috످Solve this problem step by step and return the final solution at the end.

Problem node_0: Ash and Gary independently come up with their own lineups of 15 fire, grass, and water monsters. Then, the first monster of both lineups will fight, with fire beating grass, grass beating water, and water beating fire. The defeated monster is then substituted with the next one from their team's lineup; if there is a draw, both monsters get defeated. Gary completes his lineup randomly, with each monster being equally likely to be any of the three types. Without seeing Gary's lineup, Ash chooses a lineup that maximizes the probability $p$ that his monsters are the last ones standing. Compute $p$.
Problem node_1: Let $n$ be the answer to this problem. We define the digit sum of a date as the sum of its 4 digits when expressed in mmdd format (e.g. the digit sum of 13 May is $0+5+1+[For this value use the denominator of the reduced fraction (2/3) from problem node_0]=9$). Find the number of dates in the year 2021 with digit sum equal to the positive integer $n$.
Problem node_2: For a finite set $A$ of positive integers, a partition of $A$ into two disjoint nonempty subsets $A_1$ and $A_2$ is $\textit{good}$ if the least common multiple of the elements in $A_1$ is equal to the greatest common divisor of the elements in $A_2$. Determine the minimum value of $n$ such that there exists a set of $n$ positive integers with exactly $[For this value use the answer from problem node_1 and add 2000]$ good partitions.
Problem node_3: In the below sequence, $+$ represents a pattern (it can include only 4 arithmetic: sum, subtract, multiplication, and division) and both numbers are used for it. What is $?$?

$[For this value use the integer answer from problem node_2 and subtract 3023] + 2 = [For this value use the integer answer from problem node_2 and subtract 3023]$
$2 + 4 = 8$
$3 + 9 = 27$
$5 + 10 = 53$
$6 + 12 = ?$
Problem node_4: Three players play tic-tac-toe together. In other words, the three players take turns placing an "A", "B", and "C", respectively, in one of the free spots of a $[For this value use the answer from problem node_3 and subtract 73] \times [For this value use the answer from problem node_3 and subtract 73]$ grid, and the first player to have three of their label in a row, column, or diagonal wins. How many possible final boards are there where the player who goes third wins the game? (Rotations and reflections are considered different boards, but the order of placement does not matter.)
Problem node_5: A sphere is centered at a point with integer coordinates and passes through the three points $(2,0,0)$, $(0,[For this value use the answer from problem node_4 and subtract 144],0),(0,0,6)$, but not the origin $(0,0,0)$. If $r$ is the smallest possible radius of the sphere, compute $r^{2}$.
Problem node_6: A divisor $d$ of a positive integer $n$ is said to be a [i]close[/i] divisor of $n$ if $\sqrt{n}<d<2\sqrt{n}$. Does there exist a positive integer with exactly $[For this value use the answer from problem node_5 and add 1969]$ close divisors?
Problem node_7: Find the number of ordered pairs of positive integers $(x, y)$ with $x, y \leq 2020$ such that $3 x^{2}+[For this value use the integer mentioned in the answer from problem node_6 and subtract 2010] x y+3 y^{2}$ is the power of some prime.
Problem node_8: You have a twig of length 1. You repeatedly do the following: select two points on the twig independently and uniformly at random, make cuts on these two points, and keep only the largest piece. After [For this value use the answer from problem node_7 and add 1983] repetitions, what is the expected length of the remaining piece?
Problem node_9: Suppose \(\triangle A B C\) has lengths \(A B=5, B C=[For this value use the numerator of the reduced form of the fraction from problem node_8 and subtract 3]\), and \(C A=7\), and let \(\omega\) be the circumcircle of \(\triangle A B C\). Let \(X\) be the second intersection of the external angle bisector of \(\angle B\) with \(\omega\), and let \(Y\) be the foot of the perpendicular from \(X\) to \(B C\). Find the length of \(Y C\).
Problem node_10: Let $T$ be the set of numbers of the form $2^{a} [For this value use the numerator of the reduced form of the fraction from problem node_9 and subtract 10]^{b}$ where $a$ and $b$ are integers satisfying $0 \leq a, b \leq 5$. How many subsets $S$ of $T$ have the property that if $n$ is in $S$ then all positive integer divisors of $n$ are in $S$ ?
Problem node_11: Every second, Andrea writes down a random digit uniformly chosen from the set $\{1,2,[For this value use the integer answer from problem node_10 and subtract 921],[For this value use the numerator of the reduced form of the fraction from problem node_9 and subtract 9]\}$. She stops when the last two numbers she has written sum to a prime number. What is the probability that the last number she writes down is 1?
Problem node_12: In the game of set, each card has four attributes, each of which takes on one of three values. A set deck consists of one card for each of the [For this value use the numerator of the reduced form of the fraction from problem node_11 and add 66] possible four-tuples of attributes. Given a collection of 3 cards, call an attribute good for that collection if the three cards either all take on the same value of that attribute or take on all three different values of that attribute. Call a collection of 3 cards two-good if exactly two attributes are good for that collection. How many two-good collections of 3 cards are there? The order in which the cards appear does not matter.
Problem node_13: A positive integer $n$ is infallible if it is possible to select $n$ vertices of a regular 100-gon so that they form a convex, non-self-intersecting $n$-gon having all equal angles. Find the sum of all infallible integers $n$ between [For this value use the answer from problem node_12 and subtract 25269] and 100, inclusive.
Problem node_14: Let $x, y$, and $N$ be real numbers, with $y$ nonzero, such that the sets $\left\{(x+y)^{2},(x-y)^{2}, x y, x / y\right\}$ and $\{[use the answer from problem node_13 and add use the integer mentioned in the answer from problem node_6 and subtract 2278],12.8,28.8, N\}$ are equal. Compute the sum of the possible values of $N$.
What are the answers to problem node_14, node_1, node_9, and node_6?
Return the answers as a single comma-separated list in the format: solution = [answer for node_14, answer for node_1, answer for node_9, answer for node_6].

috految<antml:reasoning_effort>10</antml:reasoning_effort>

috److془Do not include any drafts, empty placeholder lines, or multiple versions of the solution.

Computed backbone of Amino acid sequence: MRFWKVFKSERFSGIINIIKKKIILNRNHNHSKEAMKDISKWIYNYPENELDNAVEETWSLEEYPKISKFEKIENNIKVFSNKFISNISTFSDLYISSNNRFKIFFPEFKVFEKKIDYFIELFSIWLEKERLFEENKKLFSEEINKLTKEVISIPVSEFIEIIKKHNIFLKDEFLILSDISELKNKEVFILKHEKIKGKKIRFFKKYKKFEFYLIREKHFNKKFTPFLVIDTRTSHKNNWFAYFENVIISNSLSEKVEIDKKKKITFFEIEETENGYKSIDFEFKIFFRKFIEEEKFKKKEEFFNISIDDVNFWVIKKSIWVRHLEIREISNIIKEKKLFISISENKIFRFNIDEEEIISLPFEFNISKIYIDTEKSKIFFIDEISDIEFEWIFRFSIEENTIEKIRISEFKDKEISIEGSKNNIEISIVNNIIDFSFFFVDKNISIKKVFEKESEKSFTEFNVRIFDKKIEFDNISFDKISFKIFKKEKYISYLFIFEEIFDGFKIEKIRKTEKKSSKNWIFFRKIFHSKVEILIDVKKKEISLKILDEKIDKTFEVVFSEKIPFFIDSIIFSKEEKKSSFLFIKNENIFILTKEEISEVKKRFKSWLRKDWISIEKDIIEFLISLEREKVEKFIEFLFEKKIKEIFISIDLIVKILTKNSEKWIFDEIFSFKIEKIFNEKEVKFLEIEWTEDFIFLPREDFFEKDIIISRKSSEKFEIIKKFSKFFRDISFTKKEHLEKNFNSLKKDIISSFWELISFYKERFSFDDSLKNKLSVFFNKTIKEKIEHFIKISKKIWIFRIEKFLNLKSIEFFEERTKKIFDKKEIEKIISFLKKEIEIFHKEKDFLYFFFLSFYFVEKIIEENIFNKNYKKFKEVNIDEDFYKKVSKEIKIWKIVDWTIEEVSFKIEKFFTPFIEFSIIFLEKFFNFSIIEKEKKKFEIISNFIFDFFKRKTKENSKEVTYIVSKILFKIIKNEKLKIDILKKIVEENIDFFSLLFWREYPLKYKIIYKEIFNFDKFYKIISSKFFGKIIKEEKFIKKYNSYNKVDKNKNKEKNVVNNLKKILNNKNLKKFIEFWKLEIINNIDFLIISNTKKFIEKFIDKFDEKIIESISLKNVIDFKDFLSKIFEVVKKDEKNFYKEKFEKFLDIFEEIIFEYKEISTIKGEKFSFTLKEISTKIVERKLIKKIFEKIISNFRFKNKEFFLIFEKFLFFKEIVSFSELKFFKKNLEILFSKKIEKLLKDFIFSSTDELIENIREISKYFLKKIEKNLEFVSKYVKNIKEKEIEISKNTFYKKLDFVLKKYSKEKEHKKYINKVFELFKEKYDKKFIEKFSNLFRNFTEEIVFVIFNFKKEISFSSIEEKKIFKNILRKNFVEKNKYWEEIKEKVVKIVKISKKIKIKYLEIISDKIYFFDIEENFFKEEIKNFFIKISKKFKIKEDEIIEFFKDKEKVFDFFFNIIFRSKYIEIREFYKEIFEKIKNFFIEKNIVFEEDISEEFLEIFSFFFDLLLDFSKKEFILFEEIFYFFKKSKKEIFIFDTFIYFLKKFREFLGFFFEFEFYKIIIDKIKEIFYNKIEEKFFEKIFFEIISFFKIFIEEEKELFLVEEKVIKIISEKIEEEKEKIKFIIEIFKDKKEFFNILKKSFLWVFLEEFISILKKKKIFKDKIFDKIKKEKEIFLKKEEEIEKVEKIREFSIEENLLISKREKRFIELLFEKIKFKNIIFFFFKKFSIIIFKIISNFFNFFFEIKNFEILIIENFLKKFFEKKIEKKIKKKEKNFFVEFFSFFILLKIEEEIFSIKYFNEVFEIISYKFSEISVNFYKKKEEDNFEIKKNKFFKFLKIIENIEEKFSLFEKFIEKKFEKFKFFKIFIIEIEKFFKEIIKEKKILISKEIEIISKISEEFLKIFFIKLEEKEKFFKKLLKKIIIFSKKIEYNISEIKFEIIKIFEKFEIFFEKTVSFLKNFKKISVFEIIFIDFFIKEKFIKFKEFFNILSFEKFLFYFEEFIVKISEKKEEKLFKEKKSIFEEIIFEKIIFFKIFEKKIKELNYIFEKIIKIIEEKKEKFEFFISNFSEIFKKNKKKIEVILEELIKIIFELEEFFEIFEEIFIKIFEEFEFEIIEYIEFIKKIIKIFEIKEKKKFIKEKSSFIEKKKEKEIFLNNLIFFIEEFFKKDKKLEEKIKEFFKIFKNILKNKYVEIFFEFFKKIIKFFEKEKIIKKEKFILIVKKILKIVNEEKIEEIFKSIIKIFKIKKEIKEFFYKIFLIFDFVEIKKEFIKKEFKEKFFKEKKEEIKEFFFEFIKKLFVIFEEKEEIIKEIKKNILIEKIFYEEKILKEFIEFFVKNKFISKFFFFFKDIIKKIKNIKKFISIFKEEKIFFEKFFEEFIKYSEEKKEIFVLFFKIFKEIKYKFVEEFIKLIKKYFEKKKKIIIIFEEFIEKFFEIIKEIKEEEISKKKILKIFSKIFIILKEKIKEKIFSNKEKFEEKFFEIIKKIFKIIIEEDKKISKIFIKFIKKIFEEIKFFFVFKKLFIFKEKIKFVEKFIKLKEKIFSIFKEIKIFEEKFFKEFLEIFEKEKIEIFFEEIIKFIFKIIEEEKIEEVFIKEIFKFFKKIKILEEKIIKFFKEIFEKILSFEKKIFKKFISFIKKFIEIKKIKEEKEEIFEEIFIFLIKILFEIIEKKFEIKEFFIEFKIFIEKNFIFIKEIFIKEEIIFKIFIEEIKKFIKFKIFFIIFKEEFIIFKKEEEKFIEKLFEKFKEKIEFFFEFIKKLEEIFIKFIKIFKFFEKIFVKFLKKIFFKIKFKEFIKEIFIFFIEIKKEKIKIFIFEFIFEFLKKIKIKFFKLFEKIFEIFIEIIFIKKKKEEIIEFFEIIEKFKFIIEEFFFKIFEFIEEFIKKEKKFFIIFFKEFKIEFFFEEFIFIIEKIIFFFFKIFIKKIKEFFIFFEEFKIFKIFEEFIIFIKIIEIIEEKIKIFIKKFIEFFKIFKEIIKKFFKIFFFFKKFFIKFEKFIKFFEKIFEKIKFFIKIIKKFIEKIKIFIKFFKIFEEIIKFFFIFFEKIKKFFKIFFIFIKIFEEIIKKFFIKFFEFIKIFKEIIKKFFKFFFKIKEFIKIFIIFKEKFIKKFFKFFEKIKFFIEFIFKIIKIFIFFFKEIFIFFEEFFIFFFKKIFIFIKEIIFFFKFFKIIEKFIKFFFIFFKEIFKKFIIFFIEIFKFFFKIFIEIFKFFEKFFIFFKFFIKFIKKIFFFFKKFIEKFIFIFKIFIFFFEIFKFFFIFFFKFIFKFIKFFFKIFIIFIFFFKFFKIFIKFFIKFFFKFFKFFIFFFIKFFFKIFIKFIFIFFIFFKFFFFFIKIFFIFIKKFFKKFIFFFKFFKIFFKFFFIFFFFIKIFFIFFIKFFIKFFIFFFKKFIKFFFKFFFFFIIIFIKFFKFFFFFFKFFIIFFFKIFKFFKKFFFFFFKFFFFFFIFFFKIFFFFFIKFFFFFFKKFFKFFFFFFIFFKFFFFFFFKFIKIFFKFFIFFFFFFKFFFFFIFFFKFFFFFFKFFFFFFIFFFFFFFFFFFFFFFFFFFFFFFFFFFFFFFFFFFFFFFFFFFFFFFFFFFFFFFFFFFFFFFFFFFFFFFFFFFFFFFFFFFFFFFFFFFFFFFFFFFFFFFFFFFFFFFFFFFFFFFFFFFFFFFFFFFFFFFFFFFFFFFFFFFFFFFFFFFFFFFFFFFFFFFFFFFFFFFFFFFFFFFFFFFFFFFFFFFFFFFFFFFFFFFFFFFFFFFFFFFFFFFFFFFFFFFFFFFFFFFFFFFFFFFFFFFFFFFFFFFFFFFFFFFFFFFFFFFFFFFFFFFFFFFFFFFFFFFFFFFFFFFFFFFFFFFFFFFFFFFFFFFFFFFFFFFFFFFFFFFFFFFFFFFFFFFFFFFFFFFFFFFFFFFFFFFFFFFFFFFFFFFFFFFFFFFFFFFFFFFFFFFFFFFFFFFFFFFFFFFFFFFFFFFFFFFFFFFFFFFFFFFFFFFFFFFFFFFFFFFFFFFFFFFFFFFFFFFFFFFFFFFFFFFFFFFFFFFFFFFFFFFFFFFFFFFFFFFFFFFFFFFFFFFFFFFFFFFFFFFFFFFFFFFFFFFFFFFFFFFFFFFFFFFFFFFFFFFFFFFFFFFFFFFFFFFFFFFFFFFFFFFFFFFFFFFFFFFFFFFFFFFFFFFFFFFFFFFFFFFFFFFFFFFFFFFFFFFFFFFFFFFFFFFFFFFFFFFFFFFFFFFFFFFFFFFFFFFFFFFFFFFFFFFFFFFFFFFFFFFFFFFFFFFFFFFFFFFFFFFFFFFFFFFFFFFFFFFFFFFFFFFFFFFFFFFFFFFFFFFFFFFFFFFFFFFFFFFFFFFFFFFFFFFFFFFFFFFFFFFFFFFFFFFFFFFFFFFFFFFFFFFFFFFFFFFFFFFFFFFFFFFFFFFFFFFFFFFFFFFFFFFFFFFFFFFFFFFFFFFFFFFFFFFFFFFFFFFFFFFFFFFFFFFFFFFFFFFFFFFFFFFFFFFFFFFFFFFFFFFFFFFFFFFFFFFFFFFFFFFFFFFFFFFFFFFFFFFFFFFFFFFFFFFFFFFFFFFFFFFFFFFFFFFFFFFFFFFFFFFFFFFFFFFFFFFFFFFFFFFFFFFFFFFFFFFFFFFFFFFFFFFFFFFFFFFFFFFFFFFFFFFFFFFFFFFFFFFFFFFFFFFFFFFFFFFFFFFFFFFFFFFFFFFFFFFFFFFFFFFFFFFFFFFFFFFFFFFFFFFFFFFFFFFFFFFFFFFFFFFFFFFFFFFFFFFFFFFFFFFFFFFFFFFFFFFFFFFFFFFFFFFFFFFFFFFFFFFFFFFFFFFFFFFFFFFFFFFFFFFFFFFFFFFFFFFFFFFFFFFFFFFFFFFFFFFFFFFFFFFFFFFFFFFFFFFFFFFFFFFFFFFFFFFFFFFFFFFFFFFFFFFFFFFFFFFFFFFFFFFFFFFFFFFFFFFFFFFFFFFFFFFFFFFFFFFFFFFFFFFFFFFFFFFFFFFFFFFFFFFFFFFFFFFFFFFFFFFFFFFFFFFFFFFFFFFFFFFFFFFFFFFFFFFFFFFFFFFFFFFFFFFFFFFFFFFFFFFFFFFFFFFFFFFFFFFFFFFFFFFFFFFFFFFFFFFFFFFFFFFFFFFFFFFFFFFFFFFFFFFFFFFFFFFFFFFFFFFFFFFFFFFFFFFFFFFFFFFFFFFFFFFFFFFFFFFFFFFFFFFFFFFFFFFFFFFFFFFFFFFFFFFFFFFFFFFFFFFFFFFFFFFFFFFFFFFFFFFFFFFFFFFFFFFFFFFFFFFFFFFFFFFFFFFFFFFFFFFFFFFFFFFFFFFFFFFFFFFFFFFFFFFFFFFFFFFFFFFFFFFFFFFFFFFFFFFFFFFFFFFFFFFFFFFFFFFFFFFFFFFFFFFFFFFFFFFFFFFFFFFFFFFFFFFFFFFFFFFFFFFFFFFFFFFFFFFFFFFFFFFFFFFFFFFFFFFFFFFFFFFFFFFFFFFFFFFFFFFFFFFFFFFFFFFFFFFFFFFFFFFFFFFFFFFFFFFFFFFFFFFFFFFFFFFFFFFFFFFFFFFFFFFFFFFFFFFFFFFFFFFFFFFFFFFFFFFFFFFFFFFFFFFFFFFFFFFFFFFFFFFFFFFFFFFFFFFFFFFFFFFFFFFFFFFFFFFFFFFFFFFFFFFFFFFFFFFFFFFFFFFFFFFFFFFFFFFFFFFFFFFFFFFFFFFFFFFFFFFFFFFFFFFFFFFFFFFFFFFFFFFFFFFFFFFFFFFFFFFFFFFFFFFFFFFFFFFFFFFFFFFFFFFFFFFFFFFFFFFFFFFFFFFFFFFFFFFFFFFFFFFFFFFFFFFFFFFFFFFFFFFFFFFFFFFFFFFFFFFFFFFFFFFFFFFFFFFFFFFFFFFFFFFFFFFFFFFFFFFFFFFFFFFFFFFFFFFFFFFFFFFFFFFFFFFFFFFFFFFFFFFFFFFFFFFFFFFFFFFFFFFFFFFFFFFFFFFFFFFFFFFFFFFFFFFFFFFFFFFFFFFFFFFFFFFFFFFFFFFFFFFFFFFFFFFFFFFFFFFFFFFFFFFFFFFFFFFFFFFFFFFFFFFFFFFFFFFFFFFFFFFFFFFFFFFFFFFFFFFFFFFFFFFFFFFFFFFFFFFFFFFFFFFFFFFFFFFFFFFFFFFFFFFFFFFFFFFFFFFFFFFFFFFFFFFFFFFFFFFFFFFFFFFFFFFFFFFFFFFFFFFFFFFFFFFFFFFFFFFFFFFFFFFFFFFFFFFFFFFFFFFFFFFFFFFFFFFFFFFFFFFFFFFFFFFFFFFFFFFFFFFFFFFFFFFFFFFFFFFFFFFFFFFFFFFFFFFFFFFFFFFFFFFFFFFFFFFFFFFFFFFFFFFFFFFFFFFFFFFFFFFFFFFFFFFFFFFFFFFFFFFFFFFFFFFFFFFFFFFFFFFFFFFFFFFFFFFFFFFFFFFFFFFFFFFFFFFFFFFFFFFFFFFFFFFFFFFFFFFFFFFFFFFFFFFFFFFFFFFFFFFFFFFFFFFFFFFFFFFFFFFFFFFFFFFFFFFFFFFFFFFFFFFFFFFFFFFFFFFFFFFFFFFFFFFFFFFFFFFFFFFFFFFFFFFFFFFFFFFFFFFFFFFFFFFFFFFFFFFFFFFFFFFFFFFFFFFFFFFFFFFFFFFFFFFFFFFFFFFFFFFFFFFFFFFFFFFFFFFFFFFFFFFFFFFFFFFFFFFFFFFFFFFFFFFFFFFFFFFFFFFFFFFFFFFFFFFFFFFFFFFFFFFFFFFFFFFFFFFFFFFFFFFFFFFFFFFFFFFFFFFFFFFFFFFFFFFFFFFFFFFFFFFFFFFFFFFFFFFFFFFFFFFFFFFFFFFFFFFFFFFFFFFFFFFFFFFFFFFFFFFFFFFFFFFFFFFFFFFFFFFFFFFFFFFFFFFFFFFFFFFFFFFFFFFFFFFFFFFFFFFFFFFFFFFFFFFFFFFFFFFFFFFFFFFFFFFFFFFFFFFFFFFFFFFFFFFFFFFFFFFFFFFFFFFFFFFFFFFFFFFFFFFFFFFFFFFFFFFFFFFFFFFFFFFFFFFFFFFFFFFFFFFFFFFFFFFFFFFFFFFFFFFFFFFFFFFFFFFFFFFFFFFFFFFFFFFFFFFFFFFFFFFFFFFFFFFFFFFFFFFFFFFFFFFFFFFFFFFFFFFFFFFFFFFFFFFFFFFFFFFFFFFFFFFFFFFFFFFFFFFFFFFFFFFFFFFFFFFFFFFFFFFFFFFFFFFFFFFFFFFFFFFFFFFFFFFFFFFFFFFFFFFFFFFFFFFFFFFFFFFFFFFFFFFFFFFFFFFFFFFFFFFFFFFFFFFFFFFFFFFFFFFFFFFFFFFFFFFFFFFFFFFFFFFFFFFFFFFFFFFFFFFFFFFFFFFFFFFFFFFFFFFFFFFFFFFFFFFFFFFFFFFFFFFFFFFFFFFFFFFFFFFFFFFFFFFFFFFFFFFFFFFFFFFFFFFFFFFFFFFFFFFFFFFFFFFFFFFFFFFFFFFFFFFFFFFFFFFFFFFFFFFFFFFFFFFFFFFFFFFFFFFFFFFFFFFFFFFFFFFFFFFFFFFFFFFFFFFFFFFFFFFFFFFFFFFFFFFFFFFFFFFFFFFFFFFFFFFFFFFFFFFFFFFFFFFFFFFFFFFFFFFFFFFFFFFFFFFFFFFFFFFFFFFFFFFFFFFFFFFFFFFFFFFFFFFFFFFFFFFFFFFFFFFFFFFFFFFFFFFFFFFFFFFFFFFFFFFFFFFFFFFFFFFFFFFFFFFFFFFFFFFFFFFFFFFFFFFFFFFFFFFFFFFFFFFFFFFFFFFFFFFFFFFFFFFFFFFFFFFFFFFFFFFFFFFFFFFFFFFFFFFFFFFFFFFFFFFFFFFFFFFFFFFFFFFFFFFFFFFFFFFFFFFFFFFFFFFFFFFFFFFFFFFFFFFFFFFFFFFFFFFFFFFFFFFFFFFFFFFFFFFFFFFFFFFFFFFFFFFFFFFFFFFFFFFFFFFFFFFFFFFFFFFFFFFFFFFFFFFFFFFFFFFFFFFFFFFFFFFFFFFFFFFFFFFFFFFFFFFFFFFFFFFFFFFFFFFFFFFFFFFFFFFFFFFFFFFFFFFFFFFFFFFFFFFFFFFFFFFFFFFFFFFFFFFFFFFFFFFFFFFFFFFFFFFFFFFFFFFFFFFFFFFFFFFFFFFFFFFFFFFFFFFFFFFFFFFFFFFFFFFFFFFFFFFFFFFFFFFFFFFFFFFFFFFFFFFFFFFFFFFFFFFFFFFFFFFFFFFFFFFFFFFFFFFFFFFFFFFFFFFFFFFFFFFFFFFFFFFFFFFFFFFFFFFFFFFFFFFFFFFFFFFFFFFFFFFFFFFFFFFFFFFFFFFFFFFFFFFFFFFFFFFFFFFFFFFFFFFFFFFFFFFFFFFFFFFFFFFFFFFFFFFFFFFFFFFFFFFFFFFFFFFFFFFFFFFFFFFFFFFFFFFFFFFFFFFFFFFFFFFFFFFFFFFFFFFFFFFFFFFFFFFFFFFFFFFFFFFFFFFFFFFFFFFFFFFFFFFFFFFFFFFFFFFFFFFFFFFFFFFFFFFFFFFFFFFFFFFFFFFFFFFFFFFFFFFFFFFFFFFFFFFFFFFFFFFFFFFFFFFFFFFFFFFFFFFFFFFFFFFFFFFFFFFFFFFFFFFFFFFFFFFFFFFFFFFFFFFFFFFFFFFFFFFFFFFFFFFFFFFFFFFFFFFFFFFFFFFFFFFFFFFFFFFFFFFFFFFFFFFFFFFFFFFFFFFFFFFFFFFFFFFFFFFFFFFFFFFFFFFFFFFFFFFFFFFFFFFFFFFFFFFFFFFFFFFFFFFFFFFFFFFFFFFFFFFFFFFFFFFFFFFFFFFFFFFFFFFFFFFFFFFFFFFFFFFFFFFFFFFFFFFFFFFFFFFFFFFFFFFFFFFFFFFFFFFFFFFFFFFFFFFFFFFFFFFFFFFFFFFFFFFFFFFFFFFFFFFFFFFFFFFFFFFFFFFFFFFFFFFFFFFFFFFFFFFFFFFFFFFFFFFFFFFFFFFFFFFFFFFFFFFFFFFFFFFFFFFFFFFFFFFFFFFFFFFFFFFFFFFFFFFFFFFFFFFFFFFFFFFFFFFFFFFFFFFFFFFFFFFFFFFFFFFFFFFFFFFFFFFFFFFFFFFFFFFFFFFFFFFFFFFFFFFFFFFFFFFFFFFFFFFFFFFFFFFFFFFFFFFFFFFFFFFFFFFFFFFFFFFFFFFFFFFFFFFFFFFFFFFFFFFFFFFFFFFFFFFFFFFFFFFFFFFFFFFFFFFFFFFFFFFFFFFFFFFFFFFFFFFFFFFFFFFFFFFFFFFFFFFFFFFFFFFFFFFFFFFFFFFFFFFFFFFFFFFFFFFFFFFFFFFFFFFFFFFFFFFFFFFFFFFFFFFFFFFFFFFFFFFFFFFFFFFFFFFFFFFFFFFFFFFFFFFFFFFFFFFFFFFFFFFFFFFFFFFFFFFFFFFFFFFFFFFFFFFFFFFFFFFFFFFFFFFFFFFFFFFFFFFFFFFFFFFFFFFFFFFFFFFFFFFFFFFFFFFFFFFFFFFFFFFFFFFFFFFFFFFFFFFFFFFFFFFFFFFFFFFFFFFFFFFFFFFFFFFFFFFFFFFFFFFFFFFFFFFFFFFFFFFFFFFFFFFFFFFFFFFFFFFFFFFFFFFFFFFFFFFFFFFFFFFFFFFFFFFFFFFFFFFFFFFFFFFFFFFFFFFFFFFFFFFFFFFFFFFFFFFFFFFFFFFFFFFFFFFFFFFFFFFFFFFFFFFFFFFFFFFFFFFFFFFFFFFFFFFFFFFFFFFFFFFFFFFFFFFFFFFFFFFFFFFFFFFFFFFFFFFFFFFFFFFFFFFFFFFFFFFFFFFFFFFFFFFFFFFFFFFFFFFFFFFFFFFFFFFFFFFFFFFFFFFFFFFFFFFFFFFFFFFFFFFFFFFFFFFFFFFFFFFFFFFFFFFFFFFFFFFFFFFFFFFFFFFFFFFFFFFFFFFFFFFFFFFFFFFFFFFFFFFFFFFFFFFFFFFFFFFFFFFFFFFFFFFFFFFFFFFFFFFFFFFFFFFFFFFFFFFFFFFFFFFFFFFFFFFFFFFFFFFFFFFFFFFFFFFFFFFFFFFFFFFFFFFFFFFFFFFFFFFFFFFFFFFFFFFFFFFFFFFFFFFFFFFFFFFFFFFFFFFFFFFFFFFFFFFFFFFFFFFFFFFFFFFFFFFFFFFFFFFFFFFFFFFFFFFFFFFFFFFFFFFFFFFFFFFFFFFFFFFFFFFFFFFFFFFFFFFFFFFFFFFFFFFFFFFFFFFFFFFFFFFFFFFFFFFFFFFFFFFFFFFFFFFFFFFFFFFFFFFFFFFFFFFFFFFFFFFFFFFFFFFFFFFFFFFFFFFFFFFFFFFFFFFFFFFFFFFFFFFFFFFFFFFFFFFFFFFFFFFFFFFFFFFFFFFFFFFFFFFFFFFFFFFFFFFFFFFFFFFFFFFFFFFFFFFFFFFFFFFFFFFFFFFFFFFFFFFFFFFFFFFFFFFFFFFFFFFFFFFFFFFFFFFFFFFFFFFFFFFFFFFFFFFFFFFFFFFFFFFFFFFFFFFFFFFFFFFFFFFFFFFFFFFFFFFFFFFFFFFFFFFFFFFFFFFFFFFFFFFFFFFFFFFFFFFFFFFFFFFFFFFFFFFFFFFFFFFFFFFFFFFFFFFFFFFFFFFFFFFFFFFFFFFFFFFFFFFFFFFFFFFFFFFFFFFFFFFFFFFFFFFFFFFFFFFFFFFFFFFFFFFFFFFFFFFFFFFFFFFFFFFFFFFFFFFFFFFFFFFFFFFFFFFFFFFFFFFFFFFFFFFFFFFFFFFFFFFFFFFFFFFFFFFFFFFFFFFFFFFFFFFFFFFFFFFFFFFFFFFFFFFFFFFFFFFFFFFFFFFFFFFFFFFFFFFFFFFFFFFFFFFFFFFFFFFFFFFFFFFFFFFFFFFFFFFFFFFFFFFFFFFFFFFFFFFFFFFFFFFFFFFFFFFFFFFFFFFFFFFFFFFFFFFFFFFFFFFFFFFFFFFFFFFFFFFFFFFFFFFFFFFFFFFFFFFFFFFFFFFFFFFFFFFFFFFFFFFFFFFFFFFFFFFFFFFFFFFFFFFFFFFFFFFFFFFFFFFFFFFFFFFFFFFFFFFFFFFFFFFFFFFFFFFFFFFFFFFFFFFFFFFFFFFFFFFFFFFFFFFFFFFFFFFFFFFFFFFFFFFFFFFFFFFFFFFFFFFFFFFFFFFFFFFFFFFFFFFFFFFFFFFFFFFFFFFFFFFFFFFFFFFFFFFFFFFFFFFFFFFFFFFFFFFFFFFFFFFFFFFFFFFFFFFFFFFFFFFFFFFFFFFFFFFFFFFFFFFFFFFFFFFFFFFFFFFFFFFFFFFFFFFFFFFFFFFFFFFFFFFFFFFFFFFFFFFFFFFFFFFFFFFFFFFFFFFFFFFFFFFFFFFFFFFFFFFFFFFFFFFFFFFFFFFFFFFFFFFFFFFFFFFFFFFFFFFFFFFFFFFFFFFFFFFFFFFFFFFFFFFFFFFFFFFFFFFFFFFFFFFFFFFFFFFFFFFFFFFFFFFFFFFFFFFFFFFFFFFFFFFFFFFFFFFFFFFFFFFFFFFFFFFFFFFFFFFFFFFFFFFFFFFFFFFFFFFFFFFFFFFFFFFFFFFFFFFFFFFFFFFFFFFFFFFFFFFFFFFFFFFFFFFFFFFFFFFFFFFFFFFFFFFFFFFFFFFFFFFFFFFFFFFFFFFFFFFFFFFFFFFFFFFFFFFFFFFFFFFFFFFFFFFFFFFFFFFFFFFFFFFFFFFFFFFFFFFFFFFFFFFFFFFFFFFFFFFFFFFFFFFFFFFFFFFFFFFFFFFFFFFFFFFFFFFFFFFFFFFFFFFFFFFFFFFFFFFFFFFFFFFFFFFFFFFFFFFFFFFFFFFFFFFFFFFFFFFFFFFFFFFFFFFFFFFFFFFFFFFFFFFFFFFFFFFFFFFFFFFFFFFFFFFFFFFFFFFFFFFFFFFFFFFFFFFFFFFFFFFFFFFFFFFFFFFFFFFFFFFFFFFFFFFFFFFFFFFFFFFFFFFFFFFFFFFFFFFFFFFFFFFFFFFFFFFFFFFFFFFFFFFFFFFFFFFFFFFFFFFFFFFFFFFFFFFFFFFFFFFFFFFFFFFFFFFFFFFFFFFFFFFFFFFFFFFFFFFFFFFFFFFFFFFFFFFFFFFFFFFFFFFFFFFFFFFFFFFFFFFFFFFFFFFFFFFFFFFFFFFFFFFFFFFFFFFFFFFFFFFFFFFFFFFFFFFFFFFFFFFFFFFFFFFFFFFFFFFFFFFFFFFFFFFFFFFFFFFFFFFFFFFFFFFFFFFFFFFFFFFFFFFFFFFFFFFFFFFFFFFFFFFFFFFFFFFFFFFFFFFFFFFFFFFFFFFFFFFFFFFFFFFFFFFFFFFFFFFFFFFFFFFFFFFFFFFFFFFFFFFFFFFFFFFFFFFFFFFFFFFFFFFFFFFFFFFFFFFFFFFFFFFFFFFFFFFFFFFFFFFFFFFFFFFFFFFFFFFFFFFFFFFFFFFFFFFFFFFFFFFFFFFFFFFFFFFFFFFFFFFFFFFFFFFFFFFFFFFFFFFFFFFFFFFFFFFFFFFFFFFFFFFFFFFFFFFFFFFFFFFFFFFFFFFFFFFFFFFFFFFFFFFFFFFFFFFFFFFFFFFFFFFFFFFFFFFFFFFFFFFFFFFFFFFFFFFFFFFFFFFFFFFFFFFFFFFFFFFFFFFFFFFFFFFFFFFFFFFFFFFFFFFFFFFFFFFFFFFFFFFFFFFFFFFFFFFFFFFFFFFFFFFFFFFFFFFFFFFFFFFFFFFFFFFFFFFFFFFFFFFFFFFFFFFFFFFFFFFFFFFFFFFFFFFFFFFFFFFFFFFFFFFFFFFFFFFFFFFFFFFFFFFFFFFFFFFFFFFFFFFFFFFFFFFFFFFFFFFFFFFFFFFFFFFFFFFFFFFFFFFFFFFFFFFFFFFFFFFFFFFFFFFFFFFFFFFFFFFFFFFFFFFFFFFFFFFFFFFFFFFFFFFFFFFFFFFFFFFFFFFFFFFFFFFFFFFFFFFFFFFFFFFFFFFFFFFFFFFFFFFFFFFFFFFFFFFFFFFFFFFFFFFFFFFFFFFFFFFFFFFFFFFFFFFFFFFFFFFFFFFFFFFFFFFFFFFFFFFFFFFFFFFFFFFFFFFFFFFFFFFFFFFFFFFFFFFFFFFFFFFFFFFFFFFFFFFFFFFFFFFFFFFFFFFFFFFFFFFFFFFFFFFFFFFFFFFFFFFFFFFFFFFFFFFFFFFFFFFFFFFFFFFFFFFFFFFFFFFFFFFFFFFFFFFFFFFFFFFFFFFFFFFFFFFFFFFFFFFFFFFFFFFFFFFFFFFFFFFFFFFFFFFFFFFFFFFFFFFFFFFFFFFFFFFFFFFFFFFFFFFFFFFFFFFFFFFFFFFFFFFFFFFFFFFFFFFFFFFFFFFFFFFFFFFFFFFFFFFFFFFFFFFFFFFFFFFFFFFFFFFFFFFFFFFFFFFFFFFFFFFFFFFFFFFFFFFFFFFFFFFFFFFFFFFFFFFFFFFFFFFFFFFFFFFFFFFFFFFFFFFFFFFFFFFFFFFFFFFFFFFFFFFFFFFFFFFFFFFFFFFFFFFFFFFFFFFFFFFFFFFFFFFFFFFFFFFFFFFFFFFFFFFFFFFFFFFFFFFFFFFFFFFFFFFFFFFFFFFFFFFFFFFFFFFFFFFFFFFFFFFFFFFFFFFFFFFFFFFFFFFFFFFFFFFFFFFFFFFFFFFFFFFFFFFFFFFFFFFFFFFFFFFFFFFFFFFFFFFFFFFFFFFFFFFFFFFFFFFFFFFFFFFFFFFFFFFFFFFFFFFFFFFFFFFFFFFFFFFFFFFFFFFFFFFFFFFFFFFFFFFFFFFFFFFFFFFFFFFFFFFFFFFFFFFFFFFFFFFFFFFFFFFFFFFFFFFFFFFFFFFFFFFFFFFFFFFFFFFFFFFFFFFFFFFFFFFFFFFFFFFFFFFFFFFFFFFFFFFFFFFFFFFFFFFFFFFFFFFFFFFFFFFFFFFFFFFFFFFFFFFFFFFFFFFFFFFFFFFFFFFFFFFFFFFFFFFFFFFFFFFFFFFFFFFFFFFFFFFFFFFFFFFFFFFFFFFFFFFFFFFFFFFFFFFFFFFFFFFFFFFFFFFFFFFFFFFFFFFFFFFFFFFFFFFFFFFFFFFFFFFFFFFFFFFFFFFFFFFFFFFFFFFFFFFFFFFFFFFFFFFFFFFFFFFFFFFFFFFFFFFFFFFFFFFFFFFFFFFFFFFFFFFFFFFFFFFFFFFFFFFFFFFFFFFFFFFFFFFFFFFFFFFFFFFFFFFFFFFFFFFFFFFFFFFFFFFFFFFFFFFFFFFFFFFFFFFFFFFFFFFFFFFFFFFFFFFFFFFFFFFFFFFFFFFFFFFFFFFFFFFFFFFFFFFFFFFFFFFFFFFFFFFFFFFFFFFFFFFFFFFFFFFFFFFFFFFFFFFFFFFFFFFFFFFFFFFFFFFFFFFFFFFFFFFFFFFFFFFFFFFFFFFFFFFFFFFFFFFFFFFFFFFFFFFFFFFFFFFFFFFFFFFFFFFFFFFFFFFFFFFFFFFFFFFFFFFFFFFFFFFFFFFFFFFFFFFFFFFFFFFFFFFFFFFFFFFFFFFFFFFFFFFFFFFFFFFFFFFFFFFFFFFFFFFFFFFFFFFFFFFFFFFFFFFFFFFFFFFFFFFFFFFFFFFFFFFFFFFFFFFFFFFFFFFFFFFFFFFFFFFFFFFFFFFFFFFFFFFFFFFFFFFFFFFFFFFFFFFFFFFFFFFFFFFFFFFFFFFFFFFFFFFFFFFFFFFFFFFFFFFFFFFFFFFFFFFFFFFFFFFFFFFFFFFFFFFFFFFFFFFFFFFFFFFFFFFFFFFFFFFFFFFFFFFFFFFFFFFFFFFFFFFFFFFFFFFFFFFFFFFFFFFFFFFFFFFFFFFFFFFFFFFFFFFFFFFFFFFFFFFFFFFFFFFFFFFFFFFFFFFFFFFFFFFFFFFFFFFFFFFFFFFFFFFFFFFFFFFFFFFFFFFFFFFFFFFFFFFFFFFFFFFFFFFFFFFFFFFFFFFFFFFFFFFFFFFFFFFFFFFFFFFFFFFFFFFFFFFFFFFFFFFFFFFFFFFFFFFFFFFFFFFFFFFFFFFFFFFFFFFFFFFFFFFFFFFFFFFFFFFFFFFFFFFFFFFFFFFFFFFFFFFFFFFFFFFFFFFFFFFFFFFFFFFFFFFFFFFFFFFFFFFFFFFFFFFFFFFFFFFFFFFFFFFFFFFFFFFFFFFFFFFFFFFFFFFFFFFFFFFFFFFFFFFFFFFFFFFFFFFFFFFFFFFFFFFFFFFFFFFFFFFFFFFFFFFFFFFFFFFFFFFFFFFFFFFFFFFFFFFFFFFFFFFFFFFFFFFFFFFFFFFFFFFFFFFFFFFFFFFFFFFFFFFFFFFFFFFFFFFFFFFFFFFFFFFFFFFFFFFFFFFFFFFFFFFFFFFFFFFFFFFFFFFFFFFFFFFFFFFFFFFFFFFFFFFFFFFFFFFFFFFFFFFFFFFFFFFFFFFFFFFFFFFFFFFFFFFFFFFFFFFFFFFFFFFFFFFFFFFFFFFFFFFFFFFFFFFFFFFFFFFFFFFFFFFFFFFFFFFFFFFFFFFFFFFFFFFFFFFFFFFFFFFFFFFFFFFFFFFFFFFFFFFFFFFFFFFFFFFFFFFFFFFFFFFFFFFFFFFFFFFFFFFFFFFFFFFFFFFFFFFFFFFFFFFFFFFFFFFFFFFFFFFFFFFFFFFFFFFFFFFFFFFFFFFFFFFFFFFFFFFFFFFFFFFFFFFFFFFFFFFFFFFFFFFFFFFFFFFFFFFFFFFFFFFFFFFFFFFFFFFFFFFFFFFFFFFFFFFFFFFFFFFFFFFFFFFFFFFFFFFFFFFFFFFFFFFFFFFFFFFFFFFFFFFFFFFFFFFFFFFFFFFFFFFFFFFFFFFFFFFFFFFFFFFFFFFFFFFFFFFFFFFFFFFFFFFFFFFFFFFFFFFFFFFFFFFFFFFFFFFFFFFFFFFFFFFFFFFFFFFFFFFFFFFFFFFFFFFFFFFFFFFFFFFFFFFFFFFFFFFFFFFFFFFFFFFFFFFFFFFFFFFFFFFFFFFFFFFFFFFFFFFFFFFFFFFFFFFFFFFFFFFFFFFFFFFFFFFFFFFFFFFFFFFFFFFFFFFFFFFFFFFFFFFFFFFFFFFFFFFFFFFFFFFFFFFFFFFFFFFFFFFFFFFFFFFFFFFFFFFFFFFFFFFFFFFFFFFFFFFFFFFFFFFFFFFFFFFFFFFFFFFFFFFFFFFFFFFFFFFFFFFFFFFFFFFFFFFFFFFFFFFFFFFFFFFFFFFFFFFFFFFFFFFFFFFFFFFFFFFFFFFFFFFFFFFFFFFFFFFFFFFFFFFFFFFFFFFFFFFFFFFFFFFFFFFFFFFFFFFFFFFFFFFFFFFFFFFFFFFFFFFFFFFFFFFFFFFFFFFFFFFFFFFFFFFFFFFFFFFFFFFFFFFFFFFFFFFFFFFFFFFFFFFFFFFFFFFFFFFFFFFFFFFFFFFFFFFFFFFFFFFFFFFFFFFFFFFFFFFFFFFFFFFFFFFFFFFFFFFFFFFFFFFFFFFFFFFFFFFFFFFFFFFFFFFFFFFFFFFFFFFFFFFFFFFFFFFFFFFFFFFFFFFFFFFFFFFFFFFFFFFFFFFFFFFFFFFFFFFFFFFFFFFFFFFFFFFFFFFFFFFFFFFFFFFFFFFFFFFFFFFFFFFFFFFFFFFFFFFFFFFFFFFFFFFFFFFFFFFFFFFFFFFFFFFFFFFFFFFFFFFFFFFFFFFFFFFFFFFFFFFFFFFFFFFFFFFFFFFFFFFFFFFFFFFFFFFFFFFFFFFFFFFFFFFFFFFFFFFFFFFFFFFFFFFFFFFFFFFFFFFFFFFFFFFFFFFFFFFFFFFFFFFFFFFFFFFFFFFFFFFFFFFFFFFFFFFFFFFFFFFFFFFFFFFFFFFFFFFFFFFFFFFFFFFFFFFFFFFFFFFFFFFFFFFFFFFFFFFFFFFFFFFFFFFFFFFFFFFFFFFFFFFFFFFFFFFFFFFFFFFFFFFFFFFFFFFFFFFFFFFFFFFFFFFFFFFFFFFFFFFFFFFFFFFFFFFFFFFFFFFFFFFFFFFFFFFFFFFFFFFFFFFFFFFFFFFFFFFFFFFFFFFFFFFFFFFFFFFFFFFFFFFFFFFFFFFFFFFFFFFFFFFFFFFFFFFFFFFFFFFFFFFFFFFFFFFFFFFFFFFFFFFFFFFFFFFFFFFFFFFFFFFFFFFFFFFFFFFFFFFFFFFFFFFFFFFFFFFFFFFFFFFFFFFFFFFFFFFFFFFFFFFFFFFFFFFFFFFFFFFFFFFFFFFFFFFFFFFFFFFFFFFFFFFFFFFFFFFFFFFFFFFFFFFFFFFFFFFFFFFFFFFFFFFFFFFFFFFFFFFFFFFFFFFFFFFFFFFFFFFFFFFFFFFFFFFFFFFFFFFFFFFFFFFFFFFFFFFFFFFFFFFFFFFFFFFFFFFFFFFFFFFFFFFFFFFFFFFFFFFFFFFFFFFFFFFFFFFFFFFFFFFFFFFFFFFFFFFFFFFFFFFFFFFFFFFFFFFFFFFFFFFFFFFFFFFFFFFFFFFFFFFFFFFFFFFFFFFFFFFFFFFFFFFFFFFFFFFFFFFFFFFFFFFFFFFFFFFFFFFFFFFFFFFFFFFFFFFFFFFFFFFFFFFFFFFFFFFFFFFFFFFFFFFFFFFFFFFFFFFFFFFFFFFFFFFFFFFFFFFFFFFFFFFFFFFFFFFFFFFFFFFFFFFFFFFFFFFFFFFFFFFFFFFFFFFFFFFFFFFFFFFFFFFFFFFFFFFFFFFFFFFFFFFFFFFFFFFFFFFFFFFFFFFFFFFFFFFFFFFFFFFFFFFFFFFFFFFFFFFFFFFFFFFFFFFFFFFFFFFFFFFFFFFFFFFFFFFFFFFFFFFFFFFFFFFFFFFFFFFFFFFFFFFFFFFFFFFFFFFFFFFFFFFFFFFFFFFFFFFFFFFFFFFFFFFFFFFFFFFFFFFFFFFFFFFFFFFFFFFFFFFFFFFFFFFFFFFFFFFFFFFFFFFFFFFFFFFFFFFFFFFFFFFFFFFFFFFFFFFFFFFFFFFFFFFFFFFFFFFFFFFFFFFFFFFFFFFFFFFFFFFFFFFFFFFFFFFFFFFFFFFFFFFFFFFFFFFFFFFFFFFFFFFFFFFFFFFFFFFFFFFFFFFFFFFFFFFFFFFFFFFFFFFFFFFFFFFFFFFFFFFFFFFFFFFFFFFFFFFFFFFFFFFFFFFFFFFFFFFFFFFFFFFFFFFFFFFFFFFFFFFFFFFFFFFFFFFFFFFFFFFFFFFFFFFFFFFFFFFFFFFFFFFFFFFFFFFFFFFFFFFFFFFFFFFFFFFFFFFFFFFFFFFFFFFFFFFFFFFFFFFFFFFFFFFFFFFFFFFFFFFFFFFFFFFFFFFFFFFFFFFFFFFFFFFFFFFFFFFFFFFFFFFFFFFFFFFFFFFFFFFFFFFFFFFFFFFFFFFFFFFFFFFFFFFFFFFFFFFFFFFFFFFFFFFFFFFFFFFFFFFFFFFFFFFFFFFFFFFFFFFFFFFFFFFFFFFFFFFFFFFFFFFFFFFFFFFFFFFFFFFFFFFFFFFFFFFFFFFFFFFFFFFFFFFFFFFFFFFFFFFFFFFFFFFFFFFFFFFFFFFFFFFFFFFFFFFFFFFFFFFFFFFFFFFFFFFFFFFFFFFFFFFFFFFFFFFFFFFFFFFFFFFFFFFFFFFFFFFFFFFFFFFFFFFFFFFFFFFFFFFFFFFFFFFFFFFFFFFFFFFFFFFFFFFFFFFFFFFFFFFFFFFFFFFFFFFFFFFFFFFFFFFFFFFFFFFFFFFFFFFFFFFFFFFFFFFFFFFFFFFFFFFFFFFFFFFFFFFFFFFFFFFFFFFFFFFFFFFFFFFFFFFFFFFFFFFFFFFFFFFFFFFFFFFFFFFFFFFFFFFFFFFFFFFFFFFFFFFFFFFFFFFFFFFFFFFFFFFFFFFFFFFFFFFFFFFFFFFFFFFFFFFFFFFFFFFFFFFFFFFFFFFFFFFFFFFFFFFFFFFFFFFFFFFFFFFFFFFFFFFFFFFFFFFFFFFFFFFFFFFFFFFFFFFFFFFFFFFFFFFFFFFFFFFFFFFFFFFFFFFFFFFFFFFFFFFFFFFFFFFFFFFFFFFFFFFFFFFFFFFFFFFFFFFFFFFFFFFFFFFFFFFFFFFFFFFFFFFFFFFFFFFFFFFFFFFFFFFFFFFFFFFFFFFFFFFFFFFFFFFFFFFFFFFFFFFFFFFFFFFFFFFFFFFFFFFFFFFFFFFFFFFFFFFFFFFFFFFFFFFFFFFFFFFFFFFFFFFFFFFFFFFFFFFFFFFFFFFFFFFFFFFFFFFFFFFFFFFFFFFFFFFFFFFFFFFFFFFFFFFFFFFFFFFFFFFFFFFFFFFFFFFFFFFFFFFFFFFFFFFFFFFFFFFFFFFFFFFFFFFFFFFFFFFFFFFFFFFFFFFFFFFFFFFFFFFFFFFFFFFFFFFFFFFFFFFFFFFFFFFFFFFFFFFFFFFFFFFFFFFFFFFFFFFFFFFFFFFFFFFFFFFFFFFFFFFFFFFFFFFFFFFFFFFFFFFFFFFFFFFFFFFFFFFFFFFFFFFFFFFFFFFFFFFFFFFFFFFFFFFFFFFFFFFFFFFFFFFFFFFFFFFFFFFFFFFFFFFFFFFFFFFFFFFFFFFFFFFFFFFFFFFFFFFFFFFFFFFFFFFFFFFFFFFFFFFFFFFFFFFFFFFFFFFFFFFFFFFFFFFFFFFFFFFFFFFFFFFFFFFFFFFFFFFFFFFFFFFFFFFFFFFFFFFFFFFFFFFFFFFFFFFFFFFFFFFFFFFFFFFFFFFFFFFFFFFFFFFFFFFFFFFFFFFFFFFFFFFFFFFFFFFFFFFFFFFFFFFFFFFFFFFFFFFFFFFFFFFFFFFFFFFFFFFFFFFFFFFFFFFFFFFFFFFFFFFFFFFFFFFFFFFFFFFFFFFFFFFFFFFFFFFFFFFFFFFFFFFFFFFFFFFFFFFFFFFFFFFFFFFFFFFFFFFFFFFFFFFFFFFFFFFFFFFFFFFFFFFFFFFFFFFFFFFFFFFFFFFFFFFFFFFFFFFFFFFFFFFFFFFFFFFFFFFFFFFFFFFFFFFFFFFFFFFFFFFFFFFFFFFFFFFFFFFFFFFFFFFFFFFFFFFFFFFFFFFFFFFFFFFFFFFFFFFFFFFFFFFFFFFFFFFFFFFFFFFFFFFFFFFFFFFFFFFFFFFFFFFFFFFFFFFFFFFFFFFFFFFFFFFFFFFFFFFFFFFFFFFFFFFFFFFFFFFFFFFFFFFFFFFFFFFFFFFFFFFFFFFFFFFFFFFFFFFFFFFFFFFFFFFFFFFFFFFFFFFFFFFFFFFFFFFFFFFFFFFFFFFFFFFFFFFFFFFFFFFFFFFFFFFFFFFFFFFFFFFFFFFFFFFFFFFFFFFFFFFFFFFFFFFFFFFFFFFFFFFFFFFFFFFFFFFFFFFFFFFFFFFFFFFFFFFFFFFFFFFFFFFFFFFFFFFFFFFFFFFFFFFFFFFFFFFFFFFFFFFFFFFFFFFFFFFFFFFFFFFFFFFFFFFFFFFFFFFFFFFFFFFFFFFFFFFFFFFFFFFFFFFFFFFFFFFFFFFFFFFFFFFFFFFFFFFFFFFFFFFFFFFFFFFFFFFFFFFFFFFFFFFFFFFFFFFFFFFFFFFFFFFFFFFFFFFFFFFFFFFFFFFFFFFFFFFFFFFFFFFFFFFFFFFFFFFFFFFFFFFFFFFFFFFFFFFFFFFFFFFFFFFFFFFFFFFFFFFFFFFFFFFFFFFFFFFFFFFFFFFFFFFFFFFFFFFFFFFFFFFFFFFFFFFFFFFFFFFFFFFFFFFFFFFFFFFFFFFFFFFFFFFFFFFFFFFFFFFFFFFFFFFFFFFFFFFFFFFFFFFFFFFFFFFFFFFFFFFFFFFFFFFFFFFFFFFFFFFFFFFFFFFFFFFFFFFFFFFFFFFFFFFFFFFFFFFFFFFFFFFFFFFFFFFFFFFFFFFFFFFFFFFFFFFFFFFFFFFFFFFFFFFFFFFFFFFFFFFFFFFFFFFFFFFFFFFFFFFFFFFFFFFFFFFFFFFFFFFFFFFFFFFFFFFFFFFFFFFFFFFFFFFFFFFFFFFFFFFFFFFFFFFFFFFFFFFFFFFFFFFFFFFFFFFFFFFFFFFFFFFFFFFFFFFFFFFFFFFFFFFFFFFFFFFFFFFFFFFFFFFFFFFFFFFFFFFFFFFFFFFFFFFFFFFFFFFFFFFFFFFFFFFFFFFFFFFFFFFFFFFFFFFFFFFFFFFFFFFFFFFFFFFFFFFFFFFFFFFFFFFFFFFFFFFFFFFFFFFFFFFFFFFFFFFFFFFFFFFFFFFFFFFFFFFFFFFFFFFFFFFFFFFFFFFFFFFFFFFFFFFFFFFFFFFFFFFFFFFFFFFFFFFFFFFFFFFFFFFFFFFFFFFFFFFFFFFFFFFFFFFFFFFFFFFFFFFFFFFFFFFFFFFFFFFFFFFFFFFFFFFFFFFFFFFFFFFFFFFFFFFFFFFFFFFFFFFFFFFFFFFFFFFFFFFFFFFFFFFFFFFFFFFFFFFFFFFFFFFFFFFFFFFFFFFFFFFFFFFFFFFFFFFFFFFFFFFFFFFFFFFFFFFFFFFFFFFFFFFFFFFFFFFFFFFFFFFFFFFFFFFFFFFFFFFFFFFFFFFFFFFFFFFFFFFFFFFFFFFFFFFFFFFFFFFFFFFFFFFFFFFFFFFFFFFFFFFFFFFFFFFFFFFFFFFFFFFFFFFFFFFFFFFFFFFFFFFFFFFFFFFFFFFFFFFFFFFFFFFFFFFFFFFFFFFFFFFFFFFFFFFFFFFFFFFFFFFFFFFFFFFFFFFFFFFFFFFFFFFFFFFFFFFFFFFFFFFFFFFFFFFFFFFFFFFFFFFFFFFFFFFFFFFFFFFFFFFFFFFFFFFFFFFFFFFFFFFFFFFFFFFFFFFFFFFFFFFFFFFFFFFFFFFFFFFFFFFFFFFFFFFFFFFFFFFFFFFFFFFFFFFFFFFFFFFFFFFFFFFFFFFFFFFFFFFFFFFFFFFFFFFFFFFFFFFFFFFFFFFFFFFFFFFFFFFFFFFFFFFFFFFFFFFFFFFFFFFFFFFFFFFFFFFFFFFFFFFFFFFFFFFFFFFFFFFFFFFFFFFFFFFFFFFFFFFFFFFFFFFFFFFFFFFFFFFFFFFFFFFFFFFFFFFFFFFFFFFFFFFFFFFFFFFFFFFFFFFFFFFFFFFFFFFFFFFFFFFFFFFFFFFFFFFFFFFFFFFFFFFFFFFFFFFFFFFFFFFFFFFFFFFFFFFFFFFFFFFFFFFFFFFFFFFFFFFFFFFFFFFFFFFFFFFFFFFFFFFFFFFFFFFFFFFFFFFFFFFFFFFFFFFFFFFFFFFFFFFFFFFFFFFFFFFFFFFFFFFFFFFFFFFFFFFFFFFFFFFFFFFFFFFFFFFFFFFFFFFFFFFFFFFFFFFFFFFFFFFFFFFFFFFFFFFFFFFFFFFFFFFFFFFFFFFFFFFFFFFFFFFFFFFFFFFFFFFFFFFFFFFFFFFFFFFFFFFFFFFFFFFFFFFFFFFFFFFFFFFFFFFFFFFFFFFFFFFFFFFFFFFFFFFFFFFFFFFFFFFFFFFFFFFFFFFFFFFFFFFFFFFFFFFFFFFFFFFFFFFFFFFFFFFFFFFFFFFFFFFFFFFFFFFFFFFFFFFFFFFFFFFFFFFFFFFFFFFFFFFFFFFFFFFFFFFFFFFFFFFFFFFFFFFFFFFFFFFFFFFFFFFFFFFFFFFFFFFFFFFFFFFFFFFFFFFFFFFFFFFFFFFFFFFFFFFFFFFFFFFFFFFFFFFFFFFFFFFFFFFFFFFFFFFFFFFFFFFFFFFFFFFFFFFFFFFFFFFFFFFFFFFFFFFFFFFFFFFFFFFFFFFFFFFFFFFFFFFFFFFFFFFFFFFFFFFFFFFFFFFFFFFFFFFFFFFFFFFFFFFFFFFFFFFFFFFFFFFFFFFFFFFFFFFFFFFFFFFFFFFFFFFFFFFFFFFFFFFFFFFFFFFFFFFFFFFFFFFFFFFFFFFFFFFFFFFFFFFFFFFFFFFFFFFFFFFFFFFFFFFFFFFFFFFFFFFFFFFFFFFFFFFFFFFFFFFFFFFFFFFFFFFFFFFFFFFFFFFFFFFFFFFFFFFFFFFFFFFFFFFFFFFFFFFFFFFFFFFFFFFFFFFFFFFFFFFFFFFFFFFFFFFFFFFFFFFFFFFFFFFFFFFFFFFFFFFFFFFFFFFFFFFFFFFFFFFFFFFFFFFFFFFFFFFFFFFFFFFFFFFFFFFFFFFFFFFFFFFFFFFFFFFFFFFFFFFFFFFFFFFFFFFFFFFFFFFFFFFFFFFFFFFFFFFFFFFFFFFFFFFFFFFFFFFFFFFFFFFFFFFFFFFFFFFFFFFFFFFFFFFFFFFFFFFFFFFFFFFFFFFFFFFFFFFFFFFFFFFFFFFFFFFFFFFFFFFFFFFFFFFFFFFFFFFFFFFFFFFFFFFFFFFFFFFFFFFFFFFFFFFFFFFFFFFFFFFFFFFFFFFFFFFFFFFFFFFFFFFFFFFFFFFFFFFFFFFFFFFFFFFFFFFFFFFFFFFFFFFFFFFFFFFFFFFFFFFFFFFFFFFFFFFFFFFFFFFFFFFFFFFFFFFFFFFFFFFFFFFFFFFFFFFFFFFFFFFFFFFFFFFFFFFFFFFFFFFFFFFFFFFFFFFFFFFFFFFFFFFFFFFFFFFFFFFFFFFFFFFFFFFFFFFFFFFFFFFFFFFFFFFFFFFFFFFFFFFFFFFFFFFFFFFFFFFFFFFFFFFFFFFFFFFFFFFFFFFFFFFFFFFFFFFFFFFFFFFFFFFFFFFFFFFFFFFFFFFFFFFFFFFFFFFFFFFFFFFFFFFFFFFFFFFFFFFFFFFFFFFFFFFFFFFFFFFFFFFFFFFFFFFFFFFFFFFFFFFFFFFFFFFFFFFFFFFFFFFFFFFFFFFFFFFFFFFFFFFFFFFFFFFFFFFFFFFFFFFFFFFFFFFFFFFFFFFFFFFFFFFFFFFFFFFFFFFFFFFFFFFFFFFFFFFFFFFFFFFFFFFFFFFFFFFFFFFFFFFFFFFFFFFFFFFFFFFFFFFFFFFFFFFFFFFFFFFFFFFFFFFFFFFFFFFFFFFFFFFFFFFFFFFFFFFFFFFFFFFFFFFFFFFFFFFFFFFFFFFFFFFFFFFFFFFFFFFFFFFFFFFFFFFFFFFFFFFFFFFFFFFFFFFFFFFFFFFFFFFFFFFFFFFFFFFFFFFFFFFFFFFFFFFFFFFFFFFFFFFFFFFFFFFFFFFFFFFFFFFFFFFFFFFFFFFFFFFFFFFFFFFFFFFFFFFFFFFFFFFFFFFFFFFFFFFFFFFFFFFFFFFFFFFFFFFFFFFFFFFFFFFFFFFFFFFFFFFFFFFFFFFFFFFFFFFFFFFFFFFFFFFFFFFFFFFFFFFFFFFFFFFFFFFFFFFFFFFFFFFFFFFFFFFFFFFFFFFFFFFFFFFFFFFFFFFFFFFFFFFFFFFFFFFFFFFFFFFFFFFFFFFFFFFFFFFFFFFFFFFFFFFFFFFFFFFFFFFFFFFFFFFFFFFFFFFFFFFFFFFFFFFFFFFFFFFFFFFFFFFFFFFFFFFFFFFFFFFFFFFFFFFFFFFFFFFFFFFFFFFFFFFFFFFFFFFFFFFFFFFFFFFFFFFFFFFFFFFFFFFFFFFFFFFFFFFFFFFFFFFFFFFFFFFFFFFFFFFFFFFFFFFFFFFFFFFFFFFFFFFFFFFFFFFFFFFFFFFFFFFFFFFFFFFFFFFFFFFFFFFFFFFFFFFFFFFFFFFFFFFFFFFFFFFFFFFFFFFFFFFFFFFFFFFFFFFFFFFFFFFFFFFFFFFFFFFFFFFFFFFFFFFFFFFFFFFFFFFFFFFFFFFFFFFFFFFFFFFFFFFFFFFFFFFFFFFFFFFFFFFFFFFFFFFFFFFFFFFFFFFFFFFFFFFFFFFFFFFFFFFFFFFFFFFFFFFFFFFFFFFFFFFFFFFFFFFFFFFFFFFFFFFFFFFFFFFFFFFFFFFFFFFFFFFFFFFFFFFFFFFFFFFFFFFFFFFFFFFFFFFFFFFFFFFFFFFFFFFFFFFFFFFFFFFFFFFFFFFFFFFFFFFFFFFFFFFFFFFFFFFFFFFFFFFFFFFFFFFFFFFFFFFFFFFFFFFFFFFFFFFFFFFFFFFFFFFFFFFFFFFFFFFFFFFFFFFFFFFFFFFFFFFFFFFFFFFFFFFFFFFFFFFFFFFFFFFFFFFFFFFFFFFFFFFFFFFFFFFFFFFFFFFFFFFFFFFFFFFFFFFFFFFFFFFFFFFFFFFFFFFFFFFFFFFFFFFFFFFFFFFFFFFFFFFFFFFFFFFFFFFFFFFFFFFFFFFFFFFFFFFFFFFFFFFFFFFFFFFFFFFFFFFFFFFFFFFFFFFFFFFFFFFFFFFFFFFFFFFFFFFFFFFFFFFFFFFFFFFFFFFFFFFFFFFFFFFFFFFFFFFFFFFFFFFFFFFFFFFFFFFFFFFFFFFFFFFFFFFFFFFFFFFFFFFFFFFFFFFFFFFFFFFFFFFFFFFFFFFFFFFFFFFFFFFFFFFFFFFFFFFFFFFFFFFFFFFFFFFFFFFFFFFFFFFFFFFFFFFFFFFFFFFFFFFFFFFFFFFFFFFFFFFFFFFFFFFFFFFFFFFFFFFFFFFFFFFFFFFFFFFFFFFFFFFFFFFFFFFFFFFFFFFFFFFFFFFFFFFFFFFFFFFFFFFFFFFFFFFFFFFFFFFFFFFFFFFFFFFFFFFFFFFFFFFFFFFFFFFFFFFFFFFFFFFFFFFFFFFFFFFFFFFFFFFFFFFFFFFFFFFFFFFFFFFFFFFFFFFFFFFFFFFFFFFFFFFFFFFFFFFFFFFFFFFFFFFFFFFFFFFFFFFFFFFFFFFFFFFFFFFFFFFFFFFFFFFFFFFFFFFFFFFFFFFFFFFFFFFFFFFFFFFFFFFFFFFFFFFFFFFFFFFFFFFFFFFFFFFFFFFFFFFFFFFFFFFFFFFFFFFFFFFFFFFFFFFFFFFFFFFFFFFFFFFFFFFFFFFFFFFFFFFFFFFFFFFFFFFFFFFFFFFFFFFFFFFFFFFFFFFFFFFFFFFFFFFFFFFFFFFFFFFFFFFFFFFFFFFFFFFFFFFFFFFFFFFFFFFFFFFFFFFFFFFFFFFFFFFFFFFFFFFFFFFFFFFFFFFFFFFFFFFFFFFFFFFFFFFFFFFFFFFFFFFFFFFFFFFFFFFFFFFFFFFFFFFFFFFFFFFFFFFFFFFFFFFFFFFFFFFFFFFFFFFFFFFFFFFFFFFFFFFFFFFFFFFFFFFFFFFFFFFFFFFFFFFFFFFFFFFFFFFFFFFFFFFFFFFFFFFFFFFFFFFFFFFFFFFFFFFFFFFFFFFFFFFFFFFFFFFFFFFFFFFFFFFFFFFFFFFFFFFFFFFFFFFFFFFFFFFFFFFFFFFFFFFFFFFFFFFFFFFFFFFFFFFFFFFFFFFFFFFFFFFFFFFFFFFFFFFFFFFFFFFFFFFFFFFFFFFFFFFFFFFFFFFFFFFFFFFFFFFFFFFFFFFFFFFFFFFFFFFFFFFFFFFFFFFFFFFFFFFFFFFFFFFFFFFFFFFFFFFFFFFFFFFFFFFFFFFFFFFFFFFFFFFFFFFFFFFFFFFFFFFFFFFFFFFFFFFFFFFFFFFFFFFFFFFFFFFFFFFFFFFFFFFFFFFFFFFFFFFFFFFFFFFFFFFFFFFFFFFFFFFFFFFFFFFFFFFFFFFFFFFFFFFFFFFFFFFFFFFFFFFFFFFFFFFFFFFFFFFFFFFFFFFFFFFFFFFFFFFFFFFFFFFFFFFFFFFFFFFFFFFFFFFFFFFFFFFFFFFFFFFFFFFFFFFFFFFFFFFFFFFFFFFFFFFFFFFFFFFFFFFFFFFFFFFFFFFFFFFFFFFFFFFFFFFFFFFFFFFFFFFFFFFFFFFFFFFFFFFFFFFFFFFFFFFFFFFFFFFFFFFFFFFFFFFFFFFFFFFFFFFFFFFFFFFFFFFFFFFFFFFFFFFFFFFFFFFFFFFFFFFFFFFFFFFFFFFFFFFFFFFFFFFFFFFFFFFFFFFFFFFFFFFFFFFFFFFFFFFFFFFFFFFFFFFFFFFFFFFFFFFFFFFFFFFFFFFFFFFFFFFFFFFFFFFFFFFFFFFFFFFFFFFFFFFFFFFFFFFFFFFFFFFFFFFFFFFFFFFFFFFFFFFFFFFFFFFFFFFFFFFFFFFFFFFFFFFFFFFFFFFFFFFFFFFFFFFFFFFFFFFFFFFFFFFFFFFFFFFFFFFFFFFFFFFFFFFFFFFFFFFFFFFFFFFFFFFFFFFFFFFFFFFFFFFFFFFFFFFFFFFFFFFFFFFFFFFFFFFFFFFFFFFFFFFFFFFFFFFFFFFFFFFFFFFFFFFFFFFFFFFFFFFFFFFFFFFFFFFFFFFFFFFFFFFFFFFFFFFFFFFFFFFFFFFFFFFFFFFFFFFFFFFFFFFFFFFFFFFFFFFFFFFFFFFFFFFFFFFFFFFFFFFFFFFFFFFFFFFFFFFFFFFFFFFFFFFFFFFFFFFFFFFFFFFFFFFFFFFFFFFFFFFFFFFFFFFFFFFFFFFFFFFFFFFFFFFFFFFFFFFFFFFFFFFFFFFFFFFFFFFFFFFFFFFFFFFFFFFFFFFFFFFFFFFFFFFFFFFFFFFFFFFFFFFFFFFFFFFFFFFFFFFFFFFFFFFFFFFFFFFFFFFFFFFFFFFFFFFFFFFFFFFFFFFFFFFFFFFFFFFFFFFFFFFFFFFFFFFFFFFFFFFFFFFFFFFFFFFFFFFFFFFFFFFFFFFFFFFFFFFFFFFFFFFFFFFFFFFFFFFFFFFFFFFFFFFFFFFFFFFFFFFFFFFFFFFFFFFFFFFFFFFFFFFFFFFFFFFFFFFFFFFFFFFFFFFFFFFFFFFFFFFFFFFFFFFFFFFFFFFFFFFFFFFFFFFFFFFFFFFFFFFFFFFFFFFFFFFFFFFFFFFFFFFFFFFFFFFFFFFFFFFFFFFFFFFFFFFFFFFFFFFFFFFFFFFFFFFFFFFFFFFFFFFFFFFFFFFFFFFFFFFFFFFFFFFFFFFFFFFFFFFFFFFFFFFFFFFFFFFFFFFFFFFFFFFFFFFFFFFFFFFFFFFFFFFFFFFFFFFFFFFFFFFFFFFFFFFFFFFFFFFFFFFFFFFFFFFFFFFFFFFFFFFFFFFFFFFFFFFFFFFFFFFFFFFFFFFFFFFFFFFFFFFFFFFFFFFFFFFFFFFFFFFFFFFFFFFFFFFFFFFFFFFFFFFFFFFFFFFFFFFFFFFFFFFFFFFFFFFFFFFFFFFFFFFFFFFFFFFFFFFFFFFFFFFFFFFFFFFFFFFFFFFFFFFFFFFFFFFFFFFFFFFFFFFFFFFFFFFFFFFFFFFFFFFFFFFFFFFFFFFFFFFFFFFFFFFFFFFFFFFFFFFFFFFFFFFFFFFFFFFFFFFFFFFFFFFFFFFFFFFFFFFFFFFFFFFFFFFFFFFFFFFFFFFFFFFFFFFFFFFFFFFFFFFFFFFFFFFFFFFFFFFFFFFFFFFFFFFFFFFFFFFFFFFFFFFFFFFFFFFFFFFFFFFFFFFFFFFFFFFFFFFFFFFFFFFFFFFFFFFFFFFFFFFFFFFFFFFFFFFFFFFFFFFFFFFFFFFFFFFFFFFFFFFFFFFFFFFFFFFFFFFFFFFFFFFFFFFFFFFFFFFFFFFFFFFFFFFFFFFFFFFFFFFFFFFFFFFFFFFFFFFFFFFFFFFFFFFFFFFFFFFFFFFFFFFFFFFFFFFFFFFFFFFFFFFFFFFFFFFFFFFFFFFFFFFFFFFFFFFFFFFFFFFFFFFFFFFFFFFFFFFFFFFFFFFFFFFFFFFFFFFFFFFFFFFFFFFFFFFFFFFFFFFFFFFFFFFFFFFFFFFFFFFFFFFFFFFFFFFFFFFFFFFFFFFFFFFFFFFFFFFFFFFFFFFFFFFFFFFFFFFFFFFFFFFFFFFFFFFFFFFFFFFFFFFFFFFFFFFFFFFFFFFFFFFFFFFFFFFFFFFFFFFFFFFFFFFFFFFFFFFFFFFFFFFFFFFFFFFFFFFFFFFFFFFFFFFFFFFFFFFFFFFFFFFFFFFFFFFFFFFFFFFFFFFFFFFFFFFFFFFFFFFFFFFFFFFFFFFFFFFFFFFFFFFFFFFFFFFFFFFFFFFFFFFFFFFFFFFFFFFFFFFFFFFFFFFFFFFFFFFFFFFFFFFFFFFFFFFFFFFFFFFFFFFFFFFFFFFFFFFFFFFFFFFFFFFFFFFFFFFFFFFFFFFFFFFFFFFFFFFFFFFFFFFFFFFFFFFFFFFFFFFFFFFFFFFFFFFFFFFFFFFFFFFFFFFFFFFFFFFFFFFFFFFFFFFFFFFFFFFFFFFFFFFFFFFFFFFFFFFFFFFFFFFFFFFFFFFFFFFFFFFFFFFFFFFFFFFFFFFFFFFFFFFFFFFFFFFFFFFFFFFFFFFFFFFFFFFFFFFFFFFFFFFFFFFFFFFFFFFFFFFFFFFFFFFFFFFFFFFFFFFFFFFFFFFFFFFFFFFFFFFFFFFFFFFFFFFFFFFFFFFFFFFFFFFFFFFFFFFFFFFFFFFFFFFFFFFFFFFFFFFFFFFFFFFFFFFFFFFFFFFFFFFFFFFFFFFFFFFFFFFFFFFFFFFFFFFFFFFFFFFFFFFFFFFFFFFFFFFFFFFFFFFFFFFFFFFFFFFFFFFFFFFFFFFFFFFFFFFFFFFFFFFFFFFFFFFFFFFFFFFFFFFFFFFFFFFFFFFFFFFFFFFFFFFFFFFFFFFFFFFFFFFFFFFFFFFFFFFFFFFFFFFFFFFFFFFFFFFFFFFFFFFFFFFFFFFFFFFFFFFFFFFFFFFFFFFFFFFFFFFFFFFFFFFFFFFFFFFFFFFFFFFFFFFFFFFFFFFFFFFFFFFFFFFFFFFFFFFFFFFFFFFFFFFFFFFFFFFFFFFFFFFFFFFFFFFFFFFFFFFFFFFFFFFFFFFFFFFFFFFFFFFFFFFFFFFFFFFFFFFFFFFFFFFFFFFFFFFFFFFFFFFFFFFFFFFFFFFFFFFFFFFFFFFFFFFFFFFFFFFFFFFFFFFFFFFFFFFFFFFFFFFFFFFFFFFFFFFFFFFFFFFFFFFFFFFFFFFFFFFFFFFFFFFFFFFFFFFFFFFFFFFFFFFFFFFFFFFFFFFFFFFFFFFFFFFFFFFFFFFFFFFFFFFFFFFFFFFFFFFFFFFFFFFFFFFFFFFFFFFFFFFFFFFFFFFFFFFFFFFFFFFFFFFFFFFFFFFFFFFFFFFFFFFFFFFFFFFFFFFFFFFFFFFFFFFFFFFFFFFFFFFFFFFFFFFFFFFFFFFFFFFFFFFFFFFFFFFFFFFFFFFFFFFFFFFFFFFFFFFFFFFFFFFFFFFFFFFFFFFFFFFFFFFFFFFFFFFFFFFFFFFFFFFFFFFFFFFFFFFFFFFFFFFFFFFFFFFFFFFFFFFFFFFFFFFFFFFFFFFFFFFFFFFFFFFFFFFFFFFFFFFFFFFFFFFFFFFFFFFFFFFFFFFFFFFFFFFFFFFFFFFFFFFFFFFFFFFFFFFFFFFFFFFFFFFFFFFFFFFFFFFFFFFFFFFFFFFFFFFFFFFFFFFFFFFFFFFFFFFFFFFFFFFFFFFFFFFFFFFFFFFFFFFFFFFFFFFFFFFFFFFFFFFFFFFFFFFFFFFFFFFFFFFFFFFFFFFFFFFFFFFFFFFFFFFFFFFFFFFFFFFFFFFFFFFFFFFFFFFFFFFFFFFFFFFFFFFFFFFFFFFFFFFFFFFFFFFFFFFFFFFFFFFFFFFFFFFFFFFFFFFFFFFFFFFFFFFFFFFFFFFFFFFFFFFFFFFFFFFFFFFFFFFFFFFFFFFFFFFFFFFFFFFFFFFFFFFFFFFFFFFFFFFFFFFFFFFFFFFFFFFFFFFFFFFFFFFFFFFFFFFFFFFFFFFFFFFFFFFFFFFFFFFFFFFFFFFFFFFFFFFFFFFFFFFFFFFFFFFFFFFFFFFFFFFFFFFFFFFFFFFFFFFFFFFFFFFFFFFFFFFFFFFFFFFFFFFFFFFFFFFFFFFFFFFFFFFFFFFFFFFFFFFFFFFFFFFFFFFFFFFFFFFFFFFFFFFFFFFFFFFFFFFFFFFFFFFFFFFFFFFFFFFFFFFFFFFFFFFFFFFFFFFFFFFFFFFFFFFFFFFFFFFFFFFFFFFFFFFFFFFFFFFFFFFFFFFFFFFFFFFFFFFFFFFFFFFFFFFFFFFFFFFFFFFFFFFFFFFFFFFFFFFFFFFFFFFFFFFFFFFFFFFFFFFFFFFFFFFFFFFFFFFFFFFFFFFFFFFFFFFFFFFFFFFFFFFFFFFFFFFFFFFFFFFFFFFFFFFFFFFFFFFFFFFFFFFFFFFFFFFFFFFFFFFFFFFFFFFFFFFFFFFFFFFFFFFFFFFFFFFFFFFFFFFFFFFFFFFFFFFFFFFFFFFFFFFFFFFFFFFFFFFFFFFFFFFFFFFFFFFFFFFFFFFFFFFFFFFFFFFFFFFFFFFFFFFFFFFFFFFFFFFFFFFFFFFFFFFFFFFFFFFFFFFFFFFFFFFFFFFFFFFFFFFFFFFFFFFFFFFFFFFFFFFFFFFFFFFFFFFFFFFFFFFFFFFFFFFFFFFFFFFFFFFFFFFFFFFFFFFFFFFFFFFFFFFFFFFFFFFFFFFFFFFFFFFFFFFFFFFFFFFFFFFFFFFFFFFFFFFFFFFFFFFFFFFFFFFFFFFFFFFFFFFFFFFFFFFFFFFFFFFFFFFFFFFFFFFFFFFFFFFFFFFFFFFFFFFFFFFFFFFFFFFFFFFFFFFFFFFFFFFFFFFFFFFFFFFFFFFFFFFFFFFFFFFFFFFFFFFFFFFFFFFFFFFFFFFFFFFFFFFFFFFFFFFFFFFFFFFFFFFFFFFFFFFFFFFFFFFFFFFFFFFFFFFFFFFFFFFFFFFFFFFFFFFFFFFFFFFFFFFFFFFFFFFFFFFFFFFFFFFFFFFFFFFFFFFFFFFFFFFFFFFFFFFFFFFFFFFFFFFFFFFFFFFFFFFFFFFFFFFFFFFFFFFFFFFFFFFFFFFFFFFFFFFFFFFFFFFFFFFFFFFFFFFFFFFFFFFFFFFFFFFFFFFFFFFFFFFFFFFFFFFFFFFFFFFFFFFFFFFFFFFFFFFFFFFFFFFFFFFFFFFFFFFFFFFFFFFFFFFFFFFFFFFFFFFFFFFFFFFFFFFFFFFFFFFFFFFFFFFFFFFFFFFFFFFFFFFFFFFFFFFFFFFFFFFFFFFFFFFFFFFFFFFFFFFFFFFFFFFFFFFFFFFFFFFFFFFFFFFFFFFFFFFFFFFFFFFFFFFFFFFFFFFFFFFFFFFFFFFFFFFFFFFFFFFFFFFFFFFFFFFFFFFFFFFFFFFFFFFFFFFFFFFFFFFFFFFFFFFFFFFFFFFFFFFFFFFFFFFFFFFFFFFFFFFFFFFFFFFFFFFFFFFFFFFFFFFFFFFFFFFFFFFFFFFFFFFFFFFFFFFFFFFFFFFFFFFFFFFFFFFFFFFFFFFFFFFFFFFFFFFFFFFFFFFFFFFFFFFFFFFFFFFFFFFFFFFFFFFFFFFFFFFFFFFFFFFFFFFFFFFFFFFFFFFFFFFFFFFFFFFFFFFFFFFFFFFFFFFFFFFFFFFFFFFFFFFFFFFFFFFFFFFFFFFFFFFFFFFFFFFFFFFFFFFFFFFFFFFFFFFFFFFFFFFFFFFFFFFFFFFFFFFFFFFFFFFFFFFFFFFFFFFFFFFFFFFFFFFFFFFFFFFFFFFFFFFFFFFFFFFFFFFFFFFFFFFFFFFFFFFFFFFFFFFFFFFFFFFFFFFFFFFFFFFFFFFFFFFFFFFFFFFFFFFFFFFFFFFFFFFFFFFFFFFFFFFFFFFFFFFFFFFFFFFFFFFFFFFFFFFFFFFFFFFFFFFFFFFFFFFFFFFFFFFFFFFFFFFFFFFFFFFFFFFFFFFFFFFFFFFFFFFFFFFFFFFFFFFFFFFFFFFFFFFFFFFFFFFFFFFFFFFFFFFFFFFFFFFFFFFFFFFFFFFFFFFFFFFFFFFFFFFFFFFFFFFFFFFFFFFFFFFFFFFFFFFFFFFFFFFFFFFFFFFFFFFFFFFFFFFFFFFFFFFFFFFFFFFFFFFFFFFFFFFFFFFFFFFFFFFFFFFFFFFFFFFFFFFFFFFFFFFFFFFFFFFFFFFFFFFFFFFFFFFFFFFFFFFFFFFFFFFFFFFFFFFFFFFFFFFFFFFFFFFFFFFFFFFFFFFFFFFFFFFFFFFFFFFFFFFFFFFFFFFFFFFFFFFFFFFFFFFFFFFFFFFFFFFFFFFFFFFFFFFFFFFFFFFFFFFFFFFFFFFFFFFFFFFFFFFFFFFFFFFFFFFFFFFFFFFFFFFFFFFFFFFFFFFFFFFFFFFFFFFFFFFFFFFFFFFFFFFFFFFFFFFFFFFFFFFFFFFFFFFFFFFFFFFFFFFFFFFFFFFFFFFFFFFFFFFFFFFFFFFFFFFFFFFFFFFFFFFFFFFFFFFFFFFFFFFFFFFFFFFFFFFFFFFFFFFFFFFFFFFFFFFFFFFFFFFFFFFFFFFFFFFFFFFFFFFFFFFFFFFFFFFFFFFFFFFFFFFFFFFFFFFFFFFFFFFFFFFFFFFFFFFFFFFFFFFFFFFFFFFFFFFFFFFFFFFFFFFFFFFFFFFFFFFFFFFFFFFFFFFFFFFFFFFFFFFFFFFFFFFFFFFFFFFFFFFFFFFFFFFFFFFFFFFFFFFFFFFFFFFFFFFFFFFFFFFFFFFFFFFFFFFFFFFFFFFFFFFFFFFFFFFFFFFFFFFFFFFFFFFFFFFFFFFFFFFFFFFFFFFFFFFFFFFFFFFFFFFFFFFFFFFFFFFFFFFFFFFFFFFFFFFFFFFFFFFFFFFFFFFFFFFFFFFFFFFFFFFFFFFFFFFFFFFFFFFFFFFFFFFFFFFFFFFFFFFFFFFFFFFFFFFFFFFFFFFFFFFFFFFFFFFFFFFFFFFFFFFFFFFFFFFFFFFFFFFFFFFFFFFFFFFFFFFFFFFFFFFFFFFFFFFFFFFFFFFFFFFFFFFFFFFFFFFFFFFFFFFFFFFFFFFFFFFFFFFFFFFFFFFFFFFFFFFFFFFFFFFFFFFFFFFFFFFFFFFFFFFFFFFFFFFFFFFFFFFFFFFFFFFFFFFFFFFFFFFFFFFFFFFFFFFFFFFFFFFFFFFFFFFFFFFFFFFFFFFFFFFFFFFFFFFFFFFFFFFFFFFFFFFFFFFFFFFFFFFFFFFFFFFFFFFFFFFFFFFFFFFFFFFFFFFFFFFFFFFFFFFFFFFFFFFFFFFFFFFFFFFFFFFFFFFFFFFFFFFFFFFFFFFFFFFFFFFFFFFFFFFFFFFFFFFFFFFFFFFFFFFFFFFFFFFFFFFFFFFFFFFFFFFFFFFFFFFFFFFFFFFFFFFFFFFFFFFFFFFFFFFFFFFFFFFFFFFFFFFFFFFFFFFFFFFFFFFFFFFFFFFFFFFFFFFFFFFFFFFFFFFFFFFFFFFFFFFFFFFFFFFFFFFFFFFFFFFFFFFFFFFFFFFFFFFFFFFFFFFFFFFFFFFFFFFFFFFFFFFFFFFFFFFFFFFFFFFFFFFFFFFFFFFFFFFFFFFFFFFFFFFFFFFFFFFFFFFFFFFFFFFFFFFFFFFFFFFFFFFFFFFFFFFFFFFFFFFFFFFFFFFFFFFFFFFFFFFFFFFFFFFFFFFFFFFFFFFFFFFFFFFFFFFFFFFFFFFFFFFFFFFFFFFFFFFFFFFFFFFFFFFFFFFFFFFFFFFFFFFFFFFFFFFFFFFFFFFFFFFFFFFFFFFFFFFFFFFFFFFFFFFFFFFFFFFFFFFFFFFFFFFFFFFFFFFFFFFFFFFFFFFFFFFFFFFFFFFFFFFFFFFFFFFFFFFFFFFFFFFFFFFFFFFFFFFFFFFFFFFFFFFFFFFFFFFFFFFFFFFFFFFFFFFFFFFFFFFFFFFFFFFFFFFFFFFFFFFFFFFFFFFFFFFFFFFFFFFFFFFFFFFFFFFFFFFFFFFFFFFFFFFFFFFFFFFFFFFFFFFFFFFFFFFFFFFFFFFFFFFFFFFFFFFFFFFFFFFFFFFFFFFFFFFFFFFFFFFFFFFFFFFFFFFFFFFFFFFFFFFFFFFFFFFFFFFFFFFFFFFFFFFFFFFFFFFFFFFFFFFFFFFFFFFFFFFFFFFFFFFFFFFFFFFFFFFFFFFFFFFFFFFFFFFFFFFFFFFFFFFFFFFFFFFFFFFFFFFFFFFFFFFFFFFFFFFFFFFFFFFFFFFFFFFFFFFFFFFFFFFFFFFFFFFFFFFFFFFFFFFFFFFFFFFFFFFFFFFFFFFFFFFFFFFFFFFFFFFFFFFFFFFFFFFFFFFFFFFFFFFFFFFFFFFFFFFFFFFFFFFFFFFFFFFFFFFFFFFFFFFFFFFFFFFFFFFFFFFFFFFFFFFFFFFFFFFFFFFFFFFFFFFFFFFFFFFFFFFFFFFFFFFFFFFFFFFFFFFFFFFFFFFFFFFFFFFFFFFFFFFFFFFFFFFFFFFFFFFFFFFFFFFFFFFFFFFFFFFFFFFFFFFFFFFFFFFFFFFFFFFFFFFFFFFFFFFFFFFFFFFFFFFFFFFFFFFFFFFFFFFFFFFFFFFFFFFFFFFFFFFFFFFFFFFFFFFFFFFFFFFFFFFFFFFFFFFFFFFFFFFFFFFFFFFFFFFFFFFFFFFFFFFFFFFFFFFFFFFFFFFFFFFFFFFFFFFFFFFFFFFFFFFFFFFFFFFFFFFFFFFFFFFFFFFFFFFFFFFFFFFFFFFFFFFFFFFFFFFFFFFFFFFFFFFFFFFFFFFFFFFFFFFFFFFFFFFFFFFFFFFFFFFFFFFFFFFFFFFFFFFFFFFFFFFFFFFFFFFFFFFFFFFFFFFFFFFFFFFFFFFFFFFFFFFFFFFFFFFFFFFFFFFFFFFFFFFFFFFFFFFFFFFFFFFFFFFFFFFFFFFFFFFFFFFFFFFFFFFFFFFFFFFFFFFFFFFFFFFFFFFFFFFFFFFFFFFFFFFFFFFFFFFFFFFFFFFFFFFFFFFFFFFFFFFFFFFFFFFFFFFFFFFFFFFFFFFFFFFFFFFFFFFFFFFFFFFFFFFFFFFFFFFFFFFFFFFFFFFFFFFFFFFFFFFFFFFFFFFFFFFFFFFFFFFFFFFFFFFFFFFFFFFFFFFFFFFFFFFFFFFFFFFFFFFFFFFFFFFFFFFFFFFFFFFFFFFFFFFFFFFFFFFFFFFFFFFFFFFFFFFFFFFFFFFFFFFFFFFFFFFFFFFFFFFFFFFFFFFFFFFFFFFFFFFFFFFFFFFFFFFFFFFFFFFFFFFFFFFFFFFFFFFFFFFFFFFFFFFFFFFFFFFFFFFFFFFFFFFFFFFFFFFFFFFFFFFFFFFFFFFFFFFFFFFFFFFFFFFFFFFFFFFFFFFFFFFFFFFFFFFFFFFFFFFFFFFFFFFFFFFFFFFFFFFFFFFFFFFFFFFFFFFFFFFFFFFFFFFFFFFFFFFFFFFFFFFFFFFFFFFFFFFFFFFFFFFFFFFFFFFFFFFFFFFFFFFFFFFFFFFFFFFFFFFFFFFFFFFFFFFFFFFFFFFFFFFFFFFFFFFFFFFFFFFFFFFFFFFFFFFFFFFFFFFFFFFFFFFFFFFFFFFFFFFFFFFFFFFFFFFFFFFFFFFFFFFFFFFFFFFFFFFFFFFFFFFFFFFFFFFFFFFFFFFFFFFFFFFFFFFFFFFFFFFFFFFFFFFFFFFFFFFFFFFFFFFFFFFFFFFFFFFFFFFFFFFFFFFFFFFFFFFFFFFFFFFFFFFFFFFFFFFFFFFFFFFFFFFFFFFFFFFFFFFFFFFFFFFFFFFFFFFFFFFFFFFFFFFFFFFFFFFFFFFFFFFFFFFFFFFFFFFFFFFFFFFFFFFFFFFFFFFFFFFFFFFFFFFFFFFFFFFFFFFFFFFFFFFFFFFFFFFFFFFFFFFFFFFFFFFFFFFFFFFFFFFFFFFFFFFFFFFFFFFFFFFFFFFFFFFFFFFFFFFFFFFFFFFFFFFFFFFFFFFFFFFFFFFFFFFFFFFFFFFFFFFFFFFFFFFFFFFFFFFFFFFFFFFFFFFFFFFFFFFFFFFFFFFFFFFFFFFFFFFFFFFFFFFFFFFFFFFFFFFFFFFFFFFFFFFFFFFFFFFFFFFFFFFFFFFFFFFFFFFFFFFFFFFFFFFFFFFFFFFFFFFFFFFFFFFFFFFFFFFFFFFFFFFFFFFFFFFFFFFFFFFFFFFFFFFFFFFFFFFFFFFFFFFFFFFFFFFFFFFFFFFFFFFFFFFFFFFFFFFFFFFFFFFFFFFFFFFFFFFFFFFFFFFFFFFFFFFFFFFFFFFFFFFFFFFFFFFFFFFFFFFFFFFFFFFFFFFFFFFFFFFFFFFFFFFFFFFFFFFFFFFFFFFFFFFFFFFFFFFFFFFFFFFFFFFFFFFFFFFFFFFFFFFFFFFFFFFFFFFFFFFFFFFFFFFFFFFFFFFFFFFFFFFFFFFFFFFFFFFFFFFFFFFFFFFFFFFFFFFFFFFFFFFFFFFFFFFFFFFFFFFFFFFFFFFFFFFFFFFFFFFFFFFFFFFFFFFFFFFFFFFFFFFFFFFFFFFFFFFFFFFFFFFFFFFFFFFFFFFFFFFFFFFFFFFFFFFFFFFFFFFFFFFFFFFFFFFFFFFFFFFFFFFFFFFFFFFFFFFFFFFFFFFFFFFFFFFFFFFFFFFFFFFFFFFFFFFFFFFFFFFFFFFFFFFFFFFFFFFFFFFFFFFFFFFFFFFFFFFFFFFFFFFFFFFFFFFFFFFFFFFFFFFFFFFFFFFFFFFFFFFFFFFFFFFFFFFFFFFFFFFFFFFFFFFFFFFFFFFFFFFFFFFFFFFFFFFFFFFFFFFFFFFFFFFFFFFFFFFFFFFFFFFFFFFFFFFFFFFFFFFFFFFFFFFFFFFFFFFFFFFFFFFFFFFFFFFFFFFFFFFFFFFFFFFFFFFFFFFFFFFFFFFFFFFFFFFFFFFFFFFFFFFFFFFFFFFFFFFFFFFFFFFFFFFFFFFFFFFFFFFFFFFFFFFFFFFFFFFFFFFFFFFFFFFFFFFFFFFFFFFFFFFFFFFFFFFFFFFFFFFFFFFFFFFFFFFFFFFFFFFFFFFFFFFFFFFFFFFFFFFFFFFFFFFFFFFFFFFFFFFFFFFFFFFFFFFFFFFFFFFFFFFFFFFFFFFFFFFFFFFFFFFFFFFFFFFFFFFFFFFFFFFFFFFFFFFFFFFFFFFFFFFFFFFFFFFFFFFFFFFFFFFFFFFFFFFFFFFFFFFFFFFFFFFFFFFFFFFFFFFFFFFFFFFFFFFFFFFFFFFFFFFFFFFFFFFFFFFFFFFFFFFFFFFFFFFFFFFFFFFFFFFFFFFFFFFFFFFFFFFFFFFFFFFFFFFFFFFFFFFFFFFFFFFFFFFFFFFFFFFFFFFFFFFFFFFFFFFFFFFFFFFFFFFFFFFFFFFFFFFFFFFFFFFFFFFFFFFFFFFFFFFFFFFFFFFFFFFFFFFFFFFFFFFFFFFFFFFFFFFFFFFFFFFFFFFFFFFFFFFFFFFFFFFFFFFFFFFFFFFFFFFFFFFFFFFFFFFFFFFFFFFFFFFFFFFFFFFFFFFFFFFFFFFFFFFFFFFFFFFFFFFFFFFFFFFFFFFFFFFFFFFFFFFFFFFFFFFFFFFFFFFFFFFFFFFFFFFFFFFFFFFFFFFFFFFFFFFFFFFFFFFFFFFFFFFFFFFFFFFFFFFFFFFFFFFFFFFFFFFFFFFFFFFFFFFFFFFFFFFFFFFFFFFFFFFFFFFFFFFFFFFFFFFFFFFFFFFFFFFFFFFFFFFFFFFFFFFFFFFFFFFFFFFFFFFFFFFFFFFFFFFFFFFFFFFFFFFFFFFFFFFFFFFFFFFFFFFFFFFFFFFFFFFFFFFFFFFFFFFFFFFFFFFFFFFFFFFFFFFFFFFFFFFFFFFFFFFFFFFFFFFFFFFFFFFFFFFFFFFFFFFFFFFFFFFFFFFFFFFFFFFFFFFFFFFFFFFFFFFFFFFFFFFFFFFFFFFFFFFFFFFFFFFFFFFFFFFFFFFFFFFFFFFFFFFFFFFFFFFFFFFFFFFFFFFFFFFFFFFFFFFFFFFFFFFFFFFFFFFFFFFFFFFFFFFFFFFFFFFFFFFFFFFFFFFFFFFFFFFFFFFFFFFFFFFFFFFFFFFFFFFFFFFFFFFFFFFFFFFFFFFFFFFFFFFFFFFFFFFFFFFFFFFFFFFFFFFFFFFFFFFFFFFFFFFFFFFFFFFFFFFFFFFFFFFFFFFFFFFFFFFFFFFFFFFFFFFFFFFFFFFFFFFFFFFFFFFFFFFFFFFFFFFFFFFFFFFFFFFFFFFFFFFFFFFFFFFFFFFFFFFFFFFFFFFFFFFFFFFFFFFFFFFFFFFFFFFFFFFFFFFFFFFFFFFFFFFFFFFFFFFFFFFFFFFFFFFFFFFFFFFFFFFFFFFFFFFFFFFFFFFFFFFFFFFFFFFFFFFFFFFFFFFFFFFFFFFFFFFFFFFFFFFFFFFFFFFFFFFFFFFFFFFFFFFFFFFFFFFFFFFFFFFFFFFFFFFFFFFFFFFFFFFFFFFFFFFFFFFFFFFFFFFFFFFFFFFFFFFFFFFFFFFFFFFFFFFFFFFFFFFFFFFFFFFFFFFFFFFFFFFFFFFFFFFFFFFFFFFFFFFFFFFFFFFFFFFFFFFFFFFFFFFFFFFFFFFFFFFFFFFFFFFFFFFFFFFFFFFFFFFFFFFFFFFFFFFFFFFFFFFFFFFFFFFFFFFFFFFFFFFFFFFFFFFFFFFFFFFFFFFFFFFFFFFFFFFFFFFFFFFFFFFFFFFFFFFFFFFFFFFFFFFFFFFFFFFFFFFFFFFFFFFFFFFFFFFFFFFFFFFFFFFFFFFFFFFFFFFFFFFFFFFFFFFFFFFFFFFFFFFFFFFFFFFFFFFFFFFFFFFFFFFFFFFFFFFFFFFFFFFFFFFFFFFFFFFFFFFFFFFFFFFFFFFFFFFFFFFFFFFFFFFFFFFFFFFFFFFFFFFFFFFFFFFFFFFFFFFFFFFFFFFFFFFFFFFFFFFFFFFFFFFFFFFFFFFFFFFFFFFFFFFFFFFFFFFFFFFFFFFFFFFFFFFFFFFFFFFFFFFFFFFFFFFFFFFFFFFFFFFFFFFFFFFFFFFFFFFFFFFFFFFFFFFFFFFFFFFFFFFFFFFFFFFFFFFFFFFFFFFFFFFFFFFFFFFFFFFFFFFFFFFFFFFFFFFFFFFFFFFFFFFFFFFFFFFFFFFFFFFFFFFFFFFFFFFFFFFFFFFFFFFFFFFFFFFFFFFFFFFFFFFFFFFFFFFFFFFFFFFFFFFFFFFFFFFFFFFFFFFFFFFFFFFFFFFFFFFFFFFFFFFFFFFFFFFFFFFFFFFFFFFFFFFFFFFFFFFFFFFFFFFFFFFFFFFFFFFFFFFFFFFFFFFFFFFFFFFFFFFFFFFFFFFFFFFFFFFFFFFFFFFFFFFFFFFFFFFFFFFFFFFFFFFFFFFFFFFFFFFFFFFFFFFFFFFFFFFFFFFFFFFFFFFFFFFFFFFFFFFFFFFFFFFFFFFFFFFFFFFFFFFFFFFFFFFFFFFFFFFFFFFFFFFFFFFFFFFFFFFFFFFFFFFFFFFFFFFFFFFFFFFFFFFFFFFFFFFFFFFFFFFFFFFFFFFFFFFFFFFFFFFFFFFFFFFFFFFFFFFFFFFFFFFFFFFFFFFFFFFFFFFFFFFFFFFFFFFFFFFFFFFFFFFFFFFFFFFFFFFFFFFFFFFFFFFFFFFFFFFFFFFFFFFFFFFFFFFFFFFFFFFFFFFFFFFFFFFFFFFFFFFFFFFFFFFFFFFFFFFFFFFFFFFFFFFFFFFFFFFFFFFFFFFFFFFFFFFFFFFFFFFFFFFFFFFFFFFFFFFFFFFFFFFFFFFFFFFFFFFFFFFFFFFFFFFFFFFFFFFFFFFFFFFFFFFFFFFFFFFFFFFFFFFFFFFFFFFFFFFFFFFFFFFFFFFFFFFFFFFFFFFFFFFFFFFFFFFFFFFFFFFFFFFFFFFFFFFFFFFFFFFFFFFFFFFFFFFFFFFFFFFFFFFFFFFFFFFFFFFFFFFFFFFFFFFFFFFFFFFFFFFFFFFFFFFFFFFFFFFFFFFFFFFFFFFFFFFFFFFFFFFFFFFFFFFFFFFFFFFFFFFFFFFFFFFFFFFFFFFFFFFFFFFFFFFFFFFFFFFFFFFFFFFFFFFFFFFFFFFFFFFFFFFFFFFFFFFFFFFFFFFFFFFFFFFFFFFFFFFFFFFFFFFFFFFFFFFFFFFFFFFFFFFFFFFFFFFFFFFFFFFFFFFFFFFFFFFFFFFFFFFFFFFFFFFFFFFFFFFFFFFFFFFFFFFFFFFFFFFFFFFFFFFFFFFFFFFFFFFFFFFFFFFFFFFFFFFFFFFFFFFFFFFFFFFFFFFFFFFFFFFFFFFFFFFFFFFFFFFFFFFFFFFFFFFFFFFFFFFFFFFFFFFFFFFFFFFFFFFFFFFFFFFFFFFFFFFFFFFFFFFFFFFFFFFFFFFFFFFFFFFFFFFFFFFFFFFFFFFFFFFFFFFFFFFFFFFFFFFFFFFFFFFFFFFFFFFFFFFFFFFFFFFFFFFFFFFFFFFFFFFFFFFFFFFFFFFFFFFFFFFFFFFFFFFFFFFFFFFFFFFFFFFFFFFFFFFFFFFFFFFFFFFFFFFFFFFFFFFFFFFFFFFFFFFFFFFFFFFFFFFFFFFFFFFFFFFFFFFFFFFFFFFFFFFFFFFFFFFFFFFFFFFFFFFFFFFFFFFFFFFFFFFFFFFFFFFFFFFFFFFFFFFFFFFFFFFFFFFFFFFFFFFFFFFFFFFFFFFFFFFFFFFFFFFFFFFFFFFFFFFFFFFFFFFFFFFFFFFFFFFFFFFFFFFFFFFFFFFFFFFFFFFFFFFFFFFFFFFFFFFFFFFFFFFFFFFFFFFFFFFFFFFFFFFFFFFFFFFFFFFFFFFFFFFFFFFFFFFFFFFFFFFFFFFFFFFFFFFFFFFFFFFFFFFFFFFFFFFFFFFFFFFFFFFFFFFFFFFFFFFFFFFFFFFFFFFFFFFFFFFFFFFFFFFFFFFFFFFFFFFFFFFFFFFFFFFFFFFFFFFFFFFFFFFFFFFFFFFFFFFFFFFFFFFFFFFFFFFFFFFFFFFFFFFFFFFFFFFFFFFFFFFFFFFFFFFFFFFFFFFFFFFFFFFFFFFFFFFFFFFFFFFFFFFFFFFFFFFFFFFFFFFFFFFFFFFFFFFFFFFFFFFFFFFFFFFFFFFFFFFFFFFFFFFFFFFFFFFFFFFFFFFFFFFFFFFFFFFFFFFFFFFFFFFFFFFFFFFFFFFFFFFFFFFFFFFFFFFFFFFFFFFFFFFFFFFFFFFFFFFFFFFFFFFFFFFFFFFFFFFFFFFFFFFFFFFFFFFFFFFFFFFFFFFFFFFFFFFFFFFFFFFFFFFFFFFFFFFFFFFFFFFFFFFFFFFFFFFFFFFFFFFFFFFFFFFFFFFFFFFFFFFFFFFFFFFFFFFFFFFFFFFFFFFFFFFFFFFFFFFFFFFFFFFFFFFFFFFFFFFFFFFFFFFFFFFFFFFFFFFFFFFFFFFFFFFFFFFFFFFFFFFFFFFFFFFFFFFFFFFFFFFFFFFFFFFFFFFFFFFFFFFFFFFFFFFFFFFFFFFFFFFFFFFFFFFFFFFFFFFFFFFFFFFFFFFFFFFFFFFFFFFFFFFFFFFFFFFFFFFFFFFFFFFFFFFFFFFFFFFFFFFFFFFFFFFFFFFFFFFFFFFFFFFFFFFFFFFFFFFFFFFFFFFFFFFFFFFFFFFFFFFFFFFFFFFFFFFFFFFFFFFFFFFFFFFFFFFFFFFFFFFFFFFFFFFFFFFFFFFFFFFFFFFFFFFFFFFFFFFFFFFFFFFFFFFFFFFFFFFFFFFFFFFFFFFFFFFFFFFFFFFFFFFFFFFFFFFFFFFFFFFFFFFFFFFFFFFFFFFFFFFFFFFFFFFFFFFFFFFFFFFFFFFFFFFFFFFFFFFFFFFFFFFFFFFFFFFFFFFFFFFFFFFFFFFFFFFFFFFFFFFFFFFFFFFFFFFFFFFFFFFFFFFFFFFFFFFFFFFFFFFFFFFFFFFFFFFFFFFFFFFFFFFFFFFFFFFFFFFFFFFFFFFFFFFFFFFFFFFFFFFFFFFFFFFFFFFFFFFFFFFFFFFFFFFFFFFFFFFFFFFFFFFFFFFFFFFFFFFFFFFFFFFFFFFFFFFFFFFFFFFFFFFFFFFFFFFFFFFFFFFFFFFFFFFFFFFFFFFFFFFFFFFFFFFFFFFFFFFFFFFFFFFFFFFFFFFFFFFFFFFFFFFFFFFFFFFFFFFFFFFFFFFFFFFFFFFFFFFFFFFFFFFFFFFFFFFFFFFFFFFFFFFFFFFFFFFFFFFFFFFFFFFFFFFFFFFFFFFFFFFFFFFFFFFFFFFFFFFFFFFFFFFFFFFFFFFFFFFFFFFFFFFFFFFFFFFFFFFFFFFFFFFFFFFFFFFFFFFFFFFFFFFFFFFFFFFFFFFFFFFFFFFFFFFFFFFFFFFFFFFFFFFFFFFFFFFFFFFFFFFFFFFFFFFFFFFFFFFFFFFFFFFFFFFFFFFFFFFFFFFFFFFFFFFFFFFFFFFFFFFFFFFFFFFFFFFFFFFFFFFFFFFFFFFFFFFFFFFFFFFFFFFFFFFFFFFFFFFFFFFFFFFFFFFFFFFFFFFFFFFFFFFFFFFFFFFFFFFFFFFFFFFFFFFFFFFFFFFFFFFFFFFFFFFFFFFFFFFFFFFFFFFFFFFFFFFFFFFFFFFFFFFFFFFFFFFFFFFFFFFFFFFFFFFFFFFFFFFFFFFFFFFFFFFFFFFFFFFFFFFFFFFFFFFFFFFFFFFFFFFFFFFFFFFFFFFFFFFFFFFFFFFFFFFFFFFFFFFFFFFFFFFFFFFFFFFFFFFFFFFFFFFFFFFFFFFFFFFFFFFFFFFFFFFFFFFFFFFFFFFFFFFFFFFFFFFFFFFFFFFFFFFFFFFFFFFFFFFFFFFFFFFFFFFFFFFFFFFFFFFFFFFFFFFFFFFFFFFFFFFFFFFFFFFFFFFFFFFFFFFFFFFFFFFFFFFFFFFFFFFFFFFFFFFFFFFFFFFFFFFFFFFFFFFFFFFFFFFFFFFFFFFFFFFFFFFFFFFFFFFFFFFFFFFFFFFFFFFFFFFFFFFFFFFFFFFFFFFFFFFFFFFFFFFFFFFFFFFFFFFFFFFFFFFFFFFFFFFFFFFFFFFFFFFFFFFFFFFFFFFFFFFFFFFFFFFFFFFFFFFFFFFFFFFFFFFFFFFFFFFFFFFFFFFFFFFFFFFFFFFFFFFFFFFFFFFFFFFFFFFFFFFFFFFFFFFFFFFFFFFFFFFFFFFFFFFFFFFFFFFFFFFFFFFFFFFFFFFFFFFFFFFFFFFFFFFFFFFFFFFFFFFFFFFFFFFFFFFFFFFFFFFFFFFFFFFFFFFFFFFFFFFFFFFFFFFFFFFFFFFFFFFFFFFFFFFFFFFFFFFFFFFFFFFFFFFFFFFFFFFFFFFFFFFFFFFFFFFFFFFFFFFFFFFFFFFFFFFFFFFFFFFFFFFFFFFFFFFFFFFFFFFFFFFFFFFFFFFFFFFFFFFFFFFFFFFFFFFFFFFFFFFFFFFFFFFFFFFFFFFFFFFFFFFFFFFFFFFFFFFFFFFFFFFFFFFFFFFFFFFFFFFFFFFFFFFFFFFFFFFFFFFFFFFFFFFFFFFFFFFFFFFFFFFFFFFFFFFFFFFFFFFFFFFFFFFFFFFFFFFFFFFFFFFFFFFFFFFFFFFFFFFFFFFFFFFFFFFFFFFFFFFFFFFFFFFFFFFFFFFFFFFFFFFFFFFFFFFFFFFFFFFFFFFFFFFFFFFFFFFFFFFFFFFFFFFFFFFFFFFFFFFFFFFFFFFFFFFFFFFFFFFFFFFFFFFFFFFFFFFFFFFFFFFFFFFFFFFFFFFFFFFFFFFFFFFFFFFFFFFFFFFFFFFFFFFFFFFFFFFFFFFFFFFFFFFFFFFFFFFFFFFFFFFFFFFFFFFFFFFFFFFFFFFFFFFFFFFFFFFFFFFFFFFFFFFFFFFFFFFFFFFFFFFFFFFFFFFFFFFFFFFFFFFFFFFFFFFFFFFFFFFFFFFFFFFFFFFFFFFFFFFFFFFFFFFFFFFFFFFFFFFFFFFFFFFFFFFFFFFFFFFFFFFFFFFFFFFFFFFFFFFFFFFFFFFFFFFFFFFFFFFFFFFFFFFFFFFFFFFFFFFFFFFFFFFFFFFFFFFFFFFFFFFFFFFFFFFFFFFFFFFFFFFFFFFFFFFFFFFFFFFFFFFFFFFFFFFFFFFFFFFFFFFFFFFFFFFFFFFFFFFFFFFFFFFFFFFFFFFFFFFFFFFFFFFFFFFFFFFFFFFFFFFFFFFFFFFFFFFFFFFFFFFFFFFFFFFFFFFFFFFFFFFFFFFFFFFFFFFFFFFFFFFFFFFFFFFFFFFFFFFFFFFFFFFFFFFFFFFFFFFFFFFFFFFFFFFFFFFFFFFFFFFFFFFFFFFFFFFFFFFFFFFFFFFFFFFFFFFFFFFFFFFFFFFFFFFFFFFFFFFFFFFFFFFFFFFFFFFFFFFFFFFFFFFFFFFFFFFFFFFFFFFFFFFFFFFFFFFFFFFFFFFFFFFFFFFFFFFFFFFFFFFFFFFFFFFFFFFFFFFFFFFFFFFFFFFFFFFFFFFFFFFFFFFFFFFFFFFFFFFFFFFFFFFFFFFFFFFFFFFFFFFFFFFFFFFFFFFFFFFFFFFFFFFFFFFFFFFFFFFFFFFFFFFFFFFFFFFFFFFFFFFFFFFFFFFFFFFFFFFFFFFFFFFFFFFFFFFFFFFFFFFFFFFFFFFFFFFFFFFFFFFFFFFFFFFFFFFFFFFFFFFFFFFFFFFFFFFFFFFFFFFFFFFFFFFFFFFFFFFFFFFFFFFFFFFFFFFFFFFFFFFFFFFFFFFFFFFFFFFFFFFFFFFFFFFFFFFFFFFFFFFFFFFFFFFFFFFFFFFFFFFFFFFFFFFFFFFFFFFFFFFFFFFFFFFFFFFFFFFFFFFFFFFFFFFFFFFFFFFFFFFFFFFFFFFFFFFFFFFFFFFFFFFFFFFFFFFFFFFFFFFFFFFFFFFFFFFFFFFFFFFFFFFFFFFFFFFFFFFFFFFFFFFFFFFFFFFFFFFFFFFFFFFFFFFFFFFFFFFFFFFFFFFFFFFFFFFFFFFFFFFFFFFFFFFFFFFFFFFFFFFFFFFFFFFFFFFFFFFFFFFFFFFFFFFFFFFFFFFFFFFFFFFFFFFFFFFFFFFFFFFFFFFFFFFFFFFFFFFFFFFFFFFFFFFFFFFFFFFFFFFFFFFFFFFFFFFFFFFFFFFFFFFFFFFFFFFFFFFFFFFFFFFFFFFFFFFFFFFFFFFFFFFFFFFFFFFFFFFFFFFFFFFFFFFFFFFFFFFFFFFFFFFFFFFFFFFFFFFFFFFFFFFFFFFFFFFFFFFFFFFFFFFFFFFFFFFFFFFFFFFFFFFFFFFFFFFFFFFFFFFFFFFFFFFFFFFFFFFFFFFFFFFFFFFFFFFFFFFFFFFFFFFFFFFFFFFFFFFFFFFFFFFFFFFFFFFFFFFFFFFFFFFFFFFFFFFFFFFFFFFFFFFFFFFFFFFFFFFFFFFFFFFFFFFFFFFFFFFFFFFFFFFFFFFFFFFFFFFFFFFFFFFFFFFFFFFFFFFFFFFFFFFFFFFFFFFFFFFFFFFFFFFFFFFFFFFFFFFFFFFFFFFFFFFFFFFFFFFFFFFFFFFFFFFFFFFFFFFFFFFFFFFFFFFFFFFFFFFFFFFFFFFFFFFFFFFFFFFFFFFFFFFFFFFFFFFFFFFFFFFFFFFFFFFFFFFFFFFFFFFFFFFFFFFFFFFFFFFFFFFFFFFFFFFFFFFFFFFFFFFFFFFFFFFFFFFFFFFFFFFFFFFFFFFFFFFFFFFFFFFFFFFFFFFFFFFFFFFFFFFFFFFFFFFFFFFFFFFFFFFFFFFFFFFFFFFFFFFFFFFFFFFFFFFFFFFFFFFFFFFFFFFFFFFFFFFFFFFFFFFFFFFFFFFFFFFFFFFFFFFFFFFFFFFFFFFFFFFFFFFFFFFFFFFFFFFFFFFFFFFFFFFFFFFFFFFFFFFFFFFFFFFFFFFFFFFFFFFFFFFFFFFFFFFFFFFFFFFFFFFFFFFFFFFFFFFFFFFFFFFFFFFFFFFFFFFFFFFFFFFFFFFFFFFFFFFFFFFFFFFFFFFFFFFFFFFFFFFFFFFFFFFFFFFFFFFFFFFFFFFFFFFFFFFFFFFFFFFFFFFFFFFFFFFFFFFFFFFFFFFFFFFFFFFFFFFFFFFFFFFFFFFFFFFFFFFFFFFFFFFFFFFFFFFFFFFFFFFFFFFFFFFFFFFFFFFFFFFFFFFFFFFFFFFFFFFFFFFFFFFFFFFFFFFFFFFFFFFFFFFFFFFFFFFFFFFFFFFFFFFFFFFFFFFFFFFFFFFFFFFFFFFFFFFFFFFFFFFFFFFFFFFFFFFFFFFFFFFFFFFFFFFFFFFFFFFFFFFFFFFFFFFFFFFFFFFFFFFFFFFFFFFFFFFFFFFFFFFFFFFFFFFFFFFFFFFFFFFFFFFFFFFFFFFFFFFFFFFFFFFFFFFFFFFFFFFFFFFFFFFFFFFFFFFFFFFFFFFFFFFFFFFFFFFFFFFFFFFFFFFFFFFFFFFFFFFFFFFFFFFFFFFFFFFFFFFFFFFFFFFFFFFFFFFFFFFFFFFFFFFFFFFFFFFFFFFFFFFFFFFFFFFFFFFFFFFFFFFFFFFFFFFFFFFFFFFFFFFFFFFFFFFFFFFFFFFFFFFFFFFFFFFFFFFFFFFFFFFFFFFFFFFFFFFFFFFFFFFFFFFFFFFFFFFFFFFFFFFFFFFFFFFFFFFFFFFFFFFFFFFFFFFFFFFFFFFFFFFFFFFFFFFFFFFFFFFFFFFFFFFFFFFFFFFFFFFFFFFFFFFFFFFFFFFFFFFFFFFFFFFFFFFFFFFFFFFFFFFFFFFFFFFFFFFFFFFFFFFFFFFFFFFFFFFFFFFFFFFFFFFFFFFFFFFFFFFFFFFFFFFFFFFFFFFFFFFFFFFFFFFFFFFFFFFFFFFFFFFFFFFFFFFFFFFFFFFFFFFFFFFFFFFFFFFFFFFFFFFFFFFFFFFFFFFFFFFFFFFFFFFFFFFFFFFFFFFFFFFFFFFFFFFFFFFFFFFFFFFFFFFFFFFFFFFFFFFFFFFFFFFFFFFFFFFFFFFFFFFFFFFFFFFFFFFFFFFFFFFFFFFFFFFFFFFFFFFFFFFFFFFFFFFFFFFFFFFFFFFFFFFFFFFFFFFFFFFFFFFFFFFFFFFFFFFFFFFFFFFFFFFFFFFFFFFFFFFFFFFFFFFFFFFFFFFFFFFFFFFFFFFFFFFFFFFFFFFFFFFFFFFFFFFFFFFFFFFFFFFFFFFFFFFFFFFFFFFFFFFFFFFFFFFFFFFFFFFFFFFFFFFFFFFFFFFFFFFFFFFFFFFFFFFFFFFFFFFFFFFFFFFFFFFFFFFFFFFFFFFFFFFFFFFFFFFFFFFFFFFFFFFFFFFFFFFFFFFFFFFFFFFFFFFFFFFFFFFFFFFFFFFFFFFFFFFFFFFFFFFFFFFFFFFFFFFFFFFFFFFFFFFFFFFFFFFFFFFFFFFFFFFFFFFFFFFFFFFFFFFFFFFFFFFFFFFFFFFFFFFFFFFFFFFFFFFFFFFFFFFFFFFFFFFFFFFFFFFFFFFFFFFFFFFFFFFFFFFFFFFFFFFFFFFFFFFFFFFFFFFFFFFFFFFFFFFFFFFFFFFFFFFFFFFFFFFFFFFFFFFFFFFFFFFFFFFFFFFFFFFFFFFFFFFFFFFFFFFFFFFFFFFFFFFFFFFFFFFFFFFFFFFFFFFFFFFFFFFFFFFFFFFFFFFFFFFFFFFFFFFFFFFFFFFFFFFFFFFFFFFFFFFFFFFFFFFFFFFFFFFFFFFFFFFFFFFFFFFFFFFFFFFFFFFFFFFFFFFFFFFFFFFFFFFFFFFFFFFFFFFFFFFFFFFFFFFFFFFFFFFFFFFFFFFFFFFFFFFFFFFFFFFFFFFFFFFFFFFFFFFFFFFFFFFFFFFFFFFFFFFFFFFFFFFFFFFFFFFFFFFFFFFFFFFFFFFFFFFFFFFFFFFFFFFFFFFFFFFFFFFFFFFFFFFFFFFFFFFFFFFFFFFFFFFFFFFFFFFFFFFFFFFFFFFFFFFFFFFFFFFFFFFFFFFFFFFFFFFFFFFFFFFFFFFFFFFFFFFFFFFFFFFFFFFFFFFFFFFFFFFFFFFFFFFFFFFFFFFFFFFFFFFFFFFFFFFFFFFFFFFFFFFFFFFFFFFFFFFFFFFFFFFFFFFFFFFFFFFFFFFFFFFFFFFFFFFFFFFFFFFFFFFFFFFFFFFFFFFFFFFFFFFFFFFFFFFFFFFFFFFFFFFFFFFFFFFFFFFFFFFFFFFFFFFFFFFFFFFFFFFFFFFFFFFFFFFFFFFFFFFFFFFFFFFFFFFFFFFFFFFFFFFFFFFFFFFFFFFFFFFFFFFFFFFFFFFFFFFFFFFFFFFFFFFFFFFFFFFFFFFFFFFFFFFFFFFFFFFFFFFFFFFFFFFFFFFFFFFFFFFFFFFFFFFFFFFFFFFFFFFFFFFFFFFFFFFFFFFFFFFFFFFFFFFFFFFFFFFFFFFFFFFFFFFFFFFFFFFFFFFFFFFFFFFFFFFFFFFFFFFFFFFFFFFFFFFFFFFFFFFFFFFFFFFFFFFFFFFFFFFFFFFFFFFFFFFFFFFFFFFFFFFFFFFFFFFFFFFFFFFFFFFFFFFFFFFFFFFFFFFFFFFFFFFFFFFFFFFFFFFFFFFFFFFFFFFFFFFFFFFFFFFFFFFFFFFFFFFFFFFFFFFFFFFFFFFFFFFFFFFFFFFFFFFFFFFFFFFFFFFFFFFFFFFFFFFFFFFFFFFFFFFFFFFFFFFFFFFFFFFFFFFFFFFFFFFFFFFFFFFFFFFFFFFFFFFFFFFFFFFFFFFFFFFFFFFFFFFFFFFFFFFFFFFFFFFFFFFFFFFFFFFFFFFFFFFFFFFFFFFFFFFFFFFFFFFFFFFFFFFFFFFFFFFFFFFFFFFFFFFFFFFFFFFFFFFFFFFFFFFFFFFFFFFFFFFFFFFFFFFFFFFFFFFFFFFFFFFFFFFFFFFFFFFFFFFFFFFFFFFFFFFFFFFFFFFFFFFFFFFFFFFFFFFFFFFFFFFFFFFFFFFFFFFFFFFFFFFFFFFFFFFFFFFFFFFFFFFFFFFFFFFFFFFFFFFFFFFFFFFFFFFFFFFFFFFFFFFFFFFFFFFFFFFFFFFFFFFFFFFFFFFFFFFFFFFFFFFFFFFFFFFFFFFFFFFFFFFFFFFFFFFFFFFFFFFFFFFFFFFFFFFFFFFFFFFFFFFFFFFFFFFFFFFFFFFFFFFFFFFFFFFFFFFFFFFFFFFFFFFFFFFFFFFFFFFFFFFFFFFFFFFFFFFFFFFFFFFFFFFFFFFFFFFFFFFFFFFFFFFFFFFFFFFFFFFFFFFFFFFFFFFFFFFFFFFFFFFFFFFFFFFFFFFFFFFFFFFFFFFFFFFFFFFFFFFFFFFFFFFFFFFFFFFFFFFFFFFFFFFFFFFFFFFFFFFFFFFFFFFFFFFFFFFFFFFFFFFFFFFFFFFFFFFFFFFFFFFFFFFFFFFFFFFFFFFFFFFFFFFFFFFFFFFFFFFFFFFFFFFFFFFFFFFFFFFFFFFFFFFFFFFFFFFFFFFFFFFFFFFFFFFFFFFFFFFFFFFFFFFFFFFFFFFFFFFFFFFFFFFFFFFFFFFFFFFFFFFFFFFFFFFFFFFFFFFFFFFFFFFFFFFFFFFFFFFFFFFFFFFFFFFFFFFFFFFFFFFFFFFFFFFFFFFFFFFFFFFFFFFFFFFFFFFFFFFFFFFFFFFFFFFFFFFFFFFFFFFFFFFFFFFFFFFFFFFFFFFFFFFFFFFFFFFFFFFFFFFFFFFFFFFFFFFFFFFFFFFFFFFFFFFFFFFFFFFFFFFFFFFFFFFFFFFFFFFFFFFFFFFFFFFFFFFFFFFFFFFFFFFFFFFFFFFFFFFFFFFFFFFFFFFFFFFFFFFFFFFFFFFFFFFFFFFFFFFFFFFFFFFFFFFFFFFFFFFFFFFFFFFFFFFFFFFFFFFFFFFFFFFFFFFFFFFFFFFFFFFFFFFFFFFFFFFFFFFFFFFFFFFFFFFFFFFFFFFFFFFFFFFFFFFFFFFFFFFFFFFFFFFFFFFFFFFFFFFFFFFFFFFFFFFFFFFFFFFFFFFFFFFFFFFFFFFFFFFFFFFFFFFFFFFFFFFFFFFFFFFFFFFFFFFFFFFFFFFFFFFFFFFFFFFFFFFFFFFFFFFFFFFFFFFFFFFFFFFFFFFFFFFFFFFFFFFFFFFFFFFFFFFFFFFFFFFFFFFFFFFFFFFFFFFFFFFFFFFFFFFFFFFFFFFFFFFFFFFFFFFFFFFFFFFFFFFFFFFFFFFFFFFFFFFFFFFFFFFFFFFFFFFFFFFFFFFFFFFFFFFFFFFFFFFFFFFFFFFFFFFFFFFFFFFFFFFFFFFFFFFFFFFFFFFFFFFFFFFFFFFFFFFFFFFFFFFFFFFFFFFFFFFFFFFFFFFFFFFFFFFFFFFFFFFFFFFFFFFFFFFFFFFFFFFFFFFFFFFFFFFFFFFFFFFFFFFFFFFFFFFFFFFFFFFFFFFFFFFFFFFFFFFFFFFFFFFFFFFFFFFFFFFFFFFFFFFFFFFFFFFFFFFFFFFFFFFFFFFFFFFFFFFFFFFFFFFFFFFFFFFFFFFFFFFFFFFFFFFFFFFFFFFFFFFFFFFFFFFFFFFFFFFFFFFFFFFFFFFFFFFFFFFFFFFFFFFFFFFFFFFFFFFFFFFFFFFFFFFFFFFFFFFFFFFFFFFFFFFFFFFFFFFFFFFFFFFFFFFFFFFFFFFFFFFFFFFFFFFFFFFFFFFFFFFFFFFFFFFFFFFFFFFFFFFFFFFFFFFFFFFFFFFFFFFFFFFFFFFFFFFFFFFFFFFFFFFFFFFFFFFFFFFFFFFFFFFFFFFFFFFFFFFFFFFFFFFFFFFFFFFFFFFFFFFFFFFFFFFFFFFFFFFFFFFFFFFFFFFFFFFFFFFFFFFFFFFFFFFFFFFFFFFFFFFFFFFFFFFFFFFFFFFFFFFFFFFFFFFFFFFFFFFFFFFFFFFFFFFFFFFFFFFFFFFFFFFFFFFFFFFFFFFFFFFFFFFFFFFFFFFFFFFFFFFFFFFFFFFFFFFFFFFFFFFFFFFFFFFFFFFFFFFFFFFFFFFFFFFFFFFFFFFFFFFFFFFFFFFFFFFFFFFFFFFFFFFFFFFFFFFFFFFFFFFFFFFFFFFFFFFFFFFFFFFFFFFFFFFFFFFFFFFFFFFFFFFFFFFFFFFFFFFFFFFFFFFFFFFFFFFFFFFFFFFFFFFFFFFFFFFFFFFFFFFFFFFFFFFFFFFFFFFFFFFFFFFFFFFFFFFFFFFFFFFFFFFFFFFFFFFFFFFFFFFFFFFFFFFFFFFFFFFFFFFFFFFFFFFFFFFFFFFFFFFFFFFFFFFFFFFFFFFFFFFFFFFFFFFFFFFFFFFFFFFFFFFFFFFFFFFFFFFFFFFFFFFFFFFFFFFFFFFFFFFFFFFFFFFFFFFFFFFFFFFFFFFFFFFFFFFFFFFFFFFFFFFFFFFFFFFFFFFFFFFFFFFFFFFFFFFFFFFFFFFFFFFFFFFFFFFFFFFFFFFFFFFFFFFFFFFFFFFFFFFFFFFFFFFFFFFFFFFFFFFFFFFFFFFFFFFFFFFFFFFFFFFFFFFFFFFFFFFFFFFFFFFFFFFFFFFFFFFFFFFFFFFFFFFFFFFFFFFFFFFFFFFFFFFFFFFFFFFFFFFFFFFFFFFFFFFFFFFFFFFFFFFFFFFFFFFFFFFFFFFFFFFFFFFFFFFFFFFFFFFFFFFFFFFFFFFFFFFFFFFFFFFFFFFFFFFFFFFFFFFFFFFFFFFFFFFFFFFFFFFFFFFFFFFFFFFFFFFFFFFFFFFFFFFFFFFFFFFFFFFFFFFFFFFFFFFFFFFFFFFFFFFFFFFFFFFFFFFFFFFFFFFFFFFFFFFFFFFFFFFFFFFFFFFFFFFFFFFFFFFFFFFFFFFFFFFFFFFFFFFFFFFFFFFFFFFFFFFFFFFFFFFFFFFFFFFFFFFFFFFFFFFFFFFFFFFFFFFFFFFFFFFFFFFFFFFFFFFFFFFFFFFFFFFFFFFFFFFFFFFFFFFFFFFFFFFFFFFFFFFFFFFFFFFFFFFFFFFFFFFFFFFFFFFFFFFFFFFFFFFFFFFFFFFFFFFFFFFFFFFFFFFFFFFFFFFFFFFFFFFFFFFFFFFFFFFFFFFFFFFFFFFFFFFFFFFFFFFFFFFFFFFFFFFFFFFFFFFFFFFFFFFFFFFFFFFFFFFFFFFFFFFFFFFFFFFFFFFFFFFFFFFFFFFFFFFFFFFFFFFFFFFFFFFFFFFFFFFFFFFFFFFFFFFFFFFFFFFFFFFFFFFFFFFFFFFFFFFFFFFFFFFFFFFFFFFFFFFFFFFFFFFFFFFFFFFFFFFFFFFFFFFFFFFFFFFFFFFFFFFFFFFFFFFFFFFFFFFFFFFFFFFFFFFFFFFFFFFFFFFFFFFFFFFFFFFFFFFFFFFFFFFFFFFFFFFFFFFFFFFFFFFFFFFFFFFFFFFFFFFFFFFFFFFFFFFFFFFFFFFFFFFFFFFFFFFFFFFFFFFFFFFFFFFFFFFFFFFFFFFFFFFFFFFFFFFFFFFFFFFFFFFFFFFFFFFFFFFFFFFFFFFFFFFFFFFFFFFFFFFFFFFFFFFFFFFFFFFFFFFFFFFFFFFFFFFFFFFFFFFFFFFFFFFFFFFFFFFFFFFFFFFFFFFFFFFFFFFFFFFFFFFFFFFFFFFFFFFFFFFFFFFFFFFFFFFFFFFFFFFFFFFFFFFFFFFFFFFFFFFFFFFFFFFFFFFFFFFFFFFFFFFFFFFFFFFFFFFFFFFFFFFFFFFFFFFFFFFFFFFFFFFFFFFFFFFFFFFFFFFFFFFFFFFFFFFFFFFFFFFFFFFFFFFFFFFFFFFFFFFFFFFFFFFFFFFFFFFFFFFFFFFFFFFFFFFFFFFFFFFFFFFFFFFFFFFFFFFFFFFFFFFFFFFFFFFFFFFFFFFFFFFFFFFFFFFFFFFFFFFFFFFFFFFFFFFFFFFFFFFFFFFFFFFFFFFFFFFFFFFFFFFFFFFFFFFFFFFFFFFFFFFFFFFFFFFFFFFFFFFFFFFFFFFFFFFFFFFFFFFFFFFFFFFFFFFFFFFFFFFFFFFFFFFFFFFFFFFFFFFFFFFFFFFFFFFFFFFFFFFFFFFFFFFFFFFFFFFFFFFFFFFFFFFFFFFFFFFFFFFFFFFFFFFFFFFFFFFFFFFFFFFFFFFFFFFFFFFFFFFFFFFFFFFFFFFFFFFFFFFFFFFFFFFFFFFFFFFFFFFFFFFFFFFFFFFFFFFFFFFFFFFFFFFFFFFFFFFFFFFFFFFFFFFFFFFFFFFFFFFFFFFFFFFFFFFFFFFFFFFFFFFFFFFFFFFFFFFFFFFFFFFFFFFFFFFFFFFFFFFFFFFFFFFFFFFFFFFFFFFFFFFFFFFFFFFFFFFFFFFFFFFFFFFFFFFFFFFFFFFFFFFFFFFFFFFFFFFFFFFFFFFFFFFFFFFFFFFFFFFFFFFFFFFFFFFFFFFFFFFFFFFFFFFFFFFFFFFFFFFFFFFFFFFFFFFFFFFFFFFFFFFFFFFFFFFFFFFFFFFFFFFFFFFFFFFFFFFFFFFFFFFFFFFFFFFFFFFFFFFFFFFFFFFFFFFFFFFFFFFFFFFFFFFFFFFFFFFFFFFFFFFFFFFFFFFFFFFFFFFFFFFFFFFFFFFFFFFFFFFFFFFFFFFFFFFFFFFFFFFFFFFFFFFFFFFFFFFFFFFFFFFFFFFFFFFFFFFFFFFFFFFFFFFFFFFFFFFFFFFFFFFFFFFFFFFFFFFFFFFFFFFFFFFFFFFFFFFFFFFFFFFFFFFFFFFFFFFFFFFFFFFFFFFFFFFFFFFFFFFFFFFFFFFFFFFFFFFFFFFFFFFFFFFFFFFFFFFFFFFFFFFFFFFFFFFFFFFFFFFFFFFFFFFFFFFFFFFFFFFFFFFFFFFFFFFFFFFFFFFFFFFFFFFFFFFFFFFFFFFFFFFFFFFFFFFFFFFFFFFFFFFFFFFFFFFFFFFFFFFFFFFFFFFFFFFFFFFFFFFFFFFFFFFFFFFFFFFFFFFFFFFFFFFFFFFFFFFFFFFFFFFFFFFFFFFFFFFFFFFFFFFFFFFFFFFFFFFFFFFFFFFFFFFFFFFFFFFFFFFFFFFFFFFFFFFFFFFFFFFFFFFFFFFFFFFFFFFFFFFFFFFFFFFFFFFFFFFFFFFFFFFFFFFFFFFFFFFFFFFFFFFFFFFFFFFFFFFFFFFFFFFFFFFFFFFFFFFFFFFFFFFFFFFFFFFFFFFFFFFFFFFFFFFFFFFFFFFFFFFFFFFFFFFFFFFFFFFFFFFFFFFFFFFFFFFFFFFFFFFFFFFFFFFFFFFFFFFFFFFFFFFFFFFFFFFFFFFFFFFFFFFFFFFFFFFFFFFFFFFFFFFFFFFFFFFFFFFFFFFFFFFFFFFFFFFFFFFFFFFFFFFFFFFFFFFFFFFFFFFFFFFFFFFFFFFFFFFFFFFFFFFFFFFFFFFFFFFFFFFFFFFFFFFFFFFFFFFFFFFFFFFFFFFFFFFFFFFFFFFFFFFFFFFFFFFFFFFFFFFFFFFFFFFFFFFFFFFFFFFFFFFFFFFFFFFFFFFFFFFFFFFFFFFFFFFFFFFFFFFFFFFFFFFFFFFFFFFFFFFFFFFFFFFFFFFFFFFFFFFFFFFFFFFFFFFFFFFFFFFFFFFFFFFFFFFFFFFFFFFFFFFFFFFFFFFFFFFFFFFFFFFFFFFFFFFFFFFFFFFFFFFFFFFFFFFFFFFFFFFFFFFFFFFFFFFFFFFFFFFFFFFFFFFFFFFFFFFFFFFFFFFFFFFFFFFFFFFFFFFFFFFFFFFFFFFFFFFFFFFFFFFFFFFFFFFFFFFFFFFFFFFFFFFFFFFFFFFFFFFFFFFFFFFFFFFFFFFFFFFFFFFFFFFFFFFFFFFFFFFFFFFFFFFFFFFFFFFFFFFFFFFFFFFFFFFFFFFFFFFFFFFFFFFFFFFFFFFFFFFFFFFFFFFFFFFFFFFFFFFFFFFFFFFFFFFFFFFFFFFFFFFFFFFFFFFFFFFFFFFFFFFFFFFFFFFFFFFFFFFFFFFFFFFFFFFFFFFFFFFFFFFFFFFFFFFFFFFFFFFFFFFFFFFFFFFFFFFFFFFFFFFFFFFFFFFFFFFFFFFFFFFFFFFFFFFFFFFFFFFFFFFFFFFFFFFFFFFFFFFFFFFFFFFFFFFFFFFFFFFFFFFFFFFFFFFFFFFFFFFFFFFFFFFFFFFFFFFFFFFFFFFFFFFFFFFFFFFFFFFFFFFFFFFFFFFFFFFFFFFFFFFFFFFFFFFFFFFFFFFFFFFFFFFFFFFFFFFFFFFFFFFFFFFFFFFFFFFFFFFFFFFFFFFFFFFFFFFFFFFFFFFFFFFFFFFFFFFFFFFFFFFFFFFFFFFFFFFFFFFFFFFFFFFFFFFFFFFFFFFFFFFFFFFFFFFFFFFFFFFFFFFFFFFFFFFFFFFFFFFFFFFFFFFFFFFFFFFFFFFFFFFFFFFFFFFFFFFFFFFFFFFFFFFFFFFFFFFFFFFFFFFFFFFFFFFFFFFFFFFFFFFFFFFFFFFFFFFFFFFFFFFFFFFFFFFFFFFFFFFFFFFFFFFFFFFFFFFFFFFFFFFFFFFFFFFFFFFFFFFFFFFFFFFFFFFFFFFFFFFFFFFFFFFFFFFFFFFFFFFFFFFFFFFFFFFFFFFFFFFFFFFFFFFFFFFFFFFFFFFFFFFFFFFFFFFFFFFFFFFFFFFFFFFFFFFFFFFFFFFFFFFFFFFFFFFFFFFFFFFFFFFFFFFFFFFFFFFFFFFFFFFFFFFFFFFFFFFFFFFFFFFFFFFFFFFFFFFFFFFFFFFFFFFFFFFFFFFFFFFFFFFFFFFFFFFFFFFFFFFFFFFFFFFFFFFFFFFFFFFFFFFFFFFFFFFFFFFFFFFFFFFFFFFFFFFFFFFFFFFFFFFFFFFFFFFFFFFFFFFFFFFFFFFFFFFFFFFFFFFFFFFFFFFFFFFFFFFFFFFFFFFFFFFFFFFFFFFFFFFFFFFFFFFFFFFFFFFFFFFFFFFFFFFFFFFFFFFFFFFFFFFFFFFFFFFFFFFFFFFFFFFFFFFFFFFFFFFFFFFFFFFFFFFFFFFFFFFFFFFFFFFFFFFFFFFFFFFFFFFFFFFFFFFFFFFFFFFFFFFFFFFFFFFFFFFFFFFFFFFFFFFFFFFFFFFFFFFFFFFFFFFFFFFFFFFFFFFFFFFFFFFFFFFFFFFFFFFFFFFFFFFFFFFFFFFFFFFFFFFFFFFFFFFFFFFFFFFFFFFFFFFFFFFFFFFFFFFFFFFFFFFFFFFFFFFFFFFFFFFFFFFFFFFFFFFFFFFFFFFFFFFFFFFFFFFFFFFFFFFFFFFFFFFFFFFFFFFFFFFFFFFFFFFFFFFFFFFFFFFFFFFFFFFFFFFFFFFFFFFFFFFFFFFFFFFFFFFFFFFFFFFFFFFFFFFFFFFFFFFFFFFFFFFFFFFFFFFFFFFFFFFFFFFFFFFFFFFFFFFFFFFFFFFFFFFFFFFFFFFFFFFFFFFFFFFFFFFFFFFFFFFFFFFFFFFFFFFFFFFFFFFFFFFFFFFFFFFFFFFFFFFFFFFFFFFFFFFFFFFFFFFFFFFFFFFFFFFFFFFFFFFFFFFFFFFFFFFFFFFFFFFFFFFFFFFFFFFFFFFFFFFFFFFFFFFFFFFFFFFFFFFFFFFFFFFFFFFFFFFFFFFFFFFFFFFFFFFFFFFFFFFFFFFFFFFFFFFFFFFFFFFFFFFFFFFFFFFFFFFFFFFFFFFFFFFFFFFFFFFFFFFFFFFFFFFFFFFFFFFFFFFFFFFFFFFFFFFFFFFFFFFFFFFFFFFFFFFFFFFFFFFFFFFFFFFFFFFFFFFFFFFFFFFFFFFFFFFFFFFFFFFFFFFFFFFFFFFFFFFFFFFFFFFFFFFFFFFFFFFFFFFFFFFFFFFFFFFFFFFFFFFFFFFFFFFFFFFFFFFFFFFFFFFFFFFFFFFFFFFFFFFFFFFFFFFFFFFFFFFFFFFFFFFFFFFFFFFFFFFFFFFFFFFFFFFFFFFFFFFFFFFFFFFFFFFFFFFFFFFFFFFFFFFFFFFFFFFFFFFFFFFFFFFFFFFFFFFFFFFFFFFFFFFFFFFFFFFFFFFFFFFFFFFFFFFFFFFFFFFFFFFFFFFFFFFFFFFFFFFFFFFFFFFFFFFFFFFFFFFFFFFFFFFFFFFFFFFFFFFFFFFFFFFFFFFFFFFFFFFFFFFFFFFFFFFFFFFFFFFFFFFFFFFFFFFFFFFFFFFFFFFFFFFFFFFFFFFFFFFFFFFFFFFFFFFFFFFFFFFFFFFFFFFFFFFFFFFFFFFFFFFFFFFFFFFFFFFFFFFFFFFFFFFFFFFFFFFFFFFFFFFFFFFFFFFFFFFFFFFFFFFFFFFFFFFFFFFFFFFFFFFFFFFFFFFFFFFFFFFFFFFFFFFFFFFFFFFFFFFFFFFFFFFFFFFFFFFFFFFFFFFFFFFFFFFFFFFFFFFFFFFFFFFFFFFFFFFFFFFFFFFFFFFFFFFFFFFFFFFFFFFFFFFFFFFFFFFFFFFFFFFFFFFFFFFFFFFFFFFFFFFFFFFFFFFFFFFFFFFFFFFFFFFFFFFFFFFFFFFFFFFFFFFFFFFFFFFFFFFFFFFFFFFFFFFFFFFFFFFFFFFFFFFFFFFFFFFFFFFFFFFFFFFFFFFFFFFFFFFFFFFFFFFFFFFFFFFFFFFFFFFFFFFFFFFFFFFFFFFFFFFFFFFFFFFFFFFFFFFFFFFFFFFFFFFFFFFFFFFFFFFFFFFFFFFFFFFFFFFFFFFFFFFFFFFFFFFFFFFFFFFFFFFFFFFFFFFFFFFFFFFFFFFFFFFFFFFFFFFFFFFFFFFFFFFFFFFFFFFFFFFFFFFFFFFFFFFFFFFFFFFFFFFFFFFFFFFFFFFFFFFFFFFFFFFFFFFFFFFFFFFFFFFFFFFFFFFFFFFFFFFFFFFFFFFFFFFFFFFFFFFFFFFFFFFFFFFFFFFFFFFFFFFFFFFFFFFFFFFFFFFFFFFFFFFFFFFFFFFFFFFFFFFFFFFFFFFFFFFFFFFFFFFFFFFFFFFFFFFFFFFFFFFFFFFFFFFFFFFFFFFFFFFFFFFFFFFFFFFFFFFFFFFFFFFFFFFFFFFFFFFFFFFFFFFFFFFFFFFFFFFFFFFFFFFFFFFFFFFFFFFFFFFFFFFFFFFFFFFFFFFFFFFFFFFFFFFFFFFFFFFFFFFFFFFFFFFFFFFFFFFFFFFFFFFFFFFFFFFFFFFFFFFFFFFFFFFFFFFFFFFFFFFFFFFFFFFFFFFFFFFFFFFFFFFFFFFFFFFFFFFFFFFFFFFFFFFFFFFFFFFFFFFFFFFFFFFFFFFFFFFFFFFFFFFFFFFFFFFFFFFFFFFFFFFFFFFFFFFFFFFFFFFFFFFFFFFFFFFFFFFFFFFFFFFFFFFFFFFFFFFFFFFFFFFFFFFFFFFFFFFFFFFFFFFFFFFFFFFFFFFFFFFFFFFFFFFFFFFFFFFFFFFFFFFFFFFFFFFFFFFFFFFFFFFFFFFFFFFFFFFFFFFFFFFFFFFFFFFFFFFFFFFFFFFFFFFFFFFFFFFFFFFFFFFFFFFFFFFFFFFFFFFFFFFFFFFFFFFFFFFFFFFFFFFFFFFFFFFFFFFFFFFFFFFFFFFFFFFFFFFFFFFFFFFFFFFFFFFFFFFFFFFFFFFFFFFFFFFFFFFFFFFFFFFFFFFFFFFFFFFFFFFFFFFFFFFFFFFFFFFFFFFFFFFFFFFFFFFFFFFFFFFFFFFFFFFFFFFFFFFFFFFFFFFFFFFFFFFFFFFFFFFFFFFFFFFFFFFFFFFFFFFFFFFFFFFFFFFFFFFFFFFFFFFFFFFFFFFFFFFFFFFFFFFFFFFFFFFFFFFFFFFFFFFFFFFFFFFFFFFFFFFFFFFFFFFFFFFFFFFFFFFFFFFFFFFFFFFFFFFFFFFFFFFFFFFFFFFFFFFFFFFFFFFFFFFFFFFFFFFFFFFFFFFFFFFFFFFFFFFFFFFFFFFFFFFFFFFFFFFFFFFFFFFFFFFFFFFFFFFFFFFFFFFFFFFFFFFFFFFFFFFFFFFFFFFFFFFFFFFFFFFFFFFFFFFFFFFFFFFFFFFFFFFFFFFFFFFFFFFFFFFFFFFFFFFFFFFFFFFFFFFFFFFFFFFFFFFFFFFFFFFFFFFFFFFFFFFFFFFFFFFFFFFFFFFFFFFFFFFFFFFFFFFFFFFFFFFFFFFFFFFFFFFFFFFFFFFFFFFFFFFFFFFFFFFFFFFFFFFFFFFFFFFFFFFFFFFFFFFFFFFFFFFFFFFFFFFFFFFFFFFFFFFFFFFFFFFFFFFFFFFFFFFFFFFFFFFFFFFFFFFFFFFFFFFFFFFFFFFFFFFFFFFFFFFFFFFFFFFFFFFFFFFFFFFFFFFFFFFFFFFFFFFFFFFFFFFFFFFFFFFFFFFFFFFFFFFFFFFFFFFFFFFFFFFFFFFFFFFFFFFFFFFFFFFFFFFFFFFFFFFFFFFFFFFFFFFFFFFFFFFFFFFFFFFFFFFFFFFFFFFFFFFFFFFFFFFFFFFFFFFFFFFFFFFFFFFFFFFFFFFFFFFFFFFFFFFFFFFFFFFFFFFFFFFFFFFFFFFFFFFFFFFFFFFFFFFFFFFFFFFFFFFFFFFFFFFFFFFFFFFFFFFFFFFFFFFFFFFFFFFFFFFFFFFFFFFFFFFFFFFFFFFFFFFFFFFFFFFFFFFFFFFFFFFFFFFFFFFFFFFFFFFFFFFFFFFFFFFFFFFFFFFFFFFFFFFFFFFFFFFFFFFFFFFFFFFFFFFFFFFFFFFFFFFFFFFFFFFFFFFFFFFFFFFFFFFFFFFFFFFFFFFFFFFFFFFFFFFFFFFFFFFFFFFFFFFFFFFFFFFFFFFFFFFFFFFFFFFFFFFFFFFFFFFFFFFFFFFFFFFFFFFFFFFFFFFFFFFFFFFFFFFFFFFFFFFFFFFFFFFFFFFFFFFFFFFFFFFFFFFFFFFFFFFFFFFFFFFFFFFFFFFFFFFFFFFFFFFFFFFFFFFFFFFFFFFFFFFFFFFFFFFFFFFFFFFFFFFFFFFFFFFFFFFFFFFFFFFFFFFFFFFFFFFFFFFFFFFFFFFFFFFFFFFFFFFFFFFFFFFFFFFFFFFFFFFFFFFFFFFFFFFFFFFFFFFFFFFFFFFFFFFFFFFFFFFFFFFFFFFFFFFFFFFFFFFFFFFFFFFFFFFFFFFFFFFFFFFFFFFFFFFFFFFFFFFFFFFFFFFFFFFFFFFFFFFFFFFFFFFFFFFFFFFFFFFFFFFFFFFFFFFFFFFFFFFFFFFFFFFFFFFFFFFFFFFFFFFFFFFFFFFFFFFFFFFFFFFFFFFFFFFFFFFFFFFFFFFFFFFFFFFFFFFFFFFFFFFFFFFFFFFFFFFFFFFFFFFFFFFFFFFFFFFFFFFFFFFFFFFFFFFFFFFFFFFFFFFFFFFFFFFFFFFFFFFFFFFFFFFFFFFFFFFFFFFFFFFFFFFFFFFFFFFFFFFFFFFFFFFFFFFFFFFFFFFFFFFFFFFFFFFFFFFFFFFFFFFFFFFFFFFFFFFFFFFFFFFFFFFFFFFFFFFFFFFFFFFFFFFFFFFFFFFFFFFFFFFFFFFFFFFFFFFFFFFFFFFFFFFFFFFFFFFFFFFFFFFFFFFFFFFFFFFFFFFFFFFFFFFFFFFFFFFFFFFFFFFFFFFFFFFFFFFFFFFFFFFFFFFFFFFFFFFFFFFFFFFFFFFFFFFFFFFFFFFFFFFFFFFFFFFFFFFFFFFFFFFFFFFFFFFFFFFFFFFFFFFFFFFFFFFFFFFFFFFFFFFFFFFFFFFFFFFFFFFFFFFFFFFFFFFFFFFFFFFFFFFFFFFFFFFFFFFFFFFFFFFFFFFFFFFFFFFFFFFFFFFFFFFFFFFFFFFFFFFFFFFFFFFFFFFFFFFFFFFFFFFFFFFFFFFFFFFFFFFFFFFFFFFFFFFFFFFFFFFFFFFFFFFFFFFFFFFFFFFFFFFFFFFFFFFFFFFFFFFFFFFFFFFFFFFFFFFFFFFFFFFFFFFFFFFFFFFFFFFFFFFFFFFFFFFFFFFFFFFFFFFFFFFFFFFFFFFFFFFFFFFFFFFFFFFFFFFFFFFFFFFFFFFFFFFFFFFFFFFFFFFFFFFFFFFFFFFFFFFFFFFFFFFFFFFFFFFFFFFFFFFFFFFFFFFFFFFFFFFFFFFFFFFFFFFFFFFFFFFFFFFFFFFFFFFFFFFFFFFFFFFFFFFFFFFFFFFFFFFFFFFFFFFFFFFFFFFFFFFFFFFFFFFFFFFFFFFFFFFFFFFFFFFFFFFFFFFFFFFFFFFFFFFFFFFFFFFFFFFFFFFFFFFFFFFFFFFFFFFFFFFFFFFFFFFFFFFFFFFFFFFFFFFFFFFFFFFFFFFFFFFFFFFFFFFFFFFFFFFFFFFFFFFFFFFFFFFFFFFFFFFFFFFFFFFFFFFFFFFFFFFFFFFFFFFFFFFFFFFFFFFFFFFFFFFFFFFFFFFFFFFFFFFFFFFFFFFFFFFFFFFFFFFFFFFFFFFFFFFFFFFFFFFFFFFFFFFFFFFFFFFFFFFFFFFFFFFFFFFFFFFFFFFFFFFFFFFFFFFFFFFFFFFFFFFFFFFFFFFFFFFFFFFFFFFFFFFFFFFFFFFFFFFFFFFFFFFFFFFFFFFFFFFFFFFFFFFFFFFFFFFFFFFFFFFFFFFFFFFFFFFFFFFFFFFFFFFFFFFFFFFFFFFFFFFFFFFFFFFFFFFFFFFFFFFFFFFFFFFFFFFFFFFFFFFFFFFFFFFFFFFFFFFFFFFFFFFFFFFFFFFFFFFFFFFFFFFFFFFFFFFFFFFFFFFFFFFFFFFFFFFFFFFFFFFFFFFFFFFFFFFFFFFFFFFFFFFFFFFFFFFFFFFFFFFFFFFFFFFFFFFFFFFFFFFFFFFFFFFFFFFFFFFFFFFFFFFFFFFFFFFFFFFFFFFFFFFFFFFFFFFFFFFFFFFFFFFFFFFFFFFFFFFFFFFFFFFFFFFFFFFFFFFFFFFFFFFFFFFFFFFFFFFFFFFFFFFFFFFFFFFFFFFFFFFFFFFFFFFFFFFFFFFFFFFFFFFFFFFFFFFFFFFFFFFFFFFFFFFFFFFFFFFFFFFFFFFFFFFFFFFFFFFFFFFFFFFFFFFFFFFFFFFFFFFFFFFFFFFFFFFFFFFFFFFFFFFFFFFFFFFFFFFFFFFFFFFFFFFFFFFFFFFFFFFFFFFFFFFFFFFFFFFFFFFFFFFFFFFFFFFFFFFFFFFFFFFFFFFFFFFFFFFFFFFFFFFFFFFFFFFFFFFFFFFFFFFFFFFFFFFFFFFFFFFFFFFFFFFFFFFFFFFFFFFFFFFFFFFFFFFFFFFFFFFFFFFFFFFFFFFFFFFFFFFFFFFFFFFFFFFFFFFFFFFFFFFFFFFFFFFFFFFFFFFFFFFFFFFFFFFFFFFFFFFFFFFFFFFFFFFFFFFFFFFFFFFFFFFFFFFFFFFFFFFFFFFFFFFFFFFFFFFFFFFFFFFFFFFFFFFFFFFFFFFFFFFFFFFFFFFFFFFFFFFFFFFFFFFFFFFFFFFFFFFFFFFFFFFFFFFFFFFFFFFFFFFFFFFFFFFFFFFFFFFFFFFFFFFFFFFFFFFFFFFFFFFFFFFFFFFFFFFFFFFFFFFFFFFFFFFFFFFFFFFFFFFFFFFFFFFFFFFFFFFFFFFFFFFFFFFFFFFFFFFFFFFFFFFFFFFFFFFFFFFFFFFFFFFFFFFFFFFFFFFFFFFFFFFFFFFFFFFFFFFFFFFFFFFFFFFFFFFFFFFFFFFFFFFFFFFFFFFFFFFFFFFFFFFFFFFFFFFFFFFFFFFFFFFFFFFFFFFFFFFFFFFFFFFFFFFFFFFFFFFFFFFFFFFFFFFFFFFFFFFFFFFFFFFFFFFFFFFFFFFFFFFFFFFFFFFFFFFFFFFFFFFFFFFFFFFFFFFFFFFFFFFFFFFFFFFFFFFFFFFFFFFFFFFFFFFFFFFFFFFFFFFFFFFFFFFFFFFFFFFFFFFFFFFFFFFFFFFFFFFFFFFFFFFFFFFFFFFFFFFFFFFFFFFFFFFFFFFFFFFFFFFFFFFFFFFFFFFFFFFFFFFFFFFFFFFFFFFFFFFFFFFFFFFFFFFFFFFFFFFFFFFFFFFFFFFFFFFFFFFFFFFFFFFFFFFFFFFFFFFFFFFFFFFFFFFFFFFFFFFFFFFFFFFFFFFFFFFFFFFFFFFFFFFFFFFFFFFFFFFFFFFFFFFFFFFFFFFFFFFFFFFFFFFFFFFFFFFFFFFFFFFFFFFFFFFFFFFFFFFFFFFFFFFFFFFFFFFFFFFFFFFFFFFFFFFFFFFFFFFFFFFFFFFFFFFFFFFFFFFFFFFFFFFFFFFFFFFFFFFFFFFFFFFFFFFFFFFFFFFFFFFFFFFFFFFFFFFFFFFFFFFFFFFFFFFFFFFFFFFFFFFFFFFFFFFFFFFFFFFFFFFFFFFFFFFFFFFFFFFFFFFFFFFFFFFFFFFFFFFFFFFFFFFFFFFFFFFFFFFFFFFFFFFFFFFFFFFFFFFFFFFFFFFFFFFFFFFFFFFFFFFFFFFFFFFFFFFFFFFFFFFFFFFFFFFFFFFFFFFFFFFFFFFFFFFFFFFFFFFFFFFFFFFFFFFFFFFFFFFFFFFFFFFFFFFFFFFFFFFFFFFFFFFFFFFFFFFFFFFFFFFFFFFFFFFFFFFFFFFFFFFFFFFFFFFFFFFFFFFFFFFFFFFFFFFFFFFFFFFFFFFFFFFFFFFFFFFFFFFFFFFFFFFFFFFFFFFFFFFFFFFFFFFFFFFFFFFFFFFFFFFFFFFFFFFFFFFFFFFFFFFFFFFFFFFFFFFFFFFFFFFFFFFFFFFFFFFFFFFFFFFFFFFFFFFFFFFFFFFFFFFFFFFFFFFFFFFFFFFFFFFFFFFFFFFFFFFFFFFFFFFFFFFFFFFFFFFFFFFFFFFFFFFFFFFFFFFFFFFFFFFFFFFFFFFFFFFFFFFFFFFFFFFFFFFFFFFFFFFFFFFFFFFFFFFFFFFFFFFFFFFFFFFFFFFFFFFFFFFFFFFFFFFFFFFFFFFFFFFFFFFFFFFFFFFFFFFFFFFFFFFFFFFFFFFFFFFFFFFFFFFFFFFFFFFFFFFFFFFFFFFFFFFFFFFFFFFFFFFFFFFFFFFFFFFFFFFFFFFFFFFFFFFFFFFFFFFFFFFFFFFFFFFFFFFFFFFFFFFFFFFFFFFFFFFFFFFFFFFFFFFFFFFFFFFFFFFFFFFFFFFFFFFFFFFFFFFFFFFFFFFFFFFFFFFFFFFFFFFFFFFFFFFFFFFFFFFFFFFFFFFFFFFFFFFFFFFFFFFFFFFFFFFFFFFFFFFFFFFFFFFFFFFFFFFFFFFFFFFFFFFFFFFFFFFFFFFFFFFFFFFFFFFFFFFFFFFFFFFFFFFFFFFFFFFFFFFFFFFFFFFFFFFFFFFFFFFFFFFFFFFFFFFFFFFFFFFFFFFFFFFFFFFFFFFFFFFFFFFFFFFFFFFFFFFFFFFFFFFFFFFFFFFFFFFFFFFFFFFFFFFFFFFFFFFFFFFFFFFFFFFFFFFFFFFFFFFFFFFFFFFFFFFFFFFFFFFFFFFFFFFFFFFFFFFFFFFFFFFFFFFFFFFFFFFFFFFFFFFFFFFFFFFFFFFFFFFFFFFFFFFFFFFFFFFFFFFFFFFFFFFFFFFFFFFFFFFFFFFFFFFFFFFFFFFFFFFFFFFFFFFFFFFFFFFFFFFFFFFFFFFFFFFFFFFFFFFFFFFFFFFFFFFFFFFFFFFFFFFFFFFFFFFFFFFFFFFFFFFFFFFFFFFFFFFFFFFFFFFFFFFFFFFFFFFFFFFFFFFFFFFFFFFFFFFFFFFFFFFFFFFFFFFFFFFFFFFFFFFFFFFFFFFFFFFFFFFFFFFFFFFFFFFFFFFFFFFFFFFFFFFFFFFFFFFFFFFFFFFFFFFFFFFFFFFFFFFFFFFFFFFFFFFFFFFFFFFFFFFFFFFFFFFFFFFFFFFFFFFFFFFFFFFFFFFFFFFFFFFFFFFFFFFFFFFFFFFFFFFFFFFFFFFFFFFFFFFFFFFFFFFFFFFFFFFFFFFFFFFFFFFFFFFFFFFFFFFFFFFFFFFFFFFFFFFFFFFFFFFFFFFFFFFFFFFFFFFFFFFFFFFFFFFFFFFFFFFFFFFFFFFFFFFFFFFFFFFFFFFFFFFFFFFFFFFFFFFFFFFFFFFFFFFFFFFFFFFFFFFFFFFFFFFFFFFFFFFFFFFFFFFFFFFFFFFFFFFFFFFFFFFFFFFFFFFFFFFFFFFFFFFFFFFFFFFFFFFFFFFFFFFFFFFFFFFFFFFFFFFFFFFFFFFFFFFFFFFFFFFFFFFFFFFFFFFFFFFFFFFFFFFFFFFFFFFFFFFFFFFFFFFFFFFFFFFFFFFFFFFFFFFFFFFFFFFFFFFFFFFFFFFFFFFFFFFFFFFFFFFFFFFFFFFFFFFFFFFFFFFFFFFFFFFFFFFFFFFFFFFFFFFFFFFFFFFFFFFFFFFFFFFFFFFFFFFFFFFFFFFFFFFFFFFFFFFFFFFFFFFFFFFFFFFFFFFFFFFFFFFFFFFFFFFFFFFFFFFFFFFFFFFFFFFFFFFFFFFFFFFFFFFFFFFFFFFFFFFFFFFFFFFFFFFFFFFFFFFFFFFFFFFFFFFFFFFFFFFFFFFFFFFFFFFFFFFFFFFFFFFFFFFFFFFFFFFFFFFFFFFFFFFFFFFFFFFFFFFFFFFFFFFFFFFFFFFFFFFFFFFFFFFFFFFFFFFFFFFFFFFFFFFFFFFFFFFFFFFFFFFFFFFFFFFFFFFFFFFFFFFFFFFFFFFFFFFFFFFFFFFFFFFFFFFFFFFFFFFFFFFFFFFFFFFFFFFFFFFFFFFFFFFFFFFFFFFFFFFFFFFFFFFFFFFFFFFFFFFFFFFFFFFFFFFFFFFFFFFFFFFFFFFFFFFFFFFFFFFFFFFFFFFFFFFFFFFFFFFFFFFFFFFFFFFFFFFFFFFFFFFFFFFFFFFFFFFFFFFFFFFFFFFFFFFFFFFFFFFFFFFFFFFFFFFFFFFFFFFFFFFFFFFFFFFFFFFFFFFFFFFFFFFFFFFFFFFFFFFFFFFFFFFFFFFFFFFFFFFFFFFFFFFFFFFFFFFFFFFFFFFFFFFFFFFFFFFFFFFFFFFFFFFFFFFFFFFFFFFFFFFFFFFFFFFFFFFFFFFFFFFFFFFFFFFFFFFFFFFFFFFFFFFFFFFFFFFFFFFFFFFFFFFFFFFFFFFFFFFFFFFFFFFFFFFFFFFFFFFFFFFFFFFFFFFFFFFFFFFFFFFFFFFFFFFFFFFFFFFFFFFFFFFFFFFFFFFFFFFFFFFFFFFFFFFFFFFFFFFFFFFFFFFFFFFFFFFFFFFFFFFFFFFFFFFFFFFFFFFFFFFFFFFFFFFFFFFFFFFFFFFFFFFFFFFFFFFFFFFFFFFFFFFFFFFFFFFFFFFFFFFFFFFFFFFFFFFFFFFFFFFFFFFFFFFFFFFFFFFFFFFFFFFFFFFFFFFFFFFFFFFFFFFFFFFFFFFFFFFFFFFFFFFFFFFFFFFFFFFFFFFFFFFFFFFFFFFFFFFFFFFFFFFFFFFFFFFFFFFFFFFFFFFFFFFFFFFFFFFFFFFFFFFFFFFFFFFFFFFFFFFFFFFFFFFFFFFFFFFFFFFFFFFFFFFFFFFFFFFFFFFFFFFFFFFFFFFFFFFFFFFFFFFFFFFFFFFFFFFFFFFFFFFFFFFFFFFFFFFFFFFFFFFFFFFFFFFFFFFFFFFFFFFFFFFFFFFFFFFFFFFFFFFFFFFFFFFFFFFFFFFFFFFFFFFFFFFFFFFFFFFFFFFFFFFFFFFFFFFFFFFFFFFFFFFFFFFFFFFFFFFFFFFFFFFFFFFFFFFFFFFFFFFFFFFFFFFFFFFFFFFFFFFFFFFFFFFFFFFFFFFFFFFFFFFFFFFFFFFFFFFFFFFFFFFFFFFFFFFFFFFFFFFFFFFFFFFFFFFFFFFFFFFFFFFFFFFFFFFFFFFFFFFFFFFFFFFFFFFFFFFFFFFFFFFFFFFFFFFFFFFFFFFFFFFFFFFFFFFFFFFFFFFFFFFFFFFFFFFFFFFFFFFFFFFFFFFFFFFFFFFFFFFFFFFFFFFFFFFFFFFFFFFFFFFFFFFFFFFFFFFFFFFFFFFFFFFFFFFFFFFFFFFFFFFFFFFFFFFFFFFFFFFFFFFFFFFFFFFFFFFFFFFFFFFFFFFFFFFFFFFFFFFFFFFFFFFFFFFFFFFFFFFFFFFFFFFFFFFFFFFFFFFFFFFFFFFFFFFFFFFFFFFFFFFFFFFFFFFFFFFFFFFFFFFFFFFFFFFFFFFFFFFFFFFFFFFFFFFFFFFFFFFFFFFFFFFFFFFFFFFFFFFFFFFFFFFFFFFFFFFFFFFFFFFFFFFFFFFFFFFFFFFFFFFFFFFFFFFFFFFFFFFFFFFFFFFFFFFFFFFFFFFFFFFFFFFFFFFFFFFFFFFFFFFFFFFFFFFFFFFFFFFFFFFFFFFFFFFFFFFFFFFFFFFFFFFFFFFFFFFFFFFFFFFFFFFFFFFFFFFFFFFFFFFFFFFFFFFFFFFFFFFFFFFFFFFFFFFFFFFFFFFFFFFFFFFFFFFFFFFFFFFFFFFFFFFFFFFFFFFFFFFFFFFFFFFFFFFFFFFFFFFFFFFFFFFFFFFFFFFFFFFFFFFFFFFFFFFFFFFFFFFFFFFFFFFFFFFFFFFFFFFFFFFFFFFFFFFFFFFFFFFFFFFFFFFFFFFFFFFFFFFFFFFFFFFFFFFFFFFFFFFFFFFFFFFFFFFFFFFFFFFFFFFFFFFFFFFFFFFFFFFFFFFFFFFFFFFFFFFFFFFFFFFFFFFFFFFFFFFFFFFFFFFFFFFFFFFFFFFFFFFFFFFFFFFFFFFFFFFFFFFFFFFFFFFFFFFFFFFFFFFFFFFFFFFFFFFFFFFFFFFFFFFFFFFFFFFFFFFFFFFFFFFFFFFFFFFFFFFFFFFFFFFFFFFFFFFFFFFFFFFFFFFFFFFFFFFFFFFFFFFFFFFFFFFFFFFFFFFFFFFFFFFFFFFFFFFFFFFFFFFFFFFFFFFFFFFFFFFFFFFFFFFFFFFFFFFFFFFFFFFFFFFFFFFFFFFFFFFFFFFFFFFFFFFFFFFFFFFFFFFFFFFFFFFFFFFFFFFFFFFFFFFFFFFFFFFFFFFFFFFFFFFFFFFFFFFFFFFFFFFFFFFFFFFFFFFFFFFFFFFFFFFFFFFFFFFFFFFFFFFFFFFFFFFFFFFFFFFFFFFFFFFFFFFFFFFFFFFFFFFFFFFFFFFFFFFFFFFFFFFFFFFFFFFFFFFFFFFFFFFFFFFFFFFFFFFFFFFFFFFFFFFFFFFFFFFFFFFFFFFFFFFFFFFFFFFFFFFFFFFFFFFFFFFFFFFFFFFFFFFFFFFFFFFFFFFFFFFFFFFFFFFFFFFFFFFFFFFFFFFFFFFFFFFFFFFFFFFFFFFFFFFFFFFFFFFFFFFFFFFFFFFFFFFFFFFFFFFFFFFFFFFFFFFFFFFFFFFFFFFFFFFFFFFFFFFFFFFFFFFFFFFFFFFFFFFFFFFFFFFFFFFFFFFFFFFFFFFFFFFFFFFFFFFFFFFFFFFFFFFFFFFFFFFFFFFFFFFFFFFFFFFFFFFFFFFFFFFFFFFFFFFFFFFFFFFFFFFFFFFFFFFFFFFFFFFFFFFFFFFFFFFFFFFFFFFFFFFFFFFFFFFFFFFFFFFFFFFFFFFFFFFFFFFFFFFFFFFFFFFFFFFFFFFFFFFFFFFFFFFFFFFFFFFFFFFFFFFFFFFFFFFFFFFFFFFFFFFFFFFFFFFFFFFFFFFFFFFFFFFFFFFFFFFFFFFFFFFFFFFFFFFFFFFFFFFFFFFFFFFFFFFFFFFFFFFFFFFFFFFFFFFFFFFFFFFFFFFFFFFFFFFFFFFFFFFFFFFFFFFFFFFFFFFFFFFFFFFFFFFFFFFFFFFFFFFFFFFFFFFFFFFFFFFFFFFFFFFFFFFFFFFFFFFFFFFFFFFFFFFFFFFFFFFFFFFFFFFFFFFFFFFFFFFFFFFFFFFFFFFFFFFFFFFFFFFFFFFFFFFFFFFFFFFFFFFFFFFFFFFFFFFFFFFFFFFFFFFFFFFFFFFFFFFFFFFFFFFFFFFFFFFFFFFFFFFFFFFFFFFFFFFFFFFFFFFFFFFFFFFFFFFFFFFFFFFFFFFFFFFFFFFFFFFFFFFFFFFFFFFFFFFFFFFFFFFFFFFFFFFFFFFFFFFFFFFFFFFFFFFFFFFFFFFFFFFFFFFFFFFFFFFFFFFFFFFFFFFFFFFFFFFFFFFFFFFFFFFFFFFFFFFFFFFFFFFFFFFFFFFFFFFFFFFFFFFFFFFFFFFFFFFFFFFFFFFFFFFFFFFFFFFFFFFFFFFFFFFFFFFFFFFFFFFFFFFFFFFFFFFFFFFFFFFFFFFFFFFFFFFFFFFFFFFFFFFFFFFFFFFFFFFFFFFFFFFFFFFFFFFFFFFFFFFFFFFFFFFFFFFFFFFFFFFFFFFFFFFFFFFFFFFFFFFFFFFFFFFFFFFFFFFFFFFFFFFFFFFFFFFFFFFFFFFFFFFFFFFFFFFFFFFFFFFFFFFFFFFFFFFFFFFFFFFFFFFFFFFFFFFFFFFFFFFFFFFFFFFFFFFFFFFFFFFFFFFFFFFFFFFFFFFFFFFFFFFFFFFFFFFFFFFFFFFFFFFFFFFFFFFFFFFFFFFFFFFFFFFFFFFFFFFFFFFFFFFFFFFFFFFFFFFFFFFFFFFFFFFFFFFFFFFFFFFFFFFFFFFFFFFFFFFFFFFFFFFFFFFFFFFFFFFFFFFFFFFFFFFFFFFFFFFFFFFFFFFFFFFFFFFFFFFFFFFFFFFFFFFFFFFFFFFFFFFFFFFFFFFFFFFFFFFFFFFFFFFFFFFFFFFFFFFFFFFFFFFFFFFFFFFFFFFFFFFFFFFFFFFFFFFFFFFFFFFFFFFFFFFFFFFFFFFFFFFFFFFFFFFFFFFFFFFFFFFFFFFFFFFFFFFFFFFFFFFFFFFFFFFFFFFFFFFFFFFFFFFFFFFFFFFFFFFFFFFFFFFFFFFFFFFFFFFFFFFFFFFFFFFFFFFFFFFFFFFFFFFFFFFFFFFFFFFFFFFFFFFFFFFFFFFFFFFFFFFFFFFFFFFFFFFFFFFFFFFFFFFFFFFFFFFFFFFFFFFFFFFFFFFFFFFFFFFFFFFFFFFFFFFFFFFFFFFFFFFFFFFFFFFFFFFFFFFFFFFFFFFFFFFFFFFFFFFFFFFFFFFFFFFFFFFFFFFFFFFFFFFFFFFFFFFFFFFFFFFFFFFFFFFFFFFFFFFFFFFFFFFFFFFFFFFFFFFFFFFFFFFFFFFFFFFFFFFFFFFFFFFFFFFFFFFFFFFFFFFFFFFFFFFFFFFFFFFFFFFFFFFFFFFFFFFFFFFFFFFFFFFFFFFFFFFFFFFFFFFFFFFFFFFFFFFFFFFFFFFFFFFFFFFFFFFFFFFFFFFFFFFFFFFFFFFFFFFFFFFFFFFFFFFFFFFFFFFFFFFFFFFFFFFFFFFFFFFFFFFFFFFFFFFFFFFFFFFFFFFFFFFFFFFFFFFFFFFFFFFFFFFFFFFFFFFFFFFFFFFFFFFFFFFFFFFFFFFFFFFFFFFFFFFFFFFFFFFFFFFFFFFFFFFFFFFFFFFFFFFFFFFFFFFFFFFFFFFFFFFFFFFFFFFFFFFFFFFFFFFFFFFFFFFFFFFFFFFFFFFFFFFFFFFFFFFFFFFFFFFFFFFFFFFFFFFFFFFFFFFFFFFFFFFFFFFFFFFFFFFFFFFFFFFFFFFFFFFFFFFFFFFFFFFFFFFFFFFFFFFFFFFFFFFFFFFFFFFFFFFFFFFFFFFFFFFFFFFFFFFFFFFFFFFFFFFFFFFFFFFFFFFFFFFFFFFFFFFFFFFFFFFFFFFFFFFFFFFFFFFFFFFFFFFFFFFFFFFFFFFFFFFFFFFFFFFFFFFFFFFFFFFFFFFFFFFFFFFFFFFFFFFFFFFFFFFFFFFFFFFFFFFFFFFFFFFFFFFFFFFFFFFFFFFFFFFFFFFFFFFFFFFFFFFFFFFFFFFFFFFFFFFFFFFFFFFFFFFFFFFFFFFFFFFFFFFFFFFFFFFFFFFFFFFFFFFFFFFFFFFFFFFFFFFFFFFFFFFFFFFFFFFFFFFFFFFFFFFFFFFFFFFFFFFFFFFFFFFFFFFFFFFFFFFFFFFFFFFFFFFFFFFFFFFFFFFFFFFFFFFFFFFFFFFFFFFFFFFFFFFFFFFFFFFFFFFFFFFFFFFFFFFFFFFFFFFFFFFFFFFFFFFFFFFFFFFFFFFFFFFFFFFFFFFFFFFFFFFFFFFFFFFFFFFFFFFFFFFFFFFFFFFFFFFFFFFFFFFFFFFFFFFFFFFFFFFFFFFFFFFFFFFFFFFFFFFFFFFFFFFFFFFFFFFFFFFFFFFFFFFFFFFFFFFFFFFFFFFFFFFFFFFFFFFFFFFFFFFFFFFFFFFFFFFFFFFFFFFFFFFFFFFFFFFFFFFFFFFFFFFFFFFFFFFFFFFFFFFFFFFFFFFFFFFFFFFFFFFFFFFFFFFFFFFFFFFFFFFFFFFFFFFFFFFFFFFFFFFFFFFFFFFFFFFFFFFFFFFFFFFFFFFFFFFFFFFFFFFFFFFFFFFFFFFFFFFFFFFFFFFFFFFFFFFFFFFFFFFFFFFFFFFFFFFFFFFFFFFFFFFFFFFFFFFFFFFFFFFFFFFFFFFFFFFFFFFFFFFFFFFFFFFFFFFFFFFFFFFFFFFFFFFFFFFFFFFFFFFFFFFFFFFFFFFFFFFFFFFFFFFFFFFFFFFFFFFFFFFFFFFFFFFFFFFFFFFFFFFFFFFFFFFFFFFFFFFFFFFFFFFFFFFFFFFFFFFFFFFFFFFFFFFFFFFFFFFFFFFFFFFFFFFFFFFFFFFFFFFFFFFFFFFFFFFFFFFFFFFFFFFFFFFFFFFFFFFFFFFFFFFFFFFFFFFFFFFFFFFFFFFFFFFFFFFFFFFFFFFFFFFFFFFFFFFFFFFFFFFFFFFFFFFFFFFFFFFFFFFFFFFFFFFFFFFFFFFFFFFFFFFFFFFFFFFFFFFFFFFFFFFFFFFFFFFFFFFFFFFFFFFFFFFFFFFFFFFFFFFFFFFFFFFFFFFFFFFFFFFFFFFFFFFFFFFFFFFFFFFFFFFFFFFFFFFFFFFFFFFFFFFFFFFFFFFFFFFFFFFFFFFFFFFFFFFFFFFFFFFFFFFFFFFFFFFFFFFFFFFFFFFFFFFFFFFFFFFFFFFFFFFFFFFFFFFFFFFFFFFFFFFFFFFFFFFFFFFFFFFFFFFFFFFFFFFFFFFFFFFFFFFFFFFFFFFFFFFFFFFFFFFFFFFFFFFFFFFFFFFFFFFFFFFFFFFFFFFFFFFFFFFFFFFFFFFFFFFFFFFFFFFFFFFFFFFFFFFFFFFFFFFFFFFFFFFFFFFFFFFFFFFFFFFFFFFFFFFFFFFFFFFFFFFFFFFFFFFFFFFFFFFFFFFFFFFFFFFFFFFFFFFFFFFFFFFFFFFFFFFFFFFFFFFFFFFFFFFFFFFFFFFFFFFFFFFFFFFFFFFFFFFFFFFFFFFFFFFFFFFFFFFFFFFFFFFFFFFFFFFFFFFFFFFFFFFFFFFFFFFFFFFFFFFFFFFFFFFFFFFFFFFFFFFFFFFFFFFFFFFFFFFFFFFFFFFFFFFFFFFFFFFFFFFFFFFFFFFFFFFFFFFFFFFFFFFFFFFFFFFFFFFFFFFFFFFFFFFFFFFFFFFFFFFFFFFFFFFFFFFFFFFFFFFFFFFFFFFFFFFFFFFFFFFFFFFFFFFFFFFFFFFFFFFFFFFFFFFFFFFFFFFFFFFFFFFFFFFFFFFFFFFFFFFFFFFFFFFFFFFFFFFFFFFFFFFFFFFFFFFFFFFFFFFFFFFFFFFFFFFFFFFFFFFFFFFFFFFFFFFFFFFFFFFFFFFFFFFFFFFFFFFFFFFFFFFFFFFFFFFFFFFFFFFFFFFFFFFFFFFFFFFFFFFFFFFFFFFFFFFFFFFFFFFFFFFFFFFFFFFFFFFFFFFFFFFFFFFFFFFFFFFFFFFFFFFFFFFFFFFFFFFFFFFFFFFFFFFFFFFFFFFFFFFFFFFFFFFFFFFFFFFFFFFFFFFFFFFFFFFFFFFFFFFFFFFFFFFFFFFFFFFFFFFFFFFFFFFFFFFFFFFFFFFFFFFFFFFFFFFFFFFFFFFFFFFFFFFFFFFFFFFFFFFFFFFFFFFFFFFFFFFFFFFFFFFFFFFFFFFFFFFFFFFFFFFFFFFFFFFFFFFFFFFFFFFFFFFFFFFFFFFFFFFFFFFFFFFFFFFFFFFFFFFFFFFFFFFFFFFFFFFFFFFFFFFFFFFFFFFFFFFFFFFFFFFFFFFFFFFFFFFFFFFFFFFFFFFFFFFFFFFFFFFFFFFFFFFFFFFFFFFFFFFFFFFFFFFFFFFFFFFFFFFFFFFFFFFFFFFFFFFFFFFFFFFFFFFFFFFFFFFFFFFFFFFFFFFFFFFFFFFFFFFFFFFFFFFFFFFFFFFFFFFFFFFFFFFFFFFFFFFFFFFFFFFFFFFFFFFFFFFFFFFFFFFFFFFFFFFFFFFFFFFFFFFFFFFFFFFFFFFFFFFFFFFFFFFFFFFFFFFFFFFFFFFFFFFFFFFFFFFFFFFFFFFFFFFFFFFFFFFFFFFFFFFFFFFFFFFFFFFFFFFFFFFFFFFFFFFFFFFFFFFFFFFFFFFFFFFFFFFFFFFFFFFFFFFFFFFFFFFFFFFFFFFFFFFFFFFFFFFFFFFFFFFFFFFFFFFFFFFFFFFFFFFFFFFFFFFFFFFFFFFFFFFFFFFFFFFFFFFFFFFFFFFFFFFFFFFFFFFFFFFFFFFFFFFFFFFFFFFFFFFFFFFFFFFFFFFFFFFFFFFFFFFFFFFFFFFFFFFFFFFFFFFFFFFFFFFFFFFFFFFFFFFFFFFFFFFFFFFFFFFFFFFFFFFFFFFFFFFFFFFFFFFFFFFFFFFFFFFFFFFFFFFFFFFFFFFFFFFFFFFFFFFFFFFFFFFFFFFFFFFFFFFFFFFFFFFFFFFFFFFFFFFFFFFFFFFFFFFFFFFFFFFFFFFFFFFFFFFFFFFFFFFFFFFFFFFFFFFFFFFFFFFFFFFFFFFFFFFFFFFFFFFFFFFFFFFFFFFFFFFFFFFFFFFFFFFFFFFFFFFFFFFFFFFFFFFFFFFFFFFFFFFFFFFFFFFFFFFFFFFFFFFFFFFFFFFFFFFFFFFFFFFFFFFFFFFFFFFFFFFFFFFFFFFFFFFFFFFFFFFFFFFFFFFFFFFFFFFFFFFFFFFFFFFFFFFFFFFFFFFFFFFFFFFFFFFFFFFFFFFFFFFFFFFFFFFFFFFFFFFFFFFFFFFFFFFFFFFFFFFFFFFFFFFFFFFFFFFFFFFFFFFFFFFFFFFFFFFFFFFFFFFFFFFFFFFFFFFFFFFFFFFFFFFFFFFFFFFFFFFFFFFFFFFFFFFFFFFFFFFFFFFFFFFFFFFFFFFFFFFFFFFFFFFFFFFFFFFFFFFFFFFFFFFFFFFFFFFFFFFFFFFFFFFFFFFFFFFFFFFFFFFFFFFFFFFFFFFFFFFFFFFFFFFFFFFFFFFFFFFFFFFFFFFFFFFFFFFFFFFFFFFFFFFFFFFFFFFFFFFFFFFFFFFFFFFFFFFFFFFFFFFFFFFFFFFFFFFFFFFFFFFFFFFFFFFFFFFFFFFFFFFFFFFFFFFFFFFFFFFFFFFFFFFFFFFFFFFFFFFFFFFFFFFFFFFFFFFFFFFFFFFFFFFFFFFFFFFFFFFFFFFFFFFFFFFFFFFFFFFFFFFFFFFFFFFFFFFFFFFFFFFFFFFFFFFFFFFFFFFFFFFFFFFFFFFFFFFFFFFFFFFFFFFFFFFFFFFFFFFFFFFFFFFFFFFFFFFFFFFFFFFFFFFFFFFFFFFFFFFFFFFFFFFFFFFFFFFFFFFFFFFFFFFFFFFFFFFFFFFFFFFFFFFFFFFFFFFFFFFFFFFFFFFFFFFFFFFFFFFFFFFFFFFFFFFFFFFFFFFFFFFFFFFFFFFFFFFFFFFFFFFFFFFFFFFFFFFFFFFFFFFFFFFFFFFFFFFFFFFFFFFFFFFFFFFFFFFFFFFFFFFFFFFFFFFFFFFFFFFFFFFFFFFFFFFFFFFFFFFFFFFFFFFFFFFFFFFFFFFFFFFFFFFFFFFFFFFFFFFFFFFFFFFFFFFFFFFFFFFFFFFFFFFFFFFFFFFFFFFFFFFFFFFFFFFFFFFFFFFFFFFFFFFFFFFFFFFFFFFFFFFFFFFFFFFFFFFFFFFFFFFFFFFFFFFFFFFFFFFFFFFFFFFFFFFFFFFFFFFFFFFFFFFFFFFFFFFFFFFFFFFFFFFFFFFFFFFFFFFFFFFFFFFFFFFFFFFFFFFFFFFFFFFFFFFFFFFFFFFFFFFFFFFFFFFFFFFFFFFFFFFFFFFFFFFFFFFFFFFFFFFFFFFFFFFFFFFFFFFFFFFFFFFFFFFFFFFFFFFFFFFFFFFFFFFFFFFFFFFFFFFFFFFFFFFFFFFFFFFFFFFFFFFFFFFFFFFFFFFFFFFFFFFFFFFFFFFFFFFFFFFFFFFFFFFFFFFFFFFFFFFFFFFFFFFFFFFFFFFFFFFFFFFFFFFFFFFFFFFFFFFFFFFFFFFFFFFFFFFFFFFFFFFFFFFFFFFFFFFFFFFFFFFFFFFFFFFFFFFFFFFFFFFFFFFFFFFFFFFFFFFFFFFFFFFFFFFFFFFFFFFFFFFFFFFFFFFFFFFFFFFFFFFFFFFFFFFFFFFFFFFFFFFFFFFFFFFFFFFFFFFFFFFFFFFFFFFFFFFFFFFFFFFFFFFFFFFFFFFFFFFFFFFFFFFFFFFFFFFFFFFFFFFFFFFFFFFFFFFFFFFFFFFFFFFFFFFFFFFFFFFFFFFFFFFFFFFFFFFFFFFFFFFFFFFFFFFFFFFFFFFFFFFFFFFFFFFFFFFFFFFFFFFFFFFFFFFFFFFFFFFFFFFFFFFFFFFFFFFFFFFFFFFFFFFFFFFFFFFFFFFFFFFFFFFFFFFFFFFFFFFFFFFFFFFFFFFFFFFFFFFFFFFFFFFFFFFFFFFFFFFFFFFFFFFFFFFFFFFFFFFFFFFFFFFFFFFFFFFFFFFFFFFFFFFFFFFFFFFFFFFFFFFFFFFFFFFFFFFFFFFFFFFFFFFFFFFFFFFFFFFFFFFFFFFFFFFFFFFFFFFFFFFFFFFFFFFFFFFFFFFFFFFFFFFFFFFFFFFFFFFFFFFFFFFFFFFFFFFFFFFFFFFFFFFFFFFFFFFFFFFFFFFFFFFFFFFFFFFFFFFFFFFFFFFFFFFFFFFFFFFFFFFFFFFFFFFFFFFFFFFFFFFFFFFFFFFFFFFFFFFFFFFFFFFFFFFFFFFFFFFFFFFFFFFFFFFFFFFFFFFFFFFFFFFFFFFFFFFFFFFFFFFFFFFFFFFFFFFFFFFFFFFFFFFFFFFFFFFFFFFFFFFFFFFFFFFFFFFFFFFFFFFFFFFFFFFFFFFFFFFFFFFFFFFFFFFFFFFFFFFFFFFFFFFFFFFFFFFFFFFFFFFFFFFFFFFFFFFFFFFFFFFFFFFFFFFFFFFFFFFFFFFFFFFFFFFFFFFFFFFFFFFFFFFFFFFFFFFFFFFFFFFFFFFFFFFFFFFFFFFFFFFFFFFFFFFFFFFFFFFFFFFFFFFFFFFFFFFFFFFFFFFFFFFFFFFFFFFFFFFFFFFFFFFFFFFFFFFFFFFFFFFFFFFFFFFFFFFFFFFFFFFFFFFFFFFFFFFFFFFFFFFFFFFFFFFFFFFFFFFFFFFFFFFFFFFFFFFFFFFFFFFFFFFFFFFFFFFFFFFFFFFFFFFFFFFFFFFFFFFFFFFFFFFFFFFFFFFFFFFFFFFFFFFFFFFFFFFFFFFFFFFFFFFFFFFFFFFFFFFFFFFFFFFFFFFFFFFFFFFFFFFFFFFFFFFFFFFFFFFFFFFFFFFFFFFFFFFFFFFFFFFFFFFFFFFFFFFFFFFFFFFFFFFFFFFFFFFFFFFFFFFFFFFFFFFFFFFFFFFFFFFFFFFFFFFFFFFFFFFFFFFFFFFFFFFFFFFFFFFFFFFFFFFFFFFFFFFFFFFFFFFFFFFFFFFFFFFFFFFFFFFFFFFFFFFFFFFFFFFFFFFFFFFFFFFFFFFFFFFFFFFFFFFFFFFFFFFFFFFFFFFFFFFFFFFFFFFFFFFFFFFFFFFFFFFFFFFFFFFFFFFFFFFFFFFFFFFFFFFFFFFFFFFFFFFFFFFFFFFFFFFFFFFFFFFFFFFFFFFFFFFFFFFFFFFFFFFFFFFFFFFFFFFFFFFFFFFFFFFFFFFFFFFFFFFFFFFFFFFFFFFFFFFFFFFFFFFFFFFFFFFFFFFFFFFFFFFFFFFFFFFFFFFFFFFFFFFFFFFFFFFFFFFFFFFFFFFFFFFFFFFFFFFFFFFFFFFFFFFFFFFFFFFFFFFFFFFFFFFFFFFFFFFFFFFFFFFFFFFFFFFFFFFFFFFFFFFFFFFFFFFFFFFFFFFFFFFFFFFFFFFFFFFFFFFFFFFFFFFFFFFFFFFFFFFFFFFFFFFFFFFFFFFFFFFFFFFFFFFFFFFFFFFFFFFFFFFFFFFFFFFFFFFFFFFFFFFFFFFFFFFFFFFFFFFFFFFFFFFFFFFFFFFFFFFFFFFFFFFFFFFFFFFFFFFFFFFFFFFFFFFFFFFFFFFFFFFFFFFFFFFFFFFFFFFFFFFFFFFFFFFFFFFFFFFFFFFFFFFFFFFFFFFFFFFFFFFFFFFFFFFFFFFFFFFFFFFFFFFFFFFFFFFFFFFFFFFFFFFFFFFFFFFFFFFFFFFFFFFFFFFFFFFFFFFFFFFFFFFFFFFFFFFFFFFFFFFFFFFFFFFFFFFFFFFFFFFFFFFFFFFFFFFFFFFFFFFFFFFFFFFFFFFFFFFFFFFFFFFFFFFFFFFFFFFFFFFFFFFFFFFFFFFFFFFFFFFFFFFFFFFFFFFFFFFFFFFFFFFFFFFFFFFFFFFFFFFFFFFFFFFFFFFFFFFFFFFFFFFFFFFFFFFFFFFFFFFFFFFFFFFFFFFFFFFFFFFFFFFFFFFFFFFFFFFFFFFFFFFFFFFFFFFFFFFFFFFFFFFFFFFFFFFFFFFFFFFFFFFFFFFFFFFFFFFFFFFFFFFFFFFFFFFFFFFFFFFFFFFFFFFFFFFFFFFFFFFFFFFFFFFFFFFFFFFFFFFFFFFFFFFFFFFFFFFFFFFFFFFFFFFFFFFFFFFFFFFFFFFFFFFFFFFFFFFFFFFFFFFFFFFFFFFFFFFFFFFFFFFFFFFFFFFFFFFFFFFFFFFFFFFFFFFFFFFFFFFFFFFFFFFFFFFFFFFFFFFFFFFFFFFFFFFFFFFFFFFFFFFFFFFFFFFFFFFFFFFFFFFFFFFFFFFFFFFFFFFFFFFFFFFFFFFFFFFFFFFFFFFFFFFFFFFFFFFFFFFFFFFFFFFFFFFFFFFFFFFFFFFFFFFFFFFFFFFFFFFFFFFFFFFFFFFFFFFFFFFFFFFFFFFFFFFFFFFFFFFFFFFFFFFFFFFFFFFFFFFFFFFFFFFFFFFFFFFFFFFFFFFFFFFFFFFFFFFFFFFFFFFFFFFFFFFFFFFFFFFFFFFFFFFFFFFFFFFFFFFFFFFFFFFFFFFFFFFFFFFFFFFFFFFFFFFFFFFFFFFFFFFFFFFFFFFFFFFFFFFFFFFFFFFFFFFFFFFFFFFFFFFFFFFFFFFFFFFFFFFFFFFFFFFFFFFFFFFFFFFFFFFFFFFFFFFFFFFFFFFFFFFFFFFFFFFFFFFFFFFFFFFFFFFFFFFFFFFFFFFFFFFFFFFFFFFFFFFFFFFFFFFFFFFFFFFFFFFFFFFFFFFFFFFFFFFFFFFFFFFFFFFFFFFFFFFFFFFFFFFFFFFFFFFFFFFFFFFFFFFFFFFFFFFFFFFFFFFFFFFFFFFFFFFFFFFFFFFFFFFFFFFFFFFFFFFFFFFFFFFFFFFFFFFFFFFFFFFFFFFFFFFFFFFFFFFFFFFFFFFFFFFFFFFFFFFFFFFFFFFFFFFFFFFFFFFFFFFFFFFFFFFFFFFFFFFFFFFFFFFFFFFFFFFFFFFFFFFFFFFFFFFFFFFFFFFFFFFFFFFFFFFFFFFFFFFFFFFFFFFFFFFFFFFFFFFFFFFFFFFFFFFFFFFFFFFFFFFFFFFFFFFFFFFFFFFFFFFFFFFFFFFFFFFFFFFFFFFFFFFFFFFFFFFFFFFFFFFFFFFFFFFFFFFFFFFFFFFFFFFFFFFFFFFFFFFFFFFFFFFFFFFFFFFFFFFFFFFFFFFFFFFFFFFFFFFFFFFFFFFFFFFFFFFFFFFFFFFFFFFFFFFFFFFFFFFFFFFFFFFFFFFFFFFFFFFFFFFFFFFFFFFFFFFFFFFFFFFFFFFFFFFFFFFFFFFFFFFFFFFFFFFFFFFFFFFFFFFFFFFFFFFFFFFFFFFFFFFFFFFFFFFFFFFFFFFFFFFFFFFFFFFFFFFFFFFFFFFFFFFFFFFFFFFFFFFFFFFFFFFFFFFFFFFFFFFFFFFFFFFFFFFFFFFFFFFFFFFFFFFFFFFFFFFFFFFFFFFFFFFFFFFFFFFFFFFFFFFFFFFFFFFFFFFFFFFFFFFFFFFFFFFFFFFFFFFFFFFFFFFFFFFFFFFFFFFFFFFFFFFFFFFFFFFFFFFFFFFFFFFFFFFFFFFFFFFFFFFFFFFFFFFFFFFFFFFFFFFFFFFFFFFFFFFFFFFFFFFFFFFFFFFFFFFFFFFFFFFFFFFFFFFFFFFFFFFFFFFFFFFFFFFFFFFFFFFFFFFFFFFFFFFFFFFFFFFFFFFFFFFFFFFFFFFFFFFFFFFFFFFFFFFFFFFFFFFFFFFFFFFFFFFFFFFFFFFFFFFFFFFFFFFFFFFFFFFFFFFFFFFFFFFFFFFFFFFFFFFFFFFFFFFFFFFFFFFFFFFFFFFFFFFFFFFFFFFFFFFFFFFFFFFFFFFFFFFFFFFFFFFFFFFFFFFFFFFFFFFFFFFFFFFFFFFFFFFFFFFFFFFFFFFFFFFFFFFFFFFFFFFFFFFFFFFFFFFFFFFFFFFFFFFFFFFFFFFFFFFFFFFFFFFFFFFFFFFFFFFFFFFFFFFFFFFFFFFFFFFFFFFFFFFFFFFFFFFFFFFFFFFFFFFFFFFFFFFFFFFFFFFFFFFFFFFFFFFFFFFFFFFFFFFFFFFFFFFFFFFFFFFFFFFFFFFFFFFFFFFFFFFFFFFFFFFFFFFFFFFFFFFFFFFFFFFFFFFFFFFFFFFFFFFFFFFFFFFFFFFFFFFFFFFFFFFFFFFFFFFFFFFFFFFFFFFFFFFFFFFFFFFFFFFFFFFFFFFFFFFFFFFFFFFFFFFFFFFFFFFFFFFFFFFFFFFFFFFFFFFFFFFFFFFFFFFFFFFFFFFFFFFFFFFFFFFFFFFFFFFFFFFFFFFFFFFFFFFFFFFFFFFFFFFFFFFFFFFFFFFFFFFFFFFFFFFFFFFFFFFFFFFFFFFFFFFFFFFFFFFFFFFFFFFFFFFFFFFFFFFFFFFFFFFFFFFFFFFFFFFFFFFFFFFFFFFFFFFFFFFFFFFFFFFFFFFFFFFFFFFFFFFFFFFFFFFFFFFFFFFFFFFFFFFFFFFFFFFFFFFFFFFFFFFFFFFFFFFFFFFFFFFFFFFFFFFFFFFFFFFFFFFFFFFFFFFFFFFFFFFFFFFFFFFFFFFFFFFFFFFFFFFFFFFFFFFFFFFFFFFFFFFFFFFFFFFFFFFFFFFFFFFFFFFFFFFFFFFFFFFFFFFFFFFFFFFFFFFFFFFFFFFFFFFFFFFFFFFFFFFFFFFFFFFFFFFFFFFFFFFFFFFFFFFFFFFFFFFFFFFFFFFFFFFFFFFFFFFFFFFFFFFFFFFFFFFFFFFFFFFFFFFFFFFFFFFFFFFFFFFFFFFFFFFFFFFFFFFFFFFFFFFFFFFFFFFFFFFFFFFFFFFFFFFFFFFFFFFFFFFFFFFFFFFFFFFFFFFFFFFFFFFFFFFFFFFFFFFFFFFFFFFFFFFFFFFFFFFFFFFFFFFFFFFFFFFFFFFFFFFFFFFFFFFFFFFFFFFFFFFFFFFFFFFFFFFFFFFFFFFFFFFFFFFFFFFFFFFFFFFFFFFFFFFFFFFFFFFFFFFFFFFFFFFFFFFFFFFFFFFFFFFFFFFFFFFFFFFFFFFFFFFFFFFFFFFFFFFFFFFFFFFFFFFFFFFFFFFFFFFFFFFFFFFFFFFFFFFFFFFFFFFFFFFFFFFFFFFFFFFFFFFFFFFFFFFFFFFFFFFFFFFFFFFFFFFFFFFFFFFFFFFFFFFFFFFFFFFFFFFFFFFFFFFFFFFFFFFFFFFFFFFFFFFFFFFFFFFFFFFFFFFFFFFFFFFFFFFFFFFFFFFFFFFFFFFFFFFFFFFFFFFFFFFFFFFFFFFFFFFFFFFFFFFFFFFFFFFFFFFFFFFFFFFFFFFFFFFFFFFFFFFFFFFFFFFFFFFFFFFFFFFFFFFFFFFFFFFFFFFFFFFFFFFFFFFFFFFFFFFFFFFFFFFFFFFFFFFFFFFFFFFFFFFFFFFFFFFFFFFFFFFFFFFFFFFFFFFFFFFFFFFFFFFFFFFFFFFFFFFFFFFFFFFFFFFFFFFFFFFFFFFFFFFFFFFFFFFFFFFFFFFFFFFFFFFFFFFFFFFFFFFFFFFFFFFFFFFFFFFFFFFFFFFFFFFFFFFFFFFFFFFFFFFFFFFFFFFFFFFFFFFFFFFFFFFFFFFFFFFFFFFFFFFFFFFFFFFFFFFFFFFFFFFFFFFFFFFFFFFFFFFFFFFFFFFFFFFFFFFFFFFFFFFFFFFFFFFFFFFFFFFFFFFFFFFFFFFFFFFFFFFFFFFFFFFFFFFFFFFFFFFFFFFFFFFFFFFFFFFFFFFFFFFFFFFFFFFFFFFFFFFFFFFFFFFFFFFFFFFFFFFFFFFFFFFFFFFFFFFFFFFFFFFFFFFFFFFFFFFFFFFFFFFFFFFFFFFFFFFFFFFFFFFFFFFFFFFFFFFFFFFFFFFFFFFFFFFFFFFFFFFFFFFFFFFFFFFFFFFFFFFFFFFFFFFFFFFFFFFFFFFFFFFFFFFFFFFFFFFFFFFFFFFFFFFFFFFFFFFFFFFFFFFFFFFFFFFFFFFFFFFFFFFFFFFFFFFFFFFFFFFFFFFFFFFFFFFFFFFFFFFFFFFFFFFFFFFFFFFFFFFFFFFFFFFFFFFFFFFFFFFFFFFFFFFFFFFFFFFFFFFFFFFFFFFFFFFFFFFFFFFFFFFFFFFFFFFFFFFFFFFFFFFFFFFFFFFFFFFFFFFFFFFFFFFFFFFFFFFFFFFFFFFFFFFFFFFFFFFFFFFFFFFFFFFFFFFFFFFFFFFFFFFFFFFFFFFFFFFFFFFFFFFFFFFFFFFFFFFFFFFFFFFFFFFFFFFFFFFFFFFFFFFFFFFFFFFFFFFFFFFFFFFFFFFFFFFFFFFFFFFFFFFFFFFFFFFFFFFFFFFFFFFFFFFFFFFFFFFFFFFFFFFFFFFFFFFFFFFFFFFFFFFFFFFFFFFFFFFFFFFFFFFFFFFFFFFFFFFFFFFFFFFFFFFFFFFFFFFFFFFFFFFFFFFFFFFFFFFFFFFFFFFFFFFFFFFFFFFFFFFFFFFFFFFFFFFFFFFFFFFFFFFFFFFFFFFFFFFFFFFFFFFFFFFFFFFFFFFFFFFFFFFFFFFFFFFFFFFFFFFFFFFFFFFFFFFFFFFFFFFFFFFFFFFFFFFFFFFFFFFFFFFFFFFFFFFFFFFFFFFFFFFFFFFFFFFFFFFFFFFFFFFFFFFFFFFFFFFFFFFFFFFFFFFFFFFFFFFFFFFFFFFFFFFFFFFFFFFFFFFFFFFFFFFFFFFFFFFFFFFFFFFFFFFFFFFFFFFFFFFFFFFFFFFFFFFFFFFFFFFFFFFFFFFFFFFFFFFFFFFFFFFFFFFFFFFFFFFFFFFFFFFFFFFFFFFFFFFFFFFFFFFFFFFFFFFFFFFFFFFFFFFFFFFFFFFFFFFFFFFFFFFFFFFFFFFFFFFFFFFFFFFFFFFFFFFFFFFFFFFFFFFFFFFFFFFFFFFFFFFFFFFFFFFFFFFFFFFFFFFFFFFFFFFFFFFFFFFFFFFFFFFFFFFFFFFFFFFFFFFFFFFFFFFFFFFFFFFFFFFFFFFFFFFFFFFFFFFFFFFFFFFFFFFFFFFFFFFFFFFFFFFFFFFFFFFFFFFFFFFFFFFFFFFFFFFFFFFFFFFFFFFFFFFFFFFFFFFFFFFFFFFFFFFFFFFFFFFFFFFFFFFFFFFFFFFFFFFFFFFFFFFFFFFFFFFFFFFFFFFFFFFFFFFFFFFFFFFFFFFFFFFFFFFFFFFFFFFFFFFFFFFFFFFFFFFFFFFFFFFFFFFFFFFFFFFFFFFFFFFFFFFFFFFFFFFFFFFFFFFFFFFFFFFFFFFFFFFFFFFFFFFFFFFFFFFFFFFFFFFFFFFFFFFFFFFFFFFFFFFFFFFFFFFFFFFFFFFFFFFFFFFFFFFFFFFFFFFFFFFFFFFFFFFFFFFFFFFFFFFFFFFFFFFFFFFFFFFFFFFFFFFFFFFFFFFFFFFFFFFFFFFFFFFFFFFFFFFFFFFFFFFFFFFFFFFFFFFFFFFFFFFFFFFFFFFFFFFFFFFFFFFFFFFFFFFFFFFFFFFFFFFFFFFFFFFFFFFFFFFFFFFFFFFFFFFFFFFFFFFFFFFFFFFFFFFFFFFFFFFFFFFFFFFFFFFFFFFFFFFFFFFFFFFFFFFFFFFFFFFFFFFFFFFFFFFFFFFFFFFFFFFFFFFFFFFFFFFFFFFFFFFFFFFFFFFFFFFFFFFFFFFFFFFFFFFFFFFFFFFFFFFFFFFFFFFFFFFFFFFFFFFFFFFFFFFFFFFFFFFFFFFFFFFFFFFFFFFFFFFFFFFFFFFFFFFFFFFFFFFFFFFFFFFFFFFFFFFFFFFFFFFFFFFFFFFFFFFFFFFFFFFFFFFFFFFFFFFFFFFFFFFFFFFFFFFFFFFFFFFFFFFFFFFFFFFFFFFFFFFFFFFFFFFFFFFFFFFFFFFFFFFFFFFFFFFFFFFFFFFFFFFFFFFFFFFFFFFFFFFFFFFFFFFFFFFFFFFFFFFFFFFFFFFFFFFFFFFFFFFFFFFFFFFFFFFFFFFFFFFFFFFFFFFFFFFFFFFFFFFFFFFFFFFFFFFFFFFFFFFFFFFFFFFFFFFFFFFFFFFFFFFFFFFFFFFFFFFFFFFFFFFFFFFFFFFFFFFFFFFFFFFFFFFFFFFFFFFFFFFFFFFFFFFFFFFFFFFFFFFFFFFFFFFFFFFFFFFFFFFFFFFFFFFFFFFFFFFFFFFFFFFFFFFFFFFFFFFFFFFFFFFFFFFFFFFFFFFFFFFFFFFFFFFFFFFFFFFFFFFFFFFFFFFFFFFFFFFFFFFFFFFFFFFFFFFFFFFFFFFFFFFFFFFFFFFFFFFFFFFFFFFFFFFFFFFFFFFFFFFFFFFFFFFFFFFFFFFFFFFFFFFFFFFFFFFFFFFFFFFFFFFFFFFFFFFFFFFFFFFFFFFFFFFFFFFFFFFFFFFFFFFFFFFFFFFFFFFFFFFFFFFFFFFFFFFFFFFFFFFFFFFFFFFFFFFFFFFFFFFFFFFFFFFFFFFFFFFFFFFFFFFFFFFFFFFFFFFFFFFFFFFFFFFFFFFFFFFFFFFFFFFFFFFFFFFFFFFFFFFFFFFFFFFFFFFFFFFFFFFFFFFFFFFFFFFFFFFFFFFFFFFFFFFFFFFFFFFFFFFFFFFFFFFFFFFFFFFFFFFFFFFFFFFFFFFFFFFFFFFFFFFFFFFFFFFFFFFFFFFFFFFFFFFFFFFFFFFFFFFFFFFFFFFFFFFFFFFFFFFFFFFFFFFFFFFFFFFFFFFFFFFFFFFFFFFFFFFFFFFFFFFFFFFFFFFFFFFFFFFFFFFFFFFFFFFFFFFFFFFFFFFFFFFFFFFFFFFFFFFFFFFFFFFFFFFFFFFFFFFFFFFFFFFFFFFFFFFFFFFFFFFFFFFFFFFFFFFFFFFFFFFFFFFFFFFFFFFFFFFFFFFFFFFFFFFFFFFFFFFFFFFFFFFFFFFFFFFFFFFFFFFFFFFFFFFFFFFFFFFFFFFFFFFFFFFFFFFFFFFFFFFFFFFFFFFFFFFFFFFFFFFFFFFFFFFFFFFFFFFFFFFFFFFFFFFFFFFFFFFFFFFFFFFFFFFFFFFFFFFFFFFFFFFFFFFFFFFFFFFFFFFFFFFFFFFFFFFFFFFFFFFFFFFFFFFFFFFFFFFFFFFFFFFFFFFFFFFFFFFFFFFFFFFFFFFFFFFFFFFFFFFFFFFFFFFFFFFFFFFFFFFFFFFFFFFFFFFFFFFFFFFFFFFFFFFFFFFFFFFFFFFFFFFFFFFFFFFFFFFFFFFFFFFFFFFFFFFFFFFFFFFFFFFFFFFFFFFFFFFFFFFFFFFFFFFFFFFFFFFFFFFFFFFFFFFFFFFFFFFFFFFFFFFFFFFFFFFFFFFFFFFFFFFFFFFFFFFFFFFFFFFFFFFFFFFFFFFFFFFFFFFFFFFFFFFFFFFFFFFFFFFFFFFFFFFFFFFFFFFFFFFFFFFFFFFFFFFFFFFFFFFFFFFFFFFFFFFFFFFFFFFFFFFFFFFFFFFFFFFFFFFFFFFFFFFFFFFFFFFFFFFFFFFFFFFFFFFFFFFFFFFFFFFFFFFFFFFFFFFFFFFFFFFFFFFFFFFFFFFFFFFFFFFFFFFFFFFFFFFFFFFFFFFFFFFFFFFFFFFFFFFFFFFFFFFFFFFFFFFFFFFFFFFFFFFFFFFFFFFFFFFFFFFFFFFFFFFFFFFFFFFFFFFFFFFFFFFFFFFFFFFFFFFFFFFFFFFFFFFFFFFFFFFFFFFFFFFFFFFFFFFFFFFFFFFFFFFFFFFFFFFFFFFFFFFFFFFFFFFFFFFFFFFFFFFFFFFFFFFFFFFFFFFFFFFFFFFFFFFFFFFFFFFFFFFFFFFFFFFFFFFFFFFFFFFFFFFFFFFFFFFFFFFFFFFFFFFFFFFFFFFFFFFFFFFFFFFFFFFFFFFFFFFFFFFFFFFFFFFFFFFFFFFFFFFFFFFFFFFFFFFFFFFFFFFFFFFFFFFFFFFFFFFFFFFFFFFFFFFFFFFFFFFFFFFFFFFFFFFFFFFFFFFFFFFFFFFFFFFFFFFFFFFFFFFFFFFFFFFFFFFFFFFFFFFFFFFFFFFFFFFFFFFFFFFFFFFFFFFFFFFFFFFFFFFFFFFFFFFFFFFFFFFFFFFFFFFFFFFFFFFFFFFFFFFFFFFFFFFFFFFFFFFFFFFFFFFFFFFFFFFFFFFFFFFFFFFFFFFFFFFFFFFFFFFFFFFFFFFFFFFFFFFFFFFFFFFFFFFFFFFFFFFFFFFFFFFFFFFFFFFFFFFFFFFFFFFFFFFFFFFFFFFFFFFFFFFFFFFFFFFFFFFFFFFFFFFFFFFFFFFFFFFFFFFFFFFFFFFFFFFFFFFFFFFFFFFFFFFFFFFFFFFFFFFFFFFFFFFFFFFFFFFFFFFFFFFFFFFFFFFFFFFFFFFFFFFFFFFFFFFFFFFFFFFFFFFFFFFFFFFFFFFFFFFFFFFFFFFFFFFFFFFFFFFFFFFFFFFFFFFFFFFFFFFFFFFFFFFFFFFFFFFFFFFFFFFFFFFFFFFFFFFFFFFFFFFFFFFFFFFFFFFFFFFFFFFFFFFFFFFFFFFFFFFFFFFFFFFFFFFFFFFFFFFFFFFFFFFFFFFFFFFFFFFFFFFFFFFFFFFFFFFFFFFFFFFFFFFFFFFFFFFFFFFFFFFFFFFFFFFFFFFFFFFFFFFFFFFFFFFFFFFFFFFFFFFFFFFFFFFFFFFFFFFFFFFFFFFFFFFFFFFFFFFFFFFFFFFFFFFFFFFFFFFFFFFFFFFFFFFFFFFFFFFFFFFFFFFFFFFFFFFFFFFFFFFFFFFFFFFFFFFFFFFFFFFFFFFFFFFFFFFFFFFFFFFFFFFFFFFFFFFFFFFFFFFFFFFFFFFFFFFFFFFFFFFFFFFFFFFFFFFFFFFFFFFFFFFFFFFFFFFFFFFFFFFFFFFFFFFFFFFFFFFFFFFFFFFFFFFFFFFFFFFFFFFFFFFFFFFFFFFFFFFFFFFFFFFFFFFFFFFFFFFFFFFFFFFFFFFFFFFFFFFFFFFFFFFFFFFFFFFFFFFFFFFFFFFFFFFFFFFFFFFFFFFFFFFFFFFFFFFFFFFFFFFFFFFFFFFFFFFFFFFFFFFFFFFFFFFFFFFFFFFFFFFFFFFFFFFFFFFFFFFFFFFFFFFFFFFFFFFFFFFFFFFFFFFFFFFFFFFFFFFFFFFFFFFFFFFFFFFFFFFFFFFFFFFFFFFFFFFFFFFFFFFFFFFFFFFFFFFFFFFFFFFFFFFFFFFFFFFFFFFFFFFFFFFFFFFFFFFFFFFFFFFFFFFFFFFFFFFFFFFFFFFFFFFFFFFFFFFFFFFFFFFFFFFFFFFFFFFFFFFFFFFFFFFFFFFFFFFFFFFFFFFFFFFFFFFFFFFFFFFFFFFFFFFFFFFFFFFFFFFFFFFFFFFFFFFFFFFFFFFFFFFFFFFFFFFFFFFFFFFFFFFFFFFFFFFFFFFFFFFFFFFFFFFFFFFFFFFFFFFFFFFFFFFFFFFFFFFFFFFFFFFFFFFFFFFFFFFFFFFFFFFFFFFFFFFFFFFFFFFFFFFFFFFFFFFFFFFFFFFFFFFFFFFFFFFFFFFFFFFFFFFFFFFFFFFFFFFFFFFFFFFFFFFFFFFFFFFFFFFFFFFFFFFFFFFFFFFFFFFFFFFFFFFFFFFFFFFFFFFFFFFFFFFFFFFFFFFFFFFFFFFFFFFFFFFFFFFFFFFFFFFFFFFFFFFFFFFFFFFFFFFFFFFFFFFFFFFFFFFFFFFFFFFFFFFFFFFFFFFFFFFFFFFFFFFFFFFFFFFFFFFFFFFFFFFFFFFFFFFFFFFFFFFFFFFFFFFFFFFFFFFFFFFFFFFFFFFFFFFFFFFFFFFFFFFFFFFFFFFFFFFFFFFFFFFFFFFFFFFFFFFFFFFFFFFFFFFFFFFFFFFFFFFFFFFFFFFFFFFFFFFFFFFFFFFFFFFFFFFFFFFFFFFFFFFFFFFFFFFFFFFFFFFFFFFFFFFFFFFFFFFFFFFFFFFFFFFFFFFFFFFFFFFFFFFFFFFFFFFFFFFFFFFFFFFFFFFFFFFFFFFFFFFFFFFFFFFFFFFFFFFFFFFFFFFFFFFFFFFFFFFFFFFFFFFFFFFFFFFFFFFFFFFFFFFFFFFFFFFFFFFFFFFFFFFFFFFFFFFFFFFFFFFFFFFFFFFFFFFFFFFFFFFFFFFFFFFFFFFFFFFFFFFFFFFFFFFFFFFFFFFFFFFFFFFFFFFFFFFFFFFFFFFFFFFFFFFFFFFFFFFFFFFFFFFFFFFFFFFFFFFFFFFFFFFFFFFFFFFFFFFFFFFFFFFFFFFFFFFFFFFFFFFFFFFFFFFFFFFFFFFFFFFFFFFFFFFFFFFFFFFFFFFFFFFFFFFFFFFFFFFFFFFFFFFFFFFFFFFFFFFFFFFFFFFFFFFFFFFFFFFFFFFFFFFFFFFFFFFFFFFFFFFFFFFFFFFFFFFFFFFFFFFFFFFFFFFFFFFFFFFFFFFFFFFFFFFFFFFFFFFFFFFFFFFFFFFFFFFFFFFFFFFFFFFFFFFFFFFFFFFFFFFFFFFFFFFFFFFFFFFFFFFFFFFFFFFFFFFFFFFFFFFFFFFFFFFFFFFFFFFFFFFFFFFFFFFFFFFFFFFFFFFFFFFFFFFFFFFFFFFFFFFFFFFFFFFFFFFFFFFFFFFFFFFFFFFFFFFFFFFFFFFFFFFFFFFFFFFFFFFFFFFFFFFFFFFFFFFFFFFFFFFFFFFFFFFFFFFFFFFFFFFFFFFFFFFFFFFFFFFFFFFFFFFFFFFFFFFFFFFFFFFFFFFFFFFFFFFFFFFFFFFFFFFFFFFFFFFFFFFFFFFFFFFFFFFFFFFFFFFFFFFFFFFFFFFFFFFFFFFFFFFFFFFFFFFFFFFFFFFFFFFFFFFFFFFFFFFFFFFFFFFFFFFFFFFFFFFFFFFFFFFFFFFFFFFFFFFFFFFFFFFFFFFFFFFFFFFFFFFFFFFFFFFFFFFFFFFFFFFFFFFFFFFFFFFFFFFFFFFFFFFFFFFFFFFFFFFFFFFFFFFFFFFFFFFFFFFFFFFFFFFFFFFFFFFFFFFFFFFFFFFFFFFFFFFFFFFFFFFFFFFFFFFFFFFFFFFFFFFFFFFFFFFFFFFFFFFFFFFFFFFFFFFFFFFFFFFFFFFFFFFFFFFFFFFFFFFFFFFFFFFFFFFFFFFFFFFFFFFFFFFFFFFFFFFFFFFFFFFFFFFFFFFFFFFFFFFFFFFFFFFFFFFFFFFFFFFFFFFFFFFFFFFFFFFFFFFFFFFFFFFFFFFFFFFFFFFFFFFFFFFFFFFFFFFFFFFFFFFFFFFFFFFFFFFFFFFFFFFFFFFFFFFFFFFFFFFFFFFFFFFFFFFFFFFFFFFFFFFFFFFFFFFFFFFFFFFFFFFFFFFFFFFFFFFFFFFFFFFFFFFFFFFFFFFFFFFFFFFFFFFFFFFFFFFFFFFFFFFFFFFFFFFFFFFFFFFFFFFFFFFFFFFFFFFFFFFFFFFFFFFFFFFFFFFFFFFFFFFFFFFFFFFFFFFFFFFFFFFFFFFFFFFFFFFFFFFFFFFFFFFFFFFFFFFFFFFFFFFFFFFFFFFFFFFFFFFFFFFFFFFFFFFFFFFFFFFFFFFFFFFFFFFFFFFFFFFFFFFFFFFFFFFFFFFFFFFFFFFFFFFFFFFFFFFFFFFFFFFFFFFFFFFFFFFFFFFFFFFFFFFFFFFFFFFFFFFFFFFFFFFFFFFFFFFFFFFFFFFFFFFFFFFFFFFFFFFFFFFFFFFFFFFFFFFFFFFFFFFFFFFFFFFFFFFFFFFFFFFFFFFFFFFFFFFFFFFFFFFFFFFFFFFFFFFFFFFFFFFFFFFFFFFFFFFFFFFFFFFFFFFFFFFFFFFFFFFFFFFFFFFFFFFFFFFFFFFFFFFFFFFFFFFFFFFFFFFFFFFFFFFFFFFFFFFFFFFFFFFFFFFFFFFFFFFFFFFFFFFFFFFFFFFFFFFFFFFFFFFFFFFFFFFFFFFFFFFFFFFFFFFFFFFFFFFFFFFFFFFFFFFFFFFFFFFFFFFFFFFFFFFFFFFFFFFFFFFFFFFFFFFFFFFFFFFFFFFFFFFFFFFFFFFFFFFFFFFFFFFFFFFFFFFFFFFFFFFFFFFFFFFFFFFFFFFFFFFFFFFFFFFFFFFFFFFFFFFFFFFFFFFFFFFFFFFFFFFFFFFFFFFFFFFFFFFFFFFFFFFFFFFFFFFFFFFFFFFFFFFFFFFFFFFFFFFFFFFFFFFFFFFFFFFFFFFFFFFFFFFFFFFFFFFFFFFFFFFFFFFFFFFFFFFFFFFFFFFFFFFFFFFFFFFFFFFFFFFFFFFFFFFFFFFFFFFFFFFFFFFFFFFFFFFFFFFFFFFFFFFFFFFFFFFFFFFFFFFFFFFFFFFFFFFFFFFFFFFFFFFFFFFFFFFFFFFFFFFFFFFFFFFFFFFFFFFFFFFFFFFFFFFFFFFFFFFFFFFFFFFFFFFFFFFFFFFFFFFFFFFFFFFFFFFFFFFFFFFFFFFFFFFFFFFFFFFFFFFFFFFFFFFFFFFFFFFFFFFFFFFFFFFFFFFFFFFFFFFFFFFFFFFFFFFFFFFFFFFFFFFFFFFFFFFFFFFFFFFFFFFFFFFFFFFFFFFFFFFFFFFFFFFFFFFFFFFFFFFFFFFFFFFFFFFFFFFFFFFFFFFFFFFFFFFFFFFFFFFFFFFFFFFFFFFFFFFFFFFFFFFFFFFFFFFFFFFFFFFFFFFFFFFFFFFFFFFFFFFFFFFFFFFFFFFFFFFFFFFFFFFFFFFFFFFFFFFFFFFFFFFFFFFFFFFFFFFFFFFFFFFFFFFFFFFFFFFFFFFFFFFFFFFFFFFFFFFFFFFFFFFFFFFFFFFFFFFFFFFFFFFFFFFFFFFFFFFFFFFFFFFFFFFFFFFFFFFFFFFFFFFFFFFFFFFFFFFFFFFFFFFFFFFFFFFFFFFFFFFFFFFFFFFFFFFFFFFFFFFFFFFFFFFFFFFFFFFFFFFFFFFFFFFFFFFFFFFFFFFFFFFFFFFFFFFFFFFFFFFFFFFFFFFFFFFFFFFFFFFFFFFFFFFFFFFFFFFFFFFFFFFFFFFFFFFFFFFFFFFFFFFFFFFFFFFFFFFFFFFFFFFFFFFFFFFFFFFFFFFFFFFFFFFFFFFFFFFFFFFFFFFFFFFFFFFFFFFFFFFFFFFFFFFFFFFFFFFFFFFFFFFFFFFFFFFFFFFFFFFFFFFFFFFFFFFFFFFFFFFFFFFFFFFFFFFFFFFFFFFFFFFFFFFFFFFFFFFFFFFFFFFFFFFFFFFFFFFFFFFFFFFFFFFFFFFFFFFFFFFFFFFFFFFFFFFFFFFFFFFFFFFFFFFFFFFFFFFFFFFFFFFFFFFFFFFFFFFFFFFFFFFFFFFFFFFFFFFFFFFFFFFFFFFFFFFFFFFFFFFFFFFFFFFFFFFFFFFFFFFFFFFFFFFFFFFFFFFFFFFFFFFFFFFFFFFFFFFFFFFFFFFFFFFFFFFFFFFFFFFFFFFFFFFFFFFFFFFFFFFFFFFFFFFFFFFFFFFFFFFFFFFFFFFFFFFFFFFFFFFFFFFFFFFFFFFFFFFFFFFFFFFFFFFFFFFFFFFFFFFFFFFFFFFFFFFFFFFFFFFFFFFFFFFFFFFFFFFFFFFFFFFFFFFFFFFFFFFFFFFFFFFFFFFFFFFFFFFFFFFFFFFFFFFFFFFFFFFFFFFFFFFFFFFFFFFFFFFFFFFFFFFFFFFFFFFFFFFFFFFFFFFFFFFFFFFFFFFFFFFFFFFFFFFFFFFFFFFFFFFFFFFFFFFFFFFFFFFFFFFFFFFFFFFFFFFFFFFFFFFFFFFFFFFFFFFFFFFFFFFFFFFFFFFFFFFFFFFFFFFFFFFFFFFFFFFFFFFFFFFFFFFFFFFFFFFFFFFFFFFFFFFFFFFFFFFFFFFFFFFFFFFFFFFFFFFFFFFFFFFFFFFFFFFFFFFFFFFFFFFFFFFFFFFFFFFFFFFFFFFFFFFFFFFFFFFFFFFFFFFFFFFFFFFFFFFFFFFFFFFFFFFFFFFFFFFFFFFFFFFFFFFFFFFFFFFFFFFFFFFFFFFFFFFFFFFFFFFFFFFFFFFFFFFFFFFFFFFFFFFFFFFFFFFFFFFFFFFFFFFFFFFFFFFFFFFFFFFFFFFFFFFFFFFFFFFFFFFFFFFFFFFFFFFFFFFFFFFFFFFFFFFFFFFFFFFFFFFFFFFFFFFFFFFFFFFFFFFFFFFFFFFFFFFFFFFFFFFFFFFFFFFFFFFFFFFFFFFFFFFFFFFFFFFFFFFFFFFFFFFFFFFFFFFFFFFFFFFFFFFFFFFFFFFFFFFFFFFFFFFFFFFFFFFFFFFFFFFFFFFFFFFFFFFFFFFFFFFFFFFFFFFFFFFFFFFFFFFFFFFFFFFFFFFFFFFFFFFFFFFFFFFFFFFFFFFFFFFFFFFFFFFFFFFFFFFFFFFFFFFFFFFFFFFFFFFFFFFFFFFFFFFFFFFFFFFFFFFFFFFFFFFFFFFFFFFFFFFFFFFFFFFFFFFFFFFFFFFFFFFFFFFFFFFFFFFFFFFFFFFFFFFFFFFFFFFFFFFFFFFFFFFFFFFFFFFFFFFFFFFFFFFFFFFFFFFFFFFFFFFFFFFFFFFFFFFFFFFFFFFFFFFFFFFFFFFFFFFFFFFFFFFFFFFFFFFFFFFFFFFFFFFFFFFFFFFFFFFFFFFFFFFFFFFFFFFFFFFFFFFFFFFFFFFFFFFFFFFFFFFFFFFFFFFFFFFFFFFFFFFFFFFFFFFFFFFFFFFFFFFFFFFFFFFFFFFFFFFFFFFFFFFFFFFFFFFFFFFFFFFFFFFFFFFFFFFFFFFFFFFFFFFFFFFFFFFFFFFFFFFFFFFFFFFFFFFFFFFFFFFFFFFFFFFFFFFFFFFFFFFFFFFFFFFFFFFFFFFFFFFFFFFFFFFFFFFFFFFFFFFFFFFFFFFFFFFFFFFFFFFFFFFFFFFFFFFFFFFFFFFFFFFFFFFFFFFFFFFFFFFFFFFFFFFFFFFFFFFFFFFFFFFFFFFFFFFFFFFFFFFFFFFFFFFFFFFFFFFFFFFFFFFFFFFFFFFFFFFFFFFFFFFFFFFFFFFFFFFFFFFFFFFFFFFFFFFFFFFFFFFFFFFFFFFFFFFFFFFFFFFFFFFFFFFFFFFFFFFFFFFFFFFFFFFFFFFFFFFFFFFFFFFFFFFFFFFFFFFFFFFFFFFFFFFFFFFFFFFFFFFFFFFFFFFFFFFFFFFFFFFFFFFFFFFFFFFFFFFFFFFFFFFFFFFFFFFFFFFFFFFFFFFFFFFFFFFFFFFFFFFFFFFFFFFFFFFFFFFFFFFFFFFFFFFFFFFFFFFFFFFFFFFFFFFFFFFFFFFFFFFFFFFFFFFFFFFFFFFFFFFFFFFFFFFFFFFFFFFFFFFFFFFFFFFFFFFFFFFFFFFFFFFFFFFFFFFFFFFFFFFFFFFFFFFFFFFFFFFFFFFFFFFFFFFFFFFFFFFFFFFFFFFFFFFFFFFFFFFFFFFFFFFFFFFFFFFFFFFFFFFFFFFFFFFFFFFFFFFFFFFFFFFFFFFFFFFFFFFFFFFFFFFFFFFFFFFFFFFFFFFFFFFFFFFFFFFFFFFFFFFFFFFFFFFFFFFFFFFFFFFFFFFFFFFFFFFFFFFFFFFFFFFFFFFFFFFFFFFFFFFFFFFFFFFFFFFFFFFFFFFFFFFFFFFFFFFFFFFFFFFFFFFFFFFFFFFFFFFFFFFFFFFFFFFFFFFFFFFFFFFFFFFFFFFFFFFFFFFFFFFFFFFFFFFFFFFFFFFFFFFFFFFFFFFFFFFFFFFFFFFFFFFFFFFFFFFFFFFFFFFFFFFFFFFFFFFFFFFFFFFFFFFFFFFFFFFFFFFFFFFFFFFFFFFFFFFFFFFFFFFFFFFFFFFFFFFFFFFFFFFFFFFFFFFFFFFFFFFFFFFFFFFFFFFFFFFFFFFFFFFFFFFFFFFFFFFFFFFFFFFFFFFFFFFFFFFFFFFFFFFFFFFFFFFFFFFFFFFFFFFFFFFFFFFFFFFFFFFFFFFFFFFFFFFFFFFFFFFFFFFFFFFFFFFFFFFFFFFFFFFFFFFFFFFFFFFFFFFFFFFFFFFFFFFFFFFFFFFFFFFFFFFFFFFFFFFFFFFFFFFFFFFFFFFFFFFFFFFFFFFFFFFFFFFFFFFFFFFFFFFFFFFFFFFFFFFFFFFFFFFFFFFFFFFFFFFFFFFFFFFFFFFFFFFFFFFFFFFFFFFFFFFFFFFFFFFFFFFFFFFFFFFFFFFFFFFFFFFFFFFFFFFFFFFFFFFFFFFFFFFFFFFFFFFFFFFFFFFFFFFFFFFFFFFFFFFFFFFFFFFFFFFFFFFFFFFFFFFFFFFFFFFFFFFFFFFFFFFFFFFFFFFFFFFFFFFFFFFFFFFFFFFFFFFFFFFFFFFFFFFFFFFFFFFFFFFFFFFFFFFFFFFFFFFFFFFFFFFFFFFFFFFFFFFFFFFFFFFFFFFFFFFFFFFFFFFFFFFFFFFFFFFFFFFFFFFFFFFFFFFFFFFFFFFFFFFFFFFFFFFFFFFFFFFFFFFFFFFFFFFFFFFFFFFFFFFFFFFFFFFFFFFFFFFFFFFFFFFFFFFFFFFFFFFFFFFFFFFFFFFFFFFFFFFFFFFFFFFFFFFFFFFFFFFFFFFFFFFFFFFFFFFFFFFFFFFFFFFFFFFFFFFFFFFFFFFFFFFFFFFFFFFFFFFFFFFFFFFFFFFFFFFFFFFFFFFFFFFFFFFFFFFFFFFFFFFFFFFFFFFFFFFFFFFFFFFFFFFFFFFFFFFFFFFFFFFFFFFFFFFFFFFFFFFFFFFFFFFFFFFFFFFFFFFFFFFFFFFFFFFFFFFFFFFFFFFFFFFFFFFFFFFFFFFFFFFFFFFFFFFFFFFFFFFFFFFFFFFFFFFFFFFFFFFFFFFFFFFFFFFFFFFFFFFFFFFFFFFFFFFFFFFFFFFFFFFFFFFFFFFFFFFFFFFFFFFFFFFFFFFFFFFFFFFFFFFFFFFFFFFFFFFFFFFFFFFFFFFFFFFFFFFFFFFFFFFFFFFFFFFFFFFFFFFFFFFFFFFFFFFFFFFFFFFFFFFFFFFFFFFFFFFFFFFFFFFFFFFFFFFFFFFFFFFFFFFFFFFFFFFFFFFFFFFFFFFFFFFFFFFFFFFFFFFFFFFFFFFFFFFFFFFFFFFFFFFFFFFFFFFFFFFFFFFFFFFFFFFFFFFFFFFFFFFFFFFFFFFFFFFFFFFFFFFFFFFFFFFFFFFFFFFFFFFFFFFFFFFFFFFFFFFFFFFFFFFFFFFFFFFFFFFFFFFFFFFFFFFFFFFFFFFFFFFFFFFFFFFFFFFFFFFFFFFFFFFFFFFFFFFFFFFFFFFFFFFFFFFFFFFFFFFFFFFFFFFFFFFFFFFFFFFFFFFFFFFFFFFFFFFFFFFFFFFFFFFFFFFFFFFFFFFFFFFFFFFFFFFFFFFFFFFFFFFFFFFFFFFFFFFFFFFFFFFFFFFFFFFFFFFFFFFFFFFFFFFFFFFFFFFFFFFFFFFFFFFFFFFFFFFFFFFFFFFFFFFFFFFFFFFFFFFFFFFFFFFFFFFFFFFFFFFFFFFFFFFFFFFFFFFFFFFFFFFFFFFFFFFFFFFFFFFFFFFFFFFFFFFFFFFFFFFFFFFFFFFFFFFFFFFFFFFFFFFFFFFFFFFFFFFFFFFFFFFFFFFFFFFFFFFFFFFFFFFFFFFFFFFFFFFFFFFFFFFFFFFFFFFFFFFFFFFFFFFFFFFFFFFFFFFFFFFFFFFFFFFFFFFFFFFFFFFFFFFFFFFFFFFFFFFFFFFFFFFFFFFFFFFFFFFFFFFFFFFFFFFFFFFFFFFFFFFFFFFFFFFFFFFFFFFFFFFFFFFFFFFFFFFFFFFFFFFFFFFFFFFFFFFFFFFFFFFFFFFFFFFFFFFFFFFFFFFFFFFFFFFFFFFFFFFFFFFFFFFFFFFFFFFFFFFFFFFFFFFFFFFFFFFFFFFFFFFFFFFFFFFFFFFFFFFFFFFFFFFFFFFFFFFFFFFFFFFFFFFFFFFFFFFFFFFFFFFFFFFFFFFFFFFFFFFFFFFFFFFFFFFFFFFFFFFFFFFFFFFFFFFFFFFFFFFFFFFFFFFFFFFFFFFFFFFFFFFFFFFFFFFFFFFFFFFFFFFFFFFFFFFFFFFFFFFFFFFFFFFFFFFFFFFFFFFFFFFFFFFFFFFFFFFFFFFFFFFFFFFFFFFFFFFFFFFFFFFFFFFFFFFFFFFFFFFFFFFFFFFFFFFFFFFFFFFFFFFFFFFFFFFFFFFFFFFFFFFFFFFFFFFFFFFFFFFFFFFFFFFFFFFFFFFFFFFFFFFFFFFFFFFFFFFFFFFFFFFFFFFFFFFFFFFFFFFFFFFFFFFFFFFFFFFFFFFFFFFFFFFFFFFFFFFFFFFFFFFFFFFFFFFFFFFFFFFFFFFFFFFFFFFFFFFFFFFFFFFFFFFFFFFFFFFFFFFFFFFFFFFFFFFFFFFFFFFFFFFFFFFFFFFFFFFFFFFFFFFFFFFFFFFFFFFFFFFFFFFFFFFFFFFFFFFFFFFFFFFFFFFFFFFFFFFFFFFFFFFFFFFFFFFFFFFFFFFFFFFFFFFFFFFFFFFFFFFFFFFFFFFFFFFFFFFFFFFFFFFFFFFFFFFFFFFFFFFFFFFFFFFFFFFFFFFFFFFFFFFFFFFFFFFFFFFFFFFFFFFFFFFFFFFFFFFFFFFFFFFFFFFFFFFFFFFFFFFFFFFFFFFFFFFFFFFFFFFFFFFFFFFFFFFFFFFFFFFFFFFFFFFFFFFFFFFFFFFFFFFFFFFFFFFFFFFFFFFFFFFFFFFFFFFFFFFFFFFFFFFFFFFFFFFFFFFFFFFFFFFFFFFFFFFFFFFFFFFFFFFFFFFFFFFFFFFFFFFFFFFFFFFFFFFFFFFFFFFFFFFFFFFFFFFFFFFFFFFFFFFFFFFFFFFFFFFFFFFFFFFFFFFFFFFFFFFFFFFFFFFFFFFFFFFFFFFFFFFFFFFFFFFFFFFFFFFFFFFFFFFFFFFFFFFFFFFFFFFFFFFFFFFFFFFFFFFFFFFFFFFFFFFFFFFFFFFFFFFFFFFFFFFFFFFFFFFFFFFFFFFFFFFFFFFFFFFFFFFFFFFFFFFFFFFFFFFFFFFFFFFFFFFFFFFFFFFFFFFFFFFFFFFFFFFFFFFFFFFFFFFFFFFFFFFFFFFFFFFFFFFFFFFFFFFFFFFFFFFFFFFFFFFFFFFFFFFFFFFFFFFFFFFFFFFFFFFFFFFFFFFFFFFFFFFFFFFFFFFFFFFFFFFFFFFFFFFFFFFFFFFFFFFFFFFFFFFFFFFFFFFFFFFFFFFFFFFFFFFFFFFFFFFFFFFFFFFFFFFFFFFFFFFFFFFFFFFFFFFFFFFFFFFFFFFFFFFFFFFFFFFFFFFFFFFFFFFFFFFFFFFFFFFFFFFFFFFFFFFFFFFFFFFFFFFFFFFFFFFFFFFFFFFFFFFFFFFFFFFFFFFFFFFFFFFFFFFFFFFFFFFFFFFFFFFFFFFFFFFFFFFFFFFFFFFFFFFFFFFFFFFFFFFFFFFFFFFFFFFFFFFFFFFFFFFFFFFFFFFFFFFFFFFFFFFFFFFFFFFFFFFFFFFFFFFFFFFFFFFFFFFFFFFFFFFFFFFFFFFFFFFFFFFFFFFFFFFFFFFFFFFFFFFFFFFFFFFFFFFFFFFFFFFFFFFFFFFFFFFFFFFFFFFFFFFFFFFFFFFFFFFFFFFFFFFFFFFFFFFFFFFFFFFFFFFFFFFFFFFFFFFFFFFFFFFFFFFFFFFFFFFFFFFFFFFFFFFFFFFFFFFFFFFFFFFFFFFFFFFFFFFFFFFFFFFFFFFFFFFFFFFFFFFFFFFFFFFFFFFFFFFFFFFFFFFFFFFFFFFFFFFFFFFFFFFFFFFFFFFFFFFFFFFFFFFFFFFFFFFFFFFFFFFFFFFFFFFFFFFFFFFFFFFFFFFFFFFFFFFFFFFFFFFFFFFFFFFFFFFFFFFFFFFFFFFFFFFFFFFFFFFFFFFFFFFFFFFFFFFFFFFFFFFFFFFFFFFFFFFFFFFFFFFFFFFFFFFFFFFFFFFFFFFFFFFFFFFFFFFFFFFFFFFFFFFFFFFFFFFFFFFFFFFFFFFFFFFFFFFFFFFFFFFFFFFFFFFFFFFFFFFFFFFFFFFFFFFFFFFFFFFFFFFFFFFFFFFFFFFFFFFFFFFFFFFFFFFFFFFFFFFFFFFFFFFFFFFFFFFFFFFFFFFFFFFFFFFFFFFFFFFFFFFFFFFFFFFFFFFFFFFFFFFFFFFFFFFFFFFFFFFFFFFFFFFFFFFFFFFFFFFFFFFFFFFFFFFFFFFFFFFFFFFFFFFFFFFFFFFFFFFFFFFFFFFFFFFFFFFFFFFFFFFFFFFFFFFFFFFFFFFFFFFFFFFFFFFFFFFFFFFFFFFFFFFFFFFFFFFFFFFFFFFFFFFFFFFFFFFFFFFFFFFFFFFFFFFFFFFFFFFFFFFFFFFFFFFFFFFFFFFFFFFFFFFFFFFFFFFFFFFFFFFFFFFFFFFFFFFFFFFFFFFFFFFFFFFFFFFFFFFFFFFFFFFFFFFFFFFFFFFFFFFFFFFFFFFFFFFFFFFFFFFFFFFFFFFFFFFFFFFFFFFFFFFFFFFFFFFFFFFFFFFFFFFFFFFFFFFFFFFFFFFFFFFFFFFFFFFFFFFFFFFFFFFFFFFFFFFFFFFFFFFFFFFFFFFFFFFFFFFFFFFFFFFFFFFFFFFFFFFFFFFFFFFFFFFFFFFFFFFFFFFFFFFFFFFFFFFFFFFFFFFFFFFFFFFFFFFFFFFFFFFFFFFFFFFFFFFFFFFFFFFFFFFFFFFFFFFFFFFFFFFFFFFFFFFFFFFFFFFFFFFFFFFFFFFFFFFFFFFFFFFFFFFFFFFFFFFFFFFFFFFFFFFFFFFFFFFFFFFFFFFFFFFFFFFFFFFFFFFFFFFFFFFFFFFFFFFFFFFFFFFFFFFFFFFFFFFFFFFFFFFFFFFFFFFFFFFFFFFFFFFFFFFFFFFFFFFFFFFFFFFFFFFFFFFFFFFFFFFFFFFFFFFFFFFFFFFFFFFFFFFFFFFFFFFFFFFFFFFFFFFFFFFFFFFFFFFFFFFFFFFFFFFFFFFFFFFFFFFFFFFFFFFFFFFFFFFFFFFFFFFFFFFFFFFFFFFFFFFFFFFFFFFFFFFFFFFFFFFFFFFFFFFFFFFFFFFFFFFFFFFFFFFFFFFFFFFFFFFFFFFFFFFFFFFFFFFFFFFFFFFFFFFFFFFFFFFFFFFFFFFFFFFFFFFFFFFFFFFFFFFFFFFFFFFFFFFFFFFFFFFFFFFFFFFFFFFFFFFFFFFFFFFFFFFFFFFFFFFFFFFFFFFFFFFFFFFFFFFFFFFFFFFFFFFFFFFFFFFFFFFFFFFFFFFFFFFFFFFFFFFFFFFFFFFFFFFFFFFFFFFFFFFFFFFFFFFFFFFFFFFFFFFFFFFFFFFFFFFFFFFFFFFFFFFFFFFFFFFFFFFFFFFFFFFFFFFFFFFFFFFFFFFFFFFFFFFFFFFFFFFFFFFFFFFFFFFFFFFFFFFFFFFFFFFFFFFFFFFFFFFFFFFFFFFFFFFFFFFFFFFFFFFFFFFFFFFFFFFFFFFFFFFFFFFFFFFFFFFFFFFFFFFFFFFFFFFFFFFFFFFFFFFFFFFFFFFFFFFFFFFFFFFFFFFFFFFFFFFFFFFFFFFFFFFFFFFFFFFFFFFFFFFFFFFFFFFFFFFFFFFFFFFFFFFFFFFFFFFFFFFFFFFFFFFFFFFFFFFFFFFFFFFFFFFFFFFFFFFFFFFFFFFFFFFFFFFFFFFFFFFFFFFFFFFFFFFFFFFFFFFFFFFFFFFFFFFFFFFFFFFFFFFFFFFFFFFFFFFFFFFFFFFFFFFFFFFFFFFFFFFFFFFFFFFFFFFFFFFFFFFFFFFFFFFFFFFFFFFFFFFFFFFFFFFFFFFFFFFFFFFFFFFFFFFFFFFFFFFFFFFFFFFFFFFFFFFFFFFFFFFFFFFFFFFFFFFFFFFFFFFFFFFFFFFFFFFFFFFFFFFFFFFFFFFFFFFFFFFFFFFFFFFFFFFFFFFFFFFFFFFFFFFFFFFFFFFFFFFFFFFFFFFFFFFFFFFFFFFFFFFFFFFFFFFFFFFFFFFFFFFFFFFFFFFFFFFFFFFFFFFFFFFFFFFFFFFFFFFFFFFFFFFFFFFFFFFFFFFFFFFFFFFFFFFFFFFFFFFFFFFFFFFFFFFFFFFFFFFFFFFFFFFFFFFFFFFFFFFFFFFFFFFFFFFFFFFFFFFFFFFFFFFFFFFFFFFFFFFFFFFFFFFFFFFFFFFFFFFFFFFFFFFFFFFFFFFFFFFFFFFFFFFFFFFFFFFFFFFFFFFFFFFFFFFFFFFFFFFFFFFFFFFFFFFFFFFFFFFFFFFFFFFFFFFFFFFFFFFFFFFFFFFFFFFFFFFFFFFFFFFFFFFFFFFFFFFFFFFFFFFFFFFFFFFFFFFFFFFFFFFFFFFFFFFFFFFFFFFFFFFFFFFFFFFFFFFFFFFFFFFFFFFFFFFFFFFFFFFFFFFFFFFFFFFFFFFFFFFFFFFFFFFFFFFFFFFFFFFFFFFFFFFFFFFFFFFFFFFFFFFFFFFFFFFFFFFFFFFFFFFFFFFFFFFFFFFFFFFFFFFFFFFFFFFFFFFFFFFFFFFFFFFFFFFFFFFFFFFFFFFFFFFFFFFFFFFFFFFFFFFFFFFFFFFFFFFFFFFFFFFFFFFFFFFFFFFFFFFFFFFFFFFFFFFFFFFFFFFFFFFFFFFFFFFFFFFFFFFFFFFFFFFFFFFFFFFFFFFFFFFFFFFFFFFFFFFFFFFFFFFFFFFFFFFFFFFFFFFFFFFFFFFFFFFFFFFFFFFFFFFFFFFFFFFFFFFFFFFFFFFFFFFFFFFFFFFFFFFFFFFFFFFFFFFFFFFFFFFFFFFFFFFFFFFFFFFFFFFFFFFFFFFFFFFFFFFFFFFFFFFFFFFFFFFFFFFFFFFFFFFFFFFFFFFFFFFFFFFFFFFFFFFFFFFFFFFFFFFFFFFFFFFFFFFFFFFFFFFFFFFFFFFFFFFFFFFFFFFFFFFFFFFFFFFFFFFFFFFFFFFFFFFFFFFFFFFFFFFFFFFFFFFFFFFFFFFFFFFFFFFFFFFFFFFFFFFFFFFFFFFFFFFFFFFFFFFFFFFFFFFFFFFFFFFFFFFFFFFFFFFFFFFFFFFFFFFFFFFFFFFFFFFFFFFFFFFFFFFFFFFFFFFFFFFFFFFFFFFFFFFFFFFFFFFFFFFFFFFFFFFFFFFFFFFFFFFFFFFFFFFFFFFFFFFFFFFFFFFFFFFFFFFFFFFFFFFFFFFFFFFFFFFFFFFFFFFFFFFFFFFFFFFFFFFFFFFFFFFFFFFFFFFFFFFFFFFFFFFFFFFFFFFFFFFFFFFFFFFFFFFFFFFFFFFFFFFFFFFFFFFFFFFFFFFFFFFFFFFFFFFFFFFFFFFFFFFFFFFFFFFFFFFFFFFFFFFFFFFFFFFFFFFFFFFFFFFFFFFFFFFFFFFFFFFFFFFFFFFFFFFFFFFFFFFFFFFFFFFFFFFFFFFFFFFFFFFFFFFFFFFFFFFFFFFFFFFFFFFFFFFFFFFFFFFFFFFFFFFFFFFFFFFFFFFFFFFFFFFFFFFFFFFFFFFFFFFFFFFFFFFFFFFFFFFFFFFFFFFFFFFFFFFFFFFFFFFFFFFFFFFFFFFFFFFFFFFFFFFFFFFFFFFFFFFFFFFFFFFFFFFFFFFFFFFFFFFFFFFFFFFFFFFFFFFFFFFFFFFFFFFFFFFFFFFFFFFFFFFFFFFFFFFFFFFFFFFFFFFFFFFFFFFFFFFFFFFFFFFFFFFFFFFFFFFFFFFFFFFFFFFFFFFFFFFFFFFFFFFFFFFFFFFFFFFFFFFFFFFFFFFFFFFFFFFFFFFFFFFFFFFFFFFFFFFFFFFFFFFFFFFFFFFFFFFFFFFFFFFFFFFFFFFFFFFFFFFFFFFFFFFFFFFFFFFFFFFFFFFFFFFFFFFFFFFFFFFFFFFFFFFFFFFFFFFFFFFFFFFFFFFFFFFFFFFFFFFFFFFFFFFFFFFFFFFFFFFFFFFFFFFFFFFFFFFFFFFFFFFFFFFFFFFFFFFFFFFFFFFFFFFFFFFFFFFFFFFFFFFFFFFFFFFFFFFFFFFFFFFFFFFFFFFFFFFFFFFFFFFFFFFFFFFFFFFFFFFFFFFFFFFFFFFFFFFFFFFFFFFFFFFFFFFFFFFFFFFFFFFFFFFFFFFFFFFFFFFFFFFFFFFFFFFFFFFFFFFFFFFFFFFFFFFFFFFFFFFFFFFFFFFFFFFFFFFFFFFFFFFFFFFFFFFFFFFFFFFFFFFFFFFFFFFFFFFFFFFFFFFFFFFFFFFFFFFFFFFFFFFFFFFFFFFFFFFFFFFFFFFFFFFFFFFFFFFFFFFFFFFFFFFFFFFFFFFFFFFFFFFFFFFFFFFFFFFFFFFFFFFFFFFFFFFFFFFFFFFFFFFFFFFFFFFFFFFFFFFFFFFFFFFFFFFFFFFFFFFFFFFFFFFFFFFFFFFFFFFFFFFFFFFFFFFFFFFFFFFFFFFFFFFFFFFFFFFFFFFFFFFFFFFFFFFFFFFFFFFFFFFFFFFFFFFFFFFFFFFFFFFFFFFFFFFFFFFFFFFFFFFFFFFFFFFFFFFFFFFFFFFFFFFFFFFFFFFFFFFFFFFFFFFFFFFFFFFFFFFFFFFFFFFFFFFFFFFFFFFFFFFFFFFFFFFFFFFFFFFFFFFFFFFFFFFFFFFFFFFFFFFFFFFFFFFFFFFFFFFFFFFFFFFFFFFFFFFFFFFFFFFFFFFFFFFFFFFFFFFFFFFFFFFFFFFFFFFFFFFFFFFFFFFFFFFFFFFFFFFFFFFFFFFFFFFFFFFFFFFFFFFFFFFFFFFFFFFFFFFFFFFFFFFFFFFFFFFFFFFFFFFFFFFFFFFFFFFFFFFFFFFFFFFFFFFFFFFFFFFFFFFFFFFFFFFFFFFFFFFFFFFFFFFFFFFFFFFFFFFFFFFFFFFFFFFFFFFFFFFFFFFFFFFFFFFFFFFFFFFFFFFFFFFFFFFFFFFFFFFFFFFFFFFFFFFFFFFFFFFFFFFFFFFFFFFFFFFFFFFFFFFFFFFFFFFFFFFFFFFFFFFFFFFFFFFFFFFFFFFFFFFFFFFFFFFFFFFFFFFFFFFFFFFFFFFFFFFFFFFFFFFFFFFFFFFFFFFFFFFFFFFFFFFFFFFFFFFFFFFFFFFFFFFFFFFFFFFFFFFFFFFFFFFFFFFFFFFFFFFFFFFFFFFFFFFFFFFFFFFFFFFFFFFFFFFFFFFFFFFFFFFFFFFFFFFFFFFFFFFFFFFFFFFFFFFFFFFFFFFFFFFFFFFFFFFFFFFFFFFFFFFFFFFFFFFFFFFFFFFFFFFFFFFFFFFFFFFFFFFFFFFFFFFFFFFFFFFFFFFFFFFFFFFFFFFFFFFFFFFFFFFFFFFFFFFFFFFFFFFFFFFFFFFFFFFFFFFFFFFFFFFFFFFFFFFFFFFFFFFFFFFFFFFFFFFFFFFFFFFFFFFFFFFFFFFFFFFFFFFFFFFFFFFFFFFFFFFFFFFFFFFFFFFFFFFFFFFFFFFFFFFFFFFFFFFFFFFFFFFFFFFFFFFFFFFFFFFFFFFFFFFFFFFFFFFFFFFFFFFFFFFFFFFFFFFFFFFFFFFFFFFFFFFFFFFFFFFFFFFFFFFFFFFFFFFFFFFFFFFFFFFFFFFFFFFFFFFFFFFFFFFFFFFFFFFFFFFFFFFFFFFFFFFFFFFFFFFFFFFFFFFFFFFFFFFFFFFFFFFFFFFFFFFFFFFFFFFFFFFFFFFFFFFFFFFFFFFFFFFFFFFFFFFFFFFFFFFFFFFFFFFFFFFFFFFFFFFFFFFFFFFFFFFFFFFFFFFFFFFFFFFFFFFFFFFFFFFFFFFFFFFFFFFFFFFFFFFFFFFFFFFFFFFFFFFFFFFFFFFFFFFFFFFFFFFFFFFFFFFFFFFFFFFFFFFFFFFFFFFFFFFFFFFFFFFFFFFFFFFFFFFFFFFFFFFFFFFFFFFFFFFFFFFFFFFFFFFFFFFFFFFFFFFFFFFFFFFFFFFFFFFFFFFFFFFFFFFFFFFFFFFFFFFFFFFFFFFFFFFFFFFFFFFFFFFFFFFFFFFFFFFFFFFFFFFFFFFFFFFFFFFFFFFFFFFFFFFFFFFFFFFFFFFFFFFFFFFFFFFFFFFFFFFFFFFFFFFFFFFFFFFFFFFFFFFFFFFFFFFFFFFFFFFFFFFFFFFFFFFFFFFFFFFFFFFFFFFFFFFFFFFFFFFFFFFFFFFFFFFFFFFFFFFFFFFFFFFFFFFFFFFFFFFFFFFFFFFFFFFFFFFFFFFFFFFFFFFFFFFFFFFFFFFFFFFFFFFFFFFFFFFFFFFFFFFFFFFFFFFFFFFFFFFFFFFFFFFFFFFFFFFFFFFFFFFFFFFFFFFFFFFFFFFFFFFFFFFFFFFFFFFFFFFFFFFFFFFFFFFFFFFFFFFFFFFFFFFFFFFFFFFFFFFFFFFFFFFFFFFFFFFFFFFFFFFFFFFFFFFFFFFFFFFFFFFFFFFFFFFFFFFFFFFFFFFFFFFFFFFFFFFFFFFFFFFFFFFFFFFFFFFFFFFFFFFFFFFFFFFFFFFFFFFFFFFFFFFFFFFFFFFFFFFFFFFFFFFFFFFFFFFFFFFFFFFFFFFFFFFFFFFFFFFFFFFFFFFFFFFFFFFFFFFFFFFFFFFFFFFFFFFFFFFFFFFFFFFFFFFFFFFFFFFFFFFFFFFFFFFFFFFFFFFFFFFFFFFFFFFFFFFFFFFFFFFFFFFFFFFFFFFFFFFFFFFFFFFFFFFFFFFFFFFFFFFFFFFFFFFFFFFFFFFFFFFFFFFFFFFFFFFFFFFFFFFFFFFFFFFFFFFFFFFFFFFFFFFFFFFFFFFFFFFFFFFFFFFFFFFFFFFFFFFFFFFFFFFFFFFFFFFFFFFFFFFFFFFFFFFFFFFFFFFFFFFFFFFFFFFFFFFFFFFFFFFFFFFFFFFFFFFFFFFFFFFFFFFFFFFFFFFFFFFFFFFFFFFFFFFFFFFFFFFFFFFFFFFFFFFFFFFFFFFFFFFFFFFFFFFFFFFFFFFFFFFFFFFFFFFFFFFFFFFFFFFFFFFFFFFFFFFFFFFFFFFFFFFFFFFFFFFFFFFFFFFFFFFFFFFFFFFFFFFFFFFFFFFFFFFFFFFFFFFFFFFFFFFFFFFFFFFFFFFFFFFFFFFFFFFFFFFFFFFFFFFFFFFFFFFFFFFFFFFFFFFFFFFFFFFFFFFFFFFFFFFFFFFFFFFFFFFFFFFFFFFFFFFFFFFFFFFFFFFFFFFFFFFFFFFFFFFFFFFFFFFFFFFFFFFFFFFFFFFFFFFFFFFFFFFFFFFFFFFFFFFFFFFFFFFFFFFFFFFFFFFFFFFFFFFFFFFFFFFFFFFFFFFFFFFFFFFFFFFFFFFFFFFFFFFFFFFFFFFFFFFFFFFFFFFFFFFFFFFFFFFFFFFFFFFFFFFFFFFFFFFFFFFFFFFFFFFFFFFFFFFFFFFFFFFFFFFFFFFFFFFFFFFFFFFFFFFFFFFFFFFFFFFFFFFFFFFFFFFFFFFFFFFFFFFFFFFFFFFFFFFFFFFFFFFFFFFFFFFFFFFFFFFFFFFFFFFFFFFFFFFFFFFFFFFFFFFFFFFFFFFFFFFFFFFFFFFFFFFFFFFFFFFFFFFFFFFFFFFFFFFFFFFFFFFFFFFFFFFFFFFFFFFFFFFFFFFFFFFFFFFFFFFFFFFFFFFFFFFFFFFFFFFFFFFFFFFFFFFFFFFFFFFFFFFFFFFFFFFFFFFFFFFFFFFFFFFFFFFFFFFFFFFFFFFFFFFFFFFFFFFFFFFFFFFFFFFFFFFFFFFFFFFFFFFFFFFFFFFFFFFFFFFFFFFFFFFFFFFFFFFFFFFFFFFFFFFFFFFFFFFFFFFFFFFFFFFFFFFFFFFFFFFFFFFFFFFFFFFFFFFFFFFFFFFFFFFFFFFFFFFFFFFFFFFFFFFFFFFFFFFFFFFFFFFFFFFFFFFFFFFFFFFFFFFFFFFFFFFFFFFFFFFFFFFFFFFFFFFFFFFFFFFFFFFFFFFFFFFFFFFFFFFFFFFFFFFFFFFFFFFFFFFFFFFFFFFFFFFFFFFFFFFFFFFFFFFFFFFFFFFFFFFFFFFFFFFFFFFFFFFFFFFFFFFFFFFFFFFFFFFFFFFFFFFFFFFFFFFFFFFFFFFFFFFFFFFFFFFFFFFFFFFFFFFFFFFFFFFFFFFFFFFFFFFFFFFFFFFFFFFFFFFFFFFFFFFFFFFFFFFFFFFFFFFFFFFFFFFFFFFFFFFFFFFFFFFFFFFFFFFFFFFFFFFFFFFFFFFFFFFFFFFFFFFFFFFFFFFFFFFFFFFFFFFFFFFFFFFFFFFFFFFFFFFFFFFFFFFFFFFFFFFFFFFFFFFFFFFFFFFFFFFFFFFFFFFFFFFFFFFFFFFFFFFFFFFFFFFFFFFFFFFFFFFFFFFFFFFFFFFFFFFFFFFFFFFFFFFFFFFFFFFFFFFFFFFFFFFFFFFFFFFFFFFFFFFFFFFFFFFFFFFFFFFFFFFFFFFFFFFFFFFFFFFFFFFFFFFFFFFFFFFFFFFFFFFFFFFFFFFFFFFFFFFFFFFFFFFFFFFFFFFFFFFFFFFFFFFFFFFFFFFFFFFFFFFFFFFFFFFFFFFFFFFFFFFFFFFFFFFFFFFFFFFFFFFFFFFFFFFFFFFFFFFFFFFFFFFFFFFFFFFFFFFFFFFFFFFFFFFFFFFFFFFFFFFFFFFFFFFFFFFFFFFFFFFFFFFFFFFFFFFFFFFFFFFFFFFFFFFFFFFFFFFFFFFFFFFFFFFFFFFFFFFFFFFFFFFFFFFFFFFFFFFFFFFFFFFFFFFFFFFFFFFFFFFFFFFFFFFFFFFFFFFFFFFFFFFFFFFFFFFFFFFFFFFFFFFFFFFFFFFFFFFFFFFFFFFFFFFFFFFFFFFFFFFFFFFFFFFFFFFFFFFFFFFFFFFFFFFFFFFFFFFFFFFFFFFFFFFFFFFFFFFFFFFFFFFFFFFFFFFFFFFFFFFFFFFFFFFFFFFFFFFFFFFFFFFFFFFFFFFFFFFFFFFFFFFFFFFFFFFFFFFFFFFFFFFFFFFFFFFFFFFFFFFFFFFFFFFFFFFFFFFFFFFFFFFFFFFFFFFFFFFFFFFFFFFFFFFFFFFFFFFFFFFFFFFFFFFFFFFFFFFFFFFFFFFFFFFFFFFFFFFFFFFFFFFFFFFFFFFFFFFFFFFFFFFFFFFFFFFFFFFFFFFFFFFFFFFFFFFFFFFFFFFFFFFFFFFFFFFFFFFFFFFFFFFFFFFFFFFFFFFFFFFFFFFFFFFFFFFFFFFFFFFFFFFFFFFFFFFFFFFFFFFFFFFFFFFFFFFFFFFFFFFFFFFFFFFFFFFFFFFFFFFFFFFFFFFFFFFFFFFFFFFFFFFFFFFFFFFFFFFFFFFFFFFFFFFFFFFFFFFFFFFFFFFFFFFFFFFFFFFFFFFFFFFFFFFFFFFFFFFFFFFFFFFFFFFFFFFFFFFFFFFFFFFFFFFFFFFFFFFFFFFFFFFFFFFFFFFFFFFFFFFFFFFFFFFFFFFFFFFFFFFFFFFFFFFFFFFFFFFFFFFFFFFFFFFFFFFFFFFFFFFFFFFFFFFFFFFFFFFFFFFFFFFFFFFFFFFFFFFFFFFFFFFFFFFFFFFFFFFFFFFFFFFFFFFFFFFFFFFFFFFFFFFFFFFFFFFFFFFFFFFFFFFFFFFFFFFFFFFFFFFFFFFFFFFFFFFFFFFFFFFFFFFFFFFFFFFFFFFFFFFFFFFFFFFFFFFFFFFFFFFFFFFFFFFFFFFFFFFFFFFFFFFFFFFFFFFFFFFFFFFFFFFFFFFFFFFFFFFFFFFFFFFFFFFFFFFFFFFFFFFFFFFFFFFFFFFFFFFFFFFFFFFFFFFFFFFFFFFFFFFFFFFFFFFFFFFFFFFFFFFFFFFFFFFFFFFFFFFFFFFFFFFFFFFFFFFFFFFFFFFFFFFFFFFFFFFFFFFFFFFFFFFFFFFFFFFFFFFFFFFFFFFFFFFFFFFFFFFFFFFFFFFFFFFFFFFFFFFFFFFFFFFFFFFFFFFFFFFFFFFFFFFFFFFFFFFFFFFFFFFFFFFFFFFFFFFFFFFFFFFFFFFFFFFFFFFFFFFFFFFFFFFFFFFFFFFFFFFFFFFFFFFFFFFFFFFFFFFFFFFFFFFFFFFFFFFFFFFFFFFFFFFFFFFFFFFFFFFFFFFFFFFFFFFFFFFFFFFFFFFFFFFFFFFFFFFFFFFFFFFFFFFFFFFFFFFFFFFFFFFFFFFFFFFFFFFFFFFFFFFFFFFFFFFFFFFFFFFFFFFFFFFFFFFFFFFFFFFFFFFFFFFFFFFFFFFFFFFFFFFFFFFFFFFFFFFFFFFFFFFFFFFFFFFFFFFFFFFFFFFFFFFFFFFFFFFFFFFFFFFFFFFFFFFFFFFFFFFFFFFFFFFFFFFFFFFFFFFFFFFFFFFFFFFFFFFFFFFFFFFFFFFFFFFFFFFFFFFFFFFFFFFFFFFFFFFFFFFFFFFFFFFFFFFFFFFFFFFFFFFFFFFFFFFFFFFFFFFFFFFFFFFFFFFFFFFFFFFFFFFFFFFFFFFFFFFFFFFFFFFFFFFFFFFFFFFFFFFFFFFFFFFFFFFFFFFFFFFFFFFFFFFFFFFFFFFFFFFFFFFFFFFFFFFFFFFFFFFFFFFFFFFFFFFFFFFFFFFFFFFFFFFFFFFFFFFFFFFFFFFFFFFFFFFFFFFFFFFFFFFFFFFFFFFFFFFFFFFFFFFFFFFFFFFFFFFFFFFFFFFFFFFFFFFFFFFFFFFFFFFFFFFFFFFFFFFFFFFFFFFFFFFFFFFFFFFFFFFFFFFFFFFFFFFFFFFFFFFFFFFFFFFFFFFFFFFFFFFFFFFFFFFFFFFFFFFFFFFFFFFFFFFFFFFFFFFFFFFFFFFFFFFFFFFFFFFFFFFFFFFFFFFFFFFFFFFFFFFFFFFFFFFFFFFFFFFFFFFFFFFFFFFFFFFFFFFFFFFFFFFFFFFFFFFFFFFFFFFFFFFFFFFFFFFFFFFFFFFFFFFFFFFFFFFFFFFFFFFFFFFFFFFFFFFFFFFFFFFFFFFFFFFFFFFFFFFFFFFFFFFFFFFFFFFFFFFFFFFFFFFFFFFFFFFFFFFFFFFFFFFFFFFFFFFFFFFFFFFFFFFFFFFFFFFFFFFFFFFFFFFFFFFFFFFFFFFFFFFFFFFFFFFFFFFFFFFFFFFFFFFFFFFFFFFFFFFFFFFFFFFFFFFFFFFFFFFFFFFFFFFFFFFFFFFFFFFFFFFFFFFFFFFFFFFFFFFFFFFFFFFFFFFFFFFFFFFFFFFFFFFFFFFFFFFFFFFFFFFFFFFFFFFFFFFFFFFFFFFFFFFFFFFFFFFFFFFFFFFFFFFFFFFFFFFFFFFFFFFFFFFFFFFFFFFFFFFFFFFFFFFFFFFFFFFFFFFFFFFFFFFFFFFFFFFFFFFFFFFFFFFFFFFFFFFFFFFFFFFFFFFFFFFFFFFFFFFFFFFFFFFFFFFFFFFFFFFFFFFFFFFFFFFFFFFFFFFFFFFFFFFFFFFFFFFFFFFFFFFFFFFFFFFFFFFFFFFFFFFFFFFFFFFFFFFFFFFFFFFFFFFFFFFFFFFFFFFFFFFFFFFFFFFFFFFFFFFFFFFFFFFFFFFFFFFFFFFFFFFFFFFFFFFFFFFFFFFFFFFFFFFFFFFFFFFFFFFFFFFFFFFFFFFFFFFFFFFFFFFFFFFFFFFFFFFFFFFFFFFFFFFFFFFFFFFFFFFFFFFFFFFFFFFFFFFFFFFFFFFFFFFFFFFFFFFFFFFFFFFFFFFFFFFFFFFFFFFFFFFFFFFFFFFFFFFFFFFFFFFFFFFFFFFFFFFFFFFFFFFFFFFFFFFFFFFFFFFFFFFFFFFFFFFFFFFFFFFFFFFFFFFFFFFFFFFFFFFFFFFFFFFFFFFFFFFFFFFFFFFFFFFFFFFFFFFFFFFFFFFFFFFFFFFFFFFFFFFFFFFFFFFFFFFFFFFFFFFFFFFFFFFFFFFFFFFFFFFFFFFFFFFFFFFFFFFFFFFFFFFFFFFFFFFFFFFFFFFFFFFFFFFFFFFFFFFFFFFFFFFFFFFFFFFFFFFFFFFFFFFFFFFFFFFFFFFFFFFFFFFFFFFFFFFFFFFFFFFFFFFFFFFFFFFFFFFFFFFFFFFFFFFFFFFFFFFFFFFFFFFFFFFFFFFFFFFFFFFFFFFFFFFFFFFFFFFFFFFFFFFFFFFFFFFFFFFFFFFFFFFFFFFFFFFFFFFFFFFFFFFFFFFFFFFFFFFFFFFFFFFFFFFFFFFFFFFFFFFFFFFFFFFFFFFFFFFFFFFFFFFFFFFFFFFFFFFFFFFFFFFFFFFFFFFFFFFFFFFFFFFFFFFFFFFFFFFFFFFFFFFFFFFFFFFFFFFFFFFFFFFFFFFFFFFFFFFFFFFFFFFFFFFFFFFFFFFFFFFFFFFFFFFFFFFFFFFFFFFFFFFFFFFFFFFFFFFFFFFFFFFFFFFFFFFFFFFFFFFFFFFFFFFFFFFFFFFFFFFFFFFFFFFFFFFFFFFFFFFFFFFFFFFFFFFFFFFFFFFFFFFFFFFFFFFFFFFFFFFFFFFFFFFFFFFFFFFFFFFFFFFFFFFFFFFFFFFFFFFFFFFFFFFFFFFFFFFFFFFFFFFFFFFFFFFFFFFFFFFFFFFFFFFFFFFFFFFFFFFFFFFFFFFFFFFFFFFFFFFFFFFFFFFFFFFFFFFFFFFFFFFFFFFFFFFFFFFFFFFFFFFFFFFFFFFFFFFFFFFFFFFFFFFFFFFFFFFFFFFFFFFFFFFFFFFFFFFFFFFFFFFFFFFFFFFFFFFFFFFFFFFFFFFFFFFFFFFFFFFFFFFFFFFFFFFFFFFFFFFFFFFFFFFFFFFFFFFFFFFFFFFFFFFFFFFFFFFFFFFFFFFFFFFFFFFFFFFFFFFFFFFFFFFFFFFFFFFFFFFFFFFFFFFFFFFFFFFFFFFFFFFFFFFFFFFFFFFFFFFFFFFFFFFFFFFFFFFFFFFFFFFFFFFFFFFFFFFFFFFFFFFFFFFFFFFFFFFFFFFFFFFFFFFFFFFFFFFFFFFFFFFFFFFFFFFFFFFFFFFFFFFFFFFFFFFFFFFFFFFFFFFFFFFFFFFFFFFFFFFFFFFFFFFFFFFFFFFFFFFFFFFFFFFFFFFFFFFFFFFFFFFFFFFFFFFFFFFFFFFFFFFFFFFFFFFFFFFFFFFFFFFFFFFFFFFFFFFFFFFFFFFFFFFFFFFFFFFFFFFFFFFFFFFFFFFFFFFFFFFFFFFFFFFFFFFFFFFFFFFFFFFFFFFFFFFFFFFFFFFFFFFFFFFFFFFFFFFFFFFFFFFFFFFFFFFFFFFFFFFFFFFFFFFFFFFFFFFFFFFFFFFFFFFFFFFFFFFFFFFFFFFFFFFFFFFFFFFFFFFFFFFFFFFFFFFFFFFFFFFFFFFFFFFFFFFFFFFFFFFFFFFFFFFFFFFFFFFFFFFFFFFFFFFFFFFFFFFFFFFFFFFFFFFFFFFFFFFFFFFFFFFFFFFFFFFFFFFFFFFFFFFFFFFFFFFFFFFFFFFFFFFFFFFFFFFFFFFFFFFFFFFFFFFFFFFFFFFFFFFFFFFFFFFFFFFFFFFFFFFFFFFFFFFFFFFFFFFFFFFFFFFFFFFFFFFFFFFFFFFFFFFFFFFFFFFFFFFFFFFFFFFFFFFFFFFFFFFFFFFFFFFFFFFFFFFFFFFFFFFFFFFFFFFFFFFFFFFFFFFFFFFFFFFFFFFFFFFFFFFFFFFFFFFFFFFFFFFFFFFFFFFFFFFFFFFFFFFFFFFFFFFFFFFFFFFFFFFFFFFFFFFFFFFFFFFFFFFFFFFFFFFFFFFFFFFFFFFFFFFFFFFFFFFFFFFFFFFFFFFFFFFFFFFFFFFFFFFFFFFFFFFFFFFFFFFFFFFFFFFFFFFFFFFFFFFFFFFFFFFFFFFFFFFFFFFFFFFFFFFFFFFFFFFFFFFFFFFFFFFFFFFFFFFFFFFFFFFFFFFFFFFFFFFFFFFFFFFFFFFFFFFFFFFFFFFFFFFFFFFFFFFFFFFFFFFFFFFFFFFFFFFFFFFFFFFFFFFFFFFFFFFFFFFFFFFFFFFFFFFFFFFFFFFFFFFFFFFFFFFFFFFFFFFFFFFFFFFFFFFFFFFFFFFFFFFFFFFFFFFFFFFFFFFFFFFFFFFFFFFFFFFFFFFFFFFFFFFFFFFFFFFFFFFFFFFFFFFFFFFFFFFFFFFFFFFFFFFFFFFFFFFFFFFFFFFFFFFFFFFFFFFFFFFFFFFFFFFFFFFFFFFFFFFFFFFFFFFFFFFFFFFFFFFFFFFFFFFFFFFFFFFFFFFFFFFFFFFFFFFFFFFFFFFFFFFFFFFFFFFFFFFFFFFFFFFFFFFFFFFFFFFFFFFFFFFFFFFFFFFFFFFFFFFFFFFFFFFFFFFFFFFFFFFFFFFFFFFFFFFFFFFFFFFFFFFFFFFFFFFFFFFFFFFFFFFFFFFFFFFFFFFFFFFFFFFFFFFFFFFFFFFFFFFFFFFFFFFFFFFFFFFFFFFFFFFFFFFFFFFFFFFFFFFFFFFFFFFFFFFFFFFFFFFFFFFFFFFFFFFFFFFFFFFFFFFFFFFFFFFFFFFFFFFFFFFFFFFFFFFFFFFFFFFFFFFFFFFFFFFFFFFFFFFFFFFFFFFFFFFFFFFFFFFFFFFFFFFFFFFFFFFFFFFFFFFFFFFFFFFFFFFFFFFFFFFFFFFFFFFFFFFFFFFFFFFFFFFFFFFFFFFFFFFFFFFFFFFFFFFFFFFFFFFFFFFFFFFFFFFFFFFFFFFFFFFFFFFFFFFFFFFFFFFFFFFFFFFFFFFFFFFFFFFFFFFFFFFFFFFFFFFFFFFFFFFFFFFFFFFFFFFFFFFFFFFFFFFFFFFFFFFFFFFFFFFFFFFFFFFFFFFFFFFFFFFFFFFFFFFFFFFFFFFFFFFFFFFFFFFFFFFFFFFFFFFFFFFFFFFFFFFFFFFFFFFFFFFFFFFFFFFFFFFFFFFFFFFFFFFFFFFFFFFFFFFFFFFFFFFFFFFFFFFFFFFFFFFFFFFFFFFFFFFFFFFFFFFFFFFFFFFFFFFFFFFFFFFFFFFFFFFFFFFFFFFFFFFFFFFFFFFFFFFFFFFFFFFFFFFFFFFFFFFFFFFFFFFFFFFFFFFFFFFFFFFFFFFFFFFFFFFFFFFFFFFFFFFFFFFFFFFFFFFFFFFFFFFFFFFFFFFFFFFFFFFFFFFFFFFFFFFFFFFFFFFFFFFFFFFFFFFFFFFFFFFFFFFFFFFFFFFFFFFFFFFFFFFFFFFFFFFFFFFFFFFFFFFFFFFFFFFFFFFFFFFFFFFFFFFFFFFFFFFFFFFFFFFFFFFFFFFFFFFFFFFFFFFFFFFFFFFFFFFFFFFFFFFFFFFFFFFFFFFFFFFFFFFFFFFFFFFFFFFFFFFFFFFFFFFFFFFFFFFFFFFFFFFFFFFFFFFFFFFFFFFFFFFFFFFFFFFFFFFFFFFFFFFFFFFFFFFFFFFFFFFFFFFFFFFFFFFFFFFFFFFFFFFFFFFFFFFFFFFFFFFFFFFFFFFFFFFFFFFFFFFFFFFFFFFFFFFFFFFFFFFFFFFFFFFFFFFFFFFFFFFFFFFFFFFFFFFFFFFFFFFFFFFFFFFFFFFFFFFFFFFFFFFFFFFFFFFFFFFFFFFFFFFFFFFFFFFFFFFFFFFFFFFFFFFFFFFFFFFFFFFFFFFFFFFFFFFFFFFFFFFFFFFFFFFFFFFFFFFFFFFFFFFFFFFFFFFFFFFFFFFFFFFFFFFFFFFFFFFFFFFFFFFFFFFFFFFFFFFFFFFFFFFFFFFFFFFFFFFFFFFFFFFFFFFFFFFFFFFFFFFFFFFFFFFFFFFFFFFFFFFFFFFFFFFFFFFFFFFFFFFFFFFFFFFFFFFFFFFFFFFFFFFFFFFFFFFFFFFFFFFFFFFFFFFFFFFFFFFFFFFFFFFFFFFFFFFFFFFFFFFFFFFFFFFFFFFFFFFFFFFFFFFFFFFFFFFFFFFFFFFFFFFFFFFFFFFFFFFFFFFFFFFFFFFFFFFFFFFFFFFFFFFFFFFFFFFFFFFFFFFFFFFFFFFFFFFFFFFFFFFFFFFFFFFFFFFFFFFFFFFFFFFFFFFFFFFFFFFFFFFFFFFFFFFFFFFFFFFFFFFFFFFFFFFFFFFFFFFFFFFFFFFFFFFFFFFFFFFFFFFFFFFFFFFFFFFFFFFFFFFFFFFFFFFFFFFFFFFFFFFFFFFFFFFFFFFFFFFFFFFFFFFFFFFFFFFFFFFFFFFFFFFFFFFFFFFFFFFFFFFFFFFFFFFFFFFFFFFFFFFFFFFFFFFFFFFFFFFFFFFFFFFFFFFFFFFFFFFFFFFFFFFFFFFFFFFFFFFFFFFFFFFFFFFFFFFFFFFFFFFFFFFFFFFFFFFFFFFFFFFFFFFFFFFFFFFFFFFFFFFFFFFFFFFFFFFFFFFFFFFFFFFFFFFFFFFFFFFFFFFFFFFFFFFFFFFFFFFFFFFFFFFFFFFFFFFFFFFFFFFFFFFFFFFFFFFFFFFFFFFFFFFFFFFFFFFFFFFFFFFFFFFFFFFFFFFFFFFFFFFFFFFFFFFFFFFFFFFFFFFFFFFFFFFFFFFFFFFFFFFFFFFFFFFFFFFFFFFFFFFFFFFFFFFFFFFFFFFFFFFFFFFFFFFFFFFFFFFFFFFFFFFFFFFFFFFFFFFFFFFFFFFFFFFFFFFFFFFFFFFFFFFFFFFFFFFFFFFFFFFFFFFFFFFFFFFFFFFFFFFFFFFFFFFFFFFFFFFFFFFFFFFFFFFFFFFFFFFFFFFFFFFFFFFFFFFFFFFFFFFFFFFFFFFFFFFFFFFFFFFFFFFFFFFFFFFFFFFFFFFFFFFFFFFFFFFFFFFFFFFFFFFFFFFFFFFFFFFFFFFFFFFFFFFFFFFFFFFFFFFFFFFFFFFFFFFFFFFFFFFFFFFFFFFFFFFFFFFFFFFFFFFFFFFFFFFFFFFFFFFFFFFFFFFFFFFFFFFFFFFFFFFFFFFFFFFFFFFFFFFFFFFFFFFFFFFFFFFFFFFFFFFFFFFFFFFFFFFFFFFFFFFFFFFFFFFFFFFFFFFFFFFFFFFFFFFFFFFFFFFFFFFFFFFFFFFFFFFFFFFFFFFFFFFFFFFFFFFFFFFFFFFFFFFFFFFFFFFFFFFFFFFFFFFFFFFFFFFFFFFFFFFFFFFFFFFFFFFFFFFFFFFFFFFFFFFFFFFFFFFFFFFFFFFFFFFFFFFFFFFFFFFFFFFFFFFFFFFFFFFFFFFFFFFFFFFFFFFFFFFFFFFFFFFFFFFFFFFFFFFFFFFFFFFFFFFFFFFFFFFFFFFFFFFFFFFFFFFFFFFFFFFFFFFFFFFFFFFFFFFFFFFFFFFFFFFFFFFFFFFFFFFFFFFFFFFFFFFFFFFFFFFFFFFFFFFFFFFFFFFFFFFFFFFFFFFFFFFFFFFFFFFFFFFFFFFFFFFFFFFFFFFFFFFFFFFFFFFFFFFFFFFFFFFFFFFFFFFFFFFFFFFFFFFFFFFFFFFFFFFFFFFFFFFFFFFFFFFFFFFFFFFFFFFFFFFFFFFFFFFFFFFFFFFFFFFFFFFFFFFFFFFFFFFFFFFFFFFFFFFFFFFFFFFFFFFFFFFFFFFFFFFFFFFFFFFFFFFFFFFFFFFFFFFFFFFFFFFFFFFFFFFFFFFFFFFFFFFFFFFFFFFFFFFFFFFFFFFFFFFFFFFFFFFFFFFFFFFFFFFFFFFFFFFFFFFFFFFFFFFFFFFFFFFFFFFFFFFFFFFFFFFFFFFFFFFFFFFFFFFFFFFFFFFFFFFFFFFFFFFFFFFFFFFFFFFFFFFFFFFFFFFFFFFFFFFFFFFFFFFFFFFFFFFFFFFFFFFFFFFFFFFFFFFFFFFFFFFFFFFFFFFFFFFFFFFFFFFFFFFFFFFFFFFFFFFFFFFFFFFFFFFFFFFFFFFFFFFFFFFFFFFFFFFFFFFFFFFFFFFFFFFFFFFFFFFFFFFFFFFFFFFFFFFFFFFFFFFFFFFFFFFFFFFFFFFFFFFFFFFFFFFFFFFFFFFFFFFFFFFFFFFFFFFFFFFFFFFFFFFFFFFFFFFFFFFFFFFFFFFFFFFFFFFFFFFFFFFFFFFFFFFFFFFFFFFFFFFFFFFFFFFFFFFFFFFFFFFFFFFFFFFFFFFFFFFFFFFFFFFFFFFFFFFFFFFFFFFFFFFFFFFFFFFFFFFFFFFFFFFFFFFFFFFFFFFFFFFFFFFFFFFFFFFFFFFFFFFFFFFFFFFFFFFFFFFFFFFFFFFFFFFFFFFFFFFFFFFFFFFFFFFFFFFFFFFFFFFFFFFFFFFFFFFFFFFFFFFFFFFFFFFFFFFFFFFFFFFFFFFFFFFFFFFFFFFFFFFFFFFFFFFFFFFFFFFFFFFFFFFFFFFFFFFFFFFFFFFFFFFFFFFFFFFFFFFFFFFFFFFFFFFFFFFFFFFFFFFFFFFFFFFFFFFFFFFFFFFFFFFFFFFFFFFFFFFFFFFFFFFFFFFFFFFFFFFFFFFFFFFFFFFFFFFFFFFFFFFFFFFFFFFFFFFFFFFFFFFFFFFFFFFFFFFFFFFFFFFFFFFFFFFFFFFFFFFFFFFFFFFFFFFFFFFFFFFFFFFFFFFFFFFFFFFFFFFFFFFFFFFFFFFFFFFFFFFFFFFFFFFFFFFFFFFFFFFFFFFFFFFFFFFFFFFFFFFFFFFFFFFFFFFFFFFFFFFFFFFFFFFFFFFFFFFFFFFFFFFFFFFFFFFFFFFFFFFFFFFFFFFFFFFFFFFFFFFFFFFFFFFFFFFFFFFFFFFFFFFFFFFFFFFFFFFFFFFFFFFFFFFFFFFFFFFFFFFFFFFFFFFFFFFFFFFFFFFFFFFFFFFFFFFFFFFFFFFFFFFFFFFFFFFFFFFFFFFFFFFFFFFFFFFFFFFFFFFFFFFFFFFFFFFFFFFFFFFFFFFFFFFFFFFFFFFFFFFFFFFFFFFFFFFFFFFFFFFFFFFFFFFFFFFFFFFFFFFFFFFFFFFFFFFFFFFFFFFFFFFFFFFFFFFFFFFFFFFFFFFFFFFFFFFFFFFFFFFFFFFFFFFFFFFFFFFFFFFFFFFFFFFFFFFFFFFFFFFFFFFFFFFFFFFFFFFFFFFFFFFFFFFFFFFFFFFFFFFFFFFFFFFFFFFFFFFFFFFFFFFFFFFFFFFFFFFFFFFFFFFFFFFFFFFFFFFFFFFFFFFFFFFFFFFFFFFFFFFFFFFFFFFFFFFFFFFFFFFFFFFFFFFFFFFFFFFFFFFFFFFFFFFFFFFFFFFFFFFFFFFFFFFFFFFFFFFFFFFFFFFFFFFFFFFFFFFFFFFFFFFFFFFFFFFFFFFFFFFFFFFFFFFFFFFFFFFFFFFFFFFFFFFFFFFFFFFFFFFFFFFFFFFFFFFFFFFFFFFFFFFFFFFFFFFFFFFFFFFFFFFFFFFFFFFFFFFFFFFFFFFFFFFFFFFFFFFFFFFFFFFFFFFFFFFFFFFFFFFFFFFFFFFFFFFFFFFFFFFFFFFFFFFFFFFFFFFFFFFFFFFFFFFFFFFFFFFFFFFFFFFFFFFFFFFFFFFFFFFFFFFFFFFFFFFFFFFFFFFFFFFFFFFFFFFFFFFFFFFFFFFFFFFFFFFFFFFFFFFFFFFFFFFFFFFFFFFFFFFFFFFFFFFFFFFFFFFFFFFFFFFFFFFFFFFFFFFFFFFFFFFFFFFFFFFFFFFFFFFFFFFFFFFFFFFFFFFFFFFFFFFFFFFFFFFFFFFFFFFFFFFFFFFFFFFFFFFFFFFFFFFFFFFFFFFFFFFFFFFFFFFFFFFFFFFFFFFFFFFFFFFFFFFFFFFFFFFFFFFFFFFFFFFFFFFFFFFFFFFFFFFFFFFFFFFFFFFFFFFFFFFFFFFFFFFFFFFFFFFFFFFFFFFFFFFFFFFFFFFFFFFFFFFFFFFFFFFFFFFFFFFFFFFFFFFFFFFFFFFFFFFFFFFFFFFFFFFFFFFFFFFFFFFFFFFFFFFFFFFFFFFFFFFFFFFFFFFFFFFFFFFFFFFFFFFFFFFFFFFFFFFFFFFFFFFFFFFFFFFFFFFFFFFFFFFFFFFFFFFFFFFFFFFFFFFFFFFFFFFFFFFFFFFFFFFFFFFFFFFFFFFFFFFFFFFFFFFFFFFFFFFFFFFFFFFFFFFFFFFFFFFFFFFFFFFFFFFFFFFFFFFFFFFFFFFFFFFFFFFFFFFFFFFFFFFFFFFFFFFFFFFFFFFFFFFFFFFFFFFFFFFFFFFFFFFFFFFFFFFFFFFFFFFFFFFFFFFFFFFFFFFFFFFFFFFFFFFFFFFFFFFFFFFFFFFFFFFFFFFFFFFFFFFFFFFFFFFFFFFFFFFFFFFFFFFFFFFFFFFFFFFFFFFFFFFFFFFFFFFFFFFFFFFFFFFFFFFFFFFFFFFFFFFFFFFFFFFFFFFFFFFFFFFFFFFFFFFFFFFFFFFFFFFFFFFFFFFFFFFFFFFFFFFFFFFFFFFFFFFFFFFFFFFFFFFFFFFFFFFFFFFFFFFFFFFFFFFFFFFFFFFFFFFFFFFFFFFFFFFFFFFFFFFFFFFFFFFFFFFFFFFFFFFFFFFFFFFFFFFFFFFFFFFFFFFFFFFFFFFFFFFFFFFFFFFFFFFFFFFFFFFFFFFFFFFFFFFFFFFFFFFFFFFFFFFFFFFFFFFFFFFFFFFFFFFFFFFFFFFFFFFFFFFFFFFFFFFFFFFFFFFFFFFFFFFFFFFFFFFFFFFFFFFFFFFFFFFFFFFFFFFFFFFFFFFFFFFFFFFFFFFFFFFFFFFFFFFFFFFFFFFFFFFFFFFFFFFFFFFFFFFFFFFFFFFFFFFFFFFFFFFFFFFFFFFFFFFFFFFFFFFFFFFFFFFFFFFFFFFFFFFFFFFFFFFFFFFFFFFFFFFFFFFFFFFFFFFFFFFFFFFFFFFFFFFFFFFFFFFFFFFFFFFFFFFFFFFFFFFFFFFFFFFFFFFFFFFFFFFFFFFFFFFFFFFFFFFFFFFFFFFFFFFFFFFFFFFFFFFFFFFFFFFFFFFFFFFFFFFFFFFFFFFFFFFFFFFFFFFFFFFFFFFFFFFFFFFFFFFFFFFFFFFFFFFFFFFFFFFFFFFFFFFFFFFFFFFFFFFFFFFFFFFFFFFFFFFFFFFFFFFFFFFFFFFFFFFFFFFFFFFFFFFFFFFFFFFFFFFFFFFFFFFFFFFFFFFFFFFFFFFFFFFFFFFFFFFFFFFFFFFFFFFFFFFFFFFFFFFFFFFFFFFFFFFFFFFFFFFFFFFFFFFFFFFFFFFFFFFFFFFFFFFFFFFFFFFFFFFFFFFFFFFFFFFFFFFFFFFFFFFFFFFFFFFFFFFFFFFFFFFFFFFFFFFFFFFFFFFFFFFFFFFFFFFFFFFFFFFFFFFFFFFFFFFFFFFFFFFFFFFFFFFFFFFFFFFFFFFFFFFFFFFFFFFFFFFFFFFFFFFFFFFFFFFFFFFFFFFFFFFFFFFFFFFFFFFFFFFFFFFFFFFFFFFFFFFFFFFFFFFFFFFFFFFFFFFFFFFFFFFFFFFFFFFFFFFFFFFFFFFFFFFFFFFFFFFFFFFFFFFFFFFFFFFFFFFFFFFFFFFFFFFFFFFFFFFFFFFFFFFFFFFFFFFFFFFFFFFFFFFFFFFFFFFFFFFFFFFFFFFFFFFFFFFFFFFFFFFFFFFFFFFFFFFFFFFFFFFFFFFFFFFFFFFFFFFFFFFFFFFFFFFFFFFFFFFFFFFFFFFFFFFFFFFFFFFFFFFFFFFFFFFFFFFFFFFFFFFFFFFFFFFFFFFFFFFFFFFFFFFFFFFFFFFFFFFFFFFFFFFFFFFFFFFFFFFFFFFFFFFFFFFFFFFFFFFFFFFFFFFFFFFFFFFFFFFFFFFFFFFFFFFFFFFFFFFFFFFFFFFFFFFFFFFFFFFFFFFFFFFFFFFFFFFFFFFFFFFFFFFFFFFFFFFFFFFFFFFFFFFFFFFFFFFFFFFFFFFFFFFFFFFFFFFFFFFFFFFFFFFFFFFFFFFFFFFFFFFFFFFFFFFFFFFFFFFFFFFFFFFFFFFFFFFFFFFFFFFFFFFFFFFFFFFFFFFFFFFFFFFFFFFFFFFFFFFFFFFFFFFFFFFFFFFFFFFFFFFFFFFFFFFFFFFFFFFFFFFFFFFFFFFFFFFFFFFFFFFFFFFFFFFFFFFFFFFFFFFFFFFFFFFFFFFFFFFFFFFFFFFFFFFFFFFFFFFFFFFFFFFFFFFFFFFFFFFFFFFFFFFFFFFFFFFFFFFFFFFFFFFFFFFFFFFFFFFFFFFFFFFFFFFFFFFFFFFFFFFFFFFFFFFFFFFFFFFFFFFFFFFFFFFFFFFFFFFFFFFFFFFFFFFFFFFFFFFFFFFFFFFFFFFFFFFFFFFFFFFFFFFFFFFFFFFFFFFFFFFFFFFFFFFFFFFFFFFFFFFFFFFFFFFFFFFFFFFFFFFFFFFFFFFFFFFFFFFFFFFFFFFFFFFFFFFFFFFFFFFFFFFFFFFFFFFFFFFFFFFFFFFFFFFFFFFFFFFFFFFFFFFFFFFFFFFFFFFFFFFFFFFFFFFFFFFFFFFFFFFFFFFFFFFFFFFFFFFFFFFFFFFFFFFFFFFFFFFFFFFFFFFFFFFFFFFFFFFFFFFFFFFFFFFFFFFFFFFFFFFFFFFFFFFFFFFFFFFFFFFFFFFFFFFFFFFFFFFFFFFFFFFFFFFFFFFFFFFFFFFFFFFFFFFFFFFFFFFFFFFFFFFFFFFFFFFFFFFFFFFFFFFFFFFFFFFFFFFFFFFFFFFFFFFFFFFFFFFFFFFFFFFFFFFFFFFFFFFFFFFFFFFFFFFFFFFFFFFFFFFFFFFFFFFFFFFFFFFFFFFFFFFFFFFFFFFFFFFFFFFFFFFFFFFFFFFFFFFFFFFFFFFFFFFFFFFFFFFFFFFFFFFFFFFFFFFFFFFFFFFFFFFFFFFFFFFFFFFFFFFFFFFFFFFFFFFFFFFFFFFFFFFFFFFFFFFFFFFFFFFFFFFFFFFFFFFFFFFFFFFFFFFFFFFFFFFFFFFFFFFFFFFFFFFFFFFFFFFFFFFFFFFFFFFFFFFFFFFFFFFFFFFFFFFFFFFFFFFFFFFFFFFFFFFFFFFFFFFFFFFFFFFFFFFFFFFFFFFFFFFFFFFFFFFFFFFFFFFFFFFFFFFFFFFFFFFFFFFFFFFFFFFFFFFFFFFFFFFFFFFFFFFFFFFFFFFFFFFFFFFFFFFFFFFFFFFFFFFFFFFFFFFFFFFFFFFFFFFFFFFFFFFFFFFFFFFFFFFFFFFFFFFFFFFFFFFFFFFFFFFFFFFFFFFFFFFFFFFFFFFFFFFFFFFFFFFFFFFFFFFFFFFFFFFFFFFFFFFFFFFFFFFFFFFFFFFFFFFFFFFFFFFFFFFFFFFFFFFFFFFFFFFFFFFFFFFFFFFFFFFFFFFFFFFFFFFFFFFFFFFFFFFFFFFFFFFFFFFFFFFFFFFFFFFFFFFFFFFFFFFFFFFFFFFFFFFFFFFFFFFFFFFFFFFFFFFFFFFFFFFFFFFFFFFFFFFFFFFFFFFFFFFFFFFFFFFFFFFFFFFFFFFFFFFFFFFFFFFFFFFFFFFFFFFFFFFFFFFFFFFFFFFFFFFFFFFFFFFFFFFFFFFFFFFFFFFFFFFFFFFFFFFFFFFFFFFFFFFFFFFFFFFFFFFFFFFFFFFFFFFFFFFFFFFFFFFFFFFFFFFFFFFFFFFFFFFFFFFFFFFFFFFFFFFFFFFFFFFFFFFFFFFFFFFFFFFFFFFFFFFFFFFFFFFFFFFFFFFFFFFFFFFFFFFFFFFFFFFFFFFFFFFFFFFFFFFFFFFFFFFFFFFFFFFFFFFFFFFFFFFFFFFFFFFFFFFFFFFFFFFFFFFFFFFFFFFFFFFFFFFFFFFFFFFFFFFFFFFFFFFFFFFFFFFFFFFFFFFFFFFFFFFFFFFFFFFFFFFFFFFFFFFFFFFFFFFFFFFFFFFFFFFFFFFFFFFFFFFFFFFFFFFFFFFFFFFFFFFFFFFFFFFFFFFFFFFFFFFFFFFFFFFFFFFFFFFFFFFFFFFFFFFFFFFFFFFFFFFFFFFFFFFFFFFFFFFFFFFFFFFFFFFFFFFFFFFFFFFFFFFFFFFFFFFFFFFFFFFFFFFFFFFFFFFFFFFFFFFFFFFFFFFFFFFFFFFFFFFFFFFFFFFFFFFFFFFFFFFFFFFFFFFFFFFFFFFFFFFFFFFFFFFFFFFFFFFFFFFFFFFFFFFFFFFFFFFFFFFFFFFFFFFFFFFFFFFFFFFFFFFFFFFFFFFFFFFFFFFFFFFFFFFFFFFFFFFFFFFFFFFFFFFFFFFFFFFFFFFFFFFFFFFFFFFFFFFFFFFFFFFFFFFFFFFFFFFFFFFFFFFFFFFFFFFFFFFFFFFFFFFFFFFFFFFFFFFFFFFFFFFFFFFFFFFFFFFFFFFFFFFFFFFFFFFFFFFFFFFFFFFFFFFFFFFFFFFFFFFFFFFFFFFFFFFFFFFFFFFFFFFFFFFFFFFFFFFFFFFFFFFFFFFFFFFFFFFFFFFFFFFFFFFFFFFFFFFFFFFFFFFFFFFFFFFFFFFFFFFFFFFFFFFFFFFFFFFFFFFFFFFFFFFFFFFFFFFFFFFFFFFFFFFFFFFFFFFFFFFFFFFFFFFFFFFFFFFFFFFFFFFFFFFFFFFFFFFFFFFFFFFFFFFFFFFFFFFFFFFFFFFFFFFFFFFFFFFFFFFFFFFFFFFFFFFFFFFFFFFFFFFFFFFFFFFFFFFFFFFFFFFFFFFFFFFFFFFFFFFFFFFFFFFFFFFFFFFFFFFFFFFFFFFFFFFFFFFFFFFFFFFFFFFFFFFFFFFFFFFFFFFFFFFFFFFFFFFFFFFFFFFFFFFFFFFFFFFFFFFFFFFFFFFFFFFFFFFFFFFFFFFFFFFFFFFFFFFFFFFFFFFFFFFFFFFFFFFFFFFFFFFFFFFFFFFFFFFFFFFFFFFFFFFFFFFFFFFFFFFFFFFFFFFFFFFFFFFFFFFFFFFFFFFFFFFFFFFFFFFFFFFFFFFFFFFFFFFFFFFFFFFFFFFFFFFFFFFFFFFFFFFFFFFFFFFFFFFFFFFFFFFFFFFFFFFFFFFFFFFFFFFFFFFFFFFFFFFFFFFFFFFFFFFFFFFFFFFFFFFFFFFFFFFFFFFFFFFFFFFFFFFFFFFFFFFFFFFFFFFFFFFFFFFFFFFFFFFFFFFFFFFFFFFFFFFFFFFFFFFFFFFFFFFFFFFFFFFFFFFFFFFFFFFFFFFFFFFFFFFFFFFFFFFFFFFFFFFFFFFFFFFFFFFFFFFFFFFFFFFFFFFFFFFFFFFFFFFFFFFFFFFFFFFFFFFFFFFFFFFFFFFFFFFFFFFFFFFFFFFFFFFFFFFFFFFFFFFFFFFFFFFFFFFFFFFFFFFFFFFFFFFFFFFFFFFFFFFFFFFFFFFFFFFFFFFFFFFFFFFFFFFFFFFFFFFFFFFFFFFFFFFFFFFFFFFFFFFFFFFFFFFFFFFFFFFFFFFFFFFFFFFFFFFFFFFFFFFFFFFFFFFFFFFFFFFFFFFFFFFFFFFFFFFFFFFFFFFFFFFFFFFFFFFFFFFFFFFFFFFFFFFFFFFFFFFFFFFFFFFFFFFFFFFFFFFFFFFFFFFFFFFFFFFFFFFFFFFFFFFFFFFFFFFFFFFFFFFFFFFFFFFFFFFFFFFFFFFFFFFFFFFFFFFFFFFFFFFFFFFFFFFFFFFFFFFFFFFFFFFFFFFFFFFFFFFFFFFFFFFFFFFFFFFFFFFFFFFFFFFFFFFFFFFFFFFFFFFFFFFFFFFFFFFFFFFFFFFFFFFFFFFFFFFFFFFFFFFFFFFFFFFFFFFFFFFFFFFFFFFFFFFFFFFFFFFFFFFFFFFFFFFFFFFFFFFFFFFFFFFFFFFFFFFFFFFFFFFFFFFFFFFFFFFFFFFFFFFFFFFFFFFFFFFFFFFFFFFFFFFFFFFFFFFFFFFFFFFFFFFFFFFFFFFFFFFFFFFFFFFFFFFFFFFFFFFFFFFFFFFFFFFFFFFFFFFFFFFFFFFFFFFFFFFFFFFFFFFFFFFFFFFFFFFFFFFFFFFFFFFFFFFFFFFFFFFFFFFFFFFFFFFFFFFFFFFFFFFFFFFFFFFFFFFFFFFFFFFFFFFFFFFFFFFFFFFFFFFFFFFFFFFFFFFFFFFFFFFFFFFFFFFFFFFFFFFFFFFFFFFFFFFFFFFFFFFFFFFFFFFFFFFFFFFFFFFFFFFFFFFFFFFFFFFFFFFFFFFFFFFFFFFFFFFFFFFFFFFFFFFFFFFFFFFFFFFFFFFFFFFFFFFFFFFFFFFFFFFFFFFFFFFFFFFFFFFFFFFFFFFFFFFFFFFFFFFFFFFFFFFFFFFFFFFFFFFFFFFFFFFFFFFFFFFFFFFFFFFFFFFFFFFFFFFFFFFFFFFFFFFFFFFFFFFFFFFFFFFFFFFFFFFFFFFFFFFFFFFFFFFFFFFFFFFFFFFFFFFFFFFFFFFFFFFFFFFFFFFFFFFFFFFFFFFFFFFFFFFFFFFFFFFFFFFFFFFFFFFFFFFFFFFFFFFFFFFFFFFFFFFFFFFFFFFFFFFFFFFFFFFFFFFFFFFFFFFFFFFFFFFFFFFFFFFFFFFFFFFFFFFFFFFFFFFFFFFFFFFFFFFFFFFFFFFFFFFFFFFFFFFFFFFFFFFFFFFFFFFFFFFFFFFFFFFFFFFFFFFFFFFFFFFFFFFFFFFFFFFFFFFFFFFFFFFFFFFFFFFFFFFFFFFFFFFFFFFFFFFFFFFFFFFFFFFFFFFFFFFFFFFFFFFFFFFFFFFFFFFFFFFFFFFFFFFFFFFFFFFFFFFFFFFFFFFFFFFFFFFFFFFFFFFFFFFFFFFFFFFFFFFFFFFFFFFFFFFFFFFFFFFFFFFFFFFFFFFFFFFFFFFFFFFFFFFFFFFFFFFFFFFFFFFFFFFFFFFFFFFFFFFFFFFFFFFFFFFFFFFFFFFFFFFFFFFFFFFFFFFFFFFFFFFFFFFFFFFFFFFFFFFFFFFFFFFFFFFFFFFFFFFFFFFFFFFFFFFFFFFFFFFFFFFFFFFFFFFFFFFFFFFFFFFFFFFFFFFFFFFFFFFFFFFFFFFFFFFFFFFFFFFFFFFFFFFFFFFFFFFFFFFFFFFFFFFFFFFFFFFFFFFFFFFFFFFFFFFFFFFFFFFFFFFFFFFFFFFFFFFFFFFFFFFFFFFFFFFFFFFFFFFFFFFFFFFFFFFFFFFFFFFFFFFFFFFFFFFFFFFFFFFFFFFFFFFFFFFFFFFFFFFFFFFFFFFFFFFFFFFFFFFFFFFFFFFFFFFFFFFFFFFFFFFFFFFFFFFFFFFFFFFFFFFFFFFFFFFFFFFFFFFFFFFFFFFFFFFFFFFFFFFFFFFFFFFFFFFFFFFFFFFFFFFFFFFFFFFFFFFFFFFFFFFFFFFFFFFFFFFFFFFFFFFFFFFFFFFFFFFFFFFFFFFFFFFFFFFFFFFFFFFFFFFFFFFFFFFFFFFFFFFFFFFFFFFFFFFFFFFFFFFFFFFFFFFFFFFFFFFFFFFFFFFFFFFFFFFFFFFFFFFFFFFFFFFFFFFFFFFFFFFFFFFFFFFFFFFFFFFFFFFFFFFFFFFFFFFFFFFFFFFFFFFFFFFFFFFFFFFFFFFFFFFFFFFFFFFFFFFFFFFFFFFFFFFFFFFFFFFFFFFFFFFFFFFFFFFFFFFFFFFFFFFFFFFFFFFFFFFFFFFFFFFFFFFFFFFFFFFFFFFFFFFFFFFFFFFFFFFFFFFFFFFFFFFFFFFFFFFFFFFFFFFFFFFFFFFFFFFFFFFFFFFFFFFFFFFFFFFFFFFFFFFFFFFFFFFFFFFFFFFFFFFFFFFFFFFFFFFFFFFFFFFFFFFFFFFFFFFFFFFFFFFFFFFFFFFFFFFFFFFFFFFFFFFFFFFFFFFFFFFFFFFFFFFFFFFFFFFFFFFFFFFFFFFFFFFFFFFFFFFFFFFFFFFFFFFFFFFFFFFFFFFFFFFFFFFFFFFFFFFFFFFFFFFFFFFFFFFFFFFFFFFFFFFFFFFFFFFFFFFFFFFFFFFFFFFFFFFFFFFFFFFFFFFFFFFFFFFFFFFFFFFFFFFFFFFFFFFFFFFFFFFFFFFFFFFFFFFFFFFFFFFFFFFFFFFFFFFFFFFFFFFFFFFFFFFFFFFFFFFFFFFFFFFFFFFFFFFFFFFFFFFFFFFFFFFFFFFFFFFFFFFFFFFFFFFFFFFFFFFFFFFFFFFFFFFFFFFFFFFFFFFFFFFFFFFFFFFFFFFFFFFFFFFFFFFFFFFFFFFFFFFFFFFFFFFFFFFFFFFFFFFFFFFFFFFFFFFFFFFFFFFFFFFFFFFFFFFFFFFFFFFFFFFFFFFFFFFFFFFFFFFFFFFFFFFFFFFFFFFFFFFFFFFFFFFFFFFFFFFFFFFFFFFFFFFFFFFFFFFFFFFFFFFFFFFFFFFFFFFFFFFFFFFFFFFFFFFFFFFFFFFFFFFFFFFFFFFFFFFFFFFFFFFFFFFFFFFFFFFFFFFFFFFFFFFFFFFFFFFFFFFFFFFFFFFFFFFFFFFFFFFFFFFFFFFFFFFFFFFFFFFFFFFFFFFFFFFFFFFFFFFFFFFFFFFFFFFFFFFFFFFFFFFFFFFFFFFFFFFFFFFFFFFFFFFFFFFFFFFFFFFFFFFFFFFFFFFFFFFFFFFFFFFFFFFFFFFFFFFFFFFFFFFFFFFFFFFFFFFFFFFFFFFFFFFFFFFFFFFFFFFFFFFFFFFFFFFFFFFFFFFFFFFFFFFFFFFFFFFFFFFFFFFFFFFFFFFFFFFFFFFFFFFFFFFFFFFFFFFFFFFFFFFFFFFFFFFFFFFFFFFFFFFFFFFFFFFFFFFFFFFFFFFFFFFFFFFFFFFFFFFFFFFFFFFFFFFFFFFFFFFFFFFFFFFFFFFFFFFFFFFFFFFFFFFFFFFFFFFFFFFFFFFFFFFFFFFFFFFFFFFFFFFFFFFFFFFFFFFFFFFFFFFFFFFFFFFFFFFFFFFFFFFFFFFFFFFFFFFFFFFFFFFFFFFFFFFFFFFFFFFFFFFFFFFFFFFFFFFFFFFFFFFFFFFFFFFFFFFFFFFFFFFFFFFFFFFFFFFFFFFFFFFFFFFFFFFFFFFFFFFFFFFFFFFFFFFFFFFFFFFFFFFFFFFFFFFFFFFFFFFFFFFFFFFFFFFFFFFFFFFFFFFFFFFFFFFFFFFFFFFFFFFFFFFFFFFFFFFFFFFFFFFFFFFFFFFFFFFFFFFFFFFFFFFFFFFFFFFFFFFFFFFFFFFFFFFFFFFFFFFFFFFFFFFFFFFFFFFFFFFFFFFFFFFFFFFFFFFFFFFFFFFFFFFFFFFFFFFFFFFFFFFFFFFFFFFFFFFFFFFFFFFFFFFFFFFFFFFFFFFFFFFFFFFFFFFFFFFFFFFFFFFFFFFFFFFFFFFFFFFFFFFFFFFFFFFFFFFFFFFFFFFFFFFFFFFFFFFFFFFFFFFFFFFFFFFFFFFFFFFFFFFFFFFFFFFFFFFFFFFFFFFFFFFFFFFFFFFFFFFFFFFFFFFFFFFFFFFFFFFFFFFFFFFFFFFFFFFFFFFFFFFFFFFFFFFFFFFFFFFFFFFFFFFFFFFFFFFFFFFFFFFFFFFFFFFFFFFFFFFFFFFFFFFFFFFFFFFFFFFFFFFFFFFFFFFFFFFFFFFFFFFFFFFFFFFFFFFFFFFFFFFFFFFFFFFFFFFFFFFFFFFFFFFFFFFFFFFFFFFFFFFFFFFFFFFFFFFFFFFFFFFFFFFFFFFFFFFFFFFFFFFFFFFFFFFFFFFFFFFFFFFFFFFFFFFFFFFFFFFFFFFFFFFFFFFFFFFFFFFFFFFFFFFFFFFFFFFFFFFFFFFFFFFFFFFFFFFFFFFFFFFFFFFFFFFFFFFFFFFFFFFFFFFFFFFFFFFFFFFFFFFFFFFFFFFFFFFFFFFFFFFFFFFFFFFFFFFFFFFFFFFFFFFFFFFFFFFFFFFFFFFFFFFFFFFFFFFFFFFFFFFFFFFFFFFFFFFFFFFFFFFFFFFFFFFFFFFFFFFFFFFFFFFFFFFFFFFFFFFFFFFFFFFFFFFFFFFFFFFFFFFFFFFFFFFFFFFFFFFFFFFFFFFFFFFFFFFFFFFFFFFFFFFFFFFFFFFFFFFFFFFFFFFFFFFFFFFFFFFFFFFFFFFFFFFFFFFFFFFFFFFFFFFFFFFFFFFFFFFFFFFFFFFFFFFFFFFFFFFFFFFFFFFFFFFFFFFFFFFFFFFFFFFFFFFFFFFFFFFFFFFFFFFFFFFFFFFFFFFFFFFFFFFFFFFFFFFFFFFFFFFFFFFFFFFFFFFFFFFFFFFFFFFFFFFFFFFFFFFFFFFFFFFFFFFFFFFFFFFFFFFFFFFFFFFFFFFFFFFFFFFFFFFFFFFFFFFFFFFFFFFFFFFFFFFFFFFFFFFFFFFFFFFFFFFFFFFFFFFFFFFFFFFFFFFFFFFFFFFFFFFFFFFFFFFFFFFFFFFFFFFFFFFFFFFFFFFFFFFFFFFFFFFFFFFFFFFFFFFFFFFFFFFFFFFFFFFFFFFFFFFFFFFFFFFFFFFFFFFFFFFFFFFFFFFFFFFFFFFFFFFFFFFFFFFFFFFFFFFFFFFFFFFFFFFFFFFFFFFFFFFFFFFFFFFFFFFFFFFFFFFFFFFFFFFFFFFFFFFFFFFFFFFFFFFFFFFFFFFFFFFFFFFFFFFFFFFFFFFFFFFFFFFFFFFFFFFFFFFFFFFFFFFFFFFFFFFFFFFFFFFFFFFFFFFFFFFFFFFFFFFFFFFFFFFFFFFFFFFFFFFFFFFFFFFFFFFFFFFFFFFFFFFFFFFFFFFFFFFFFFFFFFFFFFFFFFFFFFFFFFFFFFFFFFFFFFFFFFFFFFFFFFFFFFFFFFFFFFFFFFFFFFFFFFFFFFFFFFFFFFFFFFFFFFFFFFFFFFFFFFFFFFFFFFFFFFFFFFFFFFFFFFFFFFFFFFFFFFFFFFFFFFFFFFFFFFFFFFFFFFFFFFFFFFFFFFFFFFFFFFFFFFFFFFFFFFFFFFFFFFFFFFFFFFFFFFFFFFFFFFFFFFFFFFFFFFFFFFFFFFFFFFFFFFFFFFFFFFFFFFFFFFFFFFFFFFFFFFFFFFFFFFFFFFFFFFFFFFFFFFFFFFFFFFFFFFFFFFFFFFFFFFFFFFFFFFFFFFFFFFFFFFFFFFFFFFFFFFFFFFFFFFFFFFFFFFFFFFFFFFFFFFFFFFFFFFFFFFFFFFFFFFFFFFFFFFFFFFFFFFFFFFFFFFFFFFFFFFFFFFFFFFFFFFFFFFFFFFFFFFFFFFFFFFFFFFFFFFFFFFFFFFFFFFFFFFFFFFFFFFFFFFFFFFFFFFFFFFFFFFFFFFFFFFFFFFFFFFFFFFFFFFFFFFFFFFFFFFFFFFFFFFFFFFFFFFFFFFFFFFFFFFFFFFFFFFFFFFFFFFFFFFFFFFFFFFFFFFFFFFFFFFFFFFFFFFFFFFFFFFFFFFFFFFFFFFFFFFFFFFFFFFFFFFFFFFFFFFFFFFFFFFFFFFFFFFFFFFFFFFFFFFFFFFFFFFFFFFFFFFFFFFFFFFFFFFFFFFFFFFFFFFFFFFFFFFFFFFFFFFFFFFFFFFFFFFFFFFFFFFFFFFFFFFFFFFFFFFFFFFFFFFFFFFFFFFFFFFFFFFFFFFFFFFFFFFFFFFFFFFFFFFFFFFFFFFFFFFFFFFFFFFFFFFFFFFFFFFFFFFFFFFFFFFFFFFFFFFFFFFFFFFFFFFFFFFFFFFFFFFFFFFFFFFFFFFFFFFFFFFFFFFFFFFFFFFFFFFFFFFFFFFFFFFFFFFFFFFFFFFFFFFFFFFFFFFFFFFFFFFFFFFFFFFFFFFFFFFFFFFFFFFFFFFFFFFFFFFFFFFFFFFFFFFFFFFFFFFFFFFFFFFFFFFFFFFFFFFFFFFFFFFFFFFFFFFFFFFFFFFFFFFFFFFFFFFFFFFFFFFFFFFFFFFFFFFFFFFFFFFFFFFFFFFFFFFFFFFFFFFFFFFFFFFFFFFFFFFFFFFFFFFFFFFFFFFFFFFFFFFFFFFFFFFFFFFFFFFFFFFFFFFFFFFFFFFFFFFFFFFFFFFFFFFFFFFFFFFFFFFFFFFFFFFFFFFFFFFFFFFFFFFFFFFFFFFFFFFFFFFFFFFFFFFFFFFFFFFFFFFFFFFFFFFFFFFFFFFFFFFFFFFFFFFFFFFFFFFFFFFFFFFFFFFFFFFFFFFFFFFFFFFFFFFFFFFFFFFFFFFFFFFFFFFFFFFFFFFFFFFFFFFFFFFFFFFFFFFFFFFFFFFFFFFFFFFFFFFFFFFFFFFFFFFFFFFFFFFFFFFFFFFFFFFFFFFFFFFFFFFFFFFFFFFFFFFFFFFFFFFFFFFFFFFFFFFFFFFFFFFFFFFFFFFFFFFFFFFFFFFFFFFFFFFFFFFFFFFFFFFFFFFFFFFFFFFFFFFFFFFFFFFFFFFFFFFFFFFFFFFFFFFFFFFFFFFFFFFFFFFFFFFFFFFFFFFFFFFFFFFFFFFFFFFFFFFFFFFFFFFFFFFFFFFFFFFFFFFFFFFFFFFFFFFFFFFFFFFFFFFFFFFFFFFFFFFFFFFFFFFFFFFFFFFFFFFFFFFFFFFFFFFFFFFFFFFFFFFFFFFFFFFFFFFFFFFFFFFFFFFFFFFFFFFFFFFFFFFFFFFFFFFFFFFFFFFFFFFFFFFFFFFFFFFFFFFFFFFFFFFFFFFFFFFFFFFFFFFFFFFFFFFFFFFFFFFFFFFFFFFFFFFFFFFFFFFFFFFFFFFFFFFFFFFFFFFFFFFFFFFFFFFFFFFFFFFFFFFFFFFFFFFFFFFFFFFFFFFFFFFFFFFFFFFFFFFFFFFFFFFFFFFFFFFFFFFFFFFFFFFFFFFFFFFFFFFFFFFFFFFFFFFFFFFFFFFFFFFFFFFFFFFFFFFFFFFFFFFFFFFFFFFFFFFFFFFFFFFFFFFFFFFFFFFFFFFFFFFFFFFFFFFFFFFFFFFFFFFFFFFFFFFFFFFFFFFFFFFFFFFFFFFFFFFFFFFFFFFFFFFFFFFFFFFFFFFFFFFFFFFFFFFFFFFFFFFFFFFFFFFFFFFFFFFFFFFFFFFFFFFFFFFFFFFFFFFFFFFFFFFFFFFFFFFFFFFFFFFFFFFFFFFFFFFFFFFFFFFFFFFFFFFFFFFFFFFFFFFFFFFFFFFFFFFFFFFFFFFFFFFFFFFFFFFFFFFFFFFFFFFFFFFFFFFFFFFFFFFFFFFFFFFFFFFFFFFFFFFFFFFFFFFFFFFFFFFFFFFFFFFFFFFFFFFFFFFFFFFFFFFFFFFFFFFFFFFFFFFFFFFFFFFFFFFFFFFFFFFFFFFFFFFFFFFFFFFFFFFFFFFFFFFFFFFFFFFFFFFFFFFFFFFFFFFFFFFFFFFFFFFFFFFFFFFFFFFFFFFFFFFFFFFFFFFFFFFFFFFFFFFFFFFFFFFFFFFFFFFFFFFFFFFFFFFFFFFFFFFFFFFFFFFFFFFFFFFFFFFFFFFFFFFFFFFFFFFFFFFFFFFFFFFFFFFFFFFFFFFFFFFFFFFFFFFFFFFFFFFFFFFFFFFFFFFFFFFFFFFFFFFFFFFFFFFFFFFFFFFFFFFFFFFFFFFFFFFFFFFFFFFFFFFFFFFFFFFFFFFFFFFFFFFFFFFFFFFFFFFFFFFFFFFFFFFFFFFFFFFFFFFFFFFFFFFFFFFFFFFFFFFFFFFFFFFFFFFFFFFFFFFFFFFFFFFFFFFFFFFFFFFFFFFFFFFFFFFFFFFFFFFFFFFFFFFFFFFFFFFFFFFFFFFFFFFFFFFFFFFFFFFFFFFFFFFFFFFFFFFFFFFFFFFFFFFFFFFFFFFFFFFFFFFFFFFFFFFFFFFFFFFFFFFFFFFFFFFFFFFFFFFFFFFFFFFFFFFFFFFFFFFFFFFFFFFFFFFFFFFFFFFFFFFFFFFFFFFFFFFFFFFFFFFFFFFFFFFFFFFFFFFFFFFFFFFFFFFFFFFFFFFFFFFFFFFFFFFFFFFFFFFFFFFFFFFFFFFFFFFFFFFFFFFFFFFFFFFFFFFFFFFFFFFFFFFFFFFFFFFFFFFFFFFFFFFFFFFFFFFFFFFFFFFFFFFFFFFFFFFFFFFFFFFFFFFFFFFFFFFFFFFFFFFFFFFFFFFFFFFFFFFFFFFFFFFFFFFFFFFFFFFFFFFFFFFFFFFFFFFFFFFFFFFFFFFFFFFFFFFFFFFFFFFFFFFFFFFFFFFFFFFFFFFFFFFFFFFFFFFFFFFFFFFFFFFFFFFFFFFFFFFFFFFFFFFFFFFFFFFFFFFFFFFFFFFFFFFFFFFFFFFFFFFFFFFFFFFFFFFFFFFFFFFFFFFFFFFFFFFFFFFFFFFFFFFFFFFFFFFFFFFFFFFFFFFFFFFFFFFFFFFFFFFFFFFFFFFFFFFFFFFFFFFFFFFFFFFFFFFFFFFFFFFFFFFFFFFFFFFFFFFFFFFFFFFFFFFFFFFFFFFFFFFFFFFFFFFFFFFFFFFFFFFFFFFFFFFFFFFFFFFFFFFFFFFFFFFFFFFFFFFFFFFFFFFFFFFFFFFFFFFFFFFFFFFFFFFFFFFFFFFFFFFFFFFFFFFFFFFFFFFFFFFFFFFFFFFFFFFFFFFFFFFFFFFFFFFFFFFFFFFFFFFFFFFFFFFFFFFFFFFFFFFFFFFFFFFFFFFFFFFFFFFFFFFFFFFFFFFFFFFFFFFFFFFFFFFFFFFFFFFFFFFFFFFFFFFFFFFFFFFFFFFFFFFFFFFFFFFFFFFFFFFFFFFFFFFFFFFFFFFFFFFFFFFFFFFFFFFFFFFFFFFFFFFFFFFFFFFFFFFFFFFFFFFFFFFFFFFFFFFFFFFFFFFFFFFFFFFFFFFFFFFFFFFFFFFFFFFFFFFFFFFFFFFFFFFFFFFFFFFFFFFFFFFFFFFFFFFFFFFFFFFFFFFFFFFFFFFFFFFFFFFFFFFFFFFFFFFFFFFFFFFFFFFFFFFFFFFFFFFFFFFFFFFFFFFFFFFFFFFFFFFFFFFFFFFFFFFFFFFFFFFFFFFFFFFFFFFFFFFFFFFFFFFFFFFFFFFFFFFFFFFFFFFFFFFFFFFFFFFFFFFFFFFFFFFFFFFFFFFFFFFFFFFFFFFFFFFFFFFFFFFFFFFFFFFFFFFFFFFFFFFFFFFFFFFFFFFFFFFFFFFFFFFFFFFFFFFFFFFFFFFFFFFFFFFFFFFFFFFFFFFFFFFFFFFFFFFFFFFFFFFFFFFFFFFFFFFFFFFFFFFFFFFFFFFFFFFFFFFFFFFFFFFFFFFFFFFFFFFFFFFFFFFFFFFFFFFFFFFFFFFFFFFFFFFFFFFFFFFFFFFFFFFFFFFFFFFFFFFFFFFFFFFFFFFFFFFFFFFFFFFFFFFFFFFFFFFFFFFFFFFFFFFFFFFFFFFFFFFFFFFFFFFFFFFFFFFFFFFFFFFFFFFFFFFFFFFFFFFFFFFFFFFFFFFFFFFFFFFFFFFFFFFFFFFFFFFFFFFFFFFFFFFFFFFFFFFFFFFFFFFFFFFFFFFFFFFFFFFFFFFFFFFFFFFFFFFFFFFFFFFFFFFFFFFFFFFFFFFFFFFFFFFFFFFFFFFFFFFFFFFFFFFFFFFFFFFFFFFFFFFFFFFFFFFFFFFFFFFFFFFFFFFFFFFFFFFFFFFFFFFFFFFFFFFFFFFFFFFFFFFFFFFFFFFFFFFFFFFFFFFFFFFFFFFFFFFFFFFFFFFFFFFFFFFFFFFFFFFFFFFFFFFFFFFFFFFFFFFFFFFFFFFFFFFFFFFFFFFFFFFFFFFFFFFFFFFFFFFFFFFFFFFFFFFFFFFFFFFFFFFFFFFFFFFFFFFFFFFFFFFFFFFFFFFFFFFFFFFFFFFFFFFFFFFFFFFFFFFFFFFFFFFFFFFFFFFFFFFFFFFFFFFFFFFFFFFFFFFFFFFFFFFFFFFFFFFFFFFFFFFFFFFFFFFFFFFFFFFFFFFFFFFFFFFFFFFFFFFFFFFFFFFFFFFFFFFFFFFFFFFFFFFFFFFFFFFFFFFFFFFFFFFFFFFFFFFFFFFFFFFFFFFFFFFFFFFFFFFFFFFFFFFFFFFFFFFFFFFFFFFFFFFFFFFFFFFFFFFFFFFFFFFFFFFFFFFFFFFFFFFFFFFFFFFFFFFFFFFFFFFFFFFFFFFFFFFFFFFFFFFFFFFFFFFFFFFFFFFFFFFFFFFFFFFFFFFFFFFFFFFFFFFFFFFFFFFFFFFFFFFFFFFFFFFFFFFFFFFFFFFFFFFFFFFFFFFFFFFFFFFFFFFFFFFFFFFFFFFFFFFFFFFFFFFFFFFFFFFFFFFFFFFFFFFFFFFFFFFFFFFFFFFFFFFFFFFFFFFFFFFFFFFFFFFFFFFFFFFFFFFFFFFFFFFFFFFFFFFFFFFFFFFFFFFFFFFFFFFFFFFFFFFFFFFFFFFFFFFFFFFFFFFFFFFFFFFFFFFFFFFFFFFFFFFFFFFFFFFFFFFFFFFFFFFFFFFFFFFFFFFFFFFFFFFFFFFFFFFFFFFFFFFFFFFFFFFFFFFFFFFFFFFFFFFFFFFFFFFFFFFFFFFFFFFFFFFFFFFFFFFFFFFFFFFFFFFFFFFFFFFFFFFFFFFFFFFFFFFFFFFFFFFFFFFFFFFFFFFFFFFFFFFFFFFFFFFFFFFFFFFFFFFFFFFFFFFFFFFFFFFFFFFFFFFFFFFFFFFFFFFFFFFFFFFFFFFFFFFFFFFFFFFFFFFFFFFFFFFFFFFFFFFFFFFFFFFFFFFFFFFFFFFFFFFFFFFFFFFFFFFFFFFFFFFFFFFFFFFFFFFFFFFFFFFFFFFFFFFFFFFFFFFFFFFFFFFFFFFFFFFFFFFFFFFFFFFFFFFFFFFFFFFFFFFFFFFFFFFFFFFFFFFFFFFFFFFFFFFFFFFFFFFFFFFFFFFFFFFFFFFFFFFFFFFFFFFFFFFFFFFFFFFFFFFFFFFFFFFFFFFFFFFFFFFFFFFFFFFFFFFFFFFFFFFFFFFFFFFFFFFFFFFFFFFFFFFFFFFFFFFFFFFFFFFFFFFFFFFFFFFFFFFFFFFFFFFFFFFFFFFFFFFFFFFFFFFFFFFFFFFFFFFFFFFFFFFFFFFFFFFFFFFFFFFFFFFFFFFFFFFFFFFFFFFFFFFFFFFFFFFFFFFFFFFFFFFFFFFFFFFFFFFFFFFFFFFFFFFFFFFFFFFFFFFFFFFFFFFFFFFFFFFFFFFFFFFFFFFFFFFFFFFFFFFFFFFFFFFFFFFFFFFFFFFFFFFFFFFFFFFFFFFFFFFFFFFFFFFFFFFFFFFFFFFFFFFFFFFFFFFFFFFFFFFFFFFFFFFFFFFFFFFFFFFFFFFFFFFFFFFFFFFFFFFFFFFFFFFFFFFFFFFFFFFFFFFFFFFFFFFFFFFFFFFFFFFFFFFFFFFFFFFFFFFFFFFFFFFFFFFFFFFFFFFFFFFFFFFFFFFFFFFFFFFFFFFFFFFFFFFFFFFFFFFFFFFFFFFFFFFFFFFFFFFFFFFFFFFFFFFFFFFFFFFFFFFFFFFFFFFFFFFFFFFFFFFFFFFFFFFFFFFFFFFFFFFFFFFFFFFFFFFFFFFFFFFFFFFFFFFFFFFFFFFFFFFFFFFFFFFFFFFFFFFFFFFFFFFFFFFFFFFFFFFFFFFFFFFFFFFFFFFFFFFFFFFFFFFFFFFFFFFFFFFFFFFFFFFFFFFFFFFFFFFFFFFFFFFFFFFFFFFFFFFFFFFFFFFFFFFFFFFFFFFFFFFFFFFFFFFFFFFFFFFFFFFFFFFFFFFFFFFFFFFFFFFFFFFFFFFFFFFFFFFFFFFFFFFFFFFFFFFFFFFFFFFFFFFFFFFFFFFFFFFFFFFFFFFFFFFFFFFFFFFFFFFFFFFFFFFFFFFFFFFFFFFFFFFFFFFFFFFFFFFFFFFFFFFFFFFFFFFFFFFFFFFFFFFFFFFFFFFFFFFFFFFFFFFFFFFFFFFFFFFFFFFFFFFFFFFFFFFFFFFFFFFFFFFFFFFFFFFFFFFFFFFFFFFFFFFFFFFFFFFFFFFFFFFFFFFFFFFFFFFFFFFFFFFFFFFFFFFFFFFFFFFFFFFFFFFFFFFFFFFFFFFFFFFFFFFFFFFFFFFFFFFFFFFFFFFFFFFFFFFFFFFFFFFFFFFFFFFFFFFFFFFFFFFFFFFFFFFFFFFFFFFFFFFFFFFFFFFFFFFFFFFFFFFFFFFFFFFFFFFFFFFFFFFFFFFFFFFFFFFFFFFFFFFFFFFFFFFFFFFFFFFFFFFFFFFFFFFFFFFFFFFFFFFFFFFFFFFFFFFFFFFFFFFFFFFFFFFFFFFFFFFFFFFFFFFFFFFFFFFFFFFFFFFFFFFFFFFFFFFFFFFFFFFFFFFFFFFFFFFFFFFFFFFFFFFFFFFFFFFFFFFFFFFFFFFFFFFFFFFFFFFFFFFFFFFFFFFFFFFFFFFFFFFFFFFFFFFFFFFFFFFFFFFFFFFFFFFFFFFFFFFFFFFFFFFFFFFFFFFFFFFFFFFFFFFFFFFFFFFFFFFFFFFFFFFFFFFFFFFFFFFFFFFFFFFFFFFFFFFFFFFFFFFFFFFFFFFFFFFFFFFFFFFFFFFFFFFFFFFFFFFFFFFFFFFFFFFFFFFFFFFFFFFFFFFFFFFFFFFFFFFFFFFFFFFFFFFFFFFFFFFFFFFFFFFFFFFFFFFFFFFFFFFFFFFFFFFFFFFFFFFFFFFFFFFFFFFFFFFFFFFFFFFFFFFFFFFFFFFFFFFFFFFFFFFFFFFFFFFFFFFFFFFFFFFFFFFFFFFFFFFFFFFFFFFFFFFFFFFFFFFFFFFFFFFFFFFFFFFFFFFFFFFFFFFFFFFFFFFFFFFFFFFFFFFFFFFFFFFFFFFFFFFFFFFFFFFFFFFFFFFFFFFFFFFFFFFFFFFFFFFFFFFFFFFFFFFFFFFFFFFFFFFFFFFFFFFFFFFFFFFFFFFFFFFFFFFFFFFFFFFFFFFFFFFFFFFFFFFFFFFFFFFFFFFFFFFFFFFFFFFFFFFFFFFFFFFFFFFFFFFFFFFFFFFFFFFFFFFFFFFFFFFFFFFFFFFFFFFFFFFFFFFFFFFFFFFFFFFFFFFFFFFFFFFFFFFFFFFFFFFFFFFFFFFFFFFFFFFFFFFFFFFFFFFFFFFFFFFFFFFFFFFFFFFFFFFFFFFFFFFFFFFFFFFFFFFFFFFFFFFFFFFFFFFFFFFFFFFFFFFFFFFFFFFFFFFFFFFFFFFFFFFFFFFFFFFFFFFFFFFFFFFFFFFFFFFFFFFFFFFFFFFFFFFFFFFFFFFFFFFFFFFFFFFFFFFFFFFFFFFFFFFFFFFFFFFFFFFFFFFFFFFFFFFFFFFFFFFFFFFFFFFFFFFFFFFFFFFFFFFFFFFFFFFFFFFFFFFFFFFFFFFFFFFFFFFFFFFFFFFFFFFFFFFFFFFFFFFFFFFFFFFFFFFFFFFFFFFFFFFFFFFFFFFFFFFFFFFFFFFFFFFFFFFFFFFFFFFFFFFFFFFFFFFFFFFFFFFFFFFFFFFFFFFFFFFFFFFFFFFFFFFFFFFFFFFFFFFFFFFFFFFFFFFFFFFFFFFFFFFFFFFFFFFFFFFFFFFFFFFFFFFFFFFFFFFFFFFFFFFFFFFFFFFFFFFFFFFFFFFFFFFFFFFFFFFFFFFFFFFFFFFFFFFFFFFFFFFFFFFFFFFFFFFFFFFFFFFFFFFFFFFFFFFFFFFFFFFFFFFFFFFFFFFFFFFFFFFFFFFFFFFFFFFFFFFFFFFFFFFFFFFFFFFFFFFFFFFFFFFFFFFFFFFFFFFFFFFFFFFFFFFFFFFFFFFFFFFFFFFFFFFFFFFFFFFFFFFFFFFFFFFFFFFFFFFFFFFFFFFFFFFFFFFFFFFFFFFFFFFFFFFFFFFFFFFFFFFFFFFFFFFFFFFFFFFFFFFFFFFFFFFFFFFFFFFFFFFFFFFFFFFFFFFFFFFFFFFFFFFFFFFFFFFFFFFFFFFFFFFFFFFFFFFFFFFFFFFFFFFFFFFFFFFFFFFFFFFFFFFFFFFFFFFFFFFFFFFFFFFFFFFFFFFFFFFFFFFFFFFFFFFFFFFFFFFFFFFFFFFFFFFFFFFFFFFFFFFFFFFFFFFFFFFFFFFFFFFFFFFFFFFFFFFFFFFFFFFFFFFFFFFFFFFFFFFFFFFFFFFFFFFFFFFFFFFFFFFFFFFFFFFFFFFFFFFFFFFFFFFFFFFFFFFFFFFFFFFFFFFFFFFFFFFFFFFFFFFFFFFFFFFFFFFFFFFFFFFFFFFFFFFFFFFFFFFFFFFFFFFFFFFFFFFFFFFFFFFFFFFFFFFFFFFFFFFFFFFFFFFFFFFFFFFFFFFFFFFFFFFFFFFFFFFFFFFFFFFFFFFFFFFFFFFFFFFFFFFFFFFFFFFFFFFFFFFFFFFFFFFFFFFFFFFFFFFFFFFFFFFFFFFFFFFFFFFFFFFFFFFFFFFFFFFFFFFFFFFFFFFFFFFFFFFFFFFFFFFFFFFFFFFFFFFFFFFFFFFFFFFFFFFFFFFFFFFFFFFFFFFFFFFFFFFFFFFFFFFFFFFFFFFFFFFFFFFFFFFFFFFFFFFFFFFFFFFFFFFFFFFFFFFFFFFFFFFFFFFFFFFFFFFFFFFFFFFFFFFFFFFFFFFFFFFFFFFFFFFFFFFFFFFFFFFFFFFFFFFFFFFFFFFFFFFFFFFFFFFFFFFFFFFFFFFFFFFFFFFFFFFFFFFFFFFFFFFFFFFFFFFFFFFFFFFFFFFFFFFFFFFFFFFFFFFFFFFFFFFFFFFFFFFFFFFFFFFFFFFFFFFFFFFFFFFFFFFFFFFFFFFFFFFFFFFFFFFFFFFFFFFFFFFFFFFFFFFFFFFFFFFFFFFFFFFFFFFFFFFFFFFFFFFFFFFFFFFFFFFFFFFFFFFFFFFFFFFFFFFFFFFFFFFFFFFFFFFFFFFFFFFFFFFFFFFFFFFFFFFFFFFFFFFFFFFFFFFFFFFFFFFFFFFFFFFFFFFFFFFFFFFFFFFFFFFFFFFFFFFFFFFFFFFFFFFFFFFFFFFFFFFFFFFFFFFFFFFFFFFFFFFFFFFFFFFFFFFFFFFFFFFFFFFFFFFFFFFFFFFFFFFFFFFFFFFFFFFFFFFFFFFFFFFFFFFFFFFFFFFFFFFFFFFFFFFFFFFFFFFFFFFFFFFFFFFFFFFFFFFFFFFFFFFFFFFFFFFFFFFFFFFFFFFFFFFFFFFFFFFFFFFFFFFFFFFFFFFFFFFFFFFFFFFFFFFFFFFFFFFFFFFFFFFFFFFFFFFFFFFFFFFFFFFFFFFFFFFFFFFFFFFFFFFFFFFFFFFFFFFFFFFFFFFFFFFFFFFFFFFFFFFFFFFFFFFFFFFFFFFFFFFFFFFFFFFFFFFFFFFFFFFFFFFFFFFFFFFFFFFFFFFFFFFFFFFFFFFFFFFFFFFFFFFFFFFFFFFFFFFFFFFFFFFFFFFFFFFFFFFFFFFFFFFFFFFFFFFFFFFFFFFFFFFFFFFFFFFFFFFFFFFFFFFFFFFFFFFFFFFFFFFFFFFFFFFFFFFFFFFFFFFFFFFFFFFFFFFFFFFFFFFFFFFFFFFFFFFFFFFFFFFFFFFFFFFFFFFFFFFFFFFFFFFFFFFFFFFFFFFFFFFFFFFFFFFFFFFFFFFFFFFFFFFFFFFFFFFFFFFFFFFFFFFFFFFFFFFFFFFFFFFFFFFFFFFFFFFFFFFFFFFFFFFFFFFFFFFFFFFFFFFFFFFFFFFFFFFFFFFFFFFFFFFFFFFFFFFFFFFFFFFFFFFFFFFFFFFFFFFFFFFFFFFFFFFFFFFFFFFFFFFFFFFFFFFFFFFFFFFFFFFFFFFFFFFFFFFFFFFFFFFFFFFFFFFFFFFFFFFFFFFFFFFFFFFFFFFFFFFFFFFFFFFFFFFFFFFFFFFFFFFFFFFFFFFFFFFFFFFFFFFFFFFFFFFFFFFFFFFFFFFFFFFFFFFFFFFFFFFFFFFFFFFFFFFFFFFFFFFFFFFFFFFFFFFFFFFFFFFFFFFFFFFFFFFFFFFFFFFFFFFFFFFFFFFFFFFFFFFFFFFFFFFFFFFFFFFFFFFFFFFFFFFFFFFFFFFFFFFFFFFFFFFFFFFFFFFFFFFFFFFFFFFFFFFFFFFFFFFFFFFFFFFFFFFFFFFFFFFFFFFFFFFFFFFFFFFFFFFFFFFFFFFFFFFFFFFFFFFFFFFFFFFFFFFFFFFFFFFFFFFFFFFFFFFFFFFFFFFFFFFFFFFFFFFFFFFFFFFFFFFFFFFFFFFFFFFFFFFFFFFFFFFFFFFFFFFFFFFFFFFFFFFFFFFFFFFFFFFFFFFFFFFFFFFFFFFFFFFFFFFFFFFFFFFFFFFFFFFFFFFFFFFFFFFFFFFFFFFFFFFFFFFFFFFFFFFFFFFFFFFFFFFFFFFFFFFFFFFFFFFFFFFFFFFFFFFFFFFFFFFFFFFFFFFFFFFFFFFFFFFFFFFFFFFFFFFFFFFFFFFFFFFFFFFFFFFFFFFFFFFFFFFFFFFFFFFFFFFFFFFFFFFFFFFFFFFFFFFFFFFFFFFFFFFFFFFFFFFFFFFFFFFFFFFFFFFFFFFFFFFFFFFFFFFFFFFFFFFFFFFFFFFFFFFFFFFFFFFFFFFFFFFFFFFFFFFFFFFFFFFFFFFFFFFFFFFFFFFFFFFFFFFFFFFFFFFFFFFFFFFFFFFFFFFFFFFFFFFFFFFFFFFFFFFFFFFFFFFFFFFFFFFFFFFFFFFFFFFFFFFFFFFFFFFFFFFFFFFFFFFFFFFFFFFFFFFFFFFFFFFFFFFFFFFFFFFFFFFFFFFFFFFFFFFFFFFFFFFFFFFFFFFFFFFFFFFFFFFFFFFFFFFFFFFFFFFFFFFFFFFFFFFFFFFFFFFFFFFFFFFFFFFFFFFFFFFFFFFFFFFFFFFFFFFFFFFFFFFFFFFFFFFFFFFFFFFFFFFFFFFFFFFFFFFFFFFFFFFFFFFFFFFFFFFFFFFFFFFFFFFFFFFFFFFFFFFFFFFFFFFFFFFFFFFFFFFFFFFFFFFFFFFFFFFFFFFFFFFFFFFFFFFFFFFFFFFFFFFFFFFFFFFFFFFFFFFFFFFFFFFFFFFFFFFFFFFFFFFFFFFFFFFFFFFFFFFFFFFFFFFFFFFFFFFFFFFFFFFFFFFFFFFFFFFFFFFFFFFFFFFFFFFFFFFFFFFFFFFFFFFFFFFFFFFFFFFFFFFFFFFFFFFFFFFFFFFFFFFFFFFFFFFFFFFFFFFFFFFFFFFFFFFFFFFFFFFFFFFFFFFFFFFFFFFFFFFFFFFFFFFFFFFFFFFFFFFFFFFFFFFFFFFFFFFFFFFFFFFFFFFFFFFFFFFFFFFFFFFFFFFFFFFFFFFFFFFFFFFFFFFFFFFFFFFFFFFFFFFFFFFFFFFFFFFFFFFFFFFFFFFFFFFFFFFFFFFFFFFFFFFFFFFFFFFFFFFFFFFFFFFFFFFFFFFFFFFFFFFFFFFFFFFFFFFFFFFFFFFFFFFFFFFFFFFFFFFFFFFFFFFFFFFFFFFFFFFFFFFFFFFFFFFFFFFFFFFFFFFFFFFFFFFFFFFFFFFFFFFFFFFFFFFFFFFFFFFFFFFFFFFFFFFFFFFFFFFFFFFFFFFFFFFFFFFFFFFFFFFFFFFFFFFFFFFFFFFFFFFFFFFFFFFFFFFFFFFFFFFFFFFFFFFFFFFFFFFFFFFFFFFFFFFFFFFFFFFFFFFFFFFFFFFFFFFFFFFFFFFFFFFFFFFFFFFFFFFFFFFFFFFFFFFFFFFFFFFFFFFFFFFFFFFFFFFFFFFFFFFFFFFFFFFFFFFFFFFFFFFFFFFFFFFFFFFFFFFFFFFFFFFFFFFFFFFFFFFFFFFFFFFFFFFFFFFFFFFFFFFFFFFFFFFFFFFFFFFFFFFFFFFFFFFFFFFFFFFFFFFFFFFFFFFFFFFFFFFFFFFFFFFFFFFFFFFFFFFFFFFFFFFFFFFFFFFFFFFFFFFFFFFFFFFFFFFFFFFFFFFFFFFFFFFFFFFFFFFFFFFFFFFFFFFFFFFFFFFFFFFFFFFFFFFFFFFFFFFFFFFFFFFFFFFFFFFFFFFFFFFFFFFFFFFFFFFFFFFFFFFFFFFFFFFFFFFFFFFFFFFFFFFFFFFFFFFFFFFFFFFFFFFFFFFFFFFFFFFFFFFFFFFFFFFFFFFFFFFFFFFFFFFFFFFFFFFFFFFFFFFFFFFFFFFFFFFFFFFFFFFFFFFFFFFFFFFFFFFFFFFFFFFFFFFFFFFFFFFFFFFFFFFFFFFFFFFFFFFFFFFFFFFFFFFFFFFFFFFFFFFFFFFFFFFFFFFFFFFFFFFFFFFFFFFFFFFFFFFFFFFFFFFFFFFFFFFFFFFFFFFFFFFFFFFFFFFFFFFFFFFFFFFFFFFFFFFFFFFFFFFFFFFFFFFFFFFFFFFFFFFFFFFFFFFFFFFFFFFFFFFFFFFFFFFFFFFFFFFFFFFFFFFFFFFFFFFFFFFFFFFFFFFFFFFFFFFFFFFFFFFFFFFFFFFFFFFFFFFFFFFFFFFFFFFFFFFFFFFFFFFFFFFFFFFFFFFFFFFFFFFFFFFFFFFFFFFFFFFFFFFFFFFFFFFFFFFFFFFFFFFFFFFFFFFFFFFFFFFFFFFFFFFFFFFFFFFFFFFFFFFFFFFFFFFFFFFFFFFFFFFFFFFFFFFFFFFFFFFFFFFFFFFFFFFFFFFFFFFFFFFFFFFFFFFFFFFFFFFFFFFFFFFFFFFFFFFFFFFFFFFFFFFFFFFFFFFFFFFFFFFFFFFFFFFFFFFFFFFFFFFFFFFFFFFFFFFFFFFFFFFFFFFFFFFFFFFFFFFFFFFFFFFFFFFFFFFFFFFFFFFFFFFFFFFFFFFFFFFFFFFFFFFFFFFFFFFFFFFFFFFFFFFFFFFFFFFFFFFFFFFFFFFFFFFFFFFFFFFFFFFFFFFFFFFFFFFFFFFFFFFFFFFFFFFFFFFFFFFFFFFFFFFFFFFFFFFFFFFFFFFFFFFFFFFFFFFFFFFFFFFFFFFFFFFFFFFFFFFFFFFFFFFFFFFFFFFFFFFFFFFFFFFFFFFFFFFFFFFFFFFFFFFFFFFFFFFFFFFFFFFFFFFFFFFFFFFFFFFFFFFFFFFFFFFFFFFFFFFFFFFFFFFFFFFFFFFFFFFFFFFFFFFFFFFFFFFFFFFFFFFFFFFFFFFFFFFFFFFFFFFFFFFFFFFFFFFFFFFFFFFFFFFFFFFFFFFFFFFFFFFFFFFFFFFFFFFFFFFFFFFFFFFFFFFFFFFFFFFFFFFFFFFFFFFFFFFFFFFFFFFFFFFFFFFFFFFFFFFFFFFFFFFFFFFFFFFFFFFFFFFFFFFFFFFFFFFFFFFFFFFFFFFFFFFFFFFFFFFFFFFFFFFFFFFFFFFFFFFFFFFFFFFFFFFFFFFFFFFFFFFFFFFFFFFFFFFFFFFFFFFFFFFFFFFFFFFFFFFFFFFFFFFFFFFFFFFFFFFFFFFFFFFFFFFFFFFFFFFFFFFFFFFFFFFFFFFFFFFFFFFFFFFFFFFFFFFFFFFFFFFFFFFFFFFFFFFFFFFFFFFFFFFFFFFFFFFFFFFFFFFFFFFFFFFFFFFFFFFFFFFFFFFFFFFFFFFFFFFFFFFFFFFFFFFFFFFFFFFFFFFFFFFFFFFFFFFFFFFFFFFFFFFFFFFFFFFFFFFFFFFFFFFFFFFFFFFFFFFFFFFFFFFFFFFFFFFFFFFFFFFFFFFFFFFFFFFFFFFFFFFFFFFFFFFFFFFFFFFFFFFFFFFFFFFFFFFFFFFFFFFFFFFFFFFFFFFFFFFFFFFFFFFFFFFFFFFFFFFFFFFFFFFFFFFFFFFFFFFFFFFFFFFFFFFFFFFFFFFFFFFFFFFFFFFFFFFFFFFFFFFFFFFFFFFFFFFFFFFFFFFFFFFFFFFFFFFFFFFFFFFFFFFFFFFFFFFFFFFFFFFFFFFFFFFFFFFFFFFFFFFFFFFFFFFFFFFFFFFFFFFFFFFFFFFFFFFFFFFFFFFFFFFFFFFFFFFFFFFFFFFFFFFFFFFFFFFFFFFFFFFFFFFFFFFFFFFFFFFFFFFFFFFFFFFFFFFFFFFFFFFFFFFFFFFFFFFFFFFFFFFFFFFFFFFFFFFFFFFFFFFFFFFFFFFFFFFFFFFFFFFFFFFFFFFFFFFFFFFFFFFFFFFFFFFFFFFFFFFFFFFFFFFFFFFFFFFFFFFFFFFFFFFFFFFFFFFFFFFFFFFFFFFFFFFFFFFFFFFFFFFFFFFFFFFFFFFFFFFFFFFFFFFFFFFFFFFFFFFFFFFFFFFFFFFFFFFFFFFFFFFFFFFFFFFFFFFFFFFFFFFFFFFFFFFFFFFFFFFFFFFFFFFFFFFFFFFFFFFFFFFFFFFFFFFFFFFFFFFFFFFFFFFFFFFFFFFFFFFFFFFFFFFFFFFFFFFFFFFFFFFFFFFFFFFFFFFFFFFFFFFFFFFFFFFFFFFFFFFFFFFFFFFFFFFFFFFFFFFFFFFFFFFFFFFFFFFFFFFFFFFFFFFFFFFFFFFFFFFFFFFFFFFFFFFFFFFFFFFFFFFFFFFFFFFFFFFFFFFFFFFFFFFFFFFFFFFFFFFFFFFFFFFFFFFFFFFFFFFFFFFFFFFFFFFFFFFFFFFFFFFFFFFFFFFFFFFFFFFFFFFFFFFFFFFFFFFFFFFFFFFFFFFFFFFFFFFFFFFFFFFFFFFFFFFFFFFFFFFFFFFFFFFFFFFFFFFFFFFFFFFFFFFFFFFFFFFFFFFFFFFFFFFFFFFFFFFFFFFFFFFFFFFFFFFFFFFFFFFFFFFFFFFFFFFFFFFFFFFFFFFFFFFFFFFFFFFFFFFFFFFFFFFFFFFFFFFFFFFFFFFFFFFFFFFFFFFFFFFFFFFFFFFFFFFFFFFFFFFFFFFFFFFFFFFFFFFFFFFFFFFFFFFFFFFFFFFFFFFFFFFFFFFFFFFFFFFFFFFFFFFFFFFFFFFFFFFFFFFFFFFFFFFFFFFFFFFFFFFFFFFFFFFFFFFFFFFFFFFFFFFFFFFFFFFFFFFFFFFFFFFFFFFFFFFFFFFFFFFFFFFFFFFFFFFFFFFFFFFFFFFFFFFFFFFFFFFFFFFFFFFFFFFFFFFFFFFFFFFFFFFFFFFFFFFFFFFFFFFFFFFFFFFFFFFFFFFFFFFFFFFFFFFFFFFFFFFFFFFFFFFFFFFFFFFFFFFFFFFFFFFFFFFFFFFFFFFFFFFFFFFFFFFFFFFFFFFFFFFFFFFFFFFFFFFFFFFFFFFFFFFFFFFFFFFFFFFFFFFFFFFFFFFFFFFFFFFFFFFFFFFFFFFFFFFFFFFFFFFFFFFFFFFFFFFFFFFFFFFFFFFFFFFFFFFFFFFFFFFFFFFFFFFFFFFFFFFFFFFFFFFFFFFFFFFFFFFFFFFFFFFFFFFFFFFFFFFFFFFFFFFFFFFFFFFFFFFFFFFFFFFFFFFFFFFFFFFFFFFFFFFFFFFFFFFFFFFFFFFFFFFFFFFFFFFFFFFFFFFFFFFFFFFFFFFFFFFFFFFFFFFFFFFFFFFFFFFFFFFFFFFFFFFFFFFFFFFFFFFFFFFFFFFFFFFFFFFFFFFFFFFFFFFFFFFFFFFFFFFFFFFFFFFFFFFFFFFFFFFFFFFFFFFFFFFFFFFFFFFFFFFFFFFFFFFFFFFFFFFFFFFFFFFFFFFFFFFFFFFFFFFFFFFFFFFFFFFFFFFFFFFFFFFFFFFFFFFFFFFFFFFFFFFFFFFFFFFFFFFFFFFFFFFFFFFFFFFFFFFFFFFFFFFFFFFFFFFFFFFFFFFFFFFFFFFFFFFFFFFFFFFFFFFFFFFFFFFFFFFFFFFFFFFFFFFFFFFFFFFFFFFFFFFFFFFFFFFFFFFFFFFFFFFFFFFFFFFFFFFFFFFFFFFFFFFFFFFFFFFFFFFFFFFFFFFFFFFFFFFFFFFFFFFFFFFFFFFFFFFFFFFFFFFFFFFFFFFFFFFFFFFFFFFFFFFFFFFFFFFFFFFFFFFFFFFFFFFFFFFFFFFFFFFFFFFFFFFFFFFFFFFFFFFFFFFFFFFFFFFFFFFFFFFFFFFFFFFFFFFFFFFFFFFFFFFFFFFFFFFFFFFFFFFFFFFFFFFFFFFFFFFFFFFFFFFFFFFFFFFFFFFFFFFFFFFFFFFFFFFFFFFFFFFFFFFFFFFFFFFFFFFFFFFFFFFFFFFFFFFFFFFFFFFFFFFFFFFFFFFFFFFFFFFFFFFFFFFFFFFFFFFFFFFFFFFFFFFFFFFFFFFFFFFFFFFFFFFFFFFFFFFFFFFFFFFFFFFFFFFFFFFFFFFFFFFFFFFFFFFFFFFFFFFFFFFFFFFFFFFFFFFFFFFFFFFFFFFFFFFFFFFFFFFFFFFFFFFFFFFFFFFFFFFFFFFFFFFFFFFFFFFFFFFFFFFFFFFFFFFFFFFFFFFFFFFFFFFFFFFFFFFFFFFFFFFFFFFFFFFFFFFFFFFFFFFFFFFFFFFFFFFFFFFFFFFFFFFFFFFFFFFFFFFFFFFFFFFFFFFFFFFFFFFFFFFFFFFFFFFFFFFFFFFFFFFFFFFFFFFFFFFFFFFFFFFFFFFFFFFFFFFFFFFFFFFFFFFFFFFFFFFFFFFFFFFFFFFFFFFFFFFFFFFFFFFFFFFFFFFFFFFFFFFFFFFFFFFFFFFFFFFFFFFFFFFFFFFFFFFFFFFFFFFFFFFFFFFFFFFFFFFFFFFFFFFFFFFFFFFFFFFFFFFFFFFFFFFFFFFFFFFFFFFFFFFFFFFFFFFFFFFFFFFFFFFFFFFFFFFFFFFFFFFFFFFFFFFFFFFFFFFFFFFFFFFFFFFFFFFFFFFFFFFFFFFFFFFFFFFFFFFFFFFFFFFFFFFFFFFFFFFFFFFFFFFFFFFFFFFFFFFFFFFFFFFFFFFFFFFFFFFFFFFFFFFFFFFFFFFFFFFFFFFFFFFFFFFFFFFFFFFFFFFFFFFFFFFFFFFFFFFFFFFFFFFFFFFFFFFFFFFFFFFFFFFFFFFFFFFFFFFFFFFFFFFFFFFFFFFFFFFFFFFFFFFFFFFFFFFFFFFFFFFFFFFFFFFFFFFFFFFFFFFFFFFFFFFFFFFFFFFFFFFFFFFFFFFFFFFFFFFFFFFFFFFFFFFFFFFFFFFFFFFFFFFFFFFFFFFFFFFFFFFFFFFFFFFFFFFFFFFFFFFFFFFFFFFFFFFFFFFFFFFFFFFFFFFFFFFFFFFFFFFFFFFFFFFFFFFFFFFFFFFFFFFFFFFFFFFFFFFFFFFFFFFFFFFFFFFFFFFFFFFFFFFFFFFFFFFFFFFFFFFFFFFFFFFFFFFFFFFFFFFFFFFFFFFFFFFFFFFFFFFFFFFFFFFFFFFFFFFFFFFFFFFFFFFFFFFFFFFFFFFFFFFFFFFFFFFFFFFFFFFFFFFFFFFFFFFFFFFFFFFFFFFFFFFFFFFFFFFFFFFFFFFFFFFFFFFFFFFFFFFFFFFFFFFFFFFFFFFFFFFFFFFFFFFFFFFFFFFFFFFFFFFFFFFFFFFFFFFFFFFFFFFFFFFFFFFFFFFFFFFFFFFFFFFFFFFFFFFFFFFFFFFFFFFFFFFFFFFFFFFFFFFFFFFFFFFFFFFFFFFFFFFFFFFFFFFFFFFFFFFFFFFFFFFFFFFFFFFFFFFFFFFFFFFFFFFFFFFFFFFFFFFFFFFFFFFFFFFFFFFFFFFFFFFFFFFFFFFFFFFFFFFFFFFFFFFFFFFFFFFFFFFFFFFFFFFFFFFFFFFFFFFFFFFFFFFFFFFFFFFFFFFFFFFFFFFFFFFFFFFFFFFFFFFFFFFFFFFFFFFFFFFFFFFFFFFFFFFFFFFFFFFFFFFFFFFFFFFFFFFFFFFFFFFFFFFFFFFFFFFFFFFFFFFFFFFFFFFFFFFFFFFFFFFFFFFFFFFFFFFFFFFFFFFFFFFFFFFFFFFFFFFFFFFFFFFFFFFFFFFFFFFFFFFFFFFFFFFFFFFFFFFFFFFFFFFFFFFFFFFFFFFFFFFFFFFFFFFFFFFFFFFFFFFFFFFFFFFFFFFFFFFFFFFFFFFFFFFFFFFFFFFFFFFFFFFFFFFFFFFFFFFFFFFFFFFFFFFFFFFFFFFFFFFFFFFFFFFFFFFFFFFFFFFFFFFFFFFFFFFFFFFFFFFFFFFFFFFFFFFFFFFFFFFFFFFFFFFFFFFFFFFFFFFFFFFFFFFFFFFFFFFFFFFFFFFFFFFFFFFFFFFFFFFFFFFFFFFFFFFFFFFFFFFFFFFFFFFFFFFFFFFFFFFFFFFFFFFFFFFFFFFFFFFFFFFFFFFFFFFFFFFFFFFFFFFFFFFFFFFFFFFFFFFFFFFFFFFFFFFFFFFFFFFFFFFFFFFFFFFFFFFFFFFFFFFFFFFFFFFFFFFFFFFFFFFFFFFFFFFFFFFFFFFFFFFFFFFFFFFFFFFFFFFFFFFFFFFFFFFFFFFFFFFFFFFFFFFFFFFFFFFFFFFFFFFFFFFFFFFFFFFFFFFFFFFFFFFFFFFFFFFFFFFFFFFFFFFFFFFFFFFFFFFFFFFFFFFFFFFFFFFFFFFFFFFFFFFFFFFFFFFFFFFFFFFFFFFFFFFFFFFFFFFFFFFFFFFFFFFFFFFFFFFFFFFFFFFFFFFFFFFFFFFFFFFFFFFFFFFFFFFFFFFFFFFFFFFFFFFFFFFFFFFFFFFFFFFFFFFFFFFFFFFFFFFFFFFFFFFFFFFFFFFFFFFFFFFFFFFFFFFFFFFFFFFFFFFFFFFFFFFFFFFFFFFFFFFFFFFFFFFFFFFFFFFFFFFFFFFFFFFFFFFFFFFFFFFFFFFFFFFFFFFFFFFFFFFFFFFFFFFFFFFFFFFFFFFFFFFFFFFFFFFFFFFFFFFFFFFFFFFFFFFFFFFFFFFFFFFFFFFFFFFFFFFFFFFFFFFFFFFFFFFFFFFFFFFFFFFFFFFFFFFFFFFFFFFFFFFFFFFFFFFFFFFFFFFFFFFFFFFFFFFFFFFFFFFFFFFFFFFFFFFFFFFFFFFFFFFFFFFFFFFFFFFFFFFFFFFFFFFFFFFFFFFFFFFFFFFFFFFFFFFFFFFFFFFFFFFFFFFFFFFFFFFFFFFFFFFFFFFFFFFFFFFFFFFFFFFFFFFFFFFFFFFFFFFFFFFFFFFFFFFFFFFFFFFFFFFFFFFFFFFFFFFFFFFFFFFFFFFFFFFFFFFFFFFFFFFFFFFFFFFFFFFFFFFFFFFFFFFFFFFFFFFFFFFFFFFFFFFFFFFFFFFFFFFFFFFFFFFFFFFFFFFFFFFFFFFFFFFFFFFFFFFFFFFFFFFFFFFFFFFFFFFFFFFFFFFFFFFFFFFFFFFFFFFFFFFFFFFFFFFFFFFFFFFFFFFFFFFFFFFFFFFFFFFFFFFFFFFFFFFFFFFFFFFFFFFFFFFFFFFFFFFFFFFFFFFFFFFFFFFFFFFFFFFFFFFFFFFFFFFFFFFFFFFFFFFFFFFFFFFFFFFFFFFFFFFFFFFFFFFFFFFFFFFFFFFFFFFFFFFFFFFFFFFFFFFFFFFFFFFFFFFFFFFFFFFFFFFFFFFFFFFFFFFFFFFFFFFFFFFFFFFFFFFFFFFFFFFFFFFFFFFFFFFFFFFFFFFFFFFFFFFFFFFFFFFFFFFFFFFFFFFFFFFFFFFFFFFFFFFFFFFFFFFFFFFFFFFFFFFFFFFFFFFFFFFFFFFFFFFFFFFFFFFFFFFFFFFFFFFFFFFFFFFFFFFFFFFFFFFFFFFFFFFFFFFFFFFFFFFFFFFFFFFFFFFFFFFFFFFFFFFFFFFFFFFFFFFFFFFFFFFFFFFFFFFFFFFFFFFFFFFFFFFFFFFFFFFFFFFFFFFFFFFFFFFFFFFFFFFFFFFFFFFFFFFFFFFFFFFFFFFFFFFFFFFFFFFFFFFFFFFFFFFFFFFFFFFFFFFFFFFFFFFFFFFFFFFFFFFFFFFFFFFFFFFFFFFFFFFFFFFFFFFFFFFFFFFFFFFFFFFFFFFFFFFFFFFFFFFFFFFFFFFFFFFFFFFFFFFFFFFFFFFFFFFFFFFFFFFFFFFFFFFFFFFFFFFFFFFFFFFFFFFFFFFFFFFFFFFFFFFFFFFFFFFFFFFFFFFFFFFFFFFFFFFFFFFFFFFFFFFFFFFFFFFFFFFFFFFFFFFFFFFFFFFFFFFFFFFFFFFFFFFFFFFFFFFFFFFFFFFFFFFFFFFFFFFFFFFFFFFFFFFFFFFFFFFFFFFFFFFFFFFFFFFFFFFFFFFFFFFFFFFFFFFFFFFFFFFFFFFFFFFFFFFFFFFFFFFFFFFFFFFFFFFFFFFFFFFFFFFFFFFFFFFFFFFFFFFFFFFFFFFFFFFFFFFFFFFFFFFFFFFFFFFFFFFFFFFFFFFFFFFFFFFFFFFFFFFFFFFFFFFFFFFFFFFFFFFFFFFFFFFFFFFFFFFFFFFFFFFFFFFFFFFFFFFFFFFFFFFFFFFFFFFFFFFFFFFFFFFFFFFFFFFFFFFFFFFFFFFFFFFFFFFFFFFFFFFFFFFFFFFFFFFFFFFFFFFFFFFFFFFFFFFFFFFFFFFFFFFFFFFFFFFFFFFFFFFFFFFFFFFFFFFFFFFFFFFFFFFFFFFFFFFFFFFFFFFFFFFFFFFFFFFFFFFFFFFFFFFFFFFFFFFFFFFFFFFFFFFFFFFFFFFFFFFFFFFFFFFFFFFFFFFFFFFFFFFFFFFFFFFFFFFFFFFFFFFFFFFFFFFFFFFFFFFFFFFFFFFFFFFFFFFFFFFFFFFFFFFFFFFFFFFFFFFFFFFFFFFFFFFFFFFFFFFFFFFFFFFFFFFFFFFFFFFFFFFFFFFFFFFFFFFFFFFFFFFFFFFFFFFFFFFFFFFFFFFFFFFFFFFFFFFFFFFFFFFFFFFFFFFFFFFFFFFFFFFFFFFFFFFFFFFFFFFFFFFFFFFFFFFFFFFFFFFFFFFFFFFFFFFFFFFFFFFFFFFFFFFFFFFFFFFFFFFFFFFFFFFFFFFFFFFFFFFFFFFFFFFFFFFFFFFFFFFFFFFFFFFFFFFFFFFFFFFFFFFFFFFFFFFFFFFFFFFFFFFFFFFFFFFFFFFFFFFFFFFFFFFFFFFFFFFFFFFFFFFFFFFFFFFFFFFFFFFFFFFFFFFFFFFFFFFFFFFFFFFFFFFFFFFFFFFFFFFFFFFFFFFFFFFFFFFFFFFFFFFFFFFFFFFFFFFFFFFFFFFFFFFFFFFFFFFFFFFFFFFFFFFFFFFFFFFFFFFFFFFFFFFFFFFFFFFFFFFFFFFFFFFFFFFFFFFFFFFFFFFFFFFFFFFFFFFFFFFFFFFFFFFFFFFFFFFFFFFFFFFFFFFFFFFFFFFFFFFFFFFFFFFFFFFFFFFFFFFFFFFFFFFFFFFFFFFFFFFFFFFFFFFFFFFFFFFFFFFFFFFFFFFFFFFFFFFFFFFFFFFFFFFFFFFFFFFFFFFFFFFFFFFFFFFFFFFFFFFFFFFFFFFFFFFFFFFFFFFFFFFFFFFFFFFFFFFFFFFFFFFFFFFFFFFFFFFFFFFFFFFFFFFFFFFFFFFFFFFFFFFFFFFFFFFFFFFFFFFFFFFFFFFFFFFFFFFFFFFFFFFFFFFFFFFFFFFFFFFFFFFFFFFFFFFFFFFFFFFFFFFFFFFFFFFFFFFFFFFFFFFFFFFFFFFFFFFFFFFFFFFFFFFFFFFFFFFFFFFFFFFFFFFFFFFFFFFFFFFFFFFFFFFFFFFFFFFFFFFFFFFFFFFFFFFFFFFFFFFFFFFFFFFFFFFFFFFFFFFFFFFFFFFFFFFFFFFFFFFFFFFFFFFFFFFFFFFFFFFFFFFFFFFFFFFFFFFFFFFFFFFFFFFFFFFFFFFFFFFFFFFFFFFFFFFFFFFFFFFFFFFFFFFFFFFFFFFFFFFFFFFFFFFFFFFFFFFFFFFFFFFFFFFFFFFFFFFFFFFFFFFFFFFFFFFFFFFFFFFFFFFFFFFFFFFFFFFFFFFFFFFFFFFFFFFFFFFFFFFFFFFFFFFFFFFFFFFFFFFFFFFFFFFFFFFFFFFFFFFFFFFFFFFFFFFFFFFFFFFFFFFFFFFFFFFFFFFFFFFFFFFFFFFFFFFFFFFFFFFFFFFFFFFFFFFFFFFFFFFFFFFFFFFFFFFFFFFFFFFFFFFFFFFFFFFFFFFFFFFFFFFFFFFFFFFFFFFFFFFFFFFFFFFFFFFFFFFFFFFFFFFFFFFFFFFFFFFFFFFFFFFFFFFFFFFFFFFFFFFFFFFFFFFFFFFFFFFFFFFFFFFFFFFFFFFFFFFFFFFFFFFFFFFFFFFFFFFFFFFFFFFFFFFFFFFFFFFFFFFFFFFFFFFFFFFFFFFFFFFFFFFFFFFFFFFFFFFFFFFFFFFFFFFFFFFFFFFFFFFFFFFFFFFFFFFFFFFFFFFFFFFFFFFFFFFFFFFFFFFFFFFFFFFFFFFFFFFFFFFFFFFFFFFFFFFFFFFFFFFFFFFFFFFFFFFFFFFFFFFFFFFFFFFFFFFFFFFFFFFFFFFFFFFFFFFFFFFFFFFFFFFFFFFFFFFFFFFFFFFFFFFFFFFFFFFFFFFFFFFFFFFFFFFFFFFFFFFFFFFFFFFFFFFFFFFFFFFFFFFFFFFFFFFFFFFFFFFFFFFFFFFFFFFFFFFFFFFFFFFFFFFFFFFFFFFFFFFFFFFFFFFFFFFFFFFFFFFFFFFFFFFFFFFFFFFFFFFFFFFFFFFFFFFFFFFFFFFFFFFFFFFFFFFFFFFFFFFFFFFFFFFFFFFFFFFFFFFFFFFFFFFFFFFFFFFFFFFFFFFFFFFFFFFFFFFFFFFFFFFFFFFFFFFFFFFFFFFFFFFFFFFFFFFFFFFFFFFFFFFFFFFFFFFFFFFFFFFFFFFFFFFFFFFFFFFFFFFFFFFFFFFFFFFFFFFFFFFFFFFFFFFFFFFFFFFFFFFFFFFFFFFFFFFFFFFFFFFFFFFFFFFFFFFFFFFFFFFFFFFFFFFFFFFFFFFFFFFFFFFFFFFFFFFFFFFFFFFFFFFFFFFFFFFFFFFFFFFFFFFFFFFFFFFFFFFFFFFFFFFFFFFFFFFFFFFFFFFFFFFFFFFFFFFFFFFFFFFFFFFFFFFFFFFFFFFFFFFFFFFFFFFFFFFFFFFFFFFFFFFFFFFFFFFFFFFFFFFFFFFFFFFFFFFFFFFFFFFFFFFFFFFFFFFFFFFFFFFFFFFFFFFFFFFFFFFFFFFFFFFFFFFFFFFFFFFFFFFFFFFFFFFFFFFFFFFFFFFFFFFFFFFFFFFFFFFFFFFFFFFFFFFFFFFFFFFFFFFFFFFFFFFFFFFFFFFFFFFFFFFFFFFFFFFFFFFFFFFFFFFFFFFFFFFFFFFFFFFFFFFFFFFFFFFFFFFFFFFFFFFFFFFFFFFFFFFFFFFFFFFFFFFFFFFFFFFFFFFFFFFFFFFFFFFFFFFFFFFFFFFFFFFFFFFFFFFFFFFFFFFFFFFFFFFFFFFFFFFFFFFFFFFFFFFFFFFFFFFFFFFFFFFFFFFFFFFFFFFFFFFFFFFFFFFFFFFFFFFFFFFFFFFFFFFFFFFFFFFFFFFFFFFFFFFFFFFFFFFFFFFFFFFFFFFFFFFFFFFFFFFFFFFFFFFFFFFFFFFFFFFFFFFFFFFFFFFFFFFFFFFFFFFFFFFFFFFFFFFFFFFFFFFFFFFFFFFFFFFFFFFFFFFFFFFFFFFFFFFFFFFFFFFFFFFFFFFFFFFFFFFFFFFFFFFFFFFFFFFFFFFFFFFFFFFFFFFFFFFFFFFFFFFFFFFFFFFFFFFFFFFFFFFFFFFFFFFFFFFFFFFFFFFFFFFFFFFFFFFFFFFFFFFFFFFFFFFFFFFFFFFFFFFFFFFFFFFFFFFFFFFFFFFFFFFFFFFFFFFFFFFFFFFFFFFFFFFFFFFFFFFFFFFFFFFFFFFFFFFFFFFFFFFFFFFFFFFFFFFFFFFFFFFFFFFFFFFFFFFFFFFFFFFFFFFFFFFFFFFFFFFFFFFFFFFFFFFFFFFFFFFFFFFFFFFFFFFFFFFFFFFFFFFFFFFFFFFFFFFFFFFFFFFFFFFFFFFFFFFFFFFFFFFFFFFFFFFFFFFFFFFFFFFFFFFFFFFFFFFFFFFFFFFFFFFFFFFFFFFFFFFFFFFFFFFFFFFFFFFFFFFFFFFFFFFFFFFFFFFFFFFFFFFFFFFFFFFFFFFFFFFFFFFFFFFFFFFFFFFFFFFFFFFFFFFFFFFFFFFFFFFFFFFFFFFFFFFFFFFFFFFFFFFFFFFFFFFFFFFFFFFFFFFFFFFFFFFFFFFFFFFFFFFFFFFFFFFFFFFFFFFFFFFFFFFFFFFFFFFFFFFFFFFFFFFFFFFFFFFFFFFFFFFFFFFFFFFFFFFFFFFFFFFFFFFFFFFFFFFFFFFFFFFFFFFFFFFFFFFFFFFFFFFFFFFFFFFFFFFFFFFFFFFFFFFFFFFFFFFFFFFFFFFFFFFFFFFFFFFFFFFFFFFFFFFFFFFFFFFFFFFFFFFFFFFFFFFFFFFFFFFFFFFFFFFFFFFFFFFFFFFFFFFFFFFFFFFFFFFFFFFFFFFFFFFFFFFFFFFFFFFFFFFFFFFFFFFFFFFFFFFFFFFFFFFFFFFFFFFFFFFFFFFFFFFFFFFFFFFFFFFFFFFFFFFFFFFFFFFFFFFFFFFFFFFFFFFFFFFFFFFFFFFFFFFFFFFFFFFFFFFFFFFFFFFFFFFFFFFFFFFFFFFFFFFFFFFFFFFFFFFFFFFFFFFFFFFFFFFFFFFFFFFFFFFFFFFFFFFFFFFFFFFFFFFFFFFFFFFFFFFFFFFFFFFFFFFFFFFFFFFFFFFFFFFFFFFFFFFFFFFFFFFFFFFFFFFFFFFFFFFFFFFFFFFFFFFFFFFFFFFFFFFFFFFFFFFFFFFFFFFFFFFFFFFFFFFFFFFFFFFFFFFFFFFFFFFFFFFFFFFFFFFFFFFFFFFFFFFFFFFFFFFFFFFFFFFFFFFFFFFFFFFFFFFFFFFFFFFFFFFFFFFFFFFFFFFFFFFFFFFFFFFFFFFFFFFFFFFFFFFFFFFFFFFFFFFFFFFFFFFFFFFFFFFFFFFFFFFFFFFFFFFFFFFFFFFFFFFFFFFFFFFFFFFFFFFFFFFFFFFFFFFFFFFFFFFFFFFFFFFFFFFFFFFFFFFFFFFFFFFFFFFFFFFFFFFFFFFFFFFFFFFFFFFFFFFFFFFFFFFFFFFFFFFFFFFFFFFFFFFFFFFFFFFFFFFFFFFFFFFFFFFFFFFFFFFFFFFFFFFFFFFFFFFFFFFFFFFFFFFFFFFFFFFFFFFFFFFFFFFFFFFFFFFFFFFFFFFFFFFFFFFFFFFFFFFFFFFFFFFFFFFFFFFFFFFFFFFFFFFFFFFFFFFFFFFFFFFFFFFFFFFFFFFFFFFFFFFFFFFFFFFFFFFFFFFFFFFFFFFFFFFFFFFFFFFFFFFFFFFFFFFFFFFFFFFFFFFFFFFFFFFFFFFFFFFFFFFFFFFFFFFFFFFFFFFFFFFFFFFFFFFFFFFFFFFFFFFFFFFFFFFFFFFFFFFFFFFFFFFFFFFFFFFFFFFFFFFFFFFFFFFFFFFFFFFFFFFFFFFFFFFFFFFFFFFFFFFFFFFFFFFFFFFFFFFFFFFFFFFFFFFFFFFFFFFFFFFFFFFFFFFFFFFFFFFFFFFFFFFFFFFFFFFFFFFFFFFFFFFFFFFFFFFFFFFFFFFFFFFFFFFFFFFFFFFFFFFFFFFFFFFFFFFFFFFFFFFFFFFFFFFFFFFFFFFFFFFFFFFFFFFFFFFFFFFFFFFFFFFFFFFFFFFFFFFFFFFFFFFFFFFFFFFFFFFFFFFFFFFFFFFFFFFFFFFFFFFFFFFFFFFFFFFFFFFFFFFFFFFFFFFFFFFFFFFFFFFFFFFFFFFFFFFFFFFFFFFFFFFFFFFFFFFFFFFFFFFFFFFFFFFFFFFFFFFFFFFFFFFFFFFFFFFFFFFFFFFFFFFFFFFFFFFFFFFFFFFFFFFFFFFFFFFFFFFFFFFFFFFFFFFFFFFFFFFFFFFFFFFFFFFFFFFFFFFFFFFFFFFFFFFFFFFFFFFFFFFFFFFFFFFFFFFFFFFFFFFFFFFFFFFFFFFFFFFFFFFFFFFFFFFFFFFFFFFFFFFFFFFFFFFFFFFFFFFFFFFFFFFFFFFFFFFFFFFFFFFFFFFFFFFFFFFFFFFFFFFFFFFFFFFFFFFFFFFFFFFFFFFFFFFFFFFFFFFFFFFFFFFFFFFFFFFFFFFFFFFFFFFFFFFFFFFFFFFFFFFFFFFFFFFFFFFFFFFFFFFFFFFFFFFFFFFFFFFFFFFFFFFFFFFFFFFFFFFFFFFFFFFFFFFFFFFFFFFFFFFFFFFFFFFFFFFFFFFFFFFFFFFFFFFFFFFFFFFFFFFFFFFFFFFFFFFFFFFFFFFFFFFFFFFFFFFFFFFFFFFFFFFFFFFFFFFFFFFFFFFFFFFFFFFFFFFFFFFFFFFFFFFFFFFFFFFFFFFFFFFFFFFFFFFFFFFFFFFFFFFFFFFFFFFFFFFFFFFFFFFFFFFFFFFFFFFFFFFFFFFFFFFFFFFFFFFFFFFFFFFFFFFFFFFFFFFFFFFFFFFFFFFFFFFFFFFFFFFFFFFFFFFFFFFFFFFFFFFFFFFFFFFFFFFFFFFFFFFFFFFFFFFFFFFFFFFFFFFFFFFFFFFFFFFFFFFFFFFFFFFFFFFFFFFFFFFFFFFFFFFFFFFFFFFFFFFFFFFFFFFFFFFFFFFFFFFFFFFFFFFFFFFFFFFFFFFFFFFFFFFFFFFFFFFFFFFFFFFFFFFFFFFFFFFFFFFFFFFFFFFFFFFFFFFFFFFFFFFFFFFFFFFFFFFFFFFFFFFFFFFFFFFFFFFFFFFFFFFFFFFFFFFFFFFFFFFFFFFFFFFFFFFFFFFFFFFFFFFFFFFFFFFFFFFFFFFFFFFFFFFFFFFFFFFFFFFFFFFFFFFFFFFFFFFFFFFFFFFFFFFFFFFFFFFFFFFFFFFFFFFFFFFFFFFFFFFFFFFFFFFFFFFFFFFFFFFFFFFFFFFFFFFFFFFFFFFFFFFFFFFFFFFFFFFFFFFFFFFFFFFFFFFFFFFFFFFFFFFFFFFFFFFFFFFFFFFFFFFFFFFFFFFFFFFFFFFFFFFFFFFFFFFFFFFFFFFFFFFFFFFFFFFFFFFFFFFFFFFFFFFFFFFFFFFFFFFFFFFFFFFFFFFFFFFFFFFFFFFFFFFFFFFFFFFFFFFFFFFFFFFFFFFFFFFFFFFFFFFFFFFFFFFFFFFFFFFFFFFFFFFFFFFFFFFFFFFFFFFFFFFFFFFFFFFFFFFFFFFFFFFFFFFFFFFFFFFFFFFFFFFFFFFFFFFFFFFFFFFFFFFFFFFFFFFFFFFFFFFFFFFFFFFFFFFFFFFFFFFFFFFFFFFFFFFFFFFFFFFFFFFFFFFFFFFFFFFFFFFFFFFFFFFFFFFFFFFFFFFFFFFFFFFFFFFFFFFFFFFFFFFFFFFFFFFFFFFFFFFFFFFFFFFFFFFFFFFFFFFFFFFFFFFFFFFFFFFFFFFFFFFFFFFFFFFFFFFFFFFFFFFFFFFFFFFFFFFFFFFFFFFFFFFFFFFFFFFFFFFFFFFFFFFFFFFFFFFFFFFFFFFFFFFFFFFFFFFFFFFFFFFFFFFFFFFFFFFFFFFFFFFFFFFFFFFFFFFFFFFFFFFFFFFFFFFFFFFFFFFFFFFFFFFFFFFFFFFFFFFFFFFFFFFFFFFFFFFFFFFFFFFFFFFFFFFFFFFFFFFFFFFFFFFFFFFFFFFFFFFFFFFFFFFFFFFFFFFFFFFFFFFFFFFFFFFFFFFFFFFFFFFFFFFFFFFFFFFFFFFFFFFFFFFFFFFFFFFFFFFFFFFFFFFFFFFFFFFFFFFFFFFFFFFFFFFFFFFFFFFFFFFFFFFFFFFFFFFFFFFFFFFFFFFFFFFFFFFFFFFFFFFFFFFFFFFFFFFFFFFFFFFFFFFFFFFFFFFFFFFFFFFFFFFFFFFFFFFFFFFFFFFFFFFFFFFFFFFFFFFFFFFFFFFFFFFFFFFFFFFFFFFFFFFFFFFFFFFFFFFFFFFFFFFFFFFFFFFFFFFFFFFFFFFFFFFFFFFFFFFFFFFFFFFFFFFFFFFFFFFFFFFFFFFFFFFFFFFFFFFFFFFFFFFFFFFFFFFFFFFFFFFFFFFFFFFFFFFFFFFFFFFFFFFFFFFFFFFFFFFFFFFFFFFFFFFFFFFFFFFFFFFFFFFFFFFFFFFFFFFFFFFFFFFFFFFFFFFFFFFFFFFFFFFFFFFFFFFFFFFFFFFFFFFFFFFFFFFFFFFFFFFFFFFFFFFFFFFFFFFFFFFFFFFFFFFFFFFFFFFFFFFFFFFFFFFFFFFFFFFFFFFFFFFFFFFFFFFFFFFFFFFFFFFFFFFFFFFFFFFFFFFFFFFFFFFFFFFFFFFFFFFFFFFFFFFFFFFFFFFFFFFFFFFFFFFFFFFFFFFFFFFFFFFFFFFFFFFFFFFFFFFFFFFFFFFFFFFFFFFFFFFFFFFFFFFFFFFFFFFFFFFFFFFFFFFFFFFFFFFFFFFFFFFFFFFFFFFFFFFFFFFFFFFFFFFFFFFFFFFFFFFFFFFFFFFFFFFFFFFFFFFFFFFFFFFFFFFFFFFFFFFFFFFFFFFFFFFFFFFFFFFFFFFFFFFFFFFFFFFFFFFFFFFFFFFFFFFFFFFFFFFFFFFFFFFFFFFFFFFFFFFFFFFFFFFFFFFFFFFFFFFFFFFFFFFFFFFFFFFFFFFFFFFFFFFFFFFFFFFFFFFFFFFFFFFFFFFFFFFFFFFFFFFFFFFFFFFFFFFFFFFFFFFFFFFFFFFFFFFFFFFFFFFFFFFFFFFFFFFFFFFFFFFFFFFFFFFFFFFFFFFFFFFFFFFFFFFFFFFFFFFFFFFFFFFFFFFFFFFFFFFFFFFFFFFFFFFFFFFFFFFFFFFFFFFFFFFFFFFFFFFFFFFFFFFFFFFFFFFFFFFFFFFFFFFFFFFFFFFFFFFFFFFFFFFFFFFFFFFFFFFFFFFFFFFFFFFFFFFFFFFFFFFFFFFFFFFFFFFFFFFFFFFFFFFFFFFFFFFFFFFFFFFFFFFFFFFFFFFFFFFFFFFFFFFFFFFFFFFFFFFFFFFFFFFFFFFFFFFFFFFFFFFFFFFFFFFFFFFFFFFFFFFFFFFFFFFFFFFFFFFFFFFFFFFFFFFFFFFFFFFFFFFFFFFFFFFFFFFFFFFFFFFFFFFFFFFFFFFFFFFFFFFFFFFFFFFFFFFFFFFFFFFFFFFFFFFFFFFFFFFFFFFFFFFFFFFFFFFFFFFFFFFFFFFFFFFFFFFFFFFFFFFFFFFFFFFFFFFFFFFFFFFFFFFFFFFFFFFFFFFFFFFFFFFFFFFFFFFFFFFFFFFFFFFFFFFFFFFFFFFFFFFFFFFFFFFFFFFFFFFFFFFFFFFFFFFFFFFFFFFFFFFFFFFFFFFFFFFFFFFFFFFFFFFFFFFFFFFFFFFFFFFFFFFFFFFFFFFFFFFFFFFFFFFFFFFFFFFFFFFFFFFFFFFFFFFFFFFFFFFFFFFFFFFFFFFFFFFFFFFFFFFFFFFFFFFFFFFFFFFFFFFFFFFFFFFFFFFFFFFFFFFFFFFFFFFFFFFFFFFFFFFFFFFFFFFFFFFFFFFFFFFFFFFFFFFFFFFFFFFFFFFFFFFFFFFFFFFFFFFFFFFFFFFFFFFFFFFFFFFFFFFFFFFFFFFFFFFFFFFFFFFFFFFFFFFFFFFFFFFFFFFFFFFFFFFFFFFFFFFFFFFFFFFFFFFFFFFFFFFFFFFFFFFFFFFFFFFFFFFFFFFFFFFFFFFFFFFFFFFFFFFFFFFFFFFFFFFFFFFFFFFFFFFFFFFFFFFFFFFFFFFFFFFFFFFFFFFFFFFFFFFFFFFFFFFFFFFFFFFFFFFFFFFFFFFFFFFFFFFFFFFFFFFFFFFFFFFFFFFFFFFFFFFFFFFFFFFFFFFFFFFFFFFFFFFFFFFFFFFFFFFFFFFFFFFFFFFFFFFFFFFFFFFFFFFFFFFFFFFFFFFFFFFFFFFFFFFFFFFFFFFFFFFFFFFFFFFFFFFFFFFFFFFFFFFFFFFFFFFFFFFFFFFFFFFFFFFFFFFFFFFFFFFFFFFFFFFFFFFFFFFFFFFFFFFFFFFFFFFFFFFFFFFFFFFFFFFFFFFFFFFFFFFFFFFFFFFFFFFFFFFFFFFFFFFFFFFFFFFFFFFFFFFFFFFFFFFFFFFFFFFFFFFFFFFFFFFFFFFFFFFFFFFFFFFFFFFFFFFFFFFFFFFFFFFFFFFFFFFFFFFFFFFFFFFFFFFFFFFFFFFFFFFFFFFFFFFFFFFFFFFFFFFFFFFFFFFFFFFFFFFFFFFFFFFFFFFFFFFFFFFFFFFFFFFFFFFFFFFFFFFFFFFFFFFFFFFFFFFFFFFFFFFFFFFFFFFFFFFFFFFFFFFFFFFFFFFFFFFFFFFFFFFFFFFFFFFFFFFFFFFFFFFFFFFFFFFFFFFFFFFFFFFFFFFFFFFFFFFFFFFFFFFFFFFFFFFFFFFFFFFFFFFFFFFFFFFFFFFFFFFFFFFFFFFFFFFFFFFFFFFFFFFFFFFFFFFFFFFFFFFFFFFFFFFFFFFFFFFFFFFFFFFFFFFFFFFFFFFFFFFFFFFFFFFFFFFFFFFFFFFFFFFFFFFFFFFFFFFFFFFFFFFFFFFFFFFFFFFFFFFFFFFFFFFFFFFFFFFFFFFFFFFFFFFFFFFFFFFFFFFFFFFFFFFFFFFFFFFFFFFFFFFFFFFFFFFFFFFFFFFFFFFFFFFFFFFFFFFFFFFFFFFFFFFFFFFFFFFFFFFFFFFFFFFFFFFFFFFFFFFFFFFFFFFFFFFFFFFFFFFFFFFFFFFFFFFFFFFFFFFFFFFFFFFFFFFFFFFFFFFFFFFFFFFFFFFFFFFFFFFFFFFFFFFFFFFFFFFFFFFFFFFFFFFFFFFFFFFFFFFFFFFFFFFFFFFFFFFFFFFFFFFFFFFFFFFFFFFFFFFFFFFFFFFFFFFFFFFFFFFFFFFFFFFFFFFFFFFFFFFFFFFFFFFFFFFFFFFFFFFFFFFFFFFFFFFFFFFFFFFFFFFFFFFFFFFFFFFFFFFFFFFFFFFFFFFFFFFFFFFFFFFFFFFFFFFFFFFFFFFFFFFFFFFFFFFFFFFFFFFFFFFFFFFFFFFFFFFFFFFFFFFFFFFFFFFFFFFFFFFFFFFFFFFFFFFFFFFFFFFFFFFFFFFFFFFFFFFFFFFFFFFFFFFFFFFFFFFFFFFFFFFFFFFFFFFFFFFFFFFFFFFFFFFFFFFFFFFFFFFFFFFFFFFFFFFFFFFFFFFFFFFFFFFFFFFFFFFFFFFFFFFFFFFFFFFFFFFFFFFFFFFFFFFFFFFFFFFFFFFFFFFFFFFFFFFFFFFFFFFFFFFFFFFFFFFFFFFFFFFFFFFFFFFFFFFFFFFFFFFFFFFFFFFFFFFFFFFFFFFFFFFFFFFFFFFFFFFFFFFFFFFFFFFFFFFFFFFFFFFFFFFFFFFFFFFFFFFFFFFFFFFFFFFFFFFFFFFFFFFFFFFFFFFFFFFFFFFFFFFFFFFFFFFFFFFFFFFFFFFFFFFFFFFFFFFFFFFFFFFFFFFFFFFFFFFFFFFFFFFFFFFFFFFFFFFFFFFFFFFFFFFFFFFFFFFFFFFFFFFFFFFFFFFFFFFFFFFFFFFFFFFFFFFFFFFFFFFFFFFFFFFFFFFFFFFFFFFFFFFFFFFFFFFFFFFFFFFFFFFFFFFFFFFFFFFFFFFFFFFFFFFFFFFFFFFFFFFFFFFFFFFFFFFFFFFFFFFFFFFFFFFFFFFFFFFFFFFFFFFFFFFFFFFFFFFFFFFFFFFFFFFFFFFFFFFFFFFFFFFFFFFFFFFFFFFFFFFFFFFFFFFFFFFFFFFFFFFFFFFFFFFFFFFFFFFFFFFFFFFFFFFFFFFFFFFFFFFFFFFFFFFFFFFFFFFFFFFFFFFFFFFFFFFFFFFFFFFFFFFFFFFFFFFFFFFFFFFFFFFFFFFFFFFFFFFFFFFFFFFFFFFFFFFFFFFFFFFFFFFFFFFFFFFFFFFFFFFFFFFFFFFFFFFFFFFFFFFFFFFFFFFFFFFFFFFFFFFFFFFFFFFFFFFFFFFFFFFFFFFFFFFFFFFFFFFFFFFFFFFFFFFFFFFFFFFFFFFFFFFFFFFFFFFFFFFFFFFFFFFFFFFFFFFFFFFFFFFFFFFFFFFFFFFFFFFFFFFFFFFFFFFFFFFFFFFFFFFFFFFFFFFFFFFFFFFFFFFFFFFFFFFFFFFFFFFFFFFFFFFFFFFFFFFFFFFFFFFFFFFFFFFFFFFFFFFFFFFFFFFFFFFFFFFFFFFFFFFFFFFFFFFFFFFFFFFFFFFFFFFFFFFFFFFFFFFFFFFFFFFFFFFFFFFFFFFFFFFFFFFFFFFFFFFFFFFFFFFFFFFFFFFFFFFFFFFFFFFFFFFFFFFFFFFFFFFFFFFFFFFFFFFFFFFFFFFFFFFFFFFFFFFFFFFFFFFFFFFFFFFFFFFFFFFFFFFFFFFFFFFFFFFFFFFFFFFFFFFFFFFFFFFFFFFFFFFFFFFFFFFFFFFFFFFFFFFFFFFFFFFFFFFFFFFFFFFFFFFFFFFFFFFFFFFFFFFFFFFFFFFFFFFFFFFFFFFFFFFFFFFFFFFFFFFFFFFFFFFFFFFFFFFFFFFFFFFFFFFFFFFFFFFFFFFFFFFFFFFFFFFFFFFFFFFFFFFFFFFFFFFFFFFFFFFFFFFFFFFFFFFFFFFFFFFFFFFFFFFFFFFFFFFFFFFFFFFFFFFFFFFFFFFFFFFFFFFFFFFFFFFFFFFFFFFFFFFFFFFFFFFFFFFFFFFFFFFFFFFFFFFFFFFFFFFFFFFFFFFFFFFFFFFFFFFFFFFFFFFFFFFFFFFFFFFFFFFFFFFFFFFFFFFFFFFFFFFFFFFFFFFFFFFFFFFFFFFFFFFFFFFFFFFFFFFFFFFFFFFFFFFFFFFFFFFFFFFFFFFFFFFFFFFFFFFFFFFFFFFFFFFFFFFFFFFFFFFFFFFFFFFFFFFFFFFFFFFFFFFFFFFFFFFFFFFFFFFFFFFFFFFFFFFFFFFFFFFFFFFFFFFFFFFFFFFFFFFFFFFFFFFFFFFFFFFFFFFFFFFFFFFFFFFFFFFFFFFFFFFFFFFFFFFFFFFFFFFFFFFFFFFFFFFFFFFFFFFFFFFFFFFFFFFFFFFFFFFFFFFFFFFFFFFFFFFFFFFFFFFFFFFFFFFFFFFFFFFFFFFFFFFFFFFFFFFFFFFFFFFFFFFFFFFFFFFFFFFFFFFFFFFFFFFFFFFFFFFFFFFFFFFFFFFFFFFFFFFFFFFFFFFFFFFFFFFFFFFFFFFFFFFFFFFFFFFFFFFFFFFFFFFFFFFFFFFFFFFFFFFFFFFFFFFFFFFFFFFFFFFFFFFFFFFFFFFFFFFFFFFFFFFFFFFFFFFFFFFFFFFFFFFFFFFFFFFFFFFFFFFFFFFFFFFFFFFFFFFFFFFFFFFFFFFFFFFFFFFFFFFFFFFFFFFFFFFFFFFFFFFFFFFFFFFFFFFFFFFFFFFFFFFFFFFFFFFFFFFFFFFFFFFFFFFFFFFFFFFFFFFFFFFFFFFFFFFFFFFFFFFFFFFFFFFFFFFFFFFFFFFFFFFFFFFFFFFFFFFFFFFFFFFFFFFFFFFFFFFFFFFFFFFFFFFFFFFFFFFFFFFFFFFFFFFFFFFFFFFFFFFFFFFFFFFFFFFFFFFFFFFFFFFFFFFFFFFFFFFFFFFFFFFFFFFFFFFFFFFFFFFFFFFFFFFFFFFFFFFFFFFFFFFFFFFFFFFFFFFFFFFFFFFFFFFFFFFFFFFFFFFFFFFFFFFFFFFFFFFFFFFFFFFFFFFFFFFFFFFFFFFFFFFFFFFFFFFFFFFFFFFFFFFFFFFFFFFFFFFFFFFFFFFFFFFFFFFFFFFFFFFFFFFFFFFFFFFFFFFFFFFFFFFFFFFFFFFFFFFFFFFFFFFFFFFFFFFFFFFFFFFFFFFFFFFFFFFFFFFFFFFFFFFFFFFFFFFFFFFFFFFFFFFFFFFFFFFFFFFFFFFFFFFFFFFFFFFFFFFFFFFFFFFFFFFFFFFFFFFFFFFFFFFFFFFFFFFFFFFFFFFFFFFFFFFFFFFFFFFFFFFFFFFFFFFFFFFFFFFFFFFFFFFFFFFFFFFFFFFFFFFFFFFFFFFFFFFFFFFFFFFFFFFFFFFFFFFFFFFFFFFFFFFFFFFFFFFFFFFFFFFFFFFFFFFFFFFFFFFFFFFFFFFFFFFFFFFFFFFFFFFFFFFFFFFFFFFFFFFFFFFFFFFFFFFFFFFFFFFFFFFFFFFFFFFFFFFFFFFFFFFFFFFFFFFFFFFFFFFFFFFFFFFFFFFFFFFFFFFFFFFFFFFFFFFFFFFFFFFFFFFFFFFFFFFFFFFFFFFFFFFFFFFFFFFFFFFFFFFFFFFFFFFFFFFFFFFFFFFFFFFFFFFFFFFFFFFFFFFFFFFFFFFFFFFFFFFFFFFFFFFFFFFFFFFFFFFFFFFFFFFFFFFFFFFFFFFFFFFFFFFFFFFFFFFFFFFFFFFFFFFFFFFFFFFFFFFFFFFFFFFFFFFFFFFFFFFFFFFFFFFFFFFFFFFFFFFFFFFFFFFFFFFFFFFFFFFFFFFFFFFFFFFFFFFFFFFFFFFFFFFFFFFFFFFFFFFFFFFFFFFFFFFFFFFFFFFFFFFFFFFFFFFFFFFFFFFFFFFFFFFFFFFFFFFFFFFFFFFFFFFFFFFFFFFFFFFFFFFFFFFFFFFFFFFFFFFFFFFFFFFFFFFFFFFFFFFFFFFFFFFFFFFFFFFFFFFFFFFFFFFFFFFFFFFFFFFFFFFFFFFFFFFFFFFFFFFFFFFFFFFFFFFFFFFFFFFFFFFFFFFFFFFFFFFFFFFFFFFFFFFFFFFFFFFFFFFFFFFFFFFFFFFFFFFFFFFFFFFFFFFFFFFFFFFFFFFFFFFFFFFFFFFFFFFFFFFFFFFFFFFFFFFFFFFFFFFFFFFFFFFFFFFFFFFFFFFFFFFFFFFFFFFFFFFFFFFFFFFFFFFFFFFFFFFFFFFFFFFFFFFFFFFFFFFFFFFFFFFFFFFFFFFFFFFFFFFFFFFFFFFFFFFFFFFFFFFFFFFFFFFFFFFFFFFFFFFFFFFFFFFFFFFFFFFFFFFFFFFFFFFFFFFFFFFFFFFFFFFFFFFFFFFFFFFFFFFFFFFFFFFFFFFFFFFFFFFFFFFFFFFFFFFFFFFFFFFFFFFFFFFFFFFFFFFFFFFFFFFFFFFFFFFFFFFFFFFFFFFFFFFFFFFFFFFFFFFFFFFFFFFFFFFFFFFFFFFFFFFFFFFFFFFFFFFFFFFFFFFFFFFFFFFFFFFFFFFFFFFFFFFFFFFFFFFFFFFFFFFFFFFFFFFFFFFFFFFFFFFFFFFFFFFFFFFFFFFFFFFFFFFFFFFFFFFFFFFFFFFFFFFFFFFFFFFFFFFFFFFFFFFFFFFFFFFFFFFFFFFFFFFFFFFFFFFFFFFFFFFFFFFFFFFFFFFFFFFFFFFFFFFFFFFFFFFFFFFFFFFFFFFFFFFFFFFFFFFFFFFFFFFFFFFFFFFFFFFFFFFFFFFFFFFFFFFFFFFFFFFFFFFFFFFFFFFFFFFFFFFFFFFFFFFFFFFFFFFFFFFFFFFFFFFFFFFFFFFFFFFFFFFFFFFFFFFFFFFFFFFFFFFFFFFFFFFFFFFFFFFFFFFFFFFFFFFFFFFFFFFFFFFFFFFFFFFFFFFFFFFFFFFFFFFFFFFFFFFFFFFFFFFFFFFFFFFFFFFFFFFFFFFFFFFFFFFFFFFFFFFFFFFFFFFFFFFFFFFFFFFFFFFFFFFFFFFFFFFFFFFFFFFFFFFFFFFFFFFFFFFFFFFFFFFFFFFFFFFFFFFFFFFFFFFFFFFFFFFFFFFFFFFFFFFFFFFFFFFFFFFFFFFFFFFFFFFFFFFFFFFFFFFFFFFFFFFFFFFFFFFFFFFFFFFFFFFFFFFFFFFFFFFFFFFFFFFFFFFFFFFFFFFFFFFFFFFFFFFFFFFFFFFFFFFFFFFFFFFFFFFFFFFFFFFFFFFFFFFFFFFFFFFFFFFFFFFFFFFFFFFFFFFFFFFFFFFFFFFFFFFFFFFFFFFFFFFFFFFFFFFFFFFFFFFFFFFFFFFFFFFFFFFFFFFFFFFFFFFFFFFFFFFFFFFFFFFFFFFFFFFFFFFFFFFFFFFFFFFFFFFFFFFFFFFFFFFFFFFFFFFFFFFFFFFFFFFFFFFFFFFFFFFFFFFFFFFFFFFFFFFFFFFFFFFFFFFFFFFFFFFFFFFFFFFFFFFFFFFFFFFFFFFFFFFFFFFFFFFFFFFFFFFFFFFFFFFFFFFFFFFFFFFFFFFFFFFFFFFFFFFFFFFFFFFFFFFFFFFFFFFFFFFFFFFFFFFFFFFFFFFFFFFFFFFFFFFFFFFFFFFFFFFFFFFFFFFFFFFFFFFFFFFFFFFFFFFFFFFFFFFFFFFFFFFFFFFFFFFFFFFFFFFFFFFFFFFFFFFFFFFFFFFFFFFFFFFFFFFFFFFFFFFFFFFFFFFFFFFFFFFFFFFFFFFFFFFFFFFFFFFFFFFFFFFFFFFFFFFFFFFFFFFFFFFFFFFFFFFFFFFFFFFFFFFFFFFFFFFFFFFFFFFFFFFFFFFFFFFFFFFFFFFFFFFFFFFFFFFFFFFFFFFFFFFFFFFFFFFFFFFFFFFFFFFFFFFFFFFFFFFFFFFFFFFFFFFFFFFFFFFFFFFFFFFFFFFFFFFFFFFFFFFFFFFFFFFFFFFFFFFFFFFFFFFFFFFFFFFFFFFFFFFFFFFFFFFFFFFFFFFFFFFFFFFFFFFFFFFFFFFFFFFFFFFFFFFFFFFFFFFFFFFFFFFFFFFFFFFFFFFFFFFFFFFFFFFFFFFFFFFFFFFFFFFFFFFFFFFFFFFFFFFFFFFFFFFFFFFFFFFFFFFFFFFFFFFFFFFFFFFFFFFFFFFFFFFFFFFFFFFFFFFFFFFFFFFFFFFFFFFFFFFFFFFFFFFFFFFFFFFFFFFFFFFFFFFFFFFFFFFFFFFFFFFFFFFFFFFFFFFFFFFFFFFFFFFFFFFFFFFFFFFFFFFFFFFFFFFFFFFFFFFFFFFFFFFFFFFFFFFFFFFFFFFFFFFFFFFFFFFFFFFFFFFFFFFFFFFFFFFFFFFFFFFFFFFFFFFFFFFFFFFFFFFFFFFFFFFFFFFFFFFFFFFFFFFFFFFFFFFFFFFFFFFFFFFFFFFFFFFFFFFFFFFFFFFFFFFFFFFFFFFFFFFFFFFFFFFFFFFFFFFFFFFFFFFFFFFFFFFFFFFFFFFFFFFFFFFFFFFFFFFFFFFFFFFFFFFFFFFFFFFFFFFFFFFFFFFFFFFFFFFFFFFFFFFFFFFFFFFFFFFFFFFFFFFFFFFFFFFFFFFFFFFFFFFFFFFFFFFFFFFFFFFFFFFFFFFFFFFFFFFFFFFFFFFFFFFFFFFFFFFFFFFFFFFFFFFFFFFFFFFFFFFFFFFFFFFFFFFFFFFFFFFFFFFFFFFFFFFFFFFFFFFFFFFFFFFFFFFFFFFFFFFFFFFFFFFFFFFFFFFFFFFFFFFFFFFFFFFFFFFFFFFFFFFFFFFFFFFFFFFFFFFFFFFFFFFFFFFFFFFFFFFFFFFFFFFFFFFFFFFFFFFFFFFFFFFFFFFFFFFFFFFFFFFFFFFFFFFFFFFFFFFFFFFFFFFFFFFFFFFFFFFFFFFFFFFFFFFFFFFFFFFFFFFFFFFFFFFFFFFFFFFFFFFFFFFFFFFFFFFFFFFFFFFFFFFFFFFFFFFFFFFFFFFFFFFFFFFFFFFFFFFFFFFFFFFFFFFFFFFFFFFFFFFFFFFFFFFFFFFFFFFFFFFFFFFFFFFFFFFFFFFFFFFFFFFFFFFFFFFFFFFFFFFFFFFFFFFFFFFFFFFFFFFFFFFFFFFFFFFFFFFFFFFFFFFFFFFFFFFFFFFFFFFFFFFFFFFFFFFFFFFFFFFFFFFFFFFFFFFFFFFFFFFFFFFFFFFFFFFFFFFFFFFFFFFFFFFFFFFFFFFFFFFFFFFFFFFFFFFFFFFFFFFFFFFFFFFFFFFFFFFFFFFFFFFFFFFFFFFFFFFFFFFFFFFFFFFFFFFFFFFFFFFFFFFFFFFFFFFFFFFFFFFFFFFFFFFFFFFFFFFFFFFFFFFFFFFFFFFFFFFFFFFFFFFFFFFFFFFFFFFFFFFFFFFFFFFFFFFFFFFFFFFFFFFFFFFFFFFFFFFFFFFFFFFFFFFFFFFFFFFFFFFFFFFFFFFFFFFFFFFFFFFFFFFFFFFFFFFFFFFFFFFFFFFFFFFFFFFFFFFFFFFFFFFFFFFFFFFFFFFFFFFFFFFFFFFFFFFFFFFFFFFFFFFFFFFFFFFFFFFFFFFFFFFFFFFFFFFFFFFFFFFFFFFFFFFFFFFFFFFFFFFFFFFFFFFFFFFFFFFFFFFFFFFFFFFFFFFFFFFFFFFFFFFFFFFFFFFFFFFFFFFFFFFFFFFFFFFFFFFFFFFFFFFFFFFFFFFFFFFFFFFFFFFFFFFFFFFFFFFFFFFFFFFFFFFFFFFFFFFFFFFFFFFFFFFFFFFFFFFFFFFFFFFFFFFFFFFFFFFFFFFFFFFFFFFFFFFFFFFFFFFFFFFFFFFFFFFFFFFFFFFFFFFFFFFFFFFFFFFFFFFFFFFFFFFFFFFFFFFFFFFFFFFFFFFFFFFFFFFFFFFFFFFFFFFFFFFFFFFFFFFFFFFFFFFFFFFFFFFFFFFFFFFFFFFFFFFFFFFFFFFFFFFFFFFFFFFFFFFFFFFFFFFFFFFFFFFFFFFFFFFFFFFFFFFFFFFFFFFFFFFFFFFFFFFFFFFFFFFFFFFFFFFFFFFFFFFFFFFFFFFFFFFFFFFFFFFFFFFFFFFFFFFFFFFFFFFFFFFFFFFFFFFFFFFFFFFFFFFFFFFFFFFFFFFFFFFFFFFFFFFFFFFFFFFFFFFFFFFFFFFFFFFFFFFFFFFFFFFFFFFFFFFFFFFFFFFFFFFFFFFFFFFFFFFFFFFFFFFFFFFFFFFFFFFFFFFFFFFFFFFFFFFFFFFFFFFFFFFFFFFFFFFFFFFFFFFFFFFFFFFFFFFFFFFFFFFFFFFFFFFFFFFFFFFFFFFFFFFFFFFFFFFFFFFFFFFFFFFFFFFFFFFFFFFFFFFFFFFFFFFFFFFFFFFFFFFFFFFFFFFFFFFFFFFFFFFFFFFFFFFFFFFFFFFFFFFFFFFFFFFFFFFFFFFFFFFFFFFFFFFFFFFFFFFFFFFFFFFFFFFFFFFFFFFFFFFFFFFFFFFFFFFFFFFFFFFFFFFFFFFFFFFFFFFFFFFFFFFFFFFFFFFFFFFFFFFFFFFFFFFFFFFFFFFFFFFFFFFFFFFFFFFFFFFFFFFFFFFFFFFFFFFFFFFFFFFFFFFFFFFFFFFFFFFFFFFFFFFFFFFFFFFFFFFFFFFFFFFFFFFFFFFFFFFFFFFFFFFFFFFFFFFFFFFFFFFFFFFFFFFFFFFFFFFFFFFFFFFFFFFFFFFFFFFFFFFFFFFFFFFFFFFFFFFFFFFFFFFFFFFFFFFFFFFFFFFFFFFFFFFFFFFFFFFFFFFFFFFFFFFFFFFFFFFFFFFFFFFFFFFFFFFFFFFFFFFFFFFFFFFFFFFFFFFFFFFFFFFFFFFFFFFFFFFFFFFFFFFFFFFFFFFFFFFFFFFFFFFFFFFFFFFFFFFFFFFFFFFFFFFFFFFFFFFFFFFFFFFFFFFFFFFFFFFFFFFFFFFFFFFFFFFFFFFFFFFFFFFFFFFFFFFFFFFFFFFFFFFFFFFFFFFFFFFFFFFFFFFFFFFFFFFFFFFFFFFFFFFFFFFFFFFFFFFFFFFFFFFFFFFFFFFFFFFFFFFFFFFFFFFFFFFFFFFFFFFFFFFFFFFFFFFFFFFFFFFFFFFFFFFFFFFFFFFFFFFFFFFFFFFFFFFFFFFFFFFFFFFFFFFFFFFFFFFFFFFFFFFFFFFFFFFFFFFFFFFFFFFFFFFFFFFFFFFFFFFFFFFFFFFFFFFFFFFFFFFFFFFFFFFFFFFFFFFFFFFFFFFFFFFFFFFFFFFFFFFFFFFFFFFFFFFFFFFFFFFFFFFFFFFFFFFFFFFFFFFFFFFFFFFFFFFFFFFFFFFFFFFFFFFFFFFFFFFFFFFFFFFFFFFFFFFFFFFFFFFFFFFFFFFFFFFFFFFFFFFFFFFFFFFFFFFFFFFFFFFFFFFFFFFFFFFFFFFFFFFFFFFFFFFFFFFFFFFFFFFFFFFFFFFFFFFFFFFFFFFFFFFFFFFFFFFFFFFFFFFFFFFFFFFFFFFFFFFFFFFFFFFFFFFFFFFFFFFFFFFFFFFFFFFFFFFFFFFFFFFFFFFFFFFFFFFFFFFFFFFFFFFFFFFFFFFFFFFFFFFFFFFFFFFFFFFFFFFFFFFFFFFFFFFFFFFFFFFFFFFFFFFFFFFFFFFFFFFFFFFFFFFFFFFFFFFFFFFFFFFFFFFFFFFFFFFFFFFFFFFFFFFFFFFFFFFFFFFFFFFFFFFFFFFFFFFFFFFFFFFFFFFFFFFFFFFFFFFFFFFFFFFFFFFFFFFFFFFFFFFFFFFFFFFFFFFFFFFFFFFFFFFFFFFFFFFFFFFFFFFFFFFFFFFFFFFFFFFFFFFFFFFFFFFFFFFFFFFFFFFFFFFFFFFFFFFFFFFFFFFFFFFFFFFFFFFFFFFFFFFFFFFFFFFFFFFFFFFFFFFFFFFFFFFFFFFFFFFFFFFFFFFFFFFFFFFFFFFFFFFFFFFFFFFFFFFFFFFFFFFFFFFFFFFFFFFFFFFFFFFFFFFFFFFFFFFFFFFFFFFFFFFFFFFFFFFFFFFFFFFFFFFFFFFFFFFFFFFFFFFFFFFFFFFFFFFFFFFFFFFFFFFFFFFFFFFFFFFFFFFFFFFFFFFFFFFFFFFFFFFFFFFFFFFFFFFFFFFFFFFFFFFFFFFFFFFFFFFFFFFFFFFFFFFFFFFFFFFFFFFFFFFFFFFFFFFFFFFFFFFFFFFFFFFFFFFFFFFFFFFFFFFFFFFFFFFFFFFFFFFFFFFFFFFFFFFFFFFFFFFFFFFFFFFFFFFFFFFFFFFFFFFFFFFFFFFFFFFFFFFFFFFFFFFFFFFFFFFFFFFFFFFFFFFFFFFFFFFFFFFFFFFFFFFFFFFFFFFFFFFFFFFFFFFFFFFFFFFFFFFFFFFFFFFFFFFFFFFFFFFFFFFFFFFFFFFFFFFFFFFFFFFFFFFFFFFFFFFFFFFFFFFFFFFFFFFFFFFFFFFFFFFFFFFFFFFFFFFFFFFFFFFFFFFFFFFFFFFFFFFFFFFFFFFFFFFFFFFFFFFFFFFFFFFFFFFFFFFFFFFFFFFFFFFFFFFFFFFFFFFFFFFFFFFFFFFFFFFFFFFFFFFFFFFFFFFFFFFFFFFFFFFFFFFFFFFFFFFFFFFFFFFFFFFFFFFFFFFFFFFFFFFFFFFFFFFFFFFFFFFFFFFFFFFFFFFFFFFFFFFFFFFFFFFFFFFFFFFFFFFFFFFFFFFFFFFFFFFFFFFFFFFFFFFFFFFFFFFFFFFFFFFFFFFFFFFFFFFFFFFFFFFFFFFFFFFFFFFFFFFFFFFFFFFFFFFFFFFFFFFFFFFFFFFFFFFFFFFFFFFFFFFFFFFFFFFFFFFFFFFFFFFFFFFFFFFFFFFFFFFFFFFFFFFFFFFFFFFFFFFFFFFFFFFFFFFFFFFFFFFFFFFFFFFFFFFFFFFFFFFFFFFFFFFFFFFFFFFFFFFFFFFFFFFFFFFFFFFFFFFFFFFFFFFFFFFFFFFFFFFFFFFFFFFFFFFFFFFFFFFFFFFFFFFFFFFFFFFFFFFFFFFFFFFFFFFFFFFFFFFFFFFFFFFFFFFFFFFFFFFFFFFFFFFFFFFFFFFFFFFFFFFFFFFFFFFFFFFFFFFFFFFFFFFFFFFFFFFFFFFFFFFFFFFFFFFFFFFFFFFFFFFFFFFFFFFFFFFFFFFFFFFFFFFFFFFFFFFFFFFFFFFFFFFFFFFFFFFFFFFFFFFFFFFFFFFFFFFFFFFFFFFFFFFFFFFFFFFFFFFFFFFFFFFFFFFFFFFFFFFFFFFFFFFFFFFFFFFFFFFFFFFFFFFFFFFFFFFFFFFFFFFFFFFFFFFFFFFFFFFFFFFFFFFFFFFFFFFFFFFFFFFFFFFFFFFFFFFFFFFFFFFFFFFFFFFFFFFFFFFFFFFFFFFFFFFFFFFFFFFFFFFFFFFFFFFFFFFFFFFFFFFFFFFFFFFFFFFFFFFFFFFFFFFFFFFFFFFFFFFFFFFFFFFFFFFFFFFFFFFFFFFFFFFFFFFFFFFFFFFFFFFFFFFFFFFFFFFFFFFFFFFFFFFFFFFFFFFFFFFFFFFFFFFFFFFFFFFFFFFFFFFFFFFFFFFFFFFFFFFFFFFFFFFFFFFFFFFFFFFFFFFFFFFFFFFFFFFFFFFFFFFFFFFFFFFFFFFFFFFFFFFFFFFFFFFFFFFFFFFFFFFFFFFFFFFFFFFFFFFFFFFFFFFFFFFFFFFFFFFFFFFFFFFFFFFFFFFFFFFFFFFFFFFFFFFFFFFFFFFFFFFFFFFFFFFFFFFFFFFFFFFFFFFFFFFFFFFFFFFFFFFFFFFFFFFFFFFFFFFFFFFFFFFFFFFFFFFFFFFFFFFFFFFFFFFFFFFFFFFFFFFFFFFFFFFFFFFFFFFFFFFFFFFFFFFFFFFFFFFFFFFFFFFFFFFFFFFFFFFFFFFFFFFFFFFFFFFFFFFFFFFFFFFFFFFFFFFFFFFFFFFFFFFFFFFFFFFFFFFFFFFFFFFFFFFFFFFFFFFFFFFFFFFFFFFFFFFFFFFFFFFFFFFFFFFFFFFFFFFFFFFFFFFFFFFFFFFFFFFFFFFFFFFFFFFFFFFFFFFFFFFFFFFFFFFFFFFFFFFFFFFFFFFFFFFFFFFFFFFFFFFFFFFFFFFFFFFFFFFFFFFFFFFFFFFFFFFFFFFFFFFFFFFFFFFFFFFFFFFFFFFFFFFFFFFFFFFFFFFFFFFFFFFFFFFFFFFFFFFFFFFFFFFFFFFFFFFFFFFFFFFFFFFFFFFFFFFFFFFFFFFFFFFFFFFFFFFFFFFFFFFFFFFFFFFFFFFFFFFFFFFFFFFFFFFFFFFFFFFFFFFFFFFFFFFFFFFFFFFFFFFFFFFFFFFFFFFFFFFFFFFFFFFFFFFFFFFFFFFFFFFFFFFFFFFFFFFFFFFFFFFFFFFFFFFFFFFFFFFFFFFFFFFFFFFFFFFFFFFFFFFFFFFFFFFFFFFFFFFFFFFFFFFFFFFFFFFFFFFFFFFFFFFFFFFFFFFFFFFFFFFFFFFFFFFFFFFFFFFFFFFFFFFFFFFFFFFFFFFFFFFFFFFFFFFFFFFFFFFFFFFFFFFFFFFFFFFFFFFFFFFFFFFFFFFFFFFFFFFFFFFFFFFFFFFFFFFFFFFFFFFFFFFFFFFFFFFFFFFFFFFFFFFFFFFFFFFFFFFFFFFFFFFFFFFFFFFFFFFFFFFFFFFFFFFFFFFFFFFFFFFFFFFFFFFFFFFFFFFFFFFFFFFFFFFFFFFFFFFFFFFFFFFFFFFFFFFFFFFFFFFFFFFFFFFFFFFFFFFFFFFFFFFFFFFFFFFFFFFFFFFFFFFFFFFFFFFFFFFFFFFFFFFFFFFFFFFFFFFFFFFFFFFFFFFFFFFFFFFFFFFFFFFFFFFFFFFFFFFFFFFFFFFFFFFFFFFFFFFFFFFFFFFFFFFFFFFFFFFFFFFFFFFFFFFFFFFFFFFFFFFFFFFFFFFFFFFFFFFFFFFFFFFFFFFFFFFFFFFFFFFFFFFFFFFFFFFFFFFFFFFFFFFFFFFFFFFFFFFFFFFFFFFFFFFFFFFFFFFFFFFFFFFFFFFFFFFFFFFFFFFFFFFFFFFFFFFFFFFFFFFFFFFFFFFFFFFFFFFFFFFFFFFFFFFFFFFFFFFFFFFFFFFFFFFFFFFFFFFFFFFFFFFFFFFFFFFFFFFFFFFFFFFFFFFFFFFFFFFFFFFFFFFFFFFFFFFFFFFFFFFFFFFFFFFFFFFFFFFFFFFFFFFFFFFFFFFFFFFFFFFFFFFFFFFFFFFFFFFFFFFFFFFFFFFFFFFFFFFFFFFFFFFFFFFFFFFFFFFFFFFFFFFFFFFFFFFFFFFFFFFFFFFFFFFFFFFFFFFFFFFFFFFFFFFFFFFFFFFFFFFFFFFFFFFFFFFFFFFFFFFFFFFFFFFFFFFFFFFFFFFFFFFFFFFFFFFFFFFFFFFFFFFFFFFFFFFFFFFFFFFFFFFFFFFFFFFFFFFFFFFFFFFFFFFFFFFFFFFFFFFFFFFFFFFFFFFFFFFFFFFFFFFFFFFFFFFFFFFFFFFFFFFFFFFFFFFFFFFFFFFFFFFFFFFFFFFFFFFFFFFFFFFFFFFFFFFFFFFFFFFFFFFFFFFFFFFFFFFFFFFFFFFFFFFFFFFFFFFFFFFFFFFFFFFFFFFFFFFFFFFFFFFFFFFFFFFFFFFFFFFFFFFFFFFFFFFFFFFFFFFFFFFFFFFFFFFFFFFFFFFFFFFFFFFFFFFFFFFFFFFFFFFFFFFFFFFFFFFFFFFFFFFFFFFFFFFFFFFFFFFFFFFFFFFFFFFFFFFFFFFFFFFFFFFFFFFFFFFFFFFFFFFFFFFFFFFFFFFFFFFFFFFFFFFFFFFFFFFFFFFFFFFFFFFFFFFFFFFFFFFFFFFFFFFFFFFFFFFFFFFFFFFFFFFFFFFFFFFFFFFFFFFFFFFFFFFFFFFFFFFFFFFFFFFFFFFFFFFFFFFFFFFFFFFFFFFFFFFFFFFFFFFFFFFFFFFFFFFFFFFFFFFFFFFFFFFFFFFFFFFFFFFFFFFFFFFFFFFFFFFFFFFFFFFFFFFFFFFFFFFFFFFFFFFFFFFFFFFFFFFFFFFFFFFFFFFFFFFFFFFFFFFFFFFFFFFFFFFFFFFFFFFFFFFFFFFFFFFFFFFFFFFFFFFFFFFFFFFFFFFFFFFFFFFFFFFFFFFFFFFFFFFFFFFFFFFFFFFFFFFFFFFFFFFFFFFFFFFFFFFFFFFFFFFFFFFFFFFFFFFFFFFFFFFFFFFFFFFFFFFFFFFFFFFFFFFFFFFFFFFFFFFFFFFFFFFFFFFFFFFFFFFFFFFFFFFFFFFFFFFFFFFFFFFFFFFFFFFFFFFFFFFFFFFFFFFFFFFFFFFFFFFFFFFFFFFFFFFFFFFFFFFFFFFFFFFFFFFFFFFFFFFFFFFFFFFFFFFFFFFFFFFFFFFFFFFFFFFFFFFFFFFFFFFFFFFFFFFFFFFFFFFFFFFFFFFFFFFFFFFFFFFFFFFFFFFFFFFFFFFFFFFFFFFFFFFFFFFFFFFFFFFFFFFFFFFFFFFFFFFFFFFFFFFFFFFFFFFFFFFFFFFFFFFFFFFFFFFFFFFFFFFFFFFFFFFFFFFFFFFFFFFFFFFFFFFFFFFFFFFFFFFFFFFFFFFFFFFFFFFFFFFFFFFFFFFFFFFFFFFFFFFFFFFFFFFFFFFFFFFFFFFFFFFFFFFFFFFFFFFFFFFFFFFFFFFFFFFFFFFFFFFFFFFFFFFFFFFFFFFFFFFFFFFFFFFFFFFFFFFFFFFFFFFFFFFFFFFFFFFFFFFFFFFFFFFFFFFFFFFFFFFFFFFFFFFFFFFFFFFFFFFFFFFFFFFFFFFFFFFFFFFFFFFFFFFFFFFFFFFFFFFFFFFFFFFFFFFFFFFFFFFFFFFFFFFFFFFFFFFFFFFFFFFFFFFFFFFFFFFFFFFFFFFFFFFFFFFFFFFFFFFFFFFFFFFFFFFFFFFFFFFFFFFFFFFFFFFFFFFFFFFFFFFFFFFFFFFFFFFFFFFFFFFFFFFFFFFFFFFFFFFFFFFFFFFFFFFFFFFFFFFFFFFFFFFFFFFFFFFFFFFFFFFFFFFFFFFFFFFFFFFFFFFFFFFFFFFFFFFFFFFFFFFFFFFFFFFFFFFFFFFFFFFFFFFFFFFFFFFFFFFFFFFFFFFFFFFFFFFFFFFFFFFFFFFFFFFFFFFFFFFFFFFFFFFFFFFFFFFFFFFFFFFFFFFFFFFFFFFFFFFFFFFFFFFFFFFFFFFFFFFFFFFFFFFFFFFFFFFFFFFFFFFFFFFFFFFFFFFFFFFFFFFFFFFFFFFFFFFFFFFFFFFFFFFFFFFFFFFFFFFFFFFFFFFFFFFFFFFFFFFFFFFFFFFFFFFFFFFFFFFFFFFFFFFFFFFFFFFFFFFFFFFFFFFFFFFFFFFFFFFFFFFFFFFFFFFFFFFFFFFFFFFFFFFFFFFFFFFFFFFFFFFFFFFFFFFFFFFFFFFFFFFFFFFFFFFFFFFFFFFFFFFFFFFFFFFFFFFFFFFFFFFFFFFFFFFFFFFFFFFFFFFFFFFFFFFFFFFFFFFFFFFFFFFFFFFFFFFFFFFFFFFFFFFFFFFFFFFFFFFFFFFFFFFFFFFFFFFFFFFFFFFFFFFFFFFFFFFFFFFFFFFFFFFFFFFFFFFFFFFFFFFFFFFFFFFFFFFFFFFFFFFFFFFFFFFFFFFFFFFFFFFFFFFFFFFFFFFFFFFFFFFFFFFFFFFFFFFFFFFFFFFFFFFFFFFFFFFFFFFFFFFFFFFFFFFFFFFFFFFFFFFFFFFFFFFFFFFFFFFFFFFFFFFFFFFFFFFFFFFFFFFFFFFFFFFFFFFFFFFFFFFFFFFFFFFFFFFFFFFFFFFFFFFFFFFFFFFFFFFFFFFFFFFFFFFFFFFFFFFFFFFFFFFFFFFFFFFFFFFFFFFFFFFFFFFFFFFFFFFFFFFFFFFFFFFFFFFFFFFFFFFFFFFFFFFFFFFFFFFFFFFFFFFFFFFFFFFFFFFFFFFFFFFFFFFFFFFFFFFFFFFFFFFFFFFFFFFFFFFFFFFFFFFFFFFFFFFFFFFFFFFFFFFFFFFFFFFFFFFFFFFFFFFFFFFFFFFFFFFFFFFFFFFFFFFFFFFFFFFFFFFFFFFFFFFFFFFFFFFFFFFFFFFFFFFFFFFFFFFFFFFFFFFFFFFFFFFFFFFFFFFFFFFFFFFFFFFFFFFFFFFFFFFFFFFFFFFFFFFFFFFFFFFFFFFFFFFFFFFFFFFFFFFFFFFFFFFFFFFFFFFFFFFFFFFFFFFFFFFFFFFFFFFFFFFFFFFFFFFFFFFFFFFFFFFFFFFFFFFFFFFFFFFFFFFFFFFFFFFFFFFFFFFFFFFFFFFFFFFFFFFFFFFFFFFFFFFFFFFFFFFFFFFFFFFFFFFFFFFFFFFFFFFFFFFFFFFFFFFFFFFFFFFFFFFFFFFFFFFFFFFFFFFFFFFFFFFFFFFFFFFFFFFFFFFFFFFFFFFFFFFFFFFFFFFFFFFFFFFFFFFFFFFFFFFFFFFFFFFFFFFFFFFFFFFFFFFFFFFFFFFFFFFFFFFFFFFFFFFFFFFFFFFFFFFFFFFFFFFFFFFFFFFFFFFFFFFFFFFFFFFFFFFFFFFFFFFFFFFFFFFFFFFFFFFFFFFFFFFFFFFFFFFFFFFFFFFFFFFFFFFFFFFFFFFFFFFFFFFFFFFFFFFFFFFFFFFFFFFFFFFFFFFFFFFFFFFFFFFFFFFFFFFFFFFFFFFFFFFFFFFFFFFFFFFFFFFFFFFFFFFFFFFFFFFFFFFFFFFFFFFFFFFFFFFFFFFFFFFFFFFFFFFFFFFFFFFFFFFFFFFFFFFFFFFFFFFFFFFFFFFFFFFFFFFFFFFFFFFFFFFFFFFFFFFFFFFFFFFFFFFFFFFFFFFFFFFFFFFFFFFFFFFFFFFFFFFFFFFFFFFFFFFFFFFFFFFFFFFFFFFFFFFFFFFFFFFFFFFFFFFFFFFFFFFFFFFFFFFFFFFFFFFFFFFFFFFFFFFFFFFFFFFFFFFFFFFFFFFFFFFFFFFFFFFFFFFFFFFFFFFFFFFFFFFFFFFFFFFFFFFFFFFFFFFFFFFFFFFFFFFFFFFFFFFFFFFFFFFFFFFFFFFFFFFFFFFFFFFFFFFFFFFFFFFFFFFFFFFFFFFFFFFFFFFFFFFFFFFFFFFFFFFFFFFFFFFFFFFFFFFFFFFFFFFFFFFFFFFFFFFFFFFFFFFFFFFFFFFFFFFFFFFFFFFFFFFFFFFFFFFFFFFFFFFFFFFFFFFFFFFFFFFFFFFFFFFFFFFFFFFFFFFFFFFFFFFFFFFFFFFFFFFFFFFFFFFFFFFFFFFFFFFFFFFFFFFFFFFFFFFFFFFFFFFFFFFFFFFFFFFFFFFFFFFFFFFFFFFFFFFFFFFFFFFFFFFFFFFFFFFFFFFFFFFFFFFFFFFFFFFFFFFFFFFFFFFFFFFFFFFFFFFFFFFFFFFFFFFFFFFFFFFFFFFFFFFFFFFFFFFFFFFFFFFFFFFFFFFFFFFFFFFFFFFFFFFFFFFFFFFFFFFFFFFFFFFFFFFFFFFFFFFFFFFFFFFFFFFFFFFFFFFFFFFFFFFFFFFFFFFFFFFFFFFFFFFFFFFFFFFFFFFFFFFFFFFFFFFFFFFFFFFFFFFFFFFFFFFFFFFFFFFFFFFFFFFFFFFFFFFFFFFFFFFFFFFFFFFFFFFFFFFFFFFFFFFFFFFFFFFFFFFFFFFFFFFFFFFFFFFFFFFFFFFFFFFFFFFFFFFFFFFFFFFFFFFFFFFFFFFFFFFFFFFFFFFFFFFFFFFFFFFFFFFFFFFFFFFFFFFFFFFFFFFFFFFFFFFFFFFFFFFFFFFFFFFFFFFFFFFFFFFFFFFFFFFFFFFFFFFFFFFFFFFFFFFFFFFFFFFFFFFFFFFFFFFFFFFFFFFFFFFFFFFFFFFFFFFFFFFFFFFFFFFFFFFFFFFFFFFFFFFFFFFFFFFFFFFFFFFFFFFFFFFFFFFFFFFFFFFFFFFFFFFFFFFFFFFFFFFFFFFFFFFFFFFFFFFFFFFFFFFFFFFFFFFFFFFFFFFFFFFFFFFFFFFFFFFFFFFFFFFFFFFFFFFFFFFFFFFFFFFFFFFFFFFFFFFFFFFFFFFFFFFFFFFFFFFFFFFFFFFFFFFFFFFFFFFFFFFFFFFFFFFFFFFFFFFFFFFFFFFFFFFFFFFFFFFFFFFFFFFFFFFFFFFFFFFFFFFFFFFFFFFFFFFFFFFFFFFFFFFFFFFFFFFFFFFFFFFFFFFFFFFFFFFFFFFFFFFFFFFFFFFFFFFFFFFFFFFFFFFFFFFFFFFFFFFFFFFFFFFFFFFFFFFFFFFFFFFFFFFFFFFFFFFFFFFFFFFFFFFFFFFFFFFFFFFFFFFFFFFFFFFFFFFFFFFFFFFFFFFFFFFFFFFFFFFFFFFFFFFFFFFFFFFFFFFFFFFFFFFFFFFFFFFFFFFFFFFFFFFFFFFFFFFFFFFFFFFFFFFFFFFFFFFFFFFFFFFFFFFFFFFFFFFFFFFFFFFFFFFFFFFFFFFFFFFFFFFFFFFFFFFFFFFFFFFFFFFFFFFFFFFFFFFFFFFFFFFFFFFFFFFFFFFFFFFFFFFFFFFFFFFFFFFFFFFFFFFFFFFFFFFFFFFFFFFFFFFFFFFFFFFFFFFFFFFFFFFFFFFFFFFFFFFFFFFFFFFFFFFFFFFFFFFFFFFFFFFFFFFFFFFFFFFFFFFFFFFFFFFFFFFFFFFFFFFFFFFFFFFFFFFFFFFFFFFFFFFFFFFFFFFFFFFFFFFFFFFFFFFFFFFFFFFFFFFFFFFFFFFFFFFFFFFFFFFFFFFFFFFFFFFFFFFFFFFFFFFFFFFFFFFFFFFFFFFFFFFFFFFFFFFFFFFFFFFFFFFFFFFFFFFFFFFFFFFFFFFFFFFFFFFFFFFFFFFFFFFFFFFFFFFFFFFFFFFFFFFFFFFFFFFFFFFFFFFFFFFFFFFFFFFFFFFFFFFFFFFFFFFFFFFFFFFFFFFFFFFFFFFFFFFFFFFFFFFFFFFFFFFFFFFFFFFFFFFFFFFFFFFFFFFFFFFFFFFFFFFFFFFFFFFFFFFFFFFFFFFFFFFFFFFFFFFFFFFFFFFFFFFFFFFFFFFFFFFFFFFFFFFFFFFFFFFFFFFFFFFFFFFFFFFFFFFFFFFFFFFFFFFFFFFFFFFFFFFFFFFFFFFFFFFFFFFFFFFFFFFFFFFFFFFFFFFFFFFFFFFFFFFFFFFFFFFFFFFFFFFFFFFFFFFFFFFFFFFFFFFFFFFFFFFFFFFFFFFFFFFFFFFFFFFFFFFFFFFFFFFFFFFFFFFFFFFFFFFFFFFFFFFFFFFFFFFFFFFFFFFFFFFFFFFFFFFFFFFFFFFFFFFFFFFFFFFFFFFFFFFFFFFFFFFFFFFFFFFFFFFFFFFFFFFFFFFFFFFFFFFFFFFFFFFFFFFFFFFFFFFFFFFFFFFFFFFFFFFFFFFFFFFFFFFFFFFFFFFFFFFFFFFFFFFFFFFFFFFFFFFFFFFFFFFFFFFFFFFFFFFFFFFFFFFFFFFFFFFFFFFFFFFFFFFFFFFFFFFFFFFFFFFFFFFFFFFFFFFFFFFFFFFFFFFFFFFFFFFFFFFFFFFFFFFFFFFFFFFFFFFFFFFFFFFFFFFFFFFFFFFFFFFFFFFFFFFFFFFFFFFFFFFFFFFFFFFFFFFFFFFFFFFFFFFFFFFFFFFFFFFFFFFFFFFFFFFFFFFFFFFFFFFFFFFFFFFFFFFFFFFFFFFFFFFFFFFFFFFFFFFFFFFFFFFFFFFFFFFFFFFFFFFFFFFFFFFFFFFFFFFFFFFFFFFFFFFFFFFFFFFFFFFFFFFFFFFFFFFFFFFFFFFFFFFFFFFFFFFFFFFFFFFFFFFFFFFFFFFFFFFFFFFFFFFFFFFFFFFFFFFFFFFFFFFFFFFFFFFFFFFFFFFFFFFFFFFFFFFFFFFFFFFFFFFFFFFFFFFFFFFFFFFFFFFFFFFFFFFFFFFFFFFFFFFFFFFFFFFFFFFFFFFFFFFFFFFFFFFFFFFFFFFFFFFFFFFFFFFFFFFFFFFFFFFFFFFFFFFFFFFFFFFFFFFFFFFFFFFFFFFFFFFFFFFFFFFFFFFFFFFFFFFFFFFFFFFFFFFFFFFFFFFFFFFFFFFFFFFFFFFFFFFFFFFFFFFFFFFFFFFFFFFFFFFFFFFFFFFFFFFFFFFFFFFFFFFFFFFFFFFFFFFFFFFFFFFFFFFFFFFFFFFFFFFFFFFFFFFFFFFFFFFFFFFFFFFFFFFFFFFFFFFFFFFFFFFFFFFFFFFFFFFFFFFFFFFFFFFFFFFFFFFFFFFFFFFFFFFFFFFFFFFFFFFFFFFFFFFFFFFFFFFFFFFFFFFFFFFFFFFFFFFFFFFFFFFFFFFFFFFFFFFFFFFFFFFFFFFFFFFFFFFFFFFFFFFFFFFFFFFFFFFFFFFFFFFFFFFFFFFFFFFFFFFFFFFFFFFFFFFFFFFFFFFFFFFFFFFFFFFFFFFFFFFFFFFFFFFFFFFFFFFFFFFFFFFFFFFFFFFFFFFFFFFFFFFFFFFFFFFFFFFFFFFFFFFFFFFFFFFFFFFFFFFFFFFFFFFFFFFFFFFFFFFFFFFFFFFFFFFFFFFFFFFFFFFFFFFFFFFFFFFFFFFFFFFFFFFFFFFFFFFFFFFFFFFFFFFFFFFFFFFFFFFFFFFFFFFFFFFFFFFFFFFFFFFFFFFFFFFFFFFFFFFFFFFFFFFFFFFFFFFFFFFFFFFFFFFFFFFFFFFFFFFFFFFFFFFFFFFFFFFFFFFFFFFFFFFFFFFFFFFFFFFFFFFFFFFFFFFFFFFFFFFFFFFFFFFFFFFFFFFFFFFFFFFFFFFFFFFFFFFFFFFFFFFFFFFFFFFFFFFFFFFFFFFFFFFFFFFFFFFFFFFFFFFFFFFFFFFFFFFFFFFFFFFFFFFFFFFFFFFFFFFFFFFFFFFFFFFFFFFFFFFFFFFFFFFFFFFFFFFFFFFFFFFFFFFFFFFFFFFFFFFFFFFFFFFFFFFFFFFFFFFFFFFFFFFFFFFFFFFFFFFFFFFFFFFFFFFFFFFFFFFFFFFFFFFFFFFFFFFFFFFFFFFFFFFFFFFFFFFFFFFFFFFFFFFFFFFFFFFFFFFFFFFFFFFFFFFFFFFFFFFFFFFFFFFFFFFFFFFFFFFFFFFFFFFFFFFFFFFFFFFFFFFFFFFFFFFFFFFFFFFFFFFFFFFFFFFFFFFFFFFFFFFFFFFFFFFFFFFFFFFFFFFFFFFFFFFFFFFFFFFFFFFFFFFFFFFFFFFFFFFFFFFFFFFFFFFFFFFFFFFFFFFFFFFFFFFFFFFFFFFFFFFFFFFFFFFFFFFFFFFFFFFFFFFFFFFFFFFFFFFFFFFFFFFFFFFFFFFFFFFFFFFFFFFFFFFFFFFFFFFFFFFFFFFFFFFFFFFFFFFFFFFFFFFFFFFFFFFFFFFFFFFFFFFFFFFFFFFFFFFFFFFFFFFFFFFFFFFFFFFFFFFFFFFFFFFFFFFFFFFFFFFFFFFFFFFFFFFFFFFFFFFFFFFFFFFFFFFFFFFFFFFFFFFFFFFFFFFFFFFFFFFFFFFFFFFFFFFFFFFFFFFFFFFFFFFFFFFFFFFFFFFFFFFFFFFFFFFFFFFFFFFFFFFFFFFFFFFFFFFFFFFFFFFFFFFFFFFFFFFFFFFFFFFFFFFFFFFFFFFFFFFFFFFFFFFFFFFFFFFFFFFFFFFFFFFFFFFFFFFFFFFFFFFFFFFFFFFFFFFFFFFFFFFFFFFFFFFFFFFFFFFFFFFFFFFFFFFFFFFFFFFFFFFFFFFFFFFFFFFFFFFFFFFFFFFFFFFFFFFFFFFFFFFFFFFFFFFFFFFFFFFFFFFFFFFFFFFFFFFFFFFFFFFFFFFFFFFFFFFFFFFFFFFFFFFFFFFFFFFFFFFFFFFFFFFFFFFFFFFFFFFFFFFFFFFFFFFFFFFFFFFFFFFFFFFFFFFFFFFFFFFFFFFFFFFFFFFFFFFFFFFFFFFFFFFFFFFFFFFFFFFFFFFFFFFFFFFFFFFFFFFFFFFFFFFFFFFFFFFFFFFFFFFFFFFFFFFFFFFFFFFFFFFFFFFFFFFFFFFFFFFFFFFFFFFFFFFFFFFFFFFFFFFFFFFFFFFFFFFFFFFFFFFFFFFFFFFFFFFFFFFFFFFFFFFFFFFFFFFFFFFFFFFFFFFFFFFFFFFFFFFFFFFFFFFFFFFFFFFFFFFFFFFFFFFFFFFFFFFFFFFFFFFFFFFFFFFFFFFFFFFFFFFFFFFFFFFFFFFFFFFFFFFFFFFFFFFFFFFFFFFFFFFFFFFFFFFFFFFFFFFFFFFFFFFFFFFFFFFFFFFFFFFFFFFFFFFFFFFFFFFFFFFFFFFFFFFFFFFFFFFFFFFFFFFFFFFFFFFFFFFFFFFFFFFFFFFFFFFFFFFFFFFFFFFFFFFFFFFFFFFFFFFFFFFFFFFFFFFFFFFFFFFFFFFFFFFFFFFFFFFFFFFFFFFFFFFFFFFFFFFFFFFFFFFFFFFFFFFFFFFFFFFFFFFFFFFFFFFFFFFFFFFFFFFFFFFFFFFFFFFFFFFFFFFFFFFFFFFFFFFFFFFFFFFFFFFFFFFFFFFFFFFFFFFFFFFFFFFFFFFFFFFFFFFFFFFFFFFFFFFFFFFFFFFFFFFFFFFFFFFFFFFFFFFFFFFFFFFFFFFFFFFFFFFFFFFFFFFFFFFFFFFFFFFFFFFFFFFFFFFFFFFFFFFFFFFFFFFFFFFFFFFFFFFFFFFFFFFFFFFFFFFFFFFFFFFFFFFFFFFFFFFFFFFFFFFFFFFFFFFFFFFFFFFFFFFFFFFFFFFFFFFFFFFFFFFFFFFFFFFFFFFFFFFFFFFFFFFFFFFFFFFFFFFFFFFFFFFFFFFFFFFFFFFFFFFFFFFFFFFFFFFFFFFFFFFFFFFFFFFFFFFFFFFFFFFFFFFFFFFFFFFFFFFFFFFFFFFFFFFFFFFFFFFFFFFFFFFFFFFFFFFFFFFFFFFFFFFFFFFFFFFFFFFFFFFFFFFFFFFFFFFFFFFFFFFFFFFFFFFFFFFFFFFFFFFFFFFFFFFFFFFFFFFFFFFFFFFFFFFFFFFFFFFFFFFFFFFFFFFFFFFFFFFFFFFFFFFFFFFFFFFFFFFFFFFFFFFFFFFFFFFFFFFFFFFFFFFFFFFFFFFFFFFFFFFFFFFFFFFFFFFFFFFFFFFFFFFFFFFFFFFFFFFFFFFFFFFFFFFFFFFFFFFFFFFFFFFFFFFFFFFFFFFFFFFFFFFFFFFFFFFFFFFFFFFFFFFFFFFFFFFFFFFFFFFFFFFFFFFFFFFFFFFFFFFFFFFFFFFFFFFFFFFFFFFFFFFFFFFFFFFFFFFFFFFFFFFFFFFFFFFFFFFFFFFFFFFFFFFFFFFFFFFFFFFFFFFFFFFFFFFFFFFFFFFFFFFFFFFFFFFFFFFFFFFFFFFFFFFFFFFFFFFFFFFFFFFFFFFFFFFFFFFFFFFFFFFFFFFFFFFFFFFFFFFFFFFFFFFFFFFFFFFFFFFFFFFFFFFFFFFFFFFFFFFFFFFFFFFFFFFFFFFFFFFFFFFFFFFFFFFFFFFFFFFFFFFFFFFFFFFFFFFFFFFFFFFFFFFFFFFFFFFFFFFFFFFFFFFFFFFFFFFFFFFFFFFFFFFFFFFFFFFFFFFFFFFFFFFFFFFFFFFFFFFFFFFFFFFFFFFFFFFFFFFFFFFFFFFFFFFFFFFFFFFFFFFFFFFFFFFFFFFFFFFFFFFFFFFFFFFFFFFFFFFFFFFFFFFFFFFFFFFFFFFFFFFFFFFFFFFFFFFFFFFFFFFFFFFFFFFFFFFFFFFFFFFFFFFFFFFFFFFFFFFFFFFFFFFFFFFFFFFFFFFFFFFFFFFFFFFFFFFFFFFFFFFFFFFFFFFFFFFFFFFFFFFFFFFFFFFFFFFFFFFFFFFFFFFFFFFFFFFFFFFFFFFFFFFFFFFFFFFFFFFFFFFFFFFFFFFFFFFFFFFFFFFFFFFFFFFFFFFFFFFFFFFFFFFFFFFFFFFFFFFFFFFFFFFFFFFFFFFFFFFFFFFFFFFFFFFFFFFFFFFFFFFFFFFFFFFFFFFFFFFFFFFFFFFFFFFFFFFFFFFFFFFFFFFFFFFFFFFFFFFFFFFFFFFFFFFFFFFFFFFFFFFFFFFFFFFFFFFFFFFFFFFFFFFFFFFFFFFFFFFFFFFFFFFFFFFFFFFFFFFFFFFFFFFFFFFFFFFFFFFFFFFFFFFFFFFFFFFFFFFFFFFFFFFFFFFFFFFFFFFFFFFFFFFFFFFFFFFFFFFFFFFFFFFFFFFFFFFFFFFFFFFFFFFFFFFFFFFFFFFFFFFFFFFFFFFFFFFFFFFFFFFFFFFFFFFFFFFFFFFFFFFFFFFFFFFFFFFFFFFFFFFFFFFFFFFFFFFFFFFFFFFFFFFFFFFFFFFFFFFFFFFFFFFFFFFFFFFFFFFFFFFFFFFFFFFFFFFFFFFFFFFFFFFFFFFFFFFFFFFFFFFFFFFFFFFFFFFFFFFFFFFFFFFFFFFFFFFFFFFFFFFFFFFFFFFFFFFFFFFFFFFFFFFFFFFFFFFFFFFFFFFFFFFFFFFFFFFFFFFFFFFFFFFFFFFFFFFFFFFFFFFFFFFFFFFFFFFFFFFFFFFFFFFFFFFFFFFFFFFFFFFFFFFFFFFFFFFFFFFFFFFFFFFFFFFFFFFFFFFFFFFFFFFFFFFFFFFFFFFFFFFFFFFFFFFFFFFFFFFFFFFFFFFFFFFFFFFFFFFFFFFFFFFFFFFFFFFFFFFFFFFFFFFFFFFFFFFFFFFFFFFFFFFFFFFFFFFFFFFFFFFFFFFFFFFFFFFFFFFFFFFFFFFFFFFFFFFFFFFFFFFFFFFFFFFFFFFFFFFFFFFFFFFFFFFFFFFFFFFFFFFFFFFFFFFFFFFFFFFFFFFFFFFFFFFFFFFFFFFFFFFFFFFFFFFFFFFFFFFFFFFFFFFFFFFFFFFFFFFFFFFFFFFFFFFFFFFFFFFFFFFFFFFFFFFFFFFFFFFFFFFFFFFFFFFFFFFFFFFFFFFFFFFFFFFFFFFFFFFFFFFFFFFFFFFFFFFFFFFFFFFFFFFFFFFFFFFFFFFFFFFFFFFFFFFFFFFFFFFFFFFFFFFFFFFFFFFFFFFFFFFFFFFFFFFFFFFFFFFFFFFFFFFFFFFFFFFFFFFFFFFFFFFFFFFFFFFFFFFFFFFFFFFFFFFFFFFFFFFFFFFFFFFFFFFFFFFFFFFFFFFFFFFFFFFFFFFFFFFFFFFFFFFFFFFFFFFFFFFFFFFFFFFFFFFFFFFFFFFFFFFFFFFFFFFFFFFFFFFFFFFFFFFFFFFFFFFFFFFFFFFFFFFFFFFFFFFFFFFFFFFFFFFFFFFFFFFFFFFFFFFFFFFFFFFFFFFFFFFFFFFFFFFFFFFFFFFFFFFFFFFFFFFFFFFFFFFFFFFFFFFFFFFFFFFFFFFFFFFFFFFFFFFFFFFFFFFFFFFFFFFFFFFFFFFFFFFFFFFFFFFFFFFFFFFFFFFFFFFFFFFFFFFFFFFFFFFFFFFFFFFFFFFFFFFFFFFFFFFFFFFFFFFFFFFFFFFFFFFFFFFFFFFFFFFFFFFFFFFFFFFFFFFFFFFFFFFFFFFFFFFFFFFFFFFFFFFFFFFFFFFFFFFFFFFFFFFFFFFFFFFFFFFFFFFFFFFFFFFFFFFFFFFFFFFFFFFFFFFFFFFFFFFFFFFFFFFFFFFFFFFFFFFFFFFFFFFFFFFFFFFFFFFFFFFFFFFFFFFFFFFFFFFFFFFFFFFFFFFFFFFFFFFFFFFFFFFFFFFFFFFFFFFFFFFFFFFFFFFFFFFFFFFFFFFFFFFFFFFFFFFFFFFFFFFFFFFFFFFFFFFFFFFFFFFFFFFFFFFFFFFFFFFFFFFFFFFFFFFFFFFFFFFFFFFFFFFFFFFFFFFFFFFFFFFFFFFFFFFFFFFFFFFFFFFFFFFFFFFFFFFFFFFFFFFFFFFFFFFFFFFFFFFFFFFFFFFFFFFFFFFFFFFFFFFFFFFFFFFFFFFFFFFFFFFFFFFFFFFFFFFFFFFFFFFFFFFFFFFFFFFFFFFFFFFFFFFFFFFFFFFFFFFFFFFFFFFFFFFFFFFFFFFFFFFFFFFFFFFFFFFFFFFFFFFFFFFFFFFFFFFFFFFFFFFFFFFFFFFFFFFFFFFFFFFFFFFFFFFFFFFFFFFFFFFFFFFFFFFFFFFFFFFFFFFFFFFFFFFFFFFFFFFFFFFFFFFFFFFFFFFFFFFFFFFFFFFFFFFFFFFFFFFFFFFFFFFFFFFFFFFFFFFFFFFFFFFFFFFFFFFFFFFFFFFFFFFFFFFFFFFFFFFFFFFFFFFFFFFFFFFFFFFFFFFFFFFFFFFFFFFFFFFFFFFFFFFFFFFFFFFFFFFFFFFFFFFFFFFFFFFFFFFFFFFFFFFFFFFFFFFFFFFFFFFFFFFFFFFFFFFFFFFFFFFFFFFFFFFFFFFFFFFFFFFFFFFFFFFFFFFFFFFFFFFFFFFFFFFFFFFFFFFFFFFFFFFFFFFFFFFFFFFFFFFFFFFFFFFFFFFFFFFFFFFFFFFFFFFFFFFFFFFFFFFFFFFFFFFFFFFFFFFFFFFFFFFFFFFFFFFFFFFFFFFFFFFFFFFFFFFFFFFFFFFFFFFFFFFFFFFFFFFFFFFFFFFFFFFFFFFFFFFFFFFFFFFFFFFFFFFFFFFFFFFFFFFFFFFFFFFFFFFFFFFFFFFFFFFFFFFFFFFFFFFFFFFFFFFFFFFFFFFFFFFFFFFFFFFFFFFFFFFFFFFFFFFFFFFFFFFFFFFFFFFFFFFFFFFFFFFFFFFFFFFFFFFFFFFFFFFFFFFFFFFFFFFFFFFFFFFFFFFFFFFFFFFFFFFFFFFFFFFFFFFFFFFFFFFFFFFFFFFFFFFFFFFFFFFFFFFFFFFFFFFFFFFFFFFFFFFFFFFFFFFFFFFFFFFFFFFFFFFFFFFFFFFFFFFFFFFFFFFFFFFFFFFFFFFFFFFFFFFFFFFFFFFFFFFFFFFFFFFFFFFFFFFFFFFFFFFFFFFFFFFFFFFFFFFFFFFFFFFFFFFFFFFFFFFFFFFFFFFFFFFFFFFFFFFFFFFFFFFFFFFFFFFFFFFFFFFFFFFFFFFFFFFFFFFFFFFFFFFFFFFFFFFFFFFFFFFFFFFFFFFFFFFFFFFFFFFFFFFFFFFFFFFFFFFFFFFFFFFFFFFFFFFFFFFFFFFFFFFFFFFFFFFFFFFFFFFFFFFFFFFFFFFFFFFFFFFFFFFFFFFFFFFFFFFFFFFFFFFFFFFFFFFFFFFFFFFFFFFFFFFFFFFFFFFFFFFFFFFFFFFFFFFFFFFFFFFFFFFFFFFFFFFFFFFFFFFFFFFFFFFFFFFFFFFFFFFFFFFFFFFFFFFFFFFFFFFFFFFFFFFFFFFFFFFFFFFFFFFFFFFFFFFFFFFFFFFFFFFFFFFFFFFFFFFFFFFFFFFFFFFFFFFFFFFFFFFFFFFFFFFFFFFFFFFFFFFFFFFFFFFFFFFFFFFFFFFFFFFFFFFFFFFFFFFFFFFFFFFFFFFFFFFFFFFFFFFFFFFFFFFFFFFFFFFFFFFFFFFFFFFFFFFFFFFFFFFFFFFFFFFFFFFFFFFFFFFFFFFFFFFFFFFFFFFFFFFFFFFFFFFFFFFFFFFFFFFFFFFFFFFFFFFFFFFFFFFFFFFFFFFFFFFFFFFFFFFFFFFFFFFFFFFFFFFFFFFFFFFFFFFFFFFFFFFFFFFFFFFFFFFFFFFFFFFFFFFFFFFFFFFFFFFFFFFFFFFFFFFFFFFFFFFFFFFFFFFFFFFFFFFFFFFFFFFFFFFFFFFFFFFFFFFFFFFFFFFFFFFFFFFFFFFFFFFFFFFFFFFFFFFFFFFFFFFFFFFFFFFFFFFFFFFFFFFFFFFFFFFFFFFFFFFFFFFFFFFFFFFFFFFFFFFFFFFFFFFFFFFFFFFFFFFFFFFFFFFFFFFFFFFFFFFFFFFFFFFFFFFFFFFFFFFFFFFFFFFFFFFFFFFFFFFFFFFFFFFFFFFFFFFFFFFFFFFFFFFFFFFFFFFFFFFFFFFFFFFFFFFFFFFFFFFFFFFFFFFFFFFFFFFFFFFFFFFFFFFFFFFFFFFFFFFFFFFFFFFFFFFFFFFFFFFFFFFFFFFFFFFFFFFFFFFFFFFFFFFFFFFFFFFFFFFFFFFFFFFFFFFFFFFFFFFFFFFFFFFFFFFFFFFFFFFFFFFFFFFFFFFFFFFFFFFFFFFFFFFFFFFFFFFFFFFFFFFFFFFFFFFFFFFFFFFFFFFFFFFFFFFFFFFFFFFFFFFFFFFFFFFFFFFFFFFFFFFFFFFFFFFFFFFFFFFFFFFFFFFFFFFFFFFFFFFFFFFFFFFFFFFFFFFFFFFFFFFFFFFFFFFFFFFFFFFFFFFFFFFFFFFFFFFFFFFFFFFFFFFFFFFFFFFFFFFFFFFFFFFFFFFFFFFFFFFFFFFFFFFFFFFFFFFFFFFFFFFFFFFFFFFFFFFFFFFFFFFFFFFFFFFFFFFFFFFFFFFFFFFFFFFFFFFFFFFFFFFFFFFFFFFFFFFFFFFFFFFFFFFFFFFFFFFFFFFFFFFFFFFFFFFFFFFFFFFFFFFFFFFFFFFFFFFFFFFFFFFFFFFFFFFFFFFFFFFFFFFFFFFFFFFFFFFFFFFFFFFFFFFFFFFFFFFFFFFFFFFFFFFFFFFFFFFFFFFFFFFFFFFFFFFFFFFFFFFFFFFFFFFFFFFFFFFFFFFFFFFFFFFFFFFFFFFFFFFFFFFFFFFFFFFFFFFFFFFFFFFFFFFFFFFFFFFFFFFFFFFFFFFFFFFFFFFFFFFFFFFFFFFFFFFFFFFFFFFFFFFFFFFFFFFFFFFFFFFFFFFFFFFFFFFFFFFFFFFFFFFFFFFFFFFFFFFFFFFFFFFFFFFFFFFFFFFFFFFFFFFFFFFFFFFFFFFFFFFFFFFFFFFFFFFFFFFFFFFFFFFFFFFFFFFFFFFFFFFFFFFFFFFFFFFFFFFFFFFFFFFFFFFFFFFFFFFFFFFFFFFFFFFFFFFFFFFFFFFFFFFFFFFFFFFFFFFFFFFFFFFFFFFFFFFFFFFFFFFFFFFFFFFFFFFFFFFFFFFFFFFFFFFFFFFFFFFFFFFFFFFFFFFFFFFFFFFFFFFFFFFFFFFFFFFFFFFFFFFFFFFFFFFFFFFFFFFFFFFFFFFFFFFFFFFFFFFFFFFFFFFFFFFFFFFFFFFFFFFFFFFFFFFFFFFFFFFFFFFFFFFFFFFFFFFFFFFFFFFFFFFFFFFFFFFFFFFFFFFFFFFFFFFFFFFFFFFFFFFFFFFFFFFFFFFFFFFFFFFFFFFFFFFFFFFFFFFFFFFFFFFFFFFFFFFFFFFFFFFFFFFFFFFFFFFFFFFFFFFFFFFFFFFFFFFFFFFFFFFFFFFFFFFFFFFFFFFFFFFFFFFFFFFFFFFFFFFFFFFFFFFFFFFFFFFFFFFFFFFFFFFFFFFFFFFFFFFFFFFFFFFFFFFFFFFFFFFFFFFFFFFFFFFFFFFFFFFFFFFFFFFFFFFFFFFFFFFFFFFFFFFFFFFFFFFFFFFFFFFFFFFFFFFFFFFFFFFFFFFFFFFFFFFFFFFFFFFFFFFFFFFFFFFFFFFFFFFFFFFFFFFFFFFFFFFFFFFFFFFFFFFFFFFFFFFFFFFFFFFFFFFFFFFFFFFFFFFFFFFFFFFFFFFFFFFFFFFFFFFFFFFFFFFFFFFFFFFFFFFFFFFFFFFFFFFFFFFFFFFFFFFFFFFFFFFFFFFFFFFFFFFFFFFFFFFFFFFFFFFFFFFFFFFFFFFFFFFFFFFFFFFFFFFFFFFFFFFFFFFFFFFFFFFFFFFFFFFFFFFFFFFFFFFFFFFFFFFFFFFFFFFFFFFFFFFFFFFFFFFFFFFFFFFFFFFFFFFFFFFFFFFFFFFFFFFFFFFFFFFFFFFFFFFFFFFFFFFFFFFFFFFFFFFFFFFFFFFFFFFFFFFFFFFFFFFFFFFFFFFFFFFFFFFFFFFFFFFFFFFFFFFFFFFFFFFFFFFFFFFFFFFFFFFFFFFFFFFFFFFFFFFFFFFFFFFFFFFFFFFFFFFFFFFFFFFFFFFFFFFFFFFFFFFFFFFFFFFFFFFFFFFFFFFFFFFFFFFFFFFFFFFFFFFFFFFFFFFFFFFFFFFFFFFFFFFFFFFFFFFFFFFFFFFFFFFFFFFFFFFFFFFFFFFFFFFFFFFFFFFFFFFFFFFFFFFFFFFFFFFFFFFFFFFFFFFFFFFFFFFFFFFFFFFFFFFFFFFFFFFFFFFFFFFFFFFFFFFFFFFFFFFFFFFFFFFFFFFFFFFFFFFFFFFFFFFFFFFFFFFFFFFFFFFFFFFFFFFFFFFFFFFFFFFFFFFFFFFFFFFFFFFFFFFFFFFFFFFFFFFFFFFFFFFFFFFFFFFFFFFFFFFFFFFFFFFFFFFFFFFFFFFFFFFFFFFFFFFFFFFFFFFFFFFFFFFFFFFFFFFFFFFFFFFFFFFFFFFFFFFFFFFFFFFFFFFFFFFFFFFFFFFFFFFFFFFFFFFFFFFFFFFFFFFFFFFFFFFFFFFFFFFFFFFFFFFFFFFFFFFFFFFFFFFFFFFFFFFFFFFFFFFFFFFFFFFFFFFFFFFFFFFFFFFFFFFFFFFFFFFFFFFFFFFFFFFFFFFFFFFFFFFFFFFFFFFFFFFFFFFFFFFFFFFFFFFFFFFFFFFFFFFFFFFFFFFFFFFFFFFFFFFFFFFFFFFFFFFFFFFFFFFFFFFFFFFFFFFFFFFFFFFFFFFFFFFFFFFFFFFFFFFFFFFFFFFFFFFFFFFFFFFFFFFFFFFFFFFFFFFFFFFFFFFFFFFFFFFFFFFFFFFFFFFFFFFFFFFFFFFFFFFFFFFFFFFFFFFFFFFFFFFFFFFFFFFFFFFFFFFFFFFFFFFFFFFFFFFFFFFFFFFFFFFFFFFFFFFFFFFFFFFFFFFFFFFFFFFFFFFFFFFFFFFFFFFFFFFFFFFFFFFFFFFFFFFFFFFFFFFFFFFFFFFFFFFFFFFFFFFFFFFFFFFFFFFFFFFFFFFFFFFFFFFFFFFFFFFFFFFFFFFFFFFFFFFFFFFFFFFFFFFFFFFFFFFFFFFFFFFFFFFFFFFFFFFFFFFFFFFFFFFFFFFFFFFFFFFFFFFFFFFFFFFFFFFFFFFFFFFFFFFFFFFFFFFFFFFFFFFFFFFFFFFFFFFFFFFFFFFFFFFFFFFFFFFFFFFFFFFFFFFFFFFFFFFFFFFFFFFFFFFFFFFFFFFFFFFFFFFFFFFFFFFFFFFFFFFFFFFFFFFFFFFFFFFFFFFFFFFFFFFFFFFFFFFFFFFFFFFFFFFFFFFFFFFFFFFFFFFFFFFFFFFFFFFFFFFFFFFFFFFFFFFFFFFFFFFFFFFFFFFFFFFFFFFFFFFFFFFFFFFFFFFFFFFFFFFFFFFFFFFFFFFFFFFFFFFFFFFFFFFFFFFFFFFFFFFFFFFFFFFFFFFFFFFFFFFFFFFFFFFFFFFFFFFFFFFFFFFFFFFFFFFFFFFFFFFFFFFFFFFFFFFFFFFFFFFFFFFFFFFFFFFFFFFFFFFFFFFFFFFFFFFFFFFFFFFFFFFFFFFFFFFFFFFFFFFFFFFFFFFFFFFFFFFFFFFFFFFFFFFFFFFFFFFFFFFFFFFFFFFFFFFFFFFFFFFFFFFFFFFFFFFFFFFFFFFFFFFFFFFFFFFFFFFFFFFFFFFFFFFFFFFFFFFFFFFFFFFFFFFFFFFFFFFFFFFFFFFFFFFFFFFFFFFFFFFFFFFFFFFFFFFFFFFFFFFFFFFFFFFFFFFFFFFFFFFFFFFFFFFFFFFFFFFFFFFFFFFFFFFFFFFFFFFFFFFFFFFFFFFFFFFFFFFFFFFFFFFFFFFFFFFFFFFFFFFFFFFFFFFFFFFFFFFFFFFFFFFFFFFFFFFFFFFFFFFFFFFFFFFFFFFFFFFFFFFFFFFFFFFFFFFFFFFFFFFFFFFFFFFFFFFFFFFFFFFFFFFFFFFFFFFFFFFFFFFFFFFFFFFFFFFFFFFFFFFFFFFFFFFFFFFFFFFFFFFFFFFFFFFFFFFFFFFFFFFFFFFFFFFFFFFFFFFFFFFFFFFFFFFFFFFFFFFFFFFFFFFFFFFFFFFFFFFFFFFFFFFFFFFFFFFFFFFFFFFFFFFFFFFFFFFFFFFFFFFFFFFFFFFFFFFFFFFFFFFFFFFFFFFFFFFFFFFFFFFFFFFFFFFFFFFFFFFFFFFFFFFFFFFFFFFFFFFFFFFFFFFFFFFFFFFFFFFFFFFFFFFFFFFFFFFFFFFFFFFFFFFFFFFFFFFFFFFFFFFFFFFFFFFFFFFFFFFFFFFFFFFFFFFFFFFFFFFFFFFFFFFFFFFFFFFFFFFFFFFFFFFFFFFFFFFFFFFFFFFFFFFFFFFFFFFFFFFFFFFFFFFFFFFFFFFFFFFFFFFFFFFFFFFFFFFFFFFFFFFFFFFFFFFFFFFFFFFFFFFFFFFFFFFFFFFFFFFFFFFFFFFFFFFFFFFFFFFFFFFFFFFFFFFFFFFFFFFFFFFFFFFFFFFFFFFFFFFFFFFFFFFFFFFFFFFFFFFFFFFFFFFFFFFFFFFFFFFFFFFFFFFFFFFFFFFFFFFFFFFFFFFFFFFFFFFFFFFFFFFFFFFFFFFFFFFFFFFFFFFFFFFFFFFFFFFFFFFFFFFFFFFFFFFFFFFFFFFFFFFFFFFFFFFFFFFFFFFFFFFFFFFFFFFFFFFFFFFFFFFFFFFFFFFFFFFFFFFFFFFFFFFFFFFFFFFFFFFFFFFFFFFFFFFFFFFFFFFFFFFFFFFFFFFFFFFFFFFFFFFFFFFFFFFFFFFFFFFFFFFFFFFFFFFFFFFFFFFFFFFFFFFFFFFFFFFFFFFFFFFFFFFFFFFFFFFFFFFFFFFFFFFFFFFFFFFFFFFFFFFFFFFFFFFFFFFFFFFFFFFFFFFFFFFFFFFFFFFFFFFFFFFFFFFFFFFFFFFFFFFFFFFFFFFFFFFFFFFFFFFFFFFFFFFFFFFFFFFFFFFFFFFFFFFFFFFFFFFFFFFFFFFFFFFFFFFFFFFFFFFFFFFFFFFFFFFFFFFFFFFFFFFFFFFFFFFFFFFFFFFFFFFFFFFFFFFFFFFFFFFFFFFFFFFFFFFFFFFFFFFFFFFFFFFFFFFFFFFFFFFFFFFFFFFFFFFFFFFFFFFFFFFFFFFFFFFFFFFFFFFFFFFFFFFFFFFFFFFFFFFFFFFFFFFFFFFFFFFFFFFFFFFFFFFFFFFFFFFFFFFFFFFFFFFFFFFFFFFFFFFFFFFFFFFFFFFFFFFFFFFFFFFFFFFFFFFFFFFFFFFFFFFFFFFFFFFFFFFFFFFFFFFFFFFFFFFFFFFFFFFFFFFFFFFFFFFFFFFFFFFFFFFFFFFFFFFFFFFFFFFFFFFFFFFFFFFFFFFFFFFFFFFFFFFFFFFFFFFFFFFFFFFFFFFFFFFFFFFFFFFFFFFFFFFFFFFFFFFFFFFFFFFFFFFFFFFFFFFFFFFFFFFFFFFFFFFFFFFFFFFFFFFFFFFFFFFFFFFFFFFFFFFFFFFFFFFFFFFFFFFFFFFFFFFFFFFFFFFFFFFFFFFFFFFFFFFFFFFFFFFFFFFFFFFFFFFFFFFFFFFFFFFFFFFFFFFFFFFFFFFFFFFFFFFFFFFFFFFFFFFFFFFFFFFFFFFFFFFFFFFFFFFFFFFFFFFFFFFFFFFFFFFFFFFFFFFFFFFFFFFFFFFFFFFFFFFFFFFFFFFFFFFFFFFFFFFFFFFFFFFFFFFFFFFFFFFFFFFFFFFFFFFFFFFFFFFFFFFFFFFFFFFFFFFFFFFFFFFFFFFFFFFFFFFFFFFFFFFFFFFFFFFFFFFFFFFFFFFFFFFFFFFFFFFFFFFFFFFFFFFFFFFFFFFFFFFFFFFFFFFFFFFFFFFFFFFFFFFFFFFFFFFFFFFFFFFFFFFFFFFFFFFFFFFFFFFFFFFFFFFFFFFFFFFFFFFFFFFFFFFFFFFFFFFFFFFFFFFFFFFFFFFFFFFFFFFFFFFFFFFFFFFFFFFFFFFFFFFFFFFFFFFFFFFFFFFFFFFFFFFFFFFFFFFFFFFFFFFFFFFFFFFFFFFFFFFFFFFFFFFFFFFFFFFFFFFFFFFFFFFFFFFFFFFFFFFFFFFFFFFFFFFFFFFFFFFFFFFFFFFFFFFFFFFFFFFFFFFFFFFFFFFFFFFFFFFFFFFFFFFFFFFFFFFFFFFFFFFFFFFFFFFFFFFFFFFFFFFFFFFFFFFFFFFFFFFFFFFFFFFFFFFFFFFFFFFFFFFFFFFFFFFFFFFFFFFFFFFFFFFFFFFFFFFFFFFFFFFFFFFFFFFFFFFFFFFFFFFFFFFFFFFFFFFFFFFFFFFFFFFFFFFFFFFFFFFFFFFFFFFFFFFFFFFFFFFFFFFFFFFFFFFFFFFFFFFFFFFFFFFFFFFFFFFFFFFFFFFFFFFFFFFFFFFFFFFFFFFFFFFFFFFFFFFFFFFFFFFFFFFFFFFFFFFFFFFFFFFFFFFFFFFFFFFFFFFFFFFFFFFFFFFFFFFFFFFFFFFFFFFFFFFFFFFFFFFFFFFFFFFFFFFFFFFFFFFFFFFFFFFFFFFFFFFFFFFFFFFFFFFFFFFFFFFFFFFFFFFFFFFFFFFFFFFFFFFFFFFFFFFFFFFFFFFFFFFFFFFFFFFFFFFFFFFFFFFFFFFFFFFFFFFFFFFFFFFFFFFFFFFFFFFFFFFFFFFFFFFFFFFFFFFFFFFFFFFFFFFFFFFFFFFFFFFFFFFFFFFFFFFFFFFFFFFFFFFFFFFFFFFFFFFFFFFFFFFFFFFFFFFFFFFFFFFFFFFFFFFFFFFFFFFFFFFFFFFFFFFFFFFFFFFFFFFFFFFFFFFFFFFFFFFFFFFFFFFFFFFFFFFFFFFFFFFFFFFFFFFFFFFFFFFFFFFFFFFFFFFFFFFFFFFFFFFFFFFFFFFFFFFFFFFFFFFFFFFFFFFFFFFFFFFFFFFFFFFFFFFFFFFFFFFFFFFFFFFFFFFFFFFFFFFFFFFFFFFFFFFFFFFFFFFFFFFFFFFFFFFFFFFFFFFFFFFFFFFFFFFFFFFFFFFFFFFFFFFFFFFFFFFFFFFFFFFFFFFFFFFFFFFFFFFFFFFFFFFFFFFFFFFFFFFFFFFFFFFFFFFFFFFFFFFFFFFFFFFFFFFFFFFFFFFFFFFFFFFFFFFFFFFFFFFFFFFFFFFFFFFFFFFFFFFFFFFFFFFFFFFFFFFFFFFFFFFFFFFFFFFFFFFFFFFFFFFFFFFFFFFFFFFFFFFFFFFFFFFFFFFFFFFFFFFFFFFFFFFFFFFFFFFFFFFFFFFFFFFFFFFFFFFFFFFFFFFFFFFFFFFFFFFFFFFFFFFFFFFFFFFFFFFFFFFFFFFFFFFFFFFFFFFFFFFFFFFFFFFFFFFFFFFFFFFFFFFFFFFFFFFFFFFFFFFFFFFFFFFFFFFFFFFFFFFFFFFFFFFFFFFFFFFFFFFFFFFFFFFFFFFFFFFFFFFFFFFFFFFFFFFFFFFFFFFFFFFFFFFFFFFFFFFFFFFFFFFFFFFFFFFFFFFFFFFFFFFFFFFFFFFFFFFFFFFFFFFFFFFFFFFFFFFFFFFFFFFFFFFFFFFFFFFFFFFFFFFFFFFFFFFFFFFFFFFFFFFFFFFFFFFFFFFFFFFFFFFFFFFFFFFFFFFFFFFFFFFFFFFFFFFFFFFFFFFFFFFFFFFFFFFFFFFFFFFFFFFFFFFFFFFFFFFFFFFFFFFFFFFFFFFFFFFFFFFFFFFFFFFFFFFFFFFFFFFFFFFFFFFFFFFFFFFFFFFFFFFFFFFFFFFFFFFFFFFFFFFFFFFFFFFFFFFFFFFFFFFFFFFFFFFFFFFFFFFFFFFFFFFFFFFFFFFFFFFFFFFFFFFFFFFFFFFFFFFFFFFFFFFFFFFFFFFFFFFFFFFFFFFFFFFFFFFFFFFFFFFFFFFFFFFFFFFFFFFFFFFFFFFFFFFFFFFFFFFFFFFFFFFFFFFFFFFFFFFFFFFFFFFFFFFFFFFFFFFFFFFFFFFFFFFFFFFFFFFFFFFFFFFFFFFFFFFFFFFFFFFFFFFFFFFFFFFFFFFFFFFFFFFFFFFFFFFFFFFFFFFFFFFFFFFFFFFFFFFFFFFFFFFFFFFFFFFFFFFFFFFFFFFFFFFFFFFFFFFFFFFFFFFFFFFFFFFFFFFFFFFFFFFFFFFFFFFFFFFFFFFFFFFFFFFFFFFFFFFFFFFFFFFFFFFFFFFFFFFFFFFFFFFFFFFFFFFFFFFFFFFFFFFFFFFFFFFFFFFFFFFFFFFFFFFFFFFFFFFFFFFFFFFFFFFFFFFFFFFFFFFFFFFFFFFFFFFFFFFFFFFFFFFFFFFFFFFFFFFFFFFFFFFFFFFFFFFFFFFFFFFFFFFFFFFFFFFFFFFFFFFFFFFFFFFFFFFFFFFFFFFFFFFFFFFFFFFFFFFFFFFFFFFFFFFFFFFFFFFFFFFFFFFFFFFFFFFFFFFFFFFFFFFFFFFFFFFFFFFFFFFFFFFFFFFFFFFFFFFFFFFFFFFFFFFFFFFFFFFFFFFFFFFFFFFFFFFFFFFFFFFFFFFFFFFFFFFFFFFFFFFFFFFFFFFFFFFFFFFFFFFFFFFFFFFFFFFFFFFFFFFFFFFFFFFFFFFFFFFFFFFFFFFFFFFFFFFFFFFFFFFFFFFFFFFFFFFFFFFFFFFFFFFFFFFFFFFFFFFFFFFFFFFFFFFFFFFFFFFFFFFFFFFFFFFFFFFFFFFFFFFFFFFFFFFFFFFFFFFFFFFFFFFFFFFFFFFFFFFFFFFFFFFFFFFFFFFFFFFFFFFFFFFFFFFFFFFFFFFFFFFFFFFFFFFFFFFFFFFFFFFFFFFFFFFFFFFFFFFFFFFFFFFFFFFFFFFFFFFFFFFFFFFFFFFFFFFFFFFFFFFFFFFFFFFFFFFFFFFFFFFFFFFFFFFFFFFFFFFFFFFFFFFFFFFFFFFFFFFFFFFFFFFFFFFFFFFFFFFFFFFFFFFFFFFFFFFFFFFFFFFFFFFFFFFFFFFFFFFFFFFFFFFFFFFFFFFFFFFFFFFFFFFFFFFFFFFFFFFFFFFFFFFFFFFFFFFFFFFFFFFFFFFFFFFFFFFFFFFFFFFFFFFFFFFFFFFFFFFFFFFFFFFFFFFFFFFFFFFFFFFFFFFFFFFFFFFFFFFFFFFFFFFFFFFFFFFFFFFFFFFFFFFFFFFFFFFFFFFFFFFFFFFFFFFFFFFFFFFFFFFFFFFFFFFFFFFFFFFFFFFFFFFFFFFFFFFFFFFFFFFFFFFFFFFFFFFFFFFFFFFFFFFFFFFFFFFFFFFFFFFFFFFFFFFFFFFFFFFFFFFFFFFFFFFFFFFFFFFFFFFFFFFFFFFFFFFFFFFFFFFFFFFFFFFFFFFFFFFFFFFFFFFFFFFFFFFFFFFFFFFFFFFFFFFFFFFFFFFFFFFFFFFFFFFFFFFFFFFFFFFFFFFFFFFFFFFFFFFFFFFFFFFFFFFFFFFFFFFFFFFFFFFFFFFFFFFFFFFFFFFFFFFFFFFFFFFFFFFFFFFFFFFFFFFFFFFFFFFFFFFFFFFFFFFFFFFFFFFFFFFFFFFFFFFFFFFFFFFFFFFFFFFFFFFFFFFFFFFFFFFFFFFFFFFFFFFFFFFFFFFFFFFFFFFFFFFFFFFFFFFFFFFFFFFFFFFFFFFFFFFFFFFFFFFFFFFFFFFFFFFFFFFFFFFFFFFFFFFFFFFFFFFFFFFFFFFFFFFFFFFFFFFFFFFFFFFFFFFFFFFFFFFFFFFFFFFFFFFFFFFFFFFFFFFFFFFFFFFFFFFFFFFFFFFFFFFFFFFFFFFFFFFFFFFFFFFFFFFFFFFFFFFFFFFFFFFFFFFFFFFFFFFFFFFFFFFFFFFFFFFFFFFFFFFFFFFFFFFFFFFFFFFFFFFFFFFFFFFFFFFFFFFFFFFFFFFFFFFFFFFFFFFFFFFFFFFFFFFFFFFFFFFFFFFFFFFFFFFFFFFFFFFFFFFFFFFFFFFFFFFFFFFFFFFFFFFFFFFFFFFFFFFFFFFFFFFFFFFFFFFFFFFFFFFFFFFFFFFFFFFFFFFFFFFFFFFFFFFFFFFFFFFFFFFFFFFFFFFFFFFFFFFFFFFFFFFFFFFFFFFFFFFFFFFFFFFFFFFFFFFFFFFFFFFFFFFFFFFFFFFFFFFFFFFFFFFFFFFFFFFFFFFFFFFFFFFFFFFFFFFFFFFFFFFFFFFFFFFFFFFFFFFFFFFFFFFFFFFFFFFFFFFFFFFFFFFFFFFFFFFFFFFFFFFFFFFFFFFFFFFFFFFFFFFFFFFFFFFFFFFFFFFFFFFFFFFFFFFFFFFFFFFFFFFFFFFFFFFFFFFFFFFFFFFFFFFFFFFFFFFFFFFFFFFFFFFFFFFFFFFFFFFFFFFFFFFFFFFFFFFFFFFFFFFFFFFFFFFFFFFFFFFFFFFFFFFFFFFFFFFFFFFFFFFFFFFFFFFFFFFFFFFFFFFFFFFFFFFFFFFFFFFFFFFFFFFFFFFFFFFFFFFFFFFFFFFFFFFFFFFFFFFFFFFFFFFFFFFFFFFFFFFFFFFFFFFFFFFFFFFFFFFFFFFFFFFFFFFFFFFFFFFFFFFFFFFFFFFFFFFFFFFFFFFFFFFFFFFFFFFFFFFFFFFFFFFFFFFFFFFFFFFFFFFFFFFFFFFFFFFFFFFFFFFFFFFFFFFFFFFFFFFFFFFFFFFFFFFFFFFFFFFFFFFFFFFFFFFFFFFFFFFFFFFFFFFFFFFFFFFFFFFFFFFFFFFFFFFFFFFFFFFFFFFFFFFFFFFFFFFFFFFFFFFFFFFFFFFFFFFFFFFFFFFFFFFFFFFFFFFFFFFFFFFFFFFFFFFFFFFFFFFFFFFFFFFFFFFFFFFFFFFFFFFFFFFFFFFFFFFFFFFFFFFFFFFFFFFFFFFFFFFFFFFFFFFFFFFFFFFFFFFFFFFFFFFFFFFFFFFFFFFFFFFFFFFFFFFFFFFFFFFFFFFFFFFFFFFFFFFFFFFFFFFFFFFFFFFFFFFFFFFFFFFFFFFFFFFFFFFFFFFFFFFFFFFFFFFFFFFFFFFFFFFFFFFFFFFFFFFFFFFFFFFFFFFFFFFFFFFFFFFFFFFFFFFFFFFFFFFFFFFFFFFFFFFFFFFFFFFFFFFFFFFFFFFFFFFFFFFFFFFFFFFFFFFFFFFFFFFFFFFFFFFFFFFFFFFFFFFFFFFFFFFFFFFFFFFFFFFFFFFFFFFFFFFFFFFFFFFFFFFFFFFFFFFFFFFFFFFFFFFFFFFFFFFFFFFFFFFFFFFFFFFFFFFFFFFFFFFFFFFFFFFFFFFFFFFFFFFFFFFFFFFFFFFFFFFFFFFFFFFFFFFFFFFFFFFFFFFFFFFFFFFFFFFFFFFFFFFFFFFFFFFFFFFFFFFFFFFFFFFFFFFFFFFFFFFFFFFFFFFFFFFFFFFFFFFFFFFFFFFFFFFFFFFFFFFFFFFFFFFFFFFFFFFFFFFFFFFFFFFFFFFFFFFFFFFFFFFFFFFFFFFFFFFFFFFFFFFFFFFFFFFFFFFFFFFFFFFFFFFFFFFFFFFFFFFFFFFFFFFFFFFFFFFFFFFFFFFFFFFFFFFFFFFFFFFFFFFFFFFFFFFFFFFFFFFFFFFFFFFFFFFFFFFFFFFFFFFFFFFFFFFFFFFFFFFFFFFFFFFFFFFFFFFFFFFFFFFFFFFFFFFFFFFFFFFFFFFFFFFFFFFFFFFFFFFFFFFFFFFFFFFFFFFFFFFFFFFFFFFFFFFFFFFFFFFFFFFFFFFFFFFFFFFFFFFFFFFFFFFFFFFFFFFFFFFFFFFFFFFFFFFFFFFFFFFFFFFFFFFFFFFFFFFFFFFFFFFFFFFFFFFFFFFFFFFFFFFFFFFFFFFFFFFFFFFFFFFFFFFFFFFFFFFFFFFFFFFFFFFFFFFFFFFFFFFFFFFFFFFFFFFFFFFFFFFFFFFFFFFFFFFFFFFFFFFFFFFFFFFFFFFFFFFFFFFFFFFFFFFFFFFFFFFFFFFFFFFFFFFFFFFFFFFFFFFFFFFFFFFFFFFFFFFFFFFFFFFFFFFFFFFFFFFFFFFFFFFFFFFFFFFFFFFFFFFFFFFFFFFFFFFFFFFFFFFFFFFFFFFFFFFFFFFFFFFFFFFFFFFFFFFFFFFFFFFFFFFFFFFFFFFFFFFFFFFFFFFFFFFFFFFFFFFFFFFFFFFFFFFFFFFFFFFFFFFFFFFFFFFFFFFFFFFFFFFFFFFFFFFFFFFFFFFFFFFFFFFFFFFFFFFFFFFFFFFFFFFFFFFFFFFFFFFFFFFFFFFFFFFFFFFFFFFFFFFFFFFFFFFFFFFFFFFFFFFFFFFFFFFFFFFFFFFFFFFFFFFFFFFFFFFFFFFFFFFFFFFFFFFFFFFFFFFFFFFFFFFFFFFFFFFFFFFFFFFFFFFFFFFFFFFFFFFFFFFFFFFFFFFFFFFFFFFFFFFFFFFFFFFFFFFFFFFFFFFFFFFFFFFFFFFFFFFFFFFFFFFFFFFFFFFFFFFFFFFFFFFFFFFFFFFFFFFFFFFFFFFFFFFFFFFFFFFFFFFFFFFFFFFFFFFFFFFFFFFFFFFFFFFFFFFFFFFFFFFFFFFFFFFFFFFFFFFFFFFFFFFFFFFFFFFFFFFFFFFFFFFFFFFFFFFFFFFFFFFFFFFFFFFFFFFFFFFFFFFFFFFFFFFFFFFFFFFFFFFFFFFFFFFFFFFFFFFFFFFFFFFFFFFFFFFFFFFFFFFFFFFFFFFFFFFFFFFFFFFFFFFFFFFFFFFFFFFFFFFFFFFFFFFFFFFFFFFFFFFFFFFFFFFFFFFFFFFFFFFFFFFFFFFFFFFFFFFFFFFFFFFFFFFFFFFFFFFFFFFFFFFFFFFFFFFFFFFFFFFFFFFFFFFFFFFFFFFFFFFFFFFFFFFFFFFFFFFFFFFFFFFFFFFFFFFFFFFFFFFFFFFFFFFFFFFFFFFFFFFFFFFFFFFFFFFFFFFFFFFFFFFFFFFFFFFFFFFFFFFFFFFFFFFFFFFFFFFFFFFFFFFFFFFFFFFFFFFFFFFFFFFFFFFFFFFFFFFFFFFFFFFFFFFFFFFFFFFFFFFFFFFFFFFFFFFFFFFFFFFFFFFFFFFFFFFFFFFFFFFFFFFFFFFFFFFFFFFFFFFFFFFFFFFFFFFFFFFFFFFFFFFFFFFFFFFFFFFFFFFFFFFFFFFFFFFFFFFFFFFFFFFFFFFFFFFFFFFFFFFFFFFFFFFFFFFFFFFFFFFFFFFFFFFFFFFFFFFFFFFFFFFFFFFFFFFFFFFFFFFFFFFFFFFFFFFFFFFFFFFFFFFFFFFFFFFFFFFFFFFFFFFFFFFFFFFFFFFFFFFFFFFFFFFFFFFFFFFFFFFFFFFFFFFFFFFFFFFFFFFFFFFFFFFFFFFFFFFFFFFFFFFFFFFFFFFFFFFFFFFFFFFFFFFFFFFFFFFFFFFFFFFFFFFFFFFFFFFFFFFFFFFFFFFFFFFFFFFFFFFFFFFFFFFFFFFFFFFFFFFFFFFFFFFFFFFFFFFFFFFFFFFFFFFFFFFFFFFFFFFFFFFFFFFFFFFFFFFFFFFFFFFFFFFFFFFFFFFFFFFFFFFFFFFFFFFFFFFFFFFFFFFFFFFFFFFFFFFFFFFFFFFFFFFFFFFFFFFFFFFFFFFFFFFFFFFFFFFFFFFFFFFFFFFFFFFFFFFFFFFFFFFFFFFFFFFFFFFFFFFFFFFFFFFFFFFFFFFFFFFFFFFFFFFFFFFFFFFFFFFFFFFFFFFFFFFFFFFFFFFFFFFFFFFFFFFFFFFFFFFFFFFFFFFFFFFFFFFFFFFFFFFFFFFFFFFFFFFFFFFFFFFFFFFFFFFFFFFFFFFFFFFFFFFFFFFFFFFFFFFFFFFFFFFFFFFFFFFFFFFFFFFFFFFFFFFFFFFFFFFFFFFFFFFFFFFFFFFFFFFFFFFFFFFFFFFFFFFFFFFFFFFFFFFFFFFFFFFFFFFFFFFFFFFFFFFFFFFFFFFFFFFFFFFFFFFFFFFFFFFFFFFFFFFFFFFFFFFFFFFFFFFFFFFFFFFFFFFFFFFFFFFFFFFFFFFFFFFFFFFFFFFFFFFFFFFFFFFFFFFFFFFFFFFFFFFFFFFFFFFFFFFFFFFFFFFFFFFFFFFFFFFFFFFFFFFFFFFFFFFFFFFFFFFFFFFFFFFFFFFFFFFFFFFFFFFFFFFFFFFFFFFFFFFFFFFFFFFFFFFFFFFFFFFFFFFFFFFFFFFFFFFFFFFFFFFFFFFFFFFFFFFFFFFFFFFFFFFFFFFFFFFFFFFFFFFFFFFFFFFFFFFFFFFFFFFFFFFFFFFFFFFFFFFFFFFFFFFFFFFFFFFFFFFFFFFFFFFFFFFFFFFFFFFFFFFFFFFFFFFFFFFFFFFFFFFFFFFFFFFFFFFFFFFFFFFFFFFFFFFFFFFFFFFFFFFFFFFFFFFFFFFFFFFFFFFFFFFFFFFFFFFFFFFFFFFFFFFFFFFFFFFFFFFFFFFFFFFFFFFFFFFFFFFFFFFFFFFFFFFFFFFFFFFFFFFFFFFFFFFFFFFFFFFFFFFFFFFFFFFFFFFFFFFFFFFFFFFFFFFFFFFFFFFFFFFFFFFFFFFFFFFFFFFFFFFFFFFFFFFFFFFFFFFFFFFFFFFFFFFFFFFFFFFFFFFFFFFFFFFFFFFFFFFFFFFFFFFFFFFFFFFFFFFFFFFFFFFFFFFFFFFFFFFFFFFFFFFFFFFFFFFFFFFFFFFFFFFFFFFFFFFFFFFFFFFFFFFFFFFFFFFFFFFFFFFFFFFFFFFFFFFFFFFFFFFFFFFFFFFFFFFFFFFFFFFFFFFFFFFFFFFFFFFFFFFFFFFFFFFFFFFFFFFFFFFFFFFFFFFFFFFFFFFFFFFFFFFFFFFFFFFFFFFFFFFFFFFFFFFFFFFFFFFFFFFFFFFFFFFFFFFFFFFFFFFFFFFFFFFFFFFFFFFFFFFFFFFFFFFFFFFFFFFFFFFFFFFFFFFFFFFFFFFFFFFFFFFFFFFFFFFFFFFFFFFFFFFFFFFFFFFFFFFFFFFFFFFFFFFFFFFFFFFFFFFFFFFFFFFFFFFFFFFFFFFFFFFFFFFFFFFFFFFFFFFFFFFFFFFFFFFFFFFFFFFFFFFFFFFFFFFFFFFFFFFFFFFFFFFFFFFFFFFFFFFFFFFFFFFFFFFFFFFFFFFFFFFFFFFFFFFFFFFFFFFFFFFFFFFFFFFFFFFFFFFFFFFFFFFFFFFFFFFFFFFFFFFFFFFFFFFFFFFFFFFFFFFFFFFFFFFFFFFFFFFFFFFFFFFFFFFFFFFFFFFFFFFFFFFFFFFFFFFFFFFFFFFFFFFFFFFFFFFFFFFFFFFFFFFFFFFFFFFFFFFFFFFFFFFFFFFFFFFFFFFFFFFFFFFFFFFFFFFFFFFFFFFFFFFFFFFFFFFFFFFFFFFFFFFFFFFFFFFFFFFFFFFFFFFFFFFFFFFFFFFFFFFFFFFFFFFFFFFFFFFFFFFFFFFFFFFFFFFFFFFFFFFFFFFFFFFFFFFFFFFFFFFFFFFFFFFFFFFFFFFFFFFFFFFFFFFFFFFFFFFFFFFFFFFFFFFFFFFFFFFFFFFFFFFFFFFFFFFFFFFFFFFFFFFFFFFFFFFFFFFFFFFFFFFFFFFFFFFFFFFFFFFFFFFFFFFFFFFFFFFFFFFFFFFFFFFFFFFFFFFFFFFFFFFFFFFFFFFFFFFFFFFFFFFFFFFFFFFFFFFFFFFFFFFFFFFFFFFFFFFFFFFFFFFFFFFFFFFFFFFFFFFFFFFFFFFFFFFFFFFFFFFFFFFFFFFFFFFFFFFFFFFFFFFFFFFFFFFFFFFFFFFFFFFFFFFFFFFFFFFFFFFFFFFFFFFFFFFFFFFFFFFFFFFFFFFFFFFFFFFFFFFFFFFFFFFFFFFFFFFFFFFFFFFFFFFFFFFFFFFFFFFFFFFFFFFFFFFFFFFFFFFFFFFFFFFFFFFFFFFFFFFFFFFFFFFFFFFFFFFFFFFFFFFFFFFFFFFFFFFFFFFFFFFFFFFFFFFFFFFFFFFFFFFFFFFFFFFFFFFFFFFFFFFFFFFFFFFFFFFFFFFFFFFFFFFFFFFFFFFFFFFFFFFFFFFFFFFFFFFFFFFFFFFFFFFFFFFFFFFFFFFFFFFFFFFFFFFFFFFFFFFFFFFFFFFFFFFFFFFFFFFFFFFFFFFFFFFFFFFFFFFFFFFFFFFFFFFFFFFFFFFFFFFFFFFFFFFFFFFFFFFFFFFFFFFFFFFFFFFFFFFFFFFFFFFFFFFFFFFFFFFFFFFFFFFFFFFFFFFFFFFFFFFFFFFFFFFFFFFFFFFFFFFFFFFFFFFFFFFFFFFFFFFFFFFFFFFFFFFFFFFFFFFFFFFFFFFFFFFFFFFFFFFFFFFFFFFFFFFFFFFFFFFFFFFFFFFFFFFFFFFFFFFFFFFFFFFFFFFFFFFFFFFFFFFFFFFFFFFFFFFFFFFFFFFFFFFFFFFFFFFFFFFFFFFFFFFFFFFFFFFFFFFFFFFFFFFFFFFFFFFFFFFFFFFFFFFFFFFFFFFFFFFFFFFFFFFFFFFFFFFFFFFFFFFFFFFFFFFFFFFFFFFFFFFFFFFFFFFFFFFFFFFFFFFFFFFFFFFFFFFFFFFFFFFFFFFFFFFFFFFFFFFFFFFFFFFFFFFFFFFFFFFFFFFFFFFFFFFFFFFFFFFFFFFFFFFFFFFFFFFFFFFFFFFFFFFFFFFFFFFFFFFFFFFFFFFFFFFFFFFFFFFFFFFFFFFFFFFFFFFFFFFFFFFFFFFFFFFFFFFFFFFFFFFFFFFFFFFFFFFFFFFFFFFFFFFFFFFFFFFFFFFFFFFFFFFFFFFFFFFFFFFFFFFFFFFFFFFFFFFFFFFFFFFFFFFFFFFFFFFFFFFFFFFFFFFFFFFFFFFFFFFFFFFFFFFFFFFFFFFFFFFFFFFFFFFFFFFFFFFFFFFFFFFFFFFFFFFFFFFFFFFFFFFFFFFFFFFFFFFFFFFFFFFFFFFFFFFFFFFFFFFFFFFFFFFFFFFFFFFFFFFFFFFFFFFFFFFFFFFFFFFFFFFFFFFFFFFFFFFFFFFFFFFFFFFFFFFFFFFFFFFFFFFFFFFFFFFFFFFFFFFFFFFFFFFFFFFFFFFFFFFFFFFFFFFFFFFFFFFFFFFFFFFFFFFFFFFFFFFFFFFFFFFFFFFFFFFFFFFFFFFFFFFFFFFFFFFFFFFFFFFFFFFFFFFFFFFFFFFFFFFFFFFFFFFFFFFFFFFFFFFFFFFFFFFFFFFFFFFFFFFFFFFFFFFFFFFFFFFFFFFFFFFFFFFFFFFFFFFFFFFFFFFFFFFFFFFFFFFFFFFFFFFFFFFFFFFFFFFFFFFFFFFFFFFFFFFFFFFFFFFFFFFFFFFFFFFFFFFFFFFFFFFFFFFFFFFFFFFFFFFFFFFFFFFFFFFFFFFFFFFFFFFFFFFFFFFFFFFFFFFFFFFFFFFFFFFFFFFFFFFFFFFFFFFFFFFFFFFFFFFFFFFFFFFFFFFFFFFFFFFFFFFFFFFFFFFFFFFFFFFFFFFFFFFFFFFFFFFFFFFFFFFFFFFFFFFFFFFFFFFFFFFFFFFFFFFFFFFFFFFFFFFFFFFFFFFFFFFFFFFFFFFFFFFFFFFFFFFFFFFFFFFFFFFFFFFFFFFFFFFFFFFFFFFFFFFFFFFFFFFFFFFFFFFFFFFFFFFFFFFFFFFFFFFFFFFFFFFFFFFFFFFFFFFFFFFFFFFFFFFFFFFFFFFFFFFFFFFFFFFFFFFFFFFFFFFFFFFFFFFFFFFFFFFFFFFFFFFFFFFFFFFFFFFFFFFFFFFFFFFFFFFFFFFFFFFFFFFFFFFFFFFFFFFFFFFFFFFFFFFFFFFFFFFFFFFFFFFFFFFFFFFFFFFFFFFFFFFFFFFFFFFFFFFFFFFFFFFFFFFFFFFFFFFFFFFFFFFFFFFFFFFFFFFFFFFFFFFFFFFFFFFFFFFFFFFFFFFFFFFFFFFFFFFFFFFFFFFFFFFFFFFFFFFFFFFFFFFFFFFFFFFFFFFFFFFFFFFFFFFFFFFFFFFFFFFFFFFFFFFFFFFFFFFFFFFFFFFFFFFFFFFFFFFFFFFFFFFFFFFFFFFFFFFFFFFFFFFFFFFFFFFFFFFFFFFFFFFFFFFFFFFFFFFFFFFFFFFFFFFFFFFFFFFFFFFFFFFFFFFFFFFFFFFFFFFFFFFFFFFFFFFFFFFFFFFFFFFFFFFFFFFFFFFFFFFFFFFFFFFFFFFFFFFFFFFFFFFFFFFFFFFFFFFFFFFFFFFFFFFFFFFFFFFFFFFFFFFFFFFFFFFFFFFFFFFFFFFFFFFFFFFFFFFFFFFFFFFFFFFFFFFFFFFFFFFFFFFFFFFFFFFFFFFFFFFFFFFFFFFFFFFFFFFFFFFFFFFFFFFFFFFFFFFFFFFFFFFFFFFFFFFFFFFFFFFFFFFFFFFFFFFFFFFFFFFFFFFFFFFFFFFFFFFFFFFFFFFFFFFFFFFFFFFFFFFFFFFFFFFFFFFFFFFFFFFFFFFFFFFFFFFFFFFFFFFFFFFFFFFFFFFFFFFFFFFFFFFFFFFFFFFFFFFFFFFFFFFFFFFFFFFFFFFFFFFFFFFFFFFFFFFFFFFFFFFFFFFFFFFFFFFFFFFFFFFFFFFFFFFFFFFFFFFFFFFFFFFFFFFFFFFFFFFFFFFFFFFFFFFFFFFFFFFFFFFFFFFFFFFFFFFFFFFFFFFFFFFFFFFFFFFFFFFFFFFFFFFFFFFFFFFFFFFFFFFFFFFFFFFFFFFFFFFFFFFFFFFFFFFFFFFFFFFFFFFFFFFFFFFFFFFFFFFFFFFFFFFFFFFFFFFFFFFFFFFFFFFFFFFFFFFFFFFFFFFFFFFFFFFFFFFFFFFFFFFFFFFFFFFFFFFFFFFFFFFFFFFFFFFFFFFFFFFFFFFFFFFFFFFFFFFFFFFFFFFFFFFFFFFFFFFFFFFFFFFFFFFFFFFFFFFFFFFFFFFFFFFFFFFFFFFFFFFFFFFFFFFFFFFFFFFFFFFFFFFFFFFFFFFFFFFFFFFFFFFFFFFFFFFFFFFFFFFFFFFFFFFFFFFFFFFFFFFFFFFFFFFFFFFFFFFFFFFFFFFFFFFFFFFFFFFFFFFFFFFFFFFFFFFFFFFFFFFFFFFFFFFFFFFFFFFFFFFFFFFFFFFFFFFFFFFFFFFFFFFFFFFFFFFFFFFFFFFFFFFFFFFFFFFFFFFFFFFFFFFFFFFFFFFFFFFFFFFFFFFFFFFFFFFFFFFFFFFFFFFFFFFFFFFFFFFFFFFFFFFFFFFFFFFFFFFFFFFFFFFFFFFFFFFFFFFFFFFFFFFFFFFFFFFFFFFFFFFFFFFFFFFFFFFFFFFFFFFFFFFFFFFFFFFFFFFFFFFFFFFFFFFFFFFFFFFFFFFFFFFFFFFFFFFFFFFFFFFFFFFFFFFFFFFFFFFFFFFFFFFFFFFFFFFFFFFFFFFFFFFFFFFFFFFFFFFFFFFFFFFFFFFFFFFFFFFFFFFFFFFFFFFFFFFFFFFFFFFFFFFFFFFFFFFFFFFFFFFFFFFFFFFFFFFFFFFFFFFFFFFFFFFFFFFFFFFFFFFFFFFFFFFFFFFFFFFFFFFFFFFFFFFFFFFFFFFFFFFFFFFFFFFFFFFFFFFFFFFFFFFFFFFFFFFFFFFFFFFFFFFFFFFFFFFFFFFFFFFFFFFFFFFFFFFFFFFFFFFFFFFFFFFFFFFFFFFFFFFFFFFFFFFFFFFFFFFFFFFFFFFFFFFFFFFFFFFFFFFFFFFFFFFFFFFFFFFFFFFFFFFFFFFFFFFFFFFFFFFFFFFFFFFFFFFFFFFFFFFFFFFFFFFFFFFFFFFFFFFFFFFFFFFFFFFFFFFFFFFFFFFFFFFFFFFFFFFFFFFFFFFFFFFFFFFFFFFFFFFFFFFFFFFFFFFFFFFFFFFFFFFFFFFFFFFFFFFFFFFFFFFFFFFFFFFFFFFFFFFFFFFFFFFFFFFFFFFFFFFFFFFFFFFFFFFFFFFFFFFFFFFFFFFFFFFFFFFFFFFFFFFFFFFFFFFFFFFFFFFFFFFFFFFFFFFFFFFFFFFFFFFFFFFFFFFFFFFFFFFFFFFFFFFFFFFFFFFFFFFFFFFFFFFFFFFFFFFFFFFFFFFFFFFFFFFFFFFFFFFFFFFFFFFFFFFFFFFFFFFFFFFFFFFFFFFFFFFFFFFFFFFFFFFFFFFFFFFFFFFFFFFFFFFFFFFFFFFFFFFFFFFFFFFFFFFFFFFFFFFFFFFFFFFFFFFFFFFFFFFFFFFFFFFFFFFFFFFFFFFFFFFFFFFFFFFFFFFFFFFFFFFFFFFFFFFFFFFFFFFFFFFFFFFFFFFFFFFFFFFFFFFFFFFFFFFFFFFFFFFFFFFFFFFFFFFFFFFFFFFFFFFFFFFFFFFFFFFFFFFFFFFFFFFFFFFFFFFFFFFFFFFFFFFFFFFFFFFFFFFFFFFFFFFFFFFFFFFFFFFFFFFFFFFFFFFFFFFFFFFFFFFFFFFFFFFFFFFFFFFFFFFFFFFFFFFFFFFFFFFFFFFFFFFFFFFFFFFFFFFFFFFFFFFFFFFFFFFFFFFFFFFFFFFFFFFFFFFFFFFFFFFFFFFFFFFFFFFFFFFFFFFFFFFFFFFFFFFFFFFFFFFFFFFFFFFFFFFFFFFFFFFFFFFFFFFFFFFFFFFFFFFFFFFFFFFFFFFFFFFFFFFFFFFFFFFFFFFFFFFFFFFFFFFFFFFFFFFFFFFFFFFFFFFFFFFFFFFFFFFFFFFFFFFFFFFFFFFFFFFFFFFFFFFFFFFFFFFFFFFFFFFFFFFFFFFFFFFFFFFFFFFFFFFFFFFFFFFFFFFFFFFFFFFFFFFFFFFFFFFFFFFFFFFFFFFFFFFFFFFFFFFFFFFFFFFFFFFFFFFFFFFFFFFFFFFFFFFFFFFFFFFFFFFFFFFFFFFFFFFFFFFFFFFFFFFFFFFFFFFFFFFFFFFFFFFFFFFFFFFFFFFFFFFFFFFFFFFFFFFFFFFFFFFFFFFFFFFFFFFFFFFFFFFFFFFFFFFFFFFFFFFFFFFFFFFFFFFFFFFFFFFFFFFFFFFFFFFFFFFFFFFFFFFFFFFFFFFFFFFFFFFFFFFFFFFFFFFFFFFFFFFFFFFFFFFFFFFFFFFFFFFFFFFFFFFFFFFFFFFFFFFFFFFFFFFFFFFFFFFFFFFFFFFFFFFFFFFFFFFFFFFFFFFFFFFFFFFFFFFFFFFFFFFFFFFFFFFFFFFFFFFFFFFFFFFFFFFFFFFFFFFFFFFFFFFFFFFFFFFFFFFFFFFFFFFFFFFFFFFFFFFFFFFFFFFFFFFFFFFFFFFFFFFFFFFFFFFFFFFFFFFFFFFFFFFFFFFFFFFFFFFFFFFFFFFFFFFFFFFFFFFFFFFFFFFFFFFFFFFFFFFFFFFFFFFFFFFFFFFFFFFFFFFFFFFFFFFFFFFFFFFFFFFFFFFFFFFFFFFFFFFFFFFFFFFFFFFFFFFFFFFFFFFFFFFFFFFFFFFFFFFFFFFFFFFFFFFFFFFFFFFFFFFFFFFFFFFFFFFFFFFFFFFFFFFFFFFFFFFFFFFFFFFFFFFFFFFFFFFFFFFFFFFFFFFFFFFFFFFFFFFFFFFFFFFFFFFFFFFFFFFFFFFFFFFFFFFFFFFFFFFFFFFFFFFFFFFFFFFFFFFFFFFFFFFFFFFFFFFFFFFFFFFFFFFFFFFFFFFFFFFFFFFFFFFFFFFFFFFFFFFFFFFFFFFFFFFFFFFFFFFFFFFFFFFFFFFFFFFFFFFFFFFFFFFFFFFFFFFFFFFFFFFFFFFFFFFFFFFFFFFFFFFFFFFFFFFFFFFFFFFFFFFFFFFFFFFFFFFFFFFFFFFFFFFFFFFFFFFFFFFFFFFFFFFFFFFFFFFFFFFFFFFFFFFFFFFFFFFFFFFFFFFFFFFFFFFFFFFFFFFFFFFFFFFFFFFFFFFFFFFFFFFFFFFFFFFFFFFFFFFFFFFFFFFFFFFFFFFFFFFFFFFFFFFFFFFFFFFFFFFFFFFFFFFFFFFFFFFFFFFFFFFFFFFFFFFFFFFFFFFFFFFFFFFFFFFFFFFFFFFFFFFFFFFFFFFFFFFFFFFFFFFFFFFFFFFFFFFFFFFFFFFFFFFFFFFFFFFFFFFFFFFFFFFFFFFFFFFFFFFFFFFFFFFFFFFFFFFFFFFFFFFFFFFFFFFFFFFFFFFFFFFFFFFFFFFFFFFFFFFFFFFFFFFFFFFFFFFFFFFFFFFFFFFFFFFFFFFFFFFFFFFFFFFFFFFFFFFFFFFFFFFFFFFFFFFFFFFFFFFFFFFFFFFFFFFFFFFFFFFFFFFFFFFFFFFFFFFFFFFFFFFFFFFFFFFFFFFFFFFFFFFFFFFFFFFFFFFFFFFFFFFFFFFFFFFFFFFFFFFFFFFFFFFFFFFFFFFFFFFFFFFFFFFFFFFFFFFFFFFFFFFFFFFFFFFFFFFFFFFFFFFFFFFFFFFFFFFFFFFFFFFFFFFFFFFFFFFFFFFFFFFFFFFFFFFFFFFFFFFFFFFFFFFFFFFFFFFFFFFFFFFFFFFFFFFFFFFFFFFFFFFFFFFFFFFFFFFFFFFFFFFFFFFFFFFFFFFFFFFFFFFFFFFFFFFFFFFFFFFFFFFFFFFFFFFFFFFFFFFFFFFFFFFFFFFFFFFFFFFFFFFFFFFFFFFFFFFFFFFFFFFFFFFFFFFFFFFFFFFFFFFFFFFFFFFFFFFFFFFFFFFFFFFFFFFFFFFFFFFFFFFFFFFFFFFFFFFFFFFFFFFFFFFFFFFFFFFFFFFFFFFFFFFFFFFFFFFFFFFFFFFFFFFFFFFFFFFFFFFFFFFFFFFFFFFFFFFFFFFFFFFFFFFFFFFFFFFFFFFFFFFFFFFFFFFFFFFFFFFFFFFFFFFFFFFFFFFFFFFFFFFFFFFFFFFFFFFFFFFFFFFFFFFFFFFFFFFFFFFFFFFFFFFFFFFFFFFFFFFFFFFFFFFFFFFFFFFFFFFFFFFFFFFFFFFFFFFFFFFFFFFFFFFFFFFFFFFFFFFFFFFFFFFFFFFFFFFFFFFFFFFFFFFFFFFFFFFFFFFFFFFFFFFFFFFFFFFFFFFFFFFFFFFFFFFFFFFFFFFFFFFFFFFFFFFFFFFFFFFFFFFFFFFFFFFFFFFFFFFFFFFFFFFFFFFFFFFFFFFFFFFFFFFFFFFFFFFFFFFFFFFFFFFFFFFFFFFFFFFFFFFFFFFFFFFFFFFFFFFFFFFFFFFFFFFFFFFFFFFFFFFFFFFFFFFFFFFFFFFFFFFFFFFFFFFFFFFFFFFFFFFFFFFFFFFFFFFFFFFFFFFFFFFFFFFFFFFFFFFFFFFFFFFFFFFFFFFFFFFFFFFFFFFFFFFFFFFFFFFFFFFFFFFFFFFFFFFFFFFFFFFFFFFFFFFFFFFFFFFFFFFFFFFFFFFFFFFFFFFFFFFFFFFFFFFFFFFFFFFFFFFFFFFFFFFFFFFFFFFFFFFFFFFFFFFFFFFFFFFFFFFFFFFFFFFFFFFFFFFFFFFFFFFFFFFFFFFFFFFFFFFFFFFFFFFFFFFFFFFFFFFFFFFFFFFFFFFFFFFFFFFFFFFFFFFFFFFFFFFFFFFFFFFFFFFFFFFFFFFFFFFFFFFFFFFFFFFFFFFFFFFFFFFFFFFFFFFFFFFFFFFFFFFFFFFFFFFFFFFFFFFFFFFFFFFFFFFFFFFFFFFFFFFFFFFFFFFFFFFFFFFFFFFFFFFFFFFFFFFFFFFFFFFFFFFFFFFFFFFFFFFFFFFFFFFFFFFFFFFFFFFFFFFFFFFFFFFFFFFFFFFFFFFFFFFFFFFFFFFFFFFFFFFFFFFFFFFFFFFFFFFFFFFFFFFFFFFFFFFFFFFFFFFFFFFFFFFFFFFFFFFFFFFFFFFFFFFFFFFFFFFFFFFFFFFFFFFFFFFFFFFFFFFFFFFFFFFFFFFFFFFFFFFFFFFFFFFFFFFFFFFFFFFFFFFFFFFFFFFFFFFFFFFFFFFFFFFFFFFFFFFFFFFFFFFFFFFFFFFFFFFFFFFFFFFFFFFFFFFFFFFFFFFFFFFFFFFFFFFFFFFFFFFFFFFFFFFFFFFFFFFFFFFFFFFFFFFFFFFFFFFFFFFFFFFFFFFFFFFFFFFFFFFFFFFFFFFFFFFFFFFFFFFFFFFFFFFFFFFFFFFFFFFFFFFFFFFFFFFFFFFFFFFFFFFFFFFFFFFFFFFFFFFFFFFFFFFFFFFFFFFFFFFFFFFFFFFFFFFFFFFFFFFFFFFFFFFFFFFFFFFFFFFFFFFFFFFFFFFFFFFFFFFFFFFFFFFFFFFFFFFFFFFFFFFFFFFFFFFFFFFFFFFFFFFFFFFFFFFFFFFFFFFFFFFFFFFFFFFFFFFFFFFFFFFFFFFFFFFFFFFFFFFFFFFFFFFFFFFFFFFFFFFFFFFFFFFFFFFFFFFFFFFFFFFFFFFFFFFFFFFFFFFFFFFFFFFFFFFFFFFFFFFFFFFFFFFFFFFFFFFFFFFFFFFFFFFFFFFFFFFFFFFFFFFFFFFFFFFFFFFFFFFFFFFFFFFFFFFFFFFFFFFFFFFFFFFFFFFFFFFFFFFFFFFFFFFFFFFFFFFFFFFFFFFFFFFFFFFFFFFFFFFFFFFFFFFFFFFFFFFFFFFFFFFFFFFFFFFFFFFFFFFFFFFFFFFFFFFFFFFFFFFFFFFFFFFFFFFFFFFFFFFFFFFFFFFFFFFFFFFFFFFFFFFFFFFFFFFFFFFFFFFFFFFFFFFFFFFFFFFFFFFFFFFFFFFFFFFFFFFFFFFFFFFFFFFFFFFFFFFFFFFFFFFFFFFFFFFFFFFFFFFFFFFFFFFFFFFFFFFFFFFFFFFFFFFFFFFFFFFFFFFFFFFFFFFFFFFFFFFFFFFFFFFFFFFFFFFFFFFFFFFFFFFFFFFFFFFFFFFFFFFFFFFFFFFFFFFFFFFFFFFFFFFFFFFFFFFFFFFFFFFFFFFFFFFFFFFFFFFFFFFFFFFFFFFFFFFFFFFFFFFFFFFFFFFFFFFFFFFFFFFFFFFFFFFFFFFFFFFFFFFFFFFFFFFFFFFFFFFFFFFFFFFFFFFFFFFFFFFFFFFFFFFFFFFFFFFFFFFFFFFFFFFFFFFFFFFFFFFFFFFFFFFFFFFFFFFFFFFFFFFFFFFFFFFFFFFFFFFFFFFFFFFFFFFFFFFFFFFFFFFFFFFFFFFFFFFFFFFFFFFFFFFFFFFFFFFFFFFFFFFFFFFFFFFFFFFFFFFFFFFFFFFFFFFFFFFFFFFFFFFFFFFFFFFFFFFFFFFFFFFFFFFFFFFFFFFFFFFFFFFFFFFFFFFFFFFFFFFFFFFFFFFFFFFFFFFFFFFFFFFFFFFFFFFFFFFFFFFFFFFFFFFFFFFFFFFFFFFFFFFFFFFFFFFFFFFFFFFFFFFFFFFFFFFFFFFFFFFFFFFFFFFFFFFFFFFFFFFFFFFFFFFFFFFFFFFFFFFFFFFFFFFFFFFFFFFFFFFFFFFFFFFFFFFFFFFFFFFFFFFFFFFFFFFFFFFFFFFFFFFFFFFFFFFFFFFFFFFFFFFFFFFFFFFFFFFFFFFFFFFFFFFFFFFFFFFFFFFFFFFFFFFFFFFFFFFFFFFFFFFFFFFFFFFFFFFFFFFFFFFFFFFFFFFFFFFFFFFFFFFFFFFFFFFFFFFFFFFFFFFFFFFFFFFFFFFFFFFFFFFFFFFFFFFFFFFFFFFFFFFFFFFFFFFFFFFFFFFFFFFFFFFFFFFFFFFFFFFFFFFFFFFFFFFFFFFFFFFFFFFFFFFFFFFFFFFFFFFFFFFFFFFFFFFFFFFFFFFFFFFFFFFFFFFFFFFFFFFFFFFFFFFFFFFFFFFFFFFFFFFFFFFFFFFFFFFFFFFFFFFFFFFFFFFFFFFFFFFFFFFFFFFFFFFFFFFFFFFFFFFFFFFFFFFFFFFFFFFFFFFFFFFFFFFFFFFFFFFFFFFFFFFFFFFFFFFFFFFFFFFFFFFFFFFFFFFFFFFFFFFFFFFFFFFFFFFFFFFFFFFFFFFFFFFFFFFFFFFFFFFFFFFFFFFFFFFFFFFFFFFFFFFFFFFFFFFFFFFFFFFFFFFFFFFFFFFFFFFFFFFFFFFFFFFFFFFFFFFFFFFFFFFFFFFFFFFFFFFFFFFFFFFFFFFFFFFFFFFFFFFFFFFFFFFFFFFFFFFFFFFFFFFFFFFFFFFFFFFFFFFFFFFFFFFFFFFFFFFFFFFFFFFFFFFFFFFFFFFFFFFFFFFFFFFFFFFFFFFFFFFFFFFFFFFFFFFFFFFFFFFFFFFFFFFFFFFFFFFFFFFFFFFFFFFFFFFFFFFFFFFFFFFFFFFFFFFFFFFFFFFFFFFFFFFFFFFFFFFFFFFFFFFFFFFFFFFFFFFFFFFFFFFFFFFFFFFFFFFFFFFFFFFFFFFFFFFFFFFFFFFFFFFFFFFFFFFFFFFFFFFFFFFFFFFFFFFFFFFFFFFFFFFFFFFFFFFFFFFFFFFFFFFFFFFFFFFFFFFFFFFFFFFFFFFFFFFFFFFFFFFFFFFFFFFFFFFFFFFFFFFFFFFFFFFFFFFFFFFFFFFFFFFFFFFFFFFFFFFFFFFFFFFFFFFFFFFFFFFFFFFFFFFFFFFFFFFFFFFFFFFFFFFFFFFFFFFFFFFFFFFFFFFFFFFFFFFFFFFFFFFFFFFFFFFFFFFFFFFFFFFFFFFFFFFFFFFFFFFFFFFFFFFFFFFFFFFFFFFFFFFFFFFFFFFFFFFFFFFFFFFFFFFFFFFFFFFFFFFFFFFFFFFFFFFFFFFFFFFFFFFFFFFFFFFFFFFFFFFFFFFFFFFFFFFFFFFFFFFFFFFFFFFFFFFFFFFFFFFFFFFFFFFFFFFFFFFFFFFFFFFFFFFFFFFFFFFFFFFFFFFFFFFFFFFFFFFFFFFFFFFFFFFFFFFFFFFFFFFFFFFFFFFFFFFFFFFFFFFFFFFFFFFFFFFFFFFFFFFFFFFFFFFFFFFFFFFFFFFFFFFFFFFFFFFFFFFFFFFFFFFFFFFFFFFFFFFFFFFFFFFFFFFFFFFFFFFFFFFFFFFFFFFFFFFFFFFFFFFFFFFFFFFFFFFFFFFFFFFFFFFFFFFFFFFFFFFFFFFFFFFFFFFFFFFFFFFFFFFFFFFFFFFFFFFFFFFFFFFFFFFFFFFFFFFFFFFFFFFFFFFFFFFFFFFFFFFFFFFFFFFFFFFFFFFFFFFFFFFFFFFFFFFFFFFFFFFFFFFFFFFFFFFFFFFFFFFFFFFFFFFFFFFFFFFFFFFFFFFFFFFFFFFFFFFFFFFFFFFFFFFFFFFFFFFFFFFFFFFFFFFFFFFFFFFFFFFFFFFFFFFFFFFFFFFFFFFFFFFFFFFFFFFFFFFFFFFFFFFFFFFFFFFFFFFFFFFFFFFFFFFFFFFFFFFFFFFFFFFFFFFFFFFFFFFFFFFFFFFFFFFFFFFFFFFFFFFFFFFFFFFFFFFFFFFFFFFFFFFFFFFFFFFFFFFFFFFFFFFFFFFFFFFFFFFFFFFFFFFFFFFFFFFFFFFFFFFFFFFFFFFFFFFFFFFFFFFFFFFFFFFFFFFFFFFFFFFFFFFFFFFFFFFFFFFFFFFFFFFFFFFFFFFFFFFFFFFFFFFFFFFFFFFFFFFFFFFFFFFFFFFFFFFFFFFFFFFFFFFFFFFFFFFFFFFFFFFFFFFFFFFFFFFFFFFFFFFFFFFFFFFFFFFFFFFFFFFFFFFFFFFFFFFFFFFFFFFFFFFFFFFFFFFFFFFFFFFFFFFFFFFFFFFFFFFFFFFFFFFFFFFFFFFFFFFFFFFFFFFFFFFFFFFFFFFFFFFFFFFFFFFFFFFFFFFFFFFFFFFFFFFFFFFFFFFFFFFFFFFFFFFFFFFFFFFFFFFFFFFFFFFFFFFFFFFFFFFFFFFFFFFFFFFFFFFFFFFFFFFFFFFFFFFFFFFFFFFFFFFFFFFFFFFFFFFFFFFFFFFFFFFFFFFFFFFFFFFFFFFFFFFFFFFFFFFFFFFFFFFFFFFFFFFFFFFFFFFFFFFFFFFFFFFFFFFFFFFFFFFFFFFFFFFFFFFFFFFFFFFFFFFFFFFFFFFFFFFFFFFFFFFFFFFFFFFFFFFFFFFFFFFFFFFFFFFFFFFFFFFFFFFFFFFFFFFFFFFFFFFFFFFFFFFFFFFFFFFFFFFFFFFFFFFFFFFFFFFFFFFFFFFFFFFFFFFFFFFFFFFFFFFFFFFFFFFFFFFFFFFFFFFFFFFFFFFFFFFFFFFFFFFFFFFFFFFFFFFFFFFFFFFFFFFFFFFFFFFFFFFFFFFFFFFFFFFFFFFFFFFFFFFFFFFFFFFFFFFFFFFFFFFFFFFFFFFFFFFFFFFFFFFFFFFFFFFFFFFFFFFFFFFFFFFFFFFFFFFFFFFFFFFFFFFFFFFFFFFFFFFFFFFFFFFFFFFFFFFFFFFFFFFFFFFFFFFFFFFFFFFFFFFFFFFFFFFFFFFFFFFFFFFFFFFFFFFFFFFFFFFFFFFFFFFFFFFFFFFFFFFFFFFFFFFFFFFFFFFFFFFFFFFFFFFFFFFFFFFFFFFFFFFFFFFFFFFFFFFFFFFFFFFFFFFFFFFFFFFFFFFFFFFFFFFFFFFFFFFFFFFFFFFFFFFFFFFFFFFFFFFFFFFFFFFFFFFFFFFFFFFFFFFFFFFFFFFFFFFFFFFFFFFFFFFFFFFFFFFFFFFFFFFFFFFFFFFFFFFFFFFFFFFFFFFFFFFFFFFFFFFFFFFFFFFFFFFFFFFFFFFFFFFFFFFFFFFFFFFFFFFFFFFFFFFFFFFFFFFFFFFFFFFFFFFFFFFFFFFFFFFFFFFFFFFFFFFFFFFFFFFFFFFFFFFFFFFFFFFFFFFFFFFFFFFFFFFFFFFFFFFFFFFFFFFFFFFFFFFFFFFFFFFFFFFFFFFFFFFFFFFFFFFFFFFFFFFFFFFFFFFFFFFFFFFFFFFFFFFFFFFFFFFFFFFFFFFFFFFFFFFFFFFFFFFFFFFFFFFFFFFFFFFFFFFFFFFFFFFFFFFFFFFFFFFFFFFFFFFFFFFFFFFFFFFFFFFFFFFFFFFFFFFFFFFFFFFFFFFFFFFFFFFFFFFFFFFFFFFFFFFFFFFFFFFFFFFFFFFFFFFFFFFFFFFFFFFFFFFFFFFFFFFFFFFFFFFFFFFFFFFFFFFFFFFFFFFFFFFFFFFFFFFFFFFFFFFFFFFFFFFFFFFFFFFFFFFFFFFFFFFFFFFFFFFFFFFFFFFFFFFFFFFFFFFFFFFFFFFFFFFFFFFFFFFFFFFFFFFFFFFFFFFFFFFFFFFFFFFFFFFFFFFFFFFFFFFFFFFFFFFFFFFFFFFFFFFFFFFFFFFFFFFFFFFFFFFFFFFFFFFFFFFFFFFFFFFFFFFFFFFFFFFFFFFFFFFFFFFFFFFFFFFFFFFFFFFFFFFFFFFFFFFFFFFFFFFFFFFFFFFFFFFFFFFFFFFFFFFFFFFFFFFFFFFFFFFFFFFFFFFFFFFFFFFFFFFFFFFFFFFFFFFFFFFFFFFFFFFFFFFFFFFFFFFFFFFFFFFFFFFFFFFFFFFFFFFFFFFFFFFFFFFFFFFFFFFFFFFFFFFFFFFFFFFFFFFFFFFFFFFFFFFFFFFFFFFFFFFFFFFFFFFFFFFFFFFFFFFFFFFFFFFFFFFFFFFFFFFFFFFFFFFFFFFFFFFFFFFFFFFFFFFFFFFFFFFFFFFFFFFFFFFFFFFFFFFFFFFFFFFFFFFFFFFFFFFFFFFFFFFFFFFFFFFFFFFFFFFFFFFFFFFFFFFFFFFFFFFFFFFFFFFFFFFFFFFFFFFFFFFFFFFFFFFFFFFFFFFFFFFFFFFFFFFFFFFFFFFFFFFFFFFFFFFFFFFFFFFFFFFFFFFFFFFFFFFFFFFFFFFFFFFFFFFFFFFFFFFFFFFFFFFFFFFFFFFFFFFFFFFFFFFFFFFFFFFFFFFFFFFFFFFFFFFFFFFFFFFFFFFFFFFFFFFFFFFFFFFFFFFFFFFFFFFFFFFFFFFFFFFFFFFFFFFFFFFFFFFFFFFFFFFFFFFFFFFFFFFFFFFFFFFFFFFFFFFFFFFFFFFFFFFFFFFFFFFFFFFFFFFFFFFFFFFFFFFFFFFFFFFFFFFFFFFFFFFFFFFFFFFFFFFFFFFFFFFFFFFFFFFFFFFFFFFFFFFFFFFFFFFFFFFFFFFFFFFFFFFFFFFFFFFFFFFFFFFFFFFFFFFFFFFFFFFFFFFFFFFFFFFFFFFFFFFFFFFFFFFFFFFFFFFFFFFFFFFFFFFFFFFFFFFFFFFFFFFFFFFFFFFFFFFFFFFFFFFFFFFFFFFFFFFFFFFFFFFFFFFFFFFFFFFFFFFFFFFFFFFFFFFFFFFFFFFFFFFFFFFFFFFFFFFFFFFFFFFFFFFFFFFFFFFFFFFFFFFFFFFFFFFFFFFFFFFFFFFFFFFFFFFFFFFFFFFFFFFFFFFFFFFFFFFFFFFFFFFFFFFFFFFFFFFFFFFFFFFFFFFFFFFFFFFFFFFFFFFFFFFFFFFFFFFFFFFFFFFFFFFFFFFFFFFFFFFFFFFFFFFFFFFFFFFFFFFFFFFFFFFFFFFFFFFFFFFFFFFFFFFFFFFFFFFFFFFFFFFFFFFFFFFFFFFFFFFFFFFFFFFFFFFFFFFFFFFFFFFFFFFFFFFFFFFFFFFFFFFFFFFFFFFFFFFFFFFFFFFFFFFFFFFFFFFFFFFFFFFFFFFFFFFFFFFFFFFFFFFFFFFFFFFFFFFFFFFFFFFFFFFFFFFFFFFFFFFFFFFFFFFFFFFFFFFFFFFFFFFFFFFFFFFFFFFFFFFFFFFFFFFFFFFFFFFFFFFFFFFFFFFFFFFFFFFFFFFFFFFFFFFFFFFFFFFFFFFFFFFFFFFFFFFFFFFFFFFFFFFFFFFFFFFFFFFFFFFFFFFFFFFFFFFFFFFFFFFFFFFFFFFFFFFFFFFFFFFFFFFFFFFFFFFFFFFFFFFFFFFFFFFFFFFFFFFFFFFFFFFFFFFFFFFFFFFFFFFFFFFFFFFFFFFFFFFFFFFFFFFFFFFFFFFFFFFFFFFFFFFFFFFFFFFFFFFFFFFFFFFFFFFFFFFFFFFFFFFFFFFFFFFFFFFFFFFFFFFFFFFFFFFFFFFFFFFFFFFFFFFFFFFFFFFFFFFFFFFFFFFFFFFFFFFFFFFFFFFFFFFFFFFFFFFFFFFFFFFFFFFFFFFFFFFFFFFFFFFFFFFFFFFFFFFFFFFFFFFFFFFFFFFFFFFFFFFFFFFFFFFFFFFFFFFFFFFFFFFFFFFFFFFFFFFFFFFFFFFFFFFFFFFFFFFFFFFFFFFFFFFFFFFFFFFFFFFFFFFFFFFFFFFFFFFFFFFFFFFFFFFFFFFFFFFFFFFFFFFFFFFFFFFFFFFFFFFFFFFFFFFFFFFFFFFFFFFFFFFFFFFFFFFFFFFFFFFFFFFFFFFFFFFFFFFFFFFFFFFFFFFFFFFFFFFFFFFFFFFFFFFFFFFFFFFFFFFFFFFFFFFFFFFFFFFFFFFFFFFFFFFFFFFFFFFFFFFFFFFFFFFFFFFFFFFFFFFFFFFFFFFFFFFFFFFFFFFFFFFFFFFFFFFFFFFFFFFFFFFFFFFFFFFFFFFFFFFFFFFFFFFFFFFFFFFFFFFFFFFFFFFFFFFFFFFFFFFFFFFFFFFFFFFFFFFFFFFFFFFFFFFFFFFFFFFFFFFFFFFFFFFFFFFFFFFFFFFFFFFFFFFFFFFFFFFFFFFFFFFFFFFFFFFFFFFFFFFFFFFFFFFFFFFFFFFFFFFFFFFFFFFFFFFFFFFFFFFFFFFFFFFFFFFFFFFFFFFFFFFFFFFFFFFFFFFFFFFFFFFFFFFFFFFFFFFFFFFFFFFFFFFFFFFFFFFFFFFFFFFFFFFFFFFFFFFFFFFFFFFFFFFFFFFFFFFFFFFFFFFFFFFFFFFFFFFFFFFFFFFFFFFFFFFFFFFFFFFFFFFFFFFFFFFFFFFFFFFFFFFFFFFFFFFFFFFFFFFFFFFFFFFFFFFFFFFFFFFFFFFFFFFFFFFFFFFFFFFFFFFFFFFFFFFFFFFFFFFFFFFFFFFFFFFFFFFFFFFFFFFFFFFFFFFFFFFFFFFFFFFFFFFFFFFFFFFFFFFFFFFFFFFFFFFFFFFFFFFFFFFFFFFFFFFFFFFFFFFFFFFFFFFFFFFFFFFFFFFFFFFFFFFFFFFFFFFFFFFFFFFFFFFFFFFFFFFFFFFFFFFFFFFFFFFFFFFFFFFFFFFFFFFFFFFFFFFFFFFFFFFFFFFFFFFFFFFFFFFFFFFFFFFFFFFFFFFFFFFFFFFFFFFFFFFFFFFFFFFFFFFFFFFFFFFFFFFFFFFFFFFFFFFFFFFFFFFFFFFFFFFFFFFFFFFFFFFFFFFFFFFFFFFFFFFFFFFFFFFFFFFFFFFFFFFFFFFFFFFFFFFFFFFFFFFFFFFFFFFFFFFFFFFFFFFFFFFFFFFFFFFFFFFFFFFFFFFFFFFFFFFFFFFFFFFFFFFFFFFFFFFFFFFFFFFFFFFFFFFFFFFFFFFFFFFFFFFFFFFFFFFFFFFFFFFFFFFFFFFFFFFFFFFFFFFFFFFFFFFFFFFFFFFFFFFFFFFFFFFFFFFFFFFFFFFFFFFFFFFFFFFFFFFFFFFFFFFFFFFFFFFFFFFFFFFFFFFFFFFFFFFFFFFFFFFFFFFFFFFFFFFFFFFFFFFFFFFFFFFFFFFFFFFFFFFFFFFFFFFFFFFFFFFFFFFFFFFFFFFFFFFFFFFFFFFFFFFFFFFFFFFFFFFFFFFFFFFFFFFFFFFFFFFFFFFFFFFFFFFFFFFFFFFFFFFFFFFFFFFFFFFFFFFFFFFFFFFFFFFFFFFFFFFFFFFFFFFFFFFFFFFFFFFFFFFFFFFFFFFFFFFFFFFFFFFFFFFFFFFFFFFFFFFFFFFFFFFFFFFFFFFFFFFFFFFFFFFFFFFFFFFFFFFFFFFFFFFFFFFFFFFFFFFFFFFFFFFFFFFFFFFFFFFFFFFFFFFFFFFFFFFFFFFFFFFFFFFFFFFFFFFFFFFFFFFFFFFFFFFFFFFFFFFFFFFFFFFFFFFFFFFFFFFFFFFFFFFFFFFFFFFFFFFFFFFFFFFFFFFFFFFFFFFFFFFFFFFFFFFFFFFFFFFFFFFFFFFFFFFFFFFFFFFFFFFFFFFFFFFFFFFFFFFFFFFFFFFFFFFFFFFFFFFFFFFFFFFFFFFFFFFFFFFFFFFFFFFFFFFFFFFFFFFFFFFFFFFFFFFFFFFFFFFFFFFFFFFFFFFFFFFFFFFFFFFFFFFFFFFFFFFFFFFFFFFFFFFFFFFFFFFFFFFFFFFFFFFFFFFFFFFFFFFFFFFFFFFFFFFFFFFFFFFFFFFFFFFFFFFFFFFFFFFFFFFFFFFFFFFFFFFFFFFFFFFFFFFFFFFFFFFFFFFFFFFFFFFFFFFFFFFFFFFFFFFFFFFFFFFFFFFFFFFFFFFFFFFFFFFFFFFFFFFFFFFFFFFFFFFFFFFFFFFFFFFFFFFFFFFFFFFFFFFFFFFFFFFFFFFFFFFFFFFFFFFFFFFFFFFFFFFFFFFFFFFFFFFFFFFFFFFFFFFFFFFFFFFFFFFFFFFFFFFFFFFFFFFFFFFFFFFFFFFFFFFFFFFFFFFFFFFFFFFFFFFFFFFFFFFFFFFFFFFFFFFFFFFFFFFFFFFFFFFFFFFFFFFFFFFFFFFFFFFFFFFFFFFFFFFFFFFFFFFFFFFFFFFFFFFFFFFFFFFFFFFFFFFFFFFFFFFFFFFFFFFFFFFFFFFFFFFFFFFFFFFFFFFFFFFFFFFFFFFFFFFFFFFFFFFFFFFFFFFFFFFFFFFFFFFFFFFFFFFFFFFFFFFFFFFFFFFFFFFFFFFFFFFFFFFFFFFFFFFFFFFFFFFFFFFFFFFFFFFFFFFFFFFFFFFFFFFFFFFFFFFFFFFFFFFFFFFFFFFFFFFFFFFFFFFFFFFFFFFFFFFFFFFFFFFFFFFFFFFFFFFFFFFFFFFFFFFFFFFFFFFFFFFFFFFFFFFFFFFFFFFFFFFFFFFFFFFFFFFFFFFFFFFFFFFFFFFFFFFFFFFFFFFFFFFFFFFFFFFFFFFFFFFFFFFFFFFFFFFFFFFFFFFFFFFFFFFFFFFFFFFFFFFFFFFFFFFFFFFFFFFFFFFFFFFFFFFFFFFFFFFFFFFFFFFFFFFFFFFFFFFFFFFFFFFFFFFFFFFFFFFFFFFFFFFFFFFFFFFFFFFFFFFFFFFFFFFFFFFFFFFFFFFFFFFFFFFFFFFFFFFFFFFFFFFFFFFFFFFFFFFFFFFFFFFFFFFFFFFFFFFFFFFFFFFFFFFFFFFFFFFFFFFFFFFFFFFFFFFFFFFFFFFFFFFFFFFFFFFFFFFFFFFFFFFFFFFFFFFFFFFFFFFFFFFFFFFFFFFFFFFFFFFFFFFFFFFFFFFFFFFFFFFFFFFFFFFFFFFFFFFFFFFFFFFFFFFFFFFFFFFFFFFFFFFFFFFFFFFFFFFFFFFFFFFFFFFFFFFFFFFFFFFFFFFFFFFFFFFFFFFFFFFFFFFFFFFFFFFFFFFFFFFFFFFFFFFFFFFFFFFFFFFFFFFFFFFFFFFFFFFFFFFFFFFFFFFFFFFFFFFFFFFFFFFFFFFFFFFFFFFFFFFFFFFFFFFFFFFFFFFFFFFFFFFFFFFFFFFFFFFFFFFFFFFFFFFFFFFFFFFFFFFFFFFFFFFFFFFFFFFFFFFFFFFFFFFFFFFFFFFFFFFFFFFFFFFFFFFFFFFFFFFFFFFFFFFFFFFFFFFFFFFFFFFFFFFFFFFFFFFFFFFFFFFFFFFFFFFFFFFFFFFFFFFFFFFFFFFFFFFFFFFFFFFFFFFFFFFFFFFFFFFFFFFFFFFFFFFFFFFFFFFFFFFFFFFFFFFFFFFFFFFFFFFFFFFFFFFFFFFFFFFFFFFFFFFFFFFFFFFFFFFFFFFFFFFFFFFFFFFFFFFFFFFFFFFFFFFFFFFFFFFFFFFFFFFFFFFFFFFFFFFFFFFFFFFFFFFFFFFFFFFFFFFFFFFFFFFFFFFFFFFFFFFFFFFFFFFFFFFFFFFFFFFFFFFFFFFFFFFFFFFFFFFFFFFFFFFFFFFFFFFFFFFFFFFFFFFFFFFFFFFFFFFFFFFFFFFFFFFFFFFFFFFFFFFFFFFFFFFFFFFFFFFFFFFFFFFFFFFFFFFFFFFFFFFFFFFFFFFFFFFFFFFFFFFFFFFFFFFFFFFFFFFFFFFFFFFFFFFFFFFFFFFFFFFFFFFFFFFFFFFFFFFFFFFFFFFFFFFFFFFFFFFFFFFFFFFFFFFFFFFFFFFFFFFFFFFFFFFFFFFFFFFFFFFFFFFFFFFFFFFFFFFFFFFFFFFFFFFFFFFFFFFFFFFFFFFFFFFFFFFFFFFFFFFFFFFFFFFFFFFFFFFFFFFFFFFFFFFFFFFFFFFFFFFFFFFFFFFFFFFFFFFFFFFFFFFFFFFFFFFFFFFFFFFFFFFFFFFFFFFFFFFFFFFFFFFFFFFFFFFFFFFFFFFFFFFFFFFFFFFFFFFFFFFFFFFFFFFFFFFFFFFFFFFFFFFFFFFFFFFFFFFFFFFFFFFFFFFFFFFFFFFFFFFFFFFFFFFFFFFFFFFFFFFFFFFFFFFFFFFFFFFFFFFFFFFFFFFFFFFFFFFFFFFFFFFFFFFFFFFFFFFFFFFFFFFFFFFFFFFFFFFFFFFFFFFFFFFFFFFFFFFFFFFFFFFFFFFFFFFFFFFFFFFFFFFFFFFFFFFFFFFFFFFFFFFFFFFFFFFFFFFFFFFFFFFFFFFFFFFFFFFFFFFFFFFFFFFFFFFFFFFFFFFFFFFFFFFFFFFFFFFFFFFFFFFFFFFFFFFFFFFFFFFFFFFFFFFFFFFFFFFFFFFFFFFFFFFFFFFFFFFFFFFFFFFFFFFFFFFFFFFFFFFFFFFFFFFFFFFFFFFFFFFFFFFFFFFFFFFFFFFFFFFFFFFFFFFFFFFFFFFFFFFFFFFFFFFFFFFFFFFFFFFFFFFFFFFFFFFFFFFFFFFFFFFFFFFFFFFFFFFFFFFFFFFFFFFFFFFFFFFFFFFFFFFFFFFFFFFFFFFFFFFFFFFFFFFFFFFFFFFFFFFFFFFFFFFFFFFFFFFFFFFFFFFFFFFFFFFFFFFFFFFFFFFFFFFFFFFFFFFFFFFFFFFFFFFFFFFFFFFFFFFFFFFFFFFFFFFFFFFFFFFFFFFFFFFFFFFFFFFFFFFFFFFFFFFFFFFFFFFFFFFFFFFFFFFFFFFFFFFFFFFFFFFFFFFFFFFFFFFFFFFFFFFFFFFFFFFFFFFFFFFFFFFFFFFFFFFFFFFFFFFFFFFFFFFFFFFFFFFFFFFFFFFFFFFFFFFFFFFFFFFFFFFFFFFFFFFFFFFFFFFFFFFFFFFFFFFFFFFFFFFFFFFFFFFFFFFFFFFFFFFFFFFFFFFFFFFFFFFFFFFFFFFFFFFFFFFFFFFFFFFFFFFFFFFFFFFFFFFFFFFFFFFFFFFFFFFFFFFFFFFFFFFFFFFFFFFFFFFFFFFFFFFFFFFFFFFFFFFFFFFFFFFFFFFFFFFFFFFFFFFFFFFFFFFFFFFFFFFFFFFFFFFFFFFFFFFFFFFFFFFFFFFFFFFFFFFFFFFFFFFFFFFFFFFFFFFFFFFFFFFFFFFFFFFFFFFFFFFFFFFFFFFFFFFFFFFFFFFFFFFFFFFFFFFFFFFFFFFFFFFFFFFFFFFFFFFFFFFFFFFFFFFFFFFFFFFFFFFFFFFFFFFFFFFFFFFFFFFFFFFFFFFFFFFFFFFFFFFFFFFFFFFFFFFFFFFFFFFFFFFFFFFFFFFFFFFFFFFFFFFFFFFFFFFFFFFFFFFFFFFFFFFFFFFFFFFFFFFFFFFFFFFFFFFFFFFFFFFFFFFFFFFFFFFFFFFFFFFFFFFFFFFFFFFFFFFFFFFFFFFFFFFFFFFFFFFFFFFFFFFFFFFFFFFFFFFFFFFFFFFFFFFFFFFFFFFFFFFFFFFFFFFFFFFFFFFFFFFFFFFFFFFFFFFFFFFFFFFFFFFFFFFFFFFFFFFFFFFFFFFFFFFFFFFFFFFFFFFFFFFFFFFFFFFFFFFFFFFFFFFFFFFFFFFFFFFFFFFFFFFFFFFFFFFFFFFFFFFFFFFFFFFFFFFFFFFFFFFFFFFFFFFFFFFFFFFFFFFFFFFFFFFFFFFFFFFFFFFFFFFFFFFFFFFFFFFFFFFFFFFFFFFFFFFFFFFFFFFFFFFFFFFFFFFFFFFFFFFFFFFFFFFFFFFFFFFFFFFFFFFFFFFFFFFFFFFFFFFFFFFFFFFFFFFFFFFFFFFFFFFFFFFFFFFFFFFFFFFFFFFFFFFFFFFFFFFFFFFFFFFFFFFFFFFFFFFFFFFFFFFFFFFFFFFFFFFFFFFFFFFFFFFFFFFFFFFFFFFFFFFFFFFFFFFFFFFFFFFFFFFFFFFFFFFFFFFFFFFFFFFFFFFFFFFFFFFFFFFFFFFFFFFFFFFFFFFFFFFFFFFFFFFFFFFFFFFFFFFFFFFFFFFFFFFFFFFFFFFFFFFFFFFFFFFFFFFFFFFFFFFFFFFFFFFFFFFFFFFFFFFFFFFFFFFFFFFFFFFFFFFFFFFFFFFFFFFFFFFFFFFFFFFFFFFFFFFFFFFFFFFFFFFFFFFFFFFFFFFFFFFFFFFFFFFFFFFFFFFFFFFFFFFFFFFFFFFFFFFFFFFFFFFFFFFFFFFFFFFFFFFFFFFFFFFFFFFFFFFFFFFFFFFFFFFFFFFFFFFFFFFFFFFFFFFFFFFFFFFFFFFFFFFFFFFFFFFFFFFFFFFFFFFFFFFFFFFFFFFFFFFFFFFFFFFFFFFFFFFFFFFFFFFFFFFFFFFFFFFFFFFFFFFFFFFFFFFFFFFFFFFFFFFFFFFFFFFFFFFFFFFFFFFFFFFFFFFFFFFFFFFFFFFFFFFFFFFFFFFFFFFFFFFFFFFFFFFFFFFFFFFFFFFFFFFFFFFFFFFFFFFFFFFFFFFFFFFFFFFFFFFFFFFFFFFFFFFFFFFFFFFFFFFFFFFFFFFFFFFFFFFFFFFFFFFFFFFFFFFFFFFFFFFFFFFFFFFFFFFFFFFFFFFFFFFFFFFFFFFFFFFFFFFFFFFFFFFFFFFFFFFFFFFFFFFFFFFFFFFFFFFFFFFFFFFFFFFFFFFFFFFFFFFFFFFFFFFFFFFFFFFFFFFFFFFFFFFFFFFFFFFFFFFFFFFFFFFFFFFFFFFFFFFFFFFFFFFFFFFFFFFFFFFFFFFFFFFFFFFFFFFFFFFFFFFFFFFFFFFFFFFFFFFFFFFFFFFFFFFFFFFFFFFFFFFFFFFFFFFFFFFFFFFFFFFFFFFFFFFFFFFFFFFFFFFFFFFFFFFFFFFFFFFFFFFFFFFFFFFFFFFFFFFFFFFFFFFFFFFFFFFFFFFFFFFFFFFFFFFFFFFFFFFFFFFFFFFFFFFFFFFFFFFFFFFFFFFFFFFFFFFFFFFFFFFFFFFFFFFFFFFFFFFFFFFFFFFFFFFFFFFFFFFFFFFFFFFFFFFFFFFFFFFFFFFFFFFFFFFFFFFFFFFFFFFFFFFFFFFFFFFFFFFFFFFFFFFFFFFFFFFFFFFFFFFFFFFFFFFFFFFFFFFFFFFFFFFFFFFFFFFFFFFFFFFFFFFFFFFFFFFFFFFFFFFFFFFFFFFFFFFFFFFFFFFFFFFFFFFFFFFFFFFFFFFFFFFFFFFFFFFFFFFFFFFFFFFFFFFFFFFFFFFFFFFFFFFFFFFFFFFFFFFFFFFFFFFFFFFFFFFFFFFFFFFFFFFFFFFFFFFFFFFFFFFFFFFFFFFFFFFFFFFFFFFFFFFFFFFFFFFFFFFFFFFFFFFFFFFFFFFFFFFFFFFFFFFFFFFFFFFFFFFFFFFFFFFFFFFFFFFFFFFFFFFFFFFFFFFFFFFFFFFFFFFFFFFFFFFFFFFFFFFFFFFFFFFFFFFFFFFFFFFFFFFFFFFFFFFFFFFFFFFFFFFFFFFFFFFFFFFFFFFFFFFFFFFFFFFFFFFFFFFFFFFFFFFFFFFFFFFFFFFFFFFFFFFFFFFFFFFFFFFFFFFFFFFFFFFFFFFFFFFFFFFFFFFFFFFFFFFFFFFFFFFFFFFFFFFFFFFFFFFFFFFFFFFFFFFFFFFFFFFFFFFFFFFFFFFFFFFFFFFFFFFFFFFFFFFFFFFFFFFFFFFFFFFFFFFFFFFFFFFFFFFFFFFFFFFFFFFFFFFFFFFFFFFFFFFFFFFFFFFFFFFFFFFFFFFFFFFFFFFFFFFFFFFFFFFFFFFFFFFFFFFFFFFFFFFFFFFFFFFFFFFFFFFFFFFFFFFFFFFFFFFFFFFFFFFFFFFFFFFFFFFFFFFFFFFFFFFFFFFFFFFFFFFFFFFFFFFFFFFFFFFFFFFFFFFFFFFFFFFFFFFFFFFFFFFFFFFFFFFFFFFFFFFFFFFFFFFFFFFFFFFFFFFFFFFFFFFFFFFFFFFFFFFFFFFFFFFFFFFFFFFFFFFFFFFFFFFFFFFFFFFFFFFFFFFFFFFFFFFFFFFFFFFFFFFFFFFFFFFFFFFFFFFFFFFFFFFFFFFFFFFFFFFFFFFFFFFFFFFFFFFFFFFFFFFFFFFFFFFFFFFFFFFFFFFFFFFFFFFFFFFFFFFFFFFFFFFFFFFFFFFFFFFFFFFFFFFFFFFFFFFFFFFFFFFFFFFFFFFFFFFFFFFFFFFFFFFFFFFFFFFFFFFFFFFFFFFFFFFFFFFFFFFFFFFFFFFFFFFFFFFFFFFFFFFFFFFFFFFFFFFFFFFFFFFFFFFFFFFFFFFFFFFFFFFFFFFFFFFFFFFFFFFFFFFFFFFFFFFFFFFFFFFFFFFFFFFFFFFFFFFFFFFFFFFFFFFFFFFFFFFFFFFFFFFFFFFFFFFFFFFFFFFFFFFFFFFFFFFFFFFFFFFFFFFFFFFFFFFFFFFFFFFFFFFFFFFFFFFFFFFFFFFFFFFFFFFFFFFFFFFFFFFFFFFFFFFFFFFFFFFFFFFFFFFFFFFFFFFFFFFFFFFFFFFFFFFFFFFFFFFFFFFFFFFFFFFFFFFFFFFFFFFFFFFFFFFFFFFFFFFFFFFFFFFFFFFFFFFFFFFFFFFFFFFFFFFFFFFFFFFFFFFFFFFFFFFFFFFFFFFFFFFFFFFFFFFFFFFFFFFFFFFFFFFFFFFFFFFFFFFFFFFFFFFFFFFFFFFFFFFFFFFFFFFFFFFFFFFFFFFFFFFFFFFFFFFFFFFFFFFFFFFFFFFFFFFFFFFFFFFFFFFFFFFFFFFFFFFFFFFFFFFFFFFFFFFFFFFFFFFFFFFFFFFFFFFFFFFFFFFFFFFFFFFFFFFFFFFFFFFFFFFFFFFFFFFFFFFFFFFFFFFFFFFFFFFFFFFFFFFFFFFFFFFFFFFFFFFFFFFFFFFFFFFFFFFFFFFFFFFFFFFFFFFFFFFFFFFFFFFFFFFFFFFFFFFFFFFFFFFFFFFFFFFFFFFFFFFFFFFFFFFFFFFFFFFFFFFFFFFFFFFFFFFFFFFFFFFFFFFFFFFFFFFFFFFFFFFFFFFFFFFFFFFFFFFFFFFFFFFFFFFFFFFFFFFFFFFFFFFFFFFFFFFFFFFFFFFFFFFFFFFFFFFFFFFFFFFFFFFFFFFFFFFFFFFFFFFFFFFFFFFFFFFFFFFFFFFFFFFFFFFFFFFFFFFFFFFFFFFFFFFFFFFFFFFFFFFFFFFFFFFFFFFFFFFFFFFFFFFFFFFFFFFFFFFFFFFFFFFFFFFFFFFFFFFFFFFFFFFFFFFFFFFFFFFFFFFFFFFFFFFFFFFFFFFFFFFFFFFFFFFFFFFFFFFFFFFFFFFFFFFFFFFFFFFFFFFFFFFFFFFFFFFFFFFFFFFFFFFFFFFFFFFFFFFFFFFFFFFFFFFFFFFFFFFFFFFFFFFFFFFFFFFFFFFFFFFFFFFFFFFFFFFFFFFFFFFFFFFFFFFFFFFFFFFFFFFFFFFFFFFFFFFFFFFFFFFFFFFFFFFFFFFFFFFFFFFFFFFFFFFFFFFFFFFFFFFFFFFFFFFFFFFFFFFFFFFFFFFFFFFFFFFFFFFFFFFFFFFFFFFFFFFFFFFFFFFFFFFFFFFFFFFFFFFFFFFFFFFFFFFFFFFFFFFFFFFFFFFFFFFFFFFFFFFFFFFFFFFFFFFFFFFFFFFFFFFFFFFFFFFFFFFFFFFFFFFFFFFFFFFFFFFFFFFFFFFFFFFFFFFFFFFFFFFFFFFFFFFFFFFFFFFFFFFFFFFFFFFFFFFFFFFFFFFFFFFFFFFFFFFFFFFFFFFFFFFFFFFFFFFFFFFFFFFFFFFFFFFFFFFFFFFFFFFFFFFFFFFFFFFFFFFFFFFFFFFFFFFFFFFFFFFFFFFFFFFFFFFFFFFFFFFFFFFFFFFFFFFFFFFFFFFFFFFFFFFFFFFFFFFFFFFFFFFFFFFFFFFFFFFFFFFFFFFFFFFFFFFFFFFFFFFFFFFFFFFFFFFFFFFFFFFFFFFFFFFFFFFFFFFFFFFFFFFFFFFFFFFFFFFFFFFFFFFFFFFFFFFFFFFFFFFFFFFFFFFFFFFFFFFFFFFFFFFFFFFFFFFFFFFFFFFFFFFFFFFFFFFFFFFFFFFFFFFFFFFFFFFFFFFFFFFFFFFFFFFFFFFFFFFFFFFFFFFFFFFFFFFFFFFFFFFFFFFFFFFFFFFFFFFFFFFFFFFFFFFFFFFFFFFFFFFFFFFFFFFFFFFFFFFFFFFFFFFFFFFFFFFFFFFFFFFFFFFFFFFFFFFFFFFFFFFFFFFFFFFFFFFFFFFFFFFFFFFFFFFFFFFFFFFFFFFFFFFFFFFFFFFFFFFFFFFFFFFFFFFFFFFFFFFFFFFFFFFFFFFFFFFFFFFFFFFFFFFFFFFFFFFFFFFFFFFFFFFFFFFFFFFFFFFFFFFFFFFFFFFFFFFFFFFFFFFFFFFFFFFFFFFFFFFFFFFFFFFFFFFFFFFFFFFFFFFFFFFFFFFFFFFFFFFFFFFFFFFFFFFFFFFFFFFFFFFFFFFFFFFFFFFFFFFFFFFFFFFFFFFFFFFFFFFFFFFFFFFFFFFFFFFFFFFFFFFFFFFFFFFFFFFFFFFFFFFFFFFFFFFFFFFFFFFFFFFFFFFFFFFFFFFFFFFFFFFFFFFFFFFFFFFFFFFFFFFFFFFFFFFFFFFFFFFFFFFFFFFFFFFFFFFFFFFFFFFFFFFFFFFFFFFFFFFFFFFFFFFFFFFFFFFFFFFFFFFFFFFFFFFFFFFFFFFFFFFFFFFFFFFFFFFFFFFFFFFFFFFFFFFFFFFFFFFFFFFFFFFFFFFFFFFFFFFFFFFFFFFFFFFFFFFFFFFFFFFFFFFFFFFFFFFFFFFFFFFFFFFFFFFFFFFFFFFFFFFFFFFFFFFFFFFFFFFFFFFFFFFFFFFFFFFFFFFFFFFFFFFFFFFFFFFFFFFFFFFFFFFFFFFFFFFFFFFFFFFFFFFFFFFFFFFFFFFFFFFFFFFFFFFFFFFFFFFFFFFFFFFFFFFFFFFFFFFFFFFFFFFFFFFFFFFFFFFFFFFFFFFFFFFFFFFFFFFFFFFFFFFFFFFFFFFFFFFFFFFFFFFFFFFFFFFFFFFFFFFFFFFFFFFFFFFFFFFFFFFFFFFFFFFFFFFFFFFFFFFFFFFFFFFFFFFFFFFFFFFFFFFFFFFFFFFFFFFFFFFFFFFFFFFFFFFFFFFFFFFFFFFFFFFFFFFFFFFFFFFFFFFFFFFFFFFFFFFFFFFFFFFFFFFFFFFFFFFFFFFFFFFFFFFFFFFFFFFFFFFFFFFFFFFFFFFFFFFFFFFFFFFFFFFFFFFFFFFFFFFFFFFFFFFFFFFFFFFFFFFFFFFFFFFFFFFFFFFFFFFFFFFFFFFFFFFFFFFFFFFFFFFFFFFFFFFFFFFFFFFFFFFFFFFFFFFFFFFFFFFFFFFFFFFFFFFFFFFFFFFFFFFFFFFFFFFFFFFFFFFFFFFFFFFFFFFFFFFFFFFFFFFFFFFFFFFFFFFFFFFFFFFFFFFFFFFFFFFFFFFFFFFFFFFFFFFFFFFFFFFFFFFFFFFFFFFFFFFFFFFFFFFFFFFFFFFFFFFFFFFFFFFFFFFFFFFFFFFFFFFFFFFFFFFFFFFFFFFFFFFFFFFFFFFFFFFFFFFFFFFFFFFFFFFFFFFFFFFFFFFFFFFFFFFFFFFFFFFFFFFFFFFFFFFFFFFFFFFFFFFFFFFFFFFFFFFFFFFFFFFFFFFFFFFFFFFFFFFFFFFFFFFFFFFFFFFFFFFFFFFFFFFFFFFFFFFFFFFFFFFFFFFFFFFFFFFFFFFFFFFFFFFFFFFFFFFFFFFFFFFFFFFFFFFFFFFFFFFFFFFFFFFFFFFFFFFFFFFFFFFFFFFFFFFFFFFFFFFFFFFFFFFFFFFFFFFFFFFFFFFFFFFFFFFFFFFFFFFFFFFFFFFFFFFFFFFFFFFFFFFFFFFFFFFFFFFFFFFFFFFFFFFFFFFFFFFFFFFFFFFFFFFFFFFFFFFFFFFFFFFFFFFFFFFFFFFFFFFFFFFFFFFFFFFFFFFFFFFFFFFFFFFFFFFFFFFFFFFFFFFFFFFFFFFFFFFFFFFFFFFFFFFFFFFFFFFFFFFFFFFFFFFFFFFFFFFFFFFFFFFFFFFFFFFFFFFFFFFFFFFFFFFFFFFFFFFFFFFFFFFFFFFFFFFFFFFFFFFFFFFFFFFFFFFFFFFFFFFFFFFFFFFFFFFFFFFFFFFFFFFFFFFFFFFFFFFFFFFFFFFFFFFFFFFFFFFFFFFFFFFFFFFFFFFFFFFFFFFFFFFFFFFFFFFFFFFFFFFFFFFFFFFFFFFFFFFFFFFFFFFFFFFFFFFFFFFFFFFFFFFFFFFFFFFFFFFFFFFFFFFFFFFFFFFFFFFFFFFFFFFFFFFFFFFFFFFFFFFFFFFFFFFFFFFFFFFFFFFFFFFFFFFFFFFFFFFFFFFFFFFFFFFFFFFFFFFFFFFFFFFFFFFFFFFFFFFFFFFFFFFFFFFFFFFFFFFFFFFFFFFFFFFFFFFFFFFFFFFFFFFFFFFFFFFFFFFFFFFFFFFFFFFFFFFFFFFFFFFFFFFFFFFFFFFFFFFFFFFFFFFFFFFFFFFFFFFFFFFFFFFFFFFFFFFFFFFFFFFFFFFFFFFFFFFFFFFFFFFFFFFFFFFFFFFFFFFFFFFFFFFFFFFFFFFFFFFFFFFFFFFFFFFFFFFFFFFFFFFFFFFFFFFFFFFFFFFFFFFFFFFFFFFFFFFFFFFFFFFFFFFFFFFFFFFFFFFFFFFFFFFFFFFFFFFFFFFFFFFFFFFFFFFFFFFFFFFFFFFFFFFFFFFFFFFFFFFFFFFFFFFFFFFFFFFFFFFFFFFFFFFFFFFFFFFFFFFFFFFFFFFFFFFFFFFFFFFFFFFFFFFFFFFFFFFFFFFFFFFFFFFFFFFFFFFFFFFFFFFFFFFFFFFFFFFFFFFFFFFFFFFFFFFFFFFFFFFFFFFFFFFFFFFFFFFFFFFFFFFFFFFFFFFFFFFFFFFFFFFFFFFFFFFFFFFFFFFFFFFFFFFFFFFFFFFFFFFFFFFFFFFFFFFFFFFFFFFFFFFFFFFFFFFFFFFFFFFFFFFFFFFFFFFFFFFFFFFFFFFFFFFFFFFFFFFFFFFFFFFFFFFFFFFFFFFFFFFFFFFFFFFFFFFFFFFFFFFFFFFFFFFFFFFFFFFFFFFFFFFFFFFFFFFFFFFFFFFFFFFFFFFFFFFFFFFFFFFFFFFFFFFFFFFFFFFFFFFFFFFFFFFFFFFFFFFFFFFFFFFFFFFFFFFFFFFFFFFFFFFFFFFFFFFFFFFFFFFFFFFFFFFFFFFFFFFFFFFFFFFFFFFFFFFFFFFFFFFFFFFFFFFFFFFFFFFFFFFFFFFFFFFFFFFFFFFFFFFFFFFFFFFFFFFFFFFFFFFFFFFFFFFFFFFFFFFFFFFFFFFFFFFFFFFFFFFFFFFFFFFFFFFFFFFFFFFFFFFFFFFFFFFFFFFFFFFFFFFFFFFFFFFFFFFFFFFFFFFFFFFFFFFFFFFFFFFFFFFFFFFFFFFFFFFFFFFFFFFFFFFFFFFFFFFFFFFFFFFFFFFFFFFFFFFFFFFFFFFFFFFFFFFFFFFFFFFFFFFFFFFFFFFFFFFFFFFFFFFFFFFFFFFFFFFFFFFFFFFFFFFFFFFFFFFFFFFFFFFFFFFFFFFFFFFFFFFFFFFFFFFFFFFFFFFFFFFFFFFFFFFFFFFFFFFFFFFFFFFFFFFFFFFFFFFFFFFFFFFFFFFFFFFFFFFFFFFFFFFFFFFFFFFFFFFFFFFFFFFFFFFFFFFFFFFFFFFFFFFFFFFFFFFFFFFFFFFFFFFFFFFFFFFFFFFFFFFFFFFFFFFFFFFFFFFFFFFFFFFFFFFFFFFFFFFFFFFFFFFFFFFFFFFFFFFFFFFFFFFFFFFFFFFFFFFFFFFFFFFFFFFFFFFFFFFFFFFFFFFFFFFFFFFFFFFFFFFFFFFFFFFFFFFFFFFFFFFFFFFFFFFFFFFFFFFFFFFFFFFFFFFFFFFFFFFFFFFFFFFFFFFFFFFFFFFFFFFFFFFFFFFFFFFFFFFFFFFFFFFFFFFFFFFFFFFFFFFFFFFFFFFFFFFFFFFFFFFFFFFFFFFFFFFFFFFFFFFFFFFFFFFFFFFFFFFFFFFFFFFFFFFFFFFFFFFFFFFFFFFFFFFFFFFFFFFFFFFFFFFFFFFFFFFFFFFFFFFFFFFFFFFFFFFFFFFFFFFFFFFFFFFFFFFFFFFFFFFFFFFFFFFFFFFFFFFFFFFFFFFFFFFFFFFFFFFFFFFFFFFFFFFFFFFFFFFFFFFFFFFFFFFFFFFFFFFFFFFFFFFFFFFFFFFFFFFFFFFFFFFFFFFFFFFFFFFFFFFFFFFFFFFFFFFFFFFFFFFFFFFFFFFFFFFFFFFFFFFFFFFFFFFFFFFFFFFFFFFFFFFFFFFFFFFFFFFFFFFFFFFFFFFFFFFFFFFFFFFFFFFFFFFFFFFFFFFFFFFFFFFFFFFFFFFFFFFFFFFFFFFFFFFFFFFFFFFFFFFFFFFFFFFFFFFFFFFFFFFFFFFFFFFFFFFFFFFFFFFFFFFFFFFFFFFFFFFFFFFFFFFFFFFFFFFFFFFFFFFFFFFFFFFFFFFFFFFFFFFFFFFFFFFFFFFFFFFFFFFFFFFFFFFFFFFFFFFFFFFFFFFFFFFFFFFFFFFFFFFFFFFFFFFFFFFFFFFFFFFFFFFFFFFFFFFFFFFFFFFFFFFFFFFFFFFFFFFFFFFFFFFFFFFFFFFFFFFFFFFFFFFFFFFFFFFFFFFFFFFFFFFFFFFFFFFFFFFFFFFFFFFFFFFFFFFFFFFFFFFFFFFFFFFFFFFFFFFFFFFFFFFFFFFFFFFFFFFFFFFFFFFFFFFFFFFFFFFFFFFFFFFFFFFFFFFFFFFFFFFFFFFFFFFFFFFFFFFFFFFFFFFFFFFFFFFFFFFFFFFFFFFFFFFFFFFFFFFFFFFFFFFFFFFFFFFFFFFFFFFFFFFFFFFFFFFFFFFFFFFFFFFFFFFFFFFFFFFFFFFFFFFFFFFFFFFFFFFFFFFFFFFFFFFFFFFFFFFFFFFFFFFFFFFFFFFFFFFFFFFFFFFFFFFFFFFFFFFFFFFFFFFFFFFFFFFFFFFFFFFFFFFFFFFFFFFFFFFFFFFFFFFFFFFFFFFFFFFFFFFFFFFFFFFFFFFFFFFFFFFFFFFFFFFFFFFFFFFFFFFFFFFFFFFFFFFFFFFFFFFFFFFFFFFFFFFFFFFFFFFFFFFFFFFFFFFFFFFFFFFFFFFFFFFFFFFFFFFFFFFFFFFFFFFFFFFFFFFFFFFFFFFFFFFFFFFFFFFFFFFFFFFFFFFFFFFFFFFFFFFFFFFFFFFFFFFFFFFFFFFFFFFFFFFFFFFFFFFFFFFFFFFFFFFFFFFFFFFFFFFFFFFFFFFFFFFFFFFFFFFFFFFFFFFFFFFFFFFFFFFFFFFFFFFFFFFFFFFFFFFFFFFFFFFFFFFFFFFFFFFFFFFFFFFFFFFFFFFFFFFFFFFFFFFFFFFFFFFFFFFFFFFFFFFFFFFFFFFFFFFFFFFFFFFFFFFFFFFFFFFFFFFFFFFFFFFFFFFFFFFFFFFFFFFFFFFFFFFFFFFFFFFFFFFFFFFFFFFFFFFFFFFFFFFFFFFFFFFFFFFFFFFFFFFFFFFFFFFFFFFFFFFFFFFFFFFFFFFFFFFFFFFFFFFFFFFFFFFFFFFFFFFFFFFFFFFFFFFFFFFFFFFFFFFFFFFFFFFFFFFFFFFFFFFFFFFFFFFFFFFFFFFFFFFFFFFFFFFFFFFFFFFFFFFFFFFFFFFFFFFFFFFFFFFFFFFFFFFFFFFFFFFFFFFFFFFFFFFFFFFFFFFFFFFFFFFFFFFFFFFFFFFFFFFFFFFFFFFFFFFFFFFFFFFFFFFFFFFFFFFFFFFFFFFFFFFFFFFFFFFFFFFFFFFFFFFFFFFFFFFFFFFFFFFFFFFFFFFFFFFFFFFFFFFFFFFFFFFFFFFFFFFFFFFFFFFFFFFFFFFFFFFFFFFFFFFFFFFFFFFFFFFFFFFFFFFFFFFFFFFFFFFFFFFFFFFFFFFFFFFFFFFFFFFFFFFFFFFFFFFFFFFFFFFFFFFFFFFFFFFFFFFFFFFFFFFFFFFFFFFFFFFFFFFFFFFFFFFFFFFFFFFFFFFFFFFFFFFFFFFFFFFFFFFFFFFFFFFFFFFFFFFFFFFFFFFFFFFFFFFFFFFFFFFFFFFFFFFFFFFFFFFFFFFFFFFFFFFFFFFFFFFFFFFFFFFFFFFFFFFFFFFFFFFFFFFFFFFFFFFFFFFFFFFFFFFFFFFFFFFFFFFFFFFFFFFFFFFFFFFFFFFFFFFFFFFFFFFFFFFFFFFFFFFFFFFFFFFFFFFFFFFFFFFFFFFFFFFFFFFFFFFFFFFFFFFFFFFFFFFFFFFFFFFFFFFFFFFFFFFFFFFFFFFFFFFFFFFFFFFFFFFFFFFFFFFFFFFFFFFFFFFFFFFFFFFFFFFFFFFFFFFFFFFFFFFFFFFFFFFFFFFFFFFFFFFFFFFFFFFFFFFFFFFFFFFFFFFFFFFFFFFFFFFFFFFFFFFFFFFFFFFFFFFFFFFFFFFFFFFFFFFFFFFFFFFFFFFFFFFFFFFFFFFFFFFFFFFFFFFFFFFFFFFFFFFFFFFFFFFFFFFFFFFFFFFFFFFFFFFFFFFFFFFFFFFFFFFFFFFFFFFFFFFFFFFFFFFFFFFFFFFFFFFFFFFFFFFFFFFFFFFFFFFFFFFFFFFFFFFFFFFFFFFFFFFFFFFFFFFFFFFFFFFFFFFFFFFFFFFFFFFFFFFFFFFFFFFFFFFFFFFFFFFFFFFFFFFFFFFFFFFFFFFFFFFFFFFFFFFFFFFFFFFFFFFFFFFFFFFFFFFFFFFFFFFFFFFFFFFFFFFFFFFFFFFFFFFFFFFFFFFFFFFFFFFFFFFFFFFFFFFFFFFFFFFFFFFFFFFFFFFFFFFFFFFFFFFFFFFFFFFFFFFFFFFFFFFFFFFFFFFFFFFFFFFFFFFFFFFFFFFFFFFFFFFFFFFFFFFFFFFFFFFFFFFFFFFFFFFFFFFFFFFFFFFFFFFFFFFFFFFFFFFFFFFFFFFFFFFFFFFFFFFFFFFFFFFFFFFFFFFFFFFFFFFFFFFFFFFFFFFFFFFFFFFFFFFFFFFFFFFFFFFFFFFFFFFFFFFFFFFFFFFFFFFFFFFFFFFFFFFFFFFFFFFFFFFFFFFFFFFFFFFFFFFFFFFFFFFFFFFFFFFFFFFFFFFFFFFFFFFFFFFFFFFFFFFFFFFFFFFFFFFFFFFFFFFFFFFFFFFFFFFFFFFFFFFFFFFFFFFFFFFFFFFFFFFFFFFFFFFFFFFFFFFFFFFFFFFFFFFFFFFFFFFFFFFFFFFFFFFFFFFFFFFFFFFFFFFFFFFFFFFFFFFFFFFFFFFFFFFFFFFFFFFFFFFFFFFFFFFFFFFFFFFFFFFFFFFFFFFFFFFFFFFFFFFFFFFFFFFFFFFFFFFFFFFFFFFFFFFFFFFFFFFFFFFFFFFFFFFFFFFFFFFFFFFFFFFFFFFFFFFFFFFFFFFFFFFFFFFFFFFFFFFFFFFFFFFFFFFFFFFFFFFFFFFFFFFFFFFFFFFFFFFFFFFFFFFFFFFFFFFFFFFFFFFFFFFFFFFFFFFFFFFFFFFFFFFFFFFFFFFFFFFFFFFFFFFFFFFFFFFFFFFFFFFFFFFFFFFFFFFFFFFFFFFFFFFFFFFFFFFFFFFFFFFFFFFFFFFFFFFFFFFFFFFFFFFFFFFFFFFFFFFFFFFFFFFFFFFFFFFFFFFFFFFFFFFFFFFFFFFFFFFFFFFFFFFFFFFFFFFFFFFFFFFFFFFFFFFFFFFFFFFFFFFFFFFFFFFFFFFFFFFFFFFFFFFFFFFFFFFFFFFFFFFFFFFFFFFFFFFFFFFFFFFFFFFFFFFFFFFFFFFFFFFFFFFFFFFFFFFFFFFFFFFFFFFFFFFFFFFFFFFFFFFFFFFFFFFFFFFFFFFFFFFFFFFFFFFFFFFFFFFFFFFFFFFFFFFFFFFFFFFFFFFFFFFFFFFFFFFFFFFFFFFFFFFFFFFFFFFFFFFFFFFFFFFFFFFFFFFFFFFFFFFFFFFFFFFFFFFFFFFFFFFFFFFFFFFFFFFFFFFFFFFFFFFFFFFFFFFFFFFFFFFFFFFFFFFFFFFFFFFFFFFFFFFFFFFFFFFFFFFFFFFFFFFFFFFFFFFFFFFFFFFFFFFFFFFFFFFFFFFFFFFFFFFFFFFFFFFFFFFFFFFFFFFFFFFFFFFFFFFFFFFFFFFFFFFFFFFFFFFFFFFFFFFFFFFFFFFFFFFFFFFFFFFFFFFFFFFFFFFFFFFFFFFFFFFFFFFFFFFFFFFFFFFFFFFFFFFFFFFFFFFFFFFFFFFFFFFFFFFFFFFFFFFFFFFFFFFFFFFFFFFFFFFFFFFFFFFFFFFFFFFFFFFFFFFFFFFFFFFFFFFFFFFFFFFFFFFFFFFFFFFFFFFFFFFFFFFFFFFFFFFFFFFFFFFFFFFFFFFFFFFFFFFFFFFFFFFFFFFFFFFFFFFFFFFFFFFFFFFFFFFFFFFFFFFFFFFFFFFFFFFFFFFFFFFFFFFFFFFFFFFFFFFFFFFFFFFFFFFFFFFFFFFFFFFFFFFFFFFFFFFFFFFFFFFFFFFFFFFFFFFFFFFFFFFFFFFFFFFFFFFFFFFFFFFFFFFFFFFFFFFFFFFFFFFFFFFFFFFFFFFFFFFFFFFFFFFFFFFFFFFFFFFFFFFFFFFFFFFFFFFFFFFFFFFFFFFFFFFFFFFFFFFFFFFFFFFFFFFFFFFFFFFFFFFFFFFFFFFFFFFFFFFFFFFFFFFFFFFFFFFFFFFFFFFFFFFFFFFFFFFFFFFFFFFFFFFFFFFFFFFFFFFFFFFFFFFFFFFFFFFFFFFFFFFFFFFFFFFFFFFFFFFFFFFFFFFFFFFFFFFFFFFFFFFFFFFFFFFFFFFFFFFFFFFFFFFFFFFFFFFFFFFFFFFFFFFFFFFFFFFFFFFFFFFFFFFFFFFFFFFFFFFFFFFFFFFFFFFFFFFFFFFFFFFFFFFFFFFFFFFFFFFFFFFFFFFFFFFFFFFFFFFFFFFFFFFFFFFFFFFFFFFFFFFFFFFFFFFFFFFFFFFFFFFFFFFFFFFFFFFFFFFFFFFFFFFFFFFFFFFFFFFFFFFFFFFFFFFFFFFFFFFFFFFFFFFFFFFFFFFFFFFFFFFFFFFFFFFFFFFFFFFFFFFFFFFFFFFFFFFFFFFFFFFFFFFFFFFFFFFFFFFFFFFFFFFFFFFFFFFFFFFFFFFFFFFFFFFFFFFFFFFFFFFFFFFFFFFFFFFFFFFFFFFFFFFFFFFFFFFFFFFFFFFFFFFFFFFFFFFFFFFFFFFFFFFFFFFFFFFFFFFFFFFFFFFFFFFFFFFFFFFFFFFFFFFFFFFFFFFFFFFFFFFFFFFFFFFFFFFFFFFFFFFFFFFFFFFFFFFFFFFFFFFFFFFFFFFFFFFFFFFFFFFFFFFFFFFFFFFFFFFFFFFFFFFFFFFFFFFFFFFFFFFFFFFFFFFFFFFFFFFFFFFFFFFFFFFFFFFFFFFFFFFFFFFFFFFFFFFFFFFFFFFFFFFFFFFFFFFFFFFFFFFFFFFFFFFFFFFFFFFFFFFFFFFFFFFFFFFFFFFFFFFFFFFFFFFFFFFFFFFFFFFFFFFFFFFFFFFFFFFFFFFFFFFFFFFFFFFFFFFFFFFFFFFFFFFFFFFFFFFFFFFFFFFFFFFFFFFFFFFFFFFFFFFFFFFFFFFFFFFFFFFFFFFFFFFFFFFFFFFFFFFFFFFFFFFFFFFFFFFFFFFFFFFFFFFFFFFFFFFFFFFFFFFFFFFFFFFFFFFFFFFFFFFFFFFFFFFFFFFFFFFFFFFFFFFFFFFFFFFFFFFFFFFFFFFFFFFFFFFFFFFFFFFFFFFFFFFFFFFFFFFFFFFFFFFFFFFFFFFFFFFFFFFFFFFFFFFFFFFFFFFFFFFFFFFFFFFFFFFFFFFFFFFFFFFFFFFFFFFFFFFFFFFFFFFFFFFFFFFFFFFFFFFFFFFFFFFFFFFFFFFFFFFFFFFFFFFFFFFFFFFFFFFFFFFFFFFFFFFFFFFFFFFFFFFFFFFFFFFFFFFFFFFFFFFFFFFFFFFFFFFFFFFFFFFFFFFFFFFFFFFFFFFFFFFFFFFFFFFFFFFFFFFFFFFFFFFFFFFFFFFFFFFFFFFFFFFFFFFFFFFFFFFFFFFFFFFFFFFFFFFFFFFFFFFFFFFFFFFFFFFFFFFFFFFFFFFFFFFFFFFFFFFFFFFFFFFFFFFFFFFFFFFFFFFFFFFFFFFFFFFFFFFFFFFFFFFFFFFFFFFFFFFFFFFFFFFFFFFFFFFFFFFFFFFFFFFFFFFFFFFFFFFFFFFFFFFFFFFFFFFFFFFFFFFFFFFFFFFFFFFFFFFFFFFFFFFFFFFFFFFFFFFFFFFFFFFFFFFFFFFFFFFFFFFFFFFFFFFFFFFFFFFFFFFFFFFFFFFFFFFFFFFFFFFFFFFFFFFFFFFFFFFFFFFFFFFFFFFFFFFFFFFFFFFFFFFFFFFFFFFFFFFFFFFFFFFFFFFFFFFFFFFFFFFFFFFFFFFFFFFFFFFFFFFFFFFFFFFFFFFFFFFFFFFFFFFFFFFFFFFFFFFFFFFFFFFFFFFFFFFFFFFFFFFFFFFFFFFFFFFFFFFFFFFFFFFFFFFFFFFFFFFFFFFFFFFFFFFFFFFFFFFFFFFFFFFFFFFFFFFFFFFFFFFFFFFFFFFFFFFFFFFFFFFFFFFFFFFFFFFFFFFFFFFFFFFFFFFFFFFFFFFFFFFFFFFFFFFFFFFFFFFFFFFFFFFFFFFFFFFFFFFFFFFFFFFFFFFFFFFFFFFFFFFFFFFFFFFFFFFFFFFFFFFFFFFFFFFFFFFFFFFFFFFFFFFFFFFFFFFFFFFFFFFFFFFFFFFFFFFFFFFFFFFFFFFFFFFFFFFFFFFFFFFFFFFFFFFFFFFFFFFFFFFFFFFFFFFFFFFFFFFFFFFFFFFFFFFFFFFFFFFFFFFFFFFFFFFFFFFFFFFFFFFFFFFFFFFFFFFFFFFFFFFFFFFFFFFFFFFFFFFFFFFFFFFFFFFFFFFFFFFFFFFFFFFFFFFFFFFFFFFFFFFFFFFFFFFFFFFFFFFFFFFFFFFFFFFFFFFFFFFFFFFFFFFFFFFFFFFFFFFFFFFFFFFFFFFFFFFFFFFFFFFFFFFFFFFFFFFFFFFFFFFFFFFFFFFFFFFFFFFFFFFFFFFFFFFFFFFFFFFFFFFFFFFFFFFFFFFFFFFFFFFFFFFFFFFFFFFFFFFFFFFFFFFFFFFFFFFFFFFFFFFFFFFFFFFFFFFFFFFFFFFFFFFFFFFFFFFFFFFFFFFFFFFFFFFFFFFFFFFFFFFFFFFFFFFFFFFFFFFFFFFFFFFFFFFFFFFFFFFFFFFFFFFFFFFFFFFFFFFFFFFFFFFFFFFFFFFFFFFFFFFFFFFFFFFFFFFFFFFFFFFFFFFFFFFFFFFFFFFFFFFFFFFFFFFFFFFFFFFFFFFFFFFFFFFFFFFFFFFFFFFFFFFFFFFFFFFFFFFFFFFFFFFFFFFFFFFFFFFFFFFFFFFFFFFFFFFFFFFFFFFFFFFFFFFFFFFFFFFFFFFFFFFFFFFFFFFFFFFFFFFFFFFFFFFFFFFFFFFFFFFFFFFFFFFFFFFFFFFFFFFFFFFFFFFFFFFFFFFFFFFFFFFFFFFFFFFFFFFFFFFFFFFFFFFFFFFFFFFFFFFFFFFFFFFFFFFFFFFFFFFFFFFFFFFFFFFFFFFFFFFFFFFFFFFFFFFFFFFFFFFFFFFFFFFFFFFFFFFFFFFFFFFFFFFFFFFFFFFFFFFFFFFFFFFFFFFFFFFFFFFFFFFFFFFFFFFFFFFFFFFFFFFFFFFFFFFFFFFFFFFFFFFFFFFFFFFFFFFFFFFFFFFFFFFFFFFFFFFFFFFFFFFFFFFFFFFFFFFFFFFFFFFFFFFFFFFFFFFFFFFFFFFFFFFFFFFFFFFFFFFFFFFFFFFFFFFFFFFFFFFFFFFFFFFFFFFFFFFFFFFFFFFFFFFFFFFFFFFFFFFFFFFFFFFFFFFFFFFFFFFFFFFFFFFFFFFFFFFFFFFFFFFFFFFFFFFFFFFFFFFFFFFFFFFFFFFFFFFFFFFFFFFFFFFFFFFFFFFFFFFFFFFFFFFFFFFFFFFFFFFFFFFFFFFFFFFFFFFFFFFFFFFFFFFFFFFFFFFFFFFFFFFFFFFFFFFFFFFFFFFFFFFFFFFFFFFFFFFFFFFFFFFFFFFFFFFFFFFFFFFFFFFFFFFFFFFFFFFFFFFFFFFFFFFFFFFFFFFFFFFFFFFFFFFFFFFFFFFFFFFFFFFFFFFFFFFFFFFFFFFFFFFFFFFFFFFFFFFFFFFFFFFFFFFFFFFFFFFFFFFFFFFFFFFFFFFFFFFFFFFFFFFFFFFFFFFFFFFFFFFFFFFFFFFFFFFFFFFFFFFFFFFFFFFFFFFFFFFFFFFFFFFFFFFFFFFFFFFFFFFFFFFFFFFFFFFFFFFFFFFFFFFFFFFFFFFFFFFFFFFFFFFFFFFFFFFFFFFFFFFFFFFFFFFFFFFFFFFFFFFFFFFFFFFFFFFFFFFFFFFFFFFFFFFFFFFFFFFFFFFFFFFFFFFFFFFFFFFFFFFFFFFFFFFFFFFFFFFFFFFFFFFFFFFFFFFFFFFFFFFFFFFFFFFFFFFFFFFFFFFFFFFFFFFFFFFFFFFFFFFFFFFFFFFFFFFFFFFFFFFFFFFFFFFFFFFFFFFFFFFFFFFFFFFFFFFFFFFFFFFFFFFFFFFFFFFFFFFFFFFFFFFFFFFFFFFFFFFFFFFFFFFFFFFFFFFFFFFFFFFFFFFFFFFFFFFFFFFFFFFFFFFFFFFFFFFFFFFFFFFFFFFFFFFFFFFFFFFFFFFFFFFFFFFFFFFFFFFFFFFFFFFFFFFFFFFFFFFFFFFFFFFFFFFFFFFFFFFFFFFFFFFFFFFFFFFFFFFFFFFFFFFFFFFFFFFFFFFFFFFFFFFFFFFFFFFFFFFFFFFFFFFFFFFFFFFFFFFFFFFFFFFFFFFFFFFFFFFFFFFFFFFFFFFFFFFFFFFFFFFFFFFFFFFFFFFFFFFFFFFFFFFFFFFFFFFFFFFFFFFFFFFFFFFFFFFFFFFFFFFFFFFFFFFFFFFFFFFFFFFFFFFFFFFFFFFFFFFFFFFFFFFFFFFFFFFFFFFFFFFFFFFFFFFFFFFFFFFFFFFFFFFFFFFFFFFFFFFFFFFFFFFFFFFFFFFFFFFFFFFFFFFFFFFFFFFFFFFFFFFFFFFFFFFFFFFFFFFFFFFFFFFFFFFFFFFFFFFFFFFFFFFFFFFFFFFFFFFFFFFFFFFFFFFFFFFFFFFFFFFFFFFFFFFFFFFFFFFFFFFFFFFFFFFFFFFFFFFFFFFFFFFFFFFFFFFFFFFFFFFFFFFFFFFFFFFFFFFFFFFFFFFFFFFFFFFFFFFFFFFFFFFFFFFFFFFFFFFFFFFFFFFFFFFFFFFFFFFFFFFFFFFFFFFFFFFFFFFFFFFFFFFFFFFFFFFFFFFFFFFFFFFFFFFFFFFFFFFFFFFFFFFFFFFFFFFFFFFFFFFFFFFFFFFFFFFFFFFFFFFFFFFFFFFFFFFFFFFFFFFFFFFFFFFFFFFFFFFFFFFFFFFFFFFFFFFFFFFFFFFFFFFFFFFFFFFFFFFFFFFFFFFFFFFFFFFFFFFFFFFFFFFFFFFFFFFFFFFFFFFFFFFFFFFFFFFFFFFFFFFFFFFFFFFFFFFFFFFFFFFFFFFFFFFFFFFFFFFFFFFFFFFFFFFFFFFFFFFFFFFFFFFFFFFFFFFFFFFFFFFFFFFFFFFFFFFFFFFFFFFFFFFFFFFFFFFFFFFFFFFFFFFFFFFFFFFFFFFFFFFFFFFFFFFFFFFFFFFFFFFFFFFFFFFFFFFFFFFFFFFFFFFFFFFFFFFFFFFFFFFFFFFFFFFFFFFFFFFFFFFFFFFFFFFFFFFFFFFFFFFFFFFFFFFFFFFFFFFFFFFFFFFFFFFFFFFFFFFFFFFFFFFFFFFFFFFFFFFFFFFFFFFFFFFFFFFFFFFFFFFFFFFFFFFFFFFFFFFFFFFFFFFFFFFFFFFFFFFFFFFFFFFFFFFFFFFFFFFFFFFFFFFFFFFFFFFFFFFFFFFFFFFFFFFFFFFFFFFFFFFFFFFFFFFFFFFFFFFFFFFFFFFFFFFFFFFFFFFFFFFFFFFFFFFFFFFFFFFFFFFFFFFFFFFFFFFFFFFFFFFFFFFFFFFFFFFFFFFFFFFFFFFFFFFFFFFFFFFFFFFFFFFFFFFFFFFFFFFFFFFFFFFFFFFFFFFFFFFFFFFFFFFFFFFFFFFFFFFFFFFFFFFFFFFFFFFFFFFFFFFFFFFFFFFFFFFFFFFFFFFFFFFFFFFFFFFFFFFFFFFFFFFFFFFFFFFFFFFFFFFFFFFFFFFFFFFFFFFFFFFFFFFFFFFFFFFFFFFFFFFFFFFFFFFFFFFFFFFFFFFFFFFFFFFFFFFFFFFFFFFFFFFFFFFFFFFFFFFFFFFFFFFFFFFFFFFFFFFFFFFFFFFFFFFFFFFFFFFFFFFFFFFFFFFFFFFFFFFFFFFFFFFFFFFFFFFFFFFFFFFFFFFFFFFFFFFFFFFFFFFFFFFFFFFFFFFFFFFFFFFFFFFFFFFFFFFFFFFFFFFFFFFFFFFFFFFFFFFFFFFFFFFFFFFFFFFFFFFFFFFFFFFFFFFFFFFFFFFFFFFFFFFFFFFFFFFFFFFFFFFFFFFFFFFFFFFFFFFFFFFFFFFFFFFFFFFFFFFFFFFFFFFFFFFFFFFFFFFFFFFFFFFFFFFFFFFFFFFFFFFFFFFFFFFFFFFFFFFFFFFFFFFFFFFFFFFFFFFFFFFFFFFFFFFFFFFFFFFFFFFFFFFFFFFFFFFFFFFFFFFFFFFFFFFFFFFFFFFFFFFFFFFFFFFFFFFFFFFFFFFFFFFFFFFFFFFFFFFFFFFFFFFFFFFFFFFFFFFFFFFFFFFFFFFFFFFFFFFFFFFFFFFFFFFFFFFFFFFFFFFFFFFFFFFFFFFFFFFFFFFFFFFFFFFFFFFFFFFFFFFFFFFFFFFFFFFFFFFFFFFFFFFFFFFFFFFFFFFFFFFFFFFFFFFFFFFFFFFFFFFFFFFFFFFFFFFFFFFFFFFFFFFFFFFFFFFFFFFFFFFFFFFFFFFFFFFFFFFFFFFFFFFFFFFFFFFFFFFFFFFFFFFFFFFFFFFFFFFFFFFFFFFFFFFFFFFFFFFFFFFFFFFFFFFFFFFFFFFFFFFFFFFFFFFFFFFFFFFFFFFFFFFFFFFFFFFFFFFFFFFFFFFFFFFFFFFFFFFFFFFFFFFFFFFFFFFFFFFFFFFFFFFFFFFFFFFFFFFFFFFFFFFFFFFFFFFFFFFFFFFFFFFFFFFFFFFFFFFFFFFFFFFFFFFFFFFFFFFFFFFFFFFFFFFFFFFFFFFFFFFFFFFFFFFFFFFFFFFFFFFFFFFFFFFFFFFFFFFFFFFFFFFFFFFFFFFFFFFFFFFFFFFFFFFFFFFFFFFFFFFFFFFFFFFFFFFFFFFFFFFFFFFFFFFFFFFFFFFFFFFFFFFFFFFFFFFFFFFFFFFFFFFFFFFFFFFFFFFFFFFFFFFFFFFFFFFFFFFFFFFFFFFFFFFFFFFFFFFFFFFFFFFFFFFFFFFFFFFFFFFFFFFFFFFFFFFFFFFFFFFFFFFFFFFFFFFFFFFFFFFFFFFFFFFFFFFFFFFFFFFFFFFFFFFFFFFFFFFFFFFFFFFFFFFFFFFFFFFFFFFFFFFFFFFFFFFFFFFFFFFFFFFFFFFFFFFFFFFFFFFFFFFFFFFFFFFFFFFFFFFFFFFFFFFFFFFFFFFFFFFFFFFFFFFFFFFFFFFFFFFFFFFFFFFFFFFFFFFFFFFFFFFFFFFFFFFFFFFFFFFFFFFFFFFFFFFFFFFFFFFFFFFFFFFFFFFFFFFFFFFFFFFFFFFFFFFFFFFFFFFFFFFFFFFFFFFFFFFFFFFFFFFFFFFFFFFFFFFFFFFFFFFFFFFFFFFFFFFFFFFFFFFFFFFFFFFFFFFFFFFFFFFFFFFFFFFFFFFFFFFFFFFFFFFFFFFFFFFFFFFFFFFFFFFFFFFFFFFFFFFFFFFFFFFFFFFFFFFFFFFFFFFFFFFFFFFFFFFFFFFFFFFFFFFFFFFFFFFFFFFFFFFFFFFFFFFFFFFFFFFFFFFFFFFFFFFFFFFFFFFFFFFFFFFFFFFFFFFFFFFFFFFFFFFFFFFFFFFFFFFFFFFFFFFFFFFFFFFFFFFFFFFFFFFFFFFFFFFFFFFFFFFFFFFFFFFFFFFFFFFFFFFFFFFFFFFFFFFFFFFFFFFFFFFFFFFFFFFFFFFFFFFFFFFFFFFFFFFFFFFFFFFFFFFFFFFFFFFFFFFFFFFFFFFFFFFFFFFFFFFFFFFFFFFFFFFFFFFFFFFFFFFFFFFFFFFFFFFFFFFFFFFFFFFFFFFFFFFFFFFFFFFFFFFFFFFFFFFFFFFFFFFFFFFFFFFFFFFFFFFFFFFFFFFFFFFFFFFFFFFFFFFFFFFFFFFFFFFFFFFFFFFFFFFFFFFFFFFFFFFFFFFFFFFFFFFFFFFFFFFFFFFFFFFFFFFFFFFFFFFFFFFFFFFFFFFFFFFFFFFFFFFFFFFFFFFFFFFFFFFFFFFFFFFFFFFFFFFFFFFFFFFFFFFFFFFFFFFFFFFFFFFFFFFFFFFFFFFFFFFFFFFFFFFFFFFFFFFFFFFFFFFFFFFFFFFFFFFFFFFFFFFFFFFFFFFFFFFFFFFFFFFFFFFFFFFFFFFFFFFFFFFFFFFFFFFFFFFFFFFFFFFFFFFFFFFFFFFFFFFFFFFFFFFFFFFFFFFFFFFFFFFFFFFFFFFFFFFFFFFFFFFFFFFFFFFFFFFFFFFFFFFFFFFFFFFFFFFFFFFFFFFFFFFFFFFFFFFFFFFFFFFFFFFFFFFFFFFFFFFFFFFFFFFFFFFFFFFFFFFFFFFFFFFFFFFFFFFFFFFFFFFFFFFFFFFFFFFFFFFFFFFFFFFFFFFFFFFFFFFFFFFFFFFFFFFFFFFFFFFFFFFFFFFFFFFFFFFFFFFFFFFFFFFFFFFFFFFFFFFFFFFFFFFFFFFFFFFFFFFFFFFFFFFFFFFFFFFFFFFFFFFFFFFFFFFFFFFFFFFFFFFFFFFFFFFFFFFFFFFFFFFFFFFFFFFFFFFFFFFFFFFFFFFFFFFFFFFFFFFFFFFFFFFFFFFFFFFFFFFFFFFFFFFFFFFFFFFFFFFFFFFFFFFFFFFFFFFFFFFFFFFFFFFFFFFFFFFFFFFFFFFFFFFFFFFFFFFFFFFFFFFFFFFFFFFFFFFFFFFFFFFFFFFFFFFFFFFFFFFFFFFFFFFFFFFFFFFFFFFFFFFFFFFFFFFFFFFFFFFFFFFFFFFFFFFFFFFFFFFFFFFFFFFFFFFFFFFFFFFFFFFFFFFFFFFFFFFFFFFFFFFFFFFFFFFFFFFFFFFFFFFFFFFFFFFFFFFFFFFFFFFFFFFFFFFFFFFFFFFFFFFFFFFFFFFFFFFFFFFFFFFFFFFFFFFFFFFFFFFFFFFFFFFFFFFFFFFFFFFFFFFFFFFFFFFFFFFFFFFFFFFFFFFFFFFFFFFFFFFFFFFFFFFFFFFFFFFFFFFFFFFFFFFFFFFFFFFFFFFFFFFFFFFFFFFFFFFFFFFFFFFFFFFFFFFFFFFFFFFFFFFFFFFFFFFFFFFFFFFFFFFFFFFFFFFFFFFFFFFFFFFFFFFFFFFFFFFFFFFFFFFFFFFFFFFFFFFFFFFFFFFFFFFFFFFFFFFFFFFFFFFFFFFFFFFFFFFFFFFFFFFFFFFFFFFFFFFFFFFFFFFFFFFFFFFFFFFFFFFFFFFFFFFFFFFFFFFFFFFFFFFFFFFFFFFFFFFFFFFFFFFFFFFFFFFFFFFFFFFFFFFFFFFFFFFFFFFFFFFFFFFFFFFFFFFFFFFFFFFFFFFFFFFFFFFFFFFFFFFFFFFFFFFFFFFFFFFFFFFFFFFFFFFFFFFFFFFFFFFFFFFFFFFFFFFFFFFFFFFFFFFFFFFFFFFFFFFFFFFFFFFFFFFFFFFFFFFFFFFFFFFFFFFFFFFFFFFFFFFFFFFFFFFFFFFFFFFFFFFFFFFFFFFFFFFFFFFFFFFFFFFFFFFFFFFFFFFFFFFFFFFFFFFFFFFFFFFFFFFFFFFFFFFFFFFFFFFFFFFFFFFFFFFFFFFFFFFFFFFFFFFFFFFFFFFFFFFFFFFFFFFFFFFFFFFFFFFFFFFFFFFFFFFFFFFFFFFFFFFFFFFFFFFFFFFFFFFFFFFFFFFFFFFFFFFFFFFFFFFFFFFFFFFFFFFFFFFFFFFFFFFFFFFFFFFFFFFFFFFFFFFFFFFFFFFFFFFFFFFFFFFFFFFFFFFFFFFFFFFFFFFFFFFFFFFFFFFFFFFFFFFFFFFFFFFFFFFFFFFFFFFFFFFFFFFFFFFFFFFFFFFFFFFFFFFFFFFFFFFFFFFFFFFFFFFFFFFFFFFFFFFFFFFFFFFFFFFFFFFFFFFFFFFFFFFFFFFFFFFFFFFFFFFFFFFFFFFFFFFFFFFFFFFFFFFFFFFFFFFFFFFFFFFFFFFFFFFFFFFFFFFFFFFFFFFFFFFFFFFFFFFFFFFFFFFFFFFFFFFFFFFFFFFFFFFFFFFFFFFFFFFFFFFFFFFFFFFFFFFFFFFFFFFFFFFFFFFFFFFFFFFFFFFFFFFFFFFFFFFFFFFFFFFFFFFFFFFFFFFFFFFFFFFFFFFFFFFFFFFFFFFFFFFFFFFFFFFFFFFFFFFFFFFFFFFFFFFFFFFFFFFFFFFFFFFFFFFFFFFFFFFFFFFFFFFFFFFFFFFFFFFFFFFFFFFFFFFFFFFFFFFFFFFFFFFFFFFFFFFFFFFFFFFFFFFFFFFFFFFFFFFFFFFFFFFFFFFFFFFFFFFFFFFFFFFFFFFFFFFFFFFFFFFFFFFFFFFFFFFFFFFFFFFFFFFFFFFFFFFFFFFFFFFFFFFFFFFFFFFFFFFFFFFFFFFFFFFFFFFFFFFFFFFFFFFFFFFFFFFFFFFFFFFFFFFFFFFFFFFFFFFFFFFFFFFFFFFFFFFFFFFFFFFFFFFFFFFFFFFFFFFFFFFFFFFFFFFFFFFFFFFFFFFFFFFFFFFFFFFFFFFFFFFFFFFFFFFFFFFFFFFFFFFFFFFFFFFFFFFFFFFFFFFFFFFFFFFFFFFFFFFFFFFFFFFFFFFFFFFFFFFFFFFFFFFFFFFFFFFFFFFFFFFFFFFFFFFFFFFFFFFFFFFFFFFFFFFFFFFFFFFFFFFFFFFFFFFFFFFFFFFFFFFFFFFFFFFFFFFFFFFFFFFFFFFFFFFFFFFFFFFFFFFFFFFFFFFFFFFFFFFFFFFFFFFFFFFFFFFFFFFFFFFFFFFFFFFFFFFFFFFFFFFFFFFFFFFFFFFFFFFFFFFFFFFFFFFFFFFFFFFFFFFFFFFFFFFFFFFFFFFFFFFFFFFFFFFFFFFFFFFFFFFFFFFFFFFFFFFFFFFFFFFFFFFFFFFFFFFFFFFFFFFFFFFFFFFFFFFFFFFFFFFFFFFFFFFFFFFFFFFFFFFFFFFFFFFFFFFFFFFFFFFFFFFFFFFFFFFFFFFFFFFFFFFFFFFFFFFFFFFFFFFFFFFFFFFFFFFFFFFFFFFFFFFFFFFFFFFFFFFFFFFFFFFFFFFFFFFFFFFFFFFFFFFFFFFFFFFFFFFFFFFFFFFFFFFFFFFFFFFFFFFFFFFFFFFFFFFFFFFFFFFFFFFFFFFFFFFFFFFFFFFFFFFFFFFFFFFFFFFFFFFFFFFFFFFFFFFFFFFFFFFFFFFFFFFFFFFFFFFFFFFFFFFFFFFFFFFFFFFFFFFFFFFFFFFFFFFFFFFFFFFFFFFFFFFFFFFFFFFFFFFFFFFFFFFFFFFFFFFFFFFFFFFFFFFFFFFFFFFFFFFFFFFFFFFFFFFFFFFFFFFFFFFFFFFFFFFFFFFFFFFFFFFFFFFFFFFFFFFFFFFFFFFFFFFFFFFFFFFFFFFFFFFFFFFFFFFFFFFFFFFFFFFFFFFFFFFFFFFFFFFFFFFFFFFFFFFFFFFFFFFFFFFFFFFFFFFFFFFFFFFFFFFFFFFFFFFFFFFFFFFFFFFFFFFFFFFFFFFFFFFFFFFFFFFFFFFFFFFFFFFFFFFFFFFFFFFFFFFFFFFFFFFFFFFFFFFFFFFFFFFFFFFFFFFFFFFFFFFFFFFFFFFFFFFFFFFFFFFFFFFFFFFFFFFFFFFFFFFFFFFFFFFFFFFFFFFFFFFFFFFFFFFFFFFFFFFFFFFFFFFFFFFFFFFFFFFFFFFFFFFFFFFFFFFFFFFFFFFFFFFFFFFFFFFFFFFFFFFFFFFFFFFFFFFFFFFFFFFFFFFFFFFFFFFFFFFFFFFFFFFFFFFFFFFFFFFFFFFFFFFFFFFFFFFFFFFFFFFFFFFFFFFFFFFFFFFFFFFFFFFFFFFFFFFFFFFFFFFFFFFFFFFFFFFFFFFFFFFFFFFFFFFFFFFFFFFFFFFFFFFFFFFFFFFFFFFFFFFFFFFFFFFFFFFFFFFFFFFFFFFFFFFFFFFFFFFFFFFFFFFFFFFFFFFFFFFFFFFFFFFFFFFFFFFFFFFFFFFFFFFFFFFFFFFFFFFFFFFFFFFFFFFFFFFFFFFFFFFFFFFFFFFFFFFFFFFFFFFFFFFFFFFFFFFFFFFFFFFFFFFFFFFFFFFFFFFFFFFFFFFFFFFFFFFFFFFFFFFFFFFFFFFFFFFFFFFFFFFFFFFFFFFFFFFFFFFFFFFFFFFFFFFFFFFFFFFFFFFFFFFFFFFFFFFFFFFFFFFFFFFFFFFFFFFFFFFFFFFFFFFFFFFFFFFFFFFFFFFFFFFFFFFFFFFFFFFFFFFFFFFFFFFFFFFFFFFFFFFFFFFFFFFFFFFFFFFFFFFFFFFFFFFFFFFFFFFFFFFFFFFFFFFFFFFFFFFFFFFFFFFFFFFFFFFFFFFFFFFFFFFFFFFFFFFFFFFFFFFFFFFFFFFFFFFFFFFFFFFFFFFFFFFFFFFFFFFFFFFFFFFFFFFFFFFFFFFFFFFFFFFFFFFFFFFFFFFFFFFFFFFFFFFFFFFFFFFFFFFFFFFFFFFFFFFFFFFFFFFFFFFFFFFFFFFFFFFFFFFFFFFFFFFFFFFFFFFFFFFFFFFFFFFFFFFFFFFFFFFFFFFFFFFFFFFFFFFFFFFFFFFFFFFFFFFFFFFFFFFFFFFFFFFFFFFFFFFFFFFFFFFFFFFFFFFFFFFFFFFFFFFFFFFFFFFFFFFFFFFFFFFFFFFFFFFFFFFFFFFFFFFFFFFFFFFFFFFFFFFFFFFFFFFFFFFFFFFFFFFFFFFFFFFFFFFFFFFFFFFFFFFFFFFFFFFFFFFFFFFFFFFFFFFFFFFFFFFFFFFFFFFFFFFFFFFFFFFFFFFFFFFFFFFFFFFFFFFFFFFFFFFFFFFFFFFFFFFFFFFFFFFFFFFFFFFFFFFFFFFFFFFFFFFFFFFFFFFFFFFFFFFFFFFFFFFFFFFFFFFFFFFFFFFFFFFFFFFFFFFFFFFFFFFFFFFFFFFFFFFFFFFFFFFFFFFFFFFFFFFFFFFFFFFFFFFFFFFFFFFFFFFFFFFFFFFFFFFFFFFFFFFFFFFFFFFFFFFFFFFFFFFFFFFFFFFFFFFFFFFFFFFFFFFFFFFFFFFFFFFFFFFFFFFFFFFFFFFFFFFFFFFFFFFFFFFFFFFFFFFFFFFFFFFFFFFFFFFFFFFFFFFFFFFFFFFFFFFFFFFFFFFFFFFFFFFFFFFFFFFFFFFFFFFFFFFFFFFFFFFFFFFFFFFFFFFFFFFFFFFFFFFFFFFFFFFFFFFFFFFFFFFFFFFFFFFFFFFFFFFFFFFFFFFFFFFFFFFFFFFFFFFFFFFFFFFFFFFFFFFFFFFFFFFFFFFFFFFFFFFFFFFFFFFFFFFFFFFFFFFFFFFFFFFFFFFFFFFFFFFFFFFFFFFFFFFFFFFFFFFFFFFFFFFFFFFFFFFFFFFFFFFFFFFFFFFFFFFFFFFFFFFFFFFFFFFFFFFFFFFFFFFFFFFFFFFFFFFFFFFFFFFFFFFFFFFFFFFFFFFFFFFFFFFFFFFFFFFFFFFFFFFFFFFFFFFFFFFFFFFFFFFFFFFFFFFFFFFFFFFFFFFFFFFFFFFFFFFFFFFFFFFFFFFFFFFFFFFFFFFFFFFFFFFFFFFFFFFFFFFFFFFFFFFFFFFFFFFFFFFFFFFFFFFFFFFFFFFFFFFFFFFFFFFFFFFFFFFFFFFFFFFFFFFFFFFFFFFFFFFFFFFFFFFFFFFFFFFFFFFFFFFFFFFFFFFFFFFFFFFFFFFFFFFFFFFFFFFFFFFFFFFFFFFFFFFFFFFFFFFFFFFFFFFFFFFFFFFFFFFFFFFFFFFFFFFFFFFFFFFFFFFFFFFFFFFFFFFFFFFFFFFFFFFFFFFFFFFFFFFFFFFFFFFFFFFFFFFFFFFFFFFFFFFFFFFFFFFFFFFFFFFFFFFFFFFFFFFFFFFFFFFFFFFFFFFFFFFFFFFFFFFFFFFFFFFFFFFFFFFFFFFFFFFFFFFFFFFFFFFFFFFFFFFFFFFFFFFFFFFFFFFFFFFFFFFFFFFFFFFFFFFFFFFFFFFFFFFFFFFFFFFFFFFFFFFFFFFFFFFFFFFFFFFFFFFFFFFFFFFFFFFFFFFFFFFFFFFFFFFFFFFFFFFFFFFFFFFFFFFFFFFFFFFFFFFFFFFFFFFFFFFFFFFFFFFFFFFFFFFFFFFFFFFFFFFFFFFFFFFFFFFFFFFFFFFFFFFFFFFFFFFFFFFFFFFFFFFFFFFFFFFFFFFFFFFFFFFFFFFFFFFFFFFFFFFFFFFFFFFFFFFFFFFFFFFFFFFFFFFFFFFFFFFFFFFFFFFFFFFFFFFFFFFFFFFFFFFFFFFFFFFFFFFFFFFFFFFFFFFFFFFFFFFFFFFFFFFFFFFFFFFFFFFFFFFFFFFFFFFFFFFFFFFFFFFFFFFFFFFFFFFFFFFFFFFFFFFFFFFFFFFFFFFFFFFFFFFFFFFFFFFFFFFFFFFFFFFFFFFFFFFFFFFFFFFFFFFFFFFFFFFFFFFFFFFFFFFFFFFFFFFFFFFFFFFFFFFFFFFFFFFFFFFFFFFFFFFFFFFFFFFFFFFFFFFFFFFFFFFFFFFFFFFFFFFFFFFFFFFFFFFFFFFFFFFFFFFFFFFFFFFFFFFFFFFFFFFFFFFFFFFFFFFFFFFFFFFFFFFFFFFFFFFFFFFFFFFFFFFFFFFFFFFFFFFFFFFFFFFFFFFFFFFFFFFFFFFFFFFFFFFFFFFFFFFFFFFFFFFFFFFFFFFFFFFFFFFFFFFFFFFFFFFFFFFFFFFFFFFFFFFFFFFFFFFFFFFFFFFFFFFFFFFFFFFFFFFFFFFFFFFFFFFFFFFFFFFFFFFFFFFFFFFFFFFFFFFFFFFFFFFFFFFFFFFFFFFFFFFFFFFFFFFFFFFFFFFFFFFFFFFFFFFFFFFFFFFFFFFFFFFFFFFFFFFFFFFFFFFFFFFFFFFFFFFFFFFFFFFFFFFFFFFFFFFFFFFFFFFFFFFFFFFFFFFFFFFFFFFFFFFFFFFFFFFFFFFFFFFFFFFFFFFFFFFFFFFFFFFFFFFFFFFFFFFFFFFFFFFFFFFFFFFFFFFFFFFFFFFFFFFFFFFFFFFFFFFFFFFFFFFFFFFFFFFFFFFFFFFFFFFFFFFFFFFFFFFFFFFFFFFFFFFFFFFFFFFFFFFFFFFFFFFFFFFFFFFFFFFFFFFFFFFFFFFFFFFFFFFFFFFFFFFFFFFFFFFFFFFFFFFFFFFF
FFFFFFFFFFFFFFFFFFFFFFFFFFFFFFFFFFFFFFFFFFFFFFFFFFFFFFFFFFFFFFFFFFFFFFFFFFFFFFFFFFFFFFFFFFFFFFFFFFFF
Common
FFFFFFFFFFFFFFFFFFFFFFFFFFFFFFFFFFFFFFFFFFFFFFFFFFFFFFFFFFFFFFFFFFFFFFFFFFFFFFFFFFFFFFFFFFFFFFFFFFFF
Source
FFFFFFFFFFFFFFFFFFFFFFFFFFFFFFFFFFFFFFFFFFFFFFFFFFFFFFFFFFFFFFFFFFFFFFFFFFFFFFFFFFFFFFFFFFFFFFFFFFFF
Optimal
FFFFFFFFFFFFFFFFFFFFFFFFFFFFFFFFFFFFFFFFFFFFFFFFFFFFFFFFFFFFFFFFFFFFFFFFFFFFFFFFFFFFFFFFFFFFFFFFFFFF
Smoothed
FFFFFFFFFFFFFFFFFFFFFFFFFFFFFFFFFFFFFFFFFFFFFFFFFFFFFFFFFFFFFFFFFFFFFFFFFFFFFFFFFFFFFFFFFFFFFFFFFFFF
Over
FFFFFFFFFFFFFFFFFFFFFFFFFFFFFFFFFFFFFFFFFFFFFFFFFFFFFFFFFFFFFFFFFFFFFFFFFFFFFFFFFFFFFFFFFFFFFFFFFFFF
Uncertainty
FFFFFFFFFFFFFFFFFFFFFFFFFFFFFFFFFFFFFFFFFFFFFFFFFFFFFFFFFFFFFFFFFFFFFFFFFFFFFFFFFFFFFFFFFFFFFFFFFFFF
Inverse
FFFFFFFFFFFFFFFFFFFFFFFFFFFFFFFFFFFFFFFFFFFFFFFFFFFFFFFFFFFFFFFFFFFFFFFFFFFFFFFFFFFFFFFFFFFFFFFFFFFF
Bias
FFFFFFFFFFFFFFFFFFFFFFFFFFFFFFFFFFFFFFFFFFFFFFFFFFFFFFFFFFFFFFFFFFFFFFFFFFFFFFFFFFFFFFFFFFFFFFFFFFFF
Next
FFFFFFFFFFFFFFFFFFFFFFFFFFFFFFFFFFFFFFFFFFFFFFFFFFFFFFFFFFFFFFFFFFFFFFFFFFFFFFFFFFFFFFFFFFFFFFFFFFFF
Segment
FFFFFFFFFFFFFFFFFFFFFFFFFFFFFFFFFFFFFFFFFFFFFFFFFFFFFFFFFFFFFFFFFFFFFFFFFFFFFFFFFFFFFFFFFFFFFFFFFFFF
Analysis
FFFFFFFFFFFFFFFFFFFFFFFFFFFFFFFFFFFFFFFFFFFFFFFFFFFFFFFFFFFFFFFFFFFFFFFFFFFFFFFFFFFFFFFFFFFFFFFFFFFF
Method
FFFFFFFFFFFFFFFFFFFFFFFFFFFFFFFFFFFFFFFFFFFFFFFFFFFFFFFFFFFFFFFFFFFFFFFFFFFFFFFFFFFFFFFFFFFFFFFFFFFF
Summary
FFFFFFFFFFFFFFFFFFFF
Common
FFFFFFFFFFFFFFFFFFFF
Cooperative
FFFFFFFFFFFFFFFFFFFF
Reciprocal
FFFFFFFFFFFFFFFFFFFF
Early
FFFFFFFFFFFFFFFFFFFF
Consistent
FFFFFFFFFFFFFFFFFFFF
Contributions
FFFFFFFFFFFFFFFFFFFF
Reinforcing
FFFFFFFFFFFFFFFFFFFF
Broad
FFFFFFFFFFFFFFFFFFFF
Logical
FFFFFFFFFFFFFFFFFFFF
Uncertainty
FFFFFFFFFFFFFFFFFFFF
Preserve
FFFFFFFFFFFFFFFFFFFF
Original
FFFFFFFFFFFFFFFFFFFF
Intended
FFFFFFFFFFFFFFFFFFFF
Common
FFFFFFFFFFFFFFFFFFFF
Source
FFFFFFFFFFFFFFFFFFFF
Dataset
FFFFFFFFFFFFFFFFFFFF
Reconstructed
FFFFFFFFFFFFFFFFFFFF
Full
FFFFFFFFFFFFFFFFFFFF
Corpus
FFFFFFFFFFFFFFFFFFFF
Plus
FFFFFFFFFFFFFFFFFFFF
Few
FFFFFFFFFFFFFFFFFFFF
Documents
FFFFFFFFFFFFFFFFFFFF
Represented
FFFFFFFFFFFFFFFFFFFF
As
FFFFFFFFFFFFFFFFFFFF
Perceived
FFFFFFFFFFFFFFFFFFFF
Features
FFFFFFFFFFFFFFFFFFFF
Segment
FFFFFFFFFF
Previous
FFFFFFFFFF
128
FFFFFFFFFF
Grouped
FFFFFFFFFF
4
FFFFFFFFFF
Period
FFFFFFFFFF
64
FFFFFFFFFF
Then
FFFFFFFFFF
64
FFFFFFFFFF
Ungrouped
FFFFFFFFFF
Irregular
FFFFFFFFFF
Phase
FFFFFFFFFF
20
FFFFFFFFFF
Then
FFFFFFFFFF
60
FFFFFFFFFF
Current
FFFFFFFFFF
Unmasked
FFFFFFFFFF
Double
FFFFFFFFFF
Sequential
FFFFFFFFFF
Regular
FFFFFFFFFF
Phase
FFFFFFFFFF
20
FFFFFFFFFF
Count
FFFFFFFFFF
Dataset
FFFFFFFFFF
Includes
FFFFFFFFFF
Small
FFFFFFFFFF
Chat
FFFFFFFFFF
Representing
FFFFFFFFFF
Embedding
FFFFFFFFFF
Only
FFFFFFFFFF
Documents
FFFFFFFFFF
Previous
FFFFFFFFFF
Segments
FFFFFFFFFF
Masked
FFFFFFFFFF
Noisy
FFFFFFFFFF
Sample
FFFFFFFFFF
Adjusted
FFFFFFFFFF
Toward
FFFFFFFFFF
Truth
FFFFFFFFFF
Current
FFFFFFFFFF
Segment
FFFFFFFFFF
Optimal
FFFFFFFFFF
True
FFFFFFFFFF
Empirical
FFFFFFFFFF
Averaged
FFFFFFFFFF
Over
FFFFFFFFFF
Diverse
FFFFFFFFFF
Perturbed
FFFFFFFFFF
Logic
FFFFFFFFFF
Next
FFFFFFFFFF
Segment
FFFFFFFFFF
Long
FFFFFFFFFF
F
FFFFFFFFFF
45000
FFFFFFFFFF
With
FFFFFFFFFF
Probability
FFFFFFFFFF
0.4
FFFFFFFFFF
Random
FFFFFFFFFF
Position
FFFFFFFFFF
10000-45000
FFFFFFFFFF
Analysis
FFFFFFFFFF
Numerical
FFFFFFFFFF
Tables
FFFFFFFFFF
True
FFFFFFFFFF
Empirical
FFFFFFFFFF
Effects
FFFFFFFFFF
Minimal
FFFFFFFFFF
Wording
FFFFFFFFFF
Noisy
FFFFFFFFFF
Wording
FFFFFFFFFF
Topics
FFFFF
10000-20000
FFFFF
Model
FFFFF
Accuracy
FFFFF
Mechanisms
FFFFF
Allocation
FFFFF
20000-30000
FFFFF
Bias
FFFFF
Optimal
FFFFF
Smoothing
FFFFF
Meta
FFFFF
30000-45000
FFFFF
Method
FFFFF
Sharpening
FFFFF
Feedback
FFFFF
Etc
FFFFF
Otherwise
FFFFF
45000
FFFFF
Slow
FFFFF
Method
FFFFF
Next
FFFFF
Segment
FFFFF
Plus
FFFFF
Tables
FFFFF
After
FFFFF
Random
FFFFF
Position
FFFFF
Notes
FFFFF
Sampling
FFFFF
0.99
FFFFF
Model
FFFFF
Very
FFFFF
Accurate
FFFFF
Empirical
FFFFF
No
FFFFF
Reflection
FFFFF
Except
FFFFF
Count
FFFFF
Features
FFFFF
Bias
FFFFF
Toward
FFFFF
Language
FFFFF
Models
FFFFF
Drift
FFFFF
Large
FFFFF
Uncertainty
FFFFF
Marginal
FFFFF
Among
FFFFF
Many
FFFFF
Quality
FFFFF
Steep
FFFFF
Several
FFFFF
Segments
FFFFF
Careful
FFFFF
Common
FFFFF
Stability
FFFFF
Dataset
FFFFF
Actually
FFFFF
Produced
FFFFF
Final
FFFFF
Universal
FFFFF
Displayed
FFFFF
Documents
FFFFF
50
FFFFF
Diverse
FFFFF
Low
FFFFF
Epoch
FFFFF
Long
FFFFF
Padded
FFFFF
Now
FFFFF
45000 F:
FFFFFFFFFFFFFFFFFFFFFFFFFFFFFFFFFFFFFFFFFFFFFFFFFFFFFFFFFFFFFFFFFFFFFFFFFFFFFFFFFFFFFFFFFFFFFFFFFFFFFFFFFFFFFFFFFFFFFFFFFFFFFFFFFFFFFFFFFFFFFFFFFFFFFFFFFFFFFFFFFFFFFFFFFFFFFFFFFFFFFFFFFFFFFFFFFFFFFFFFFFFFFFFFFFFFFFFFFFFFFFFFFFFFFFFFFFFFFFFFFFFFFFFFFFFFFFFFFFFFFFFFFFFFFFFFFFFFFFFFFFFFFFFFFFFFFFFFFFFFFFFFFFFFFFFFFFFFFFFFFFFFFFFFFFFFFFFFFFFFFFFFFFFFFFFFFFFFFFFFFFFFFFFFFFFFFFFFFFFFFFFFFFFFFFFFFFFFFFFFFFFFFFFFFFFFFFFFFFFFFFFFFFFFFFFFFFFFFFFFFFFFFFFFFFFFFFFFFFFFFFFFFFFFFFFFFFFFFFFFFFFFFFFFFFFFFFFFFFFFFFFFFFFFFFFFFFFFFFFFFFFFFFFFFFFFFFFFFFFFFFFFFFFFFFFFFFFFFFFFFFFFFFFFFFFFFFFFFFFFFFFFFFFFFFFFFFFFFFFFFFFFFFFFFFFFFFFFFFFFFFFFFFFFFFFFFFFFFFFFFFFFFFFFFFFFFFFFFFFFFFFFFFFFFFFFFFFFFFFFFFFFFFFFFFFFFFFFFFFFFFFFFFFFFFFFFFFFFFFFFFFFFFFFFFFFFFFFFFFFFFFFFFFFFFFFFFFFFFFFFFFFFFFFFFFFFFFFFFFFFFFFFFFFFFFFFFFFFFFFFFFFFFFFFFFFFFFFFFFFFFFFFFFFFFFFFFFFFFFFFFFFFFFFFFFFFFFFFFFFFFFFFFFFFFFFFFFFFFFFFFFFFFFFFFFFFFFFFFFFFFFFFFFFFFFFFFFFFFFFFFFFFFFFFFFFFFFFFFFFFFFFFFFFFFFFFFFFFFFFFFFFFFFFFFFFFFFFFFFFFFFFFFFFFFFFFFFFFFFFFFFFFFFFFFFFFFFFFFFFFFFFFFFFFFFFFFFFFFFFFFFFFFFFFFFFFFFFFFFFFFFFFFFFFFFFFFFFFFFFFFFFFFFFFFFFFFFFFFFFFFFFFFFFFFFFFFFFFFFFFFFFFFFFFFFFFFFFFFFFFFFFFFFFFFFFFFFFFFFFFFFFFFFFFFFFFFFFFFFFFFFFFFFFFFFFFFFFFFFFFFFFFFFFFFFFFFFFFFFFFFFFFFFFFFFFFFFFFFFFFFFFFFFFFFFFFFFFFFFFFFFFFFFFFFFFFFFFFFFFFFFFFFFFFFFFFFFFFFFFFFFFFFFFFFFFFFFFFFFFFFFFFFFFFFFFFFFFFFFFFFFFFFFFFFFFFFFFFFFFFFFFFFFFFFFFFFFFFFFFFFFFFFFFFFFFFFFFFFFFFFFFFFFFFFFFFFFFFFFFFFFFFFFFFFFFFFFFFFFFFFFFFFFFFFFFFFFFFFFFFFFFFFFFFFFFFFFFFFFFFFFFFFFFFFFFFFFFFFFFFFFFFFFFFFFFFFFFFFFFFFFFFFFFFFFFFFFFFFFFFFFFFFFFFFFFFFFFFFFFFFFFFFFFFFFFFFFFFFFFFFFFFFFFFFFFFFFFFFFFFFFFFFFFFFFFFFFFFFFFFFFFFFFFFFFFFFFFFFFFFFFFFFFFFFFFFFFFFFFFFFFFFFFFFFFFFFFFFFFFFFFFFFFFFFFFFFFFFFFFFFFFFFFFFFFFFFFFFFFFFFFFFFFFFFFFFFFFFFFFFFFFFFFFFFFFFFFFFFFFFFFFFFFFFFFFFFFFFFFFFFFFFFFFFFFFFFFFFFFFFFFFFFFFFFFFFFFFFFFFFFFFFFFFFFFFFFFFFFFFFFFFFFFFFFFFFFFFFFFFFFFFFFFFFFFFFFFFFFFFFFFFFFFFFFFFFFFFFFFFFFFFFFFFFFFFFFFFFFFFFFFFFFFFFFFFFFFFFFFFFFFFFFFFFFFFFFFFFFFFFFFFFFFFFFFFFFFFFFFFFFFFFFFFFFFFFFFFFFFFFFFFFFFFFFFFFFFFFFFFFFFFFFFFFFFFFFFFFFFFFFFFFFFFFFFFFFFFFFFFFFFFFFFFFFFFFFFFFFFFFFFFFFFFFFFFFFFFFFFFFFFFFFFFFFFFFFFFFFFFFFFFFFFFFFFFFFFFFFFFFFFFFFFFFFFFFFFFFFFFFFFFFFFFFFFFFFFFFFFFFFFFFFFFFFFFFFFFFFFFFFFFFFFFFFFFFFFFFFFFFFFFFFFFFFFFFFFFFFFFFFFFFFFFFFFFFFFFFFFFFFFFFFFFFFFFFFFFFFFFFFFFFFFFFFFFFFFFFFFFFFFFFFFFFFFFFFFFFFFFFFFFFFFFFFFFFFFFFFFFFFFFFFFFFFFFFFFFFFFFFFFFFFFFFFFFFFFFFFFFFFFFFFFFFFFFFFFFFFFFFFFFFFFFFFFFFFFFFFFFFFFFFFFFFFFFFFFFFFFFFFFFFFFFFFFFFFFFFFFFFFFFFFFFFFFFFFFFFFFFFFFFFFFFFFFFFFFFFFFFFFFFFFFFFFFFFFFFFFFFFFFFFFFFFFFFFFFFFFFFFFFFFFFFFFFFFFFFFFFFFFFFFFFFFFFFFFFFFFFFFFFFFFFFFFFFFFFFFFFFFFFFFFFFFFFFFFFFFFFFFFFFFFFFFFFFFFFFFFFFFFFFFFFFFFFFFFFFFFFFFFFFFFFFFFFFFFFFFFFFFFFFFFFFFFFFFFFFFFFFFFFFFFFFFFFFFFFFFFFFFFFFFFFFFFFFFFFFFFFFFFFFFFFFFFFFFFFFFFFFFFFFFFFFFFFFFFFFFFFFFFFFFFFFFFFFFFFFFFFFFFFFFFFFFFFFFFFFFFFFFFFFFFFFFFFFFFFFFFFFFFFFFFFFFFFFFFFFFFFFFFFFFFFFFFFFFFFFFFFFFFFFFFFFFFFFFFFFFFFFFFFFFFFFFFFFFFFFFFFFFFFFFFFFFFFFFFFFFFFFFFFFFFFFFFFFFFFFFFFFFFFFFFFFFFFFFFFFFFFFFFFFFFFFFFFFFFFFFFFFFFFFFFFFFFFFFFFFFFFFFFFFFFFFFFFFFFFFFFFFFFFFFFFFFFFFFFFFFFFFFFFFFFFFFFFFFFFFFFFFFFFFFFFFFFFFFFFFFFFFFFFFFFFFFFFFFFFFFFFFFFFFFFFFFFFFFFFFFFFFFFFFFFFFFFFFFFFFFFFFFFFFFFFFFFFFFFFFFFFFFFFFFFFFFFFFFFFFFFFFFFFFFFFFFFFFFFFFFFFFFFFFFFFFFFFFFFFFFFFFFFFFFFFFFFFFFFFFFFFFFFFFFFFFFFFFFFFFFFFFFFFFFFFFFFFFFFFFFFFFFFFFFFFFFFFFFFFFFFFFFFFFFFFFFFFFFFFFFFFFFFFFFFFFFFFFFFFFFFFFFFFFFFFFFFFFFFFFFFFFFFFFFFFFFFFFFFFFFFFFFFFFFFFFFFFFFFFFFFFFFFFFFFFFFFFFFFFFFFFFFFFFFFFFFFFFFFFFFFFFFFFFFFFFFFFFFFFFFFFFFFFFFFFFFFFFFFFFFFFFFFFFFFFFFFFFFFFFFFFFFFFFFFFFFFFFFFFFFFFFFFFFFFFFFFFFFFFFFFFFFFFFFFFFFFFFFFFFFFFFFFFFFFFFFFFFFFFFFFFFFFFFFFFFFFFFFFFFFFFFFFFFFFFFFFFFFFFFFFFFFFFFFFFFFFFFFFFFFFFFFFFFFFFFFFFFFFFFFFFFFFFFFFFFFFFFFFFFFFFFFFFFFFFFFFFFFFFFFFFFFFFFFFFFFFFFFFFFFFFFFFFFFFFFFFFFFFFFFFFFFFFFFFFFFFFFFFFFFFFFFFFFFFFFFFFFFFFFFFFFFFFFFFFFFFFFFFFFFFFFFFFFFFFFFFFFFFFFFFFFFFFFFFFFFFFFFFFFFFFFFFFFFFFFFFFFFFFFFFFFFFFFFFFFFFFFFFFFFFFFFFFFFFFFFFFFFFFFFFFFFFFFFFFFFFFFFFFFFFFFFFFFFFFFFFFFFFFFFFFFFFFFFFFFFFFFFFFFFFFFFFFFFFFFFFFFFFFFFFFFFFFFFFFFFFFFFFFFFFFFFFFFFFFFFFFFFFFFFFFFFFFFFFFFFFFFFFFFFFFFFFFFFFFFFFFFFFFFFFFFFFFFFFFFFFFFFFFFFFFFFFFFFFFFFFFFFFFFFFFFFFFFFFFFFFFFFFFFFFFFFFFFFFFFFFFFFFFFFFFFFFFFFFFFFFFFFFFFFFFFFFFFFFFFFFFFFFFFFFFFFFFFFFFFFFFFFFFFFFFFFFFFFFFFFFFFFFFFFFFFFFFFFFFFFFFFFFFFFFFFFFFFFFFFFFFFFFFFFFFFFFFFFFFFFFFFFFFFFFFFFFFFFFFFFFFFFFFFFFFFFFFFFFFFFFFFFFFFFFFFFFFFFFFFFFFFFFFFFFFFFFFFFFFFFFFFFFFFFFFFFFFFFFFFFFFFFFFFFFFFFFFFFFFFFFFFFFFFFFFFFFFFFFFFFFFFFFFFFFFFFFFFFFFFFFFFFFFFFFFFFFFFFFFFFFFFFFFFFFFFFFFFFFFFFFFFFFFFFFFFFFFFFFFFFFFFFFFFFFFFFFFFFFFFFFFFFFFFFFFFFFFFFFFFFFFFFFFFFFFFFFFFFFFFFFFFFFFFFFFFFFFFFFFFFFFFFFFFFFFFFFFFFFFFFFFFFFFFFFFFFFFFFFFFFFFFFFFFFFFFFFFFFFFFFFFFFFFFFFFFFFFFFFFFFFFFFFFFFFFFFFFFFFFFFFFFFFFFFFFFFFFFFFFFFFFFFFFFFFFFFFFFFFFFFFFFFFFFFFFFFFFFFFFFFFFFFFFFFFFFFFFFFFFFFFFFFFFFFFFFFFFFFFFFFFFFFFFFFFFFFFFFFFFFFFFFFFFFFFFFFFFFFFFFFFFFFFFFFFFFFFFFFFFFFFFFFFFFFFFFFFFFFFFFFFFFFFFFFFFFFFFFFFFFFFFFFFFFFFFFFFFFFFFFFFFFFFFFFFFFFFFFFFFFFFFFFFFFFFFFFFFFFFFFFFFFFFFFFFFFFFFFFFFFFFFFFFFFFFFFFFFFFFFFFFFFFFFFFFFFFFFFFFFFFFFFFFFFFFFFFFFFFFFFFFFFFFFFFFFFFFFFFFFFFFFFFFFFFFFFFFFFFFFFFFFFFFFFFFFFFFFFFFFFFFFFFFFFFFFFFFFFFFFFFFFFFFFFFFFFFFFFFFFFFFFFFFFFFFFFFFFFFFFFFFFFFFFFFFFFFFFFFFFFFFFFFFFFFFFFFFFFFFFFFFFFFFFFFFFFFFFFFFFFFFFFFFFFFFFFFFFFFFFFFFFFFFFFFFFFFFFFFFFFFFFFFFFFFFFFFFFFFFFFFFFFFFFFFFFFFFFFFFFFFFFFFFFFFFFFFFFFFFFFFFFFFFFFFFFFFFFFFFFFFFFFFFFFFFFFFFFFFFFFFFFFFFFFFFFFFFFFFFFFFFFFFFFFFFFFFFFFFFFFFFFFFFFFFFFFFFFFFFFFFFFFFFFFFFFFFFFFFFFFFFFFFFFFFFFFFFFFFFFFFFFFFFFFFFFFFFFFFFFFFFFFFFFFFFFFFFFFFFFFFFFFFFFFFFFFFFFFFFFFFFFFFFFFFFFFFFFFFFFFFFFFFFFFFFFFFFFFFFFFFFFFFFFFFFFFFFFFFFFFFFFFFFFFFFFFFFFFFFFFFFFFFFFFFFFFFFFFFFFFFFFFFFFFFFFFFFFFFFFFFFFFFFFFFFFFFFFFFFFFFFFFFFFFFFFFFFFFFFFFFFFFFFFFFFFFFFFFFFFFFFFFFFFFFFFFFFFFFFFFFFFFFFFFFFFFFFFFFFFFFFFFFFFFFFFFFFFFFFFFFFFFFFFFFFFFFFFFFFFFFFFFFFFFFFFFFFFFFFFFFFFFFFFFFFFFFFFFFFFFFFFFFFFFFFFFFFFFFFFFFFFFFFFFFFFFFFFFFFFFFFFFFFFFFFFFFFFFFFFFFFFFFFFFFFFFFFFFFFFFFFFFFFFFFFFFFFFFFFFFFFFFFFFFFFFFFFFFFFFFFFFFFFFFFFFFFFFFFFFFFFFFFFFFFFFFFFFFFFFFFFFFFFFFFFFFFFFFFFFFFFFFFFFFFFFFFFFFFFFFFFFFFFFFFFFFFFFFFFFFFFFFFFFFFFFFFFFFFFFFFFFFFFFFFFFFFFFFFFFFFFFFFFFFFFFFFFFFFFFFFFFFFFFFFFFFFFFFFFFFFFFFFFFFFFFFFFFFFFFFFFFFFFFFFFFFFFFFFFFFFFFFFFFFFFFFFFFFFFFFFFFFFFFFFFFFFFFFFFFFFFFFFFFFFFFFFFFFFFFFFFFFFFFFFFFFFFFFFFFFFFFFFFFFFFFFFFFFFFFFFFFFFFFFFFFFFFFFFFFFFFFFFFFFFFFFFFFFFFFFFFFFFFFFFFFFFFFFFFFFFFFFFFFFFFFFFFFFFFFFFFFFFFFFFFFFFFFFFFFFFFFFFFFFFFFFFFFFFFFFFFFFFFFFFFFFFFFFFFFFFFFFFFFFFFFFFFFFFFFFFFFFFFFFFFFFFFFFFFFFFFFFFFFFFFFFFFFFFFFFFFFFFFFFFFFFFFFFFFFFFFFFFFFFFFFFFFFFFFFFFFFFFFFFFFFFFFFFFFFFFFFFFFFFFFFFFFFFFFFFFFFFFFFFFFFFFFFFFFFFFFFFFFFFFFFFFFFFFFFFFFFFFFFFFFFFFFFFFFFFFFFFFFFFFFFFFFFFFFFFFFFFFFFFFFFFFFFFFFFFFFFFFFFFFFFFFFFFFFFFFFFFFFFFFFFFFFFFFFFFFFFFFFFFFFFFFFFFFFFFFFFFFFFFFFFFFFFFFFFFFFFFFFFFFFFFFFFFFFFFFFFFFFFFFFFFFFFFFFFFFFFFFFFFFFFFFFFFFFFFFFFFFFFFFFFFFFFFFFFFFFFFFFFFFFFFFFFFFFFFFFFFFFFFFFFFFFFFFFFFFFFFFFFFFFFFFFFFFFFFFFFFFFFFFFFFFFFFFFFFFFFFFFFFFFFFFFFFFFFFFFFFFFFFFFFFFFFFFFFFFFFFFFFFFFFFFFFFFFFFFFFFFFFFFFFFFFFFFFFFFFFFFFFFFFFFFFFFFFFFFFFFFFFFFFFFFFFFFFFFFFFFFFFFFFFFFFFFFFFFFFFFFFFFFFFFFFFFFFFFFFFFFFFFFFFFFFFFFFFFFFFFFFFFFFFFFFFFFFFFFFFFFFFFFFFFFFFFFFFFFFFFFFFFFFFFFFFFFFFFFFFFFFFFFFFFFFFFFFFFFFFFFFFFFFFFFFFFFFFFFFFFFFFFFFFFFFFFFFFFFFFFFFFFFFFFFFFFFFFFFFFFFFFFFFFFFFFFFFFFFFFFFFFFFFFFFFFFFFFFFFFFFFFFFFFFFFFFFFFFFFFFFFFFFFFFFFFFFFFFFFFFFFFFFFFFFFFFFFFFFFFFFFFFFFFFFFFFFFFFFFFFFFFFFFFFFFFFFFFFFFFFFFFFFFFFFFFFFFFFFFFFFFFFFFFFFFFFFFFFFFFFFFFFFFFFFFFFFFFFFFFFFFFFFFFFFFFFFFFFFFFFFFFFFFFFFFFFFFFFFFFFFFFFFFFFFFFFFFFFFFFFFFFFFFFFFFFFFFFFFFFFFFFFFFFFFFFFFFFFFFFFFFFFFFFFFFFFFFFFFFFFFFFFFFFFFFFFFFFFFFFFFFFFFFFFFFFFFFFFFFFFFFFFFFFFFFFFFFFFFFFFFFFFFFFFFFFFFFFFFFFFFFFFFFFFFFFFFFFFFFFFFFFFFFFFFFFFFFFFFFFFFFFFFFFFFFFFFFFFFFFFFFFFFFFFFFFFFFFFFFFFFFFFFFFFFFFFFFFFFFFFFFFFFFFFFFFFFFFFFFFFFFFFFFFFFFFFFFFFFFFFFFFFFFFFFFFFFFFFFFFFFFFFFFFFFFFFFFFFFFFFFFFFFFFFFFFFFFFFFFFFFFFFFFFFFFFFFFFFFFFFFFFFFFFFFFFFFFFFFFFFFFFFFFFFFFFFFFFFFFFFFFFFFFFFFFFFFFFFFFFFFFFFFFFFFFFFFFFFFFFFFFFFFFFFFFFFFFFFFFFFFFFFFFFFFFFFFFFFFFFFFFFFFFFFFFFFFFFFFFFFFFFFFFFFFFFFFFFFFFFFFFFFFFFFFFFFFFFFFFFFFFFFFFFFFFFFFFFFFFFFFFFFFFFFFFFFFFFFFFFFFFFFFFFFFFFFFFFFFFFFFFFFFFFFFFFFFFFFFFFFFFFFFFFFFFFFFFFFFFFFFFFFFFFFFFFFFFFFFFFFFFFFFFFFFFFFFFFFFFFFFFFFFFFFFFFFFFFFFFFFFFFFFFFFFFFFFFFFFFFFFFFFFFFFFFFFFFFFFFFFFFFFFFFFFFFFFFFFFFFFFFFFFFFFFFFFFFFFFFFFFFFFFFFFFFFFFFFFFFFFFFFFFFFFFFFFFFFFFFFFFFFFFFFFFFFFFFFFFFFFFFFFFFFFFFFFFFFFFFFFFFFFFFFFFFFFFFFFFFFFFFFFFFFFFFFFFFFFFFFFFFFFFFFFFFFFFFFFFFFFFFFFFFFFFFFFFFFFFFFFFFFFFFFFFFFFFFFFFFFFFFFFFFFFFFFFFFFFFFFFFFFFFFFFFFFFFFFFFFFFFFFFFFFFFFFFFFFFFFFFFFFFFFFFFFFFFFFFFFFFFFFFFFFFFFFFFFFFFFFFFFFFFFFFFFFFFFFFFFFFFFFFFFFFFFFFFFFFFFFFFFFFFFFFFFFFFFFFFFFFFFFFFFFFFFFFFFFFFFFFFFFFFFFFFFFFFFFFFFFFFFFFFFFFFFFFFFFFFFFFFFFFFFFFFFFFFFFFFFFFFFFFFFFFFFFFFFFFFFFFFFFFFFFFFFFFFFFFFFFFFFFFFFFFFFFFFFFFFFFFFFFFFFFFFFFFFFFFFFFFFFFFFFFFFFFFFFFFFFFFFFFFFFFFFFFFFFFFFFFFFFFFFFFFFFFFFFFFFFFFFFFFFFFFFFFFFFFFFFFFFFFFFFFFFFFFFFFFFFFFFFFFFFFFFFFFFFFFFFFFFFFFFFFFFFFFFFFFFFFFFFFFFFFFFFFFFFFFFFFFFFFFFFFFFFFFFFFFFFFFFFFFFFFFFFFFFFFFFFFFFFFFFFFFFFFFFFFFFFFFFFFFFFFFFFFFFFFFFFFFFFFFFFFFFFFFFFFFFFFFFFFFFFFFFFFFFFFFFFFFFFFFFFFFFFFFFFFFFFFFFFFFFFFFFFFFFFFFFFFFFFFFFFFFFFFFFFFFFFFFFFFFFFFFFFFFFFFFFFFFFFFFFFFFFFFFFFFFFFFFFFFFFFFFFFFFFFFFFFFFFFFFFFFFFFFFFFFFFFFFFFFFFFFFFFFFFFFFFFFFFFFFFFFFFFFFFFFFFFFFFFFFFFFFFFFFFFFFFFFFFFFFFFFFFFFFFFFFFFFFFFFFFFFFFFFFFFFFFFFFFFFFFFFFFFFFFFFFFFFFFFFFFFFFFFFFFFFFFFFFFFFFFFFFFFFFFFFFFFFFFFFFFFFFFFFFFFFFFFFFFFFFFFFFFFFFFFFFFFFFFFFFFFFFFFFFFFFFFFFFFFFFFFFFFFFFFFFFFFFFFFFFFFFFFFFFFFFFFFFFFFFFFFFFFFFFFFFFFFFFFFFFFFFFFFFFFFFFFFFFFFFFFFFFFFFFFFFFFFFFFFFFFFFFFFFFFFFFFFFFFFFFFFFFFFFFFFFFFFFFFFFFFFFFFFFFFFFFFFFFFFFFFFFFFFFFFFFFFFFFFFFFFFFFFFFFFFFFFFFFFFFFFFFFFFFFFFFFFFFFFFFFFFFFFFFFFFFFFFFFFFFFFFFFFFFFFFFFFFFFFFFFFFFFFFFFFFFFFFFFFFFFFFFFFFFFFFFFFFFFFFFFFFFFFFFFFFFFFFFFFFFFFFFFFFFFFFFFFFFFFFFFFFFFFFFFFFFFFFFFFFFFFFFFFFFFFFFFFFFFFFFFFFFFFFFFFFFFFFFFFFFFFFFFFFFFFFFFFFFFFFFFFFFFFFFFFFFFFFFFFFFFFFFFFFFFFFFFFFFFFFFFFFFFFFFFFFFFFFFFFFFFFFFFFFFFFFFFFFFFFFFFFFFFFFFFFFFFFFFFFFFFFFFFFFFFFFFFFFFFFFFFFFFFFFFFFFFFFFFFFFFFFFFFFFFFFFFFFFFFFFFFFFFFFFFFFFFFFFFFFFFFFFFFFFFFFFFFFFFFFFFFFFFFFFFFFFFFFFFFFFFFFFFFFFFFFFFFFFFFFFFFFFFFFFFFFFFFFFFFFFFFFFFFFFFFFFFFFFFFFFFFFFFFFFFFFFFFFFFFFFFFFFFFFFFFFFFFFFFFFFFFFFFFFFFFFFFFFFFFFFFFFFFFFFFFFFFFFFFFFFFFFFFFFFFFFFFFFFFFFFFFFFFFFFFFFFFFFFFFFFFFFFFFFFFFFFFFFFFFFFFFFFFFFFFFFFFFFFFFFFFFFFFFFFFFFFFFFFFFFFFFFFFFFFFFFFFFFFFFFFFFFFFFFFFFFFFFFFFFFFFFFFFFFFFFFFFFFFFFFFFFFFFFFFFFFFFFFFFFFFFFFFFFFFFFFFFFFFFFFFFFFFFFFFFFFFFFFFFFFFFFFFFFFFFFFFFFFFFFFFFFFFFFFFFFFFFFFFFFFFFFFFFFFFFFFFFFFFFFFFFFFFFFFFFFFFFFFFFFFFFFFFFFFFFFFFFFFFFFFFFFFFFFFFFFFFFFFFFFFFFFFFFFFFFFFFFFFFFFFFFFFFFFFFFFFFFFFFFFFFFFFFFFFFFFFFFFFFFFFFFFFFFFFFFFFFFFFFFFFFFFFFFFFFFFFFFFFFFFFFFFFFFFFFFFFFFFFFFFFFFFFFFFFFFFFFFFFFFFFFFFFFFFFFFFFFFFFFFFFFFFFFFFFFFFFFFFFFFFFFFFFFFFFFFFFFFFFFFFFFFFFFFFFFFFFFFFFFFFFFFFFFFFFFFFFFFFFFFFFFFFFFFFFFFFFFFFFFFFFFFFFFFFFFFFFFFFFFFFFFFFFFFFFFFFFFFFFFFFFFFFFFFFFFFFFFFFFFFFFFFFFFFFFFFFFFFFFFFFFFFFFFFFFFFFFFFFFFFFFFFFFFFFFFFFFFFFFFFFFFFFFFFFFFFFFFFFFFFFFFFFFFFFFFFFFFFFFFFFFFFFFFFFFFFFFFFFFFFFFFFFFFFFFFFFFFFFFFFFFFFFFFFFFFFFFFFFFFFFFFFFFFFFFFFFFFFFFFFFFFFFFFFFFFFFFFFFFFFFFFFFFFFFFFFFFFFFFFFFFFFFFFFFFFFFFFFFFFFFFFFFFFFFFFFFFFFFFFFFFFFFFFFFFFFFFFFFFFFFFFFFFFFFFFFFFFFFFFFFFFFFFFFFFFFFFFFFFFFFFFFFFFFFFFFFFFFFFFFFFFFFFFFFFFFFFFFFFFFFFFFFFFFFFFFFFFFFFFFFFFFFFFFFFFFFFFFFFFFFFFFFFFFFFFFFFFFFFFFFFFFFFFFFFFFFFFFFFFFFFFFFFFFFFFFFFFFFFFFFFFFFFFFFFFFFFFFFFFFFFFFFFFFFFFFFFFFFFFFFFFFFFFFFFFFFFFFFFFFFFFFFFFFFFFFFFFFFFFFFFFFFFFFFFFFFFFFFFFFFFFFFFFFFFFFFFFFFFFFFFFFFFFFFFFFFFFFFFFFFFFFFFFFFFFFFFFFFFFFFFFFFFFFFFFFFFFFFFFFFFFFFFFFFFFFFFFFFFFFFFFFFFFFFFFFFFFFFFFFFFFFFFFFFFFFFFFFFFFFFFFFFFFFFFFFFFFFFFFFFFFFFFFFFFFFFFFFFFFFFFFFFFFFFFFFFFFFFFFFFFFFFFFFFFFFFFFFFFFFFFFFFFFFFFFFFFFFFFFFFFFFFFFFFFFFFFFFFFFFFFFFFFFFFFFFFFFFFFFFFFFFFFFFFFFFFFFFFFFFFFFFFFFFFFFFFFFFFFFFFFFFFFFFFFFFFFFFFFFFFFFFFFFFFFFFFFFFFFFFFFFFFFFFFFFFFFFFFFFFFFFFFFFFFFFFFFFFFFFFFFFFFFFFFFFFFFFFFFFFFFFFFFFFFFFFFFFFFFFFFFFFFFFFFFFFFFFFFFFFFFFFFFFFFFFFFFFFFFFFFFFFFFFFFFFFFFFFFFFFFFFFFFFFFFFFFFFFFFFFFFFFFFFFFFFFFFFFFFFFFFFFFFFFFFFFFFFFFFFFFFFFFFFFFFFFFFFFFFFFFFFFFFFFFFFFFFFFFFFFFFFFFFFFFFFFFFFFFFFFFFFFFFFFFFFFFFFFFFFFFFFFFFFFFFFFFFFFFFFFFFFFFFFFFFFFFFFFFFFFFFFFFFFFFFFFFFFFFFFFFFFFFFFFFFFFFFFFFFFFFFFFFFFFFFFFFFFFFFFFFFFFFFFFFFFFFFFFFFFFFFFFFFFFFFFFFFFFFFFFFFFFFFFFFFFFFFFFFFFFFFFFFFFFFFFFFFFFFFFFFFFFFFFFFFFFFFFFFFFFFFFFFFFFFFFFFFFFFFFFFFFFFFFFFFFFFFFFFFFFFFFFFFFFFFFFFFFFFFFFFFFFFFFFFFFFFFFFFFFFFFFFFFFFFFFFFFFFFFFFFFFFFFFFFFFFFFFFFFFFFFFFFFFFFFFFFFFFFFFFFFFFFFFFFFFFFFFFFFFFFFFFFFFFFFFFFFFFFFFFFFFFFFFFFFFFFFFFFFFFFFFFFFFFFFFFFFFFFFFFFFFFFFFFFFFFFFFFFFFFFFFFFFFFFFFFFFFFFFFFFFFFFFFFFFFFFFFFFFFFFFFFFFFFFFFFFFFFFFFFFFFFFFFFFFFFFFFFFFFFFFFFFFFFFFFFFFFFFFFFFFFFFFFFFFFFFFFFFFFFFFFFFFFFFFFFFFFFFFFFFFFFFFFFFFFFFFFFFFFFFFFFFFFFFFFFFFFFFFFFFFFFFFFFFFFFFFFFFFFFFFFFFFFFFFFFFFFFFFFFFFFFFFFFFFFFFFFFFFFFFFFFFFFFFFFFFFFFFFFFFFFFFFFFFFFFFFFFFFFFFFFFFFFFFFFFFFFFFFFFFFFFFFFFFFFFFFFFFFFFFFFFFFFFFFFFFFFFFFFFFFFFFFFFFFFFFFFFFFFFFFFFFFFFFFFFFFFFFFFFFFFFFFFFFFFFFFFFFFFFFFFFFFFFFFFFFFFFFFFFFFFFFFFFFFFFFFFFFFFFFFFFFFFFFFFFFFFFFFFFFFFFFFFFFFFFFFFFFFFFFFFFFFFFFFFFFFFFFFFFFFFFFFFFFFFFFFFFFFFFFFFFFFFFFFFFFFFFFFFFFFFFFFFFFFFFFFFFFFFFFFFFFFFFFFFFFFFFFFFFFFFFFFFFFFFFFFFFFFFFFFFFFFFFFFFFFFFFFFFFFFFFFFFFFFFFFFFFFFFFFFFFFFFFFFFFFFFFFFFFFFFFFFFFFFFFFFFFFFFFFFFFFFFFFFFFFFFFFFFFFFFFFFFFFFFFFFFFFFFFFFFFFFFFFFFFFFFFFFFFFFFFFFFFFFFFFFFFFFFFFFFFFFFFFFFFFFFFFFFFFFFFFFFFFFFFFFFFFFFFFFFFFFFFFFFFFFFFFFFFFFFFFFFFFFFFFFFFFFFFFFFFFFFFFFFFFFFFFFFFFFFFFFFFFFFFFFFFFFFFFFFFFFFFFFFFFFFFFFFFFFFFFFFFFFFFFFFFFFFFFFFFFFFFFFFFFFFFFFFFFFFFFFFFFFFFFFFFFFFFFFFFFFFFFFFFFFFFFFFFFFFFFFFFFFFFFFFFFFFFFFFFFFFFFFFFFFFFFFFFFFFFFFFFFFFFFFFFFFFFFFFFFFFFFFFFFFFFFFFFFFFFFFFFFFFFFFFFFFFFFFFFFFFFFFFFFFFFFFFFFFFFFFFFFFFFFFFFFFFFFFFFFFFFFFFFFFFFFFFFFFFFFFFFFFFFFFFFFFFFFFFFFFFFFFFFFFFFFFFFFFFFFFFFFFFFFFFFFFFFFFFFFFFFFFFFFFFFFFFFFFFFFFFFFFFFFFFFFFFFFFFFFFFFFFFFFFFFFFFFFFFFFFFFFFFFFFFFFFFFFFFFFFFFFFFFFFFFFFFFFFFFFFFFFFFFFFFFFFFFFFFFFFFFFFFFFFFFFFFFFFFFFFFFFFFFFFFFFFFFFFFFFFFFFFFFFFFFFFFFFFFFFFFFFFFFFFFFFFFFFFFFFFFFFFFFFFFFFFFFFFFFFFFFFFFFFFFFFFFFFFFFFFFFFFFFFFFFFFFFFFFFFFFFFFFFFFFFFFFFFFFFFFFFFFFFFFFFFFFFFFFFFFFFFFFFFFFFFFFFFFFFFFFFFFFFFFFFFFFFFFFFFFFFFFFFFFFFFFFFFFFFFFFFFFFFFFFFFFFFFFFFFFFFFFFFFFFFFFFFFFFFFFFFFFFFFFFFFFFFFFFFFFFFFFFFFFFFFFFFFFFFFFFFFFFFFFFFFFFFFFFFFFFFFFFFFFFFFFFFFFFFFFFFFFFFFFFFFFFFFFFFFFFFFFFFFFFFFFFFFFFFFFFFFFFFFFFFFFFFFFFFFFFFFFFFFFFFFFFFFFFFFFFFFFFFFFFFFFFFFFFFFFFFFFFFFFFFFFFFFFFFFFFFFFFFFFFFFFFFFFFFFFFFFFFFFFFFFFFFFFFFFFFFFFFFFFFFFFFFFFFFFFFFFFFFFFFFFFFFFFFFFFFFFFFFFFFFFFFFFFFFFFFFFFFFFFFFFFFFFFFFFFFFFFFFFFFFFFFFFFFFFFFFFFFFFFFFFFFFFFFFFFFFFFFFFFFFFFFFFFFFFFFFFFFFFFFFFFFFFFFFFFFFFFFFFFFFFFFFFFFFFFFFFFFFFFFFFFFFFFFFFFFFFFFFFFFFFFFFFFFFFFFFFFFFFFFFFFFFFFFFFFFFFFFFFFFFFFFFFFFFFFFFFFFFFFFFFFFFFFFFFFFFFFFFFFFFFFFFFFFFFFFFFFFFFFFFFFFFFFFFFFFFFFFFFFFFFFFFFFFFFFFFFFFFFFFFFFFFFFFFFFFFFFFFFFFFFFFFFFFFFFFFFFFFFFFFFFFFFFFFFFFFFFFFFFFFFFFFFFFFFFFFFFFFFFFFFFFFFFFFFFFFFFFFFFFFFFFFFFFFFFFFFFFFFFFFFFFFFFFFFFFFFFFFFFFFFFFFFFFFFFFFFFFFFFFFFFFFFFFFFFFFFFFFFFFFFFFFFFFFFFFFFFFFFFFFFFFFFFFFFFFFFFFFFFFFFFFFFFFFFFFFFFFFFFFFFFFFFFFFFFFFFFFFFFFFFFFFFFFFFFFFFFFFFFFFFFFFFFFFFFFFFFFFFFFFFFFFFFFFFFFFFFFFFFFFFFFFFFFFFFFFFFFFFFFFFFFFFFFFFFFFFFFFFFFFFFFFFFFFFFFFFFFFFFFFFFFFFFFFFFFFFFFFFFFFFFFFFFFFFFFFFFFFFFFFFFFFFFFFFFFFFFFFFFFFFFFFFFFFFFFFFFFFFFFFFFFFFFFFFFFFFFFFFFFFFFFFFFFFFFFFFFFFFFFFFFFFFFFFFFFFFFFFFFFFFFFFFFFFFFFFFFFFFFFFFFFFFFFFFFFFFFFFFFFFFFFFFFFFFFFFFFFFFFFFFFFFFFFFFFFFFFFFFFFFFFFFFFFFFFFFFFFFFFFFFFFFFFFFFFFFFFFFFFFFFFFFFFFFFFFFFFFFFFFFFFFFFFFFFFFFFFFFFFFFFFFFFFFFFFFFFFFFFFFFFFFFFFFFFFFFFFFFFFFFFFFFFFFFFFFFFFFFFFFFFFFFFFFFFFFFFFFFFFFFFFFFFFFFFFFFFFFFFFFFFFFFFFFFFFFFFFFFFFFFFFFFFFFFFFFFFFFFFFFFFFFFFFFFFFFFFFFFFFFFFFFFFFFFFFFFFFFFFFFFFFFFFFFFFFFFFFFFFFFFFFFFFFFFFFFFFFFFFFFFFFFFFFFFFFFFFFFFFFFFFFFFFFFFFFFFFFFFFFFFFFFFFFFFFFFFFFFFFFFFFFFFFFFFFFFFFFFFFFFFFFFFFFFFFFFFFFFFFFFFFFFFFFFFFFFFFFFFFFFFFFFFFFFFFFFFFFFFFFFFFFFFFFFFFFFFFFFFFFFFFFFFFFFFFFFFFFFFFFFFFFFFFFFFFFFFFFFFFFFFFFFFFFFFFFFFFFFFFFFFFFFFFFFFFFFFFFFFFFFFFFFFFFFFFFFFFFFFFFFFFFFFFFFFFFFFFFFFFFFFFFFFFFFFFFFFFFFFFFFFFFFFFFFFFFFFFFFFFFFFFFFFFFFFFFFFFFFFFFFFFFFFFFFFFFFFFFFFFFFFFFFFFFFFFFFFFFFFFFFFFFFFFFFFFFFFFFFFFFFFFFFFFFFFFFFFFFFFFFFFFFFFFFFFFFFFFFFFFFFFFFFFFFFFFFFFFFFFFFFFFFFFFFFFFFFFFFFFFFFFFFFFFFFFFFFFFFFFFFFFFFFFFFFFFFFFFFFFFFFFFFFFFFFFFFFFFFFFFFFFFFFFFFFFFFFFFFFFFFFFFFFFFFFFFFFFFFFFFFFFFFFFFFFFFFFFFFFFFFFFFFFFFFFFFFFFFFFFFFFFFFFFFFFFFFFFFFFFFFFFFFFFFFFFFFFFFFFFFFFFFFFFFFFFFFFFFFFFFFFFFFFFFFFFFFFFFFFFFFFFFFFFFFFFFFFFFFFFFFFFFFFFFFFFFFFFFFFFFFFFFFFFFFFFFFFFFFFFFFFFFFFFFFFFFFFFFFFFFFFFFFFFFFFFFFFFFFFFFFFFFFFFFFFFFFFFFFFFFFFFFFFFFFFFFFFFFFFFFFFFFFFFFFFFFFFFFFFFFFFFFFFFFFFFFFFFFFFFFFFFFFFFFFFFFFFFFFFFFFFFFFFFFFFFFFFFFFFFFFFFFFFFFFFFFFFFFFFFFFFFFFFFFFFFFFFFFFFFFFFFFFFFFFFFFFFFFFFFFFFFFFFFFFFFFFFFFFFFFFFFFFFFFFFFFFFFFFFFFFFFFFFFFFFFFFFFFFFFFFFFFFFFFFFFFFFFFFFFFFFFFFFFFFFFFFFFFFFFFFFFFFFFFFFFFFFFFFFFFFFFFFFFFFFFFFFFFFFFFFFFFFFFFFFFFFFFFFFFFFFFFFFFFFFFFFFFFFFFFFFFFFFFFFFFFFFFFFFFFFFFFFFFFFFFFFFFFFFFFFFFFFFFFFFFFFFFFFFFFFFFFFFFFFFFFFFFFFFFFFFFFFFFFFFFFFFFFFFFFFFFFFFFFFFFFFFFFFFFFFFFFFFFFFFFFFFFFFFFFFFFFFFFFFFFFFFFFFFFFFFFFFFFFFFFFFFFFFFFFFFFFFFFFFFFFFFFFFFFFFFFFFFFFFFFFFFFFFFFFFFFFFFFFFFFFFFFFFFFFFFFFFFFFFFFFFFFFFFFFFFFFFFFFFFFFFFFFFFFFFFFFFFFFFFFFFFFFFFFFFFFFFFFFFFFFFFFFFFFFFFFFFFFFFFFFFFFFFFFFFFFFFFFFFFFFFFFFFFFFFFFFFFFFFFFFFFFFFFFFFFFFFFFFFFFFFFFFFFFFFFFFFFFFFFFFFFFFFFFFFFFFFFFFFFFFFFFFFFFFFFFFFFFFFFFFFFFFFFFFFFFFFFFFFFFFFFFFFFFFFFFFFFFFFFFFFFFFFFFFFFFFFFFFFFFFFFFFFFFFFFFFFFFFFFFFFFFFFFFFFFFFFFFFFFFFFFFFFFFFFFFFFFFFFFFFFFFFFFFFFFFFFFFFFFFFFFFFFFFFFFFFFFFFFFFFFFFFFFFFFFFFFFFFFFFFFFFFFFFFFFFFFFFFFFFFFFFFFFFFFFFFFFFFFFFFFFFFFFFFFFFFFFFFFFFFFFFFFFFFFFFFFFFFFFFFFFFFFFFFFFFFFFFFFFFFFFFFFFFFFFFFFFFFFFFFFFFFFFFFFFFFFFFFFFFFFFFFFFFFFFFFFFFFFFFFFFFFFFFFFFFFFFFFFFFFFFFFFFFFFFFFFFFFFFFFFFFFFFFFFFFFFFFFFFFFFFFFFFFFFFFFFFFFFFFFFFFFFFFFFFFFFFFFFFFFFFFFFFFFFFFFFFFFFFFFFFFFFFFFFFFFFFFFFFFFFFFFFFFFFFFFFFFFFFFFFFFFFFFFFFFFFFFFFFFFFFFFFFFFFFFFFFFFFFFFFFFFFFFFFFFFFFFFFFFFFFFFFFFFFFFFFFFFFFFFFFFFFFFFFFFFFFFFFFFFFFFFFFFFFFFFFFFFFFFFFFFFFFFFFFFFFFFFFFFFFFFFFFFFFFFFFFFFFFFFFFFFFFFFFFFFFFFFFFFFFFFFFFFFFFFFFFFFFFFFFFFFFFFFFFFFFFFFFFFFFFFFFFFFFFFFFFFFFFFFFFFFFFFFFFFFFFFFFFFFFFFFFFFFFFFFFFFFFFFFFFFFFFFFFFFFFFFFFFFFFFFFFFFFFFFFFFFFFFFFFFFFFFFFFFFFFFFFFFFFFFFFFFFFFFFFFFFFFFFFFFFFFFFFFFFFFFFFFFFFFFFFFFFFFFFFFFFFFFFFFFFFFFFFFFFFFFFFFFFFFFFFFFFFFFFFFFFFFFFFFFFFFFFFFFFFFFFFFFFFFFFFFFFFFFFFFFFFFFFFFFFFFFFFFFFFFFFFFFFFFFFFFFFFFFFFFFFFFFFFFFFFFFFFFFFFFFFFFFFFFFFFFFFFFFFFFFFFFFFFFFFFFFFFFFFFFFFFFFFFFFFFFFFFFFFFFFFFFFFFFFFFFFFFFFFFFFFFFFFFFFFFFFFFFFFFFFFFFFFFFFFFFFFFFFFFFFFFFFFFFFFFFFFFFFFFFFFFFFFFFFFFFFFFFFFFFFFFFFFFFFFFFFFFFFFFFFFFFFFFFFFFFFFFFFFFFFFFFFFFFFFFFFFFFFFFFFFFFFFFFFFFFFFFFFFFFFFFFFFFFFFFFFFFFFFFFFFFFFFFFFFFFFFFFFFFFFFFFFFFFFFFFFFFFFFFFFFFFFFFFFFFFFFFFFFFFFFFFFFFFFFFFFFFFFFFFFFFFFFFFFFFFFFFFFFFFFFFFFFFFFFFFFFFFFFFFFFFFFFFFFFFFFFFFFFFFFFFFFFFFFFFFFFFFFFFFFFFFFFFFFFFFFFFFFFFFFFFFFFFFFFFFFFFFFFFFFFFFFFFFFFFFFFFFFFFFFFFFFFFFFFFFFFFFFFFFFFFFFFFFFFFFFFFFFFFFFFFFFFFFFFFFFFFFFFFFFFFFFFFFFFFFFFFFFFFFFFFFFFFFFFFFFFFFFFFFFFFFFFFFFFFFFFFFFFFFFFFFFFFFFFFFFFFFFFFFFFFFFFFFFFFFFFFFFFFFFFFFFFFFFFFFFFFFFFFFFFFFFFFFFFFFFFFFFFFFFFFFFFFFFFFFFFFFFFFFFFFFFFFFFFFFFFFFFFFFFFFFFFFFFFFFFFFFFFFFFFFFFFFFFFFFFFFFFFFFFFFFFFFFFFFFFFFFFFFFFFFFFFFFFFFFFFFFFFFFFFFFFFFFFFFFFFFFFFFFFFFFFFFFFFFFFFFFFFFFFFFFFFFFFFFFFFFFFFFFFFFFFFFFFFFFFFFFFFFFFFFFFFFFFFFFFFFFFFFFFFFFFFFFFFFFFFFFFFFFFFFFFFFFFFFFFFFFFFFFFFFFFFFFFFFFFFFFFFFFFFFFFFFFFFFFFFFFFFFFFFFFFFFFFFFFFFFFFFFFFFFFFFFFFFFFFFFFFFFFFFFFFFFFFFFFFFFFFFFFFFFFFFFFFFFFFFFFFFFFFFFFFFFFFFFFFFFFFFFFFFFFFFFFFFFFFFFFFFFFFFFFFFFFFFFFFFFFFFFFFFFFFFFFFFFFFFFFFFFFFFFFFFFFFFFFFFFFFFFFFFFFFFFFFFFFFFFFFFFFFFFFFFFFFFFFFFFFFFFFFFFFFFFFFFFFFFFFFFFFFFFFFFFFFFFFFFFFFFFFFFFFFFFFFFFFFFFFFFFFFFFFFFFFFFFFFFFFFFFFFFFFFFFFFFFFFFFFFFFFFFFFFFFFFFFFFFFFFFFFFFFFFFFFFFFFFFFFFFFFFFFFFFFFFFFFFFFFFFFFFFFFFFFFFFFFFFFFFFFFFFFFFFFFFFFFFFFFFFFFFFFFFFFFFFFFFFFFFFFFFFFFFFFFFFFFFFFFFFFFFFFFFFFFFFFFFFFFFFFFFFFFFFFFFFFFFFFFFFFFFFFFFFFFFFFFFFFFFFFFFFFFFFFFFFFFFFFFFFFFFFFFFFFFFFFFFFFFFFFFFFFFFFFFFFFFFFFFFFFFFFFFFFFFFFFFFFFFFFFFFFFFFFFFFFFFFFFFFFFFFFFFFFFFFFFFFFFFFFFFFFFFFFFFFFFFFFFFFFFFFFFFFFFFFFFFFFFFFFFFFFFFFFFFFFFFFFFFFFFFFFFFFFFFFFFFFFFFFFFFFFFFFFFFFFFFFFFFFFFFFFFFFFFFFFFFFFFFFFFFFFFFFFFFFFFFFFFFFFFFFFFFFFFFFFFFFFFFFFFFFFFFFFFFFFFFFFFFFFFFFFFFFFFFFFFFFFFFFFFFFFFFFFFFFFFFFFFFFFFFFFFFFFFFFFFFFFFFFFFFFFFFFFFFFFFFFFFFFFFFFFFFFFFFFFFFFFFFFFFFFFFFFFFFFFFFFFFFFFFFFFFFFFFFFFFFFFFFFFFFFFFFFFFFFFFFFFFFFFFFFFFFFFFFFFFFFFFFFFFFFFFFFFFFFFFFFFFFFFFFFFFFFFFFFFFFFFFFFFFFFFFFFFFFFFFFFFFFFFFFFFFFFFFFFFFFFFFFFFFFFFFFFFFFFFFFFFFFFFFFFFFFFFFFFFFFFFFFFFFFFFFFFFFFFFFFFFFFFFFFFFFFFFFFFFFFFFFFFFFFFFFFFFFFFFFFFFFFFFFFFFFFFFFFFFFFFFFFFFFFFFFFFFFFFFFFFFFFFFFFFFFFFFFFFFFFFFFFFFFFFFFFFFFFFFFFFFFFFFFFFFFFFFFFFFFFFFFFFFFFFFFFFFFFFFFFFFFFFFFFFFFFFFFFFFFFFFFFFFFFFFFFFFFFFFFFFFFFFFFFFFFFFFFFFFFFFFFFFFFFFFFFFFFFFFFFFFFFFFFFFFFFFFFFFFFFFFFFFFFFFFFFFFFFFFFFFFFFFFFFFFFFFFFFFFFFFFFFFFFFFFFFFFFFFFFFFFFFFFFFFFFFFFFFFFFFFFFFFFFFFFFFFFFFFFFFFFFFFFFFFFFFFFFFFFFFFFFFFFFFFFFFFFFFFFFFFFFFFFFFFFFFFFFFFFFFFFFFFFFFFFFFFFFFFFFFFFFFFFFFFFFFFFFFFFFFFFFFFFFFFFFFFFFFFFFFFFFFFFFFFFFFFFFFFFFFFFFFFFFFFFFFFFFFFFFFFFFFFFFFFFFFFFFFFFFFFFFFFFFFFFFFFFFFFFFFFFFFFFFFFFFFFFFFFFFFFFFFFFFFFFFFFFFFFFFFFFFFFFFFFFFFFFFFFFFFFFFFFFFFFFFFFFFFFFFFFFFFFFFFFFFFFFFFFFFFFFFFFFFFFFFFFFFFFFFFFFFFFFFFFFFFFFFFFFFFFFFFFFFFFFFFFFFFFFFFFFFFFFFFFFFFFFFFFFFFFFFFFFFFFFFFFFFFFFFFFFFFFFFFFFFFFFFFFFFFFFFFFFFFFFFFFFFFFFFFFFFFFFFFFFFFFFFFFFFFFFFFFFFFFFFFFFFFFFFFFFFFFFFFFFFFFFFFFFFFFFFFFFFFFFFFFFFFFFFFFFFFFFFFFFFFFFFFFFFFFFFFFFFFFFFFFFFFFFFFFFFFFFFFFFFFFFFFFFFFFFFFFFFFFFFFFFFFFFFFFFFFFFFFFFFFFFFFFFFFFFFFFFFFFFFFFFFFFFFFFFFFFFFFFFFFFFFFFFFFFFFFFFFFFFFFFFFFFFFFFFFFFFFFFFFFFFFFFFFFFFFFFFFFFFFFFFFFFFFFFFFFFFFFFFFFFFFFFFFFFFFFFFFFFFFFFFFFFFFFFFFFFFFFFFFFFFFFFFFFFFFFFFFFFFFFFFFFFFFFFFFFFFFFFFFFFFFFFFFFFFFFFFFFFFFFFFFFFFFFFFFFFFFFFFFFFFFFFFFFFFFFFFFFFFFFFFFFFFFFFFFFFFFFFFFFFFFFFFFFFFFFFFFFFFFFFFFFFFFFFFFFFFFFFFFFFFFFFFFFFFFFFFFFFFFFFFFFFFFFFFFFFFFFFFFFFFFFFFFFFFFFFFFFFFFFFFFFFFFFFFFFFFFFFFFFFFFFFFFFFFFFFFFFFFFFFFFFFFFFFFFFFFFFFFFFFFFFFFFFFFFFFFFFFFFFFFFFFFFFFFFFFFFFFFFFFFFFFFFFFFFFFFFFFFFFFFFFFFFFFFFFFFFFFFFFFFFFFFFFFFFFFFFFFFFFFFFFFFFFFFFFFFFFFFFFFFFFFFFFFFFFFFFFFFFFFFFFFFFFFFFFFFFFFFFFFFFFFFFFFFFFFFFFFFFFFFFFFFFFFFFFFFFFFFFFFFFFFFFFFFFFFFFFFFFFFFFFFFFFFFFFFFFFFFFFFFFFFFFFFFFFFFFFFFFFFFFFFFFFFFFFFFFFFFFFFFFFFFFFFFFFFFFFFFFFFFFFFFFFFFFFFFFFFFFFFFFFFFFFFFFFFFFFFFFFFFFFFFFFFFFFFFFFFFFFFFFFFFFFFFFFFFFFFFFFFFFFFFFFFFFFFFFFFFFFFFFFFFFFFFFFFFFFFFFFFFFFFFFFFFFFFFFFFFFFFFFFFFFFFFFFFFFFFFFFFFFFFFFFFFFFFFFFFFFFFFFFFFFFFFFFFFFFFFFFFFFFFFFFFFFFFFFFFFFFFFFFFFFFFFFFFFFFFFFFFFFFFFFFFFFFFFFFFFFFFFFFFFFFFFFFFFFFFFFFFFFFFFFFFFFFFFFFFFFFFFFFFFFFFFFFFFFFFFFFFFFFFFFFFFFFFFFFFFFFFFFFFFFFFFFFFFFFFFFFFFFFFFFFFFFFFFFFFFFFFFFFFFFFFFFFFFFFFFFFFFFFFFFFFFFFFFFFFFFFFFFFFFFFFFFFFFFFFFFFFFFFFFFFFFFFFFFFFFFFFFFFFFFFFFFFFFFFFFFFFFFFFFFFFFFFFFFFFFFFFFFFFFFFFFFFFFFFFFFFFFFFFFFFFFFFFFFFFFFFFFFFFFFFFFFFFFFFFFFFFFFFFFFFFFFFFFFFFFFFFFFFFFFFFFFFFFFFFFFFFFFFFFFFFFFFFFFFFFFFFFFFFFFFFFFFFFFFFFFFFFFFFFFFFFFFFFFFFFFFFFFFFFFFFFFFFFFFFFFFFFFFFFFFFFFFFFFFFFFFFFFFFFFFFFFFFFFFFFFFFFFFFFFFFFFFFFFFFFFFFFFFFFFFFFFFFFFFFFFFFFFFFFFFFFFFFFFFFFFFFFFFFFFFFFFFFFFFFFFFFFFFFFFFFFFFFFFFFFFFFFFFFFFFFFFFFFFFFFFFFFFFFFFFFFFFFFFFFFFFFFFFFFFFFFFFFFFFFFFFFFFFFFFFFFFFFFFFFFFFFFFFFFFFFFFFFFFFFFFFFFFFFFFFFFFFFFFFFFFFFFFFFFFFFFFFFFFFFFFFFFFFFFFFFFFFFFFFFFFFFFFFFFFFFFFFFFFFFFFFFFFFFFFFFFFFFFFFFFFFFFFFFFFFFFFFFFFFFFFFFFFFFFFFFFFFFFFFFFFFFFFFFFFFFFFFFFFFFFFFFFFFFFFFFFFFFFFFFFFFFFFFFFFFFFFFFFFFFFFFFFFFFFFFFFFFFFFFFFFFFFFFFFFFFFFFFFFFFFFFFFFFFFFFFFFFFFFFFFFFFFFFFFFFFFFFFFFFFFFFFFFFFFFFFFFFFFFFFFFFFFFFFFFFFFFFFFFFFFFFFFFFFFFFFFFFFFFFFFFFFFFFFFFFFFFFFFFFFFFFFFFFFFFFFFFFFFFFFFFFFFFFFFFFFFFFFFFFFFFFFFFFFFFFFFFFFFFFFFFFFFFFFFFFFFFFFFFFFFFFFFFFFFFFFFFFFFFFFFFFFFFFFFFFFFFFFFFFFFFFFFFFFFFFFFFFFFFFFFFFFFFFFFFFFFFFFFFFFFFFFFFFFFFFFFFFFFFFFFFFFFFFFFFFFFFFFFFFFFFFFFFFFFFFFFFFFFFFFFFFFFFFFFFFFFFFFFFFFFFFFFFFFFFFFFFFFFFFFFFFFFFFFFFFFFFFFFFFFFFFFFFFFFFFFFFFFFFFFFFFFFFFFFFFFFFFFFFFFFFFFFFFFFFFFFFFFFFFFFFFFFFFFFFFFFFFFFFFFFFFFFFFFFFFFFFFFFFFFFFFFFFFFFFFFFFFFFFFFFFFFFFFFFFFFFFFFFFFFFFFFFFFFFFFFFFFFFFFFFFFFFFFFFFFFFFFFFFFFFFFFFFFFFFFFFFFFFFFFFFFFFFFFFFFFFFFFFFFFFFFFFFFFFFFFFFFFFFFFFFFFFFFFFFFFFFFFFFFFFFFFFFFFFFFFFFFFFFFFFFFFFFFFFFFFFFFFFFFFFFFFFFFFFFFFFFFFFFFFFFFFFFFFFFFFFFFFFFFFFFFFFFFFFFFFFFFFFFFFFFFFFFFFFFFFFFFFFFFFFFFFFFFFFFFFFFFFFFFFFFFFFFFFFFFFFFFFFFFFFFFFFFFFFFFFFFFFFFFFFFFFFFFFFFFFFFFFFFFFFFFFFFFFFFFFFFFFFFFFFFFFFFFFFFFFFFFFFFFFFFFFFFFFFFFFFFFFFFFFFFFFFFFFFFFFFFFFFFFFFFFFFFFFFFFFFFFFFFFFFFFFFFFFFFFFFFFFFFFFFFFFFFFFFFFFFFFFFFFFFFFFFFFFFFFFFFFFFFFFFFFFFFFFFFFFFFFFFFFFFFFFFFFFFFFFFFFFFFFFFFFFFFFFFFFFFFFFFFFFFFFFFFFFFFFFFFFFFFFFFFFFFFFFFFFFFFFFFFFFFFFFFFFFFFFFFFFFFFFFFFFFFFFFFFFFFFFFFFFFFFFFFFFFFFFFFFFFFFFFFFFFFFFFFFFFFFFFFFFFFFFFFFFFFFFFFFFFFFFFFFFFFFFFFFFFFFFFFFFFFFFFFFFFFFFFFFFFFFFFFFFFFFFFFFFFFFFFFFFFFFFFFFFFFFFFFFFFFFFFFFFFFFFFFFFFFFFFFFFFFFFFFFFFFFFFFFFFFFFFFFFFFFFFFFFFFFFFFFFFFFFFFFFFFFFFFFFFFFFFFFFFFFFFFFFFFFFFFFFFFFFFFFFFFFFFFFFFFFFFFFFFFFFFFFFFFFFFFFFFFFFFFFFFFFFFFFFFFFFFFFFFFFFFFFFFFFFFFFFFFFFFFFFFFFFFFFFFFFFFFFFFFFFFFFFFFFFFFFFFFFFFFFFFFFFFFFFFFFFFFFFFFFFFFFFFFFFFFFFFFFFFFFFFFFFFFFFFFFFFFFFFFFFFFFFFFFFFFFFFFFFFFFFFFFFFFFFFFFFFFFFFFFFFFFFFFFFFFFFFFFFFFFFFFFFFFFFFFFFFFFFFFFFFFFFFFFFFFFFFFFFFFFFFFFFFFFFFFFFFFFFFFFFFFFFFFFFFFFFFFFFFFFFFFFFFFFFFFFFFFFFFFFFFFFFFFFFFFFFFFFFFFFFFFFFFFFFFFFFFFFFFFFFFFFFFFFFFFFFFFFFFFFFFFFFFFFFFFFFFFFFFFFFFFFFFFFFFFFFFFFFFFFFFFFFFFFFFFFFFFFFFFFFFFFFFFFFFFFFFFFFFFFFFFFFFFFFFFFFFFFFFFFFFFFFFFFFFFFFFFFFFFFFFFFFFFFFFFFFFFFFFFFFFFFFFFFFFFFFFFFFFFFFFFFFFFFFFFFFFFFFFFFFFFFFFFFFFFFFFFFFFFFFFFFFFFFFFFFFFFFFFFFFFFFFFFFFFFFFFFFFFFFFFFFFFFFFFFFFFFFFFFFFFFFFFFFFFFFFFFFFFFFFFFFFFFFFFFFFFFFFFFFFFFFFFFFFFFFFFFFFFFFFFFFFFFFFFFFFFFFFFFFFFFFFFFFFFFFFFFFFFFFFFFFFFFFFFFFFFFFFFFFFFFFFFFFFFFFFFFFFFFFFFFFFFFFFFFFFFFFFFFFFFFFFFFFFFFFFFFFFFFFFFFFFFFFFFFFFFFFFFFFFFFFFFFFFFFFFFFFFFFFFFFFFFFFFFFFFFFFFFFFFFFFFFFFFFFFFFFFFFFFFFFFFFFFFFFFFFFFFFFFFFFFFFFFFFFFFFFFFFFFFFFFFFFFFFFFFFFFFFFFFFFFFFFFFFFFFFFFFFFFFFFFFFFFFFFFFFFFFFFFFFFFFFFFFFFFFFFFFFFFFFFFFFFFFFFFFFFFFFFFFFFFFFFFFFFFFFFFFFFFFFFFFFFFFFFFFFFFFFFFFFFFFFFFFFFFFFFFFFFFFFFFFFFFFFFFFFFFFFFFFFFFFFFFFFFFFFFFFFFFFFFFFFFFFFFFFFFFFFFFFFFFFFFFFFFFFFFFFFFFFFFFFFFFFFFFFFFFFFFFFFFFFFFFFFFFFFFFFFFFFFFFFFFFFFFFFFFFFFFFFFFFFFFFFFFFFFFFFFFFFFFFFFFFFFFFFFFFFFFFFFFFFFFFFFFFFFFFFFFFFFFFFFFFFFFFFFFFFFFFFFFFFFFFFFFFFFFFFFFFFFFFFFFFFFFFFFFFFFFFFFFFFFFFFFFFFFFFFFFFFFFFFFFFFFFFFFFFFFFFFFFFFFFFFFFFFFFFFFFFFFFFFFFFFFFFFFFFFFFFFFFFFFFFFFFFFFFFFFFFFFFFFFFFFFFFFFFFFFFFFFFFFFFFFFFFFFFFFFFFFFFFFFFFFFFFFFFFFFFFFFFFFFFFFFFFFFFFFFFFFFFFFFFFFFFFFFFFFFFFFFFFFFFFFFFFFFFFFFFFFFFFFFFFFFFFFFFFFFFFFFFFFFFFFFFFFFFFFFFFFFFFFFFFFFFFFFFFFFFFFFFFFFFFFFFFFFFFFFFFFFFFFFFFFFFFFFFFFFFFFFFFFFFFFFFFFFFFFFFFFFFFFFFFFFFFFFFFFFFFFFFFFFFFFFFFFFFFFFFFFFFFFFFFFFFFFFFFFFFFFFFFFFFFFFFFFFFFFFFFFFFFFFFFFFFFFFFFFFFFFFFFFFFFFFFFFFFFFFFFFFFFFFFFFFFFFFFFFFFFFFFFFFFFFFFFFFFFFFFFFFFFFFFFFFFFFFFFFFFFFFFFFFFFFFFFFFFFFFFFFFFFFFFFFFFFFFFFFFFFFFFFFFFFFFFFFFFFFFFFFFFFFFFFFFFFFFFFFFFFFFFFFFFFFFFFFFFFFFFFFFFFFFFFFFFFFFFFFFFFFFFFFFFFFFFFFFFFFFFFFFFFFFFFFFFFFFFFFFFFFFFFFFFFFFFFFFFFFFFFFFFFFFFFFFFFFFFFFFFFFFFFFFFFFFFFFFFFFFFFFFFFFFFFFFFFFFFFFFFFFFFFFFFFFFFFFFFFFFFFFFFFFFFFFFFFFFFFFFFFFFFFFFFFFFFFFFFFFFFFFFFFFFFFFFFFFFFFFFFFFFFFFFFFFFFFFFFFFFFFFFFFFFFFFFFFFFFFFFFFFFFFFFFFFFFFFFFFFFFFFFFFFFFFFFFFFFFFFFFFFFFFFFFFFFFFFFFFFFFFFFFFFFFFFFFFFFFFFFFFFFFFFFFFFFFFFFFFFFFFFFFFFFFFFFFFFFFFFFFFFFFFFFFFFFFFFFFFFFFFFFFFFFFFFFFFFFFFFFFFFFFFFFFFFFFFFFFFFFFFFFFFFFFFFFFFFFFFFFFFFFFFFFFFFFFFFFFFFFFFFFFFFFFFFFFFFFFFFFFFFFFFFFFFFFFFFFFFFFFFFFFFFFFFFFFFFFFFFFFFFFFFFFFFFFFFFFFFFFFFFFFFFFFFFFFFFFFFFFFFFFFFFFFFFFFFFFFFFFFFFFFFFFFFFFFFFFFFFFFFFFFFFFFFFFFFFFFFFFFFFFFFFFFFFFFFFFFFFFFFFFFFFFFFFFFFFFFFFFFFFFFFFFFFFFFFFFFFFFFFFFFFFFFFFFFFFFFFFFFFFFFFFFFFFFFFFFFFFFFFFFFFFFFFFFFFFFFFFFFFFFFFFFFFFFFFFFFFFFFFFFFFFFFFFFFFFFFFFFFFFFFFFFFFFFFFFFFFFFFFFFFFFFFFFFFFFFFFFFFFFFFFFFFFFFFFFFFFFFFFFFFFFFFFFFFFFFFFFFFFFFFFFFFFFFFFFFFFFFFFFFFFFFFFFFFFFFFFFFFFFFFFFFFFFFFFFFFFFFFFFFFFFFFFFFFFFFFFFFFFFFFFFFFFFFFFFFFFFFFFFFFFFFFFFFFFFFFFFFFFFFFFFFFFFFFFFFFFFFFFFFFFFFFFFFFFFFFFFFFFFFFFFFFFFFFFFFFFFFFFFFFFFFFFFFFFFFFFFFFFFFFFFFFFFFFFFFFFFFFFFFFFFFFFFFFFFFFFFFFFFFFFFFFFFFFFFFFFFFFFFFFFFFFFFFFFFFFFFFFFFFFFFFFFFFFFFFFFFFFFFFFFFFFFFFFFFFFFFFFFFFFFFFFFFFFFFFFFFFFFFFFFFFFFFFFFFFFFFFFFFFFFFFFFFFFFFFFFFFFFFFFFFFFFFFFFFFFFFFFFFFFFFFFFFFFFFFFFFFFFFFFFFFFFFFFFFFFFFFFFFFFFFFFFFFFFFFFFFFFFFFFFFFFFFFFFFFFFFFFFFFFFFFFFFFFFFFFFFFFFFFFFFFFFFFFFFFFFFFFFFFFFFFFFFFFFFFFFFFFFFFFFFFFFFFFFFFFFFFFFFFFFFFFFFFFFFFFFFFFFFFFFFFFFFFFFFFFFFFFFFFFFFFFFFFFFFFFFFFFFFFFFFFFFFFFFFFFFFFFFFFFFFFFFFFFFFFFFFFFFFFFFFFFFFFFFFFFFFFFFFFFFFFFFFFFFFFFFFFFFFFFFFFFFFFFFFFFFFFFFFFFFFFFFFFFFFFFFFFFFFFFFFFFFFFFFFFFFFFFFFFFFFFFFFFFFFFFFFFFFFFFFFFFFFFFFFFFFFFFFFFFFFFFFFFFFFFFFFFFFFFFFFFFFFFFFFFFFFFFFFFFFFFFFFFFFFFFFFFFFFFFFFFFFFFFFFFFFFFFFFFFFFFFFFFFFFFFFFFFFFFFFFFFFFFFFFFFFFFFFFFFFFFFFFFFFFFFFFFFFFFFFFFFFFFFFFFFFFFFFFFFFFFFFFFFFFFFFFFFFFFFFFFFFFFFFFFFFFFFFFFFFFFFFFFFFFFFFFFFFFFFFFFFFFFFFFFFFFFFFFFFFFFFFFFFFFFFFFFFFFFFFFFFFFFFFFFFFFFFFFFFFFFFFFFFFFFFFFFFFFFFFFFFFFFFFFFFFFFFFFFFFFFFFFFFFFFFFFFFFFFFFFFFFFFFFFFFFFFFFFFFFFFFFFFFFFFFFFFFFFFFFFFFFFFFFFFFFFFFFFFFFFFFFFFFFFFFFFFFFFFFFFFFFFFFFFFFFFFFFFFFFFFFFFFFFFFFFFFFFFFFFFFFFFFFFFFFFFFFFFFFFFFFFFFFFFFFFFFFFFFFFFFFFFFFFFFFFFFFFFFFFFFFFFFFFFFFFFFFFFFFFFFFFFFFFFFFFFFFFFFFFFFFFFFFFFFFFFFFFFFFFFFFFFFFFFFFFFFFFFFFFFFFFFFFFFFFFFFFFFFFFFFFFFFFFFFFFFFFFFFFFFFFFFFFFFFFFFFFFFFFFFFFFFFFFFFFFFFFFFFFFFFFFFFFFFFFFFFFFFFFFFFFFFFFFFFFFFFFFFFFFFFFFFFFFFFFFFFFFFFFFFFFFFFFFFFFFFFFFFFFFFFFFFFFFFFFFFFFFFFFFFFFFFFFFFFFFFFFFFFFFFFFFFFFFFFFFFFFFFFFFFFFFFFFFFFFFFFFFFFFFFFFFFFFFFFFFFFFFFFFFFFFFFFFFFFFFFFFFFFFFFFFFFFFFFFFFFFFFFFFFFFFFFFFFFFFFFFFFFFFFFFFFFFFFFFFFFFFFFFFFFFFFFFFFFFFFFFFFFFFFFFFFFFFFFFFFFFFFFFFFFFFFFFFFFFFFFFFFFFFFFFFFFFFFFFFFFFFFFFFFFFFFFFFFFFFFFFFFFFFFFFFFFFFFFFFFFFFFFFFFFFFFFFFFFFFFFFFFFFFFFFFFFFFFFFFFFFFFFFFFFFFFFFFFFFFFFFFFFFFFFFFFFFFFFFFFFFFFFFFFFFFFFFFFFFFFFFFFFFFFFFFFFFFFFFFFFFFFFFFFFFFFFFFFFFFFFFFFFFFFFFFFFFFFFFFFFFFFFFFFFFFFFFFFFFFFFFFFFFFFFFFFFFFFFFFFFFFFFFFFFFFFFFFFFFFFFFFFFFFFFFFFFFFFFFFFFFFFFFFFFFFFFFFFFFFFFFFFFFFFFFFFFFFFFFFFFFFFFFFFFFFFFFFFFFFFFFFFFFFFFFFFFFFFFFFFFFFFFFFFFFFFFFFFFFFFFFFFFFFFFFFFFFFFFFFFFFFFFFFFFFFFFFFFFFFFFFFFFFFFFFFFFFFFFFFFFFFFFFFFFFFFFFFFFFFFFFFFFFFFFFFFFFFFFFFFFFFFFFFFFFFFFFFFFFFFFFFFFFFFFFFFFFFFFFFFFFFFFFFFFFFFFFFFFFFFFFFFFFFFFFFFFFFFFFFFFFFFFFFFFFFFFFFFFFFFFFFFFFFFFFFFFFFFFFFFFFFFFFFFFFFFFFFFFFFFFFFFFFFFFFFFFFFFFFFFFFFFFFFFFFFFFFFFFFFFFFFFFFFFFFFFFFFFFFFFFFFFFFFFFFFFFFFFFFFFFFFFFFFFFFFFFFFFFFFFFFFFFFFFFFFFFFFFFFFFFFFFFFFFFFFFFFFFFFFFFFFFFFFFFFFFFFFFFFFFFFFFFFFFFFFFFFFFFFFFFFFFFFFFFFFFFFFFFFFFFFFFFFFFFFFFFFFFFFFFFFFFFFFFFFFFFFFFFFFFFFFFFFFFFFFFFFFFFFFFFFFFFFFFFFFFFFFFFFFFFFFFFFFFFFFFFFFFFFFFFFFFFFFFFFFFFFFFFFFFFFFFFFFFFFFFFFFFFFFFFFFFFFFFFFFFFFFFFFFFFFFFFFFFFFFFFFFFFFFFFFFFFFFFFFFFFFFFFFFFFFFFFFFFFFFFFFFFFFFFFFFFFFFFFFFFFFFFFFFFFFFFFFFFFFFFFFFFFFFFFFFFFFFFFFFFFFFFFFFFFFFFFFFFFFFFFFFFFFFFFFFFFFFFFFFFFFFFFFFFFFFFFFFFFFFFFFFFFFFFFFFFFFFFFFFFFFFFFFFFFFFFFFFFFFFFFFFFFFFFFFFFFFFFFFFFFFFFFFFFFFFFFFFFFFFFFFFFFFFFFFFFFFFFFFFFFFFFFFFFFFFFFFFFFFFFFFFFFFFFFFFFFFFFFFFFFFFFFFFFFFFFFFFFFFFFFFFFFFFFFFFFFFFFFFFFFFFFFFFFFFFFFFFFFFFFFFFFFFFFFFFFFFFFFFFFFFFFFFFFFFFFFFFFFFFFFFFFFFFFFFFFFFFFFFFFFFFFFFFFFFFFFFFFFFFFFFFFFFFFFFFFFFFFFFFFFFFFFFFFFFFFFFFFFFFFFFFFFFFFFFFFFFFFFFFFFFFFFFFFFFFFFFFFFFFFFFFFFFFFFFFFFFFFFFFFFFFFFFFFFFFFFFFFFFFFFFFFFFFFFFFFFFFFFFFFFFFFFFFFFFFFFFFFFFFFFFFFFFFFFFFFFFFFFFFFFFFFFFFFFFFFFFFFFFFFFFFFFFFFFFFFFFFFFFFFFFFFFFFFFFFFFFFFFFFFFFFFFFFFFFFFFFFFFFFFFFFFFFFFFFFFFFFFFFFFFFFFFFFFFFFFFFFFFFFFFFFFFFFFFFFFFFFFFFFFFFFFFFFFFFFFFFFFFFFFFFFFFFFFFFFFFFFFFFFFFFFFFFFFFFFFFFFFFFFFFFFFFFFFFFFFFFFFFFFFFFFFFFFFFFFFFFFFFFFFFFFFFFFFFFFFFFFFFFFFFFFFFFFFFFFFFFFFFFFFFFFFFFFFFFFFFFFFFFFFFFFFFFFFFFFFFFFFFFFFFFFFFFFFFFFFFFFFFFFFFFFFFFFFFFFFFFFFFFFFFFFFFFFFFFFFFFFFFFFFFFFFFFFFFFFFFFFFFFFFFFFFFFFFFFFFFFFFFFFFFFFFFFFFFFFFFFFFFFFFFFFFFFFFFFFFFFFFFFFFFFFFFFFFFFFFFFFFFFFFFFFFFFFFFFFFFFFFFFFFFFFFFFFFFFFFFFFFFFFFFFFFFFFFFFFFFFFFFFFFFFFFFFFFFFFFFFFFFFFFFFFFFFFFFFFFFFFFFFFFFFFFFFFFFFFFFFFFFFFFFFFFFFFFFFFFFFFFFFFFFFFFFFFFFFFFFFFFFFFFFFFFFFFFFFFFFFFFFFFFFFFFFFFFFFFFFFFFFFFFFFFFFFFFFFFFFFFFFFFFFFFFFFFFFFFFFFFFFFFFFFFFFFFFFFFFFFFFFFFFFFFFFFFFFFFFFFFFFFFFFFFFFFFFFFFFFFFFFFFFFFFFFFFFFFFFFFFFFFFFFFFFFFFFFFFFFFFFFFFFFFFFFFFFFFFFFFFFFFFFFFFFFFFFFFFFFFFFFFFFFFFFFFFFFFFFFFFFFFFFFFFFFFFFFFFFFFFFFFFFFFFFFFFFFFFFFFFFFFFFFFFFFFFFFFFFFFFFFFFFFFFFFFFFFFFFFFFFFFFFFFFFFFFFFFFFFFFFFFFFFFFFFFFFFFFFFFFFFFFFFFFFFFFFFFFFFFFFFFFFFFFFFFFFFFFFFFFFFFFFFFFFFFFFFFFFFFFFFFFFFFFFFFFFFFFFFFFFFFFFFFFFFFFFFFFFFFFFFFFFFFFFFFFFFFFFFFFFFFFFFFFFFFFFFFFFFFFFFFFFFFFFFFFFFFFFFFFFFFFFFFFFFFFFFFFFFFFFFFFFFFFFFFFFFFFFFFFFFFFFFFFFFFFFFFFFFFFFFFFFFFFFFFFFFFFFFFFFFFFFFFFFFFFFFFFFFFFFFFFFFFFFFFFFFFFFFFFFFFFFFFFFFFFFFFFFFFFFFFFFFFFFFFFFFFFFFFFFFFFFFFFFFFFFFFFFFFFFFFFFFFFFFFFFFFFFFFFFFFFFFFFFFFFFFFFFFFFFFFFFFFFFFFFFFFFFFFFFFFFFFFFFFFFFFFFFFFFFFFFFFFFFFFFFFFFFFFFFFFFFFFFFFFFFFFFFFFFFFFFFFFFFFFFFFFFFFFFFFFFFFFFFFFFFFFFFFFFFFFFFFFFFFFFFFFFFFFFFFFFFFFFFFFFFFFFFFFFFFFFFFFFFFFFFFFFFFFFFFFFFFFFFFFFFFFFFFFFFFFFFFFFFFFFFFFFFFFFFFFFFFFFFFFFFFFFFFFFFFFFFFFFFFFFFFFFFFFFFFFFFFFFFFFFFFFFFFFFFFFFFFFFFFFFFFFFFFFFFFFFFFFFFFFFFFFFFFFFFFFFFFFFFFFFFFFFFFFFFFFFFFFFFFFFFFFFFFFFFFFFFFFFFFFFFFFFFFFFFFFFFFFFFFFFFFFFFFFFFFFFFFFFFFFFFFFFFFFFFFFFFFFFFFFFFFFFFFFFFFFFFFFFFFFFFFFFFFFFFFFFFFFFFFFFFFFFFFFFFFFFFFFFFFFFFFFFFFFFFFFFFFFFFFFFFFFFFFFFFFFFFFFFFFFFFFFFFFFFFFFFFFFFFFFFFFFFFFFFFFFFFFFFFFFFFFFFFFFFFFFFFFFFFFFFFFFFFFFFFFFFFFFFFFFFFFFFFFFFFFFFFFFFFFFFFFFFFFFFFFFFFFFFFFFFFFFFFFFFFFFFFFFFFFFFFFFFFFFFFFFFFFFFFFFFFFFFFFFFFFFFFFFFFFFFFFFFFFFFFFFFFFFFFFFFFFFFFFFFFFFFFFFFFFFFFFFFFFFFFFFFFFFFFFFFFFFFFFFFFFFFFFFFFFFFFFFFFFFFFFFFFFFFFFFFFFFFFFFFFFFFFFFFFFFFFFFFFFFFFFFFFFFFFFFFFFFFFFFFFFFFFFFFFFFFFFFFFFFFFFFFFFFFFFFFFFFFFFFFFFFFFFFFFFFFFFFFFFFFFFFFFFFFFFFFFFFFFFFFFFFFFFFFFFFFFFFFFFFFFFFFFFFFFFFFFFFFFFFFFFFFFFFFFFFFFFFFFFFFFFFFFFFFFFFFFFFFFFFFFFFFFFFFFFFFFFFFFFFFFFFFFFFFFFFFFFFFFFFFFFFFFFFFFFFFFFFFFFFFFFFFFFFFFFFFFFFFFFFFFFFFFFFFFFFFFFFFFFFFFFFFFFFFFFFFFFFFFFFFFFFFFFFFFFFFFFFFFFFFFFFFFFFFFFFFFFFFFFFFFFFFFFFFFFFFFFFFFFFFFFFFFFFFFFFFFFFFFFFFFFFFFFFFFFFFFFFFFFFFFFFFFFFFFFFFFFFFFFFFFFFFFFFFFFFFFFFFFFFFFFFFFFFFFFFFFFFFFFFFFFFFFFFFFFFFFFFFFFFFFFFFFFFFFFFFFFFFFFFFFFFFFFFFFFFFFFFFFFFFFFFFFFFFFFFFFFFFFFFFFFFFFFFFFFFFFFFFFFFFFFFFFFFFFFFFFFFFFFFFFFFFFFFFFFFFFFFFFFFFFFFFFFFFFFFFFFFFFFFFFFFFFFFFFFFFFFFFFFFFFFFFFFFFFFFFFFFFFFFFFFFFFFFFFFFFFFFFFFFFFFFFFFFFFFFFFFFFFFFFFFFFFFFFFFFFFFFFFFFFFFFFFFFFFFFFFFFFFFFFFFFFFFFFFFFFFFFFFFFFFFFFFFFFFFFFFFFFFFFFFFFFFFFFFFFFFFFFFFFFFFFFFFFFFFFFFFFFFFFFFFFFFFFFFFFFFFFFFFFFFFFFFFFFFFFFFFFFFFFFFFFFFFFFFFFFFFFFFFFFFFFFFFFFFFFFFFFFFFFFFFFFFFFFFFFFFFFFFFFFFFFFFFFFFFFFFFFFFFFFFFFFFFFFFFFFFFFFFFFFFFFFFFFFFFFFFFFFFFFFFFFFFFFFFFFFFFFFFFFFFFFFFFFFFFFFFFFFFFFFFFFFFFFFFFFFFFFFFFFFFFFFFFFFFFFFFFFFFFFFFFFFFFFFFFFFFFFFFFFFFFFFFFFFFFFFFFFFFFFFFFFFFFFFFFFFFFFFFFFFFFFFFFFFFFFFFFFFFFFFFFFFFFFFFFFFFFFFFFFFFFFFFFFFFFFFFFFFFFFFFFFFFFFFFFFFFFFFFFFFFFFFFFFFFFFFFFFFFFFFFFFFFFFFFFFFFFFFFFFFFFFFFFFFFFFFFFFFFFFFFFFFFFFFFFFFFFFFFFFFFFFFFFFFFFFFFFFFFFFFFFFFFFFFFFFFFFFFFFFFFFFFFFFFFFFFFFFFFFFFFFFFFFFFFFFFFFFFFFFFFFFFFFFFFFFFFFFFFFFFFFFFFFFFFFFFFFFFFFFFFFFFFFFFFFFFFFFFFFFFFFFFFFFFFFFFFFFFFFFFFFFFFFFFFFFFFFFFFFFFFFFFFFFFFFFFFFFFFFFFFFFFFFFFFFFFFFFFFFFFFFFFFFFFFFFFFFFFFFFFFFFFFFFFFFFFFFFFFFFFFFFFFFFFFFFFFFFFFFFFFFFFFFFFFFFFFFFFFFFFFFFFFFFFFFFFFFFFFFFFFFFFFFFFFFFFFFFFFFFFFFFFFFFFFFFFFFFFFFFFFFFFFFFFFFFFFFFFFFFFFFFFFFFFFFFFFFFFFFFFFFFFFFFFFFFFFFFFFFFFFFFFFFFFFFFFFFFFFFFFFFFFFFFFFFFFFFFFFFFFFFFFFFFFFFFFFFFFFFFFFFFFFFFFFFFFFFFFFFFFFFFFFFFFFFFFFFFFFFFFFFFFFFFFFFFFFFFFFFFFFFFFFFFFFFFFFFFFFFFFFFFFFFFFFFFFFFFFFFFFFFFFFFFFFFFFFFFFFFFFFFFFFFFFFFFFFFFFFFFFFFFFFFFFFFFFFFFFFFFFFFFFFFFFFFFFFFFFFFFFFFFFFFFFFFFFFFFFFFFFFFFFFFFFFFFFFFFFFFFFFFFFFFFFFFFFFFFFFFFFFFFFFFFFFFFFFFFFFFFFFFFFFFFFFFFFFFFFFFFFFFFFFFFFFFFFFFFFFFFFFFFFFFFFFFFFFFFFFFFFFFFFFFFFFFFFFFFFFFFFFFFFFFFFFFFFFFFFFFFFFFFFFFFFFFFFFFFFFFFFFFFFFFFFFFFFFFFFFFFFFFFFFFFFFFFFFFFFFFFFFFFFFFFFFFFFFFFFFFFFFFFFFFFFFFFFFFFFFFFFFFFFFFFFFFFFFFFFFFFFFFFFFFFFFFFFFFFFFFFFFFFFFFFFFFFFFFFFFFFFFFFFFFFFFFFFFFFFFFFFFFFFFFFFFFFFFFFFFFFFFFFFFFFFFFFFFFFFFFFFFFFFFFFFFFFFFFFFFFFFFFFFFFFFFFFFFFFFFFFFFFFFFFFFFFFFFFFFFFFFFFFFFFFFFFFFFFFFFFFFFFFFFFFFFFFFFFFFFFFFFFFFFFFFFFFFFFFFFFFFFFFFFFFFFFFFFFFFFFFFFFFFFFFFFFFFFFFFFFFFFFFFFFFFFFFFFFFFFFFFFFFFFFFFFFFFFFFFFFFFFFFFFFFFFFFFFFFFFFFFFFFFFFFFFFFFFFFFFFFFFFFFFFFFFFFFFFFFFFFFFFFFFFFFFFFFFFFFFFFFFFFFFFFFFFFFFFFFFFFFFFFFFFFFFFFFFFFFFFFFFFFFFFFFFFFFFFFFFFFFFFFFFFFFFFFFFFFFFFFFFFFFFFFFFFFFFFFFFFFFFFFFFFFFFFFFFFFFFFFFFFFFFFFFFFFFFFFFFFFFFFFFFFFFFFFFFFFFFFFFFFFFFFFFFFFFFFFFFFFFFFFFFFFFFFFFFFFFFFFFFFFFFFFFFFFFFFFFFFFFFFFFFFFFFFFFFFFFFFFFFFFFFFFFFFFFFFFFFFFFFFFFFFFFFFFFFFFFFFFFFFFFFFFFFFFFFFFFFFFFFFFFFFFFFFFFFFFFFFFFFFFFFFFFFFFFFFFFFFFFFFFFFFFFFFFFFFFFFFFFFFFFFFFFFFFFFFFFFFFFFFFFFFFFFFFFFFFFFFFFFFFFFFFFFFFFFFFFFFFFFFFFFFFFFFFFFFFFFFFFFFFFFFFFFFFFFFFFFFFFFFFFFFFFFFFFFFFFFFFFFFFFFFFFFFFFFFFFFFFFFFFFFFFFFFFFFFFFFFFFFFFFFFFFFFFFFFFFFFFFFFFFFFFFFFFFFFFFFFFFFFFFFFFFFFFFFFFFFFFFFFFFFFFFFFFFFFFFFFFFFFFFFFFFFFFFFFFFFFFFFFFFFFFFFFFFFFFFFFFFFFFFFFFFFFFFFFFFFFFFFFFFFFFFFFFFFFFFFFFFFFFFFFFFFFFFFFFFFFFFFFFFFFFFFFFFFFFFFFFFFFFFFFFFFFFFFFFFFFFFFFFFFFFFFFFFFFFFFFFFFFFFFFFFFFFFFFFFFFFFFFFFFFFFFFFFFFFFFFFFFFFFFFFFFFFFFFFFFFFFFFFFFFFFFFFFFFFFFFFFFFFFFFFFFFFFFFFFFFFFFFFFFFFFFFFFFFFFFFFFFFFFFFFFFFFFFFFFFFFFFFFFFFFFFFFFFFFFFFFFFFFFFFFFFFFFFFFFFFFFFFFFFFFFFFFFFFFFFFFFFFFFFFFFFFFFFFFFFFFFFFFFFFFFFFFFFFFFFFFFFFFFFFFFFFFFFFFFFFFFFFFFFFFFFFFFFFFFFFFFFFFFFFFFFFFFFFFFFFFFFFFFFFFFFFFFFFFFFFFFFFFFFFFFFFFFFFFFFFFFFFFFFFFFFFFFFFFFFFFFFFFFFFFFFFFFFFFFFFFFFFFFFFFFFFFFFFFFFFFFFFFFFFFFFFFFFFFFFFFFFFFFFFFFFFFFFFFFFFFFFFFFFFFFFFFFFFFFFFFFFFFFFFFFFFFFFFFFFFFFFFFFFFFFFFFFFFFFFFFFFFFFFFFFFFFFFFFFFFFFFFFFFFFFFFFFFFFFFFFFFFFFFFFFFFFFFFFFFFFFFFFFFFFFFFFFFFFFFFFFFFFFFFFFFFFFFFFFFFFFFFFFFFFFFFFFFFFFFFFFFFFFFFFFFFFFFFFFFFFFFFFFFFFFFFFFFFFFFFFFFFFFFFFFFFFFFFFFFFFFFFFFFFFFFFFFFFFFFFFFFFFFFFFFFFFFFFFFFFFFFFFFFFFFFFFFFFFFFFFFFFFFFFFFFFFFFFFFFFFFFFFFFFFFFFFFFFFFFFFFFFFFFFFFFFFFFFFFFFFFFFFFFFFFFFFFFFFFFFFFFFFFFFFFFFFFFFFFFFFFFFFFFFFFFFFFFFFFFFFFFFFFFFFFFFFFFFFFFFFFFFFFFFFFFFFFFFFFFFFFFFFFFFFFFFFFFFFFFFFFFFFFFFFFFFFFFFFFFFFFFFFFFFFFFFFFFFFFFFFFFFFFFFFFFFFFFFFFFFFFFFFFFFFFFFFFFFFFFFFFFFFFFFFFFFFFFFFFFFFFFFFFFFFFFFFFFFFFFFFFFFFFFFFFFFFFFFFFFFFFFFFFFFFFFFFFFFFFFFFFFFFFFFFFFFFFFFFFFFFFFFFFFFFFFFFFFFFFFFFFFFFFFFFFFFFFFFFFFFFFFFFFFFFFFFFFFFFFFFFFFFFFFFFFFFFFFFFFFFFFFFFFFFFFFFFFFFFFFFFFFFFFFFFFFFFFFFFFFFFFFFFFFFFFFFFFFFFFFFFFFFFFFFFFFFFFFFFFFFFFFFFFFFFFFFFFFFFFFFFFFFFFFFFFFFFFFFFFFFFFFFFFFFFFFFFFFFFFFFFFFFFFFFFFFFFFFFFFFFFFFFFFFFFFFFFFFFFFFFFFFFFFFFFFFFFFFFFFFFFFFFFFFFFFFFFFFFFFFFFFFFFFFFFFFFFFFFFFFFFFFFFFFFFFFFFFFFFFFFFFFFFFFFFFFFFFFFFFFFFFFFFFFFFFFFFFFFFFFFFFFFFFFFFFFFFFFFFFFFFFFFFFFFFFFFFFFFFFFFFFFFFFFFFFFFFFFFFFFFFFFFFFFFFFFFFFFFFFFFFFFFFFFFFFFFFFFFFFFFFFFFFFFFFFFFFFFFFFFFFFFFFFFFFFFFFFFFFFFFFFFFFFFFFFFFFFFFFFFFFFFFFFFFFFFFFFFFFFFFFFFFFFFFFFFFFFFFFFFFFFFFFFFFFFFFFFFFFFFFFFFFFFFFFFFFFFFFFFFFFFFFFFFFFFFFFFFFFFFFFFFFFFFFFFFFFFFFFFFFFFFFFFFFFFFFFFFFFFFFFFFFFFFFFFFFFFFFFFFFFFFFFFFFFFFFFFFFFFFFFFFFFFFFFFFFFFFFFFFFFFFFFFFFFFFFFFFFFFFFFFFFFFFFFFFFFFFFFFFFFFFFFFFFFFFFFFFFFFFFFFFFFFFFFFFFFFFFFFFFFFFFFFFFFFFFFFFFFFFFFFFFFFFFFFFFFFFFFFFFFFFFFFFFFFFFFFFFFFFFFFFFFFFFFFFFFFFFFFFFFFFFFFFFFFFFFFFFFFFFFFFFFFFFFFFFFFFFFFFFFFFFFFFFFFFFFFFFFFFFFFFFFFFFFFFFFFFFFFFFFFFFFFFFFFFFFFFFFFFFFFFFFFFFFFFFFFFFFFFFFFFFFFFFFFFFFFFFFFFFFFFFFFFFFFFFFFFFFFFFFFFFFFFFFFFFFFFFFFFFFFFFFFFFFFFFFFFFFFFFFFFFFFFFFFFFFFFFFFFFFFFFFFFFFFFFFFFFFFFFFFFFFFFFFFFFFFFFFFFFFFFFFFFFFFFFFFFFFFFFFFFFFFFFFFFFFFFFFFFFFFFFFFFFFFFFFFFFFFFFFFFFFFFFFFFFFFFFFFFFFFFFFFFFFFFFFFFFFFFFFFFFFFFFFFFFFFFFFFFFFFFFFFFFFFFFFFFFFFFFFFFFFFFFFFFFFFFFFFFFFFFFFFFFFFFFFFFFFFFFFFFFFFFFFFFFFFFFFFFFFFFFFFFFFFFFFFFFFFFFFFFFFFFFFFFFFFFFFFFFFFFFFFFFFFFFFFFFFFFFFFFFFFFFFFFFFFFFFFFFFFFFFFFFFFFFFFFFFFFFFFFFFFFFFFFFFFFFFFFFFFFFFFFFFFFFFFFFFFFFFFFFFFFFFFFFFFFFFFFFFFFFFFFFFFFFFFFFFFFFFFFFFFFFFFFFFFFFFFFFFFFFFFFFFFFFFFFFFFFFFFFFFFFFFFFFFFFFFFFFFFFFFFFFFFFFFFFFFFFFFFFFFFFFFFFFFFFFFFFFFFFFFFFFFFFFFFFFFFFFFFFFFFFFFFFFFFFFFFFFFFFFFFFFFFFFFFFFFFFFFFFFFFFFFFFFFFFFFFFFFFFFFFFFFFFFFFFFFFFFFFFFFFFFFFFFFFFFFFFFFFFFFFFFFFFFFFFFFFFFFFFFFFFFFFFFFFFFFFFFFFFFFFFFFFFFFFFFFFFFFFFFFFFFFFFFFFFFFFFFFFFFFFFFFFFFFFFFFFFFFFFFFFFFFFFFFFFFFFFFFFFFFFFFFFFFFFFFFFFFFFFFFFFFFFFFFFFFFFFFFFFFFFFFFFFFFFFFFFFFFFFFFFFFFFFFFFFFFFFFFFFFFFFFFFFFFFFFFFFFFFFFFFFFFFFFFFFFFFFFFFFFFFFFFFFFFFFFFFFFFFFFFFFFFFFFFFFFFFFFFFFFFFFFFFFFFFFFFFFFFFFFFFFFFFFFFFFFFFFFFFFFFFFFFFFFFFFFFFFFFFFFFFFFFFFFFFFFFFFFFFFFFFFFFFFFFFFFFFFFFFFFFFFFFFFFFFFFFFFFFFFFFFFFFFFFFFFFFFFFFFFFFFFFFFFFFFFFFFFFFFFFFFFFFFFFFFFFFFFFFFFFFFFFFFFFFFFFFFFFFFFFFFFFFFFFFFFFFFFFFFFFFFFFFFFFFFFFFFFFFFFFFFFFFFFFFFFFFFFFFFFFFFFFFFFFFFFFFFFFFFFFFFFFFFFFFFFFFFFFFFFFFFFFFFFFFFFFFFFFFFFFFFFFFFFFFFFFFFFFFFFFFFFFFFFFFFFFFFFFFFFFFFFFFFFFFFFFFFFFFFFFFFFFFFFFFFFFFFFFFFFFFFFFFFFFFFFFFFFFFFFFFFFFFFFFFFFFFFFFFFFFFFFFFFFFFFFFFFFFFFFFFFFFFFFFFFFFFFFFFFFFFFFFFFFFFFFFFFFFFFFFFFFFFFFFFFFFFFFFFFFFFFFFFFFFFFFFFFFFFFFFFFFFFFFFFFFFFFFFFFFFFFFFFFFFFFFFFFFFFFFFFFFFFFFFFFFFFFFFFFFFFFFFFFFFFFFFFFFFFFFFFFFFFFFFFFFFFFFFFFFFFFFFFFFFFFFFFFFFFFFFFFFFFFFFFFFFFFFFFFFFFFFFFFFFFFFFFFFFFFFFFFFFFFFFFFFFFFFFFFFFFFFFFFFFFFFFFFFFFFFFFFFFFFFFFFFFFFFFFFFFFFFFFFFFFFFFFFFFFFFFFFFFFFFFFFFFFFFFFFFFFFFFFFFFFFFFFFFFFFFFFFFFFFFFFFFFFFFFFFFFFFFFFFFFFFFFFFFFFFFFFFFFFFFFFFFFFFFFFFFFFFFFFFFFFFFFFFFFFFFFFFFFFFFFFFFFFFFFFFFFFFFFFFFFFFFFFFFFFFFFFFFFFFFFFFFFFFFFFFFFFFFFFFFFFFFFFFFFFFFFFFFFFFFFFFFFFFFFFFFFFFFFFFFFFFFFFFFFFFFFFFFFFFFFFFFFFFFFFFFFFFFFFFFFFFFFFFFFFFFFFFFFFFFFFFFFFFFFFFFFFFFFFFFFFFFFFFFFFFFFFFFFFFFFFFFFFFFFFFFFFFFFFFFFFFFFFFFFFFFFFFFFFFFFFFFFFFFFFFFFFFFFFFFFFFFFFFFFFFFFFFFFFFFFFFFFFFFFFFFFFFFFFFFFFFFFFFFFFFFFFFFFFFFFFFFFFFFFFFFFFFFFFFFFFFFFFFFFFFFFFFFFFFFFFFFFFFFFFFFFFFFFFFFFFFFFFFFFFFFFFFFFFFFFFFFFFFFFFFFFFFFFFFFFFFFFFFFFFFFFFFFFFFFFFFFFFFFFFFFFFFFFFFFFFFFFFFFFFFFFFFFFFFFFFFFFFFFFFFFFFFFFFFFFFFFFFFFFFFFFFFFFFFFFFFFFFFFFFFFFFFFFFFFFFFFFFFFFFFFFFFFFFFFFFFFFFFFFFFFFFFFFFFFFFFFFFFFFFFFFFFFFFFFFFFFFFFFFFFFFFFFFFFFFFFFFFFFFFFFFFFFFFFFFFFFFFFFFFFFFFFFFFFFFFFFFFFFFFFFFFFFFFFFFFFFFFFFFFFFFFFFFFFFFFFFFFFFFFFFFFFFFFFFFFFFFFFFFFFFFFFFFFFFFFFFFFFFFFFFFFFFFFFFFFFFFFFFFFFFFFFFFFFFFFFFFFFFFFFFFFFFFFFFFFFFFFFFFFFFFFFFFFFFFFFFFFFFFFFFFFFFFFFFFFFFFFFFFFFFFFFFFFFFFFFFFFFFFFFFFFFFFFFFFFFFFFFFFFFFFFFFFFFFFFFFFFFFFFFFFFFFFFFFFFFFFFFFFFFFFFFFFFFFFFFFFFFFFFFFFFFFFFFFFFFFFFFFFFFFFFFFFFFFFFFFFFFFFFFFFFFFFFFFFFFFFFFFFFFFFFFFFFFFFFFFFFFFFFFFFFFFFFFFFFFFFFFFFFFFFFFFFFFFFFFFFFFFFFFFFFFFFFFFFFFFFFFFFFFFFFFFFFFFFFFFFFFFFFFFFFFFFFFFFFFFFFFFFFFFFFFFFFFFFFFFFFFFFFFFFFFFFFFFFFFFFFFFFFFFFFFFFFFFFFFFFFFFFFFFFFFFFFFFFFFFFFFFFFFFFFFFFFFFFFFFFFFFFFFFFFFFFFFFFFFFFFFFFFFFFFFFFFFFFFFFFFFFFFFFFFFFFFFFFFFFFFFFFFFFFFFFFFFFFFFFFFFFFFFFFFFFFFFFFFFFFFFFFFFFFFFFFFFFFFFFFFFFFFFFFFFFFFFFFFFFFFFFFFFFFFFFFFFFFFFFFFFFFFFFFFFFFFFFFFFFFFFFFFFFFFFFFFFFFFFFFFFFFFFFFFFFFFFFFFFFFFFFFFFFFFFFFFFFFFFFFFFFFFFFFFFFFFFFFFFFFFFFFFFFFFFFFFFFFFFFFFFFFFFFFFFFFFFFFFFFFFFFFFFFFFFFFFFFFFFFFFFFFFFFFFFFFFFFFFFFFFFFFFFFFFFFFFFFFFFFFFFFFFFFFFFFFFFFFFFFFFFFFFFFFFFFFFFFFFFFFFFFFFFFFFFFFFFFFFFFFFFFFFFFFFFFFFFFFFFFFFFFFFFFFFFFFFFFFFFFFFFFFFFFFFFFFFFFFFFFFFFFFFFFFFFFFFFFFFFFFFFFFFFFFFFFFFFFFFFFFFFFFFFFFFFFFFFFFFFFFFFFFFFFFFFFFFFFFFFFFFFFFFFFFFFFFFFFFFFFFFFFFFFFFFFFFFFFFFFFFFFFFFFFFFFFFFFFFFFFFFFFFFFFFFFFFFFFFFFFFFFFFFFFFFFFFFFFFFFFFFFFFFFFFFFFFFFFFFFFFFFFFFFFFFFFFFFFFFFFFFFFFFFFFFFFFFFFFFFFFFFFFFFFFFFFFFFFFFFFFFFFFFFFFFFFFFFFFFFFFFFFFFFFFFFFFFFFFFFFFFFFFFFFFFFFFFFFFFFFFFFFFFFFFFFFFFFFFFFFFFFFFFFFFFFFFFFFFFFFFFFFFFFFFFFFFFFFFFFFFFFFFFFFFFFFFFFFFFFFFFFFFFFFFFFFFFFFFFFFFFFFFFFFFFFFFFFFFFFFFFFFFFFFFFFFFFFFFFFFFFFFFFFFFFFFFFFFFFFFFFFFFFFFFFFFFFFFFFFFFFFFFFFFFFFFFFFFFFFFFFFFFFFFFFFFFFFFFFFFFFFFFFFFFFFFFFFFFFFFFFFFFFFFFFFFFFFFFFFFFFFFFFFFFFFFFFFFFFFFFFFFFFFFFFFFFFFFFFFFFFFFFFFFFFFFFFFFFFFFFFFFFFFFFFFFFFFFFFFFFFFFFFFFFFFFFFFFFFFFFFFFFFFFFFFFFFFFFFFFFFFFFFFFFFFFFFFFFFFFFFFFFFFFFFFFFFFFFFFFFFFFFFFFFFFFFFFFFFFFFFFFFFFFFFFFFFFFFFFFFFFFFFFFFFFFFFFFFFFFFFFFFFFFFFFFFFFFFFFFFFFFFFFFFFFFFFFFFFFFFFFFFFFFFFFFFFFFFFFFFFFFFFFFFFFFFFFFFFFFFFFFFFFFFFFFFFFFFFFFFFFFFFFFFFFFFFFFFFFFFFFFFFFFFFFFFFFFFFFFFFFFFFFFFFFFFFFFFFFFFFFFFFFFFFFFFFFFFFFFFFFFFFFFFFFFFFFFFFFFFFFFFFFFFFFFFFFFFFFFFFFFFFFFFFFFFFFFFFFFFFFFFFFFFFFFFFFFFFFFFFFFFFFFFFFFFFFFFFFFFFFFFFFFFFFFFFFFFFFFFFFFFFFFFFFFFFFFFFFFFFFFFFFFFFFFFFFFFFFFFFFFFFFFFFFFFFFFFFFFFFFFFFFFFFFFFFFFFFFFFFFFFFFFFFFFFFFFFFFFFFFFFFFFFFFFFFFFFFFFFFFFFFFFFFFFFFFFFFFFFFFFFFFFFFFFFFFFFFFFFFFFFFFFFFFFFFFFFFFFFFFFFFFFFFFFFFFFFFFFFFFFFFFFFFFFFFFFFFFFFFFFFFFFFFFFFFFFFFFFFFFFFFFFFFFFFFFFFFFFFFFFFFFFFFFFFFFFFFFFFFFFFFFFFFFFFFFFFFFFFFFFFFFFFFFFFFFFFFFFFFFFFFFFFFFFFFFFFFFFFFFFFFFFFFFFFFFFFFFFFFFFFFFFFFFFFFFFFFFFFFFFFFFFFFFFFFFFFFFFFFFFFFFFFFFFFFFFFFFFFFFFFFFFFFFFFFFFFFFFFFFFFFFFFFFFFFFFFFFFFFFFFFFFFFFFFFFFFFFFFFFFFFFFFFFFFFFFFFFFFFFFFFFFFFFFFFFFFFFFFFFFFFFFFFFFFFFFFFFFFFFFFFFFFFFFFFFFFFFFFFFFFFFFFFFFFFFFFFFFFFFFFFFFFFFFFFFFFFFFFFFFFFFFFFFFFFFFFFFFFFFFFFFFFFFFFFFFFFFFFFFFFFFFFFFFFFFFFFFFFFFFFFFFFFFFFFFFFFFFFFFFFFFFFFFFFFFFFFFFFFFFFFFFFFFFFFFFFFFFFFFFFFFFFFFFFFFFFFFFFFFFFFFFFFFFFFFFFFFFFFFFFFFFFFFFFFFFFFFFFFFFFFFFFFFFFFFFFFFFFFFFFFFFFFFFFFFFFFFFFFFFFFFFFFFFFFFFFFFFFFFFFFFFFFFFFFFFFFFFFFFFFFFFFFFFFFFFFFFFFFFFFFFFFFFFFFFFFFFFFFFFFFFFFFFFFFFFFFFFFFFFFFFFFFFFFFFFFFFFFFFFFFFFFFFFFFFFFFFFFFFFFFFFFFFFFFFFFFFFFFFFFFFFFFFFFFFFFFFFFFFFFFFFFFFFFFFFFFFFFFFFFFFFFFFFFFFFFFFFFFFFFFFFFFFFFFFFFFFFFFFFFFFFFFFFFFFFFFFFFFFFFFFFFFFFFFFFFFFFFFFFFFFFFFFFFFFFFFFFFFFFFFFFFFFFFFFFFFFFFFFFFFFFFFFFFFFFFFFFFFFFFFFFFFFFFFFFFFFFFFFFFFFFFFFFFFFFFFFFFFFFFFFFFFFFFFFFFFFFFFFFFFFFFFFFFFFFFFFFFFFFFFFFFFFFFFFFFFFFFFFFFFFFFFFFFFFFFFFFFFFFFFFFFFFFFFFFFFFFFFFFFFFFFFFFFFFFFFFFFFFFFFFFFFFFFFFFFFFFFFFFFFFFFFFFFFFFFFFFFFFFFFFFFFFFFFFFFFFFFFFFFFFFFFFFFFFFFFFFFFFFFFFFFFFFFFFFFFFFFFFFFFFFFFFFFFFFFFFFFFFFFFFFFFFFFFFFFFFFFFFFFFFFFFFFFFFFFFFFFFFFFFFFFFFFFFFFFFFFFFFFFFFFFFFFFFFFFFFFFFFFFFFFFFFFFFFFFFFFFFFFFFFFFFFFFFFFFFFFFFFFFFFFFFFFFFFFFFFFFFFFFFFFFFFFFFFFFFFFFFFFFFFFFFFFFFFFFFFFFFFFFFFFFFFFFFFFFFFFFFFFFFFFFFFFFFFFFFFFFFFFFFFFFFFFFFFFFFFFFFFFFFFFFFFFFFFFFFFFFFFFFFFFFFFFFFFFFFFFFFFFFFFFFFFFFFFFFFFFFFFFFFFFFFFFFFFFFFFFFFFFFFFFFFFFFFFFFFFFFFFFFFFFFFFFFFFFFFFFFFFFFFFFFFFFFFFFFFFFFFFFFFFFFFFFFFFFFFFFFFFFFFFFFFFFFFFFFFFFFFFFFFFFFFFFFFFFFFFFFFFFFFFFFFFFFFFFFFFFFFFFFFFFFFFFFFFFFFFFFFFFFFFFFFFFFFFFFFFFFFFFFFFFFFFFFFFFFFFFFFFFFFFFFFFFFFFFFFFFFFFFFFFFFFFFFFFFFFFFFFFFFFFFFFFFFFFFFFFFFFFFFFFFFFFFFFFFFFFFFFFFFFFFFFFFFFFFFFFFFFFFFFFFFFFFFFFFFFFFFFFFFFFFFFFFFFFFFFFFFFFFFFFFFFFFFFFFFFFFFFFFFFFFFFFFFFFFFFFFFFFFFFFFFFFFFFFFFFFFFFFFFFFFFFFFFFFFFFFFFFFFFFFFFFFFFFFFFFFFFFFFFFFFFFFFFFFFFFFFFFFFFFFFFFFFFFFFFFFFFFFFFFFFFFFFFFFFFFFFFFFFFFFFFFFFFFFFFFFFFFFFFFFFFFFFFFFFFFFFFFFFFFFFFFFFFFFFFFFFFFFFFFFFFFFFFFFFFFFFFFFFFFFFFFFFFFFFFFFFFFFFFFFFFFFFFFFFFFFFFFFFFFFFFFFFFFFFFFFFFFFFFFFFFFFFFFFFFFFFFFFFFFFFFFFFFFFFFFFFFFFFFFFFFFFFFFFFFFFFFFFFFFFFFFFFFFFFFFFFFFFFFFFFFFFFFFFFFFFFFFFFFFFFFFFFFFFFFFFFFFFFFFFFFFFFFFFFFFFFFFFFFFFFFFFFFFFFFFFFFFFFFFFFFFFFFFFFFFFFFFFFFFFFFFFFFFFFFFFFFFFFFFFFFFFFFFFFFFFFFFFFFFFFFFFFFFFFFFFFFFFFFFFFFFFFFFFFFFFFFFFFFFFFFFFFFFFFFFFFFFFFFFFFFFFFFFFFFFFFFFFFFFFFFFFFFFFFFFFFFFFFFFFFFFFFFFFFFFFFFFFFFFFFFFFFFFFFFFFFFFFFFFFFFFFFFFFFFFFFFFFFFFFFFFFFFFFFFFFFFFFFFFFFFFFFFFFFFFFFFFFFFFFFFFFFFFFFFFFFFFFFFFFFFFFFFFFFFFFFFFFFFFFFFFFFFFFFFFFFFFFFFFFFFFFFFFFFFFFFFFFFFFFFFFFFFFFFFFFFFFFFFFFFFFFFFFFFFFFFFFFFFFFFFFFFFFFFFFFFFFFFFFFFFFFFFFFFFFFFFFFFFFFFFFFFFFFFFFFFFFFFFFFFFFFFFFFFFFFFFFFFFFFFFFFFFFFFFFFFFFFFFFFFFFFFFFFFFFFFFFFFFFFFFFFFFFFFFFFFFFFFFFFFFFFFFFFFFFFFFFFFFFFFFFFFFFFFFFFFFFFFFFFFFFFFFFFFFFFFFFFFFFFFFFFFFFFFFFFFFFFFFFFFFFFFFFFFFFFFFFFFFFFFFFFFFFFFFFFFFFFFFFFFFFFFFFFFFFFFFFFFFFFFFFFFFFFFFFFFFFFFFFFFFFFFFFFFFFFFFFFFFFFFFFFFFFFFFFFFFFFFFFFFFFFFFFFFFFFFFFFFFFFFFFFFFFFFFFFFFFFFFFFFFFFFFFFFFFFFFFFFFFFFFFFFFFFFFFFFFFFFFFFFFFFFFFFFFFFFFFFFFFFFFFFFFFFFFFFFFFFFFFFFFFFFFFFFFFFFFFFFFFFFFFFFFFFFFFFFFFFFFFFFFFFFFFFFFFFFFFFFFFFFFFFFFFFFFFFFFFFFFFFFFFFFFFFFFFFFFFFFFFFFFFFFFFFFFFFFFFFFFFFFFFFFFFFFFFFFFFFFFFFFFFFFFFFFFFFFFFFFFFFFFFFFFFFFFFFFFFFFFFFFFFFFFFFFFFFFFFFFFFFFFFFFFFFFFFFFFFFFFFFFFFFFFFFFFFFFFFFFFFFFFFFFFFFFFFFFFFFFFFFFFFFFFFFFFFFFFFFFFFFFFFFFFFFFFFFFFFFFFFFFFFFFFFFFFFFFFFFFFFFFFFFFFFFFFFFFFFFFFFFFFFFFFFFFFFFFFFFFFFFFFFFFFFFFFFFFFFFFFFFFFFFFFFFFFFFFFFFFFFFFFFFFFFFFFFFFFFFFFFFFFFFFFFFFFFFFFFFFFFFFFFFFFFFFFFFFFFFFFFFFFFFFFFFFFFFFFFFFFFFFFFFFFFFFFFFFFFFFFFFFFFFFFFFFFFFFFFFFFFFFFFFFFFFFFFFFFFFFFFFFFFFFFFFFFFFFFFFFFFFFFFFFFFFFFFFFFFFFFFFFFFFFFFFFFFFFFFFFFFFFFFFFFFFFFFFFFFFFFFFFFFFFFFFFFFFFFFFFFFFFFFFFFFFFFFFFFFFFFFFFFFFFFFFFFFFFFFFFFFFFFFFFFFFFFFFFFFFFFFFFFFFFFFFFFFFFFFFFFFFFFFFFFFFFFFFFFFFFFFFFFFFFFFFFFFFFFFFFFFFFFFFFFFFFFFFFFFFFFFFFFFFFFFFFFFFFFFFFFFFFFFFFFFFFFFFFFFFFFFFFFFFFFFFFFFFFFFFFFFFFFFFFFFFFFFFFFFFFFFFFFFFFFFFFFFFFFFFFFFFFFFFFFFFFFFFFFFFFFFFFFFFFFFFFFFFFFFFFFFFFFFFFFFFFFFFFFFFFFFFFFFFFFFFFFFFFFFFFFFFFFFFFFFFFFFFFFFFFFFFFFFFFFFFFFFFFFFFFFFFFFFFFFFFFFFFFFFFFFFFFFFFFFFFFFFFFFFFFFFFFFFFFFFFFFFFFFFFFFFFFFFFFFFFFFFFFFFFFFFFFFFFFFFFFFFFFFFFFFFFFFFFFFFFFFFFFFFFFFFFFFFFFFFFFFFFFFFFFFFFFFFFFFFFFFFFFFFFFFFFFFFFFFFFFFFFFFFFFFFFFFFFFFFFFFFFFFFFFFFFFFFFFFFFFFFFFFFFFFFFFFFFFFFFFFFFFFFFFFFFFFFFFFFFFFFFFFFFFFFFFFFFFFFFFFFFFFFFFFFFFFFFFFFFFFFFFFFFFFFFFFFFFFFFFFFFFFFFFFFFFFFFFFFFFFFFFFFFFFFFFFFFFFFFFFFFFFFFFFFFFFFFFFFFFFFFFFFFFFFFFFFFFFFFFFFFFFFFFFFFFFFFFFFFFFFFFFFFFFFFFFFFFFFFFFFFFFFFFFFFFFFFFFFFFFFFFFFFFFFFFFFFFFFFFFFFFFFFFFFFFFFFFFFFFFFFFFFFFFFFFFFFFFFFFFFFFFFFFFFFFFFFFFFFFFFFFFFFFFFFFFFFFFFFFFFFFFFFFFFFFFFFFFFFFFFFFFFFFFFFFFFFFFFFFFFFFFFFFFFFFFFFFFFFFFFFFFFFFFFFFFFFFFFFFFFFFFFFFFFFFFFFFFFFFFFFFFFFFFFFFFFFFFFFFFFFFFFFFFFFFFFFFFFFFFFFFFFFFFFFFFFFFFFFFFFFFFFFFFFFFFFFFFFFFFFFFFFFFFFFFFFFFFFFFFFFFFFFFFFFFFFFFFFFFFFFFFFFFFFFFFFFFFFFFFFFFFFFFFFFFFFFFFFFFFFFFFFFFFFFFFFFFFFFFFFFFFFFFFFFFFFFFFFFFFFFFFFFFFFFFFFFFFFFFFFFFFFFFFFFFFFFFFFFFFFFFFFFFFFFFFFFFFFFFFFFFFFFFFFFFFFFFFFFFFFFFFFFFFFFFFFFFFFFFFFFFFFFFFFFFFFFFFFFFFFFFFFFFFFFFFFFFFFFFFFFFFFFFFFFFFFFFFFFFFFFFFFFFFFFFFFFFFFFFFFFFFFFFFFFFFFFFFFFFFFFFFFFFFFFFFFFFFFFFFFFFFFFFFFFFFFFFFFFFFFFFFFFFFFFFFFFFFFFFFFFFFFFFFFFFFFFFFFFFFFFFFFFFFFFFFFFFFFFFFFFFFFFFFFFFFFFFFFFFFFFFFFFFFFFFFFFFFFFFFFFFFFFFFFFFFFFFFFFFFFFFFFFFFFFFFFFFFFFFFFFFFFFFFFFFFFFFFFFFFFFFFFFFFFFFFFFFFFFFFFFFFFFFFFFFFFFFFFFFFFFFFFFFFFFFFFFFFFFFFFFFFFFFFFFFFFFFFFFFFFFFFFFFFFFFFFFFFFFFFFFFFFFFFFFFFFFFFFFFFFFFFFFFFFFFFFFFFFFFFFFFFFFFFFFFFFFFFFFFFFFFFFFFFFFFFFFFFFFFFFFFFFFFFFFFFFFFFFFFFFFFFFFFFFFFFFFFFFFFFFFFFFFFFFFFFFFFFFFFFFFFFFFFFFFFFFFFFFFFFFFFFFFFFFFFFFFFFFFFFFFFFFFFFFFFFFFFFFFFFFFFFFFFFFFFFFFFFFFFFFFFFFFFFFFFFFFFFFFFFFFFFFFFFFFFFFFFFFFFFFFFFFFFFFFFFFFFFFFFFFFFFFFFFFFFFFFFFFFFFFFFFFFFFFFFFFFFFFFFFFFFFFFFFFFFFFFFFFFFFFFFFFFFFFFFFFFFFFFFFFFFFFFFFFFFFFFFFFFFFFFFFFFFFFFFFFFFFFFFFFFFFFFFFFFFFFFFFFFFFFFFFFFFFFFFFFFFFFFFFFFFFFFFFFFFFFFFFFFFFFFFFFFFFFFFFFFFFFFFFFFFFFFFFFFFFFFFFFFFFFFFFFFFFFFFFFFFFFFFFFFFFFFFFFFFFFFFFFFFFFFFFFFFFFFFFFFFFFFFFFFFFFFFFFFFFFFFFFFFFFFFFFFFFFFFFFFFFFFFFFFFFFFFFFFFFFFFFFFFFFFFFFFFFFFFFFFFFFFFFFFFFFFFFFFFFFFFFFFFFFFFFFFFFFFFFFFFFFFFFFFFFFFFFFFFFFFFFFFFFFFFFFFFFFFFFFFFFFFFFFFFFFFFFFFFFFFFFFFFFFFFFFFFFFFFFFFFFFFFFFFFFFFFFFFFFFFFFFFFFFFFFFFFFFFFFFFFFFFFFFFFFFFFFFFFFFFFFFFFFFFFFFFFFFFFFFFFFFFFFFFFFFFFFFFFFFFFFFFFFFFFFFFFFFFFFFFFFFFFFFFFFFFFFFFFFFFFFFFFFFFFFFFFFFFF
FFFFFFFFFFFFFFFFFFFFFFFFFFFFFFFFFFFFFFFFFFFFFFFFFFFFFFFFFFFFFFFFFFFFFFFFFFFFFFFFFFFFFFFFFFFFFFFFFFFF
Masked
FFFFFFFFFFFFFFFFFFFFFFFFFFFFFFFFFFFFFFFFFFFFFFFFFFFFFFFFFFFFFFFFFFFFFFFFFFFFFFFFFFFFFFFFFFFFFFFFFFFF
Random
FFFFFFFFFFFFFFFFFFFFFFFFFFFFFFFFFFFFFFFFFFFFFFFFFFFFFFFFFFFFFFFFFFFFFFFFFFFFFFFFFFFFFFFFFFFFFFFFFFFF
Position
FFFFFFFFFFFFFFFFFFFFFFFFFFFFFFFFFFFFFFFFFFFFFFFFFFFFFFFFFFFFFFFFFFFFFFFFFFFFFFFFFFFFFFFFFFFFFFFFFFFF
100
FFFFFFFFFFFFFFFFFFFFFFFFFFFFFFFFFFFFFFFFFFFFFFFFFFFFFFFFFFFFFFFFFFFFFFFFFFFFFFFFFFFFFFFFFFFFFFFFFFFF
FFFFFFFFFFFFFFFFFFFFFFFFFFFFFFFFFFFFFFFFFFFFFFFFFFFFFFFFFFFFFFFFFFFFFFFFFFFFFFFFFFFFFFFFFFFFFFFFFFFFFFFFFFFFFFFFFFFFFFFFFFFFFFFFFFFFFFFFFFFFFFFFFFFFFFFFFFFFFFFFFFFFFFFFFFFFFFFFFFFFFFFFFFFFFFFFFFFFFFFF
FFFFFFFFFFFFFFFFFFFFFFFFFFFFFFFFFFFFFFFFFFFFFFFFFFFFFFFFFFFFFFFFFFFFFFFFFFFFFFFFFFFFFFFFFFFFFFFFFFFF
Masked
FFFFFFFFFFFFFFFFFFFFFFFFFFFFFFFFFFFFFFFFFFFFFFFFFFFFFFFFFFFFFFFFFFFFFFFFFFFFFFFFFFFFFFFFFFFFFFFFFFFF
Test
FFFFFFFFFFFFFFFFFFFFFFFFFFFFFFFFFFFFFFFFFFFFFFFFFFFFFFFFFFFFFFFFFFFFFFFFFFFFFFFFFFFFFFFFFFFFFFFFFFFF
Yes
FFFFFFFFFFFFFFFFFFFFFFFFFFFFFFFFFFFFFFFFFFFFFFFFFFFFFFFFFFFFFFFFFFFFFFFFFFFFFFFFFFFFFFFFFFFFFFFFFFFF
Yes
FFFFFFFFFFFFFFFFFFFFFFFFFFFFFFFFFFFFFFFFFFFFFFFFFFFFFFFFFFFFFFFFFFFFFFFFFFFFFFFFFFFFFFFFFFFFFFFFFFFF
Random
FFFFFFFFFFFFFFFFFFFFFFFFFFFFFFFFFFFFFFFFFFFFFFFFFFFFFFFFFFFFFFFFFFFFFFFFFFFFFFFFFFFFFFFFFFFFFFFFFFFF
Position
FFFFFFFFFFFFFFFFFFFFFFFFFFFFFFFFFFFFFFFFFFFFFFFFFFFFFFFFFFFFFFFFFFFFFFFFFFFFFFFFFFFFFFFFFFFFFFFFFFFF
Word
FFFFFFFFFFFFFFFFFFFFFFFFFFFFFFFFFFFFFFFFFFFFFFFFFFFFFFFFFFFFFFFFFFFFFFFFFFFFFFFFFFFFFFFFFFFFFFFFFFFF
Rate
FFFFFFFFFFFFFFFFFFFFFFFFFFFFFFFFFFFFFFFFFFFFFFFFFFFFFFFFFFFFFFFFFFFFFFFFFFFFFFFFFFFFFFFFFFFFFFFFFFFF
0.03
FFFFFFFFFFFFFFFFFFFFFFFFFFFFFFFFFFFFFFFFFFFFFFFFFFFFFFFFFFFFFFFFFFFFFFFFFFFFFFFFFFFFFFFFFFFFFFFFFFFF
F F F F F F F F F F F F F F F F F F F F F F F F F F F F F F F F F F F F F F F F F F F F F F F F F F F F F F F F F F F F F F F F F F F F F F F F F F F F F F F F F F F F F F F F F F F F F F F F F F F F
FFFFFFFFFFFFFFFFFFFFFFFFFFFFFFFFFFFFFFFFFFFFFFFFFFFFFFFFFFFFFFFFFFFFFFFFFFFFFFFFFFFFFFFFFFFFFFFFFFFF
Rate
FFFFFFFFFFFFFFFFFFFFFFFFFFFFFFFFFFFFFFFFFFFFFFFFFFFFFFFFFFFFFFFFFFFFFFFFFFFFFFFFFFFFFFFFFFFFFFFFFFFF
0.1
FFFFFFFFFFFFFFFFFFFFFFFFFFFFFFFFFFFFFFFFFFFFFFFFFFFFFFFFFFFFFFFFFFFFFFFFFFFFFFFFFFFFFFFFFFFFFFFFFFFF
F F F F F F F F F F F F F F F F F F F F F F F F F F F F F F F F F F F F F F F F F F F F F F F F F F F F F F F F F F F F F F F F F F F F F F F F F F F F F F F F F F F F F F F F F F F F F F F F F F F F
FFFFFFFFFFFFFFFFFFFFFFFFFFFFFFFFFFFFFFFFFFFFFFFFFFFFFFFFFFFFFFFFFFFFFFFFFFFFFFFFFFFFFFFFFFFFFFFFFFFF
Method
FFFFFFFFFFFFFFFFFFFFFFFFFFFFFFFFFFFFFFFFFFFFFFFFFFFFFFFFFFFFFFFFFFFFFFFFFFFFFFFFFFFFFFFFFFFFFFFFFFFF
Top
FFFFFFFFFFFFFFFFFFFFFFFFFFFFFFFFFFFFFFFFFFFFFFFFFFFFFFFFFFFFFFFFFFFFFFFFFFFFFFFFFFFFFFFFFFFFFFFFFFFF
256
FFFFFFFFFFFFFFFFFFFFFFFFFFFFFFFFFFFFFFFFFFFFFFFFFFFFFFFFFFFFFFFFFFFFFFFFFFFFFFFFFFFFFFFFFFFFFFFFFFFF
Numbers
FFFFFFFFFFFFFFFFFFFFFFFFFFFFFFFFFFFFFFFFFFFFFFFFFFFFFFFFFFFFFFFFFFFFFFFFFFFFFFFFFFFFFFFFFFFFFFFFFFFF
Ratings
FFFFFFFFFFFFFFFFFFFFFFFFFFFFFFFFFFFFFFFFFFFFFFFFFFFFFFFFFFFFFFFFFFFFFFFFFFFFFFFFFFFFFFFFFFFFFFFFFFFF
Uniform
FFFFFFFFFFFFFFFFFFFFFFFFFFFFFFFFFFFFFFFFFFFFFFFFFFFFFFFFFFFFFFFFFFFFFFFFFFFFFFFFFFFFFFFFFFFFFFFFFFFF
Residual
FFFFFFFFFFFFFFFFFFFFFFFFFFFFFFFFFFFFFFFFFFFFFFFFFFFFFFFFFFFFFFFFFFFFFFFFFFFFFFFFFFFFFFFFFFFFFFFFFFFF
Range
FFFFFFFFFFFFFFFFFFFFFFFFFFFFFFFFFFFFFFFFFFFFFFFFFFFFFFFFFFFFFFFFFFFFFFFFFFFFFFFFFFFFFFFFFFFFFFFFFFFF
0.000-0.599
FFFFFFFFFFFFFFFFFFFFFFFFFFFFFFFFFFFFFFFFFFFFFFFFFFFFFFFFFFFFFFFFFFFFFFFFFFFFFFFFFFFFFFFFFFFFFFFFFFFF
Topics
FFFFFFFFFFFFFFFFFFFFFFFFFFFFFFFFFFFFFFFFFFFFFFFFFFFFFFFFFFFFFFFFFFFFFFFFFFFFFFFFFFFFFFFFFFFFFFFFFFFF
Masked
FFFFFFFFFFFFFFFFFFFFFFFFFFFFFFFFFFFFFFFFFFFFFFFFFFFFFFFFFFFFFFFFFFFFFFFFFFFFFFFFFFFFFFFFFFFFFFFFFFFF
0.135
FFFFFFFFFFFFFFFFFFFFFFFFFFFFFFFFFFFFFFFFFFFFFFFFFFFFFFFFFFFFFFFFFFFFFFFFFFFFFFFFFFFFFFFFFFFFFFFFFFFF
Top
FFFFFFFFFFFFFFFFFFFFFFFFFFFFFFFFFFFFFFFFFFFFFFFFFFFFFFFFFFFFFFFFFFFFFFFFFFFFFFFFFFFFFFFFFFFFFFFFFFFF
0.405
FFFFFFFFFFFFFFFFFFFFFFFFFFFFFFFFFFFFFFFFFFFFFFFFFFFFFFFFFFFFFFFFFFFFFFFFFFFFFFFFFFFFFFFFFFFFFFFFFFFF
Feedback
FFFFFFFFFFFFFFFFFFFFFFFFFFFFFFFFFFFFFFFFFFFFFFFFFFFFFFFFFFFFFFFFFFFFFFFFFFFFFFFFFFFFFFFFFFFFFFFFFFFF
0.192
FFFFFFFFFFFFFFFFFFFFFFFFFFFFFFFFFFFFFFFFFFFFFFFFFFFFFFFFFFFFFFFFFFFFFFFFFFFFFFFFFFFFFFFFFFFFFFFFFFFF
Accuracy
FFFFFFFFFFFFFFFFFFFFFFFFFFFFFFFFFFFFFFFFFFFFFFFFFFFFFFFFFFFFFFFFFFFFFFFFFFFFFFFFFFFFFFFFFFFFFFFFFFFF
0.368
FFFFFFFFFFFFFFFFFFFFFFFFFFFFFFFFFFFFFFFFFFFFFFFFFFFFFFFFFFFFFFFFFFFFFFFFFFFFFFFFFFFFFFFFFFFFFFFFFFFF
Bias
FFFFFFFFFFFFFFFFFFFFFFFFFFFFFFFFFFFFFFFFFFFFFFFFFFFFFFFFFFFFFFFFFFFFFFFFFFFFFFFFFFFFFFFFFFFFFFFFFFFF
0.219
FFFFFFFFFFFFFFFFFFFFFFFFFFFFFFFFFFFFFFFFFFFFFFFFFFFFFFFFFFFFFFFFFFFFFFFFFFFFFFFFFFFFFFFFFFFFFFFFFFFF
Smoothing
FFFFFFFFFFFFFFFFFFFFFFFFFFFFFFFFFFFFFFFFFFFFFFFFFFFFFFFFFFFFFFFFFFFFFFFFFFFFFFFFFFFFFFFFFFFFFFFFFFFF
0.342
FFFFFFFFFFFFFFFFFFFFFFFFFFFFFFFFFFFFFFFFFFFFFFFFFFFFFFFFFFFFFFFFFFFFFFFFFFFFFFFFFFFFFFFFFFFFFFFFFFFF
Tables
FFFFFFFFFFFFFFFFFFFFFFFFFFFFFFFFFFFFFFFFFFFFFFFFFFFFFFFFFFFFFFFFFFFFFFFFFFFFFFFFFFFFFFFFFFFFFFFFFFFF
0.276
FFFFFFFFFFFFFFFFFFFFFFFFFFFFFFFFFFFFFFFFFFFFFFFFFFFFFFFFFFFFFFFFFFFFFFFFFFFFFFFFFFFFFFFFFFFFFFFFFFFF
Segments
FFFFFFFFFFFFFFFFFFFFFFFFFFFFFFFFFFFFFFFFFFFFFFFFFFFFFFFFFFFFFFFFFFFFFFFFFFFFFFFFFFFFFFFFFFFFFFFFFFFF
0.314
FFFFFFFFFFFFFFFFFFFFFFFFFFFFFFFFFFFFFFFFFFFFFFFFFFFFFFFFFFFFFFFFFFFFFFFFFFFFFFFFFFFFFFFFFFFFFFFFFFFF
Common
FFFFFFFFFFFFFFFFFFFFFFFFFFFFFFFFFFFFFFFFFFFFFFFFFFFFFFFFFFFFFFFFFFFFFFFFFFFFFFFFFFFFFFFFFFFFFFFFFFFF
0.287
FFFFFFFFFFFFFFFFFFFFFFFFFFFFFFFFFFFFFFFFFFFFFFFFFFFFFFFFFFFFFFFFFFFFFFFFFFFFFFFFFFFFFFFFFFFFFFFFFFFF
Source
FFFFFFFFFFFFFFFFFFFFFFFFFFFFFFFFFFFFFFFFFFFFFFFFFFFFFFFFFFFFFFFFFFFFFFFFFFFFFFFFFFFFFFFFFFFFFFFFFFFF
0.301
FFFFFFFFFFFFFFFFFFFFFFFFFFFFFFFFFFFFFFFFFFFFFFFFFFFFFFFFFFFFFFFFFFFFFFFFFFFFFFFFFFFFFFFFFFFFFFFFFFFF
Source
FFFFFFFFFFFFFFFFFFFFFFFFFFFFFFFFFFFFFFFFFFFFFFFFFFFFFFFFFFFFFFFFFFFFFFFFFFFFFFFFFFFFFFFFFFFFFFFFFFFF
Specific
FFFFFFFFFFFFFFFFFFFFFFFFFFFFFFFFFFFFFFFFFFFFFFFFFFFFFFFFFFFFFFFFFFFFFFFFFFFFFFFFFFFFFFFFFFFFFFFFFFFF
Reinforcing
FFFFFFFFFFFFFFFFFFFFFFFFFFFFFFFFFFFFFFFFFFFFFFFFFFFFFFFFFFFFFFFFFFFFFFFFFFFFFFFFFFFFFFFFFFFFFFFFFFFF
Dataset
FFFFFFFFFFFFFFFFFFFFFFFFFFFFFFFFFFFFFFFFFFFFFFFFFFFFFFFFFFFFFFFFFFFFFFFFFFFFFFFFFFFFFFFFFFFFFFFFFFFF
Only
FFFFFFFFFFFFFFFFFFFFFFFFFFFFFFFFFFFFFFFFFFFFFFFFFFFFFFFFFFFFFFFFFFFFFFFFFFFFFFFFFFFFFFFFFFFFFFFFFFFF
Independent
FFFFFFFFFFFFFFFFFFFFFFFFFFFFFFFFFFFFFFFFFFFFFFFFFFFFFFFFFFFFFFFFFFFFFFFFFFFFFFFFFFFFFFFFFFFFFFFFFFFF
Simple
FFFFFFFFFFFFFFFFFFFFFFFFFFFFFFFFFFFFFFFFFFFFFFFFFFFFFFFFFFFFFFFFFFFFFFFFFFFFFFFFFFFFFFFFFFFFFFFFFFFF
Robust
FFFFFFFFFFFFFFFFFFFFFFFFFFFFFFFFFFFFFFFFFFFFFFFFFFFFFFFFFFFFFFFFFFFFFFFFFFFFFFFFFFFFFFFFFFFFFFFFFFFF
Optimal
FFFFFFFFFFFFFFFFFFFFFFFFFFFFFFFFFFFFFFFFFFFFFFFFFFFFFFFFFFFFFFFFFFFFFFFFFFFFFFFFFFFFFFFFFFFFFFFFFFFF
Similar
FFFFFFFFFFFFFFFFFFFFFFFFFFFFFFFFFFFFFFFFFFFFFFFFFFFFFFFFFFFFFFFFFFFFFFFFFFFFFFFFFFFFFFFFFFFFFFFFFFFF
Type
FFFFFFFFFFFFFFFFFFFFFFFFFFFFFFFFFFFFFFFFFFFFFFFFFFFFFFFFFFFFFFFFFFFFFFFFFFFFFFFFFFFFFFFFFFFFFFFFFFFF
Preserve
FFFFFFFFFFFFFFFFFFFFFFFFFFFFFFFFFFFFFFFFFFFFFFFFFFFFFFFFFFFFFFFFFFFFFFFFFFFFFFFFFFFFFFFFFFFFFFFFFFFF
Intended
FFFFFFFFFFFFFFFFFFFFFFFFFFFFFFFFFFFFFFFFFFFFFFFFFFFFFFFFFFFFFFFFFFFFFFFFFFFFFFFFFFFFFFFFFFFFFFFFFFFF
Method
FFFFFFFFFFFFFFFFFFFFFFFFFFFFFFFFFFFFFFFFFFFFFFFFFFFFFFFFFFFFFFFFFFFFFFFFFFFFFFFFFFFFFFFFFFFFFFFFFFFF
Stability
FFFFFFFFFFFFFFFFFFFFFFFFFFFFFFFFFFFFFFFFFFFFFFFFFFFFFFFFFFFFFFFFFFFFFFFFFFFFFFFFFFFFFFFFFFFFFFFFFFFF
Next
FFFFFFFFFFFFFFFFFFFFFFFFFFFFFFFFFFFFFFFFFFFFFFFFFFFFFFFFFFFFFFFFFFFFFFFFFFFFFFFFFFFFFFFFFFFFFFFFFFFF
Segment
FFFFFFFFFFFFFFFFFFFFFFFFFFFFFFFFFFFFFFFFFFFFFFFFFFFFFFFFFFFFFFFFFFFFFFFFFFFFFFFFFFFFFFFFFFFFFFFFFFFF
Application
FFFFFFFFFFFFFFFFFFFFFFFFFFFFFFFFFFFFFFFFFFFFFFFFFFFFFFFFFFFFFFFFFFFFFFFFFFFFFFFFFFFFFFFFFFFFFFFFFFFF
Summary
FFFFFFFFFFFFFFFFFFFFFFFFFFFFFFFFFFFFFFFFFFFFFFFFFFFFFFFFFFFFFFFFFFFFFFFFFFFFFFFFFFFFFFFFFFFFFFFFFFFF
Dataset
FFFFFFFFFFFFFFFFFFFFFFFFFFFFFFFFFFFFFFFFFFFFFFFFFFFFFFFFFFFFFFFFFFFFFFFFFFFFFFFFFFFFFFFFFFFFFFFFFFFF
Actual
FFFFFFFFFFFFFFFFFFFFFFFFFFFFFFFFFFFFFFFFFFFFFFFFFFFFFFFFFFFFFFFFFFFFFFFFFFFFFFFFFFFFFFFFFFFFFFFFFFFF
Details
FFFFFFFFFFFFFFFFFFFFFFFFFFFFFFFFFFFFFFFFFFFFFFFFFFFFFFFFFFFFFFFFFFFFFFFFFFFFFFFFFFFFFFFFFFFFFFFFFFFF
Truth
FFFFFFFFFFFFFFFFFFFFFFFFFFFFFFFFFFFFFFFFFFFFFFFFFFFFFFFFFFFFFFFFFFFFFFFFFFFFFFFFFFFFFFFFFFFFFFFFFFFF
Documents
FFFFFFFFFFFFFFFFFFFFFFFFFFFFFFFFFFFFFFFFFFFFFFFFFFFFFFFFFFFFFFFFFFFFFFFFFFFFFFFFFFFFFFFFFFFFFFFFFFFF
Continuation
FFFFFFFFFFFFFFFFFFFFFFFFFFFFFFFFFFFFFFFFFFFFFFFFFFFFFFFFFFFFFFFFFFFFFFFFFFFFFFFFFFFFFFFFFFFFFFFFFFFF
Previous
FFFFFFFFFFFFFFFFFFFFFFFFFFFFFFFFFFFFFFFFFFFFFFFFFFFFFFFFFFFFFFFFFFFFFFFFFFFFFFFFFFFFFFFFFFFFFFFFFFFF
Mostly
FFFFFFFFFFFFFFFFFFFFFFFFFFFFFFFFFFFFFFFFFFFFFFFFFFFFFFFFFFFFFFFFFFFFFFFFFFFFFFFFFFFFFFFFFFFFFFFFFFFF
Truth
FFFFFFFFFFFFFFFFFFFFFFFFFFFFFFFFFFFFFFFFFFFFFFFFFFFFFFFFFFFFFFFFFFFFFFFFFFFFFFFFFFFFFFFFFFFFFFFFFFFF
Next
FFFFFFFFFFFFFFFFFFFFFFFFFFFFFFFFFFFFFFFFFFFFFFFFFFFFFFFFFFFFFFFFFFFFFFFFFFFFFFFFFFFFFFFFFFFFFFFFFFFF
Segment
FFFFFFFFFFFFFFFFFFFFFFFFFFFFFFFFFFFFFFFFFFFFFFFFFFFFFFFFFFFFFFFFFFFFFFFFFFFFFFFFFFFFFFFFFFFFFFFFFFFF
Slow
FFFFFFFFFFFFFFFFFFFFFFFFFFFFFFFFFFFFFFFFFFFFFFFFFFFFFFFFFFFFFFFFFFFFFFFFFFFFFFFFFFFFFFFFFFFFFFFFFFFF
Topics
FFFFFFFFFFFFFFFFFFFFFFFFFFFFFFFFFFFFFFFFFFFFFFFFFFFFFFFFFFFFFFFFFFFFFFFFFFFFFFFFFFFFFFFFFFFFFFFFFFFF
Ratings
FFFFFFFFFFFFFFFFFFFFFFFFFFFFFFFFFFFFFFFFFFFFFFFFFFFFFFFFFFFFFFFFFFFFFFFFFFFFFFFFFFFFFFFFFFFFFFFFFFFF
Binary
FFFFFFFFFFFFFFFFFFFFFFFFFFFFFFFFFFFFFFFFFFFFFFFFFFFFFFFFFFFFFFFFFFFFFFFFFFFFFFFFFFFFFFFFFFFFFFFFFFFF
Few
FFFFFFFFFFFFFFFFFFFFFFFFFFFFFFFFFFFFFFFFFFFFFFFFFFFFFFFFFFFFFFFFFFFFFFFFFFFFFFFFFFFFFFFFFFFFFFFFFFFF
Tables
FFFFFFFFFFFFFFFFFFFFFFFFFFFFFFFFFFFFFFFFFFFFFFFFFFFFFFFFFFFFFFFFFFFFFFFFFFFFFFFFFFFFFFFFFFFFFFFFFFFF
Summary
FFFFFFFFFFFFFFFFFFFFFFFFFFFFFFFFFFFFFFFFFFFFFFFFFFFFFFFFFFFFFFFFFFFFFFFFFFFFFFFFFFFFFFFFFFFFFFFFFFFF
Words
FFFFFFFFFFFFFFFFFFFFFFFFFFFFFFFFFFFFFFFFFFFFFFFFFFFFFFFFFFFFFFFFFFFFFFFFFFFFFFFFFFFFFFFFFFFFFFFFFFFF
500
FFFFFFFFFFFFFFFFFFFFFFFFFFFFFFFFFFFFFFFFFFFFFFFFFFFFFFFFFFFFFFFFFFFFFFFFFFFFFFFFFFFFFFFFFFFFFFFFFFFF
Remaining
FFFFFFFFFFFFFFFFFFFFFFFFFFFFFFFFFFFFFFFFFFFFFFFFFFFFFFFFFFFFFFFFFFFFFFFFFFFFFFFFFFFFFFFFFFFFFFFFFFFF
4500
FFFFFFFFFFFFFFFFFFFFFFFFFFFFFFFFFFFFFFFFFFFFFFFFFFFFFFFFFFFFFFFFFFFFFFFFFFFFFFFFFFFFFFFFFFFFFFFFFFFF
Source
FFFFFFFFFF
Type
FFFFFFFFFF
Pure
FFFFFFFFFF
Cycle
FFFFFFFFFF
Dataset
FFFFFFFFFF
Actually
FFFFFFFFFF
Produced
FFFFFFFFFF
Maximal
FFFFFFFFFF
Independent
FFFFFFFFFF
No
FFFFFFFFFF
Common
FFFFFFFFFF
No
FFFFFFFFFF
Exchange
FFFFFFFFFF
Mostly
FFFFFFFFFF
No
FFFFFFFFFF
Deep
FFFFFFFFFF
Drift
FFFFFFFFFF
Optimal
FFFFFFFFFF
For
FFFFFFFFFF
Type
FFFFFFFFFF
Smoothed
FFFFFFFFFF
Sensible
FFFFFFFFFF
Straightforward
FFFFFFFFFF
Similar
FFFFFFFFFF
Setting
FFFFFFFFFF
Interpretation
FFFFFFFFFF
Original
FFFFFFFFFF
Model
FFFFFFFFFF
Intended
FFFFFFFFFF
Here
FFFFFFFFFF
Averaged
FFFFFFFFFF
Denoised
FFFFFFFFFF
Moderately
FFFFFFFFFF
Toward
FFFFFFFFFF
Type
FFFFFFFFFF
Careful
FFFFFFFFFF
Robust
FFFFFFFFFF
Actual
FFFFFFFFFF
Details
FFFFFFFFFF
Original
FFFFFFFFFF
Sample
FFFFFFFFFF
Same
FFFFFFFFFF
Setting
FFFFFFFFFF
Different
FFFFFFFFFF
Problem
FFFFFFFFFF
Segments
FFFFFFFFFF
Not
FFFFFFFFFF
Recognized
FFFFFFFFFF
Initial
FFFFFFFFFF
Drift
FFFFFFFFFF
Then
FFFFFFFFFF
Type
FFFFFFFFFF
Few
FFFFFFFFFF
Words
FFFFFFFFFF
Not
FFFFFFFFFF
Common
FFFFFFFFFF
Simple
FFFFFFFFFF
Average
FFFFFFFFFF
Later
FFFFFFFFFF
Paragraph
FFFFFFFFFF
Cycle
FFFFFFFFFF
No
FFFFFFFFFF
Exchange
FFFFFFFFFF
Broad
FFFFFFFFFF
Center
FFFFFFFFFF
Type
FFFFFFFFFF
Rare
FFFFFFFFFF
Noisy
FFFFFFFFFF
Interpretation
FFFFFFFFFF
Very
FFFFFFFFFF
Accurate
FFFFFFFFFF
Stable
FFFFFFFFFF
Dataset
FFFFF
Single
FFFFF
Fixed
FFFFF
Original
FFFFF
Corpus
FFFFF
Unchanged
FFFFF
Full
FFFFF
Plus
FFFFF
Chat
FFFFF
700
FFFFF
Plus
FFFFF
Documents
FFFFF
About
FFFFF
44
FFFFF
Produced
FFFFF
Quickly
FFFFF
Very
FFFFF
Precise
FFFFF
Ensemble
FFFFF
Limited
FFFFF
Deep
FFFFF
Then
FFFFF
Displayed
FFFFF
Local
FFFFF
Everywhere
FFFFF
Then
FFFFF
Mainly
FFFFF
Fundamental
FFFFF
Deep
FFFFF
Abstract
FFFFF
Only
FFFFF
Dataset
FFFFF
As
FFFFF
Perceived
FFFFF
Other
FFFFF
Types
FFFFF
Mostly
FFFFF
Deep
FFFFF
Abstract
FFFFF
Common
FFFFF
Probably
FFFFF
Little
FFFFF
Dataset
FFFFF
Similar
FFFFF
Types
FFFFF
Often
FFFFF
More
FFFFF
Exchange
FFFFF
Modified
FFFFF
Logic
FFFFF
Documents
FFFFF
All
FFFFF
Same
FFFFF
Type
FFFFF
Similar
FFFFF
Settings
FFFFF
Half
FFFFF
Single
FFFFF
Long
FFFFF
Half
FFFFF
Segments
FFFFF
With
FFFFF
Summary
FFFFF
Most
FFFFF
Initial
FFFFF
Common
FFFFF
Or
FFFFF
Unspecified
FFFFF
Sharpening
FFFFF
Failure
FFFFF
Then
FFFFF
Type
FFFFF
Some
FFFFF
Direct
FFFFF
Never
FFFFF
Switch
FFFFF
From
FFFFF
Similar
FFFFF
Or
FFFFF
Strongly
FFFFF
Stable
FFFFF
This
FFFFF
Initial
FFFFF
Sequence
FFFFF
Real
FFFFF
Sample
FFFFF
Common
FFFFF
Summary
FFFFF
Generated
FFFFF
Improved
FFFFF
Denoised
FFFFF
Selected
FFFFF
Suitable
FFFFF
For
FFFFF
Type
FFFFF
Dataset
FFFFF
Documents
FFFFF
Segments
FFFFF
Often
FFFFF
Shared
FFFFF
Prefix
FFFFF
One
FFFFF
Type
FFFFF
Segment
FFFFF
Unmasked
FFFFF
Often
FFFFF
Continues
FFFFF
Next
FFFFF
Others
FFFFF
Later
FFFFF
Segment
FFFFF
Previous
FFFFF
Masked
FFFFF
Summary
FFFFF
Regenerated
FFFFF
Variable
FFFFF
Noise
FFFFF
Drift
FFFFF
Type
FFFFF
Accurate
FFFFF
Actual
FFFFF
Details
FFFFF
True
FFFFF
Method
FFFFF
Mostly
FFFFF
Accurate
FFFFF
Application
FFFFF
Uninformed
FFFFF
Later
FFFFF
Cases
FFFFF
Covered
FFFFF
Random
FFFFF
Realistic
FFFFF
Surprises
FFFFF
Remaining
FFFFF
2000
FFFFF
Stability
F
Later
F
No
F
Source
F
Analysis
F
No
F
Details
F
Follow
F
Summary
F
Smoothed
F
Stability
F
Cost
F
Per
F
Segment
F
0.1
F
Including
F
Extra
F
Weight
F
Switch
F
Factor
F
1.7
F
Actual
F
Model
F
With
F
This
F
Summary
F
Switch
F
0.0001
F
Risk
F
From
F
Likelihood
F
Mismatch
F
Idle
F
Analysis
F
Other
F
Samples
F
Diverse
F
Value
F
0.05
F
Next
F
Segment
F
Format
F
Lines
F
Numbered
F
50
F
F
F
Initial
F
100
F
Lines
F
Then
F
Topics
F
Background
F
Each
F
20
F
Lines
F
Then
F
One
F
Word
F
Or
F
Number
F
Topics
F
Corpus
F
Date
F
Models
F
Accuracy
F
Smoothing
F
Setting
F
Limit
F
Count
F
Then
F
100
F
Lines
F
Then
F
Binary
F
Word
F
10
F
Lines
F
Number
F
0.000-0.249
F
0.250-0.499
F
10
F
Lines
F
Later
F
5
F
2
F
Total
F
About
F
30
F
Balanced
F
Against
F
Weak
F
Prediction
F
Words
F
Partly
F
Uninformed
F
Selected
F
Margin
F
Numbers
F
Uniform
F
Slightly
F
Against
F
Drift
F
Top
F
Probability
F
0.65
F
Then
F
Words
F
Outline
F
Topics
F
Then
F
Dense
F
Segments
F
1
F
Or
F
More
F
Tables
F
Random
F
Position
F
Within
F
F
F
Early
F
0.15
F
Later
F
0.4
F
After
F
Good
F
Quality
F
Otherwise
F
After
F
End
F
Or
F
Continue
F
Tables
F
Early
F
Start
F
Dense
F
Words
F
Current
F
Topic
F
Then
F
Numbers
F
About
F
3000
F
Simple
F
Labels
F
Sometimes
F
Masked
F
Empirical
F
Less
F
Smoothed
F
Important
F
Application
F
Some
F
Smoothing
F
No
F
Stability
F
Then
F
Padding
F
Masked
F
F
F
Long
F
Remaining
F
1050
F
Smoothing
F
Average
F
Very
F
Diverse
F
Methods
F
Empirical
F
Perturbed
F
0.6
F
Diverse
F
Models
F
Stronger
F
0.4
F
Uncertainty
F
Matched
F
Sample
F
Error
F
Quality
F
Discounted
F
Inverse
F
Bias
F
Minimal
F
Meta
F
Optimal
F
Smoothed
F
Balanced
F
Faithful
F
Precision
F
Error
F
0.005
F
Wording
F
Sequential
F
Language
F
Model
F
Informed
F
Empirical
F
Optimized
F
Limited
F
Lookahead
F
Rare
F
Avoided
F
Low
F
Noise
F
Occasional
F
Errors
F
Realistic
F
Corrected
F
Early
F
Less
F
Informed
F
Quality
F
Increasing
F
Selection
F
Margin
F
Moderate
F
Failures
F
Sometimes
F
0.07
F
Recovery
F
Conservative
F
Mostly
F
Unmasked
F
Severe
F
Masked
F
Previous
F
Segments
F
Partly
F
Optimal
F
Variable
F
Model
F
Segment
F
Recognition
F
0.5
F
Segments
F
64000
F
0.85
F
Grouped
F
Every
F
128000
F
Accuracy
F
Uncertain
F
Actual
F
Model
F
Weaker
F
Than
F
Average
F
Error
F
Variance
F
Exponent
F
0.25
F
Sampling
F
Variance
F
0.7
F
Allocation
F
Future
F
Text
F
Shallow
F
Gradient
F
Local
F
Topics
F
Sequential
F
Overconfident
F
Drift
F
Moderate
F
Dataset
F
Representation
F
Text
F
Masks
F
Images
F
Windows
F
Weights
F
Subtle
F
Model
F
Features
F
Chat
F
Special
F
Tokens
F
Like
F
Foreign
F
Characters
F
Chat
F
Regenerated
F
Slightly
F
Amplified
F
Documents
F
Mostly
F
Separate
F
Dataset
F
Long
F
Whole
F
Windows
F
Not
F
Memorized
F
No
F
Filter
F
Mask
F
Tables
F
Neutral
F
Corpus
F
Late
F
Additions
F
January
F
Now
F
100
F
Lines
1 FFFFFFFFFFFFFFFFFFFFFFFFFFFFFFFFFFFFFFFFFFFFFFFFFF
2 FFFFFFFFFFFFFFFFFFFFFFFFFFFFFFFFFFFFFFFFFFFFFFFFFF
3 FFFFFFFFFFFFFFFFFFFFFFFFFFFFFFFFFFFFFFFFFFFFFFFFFF
4 FFFFFFFFFFFFFFFFFFFFFFFFFFFFFFFFFFFFFFFFFFFFFFFFFF
5 FFFFFFFFFFFFFFFFFFFFFFFFFFFFFFFFFFFFFFFFFFFFFFFFFF
6 FFFFFFFFFFFFFFFFFFFFFFFFFFFFFFFFFFFFFFFFFFFFFFFFFF
7 FFFFFFFFFFFFFFFFFFFFFFFFFFFFFFFFFFFFFFFFFFFFFFFFFF
8 FFFFFFFFFFFFFFFFFFFFFFFFFFFFFFFFFFFFFFFFFFFFFFFFFF
9 FFFFFFFFFFFFFFFFFFFFFFFFFFFFFFFFFFFFFFFFFFFFFFFFFF
10 FFFFFFFFFFFFFFFFFFFFFFFFFFFFFFFFFFFFFFFFFFFFFFFFFF
11 FFFFFFFFFFFFFFFFFFFFFFFFFFFFFFFFFFFFFFFFFFFFFFFFFF
12 FFFFFFFFFFFFFFFFFFFFFFFFFFFFFFFFFFFFFFFFFFFFFFFFFF
13 FFFFFFFFFFFFFFFFFFFFFFFFFFFFFFFFFFFFFFFFFFFFFFFFFF
14 FFFFFFFFFFFFFFFFFFFFFFFFFFFFFFFFFFFFFFFFFFFFFFFFFF
15 FFFFFFFFFFFFFFFFFFFFFFFFFFFFFFFFFFFFFFFFFFFFFFFFFF
16 FFFFFFFFFFFFFFFFFFFFFFFFFFFFFFFFFFFFFFFFFFFFFFFFFF
17 FFFFFFFFFFFFFFFFFFFFFFFFFFFFFFFFFFFFFFFFFFFFFFFFFF
18 FFFFFFFFFFFFFFFFFFFFFFFFFFFFFFFFFFFFFFFFFFFFFFFFFF
19 FFFFFFFFFFFFFFFFFFFFFFFFFFFFFFFFFFFFFFFFFFFFFFFFFF
20 FFFFFFFFFFFFFFFFFFFFFFFFFFFFFFFFFFFFFFFFFFFFFFFFFF
21 FFFFFFFFFFFFFFFFFFFFFFFFFFFFFFFFFFFFFFFFFFFFFFFFFF
22 FFFFFFFFFFFFFFFFFFFFFFFFFFFFFFFFFFFFFFFFFFFFFFFFFF
23 FFFFFFFFFFFFFFFFFFFFFFFFFFFFFFFFFFFFFFFFFFFFFFFFFF
24 FFFFFFFFFFFFFFFFFFFFFFFFFFFFFFFFFFFFFFFFFFFFFFFFFF
25 FFFFFFFFFFFFFFFFFFFFFFFFFFFFFFFFFFFFFFFFFFFFFFFFFF
26 FFFFFFFFFFFFFFFFFFFFFFFFFFFFFFFFFFFFFFFFFFFFFFFFFF
27 FFFFFFFFFFFFFFFFFFFFFFFFFFFFFFFFFFFFFFFFFFFFFFFFFF
28 FFFFFFFFFFFFFFFFFFFFFFFFFFFFFFFFFFFFFFFFFFFFFFFFFF
29 FFFFFFFFFFFFFFFFFFFFFFFFFFFFFFFFFFFFFFFFFFFFFFFFFF
30 FFFFFFFFFFFFFFFFFFFFFFFFFFFFFFFFFFFFFFFFFFFFFFFFFF
31 FFFFFFFFFFFFFFFFFFFFFFFFFFFFFFFFFFFFFFFFFFFFFFFFFF
32 FFFFFFFFFFFFFFFFFFFFFFFFFFFFFFFFFFFFFFFFFFFFFFFFFF
33 FFFFFFFFFFFFFFFFFFFFFFFFFFFFFFFFFFFFFFFFFFFFFFFFFF
34 FFFFFFFFFFFFFFFFFFFFFFFFFFFFFFFFFFFFFFFFFFFFFFFFFF
35 FFFFFFFFFFFFFFFFFFFFFFFFFFFFFFFFFFFFFFFFFFFFFFFFFF
36 FFFFFFFFFFFFFFFFFFFFFFFFFFFFFFFFFFFFFFFFFFFFFFFFFF
37 FFFFFFFFFFFFFFFFFFFFFFFFFFFFFFFFFFFFFFFFFFFFFFFFFF
38 FFFFFFFFFFFFFFFFFFFFFFFFFFFFFFFFFFFFFFFFFFFFFFFFFF
39 FFFFFFFFFFFFFFFFFFFFFFFFFFFFFFFFFFFFFFFFFFFFFFFFFF
40 FFFFFFFFFFFFFFFFFFFFFFFFFFFFFFFFFFFFFFFFFFFFFFFFFF
41 FFFFFFFFFFFFFFFFFFFFFFFFFFFFFFFFFFFFFFFFFFFFFFFFFF
42 FFFFFFFFFFFFFFFFFFFFFFFFFFFFFFFFFFFFFFFFFFFFFFFFFF
43 FFFFFFFFFFFFFFFFFFFFFFFFFFFFFFFFFFFFFFFFFFFFFFFFFF
44 FFFFFFFFFFFFFFFFFFFFFFFFFFFFFFFFFFFFFFFFFFFFFFFFFF
45 FFFFFFFFFFFFFFFFFFFFFFFFFFFFFFFFFFFFFFFFFFFFFFFFFF
46 FFFFFFFFFFFFFFFFFFFFFFFFFFFFFFFFFFFFFFFFFFFFFFFFFF
47 FFFFFFFFFFFFFFFFFFFFFFFFFFFFFFFFFFFFFFFFFFFFFFFFFF
48 FFFFFFFFFFFFFFFFFFFFFFFFFFFFFFFFFFFFFFFFFFFFFFFFFF
49 FFFFFFFFFFFFFFFFFFFFFFFFFFFFFFFFFFFFFFFFFFFFFFFFFF
50 FFFFFFFFFFFFFFFFFFFFFFFFFFFFFFFFFFFFFFFFFFFFFFFFFF
51 FFFFFFFFFFFFFFFFFFFFFFFFFFFFFFFFFFFFFFFFFFFFFFFFFF
52 FFFFFFFFFFFFFFFFFFFFFFFFFFFFFFFFFFFFFFFFFFFFFFFFFF
53 FFFFFFFFFFFFFFFFFFFFFFFFFFFFFFFFFFFFFFFFFFFFFFFFFF
54 FFFFFFFFFFFFFFFFFFFFFFFFFFFFFFFFFFFFFFFFFFFFFFFFFF
55 FFFFFFFFFFFFFFFFFFFFFFFFFFFFFFFFFFFFFFFFFFFFFFFFFF
56 FFFFFFFFFFFFFFFFFFFFFFFFFFFFFFFFFFFFFFFFFFFFFFFFFF
57 FFFFFFFFFFFFFFFFFFFFFFFFFFFFFFFFFFFFFFFFFFFFFFFFFF
58 FFFFFFFFFFFFFFFFFFFFFFFFFFFFFFFFFFFFFFFFFFFFFFFFFF
59 FFFFFFFFFFFFFFFFFFFFFFFFFFFFFFFFFFFFFFFFFFFFFFFFFF
60 FFFFFFFFFFFFFFFFFFFFFFFFFFFFFFFFFFFFFFFFFFFFFFFFFF
61 FFFFFFFFFFFFFFFFFFFFFFFFFFFFFFFFFFFFFFFFFFFFFFFFFF
62 FFFFFFFFFFFFFFFFFFFFFFFFFFFFFFFFFFFFFFFFFFFFFFFFFF
63 FFFFFFFFFFFFFFFFFFFFFFFFFFFFFFFFFFFFFFFFFFFFFFFFFF
64 FFFFFFFFFFFFFFFFFFFFFFFFFFFFFFFFFFFFFFFFFFFFFFFFFF
65 FFFFFFFFFFFFFFFFFFFFFFFFFFFFFFFFFFFFFFFFFFFFFFFFFF
66 FFFFFFFFFFFFFFFFFFFFFFFFFFFFFFFFFFFFFFFFFFFFFFFFFF
67 FFFFFFFFFFFFFFFFFFFFFFFFFFFFFFFFFFFFFFFFFFFFFFFFFF
68 FFFFFFFFFFFFFFFFFFFFFFFFFFFFFFFFFFFFFFFFFFFFFFFFFF
69 FFFFFFFFFFFFFFFFFFFFFFFFFFFFFFFFFFFFFFFFFFFFFFFFFF
70 FFFFFFFFFFFFFFFFFFFFFFFFFFFFFFFFFFFFFFFFFFFFFFFFFF
71 FFFFFFFFFFFFFFFFFFFFFFFFFFFFFFFFFFFFFFFFFFFFFFFFFF
72 FFFFFFFFFFFFFFFFFFFFFFFFFFFFFFFFFFFFFFFFFFFFFFFFFF
73 FFFFFFFFFFFFFFFFFFFFFFFFFFFFFFFFFFFFFFFFFFFFFFFFFF
74 FFFFFFFFFFFFFFFFFFFFFFFFFFFFFFFFFFFFFFFFFFFFFFFFFF
75 FFFFFFFFFFFFFFFFFFFFFFFFFFFFFFFFFFFFFFFFFFFFFFFFFF
76 FFFFFFFFFFFFFFFFFFFFFFFFFFFFFFFFFFFFFFFFFFFFFFFFFF
77 FFFFFFFFFFFFFFFFFFFFFFFFFFFFFFFFFFFFFFFFFFFFFFFFFF
78 FFFFFFFFFFFFFFFFFFFFFFFFFFFFFFFFFFFFFFFFFFFFFFFFFF
79 FFFFFFFFFFFFFFFFFFFFFFFFFFFFFFFFFFFFFFFFFFFFFFFFFF
80 FFFFFFFFFFFFFFFFFFFFFFFFFFFFFFFFFFFFFFFFFFFFFFFFFF
81 FFFFFFFFFFFFFFFFFFFFFFFFFFFFFFFFFFFFFFFFFFFFFFFFFF
82 FFFFFFFFFFFFFFFFFFFFFFFFFFFFFFFFFFFFFFFFFFFFFFFFFF
83 FFFFFFFFFFFFFFFFFFFFFFFFFFFFFFFFFFFFFFFFFFFFFFFFFF
84 FFFFFFFFFFFFFFFFFFFFFFFFFFFFFFFFFFFFFFFFFFFFFFFFFF
85 FFFFFFFFFFFFFFFFFFFFFFFFFFFFFFFFFFFFFFFFFFFFFFFFFF
86 FFFFFFFFFFFFFFFFFFFFFFFFFFFFFFFFFFFFFFFFFFFFFFFFFF
87 FFFFFFFFFFFFFFFFFFFFFFFFFFFFFFFFFFFFFFFFFFFFFFFFFF
88 FFFFFFFFFFFFFFFFFFFFFFFFFFFFFFFFFFFFFFFFFFFFFFFFFF
89 FFFFFFFFFFFFFFFFFFFFFFFFFFFFFFFFFFFFFFFFFFFFFFFFFF
90 FFFFFFFFFFFFFFFFFFFFFFFFFFFFFFFFFFFFFFFFFFFFFFFFFF
91 FFFFFFFFFFFFFFFFFFFFFFFFFFFFFFFFFFFFFFFFFFFFFFFFFF
92 FFFFFFFFFFFFFFFFFFFFFFFFFFFFFFFFFFFFFFFFFFFFFFFFFF
93 FFFFFFFFFFFFFFFFFFFFFFFFFFFFFFFFFFFFFFFFFFFFFFFFFF
94 FFFFFFFFFFFFFFFFFFFFFFFFFFFFFFFFFFFFFFFFFFFFFFFFFF
95 FFFFFFFFFFFFFFFFFFFFFFFFFFFFFFFFFFFFFFFFFFFFFFFFFF
96 FFFFFFFFFFFFFFFFFFFFFFFFFFFFFFFFFFFFFFFFFFFFFFFFFF
97 FFFFFFFFFFFFFFFFFFFFFFFFFFFFFFFFFFFFFFFFFFFFFFFFFF
98 FFFFFFFFFFFFFFFFFFFFFFFFFFFFFFFFFFFFFFFFFFFFFFFFFF
99 FFFFFFFFFFFFFFFFFFFFFFFFFFFFFFFFFFFFFFFFFFFFFFFFFF
100 FFFFFFFFFFFFFFFFFFFFFFFFFFFFFFFFFFFFFFFFFFFFFFFFFF
Corpus
101 FFFFFFFFFFFFFFFFFFFFFFFFFFFFFFFFFFFFFFFFFFFFFFFFFF
102 FFFFFFFFFFFFFFFFFFFFFFFFFFFFFFFFFFFFFFFFFFFFFFFFFF
103 FFFFFFFFFFFFFFFFFFFFFFFFFFFFFFFFFFFFFFFFFFFFFFFFFF
104 FFFFFFFFFFFFFFFFFFFFFFFFFFFFFFFFFFFFFFFFFFFFFFFFFF
105 FFFFFFFFFFFFFFFFFFFFFFFFFFFFFFFFFFFFFFFFFFFFFFFFFF
106 FFFFFFFFFFFFFFFFFFFFFFFFFFFFFFFFFFFFFFFFFFFFFFFFFF
107 FFFFFFFFFFFFFFFFFFFFFFFFFFFFFFFFFFFFFFFFFFFFFFFFFF
108 FFFFFFFFFFFFFFFFFFFFFFFFFFFFFFFFFFFFFFFFFFFFFFFFFF
109 FFFFFFFFFFFFFFFFFFFFFFFFFFFFFFFFFFFFFFFFFFFFFFFFFF
110 FFFFFFFFFFFFFFFFFFFFFFFFFFFFFFFFFFFFFFFFFFFFFFFFFF
111 FFFFFFFFFFFFFFFFFFFFFFFFFFFFFFFFFFFFFFFFFFFFFFFFFF
112 FFFFFFFFFFFFFFFFFFFFFFFFFFFFFFFFFFFFFFFFFFFFFFFFFF
113 FFFFFFFFFFFFFFFFFFFFFFFFFFFFFFFFFFFFFFFFFFFFFFFFFF
114 FFFFFFFFFFFFFFFFFFFFFFFFFFFFFFFFFFFFFFFFFFFFFFFFFF
115 FFFFFFFFFFFFFFFFFFFFFFFFFFFFFFFFFFFFFFFFFFFFFFFFFF
116 FFFFFFFFFFFFFFFFFFFFFFFFFFFFFFFFFFFFFFFFFFFFFFFFFF
117 FFFFFFFFFFFFFFFFFFFFFFFFFFFFFFFFFFFFFFFFFFFFFFFFFF
118 FFFFFFFFFFFFFFFFFFFFFFFFFFFFFFFFFFFFFFFFFFFFFFFFFF
119 FFFFFFFFFFFFFFFFFFFFFFFFFFFFFFFFFFFFFFFFFFFFFFFFFF
120 FFFFFFFFFFFFFFFFFFFFFFFFFFFFFFFFFFFFFFFFFFFFFFFFFF
Code
Date
121 FFFFFFFFFFFFFFFFFFFFFFFFFFFFFFFFFFFFFFFFFFFFFFFFFF
122 FFFFFFFFFFFFFFFFFFFFFFFFFFFFFFFFFFFFFFFFFFFFFFFFFF
123 FFFFFFFFFFFFFFFFFFFFFFFFFFFFFFFFFFFFFFFFFFFFFFFFFF
124 FFFFFFFFFFFFFFFFFFFFFFFFFFFFFFFFFFFFFFFFFFFFFFFFFF
125 FFFFFFFFFFFFFFFFFFFFFFFFFFFFFFFFFFFFFFFFFFFFFFFFFF
126 FFFFFFFFFFFFFFFFFFFFFFFFFFFFFFFFFFFFFFFFFFFFFFFFFF
127 FFFFFFFFFFFFFFFFFFFFFFFFFFFFFFFFFFFFFFFFFFFFFFFFFF
128 FFFFFFFFFFFFFFFFFFFFFFFFFFFFFFFFFFFFFFFFFFFFFFFFFF
129 FFFFFFFFFFFFFFFFFFFFFFFFFFFFFFFFFFFFFFFFFFFFFFFFFF
130 FFFFFFFFFFFFFFFFFFFFFFFFFFFFFFFFFFFFFFFFFFFFFFFFFF
131 FFFFFFFFFFFFFFFFFFFFFFFFFFFFFFFFFFFFFFFFFFFFFFFFFF
132 FFFFFFFFFFFFFFFFFFFFFFFFFFFFFFFFFFFFFFFFFFFFFFFFFF
133 FFFFFFFFFFFFFFFFFFFFFFFFFFFFFFFFFFFFFFFFFFFFFFFFFF
134 FFFFFFFFFFFFFFFFFFFFFFFFFFFFFFFFFFFFFFFFFFFFFFFFFF
135 FFFFFFFFFFFFFFFFFFFFFFFFFFFFFFFFFFFFFFFFFFFFFFFFFF
136 FFFFFFFFFFFFFFFFFFFFFFFFFFFFFFFFFFFFFFFFFFFFFFFFFF
137 FFFFFFFFFFFFFFFFFFFFFFFFFFFFFFFFFFFFFFFFFFFFFFFFFF
138 FFFFFFFFFFFFFFFFFFFFFFFFFFFFFFFFFFFFFFFFFFFFFFFFFF
139 FFFFFFFFFFFFFFFFFFFFFFFFFFFFFFFFFFFFFFFFFFFFFFFFFF
140 FFFFFFFFFFFFFFFFFFFFFFFFFFFFFFFFFFFFFFFFFFFFFFFFFF
28
Models
141 FFFFFFFFFFFFFFFFFFFFFFFFFFFFFFFFFFFFFFFFFFFFFFFFFF
142 FFFFFFFFFFFFFFFFFFFFFFFFFFFFFFFFFFFFFFFFFFFFFFFFFF
143 FFFFFFFFFFFFFFFFFFFFFFFFFFFFFFFFFFFFFFFFFFFFFFFFFF
144 FFFFFFFFFFFFFFFFFFFFFFFFFFFFFFFFFFFFFFFFFFFFFFFFFF
145 FFFFFFFFFFFFFFFFFFFFFFFFFFFFFFFFFFFFFFFFFFFFFFFFFF
146 FFFFFFFFFFFFFFFFFFFFFFFFFFFFFFFFFFFFFFFFFFFFFFFFFF
147 FFFFFFFFFFFFFFFFFFFFFFFFFFFFFFFFFFFFFFFFFFFFFFFFFF
148 FFFFFFFFFFFFFFFFFFFFFFFFFFFFFFFFFFFFFFFFFFFFFFFFFF
149 FFFFFFFFFFFFFFFFFFFFFFFFFFFFFFFFFFFFFFFFFFFFFFFFFF
150 FFFFFFFFFFFFFFFFFFFFFFFFFFFFFFFFFFFFFFFFFFFFFFFFFF
151 FFFFFFFFFFFFFFFFFFFFFFFFFFFFFFFFFFFFFFFFFFFFFFFFFF
152 FFFFFFFFFFFFFFFFFFFFFFFFFFFFFFFFFFFFFFFFFFFFFFFFFF
153 FFFFFFFFFFFFFFFFFFFFFFFFFFFFFFFFFFFFFFFFFFFFFFFFFF
154 FFFFFFFFFFFFFFFFFFFFFFFFFFFFFFFFFFFFFFFFFFFFFFFFFF
155 FFFFFFFFFFFFFFFFFFFFFFFFFFFFFFFFFFFFFFFFFFFFFFFFFF
156 FFFFFFFFFFFFFFFFFFFFFFFFFFFFFFFFFFFFFFFFFFFFFFFFFF
157 FFFFFFFFFFFFFFFFFFFFFFFFFFFFFFFFFFFFFFFFFFFFFFFFFF
158 FFFFFFFFFFFFFFFFFFFFFFFFFFFFFFFFFFFFFFFFFFFFFFFFFF
159 FFFFFFFFFFFFFFFFFFFFFFFFFFFFFFFFFFFFFFFFFFFFFFFFFF
160 FFFFFFFFFFFFFFFFFFFFFFFFFFFFFFFFFFFFFFFFFFFFFFFFFF
8
Accuracy
161 FFFFFFFFFFFFFFFFFFFFFFFFFFFFFFFFFFFFFFFFFFFFFFFFFF
162 FFFFFFFFFFFFFFFFFFFFFFFFFFFFFFFFFFFFFFFFFFFFFFFFFF
163 FFFFFFFFFFFFFFFFFFFFFFFFFFFFFFFFFFFFFFFFFFFFFFFFFF
164 FFFFFFFFFFFFFFFFFFFFFFFFFFFFFFFFFFFFFFFFFFFFFFFFFF
165 FFFFFFFFFFFFFFFFFFFFFFFFFFFFFFFFFFFFFFFFFFFFFFFFFF
166 FFFFFFFFFFFFFFFFFFFFFFFFFFFFFFFFFFFFFFFFFFFFFFFFFF
167 FFFFFFFFFFFFFFFFFFFFFFFFFFFFFFFFFFFFFFFFFFFFFFFFFF
168 FFFFFFFFFFFFFFFFFFFFFFFFFFFFFFFFFFFFFFFFFFFFFFFFFF
169 FFFFFFFFFFFFFFFFFFFFFFFFFFFFFFFFFFFFFFFFFFFFFFFFFF
170 FFFFFFFFFFFFFFFFFFFFFFFFFFFFFFFFFFFFFFFFFFFFFFFFFF
171 FFFFFFFFFFFFFFFFFFFFFFFFFFFFFFFFFFFFFFFFFFFFFFFFFF
172 FFFFFFFFFFFFFFFFFFFFFFFFFFFFFFFFFFFFFFFFFFFFFFFFFF
173 FFFFFFFFFFFFFFFFFFFFFFFFFFFFFFFFFFFFFFFFFFFFFFFFFF
174 FFFFFFFFFFFFFFFFFFFFFFFFFFFFFFFFFFFFFFFFFFFFFFFFFF
175 FFFFFFFFFFFFFFFFFFFFFFFFFFFFFFFFFFFFFFFFFFFFFFFFFF
176 FFFFFFFFFFFFFFFFFFFFFFFFFFFFFFFFFFFFFFFFFFFFFFFFFF
177 FFFFFFFFFFFFFFFFFFFFFFFFFFFFFFFFFFFFFFFFFFFFFFFFFF
178 FFFFFFFFFFFFFFFFFFFFFFFFFFFFFFFFFFFFFFFFFFFFFFFFFF
179 FFFFFFFFFFFFFFFFFFFFFFFFFFFFFFFFFFFFFFFFFFFFFFFFFF
180 FFFFFFFFFFFFFFFFFFFFFFFFFFFFFFFFFFFFFFFFFFFFFFFFFF
0.7
Smoothing
181 FFFFFFFFFFFFFFFFFFFFFFFFFFFFFFFFFFFFFFFFFFFFFFFFFF
182 FFFFFFFFFFFFFFFFFFFFFFFFFFFFFFFFFFFFFFFFFFFFFFFFFF
183 FFFFFFFFFFFFFFFFFFFFFFFFFFFFFFFFFFFFFFFFFFFFFFFFFF
184 FFFFFFFFFFFFFFFFFFFFFFFFFFFFFFFFFFFFFFFFFFFFFFFFFF
185 FFFFFFFFFFFFFFFFFFFFFFFFFFFFFFFFFFFFFFFFFFFFFFFFFF
186 FFFFFFFFFFFFFFFFFFFFFFFFFFFFFFFFFFFFFFFFFFFFFFFFFF
187 FFFFFFFFFFFFFFFFFFFFFFFFFFFFFFFFFFFFFFFFFFFFFFFFFF
188 FFFFFFFFFFFFFFFFFFFFFFFFFFFFFFFFFFFFFFFFFFFFFFFFFF
189 FFFFFFFFFFFFFFFFFFFFFFFFFFFFFFFFFFFFFFFFFFFFFFFFFF
190 FFFFFFFFFFFFFFFFFFFFFFFFFFFFFFFFFFFFFFFFFFFFFFFFFF
191 FFFFFFFFFFFFFFFFFFFFFFFFFFFFFFFFFFFFFFFFFFFFFFFFFF
192 FFFFFFFFFFFFFFFFFFFFFFFFFFFFFFFFFFFFFFFFFFFFFFFFFF
193 FFFFFFFFFFFFFFFFFFFFFFFFFFFFFFFFFFFFFFFFFFFFFFFFFF
194 FFFFFFFFFFFFFFFFFFFFFFFFFFFFFFFFFFFFFFFFFFFFFFFFFF
195 FFFFFFFFFFFFFFFFFFFFFFFFFFFFFFFFFFFFFFFFFFFFFFFFFF
196 FFFFFFFFFFFFFFFFFFFFFFFFFFFFFFFFFFFFFFFFFFFFFFFFFF
197 FFFFFFFFFFFFFFFFFFFFFFFFFFFFFFFFFFFFFFFFFFFFFFFFFF
198 FFFFFFFFFFFFFFFFFFFFFFFFFFFFFFFFFFFFFFFFFFFFFFFFFF
199 FFFFFFFFFFFFFFFFFFFFFFFFFFFFFFFFFFFFFFFFFFFFFFFFFF
200 FFFFFFFFFFFFFFFFFFFFFFFFFFFFFFFFFFFFFFFFFFFFFFFFFF
Empirical
Setting
201 FFFFFFFFFFFFFFFFFFFFFFFFFFFFFFFFFFFFFFFFFFFFFFFFFF
202 FFFFFFFFFFFFFFFFFFFFFFFFFFFFFFFFFFFFFFFFFFFFFFFFFF
203 FFFFFFFFFFFFFFFFFFFFFFFFFFFFFFFFFFFFFFFFFFFFFFFFFF
204 FFFFFFFFFFFFFFFFFFFFFFFFFFFFFFFFFFFFFFFFFFFFFFFFFF
205 FFFFFFFFFFFFFFFFFFFFFFFFFFFFFFFFFFFFFFFFFFFFFFFFFF
206 FFFFFFFFFFFFFFFFFFFFFFFFFFFFFFFFFFFFFFFFFFFFFFFFFF
207 FFFFFFFFFFFFFFFFFFFFFFFFFFFFFFFFFFFFFFFFFFFFFFFFFF
208 FFFFFFFFFFFFFFFFFFFFFFFFFFFFFFFFFFFFFFFFFFFFFFFFFF
209 FFFFFFFFFFFFFFFFFFFFFFFFFFFFFFFFFFFFFFFFFFFFFFFFFF
210 FFFFFFFFFFFFFFFFFFFFFFFFFFFFFFFFFFFFFFFFFFFFFFFFFF
211 FFFFFFFFFFFFFFFFFFFFFFFFFFFFFFFFFFFFFFFFFFFFFFFFFF
212 FFFFFFFFFFFFFFFFFFFFFFFFFFFFFFFFFFFFFFFFFFFFFFFFFF
213 FFFFFFFFFFFFFFFFFFFFFFFFFFFFFFFFFFFFFFFFFFFFFFFFFF
214 FFFFFFFFFFFFFFFFFFFFFFFFFFFFFFFFFFFFFFFFFFFFFFFFFF
215 FFFFFFFFFFFFFFFFFFFFFFFFFFFFFFFFFFFFFFFFFFFFFFFFFF
216 FFFFFFFFFFFFFFFFFFFFFFFFFFFFFFFFFFFFFFFFFFFFFFFFFF
217 FFFFFFFFFFFFFFFFFFFFFFFFFFFFFFFFFFFFFFFFFFFFFFFFFF
218 FFFFFFFFFFFFFFFFFFFFFFFFFFFFFFFFFFFFFFFFFFFFFFFFFF
219 FFFFFFFFFFFFFFFFFFFFFFFFFFFFFFFFFFFFFFFFFFFFFFFFFF
220 FFFFFFFFFFFFFFFFFFFFFFFFFFFFFFFFFFFFFFFFFFFFFFFFFF
Early
Limit
221 FFFFFFFFFFFFFFFFFFFFFFFFFFFFFFFFFFFFFFFFFFFFFFFFFF
222 FFFFFFFFFFFFFFFFFFFFFFFFFFFFFFFFFFFFFFFFFFFFFFFFFF
223 FFFFFFFFFFFFFFFFFFFFFFFFFFFFFFFFFFFFFFFFFFFFFFFFFF
224 FFFFFFFFFFFFFFFFFFFFFFFFFFFFFFFFFFFFFFFFFFFFFFFFFF
225 FFFFFFFFFFFFFFFFFFFFFFFFFFFFFFFFFFFFFFFFFFFFFFFFFF
226 FFFFFFFFFFFFFFFFFFFFFFFFFFFFFFFFFFFFFFFFFFFFFFFFFF
227 FFFFFFFFFFFFFFFFFFFFFFFFFFFFFFFFFFFFFFFFFFFFFFFFFF
228 FFFFFFFFFFFFFFFFFFFFFFFFFFFFFFFFFFFFFFFFFFFFFFFFFF
229 FFFFFFFFFFFFFFFFFFFFFFFFFFFFFFFFFFFFFFFFFFFFFFFFFF
230 FFFFFFFFFFFFFFFFFFFFFFFFFFFFFFFFFFFFFFFFFFFFFFFFFF
231 FFFFFFFFFFFFFFFFFFFFFFFFFFFFFFFFFFFFFFFFFFFFFFFFFF
232 FFFFFFFFFFFFFFFFFFFFFFFFFFFFFFFFFFFFFFFFFFFFFFFFFF
233 FFFFFFFFFFFFFFFFFFFFFFFFFFFFFFFFFFFFFFFFFFFFFFFFFF
234 FFFFFFFFFFFFFFFFFFFFFFFFFFFFFFFFFFFFFFFFFFFFFFFFFF
235 FFFFFFFFFFFFFFFFFFFFFFFFFFFFFFFFFFFFFFFFFFFFFFFFFF
236 FFFFFFFFFFFFFFFFFFFFFFFFFFFFFFFFFFFFFFFFFFFFFFFFFF
237 FFFFFFFFFFFFFFFFFFFFFFFFFFFFFFFFFFFFFFFFFFFFFFFFFF
238 FFFFFFFFFFFFFFFFFFFFFFFFFFFFFFFFFFFFFFFFFFFFFFFFFF
239 FFFFFFFFFFFFFFFFFFFFFFFFFFFFFFFFFFFFFFFFFFFFFFFFFF
240 FFFFFFFFFFFFFFFFFFFFFFFFFFFFFFFFFFFFFFFFFFFFFFFFFF
1000
Count
241 FFFFFFFFFFFFFFFFFFFFFFFFFFFFFFFFFFFFFFFFFFFFFFFFFF
242 FFFFFFFFFFFFFFFFFFFFFFFFFFFFFFFFFFFFFFFFFFFFFFFFFF
243 FFFFFFFFFFFFFFFFFFFFFFFFFFFFFFFFFFFFFFFFFFFFFFFFFF
244 FFFFFFFFFFFFFFFFFFFFFFFFFFFFFFFFFFFFFFFFFFFFFFFFFF
245 FFFFFFFFFFFFFFFFFFFFFFFFFFFFFFFFFFFFFFFFFFFFFFFFFF
246 FFFFFFFFFFFFFFFFFFFFFFFFFFFFFFFFFFFFFFFFFFFFFFFFFF
247 FFFFFFFFFFFFFFFFFFFFFFFFFFFFFFFFFFFFFFFFFFFFFFFFFF
248 FFFFFFFFFFFFFFFFFFFFFFFFFFFFFFFFFFFFFFFFFFFFFFFFFF
249 FFFFFFFFFFFFFFFFFFFFFFFFFFFFFFFFFFFFFFFFFFFFFFFFFF
250 FFFFFFFFFFFFFFFFFFFFFFFFFFFFFFFFFFFFFFFFFFFFFFFFFF
251 FFFFFFFFFFFFFFFFFFFFFFFFFFFFFFFFFFFFFFFFFFFFFFFFFF
252 FFFFFFFFFFFFFFFFFFFFFFFFFFFFFFFFFFFFFFFFFFFFFFFFFF
253 FFFFFFFFFFFFFFFFFFFFFFFFFFFFFFFFFFFFFFFFFFFFFFFFFF
254 FFFFFFFFFFFFFFFFFFFFFFFFFFFFFFFFFFFFFFFFFFFFFFFFFF
255 FFFFFFFFFFFFFFFFFFFFFFFFFFFFFFFFFFFFFFFFFFFFFFFFFF
256 FFFFFFFFFFFFFFFFFFFFFFFFFFFFFFFFFFFFFFFFFFFFFFFFFF
257 FFFFFFFFFFFFFFFFFFFFFFFFFFFFFFFFFFFFFFFFFFFFFFFFFF
258 FFFFFFFFFFFFFFFFFFFFFFFFFFFFFFFFFFFFFFFFFFFFFFFFFF
259 FFFFFFFFFFFFFFFFFFFFFFFFFFFFFFFFFFFFFFFFFFFFFFFFFF
260 FFFFFFFFFFFFFFFFFFFFFFFFFFFFFFFFFFFFFFFFFFFFFFFFFF
10
261 FFFFFFFFFFFFFFFFFFFFFFFFFFFFFFFFFFFFFFFFFFFFFFFFFF
262 FFFFFFFFFFFFFFFFFFFFFFFFFFFFFFFFFFFFFFFFFFFFFFFFFF
263 FFFFFFFFFFFFFFFFFFFFFFFFFFFFFFFFFFFFFFFFFFFFFFFFFF
264 FFFFFFFFFFFFFFFFFFFFFFFFFFFFFFFFFFFFFFFFFFFFFFFFFF
265 FFFFFFFFFFFFFFFFFFFFFFFFFFFFFFFFFFFFFFFFFFFFFFFFFF
266 FFFFFFFFFFFFFFFFFFFFFFFFFFFFFFFFFFFFFFFFFFFFFFFFFF
267 FFFFFFFFFFFFFFFFFFFFFFFFFFFFFFFFFFFFFFFFFFFFFFFFFF
268 FFFFFFFFFFFFFFFFFFFFFFFFFFFFFFFFFFFFFFFFFFFFFFFFFF
269 FFFFFFFFFFFFFFFFFFFFFFFFFFFFFFFFFFFFFFFFFFFFFFFFFF
270 FFFFFFFFFFFFFFFFFFFFFFFFFFFFFFFFFFFFFFFFFFFFFFFFFF
271 FFFFFFFFFFFFFFFFFFFFFFFFFFFFFFFFFFFFFFFFFFFFFFFFFF
272 FFFFFFFFFFFFFFFFFFFFFFFFFFFFFFFFFFFFFFFFFFFFFFFFFF
273 FFFFFFFFFFFFFFFFFFFFFFFFFFFFFFFFFFFFFFFFFFFFFFFFFF
274 FFFFFFFFFFFFFFFFFFFFFFFFFFFFFFFFFFFFFFFFFFFFFFFFFF
275 FFFFFFFFFFFFFFFFFFFFFFFFFFFFFFFFFFFFFFFFFFFFFFFFFF
276 FFFFFFFFFFFFFFFFFFFFFFFFFFFFFFFFFFFFFFFFFFFFFFFFFF
277 FFFFFFFFFFFFFFFFFFFFFFFFFFFFFFFFFFFFFFFFFFFFFFFFFF
278 FFFFFFFFFFFFFFFFFFFFFFFFFFFFFFFFFFFFFFFFFFFFFFFFFF
279 FFFFFFFFFFFFFFFFFFFFFFFFFFFFFFFFFFFFFFFFFFFFFFFFFF
280 FFFFFFFFFFFFFFFFFFFFFFFFFFFFFFFFFFFFFFFFFFFFFFFFFF
281 FFFFFFFFFFFFFFFFFFFFFFFFFFFFFFFFFFFFFFFFFFFFFFFFFF
282 FFFFFFFFFFFFFFFFFFFFFFFFFFFFFFFFFFFFFFFFFFFFFFFFFF
283 FFFFFFFFFFFFFFFFFFFFFFFFFFFFFFFFFFFFFFFFFFFFFFFFFF
284 FFFFFFFFFFFFFFFFFFFFFFFFFFFFFFFFFFFFFFFFFFFFFFFFFF
285 FFFFFFFFFFFFFFFFFFFFFFFFFFFFFFFFFFFFFFFFFFFFFFFFFF
286 FFFFFFFFFFFFFFFFFFFFFFFFFFFFFFFFFFFFFFFFFFFFFFFFFF
287 FFFFFFFFFFFFFFFFFFFFFFFFFFFFFFFFFFFFFFFFFFFFFFFFFF
288 FFFFFFFFFFFFFFFFFFFFFFFFFFFFFFFFFFFFFFFFFFFFFFFFFF
289 FFFFFFFFFFFFFFFFFFFFFFFFFFFFFFFFFFFFFFFFFFFFFFFFFF
290 FFFFFFFFFFFFFFFFFFFFFFFFFFFFFFFFFFFFFFFFFFFFFFFFFF
291 FFFFFFFFFFFFFFFFFFFFFFFFFFFFFFFFFFFFFFFFFFFFFFFFFF
292 FFFFFFFFFFFFFFFFFFFFFFFFFFFFFFFFFFFFFFFFFFFFFFFFFF
293 FFFFFFFFFFFFFFFFFFFFFFFFFFFFFFFFFFFFFFFFFFFFFFFFFF
294 FFFFFFFFFFFFFFFFFFFFFFFFFFFFFFFFFFFFFFFFFFFFFFFFFF
295 FFFFFFFFFFFFFFFFFFFFFFFFFFFFFFFFFFFFFFFFFFFFFFFFFF
296 FFFFFFFFFFFFFFFFFFFFFFFFFFFFFFFFFFFFFFFFFFFFFFFFFF
297 FFFFFFFFFFFFFFFFFFFFFFFFFFFFFFFFFFFFFFFFFFFFFFFFFF
298 FFFFFFFFFFFFFFFFFFFFFFFFFFFFFFFFFFFFFFFFFFFFFFFFFF
299 FFFFFFFFFFFFFFFFFFFFFFFFFFFFFFFFFFFFFFFFFFFFFFFFFF
300 FFFFFFFFFFFFFFFFFFFFFFFFFFFFFFFFFFFFFFFFFFFFFFFFFF
301 FFFFFFFFFFFFFFFFFFFFFFFFFFFFFFFFFFFFFFFFFFFFFFFFFF
302 FFFFFFFFFFFFFFFFFFFFFFFFFFFFFFFFFFFFFFFFFFFFFFFFFF
303 FFFFFFFFFFFFFFFFFFFFFFFFFFFFFFFFFFFFFFFFFFFFFFFFFF
304 FFFFFFFFFFFFFFFFFFFFFFFFFFFFFFFFFFFFFFFFFFFFFFFFFF
305 FFFFFFFFFFFFFFFFFFFFFFFFFFFFFFFFFFFFFFFFFFFFFFFFFF
306 FFFFFFFFFFFFFFFFFFFFFFFFFFFFFFFFFFFFFFFFFFFFFFFFFF
307 FFFFFFFFFFFFFFFFFFFFFFFFFFFFFFFFFFFFFFFFFFFFFFFFFF
308 FFFFFFFFFFFFFFFFFFFFFFFFFFFFFFFFFFFFFFFFFFFFFFFFFF
309 FFFFFFFFFFFFFFFFFFFFFFFFFFFFFFFFFFFFFFFFFFFFFFFFFF
310 FFFFFFFFFFFFFFFFFFFFFFFFFFFFFFFFFFFFFFFFFFFFFFFFFF
311 FFFFFFFFFFFFFFFFFFFFFFFFFFFFFFFFFFFFFFFFFFFFFFFFFF
312 FFFFFFFFFFFFFFFFFFFFFFFFFFFFFFFFFFFFFFFFFFFFFFFFFF
313 FFFFFFFFFFFFFFFFFFFFFFFFFFFFFFFFFFFFFFFFFFFFFFFFFF
314 FFFFFFFFFFFFFFFFFFFFFFFFFFFFFFFFFFFFFFFFFFFFFFFFFF
315 FFFFFFFFFFFFFFFFFFFFFFFFFFFFFFFFFFFFFFFFFFFFFFFFFF
316 FFFFFFFFFFFFFFFFFFFFFFFFFFFFFFFFFFFFFFFFFFFFFFFFFF
317 FFFFFFFFFFFFFFFFFFFFFFFFFFFFFFFFFFFFFFFFFFFFFFFFFF
318 FFFFFFFFFFFFFFFFFFFFFFFFFFFFFFFFFFFFFFFFFFFFFFFFFF
319 FFFFFFFFFFFFFFFFFFFFFFFFFFFFFFFFFFFFFFFFFFFFFFFFFF
320 FFFFFFFFFFFFFFFFFFFFFFFFFFFFFFFFFFFFFFFFFFFFFFFFFF
321 FFFFFFFFFFFFFFFFFFFFFFFFFFFFFFFFFFFFFFFFFFFFFFFFFF
322 FFFFFFFFFFFFFFFFFFFFFFFFFFFFFFFFFFFFFFFFFFFFFFFFFF
323 FFFFFFFFFFFFFFFFFFFFFFFFFFFFFFFFFFFFFFFFFFFFFFFFFF
324 FFFFFFFFFFFFFFFFFFFFFFFFFFFFFFFFFFFFFFFFFFFFFFFFFF
325 FFFFFFFFFFFFFFFFFFFFFFFFFFFFFFFFFFFFFFFFFFFFFFFFFF
326 FFFFFFFFFFFFFFFFFFFFFFFFFFFFFFFFFFFFFFFFFFFFFFFFFF
327 FFFFFFFFFFFFFFFFFFFFFFFFFFFFFFFFFFFFFFFFFFFFFFFFFF
328 FFFFFFFFFFFFFFFFFFFFFFFFFFFFFFFFFFFFFFFFFFFFFFFFFF
329 FFFFFFFFFFFFFFFFFFFFFFFFFFFFFFFFFFFFFFFFFFFFFFFFFF
330 FFFFFFFFFFFFFFFFFFFFFFFFFFFFFFFFFFFFFFFFFFFFFFFFFF
331 FFFFFFFFFFFFFFFFFFFFFFFFFFFFFFFFFFFFFFFFFFFFFFFFFF
332 FFFFFFFFFFFFFFFFFFFFFFFFFFFFFFFFFFFFFFFFFFFFFFFFFF
333 FFFFFFFFFFFFFFFFFFFFFFFFFFFFFFFFFFFFFFFFFFFFFFFFFF
334 FFFFFFFFFFFFFFFFFFFFFFFFFFFFFFFFFFFFFFFFFFFFFFFFFF
335 FFFFFFFFFFFFFFFFFFFFFFFFFFFFFFFFFFFFFFFFFFFFFFFFFF
336 FFFFFFFFFFFFFFFFFFFFFFFFFFFFFFFFFFFFFFFFFFFFFFFFFF
337 FFFFFFFFFFFFFFFFFFFFFFFFFFFFFFFFFFFFFFFFFFFFFFFFFF
338 FFFFFFFFFFFFFFFFFFFFFFFFFFFFFFFFFFFFFFFFFFFFFFFFFF
339 FFFFFFFFFFFFFFFFFFFFFFFFFFFFFFFFFFFFFFFFFFFFFFFFFF
340 FFFFFFFFFFFFFFFFFFFFFFFFFFFFFFFFFFFFFFFFFFFFFFFFFF
341 FFFFFFFFFFFFFFFFFFFFFFFFFFFFFFFFFFFFFFFFFFFFFFFFFF
342 FFFFFFFFFFFFFFFFFFFFFFFFFFFFFFFFFFFFFFFFFFFFFFFFFF
343 FFFFFFFFFFFFFFFFFFFFFFFFFFFFFFFFFFFFFFFFFFFFFFFFFF
344 FFFFFFFFFFFFFFFFFFFFFFFFFFFFFFFFFFFFFFFFFFFFFFFFFF
345 FFFFFFFFFFFFFFFFFFFFFFFFFFFFFFFFFFFFFFFFFFFFFFFFFF
346 FFFFFFFFFFFFFFFFFFFFFFFFFFFFFFFFFFFFFFFFFFFFFFFFFF
347 FFFFFFFFFFFFFFFFFFFFFFFFFFFFFFFFFFFFFFFFFFFFFFFFFF
348 FFFFFFFFFFFFFFFFFFFFFFFFFFFFFFFFFFFFFFFFFFFFFFFFFF
349 FFFFFFFFFFFFFFFFFFFFFFFFFFFFFFFFFFFFFFFFFFFFFFFFFF
350 FFFFFFFFFFFFFFFFFFFFFFFFFFFFFFFFFFFFFFFFFFFFFFFFFF
351 FFFFFFFFFFFFFFFFFFFFFFFFFFFFFFFFFFFFFFFFFFFFFFFFFF
352 FFFFFFFFFFFFFFFFFFFFFFFFFFFFFFFFFFFFFFFFFFFFFFFFFF
353 FFFFFFFFFFFFFFFFFFFFFFFFFFFFFFFFFFFFFFFFFFFFFFFFFF
354 FFFFFFFFFFFFFFFFFFFFFFFFFFFFFFFFFFFFFFFFFFFFFFFFFF
355 FFFFFFFFFFFFFFFFFFFFFFFFFFFFFFFFFFFFFFFFFFFFFFFFFF
356 FFFFFFFFFFFFFFFFFFFFFFFFFFFFFFFFFFFFFFFFFFFFFFFFFF
357 FFFFFFFFFFFFFFFFFFFFFFFFFFFFFFFFFFFFFFFFFFFFFFFFFF
358 FFFFFFFFFFFFFFFFFFFFFFFFFFFFFFFFFFFFFFFFFFFFFFFFFF
359 FFFFFFFFFFFFFFFFFFFFFFFFFFFFFFFFFFFFFFFFFFFFFFFFFF
360 FFFFFFFFFFFFFFFFFFFFFFFFFFFFFFFFFFFFFFFFFFFFFFFFFF
Human
361 FFFFFFFFFFFFFFFFFFFFFFFFFFFFFFFFFFFFFFFFFFFFFFFFFF
362 FFFFFFFFFFFFFFFFFFFFFFFFFFFFFFFFFFFFFFFFFFFFFFFFFF
363 FFFFFFFFFFFFFFFFFFFFFFFFFFFFFFFFFFFFFFFFFFFFFFFFFF
364 FFFFFFFFFFFFFFFFFFFFFFFFFFFFFFFFFFFFFFFFFFFFFFFFFF
365 FFFFFFFFFFFFFFFFFFFFFFFFFFFFFFFFFFFFFFFFFFFFFFFFFF
366 FFFFFFFFFFFFFFFFFFFFFFFFFFFFFFFFFFFFFFFFFFFFFFFFFF
367 FFFFFFFFFFFFFFFFFFFFFFFFFFFFFFFFFFFFFFFFFFFFFFFFFF
368 FFFFFFFFFFFFFFFFFFFFFFFFFFFFFFFFFFFFFFFFFFFFFFFFFF
369 FFFFFFFFFFFFFFFFFFFFFFFFFFFFFFFFFFFFFFFFFFFFFFFFFF
370 FFFFFFFFFFFFFFFFFFFFFFFFFFFFFFFFFFFFFFFFFFFFFFFFFF
0.000
Common counter match real type same display ratio10summary biased little later few value-8switch from good first exact sim shift less counter near miss whole set more next or mixed local simple dense360370binary margin predict center late25exact then gradual smooth before text or end irregular50mask3 49bias implied diverse deep modified factor recog low real odd about44type next15switch50common early full cycle surplus majority focus clear non most types avoid local always single also other origin global single block type match robust floor some full indep more where low late there actual failed other later replace weight49most same type next16vs3prev near current quality background same unmask short neutral after value06continue40noisy dense slow stability or end
true next97full cost70local99ratio value price same elast20entry90cont part value cycle3choice first15no soft type from bias common data60exch display suited others need less select setting risk weak up simple real set counter10by true types fit set direct this original random near process shift common little deep stable more seg first stronger recip first noise40second10like entry or later same pad phase20 4 8every500count drift700group201 4 1024shift128end1
late gain4table filter drift accel no noise mean less look shift margin num same common clear point fix dense large bin num against no edge half when close end center360 100 000 120bin200dense alloc low p immed topics method bias positive no app special end over blank rare words
bias as true shifted contrast prob deep type broad often half shared others never suitable sample unique simple actual low stable discount common half type one seg
371 FFFFFFFFFFFFFFFFFFFFFFFFFFFFFFFFFFFFFFFFFFFFFFFFFF
372 FFFFFFFFFFFFFFFFFFFFFFFFFFFFFFFFFFFFFFFFFFFFFFFFFF
373 FFFFFFFFFFFFFFFFFFFFFFFFFFFFFFFFFFFFFFFFFFFFFFFFFF
374 FFFFFFFFFFFFFFFFFFFFFFFFFFFFFFFFFFFFFFFFFFFFFFFFFF
375 FFFFFFFFFFFFFFFFFFFFFFFFFFFFFFFFFFFFFFFFFFFFFFFFFF
376 FFFFFFFFFFFFFFFFFFFFFFFFFFFFFFFFFFFFFFFFFFFFFFFFFF
377 FFFFFFFFFFFFFFFFFFFFFFFFFFFFFFFFFFFFFFFFFFFFFFFFFF
378 FFFFFFFFFFFFFFFFFFFFFFFFFFFFFFFFFFFFFFFFFFFFFFFFFF
379 FFFFFFFFFFFFFFFFFFFFFFFFFFFFFFFFFFFFFFFFFFFFFFFFFF
380 FFFFFFFFFFFFFFFFFFFFFFFFFFFFFFFFFFFFFFFFFFFFFFFFFF
Common
381 FFFFFFFFFFFFFFFFFFFFFFFFFFFFFFFFFFFFFFFFFFFFFFFFFF
382 FFFFFFFFFFFFFFFFFFFFFFFFFFFFFFFFFFFFFFFFFFFFFFFFFF
383 FFFFFFFFFFFFFFFFFFFFFFFFFFFFFFFFFFFFFFFFFFFFFFFFFF
384 FFFFFFFFFFFFFFFFFFFFFFFFFFFFFFFFFFFFFFFFFFFFFFFFFF
385 FFFFFFFFFFFFFFFFFFFFFFFFFFFFFFFFFFFFFFFFFFFFFFFFFF
386 FFFFFFFFFFFFFFFFFFFFFFFFFFFFFFFFFFFFFFFFFFFFFFFFFF
387 FFFFFFFFFFFFFFFFFFFFFFFFFFFFFFFFFFFFFFFFFFFFFFFFFF
388 FFFFFFFFFFFFFFFFFFFFFFFFFFFFFFFFFFFFFFFFFFFFFFFFFF
389 FFFFFFFFFFFFFFFFFFFFFFFFFFFFFFFFFFFFFFFFFFFFFFFFFF
390 FFFFFFFFFFFFFFFFFFFFFFFFFFFFFFFFFFFFFFFFFFFFFFFFFF
Method
391 FFFFFFFFFFFFFFFFFFFFFFFFFFFFFFFFFFFFFFFFFFFFFFFFFF
392 FFFFFFFFFFFFFFFFFFFFFFFFFFFFFFFFFFFFFFFFFFFFFFFFFF
393 FFFFFFFFFFFFFFFFFFFFFFFFFFFFFFFFFFFFFFFFFFFFFFFFFF
394 FFFFFFFFFFFFFFFFFFFFFFFFFFFFFFFFFFFFFFFFFFFFFFFFFF
395 FFFFFFFFFFFFFFFFFFFFFFFFFFFFFFFFFFFFFFFFFFFFFFFFFF
396 FFFFFFFFFFFFFFFFFFFFFFFFFFFFFFFFFFFFFFFFFFFFFFFFFF
397 FFFFFFFFFFFFFFFFFFFFFFFFFFFFFFFFFFFFFFFFFFFFFFFFFF
398 FFFFFFFFFFFFFFFFFFFFFFFFFFFFFFFFFFFFFFFFFFFFFFFFFF
399 FFFFFFFFFFFFFFFFFFFFFFFFFFFFFFFFFFFFFFFFFFFFFFFFFF
400 FFFFFFFFFFFFFFFFFFFFFFFFFFFFFFFFFFFFFFFFFFFFFFFFFF
Topics
401 FFFFFFFFFFFFFFFFFFFFFFFFFFFFFFFFFFFFFFFFFFFFFFFFFF
402 FFFFFFFFFFFFFFFFFFFFFFFFFFFFFFFFFFFFFFFFFFFFFFFFFF
403 FFFFFFFFFFFFFFFFFFFFFFFFFFFFFFFFFFFFFFFFFFFFFFFFFF
404 FFFFFFFFFFFFFFFFFFFFFFFFFFFFFFFFFFFFFFFFFFFFFFFFFF
405 FFFFFFFFFFFFFFFFFFFFFFFFFFFFFFFFFFFFFFFFFFFFFFFFFF
406 FFFFFFFFFFFFFFFFFFFFFFFFFFFFFFFFFFFFFFFFFFFFFFFFFF
407 FFFFFFFFFFFFFFFFFFFFFFFFFFFFFFFFFFFFFFFFFFFFFFFFFF
408 FFFFFFFFFFFFFFFFFFFFFFFFFFFFFFFFFFFFFFFFFFFFFFFFFF
409 FFFFFFFFFFFFFFFFFFFFFFFFFFFFFFFFFFFFFFFFFFFFFFFFFF
410 FFFFFFFFFFFFFFFFFFFFFFFFFFFFFFFFFFFFFFFFFFFFFFFFFF
Accuracy
411 FFFFFFFFFFFFFFFFFFFFFFFFFFFFFFFFFFFFFFFFFFFFFFFFFF
412 FFFFFFFFFFFFFFFFFFFFFFFFFFFFFFFFFFFFFFFFFFFFFFFFFF
413 FFFFFFFFFFFFFFFFFFFFFFFFFFFFFFFFFFFFFFFFFFFFFFFFFF
414 FFFFFFFFFFFFFFFFFFFFFFFFFFFFFFFFFFFFFFFFFFFFFFFFFF
415 FFFFFFFFFFFFFFFFFFFFFFFFFFFFFFFFFFFFFFFFFFFFFFFFFF
416 FFFFFFFFFFFFFFFFFFFFFFFFFFFFFFFFFFFFFFFFFFFFFFFFFF
417 FFFFFFFFFFFFFFFFFFFFFFFFFFFFFFFFFFFFFFFFFFFFFFFFFF
418 FFFFFFFFFFFFFFFFFFFFFFFFFFFFFFFFFFFFFFFFFFFFFFFFFF
419 FFFFFFFFFFFFFFFFFFFFFFFFFFFFFFFFFFFFFFFFFFFFFFFFFF
420 FFFFFFFFFFFFFFFFFFFFFFFFFFFFFFFFFFFFFFFFFFFFFFFFFF
421 FFFFFFFFFFFFFFFFFFFFFFFFFFFFFFFFFFFFFFFFFFFFFFFFFF
422 FFFFFFFFFFFFFFFFFFFFFFFFFFFFFFFFFFFFFFFFFFFFFFFFFF
423 FFFFFFFFFFFFFFFFFFFFFFFFFFFFFFFFFFFFFFFFFFFFFFFFFF
424 FFFFFFFFFFFFFFFFFFFFFFFFFFFFFFFFFFFFFFFFFFFFFFFFFF
425 FFFFFFFFFFFFFFFFFFFFFFFFFFFFFFFFFFFFFFFFFFFFFFFFFF
426 FFFFFFFFFFFFFFFFFFFFFFFFFFFFFFFFFFFFFFFFFFFFFFFFFF
427 FFFFFFFFFFFFFFFFFFFFFFFFFFFFFFFFFFFFFFFFFFFFFFFFFF
428 FFFFFFFFFFFFFFFFFFFFFFFFFFFFFFFFFFFFFFFFFFFFFFFFFF
429 FFFFFFFFFFFFFFFFFFFFFFFFFFFFFFFFFFFFFFFFFFFFFFFFFF
430 FFFFFFFFFFFFFFFFFFFFFFFFFFFFFFFFFFFFFFFFFFFFFFFFFF
Higher
Value
431 FFFFFFFFFFFFFFFFFFFFFFFFFFFFFFFFFFFFFFFFFFFFFFFFFF
432 FFFFFFFFFFFFFFFFFFFFFFFFFFFFFFFFFFFFFFFFFFFFFFFFFF
433 FFFFFFFFFFFFFFFFFFFFFFFFFFFFFFFFFFFFFFFFFFFFFFFFFF
434 FFFFFFFFFFFFFFFFFFFFFFFFFFFFFFFFFFFFFFFFFFFFFFFFFF
435 FFFFFFFFFFFFFFFFFFFFFFFFFFFFFFFFFFFFFFFFFFFFFFFFFF
436 FFFFFFFFFFFFFFFFFFFFFFFFFFFFFFFFFFFFFFFFFFFFFFFFFF
437 FFFFFFFFFFFFFFFFFFFFFFFFFFFFFFFFFFFFFFFFFFFFFFFFFF
438 FFFFFFFFFFFFFFFFFFFFFFFFFFFFFFFFFFFFFFFFFFFFFFFFFF
439 FFFFFFFFFFFFFFFFFFFFFFFFFFFFFFFFFFFFFFFFFFFFFFFFFF
440 FFFFFFFFFFFFFFFFFFFFFFFFFFFFFFFFFFFFFFFFFFFFFFFFFF
441 FFFFFFFFFFFFFFFFFFFFFFFFFFFFFFFFFFFFFFFFFFFFFFFFFF
442 FFFFFFFFFFFFFFFFFFFFFFFFFFFFFFFFFFFFFFFFFFFFFFFFFF
443 FFFFFFFFFFFFFFFFFFFFFFFFFFFFFFFFFFFFFFFFFFFFFFFFFF
444 FFFFFFFFFFFFFFFFFFFFFFFFFFFFFFFFFFFFFFFFFFFFFFFFFF
445 FFFFFFFFFFFFFFFFFFFFFFFFFFFFFFFFFFFFFFFFFFFFFFFFFF
446 FFFFFFFFFFFFFFFFFFFFFFFFFFFFFFFFFFFFFFFFFFFFFFFFFF
447 FFFFFFFFFFFFFFFFFFFFFFFFFFFFFFFFFFFFFFFFFFFFFFFFFF
448 FFFFFFFFFFFFFFFFFFFFFFFFFFFFFFFFFFFFFFFFFFFFFFFFFF
449 FFFFFFFFFFFFFFFFFFFFFFFFFFFFFFFFFFFFFFFFFFFFFFFFFF
450 FFFFFFFFFFFFFFFFFFFFFFFFFFFFFFFFFFFFFFFFFFFFFFFFFF
0.2
Stability
451 FFFFFFFFFFFFFFFFFFFFFFFFFFFFFFFFFFFFFFFFFFFFFFFFFF
452 FFFFFFFFFFFFFFFFFFFFFFFFFFFFFFFFFFFFFFFFFFFFFFFFFF
453 FFFFFFFFFFFFFFFFFFFFFFFFFFFFFFFFFFFFFFFFFFFFFFFFFF
454 FFFFFFFFFFFFFFFFFFFFFFFFFFFFFFFFFFFFFFFFFFFFFFFFFF
455 FFFFFFFFFFFFFFFFFFFFFFFFFFFFFFFFFFFFFFFFFFFFFFFFFF
456 FFFFFFFFFFFFFFFFFFFFFFFFFFFFFFFFFFFFFFFFFFFFFFFFFF
457 FFFFFFFFFFFFFFFFFFFFFFFFFFFFFFFFFFFFFFFFFFFFFFFFFF
458 FFFFFFFFFFFFFFFFFFFFFFFFFFFFFFFFFFFFFFFFFFFFFFFFFF
459 FFFFFFFFFFFFFFFFFFFFFFFFFFFFFFFFFFFFFFFFFFFFFFFFFF
460 FFFFFFFFFFFFFFFFFFFFFFFFFFFFFFFFFFFFFFFFFFFFFFFFFF
461 FFFFFFFFFFFFFFFFFFFFFFFFFFFFFFFFFFFFFFFFFFFFFFFFFF
462 FFFFFFFFFFFFFFFFFFFFFFFFFFFFFFFFFFFFFFFFFFFFFFFFFF
463 FFFFFFFFFFFFFFFFFFFFFFFFFFFFFFFFFFFFFFFFFFFFFFFFFF
464 FFFFFFFFFFFFFFFFFFFFFFFFFFFFFFFFFFFFFFFFFFFFFFFFFF
465 FFFFFFFFFFFFFFFFFFFFFFFFFFFFFFFFFFFFFFFFFFFFFFFFFF
466 FFFFFFFFFFFFFFFFFFFFFFFFFFFFFFFFFFFFFFFFFFFFFFFFFF
467 FFFFFFFFFFFFFFFFFFFFFFFFFFFFFFFFFFFFFFFFFFFFFFFFFF
468 FFFFFFFFFFFFFFFFFFFFFFFFFFFFFFFFFFFFFFFFFFFFFFFFFF
469 FFFFFFFFFFFFFFFFFFFFFFFFFFFFFFFFFFFFFFFFFFFFFFFFFF
470 FFFFFFFFFFFFFFFFFFFFFFFFFFFFFFFFFFFFFFFFFFFFFFFFFF
Counter
Binary
471 FFFFFFFFFFFFFFFFFFFFFFFFFFFFFFFFFFFFFFFFFFFFFFFFFF
472 FFFFFFFFFFFFFFFFFFFFFFFFFFFFFFFFFFFFFFFFFFFFFFFFFF
473 FFFFFFFFFFFFFFFFFFFFFFFFFFFFFFFFFFFFFFFFFFFFFFFFFF
474 FFFFFFFFFFFFFFFFFFFFFFFFFFFFFFFFFFFFFFFFFFFFFFFFFF
475 FFFFFFFFFFFFFFFFFFFFFFFFFFFFFFFFFFFFFFFFFFFFFFFFFF
476 FFFFFFFFFFFFFFFFFFFFFFFFFFFFFFFFFFFFFFFFFFFFFFFFFF
477 FFFFFFFFFFFFFFFFFFFFFFFFFFFFFFFFFFFFFFFFFFFFFFFFFF
478 FFFFFFFFFFFFFFFFFFFFFFFFFFFFFFFFFFFFFFFFFFFFFFFFFF
479 FFFFFFFFFFFFFFFFFFFFFFFFFFFFFFFFFFFFFFFFFFFFFFFFFF
480 FFFFFFFFFFFFFFFFFFFFFFFFFFFFFFFFFFFFFFFFFFFFFFFFFF
Application
481 FFFFFFFFFFFFFFFFFFFFFFFFFFFFFFFFFFFFFFFFFFFFFFFFFF
482 FFFFFFFFFFFFFFFFFFFFFFFFFFFFFFFFFFFFFFFFFFFFFFFFFF
483 FFFFFFFFFFFFFFFFFFFFFFFFFFFFFFFFFFFFFFFFFFFFFFFFFF
484 FFFFFFFFFFFFFFFFFFFFFFFFFFFFFFFFFFFFFFFFFFFFFFFFFF
485 FFFFFFFFFFFFFFFFFFFFFFFFFFFFFFFFFFFFFFFFFFFFFFFFFF
486 FFFFFFFFFFFFFFFFFFFFFFFFFFFFFFFFFFFFFFFFFFFFFFFFFF
487 FFFFFFFFFFFFFFFFFFFFFFFFFFFFFFFFFFFFFFFFFFFFFFFFFF
488 FFFFFFFFFFFFFFFFFFFFFFFFFFFFFFFFFFFFFFFFFFFFFFFFFF
489 FFFFFFFFFFFFFFFFFFFFFFFFFFFFFFFFFFFFFFFFFFFFFFFFFF
490 FFFFFFFFFFFFFFFFFFFFFFFFFFFFFFFFFFFFFFFFFFFFFFFFFF
0.316
491 FFFFFFFFFFFFFFFFFFFFFFFFFFFFFFFFFFFFFFFFFFFFFFFFFF
492 FFFFFFFFFFFFFFFFFFFFFFFFFFFFFFFFFFFFFFFFFFFFFFFFFF
493 FFFFFFFFFFFFFFFFFFFFFFFFFFFFFFFFFFFFFFFFFFFFFFFFFF
494 FFFFFFFFFFFFFFFFFFFFFFFFFFFFFFFFFFFFFFFFFFFFFFFFFF
495 FFFFFFFFFFFFFFFFFFFFFFFFFFFFFFFFFFFFFFFFFFFFFFFFFF
496 FFFFFFFFFFFFFFFFFFFFFFFFFFFFFFFFFFFFFFFFFFFFFFFFFF
497 FFFFFFFFFFFFFFFFFFFFFFFFFFFFFFFFFFFFFFFFFFFFFFFFFF
498 FFFFFFFFFFFFFFFFFFFFFFFFFFFFFFFFFFFFFFFFFFFFFFFFFF
499 FFFFFFFFFFFFFFFFFFFFFFFFFFFFFFFFFFFFFFFFFFFFFFFFFF
500 FFFFFFFFFFFFFFFFFFFFFFFFFFFFFFFFFFFFFFFFFFFFFFFFFF
501 FFFFFFFFFFFFFFFFFFFFFFFFFFFFFFFFFFFFFFFFFFFFFFFFFF
502 FFFFFFFFFFFFFFFFFFFFFFFFFFFFFFFFFFFFFFFFFFFFFFFFFF
503 FFFFFFFFFFFFFFFFFFFFFFFFFFFFFFFFFFFFFFFFFFFFFFFFFF
504 FFFFFFFFFFFFFFFFFFFFFFFFFFFFFFFFFFFFFFFFFFFFFFFFFF
505 FFFFFFFFFFFFFFFFFFFFFFFFFFFFFFFFFFFFFFFFFFFFFFFFFF
506 FFFFFFFFFFFFFFFFFFFFFFFFFFFFFFFFFFFFFFFFFFFFFFFFFF
507 FFFFFFFFFFFFFFFFFFFFFFFFFFFFFFFFFFFFFFFFFFFFFFFFFF
508 FFFFFFFFFFFFFFFFFFFFFFFFFFFFFFFFFFFFFFFFFFFFFFFFFF
509 FFFFFFFFFFFFFFFFFFFFFFFFFFFFFFFFFFFFFFFFFFFFFFFFFF
510 FFFFFFFFFFFFFFFFFFFFFFFFFFFFFFFFFFFFFFFFFFFFFFFFFF
511 FFFFFFFFFFFFFFFFFFFFFFFFFFFFFFFFFFFFFFFFFFFFFFFFFF
512 FFFFFFFFFFFFFFFFFFFFFFFFFFFFFFFFFFFFFFFFFFFFFFFFFF
513 FFFFFFFFFFFFFFFFFFFFFFFFFFFFFFFFFFFFFFFFFFFFFFFFFF
514 FFFFFFFFFFFFFFFFFFFFFFFFFFFFFFFFFFFFFFFFFFFFFFFFFF
515 FFFFFFFFFFFFFFFFFFFFFFFFFFFFFFFFFFFFFFFFFFFFFFFFFF
516 FFFFFFFFFFFFFFFFFFFFFFFFFFFFFFFFFFFFFFFFFFFFFFFFFF
517 FFFFFFFFFFFFFFFFFFFFFFFFFFFFFFFFFFFFFFFFFFFFFFFFFF
518 FFFFFFFFFFFFFFFFFFFFFFFFFFFFFFFFFFFFFFFFFFFFFFFFFF
519 FFFFFFFFFFFFFFFFFFFFFFFFFFFFFFFFFFFFFFFFFFFFFFFFFF
520 FFFFFFFFFFFFFFFFFFFFFFFFFFFFFFFFFFFFFFFFFFFFFFFFFF
521 FFFFFFFFFFFFFFFFFFFFFFFFFFFFFFFFFFFFFFFFFFFFFFFFFF
522 FFFFFFFFFFFFFFFFFFFFFFFFFFFFFFFFFFFFFFFFFFFFFFFFFF
523 FFFFFFFFFFFFFFFFFFFFFFFFFFFFFFFFFFFFFFFFFFFFFFFFFF
524 FFFFFFFFFFFFFFFFFFFFFFFFFFFFFFFFFFFFFFFFFFFFFFFFFF
525 FFFFFFFFFFFFFFFFFFFFFFFFFFFFFFFFFFFFFFFFFFFFFFFFFF
526 FFFFFFFFFFFFFFFFFFFFFFFFFFFFFFFFFFFFFFFFFFFFFFFFFF
527 FFFFFFFFFFFFFFFFFFFFFFFFFFFFFFFFFFFFFFFFFFFFFFFFFF
528 FFFFFFFFFFFFFFFFFFFFFFFFFFFFFFFFFFFFFFFFFFFFFFFFFF
529 FFFFFFFFFFFFFFFFFFFFFFFFFFFFFFFFFFFFFFFFFFFFFFFFFF
530 FFFFFFFFFFFFFFFFFFFFFFFFFFFFFFFFFFFFFFFFFFFFFFFFFF
531 FFFFFFFFFFFFFFFFFFFFFFFFFFFFFFFFFFFFFFFFFFFFFFFFFF
532 FFFFFFFFFFFFFFFFFFFFFFFFFFFFFFFFFFFFFFFFFFFFFFFFFF
533 FFFFFFFFFFFFFFFFFFFFFFFFFFFFFFFFFFFFFFFFFFFFFFFFFF
534 FFFFFFFFFFFFFFFFFFFFFFFFFFFFFFFFFFFFFFFFFFFFFFFFFF
535 FFFFFFFFFFFFFFFFFFFFFFFFFFFFFFFFFFFFFFFFFFFFFFFFFF
536 FFFFFFFFFFFFFFFFFFFFFFFFFFFFFFFFFFFFFFFFFFFFFFFFFF
537 FFFFFFFFFFFFFFFFFFFFFFFFFFFFFFFFFFFFFFFFFFFFFFFFFF
538 FFFFFFFFFFFFFFFFFFFFFFFFFFFFFFFFFFFFFFFFFFFFFFFFFF
539 FFFFFFFFFFFFFFFFFFFFFFFFFFFFFFFFFFFFFFFFFFFFFFFFFF
540 FFFFFFFFFFFFFFFFFFFFFFFFFFFFFFFFFFFFFFFFFFFFFFFFFF
Human
541 FFFFFFFFFFFFFFFFFFFFFFFFFFFFFFFFFFFFFFFFFFFFFFFFFF
542 FFFFFFFFFFFFFFFFFFFFFFFFFFFFFFFFFFFFFFFFFFFFFFFFFF
543 FFFFFFFFFFFFFFFFFFFFFFFFFFFFFFFFFFFFFFFFFFFFFFFFFF
544 FFFFFFFFFFFFFFFFFFFFFFFFFFFFFFFFFFFFFFFFFFFFFFFFFF
545 FFFFFFFFFFFFFFFFFFFFFFFFFFFFFFFFFFFFFFFFFFFFFFFFFF
546 FFFFFFFFFFFFFFFFFFFFFFFFFFFFFFFFFFFFFFFFFFFFFFFFFF
547 FFFFFFFFFFFFFFFFFFFFFFFFFFFFFFFFFFFFFFFFFFFFFFFFFF
548 FFFFFFFFFFFFFFFFFFFFFFFFFFFFFFFFFFFFFFFFFFFFFFFFFF
549 FFFFFFFFFFFFFFFFFFFFFFFFFFFFFFFFFFFFFFFFFFFFFFFFFF
550 FFFFFFFFFFFFFFFFFFFFFFFFFFFFFFFFFFFFFFFFFFFFFFFFFF
0.413
551 FFFFFFFFFFFFFFFFFFFFFFFFFFFFFFFFFFFFFFFFFFFFFFFFFF
552 FFFFFFFFFFFFFFFFFFFFFFFFFFFFFFFFFFFFFFFFFFFFFFFFFF
553 FFFFFFFFFFFFFFFFFFFFFFFFFFFFFFFFFFFFFFFFFFFFFFFFFF
554 FFFFFFFFFFFFFFFFFFFFFFFFFFFFFFFFFFFFFFFFFFFFFFFFFF
555 FFFFFFFFFFFFFFFFFFFFFFFFFFFFFFFFFFFFFFFFFFFFFFFFFF
556 FFFFFFFFFFFFFFFFFFFFFFFFFFFFFFFFFFFFFFFFFFFFFFFFFF
557 FFFFFFFFFFFFFFFFFFFFFFFFFFFFFFFFFFFFFFFFFFFFFFFFFF
558 FFFFFFFFFFFFFFFFFFFFFFFFFFFFFFFFFFFFFFFFFFFFFFFFFF
559 FFFFFFFFFFFFFFFFFFFFFFFFFFFFFFFFFFFFFFFFFFFFFFFFFF
560 FFFFFFFFFFFFFFFFFFFFFFFFFFFFFFFFFFFFFFFFFFFFFFFFFF
Model
561 FFFFFFFFFFFFFFFFFFFFFFFFFFFFFFFFFFFFFFFFFFFFFFFFFF
562 FFFFFFFFFFFFFFFFFFFFFFFFFFFFFFFFFFFFFFFFFFFFFFFFFF
563 FFFFFFFFFFFFFFFFFFFFFFFFFFFFFFFFFFFFFFFFFFFFFFFFFF
564 FFFFFFFFFFFFFFFFFFFFFFFFFFFFFFFFFFFFFFFFFFFFFFFFFF
565 FFFFFFFFFFFFFFFFFFFFFFFFFFFFFFFFFFFFFFFFFFFFFFFFFF
566 FFFFFFFFFFFFFFFFFFFFFFFFFFFFFFFFFFFFFFFFFFFFFFFFFF
567 FFFFFFFFFFFFFFFFFFFFFFFFFFFFFFFFFFFFFFFFFFFFFFFFFF
568 FFFFFFFFFFFFFFFFFFFFFFFFFFFFFFFFFFFFFFFFFFFFFFFFFF
569 FFFFFFFFFFFFFFFFFFFFFFFFFFFFFFFFFFFFFFFFFFFFFFFFFF
570 FFFFFFFFFFFFFFFFFFFFFFFFFFFFFFFFFFFFFFFFFFFFFFFFFF
0.277
571 FFFFFFFFFFFFFFFFFFFFFFFFFFFFFFFFFFFFFFFFFFFFFFFFFF
572 FFFFFFFFFFFFFFFFFFFFFFFFFFFFFFFFFFFFFFFFFFFFFFFFFF
573 FFFFFFFFFFFFFFFFFFFFFFFFFFFFFFFFFFFFFFFFFFFFFFFFFF
574 FFFFFFFFFFFFFFFFFFFFFFFFFFFFFFFFFFFFFFFFFFFFFFFFFF
575 FFFFFFFFFFFFFFFFFFFFFFFFFFFFFFFFFFFFFFFFFFFFFFFFFF
576 FFFFFFFFFFFFFFFFFFFFFFFFFFFFFFFFFFFFFFFFFFFFFFFFFF
577 FFFFFFFFFFFFFFFFFFFFFFFFFFFFFFFFFFFFFFFFFFFFFFFFFF
578 FFFFFFFFFFFFFFFFFFFFFFFFFFFFFFFFFFFFFFFFFFFFFFFFFF
579 FFFFFFFFFFFFFFFFFFFFFFFFFFFFFFFFFFFFFFFFFFFFFFFFFF
580 FFFFFFFFFFFFFFFFFFFFFFFFFFFFFFFFFFFFFFFFFFFFFFFFFF
Explanation
581 FFFFFFFFFFFFFFFFFFFFFFFFFFFFFFFFFFFFFFFFFFFFFFFFFF
582 FFFFFFFFFFFFFFFFFFFFFFFFFFFFFFFFFFFFFFFFFFFFFFFFFF
583 FFFFFFFFFFFFFFFFFFFFFFFFFFFFFFFFFFFFFFFFFFFFFFFFFF
584 FFFFFFFFFFFFFFFFFFFFFFFFFFFFFFFFFFFFFFFFFFFFFFFFFF
585 FFFFFFFFFFFFFFFFFFFFFFFFFFFFFFFFFFFFFFFFFFFFFFFFFF
586 FFFFFFFFFFFFFFFFFFFFFFFFFFFFFFFFFFFFFFFFFFFFFFFFFF
587 FFFFFFFFFFFFFFFFFFFFFFFFFFFFFFFFFFFFFFFFFFFFFFFFFF
588 FFFFFFFFFFFFFFFFFFFFFFFFFFFFFFFFFFFFFFFFFFFFFFFFFF
589 FFFFFFFFFFFFFFFFFFFFFFFFFFFFFFFFFFFFFFFFFFFFFFFFFF
590 FFFFFFFFFFFFFFFFFFFFFFFFFFFFFFFFFFFFFFFFFFFFFFFFFF
0.161
591 FFFFFFFFFFFFFFFFFFFFFFFFFFFFFFFFFFFFFFFFFFFFFFFFFF
592 FFFFFFFFFFFFFFFFFFFFFFFFFFFFFFFFFFFFFFFFFFFFFFFFFF
593 FFFFFFFFFFFFFFFFFFFFFFFFFFFFFFFFFFFFFFFFFFFFFFFFFF
594 FFFFFFFFFFFFFFFFFFFFFFFFFFFFFFFFFFFFFFFFFFFFFFFFFF
595 FFFFFFFFFFFFFFFFFFFFFFFFFFFFFFFFFFFFFFFFFFFFFFFFFF
596 FFFFFFFFFFFFFFFFFFFFFFFFFFFFFFFFFFFFFFFFFFFFFFFFFF
597 FFFFFFFFFFFFFFFFFFFFFFFFFFFFFFFFFFFFFFFFFFFFFFFFFF
598 FFFFFFFFFFFFFFFFFFFFFFFFFFFFFFFFFFFFFFFFFFFFFFFFFF
599 FFFFFFFFFFFFFFFFFFFFFFFFFFFFFFFFFFFFFFFFFFFFFFFFFF
600 FFFFFFFFFFFFFFFFFFFFFFFFFFFFFFFFFFFFFFFFFFFFFFFFFF
Exercise
601 FFFFFFFFFFFFFFFFFFFFFFFFFFFFFFFFFFFFFFFFFFFFFFFFFF
602 FFFFFFFFFFFFFFFFFFFFFFFFFFFFFFFFFFFFFFFFFFFFFFFFFF
603 FFFFFFFFFFFFFFFFFFFFFFFFFFFFFFFFFFFFFFFFFFFFFFFFFF
604 FFFFFFFFFFFFFFFFFFFFFFFFFFFFFFFFFFFFFFFFFFFFFFFFFF
605 FFFFFFFFFFFFFFFFFFFFFFFFFFFFFFFFFFFFFFFFFFFFFFFFFF
606 FFFFFFFFFFFFFFFFFFFFFFFFFFFFFFFFFFFFFFFFFFFFFFFFFF
607 FFFFFFFFFFFFFFFFFFFFFFFFFFFFFFFFFFFFFFFFFFFFFFFFFF
608 FFFFFFFFFFFFFFFFFFFFFFFFFFFFFFFFFFFFFFFFFFFFFFFFFF
609 FFFFFFFFFFFFFFFFFFFFFFFFFFFFFFFFFFFFFFFFFFFFFFFFFF
610 FFFFFFFFFFFFFFFFFFFFFFFFFFFFFFFFFFFFFFFFFFFFFFFFFF
0.199
611 FFFFFFFFFFFFFFFFFFFFFFFFFFFFFFFFFFFFFFFFFFFFFFFFFF
612 FFFFFFFFFFFFFFFFFFFFFFFFFFFFFFFFFFFFFFFFFFFFFFFFFF
613 FFFFFFFFFFFFFFFFFFFFFFFFFFFFFFFFFFFFFFFFFFFFFFFFFF
614 FFFFFFFFFFFFFFFFFFFFFFFFFFFFFFFFFFFFFFFFFFFFFFFFFF
615 FFFFFFFFFFFFFFFFFFFFFFFFFFFFFFFFFFFFFFFFFFFFFFFFFF
616 FFFFFFFFFFFFFFFFFFFFFFFFFFFFFFFFFFFFFFFFFFFFFFFFFF
617 FFFFFFFFFFFFFFFFFFFFFFFFFFFFFFFFFFFFFFFFFFFFFFFFFF
618 FFFFFFFFFFFFFFFFFFFFFFFFFFFFFFFFFFFFFFFFFFFFFFFFFF
619 FFFFFFFFFFFFFFFFFFFFFFFFFFFFFFFFFFFFFFFFFFFFFFFFFF
620 FFFFFFFFFFFFFFFFFFFFFFFFFFFFFFFFFFFFFFFFFFFFFFFFFF
Author
621 FFFFFFFFFFFFFFFFFFFFFFFFFFFFFFFFFFFFFFFFFFFFFFFFFF
622 FFFFFFFFFFFFFFFFFFFFFFFFFFFFFFFFFFFFFFFFFFFFFFFFFF
623 FFFFFFFFFFFFFFFFFFFFFFFFFFFFFFFFFFFFFFFFFFFFFFFFFF
624 FFFFFFFFFFFFFFFFFFFFFFFFFFFFFFFFFFFFFFFFFFFFFFFFFF
625 FFFFFFFFFFFFFFFFFFFFFFFFFFFFFFFFFFFFFFFFFFFFFFFFFF
626 FFFFFFFFFFFFFFFFFFFFFFFFFFFFFFFFFFFFFFFFFFFFFFFFFF
627 FFFFFFFFFFFFFFFFFFFFFFFFFFFFFFFFFFFFFFFFFFFFFFFFFF
628 FFFFFFFFFFFFFFFFFFFFFFFFFFFFFFFFFFFFFFFFFFFFFFFFFF
629 FFFFFFFFFFFFFFFFFFFFFFFFFFFFFFFFFFFFFFFFFFFFFFFFFF
630 FFFFFFFFFFFFFFFFFFFFFFFFFFFFFFFFFFFFFFFFFFFFFFFFFF
0.270
631 FFFFFFFFFFFFFFFFFFFFFFFFFFFFFFFFFFFFFFFFFFFFFFFFFF
632 FFFFFFFFFFFFFFFFFFFFFFFFFFFFFFFFFFFFFFFFFFFFFFFFFF
633 FFFFFFFFFFFFFFFFFFFFFFFFFFFFFFFFFFFFFFFFFFFFFFFFFF
634 FFFFFFFFFFFFFFFFFFFFFFFFFFFFFFFFFFFFFFFFFFFFFFFFFF
635 FFFFFFFFFFFFFFFFFFFFFFFFFFFFFFFFFFFFFFFFFFFFFFFFFF
636 FFFFFFFFFFFFFFFFFFFFFFFFFFFFFFFFFFFFFFFFFFFFFFFFFF
637 FFFFFFFFFFFFFFFFFFFFFFFFFFFFFFFFFFFFFFFFFFFFFFFFFF
638 FFFFFFFFFFFFFFFFFFFFFFFFFFFFFFFFFFFFFFFFFFFFFFFFFF
639 FFFFFFFFFFFFFFFFFFFFFFFFFFFFFFFFFFFFFFFFFFFFFFFFFF
640 FFFFFFFFFFFFFFFFFFFFFFFFFFFFFFFFFFFFFFFFFFFFFFFFFF
Internal
641 FFFFFFFFFFFFFFFFFFFFFFFFFFFFFFFFFFFFFFFFFFFFFFFFFF
642 FFFFFFFFFFFFFFFFFFFFFFFFFFFFFFFFFFFFFFFFFFFFFFFFFF
643 FFFFFFFFFFFFFFFFFFFFFFFFFFFFFFFFFFFFFFFFFFFFFFFFFF
644 FFFFFFFFFFFFFFFFFFFFFFFFFFFFFFFFFFFFFFFFFFFFFFFFFF
645 FFFFFFFFFFFFFFFFFFFFFFFFFFFFFFFFFFFFFFFFFFFFFFFFFF
646 FFFFFFFFFFFFFFFFFFFFFFFFFFFFFFFFFFFFFFFFFFFFFFFFFF
647 FFFFFFFFFFFFFFFFFFFFFFFFFFFFFFFFFFFFFFFFFFFFFFFFFF
648 FFFFFFFFFFFFFFFFFFFFFFFFFFFFFFFFFFFFFFFFFFFFFFFFFF
649 FFFFFFFFFFFFFFFFFFFFFFFFFFFFFFFFFFFFFFFFFFFFFFFFFF
650 FFFFFFFFFFFFFFFFFFFFFFFFFFFFFFFFFFFFFFFFFFFFFFFFFF
0.389
651 FFFFFFFFFFFFFFFFFFFFFFFFFFFFFFFFFFFFFFFFFFFFFFFFFF
652 FFFFFFFFFFFFFFFFFFFFFFFFFFFFFFFFFFFFFFFFFFFFFFFFFF
653 FFFFFFFFFFFFFFFFFFFFFFFFFFFFFFFFFFFFFFFFFFFFFFFFFF
654 FFFFFFFFFFFFFFFFFFFFFFFFFFFFFFFFFFFFFFFFFFFFFFFFFF
655 FFFFFFFFFFFFFFFFFFFFFFFFFFFFFFFFFFFFFFFFFFFFFFFFFF
656 FFFFFFFFFFFFFFFFFFFFFFFFFFFFFFFFFFFFFFFFFFFFFFFFFF
657 FFFFFFFFFFFFFFFFFFFFFFFFFFFFFFFFFFFFFFFFFFFFFFFFFF
658 FFFFFFFFFFFFFFFFFFFFFFFFFFFFFFFFFFFFFFFFFFFFFFFFFF
659 FFFFFFFFFFFFFFFFFFFFFFFFFFFFFFFFFFFFFFFFFFFFFFFFFF
660 FFFFFFFFFFFFFFFFFFFFFFFFFFFFFFFFFFFFFFFFFFFFFFFFFF
Conditions
661 FFFFFFFFFFFFFFFFFFFFFFFFFFFFFFFFFFFFFFFFFFFFFFFFFF
662 FFFFFFFFFFFFFFFFFFFFFFFFFFFFFFFFFFFFFFFFFFFFFFFFFF
663 FFFFFFFFFFFFFFFFFFFFFFFFFFFFFFFFFFFFFFFFFFFFFFFFFF
664 FFFFFFFFFFFFFFFFFFFFFFFFFFFFFFFFFFFFFFFFFFFFFFFFFF
665 FFFFFFFFFFFFFFFFFFFFFFFFFFFFFFFFFFFFFFFFFFFFFFFFFF
666 FFFFFFFFFFFFFFFFFFFFFFFFFFFFFFFFFFFFFFFFFFFFFFFFFF
667 FFFFFFFFFFFFFFFFFFFFFFFFFFFFFFFFFFFFFFFFFFFFFFFFFF
668 FFFFFFFFFFFFFFFFFFFFFFFFFFFFFFFFFFFFFFFFFFFFFFFFFF
669 FFFFFFFFFFFFFFFFFFFFFFFFFFFFFFFFFFFFFFFFFFFFFFFFFF
670 FFFFFFFFFFFFFFFFFFFFFFFFFFFFFFFFFFFFFFFFFFFFFFFFFF
0.259
671 FFFFFFFFFFFFFFFFFFFFFFFFFFFFFFFFFFFFFFFFFFFFFFFFFF
672 FFFFFFFFFFFFFFFFFFFFFFFFFFFFFFFFFFFFFFFFFFFFFFFFFF
673 FFFFFFFFFFFFFFFFFFFFFFFFFFFFFFFFFFFFFFFFFFFFFFFFFF
674 FFFFFFFFFFFFFFFFFFFFFFFFFFFFFFFFFFFFFFFFFFFFFFFFFF
675 FFFFFFFFFFFFFFFFFFFFFFFFFFFFFFFFFFFFFFFFFFFFFFFFFF
676 FFFFFFFFFFFFFFFFFFFFFFFFFFFFFFFFFFFFFFFFFFFFFFFFFF
677 FFFFFFFFFFFFFFFFFFFFFFFFFFFFFFFFFFFFFFFFFFFFFFFFFF
678 FFFFFFFFFFFFFFFFFFFFFFFFFFFFFFFFFFFFFFFFFFFFFFFFFF
679 FFFFFFFFFFFFFFFFFFFFFFFFFFFFFFFFFFFFFFFFFFFFFFFFFF
680 FFFFFFFFFFFFFFFFFFFFFFFFFFFFFFFFFFFFFFFFFFFFFFFFFF
Method
681 FFFFFFFFFFFFFFFFFFFFFFFFFFFFFFFFFFFFFFFFFFFFFFFFFF
682 FFFFFFFFFFFFFFFFFFFFFFFFFFFFFFFFFFFFFFFFFFFFFFFFFF
683 FFFFFFFFFFFFFFFFFFFFFFFFFFFFFFFFFFFFFFFFFFFFFFFFFF
684 FFFFFFFFFFFFFFFFFFFFFFFFFFFFFFFFFFFFFFFFFFFFFFFFFF
685 FFFFFFFFFFFFFFFFFFFFFFFFFFFFFFFFFFFFFFFFFFFFFFFFFF
686 FFFFFFFFFFFFFFFFFFFFFFFFFFFFFFFFFFFFFFFFFFFFFFFFFF
687 FFFFFFFFFFFFFFFFFFFFFFFFFFFFFFFFFFFFFFFFFFFFFFFFFF
688 FFFFFFFFFFFFFFFFFFFFFFFFFFFFFFFFFFFFFFFFFFFFFFFFFF
689 FFFFFFFFFFFFFFFFFFFFFFFFFFFFFFFFFFFFFFFFFFFFFFFFFF
690 FFFFFFFFFFFFFFFFFFFFFFFFFFFFFFFFFFFFFFFFFFFFFFFFFF
Probabilities
691 FFFFFFFFFFFFFFFFFFFFFFFFFFFFFFFFFFFFFFFFFFFFFFFFFF
692 FFFFFFFFFFFFFFFFFFFFFFFFFFFFFFFFFFFFFFFFFFFFFFFFFF
693 FFFFFFFFFFFFFFFFFFFFFFFFFFFFFFFFFFFFFFFFFFFFFFFFFF
694 FFFFFFFFFFFFFFFFFFFFFFFFFFFFFFFFFFFFFFFFFFFFFFFFFF
695 FFFFFFFFFFFFFFFFFFFFFFFFFFFFFFFFFFFFFFFFFFFFFFFFFF
0.258
696 FFFFFFFFFFFFFFFFFFFFFFFFFFFFFFFFFFFFFFFFFFFFFFFFFF
697 FFFFFFFFFFFFFFFFFFFFFFFFFFFFFFFFFFFFFFFFFFFFFFFFFF
698 FFFFFFFFFFFFFFFFFFFFFFFFFFFFFFFFFFFFFFFFFFFFFFFFFF
699 FFFFFFFFFFFFFFFFFFFFFFFFFFFFFFFFFFFFFFFFFFFFFFFFFF
700 FFFFFFFFFFFFFFFFFFFFFFFFFFFFFFFFFFFFFFFFFFFFFFFFFF
Prefix
701 FFFFFFFFFFFFFFFFFFFFFFFFFFFFFFFFFFFFFFFFFFFFFFFFFF
702 FFFFFFFFFFFFFFFFFFFFFFFFFFFFFFFFFFFFFFFFFFFFFFFFFF
703 FFFFFFFFFFFFFFFFFFFFFFFFFFFFFFFFFFFFFFFFFFFFFFFFFF
704 FFFFFFFFFFFFFFFFFFFFFFFFFFFFFFFFFFFFFFFFFFFFFFFFFF
705 FFFFFFFFFFFFFFFFFFFFFFFFFFFFFFFFFFFFFFFFFFFFFFFFFF
0.329
706 FFFFFFFFFFFFFFFFFFFFFFFFFFFFFFFFFFFFFFFFFFFFFFFFFF
707 FFFFFFFFFFFFFFFFFFFFFFFFFFFFFFFFFFFFFFFFFFFFFFFFFF
708 FFFFFFFFFFFFFFFFFFFFFFFFFFFFFFFFFFFFFFFFFFFFFFFFFF
709 FFFFFFFFFFFFFFFFFFFFFFFFFFFFFFFFFFFFFFFFFFFFFFFFFF
710 FFFFFFFFFFFFFFFFFFFFFFFFFFFFFFFFFFFFFFFFFFFFFFFFFF
Parallel
711 FFFFFFFFFFFFFFFFFFFFFFFFFFFFFFFFFFFFFFFFFFFFFFFFFF
712 FFFFFFFFFFFFFFFFFFFFFFFFFFFFFFFFFFFFFFFFFFFFFFFFFF
713 FFFFFFFFFFFFFFFFFFFFFFFFFFFFFFFFFFFFFFFFFFFFFFFFFF
714 FFFFFFFFFFFFFFFFFFFFFFFFFFFFFFFFFFFFFFFFFFFFFFFFFF
715 FFFFFFFFFFFFFFFFFFFFFFFFFFFFFFFFFFFFFFFFFFFFFFFFFF
0.434
716 FFFFFFFFFFFFFFFFFFFFFFFFFFFFFFFFFFFFFFFFFFFFFFFFFF
717 FFFFFFFFFFFFFFFFFFFFFFFFFFFFFFFFFFFFFFFFFFFFFFFFFF
718 FFFFFFFFFFFFFFFFFFFFFFFFFFFFFFFFFFFFFFFFFFFFFFFFFF
719 FFFFFFFFFFFFFFFFFFFFFFFFFFFFFFFFFFFFFFFFFFFFFFFFFF
720 FFFFFFFFFFFFFFFFFFFFFFFFFFFFFFFFFFFFFFFFFFFFFFFFFF
Models
721 FFFFFFFFFFFFFFFFFFFFFFFFFFFFFFFFFFFFFFFFFFFFFFFFFF
722 FFFFFFFFFFFFFFFFFFFFFFFFFFFFFFFFFFFFFFFFFFFFFFFFFF
723 FFFFFFFFFFFFFFFFFFFFFFFFFFFFFFFFFFFFFFFFFFFFFFFFFF
724 FFFFFFFFFFFFFFFFFFFFFFFFFFFFFFFFFFFFFFFFFFFFFFFFFF
725 FFFFFFFFFFFFFFFFFFFFFFFFFFFFFFFFFFFFFFFFFFFFFFFFFF
726 FFFFFFFFFFFFFFFFFFFFFFFFFFFFFFFFFFFFFFFFFFFFFFFFFF
727 FFFFFFFFFFFFFFFFFFFFFFFFFFFFFFFFFFFFFFFFFFFFFFFFFF
728 FFFFFFFFFFFFFFFFFFFFFFFFFFFFFFFFFFFFFFFFFFFFFFFFFF
729 FFFFFFFFFFFFFFFFFFFFFFFFFFFFFFFFFFFFFFFFFFFFFFFFFF
730 FFFFFFFFFFFFFFFFFFFFFFFFFFFFFFFFFFFFFFFFFFFFFFFFFF
Meta
731 FFFFFFFFFFFFFFFFFFFFFFFFFFFFFFFFFFFFFFFFFFFFFFFFFF
732 FFFFFFFFFFFFFFFFFFFFFFFFFFFFFFFFFFFFFFFFFFFFFFFFFF
733 FFFFFFFFFFFFFFFFFFFFFFFFFFFFFFFFFFFFFFFFFFFFFFFFFF
734 FFFFFFFFFFFFFFFFFFFFFFFFFFFFFFFFFFFFFFFFFFFFFFFFFF
735 FFFFFFFFFFFFFFFFFFFFFFFFFFFFFFFFFFFFFFFFFFFFFFFFFF
0.303
736 FFFFFFFFFFFFFFFFFFFFFFFFFFFFFFFFFFFFFFFFFFFFFFFFFF
737 FFFFFFFFFFFFFFFFFFFFFFFFFFFFFFFFFFFFFFFFFFFFFFFFFF
738 FFFFFFFFFFFFFFFFFFFFFFFFFFFFFFFFFFFFFFFFFFFFFFFFFF
739 FFFFFFFFFFFFFFFFFFFFFFFFFFFFFFFFFFFFFFFFFFFFFFFFFF
740 FFFFFFFFFFFFFFFFFFFFFFFFFFFFFFFFFFFFFFFFFFFFFFFFFF
Outline
741 FFFFFFFFFFFFFFFFFFFFFFFFFFFFFFFFFFFFFFFFFFFFFFFFFF
742 FFFFFFFFFFFFFFFFFFFFFFFFFFFFFFFFFFFFFFFFFFFFFFFFFF
743 FFFFFFFFFFFFFFFFFFFFFFFFFFFFFFFFFFFFFFFFFFFFFFFFFF
744 FFFFFFFFFFFFFFFFFFFFFFFFFFFFFFFFFFFFFFFFFFFFFFFFFF
745 FFFFFFFFFFFFFFFFFFFFFFFFFFFFFFFFFFFFFFFFFFFFFFFFFF
Length
746 FFFFFFFFFFFFFFFFFFFFFFFFFFFFFFFFFFFFFFFFFFFFFFFFFF
747 FFFFFFFFFFFFFFFFFFFFFFFFFFFFFFFFFFFFFFFFFFFFFFFFFF
748 FFFFFFFFFFFFFFFFFFFFFFFFFFFFFFFFFFFFFFFFFFFFFFFFFF
749 FFFFFFFFFFFFFFFFFFFFFFFFFFFFFFFFFFFFFFFFFFFFFFFFFF
750 FFFFFFFFFFFFFFFFFFFFFFFFFFFFFFFFFFFFFFFFFFFFFFFFFF
7000
751 FFFFFFFFFFFFFFFFFFFFFFFFFFFFFFFFFFFFFFFFFFFFFFFFFF
752 FFFFFFFFFFFFFFFFFFFFFFFFFFFFFFFFFFFFFFFFFFFFFFFFFF
753 FFFFFFFFFFFFFFFFFFFFFFFFFFFFFFFFFFFFFFFFFFFFFFFFFF
754 FFFFFFFFFFFFFFFFFFFFFFFFFFFFFFFFFFFFFFFFFFFFFFFFFF
755 FFFFFFFFFFFFFFFFFFFFFFFFFFFFFFFFFFFFFFFFFFFFFFFFFF
Stability
756 FFFFFFFFFFFFFFFFFFFFFFFFFFFFFFFFFFFFFFFFFFFFFFFFFF
757 FFFFFFFFFFFFFFFFFFFFFFFFFFFFFFFFFFFFFFFFFFFFFFFFFF
758 FFFFFFFFFFFFFFFFFFFFFFFFFFFFFFFFFFFFFFFFFFFFFFFFFF
759 FFFFFFFFFFFFFFFFFFFFFFFFFFFFFFFFFFFFFFFFFFFFFFFFFF
760 FFFFFFFFFFFFFFFFFFFFFFFFFFFFFFFFFFFFFFFFFFFFFFFFFF
Order
761 FFFFFFFFFFFFFFFFFFFFFFFFFFFFFFFFFFFFFFFFFFFFFFFFFF
762 FFFFFFFFFFFFFFFFFFFFFFFFFFFFFFFFFFFFFFFFFFFFFFFFFF
Fixed
763 FFFFFFFFFFFFFFFFFFFFFFFFFFFFFFFFFFFFFFFFFFFFFFFFFF
764 FFFFFFFFFFFFFFFFFFFFFFFFFFFFFFFFFFFFFFFFFFFFFFFFFF
Drift
765 FFFFFFFFFFFFFFFFFFFFFFFFFFFFFFFFFFFFFFFFFFFFFFFFFF
766 FFFFFFFFFFFFFFFFFFFFFFFFFFFFFFFFFFFFFFFFFFFFFFFFFF
Recovery
767 FFFFFFFFFFFFFFFFFFFFFFFFFFFFFFFFFFFFFFFFFFFFFFFFFF
768 FFFFFFFFFFFFFFFFFFFFFFFFFFFFFFFFFFFFFFFFFFFFFFFFFF
Common
769 FFFFFFFFFFFFFFFFFFFFFFFFFFFFFFFFFFFFFFFFFFFFFFFFFF
770 FFFFFFFFFFFFFFFFFFFFFFFFFFFFFFFFFFFFFFFFFFFFFFFFFF
Intended
771 FFFFFFFFFFFFFFFFFFFFFFFFFFFFFFFFFFFFFFFFFFFFFFFFFF
Contributions
772 FFFFFFFFFFFFFFFFFFFFFFFFFFFFFFFFFFFFFFFFFFFFFFFFFF
Robust
773 FFFFFFFFFFFFFFFFFFFFFFFFFFFFFFFFFFFFFFFFFFFFFFFFFF
Dataset
774 FFFFFFFFFFFFFFFFFFFFFFFFFFFFFFFFFFFFFFFFFFFFFFFFFF
Counter
775 FFFFFFFFFFFFFFFFFFFFFFFFFFFFFFFFFFFFFFFFFFFFFFFFFF
Match
776 FFFFFFFFFFFFFFFFFFFFFFFFFFFFFFFFFFFFFFFFFFFFFFFFFF
Method
777 FFFFFFFFFFFFFFFFFFFFFFFFFFFFFFFFFFFFFFFFFFFFFFFFFF
778 FFFFFFFFFFFFFFFFFFFFFFFFFFFFFFFFFFFFFFFFFFFFFFFFFF
779 FFFFFFFFFFFFFFFFFFFFFFFFFFFFFFFFFFFFFFFFFFFFFFFFFF
780 FFFFFFFFFFFFFFFFFFFFFFFFFFFFFFFFFFFFFFFFFFFFFFFFFF
781 FFFFFFFFFFFFFFFFFFFFFFFFFFFFFFFFFFFFFFFFFFFFFFFFFF
Prefix
782 FFFFFFFFFFFFFFFFFFFFFFFFFFFFFFFFFFFFFFFFFFFFFFFFFF
783 FFFFFFFFFFFFFFFFFFFFFFFFFFFFFFFFFFFFFFFFFFFFFFFFFF
Exact
784 FFFFFFFFFFFFFFFFFFFFFFFFFFFFFFFFFFFFFFFFFFFFFFFFFF
785 FFFFFFFFFFFFFFFFFFFFFFFFFFFFFFFFFFFFFFFFFFFFFFFFFF
Random
786 FFFFFFFFFFFFFFFFFFFFFFFFFFFFFFFFFFFFFFFFFFFFFFFFFF
787 FFFFFFFFFFFFFFFFFFFFFFFFFFFFFFFFFFFFFFFFFFFFFFFFFF
Rounds
788 FFFFFFFFFFFFFFFFFFFFFFFFFFFFFFFFFFFFFFFFFFFFFFFFFF
789 FFFFFFFFFFFFFFFFFFFFFFFFFFFFFFFFFFFFFFFFFFFFFFFFFF
8
790 FFFFFFFFFFFFFFFFFFFFFFFFFFFFFFFFFFFFFFFFFFFFFFFFFF
791 FFFFFFFFFFFFFFFFFFFFFFFFFFFFFFFFFFFFFFFFFFFFFFFFFF
Lines
792 FFFFFFFFFFFFFFFFFFFFFFFFFFFFFFFFFFFFFFFFFFFFFFFFFF
793 FFFFFFFFFFFFFFFFFFFFFFFFFFFFFFFFFFFFFFFFFFFFFFFFFF
64
794 FFFFFFFFFFFFFFFFFFFFFFFFFFFFFFFFFFFFFFFFFFFFFFFFFF
795 FFFFFFFFFFFFFFFFFFFFFFFFFFFFFFFFFFFFFFFFFFFFFFFFFF
Characters
796 FFFFFFFFFFFFFFFFFFFFFFFFFFFFFFFFFFFFFFFFFFFFFFFFFF
797 FFFFFFFFFFFFFFFFFFFFFFFFFFFFFFFFFFFFFFFFFFFFFFFFFF
100
798 FFFFFFFFFFFFFFFFFFFFFFFFFFFFFFFFFFFFFFFFFFFFFFFFFF
799 FFFFFFFFFFFFFFFFFFFFFFFFFFFFFFFFFFFFFFFFFFFFFFFFFF
Loss
800 FFFFFFFFFFFFFFFFFFFFFFFFFFFFFFFFFFFFFFFFFFFFFFFFFF
801 FFFFFFFFFFFFFFFFFFFFFFFFFFFFFFFFFFFFFFFFFFFFFFFFFF
Difference
802 FFFFFFFFFFFFFFFFFFFFFFFFFFFFFFFFFFFFFFFFFFFFFFFFFF
803 FFFFFFFFFFFFFFFFFFFFFFFFFFFFFFFFFFFFFFFFFFFFFFFFFF
Factor
804 FFFFFFFFFFFFFFFFFFFFFFFFFFFFFFFFFFFFFFFFFFFFFFFFFF
805 FFFFFFFFFFFFFFFFFFFFFFFFFFFFFFFFFFFFFFFFFFFFFFFFFF
3
806 FFFFFFFFFFFFFFFFFFFFFFFFFFFFFFFFFFFFFFFFFFFFFFFFFF
807 FFFFFFFFFFFFFFFFFFFFFFFFFFFFFFFFFFFFFFFFFFFFFFFFFF
Median
808 FFFFFFFFFFFFFFFFFFFFFFFFFFFFFFFFFFFFFFFFFFFFFFFFFF
809 FFFFFFFFFFFFFFFFFFFFFFFFFFFFFFFFFFFFFFFFFFFFFFFFFF
3
810 FFFFFFFFFFFFFFFFFFFFFFFFFFFFFFFFFFFFFFFFFFFFFFFFFF
811 FFFFFFFFFFFFFFFFFFFFFFFFFFFFFFFFFFFFFFFFFFFFFFFFFF
Format
812 FFFFFFFFFFFFFFFFFFFFFFFFFFFFFFFFFFFFFFFFFFFFFFFFFF
Line
813 FFFFFFFFFFFFFFFFFFFFFFFFFFFFFFFFFFFFFFFFFFFFFFFFFF
Previous
814 FFFFFFFFFFFFFFFFFFFFFFFFFFFFFFFFFFFFFFFFFFFFFFFFFF
Alphabet
815 FFFFFFFFFFFFFFFFFFFFFFFFFFFFFFFFFFFFFFFFFFFFFFFFFF
Twice
816 FFFFFFFFFFFFFFFFFFFFFFFFFFFFFFFFFFFFFFFFFFFFFFFFFF
Positive
817 FFFFFFFFFFFFFFFFFFFFFFFFFFFFFFFFFFFFFFFFFFFFFFFFFF
Negative
818 FFFFFFFFFFFFFFFFFFFFFFFFFFFFFFFFFFFFFFFFFFFFFFFFFF
Rows
819 FFFFFFFFFFFFFFFFFFFFFFFFFFFFFFFFFFFFFFFFFFFFFFFFFF
150
820 FFFFFFFFFFFFFFFFFFFFFFFFFFFFFFFFFFFFFFFFFFFFFFFFFF
Threshold
821 FFFFFFFFFFFFFFFFFFFFFFFFFFFFFFFFFFFFFFFFFFFFFFFFFF
0.0005
822 FFFFFFFFFFFFFFFFFFFFFFFFFFFFFFFFFFFFFFFFFFFFFFFFFF
Author
823 FFFFFFFFFFFFFFFFFFFFFFFFFFFFFFFFFFFFFFFFFFFFFFFFFF
824 FFFFFFFFFFFFFFFFFFFFFFFFFFFFFFFFFFFFFFFFFFFFFFFFFF
825 FFFFFFFFFFFFFFFFFFFFFFFFFFFFFFFFFFFFFFFFFFFFFFFFFF
826 FFFFFFFFFFFFFFFFFFFFFFFFFFFFFFFFFFFFFFFFFFFFFFFFFF
827 FFFFFFFFFFFFFFFFFFFFFFFFFFFFFFFFFFFFFFFFFFFFFFFFFF
828 FFFFFFFFFFFFFFFFFFFFFFFFFFFFFFFFFFFFFFFFFFFFFFFFFF
829 FFFFFFFFFFFFFFFFFFFFFFFFFFFFFFFFFFFFFFFFFFFFFFFFFF
830 FFFFFFFFFFFFFFFFFFFFFFFFFFFFFFFFFFFFFFFFFFFFFFFFFF
831 FFFFFFFFFFFFFFFFFFFFFFFFFFFFFFFFFFFFFFFFFFFFFFFFFF
832 FFFFFFFFFFFFFFFFFFFFFFFFFFFFFFFFFFFFFFFFFFFFFFFFFF
Data
833 FFFFFFFFFFFFFFFFFFFFFFFFFFFFFFFFFFFFFFFFFFFFFFFFFF
834 FFFFFFFFFFFFFFFFFFFFFFFFFFFFFFFFFFFFFFFFFFFFFFFFFF
Demonstration
835 FFFFFFFFFFFFFFFFFFFFFFFFFFFFFFFFFFFFFFFFFFFFFFFFFF
836 FFFFFFFFFFFFFFFFFFFFFFFFFFFFFFFFFFFFFFFFFFFFFFFFFF
Test
837 FFFFFFFFFFFFFFFFFFFFFFFFFFFFFFFFFFFFFFFFFFFFFFFFFF
838 FFFFFFFFFFFFFFFFFFFFFFFFFFFFFFFFFFFFFFFFFFFFFFFFFF
Reading
839 FFFFFFFFFFFFFFFFFFFFFFFFFFFFFFFFFFFFFFFFFFFFFFFFFF
840 FFFFFFFFFFFFFFFFFFFFFFFFFFFFFFFFFFFFFFFFFFFFFFFFFF
Conditions
841 FFFFFFFFFFFFFFFFFFFFFFFFFFFFFFFFFFFFFFFFFFFFFFFFFF
842 FFFFFFFFFFFFFFFFFFFFFFFFFFFFFFFFFFFFFFFFFFFFFFFFFF
843 FFFFFFFFFFFFFFFFFFFFFFFFFFFFFFFFFFFFFFFFFFFFFFFFFF
844 FFFFFFFFFFFFFFFFFFFFFFFFFFFFFFFFFFFFFFFFFFFFFFFFFF
845 FFFFFFFFFFFFFFFFFFFFFFFFFFFFFFFFFFFFFFFFFFFFFFFFFF
Release
846 FFFFFFFFFFFFFFFFFFFFFFFFFFFFFFFFFFFFFFFFFFFFFFFFFF
847 FFFFFFFFFFFFFFFFFFFFFFFFFFFFFFFFFFFFFFFFFFFFFFFFFF
Self
848 FFFFFFFFFFFFFFFFFFFFFFFFFFFFFFFFFFFFFFFFFFFFFFFFFF
849 FFFFFFFFFFFFFFFFFFFFFFFFFFFFFFFFFFFFFFFFFFFFFFFFFF
Time
850 FFFFFFFFFFFFFFFFFFFFFFFFFFFFFFFFFFFFFFFFFFFFFFFFFF
851 FFFFFFFFFFFFFFFFFFFFFFFFFFFFFFFFFFFFFFFFFFFFFFFFFF
12
852 FFFFFFFFFFFFFFFFFFFFFFFFFFFFFFFFFFFFFFFFFFFFFFFFFF
853 FFFFFFFFFFFFFFFFFFFFFFFFFFFFFFFFFFFFFFFFFFFFFFFFFF
Sampling
854 FFFFFFFFFFFFFFFFFFFFFFFFFFFFFFFFFFFFFFFFFFFFFFFFFF
855 FFFFFFFFFFFFFFFFFFFFFFFFFFFFFFFFFFFFFFFFFFFFFFFFFF
Others
856 FFFFFFFFFFFFFFFFFFFFFFFFFFFFFFFFFFFFFFFFFFFFFFFFFF
857 FFFFFFFFFFFFFFFFFFFFFFFFFFFFFFFFFFFFFFFFFFFFFFFFFF
Search
858 FFFFFFFFFFFFFFFFFFFFFFFFFFFFFFFFFFFFFFFFFFFFFFFFFF
859 FFFFFFFFFFFFFFFFFFFFFFFFFFFFFFFFFFFFFFFFFFFFFFFFFF
Method
860 FFFFFFFFFFFFFFFFFFFFFFFFFFFFFFFFFFFFFFFFFFFFFFFFFF
861 FFFFFFFFFFFFFFFFFFFFFFFFFFFFFFFFFFFFFFFFFFFFFFFFFF
862 FFFFFFFFFFFFFFFFFFFFFFFFFFFFFFFFFFFFFFFFFFFFFFFFFF
863 FFFFFFFFFFFFFFFFFFFFFFFFFFFFFFFFFFFFFFFFFFFFFFFFFF
864 FFFFFFFFFFFFFFFFFFFFFFFFFFFFFFFFFFFFFFFFFFFFFFFFFF
Proof
865 FFFFFFFFFFFFFFFFFFFFFFFFFFFFFFFFFFFFFFFFFFFFFFFFFF
866 FFFFFFFFFFFFFFFFFFFFFFFFFFFFFFFFFFFFFFFFFFFFFFFFFF
Name
867 FFFFFFFFFFFFFFFFFFFFFFFFFFFFFFFFFFFFFFFFFFFFFFFFFF
868 FFFFFFFFFFFFFFFFFFFFFFFFFFFFFFFFFFFFFFFFFFFFFFFFFF
Phone
869 FFFFFFFFFFFFFFFFFFFFFFFFFFFFFFFFFFFFFFFFFFFFFFFFFF
870 FFFFFFFFFFFFFFFFFFFFFFFFFFFFFFFFFFFFFFFFFFFFFFFFFF
Others
871 FFFFFFFFFFFFFFFFFFFFFFFFFFFFFFFFFFFFFFFFFFFFFFFFFF
872 FFFFFFFFFFFFFFFFFFFFFFFFFFFFFFFFFFFFFFFFFFFFFFFFFF
873 FFFFFFFFFFFFFFFFFFFFFFFFFFFFFFFFFFFFFFFFFFFFFFFFFF
874 FFFFFFFFFFFFFFFFFFFFFFFFFFFFFFFFFFFFFFFFFFFFFFFFFF
875 FFFFFFFFFFFFFFFFFFFFFFFFFFFFFFFFFFFFFFFFFFFFFFFFFF
Types
876 FFFFFFFFFFFFFFFFFFFFFFFFFFFFFFFFFFFFFFFFFFFFFFFFFF
877 FFFFFFFFFFFFFFFFFFFFFFFFFFFFFFFFFFFFFFFFFFFFFFFFFF
Main
878 FFFFFFFFFFFFFFFFFFFFFFFFFFFFFFFFFFFFFFFFFFFFFFFFFF
879 FFFFFFFFFFFFFFFFFFFFFFFFFFFFFFFFFFFFFFFFFFFFFFFFFF
Details
880 FFFFFFFFFFFFFFFFFFFFFFFFFFFFFFFFFFFFFFFFFFFFFFFFFF
881 FFFFFFFFFFFFFFFFFFFFFFFFFFFFFFFFFFFFFFFFFFFFFFFFFF
882 FFFFFFFFFFFFFFFFFFFFFFFFFFFFFFFFFFFFFFFFFFFFFFFFFF
883 FFFFFFFFFFFFFFFFFFFFFFFFFFFFFFFFFFFFFFFFFFFFFFFFFF
884 FFFFFFFFFFFFFFFFFFFFFFFFFFFFFFFFFFFFFFFFFFFFFFFFFF
885 FFFFFFFFFFFFFFFFFFFFFFFFFFFFFFFFFFFFFFFFFFFFFFFFFF
886 FFFFFFFFFFFFFFFFFFFFFFFFFFFFFFFFFFFFFFFFFFFFFFFFFF
887 FFFFFFFFFFFFFFFFFFFFFFFFFFFFFFFFFFFFFFFFFFFFFFFFFF
888 FFFFFFFFFFFFFFFFFFFFFFFFFFFFFFFFFFFFFFFFFFFFFFFFFF
889 FFFFFFFFFFFFFFFFFFFFFFFFFFFFFFFFFFFFFFFFFFFFFFFFFF
Opinions
890 FFFFFFFFFFFFFFFFFFFFFFFFFFFFFFFFFFFFFFFFFFFFFFFFFF
891 FFFFFFFFFFFFFFFFFFFFFFFFFFFFFFFFFFFFFFFFFFFFFFFFFF
People
892 FFFFFFFFFFFFFFFFFFFFFFFFFFFFFFFFFFFFFFFFFFFFFFFFFF
893 FFFFFFFFFFFFFFFFFFFFFFFFFFFFFFFFFFFFFFFFFFFFFFFFFF
Security
894 FFFFFFFFFFFFFFFFFFFFFFFFFFFFFFFFFFFFFFFFFFFFFFFFFF
895 FFFFFFFFFFFFFFFFFFFFFFFFFFFFFFFFFFFFFFFFFFFFFFFFFF
Recent
896 FFFFFFFFFFFFFFFFFFFFFFFFFFFFFFFFFFFFFFFFFFFFFFFFFF
897 FFFFFFFFFFFFFFFFFFFFFFFFFFFFFFFFFFFFFFFFFFFFFFFFFF
Architecture
898 FFFFFFFFFFFFFFFFFFFFFFFFFFFFFFFFFFFFFFFFFFFFFFFFFF
899 FFFFFFFFFFFFFFFFFFFFFFFFFFFFFFFFFFFFFFFFFFFFFFFFFF
Style
900 FFFFFFFFFFFFFFFFFFFFFFFFFFFFFFFFFFFFFFFFFFFFFFFFFF
901 FFFFFFFFFFFFFFFFFFFFFFFFFFFFFFFFFFFFFFFFFFFFFFFFFF
902 FFFFFFFFFFFFFFFFFFFFFFFFFFFFFFFFFFFFFFFFFFFFFFFFFF
903 FFFFFFFFFFFFFFFFFFFFFFFFFFFFFFFFFFFFFFFFFFFFFFFFFF
904 FFFFFFFFFFFFFFFFFFFFFFFFFFFFFFFFFFFFFFFFFFFFFFFFFF
Numbered
905 FFFFFFFFFFFFFFFFFFFFFFFFFFFFFFFFFFFFFFFFFFFFFFFFFF
906 FFFFFFFFFFFFFFFFFFFFFFFFFFFFFFFFFFFFFFFFFFFFFFFFFF
Models
907 FFFFFFFFFFFFFFFFFFFFFFFFFFFFFFFFFFFFFFFFFFFFFFFFFF
908 FFFFFFFFFFFFFFFFFFFFFFFFFFFFFFFFFFFFFFFFFFFFFFFFFF
909 FFFFFFFFFFFFFFFFFFFFFFFFFFFFFFFFFFFFFFFFFFFFFFFFFF
910 FFFFFFFFFFFFFFFFFFFFFFFFFFFFFFFFFFFFFFFFFFFFFFFFFF
911 FFFFFFFFFFFFFFFFFFFFFFFFFFFFFFFFFFFFFFFFFFFFFFFFFF
912 FFFFFFFFFFFFFFFFFFFFFFFFFFFFFFFFFFFFFFFFFFFFFFFFFF
913 FFFFFFFFFFFFFFFFFFFFFFFFFFFFFFFFFFFFFFFFFFFFFFFFFF
914 FFFFFFFFFFFFFFFFFFFFFFFFFFFFFFFFFFFFFFFFFFFFFFFFFF
915 FFFFFFFFFFFFFFFFFFFFFFFFFFFFFFFFFFFFFFFFFFFFFFFFFF
916 FFFFFFFFFFFFFFFFFFFFFFFFFFFFFFFFFFFFFFFFFFFFFFFFFF
Replacement
917 FFFFFFFFFFFFFFFFFFFFFFFFFFFFFFFFFFFFFFFFFFFFFFFFFF
918 FFFFFFFFFFFFFFFFFFFFFFFFFFFFFFFFFFFFFFFFFFFFFFFFFF
919 FFFFFFFFFFFFFFFFFFFFFFFFFFFFFFFFFFFFFFFFFFFFFFFFFF
920 FFFFFFFFFFFFFFFFFFFFFFFFFFFFFFFFFFFFFFFFFFFFFFFFFF
921 FFFFFFFFFFFFFFFFFFFFFFFFFFFFFFFFFFFFFFFFFFFFFFFFFF
Copy
922 FFFFFFFFFFFFFFFFFFFFFFFFFFFFFFFFFFFFFFFFFFFFFFFFFF
923 FFFFFFFFFFFFFFFFFFFFFFFFFFFFFFFFFFFFFFFFFFFFFFFFFF
924 FFFFFFFFFFFFFFFFFFFFFFFFFFFFFFFFFFFFFFFFFFFFFFFFFF
925 FFFFFFFFFFFFFFFFFFFFFFFFFFFFFFFFFFFFFFFFFFFFFFFFFF
926 FFFFFFFFFFFFFFFFFFFFFFFFFFFFFFFFFFFFFFFFFFFFFFFFFF
Physical
927 FFFFFFFFFFFFFFFFFFFFFFFFFFFFFFFFFFFFFFFFFFFFFFFFFF
928 FFFFFFFFFFFFFFFFFFFFFFFFFFFFFFFFFFFFFFFFFFFFFFFFFF
929 FFFFFFFFFFFFFFFFFFFFFFFFFFFFFFFFFFFFFFFFFFFFFFFFFF
930 FFFFFFFFFFFFFFFFFFFFFFFFFFFFFFFFFFFFFFFFFFFFFFFFFF
931 FFFFFFFFFFFFFFFFFFFFFFFFFFFFFFFFFFFFFFFFFFFFFFFFFF
Details
932 FFFFFFFFFFFFFFFFFFFFFFFFFFFFFFFFFFFFFFFFFFFFFFFFFF
933 FFFFFFFFFFFFFFFFFFFFFFFFFFFFFFFFFFFFFFFFFFFFFFFFFF
Training
934 FFFFFFFFFFFFFFFFFFFFFFFFFFFFFFFFFFFFFFFFFFFFFFFFFF
935 FFFFFFFFFFFFFFFFFFFFFFFFFFFFFFFFFFFFFFFFFFFFFFFFFF
Real
936 FFFFFFFFFFFFFFFFFFFFFFFFFFFFFFFFFFFFFFFFFFFFFFFFFF
937 FFFFFFFFFFFFFFFFFFFFFFFFFFFFFFFFFFFFFFFFFFFFFFFFFF
Failures
938 FFFFFFFFFFFFFFFFFFFFFFFFFFFFFFFFFFFFFFFFFFFFFFFFFF
939 FFFFFFFFFFFFFFFFFFFFFFFFFFFFFFFFFFFFFFFFFFFFFFFFFF
Others
940 FFFFFFFFFFFFFFFFFFFFFFFFFFFFFFFFFFFFFFFFFFFFFFFFFF
941 FFFFFFFFFFFFFFFFFFFFFFFFFFFFFFFFFFFFFFFFFFFFFFFFFF
Scores
942 FFFFFFFFFFFFFFFFFFFFFFFFFFFFFFFFFFFFFFFFFFFFFFFFFF
943 FFFFFFFFFFFFFFFFFFFFFFFFFFFFFFFFFFFFFFFFFFFFFFFFFF
Length
944 FFFFFFFFFFFFFFFFFFFFFFFFFFFFFFFFFFFFFFFFFFFFFFFFFF
945 FFFFFFFFFFFFFFFFFFFFFFFFFFFFFFFFFFFFFFFFFFFFFFFFFF
1000
946 FFFFFFFFFFFFFFFFFFFFFFFFFFFFFFFFFFFFFFFFFFFFFFFFFF
947 FFFFFFFFFFFFFFFFFFFFFFFFFFFFFFFFFFFFFFFFFFFFFFFFFF
Style
948 FFFFFFFFFFFFFFFFFFFFFFFFFFFFFFFFFFFFFFFFFFFFFFFFFF
949 FFFFFFFFFFFFFFFFFFFFFFFFFFFFFFFFFFFFFFFFFFFFFFFFFF
Mixed
950 FFFFFFFFFFFFFFFFFFFFFFFFFFFFFFFFFFFFFFFFFFFFFFFFFF
951 FFFFFFFFFFFFFFFFFFFFFFFFFFFFFFFFFFFFFFFFFFFFFFFFFF
End
952 FFFFFFFFFFFFFFFFFFFFFFFFFFFFFFFFFFFFFFFFFFFFFFFFFF
953 FFFFFFFFFFFFFFFFFFFFFFFFFFFFFFFFFFFFFFFFFFFFFFFFFF
954 FFFFFFFFFFFFFFFFFFFFFFFFFFFFFFFFFFFFFFFFFFFFFFFFFF
955 FFFFFFFFFFFFFFFFFFFFFFFFFFFFFFFFFFFFFFFFFFFFFFFFFF
956 FFFFFFFFFFFFFFFFFFFFFFFFFFFFFFFFFFFFFFFFFFFFFFFFFF
Answer
957 FFFFFFFFFFFFFFFFFFFFFFFFFFFFFFFFFFFFFFFFFFFFFFFFFF
958 FFFFFFFFFFFFFFFFFFFFFFFFFFFFFFFFFFFFFFFFFFFFFFFFFF
Code
959 FFFFFFFFFFFFFFFFFFFFFFFFFFFFFFFFFFFFFFFFFFFFFFFFFF
960 FFFFFFFFFFFFFFFFFFFFFFFFFFFFFFFFFFFFFFFFFFFFFFFFFF
Call
961 FFFFFFFFFFFFFFFFFFFFFFFFFFFFFFFFFFFFFFFFFFFFFFFFFF
962 FFFFFFFFFFFFFFFFFFFFFFFFFFFFFFFFFFFFFFFFFFFFFFFFFF
Text
963 FFFFFFFFFFFFFFFFFFFFFFFFFFFFFFFFFFFFFFFFFFFFFFFFFF
964 FFFFFFFFFFFFFFFFFFFFFFFFFFFFFFFFFFFFFFFFFFFFFFFFFF
Special
965 FFFFFFFFFFFFFFFFFFFFFFFFFFFFFFFFFFFFFFFFFFFFFFFFFF
966 FFFFFFFFFFFFFFFFFFFFFFFFFFFFFFFFFFFFFFFFFFFFFFFFFF
Natural
967 FFFFFFFFFFFFFFFFFFFFFFFFFFFFFFFFFFFFFFFFFFFFFFFFFF
968 FFFFFFFFFFFFFFFFFFFFFFFFFFFFFFFFFFFFFFFFFFFFFFFFFF
Order
969 FFFFFFFFFFFFFFFFFFFFFFFFFFFFFFFFFFFFFFFFFFFFFFFFFF
970 FFFFFFFFFFFFFFFFFFFFFFFFFFFFFFFFFFFFFFFFFFFFFFFFFF
971 FFFFFFFFFFFFFFFFFFFFFFFFFFFFFFFFFFFFFFFFFFFFFFFFFF
972 FFFFFFFFFFFFFFFFFFFFFFFFFFFFFFFFFFFFFFFFFFFFFFFFFF
973 FFFFFFFFFFFFFFFFFFFFFFFFFFFFFFFFFFFFFFFFFFFFFFFFFF
Method
974 FFFFFFFFFFFFFFFFFFFFFFFFFFFFFFFFFFFFFFFFFFFFFFFFFF
Title
975 FFFFFFFFFFFFFFFFFFFFFFFFFFFFFFFFFFFFFFFFFFFFFFFFFF
Main
976 FFFFFFFFFFFFFFFFFFFFFFFFFFFFFFFFFFFFFFFFFFFFFFFFFF
Greeting
977 FFFFFFFFFFFFFFFFFFFFFFFFFFFFFFFFFFFFFFFFFFFFFFFFFF
Data
978 FFFFFFFFFFFFFFFFFFFFFFFFFFFFFFFFFFFFFFFFFFFFFFFFFF
Date
979 FFFFFFFFFFFFFFFFFFFFFFFFFFFFFFFFFFFFFFFFFFFFFFFFFF
Demonstration
980 FFFFFFFFFFFFFFFFFFFFFFFFFFFFFFFFFFFFFFFFFFFFFFFFFF
Reading
981 FFFFFFFFFFFFFFFFFFFFFFFFFFFFFFFFFFFFFFFFFFFFFFFFFF
Types
982 FFFFFFFFFFFFFFFFFFFFFFFFFFFFFFFFFFFFFFFFFFFFFFFFFF
Proof
983 FFFFFFFFFFFFFFFFFFFFFFFFFFFFFFFFFFFFFFFFFFFFFFFFFF
Fixed
984 FFFFFFFFFFFFFFFFFFFFFFFFFFFFFFFFFFFFFFFFFFFFFFFFFF
Opinions
985 FFFFFFFFFFFFFFFFFFFFFFFFFFFFFFFFFFFFFFFFFFFFFFFFFF
Security
986 FFFFFFFFFFFFFFFFFFFFFFFFFFFFFFFFFFFFFFFFFFFFFFFFFF
Leadership
987 FFFFFFFFFFFFFFFFFFFFFFFFFFFFFFFFFFFFFFFFFFFFFFFFFF
Alignment
988 FFFFFFFFFFFFFFFFFFFFFFFFFFFFFFFFFFFFFFFFFFFFFFFFFF
Architecture
989 FFFFFFFFFFFFFFFFFFFFFFFFFFFFFFFFFFFFFFFFFFFFFFFFFF
Data
990 FFFFFFFFFFFFFFFFFFFFFFFFFFFFFFFFFFFFFFFFFFFFFFFFFF
Test
991 FFFFFFFFFFFFFFFFFFFFFFFFFFFFFFFFFFFFFFFFFFFFFFFFFF
Release
992 FFFFFFFFFFFFFFFFFFFFFFFFFFFFFFFFFFFFFFFFFFFFFFFFFF
Conditions
993 FFFFFFFFFFFFFFFFFFFFFFFFFFFFFFFFFFFFFFFFFFFFFFFFFF
Predictions
994 FFFFFFFFFFFFFFFFFFFFFFFFFFFFFFFFFFFFFFFFFFFFFFFFFF
Personal
995 FFFFFFFFFFFFFFFFFFFFFFFFFFFFFFFFFFFFFFFFFFFFFFFFFF
End
996 FFFFFFFFFFFFFFFFFFFFFFFFFFFFFFFFFFFFFFFFFFFFFFFFFF
Physical
997 FFFFFFFFFFFFFFFFFFFFFFFFFFFFFFFFFFFFFFFFFFFFFFFFFF
Answer
998 FFFFFFFFFFFFFFFFFFFFFFFFFFFFFFFFFFFFFFFFFFFFFFFFFF
Remaining
999 FFFFFFFFFFFFFFFFFFFFFFFFFFFFFFFFFFFFFFFFFFFFFFFFFF
10100
1000 FFFFFFFFFFFFFFFFFFFFFFFFFFFFFFFFFFFFFFFFFFFFFFFFFF
Method
1001 FFFFFFFFFFFFFFFFFFFFFFFFFFFFFFFFFFFFFFFFFFFFFFFFFF
1002 FFFFFFFFFFFFFFFFFFFFFFFFFFFFFFFFFFFFFFFFFFFFFFFFFF
1003 FFFFFFFFFFFFFFFFFFFFFFFFFFFFFFFFFFFFFFFFFFFFFFFFFF
1004 FFFFFFFFFFFFFFFFFFFFFFFFFFFFFFFFFFFFFFFFFFFFFFFFFF
1005 FFFFFFFFFFFFFFFFFFFFFFFFFFFFFFFFFFFFFFFFFFFFFFFFFF
Prefix
1006 FFFFFFFFFFFFFFFFFFFFFFFFFFFFFFFFFFFFFFFFFFFFFFFFFF
Lines
1007 FFFFFFFFFFFFFFFFFFFFFFFFFFFFFFFFFFFFFFFFFFFFFFFFFF
870
1008 FFFFFFFFFFFFFFFFFFFFFFFFFFFFFFFFFFFFFFFFFFFFFFFFFF
Exact
1009 FFFFFFFFFFFFFFFFFFFFFFFFFFFFFFFFFFFFFFFFFFFFFFFFFF
Segment
1010 FFFFFFFFFFFFFFFFFFFFFFFFFFFFFFFFFFFFFFFFFFFFFFFFFF
Fixed
1011 FFFFFFFFFFFFFFFFFFFFFFFFFFFFFFFFFFFFFFFFFFFFFFFFFF
Later
1012 FFFFFFFFFFFFFFFFFFFFFFFFFFFFFFFFFFFFFFFFFFFFFFFFFF
Test
1013 FFFFFFFFFFFFFFFFFFFFFFFFFFFFFFFFFFFFFFFFFFFFFFFFFF
Text
1014 FFFFFFFFFFFFFFFFFFFFFFFFFFFFFFFFFFFFFFFFFFFFFFFFFF
1015 FFFFFFFFFFFFFFFFFFFFFFFFFFFFFFFFFFFFFFFFFFFFFFFFFF
1016 FFFFFFFFFFFFFFFFFFFFFFFFFFFFFFFFFFFFFFFFFFFFFFFFFF
1017 FFFFFFFFFFFFFFFFFFFFFFFFFFFFFFFFFFFFFFFFFFFFFFFFFF
1018 FFFFFFFFFFFFFFFFFFFFFFFFFFFFFFFFFFFFFFFFFFFFFFFFFF
1019 FFFFFFFFFFFFFFFFFFFFFFFFFFFFFFFFFFFFFFFFFFFFFFFFFF
1020 FFFFFFFFFFFFFFFFFFFFFFFFFFFFFFFFFFFFFFFFFFFFFFFFFF
1021 FFFFFFFFFFFFFFFFFFFFFFFFFFFFFFFFFFFFFFFFFFFFFFFFFF
1022 FFFFFFFFFFFFFFFFFFFFFFFFFFFFFFFFFFFFFFFFFFFFFFFFFF
1023 FFFFFFFFFFFFFFFFFFFFFFFFFFFFFFFFFFFFFFFFFFFFFFFFFF
1024 FFFFFFFFFFFFFFFFFFFFFFFFFFFFFFFFFFFFFFFFFFFFFFFFFF
1025 FFFFFFFFFFFFFFFFFFFFFFFFFFFFFFFFFFFFFFFFFFFFFFFFFF
1026 FFFFFFFFFFFFFFFFFFFFFFFFFFFFFFFFFFFFFFFFFFFFFFFFFF
1027 FFFFFFFFFFFFFFFFFFFFFFFFFFFFFFFFFFFFFFFFFFFFFFFFFF
1028 FFFFFFFFFFFFFFFFFFFFFFFFFFFFFFFFFFFFFFFFFFFFFFFFFF
1029 FFFFFFFFFFFFFFFFFFFFFFFFFFFFFFFFFFFFFFFFFFFFFFFFFF
1030 FFFFFFFFFFFFFFFFFFFFFFFFFFFFFFFFFFFFFFFFFFFFFFFFFF
1031 FFFFFFFFFFFFFFFFFFFFFFFFFFFFFFFFFFFFFFFFFFFFFFFFFF
1032 FFFFFFFFFFFFFFFFFFFFFFFFFFFFFFFFFFFFFFFFFFFFFFFFFF
1033 FFFFFFFFFFFFFFFFFFFFFFFFFFFFFFFFFFFFFFFFFFFFFFFFFF
1034 FFFFFFFFFFFFFFFFFFFFFFFFFFFFFFFFFFFFFFFFFFFFFFFFFF
1035 FFFFFFFFFFFFFFFFFFFFFFFFFFFFFFFFFFFFFFFFFFFFFFFFFF
1036 FFFFFFFFFFFFFFFFFFFFFFFFFFFFFFFFFFFFFFFFFFFFFFFFFF
1037 FFFFFFFFFFFFFFFFFFFFFFFFFFFFFFFFFFFFFFFFFFFFFFFFFF
1038 FFFFFFFFFFFFFFFFFFFFFFFFFFFFFFFFFFFFFFFFFFFFFFFFFF
1039 FFFFFFFFFFFFFFFFFFFFFFFFFFFFFFFFFFFFFFFFFFFFFFFFFF
1040 FFFFFFFFFFFFFFFFFFFFFFFFFFFFFFFFFFFFFFFFFFFFFFFFFF
1041 FFFFFFFFFFFFFFFFFFFFFFFFFFFFFFFFFFFFFFFFFFFFFFFFFF
1042 FFFFFFFFFFFFFFFFFFFFFFFFFFFFFFFFFFFFFFFFFFFFFFFFFF
1043 FFFFFFFFFFFFFFFFFFFFFFFFFFFFFFFFFFFFFFFFFFFFFFFFFF
1044 FFFFFFFFFFFFFFFFFFFFFFFFFFFFFFFFFFFFFFFFFFFFFFFFFF
1045 FFFFFFFFFFFFFFFFFFFFFFFFFFFFFFFFFFFFFFFFFFFFFFFFFF
1046 FFFFFFFFFFFFFFFFFFFFFFFFFFFFFFFFFFFFFFFFFFFFFFFFFF
1047 FFFFFFFFFFFFFFFFFFFFFFFFFFFFFFFFFFFFFFFFFFFFFFFFFF
1048 FFFFFFFFFFFFFFFFFFFFFFFFFFFFFFFFFFFFFFFFFFFFFFFFFF
1049 FFFFFFFFFFFFFFFFFFFFFFFFFFFFFFFFFFFFFFFFFFFFFFFFFF
1050 FFFFFFFFFFFFFFFFFFFFFFFFFFFFFFFFFFFFFFFFFFFFFFFFFF
Common
1051 FFFFFFFFFFFFFFFFFFFFFFFFFFFFFFFFFFFFFFFFFFFFFFFFFF
Recovery
1052 FFFFFFFFFFFFFFFFFFFFFFFFFFFFFFFFFFFFFFFFFFFFFFFFFF
Prefix
1053 FFFFFFFFFFFFFFFFFFFFFFFFFFFFFFFFFFFFFFFFFFFFFFFFFF
Earlier
1054 FFFFFFFFFFFFFFFFFFFFFFFFFFFFFFFFFFFFFFFFFFFFFFFFFF
Lines
1055 FFFFFFFFFFFFFFFFFFFFFFFFFFFFFFFFFFFFFFFFFFFFFFFFFF
380
1056 FFFFFFFFFFFFFFFFFFFFFFFFFFFFFFFFFFFFFFFFFFFFFFFFFF
Words
1057 FFFFFFFFFFFFFFFFFFFFFFFFFFFFFFFFFFFFFFFFFFFFFFFFFF
Rows
1058 FFFFFFFFFFFFFFFFFFFFFFFFFFFFFFFFFFFFFFFFFFFFFFFFFF
250
1059 FFFFFFFFFFFFFFFFFFFFFFFFFFFFFFFFFFFFFFFFFFFFFFFFFF
Factor
1060 FFFFFFFFFFFFFFFFFFFFFFFFFFFFFFFFFFFFFFFFFFFFFFFFFF
4
1061 FFFFFFFFFFFFFFFFFFFFFFFFFFFFFFFFFFFFFFFFFFFFFFFFFF
Common
1062 FFFFFFFFFFFFFFFFFFFFFFFFFFFFFFFFFFFFFFFFFFFFFFFFFF
Actual
1063 FFFFFFFFFFFFFFFFFFFFFFFFFFFFFFFFFFFFFFFFFFFFFFFFFF
Mixed
1064 FFFFFFFFFFFFFFFFFFFFFFFFFFFFFFFFFFFFFFFFFFFFFFFFFF
Other
1065 FFFFFFFFFFFFFFFFFFFFFFFFFFFFFFFFFFFFFFFFFFFFFFFFFF
Global
1066 FFFFFFFFFFFFFFFFFFFFFFFFFFFFFFFFFFFFFFFFFFFFFFFFFF
Remaining
1067 FFFFFFFFFFFFFFFFFFFFFFFFFFFFFFFFFFFFFFFFFFFFFFFFFF
6300
1068 FFFFFFFFFFFFFFFFFFFFFFFFFFFFFFFFFFFFFFFFFFFFFFFFFF
Text
1069 FFFFFFFFFFFFFFFFFFFFFFFFFFFFFFFFFFFFFFFFFFFFFFFFFF
Logprob message details:
- The logprob message is 64 lines x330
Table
word mask num best normal cont high noise mid rise3900none plain
30 12tab550 12pz1000 5pz2600 11 4000 24 5200 20 5780 7 6050 9
low fix long rise8cond grad add4end gap1500high11
avg pre second up poor keep
out more gap local cheap points pass awk then good pref like double middle under prev extra sw10weak dense local match3mask0
600short384 3meas2gu2high4some4perf4same10ar2 64 17 21 3rob5app6not3no3bef3pre4
300center3ro5sm5con11inc5sp4cor4first9range5one7rs9br6int5
150des13lin5ab6
270prod6 25 7one5de7ar5wo4not5sa4only7
210bef6al7par3high7 64 3no6si4loc6
240pre6ear5end4let10max9dec3cond13lin5und5ga4
570list6let6year4sh10soft6sl6ho6sa9cer5use6four6av4ob6
290not7co6hi6un5 11 8par7out6rob3lo5
490inc7ni6res7tr10ta4end7au8
540int5lo8op6aft9co8rev4gu6range5not6
570gr8dr7sp9lo6lit5
270no10sh5tr7sa6pr5aft7
90rest7up3att2sa9at7
180br3st7ta6li4mo6or4ah4ma3pa5st4part8size5
180rel4ev2des10per12dev3ap4sh4no4con5half6lik9
190wo3year6ch4pr5dis10only8eg7com6
360ru7loc25ag5le20ad3kn3pl3not5st4lat8fi5cl12th4
100no9ri6fi4
130time10cond11
310de2pa4up11pl4we8del16time6
1070 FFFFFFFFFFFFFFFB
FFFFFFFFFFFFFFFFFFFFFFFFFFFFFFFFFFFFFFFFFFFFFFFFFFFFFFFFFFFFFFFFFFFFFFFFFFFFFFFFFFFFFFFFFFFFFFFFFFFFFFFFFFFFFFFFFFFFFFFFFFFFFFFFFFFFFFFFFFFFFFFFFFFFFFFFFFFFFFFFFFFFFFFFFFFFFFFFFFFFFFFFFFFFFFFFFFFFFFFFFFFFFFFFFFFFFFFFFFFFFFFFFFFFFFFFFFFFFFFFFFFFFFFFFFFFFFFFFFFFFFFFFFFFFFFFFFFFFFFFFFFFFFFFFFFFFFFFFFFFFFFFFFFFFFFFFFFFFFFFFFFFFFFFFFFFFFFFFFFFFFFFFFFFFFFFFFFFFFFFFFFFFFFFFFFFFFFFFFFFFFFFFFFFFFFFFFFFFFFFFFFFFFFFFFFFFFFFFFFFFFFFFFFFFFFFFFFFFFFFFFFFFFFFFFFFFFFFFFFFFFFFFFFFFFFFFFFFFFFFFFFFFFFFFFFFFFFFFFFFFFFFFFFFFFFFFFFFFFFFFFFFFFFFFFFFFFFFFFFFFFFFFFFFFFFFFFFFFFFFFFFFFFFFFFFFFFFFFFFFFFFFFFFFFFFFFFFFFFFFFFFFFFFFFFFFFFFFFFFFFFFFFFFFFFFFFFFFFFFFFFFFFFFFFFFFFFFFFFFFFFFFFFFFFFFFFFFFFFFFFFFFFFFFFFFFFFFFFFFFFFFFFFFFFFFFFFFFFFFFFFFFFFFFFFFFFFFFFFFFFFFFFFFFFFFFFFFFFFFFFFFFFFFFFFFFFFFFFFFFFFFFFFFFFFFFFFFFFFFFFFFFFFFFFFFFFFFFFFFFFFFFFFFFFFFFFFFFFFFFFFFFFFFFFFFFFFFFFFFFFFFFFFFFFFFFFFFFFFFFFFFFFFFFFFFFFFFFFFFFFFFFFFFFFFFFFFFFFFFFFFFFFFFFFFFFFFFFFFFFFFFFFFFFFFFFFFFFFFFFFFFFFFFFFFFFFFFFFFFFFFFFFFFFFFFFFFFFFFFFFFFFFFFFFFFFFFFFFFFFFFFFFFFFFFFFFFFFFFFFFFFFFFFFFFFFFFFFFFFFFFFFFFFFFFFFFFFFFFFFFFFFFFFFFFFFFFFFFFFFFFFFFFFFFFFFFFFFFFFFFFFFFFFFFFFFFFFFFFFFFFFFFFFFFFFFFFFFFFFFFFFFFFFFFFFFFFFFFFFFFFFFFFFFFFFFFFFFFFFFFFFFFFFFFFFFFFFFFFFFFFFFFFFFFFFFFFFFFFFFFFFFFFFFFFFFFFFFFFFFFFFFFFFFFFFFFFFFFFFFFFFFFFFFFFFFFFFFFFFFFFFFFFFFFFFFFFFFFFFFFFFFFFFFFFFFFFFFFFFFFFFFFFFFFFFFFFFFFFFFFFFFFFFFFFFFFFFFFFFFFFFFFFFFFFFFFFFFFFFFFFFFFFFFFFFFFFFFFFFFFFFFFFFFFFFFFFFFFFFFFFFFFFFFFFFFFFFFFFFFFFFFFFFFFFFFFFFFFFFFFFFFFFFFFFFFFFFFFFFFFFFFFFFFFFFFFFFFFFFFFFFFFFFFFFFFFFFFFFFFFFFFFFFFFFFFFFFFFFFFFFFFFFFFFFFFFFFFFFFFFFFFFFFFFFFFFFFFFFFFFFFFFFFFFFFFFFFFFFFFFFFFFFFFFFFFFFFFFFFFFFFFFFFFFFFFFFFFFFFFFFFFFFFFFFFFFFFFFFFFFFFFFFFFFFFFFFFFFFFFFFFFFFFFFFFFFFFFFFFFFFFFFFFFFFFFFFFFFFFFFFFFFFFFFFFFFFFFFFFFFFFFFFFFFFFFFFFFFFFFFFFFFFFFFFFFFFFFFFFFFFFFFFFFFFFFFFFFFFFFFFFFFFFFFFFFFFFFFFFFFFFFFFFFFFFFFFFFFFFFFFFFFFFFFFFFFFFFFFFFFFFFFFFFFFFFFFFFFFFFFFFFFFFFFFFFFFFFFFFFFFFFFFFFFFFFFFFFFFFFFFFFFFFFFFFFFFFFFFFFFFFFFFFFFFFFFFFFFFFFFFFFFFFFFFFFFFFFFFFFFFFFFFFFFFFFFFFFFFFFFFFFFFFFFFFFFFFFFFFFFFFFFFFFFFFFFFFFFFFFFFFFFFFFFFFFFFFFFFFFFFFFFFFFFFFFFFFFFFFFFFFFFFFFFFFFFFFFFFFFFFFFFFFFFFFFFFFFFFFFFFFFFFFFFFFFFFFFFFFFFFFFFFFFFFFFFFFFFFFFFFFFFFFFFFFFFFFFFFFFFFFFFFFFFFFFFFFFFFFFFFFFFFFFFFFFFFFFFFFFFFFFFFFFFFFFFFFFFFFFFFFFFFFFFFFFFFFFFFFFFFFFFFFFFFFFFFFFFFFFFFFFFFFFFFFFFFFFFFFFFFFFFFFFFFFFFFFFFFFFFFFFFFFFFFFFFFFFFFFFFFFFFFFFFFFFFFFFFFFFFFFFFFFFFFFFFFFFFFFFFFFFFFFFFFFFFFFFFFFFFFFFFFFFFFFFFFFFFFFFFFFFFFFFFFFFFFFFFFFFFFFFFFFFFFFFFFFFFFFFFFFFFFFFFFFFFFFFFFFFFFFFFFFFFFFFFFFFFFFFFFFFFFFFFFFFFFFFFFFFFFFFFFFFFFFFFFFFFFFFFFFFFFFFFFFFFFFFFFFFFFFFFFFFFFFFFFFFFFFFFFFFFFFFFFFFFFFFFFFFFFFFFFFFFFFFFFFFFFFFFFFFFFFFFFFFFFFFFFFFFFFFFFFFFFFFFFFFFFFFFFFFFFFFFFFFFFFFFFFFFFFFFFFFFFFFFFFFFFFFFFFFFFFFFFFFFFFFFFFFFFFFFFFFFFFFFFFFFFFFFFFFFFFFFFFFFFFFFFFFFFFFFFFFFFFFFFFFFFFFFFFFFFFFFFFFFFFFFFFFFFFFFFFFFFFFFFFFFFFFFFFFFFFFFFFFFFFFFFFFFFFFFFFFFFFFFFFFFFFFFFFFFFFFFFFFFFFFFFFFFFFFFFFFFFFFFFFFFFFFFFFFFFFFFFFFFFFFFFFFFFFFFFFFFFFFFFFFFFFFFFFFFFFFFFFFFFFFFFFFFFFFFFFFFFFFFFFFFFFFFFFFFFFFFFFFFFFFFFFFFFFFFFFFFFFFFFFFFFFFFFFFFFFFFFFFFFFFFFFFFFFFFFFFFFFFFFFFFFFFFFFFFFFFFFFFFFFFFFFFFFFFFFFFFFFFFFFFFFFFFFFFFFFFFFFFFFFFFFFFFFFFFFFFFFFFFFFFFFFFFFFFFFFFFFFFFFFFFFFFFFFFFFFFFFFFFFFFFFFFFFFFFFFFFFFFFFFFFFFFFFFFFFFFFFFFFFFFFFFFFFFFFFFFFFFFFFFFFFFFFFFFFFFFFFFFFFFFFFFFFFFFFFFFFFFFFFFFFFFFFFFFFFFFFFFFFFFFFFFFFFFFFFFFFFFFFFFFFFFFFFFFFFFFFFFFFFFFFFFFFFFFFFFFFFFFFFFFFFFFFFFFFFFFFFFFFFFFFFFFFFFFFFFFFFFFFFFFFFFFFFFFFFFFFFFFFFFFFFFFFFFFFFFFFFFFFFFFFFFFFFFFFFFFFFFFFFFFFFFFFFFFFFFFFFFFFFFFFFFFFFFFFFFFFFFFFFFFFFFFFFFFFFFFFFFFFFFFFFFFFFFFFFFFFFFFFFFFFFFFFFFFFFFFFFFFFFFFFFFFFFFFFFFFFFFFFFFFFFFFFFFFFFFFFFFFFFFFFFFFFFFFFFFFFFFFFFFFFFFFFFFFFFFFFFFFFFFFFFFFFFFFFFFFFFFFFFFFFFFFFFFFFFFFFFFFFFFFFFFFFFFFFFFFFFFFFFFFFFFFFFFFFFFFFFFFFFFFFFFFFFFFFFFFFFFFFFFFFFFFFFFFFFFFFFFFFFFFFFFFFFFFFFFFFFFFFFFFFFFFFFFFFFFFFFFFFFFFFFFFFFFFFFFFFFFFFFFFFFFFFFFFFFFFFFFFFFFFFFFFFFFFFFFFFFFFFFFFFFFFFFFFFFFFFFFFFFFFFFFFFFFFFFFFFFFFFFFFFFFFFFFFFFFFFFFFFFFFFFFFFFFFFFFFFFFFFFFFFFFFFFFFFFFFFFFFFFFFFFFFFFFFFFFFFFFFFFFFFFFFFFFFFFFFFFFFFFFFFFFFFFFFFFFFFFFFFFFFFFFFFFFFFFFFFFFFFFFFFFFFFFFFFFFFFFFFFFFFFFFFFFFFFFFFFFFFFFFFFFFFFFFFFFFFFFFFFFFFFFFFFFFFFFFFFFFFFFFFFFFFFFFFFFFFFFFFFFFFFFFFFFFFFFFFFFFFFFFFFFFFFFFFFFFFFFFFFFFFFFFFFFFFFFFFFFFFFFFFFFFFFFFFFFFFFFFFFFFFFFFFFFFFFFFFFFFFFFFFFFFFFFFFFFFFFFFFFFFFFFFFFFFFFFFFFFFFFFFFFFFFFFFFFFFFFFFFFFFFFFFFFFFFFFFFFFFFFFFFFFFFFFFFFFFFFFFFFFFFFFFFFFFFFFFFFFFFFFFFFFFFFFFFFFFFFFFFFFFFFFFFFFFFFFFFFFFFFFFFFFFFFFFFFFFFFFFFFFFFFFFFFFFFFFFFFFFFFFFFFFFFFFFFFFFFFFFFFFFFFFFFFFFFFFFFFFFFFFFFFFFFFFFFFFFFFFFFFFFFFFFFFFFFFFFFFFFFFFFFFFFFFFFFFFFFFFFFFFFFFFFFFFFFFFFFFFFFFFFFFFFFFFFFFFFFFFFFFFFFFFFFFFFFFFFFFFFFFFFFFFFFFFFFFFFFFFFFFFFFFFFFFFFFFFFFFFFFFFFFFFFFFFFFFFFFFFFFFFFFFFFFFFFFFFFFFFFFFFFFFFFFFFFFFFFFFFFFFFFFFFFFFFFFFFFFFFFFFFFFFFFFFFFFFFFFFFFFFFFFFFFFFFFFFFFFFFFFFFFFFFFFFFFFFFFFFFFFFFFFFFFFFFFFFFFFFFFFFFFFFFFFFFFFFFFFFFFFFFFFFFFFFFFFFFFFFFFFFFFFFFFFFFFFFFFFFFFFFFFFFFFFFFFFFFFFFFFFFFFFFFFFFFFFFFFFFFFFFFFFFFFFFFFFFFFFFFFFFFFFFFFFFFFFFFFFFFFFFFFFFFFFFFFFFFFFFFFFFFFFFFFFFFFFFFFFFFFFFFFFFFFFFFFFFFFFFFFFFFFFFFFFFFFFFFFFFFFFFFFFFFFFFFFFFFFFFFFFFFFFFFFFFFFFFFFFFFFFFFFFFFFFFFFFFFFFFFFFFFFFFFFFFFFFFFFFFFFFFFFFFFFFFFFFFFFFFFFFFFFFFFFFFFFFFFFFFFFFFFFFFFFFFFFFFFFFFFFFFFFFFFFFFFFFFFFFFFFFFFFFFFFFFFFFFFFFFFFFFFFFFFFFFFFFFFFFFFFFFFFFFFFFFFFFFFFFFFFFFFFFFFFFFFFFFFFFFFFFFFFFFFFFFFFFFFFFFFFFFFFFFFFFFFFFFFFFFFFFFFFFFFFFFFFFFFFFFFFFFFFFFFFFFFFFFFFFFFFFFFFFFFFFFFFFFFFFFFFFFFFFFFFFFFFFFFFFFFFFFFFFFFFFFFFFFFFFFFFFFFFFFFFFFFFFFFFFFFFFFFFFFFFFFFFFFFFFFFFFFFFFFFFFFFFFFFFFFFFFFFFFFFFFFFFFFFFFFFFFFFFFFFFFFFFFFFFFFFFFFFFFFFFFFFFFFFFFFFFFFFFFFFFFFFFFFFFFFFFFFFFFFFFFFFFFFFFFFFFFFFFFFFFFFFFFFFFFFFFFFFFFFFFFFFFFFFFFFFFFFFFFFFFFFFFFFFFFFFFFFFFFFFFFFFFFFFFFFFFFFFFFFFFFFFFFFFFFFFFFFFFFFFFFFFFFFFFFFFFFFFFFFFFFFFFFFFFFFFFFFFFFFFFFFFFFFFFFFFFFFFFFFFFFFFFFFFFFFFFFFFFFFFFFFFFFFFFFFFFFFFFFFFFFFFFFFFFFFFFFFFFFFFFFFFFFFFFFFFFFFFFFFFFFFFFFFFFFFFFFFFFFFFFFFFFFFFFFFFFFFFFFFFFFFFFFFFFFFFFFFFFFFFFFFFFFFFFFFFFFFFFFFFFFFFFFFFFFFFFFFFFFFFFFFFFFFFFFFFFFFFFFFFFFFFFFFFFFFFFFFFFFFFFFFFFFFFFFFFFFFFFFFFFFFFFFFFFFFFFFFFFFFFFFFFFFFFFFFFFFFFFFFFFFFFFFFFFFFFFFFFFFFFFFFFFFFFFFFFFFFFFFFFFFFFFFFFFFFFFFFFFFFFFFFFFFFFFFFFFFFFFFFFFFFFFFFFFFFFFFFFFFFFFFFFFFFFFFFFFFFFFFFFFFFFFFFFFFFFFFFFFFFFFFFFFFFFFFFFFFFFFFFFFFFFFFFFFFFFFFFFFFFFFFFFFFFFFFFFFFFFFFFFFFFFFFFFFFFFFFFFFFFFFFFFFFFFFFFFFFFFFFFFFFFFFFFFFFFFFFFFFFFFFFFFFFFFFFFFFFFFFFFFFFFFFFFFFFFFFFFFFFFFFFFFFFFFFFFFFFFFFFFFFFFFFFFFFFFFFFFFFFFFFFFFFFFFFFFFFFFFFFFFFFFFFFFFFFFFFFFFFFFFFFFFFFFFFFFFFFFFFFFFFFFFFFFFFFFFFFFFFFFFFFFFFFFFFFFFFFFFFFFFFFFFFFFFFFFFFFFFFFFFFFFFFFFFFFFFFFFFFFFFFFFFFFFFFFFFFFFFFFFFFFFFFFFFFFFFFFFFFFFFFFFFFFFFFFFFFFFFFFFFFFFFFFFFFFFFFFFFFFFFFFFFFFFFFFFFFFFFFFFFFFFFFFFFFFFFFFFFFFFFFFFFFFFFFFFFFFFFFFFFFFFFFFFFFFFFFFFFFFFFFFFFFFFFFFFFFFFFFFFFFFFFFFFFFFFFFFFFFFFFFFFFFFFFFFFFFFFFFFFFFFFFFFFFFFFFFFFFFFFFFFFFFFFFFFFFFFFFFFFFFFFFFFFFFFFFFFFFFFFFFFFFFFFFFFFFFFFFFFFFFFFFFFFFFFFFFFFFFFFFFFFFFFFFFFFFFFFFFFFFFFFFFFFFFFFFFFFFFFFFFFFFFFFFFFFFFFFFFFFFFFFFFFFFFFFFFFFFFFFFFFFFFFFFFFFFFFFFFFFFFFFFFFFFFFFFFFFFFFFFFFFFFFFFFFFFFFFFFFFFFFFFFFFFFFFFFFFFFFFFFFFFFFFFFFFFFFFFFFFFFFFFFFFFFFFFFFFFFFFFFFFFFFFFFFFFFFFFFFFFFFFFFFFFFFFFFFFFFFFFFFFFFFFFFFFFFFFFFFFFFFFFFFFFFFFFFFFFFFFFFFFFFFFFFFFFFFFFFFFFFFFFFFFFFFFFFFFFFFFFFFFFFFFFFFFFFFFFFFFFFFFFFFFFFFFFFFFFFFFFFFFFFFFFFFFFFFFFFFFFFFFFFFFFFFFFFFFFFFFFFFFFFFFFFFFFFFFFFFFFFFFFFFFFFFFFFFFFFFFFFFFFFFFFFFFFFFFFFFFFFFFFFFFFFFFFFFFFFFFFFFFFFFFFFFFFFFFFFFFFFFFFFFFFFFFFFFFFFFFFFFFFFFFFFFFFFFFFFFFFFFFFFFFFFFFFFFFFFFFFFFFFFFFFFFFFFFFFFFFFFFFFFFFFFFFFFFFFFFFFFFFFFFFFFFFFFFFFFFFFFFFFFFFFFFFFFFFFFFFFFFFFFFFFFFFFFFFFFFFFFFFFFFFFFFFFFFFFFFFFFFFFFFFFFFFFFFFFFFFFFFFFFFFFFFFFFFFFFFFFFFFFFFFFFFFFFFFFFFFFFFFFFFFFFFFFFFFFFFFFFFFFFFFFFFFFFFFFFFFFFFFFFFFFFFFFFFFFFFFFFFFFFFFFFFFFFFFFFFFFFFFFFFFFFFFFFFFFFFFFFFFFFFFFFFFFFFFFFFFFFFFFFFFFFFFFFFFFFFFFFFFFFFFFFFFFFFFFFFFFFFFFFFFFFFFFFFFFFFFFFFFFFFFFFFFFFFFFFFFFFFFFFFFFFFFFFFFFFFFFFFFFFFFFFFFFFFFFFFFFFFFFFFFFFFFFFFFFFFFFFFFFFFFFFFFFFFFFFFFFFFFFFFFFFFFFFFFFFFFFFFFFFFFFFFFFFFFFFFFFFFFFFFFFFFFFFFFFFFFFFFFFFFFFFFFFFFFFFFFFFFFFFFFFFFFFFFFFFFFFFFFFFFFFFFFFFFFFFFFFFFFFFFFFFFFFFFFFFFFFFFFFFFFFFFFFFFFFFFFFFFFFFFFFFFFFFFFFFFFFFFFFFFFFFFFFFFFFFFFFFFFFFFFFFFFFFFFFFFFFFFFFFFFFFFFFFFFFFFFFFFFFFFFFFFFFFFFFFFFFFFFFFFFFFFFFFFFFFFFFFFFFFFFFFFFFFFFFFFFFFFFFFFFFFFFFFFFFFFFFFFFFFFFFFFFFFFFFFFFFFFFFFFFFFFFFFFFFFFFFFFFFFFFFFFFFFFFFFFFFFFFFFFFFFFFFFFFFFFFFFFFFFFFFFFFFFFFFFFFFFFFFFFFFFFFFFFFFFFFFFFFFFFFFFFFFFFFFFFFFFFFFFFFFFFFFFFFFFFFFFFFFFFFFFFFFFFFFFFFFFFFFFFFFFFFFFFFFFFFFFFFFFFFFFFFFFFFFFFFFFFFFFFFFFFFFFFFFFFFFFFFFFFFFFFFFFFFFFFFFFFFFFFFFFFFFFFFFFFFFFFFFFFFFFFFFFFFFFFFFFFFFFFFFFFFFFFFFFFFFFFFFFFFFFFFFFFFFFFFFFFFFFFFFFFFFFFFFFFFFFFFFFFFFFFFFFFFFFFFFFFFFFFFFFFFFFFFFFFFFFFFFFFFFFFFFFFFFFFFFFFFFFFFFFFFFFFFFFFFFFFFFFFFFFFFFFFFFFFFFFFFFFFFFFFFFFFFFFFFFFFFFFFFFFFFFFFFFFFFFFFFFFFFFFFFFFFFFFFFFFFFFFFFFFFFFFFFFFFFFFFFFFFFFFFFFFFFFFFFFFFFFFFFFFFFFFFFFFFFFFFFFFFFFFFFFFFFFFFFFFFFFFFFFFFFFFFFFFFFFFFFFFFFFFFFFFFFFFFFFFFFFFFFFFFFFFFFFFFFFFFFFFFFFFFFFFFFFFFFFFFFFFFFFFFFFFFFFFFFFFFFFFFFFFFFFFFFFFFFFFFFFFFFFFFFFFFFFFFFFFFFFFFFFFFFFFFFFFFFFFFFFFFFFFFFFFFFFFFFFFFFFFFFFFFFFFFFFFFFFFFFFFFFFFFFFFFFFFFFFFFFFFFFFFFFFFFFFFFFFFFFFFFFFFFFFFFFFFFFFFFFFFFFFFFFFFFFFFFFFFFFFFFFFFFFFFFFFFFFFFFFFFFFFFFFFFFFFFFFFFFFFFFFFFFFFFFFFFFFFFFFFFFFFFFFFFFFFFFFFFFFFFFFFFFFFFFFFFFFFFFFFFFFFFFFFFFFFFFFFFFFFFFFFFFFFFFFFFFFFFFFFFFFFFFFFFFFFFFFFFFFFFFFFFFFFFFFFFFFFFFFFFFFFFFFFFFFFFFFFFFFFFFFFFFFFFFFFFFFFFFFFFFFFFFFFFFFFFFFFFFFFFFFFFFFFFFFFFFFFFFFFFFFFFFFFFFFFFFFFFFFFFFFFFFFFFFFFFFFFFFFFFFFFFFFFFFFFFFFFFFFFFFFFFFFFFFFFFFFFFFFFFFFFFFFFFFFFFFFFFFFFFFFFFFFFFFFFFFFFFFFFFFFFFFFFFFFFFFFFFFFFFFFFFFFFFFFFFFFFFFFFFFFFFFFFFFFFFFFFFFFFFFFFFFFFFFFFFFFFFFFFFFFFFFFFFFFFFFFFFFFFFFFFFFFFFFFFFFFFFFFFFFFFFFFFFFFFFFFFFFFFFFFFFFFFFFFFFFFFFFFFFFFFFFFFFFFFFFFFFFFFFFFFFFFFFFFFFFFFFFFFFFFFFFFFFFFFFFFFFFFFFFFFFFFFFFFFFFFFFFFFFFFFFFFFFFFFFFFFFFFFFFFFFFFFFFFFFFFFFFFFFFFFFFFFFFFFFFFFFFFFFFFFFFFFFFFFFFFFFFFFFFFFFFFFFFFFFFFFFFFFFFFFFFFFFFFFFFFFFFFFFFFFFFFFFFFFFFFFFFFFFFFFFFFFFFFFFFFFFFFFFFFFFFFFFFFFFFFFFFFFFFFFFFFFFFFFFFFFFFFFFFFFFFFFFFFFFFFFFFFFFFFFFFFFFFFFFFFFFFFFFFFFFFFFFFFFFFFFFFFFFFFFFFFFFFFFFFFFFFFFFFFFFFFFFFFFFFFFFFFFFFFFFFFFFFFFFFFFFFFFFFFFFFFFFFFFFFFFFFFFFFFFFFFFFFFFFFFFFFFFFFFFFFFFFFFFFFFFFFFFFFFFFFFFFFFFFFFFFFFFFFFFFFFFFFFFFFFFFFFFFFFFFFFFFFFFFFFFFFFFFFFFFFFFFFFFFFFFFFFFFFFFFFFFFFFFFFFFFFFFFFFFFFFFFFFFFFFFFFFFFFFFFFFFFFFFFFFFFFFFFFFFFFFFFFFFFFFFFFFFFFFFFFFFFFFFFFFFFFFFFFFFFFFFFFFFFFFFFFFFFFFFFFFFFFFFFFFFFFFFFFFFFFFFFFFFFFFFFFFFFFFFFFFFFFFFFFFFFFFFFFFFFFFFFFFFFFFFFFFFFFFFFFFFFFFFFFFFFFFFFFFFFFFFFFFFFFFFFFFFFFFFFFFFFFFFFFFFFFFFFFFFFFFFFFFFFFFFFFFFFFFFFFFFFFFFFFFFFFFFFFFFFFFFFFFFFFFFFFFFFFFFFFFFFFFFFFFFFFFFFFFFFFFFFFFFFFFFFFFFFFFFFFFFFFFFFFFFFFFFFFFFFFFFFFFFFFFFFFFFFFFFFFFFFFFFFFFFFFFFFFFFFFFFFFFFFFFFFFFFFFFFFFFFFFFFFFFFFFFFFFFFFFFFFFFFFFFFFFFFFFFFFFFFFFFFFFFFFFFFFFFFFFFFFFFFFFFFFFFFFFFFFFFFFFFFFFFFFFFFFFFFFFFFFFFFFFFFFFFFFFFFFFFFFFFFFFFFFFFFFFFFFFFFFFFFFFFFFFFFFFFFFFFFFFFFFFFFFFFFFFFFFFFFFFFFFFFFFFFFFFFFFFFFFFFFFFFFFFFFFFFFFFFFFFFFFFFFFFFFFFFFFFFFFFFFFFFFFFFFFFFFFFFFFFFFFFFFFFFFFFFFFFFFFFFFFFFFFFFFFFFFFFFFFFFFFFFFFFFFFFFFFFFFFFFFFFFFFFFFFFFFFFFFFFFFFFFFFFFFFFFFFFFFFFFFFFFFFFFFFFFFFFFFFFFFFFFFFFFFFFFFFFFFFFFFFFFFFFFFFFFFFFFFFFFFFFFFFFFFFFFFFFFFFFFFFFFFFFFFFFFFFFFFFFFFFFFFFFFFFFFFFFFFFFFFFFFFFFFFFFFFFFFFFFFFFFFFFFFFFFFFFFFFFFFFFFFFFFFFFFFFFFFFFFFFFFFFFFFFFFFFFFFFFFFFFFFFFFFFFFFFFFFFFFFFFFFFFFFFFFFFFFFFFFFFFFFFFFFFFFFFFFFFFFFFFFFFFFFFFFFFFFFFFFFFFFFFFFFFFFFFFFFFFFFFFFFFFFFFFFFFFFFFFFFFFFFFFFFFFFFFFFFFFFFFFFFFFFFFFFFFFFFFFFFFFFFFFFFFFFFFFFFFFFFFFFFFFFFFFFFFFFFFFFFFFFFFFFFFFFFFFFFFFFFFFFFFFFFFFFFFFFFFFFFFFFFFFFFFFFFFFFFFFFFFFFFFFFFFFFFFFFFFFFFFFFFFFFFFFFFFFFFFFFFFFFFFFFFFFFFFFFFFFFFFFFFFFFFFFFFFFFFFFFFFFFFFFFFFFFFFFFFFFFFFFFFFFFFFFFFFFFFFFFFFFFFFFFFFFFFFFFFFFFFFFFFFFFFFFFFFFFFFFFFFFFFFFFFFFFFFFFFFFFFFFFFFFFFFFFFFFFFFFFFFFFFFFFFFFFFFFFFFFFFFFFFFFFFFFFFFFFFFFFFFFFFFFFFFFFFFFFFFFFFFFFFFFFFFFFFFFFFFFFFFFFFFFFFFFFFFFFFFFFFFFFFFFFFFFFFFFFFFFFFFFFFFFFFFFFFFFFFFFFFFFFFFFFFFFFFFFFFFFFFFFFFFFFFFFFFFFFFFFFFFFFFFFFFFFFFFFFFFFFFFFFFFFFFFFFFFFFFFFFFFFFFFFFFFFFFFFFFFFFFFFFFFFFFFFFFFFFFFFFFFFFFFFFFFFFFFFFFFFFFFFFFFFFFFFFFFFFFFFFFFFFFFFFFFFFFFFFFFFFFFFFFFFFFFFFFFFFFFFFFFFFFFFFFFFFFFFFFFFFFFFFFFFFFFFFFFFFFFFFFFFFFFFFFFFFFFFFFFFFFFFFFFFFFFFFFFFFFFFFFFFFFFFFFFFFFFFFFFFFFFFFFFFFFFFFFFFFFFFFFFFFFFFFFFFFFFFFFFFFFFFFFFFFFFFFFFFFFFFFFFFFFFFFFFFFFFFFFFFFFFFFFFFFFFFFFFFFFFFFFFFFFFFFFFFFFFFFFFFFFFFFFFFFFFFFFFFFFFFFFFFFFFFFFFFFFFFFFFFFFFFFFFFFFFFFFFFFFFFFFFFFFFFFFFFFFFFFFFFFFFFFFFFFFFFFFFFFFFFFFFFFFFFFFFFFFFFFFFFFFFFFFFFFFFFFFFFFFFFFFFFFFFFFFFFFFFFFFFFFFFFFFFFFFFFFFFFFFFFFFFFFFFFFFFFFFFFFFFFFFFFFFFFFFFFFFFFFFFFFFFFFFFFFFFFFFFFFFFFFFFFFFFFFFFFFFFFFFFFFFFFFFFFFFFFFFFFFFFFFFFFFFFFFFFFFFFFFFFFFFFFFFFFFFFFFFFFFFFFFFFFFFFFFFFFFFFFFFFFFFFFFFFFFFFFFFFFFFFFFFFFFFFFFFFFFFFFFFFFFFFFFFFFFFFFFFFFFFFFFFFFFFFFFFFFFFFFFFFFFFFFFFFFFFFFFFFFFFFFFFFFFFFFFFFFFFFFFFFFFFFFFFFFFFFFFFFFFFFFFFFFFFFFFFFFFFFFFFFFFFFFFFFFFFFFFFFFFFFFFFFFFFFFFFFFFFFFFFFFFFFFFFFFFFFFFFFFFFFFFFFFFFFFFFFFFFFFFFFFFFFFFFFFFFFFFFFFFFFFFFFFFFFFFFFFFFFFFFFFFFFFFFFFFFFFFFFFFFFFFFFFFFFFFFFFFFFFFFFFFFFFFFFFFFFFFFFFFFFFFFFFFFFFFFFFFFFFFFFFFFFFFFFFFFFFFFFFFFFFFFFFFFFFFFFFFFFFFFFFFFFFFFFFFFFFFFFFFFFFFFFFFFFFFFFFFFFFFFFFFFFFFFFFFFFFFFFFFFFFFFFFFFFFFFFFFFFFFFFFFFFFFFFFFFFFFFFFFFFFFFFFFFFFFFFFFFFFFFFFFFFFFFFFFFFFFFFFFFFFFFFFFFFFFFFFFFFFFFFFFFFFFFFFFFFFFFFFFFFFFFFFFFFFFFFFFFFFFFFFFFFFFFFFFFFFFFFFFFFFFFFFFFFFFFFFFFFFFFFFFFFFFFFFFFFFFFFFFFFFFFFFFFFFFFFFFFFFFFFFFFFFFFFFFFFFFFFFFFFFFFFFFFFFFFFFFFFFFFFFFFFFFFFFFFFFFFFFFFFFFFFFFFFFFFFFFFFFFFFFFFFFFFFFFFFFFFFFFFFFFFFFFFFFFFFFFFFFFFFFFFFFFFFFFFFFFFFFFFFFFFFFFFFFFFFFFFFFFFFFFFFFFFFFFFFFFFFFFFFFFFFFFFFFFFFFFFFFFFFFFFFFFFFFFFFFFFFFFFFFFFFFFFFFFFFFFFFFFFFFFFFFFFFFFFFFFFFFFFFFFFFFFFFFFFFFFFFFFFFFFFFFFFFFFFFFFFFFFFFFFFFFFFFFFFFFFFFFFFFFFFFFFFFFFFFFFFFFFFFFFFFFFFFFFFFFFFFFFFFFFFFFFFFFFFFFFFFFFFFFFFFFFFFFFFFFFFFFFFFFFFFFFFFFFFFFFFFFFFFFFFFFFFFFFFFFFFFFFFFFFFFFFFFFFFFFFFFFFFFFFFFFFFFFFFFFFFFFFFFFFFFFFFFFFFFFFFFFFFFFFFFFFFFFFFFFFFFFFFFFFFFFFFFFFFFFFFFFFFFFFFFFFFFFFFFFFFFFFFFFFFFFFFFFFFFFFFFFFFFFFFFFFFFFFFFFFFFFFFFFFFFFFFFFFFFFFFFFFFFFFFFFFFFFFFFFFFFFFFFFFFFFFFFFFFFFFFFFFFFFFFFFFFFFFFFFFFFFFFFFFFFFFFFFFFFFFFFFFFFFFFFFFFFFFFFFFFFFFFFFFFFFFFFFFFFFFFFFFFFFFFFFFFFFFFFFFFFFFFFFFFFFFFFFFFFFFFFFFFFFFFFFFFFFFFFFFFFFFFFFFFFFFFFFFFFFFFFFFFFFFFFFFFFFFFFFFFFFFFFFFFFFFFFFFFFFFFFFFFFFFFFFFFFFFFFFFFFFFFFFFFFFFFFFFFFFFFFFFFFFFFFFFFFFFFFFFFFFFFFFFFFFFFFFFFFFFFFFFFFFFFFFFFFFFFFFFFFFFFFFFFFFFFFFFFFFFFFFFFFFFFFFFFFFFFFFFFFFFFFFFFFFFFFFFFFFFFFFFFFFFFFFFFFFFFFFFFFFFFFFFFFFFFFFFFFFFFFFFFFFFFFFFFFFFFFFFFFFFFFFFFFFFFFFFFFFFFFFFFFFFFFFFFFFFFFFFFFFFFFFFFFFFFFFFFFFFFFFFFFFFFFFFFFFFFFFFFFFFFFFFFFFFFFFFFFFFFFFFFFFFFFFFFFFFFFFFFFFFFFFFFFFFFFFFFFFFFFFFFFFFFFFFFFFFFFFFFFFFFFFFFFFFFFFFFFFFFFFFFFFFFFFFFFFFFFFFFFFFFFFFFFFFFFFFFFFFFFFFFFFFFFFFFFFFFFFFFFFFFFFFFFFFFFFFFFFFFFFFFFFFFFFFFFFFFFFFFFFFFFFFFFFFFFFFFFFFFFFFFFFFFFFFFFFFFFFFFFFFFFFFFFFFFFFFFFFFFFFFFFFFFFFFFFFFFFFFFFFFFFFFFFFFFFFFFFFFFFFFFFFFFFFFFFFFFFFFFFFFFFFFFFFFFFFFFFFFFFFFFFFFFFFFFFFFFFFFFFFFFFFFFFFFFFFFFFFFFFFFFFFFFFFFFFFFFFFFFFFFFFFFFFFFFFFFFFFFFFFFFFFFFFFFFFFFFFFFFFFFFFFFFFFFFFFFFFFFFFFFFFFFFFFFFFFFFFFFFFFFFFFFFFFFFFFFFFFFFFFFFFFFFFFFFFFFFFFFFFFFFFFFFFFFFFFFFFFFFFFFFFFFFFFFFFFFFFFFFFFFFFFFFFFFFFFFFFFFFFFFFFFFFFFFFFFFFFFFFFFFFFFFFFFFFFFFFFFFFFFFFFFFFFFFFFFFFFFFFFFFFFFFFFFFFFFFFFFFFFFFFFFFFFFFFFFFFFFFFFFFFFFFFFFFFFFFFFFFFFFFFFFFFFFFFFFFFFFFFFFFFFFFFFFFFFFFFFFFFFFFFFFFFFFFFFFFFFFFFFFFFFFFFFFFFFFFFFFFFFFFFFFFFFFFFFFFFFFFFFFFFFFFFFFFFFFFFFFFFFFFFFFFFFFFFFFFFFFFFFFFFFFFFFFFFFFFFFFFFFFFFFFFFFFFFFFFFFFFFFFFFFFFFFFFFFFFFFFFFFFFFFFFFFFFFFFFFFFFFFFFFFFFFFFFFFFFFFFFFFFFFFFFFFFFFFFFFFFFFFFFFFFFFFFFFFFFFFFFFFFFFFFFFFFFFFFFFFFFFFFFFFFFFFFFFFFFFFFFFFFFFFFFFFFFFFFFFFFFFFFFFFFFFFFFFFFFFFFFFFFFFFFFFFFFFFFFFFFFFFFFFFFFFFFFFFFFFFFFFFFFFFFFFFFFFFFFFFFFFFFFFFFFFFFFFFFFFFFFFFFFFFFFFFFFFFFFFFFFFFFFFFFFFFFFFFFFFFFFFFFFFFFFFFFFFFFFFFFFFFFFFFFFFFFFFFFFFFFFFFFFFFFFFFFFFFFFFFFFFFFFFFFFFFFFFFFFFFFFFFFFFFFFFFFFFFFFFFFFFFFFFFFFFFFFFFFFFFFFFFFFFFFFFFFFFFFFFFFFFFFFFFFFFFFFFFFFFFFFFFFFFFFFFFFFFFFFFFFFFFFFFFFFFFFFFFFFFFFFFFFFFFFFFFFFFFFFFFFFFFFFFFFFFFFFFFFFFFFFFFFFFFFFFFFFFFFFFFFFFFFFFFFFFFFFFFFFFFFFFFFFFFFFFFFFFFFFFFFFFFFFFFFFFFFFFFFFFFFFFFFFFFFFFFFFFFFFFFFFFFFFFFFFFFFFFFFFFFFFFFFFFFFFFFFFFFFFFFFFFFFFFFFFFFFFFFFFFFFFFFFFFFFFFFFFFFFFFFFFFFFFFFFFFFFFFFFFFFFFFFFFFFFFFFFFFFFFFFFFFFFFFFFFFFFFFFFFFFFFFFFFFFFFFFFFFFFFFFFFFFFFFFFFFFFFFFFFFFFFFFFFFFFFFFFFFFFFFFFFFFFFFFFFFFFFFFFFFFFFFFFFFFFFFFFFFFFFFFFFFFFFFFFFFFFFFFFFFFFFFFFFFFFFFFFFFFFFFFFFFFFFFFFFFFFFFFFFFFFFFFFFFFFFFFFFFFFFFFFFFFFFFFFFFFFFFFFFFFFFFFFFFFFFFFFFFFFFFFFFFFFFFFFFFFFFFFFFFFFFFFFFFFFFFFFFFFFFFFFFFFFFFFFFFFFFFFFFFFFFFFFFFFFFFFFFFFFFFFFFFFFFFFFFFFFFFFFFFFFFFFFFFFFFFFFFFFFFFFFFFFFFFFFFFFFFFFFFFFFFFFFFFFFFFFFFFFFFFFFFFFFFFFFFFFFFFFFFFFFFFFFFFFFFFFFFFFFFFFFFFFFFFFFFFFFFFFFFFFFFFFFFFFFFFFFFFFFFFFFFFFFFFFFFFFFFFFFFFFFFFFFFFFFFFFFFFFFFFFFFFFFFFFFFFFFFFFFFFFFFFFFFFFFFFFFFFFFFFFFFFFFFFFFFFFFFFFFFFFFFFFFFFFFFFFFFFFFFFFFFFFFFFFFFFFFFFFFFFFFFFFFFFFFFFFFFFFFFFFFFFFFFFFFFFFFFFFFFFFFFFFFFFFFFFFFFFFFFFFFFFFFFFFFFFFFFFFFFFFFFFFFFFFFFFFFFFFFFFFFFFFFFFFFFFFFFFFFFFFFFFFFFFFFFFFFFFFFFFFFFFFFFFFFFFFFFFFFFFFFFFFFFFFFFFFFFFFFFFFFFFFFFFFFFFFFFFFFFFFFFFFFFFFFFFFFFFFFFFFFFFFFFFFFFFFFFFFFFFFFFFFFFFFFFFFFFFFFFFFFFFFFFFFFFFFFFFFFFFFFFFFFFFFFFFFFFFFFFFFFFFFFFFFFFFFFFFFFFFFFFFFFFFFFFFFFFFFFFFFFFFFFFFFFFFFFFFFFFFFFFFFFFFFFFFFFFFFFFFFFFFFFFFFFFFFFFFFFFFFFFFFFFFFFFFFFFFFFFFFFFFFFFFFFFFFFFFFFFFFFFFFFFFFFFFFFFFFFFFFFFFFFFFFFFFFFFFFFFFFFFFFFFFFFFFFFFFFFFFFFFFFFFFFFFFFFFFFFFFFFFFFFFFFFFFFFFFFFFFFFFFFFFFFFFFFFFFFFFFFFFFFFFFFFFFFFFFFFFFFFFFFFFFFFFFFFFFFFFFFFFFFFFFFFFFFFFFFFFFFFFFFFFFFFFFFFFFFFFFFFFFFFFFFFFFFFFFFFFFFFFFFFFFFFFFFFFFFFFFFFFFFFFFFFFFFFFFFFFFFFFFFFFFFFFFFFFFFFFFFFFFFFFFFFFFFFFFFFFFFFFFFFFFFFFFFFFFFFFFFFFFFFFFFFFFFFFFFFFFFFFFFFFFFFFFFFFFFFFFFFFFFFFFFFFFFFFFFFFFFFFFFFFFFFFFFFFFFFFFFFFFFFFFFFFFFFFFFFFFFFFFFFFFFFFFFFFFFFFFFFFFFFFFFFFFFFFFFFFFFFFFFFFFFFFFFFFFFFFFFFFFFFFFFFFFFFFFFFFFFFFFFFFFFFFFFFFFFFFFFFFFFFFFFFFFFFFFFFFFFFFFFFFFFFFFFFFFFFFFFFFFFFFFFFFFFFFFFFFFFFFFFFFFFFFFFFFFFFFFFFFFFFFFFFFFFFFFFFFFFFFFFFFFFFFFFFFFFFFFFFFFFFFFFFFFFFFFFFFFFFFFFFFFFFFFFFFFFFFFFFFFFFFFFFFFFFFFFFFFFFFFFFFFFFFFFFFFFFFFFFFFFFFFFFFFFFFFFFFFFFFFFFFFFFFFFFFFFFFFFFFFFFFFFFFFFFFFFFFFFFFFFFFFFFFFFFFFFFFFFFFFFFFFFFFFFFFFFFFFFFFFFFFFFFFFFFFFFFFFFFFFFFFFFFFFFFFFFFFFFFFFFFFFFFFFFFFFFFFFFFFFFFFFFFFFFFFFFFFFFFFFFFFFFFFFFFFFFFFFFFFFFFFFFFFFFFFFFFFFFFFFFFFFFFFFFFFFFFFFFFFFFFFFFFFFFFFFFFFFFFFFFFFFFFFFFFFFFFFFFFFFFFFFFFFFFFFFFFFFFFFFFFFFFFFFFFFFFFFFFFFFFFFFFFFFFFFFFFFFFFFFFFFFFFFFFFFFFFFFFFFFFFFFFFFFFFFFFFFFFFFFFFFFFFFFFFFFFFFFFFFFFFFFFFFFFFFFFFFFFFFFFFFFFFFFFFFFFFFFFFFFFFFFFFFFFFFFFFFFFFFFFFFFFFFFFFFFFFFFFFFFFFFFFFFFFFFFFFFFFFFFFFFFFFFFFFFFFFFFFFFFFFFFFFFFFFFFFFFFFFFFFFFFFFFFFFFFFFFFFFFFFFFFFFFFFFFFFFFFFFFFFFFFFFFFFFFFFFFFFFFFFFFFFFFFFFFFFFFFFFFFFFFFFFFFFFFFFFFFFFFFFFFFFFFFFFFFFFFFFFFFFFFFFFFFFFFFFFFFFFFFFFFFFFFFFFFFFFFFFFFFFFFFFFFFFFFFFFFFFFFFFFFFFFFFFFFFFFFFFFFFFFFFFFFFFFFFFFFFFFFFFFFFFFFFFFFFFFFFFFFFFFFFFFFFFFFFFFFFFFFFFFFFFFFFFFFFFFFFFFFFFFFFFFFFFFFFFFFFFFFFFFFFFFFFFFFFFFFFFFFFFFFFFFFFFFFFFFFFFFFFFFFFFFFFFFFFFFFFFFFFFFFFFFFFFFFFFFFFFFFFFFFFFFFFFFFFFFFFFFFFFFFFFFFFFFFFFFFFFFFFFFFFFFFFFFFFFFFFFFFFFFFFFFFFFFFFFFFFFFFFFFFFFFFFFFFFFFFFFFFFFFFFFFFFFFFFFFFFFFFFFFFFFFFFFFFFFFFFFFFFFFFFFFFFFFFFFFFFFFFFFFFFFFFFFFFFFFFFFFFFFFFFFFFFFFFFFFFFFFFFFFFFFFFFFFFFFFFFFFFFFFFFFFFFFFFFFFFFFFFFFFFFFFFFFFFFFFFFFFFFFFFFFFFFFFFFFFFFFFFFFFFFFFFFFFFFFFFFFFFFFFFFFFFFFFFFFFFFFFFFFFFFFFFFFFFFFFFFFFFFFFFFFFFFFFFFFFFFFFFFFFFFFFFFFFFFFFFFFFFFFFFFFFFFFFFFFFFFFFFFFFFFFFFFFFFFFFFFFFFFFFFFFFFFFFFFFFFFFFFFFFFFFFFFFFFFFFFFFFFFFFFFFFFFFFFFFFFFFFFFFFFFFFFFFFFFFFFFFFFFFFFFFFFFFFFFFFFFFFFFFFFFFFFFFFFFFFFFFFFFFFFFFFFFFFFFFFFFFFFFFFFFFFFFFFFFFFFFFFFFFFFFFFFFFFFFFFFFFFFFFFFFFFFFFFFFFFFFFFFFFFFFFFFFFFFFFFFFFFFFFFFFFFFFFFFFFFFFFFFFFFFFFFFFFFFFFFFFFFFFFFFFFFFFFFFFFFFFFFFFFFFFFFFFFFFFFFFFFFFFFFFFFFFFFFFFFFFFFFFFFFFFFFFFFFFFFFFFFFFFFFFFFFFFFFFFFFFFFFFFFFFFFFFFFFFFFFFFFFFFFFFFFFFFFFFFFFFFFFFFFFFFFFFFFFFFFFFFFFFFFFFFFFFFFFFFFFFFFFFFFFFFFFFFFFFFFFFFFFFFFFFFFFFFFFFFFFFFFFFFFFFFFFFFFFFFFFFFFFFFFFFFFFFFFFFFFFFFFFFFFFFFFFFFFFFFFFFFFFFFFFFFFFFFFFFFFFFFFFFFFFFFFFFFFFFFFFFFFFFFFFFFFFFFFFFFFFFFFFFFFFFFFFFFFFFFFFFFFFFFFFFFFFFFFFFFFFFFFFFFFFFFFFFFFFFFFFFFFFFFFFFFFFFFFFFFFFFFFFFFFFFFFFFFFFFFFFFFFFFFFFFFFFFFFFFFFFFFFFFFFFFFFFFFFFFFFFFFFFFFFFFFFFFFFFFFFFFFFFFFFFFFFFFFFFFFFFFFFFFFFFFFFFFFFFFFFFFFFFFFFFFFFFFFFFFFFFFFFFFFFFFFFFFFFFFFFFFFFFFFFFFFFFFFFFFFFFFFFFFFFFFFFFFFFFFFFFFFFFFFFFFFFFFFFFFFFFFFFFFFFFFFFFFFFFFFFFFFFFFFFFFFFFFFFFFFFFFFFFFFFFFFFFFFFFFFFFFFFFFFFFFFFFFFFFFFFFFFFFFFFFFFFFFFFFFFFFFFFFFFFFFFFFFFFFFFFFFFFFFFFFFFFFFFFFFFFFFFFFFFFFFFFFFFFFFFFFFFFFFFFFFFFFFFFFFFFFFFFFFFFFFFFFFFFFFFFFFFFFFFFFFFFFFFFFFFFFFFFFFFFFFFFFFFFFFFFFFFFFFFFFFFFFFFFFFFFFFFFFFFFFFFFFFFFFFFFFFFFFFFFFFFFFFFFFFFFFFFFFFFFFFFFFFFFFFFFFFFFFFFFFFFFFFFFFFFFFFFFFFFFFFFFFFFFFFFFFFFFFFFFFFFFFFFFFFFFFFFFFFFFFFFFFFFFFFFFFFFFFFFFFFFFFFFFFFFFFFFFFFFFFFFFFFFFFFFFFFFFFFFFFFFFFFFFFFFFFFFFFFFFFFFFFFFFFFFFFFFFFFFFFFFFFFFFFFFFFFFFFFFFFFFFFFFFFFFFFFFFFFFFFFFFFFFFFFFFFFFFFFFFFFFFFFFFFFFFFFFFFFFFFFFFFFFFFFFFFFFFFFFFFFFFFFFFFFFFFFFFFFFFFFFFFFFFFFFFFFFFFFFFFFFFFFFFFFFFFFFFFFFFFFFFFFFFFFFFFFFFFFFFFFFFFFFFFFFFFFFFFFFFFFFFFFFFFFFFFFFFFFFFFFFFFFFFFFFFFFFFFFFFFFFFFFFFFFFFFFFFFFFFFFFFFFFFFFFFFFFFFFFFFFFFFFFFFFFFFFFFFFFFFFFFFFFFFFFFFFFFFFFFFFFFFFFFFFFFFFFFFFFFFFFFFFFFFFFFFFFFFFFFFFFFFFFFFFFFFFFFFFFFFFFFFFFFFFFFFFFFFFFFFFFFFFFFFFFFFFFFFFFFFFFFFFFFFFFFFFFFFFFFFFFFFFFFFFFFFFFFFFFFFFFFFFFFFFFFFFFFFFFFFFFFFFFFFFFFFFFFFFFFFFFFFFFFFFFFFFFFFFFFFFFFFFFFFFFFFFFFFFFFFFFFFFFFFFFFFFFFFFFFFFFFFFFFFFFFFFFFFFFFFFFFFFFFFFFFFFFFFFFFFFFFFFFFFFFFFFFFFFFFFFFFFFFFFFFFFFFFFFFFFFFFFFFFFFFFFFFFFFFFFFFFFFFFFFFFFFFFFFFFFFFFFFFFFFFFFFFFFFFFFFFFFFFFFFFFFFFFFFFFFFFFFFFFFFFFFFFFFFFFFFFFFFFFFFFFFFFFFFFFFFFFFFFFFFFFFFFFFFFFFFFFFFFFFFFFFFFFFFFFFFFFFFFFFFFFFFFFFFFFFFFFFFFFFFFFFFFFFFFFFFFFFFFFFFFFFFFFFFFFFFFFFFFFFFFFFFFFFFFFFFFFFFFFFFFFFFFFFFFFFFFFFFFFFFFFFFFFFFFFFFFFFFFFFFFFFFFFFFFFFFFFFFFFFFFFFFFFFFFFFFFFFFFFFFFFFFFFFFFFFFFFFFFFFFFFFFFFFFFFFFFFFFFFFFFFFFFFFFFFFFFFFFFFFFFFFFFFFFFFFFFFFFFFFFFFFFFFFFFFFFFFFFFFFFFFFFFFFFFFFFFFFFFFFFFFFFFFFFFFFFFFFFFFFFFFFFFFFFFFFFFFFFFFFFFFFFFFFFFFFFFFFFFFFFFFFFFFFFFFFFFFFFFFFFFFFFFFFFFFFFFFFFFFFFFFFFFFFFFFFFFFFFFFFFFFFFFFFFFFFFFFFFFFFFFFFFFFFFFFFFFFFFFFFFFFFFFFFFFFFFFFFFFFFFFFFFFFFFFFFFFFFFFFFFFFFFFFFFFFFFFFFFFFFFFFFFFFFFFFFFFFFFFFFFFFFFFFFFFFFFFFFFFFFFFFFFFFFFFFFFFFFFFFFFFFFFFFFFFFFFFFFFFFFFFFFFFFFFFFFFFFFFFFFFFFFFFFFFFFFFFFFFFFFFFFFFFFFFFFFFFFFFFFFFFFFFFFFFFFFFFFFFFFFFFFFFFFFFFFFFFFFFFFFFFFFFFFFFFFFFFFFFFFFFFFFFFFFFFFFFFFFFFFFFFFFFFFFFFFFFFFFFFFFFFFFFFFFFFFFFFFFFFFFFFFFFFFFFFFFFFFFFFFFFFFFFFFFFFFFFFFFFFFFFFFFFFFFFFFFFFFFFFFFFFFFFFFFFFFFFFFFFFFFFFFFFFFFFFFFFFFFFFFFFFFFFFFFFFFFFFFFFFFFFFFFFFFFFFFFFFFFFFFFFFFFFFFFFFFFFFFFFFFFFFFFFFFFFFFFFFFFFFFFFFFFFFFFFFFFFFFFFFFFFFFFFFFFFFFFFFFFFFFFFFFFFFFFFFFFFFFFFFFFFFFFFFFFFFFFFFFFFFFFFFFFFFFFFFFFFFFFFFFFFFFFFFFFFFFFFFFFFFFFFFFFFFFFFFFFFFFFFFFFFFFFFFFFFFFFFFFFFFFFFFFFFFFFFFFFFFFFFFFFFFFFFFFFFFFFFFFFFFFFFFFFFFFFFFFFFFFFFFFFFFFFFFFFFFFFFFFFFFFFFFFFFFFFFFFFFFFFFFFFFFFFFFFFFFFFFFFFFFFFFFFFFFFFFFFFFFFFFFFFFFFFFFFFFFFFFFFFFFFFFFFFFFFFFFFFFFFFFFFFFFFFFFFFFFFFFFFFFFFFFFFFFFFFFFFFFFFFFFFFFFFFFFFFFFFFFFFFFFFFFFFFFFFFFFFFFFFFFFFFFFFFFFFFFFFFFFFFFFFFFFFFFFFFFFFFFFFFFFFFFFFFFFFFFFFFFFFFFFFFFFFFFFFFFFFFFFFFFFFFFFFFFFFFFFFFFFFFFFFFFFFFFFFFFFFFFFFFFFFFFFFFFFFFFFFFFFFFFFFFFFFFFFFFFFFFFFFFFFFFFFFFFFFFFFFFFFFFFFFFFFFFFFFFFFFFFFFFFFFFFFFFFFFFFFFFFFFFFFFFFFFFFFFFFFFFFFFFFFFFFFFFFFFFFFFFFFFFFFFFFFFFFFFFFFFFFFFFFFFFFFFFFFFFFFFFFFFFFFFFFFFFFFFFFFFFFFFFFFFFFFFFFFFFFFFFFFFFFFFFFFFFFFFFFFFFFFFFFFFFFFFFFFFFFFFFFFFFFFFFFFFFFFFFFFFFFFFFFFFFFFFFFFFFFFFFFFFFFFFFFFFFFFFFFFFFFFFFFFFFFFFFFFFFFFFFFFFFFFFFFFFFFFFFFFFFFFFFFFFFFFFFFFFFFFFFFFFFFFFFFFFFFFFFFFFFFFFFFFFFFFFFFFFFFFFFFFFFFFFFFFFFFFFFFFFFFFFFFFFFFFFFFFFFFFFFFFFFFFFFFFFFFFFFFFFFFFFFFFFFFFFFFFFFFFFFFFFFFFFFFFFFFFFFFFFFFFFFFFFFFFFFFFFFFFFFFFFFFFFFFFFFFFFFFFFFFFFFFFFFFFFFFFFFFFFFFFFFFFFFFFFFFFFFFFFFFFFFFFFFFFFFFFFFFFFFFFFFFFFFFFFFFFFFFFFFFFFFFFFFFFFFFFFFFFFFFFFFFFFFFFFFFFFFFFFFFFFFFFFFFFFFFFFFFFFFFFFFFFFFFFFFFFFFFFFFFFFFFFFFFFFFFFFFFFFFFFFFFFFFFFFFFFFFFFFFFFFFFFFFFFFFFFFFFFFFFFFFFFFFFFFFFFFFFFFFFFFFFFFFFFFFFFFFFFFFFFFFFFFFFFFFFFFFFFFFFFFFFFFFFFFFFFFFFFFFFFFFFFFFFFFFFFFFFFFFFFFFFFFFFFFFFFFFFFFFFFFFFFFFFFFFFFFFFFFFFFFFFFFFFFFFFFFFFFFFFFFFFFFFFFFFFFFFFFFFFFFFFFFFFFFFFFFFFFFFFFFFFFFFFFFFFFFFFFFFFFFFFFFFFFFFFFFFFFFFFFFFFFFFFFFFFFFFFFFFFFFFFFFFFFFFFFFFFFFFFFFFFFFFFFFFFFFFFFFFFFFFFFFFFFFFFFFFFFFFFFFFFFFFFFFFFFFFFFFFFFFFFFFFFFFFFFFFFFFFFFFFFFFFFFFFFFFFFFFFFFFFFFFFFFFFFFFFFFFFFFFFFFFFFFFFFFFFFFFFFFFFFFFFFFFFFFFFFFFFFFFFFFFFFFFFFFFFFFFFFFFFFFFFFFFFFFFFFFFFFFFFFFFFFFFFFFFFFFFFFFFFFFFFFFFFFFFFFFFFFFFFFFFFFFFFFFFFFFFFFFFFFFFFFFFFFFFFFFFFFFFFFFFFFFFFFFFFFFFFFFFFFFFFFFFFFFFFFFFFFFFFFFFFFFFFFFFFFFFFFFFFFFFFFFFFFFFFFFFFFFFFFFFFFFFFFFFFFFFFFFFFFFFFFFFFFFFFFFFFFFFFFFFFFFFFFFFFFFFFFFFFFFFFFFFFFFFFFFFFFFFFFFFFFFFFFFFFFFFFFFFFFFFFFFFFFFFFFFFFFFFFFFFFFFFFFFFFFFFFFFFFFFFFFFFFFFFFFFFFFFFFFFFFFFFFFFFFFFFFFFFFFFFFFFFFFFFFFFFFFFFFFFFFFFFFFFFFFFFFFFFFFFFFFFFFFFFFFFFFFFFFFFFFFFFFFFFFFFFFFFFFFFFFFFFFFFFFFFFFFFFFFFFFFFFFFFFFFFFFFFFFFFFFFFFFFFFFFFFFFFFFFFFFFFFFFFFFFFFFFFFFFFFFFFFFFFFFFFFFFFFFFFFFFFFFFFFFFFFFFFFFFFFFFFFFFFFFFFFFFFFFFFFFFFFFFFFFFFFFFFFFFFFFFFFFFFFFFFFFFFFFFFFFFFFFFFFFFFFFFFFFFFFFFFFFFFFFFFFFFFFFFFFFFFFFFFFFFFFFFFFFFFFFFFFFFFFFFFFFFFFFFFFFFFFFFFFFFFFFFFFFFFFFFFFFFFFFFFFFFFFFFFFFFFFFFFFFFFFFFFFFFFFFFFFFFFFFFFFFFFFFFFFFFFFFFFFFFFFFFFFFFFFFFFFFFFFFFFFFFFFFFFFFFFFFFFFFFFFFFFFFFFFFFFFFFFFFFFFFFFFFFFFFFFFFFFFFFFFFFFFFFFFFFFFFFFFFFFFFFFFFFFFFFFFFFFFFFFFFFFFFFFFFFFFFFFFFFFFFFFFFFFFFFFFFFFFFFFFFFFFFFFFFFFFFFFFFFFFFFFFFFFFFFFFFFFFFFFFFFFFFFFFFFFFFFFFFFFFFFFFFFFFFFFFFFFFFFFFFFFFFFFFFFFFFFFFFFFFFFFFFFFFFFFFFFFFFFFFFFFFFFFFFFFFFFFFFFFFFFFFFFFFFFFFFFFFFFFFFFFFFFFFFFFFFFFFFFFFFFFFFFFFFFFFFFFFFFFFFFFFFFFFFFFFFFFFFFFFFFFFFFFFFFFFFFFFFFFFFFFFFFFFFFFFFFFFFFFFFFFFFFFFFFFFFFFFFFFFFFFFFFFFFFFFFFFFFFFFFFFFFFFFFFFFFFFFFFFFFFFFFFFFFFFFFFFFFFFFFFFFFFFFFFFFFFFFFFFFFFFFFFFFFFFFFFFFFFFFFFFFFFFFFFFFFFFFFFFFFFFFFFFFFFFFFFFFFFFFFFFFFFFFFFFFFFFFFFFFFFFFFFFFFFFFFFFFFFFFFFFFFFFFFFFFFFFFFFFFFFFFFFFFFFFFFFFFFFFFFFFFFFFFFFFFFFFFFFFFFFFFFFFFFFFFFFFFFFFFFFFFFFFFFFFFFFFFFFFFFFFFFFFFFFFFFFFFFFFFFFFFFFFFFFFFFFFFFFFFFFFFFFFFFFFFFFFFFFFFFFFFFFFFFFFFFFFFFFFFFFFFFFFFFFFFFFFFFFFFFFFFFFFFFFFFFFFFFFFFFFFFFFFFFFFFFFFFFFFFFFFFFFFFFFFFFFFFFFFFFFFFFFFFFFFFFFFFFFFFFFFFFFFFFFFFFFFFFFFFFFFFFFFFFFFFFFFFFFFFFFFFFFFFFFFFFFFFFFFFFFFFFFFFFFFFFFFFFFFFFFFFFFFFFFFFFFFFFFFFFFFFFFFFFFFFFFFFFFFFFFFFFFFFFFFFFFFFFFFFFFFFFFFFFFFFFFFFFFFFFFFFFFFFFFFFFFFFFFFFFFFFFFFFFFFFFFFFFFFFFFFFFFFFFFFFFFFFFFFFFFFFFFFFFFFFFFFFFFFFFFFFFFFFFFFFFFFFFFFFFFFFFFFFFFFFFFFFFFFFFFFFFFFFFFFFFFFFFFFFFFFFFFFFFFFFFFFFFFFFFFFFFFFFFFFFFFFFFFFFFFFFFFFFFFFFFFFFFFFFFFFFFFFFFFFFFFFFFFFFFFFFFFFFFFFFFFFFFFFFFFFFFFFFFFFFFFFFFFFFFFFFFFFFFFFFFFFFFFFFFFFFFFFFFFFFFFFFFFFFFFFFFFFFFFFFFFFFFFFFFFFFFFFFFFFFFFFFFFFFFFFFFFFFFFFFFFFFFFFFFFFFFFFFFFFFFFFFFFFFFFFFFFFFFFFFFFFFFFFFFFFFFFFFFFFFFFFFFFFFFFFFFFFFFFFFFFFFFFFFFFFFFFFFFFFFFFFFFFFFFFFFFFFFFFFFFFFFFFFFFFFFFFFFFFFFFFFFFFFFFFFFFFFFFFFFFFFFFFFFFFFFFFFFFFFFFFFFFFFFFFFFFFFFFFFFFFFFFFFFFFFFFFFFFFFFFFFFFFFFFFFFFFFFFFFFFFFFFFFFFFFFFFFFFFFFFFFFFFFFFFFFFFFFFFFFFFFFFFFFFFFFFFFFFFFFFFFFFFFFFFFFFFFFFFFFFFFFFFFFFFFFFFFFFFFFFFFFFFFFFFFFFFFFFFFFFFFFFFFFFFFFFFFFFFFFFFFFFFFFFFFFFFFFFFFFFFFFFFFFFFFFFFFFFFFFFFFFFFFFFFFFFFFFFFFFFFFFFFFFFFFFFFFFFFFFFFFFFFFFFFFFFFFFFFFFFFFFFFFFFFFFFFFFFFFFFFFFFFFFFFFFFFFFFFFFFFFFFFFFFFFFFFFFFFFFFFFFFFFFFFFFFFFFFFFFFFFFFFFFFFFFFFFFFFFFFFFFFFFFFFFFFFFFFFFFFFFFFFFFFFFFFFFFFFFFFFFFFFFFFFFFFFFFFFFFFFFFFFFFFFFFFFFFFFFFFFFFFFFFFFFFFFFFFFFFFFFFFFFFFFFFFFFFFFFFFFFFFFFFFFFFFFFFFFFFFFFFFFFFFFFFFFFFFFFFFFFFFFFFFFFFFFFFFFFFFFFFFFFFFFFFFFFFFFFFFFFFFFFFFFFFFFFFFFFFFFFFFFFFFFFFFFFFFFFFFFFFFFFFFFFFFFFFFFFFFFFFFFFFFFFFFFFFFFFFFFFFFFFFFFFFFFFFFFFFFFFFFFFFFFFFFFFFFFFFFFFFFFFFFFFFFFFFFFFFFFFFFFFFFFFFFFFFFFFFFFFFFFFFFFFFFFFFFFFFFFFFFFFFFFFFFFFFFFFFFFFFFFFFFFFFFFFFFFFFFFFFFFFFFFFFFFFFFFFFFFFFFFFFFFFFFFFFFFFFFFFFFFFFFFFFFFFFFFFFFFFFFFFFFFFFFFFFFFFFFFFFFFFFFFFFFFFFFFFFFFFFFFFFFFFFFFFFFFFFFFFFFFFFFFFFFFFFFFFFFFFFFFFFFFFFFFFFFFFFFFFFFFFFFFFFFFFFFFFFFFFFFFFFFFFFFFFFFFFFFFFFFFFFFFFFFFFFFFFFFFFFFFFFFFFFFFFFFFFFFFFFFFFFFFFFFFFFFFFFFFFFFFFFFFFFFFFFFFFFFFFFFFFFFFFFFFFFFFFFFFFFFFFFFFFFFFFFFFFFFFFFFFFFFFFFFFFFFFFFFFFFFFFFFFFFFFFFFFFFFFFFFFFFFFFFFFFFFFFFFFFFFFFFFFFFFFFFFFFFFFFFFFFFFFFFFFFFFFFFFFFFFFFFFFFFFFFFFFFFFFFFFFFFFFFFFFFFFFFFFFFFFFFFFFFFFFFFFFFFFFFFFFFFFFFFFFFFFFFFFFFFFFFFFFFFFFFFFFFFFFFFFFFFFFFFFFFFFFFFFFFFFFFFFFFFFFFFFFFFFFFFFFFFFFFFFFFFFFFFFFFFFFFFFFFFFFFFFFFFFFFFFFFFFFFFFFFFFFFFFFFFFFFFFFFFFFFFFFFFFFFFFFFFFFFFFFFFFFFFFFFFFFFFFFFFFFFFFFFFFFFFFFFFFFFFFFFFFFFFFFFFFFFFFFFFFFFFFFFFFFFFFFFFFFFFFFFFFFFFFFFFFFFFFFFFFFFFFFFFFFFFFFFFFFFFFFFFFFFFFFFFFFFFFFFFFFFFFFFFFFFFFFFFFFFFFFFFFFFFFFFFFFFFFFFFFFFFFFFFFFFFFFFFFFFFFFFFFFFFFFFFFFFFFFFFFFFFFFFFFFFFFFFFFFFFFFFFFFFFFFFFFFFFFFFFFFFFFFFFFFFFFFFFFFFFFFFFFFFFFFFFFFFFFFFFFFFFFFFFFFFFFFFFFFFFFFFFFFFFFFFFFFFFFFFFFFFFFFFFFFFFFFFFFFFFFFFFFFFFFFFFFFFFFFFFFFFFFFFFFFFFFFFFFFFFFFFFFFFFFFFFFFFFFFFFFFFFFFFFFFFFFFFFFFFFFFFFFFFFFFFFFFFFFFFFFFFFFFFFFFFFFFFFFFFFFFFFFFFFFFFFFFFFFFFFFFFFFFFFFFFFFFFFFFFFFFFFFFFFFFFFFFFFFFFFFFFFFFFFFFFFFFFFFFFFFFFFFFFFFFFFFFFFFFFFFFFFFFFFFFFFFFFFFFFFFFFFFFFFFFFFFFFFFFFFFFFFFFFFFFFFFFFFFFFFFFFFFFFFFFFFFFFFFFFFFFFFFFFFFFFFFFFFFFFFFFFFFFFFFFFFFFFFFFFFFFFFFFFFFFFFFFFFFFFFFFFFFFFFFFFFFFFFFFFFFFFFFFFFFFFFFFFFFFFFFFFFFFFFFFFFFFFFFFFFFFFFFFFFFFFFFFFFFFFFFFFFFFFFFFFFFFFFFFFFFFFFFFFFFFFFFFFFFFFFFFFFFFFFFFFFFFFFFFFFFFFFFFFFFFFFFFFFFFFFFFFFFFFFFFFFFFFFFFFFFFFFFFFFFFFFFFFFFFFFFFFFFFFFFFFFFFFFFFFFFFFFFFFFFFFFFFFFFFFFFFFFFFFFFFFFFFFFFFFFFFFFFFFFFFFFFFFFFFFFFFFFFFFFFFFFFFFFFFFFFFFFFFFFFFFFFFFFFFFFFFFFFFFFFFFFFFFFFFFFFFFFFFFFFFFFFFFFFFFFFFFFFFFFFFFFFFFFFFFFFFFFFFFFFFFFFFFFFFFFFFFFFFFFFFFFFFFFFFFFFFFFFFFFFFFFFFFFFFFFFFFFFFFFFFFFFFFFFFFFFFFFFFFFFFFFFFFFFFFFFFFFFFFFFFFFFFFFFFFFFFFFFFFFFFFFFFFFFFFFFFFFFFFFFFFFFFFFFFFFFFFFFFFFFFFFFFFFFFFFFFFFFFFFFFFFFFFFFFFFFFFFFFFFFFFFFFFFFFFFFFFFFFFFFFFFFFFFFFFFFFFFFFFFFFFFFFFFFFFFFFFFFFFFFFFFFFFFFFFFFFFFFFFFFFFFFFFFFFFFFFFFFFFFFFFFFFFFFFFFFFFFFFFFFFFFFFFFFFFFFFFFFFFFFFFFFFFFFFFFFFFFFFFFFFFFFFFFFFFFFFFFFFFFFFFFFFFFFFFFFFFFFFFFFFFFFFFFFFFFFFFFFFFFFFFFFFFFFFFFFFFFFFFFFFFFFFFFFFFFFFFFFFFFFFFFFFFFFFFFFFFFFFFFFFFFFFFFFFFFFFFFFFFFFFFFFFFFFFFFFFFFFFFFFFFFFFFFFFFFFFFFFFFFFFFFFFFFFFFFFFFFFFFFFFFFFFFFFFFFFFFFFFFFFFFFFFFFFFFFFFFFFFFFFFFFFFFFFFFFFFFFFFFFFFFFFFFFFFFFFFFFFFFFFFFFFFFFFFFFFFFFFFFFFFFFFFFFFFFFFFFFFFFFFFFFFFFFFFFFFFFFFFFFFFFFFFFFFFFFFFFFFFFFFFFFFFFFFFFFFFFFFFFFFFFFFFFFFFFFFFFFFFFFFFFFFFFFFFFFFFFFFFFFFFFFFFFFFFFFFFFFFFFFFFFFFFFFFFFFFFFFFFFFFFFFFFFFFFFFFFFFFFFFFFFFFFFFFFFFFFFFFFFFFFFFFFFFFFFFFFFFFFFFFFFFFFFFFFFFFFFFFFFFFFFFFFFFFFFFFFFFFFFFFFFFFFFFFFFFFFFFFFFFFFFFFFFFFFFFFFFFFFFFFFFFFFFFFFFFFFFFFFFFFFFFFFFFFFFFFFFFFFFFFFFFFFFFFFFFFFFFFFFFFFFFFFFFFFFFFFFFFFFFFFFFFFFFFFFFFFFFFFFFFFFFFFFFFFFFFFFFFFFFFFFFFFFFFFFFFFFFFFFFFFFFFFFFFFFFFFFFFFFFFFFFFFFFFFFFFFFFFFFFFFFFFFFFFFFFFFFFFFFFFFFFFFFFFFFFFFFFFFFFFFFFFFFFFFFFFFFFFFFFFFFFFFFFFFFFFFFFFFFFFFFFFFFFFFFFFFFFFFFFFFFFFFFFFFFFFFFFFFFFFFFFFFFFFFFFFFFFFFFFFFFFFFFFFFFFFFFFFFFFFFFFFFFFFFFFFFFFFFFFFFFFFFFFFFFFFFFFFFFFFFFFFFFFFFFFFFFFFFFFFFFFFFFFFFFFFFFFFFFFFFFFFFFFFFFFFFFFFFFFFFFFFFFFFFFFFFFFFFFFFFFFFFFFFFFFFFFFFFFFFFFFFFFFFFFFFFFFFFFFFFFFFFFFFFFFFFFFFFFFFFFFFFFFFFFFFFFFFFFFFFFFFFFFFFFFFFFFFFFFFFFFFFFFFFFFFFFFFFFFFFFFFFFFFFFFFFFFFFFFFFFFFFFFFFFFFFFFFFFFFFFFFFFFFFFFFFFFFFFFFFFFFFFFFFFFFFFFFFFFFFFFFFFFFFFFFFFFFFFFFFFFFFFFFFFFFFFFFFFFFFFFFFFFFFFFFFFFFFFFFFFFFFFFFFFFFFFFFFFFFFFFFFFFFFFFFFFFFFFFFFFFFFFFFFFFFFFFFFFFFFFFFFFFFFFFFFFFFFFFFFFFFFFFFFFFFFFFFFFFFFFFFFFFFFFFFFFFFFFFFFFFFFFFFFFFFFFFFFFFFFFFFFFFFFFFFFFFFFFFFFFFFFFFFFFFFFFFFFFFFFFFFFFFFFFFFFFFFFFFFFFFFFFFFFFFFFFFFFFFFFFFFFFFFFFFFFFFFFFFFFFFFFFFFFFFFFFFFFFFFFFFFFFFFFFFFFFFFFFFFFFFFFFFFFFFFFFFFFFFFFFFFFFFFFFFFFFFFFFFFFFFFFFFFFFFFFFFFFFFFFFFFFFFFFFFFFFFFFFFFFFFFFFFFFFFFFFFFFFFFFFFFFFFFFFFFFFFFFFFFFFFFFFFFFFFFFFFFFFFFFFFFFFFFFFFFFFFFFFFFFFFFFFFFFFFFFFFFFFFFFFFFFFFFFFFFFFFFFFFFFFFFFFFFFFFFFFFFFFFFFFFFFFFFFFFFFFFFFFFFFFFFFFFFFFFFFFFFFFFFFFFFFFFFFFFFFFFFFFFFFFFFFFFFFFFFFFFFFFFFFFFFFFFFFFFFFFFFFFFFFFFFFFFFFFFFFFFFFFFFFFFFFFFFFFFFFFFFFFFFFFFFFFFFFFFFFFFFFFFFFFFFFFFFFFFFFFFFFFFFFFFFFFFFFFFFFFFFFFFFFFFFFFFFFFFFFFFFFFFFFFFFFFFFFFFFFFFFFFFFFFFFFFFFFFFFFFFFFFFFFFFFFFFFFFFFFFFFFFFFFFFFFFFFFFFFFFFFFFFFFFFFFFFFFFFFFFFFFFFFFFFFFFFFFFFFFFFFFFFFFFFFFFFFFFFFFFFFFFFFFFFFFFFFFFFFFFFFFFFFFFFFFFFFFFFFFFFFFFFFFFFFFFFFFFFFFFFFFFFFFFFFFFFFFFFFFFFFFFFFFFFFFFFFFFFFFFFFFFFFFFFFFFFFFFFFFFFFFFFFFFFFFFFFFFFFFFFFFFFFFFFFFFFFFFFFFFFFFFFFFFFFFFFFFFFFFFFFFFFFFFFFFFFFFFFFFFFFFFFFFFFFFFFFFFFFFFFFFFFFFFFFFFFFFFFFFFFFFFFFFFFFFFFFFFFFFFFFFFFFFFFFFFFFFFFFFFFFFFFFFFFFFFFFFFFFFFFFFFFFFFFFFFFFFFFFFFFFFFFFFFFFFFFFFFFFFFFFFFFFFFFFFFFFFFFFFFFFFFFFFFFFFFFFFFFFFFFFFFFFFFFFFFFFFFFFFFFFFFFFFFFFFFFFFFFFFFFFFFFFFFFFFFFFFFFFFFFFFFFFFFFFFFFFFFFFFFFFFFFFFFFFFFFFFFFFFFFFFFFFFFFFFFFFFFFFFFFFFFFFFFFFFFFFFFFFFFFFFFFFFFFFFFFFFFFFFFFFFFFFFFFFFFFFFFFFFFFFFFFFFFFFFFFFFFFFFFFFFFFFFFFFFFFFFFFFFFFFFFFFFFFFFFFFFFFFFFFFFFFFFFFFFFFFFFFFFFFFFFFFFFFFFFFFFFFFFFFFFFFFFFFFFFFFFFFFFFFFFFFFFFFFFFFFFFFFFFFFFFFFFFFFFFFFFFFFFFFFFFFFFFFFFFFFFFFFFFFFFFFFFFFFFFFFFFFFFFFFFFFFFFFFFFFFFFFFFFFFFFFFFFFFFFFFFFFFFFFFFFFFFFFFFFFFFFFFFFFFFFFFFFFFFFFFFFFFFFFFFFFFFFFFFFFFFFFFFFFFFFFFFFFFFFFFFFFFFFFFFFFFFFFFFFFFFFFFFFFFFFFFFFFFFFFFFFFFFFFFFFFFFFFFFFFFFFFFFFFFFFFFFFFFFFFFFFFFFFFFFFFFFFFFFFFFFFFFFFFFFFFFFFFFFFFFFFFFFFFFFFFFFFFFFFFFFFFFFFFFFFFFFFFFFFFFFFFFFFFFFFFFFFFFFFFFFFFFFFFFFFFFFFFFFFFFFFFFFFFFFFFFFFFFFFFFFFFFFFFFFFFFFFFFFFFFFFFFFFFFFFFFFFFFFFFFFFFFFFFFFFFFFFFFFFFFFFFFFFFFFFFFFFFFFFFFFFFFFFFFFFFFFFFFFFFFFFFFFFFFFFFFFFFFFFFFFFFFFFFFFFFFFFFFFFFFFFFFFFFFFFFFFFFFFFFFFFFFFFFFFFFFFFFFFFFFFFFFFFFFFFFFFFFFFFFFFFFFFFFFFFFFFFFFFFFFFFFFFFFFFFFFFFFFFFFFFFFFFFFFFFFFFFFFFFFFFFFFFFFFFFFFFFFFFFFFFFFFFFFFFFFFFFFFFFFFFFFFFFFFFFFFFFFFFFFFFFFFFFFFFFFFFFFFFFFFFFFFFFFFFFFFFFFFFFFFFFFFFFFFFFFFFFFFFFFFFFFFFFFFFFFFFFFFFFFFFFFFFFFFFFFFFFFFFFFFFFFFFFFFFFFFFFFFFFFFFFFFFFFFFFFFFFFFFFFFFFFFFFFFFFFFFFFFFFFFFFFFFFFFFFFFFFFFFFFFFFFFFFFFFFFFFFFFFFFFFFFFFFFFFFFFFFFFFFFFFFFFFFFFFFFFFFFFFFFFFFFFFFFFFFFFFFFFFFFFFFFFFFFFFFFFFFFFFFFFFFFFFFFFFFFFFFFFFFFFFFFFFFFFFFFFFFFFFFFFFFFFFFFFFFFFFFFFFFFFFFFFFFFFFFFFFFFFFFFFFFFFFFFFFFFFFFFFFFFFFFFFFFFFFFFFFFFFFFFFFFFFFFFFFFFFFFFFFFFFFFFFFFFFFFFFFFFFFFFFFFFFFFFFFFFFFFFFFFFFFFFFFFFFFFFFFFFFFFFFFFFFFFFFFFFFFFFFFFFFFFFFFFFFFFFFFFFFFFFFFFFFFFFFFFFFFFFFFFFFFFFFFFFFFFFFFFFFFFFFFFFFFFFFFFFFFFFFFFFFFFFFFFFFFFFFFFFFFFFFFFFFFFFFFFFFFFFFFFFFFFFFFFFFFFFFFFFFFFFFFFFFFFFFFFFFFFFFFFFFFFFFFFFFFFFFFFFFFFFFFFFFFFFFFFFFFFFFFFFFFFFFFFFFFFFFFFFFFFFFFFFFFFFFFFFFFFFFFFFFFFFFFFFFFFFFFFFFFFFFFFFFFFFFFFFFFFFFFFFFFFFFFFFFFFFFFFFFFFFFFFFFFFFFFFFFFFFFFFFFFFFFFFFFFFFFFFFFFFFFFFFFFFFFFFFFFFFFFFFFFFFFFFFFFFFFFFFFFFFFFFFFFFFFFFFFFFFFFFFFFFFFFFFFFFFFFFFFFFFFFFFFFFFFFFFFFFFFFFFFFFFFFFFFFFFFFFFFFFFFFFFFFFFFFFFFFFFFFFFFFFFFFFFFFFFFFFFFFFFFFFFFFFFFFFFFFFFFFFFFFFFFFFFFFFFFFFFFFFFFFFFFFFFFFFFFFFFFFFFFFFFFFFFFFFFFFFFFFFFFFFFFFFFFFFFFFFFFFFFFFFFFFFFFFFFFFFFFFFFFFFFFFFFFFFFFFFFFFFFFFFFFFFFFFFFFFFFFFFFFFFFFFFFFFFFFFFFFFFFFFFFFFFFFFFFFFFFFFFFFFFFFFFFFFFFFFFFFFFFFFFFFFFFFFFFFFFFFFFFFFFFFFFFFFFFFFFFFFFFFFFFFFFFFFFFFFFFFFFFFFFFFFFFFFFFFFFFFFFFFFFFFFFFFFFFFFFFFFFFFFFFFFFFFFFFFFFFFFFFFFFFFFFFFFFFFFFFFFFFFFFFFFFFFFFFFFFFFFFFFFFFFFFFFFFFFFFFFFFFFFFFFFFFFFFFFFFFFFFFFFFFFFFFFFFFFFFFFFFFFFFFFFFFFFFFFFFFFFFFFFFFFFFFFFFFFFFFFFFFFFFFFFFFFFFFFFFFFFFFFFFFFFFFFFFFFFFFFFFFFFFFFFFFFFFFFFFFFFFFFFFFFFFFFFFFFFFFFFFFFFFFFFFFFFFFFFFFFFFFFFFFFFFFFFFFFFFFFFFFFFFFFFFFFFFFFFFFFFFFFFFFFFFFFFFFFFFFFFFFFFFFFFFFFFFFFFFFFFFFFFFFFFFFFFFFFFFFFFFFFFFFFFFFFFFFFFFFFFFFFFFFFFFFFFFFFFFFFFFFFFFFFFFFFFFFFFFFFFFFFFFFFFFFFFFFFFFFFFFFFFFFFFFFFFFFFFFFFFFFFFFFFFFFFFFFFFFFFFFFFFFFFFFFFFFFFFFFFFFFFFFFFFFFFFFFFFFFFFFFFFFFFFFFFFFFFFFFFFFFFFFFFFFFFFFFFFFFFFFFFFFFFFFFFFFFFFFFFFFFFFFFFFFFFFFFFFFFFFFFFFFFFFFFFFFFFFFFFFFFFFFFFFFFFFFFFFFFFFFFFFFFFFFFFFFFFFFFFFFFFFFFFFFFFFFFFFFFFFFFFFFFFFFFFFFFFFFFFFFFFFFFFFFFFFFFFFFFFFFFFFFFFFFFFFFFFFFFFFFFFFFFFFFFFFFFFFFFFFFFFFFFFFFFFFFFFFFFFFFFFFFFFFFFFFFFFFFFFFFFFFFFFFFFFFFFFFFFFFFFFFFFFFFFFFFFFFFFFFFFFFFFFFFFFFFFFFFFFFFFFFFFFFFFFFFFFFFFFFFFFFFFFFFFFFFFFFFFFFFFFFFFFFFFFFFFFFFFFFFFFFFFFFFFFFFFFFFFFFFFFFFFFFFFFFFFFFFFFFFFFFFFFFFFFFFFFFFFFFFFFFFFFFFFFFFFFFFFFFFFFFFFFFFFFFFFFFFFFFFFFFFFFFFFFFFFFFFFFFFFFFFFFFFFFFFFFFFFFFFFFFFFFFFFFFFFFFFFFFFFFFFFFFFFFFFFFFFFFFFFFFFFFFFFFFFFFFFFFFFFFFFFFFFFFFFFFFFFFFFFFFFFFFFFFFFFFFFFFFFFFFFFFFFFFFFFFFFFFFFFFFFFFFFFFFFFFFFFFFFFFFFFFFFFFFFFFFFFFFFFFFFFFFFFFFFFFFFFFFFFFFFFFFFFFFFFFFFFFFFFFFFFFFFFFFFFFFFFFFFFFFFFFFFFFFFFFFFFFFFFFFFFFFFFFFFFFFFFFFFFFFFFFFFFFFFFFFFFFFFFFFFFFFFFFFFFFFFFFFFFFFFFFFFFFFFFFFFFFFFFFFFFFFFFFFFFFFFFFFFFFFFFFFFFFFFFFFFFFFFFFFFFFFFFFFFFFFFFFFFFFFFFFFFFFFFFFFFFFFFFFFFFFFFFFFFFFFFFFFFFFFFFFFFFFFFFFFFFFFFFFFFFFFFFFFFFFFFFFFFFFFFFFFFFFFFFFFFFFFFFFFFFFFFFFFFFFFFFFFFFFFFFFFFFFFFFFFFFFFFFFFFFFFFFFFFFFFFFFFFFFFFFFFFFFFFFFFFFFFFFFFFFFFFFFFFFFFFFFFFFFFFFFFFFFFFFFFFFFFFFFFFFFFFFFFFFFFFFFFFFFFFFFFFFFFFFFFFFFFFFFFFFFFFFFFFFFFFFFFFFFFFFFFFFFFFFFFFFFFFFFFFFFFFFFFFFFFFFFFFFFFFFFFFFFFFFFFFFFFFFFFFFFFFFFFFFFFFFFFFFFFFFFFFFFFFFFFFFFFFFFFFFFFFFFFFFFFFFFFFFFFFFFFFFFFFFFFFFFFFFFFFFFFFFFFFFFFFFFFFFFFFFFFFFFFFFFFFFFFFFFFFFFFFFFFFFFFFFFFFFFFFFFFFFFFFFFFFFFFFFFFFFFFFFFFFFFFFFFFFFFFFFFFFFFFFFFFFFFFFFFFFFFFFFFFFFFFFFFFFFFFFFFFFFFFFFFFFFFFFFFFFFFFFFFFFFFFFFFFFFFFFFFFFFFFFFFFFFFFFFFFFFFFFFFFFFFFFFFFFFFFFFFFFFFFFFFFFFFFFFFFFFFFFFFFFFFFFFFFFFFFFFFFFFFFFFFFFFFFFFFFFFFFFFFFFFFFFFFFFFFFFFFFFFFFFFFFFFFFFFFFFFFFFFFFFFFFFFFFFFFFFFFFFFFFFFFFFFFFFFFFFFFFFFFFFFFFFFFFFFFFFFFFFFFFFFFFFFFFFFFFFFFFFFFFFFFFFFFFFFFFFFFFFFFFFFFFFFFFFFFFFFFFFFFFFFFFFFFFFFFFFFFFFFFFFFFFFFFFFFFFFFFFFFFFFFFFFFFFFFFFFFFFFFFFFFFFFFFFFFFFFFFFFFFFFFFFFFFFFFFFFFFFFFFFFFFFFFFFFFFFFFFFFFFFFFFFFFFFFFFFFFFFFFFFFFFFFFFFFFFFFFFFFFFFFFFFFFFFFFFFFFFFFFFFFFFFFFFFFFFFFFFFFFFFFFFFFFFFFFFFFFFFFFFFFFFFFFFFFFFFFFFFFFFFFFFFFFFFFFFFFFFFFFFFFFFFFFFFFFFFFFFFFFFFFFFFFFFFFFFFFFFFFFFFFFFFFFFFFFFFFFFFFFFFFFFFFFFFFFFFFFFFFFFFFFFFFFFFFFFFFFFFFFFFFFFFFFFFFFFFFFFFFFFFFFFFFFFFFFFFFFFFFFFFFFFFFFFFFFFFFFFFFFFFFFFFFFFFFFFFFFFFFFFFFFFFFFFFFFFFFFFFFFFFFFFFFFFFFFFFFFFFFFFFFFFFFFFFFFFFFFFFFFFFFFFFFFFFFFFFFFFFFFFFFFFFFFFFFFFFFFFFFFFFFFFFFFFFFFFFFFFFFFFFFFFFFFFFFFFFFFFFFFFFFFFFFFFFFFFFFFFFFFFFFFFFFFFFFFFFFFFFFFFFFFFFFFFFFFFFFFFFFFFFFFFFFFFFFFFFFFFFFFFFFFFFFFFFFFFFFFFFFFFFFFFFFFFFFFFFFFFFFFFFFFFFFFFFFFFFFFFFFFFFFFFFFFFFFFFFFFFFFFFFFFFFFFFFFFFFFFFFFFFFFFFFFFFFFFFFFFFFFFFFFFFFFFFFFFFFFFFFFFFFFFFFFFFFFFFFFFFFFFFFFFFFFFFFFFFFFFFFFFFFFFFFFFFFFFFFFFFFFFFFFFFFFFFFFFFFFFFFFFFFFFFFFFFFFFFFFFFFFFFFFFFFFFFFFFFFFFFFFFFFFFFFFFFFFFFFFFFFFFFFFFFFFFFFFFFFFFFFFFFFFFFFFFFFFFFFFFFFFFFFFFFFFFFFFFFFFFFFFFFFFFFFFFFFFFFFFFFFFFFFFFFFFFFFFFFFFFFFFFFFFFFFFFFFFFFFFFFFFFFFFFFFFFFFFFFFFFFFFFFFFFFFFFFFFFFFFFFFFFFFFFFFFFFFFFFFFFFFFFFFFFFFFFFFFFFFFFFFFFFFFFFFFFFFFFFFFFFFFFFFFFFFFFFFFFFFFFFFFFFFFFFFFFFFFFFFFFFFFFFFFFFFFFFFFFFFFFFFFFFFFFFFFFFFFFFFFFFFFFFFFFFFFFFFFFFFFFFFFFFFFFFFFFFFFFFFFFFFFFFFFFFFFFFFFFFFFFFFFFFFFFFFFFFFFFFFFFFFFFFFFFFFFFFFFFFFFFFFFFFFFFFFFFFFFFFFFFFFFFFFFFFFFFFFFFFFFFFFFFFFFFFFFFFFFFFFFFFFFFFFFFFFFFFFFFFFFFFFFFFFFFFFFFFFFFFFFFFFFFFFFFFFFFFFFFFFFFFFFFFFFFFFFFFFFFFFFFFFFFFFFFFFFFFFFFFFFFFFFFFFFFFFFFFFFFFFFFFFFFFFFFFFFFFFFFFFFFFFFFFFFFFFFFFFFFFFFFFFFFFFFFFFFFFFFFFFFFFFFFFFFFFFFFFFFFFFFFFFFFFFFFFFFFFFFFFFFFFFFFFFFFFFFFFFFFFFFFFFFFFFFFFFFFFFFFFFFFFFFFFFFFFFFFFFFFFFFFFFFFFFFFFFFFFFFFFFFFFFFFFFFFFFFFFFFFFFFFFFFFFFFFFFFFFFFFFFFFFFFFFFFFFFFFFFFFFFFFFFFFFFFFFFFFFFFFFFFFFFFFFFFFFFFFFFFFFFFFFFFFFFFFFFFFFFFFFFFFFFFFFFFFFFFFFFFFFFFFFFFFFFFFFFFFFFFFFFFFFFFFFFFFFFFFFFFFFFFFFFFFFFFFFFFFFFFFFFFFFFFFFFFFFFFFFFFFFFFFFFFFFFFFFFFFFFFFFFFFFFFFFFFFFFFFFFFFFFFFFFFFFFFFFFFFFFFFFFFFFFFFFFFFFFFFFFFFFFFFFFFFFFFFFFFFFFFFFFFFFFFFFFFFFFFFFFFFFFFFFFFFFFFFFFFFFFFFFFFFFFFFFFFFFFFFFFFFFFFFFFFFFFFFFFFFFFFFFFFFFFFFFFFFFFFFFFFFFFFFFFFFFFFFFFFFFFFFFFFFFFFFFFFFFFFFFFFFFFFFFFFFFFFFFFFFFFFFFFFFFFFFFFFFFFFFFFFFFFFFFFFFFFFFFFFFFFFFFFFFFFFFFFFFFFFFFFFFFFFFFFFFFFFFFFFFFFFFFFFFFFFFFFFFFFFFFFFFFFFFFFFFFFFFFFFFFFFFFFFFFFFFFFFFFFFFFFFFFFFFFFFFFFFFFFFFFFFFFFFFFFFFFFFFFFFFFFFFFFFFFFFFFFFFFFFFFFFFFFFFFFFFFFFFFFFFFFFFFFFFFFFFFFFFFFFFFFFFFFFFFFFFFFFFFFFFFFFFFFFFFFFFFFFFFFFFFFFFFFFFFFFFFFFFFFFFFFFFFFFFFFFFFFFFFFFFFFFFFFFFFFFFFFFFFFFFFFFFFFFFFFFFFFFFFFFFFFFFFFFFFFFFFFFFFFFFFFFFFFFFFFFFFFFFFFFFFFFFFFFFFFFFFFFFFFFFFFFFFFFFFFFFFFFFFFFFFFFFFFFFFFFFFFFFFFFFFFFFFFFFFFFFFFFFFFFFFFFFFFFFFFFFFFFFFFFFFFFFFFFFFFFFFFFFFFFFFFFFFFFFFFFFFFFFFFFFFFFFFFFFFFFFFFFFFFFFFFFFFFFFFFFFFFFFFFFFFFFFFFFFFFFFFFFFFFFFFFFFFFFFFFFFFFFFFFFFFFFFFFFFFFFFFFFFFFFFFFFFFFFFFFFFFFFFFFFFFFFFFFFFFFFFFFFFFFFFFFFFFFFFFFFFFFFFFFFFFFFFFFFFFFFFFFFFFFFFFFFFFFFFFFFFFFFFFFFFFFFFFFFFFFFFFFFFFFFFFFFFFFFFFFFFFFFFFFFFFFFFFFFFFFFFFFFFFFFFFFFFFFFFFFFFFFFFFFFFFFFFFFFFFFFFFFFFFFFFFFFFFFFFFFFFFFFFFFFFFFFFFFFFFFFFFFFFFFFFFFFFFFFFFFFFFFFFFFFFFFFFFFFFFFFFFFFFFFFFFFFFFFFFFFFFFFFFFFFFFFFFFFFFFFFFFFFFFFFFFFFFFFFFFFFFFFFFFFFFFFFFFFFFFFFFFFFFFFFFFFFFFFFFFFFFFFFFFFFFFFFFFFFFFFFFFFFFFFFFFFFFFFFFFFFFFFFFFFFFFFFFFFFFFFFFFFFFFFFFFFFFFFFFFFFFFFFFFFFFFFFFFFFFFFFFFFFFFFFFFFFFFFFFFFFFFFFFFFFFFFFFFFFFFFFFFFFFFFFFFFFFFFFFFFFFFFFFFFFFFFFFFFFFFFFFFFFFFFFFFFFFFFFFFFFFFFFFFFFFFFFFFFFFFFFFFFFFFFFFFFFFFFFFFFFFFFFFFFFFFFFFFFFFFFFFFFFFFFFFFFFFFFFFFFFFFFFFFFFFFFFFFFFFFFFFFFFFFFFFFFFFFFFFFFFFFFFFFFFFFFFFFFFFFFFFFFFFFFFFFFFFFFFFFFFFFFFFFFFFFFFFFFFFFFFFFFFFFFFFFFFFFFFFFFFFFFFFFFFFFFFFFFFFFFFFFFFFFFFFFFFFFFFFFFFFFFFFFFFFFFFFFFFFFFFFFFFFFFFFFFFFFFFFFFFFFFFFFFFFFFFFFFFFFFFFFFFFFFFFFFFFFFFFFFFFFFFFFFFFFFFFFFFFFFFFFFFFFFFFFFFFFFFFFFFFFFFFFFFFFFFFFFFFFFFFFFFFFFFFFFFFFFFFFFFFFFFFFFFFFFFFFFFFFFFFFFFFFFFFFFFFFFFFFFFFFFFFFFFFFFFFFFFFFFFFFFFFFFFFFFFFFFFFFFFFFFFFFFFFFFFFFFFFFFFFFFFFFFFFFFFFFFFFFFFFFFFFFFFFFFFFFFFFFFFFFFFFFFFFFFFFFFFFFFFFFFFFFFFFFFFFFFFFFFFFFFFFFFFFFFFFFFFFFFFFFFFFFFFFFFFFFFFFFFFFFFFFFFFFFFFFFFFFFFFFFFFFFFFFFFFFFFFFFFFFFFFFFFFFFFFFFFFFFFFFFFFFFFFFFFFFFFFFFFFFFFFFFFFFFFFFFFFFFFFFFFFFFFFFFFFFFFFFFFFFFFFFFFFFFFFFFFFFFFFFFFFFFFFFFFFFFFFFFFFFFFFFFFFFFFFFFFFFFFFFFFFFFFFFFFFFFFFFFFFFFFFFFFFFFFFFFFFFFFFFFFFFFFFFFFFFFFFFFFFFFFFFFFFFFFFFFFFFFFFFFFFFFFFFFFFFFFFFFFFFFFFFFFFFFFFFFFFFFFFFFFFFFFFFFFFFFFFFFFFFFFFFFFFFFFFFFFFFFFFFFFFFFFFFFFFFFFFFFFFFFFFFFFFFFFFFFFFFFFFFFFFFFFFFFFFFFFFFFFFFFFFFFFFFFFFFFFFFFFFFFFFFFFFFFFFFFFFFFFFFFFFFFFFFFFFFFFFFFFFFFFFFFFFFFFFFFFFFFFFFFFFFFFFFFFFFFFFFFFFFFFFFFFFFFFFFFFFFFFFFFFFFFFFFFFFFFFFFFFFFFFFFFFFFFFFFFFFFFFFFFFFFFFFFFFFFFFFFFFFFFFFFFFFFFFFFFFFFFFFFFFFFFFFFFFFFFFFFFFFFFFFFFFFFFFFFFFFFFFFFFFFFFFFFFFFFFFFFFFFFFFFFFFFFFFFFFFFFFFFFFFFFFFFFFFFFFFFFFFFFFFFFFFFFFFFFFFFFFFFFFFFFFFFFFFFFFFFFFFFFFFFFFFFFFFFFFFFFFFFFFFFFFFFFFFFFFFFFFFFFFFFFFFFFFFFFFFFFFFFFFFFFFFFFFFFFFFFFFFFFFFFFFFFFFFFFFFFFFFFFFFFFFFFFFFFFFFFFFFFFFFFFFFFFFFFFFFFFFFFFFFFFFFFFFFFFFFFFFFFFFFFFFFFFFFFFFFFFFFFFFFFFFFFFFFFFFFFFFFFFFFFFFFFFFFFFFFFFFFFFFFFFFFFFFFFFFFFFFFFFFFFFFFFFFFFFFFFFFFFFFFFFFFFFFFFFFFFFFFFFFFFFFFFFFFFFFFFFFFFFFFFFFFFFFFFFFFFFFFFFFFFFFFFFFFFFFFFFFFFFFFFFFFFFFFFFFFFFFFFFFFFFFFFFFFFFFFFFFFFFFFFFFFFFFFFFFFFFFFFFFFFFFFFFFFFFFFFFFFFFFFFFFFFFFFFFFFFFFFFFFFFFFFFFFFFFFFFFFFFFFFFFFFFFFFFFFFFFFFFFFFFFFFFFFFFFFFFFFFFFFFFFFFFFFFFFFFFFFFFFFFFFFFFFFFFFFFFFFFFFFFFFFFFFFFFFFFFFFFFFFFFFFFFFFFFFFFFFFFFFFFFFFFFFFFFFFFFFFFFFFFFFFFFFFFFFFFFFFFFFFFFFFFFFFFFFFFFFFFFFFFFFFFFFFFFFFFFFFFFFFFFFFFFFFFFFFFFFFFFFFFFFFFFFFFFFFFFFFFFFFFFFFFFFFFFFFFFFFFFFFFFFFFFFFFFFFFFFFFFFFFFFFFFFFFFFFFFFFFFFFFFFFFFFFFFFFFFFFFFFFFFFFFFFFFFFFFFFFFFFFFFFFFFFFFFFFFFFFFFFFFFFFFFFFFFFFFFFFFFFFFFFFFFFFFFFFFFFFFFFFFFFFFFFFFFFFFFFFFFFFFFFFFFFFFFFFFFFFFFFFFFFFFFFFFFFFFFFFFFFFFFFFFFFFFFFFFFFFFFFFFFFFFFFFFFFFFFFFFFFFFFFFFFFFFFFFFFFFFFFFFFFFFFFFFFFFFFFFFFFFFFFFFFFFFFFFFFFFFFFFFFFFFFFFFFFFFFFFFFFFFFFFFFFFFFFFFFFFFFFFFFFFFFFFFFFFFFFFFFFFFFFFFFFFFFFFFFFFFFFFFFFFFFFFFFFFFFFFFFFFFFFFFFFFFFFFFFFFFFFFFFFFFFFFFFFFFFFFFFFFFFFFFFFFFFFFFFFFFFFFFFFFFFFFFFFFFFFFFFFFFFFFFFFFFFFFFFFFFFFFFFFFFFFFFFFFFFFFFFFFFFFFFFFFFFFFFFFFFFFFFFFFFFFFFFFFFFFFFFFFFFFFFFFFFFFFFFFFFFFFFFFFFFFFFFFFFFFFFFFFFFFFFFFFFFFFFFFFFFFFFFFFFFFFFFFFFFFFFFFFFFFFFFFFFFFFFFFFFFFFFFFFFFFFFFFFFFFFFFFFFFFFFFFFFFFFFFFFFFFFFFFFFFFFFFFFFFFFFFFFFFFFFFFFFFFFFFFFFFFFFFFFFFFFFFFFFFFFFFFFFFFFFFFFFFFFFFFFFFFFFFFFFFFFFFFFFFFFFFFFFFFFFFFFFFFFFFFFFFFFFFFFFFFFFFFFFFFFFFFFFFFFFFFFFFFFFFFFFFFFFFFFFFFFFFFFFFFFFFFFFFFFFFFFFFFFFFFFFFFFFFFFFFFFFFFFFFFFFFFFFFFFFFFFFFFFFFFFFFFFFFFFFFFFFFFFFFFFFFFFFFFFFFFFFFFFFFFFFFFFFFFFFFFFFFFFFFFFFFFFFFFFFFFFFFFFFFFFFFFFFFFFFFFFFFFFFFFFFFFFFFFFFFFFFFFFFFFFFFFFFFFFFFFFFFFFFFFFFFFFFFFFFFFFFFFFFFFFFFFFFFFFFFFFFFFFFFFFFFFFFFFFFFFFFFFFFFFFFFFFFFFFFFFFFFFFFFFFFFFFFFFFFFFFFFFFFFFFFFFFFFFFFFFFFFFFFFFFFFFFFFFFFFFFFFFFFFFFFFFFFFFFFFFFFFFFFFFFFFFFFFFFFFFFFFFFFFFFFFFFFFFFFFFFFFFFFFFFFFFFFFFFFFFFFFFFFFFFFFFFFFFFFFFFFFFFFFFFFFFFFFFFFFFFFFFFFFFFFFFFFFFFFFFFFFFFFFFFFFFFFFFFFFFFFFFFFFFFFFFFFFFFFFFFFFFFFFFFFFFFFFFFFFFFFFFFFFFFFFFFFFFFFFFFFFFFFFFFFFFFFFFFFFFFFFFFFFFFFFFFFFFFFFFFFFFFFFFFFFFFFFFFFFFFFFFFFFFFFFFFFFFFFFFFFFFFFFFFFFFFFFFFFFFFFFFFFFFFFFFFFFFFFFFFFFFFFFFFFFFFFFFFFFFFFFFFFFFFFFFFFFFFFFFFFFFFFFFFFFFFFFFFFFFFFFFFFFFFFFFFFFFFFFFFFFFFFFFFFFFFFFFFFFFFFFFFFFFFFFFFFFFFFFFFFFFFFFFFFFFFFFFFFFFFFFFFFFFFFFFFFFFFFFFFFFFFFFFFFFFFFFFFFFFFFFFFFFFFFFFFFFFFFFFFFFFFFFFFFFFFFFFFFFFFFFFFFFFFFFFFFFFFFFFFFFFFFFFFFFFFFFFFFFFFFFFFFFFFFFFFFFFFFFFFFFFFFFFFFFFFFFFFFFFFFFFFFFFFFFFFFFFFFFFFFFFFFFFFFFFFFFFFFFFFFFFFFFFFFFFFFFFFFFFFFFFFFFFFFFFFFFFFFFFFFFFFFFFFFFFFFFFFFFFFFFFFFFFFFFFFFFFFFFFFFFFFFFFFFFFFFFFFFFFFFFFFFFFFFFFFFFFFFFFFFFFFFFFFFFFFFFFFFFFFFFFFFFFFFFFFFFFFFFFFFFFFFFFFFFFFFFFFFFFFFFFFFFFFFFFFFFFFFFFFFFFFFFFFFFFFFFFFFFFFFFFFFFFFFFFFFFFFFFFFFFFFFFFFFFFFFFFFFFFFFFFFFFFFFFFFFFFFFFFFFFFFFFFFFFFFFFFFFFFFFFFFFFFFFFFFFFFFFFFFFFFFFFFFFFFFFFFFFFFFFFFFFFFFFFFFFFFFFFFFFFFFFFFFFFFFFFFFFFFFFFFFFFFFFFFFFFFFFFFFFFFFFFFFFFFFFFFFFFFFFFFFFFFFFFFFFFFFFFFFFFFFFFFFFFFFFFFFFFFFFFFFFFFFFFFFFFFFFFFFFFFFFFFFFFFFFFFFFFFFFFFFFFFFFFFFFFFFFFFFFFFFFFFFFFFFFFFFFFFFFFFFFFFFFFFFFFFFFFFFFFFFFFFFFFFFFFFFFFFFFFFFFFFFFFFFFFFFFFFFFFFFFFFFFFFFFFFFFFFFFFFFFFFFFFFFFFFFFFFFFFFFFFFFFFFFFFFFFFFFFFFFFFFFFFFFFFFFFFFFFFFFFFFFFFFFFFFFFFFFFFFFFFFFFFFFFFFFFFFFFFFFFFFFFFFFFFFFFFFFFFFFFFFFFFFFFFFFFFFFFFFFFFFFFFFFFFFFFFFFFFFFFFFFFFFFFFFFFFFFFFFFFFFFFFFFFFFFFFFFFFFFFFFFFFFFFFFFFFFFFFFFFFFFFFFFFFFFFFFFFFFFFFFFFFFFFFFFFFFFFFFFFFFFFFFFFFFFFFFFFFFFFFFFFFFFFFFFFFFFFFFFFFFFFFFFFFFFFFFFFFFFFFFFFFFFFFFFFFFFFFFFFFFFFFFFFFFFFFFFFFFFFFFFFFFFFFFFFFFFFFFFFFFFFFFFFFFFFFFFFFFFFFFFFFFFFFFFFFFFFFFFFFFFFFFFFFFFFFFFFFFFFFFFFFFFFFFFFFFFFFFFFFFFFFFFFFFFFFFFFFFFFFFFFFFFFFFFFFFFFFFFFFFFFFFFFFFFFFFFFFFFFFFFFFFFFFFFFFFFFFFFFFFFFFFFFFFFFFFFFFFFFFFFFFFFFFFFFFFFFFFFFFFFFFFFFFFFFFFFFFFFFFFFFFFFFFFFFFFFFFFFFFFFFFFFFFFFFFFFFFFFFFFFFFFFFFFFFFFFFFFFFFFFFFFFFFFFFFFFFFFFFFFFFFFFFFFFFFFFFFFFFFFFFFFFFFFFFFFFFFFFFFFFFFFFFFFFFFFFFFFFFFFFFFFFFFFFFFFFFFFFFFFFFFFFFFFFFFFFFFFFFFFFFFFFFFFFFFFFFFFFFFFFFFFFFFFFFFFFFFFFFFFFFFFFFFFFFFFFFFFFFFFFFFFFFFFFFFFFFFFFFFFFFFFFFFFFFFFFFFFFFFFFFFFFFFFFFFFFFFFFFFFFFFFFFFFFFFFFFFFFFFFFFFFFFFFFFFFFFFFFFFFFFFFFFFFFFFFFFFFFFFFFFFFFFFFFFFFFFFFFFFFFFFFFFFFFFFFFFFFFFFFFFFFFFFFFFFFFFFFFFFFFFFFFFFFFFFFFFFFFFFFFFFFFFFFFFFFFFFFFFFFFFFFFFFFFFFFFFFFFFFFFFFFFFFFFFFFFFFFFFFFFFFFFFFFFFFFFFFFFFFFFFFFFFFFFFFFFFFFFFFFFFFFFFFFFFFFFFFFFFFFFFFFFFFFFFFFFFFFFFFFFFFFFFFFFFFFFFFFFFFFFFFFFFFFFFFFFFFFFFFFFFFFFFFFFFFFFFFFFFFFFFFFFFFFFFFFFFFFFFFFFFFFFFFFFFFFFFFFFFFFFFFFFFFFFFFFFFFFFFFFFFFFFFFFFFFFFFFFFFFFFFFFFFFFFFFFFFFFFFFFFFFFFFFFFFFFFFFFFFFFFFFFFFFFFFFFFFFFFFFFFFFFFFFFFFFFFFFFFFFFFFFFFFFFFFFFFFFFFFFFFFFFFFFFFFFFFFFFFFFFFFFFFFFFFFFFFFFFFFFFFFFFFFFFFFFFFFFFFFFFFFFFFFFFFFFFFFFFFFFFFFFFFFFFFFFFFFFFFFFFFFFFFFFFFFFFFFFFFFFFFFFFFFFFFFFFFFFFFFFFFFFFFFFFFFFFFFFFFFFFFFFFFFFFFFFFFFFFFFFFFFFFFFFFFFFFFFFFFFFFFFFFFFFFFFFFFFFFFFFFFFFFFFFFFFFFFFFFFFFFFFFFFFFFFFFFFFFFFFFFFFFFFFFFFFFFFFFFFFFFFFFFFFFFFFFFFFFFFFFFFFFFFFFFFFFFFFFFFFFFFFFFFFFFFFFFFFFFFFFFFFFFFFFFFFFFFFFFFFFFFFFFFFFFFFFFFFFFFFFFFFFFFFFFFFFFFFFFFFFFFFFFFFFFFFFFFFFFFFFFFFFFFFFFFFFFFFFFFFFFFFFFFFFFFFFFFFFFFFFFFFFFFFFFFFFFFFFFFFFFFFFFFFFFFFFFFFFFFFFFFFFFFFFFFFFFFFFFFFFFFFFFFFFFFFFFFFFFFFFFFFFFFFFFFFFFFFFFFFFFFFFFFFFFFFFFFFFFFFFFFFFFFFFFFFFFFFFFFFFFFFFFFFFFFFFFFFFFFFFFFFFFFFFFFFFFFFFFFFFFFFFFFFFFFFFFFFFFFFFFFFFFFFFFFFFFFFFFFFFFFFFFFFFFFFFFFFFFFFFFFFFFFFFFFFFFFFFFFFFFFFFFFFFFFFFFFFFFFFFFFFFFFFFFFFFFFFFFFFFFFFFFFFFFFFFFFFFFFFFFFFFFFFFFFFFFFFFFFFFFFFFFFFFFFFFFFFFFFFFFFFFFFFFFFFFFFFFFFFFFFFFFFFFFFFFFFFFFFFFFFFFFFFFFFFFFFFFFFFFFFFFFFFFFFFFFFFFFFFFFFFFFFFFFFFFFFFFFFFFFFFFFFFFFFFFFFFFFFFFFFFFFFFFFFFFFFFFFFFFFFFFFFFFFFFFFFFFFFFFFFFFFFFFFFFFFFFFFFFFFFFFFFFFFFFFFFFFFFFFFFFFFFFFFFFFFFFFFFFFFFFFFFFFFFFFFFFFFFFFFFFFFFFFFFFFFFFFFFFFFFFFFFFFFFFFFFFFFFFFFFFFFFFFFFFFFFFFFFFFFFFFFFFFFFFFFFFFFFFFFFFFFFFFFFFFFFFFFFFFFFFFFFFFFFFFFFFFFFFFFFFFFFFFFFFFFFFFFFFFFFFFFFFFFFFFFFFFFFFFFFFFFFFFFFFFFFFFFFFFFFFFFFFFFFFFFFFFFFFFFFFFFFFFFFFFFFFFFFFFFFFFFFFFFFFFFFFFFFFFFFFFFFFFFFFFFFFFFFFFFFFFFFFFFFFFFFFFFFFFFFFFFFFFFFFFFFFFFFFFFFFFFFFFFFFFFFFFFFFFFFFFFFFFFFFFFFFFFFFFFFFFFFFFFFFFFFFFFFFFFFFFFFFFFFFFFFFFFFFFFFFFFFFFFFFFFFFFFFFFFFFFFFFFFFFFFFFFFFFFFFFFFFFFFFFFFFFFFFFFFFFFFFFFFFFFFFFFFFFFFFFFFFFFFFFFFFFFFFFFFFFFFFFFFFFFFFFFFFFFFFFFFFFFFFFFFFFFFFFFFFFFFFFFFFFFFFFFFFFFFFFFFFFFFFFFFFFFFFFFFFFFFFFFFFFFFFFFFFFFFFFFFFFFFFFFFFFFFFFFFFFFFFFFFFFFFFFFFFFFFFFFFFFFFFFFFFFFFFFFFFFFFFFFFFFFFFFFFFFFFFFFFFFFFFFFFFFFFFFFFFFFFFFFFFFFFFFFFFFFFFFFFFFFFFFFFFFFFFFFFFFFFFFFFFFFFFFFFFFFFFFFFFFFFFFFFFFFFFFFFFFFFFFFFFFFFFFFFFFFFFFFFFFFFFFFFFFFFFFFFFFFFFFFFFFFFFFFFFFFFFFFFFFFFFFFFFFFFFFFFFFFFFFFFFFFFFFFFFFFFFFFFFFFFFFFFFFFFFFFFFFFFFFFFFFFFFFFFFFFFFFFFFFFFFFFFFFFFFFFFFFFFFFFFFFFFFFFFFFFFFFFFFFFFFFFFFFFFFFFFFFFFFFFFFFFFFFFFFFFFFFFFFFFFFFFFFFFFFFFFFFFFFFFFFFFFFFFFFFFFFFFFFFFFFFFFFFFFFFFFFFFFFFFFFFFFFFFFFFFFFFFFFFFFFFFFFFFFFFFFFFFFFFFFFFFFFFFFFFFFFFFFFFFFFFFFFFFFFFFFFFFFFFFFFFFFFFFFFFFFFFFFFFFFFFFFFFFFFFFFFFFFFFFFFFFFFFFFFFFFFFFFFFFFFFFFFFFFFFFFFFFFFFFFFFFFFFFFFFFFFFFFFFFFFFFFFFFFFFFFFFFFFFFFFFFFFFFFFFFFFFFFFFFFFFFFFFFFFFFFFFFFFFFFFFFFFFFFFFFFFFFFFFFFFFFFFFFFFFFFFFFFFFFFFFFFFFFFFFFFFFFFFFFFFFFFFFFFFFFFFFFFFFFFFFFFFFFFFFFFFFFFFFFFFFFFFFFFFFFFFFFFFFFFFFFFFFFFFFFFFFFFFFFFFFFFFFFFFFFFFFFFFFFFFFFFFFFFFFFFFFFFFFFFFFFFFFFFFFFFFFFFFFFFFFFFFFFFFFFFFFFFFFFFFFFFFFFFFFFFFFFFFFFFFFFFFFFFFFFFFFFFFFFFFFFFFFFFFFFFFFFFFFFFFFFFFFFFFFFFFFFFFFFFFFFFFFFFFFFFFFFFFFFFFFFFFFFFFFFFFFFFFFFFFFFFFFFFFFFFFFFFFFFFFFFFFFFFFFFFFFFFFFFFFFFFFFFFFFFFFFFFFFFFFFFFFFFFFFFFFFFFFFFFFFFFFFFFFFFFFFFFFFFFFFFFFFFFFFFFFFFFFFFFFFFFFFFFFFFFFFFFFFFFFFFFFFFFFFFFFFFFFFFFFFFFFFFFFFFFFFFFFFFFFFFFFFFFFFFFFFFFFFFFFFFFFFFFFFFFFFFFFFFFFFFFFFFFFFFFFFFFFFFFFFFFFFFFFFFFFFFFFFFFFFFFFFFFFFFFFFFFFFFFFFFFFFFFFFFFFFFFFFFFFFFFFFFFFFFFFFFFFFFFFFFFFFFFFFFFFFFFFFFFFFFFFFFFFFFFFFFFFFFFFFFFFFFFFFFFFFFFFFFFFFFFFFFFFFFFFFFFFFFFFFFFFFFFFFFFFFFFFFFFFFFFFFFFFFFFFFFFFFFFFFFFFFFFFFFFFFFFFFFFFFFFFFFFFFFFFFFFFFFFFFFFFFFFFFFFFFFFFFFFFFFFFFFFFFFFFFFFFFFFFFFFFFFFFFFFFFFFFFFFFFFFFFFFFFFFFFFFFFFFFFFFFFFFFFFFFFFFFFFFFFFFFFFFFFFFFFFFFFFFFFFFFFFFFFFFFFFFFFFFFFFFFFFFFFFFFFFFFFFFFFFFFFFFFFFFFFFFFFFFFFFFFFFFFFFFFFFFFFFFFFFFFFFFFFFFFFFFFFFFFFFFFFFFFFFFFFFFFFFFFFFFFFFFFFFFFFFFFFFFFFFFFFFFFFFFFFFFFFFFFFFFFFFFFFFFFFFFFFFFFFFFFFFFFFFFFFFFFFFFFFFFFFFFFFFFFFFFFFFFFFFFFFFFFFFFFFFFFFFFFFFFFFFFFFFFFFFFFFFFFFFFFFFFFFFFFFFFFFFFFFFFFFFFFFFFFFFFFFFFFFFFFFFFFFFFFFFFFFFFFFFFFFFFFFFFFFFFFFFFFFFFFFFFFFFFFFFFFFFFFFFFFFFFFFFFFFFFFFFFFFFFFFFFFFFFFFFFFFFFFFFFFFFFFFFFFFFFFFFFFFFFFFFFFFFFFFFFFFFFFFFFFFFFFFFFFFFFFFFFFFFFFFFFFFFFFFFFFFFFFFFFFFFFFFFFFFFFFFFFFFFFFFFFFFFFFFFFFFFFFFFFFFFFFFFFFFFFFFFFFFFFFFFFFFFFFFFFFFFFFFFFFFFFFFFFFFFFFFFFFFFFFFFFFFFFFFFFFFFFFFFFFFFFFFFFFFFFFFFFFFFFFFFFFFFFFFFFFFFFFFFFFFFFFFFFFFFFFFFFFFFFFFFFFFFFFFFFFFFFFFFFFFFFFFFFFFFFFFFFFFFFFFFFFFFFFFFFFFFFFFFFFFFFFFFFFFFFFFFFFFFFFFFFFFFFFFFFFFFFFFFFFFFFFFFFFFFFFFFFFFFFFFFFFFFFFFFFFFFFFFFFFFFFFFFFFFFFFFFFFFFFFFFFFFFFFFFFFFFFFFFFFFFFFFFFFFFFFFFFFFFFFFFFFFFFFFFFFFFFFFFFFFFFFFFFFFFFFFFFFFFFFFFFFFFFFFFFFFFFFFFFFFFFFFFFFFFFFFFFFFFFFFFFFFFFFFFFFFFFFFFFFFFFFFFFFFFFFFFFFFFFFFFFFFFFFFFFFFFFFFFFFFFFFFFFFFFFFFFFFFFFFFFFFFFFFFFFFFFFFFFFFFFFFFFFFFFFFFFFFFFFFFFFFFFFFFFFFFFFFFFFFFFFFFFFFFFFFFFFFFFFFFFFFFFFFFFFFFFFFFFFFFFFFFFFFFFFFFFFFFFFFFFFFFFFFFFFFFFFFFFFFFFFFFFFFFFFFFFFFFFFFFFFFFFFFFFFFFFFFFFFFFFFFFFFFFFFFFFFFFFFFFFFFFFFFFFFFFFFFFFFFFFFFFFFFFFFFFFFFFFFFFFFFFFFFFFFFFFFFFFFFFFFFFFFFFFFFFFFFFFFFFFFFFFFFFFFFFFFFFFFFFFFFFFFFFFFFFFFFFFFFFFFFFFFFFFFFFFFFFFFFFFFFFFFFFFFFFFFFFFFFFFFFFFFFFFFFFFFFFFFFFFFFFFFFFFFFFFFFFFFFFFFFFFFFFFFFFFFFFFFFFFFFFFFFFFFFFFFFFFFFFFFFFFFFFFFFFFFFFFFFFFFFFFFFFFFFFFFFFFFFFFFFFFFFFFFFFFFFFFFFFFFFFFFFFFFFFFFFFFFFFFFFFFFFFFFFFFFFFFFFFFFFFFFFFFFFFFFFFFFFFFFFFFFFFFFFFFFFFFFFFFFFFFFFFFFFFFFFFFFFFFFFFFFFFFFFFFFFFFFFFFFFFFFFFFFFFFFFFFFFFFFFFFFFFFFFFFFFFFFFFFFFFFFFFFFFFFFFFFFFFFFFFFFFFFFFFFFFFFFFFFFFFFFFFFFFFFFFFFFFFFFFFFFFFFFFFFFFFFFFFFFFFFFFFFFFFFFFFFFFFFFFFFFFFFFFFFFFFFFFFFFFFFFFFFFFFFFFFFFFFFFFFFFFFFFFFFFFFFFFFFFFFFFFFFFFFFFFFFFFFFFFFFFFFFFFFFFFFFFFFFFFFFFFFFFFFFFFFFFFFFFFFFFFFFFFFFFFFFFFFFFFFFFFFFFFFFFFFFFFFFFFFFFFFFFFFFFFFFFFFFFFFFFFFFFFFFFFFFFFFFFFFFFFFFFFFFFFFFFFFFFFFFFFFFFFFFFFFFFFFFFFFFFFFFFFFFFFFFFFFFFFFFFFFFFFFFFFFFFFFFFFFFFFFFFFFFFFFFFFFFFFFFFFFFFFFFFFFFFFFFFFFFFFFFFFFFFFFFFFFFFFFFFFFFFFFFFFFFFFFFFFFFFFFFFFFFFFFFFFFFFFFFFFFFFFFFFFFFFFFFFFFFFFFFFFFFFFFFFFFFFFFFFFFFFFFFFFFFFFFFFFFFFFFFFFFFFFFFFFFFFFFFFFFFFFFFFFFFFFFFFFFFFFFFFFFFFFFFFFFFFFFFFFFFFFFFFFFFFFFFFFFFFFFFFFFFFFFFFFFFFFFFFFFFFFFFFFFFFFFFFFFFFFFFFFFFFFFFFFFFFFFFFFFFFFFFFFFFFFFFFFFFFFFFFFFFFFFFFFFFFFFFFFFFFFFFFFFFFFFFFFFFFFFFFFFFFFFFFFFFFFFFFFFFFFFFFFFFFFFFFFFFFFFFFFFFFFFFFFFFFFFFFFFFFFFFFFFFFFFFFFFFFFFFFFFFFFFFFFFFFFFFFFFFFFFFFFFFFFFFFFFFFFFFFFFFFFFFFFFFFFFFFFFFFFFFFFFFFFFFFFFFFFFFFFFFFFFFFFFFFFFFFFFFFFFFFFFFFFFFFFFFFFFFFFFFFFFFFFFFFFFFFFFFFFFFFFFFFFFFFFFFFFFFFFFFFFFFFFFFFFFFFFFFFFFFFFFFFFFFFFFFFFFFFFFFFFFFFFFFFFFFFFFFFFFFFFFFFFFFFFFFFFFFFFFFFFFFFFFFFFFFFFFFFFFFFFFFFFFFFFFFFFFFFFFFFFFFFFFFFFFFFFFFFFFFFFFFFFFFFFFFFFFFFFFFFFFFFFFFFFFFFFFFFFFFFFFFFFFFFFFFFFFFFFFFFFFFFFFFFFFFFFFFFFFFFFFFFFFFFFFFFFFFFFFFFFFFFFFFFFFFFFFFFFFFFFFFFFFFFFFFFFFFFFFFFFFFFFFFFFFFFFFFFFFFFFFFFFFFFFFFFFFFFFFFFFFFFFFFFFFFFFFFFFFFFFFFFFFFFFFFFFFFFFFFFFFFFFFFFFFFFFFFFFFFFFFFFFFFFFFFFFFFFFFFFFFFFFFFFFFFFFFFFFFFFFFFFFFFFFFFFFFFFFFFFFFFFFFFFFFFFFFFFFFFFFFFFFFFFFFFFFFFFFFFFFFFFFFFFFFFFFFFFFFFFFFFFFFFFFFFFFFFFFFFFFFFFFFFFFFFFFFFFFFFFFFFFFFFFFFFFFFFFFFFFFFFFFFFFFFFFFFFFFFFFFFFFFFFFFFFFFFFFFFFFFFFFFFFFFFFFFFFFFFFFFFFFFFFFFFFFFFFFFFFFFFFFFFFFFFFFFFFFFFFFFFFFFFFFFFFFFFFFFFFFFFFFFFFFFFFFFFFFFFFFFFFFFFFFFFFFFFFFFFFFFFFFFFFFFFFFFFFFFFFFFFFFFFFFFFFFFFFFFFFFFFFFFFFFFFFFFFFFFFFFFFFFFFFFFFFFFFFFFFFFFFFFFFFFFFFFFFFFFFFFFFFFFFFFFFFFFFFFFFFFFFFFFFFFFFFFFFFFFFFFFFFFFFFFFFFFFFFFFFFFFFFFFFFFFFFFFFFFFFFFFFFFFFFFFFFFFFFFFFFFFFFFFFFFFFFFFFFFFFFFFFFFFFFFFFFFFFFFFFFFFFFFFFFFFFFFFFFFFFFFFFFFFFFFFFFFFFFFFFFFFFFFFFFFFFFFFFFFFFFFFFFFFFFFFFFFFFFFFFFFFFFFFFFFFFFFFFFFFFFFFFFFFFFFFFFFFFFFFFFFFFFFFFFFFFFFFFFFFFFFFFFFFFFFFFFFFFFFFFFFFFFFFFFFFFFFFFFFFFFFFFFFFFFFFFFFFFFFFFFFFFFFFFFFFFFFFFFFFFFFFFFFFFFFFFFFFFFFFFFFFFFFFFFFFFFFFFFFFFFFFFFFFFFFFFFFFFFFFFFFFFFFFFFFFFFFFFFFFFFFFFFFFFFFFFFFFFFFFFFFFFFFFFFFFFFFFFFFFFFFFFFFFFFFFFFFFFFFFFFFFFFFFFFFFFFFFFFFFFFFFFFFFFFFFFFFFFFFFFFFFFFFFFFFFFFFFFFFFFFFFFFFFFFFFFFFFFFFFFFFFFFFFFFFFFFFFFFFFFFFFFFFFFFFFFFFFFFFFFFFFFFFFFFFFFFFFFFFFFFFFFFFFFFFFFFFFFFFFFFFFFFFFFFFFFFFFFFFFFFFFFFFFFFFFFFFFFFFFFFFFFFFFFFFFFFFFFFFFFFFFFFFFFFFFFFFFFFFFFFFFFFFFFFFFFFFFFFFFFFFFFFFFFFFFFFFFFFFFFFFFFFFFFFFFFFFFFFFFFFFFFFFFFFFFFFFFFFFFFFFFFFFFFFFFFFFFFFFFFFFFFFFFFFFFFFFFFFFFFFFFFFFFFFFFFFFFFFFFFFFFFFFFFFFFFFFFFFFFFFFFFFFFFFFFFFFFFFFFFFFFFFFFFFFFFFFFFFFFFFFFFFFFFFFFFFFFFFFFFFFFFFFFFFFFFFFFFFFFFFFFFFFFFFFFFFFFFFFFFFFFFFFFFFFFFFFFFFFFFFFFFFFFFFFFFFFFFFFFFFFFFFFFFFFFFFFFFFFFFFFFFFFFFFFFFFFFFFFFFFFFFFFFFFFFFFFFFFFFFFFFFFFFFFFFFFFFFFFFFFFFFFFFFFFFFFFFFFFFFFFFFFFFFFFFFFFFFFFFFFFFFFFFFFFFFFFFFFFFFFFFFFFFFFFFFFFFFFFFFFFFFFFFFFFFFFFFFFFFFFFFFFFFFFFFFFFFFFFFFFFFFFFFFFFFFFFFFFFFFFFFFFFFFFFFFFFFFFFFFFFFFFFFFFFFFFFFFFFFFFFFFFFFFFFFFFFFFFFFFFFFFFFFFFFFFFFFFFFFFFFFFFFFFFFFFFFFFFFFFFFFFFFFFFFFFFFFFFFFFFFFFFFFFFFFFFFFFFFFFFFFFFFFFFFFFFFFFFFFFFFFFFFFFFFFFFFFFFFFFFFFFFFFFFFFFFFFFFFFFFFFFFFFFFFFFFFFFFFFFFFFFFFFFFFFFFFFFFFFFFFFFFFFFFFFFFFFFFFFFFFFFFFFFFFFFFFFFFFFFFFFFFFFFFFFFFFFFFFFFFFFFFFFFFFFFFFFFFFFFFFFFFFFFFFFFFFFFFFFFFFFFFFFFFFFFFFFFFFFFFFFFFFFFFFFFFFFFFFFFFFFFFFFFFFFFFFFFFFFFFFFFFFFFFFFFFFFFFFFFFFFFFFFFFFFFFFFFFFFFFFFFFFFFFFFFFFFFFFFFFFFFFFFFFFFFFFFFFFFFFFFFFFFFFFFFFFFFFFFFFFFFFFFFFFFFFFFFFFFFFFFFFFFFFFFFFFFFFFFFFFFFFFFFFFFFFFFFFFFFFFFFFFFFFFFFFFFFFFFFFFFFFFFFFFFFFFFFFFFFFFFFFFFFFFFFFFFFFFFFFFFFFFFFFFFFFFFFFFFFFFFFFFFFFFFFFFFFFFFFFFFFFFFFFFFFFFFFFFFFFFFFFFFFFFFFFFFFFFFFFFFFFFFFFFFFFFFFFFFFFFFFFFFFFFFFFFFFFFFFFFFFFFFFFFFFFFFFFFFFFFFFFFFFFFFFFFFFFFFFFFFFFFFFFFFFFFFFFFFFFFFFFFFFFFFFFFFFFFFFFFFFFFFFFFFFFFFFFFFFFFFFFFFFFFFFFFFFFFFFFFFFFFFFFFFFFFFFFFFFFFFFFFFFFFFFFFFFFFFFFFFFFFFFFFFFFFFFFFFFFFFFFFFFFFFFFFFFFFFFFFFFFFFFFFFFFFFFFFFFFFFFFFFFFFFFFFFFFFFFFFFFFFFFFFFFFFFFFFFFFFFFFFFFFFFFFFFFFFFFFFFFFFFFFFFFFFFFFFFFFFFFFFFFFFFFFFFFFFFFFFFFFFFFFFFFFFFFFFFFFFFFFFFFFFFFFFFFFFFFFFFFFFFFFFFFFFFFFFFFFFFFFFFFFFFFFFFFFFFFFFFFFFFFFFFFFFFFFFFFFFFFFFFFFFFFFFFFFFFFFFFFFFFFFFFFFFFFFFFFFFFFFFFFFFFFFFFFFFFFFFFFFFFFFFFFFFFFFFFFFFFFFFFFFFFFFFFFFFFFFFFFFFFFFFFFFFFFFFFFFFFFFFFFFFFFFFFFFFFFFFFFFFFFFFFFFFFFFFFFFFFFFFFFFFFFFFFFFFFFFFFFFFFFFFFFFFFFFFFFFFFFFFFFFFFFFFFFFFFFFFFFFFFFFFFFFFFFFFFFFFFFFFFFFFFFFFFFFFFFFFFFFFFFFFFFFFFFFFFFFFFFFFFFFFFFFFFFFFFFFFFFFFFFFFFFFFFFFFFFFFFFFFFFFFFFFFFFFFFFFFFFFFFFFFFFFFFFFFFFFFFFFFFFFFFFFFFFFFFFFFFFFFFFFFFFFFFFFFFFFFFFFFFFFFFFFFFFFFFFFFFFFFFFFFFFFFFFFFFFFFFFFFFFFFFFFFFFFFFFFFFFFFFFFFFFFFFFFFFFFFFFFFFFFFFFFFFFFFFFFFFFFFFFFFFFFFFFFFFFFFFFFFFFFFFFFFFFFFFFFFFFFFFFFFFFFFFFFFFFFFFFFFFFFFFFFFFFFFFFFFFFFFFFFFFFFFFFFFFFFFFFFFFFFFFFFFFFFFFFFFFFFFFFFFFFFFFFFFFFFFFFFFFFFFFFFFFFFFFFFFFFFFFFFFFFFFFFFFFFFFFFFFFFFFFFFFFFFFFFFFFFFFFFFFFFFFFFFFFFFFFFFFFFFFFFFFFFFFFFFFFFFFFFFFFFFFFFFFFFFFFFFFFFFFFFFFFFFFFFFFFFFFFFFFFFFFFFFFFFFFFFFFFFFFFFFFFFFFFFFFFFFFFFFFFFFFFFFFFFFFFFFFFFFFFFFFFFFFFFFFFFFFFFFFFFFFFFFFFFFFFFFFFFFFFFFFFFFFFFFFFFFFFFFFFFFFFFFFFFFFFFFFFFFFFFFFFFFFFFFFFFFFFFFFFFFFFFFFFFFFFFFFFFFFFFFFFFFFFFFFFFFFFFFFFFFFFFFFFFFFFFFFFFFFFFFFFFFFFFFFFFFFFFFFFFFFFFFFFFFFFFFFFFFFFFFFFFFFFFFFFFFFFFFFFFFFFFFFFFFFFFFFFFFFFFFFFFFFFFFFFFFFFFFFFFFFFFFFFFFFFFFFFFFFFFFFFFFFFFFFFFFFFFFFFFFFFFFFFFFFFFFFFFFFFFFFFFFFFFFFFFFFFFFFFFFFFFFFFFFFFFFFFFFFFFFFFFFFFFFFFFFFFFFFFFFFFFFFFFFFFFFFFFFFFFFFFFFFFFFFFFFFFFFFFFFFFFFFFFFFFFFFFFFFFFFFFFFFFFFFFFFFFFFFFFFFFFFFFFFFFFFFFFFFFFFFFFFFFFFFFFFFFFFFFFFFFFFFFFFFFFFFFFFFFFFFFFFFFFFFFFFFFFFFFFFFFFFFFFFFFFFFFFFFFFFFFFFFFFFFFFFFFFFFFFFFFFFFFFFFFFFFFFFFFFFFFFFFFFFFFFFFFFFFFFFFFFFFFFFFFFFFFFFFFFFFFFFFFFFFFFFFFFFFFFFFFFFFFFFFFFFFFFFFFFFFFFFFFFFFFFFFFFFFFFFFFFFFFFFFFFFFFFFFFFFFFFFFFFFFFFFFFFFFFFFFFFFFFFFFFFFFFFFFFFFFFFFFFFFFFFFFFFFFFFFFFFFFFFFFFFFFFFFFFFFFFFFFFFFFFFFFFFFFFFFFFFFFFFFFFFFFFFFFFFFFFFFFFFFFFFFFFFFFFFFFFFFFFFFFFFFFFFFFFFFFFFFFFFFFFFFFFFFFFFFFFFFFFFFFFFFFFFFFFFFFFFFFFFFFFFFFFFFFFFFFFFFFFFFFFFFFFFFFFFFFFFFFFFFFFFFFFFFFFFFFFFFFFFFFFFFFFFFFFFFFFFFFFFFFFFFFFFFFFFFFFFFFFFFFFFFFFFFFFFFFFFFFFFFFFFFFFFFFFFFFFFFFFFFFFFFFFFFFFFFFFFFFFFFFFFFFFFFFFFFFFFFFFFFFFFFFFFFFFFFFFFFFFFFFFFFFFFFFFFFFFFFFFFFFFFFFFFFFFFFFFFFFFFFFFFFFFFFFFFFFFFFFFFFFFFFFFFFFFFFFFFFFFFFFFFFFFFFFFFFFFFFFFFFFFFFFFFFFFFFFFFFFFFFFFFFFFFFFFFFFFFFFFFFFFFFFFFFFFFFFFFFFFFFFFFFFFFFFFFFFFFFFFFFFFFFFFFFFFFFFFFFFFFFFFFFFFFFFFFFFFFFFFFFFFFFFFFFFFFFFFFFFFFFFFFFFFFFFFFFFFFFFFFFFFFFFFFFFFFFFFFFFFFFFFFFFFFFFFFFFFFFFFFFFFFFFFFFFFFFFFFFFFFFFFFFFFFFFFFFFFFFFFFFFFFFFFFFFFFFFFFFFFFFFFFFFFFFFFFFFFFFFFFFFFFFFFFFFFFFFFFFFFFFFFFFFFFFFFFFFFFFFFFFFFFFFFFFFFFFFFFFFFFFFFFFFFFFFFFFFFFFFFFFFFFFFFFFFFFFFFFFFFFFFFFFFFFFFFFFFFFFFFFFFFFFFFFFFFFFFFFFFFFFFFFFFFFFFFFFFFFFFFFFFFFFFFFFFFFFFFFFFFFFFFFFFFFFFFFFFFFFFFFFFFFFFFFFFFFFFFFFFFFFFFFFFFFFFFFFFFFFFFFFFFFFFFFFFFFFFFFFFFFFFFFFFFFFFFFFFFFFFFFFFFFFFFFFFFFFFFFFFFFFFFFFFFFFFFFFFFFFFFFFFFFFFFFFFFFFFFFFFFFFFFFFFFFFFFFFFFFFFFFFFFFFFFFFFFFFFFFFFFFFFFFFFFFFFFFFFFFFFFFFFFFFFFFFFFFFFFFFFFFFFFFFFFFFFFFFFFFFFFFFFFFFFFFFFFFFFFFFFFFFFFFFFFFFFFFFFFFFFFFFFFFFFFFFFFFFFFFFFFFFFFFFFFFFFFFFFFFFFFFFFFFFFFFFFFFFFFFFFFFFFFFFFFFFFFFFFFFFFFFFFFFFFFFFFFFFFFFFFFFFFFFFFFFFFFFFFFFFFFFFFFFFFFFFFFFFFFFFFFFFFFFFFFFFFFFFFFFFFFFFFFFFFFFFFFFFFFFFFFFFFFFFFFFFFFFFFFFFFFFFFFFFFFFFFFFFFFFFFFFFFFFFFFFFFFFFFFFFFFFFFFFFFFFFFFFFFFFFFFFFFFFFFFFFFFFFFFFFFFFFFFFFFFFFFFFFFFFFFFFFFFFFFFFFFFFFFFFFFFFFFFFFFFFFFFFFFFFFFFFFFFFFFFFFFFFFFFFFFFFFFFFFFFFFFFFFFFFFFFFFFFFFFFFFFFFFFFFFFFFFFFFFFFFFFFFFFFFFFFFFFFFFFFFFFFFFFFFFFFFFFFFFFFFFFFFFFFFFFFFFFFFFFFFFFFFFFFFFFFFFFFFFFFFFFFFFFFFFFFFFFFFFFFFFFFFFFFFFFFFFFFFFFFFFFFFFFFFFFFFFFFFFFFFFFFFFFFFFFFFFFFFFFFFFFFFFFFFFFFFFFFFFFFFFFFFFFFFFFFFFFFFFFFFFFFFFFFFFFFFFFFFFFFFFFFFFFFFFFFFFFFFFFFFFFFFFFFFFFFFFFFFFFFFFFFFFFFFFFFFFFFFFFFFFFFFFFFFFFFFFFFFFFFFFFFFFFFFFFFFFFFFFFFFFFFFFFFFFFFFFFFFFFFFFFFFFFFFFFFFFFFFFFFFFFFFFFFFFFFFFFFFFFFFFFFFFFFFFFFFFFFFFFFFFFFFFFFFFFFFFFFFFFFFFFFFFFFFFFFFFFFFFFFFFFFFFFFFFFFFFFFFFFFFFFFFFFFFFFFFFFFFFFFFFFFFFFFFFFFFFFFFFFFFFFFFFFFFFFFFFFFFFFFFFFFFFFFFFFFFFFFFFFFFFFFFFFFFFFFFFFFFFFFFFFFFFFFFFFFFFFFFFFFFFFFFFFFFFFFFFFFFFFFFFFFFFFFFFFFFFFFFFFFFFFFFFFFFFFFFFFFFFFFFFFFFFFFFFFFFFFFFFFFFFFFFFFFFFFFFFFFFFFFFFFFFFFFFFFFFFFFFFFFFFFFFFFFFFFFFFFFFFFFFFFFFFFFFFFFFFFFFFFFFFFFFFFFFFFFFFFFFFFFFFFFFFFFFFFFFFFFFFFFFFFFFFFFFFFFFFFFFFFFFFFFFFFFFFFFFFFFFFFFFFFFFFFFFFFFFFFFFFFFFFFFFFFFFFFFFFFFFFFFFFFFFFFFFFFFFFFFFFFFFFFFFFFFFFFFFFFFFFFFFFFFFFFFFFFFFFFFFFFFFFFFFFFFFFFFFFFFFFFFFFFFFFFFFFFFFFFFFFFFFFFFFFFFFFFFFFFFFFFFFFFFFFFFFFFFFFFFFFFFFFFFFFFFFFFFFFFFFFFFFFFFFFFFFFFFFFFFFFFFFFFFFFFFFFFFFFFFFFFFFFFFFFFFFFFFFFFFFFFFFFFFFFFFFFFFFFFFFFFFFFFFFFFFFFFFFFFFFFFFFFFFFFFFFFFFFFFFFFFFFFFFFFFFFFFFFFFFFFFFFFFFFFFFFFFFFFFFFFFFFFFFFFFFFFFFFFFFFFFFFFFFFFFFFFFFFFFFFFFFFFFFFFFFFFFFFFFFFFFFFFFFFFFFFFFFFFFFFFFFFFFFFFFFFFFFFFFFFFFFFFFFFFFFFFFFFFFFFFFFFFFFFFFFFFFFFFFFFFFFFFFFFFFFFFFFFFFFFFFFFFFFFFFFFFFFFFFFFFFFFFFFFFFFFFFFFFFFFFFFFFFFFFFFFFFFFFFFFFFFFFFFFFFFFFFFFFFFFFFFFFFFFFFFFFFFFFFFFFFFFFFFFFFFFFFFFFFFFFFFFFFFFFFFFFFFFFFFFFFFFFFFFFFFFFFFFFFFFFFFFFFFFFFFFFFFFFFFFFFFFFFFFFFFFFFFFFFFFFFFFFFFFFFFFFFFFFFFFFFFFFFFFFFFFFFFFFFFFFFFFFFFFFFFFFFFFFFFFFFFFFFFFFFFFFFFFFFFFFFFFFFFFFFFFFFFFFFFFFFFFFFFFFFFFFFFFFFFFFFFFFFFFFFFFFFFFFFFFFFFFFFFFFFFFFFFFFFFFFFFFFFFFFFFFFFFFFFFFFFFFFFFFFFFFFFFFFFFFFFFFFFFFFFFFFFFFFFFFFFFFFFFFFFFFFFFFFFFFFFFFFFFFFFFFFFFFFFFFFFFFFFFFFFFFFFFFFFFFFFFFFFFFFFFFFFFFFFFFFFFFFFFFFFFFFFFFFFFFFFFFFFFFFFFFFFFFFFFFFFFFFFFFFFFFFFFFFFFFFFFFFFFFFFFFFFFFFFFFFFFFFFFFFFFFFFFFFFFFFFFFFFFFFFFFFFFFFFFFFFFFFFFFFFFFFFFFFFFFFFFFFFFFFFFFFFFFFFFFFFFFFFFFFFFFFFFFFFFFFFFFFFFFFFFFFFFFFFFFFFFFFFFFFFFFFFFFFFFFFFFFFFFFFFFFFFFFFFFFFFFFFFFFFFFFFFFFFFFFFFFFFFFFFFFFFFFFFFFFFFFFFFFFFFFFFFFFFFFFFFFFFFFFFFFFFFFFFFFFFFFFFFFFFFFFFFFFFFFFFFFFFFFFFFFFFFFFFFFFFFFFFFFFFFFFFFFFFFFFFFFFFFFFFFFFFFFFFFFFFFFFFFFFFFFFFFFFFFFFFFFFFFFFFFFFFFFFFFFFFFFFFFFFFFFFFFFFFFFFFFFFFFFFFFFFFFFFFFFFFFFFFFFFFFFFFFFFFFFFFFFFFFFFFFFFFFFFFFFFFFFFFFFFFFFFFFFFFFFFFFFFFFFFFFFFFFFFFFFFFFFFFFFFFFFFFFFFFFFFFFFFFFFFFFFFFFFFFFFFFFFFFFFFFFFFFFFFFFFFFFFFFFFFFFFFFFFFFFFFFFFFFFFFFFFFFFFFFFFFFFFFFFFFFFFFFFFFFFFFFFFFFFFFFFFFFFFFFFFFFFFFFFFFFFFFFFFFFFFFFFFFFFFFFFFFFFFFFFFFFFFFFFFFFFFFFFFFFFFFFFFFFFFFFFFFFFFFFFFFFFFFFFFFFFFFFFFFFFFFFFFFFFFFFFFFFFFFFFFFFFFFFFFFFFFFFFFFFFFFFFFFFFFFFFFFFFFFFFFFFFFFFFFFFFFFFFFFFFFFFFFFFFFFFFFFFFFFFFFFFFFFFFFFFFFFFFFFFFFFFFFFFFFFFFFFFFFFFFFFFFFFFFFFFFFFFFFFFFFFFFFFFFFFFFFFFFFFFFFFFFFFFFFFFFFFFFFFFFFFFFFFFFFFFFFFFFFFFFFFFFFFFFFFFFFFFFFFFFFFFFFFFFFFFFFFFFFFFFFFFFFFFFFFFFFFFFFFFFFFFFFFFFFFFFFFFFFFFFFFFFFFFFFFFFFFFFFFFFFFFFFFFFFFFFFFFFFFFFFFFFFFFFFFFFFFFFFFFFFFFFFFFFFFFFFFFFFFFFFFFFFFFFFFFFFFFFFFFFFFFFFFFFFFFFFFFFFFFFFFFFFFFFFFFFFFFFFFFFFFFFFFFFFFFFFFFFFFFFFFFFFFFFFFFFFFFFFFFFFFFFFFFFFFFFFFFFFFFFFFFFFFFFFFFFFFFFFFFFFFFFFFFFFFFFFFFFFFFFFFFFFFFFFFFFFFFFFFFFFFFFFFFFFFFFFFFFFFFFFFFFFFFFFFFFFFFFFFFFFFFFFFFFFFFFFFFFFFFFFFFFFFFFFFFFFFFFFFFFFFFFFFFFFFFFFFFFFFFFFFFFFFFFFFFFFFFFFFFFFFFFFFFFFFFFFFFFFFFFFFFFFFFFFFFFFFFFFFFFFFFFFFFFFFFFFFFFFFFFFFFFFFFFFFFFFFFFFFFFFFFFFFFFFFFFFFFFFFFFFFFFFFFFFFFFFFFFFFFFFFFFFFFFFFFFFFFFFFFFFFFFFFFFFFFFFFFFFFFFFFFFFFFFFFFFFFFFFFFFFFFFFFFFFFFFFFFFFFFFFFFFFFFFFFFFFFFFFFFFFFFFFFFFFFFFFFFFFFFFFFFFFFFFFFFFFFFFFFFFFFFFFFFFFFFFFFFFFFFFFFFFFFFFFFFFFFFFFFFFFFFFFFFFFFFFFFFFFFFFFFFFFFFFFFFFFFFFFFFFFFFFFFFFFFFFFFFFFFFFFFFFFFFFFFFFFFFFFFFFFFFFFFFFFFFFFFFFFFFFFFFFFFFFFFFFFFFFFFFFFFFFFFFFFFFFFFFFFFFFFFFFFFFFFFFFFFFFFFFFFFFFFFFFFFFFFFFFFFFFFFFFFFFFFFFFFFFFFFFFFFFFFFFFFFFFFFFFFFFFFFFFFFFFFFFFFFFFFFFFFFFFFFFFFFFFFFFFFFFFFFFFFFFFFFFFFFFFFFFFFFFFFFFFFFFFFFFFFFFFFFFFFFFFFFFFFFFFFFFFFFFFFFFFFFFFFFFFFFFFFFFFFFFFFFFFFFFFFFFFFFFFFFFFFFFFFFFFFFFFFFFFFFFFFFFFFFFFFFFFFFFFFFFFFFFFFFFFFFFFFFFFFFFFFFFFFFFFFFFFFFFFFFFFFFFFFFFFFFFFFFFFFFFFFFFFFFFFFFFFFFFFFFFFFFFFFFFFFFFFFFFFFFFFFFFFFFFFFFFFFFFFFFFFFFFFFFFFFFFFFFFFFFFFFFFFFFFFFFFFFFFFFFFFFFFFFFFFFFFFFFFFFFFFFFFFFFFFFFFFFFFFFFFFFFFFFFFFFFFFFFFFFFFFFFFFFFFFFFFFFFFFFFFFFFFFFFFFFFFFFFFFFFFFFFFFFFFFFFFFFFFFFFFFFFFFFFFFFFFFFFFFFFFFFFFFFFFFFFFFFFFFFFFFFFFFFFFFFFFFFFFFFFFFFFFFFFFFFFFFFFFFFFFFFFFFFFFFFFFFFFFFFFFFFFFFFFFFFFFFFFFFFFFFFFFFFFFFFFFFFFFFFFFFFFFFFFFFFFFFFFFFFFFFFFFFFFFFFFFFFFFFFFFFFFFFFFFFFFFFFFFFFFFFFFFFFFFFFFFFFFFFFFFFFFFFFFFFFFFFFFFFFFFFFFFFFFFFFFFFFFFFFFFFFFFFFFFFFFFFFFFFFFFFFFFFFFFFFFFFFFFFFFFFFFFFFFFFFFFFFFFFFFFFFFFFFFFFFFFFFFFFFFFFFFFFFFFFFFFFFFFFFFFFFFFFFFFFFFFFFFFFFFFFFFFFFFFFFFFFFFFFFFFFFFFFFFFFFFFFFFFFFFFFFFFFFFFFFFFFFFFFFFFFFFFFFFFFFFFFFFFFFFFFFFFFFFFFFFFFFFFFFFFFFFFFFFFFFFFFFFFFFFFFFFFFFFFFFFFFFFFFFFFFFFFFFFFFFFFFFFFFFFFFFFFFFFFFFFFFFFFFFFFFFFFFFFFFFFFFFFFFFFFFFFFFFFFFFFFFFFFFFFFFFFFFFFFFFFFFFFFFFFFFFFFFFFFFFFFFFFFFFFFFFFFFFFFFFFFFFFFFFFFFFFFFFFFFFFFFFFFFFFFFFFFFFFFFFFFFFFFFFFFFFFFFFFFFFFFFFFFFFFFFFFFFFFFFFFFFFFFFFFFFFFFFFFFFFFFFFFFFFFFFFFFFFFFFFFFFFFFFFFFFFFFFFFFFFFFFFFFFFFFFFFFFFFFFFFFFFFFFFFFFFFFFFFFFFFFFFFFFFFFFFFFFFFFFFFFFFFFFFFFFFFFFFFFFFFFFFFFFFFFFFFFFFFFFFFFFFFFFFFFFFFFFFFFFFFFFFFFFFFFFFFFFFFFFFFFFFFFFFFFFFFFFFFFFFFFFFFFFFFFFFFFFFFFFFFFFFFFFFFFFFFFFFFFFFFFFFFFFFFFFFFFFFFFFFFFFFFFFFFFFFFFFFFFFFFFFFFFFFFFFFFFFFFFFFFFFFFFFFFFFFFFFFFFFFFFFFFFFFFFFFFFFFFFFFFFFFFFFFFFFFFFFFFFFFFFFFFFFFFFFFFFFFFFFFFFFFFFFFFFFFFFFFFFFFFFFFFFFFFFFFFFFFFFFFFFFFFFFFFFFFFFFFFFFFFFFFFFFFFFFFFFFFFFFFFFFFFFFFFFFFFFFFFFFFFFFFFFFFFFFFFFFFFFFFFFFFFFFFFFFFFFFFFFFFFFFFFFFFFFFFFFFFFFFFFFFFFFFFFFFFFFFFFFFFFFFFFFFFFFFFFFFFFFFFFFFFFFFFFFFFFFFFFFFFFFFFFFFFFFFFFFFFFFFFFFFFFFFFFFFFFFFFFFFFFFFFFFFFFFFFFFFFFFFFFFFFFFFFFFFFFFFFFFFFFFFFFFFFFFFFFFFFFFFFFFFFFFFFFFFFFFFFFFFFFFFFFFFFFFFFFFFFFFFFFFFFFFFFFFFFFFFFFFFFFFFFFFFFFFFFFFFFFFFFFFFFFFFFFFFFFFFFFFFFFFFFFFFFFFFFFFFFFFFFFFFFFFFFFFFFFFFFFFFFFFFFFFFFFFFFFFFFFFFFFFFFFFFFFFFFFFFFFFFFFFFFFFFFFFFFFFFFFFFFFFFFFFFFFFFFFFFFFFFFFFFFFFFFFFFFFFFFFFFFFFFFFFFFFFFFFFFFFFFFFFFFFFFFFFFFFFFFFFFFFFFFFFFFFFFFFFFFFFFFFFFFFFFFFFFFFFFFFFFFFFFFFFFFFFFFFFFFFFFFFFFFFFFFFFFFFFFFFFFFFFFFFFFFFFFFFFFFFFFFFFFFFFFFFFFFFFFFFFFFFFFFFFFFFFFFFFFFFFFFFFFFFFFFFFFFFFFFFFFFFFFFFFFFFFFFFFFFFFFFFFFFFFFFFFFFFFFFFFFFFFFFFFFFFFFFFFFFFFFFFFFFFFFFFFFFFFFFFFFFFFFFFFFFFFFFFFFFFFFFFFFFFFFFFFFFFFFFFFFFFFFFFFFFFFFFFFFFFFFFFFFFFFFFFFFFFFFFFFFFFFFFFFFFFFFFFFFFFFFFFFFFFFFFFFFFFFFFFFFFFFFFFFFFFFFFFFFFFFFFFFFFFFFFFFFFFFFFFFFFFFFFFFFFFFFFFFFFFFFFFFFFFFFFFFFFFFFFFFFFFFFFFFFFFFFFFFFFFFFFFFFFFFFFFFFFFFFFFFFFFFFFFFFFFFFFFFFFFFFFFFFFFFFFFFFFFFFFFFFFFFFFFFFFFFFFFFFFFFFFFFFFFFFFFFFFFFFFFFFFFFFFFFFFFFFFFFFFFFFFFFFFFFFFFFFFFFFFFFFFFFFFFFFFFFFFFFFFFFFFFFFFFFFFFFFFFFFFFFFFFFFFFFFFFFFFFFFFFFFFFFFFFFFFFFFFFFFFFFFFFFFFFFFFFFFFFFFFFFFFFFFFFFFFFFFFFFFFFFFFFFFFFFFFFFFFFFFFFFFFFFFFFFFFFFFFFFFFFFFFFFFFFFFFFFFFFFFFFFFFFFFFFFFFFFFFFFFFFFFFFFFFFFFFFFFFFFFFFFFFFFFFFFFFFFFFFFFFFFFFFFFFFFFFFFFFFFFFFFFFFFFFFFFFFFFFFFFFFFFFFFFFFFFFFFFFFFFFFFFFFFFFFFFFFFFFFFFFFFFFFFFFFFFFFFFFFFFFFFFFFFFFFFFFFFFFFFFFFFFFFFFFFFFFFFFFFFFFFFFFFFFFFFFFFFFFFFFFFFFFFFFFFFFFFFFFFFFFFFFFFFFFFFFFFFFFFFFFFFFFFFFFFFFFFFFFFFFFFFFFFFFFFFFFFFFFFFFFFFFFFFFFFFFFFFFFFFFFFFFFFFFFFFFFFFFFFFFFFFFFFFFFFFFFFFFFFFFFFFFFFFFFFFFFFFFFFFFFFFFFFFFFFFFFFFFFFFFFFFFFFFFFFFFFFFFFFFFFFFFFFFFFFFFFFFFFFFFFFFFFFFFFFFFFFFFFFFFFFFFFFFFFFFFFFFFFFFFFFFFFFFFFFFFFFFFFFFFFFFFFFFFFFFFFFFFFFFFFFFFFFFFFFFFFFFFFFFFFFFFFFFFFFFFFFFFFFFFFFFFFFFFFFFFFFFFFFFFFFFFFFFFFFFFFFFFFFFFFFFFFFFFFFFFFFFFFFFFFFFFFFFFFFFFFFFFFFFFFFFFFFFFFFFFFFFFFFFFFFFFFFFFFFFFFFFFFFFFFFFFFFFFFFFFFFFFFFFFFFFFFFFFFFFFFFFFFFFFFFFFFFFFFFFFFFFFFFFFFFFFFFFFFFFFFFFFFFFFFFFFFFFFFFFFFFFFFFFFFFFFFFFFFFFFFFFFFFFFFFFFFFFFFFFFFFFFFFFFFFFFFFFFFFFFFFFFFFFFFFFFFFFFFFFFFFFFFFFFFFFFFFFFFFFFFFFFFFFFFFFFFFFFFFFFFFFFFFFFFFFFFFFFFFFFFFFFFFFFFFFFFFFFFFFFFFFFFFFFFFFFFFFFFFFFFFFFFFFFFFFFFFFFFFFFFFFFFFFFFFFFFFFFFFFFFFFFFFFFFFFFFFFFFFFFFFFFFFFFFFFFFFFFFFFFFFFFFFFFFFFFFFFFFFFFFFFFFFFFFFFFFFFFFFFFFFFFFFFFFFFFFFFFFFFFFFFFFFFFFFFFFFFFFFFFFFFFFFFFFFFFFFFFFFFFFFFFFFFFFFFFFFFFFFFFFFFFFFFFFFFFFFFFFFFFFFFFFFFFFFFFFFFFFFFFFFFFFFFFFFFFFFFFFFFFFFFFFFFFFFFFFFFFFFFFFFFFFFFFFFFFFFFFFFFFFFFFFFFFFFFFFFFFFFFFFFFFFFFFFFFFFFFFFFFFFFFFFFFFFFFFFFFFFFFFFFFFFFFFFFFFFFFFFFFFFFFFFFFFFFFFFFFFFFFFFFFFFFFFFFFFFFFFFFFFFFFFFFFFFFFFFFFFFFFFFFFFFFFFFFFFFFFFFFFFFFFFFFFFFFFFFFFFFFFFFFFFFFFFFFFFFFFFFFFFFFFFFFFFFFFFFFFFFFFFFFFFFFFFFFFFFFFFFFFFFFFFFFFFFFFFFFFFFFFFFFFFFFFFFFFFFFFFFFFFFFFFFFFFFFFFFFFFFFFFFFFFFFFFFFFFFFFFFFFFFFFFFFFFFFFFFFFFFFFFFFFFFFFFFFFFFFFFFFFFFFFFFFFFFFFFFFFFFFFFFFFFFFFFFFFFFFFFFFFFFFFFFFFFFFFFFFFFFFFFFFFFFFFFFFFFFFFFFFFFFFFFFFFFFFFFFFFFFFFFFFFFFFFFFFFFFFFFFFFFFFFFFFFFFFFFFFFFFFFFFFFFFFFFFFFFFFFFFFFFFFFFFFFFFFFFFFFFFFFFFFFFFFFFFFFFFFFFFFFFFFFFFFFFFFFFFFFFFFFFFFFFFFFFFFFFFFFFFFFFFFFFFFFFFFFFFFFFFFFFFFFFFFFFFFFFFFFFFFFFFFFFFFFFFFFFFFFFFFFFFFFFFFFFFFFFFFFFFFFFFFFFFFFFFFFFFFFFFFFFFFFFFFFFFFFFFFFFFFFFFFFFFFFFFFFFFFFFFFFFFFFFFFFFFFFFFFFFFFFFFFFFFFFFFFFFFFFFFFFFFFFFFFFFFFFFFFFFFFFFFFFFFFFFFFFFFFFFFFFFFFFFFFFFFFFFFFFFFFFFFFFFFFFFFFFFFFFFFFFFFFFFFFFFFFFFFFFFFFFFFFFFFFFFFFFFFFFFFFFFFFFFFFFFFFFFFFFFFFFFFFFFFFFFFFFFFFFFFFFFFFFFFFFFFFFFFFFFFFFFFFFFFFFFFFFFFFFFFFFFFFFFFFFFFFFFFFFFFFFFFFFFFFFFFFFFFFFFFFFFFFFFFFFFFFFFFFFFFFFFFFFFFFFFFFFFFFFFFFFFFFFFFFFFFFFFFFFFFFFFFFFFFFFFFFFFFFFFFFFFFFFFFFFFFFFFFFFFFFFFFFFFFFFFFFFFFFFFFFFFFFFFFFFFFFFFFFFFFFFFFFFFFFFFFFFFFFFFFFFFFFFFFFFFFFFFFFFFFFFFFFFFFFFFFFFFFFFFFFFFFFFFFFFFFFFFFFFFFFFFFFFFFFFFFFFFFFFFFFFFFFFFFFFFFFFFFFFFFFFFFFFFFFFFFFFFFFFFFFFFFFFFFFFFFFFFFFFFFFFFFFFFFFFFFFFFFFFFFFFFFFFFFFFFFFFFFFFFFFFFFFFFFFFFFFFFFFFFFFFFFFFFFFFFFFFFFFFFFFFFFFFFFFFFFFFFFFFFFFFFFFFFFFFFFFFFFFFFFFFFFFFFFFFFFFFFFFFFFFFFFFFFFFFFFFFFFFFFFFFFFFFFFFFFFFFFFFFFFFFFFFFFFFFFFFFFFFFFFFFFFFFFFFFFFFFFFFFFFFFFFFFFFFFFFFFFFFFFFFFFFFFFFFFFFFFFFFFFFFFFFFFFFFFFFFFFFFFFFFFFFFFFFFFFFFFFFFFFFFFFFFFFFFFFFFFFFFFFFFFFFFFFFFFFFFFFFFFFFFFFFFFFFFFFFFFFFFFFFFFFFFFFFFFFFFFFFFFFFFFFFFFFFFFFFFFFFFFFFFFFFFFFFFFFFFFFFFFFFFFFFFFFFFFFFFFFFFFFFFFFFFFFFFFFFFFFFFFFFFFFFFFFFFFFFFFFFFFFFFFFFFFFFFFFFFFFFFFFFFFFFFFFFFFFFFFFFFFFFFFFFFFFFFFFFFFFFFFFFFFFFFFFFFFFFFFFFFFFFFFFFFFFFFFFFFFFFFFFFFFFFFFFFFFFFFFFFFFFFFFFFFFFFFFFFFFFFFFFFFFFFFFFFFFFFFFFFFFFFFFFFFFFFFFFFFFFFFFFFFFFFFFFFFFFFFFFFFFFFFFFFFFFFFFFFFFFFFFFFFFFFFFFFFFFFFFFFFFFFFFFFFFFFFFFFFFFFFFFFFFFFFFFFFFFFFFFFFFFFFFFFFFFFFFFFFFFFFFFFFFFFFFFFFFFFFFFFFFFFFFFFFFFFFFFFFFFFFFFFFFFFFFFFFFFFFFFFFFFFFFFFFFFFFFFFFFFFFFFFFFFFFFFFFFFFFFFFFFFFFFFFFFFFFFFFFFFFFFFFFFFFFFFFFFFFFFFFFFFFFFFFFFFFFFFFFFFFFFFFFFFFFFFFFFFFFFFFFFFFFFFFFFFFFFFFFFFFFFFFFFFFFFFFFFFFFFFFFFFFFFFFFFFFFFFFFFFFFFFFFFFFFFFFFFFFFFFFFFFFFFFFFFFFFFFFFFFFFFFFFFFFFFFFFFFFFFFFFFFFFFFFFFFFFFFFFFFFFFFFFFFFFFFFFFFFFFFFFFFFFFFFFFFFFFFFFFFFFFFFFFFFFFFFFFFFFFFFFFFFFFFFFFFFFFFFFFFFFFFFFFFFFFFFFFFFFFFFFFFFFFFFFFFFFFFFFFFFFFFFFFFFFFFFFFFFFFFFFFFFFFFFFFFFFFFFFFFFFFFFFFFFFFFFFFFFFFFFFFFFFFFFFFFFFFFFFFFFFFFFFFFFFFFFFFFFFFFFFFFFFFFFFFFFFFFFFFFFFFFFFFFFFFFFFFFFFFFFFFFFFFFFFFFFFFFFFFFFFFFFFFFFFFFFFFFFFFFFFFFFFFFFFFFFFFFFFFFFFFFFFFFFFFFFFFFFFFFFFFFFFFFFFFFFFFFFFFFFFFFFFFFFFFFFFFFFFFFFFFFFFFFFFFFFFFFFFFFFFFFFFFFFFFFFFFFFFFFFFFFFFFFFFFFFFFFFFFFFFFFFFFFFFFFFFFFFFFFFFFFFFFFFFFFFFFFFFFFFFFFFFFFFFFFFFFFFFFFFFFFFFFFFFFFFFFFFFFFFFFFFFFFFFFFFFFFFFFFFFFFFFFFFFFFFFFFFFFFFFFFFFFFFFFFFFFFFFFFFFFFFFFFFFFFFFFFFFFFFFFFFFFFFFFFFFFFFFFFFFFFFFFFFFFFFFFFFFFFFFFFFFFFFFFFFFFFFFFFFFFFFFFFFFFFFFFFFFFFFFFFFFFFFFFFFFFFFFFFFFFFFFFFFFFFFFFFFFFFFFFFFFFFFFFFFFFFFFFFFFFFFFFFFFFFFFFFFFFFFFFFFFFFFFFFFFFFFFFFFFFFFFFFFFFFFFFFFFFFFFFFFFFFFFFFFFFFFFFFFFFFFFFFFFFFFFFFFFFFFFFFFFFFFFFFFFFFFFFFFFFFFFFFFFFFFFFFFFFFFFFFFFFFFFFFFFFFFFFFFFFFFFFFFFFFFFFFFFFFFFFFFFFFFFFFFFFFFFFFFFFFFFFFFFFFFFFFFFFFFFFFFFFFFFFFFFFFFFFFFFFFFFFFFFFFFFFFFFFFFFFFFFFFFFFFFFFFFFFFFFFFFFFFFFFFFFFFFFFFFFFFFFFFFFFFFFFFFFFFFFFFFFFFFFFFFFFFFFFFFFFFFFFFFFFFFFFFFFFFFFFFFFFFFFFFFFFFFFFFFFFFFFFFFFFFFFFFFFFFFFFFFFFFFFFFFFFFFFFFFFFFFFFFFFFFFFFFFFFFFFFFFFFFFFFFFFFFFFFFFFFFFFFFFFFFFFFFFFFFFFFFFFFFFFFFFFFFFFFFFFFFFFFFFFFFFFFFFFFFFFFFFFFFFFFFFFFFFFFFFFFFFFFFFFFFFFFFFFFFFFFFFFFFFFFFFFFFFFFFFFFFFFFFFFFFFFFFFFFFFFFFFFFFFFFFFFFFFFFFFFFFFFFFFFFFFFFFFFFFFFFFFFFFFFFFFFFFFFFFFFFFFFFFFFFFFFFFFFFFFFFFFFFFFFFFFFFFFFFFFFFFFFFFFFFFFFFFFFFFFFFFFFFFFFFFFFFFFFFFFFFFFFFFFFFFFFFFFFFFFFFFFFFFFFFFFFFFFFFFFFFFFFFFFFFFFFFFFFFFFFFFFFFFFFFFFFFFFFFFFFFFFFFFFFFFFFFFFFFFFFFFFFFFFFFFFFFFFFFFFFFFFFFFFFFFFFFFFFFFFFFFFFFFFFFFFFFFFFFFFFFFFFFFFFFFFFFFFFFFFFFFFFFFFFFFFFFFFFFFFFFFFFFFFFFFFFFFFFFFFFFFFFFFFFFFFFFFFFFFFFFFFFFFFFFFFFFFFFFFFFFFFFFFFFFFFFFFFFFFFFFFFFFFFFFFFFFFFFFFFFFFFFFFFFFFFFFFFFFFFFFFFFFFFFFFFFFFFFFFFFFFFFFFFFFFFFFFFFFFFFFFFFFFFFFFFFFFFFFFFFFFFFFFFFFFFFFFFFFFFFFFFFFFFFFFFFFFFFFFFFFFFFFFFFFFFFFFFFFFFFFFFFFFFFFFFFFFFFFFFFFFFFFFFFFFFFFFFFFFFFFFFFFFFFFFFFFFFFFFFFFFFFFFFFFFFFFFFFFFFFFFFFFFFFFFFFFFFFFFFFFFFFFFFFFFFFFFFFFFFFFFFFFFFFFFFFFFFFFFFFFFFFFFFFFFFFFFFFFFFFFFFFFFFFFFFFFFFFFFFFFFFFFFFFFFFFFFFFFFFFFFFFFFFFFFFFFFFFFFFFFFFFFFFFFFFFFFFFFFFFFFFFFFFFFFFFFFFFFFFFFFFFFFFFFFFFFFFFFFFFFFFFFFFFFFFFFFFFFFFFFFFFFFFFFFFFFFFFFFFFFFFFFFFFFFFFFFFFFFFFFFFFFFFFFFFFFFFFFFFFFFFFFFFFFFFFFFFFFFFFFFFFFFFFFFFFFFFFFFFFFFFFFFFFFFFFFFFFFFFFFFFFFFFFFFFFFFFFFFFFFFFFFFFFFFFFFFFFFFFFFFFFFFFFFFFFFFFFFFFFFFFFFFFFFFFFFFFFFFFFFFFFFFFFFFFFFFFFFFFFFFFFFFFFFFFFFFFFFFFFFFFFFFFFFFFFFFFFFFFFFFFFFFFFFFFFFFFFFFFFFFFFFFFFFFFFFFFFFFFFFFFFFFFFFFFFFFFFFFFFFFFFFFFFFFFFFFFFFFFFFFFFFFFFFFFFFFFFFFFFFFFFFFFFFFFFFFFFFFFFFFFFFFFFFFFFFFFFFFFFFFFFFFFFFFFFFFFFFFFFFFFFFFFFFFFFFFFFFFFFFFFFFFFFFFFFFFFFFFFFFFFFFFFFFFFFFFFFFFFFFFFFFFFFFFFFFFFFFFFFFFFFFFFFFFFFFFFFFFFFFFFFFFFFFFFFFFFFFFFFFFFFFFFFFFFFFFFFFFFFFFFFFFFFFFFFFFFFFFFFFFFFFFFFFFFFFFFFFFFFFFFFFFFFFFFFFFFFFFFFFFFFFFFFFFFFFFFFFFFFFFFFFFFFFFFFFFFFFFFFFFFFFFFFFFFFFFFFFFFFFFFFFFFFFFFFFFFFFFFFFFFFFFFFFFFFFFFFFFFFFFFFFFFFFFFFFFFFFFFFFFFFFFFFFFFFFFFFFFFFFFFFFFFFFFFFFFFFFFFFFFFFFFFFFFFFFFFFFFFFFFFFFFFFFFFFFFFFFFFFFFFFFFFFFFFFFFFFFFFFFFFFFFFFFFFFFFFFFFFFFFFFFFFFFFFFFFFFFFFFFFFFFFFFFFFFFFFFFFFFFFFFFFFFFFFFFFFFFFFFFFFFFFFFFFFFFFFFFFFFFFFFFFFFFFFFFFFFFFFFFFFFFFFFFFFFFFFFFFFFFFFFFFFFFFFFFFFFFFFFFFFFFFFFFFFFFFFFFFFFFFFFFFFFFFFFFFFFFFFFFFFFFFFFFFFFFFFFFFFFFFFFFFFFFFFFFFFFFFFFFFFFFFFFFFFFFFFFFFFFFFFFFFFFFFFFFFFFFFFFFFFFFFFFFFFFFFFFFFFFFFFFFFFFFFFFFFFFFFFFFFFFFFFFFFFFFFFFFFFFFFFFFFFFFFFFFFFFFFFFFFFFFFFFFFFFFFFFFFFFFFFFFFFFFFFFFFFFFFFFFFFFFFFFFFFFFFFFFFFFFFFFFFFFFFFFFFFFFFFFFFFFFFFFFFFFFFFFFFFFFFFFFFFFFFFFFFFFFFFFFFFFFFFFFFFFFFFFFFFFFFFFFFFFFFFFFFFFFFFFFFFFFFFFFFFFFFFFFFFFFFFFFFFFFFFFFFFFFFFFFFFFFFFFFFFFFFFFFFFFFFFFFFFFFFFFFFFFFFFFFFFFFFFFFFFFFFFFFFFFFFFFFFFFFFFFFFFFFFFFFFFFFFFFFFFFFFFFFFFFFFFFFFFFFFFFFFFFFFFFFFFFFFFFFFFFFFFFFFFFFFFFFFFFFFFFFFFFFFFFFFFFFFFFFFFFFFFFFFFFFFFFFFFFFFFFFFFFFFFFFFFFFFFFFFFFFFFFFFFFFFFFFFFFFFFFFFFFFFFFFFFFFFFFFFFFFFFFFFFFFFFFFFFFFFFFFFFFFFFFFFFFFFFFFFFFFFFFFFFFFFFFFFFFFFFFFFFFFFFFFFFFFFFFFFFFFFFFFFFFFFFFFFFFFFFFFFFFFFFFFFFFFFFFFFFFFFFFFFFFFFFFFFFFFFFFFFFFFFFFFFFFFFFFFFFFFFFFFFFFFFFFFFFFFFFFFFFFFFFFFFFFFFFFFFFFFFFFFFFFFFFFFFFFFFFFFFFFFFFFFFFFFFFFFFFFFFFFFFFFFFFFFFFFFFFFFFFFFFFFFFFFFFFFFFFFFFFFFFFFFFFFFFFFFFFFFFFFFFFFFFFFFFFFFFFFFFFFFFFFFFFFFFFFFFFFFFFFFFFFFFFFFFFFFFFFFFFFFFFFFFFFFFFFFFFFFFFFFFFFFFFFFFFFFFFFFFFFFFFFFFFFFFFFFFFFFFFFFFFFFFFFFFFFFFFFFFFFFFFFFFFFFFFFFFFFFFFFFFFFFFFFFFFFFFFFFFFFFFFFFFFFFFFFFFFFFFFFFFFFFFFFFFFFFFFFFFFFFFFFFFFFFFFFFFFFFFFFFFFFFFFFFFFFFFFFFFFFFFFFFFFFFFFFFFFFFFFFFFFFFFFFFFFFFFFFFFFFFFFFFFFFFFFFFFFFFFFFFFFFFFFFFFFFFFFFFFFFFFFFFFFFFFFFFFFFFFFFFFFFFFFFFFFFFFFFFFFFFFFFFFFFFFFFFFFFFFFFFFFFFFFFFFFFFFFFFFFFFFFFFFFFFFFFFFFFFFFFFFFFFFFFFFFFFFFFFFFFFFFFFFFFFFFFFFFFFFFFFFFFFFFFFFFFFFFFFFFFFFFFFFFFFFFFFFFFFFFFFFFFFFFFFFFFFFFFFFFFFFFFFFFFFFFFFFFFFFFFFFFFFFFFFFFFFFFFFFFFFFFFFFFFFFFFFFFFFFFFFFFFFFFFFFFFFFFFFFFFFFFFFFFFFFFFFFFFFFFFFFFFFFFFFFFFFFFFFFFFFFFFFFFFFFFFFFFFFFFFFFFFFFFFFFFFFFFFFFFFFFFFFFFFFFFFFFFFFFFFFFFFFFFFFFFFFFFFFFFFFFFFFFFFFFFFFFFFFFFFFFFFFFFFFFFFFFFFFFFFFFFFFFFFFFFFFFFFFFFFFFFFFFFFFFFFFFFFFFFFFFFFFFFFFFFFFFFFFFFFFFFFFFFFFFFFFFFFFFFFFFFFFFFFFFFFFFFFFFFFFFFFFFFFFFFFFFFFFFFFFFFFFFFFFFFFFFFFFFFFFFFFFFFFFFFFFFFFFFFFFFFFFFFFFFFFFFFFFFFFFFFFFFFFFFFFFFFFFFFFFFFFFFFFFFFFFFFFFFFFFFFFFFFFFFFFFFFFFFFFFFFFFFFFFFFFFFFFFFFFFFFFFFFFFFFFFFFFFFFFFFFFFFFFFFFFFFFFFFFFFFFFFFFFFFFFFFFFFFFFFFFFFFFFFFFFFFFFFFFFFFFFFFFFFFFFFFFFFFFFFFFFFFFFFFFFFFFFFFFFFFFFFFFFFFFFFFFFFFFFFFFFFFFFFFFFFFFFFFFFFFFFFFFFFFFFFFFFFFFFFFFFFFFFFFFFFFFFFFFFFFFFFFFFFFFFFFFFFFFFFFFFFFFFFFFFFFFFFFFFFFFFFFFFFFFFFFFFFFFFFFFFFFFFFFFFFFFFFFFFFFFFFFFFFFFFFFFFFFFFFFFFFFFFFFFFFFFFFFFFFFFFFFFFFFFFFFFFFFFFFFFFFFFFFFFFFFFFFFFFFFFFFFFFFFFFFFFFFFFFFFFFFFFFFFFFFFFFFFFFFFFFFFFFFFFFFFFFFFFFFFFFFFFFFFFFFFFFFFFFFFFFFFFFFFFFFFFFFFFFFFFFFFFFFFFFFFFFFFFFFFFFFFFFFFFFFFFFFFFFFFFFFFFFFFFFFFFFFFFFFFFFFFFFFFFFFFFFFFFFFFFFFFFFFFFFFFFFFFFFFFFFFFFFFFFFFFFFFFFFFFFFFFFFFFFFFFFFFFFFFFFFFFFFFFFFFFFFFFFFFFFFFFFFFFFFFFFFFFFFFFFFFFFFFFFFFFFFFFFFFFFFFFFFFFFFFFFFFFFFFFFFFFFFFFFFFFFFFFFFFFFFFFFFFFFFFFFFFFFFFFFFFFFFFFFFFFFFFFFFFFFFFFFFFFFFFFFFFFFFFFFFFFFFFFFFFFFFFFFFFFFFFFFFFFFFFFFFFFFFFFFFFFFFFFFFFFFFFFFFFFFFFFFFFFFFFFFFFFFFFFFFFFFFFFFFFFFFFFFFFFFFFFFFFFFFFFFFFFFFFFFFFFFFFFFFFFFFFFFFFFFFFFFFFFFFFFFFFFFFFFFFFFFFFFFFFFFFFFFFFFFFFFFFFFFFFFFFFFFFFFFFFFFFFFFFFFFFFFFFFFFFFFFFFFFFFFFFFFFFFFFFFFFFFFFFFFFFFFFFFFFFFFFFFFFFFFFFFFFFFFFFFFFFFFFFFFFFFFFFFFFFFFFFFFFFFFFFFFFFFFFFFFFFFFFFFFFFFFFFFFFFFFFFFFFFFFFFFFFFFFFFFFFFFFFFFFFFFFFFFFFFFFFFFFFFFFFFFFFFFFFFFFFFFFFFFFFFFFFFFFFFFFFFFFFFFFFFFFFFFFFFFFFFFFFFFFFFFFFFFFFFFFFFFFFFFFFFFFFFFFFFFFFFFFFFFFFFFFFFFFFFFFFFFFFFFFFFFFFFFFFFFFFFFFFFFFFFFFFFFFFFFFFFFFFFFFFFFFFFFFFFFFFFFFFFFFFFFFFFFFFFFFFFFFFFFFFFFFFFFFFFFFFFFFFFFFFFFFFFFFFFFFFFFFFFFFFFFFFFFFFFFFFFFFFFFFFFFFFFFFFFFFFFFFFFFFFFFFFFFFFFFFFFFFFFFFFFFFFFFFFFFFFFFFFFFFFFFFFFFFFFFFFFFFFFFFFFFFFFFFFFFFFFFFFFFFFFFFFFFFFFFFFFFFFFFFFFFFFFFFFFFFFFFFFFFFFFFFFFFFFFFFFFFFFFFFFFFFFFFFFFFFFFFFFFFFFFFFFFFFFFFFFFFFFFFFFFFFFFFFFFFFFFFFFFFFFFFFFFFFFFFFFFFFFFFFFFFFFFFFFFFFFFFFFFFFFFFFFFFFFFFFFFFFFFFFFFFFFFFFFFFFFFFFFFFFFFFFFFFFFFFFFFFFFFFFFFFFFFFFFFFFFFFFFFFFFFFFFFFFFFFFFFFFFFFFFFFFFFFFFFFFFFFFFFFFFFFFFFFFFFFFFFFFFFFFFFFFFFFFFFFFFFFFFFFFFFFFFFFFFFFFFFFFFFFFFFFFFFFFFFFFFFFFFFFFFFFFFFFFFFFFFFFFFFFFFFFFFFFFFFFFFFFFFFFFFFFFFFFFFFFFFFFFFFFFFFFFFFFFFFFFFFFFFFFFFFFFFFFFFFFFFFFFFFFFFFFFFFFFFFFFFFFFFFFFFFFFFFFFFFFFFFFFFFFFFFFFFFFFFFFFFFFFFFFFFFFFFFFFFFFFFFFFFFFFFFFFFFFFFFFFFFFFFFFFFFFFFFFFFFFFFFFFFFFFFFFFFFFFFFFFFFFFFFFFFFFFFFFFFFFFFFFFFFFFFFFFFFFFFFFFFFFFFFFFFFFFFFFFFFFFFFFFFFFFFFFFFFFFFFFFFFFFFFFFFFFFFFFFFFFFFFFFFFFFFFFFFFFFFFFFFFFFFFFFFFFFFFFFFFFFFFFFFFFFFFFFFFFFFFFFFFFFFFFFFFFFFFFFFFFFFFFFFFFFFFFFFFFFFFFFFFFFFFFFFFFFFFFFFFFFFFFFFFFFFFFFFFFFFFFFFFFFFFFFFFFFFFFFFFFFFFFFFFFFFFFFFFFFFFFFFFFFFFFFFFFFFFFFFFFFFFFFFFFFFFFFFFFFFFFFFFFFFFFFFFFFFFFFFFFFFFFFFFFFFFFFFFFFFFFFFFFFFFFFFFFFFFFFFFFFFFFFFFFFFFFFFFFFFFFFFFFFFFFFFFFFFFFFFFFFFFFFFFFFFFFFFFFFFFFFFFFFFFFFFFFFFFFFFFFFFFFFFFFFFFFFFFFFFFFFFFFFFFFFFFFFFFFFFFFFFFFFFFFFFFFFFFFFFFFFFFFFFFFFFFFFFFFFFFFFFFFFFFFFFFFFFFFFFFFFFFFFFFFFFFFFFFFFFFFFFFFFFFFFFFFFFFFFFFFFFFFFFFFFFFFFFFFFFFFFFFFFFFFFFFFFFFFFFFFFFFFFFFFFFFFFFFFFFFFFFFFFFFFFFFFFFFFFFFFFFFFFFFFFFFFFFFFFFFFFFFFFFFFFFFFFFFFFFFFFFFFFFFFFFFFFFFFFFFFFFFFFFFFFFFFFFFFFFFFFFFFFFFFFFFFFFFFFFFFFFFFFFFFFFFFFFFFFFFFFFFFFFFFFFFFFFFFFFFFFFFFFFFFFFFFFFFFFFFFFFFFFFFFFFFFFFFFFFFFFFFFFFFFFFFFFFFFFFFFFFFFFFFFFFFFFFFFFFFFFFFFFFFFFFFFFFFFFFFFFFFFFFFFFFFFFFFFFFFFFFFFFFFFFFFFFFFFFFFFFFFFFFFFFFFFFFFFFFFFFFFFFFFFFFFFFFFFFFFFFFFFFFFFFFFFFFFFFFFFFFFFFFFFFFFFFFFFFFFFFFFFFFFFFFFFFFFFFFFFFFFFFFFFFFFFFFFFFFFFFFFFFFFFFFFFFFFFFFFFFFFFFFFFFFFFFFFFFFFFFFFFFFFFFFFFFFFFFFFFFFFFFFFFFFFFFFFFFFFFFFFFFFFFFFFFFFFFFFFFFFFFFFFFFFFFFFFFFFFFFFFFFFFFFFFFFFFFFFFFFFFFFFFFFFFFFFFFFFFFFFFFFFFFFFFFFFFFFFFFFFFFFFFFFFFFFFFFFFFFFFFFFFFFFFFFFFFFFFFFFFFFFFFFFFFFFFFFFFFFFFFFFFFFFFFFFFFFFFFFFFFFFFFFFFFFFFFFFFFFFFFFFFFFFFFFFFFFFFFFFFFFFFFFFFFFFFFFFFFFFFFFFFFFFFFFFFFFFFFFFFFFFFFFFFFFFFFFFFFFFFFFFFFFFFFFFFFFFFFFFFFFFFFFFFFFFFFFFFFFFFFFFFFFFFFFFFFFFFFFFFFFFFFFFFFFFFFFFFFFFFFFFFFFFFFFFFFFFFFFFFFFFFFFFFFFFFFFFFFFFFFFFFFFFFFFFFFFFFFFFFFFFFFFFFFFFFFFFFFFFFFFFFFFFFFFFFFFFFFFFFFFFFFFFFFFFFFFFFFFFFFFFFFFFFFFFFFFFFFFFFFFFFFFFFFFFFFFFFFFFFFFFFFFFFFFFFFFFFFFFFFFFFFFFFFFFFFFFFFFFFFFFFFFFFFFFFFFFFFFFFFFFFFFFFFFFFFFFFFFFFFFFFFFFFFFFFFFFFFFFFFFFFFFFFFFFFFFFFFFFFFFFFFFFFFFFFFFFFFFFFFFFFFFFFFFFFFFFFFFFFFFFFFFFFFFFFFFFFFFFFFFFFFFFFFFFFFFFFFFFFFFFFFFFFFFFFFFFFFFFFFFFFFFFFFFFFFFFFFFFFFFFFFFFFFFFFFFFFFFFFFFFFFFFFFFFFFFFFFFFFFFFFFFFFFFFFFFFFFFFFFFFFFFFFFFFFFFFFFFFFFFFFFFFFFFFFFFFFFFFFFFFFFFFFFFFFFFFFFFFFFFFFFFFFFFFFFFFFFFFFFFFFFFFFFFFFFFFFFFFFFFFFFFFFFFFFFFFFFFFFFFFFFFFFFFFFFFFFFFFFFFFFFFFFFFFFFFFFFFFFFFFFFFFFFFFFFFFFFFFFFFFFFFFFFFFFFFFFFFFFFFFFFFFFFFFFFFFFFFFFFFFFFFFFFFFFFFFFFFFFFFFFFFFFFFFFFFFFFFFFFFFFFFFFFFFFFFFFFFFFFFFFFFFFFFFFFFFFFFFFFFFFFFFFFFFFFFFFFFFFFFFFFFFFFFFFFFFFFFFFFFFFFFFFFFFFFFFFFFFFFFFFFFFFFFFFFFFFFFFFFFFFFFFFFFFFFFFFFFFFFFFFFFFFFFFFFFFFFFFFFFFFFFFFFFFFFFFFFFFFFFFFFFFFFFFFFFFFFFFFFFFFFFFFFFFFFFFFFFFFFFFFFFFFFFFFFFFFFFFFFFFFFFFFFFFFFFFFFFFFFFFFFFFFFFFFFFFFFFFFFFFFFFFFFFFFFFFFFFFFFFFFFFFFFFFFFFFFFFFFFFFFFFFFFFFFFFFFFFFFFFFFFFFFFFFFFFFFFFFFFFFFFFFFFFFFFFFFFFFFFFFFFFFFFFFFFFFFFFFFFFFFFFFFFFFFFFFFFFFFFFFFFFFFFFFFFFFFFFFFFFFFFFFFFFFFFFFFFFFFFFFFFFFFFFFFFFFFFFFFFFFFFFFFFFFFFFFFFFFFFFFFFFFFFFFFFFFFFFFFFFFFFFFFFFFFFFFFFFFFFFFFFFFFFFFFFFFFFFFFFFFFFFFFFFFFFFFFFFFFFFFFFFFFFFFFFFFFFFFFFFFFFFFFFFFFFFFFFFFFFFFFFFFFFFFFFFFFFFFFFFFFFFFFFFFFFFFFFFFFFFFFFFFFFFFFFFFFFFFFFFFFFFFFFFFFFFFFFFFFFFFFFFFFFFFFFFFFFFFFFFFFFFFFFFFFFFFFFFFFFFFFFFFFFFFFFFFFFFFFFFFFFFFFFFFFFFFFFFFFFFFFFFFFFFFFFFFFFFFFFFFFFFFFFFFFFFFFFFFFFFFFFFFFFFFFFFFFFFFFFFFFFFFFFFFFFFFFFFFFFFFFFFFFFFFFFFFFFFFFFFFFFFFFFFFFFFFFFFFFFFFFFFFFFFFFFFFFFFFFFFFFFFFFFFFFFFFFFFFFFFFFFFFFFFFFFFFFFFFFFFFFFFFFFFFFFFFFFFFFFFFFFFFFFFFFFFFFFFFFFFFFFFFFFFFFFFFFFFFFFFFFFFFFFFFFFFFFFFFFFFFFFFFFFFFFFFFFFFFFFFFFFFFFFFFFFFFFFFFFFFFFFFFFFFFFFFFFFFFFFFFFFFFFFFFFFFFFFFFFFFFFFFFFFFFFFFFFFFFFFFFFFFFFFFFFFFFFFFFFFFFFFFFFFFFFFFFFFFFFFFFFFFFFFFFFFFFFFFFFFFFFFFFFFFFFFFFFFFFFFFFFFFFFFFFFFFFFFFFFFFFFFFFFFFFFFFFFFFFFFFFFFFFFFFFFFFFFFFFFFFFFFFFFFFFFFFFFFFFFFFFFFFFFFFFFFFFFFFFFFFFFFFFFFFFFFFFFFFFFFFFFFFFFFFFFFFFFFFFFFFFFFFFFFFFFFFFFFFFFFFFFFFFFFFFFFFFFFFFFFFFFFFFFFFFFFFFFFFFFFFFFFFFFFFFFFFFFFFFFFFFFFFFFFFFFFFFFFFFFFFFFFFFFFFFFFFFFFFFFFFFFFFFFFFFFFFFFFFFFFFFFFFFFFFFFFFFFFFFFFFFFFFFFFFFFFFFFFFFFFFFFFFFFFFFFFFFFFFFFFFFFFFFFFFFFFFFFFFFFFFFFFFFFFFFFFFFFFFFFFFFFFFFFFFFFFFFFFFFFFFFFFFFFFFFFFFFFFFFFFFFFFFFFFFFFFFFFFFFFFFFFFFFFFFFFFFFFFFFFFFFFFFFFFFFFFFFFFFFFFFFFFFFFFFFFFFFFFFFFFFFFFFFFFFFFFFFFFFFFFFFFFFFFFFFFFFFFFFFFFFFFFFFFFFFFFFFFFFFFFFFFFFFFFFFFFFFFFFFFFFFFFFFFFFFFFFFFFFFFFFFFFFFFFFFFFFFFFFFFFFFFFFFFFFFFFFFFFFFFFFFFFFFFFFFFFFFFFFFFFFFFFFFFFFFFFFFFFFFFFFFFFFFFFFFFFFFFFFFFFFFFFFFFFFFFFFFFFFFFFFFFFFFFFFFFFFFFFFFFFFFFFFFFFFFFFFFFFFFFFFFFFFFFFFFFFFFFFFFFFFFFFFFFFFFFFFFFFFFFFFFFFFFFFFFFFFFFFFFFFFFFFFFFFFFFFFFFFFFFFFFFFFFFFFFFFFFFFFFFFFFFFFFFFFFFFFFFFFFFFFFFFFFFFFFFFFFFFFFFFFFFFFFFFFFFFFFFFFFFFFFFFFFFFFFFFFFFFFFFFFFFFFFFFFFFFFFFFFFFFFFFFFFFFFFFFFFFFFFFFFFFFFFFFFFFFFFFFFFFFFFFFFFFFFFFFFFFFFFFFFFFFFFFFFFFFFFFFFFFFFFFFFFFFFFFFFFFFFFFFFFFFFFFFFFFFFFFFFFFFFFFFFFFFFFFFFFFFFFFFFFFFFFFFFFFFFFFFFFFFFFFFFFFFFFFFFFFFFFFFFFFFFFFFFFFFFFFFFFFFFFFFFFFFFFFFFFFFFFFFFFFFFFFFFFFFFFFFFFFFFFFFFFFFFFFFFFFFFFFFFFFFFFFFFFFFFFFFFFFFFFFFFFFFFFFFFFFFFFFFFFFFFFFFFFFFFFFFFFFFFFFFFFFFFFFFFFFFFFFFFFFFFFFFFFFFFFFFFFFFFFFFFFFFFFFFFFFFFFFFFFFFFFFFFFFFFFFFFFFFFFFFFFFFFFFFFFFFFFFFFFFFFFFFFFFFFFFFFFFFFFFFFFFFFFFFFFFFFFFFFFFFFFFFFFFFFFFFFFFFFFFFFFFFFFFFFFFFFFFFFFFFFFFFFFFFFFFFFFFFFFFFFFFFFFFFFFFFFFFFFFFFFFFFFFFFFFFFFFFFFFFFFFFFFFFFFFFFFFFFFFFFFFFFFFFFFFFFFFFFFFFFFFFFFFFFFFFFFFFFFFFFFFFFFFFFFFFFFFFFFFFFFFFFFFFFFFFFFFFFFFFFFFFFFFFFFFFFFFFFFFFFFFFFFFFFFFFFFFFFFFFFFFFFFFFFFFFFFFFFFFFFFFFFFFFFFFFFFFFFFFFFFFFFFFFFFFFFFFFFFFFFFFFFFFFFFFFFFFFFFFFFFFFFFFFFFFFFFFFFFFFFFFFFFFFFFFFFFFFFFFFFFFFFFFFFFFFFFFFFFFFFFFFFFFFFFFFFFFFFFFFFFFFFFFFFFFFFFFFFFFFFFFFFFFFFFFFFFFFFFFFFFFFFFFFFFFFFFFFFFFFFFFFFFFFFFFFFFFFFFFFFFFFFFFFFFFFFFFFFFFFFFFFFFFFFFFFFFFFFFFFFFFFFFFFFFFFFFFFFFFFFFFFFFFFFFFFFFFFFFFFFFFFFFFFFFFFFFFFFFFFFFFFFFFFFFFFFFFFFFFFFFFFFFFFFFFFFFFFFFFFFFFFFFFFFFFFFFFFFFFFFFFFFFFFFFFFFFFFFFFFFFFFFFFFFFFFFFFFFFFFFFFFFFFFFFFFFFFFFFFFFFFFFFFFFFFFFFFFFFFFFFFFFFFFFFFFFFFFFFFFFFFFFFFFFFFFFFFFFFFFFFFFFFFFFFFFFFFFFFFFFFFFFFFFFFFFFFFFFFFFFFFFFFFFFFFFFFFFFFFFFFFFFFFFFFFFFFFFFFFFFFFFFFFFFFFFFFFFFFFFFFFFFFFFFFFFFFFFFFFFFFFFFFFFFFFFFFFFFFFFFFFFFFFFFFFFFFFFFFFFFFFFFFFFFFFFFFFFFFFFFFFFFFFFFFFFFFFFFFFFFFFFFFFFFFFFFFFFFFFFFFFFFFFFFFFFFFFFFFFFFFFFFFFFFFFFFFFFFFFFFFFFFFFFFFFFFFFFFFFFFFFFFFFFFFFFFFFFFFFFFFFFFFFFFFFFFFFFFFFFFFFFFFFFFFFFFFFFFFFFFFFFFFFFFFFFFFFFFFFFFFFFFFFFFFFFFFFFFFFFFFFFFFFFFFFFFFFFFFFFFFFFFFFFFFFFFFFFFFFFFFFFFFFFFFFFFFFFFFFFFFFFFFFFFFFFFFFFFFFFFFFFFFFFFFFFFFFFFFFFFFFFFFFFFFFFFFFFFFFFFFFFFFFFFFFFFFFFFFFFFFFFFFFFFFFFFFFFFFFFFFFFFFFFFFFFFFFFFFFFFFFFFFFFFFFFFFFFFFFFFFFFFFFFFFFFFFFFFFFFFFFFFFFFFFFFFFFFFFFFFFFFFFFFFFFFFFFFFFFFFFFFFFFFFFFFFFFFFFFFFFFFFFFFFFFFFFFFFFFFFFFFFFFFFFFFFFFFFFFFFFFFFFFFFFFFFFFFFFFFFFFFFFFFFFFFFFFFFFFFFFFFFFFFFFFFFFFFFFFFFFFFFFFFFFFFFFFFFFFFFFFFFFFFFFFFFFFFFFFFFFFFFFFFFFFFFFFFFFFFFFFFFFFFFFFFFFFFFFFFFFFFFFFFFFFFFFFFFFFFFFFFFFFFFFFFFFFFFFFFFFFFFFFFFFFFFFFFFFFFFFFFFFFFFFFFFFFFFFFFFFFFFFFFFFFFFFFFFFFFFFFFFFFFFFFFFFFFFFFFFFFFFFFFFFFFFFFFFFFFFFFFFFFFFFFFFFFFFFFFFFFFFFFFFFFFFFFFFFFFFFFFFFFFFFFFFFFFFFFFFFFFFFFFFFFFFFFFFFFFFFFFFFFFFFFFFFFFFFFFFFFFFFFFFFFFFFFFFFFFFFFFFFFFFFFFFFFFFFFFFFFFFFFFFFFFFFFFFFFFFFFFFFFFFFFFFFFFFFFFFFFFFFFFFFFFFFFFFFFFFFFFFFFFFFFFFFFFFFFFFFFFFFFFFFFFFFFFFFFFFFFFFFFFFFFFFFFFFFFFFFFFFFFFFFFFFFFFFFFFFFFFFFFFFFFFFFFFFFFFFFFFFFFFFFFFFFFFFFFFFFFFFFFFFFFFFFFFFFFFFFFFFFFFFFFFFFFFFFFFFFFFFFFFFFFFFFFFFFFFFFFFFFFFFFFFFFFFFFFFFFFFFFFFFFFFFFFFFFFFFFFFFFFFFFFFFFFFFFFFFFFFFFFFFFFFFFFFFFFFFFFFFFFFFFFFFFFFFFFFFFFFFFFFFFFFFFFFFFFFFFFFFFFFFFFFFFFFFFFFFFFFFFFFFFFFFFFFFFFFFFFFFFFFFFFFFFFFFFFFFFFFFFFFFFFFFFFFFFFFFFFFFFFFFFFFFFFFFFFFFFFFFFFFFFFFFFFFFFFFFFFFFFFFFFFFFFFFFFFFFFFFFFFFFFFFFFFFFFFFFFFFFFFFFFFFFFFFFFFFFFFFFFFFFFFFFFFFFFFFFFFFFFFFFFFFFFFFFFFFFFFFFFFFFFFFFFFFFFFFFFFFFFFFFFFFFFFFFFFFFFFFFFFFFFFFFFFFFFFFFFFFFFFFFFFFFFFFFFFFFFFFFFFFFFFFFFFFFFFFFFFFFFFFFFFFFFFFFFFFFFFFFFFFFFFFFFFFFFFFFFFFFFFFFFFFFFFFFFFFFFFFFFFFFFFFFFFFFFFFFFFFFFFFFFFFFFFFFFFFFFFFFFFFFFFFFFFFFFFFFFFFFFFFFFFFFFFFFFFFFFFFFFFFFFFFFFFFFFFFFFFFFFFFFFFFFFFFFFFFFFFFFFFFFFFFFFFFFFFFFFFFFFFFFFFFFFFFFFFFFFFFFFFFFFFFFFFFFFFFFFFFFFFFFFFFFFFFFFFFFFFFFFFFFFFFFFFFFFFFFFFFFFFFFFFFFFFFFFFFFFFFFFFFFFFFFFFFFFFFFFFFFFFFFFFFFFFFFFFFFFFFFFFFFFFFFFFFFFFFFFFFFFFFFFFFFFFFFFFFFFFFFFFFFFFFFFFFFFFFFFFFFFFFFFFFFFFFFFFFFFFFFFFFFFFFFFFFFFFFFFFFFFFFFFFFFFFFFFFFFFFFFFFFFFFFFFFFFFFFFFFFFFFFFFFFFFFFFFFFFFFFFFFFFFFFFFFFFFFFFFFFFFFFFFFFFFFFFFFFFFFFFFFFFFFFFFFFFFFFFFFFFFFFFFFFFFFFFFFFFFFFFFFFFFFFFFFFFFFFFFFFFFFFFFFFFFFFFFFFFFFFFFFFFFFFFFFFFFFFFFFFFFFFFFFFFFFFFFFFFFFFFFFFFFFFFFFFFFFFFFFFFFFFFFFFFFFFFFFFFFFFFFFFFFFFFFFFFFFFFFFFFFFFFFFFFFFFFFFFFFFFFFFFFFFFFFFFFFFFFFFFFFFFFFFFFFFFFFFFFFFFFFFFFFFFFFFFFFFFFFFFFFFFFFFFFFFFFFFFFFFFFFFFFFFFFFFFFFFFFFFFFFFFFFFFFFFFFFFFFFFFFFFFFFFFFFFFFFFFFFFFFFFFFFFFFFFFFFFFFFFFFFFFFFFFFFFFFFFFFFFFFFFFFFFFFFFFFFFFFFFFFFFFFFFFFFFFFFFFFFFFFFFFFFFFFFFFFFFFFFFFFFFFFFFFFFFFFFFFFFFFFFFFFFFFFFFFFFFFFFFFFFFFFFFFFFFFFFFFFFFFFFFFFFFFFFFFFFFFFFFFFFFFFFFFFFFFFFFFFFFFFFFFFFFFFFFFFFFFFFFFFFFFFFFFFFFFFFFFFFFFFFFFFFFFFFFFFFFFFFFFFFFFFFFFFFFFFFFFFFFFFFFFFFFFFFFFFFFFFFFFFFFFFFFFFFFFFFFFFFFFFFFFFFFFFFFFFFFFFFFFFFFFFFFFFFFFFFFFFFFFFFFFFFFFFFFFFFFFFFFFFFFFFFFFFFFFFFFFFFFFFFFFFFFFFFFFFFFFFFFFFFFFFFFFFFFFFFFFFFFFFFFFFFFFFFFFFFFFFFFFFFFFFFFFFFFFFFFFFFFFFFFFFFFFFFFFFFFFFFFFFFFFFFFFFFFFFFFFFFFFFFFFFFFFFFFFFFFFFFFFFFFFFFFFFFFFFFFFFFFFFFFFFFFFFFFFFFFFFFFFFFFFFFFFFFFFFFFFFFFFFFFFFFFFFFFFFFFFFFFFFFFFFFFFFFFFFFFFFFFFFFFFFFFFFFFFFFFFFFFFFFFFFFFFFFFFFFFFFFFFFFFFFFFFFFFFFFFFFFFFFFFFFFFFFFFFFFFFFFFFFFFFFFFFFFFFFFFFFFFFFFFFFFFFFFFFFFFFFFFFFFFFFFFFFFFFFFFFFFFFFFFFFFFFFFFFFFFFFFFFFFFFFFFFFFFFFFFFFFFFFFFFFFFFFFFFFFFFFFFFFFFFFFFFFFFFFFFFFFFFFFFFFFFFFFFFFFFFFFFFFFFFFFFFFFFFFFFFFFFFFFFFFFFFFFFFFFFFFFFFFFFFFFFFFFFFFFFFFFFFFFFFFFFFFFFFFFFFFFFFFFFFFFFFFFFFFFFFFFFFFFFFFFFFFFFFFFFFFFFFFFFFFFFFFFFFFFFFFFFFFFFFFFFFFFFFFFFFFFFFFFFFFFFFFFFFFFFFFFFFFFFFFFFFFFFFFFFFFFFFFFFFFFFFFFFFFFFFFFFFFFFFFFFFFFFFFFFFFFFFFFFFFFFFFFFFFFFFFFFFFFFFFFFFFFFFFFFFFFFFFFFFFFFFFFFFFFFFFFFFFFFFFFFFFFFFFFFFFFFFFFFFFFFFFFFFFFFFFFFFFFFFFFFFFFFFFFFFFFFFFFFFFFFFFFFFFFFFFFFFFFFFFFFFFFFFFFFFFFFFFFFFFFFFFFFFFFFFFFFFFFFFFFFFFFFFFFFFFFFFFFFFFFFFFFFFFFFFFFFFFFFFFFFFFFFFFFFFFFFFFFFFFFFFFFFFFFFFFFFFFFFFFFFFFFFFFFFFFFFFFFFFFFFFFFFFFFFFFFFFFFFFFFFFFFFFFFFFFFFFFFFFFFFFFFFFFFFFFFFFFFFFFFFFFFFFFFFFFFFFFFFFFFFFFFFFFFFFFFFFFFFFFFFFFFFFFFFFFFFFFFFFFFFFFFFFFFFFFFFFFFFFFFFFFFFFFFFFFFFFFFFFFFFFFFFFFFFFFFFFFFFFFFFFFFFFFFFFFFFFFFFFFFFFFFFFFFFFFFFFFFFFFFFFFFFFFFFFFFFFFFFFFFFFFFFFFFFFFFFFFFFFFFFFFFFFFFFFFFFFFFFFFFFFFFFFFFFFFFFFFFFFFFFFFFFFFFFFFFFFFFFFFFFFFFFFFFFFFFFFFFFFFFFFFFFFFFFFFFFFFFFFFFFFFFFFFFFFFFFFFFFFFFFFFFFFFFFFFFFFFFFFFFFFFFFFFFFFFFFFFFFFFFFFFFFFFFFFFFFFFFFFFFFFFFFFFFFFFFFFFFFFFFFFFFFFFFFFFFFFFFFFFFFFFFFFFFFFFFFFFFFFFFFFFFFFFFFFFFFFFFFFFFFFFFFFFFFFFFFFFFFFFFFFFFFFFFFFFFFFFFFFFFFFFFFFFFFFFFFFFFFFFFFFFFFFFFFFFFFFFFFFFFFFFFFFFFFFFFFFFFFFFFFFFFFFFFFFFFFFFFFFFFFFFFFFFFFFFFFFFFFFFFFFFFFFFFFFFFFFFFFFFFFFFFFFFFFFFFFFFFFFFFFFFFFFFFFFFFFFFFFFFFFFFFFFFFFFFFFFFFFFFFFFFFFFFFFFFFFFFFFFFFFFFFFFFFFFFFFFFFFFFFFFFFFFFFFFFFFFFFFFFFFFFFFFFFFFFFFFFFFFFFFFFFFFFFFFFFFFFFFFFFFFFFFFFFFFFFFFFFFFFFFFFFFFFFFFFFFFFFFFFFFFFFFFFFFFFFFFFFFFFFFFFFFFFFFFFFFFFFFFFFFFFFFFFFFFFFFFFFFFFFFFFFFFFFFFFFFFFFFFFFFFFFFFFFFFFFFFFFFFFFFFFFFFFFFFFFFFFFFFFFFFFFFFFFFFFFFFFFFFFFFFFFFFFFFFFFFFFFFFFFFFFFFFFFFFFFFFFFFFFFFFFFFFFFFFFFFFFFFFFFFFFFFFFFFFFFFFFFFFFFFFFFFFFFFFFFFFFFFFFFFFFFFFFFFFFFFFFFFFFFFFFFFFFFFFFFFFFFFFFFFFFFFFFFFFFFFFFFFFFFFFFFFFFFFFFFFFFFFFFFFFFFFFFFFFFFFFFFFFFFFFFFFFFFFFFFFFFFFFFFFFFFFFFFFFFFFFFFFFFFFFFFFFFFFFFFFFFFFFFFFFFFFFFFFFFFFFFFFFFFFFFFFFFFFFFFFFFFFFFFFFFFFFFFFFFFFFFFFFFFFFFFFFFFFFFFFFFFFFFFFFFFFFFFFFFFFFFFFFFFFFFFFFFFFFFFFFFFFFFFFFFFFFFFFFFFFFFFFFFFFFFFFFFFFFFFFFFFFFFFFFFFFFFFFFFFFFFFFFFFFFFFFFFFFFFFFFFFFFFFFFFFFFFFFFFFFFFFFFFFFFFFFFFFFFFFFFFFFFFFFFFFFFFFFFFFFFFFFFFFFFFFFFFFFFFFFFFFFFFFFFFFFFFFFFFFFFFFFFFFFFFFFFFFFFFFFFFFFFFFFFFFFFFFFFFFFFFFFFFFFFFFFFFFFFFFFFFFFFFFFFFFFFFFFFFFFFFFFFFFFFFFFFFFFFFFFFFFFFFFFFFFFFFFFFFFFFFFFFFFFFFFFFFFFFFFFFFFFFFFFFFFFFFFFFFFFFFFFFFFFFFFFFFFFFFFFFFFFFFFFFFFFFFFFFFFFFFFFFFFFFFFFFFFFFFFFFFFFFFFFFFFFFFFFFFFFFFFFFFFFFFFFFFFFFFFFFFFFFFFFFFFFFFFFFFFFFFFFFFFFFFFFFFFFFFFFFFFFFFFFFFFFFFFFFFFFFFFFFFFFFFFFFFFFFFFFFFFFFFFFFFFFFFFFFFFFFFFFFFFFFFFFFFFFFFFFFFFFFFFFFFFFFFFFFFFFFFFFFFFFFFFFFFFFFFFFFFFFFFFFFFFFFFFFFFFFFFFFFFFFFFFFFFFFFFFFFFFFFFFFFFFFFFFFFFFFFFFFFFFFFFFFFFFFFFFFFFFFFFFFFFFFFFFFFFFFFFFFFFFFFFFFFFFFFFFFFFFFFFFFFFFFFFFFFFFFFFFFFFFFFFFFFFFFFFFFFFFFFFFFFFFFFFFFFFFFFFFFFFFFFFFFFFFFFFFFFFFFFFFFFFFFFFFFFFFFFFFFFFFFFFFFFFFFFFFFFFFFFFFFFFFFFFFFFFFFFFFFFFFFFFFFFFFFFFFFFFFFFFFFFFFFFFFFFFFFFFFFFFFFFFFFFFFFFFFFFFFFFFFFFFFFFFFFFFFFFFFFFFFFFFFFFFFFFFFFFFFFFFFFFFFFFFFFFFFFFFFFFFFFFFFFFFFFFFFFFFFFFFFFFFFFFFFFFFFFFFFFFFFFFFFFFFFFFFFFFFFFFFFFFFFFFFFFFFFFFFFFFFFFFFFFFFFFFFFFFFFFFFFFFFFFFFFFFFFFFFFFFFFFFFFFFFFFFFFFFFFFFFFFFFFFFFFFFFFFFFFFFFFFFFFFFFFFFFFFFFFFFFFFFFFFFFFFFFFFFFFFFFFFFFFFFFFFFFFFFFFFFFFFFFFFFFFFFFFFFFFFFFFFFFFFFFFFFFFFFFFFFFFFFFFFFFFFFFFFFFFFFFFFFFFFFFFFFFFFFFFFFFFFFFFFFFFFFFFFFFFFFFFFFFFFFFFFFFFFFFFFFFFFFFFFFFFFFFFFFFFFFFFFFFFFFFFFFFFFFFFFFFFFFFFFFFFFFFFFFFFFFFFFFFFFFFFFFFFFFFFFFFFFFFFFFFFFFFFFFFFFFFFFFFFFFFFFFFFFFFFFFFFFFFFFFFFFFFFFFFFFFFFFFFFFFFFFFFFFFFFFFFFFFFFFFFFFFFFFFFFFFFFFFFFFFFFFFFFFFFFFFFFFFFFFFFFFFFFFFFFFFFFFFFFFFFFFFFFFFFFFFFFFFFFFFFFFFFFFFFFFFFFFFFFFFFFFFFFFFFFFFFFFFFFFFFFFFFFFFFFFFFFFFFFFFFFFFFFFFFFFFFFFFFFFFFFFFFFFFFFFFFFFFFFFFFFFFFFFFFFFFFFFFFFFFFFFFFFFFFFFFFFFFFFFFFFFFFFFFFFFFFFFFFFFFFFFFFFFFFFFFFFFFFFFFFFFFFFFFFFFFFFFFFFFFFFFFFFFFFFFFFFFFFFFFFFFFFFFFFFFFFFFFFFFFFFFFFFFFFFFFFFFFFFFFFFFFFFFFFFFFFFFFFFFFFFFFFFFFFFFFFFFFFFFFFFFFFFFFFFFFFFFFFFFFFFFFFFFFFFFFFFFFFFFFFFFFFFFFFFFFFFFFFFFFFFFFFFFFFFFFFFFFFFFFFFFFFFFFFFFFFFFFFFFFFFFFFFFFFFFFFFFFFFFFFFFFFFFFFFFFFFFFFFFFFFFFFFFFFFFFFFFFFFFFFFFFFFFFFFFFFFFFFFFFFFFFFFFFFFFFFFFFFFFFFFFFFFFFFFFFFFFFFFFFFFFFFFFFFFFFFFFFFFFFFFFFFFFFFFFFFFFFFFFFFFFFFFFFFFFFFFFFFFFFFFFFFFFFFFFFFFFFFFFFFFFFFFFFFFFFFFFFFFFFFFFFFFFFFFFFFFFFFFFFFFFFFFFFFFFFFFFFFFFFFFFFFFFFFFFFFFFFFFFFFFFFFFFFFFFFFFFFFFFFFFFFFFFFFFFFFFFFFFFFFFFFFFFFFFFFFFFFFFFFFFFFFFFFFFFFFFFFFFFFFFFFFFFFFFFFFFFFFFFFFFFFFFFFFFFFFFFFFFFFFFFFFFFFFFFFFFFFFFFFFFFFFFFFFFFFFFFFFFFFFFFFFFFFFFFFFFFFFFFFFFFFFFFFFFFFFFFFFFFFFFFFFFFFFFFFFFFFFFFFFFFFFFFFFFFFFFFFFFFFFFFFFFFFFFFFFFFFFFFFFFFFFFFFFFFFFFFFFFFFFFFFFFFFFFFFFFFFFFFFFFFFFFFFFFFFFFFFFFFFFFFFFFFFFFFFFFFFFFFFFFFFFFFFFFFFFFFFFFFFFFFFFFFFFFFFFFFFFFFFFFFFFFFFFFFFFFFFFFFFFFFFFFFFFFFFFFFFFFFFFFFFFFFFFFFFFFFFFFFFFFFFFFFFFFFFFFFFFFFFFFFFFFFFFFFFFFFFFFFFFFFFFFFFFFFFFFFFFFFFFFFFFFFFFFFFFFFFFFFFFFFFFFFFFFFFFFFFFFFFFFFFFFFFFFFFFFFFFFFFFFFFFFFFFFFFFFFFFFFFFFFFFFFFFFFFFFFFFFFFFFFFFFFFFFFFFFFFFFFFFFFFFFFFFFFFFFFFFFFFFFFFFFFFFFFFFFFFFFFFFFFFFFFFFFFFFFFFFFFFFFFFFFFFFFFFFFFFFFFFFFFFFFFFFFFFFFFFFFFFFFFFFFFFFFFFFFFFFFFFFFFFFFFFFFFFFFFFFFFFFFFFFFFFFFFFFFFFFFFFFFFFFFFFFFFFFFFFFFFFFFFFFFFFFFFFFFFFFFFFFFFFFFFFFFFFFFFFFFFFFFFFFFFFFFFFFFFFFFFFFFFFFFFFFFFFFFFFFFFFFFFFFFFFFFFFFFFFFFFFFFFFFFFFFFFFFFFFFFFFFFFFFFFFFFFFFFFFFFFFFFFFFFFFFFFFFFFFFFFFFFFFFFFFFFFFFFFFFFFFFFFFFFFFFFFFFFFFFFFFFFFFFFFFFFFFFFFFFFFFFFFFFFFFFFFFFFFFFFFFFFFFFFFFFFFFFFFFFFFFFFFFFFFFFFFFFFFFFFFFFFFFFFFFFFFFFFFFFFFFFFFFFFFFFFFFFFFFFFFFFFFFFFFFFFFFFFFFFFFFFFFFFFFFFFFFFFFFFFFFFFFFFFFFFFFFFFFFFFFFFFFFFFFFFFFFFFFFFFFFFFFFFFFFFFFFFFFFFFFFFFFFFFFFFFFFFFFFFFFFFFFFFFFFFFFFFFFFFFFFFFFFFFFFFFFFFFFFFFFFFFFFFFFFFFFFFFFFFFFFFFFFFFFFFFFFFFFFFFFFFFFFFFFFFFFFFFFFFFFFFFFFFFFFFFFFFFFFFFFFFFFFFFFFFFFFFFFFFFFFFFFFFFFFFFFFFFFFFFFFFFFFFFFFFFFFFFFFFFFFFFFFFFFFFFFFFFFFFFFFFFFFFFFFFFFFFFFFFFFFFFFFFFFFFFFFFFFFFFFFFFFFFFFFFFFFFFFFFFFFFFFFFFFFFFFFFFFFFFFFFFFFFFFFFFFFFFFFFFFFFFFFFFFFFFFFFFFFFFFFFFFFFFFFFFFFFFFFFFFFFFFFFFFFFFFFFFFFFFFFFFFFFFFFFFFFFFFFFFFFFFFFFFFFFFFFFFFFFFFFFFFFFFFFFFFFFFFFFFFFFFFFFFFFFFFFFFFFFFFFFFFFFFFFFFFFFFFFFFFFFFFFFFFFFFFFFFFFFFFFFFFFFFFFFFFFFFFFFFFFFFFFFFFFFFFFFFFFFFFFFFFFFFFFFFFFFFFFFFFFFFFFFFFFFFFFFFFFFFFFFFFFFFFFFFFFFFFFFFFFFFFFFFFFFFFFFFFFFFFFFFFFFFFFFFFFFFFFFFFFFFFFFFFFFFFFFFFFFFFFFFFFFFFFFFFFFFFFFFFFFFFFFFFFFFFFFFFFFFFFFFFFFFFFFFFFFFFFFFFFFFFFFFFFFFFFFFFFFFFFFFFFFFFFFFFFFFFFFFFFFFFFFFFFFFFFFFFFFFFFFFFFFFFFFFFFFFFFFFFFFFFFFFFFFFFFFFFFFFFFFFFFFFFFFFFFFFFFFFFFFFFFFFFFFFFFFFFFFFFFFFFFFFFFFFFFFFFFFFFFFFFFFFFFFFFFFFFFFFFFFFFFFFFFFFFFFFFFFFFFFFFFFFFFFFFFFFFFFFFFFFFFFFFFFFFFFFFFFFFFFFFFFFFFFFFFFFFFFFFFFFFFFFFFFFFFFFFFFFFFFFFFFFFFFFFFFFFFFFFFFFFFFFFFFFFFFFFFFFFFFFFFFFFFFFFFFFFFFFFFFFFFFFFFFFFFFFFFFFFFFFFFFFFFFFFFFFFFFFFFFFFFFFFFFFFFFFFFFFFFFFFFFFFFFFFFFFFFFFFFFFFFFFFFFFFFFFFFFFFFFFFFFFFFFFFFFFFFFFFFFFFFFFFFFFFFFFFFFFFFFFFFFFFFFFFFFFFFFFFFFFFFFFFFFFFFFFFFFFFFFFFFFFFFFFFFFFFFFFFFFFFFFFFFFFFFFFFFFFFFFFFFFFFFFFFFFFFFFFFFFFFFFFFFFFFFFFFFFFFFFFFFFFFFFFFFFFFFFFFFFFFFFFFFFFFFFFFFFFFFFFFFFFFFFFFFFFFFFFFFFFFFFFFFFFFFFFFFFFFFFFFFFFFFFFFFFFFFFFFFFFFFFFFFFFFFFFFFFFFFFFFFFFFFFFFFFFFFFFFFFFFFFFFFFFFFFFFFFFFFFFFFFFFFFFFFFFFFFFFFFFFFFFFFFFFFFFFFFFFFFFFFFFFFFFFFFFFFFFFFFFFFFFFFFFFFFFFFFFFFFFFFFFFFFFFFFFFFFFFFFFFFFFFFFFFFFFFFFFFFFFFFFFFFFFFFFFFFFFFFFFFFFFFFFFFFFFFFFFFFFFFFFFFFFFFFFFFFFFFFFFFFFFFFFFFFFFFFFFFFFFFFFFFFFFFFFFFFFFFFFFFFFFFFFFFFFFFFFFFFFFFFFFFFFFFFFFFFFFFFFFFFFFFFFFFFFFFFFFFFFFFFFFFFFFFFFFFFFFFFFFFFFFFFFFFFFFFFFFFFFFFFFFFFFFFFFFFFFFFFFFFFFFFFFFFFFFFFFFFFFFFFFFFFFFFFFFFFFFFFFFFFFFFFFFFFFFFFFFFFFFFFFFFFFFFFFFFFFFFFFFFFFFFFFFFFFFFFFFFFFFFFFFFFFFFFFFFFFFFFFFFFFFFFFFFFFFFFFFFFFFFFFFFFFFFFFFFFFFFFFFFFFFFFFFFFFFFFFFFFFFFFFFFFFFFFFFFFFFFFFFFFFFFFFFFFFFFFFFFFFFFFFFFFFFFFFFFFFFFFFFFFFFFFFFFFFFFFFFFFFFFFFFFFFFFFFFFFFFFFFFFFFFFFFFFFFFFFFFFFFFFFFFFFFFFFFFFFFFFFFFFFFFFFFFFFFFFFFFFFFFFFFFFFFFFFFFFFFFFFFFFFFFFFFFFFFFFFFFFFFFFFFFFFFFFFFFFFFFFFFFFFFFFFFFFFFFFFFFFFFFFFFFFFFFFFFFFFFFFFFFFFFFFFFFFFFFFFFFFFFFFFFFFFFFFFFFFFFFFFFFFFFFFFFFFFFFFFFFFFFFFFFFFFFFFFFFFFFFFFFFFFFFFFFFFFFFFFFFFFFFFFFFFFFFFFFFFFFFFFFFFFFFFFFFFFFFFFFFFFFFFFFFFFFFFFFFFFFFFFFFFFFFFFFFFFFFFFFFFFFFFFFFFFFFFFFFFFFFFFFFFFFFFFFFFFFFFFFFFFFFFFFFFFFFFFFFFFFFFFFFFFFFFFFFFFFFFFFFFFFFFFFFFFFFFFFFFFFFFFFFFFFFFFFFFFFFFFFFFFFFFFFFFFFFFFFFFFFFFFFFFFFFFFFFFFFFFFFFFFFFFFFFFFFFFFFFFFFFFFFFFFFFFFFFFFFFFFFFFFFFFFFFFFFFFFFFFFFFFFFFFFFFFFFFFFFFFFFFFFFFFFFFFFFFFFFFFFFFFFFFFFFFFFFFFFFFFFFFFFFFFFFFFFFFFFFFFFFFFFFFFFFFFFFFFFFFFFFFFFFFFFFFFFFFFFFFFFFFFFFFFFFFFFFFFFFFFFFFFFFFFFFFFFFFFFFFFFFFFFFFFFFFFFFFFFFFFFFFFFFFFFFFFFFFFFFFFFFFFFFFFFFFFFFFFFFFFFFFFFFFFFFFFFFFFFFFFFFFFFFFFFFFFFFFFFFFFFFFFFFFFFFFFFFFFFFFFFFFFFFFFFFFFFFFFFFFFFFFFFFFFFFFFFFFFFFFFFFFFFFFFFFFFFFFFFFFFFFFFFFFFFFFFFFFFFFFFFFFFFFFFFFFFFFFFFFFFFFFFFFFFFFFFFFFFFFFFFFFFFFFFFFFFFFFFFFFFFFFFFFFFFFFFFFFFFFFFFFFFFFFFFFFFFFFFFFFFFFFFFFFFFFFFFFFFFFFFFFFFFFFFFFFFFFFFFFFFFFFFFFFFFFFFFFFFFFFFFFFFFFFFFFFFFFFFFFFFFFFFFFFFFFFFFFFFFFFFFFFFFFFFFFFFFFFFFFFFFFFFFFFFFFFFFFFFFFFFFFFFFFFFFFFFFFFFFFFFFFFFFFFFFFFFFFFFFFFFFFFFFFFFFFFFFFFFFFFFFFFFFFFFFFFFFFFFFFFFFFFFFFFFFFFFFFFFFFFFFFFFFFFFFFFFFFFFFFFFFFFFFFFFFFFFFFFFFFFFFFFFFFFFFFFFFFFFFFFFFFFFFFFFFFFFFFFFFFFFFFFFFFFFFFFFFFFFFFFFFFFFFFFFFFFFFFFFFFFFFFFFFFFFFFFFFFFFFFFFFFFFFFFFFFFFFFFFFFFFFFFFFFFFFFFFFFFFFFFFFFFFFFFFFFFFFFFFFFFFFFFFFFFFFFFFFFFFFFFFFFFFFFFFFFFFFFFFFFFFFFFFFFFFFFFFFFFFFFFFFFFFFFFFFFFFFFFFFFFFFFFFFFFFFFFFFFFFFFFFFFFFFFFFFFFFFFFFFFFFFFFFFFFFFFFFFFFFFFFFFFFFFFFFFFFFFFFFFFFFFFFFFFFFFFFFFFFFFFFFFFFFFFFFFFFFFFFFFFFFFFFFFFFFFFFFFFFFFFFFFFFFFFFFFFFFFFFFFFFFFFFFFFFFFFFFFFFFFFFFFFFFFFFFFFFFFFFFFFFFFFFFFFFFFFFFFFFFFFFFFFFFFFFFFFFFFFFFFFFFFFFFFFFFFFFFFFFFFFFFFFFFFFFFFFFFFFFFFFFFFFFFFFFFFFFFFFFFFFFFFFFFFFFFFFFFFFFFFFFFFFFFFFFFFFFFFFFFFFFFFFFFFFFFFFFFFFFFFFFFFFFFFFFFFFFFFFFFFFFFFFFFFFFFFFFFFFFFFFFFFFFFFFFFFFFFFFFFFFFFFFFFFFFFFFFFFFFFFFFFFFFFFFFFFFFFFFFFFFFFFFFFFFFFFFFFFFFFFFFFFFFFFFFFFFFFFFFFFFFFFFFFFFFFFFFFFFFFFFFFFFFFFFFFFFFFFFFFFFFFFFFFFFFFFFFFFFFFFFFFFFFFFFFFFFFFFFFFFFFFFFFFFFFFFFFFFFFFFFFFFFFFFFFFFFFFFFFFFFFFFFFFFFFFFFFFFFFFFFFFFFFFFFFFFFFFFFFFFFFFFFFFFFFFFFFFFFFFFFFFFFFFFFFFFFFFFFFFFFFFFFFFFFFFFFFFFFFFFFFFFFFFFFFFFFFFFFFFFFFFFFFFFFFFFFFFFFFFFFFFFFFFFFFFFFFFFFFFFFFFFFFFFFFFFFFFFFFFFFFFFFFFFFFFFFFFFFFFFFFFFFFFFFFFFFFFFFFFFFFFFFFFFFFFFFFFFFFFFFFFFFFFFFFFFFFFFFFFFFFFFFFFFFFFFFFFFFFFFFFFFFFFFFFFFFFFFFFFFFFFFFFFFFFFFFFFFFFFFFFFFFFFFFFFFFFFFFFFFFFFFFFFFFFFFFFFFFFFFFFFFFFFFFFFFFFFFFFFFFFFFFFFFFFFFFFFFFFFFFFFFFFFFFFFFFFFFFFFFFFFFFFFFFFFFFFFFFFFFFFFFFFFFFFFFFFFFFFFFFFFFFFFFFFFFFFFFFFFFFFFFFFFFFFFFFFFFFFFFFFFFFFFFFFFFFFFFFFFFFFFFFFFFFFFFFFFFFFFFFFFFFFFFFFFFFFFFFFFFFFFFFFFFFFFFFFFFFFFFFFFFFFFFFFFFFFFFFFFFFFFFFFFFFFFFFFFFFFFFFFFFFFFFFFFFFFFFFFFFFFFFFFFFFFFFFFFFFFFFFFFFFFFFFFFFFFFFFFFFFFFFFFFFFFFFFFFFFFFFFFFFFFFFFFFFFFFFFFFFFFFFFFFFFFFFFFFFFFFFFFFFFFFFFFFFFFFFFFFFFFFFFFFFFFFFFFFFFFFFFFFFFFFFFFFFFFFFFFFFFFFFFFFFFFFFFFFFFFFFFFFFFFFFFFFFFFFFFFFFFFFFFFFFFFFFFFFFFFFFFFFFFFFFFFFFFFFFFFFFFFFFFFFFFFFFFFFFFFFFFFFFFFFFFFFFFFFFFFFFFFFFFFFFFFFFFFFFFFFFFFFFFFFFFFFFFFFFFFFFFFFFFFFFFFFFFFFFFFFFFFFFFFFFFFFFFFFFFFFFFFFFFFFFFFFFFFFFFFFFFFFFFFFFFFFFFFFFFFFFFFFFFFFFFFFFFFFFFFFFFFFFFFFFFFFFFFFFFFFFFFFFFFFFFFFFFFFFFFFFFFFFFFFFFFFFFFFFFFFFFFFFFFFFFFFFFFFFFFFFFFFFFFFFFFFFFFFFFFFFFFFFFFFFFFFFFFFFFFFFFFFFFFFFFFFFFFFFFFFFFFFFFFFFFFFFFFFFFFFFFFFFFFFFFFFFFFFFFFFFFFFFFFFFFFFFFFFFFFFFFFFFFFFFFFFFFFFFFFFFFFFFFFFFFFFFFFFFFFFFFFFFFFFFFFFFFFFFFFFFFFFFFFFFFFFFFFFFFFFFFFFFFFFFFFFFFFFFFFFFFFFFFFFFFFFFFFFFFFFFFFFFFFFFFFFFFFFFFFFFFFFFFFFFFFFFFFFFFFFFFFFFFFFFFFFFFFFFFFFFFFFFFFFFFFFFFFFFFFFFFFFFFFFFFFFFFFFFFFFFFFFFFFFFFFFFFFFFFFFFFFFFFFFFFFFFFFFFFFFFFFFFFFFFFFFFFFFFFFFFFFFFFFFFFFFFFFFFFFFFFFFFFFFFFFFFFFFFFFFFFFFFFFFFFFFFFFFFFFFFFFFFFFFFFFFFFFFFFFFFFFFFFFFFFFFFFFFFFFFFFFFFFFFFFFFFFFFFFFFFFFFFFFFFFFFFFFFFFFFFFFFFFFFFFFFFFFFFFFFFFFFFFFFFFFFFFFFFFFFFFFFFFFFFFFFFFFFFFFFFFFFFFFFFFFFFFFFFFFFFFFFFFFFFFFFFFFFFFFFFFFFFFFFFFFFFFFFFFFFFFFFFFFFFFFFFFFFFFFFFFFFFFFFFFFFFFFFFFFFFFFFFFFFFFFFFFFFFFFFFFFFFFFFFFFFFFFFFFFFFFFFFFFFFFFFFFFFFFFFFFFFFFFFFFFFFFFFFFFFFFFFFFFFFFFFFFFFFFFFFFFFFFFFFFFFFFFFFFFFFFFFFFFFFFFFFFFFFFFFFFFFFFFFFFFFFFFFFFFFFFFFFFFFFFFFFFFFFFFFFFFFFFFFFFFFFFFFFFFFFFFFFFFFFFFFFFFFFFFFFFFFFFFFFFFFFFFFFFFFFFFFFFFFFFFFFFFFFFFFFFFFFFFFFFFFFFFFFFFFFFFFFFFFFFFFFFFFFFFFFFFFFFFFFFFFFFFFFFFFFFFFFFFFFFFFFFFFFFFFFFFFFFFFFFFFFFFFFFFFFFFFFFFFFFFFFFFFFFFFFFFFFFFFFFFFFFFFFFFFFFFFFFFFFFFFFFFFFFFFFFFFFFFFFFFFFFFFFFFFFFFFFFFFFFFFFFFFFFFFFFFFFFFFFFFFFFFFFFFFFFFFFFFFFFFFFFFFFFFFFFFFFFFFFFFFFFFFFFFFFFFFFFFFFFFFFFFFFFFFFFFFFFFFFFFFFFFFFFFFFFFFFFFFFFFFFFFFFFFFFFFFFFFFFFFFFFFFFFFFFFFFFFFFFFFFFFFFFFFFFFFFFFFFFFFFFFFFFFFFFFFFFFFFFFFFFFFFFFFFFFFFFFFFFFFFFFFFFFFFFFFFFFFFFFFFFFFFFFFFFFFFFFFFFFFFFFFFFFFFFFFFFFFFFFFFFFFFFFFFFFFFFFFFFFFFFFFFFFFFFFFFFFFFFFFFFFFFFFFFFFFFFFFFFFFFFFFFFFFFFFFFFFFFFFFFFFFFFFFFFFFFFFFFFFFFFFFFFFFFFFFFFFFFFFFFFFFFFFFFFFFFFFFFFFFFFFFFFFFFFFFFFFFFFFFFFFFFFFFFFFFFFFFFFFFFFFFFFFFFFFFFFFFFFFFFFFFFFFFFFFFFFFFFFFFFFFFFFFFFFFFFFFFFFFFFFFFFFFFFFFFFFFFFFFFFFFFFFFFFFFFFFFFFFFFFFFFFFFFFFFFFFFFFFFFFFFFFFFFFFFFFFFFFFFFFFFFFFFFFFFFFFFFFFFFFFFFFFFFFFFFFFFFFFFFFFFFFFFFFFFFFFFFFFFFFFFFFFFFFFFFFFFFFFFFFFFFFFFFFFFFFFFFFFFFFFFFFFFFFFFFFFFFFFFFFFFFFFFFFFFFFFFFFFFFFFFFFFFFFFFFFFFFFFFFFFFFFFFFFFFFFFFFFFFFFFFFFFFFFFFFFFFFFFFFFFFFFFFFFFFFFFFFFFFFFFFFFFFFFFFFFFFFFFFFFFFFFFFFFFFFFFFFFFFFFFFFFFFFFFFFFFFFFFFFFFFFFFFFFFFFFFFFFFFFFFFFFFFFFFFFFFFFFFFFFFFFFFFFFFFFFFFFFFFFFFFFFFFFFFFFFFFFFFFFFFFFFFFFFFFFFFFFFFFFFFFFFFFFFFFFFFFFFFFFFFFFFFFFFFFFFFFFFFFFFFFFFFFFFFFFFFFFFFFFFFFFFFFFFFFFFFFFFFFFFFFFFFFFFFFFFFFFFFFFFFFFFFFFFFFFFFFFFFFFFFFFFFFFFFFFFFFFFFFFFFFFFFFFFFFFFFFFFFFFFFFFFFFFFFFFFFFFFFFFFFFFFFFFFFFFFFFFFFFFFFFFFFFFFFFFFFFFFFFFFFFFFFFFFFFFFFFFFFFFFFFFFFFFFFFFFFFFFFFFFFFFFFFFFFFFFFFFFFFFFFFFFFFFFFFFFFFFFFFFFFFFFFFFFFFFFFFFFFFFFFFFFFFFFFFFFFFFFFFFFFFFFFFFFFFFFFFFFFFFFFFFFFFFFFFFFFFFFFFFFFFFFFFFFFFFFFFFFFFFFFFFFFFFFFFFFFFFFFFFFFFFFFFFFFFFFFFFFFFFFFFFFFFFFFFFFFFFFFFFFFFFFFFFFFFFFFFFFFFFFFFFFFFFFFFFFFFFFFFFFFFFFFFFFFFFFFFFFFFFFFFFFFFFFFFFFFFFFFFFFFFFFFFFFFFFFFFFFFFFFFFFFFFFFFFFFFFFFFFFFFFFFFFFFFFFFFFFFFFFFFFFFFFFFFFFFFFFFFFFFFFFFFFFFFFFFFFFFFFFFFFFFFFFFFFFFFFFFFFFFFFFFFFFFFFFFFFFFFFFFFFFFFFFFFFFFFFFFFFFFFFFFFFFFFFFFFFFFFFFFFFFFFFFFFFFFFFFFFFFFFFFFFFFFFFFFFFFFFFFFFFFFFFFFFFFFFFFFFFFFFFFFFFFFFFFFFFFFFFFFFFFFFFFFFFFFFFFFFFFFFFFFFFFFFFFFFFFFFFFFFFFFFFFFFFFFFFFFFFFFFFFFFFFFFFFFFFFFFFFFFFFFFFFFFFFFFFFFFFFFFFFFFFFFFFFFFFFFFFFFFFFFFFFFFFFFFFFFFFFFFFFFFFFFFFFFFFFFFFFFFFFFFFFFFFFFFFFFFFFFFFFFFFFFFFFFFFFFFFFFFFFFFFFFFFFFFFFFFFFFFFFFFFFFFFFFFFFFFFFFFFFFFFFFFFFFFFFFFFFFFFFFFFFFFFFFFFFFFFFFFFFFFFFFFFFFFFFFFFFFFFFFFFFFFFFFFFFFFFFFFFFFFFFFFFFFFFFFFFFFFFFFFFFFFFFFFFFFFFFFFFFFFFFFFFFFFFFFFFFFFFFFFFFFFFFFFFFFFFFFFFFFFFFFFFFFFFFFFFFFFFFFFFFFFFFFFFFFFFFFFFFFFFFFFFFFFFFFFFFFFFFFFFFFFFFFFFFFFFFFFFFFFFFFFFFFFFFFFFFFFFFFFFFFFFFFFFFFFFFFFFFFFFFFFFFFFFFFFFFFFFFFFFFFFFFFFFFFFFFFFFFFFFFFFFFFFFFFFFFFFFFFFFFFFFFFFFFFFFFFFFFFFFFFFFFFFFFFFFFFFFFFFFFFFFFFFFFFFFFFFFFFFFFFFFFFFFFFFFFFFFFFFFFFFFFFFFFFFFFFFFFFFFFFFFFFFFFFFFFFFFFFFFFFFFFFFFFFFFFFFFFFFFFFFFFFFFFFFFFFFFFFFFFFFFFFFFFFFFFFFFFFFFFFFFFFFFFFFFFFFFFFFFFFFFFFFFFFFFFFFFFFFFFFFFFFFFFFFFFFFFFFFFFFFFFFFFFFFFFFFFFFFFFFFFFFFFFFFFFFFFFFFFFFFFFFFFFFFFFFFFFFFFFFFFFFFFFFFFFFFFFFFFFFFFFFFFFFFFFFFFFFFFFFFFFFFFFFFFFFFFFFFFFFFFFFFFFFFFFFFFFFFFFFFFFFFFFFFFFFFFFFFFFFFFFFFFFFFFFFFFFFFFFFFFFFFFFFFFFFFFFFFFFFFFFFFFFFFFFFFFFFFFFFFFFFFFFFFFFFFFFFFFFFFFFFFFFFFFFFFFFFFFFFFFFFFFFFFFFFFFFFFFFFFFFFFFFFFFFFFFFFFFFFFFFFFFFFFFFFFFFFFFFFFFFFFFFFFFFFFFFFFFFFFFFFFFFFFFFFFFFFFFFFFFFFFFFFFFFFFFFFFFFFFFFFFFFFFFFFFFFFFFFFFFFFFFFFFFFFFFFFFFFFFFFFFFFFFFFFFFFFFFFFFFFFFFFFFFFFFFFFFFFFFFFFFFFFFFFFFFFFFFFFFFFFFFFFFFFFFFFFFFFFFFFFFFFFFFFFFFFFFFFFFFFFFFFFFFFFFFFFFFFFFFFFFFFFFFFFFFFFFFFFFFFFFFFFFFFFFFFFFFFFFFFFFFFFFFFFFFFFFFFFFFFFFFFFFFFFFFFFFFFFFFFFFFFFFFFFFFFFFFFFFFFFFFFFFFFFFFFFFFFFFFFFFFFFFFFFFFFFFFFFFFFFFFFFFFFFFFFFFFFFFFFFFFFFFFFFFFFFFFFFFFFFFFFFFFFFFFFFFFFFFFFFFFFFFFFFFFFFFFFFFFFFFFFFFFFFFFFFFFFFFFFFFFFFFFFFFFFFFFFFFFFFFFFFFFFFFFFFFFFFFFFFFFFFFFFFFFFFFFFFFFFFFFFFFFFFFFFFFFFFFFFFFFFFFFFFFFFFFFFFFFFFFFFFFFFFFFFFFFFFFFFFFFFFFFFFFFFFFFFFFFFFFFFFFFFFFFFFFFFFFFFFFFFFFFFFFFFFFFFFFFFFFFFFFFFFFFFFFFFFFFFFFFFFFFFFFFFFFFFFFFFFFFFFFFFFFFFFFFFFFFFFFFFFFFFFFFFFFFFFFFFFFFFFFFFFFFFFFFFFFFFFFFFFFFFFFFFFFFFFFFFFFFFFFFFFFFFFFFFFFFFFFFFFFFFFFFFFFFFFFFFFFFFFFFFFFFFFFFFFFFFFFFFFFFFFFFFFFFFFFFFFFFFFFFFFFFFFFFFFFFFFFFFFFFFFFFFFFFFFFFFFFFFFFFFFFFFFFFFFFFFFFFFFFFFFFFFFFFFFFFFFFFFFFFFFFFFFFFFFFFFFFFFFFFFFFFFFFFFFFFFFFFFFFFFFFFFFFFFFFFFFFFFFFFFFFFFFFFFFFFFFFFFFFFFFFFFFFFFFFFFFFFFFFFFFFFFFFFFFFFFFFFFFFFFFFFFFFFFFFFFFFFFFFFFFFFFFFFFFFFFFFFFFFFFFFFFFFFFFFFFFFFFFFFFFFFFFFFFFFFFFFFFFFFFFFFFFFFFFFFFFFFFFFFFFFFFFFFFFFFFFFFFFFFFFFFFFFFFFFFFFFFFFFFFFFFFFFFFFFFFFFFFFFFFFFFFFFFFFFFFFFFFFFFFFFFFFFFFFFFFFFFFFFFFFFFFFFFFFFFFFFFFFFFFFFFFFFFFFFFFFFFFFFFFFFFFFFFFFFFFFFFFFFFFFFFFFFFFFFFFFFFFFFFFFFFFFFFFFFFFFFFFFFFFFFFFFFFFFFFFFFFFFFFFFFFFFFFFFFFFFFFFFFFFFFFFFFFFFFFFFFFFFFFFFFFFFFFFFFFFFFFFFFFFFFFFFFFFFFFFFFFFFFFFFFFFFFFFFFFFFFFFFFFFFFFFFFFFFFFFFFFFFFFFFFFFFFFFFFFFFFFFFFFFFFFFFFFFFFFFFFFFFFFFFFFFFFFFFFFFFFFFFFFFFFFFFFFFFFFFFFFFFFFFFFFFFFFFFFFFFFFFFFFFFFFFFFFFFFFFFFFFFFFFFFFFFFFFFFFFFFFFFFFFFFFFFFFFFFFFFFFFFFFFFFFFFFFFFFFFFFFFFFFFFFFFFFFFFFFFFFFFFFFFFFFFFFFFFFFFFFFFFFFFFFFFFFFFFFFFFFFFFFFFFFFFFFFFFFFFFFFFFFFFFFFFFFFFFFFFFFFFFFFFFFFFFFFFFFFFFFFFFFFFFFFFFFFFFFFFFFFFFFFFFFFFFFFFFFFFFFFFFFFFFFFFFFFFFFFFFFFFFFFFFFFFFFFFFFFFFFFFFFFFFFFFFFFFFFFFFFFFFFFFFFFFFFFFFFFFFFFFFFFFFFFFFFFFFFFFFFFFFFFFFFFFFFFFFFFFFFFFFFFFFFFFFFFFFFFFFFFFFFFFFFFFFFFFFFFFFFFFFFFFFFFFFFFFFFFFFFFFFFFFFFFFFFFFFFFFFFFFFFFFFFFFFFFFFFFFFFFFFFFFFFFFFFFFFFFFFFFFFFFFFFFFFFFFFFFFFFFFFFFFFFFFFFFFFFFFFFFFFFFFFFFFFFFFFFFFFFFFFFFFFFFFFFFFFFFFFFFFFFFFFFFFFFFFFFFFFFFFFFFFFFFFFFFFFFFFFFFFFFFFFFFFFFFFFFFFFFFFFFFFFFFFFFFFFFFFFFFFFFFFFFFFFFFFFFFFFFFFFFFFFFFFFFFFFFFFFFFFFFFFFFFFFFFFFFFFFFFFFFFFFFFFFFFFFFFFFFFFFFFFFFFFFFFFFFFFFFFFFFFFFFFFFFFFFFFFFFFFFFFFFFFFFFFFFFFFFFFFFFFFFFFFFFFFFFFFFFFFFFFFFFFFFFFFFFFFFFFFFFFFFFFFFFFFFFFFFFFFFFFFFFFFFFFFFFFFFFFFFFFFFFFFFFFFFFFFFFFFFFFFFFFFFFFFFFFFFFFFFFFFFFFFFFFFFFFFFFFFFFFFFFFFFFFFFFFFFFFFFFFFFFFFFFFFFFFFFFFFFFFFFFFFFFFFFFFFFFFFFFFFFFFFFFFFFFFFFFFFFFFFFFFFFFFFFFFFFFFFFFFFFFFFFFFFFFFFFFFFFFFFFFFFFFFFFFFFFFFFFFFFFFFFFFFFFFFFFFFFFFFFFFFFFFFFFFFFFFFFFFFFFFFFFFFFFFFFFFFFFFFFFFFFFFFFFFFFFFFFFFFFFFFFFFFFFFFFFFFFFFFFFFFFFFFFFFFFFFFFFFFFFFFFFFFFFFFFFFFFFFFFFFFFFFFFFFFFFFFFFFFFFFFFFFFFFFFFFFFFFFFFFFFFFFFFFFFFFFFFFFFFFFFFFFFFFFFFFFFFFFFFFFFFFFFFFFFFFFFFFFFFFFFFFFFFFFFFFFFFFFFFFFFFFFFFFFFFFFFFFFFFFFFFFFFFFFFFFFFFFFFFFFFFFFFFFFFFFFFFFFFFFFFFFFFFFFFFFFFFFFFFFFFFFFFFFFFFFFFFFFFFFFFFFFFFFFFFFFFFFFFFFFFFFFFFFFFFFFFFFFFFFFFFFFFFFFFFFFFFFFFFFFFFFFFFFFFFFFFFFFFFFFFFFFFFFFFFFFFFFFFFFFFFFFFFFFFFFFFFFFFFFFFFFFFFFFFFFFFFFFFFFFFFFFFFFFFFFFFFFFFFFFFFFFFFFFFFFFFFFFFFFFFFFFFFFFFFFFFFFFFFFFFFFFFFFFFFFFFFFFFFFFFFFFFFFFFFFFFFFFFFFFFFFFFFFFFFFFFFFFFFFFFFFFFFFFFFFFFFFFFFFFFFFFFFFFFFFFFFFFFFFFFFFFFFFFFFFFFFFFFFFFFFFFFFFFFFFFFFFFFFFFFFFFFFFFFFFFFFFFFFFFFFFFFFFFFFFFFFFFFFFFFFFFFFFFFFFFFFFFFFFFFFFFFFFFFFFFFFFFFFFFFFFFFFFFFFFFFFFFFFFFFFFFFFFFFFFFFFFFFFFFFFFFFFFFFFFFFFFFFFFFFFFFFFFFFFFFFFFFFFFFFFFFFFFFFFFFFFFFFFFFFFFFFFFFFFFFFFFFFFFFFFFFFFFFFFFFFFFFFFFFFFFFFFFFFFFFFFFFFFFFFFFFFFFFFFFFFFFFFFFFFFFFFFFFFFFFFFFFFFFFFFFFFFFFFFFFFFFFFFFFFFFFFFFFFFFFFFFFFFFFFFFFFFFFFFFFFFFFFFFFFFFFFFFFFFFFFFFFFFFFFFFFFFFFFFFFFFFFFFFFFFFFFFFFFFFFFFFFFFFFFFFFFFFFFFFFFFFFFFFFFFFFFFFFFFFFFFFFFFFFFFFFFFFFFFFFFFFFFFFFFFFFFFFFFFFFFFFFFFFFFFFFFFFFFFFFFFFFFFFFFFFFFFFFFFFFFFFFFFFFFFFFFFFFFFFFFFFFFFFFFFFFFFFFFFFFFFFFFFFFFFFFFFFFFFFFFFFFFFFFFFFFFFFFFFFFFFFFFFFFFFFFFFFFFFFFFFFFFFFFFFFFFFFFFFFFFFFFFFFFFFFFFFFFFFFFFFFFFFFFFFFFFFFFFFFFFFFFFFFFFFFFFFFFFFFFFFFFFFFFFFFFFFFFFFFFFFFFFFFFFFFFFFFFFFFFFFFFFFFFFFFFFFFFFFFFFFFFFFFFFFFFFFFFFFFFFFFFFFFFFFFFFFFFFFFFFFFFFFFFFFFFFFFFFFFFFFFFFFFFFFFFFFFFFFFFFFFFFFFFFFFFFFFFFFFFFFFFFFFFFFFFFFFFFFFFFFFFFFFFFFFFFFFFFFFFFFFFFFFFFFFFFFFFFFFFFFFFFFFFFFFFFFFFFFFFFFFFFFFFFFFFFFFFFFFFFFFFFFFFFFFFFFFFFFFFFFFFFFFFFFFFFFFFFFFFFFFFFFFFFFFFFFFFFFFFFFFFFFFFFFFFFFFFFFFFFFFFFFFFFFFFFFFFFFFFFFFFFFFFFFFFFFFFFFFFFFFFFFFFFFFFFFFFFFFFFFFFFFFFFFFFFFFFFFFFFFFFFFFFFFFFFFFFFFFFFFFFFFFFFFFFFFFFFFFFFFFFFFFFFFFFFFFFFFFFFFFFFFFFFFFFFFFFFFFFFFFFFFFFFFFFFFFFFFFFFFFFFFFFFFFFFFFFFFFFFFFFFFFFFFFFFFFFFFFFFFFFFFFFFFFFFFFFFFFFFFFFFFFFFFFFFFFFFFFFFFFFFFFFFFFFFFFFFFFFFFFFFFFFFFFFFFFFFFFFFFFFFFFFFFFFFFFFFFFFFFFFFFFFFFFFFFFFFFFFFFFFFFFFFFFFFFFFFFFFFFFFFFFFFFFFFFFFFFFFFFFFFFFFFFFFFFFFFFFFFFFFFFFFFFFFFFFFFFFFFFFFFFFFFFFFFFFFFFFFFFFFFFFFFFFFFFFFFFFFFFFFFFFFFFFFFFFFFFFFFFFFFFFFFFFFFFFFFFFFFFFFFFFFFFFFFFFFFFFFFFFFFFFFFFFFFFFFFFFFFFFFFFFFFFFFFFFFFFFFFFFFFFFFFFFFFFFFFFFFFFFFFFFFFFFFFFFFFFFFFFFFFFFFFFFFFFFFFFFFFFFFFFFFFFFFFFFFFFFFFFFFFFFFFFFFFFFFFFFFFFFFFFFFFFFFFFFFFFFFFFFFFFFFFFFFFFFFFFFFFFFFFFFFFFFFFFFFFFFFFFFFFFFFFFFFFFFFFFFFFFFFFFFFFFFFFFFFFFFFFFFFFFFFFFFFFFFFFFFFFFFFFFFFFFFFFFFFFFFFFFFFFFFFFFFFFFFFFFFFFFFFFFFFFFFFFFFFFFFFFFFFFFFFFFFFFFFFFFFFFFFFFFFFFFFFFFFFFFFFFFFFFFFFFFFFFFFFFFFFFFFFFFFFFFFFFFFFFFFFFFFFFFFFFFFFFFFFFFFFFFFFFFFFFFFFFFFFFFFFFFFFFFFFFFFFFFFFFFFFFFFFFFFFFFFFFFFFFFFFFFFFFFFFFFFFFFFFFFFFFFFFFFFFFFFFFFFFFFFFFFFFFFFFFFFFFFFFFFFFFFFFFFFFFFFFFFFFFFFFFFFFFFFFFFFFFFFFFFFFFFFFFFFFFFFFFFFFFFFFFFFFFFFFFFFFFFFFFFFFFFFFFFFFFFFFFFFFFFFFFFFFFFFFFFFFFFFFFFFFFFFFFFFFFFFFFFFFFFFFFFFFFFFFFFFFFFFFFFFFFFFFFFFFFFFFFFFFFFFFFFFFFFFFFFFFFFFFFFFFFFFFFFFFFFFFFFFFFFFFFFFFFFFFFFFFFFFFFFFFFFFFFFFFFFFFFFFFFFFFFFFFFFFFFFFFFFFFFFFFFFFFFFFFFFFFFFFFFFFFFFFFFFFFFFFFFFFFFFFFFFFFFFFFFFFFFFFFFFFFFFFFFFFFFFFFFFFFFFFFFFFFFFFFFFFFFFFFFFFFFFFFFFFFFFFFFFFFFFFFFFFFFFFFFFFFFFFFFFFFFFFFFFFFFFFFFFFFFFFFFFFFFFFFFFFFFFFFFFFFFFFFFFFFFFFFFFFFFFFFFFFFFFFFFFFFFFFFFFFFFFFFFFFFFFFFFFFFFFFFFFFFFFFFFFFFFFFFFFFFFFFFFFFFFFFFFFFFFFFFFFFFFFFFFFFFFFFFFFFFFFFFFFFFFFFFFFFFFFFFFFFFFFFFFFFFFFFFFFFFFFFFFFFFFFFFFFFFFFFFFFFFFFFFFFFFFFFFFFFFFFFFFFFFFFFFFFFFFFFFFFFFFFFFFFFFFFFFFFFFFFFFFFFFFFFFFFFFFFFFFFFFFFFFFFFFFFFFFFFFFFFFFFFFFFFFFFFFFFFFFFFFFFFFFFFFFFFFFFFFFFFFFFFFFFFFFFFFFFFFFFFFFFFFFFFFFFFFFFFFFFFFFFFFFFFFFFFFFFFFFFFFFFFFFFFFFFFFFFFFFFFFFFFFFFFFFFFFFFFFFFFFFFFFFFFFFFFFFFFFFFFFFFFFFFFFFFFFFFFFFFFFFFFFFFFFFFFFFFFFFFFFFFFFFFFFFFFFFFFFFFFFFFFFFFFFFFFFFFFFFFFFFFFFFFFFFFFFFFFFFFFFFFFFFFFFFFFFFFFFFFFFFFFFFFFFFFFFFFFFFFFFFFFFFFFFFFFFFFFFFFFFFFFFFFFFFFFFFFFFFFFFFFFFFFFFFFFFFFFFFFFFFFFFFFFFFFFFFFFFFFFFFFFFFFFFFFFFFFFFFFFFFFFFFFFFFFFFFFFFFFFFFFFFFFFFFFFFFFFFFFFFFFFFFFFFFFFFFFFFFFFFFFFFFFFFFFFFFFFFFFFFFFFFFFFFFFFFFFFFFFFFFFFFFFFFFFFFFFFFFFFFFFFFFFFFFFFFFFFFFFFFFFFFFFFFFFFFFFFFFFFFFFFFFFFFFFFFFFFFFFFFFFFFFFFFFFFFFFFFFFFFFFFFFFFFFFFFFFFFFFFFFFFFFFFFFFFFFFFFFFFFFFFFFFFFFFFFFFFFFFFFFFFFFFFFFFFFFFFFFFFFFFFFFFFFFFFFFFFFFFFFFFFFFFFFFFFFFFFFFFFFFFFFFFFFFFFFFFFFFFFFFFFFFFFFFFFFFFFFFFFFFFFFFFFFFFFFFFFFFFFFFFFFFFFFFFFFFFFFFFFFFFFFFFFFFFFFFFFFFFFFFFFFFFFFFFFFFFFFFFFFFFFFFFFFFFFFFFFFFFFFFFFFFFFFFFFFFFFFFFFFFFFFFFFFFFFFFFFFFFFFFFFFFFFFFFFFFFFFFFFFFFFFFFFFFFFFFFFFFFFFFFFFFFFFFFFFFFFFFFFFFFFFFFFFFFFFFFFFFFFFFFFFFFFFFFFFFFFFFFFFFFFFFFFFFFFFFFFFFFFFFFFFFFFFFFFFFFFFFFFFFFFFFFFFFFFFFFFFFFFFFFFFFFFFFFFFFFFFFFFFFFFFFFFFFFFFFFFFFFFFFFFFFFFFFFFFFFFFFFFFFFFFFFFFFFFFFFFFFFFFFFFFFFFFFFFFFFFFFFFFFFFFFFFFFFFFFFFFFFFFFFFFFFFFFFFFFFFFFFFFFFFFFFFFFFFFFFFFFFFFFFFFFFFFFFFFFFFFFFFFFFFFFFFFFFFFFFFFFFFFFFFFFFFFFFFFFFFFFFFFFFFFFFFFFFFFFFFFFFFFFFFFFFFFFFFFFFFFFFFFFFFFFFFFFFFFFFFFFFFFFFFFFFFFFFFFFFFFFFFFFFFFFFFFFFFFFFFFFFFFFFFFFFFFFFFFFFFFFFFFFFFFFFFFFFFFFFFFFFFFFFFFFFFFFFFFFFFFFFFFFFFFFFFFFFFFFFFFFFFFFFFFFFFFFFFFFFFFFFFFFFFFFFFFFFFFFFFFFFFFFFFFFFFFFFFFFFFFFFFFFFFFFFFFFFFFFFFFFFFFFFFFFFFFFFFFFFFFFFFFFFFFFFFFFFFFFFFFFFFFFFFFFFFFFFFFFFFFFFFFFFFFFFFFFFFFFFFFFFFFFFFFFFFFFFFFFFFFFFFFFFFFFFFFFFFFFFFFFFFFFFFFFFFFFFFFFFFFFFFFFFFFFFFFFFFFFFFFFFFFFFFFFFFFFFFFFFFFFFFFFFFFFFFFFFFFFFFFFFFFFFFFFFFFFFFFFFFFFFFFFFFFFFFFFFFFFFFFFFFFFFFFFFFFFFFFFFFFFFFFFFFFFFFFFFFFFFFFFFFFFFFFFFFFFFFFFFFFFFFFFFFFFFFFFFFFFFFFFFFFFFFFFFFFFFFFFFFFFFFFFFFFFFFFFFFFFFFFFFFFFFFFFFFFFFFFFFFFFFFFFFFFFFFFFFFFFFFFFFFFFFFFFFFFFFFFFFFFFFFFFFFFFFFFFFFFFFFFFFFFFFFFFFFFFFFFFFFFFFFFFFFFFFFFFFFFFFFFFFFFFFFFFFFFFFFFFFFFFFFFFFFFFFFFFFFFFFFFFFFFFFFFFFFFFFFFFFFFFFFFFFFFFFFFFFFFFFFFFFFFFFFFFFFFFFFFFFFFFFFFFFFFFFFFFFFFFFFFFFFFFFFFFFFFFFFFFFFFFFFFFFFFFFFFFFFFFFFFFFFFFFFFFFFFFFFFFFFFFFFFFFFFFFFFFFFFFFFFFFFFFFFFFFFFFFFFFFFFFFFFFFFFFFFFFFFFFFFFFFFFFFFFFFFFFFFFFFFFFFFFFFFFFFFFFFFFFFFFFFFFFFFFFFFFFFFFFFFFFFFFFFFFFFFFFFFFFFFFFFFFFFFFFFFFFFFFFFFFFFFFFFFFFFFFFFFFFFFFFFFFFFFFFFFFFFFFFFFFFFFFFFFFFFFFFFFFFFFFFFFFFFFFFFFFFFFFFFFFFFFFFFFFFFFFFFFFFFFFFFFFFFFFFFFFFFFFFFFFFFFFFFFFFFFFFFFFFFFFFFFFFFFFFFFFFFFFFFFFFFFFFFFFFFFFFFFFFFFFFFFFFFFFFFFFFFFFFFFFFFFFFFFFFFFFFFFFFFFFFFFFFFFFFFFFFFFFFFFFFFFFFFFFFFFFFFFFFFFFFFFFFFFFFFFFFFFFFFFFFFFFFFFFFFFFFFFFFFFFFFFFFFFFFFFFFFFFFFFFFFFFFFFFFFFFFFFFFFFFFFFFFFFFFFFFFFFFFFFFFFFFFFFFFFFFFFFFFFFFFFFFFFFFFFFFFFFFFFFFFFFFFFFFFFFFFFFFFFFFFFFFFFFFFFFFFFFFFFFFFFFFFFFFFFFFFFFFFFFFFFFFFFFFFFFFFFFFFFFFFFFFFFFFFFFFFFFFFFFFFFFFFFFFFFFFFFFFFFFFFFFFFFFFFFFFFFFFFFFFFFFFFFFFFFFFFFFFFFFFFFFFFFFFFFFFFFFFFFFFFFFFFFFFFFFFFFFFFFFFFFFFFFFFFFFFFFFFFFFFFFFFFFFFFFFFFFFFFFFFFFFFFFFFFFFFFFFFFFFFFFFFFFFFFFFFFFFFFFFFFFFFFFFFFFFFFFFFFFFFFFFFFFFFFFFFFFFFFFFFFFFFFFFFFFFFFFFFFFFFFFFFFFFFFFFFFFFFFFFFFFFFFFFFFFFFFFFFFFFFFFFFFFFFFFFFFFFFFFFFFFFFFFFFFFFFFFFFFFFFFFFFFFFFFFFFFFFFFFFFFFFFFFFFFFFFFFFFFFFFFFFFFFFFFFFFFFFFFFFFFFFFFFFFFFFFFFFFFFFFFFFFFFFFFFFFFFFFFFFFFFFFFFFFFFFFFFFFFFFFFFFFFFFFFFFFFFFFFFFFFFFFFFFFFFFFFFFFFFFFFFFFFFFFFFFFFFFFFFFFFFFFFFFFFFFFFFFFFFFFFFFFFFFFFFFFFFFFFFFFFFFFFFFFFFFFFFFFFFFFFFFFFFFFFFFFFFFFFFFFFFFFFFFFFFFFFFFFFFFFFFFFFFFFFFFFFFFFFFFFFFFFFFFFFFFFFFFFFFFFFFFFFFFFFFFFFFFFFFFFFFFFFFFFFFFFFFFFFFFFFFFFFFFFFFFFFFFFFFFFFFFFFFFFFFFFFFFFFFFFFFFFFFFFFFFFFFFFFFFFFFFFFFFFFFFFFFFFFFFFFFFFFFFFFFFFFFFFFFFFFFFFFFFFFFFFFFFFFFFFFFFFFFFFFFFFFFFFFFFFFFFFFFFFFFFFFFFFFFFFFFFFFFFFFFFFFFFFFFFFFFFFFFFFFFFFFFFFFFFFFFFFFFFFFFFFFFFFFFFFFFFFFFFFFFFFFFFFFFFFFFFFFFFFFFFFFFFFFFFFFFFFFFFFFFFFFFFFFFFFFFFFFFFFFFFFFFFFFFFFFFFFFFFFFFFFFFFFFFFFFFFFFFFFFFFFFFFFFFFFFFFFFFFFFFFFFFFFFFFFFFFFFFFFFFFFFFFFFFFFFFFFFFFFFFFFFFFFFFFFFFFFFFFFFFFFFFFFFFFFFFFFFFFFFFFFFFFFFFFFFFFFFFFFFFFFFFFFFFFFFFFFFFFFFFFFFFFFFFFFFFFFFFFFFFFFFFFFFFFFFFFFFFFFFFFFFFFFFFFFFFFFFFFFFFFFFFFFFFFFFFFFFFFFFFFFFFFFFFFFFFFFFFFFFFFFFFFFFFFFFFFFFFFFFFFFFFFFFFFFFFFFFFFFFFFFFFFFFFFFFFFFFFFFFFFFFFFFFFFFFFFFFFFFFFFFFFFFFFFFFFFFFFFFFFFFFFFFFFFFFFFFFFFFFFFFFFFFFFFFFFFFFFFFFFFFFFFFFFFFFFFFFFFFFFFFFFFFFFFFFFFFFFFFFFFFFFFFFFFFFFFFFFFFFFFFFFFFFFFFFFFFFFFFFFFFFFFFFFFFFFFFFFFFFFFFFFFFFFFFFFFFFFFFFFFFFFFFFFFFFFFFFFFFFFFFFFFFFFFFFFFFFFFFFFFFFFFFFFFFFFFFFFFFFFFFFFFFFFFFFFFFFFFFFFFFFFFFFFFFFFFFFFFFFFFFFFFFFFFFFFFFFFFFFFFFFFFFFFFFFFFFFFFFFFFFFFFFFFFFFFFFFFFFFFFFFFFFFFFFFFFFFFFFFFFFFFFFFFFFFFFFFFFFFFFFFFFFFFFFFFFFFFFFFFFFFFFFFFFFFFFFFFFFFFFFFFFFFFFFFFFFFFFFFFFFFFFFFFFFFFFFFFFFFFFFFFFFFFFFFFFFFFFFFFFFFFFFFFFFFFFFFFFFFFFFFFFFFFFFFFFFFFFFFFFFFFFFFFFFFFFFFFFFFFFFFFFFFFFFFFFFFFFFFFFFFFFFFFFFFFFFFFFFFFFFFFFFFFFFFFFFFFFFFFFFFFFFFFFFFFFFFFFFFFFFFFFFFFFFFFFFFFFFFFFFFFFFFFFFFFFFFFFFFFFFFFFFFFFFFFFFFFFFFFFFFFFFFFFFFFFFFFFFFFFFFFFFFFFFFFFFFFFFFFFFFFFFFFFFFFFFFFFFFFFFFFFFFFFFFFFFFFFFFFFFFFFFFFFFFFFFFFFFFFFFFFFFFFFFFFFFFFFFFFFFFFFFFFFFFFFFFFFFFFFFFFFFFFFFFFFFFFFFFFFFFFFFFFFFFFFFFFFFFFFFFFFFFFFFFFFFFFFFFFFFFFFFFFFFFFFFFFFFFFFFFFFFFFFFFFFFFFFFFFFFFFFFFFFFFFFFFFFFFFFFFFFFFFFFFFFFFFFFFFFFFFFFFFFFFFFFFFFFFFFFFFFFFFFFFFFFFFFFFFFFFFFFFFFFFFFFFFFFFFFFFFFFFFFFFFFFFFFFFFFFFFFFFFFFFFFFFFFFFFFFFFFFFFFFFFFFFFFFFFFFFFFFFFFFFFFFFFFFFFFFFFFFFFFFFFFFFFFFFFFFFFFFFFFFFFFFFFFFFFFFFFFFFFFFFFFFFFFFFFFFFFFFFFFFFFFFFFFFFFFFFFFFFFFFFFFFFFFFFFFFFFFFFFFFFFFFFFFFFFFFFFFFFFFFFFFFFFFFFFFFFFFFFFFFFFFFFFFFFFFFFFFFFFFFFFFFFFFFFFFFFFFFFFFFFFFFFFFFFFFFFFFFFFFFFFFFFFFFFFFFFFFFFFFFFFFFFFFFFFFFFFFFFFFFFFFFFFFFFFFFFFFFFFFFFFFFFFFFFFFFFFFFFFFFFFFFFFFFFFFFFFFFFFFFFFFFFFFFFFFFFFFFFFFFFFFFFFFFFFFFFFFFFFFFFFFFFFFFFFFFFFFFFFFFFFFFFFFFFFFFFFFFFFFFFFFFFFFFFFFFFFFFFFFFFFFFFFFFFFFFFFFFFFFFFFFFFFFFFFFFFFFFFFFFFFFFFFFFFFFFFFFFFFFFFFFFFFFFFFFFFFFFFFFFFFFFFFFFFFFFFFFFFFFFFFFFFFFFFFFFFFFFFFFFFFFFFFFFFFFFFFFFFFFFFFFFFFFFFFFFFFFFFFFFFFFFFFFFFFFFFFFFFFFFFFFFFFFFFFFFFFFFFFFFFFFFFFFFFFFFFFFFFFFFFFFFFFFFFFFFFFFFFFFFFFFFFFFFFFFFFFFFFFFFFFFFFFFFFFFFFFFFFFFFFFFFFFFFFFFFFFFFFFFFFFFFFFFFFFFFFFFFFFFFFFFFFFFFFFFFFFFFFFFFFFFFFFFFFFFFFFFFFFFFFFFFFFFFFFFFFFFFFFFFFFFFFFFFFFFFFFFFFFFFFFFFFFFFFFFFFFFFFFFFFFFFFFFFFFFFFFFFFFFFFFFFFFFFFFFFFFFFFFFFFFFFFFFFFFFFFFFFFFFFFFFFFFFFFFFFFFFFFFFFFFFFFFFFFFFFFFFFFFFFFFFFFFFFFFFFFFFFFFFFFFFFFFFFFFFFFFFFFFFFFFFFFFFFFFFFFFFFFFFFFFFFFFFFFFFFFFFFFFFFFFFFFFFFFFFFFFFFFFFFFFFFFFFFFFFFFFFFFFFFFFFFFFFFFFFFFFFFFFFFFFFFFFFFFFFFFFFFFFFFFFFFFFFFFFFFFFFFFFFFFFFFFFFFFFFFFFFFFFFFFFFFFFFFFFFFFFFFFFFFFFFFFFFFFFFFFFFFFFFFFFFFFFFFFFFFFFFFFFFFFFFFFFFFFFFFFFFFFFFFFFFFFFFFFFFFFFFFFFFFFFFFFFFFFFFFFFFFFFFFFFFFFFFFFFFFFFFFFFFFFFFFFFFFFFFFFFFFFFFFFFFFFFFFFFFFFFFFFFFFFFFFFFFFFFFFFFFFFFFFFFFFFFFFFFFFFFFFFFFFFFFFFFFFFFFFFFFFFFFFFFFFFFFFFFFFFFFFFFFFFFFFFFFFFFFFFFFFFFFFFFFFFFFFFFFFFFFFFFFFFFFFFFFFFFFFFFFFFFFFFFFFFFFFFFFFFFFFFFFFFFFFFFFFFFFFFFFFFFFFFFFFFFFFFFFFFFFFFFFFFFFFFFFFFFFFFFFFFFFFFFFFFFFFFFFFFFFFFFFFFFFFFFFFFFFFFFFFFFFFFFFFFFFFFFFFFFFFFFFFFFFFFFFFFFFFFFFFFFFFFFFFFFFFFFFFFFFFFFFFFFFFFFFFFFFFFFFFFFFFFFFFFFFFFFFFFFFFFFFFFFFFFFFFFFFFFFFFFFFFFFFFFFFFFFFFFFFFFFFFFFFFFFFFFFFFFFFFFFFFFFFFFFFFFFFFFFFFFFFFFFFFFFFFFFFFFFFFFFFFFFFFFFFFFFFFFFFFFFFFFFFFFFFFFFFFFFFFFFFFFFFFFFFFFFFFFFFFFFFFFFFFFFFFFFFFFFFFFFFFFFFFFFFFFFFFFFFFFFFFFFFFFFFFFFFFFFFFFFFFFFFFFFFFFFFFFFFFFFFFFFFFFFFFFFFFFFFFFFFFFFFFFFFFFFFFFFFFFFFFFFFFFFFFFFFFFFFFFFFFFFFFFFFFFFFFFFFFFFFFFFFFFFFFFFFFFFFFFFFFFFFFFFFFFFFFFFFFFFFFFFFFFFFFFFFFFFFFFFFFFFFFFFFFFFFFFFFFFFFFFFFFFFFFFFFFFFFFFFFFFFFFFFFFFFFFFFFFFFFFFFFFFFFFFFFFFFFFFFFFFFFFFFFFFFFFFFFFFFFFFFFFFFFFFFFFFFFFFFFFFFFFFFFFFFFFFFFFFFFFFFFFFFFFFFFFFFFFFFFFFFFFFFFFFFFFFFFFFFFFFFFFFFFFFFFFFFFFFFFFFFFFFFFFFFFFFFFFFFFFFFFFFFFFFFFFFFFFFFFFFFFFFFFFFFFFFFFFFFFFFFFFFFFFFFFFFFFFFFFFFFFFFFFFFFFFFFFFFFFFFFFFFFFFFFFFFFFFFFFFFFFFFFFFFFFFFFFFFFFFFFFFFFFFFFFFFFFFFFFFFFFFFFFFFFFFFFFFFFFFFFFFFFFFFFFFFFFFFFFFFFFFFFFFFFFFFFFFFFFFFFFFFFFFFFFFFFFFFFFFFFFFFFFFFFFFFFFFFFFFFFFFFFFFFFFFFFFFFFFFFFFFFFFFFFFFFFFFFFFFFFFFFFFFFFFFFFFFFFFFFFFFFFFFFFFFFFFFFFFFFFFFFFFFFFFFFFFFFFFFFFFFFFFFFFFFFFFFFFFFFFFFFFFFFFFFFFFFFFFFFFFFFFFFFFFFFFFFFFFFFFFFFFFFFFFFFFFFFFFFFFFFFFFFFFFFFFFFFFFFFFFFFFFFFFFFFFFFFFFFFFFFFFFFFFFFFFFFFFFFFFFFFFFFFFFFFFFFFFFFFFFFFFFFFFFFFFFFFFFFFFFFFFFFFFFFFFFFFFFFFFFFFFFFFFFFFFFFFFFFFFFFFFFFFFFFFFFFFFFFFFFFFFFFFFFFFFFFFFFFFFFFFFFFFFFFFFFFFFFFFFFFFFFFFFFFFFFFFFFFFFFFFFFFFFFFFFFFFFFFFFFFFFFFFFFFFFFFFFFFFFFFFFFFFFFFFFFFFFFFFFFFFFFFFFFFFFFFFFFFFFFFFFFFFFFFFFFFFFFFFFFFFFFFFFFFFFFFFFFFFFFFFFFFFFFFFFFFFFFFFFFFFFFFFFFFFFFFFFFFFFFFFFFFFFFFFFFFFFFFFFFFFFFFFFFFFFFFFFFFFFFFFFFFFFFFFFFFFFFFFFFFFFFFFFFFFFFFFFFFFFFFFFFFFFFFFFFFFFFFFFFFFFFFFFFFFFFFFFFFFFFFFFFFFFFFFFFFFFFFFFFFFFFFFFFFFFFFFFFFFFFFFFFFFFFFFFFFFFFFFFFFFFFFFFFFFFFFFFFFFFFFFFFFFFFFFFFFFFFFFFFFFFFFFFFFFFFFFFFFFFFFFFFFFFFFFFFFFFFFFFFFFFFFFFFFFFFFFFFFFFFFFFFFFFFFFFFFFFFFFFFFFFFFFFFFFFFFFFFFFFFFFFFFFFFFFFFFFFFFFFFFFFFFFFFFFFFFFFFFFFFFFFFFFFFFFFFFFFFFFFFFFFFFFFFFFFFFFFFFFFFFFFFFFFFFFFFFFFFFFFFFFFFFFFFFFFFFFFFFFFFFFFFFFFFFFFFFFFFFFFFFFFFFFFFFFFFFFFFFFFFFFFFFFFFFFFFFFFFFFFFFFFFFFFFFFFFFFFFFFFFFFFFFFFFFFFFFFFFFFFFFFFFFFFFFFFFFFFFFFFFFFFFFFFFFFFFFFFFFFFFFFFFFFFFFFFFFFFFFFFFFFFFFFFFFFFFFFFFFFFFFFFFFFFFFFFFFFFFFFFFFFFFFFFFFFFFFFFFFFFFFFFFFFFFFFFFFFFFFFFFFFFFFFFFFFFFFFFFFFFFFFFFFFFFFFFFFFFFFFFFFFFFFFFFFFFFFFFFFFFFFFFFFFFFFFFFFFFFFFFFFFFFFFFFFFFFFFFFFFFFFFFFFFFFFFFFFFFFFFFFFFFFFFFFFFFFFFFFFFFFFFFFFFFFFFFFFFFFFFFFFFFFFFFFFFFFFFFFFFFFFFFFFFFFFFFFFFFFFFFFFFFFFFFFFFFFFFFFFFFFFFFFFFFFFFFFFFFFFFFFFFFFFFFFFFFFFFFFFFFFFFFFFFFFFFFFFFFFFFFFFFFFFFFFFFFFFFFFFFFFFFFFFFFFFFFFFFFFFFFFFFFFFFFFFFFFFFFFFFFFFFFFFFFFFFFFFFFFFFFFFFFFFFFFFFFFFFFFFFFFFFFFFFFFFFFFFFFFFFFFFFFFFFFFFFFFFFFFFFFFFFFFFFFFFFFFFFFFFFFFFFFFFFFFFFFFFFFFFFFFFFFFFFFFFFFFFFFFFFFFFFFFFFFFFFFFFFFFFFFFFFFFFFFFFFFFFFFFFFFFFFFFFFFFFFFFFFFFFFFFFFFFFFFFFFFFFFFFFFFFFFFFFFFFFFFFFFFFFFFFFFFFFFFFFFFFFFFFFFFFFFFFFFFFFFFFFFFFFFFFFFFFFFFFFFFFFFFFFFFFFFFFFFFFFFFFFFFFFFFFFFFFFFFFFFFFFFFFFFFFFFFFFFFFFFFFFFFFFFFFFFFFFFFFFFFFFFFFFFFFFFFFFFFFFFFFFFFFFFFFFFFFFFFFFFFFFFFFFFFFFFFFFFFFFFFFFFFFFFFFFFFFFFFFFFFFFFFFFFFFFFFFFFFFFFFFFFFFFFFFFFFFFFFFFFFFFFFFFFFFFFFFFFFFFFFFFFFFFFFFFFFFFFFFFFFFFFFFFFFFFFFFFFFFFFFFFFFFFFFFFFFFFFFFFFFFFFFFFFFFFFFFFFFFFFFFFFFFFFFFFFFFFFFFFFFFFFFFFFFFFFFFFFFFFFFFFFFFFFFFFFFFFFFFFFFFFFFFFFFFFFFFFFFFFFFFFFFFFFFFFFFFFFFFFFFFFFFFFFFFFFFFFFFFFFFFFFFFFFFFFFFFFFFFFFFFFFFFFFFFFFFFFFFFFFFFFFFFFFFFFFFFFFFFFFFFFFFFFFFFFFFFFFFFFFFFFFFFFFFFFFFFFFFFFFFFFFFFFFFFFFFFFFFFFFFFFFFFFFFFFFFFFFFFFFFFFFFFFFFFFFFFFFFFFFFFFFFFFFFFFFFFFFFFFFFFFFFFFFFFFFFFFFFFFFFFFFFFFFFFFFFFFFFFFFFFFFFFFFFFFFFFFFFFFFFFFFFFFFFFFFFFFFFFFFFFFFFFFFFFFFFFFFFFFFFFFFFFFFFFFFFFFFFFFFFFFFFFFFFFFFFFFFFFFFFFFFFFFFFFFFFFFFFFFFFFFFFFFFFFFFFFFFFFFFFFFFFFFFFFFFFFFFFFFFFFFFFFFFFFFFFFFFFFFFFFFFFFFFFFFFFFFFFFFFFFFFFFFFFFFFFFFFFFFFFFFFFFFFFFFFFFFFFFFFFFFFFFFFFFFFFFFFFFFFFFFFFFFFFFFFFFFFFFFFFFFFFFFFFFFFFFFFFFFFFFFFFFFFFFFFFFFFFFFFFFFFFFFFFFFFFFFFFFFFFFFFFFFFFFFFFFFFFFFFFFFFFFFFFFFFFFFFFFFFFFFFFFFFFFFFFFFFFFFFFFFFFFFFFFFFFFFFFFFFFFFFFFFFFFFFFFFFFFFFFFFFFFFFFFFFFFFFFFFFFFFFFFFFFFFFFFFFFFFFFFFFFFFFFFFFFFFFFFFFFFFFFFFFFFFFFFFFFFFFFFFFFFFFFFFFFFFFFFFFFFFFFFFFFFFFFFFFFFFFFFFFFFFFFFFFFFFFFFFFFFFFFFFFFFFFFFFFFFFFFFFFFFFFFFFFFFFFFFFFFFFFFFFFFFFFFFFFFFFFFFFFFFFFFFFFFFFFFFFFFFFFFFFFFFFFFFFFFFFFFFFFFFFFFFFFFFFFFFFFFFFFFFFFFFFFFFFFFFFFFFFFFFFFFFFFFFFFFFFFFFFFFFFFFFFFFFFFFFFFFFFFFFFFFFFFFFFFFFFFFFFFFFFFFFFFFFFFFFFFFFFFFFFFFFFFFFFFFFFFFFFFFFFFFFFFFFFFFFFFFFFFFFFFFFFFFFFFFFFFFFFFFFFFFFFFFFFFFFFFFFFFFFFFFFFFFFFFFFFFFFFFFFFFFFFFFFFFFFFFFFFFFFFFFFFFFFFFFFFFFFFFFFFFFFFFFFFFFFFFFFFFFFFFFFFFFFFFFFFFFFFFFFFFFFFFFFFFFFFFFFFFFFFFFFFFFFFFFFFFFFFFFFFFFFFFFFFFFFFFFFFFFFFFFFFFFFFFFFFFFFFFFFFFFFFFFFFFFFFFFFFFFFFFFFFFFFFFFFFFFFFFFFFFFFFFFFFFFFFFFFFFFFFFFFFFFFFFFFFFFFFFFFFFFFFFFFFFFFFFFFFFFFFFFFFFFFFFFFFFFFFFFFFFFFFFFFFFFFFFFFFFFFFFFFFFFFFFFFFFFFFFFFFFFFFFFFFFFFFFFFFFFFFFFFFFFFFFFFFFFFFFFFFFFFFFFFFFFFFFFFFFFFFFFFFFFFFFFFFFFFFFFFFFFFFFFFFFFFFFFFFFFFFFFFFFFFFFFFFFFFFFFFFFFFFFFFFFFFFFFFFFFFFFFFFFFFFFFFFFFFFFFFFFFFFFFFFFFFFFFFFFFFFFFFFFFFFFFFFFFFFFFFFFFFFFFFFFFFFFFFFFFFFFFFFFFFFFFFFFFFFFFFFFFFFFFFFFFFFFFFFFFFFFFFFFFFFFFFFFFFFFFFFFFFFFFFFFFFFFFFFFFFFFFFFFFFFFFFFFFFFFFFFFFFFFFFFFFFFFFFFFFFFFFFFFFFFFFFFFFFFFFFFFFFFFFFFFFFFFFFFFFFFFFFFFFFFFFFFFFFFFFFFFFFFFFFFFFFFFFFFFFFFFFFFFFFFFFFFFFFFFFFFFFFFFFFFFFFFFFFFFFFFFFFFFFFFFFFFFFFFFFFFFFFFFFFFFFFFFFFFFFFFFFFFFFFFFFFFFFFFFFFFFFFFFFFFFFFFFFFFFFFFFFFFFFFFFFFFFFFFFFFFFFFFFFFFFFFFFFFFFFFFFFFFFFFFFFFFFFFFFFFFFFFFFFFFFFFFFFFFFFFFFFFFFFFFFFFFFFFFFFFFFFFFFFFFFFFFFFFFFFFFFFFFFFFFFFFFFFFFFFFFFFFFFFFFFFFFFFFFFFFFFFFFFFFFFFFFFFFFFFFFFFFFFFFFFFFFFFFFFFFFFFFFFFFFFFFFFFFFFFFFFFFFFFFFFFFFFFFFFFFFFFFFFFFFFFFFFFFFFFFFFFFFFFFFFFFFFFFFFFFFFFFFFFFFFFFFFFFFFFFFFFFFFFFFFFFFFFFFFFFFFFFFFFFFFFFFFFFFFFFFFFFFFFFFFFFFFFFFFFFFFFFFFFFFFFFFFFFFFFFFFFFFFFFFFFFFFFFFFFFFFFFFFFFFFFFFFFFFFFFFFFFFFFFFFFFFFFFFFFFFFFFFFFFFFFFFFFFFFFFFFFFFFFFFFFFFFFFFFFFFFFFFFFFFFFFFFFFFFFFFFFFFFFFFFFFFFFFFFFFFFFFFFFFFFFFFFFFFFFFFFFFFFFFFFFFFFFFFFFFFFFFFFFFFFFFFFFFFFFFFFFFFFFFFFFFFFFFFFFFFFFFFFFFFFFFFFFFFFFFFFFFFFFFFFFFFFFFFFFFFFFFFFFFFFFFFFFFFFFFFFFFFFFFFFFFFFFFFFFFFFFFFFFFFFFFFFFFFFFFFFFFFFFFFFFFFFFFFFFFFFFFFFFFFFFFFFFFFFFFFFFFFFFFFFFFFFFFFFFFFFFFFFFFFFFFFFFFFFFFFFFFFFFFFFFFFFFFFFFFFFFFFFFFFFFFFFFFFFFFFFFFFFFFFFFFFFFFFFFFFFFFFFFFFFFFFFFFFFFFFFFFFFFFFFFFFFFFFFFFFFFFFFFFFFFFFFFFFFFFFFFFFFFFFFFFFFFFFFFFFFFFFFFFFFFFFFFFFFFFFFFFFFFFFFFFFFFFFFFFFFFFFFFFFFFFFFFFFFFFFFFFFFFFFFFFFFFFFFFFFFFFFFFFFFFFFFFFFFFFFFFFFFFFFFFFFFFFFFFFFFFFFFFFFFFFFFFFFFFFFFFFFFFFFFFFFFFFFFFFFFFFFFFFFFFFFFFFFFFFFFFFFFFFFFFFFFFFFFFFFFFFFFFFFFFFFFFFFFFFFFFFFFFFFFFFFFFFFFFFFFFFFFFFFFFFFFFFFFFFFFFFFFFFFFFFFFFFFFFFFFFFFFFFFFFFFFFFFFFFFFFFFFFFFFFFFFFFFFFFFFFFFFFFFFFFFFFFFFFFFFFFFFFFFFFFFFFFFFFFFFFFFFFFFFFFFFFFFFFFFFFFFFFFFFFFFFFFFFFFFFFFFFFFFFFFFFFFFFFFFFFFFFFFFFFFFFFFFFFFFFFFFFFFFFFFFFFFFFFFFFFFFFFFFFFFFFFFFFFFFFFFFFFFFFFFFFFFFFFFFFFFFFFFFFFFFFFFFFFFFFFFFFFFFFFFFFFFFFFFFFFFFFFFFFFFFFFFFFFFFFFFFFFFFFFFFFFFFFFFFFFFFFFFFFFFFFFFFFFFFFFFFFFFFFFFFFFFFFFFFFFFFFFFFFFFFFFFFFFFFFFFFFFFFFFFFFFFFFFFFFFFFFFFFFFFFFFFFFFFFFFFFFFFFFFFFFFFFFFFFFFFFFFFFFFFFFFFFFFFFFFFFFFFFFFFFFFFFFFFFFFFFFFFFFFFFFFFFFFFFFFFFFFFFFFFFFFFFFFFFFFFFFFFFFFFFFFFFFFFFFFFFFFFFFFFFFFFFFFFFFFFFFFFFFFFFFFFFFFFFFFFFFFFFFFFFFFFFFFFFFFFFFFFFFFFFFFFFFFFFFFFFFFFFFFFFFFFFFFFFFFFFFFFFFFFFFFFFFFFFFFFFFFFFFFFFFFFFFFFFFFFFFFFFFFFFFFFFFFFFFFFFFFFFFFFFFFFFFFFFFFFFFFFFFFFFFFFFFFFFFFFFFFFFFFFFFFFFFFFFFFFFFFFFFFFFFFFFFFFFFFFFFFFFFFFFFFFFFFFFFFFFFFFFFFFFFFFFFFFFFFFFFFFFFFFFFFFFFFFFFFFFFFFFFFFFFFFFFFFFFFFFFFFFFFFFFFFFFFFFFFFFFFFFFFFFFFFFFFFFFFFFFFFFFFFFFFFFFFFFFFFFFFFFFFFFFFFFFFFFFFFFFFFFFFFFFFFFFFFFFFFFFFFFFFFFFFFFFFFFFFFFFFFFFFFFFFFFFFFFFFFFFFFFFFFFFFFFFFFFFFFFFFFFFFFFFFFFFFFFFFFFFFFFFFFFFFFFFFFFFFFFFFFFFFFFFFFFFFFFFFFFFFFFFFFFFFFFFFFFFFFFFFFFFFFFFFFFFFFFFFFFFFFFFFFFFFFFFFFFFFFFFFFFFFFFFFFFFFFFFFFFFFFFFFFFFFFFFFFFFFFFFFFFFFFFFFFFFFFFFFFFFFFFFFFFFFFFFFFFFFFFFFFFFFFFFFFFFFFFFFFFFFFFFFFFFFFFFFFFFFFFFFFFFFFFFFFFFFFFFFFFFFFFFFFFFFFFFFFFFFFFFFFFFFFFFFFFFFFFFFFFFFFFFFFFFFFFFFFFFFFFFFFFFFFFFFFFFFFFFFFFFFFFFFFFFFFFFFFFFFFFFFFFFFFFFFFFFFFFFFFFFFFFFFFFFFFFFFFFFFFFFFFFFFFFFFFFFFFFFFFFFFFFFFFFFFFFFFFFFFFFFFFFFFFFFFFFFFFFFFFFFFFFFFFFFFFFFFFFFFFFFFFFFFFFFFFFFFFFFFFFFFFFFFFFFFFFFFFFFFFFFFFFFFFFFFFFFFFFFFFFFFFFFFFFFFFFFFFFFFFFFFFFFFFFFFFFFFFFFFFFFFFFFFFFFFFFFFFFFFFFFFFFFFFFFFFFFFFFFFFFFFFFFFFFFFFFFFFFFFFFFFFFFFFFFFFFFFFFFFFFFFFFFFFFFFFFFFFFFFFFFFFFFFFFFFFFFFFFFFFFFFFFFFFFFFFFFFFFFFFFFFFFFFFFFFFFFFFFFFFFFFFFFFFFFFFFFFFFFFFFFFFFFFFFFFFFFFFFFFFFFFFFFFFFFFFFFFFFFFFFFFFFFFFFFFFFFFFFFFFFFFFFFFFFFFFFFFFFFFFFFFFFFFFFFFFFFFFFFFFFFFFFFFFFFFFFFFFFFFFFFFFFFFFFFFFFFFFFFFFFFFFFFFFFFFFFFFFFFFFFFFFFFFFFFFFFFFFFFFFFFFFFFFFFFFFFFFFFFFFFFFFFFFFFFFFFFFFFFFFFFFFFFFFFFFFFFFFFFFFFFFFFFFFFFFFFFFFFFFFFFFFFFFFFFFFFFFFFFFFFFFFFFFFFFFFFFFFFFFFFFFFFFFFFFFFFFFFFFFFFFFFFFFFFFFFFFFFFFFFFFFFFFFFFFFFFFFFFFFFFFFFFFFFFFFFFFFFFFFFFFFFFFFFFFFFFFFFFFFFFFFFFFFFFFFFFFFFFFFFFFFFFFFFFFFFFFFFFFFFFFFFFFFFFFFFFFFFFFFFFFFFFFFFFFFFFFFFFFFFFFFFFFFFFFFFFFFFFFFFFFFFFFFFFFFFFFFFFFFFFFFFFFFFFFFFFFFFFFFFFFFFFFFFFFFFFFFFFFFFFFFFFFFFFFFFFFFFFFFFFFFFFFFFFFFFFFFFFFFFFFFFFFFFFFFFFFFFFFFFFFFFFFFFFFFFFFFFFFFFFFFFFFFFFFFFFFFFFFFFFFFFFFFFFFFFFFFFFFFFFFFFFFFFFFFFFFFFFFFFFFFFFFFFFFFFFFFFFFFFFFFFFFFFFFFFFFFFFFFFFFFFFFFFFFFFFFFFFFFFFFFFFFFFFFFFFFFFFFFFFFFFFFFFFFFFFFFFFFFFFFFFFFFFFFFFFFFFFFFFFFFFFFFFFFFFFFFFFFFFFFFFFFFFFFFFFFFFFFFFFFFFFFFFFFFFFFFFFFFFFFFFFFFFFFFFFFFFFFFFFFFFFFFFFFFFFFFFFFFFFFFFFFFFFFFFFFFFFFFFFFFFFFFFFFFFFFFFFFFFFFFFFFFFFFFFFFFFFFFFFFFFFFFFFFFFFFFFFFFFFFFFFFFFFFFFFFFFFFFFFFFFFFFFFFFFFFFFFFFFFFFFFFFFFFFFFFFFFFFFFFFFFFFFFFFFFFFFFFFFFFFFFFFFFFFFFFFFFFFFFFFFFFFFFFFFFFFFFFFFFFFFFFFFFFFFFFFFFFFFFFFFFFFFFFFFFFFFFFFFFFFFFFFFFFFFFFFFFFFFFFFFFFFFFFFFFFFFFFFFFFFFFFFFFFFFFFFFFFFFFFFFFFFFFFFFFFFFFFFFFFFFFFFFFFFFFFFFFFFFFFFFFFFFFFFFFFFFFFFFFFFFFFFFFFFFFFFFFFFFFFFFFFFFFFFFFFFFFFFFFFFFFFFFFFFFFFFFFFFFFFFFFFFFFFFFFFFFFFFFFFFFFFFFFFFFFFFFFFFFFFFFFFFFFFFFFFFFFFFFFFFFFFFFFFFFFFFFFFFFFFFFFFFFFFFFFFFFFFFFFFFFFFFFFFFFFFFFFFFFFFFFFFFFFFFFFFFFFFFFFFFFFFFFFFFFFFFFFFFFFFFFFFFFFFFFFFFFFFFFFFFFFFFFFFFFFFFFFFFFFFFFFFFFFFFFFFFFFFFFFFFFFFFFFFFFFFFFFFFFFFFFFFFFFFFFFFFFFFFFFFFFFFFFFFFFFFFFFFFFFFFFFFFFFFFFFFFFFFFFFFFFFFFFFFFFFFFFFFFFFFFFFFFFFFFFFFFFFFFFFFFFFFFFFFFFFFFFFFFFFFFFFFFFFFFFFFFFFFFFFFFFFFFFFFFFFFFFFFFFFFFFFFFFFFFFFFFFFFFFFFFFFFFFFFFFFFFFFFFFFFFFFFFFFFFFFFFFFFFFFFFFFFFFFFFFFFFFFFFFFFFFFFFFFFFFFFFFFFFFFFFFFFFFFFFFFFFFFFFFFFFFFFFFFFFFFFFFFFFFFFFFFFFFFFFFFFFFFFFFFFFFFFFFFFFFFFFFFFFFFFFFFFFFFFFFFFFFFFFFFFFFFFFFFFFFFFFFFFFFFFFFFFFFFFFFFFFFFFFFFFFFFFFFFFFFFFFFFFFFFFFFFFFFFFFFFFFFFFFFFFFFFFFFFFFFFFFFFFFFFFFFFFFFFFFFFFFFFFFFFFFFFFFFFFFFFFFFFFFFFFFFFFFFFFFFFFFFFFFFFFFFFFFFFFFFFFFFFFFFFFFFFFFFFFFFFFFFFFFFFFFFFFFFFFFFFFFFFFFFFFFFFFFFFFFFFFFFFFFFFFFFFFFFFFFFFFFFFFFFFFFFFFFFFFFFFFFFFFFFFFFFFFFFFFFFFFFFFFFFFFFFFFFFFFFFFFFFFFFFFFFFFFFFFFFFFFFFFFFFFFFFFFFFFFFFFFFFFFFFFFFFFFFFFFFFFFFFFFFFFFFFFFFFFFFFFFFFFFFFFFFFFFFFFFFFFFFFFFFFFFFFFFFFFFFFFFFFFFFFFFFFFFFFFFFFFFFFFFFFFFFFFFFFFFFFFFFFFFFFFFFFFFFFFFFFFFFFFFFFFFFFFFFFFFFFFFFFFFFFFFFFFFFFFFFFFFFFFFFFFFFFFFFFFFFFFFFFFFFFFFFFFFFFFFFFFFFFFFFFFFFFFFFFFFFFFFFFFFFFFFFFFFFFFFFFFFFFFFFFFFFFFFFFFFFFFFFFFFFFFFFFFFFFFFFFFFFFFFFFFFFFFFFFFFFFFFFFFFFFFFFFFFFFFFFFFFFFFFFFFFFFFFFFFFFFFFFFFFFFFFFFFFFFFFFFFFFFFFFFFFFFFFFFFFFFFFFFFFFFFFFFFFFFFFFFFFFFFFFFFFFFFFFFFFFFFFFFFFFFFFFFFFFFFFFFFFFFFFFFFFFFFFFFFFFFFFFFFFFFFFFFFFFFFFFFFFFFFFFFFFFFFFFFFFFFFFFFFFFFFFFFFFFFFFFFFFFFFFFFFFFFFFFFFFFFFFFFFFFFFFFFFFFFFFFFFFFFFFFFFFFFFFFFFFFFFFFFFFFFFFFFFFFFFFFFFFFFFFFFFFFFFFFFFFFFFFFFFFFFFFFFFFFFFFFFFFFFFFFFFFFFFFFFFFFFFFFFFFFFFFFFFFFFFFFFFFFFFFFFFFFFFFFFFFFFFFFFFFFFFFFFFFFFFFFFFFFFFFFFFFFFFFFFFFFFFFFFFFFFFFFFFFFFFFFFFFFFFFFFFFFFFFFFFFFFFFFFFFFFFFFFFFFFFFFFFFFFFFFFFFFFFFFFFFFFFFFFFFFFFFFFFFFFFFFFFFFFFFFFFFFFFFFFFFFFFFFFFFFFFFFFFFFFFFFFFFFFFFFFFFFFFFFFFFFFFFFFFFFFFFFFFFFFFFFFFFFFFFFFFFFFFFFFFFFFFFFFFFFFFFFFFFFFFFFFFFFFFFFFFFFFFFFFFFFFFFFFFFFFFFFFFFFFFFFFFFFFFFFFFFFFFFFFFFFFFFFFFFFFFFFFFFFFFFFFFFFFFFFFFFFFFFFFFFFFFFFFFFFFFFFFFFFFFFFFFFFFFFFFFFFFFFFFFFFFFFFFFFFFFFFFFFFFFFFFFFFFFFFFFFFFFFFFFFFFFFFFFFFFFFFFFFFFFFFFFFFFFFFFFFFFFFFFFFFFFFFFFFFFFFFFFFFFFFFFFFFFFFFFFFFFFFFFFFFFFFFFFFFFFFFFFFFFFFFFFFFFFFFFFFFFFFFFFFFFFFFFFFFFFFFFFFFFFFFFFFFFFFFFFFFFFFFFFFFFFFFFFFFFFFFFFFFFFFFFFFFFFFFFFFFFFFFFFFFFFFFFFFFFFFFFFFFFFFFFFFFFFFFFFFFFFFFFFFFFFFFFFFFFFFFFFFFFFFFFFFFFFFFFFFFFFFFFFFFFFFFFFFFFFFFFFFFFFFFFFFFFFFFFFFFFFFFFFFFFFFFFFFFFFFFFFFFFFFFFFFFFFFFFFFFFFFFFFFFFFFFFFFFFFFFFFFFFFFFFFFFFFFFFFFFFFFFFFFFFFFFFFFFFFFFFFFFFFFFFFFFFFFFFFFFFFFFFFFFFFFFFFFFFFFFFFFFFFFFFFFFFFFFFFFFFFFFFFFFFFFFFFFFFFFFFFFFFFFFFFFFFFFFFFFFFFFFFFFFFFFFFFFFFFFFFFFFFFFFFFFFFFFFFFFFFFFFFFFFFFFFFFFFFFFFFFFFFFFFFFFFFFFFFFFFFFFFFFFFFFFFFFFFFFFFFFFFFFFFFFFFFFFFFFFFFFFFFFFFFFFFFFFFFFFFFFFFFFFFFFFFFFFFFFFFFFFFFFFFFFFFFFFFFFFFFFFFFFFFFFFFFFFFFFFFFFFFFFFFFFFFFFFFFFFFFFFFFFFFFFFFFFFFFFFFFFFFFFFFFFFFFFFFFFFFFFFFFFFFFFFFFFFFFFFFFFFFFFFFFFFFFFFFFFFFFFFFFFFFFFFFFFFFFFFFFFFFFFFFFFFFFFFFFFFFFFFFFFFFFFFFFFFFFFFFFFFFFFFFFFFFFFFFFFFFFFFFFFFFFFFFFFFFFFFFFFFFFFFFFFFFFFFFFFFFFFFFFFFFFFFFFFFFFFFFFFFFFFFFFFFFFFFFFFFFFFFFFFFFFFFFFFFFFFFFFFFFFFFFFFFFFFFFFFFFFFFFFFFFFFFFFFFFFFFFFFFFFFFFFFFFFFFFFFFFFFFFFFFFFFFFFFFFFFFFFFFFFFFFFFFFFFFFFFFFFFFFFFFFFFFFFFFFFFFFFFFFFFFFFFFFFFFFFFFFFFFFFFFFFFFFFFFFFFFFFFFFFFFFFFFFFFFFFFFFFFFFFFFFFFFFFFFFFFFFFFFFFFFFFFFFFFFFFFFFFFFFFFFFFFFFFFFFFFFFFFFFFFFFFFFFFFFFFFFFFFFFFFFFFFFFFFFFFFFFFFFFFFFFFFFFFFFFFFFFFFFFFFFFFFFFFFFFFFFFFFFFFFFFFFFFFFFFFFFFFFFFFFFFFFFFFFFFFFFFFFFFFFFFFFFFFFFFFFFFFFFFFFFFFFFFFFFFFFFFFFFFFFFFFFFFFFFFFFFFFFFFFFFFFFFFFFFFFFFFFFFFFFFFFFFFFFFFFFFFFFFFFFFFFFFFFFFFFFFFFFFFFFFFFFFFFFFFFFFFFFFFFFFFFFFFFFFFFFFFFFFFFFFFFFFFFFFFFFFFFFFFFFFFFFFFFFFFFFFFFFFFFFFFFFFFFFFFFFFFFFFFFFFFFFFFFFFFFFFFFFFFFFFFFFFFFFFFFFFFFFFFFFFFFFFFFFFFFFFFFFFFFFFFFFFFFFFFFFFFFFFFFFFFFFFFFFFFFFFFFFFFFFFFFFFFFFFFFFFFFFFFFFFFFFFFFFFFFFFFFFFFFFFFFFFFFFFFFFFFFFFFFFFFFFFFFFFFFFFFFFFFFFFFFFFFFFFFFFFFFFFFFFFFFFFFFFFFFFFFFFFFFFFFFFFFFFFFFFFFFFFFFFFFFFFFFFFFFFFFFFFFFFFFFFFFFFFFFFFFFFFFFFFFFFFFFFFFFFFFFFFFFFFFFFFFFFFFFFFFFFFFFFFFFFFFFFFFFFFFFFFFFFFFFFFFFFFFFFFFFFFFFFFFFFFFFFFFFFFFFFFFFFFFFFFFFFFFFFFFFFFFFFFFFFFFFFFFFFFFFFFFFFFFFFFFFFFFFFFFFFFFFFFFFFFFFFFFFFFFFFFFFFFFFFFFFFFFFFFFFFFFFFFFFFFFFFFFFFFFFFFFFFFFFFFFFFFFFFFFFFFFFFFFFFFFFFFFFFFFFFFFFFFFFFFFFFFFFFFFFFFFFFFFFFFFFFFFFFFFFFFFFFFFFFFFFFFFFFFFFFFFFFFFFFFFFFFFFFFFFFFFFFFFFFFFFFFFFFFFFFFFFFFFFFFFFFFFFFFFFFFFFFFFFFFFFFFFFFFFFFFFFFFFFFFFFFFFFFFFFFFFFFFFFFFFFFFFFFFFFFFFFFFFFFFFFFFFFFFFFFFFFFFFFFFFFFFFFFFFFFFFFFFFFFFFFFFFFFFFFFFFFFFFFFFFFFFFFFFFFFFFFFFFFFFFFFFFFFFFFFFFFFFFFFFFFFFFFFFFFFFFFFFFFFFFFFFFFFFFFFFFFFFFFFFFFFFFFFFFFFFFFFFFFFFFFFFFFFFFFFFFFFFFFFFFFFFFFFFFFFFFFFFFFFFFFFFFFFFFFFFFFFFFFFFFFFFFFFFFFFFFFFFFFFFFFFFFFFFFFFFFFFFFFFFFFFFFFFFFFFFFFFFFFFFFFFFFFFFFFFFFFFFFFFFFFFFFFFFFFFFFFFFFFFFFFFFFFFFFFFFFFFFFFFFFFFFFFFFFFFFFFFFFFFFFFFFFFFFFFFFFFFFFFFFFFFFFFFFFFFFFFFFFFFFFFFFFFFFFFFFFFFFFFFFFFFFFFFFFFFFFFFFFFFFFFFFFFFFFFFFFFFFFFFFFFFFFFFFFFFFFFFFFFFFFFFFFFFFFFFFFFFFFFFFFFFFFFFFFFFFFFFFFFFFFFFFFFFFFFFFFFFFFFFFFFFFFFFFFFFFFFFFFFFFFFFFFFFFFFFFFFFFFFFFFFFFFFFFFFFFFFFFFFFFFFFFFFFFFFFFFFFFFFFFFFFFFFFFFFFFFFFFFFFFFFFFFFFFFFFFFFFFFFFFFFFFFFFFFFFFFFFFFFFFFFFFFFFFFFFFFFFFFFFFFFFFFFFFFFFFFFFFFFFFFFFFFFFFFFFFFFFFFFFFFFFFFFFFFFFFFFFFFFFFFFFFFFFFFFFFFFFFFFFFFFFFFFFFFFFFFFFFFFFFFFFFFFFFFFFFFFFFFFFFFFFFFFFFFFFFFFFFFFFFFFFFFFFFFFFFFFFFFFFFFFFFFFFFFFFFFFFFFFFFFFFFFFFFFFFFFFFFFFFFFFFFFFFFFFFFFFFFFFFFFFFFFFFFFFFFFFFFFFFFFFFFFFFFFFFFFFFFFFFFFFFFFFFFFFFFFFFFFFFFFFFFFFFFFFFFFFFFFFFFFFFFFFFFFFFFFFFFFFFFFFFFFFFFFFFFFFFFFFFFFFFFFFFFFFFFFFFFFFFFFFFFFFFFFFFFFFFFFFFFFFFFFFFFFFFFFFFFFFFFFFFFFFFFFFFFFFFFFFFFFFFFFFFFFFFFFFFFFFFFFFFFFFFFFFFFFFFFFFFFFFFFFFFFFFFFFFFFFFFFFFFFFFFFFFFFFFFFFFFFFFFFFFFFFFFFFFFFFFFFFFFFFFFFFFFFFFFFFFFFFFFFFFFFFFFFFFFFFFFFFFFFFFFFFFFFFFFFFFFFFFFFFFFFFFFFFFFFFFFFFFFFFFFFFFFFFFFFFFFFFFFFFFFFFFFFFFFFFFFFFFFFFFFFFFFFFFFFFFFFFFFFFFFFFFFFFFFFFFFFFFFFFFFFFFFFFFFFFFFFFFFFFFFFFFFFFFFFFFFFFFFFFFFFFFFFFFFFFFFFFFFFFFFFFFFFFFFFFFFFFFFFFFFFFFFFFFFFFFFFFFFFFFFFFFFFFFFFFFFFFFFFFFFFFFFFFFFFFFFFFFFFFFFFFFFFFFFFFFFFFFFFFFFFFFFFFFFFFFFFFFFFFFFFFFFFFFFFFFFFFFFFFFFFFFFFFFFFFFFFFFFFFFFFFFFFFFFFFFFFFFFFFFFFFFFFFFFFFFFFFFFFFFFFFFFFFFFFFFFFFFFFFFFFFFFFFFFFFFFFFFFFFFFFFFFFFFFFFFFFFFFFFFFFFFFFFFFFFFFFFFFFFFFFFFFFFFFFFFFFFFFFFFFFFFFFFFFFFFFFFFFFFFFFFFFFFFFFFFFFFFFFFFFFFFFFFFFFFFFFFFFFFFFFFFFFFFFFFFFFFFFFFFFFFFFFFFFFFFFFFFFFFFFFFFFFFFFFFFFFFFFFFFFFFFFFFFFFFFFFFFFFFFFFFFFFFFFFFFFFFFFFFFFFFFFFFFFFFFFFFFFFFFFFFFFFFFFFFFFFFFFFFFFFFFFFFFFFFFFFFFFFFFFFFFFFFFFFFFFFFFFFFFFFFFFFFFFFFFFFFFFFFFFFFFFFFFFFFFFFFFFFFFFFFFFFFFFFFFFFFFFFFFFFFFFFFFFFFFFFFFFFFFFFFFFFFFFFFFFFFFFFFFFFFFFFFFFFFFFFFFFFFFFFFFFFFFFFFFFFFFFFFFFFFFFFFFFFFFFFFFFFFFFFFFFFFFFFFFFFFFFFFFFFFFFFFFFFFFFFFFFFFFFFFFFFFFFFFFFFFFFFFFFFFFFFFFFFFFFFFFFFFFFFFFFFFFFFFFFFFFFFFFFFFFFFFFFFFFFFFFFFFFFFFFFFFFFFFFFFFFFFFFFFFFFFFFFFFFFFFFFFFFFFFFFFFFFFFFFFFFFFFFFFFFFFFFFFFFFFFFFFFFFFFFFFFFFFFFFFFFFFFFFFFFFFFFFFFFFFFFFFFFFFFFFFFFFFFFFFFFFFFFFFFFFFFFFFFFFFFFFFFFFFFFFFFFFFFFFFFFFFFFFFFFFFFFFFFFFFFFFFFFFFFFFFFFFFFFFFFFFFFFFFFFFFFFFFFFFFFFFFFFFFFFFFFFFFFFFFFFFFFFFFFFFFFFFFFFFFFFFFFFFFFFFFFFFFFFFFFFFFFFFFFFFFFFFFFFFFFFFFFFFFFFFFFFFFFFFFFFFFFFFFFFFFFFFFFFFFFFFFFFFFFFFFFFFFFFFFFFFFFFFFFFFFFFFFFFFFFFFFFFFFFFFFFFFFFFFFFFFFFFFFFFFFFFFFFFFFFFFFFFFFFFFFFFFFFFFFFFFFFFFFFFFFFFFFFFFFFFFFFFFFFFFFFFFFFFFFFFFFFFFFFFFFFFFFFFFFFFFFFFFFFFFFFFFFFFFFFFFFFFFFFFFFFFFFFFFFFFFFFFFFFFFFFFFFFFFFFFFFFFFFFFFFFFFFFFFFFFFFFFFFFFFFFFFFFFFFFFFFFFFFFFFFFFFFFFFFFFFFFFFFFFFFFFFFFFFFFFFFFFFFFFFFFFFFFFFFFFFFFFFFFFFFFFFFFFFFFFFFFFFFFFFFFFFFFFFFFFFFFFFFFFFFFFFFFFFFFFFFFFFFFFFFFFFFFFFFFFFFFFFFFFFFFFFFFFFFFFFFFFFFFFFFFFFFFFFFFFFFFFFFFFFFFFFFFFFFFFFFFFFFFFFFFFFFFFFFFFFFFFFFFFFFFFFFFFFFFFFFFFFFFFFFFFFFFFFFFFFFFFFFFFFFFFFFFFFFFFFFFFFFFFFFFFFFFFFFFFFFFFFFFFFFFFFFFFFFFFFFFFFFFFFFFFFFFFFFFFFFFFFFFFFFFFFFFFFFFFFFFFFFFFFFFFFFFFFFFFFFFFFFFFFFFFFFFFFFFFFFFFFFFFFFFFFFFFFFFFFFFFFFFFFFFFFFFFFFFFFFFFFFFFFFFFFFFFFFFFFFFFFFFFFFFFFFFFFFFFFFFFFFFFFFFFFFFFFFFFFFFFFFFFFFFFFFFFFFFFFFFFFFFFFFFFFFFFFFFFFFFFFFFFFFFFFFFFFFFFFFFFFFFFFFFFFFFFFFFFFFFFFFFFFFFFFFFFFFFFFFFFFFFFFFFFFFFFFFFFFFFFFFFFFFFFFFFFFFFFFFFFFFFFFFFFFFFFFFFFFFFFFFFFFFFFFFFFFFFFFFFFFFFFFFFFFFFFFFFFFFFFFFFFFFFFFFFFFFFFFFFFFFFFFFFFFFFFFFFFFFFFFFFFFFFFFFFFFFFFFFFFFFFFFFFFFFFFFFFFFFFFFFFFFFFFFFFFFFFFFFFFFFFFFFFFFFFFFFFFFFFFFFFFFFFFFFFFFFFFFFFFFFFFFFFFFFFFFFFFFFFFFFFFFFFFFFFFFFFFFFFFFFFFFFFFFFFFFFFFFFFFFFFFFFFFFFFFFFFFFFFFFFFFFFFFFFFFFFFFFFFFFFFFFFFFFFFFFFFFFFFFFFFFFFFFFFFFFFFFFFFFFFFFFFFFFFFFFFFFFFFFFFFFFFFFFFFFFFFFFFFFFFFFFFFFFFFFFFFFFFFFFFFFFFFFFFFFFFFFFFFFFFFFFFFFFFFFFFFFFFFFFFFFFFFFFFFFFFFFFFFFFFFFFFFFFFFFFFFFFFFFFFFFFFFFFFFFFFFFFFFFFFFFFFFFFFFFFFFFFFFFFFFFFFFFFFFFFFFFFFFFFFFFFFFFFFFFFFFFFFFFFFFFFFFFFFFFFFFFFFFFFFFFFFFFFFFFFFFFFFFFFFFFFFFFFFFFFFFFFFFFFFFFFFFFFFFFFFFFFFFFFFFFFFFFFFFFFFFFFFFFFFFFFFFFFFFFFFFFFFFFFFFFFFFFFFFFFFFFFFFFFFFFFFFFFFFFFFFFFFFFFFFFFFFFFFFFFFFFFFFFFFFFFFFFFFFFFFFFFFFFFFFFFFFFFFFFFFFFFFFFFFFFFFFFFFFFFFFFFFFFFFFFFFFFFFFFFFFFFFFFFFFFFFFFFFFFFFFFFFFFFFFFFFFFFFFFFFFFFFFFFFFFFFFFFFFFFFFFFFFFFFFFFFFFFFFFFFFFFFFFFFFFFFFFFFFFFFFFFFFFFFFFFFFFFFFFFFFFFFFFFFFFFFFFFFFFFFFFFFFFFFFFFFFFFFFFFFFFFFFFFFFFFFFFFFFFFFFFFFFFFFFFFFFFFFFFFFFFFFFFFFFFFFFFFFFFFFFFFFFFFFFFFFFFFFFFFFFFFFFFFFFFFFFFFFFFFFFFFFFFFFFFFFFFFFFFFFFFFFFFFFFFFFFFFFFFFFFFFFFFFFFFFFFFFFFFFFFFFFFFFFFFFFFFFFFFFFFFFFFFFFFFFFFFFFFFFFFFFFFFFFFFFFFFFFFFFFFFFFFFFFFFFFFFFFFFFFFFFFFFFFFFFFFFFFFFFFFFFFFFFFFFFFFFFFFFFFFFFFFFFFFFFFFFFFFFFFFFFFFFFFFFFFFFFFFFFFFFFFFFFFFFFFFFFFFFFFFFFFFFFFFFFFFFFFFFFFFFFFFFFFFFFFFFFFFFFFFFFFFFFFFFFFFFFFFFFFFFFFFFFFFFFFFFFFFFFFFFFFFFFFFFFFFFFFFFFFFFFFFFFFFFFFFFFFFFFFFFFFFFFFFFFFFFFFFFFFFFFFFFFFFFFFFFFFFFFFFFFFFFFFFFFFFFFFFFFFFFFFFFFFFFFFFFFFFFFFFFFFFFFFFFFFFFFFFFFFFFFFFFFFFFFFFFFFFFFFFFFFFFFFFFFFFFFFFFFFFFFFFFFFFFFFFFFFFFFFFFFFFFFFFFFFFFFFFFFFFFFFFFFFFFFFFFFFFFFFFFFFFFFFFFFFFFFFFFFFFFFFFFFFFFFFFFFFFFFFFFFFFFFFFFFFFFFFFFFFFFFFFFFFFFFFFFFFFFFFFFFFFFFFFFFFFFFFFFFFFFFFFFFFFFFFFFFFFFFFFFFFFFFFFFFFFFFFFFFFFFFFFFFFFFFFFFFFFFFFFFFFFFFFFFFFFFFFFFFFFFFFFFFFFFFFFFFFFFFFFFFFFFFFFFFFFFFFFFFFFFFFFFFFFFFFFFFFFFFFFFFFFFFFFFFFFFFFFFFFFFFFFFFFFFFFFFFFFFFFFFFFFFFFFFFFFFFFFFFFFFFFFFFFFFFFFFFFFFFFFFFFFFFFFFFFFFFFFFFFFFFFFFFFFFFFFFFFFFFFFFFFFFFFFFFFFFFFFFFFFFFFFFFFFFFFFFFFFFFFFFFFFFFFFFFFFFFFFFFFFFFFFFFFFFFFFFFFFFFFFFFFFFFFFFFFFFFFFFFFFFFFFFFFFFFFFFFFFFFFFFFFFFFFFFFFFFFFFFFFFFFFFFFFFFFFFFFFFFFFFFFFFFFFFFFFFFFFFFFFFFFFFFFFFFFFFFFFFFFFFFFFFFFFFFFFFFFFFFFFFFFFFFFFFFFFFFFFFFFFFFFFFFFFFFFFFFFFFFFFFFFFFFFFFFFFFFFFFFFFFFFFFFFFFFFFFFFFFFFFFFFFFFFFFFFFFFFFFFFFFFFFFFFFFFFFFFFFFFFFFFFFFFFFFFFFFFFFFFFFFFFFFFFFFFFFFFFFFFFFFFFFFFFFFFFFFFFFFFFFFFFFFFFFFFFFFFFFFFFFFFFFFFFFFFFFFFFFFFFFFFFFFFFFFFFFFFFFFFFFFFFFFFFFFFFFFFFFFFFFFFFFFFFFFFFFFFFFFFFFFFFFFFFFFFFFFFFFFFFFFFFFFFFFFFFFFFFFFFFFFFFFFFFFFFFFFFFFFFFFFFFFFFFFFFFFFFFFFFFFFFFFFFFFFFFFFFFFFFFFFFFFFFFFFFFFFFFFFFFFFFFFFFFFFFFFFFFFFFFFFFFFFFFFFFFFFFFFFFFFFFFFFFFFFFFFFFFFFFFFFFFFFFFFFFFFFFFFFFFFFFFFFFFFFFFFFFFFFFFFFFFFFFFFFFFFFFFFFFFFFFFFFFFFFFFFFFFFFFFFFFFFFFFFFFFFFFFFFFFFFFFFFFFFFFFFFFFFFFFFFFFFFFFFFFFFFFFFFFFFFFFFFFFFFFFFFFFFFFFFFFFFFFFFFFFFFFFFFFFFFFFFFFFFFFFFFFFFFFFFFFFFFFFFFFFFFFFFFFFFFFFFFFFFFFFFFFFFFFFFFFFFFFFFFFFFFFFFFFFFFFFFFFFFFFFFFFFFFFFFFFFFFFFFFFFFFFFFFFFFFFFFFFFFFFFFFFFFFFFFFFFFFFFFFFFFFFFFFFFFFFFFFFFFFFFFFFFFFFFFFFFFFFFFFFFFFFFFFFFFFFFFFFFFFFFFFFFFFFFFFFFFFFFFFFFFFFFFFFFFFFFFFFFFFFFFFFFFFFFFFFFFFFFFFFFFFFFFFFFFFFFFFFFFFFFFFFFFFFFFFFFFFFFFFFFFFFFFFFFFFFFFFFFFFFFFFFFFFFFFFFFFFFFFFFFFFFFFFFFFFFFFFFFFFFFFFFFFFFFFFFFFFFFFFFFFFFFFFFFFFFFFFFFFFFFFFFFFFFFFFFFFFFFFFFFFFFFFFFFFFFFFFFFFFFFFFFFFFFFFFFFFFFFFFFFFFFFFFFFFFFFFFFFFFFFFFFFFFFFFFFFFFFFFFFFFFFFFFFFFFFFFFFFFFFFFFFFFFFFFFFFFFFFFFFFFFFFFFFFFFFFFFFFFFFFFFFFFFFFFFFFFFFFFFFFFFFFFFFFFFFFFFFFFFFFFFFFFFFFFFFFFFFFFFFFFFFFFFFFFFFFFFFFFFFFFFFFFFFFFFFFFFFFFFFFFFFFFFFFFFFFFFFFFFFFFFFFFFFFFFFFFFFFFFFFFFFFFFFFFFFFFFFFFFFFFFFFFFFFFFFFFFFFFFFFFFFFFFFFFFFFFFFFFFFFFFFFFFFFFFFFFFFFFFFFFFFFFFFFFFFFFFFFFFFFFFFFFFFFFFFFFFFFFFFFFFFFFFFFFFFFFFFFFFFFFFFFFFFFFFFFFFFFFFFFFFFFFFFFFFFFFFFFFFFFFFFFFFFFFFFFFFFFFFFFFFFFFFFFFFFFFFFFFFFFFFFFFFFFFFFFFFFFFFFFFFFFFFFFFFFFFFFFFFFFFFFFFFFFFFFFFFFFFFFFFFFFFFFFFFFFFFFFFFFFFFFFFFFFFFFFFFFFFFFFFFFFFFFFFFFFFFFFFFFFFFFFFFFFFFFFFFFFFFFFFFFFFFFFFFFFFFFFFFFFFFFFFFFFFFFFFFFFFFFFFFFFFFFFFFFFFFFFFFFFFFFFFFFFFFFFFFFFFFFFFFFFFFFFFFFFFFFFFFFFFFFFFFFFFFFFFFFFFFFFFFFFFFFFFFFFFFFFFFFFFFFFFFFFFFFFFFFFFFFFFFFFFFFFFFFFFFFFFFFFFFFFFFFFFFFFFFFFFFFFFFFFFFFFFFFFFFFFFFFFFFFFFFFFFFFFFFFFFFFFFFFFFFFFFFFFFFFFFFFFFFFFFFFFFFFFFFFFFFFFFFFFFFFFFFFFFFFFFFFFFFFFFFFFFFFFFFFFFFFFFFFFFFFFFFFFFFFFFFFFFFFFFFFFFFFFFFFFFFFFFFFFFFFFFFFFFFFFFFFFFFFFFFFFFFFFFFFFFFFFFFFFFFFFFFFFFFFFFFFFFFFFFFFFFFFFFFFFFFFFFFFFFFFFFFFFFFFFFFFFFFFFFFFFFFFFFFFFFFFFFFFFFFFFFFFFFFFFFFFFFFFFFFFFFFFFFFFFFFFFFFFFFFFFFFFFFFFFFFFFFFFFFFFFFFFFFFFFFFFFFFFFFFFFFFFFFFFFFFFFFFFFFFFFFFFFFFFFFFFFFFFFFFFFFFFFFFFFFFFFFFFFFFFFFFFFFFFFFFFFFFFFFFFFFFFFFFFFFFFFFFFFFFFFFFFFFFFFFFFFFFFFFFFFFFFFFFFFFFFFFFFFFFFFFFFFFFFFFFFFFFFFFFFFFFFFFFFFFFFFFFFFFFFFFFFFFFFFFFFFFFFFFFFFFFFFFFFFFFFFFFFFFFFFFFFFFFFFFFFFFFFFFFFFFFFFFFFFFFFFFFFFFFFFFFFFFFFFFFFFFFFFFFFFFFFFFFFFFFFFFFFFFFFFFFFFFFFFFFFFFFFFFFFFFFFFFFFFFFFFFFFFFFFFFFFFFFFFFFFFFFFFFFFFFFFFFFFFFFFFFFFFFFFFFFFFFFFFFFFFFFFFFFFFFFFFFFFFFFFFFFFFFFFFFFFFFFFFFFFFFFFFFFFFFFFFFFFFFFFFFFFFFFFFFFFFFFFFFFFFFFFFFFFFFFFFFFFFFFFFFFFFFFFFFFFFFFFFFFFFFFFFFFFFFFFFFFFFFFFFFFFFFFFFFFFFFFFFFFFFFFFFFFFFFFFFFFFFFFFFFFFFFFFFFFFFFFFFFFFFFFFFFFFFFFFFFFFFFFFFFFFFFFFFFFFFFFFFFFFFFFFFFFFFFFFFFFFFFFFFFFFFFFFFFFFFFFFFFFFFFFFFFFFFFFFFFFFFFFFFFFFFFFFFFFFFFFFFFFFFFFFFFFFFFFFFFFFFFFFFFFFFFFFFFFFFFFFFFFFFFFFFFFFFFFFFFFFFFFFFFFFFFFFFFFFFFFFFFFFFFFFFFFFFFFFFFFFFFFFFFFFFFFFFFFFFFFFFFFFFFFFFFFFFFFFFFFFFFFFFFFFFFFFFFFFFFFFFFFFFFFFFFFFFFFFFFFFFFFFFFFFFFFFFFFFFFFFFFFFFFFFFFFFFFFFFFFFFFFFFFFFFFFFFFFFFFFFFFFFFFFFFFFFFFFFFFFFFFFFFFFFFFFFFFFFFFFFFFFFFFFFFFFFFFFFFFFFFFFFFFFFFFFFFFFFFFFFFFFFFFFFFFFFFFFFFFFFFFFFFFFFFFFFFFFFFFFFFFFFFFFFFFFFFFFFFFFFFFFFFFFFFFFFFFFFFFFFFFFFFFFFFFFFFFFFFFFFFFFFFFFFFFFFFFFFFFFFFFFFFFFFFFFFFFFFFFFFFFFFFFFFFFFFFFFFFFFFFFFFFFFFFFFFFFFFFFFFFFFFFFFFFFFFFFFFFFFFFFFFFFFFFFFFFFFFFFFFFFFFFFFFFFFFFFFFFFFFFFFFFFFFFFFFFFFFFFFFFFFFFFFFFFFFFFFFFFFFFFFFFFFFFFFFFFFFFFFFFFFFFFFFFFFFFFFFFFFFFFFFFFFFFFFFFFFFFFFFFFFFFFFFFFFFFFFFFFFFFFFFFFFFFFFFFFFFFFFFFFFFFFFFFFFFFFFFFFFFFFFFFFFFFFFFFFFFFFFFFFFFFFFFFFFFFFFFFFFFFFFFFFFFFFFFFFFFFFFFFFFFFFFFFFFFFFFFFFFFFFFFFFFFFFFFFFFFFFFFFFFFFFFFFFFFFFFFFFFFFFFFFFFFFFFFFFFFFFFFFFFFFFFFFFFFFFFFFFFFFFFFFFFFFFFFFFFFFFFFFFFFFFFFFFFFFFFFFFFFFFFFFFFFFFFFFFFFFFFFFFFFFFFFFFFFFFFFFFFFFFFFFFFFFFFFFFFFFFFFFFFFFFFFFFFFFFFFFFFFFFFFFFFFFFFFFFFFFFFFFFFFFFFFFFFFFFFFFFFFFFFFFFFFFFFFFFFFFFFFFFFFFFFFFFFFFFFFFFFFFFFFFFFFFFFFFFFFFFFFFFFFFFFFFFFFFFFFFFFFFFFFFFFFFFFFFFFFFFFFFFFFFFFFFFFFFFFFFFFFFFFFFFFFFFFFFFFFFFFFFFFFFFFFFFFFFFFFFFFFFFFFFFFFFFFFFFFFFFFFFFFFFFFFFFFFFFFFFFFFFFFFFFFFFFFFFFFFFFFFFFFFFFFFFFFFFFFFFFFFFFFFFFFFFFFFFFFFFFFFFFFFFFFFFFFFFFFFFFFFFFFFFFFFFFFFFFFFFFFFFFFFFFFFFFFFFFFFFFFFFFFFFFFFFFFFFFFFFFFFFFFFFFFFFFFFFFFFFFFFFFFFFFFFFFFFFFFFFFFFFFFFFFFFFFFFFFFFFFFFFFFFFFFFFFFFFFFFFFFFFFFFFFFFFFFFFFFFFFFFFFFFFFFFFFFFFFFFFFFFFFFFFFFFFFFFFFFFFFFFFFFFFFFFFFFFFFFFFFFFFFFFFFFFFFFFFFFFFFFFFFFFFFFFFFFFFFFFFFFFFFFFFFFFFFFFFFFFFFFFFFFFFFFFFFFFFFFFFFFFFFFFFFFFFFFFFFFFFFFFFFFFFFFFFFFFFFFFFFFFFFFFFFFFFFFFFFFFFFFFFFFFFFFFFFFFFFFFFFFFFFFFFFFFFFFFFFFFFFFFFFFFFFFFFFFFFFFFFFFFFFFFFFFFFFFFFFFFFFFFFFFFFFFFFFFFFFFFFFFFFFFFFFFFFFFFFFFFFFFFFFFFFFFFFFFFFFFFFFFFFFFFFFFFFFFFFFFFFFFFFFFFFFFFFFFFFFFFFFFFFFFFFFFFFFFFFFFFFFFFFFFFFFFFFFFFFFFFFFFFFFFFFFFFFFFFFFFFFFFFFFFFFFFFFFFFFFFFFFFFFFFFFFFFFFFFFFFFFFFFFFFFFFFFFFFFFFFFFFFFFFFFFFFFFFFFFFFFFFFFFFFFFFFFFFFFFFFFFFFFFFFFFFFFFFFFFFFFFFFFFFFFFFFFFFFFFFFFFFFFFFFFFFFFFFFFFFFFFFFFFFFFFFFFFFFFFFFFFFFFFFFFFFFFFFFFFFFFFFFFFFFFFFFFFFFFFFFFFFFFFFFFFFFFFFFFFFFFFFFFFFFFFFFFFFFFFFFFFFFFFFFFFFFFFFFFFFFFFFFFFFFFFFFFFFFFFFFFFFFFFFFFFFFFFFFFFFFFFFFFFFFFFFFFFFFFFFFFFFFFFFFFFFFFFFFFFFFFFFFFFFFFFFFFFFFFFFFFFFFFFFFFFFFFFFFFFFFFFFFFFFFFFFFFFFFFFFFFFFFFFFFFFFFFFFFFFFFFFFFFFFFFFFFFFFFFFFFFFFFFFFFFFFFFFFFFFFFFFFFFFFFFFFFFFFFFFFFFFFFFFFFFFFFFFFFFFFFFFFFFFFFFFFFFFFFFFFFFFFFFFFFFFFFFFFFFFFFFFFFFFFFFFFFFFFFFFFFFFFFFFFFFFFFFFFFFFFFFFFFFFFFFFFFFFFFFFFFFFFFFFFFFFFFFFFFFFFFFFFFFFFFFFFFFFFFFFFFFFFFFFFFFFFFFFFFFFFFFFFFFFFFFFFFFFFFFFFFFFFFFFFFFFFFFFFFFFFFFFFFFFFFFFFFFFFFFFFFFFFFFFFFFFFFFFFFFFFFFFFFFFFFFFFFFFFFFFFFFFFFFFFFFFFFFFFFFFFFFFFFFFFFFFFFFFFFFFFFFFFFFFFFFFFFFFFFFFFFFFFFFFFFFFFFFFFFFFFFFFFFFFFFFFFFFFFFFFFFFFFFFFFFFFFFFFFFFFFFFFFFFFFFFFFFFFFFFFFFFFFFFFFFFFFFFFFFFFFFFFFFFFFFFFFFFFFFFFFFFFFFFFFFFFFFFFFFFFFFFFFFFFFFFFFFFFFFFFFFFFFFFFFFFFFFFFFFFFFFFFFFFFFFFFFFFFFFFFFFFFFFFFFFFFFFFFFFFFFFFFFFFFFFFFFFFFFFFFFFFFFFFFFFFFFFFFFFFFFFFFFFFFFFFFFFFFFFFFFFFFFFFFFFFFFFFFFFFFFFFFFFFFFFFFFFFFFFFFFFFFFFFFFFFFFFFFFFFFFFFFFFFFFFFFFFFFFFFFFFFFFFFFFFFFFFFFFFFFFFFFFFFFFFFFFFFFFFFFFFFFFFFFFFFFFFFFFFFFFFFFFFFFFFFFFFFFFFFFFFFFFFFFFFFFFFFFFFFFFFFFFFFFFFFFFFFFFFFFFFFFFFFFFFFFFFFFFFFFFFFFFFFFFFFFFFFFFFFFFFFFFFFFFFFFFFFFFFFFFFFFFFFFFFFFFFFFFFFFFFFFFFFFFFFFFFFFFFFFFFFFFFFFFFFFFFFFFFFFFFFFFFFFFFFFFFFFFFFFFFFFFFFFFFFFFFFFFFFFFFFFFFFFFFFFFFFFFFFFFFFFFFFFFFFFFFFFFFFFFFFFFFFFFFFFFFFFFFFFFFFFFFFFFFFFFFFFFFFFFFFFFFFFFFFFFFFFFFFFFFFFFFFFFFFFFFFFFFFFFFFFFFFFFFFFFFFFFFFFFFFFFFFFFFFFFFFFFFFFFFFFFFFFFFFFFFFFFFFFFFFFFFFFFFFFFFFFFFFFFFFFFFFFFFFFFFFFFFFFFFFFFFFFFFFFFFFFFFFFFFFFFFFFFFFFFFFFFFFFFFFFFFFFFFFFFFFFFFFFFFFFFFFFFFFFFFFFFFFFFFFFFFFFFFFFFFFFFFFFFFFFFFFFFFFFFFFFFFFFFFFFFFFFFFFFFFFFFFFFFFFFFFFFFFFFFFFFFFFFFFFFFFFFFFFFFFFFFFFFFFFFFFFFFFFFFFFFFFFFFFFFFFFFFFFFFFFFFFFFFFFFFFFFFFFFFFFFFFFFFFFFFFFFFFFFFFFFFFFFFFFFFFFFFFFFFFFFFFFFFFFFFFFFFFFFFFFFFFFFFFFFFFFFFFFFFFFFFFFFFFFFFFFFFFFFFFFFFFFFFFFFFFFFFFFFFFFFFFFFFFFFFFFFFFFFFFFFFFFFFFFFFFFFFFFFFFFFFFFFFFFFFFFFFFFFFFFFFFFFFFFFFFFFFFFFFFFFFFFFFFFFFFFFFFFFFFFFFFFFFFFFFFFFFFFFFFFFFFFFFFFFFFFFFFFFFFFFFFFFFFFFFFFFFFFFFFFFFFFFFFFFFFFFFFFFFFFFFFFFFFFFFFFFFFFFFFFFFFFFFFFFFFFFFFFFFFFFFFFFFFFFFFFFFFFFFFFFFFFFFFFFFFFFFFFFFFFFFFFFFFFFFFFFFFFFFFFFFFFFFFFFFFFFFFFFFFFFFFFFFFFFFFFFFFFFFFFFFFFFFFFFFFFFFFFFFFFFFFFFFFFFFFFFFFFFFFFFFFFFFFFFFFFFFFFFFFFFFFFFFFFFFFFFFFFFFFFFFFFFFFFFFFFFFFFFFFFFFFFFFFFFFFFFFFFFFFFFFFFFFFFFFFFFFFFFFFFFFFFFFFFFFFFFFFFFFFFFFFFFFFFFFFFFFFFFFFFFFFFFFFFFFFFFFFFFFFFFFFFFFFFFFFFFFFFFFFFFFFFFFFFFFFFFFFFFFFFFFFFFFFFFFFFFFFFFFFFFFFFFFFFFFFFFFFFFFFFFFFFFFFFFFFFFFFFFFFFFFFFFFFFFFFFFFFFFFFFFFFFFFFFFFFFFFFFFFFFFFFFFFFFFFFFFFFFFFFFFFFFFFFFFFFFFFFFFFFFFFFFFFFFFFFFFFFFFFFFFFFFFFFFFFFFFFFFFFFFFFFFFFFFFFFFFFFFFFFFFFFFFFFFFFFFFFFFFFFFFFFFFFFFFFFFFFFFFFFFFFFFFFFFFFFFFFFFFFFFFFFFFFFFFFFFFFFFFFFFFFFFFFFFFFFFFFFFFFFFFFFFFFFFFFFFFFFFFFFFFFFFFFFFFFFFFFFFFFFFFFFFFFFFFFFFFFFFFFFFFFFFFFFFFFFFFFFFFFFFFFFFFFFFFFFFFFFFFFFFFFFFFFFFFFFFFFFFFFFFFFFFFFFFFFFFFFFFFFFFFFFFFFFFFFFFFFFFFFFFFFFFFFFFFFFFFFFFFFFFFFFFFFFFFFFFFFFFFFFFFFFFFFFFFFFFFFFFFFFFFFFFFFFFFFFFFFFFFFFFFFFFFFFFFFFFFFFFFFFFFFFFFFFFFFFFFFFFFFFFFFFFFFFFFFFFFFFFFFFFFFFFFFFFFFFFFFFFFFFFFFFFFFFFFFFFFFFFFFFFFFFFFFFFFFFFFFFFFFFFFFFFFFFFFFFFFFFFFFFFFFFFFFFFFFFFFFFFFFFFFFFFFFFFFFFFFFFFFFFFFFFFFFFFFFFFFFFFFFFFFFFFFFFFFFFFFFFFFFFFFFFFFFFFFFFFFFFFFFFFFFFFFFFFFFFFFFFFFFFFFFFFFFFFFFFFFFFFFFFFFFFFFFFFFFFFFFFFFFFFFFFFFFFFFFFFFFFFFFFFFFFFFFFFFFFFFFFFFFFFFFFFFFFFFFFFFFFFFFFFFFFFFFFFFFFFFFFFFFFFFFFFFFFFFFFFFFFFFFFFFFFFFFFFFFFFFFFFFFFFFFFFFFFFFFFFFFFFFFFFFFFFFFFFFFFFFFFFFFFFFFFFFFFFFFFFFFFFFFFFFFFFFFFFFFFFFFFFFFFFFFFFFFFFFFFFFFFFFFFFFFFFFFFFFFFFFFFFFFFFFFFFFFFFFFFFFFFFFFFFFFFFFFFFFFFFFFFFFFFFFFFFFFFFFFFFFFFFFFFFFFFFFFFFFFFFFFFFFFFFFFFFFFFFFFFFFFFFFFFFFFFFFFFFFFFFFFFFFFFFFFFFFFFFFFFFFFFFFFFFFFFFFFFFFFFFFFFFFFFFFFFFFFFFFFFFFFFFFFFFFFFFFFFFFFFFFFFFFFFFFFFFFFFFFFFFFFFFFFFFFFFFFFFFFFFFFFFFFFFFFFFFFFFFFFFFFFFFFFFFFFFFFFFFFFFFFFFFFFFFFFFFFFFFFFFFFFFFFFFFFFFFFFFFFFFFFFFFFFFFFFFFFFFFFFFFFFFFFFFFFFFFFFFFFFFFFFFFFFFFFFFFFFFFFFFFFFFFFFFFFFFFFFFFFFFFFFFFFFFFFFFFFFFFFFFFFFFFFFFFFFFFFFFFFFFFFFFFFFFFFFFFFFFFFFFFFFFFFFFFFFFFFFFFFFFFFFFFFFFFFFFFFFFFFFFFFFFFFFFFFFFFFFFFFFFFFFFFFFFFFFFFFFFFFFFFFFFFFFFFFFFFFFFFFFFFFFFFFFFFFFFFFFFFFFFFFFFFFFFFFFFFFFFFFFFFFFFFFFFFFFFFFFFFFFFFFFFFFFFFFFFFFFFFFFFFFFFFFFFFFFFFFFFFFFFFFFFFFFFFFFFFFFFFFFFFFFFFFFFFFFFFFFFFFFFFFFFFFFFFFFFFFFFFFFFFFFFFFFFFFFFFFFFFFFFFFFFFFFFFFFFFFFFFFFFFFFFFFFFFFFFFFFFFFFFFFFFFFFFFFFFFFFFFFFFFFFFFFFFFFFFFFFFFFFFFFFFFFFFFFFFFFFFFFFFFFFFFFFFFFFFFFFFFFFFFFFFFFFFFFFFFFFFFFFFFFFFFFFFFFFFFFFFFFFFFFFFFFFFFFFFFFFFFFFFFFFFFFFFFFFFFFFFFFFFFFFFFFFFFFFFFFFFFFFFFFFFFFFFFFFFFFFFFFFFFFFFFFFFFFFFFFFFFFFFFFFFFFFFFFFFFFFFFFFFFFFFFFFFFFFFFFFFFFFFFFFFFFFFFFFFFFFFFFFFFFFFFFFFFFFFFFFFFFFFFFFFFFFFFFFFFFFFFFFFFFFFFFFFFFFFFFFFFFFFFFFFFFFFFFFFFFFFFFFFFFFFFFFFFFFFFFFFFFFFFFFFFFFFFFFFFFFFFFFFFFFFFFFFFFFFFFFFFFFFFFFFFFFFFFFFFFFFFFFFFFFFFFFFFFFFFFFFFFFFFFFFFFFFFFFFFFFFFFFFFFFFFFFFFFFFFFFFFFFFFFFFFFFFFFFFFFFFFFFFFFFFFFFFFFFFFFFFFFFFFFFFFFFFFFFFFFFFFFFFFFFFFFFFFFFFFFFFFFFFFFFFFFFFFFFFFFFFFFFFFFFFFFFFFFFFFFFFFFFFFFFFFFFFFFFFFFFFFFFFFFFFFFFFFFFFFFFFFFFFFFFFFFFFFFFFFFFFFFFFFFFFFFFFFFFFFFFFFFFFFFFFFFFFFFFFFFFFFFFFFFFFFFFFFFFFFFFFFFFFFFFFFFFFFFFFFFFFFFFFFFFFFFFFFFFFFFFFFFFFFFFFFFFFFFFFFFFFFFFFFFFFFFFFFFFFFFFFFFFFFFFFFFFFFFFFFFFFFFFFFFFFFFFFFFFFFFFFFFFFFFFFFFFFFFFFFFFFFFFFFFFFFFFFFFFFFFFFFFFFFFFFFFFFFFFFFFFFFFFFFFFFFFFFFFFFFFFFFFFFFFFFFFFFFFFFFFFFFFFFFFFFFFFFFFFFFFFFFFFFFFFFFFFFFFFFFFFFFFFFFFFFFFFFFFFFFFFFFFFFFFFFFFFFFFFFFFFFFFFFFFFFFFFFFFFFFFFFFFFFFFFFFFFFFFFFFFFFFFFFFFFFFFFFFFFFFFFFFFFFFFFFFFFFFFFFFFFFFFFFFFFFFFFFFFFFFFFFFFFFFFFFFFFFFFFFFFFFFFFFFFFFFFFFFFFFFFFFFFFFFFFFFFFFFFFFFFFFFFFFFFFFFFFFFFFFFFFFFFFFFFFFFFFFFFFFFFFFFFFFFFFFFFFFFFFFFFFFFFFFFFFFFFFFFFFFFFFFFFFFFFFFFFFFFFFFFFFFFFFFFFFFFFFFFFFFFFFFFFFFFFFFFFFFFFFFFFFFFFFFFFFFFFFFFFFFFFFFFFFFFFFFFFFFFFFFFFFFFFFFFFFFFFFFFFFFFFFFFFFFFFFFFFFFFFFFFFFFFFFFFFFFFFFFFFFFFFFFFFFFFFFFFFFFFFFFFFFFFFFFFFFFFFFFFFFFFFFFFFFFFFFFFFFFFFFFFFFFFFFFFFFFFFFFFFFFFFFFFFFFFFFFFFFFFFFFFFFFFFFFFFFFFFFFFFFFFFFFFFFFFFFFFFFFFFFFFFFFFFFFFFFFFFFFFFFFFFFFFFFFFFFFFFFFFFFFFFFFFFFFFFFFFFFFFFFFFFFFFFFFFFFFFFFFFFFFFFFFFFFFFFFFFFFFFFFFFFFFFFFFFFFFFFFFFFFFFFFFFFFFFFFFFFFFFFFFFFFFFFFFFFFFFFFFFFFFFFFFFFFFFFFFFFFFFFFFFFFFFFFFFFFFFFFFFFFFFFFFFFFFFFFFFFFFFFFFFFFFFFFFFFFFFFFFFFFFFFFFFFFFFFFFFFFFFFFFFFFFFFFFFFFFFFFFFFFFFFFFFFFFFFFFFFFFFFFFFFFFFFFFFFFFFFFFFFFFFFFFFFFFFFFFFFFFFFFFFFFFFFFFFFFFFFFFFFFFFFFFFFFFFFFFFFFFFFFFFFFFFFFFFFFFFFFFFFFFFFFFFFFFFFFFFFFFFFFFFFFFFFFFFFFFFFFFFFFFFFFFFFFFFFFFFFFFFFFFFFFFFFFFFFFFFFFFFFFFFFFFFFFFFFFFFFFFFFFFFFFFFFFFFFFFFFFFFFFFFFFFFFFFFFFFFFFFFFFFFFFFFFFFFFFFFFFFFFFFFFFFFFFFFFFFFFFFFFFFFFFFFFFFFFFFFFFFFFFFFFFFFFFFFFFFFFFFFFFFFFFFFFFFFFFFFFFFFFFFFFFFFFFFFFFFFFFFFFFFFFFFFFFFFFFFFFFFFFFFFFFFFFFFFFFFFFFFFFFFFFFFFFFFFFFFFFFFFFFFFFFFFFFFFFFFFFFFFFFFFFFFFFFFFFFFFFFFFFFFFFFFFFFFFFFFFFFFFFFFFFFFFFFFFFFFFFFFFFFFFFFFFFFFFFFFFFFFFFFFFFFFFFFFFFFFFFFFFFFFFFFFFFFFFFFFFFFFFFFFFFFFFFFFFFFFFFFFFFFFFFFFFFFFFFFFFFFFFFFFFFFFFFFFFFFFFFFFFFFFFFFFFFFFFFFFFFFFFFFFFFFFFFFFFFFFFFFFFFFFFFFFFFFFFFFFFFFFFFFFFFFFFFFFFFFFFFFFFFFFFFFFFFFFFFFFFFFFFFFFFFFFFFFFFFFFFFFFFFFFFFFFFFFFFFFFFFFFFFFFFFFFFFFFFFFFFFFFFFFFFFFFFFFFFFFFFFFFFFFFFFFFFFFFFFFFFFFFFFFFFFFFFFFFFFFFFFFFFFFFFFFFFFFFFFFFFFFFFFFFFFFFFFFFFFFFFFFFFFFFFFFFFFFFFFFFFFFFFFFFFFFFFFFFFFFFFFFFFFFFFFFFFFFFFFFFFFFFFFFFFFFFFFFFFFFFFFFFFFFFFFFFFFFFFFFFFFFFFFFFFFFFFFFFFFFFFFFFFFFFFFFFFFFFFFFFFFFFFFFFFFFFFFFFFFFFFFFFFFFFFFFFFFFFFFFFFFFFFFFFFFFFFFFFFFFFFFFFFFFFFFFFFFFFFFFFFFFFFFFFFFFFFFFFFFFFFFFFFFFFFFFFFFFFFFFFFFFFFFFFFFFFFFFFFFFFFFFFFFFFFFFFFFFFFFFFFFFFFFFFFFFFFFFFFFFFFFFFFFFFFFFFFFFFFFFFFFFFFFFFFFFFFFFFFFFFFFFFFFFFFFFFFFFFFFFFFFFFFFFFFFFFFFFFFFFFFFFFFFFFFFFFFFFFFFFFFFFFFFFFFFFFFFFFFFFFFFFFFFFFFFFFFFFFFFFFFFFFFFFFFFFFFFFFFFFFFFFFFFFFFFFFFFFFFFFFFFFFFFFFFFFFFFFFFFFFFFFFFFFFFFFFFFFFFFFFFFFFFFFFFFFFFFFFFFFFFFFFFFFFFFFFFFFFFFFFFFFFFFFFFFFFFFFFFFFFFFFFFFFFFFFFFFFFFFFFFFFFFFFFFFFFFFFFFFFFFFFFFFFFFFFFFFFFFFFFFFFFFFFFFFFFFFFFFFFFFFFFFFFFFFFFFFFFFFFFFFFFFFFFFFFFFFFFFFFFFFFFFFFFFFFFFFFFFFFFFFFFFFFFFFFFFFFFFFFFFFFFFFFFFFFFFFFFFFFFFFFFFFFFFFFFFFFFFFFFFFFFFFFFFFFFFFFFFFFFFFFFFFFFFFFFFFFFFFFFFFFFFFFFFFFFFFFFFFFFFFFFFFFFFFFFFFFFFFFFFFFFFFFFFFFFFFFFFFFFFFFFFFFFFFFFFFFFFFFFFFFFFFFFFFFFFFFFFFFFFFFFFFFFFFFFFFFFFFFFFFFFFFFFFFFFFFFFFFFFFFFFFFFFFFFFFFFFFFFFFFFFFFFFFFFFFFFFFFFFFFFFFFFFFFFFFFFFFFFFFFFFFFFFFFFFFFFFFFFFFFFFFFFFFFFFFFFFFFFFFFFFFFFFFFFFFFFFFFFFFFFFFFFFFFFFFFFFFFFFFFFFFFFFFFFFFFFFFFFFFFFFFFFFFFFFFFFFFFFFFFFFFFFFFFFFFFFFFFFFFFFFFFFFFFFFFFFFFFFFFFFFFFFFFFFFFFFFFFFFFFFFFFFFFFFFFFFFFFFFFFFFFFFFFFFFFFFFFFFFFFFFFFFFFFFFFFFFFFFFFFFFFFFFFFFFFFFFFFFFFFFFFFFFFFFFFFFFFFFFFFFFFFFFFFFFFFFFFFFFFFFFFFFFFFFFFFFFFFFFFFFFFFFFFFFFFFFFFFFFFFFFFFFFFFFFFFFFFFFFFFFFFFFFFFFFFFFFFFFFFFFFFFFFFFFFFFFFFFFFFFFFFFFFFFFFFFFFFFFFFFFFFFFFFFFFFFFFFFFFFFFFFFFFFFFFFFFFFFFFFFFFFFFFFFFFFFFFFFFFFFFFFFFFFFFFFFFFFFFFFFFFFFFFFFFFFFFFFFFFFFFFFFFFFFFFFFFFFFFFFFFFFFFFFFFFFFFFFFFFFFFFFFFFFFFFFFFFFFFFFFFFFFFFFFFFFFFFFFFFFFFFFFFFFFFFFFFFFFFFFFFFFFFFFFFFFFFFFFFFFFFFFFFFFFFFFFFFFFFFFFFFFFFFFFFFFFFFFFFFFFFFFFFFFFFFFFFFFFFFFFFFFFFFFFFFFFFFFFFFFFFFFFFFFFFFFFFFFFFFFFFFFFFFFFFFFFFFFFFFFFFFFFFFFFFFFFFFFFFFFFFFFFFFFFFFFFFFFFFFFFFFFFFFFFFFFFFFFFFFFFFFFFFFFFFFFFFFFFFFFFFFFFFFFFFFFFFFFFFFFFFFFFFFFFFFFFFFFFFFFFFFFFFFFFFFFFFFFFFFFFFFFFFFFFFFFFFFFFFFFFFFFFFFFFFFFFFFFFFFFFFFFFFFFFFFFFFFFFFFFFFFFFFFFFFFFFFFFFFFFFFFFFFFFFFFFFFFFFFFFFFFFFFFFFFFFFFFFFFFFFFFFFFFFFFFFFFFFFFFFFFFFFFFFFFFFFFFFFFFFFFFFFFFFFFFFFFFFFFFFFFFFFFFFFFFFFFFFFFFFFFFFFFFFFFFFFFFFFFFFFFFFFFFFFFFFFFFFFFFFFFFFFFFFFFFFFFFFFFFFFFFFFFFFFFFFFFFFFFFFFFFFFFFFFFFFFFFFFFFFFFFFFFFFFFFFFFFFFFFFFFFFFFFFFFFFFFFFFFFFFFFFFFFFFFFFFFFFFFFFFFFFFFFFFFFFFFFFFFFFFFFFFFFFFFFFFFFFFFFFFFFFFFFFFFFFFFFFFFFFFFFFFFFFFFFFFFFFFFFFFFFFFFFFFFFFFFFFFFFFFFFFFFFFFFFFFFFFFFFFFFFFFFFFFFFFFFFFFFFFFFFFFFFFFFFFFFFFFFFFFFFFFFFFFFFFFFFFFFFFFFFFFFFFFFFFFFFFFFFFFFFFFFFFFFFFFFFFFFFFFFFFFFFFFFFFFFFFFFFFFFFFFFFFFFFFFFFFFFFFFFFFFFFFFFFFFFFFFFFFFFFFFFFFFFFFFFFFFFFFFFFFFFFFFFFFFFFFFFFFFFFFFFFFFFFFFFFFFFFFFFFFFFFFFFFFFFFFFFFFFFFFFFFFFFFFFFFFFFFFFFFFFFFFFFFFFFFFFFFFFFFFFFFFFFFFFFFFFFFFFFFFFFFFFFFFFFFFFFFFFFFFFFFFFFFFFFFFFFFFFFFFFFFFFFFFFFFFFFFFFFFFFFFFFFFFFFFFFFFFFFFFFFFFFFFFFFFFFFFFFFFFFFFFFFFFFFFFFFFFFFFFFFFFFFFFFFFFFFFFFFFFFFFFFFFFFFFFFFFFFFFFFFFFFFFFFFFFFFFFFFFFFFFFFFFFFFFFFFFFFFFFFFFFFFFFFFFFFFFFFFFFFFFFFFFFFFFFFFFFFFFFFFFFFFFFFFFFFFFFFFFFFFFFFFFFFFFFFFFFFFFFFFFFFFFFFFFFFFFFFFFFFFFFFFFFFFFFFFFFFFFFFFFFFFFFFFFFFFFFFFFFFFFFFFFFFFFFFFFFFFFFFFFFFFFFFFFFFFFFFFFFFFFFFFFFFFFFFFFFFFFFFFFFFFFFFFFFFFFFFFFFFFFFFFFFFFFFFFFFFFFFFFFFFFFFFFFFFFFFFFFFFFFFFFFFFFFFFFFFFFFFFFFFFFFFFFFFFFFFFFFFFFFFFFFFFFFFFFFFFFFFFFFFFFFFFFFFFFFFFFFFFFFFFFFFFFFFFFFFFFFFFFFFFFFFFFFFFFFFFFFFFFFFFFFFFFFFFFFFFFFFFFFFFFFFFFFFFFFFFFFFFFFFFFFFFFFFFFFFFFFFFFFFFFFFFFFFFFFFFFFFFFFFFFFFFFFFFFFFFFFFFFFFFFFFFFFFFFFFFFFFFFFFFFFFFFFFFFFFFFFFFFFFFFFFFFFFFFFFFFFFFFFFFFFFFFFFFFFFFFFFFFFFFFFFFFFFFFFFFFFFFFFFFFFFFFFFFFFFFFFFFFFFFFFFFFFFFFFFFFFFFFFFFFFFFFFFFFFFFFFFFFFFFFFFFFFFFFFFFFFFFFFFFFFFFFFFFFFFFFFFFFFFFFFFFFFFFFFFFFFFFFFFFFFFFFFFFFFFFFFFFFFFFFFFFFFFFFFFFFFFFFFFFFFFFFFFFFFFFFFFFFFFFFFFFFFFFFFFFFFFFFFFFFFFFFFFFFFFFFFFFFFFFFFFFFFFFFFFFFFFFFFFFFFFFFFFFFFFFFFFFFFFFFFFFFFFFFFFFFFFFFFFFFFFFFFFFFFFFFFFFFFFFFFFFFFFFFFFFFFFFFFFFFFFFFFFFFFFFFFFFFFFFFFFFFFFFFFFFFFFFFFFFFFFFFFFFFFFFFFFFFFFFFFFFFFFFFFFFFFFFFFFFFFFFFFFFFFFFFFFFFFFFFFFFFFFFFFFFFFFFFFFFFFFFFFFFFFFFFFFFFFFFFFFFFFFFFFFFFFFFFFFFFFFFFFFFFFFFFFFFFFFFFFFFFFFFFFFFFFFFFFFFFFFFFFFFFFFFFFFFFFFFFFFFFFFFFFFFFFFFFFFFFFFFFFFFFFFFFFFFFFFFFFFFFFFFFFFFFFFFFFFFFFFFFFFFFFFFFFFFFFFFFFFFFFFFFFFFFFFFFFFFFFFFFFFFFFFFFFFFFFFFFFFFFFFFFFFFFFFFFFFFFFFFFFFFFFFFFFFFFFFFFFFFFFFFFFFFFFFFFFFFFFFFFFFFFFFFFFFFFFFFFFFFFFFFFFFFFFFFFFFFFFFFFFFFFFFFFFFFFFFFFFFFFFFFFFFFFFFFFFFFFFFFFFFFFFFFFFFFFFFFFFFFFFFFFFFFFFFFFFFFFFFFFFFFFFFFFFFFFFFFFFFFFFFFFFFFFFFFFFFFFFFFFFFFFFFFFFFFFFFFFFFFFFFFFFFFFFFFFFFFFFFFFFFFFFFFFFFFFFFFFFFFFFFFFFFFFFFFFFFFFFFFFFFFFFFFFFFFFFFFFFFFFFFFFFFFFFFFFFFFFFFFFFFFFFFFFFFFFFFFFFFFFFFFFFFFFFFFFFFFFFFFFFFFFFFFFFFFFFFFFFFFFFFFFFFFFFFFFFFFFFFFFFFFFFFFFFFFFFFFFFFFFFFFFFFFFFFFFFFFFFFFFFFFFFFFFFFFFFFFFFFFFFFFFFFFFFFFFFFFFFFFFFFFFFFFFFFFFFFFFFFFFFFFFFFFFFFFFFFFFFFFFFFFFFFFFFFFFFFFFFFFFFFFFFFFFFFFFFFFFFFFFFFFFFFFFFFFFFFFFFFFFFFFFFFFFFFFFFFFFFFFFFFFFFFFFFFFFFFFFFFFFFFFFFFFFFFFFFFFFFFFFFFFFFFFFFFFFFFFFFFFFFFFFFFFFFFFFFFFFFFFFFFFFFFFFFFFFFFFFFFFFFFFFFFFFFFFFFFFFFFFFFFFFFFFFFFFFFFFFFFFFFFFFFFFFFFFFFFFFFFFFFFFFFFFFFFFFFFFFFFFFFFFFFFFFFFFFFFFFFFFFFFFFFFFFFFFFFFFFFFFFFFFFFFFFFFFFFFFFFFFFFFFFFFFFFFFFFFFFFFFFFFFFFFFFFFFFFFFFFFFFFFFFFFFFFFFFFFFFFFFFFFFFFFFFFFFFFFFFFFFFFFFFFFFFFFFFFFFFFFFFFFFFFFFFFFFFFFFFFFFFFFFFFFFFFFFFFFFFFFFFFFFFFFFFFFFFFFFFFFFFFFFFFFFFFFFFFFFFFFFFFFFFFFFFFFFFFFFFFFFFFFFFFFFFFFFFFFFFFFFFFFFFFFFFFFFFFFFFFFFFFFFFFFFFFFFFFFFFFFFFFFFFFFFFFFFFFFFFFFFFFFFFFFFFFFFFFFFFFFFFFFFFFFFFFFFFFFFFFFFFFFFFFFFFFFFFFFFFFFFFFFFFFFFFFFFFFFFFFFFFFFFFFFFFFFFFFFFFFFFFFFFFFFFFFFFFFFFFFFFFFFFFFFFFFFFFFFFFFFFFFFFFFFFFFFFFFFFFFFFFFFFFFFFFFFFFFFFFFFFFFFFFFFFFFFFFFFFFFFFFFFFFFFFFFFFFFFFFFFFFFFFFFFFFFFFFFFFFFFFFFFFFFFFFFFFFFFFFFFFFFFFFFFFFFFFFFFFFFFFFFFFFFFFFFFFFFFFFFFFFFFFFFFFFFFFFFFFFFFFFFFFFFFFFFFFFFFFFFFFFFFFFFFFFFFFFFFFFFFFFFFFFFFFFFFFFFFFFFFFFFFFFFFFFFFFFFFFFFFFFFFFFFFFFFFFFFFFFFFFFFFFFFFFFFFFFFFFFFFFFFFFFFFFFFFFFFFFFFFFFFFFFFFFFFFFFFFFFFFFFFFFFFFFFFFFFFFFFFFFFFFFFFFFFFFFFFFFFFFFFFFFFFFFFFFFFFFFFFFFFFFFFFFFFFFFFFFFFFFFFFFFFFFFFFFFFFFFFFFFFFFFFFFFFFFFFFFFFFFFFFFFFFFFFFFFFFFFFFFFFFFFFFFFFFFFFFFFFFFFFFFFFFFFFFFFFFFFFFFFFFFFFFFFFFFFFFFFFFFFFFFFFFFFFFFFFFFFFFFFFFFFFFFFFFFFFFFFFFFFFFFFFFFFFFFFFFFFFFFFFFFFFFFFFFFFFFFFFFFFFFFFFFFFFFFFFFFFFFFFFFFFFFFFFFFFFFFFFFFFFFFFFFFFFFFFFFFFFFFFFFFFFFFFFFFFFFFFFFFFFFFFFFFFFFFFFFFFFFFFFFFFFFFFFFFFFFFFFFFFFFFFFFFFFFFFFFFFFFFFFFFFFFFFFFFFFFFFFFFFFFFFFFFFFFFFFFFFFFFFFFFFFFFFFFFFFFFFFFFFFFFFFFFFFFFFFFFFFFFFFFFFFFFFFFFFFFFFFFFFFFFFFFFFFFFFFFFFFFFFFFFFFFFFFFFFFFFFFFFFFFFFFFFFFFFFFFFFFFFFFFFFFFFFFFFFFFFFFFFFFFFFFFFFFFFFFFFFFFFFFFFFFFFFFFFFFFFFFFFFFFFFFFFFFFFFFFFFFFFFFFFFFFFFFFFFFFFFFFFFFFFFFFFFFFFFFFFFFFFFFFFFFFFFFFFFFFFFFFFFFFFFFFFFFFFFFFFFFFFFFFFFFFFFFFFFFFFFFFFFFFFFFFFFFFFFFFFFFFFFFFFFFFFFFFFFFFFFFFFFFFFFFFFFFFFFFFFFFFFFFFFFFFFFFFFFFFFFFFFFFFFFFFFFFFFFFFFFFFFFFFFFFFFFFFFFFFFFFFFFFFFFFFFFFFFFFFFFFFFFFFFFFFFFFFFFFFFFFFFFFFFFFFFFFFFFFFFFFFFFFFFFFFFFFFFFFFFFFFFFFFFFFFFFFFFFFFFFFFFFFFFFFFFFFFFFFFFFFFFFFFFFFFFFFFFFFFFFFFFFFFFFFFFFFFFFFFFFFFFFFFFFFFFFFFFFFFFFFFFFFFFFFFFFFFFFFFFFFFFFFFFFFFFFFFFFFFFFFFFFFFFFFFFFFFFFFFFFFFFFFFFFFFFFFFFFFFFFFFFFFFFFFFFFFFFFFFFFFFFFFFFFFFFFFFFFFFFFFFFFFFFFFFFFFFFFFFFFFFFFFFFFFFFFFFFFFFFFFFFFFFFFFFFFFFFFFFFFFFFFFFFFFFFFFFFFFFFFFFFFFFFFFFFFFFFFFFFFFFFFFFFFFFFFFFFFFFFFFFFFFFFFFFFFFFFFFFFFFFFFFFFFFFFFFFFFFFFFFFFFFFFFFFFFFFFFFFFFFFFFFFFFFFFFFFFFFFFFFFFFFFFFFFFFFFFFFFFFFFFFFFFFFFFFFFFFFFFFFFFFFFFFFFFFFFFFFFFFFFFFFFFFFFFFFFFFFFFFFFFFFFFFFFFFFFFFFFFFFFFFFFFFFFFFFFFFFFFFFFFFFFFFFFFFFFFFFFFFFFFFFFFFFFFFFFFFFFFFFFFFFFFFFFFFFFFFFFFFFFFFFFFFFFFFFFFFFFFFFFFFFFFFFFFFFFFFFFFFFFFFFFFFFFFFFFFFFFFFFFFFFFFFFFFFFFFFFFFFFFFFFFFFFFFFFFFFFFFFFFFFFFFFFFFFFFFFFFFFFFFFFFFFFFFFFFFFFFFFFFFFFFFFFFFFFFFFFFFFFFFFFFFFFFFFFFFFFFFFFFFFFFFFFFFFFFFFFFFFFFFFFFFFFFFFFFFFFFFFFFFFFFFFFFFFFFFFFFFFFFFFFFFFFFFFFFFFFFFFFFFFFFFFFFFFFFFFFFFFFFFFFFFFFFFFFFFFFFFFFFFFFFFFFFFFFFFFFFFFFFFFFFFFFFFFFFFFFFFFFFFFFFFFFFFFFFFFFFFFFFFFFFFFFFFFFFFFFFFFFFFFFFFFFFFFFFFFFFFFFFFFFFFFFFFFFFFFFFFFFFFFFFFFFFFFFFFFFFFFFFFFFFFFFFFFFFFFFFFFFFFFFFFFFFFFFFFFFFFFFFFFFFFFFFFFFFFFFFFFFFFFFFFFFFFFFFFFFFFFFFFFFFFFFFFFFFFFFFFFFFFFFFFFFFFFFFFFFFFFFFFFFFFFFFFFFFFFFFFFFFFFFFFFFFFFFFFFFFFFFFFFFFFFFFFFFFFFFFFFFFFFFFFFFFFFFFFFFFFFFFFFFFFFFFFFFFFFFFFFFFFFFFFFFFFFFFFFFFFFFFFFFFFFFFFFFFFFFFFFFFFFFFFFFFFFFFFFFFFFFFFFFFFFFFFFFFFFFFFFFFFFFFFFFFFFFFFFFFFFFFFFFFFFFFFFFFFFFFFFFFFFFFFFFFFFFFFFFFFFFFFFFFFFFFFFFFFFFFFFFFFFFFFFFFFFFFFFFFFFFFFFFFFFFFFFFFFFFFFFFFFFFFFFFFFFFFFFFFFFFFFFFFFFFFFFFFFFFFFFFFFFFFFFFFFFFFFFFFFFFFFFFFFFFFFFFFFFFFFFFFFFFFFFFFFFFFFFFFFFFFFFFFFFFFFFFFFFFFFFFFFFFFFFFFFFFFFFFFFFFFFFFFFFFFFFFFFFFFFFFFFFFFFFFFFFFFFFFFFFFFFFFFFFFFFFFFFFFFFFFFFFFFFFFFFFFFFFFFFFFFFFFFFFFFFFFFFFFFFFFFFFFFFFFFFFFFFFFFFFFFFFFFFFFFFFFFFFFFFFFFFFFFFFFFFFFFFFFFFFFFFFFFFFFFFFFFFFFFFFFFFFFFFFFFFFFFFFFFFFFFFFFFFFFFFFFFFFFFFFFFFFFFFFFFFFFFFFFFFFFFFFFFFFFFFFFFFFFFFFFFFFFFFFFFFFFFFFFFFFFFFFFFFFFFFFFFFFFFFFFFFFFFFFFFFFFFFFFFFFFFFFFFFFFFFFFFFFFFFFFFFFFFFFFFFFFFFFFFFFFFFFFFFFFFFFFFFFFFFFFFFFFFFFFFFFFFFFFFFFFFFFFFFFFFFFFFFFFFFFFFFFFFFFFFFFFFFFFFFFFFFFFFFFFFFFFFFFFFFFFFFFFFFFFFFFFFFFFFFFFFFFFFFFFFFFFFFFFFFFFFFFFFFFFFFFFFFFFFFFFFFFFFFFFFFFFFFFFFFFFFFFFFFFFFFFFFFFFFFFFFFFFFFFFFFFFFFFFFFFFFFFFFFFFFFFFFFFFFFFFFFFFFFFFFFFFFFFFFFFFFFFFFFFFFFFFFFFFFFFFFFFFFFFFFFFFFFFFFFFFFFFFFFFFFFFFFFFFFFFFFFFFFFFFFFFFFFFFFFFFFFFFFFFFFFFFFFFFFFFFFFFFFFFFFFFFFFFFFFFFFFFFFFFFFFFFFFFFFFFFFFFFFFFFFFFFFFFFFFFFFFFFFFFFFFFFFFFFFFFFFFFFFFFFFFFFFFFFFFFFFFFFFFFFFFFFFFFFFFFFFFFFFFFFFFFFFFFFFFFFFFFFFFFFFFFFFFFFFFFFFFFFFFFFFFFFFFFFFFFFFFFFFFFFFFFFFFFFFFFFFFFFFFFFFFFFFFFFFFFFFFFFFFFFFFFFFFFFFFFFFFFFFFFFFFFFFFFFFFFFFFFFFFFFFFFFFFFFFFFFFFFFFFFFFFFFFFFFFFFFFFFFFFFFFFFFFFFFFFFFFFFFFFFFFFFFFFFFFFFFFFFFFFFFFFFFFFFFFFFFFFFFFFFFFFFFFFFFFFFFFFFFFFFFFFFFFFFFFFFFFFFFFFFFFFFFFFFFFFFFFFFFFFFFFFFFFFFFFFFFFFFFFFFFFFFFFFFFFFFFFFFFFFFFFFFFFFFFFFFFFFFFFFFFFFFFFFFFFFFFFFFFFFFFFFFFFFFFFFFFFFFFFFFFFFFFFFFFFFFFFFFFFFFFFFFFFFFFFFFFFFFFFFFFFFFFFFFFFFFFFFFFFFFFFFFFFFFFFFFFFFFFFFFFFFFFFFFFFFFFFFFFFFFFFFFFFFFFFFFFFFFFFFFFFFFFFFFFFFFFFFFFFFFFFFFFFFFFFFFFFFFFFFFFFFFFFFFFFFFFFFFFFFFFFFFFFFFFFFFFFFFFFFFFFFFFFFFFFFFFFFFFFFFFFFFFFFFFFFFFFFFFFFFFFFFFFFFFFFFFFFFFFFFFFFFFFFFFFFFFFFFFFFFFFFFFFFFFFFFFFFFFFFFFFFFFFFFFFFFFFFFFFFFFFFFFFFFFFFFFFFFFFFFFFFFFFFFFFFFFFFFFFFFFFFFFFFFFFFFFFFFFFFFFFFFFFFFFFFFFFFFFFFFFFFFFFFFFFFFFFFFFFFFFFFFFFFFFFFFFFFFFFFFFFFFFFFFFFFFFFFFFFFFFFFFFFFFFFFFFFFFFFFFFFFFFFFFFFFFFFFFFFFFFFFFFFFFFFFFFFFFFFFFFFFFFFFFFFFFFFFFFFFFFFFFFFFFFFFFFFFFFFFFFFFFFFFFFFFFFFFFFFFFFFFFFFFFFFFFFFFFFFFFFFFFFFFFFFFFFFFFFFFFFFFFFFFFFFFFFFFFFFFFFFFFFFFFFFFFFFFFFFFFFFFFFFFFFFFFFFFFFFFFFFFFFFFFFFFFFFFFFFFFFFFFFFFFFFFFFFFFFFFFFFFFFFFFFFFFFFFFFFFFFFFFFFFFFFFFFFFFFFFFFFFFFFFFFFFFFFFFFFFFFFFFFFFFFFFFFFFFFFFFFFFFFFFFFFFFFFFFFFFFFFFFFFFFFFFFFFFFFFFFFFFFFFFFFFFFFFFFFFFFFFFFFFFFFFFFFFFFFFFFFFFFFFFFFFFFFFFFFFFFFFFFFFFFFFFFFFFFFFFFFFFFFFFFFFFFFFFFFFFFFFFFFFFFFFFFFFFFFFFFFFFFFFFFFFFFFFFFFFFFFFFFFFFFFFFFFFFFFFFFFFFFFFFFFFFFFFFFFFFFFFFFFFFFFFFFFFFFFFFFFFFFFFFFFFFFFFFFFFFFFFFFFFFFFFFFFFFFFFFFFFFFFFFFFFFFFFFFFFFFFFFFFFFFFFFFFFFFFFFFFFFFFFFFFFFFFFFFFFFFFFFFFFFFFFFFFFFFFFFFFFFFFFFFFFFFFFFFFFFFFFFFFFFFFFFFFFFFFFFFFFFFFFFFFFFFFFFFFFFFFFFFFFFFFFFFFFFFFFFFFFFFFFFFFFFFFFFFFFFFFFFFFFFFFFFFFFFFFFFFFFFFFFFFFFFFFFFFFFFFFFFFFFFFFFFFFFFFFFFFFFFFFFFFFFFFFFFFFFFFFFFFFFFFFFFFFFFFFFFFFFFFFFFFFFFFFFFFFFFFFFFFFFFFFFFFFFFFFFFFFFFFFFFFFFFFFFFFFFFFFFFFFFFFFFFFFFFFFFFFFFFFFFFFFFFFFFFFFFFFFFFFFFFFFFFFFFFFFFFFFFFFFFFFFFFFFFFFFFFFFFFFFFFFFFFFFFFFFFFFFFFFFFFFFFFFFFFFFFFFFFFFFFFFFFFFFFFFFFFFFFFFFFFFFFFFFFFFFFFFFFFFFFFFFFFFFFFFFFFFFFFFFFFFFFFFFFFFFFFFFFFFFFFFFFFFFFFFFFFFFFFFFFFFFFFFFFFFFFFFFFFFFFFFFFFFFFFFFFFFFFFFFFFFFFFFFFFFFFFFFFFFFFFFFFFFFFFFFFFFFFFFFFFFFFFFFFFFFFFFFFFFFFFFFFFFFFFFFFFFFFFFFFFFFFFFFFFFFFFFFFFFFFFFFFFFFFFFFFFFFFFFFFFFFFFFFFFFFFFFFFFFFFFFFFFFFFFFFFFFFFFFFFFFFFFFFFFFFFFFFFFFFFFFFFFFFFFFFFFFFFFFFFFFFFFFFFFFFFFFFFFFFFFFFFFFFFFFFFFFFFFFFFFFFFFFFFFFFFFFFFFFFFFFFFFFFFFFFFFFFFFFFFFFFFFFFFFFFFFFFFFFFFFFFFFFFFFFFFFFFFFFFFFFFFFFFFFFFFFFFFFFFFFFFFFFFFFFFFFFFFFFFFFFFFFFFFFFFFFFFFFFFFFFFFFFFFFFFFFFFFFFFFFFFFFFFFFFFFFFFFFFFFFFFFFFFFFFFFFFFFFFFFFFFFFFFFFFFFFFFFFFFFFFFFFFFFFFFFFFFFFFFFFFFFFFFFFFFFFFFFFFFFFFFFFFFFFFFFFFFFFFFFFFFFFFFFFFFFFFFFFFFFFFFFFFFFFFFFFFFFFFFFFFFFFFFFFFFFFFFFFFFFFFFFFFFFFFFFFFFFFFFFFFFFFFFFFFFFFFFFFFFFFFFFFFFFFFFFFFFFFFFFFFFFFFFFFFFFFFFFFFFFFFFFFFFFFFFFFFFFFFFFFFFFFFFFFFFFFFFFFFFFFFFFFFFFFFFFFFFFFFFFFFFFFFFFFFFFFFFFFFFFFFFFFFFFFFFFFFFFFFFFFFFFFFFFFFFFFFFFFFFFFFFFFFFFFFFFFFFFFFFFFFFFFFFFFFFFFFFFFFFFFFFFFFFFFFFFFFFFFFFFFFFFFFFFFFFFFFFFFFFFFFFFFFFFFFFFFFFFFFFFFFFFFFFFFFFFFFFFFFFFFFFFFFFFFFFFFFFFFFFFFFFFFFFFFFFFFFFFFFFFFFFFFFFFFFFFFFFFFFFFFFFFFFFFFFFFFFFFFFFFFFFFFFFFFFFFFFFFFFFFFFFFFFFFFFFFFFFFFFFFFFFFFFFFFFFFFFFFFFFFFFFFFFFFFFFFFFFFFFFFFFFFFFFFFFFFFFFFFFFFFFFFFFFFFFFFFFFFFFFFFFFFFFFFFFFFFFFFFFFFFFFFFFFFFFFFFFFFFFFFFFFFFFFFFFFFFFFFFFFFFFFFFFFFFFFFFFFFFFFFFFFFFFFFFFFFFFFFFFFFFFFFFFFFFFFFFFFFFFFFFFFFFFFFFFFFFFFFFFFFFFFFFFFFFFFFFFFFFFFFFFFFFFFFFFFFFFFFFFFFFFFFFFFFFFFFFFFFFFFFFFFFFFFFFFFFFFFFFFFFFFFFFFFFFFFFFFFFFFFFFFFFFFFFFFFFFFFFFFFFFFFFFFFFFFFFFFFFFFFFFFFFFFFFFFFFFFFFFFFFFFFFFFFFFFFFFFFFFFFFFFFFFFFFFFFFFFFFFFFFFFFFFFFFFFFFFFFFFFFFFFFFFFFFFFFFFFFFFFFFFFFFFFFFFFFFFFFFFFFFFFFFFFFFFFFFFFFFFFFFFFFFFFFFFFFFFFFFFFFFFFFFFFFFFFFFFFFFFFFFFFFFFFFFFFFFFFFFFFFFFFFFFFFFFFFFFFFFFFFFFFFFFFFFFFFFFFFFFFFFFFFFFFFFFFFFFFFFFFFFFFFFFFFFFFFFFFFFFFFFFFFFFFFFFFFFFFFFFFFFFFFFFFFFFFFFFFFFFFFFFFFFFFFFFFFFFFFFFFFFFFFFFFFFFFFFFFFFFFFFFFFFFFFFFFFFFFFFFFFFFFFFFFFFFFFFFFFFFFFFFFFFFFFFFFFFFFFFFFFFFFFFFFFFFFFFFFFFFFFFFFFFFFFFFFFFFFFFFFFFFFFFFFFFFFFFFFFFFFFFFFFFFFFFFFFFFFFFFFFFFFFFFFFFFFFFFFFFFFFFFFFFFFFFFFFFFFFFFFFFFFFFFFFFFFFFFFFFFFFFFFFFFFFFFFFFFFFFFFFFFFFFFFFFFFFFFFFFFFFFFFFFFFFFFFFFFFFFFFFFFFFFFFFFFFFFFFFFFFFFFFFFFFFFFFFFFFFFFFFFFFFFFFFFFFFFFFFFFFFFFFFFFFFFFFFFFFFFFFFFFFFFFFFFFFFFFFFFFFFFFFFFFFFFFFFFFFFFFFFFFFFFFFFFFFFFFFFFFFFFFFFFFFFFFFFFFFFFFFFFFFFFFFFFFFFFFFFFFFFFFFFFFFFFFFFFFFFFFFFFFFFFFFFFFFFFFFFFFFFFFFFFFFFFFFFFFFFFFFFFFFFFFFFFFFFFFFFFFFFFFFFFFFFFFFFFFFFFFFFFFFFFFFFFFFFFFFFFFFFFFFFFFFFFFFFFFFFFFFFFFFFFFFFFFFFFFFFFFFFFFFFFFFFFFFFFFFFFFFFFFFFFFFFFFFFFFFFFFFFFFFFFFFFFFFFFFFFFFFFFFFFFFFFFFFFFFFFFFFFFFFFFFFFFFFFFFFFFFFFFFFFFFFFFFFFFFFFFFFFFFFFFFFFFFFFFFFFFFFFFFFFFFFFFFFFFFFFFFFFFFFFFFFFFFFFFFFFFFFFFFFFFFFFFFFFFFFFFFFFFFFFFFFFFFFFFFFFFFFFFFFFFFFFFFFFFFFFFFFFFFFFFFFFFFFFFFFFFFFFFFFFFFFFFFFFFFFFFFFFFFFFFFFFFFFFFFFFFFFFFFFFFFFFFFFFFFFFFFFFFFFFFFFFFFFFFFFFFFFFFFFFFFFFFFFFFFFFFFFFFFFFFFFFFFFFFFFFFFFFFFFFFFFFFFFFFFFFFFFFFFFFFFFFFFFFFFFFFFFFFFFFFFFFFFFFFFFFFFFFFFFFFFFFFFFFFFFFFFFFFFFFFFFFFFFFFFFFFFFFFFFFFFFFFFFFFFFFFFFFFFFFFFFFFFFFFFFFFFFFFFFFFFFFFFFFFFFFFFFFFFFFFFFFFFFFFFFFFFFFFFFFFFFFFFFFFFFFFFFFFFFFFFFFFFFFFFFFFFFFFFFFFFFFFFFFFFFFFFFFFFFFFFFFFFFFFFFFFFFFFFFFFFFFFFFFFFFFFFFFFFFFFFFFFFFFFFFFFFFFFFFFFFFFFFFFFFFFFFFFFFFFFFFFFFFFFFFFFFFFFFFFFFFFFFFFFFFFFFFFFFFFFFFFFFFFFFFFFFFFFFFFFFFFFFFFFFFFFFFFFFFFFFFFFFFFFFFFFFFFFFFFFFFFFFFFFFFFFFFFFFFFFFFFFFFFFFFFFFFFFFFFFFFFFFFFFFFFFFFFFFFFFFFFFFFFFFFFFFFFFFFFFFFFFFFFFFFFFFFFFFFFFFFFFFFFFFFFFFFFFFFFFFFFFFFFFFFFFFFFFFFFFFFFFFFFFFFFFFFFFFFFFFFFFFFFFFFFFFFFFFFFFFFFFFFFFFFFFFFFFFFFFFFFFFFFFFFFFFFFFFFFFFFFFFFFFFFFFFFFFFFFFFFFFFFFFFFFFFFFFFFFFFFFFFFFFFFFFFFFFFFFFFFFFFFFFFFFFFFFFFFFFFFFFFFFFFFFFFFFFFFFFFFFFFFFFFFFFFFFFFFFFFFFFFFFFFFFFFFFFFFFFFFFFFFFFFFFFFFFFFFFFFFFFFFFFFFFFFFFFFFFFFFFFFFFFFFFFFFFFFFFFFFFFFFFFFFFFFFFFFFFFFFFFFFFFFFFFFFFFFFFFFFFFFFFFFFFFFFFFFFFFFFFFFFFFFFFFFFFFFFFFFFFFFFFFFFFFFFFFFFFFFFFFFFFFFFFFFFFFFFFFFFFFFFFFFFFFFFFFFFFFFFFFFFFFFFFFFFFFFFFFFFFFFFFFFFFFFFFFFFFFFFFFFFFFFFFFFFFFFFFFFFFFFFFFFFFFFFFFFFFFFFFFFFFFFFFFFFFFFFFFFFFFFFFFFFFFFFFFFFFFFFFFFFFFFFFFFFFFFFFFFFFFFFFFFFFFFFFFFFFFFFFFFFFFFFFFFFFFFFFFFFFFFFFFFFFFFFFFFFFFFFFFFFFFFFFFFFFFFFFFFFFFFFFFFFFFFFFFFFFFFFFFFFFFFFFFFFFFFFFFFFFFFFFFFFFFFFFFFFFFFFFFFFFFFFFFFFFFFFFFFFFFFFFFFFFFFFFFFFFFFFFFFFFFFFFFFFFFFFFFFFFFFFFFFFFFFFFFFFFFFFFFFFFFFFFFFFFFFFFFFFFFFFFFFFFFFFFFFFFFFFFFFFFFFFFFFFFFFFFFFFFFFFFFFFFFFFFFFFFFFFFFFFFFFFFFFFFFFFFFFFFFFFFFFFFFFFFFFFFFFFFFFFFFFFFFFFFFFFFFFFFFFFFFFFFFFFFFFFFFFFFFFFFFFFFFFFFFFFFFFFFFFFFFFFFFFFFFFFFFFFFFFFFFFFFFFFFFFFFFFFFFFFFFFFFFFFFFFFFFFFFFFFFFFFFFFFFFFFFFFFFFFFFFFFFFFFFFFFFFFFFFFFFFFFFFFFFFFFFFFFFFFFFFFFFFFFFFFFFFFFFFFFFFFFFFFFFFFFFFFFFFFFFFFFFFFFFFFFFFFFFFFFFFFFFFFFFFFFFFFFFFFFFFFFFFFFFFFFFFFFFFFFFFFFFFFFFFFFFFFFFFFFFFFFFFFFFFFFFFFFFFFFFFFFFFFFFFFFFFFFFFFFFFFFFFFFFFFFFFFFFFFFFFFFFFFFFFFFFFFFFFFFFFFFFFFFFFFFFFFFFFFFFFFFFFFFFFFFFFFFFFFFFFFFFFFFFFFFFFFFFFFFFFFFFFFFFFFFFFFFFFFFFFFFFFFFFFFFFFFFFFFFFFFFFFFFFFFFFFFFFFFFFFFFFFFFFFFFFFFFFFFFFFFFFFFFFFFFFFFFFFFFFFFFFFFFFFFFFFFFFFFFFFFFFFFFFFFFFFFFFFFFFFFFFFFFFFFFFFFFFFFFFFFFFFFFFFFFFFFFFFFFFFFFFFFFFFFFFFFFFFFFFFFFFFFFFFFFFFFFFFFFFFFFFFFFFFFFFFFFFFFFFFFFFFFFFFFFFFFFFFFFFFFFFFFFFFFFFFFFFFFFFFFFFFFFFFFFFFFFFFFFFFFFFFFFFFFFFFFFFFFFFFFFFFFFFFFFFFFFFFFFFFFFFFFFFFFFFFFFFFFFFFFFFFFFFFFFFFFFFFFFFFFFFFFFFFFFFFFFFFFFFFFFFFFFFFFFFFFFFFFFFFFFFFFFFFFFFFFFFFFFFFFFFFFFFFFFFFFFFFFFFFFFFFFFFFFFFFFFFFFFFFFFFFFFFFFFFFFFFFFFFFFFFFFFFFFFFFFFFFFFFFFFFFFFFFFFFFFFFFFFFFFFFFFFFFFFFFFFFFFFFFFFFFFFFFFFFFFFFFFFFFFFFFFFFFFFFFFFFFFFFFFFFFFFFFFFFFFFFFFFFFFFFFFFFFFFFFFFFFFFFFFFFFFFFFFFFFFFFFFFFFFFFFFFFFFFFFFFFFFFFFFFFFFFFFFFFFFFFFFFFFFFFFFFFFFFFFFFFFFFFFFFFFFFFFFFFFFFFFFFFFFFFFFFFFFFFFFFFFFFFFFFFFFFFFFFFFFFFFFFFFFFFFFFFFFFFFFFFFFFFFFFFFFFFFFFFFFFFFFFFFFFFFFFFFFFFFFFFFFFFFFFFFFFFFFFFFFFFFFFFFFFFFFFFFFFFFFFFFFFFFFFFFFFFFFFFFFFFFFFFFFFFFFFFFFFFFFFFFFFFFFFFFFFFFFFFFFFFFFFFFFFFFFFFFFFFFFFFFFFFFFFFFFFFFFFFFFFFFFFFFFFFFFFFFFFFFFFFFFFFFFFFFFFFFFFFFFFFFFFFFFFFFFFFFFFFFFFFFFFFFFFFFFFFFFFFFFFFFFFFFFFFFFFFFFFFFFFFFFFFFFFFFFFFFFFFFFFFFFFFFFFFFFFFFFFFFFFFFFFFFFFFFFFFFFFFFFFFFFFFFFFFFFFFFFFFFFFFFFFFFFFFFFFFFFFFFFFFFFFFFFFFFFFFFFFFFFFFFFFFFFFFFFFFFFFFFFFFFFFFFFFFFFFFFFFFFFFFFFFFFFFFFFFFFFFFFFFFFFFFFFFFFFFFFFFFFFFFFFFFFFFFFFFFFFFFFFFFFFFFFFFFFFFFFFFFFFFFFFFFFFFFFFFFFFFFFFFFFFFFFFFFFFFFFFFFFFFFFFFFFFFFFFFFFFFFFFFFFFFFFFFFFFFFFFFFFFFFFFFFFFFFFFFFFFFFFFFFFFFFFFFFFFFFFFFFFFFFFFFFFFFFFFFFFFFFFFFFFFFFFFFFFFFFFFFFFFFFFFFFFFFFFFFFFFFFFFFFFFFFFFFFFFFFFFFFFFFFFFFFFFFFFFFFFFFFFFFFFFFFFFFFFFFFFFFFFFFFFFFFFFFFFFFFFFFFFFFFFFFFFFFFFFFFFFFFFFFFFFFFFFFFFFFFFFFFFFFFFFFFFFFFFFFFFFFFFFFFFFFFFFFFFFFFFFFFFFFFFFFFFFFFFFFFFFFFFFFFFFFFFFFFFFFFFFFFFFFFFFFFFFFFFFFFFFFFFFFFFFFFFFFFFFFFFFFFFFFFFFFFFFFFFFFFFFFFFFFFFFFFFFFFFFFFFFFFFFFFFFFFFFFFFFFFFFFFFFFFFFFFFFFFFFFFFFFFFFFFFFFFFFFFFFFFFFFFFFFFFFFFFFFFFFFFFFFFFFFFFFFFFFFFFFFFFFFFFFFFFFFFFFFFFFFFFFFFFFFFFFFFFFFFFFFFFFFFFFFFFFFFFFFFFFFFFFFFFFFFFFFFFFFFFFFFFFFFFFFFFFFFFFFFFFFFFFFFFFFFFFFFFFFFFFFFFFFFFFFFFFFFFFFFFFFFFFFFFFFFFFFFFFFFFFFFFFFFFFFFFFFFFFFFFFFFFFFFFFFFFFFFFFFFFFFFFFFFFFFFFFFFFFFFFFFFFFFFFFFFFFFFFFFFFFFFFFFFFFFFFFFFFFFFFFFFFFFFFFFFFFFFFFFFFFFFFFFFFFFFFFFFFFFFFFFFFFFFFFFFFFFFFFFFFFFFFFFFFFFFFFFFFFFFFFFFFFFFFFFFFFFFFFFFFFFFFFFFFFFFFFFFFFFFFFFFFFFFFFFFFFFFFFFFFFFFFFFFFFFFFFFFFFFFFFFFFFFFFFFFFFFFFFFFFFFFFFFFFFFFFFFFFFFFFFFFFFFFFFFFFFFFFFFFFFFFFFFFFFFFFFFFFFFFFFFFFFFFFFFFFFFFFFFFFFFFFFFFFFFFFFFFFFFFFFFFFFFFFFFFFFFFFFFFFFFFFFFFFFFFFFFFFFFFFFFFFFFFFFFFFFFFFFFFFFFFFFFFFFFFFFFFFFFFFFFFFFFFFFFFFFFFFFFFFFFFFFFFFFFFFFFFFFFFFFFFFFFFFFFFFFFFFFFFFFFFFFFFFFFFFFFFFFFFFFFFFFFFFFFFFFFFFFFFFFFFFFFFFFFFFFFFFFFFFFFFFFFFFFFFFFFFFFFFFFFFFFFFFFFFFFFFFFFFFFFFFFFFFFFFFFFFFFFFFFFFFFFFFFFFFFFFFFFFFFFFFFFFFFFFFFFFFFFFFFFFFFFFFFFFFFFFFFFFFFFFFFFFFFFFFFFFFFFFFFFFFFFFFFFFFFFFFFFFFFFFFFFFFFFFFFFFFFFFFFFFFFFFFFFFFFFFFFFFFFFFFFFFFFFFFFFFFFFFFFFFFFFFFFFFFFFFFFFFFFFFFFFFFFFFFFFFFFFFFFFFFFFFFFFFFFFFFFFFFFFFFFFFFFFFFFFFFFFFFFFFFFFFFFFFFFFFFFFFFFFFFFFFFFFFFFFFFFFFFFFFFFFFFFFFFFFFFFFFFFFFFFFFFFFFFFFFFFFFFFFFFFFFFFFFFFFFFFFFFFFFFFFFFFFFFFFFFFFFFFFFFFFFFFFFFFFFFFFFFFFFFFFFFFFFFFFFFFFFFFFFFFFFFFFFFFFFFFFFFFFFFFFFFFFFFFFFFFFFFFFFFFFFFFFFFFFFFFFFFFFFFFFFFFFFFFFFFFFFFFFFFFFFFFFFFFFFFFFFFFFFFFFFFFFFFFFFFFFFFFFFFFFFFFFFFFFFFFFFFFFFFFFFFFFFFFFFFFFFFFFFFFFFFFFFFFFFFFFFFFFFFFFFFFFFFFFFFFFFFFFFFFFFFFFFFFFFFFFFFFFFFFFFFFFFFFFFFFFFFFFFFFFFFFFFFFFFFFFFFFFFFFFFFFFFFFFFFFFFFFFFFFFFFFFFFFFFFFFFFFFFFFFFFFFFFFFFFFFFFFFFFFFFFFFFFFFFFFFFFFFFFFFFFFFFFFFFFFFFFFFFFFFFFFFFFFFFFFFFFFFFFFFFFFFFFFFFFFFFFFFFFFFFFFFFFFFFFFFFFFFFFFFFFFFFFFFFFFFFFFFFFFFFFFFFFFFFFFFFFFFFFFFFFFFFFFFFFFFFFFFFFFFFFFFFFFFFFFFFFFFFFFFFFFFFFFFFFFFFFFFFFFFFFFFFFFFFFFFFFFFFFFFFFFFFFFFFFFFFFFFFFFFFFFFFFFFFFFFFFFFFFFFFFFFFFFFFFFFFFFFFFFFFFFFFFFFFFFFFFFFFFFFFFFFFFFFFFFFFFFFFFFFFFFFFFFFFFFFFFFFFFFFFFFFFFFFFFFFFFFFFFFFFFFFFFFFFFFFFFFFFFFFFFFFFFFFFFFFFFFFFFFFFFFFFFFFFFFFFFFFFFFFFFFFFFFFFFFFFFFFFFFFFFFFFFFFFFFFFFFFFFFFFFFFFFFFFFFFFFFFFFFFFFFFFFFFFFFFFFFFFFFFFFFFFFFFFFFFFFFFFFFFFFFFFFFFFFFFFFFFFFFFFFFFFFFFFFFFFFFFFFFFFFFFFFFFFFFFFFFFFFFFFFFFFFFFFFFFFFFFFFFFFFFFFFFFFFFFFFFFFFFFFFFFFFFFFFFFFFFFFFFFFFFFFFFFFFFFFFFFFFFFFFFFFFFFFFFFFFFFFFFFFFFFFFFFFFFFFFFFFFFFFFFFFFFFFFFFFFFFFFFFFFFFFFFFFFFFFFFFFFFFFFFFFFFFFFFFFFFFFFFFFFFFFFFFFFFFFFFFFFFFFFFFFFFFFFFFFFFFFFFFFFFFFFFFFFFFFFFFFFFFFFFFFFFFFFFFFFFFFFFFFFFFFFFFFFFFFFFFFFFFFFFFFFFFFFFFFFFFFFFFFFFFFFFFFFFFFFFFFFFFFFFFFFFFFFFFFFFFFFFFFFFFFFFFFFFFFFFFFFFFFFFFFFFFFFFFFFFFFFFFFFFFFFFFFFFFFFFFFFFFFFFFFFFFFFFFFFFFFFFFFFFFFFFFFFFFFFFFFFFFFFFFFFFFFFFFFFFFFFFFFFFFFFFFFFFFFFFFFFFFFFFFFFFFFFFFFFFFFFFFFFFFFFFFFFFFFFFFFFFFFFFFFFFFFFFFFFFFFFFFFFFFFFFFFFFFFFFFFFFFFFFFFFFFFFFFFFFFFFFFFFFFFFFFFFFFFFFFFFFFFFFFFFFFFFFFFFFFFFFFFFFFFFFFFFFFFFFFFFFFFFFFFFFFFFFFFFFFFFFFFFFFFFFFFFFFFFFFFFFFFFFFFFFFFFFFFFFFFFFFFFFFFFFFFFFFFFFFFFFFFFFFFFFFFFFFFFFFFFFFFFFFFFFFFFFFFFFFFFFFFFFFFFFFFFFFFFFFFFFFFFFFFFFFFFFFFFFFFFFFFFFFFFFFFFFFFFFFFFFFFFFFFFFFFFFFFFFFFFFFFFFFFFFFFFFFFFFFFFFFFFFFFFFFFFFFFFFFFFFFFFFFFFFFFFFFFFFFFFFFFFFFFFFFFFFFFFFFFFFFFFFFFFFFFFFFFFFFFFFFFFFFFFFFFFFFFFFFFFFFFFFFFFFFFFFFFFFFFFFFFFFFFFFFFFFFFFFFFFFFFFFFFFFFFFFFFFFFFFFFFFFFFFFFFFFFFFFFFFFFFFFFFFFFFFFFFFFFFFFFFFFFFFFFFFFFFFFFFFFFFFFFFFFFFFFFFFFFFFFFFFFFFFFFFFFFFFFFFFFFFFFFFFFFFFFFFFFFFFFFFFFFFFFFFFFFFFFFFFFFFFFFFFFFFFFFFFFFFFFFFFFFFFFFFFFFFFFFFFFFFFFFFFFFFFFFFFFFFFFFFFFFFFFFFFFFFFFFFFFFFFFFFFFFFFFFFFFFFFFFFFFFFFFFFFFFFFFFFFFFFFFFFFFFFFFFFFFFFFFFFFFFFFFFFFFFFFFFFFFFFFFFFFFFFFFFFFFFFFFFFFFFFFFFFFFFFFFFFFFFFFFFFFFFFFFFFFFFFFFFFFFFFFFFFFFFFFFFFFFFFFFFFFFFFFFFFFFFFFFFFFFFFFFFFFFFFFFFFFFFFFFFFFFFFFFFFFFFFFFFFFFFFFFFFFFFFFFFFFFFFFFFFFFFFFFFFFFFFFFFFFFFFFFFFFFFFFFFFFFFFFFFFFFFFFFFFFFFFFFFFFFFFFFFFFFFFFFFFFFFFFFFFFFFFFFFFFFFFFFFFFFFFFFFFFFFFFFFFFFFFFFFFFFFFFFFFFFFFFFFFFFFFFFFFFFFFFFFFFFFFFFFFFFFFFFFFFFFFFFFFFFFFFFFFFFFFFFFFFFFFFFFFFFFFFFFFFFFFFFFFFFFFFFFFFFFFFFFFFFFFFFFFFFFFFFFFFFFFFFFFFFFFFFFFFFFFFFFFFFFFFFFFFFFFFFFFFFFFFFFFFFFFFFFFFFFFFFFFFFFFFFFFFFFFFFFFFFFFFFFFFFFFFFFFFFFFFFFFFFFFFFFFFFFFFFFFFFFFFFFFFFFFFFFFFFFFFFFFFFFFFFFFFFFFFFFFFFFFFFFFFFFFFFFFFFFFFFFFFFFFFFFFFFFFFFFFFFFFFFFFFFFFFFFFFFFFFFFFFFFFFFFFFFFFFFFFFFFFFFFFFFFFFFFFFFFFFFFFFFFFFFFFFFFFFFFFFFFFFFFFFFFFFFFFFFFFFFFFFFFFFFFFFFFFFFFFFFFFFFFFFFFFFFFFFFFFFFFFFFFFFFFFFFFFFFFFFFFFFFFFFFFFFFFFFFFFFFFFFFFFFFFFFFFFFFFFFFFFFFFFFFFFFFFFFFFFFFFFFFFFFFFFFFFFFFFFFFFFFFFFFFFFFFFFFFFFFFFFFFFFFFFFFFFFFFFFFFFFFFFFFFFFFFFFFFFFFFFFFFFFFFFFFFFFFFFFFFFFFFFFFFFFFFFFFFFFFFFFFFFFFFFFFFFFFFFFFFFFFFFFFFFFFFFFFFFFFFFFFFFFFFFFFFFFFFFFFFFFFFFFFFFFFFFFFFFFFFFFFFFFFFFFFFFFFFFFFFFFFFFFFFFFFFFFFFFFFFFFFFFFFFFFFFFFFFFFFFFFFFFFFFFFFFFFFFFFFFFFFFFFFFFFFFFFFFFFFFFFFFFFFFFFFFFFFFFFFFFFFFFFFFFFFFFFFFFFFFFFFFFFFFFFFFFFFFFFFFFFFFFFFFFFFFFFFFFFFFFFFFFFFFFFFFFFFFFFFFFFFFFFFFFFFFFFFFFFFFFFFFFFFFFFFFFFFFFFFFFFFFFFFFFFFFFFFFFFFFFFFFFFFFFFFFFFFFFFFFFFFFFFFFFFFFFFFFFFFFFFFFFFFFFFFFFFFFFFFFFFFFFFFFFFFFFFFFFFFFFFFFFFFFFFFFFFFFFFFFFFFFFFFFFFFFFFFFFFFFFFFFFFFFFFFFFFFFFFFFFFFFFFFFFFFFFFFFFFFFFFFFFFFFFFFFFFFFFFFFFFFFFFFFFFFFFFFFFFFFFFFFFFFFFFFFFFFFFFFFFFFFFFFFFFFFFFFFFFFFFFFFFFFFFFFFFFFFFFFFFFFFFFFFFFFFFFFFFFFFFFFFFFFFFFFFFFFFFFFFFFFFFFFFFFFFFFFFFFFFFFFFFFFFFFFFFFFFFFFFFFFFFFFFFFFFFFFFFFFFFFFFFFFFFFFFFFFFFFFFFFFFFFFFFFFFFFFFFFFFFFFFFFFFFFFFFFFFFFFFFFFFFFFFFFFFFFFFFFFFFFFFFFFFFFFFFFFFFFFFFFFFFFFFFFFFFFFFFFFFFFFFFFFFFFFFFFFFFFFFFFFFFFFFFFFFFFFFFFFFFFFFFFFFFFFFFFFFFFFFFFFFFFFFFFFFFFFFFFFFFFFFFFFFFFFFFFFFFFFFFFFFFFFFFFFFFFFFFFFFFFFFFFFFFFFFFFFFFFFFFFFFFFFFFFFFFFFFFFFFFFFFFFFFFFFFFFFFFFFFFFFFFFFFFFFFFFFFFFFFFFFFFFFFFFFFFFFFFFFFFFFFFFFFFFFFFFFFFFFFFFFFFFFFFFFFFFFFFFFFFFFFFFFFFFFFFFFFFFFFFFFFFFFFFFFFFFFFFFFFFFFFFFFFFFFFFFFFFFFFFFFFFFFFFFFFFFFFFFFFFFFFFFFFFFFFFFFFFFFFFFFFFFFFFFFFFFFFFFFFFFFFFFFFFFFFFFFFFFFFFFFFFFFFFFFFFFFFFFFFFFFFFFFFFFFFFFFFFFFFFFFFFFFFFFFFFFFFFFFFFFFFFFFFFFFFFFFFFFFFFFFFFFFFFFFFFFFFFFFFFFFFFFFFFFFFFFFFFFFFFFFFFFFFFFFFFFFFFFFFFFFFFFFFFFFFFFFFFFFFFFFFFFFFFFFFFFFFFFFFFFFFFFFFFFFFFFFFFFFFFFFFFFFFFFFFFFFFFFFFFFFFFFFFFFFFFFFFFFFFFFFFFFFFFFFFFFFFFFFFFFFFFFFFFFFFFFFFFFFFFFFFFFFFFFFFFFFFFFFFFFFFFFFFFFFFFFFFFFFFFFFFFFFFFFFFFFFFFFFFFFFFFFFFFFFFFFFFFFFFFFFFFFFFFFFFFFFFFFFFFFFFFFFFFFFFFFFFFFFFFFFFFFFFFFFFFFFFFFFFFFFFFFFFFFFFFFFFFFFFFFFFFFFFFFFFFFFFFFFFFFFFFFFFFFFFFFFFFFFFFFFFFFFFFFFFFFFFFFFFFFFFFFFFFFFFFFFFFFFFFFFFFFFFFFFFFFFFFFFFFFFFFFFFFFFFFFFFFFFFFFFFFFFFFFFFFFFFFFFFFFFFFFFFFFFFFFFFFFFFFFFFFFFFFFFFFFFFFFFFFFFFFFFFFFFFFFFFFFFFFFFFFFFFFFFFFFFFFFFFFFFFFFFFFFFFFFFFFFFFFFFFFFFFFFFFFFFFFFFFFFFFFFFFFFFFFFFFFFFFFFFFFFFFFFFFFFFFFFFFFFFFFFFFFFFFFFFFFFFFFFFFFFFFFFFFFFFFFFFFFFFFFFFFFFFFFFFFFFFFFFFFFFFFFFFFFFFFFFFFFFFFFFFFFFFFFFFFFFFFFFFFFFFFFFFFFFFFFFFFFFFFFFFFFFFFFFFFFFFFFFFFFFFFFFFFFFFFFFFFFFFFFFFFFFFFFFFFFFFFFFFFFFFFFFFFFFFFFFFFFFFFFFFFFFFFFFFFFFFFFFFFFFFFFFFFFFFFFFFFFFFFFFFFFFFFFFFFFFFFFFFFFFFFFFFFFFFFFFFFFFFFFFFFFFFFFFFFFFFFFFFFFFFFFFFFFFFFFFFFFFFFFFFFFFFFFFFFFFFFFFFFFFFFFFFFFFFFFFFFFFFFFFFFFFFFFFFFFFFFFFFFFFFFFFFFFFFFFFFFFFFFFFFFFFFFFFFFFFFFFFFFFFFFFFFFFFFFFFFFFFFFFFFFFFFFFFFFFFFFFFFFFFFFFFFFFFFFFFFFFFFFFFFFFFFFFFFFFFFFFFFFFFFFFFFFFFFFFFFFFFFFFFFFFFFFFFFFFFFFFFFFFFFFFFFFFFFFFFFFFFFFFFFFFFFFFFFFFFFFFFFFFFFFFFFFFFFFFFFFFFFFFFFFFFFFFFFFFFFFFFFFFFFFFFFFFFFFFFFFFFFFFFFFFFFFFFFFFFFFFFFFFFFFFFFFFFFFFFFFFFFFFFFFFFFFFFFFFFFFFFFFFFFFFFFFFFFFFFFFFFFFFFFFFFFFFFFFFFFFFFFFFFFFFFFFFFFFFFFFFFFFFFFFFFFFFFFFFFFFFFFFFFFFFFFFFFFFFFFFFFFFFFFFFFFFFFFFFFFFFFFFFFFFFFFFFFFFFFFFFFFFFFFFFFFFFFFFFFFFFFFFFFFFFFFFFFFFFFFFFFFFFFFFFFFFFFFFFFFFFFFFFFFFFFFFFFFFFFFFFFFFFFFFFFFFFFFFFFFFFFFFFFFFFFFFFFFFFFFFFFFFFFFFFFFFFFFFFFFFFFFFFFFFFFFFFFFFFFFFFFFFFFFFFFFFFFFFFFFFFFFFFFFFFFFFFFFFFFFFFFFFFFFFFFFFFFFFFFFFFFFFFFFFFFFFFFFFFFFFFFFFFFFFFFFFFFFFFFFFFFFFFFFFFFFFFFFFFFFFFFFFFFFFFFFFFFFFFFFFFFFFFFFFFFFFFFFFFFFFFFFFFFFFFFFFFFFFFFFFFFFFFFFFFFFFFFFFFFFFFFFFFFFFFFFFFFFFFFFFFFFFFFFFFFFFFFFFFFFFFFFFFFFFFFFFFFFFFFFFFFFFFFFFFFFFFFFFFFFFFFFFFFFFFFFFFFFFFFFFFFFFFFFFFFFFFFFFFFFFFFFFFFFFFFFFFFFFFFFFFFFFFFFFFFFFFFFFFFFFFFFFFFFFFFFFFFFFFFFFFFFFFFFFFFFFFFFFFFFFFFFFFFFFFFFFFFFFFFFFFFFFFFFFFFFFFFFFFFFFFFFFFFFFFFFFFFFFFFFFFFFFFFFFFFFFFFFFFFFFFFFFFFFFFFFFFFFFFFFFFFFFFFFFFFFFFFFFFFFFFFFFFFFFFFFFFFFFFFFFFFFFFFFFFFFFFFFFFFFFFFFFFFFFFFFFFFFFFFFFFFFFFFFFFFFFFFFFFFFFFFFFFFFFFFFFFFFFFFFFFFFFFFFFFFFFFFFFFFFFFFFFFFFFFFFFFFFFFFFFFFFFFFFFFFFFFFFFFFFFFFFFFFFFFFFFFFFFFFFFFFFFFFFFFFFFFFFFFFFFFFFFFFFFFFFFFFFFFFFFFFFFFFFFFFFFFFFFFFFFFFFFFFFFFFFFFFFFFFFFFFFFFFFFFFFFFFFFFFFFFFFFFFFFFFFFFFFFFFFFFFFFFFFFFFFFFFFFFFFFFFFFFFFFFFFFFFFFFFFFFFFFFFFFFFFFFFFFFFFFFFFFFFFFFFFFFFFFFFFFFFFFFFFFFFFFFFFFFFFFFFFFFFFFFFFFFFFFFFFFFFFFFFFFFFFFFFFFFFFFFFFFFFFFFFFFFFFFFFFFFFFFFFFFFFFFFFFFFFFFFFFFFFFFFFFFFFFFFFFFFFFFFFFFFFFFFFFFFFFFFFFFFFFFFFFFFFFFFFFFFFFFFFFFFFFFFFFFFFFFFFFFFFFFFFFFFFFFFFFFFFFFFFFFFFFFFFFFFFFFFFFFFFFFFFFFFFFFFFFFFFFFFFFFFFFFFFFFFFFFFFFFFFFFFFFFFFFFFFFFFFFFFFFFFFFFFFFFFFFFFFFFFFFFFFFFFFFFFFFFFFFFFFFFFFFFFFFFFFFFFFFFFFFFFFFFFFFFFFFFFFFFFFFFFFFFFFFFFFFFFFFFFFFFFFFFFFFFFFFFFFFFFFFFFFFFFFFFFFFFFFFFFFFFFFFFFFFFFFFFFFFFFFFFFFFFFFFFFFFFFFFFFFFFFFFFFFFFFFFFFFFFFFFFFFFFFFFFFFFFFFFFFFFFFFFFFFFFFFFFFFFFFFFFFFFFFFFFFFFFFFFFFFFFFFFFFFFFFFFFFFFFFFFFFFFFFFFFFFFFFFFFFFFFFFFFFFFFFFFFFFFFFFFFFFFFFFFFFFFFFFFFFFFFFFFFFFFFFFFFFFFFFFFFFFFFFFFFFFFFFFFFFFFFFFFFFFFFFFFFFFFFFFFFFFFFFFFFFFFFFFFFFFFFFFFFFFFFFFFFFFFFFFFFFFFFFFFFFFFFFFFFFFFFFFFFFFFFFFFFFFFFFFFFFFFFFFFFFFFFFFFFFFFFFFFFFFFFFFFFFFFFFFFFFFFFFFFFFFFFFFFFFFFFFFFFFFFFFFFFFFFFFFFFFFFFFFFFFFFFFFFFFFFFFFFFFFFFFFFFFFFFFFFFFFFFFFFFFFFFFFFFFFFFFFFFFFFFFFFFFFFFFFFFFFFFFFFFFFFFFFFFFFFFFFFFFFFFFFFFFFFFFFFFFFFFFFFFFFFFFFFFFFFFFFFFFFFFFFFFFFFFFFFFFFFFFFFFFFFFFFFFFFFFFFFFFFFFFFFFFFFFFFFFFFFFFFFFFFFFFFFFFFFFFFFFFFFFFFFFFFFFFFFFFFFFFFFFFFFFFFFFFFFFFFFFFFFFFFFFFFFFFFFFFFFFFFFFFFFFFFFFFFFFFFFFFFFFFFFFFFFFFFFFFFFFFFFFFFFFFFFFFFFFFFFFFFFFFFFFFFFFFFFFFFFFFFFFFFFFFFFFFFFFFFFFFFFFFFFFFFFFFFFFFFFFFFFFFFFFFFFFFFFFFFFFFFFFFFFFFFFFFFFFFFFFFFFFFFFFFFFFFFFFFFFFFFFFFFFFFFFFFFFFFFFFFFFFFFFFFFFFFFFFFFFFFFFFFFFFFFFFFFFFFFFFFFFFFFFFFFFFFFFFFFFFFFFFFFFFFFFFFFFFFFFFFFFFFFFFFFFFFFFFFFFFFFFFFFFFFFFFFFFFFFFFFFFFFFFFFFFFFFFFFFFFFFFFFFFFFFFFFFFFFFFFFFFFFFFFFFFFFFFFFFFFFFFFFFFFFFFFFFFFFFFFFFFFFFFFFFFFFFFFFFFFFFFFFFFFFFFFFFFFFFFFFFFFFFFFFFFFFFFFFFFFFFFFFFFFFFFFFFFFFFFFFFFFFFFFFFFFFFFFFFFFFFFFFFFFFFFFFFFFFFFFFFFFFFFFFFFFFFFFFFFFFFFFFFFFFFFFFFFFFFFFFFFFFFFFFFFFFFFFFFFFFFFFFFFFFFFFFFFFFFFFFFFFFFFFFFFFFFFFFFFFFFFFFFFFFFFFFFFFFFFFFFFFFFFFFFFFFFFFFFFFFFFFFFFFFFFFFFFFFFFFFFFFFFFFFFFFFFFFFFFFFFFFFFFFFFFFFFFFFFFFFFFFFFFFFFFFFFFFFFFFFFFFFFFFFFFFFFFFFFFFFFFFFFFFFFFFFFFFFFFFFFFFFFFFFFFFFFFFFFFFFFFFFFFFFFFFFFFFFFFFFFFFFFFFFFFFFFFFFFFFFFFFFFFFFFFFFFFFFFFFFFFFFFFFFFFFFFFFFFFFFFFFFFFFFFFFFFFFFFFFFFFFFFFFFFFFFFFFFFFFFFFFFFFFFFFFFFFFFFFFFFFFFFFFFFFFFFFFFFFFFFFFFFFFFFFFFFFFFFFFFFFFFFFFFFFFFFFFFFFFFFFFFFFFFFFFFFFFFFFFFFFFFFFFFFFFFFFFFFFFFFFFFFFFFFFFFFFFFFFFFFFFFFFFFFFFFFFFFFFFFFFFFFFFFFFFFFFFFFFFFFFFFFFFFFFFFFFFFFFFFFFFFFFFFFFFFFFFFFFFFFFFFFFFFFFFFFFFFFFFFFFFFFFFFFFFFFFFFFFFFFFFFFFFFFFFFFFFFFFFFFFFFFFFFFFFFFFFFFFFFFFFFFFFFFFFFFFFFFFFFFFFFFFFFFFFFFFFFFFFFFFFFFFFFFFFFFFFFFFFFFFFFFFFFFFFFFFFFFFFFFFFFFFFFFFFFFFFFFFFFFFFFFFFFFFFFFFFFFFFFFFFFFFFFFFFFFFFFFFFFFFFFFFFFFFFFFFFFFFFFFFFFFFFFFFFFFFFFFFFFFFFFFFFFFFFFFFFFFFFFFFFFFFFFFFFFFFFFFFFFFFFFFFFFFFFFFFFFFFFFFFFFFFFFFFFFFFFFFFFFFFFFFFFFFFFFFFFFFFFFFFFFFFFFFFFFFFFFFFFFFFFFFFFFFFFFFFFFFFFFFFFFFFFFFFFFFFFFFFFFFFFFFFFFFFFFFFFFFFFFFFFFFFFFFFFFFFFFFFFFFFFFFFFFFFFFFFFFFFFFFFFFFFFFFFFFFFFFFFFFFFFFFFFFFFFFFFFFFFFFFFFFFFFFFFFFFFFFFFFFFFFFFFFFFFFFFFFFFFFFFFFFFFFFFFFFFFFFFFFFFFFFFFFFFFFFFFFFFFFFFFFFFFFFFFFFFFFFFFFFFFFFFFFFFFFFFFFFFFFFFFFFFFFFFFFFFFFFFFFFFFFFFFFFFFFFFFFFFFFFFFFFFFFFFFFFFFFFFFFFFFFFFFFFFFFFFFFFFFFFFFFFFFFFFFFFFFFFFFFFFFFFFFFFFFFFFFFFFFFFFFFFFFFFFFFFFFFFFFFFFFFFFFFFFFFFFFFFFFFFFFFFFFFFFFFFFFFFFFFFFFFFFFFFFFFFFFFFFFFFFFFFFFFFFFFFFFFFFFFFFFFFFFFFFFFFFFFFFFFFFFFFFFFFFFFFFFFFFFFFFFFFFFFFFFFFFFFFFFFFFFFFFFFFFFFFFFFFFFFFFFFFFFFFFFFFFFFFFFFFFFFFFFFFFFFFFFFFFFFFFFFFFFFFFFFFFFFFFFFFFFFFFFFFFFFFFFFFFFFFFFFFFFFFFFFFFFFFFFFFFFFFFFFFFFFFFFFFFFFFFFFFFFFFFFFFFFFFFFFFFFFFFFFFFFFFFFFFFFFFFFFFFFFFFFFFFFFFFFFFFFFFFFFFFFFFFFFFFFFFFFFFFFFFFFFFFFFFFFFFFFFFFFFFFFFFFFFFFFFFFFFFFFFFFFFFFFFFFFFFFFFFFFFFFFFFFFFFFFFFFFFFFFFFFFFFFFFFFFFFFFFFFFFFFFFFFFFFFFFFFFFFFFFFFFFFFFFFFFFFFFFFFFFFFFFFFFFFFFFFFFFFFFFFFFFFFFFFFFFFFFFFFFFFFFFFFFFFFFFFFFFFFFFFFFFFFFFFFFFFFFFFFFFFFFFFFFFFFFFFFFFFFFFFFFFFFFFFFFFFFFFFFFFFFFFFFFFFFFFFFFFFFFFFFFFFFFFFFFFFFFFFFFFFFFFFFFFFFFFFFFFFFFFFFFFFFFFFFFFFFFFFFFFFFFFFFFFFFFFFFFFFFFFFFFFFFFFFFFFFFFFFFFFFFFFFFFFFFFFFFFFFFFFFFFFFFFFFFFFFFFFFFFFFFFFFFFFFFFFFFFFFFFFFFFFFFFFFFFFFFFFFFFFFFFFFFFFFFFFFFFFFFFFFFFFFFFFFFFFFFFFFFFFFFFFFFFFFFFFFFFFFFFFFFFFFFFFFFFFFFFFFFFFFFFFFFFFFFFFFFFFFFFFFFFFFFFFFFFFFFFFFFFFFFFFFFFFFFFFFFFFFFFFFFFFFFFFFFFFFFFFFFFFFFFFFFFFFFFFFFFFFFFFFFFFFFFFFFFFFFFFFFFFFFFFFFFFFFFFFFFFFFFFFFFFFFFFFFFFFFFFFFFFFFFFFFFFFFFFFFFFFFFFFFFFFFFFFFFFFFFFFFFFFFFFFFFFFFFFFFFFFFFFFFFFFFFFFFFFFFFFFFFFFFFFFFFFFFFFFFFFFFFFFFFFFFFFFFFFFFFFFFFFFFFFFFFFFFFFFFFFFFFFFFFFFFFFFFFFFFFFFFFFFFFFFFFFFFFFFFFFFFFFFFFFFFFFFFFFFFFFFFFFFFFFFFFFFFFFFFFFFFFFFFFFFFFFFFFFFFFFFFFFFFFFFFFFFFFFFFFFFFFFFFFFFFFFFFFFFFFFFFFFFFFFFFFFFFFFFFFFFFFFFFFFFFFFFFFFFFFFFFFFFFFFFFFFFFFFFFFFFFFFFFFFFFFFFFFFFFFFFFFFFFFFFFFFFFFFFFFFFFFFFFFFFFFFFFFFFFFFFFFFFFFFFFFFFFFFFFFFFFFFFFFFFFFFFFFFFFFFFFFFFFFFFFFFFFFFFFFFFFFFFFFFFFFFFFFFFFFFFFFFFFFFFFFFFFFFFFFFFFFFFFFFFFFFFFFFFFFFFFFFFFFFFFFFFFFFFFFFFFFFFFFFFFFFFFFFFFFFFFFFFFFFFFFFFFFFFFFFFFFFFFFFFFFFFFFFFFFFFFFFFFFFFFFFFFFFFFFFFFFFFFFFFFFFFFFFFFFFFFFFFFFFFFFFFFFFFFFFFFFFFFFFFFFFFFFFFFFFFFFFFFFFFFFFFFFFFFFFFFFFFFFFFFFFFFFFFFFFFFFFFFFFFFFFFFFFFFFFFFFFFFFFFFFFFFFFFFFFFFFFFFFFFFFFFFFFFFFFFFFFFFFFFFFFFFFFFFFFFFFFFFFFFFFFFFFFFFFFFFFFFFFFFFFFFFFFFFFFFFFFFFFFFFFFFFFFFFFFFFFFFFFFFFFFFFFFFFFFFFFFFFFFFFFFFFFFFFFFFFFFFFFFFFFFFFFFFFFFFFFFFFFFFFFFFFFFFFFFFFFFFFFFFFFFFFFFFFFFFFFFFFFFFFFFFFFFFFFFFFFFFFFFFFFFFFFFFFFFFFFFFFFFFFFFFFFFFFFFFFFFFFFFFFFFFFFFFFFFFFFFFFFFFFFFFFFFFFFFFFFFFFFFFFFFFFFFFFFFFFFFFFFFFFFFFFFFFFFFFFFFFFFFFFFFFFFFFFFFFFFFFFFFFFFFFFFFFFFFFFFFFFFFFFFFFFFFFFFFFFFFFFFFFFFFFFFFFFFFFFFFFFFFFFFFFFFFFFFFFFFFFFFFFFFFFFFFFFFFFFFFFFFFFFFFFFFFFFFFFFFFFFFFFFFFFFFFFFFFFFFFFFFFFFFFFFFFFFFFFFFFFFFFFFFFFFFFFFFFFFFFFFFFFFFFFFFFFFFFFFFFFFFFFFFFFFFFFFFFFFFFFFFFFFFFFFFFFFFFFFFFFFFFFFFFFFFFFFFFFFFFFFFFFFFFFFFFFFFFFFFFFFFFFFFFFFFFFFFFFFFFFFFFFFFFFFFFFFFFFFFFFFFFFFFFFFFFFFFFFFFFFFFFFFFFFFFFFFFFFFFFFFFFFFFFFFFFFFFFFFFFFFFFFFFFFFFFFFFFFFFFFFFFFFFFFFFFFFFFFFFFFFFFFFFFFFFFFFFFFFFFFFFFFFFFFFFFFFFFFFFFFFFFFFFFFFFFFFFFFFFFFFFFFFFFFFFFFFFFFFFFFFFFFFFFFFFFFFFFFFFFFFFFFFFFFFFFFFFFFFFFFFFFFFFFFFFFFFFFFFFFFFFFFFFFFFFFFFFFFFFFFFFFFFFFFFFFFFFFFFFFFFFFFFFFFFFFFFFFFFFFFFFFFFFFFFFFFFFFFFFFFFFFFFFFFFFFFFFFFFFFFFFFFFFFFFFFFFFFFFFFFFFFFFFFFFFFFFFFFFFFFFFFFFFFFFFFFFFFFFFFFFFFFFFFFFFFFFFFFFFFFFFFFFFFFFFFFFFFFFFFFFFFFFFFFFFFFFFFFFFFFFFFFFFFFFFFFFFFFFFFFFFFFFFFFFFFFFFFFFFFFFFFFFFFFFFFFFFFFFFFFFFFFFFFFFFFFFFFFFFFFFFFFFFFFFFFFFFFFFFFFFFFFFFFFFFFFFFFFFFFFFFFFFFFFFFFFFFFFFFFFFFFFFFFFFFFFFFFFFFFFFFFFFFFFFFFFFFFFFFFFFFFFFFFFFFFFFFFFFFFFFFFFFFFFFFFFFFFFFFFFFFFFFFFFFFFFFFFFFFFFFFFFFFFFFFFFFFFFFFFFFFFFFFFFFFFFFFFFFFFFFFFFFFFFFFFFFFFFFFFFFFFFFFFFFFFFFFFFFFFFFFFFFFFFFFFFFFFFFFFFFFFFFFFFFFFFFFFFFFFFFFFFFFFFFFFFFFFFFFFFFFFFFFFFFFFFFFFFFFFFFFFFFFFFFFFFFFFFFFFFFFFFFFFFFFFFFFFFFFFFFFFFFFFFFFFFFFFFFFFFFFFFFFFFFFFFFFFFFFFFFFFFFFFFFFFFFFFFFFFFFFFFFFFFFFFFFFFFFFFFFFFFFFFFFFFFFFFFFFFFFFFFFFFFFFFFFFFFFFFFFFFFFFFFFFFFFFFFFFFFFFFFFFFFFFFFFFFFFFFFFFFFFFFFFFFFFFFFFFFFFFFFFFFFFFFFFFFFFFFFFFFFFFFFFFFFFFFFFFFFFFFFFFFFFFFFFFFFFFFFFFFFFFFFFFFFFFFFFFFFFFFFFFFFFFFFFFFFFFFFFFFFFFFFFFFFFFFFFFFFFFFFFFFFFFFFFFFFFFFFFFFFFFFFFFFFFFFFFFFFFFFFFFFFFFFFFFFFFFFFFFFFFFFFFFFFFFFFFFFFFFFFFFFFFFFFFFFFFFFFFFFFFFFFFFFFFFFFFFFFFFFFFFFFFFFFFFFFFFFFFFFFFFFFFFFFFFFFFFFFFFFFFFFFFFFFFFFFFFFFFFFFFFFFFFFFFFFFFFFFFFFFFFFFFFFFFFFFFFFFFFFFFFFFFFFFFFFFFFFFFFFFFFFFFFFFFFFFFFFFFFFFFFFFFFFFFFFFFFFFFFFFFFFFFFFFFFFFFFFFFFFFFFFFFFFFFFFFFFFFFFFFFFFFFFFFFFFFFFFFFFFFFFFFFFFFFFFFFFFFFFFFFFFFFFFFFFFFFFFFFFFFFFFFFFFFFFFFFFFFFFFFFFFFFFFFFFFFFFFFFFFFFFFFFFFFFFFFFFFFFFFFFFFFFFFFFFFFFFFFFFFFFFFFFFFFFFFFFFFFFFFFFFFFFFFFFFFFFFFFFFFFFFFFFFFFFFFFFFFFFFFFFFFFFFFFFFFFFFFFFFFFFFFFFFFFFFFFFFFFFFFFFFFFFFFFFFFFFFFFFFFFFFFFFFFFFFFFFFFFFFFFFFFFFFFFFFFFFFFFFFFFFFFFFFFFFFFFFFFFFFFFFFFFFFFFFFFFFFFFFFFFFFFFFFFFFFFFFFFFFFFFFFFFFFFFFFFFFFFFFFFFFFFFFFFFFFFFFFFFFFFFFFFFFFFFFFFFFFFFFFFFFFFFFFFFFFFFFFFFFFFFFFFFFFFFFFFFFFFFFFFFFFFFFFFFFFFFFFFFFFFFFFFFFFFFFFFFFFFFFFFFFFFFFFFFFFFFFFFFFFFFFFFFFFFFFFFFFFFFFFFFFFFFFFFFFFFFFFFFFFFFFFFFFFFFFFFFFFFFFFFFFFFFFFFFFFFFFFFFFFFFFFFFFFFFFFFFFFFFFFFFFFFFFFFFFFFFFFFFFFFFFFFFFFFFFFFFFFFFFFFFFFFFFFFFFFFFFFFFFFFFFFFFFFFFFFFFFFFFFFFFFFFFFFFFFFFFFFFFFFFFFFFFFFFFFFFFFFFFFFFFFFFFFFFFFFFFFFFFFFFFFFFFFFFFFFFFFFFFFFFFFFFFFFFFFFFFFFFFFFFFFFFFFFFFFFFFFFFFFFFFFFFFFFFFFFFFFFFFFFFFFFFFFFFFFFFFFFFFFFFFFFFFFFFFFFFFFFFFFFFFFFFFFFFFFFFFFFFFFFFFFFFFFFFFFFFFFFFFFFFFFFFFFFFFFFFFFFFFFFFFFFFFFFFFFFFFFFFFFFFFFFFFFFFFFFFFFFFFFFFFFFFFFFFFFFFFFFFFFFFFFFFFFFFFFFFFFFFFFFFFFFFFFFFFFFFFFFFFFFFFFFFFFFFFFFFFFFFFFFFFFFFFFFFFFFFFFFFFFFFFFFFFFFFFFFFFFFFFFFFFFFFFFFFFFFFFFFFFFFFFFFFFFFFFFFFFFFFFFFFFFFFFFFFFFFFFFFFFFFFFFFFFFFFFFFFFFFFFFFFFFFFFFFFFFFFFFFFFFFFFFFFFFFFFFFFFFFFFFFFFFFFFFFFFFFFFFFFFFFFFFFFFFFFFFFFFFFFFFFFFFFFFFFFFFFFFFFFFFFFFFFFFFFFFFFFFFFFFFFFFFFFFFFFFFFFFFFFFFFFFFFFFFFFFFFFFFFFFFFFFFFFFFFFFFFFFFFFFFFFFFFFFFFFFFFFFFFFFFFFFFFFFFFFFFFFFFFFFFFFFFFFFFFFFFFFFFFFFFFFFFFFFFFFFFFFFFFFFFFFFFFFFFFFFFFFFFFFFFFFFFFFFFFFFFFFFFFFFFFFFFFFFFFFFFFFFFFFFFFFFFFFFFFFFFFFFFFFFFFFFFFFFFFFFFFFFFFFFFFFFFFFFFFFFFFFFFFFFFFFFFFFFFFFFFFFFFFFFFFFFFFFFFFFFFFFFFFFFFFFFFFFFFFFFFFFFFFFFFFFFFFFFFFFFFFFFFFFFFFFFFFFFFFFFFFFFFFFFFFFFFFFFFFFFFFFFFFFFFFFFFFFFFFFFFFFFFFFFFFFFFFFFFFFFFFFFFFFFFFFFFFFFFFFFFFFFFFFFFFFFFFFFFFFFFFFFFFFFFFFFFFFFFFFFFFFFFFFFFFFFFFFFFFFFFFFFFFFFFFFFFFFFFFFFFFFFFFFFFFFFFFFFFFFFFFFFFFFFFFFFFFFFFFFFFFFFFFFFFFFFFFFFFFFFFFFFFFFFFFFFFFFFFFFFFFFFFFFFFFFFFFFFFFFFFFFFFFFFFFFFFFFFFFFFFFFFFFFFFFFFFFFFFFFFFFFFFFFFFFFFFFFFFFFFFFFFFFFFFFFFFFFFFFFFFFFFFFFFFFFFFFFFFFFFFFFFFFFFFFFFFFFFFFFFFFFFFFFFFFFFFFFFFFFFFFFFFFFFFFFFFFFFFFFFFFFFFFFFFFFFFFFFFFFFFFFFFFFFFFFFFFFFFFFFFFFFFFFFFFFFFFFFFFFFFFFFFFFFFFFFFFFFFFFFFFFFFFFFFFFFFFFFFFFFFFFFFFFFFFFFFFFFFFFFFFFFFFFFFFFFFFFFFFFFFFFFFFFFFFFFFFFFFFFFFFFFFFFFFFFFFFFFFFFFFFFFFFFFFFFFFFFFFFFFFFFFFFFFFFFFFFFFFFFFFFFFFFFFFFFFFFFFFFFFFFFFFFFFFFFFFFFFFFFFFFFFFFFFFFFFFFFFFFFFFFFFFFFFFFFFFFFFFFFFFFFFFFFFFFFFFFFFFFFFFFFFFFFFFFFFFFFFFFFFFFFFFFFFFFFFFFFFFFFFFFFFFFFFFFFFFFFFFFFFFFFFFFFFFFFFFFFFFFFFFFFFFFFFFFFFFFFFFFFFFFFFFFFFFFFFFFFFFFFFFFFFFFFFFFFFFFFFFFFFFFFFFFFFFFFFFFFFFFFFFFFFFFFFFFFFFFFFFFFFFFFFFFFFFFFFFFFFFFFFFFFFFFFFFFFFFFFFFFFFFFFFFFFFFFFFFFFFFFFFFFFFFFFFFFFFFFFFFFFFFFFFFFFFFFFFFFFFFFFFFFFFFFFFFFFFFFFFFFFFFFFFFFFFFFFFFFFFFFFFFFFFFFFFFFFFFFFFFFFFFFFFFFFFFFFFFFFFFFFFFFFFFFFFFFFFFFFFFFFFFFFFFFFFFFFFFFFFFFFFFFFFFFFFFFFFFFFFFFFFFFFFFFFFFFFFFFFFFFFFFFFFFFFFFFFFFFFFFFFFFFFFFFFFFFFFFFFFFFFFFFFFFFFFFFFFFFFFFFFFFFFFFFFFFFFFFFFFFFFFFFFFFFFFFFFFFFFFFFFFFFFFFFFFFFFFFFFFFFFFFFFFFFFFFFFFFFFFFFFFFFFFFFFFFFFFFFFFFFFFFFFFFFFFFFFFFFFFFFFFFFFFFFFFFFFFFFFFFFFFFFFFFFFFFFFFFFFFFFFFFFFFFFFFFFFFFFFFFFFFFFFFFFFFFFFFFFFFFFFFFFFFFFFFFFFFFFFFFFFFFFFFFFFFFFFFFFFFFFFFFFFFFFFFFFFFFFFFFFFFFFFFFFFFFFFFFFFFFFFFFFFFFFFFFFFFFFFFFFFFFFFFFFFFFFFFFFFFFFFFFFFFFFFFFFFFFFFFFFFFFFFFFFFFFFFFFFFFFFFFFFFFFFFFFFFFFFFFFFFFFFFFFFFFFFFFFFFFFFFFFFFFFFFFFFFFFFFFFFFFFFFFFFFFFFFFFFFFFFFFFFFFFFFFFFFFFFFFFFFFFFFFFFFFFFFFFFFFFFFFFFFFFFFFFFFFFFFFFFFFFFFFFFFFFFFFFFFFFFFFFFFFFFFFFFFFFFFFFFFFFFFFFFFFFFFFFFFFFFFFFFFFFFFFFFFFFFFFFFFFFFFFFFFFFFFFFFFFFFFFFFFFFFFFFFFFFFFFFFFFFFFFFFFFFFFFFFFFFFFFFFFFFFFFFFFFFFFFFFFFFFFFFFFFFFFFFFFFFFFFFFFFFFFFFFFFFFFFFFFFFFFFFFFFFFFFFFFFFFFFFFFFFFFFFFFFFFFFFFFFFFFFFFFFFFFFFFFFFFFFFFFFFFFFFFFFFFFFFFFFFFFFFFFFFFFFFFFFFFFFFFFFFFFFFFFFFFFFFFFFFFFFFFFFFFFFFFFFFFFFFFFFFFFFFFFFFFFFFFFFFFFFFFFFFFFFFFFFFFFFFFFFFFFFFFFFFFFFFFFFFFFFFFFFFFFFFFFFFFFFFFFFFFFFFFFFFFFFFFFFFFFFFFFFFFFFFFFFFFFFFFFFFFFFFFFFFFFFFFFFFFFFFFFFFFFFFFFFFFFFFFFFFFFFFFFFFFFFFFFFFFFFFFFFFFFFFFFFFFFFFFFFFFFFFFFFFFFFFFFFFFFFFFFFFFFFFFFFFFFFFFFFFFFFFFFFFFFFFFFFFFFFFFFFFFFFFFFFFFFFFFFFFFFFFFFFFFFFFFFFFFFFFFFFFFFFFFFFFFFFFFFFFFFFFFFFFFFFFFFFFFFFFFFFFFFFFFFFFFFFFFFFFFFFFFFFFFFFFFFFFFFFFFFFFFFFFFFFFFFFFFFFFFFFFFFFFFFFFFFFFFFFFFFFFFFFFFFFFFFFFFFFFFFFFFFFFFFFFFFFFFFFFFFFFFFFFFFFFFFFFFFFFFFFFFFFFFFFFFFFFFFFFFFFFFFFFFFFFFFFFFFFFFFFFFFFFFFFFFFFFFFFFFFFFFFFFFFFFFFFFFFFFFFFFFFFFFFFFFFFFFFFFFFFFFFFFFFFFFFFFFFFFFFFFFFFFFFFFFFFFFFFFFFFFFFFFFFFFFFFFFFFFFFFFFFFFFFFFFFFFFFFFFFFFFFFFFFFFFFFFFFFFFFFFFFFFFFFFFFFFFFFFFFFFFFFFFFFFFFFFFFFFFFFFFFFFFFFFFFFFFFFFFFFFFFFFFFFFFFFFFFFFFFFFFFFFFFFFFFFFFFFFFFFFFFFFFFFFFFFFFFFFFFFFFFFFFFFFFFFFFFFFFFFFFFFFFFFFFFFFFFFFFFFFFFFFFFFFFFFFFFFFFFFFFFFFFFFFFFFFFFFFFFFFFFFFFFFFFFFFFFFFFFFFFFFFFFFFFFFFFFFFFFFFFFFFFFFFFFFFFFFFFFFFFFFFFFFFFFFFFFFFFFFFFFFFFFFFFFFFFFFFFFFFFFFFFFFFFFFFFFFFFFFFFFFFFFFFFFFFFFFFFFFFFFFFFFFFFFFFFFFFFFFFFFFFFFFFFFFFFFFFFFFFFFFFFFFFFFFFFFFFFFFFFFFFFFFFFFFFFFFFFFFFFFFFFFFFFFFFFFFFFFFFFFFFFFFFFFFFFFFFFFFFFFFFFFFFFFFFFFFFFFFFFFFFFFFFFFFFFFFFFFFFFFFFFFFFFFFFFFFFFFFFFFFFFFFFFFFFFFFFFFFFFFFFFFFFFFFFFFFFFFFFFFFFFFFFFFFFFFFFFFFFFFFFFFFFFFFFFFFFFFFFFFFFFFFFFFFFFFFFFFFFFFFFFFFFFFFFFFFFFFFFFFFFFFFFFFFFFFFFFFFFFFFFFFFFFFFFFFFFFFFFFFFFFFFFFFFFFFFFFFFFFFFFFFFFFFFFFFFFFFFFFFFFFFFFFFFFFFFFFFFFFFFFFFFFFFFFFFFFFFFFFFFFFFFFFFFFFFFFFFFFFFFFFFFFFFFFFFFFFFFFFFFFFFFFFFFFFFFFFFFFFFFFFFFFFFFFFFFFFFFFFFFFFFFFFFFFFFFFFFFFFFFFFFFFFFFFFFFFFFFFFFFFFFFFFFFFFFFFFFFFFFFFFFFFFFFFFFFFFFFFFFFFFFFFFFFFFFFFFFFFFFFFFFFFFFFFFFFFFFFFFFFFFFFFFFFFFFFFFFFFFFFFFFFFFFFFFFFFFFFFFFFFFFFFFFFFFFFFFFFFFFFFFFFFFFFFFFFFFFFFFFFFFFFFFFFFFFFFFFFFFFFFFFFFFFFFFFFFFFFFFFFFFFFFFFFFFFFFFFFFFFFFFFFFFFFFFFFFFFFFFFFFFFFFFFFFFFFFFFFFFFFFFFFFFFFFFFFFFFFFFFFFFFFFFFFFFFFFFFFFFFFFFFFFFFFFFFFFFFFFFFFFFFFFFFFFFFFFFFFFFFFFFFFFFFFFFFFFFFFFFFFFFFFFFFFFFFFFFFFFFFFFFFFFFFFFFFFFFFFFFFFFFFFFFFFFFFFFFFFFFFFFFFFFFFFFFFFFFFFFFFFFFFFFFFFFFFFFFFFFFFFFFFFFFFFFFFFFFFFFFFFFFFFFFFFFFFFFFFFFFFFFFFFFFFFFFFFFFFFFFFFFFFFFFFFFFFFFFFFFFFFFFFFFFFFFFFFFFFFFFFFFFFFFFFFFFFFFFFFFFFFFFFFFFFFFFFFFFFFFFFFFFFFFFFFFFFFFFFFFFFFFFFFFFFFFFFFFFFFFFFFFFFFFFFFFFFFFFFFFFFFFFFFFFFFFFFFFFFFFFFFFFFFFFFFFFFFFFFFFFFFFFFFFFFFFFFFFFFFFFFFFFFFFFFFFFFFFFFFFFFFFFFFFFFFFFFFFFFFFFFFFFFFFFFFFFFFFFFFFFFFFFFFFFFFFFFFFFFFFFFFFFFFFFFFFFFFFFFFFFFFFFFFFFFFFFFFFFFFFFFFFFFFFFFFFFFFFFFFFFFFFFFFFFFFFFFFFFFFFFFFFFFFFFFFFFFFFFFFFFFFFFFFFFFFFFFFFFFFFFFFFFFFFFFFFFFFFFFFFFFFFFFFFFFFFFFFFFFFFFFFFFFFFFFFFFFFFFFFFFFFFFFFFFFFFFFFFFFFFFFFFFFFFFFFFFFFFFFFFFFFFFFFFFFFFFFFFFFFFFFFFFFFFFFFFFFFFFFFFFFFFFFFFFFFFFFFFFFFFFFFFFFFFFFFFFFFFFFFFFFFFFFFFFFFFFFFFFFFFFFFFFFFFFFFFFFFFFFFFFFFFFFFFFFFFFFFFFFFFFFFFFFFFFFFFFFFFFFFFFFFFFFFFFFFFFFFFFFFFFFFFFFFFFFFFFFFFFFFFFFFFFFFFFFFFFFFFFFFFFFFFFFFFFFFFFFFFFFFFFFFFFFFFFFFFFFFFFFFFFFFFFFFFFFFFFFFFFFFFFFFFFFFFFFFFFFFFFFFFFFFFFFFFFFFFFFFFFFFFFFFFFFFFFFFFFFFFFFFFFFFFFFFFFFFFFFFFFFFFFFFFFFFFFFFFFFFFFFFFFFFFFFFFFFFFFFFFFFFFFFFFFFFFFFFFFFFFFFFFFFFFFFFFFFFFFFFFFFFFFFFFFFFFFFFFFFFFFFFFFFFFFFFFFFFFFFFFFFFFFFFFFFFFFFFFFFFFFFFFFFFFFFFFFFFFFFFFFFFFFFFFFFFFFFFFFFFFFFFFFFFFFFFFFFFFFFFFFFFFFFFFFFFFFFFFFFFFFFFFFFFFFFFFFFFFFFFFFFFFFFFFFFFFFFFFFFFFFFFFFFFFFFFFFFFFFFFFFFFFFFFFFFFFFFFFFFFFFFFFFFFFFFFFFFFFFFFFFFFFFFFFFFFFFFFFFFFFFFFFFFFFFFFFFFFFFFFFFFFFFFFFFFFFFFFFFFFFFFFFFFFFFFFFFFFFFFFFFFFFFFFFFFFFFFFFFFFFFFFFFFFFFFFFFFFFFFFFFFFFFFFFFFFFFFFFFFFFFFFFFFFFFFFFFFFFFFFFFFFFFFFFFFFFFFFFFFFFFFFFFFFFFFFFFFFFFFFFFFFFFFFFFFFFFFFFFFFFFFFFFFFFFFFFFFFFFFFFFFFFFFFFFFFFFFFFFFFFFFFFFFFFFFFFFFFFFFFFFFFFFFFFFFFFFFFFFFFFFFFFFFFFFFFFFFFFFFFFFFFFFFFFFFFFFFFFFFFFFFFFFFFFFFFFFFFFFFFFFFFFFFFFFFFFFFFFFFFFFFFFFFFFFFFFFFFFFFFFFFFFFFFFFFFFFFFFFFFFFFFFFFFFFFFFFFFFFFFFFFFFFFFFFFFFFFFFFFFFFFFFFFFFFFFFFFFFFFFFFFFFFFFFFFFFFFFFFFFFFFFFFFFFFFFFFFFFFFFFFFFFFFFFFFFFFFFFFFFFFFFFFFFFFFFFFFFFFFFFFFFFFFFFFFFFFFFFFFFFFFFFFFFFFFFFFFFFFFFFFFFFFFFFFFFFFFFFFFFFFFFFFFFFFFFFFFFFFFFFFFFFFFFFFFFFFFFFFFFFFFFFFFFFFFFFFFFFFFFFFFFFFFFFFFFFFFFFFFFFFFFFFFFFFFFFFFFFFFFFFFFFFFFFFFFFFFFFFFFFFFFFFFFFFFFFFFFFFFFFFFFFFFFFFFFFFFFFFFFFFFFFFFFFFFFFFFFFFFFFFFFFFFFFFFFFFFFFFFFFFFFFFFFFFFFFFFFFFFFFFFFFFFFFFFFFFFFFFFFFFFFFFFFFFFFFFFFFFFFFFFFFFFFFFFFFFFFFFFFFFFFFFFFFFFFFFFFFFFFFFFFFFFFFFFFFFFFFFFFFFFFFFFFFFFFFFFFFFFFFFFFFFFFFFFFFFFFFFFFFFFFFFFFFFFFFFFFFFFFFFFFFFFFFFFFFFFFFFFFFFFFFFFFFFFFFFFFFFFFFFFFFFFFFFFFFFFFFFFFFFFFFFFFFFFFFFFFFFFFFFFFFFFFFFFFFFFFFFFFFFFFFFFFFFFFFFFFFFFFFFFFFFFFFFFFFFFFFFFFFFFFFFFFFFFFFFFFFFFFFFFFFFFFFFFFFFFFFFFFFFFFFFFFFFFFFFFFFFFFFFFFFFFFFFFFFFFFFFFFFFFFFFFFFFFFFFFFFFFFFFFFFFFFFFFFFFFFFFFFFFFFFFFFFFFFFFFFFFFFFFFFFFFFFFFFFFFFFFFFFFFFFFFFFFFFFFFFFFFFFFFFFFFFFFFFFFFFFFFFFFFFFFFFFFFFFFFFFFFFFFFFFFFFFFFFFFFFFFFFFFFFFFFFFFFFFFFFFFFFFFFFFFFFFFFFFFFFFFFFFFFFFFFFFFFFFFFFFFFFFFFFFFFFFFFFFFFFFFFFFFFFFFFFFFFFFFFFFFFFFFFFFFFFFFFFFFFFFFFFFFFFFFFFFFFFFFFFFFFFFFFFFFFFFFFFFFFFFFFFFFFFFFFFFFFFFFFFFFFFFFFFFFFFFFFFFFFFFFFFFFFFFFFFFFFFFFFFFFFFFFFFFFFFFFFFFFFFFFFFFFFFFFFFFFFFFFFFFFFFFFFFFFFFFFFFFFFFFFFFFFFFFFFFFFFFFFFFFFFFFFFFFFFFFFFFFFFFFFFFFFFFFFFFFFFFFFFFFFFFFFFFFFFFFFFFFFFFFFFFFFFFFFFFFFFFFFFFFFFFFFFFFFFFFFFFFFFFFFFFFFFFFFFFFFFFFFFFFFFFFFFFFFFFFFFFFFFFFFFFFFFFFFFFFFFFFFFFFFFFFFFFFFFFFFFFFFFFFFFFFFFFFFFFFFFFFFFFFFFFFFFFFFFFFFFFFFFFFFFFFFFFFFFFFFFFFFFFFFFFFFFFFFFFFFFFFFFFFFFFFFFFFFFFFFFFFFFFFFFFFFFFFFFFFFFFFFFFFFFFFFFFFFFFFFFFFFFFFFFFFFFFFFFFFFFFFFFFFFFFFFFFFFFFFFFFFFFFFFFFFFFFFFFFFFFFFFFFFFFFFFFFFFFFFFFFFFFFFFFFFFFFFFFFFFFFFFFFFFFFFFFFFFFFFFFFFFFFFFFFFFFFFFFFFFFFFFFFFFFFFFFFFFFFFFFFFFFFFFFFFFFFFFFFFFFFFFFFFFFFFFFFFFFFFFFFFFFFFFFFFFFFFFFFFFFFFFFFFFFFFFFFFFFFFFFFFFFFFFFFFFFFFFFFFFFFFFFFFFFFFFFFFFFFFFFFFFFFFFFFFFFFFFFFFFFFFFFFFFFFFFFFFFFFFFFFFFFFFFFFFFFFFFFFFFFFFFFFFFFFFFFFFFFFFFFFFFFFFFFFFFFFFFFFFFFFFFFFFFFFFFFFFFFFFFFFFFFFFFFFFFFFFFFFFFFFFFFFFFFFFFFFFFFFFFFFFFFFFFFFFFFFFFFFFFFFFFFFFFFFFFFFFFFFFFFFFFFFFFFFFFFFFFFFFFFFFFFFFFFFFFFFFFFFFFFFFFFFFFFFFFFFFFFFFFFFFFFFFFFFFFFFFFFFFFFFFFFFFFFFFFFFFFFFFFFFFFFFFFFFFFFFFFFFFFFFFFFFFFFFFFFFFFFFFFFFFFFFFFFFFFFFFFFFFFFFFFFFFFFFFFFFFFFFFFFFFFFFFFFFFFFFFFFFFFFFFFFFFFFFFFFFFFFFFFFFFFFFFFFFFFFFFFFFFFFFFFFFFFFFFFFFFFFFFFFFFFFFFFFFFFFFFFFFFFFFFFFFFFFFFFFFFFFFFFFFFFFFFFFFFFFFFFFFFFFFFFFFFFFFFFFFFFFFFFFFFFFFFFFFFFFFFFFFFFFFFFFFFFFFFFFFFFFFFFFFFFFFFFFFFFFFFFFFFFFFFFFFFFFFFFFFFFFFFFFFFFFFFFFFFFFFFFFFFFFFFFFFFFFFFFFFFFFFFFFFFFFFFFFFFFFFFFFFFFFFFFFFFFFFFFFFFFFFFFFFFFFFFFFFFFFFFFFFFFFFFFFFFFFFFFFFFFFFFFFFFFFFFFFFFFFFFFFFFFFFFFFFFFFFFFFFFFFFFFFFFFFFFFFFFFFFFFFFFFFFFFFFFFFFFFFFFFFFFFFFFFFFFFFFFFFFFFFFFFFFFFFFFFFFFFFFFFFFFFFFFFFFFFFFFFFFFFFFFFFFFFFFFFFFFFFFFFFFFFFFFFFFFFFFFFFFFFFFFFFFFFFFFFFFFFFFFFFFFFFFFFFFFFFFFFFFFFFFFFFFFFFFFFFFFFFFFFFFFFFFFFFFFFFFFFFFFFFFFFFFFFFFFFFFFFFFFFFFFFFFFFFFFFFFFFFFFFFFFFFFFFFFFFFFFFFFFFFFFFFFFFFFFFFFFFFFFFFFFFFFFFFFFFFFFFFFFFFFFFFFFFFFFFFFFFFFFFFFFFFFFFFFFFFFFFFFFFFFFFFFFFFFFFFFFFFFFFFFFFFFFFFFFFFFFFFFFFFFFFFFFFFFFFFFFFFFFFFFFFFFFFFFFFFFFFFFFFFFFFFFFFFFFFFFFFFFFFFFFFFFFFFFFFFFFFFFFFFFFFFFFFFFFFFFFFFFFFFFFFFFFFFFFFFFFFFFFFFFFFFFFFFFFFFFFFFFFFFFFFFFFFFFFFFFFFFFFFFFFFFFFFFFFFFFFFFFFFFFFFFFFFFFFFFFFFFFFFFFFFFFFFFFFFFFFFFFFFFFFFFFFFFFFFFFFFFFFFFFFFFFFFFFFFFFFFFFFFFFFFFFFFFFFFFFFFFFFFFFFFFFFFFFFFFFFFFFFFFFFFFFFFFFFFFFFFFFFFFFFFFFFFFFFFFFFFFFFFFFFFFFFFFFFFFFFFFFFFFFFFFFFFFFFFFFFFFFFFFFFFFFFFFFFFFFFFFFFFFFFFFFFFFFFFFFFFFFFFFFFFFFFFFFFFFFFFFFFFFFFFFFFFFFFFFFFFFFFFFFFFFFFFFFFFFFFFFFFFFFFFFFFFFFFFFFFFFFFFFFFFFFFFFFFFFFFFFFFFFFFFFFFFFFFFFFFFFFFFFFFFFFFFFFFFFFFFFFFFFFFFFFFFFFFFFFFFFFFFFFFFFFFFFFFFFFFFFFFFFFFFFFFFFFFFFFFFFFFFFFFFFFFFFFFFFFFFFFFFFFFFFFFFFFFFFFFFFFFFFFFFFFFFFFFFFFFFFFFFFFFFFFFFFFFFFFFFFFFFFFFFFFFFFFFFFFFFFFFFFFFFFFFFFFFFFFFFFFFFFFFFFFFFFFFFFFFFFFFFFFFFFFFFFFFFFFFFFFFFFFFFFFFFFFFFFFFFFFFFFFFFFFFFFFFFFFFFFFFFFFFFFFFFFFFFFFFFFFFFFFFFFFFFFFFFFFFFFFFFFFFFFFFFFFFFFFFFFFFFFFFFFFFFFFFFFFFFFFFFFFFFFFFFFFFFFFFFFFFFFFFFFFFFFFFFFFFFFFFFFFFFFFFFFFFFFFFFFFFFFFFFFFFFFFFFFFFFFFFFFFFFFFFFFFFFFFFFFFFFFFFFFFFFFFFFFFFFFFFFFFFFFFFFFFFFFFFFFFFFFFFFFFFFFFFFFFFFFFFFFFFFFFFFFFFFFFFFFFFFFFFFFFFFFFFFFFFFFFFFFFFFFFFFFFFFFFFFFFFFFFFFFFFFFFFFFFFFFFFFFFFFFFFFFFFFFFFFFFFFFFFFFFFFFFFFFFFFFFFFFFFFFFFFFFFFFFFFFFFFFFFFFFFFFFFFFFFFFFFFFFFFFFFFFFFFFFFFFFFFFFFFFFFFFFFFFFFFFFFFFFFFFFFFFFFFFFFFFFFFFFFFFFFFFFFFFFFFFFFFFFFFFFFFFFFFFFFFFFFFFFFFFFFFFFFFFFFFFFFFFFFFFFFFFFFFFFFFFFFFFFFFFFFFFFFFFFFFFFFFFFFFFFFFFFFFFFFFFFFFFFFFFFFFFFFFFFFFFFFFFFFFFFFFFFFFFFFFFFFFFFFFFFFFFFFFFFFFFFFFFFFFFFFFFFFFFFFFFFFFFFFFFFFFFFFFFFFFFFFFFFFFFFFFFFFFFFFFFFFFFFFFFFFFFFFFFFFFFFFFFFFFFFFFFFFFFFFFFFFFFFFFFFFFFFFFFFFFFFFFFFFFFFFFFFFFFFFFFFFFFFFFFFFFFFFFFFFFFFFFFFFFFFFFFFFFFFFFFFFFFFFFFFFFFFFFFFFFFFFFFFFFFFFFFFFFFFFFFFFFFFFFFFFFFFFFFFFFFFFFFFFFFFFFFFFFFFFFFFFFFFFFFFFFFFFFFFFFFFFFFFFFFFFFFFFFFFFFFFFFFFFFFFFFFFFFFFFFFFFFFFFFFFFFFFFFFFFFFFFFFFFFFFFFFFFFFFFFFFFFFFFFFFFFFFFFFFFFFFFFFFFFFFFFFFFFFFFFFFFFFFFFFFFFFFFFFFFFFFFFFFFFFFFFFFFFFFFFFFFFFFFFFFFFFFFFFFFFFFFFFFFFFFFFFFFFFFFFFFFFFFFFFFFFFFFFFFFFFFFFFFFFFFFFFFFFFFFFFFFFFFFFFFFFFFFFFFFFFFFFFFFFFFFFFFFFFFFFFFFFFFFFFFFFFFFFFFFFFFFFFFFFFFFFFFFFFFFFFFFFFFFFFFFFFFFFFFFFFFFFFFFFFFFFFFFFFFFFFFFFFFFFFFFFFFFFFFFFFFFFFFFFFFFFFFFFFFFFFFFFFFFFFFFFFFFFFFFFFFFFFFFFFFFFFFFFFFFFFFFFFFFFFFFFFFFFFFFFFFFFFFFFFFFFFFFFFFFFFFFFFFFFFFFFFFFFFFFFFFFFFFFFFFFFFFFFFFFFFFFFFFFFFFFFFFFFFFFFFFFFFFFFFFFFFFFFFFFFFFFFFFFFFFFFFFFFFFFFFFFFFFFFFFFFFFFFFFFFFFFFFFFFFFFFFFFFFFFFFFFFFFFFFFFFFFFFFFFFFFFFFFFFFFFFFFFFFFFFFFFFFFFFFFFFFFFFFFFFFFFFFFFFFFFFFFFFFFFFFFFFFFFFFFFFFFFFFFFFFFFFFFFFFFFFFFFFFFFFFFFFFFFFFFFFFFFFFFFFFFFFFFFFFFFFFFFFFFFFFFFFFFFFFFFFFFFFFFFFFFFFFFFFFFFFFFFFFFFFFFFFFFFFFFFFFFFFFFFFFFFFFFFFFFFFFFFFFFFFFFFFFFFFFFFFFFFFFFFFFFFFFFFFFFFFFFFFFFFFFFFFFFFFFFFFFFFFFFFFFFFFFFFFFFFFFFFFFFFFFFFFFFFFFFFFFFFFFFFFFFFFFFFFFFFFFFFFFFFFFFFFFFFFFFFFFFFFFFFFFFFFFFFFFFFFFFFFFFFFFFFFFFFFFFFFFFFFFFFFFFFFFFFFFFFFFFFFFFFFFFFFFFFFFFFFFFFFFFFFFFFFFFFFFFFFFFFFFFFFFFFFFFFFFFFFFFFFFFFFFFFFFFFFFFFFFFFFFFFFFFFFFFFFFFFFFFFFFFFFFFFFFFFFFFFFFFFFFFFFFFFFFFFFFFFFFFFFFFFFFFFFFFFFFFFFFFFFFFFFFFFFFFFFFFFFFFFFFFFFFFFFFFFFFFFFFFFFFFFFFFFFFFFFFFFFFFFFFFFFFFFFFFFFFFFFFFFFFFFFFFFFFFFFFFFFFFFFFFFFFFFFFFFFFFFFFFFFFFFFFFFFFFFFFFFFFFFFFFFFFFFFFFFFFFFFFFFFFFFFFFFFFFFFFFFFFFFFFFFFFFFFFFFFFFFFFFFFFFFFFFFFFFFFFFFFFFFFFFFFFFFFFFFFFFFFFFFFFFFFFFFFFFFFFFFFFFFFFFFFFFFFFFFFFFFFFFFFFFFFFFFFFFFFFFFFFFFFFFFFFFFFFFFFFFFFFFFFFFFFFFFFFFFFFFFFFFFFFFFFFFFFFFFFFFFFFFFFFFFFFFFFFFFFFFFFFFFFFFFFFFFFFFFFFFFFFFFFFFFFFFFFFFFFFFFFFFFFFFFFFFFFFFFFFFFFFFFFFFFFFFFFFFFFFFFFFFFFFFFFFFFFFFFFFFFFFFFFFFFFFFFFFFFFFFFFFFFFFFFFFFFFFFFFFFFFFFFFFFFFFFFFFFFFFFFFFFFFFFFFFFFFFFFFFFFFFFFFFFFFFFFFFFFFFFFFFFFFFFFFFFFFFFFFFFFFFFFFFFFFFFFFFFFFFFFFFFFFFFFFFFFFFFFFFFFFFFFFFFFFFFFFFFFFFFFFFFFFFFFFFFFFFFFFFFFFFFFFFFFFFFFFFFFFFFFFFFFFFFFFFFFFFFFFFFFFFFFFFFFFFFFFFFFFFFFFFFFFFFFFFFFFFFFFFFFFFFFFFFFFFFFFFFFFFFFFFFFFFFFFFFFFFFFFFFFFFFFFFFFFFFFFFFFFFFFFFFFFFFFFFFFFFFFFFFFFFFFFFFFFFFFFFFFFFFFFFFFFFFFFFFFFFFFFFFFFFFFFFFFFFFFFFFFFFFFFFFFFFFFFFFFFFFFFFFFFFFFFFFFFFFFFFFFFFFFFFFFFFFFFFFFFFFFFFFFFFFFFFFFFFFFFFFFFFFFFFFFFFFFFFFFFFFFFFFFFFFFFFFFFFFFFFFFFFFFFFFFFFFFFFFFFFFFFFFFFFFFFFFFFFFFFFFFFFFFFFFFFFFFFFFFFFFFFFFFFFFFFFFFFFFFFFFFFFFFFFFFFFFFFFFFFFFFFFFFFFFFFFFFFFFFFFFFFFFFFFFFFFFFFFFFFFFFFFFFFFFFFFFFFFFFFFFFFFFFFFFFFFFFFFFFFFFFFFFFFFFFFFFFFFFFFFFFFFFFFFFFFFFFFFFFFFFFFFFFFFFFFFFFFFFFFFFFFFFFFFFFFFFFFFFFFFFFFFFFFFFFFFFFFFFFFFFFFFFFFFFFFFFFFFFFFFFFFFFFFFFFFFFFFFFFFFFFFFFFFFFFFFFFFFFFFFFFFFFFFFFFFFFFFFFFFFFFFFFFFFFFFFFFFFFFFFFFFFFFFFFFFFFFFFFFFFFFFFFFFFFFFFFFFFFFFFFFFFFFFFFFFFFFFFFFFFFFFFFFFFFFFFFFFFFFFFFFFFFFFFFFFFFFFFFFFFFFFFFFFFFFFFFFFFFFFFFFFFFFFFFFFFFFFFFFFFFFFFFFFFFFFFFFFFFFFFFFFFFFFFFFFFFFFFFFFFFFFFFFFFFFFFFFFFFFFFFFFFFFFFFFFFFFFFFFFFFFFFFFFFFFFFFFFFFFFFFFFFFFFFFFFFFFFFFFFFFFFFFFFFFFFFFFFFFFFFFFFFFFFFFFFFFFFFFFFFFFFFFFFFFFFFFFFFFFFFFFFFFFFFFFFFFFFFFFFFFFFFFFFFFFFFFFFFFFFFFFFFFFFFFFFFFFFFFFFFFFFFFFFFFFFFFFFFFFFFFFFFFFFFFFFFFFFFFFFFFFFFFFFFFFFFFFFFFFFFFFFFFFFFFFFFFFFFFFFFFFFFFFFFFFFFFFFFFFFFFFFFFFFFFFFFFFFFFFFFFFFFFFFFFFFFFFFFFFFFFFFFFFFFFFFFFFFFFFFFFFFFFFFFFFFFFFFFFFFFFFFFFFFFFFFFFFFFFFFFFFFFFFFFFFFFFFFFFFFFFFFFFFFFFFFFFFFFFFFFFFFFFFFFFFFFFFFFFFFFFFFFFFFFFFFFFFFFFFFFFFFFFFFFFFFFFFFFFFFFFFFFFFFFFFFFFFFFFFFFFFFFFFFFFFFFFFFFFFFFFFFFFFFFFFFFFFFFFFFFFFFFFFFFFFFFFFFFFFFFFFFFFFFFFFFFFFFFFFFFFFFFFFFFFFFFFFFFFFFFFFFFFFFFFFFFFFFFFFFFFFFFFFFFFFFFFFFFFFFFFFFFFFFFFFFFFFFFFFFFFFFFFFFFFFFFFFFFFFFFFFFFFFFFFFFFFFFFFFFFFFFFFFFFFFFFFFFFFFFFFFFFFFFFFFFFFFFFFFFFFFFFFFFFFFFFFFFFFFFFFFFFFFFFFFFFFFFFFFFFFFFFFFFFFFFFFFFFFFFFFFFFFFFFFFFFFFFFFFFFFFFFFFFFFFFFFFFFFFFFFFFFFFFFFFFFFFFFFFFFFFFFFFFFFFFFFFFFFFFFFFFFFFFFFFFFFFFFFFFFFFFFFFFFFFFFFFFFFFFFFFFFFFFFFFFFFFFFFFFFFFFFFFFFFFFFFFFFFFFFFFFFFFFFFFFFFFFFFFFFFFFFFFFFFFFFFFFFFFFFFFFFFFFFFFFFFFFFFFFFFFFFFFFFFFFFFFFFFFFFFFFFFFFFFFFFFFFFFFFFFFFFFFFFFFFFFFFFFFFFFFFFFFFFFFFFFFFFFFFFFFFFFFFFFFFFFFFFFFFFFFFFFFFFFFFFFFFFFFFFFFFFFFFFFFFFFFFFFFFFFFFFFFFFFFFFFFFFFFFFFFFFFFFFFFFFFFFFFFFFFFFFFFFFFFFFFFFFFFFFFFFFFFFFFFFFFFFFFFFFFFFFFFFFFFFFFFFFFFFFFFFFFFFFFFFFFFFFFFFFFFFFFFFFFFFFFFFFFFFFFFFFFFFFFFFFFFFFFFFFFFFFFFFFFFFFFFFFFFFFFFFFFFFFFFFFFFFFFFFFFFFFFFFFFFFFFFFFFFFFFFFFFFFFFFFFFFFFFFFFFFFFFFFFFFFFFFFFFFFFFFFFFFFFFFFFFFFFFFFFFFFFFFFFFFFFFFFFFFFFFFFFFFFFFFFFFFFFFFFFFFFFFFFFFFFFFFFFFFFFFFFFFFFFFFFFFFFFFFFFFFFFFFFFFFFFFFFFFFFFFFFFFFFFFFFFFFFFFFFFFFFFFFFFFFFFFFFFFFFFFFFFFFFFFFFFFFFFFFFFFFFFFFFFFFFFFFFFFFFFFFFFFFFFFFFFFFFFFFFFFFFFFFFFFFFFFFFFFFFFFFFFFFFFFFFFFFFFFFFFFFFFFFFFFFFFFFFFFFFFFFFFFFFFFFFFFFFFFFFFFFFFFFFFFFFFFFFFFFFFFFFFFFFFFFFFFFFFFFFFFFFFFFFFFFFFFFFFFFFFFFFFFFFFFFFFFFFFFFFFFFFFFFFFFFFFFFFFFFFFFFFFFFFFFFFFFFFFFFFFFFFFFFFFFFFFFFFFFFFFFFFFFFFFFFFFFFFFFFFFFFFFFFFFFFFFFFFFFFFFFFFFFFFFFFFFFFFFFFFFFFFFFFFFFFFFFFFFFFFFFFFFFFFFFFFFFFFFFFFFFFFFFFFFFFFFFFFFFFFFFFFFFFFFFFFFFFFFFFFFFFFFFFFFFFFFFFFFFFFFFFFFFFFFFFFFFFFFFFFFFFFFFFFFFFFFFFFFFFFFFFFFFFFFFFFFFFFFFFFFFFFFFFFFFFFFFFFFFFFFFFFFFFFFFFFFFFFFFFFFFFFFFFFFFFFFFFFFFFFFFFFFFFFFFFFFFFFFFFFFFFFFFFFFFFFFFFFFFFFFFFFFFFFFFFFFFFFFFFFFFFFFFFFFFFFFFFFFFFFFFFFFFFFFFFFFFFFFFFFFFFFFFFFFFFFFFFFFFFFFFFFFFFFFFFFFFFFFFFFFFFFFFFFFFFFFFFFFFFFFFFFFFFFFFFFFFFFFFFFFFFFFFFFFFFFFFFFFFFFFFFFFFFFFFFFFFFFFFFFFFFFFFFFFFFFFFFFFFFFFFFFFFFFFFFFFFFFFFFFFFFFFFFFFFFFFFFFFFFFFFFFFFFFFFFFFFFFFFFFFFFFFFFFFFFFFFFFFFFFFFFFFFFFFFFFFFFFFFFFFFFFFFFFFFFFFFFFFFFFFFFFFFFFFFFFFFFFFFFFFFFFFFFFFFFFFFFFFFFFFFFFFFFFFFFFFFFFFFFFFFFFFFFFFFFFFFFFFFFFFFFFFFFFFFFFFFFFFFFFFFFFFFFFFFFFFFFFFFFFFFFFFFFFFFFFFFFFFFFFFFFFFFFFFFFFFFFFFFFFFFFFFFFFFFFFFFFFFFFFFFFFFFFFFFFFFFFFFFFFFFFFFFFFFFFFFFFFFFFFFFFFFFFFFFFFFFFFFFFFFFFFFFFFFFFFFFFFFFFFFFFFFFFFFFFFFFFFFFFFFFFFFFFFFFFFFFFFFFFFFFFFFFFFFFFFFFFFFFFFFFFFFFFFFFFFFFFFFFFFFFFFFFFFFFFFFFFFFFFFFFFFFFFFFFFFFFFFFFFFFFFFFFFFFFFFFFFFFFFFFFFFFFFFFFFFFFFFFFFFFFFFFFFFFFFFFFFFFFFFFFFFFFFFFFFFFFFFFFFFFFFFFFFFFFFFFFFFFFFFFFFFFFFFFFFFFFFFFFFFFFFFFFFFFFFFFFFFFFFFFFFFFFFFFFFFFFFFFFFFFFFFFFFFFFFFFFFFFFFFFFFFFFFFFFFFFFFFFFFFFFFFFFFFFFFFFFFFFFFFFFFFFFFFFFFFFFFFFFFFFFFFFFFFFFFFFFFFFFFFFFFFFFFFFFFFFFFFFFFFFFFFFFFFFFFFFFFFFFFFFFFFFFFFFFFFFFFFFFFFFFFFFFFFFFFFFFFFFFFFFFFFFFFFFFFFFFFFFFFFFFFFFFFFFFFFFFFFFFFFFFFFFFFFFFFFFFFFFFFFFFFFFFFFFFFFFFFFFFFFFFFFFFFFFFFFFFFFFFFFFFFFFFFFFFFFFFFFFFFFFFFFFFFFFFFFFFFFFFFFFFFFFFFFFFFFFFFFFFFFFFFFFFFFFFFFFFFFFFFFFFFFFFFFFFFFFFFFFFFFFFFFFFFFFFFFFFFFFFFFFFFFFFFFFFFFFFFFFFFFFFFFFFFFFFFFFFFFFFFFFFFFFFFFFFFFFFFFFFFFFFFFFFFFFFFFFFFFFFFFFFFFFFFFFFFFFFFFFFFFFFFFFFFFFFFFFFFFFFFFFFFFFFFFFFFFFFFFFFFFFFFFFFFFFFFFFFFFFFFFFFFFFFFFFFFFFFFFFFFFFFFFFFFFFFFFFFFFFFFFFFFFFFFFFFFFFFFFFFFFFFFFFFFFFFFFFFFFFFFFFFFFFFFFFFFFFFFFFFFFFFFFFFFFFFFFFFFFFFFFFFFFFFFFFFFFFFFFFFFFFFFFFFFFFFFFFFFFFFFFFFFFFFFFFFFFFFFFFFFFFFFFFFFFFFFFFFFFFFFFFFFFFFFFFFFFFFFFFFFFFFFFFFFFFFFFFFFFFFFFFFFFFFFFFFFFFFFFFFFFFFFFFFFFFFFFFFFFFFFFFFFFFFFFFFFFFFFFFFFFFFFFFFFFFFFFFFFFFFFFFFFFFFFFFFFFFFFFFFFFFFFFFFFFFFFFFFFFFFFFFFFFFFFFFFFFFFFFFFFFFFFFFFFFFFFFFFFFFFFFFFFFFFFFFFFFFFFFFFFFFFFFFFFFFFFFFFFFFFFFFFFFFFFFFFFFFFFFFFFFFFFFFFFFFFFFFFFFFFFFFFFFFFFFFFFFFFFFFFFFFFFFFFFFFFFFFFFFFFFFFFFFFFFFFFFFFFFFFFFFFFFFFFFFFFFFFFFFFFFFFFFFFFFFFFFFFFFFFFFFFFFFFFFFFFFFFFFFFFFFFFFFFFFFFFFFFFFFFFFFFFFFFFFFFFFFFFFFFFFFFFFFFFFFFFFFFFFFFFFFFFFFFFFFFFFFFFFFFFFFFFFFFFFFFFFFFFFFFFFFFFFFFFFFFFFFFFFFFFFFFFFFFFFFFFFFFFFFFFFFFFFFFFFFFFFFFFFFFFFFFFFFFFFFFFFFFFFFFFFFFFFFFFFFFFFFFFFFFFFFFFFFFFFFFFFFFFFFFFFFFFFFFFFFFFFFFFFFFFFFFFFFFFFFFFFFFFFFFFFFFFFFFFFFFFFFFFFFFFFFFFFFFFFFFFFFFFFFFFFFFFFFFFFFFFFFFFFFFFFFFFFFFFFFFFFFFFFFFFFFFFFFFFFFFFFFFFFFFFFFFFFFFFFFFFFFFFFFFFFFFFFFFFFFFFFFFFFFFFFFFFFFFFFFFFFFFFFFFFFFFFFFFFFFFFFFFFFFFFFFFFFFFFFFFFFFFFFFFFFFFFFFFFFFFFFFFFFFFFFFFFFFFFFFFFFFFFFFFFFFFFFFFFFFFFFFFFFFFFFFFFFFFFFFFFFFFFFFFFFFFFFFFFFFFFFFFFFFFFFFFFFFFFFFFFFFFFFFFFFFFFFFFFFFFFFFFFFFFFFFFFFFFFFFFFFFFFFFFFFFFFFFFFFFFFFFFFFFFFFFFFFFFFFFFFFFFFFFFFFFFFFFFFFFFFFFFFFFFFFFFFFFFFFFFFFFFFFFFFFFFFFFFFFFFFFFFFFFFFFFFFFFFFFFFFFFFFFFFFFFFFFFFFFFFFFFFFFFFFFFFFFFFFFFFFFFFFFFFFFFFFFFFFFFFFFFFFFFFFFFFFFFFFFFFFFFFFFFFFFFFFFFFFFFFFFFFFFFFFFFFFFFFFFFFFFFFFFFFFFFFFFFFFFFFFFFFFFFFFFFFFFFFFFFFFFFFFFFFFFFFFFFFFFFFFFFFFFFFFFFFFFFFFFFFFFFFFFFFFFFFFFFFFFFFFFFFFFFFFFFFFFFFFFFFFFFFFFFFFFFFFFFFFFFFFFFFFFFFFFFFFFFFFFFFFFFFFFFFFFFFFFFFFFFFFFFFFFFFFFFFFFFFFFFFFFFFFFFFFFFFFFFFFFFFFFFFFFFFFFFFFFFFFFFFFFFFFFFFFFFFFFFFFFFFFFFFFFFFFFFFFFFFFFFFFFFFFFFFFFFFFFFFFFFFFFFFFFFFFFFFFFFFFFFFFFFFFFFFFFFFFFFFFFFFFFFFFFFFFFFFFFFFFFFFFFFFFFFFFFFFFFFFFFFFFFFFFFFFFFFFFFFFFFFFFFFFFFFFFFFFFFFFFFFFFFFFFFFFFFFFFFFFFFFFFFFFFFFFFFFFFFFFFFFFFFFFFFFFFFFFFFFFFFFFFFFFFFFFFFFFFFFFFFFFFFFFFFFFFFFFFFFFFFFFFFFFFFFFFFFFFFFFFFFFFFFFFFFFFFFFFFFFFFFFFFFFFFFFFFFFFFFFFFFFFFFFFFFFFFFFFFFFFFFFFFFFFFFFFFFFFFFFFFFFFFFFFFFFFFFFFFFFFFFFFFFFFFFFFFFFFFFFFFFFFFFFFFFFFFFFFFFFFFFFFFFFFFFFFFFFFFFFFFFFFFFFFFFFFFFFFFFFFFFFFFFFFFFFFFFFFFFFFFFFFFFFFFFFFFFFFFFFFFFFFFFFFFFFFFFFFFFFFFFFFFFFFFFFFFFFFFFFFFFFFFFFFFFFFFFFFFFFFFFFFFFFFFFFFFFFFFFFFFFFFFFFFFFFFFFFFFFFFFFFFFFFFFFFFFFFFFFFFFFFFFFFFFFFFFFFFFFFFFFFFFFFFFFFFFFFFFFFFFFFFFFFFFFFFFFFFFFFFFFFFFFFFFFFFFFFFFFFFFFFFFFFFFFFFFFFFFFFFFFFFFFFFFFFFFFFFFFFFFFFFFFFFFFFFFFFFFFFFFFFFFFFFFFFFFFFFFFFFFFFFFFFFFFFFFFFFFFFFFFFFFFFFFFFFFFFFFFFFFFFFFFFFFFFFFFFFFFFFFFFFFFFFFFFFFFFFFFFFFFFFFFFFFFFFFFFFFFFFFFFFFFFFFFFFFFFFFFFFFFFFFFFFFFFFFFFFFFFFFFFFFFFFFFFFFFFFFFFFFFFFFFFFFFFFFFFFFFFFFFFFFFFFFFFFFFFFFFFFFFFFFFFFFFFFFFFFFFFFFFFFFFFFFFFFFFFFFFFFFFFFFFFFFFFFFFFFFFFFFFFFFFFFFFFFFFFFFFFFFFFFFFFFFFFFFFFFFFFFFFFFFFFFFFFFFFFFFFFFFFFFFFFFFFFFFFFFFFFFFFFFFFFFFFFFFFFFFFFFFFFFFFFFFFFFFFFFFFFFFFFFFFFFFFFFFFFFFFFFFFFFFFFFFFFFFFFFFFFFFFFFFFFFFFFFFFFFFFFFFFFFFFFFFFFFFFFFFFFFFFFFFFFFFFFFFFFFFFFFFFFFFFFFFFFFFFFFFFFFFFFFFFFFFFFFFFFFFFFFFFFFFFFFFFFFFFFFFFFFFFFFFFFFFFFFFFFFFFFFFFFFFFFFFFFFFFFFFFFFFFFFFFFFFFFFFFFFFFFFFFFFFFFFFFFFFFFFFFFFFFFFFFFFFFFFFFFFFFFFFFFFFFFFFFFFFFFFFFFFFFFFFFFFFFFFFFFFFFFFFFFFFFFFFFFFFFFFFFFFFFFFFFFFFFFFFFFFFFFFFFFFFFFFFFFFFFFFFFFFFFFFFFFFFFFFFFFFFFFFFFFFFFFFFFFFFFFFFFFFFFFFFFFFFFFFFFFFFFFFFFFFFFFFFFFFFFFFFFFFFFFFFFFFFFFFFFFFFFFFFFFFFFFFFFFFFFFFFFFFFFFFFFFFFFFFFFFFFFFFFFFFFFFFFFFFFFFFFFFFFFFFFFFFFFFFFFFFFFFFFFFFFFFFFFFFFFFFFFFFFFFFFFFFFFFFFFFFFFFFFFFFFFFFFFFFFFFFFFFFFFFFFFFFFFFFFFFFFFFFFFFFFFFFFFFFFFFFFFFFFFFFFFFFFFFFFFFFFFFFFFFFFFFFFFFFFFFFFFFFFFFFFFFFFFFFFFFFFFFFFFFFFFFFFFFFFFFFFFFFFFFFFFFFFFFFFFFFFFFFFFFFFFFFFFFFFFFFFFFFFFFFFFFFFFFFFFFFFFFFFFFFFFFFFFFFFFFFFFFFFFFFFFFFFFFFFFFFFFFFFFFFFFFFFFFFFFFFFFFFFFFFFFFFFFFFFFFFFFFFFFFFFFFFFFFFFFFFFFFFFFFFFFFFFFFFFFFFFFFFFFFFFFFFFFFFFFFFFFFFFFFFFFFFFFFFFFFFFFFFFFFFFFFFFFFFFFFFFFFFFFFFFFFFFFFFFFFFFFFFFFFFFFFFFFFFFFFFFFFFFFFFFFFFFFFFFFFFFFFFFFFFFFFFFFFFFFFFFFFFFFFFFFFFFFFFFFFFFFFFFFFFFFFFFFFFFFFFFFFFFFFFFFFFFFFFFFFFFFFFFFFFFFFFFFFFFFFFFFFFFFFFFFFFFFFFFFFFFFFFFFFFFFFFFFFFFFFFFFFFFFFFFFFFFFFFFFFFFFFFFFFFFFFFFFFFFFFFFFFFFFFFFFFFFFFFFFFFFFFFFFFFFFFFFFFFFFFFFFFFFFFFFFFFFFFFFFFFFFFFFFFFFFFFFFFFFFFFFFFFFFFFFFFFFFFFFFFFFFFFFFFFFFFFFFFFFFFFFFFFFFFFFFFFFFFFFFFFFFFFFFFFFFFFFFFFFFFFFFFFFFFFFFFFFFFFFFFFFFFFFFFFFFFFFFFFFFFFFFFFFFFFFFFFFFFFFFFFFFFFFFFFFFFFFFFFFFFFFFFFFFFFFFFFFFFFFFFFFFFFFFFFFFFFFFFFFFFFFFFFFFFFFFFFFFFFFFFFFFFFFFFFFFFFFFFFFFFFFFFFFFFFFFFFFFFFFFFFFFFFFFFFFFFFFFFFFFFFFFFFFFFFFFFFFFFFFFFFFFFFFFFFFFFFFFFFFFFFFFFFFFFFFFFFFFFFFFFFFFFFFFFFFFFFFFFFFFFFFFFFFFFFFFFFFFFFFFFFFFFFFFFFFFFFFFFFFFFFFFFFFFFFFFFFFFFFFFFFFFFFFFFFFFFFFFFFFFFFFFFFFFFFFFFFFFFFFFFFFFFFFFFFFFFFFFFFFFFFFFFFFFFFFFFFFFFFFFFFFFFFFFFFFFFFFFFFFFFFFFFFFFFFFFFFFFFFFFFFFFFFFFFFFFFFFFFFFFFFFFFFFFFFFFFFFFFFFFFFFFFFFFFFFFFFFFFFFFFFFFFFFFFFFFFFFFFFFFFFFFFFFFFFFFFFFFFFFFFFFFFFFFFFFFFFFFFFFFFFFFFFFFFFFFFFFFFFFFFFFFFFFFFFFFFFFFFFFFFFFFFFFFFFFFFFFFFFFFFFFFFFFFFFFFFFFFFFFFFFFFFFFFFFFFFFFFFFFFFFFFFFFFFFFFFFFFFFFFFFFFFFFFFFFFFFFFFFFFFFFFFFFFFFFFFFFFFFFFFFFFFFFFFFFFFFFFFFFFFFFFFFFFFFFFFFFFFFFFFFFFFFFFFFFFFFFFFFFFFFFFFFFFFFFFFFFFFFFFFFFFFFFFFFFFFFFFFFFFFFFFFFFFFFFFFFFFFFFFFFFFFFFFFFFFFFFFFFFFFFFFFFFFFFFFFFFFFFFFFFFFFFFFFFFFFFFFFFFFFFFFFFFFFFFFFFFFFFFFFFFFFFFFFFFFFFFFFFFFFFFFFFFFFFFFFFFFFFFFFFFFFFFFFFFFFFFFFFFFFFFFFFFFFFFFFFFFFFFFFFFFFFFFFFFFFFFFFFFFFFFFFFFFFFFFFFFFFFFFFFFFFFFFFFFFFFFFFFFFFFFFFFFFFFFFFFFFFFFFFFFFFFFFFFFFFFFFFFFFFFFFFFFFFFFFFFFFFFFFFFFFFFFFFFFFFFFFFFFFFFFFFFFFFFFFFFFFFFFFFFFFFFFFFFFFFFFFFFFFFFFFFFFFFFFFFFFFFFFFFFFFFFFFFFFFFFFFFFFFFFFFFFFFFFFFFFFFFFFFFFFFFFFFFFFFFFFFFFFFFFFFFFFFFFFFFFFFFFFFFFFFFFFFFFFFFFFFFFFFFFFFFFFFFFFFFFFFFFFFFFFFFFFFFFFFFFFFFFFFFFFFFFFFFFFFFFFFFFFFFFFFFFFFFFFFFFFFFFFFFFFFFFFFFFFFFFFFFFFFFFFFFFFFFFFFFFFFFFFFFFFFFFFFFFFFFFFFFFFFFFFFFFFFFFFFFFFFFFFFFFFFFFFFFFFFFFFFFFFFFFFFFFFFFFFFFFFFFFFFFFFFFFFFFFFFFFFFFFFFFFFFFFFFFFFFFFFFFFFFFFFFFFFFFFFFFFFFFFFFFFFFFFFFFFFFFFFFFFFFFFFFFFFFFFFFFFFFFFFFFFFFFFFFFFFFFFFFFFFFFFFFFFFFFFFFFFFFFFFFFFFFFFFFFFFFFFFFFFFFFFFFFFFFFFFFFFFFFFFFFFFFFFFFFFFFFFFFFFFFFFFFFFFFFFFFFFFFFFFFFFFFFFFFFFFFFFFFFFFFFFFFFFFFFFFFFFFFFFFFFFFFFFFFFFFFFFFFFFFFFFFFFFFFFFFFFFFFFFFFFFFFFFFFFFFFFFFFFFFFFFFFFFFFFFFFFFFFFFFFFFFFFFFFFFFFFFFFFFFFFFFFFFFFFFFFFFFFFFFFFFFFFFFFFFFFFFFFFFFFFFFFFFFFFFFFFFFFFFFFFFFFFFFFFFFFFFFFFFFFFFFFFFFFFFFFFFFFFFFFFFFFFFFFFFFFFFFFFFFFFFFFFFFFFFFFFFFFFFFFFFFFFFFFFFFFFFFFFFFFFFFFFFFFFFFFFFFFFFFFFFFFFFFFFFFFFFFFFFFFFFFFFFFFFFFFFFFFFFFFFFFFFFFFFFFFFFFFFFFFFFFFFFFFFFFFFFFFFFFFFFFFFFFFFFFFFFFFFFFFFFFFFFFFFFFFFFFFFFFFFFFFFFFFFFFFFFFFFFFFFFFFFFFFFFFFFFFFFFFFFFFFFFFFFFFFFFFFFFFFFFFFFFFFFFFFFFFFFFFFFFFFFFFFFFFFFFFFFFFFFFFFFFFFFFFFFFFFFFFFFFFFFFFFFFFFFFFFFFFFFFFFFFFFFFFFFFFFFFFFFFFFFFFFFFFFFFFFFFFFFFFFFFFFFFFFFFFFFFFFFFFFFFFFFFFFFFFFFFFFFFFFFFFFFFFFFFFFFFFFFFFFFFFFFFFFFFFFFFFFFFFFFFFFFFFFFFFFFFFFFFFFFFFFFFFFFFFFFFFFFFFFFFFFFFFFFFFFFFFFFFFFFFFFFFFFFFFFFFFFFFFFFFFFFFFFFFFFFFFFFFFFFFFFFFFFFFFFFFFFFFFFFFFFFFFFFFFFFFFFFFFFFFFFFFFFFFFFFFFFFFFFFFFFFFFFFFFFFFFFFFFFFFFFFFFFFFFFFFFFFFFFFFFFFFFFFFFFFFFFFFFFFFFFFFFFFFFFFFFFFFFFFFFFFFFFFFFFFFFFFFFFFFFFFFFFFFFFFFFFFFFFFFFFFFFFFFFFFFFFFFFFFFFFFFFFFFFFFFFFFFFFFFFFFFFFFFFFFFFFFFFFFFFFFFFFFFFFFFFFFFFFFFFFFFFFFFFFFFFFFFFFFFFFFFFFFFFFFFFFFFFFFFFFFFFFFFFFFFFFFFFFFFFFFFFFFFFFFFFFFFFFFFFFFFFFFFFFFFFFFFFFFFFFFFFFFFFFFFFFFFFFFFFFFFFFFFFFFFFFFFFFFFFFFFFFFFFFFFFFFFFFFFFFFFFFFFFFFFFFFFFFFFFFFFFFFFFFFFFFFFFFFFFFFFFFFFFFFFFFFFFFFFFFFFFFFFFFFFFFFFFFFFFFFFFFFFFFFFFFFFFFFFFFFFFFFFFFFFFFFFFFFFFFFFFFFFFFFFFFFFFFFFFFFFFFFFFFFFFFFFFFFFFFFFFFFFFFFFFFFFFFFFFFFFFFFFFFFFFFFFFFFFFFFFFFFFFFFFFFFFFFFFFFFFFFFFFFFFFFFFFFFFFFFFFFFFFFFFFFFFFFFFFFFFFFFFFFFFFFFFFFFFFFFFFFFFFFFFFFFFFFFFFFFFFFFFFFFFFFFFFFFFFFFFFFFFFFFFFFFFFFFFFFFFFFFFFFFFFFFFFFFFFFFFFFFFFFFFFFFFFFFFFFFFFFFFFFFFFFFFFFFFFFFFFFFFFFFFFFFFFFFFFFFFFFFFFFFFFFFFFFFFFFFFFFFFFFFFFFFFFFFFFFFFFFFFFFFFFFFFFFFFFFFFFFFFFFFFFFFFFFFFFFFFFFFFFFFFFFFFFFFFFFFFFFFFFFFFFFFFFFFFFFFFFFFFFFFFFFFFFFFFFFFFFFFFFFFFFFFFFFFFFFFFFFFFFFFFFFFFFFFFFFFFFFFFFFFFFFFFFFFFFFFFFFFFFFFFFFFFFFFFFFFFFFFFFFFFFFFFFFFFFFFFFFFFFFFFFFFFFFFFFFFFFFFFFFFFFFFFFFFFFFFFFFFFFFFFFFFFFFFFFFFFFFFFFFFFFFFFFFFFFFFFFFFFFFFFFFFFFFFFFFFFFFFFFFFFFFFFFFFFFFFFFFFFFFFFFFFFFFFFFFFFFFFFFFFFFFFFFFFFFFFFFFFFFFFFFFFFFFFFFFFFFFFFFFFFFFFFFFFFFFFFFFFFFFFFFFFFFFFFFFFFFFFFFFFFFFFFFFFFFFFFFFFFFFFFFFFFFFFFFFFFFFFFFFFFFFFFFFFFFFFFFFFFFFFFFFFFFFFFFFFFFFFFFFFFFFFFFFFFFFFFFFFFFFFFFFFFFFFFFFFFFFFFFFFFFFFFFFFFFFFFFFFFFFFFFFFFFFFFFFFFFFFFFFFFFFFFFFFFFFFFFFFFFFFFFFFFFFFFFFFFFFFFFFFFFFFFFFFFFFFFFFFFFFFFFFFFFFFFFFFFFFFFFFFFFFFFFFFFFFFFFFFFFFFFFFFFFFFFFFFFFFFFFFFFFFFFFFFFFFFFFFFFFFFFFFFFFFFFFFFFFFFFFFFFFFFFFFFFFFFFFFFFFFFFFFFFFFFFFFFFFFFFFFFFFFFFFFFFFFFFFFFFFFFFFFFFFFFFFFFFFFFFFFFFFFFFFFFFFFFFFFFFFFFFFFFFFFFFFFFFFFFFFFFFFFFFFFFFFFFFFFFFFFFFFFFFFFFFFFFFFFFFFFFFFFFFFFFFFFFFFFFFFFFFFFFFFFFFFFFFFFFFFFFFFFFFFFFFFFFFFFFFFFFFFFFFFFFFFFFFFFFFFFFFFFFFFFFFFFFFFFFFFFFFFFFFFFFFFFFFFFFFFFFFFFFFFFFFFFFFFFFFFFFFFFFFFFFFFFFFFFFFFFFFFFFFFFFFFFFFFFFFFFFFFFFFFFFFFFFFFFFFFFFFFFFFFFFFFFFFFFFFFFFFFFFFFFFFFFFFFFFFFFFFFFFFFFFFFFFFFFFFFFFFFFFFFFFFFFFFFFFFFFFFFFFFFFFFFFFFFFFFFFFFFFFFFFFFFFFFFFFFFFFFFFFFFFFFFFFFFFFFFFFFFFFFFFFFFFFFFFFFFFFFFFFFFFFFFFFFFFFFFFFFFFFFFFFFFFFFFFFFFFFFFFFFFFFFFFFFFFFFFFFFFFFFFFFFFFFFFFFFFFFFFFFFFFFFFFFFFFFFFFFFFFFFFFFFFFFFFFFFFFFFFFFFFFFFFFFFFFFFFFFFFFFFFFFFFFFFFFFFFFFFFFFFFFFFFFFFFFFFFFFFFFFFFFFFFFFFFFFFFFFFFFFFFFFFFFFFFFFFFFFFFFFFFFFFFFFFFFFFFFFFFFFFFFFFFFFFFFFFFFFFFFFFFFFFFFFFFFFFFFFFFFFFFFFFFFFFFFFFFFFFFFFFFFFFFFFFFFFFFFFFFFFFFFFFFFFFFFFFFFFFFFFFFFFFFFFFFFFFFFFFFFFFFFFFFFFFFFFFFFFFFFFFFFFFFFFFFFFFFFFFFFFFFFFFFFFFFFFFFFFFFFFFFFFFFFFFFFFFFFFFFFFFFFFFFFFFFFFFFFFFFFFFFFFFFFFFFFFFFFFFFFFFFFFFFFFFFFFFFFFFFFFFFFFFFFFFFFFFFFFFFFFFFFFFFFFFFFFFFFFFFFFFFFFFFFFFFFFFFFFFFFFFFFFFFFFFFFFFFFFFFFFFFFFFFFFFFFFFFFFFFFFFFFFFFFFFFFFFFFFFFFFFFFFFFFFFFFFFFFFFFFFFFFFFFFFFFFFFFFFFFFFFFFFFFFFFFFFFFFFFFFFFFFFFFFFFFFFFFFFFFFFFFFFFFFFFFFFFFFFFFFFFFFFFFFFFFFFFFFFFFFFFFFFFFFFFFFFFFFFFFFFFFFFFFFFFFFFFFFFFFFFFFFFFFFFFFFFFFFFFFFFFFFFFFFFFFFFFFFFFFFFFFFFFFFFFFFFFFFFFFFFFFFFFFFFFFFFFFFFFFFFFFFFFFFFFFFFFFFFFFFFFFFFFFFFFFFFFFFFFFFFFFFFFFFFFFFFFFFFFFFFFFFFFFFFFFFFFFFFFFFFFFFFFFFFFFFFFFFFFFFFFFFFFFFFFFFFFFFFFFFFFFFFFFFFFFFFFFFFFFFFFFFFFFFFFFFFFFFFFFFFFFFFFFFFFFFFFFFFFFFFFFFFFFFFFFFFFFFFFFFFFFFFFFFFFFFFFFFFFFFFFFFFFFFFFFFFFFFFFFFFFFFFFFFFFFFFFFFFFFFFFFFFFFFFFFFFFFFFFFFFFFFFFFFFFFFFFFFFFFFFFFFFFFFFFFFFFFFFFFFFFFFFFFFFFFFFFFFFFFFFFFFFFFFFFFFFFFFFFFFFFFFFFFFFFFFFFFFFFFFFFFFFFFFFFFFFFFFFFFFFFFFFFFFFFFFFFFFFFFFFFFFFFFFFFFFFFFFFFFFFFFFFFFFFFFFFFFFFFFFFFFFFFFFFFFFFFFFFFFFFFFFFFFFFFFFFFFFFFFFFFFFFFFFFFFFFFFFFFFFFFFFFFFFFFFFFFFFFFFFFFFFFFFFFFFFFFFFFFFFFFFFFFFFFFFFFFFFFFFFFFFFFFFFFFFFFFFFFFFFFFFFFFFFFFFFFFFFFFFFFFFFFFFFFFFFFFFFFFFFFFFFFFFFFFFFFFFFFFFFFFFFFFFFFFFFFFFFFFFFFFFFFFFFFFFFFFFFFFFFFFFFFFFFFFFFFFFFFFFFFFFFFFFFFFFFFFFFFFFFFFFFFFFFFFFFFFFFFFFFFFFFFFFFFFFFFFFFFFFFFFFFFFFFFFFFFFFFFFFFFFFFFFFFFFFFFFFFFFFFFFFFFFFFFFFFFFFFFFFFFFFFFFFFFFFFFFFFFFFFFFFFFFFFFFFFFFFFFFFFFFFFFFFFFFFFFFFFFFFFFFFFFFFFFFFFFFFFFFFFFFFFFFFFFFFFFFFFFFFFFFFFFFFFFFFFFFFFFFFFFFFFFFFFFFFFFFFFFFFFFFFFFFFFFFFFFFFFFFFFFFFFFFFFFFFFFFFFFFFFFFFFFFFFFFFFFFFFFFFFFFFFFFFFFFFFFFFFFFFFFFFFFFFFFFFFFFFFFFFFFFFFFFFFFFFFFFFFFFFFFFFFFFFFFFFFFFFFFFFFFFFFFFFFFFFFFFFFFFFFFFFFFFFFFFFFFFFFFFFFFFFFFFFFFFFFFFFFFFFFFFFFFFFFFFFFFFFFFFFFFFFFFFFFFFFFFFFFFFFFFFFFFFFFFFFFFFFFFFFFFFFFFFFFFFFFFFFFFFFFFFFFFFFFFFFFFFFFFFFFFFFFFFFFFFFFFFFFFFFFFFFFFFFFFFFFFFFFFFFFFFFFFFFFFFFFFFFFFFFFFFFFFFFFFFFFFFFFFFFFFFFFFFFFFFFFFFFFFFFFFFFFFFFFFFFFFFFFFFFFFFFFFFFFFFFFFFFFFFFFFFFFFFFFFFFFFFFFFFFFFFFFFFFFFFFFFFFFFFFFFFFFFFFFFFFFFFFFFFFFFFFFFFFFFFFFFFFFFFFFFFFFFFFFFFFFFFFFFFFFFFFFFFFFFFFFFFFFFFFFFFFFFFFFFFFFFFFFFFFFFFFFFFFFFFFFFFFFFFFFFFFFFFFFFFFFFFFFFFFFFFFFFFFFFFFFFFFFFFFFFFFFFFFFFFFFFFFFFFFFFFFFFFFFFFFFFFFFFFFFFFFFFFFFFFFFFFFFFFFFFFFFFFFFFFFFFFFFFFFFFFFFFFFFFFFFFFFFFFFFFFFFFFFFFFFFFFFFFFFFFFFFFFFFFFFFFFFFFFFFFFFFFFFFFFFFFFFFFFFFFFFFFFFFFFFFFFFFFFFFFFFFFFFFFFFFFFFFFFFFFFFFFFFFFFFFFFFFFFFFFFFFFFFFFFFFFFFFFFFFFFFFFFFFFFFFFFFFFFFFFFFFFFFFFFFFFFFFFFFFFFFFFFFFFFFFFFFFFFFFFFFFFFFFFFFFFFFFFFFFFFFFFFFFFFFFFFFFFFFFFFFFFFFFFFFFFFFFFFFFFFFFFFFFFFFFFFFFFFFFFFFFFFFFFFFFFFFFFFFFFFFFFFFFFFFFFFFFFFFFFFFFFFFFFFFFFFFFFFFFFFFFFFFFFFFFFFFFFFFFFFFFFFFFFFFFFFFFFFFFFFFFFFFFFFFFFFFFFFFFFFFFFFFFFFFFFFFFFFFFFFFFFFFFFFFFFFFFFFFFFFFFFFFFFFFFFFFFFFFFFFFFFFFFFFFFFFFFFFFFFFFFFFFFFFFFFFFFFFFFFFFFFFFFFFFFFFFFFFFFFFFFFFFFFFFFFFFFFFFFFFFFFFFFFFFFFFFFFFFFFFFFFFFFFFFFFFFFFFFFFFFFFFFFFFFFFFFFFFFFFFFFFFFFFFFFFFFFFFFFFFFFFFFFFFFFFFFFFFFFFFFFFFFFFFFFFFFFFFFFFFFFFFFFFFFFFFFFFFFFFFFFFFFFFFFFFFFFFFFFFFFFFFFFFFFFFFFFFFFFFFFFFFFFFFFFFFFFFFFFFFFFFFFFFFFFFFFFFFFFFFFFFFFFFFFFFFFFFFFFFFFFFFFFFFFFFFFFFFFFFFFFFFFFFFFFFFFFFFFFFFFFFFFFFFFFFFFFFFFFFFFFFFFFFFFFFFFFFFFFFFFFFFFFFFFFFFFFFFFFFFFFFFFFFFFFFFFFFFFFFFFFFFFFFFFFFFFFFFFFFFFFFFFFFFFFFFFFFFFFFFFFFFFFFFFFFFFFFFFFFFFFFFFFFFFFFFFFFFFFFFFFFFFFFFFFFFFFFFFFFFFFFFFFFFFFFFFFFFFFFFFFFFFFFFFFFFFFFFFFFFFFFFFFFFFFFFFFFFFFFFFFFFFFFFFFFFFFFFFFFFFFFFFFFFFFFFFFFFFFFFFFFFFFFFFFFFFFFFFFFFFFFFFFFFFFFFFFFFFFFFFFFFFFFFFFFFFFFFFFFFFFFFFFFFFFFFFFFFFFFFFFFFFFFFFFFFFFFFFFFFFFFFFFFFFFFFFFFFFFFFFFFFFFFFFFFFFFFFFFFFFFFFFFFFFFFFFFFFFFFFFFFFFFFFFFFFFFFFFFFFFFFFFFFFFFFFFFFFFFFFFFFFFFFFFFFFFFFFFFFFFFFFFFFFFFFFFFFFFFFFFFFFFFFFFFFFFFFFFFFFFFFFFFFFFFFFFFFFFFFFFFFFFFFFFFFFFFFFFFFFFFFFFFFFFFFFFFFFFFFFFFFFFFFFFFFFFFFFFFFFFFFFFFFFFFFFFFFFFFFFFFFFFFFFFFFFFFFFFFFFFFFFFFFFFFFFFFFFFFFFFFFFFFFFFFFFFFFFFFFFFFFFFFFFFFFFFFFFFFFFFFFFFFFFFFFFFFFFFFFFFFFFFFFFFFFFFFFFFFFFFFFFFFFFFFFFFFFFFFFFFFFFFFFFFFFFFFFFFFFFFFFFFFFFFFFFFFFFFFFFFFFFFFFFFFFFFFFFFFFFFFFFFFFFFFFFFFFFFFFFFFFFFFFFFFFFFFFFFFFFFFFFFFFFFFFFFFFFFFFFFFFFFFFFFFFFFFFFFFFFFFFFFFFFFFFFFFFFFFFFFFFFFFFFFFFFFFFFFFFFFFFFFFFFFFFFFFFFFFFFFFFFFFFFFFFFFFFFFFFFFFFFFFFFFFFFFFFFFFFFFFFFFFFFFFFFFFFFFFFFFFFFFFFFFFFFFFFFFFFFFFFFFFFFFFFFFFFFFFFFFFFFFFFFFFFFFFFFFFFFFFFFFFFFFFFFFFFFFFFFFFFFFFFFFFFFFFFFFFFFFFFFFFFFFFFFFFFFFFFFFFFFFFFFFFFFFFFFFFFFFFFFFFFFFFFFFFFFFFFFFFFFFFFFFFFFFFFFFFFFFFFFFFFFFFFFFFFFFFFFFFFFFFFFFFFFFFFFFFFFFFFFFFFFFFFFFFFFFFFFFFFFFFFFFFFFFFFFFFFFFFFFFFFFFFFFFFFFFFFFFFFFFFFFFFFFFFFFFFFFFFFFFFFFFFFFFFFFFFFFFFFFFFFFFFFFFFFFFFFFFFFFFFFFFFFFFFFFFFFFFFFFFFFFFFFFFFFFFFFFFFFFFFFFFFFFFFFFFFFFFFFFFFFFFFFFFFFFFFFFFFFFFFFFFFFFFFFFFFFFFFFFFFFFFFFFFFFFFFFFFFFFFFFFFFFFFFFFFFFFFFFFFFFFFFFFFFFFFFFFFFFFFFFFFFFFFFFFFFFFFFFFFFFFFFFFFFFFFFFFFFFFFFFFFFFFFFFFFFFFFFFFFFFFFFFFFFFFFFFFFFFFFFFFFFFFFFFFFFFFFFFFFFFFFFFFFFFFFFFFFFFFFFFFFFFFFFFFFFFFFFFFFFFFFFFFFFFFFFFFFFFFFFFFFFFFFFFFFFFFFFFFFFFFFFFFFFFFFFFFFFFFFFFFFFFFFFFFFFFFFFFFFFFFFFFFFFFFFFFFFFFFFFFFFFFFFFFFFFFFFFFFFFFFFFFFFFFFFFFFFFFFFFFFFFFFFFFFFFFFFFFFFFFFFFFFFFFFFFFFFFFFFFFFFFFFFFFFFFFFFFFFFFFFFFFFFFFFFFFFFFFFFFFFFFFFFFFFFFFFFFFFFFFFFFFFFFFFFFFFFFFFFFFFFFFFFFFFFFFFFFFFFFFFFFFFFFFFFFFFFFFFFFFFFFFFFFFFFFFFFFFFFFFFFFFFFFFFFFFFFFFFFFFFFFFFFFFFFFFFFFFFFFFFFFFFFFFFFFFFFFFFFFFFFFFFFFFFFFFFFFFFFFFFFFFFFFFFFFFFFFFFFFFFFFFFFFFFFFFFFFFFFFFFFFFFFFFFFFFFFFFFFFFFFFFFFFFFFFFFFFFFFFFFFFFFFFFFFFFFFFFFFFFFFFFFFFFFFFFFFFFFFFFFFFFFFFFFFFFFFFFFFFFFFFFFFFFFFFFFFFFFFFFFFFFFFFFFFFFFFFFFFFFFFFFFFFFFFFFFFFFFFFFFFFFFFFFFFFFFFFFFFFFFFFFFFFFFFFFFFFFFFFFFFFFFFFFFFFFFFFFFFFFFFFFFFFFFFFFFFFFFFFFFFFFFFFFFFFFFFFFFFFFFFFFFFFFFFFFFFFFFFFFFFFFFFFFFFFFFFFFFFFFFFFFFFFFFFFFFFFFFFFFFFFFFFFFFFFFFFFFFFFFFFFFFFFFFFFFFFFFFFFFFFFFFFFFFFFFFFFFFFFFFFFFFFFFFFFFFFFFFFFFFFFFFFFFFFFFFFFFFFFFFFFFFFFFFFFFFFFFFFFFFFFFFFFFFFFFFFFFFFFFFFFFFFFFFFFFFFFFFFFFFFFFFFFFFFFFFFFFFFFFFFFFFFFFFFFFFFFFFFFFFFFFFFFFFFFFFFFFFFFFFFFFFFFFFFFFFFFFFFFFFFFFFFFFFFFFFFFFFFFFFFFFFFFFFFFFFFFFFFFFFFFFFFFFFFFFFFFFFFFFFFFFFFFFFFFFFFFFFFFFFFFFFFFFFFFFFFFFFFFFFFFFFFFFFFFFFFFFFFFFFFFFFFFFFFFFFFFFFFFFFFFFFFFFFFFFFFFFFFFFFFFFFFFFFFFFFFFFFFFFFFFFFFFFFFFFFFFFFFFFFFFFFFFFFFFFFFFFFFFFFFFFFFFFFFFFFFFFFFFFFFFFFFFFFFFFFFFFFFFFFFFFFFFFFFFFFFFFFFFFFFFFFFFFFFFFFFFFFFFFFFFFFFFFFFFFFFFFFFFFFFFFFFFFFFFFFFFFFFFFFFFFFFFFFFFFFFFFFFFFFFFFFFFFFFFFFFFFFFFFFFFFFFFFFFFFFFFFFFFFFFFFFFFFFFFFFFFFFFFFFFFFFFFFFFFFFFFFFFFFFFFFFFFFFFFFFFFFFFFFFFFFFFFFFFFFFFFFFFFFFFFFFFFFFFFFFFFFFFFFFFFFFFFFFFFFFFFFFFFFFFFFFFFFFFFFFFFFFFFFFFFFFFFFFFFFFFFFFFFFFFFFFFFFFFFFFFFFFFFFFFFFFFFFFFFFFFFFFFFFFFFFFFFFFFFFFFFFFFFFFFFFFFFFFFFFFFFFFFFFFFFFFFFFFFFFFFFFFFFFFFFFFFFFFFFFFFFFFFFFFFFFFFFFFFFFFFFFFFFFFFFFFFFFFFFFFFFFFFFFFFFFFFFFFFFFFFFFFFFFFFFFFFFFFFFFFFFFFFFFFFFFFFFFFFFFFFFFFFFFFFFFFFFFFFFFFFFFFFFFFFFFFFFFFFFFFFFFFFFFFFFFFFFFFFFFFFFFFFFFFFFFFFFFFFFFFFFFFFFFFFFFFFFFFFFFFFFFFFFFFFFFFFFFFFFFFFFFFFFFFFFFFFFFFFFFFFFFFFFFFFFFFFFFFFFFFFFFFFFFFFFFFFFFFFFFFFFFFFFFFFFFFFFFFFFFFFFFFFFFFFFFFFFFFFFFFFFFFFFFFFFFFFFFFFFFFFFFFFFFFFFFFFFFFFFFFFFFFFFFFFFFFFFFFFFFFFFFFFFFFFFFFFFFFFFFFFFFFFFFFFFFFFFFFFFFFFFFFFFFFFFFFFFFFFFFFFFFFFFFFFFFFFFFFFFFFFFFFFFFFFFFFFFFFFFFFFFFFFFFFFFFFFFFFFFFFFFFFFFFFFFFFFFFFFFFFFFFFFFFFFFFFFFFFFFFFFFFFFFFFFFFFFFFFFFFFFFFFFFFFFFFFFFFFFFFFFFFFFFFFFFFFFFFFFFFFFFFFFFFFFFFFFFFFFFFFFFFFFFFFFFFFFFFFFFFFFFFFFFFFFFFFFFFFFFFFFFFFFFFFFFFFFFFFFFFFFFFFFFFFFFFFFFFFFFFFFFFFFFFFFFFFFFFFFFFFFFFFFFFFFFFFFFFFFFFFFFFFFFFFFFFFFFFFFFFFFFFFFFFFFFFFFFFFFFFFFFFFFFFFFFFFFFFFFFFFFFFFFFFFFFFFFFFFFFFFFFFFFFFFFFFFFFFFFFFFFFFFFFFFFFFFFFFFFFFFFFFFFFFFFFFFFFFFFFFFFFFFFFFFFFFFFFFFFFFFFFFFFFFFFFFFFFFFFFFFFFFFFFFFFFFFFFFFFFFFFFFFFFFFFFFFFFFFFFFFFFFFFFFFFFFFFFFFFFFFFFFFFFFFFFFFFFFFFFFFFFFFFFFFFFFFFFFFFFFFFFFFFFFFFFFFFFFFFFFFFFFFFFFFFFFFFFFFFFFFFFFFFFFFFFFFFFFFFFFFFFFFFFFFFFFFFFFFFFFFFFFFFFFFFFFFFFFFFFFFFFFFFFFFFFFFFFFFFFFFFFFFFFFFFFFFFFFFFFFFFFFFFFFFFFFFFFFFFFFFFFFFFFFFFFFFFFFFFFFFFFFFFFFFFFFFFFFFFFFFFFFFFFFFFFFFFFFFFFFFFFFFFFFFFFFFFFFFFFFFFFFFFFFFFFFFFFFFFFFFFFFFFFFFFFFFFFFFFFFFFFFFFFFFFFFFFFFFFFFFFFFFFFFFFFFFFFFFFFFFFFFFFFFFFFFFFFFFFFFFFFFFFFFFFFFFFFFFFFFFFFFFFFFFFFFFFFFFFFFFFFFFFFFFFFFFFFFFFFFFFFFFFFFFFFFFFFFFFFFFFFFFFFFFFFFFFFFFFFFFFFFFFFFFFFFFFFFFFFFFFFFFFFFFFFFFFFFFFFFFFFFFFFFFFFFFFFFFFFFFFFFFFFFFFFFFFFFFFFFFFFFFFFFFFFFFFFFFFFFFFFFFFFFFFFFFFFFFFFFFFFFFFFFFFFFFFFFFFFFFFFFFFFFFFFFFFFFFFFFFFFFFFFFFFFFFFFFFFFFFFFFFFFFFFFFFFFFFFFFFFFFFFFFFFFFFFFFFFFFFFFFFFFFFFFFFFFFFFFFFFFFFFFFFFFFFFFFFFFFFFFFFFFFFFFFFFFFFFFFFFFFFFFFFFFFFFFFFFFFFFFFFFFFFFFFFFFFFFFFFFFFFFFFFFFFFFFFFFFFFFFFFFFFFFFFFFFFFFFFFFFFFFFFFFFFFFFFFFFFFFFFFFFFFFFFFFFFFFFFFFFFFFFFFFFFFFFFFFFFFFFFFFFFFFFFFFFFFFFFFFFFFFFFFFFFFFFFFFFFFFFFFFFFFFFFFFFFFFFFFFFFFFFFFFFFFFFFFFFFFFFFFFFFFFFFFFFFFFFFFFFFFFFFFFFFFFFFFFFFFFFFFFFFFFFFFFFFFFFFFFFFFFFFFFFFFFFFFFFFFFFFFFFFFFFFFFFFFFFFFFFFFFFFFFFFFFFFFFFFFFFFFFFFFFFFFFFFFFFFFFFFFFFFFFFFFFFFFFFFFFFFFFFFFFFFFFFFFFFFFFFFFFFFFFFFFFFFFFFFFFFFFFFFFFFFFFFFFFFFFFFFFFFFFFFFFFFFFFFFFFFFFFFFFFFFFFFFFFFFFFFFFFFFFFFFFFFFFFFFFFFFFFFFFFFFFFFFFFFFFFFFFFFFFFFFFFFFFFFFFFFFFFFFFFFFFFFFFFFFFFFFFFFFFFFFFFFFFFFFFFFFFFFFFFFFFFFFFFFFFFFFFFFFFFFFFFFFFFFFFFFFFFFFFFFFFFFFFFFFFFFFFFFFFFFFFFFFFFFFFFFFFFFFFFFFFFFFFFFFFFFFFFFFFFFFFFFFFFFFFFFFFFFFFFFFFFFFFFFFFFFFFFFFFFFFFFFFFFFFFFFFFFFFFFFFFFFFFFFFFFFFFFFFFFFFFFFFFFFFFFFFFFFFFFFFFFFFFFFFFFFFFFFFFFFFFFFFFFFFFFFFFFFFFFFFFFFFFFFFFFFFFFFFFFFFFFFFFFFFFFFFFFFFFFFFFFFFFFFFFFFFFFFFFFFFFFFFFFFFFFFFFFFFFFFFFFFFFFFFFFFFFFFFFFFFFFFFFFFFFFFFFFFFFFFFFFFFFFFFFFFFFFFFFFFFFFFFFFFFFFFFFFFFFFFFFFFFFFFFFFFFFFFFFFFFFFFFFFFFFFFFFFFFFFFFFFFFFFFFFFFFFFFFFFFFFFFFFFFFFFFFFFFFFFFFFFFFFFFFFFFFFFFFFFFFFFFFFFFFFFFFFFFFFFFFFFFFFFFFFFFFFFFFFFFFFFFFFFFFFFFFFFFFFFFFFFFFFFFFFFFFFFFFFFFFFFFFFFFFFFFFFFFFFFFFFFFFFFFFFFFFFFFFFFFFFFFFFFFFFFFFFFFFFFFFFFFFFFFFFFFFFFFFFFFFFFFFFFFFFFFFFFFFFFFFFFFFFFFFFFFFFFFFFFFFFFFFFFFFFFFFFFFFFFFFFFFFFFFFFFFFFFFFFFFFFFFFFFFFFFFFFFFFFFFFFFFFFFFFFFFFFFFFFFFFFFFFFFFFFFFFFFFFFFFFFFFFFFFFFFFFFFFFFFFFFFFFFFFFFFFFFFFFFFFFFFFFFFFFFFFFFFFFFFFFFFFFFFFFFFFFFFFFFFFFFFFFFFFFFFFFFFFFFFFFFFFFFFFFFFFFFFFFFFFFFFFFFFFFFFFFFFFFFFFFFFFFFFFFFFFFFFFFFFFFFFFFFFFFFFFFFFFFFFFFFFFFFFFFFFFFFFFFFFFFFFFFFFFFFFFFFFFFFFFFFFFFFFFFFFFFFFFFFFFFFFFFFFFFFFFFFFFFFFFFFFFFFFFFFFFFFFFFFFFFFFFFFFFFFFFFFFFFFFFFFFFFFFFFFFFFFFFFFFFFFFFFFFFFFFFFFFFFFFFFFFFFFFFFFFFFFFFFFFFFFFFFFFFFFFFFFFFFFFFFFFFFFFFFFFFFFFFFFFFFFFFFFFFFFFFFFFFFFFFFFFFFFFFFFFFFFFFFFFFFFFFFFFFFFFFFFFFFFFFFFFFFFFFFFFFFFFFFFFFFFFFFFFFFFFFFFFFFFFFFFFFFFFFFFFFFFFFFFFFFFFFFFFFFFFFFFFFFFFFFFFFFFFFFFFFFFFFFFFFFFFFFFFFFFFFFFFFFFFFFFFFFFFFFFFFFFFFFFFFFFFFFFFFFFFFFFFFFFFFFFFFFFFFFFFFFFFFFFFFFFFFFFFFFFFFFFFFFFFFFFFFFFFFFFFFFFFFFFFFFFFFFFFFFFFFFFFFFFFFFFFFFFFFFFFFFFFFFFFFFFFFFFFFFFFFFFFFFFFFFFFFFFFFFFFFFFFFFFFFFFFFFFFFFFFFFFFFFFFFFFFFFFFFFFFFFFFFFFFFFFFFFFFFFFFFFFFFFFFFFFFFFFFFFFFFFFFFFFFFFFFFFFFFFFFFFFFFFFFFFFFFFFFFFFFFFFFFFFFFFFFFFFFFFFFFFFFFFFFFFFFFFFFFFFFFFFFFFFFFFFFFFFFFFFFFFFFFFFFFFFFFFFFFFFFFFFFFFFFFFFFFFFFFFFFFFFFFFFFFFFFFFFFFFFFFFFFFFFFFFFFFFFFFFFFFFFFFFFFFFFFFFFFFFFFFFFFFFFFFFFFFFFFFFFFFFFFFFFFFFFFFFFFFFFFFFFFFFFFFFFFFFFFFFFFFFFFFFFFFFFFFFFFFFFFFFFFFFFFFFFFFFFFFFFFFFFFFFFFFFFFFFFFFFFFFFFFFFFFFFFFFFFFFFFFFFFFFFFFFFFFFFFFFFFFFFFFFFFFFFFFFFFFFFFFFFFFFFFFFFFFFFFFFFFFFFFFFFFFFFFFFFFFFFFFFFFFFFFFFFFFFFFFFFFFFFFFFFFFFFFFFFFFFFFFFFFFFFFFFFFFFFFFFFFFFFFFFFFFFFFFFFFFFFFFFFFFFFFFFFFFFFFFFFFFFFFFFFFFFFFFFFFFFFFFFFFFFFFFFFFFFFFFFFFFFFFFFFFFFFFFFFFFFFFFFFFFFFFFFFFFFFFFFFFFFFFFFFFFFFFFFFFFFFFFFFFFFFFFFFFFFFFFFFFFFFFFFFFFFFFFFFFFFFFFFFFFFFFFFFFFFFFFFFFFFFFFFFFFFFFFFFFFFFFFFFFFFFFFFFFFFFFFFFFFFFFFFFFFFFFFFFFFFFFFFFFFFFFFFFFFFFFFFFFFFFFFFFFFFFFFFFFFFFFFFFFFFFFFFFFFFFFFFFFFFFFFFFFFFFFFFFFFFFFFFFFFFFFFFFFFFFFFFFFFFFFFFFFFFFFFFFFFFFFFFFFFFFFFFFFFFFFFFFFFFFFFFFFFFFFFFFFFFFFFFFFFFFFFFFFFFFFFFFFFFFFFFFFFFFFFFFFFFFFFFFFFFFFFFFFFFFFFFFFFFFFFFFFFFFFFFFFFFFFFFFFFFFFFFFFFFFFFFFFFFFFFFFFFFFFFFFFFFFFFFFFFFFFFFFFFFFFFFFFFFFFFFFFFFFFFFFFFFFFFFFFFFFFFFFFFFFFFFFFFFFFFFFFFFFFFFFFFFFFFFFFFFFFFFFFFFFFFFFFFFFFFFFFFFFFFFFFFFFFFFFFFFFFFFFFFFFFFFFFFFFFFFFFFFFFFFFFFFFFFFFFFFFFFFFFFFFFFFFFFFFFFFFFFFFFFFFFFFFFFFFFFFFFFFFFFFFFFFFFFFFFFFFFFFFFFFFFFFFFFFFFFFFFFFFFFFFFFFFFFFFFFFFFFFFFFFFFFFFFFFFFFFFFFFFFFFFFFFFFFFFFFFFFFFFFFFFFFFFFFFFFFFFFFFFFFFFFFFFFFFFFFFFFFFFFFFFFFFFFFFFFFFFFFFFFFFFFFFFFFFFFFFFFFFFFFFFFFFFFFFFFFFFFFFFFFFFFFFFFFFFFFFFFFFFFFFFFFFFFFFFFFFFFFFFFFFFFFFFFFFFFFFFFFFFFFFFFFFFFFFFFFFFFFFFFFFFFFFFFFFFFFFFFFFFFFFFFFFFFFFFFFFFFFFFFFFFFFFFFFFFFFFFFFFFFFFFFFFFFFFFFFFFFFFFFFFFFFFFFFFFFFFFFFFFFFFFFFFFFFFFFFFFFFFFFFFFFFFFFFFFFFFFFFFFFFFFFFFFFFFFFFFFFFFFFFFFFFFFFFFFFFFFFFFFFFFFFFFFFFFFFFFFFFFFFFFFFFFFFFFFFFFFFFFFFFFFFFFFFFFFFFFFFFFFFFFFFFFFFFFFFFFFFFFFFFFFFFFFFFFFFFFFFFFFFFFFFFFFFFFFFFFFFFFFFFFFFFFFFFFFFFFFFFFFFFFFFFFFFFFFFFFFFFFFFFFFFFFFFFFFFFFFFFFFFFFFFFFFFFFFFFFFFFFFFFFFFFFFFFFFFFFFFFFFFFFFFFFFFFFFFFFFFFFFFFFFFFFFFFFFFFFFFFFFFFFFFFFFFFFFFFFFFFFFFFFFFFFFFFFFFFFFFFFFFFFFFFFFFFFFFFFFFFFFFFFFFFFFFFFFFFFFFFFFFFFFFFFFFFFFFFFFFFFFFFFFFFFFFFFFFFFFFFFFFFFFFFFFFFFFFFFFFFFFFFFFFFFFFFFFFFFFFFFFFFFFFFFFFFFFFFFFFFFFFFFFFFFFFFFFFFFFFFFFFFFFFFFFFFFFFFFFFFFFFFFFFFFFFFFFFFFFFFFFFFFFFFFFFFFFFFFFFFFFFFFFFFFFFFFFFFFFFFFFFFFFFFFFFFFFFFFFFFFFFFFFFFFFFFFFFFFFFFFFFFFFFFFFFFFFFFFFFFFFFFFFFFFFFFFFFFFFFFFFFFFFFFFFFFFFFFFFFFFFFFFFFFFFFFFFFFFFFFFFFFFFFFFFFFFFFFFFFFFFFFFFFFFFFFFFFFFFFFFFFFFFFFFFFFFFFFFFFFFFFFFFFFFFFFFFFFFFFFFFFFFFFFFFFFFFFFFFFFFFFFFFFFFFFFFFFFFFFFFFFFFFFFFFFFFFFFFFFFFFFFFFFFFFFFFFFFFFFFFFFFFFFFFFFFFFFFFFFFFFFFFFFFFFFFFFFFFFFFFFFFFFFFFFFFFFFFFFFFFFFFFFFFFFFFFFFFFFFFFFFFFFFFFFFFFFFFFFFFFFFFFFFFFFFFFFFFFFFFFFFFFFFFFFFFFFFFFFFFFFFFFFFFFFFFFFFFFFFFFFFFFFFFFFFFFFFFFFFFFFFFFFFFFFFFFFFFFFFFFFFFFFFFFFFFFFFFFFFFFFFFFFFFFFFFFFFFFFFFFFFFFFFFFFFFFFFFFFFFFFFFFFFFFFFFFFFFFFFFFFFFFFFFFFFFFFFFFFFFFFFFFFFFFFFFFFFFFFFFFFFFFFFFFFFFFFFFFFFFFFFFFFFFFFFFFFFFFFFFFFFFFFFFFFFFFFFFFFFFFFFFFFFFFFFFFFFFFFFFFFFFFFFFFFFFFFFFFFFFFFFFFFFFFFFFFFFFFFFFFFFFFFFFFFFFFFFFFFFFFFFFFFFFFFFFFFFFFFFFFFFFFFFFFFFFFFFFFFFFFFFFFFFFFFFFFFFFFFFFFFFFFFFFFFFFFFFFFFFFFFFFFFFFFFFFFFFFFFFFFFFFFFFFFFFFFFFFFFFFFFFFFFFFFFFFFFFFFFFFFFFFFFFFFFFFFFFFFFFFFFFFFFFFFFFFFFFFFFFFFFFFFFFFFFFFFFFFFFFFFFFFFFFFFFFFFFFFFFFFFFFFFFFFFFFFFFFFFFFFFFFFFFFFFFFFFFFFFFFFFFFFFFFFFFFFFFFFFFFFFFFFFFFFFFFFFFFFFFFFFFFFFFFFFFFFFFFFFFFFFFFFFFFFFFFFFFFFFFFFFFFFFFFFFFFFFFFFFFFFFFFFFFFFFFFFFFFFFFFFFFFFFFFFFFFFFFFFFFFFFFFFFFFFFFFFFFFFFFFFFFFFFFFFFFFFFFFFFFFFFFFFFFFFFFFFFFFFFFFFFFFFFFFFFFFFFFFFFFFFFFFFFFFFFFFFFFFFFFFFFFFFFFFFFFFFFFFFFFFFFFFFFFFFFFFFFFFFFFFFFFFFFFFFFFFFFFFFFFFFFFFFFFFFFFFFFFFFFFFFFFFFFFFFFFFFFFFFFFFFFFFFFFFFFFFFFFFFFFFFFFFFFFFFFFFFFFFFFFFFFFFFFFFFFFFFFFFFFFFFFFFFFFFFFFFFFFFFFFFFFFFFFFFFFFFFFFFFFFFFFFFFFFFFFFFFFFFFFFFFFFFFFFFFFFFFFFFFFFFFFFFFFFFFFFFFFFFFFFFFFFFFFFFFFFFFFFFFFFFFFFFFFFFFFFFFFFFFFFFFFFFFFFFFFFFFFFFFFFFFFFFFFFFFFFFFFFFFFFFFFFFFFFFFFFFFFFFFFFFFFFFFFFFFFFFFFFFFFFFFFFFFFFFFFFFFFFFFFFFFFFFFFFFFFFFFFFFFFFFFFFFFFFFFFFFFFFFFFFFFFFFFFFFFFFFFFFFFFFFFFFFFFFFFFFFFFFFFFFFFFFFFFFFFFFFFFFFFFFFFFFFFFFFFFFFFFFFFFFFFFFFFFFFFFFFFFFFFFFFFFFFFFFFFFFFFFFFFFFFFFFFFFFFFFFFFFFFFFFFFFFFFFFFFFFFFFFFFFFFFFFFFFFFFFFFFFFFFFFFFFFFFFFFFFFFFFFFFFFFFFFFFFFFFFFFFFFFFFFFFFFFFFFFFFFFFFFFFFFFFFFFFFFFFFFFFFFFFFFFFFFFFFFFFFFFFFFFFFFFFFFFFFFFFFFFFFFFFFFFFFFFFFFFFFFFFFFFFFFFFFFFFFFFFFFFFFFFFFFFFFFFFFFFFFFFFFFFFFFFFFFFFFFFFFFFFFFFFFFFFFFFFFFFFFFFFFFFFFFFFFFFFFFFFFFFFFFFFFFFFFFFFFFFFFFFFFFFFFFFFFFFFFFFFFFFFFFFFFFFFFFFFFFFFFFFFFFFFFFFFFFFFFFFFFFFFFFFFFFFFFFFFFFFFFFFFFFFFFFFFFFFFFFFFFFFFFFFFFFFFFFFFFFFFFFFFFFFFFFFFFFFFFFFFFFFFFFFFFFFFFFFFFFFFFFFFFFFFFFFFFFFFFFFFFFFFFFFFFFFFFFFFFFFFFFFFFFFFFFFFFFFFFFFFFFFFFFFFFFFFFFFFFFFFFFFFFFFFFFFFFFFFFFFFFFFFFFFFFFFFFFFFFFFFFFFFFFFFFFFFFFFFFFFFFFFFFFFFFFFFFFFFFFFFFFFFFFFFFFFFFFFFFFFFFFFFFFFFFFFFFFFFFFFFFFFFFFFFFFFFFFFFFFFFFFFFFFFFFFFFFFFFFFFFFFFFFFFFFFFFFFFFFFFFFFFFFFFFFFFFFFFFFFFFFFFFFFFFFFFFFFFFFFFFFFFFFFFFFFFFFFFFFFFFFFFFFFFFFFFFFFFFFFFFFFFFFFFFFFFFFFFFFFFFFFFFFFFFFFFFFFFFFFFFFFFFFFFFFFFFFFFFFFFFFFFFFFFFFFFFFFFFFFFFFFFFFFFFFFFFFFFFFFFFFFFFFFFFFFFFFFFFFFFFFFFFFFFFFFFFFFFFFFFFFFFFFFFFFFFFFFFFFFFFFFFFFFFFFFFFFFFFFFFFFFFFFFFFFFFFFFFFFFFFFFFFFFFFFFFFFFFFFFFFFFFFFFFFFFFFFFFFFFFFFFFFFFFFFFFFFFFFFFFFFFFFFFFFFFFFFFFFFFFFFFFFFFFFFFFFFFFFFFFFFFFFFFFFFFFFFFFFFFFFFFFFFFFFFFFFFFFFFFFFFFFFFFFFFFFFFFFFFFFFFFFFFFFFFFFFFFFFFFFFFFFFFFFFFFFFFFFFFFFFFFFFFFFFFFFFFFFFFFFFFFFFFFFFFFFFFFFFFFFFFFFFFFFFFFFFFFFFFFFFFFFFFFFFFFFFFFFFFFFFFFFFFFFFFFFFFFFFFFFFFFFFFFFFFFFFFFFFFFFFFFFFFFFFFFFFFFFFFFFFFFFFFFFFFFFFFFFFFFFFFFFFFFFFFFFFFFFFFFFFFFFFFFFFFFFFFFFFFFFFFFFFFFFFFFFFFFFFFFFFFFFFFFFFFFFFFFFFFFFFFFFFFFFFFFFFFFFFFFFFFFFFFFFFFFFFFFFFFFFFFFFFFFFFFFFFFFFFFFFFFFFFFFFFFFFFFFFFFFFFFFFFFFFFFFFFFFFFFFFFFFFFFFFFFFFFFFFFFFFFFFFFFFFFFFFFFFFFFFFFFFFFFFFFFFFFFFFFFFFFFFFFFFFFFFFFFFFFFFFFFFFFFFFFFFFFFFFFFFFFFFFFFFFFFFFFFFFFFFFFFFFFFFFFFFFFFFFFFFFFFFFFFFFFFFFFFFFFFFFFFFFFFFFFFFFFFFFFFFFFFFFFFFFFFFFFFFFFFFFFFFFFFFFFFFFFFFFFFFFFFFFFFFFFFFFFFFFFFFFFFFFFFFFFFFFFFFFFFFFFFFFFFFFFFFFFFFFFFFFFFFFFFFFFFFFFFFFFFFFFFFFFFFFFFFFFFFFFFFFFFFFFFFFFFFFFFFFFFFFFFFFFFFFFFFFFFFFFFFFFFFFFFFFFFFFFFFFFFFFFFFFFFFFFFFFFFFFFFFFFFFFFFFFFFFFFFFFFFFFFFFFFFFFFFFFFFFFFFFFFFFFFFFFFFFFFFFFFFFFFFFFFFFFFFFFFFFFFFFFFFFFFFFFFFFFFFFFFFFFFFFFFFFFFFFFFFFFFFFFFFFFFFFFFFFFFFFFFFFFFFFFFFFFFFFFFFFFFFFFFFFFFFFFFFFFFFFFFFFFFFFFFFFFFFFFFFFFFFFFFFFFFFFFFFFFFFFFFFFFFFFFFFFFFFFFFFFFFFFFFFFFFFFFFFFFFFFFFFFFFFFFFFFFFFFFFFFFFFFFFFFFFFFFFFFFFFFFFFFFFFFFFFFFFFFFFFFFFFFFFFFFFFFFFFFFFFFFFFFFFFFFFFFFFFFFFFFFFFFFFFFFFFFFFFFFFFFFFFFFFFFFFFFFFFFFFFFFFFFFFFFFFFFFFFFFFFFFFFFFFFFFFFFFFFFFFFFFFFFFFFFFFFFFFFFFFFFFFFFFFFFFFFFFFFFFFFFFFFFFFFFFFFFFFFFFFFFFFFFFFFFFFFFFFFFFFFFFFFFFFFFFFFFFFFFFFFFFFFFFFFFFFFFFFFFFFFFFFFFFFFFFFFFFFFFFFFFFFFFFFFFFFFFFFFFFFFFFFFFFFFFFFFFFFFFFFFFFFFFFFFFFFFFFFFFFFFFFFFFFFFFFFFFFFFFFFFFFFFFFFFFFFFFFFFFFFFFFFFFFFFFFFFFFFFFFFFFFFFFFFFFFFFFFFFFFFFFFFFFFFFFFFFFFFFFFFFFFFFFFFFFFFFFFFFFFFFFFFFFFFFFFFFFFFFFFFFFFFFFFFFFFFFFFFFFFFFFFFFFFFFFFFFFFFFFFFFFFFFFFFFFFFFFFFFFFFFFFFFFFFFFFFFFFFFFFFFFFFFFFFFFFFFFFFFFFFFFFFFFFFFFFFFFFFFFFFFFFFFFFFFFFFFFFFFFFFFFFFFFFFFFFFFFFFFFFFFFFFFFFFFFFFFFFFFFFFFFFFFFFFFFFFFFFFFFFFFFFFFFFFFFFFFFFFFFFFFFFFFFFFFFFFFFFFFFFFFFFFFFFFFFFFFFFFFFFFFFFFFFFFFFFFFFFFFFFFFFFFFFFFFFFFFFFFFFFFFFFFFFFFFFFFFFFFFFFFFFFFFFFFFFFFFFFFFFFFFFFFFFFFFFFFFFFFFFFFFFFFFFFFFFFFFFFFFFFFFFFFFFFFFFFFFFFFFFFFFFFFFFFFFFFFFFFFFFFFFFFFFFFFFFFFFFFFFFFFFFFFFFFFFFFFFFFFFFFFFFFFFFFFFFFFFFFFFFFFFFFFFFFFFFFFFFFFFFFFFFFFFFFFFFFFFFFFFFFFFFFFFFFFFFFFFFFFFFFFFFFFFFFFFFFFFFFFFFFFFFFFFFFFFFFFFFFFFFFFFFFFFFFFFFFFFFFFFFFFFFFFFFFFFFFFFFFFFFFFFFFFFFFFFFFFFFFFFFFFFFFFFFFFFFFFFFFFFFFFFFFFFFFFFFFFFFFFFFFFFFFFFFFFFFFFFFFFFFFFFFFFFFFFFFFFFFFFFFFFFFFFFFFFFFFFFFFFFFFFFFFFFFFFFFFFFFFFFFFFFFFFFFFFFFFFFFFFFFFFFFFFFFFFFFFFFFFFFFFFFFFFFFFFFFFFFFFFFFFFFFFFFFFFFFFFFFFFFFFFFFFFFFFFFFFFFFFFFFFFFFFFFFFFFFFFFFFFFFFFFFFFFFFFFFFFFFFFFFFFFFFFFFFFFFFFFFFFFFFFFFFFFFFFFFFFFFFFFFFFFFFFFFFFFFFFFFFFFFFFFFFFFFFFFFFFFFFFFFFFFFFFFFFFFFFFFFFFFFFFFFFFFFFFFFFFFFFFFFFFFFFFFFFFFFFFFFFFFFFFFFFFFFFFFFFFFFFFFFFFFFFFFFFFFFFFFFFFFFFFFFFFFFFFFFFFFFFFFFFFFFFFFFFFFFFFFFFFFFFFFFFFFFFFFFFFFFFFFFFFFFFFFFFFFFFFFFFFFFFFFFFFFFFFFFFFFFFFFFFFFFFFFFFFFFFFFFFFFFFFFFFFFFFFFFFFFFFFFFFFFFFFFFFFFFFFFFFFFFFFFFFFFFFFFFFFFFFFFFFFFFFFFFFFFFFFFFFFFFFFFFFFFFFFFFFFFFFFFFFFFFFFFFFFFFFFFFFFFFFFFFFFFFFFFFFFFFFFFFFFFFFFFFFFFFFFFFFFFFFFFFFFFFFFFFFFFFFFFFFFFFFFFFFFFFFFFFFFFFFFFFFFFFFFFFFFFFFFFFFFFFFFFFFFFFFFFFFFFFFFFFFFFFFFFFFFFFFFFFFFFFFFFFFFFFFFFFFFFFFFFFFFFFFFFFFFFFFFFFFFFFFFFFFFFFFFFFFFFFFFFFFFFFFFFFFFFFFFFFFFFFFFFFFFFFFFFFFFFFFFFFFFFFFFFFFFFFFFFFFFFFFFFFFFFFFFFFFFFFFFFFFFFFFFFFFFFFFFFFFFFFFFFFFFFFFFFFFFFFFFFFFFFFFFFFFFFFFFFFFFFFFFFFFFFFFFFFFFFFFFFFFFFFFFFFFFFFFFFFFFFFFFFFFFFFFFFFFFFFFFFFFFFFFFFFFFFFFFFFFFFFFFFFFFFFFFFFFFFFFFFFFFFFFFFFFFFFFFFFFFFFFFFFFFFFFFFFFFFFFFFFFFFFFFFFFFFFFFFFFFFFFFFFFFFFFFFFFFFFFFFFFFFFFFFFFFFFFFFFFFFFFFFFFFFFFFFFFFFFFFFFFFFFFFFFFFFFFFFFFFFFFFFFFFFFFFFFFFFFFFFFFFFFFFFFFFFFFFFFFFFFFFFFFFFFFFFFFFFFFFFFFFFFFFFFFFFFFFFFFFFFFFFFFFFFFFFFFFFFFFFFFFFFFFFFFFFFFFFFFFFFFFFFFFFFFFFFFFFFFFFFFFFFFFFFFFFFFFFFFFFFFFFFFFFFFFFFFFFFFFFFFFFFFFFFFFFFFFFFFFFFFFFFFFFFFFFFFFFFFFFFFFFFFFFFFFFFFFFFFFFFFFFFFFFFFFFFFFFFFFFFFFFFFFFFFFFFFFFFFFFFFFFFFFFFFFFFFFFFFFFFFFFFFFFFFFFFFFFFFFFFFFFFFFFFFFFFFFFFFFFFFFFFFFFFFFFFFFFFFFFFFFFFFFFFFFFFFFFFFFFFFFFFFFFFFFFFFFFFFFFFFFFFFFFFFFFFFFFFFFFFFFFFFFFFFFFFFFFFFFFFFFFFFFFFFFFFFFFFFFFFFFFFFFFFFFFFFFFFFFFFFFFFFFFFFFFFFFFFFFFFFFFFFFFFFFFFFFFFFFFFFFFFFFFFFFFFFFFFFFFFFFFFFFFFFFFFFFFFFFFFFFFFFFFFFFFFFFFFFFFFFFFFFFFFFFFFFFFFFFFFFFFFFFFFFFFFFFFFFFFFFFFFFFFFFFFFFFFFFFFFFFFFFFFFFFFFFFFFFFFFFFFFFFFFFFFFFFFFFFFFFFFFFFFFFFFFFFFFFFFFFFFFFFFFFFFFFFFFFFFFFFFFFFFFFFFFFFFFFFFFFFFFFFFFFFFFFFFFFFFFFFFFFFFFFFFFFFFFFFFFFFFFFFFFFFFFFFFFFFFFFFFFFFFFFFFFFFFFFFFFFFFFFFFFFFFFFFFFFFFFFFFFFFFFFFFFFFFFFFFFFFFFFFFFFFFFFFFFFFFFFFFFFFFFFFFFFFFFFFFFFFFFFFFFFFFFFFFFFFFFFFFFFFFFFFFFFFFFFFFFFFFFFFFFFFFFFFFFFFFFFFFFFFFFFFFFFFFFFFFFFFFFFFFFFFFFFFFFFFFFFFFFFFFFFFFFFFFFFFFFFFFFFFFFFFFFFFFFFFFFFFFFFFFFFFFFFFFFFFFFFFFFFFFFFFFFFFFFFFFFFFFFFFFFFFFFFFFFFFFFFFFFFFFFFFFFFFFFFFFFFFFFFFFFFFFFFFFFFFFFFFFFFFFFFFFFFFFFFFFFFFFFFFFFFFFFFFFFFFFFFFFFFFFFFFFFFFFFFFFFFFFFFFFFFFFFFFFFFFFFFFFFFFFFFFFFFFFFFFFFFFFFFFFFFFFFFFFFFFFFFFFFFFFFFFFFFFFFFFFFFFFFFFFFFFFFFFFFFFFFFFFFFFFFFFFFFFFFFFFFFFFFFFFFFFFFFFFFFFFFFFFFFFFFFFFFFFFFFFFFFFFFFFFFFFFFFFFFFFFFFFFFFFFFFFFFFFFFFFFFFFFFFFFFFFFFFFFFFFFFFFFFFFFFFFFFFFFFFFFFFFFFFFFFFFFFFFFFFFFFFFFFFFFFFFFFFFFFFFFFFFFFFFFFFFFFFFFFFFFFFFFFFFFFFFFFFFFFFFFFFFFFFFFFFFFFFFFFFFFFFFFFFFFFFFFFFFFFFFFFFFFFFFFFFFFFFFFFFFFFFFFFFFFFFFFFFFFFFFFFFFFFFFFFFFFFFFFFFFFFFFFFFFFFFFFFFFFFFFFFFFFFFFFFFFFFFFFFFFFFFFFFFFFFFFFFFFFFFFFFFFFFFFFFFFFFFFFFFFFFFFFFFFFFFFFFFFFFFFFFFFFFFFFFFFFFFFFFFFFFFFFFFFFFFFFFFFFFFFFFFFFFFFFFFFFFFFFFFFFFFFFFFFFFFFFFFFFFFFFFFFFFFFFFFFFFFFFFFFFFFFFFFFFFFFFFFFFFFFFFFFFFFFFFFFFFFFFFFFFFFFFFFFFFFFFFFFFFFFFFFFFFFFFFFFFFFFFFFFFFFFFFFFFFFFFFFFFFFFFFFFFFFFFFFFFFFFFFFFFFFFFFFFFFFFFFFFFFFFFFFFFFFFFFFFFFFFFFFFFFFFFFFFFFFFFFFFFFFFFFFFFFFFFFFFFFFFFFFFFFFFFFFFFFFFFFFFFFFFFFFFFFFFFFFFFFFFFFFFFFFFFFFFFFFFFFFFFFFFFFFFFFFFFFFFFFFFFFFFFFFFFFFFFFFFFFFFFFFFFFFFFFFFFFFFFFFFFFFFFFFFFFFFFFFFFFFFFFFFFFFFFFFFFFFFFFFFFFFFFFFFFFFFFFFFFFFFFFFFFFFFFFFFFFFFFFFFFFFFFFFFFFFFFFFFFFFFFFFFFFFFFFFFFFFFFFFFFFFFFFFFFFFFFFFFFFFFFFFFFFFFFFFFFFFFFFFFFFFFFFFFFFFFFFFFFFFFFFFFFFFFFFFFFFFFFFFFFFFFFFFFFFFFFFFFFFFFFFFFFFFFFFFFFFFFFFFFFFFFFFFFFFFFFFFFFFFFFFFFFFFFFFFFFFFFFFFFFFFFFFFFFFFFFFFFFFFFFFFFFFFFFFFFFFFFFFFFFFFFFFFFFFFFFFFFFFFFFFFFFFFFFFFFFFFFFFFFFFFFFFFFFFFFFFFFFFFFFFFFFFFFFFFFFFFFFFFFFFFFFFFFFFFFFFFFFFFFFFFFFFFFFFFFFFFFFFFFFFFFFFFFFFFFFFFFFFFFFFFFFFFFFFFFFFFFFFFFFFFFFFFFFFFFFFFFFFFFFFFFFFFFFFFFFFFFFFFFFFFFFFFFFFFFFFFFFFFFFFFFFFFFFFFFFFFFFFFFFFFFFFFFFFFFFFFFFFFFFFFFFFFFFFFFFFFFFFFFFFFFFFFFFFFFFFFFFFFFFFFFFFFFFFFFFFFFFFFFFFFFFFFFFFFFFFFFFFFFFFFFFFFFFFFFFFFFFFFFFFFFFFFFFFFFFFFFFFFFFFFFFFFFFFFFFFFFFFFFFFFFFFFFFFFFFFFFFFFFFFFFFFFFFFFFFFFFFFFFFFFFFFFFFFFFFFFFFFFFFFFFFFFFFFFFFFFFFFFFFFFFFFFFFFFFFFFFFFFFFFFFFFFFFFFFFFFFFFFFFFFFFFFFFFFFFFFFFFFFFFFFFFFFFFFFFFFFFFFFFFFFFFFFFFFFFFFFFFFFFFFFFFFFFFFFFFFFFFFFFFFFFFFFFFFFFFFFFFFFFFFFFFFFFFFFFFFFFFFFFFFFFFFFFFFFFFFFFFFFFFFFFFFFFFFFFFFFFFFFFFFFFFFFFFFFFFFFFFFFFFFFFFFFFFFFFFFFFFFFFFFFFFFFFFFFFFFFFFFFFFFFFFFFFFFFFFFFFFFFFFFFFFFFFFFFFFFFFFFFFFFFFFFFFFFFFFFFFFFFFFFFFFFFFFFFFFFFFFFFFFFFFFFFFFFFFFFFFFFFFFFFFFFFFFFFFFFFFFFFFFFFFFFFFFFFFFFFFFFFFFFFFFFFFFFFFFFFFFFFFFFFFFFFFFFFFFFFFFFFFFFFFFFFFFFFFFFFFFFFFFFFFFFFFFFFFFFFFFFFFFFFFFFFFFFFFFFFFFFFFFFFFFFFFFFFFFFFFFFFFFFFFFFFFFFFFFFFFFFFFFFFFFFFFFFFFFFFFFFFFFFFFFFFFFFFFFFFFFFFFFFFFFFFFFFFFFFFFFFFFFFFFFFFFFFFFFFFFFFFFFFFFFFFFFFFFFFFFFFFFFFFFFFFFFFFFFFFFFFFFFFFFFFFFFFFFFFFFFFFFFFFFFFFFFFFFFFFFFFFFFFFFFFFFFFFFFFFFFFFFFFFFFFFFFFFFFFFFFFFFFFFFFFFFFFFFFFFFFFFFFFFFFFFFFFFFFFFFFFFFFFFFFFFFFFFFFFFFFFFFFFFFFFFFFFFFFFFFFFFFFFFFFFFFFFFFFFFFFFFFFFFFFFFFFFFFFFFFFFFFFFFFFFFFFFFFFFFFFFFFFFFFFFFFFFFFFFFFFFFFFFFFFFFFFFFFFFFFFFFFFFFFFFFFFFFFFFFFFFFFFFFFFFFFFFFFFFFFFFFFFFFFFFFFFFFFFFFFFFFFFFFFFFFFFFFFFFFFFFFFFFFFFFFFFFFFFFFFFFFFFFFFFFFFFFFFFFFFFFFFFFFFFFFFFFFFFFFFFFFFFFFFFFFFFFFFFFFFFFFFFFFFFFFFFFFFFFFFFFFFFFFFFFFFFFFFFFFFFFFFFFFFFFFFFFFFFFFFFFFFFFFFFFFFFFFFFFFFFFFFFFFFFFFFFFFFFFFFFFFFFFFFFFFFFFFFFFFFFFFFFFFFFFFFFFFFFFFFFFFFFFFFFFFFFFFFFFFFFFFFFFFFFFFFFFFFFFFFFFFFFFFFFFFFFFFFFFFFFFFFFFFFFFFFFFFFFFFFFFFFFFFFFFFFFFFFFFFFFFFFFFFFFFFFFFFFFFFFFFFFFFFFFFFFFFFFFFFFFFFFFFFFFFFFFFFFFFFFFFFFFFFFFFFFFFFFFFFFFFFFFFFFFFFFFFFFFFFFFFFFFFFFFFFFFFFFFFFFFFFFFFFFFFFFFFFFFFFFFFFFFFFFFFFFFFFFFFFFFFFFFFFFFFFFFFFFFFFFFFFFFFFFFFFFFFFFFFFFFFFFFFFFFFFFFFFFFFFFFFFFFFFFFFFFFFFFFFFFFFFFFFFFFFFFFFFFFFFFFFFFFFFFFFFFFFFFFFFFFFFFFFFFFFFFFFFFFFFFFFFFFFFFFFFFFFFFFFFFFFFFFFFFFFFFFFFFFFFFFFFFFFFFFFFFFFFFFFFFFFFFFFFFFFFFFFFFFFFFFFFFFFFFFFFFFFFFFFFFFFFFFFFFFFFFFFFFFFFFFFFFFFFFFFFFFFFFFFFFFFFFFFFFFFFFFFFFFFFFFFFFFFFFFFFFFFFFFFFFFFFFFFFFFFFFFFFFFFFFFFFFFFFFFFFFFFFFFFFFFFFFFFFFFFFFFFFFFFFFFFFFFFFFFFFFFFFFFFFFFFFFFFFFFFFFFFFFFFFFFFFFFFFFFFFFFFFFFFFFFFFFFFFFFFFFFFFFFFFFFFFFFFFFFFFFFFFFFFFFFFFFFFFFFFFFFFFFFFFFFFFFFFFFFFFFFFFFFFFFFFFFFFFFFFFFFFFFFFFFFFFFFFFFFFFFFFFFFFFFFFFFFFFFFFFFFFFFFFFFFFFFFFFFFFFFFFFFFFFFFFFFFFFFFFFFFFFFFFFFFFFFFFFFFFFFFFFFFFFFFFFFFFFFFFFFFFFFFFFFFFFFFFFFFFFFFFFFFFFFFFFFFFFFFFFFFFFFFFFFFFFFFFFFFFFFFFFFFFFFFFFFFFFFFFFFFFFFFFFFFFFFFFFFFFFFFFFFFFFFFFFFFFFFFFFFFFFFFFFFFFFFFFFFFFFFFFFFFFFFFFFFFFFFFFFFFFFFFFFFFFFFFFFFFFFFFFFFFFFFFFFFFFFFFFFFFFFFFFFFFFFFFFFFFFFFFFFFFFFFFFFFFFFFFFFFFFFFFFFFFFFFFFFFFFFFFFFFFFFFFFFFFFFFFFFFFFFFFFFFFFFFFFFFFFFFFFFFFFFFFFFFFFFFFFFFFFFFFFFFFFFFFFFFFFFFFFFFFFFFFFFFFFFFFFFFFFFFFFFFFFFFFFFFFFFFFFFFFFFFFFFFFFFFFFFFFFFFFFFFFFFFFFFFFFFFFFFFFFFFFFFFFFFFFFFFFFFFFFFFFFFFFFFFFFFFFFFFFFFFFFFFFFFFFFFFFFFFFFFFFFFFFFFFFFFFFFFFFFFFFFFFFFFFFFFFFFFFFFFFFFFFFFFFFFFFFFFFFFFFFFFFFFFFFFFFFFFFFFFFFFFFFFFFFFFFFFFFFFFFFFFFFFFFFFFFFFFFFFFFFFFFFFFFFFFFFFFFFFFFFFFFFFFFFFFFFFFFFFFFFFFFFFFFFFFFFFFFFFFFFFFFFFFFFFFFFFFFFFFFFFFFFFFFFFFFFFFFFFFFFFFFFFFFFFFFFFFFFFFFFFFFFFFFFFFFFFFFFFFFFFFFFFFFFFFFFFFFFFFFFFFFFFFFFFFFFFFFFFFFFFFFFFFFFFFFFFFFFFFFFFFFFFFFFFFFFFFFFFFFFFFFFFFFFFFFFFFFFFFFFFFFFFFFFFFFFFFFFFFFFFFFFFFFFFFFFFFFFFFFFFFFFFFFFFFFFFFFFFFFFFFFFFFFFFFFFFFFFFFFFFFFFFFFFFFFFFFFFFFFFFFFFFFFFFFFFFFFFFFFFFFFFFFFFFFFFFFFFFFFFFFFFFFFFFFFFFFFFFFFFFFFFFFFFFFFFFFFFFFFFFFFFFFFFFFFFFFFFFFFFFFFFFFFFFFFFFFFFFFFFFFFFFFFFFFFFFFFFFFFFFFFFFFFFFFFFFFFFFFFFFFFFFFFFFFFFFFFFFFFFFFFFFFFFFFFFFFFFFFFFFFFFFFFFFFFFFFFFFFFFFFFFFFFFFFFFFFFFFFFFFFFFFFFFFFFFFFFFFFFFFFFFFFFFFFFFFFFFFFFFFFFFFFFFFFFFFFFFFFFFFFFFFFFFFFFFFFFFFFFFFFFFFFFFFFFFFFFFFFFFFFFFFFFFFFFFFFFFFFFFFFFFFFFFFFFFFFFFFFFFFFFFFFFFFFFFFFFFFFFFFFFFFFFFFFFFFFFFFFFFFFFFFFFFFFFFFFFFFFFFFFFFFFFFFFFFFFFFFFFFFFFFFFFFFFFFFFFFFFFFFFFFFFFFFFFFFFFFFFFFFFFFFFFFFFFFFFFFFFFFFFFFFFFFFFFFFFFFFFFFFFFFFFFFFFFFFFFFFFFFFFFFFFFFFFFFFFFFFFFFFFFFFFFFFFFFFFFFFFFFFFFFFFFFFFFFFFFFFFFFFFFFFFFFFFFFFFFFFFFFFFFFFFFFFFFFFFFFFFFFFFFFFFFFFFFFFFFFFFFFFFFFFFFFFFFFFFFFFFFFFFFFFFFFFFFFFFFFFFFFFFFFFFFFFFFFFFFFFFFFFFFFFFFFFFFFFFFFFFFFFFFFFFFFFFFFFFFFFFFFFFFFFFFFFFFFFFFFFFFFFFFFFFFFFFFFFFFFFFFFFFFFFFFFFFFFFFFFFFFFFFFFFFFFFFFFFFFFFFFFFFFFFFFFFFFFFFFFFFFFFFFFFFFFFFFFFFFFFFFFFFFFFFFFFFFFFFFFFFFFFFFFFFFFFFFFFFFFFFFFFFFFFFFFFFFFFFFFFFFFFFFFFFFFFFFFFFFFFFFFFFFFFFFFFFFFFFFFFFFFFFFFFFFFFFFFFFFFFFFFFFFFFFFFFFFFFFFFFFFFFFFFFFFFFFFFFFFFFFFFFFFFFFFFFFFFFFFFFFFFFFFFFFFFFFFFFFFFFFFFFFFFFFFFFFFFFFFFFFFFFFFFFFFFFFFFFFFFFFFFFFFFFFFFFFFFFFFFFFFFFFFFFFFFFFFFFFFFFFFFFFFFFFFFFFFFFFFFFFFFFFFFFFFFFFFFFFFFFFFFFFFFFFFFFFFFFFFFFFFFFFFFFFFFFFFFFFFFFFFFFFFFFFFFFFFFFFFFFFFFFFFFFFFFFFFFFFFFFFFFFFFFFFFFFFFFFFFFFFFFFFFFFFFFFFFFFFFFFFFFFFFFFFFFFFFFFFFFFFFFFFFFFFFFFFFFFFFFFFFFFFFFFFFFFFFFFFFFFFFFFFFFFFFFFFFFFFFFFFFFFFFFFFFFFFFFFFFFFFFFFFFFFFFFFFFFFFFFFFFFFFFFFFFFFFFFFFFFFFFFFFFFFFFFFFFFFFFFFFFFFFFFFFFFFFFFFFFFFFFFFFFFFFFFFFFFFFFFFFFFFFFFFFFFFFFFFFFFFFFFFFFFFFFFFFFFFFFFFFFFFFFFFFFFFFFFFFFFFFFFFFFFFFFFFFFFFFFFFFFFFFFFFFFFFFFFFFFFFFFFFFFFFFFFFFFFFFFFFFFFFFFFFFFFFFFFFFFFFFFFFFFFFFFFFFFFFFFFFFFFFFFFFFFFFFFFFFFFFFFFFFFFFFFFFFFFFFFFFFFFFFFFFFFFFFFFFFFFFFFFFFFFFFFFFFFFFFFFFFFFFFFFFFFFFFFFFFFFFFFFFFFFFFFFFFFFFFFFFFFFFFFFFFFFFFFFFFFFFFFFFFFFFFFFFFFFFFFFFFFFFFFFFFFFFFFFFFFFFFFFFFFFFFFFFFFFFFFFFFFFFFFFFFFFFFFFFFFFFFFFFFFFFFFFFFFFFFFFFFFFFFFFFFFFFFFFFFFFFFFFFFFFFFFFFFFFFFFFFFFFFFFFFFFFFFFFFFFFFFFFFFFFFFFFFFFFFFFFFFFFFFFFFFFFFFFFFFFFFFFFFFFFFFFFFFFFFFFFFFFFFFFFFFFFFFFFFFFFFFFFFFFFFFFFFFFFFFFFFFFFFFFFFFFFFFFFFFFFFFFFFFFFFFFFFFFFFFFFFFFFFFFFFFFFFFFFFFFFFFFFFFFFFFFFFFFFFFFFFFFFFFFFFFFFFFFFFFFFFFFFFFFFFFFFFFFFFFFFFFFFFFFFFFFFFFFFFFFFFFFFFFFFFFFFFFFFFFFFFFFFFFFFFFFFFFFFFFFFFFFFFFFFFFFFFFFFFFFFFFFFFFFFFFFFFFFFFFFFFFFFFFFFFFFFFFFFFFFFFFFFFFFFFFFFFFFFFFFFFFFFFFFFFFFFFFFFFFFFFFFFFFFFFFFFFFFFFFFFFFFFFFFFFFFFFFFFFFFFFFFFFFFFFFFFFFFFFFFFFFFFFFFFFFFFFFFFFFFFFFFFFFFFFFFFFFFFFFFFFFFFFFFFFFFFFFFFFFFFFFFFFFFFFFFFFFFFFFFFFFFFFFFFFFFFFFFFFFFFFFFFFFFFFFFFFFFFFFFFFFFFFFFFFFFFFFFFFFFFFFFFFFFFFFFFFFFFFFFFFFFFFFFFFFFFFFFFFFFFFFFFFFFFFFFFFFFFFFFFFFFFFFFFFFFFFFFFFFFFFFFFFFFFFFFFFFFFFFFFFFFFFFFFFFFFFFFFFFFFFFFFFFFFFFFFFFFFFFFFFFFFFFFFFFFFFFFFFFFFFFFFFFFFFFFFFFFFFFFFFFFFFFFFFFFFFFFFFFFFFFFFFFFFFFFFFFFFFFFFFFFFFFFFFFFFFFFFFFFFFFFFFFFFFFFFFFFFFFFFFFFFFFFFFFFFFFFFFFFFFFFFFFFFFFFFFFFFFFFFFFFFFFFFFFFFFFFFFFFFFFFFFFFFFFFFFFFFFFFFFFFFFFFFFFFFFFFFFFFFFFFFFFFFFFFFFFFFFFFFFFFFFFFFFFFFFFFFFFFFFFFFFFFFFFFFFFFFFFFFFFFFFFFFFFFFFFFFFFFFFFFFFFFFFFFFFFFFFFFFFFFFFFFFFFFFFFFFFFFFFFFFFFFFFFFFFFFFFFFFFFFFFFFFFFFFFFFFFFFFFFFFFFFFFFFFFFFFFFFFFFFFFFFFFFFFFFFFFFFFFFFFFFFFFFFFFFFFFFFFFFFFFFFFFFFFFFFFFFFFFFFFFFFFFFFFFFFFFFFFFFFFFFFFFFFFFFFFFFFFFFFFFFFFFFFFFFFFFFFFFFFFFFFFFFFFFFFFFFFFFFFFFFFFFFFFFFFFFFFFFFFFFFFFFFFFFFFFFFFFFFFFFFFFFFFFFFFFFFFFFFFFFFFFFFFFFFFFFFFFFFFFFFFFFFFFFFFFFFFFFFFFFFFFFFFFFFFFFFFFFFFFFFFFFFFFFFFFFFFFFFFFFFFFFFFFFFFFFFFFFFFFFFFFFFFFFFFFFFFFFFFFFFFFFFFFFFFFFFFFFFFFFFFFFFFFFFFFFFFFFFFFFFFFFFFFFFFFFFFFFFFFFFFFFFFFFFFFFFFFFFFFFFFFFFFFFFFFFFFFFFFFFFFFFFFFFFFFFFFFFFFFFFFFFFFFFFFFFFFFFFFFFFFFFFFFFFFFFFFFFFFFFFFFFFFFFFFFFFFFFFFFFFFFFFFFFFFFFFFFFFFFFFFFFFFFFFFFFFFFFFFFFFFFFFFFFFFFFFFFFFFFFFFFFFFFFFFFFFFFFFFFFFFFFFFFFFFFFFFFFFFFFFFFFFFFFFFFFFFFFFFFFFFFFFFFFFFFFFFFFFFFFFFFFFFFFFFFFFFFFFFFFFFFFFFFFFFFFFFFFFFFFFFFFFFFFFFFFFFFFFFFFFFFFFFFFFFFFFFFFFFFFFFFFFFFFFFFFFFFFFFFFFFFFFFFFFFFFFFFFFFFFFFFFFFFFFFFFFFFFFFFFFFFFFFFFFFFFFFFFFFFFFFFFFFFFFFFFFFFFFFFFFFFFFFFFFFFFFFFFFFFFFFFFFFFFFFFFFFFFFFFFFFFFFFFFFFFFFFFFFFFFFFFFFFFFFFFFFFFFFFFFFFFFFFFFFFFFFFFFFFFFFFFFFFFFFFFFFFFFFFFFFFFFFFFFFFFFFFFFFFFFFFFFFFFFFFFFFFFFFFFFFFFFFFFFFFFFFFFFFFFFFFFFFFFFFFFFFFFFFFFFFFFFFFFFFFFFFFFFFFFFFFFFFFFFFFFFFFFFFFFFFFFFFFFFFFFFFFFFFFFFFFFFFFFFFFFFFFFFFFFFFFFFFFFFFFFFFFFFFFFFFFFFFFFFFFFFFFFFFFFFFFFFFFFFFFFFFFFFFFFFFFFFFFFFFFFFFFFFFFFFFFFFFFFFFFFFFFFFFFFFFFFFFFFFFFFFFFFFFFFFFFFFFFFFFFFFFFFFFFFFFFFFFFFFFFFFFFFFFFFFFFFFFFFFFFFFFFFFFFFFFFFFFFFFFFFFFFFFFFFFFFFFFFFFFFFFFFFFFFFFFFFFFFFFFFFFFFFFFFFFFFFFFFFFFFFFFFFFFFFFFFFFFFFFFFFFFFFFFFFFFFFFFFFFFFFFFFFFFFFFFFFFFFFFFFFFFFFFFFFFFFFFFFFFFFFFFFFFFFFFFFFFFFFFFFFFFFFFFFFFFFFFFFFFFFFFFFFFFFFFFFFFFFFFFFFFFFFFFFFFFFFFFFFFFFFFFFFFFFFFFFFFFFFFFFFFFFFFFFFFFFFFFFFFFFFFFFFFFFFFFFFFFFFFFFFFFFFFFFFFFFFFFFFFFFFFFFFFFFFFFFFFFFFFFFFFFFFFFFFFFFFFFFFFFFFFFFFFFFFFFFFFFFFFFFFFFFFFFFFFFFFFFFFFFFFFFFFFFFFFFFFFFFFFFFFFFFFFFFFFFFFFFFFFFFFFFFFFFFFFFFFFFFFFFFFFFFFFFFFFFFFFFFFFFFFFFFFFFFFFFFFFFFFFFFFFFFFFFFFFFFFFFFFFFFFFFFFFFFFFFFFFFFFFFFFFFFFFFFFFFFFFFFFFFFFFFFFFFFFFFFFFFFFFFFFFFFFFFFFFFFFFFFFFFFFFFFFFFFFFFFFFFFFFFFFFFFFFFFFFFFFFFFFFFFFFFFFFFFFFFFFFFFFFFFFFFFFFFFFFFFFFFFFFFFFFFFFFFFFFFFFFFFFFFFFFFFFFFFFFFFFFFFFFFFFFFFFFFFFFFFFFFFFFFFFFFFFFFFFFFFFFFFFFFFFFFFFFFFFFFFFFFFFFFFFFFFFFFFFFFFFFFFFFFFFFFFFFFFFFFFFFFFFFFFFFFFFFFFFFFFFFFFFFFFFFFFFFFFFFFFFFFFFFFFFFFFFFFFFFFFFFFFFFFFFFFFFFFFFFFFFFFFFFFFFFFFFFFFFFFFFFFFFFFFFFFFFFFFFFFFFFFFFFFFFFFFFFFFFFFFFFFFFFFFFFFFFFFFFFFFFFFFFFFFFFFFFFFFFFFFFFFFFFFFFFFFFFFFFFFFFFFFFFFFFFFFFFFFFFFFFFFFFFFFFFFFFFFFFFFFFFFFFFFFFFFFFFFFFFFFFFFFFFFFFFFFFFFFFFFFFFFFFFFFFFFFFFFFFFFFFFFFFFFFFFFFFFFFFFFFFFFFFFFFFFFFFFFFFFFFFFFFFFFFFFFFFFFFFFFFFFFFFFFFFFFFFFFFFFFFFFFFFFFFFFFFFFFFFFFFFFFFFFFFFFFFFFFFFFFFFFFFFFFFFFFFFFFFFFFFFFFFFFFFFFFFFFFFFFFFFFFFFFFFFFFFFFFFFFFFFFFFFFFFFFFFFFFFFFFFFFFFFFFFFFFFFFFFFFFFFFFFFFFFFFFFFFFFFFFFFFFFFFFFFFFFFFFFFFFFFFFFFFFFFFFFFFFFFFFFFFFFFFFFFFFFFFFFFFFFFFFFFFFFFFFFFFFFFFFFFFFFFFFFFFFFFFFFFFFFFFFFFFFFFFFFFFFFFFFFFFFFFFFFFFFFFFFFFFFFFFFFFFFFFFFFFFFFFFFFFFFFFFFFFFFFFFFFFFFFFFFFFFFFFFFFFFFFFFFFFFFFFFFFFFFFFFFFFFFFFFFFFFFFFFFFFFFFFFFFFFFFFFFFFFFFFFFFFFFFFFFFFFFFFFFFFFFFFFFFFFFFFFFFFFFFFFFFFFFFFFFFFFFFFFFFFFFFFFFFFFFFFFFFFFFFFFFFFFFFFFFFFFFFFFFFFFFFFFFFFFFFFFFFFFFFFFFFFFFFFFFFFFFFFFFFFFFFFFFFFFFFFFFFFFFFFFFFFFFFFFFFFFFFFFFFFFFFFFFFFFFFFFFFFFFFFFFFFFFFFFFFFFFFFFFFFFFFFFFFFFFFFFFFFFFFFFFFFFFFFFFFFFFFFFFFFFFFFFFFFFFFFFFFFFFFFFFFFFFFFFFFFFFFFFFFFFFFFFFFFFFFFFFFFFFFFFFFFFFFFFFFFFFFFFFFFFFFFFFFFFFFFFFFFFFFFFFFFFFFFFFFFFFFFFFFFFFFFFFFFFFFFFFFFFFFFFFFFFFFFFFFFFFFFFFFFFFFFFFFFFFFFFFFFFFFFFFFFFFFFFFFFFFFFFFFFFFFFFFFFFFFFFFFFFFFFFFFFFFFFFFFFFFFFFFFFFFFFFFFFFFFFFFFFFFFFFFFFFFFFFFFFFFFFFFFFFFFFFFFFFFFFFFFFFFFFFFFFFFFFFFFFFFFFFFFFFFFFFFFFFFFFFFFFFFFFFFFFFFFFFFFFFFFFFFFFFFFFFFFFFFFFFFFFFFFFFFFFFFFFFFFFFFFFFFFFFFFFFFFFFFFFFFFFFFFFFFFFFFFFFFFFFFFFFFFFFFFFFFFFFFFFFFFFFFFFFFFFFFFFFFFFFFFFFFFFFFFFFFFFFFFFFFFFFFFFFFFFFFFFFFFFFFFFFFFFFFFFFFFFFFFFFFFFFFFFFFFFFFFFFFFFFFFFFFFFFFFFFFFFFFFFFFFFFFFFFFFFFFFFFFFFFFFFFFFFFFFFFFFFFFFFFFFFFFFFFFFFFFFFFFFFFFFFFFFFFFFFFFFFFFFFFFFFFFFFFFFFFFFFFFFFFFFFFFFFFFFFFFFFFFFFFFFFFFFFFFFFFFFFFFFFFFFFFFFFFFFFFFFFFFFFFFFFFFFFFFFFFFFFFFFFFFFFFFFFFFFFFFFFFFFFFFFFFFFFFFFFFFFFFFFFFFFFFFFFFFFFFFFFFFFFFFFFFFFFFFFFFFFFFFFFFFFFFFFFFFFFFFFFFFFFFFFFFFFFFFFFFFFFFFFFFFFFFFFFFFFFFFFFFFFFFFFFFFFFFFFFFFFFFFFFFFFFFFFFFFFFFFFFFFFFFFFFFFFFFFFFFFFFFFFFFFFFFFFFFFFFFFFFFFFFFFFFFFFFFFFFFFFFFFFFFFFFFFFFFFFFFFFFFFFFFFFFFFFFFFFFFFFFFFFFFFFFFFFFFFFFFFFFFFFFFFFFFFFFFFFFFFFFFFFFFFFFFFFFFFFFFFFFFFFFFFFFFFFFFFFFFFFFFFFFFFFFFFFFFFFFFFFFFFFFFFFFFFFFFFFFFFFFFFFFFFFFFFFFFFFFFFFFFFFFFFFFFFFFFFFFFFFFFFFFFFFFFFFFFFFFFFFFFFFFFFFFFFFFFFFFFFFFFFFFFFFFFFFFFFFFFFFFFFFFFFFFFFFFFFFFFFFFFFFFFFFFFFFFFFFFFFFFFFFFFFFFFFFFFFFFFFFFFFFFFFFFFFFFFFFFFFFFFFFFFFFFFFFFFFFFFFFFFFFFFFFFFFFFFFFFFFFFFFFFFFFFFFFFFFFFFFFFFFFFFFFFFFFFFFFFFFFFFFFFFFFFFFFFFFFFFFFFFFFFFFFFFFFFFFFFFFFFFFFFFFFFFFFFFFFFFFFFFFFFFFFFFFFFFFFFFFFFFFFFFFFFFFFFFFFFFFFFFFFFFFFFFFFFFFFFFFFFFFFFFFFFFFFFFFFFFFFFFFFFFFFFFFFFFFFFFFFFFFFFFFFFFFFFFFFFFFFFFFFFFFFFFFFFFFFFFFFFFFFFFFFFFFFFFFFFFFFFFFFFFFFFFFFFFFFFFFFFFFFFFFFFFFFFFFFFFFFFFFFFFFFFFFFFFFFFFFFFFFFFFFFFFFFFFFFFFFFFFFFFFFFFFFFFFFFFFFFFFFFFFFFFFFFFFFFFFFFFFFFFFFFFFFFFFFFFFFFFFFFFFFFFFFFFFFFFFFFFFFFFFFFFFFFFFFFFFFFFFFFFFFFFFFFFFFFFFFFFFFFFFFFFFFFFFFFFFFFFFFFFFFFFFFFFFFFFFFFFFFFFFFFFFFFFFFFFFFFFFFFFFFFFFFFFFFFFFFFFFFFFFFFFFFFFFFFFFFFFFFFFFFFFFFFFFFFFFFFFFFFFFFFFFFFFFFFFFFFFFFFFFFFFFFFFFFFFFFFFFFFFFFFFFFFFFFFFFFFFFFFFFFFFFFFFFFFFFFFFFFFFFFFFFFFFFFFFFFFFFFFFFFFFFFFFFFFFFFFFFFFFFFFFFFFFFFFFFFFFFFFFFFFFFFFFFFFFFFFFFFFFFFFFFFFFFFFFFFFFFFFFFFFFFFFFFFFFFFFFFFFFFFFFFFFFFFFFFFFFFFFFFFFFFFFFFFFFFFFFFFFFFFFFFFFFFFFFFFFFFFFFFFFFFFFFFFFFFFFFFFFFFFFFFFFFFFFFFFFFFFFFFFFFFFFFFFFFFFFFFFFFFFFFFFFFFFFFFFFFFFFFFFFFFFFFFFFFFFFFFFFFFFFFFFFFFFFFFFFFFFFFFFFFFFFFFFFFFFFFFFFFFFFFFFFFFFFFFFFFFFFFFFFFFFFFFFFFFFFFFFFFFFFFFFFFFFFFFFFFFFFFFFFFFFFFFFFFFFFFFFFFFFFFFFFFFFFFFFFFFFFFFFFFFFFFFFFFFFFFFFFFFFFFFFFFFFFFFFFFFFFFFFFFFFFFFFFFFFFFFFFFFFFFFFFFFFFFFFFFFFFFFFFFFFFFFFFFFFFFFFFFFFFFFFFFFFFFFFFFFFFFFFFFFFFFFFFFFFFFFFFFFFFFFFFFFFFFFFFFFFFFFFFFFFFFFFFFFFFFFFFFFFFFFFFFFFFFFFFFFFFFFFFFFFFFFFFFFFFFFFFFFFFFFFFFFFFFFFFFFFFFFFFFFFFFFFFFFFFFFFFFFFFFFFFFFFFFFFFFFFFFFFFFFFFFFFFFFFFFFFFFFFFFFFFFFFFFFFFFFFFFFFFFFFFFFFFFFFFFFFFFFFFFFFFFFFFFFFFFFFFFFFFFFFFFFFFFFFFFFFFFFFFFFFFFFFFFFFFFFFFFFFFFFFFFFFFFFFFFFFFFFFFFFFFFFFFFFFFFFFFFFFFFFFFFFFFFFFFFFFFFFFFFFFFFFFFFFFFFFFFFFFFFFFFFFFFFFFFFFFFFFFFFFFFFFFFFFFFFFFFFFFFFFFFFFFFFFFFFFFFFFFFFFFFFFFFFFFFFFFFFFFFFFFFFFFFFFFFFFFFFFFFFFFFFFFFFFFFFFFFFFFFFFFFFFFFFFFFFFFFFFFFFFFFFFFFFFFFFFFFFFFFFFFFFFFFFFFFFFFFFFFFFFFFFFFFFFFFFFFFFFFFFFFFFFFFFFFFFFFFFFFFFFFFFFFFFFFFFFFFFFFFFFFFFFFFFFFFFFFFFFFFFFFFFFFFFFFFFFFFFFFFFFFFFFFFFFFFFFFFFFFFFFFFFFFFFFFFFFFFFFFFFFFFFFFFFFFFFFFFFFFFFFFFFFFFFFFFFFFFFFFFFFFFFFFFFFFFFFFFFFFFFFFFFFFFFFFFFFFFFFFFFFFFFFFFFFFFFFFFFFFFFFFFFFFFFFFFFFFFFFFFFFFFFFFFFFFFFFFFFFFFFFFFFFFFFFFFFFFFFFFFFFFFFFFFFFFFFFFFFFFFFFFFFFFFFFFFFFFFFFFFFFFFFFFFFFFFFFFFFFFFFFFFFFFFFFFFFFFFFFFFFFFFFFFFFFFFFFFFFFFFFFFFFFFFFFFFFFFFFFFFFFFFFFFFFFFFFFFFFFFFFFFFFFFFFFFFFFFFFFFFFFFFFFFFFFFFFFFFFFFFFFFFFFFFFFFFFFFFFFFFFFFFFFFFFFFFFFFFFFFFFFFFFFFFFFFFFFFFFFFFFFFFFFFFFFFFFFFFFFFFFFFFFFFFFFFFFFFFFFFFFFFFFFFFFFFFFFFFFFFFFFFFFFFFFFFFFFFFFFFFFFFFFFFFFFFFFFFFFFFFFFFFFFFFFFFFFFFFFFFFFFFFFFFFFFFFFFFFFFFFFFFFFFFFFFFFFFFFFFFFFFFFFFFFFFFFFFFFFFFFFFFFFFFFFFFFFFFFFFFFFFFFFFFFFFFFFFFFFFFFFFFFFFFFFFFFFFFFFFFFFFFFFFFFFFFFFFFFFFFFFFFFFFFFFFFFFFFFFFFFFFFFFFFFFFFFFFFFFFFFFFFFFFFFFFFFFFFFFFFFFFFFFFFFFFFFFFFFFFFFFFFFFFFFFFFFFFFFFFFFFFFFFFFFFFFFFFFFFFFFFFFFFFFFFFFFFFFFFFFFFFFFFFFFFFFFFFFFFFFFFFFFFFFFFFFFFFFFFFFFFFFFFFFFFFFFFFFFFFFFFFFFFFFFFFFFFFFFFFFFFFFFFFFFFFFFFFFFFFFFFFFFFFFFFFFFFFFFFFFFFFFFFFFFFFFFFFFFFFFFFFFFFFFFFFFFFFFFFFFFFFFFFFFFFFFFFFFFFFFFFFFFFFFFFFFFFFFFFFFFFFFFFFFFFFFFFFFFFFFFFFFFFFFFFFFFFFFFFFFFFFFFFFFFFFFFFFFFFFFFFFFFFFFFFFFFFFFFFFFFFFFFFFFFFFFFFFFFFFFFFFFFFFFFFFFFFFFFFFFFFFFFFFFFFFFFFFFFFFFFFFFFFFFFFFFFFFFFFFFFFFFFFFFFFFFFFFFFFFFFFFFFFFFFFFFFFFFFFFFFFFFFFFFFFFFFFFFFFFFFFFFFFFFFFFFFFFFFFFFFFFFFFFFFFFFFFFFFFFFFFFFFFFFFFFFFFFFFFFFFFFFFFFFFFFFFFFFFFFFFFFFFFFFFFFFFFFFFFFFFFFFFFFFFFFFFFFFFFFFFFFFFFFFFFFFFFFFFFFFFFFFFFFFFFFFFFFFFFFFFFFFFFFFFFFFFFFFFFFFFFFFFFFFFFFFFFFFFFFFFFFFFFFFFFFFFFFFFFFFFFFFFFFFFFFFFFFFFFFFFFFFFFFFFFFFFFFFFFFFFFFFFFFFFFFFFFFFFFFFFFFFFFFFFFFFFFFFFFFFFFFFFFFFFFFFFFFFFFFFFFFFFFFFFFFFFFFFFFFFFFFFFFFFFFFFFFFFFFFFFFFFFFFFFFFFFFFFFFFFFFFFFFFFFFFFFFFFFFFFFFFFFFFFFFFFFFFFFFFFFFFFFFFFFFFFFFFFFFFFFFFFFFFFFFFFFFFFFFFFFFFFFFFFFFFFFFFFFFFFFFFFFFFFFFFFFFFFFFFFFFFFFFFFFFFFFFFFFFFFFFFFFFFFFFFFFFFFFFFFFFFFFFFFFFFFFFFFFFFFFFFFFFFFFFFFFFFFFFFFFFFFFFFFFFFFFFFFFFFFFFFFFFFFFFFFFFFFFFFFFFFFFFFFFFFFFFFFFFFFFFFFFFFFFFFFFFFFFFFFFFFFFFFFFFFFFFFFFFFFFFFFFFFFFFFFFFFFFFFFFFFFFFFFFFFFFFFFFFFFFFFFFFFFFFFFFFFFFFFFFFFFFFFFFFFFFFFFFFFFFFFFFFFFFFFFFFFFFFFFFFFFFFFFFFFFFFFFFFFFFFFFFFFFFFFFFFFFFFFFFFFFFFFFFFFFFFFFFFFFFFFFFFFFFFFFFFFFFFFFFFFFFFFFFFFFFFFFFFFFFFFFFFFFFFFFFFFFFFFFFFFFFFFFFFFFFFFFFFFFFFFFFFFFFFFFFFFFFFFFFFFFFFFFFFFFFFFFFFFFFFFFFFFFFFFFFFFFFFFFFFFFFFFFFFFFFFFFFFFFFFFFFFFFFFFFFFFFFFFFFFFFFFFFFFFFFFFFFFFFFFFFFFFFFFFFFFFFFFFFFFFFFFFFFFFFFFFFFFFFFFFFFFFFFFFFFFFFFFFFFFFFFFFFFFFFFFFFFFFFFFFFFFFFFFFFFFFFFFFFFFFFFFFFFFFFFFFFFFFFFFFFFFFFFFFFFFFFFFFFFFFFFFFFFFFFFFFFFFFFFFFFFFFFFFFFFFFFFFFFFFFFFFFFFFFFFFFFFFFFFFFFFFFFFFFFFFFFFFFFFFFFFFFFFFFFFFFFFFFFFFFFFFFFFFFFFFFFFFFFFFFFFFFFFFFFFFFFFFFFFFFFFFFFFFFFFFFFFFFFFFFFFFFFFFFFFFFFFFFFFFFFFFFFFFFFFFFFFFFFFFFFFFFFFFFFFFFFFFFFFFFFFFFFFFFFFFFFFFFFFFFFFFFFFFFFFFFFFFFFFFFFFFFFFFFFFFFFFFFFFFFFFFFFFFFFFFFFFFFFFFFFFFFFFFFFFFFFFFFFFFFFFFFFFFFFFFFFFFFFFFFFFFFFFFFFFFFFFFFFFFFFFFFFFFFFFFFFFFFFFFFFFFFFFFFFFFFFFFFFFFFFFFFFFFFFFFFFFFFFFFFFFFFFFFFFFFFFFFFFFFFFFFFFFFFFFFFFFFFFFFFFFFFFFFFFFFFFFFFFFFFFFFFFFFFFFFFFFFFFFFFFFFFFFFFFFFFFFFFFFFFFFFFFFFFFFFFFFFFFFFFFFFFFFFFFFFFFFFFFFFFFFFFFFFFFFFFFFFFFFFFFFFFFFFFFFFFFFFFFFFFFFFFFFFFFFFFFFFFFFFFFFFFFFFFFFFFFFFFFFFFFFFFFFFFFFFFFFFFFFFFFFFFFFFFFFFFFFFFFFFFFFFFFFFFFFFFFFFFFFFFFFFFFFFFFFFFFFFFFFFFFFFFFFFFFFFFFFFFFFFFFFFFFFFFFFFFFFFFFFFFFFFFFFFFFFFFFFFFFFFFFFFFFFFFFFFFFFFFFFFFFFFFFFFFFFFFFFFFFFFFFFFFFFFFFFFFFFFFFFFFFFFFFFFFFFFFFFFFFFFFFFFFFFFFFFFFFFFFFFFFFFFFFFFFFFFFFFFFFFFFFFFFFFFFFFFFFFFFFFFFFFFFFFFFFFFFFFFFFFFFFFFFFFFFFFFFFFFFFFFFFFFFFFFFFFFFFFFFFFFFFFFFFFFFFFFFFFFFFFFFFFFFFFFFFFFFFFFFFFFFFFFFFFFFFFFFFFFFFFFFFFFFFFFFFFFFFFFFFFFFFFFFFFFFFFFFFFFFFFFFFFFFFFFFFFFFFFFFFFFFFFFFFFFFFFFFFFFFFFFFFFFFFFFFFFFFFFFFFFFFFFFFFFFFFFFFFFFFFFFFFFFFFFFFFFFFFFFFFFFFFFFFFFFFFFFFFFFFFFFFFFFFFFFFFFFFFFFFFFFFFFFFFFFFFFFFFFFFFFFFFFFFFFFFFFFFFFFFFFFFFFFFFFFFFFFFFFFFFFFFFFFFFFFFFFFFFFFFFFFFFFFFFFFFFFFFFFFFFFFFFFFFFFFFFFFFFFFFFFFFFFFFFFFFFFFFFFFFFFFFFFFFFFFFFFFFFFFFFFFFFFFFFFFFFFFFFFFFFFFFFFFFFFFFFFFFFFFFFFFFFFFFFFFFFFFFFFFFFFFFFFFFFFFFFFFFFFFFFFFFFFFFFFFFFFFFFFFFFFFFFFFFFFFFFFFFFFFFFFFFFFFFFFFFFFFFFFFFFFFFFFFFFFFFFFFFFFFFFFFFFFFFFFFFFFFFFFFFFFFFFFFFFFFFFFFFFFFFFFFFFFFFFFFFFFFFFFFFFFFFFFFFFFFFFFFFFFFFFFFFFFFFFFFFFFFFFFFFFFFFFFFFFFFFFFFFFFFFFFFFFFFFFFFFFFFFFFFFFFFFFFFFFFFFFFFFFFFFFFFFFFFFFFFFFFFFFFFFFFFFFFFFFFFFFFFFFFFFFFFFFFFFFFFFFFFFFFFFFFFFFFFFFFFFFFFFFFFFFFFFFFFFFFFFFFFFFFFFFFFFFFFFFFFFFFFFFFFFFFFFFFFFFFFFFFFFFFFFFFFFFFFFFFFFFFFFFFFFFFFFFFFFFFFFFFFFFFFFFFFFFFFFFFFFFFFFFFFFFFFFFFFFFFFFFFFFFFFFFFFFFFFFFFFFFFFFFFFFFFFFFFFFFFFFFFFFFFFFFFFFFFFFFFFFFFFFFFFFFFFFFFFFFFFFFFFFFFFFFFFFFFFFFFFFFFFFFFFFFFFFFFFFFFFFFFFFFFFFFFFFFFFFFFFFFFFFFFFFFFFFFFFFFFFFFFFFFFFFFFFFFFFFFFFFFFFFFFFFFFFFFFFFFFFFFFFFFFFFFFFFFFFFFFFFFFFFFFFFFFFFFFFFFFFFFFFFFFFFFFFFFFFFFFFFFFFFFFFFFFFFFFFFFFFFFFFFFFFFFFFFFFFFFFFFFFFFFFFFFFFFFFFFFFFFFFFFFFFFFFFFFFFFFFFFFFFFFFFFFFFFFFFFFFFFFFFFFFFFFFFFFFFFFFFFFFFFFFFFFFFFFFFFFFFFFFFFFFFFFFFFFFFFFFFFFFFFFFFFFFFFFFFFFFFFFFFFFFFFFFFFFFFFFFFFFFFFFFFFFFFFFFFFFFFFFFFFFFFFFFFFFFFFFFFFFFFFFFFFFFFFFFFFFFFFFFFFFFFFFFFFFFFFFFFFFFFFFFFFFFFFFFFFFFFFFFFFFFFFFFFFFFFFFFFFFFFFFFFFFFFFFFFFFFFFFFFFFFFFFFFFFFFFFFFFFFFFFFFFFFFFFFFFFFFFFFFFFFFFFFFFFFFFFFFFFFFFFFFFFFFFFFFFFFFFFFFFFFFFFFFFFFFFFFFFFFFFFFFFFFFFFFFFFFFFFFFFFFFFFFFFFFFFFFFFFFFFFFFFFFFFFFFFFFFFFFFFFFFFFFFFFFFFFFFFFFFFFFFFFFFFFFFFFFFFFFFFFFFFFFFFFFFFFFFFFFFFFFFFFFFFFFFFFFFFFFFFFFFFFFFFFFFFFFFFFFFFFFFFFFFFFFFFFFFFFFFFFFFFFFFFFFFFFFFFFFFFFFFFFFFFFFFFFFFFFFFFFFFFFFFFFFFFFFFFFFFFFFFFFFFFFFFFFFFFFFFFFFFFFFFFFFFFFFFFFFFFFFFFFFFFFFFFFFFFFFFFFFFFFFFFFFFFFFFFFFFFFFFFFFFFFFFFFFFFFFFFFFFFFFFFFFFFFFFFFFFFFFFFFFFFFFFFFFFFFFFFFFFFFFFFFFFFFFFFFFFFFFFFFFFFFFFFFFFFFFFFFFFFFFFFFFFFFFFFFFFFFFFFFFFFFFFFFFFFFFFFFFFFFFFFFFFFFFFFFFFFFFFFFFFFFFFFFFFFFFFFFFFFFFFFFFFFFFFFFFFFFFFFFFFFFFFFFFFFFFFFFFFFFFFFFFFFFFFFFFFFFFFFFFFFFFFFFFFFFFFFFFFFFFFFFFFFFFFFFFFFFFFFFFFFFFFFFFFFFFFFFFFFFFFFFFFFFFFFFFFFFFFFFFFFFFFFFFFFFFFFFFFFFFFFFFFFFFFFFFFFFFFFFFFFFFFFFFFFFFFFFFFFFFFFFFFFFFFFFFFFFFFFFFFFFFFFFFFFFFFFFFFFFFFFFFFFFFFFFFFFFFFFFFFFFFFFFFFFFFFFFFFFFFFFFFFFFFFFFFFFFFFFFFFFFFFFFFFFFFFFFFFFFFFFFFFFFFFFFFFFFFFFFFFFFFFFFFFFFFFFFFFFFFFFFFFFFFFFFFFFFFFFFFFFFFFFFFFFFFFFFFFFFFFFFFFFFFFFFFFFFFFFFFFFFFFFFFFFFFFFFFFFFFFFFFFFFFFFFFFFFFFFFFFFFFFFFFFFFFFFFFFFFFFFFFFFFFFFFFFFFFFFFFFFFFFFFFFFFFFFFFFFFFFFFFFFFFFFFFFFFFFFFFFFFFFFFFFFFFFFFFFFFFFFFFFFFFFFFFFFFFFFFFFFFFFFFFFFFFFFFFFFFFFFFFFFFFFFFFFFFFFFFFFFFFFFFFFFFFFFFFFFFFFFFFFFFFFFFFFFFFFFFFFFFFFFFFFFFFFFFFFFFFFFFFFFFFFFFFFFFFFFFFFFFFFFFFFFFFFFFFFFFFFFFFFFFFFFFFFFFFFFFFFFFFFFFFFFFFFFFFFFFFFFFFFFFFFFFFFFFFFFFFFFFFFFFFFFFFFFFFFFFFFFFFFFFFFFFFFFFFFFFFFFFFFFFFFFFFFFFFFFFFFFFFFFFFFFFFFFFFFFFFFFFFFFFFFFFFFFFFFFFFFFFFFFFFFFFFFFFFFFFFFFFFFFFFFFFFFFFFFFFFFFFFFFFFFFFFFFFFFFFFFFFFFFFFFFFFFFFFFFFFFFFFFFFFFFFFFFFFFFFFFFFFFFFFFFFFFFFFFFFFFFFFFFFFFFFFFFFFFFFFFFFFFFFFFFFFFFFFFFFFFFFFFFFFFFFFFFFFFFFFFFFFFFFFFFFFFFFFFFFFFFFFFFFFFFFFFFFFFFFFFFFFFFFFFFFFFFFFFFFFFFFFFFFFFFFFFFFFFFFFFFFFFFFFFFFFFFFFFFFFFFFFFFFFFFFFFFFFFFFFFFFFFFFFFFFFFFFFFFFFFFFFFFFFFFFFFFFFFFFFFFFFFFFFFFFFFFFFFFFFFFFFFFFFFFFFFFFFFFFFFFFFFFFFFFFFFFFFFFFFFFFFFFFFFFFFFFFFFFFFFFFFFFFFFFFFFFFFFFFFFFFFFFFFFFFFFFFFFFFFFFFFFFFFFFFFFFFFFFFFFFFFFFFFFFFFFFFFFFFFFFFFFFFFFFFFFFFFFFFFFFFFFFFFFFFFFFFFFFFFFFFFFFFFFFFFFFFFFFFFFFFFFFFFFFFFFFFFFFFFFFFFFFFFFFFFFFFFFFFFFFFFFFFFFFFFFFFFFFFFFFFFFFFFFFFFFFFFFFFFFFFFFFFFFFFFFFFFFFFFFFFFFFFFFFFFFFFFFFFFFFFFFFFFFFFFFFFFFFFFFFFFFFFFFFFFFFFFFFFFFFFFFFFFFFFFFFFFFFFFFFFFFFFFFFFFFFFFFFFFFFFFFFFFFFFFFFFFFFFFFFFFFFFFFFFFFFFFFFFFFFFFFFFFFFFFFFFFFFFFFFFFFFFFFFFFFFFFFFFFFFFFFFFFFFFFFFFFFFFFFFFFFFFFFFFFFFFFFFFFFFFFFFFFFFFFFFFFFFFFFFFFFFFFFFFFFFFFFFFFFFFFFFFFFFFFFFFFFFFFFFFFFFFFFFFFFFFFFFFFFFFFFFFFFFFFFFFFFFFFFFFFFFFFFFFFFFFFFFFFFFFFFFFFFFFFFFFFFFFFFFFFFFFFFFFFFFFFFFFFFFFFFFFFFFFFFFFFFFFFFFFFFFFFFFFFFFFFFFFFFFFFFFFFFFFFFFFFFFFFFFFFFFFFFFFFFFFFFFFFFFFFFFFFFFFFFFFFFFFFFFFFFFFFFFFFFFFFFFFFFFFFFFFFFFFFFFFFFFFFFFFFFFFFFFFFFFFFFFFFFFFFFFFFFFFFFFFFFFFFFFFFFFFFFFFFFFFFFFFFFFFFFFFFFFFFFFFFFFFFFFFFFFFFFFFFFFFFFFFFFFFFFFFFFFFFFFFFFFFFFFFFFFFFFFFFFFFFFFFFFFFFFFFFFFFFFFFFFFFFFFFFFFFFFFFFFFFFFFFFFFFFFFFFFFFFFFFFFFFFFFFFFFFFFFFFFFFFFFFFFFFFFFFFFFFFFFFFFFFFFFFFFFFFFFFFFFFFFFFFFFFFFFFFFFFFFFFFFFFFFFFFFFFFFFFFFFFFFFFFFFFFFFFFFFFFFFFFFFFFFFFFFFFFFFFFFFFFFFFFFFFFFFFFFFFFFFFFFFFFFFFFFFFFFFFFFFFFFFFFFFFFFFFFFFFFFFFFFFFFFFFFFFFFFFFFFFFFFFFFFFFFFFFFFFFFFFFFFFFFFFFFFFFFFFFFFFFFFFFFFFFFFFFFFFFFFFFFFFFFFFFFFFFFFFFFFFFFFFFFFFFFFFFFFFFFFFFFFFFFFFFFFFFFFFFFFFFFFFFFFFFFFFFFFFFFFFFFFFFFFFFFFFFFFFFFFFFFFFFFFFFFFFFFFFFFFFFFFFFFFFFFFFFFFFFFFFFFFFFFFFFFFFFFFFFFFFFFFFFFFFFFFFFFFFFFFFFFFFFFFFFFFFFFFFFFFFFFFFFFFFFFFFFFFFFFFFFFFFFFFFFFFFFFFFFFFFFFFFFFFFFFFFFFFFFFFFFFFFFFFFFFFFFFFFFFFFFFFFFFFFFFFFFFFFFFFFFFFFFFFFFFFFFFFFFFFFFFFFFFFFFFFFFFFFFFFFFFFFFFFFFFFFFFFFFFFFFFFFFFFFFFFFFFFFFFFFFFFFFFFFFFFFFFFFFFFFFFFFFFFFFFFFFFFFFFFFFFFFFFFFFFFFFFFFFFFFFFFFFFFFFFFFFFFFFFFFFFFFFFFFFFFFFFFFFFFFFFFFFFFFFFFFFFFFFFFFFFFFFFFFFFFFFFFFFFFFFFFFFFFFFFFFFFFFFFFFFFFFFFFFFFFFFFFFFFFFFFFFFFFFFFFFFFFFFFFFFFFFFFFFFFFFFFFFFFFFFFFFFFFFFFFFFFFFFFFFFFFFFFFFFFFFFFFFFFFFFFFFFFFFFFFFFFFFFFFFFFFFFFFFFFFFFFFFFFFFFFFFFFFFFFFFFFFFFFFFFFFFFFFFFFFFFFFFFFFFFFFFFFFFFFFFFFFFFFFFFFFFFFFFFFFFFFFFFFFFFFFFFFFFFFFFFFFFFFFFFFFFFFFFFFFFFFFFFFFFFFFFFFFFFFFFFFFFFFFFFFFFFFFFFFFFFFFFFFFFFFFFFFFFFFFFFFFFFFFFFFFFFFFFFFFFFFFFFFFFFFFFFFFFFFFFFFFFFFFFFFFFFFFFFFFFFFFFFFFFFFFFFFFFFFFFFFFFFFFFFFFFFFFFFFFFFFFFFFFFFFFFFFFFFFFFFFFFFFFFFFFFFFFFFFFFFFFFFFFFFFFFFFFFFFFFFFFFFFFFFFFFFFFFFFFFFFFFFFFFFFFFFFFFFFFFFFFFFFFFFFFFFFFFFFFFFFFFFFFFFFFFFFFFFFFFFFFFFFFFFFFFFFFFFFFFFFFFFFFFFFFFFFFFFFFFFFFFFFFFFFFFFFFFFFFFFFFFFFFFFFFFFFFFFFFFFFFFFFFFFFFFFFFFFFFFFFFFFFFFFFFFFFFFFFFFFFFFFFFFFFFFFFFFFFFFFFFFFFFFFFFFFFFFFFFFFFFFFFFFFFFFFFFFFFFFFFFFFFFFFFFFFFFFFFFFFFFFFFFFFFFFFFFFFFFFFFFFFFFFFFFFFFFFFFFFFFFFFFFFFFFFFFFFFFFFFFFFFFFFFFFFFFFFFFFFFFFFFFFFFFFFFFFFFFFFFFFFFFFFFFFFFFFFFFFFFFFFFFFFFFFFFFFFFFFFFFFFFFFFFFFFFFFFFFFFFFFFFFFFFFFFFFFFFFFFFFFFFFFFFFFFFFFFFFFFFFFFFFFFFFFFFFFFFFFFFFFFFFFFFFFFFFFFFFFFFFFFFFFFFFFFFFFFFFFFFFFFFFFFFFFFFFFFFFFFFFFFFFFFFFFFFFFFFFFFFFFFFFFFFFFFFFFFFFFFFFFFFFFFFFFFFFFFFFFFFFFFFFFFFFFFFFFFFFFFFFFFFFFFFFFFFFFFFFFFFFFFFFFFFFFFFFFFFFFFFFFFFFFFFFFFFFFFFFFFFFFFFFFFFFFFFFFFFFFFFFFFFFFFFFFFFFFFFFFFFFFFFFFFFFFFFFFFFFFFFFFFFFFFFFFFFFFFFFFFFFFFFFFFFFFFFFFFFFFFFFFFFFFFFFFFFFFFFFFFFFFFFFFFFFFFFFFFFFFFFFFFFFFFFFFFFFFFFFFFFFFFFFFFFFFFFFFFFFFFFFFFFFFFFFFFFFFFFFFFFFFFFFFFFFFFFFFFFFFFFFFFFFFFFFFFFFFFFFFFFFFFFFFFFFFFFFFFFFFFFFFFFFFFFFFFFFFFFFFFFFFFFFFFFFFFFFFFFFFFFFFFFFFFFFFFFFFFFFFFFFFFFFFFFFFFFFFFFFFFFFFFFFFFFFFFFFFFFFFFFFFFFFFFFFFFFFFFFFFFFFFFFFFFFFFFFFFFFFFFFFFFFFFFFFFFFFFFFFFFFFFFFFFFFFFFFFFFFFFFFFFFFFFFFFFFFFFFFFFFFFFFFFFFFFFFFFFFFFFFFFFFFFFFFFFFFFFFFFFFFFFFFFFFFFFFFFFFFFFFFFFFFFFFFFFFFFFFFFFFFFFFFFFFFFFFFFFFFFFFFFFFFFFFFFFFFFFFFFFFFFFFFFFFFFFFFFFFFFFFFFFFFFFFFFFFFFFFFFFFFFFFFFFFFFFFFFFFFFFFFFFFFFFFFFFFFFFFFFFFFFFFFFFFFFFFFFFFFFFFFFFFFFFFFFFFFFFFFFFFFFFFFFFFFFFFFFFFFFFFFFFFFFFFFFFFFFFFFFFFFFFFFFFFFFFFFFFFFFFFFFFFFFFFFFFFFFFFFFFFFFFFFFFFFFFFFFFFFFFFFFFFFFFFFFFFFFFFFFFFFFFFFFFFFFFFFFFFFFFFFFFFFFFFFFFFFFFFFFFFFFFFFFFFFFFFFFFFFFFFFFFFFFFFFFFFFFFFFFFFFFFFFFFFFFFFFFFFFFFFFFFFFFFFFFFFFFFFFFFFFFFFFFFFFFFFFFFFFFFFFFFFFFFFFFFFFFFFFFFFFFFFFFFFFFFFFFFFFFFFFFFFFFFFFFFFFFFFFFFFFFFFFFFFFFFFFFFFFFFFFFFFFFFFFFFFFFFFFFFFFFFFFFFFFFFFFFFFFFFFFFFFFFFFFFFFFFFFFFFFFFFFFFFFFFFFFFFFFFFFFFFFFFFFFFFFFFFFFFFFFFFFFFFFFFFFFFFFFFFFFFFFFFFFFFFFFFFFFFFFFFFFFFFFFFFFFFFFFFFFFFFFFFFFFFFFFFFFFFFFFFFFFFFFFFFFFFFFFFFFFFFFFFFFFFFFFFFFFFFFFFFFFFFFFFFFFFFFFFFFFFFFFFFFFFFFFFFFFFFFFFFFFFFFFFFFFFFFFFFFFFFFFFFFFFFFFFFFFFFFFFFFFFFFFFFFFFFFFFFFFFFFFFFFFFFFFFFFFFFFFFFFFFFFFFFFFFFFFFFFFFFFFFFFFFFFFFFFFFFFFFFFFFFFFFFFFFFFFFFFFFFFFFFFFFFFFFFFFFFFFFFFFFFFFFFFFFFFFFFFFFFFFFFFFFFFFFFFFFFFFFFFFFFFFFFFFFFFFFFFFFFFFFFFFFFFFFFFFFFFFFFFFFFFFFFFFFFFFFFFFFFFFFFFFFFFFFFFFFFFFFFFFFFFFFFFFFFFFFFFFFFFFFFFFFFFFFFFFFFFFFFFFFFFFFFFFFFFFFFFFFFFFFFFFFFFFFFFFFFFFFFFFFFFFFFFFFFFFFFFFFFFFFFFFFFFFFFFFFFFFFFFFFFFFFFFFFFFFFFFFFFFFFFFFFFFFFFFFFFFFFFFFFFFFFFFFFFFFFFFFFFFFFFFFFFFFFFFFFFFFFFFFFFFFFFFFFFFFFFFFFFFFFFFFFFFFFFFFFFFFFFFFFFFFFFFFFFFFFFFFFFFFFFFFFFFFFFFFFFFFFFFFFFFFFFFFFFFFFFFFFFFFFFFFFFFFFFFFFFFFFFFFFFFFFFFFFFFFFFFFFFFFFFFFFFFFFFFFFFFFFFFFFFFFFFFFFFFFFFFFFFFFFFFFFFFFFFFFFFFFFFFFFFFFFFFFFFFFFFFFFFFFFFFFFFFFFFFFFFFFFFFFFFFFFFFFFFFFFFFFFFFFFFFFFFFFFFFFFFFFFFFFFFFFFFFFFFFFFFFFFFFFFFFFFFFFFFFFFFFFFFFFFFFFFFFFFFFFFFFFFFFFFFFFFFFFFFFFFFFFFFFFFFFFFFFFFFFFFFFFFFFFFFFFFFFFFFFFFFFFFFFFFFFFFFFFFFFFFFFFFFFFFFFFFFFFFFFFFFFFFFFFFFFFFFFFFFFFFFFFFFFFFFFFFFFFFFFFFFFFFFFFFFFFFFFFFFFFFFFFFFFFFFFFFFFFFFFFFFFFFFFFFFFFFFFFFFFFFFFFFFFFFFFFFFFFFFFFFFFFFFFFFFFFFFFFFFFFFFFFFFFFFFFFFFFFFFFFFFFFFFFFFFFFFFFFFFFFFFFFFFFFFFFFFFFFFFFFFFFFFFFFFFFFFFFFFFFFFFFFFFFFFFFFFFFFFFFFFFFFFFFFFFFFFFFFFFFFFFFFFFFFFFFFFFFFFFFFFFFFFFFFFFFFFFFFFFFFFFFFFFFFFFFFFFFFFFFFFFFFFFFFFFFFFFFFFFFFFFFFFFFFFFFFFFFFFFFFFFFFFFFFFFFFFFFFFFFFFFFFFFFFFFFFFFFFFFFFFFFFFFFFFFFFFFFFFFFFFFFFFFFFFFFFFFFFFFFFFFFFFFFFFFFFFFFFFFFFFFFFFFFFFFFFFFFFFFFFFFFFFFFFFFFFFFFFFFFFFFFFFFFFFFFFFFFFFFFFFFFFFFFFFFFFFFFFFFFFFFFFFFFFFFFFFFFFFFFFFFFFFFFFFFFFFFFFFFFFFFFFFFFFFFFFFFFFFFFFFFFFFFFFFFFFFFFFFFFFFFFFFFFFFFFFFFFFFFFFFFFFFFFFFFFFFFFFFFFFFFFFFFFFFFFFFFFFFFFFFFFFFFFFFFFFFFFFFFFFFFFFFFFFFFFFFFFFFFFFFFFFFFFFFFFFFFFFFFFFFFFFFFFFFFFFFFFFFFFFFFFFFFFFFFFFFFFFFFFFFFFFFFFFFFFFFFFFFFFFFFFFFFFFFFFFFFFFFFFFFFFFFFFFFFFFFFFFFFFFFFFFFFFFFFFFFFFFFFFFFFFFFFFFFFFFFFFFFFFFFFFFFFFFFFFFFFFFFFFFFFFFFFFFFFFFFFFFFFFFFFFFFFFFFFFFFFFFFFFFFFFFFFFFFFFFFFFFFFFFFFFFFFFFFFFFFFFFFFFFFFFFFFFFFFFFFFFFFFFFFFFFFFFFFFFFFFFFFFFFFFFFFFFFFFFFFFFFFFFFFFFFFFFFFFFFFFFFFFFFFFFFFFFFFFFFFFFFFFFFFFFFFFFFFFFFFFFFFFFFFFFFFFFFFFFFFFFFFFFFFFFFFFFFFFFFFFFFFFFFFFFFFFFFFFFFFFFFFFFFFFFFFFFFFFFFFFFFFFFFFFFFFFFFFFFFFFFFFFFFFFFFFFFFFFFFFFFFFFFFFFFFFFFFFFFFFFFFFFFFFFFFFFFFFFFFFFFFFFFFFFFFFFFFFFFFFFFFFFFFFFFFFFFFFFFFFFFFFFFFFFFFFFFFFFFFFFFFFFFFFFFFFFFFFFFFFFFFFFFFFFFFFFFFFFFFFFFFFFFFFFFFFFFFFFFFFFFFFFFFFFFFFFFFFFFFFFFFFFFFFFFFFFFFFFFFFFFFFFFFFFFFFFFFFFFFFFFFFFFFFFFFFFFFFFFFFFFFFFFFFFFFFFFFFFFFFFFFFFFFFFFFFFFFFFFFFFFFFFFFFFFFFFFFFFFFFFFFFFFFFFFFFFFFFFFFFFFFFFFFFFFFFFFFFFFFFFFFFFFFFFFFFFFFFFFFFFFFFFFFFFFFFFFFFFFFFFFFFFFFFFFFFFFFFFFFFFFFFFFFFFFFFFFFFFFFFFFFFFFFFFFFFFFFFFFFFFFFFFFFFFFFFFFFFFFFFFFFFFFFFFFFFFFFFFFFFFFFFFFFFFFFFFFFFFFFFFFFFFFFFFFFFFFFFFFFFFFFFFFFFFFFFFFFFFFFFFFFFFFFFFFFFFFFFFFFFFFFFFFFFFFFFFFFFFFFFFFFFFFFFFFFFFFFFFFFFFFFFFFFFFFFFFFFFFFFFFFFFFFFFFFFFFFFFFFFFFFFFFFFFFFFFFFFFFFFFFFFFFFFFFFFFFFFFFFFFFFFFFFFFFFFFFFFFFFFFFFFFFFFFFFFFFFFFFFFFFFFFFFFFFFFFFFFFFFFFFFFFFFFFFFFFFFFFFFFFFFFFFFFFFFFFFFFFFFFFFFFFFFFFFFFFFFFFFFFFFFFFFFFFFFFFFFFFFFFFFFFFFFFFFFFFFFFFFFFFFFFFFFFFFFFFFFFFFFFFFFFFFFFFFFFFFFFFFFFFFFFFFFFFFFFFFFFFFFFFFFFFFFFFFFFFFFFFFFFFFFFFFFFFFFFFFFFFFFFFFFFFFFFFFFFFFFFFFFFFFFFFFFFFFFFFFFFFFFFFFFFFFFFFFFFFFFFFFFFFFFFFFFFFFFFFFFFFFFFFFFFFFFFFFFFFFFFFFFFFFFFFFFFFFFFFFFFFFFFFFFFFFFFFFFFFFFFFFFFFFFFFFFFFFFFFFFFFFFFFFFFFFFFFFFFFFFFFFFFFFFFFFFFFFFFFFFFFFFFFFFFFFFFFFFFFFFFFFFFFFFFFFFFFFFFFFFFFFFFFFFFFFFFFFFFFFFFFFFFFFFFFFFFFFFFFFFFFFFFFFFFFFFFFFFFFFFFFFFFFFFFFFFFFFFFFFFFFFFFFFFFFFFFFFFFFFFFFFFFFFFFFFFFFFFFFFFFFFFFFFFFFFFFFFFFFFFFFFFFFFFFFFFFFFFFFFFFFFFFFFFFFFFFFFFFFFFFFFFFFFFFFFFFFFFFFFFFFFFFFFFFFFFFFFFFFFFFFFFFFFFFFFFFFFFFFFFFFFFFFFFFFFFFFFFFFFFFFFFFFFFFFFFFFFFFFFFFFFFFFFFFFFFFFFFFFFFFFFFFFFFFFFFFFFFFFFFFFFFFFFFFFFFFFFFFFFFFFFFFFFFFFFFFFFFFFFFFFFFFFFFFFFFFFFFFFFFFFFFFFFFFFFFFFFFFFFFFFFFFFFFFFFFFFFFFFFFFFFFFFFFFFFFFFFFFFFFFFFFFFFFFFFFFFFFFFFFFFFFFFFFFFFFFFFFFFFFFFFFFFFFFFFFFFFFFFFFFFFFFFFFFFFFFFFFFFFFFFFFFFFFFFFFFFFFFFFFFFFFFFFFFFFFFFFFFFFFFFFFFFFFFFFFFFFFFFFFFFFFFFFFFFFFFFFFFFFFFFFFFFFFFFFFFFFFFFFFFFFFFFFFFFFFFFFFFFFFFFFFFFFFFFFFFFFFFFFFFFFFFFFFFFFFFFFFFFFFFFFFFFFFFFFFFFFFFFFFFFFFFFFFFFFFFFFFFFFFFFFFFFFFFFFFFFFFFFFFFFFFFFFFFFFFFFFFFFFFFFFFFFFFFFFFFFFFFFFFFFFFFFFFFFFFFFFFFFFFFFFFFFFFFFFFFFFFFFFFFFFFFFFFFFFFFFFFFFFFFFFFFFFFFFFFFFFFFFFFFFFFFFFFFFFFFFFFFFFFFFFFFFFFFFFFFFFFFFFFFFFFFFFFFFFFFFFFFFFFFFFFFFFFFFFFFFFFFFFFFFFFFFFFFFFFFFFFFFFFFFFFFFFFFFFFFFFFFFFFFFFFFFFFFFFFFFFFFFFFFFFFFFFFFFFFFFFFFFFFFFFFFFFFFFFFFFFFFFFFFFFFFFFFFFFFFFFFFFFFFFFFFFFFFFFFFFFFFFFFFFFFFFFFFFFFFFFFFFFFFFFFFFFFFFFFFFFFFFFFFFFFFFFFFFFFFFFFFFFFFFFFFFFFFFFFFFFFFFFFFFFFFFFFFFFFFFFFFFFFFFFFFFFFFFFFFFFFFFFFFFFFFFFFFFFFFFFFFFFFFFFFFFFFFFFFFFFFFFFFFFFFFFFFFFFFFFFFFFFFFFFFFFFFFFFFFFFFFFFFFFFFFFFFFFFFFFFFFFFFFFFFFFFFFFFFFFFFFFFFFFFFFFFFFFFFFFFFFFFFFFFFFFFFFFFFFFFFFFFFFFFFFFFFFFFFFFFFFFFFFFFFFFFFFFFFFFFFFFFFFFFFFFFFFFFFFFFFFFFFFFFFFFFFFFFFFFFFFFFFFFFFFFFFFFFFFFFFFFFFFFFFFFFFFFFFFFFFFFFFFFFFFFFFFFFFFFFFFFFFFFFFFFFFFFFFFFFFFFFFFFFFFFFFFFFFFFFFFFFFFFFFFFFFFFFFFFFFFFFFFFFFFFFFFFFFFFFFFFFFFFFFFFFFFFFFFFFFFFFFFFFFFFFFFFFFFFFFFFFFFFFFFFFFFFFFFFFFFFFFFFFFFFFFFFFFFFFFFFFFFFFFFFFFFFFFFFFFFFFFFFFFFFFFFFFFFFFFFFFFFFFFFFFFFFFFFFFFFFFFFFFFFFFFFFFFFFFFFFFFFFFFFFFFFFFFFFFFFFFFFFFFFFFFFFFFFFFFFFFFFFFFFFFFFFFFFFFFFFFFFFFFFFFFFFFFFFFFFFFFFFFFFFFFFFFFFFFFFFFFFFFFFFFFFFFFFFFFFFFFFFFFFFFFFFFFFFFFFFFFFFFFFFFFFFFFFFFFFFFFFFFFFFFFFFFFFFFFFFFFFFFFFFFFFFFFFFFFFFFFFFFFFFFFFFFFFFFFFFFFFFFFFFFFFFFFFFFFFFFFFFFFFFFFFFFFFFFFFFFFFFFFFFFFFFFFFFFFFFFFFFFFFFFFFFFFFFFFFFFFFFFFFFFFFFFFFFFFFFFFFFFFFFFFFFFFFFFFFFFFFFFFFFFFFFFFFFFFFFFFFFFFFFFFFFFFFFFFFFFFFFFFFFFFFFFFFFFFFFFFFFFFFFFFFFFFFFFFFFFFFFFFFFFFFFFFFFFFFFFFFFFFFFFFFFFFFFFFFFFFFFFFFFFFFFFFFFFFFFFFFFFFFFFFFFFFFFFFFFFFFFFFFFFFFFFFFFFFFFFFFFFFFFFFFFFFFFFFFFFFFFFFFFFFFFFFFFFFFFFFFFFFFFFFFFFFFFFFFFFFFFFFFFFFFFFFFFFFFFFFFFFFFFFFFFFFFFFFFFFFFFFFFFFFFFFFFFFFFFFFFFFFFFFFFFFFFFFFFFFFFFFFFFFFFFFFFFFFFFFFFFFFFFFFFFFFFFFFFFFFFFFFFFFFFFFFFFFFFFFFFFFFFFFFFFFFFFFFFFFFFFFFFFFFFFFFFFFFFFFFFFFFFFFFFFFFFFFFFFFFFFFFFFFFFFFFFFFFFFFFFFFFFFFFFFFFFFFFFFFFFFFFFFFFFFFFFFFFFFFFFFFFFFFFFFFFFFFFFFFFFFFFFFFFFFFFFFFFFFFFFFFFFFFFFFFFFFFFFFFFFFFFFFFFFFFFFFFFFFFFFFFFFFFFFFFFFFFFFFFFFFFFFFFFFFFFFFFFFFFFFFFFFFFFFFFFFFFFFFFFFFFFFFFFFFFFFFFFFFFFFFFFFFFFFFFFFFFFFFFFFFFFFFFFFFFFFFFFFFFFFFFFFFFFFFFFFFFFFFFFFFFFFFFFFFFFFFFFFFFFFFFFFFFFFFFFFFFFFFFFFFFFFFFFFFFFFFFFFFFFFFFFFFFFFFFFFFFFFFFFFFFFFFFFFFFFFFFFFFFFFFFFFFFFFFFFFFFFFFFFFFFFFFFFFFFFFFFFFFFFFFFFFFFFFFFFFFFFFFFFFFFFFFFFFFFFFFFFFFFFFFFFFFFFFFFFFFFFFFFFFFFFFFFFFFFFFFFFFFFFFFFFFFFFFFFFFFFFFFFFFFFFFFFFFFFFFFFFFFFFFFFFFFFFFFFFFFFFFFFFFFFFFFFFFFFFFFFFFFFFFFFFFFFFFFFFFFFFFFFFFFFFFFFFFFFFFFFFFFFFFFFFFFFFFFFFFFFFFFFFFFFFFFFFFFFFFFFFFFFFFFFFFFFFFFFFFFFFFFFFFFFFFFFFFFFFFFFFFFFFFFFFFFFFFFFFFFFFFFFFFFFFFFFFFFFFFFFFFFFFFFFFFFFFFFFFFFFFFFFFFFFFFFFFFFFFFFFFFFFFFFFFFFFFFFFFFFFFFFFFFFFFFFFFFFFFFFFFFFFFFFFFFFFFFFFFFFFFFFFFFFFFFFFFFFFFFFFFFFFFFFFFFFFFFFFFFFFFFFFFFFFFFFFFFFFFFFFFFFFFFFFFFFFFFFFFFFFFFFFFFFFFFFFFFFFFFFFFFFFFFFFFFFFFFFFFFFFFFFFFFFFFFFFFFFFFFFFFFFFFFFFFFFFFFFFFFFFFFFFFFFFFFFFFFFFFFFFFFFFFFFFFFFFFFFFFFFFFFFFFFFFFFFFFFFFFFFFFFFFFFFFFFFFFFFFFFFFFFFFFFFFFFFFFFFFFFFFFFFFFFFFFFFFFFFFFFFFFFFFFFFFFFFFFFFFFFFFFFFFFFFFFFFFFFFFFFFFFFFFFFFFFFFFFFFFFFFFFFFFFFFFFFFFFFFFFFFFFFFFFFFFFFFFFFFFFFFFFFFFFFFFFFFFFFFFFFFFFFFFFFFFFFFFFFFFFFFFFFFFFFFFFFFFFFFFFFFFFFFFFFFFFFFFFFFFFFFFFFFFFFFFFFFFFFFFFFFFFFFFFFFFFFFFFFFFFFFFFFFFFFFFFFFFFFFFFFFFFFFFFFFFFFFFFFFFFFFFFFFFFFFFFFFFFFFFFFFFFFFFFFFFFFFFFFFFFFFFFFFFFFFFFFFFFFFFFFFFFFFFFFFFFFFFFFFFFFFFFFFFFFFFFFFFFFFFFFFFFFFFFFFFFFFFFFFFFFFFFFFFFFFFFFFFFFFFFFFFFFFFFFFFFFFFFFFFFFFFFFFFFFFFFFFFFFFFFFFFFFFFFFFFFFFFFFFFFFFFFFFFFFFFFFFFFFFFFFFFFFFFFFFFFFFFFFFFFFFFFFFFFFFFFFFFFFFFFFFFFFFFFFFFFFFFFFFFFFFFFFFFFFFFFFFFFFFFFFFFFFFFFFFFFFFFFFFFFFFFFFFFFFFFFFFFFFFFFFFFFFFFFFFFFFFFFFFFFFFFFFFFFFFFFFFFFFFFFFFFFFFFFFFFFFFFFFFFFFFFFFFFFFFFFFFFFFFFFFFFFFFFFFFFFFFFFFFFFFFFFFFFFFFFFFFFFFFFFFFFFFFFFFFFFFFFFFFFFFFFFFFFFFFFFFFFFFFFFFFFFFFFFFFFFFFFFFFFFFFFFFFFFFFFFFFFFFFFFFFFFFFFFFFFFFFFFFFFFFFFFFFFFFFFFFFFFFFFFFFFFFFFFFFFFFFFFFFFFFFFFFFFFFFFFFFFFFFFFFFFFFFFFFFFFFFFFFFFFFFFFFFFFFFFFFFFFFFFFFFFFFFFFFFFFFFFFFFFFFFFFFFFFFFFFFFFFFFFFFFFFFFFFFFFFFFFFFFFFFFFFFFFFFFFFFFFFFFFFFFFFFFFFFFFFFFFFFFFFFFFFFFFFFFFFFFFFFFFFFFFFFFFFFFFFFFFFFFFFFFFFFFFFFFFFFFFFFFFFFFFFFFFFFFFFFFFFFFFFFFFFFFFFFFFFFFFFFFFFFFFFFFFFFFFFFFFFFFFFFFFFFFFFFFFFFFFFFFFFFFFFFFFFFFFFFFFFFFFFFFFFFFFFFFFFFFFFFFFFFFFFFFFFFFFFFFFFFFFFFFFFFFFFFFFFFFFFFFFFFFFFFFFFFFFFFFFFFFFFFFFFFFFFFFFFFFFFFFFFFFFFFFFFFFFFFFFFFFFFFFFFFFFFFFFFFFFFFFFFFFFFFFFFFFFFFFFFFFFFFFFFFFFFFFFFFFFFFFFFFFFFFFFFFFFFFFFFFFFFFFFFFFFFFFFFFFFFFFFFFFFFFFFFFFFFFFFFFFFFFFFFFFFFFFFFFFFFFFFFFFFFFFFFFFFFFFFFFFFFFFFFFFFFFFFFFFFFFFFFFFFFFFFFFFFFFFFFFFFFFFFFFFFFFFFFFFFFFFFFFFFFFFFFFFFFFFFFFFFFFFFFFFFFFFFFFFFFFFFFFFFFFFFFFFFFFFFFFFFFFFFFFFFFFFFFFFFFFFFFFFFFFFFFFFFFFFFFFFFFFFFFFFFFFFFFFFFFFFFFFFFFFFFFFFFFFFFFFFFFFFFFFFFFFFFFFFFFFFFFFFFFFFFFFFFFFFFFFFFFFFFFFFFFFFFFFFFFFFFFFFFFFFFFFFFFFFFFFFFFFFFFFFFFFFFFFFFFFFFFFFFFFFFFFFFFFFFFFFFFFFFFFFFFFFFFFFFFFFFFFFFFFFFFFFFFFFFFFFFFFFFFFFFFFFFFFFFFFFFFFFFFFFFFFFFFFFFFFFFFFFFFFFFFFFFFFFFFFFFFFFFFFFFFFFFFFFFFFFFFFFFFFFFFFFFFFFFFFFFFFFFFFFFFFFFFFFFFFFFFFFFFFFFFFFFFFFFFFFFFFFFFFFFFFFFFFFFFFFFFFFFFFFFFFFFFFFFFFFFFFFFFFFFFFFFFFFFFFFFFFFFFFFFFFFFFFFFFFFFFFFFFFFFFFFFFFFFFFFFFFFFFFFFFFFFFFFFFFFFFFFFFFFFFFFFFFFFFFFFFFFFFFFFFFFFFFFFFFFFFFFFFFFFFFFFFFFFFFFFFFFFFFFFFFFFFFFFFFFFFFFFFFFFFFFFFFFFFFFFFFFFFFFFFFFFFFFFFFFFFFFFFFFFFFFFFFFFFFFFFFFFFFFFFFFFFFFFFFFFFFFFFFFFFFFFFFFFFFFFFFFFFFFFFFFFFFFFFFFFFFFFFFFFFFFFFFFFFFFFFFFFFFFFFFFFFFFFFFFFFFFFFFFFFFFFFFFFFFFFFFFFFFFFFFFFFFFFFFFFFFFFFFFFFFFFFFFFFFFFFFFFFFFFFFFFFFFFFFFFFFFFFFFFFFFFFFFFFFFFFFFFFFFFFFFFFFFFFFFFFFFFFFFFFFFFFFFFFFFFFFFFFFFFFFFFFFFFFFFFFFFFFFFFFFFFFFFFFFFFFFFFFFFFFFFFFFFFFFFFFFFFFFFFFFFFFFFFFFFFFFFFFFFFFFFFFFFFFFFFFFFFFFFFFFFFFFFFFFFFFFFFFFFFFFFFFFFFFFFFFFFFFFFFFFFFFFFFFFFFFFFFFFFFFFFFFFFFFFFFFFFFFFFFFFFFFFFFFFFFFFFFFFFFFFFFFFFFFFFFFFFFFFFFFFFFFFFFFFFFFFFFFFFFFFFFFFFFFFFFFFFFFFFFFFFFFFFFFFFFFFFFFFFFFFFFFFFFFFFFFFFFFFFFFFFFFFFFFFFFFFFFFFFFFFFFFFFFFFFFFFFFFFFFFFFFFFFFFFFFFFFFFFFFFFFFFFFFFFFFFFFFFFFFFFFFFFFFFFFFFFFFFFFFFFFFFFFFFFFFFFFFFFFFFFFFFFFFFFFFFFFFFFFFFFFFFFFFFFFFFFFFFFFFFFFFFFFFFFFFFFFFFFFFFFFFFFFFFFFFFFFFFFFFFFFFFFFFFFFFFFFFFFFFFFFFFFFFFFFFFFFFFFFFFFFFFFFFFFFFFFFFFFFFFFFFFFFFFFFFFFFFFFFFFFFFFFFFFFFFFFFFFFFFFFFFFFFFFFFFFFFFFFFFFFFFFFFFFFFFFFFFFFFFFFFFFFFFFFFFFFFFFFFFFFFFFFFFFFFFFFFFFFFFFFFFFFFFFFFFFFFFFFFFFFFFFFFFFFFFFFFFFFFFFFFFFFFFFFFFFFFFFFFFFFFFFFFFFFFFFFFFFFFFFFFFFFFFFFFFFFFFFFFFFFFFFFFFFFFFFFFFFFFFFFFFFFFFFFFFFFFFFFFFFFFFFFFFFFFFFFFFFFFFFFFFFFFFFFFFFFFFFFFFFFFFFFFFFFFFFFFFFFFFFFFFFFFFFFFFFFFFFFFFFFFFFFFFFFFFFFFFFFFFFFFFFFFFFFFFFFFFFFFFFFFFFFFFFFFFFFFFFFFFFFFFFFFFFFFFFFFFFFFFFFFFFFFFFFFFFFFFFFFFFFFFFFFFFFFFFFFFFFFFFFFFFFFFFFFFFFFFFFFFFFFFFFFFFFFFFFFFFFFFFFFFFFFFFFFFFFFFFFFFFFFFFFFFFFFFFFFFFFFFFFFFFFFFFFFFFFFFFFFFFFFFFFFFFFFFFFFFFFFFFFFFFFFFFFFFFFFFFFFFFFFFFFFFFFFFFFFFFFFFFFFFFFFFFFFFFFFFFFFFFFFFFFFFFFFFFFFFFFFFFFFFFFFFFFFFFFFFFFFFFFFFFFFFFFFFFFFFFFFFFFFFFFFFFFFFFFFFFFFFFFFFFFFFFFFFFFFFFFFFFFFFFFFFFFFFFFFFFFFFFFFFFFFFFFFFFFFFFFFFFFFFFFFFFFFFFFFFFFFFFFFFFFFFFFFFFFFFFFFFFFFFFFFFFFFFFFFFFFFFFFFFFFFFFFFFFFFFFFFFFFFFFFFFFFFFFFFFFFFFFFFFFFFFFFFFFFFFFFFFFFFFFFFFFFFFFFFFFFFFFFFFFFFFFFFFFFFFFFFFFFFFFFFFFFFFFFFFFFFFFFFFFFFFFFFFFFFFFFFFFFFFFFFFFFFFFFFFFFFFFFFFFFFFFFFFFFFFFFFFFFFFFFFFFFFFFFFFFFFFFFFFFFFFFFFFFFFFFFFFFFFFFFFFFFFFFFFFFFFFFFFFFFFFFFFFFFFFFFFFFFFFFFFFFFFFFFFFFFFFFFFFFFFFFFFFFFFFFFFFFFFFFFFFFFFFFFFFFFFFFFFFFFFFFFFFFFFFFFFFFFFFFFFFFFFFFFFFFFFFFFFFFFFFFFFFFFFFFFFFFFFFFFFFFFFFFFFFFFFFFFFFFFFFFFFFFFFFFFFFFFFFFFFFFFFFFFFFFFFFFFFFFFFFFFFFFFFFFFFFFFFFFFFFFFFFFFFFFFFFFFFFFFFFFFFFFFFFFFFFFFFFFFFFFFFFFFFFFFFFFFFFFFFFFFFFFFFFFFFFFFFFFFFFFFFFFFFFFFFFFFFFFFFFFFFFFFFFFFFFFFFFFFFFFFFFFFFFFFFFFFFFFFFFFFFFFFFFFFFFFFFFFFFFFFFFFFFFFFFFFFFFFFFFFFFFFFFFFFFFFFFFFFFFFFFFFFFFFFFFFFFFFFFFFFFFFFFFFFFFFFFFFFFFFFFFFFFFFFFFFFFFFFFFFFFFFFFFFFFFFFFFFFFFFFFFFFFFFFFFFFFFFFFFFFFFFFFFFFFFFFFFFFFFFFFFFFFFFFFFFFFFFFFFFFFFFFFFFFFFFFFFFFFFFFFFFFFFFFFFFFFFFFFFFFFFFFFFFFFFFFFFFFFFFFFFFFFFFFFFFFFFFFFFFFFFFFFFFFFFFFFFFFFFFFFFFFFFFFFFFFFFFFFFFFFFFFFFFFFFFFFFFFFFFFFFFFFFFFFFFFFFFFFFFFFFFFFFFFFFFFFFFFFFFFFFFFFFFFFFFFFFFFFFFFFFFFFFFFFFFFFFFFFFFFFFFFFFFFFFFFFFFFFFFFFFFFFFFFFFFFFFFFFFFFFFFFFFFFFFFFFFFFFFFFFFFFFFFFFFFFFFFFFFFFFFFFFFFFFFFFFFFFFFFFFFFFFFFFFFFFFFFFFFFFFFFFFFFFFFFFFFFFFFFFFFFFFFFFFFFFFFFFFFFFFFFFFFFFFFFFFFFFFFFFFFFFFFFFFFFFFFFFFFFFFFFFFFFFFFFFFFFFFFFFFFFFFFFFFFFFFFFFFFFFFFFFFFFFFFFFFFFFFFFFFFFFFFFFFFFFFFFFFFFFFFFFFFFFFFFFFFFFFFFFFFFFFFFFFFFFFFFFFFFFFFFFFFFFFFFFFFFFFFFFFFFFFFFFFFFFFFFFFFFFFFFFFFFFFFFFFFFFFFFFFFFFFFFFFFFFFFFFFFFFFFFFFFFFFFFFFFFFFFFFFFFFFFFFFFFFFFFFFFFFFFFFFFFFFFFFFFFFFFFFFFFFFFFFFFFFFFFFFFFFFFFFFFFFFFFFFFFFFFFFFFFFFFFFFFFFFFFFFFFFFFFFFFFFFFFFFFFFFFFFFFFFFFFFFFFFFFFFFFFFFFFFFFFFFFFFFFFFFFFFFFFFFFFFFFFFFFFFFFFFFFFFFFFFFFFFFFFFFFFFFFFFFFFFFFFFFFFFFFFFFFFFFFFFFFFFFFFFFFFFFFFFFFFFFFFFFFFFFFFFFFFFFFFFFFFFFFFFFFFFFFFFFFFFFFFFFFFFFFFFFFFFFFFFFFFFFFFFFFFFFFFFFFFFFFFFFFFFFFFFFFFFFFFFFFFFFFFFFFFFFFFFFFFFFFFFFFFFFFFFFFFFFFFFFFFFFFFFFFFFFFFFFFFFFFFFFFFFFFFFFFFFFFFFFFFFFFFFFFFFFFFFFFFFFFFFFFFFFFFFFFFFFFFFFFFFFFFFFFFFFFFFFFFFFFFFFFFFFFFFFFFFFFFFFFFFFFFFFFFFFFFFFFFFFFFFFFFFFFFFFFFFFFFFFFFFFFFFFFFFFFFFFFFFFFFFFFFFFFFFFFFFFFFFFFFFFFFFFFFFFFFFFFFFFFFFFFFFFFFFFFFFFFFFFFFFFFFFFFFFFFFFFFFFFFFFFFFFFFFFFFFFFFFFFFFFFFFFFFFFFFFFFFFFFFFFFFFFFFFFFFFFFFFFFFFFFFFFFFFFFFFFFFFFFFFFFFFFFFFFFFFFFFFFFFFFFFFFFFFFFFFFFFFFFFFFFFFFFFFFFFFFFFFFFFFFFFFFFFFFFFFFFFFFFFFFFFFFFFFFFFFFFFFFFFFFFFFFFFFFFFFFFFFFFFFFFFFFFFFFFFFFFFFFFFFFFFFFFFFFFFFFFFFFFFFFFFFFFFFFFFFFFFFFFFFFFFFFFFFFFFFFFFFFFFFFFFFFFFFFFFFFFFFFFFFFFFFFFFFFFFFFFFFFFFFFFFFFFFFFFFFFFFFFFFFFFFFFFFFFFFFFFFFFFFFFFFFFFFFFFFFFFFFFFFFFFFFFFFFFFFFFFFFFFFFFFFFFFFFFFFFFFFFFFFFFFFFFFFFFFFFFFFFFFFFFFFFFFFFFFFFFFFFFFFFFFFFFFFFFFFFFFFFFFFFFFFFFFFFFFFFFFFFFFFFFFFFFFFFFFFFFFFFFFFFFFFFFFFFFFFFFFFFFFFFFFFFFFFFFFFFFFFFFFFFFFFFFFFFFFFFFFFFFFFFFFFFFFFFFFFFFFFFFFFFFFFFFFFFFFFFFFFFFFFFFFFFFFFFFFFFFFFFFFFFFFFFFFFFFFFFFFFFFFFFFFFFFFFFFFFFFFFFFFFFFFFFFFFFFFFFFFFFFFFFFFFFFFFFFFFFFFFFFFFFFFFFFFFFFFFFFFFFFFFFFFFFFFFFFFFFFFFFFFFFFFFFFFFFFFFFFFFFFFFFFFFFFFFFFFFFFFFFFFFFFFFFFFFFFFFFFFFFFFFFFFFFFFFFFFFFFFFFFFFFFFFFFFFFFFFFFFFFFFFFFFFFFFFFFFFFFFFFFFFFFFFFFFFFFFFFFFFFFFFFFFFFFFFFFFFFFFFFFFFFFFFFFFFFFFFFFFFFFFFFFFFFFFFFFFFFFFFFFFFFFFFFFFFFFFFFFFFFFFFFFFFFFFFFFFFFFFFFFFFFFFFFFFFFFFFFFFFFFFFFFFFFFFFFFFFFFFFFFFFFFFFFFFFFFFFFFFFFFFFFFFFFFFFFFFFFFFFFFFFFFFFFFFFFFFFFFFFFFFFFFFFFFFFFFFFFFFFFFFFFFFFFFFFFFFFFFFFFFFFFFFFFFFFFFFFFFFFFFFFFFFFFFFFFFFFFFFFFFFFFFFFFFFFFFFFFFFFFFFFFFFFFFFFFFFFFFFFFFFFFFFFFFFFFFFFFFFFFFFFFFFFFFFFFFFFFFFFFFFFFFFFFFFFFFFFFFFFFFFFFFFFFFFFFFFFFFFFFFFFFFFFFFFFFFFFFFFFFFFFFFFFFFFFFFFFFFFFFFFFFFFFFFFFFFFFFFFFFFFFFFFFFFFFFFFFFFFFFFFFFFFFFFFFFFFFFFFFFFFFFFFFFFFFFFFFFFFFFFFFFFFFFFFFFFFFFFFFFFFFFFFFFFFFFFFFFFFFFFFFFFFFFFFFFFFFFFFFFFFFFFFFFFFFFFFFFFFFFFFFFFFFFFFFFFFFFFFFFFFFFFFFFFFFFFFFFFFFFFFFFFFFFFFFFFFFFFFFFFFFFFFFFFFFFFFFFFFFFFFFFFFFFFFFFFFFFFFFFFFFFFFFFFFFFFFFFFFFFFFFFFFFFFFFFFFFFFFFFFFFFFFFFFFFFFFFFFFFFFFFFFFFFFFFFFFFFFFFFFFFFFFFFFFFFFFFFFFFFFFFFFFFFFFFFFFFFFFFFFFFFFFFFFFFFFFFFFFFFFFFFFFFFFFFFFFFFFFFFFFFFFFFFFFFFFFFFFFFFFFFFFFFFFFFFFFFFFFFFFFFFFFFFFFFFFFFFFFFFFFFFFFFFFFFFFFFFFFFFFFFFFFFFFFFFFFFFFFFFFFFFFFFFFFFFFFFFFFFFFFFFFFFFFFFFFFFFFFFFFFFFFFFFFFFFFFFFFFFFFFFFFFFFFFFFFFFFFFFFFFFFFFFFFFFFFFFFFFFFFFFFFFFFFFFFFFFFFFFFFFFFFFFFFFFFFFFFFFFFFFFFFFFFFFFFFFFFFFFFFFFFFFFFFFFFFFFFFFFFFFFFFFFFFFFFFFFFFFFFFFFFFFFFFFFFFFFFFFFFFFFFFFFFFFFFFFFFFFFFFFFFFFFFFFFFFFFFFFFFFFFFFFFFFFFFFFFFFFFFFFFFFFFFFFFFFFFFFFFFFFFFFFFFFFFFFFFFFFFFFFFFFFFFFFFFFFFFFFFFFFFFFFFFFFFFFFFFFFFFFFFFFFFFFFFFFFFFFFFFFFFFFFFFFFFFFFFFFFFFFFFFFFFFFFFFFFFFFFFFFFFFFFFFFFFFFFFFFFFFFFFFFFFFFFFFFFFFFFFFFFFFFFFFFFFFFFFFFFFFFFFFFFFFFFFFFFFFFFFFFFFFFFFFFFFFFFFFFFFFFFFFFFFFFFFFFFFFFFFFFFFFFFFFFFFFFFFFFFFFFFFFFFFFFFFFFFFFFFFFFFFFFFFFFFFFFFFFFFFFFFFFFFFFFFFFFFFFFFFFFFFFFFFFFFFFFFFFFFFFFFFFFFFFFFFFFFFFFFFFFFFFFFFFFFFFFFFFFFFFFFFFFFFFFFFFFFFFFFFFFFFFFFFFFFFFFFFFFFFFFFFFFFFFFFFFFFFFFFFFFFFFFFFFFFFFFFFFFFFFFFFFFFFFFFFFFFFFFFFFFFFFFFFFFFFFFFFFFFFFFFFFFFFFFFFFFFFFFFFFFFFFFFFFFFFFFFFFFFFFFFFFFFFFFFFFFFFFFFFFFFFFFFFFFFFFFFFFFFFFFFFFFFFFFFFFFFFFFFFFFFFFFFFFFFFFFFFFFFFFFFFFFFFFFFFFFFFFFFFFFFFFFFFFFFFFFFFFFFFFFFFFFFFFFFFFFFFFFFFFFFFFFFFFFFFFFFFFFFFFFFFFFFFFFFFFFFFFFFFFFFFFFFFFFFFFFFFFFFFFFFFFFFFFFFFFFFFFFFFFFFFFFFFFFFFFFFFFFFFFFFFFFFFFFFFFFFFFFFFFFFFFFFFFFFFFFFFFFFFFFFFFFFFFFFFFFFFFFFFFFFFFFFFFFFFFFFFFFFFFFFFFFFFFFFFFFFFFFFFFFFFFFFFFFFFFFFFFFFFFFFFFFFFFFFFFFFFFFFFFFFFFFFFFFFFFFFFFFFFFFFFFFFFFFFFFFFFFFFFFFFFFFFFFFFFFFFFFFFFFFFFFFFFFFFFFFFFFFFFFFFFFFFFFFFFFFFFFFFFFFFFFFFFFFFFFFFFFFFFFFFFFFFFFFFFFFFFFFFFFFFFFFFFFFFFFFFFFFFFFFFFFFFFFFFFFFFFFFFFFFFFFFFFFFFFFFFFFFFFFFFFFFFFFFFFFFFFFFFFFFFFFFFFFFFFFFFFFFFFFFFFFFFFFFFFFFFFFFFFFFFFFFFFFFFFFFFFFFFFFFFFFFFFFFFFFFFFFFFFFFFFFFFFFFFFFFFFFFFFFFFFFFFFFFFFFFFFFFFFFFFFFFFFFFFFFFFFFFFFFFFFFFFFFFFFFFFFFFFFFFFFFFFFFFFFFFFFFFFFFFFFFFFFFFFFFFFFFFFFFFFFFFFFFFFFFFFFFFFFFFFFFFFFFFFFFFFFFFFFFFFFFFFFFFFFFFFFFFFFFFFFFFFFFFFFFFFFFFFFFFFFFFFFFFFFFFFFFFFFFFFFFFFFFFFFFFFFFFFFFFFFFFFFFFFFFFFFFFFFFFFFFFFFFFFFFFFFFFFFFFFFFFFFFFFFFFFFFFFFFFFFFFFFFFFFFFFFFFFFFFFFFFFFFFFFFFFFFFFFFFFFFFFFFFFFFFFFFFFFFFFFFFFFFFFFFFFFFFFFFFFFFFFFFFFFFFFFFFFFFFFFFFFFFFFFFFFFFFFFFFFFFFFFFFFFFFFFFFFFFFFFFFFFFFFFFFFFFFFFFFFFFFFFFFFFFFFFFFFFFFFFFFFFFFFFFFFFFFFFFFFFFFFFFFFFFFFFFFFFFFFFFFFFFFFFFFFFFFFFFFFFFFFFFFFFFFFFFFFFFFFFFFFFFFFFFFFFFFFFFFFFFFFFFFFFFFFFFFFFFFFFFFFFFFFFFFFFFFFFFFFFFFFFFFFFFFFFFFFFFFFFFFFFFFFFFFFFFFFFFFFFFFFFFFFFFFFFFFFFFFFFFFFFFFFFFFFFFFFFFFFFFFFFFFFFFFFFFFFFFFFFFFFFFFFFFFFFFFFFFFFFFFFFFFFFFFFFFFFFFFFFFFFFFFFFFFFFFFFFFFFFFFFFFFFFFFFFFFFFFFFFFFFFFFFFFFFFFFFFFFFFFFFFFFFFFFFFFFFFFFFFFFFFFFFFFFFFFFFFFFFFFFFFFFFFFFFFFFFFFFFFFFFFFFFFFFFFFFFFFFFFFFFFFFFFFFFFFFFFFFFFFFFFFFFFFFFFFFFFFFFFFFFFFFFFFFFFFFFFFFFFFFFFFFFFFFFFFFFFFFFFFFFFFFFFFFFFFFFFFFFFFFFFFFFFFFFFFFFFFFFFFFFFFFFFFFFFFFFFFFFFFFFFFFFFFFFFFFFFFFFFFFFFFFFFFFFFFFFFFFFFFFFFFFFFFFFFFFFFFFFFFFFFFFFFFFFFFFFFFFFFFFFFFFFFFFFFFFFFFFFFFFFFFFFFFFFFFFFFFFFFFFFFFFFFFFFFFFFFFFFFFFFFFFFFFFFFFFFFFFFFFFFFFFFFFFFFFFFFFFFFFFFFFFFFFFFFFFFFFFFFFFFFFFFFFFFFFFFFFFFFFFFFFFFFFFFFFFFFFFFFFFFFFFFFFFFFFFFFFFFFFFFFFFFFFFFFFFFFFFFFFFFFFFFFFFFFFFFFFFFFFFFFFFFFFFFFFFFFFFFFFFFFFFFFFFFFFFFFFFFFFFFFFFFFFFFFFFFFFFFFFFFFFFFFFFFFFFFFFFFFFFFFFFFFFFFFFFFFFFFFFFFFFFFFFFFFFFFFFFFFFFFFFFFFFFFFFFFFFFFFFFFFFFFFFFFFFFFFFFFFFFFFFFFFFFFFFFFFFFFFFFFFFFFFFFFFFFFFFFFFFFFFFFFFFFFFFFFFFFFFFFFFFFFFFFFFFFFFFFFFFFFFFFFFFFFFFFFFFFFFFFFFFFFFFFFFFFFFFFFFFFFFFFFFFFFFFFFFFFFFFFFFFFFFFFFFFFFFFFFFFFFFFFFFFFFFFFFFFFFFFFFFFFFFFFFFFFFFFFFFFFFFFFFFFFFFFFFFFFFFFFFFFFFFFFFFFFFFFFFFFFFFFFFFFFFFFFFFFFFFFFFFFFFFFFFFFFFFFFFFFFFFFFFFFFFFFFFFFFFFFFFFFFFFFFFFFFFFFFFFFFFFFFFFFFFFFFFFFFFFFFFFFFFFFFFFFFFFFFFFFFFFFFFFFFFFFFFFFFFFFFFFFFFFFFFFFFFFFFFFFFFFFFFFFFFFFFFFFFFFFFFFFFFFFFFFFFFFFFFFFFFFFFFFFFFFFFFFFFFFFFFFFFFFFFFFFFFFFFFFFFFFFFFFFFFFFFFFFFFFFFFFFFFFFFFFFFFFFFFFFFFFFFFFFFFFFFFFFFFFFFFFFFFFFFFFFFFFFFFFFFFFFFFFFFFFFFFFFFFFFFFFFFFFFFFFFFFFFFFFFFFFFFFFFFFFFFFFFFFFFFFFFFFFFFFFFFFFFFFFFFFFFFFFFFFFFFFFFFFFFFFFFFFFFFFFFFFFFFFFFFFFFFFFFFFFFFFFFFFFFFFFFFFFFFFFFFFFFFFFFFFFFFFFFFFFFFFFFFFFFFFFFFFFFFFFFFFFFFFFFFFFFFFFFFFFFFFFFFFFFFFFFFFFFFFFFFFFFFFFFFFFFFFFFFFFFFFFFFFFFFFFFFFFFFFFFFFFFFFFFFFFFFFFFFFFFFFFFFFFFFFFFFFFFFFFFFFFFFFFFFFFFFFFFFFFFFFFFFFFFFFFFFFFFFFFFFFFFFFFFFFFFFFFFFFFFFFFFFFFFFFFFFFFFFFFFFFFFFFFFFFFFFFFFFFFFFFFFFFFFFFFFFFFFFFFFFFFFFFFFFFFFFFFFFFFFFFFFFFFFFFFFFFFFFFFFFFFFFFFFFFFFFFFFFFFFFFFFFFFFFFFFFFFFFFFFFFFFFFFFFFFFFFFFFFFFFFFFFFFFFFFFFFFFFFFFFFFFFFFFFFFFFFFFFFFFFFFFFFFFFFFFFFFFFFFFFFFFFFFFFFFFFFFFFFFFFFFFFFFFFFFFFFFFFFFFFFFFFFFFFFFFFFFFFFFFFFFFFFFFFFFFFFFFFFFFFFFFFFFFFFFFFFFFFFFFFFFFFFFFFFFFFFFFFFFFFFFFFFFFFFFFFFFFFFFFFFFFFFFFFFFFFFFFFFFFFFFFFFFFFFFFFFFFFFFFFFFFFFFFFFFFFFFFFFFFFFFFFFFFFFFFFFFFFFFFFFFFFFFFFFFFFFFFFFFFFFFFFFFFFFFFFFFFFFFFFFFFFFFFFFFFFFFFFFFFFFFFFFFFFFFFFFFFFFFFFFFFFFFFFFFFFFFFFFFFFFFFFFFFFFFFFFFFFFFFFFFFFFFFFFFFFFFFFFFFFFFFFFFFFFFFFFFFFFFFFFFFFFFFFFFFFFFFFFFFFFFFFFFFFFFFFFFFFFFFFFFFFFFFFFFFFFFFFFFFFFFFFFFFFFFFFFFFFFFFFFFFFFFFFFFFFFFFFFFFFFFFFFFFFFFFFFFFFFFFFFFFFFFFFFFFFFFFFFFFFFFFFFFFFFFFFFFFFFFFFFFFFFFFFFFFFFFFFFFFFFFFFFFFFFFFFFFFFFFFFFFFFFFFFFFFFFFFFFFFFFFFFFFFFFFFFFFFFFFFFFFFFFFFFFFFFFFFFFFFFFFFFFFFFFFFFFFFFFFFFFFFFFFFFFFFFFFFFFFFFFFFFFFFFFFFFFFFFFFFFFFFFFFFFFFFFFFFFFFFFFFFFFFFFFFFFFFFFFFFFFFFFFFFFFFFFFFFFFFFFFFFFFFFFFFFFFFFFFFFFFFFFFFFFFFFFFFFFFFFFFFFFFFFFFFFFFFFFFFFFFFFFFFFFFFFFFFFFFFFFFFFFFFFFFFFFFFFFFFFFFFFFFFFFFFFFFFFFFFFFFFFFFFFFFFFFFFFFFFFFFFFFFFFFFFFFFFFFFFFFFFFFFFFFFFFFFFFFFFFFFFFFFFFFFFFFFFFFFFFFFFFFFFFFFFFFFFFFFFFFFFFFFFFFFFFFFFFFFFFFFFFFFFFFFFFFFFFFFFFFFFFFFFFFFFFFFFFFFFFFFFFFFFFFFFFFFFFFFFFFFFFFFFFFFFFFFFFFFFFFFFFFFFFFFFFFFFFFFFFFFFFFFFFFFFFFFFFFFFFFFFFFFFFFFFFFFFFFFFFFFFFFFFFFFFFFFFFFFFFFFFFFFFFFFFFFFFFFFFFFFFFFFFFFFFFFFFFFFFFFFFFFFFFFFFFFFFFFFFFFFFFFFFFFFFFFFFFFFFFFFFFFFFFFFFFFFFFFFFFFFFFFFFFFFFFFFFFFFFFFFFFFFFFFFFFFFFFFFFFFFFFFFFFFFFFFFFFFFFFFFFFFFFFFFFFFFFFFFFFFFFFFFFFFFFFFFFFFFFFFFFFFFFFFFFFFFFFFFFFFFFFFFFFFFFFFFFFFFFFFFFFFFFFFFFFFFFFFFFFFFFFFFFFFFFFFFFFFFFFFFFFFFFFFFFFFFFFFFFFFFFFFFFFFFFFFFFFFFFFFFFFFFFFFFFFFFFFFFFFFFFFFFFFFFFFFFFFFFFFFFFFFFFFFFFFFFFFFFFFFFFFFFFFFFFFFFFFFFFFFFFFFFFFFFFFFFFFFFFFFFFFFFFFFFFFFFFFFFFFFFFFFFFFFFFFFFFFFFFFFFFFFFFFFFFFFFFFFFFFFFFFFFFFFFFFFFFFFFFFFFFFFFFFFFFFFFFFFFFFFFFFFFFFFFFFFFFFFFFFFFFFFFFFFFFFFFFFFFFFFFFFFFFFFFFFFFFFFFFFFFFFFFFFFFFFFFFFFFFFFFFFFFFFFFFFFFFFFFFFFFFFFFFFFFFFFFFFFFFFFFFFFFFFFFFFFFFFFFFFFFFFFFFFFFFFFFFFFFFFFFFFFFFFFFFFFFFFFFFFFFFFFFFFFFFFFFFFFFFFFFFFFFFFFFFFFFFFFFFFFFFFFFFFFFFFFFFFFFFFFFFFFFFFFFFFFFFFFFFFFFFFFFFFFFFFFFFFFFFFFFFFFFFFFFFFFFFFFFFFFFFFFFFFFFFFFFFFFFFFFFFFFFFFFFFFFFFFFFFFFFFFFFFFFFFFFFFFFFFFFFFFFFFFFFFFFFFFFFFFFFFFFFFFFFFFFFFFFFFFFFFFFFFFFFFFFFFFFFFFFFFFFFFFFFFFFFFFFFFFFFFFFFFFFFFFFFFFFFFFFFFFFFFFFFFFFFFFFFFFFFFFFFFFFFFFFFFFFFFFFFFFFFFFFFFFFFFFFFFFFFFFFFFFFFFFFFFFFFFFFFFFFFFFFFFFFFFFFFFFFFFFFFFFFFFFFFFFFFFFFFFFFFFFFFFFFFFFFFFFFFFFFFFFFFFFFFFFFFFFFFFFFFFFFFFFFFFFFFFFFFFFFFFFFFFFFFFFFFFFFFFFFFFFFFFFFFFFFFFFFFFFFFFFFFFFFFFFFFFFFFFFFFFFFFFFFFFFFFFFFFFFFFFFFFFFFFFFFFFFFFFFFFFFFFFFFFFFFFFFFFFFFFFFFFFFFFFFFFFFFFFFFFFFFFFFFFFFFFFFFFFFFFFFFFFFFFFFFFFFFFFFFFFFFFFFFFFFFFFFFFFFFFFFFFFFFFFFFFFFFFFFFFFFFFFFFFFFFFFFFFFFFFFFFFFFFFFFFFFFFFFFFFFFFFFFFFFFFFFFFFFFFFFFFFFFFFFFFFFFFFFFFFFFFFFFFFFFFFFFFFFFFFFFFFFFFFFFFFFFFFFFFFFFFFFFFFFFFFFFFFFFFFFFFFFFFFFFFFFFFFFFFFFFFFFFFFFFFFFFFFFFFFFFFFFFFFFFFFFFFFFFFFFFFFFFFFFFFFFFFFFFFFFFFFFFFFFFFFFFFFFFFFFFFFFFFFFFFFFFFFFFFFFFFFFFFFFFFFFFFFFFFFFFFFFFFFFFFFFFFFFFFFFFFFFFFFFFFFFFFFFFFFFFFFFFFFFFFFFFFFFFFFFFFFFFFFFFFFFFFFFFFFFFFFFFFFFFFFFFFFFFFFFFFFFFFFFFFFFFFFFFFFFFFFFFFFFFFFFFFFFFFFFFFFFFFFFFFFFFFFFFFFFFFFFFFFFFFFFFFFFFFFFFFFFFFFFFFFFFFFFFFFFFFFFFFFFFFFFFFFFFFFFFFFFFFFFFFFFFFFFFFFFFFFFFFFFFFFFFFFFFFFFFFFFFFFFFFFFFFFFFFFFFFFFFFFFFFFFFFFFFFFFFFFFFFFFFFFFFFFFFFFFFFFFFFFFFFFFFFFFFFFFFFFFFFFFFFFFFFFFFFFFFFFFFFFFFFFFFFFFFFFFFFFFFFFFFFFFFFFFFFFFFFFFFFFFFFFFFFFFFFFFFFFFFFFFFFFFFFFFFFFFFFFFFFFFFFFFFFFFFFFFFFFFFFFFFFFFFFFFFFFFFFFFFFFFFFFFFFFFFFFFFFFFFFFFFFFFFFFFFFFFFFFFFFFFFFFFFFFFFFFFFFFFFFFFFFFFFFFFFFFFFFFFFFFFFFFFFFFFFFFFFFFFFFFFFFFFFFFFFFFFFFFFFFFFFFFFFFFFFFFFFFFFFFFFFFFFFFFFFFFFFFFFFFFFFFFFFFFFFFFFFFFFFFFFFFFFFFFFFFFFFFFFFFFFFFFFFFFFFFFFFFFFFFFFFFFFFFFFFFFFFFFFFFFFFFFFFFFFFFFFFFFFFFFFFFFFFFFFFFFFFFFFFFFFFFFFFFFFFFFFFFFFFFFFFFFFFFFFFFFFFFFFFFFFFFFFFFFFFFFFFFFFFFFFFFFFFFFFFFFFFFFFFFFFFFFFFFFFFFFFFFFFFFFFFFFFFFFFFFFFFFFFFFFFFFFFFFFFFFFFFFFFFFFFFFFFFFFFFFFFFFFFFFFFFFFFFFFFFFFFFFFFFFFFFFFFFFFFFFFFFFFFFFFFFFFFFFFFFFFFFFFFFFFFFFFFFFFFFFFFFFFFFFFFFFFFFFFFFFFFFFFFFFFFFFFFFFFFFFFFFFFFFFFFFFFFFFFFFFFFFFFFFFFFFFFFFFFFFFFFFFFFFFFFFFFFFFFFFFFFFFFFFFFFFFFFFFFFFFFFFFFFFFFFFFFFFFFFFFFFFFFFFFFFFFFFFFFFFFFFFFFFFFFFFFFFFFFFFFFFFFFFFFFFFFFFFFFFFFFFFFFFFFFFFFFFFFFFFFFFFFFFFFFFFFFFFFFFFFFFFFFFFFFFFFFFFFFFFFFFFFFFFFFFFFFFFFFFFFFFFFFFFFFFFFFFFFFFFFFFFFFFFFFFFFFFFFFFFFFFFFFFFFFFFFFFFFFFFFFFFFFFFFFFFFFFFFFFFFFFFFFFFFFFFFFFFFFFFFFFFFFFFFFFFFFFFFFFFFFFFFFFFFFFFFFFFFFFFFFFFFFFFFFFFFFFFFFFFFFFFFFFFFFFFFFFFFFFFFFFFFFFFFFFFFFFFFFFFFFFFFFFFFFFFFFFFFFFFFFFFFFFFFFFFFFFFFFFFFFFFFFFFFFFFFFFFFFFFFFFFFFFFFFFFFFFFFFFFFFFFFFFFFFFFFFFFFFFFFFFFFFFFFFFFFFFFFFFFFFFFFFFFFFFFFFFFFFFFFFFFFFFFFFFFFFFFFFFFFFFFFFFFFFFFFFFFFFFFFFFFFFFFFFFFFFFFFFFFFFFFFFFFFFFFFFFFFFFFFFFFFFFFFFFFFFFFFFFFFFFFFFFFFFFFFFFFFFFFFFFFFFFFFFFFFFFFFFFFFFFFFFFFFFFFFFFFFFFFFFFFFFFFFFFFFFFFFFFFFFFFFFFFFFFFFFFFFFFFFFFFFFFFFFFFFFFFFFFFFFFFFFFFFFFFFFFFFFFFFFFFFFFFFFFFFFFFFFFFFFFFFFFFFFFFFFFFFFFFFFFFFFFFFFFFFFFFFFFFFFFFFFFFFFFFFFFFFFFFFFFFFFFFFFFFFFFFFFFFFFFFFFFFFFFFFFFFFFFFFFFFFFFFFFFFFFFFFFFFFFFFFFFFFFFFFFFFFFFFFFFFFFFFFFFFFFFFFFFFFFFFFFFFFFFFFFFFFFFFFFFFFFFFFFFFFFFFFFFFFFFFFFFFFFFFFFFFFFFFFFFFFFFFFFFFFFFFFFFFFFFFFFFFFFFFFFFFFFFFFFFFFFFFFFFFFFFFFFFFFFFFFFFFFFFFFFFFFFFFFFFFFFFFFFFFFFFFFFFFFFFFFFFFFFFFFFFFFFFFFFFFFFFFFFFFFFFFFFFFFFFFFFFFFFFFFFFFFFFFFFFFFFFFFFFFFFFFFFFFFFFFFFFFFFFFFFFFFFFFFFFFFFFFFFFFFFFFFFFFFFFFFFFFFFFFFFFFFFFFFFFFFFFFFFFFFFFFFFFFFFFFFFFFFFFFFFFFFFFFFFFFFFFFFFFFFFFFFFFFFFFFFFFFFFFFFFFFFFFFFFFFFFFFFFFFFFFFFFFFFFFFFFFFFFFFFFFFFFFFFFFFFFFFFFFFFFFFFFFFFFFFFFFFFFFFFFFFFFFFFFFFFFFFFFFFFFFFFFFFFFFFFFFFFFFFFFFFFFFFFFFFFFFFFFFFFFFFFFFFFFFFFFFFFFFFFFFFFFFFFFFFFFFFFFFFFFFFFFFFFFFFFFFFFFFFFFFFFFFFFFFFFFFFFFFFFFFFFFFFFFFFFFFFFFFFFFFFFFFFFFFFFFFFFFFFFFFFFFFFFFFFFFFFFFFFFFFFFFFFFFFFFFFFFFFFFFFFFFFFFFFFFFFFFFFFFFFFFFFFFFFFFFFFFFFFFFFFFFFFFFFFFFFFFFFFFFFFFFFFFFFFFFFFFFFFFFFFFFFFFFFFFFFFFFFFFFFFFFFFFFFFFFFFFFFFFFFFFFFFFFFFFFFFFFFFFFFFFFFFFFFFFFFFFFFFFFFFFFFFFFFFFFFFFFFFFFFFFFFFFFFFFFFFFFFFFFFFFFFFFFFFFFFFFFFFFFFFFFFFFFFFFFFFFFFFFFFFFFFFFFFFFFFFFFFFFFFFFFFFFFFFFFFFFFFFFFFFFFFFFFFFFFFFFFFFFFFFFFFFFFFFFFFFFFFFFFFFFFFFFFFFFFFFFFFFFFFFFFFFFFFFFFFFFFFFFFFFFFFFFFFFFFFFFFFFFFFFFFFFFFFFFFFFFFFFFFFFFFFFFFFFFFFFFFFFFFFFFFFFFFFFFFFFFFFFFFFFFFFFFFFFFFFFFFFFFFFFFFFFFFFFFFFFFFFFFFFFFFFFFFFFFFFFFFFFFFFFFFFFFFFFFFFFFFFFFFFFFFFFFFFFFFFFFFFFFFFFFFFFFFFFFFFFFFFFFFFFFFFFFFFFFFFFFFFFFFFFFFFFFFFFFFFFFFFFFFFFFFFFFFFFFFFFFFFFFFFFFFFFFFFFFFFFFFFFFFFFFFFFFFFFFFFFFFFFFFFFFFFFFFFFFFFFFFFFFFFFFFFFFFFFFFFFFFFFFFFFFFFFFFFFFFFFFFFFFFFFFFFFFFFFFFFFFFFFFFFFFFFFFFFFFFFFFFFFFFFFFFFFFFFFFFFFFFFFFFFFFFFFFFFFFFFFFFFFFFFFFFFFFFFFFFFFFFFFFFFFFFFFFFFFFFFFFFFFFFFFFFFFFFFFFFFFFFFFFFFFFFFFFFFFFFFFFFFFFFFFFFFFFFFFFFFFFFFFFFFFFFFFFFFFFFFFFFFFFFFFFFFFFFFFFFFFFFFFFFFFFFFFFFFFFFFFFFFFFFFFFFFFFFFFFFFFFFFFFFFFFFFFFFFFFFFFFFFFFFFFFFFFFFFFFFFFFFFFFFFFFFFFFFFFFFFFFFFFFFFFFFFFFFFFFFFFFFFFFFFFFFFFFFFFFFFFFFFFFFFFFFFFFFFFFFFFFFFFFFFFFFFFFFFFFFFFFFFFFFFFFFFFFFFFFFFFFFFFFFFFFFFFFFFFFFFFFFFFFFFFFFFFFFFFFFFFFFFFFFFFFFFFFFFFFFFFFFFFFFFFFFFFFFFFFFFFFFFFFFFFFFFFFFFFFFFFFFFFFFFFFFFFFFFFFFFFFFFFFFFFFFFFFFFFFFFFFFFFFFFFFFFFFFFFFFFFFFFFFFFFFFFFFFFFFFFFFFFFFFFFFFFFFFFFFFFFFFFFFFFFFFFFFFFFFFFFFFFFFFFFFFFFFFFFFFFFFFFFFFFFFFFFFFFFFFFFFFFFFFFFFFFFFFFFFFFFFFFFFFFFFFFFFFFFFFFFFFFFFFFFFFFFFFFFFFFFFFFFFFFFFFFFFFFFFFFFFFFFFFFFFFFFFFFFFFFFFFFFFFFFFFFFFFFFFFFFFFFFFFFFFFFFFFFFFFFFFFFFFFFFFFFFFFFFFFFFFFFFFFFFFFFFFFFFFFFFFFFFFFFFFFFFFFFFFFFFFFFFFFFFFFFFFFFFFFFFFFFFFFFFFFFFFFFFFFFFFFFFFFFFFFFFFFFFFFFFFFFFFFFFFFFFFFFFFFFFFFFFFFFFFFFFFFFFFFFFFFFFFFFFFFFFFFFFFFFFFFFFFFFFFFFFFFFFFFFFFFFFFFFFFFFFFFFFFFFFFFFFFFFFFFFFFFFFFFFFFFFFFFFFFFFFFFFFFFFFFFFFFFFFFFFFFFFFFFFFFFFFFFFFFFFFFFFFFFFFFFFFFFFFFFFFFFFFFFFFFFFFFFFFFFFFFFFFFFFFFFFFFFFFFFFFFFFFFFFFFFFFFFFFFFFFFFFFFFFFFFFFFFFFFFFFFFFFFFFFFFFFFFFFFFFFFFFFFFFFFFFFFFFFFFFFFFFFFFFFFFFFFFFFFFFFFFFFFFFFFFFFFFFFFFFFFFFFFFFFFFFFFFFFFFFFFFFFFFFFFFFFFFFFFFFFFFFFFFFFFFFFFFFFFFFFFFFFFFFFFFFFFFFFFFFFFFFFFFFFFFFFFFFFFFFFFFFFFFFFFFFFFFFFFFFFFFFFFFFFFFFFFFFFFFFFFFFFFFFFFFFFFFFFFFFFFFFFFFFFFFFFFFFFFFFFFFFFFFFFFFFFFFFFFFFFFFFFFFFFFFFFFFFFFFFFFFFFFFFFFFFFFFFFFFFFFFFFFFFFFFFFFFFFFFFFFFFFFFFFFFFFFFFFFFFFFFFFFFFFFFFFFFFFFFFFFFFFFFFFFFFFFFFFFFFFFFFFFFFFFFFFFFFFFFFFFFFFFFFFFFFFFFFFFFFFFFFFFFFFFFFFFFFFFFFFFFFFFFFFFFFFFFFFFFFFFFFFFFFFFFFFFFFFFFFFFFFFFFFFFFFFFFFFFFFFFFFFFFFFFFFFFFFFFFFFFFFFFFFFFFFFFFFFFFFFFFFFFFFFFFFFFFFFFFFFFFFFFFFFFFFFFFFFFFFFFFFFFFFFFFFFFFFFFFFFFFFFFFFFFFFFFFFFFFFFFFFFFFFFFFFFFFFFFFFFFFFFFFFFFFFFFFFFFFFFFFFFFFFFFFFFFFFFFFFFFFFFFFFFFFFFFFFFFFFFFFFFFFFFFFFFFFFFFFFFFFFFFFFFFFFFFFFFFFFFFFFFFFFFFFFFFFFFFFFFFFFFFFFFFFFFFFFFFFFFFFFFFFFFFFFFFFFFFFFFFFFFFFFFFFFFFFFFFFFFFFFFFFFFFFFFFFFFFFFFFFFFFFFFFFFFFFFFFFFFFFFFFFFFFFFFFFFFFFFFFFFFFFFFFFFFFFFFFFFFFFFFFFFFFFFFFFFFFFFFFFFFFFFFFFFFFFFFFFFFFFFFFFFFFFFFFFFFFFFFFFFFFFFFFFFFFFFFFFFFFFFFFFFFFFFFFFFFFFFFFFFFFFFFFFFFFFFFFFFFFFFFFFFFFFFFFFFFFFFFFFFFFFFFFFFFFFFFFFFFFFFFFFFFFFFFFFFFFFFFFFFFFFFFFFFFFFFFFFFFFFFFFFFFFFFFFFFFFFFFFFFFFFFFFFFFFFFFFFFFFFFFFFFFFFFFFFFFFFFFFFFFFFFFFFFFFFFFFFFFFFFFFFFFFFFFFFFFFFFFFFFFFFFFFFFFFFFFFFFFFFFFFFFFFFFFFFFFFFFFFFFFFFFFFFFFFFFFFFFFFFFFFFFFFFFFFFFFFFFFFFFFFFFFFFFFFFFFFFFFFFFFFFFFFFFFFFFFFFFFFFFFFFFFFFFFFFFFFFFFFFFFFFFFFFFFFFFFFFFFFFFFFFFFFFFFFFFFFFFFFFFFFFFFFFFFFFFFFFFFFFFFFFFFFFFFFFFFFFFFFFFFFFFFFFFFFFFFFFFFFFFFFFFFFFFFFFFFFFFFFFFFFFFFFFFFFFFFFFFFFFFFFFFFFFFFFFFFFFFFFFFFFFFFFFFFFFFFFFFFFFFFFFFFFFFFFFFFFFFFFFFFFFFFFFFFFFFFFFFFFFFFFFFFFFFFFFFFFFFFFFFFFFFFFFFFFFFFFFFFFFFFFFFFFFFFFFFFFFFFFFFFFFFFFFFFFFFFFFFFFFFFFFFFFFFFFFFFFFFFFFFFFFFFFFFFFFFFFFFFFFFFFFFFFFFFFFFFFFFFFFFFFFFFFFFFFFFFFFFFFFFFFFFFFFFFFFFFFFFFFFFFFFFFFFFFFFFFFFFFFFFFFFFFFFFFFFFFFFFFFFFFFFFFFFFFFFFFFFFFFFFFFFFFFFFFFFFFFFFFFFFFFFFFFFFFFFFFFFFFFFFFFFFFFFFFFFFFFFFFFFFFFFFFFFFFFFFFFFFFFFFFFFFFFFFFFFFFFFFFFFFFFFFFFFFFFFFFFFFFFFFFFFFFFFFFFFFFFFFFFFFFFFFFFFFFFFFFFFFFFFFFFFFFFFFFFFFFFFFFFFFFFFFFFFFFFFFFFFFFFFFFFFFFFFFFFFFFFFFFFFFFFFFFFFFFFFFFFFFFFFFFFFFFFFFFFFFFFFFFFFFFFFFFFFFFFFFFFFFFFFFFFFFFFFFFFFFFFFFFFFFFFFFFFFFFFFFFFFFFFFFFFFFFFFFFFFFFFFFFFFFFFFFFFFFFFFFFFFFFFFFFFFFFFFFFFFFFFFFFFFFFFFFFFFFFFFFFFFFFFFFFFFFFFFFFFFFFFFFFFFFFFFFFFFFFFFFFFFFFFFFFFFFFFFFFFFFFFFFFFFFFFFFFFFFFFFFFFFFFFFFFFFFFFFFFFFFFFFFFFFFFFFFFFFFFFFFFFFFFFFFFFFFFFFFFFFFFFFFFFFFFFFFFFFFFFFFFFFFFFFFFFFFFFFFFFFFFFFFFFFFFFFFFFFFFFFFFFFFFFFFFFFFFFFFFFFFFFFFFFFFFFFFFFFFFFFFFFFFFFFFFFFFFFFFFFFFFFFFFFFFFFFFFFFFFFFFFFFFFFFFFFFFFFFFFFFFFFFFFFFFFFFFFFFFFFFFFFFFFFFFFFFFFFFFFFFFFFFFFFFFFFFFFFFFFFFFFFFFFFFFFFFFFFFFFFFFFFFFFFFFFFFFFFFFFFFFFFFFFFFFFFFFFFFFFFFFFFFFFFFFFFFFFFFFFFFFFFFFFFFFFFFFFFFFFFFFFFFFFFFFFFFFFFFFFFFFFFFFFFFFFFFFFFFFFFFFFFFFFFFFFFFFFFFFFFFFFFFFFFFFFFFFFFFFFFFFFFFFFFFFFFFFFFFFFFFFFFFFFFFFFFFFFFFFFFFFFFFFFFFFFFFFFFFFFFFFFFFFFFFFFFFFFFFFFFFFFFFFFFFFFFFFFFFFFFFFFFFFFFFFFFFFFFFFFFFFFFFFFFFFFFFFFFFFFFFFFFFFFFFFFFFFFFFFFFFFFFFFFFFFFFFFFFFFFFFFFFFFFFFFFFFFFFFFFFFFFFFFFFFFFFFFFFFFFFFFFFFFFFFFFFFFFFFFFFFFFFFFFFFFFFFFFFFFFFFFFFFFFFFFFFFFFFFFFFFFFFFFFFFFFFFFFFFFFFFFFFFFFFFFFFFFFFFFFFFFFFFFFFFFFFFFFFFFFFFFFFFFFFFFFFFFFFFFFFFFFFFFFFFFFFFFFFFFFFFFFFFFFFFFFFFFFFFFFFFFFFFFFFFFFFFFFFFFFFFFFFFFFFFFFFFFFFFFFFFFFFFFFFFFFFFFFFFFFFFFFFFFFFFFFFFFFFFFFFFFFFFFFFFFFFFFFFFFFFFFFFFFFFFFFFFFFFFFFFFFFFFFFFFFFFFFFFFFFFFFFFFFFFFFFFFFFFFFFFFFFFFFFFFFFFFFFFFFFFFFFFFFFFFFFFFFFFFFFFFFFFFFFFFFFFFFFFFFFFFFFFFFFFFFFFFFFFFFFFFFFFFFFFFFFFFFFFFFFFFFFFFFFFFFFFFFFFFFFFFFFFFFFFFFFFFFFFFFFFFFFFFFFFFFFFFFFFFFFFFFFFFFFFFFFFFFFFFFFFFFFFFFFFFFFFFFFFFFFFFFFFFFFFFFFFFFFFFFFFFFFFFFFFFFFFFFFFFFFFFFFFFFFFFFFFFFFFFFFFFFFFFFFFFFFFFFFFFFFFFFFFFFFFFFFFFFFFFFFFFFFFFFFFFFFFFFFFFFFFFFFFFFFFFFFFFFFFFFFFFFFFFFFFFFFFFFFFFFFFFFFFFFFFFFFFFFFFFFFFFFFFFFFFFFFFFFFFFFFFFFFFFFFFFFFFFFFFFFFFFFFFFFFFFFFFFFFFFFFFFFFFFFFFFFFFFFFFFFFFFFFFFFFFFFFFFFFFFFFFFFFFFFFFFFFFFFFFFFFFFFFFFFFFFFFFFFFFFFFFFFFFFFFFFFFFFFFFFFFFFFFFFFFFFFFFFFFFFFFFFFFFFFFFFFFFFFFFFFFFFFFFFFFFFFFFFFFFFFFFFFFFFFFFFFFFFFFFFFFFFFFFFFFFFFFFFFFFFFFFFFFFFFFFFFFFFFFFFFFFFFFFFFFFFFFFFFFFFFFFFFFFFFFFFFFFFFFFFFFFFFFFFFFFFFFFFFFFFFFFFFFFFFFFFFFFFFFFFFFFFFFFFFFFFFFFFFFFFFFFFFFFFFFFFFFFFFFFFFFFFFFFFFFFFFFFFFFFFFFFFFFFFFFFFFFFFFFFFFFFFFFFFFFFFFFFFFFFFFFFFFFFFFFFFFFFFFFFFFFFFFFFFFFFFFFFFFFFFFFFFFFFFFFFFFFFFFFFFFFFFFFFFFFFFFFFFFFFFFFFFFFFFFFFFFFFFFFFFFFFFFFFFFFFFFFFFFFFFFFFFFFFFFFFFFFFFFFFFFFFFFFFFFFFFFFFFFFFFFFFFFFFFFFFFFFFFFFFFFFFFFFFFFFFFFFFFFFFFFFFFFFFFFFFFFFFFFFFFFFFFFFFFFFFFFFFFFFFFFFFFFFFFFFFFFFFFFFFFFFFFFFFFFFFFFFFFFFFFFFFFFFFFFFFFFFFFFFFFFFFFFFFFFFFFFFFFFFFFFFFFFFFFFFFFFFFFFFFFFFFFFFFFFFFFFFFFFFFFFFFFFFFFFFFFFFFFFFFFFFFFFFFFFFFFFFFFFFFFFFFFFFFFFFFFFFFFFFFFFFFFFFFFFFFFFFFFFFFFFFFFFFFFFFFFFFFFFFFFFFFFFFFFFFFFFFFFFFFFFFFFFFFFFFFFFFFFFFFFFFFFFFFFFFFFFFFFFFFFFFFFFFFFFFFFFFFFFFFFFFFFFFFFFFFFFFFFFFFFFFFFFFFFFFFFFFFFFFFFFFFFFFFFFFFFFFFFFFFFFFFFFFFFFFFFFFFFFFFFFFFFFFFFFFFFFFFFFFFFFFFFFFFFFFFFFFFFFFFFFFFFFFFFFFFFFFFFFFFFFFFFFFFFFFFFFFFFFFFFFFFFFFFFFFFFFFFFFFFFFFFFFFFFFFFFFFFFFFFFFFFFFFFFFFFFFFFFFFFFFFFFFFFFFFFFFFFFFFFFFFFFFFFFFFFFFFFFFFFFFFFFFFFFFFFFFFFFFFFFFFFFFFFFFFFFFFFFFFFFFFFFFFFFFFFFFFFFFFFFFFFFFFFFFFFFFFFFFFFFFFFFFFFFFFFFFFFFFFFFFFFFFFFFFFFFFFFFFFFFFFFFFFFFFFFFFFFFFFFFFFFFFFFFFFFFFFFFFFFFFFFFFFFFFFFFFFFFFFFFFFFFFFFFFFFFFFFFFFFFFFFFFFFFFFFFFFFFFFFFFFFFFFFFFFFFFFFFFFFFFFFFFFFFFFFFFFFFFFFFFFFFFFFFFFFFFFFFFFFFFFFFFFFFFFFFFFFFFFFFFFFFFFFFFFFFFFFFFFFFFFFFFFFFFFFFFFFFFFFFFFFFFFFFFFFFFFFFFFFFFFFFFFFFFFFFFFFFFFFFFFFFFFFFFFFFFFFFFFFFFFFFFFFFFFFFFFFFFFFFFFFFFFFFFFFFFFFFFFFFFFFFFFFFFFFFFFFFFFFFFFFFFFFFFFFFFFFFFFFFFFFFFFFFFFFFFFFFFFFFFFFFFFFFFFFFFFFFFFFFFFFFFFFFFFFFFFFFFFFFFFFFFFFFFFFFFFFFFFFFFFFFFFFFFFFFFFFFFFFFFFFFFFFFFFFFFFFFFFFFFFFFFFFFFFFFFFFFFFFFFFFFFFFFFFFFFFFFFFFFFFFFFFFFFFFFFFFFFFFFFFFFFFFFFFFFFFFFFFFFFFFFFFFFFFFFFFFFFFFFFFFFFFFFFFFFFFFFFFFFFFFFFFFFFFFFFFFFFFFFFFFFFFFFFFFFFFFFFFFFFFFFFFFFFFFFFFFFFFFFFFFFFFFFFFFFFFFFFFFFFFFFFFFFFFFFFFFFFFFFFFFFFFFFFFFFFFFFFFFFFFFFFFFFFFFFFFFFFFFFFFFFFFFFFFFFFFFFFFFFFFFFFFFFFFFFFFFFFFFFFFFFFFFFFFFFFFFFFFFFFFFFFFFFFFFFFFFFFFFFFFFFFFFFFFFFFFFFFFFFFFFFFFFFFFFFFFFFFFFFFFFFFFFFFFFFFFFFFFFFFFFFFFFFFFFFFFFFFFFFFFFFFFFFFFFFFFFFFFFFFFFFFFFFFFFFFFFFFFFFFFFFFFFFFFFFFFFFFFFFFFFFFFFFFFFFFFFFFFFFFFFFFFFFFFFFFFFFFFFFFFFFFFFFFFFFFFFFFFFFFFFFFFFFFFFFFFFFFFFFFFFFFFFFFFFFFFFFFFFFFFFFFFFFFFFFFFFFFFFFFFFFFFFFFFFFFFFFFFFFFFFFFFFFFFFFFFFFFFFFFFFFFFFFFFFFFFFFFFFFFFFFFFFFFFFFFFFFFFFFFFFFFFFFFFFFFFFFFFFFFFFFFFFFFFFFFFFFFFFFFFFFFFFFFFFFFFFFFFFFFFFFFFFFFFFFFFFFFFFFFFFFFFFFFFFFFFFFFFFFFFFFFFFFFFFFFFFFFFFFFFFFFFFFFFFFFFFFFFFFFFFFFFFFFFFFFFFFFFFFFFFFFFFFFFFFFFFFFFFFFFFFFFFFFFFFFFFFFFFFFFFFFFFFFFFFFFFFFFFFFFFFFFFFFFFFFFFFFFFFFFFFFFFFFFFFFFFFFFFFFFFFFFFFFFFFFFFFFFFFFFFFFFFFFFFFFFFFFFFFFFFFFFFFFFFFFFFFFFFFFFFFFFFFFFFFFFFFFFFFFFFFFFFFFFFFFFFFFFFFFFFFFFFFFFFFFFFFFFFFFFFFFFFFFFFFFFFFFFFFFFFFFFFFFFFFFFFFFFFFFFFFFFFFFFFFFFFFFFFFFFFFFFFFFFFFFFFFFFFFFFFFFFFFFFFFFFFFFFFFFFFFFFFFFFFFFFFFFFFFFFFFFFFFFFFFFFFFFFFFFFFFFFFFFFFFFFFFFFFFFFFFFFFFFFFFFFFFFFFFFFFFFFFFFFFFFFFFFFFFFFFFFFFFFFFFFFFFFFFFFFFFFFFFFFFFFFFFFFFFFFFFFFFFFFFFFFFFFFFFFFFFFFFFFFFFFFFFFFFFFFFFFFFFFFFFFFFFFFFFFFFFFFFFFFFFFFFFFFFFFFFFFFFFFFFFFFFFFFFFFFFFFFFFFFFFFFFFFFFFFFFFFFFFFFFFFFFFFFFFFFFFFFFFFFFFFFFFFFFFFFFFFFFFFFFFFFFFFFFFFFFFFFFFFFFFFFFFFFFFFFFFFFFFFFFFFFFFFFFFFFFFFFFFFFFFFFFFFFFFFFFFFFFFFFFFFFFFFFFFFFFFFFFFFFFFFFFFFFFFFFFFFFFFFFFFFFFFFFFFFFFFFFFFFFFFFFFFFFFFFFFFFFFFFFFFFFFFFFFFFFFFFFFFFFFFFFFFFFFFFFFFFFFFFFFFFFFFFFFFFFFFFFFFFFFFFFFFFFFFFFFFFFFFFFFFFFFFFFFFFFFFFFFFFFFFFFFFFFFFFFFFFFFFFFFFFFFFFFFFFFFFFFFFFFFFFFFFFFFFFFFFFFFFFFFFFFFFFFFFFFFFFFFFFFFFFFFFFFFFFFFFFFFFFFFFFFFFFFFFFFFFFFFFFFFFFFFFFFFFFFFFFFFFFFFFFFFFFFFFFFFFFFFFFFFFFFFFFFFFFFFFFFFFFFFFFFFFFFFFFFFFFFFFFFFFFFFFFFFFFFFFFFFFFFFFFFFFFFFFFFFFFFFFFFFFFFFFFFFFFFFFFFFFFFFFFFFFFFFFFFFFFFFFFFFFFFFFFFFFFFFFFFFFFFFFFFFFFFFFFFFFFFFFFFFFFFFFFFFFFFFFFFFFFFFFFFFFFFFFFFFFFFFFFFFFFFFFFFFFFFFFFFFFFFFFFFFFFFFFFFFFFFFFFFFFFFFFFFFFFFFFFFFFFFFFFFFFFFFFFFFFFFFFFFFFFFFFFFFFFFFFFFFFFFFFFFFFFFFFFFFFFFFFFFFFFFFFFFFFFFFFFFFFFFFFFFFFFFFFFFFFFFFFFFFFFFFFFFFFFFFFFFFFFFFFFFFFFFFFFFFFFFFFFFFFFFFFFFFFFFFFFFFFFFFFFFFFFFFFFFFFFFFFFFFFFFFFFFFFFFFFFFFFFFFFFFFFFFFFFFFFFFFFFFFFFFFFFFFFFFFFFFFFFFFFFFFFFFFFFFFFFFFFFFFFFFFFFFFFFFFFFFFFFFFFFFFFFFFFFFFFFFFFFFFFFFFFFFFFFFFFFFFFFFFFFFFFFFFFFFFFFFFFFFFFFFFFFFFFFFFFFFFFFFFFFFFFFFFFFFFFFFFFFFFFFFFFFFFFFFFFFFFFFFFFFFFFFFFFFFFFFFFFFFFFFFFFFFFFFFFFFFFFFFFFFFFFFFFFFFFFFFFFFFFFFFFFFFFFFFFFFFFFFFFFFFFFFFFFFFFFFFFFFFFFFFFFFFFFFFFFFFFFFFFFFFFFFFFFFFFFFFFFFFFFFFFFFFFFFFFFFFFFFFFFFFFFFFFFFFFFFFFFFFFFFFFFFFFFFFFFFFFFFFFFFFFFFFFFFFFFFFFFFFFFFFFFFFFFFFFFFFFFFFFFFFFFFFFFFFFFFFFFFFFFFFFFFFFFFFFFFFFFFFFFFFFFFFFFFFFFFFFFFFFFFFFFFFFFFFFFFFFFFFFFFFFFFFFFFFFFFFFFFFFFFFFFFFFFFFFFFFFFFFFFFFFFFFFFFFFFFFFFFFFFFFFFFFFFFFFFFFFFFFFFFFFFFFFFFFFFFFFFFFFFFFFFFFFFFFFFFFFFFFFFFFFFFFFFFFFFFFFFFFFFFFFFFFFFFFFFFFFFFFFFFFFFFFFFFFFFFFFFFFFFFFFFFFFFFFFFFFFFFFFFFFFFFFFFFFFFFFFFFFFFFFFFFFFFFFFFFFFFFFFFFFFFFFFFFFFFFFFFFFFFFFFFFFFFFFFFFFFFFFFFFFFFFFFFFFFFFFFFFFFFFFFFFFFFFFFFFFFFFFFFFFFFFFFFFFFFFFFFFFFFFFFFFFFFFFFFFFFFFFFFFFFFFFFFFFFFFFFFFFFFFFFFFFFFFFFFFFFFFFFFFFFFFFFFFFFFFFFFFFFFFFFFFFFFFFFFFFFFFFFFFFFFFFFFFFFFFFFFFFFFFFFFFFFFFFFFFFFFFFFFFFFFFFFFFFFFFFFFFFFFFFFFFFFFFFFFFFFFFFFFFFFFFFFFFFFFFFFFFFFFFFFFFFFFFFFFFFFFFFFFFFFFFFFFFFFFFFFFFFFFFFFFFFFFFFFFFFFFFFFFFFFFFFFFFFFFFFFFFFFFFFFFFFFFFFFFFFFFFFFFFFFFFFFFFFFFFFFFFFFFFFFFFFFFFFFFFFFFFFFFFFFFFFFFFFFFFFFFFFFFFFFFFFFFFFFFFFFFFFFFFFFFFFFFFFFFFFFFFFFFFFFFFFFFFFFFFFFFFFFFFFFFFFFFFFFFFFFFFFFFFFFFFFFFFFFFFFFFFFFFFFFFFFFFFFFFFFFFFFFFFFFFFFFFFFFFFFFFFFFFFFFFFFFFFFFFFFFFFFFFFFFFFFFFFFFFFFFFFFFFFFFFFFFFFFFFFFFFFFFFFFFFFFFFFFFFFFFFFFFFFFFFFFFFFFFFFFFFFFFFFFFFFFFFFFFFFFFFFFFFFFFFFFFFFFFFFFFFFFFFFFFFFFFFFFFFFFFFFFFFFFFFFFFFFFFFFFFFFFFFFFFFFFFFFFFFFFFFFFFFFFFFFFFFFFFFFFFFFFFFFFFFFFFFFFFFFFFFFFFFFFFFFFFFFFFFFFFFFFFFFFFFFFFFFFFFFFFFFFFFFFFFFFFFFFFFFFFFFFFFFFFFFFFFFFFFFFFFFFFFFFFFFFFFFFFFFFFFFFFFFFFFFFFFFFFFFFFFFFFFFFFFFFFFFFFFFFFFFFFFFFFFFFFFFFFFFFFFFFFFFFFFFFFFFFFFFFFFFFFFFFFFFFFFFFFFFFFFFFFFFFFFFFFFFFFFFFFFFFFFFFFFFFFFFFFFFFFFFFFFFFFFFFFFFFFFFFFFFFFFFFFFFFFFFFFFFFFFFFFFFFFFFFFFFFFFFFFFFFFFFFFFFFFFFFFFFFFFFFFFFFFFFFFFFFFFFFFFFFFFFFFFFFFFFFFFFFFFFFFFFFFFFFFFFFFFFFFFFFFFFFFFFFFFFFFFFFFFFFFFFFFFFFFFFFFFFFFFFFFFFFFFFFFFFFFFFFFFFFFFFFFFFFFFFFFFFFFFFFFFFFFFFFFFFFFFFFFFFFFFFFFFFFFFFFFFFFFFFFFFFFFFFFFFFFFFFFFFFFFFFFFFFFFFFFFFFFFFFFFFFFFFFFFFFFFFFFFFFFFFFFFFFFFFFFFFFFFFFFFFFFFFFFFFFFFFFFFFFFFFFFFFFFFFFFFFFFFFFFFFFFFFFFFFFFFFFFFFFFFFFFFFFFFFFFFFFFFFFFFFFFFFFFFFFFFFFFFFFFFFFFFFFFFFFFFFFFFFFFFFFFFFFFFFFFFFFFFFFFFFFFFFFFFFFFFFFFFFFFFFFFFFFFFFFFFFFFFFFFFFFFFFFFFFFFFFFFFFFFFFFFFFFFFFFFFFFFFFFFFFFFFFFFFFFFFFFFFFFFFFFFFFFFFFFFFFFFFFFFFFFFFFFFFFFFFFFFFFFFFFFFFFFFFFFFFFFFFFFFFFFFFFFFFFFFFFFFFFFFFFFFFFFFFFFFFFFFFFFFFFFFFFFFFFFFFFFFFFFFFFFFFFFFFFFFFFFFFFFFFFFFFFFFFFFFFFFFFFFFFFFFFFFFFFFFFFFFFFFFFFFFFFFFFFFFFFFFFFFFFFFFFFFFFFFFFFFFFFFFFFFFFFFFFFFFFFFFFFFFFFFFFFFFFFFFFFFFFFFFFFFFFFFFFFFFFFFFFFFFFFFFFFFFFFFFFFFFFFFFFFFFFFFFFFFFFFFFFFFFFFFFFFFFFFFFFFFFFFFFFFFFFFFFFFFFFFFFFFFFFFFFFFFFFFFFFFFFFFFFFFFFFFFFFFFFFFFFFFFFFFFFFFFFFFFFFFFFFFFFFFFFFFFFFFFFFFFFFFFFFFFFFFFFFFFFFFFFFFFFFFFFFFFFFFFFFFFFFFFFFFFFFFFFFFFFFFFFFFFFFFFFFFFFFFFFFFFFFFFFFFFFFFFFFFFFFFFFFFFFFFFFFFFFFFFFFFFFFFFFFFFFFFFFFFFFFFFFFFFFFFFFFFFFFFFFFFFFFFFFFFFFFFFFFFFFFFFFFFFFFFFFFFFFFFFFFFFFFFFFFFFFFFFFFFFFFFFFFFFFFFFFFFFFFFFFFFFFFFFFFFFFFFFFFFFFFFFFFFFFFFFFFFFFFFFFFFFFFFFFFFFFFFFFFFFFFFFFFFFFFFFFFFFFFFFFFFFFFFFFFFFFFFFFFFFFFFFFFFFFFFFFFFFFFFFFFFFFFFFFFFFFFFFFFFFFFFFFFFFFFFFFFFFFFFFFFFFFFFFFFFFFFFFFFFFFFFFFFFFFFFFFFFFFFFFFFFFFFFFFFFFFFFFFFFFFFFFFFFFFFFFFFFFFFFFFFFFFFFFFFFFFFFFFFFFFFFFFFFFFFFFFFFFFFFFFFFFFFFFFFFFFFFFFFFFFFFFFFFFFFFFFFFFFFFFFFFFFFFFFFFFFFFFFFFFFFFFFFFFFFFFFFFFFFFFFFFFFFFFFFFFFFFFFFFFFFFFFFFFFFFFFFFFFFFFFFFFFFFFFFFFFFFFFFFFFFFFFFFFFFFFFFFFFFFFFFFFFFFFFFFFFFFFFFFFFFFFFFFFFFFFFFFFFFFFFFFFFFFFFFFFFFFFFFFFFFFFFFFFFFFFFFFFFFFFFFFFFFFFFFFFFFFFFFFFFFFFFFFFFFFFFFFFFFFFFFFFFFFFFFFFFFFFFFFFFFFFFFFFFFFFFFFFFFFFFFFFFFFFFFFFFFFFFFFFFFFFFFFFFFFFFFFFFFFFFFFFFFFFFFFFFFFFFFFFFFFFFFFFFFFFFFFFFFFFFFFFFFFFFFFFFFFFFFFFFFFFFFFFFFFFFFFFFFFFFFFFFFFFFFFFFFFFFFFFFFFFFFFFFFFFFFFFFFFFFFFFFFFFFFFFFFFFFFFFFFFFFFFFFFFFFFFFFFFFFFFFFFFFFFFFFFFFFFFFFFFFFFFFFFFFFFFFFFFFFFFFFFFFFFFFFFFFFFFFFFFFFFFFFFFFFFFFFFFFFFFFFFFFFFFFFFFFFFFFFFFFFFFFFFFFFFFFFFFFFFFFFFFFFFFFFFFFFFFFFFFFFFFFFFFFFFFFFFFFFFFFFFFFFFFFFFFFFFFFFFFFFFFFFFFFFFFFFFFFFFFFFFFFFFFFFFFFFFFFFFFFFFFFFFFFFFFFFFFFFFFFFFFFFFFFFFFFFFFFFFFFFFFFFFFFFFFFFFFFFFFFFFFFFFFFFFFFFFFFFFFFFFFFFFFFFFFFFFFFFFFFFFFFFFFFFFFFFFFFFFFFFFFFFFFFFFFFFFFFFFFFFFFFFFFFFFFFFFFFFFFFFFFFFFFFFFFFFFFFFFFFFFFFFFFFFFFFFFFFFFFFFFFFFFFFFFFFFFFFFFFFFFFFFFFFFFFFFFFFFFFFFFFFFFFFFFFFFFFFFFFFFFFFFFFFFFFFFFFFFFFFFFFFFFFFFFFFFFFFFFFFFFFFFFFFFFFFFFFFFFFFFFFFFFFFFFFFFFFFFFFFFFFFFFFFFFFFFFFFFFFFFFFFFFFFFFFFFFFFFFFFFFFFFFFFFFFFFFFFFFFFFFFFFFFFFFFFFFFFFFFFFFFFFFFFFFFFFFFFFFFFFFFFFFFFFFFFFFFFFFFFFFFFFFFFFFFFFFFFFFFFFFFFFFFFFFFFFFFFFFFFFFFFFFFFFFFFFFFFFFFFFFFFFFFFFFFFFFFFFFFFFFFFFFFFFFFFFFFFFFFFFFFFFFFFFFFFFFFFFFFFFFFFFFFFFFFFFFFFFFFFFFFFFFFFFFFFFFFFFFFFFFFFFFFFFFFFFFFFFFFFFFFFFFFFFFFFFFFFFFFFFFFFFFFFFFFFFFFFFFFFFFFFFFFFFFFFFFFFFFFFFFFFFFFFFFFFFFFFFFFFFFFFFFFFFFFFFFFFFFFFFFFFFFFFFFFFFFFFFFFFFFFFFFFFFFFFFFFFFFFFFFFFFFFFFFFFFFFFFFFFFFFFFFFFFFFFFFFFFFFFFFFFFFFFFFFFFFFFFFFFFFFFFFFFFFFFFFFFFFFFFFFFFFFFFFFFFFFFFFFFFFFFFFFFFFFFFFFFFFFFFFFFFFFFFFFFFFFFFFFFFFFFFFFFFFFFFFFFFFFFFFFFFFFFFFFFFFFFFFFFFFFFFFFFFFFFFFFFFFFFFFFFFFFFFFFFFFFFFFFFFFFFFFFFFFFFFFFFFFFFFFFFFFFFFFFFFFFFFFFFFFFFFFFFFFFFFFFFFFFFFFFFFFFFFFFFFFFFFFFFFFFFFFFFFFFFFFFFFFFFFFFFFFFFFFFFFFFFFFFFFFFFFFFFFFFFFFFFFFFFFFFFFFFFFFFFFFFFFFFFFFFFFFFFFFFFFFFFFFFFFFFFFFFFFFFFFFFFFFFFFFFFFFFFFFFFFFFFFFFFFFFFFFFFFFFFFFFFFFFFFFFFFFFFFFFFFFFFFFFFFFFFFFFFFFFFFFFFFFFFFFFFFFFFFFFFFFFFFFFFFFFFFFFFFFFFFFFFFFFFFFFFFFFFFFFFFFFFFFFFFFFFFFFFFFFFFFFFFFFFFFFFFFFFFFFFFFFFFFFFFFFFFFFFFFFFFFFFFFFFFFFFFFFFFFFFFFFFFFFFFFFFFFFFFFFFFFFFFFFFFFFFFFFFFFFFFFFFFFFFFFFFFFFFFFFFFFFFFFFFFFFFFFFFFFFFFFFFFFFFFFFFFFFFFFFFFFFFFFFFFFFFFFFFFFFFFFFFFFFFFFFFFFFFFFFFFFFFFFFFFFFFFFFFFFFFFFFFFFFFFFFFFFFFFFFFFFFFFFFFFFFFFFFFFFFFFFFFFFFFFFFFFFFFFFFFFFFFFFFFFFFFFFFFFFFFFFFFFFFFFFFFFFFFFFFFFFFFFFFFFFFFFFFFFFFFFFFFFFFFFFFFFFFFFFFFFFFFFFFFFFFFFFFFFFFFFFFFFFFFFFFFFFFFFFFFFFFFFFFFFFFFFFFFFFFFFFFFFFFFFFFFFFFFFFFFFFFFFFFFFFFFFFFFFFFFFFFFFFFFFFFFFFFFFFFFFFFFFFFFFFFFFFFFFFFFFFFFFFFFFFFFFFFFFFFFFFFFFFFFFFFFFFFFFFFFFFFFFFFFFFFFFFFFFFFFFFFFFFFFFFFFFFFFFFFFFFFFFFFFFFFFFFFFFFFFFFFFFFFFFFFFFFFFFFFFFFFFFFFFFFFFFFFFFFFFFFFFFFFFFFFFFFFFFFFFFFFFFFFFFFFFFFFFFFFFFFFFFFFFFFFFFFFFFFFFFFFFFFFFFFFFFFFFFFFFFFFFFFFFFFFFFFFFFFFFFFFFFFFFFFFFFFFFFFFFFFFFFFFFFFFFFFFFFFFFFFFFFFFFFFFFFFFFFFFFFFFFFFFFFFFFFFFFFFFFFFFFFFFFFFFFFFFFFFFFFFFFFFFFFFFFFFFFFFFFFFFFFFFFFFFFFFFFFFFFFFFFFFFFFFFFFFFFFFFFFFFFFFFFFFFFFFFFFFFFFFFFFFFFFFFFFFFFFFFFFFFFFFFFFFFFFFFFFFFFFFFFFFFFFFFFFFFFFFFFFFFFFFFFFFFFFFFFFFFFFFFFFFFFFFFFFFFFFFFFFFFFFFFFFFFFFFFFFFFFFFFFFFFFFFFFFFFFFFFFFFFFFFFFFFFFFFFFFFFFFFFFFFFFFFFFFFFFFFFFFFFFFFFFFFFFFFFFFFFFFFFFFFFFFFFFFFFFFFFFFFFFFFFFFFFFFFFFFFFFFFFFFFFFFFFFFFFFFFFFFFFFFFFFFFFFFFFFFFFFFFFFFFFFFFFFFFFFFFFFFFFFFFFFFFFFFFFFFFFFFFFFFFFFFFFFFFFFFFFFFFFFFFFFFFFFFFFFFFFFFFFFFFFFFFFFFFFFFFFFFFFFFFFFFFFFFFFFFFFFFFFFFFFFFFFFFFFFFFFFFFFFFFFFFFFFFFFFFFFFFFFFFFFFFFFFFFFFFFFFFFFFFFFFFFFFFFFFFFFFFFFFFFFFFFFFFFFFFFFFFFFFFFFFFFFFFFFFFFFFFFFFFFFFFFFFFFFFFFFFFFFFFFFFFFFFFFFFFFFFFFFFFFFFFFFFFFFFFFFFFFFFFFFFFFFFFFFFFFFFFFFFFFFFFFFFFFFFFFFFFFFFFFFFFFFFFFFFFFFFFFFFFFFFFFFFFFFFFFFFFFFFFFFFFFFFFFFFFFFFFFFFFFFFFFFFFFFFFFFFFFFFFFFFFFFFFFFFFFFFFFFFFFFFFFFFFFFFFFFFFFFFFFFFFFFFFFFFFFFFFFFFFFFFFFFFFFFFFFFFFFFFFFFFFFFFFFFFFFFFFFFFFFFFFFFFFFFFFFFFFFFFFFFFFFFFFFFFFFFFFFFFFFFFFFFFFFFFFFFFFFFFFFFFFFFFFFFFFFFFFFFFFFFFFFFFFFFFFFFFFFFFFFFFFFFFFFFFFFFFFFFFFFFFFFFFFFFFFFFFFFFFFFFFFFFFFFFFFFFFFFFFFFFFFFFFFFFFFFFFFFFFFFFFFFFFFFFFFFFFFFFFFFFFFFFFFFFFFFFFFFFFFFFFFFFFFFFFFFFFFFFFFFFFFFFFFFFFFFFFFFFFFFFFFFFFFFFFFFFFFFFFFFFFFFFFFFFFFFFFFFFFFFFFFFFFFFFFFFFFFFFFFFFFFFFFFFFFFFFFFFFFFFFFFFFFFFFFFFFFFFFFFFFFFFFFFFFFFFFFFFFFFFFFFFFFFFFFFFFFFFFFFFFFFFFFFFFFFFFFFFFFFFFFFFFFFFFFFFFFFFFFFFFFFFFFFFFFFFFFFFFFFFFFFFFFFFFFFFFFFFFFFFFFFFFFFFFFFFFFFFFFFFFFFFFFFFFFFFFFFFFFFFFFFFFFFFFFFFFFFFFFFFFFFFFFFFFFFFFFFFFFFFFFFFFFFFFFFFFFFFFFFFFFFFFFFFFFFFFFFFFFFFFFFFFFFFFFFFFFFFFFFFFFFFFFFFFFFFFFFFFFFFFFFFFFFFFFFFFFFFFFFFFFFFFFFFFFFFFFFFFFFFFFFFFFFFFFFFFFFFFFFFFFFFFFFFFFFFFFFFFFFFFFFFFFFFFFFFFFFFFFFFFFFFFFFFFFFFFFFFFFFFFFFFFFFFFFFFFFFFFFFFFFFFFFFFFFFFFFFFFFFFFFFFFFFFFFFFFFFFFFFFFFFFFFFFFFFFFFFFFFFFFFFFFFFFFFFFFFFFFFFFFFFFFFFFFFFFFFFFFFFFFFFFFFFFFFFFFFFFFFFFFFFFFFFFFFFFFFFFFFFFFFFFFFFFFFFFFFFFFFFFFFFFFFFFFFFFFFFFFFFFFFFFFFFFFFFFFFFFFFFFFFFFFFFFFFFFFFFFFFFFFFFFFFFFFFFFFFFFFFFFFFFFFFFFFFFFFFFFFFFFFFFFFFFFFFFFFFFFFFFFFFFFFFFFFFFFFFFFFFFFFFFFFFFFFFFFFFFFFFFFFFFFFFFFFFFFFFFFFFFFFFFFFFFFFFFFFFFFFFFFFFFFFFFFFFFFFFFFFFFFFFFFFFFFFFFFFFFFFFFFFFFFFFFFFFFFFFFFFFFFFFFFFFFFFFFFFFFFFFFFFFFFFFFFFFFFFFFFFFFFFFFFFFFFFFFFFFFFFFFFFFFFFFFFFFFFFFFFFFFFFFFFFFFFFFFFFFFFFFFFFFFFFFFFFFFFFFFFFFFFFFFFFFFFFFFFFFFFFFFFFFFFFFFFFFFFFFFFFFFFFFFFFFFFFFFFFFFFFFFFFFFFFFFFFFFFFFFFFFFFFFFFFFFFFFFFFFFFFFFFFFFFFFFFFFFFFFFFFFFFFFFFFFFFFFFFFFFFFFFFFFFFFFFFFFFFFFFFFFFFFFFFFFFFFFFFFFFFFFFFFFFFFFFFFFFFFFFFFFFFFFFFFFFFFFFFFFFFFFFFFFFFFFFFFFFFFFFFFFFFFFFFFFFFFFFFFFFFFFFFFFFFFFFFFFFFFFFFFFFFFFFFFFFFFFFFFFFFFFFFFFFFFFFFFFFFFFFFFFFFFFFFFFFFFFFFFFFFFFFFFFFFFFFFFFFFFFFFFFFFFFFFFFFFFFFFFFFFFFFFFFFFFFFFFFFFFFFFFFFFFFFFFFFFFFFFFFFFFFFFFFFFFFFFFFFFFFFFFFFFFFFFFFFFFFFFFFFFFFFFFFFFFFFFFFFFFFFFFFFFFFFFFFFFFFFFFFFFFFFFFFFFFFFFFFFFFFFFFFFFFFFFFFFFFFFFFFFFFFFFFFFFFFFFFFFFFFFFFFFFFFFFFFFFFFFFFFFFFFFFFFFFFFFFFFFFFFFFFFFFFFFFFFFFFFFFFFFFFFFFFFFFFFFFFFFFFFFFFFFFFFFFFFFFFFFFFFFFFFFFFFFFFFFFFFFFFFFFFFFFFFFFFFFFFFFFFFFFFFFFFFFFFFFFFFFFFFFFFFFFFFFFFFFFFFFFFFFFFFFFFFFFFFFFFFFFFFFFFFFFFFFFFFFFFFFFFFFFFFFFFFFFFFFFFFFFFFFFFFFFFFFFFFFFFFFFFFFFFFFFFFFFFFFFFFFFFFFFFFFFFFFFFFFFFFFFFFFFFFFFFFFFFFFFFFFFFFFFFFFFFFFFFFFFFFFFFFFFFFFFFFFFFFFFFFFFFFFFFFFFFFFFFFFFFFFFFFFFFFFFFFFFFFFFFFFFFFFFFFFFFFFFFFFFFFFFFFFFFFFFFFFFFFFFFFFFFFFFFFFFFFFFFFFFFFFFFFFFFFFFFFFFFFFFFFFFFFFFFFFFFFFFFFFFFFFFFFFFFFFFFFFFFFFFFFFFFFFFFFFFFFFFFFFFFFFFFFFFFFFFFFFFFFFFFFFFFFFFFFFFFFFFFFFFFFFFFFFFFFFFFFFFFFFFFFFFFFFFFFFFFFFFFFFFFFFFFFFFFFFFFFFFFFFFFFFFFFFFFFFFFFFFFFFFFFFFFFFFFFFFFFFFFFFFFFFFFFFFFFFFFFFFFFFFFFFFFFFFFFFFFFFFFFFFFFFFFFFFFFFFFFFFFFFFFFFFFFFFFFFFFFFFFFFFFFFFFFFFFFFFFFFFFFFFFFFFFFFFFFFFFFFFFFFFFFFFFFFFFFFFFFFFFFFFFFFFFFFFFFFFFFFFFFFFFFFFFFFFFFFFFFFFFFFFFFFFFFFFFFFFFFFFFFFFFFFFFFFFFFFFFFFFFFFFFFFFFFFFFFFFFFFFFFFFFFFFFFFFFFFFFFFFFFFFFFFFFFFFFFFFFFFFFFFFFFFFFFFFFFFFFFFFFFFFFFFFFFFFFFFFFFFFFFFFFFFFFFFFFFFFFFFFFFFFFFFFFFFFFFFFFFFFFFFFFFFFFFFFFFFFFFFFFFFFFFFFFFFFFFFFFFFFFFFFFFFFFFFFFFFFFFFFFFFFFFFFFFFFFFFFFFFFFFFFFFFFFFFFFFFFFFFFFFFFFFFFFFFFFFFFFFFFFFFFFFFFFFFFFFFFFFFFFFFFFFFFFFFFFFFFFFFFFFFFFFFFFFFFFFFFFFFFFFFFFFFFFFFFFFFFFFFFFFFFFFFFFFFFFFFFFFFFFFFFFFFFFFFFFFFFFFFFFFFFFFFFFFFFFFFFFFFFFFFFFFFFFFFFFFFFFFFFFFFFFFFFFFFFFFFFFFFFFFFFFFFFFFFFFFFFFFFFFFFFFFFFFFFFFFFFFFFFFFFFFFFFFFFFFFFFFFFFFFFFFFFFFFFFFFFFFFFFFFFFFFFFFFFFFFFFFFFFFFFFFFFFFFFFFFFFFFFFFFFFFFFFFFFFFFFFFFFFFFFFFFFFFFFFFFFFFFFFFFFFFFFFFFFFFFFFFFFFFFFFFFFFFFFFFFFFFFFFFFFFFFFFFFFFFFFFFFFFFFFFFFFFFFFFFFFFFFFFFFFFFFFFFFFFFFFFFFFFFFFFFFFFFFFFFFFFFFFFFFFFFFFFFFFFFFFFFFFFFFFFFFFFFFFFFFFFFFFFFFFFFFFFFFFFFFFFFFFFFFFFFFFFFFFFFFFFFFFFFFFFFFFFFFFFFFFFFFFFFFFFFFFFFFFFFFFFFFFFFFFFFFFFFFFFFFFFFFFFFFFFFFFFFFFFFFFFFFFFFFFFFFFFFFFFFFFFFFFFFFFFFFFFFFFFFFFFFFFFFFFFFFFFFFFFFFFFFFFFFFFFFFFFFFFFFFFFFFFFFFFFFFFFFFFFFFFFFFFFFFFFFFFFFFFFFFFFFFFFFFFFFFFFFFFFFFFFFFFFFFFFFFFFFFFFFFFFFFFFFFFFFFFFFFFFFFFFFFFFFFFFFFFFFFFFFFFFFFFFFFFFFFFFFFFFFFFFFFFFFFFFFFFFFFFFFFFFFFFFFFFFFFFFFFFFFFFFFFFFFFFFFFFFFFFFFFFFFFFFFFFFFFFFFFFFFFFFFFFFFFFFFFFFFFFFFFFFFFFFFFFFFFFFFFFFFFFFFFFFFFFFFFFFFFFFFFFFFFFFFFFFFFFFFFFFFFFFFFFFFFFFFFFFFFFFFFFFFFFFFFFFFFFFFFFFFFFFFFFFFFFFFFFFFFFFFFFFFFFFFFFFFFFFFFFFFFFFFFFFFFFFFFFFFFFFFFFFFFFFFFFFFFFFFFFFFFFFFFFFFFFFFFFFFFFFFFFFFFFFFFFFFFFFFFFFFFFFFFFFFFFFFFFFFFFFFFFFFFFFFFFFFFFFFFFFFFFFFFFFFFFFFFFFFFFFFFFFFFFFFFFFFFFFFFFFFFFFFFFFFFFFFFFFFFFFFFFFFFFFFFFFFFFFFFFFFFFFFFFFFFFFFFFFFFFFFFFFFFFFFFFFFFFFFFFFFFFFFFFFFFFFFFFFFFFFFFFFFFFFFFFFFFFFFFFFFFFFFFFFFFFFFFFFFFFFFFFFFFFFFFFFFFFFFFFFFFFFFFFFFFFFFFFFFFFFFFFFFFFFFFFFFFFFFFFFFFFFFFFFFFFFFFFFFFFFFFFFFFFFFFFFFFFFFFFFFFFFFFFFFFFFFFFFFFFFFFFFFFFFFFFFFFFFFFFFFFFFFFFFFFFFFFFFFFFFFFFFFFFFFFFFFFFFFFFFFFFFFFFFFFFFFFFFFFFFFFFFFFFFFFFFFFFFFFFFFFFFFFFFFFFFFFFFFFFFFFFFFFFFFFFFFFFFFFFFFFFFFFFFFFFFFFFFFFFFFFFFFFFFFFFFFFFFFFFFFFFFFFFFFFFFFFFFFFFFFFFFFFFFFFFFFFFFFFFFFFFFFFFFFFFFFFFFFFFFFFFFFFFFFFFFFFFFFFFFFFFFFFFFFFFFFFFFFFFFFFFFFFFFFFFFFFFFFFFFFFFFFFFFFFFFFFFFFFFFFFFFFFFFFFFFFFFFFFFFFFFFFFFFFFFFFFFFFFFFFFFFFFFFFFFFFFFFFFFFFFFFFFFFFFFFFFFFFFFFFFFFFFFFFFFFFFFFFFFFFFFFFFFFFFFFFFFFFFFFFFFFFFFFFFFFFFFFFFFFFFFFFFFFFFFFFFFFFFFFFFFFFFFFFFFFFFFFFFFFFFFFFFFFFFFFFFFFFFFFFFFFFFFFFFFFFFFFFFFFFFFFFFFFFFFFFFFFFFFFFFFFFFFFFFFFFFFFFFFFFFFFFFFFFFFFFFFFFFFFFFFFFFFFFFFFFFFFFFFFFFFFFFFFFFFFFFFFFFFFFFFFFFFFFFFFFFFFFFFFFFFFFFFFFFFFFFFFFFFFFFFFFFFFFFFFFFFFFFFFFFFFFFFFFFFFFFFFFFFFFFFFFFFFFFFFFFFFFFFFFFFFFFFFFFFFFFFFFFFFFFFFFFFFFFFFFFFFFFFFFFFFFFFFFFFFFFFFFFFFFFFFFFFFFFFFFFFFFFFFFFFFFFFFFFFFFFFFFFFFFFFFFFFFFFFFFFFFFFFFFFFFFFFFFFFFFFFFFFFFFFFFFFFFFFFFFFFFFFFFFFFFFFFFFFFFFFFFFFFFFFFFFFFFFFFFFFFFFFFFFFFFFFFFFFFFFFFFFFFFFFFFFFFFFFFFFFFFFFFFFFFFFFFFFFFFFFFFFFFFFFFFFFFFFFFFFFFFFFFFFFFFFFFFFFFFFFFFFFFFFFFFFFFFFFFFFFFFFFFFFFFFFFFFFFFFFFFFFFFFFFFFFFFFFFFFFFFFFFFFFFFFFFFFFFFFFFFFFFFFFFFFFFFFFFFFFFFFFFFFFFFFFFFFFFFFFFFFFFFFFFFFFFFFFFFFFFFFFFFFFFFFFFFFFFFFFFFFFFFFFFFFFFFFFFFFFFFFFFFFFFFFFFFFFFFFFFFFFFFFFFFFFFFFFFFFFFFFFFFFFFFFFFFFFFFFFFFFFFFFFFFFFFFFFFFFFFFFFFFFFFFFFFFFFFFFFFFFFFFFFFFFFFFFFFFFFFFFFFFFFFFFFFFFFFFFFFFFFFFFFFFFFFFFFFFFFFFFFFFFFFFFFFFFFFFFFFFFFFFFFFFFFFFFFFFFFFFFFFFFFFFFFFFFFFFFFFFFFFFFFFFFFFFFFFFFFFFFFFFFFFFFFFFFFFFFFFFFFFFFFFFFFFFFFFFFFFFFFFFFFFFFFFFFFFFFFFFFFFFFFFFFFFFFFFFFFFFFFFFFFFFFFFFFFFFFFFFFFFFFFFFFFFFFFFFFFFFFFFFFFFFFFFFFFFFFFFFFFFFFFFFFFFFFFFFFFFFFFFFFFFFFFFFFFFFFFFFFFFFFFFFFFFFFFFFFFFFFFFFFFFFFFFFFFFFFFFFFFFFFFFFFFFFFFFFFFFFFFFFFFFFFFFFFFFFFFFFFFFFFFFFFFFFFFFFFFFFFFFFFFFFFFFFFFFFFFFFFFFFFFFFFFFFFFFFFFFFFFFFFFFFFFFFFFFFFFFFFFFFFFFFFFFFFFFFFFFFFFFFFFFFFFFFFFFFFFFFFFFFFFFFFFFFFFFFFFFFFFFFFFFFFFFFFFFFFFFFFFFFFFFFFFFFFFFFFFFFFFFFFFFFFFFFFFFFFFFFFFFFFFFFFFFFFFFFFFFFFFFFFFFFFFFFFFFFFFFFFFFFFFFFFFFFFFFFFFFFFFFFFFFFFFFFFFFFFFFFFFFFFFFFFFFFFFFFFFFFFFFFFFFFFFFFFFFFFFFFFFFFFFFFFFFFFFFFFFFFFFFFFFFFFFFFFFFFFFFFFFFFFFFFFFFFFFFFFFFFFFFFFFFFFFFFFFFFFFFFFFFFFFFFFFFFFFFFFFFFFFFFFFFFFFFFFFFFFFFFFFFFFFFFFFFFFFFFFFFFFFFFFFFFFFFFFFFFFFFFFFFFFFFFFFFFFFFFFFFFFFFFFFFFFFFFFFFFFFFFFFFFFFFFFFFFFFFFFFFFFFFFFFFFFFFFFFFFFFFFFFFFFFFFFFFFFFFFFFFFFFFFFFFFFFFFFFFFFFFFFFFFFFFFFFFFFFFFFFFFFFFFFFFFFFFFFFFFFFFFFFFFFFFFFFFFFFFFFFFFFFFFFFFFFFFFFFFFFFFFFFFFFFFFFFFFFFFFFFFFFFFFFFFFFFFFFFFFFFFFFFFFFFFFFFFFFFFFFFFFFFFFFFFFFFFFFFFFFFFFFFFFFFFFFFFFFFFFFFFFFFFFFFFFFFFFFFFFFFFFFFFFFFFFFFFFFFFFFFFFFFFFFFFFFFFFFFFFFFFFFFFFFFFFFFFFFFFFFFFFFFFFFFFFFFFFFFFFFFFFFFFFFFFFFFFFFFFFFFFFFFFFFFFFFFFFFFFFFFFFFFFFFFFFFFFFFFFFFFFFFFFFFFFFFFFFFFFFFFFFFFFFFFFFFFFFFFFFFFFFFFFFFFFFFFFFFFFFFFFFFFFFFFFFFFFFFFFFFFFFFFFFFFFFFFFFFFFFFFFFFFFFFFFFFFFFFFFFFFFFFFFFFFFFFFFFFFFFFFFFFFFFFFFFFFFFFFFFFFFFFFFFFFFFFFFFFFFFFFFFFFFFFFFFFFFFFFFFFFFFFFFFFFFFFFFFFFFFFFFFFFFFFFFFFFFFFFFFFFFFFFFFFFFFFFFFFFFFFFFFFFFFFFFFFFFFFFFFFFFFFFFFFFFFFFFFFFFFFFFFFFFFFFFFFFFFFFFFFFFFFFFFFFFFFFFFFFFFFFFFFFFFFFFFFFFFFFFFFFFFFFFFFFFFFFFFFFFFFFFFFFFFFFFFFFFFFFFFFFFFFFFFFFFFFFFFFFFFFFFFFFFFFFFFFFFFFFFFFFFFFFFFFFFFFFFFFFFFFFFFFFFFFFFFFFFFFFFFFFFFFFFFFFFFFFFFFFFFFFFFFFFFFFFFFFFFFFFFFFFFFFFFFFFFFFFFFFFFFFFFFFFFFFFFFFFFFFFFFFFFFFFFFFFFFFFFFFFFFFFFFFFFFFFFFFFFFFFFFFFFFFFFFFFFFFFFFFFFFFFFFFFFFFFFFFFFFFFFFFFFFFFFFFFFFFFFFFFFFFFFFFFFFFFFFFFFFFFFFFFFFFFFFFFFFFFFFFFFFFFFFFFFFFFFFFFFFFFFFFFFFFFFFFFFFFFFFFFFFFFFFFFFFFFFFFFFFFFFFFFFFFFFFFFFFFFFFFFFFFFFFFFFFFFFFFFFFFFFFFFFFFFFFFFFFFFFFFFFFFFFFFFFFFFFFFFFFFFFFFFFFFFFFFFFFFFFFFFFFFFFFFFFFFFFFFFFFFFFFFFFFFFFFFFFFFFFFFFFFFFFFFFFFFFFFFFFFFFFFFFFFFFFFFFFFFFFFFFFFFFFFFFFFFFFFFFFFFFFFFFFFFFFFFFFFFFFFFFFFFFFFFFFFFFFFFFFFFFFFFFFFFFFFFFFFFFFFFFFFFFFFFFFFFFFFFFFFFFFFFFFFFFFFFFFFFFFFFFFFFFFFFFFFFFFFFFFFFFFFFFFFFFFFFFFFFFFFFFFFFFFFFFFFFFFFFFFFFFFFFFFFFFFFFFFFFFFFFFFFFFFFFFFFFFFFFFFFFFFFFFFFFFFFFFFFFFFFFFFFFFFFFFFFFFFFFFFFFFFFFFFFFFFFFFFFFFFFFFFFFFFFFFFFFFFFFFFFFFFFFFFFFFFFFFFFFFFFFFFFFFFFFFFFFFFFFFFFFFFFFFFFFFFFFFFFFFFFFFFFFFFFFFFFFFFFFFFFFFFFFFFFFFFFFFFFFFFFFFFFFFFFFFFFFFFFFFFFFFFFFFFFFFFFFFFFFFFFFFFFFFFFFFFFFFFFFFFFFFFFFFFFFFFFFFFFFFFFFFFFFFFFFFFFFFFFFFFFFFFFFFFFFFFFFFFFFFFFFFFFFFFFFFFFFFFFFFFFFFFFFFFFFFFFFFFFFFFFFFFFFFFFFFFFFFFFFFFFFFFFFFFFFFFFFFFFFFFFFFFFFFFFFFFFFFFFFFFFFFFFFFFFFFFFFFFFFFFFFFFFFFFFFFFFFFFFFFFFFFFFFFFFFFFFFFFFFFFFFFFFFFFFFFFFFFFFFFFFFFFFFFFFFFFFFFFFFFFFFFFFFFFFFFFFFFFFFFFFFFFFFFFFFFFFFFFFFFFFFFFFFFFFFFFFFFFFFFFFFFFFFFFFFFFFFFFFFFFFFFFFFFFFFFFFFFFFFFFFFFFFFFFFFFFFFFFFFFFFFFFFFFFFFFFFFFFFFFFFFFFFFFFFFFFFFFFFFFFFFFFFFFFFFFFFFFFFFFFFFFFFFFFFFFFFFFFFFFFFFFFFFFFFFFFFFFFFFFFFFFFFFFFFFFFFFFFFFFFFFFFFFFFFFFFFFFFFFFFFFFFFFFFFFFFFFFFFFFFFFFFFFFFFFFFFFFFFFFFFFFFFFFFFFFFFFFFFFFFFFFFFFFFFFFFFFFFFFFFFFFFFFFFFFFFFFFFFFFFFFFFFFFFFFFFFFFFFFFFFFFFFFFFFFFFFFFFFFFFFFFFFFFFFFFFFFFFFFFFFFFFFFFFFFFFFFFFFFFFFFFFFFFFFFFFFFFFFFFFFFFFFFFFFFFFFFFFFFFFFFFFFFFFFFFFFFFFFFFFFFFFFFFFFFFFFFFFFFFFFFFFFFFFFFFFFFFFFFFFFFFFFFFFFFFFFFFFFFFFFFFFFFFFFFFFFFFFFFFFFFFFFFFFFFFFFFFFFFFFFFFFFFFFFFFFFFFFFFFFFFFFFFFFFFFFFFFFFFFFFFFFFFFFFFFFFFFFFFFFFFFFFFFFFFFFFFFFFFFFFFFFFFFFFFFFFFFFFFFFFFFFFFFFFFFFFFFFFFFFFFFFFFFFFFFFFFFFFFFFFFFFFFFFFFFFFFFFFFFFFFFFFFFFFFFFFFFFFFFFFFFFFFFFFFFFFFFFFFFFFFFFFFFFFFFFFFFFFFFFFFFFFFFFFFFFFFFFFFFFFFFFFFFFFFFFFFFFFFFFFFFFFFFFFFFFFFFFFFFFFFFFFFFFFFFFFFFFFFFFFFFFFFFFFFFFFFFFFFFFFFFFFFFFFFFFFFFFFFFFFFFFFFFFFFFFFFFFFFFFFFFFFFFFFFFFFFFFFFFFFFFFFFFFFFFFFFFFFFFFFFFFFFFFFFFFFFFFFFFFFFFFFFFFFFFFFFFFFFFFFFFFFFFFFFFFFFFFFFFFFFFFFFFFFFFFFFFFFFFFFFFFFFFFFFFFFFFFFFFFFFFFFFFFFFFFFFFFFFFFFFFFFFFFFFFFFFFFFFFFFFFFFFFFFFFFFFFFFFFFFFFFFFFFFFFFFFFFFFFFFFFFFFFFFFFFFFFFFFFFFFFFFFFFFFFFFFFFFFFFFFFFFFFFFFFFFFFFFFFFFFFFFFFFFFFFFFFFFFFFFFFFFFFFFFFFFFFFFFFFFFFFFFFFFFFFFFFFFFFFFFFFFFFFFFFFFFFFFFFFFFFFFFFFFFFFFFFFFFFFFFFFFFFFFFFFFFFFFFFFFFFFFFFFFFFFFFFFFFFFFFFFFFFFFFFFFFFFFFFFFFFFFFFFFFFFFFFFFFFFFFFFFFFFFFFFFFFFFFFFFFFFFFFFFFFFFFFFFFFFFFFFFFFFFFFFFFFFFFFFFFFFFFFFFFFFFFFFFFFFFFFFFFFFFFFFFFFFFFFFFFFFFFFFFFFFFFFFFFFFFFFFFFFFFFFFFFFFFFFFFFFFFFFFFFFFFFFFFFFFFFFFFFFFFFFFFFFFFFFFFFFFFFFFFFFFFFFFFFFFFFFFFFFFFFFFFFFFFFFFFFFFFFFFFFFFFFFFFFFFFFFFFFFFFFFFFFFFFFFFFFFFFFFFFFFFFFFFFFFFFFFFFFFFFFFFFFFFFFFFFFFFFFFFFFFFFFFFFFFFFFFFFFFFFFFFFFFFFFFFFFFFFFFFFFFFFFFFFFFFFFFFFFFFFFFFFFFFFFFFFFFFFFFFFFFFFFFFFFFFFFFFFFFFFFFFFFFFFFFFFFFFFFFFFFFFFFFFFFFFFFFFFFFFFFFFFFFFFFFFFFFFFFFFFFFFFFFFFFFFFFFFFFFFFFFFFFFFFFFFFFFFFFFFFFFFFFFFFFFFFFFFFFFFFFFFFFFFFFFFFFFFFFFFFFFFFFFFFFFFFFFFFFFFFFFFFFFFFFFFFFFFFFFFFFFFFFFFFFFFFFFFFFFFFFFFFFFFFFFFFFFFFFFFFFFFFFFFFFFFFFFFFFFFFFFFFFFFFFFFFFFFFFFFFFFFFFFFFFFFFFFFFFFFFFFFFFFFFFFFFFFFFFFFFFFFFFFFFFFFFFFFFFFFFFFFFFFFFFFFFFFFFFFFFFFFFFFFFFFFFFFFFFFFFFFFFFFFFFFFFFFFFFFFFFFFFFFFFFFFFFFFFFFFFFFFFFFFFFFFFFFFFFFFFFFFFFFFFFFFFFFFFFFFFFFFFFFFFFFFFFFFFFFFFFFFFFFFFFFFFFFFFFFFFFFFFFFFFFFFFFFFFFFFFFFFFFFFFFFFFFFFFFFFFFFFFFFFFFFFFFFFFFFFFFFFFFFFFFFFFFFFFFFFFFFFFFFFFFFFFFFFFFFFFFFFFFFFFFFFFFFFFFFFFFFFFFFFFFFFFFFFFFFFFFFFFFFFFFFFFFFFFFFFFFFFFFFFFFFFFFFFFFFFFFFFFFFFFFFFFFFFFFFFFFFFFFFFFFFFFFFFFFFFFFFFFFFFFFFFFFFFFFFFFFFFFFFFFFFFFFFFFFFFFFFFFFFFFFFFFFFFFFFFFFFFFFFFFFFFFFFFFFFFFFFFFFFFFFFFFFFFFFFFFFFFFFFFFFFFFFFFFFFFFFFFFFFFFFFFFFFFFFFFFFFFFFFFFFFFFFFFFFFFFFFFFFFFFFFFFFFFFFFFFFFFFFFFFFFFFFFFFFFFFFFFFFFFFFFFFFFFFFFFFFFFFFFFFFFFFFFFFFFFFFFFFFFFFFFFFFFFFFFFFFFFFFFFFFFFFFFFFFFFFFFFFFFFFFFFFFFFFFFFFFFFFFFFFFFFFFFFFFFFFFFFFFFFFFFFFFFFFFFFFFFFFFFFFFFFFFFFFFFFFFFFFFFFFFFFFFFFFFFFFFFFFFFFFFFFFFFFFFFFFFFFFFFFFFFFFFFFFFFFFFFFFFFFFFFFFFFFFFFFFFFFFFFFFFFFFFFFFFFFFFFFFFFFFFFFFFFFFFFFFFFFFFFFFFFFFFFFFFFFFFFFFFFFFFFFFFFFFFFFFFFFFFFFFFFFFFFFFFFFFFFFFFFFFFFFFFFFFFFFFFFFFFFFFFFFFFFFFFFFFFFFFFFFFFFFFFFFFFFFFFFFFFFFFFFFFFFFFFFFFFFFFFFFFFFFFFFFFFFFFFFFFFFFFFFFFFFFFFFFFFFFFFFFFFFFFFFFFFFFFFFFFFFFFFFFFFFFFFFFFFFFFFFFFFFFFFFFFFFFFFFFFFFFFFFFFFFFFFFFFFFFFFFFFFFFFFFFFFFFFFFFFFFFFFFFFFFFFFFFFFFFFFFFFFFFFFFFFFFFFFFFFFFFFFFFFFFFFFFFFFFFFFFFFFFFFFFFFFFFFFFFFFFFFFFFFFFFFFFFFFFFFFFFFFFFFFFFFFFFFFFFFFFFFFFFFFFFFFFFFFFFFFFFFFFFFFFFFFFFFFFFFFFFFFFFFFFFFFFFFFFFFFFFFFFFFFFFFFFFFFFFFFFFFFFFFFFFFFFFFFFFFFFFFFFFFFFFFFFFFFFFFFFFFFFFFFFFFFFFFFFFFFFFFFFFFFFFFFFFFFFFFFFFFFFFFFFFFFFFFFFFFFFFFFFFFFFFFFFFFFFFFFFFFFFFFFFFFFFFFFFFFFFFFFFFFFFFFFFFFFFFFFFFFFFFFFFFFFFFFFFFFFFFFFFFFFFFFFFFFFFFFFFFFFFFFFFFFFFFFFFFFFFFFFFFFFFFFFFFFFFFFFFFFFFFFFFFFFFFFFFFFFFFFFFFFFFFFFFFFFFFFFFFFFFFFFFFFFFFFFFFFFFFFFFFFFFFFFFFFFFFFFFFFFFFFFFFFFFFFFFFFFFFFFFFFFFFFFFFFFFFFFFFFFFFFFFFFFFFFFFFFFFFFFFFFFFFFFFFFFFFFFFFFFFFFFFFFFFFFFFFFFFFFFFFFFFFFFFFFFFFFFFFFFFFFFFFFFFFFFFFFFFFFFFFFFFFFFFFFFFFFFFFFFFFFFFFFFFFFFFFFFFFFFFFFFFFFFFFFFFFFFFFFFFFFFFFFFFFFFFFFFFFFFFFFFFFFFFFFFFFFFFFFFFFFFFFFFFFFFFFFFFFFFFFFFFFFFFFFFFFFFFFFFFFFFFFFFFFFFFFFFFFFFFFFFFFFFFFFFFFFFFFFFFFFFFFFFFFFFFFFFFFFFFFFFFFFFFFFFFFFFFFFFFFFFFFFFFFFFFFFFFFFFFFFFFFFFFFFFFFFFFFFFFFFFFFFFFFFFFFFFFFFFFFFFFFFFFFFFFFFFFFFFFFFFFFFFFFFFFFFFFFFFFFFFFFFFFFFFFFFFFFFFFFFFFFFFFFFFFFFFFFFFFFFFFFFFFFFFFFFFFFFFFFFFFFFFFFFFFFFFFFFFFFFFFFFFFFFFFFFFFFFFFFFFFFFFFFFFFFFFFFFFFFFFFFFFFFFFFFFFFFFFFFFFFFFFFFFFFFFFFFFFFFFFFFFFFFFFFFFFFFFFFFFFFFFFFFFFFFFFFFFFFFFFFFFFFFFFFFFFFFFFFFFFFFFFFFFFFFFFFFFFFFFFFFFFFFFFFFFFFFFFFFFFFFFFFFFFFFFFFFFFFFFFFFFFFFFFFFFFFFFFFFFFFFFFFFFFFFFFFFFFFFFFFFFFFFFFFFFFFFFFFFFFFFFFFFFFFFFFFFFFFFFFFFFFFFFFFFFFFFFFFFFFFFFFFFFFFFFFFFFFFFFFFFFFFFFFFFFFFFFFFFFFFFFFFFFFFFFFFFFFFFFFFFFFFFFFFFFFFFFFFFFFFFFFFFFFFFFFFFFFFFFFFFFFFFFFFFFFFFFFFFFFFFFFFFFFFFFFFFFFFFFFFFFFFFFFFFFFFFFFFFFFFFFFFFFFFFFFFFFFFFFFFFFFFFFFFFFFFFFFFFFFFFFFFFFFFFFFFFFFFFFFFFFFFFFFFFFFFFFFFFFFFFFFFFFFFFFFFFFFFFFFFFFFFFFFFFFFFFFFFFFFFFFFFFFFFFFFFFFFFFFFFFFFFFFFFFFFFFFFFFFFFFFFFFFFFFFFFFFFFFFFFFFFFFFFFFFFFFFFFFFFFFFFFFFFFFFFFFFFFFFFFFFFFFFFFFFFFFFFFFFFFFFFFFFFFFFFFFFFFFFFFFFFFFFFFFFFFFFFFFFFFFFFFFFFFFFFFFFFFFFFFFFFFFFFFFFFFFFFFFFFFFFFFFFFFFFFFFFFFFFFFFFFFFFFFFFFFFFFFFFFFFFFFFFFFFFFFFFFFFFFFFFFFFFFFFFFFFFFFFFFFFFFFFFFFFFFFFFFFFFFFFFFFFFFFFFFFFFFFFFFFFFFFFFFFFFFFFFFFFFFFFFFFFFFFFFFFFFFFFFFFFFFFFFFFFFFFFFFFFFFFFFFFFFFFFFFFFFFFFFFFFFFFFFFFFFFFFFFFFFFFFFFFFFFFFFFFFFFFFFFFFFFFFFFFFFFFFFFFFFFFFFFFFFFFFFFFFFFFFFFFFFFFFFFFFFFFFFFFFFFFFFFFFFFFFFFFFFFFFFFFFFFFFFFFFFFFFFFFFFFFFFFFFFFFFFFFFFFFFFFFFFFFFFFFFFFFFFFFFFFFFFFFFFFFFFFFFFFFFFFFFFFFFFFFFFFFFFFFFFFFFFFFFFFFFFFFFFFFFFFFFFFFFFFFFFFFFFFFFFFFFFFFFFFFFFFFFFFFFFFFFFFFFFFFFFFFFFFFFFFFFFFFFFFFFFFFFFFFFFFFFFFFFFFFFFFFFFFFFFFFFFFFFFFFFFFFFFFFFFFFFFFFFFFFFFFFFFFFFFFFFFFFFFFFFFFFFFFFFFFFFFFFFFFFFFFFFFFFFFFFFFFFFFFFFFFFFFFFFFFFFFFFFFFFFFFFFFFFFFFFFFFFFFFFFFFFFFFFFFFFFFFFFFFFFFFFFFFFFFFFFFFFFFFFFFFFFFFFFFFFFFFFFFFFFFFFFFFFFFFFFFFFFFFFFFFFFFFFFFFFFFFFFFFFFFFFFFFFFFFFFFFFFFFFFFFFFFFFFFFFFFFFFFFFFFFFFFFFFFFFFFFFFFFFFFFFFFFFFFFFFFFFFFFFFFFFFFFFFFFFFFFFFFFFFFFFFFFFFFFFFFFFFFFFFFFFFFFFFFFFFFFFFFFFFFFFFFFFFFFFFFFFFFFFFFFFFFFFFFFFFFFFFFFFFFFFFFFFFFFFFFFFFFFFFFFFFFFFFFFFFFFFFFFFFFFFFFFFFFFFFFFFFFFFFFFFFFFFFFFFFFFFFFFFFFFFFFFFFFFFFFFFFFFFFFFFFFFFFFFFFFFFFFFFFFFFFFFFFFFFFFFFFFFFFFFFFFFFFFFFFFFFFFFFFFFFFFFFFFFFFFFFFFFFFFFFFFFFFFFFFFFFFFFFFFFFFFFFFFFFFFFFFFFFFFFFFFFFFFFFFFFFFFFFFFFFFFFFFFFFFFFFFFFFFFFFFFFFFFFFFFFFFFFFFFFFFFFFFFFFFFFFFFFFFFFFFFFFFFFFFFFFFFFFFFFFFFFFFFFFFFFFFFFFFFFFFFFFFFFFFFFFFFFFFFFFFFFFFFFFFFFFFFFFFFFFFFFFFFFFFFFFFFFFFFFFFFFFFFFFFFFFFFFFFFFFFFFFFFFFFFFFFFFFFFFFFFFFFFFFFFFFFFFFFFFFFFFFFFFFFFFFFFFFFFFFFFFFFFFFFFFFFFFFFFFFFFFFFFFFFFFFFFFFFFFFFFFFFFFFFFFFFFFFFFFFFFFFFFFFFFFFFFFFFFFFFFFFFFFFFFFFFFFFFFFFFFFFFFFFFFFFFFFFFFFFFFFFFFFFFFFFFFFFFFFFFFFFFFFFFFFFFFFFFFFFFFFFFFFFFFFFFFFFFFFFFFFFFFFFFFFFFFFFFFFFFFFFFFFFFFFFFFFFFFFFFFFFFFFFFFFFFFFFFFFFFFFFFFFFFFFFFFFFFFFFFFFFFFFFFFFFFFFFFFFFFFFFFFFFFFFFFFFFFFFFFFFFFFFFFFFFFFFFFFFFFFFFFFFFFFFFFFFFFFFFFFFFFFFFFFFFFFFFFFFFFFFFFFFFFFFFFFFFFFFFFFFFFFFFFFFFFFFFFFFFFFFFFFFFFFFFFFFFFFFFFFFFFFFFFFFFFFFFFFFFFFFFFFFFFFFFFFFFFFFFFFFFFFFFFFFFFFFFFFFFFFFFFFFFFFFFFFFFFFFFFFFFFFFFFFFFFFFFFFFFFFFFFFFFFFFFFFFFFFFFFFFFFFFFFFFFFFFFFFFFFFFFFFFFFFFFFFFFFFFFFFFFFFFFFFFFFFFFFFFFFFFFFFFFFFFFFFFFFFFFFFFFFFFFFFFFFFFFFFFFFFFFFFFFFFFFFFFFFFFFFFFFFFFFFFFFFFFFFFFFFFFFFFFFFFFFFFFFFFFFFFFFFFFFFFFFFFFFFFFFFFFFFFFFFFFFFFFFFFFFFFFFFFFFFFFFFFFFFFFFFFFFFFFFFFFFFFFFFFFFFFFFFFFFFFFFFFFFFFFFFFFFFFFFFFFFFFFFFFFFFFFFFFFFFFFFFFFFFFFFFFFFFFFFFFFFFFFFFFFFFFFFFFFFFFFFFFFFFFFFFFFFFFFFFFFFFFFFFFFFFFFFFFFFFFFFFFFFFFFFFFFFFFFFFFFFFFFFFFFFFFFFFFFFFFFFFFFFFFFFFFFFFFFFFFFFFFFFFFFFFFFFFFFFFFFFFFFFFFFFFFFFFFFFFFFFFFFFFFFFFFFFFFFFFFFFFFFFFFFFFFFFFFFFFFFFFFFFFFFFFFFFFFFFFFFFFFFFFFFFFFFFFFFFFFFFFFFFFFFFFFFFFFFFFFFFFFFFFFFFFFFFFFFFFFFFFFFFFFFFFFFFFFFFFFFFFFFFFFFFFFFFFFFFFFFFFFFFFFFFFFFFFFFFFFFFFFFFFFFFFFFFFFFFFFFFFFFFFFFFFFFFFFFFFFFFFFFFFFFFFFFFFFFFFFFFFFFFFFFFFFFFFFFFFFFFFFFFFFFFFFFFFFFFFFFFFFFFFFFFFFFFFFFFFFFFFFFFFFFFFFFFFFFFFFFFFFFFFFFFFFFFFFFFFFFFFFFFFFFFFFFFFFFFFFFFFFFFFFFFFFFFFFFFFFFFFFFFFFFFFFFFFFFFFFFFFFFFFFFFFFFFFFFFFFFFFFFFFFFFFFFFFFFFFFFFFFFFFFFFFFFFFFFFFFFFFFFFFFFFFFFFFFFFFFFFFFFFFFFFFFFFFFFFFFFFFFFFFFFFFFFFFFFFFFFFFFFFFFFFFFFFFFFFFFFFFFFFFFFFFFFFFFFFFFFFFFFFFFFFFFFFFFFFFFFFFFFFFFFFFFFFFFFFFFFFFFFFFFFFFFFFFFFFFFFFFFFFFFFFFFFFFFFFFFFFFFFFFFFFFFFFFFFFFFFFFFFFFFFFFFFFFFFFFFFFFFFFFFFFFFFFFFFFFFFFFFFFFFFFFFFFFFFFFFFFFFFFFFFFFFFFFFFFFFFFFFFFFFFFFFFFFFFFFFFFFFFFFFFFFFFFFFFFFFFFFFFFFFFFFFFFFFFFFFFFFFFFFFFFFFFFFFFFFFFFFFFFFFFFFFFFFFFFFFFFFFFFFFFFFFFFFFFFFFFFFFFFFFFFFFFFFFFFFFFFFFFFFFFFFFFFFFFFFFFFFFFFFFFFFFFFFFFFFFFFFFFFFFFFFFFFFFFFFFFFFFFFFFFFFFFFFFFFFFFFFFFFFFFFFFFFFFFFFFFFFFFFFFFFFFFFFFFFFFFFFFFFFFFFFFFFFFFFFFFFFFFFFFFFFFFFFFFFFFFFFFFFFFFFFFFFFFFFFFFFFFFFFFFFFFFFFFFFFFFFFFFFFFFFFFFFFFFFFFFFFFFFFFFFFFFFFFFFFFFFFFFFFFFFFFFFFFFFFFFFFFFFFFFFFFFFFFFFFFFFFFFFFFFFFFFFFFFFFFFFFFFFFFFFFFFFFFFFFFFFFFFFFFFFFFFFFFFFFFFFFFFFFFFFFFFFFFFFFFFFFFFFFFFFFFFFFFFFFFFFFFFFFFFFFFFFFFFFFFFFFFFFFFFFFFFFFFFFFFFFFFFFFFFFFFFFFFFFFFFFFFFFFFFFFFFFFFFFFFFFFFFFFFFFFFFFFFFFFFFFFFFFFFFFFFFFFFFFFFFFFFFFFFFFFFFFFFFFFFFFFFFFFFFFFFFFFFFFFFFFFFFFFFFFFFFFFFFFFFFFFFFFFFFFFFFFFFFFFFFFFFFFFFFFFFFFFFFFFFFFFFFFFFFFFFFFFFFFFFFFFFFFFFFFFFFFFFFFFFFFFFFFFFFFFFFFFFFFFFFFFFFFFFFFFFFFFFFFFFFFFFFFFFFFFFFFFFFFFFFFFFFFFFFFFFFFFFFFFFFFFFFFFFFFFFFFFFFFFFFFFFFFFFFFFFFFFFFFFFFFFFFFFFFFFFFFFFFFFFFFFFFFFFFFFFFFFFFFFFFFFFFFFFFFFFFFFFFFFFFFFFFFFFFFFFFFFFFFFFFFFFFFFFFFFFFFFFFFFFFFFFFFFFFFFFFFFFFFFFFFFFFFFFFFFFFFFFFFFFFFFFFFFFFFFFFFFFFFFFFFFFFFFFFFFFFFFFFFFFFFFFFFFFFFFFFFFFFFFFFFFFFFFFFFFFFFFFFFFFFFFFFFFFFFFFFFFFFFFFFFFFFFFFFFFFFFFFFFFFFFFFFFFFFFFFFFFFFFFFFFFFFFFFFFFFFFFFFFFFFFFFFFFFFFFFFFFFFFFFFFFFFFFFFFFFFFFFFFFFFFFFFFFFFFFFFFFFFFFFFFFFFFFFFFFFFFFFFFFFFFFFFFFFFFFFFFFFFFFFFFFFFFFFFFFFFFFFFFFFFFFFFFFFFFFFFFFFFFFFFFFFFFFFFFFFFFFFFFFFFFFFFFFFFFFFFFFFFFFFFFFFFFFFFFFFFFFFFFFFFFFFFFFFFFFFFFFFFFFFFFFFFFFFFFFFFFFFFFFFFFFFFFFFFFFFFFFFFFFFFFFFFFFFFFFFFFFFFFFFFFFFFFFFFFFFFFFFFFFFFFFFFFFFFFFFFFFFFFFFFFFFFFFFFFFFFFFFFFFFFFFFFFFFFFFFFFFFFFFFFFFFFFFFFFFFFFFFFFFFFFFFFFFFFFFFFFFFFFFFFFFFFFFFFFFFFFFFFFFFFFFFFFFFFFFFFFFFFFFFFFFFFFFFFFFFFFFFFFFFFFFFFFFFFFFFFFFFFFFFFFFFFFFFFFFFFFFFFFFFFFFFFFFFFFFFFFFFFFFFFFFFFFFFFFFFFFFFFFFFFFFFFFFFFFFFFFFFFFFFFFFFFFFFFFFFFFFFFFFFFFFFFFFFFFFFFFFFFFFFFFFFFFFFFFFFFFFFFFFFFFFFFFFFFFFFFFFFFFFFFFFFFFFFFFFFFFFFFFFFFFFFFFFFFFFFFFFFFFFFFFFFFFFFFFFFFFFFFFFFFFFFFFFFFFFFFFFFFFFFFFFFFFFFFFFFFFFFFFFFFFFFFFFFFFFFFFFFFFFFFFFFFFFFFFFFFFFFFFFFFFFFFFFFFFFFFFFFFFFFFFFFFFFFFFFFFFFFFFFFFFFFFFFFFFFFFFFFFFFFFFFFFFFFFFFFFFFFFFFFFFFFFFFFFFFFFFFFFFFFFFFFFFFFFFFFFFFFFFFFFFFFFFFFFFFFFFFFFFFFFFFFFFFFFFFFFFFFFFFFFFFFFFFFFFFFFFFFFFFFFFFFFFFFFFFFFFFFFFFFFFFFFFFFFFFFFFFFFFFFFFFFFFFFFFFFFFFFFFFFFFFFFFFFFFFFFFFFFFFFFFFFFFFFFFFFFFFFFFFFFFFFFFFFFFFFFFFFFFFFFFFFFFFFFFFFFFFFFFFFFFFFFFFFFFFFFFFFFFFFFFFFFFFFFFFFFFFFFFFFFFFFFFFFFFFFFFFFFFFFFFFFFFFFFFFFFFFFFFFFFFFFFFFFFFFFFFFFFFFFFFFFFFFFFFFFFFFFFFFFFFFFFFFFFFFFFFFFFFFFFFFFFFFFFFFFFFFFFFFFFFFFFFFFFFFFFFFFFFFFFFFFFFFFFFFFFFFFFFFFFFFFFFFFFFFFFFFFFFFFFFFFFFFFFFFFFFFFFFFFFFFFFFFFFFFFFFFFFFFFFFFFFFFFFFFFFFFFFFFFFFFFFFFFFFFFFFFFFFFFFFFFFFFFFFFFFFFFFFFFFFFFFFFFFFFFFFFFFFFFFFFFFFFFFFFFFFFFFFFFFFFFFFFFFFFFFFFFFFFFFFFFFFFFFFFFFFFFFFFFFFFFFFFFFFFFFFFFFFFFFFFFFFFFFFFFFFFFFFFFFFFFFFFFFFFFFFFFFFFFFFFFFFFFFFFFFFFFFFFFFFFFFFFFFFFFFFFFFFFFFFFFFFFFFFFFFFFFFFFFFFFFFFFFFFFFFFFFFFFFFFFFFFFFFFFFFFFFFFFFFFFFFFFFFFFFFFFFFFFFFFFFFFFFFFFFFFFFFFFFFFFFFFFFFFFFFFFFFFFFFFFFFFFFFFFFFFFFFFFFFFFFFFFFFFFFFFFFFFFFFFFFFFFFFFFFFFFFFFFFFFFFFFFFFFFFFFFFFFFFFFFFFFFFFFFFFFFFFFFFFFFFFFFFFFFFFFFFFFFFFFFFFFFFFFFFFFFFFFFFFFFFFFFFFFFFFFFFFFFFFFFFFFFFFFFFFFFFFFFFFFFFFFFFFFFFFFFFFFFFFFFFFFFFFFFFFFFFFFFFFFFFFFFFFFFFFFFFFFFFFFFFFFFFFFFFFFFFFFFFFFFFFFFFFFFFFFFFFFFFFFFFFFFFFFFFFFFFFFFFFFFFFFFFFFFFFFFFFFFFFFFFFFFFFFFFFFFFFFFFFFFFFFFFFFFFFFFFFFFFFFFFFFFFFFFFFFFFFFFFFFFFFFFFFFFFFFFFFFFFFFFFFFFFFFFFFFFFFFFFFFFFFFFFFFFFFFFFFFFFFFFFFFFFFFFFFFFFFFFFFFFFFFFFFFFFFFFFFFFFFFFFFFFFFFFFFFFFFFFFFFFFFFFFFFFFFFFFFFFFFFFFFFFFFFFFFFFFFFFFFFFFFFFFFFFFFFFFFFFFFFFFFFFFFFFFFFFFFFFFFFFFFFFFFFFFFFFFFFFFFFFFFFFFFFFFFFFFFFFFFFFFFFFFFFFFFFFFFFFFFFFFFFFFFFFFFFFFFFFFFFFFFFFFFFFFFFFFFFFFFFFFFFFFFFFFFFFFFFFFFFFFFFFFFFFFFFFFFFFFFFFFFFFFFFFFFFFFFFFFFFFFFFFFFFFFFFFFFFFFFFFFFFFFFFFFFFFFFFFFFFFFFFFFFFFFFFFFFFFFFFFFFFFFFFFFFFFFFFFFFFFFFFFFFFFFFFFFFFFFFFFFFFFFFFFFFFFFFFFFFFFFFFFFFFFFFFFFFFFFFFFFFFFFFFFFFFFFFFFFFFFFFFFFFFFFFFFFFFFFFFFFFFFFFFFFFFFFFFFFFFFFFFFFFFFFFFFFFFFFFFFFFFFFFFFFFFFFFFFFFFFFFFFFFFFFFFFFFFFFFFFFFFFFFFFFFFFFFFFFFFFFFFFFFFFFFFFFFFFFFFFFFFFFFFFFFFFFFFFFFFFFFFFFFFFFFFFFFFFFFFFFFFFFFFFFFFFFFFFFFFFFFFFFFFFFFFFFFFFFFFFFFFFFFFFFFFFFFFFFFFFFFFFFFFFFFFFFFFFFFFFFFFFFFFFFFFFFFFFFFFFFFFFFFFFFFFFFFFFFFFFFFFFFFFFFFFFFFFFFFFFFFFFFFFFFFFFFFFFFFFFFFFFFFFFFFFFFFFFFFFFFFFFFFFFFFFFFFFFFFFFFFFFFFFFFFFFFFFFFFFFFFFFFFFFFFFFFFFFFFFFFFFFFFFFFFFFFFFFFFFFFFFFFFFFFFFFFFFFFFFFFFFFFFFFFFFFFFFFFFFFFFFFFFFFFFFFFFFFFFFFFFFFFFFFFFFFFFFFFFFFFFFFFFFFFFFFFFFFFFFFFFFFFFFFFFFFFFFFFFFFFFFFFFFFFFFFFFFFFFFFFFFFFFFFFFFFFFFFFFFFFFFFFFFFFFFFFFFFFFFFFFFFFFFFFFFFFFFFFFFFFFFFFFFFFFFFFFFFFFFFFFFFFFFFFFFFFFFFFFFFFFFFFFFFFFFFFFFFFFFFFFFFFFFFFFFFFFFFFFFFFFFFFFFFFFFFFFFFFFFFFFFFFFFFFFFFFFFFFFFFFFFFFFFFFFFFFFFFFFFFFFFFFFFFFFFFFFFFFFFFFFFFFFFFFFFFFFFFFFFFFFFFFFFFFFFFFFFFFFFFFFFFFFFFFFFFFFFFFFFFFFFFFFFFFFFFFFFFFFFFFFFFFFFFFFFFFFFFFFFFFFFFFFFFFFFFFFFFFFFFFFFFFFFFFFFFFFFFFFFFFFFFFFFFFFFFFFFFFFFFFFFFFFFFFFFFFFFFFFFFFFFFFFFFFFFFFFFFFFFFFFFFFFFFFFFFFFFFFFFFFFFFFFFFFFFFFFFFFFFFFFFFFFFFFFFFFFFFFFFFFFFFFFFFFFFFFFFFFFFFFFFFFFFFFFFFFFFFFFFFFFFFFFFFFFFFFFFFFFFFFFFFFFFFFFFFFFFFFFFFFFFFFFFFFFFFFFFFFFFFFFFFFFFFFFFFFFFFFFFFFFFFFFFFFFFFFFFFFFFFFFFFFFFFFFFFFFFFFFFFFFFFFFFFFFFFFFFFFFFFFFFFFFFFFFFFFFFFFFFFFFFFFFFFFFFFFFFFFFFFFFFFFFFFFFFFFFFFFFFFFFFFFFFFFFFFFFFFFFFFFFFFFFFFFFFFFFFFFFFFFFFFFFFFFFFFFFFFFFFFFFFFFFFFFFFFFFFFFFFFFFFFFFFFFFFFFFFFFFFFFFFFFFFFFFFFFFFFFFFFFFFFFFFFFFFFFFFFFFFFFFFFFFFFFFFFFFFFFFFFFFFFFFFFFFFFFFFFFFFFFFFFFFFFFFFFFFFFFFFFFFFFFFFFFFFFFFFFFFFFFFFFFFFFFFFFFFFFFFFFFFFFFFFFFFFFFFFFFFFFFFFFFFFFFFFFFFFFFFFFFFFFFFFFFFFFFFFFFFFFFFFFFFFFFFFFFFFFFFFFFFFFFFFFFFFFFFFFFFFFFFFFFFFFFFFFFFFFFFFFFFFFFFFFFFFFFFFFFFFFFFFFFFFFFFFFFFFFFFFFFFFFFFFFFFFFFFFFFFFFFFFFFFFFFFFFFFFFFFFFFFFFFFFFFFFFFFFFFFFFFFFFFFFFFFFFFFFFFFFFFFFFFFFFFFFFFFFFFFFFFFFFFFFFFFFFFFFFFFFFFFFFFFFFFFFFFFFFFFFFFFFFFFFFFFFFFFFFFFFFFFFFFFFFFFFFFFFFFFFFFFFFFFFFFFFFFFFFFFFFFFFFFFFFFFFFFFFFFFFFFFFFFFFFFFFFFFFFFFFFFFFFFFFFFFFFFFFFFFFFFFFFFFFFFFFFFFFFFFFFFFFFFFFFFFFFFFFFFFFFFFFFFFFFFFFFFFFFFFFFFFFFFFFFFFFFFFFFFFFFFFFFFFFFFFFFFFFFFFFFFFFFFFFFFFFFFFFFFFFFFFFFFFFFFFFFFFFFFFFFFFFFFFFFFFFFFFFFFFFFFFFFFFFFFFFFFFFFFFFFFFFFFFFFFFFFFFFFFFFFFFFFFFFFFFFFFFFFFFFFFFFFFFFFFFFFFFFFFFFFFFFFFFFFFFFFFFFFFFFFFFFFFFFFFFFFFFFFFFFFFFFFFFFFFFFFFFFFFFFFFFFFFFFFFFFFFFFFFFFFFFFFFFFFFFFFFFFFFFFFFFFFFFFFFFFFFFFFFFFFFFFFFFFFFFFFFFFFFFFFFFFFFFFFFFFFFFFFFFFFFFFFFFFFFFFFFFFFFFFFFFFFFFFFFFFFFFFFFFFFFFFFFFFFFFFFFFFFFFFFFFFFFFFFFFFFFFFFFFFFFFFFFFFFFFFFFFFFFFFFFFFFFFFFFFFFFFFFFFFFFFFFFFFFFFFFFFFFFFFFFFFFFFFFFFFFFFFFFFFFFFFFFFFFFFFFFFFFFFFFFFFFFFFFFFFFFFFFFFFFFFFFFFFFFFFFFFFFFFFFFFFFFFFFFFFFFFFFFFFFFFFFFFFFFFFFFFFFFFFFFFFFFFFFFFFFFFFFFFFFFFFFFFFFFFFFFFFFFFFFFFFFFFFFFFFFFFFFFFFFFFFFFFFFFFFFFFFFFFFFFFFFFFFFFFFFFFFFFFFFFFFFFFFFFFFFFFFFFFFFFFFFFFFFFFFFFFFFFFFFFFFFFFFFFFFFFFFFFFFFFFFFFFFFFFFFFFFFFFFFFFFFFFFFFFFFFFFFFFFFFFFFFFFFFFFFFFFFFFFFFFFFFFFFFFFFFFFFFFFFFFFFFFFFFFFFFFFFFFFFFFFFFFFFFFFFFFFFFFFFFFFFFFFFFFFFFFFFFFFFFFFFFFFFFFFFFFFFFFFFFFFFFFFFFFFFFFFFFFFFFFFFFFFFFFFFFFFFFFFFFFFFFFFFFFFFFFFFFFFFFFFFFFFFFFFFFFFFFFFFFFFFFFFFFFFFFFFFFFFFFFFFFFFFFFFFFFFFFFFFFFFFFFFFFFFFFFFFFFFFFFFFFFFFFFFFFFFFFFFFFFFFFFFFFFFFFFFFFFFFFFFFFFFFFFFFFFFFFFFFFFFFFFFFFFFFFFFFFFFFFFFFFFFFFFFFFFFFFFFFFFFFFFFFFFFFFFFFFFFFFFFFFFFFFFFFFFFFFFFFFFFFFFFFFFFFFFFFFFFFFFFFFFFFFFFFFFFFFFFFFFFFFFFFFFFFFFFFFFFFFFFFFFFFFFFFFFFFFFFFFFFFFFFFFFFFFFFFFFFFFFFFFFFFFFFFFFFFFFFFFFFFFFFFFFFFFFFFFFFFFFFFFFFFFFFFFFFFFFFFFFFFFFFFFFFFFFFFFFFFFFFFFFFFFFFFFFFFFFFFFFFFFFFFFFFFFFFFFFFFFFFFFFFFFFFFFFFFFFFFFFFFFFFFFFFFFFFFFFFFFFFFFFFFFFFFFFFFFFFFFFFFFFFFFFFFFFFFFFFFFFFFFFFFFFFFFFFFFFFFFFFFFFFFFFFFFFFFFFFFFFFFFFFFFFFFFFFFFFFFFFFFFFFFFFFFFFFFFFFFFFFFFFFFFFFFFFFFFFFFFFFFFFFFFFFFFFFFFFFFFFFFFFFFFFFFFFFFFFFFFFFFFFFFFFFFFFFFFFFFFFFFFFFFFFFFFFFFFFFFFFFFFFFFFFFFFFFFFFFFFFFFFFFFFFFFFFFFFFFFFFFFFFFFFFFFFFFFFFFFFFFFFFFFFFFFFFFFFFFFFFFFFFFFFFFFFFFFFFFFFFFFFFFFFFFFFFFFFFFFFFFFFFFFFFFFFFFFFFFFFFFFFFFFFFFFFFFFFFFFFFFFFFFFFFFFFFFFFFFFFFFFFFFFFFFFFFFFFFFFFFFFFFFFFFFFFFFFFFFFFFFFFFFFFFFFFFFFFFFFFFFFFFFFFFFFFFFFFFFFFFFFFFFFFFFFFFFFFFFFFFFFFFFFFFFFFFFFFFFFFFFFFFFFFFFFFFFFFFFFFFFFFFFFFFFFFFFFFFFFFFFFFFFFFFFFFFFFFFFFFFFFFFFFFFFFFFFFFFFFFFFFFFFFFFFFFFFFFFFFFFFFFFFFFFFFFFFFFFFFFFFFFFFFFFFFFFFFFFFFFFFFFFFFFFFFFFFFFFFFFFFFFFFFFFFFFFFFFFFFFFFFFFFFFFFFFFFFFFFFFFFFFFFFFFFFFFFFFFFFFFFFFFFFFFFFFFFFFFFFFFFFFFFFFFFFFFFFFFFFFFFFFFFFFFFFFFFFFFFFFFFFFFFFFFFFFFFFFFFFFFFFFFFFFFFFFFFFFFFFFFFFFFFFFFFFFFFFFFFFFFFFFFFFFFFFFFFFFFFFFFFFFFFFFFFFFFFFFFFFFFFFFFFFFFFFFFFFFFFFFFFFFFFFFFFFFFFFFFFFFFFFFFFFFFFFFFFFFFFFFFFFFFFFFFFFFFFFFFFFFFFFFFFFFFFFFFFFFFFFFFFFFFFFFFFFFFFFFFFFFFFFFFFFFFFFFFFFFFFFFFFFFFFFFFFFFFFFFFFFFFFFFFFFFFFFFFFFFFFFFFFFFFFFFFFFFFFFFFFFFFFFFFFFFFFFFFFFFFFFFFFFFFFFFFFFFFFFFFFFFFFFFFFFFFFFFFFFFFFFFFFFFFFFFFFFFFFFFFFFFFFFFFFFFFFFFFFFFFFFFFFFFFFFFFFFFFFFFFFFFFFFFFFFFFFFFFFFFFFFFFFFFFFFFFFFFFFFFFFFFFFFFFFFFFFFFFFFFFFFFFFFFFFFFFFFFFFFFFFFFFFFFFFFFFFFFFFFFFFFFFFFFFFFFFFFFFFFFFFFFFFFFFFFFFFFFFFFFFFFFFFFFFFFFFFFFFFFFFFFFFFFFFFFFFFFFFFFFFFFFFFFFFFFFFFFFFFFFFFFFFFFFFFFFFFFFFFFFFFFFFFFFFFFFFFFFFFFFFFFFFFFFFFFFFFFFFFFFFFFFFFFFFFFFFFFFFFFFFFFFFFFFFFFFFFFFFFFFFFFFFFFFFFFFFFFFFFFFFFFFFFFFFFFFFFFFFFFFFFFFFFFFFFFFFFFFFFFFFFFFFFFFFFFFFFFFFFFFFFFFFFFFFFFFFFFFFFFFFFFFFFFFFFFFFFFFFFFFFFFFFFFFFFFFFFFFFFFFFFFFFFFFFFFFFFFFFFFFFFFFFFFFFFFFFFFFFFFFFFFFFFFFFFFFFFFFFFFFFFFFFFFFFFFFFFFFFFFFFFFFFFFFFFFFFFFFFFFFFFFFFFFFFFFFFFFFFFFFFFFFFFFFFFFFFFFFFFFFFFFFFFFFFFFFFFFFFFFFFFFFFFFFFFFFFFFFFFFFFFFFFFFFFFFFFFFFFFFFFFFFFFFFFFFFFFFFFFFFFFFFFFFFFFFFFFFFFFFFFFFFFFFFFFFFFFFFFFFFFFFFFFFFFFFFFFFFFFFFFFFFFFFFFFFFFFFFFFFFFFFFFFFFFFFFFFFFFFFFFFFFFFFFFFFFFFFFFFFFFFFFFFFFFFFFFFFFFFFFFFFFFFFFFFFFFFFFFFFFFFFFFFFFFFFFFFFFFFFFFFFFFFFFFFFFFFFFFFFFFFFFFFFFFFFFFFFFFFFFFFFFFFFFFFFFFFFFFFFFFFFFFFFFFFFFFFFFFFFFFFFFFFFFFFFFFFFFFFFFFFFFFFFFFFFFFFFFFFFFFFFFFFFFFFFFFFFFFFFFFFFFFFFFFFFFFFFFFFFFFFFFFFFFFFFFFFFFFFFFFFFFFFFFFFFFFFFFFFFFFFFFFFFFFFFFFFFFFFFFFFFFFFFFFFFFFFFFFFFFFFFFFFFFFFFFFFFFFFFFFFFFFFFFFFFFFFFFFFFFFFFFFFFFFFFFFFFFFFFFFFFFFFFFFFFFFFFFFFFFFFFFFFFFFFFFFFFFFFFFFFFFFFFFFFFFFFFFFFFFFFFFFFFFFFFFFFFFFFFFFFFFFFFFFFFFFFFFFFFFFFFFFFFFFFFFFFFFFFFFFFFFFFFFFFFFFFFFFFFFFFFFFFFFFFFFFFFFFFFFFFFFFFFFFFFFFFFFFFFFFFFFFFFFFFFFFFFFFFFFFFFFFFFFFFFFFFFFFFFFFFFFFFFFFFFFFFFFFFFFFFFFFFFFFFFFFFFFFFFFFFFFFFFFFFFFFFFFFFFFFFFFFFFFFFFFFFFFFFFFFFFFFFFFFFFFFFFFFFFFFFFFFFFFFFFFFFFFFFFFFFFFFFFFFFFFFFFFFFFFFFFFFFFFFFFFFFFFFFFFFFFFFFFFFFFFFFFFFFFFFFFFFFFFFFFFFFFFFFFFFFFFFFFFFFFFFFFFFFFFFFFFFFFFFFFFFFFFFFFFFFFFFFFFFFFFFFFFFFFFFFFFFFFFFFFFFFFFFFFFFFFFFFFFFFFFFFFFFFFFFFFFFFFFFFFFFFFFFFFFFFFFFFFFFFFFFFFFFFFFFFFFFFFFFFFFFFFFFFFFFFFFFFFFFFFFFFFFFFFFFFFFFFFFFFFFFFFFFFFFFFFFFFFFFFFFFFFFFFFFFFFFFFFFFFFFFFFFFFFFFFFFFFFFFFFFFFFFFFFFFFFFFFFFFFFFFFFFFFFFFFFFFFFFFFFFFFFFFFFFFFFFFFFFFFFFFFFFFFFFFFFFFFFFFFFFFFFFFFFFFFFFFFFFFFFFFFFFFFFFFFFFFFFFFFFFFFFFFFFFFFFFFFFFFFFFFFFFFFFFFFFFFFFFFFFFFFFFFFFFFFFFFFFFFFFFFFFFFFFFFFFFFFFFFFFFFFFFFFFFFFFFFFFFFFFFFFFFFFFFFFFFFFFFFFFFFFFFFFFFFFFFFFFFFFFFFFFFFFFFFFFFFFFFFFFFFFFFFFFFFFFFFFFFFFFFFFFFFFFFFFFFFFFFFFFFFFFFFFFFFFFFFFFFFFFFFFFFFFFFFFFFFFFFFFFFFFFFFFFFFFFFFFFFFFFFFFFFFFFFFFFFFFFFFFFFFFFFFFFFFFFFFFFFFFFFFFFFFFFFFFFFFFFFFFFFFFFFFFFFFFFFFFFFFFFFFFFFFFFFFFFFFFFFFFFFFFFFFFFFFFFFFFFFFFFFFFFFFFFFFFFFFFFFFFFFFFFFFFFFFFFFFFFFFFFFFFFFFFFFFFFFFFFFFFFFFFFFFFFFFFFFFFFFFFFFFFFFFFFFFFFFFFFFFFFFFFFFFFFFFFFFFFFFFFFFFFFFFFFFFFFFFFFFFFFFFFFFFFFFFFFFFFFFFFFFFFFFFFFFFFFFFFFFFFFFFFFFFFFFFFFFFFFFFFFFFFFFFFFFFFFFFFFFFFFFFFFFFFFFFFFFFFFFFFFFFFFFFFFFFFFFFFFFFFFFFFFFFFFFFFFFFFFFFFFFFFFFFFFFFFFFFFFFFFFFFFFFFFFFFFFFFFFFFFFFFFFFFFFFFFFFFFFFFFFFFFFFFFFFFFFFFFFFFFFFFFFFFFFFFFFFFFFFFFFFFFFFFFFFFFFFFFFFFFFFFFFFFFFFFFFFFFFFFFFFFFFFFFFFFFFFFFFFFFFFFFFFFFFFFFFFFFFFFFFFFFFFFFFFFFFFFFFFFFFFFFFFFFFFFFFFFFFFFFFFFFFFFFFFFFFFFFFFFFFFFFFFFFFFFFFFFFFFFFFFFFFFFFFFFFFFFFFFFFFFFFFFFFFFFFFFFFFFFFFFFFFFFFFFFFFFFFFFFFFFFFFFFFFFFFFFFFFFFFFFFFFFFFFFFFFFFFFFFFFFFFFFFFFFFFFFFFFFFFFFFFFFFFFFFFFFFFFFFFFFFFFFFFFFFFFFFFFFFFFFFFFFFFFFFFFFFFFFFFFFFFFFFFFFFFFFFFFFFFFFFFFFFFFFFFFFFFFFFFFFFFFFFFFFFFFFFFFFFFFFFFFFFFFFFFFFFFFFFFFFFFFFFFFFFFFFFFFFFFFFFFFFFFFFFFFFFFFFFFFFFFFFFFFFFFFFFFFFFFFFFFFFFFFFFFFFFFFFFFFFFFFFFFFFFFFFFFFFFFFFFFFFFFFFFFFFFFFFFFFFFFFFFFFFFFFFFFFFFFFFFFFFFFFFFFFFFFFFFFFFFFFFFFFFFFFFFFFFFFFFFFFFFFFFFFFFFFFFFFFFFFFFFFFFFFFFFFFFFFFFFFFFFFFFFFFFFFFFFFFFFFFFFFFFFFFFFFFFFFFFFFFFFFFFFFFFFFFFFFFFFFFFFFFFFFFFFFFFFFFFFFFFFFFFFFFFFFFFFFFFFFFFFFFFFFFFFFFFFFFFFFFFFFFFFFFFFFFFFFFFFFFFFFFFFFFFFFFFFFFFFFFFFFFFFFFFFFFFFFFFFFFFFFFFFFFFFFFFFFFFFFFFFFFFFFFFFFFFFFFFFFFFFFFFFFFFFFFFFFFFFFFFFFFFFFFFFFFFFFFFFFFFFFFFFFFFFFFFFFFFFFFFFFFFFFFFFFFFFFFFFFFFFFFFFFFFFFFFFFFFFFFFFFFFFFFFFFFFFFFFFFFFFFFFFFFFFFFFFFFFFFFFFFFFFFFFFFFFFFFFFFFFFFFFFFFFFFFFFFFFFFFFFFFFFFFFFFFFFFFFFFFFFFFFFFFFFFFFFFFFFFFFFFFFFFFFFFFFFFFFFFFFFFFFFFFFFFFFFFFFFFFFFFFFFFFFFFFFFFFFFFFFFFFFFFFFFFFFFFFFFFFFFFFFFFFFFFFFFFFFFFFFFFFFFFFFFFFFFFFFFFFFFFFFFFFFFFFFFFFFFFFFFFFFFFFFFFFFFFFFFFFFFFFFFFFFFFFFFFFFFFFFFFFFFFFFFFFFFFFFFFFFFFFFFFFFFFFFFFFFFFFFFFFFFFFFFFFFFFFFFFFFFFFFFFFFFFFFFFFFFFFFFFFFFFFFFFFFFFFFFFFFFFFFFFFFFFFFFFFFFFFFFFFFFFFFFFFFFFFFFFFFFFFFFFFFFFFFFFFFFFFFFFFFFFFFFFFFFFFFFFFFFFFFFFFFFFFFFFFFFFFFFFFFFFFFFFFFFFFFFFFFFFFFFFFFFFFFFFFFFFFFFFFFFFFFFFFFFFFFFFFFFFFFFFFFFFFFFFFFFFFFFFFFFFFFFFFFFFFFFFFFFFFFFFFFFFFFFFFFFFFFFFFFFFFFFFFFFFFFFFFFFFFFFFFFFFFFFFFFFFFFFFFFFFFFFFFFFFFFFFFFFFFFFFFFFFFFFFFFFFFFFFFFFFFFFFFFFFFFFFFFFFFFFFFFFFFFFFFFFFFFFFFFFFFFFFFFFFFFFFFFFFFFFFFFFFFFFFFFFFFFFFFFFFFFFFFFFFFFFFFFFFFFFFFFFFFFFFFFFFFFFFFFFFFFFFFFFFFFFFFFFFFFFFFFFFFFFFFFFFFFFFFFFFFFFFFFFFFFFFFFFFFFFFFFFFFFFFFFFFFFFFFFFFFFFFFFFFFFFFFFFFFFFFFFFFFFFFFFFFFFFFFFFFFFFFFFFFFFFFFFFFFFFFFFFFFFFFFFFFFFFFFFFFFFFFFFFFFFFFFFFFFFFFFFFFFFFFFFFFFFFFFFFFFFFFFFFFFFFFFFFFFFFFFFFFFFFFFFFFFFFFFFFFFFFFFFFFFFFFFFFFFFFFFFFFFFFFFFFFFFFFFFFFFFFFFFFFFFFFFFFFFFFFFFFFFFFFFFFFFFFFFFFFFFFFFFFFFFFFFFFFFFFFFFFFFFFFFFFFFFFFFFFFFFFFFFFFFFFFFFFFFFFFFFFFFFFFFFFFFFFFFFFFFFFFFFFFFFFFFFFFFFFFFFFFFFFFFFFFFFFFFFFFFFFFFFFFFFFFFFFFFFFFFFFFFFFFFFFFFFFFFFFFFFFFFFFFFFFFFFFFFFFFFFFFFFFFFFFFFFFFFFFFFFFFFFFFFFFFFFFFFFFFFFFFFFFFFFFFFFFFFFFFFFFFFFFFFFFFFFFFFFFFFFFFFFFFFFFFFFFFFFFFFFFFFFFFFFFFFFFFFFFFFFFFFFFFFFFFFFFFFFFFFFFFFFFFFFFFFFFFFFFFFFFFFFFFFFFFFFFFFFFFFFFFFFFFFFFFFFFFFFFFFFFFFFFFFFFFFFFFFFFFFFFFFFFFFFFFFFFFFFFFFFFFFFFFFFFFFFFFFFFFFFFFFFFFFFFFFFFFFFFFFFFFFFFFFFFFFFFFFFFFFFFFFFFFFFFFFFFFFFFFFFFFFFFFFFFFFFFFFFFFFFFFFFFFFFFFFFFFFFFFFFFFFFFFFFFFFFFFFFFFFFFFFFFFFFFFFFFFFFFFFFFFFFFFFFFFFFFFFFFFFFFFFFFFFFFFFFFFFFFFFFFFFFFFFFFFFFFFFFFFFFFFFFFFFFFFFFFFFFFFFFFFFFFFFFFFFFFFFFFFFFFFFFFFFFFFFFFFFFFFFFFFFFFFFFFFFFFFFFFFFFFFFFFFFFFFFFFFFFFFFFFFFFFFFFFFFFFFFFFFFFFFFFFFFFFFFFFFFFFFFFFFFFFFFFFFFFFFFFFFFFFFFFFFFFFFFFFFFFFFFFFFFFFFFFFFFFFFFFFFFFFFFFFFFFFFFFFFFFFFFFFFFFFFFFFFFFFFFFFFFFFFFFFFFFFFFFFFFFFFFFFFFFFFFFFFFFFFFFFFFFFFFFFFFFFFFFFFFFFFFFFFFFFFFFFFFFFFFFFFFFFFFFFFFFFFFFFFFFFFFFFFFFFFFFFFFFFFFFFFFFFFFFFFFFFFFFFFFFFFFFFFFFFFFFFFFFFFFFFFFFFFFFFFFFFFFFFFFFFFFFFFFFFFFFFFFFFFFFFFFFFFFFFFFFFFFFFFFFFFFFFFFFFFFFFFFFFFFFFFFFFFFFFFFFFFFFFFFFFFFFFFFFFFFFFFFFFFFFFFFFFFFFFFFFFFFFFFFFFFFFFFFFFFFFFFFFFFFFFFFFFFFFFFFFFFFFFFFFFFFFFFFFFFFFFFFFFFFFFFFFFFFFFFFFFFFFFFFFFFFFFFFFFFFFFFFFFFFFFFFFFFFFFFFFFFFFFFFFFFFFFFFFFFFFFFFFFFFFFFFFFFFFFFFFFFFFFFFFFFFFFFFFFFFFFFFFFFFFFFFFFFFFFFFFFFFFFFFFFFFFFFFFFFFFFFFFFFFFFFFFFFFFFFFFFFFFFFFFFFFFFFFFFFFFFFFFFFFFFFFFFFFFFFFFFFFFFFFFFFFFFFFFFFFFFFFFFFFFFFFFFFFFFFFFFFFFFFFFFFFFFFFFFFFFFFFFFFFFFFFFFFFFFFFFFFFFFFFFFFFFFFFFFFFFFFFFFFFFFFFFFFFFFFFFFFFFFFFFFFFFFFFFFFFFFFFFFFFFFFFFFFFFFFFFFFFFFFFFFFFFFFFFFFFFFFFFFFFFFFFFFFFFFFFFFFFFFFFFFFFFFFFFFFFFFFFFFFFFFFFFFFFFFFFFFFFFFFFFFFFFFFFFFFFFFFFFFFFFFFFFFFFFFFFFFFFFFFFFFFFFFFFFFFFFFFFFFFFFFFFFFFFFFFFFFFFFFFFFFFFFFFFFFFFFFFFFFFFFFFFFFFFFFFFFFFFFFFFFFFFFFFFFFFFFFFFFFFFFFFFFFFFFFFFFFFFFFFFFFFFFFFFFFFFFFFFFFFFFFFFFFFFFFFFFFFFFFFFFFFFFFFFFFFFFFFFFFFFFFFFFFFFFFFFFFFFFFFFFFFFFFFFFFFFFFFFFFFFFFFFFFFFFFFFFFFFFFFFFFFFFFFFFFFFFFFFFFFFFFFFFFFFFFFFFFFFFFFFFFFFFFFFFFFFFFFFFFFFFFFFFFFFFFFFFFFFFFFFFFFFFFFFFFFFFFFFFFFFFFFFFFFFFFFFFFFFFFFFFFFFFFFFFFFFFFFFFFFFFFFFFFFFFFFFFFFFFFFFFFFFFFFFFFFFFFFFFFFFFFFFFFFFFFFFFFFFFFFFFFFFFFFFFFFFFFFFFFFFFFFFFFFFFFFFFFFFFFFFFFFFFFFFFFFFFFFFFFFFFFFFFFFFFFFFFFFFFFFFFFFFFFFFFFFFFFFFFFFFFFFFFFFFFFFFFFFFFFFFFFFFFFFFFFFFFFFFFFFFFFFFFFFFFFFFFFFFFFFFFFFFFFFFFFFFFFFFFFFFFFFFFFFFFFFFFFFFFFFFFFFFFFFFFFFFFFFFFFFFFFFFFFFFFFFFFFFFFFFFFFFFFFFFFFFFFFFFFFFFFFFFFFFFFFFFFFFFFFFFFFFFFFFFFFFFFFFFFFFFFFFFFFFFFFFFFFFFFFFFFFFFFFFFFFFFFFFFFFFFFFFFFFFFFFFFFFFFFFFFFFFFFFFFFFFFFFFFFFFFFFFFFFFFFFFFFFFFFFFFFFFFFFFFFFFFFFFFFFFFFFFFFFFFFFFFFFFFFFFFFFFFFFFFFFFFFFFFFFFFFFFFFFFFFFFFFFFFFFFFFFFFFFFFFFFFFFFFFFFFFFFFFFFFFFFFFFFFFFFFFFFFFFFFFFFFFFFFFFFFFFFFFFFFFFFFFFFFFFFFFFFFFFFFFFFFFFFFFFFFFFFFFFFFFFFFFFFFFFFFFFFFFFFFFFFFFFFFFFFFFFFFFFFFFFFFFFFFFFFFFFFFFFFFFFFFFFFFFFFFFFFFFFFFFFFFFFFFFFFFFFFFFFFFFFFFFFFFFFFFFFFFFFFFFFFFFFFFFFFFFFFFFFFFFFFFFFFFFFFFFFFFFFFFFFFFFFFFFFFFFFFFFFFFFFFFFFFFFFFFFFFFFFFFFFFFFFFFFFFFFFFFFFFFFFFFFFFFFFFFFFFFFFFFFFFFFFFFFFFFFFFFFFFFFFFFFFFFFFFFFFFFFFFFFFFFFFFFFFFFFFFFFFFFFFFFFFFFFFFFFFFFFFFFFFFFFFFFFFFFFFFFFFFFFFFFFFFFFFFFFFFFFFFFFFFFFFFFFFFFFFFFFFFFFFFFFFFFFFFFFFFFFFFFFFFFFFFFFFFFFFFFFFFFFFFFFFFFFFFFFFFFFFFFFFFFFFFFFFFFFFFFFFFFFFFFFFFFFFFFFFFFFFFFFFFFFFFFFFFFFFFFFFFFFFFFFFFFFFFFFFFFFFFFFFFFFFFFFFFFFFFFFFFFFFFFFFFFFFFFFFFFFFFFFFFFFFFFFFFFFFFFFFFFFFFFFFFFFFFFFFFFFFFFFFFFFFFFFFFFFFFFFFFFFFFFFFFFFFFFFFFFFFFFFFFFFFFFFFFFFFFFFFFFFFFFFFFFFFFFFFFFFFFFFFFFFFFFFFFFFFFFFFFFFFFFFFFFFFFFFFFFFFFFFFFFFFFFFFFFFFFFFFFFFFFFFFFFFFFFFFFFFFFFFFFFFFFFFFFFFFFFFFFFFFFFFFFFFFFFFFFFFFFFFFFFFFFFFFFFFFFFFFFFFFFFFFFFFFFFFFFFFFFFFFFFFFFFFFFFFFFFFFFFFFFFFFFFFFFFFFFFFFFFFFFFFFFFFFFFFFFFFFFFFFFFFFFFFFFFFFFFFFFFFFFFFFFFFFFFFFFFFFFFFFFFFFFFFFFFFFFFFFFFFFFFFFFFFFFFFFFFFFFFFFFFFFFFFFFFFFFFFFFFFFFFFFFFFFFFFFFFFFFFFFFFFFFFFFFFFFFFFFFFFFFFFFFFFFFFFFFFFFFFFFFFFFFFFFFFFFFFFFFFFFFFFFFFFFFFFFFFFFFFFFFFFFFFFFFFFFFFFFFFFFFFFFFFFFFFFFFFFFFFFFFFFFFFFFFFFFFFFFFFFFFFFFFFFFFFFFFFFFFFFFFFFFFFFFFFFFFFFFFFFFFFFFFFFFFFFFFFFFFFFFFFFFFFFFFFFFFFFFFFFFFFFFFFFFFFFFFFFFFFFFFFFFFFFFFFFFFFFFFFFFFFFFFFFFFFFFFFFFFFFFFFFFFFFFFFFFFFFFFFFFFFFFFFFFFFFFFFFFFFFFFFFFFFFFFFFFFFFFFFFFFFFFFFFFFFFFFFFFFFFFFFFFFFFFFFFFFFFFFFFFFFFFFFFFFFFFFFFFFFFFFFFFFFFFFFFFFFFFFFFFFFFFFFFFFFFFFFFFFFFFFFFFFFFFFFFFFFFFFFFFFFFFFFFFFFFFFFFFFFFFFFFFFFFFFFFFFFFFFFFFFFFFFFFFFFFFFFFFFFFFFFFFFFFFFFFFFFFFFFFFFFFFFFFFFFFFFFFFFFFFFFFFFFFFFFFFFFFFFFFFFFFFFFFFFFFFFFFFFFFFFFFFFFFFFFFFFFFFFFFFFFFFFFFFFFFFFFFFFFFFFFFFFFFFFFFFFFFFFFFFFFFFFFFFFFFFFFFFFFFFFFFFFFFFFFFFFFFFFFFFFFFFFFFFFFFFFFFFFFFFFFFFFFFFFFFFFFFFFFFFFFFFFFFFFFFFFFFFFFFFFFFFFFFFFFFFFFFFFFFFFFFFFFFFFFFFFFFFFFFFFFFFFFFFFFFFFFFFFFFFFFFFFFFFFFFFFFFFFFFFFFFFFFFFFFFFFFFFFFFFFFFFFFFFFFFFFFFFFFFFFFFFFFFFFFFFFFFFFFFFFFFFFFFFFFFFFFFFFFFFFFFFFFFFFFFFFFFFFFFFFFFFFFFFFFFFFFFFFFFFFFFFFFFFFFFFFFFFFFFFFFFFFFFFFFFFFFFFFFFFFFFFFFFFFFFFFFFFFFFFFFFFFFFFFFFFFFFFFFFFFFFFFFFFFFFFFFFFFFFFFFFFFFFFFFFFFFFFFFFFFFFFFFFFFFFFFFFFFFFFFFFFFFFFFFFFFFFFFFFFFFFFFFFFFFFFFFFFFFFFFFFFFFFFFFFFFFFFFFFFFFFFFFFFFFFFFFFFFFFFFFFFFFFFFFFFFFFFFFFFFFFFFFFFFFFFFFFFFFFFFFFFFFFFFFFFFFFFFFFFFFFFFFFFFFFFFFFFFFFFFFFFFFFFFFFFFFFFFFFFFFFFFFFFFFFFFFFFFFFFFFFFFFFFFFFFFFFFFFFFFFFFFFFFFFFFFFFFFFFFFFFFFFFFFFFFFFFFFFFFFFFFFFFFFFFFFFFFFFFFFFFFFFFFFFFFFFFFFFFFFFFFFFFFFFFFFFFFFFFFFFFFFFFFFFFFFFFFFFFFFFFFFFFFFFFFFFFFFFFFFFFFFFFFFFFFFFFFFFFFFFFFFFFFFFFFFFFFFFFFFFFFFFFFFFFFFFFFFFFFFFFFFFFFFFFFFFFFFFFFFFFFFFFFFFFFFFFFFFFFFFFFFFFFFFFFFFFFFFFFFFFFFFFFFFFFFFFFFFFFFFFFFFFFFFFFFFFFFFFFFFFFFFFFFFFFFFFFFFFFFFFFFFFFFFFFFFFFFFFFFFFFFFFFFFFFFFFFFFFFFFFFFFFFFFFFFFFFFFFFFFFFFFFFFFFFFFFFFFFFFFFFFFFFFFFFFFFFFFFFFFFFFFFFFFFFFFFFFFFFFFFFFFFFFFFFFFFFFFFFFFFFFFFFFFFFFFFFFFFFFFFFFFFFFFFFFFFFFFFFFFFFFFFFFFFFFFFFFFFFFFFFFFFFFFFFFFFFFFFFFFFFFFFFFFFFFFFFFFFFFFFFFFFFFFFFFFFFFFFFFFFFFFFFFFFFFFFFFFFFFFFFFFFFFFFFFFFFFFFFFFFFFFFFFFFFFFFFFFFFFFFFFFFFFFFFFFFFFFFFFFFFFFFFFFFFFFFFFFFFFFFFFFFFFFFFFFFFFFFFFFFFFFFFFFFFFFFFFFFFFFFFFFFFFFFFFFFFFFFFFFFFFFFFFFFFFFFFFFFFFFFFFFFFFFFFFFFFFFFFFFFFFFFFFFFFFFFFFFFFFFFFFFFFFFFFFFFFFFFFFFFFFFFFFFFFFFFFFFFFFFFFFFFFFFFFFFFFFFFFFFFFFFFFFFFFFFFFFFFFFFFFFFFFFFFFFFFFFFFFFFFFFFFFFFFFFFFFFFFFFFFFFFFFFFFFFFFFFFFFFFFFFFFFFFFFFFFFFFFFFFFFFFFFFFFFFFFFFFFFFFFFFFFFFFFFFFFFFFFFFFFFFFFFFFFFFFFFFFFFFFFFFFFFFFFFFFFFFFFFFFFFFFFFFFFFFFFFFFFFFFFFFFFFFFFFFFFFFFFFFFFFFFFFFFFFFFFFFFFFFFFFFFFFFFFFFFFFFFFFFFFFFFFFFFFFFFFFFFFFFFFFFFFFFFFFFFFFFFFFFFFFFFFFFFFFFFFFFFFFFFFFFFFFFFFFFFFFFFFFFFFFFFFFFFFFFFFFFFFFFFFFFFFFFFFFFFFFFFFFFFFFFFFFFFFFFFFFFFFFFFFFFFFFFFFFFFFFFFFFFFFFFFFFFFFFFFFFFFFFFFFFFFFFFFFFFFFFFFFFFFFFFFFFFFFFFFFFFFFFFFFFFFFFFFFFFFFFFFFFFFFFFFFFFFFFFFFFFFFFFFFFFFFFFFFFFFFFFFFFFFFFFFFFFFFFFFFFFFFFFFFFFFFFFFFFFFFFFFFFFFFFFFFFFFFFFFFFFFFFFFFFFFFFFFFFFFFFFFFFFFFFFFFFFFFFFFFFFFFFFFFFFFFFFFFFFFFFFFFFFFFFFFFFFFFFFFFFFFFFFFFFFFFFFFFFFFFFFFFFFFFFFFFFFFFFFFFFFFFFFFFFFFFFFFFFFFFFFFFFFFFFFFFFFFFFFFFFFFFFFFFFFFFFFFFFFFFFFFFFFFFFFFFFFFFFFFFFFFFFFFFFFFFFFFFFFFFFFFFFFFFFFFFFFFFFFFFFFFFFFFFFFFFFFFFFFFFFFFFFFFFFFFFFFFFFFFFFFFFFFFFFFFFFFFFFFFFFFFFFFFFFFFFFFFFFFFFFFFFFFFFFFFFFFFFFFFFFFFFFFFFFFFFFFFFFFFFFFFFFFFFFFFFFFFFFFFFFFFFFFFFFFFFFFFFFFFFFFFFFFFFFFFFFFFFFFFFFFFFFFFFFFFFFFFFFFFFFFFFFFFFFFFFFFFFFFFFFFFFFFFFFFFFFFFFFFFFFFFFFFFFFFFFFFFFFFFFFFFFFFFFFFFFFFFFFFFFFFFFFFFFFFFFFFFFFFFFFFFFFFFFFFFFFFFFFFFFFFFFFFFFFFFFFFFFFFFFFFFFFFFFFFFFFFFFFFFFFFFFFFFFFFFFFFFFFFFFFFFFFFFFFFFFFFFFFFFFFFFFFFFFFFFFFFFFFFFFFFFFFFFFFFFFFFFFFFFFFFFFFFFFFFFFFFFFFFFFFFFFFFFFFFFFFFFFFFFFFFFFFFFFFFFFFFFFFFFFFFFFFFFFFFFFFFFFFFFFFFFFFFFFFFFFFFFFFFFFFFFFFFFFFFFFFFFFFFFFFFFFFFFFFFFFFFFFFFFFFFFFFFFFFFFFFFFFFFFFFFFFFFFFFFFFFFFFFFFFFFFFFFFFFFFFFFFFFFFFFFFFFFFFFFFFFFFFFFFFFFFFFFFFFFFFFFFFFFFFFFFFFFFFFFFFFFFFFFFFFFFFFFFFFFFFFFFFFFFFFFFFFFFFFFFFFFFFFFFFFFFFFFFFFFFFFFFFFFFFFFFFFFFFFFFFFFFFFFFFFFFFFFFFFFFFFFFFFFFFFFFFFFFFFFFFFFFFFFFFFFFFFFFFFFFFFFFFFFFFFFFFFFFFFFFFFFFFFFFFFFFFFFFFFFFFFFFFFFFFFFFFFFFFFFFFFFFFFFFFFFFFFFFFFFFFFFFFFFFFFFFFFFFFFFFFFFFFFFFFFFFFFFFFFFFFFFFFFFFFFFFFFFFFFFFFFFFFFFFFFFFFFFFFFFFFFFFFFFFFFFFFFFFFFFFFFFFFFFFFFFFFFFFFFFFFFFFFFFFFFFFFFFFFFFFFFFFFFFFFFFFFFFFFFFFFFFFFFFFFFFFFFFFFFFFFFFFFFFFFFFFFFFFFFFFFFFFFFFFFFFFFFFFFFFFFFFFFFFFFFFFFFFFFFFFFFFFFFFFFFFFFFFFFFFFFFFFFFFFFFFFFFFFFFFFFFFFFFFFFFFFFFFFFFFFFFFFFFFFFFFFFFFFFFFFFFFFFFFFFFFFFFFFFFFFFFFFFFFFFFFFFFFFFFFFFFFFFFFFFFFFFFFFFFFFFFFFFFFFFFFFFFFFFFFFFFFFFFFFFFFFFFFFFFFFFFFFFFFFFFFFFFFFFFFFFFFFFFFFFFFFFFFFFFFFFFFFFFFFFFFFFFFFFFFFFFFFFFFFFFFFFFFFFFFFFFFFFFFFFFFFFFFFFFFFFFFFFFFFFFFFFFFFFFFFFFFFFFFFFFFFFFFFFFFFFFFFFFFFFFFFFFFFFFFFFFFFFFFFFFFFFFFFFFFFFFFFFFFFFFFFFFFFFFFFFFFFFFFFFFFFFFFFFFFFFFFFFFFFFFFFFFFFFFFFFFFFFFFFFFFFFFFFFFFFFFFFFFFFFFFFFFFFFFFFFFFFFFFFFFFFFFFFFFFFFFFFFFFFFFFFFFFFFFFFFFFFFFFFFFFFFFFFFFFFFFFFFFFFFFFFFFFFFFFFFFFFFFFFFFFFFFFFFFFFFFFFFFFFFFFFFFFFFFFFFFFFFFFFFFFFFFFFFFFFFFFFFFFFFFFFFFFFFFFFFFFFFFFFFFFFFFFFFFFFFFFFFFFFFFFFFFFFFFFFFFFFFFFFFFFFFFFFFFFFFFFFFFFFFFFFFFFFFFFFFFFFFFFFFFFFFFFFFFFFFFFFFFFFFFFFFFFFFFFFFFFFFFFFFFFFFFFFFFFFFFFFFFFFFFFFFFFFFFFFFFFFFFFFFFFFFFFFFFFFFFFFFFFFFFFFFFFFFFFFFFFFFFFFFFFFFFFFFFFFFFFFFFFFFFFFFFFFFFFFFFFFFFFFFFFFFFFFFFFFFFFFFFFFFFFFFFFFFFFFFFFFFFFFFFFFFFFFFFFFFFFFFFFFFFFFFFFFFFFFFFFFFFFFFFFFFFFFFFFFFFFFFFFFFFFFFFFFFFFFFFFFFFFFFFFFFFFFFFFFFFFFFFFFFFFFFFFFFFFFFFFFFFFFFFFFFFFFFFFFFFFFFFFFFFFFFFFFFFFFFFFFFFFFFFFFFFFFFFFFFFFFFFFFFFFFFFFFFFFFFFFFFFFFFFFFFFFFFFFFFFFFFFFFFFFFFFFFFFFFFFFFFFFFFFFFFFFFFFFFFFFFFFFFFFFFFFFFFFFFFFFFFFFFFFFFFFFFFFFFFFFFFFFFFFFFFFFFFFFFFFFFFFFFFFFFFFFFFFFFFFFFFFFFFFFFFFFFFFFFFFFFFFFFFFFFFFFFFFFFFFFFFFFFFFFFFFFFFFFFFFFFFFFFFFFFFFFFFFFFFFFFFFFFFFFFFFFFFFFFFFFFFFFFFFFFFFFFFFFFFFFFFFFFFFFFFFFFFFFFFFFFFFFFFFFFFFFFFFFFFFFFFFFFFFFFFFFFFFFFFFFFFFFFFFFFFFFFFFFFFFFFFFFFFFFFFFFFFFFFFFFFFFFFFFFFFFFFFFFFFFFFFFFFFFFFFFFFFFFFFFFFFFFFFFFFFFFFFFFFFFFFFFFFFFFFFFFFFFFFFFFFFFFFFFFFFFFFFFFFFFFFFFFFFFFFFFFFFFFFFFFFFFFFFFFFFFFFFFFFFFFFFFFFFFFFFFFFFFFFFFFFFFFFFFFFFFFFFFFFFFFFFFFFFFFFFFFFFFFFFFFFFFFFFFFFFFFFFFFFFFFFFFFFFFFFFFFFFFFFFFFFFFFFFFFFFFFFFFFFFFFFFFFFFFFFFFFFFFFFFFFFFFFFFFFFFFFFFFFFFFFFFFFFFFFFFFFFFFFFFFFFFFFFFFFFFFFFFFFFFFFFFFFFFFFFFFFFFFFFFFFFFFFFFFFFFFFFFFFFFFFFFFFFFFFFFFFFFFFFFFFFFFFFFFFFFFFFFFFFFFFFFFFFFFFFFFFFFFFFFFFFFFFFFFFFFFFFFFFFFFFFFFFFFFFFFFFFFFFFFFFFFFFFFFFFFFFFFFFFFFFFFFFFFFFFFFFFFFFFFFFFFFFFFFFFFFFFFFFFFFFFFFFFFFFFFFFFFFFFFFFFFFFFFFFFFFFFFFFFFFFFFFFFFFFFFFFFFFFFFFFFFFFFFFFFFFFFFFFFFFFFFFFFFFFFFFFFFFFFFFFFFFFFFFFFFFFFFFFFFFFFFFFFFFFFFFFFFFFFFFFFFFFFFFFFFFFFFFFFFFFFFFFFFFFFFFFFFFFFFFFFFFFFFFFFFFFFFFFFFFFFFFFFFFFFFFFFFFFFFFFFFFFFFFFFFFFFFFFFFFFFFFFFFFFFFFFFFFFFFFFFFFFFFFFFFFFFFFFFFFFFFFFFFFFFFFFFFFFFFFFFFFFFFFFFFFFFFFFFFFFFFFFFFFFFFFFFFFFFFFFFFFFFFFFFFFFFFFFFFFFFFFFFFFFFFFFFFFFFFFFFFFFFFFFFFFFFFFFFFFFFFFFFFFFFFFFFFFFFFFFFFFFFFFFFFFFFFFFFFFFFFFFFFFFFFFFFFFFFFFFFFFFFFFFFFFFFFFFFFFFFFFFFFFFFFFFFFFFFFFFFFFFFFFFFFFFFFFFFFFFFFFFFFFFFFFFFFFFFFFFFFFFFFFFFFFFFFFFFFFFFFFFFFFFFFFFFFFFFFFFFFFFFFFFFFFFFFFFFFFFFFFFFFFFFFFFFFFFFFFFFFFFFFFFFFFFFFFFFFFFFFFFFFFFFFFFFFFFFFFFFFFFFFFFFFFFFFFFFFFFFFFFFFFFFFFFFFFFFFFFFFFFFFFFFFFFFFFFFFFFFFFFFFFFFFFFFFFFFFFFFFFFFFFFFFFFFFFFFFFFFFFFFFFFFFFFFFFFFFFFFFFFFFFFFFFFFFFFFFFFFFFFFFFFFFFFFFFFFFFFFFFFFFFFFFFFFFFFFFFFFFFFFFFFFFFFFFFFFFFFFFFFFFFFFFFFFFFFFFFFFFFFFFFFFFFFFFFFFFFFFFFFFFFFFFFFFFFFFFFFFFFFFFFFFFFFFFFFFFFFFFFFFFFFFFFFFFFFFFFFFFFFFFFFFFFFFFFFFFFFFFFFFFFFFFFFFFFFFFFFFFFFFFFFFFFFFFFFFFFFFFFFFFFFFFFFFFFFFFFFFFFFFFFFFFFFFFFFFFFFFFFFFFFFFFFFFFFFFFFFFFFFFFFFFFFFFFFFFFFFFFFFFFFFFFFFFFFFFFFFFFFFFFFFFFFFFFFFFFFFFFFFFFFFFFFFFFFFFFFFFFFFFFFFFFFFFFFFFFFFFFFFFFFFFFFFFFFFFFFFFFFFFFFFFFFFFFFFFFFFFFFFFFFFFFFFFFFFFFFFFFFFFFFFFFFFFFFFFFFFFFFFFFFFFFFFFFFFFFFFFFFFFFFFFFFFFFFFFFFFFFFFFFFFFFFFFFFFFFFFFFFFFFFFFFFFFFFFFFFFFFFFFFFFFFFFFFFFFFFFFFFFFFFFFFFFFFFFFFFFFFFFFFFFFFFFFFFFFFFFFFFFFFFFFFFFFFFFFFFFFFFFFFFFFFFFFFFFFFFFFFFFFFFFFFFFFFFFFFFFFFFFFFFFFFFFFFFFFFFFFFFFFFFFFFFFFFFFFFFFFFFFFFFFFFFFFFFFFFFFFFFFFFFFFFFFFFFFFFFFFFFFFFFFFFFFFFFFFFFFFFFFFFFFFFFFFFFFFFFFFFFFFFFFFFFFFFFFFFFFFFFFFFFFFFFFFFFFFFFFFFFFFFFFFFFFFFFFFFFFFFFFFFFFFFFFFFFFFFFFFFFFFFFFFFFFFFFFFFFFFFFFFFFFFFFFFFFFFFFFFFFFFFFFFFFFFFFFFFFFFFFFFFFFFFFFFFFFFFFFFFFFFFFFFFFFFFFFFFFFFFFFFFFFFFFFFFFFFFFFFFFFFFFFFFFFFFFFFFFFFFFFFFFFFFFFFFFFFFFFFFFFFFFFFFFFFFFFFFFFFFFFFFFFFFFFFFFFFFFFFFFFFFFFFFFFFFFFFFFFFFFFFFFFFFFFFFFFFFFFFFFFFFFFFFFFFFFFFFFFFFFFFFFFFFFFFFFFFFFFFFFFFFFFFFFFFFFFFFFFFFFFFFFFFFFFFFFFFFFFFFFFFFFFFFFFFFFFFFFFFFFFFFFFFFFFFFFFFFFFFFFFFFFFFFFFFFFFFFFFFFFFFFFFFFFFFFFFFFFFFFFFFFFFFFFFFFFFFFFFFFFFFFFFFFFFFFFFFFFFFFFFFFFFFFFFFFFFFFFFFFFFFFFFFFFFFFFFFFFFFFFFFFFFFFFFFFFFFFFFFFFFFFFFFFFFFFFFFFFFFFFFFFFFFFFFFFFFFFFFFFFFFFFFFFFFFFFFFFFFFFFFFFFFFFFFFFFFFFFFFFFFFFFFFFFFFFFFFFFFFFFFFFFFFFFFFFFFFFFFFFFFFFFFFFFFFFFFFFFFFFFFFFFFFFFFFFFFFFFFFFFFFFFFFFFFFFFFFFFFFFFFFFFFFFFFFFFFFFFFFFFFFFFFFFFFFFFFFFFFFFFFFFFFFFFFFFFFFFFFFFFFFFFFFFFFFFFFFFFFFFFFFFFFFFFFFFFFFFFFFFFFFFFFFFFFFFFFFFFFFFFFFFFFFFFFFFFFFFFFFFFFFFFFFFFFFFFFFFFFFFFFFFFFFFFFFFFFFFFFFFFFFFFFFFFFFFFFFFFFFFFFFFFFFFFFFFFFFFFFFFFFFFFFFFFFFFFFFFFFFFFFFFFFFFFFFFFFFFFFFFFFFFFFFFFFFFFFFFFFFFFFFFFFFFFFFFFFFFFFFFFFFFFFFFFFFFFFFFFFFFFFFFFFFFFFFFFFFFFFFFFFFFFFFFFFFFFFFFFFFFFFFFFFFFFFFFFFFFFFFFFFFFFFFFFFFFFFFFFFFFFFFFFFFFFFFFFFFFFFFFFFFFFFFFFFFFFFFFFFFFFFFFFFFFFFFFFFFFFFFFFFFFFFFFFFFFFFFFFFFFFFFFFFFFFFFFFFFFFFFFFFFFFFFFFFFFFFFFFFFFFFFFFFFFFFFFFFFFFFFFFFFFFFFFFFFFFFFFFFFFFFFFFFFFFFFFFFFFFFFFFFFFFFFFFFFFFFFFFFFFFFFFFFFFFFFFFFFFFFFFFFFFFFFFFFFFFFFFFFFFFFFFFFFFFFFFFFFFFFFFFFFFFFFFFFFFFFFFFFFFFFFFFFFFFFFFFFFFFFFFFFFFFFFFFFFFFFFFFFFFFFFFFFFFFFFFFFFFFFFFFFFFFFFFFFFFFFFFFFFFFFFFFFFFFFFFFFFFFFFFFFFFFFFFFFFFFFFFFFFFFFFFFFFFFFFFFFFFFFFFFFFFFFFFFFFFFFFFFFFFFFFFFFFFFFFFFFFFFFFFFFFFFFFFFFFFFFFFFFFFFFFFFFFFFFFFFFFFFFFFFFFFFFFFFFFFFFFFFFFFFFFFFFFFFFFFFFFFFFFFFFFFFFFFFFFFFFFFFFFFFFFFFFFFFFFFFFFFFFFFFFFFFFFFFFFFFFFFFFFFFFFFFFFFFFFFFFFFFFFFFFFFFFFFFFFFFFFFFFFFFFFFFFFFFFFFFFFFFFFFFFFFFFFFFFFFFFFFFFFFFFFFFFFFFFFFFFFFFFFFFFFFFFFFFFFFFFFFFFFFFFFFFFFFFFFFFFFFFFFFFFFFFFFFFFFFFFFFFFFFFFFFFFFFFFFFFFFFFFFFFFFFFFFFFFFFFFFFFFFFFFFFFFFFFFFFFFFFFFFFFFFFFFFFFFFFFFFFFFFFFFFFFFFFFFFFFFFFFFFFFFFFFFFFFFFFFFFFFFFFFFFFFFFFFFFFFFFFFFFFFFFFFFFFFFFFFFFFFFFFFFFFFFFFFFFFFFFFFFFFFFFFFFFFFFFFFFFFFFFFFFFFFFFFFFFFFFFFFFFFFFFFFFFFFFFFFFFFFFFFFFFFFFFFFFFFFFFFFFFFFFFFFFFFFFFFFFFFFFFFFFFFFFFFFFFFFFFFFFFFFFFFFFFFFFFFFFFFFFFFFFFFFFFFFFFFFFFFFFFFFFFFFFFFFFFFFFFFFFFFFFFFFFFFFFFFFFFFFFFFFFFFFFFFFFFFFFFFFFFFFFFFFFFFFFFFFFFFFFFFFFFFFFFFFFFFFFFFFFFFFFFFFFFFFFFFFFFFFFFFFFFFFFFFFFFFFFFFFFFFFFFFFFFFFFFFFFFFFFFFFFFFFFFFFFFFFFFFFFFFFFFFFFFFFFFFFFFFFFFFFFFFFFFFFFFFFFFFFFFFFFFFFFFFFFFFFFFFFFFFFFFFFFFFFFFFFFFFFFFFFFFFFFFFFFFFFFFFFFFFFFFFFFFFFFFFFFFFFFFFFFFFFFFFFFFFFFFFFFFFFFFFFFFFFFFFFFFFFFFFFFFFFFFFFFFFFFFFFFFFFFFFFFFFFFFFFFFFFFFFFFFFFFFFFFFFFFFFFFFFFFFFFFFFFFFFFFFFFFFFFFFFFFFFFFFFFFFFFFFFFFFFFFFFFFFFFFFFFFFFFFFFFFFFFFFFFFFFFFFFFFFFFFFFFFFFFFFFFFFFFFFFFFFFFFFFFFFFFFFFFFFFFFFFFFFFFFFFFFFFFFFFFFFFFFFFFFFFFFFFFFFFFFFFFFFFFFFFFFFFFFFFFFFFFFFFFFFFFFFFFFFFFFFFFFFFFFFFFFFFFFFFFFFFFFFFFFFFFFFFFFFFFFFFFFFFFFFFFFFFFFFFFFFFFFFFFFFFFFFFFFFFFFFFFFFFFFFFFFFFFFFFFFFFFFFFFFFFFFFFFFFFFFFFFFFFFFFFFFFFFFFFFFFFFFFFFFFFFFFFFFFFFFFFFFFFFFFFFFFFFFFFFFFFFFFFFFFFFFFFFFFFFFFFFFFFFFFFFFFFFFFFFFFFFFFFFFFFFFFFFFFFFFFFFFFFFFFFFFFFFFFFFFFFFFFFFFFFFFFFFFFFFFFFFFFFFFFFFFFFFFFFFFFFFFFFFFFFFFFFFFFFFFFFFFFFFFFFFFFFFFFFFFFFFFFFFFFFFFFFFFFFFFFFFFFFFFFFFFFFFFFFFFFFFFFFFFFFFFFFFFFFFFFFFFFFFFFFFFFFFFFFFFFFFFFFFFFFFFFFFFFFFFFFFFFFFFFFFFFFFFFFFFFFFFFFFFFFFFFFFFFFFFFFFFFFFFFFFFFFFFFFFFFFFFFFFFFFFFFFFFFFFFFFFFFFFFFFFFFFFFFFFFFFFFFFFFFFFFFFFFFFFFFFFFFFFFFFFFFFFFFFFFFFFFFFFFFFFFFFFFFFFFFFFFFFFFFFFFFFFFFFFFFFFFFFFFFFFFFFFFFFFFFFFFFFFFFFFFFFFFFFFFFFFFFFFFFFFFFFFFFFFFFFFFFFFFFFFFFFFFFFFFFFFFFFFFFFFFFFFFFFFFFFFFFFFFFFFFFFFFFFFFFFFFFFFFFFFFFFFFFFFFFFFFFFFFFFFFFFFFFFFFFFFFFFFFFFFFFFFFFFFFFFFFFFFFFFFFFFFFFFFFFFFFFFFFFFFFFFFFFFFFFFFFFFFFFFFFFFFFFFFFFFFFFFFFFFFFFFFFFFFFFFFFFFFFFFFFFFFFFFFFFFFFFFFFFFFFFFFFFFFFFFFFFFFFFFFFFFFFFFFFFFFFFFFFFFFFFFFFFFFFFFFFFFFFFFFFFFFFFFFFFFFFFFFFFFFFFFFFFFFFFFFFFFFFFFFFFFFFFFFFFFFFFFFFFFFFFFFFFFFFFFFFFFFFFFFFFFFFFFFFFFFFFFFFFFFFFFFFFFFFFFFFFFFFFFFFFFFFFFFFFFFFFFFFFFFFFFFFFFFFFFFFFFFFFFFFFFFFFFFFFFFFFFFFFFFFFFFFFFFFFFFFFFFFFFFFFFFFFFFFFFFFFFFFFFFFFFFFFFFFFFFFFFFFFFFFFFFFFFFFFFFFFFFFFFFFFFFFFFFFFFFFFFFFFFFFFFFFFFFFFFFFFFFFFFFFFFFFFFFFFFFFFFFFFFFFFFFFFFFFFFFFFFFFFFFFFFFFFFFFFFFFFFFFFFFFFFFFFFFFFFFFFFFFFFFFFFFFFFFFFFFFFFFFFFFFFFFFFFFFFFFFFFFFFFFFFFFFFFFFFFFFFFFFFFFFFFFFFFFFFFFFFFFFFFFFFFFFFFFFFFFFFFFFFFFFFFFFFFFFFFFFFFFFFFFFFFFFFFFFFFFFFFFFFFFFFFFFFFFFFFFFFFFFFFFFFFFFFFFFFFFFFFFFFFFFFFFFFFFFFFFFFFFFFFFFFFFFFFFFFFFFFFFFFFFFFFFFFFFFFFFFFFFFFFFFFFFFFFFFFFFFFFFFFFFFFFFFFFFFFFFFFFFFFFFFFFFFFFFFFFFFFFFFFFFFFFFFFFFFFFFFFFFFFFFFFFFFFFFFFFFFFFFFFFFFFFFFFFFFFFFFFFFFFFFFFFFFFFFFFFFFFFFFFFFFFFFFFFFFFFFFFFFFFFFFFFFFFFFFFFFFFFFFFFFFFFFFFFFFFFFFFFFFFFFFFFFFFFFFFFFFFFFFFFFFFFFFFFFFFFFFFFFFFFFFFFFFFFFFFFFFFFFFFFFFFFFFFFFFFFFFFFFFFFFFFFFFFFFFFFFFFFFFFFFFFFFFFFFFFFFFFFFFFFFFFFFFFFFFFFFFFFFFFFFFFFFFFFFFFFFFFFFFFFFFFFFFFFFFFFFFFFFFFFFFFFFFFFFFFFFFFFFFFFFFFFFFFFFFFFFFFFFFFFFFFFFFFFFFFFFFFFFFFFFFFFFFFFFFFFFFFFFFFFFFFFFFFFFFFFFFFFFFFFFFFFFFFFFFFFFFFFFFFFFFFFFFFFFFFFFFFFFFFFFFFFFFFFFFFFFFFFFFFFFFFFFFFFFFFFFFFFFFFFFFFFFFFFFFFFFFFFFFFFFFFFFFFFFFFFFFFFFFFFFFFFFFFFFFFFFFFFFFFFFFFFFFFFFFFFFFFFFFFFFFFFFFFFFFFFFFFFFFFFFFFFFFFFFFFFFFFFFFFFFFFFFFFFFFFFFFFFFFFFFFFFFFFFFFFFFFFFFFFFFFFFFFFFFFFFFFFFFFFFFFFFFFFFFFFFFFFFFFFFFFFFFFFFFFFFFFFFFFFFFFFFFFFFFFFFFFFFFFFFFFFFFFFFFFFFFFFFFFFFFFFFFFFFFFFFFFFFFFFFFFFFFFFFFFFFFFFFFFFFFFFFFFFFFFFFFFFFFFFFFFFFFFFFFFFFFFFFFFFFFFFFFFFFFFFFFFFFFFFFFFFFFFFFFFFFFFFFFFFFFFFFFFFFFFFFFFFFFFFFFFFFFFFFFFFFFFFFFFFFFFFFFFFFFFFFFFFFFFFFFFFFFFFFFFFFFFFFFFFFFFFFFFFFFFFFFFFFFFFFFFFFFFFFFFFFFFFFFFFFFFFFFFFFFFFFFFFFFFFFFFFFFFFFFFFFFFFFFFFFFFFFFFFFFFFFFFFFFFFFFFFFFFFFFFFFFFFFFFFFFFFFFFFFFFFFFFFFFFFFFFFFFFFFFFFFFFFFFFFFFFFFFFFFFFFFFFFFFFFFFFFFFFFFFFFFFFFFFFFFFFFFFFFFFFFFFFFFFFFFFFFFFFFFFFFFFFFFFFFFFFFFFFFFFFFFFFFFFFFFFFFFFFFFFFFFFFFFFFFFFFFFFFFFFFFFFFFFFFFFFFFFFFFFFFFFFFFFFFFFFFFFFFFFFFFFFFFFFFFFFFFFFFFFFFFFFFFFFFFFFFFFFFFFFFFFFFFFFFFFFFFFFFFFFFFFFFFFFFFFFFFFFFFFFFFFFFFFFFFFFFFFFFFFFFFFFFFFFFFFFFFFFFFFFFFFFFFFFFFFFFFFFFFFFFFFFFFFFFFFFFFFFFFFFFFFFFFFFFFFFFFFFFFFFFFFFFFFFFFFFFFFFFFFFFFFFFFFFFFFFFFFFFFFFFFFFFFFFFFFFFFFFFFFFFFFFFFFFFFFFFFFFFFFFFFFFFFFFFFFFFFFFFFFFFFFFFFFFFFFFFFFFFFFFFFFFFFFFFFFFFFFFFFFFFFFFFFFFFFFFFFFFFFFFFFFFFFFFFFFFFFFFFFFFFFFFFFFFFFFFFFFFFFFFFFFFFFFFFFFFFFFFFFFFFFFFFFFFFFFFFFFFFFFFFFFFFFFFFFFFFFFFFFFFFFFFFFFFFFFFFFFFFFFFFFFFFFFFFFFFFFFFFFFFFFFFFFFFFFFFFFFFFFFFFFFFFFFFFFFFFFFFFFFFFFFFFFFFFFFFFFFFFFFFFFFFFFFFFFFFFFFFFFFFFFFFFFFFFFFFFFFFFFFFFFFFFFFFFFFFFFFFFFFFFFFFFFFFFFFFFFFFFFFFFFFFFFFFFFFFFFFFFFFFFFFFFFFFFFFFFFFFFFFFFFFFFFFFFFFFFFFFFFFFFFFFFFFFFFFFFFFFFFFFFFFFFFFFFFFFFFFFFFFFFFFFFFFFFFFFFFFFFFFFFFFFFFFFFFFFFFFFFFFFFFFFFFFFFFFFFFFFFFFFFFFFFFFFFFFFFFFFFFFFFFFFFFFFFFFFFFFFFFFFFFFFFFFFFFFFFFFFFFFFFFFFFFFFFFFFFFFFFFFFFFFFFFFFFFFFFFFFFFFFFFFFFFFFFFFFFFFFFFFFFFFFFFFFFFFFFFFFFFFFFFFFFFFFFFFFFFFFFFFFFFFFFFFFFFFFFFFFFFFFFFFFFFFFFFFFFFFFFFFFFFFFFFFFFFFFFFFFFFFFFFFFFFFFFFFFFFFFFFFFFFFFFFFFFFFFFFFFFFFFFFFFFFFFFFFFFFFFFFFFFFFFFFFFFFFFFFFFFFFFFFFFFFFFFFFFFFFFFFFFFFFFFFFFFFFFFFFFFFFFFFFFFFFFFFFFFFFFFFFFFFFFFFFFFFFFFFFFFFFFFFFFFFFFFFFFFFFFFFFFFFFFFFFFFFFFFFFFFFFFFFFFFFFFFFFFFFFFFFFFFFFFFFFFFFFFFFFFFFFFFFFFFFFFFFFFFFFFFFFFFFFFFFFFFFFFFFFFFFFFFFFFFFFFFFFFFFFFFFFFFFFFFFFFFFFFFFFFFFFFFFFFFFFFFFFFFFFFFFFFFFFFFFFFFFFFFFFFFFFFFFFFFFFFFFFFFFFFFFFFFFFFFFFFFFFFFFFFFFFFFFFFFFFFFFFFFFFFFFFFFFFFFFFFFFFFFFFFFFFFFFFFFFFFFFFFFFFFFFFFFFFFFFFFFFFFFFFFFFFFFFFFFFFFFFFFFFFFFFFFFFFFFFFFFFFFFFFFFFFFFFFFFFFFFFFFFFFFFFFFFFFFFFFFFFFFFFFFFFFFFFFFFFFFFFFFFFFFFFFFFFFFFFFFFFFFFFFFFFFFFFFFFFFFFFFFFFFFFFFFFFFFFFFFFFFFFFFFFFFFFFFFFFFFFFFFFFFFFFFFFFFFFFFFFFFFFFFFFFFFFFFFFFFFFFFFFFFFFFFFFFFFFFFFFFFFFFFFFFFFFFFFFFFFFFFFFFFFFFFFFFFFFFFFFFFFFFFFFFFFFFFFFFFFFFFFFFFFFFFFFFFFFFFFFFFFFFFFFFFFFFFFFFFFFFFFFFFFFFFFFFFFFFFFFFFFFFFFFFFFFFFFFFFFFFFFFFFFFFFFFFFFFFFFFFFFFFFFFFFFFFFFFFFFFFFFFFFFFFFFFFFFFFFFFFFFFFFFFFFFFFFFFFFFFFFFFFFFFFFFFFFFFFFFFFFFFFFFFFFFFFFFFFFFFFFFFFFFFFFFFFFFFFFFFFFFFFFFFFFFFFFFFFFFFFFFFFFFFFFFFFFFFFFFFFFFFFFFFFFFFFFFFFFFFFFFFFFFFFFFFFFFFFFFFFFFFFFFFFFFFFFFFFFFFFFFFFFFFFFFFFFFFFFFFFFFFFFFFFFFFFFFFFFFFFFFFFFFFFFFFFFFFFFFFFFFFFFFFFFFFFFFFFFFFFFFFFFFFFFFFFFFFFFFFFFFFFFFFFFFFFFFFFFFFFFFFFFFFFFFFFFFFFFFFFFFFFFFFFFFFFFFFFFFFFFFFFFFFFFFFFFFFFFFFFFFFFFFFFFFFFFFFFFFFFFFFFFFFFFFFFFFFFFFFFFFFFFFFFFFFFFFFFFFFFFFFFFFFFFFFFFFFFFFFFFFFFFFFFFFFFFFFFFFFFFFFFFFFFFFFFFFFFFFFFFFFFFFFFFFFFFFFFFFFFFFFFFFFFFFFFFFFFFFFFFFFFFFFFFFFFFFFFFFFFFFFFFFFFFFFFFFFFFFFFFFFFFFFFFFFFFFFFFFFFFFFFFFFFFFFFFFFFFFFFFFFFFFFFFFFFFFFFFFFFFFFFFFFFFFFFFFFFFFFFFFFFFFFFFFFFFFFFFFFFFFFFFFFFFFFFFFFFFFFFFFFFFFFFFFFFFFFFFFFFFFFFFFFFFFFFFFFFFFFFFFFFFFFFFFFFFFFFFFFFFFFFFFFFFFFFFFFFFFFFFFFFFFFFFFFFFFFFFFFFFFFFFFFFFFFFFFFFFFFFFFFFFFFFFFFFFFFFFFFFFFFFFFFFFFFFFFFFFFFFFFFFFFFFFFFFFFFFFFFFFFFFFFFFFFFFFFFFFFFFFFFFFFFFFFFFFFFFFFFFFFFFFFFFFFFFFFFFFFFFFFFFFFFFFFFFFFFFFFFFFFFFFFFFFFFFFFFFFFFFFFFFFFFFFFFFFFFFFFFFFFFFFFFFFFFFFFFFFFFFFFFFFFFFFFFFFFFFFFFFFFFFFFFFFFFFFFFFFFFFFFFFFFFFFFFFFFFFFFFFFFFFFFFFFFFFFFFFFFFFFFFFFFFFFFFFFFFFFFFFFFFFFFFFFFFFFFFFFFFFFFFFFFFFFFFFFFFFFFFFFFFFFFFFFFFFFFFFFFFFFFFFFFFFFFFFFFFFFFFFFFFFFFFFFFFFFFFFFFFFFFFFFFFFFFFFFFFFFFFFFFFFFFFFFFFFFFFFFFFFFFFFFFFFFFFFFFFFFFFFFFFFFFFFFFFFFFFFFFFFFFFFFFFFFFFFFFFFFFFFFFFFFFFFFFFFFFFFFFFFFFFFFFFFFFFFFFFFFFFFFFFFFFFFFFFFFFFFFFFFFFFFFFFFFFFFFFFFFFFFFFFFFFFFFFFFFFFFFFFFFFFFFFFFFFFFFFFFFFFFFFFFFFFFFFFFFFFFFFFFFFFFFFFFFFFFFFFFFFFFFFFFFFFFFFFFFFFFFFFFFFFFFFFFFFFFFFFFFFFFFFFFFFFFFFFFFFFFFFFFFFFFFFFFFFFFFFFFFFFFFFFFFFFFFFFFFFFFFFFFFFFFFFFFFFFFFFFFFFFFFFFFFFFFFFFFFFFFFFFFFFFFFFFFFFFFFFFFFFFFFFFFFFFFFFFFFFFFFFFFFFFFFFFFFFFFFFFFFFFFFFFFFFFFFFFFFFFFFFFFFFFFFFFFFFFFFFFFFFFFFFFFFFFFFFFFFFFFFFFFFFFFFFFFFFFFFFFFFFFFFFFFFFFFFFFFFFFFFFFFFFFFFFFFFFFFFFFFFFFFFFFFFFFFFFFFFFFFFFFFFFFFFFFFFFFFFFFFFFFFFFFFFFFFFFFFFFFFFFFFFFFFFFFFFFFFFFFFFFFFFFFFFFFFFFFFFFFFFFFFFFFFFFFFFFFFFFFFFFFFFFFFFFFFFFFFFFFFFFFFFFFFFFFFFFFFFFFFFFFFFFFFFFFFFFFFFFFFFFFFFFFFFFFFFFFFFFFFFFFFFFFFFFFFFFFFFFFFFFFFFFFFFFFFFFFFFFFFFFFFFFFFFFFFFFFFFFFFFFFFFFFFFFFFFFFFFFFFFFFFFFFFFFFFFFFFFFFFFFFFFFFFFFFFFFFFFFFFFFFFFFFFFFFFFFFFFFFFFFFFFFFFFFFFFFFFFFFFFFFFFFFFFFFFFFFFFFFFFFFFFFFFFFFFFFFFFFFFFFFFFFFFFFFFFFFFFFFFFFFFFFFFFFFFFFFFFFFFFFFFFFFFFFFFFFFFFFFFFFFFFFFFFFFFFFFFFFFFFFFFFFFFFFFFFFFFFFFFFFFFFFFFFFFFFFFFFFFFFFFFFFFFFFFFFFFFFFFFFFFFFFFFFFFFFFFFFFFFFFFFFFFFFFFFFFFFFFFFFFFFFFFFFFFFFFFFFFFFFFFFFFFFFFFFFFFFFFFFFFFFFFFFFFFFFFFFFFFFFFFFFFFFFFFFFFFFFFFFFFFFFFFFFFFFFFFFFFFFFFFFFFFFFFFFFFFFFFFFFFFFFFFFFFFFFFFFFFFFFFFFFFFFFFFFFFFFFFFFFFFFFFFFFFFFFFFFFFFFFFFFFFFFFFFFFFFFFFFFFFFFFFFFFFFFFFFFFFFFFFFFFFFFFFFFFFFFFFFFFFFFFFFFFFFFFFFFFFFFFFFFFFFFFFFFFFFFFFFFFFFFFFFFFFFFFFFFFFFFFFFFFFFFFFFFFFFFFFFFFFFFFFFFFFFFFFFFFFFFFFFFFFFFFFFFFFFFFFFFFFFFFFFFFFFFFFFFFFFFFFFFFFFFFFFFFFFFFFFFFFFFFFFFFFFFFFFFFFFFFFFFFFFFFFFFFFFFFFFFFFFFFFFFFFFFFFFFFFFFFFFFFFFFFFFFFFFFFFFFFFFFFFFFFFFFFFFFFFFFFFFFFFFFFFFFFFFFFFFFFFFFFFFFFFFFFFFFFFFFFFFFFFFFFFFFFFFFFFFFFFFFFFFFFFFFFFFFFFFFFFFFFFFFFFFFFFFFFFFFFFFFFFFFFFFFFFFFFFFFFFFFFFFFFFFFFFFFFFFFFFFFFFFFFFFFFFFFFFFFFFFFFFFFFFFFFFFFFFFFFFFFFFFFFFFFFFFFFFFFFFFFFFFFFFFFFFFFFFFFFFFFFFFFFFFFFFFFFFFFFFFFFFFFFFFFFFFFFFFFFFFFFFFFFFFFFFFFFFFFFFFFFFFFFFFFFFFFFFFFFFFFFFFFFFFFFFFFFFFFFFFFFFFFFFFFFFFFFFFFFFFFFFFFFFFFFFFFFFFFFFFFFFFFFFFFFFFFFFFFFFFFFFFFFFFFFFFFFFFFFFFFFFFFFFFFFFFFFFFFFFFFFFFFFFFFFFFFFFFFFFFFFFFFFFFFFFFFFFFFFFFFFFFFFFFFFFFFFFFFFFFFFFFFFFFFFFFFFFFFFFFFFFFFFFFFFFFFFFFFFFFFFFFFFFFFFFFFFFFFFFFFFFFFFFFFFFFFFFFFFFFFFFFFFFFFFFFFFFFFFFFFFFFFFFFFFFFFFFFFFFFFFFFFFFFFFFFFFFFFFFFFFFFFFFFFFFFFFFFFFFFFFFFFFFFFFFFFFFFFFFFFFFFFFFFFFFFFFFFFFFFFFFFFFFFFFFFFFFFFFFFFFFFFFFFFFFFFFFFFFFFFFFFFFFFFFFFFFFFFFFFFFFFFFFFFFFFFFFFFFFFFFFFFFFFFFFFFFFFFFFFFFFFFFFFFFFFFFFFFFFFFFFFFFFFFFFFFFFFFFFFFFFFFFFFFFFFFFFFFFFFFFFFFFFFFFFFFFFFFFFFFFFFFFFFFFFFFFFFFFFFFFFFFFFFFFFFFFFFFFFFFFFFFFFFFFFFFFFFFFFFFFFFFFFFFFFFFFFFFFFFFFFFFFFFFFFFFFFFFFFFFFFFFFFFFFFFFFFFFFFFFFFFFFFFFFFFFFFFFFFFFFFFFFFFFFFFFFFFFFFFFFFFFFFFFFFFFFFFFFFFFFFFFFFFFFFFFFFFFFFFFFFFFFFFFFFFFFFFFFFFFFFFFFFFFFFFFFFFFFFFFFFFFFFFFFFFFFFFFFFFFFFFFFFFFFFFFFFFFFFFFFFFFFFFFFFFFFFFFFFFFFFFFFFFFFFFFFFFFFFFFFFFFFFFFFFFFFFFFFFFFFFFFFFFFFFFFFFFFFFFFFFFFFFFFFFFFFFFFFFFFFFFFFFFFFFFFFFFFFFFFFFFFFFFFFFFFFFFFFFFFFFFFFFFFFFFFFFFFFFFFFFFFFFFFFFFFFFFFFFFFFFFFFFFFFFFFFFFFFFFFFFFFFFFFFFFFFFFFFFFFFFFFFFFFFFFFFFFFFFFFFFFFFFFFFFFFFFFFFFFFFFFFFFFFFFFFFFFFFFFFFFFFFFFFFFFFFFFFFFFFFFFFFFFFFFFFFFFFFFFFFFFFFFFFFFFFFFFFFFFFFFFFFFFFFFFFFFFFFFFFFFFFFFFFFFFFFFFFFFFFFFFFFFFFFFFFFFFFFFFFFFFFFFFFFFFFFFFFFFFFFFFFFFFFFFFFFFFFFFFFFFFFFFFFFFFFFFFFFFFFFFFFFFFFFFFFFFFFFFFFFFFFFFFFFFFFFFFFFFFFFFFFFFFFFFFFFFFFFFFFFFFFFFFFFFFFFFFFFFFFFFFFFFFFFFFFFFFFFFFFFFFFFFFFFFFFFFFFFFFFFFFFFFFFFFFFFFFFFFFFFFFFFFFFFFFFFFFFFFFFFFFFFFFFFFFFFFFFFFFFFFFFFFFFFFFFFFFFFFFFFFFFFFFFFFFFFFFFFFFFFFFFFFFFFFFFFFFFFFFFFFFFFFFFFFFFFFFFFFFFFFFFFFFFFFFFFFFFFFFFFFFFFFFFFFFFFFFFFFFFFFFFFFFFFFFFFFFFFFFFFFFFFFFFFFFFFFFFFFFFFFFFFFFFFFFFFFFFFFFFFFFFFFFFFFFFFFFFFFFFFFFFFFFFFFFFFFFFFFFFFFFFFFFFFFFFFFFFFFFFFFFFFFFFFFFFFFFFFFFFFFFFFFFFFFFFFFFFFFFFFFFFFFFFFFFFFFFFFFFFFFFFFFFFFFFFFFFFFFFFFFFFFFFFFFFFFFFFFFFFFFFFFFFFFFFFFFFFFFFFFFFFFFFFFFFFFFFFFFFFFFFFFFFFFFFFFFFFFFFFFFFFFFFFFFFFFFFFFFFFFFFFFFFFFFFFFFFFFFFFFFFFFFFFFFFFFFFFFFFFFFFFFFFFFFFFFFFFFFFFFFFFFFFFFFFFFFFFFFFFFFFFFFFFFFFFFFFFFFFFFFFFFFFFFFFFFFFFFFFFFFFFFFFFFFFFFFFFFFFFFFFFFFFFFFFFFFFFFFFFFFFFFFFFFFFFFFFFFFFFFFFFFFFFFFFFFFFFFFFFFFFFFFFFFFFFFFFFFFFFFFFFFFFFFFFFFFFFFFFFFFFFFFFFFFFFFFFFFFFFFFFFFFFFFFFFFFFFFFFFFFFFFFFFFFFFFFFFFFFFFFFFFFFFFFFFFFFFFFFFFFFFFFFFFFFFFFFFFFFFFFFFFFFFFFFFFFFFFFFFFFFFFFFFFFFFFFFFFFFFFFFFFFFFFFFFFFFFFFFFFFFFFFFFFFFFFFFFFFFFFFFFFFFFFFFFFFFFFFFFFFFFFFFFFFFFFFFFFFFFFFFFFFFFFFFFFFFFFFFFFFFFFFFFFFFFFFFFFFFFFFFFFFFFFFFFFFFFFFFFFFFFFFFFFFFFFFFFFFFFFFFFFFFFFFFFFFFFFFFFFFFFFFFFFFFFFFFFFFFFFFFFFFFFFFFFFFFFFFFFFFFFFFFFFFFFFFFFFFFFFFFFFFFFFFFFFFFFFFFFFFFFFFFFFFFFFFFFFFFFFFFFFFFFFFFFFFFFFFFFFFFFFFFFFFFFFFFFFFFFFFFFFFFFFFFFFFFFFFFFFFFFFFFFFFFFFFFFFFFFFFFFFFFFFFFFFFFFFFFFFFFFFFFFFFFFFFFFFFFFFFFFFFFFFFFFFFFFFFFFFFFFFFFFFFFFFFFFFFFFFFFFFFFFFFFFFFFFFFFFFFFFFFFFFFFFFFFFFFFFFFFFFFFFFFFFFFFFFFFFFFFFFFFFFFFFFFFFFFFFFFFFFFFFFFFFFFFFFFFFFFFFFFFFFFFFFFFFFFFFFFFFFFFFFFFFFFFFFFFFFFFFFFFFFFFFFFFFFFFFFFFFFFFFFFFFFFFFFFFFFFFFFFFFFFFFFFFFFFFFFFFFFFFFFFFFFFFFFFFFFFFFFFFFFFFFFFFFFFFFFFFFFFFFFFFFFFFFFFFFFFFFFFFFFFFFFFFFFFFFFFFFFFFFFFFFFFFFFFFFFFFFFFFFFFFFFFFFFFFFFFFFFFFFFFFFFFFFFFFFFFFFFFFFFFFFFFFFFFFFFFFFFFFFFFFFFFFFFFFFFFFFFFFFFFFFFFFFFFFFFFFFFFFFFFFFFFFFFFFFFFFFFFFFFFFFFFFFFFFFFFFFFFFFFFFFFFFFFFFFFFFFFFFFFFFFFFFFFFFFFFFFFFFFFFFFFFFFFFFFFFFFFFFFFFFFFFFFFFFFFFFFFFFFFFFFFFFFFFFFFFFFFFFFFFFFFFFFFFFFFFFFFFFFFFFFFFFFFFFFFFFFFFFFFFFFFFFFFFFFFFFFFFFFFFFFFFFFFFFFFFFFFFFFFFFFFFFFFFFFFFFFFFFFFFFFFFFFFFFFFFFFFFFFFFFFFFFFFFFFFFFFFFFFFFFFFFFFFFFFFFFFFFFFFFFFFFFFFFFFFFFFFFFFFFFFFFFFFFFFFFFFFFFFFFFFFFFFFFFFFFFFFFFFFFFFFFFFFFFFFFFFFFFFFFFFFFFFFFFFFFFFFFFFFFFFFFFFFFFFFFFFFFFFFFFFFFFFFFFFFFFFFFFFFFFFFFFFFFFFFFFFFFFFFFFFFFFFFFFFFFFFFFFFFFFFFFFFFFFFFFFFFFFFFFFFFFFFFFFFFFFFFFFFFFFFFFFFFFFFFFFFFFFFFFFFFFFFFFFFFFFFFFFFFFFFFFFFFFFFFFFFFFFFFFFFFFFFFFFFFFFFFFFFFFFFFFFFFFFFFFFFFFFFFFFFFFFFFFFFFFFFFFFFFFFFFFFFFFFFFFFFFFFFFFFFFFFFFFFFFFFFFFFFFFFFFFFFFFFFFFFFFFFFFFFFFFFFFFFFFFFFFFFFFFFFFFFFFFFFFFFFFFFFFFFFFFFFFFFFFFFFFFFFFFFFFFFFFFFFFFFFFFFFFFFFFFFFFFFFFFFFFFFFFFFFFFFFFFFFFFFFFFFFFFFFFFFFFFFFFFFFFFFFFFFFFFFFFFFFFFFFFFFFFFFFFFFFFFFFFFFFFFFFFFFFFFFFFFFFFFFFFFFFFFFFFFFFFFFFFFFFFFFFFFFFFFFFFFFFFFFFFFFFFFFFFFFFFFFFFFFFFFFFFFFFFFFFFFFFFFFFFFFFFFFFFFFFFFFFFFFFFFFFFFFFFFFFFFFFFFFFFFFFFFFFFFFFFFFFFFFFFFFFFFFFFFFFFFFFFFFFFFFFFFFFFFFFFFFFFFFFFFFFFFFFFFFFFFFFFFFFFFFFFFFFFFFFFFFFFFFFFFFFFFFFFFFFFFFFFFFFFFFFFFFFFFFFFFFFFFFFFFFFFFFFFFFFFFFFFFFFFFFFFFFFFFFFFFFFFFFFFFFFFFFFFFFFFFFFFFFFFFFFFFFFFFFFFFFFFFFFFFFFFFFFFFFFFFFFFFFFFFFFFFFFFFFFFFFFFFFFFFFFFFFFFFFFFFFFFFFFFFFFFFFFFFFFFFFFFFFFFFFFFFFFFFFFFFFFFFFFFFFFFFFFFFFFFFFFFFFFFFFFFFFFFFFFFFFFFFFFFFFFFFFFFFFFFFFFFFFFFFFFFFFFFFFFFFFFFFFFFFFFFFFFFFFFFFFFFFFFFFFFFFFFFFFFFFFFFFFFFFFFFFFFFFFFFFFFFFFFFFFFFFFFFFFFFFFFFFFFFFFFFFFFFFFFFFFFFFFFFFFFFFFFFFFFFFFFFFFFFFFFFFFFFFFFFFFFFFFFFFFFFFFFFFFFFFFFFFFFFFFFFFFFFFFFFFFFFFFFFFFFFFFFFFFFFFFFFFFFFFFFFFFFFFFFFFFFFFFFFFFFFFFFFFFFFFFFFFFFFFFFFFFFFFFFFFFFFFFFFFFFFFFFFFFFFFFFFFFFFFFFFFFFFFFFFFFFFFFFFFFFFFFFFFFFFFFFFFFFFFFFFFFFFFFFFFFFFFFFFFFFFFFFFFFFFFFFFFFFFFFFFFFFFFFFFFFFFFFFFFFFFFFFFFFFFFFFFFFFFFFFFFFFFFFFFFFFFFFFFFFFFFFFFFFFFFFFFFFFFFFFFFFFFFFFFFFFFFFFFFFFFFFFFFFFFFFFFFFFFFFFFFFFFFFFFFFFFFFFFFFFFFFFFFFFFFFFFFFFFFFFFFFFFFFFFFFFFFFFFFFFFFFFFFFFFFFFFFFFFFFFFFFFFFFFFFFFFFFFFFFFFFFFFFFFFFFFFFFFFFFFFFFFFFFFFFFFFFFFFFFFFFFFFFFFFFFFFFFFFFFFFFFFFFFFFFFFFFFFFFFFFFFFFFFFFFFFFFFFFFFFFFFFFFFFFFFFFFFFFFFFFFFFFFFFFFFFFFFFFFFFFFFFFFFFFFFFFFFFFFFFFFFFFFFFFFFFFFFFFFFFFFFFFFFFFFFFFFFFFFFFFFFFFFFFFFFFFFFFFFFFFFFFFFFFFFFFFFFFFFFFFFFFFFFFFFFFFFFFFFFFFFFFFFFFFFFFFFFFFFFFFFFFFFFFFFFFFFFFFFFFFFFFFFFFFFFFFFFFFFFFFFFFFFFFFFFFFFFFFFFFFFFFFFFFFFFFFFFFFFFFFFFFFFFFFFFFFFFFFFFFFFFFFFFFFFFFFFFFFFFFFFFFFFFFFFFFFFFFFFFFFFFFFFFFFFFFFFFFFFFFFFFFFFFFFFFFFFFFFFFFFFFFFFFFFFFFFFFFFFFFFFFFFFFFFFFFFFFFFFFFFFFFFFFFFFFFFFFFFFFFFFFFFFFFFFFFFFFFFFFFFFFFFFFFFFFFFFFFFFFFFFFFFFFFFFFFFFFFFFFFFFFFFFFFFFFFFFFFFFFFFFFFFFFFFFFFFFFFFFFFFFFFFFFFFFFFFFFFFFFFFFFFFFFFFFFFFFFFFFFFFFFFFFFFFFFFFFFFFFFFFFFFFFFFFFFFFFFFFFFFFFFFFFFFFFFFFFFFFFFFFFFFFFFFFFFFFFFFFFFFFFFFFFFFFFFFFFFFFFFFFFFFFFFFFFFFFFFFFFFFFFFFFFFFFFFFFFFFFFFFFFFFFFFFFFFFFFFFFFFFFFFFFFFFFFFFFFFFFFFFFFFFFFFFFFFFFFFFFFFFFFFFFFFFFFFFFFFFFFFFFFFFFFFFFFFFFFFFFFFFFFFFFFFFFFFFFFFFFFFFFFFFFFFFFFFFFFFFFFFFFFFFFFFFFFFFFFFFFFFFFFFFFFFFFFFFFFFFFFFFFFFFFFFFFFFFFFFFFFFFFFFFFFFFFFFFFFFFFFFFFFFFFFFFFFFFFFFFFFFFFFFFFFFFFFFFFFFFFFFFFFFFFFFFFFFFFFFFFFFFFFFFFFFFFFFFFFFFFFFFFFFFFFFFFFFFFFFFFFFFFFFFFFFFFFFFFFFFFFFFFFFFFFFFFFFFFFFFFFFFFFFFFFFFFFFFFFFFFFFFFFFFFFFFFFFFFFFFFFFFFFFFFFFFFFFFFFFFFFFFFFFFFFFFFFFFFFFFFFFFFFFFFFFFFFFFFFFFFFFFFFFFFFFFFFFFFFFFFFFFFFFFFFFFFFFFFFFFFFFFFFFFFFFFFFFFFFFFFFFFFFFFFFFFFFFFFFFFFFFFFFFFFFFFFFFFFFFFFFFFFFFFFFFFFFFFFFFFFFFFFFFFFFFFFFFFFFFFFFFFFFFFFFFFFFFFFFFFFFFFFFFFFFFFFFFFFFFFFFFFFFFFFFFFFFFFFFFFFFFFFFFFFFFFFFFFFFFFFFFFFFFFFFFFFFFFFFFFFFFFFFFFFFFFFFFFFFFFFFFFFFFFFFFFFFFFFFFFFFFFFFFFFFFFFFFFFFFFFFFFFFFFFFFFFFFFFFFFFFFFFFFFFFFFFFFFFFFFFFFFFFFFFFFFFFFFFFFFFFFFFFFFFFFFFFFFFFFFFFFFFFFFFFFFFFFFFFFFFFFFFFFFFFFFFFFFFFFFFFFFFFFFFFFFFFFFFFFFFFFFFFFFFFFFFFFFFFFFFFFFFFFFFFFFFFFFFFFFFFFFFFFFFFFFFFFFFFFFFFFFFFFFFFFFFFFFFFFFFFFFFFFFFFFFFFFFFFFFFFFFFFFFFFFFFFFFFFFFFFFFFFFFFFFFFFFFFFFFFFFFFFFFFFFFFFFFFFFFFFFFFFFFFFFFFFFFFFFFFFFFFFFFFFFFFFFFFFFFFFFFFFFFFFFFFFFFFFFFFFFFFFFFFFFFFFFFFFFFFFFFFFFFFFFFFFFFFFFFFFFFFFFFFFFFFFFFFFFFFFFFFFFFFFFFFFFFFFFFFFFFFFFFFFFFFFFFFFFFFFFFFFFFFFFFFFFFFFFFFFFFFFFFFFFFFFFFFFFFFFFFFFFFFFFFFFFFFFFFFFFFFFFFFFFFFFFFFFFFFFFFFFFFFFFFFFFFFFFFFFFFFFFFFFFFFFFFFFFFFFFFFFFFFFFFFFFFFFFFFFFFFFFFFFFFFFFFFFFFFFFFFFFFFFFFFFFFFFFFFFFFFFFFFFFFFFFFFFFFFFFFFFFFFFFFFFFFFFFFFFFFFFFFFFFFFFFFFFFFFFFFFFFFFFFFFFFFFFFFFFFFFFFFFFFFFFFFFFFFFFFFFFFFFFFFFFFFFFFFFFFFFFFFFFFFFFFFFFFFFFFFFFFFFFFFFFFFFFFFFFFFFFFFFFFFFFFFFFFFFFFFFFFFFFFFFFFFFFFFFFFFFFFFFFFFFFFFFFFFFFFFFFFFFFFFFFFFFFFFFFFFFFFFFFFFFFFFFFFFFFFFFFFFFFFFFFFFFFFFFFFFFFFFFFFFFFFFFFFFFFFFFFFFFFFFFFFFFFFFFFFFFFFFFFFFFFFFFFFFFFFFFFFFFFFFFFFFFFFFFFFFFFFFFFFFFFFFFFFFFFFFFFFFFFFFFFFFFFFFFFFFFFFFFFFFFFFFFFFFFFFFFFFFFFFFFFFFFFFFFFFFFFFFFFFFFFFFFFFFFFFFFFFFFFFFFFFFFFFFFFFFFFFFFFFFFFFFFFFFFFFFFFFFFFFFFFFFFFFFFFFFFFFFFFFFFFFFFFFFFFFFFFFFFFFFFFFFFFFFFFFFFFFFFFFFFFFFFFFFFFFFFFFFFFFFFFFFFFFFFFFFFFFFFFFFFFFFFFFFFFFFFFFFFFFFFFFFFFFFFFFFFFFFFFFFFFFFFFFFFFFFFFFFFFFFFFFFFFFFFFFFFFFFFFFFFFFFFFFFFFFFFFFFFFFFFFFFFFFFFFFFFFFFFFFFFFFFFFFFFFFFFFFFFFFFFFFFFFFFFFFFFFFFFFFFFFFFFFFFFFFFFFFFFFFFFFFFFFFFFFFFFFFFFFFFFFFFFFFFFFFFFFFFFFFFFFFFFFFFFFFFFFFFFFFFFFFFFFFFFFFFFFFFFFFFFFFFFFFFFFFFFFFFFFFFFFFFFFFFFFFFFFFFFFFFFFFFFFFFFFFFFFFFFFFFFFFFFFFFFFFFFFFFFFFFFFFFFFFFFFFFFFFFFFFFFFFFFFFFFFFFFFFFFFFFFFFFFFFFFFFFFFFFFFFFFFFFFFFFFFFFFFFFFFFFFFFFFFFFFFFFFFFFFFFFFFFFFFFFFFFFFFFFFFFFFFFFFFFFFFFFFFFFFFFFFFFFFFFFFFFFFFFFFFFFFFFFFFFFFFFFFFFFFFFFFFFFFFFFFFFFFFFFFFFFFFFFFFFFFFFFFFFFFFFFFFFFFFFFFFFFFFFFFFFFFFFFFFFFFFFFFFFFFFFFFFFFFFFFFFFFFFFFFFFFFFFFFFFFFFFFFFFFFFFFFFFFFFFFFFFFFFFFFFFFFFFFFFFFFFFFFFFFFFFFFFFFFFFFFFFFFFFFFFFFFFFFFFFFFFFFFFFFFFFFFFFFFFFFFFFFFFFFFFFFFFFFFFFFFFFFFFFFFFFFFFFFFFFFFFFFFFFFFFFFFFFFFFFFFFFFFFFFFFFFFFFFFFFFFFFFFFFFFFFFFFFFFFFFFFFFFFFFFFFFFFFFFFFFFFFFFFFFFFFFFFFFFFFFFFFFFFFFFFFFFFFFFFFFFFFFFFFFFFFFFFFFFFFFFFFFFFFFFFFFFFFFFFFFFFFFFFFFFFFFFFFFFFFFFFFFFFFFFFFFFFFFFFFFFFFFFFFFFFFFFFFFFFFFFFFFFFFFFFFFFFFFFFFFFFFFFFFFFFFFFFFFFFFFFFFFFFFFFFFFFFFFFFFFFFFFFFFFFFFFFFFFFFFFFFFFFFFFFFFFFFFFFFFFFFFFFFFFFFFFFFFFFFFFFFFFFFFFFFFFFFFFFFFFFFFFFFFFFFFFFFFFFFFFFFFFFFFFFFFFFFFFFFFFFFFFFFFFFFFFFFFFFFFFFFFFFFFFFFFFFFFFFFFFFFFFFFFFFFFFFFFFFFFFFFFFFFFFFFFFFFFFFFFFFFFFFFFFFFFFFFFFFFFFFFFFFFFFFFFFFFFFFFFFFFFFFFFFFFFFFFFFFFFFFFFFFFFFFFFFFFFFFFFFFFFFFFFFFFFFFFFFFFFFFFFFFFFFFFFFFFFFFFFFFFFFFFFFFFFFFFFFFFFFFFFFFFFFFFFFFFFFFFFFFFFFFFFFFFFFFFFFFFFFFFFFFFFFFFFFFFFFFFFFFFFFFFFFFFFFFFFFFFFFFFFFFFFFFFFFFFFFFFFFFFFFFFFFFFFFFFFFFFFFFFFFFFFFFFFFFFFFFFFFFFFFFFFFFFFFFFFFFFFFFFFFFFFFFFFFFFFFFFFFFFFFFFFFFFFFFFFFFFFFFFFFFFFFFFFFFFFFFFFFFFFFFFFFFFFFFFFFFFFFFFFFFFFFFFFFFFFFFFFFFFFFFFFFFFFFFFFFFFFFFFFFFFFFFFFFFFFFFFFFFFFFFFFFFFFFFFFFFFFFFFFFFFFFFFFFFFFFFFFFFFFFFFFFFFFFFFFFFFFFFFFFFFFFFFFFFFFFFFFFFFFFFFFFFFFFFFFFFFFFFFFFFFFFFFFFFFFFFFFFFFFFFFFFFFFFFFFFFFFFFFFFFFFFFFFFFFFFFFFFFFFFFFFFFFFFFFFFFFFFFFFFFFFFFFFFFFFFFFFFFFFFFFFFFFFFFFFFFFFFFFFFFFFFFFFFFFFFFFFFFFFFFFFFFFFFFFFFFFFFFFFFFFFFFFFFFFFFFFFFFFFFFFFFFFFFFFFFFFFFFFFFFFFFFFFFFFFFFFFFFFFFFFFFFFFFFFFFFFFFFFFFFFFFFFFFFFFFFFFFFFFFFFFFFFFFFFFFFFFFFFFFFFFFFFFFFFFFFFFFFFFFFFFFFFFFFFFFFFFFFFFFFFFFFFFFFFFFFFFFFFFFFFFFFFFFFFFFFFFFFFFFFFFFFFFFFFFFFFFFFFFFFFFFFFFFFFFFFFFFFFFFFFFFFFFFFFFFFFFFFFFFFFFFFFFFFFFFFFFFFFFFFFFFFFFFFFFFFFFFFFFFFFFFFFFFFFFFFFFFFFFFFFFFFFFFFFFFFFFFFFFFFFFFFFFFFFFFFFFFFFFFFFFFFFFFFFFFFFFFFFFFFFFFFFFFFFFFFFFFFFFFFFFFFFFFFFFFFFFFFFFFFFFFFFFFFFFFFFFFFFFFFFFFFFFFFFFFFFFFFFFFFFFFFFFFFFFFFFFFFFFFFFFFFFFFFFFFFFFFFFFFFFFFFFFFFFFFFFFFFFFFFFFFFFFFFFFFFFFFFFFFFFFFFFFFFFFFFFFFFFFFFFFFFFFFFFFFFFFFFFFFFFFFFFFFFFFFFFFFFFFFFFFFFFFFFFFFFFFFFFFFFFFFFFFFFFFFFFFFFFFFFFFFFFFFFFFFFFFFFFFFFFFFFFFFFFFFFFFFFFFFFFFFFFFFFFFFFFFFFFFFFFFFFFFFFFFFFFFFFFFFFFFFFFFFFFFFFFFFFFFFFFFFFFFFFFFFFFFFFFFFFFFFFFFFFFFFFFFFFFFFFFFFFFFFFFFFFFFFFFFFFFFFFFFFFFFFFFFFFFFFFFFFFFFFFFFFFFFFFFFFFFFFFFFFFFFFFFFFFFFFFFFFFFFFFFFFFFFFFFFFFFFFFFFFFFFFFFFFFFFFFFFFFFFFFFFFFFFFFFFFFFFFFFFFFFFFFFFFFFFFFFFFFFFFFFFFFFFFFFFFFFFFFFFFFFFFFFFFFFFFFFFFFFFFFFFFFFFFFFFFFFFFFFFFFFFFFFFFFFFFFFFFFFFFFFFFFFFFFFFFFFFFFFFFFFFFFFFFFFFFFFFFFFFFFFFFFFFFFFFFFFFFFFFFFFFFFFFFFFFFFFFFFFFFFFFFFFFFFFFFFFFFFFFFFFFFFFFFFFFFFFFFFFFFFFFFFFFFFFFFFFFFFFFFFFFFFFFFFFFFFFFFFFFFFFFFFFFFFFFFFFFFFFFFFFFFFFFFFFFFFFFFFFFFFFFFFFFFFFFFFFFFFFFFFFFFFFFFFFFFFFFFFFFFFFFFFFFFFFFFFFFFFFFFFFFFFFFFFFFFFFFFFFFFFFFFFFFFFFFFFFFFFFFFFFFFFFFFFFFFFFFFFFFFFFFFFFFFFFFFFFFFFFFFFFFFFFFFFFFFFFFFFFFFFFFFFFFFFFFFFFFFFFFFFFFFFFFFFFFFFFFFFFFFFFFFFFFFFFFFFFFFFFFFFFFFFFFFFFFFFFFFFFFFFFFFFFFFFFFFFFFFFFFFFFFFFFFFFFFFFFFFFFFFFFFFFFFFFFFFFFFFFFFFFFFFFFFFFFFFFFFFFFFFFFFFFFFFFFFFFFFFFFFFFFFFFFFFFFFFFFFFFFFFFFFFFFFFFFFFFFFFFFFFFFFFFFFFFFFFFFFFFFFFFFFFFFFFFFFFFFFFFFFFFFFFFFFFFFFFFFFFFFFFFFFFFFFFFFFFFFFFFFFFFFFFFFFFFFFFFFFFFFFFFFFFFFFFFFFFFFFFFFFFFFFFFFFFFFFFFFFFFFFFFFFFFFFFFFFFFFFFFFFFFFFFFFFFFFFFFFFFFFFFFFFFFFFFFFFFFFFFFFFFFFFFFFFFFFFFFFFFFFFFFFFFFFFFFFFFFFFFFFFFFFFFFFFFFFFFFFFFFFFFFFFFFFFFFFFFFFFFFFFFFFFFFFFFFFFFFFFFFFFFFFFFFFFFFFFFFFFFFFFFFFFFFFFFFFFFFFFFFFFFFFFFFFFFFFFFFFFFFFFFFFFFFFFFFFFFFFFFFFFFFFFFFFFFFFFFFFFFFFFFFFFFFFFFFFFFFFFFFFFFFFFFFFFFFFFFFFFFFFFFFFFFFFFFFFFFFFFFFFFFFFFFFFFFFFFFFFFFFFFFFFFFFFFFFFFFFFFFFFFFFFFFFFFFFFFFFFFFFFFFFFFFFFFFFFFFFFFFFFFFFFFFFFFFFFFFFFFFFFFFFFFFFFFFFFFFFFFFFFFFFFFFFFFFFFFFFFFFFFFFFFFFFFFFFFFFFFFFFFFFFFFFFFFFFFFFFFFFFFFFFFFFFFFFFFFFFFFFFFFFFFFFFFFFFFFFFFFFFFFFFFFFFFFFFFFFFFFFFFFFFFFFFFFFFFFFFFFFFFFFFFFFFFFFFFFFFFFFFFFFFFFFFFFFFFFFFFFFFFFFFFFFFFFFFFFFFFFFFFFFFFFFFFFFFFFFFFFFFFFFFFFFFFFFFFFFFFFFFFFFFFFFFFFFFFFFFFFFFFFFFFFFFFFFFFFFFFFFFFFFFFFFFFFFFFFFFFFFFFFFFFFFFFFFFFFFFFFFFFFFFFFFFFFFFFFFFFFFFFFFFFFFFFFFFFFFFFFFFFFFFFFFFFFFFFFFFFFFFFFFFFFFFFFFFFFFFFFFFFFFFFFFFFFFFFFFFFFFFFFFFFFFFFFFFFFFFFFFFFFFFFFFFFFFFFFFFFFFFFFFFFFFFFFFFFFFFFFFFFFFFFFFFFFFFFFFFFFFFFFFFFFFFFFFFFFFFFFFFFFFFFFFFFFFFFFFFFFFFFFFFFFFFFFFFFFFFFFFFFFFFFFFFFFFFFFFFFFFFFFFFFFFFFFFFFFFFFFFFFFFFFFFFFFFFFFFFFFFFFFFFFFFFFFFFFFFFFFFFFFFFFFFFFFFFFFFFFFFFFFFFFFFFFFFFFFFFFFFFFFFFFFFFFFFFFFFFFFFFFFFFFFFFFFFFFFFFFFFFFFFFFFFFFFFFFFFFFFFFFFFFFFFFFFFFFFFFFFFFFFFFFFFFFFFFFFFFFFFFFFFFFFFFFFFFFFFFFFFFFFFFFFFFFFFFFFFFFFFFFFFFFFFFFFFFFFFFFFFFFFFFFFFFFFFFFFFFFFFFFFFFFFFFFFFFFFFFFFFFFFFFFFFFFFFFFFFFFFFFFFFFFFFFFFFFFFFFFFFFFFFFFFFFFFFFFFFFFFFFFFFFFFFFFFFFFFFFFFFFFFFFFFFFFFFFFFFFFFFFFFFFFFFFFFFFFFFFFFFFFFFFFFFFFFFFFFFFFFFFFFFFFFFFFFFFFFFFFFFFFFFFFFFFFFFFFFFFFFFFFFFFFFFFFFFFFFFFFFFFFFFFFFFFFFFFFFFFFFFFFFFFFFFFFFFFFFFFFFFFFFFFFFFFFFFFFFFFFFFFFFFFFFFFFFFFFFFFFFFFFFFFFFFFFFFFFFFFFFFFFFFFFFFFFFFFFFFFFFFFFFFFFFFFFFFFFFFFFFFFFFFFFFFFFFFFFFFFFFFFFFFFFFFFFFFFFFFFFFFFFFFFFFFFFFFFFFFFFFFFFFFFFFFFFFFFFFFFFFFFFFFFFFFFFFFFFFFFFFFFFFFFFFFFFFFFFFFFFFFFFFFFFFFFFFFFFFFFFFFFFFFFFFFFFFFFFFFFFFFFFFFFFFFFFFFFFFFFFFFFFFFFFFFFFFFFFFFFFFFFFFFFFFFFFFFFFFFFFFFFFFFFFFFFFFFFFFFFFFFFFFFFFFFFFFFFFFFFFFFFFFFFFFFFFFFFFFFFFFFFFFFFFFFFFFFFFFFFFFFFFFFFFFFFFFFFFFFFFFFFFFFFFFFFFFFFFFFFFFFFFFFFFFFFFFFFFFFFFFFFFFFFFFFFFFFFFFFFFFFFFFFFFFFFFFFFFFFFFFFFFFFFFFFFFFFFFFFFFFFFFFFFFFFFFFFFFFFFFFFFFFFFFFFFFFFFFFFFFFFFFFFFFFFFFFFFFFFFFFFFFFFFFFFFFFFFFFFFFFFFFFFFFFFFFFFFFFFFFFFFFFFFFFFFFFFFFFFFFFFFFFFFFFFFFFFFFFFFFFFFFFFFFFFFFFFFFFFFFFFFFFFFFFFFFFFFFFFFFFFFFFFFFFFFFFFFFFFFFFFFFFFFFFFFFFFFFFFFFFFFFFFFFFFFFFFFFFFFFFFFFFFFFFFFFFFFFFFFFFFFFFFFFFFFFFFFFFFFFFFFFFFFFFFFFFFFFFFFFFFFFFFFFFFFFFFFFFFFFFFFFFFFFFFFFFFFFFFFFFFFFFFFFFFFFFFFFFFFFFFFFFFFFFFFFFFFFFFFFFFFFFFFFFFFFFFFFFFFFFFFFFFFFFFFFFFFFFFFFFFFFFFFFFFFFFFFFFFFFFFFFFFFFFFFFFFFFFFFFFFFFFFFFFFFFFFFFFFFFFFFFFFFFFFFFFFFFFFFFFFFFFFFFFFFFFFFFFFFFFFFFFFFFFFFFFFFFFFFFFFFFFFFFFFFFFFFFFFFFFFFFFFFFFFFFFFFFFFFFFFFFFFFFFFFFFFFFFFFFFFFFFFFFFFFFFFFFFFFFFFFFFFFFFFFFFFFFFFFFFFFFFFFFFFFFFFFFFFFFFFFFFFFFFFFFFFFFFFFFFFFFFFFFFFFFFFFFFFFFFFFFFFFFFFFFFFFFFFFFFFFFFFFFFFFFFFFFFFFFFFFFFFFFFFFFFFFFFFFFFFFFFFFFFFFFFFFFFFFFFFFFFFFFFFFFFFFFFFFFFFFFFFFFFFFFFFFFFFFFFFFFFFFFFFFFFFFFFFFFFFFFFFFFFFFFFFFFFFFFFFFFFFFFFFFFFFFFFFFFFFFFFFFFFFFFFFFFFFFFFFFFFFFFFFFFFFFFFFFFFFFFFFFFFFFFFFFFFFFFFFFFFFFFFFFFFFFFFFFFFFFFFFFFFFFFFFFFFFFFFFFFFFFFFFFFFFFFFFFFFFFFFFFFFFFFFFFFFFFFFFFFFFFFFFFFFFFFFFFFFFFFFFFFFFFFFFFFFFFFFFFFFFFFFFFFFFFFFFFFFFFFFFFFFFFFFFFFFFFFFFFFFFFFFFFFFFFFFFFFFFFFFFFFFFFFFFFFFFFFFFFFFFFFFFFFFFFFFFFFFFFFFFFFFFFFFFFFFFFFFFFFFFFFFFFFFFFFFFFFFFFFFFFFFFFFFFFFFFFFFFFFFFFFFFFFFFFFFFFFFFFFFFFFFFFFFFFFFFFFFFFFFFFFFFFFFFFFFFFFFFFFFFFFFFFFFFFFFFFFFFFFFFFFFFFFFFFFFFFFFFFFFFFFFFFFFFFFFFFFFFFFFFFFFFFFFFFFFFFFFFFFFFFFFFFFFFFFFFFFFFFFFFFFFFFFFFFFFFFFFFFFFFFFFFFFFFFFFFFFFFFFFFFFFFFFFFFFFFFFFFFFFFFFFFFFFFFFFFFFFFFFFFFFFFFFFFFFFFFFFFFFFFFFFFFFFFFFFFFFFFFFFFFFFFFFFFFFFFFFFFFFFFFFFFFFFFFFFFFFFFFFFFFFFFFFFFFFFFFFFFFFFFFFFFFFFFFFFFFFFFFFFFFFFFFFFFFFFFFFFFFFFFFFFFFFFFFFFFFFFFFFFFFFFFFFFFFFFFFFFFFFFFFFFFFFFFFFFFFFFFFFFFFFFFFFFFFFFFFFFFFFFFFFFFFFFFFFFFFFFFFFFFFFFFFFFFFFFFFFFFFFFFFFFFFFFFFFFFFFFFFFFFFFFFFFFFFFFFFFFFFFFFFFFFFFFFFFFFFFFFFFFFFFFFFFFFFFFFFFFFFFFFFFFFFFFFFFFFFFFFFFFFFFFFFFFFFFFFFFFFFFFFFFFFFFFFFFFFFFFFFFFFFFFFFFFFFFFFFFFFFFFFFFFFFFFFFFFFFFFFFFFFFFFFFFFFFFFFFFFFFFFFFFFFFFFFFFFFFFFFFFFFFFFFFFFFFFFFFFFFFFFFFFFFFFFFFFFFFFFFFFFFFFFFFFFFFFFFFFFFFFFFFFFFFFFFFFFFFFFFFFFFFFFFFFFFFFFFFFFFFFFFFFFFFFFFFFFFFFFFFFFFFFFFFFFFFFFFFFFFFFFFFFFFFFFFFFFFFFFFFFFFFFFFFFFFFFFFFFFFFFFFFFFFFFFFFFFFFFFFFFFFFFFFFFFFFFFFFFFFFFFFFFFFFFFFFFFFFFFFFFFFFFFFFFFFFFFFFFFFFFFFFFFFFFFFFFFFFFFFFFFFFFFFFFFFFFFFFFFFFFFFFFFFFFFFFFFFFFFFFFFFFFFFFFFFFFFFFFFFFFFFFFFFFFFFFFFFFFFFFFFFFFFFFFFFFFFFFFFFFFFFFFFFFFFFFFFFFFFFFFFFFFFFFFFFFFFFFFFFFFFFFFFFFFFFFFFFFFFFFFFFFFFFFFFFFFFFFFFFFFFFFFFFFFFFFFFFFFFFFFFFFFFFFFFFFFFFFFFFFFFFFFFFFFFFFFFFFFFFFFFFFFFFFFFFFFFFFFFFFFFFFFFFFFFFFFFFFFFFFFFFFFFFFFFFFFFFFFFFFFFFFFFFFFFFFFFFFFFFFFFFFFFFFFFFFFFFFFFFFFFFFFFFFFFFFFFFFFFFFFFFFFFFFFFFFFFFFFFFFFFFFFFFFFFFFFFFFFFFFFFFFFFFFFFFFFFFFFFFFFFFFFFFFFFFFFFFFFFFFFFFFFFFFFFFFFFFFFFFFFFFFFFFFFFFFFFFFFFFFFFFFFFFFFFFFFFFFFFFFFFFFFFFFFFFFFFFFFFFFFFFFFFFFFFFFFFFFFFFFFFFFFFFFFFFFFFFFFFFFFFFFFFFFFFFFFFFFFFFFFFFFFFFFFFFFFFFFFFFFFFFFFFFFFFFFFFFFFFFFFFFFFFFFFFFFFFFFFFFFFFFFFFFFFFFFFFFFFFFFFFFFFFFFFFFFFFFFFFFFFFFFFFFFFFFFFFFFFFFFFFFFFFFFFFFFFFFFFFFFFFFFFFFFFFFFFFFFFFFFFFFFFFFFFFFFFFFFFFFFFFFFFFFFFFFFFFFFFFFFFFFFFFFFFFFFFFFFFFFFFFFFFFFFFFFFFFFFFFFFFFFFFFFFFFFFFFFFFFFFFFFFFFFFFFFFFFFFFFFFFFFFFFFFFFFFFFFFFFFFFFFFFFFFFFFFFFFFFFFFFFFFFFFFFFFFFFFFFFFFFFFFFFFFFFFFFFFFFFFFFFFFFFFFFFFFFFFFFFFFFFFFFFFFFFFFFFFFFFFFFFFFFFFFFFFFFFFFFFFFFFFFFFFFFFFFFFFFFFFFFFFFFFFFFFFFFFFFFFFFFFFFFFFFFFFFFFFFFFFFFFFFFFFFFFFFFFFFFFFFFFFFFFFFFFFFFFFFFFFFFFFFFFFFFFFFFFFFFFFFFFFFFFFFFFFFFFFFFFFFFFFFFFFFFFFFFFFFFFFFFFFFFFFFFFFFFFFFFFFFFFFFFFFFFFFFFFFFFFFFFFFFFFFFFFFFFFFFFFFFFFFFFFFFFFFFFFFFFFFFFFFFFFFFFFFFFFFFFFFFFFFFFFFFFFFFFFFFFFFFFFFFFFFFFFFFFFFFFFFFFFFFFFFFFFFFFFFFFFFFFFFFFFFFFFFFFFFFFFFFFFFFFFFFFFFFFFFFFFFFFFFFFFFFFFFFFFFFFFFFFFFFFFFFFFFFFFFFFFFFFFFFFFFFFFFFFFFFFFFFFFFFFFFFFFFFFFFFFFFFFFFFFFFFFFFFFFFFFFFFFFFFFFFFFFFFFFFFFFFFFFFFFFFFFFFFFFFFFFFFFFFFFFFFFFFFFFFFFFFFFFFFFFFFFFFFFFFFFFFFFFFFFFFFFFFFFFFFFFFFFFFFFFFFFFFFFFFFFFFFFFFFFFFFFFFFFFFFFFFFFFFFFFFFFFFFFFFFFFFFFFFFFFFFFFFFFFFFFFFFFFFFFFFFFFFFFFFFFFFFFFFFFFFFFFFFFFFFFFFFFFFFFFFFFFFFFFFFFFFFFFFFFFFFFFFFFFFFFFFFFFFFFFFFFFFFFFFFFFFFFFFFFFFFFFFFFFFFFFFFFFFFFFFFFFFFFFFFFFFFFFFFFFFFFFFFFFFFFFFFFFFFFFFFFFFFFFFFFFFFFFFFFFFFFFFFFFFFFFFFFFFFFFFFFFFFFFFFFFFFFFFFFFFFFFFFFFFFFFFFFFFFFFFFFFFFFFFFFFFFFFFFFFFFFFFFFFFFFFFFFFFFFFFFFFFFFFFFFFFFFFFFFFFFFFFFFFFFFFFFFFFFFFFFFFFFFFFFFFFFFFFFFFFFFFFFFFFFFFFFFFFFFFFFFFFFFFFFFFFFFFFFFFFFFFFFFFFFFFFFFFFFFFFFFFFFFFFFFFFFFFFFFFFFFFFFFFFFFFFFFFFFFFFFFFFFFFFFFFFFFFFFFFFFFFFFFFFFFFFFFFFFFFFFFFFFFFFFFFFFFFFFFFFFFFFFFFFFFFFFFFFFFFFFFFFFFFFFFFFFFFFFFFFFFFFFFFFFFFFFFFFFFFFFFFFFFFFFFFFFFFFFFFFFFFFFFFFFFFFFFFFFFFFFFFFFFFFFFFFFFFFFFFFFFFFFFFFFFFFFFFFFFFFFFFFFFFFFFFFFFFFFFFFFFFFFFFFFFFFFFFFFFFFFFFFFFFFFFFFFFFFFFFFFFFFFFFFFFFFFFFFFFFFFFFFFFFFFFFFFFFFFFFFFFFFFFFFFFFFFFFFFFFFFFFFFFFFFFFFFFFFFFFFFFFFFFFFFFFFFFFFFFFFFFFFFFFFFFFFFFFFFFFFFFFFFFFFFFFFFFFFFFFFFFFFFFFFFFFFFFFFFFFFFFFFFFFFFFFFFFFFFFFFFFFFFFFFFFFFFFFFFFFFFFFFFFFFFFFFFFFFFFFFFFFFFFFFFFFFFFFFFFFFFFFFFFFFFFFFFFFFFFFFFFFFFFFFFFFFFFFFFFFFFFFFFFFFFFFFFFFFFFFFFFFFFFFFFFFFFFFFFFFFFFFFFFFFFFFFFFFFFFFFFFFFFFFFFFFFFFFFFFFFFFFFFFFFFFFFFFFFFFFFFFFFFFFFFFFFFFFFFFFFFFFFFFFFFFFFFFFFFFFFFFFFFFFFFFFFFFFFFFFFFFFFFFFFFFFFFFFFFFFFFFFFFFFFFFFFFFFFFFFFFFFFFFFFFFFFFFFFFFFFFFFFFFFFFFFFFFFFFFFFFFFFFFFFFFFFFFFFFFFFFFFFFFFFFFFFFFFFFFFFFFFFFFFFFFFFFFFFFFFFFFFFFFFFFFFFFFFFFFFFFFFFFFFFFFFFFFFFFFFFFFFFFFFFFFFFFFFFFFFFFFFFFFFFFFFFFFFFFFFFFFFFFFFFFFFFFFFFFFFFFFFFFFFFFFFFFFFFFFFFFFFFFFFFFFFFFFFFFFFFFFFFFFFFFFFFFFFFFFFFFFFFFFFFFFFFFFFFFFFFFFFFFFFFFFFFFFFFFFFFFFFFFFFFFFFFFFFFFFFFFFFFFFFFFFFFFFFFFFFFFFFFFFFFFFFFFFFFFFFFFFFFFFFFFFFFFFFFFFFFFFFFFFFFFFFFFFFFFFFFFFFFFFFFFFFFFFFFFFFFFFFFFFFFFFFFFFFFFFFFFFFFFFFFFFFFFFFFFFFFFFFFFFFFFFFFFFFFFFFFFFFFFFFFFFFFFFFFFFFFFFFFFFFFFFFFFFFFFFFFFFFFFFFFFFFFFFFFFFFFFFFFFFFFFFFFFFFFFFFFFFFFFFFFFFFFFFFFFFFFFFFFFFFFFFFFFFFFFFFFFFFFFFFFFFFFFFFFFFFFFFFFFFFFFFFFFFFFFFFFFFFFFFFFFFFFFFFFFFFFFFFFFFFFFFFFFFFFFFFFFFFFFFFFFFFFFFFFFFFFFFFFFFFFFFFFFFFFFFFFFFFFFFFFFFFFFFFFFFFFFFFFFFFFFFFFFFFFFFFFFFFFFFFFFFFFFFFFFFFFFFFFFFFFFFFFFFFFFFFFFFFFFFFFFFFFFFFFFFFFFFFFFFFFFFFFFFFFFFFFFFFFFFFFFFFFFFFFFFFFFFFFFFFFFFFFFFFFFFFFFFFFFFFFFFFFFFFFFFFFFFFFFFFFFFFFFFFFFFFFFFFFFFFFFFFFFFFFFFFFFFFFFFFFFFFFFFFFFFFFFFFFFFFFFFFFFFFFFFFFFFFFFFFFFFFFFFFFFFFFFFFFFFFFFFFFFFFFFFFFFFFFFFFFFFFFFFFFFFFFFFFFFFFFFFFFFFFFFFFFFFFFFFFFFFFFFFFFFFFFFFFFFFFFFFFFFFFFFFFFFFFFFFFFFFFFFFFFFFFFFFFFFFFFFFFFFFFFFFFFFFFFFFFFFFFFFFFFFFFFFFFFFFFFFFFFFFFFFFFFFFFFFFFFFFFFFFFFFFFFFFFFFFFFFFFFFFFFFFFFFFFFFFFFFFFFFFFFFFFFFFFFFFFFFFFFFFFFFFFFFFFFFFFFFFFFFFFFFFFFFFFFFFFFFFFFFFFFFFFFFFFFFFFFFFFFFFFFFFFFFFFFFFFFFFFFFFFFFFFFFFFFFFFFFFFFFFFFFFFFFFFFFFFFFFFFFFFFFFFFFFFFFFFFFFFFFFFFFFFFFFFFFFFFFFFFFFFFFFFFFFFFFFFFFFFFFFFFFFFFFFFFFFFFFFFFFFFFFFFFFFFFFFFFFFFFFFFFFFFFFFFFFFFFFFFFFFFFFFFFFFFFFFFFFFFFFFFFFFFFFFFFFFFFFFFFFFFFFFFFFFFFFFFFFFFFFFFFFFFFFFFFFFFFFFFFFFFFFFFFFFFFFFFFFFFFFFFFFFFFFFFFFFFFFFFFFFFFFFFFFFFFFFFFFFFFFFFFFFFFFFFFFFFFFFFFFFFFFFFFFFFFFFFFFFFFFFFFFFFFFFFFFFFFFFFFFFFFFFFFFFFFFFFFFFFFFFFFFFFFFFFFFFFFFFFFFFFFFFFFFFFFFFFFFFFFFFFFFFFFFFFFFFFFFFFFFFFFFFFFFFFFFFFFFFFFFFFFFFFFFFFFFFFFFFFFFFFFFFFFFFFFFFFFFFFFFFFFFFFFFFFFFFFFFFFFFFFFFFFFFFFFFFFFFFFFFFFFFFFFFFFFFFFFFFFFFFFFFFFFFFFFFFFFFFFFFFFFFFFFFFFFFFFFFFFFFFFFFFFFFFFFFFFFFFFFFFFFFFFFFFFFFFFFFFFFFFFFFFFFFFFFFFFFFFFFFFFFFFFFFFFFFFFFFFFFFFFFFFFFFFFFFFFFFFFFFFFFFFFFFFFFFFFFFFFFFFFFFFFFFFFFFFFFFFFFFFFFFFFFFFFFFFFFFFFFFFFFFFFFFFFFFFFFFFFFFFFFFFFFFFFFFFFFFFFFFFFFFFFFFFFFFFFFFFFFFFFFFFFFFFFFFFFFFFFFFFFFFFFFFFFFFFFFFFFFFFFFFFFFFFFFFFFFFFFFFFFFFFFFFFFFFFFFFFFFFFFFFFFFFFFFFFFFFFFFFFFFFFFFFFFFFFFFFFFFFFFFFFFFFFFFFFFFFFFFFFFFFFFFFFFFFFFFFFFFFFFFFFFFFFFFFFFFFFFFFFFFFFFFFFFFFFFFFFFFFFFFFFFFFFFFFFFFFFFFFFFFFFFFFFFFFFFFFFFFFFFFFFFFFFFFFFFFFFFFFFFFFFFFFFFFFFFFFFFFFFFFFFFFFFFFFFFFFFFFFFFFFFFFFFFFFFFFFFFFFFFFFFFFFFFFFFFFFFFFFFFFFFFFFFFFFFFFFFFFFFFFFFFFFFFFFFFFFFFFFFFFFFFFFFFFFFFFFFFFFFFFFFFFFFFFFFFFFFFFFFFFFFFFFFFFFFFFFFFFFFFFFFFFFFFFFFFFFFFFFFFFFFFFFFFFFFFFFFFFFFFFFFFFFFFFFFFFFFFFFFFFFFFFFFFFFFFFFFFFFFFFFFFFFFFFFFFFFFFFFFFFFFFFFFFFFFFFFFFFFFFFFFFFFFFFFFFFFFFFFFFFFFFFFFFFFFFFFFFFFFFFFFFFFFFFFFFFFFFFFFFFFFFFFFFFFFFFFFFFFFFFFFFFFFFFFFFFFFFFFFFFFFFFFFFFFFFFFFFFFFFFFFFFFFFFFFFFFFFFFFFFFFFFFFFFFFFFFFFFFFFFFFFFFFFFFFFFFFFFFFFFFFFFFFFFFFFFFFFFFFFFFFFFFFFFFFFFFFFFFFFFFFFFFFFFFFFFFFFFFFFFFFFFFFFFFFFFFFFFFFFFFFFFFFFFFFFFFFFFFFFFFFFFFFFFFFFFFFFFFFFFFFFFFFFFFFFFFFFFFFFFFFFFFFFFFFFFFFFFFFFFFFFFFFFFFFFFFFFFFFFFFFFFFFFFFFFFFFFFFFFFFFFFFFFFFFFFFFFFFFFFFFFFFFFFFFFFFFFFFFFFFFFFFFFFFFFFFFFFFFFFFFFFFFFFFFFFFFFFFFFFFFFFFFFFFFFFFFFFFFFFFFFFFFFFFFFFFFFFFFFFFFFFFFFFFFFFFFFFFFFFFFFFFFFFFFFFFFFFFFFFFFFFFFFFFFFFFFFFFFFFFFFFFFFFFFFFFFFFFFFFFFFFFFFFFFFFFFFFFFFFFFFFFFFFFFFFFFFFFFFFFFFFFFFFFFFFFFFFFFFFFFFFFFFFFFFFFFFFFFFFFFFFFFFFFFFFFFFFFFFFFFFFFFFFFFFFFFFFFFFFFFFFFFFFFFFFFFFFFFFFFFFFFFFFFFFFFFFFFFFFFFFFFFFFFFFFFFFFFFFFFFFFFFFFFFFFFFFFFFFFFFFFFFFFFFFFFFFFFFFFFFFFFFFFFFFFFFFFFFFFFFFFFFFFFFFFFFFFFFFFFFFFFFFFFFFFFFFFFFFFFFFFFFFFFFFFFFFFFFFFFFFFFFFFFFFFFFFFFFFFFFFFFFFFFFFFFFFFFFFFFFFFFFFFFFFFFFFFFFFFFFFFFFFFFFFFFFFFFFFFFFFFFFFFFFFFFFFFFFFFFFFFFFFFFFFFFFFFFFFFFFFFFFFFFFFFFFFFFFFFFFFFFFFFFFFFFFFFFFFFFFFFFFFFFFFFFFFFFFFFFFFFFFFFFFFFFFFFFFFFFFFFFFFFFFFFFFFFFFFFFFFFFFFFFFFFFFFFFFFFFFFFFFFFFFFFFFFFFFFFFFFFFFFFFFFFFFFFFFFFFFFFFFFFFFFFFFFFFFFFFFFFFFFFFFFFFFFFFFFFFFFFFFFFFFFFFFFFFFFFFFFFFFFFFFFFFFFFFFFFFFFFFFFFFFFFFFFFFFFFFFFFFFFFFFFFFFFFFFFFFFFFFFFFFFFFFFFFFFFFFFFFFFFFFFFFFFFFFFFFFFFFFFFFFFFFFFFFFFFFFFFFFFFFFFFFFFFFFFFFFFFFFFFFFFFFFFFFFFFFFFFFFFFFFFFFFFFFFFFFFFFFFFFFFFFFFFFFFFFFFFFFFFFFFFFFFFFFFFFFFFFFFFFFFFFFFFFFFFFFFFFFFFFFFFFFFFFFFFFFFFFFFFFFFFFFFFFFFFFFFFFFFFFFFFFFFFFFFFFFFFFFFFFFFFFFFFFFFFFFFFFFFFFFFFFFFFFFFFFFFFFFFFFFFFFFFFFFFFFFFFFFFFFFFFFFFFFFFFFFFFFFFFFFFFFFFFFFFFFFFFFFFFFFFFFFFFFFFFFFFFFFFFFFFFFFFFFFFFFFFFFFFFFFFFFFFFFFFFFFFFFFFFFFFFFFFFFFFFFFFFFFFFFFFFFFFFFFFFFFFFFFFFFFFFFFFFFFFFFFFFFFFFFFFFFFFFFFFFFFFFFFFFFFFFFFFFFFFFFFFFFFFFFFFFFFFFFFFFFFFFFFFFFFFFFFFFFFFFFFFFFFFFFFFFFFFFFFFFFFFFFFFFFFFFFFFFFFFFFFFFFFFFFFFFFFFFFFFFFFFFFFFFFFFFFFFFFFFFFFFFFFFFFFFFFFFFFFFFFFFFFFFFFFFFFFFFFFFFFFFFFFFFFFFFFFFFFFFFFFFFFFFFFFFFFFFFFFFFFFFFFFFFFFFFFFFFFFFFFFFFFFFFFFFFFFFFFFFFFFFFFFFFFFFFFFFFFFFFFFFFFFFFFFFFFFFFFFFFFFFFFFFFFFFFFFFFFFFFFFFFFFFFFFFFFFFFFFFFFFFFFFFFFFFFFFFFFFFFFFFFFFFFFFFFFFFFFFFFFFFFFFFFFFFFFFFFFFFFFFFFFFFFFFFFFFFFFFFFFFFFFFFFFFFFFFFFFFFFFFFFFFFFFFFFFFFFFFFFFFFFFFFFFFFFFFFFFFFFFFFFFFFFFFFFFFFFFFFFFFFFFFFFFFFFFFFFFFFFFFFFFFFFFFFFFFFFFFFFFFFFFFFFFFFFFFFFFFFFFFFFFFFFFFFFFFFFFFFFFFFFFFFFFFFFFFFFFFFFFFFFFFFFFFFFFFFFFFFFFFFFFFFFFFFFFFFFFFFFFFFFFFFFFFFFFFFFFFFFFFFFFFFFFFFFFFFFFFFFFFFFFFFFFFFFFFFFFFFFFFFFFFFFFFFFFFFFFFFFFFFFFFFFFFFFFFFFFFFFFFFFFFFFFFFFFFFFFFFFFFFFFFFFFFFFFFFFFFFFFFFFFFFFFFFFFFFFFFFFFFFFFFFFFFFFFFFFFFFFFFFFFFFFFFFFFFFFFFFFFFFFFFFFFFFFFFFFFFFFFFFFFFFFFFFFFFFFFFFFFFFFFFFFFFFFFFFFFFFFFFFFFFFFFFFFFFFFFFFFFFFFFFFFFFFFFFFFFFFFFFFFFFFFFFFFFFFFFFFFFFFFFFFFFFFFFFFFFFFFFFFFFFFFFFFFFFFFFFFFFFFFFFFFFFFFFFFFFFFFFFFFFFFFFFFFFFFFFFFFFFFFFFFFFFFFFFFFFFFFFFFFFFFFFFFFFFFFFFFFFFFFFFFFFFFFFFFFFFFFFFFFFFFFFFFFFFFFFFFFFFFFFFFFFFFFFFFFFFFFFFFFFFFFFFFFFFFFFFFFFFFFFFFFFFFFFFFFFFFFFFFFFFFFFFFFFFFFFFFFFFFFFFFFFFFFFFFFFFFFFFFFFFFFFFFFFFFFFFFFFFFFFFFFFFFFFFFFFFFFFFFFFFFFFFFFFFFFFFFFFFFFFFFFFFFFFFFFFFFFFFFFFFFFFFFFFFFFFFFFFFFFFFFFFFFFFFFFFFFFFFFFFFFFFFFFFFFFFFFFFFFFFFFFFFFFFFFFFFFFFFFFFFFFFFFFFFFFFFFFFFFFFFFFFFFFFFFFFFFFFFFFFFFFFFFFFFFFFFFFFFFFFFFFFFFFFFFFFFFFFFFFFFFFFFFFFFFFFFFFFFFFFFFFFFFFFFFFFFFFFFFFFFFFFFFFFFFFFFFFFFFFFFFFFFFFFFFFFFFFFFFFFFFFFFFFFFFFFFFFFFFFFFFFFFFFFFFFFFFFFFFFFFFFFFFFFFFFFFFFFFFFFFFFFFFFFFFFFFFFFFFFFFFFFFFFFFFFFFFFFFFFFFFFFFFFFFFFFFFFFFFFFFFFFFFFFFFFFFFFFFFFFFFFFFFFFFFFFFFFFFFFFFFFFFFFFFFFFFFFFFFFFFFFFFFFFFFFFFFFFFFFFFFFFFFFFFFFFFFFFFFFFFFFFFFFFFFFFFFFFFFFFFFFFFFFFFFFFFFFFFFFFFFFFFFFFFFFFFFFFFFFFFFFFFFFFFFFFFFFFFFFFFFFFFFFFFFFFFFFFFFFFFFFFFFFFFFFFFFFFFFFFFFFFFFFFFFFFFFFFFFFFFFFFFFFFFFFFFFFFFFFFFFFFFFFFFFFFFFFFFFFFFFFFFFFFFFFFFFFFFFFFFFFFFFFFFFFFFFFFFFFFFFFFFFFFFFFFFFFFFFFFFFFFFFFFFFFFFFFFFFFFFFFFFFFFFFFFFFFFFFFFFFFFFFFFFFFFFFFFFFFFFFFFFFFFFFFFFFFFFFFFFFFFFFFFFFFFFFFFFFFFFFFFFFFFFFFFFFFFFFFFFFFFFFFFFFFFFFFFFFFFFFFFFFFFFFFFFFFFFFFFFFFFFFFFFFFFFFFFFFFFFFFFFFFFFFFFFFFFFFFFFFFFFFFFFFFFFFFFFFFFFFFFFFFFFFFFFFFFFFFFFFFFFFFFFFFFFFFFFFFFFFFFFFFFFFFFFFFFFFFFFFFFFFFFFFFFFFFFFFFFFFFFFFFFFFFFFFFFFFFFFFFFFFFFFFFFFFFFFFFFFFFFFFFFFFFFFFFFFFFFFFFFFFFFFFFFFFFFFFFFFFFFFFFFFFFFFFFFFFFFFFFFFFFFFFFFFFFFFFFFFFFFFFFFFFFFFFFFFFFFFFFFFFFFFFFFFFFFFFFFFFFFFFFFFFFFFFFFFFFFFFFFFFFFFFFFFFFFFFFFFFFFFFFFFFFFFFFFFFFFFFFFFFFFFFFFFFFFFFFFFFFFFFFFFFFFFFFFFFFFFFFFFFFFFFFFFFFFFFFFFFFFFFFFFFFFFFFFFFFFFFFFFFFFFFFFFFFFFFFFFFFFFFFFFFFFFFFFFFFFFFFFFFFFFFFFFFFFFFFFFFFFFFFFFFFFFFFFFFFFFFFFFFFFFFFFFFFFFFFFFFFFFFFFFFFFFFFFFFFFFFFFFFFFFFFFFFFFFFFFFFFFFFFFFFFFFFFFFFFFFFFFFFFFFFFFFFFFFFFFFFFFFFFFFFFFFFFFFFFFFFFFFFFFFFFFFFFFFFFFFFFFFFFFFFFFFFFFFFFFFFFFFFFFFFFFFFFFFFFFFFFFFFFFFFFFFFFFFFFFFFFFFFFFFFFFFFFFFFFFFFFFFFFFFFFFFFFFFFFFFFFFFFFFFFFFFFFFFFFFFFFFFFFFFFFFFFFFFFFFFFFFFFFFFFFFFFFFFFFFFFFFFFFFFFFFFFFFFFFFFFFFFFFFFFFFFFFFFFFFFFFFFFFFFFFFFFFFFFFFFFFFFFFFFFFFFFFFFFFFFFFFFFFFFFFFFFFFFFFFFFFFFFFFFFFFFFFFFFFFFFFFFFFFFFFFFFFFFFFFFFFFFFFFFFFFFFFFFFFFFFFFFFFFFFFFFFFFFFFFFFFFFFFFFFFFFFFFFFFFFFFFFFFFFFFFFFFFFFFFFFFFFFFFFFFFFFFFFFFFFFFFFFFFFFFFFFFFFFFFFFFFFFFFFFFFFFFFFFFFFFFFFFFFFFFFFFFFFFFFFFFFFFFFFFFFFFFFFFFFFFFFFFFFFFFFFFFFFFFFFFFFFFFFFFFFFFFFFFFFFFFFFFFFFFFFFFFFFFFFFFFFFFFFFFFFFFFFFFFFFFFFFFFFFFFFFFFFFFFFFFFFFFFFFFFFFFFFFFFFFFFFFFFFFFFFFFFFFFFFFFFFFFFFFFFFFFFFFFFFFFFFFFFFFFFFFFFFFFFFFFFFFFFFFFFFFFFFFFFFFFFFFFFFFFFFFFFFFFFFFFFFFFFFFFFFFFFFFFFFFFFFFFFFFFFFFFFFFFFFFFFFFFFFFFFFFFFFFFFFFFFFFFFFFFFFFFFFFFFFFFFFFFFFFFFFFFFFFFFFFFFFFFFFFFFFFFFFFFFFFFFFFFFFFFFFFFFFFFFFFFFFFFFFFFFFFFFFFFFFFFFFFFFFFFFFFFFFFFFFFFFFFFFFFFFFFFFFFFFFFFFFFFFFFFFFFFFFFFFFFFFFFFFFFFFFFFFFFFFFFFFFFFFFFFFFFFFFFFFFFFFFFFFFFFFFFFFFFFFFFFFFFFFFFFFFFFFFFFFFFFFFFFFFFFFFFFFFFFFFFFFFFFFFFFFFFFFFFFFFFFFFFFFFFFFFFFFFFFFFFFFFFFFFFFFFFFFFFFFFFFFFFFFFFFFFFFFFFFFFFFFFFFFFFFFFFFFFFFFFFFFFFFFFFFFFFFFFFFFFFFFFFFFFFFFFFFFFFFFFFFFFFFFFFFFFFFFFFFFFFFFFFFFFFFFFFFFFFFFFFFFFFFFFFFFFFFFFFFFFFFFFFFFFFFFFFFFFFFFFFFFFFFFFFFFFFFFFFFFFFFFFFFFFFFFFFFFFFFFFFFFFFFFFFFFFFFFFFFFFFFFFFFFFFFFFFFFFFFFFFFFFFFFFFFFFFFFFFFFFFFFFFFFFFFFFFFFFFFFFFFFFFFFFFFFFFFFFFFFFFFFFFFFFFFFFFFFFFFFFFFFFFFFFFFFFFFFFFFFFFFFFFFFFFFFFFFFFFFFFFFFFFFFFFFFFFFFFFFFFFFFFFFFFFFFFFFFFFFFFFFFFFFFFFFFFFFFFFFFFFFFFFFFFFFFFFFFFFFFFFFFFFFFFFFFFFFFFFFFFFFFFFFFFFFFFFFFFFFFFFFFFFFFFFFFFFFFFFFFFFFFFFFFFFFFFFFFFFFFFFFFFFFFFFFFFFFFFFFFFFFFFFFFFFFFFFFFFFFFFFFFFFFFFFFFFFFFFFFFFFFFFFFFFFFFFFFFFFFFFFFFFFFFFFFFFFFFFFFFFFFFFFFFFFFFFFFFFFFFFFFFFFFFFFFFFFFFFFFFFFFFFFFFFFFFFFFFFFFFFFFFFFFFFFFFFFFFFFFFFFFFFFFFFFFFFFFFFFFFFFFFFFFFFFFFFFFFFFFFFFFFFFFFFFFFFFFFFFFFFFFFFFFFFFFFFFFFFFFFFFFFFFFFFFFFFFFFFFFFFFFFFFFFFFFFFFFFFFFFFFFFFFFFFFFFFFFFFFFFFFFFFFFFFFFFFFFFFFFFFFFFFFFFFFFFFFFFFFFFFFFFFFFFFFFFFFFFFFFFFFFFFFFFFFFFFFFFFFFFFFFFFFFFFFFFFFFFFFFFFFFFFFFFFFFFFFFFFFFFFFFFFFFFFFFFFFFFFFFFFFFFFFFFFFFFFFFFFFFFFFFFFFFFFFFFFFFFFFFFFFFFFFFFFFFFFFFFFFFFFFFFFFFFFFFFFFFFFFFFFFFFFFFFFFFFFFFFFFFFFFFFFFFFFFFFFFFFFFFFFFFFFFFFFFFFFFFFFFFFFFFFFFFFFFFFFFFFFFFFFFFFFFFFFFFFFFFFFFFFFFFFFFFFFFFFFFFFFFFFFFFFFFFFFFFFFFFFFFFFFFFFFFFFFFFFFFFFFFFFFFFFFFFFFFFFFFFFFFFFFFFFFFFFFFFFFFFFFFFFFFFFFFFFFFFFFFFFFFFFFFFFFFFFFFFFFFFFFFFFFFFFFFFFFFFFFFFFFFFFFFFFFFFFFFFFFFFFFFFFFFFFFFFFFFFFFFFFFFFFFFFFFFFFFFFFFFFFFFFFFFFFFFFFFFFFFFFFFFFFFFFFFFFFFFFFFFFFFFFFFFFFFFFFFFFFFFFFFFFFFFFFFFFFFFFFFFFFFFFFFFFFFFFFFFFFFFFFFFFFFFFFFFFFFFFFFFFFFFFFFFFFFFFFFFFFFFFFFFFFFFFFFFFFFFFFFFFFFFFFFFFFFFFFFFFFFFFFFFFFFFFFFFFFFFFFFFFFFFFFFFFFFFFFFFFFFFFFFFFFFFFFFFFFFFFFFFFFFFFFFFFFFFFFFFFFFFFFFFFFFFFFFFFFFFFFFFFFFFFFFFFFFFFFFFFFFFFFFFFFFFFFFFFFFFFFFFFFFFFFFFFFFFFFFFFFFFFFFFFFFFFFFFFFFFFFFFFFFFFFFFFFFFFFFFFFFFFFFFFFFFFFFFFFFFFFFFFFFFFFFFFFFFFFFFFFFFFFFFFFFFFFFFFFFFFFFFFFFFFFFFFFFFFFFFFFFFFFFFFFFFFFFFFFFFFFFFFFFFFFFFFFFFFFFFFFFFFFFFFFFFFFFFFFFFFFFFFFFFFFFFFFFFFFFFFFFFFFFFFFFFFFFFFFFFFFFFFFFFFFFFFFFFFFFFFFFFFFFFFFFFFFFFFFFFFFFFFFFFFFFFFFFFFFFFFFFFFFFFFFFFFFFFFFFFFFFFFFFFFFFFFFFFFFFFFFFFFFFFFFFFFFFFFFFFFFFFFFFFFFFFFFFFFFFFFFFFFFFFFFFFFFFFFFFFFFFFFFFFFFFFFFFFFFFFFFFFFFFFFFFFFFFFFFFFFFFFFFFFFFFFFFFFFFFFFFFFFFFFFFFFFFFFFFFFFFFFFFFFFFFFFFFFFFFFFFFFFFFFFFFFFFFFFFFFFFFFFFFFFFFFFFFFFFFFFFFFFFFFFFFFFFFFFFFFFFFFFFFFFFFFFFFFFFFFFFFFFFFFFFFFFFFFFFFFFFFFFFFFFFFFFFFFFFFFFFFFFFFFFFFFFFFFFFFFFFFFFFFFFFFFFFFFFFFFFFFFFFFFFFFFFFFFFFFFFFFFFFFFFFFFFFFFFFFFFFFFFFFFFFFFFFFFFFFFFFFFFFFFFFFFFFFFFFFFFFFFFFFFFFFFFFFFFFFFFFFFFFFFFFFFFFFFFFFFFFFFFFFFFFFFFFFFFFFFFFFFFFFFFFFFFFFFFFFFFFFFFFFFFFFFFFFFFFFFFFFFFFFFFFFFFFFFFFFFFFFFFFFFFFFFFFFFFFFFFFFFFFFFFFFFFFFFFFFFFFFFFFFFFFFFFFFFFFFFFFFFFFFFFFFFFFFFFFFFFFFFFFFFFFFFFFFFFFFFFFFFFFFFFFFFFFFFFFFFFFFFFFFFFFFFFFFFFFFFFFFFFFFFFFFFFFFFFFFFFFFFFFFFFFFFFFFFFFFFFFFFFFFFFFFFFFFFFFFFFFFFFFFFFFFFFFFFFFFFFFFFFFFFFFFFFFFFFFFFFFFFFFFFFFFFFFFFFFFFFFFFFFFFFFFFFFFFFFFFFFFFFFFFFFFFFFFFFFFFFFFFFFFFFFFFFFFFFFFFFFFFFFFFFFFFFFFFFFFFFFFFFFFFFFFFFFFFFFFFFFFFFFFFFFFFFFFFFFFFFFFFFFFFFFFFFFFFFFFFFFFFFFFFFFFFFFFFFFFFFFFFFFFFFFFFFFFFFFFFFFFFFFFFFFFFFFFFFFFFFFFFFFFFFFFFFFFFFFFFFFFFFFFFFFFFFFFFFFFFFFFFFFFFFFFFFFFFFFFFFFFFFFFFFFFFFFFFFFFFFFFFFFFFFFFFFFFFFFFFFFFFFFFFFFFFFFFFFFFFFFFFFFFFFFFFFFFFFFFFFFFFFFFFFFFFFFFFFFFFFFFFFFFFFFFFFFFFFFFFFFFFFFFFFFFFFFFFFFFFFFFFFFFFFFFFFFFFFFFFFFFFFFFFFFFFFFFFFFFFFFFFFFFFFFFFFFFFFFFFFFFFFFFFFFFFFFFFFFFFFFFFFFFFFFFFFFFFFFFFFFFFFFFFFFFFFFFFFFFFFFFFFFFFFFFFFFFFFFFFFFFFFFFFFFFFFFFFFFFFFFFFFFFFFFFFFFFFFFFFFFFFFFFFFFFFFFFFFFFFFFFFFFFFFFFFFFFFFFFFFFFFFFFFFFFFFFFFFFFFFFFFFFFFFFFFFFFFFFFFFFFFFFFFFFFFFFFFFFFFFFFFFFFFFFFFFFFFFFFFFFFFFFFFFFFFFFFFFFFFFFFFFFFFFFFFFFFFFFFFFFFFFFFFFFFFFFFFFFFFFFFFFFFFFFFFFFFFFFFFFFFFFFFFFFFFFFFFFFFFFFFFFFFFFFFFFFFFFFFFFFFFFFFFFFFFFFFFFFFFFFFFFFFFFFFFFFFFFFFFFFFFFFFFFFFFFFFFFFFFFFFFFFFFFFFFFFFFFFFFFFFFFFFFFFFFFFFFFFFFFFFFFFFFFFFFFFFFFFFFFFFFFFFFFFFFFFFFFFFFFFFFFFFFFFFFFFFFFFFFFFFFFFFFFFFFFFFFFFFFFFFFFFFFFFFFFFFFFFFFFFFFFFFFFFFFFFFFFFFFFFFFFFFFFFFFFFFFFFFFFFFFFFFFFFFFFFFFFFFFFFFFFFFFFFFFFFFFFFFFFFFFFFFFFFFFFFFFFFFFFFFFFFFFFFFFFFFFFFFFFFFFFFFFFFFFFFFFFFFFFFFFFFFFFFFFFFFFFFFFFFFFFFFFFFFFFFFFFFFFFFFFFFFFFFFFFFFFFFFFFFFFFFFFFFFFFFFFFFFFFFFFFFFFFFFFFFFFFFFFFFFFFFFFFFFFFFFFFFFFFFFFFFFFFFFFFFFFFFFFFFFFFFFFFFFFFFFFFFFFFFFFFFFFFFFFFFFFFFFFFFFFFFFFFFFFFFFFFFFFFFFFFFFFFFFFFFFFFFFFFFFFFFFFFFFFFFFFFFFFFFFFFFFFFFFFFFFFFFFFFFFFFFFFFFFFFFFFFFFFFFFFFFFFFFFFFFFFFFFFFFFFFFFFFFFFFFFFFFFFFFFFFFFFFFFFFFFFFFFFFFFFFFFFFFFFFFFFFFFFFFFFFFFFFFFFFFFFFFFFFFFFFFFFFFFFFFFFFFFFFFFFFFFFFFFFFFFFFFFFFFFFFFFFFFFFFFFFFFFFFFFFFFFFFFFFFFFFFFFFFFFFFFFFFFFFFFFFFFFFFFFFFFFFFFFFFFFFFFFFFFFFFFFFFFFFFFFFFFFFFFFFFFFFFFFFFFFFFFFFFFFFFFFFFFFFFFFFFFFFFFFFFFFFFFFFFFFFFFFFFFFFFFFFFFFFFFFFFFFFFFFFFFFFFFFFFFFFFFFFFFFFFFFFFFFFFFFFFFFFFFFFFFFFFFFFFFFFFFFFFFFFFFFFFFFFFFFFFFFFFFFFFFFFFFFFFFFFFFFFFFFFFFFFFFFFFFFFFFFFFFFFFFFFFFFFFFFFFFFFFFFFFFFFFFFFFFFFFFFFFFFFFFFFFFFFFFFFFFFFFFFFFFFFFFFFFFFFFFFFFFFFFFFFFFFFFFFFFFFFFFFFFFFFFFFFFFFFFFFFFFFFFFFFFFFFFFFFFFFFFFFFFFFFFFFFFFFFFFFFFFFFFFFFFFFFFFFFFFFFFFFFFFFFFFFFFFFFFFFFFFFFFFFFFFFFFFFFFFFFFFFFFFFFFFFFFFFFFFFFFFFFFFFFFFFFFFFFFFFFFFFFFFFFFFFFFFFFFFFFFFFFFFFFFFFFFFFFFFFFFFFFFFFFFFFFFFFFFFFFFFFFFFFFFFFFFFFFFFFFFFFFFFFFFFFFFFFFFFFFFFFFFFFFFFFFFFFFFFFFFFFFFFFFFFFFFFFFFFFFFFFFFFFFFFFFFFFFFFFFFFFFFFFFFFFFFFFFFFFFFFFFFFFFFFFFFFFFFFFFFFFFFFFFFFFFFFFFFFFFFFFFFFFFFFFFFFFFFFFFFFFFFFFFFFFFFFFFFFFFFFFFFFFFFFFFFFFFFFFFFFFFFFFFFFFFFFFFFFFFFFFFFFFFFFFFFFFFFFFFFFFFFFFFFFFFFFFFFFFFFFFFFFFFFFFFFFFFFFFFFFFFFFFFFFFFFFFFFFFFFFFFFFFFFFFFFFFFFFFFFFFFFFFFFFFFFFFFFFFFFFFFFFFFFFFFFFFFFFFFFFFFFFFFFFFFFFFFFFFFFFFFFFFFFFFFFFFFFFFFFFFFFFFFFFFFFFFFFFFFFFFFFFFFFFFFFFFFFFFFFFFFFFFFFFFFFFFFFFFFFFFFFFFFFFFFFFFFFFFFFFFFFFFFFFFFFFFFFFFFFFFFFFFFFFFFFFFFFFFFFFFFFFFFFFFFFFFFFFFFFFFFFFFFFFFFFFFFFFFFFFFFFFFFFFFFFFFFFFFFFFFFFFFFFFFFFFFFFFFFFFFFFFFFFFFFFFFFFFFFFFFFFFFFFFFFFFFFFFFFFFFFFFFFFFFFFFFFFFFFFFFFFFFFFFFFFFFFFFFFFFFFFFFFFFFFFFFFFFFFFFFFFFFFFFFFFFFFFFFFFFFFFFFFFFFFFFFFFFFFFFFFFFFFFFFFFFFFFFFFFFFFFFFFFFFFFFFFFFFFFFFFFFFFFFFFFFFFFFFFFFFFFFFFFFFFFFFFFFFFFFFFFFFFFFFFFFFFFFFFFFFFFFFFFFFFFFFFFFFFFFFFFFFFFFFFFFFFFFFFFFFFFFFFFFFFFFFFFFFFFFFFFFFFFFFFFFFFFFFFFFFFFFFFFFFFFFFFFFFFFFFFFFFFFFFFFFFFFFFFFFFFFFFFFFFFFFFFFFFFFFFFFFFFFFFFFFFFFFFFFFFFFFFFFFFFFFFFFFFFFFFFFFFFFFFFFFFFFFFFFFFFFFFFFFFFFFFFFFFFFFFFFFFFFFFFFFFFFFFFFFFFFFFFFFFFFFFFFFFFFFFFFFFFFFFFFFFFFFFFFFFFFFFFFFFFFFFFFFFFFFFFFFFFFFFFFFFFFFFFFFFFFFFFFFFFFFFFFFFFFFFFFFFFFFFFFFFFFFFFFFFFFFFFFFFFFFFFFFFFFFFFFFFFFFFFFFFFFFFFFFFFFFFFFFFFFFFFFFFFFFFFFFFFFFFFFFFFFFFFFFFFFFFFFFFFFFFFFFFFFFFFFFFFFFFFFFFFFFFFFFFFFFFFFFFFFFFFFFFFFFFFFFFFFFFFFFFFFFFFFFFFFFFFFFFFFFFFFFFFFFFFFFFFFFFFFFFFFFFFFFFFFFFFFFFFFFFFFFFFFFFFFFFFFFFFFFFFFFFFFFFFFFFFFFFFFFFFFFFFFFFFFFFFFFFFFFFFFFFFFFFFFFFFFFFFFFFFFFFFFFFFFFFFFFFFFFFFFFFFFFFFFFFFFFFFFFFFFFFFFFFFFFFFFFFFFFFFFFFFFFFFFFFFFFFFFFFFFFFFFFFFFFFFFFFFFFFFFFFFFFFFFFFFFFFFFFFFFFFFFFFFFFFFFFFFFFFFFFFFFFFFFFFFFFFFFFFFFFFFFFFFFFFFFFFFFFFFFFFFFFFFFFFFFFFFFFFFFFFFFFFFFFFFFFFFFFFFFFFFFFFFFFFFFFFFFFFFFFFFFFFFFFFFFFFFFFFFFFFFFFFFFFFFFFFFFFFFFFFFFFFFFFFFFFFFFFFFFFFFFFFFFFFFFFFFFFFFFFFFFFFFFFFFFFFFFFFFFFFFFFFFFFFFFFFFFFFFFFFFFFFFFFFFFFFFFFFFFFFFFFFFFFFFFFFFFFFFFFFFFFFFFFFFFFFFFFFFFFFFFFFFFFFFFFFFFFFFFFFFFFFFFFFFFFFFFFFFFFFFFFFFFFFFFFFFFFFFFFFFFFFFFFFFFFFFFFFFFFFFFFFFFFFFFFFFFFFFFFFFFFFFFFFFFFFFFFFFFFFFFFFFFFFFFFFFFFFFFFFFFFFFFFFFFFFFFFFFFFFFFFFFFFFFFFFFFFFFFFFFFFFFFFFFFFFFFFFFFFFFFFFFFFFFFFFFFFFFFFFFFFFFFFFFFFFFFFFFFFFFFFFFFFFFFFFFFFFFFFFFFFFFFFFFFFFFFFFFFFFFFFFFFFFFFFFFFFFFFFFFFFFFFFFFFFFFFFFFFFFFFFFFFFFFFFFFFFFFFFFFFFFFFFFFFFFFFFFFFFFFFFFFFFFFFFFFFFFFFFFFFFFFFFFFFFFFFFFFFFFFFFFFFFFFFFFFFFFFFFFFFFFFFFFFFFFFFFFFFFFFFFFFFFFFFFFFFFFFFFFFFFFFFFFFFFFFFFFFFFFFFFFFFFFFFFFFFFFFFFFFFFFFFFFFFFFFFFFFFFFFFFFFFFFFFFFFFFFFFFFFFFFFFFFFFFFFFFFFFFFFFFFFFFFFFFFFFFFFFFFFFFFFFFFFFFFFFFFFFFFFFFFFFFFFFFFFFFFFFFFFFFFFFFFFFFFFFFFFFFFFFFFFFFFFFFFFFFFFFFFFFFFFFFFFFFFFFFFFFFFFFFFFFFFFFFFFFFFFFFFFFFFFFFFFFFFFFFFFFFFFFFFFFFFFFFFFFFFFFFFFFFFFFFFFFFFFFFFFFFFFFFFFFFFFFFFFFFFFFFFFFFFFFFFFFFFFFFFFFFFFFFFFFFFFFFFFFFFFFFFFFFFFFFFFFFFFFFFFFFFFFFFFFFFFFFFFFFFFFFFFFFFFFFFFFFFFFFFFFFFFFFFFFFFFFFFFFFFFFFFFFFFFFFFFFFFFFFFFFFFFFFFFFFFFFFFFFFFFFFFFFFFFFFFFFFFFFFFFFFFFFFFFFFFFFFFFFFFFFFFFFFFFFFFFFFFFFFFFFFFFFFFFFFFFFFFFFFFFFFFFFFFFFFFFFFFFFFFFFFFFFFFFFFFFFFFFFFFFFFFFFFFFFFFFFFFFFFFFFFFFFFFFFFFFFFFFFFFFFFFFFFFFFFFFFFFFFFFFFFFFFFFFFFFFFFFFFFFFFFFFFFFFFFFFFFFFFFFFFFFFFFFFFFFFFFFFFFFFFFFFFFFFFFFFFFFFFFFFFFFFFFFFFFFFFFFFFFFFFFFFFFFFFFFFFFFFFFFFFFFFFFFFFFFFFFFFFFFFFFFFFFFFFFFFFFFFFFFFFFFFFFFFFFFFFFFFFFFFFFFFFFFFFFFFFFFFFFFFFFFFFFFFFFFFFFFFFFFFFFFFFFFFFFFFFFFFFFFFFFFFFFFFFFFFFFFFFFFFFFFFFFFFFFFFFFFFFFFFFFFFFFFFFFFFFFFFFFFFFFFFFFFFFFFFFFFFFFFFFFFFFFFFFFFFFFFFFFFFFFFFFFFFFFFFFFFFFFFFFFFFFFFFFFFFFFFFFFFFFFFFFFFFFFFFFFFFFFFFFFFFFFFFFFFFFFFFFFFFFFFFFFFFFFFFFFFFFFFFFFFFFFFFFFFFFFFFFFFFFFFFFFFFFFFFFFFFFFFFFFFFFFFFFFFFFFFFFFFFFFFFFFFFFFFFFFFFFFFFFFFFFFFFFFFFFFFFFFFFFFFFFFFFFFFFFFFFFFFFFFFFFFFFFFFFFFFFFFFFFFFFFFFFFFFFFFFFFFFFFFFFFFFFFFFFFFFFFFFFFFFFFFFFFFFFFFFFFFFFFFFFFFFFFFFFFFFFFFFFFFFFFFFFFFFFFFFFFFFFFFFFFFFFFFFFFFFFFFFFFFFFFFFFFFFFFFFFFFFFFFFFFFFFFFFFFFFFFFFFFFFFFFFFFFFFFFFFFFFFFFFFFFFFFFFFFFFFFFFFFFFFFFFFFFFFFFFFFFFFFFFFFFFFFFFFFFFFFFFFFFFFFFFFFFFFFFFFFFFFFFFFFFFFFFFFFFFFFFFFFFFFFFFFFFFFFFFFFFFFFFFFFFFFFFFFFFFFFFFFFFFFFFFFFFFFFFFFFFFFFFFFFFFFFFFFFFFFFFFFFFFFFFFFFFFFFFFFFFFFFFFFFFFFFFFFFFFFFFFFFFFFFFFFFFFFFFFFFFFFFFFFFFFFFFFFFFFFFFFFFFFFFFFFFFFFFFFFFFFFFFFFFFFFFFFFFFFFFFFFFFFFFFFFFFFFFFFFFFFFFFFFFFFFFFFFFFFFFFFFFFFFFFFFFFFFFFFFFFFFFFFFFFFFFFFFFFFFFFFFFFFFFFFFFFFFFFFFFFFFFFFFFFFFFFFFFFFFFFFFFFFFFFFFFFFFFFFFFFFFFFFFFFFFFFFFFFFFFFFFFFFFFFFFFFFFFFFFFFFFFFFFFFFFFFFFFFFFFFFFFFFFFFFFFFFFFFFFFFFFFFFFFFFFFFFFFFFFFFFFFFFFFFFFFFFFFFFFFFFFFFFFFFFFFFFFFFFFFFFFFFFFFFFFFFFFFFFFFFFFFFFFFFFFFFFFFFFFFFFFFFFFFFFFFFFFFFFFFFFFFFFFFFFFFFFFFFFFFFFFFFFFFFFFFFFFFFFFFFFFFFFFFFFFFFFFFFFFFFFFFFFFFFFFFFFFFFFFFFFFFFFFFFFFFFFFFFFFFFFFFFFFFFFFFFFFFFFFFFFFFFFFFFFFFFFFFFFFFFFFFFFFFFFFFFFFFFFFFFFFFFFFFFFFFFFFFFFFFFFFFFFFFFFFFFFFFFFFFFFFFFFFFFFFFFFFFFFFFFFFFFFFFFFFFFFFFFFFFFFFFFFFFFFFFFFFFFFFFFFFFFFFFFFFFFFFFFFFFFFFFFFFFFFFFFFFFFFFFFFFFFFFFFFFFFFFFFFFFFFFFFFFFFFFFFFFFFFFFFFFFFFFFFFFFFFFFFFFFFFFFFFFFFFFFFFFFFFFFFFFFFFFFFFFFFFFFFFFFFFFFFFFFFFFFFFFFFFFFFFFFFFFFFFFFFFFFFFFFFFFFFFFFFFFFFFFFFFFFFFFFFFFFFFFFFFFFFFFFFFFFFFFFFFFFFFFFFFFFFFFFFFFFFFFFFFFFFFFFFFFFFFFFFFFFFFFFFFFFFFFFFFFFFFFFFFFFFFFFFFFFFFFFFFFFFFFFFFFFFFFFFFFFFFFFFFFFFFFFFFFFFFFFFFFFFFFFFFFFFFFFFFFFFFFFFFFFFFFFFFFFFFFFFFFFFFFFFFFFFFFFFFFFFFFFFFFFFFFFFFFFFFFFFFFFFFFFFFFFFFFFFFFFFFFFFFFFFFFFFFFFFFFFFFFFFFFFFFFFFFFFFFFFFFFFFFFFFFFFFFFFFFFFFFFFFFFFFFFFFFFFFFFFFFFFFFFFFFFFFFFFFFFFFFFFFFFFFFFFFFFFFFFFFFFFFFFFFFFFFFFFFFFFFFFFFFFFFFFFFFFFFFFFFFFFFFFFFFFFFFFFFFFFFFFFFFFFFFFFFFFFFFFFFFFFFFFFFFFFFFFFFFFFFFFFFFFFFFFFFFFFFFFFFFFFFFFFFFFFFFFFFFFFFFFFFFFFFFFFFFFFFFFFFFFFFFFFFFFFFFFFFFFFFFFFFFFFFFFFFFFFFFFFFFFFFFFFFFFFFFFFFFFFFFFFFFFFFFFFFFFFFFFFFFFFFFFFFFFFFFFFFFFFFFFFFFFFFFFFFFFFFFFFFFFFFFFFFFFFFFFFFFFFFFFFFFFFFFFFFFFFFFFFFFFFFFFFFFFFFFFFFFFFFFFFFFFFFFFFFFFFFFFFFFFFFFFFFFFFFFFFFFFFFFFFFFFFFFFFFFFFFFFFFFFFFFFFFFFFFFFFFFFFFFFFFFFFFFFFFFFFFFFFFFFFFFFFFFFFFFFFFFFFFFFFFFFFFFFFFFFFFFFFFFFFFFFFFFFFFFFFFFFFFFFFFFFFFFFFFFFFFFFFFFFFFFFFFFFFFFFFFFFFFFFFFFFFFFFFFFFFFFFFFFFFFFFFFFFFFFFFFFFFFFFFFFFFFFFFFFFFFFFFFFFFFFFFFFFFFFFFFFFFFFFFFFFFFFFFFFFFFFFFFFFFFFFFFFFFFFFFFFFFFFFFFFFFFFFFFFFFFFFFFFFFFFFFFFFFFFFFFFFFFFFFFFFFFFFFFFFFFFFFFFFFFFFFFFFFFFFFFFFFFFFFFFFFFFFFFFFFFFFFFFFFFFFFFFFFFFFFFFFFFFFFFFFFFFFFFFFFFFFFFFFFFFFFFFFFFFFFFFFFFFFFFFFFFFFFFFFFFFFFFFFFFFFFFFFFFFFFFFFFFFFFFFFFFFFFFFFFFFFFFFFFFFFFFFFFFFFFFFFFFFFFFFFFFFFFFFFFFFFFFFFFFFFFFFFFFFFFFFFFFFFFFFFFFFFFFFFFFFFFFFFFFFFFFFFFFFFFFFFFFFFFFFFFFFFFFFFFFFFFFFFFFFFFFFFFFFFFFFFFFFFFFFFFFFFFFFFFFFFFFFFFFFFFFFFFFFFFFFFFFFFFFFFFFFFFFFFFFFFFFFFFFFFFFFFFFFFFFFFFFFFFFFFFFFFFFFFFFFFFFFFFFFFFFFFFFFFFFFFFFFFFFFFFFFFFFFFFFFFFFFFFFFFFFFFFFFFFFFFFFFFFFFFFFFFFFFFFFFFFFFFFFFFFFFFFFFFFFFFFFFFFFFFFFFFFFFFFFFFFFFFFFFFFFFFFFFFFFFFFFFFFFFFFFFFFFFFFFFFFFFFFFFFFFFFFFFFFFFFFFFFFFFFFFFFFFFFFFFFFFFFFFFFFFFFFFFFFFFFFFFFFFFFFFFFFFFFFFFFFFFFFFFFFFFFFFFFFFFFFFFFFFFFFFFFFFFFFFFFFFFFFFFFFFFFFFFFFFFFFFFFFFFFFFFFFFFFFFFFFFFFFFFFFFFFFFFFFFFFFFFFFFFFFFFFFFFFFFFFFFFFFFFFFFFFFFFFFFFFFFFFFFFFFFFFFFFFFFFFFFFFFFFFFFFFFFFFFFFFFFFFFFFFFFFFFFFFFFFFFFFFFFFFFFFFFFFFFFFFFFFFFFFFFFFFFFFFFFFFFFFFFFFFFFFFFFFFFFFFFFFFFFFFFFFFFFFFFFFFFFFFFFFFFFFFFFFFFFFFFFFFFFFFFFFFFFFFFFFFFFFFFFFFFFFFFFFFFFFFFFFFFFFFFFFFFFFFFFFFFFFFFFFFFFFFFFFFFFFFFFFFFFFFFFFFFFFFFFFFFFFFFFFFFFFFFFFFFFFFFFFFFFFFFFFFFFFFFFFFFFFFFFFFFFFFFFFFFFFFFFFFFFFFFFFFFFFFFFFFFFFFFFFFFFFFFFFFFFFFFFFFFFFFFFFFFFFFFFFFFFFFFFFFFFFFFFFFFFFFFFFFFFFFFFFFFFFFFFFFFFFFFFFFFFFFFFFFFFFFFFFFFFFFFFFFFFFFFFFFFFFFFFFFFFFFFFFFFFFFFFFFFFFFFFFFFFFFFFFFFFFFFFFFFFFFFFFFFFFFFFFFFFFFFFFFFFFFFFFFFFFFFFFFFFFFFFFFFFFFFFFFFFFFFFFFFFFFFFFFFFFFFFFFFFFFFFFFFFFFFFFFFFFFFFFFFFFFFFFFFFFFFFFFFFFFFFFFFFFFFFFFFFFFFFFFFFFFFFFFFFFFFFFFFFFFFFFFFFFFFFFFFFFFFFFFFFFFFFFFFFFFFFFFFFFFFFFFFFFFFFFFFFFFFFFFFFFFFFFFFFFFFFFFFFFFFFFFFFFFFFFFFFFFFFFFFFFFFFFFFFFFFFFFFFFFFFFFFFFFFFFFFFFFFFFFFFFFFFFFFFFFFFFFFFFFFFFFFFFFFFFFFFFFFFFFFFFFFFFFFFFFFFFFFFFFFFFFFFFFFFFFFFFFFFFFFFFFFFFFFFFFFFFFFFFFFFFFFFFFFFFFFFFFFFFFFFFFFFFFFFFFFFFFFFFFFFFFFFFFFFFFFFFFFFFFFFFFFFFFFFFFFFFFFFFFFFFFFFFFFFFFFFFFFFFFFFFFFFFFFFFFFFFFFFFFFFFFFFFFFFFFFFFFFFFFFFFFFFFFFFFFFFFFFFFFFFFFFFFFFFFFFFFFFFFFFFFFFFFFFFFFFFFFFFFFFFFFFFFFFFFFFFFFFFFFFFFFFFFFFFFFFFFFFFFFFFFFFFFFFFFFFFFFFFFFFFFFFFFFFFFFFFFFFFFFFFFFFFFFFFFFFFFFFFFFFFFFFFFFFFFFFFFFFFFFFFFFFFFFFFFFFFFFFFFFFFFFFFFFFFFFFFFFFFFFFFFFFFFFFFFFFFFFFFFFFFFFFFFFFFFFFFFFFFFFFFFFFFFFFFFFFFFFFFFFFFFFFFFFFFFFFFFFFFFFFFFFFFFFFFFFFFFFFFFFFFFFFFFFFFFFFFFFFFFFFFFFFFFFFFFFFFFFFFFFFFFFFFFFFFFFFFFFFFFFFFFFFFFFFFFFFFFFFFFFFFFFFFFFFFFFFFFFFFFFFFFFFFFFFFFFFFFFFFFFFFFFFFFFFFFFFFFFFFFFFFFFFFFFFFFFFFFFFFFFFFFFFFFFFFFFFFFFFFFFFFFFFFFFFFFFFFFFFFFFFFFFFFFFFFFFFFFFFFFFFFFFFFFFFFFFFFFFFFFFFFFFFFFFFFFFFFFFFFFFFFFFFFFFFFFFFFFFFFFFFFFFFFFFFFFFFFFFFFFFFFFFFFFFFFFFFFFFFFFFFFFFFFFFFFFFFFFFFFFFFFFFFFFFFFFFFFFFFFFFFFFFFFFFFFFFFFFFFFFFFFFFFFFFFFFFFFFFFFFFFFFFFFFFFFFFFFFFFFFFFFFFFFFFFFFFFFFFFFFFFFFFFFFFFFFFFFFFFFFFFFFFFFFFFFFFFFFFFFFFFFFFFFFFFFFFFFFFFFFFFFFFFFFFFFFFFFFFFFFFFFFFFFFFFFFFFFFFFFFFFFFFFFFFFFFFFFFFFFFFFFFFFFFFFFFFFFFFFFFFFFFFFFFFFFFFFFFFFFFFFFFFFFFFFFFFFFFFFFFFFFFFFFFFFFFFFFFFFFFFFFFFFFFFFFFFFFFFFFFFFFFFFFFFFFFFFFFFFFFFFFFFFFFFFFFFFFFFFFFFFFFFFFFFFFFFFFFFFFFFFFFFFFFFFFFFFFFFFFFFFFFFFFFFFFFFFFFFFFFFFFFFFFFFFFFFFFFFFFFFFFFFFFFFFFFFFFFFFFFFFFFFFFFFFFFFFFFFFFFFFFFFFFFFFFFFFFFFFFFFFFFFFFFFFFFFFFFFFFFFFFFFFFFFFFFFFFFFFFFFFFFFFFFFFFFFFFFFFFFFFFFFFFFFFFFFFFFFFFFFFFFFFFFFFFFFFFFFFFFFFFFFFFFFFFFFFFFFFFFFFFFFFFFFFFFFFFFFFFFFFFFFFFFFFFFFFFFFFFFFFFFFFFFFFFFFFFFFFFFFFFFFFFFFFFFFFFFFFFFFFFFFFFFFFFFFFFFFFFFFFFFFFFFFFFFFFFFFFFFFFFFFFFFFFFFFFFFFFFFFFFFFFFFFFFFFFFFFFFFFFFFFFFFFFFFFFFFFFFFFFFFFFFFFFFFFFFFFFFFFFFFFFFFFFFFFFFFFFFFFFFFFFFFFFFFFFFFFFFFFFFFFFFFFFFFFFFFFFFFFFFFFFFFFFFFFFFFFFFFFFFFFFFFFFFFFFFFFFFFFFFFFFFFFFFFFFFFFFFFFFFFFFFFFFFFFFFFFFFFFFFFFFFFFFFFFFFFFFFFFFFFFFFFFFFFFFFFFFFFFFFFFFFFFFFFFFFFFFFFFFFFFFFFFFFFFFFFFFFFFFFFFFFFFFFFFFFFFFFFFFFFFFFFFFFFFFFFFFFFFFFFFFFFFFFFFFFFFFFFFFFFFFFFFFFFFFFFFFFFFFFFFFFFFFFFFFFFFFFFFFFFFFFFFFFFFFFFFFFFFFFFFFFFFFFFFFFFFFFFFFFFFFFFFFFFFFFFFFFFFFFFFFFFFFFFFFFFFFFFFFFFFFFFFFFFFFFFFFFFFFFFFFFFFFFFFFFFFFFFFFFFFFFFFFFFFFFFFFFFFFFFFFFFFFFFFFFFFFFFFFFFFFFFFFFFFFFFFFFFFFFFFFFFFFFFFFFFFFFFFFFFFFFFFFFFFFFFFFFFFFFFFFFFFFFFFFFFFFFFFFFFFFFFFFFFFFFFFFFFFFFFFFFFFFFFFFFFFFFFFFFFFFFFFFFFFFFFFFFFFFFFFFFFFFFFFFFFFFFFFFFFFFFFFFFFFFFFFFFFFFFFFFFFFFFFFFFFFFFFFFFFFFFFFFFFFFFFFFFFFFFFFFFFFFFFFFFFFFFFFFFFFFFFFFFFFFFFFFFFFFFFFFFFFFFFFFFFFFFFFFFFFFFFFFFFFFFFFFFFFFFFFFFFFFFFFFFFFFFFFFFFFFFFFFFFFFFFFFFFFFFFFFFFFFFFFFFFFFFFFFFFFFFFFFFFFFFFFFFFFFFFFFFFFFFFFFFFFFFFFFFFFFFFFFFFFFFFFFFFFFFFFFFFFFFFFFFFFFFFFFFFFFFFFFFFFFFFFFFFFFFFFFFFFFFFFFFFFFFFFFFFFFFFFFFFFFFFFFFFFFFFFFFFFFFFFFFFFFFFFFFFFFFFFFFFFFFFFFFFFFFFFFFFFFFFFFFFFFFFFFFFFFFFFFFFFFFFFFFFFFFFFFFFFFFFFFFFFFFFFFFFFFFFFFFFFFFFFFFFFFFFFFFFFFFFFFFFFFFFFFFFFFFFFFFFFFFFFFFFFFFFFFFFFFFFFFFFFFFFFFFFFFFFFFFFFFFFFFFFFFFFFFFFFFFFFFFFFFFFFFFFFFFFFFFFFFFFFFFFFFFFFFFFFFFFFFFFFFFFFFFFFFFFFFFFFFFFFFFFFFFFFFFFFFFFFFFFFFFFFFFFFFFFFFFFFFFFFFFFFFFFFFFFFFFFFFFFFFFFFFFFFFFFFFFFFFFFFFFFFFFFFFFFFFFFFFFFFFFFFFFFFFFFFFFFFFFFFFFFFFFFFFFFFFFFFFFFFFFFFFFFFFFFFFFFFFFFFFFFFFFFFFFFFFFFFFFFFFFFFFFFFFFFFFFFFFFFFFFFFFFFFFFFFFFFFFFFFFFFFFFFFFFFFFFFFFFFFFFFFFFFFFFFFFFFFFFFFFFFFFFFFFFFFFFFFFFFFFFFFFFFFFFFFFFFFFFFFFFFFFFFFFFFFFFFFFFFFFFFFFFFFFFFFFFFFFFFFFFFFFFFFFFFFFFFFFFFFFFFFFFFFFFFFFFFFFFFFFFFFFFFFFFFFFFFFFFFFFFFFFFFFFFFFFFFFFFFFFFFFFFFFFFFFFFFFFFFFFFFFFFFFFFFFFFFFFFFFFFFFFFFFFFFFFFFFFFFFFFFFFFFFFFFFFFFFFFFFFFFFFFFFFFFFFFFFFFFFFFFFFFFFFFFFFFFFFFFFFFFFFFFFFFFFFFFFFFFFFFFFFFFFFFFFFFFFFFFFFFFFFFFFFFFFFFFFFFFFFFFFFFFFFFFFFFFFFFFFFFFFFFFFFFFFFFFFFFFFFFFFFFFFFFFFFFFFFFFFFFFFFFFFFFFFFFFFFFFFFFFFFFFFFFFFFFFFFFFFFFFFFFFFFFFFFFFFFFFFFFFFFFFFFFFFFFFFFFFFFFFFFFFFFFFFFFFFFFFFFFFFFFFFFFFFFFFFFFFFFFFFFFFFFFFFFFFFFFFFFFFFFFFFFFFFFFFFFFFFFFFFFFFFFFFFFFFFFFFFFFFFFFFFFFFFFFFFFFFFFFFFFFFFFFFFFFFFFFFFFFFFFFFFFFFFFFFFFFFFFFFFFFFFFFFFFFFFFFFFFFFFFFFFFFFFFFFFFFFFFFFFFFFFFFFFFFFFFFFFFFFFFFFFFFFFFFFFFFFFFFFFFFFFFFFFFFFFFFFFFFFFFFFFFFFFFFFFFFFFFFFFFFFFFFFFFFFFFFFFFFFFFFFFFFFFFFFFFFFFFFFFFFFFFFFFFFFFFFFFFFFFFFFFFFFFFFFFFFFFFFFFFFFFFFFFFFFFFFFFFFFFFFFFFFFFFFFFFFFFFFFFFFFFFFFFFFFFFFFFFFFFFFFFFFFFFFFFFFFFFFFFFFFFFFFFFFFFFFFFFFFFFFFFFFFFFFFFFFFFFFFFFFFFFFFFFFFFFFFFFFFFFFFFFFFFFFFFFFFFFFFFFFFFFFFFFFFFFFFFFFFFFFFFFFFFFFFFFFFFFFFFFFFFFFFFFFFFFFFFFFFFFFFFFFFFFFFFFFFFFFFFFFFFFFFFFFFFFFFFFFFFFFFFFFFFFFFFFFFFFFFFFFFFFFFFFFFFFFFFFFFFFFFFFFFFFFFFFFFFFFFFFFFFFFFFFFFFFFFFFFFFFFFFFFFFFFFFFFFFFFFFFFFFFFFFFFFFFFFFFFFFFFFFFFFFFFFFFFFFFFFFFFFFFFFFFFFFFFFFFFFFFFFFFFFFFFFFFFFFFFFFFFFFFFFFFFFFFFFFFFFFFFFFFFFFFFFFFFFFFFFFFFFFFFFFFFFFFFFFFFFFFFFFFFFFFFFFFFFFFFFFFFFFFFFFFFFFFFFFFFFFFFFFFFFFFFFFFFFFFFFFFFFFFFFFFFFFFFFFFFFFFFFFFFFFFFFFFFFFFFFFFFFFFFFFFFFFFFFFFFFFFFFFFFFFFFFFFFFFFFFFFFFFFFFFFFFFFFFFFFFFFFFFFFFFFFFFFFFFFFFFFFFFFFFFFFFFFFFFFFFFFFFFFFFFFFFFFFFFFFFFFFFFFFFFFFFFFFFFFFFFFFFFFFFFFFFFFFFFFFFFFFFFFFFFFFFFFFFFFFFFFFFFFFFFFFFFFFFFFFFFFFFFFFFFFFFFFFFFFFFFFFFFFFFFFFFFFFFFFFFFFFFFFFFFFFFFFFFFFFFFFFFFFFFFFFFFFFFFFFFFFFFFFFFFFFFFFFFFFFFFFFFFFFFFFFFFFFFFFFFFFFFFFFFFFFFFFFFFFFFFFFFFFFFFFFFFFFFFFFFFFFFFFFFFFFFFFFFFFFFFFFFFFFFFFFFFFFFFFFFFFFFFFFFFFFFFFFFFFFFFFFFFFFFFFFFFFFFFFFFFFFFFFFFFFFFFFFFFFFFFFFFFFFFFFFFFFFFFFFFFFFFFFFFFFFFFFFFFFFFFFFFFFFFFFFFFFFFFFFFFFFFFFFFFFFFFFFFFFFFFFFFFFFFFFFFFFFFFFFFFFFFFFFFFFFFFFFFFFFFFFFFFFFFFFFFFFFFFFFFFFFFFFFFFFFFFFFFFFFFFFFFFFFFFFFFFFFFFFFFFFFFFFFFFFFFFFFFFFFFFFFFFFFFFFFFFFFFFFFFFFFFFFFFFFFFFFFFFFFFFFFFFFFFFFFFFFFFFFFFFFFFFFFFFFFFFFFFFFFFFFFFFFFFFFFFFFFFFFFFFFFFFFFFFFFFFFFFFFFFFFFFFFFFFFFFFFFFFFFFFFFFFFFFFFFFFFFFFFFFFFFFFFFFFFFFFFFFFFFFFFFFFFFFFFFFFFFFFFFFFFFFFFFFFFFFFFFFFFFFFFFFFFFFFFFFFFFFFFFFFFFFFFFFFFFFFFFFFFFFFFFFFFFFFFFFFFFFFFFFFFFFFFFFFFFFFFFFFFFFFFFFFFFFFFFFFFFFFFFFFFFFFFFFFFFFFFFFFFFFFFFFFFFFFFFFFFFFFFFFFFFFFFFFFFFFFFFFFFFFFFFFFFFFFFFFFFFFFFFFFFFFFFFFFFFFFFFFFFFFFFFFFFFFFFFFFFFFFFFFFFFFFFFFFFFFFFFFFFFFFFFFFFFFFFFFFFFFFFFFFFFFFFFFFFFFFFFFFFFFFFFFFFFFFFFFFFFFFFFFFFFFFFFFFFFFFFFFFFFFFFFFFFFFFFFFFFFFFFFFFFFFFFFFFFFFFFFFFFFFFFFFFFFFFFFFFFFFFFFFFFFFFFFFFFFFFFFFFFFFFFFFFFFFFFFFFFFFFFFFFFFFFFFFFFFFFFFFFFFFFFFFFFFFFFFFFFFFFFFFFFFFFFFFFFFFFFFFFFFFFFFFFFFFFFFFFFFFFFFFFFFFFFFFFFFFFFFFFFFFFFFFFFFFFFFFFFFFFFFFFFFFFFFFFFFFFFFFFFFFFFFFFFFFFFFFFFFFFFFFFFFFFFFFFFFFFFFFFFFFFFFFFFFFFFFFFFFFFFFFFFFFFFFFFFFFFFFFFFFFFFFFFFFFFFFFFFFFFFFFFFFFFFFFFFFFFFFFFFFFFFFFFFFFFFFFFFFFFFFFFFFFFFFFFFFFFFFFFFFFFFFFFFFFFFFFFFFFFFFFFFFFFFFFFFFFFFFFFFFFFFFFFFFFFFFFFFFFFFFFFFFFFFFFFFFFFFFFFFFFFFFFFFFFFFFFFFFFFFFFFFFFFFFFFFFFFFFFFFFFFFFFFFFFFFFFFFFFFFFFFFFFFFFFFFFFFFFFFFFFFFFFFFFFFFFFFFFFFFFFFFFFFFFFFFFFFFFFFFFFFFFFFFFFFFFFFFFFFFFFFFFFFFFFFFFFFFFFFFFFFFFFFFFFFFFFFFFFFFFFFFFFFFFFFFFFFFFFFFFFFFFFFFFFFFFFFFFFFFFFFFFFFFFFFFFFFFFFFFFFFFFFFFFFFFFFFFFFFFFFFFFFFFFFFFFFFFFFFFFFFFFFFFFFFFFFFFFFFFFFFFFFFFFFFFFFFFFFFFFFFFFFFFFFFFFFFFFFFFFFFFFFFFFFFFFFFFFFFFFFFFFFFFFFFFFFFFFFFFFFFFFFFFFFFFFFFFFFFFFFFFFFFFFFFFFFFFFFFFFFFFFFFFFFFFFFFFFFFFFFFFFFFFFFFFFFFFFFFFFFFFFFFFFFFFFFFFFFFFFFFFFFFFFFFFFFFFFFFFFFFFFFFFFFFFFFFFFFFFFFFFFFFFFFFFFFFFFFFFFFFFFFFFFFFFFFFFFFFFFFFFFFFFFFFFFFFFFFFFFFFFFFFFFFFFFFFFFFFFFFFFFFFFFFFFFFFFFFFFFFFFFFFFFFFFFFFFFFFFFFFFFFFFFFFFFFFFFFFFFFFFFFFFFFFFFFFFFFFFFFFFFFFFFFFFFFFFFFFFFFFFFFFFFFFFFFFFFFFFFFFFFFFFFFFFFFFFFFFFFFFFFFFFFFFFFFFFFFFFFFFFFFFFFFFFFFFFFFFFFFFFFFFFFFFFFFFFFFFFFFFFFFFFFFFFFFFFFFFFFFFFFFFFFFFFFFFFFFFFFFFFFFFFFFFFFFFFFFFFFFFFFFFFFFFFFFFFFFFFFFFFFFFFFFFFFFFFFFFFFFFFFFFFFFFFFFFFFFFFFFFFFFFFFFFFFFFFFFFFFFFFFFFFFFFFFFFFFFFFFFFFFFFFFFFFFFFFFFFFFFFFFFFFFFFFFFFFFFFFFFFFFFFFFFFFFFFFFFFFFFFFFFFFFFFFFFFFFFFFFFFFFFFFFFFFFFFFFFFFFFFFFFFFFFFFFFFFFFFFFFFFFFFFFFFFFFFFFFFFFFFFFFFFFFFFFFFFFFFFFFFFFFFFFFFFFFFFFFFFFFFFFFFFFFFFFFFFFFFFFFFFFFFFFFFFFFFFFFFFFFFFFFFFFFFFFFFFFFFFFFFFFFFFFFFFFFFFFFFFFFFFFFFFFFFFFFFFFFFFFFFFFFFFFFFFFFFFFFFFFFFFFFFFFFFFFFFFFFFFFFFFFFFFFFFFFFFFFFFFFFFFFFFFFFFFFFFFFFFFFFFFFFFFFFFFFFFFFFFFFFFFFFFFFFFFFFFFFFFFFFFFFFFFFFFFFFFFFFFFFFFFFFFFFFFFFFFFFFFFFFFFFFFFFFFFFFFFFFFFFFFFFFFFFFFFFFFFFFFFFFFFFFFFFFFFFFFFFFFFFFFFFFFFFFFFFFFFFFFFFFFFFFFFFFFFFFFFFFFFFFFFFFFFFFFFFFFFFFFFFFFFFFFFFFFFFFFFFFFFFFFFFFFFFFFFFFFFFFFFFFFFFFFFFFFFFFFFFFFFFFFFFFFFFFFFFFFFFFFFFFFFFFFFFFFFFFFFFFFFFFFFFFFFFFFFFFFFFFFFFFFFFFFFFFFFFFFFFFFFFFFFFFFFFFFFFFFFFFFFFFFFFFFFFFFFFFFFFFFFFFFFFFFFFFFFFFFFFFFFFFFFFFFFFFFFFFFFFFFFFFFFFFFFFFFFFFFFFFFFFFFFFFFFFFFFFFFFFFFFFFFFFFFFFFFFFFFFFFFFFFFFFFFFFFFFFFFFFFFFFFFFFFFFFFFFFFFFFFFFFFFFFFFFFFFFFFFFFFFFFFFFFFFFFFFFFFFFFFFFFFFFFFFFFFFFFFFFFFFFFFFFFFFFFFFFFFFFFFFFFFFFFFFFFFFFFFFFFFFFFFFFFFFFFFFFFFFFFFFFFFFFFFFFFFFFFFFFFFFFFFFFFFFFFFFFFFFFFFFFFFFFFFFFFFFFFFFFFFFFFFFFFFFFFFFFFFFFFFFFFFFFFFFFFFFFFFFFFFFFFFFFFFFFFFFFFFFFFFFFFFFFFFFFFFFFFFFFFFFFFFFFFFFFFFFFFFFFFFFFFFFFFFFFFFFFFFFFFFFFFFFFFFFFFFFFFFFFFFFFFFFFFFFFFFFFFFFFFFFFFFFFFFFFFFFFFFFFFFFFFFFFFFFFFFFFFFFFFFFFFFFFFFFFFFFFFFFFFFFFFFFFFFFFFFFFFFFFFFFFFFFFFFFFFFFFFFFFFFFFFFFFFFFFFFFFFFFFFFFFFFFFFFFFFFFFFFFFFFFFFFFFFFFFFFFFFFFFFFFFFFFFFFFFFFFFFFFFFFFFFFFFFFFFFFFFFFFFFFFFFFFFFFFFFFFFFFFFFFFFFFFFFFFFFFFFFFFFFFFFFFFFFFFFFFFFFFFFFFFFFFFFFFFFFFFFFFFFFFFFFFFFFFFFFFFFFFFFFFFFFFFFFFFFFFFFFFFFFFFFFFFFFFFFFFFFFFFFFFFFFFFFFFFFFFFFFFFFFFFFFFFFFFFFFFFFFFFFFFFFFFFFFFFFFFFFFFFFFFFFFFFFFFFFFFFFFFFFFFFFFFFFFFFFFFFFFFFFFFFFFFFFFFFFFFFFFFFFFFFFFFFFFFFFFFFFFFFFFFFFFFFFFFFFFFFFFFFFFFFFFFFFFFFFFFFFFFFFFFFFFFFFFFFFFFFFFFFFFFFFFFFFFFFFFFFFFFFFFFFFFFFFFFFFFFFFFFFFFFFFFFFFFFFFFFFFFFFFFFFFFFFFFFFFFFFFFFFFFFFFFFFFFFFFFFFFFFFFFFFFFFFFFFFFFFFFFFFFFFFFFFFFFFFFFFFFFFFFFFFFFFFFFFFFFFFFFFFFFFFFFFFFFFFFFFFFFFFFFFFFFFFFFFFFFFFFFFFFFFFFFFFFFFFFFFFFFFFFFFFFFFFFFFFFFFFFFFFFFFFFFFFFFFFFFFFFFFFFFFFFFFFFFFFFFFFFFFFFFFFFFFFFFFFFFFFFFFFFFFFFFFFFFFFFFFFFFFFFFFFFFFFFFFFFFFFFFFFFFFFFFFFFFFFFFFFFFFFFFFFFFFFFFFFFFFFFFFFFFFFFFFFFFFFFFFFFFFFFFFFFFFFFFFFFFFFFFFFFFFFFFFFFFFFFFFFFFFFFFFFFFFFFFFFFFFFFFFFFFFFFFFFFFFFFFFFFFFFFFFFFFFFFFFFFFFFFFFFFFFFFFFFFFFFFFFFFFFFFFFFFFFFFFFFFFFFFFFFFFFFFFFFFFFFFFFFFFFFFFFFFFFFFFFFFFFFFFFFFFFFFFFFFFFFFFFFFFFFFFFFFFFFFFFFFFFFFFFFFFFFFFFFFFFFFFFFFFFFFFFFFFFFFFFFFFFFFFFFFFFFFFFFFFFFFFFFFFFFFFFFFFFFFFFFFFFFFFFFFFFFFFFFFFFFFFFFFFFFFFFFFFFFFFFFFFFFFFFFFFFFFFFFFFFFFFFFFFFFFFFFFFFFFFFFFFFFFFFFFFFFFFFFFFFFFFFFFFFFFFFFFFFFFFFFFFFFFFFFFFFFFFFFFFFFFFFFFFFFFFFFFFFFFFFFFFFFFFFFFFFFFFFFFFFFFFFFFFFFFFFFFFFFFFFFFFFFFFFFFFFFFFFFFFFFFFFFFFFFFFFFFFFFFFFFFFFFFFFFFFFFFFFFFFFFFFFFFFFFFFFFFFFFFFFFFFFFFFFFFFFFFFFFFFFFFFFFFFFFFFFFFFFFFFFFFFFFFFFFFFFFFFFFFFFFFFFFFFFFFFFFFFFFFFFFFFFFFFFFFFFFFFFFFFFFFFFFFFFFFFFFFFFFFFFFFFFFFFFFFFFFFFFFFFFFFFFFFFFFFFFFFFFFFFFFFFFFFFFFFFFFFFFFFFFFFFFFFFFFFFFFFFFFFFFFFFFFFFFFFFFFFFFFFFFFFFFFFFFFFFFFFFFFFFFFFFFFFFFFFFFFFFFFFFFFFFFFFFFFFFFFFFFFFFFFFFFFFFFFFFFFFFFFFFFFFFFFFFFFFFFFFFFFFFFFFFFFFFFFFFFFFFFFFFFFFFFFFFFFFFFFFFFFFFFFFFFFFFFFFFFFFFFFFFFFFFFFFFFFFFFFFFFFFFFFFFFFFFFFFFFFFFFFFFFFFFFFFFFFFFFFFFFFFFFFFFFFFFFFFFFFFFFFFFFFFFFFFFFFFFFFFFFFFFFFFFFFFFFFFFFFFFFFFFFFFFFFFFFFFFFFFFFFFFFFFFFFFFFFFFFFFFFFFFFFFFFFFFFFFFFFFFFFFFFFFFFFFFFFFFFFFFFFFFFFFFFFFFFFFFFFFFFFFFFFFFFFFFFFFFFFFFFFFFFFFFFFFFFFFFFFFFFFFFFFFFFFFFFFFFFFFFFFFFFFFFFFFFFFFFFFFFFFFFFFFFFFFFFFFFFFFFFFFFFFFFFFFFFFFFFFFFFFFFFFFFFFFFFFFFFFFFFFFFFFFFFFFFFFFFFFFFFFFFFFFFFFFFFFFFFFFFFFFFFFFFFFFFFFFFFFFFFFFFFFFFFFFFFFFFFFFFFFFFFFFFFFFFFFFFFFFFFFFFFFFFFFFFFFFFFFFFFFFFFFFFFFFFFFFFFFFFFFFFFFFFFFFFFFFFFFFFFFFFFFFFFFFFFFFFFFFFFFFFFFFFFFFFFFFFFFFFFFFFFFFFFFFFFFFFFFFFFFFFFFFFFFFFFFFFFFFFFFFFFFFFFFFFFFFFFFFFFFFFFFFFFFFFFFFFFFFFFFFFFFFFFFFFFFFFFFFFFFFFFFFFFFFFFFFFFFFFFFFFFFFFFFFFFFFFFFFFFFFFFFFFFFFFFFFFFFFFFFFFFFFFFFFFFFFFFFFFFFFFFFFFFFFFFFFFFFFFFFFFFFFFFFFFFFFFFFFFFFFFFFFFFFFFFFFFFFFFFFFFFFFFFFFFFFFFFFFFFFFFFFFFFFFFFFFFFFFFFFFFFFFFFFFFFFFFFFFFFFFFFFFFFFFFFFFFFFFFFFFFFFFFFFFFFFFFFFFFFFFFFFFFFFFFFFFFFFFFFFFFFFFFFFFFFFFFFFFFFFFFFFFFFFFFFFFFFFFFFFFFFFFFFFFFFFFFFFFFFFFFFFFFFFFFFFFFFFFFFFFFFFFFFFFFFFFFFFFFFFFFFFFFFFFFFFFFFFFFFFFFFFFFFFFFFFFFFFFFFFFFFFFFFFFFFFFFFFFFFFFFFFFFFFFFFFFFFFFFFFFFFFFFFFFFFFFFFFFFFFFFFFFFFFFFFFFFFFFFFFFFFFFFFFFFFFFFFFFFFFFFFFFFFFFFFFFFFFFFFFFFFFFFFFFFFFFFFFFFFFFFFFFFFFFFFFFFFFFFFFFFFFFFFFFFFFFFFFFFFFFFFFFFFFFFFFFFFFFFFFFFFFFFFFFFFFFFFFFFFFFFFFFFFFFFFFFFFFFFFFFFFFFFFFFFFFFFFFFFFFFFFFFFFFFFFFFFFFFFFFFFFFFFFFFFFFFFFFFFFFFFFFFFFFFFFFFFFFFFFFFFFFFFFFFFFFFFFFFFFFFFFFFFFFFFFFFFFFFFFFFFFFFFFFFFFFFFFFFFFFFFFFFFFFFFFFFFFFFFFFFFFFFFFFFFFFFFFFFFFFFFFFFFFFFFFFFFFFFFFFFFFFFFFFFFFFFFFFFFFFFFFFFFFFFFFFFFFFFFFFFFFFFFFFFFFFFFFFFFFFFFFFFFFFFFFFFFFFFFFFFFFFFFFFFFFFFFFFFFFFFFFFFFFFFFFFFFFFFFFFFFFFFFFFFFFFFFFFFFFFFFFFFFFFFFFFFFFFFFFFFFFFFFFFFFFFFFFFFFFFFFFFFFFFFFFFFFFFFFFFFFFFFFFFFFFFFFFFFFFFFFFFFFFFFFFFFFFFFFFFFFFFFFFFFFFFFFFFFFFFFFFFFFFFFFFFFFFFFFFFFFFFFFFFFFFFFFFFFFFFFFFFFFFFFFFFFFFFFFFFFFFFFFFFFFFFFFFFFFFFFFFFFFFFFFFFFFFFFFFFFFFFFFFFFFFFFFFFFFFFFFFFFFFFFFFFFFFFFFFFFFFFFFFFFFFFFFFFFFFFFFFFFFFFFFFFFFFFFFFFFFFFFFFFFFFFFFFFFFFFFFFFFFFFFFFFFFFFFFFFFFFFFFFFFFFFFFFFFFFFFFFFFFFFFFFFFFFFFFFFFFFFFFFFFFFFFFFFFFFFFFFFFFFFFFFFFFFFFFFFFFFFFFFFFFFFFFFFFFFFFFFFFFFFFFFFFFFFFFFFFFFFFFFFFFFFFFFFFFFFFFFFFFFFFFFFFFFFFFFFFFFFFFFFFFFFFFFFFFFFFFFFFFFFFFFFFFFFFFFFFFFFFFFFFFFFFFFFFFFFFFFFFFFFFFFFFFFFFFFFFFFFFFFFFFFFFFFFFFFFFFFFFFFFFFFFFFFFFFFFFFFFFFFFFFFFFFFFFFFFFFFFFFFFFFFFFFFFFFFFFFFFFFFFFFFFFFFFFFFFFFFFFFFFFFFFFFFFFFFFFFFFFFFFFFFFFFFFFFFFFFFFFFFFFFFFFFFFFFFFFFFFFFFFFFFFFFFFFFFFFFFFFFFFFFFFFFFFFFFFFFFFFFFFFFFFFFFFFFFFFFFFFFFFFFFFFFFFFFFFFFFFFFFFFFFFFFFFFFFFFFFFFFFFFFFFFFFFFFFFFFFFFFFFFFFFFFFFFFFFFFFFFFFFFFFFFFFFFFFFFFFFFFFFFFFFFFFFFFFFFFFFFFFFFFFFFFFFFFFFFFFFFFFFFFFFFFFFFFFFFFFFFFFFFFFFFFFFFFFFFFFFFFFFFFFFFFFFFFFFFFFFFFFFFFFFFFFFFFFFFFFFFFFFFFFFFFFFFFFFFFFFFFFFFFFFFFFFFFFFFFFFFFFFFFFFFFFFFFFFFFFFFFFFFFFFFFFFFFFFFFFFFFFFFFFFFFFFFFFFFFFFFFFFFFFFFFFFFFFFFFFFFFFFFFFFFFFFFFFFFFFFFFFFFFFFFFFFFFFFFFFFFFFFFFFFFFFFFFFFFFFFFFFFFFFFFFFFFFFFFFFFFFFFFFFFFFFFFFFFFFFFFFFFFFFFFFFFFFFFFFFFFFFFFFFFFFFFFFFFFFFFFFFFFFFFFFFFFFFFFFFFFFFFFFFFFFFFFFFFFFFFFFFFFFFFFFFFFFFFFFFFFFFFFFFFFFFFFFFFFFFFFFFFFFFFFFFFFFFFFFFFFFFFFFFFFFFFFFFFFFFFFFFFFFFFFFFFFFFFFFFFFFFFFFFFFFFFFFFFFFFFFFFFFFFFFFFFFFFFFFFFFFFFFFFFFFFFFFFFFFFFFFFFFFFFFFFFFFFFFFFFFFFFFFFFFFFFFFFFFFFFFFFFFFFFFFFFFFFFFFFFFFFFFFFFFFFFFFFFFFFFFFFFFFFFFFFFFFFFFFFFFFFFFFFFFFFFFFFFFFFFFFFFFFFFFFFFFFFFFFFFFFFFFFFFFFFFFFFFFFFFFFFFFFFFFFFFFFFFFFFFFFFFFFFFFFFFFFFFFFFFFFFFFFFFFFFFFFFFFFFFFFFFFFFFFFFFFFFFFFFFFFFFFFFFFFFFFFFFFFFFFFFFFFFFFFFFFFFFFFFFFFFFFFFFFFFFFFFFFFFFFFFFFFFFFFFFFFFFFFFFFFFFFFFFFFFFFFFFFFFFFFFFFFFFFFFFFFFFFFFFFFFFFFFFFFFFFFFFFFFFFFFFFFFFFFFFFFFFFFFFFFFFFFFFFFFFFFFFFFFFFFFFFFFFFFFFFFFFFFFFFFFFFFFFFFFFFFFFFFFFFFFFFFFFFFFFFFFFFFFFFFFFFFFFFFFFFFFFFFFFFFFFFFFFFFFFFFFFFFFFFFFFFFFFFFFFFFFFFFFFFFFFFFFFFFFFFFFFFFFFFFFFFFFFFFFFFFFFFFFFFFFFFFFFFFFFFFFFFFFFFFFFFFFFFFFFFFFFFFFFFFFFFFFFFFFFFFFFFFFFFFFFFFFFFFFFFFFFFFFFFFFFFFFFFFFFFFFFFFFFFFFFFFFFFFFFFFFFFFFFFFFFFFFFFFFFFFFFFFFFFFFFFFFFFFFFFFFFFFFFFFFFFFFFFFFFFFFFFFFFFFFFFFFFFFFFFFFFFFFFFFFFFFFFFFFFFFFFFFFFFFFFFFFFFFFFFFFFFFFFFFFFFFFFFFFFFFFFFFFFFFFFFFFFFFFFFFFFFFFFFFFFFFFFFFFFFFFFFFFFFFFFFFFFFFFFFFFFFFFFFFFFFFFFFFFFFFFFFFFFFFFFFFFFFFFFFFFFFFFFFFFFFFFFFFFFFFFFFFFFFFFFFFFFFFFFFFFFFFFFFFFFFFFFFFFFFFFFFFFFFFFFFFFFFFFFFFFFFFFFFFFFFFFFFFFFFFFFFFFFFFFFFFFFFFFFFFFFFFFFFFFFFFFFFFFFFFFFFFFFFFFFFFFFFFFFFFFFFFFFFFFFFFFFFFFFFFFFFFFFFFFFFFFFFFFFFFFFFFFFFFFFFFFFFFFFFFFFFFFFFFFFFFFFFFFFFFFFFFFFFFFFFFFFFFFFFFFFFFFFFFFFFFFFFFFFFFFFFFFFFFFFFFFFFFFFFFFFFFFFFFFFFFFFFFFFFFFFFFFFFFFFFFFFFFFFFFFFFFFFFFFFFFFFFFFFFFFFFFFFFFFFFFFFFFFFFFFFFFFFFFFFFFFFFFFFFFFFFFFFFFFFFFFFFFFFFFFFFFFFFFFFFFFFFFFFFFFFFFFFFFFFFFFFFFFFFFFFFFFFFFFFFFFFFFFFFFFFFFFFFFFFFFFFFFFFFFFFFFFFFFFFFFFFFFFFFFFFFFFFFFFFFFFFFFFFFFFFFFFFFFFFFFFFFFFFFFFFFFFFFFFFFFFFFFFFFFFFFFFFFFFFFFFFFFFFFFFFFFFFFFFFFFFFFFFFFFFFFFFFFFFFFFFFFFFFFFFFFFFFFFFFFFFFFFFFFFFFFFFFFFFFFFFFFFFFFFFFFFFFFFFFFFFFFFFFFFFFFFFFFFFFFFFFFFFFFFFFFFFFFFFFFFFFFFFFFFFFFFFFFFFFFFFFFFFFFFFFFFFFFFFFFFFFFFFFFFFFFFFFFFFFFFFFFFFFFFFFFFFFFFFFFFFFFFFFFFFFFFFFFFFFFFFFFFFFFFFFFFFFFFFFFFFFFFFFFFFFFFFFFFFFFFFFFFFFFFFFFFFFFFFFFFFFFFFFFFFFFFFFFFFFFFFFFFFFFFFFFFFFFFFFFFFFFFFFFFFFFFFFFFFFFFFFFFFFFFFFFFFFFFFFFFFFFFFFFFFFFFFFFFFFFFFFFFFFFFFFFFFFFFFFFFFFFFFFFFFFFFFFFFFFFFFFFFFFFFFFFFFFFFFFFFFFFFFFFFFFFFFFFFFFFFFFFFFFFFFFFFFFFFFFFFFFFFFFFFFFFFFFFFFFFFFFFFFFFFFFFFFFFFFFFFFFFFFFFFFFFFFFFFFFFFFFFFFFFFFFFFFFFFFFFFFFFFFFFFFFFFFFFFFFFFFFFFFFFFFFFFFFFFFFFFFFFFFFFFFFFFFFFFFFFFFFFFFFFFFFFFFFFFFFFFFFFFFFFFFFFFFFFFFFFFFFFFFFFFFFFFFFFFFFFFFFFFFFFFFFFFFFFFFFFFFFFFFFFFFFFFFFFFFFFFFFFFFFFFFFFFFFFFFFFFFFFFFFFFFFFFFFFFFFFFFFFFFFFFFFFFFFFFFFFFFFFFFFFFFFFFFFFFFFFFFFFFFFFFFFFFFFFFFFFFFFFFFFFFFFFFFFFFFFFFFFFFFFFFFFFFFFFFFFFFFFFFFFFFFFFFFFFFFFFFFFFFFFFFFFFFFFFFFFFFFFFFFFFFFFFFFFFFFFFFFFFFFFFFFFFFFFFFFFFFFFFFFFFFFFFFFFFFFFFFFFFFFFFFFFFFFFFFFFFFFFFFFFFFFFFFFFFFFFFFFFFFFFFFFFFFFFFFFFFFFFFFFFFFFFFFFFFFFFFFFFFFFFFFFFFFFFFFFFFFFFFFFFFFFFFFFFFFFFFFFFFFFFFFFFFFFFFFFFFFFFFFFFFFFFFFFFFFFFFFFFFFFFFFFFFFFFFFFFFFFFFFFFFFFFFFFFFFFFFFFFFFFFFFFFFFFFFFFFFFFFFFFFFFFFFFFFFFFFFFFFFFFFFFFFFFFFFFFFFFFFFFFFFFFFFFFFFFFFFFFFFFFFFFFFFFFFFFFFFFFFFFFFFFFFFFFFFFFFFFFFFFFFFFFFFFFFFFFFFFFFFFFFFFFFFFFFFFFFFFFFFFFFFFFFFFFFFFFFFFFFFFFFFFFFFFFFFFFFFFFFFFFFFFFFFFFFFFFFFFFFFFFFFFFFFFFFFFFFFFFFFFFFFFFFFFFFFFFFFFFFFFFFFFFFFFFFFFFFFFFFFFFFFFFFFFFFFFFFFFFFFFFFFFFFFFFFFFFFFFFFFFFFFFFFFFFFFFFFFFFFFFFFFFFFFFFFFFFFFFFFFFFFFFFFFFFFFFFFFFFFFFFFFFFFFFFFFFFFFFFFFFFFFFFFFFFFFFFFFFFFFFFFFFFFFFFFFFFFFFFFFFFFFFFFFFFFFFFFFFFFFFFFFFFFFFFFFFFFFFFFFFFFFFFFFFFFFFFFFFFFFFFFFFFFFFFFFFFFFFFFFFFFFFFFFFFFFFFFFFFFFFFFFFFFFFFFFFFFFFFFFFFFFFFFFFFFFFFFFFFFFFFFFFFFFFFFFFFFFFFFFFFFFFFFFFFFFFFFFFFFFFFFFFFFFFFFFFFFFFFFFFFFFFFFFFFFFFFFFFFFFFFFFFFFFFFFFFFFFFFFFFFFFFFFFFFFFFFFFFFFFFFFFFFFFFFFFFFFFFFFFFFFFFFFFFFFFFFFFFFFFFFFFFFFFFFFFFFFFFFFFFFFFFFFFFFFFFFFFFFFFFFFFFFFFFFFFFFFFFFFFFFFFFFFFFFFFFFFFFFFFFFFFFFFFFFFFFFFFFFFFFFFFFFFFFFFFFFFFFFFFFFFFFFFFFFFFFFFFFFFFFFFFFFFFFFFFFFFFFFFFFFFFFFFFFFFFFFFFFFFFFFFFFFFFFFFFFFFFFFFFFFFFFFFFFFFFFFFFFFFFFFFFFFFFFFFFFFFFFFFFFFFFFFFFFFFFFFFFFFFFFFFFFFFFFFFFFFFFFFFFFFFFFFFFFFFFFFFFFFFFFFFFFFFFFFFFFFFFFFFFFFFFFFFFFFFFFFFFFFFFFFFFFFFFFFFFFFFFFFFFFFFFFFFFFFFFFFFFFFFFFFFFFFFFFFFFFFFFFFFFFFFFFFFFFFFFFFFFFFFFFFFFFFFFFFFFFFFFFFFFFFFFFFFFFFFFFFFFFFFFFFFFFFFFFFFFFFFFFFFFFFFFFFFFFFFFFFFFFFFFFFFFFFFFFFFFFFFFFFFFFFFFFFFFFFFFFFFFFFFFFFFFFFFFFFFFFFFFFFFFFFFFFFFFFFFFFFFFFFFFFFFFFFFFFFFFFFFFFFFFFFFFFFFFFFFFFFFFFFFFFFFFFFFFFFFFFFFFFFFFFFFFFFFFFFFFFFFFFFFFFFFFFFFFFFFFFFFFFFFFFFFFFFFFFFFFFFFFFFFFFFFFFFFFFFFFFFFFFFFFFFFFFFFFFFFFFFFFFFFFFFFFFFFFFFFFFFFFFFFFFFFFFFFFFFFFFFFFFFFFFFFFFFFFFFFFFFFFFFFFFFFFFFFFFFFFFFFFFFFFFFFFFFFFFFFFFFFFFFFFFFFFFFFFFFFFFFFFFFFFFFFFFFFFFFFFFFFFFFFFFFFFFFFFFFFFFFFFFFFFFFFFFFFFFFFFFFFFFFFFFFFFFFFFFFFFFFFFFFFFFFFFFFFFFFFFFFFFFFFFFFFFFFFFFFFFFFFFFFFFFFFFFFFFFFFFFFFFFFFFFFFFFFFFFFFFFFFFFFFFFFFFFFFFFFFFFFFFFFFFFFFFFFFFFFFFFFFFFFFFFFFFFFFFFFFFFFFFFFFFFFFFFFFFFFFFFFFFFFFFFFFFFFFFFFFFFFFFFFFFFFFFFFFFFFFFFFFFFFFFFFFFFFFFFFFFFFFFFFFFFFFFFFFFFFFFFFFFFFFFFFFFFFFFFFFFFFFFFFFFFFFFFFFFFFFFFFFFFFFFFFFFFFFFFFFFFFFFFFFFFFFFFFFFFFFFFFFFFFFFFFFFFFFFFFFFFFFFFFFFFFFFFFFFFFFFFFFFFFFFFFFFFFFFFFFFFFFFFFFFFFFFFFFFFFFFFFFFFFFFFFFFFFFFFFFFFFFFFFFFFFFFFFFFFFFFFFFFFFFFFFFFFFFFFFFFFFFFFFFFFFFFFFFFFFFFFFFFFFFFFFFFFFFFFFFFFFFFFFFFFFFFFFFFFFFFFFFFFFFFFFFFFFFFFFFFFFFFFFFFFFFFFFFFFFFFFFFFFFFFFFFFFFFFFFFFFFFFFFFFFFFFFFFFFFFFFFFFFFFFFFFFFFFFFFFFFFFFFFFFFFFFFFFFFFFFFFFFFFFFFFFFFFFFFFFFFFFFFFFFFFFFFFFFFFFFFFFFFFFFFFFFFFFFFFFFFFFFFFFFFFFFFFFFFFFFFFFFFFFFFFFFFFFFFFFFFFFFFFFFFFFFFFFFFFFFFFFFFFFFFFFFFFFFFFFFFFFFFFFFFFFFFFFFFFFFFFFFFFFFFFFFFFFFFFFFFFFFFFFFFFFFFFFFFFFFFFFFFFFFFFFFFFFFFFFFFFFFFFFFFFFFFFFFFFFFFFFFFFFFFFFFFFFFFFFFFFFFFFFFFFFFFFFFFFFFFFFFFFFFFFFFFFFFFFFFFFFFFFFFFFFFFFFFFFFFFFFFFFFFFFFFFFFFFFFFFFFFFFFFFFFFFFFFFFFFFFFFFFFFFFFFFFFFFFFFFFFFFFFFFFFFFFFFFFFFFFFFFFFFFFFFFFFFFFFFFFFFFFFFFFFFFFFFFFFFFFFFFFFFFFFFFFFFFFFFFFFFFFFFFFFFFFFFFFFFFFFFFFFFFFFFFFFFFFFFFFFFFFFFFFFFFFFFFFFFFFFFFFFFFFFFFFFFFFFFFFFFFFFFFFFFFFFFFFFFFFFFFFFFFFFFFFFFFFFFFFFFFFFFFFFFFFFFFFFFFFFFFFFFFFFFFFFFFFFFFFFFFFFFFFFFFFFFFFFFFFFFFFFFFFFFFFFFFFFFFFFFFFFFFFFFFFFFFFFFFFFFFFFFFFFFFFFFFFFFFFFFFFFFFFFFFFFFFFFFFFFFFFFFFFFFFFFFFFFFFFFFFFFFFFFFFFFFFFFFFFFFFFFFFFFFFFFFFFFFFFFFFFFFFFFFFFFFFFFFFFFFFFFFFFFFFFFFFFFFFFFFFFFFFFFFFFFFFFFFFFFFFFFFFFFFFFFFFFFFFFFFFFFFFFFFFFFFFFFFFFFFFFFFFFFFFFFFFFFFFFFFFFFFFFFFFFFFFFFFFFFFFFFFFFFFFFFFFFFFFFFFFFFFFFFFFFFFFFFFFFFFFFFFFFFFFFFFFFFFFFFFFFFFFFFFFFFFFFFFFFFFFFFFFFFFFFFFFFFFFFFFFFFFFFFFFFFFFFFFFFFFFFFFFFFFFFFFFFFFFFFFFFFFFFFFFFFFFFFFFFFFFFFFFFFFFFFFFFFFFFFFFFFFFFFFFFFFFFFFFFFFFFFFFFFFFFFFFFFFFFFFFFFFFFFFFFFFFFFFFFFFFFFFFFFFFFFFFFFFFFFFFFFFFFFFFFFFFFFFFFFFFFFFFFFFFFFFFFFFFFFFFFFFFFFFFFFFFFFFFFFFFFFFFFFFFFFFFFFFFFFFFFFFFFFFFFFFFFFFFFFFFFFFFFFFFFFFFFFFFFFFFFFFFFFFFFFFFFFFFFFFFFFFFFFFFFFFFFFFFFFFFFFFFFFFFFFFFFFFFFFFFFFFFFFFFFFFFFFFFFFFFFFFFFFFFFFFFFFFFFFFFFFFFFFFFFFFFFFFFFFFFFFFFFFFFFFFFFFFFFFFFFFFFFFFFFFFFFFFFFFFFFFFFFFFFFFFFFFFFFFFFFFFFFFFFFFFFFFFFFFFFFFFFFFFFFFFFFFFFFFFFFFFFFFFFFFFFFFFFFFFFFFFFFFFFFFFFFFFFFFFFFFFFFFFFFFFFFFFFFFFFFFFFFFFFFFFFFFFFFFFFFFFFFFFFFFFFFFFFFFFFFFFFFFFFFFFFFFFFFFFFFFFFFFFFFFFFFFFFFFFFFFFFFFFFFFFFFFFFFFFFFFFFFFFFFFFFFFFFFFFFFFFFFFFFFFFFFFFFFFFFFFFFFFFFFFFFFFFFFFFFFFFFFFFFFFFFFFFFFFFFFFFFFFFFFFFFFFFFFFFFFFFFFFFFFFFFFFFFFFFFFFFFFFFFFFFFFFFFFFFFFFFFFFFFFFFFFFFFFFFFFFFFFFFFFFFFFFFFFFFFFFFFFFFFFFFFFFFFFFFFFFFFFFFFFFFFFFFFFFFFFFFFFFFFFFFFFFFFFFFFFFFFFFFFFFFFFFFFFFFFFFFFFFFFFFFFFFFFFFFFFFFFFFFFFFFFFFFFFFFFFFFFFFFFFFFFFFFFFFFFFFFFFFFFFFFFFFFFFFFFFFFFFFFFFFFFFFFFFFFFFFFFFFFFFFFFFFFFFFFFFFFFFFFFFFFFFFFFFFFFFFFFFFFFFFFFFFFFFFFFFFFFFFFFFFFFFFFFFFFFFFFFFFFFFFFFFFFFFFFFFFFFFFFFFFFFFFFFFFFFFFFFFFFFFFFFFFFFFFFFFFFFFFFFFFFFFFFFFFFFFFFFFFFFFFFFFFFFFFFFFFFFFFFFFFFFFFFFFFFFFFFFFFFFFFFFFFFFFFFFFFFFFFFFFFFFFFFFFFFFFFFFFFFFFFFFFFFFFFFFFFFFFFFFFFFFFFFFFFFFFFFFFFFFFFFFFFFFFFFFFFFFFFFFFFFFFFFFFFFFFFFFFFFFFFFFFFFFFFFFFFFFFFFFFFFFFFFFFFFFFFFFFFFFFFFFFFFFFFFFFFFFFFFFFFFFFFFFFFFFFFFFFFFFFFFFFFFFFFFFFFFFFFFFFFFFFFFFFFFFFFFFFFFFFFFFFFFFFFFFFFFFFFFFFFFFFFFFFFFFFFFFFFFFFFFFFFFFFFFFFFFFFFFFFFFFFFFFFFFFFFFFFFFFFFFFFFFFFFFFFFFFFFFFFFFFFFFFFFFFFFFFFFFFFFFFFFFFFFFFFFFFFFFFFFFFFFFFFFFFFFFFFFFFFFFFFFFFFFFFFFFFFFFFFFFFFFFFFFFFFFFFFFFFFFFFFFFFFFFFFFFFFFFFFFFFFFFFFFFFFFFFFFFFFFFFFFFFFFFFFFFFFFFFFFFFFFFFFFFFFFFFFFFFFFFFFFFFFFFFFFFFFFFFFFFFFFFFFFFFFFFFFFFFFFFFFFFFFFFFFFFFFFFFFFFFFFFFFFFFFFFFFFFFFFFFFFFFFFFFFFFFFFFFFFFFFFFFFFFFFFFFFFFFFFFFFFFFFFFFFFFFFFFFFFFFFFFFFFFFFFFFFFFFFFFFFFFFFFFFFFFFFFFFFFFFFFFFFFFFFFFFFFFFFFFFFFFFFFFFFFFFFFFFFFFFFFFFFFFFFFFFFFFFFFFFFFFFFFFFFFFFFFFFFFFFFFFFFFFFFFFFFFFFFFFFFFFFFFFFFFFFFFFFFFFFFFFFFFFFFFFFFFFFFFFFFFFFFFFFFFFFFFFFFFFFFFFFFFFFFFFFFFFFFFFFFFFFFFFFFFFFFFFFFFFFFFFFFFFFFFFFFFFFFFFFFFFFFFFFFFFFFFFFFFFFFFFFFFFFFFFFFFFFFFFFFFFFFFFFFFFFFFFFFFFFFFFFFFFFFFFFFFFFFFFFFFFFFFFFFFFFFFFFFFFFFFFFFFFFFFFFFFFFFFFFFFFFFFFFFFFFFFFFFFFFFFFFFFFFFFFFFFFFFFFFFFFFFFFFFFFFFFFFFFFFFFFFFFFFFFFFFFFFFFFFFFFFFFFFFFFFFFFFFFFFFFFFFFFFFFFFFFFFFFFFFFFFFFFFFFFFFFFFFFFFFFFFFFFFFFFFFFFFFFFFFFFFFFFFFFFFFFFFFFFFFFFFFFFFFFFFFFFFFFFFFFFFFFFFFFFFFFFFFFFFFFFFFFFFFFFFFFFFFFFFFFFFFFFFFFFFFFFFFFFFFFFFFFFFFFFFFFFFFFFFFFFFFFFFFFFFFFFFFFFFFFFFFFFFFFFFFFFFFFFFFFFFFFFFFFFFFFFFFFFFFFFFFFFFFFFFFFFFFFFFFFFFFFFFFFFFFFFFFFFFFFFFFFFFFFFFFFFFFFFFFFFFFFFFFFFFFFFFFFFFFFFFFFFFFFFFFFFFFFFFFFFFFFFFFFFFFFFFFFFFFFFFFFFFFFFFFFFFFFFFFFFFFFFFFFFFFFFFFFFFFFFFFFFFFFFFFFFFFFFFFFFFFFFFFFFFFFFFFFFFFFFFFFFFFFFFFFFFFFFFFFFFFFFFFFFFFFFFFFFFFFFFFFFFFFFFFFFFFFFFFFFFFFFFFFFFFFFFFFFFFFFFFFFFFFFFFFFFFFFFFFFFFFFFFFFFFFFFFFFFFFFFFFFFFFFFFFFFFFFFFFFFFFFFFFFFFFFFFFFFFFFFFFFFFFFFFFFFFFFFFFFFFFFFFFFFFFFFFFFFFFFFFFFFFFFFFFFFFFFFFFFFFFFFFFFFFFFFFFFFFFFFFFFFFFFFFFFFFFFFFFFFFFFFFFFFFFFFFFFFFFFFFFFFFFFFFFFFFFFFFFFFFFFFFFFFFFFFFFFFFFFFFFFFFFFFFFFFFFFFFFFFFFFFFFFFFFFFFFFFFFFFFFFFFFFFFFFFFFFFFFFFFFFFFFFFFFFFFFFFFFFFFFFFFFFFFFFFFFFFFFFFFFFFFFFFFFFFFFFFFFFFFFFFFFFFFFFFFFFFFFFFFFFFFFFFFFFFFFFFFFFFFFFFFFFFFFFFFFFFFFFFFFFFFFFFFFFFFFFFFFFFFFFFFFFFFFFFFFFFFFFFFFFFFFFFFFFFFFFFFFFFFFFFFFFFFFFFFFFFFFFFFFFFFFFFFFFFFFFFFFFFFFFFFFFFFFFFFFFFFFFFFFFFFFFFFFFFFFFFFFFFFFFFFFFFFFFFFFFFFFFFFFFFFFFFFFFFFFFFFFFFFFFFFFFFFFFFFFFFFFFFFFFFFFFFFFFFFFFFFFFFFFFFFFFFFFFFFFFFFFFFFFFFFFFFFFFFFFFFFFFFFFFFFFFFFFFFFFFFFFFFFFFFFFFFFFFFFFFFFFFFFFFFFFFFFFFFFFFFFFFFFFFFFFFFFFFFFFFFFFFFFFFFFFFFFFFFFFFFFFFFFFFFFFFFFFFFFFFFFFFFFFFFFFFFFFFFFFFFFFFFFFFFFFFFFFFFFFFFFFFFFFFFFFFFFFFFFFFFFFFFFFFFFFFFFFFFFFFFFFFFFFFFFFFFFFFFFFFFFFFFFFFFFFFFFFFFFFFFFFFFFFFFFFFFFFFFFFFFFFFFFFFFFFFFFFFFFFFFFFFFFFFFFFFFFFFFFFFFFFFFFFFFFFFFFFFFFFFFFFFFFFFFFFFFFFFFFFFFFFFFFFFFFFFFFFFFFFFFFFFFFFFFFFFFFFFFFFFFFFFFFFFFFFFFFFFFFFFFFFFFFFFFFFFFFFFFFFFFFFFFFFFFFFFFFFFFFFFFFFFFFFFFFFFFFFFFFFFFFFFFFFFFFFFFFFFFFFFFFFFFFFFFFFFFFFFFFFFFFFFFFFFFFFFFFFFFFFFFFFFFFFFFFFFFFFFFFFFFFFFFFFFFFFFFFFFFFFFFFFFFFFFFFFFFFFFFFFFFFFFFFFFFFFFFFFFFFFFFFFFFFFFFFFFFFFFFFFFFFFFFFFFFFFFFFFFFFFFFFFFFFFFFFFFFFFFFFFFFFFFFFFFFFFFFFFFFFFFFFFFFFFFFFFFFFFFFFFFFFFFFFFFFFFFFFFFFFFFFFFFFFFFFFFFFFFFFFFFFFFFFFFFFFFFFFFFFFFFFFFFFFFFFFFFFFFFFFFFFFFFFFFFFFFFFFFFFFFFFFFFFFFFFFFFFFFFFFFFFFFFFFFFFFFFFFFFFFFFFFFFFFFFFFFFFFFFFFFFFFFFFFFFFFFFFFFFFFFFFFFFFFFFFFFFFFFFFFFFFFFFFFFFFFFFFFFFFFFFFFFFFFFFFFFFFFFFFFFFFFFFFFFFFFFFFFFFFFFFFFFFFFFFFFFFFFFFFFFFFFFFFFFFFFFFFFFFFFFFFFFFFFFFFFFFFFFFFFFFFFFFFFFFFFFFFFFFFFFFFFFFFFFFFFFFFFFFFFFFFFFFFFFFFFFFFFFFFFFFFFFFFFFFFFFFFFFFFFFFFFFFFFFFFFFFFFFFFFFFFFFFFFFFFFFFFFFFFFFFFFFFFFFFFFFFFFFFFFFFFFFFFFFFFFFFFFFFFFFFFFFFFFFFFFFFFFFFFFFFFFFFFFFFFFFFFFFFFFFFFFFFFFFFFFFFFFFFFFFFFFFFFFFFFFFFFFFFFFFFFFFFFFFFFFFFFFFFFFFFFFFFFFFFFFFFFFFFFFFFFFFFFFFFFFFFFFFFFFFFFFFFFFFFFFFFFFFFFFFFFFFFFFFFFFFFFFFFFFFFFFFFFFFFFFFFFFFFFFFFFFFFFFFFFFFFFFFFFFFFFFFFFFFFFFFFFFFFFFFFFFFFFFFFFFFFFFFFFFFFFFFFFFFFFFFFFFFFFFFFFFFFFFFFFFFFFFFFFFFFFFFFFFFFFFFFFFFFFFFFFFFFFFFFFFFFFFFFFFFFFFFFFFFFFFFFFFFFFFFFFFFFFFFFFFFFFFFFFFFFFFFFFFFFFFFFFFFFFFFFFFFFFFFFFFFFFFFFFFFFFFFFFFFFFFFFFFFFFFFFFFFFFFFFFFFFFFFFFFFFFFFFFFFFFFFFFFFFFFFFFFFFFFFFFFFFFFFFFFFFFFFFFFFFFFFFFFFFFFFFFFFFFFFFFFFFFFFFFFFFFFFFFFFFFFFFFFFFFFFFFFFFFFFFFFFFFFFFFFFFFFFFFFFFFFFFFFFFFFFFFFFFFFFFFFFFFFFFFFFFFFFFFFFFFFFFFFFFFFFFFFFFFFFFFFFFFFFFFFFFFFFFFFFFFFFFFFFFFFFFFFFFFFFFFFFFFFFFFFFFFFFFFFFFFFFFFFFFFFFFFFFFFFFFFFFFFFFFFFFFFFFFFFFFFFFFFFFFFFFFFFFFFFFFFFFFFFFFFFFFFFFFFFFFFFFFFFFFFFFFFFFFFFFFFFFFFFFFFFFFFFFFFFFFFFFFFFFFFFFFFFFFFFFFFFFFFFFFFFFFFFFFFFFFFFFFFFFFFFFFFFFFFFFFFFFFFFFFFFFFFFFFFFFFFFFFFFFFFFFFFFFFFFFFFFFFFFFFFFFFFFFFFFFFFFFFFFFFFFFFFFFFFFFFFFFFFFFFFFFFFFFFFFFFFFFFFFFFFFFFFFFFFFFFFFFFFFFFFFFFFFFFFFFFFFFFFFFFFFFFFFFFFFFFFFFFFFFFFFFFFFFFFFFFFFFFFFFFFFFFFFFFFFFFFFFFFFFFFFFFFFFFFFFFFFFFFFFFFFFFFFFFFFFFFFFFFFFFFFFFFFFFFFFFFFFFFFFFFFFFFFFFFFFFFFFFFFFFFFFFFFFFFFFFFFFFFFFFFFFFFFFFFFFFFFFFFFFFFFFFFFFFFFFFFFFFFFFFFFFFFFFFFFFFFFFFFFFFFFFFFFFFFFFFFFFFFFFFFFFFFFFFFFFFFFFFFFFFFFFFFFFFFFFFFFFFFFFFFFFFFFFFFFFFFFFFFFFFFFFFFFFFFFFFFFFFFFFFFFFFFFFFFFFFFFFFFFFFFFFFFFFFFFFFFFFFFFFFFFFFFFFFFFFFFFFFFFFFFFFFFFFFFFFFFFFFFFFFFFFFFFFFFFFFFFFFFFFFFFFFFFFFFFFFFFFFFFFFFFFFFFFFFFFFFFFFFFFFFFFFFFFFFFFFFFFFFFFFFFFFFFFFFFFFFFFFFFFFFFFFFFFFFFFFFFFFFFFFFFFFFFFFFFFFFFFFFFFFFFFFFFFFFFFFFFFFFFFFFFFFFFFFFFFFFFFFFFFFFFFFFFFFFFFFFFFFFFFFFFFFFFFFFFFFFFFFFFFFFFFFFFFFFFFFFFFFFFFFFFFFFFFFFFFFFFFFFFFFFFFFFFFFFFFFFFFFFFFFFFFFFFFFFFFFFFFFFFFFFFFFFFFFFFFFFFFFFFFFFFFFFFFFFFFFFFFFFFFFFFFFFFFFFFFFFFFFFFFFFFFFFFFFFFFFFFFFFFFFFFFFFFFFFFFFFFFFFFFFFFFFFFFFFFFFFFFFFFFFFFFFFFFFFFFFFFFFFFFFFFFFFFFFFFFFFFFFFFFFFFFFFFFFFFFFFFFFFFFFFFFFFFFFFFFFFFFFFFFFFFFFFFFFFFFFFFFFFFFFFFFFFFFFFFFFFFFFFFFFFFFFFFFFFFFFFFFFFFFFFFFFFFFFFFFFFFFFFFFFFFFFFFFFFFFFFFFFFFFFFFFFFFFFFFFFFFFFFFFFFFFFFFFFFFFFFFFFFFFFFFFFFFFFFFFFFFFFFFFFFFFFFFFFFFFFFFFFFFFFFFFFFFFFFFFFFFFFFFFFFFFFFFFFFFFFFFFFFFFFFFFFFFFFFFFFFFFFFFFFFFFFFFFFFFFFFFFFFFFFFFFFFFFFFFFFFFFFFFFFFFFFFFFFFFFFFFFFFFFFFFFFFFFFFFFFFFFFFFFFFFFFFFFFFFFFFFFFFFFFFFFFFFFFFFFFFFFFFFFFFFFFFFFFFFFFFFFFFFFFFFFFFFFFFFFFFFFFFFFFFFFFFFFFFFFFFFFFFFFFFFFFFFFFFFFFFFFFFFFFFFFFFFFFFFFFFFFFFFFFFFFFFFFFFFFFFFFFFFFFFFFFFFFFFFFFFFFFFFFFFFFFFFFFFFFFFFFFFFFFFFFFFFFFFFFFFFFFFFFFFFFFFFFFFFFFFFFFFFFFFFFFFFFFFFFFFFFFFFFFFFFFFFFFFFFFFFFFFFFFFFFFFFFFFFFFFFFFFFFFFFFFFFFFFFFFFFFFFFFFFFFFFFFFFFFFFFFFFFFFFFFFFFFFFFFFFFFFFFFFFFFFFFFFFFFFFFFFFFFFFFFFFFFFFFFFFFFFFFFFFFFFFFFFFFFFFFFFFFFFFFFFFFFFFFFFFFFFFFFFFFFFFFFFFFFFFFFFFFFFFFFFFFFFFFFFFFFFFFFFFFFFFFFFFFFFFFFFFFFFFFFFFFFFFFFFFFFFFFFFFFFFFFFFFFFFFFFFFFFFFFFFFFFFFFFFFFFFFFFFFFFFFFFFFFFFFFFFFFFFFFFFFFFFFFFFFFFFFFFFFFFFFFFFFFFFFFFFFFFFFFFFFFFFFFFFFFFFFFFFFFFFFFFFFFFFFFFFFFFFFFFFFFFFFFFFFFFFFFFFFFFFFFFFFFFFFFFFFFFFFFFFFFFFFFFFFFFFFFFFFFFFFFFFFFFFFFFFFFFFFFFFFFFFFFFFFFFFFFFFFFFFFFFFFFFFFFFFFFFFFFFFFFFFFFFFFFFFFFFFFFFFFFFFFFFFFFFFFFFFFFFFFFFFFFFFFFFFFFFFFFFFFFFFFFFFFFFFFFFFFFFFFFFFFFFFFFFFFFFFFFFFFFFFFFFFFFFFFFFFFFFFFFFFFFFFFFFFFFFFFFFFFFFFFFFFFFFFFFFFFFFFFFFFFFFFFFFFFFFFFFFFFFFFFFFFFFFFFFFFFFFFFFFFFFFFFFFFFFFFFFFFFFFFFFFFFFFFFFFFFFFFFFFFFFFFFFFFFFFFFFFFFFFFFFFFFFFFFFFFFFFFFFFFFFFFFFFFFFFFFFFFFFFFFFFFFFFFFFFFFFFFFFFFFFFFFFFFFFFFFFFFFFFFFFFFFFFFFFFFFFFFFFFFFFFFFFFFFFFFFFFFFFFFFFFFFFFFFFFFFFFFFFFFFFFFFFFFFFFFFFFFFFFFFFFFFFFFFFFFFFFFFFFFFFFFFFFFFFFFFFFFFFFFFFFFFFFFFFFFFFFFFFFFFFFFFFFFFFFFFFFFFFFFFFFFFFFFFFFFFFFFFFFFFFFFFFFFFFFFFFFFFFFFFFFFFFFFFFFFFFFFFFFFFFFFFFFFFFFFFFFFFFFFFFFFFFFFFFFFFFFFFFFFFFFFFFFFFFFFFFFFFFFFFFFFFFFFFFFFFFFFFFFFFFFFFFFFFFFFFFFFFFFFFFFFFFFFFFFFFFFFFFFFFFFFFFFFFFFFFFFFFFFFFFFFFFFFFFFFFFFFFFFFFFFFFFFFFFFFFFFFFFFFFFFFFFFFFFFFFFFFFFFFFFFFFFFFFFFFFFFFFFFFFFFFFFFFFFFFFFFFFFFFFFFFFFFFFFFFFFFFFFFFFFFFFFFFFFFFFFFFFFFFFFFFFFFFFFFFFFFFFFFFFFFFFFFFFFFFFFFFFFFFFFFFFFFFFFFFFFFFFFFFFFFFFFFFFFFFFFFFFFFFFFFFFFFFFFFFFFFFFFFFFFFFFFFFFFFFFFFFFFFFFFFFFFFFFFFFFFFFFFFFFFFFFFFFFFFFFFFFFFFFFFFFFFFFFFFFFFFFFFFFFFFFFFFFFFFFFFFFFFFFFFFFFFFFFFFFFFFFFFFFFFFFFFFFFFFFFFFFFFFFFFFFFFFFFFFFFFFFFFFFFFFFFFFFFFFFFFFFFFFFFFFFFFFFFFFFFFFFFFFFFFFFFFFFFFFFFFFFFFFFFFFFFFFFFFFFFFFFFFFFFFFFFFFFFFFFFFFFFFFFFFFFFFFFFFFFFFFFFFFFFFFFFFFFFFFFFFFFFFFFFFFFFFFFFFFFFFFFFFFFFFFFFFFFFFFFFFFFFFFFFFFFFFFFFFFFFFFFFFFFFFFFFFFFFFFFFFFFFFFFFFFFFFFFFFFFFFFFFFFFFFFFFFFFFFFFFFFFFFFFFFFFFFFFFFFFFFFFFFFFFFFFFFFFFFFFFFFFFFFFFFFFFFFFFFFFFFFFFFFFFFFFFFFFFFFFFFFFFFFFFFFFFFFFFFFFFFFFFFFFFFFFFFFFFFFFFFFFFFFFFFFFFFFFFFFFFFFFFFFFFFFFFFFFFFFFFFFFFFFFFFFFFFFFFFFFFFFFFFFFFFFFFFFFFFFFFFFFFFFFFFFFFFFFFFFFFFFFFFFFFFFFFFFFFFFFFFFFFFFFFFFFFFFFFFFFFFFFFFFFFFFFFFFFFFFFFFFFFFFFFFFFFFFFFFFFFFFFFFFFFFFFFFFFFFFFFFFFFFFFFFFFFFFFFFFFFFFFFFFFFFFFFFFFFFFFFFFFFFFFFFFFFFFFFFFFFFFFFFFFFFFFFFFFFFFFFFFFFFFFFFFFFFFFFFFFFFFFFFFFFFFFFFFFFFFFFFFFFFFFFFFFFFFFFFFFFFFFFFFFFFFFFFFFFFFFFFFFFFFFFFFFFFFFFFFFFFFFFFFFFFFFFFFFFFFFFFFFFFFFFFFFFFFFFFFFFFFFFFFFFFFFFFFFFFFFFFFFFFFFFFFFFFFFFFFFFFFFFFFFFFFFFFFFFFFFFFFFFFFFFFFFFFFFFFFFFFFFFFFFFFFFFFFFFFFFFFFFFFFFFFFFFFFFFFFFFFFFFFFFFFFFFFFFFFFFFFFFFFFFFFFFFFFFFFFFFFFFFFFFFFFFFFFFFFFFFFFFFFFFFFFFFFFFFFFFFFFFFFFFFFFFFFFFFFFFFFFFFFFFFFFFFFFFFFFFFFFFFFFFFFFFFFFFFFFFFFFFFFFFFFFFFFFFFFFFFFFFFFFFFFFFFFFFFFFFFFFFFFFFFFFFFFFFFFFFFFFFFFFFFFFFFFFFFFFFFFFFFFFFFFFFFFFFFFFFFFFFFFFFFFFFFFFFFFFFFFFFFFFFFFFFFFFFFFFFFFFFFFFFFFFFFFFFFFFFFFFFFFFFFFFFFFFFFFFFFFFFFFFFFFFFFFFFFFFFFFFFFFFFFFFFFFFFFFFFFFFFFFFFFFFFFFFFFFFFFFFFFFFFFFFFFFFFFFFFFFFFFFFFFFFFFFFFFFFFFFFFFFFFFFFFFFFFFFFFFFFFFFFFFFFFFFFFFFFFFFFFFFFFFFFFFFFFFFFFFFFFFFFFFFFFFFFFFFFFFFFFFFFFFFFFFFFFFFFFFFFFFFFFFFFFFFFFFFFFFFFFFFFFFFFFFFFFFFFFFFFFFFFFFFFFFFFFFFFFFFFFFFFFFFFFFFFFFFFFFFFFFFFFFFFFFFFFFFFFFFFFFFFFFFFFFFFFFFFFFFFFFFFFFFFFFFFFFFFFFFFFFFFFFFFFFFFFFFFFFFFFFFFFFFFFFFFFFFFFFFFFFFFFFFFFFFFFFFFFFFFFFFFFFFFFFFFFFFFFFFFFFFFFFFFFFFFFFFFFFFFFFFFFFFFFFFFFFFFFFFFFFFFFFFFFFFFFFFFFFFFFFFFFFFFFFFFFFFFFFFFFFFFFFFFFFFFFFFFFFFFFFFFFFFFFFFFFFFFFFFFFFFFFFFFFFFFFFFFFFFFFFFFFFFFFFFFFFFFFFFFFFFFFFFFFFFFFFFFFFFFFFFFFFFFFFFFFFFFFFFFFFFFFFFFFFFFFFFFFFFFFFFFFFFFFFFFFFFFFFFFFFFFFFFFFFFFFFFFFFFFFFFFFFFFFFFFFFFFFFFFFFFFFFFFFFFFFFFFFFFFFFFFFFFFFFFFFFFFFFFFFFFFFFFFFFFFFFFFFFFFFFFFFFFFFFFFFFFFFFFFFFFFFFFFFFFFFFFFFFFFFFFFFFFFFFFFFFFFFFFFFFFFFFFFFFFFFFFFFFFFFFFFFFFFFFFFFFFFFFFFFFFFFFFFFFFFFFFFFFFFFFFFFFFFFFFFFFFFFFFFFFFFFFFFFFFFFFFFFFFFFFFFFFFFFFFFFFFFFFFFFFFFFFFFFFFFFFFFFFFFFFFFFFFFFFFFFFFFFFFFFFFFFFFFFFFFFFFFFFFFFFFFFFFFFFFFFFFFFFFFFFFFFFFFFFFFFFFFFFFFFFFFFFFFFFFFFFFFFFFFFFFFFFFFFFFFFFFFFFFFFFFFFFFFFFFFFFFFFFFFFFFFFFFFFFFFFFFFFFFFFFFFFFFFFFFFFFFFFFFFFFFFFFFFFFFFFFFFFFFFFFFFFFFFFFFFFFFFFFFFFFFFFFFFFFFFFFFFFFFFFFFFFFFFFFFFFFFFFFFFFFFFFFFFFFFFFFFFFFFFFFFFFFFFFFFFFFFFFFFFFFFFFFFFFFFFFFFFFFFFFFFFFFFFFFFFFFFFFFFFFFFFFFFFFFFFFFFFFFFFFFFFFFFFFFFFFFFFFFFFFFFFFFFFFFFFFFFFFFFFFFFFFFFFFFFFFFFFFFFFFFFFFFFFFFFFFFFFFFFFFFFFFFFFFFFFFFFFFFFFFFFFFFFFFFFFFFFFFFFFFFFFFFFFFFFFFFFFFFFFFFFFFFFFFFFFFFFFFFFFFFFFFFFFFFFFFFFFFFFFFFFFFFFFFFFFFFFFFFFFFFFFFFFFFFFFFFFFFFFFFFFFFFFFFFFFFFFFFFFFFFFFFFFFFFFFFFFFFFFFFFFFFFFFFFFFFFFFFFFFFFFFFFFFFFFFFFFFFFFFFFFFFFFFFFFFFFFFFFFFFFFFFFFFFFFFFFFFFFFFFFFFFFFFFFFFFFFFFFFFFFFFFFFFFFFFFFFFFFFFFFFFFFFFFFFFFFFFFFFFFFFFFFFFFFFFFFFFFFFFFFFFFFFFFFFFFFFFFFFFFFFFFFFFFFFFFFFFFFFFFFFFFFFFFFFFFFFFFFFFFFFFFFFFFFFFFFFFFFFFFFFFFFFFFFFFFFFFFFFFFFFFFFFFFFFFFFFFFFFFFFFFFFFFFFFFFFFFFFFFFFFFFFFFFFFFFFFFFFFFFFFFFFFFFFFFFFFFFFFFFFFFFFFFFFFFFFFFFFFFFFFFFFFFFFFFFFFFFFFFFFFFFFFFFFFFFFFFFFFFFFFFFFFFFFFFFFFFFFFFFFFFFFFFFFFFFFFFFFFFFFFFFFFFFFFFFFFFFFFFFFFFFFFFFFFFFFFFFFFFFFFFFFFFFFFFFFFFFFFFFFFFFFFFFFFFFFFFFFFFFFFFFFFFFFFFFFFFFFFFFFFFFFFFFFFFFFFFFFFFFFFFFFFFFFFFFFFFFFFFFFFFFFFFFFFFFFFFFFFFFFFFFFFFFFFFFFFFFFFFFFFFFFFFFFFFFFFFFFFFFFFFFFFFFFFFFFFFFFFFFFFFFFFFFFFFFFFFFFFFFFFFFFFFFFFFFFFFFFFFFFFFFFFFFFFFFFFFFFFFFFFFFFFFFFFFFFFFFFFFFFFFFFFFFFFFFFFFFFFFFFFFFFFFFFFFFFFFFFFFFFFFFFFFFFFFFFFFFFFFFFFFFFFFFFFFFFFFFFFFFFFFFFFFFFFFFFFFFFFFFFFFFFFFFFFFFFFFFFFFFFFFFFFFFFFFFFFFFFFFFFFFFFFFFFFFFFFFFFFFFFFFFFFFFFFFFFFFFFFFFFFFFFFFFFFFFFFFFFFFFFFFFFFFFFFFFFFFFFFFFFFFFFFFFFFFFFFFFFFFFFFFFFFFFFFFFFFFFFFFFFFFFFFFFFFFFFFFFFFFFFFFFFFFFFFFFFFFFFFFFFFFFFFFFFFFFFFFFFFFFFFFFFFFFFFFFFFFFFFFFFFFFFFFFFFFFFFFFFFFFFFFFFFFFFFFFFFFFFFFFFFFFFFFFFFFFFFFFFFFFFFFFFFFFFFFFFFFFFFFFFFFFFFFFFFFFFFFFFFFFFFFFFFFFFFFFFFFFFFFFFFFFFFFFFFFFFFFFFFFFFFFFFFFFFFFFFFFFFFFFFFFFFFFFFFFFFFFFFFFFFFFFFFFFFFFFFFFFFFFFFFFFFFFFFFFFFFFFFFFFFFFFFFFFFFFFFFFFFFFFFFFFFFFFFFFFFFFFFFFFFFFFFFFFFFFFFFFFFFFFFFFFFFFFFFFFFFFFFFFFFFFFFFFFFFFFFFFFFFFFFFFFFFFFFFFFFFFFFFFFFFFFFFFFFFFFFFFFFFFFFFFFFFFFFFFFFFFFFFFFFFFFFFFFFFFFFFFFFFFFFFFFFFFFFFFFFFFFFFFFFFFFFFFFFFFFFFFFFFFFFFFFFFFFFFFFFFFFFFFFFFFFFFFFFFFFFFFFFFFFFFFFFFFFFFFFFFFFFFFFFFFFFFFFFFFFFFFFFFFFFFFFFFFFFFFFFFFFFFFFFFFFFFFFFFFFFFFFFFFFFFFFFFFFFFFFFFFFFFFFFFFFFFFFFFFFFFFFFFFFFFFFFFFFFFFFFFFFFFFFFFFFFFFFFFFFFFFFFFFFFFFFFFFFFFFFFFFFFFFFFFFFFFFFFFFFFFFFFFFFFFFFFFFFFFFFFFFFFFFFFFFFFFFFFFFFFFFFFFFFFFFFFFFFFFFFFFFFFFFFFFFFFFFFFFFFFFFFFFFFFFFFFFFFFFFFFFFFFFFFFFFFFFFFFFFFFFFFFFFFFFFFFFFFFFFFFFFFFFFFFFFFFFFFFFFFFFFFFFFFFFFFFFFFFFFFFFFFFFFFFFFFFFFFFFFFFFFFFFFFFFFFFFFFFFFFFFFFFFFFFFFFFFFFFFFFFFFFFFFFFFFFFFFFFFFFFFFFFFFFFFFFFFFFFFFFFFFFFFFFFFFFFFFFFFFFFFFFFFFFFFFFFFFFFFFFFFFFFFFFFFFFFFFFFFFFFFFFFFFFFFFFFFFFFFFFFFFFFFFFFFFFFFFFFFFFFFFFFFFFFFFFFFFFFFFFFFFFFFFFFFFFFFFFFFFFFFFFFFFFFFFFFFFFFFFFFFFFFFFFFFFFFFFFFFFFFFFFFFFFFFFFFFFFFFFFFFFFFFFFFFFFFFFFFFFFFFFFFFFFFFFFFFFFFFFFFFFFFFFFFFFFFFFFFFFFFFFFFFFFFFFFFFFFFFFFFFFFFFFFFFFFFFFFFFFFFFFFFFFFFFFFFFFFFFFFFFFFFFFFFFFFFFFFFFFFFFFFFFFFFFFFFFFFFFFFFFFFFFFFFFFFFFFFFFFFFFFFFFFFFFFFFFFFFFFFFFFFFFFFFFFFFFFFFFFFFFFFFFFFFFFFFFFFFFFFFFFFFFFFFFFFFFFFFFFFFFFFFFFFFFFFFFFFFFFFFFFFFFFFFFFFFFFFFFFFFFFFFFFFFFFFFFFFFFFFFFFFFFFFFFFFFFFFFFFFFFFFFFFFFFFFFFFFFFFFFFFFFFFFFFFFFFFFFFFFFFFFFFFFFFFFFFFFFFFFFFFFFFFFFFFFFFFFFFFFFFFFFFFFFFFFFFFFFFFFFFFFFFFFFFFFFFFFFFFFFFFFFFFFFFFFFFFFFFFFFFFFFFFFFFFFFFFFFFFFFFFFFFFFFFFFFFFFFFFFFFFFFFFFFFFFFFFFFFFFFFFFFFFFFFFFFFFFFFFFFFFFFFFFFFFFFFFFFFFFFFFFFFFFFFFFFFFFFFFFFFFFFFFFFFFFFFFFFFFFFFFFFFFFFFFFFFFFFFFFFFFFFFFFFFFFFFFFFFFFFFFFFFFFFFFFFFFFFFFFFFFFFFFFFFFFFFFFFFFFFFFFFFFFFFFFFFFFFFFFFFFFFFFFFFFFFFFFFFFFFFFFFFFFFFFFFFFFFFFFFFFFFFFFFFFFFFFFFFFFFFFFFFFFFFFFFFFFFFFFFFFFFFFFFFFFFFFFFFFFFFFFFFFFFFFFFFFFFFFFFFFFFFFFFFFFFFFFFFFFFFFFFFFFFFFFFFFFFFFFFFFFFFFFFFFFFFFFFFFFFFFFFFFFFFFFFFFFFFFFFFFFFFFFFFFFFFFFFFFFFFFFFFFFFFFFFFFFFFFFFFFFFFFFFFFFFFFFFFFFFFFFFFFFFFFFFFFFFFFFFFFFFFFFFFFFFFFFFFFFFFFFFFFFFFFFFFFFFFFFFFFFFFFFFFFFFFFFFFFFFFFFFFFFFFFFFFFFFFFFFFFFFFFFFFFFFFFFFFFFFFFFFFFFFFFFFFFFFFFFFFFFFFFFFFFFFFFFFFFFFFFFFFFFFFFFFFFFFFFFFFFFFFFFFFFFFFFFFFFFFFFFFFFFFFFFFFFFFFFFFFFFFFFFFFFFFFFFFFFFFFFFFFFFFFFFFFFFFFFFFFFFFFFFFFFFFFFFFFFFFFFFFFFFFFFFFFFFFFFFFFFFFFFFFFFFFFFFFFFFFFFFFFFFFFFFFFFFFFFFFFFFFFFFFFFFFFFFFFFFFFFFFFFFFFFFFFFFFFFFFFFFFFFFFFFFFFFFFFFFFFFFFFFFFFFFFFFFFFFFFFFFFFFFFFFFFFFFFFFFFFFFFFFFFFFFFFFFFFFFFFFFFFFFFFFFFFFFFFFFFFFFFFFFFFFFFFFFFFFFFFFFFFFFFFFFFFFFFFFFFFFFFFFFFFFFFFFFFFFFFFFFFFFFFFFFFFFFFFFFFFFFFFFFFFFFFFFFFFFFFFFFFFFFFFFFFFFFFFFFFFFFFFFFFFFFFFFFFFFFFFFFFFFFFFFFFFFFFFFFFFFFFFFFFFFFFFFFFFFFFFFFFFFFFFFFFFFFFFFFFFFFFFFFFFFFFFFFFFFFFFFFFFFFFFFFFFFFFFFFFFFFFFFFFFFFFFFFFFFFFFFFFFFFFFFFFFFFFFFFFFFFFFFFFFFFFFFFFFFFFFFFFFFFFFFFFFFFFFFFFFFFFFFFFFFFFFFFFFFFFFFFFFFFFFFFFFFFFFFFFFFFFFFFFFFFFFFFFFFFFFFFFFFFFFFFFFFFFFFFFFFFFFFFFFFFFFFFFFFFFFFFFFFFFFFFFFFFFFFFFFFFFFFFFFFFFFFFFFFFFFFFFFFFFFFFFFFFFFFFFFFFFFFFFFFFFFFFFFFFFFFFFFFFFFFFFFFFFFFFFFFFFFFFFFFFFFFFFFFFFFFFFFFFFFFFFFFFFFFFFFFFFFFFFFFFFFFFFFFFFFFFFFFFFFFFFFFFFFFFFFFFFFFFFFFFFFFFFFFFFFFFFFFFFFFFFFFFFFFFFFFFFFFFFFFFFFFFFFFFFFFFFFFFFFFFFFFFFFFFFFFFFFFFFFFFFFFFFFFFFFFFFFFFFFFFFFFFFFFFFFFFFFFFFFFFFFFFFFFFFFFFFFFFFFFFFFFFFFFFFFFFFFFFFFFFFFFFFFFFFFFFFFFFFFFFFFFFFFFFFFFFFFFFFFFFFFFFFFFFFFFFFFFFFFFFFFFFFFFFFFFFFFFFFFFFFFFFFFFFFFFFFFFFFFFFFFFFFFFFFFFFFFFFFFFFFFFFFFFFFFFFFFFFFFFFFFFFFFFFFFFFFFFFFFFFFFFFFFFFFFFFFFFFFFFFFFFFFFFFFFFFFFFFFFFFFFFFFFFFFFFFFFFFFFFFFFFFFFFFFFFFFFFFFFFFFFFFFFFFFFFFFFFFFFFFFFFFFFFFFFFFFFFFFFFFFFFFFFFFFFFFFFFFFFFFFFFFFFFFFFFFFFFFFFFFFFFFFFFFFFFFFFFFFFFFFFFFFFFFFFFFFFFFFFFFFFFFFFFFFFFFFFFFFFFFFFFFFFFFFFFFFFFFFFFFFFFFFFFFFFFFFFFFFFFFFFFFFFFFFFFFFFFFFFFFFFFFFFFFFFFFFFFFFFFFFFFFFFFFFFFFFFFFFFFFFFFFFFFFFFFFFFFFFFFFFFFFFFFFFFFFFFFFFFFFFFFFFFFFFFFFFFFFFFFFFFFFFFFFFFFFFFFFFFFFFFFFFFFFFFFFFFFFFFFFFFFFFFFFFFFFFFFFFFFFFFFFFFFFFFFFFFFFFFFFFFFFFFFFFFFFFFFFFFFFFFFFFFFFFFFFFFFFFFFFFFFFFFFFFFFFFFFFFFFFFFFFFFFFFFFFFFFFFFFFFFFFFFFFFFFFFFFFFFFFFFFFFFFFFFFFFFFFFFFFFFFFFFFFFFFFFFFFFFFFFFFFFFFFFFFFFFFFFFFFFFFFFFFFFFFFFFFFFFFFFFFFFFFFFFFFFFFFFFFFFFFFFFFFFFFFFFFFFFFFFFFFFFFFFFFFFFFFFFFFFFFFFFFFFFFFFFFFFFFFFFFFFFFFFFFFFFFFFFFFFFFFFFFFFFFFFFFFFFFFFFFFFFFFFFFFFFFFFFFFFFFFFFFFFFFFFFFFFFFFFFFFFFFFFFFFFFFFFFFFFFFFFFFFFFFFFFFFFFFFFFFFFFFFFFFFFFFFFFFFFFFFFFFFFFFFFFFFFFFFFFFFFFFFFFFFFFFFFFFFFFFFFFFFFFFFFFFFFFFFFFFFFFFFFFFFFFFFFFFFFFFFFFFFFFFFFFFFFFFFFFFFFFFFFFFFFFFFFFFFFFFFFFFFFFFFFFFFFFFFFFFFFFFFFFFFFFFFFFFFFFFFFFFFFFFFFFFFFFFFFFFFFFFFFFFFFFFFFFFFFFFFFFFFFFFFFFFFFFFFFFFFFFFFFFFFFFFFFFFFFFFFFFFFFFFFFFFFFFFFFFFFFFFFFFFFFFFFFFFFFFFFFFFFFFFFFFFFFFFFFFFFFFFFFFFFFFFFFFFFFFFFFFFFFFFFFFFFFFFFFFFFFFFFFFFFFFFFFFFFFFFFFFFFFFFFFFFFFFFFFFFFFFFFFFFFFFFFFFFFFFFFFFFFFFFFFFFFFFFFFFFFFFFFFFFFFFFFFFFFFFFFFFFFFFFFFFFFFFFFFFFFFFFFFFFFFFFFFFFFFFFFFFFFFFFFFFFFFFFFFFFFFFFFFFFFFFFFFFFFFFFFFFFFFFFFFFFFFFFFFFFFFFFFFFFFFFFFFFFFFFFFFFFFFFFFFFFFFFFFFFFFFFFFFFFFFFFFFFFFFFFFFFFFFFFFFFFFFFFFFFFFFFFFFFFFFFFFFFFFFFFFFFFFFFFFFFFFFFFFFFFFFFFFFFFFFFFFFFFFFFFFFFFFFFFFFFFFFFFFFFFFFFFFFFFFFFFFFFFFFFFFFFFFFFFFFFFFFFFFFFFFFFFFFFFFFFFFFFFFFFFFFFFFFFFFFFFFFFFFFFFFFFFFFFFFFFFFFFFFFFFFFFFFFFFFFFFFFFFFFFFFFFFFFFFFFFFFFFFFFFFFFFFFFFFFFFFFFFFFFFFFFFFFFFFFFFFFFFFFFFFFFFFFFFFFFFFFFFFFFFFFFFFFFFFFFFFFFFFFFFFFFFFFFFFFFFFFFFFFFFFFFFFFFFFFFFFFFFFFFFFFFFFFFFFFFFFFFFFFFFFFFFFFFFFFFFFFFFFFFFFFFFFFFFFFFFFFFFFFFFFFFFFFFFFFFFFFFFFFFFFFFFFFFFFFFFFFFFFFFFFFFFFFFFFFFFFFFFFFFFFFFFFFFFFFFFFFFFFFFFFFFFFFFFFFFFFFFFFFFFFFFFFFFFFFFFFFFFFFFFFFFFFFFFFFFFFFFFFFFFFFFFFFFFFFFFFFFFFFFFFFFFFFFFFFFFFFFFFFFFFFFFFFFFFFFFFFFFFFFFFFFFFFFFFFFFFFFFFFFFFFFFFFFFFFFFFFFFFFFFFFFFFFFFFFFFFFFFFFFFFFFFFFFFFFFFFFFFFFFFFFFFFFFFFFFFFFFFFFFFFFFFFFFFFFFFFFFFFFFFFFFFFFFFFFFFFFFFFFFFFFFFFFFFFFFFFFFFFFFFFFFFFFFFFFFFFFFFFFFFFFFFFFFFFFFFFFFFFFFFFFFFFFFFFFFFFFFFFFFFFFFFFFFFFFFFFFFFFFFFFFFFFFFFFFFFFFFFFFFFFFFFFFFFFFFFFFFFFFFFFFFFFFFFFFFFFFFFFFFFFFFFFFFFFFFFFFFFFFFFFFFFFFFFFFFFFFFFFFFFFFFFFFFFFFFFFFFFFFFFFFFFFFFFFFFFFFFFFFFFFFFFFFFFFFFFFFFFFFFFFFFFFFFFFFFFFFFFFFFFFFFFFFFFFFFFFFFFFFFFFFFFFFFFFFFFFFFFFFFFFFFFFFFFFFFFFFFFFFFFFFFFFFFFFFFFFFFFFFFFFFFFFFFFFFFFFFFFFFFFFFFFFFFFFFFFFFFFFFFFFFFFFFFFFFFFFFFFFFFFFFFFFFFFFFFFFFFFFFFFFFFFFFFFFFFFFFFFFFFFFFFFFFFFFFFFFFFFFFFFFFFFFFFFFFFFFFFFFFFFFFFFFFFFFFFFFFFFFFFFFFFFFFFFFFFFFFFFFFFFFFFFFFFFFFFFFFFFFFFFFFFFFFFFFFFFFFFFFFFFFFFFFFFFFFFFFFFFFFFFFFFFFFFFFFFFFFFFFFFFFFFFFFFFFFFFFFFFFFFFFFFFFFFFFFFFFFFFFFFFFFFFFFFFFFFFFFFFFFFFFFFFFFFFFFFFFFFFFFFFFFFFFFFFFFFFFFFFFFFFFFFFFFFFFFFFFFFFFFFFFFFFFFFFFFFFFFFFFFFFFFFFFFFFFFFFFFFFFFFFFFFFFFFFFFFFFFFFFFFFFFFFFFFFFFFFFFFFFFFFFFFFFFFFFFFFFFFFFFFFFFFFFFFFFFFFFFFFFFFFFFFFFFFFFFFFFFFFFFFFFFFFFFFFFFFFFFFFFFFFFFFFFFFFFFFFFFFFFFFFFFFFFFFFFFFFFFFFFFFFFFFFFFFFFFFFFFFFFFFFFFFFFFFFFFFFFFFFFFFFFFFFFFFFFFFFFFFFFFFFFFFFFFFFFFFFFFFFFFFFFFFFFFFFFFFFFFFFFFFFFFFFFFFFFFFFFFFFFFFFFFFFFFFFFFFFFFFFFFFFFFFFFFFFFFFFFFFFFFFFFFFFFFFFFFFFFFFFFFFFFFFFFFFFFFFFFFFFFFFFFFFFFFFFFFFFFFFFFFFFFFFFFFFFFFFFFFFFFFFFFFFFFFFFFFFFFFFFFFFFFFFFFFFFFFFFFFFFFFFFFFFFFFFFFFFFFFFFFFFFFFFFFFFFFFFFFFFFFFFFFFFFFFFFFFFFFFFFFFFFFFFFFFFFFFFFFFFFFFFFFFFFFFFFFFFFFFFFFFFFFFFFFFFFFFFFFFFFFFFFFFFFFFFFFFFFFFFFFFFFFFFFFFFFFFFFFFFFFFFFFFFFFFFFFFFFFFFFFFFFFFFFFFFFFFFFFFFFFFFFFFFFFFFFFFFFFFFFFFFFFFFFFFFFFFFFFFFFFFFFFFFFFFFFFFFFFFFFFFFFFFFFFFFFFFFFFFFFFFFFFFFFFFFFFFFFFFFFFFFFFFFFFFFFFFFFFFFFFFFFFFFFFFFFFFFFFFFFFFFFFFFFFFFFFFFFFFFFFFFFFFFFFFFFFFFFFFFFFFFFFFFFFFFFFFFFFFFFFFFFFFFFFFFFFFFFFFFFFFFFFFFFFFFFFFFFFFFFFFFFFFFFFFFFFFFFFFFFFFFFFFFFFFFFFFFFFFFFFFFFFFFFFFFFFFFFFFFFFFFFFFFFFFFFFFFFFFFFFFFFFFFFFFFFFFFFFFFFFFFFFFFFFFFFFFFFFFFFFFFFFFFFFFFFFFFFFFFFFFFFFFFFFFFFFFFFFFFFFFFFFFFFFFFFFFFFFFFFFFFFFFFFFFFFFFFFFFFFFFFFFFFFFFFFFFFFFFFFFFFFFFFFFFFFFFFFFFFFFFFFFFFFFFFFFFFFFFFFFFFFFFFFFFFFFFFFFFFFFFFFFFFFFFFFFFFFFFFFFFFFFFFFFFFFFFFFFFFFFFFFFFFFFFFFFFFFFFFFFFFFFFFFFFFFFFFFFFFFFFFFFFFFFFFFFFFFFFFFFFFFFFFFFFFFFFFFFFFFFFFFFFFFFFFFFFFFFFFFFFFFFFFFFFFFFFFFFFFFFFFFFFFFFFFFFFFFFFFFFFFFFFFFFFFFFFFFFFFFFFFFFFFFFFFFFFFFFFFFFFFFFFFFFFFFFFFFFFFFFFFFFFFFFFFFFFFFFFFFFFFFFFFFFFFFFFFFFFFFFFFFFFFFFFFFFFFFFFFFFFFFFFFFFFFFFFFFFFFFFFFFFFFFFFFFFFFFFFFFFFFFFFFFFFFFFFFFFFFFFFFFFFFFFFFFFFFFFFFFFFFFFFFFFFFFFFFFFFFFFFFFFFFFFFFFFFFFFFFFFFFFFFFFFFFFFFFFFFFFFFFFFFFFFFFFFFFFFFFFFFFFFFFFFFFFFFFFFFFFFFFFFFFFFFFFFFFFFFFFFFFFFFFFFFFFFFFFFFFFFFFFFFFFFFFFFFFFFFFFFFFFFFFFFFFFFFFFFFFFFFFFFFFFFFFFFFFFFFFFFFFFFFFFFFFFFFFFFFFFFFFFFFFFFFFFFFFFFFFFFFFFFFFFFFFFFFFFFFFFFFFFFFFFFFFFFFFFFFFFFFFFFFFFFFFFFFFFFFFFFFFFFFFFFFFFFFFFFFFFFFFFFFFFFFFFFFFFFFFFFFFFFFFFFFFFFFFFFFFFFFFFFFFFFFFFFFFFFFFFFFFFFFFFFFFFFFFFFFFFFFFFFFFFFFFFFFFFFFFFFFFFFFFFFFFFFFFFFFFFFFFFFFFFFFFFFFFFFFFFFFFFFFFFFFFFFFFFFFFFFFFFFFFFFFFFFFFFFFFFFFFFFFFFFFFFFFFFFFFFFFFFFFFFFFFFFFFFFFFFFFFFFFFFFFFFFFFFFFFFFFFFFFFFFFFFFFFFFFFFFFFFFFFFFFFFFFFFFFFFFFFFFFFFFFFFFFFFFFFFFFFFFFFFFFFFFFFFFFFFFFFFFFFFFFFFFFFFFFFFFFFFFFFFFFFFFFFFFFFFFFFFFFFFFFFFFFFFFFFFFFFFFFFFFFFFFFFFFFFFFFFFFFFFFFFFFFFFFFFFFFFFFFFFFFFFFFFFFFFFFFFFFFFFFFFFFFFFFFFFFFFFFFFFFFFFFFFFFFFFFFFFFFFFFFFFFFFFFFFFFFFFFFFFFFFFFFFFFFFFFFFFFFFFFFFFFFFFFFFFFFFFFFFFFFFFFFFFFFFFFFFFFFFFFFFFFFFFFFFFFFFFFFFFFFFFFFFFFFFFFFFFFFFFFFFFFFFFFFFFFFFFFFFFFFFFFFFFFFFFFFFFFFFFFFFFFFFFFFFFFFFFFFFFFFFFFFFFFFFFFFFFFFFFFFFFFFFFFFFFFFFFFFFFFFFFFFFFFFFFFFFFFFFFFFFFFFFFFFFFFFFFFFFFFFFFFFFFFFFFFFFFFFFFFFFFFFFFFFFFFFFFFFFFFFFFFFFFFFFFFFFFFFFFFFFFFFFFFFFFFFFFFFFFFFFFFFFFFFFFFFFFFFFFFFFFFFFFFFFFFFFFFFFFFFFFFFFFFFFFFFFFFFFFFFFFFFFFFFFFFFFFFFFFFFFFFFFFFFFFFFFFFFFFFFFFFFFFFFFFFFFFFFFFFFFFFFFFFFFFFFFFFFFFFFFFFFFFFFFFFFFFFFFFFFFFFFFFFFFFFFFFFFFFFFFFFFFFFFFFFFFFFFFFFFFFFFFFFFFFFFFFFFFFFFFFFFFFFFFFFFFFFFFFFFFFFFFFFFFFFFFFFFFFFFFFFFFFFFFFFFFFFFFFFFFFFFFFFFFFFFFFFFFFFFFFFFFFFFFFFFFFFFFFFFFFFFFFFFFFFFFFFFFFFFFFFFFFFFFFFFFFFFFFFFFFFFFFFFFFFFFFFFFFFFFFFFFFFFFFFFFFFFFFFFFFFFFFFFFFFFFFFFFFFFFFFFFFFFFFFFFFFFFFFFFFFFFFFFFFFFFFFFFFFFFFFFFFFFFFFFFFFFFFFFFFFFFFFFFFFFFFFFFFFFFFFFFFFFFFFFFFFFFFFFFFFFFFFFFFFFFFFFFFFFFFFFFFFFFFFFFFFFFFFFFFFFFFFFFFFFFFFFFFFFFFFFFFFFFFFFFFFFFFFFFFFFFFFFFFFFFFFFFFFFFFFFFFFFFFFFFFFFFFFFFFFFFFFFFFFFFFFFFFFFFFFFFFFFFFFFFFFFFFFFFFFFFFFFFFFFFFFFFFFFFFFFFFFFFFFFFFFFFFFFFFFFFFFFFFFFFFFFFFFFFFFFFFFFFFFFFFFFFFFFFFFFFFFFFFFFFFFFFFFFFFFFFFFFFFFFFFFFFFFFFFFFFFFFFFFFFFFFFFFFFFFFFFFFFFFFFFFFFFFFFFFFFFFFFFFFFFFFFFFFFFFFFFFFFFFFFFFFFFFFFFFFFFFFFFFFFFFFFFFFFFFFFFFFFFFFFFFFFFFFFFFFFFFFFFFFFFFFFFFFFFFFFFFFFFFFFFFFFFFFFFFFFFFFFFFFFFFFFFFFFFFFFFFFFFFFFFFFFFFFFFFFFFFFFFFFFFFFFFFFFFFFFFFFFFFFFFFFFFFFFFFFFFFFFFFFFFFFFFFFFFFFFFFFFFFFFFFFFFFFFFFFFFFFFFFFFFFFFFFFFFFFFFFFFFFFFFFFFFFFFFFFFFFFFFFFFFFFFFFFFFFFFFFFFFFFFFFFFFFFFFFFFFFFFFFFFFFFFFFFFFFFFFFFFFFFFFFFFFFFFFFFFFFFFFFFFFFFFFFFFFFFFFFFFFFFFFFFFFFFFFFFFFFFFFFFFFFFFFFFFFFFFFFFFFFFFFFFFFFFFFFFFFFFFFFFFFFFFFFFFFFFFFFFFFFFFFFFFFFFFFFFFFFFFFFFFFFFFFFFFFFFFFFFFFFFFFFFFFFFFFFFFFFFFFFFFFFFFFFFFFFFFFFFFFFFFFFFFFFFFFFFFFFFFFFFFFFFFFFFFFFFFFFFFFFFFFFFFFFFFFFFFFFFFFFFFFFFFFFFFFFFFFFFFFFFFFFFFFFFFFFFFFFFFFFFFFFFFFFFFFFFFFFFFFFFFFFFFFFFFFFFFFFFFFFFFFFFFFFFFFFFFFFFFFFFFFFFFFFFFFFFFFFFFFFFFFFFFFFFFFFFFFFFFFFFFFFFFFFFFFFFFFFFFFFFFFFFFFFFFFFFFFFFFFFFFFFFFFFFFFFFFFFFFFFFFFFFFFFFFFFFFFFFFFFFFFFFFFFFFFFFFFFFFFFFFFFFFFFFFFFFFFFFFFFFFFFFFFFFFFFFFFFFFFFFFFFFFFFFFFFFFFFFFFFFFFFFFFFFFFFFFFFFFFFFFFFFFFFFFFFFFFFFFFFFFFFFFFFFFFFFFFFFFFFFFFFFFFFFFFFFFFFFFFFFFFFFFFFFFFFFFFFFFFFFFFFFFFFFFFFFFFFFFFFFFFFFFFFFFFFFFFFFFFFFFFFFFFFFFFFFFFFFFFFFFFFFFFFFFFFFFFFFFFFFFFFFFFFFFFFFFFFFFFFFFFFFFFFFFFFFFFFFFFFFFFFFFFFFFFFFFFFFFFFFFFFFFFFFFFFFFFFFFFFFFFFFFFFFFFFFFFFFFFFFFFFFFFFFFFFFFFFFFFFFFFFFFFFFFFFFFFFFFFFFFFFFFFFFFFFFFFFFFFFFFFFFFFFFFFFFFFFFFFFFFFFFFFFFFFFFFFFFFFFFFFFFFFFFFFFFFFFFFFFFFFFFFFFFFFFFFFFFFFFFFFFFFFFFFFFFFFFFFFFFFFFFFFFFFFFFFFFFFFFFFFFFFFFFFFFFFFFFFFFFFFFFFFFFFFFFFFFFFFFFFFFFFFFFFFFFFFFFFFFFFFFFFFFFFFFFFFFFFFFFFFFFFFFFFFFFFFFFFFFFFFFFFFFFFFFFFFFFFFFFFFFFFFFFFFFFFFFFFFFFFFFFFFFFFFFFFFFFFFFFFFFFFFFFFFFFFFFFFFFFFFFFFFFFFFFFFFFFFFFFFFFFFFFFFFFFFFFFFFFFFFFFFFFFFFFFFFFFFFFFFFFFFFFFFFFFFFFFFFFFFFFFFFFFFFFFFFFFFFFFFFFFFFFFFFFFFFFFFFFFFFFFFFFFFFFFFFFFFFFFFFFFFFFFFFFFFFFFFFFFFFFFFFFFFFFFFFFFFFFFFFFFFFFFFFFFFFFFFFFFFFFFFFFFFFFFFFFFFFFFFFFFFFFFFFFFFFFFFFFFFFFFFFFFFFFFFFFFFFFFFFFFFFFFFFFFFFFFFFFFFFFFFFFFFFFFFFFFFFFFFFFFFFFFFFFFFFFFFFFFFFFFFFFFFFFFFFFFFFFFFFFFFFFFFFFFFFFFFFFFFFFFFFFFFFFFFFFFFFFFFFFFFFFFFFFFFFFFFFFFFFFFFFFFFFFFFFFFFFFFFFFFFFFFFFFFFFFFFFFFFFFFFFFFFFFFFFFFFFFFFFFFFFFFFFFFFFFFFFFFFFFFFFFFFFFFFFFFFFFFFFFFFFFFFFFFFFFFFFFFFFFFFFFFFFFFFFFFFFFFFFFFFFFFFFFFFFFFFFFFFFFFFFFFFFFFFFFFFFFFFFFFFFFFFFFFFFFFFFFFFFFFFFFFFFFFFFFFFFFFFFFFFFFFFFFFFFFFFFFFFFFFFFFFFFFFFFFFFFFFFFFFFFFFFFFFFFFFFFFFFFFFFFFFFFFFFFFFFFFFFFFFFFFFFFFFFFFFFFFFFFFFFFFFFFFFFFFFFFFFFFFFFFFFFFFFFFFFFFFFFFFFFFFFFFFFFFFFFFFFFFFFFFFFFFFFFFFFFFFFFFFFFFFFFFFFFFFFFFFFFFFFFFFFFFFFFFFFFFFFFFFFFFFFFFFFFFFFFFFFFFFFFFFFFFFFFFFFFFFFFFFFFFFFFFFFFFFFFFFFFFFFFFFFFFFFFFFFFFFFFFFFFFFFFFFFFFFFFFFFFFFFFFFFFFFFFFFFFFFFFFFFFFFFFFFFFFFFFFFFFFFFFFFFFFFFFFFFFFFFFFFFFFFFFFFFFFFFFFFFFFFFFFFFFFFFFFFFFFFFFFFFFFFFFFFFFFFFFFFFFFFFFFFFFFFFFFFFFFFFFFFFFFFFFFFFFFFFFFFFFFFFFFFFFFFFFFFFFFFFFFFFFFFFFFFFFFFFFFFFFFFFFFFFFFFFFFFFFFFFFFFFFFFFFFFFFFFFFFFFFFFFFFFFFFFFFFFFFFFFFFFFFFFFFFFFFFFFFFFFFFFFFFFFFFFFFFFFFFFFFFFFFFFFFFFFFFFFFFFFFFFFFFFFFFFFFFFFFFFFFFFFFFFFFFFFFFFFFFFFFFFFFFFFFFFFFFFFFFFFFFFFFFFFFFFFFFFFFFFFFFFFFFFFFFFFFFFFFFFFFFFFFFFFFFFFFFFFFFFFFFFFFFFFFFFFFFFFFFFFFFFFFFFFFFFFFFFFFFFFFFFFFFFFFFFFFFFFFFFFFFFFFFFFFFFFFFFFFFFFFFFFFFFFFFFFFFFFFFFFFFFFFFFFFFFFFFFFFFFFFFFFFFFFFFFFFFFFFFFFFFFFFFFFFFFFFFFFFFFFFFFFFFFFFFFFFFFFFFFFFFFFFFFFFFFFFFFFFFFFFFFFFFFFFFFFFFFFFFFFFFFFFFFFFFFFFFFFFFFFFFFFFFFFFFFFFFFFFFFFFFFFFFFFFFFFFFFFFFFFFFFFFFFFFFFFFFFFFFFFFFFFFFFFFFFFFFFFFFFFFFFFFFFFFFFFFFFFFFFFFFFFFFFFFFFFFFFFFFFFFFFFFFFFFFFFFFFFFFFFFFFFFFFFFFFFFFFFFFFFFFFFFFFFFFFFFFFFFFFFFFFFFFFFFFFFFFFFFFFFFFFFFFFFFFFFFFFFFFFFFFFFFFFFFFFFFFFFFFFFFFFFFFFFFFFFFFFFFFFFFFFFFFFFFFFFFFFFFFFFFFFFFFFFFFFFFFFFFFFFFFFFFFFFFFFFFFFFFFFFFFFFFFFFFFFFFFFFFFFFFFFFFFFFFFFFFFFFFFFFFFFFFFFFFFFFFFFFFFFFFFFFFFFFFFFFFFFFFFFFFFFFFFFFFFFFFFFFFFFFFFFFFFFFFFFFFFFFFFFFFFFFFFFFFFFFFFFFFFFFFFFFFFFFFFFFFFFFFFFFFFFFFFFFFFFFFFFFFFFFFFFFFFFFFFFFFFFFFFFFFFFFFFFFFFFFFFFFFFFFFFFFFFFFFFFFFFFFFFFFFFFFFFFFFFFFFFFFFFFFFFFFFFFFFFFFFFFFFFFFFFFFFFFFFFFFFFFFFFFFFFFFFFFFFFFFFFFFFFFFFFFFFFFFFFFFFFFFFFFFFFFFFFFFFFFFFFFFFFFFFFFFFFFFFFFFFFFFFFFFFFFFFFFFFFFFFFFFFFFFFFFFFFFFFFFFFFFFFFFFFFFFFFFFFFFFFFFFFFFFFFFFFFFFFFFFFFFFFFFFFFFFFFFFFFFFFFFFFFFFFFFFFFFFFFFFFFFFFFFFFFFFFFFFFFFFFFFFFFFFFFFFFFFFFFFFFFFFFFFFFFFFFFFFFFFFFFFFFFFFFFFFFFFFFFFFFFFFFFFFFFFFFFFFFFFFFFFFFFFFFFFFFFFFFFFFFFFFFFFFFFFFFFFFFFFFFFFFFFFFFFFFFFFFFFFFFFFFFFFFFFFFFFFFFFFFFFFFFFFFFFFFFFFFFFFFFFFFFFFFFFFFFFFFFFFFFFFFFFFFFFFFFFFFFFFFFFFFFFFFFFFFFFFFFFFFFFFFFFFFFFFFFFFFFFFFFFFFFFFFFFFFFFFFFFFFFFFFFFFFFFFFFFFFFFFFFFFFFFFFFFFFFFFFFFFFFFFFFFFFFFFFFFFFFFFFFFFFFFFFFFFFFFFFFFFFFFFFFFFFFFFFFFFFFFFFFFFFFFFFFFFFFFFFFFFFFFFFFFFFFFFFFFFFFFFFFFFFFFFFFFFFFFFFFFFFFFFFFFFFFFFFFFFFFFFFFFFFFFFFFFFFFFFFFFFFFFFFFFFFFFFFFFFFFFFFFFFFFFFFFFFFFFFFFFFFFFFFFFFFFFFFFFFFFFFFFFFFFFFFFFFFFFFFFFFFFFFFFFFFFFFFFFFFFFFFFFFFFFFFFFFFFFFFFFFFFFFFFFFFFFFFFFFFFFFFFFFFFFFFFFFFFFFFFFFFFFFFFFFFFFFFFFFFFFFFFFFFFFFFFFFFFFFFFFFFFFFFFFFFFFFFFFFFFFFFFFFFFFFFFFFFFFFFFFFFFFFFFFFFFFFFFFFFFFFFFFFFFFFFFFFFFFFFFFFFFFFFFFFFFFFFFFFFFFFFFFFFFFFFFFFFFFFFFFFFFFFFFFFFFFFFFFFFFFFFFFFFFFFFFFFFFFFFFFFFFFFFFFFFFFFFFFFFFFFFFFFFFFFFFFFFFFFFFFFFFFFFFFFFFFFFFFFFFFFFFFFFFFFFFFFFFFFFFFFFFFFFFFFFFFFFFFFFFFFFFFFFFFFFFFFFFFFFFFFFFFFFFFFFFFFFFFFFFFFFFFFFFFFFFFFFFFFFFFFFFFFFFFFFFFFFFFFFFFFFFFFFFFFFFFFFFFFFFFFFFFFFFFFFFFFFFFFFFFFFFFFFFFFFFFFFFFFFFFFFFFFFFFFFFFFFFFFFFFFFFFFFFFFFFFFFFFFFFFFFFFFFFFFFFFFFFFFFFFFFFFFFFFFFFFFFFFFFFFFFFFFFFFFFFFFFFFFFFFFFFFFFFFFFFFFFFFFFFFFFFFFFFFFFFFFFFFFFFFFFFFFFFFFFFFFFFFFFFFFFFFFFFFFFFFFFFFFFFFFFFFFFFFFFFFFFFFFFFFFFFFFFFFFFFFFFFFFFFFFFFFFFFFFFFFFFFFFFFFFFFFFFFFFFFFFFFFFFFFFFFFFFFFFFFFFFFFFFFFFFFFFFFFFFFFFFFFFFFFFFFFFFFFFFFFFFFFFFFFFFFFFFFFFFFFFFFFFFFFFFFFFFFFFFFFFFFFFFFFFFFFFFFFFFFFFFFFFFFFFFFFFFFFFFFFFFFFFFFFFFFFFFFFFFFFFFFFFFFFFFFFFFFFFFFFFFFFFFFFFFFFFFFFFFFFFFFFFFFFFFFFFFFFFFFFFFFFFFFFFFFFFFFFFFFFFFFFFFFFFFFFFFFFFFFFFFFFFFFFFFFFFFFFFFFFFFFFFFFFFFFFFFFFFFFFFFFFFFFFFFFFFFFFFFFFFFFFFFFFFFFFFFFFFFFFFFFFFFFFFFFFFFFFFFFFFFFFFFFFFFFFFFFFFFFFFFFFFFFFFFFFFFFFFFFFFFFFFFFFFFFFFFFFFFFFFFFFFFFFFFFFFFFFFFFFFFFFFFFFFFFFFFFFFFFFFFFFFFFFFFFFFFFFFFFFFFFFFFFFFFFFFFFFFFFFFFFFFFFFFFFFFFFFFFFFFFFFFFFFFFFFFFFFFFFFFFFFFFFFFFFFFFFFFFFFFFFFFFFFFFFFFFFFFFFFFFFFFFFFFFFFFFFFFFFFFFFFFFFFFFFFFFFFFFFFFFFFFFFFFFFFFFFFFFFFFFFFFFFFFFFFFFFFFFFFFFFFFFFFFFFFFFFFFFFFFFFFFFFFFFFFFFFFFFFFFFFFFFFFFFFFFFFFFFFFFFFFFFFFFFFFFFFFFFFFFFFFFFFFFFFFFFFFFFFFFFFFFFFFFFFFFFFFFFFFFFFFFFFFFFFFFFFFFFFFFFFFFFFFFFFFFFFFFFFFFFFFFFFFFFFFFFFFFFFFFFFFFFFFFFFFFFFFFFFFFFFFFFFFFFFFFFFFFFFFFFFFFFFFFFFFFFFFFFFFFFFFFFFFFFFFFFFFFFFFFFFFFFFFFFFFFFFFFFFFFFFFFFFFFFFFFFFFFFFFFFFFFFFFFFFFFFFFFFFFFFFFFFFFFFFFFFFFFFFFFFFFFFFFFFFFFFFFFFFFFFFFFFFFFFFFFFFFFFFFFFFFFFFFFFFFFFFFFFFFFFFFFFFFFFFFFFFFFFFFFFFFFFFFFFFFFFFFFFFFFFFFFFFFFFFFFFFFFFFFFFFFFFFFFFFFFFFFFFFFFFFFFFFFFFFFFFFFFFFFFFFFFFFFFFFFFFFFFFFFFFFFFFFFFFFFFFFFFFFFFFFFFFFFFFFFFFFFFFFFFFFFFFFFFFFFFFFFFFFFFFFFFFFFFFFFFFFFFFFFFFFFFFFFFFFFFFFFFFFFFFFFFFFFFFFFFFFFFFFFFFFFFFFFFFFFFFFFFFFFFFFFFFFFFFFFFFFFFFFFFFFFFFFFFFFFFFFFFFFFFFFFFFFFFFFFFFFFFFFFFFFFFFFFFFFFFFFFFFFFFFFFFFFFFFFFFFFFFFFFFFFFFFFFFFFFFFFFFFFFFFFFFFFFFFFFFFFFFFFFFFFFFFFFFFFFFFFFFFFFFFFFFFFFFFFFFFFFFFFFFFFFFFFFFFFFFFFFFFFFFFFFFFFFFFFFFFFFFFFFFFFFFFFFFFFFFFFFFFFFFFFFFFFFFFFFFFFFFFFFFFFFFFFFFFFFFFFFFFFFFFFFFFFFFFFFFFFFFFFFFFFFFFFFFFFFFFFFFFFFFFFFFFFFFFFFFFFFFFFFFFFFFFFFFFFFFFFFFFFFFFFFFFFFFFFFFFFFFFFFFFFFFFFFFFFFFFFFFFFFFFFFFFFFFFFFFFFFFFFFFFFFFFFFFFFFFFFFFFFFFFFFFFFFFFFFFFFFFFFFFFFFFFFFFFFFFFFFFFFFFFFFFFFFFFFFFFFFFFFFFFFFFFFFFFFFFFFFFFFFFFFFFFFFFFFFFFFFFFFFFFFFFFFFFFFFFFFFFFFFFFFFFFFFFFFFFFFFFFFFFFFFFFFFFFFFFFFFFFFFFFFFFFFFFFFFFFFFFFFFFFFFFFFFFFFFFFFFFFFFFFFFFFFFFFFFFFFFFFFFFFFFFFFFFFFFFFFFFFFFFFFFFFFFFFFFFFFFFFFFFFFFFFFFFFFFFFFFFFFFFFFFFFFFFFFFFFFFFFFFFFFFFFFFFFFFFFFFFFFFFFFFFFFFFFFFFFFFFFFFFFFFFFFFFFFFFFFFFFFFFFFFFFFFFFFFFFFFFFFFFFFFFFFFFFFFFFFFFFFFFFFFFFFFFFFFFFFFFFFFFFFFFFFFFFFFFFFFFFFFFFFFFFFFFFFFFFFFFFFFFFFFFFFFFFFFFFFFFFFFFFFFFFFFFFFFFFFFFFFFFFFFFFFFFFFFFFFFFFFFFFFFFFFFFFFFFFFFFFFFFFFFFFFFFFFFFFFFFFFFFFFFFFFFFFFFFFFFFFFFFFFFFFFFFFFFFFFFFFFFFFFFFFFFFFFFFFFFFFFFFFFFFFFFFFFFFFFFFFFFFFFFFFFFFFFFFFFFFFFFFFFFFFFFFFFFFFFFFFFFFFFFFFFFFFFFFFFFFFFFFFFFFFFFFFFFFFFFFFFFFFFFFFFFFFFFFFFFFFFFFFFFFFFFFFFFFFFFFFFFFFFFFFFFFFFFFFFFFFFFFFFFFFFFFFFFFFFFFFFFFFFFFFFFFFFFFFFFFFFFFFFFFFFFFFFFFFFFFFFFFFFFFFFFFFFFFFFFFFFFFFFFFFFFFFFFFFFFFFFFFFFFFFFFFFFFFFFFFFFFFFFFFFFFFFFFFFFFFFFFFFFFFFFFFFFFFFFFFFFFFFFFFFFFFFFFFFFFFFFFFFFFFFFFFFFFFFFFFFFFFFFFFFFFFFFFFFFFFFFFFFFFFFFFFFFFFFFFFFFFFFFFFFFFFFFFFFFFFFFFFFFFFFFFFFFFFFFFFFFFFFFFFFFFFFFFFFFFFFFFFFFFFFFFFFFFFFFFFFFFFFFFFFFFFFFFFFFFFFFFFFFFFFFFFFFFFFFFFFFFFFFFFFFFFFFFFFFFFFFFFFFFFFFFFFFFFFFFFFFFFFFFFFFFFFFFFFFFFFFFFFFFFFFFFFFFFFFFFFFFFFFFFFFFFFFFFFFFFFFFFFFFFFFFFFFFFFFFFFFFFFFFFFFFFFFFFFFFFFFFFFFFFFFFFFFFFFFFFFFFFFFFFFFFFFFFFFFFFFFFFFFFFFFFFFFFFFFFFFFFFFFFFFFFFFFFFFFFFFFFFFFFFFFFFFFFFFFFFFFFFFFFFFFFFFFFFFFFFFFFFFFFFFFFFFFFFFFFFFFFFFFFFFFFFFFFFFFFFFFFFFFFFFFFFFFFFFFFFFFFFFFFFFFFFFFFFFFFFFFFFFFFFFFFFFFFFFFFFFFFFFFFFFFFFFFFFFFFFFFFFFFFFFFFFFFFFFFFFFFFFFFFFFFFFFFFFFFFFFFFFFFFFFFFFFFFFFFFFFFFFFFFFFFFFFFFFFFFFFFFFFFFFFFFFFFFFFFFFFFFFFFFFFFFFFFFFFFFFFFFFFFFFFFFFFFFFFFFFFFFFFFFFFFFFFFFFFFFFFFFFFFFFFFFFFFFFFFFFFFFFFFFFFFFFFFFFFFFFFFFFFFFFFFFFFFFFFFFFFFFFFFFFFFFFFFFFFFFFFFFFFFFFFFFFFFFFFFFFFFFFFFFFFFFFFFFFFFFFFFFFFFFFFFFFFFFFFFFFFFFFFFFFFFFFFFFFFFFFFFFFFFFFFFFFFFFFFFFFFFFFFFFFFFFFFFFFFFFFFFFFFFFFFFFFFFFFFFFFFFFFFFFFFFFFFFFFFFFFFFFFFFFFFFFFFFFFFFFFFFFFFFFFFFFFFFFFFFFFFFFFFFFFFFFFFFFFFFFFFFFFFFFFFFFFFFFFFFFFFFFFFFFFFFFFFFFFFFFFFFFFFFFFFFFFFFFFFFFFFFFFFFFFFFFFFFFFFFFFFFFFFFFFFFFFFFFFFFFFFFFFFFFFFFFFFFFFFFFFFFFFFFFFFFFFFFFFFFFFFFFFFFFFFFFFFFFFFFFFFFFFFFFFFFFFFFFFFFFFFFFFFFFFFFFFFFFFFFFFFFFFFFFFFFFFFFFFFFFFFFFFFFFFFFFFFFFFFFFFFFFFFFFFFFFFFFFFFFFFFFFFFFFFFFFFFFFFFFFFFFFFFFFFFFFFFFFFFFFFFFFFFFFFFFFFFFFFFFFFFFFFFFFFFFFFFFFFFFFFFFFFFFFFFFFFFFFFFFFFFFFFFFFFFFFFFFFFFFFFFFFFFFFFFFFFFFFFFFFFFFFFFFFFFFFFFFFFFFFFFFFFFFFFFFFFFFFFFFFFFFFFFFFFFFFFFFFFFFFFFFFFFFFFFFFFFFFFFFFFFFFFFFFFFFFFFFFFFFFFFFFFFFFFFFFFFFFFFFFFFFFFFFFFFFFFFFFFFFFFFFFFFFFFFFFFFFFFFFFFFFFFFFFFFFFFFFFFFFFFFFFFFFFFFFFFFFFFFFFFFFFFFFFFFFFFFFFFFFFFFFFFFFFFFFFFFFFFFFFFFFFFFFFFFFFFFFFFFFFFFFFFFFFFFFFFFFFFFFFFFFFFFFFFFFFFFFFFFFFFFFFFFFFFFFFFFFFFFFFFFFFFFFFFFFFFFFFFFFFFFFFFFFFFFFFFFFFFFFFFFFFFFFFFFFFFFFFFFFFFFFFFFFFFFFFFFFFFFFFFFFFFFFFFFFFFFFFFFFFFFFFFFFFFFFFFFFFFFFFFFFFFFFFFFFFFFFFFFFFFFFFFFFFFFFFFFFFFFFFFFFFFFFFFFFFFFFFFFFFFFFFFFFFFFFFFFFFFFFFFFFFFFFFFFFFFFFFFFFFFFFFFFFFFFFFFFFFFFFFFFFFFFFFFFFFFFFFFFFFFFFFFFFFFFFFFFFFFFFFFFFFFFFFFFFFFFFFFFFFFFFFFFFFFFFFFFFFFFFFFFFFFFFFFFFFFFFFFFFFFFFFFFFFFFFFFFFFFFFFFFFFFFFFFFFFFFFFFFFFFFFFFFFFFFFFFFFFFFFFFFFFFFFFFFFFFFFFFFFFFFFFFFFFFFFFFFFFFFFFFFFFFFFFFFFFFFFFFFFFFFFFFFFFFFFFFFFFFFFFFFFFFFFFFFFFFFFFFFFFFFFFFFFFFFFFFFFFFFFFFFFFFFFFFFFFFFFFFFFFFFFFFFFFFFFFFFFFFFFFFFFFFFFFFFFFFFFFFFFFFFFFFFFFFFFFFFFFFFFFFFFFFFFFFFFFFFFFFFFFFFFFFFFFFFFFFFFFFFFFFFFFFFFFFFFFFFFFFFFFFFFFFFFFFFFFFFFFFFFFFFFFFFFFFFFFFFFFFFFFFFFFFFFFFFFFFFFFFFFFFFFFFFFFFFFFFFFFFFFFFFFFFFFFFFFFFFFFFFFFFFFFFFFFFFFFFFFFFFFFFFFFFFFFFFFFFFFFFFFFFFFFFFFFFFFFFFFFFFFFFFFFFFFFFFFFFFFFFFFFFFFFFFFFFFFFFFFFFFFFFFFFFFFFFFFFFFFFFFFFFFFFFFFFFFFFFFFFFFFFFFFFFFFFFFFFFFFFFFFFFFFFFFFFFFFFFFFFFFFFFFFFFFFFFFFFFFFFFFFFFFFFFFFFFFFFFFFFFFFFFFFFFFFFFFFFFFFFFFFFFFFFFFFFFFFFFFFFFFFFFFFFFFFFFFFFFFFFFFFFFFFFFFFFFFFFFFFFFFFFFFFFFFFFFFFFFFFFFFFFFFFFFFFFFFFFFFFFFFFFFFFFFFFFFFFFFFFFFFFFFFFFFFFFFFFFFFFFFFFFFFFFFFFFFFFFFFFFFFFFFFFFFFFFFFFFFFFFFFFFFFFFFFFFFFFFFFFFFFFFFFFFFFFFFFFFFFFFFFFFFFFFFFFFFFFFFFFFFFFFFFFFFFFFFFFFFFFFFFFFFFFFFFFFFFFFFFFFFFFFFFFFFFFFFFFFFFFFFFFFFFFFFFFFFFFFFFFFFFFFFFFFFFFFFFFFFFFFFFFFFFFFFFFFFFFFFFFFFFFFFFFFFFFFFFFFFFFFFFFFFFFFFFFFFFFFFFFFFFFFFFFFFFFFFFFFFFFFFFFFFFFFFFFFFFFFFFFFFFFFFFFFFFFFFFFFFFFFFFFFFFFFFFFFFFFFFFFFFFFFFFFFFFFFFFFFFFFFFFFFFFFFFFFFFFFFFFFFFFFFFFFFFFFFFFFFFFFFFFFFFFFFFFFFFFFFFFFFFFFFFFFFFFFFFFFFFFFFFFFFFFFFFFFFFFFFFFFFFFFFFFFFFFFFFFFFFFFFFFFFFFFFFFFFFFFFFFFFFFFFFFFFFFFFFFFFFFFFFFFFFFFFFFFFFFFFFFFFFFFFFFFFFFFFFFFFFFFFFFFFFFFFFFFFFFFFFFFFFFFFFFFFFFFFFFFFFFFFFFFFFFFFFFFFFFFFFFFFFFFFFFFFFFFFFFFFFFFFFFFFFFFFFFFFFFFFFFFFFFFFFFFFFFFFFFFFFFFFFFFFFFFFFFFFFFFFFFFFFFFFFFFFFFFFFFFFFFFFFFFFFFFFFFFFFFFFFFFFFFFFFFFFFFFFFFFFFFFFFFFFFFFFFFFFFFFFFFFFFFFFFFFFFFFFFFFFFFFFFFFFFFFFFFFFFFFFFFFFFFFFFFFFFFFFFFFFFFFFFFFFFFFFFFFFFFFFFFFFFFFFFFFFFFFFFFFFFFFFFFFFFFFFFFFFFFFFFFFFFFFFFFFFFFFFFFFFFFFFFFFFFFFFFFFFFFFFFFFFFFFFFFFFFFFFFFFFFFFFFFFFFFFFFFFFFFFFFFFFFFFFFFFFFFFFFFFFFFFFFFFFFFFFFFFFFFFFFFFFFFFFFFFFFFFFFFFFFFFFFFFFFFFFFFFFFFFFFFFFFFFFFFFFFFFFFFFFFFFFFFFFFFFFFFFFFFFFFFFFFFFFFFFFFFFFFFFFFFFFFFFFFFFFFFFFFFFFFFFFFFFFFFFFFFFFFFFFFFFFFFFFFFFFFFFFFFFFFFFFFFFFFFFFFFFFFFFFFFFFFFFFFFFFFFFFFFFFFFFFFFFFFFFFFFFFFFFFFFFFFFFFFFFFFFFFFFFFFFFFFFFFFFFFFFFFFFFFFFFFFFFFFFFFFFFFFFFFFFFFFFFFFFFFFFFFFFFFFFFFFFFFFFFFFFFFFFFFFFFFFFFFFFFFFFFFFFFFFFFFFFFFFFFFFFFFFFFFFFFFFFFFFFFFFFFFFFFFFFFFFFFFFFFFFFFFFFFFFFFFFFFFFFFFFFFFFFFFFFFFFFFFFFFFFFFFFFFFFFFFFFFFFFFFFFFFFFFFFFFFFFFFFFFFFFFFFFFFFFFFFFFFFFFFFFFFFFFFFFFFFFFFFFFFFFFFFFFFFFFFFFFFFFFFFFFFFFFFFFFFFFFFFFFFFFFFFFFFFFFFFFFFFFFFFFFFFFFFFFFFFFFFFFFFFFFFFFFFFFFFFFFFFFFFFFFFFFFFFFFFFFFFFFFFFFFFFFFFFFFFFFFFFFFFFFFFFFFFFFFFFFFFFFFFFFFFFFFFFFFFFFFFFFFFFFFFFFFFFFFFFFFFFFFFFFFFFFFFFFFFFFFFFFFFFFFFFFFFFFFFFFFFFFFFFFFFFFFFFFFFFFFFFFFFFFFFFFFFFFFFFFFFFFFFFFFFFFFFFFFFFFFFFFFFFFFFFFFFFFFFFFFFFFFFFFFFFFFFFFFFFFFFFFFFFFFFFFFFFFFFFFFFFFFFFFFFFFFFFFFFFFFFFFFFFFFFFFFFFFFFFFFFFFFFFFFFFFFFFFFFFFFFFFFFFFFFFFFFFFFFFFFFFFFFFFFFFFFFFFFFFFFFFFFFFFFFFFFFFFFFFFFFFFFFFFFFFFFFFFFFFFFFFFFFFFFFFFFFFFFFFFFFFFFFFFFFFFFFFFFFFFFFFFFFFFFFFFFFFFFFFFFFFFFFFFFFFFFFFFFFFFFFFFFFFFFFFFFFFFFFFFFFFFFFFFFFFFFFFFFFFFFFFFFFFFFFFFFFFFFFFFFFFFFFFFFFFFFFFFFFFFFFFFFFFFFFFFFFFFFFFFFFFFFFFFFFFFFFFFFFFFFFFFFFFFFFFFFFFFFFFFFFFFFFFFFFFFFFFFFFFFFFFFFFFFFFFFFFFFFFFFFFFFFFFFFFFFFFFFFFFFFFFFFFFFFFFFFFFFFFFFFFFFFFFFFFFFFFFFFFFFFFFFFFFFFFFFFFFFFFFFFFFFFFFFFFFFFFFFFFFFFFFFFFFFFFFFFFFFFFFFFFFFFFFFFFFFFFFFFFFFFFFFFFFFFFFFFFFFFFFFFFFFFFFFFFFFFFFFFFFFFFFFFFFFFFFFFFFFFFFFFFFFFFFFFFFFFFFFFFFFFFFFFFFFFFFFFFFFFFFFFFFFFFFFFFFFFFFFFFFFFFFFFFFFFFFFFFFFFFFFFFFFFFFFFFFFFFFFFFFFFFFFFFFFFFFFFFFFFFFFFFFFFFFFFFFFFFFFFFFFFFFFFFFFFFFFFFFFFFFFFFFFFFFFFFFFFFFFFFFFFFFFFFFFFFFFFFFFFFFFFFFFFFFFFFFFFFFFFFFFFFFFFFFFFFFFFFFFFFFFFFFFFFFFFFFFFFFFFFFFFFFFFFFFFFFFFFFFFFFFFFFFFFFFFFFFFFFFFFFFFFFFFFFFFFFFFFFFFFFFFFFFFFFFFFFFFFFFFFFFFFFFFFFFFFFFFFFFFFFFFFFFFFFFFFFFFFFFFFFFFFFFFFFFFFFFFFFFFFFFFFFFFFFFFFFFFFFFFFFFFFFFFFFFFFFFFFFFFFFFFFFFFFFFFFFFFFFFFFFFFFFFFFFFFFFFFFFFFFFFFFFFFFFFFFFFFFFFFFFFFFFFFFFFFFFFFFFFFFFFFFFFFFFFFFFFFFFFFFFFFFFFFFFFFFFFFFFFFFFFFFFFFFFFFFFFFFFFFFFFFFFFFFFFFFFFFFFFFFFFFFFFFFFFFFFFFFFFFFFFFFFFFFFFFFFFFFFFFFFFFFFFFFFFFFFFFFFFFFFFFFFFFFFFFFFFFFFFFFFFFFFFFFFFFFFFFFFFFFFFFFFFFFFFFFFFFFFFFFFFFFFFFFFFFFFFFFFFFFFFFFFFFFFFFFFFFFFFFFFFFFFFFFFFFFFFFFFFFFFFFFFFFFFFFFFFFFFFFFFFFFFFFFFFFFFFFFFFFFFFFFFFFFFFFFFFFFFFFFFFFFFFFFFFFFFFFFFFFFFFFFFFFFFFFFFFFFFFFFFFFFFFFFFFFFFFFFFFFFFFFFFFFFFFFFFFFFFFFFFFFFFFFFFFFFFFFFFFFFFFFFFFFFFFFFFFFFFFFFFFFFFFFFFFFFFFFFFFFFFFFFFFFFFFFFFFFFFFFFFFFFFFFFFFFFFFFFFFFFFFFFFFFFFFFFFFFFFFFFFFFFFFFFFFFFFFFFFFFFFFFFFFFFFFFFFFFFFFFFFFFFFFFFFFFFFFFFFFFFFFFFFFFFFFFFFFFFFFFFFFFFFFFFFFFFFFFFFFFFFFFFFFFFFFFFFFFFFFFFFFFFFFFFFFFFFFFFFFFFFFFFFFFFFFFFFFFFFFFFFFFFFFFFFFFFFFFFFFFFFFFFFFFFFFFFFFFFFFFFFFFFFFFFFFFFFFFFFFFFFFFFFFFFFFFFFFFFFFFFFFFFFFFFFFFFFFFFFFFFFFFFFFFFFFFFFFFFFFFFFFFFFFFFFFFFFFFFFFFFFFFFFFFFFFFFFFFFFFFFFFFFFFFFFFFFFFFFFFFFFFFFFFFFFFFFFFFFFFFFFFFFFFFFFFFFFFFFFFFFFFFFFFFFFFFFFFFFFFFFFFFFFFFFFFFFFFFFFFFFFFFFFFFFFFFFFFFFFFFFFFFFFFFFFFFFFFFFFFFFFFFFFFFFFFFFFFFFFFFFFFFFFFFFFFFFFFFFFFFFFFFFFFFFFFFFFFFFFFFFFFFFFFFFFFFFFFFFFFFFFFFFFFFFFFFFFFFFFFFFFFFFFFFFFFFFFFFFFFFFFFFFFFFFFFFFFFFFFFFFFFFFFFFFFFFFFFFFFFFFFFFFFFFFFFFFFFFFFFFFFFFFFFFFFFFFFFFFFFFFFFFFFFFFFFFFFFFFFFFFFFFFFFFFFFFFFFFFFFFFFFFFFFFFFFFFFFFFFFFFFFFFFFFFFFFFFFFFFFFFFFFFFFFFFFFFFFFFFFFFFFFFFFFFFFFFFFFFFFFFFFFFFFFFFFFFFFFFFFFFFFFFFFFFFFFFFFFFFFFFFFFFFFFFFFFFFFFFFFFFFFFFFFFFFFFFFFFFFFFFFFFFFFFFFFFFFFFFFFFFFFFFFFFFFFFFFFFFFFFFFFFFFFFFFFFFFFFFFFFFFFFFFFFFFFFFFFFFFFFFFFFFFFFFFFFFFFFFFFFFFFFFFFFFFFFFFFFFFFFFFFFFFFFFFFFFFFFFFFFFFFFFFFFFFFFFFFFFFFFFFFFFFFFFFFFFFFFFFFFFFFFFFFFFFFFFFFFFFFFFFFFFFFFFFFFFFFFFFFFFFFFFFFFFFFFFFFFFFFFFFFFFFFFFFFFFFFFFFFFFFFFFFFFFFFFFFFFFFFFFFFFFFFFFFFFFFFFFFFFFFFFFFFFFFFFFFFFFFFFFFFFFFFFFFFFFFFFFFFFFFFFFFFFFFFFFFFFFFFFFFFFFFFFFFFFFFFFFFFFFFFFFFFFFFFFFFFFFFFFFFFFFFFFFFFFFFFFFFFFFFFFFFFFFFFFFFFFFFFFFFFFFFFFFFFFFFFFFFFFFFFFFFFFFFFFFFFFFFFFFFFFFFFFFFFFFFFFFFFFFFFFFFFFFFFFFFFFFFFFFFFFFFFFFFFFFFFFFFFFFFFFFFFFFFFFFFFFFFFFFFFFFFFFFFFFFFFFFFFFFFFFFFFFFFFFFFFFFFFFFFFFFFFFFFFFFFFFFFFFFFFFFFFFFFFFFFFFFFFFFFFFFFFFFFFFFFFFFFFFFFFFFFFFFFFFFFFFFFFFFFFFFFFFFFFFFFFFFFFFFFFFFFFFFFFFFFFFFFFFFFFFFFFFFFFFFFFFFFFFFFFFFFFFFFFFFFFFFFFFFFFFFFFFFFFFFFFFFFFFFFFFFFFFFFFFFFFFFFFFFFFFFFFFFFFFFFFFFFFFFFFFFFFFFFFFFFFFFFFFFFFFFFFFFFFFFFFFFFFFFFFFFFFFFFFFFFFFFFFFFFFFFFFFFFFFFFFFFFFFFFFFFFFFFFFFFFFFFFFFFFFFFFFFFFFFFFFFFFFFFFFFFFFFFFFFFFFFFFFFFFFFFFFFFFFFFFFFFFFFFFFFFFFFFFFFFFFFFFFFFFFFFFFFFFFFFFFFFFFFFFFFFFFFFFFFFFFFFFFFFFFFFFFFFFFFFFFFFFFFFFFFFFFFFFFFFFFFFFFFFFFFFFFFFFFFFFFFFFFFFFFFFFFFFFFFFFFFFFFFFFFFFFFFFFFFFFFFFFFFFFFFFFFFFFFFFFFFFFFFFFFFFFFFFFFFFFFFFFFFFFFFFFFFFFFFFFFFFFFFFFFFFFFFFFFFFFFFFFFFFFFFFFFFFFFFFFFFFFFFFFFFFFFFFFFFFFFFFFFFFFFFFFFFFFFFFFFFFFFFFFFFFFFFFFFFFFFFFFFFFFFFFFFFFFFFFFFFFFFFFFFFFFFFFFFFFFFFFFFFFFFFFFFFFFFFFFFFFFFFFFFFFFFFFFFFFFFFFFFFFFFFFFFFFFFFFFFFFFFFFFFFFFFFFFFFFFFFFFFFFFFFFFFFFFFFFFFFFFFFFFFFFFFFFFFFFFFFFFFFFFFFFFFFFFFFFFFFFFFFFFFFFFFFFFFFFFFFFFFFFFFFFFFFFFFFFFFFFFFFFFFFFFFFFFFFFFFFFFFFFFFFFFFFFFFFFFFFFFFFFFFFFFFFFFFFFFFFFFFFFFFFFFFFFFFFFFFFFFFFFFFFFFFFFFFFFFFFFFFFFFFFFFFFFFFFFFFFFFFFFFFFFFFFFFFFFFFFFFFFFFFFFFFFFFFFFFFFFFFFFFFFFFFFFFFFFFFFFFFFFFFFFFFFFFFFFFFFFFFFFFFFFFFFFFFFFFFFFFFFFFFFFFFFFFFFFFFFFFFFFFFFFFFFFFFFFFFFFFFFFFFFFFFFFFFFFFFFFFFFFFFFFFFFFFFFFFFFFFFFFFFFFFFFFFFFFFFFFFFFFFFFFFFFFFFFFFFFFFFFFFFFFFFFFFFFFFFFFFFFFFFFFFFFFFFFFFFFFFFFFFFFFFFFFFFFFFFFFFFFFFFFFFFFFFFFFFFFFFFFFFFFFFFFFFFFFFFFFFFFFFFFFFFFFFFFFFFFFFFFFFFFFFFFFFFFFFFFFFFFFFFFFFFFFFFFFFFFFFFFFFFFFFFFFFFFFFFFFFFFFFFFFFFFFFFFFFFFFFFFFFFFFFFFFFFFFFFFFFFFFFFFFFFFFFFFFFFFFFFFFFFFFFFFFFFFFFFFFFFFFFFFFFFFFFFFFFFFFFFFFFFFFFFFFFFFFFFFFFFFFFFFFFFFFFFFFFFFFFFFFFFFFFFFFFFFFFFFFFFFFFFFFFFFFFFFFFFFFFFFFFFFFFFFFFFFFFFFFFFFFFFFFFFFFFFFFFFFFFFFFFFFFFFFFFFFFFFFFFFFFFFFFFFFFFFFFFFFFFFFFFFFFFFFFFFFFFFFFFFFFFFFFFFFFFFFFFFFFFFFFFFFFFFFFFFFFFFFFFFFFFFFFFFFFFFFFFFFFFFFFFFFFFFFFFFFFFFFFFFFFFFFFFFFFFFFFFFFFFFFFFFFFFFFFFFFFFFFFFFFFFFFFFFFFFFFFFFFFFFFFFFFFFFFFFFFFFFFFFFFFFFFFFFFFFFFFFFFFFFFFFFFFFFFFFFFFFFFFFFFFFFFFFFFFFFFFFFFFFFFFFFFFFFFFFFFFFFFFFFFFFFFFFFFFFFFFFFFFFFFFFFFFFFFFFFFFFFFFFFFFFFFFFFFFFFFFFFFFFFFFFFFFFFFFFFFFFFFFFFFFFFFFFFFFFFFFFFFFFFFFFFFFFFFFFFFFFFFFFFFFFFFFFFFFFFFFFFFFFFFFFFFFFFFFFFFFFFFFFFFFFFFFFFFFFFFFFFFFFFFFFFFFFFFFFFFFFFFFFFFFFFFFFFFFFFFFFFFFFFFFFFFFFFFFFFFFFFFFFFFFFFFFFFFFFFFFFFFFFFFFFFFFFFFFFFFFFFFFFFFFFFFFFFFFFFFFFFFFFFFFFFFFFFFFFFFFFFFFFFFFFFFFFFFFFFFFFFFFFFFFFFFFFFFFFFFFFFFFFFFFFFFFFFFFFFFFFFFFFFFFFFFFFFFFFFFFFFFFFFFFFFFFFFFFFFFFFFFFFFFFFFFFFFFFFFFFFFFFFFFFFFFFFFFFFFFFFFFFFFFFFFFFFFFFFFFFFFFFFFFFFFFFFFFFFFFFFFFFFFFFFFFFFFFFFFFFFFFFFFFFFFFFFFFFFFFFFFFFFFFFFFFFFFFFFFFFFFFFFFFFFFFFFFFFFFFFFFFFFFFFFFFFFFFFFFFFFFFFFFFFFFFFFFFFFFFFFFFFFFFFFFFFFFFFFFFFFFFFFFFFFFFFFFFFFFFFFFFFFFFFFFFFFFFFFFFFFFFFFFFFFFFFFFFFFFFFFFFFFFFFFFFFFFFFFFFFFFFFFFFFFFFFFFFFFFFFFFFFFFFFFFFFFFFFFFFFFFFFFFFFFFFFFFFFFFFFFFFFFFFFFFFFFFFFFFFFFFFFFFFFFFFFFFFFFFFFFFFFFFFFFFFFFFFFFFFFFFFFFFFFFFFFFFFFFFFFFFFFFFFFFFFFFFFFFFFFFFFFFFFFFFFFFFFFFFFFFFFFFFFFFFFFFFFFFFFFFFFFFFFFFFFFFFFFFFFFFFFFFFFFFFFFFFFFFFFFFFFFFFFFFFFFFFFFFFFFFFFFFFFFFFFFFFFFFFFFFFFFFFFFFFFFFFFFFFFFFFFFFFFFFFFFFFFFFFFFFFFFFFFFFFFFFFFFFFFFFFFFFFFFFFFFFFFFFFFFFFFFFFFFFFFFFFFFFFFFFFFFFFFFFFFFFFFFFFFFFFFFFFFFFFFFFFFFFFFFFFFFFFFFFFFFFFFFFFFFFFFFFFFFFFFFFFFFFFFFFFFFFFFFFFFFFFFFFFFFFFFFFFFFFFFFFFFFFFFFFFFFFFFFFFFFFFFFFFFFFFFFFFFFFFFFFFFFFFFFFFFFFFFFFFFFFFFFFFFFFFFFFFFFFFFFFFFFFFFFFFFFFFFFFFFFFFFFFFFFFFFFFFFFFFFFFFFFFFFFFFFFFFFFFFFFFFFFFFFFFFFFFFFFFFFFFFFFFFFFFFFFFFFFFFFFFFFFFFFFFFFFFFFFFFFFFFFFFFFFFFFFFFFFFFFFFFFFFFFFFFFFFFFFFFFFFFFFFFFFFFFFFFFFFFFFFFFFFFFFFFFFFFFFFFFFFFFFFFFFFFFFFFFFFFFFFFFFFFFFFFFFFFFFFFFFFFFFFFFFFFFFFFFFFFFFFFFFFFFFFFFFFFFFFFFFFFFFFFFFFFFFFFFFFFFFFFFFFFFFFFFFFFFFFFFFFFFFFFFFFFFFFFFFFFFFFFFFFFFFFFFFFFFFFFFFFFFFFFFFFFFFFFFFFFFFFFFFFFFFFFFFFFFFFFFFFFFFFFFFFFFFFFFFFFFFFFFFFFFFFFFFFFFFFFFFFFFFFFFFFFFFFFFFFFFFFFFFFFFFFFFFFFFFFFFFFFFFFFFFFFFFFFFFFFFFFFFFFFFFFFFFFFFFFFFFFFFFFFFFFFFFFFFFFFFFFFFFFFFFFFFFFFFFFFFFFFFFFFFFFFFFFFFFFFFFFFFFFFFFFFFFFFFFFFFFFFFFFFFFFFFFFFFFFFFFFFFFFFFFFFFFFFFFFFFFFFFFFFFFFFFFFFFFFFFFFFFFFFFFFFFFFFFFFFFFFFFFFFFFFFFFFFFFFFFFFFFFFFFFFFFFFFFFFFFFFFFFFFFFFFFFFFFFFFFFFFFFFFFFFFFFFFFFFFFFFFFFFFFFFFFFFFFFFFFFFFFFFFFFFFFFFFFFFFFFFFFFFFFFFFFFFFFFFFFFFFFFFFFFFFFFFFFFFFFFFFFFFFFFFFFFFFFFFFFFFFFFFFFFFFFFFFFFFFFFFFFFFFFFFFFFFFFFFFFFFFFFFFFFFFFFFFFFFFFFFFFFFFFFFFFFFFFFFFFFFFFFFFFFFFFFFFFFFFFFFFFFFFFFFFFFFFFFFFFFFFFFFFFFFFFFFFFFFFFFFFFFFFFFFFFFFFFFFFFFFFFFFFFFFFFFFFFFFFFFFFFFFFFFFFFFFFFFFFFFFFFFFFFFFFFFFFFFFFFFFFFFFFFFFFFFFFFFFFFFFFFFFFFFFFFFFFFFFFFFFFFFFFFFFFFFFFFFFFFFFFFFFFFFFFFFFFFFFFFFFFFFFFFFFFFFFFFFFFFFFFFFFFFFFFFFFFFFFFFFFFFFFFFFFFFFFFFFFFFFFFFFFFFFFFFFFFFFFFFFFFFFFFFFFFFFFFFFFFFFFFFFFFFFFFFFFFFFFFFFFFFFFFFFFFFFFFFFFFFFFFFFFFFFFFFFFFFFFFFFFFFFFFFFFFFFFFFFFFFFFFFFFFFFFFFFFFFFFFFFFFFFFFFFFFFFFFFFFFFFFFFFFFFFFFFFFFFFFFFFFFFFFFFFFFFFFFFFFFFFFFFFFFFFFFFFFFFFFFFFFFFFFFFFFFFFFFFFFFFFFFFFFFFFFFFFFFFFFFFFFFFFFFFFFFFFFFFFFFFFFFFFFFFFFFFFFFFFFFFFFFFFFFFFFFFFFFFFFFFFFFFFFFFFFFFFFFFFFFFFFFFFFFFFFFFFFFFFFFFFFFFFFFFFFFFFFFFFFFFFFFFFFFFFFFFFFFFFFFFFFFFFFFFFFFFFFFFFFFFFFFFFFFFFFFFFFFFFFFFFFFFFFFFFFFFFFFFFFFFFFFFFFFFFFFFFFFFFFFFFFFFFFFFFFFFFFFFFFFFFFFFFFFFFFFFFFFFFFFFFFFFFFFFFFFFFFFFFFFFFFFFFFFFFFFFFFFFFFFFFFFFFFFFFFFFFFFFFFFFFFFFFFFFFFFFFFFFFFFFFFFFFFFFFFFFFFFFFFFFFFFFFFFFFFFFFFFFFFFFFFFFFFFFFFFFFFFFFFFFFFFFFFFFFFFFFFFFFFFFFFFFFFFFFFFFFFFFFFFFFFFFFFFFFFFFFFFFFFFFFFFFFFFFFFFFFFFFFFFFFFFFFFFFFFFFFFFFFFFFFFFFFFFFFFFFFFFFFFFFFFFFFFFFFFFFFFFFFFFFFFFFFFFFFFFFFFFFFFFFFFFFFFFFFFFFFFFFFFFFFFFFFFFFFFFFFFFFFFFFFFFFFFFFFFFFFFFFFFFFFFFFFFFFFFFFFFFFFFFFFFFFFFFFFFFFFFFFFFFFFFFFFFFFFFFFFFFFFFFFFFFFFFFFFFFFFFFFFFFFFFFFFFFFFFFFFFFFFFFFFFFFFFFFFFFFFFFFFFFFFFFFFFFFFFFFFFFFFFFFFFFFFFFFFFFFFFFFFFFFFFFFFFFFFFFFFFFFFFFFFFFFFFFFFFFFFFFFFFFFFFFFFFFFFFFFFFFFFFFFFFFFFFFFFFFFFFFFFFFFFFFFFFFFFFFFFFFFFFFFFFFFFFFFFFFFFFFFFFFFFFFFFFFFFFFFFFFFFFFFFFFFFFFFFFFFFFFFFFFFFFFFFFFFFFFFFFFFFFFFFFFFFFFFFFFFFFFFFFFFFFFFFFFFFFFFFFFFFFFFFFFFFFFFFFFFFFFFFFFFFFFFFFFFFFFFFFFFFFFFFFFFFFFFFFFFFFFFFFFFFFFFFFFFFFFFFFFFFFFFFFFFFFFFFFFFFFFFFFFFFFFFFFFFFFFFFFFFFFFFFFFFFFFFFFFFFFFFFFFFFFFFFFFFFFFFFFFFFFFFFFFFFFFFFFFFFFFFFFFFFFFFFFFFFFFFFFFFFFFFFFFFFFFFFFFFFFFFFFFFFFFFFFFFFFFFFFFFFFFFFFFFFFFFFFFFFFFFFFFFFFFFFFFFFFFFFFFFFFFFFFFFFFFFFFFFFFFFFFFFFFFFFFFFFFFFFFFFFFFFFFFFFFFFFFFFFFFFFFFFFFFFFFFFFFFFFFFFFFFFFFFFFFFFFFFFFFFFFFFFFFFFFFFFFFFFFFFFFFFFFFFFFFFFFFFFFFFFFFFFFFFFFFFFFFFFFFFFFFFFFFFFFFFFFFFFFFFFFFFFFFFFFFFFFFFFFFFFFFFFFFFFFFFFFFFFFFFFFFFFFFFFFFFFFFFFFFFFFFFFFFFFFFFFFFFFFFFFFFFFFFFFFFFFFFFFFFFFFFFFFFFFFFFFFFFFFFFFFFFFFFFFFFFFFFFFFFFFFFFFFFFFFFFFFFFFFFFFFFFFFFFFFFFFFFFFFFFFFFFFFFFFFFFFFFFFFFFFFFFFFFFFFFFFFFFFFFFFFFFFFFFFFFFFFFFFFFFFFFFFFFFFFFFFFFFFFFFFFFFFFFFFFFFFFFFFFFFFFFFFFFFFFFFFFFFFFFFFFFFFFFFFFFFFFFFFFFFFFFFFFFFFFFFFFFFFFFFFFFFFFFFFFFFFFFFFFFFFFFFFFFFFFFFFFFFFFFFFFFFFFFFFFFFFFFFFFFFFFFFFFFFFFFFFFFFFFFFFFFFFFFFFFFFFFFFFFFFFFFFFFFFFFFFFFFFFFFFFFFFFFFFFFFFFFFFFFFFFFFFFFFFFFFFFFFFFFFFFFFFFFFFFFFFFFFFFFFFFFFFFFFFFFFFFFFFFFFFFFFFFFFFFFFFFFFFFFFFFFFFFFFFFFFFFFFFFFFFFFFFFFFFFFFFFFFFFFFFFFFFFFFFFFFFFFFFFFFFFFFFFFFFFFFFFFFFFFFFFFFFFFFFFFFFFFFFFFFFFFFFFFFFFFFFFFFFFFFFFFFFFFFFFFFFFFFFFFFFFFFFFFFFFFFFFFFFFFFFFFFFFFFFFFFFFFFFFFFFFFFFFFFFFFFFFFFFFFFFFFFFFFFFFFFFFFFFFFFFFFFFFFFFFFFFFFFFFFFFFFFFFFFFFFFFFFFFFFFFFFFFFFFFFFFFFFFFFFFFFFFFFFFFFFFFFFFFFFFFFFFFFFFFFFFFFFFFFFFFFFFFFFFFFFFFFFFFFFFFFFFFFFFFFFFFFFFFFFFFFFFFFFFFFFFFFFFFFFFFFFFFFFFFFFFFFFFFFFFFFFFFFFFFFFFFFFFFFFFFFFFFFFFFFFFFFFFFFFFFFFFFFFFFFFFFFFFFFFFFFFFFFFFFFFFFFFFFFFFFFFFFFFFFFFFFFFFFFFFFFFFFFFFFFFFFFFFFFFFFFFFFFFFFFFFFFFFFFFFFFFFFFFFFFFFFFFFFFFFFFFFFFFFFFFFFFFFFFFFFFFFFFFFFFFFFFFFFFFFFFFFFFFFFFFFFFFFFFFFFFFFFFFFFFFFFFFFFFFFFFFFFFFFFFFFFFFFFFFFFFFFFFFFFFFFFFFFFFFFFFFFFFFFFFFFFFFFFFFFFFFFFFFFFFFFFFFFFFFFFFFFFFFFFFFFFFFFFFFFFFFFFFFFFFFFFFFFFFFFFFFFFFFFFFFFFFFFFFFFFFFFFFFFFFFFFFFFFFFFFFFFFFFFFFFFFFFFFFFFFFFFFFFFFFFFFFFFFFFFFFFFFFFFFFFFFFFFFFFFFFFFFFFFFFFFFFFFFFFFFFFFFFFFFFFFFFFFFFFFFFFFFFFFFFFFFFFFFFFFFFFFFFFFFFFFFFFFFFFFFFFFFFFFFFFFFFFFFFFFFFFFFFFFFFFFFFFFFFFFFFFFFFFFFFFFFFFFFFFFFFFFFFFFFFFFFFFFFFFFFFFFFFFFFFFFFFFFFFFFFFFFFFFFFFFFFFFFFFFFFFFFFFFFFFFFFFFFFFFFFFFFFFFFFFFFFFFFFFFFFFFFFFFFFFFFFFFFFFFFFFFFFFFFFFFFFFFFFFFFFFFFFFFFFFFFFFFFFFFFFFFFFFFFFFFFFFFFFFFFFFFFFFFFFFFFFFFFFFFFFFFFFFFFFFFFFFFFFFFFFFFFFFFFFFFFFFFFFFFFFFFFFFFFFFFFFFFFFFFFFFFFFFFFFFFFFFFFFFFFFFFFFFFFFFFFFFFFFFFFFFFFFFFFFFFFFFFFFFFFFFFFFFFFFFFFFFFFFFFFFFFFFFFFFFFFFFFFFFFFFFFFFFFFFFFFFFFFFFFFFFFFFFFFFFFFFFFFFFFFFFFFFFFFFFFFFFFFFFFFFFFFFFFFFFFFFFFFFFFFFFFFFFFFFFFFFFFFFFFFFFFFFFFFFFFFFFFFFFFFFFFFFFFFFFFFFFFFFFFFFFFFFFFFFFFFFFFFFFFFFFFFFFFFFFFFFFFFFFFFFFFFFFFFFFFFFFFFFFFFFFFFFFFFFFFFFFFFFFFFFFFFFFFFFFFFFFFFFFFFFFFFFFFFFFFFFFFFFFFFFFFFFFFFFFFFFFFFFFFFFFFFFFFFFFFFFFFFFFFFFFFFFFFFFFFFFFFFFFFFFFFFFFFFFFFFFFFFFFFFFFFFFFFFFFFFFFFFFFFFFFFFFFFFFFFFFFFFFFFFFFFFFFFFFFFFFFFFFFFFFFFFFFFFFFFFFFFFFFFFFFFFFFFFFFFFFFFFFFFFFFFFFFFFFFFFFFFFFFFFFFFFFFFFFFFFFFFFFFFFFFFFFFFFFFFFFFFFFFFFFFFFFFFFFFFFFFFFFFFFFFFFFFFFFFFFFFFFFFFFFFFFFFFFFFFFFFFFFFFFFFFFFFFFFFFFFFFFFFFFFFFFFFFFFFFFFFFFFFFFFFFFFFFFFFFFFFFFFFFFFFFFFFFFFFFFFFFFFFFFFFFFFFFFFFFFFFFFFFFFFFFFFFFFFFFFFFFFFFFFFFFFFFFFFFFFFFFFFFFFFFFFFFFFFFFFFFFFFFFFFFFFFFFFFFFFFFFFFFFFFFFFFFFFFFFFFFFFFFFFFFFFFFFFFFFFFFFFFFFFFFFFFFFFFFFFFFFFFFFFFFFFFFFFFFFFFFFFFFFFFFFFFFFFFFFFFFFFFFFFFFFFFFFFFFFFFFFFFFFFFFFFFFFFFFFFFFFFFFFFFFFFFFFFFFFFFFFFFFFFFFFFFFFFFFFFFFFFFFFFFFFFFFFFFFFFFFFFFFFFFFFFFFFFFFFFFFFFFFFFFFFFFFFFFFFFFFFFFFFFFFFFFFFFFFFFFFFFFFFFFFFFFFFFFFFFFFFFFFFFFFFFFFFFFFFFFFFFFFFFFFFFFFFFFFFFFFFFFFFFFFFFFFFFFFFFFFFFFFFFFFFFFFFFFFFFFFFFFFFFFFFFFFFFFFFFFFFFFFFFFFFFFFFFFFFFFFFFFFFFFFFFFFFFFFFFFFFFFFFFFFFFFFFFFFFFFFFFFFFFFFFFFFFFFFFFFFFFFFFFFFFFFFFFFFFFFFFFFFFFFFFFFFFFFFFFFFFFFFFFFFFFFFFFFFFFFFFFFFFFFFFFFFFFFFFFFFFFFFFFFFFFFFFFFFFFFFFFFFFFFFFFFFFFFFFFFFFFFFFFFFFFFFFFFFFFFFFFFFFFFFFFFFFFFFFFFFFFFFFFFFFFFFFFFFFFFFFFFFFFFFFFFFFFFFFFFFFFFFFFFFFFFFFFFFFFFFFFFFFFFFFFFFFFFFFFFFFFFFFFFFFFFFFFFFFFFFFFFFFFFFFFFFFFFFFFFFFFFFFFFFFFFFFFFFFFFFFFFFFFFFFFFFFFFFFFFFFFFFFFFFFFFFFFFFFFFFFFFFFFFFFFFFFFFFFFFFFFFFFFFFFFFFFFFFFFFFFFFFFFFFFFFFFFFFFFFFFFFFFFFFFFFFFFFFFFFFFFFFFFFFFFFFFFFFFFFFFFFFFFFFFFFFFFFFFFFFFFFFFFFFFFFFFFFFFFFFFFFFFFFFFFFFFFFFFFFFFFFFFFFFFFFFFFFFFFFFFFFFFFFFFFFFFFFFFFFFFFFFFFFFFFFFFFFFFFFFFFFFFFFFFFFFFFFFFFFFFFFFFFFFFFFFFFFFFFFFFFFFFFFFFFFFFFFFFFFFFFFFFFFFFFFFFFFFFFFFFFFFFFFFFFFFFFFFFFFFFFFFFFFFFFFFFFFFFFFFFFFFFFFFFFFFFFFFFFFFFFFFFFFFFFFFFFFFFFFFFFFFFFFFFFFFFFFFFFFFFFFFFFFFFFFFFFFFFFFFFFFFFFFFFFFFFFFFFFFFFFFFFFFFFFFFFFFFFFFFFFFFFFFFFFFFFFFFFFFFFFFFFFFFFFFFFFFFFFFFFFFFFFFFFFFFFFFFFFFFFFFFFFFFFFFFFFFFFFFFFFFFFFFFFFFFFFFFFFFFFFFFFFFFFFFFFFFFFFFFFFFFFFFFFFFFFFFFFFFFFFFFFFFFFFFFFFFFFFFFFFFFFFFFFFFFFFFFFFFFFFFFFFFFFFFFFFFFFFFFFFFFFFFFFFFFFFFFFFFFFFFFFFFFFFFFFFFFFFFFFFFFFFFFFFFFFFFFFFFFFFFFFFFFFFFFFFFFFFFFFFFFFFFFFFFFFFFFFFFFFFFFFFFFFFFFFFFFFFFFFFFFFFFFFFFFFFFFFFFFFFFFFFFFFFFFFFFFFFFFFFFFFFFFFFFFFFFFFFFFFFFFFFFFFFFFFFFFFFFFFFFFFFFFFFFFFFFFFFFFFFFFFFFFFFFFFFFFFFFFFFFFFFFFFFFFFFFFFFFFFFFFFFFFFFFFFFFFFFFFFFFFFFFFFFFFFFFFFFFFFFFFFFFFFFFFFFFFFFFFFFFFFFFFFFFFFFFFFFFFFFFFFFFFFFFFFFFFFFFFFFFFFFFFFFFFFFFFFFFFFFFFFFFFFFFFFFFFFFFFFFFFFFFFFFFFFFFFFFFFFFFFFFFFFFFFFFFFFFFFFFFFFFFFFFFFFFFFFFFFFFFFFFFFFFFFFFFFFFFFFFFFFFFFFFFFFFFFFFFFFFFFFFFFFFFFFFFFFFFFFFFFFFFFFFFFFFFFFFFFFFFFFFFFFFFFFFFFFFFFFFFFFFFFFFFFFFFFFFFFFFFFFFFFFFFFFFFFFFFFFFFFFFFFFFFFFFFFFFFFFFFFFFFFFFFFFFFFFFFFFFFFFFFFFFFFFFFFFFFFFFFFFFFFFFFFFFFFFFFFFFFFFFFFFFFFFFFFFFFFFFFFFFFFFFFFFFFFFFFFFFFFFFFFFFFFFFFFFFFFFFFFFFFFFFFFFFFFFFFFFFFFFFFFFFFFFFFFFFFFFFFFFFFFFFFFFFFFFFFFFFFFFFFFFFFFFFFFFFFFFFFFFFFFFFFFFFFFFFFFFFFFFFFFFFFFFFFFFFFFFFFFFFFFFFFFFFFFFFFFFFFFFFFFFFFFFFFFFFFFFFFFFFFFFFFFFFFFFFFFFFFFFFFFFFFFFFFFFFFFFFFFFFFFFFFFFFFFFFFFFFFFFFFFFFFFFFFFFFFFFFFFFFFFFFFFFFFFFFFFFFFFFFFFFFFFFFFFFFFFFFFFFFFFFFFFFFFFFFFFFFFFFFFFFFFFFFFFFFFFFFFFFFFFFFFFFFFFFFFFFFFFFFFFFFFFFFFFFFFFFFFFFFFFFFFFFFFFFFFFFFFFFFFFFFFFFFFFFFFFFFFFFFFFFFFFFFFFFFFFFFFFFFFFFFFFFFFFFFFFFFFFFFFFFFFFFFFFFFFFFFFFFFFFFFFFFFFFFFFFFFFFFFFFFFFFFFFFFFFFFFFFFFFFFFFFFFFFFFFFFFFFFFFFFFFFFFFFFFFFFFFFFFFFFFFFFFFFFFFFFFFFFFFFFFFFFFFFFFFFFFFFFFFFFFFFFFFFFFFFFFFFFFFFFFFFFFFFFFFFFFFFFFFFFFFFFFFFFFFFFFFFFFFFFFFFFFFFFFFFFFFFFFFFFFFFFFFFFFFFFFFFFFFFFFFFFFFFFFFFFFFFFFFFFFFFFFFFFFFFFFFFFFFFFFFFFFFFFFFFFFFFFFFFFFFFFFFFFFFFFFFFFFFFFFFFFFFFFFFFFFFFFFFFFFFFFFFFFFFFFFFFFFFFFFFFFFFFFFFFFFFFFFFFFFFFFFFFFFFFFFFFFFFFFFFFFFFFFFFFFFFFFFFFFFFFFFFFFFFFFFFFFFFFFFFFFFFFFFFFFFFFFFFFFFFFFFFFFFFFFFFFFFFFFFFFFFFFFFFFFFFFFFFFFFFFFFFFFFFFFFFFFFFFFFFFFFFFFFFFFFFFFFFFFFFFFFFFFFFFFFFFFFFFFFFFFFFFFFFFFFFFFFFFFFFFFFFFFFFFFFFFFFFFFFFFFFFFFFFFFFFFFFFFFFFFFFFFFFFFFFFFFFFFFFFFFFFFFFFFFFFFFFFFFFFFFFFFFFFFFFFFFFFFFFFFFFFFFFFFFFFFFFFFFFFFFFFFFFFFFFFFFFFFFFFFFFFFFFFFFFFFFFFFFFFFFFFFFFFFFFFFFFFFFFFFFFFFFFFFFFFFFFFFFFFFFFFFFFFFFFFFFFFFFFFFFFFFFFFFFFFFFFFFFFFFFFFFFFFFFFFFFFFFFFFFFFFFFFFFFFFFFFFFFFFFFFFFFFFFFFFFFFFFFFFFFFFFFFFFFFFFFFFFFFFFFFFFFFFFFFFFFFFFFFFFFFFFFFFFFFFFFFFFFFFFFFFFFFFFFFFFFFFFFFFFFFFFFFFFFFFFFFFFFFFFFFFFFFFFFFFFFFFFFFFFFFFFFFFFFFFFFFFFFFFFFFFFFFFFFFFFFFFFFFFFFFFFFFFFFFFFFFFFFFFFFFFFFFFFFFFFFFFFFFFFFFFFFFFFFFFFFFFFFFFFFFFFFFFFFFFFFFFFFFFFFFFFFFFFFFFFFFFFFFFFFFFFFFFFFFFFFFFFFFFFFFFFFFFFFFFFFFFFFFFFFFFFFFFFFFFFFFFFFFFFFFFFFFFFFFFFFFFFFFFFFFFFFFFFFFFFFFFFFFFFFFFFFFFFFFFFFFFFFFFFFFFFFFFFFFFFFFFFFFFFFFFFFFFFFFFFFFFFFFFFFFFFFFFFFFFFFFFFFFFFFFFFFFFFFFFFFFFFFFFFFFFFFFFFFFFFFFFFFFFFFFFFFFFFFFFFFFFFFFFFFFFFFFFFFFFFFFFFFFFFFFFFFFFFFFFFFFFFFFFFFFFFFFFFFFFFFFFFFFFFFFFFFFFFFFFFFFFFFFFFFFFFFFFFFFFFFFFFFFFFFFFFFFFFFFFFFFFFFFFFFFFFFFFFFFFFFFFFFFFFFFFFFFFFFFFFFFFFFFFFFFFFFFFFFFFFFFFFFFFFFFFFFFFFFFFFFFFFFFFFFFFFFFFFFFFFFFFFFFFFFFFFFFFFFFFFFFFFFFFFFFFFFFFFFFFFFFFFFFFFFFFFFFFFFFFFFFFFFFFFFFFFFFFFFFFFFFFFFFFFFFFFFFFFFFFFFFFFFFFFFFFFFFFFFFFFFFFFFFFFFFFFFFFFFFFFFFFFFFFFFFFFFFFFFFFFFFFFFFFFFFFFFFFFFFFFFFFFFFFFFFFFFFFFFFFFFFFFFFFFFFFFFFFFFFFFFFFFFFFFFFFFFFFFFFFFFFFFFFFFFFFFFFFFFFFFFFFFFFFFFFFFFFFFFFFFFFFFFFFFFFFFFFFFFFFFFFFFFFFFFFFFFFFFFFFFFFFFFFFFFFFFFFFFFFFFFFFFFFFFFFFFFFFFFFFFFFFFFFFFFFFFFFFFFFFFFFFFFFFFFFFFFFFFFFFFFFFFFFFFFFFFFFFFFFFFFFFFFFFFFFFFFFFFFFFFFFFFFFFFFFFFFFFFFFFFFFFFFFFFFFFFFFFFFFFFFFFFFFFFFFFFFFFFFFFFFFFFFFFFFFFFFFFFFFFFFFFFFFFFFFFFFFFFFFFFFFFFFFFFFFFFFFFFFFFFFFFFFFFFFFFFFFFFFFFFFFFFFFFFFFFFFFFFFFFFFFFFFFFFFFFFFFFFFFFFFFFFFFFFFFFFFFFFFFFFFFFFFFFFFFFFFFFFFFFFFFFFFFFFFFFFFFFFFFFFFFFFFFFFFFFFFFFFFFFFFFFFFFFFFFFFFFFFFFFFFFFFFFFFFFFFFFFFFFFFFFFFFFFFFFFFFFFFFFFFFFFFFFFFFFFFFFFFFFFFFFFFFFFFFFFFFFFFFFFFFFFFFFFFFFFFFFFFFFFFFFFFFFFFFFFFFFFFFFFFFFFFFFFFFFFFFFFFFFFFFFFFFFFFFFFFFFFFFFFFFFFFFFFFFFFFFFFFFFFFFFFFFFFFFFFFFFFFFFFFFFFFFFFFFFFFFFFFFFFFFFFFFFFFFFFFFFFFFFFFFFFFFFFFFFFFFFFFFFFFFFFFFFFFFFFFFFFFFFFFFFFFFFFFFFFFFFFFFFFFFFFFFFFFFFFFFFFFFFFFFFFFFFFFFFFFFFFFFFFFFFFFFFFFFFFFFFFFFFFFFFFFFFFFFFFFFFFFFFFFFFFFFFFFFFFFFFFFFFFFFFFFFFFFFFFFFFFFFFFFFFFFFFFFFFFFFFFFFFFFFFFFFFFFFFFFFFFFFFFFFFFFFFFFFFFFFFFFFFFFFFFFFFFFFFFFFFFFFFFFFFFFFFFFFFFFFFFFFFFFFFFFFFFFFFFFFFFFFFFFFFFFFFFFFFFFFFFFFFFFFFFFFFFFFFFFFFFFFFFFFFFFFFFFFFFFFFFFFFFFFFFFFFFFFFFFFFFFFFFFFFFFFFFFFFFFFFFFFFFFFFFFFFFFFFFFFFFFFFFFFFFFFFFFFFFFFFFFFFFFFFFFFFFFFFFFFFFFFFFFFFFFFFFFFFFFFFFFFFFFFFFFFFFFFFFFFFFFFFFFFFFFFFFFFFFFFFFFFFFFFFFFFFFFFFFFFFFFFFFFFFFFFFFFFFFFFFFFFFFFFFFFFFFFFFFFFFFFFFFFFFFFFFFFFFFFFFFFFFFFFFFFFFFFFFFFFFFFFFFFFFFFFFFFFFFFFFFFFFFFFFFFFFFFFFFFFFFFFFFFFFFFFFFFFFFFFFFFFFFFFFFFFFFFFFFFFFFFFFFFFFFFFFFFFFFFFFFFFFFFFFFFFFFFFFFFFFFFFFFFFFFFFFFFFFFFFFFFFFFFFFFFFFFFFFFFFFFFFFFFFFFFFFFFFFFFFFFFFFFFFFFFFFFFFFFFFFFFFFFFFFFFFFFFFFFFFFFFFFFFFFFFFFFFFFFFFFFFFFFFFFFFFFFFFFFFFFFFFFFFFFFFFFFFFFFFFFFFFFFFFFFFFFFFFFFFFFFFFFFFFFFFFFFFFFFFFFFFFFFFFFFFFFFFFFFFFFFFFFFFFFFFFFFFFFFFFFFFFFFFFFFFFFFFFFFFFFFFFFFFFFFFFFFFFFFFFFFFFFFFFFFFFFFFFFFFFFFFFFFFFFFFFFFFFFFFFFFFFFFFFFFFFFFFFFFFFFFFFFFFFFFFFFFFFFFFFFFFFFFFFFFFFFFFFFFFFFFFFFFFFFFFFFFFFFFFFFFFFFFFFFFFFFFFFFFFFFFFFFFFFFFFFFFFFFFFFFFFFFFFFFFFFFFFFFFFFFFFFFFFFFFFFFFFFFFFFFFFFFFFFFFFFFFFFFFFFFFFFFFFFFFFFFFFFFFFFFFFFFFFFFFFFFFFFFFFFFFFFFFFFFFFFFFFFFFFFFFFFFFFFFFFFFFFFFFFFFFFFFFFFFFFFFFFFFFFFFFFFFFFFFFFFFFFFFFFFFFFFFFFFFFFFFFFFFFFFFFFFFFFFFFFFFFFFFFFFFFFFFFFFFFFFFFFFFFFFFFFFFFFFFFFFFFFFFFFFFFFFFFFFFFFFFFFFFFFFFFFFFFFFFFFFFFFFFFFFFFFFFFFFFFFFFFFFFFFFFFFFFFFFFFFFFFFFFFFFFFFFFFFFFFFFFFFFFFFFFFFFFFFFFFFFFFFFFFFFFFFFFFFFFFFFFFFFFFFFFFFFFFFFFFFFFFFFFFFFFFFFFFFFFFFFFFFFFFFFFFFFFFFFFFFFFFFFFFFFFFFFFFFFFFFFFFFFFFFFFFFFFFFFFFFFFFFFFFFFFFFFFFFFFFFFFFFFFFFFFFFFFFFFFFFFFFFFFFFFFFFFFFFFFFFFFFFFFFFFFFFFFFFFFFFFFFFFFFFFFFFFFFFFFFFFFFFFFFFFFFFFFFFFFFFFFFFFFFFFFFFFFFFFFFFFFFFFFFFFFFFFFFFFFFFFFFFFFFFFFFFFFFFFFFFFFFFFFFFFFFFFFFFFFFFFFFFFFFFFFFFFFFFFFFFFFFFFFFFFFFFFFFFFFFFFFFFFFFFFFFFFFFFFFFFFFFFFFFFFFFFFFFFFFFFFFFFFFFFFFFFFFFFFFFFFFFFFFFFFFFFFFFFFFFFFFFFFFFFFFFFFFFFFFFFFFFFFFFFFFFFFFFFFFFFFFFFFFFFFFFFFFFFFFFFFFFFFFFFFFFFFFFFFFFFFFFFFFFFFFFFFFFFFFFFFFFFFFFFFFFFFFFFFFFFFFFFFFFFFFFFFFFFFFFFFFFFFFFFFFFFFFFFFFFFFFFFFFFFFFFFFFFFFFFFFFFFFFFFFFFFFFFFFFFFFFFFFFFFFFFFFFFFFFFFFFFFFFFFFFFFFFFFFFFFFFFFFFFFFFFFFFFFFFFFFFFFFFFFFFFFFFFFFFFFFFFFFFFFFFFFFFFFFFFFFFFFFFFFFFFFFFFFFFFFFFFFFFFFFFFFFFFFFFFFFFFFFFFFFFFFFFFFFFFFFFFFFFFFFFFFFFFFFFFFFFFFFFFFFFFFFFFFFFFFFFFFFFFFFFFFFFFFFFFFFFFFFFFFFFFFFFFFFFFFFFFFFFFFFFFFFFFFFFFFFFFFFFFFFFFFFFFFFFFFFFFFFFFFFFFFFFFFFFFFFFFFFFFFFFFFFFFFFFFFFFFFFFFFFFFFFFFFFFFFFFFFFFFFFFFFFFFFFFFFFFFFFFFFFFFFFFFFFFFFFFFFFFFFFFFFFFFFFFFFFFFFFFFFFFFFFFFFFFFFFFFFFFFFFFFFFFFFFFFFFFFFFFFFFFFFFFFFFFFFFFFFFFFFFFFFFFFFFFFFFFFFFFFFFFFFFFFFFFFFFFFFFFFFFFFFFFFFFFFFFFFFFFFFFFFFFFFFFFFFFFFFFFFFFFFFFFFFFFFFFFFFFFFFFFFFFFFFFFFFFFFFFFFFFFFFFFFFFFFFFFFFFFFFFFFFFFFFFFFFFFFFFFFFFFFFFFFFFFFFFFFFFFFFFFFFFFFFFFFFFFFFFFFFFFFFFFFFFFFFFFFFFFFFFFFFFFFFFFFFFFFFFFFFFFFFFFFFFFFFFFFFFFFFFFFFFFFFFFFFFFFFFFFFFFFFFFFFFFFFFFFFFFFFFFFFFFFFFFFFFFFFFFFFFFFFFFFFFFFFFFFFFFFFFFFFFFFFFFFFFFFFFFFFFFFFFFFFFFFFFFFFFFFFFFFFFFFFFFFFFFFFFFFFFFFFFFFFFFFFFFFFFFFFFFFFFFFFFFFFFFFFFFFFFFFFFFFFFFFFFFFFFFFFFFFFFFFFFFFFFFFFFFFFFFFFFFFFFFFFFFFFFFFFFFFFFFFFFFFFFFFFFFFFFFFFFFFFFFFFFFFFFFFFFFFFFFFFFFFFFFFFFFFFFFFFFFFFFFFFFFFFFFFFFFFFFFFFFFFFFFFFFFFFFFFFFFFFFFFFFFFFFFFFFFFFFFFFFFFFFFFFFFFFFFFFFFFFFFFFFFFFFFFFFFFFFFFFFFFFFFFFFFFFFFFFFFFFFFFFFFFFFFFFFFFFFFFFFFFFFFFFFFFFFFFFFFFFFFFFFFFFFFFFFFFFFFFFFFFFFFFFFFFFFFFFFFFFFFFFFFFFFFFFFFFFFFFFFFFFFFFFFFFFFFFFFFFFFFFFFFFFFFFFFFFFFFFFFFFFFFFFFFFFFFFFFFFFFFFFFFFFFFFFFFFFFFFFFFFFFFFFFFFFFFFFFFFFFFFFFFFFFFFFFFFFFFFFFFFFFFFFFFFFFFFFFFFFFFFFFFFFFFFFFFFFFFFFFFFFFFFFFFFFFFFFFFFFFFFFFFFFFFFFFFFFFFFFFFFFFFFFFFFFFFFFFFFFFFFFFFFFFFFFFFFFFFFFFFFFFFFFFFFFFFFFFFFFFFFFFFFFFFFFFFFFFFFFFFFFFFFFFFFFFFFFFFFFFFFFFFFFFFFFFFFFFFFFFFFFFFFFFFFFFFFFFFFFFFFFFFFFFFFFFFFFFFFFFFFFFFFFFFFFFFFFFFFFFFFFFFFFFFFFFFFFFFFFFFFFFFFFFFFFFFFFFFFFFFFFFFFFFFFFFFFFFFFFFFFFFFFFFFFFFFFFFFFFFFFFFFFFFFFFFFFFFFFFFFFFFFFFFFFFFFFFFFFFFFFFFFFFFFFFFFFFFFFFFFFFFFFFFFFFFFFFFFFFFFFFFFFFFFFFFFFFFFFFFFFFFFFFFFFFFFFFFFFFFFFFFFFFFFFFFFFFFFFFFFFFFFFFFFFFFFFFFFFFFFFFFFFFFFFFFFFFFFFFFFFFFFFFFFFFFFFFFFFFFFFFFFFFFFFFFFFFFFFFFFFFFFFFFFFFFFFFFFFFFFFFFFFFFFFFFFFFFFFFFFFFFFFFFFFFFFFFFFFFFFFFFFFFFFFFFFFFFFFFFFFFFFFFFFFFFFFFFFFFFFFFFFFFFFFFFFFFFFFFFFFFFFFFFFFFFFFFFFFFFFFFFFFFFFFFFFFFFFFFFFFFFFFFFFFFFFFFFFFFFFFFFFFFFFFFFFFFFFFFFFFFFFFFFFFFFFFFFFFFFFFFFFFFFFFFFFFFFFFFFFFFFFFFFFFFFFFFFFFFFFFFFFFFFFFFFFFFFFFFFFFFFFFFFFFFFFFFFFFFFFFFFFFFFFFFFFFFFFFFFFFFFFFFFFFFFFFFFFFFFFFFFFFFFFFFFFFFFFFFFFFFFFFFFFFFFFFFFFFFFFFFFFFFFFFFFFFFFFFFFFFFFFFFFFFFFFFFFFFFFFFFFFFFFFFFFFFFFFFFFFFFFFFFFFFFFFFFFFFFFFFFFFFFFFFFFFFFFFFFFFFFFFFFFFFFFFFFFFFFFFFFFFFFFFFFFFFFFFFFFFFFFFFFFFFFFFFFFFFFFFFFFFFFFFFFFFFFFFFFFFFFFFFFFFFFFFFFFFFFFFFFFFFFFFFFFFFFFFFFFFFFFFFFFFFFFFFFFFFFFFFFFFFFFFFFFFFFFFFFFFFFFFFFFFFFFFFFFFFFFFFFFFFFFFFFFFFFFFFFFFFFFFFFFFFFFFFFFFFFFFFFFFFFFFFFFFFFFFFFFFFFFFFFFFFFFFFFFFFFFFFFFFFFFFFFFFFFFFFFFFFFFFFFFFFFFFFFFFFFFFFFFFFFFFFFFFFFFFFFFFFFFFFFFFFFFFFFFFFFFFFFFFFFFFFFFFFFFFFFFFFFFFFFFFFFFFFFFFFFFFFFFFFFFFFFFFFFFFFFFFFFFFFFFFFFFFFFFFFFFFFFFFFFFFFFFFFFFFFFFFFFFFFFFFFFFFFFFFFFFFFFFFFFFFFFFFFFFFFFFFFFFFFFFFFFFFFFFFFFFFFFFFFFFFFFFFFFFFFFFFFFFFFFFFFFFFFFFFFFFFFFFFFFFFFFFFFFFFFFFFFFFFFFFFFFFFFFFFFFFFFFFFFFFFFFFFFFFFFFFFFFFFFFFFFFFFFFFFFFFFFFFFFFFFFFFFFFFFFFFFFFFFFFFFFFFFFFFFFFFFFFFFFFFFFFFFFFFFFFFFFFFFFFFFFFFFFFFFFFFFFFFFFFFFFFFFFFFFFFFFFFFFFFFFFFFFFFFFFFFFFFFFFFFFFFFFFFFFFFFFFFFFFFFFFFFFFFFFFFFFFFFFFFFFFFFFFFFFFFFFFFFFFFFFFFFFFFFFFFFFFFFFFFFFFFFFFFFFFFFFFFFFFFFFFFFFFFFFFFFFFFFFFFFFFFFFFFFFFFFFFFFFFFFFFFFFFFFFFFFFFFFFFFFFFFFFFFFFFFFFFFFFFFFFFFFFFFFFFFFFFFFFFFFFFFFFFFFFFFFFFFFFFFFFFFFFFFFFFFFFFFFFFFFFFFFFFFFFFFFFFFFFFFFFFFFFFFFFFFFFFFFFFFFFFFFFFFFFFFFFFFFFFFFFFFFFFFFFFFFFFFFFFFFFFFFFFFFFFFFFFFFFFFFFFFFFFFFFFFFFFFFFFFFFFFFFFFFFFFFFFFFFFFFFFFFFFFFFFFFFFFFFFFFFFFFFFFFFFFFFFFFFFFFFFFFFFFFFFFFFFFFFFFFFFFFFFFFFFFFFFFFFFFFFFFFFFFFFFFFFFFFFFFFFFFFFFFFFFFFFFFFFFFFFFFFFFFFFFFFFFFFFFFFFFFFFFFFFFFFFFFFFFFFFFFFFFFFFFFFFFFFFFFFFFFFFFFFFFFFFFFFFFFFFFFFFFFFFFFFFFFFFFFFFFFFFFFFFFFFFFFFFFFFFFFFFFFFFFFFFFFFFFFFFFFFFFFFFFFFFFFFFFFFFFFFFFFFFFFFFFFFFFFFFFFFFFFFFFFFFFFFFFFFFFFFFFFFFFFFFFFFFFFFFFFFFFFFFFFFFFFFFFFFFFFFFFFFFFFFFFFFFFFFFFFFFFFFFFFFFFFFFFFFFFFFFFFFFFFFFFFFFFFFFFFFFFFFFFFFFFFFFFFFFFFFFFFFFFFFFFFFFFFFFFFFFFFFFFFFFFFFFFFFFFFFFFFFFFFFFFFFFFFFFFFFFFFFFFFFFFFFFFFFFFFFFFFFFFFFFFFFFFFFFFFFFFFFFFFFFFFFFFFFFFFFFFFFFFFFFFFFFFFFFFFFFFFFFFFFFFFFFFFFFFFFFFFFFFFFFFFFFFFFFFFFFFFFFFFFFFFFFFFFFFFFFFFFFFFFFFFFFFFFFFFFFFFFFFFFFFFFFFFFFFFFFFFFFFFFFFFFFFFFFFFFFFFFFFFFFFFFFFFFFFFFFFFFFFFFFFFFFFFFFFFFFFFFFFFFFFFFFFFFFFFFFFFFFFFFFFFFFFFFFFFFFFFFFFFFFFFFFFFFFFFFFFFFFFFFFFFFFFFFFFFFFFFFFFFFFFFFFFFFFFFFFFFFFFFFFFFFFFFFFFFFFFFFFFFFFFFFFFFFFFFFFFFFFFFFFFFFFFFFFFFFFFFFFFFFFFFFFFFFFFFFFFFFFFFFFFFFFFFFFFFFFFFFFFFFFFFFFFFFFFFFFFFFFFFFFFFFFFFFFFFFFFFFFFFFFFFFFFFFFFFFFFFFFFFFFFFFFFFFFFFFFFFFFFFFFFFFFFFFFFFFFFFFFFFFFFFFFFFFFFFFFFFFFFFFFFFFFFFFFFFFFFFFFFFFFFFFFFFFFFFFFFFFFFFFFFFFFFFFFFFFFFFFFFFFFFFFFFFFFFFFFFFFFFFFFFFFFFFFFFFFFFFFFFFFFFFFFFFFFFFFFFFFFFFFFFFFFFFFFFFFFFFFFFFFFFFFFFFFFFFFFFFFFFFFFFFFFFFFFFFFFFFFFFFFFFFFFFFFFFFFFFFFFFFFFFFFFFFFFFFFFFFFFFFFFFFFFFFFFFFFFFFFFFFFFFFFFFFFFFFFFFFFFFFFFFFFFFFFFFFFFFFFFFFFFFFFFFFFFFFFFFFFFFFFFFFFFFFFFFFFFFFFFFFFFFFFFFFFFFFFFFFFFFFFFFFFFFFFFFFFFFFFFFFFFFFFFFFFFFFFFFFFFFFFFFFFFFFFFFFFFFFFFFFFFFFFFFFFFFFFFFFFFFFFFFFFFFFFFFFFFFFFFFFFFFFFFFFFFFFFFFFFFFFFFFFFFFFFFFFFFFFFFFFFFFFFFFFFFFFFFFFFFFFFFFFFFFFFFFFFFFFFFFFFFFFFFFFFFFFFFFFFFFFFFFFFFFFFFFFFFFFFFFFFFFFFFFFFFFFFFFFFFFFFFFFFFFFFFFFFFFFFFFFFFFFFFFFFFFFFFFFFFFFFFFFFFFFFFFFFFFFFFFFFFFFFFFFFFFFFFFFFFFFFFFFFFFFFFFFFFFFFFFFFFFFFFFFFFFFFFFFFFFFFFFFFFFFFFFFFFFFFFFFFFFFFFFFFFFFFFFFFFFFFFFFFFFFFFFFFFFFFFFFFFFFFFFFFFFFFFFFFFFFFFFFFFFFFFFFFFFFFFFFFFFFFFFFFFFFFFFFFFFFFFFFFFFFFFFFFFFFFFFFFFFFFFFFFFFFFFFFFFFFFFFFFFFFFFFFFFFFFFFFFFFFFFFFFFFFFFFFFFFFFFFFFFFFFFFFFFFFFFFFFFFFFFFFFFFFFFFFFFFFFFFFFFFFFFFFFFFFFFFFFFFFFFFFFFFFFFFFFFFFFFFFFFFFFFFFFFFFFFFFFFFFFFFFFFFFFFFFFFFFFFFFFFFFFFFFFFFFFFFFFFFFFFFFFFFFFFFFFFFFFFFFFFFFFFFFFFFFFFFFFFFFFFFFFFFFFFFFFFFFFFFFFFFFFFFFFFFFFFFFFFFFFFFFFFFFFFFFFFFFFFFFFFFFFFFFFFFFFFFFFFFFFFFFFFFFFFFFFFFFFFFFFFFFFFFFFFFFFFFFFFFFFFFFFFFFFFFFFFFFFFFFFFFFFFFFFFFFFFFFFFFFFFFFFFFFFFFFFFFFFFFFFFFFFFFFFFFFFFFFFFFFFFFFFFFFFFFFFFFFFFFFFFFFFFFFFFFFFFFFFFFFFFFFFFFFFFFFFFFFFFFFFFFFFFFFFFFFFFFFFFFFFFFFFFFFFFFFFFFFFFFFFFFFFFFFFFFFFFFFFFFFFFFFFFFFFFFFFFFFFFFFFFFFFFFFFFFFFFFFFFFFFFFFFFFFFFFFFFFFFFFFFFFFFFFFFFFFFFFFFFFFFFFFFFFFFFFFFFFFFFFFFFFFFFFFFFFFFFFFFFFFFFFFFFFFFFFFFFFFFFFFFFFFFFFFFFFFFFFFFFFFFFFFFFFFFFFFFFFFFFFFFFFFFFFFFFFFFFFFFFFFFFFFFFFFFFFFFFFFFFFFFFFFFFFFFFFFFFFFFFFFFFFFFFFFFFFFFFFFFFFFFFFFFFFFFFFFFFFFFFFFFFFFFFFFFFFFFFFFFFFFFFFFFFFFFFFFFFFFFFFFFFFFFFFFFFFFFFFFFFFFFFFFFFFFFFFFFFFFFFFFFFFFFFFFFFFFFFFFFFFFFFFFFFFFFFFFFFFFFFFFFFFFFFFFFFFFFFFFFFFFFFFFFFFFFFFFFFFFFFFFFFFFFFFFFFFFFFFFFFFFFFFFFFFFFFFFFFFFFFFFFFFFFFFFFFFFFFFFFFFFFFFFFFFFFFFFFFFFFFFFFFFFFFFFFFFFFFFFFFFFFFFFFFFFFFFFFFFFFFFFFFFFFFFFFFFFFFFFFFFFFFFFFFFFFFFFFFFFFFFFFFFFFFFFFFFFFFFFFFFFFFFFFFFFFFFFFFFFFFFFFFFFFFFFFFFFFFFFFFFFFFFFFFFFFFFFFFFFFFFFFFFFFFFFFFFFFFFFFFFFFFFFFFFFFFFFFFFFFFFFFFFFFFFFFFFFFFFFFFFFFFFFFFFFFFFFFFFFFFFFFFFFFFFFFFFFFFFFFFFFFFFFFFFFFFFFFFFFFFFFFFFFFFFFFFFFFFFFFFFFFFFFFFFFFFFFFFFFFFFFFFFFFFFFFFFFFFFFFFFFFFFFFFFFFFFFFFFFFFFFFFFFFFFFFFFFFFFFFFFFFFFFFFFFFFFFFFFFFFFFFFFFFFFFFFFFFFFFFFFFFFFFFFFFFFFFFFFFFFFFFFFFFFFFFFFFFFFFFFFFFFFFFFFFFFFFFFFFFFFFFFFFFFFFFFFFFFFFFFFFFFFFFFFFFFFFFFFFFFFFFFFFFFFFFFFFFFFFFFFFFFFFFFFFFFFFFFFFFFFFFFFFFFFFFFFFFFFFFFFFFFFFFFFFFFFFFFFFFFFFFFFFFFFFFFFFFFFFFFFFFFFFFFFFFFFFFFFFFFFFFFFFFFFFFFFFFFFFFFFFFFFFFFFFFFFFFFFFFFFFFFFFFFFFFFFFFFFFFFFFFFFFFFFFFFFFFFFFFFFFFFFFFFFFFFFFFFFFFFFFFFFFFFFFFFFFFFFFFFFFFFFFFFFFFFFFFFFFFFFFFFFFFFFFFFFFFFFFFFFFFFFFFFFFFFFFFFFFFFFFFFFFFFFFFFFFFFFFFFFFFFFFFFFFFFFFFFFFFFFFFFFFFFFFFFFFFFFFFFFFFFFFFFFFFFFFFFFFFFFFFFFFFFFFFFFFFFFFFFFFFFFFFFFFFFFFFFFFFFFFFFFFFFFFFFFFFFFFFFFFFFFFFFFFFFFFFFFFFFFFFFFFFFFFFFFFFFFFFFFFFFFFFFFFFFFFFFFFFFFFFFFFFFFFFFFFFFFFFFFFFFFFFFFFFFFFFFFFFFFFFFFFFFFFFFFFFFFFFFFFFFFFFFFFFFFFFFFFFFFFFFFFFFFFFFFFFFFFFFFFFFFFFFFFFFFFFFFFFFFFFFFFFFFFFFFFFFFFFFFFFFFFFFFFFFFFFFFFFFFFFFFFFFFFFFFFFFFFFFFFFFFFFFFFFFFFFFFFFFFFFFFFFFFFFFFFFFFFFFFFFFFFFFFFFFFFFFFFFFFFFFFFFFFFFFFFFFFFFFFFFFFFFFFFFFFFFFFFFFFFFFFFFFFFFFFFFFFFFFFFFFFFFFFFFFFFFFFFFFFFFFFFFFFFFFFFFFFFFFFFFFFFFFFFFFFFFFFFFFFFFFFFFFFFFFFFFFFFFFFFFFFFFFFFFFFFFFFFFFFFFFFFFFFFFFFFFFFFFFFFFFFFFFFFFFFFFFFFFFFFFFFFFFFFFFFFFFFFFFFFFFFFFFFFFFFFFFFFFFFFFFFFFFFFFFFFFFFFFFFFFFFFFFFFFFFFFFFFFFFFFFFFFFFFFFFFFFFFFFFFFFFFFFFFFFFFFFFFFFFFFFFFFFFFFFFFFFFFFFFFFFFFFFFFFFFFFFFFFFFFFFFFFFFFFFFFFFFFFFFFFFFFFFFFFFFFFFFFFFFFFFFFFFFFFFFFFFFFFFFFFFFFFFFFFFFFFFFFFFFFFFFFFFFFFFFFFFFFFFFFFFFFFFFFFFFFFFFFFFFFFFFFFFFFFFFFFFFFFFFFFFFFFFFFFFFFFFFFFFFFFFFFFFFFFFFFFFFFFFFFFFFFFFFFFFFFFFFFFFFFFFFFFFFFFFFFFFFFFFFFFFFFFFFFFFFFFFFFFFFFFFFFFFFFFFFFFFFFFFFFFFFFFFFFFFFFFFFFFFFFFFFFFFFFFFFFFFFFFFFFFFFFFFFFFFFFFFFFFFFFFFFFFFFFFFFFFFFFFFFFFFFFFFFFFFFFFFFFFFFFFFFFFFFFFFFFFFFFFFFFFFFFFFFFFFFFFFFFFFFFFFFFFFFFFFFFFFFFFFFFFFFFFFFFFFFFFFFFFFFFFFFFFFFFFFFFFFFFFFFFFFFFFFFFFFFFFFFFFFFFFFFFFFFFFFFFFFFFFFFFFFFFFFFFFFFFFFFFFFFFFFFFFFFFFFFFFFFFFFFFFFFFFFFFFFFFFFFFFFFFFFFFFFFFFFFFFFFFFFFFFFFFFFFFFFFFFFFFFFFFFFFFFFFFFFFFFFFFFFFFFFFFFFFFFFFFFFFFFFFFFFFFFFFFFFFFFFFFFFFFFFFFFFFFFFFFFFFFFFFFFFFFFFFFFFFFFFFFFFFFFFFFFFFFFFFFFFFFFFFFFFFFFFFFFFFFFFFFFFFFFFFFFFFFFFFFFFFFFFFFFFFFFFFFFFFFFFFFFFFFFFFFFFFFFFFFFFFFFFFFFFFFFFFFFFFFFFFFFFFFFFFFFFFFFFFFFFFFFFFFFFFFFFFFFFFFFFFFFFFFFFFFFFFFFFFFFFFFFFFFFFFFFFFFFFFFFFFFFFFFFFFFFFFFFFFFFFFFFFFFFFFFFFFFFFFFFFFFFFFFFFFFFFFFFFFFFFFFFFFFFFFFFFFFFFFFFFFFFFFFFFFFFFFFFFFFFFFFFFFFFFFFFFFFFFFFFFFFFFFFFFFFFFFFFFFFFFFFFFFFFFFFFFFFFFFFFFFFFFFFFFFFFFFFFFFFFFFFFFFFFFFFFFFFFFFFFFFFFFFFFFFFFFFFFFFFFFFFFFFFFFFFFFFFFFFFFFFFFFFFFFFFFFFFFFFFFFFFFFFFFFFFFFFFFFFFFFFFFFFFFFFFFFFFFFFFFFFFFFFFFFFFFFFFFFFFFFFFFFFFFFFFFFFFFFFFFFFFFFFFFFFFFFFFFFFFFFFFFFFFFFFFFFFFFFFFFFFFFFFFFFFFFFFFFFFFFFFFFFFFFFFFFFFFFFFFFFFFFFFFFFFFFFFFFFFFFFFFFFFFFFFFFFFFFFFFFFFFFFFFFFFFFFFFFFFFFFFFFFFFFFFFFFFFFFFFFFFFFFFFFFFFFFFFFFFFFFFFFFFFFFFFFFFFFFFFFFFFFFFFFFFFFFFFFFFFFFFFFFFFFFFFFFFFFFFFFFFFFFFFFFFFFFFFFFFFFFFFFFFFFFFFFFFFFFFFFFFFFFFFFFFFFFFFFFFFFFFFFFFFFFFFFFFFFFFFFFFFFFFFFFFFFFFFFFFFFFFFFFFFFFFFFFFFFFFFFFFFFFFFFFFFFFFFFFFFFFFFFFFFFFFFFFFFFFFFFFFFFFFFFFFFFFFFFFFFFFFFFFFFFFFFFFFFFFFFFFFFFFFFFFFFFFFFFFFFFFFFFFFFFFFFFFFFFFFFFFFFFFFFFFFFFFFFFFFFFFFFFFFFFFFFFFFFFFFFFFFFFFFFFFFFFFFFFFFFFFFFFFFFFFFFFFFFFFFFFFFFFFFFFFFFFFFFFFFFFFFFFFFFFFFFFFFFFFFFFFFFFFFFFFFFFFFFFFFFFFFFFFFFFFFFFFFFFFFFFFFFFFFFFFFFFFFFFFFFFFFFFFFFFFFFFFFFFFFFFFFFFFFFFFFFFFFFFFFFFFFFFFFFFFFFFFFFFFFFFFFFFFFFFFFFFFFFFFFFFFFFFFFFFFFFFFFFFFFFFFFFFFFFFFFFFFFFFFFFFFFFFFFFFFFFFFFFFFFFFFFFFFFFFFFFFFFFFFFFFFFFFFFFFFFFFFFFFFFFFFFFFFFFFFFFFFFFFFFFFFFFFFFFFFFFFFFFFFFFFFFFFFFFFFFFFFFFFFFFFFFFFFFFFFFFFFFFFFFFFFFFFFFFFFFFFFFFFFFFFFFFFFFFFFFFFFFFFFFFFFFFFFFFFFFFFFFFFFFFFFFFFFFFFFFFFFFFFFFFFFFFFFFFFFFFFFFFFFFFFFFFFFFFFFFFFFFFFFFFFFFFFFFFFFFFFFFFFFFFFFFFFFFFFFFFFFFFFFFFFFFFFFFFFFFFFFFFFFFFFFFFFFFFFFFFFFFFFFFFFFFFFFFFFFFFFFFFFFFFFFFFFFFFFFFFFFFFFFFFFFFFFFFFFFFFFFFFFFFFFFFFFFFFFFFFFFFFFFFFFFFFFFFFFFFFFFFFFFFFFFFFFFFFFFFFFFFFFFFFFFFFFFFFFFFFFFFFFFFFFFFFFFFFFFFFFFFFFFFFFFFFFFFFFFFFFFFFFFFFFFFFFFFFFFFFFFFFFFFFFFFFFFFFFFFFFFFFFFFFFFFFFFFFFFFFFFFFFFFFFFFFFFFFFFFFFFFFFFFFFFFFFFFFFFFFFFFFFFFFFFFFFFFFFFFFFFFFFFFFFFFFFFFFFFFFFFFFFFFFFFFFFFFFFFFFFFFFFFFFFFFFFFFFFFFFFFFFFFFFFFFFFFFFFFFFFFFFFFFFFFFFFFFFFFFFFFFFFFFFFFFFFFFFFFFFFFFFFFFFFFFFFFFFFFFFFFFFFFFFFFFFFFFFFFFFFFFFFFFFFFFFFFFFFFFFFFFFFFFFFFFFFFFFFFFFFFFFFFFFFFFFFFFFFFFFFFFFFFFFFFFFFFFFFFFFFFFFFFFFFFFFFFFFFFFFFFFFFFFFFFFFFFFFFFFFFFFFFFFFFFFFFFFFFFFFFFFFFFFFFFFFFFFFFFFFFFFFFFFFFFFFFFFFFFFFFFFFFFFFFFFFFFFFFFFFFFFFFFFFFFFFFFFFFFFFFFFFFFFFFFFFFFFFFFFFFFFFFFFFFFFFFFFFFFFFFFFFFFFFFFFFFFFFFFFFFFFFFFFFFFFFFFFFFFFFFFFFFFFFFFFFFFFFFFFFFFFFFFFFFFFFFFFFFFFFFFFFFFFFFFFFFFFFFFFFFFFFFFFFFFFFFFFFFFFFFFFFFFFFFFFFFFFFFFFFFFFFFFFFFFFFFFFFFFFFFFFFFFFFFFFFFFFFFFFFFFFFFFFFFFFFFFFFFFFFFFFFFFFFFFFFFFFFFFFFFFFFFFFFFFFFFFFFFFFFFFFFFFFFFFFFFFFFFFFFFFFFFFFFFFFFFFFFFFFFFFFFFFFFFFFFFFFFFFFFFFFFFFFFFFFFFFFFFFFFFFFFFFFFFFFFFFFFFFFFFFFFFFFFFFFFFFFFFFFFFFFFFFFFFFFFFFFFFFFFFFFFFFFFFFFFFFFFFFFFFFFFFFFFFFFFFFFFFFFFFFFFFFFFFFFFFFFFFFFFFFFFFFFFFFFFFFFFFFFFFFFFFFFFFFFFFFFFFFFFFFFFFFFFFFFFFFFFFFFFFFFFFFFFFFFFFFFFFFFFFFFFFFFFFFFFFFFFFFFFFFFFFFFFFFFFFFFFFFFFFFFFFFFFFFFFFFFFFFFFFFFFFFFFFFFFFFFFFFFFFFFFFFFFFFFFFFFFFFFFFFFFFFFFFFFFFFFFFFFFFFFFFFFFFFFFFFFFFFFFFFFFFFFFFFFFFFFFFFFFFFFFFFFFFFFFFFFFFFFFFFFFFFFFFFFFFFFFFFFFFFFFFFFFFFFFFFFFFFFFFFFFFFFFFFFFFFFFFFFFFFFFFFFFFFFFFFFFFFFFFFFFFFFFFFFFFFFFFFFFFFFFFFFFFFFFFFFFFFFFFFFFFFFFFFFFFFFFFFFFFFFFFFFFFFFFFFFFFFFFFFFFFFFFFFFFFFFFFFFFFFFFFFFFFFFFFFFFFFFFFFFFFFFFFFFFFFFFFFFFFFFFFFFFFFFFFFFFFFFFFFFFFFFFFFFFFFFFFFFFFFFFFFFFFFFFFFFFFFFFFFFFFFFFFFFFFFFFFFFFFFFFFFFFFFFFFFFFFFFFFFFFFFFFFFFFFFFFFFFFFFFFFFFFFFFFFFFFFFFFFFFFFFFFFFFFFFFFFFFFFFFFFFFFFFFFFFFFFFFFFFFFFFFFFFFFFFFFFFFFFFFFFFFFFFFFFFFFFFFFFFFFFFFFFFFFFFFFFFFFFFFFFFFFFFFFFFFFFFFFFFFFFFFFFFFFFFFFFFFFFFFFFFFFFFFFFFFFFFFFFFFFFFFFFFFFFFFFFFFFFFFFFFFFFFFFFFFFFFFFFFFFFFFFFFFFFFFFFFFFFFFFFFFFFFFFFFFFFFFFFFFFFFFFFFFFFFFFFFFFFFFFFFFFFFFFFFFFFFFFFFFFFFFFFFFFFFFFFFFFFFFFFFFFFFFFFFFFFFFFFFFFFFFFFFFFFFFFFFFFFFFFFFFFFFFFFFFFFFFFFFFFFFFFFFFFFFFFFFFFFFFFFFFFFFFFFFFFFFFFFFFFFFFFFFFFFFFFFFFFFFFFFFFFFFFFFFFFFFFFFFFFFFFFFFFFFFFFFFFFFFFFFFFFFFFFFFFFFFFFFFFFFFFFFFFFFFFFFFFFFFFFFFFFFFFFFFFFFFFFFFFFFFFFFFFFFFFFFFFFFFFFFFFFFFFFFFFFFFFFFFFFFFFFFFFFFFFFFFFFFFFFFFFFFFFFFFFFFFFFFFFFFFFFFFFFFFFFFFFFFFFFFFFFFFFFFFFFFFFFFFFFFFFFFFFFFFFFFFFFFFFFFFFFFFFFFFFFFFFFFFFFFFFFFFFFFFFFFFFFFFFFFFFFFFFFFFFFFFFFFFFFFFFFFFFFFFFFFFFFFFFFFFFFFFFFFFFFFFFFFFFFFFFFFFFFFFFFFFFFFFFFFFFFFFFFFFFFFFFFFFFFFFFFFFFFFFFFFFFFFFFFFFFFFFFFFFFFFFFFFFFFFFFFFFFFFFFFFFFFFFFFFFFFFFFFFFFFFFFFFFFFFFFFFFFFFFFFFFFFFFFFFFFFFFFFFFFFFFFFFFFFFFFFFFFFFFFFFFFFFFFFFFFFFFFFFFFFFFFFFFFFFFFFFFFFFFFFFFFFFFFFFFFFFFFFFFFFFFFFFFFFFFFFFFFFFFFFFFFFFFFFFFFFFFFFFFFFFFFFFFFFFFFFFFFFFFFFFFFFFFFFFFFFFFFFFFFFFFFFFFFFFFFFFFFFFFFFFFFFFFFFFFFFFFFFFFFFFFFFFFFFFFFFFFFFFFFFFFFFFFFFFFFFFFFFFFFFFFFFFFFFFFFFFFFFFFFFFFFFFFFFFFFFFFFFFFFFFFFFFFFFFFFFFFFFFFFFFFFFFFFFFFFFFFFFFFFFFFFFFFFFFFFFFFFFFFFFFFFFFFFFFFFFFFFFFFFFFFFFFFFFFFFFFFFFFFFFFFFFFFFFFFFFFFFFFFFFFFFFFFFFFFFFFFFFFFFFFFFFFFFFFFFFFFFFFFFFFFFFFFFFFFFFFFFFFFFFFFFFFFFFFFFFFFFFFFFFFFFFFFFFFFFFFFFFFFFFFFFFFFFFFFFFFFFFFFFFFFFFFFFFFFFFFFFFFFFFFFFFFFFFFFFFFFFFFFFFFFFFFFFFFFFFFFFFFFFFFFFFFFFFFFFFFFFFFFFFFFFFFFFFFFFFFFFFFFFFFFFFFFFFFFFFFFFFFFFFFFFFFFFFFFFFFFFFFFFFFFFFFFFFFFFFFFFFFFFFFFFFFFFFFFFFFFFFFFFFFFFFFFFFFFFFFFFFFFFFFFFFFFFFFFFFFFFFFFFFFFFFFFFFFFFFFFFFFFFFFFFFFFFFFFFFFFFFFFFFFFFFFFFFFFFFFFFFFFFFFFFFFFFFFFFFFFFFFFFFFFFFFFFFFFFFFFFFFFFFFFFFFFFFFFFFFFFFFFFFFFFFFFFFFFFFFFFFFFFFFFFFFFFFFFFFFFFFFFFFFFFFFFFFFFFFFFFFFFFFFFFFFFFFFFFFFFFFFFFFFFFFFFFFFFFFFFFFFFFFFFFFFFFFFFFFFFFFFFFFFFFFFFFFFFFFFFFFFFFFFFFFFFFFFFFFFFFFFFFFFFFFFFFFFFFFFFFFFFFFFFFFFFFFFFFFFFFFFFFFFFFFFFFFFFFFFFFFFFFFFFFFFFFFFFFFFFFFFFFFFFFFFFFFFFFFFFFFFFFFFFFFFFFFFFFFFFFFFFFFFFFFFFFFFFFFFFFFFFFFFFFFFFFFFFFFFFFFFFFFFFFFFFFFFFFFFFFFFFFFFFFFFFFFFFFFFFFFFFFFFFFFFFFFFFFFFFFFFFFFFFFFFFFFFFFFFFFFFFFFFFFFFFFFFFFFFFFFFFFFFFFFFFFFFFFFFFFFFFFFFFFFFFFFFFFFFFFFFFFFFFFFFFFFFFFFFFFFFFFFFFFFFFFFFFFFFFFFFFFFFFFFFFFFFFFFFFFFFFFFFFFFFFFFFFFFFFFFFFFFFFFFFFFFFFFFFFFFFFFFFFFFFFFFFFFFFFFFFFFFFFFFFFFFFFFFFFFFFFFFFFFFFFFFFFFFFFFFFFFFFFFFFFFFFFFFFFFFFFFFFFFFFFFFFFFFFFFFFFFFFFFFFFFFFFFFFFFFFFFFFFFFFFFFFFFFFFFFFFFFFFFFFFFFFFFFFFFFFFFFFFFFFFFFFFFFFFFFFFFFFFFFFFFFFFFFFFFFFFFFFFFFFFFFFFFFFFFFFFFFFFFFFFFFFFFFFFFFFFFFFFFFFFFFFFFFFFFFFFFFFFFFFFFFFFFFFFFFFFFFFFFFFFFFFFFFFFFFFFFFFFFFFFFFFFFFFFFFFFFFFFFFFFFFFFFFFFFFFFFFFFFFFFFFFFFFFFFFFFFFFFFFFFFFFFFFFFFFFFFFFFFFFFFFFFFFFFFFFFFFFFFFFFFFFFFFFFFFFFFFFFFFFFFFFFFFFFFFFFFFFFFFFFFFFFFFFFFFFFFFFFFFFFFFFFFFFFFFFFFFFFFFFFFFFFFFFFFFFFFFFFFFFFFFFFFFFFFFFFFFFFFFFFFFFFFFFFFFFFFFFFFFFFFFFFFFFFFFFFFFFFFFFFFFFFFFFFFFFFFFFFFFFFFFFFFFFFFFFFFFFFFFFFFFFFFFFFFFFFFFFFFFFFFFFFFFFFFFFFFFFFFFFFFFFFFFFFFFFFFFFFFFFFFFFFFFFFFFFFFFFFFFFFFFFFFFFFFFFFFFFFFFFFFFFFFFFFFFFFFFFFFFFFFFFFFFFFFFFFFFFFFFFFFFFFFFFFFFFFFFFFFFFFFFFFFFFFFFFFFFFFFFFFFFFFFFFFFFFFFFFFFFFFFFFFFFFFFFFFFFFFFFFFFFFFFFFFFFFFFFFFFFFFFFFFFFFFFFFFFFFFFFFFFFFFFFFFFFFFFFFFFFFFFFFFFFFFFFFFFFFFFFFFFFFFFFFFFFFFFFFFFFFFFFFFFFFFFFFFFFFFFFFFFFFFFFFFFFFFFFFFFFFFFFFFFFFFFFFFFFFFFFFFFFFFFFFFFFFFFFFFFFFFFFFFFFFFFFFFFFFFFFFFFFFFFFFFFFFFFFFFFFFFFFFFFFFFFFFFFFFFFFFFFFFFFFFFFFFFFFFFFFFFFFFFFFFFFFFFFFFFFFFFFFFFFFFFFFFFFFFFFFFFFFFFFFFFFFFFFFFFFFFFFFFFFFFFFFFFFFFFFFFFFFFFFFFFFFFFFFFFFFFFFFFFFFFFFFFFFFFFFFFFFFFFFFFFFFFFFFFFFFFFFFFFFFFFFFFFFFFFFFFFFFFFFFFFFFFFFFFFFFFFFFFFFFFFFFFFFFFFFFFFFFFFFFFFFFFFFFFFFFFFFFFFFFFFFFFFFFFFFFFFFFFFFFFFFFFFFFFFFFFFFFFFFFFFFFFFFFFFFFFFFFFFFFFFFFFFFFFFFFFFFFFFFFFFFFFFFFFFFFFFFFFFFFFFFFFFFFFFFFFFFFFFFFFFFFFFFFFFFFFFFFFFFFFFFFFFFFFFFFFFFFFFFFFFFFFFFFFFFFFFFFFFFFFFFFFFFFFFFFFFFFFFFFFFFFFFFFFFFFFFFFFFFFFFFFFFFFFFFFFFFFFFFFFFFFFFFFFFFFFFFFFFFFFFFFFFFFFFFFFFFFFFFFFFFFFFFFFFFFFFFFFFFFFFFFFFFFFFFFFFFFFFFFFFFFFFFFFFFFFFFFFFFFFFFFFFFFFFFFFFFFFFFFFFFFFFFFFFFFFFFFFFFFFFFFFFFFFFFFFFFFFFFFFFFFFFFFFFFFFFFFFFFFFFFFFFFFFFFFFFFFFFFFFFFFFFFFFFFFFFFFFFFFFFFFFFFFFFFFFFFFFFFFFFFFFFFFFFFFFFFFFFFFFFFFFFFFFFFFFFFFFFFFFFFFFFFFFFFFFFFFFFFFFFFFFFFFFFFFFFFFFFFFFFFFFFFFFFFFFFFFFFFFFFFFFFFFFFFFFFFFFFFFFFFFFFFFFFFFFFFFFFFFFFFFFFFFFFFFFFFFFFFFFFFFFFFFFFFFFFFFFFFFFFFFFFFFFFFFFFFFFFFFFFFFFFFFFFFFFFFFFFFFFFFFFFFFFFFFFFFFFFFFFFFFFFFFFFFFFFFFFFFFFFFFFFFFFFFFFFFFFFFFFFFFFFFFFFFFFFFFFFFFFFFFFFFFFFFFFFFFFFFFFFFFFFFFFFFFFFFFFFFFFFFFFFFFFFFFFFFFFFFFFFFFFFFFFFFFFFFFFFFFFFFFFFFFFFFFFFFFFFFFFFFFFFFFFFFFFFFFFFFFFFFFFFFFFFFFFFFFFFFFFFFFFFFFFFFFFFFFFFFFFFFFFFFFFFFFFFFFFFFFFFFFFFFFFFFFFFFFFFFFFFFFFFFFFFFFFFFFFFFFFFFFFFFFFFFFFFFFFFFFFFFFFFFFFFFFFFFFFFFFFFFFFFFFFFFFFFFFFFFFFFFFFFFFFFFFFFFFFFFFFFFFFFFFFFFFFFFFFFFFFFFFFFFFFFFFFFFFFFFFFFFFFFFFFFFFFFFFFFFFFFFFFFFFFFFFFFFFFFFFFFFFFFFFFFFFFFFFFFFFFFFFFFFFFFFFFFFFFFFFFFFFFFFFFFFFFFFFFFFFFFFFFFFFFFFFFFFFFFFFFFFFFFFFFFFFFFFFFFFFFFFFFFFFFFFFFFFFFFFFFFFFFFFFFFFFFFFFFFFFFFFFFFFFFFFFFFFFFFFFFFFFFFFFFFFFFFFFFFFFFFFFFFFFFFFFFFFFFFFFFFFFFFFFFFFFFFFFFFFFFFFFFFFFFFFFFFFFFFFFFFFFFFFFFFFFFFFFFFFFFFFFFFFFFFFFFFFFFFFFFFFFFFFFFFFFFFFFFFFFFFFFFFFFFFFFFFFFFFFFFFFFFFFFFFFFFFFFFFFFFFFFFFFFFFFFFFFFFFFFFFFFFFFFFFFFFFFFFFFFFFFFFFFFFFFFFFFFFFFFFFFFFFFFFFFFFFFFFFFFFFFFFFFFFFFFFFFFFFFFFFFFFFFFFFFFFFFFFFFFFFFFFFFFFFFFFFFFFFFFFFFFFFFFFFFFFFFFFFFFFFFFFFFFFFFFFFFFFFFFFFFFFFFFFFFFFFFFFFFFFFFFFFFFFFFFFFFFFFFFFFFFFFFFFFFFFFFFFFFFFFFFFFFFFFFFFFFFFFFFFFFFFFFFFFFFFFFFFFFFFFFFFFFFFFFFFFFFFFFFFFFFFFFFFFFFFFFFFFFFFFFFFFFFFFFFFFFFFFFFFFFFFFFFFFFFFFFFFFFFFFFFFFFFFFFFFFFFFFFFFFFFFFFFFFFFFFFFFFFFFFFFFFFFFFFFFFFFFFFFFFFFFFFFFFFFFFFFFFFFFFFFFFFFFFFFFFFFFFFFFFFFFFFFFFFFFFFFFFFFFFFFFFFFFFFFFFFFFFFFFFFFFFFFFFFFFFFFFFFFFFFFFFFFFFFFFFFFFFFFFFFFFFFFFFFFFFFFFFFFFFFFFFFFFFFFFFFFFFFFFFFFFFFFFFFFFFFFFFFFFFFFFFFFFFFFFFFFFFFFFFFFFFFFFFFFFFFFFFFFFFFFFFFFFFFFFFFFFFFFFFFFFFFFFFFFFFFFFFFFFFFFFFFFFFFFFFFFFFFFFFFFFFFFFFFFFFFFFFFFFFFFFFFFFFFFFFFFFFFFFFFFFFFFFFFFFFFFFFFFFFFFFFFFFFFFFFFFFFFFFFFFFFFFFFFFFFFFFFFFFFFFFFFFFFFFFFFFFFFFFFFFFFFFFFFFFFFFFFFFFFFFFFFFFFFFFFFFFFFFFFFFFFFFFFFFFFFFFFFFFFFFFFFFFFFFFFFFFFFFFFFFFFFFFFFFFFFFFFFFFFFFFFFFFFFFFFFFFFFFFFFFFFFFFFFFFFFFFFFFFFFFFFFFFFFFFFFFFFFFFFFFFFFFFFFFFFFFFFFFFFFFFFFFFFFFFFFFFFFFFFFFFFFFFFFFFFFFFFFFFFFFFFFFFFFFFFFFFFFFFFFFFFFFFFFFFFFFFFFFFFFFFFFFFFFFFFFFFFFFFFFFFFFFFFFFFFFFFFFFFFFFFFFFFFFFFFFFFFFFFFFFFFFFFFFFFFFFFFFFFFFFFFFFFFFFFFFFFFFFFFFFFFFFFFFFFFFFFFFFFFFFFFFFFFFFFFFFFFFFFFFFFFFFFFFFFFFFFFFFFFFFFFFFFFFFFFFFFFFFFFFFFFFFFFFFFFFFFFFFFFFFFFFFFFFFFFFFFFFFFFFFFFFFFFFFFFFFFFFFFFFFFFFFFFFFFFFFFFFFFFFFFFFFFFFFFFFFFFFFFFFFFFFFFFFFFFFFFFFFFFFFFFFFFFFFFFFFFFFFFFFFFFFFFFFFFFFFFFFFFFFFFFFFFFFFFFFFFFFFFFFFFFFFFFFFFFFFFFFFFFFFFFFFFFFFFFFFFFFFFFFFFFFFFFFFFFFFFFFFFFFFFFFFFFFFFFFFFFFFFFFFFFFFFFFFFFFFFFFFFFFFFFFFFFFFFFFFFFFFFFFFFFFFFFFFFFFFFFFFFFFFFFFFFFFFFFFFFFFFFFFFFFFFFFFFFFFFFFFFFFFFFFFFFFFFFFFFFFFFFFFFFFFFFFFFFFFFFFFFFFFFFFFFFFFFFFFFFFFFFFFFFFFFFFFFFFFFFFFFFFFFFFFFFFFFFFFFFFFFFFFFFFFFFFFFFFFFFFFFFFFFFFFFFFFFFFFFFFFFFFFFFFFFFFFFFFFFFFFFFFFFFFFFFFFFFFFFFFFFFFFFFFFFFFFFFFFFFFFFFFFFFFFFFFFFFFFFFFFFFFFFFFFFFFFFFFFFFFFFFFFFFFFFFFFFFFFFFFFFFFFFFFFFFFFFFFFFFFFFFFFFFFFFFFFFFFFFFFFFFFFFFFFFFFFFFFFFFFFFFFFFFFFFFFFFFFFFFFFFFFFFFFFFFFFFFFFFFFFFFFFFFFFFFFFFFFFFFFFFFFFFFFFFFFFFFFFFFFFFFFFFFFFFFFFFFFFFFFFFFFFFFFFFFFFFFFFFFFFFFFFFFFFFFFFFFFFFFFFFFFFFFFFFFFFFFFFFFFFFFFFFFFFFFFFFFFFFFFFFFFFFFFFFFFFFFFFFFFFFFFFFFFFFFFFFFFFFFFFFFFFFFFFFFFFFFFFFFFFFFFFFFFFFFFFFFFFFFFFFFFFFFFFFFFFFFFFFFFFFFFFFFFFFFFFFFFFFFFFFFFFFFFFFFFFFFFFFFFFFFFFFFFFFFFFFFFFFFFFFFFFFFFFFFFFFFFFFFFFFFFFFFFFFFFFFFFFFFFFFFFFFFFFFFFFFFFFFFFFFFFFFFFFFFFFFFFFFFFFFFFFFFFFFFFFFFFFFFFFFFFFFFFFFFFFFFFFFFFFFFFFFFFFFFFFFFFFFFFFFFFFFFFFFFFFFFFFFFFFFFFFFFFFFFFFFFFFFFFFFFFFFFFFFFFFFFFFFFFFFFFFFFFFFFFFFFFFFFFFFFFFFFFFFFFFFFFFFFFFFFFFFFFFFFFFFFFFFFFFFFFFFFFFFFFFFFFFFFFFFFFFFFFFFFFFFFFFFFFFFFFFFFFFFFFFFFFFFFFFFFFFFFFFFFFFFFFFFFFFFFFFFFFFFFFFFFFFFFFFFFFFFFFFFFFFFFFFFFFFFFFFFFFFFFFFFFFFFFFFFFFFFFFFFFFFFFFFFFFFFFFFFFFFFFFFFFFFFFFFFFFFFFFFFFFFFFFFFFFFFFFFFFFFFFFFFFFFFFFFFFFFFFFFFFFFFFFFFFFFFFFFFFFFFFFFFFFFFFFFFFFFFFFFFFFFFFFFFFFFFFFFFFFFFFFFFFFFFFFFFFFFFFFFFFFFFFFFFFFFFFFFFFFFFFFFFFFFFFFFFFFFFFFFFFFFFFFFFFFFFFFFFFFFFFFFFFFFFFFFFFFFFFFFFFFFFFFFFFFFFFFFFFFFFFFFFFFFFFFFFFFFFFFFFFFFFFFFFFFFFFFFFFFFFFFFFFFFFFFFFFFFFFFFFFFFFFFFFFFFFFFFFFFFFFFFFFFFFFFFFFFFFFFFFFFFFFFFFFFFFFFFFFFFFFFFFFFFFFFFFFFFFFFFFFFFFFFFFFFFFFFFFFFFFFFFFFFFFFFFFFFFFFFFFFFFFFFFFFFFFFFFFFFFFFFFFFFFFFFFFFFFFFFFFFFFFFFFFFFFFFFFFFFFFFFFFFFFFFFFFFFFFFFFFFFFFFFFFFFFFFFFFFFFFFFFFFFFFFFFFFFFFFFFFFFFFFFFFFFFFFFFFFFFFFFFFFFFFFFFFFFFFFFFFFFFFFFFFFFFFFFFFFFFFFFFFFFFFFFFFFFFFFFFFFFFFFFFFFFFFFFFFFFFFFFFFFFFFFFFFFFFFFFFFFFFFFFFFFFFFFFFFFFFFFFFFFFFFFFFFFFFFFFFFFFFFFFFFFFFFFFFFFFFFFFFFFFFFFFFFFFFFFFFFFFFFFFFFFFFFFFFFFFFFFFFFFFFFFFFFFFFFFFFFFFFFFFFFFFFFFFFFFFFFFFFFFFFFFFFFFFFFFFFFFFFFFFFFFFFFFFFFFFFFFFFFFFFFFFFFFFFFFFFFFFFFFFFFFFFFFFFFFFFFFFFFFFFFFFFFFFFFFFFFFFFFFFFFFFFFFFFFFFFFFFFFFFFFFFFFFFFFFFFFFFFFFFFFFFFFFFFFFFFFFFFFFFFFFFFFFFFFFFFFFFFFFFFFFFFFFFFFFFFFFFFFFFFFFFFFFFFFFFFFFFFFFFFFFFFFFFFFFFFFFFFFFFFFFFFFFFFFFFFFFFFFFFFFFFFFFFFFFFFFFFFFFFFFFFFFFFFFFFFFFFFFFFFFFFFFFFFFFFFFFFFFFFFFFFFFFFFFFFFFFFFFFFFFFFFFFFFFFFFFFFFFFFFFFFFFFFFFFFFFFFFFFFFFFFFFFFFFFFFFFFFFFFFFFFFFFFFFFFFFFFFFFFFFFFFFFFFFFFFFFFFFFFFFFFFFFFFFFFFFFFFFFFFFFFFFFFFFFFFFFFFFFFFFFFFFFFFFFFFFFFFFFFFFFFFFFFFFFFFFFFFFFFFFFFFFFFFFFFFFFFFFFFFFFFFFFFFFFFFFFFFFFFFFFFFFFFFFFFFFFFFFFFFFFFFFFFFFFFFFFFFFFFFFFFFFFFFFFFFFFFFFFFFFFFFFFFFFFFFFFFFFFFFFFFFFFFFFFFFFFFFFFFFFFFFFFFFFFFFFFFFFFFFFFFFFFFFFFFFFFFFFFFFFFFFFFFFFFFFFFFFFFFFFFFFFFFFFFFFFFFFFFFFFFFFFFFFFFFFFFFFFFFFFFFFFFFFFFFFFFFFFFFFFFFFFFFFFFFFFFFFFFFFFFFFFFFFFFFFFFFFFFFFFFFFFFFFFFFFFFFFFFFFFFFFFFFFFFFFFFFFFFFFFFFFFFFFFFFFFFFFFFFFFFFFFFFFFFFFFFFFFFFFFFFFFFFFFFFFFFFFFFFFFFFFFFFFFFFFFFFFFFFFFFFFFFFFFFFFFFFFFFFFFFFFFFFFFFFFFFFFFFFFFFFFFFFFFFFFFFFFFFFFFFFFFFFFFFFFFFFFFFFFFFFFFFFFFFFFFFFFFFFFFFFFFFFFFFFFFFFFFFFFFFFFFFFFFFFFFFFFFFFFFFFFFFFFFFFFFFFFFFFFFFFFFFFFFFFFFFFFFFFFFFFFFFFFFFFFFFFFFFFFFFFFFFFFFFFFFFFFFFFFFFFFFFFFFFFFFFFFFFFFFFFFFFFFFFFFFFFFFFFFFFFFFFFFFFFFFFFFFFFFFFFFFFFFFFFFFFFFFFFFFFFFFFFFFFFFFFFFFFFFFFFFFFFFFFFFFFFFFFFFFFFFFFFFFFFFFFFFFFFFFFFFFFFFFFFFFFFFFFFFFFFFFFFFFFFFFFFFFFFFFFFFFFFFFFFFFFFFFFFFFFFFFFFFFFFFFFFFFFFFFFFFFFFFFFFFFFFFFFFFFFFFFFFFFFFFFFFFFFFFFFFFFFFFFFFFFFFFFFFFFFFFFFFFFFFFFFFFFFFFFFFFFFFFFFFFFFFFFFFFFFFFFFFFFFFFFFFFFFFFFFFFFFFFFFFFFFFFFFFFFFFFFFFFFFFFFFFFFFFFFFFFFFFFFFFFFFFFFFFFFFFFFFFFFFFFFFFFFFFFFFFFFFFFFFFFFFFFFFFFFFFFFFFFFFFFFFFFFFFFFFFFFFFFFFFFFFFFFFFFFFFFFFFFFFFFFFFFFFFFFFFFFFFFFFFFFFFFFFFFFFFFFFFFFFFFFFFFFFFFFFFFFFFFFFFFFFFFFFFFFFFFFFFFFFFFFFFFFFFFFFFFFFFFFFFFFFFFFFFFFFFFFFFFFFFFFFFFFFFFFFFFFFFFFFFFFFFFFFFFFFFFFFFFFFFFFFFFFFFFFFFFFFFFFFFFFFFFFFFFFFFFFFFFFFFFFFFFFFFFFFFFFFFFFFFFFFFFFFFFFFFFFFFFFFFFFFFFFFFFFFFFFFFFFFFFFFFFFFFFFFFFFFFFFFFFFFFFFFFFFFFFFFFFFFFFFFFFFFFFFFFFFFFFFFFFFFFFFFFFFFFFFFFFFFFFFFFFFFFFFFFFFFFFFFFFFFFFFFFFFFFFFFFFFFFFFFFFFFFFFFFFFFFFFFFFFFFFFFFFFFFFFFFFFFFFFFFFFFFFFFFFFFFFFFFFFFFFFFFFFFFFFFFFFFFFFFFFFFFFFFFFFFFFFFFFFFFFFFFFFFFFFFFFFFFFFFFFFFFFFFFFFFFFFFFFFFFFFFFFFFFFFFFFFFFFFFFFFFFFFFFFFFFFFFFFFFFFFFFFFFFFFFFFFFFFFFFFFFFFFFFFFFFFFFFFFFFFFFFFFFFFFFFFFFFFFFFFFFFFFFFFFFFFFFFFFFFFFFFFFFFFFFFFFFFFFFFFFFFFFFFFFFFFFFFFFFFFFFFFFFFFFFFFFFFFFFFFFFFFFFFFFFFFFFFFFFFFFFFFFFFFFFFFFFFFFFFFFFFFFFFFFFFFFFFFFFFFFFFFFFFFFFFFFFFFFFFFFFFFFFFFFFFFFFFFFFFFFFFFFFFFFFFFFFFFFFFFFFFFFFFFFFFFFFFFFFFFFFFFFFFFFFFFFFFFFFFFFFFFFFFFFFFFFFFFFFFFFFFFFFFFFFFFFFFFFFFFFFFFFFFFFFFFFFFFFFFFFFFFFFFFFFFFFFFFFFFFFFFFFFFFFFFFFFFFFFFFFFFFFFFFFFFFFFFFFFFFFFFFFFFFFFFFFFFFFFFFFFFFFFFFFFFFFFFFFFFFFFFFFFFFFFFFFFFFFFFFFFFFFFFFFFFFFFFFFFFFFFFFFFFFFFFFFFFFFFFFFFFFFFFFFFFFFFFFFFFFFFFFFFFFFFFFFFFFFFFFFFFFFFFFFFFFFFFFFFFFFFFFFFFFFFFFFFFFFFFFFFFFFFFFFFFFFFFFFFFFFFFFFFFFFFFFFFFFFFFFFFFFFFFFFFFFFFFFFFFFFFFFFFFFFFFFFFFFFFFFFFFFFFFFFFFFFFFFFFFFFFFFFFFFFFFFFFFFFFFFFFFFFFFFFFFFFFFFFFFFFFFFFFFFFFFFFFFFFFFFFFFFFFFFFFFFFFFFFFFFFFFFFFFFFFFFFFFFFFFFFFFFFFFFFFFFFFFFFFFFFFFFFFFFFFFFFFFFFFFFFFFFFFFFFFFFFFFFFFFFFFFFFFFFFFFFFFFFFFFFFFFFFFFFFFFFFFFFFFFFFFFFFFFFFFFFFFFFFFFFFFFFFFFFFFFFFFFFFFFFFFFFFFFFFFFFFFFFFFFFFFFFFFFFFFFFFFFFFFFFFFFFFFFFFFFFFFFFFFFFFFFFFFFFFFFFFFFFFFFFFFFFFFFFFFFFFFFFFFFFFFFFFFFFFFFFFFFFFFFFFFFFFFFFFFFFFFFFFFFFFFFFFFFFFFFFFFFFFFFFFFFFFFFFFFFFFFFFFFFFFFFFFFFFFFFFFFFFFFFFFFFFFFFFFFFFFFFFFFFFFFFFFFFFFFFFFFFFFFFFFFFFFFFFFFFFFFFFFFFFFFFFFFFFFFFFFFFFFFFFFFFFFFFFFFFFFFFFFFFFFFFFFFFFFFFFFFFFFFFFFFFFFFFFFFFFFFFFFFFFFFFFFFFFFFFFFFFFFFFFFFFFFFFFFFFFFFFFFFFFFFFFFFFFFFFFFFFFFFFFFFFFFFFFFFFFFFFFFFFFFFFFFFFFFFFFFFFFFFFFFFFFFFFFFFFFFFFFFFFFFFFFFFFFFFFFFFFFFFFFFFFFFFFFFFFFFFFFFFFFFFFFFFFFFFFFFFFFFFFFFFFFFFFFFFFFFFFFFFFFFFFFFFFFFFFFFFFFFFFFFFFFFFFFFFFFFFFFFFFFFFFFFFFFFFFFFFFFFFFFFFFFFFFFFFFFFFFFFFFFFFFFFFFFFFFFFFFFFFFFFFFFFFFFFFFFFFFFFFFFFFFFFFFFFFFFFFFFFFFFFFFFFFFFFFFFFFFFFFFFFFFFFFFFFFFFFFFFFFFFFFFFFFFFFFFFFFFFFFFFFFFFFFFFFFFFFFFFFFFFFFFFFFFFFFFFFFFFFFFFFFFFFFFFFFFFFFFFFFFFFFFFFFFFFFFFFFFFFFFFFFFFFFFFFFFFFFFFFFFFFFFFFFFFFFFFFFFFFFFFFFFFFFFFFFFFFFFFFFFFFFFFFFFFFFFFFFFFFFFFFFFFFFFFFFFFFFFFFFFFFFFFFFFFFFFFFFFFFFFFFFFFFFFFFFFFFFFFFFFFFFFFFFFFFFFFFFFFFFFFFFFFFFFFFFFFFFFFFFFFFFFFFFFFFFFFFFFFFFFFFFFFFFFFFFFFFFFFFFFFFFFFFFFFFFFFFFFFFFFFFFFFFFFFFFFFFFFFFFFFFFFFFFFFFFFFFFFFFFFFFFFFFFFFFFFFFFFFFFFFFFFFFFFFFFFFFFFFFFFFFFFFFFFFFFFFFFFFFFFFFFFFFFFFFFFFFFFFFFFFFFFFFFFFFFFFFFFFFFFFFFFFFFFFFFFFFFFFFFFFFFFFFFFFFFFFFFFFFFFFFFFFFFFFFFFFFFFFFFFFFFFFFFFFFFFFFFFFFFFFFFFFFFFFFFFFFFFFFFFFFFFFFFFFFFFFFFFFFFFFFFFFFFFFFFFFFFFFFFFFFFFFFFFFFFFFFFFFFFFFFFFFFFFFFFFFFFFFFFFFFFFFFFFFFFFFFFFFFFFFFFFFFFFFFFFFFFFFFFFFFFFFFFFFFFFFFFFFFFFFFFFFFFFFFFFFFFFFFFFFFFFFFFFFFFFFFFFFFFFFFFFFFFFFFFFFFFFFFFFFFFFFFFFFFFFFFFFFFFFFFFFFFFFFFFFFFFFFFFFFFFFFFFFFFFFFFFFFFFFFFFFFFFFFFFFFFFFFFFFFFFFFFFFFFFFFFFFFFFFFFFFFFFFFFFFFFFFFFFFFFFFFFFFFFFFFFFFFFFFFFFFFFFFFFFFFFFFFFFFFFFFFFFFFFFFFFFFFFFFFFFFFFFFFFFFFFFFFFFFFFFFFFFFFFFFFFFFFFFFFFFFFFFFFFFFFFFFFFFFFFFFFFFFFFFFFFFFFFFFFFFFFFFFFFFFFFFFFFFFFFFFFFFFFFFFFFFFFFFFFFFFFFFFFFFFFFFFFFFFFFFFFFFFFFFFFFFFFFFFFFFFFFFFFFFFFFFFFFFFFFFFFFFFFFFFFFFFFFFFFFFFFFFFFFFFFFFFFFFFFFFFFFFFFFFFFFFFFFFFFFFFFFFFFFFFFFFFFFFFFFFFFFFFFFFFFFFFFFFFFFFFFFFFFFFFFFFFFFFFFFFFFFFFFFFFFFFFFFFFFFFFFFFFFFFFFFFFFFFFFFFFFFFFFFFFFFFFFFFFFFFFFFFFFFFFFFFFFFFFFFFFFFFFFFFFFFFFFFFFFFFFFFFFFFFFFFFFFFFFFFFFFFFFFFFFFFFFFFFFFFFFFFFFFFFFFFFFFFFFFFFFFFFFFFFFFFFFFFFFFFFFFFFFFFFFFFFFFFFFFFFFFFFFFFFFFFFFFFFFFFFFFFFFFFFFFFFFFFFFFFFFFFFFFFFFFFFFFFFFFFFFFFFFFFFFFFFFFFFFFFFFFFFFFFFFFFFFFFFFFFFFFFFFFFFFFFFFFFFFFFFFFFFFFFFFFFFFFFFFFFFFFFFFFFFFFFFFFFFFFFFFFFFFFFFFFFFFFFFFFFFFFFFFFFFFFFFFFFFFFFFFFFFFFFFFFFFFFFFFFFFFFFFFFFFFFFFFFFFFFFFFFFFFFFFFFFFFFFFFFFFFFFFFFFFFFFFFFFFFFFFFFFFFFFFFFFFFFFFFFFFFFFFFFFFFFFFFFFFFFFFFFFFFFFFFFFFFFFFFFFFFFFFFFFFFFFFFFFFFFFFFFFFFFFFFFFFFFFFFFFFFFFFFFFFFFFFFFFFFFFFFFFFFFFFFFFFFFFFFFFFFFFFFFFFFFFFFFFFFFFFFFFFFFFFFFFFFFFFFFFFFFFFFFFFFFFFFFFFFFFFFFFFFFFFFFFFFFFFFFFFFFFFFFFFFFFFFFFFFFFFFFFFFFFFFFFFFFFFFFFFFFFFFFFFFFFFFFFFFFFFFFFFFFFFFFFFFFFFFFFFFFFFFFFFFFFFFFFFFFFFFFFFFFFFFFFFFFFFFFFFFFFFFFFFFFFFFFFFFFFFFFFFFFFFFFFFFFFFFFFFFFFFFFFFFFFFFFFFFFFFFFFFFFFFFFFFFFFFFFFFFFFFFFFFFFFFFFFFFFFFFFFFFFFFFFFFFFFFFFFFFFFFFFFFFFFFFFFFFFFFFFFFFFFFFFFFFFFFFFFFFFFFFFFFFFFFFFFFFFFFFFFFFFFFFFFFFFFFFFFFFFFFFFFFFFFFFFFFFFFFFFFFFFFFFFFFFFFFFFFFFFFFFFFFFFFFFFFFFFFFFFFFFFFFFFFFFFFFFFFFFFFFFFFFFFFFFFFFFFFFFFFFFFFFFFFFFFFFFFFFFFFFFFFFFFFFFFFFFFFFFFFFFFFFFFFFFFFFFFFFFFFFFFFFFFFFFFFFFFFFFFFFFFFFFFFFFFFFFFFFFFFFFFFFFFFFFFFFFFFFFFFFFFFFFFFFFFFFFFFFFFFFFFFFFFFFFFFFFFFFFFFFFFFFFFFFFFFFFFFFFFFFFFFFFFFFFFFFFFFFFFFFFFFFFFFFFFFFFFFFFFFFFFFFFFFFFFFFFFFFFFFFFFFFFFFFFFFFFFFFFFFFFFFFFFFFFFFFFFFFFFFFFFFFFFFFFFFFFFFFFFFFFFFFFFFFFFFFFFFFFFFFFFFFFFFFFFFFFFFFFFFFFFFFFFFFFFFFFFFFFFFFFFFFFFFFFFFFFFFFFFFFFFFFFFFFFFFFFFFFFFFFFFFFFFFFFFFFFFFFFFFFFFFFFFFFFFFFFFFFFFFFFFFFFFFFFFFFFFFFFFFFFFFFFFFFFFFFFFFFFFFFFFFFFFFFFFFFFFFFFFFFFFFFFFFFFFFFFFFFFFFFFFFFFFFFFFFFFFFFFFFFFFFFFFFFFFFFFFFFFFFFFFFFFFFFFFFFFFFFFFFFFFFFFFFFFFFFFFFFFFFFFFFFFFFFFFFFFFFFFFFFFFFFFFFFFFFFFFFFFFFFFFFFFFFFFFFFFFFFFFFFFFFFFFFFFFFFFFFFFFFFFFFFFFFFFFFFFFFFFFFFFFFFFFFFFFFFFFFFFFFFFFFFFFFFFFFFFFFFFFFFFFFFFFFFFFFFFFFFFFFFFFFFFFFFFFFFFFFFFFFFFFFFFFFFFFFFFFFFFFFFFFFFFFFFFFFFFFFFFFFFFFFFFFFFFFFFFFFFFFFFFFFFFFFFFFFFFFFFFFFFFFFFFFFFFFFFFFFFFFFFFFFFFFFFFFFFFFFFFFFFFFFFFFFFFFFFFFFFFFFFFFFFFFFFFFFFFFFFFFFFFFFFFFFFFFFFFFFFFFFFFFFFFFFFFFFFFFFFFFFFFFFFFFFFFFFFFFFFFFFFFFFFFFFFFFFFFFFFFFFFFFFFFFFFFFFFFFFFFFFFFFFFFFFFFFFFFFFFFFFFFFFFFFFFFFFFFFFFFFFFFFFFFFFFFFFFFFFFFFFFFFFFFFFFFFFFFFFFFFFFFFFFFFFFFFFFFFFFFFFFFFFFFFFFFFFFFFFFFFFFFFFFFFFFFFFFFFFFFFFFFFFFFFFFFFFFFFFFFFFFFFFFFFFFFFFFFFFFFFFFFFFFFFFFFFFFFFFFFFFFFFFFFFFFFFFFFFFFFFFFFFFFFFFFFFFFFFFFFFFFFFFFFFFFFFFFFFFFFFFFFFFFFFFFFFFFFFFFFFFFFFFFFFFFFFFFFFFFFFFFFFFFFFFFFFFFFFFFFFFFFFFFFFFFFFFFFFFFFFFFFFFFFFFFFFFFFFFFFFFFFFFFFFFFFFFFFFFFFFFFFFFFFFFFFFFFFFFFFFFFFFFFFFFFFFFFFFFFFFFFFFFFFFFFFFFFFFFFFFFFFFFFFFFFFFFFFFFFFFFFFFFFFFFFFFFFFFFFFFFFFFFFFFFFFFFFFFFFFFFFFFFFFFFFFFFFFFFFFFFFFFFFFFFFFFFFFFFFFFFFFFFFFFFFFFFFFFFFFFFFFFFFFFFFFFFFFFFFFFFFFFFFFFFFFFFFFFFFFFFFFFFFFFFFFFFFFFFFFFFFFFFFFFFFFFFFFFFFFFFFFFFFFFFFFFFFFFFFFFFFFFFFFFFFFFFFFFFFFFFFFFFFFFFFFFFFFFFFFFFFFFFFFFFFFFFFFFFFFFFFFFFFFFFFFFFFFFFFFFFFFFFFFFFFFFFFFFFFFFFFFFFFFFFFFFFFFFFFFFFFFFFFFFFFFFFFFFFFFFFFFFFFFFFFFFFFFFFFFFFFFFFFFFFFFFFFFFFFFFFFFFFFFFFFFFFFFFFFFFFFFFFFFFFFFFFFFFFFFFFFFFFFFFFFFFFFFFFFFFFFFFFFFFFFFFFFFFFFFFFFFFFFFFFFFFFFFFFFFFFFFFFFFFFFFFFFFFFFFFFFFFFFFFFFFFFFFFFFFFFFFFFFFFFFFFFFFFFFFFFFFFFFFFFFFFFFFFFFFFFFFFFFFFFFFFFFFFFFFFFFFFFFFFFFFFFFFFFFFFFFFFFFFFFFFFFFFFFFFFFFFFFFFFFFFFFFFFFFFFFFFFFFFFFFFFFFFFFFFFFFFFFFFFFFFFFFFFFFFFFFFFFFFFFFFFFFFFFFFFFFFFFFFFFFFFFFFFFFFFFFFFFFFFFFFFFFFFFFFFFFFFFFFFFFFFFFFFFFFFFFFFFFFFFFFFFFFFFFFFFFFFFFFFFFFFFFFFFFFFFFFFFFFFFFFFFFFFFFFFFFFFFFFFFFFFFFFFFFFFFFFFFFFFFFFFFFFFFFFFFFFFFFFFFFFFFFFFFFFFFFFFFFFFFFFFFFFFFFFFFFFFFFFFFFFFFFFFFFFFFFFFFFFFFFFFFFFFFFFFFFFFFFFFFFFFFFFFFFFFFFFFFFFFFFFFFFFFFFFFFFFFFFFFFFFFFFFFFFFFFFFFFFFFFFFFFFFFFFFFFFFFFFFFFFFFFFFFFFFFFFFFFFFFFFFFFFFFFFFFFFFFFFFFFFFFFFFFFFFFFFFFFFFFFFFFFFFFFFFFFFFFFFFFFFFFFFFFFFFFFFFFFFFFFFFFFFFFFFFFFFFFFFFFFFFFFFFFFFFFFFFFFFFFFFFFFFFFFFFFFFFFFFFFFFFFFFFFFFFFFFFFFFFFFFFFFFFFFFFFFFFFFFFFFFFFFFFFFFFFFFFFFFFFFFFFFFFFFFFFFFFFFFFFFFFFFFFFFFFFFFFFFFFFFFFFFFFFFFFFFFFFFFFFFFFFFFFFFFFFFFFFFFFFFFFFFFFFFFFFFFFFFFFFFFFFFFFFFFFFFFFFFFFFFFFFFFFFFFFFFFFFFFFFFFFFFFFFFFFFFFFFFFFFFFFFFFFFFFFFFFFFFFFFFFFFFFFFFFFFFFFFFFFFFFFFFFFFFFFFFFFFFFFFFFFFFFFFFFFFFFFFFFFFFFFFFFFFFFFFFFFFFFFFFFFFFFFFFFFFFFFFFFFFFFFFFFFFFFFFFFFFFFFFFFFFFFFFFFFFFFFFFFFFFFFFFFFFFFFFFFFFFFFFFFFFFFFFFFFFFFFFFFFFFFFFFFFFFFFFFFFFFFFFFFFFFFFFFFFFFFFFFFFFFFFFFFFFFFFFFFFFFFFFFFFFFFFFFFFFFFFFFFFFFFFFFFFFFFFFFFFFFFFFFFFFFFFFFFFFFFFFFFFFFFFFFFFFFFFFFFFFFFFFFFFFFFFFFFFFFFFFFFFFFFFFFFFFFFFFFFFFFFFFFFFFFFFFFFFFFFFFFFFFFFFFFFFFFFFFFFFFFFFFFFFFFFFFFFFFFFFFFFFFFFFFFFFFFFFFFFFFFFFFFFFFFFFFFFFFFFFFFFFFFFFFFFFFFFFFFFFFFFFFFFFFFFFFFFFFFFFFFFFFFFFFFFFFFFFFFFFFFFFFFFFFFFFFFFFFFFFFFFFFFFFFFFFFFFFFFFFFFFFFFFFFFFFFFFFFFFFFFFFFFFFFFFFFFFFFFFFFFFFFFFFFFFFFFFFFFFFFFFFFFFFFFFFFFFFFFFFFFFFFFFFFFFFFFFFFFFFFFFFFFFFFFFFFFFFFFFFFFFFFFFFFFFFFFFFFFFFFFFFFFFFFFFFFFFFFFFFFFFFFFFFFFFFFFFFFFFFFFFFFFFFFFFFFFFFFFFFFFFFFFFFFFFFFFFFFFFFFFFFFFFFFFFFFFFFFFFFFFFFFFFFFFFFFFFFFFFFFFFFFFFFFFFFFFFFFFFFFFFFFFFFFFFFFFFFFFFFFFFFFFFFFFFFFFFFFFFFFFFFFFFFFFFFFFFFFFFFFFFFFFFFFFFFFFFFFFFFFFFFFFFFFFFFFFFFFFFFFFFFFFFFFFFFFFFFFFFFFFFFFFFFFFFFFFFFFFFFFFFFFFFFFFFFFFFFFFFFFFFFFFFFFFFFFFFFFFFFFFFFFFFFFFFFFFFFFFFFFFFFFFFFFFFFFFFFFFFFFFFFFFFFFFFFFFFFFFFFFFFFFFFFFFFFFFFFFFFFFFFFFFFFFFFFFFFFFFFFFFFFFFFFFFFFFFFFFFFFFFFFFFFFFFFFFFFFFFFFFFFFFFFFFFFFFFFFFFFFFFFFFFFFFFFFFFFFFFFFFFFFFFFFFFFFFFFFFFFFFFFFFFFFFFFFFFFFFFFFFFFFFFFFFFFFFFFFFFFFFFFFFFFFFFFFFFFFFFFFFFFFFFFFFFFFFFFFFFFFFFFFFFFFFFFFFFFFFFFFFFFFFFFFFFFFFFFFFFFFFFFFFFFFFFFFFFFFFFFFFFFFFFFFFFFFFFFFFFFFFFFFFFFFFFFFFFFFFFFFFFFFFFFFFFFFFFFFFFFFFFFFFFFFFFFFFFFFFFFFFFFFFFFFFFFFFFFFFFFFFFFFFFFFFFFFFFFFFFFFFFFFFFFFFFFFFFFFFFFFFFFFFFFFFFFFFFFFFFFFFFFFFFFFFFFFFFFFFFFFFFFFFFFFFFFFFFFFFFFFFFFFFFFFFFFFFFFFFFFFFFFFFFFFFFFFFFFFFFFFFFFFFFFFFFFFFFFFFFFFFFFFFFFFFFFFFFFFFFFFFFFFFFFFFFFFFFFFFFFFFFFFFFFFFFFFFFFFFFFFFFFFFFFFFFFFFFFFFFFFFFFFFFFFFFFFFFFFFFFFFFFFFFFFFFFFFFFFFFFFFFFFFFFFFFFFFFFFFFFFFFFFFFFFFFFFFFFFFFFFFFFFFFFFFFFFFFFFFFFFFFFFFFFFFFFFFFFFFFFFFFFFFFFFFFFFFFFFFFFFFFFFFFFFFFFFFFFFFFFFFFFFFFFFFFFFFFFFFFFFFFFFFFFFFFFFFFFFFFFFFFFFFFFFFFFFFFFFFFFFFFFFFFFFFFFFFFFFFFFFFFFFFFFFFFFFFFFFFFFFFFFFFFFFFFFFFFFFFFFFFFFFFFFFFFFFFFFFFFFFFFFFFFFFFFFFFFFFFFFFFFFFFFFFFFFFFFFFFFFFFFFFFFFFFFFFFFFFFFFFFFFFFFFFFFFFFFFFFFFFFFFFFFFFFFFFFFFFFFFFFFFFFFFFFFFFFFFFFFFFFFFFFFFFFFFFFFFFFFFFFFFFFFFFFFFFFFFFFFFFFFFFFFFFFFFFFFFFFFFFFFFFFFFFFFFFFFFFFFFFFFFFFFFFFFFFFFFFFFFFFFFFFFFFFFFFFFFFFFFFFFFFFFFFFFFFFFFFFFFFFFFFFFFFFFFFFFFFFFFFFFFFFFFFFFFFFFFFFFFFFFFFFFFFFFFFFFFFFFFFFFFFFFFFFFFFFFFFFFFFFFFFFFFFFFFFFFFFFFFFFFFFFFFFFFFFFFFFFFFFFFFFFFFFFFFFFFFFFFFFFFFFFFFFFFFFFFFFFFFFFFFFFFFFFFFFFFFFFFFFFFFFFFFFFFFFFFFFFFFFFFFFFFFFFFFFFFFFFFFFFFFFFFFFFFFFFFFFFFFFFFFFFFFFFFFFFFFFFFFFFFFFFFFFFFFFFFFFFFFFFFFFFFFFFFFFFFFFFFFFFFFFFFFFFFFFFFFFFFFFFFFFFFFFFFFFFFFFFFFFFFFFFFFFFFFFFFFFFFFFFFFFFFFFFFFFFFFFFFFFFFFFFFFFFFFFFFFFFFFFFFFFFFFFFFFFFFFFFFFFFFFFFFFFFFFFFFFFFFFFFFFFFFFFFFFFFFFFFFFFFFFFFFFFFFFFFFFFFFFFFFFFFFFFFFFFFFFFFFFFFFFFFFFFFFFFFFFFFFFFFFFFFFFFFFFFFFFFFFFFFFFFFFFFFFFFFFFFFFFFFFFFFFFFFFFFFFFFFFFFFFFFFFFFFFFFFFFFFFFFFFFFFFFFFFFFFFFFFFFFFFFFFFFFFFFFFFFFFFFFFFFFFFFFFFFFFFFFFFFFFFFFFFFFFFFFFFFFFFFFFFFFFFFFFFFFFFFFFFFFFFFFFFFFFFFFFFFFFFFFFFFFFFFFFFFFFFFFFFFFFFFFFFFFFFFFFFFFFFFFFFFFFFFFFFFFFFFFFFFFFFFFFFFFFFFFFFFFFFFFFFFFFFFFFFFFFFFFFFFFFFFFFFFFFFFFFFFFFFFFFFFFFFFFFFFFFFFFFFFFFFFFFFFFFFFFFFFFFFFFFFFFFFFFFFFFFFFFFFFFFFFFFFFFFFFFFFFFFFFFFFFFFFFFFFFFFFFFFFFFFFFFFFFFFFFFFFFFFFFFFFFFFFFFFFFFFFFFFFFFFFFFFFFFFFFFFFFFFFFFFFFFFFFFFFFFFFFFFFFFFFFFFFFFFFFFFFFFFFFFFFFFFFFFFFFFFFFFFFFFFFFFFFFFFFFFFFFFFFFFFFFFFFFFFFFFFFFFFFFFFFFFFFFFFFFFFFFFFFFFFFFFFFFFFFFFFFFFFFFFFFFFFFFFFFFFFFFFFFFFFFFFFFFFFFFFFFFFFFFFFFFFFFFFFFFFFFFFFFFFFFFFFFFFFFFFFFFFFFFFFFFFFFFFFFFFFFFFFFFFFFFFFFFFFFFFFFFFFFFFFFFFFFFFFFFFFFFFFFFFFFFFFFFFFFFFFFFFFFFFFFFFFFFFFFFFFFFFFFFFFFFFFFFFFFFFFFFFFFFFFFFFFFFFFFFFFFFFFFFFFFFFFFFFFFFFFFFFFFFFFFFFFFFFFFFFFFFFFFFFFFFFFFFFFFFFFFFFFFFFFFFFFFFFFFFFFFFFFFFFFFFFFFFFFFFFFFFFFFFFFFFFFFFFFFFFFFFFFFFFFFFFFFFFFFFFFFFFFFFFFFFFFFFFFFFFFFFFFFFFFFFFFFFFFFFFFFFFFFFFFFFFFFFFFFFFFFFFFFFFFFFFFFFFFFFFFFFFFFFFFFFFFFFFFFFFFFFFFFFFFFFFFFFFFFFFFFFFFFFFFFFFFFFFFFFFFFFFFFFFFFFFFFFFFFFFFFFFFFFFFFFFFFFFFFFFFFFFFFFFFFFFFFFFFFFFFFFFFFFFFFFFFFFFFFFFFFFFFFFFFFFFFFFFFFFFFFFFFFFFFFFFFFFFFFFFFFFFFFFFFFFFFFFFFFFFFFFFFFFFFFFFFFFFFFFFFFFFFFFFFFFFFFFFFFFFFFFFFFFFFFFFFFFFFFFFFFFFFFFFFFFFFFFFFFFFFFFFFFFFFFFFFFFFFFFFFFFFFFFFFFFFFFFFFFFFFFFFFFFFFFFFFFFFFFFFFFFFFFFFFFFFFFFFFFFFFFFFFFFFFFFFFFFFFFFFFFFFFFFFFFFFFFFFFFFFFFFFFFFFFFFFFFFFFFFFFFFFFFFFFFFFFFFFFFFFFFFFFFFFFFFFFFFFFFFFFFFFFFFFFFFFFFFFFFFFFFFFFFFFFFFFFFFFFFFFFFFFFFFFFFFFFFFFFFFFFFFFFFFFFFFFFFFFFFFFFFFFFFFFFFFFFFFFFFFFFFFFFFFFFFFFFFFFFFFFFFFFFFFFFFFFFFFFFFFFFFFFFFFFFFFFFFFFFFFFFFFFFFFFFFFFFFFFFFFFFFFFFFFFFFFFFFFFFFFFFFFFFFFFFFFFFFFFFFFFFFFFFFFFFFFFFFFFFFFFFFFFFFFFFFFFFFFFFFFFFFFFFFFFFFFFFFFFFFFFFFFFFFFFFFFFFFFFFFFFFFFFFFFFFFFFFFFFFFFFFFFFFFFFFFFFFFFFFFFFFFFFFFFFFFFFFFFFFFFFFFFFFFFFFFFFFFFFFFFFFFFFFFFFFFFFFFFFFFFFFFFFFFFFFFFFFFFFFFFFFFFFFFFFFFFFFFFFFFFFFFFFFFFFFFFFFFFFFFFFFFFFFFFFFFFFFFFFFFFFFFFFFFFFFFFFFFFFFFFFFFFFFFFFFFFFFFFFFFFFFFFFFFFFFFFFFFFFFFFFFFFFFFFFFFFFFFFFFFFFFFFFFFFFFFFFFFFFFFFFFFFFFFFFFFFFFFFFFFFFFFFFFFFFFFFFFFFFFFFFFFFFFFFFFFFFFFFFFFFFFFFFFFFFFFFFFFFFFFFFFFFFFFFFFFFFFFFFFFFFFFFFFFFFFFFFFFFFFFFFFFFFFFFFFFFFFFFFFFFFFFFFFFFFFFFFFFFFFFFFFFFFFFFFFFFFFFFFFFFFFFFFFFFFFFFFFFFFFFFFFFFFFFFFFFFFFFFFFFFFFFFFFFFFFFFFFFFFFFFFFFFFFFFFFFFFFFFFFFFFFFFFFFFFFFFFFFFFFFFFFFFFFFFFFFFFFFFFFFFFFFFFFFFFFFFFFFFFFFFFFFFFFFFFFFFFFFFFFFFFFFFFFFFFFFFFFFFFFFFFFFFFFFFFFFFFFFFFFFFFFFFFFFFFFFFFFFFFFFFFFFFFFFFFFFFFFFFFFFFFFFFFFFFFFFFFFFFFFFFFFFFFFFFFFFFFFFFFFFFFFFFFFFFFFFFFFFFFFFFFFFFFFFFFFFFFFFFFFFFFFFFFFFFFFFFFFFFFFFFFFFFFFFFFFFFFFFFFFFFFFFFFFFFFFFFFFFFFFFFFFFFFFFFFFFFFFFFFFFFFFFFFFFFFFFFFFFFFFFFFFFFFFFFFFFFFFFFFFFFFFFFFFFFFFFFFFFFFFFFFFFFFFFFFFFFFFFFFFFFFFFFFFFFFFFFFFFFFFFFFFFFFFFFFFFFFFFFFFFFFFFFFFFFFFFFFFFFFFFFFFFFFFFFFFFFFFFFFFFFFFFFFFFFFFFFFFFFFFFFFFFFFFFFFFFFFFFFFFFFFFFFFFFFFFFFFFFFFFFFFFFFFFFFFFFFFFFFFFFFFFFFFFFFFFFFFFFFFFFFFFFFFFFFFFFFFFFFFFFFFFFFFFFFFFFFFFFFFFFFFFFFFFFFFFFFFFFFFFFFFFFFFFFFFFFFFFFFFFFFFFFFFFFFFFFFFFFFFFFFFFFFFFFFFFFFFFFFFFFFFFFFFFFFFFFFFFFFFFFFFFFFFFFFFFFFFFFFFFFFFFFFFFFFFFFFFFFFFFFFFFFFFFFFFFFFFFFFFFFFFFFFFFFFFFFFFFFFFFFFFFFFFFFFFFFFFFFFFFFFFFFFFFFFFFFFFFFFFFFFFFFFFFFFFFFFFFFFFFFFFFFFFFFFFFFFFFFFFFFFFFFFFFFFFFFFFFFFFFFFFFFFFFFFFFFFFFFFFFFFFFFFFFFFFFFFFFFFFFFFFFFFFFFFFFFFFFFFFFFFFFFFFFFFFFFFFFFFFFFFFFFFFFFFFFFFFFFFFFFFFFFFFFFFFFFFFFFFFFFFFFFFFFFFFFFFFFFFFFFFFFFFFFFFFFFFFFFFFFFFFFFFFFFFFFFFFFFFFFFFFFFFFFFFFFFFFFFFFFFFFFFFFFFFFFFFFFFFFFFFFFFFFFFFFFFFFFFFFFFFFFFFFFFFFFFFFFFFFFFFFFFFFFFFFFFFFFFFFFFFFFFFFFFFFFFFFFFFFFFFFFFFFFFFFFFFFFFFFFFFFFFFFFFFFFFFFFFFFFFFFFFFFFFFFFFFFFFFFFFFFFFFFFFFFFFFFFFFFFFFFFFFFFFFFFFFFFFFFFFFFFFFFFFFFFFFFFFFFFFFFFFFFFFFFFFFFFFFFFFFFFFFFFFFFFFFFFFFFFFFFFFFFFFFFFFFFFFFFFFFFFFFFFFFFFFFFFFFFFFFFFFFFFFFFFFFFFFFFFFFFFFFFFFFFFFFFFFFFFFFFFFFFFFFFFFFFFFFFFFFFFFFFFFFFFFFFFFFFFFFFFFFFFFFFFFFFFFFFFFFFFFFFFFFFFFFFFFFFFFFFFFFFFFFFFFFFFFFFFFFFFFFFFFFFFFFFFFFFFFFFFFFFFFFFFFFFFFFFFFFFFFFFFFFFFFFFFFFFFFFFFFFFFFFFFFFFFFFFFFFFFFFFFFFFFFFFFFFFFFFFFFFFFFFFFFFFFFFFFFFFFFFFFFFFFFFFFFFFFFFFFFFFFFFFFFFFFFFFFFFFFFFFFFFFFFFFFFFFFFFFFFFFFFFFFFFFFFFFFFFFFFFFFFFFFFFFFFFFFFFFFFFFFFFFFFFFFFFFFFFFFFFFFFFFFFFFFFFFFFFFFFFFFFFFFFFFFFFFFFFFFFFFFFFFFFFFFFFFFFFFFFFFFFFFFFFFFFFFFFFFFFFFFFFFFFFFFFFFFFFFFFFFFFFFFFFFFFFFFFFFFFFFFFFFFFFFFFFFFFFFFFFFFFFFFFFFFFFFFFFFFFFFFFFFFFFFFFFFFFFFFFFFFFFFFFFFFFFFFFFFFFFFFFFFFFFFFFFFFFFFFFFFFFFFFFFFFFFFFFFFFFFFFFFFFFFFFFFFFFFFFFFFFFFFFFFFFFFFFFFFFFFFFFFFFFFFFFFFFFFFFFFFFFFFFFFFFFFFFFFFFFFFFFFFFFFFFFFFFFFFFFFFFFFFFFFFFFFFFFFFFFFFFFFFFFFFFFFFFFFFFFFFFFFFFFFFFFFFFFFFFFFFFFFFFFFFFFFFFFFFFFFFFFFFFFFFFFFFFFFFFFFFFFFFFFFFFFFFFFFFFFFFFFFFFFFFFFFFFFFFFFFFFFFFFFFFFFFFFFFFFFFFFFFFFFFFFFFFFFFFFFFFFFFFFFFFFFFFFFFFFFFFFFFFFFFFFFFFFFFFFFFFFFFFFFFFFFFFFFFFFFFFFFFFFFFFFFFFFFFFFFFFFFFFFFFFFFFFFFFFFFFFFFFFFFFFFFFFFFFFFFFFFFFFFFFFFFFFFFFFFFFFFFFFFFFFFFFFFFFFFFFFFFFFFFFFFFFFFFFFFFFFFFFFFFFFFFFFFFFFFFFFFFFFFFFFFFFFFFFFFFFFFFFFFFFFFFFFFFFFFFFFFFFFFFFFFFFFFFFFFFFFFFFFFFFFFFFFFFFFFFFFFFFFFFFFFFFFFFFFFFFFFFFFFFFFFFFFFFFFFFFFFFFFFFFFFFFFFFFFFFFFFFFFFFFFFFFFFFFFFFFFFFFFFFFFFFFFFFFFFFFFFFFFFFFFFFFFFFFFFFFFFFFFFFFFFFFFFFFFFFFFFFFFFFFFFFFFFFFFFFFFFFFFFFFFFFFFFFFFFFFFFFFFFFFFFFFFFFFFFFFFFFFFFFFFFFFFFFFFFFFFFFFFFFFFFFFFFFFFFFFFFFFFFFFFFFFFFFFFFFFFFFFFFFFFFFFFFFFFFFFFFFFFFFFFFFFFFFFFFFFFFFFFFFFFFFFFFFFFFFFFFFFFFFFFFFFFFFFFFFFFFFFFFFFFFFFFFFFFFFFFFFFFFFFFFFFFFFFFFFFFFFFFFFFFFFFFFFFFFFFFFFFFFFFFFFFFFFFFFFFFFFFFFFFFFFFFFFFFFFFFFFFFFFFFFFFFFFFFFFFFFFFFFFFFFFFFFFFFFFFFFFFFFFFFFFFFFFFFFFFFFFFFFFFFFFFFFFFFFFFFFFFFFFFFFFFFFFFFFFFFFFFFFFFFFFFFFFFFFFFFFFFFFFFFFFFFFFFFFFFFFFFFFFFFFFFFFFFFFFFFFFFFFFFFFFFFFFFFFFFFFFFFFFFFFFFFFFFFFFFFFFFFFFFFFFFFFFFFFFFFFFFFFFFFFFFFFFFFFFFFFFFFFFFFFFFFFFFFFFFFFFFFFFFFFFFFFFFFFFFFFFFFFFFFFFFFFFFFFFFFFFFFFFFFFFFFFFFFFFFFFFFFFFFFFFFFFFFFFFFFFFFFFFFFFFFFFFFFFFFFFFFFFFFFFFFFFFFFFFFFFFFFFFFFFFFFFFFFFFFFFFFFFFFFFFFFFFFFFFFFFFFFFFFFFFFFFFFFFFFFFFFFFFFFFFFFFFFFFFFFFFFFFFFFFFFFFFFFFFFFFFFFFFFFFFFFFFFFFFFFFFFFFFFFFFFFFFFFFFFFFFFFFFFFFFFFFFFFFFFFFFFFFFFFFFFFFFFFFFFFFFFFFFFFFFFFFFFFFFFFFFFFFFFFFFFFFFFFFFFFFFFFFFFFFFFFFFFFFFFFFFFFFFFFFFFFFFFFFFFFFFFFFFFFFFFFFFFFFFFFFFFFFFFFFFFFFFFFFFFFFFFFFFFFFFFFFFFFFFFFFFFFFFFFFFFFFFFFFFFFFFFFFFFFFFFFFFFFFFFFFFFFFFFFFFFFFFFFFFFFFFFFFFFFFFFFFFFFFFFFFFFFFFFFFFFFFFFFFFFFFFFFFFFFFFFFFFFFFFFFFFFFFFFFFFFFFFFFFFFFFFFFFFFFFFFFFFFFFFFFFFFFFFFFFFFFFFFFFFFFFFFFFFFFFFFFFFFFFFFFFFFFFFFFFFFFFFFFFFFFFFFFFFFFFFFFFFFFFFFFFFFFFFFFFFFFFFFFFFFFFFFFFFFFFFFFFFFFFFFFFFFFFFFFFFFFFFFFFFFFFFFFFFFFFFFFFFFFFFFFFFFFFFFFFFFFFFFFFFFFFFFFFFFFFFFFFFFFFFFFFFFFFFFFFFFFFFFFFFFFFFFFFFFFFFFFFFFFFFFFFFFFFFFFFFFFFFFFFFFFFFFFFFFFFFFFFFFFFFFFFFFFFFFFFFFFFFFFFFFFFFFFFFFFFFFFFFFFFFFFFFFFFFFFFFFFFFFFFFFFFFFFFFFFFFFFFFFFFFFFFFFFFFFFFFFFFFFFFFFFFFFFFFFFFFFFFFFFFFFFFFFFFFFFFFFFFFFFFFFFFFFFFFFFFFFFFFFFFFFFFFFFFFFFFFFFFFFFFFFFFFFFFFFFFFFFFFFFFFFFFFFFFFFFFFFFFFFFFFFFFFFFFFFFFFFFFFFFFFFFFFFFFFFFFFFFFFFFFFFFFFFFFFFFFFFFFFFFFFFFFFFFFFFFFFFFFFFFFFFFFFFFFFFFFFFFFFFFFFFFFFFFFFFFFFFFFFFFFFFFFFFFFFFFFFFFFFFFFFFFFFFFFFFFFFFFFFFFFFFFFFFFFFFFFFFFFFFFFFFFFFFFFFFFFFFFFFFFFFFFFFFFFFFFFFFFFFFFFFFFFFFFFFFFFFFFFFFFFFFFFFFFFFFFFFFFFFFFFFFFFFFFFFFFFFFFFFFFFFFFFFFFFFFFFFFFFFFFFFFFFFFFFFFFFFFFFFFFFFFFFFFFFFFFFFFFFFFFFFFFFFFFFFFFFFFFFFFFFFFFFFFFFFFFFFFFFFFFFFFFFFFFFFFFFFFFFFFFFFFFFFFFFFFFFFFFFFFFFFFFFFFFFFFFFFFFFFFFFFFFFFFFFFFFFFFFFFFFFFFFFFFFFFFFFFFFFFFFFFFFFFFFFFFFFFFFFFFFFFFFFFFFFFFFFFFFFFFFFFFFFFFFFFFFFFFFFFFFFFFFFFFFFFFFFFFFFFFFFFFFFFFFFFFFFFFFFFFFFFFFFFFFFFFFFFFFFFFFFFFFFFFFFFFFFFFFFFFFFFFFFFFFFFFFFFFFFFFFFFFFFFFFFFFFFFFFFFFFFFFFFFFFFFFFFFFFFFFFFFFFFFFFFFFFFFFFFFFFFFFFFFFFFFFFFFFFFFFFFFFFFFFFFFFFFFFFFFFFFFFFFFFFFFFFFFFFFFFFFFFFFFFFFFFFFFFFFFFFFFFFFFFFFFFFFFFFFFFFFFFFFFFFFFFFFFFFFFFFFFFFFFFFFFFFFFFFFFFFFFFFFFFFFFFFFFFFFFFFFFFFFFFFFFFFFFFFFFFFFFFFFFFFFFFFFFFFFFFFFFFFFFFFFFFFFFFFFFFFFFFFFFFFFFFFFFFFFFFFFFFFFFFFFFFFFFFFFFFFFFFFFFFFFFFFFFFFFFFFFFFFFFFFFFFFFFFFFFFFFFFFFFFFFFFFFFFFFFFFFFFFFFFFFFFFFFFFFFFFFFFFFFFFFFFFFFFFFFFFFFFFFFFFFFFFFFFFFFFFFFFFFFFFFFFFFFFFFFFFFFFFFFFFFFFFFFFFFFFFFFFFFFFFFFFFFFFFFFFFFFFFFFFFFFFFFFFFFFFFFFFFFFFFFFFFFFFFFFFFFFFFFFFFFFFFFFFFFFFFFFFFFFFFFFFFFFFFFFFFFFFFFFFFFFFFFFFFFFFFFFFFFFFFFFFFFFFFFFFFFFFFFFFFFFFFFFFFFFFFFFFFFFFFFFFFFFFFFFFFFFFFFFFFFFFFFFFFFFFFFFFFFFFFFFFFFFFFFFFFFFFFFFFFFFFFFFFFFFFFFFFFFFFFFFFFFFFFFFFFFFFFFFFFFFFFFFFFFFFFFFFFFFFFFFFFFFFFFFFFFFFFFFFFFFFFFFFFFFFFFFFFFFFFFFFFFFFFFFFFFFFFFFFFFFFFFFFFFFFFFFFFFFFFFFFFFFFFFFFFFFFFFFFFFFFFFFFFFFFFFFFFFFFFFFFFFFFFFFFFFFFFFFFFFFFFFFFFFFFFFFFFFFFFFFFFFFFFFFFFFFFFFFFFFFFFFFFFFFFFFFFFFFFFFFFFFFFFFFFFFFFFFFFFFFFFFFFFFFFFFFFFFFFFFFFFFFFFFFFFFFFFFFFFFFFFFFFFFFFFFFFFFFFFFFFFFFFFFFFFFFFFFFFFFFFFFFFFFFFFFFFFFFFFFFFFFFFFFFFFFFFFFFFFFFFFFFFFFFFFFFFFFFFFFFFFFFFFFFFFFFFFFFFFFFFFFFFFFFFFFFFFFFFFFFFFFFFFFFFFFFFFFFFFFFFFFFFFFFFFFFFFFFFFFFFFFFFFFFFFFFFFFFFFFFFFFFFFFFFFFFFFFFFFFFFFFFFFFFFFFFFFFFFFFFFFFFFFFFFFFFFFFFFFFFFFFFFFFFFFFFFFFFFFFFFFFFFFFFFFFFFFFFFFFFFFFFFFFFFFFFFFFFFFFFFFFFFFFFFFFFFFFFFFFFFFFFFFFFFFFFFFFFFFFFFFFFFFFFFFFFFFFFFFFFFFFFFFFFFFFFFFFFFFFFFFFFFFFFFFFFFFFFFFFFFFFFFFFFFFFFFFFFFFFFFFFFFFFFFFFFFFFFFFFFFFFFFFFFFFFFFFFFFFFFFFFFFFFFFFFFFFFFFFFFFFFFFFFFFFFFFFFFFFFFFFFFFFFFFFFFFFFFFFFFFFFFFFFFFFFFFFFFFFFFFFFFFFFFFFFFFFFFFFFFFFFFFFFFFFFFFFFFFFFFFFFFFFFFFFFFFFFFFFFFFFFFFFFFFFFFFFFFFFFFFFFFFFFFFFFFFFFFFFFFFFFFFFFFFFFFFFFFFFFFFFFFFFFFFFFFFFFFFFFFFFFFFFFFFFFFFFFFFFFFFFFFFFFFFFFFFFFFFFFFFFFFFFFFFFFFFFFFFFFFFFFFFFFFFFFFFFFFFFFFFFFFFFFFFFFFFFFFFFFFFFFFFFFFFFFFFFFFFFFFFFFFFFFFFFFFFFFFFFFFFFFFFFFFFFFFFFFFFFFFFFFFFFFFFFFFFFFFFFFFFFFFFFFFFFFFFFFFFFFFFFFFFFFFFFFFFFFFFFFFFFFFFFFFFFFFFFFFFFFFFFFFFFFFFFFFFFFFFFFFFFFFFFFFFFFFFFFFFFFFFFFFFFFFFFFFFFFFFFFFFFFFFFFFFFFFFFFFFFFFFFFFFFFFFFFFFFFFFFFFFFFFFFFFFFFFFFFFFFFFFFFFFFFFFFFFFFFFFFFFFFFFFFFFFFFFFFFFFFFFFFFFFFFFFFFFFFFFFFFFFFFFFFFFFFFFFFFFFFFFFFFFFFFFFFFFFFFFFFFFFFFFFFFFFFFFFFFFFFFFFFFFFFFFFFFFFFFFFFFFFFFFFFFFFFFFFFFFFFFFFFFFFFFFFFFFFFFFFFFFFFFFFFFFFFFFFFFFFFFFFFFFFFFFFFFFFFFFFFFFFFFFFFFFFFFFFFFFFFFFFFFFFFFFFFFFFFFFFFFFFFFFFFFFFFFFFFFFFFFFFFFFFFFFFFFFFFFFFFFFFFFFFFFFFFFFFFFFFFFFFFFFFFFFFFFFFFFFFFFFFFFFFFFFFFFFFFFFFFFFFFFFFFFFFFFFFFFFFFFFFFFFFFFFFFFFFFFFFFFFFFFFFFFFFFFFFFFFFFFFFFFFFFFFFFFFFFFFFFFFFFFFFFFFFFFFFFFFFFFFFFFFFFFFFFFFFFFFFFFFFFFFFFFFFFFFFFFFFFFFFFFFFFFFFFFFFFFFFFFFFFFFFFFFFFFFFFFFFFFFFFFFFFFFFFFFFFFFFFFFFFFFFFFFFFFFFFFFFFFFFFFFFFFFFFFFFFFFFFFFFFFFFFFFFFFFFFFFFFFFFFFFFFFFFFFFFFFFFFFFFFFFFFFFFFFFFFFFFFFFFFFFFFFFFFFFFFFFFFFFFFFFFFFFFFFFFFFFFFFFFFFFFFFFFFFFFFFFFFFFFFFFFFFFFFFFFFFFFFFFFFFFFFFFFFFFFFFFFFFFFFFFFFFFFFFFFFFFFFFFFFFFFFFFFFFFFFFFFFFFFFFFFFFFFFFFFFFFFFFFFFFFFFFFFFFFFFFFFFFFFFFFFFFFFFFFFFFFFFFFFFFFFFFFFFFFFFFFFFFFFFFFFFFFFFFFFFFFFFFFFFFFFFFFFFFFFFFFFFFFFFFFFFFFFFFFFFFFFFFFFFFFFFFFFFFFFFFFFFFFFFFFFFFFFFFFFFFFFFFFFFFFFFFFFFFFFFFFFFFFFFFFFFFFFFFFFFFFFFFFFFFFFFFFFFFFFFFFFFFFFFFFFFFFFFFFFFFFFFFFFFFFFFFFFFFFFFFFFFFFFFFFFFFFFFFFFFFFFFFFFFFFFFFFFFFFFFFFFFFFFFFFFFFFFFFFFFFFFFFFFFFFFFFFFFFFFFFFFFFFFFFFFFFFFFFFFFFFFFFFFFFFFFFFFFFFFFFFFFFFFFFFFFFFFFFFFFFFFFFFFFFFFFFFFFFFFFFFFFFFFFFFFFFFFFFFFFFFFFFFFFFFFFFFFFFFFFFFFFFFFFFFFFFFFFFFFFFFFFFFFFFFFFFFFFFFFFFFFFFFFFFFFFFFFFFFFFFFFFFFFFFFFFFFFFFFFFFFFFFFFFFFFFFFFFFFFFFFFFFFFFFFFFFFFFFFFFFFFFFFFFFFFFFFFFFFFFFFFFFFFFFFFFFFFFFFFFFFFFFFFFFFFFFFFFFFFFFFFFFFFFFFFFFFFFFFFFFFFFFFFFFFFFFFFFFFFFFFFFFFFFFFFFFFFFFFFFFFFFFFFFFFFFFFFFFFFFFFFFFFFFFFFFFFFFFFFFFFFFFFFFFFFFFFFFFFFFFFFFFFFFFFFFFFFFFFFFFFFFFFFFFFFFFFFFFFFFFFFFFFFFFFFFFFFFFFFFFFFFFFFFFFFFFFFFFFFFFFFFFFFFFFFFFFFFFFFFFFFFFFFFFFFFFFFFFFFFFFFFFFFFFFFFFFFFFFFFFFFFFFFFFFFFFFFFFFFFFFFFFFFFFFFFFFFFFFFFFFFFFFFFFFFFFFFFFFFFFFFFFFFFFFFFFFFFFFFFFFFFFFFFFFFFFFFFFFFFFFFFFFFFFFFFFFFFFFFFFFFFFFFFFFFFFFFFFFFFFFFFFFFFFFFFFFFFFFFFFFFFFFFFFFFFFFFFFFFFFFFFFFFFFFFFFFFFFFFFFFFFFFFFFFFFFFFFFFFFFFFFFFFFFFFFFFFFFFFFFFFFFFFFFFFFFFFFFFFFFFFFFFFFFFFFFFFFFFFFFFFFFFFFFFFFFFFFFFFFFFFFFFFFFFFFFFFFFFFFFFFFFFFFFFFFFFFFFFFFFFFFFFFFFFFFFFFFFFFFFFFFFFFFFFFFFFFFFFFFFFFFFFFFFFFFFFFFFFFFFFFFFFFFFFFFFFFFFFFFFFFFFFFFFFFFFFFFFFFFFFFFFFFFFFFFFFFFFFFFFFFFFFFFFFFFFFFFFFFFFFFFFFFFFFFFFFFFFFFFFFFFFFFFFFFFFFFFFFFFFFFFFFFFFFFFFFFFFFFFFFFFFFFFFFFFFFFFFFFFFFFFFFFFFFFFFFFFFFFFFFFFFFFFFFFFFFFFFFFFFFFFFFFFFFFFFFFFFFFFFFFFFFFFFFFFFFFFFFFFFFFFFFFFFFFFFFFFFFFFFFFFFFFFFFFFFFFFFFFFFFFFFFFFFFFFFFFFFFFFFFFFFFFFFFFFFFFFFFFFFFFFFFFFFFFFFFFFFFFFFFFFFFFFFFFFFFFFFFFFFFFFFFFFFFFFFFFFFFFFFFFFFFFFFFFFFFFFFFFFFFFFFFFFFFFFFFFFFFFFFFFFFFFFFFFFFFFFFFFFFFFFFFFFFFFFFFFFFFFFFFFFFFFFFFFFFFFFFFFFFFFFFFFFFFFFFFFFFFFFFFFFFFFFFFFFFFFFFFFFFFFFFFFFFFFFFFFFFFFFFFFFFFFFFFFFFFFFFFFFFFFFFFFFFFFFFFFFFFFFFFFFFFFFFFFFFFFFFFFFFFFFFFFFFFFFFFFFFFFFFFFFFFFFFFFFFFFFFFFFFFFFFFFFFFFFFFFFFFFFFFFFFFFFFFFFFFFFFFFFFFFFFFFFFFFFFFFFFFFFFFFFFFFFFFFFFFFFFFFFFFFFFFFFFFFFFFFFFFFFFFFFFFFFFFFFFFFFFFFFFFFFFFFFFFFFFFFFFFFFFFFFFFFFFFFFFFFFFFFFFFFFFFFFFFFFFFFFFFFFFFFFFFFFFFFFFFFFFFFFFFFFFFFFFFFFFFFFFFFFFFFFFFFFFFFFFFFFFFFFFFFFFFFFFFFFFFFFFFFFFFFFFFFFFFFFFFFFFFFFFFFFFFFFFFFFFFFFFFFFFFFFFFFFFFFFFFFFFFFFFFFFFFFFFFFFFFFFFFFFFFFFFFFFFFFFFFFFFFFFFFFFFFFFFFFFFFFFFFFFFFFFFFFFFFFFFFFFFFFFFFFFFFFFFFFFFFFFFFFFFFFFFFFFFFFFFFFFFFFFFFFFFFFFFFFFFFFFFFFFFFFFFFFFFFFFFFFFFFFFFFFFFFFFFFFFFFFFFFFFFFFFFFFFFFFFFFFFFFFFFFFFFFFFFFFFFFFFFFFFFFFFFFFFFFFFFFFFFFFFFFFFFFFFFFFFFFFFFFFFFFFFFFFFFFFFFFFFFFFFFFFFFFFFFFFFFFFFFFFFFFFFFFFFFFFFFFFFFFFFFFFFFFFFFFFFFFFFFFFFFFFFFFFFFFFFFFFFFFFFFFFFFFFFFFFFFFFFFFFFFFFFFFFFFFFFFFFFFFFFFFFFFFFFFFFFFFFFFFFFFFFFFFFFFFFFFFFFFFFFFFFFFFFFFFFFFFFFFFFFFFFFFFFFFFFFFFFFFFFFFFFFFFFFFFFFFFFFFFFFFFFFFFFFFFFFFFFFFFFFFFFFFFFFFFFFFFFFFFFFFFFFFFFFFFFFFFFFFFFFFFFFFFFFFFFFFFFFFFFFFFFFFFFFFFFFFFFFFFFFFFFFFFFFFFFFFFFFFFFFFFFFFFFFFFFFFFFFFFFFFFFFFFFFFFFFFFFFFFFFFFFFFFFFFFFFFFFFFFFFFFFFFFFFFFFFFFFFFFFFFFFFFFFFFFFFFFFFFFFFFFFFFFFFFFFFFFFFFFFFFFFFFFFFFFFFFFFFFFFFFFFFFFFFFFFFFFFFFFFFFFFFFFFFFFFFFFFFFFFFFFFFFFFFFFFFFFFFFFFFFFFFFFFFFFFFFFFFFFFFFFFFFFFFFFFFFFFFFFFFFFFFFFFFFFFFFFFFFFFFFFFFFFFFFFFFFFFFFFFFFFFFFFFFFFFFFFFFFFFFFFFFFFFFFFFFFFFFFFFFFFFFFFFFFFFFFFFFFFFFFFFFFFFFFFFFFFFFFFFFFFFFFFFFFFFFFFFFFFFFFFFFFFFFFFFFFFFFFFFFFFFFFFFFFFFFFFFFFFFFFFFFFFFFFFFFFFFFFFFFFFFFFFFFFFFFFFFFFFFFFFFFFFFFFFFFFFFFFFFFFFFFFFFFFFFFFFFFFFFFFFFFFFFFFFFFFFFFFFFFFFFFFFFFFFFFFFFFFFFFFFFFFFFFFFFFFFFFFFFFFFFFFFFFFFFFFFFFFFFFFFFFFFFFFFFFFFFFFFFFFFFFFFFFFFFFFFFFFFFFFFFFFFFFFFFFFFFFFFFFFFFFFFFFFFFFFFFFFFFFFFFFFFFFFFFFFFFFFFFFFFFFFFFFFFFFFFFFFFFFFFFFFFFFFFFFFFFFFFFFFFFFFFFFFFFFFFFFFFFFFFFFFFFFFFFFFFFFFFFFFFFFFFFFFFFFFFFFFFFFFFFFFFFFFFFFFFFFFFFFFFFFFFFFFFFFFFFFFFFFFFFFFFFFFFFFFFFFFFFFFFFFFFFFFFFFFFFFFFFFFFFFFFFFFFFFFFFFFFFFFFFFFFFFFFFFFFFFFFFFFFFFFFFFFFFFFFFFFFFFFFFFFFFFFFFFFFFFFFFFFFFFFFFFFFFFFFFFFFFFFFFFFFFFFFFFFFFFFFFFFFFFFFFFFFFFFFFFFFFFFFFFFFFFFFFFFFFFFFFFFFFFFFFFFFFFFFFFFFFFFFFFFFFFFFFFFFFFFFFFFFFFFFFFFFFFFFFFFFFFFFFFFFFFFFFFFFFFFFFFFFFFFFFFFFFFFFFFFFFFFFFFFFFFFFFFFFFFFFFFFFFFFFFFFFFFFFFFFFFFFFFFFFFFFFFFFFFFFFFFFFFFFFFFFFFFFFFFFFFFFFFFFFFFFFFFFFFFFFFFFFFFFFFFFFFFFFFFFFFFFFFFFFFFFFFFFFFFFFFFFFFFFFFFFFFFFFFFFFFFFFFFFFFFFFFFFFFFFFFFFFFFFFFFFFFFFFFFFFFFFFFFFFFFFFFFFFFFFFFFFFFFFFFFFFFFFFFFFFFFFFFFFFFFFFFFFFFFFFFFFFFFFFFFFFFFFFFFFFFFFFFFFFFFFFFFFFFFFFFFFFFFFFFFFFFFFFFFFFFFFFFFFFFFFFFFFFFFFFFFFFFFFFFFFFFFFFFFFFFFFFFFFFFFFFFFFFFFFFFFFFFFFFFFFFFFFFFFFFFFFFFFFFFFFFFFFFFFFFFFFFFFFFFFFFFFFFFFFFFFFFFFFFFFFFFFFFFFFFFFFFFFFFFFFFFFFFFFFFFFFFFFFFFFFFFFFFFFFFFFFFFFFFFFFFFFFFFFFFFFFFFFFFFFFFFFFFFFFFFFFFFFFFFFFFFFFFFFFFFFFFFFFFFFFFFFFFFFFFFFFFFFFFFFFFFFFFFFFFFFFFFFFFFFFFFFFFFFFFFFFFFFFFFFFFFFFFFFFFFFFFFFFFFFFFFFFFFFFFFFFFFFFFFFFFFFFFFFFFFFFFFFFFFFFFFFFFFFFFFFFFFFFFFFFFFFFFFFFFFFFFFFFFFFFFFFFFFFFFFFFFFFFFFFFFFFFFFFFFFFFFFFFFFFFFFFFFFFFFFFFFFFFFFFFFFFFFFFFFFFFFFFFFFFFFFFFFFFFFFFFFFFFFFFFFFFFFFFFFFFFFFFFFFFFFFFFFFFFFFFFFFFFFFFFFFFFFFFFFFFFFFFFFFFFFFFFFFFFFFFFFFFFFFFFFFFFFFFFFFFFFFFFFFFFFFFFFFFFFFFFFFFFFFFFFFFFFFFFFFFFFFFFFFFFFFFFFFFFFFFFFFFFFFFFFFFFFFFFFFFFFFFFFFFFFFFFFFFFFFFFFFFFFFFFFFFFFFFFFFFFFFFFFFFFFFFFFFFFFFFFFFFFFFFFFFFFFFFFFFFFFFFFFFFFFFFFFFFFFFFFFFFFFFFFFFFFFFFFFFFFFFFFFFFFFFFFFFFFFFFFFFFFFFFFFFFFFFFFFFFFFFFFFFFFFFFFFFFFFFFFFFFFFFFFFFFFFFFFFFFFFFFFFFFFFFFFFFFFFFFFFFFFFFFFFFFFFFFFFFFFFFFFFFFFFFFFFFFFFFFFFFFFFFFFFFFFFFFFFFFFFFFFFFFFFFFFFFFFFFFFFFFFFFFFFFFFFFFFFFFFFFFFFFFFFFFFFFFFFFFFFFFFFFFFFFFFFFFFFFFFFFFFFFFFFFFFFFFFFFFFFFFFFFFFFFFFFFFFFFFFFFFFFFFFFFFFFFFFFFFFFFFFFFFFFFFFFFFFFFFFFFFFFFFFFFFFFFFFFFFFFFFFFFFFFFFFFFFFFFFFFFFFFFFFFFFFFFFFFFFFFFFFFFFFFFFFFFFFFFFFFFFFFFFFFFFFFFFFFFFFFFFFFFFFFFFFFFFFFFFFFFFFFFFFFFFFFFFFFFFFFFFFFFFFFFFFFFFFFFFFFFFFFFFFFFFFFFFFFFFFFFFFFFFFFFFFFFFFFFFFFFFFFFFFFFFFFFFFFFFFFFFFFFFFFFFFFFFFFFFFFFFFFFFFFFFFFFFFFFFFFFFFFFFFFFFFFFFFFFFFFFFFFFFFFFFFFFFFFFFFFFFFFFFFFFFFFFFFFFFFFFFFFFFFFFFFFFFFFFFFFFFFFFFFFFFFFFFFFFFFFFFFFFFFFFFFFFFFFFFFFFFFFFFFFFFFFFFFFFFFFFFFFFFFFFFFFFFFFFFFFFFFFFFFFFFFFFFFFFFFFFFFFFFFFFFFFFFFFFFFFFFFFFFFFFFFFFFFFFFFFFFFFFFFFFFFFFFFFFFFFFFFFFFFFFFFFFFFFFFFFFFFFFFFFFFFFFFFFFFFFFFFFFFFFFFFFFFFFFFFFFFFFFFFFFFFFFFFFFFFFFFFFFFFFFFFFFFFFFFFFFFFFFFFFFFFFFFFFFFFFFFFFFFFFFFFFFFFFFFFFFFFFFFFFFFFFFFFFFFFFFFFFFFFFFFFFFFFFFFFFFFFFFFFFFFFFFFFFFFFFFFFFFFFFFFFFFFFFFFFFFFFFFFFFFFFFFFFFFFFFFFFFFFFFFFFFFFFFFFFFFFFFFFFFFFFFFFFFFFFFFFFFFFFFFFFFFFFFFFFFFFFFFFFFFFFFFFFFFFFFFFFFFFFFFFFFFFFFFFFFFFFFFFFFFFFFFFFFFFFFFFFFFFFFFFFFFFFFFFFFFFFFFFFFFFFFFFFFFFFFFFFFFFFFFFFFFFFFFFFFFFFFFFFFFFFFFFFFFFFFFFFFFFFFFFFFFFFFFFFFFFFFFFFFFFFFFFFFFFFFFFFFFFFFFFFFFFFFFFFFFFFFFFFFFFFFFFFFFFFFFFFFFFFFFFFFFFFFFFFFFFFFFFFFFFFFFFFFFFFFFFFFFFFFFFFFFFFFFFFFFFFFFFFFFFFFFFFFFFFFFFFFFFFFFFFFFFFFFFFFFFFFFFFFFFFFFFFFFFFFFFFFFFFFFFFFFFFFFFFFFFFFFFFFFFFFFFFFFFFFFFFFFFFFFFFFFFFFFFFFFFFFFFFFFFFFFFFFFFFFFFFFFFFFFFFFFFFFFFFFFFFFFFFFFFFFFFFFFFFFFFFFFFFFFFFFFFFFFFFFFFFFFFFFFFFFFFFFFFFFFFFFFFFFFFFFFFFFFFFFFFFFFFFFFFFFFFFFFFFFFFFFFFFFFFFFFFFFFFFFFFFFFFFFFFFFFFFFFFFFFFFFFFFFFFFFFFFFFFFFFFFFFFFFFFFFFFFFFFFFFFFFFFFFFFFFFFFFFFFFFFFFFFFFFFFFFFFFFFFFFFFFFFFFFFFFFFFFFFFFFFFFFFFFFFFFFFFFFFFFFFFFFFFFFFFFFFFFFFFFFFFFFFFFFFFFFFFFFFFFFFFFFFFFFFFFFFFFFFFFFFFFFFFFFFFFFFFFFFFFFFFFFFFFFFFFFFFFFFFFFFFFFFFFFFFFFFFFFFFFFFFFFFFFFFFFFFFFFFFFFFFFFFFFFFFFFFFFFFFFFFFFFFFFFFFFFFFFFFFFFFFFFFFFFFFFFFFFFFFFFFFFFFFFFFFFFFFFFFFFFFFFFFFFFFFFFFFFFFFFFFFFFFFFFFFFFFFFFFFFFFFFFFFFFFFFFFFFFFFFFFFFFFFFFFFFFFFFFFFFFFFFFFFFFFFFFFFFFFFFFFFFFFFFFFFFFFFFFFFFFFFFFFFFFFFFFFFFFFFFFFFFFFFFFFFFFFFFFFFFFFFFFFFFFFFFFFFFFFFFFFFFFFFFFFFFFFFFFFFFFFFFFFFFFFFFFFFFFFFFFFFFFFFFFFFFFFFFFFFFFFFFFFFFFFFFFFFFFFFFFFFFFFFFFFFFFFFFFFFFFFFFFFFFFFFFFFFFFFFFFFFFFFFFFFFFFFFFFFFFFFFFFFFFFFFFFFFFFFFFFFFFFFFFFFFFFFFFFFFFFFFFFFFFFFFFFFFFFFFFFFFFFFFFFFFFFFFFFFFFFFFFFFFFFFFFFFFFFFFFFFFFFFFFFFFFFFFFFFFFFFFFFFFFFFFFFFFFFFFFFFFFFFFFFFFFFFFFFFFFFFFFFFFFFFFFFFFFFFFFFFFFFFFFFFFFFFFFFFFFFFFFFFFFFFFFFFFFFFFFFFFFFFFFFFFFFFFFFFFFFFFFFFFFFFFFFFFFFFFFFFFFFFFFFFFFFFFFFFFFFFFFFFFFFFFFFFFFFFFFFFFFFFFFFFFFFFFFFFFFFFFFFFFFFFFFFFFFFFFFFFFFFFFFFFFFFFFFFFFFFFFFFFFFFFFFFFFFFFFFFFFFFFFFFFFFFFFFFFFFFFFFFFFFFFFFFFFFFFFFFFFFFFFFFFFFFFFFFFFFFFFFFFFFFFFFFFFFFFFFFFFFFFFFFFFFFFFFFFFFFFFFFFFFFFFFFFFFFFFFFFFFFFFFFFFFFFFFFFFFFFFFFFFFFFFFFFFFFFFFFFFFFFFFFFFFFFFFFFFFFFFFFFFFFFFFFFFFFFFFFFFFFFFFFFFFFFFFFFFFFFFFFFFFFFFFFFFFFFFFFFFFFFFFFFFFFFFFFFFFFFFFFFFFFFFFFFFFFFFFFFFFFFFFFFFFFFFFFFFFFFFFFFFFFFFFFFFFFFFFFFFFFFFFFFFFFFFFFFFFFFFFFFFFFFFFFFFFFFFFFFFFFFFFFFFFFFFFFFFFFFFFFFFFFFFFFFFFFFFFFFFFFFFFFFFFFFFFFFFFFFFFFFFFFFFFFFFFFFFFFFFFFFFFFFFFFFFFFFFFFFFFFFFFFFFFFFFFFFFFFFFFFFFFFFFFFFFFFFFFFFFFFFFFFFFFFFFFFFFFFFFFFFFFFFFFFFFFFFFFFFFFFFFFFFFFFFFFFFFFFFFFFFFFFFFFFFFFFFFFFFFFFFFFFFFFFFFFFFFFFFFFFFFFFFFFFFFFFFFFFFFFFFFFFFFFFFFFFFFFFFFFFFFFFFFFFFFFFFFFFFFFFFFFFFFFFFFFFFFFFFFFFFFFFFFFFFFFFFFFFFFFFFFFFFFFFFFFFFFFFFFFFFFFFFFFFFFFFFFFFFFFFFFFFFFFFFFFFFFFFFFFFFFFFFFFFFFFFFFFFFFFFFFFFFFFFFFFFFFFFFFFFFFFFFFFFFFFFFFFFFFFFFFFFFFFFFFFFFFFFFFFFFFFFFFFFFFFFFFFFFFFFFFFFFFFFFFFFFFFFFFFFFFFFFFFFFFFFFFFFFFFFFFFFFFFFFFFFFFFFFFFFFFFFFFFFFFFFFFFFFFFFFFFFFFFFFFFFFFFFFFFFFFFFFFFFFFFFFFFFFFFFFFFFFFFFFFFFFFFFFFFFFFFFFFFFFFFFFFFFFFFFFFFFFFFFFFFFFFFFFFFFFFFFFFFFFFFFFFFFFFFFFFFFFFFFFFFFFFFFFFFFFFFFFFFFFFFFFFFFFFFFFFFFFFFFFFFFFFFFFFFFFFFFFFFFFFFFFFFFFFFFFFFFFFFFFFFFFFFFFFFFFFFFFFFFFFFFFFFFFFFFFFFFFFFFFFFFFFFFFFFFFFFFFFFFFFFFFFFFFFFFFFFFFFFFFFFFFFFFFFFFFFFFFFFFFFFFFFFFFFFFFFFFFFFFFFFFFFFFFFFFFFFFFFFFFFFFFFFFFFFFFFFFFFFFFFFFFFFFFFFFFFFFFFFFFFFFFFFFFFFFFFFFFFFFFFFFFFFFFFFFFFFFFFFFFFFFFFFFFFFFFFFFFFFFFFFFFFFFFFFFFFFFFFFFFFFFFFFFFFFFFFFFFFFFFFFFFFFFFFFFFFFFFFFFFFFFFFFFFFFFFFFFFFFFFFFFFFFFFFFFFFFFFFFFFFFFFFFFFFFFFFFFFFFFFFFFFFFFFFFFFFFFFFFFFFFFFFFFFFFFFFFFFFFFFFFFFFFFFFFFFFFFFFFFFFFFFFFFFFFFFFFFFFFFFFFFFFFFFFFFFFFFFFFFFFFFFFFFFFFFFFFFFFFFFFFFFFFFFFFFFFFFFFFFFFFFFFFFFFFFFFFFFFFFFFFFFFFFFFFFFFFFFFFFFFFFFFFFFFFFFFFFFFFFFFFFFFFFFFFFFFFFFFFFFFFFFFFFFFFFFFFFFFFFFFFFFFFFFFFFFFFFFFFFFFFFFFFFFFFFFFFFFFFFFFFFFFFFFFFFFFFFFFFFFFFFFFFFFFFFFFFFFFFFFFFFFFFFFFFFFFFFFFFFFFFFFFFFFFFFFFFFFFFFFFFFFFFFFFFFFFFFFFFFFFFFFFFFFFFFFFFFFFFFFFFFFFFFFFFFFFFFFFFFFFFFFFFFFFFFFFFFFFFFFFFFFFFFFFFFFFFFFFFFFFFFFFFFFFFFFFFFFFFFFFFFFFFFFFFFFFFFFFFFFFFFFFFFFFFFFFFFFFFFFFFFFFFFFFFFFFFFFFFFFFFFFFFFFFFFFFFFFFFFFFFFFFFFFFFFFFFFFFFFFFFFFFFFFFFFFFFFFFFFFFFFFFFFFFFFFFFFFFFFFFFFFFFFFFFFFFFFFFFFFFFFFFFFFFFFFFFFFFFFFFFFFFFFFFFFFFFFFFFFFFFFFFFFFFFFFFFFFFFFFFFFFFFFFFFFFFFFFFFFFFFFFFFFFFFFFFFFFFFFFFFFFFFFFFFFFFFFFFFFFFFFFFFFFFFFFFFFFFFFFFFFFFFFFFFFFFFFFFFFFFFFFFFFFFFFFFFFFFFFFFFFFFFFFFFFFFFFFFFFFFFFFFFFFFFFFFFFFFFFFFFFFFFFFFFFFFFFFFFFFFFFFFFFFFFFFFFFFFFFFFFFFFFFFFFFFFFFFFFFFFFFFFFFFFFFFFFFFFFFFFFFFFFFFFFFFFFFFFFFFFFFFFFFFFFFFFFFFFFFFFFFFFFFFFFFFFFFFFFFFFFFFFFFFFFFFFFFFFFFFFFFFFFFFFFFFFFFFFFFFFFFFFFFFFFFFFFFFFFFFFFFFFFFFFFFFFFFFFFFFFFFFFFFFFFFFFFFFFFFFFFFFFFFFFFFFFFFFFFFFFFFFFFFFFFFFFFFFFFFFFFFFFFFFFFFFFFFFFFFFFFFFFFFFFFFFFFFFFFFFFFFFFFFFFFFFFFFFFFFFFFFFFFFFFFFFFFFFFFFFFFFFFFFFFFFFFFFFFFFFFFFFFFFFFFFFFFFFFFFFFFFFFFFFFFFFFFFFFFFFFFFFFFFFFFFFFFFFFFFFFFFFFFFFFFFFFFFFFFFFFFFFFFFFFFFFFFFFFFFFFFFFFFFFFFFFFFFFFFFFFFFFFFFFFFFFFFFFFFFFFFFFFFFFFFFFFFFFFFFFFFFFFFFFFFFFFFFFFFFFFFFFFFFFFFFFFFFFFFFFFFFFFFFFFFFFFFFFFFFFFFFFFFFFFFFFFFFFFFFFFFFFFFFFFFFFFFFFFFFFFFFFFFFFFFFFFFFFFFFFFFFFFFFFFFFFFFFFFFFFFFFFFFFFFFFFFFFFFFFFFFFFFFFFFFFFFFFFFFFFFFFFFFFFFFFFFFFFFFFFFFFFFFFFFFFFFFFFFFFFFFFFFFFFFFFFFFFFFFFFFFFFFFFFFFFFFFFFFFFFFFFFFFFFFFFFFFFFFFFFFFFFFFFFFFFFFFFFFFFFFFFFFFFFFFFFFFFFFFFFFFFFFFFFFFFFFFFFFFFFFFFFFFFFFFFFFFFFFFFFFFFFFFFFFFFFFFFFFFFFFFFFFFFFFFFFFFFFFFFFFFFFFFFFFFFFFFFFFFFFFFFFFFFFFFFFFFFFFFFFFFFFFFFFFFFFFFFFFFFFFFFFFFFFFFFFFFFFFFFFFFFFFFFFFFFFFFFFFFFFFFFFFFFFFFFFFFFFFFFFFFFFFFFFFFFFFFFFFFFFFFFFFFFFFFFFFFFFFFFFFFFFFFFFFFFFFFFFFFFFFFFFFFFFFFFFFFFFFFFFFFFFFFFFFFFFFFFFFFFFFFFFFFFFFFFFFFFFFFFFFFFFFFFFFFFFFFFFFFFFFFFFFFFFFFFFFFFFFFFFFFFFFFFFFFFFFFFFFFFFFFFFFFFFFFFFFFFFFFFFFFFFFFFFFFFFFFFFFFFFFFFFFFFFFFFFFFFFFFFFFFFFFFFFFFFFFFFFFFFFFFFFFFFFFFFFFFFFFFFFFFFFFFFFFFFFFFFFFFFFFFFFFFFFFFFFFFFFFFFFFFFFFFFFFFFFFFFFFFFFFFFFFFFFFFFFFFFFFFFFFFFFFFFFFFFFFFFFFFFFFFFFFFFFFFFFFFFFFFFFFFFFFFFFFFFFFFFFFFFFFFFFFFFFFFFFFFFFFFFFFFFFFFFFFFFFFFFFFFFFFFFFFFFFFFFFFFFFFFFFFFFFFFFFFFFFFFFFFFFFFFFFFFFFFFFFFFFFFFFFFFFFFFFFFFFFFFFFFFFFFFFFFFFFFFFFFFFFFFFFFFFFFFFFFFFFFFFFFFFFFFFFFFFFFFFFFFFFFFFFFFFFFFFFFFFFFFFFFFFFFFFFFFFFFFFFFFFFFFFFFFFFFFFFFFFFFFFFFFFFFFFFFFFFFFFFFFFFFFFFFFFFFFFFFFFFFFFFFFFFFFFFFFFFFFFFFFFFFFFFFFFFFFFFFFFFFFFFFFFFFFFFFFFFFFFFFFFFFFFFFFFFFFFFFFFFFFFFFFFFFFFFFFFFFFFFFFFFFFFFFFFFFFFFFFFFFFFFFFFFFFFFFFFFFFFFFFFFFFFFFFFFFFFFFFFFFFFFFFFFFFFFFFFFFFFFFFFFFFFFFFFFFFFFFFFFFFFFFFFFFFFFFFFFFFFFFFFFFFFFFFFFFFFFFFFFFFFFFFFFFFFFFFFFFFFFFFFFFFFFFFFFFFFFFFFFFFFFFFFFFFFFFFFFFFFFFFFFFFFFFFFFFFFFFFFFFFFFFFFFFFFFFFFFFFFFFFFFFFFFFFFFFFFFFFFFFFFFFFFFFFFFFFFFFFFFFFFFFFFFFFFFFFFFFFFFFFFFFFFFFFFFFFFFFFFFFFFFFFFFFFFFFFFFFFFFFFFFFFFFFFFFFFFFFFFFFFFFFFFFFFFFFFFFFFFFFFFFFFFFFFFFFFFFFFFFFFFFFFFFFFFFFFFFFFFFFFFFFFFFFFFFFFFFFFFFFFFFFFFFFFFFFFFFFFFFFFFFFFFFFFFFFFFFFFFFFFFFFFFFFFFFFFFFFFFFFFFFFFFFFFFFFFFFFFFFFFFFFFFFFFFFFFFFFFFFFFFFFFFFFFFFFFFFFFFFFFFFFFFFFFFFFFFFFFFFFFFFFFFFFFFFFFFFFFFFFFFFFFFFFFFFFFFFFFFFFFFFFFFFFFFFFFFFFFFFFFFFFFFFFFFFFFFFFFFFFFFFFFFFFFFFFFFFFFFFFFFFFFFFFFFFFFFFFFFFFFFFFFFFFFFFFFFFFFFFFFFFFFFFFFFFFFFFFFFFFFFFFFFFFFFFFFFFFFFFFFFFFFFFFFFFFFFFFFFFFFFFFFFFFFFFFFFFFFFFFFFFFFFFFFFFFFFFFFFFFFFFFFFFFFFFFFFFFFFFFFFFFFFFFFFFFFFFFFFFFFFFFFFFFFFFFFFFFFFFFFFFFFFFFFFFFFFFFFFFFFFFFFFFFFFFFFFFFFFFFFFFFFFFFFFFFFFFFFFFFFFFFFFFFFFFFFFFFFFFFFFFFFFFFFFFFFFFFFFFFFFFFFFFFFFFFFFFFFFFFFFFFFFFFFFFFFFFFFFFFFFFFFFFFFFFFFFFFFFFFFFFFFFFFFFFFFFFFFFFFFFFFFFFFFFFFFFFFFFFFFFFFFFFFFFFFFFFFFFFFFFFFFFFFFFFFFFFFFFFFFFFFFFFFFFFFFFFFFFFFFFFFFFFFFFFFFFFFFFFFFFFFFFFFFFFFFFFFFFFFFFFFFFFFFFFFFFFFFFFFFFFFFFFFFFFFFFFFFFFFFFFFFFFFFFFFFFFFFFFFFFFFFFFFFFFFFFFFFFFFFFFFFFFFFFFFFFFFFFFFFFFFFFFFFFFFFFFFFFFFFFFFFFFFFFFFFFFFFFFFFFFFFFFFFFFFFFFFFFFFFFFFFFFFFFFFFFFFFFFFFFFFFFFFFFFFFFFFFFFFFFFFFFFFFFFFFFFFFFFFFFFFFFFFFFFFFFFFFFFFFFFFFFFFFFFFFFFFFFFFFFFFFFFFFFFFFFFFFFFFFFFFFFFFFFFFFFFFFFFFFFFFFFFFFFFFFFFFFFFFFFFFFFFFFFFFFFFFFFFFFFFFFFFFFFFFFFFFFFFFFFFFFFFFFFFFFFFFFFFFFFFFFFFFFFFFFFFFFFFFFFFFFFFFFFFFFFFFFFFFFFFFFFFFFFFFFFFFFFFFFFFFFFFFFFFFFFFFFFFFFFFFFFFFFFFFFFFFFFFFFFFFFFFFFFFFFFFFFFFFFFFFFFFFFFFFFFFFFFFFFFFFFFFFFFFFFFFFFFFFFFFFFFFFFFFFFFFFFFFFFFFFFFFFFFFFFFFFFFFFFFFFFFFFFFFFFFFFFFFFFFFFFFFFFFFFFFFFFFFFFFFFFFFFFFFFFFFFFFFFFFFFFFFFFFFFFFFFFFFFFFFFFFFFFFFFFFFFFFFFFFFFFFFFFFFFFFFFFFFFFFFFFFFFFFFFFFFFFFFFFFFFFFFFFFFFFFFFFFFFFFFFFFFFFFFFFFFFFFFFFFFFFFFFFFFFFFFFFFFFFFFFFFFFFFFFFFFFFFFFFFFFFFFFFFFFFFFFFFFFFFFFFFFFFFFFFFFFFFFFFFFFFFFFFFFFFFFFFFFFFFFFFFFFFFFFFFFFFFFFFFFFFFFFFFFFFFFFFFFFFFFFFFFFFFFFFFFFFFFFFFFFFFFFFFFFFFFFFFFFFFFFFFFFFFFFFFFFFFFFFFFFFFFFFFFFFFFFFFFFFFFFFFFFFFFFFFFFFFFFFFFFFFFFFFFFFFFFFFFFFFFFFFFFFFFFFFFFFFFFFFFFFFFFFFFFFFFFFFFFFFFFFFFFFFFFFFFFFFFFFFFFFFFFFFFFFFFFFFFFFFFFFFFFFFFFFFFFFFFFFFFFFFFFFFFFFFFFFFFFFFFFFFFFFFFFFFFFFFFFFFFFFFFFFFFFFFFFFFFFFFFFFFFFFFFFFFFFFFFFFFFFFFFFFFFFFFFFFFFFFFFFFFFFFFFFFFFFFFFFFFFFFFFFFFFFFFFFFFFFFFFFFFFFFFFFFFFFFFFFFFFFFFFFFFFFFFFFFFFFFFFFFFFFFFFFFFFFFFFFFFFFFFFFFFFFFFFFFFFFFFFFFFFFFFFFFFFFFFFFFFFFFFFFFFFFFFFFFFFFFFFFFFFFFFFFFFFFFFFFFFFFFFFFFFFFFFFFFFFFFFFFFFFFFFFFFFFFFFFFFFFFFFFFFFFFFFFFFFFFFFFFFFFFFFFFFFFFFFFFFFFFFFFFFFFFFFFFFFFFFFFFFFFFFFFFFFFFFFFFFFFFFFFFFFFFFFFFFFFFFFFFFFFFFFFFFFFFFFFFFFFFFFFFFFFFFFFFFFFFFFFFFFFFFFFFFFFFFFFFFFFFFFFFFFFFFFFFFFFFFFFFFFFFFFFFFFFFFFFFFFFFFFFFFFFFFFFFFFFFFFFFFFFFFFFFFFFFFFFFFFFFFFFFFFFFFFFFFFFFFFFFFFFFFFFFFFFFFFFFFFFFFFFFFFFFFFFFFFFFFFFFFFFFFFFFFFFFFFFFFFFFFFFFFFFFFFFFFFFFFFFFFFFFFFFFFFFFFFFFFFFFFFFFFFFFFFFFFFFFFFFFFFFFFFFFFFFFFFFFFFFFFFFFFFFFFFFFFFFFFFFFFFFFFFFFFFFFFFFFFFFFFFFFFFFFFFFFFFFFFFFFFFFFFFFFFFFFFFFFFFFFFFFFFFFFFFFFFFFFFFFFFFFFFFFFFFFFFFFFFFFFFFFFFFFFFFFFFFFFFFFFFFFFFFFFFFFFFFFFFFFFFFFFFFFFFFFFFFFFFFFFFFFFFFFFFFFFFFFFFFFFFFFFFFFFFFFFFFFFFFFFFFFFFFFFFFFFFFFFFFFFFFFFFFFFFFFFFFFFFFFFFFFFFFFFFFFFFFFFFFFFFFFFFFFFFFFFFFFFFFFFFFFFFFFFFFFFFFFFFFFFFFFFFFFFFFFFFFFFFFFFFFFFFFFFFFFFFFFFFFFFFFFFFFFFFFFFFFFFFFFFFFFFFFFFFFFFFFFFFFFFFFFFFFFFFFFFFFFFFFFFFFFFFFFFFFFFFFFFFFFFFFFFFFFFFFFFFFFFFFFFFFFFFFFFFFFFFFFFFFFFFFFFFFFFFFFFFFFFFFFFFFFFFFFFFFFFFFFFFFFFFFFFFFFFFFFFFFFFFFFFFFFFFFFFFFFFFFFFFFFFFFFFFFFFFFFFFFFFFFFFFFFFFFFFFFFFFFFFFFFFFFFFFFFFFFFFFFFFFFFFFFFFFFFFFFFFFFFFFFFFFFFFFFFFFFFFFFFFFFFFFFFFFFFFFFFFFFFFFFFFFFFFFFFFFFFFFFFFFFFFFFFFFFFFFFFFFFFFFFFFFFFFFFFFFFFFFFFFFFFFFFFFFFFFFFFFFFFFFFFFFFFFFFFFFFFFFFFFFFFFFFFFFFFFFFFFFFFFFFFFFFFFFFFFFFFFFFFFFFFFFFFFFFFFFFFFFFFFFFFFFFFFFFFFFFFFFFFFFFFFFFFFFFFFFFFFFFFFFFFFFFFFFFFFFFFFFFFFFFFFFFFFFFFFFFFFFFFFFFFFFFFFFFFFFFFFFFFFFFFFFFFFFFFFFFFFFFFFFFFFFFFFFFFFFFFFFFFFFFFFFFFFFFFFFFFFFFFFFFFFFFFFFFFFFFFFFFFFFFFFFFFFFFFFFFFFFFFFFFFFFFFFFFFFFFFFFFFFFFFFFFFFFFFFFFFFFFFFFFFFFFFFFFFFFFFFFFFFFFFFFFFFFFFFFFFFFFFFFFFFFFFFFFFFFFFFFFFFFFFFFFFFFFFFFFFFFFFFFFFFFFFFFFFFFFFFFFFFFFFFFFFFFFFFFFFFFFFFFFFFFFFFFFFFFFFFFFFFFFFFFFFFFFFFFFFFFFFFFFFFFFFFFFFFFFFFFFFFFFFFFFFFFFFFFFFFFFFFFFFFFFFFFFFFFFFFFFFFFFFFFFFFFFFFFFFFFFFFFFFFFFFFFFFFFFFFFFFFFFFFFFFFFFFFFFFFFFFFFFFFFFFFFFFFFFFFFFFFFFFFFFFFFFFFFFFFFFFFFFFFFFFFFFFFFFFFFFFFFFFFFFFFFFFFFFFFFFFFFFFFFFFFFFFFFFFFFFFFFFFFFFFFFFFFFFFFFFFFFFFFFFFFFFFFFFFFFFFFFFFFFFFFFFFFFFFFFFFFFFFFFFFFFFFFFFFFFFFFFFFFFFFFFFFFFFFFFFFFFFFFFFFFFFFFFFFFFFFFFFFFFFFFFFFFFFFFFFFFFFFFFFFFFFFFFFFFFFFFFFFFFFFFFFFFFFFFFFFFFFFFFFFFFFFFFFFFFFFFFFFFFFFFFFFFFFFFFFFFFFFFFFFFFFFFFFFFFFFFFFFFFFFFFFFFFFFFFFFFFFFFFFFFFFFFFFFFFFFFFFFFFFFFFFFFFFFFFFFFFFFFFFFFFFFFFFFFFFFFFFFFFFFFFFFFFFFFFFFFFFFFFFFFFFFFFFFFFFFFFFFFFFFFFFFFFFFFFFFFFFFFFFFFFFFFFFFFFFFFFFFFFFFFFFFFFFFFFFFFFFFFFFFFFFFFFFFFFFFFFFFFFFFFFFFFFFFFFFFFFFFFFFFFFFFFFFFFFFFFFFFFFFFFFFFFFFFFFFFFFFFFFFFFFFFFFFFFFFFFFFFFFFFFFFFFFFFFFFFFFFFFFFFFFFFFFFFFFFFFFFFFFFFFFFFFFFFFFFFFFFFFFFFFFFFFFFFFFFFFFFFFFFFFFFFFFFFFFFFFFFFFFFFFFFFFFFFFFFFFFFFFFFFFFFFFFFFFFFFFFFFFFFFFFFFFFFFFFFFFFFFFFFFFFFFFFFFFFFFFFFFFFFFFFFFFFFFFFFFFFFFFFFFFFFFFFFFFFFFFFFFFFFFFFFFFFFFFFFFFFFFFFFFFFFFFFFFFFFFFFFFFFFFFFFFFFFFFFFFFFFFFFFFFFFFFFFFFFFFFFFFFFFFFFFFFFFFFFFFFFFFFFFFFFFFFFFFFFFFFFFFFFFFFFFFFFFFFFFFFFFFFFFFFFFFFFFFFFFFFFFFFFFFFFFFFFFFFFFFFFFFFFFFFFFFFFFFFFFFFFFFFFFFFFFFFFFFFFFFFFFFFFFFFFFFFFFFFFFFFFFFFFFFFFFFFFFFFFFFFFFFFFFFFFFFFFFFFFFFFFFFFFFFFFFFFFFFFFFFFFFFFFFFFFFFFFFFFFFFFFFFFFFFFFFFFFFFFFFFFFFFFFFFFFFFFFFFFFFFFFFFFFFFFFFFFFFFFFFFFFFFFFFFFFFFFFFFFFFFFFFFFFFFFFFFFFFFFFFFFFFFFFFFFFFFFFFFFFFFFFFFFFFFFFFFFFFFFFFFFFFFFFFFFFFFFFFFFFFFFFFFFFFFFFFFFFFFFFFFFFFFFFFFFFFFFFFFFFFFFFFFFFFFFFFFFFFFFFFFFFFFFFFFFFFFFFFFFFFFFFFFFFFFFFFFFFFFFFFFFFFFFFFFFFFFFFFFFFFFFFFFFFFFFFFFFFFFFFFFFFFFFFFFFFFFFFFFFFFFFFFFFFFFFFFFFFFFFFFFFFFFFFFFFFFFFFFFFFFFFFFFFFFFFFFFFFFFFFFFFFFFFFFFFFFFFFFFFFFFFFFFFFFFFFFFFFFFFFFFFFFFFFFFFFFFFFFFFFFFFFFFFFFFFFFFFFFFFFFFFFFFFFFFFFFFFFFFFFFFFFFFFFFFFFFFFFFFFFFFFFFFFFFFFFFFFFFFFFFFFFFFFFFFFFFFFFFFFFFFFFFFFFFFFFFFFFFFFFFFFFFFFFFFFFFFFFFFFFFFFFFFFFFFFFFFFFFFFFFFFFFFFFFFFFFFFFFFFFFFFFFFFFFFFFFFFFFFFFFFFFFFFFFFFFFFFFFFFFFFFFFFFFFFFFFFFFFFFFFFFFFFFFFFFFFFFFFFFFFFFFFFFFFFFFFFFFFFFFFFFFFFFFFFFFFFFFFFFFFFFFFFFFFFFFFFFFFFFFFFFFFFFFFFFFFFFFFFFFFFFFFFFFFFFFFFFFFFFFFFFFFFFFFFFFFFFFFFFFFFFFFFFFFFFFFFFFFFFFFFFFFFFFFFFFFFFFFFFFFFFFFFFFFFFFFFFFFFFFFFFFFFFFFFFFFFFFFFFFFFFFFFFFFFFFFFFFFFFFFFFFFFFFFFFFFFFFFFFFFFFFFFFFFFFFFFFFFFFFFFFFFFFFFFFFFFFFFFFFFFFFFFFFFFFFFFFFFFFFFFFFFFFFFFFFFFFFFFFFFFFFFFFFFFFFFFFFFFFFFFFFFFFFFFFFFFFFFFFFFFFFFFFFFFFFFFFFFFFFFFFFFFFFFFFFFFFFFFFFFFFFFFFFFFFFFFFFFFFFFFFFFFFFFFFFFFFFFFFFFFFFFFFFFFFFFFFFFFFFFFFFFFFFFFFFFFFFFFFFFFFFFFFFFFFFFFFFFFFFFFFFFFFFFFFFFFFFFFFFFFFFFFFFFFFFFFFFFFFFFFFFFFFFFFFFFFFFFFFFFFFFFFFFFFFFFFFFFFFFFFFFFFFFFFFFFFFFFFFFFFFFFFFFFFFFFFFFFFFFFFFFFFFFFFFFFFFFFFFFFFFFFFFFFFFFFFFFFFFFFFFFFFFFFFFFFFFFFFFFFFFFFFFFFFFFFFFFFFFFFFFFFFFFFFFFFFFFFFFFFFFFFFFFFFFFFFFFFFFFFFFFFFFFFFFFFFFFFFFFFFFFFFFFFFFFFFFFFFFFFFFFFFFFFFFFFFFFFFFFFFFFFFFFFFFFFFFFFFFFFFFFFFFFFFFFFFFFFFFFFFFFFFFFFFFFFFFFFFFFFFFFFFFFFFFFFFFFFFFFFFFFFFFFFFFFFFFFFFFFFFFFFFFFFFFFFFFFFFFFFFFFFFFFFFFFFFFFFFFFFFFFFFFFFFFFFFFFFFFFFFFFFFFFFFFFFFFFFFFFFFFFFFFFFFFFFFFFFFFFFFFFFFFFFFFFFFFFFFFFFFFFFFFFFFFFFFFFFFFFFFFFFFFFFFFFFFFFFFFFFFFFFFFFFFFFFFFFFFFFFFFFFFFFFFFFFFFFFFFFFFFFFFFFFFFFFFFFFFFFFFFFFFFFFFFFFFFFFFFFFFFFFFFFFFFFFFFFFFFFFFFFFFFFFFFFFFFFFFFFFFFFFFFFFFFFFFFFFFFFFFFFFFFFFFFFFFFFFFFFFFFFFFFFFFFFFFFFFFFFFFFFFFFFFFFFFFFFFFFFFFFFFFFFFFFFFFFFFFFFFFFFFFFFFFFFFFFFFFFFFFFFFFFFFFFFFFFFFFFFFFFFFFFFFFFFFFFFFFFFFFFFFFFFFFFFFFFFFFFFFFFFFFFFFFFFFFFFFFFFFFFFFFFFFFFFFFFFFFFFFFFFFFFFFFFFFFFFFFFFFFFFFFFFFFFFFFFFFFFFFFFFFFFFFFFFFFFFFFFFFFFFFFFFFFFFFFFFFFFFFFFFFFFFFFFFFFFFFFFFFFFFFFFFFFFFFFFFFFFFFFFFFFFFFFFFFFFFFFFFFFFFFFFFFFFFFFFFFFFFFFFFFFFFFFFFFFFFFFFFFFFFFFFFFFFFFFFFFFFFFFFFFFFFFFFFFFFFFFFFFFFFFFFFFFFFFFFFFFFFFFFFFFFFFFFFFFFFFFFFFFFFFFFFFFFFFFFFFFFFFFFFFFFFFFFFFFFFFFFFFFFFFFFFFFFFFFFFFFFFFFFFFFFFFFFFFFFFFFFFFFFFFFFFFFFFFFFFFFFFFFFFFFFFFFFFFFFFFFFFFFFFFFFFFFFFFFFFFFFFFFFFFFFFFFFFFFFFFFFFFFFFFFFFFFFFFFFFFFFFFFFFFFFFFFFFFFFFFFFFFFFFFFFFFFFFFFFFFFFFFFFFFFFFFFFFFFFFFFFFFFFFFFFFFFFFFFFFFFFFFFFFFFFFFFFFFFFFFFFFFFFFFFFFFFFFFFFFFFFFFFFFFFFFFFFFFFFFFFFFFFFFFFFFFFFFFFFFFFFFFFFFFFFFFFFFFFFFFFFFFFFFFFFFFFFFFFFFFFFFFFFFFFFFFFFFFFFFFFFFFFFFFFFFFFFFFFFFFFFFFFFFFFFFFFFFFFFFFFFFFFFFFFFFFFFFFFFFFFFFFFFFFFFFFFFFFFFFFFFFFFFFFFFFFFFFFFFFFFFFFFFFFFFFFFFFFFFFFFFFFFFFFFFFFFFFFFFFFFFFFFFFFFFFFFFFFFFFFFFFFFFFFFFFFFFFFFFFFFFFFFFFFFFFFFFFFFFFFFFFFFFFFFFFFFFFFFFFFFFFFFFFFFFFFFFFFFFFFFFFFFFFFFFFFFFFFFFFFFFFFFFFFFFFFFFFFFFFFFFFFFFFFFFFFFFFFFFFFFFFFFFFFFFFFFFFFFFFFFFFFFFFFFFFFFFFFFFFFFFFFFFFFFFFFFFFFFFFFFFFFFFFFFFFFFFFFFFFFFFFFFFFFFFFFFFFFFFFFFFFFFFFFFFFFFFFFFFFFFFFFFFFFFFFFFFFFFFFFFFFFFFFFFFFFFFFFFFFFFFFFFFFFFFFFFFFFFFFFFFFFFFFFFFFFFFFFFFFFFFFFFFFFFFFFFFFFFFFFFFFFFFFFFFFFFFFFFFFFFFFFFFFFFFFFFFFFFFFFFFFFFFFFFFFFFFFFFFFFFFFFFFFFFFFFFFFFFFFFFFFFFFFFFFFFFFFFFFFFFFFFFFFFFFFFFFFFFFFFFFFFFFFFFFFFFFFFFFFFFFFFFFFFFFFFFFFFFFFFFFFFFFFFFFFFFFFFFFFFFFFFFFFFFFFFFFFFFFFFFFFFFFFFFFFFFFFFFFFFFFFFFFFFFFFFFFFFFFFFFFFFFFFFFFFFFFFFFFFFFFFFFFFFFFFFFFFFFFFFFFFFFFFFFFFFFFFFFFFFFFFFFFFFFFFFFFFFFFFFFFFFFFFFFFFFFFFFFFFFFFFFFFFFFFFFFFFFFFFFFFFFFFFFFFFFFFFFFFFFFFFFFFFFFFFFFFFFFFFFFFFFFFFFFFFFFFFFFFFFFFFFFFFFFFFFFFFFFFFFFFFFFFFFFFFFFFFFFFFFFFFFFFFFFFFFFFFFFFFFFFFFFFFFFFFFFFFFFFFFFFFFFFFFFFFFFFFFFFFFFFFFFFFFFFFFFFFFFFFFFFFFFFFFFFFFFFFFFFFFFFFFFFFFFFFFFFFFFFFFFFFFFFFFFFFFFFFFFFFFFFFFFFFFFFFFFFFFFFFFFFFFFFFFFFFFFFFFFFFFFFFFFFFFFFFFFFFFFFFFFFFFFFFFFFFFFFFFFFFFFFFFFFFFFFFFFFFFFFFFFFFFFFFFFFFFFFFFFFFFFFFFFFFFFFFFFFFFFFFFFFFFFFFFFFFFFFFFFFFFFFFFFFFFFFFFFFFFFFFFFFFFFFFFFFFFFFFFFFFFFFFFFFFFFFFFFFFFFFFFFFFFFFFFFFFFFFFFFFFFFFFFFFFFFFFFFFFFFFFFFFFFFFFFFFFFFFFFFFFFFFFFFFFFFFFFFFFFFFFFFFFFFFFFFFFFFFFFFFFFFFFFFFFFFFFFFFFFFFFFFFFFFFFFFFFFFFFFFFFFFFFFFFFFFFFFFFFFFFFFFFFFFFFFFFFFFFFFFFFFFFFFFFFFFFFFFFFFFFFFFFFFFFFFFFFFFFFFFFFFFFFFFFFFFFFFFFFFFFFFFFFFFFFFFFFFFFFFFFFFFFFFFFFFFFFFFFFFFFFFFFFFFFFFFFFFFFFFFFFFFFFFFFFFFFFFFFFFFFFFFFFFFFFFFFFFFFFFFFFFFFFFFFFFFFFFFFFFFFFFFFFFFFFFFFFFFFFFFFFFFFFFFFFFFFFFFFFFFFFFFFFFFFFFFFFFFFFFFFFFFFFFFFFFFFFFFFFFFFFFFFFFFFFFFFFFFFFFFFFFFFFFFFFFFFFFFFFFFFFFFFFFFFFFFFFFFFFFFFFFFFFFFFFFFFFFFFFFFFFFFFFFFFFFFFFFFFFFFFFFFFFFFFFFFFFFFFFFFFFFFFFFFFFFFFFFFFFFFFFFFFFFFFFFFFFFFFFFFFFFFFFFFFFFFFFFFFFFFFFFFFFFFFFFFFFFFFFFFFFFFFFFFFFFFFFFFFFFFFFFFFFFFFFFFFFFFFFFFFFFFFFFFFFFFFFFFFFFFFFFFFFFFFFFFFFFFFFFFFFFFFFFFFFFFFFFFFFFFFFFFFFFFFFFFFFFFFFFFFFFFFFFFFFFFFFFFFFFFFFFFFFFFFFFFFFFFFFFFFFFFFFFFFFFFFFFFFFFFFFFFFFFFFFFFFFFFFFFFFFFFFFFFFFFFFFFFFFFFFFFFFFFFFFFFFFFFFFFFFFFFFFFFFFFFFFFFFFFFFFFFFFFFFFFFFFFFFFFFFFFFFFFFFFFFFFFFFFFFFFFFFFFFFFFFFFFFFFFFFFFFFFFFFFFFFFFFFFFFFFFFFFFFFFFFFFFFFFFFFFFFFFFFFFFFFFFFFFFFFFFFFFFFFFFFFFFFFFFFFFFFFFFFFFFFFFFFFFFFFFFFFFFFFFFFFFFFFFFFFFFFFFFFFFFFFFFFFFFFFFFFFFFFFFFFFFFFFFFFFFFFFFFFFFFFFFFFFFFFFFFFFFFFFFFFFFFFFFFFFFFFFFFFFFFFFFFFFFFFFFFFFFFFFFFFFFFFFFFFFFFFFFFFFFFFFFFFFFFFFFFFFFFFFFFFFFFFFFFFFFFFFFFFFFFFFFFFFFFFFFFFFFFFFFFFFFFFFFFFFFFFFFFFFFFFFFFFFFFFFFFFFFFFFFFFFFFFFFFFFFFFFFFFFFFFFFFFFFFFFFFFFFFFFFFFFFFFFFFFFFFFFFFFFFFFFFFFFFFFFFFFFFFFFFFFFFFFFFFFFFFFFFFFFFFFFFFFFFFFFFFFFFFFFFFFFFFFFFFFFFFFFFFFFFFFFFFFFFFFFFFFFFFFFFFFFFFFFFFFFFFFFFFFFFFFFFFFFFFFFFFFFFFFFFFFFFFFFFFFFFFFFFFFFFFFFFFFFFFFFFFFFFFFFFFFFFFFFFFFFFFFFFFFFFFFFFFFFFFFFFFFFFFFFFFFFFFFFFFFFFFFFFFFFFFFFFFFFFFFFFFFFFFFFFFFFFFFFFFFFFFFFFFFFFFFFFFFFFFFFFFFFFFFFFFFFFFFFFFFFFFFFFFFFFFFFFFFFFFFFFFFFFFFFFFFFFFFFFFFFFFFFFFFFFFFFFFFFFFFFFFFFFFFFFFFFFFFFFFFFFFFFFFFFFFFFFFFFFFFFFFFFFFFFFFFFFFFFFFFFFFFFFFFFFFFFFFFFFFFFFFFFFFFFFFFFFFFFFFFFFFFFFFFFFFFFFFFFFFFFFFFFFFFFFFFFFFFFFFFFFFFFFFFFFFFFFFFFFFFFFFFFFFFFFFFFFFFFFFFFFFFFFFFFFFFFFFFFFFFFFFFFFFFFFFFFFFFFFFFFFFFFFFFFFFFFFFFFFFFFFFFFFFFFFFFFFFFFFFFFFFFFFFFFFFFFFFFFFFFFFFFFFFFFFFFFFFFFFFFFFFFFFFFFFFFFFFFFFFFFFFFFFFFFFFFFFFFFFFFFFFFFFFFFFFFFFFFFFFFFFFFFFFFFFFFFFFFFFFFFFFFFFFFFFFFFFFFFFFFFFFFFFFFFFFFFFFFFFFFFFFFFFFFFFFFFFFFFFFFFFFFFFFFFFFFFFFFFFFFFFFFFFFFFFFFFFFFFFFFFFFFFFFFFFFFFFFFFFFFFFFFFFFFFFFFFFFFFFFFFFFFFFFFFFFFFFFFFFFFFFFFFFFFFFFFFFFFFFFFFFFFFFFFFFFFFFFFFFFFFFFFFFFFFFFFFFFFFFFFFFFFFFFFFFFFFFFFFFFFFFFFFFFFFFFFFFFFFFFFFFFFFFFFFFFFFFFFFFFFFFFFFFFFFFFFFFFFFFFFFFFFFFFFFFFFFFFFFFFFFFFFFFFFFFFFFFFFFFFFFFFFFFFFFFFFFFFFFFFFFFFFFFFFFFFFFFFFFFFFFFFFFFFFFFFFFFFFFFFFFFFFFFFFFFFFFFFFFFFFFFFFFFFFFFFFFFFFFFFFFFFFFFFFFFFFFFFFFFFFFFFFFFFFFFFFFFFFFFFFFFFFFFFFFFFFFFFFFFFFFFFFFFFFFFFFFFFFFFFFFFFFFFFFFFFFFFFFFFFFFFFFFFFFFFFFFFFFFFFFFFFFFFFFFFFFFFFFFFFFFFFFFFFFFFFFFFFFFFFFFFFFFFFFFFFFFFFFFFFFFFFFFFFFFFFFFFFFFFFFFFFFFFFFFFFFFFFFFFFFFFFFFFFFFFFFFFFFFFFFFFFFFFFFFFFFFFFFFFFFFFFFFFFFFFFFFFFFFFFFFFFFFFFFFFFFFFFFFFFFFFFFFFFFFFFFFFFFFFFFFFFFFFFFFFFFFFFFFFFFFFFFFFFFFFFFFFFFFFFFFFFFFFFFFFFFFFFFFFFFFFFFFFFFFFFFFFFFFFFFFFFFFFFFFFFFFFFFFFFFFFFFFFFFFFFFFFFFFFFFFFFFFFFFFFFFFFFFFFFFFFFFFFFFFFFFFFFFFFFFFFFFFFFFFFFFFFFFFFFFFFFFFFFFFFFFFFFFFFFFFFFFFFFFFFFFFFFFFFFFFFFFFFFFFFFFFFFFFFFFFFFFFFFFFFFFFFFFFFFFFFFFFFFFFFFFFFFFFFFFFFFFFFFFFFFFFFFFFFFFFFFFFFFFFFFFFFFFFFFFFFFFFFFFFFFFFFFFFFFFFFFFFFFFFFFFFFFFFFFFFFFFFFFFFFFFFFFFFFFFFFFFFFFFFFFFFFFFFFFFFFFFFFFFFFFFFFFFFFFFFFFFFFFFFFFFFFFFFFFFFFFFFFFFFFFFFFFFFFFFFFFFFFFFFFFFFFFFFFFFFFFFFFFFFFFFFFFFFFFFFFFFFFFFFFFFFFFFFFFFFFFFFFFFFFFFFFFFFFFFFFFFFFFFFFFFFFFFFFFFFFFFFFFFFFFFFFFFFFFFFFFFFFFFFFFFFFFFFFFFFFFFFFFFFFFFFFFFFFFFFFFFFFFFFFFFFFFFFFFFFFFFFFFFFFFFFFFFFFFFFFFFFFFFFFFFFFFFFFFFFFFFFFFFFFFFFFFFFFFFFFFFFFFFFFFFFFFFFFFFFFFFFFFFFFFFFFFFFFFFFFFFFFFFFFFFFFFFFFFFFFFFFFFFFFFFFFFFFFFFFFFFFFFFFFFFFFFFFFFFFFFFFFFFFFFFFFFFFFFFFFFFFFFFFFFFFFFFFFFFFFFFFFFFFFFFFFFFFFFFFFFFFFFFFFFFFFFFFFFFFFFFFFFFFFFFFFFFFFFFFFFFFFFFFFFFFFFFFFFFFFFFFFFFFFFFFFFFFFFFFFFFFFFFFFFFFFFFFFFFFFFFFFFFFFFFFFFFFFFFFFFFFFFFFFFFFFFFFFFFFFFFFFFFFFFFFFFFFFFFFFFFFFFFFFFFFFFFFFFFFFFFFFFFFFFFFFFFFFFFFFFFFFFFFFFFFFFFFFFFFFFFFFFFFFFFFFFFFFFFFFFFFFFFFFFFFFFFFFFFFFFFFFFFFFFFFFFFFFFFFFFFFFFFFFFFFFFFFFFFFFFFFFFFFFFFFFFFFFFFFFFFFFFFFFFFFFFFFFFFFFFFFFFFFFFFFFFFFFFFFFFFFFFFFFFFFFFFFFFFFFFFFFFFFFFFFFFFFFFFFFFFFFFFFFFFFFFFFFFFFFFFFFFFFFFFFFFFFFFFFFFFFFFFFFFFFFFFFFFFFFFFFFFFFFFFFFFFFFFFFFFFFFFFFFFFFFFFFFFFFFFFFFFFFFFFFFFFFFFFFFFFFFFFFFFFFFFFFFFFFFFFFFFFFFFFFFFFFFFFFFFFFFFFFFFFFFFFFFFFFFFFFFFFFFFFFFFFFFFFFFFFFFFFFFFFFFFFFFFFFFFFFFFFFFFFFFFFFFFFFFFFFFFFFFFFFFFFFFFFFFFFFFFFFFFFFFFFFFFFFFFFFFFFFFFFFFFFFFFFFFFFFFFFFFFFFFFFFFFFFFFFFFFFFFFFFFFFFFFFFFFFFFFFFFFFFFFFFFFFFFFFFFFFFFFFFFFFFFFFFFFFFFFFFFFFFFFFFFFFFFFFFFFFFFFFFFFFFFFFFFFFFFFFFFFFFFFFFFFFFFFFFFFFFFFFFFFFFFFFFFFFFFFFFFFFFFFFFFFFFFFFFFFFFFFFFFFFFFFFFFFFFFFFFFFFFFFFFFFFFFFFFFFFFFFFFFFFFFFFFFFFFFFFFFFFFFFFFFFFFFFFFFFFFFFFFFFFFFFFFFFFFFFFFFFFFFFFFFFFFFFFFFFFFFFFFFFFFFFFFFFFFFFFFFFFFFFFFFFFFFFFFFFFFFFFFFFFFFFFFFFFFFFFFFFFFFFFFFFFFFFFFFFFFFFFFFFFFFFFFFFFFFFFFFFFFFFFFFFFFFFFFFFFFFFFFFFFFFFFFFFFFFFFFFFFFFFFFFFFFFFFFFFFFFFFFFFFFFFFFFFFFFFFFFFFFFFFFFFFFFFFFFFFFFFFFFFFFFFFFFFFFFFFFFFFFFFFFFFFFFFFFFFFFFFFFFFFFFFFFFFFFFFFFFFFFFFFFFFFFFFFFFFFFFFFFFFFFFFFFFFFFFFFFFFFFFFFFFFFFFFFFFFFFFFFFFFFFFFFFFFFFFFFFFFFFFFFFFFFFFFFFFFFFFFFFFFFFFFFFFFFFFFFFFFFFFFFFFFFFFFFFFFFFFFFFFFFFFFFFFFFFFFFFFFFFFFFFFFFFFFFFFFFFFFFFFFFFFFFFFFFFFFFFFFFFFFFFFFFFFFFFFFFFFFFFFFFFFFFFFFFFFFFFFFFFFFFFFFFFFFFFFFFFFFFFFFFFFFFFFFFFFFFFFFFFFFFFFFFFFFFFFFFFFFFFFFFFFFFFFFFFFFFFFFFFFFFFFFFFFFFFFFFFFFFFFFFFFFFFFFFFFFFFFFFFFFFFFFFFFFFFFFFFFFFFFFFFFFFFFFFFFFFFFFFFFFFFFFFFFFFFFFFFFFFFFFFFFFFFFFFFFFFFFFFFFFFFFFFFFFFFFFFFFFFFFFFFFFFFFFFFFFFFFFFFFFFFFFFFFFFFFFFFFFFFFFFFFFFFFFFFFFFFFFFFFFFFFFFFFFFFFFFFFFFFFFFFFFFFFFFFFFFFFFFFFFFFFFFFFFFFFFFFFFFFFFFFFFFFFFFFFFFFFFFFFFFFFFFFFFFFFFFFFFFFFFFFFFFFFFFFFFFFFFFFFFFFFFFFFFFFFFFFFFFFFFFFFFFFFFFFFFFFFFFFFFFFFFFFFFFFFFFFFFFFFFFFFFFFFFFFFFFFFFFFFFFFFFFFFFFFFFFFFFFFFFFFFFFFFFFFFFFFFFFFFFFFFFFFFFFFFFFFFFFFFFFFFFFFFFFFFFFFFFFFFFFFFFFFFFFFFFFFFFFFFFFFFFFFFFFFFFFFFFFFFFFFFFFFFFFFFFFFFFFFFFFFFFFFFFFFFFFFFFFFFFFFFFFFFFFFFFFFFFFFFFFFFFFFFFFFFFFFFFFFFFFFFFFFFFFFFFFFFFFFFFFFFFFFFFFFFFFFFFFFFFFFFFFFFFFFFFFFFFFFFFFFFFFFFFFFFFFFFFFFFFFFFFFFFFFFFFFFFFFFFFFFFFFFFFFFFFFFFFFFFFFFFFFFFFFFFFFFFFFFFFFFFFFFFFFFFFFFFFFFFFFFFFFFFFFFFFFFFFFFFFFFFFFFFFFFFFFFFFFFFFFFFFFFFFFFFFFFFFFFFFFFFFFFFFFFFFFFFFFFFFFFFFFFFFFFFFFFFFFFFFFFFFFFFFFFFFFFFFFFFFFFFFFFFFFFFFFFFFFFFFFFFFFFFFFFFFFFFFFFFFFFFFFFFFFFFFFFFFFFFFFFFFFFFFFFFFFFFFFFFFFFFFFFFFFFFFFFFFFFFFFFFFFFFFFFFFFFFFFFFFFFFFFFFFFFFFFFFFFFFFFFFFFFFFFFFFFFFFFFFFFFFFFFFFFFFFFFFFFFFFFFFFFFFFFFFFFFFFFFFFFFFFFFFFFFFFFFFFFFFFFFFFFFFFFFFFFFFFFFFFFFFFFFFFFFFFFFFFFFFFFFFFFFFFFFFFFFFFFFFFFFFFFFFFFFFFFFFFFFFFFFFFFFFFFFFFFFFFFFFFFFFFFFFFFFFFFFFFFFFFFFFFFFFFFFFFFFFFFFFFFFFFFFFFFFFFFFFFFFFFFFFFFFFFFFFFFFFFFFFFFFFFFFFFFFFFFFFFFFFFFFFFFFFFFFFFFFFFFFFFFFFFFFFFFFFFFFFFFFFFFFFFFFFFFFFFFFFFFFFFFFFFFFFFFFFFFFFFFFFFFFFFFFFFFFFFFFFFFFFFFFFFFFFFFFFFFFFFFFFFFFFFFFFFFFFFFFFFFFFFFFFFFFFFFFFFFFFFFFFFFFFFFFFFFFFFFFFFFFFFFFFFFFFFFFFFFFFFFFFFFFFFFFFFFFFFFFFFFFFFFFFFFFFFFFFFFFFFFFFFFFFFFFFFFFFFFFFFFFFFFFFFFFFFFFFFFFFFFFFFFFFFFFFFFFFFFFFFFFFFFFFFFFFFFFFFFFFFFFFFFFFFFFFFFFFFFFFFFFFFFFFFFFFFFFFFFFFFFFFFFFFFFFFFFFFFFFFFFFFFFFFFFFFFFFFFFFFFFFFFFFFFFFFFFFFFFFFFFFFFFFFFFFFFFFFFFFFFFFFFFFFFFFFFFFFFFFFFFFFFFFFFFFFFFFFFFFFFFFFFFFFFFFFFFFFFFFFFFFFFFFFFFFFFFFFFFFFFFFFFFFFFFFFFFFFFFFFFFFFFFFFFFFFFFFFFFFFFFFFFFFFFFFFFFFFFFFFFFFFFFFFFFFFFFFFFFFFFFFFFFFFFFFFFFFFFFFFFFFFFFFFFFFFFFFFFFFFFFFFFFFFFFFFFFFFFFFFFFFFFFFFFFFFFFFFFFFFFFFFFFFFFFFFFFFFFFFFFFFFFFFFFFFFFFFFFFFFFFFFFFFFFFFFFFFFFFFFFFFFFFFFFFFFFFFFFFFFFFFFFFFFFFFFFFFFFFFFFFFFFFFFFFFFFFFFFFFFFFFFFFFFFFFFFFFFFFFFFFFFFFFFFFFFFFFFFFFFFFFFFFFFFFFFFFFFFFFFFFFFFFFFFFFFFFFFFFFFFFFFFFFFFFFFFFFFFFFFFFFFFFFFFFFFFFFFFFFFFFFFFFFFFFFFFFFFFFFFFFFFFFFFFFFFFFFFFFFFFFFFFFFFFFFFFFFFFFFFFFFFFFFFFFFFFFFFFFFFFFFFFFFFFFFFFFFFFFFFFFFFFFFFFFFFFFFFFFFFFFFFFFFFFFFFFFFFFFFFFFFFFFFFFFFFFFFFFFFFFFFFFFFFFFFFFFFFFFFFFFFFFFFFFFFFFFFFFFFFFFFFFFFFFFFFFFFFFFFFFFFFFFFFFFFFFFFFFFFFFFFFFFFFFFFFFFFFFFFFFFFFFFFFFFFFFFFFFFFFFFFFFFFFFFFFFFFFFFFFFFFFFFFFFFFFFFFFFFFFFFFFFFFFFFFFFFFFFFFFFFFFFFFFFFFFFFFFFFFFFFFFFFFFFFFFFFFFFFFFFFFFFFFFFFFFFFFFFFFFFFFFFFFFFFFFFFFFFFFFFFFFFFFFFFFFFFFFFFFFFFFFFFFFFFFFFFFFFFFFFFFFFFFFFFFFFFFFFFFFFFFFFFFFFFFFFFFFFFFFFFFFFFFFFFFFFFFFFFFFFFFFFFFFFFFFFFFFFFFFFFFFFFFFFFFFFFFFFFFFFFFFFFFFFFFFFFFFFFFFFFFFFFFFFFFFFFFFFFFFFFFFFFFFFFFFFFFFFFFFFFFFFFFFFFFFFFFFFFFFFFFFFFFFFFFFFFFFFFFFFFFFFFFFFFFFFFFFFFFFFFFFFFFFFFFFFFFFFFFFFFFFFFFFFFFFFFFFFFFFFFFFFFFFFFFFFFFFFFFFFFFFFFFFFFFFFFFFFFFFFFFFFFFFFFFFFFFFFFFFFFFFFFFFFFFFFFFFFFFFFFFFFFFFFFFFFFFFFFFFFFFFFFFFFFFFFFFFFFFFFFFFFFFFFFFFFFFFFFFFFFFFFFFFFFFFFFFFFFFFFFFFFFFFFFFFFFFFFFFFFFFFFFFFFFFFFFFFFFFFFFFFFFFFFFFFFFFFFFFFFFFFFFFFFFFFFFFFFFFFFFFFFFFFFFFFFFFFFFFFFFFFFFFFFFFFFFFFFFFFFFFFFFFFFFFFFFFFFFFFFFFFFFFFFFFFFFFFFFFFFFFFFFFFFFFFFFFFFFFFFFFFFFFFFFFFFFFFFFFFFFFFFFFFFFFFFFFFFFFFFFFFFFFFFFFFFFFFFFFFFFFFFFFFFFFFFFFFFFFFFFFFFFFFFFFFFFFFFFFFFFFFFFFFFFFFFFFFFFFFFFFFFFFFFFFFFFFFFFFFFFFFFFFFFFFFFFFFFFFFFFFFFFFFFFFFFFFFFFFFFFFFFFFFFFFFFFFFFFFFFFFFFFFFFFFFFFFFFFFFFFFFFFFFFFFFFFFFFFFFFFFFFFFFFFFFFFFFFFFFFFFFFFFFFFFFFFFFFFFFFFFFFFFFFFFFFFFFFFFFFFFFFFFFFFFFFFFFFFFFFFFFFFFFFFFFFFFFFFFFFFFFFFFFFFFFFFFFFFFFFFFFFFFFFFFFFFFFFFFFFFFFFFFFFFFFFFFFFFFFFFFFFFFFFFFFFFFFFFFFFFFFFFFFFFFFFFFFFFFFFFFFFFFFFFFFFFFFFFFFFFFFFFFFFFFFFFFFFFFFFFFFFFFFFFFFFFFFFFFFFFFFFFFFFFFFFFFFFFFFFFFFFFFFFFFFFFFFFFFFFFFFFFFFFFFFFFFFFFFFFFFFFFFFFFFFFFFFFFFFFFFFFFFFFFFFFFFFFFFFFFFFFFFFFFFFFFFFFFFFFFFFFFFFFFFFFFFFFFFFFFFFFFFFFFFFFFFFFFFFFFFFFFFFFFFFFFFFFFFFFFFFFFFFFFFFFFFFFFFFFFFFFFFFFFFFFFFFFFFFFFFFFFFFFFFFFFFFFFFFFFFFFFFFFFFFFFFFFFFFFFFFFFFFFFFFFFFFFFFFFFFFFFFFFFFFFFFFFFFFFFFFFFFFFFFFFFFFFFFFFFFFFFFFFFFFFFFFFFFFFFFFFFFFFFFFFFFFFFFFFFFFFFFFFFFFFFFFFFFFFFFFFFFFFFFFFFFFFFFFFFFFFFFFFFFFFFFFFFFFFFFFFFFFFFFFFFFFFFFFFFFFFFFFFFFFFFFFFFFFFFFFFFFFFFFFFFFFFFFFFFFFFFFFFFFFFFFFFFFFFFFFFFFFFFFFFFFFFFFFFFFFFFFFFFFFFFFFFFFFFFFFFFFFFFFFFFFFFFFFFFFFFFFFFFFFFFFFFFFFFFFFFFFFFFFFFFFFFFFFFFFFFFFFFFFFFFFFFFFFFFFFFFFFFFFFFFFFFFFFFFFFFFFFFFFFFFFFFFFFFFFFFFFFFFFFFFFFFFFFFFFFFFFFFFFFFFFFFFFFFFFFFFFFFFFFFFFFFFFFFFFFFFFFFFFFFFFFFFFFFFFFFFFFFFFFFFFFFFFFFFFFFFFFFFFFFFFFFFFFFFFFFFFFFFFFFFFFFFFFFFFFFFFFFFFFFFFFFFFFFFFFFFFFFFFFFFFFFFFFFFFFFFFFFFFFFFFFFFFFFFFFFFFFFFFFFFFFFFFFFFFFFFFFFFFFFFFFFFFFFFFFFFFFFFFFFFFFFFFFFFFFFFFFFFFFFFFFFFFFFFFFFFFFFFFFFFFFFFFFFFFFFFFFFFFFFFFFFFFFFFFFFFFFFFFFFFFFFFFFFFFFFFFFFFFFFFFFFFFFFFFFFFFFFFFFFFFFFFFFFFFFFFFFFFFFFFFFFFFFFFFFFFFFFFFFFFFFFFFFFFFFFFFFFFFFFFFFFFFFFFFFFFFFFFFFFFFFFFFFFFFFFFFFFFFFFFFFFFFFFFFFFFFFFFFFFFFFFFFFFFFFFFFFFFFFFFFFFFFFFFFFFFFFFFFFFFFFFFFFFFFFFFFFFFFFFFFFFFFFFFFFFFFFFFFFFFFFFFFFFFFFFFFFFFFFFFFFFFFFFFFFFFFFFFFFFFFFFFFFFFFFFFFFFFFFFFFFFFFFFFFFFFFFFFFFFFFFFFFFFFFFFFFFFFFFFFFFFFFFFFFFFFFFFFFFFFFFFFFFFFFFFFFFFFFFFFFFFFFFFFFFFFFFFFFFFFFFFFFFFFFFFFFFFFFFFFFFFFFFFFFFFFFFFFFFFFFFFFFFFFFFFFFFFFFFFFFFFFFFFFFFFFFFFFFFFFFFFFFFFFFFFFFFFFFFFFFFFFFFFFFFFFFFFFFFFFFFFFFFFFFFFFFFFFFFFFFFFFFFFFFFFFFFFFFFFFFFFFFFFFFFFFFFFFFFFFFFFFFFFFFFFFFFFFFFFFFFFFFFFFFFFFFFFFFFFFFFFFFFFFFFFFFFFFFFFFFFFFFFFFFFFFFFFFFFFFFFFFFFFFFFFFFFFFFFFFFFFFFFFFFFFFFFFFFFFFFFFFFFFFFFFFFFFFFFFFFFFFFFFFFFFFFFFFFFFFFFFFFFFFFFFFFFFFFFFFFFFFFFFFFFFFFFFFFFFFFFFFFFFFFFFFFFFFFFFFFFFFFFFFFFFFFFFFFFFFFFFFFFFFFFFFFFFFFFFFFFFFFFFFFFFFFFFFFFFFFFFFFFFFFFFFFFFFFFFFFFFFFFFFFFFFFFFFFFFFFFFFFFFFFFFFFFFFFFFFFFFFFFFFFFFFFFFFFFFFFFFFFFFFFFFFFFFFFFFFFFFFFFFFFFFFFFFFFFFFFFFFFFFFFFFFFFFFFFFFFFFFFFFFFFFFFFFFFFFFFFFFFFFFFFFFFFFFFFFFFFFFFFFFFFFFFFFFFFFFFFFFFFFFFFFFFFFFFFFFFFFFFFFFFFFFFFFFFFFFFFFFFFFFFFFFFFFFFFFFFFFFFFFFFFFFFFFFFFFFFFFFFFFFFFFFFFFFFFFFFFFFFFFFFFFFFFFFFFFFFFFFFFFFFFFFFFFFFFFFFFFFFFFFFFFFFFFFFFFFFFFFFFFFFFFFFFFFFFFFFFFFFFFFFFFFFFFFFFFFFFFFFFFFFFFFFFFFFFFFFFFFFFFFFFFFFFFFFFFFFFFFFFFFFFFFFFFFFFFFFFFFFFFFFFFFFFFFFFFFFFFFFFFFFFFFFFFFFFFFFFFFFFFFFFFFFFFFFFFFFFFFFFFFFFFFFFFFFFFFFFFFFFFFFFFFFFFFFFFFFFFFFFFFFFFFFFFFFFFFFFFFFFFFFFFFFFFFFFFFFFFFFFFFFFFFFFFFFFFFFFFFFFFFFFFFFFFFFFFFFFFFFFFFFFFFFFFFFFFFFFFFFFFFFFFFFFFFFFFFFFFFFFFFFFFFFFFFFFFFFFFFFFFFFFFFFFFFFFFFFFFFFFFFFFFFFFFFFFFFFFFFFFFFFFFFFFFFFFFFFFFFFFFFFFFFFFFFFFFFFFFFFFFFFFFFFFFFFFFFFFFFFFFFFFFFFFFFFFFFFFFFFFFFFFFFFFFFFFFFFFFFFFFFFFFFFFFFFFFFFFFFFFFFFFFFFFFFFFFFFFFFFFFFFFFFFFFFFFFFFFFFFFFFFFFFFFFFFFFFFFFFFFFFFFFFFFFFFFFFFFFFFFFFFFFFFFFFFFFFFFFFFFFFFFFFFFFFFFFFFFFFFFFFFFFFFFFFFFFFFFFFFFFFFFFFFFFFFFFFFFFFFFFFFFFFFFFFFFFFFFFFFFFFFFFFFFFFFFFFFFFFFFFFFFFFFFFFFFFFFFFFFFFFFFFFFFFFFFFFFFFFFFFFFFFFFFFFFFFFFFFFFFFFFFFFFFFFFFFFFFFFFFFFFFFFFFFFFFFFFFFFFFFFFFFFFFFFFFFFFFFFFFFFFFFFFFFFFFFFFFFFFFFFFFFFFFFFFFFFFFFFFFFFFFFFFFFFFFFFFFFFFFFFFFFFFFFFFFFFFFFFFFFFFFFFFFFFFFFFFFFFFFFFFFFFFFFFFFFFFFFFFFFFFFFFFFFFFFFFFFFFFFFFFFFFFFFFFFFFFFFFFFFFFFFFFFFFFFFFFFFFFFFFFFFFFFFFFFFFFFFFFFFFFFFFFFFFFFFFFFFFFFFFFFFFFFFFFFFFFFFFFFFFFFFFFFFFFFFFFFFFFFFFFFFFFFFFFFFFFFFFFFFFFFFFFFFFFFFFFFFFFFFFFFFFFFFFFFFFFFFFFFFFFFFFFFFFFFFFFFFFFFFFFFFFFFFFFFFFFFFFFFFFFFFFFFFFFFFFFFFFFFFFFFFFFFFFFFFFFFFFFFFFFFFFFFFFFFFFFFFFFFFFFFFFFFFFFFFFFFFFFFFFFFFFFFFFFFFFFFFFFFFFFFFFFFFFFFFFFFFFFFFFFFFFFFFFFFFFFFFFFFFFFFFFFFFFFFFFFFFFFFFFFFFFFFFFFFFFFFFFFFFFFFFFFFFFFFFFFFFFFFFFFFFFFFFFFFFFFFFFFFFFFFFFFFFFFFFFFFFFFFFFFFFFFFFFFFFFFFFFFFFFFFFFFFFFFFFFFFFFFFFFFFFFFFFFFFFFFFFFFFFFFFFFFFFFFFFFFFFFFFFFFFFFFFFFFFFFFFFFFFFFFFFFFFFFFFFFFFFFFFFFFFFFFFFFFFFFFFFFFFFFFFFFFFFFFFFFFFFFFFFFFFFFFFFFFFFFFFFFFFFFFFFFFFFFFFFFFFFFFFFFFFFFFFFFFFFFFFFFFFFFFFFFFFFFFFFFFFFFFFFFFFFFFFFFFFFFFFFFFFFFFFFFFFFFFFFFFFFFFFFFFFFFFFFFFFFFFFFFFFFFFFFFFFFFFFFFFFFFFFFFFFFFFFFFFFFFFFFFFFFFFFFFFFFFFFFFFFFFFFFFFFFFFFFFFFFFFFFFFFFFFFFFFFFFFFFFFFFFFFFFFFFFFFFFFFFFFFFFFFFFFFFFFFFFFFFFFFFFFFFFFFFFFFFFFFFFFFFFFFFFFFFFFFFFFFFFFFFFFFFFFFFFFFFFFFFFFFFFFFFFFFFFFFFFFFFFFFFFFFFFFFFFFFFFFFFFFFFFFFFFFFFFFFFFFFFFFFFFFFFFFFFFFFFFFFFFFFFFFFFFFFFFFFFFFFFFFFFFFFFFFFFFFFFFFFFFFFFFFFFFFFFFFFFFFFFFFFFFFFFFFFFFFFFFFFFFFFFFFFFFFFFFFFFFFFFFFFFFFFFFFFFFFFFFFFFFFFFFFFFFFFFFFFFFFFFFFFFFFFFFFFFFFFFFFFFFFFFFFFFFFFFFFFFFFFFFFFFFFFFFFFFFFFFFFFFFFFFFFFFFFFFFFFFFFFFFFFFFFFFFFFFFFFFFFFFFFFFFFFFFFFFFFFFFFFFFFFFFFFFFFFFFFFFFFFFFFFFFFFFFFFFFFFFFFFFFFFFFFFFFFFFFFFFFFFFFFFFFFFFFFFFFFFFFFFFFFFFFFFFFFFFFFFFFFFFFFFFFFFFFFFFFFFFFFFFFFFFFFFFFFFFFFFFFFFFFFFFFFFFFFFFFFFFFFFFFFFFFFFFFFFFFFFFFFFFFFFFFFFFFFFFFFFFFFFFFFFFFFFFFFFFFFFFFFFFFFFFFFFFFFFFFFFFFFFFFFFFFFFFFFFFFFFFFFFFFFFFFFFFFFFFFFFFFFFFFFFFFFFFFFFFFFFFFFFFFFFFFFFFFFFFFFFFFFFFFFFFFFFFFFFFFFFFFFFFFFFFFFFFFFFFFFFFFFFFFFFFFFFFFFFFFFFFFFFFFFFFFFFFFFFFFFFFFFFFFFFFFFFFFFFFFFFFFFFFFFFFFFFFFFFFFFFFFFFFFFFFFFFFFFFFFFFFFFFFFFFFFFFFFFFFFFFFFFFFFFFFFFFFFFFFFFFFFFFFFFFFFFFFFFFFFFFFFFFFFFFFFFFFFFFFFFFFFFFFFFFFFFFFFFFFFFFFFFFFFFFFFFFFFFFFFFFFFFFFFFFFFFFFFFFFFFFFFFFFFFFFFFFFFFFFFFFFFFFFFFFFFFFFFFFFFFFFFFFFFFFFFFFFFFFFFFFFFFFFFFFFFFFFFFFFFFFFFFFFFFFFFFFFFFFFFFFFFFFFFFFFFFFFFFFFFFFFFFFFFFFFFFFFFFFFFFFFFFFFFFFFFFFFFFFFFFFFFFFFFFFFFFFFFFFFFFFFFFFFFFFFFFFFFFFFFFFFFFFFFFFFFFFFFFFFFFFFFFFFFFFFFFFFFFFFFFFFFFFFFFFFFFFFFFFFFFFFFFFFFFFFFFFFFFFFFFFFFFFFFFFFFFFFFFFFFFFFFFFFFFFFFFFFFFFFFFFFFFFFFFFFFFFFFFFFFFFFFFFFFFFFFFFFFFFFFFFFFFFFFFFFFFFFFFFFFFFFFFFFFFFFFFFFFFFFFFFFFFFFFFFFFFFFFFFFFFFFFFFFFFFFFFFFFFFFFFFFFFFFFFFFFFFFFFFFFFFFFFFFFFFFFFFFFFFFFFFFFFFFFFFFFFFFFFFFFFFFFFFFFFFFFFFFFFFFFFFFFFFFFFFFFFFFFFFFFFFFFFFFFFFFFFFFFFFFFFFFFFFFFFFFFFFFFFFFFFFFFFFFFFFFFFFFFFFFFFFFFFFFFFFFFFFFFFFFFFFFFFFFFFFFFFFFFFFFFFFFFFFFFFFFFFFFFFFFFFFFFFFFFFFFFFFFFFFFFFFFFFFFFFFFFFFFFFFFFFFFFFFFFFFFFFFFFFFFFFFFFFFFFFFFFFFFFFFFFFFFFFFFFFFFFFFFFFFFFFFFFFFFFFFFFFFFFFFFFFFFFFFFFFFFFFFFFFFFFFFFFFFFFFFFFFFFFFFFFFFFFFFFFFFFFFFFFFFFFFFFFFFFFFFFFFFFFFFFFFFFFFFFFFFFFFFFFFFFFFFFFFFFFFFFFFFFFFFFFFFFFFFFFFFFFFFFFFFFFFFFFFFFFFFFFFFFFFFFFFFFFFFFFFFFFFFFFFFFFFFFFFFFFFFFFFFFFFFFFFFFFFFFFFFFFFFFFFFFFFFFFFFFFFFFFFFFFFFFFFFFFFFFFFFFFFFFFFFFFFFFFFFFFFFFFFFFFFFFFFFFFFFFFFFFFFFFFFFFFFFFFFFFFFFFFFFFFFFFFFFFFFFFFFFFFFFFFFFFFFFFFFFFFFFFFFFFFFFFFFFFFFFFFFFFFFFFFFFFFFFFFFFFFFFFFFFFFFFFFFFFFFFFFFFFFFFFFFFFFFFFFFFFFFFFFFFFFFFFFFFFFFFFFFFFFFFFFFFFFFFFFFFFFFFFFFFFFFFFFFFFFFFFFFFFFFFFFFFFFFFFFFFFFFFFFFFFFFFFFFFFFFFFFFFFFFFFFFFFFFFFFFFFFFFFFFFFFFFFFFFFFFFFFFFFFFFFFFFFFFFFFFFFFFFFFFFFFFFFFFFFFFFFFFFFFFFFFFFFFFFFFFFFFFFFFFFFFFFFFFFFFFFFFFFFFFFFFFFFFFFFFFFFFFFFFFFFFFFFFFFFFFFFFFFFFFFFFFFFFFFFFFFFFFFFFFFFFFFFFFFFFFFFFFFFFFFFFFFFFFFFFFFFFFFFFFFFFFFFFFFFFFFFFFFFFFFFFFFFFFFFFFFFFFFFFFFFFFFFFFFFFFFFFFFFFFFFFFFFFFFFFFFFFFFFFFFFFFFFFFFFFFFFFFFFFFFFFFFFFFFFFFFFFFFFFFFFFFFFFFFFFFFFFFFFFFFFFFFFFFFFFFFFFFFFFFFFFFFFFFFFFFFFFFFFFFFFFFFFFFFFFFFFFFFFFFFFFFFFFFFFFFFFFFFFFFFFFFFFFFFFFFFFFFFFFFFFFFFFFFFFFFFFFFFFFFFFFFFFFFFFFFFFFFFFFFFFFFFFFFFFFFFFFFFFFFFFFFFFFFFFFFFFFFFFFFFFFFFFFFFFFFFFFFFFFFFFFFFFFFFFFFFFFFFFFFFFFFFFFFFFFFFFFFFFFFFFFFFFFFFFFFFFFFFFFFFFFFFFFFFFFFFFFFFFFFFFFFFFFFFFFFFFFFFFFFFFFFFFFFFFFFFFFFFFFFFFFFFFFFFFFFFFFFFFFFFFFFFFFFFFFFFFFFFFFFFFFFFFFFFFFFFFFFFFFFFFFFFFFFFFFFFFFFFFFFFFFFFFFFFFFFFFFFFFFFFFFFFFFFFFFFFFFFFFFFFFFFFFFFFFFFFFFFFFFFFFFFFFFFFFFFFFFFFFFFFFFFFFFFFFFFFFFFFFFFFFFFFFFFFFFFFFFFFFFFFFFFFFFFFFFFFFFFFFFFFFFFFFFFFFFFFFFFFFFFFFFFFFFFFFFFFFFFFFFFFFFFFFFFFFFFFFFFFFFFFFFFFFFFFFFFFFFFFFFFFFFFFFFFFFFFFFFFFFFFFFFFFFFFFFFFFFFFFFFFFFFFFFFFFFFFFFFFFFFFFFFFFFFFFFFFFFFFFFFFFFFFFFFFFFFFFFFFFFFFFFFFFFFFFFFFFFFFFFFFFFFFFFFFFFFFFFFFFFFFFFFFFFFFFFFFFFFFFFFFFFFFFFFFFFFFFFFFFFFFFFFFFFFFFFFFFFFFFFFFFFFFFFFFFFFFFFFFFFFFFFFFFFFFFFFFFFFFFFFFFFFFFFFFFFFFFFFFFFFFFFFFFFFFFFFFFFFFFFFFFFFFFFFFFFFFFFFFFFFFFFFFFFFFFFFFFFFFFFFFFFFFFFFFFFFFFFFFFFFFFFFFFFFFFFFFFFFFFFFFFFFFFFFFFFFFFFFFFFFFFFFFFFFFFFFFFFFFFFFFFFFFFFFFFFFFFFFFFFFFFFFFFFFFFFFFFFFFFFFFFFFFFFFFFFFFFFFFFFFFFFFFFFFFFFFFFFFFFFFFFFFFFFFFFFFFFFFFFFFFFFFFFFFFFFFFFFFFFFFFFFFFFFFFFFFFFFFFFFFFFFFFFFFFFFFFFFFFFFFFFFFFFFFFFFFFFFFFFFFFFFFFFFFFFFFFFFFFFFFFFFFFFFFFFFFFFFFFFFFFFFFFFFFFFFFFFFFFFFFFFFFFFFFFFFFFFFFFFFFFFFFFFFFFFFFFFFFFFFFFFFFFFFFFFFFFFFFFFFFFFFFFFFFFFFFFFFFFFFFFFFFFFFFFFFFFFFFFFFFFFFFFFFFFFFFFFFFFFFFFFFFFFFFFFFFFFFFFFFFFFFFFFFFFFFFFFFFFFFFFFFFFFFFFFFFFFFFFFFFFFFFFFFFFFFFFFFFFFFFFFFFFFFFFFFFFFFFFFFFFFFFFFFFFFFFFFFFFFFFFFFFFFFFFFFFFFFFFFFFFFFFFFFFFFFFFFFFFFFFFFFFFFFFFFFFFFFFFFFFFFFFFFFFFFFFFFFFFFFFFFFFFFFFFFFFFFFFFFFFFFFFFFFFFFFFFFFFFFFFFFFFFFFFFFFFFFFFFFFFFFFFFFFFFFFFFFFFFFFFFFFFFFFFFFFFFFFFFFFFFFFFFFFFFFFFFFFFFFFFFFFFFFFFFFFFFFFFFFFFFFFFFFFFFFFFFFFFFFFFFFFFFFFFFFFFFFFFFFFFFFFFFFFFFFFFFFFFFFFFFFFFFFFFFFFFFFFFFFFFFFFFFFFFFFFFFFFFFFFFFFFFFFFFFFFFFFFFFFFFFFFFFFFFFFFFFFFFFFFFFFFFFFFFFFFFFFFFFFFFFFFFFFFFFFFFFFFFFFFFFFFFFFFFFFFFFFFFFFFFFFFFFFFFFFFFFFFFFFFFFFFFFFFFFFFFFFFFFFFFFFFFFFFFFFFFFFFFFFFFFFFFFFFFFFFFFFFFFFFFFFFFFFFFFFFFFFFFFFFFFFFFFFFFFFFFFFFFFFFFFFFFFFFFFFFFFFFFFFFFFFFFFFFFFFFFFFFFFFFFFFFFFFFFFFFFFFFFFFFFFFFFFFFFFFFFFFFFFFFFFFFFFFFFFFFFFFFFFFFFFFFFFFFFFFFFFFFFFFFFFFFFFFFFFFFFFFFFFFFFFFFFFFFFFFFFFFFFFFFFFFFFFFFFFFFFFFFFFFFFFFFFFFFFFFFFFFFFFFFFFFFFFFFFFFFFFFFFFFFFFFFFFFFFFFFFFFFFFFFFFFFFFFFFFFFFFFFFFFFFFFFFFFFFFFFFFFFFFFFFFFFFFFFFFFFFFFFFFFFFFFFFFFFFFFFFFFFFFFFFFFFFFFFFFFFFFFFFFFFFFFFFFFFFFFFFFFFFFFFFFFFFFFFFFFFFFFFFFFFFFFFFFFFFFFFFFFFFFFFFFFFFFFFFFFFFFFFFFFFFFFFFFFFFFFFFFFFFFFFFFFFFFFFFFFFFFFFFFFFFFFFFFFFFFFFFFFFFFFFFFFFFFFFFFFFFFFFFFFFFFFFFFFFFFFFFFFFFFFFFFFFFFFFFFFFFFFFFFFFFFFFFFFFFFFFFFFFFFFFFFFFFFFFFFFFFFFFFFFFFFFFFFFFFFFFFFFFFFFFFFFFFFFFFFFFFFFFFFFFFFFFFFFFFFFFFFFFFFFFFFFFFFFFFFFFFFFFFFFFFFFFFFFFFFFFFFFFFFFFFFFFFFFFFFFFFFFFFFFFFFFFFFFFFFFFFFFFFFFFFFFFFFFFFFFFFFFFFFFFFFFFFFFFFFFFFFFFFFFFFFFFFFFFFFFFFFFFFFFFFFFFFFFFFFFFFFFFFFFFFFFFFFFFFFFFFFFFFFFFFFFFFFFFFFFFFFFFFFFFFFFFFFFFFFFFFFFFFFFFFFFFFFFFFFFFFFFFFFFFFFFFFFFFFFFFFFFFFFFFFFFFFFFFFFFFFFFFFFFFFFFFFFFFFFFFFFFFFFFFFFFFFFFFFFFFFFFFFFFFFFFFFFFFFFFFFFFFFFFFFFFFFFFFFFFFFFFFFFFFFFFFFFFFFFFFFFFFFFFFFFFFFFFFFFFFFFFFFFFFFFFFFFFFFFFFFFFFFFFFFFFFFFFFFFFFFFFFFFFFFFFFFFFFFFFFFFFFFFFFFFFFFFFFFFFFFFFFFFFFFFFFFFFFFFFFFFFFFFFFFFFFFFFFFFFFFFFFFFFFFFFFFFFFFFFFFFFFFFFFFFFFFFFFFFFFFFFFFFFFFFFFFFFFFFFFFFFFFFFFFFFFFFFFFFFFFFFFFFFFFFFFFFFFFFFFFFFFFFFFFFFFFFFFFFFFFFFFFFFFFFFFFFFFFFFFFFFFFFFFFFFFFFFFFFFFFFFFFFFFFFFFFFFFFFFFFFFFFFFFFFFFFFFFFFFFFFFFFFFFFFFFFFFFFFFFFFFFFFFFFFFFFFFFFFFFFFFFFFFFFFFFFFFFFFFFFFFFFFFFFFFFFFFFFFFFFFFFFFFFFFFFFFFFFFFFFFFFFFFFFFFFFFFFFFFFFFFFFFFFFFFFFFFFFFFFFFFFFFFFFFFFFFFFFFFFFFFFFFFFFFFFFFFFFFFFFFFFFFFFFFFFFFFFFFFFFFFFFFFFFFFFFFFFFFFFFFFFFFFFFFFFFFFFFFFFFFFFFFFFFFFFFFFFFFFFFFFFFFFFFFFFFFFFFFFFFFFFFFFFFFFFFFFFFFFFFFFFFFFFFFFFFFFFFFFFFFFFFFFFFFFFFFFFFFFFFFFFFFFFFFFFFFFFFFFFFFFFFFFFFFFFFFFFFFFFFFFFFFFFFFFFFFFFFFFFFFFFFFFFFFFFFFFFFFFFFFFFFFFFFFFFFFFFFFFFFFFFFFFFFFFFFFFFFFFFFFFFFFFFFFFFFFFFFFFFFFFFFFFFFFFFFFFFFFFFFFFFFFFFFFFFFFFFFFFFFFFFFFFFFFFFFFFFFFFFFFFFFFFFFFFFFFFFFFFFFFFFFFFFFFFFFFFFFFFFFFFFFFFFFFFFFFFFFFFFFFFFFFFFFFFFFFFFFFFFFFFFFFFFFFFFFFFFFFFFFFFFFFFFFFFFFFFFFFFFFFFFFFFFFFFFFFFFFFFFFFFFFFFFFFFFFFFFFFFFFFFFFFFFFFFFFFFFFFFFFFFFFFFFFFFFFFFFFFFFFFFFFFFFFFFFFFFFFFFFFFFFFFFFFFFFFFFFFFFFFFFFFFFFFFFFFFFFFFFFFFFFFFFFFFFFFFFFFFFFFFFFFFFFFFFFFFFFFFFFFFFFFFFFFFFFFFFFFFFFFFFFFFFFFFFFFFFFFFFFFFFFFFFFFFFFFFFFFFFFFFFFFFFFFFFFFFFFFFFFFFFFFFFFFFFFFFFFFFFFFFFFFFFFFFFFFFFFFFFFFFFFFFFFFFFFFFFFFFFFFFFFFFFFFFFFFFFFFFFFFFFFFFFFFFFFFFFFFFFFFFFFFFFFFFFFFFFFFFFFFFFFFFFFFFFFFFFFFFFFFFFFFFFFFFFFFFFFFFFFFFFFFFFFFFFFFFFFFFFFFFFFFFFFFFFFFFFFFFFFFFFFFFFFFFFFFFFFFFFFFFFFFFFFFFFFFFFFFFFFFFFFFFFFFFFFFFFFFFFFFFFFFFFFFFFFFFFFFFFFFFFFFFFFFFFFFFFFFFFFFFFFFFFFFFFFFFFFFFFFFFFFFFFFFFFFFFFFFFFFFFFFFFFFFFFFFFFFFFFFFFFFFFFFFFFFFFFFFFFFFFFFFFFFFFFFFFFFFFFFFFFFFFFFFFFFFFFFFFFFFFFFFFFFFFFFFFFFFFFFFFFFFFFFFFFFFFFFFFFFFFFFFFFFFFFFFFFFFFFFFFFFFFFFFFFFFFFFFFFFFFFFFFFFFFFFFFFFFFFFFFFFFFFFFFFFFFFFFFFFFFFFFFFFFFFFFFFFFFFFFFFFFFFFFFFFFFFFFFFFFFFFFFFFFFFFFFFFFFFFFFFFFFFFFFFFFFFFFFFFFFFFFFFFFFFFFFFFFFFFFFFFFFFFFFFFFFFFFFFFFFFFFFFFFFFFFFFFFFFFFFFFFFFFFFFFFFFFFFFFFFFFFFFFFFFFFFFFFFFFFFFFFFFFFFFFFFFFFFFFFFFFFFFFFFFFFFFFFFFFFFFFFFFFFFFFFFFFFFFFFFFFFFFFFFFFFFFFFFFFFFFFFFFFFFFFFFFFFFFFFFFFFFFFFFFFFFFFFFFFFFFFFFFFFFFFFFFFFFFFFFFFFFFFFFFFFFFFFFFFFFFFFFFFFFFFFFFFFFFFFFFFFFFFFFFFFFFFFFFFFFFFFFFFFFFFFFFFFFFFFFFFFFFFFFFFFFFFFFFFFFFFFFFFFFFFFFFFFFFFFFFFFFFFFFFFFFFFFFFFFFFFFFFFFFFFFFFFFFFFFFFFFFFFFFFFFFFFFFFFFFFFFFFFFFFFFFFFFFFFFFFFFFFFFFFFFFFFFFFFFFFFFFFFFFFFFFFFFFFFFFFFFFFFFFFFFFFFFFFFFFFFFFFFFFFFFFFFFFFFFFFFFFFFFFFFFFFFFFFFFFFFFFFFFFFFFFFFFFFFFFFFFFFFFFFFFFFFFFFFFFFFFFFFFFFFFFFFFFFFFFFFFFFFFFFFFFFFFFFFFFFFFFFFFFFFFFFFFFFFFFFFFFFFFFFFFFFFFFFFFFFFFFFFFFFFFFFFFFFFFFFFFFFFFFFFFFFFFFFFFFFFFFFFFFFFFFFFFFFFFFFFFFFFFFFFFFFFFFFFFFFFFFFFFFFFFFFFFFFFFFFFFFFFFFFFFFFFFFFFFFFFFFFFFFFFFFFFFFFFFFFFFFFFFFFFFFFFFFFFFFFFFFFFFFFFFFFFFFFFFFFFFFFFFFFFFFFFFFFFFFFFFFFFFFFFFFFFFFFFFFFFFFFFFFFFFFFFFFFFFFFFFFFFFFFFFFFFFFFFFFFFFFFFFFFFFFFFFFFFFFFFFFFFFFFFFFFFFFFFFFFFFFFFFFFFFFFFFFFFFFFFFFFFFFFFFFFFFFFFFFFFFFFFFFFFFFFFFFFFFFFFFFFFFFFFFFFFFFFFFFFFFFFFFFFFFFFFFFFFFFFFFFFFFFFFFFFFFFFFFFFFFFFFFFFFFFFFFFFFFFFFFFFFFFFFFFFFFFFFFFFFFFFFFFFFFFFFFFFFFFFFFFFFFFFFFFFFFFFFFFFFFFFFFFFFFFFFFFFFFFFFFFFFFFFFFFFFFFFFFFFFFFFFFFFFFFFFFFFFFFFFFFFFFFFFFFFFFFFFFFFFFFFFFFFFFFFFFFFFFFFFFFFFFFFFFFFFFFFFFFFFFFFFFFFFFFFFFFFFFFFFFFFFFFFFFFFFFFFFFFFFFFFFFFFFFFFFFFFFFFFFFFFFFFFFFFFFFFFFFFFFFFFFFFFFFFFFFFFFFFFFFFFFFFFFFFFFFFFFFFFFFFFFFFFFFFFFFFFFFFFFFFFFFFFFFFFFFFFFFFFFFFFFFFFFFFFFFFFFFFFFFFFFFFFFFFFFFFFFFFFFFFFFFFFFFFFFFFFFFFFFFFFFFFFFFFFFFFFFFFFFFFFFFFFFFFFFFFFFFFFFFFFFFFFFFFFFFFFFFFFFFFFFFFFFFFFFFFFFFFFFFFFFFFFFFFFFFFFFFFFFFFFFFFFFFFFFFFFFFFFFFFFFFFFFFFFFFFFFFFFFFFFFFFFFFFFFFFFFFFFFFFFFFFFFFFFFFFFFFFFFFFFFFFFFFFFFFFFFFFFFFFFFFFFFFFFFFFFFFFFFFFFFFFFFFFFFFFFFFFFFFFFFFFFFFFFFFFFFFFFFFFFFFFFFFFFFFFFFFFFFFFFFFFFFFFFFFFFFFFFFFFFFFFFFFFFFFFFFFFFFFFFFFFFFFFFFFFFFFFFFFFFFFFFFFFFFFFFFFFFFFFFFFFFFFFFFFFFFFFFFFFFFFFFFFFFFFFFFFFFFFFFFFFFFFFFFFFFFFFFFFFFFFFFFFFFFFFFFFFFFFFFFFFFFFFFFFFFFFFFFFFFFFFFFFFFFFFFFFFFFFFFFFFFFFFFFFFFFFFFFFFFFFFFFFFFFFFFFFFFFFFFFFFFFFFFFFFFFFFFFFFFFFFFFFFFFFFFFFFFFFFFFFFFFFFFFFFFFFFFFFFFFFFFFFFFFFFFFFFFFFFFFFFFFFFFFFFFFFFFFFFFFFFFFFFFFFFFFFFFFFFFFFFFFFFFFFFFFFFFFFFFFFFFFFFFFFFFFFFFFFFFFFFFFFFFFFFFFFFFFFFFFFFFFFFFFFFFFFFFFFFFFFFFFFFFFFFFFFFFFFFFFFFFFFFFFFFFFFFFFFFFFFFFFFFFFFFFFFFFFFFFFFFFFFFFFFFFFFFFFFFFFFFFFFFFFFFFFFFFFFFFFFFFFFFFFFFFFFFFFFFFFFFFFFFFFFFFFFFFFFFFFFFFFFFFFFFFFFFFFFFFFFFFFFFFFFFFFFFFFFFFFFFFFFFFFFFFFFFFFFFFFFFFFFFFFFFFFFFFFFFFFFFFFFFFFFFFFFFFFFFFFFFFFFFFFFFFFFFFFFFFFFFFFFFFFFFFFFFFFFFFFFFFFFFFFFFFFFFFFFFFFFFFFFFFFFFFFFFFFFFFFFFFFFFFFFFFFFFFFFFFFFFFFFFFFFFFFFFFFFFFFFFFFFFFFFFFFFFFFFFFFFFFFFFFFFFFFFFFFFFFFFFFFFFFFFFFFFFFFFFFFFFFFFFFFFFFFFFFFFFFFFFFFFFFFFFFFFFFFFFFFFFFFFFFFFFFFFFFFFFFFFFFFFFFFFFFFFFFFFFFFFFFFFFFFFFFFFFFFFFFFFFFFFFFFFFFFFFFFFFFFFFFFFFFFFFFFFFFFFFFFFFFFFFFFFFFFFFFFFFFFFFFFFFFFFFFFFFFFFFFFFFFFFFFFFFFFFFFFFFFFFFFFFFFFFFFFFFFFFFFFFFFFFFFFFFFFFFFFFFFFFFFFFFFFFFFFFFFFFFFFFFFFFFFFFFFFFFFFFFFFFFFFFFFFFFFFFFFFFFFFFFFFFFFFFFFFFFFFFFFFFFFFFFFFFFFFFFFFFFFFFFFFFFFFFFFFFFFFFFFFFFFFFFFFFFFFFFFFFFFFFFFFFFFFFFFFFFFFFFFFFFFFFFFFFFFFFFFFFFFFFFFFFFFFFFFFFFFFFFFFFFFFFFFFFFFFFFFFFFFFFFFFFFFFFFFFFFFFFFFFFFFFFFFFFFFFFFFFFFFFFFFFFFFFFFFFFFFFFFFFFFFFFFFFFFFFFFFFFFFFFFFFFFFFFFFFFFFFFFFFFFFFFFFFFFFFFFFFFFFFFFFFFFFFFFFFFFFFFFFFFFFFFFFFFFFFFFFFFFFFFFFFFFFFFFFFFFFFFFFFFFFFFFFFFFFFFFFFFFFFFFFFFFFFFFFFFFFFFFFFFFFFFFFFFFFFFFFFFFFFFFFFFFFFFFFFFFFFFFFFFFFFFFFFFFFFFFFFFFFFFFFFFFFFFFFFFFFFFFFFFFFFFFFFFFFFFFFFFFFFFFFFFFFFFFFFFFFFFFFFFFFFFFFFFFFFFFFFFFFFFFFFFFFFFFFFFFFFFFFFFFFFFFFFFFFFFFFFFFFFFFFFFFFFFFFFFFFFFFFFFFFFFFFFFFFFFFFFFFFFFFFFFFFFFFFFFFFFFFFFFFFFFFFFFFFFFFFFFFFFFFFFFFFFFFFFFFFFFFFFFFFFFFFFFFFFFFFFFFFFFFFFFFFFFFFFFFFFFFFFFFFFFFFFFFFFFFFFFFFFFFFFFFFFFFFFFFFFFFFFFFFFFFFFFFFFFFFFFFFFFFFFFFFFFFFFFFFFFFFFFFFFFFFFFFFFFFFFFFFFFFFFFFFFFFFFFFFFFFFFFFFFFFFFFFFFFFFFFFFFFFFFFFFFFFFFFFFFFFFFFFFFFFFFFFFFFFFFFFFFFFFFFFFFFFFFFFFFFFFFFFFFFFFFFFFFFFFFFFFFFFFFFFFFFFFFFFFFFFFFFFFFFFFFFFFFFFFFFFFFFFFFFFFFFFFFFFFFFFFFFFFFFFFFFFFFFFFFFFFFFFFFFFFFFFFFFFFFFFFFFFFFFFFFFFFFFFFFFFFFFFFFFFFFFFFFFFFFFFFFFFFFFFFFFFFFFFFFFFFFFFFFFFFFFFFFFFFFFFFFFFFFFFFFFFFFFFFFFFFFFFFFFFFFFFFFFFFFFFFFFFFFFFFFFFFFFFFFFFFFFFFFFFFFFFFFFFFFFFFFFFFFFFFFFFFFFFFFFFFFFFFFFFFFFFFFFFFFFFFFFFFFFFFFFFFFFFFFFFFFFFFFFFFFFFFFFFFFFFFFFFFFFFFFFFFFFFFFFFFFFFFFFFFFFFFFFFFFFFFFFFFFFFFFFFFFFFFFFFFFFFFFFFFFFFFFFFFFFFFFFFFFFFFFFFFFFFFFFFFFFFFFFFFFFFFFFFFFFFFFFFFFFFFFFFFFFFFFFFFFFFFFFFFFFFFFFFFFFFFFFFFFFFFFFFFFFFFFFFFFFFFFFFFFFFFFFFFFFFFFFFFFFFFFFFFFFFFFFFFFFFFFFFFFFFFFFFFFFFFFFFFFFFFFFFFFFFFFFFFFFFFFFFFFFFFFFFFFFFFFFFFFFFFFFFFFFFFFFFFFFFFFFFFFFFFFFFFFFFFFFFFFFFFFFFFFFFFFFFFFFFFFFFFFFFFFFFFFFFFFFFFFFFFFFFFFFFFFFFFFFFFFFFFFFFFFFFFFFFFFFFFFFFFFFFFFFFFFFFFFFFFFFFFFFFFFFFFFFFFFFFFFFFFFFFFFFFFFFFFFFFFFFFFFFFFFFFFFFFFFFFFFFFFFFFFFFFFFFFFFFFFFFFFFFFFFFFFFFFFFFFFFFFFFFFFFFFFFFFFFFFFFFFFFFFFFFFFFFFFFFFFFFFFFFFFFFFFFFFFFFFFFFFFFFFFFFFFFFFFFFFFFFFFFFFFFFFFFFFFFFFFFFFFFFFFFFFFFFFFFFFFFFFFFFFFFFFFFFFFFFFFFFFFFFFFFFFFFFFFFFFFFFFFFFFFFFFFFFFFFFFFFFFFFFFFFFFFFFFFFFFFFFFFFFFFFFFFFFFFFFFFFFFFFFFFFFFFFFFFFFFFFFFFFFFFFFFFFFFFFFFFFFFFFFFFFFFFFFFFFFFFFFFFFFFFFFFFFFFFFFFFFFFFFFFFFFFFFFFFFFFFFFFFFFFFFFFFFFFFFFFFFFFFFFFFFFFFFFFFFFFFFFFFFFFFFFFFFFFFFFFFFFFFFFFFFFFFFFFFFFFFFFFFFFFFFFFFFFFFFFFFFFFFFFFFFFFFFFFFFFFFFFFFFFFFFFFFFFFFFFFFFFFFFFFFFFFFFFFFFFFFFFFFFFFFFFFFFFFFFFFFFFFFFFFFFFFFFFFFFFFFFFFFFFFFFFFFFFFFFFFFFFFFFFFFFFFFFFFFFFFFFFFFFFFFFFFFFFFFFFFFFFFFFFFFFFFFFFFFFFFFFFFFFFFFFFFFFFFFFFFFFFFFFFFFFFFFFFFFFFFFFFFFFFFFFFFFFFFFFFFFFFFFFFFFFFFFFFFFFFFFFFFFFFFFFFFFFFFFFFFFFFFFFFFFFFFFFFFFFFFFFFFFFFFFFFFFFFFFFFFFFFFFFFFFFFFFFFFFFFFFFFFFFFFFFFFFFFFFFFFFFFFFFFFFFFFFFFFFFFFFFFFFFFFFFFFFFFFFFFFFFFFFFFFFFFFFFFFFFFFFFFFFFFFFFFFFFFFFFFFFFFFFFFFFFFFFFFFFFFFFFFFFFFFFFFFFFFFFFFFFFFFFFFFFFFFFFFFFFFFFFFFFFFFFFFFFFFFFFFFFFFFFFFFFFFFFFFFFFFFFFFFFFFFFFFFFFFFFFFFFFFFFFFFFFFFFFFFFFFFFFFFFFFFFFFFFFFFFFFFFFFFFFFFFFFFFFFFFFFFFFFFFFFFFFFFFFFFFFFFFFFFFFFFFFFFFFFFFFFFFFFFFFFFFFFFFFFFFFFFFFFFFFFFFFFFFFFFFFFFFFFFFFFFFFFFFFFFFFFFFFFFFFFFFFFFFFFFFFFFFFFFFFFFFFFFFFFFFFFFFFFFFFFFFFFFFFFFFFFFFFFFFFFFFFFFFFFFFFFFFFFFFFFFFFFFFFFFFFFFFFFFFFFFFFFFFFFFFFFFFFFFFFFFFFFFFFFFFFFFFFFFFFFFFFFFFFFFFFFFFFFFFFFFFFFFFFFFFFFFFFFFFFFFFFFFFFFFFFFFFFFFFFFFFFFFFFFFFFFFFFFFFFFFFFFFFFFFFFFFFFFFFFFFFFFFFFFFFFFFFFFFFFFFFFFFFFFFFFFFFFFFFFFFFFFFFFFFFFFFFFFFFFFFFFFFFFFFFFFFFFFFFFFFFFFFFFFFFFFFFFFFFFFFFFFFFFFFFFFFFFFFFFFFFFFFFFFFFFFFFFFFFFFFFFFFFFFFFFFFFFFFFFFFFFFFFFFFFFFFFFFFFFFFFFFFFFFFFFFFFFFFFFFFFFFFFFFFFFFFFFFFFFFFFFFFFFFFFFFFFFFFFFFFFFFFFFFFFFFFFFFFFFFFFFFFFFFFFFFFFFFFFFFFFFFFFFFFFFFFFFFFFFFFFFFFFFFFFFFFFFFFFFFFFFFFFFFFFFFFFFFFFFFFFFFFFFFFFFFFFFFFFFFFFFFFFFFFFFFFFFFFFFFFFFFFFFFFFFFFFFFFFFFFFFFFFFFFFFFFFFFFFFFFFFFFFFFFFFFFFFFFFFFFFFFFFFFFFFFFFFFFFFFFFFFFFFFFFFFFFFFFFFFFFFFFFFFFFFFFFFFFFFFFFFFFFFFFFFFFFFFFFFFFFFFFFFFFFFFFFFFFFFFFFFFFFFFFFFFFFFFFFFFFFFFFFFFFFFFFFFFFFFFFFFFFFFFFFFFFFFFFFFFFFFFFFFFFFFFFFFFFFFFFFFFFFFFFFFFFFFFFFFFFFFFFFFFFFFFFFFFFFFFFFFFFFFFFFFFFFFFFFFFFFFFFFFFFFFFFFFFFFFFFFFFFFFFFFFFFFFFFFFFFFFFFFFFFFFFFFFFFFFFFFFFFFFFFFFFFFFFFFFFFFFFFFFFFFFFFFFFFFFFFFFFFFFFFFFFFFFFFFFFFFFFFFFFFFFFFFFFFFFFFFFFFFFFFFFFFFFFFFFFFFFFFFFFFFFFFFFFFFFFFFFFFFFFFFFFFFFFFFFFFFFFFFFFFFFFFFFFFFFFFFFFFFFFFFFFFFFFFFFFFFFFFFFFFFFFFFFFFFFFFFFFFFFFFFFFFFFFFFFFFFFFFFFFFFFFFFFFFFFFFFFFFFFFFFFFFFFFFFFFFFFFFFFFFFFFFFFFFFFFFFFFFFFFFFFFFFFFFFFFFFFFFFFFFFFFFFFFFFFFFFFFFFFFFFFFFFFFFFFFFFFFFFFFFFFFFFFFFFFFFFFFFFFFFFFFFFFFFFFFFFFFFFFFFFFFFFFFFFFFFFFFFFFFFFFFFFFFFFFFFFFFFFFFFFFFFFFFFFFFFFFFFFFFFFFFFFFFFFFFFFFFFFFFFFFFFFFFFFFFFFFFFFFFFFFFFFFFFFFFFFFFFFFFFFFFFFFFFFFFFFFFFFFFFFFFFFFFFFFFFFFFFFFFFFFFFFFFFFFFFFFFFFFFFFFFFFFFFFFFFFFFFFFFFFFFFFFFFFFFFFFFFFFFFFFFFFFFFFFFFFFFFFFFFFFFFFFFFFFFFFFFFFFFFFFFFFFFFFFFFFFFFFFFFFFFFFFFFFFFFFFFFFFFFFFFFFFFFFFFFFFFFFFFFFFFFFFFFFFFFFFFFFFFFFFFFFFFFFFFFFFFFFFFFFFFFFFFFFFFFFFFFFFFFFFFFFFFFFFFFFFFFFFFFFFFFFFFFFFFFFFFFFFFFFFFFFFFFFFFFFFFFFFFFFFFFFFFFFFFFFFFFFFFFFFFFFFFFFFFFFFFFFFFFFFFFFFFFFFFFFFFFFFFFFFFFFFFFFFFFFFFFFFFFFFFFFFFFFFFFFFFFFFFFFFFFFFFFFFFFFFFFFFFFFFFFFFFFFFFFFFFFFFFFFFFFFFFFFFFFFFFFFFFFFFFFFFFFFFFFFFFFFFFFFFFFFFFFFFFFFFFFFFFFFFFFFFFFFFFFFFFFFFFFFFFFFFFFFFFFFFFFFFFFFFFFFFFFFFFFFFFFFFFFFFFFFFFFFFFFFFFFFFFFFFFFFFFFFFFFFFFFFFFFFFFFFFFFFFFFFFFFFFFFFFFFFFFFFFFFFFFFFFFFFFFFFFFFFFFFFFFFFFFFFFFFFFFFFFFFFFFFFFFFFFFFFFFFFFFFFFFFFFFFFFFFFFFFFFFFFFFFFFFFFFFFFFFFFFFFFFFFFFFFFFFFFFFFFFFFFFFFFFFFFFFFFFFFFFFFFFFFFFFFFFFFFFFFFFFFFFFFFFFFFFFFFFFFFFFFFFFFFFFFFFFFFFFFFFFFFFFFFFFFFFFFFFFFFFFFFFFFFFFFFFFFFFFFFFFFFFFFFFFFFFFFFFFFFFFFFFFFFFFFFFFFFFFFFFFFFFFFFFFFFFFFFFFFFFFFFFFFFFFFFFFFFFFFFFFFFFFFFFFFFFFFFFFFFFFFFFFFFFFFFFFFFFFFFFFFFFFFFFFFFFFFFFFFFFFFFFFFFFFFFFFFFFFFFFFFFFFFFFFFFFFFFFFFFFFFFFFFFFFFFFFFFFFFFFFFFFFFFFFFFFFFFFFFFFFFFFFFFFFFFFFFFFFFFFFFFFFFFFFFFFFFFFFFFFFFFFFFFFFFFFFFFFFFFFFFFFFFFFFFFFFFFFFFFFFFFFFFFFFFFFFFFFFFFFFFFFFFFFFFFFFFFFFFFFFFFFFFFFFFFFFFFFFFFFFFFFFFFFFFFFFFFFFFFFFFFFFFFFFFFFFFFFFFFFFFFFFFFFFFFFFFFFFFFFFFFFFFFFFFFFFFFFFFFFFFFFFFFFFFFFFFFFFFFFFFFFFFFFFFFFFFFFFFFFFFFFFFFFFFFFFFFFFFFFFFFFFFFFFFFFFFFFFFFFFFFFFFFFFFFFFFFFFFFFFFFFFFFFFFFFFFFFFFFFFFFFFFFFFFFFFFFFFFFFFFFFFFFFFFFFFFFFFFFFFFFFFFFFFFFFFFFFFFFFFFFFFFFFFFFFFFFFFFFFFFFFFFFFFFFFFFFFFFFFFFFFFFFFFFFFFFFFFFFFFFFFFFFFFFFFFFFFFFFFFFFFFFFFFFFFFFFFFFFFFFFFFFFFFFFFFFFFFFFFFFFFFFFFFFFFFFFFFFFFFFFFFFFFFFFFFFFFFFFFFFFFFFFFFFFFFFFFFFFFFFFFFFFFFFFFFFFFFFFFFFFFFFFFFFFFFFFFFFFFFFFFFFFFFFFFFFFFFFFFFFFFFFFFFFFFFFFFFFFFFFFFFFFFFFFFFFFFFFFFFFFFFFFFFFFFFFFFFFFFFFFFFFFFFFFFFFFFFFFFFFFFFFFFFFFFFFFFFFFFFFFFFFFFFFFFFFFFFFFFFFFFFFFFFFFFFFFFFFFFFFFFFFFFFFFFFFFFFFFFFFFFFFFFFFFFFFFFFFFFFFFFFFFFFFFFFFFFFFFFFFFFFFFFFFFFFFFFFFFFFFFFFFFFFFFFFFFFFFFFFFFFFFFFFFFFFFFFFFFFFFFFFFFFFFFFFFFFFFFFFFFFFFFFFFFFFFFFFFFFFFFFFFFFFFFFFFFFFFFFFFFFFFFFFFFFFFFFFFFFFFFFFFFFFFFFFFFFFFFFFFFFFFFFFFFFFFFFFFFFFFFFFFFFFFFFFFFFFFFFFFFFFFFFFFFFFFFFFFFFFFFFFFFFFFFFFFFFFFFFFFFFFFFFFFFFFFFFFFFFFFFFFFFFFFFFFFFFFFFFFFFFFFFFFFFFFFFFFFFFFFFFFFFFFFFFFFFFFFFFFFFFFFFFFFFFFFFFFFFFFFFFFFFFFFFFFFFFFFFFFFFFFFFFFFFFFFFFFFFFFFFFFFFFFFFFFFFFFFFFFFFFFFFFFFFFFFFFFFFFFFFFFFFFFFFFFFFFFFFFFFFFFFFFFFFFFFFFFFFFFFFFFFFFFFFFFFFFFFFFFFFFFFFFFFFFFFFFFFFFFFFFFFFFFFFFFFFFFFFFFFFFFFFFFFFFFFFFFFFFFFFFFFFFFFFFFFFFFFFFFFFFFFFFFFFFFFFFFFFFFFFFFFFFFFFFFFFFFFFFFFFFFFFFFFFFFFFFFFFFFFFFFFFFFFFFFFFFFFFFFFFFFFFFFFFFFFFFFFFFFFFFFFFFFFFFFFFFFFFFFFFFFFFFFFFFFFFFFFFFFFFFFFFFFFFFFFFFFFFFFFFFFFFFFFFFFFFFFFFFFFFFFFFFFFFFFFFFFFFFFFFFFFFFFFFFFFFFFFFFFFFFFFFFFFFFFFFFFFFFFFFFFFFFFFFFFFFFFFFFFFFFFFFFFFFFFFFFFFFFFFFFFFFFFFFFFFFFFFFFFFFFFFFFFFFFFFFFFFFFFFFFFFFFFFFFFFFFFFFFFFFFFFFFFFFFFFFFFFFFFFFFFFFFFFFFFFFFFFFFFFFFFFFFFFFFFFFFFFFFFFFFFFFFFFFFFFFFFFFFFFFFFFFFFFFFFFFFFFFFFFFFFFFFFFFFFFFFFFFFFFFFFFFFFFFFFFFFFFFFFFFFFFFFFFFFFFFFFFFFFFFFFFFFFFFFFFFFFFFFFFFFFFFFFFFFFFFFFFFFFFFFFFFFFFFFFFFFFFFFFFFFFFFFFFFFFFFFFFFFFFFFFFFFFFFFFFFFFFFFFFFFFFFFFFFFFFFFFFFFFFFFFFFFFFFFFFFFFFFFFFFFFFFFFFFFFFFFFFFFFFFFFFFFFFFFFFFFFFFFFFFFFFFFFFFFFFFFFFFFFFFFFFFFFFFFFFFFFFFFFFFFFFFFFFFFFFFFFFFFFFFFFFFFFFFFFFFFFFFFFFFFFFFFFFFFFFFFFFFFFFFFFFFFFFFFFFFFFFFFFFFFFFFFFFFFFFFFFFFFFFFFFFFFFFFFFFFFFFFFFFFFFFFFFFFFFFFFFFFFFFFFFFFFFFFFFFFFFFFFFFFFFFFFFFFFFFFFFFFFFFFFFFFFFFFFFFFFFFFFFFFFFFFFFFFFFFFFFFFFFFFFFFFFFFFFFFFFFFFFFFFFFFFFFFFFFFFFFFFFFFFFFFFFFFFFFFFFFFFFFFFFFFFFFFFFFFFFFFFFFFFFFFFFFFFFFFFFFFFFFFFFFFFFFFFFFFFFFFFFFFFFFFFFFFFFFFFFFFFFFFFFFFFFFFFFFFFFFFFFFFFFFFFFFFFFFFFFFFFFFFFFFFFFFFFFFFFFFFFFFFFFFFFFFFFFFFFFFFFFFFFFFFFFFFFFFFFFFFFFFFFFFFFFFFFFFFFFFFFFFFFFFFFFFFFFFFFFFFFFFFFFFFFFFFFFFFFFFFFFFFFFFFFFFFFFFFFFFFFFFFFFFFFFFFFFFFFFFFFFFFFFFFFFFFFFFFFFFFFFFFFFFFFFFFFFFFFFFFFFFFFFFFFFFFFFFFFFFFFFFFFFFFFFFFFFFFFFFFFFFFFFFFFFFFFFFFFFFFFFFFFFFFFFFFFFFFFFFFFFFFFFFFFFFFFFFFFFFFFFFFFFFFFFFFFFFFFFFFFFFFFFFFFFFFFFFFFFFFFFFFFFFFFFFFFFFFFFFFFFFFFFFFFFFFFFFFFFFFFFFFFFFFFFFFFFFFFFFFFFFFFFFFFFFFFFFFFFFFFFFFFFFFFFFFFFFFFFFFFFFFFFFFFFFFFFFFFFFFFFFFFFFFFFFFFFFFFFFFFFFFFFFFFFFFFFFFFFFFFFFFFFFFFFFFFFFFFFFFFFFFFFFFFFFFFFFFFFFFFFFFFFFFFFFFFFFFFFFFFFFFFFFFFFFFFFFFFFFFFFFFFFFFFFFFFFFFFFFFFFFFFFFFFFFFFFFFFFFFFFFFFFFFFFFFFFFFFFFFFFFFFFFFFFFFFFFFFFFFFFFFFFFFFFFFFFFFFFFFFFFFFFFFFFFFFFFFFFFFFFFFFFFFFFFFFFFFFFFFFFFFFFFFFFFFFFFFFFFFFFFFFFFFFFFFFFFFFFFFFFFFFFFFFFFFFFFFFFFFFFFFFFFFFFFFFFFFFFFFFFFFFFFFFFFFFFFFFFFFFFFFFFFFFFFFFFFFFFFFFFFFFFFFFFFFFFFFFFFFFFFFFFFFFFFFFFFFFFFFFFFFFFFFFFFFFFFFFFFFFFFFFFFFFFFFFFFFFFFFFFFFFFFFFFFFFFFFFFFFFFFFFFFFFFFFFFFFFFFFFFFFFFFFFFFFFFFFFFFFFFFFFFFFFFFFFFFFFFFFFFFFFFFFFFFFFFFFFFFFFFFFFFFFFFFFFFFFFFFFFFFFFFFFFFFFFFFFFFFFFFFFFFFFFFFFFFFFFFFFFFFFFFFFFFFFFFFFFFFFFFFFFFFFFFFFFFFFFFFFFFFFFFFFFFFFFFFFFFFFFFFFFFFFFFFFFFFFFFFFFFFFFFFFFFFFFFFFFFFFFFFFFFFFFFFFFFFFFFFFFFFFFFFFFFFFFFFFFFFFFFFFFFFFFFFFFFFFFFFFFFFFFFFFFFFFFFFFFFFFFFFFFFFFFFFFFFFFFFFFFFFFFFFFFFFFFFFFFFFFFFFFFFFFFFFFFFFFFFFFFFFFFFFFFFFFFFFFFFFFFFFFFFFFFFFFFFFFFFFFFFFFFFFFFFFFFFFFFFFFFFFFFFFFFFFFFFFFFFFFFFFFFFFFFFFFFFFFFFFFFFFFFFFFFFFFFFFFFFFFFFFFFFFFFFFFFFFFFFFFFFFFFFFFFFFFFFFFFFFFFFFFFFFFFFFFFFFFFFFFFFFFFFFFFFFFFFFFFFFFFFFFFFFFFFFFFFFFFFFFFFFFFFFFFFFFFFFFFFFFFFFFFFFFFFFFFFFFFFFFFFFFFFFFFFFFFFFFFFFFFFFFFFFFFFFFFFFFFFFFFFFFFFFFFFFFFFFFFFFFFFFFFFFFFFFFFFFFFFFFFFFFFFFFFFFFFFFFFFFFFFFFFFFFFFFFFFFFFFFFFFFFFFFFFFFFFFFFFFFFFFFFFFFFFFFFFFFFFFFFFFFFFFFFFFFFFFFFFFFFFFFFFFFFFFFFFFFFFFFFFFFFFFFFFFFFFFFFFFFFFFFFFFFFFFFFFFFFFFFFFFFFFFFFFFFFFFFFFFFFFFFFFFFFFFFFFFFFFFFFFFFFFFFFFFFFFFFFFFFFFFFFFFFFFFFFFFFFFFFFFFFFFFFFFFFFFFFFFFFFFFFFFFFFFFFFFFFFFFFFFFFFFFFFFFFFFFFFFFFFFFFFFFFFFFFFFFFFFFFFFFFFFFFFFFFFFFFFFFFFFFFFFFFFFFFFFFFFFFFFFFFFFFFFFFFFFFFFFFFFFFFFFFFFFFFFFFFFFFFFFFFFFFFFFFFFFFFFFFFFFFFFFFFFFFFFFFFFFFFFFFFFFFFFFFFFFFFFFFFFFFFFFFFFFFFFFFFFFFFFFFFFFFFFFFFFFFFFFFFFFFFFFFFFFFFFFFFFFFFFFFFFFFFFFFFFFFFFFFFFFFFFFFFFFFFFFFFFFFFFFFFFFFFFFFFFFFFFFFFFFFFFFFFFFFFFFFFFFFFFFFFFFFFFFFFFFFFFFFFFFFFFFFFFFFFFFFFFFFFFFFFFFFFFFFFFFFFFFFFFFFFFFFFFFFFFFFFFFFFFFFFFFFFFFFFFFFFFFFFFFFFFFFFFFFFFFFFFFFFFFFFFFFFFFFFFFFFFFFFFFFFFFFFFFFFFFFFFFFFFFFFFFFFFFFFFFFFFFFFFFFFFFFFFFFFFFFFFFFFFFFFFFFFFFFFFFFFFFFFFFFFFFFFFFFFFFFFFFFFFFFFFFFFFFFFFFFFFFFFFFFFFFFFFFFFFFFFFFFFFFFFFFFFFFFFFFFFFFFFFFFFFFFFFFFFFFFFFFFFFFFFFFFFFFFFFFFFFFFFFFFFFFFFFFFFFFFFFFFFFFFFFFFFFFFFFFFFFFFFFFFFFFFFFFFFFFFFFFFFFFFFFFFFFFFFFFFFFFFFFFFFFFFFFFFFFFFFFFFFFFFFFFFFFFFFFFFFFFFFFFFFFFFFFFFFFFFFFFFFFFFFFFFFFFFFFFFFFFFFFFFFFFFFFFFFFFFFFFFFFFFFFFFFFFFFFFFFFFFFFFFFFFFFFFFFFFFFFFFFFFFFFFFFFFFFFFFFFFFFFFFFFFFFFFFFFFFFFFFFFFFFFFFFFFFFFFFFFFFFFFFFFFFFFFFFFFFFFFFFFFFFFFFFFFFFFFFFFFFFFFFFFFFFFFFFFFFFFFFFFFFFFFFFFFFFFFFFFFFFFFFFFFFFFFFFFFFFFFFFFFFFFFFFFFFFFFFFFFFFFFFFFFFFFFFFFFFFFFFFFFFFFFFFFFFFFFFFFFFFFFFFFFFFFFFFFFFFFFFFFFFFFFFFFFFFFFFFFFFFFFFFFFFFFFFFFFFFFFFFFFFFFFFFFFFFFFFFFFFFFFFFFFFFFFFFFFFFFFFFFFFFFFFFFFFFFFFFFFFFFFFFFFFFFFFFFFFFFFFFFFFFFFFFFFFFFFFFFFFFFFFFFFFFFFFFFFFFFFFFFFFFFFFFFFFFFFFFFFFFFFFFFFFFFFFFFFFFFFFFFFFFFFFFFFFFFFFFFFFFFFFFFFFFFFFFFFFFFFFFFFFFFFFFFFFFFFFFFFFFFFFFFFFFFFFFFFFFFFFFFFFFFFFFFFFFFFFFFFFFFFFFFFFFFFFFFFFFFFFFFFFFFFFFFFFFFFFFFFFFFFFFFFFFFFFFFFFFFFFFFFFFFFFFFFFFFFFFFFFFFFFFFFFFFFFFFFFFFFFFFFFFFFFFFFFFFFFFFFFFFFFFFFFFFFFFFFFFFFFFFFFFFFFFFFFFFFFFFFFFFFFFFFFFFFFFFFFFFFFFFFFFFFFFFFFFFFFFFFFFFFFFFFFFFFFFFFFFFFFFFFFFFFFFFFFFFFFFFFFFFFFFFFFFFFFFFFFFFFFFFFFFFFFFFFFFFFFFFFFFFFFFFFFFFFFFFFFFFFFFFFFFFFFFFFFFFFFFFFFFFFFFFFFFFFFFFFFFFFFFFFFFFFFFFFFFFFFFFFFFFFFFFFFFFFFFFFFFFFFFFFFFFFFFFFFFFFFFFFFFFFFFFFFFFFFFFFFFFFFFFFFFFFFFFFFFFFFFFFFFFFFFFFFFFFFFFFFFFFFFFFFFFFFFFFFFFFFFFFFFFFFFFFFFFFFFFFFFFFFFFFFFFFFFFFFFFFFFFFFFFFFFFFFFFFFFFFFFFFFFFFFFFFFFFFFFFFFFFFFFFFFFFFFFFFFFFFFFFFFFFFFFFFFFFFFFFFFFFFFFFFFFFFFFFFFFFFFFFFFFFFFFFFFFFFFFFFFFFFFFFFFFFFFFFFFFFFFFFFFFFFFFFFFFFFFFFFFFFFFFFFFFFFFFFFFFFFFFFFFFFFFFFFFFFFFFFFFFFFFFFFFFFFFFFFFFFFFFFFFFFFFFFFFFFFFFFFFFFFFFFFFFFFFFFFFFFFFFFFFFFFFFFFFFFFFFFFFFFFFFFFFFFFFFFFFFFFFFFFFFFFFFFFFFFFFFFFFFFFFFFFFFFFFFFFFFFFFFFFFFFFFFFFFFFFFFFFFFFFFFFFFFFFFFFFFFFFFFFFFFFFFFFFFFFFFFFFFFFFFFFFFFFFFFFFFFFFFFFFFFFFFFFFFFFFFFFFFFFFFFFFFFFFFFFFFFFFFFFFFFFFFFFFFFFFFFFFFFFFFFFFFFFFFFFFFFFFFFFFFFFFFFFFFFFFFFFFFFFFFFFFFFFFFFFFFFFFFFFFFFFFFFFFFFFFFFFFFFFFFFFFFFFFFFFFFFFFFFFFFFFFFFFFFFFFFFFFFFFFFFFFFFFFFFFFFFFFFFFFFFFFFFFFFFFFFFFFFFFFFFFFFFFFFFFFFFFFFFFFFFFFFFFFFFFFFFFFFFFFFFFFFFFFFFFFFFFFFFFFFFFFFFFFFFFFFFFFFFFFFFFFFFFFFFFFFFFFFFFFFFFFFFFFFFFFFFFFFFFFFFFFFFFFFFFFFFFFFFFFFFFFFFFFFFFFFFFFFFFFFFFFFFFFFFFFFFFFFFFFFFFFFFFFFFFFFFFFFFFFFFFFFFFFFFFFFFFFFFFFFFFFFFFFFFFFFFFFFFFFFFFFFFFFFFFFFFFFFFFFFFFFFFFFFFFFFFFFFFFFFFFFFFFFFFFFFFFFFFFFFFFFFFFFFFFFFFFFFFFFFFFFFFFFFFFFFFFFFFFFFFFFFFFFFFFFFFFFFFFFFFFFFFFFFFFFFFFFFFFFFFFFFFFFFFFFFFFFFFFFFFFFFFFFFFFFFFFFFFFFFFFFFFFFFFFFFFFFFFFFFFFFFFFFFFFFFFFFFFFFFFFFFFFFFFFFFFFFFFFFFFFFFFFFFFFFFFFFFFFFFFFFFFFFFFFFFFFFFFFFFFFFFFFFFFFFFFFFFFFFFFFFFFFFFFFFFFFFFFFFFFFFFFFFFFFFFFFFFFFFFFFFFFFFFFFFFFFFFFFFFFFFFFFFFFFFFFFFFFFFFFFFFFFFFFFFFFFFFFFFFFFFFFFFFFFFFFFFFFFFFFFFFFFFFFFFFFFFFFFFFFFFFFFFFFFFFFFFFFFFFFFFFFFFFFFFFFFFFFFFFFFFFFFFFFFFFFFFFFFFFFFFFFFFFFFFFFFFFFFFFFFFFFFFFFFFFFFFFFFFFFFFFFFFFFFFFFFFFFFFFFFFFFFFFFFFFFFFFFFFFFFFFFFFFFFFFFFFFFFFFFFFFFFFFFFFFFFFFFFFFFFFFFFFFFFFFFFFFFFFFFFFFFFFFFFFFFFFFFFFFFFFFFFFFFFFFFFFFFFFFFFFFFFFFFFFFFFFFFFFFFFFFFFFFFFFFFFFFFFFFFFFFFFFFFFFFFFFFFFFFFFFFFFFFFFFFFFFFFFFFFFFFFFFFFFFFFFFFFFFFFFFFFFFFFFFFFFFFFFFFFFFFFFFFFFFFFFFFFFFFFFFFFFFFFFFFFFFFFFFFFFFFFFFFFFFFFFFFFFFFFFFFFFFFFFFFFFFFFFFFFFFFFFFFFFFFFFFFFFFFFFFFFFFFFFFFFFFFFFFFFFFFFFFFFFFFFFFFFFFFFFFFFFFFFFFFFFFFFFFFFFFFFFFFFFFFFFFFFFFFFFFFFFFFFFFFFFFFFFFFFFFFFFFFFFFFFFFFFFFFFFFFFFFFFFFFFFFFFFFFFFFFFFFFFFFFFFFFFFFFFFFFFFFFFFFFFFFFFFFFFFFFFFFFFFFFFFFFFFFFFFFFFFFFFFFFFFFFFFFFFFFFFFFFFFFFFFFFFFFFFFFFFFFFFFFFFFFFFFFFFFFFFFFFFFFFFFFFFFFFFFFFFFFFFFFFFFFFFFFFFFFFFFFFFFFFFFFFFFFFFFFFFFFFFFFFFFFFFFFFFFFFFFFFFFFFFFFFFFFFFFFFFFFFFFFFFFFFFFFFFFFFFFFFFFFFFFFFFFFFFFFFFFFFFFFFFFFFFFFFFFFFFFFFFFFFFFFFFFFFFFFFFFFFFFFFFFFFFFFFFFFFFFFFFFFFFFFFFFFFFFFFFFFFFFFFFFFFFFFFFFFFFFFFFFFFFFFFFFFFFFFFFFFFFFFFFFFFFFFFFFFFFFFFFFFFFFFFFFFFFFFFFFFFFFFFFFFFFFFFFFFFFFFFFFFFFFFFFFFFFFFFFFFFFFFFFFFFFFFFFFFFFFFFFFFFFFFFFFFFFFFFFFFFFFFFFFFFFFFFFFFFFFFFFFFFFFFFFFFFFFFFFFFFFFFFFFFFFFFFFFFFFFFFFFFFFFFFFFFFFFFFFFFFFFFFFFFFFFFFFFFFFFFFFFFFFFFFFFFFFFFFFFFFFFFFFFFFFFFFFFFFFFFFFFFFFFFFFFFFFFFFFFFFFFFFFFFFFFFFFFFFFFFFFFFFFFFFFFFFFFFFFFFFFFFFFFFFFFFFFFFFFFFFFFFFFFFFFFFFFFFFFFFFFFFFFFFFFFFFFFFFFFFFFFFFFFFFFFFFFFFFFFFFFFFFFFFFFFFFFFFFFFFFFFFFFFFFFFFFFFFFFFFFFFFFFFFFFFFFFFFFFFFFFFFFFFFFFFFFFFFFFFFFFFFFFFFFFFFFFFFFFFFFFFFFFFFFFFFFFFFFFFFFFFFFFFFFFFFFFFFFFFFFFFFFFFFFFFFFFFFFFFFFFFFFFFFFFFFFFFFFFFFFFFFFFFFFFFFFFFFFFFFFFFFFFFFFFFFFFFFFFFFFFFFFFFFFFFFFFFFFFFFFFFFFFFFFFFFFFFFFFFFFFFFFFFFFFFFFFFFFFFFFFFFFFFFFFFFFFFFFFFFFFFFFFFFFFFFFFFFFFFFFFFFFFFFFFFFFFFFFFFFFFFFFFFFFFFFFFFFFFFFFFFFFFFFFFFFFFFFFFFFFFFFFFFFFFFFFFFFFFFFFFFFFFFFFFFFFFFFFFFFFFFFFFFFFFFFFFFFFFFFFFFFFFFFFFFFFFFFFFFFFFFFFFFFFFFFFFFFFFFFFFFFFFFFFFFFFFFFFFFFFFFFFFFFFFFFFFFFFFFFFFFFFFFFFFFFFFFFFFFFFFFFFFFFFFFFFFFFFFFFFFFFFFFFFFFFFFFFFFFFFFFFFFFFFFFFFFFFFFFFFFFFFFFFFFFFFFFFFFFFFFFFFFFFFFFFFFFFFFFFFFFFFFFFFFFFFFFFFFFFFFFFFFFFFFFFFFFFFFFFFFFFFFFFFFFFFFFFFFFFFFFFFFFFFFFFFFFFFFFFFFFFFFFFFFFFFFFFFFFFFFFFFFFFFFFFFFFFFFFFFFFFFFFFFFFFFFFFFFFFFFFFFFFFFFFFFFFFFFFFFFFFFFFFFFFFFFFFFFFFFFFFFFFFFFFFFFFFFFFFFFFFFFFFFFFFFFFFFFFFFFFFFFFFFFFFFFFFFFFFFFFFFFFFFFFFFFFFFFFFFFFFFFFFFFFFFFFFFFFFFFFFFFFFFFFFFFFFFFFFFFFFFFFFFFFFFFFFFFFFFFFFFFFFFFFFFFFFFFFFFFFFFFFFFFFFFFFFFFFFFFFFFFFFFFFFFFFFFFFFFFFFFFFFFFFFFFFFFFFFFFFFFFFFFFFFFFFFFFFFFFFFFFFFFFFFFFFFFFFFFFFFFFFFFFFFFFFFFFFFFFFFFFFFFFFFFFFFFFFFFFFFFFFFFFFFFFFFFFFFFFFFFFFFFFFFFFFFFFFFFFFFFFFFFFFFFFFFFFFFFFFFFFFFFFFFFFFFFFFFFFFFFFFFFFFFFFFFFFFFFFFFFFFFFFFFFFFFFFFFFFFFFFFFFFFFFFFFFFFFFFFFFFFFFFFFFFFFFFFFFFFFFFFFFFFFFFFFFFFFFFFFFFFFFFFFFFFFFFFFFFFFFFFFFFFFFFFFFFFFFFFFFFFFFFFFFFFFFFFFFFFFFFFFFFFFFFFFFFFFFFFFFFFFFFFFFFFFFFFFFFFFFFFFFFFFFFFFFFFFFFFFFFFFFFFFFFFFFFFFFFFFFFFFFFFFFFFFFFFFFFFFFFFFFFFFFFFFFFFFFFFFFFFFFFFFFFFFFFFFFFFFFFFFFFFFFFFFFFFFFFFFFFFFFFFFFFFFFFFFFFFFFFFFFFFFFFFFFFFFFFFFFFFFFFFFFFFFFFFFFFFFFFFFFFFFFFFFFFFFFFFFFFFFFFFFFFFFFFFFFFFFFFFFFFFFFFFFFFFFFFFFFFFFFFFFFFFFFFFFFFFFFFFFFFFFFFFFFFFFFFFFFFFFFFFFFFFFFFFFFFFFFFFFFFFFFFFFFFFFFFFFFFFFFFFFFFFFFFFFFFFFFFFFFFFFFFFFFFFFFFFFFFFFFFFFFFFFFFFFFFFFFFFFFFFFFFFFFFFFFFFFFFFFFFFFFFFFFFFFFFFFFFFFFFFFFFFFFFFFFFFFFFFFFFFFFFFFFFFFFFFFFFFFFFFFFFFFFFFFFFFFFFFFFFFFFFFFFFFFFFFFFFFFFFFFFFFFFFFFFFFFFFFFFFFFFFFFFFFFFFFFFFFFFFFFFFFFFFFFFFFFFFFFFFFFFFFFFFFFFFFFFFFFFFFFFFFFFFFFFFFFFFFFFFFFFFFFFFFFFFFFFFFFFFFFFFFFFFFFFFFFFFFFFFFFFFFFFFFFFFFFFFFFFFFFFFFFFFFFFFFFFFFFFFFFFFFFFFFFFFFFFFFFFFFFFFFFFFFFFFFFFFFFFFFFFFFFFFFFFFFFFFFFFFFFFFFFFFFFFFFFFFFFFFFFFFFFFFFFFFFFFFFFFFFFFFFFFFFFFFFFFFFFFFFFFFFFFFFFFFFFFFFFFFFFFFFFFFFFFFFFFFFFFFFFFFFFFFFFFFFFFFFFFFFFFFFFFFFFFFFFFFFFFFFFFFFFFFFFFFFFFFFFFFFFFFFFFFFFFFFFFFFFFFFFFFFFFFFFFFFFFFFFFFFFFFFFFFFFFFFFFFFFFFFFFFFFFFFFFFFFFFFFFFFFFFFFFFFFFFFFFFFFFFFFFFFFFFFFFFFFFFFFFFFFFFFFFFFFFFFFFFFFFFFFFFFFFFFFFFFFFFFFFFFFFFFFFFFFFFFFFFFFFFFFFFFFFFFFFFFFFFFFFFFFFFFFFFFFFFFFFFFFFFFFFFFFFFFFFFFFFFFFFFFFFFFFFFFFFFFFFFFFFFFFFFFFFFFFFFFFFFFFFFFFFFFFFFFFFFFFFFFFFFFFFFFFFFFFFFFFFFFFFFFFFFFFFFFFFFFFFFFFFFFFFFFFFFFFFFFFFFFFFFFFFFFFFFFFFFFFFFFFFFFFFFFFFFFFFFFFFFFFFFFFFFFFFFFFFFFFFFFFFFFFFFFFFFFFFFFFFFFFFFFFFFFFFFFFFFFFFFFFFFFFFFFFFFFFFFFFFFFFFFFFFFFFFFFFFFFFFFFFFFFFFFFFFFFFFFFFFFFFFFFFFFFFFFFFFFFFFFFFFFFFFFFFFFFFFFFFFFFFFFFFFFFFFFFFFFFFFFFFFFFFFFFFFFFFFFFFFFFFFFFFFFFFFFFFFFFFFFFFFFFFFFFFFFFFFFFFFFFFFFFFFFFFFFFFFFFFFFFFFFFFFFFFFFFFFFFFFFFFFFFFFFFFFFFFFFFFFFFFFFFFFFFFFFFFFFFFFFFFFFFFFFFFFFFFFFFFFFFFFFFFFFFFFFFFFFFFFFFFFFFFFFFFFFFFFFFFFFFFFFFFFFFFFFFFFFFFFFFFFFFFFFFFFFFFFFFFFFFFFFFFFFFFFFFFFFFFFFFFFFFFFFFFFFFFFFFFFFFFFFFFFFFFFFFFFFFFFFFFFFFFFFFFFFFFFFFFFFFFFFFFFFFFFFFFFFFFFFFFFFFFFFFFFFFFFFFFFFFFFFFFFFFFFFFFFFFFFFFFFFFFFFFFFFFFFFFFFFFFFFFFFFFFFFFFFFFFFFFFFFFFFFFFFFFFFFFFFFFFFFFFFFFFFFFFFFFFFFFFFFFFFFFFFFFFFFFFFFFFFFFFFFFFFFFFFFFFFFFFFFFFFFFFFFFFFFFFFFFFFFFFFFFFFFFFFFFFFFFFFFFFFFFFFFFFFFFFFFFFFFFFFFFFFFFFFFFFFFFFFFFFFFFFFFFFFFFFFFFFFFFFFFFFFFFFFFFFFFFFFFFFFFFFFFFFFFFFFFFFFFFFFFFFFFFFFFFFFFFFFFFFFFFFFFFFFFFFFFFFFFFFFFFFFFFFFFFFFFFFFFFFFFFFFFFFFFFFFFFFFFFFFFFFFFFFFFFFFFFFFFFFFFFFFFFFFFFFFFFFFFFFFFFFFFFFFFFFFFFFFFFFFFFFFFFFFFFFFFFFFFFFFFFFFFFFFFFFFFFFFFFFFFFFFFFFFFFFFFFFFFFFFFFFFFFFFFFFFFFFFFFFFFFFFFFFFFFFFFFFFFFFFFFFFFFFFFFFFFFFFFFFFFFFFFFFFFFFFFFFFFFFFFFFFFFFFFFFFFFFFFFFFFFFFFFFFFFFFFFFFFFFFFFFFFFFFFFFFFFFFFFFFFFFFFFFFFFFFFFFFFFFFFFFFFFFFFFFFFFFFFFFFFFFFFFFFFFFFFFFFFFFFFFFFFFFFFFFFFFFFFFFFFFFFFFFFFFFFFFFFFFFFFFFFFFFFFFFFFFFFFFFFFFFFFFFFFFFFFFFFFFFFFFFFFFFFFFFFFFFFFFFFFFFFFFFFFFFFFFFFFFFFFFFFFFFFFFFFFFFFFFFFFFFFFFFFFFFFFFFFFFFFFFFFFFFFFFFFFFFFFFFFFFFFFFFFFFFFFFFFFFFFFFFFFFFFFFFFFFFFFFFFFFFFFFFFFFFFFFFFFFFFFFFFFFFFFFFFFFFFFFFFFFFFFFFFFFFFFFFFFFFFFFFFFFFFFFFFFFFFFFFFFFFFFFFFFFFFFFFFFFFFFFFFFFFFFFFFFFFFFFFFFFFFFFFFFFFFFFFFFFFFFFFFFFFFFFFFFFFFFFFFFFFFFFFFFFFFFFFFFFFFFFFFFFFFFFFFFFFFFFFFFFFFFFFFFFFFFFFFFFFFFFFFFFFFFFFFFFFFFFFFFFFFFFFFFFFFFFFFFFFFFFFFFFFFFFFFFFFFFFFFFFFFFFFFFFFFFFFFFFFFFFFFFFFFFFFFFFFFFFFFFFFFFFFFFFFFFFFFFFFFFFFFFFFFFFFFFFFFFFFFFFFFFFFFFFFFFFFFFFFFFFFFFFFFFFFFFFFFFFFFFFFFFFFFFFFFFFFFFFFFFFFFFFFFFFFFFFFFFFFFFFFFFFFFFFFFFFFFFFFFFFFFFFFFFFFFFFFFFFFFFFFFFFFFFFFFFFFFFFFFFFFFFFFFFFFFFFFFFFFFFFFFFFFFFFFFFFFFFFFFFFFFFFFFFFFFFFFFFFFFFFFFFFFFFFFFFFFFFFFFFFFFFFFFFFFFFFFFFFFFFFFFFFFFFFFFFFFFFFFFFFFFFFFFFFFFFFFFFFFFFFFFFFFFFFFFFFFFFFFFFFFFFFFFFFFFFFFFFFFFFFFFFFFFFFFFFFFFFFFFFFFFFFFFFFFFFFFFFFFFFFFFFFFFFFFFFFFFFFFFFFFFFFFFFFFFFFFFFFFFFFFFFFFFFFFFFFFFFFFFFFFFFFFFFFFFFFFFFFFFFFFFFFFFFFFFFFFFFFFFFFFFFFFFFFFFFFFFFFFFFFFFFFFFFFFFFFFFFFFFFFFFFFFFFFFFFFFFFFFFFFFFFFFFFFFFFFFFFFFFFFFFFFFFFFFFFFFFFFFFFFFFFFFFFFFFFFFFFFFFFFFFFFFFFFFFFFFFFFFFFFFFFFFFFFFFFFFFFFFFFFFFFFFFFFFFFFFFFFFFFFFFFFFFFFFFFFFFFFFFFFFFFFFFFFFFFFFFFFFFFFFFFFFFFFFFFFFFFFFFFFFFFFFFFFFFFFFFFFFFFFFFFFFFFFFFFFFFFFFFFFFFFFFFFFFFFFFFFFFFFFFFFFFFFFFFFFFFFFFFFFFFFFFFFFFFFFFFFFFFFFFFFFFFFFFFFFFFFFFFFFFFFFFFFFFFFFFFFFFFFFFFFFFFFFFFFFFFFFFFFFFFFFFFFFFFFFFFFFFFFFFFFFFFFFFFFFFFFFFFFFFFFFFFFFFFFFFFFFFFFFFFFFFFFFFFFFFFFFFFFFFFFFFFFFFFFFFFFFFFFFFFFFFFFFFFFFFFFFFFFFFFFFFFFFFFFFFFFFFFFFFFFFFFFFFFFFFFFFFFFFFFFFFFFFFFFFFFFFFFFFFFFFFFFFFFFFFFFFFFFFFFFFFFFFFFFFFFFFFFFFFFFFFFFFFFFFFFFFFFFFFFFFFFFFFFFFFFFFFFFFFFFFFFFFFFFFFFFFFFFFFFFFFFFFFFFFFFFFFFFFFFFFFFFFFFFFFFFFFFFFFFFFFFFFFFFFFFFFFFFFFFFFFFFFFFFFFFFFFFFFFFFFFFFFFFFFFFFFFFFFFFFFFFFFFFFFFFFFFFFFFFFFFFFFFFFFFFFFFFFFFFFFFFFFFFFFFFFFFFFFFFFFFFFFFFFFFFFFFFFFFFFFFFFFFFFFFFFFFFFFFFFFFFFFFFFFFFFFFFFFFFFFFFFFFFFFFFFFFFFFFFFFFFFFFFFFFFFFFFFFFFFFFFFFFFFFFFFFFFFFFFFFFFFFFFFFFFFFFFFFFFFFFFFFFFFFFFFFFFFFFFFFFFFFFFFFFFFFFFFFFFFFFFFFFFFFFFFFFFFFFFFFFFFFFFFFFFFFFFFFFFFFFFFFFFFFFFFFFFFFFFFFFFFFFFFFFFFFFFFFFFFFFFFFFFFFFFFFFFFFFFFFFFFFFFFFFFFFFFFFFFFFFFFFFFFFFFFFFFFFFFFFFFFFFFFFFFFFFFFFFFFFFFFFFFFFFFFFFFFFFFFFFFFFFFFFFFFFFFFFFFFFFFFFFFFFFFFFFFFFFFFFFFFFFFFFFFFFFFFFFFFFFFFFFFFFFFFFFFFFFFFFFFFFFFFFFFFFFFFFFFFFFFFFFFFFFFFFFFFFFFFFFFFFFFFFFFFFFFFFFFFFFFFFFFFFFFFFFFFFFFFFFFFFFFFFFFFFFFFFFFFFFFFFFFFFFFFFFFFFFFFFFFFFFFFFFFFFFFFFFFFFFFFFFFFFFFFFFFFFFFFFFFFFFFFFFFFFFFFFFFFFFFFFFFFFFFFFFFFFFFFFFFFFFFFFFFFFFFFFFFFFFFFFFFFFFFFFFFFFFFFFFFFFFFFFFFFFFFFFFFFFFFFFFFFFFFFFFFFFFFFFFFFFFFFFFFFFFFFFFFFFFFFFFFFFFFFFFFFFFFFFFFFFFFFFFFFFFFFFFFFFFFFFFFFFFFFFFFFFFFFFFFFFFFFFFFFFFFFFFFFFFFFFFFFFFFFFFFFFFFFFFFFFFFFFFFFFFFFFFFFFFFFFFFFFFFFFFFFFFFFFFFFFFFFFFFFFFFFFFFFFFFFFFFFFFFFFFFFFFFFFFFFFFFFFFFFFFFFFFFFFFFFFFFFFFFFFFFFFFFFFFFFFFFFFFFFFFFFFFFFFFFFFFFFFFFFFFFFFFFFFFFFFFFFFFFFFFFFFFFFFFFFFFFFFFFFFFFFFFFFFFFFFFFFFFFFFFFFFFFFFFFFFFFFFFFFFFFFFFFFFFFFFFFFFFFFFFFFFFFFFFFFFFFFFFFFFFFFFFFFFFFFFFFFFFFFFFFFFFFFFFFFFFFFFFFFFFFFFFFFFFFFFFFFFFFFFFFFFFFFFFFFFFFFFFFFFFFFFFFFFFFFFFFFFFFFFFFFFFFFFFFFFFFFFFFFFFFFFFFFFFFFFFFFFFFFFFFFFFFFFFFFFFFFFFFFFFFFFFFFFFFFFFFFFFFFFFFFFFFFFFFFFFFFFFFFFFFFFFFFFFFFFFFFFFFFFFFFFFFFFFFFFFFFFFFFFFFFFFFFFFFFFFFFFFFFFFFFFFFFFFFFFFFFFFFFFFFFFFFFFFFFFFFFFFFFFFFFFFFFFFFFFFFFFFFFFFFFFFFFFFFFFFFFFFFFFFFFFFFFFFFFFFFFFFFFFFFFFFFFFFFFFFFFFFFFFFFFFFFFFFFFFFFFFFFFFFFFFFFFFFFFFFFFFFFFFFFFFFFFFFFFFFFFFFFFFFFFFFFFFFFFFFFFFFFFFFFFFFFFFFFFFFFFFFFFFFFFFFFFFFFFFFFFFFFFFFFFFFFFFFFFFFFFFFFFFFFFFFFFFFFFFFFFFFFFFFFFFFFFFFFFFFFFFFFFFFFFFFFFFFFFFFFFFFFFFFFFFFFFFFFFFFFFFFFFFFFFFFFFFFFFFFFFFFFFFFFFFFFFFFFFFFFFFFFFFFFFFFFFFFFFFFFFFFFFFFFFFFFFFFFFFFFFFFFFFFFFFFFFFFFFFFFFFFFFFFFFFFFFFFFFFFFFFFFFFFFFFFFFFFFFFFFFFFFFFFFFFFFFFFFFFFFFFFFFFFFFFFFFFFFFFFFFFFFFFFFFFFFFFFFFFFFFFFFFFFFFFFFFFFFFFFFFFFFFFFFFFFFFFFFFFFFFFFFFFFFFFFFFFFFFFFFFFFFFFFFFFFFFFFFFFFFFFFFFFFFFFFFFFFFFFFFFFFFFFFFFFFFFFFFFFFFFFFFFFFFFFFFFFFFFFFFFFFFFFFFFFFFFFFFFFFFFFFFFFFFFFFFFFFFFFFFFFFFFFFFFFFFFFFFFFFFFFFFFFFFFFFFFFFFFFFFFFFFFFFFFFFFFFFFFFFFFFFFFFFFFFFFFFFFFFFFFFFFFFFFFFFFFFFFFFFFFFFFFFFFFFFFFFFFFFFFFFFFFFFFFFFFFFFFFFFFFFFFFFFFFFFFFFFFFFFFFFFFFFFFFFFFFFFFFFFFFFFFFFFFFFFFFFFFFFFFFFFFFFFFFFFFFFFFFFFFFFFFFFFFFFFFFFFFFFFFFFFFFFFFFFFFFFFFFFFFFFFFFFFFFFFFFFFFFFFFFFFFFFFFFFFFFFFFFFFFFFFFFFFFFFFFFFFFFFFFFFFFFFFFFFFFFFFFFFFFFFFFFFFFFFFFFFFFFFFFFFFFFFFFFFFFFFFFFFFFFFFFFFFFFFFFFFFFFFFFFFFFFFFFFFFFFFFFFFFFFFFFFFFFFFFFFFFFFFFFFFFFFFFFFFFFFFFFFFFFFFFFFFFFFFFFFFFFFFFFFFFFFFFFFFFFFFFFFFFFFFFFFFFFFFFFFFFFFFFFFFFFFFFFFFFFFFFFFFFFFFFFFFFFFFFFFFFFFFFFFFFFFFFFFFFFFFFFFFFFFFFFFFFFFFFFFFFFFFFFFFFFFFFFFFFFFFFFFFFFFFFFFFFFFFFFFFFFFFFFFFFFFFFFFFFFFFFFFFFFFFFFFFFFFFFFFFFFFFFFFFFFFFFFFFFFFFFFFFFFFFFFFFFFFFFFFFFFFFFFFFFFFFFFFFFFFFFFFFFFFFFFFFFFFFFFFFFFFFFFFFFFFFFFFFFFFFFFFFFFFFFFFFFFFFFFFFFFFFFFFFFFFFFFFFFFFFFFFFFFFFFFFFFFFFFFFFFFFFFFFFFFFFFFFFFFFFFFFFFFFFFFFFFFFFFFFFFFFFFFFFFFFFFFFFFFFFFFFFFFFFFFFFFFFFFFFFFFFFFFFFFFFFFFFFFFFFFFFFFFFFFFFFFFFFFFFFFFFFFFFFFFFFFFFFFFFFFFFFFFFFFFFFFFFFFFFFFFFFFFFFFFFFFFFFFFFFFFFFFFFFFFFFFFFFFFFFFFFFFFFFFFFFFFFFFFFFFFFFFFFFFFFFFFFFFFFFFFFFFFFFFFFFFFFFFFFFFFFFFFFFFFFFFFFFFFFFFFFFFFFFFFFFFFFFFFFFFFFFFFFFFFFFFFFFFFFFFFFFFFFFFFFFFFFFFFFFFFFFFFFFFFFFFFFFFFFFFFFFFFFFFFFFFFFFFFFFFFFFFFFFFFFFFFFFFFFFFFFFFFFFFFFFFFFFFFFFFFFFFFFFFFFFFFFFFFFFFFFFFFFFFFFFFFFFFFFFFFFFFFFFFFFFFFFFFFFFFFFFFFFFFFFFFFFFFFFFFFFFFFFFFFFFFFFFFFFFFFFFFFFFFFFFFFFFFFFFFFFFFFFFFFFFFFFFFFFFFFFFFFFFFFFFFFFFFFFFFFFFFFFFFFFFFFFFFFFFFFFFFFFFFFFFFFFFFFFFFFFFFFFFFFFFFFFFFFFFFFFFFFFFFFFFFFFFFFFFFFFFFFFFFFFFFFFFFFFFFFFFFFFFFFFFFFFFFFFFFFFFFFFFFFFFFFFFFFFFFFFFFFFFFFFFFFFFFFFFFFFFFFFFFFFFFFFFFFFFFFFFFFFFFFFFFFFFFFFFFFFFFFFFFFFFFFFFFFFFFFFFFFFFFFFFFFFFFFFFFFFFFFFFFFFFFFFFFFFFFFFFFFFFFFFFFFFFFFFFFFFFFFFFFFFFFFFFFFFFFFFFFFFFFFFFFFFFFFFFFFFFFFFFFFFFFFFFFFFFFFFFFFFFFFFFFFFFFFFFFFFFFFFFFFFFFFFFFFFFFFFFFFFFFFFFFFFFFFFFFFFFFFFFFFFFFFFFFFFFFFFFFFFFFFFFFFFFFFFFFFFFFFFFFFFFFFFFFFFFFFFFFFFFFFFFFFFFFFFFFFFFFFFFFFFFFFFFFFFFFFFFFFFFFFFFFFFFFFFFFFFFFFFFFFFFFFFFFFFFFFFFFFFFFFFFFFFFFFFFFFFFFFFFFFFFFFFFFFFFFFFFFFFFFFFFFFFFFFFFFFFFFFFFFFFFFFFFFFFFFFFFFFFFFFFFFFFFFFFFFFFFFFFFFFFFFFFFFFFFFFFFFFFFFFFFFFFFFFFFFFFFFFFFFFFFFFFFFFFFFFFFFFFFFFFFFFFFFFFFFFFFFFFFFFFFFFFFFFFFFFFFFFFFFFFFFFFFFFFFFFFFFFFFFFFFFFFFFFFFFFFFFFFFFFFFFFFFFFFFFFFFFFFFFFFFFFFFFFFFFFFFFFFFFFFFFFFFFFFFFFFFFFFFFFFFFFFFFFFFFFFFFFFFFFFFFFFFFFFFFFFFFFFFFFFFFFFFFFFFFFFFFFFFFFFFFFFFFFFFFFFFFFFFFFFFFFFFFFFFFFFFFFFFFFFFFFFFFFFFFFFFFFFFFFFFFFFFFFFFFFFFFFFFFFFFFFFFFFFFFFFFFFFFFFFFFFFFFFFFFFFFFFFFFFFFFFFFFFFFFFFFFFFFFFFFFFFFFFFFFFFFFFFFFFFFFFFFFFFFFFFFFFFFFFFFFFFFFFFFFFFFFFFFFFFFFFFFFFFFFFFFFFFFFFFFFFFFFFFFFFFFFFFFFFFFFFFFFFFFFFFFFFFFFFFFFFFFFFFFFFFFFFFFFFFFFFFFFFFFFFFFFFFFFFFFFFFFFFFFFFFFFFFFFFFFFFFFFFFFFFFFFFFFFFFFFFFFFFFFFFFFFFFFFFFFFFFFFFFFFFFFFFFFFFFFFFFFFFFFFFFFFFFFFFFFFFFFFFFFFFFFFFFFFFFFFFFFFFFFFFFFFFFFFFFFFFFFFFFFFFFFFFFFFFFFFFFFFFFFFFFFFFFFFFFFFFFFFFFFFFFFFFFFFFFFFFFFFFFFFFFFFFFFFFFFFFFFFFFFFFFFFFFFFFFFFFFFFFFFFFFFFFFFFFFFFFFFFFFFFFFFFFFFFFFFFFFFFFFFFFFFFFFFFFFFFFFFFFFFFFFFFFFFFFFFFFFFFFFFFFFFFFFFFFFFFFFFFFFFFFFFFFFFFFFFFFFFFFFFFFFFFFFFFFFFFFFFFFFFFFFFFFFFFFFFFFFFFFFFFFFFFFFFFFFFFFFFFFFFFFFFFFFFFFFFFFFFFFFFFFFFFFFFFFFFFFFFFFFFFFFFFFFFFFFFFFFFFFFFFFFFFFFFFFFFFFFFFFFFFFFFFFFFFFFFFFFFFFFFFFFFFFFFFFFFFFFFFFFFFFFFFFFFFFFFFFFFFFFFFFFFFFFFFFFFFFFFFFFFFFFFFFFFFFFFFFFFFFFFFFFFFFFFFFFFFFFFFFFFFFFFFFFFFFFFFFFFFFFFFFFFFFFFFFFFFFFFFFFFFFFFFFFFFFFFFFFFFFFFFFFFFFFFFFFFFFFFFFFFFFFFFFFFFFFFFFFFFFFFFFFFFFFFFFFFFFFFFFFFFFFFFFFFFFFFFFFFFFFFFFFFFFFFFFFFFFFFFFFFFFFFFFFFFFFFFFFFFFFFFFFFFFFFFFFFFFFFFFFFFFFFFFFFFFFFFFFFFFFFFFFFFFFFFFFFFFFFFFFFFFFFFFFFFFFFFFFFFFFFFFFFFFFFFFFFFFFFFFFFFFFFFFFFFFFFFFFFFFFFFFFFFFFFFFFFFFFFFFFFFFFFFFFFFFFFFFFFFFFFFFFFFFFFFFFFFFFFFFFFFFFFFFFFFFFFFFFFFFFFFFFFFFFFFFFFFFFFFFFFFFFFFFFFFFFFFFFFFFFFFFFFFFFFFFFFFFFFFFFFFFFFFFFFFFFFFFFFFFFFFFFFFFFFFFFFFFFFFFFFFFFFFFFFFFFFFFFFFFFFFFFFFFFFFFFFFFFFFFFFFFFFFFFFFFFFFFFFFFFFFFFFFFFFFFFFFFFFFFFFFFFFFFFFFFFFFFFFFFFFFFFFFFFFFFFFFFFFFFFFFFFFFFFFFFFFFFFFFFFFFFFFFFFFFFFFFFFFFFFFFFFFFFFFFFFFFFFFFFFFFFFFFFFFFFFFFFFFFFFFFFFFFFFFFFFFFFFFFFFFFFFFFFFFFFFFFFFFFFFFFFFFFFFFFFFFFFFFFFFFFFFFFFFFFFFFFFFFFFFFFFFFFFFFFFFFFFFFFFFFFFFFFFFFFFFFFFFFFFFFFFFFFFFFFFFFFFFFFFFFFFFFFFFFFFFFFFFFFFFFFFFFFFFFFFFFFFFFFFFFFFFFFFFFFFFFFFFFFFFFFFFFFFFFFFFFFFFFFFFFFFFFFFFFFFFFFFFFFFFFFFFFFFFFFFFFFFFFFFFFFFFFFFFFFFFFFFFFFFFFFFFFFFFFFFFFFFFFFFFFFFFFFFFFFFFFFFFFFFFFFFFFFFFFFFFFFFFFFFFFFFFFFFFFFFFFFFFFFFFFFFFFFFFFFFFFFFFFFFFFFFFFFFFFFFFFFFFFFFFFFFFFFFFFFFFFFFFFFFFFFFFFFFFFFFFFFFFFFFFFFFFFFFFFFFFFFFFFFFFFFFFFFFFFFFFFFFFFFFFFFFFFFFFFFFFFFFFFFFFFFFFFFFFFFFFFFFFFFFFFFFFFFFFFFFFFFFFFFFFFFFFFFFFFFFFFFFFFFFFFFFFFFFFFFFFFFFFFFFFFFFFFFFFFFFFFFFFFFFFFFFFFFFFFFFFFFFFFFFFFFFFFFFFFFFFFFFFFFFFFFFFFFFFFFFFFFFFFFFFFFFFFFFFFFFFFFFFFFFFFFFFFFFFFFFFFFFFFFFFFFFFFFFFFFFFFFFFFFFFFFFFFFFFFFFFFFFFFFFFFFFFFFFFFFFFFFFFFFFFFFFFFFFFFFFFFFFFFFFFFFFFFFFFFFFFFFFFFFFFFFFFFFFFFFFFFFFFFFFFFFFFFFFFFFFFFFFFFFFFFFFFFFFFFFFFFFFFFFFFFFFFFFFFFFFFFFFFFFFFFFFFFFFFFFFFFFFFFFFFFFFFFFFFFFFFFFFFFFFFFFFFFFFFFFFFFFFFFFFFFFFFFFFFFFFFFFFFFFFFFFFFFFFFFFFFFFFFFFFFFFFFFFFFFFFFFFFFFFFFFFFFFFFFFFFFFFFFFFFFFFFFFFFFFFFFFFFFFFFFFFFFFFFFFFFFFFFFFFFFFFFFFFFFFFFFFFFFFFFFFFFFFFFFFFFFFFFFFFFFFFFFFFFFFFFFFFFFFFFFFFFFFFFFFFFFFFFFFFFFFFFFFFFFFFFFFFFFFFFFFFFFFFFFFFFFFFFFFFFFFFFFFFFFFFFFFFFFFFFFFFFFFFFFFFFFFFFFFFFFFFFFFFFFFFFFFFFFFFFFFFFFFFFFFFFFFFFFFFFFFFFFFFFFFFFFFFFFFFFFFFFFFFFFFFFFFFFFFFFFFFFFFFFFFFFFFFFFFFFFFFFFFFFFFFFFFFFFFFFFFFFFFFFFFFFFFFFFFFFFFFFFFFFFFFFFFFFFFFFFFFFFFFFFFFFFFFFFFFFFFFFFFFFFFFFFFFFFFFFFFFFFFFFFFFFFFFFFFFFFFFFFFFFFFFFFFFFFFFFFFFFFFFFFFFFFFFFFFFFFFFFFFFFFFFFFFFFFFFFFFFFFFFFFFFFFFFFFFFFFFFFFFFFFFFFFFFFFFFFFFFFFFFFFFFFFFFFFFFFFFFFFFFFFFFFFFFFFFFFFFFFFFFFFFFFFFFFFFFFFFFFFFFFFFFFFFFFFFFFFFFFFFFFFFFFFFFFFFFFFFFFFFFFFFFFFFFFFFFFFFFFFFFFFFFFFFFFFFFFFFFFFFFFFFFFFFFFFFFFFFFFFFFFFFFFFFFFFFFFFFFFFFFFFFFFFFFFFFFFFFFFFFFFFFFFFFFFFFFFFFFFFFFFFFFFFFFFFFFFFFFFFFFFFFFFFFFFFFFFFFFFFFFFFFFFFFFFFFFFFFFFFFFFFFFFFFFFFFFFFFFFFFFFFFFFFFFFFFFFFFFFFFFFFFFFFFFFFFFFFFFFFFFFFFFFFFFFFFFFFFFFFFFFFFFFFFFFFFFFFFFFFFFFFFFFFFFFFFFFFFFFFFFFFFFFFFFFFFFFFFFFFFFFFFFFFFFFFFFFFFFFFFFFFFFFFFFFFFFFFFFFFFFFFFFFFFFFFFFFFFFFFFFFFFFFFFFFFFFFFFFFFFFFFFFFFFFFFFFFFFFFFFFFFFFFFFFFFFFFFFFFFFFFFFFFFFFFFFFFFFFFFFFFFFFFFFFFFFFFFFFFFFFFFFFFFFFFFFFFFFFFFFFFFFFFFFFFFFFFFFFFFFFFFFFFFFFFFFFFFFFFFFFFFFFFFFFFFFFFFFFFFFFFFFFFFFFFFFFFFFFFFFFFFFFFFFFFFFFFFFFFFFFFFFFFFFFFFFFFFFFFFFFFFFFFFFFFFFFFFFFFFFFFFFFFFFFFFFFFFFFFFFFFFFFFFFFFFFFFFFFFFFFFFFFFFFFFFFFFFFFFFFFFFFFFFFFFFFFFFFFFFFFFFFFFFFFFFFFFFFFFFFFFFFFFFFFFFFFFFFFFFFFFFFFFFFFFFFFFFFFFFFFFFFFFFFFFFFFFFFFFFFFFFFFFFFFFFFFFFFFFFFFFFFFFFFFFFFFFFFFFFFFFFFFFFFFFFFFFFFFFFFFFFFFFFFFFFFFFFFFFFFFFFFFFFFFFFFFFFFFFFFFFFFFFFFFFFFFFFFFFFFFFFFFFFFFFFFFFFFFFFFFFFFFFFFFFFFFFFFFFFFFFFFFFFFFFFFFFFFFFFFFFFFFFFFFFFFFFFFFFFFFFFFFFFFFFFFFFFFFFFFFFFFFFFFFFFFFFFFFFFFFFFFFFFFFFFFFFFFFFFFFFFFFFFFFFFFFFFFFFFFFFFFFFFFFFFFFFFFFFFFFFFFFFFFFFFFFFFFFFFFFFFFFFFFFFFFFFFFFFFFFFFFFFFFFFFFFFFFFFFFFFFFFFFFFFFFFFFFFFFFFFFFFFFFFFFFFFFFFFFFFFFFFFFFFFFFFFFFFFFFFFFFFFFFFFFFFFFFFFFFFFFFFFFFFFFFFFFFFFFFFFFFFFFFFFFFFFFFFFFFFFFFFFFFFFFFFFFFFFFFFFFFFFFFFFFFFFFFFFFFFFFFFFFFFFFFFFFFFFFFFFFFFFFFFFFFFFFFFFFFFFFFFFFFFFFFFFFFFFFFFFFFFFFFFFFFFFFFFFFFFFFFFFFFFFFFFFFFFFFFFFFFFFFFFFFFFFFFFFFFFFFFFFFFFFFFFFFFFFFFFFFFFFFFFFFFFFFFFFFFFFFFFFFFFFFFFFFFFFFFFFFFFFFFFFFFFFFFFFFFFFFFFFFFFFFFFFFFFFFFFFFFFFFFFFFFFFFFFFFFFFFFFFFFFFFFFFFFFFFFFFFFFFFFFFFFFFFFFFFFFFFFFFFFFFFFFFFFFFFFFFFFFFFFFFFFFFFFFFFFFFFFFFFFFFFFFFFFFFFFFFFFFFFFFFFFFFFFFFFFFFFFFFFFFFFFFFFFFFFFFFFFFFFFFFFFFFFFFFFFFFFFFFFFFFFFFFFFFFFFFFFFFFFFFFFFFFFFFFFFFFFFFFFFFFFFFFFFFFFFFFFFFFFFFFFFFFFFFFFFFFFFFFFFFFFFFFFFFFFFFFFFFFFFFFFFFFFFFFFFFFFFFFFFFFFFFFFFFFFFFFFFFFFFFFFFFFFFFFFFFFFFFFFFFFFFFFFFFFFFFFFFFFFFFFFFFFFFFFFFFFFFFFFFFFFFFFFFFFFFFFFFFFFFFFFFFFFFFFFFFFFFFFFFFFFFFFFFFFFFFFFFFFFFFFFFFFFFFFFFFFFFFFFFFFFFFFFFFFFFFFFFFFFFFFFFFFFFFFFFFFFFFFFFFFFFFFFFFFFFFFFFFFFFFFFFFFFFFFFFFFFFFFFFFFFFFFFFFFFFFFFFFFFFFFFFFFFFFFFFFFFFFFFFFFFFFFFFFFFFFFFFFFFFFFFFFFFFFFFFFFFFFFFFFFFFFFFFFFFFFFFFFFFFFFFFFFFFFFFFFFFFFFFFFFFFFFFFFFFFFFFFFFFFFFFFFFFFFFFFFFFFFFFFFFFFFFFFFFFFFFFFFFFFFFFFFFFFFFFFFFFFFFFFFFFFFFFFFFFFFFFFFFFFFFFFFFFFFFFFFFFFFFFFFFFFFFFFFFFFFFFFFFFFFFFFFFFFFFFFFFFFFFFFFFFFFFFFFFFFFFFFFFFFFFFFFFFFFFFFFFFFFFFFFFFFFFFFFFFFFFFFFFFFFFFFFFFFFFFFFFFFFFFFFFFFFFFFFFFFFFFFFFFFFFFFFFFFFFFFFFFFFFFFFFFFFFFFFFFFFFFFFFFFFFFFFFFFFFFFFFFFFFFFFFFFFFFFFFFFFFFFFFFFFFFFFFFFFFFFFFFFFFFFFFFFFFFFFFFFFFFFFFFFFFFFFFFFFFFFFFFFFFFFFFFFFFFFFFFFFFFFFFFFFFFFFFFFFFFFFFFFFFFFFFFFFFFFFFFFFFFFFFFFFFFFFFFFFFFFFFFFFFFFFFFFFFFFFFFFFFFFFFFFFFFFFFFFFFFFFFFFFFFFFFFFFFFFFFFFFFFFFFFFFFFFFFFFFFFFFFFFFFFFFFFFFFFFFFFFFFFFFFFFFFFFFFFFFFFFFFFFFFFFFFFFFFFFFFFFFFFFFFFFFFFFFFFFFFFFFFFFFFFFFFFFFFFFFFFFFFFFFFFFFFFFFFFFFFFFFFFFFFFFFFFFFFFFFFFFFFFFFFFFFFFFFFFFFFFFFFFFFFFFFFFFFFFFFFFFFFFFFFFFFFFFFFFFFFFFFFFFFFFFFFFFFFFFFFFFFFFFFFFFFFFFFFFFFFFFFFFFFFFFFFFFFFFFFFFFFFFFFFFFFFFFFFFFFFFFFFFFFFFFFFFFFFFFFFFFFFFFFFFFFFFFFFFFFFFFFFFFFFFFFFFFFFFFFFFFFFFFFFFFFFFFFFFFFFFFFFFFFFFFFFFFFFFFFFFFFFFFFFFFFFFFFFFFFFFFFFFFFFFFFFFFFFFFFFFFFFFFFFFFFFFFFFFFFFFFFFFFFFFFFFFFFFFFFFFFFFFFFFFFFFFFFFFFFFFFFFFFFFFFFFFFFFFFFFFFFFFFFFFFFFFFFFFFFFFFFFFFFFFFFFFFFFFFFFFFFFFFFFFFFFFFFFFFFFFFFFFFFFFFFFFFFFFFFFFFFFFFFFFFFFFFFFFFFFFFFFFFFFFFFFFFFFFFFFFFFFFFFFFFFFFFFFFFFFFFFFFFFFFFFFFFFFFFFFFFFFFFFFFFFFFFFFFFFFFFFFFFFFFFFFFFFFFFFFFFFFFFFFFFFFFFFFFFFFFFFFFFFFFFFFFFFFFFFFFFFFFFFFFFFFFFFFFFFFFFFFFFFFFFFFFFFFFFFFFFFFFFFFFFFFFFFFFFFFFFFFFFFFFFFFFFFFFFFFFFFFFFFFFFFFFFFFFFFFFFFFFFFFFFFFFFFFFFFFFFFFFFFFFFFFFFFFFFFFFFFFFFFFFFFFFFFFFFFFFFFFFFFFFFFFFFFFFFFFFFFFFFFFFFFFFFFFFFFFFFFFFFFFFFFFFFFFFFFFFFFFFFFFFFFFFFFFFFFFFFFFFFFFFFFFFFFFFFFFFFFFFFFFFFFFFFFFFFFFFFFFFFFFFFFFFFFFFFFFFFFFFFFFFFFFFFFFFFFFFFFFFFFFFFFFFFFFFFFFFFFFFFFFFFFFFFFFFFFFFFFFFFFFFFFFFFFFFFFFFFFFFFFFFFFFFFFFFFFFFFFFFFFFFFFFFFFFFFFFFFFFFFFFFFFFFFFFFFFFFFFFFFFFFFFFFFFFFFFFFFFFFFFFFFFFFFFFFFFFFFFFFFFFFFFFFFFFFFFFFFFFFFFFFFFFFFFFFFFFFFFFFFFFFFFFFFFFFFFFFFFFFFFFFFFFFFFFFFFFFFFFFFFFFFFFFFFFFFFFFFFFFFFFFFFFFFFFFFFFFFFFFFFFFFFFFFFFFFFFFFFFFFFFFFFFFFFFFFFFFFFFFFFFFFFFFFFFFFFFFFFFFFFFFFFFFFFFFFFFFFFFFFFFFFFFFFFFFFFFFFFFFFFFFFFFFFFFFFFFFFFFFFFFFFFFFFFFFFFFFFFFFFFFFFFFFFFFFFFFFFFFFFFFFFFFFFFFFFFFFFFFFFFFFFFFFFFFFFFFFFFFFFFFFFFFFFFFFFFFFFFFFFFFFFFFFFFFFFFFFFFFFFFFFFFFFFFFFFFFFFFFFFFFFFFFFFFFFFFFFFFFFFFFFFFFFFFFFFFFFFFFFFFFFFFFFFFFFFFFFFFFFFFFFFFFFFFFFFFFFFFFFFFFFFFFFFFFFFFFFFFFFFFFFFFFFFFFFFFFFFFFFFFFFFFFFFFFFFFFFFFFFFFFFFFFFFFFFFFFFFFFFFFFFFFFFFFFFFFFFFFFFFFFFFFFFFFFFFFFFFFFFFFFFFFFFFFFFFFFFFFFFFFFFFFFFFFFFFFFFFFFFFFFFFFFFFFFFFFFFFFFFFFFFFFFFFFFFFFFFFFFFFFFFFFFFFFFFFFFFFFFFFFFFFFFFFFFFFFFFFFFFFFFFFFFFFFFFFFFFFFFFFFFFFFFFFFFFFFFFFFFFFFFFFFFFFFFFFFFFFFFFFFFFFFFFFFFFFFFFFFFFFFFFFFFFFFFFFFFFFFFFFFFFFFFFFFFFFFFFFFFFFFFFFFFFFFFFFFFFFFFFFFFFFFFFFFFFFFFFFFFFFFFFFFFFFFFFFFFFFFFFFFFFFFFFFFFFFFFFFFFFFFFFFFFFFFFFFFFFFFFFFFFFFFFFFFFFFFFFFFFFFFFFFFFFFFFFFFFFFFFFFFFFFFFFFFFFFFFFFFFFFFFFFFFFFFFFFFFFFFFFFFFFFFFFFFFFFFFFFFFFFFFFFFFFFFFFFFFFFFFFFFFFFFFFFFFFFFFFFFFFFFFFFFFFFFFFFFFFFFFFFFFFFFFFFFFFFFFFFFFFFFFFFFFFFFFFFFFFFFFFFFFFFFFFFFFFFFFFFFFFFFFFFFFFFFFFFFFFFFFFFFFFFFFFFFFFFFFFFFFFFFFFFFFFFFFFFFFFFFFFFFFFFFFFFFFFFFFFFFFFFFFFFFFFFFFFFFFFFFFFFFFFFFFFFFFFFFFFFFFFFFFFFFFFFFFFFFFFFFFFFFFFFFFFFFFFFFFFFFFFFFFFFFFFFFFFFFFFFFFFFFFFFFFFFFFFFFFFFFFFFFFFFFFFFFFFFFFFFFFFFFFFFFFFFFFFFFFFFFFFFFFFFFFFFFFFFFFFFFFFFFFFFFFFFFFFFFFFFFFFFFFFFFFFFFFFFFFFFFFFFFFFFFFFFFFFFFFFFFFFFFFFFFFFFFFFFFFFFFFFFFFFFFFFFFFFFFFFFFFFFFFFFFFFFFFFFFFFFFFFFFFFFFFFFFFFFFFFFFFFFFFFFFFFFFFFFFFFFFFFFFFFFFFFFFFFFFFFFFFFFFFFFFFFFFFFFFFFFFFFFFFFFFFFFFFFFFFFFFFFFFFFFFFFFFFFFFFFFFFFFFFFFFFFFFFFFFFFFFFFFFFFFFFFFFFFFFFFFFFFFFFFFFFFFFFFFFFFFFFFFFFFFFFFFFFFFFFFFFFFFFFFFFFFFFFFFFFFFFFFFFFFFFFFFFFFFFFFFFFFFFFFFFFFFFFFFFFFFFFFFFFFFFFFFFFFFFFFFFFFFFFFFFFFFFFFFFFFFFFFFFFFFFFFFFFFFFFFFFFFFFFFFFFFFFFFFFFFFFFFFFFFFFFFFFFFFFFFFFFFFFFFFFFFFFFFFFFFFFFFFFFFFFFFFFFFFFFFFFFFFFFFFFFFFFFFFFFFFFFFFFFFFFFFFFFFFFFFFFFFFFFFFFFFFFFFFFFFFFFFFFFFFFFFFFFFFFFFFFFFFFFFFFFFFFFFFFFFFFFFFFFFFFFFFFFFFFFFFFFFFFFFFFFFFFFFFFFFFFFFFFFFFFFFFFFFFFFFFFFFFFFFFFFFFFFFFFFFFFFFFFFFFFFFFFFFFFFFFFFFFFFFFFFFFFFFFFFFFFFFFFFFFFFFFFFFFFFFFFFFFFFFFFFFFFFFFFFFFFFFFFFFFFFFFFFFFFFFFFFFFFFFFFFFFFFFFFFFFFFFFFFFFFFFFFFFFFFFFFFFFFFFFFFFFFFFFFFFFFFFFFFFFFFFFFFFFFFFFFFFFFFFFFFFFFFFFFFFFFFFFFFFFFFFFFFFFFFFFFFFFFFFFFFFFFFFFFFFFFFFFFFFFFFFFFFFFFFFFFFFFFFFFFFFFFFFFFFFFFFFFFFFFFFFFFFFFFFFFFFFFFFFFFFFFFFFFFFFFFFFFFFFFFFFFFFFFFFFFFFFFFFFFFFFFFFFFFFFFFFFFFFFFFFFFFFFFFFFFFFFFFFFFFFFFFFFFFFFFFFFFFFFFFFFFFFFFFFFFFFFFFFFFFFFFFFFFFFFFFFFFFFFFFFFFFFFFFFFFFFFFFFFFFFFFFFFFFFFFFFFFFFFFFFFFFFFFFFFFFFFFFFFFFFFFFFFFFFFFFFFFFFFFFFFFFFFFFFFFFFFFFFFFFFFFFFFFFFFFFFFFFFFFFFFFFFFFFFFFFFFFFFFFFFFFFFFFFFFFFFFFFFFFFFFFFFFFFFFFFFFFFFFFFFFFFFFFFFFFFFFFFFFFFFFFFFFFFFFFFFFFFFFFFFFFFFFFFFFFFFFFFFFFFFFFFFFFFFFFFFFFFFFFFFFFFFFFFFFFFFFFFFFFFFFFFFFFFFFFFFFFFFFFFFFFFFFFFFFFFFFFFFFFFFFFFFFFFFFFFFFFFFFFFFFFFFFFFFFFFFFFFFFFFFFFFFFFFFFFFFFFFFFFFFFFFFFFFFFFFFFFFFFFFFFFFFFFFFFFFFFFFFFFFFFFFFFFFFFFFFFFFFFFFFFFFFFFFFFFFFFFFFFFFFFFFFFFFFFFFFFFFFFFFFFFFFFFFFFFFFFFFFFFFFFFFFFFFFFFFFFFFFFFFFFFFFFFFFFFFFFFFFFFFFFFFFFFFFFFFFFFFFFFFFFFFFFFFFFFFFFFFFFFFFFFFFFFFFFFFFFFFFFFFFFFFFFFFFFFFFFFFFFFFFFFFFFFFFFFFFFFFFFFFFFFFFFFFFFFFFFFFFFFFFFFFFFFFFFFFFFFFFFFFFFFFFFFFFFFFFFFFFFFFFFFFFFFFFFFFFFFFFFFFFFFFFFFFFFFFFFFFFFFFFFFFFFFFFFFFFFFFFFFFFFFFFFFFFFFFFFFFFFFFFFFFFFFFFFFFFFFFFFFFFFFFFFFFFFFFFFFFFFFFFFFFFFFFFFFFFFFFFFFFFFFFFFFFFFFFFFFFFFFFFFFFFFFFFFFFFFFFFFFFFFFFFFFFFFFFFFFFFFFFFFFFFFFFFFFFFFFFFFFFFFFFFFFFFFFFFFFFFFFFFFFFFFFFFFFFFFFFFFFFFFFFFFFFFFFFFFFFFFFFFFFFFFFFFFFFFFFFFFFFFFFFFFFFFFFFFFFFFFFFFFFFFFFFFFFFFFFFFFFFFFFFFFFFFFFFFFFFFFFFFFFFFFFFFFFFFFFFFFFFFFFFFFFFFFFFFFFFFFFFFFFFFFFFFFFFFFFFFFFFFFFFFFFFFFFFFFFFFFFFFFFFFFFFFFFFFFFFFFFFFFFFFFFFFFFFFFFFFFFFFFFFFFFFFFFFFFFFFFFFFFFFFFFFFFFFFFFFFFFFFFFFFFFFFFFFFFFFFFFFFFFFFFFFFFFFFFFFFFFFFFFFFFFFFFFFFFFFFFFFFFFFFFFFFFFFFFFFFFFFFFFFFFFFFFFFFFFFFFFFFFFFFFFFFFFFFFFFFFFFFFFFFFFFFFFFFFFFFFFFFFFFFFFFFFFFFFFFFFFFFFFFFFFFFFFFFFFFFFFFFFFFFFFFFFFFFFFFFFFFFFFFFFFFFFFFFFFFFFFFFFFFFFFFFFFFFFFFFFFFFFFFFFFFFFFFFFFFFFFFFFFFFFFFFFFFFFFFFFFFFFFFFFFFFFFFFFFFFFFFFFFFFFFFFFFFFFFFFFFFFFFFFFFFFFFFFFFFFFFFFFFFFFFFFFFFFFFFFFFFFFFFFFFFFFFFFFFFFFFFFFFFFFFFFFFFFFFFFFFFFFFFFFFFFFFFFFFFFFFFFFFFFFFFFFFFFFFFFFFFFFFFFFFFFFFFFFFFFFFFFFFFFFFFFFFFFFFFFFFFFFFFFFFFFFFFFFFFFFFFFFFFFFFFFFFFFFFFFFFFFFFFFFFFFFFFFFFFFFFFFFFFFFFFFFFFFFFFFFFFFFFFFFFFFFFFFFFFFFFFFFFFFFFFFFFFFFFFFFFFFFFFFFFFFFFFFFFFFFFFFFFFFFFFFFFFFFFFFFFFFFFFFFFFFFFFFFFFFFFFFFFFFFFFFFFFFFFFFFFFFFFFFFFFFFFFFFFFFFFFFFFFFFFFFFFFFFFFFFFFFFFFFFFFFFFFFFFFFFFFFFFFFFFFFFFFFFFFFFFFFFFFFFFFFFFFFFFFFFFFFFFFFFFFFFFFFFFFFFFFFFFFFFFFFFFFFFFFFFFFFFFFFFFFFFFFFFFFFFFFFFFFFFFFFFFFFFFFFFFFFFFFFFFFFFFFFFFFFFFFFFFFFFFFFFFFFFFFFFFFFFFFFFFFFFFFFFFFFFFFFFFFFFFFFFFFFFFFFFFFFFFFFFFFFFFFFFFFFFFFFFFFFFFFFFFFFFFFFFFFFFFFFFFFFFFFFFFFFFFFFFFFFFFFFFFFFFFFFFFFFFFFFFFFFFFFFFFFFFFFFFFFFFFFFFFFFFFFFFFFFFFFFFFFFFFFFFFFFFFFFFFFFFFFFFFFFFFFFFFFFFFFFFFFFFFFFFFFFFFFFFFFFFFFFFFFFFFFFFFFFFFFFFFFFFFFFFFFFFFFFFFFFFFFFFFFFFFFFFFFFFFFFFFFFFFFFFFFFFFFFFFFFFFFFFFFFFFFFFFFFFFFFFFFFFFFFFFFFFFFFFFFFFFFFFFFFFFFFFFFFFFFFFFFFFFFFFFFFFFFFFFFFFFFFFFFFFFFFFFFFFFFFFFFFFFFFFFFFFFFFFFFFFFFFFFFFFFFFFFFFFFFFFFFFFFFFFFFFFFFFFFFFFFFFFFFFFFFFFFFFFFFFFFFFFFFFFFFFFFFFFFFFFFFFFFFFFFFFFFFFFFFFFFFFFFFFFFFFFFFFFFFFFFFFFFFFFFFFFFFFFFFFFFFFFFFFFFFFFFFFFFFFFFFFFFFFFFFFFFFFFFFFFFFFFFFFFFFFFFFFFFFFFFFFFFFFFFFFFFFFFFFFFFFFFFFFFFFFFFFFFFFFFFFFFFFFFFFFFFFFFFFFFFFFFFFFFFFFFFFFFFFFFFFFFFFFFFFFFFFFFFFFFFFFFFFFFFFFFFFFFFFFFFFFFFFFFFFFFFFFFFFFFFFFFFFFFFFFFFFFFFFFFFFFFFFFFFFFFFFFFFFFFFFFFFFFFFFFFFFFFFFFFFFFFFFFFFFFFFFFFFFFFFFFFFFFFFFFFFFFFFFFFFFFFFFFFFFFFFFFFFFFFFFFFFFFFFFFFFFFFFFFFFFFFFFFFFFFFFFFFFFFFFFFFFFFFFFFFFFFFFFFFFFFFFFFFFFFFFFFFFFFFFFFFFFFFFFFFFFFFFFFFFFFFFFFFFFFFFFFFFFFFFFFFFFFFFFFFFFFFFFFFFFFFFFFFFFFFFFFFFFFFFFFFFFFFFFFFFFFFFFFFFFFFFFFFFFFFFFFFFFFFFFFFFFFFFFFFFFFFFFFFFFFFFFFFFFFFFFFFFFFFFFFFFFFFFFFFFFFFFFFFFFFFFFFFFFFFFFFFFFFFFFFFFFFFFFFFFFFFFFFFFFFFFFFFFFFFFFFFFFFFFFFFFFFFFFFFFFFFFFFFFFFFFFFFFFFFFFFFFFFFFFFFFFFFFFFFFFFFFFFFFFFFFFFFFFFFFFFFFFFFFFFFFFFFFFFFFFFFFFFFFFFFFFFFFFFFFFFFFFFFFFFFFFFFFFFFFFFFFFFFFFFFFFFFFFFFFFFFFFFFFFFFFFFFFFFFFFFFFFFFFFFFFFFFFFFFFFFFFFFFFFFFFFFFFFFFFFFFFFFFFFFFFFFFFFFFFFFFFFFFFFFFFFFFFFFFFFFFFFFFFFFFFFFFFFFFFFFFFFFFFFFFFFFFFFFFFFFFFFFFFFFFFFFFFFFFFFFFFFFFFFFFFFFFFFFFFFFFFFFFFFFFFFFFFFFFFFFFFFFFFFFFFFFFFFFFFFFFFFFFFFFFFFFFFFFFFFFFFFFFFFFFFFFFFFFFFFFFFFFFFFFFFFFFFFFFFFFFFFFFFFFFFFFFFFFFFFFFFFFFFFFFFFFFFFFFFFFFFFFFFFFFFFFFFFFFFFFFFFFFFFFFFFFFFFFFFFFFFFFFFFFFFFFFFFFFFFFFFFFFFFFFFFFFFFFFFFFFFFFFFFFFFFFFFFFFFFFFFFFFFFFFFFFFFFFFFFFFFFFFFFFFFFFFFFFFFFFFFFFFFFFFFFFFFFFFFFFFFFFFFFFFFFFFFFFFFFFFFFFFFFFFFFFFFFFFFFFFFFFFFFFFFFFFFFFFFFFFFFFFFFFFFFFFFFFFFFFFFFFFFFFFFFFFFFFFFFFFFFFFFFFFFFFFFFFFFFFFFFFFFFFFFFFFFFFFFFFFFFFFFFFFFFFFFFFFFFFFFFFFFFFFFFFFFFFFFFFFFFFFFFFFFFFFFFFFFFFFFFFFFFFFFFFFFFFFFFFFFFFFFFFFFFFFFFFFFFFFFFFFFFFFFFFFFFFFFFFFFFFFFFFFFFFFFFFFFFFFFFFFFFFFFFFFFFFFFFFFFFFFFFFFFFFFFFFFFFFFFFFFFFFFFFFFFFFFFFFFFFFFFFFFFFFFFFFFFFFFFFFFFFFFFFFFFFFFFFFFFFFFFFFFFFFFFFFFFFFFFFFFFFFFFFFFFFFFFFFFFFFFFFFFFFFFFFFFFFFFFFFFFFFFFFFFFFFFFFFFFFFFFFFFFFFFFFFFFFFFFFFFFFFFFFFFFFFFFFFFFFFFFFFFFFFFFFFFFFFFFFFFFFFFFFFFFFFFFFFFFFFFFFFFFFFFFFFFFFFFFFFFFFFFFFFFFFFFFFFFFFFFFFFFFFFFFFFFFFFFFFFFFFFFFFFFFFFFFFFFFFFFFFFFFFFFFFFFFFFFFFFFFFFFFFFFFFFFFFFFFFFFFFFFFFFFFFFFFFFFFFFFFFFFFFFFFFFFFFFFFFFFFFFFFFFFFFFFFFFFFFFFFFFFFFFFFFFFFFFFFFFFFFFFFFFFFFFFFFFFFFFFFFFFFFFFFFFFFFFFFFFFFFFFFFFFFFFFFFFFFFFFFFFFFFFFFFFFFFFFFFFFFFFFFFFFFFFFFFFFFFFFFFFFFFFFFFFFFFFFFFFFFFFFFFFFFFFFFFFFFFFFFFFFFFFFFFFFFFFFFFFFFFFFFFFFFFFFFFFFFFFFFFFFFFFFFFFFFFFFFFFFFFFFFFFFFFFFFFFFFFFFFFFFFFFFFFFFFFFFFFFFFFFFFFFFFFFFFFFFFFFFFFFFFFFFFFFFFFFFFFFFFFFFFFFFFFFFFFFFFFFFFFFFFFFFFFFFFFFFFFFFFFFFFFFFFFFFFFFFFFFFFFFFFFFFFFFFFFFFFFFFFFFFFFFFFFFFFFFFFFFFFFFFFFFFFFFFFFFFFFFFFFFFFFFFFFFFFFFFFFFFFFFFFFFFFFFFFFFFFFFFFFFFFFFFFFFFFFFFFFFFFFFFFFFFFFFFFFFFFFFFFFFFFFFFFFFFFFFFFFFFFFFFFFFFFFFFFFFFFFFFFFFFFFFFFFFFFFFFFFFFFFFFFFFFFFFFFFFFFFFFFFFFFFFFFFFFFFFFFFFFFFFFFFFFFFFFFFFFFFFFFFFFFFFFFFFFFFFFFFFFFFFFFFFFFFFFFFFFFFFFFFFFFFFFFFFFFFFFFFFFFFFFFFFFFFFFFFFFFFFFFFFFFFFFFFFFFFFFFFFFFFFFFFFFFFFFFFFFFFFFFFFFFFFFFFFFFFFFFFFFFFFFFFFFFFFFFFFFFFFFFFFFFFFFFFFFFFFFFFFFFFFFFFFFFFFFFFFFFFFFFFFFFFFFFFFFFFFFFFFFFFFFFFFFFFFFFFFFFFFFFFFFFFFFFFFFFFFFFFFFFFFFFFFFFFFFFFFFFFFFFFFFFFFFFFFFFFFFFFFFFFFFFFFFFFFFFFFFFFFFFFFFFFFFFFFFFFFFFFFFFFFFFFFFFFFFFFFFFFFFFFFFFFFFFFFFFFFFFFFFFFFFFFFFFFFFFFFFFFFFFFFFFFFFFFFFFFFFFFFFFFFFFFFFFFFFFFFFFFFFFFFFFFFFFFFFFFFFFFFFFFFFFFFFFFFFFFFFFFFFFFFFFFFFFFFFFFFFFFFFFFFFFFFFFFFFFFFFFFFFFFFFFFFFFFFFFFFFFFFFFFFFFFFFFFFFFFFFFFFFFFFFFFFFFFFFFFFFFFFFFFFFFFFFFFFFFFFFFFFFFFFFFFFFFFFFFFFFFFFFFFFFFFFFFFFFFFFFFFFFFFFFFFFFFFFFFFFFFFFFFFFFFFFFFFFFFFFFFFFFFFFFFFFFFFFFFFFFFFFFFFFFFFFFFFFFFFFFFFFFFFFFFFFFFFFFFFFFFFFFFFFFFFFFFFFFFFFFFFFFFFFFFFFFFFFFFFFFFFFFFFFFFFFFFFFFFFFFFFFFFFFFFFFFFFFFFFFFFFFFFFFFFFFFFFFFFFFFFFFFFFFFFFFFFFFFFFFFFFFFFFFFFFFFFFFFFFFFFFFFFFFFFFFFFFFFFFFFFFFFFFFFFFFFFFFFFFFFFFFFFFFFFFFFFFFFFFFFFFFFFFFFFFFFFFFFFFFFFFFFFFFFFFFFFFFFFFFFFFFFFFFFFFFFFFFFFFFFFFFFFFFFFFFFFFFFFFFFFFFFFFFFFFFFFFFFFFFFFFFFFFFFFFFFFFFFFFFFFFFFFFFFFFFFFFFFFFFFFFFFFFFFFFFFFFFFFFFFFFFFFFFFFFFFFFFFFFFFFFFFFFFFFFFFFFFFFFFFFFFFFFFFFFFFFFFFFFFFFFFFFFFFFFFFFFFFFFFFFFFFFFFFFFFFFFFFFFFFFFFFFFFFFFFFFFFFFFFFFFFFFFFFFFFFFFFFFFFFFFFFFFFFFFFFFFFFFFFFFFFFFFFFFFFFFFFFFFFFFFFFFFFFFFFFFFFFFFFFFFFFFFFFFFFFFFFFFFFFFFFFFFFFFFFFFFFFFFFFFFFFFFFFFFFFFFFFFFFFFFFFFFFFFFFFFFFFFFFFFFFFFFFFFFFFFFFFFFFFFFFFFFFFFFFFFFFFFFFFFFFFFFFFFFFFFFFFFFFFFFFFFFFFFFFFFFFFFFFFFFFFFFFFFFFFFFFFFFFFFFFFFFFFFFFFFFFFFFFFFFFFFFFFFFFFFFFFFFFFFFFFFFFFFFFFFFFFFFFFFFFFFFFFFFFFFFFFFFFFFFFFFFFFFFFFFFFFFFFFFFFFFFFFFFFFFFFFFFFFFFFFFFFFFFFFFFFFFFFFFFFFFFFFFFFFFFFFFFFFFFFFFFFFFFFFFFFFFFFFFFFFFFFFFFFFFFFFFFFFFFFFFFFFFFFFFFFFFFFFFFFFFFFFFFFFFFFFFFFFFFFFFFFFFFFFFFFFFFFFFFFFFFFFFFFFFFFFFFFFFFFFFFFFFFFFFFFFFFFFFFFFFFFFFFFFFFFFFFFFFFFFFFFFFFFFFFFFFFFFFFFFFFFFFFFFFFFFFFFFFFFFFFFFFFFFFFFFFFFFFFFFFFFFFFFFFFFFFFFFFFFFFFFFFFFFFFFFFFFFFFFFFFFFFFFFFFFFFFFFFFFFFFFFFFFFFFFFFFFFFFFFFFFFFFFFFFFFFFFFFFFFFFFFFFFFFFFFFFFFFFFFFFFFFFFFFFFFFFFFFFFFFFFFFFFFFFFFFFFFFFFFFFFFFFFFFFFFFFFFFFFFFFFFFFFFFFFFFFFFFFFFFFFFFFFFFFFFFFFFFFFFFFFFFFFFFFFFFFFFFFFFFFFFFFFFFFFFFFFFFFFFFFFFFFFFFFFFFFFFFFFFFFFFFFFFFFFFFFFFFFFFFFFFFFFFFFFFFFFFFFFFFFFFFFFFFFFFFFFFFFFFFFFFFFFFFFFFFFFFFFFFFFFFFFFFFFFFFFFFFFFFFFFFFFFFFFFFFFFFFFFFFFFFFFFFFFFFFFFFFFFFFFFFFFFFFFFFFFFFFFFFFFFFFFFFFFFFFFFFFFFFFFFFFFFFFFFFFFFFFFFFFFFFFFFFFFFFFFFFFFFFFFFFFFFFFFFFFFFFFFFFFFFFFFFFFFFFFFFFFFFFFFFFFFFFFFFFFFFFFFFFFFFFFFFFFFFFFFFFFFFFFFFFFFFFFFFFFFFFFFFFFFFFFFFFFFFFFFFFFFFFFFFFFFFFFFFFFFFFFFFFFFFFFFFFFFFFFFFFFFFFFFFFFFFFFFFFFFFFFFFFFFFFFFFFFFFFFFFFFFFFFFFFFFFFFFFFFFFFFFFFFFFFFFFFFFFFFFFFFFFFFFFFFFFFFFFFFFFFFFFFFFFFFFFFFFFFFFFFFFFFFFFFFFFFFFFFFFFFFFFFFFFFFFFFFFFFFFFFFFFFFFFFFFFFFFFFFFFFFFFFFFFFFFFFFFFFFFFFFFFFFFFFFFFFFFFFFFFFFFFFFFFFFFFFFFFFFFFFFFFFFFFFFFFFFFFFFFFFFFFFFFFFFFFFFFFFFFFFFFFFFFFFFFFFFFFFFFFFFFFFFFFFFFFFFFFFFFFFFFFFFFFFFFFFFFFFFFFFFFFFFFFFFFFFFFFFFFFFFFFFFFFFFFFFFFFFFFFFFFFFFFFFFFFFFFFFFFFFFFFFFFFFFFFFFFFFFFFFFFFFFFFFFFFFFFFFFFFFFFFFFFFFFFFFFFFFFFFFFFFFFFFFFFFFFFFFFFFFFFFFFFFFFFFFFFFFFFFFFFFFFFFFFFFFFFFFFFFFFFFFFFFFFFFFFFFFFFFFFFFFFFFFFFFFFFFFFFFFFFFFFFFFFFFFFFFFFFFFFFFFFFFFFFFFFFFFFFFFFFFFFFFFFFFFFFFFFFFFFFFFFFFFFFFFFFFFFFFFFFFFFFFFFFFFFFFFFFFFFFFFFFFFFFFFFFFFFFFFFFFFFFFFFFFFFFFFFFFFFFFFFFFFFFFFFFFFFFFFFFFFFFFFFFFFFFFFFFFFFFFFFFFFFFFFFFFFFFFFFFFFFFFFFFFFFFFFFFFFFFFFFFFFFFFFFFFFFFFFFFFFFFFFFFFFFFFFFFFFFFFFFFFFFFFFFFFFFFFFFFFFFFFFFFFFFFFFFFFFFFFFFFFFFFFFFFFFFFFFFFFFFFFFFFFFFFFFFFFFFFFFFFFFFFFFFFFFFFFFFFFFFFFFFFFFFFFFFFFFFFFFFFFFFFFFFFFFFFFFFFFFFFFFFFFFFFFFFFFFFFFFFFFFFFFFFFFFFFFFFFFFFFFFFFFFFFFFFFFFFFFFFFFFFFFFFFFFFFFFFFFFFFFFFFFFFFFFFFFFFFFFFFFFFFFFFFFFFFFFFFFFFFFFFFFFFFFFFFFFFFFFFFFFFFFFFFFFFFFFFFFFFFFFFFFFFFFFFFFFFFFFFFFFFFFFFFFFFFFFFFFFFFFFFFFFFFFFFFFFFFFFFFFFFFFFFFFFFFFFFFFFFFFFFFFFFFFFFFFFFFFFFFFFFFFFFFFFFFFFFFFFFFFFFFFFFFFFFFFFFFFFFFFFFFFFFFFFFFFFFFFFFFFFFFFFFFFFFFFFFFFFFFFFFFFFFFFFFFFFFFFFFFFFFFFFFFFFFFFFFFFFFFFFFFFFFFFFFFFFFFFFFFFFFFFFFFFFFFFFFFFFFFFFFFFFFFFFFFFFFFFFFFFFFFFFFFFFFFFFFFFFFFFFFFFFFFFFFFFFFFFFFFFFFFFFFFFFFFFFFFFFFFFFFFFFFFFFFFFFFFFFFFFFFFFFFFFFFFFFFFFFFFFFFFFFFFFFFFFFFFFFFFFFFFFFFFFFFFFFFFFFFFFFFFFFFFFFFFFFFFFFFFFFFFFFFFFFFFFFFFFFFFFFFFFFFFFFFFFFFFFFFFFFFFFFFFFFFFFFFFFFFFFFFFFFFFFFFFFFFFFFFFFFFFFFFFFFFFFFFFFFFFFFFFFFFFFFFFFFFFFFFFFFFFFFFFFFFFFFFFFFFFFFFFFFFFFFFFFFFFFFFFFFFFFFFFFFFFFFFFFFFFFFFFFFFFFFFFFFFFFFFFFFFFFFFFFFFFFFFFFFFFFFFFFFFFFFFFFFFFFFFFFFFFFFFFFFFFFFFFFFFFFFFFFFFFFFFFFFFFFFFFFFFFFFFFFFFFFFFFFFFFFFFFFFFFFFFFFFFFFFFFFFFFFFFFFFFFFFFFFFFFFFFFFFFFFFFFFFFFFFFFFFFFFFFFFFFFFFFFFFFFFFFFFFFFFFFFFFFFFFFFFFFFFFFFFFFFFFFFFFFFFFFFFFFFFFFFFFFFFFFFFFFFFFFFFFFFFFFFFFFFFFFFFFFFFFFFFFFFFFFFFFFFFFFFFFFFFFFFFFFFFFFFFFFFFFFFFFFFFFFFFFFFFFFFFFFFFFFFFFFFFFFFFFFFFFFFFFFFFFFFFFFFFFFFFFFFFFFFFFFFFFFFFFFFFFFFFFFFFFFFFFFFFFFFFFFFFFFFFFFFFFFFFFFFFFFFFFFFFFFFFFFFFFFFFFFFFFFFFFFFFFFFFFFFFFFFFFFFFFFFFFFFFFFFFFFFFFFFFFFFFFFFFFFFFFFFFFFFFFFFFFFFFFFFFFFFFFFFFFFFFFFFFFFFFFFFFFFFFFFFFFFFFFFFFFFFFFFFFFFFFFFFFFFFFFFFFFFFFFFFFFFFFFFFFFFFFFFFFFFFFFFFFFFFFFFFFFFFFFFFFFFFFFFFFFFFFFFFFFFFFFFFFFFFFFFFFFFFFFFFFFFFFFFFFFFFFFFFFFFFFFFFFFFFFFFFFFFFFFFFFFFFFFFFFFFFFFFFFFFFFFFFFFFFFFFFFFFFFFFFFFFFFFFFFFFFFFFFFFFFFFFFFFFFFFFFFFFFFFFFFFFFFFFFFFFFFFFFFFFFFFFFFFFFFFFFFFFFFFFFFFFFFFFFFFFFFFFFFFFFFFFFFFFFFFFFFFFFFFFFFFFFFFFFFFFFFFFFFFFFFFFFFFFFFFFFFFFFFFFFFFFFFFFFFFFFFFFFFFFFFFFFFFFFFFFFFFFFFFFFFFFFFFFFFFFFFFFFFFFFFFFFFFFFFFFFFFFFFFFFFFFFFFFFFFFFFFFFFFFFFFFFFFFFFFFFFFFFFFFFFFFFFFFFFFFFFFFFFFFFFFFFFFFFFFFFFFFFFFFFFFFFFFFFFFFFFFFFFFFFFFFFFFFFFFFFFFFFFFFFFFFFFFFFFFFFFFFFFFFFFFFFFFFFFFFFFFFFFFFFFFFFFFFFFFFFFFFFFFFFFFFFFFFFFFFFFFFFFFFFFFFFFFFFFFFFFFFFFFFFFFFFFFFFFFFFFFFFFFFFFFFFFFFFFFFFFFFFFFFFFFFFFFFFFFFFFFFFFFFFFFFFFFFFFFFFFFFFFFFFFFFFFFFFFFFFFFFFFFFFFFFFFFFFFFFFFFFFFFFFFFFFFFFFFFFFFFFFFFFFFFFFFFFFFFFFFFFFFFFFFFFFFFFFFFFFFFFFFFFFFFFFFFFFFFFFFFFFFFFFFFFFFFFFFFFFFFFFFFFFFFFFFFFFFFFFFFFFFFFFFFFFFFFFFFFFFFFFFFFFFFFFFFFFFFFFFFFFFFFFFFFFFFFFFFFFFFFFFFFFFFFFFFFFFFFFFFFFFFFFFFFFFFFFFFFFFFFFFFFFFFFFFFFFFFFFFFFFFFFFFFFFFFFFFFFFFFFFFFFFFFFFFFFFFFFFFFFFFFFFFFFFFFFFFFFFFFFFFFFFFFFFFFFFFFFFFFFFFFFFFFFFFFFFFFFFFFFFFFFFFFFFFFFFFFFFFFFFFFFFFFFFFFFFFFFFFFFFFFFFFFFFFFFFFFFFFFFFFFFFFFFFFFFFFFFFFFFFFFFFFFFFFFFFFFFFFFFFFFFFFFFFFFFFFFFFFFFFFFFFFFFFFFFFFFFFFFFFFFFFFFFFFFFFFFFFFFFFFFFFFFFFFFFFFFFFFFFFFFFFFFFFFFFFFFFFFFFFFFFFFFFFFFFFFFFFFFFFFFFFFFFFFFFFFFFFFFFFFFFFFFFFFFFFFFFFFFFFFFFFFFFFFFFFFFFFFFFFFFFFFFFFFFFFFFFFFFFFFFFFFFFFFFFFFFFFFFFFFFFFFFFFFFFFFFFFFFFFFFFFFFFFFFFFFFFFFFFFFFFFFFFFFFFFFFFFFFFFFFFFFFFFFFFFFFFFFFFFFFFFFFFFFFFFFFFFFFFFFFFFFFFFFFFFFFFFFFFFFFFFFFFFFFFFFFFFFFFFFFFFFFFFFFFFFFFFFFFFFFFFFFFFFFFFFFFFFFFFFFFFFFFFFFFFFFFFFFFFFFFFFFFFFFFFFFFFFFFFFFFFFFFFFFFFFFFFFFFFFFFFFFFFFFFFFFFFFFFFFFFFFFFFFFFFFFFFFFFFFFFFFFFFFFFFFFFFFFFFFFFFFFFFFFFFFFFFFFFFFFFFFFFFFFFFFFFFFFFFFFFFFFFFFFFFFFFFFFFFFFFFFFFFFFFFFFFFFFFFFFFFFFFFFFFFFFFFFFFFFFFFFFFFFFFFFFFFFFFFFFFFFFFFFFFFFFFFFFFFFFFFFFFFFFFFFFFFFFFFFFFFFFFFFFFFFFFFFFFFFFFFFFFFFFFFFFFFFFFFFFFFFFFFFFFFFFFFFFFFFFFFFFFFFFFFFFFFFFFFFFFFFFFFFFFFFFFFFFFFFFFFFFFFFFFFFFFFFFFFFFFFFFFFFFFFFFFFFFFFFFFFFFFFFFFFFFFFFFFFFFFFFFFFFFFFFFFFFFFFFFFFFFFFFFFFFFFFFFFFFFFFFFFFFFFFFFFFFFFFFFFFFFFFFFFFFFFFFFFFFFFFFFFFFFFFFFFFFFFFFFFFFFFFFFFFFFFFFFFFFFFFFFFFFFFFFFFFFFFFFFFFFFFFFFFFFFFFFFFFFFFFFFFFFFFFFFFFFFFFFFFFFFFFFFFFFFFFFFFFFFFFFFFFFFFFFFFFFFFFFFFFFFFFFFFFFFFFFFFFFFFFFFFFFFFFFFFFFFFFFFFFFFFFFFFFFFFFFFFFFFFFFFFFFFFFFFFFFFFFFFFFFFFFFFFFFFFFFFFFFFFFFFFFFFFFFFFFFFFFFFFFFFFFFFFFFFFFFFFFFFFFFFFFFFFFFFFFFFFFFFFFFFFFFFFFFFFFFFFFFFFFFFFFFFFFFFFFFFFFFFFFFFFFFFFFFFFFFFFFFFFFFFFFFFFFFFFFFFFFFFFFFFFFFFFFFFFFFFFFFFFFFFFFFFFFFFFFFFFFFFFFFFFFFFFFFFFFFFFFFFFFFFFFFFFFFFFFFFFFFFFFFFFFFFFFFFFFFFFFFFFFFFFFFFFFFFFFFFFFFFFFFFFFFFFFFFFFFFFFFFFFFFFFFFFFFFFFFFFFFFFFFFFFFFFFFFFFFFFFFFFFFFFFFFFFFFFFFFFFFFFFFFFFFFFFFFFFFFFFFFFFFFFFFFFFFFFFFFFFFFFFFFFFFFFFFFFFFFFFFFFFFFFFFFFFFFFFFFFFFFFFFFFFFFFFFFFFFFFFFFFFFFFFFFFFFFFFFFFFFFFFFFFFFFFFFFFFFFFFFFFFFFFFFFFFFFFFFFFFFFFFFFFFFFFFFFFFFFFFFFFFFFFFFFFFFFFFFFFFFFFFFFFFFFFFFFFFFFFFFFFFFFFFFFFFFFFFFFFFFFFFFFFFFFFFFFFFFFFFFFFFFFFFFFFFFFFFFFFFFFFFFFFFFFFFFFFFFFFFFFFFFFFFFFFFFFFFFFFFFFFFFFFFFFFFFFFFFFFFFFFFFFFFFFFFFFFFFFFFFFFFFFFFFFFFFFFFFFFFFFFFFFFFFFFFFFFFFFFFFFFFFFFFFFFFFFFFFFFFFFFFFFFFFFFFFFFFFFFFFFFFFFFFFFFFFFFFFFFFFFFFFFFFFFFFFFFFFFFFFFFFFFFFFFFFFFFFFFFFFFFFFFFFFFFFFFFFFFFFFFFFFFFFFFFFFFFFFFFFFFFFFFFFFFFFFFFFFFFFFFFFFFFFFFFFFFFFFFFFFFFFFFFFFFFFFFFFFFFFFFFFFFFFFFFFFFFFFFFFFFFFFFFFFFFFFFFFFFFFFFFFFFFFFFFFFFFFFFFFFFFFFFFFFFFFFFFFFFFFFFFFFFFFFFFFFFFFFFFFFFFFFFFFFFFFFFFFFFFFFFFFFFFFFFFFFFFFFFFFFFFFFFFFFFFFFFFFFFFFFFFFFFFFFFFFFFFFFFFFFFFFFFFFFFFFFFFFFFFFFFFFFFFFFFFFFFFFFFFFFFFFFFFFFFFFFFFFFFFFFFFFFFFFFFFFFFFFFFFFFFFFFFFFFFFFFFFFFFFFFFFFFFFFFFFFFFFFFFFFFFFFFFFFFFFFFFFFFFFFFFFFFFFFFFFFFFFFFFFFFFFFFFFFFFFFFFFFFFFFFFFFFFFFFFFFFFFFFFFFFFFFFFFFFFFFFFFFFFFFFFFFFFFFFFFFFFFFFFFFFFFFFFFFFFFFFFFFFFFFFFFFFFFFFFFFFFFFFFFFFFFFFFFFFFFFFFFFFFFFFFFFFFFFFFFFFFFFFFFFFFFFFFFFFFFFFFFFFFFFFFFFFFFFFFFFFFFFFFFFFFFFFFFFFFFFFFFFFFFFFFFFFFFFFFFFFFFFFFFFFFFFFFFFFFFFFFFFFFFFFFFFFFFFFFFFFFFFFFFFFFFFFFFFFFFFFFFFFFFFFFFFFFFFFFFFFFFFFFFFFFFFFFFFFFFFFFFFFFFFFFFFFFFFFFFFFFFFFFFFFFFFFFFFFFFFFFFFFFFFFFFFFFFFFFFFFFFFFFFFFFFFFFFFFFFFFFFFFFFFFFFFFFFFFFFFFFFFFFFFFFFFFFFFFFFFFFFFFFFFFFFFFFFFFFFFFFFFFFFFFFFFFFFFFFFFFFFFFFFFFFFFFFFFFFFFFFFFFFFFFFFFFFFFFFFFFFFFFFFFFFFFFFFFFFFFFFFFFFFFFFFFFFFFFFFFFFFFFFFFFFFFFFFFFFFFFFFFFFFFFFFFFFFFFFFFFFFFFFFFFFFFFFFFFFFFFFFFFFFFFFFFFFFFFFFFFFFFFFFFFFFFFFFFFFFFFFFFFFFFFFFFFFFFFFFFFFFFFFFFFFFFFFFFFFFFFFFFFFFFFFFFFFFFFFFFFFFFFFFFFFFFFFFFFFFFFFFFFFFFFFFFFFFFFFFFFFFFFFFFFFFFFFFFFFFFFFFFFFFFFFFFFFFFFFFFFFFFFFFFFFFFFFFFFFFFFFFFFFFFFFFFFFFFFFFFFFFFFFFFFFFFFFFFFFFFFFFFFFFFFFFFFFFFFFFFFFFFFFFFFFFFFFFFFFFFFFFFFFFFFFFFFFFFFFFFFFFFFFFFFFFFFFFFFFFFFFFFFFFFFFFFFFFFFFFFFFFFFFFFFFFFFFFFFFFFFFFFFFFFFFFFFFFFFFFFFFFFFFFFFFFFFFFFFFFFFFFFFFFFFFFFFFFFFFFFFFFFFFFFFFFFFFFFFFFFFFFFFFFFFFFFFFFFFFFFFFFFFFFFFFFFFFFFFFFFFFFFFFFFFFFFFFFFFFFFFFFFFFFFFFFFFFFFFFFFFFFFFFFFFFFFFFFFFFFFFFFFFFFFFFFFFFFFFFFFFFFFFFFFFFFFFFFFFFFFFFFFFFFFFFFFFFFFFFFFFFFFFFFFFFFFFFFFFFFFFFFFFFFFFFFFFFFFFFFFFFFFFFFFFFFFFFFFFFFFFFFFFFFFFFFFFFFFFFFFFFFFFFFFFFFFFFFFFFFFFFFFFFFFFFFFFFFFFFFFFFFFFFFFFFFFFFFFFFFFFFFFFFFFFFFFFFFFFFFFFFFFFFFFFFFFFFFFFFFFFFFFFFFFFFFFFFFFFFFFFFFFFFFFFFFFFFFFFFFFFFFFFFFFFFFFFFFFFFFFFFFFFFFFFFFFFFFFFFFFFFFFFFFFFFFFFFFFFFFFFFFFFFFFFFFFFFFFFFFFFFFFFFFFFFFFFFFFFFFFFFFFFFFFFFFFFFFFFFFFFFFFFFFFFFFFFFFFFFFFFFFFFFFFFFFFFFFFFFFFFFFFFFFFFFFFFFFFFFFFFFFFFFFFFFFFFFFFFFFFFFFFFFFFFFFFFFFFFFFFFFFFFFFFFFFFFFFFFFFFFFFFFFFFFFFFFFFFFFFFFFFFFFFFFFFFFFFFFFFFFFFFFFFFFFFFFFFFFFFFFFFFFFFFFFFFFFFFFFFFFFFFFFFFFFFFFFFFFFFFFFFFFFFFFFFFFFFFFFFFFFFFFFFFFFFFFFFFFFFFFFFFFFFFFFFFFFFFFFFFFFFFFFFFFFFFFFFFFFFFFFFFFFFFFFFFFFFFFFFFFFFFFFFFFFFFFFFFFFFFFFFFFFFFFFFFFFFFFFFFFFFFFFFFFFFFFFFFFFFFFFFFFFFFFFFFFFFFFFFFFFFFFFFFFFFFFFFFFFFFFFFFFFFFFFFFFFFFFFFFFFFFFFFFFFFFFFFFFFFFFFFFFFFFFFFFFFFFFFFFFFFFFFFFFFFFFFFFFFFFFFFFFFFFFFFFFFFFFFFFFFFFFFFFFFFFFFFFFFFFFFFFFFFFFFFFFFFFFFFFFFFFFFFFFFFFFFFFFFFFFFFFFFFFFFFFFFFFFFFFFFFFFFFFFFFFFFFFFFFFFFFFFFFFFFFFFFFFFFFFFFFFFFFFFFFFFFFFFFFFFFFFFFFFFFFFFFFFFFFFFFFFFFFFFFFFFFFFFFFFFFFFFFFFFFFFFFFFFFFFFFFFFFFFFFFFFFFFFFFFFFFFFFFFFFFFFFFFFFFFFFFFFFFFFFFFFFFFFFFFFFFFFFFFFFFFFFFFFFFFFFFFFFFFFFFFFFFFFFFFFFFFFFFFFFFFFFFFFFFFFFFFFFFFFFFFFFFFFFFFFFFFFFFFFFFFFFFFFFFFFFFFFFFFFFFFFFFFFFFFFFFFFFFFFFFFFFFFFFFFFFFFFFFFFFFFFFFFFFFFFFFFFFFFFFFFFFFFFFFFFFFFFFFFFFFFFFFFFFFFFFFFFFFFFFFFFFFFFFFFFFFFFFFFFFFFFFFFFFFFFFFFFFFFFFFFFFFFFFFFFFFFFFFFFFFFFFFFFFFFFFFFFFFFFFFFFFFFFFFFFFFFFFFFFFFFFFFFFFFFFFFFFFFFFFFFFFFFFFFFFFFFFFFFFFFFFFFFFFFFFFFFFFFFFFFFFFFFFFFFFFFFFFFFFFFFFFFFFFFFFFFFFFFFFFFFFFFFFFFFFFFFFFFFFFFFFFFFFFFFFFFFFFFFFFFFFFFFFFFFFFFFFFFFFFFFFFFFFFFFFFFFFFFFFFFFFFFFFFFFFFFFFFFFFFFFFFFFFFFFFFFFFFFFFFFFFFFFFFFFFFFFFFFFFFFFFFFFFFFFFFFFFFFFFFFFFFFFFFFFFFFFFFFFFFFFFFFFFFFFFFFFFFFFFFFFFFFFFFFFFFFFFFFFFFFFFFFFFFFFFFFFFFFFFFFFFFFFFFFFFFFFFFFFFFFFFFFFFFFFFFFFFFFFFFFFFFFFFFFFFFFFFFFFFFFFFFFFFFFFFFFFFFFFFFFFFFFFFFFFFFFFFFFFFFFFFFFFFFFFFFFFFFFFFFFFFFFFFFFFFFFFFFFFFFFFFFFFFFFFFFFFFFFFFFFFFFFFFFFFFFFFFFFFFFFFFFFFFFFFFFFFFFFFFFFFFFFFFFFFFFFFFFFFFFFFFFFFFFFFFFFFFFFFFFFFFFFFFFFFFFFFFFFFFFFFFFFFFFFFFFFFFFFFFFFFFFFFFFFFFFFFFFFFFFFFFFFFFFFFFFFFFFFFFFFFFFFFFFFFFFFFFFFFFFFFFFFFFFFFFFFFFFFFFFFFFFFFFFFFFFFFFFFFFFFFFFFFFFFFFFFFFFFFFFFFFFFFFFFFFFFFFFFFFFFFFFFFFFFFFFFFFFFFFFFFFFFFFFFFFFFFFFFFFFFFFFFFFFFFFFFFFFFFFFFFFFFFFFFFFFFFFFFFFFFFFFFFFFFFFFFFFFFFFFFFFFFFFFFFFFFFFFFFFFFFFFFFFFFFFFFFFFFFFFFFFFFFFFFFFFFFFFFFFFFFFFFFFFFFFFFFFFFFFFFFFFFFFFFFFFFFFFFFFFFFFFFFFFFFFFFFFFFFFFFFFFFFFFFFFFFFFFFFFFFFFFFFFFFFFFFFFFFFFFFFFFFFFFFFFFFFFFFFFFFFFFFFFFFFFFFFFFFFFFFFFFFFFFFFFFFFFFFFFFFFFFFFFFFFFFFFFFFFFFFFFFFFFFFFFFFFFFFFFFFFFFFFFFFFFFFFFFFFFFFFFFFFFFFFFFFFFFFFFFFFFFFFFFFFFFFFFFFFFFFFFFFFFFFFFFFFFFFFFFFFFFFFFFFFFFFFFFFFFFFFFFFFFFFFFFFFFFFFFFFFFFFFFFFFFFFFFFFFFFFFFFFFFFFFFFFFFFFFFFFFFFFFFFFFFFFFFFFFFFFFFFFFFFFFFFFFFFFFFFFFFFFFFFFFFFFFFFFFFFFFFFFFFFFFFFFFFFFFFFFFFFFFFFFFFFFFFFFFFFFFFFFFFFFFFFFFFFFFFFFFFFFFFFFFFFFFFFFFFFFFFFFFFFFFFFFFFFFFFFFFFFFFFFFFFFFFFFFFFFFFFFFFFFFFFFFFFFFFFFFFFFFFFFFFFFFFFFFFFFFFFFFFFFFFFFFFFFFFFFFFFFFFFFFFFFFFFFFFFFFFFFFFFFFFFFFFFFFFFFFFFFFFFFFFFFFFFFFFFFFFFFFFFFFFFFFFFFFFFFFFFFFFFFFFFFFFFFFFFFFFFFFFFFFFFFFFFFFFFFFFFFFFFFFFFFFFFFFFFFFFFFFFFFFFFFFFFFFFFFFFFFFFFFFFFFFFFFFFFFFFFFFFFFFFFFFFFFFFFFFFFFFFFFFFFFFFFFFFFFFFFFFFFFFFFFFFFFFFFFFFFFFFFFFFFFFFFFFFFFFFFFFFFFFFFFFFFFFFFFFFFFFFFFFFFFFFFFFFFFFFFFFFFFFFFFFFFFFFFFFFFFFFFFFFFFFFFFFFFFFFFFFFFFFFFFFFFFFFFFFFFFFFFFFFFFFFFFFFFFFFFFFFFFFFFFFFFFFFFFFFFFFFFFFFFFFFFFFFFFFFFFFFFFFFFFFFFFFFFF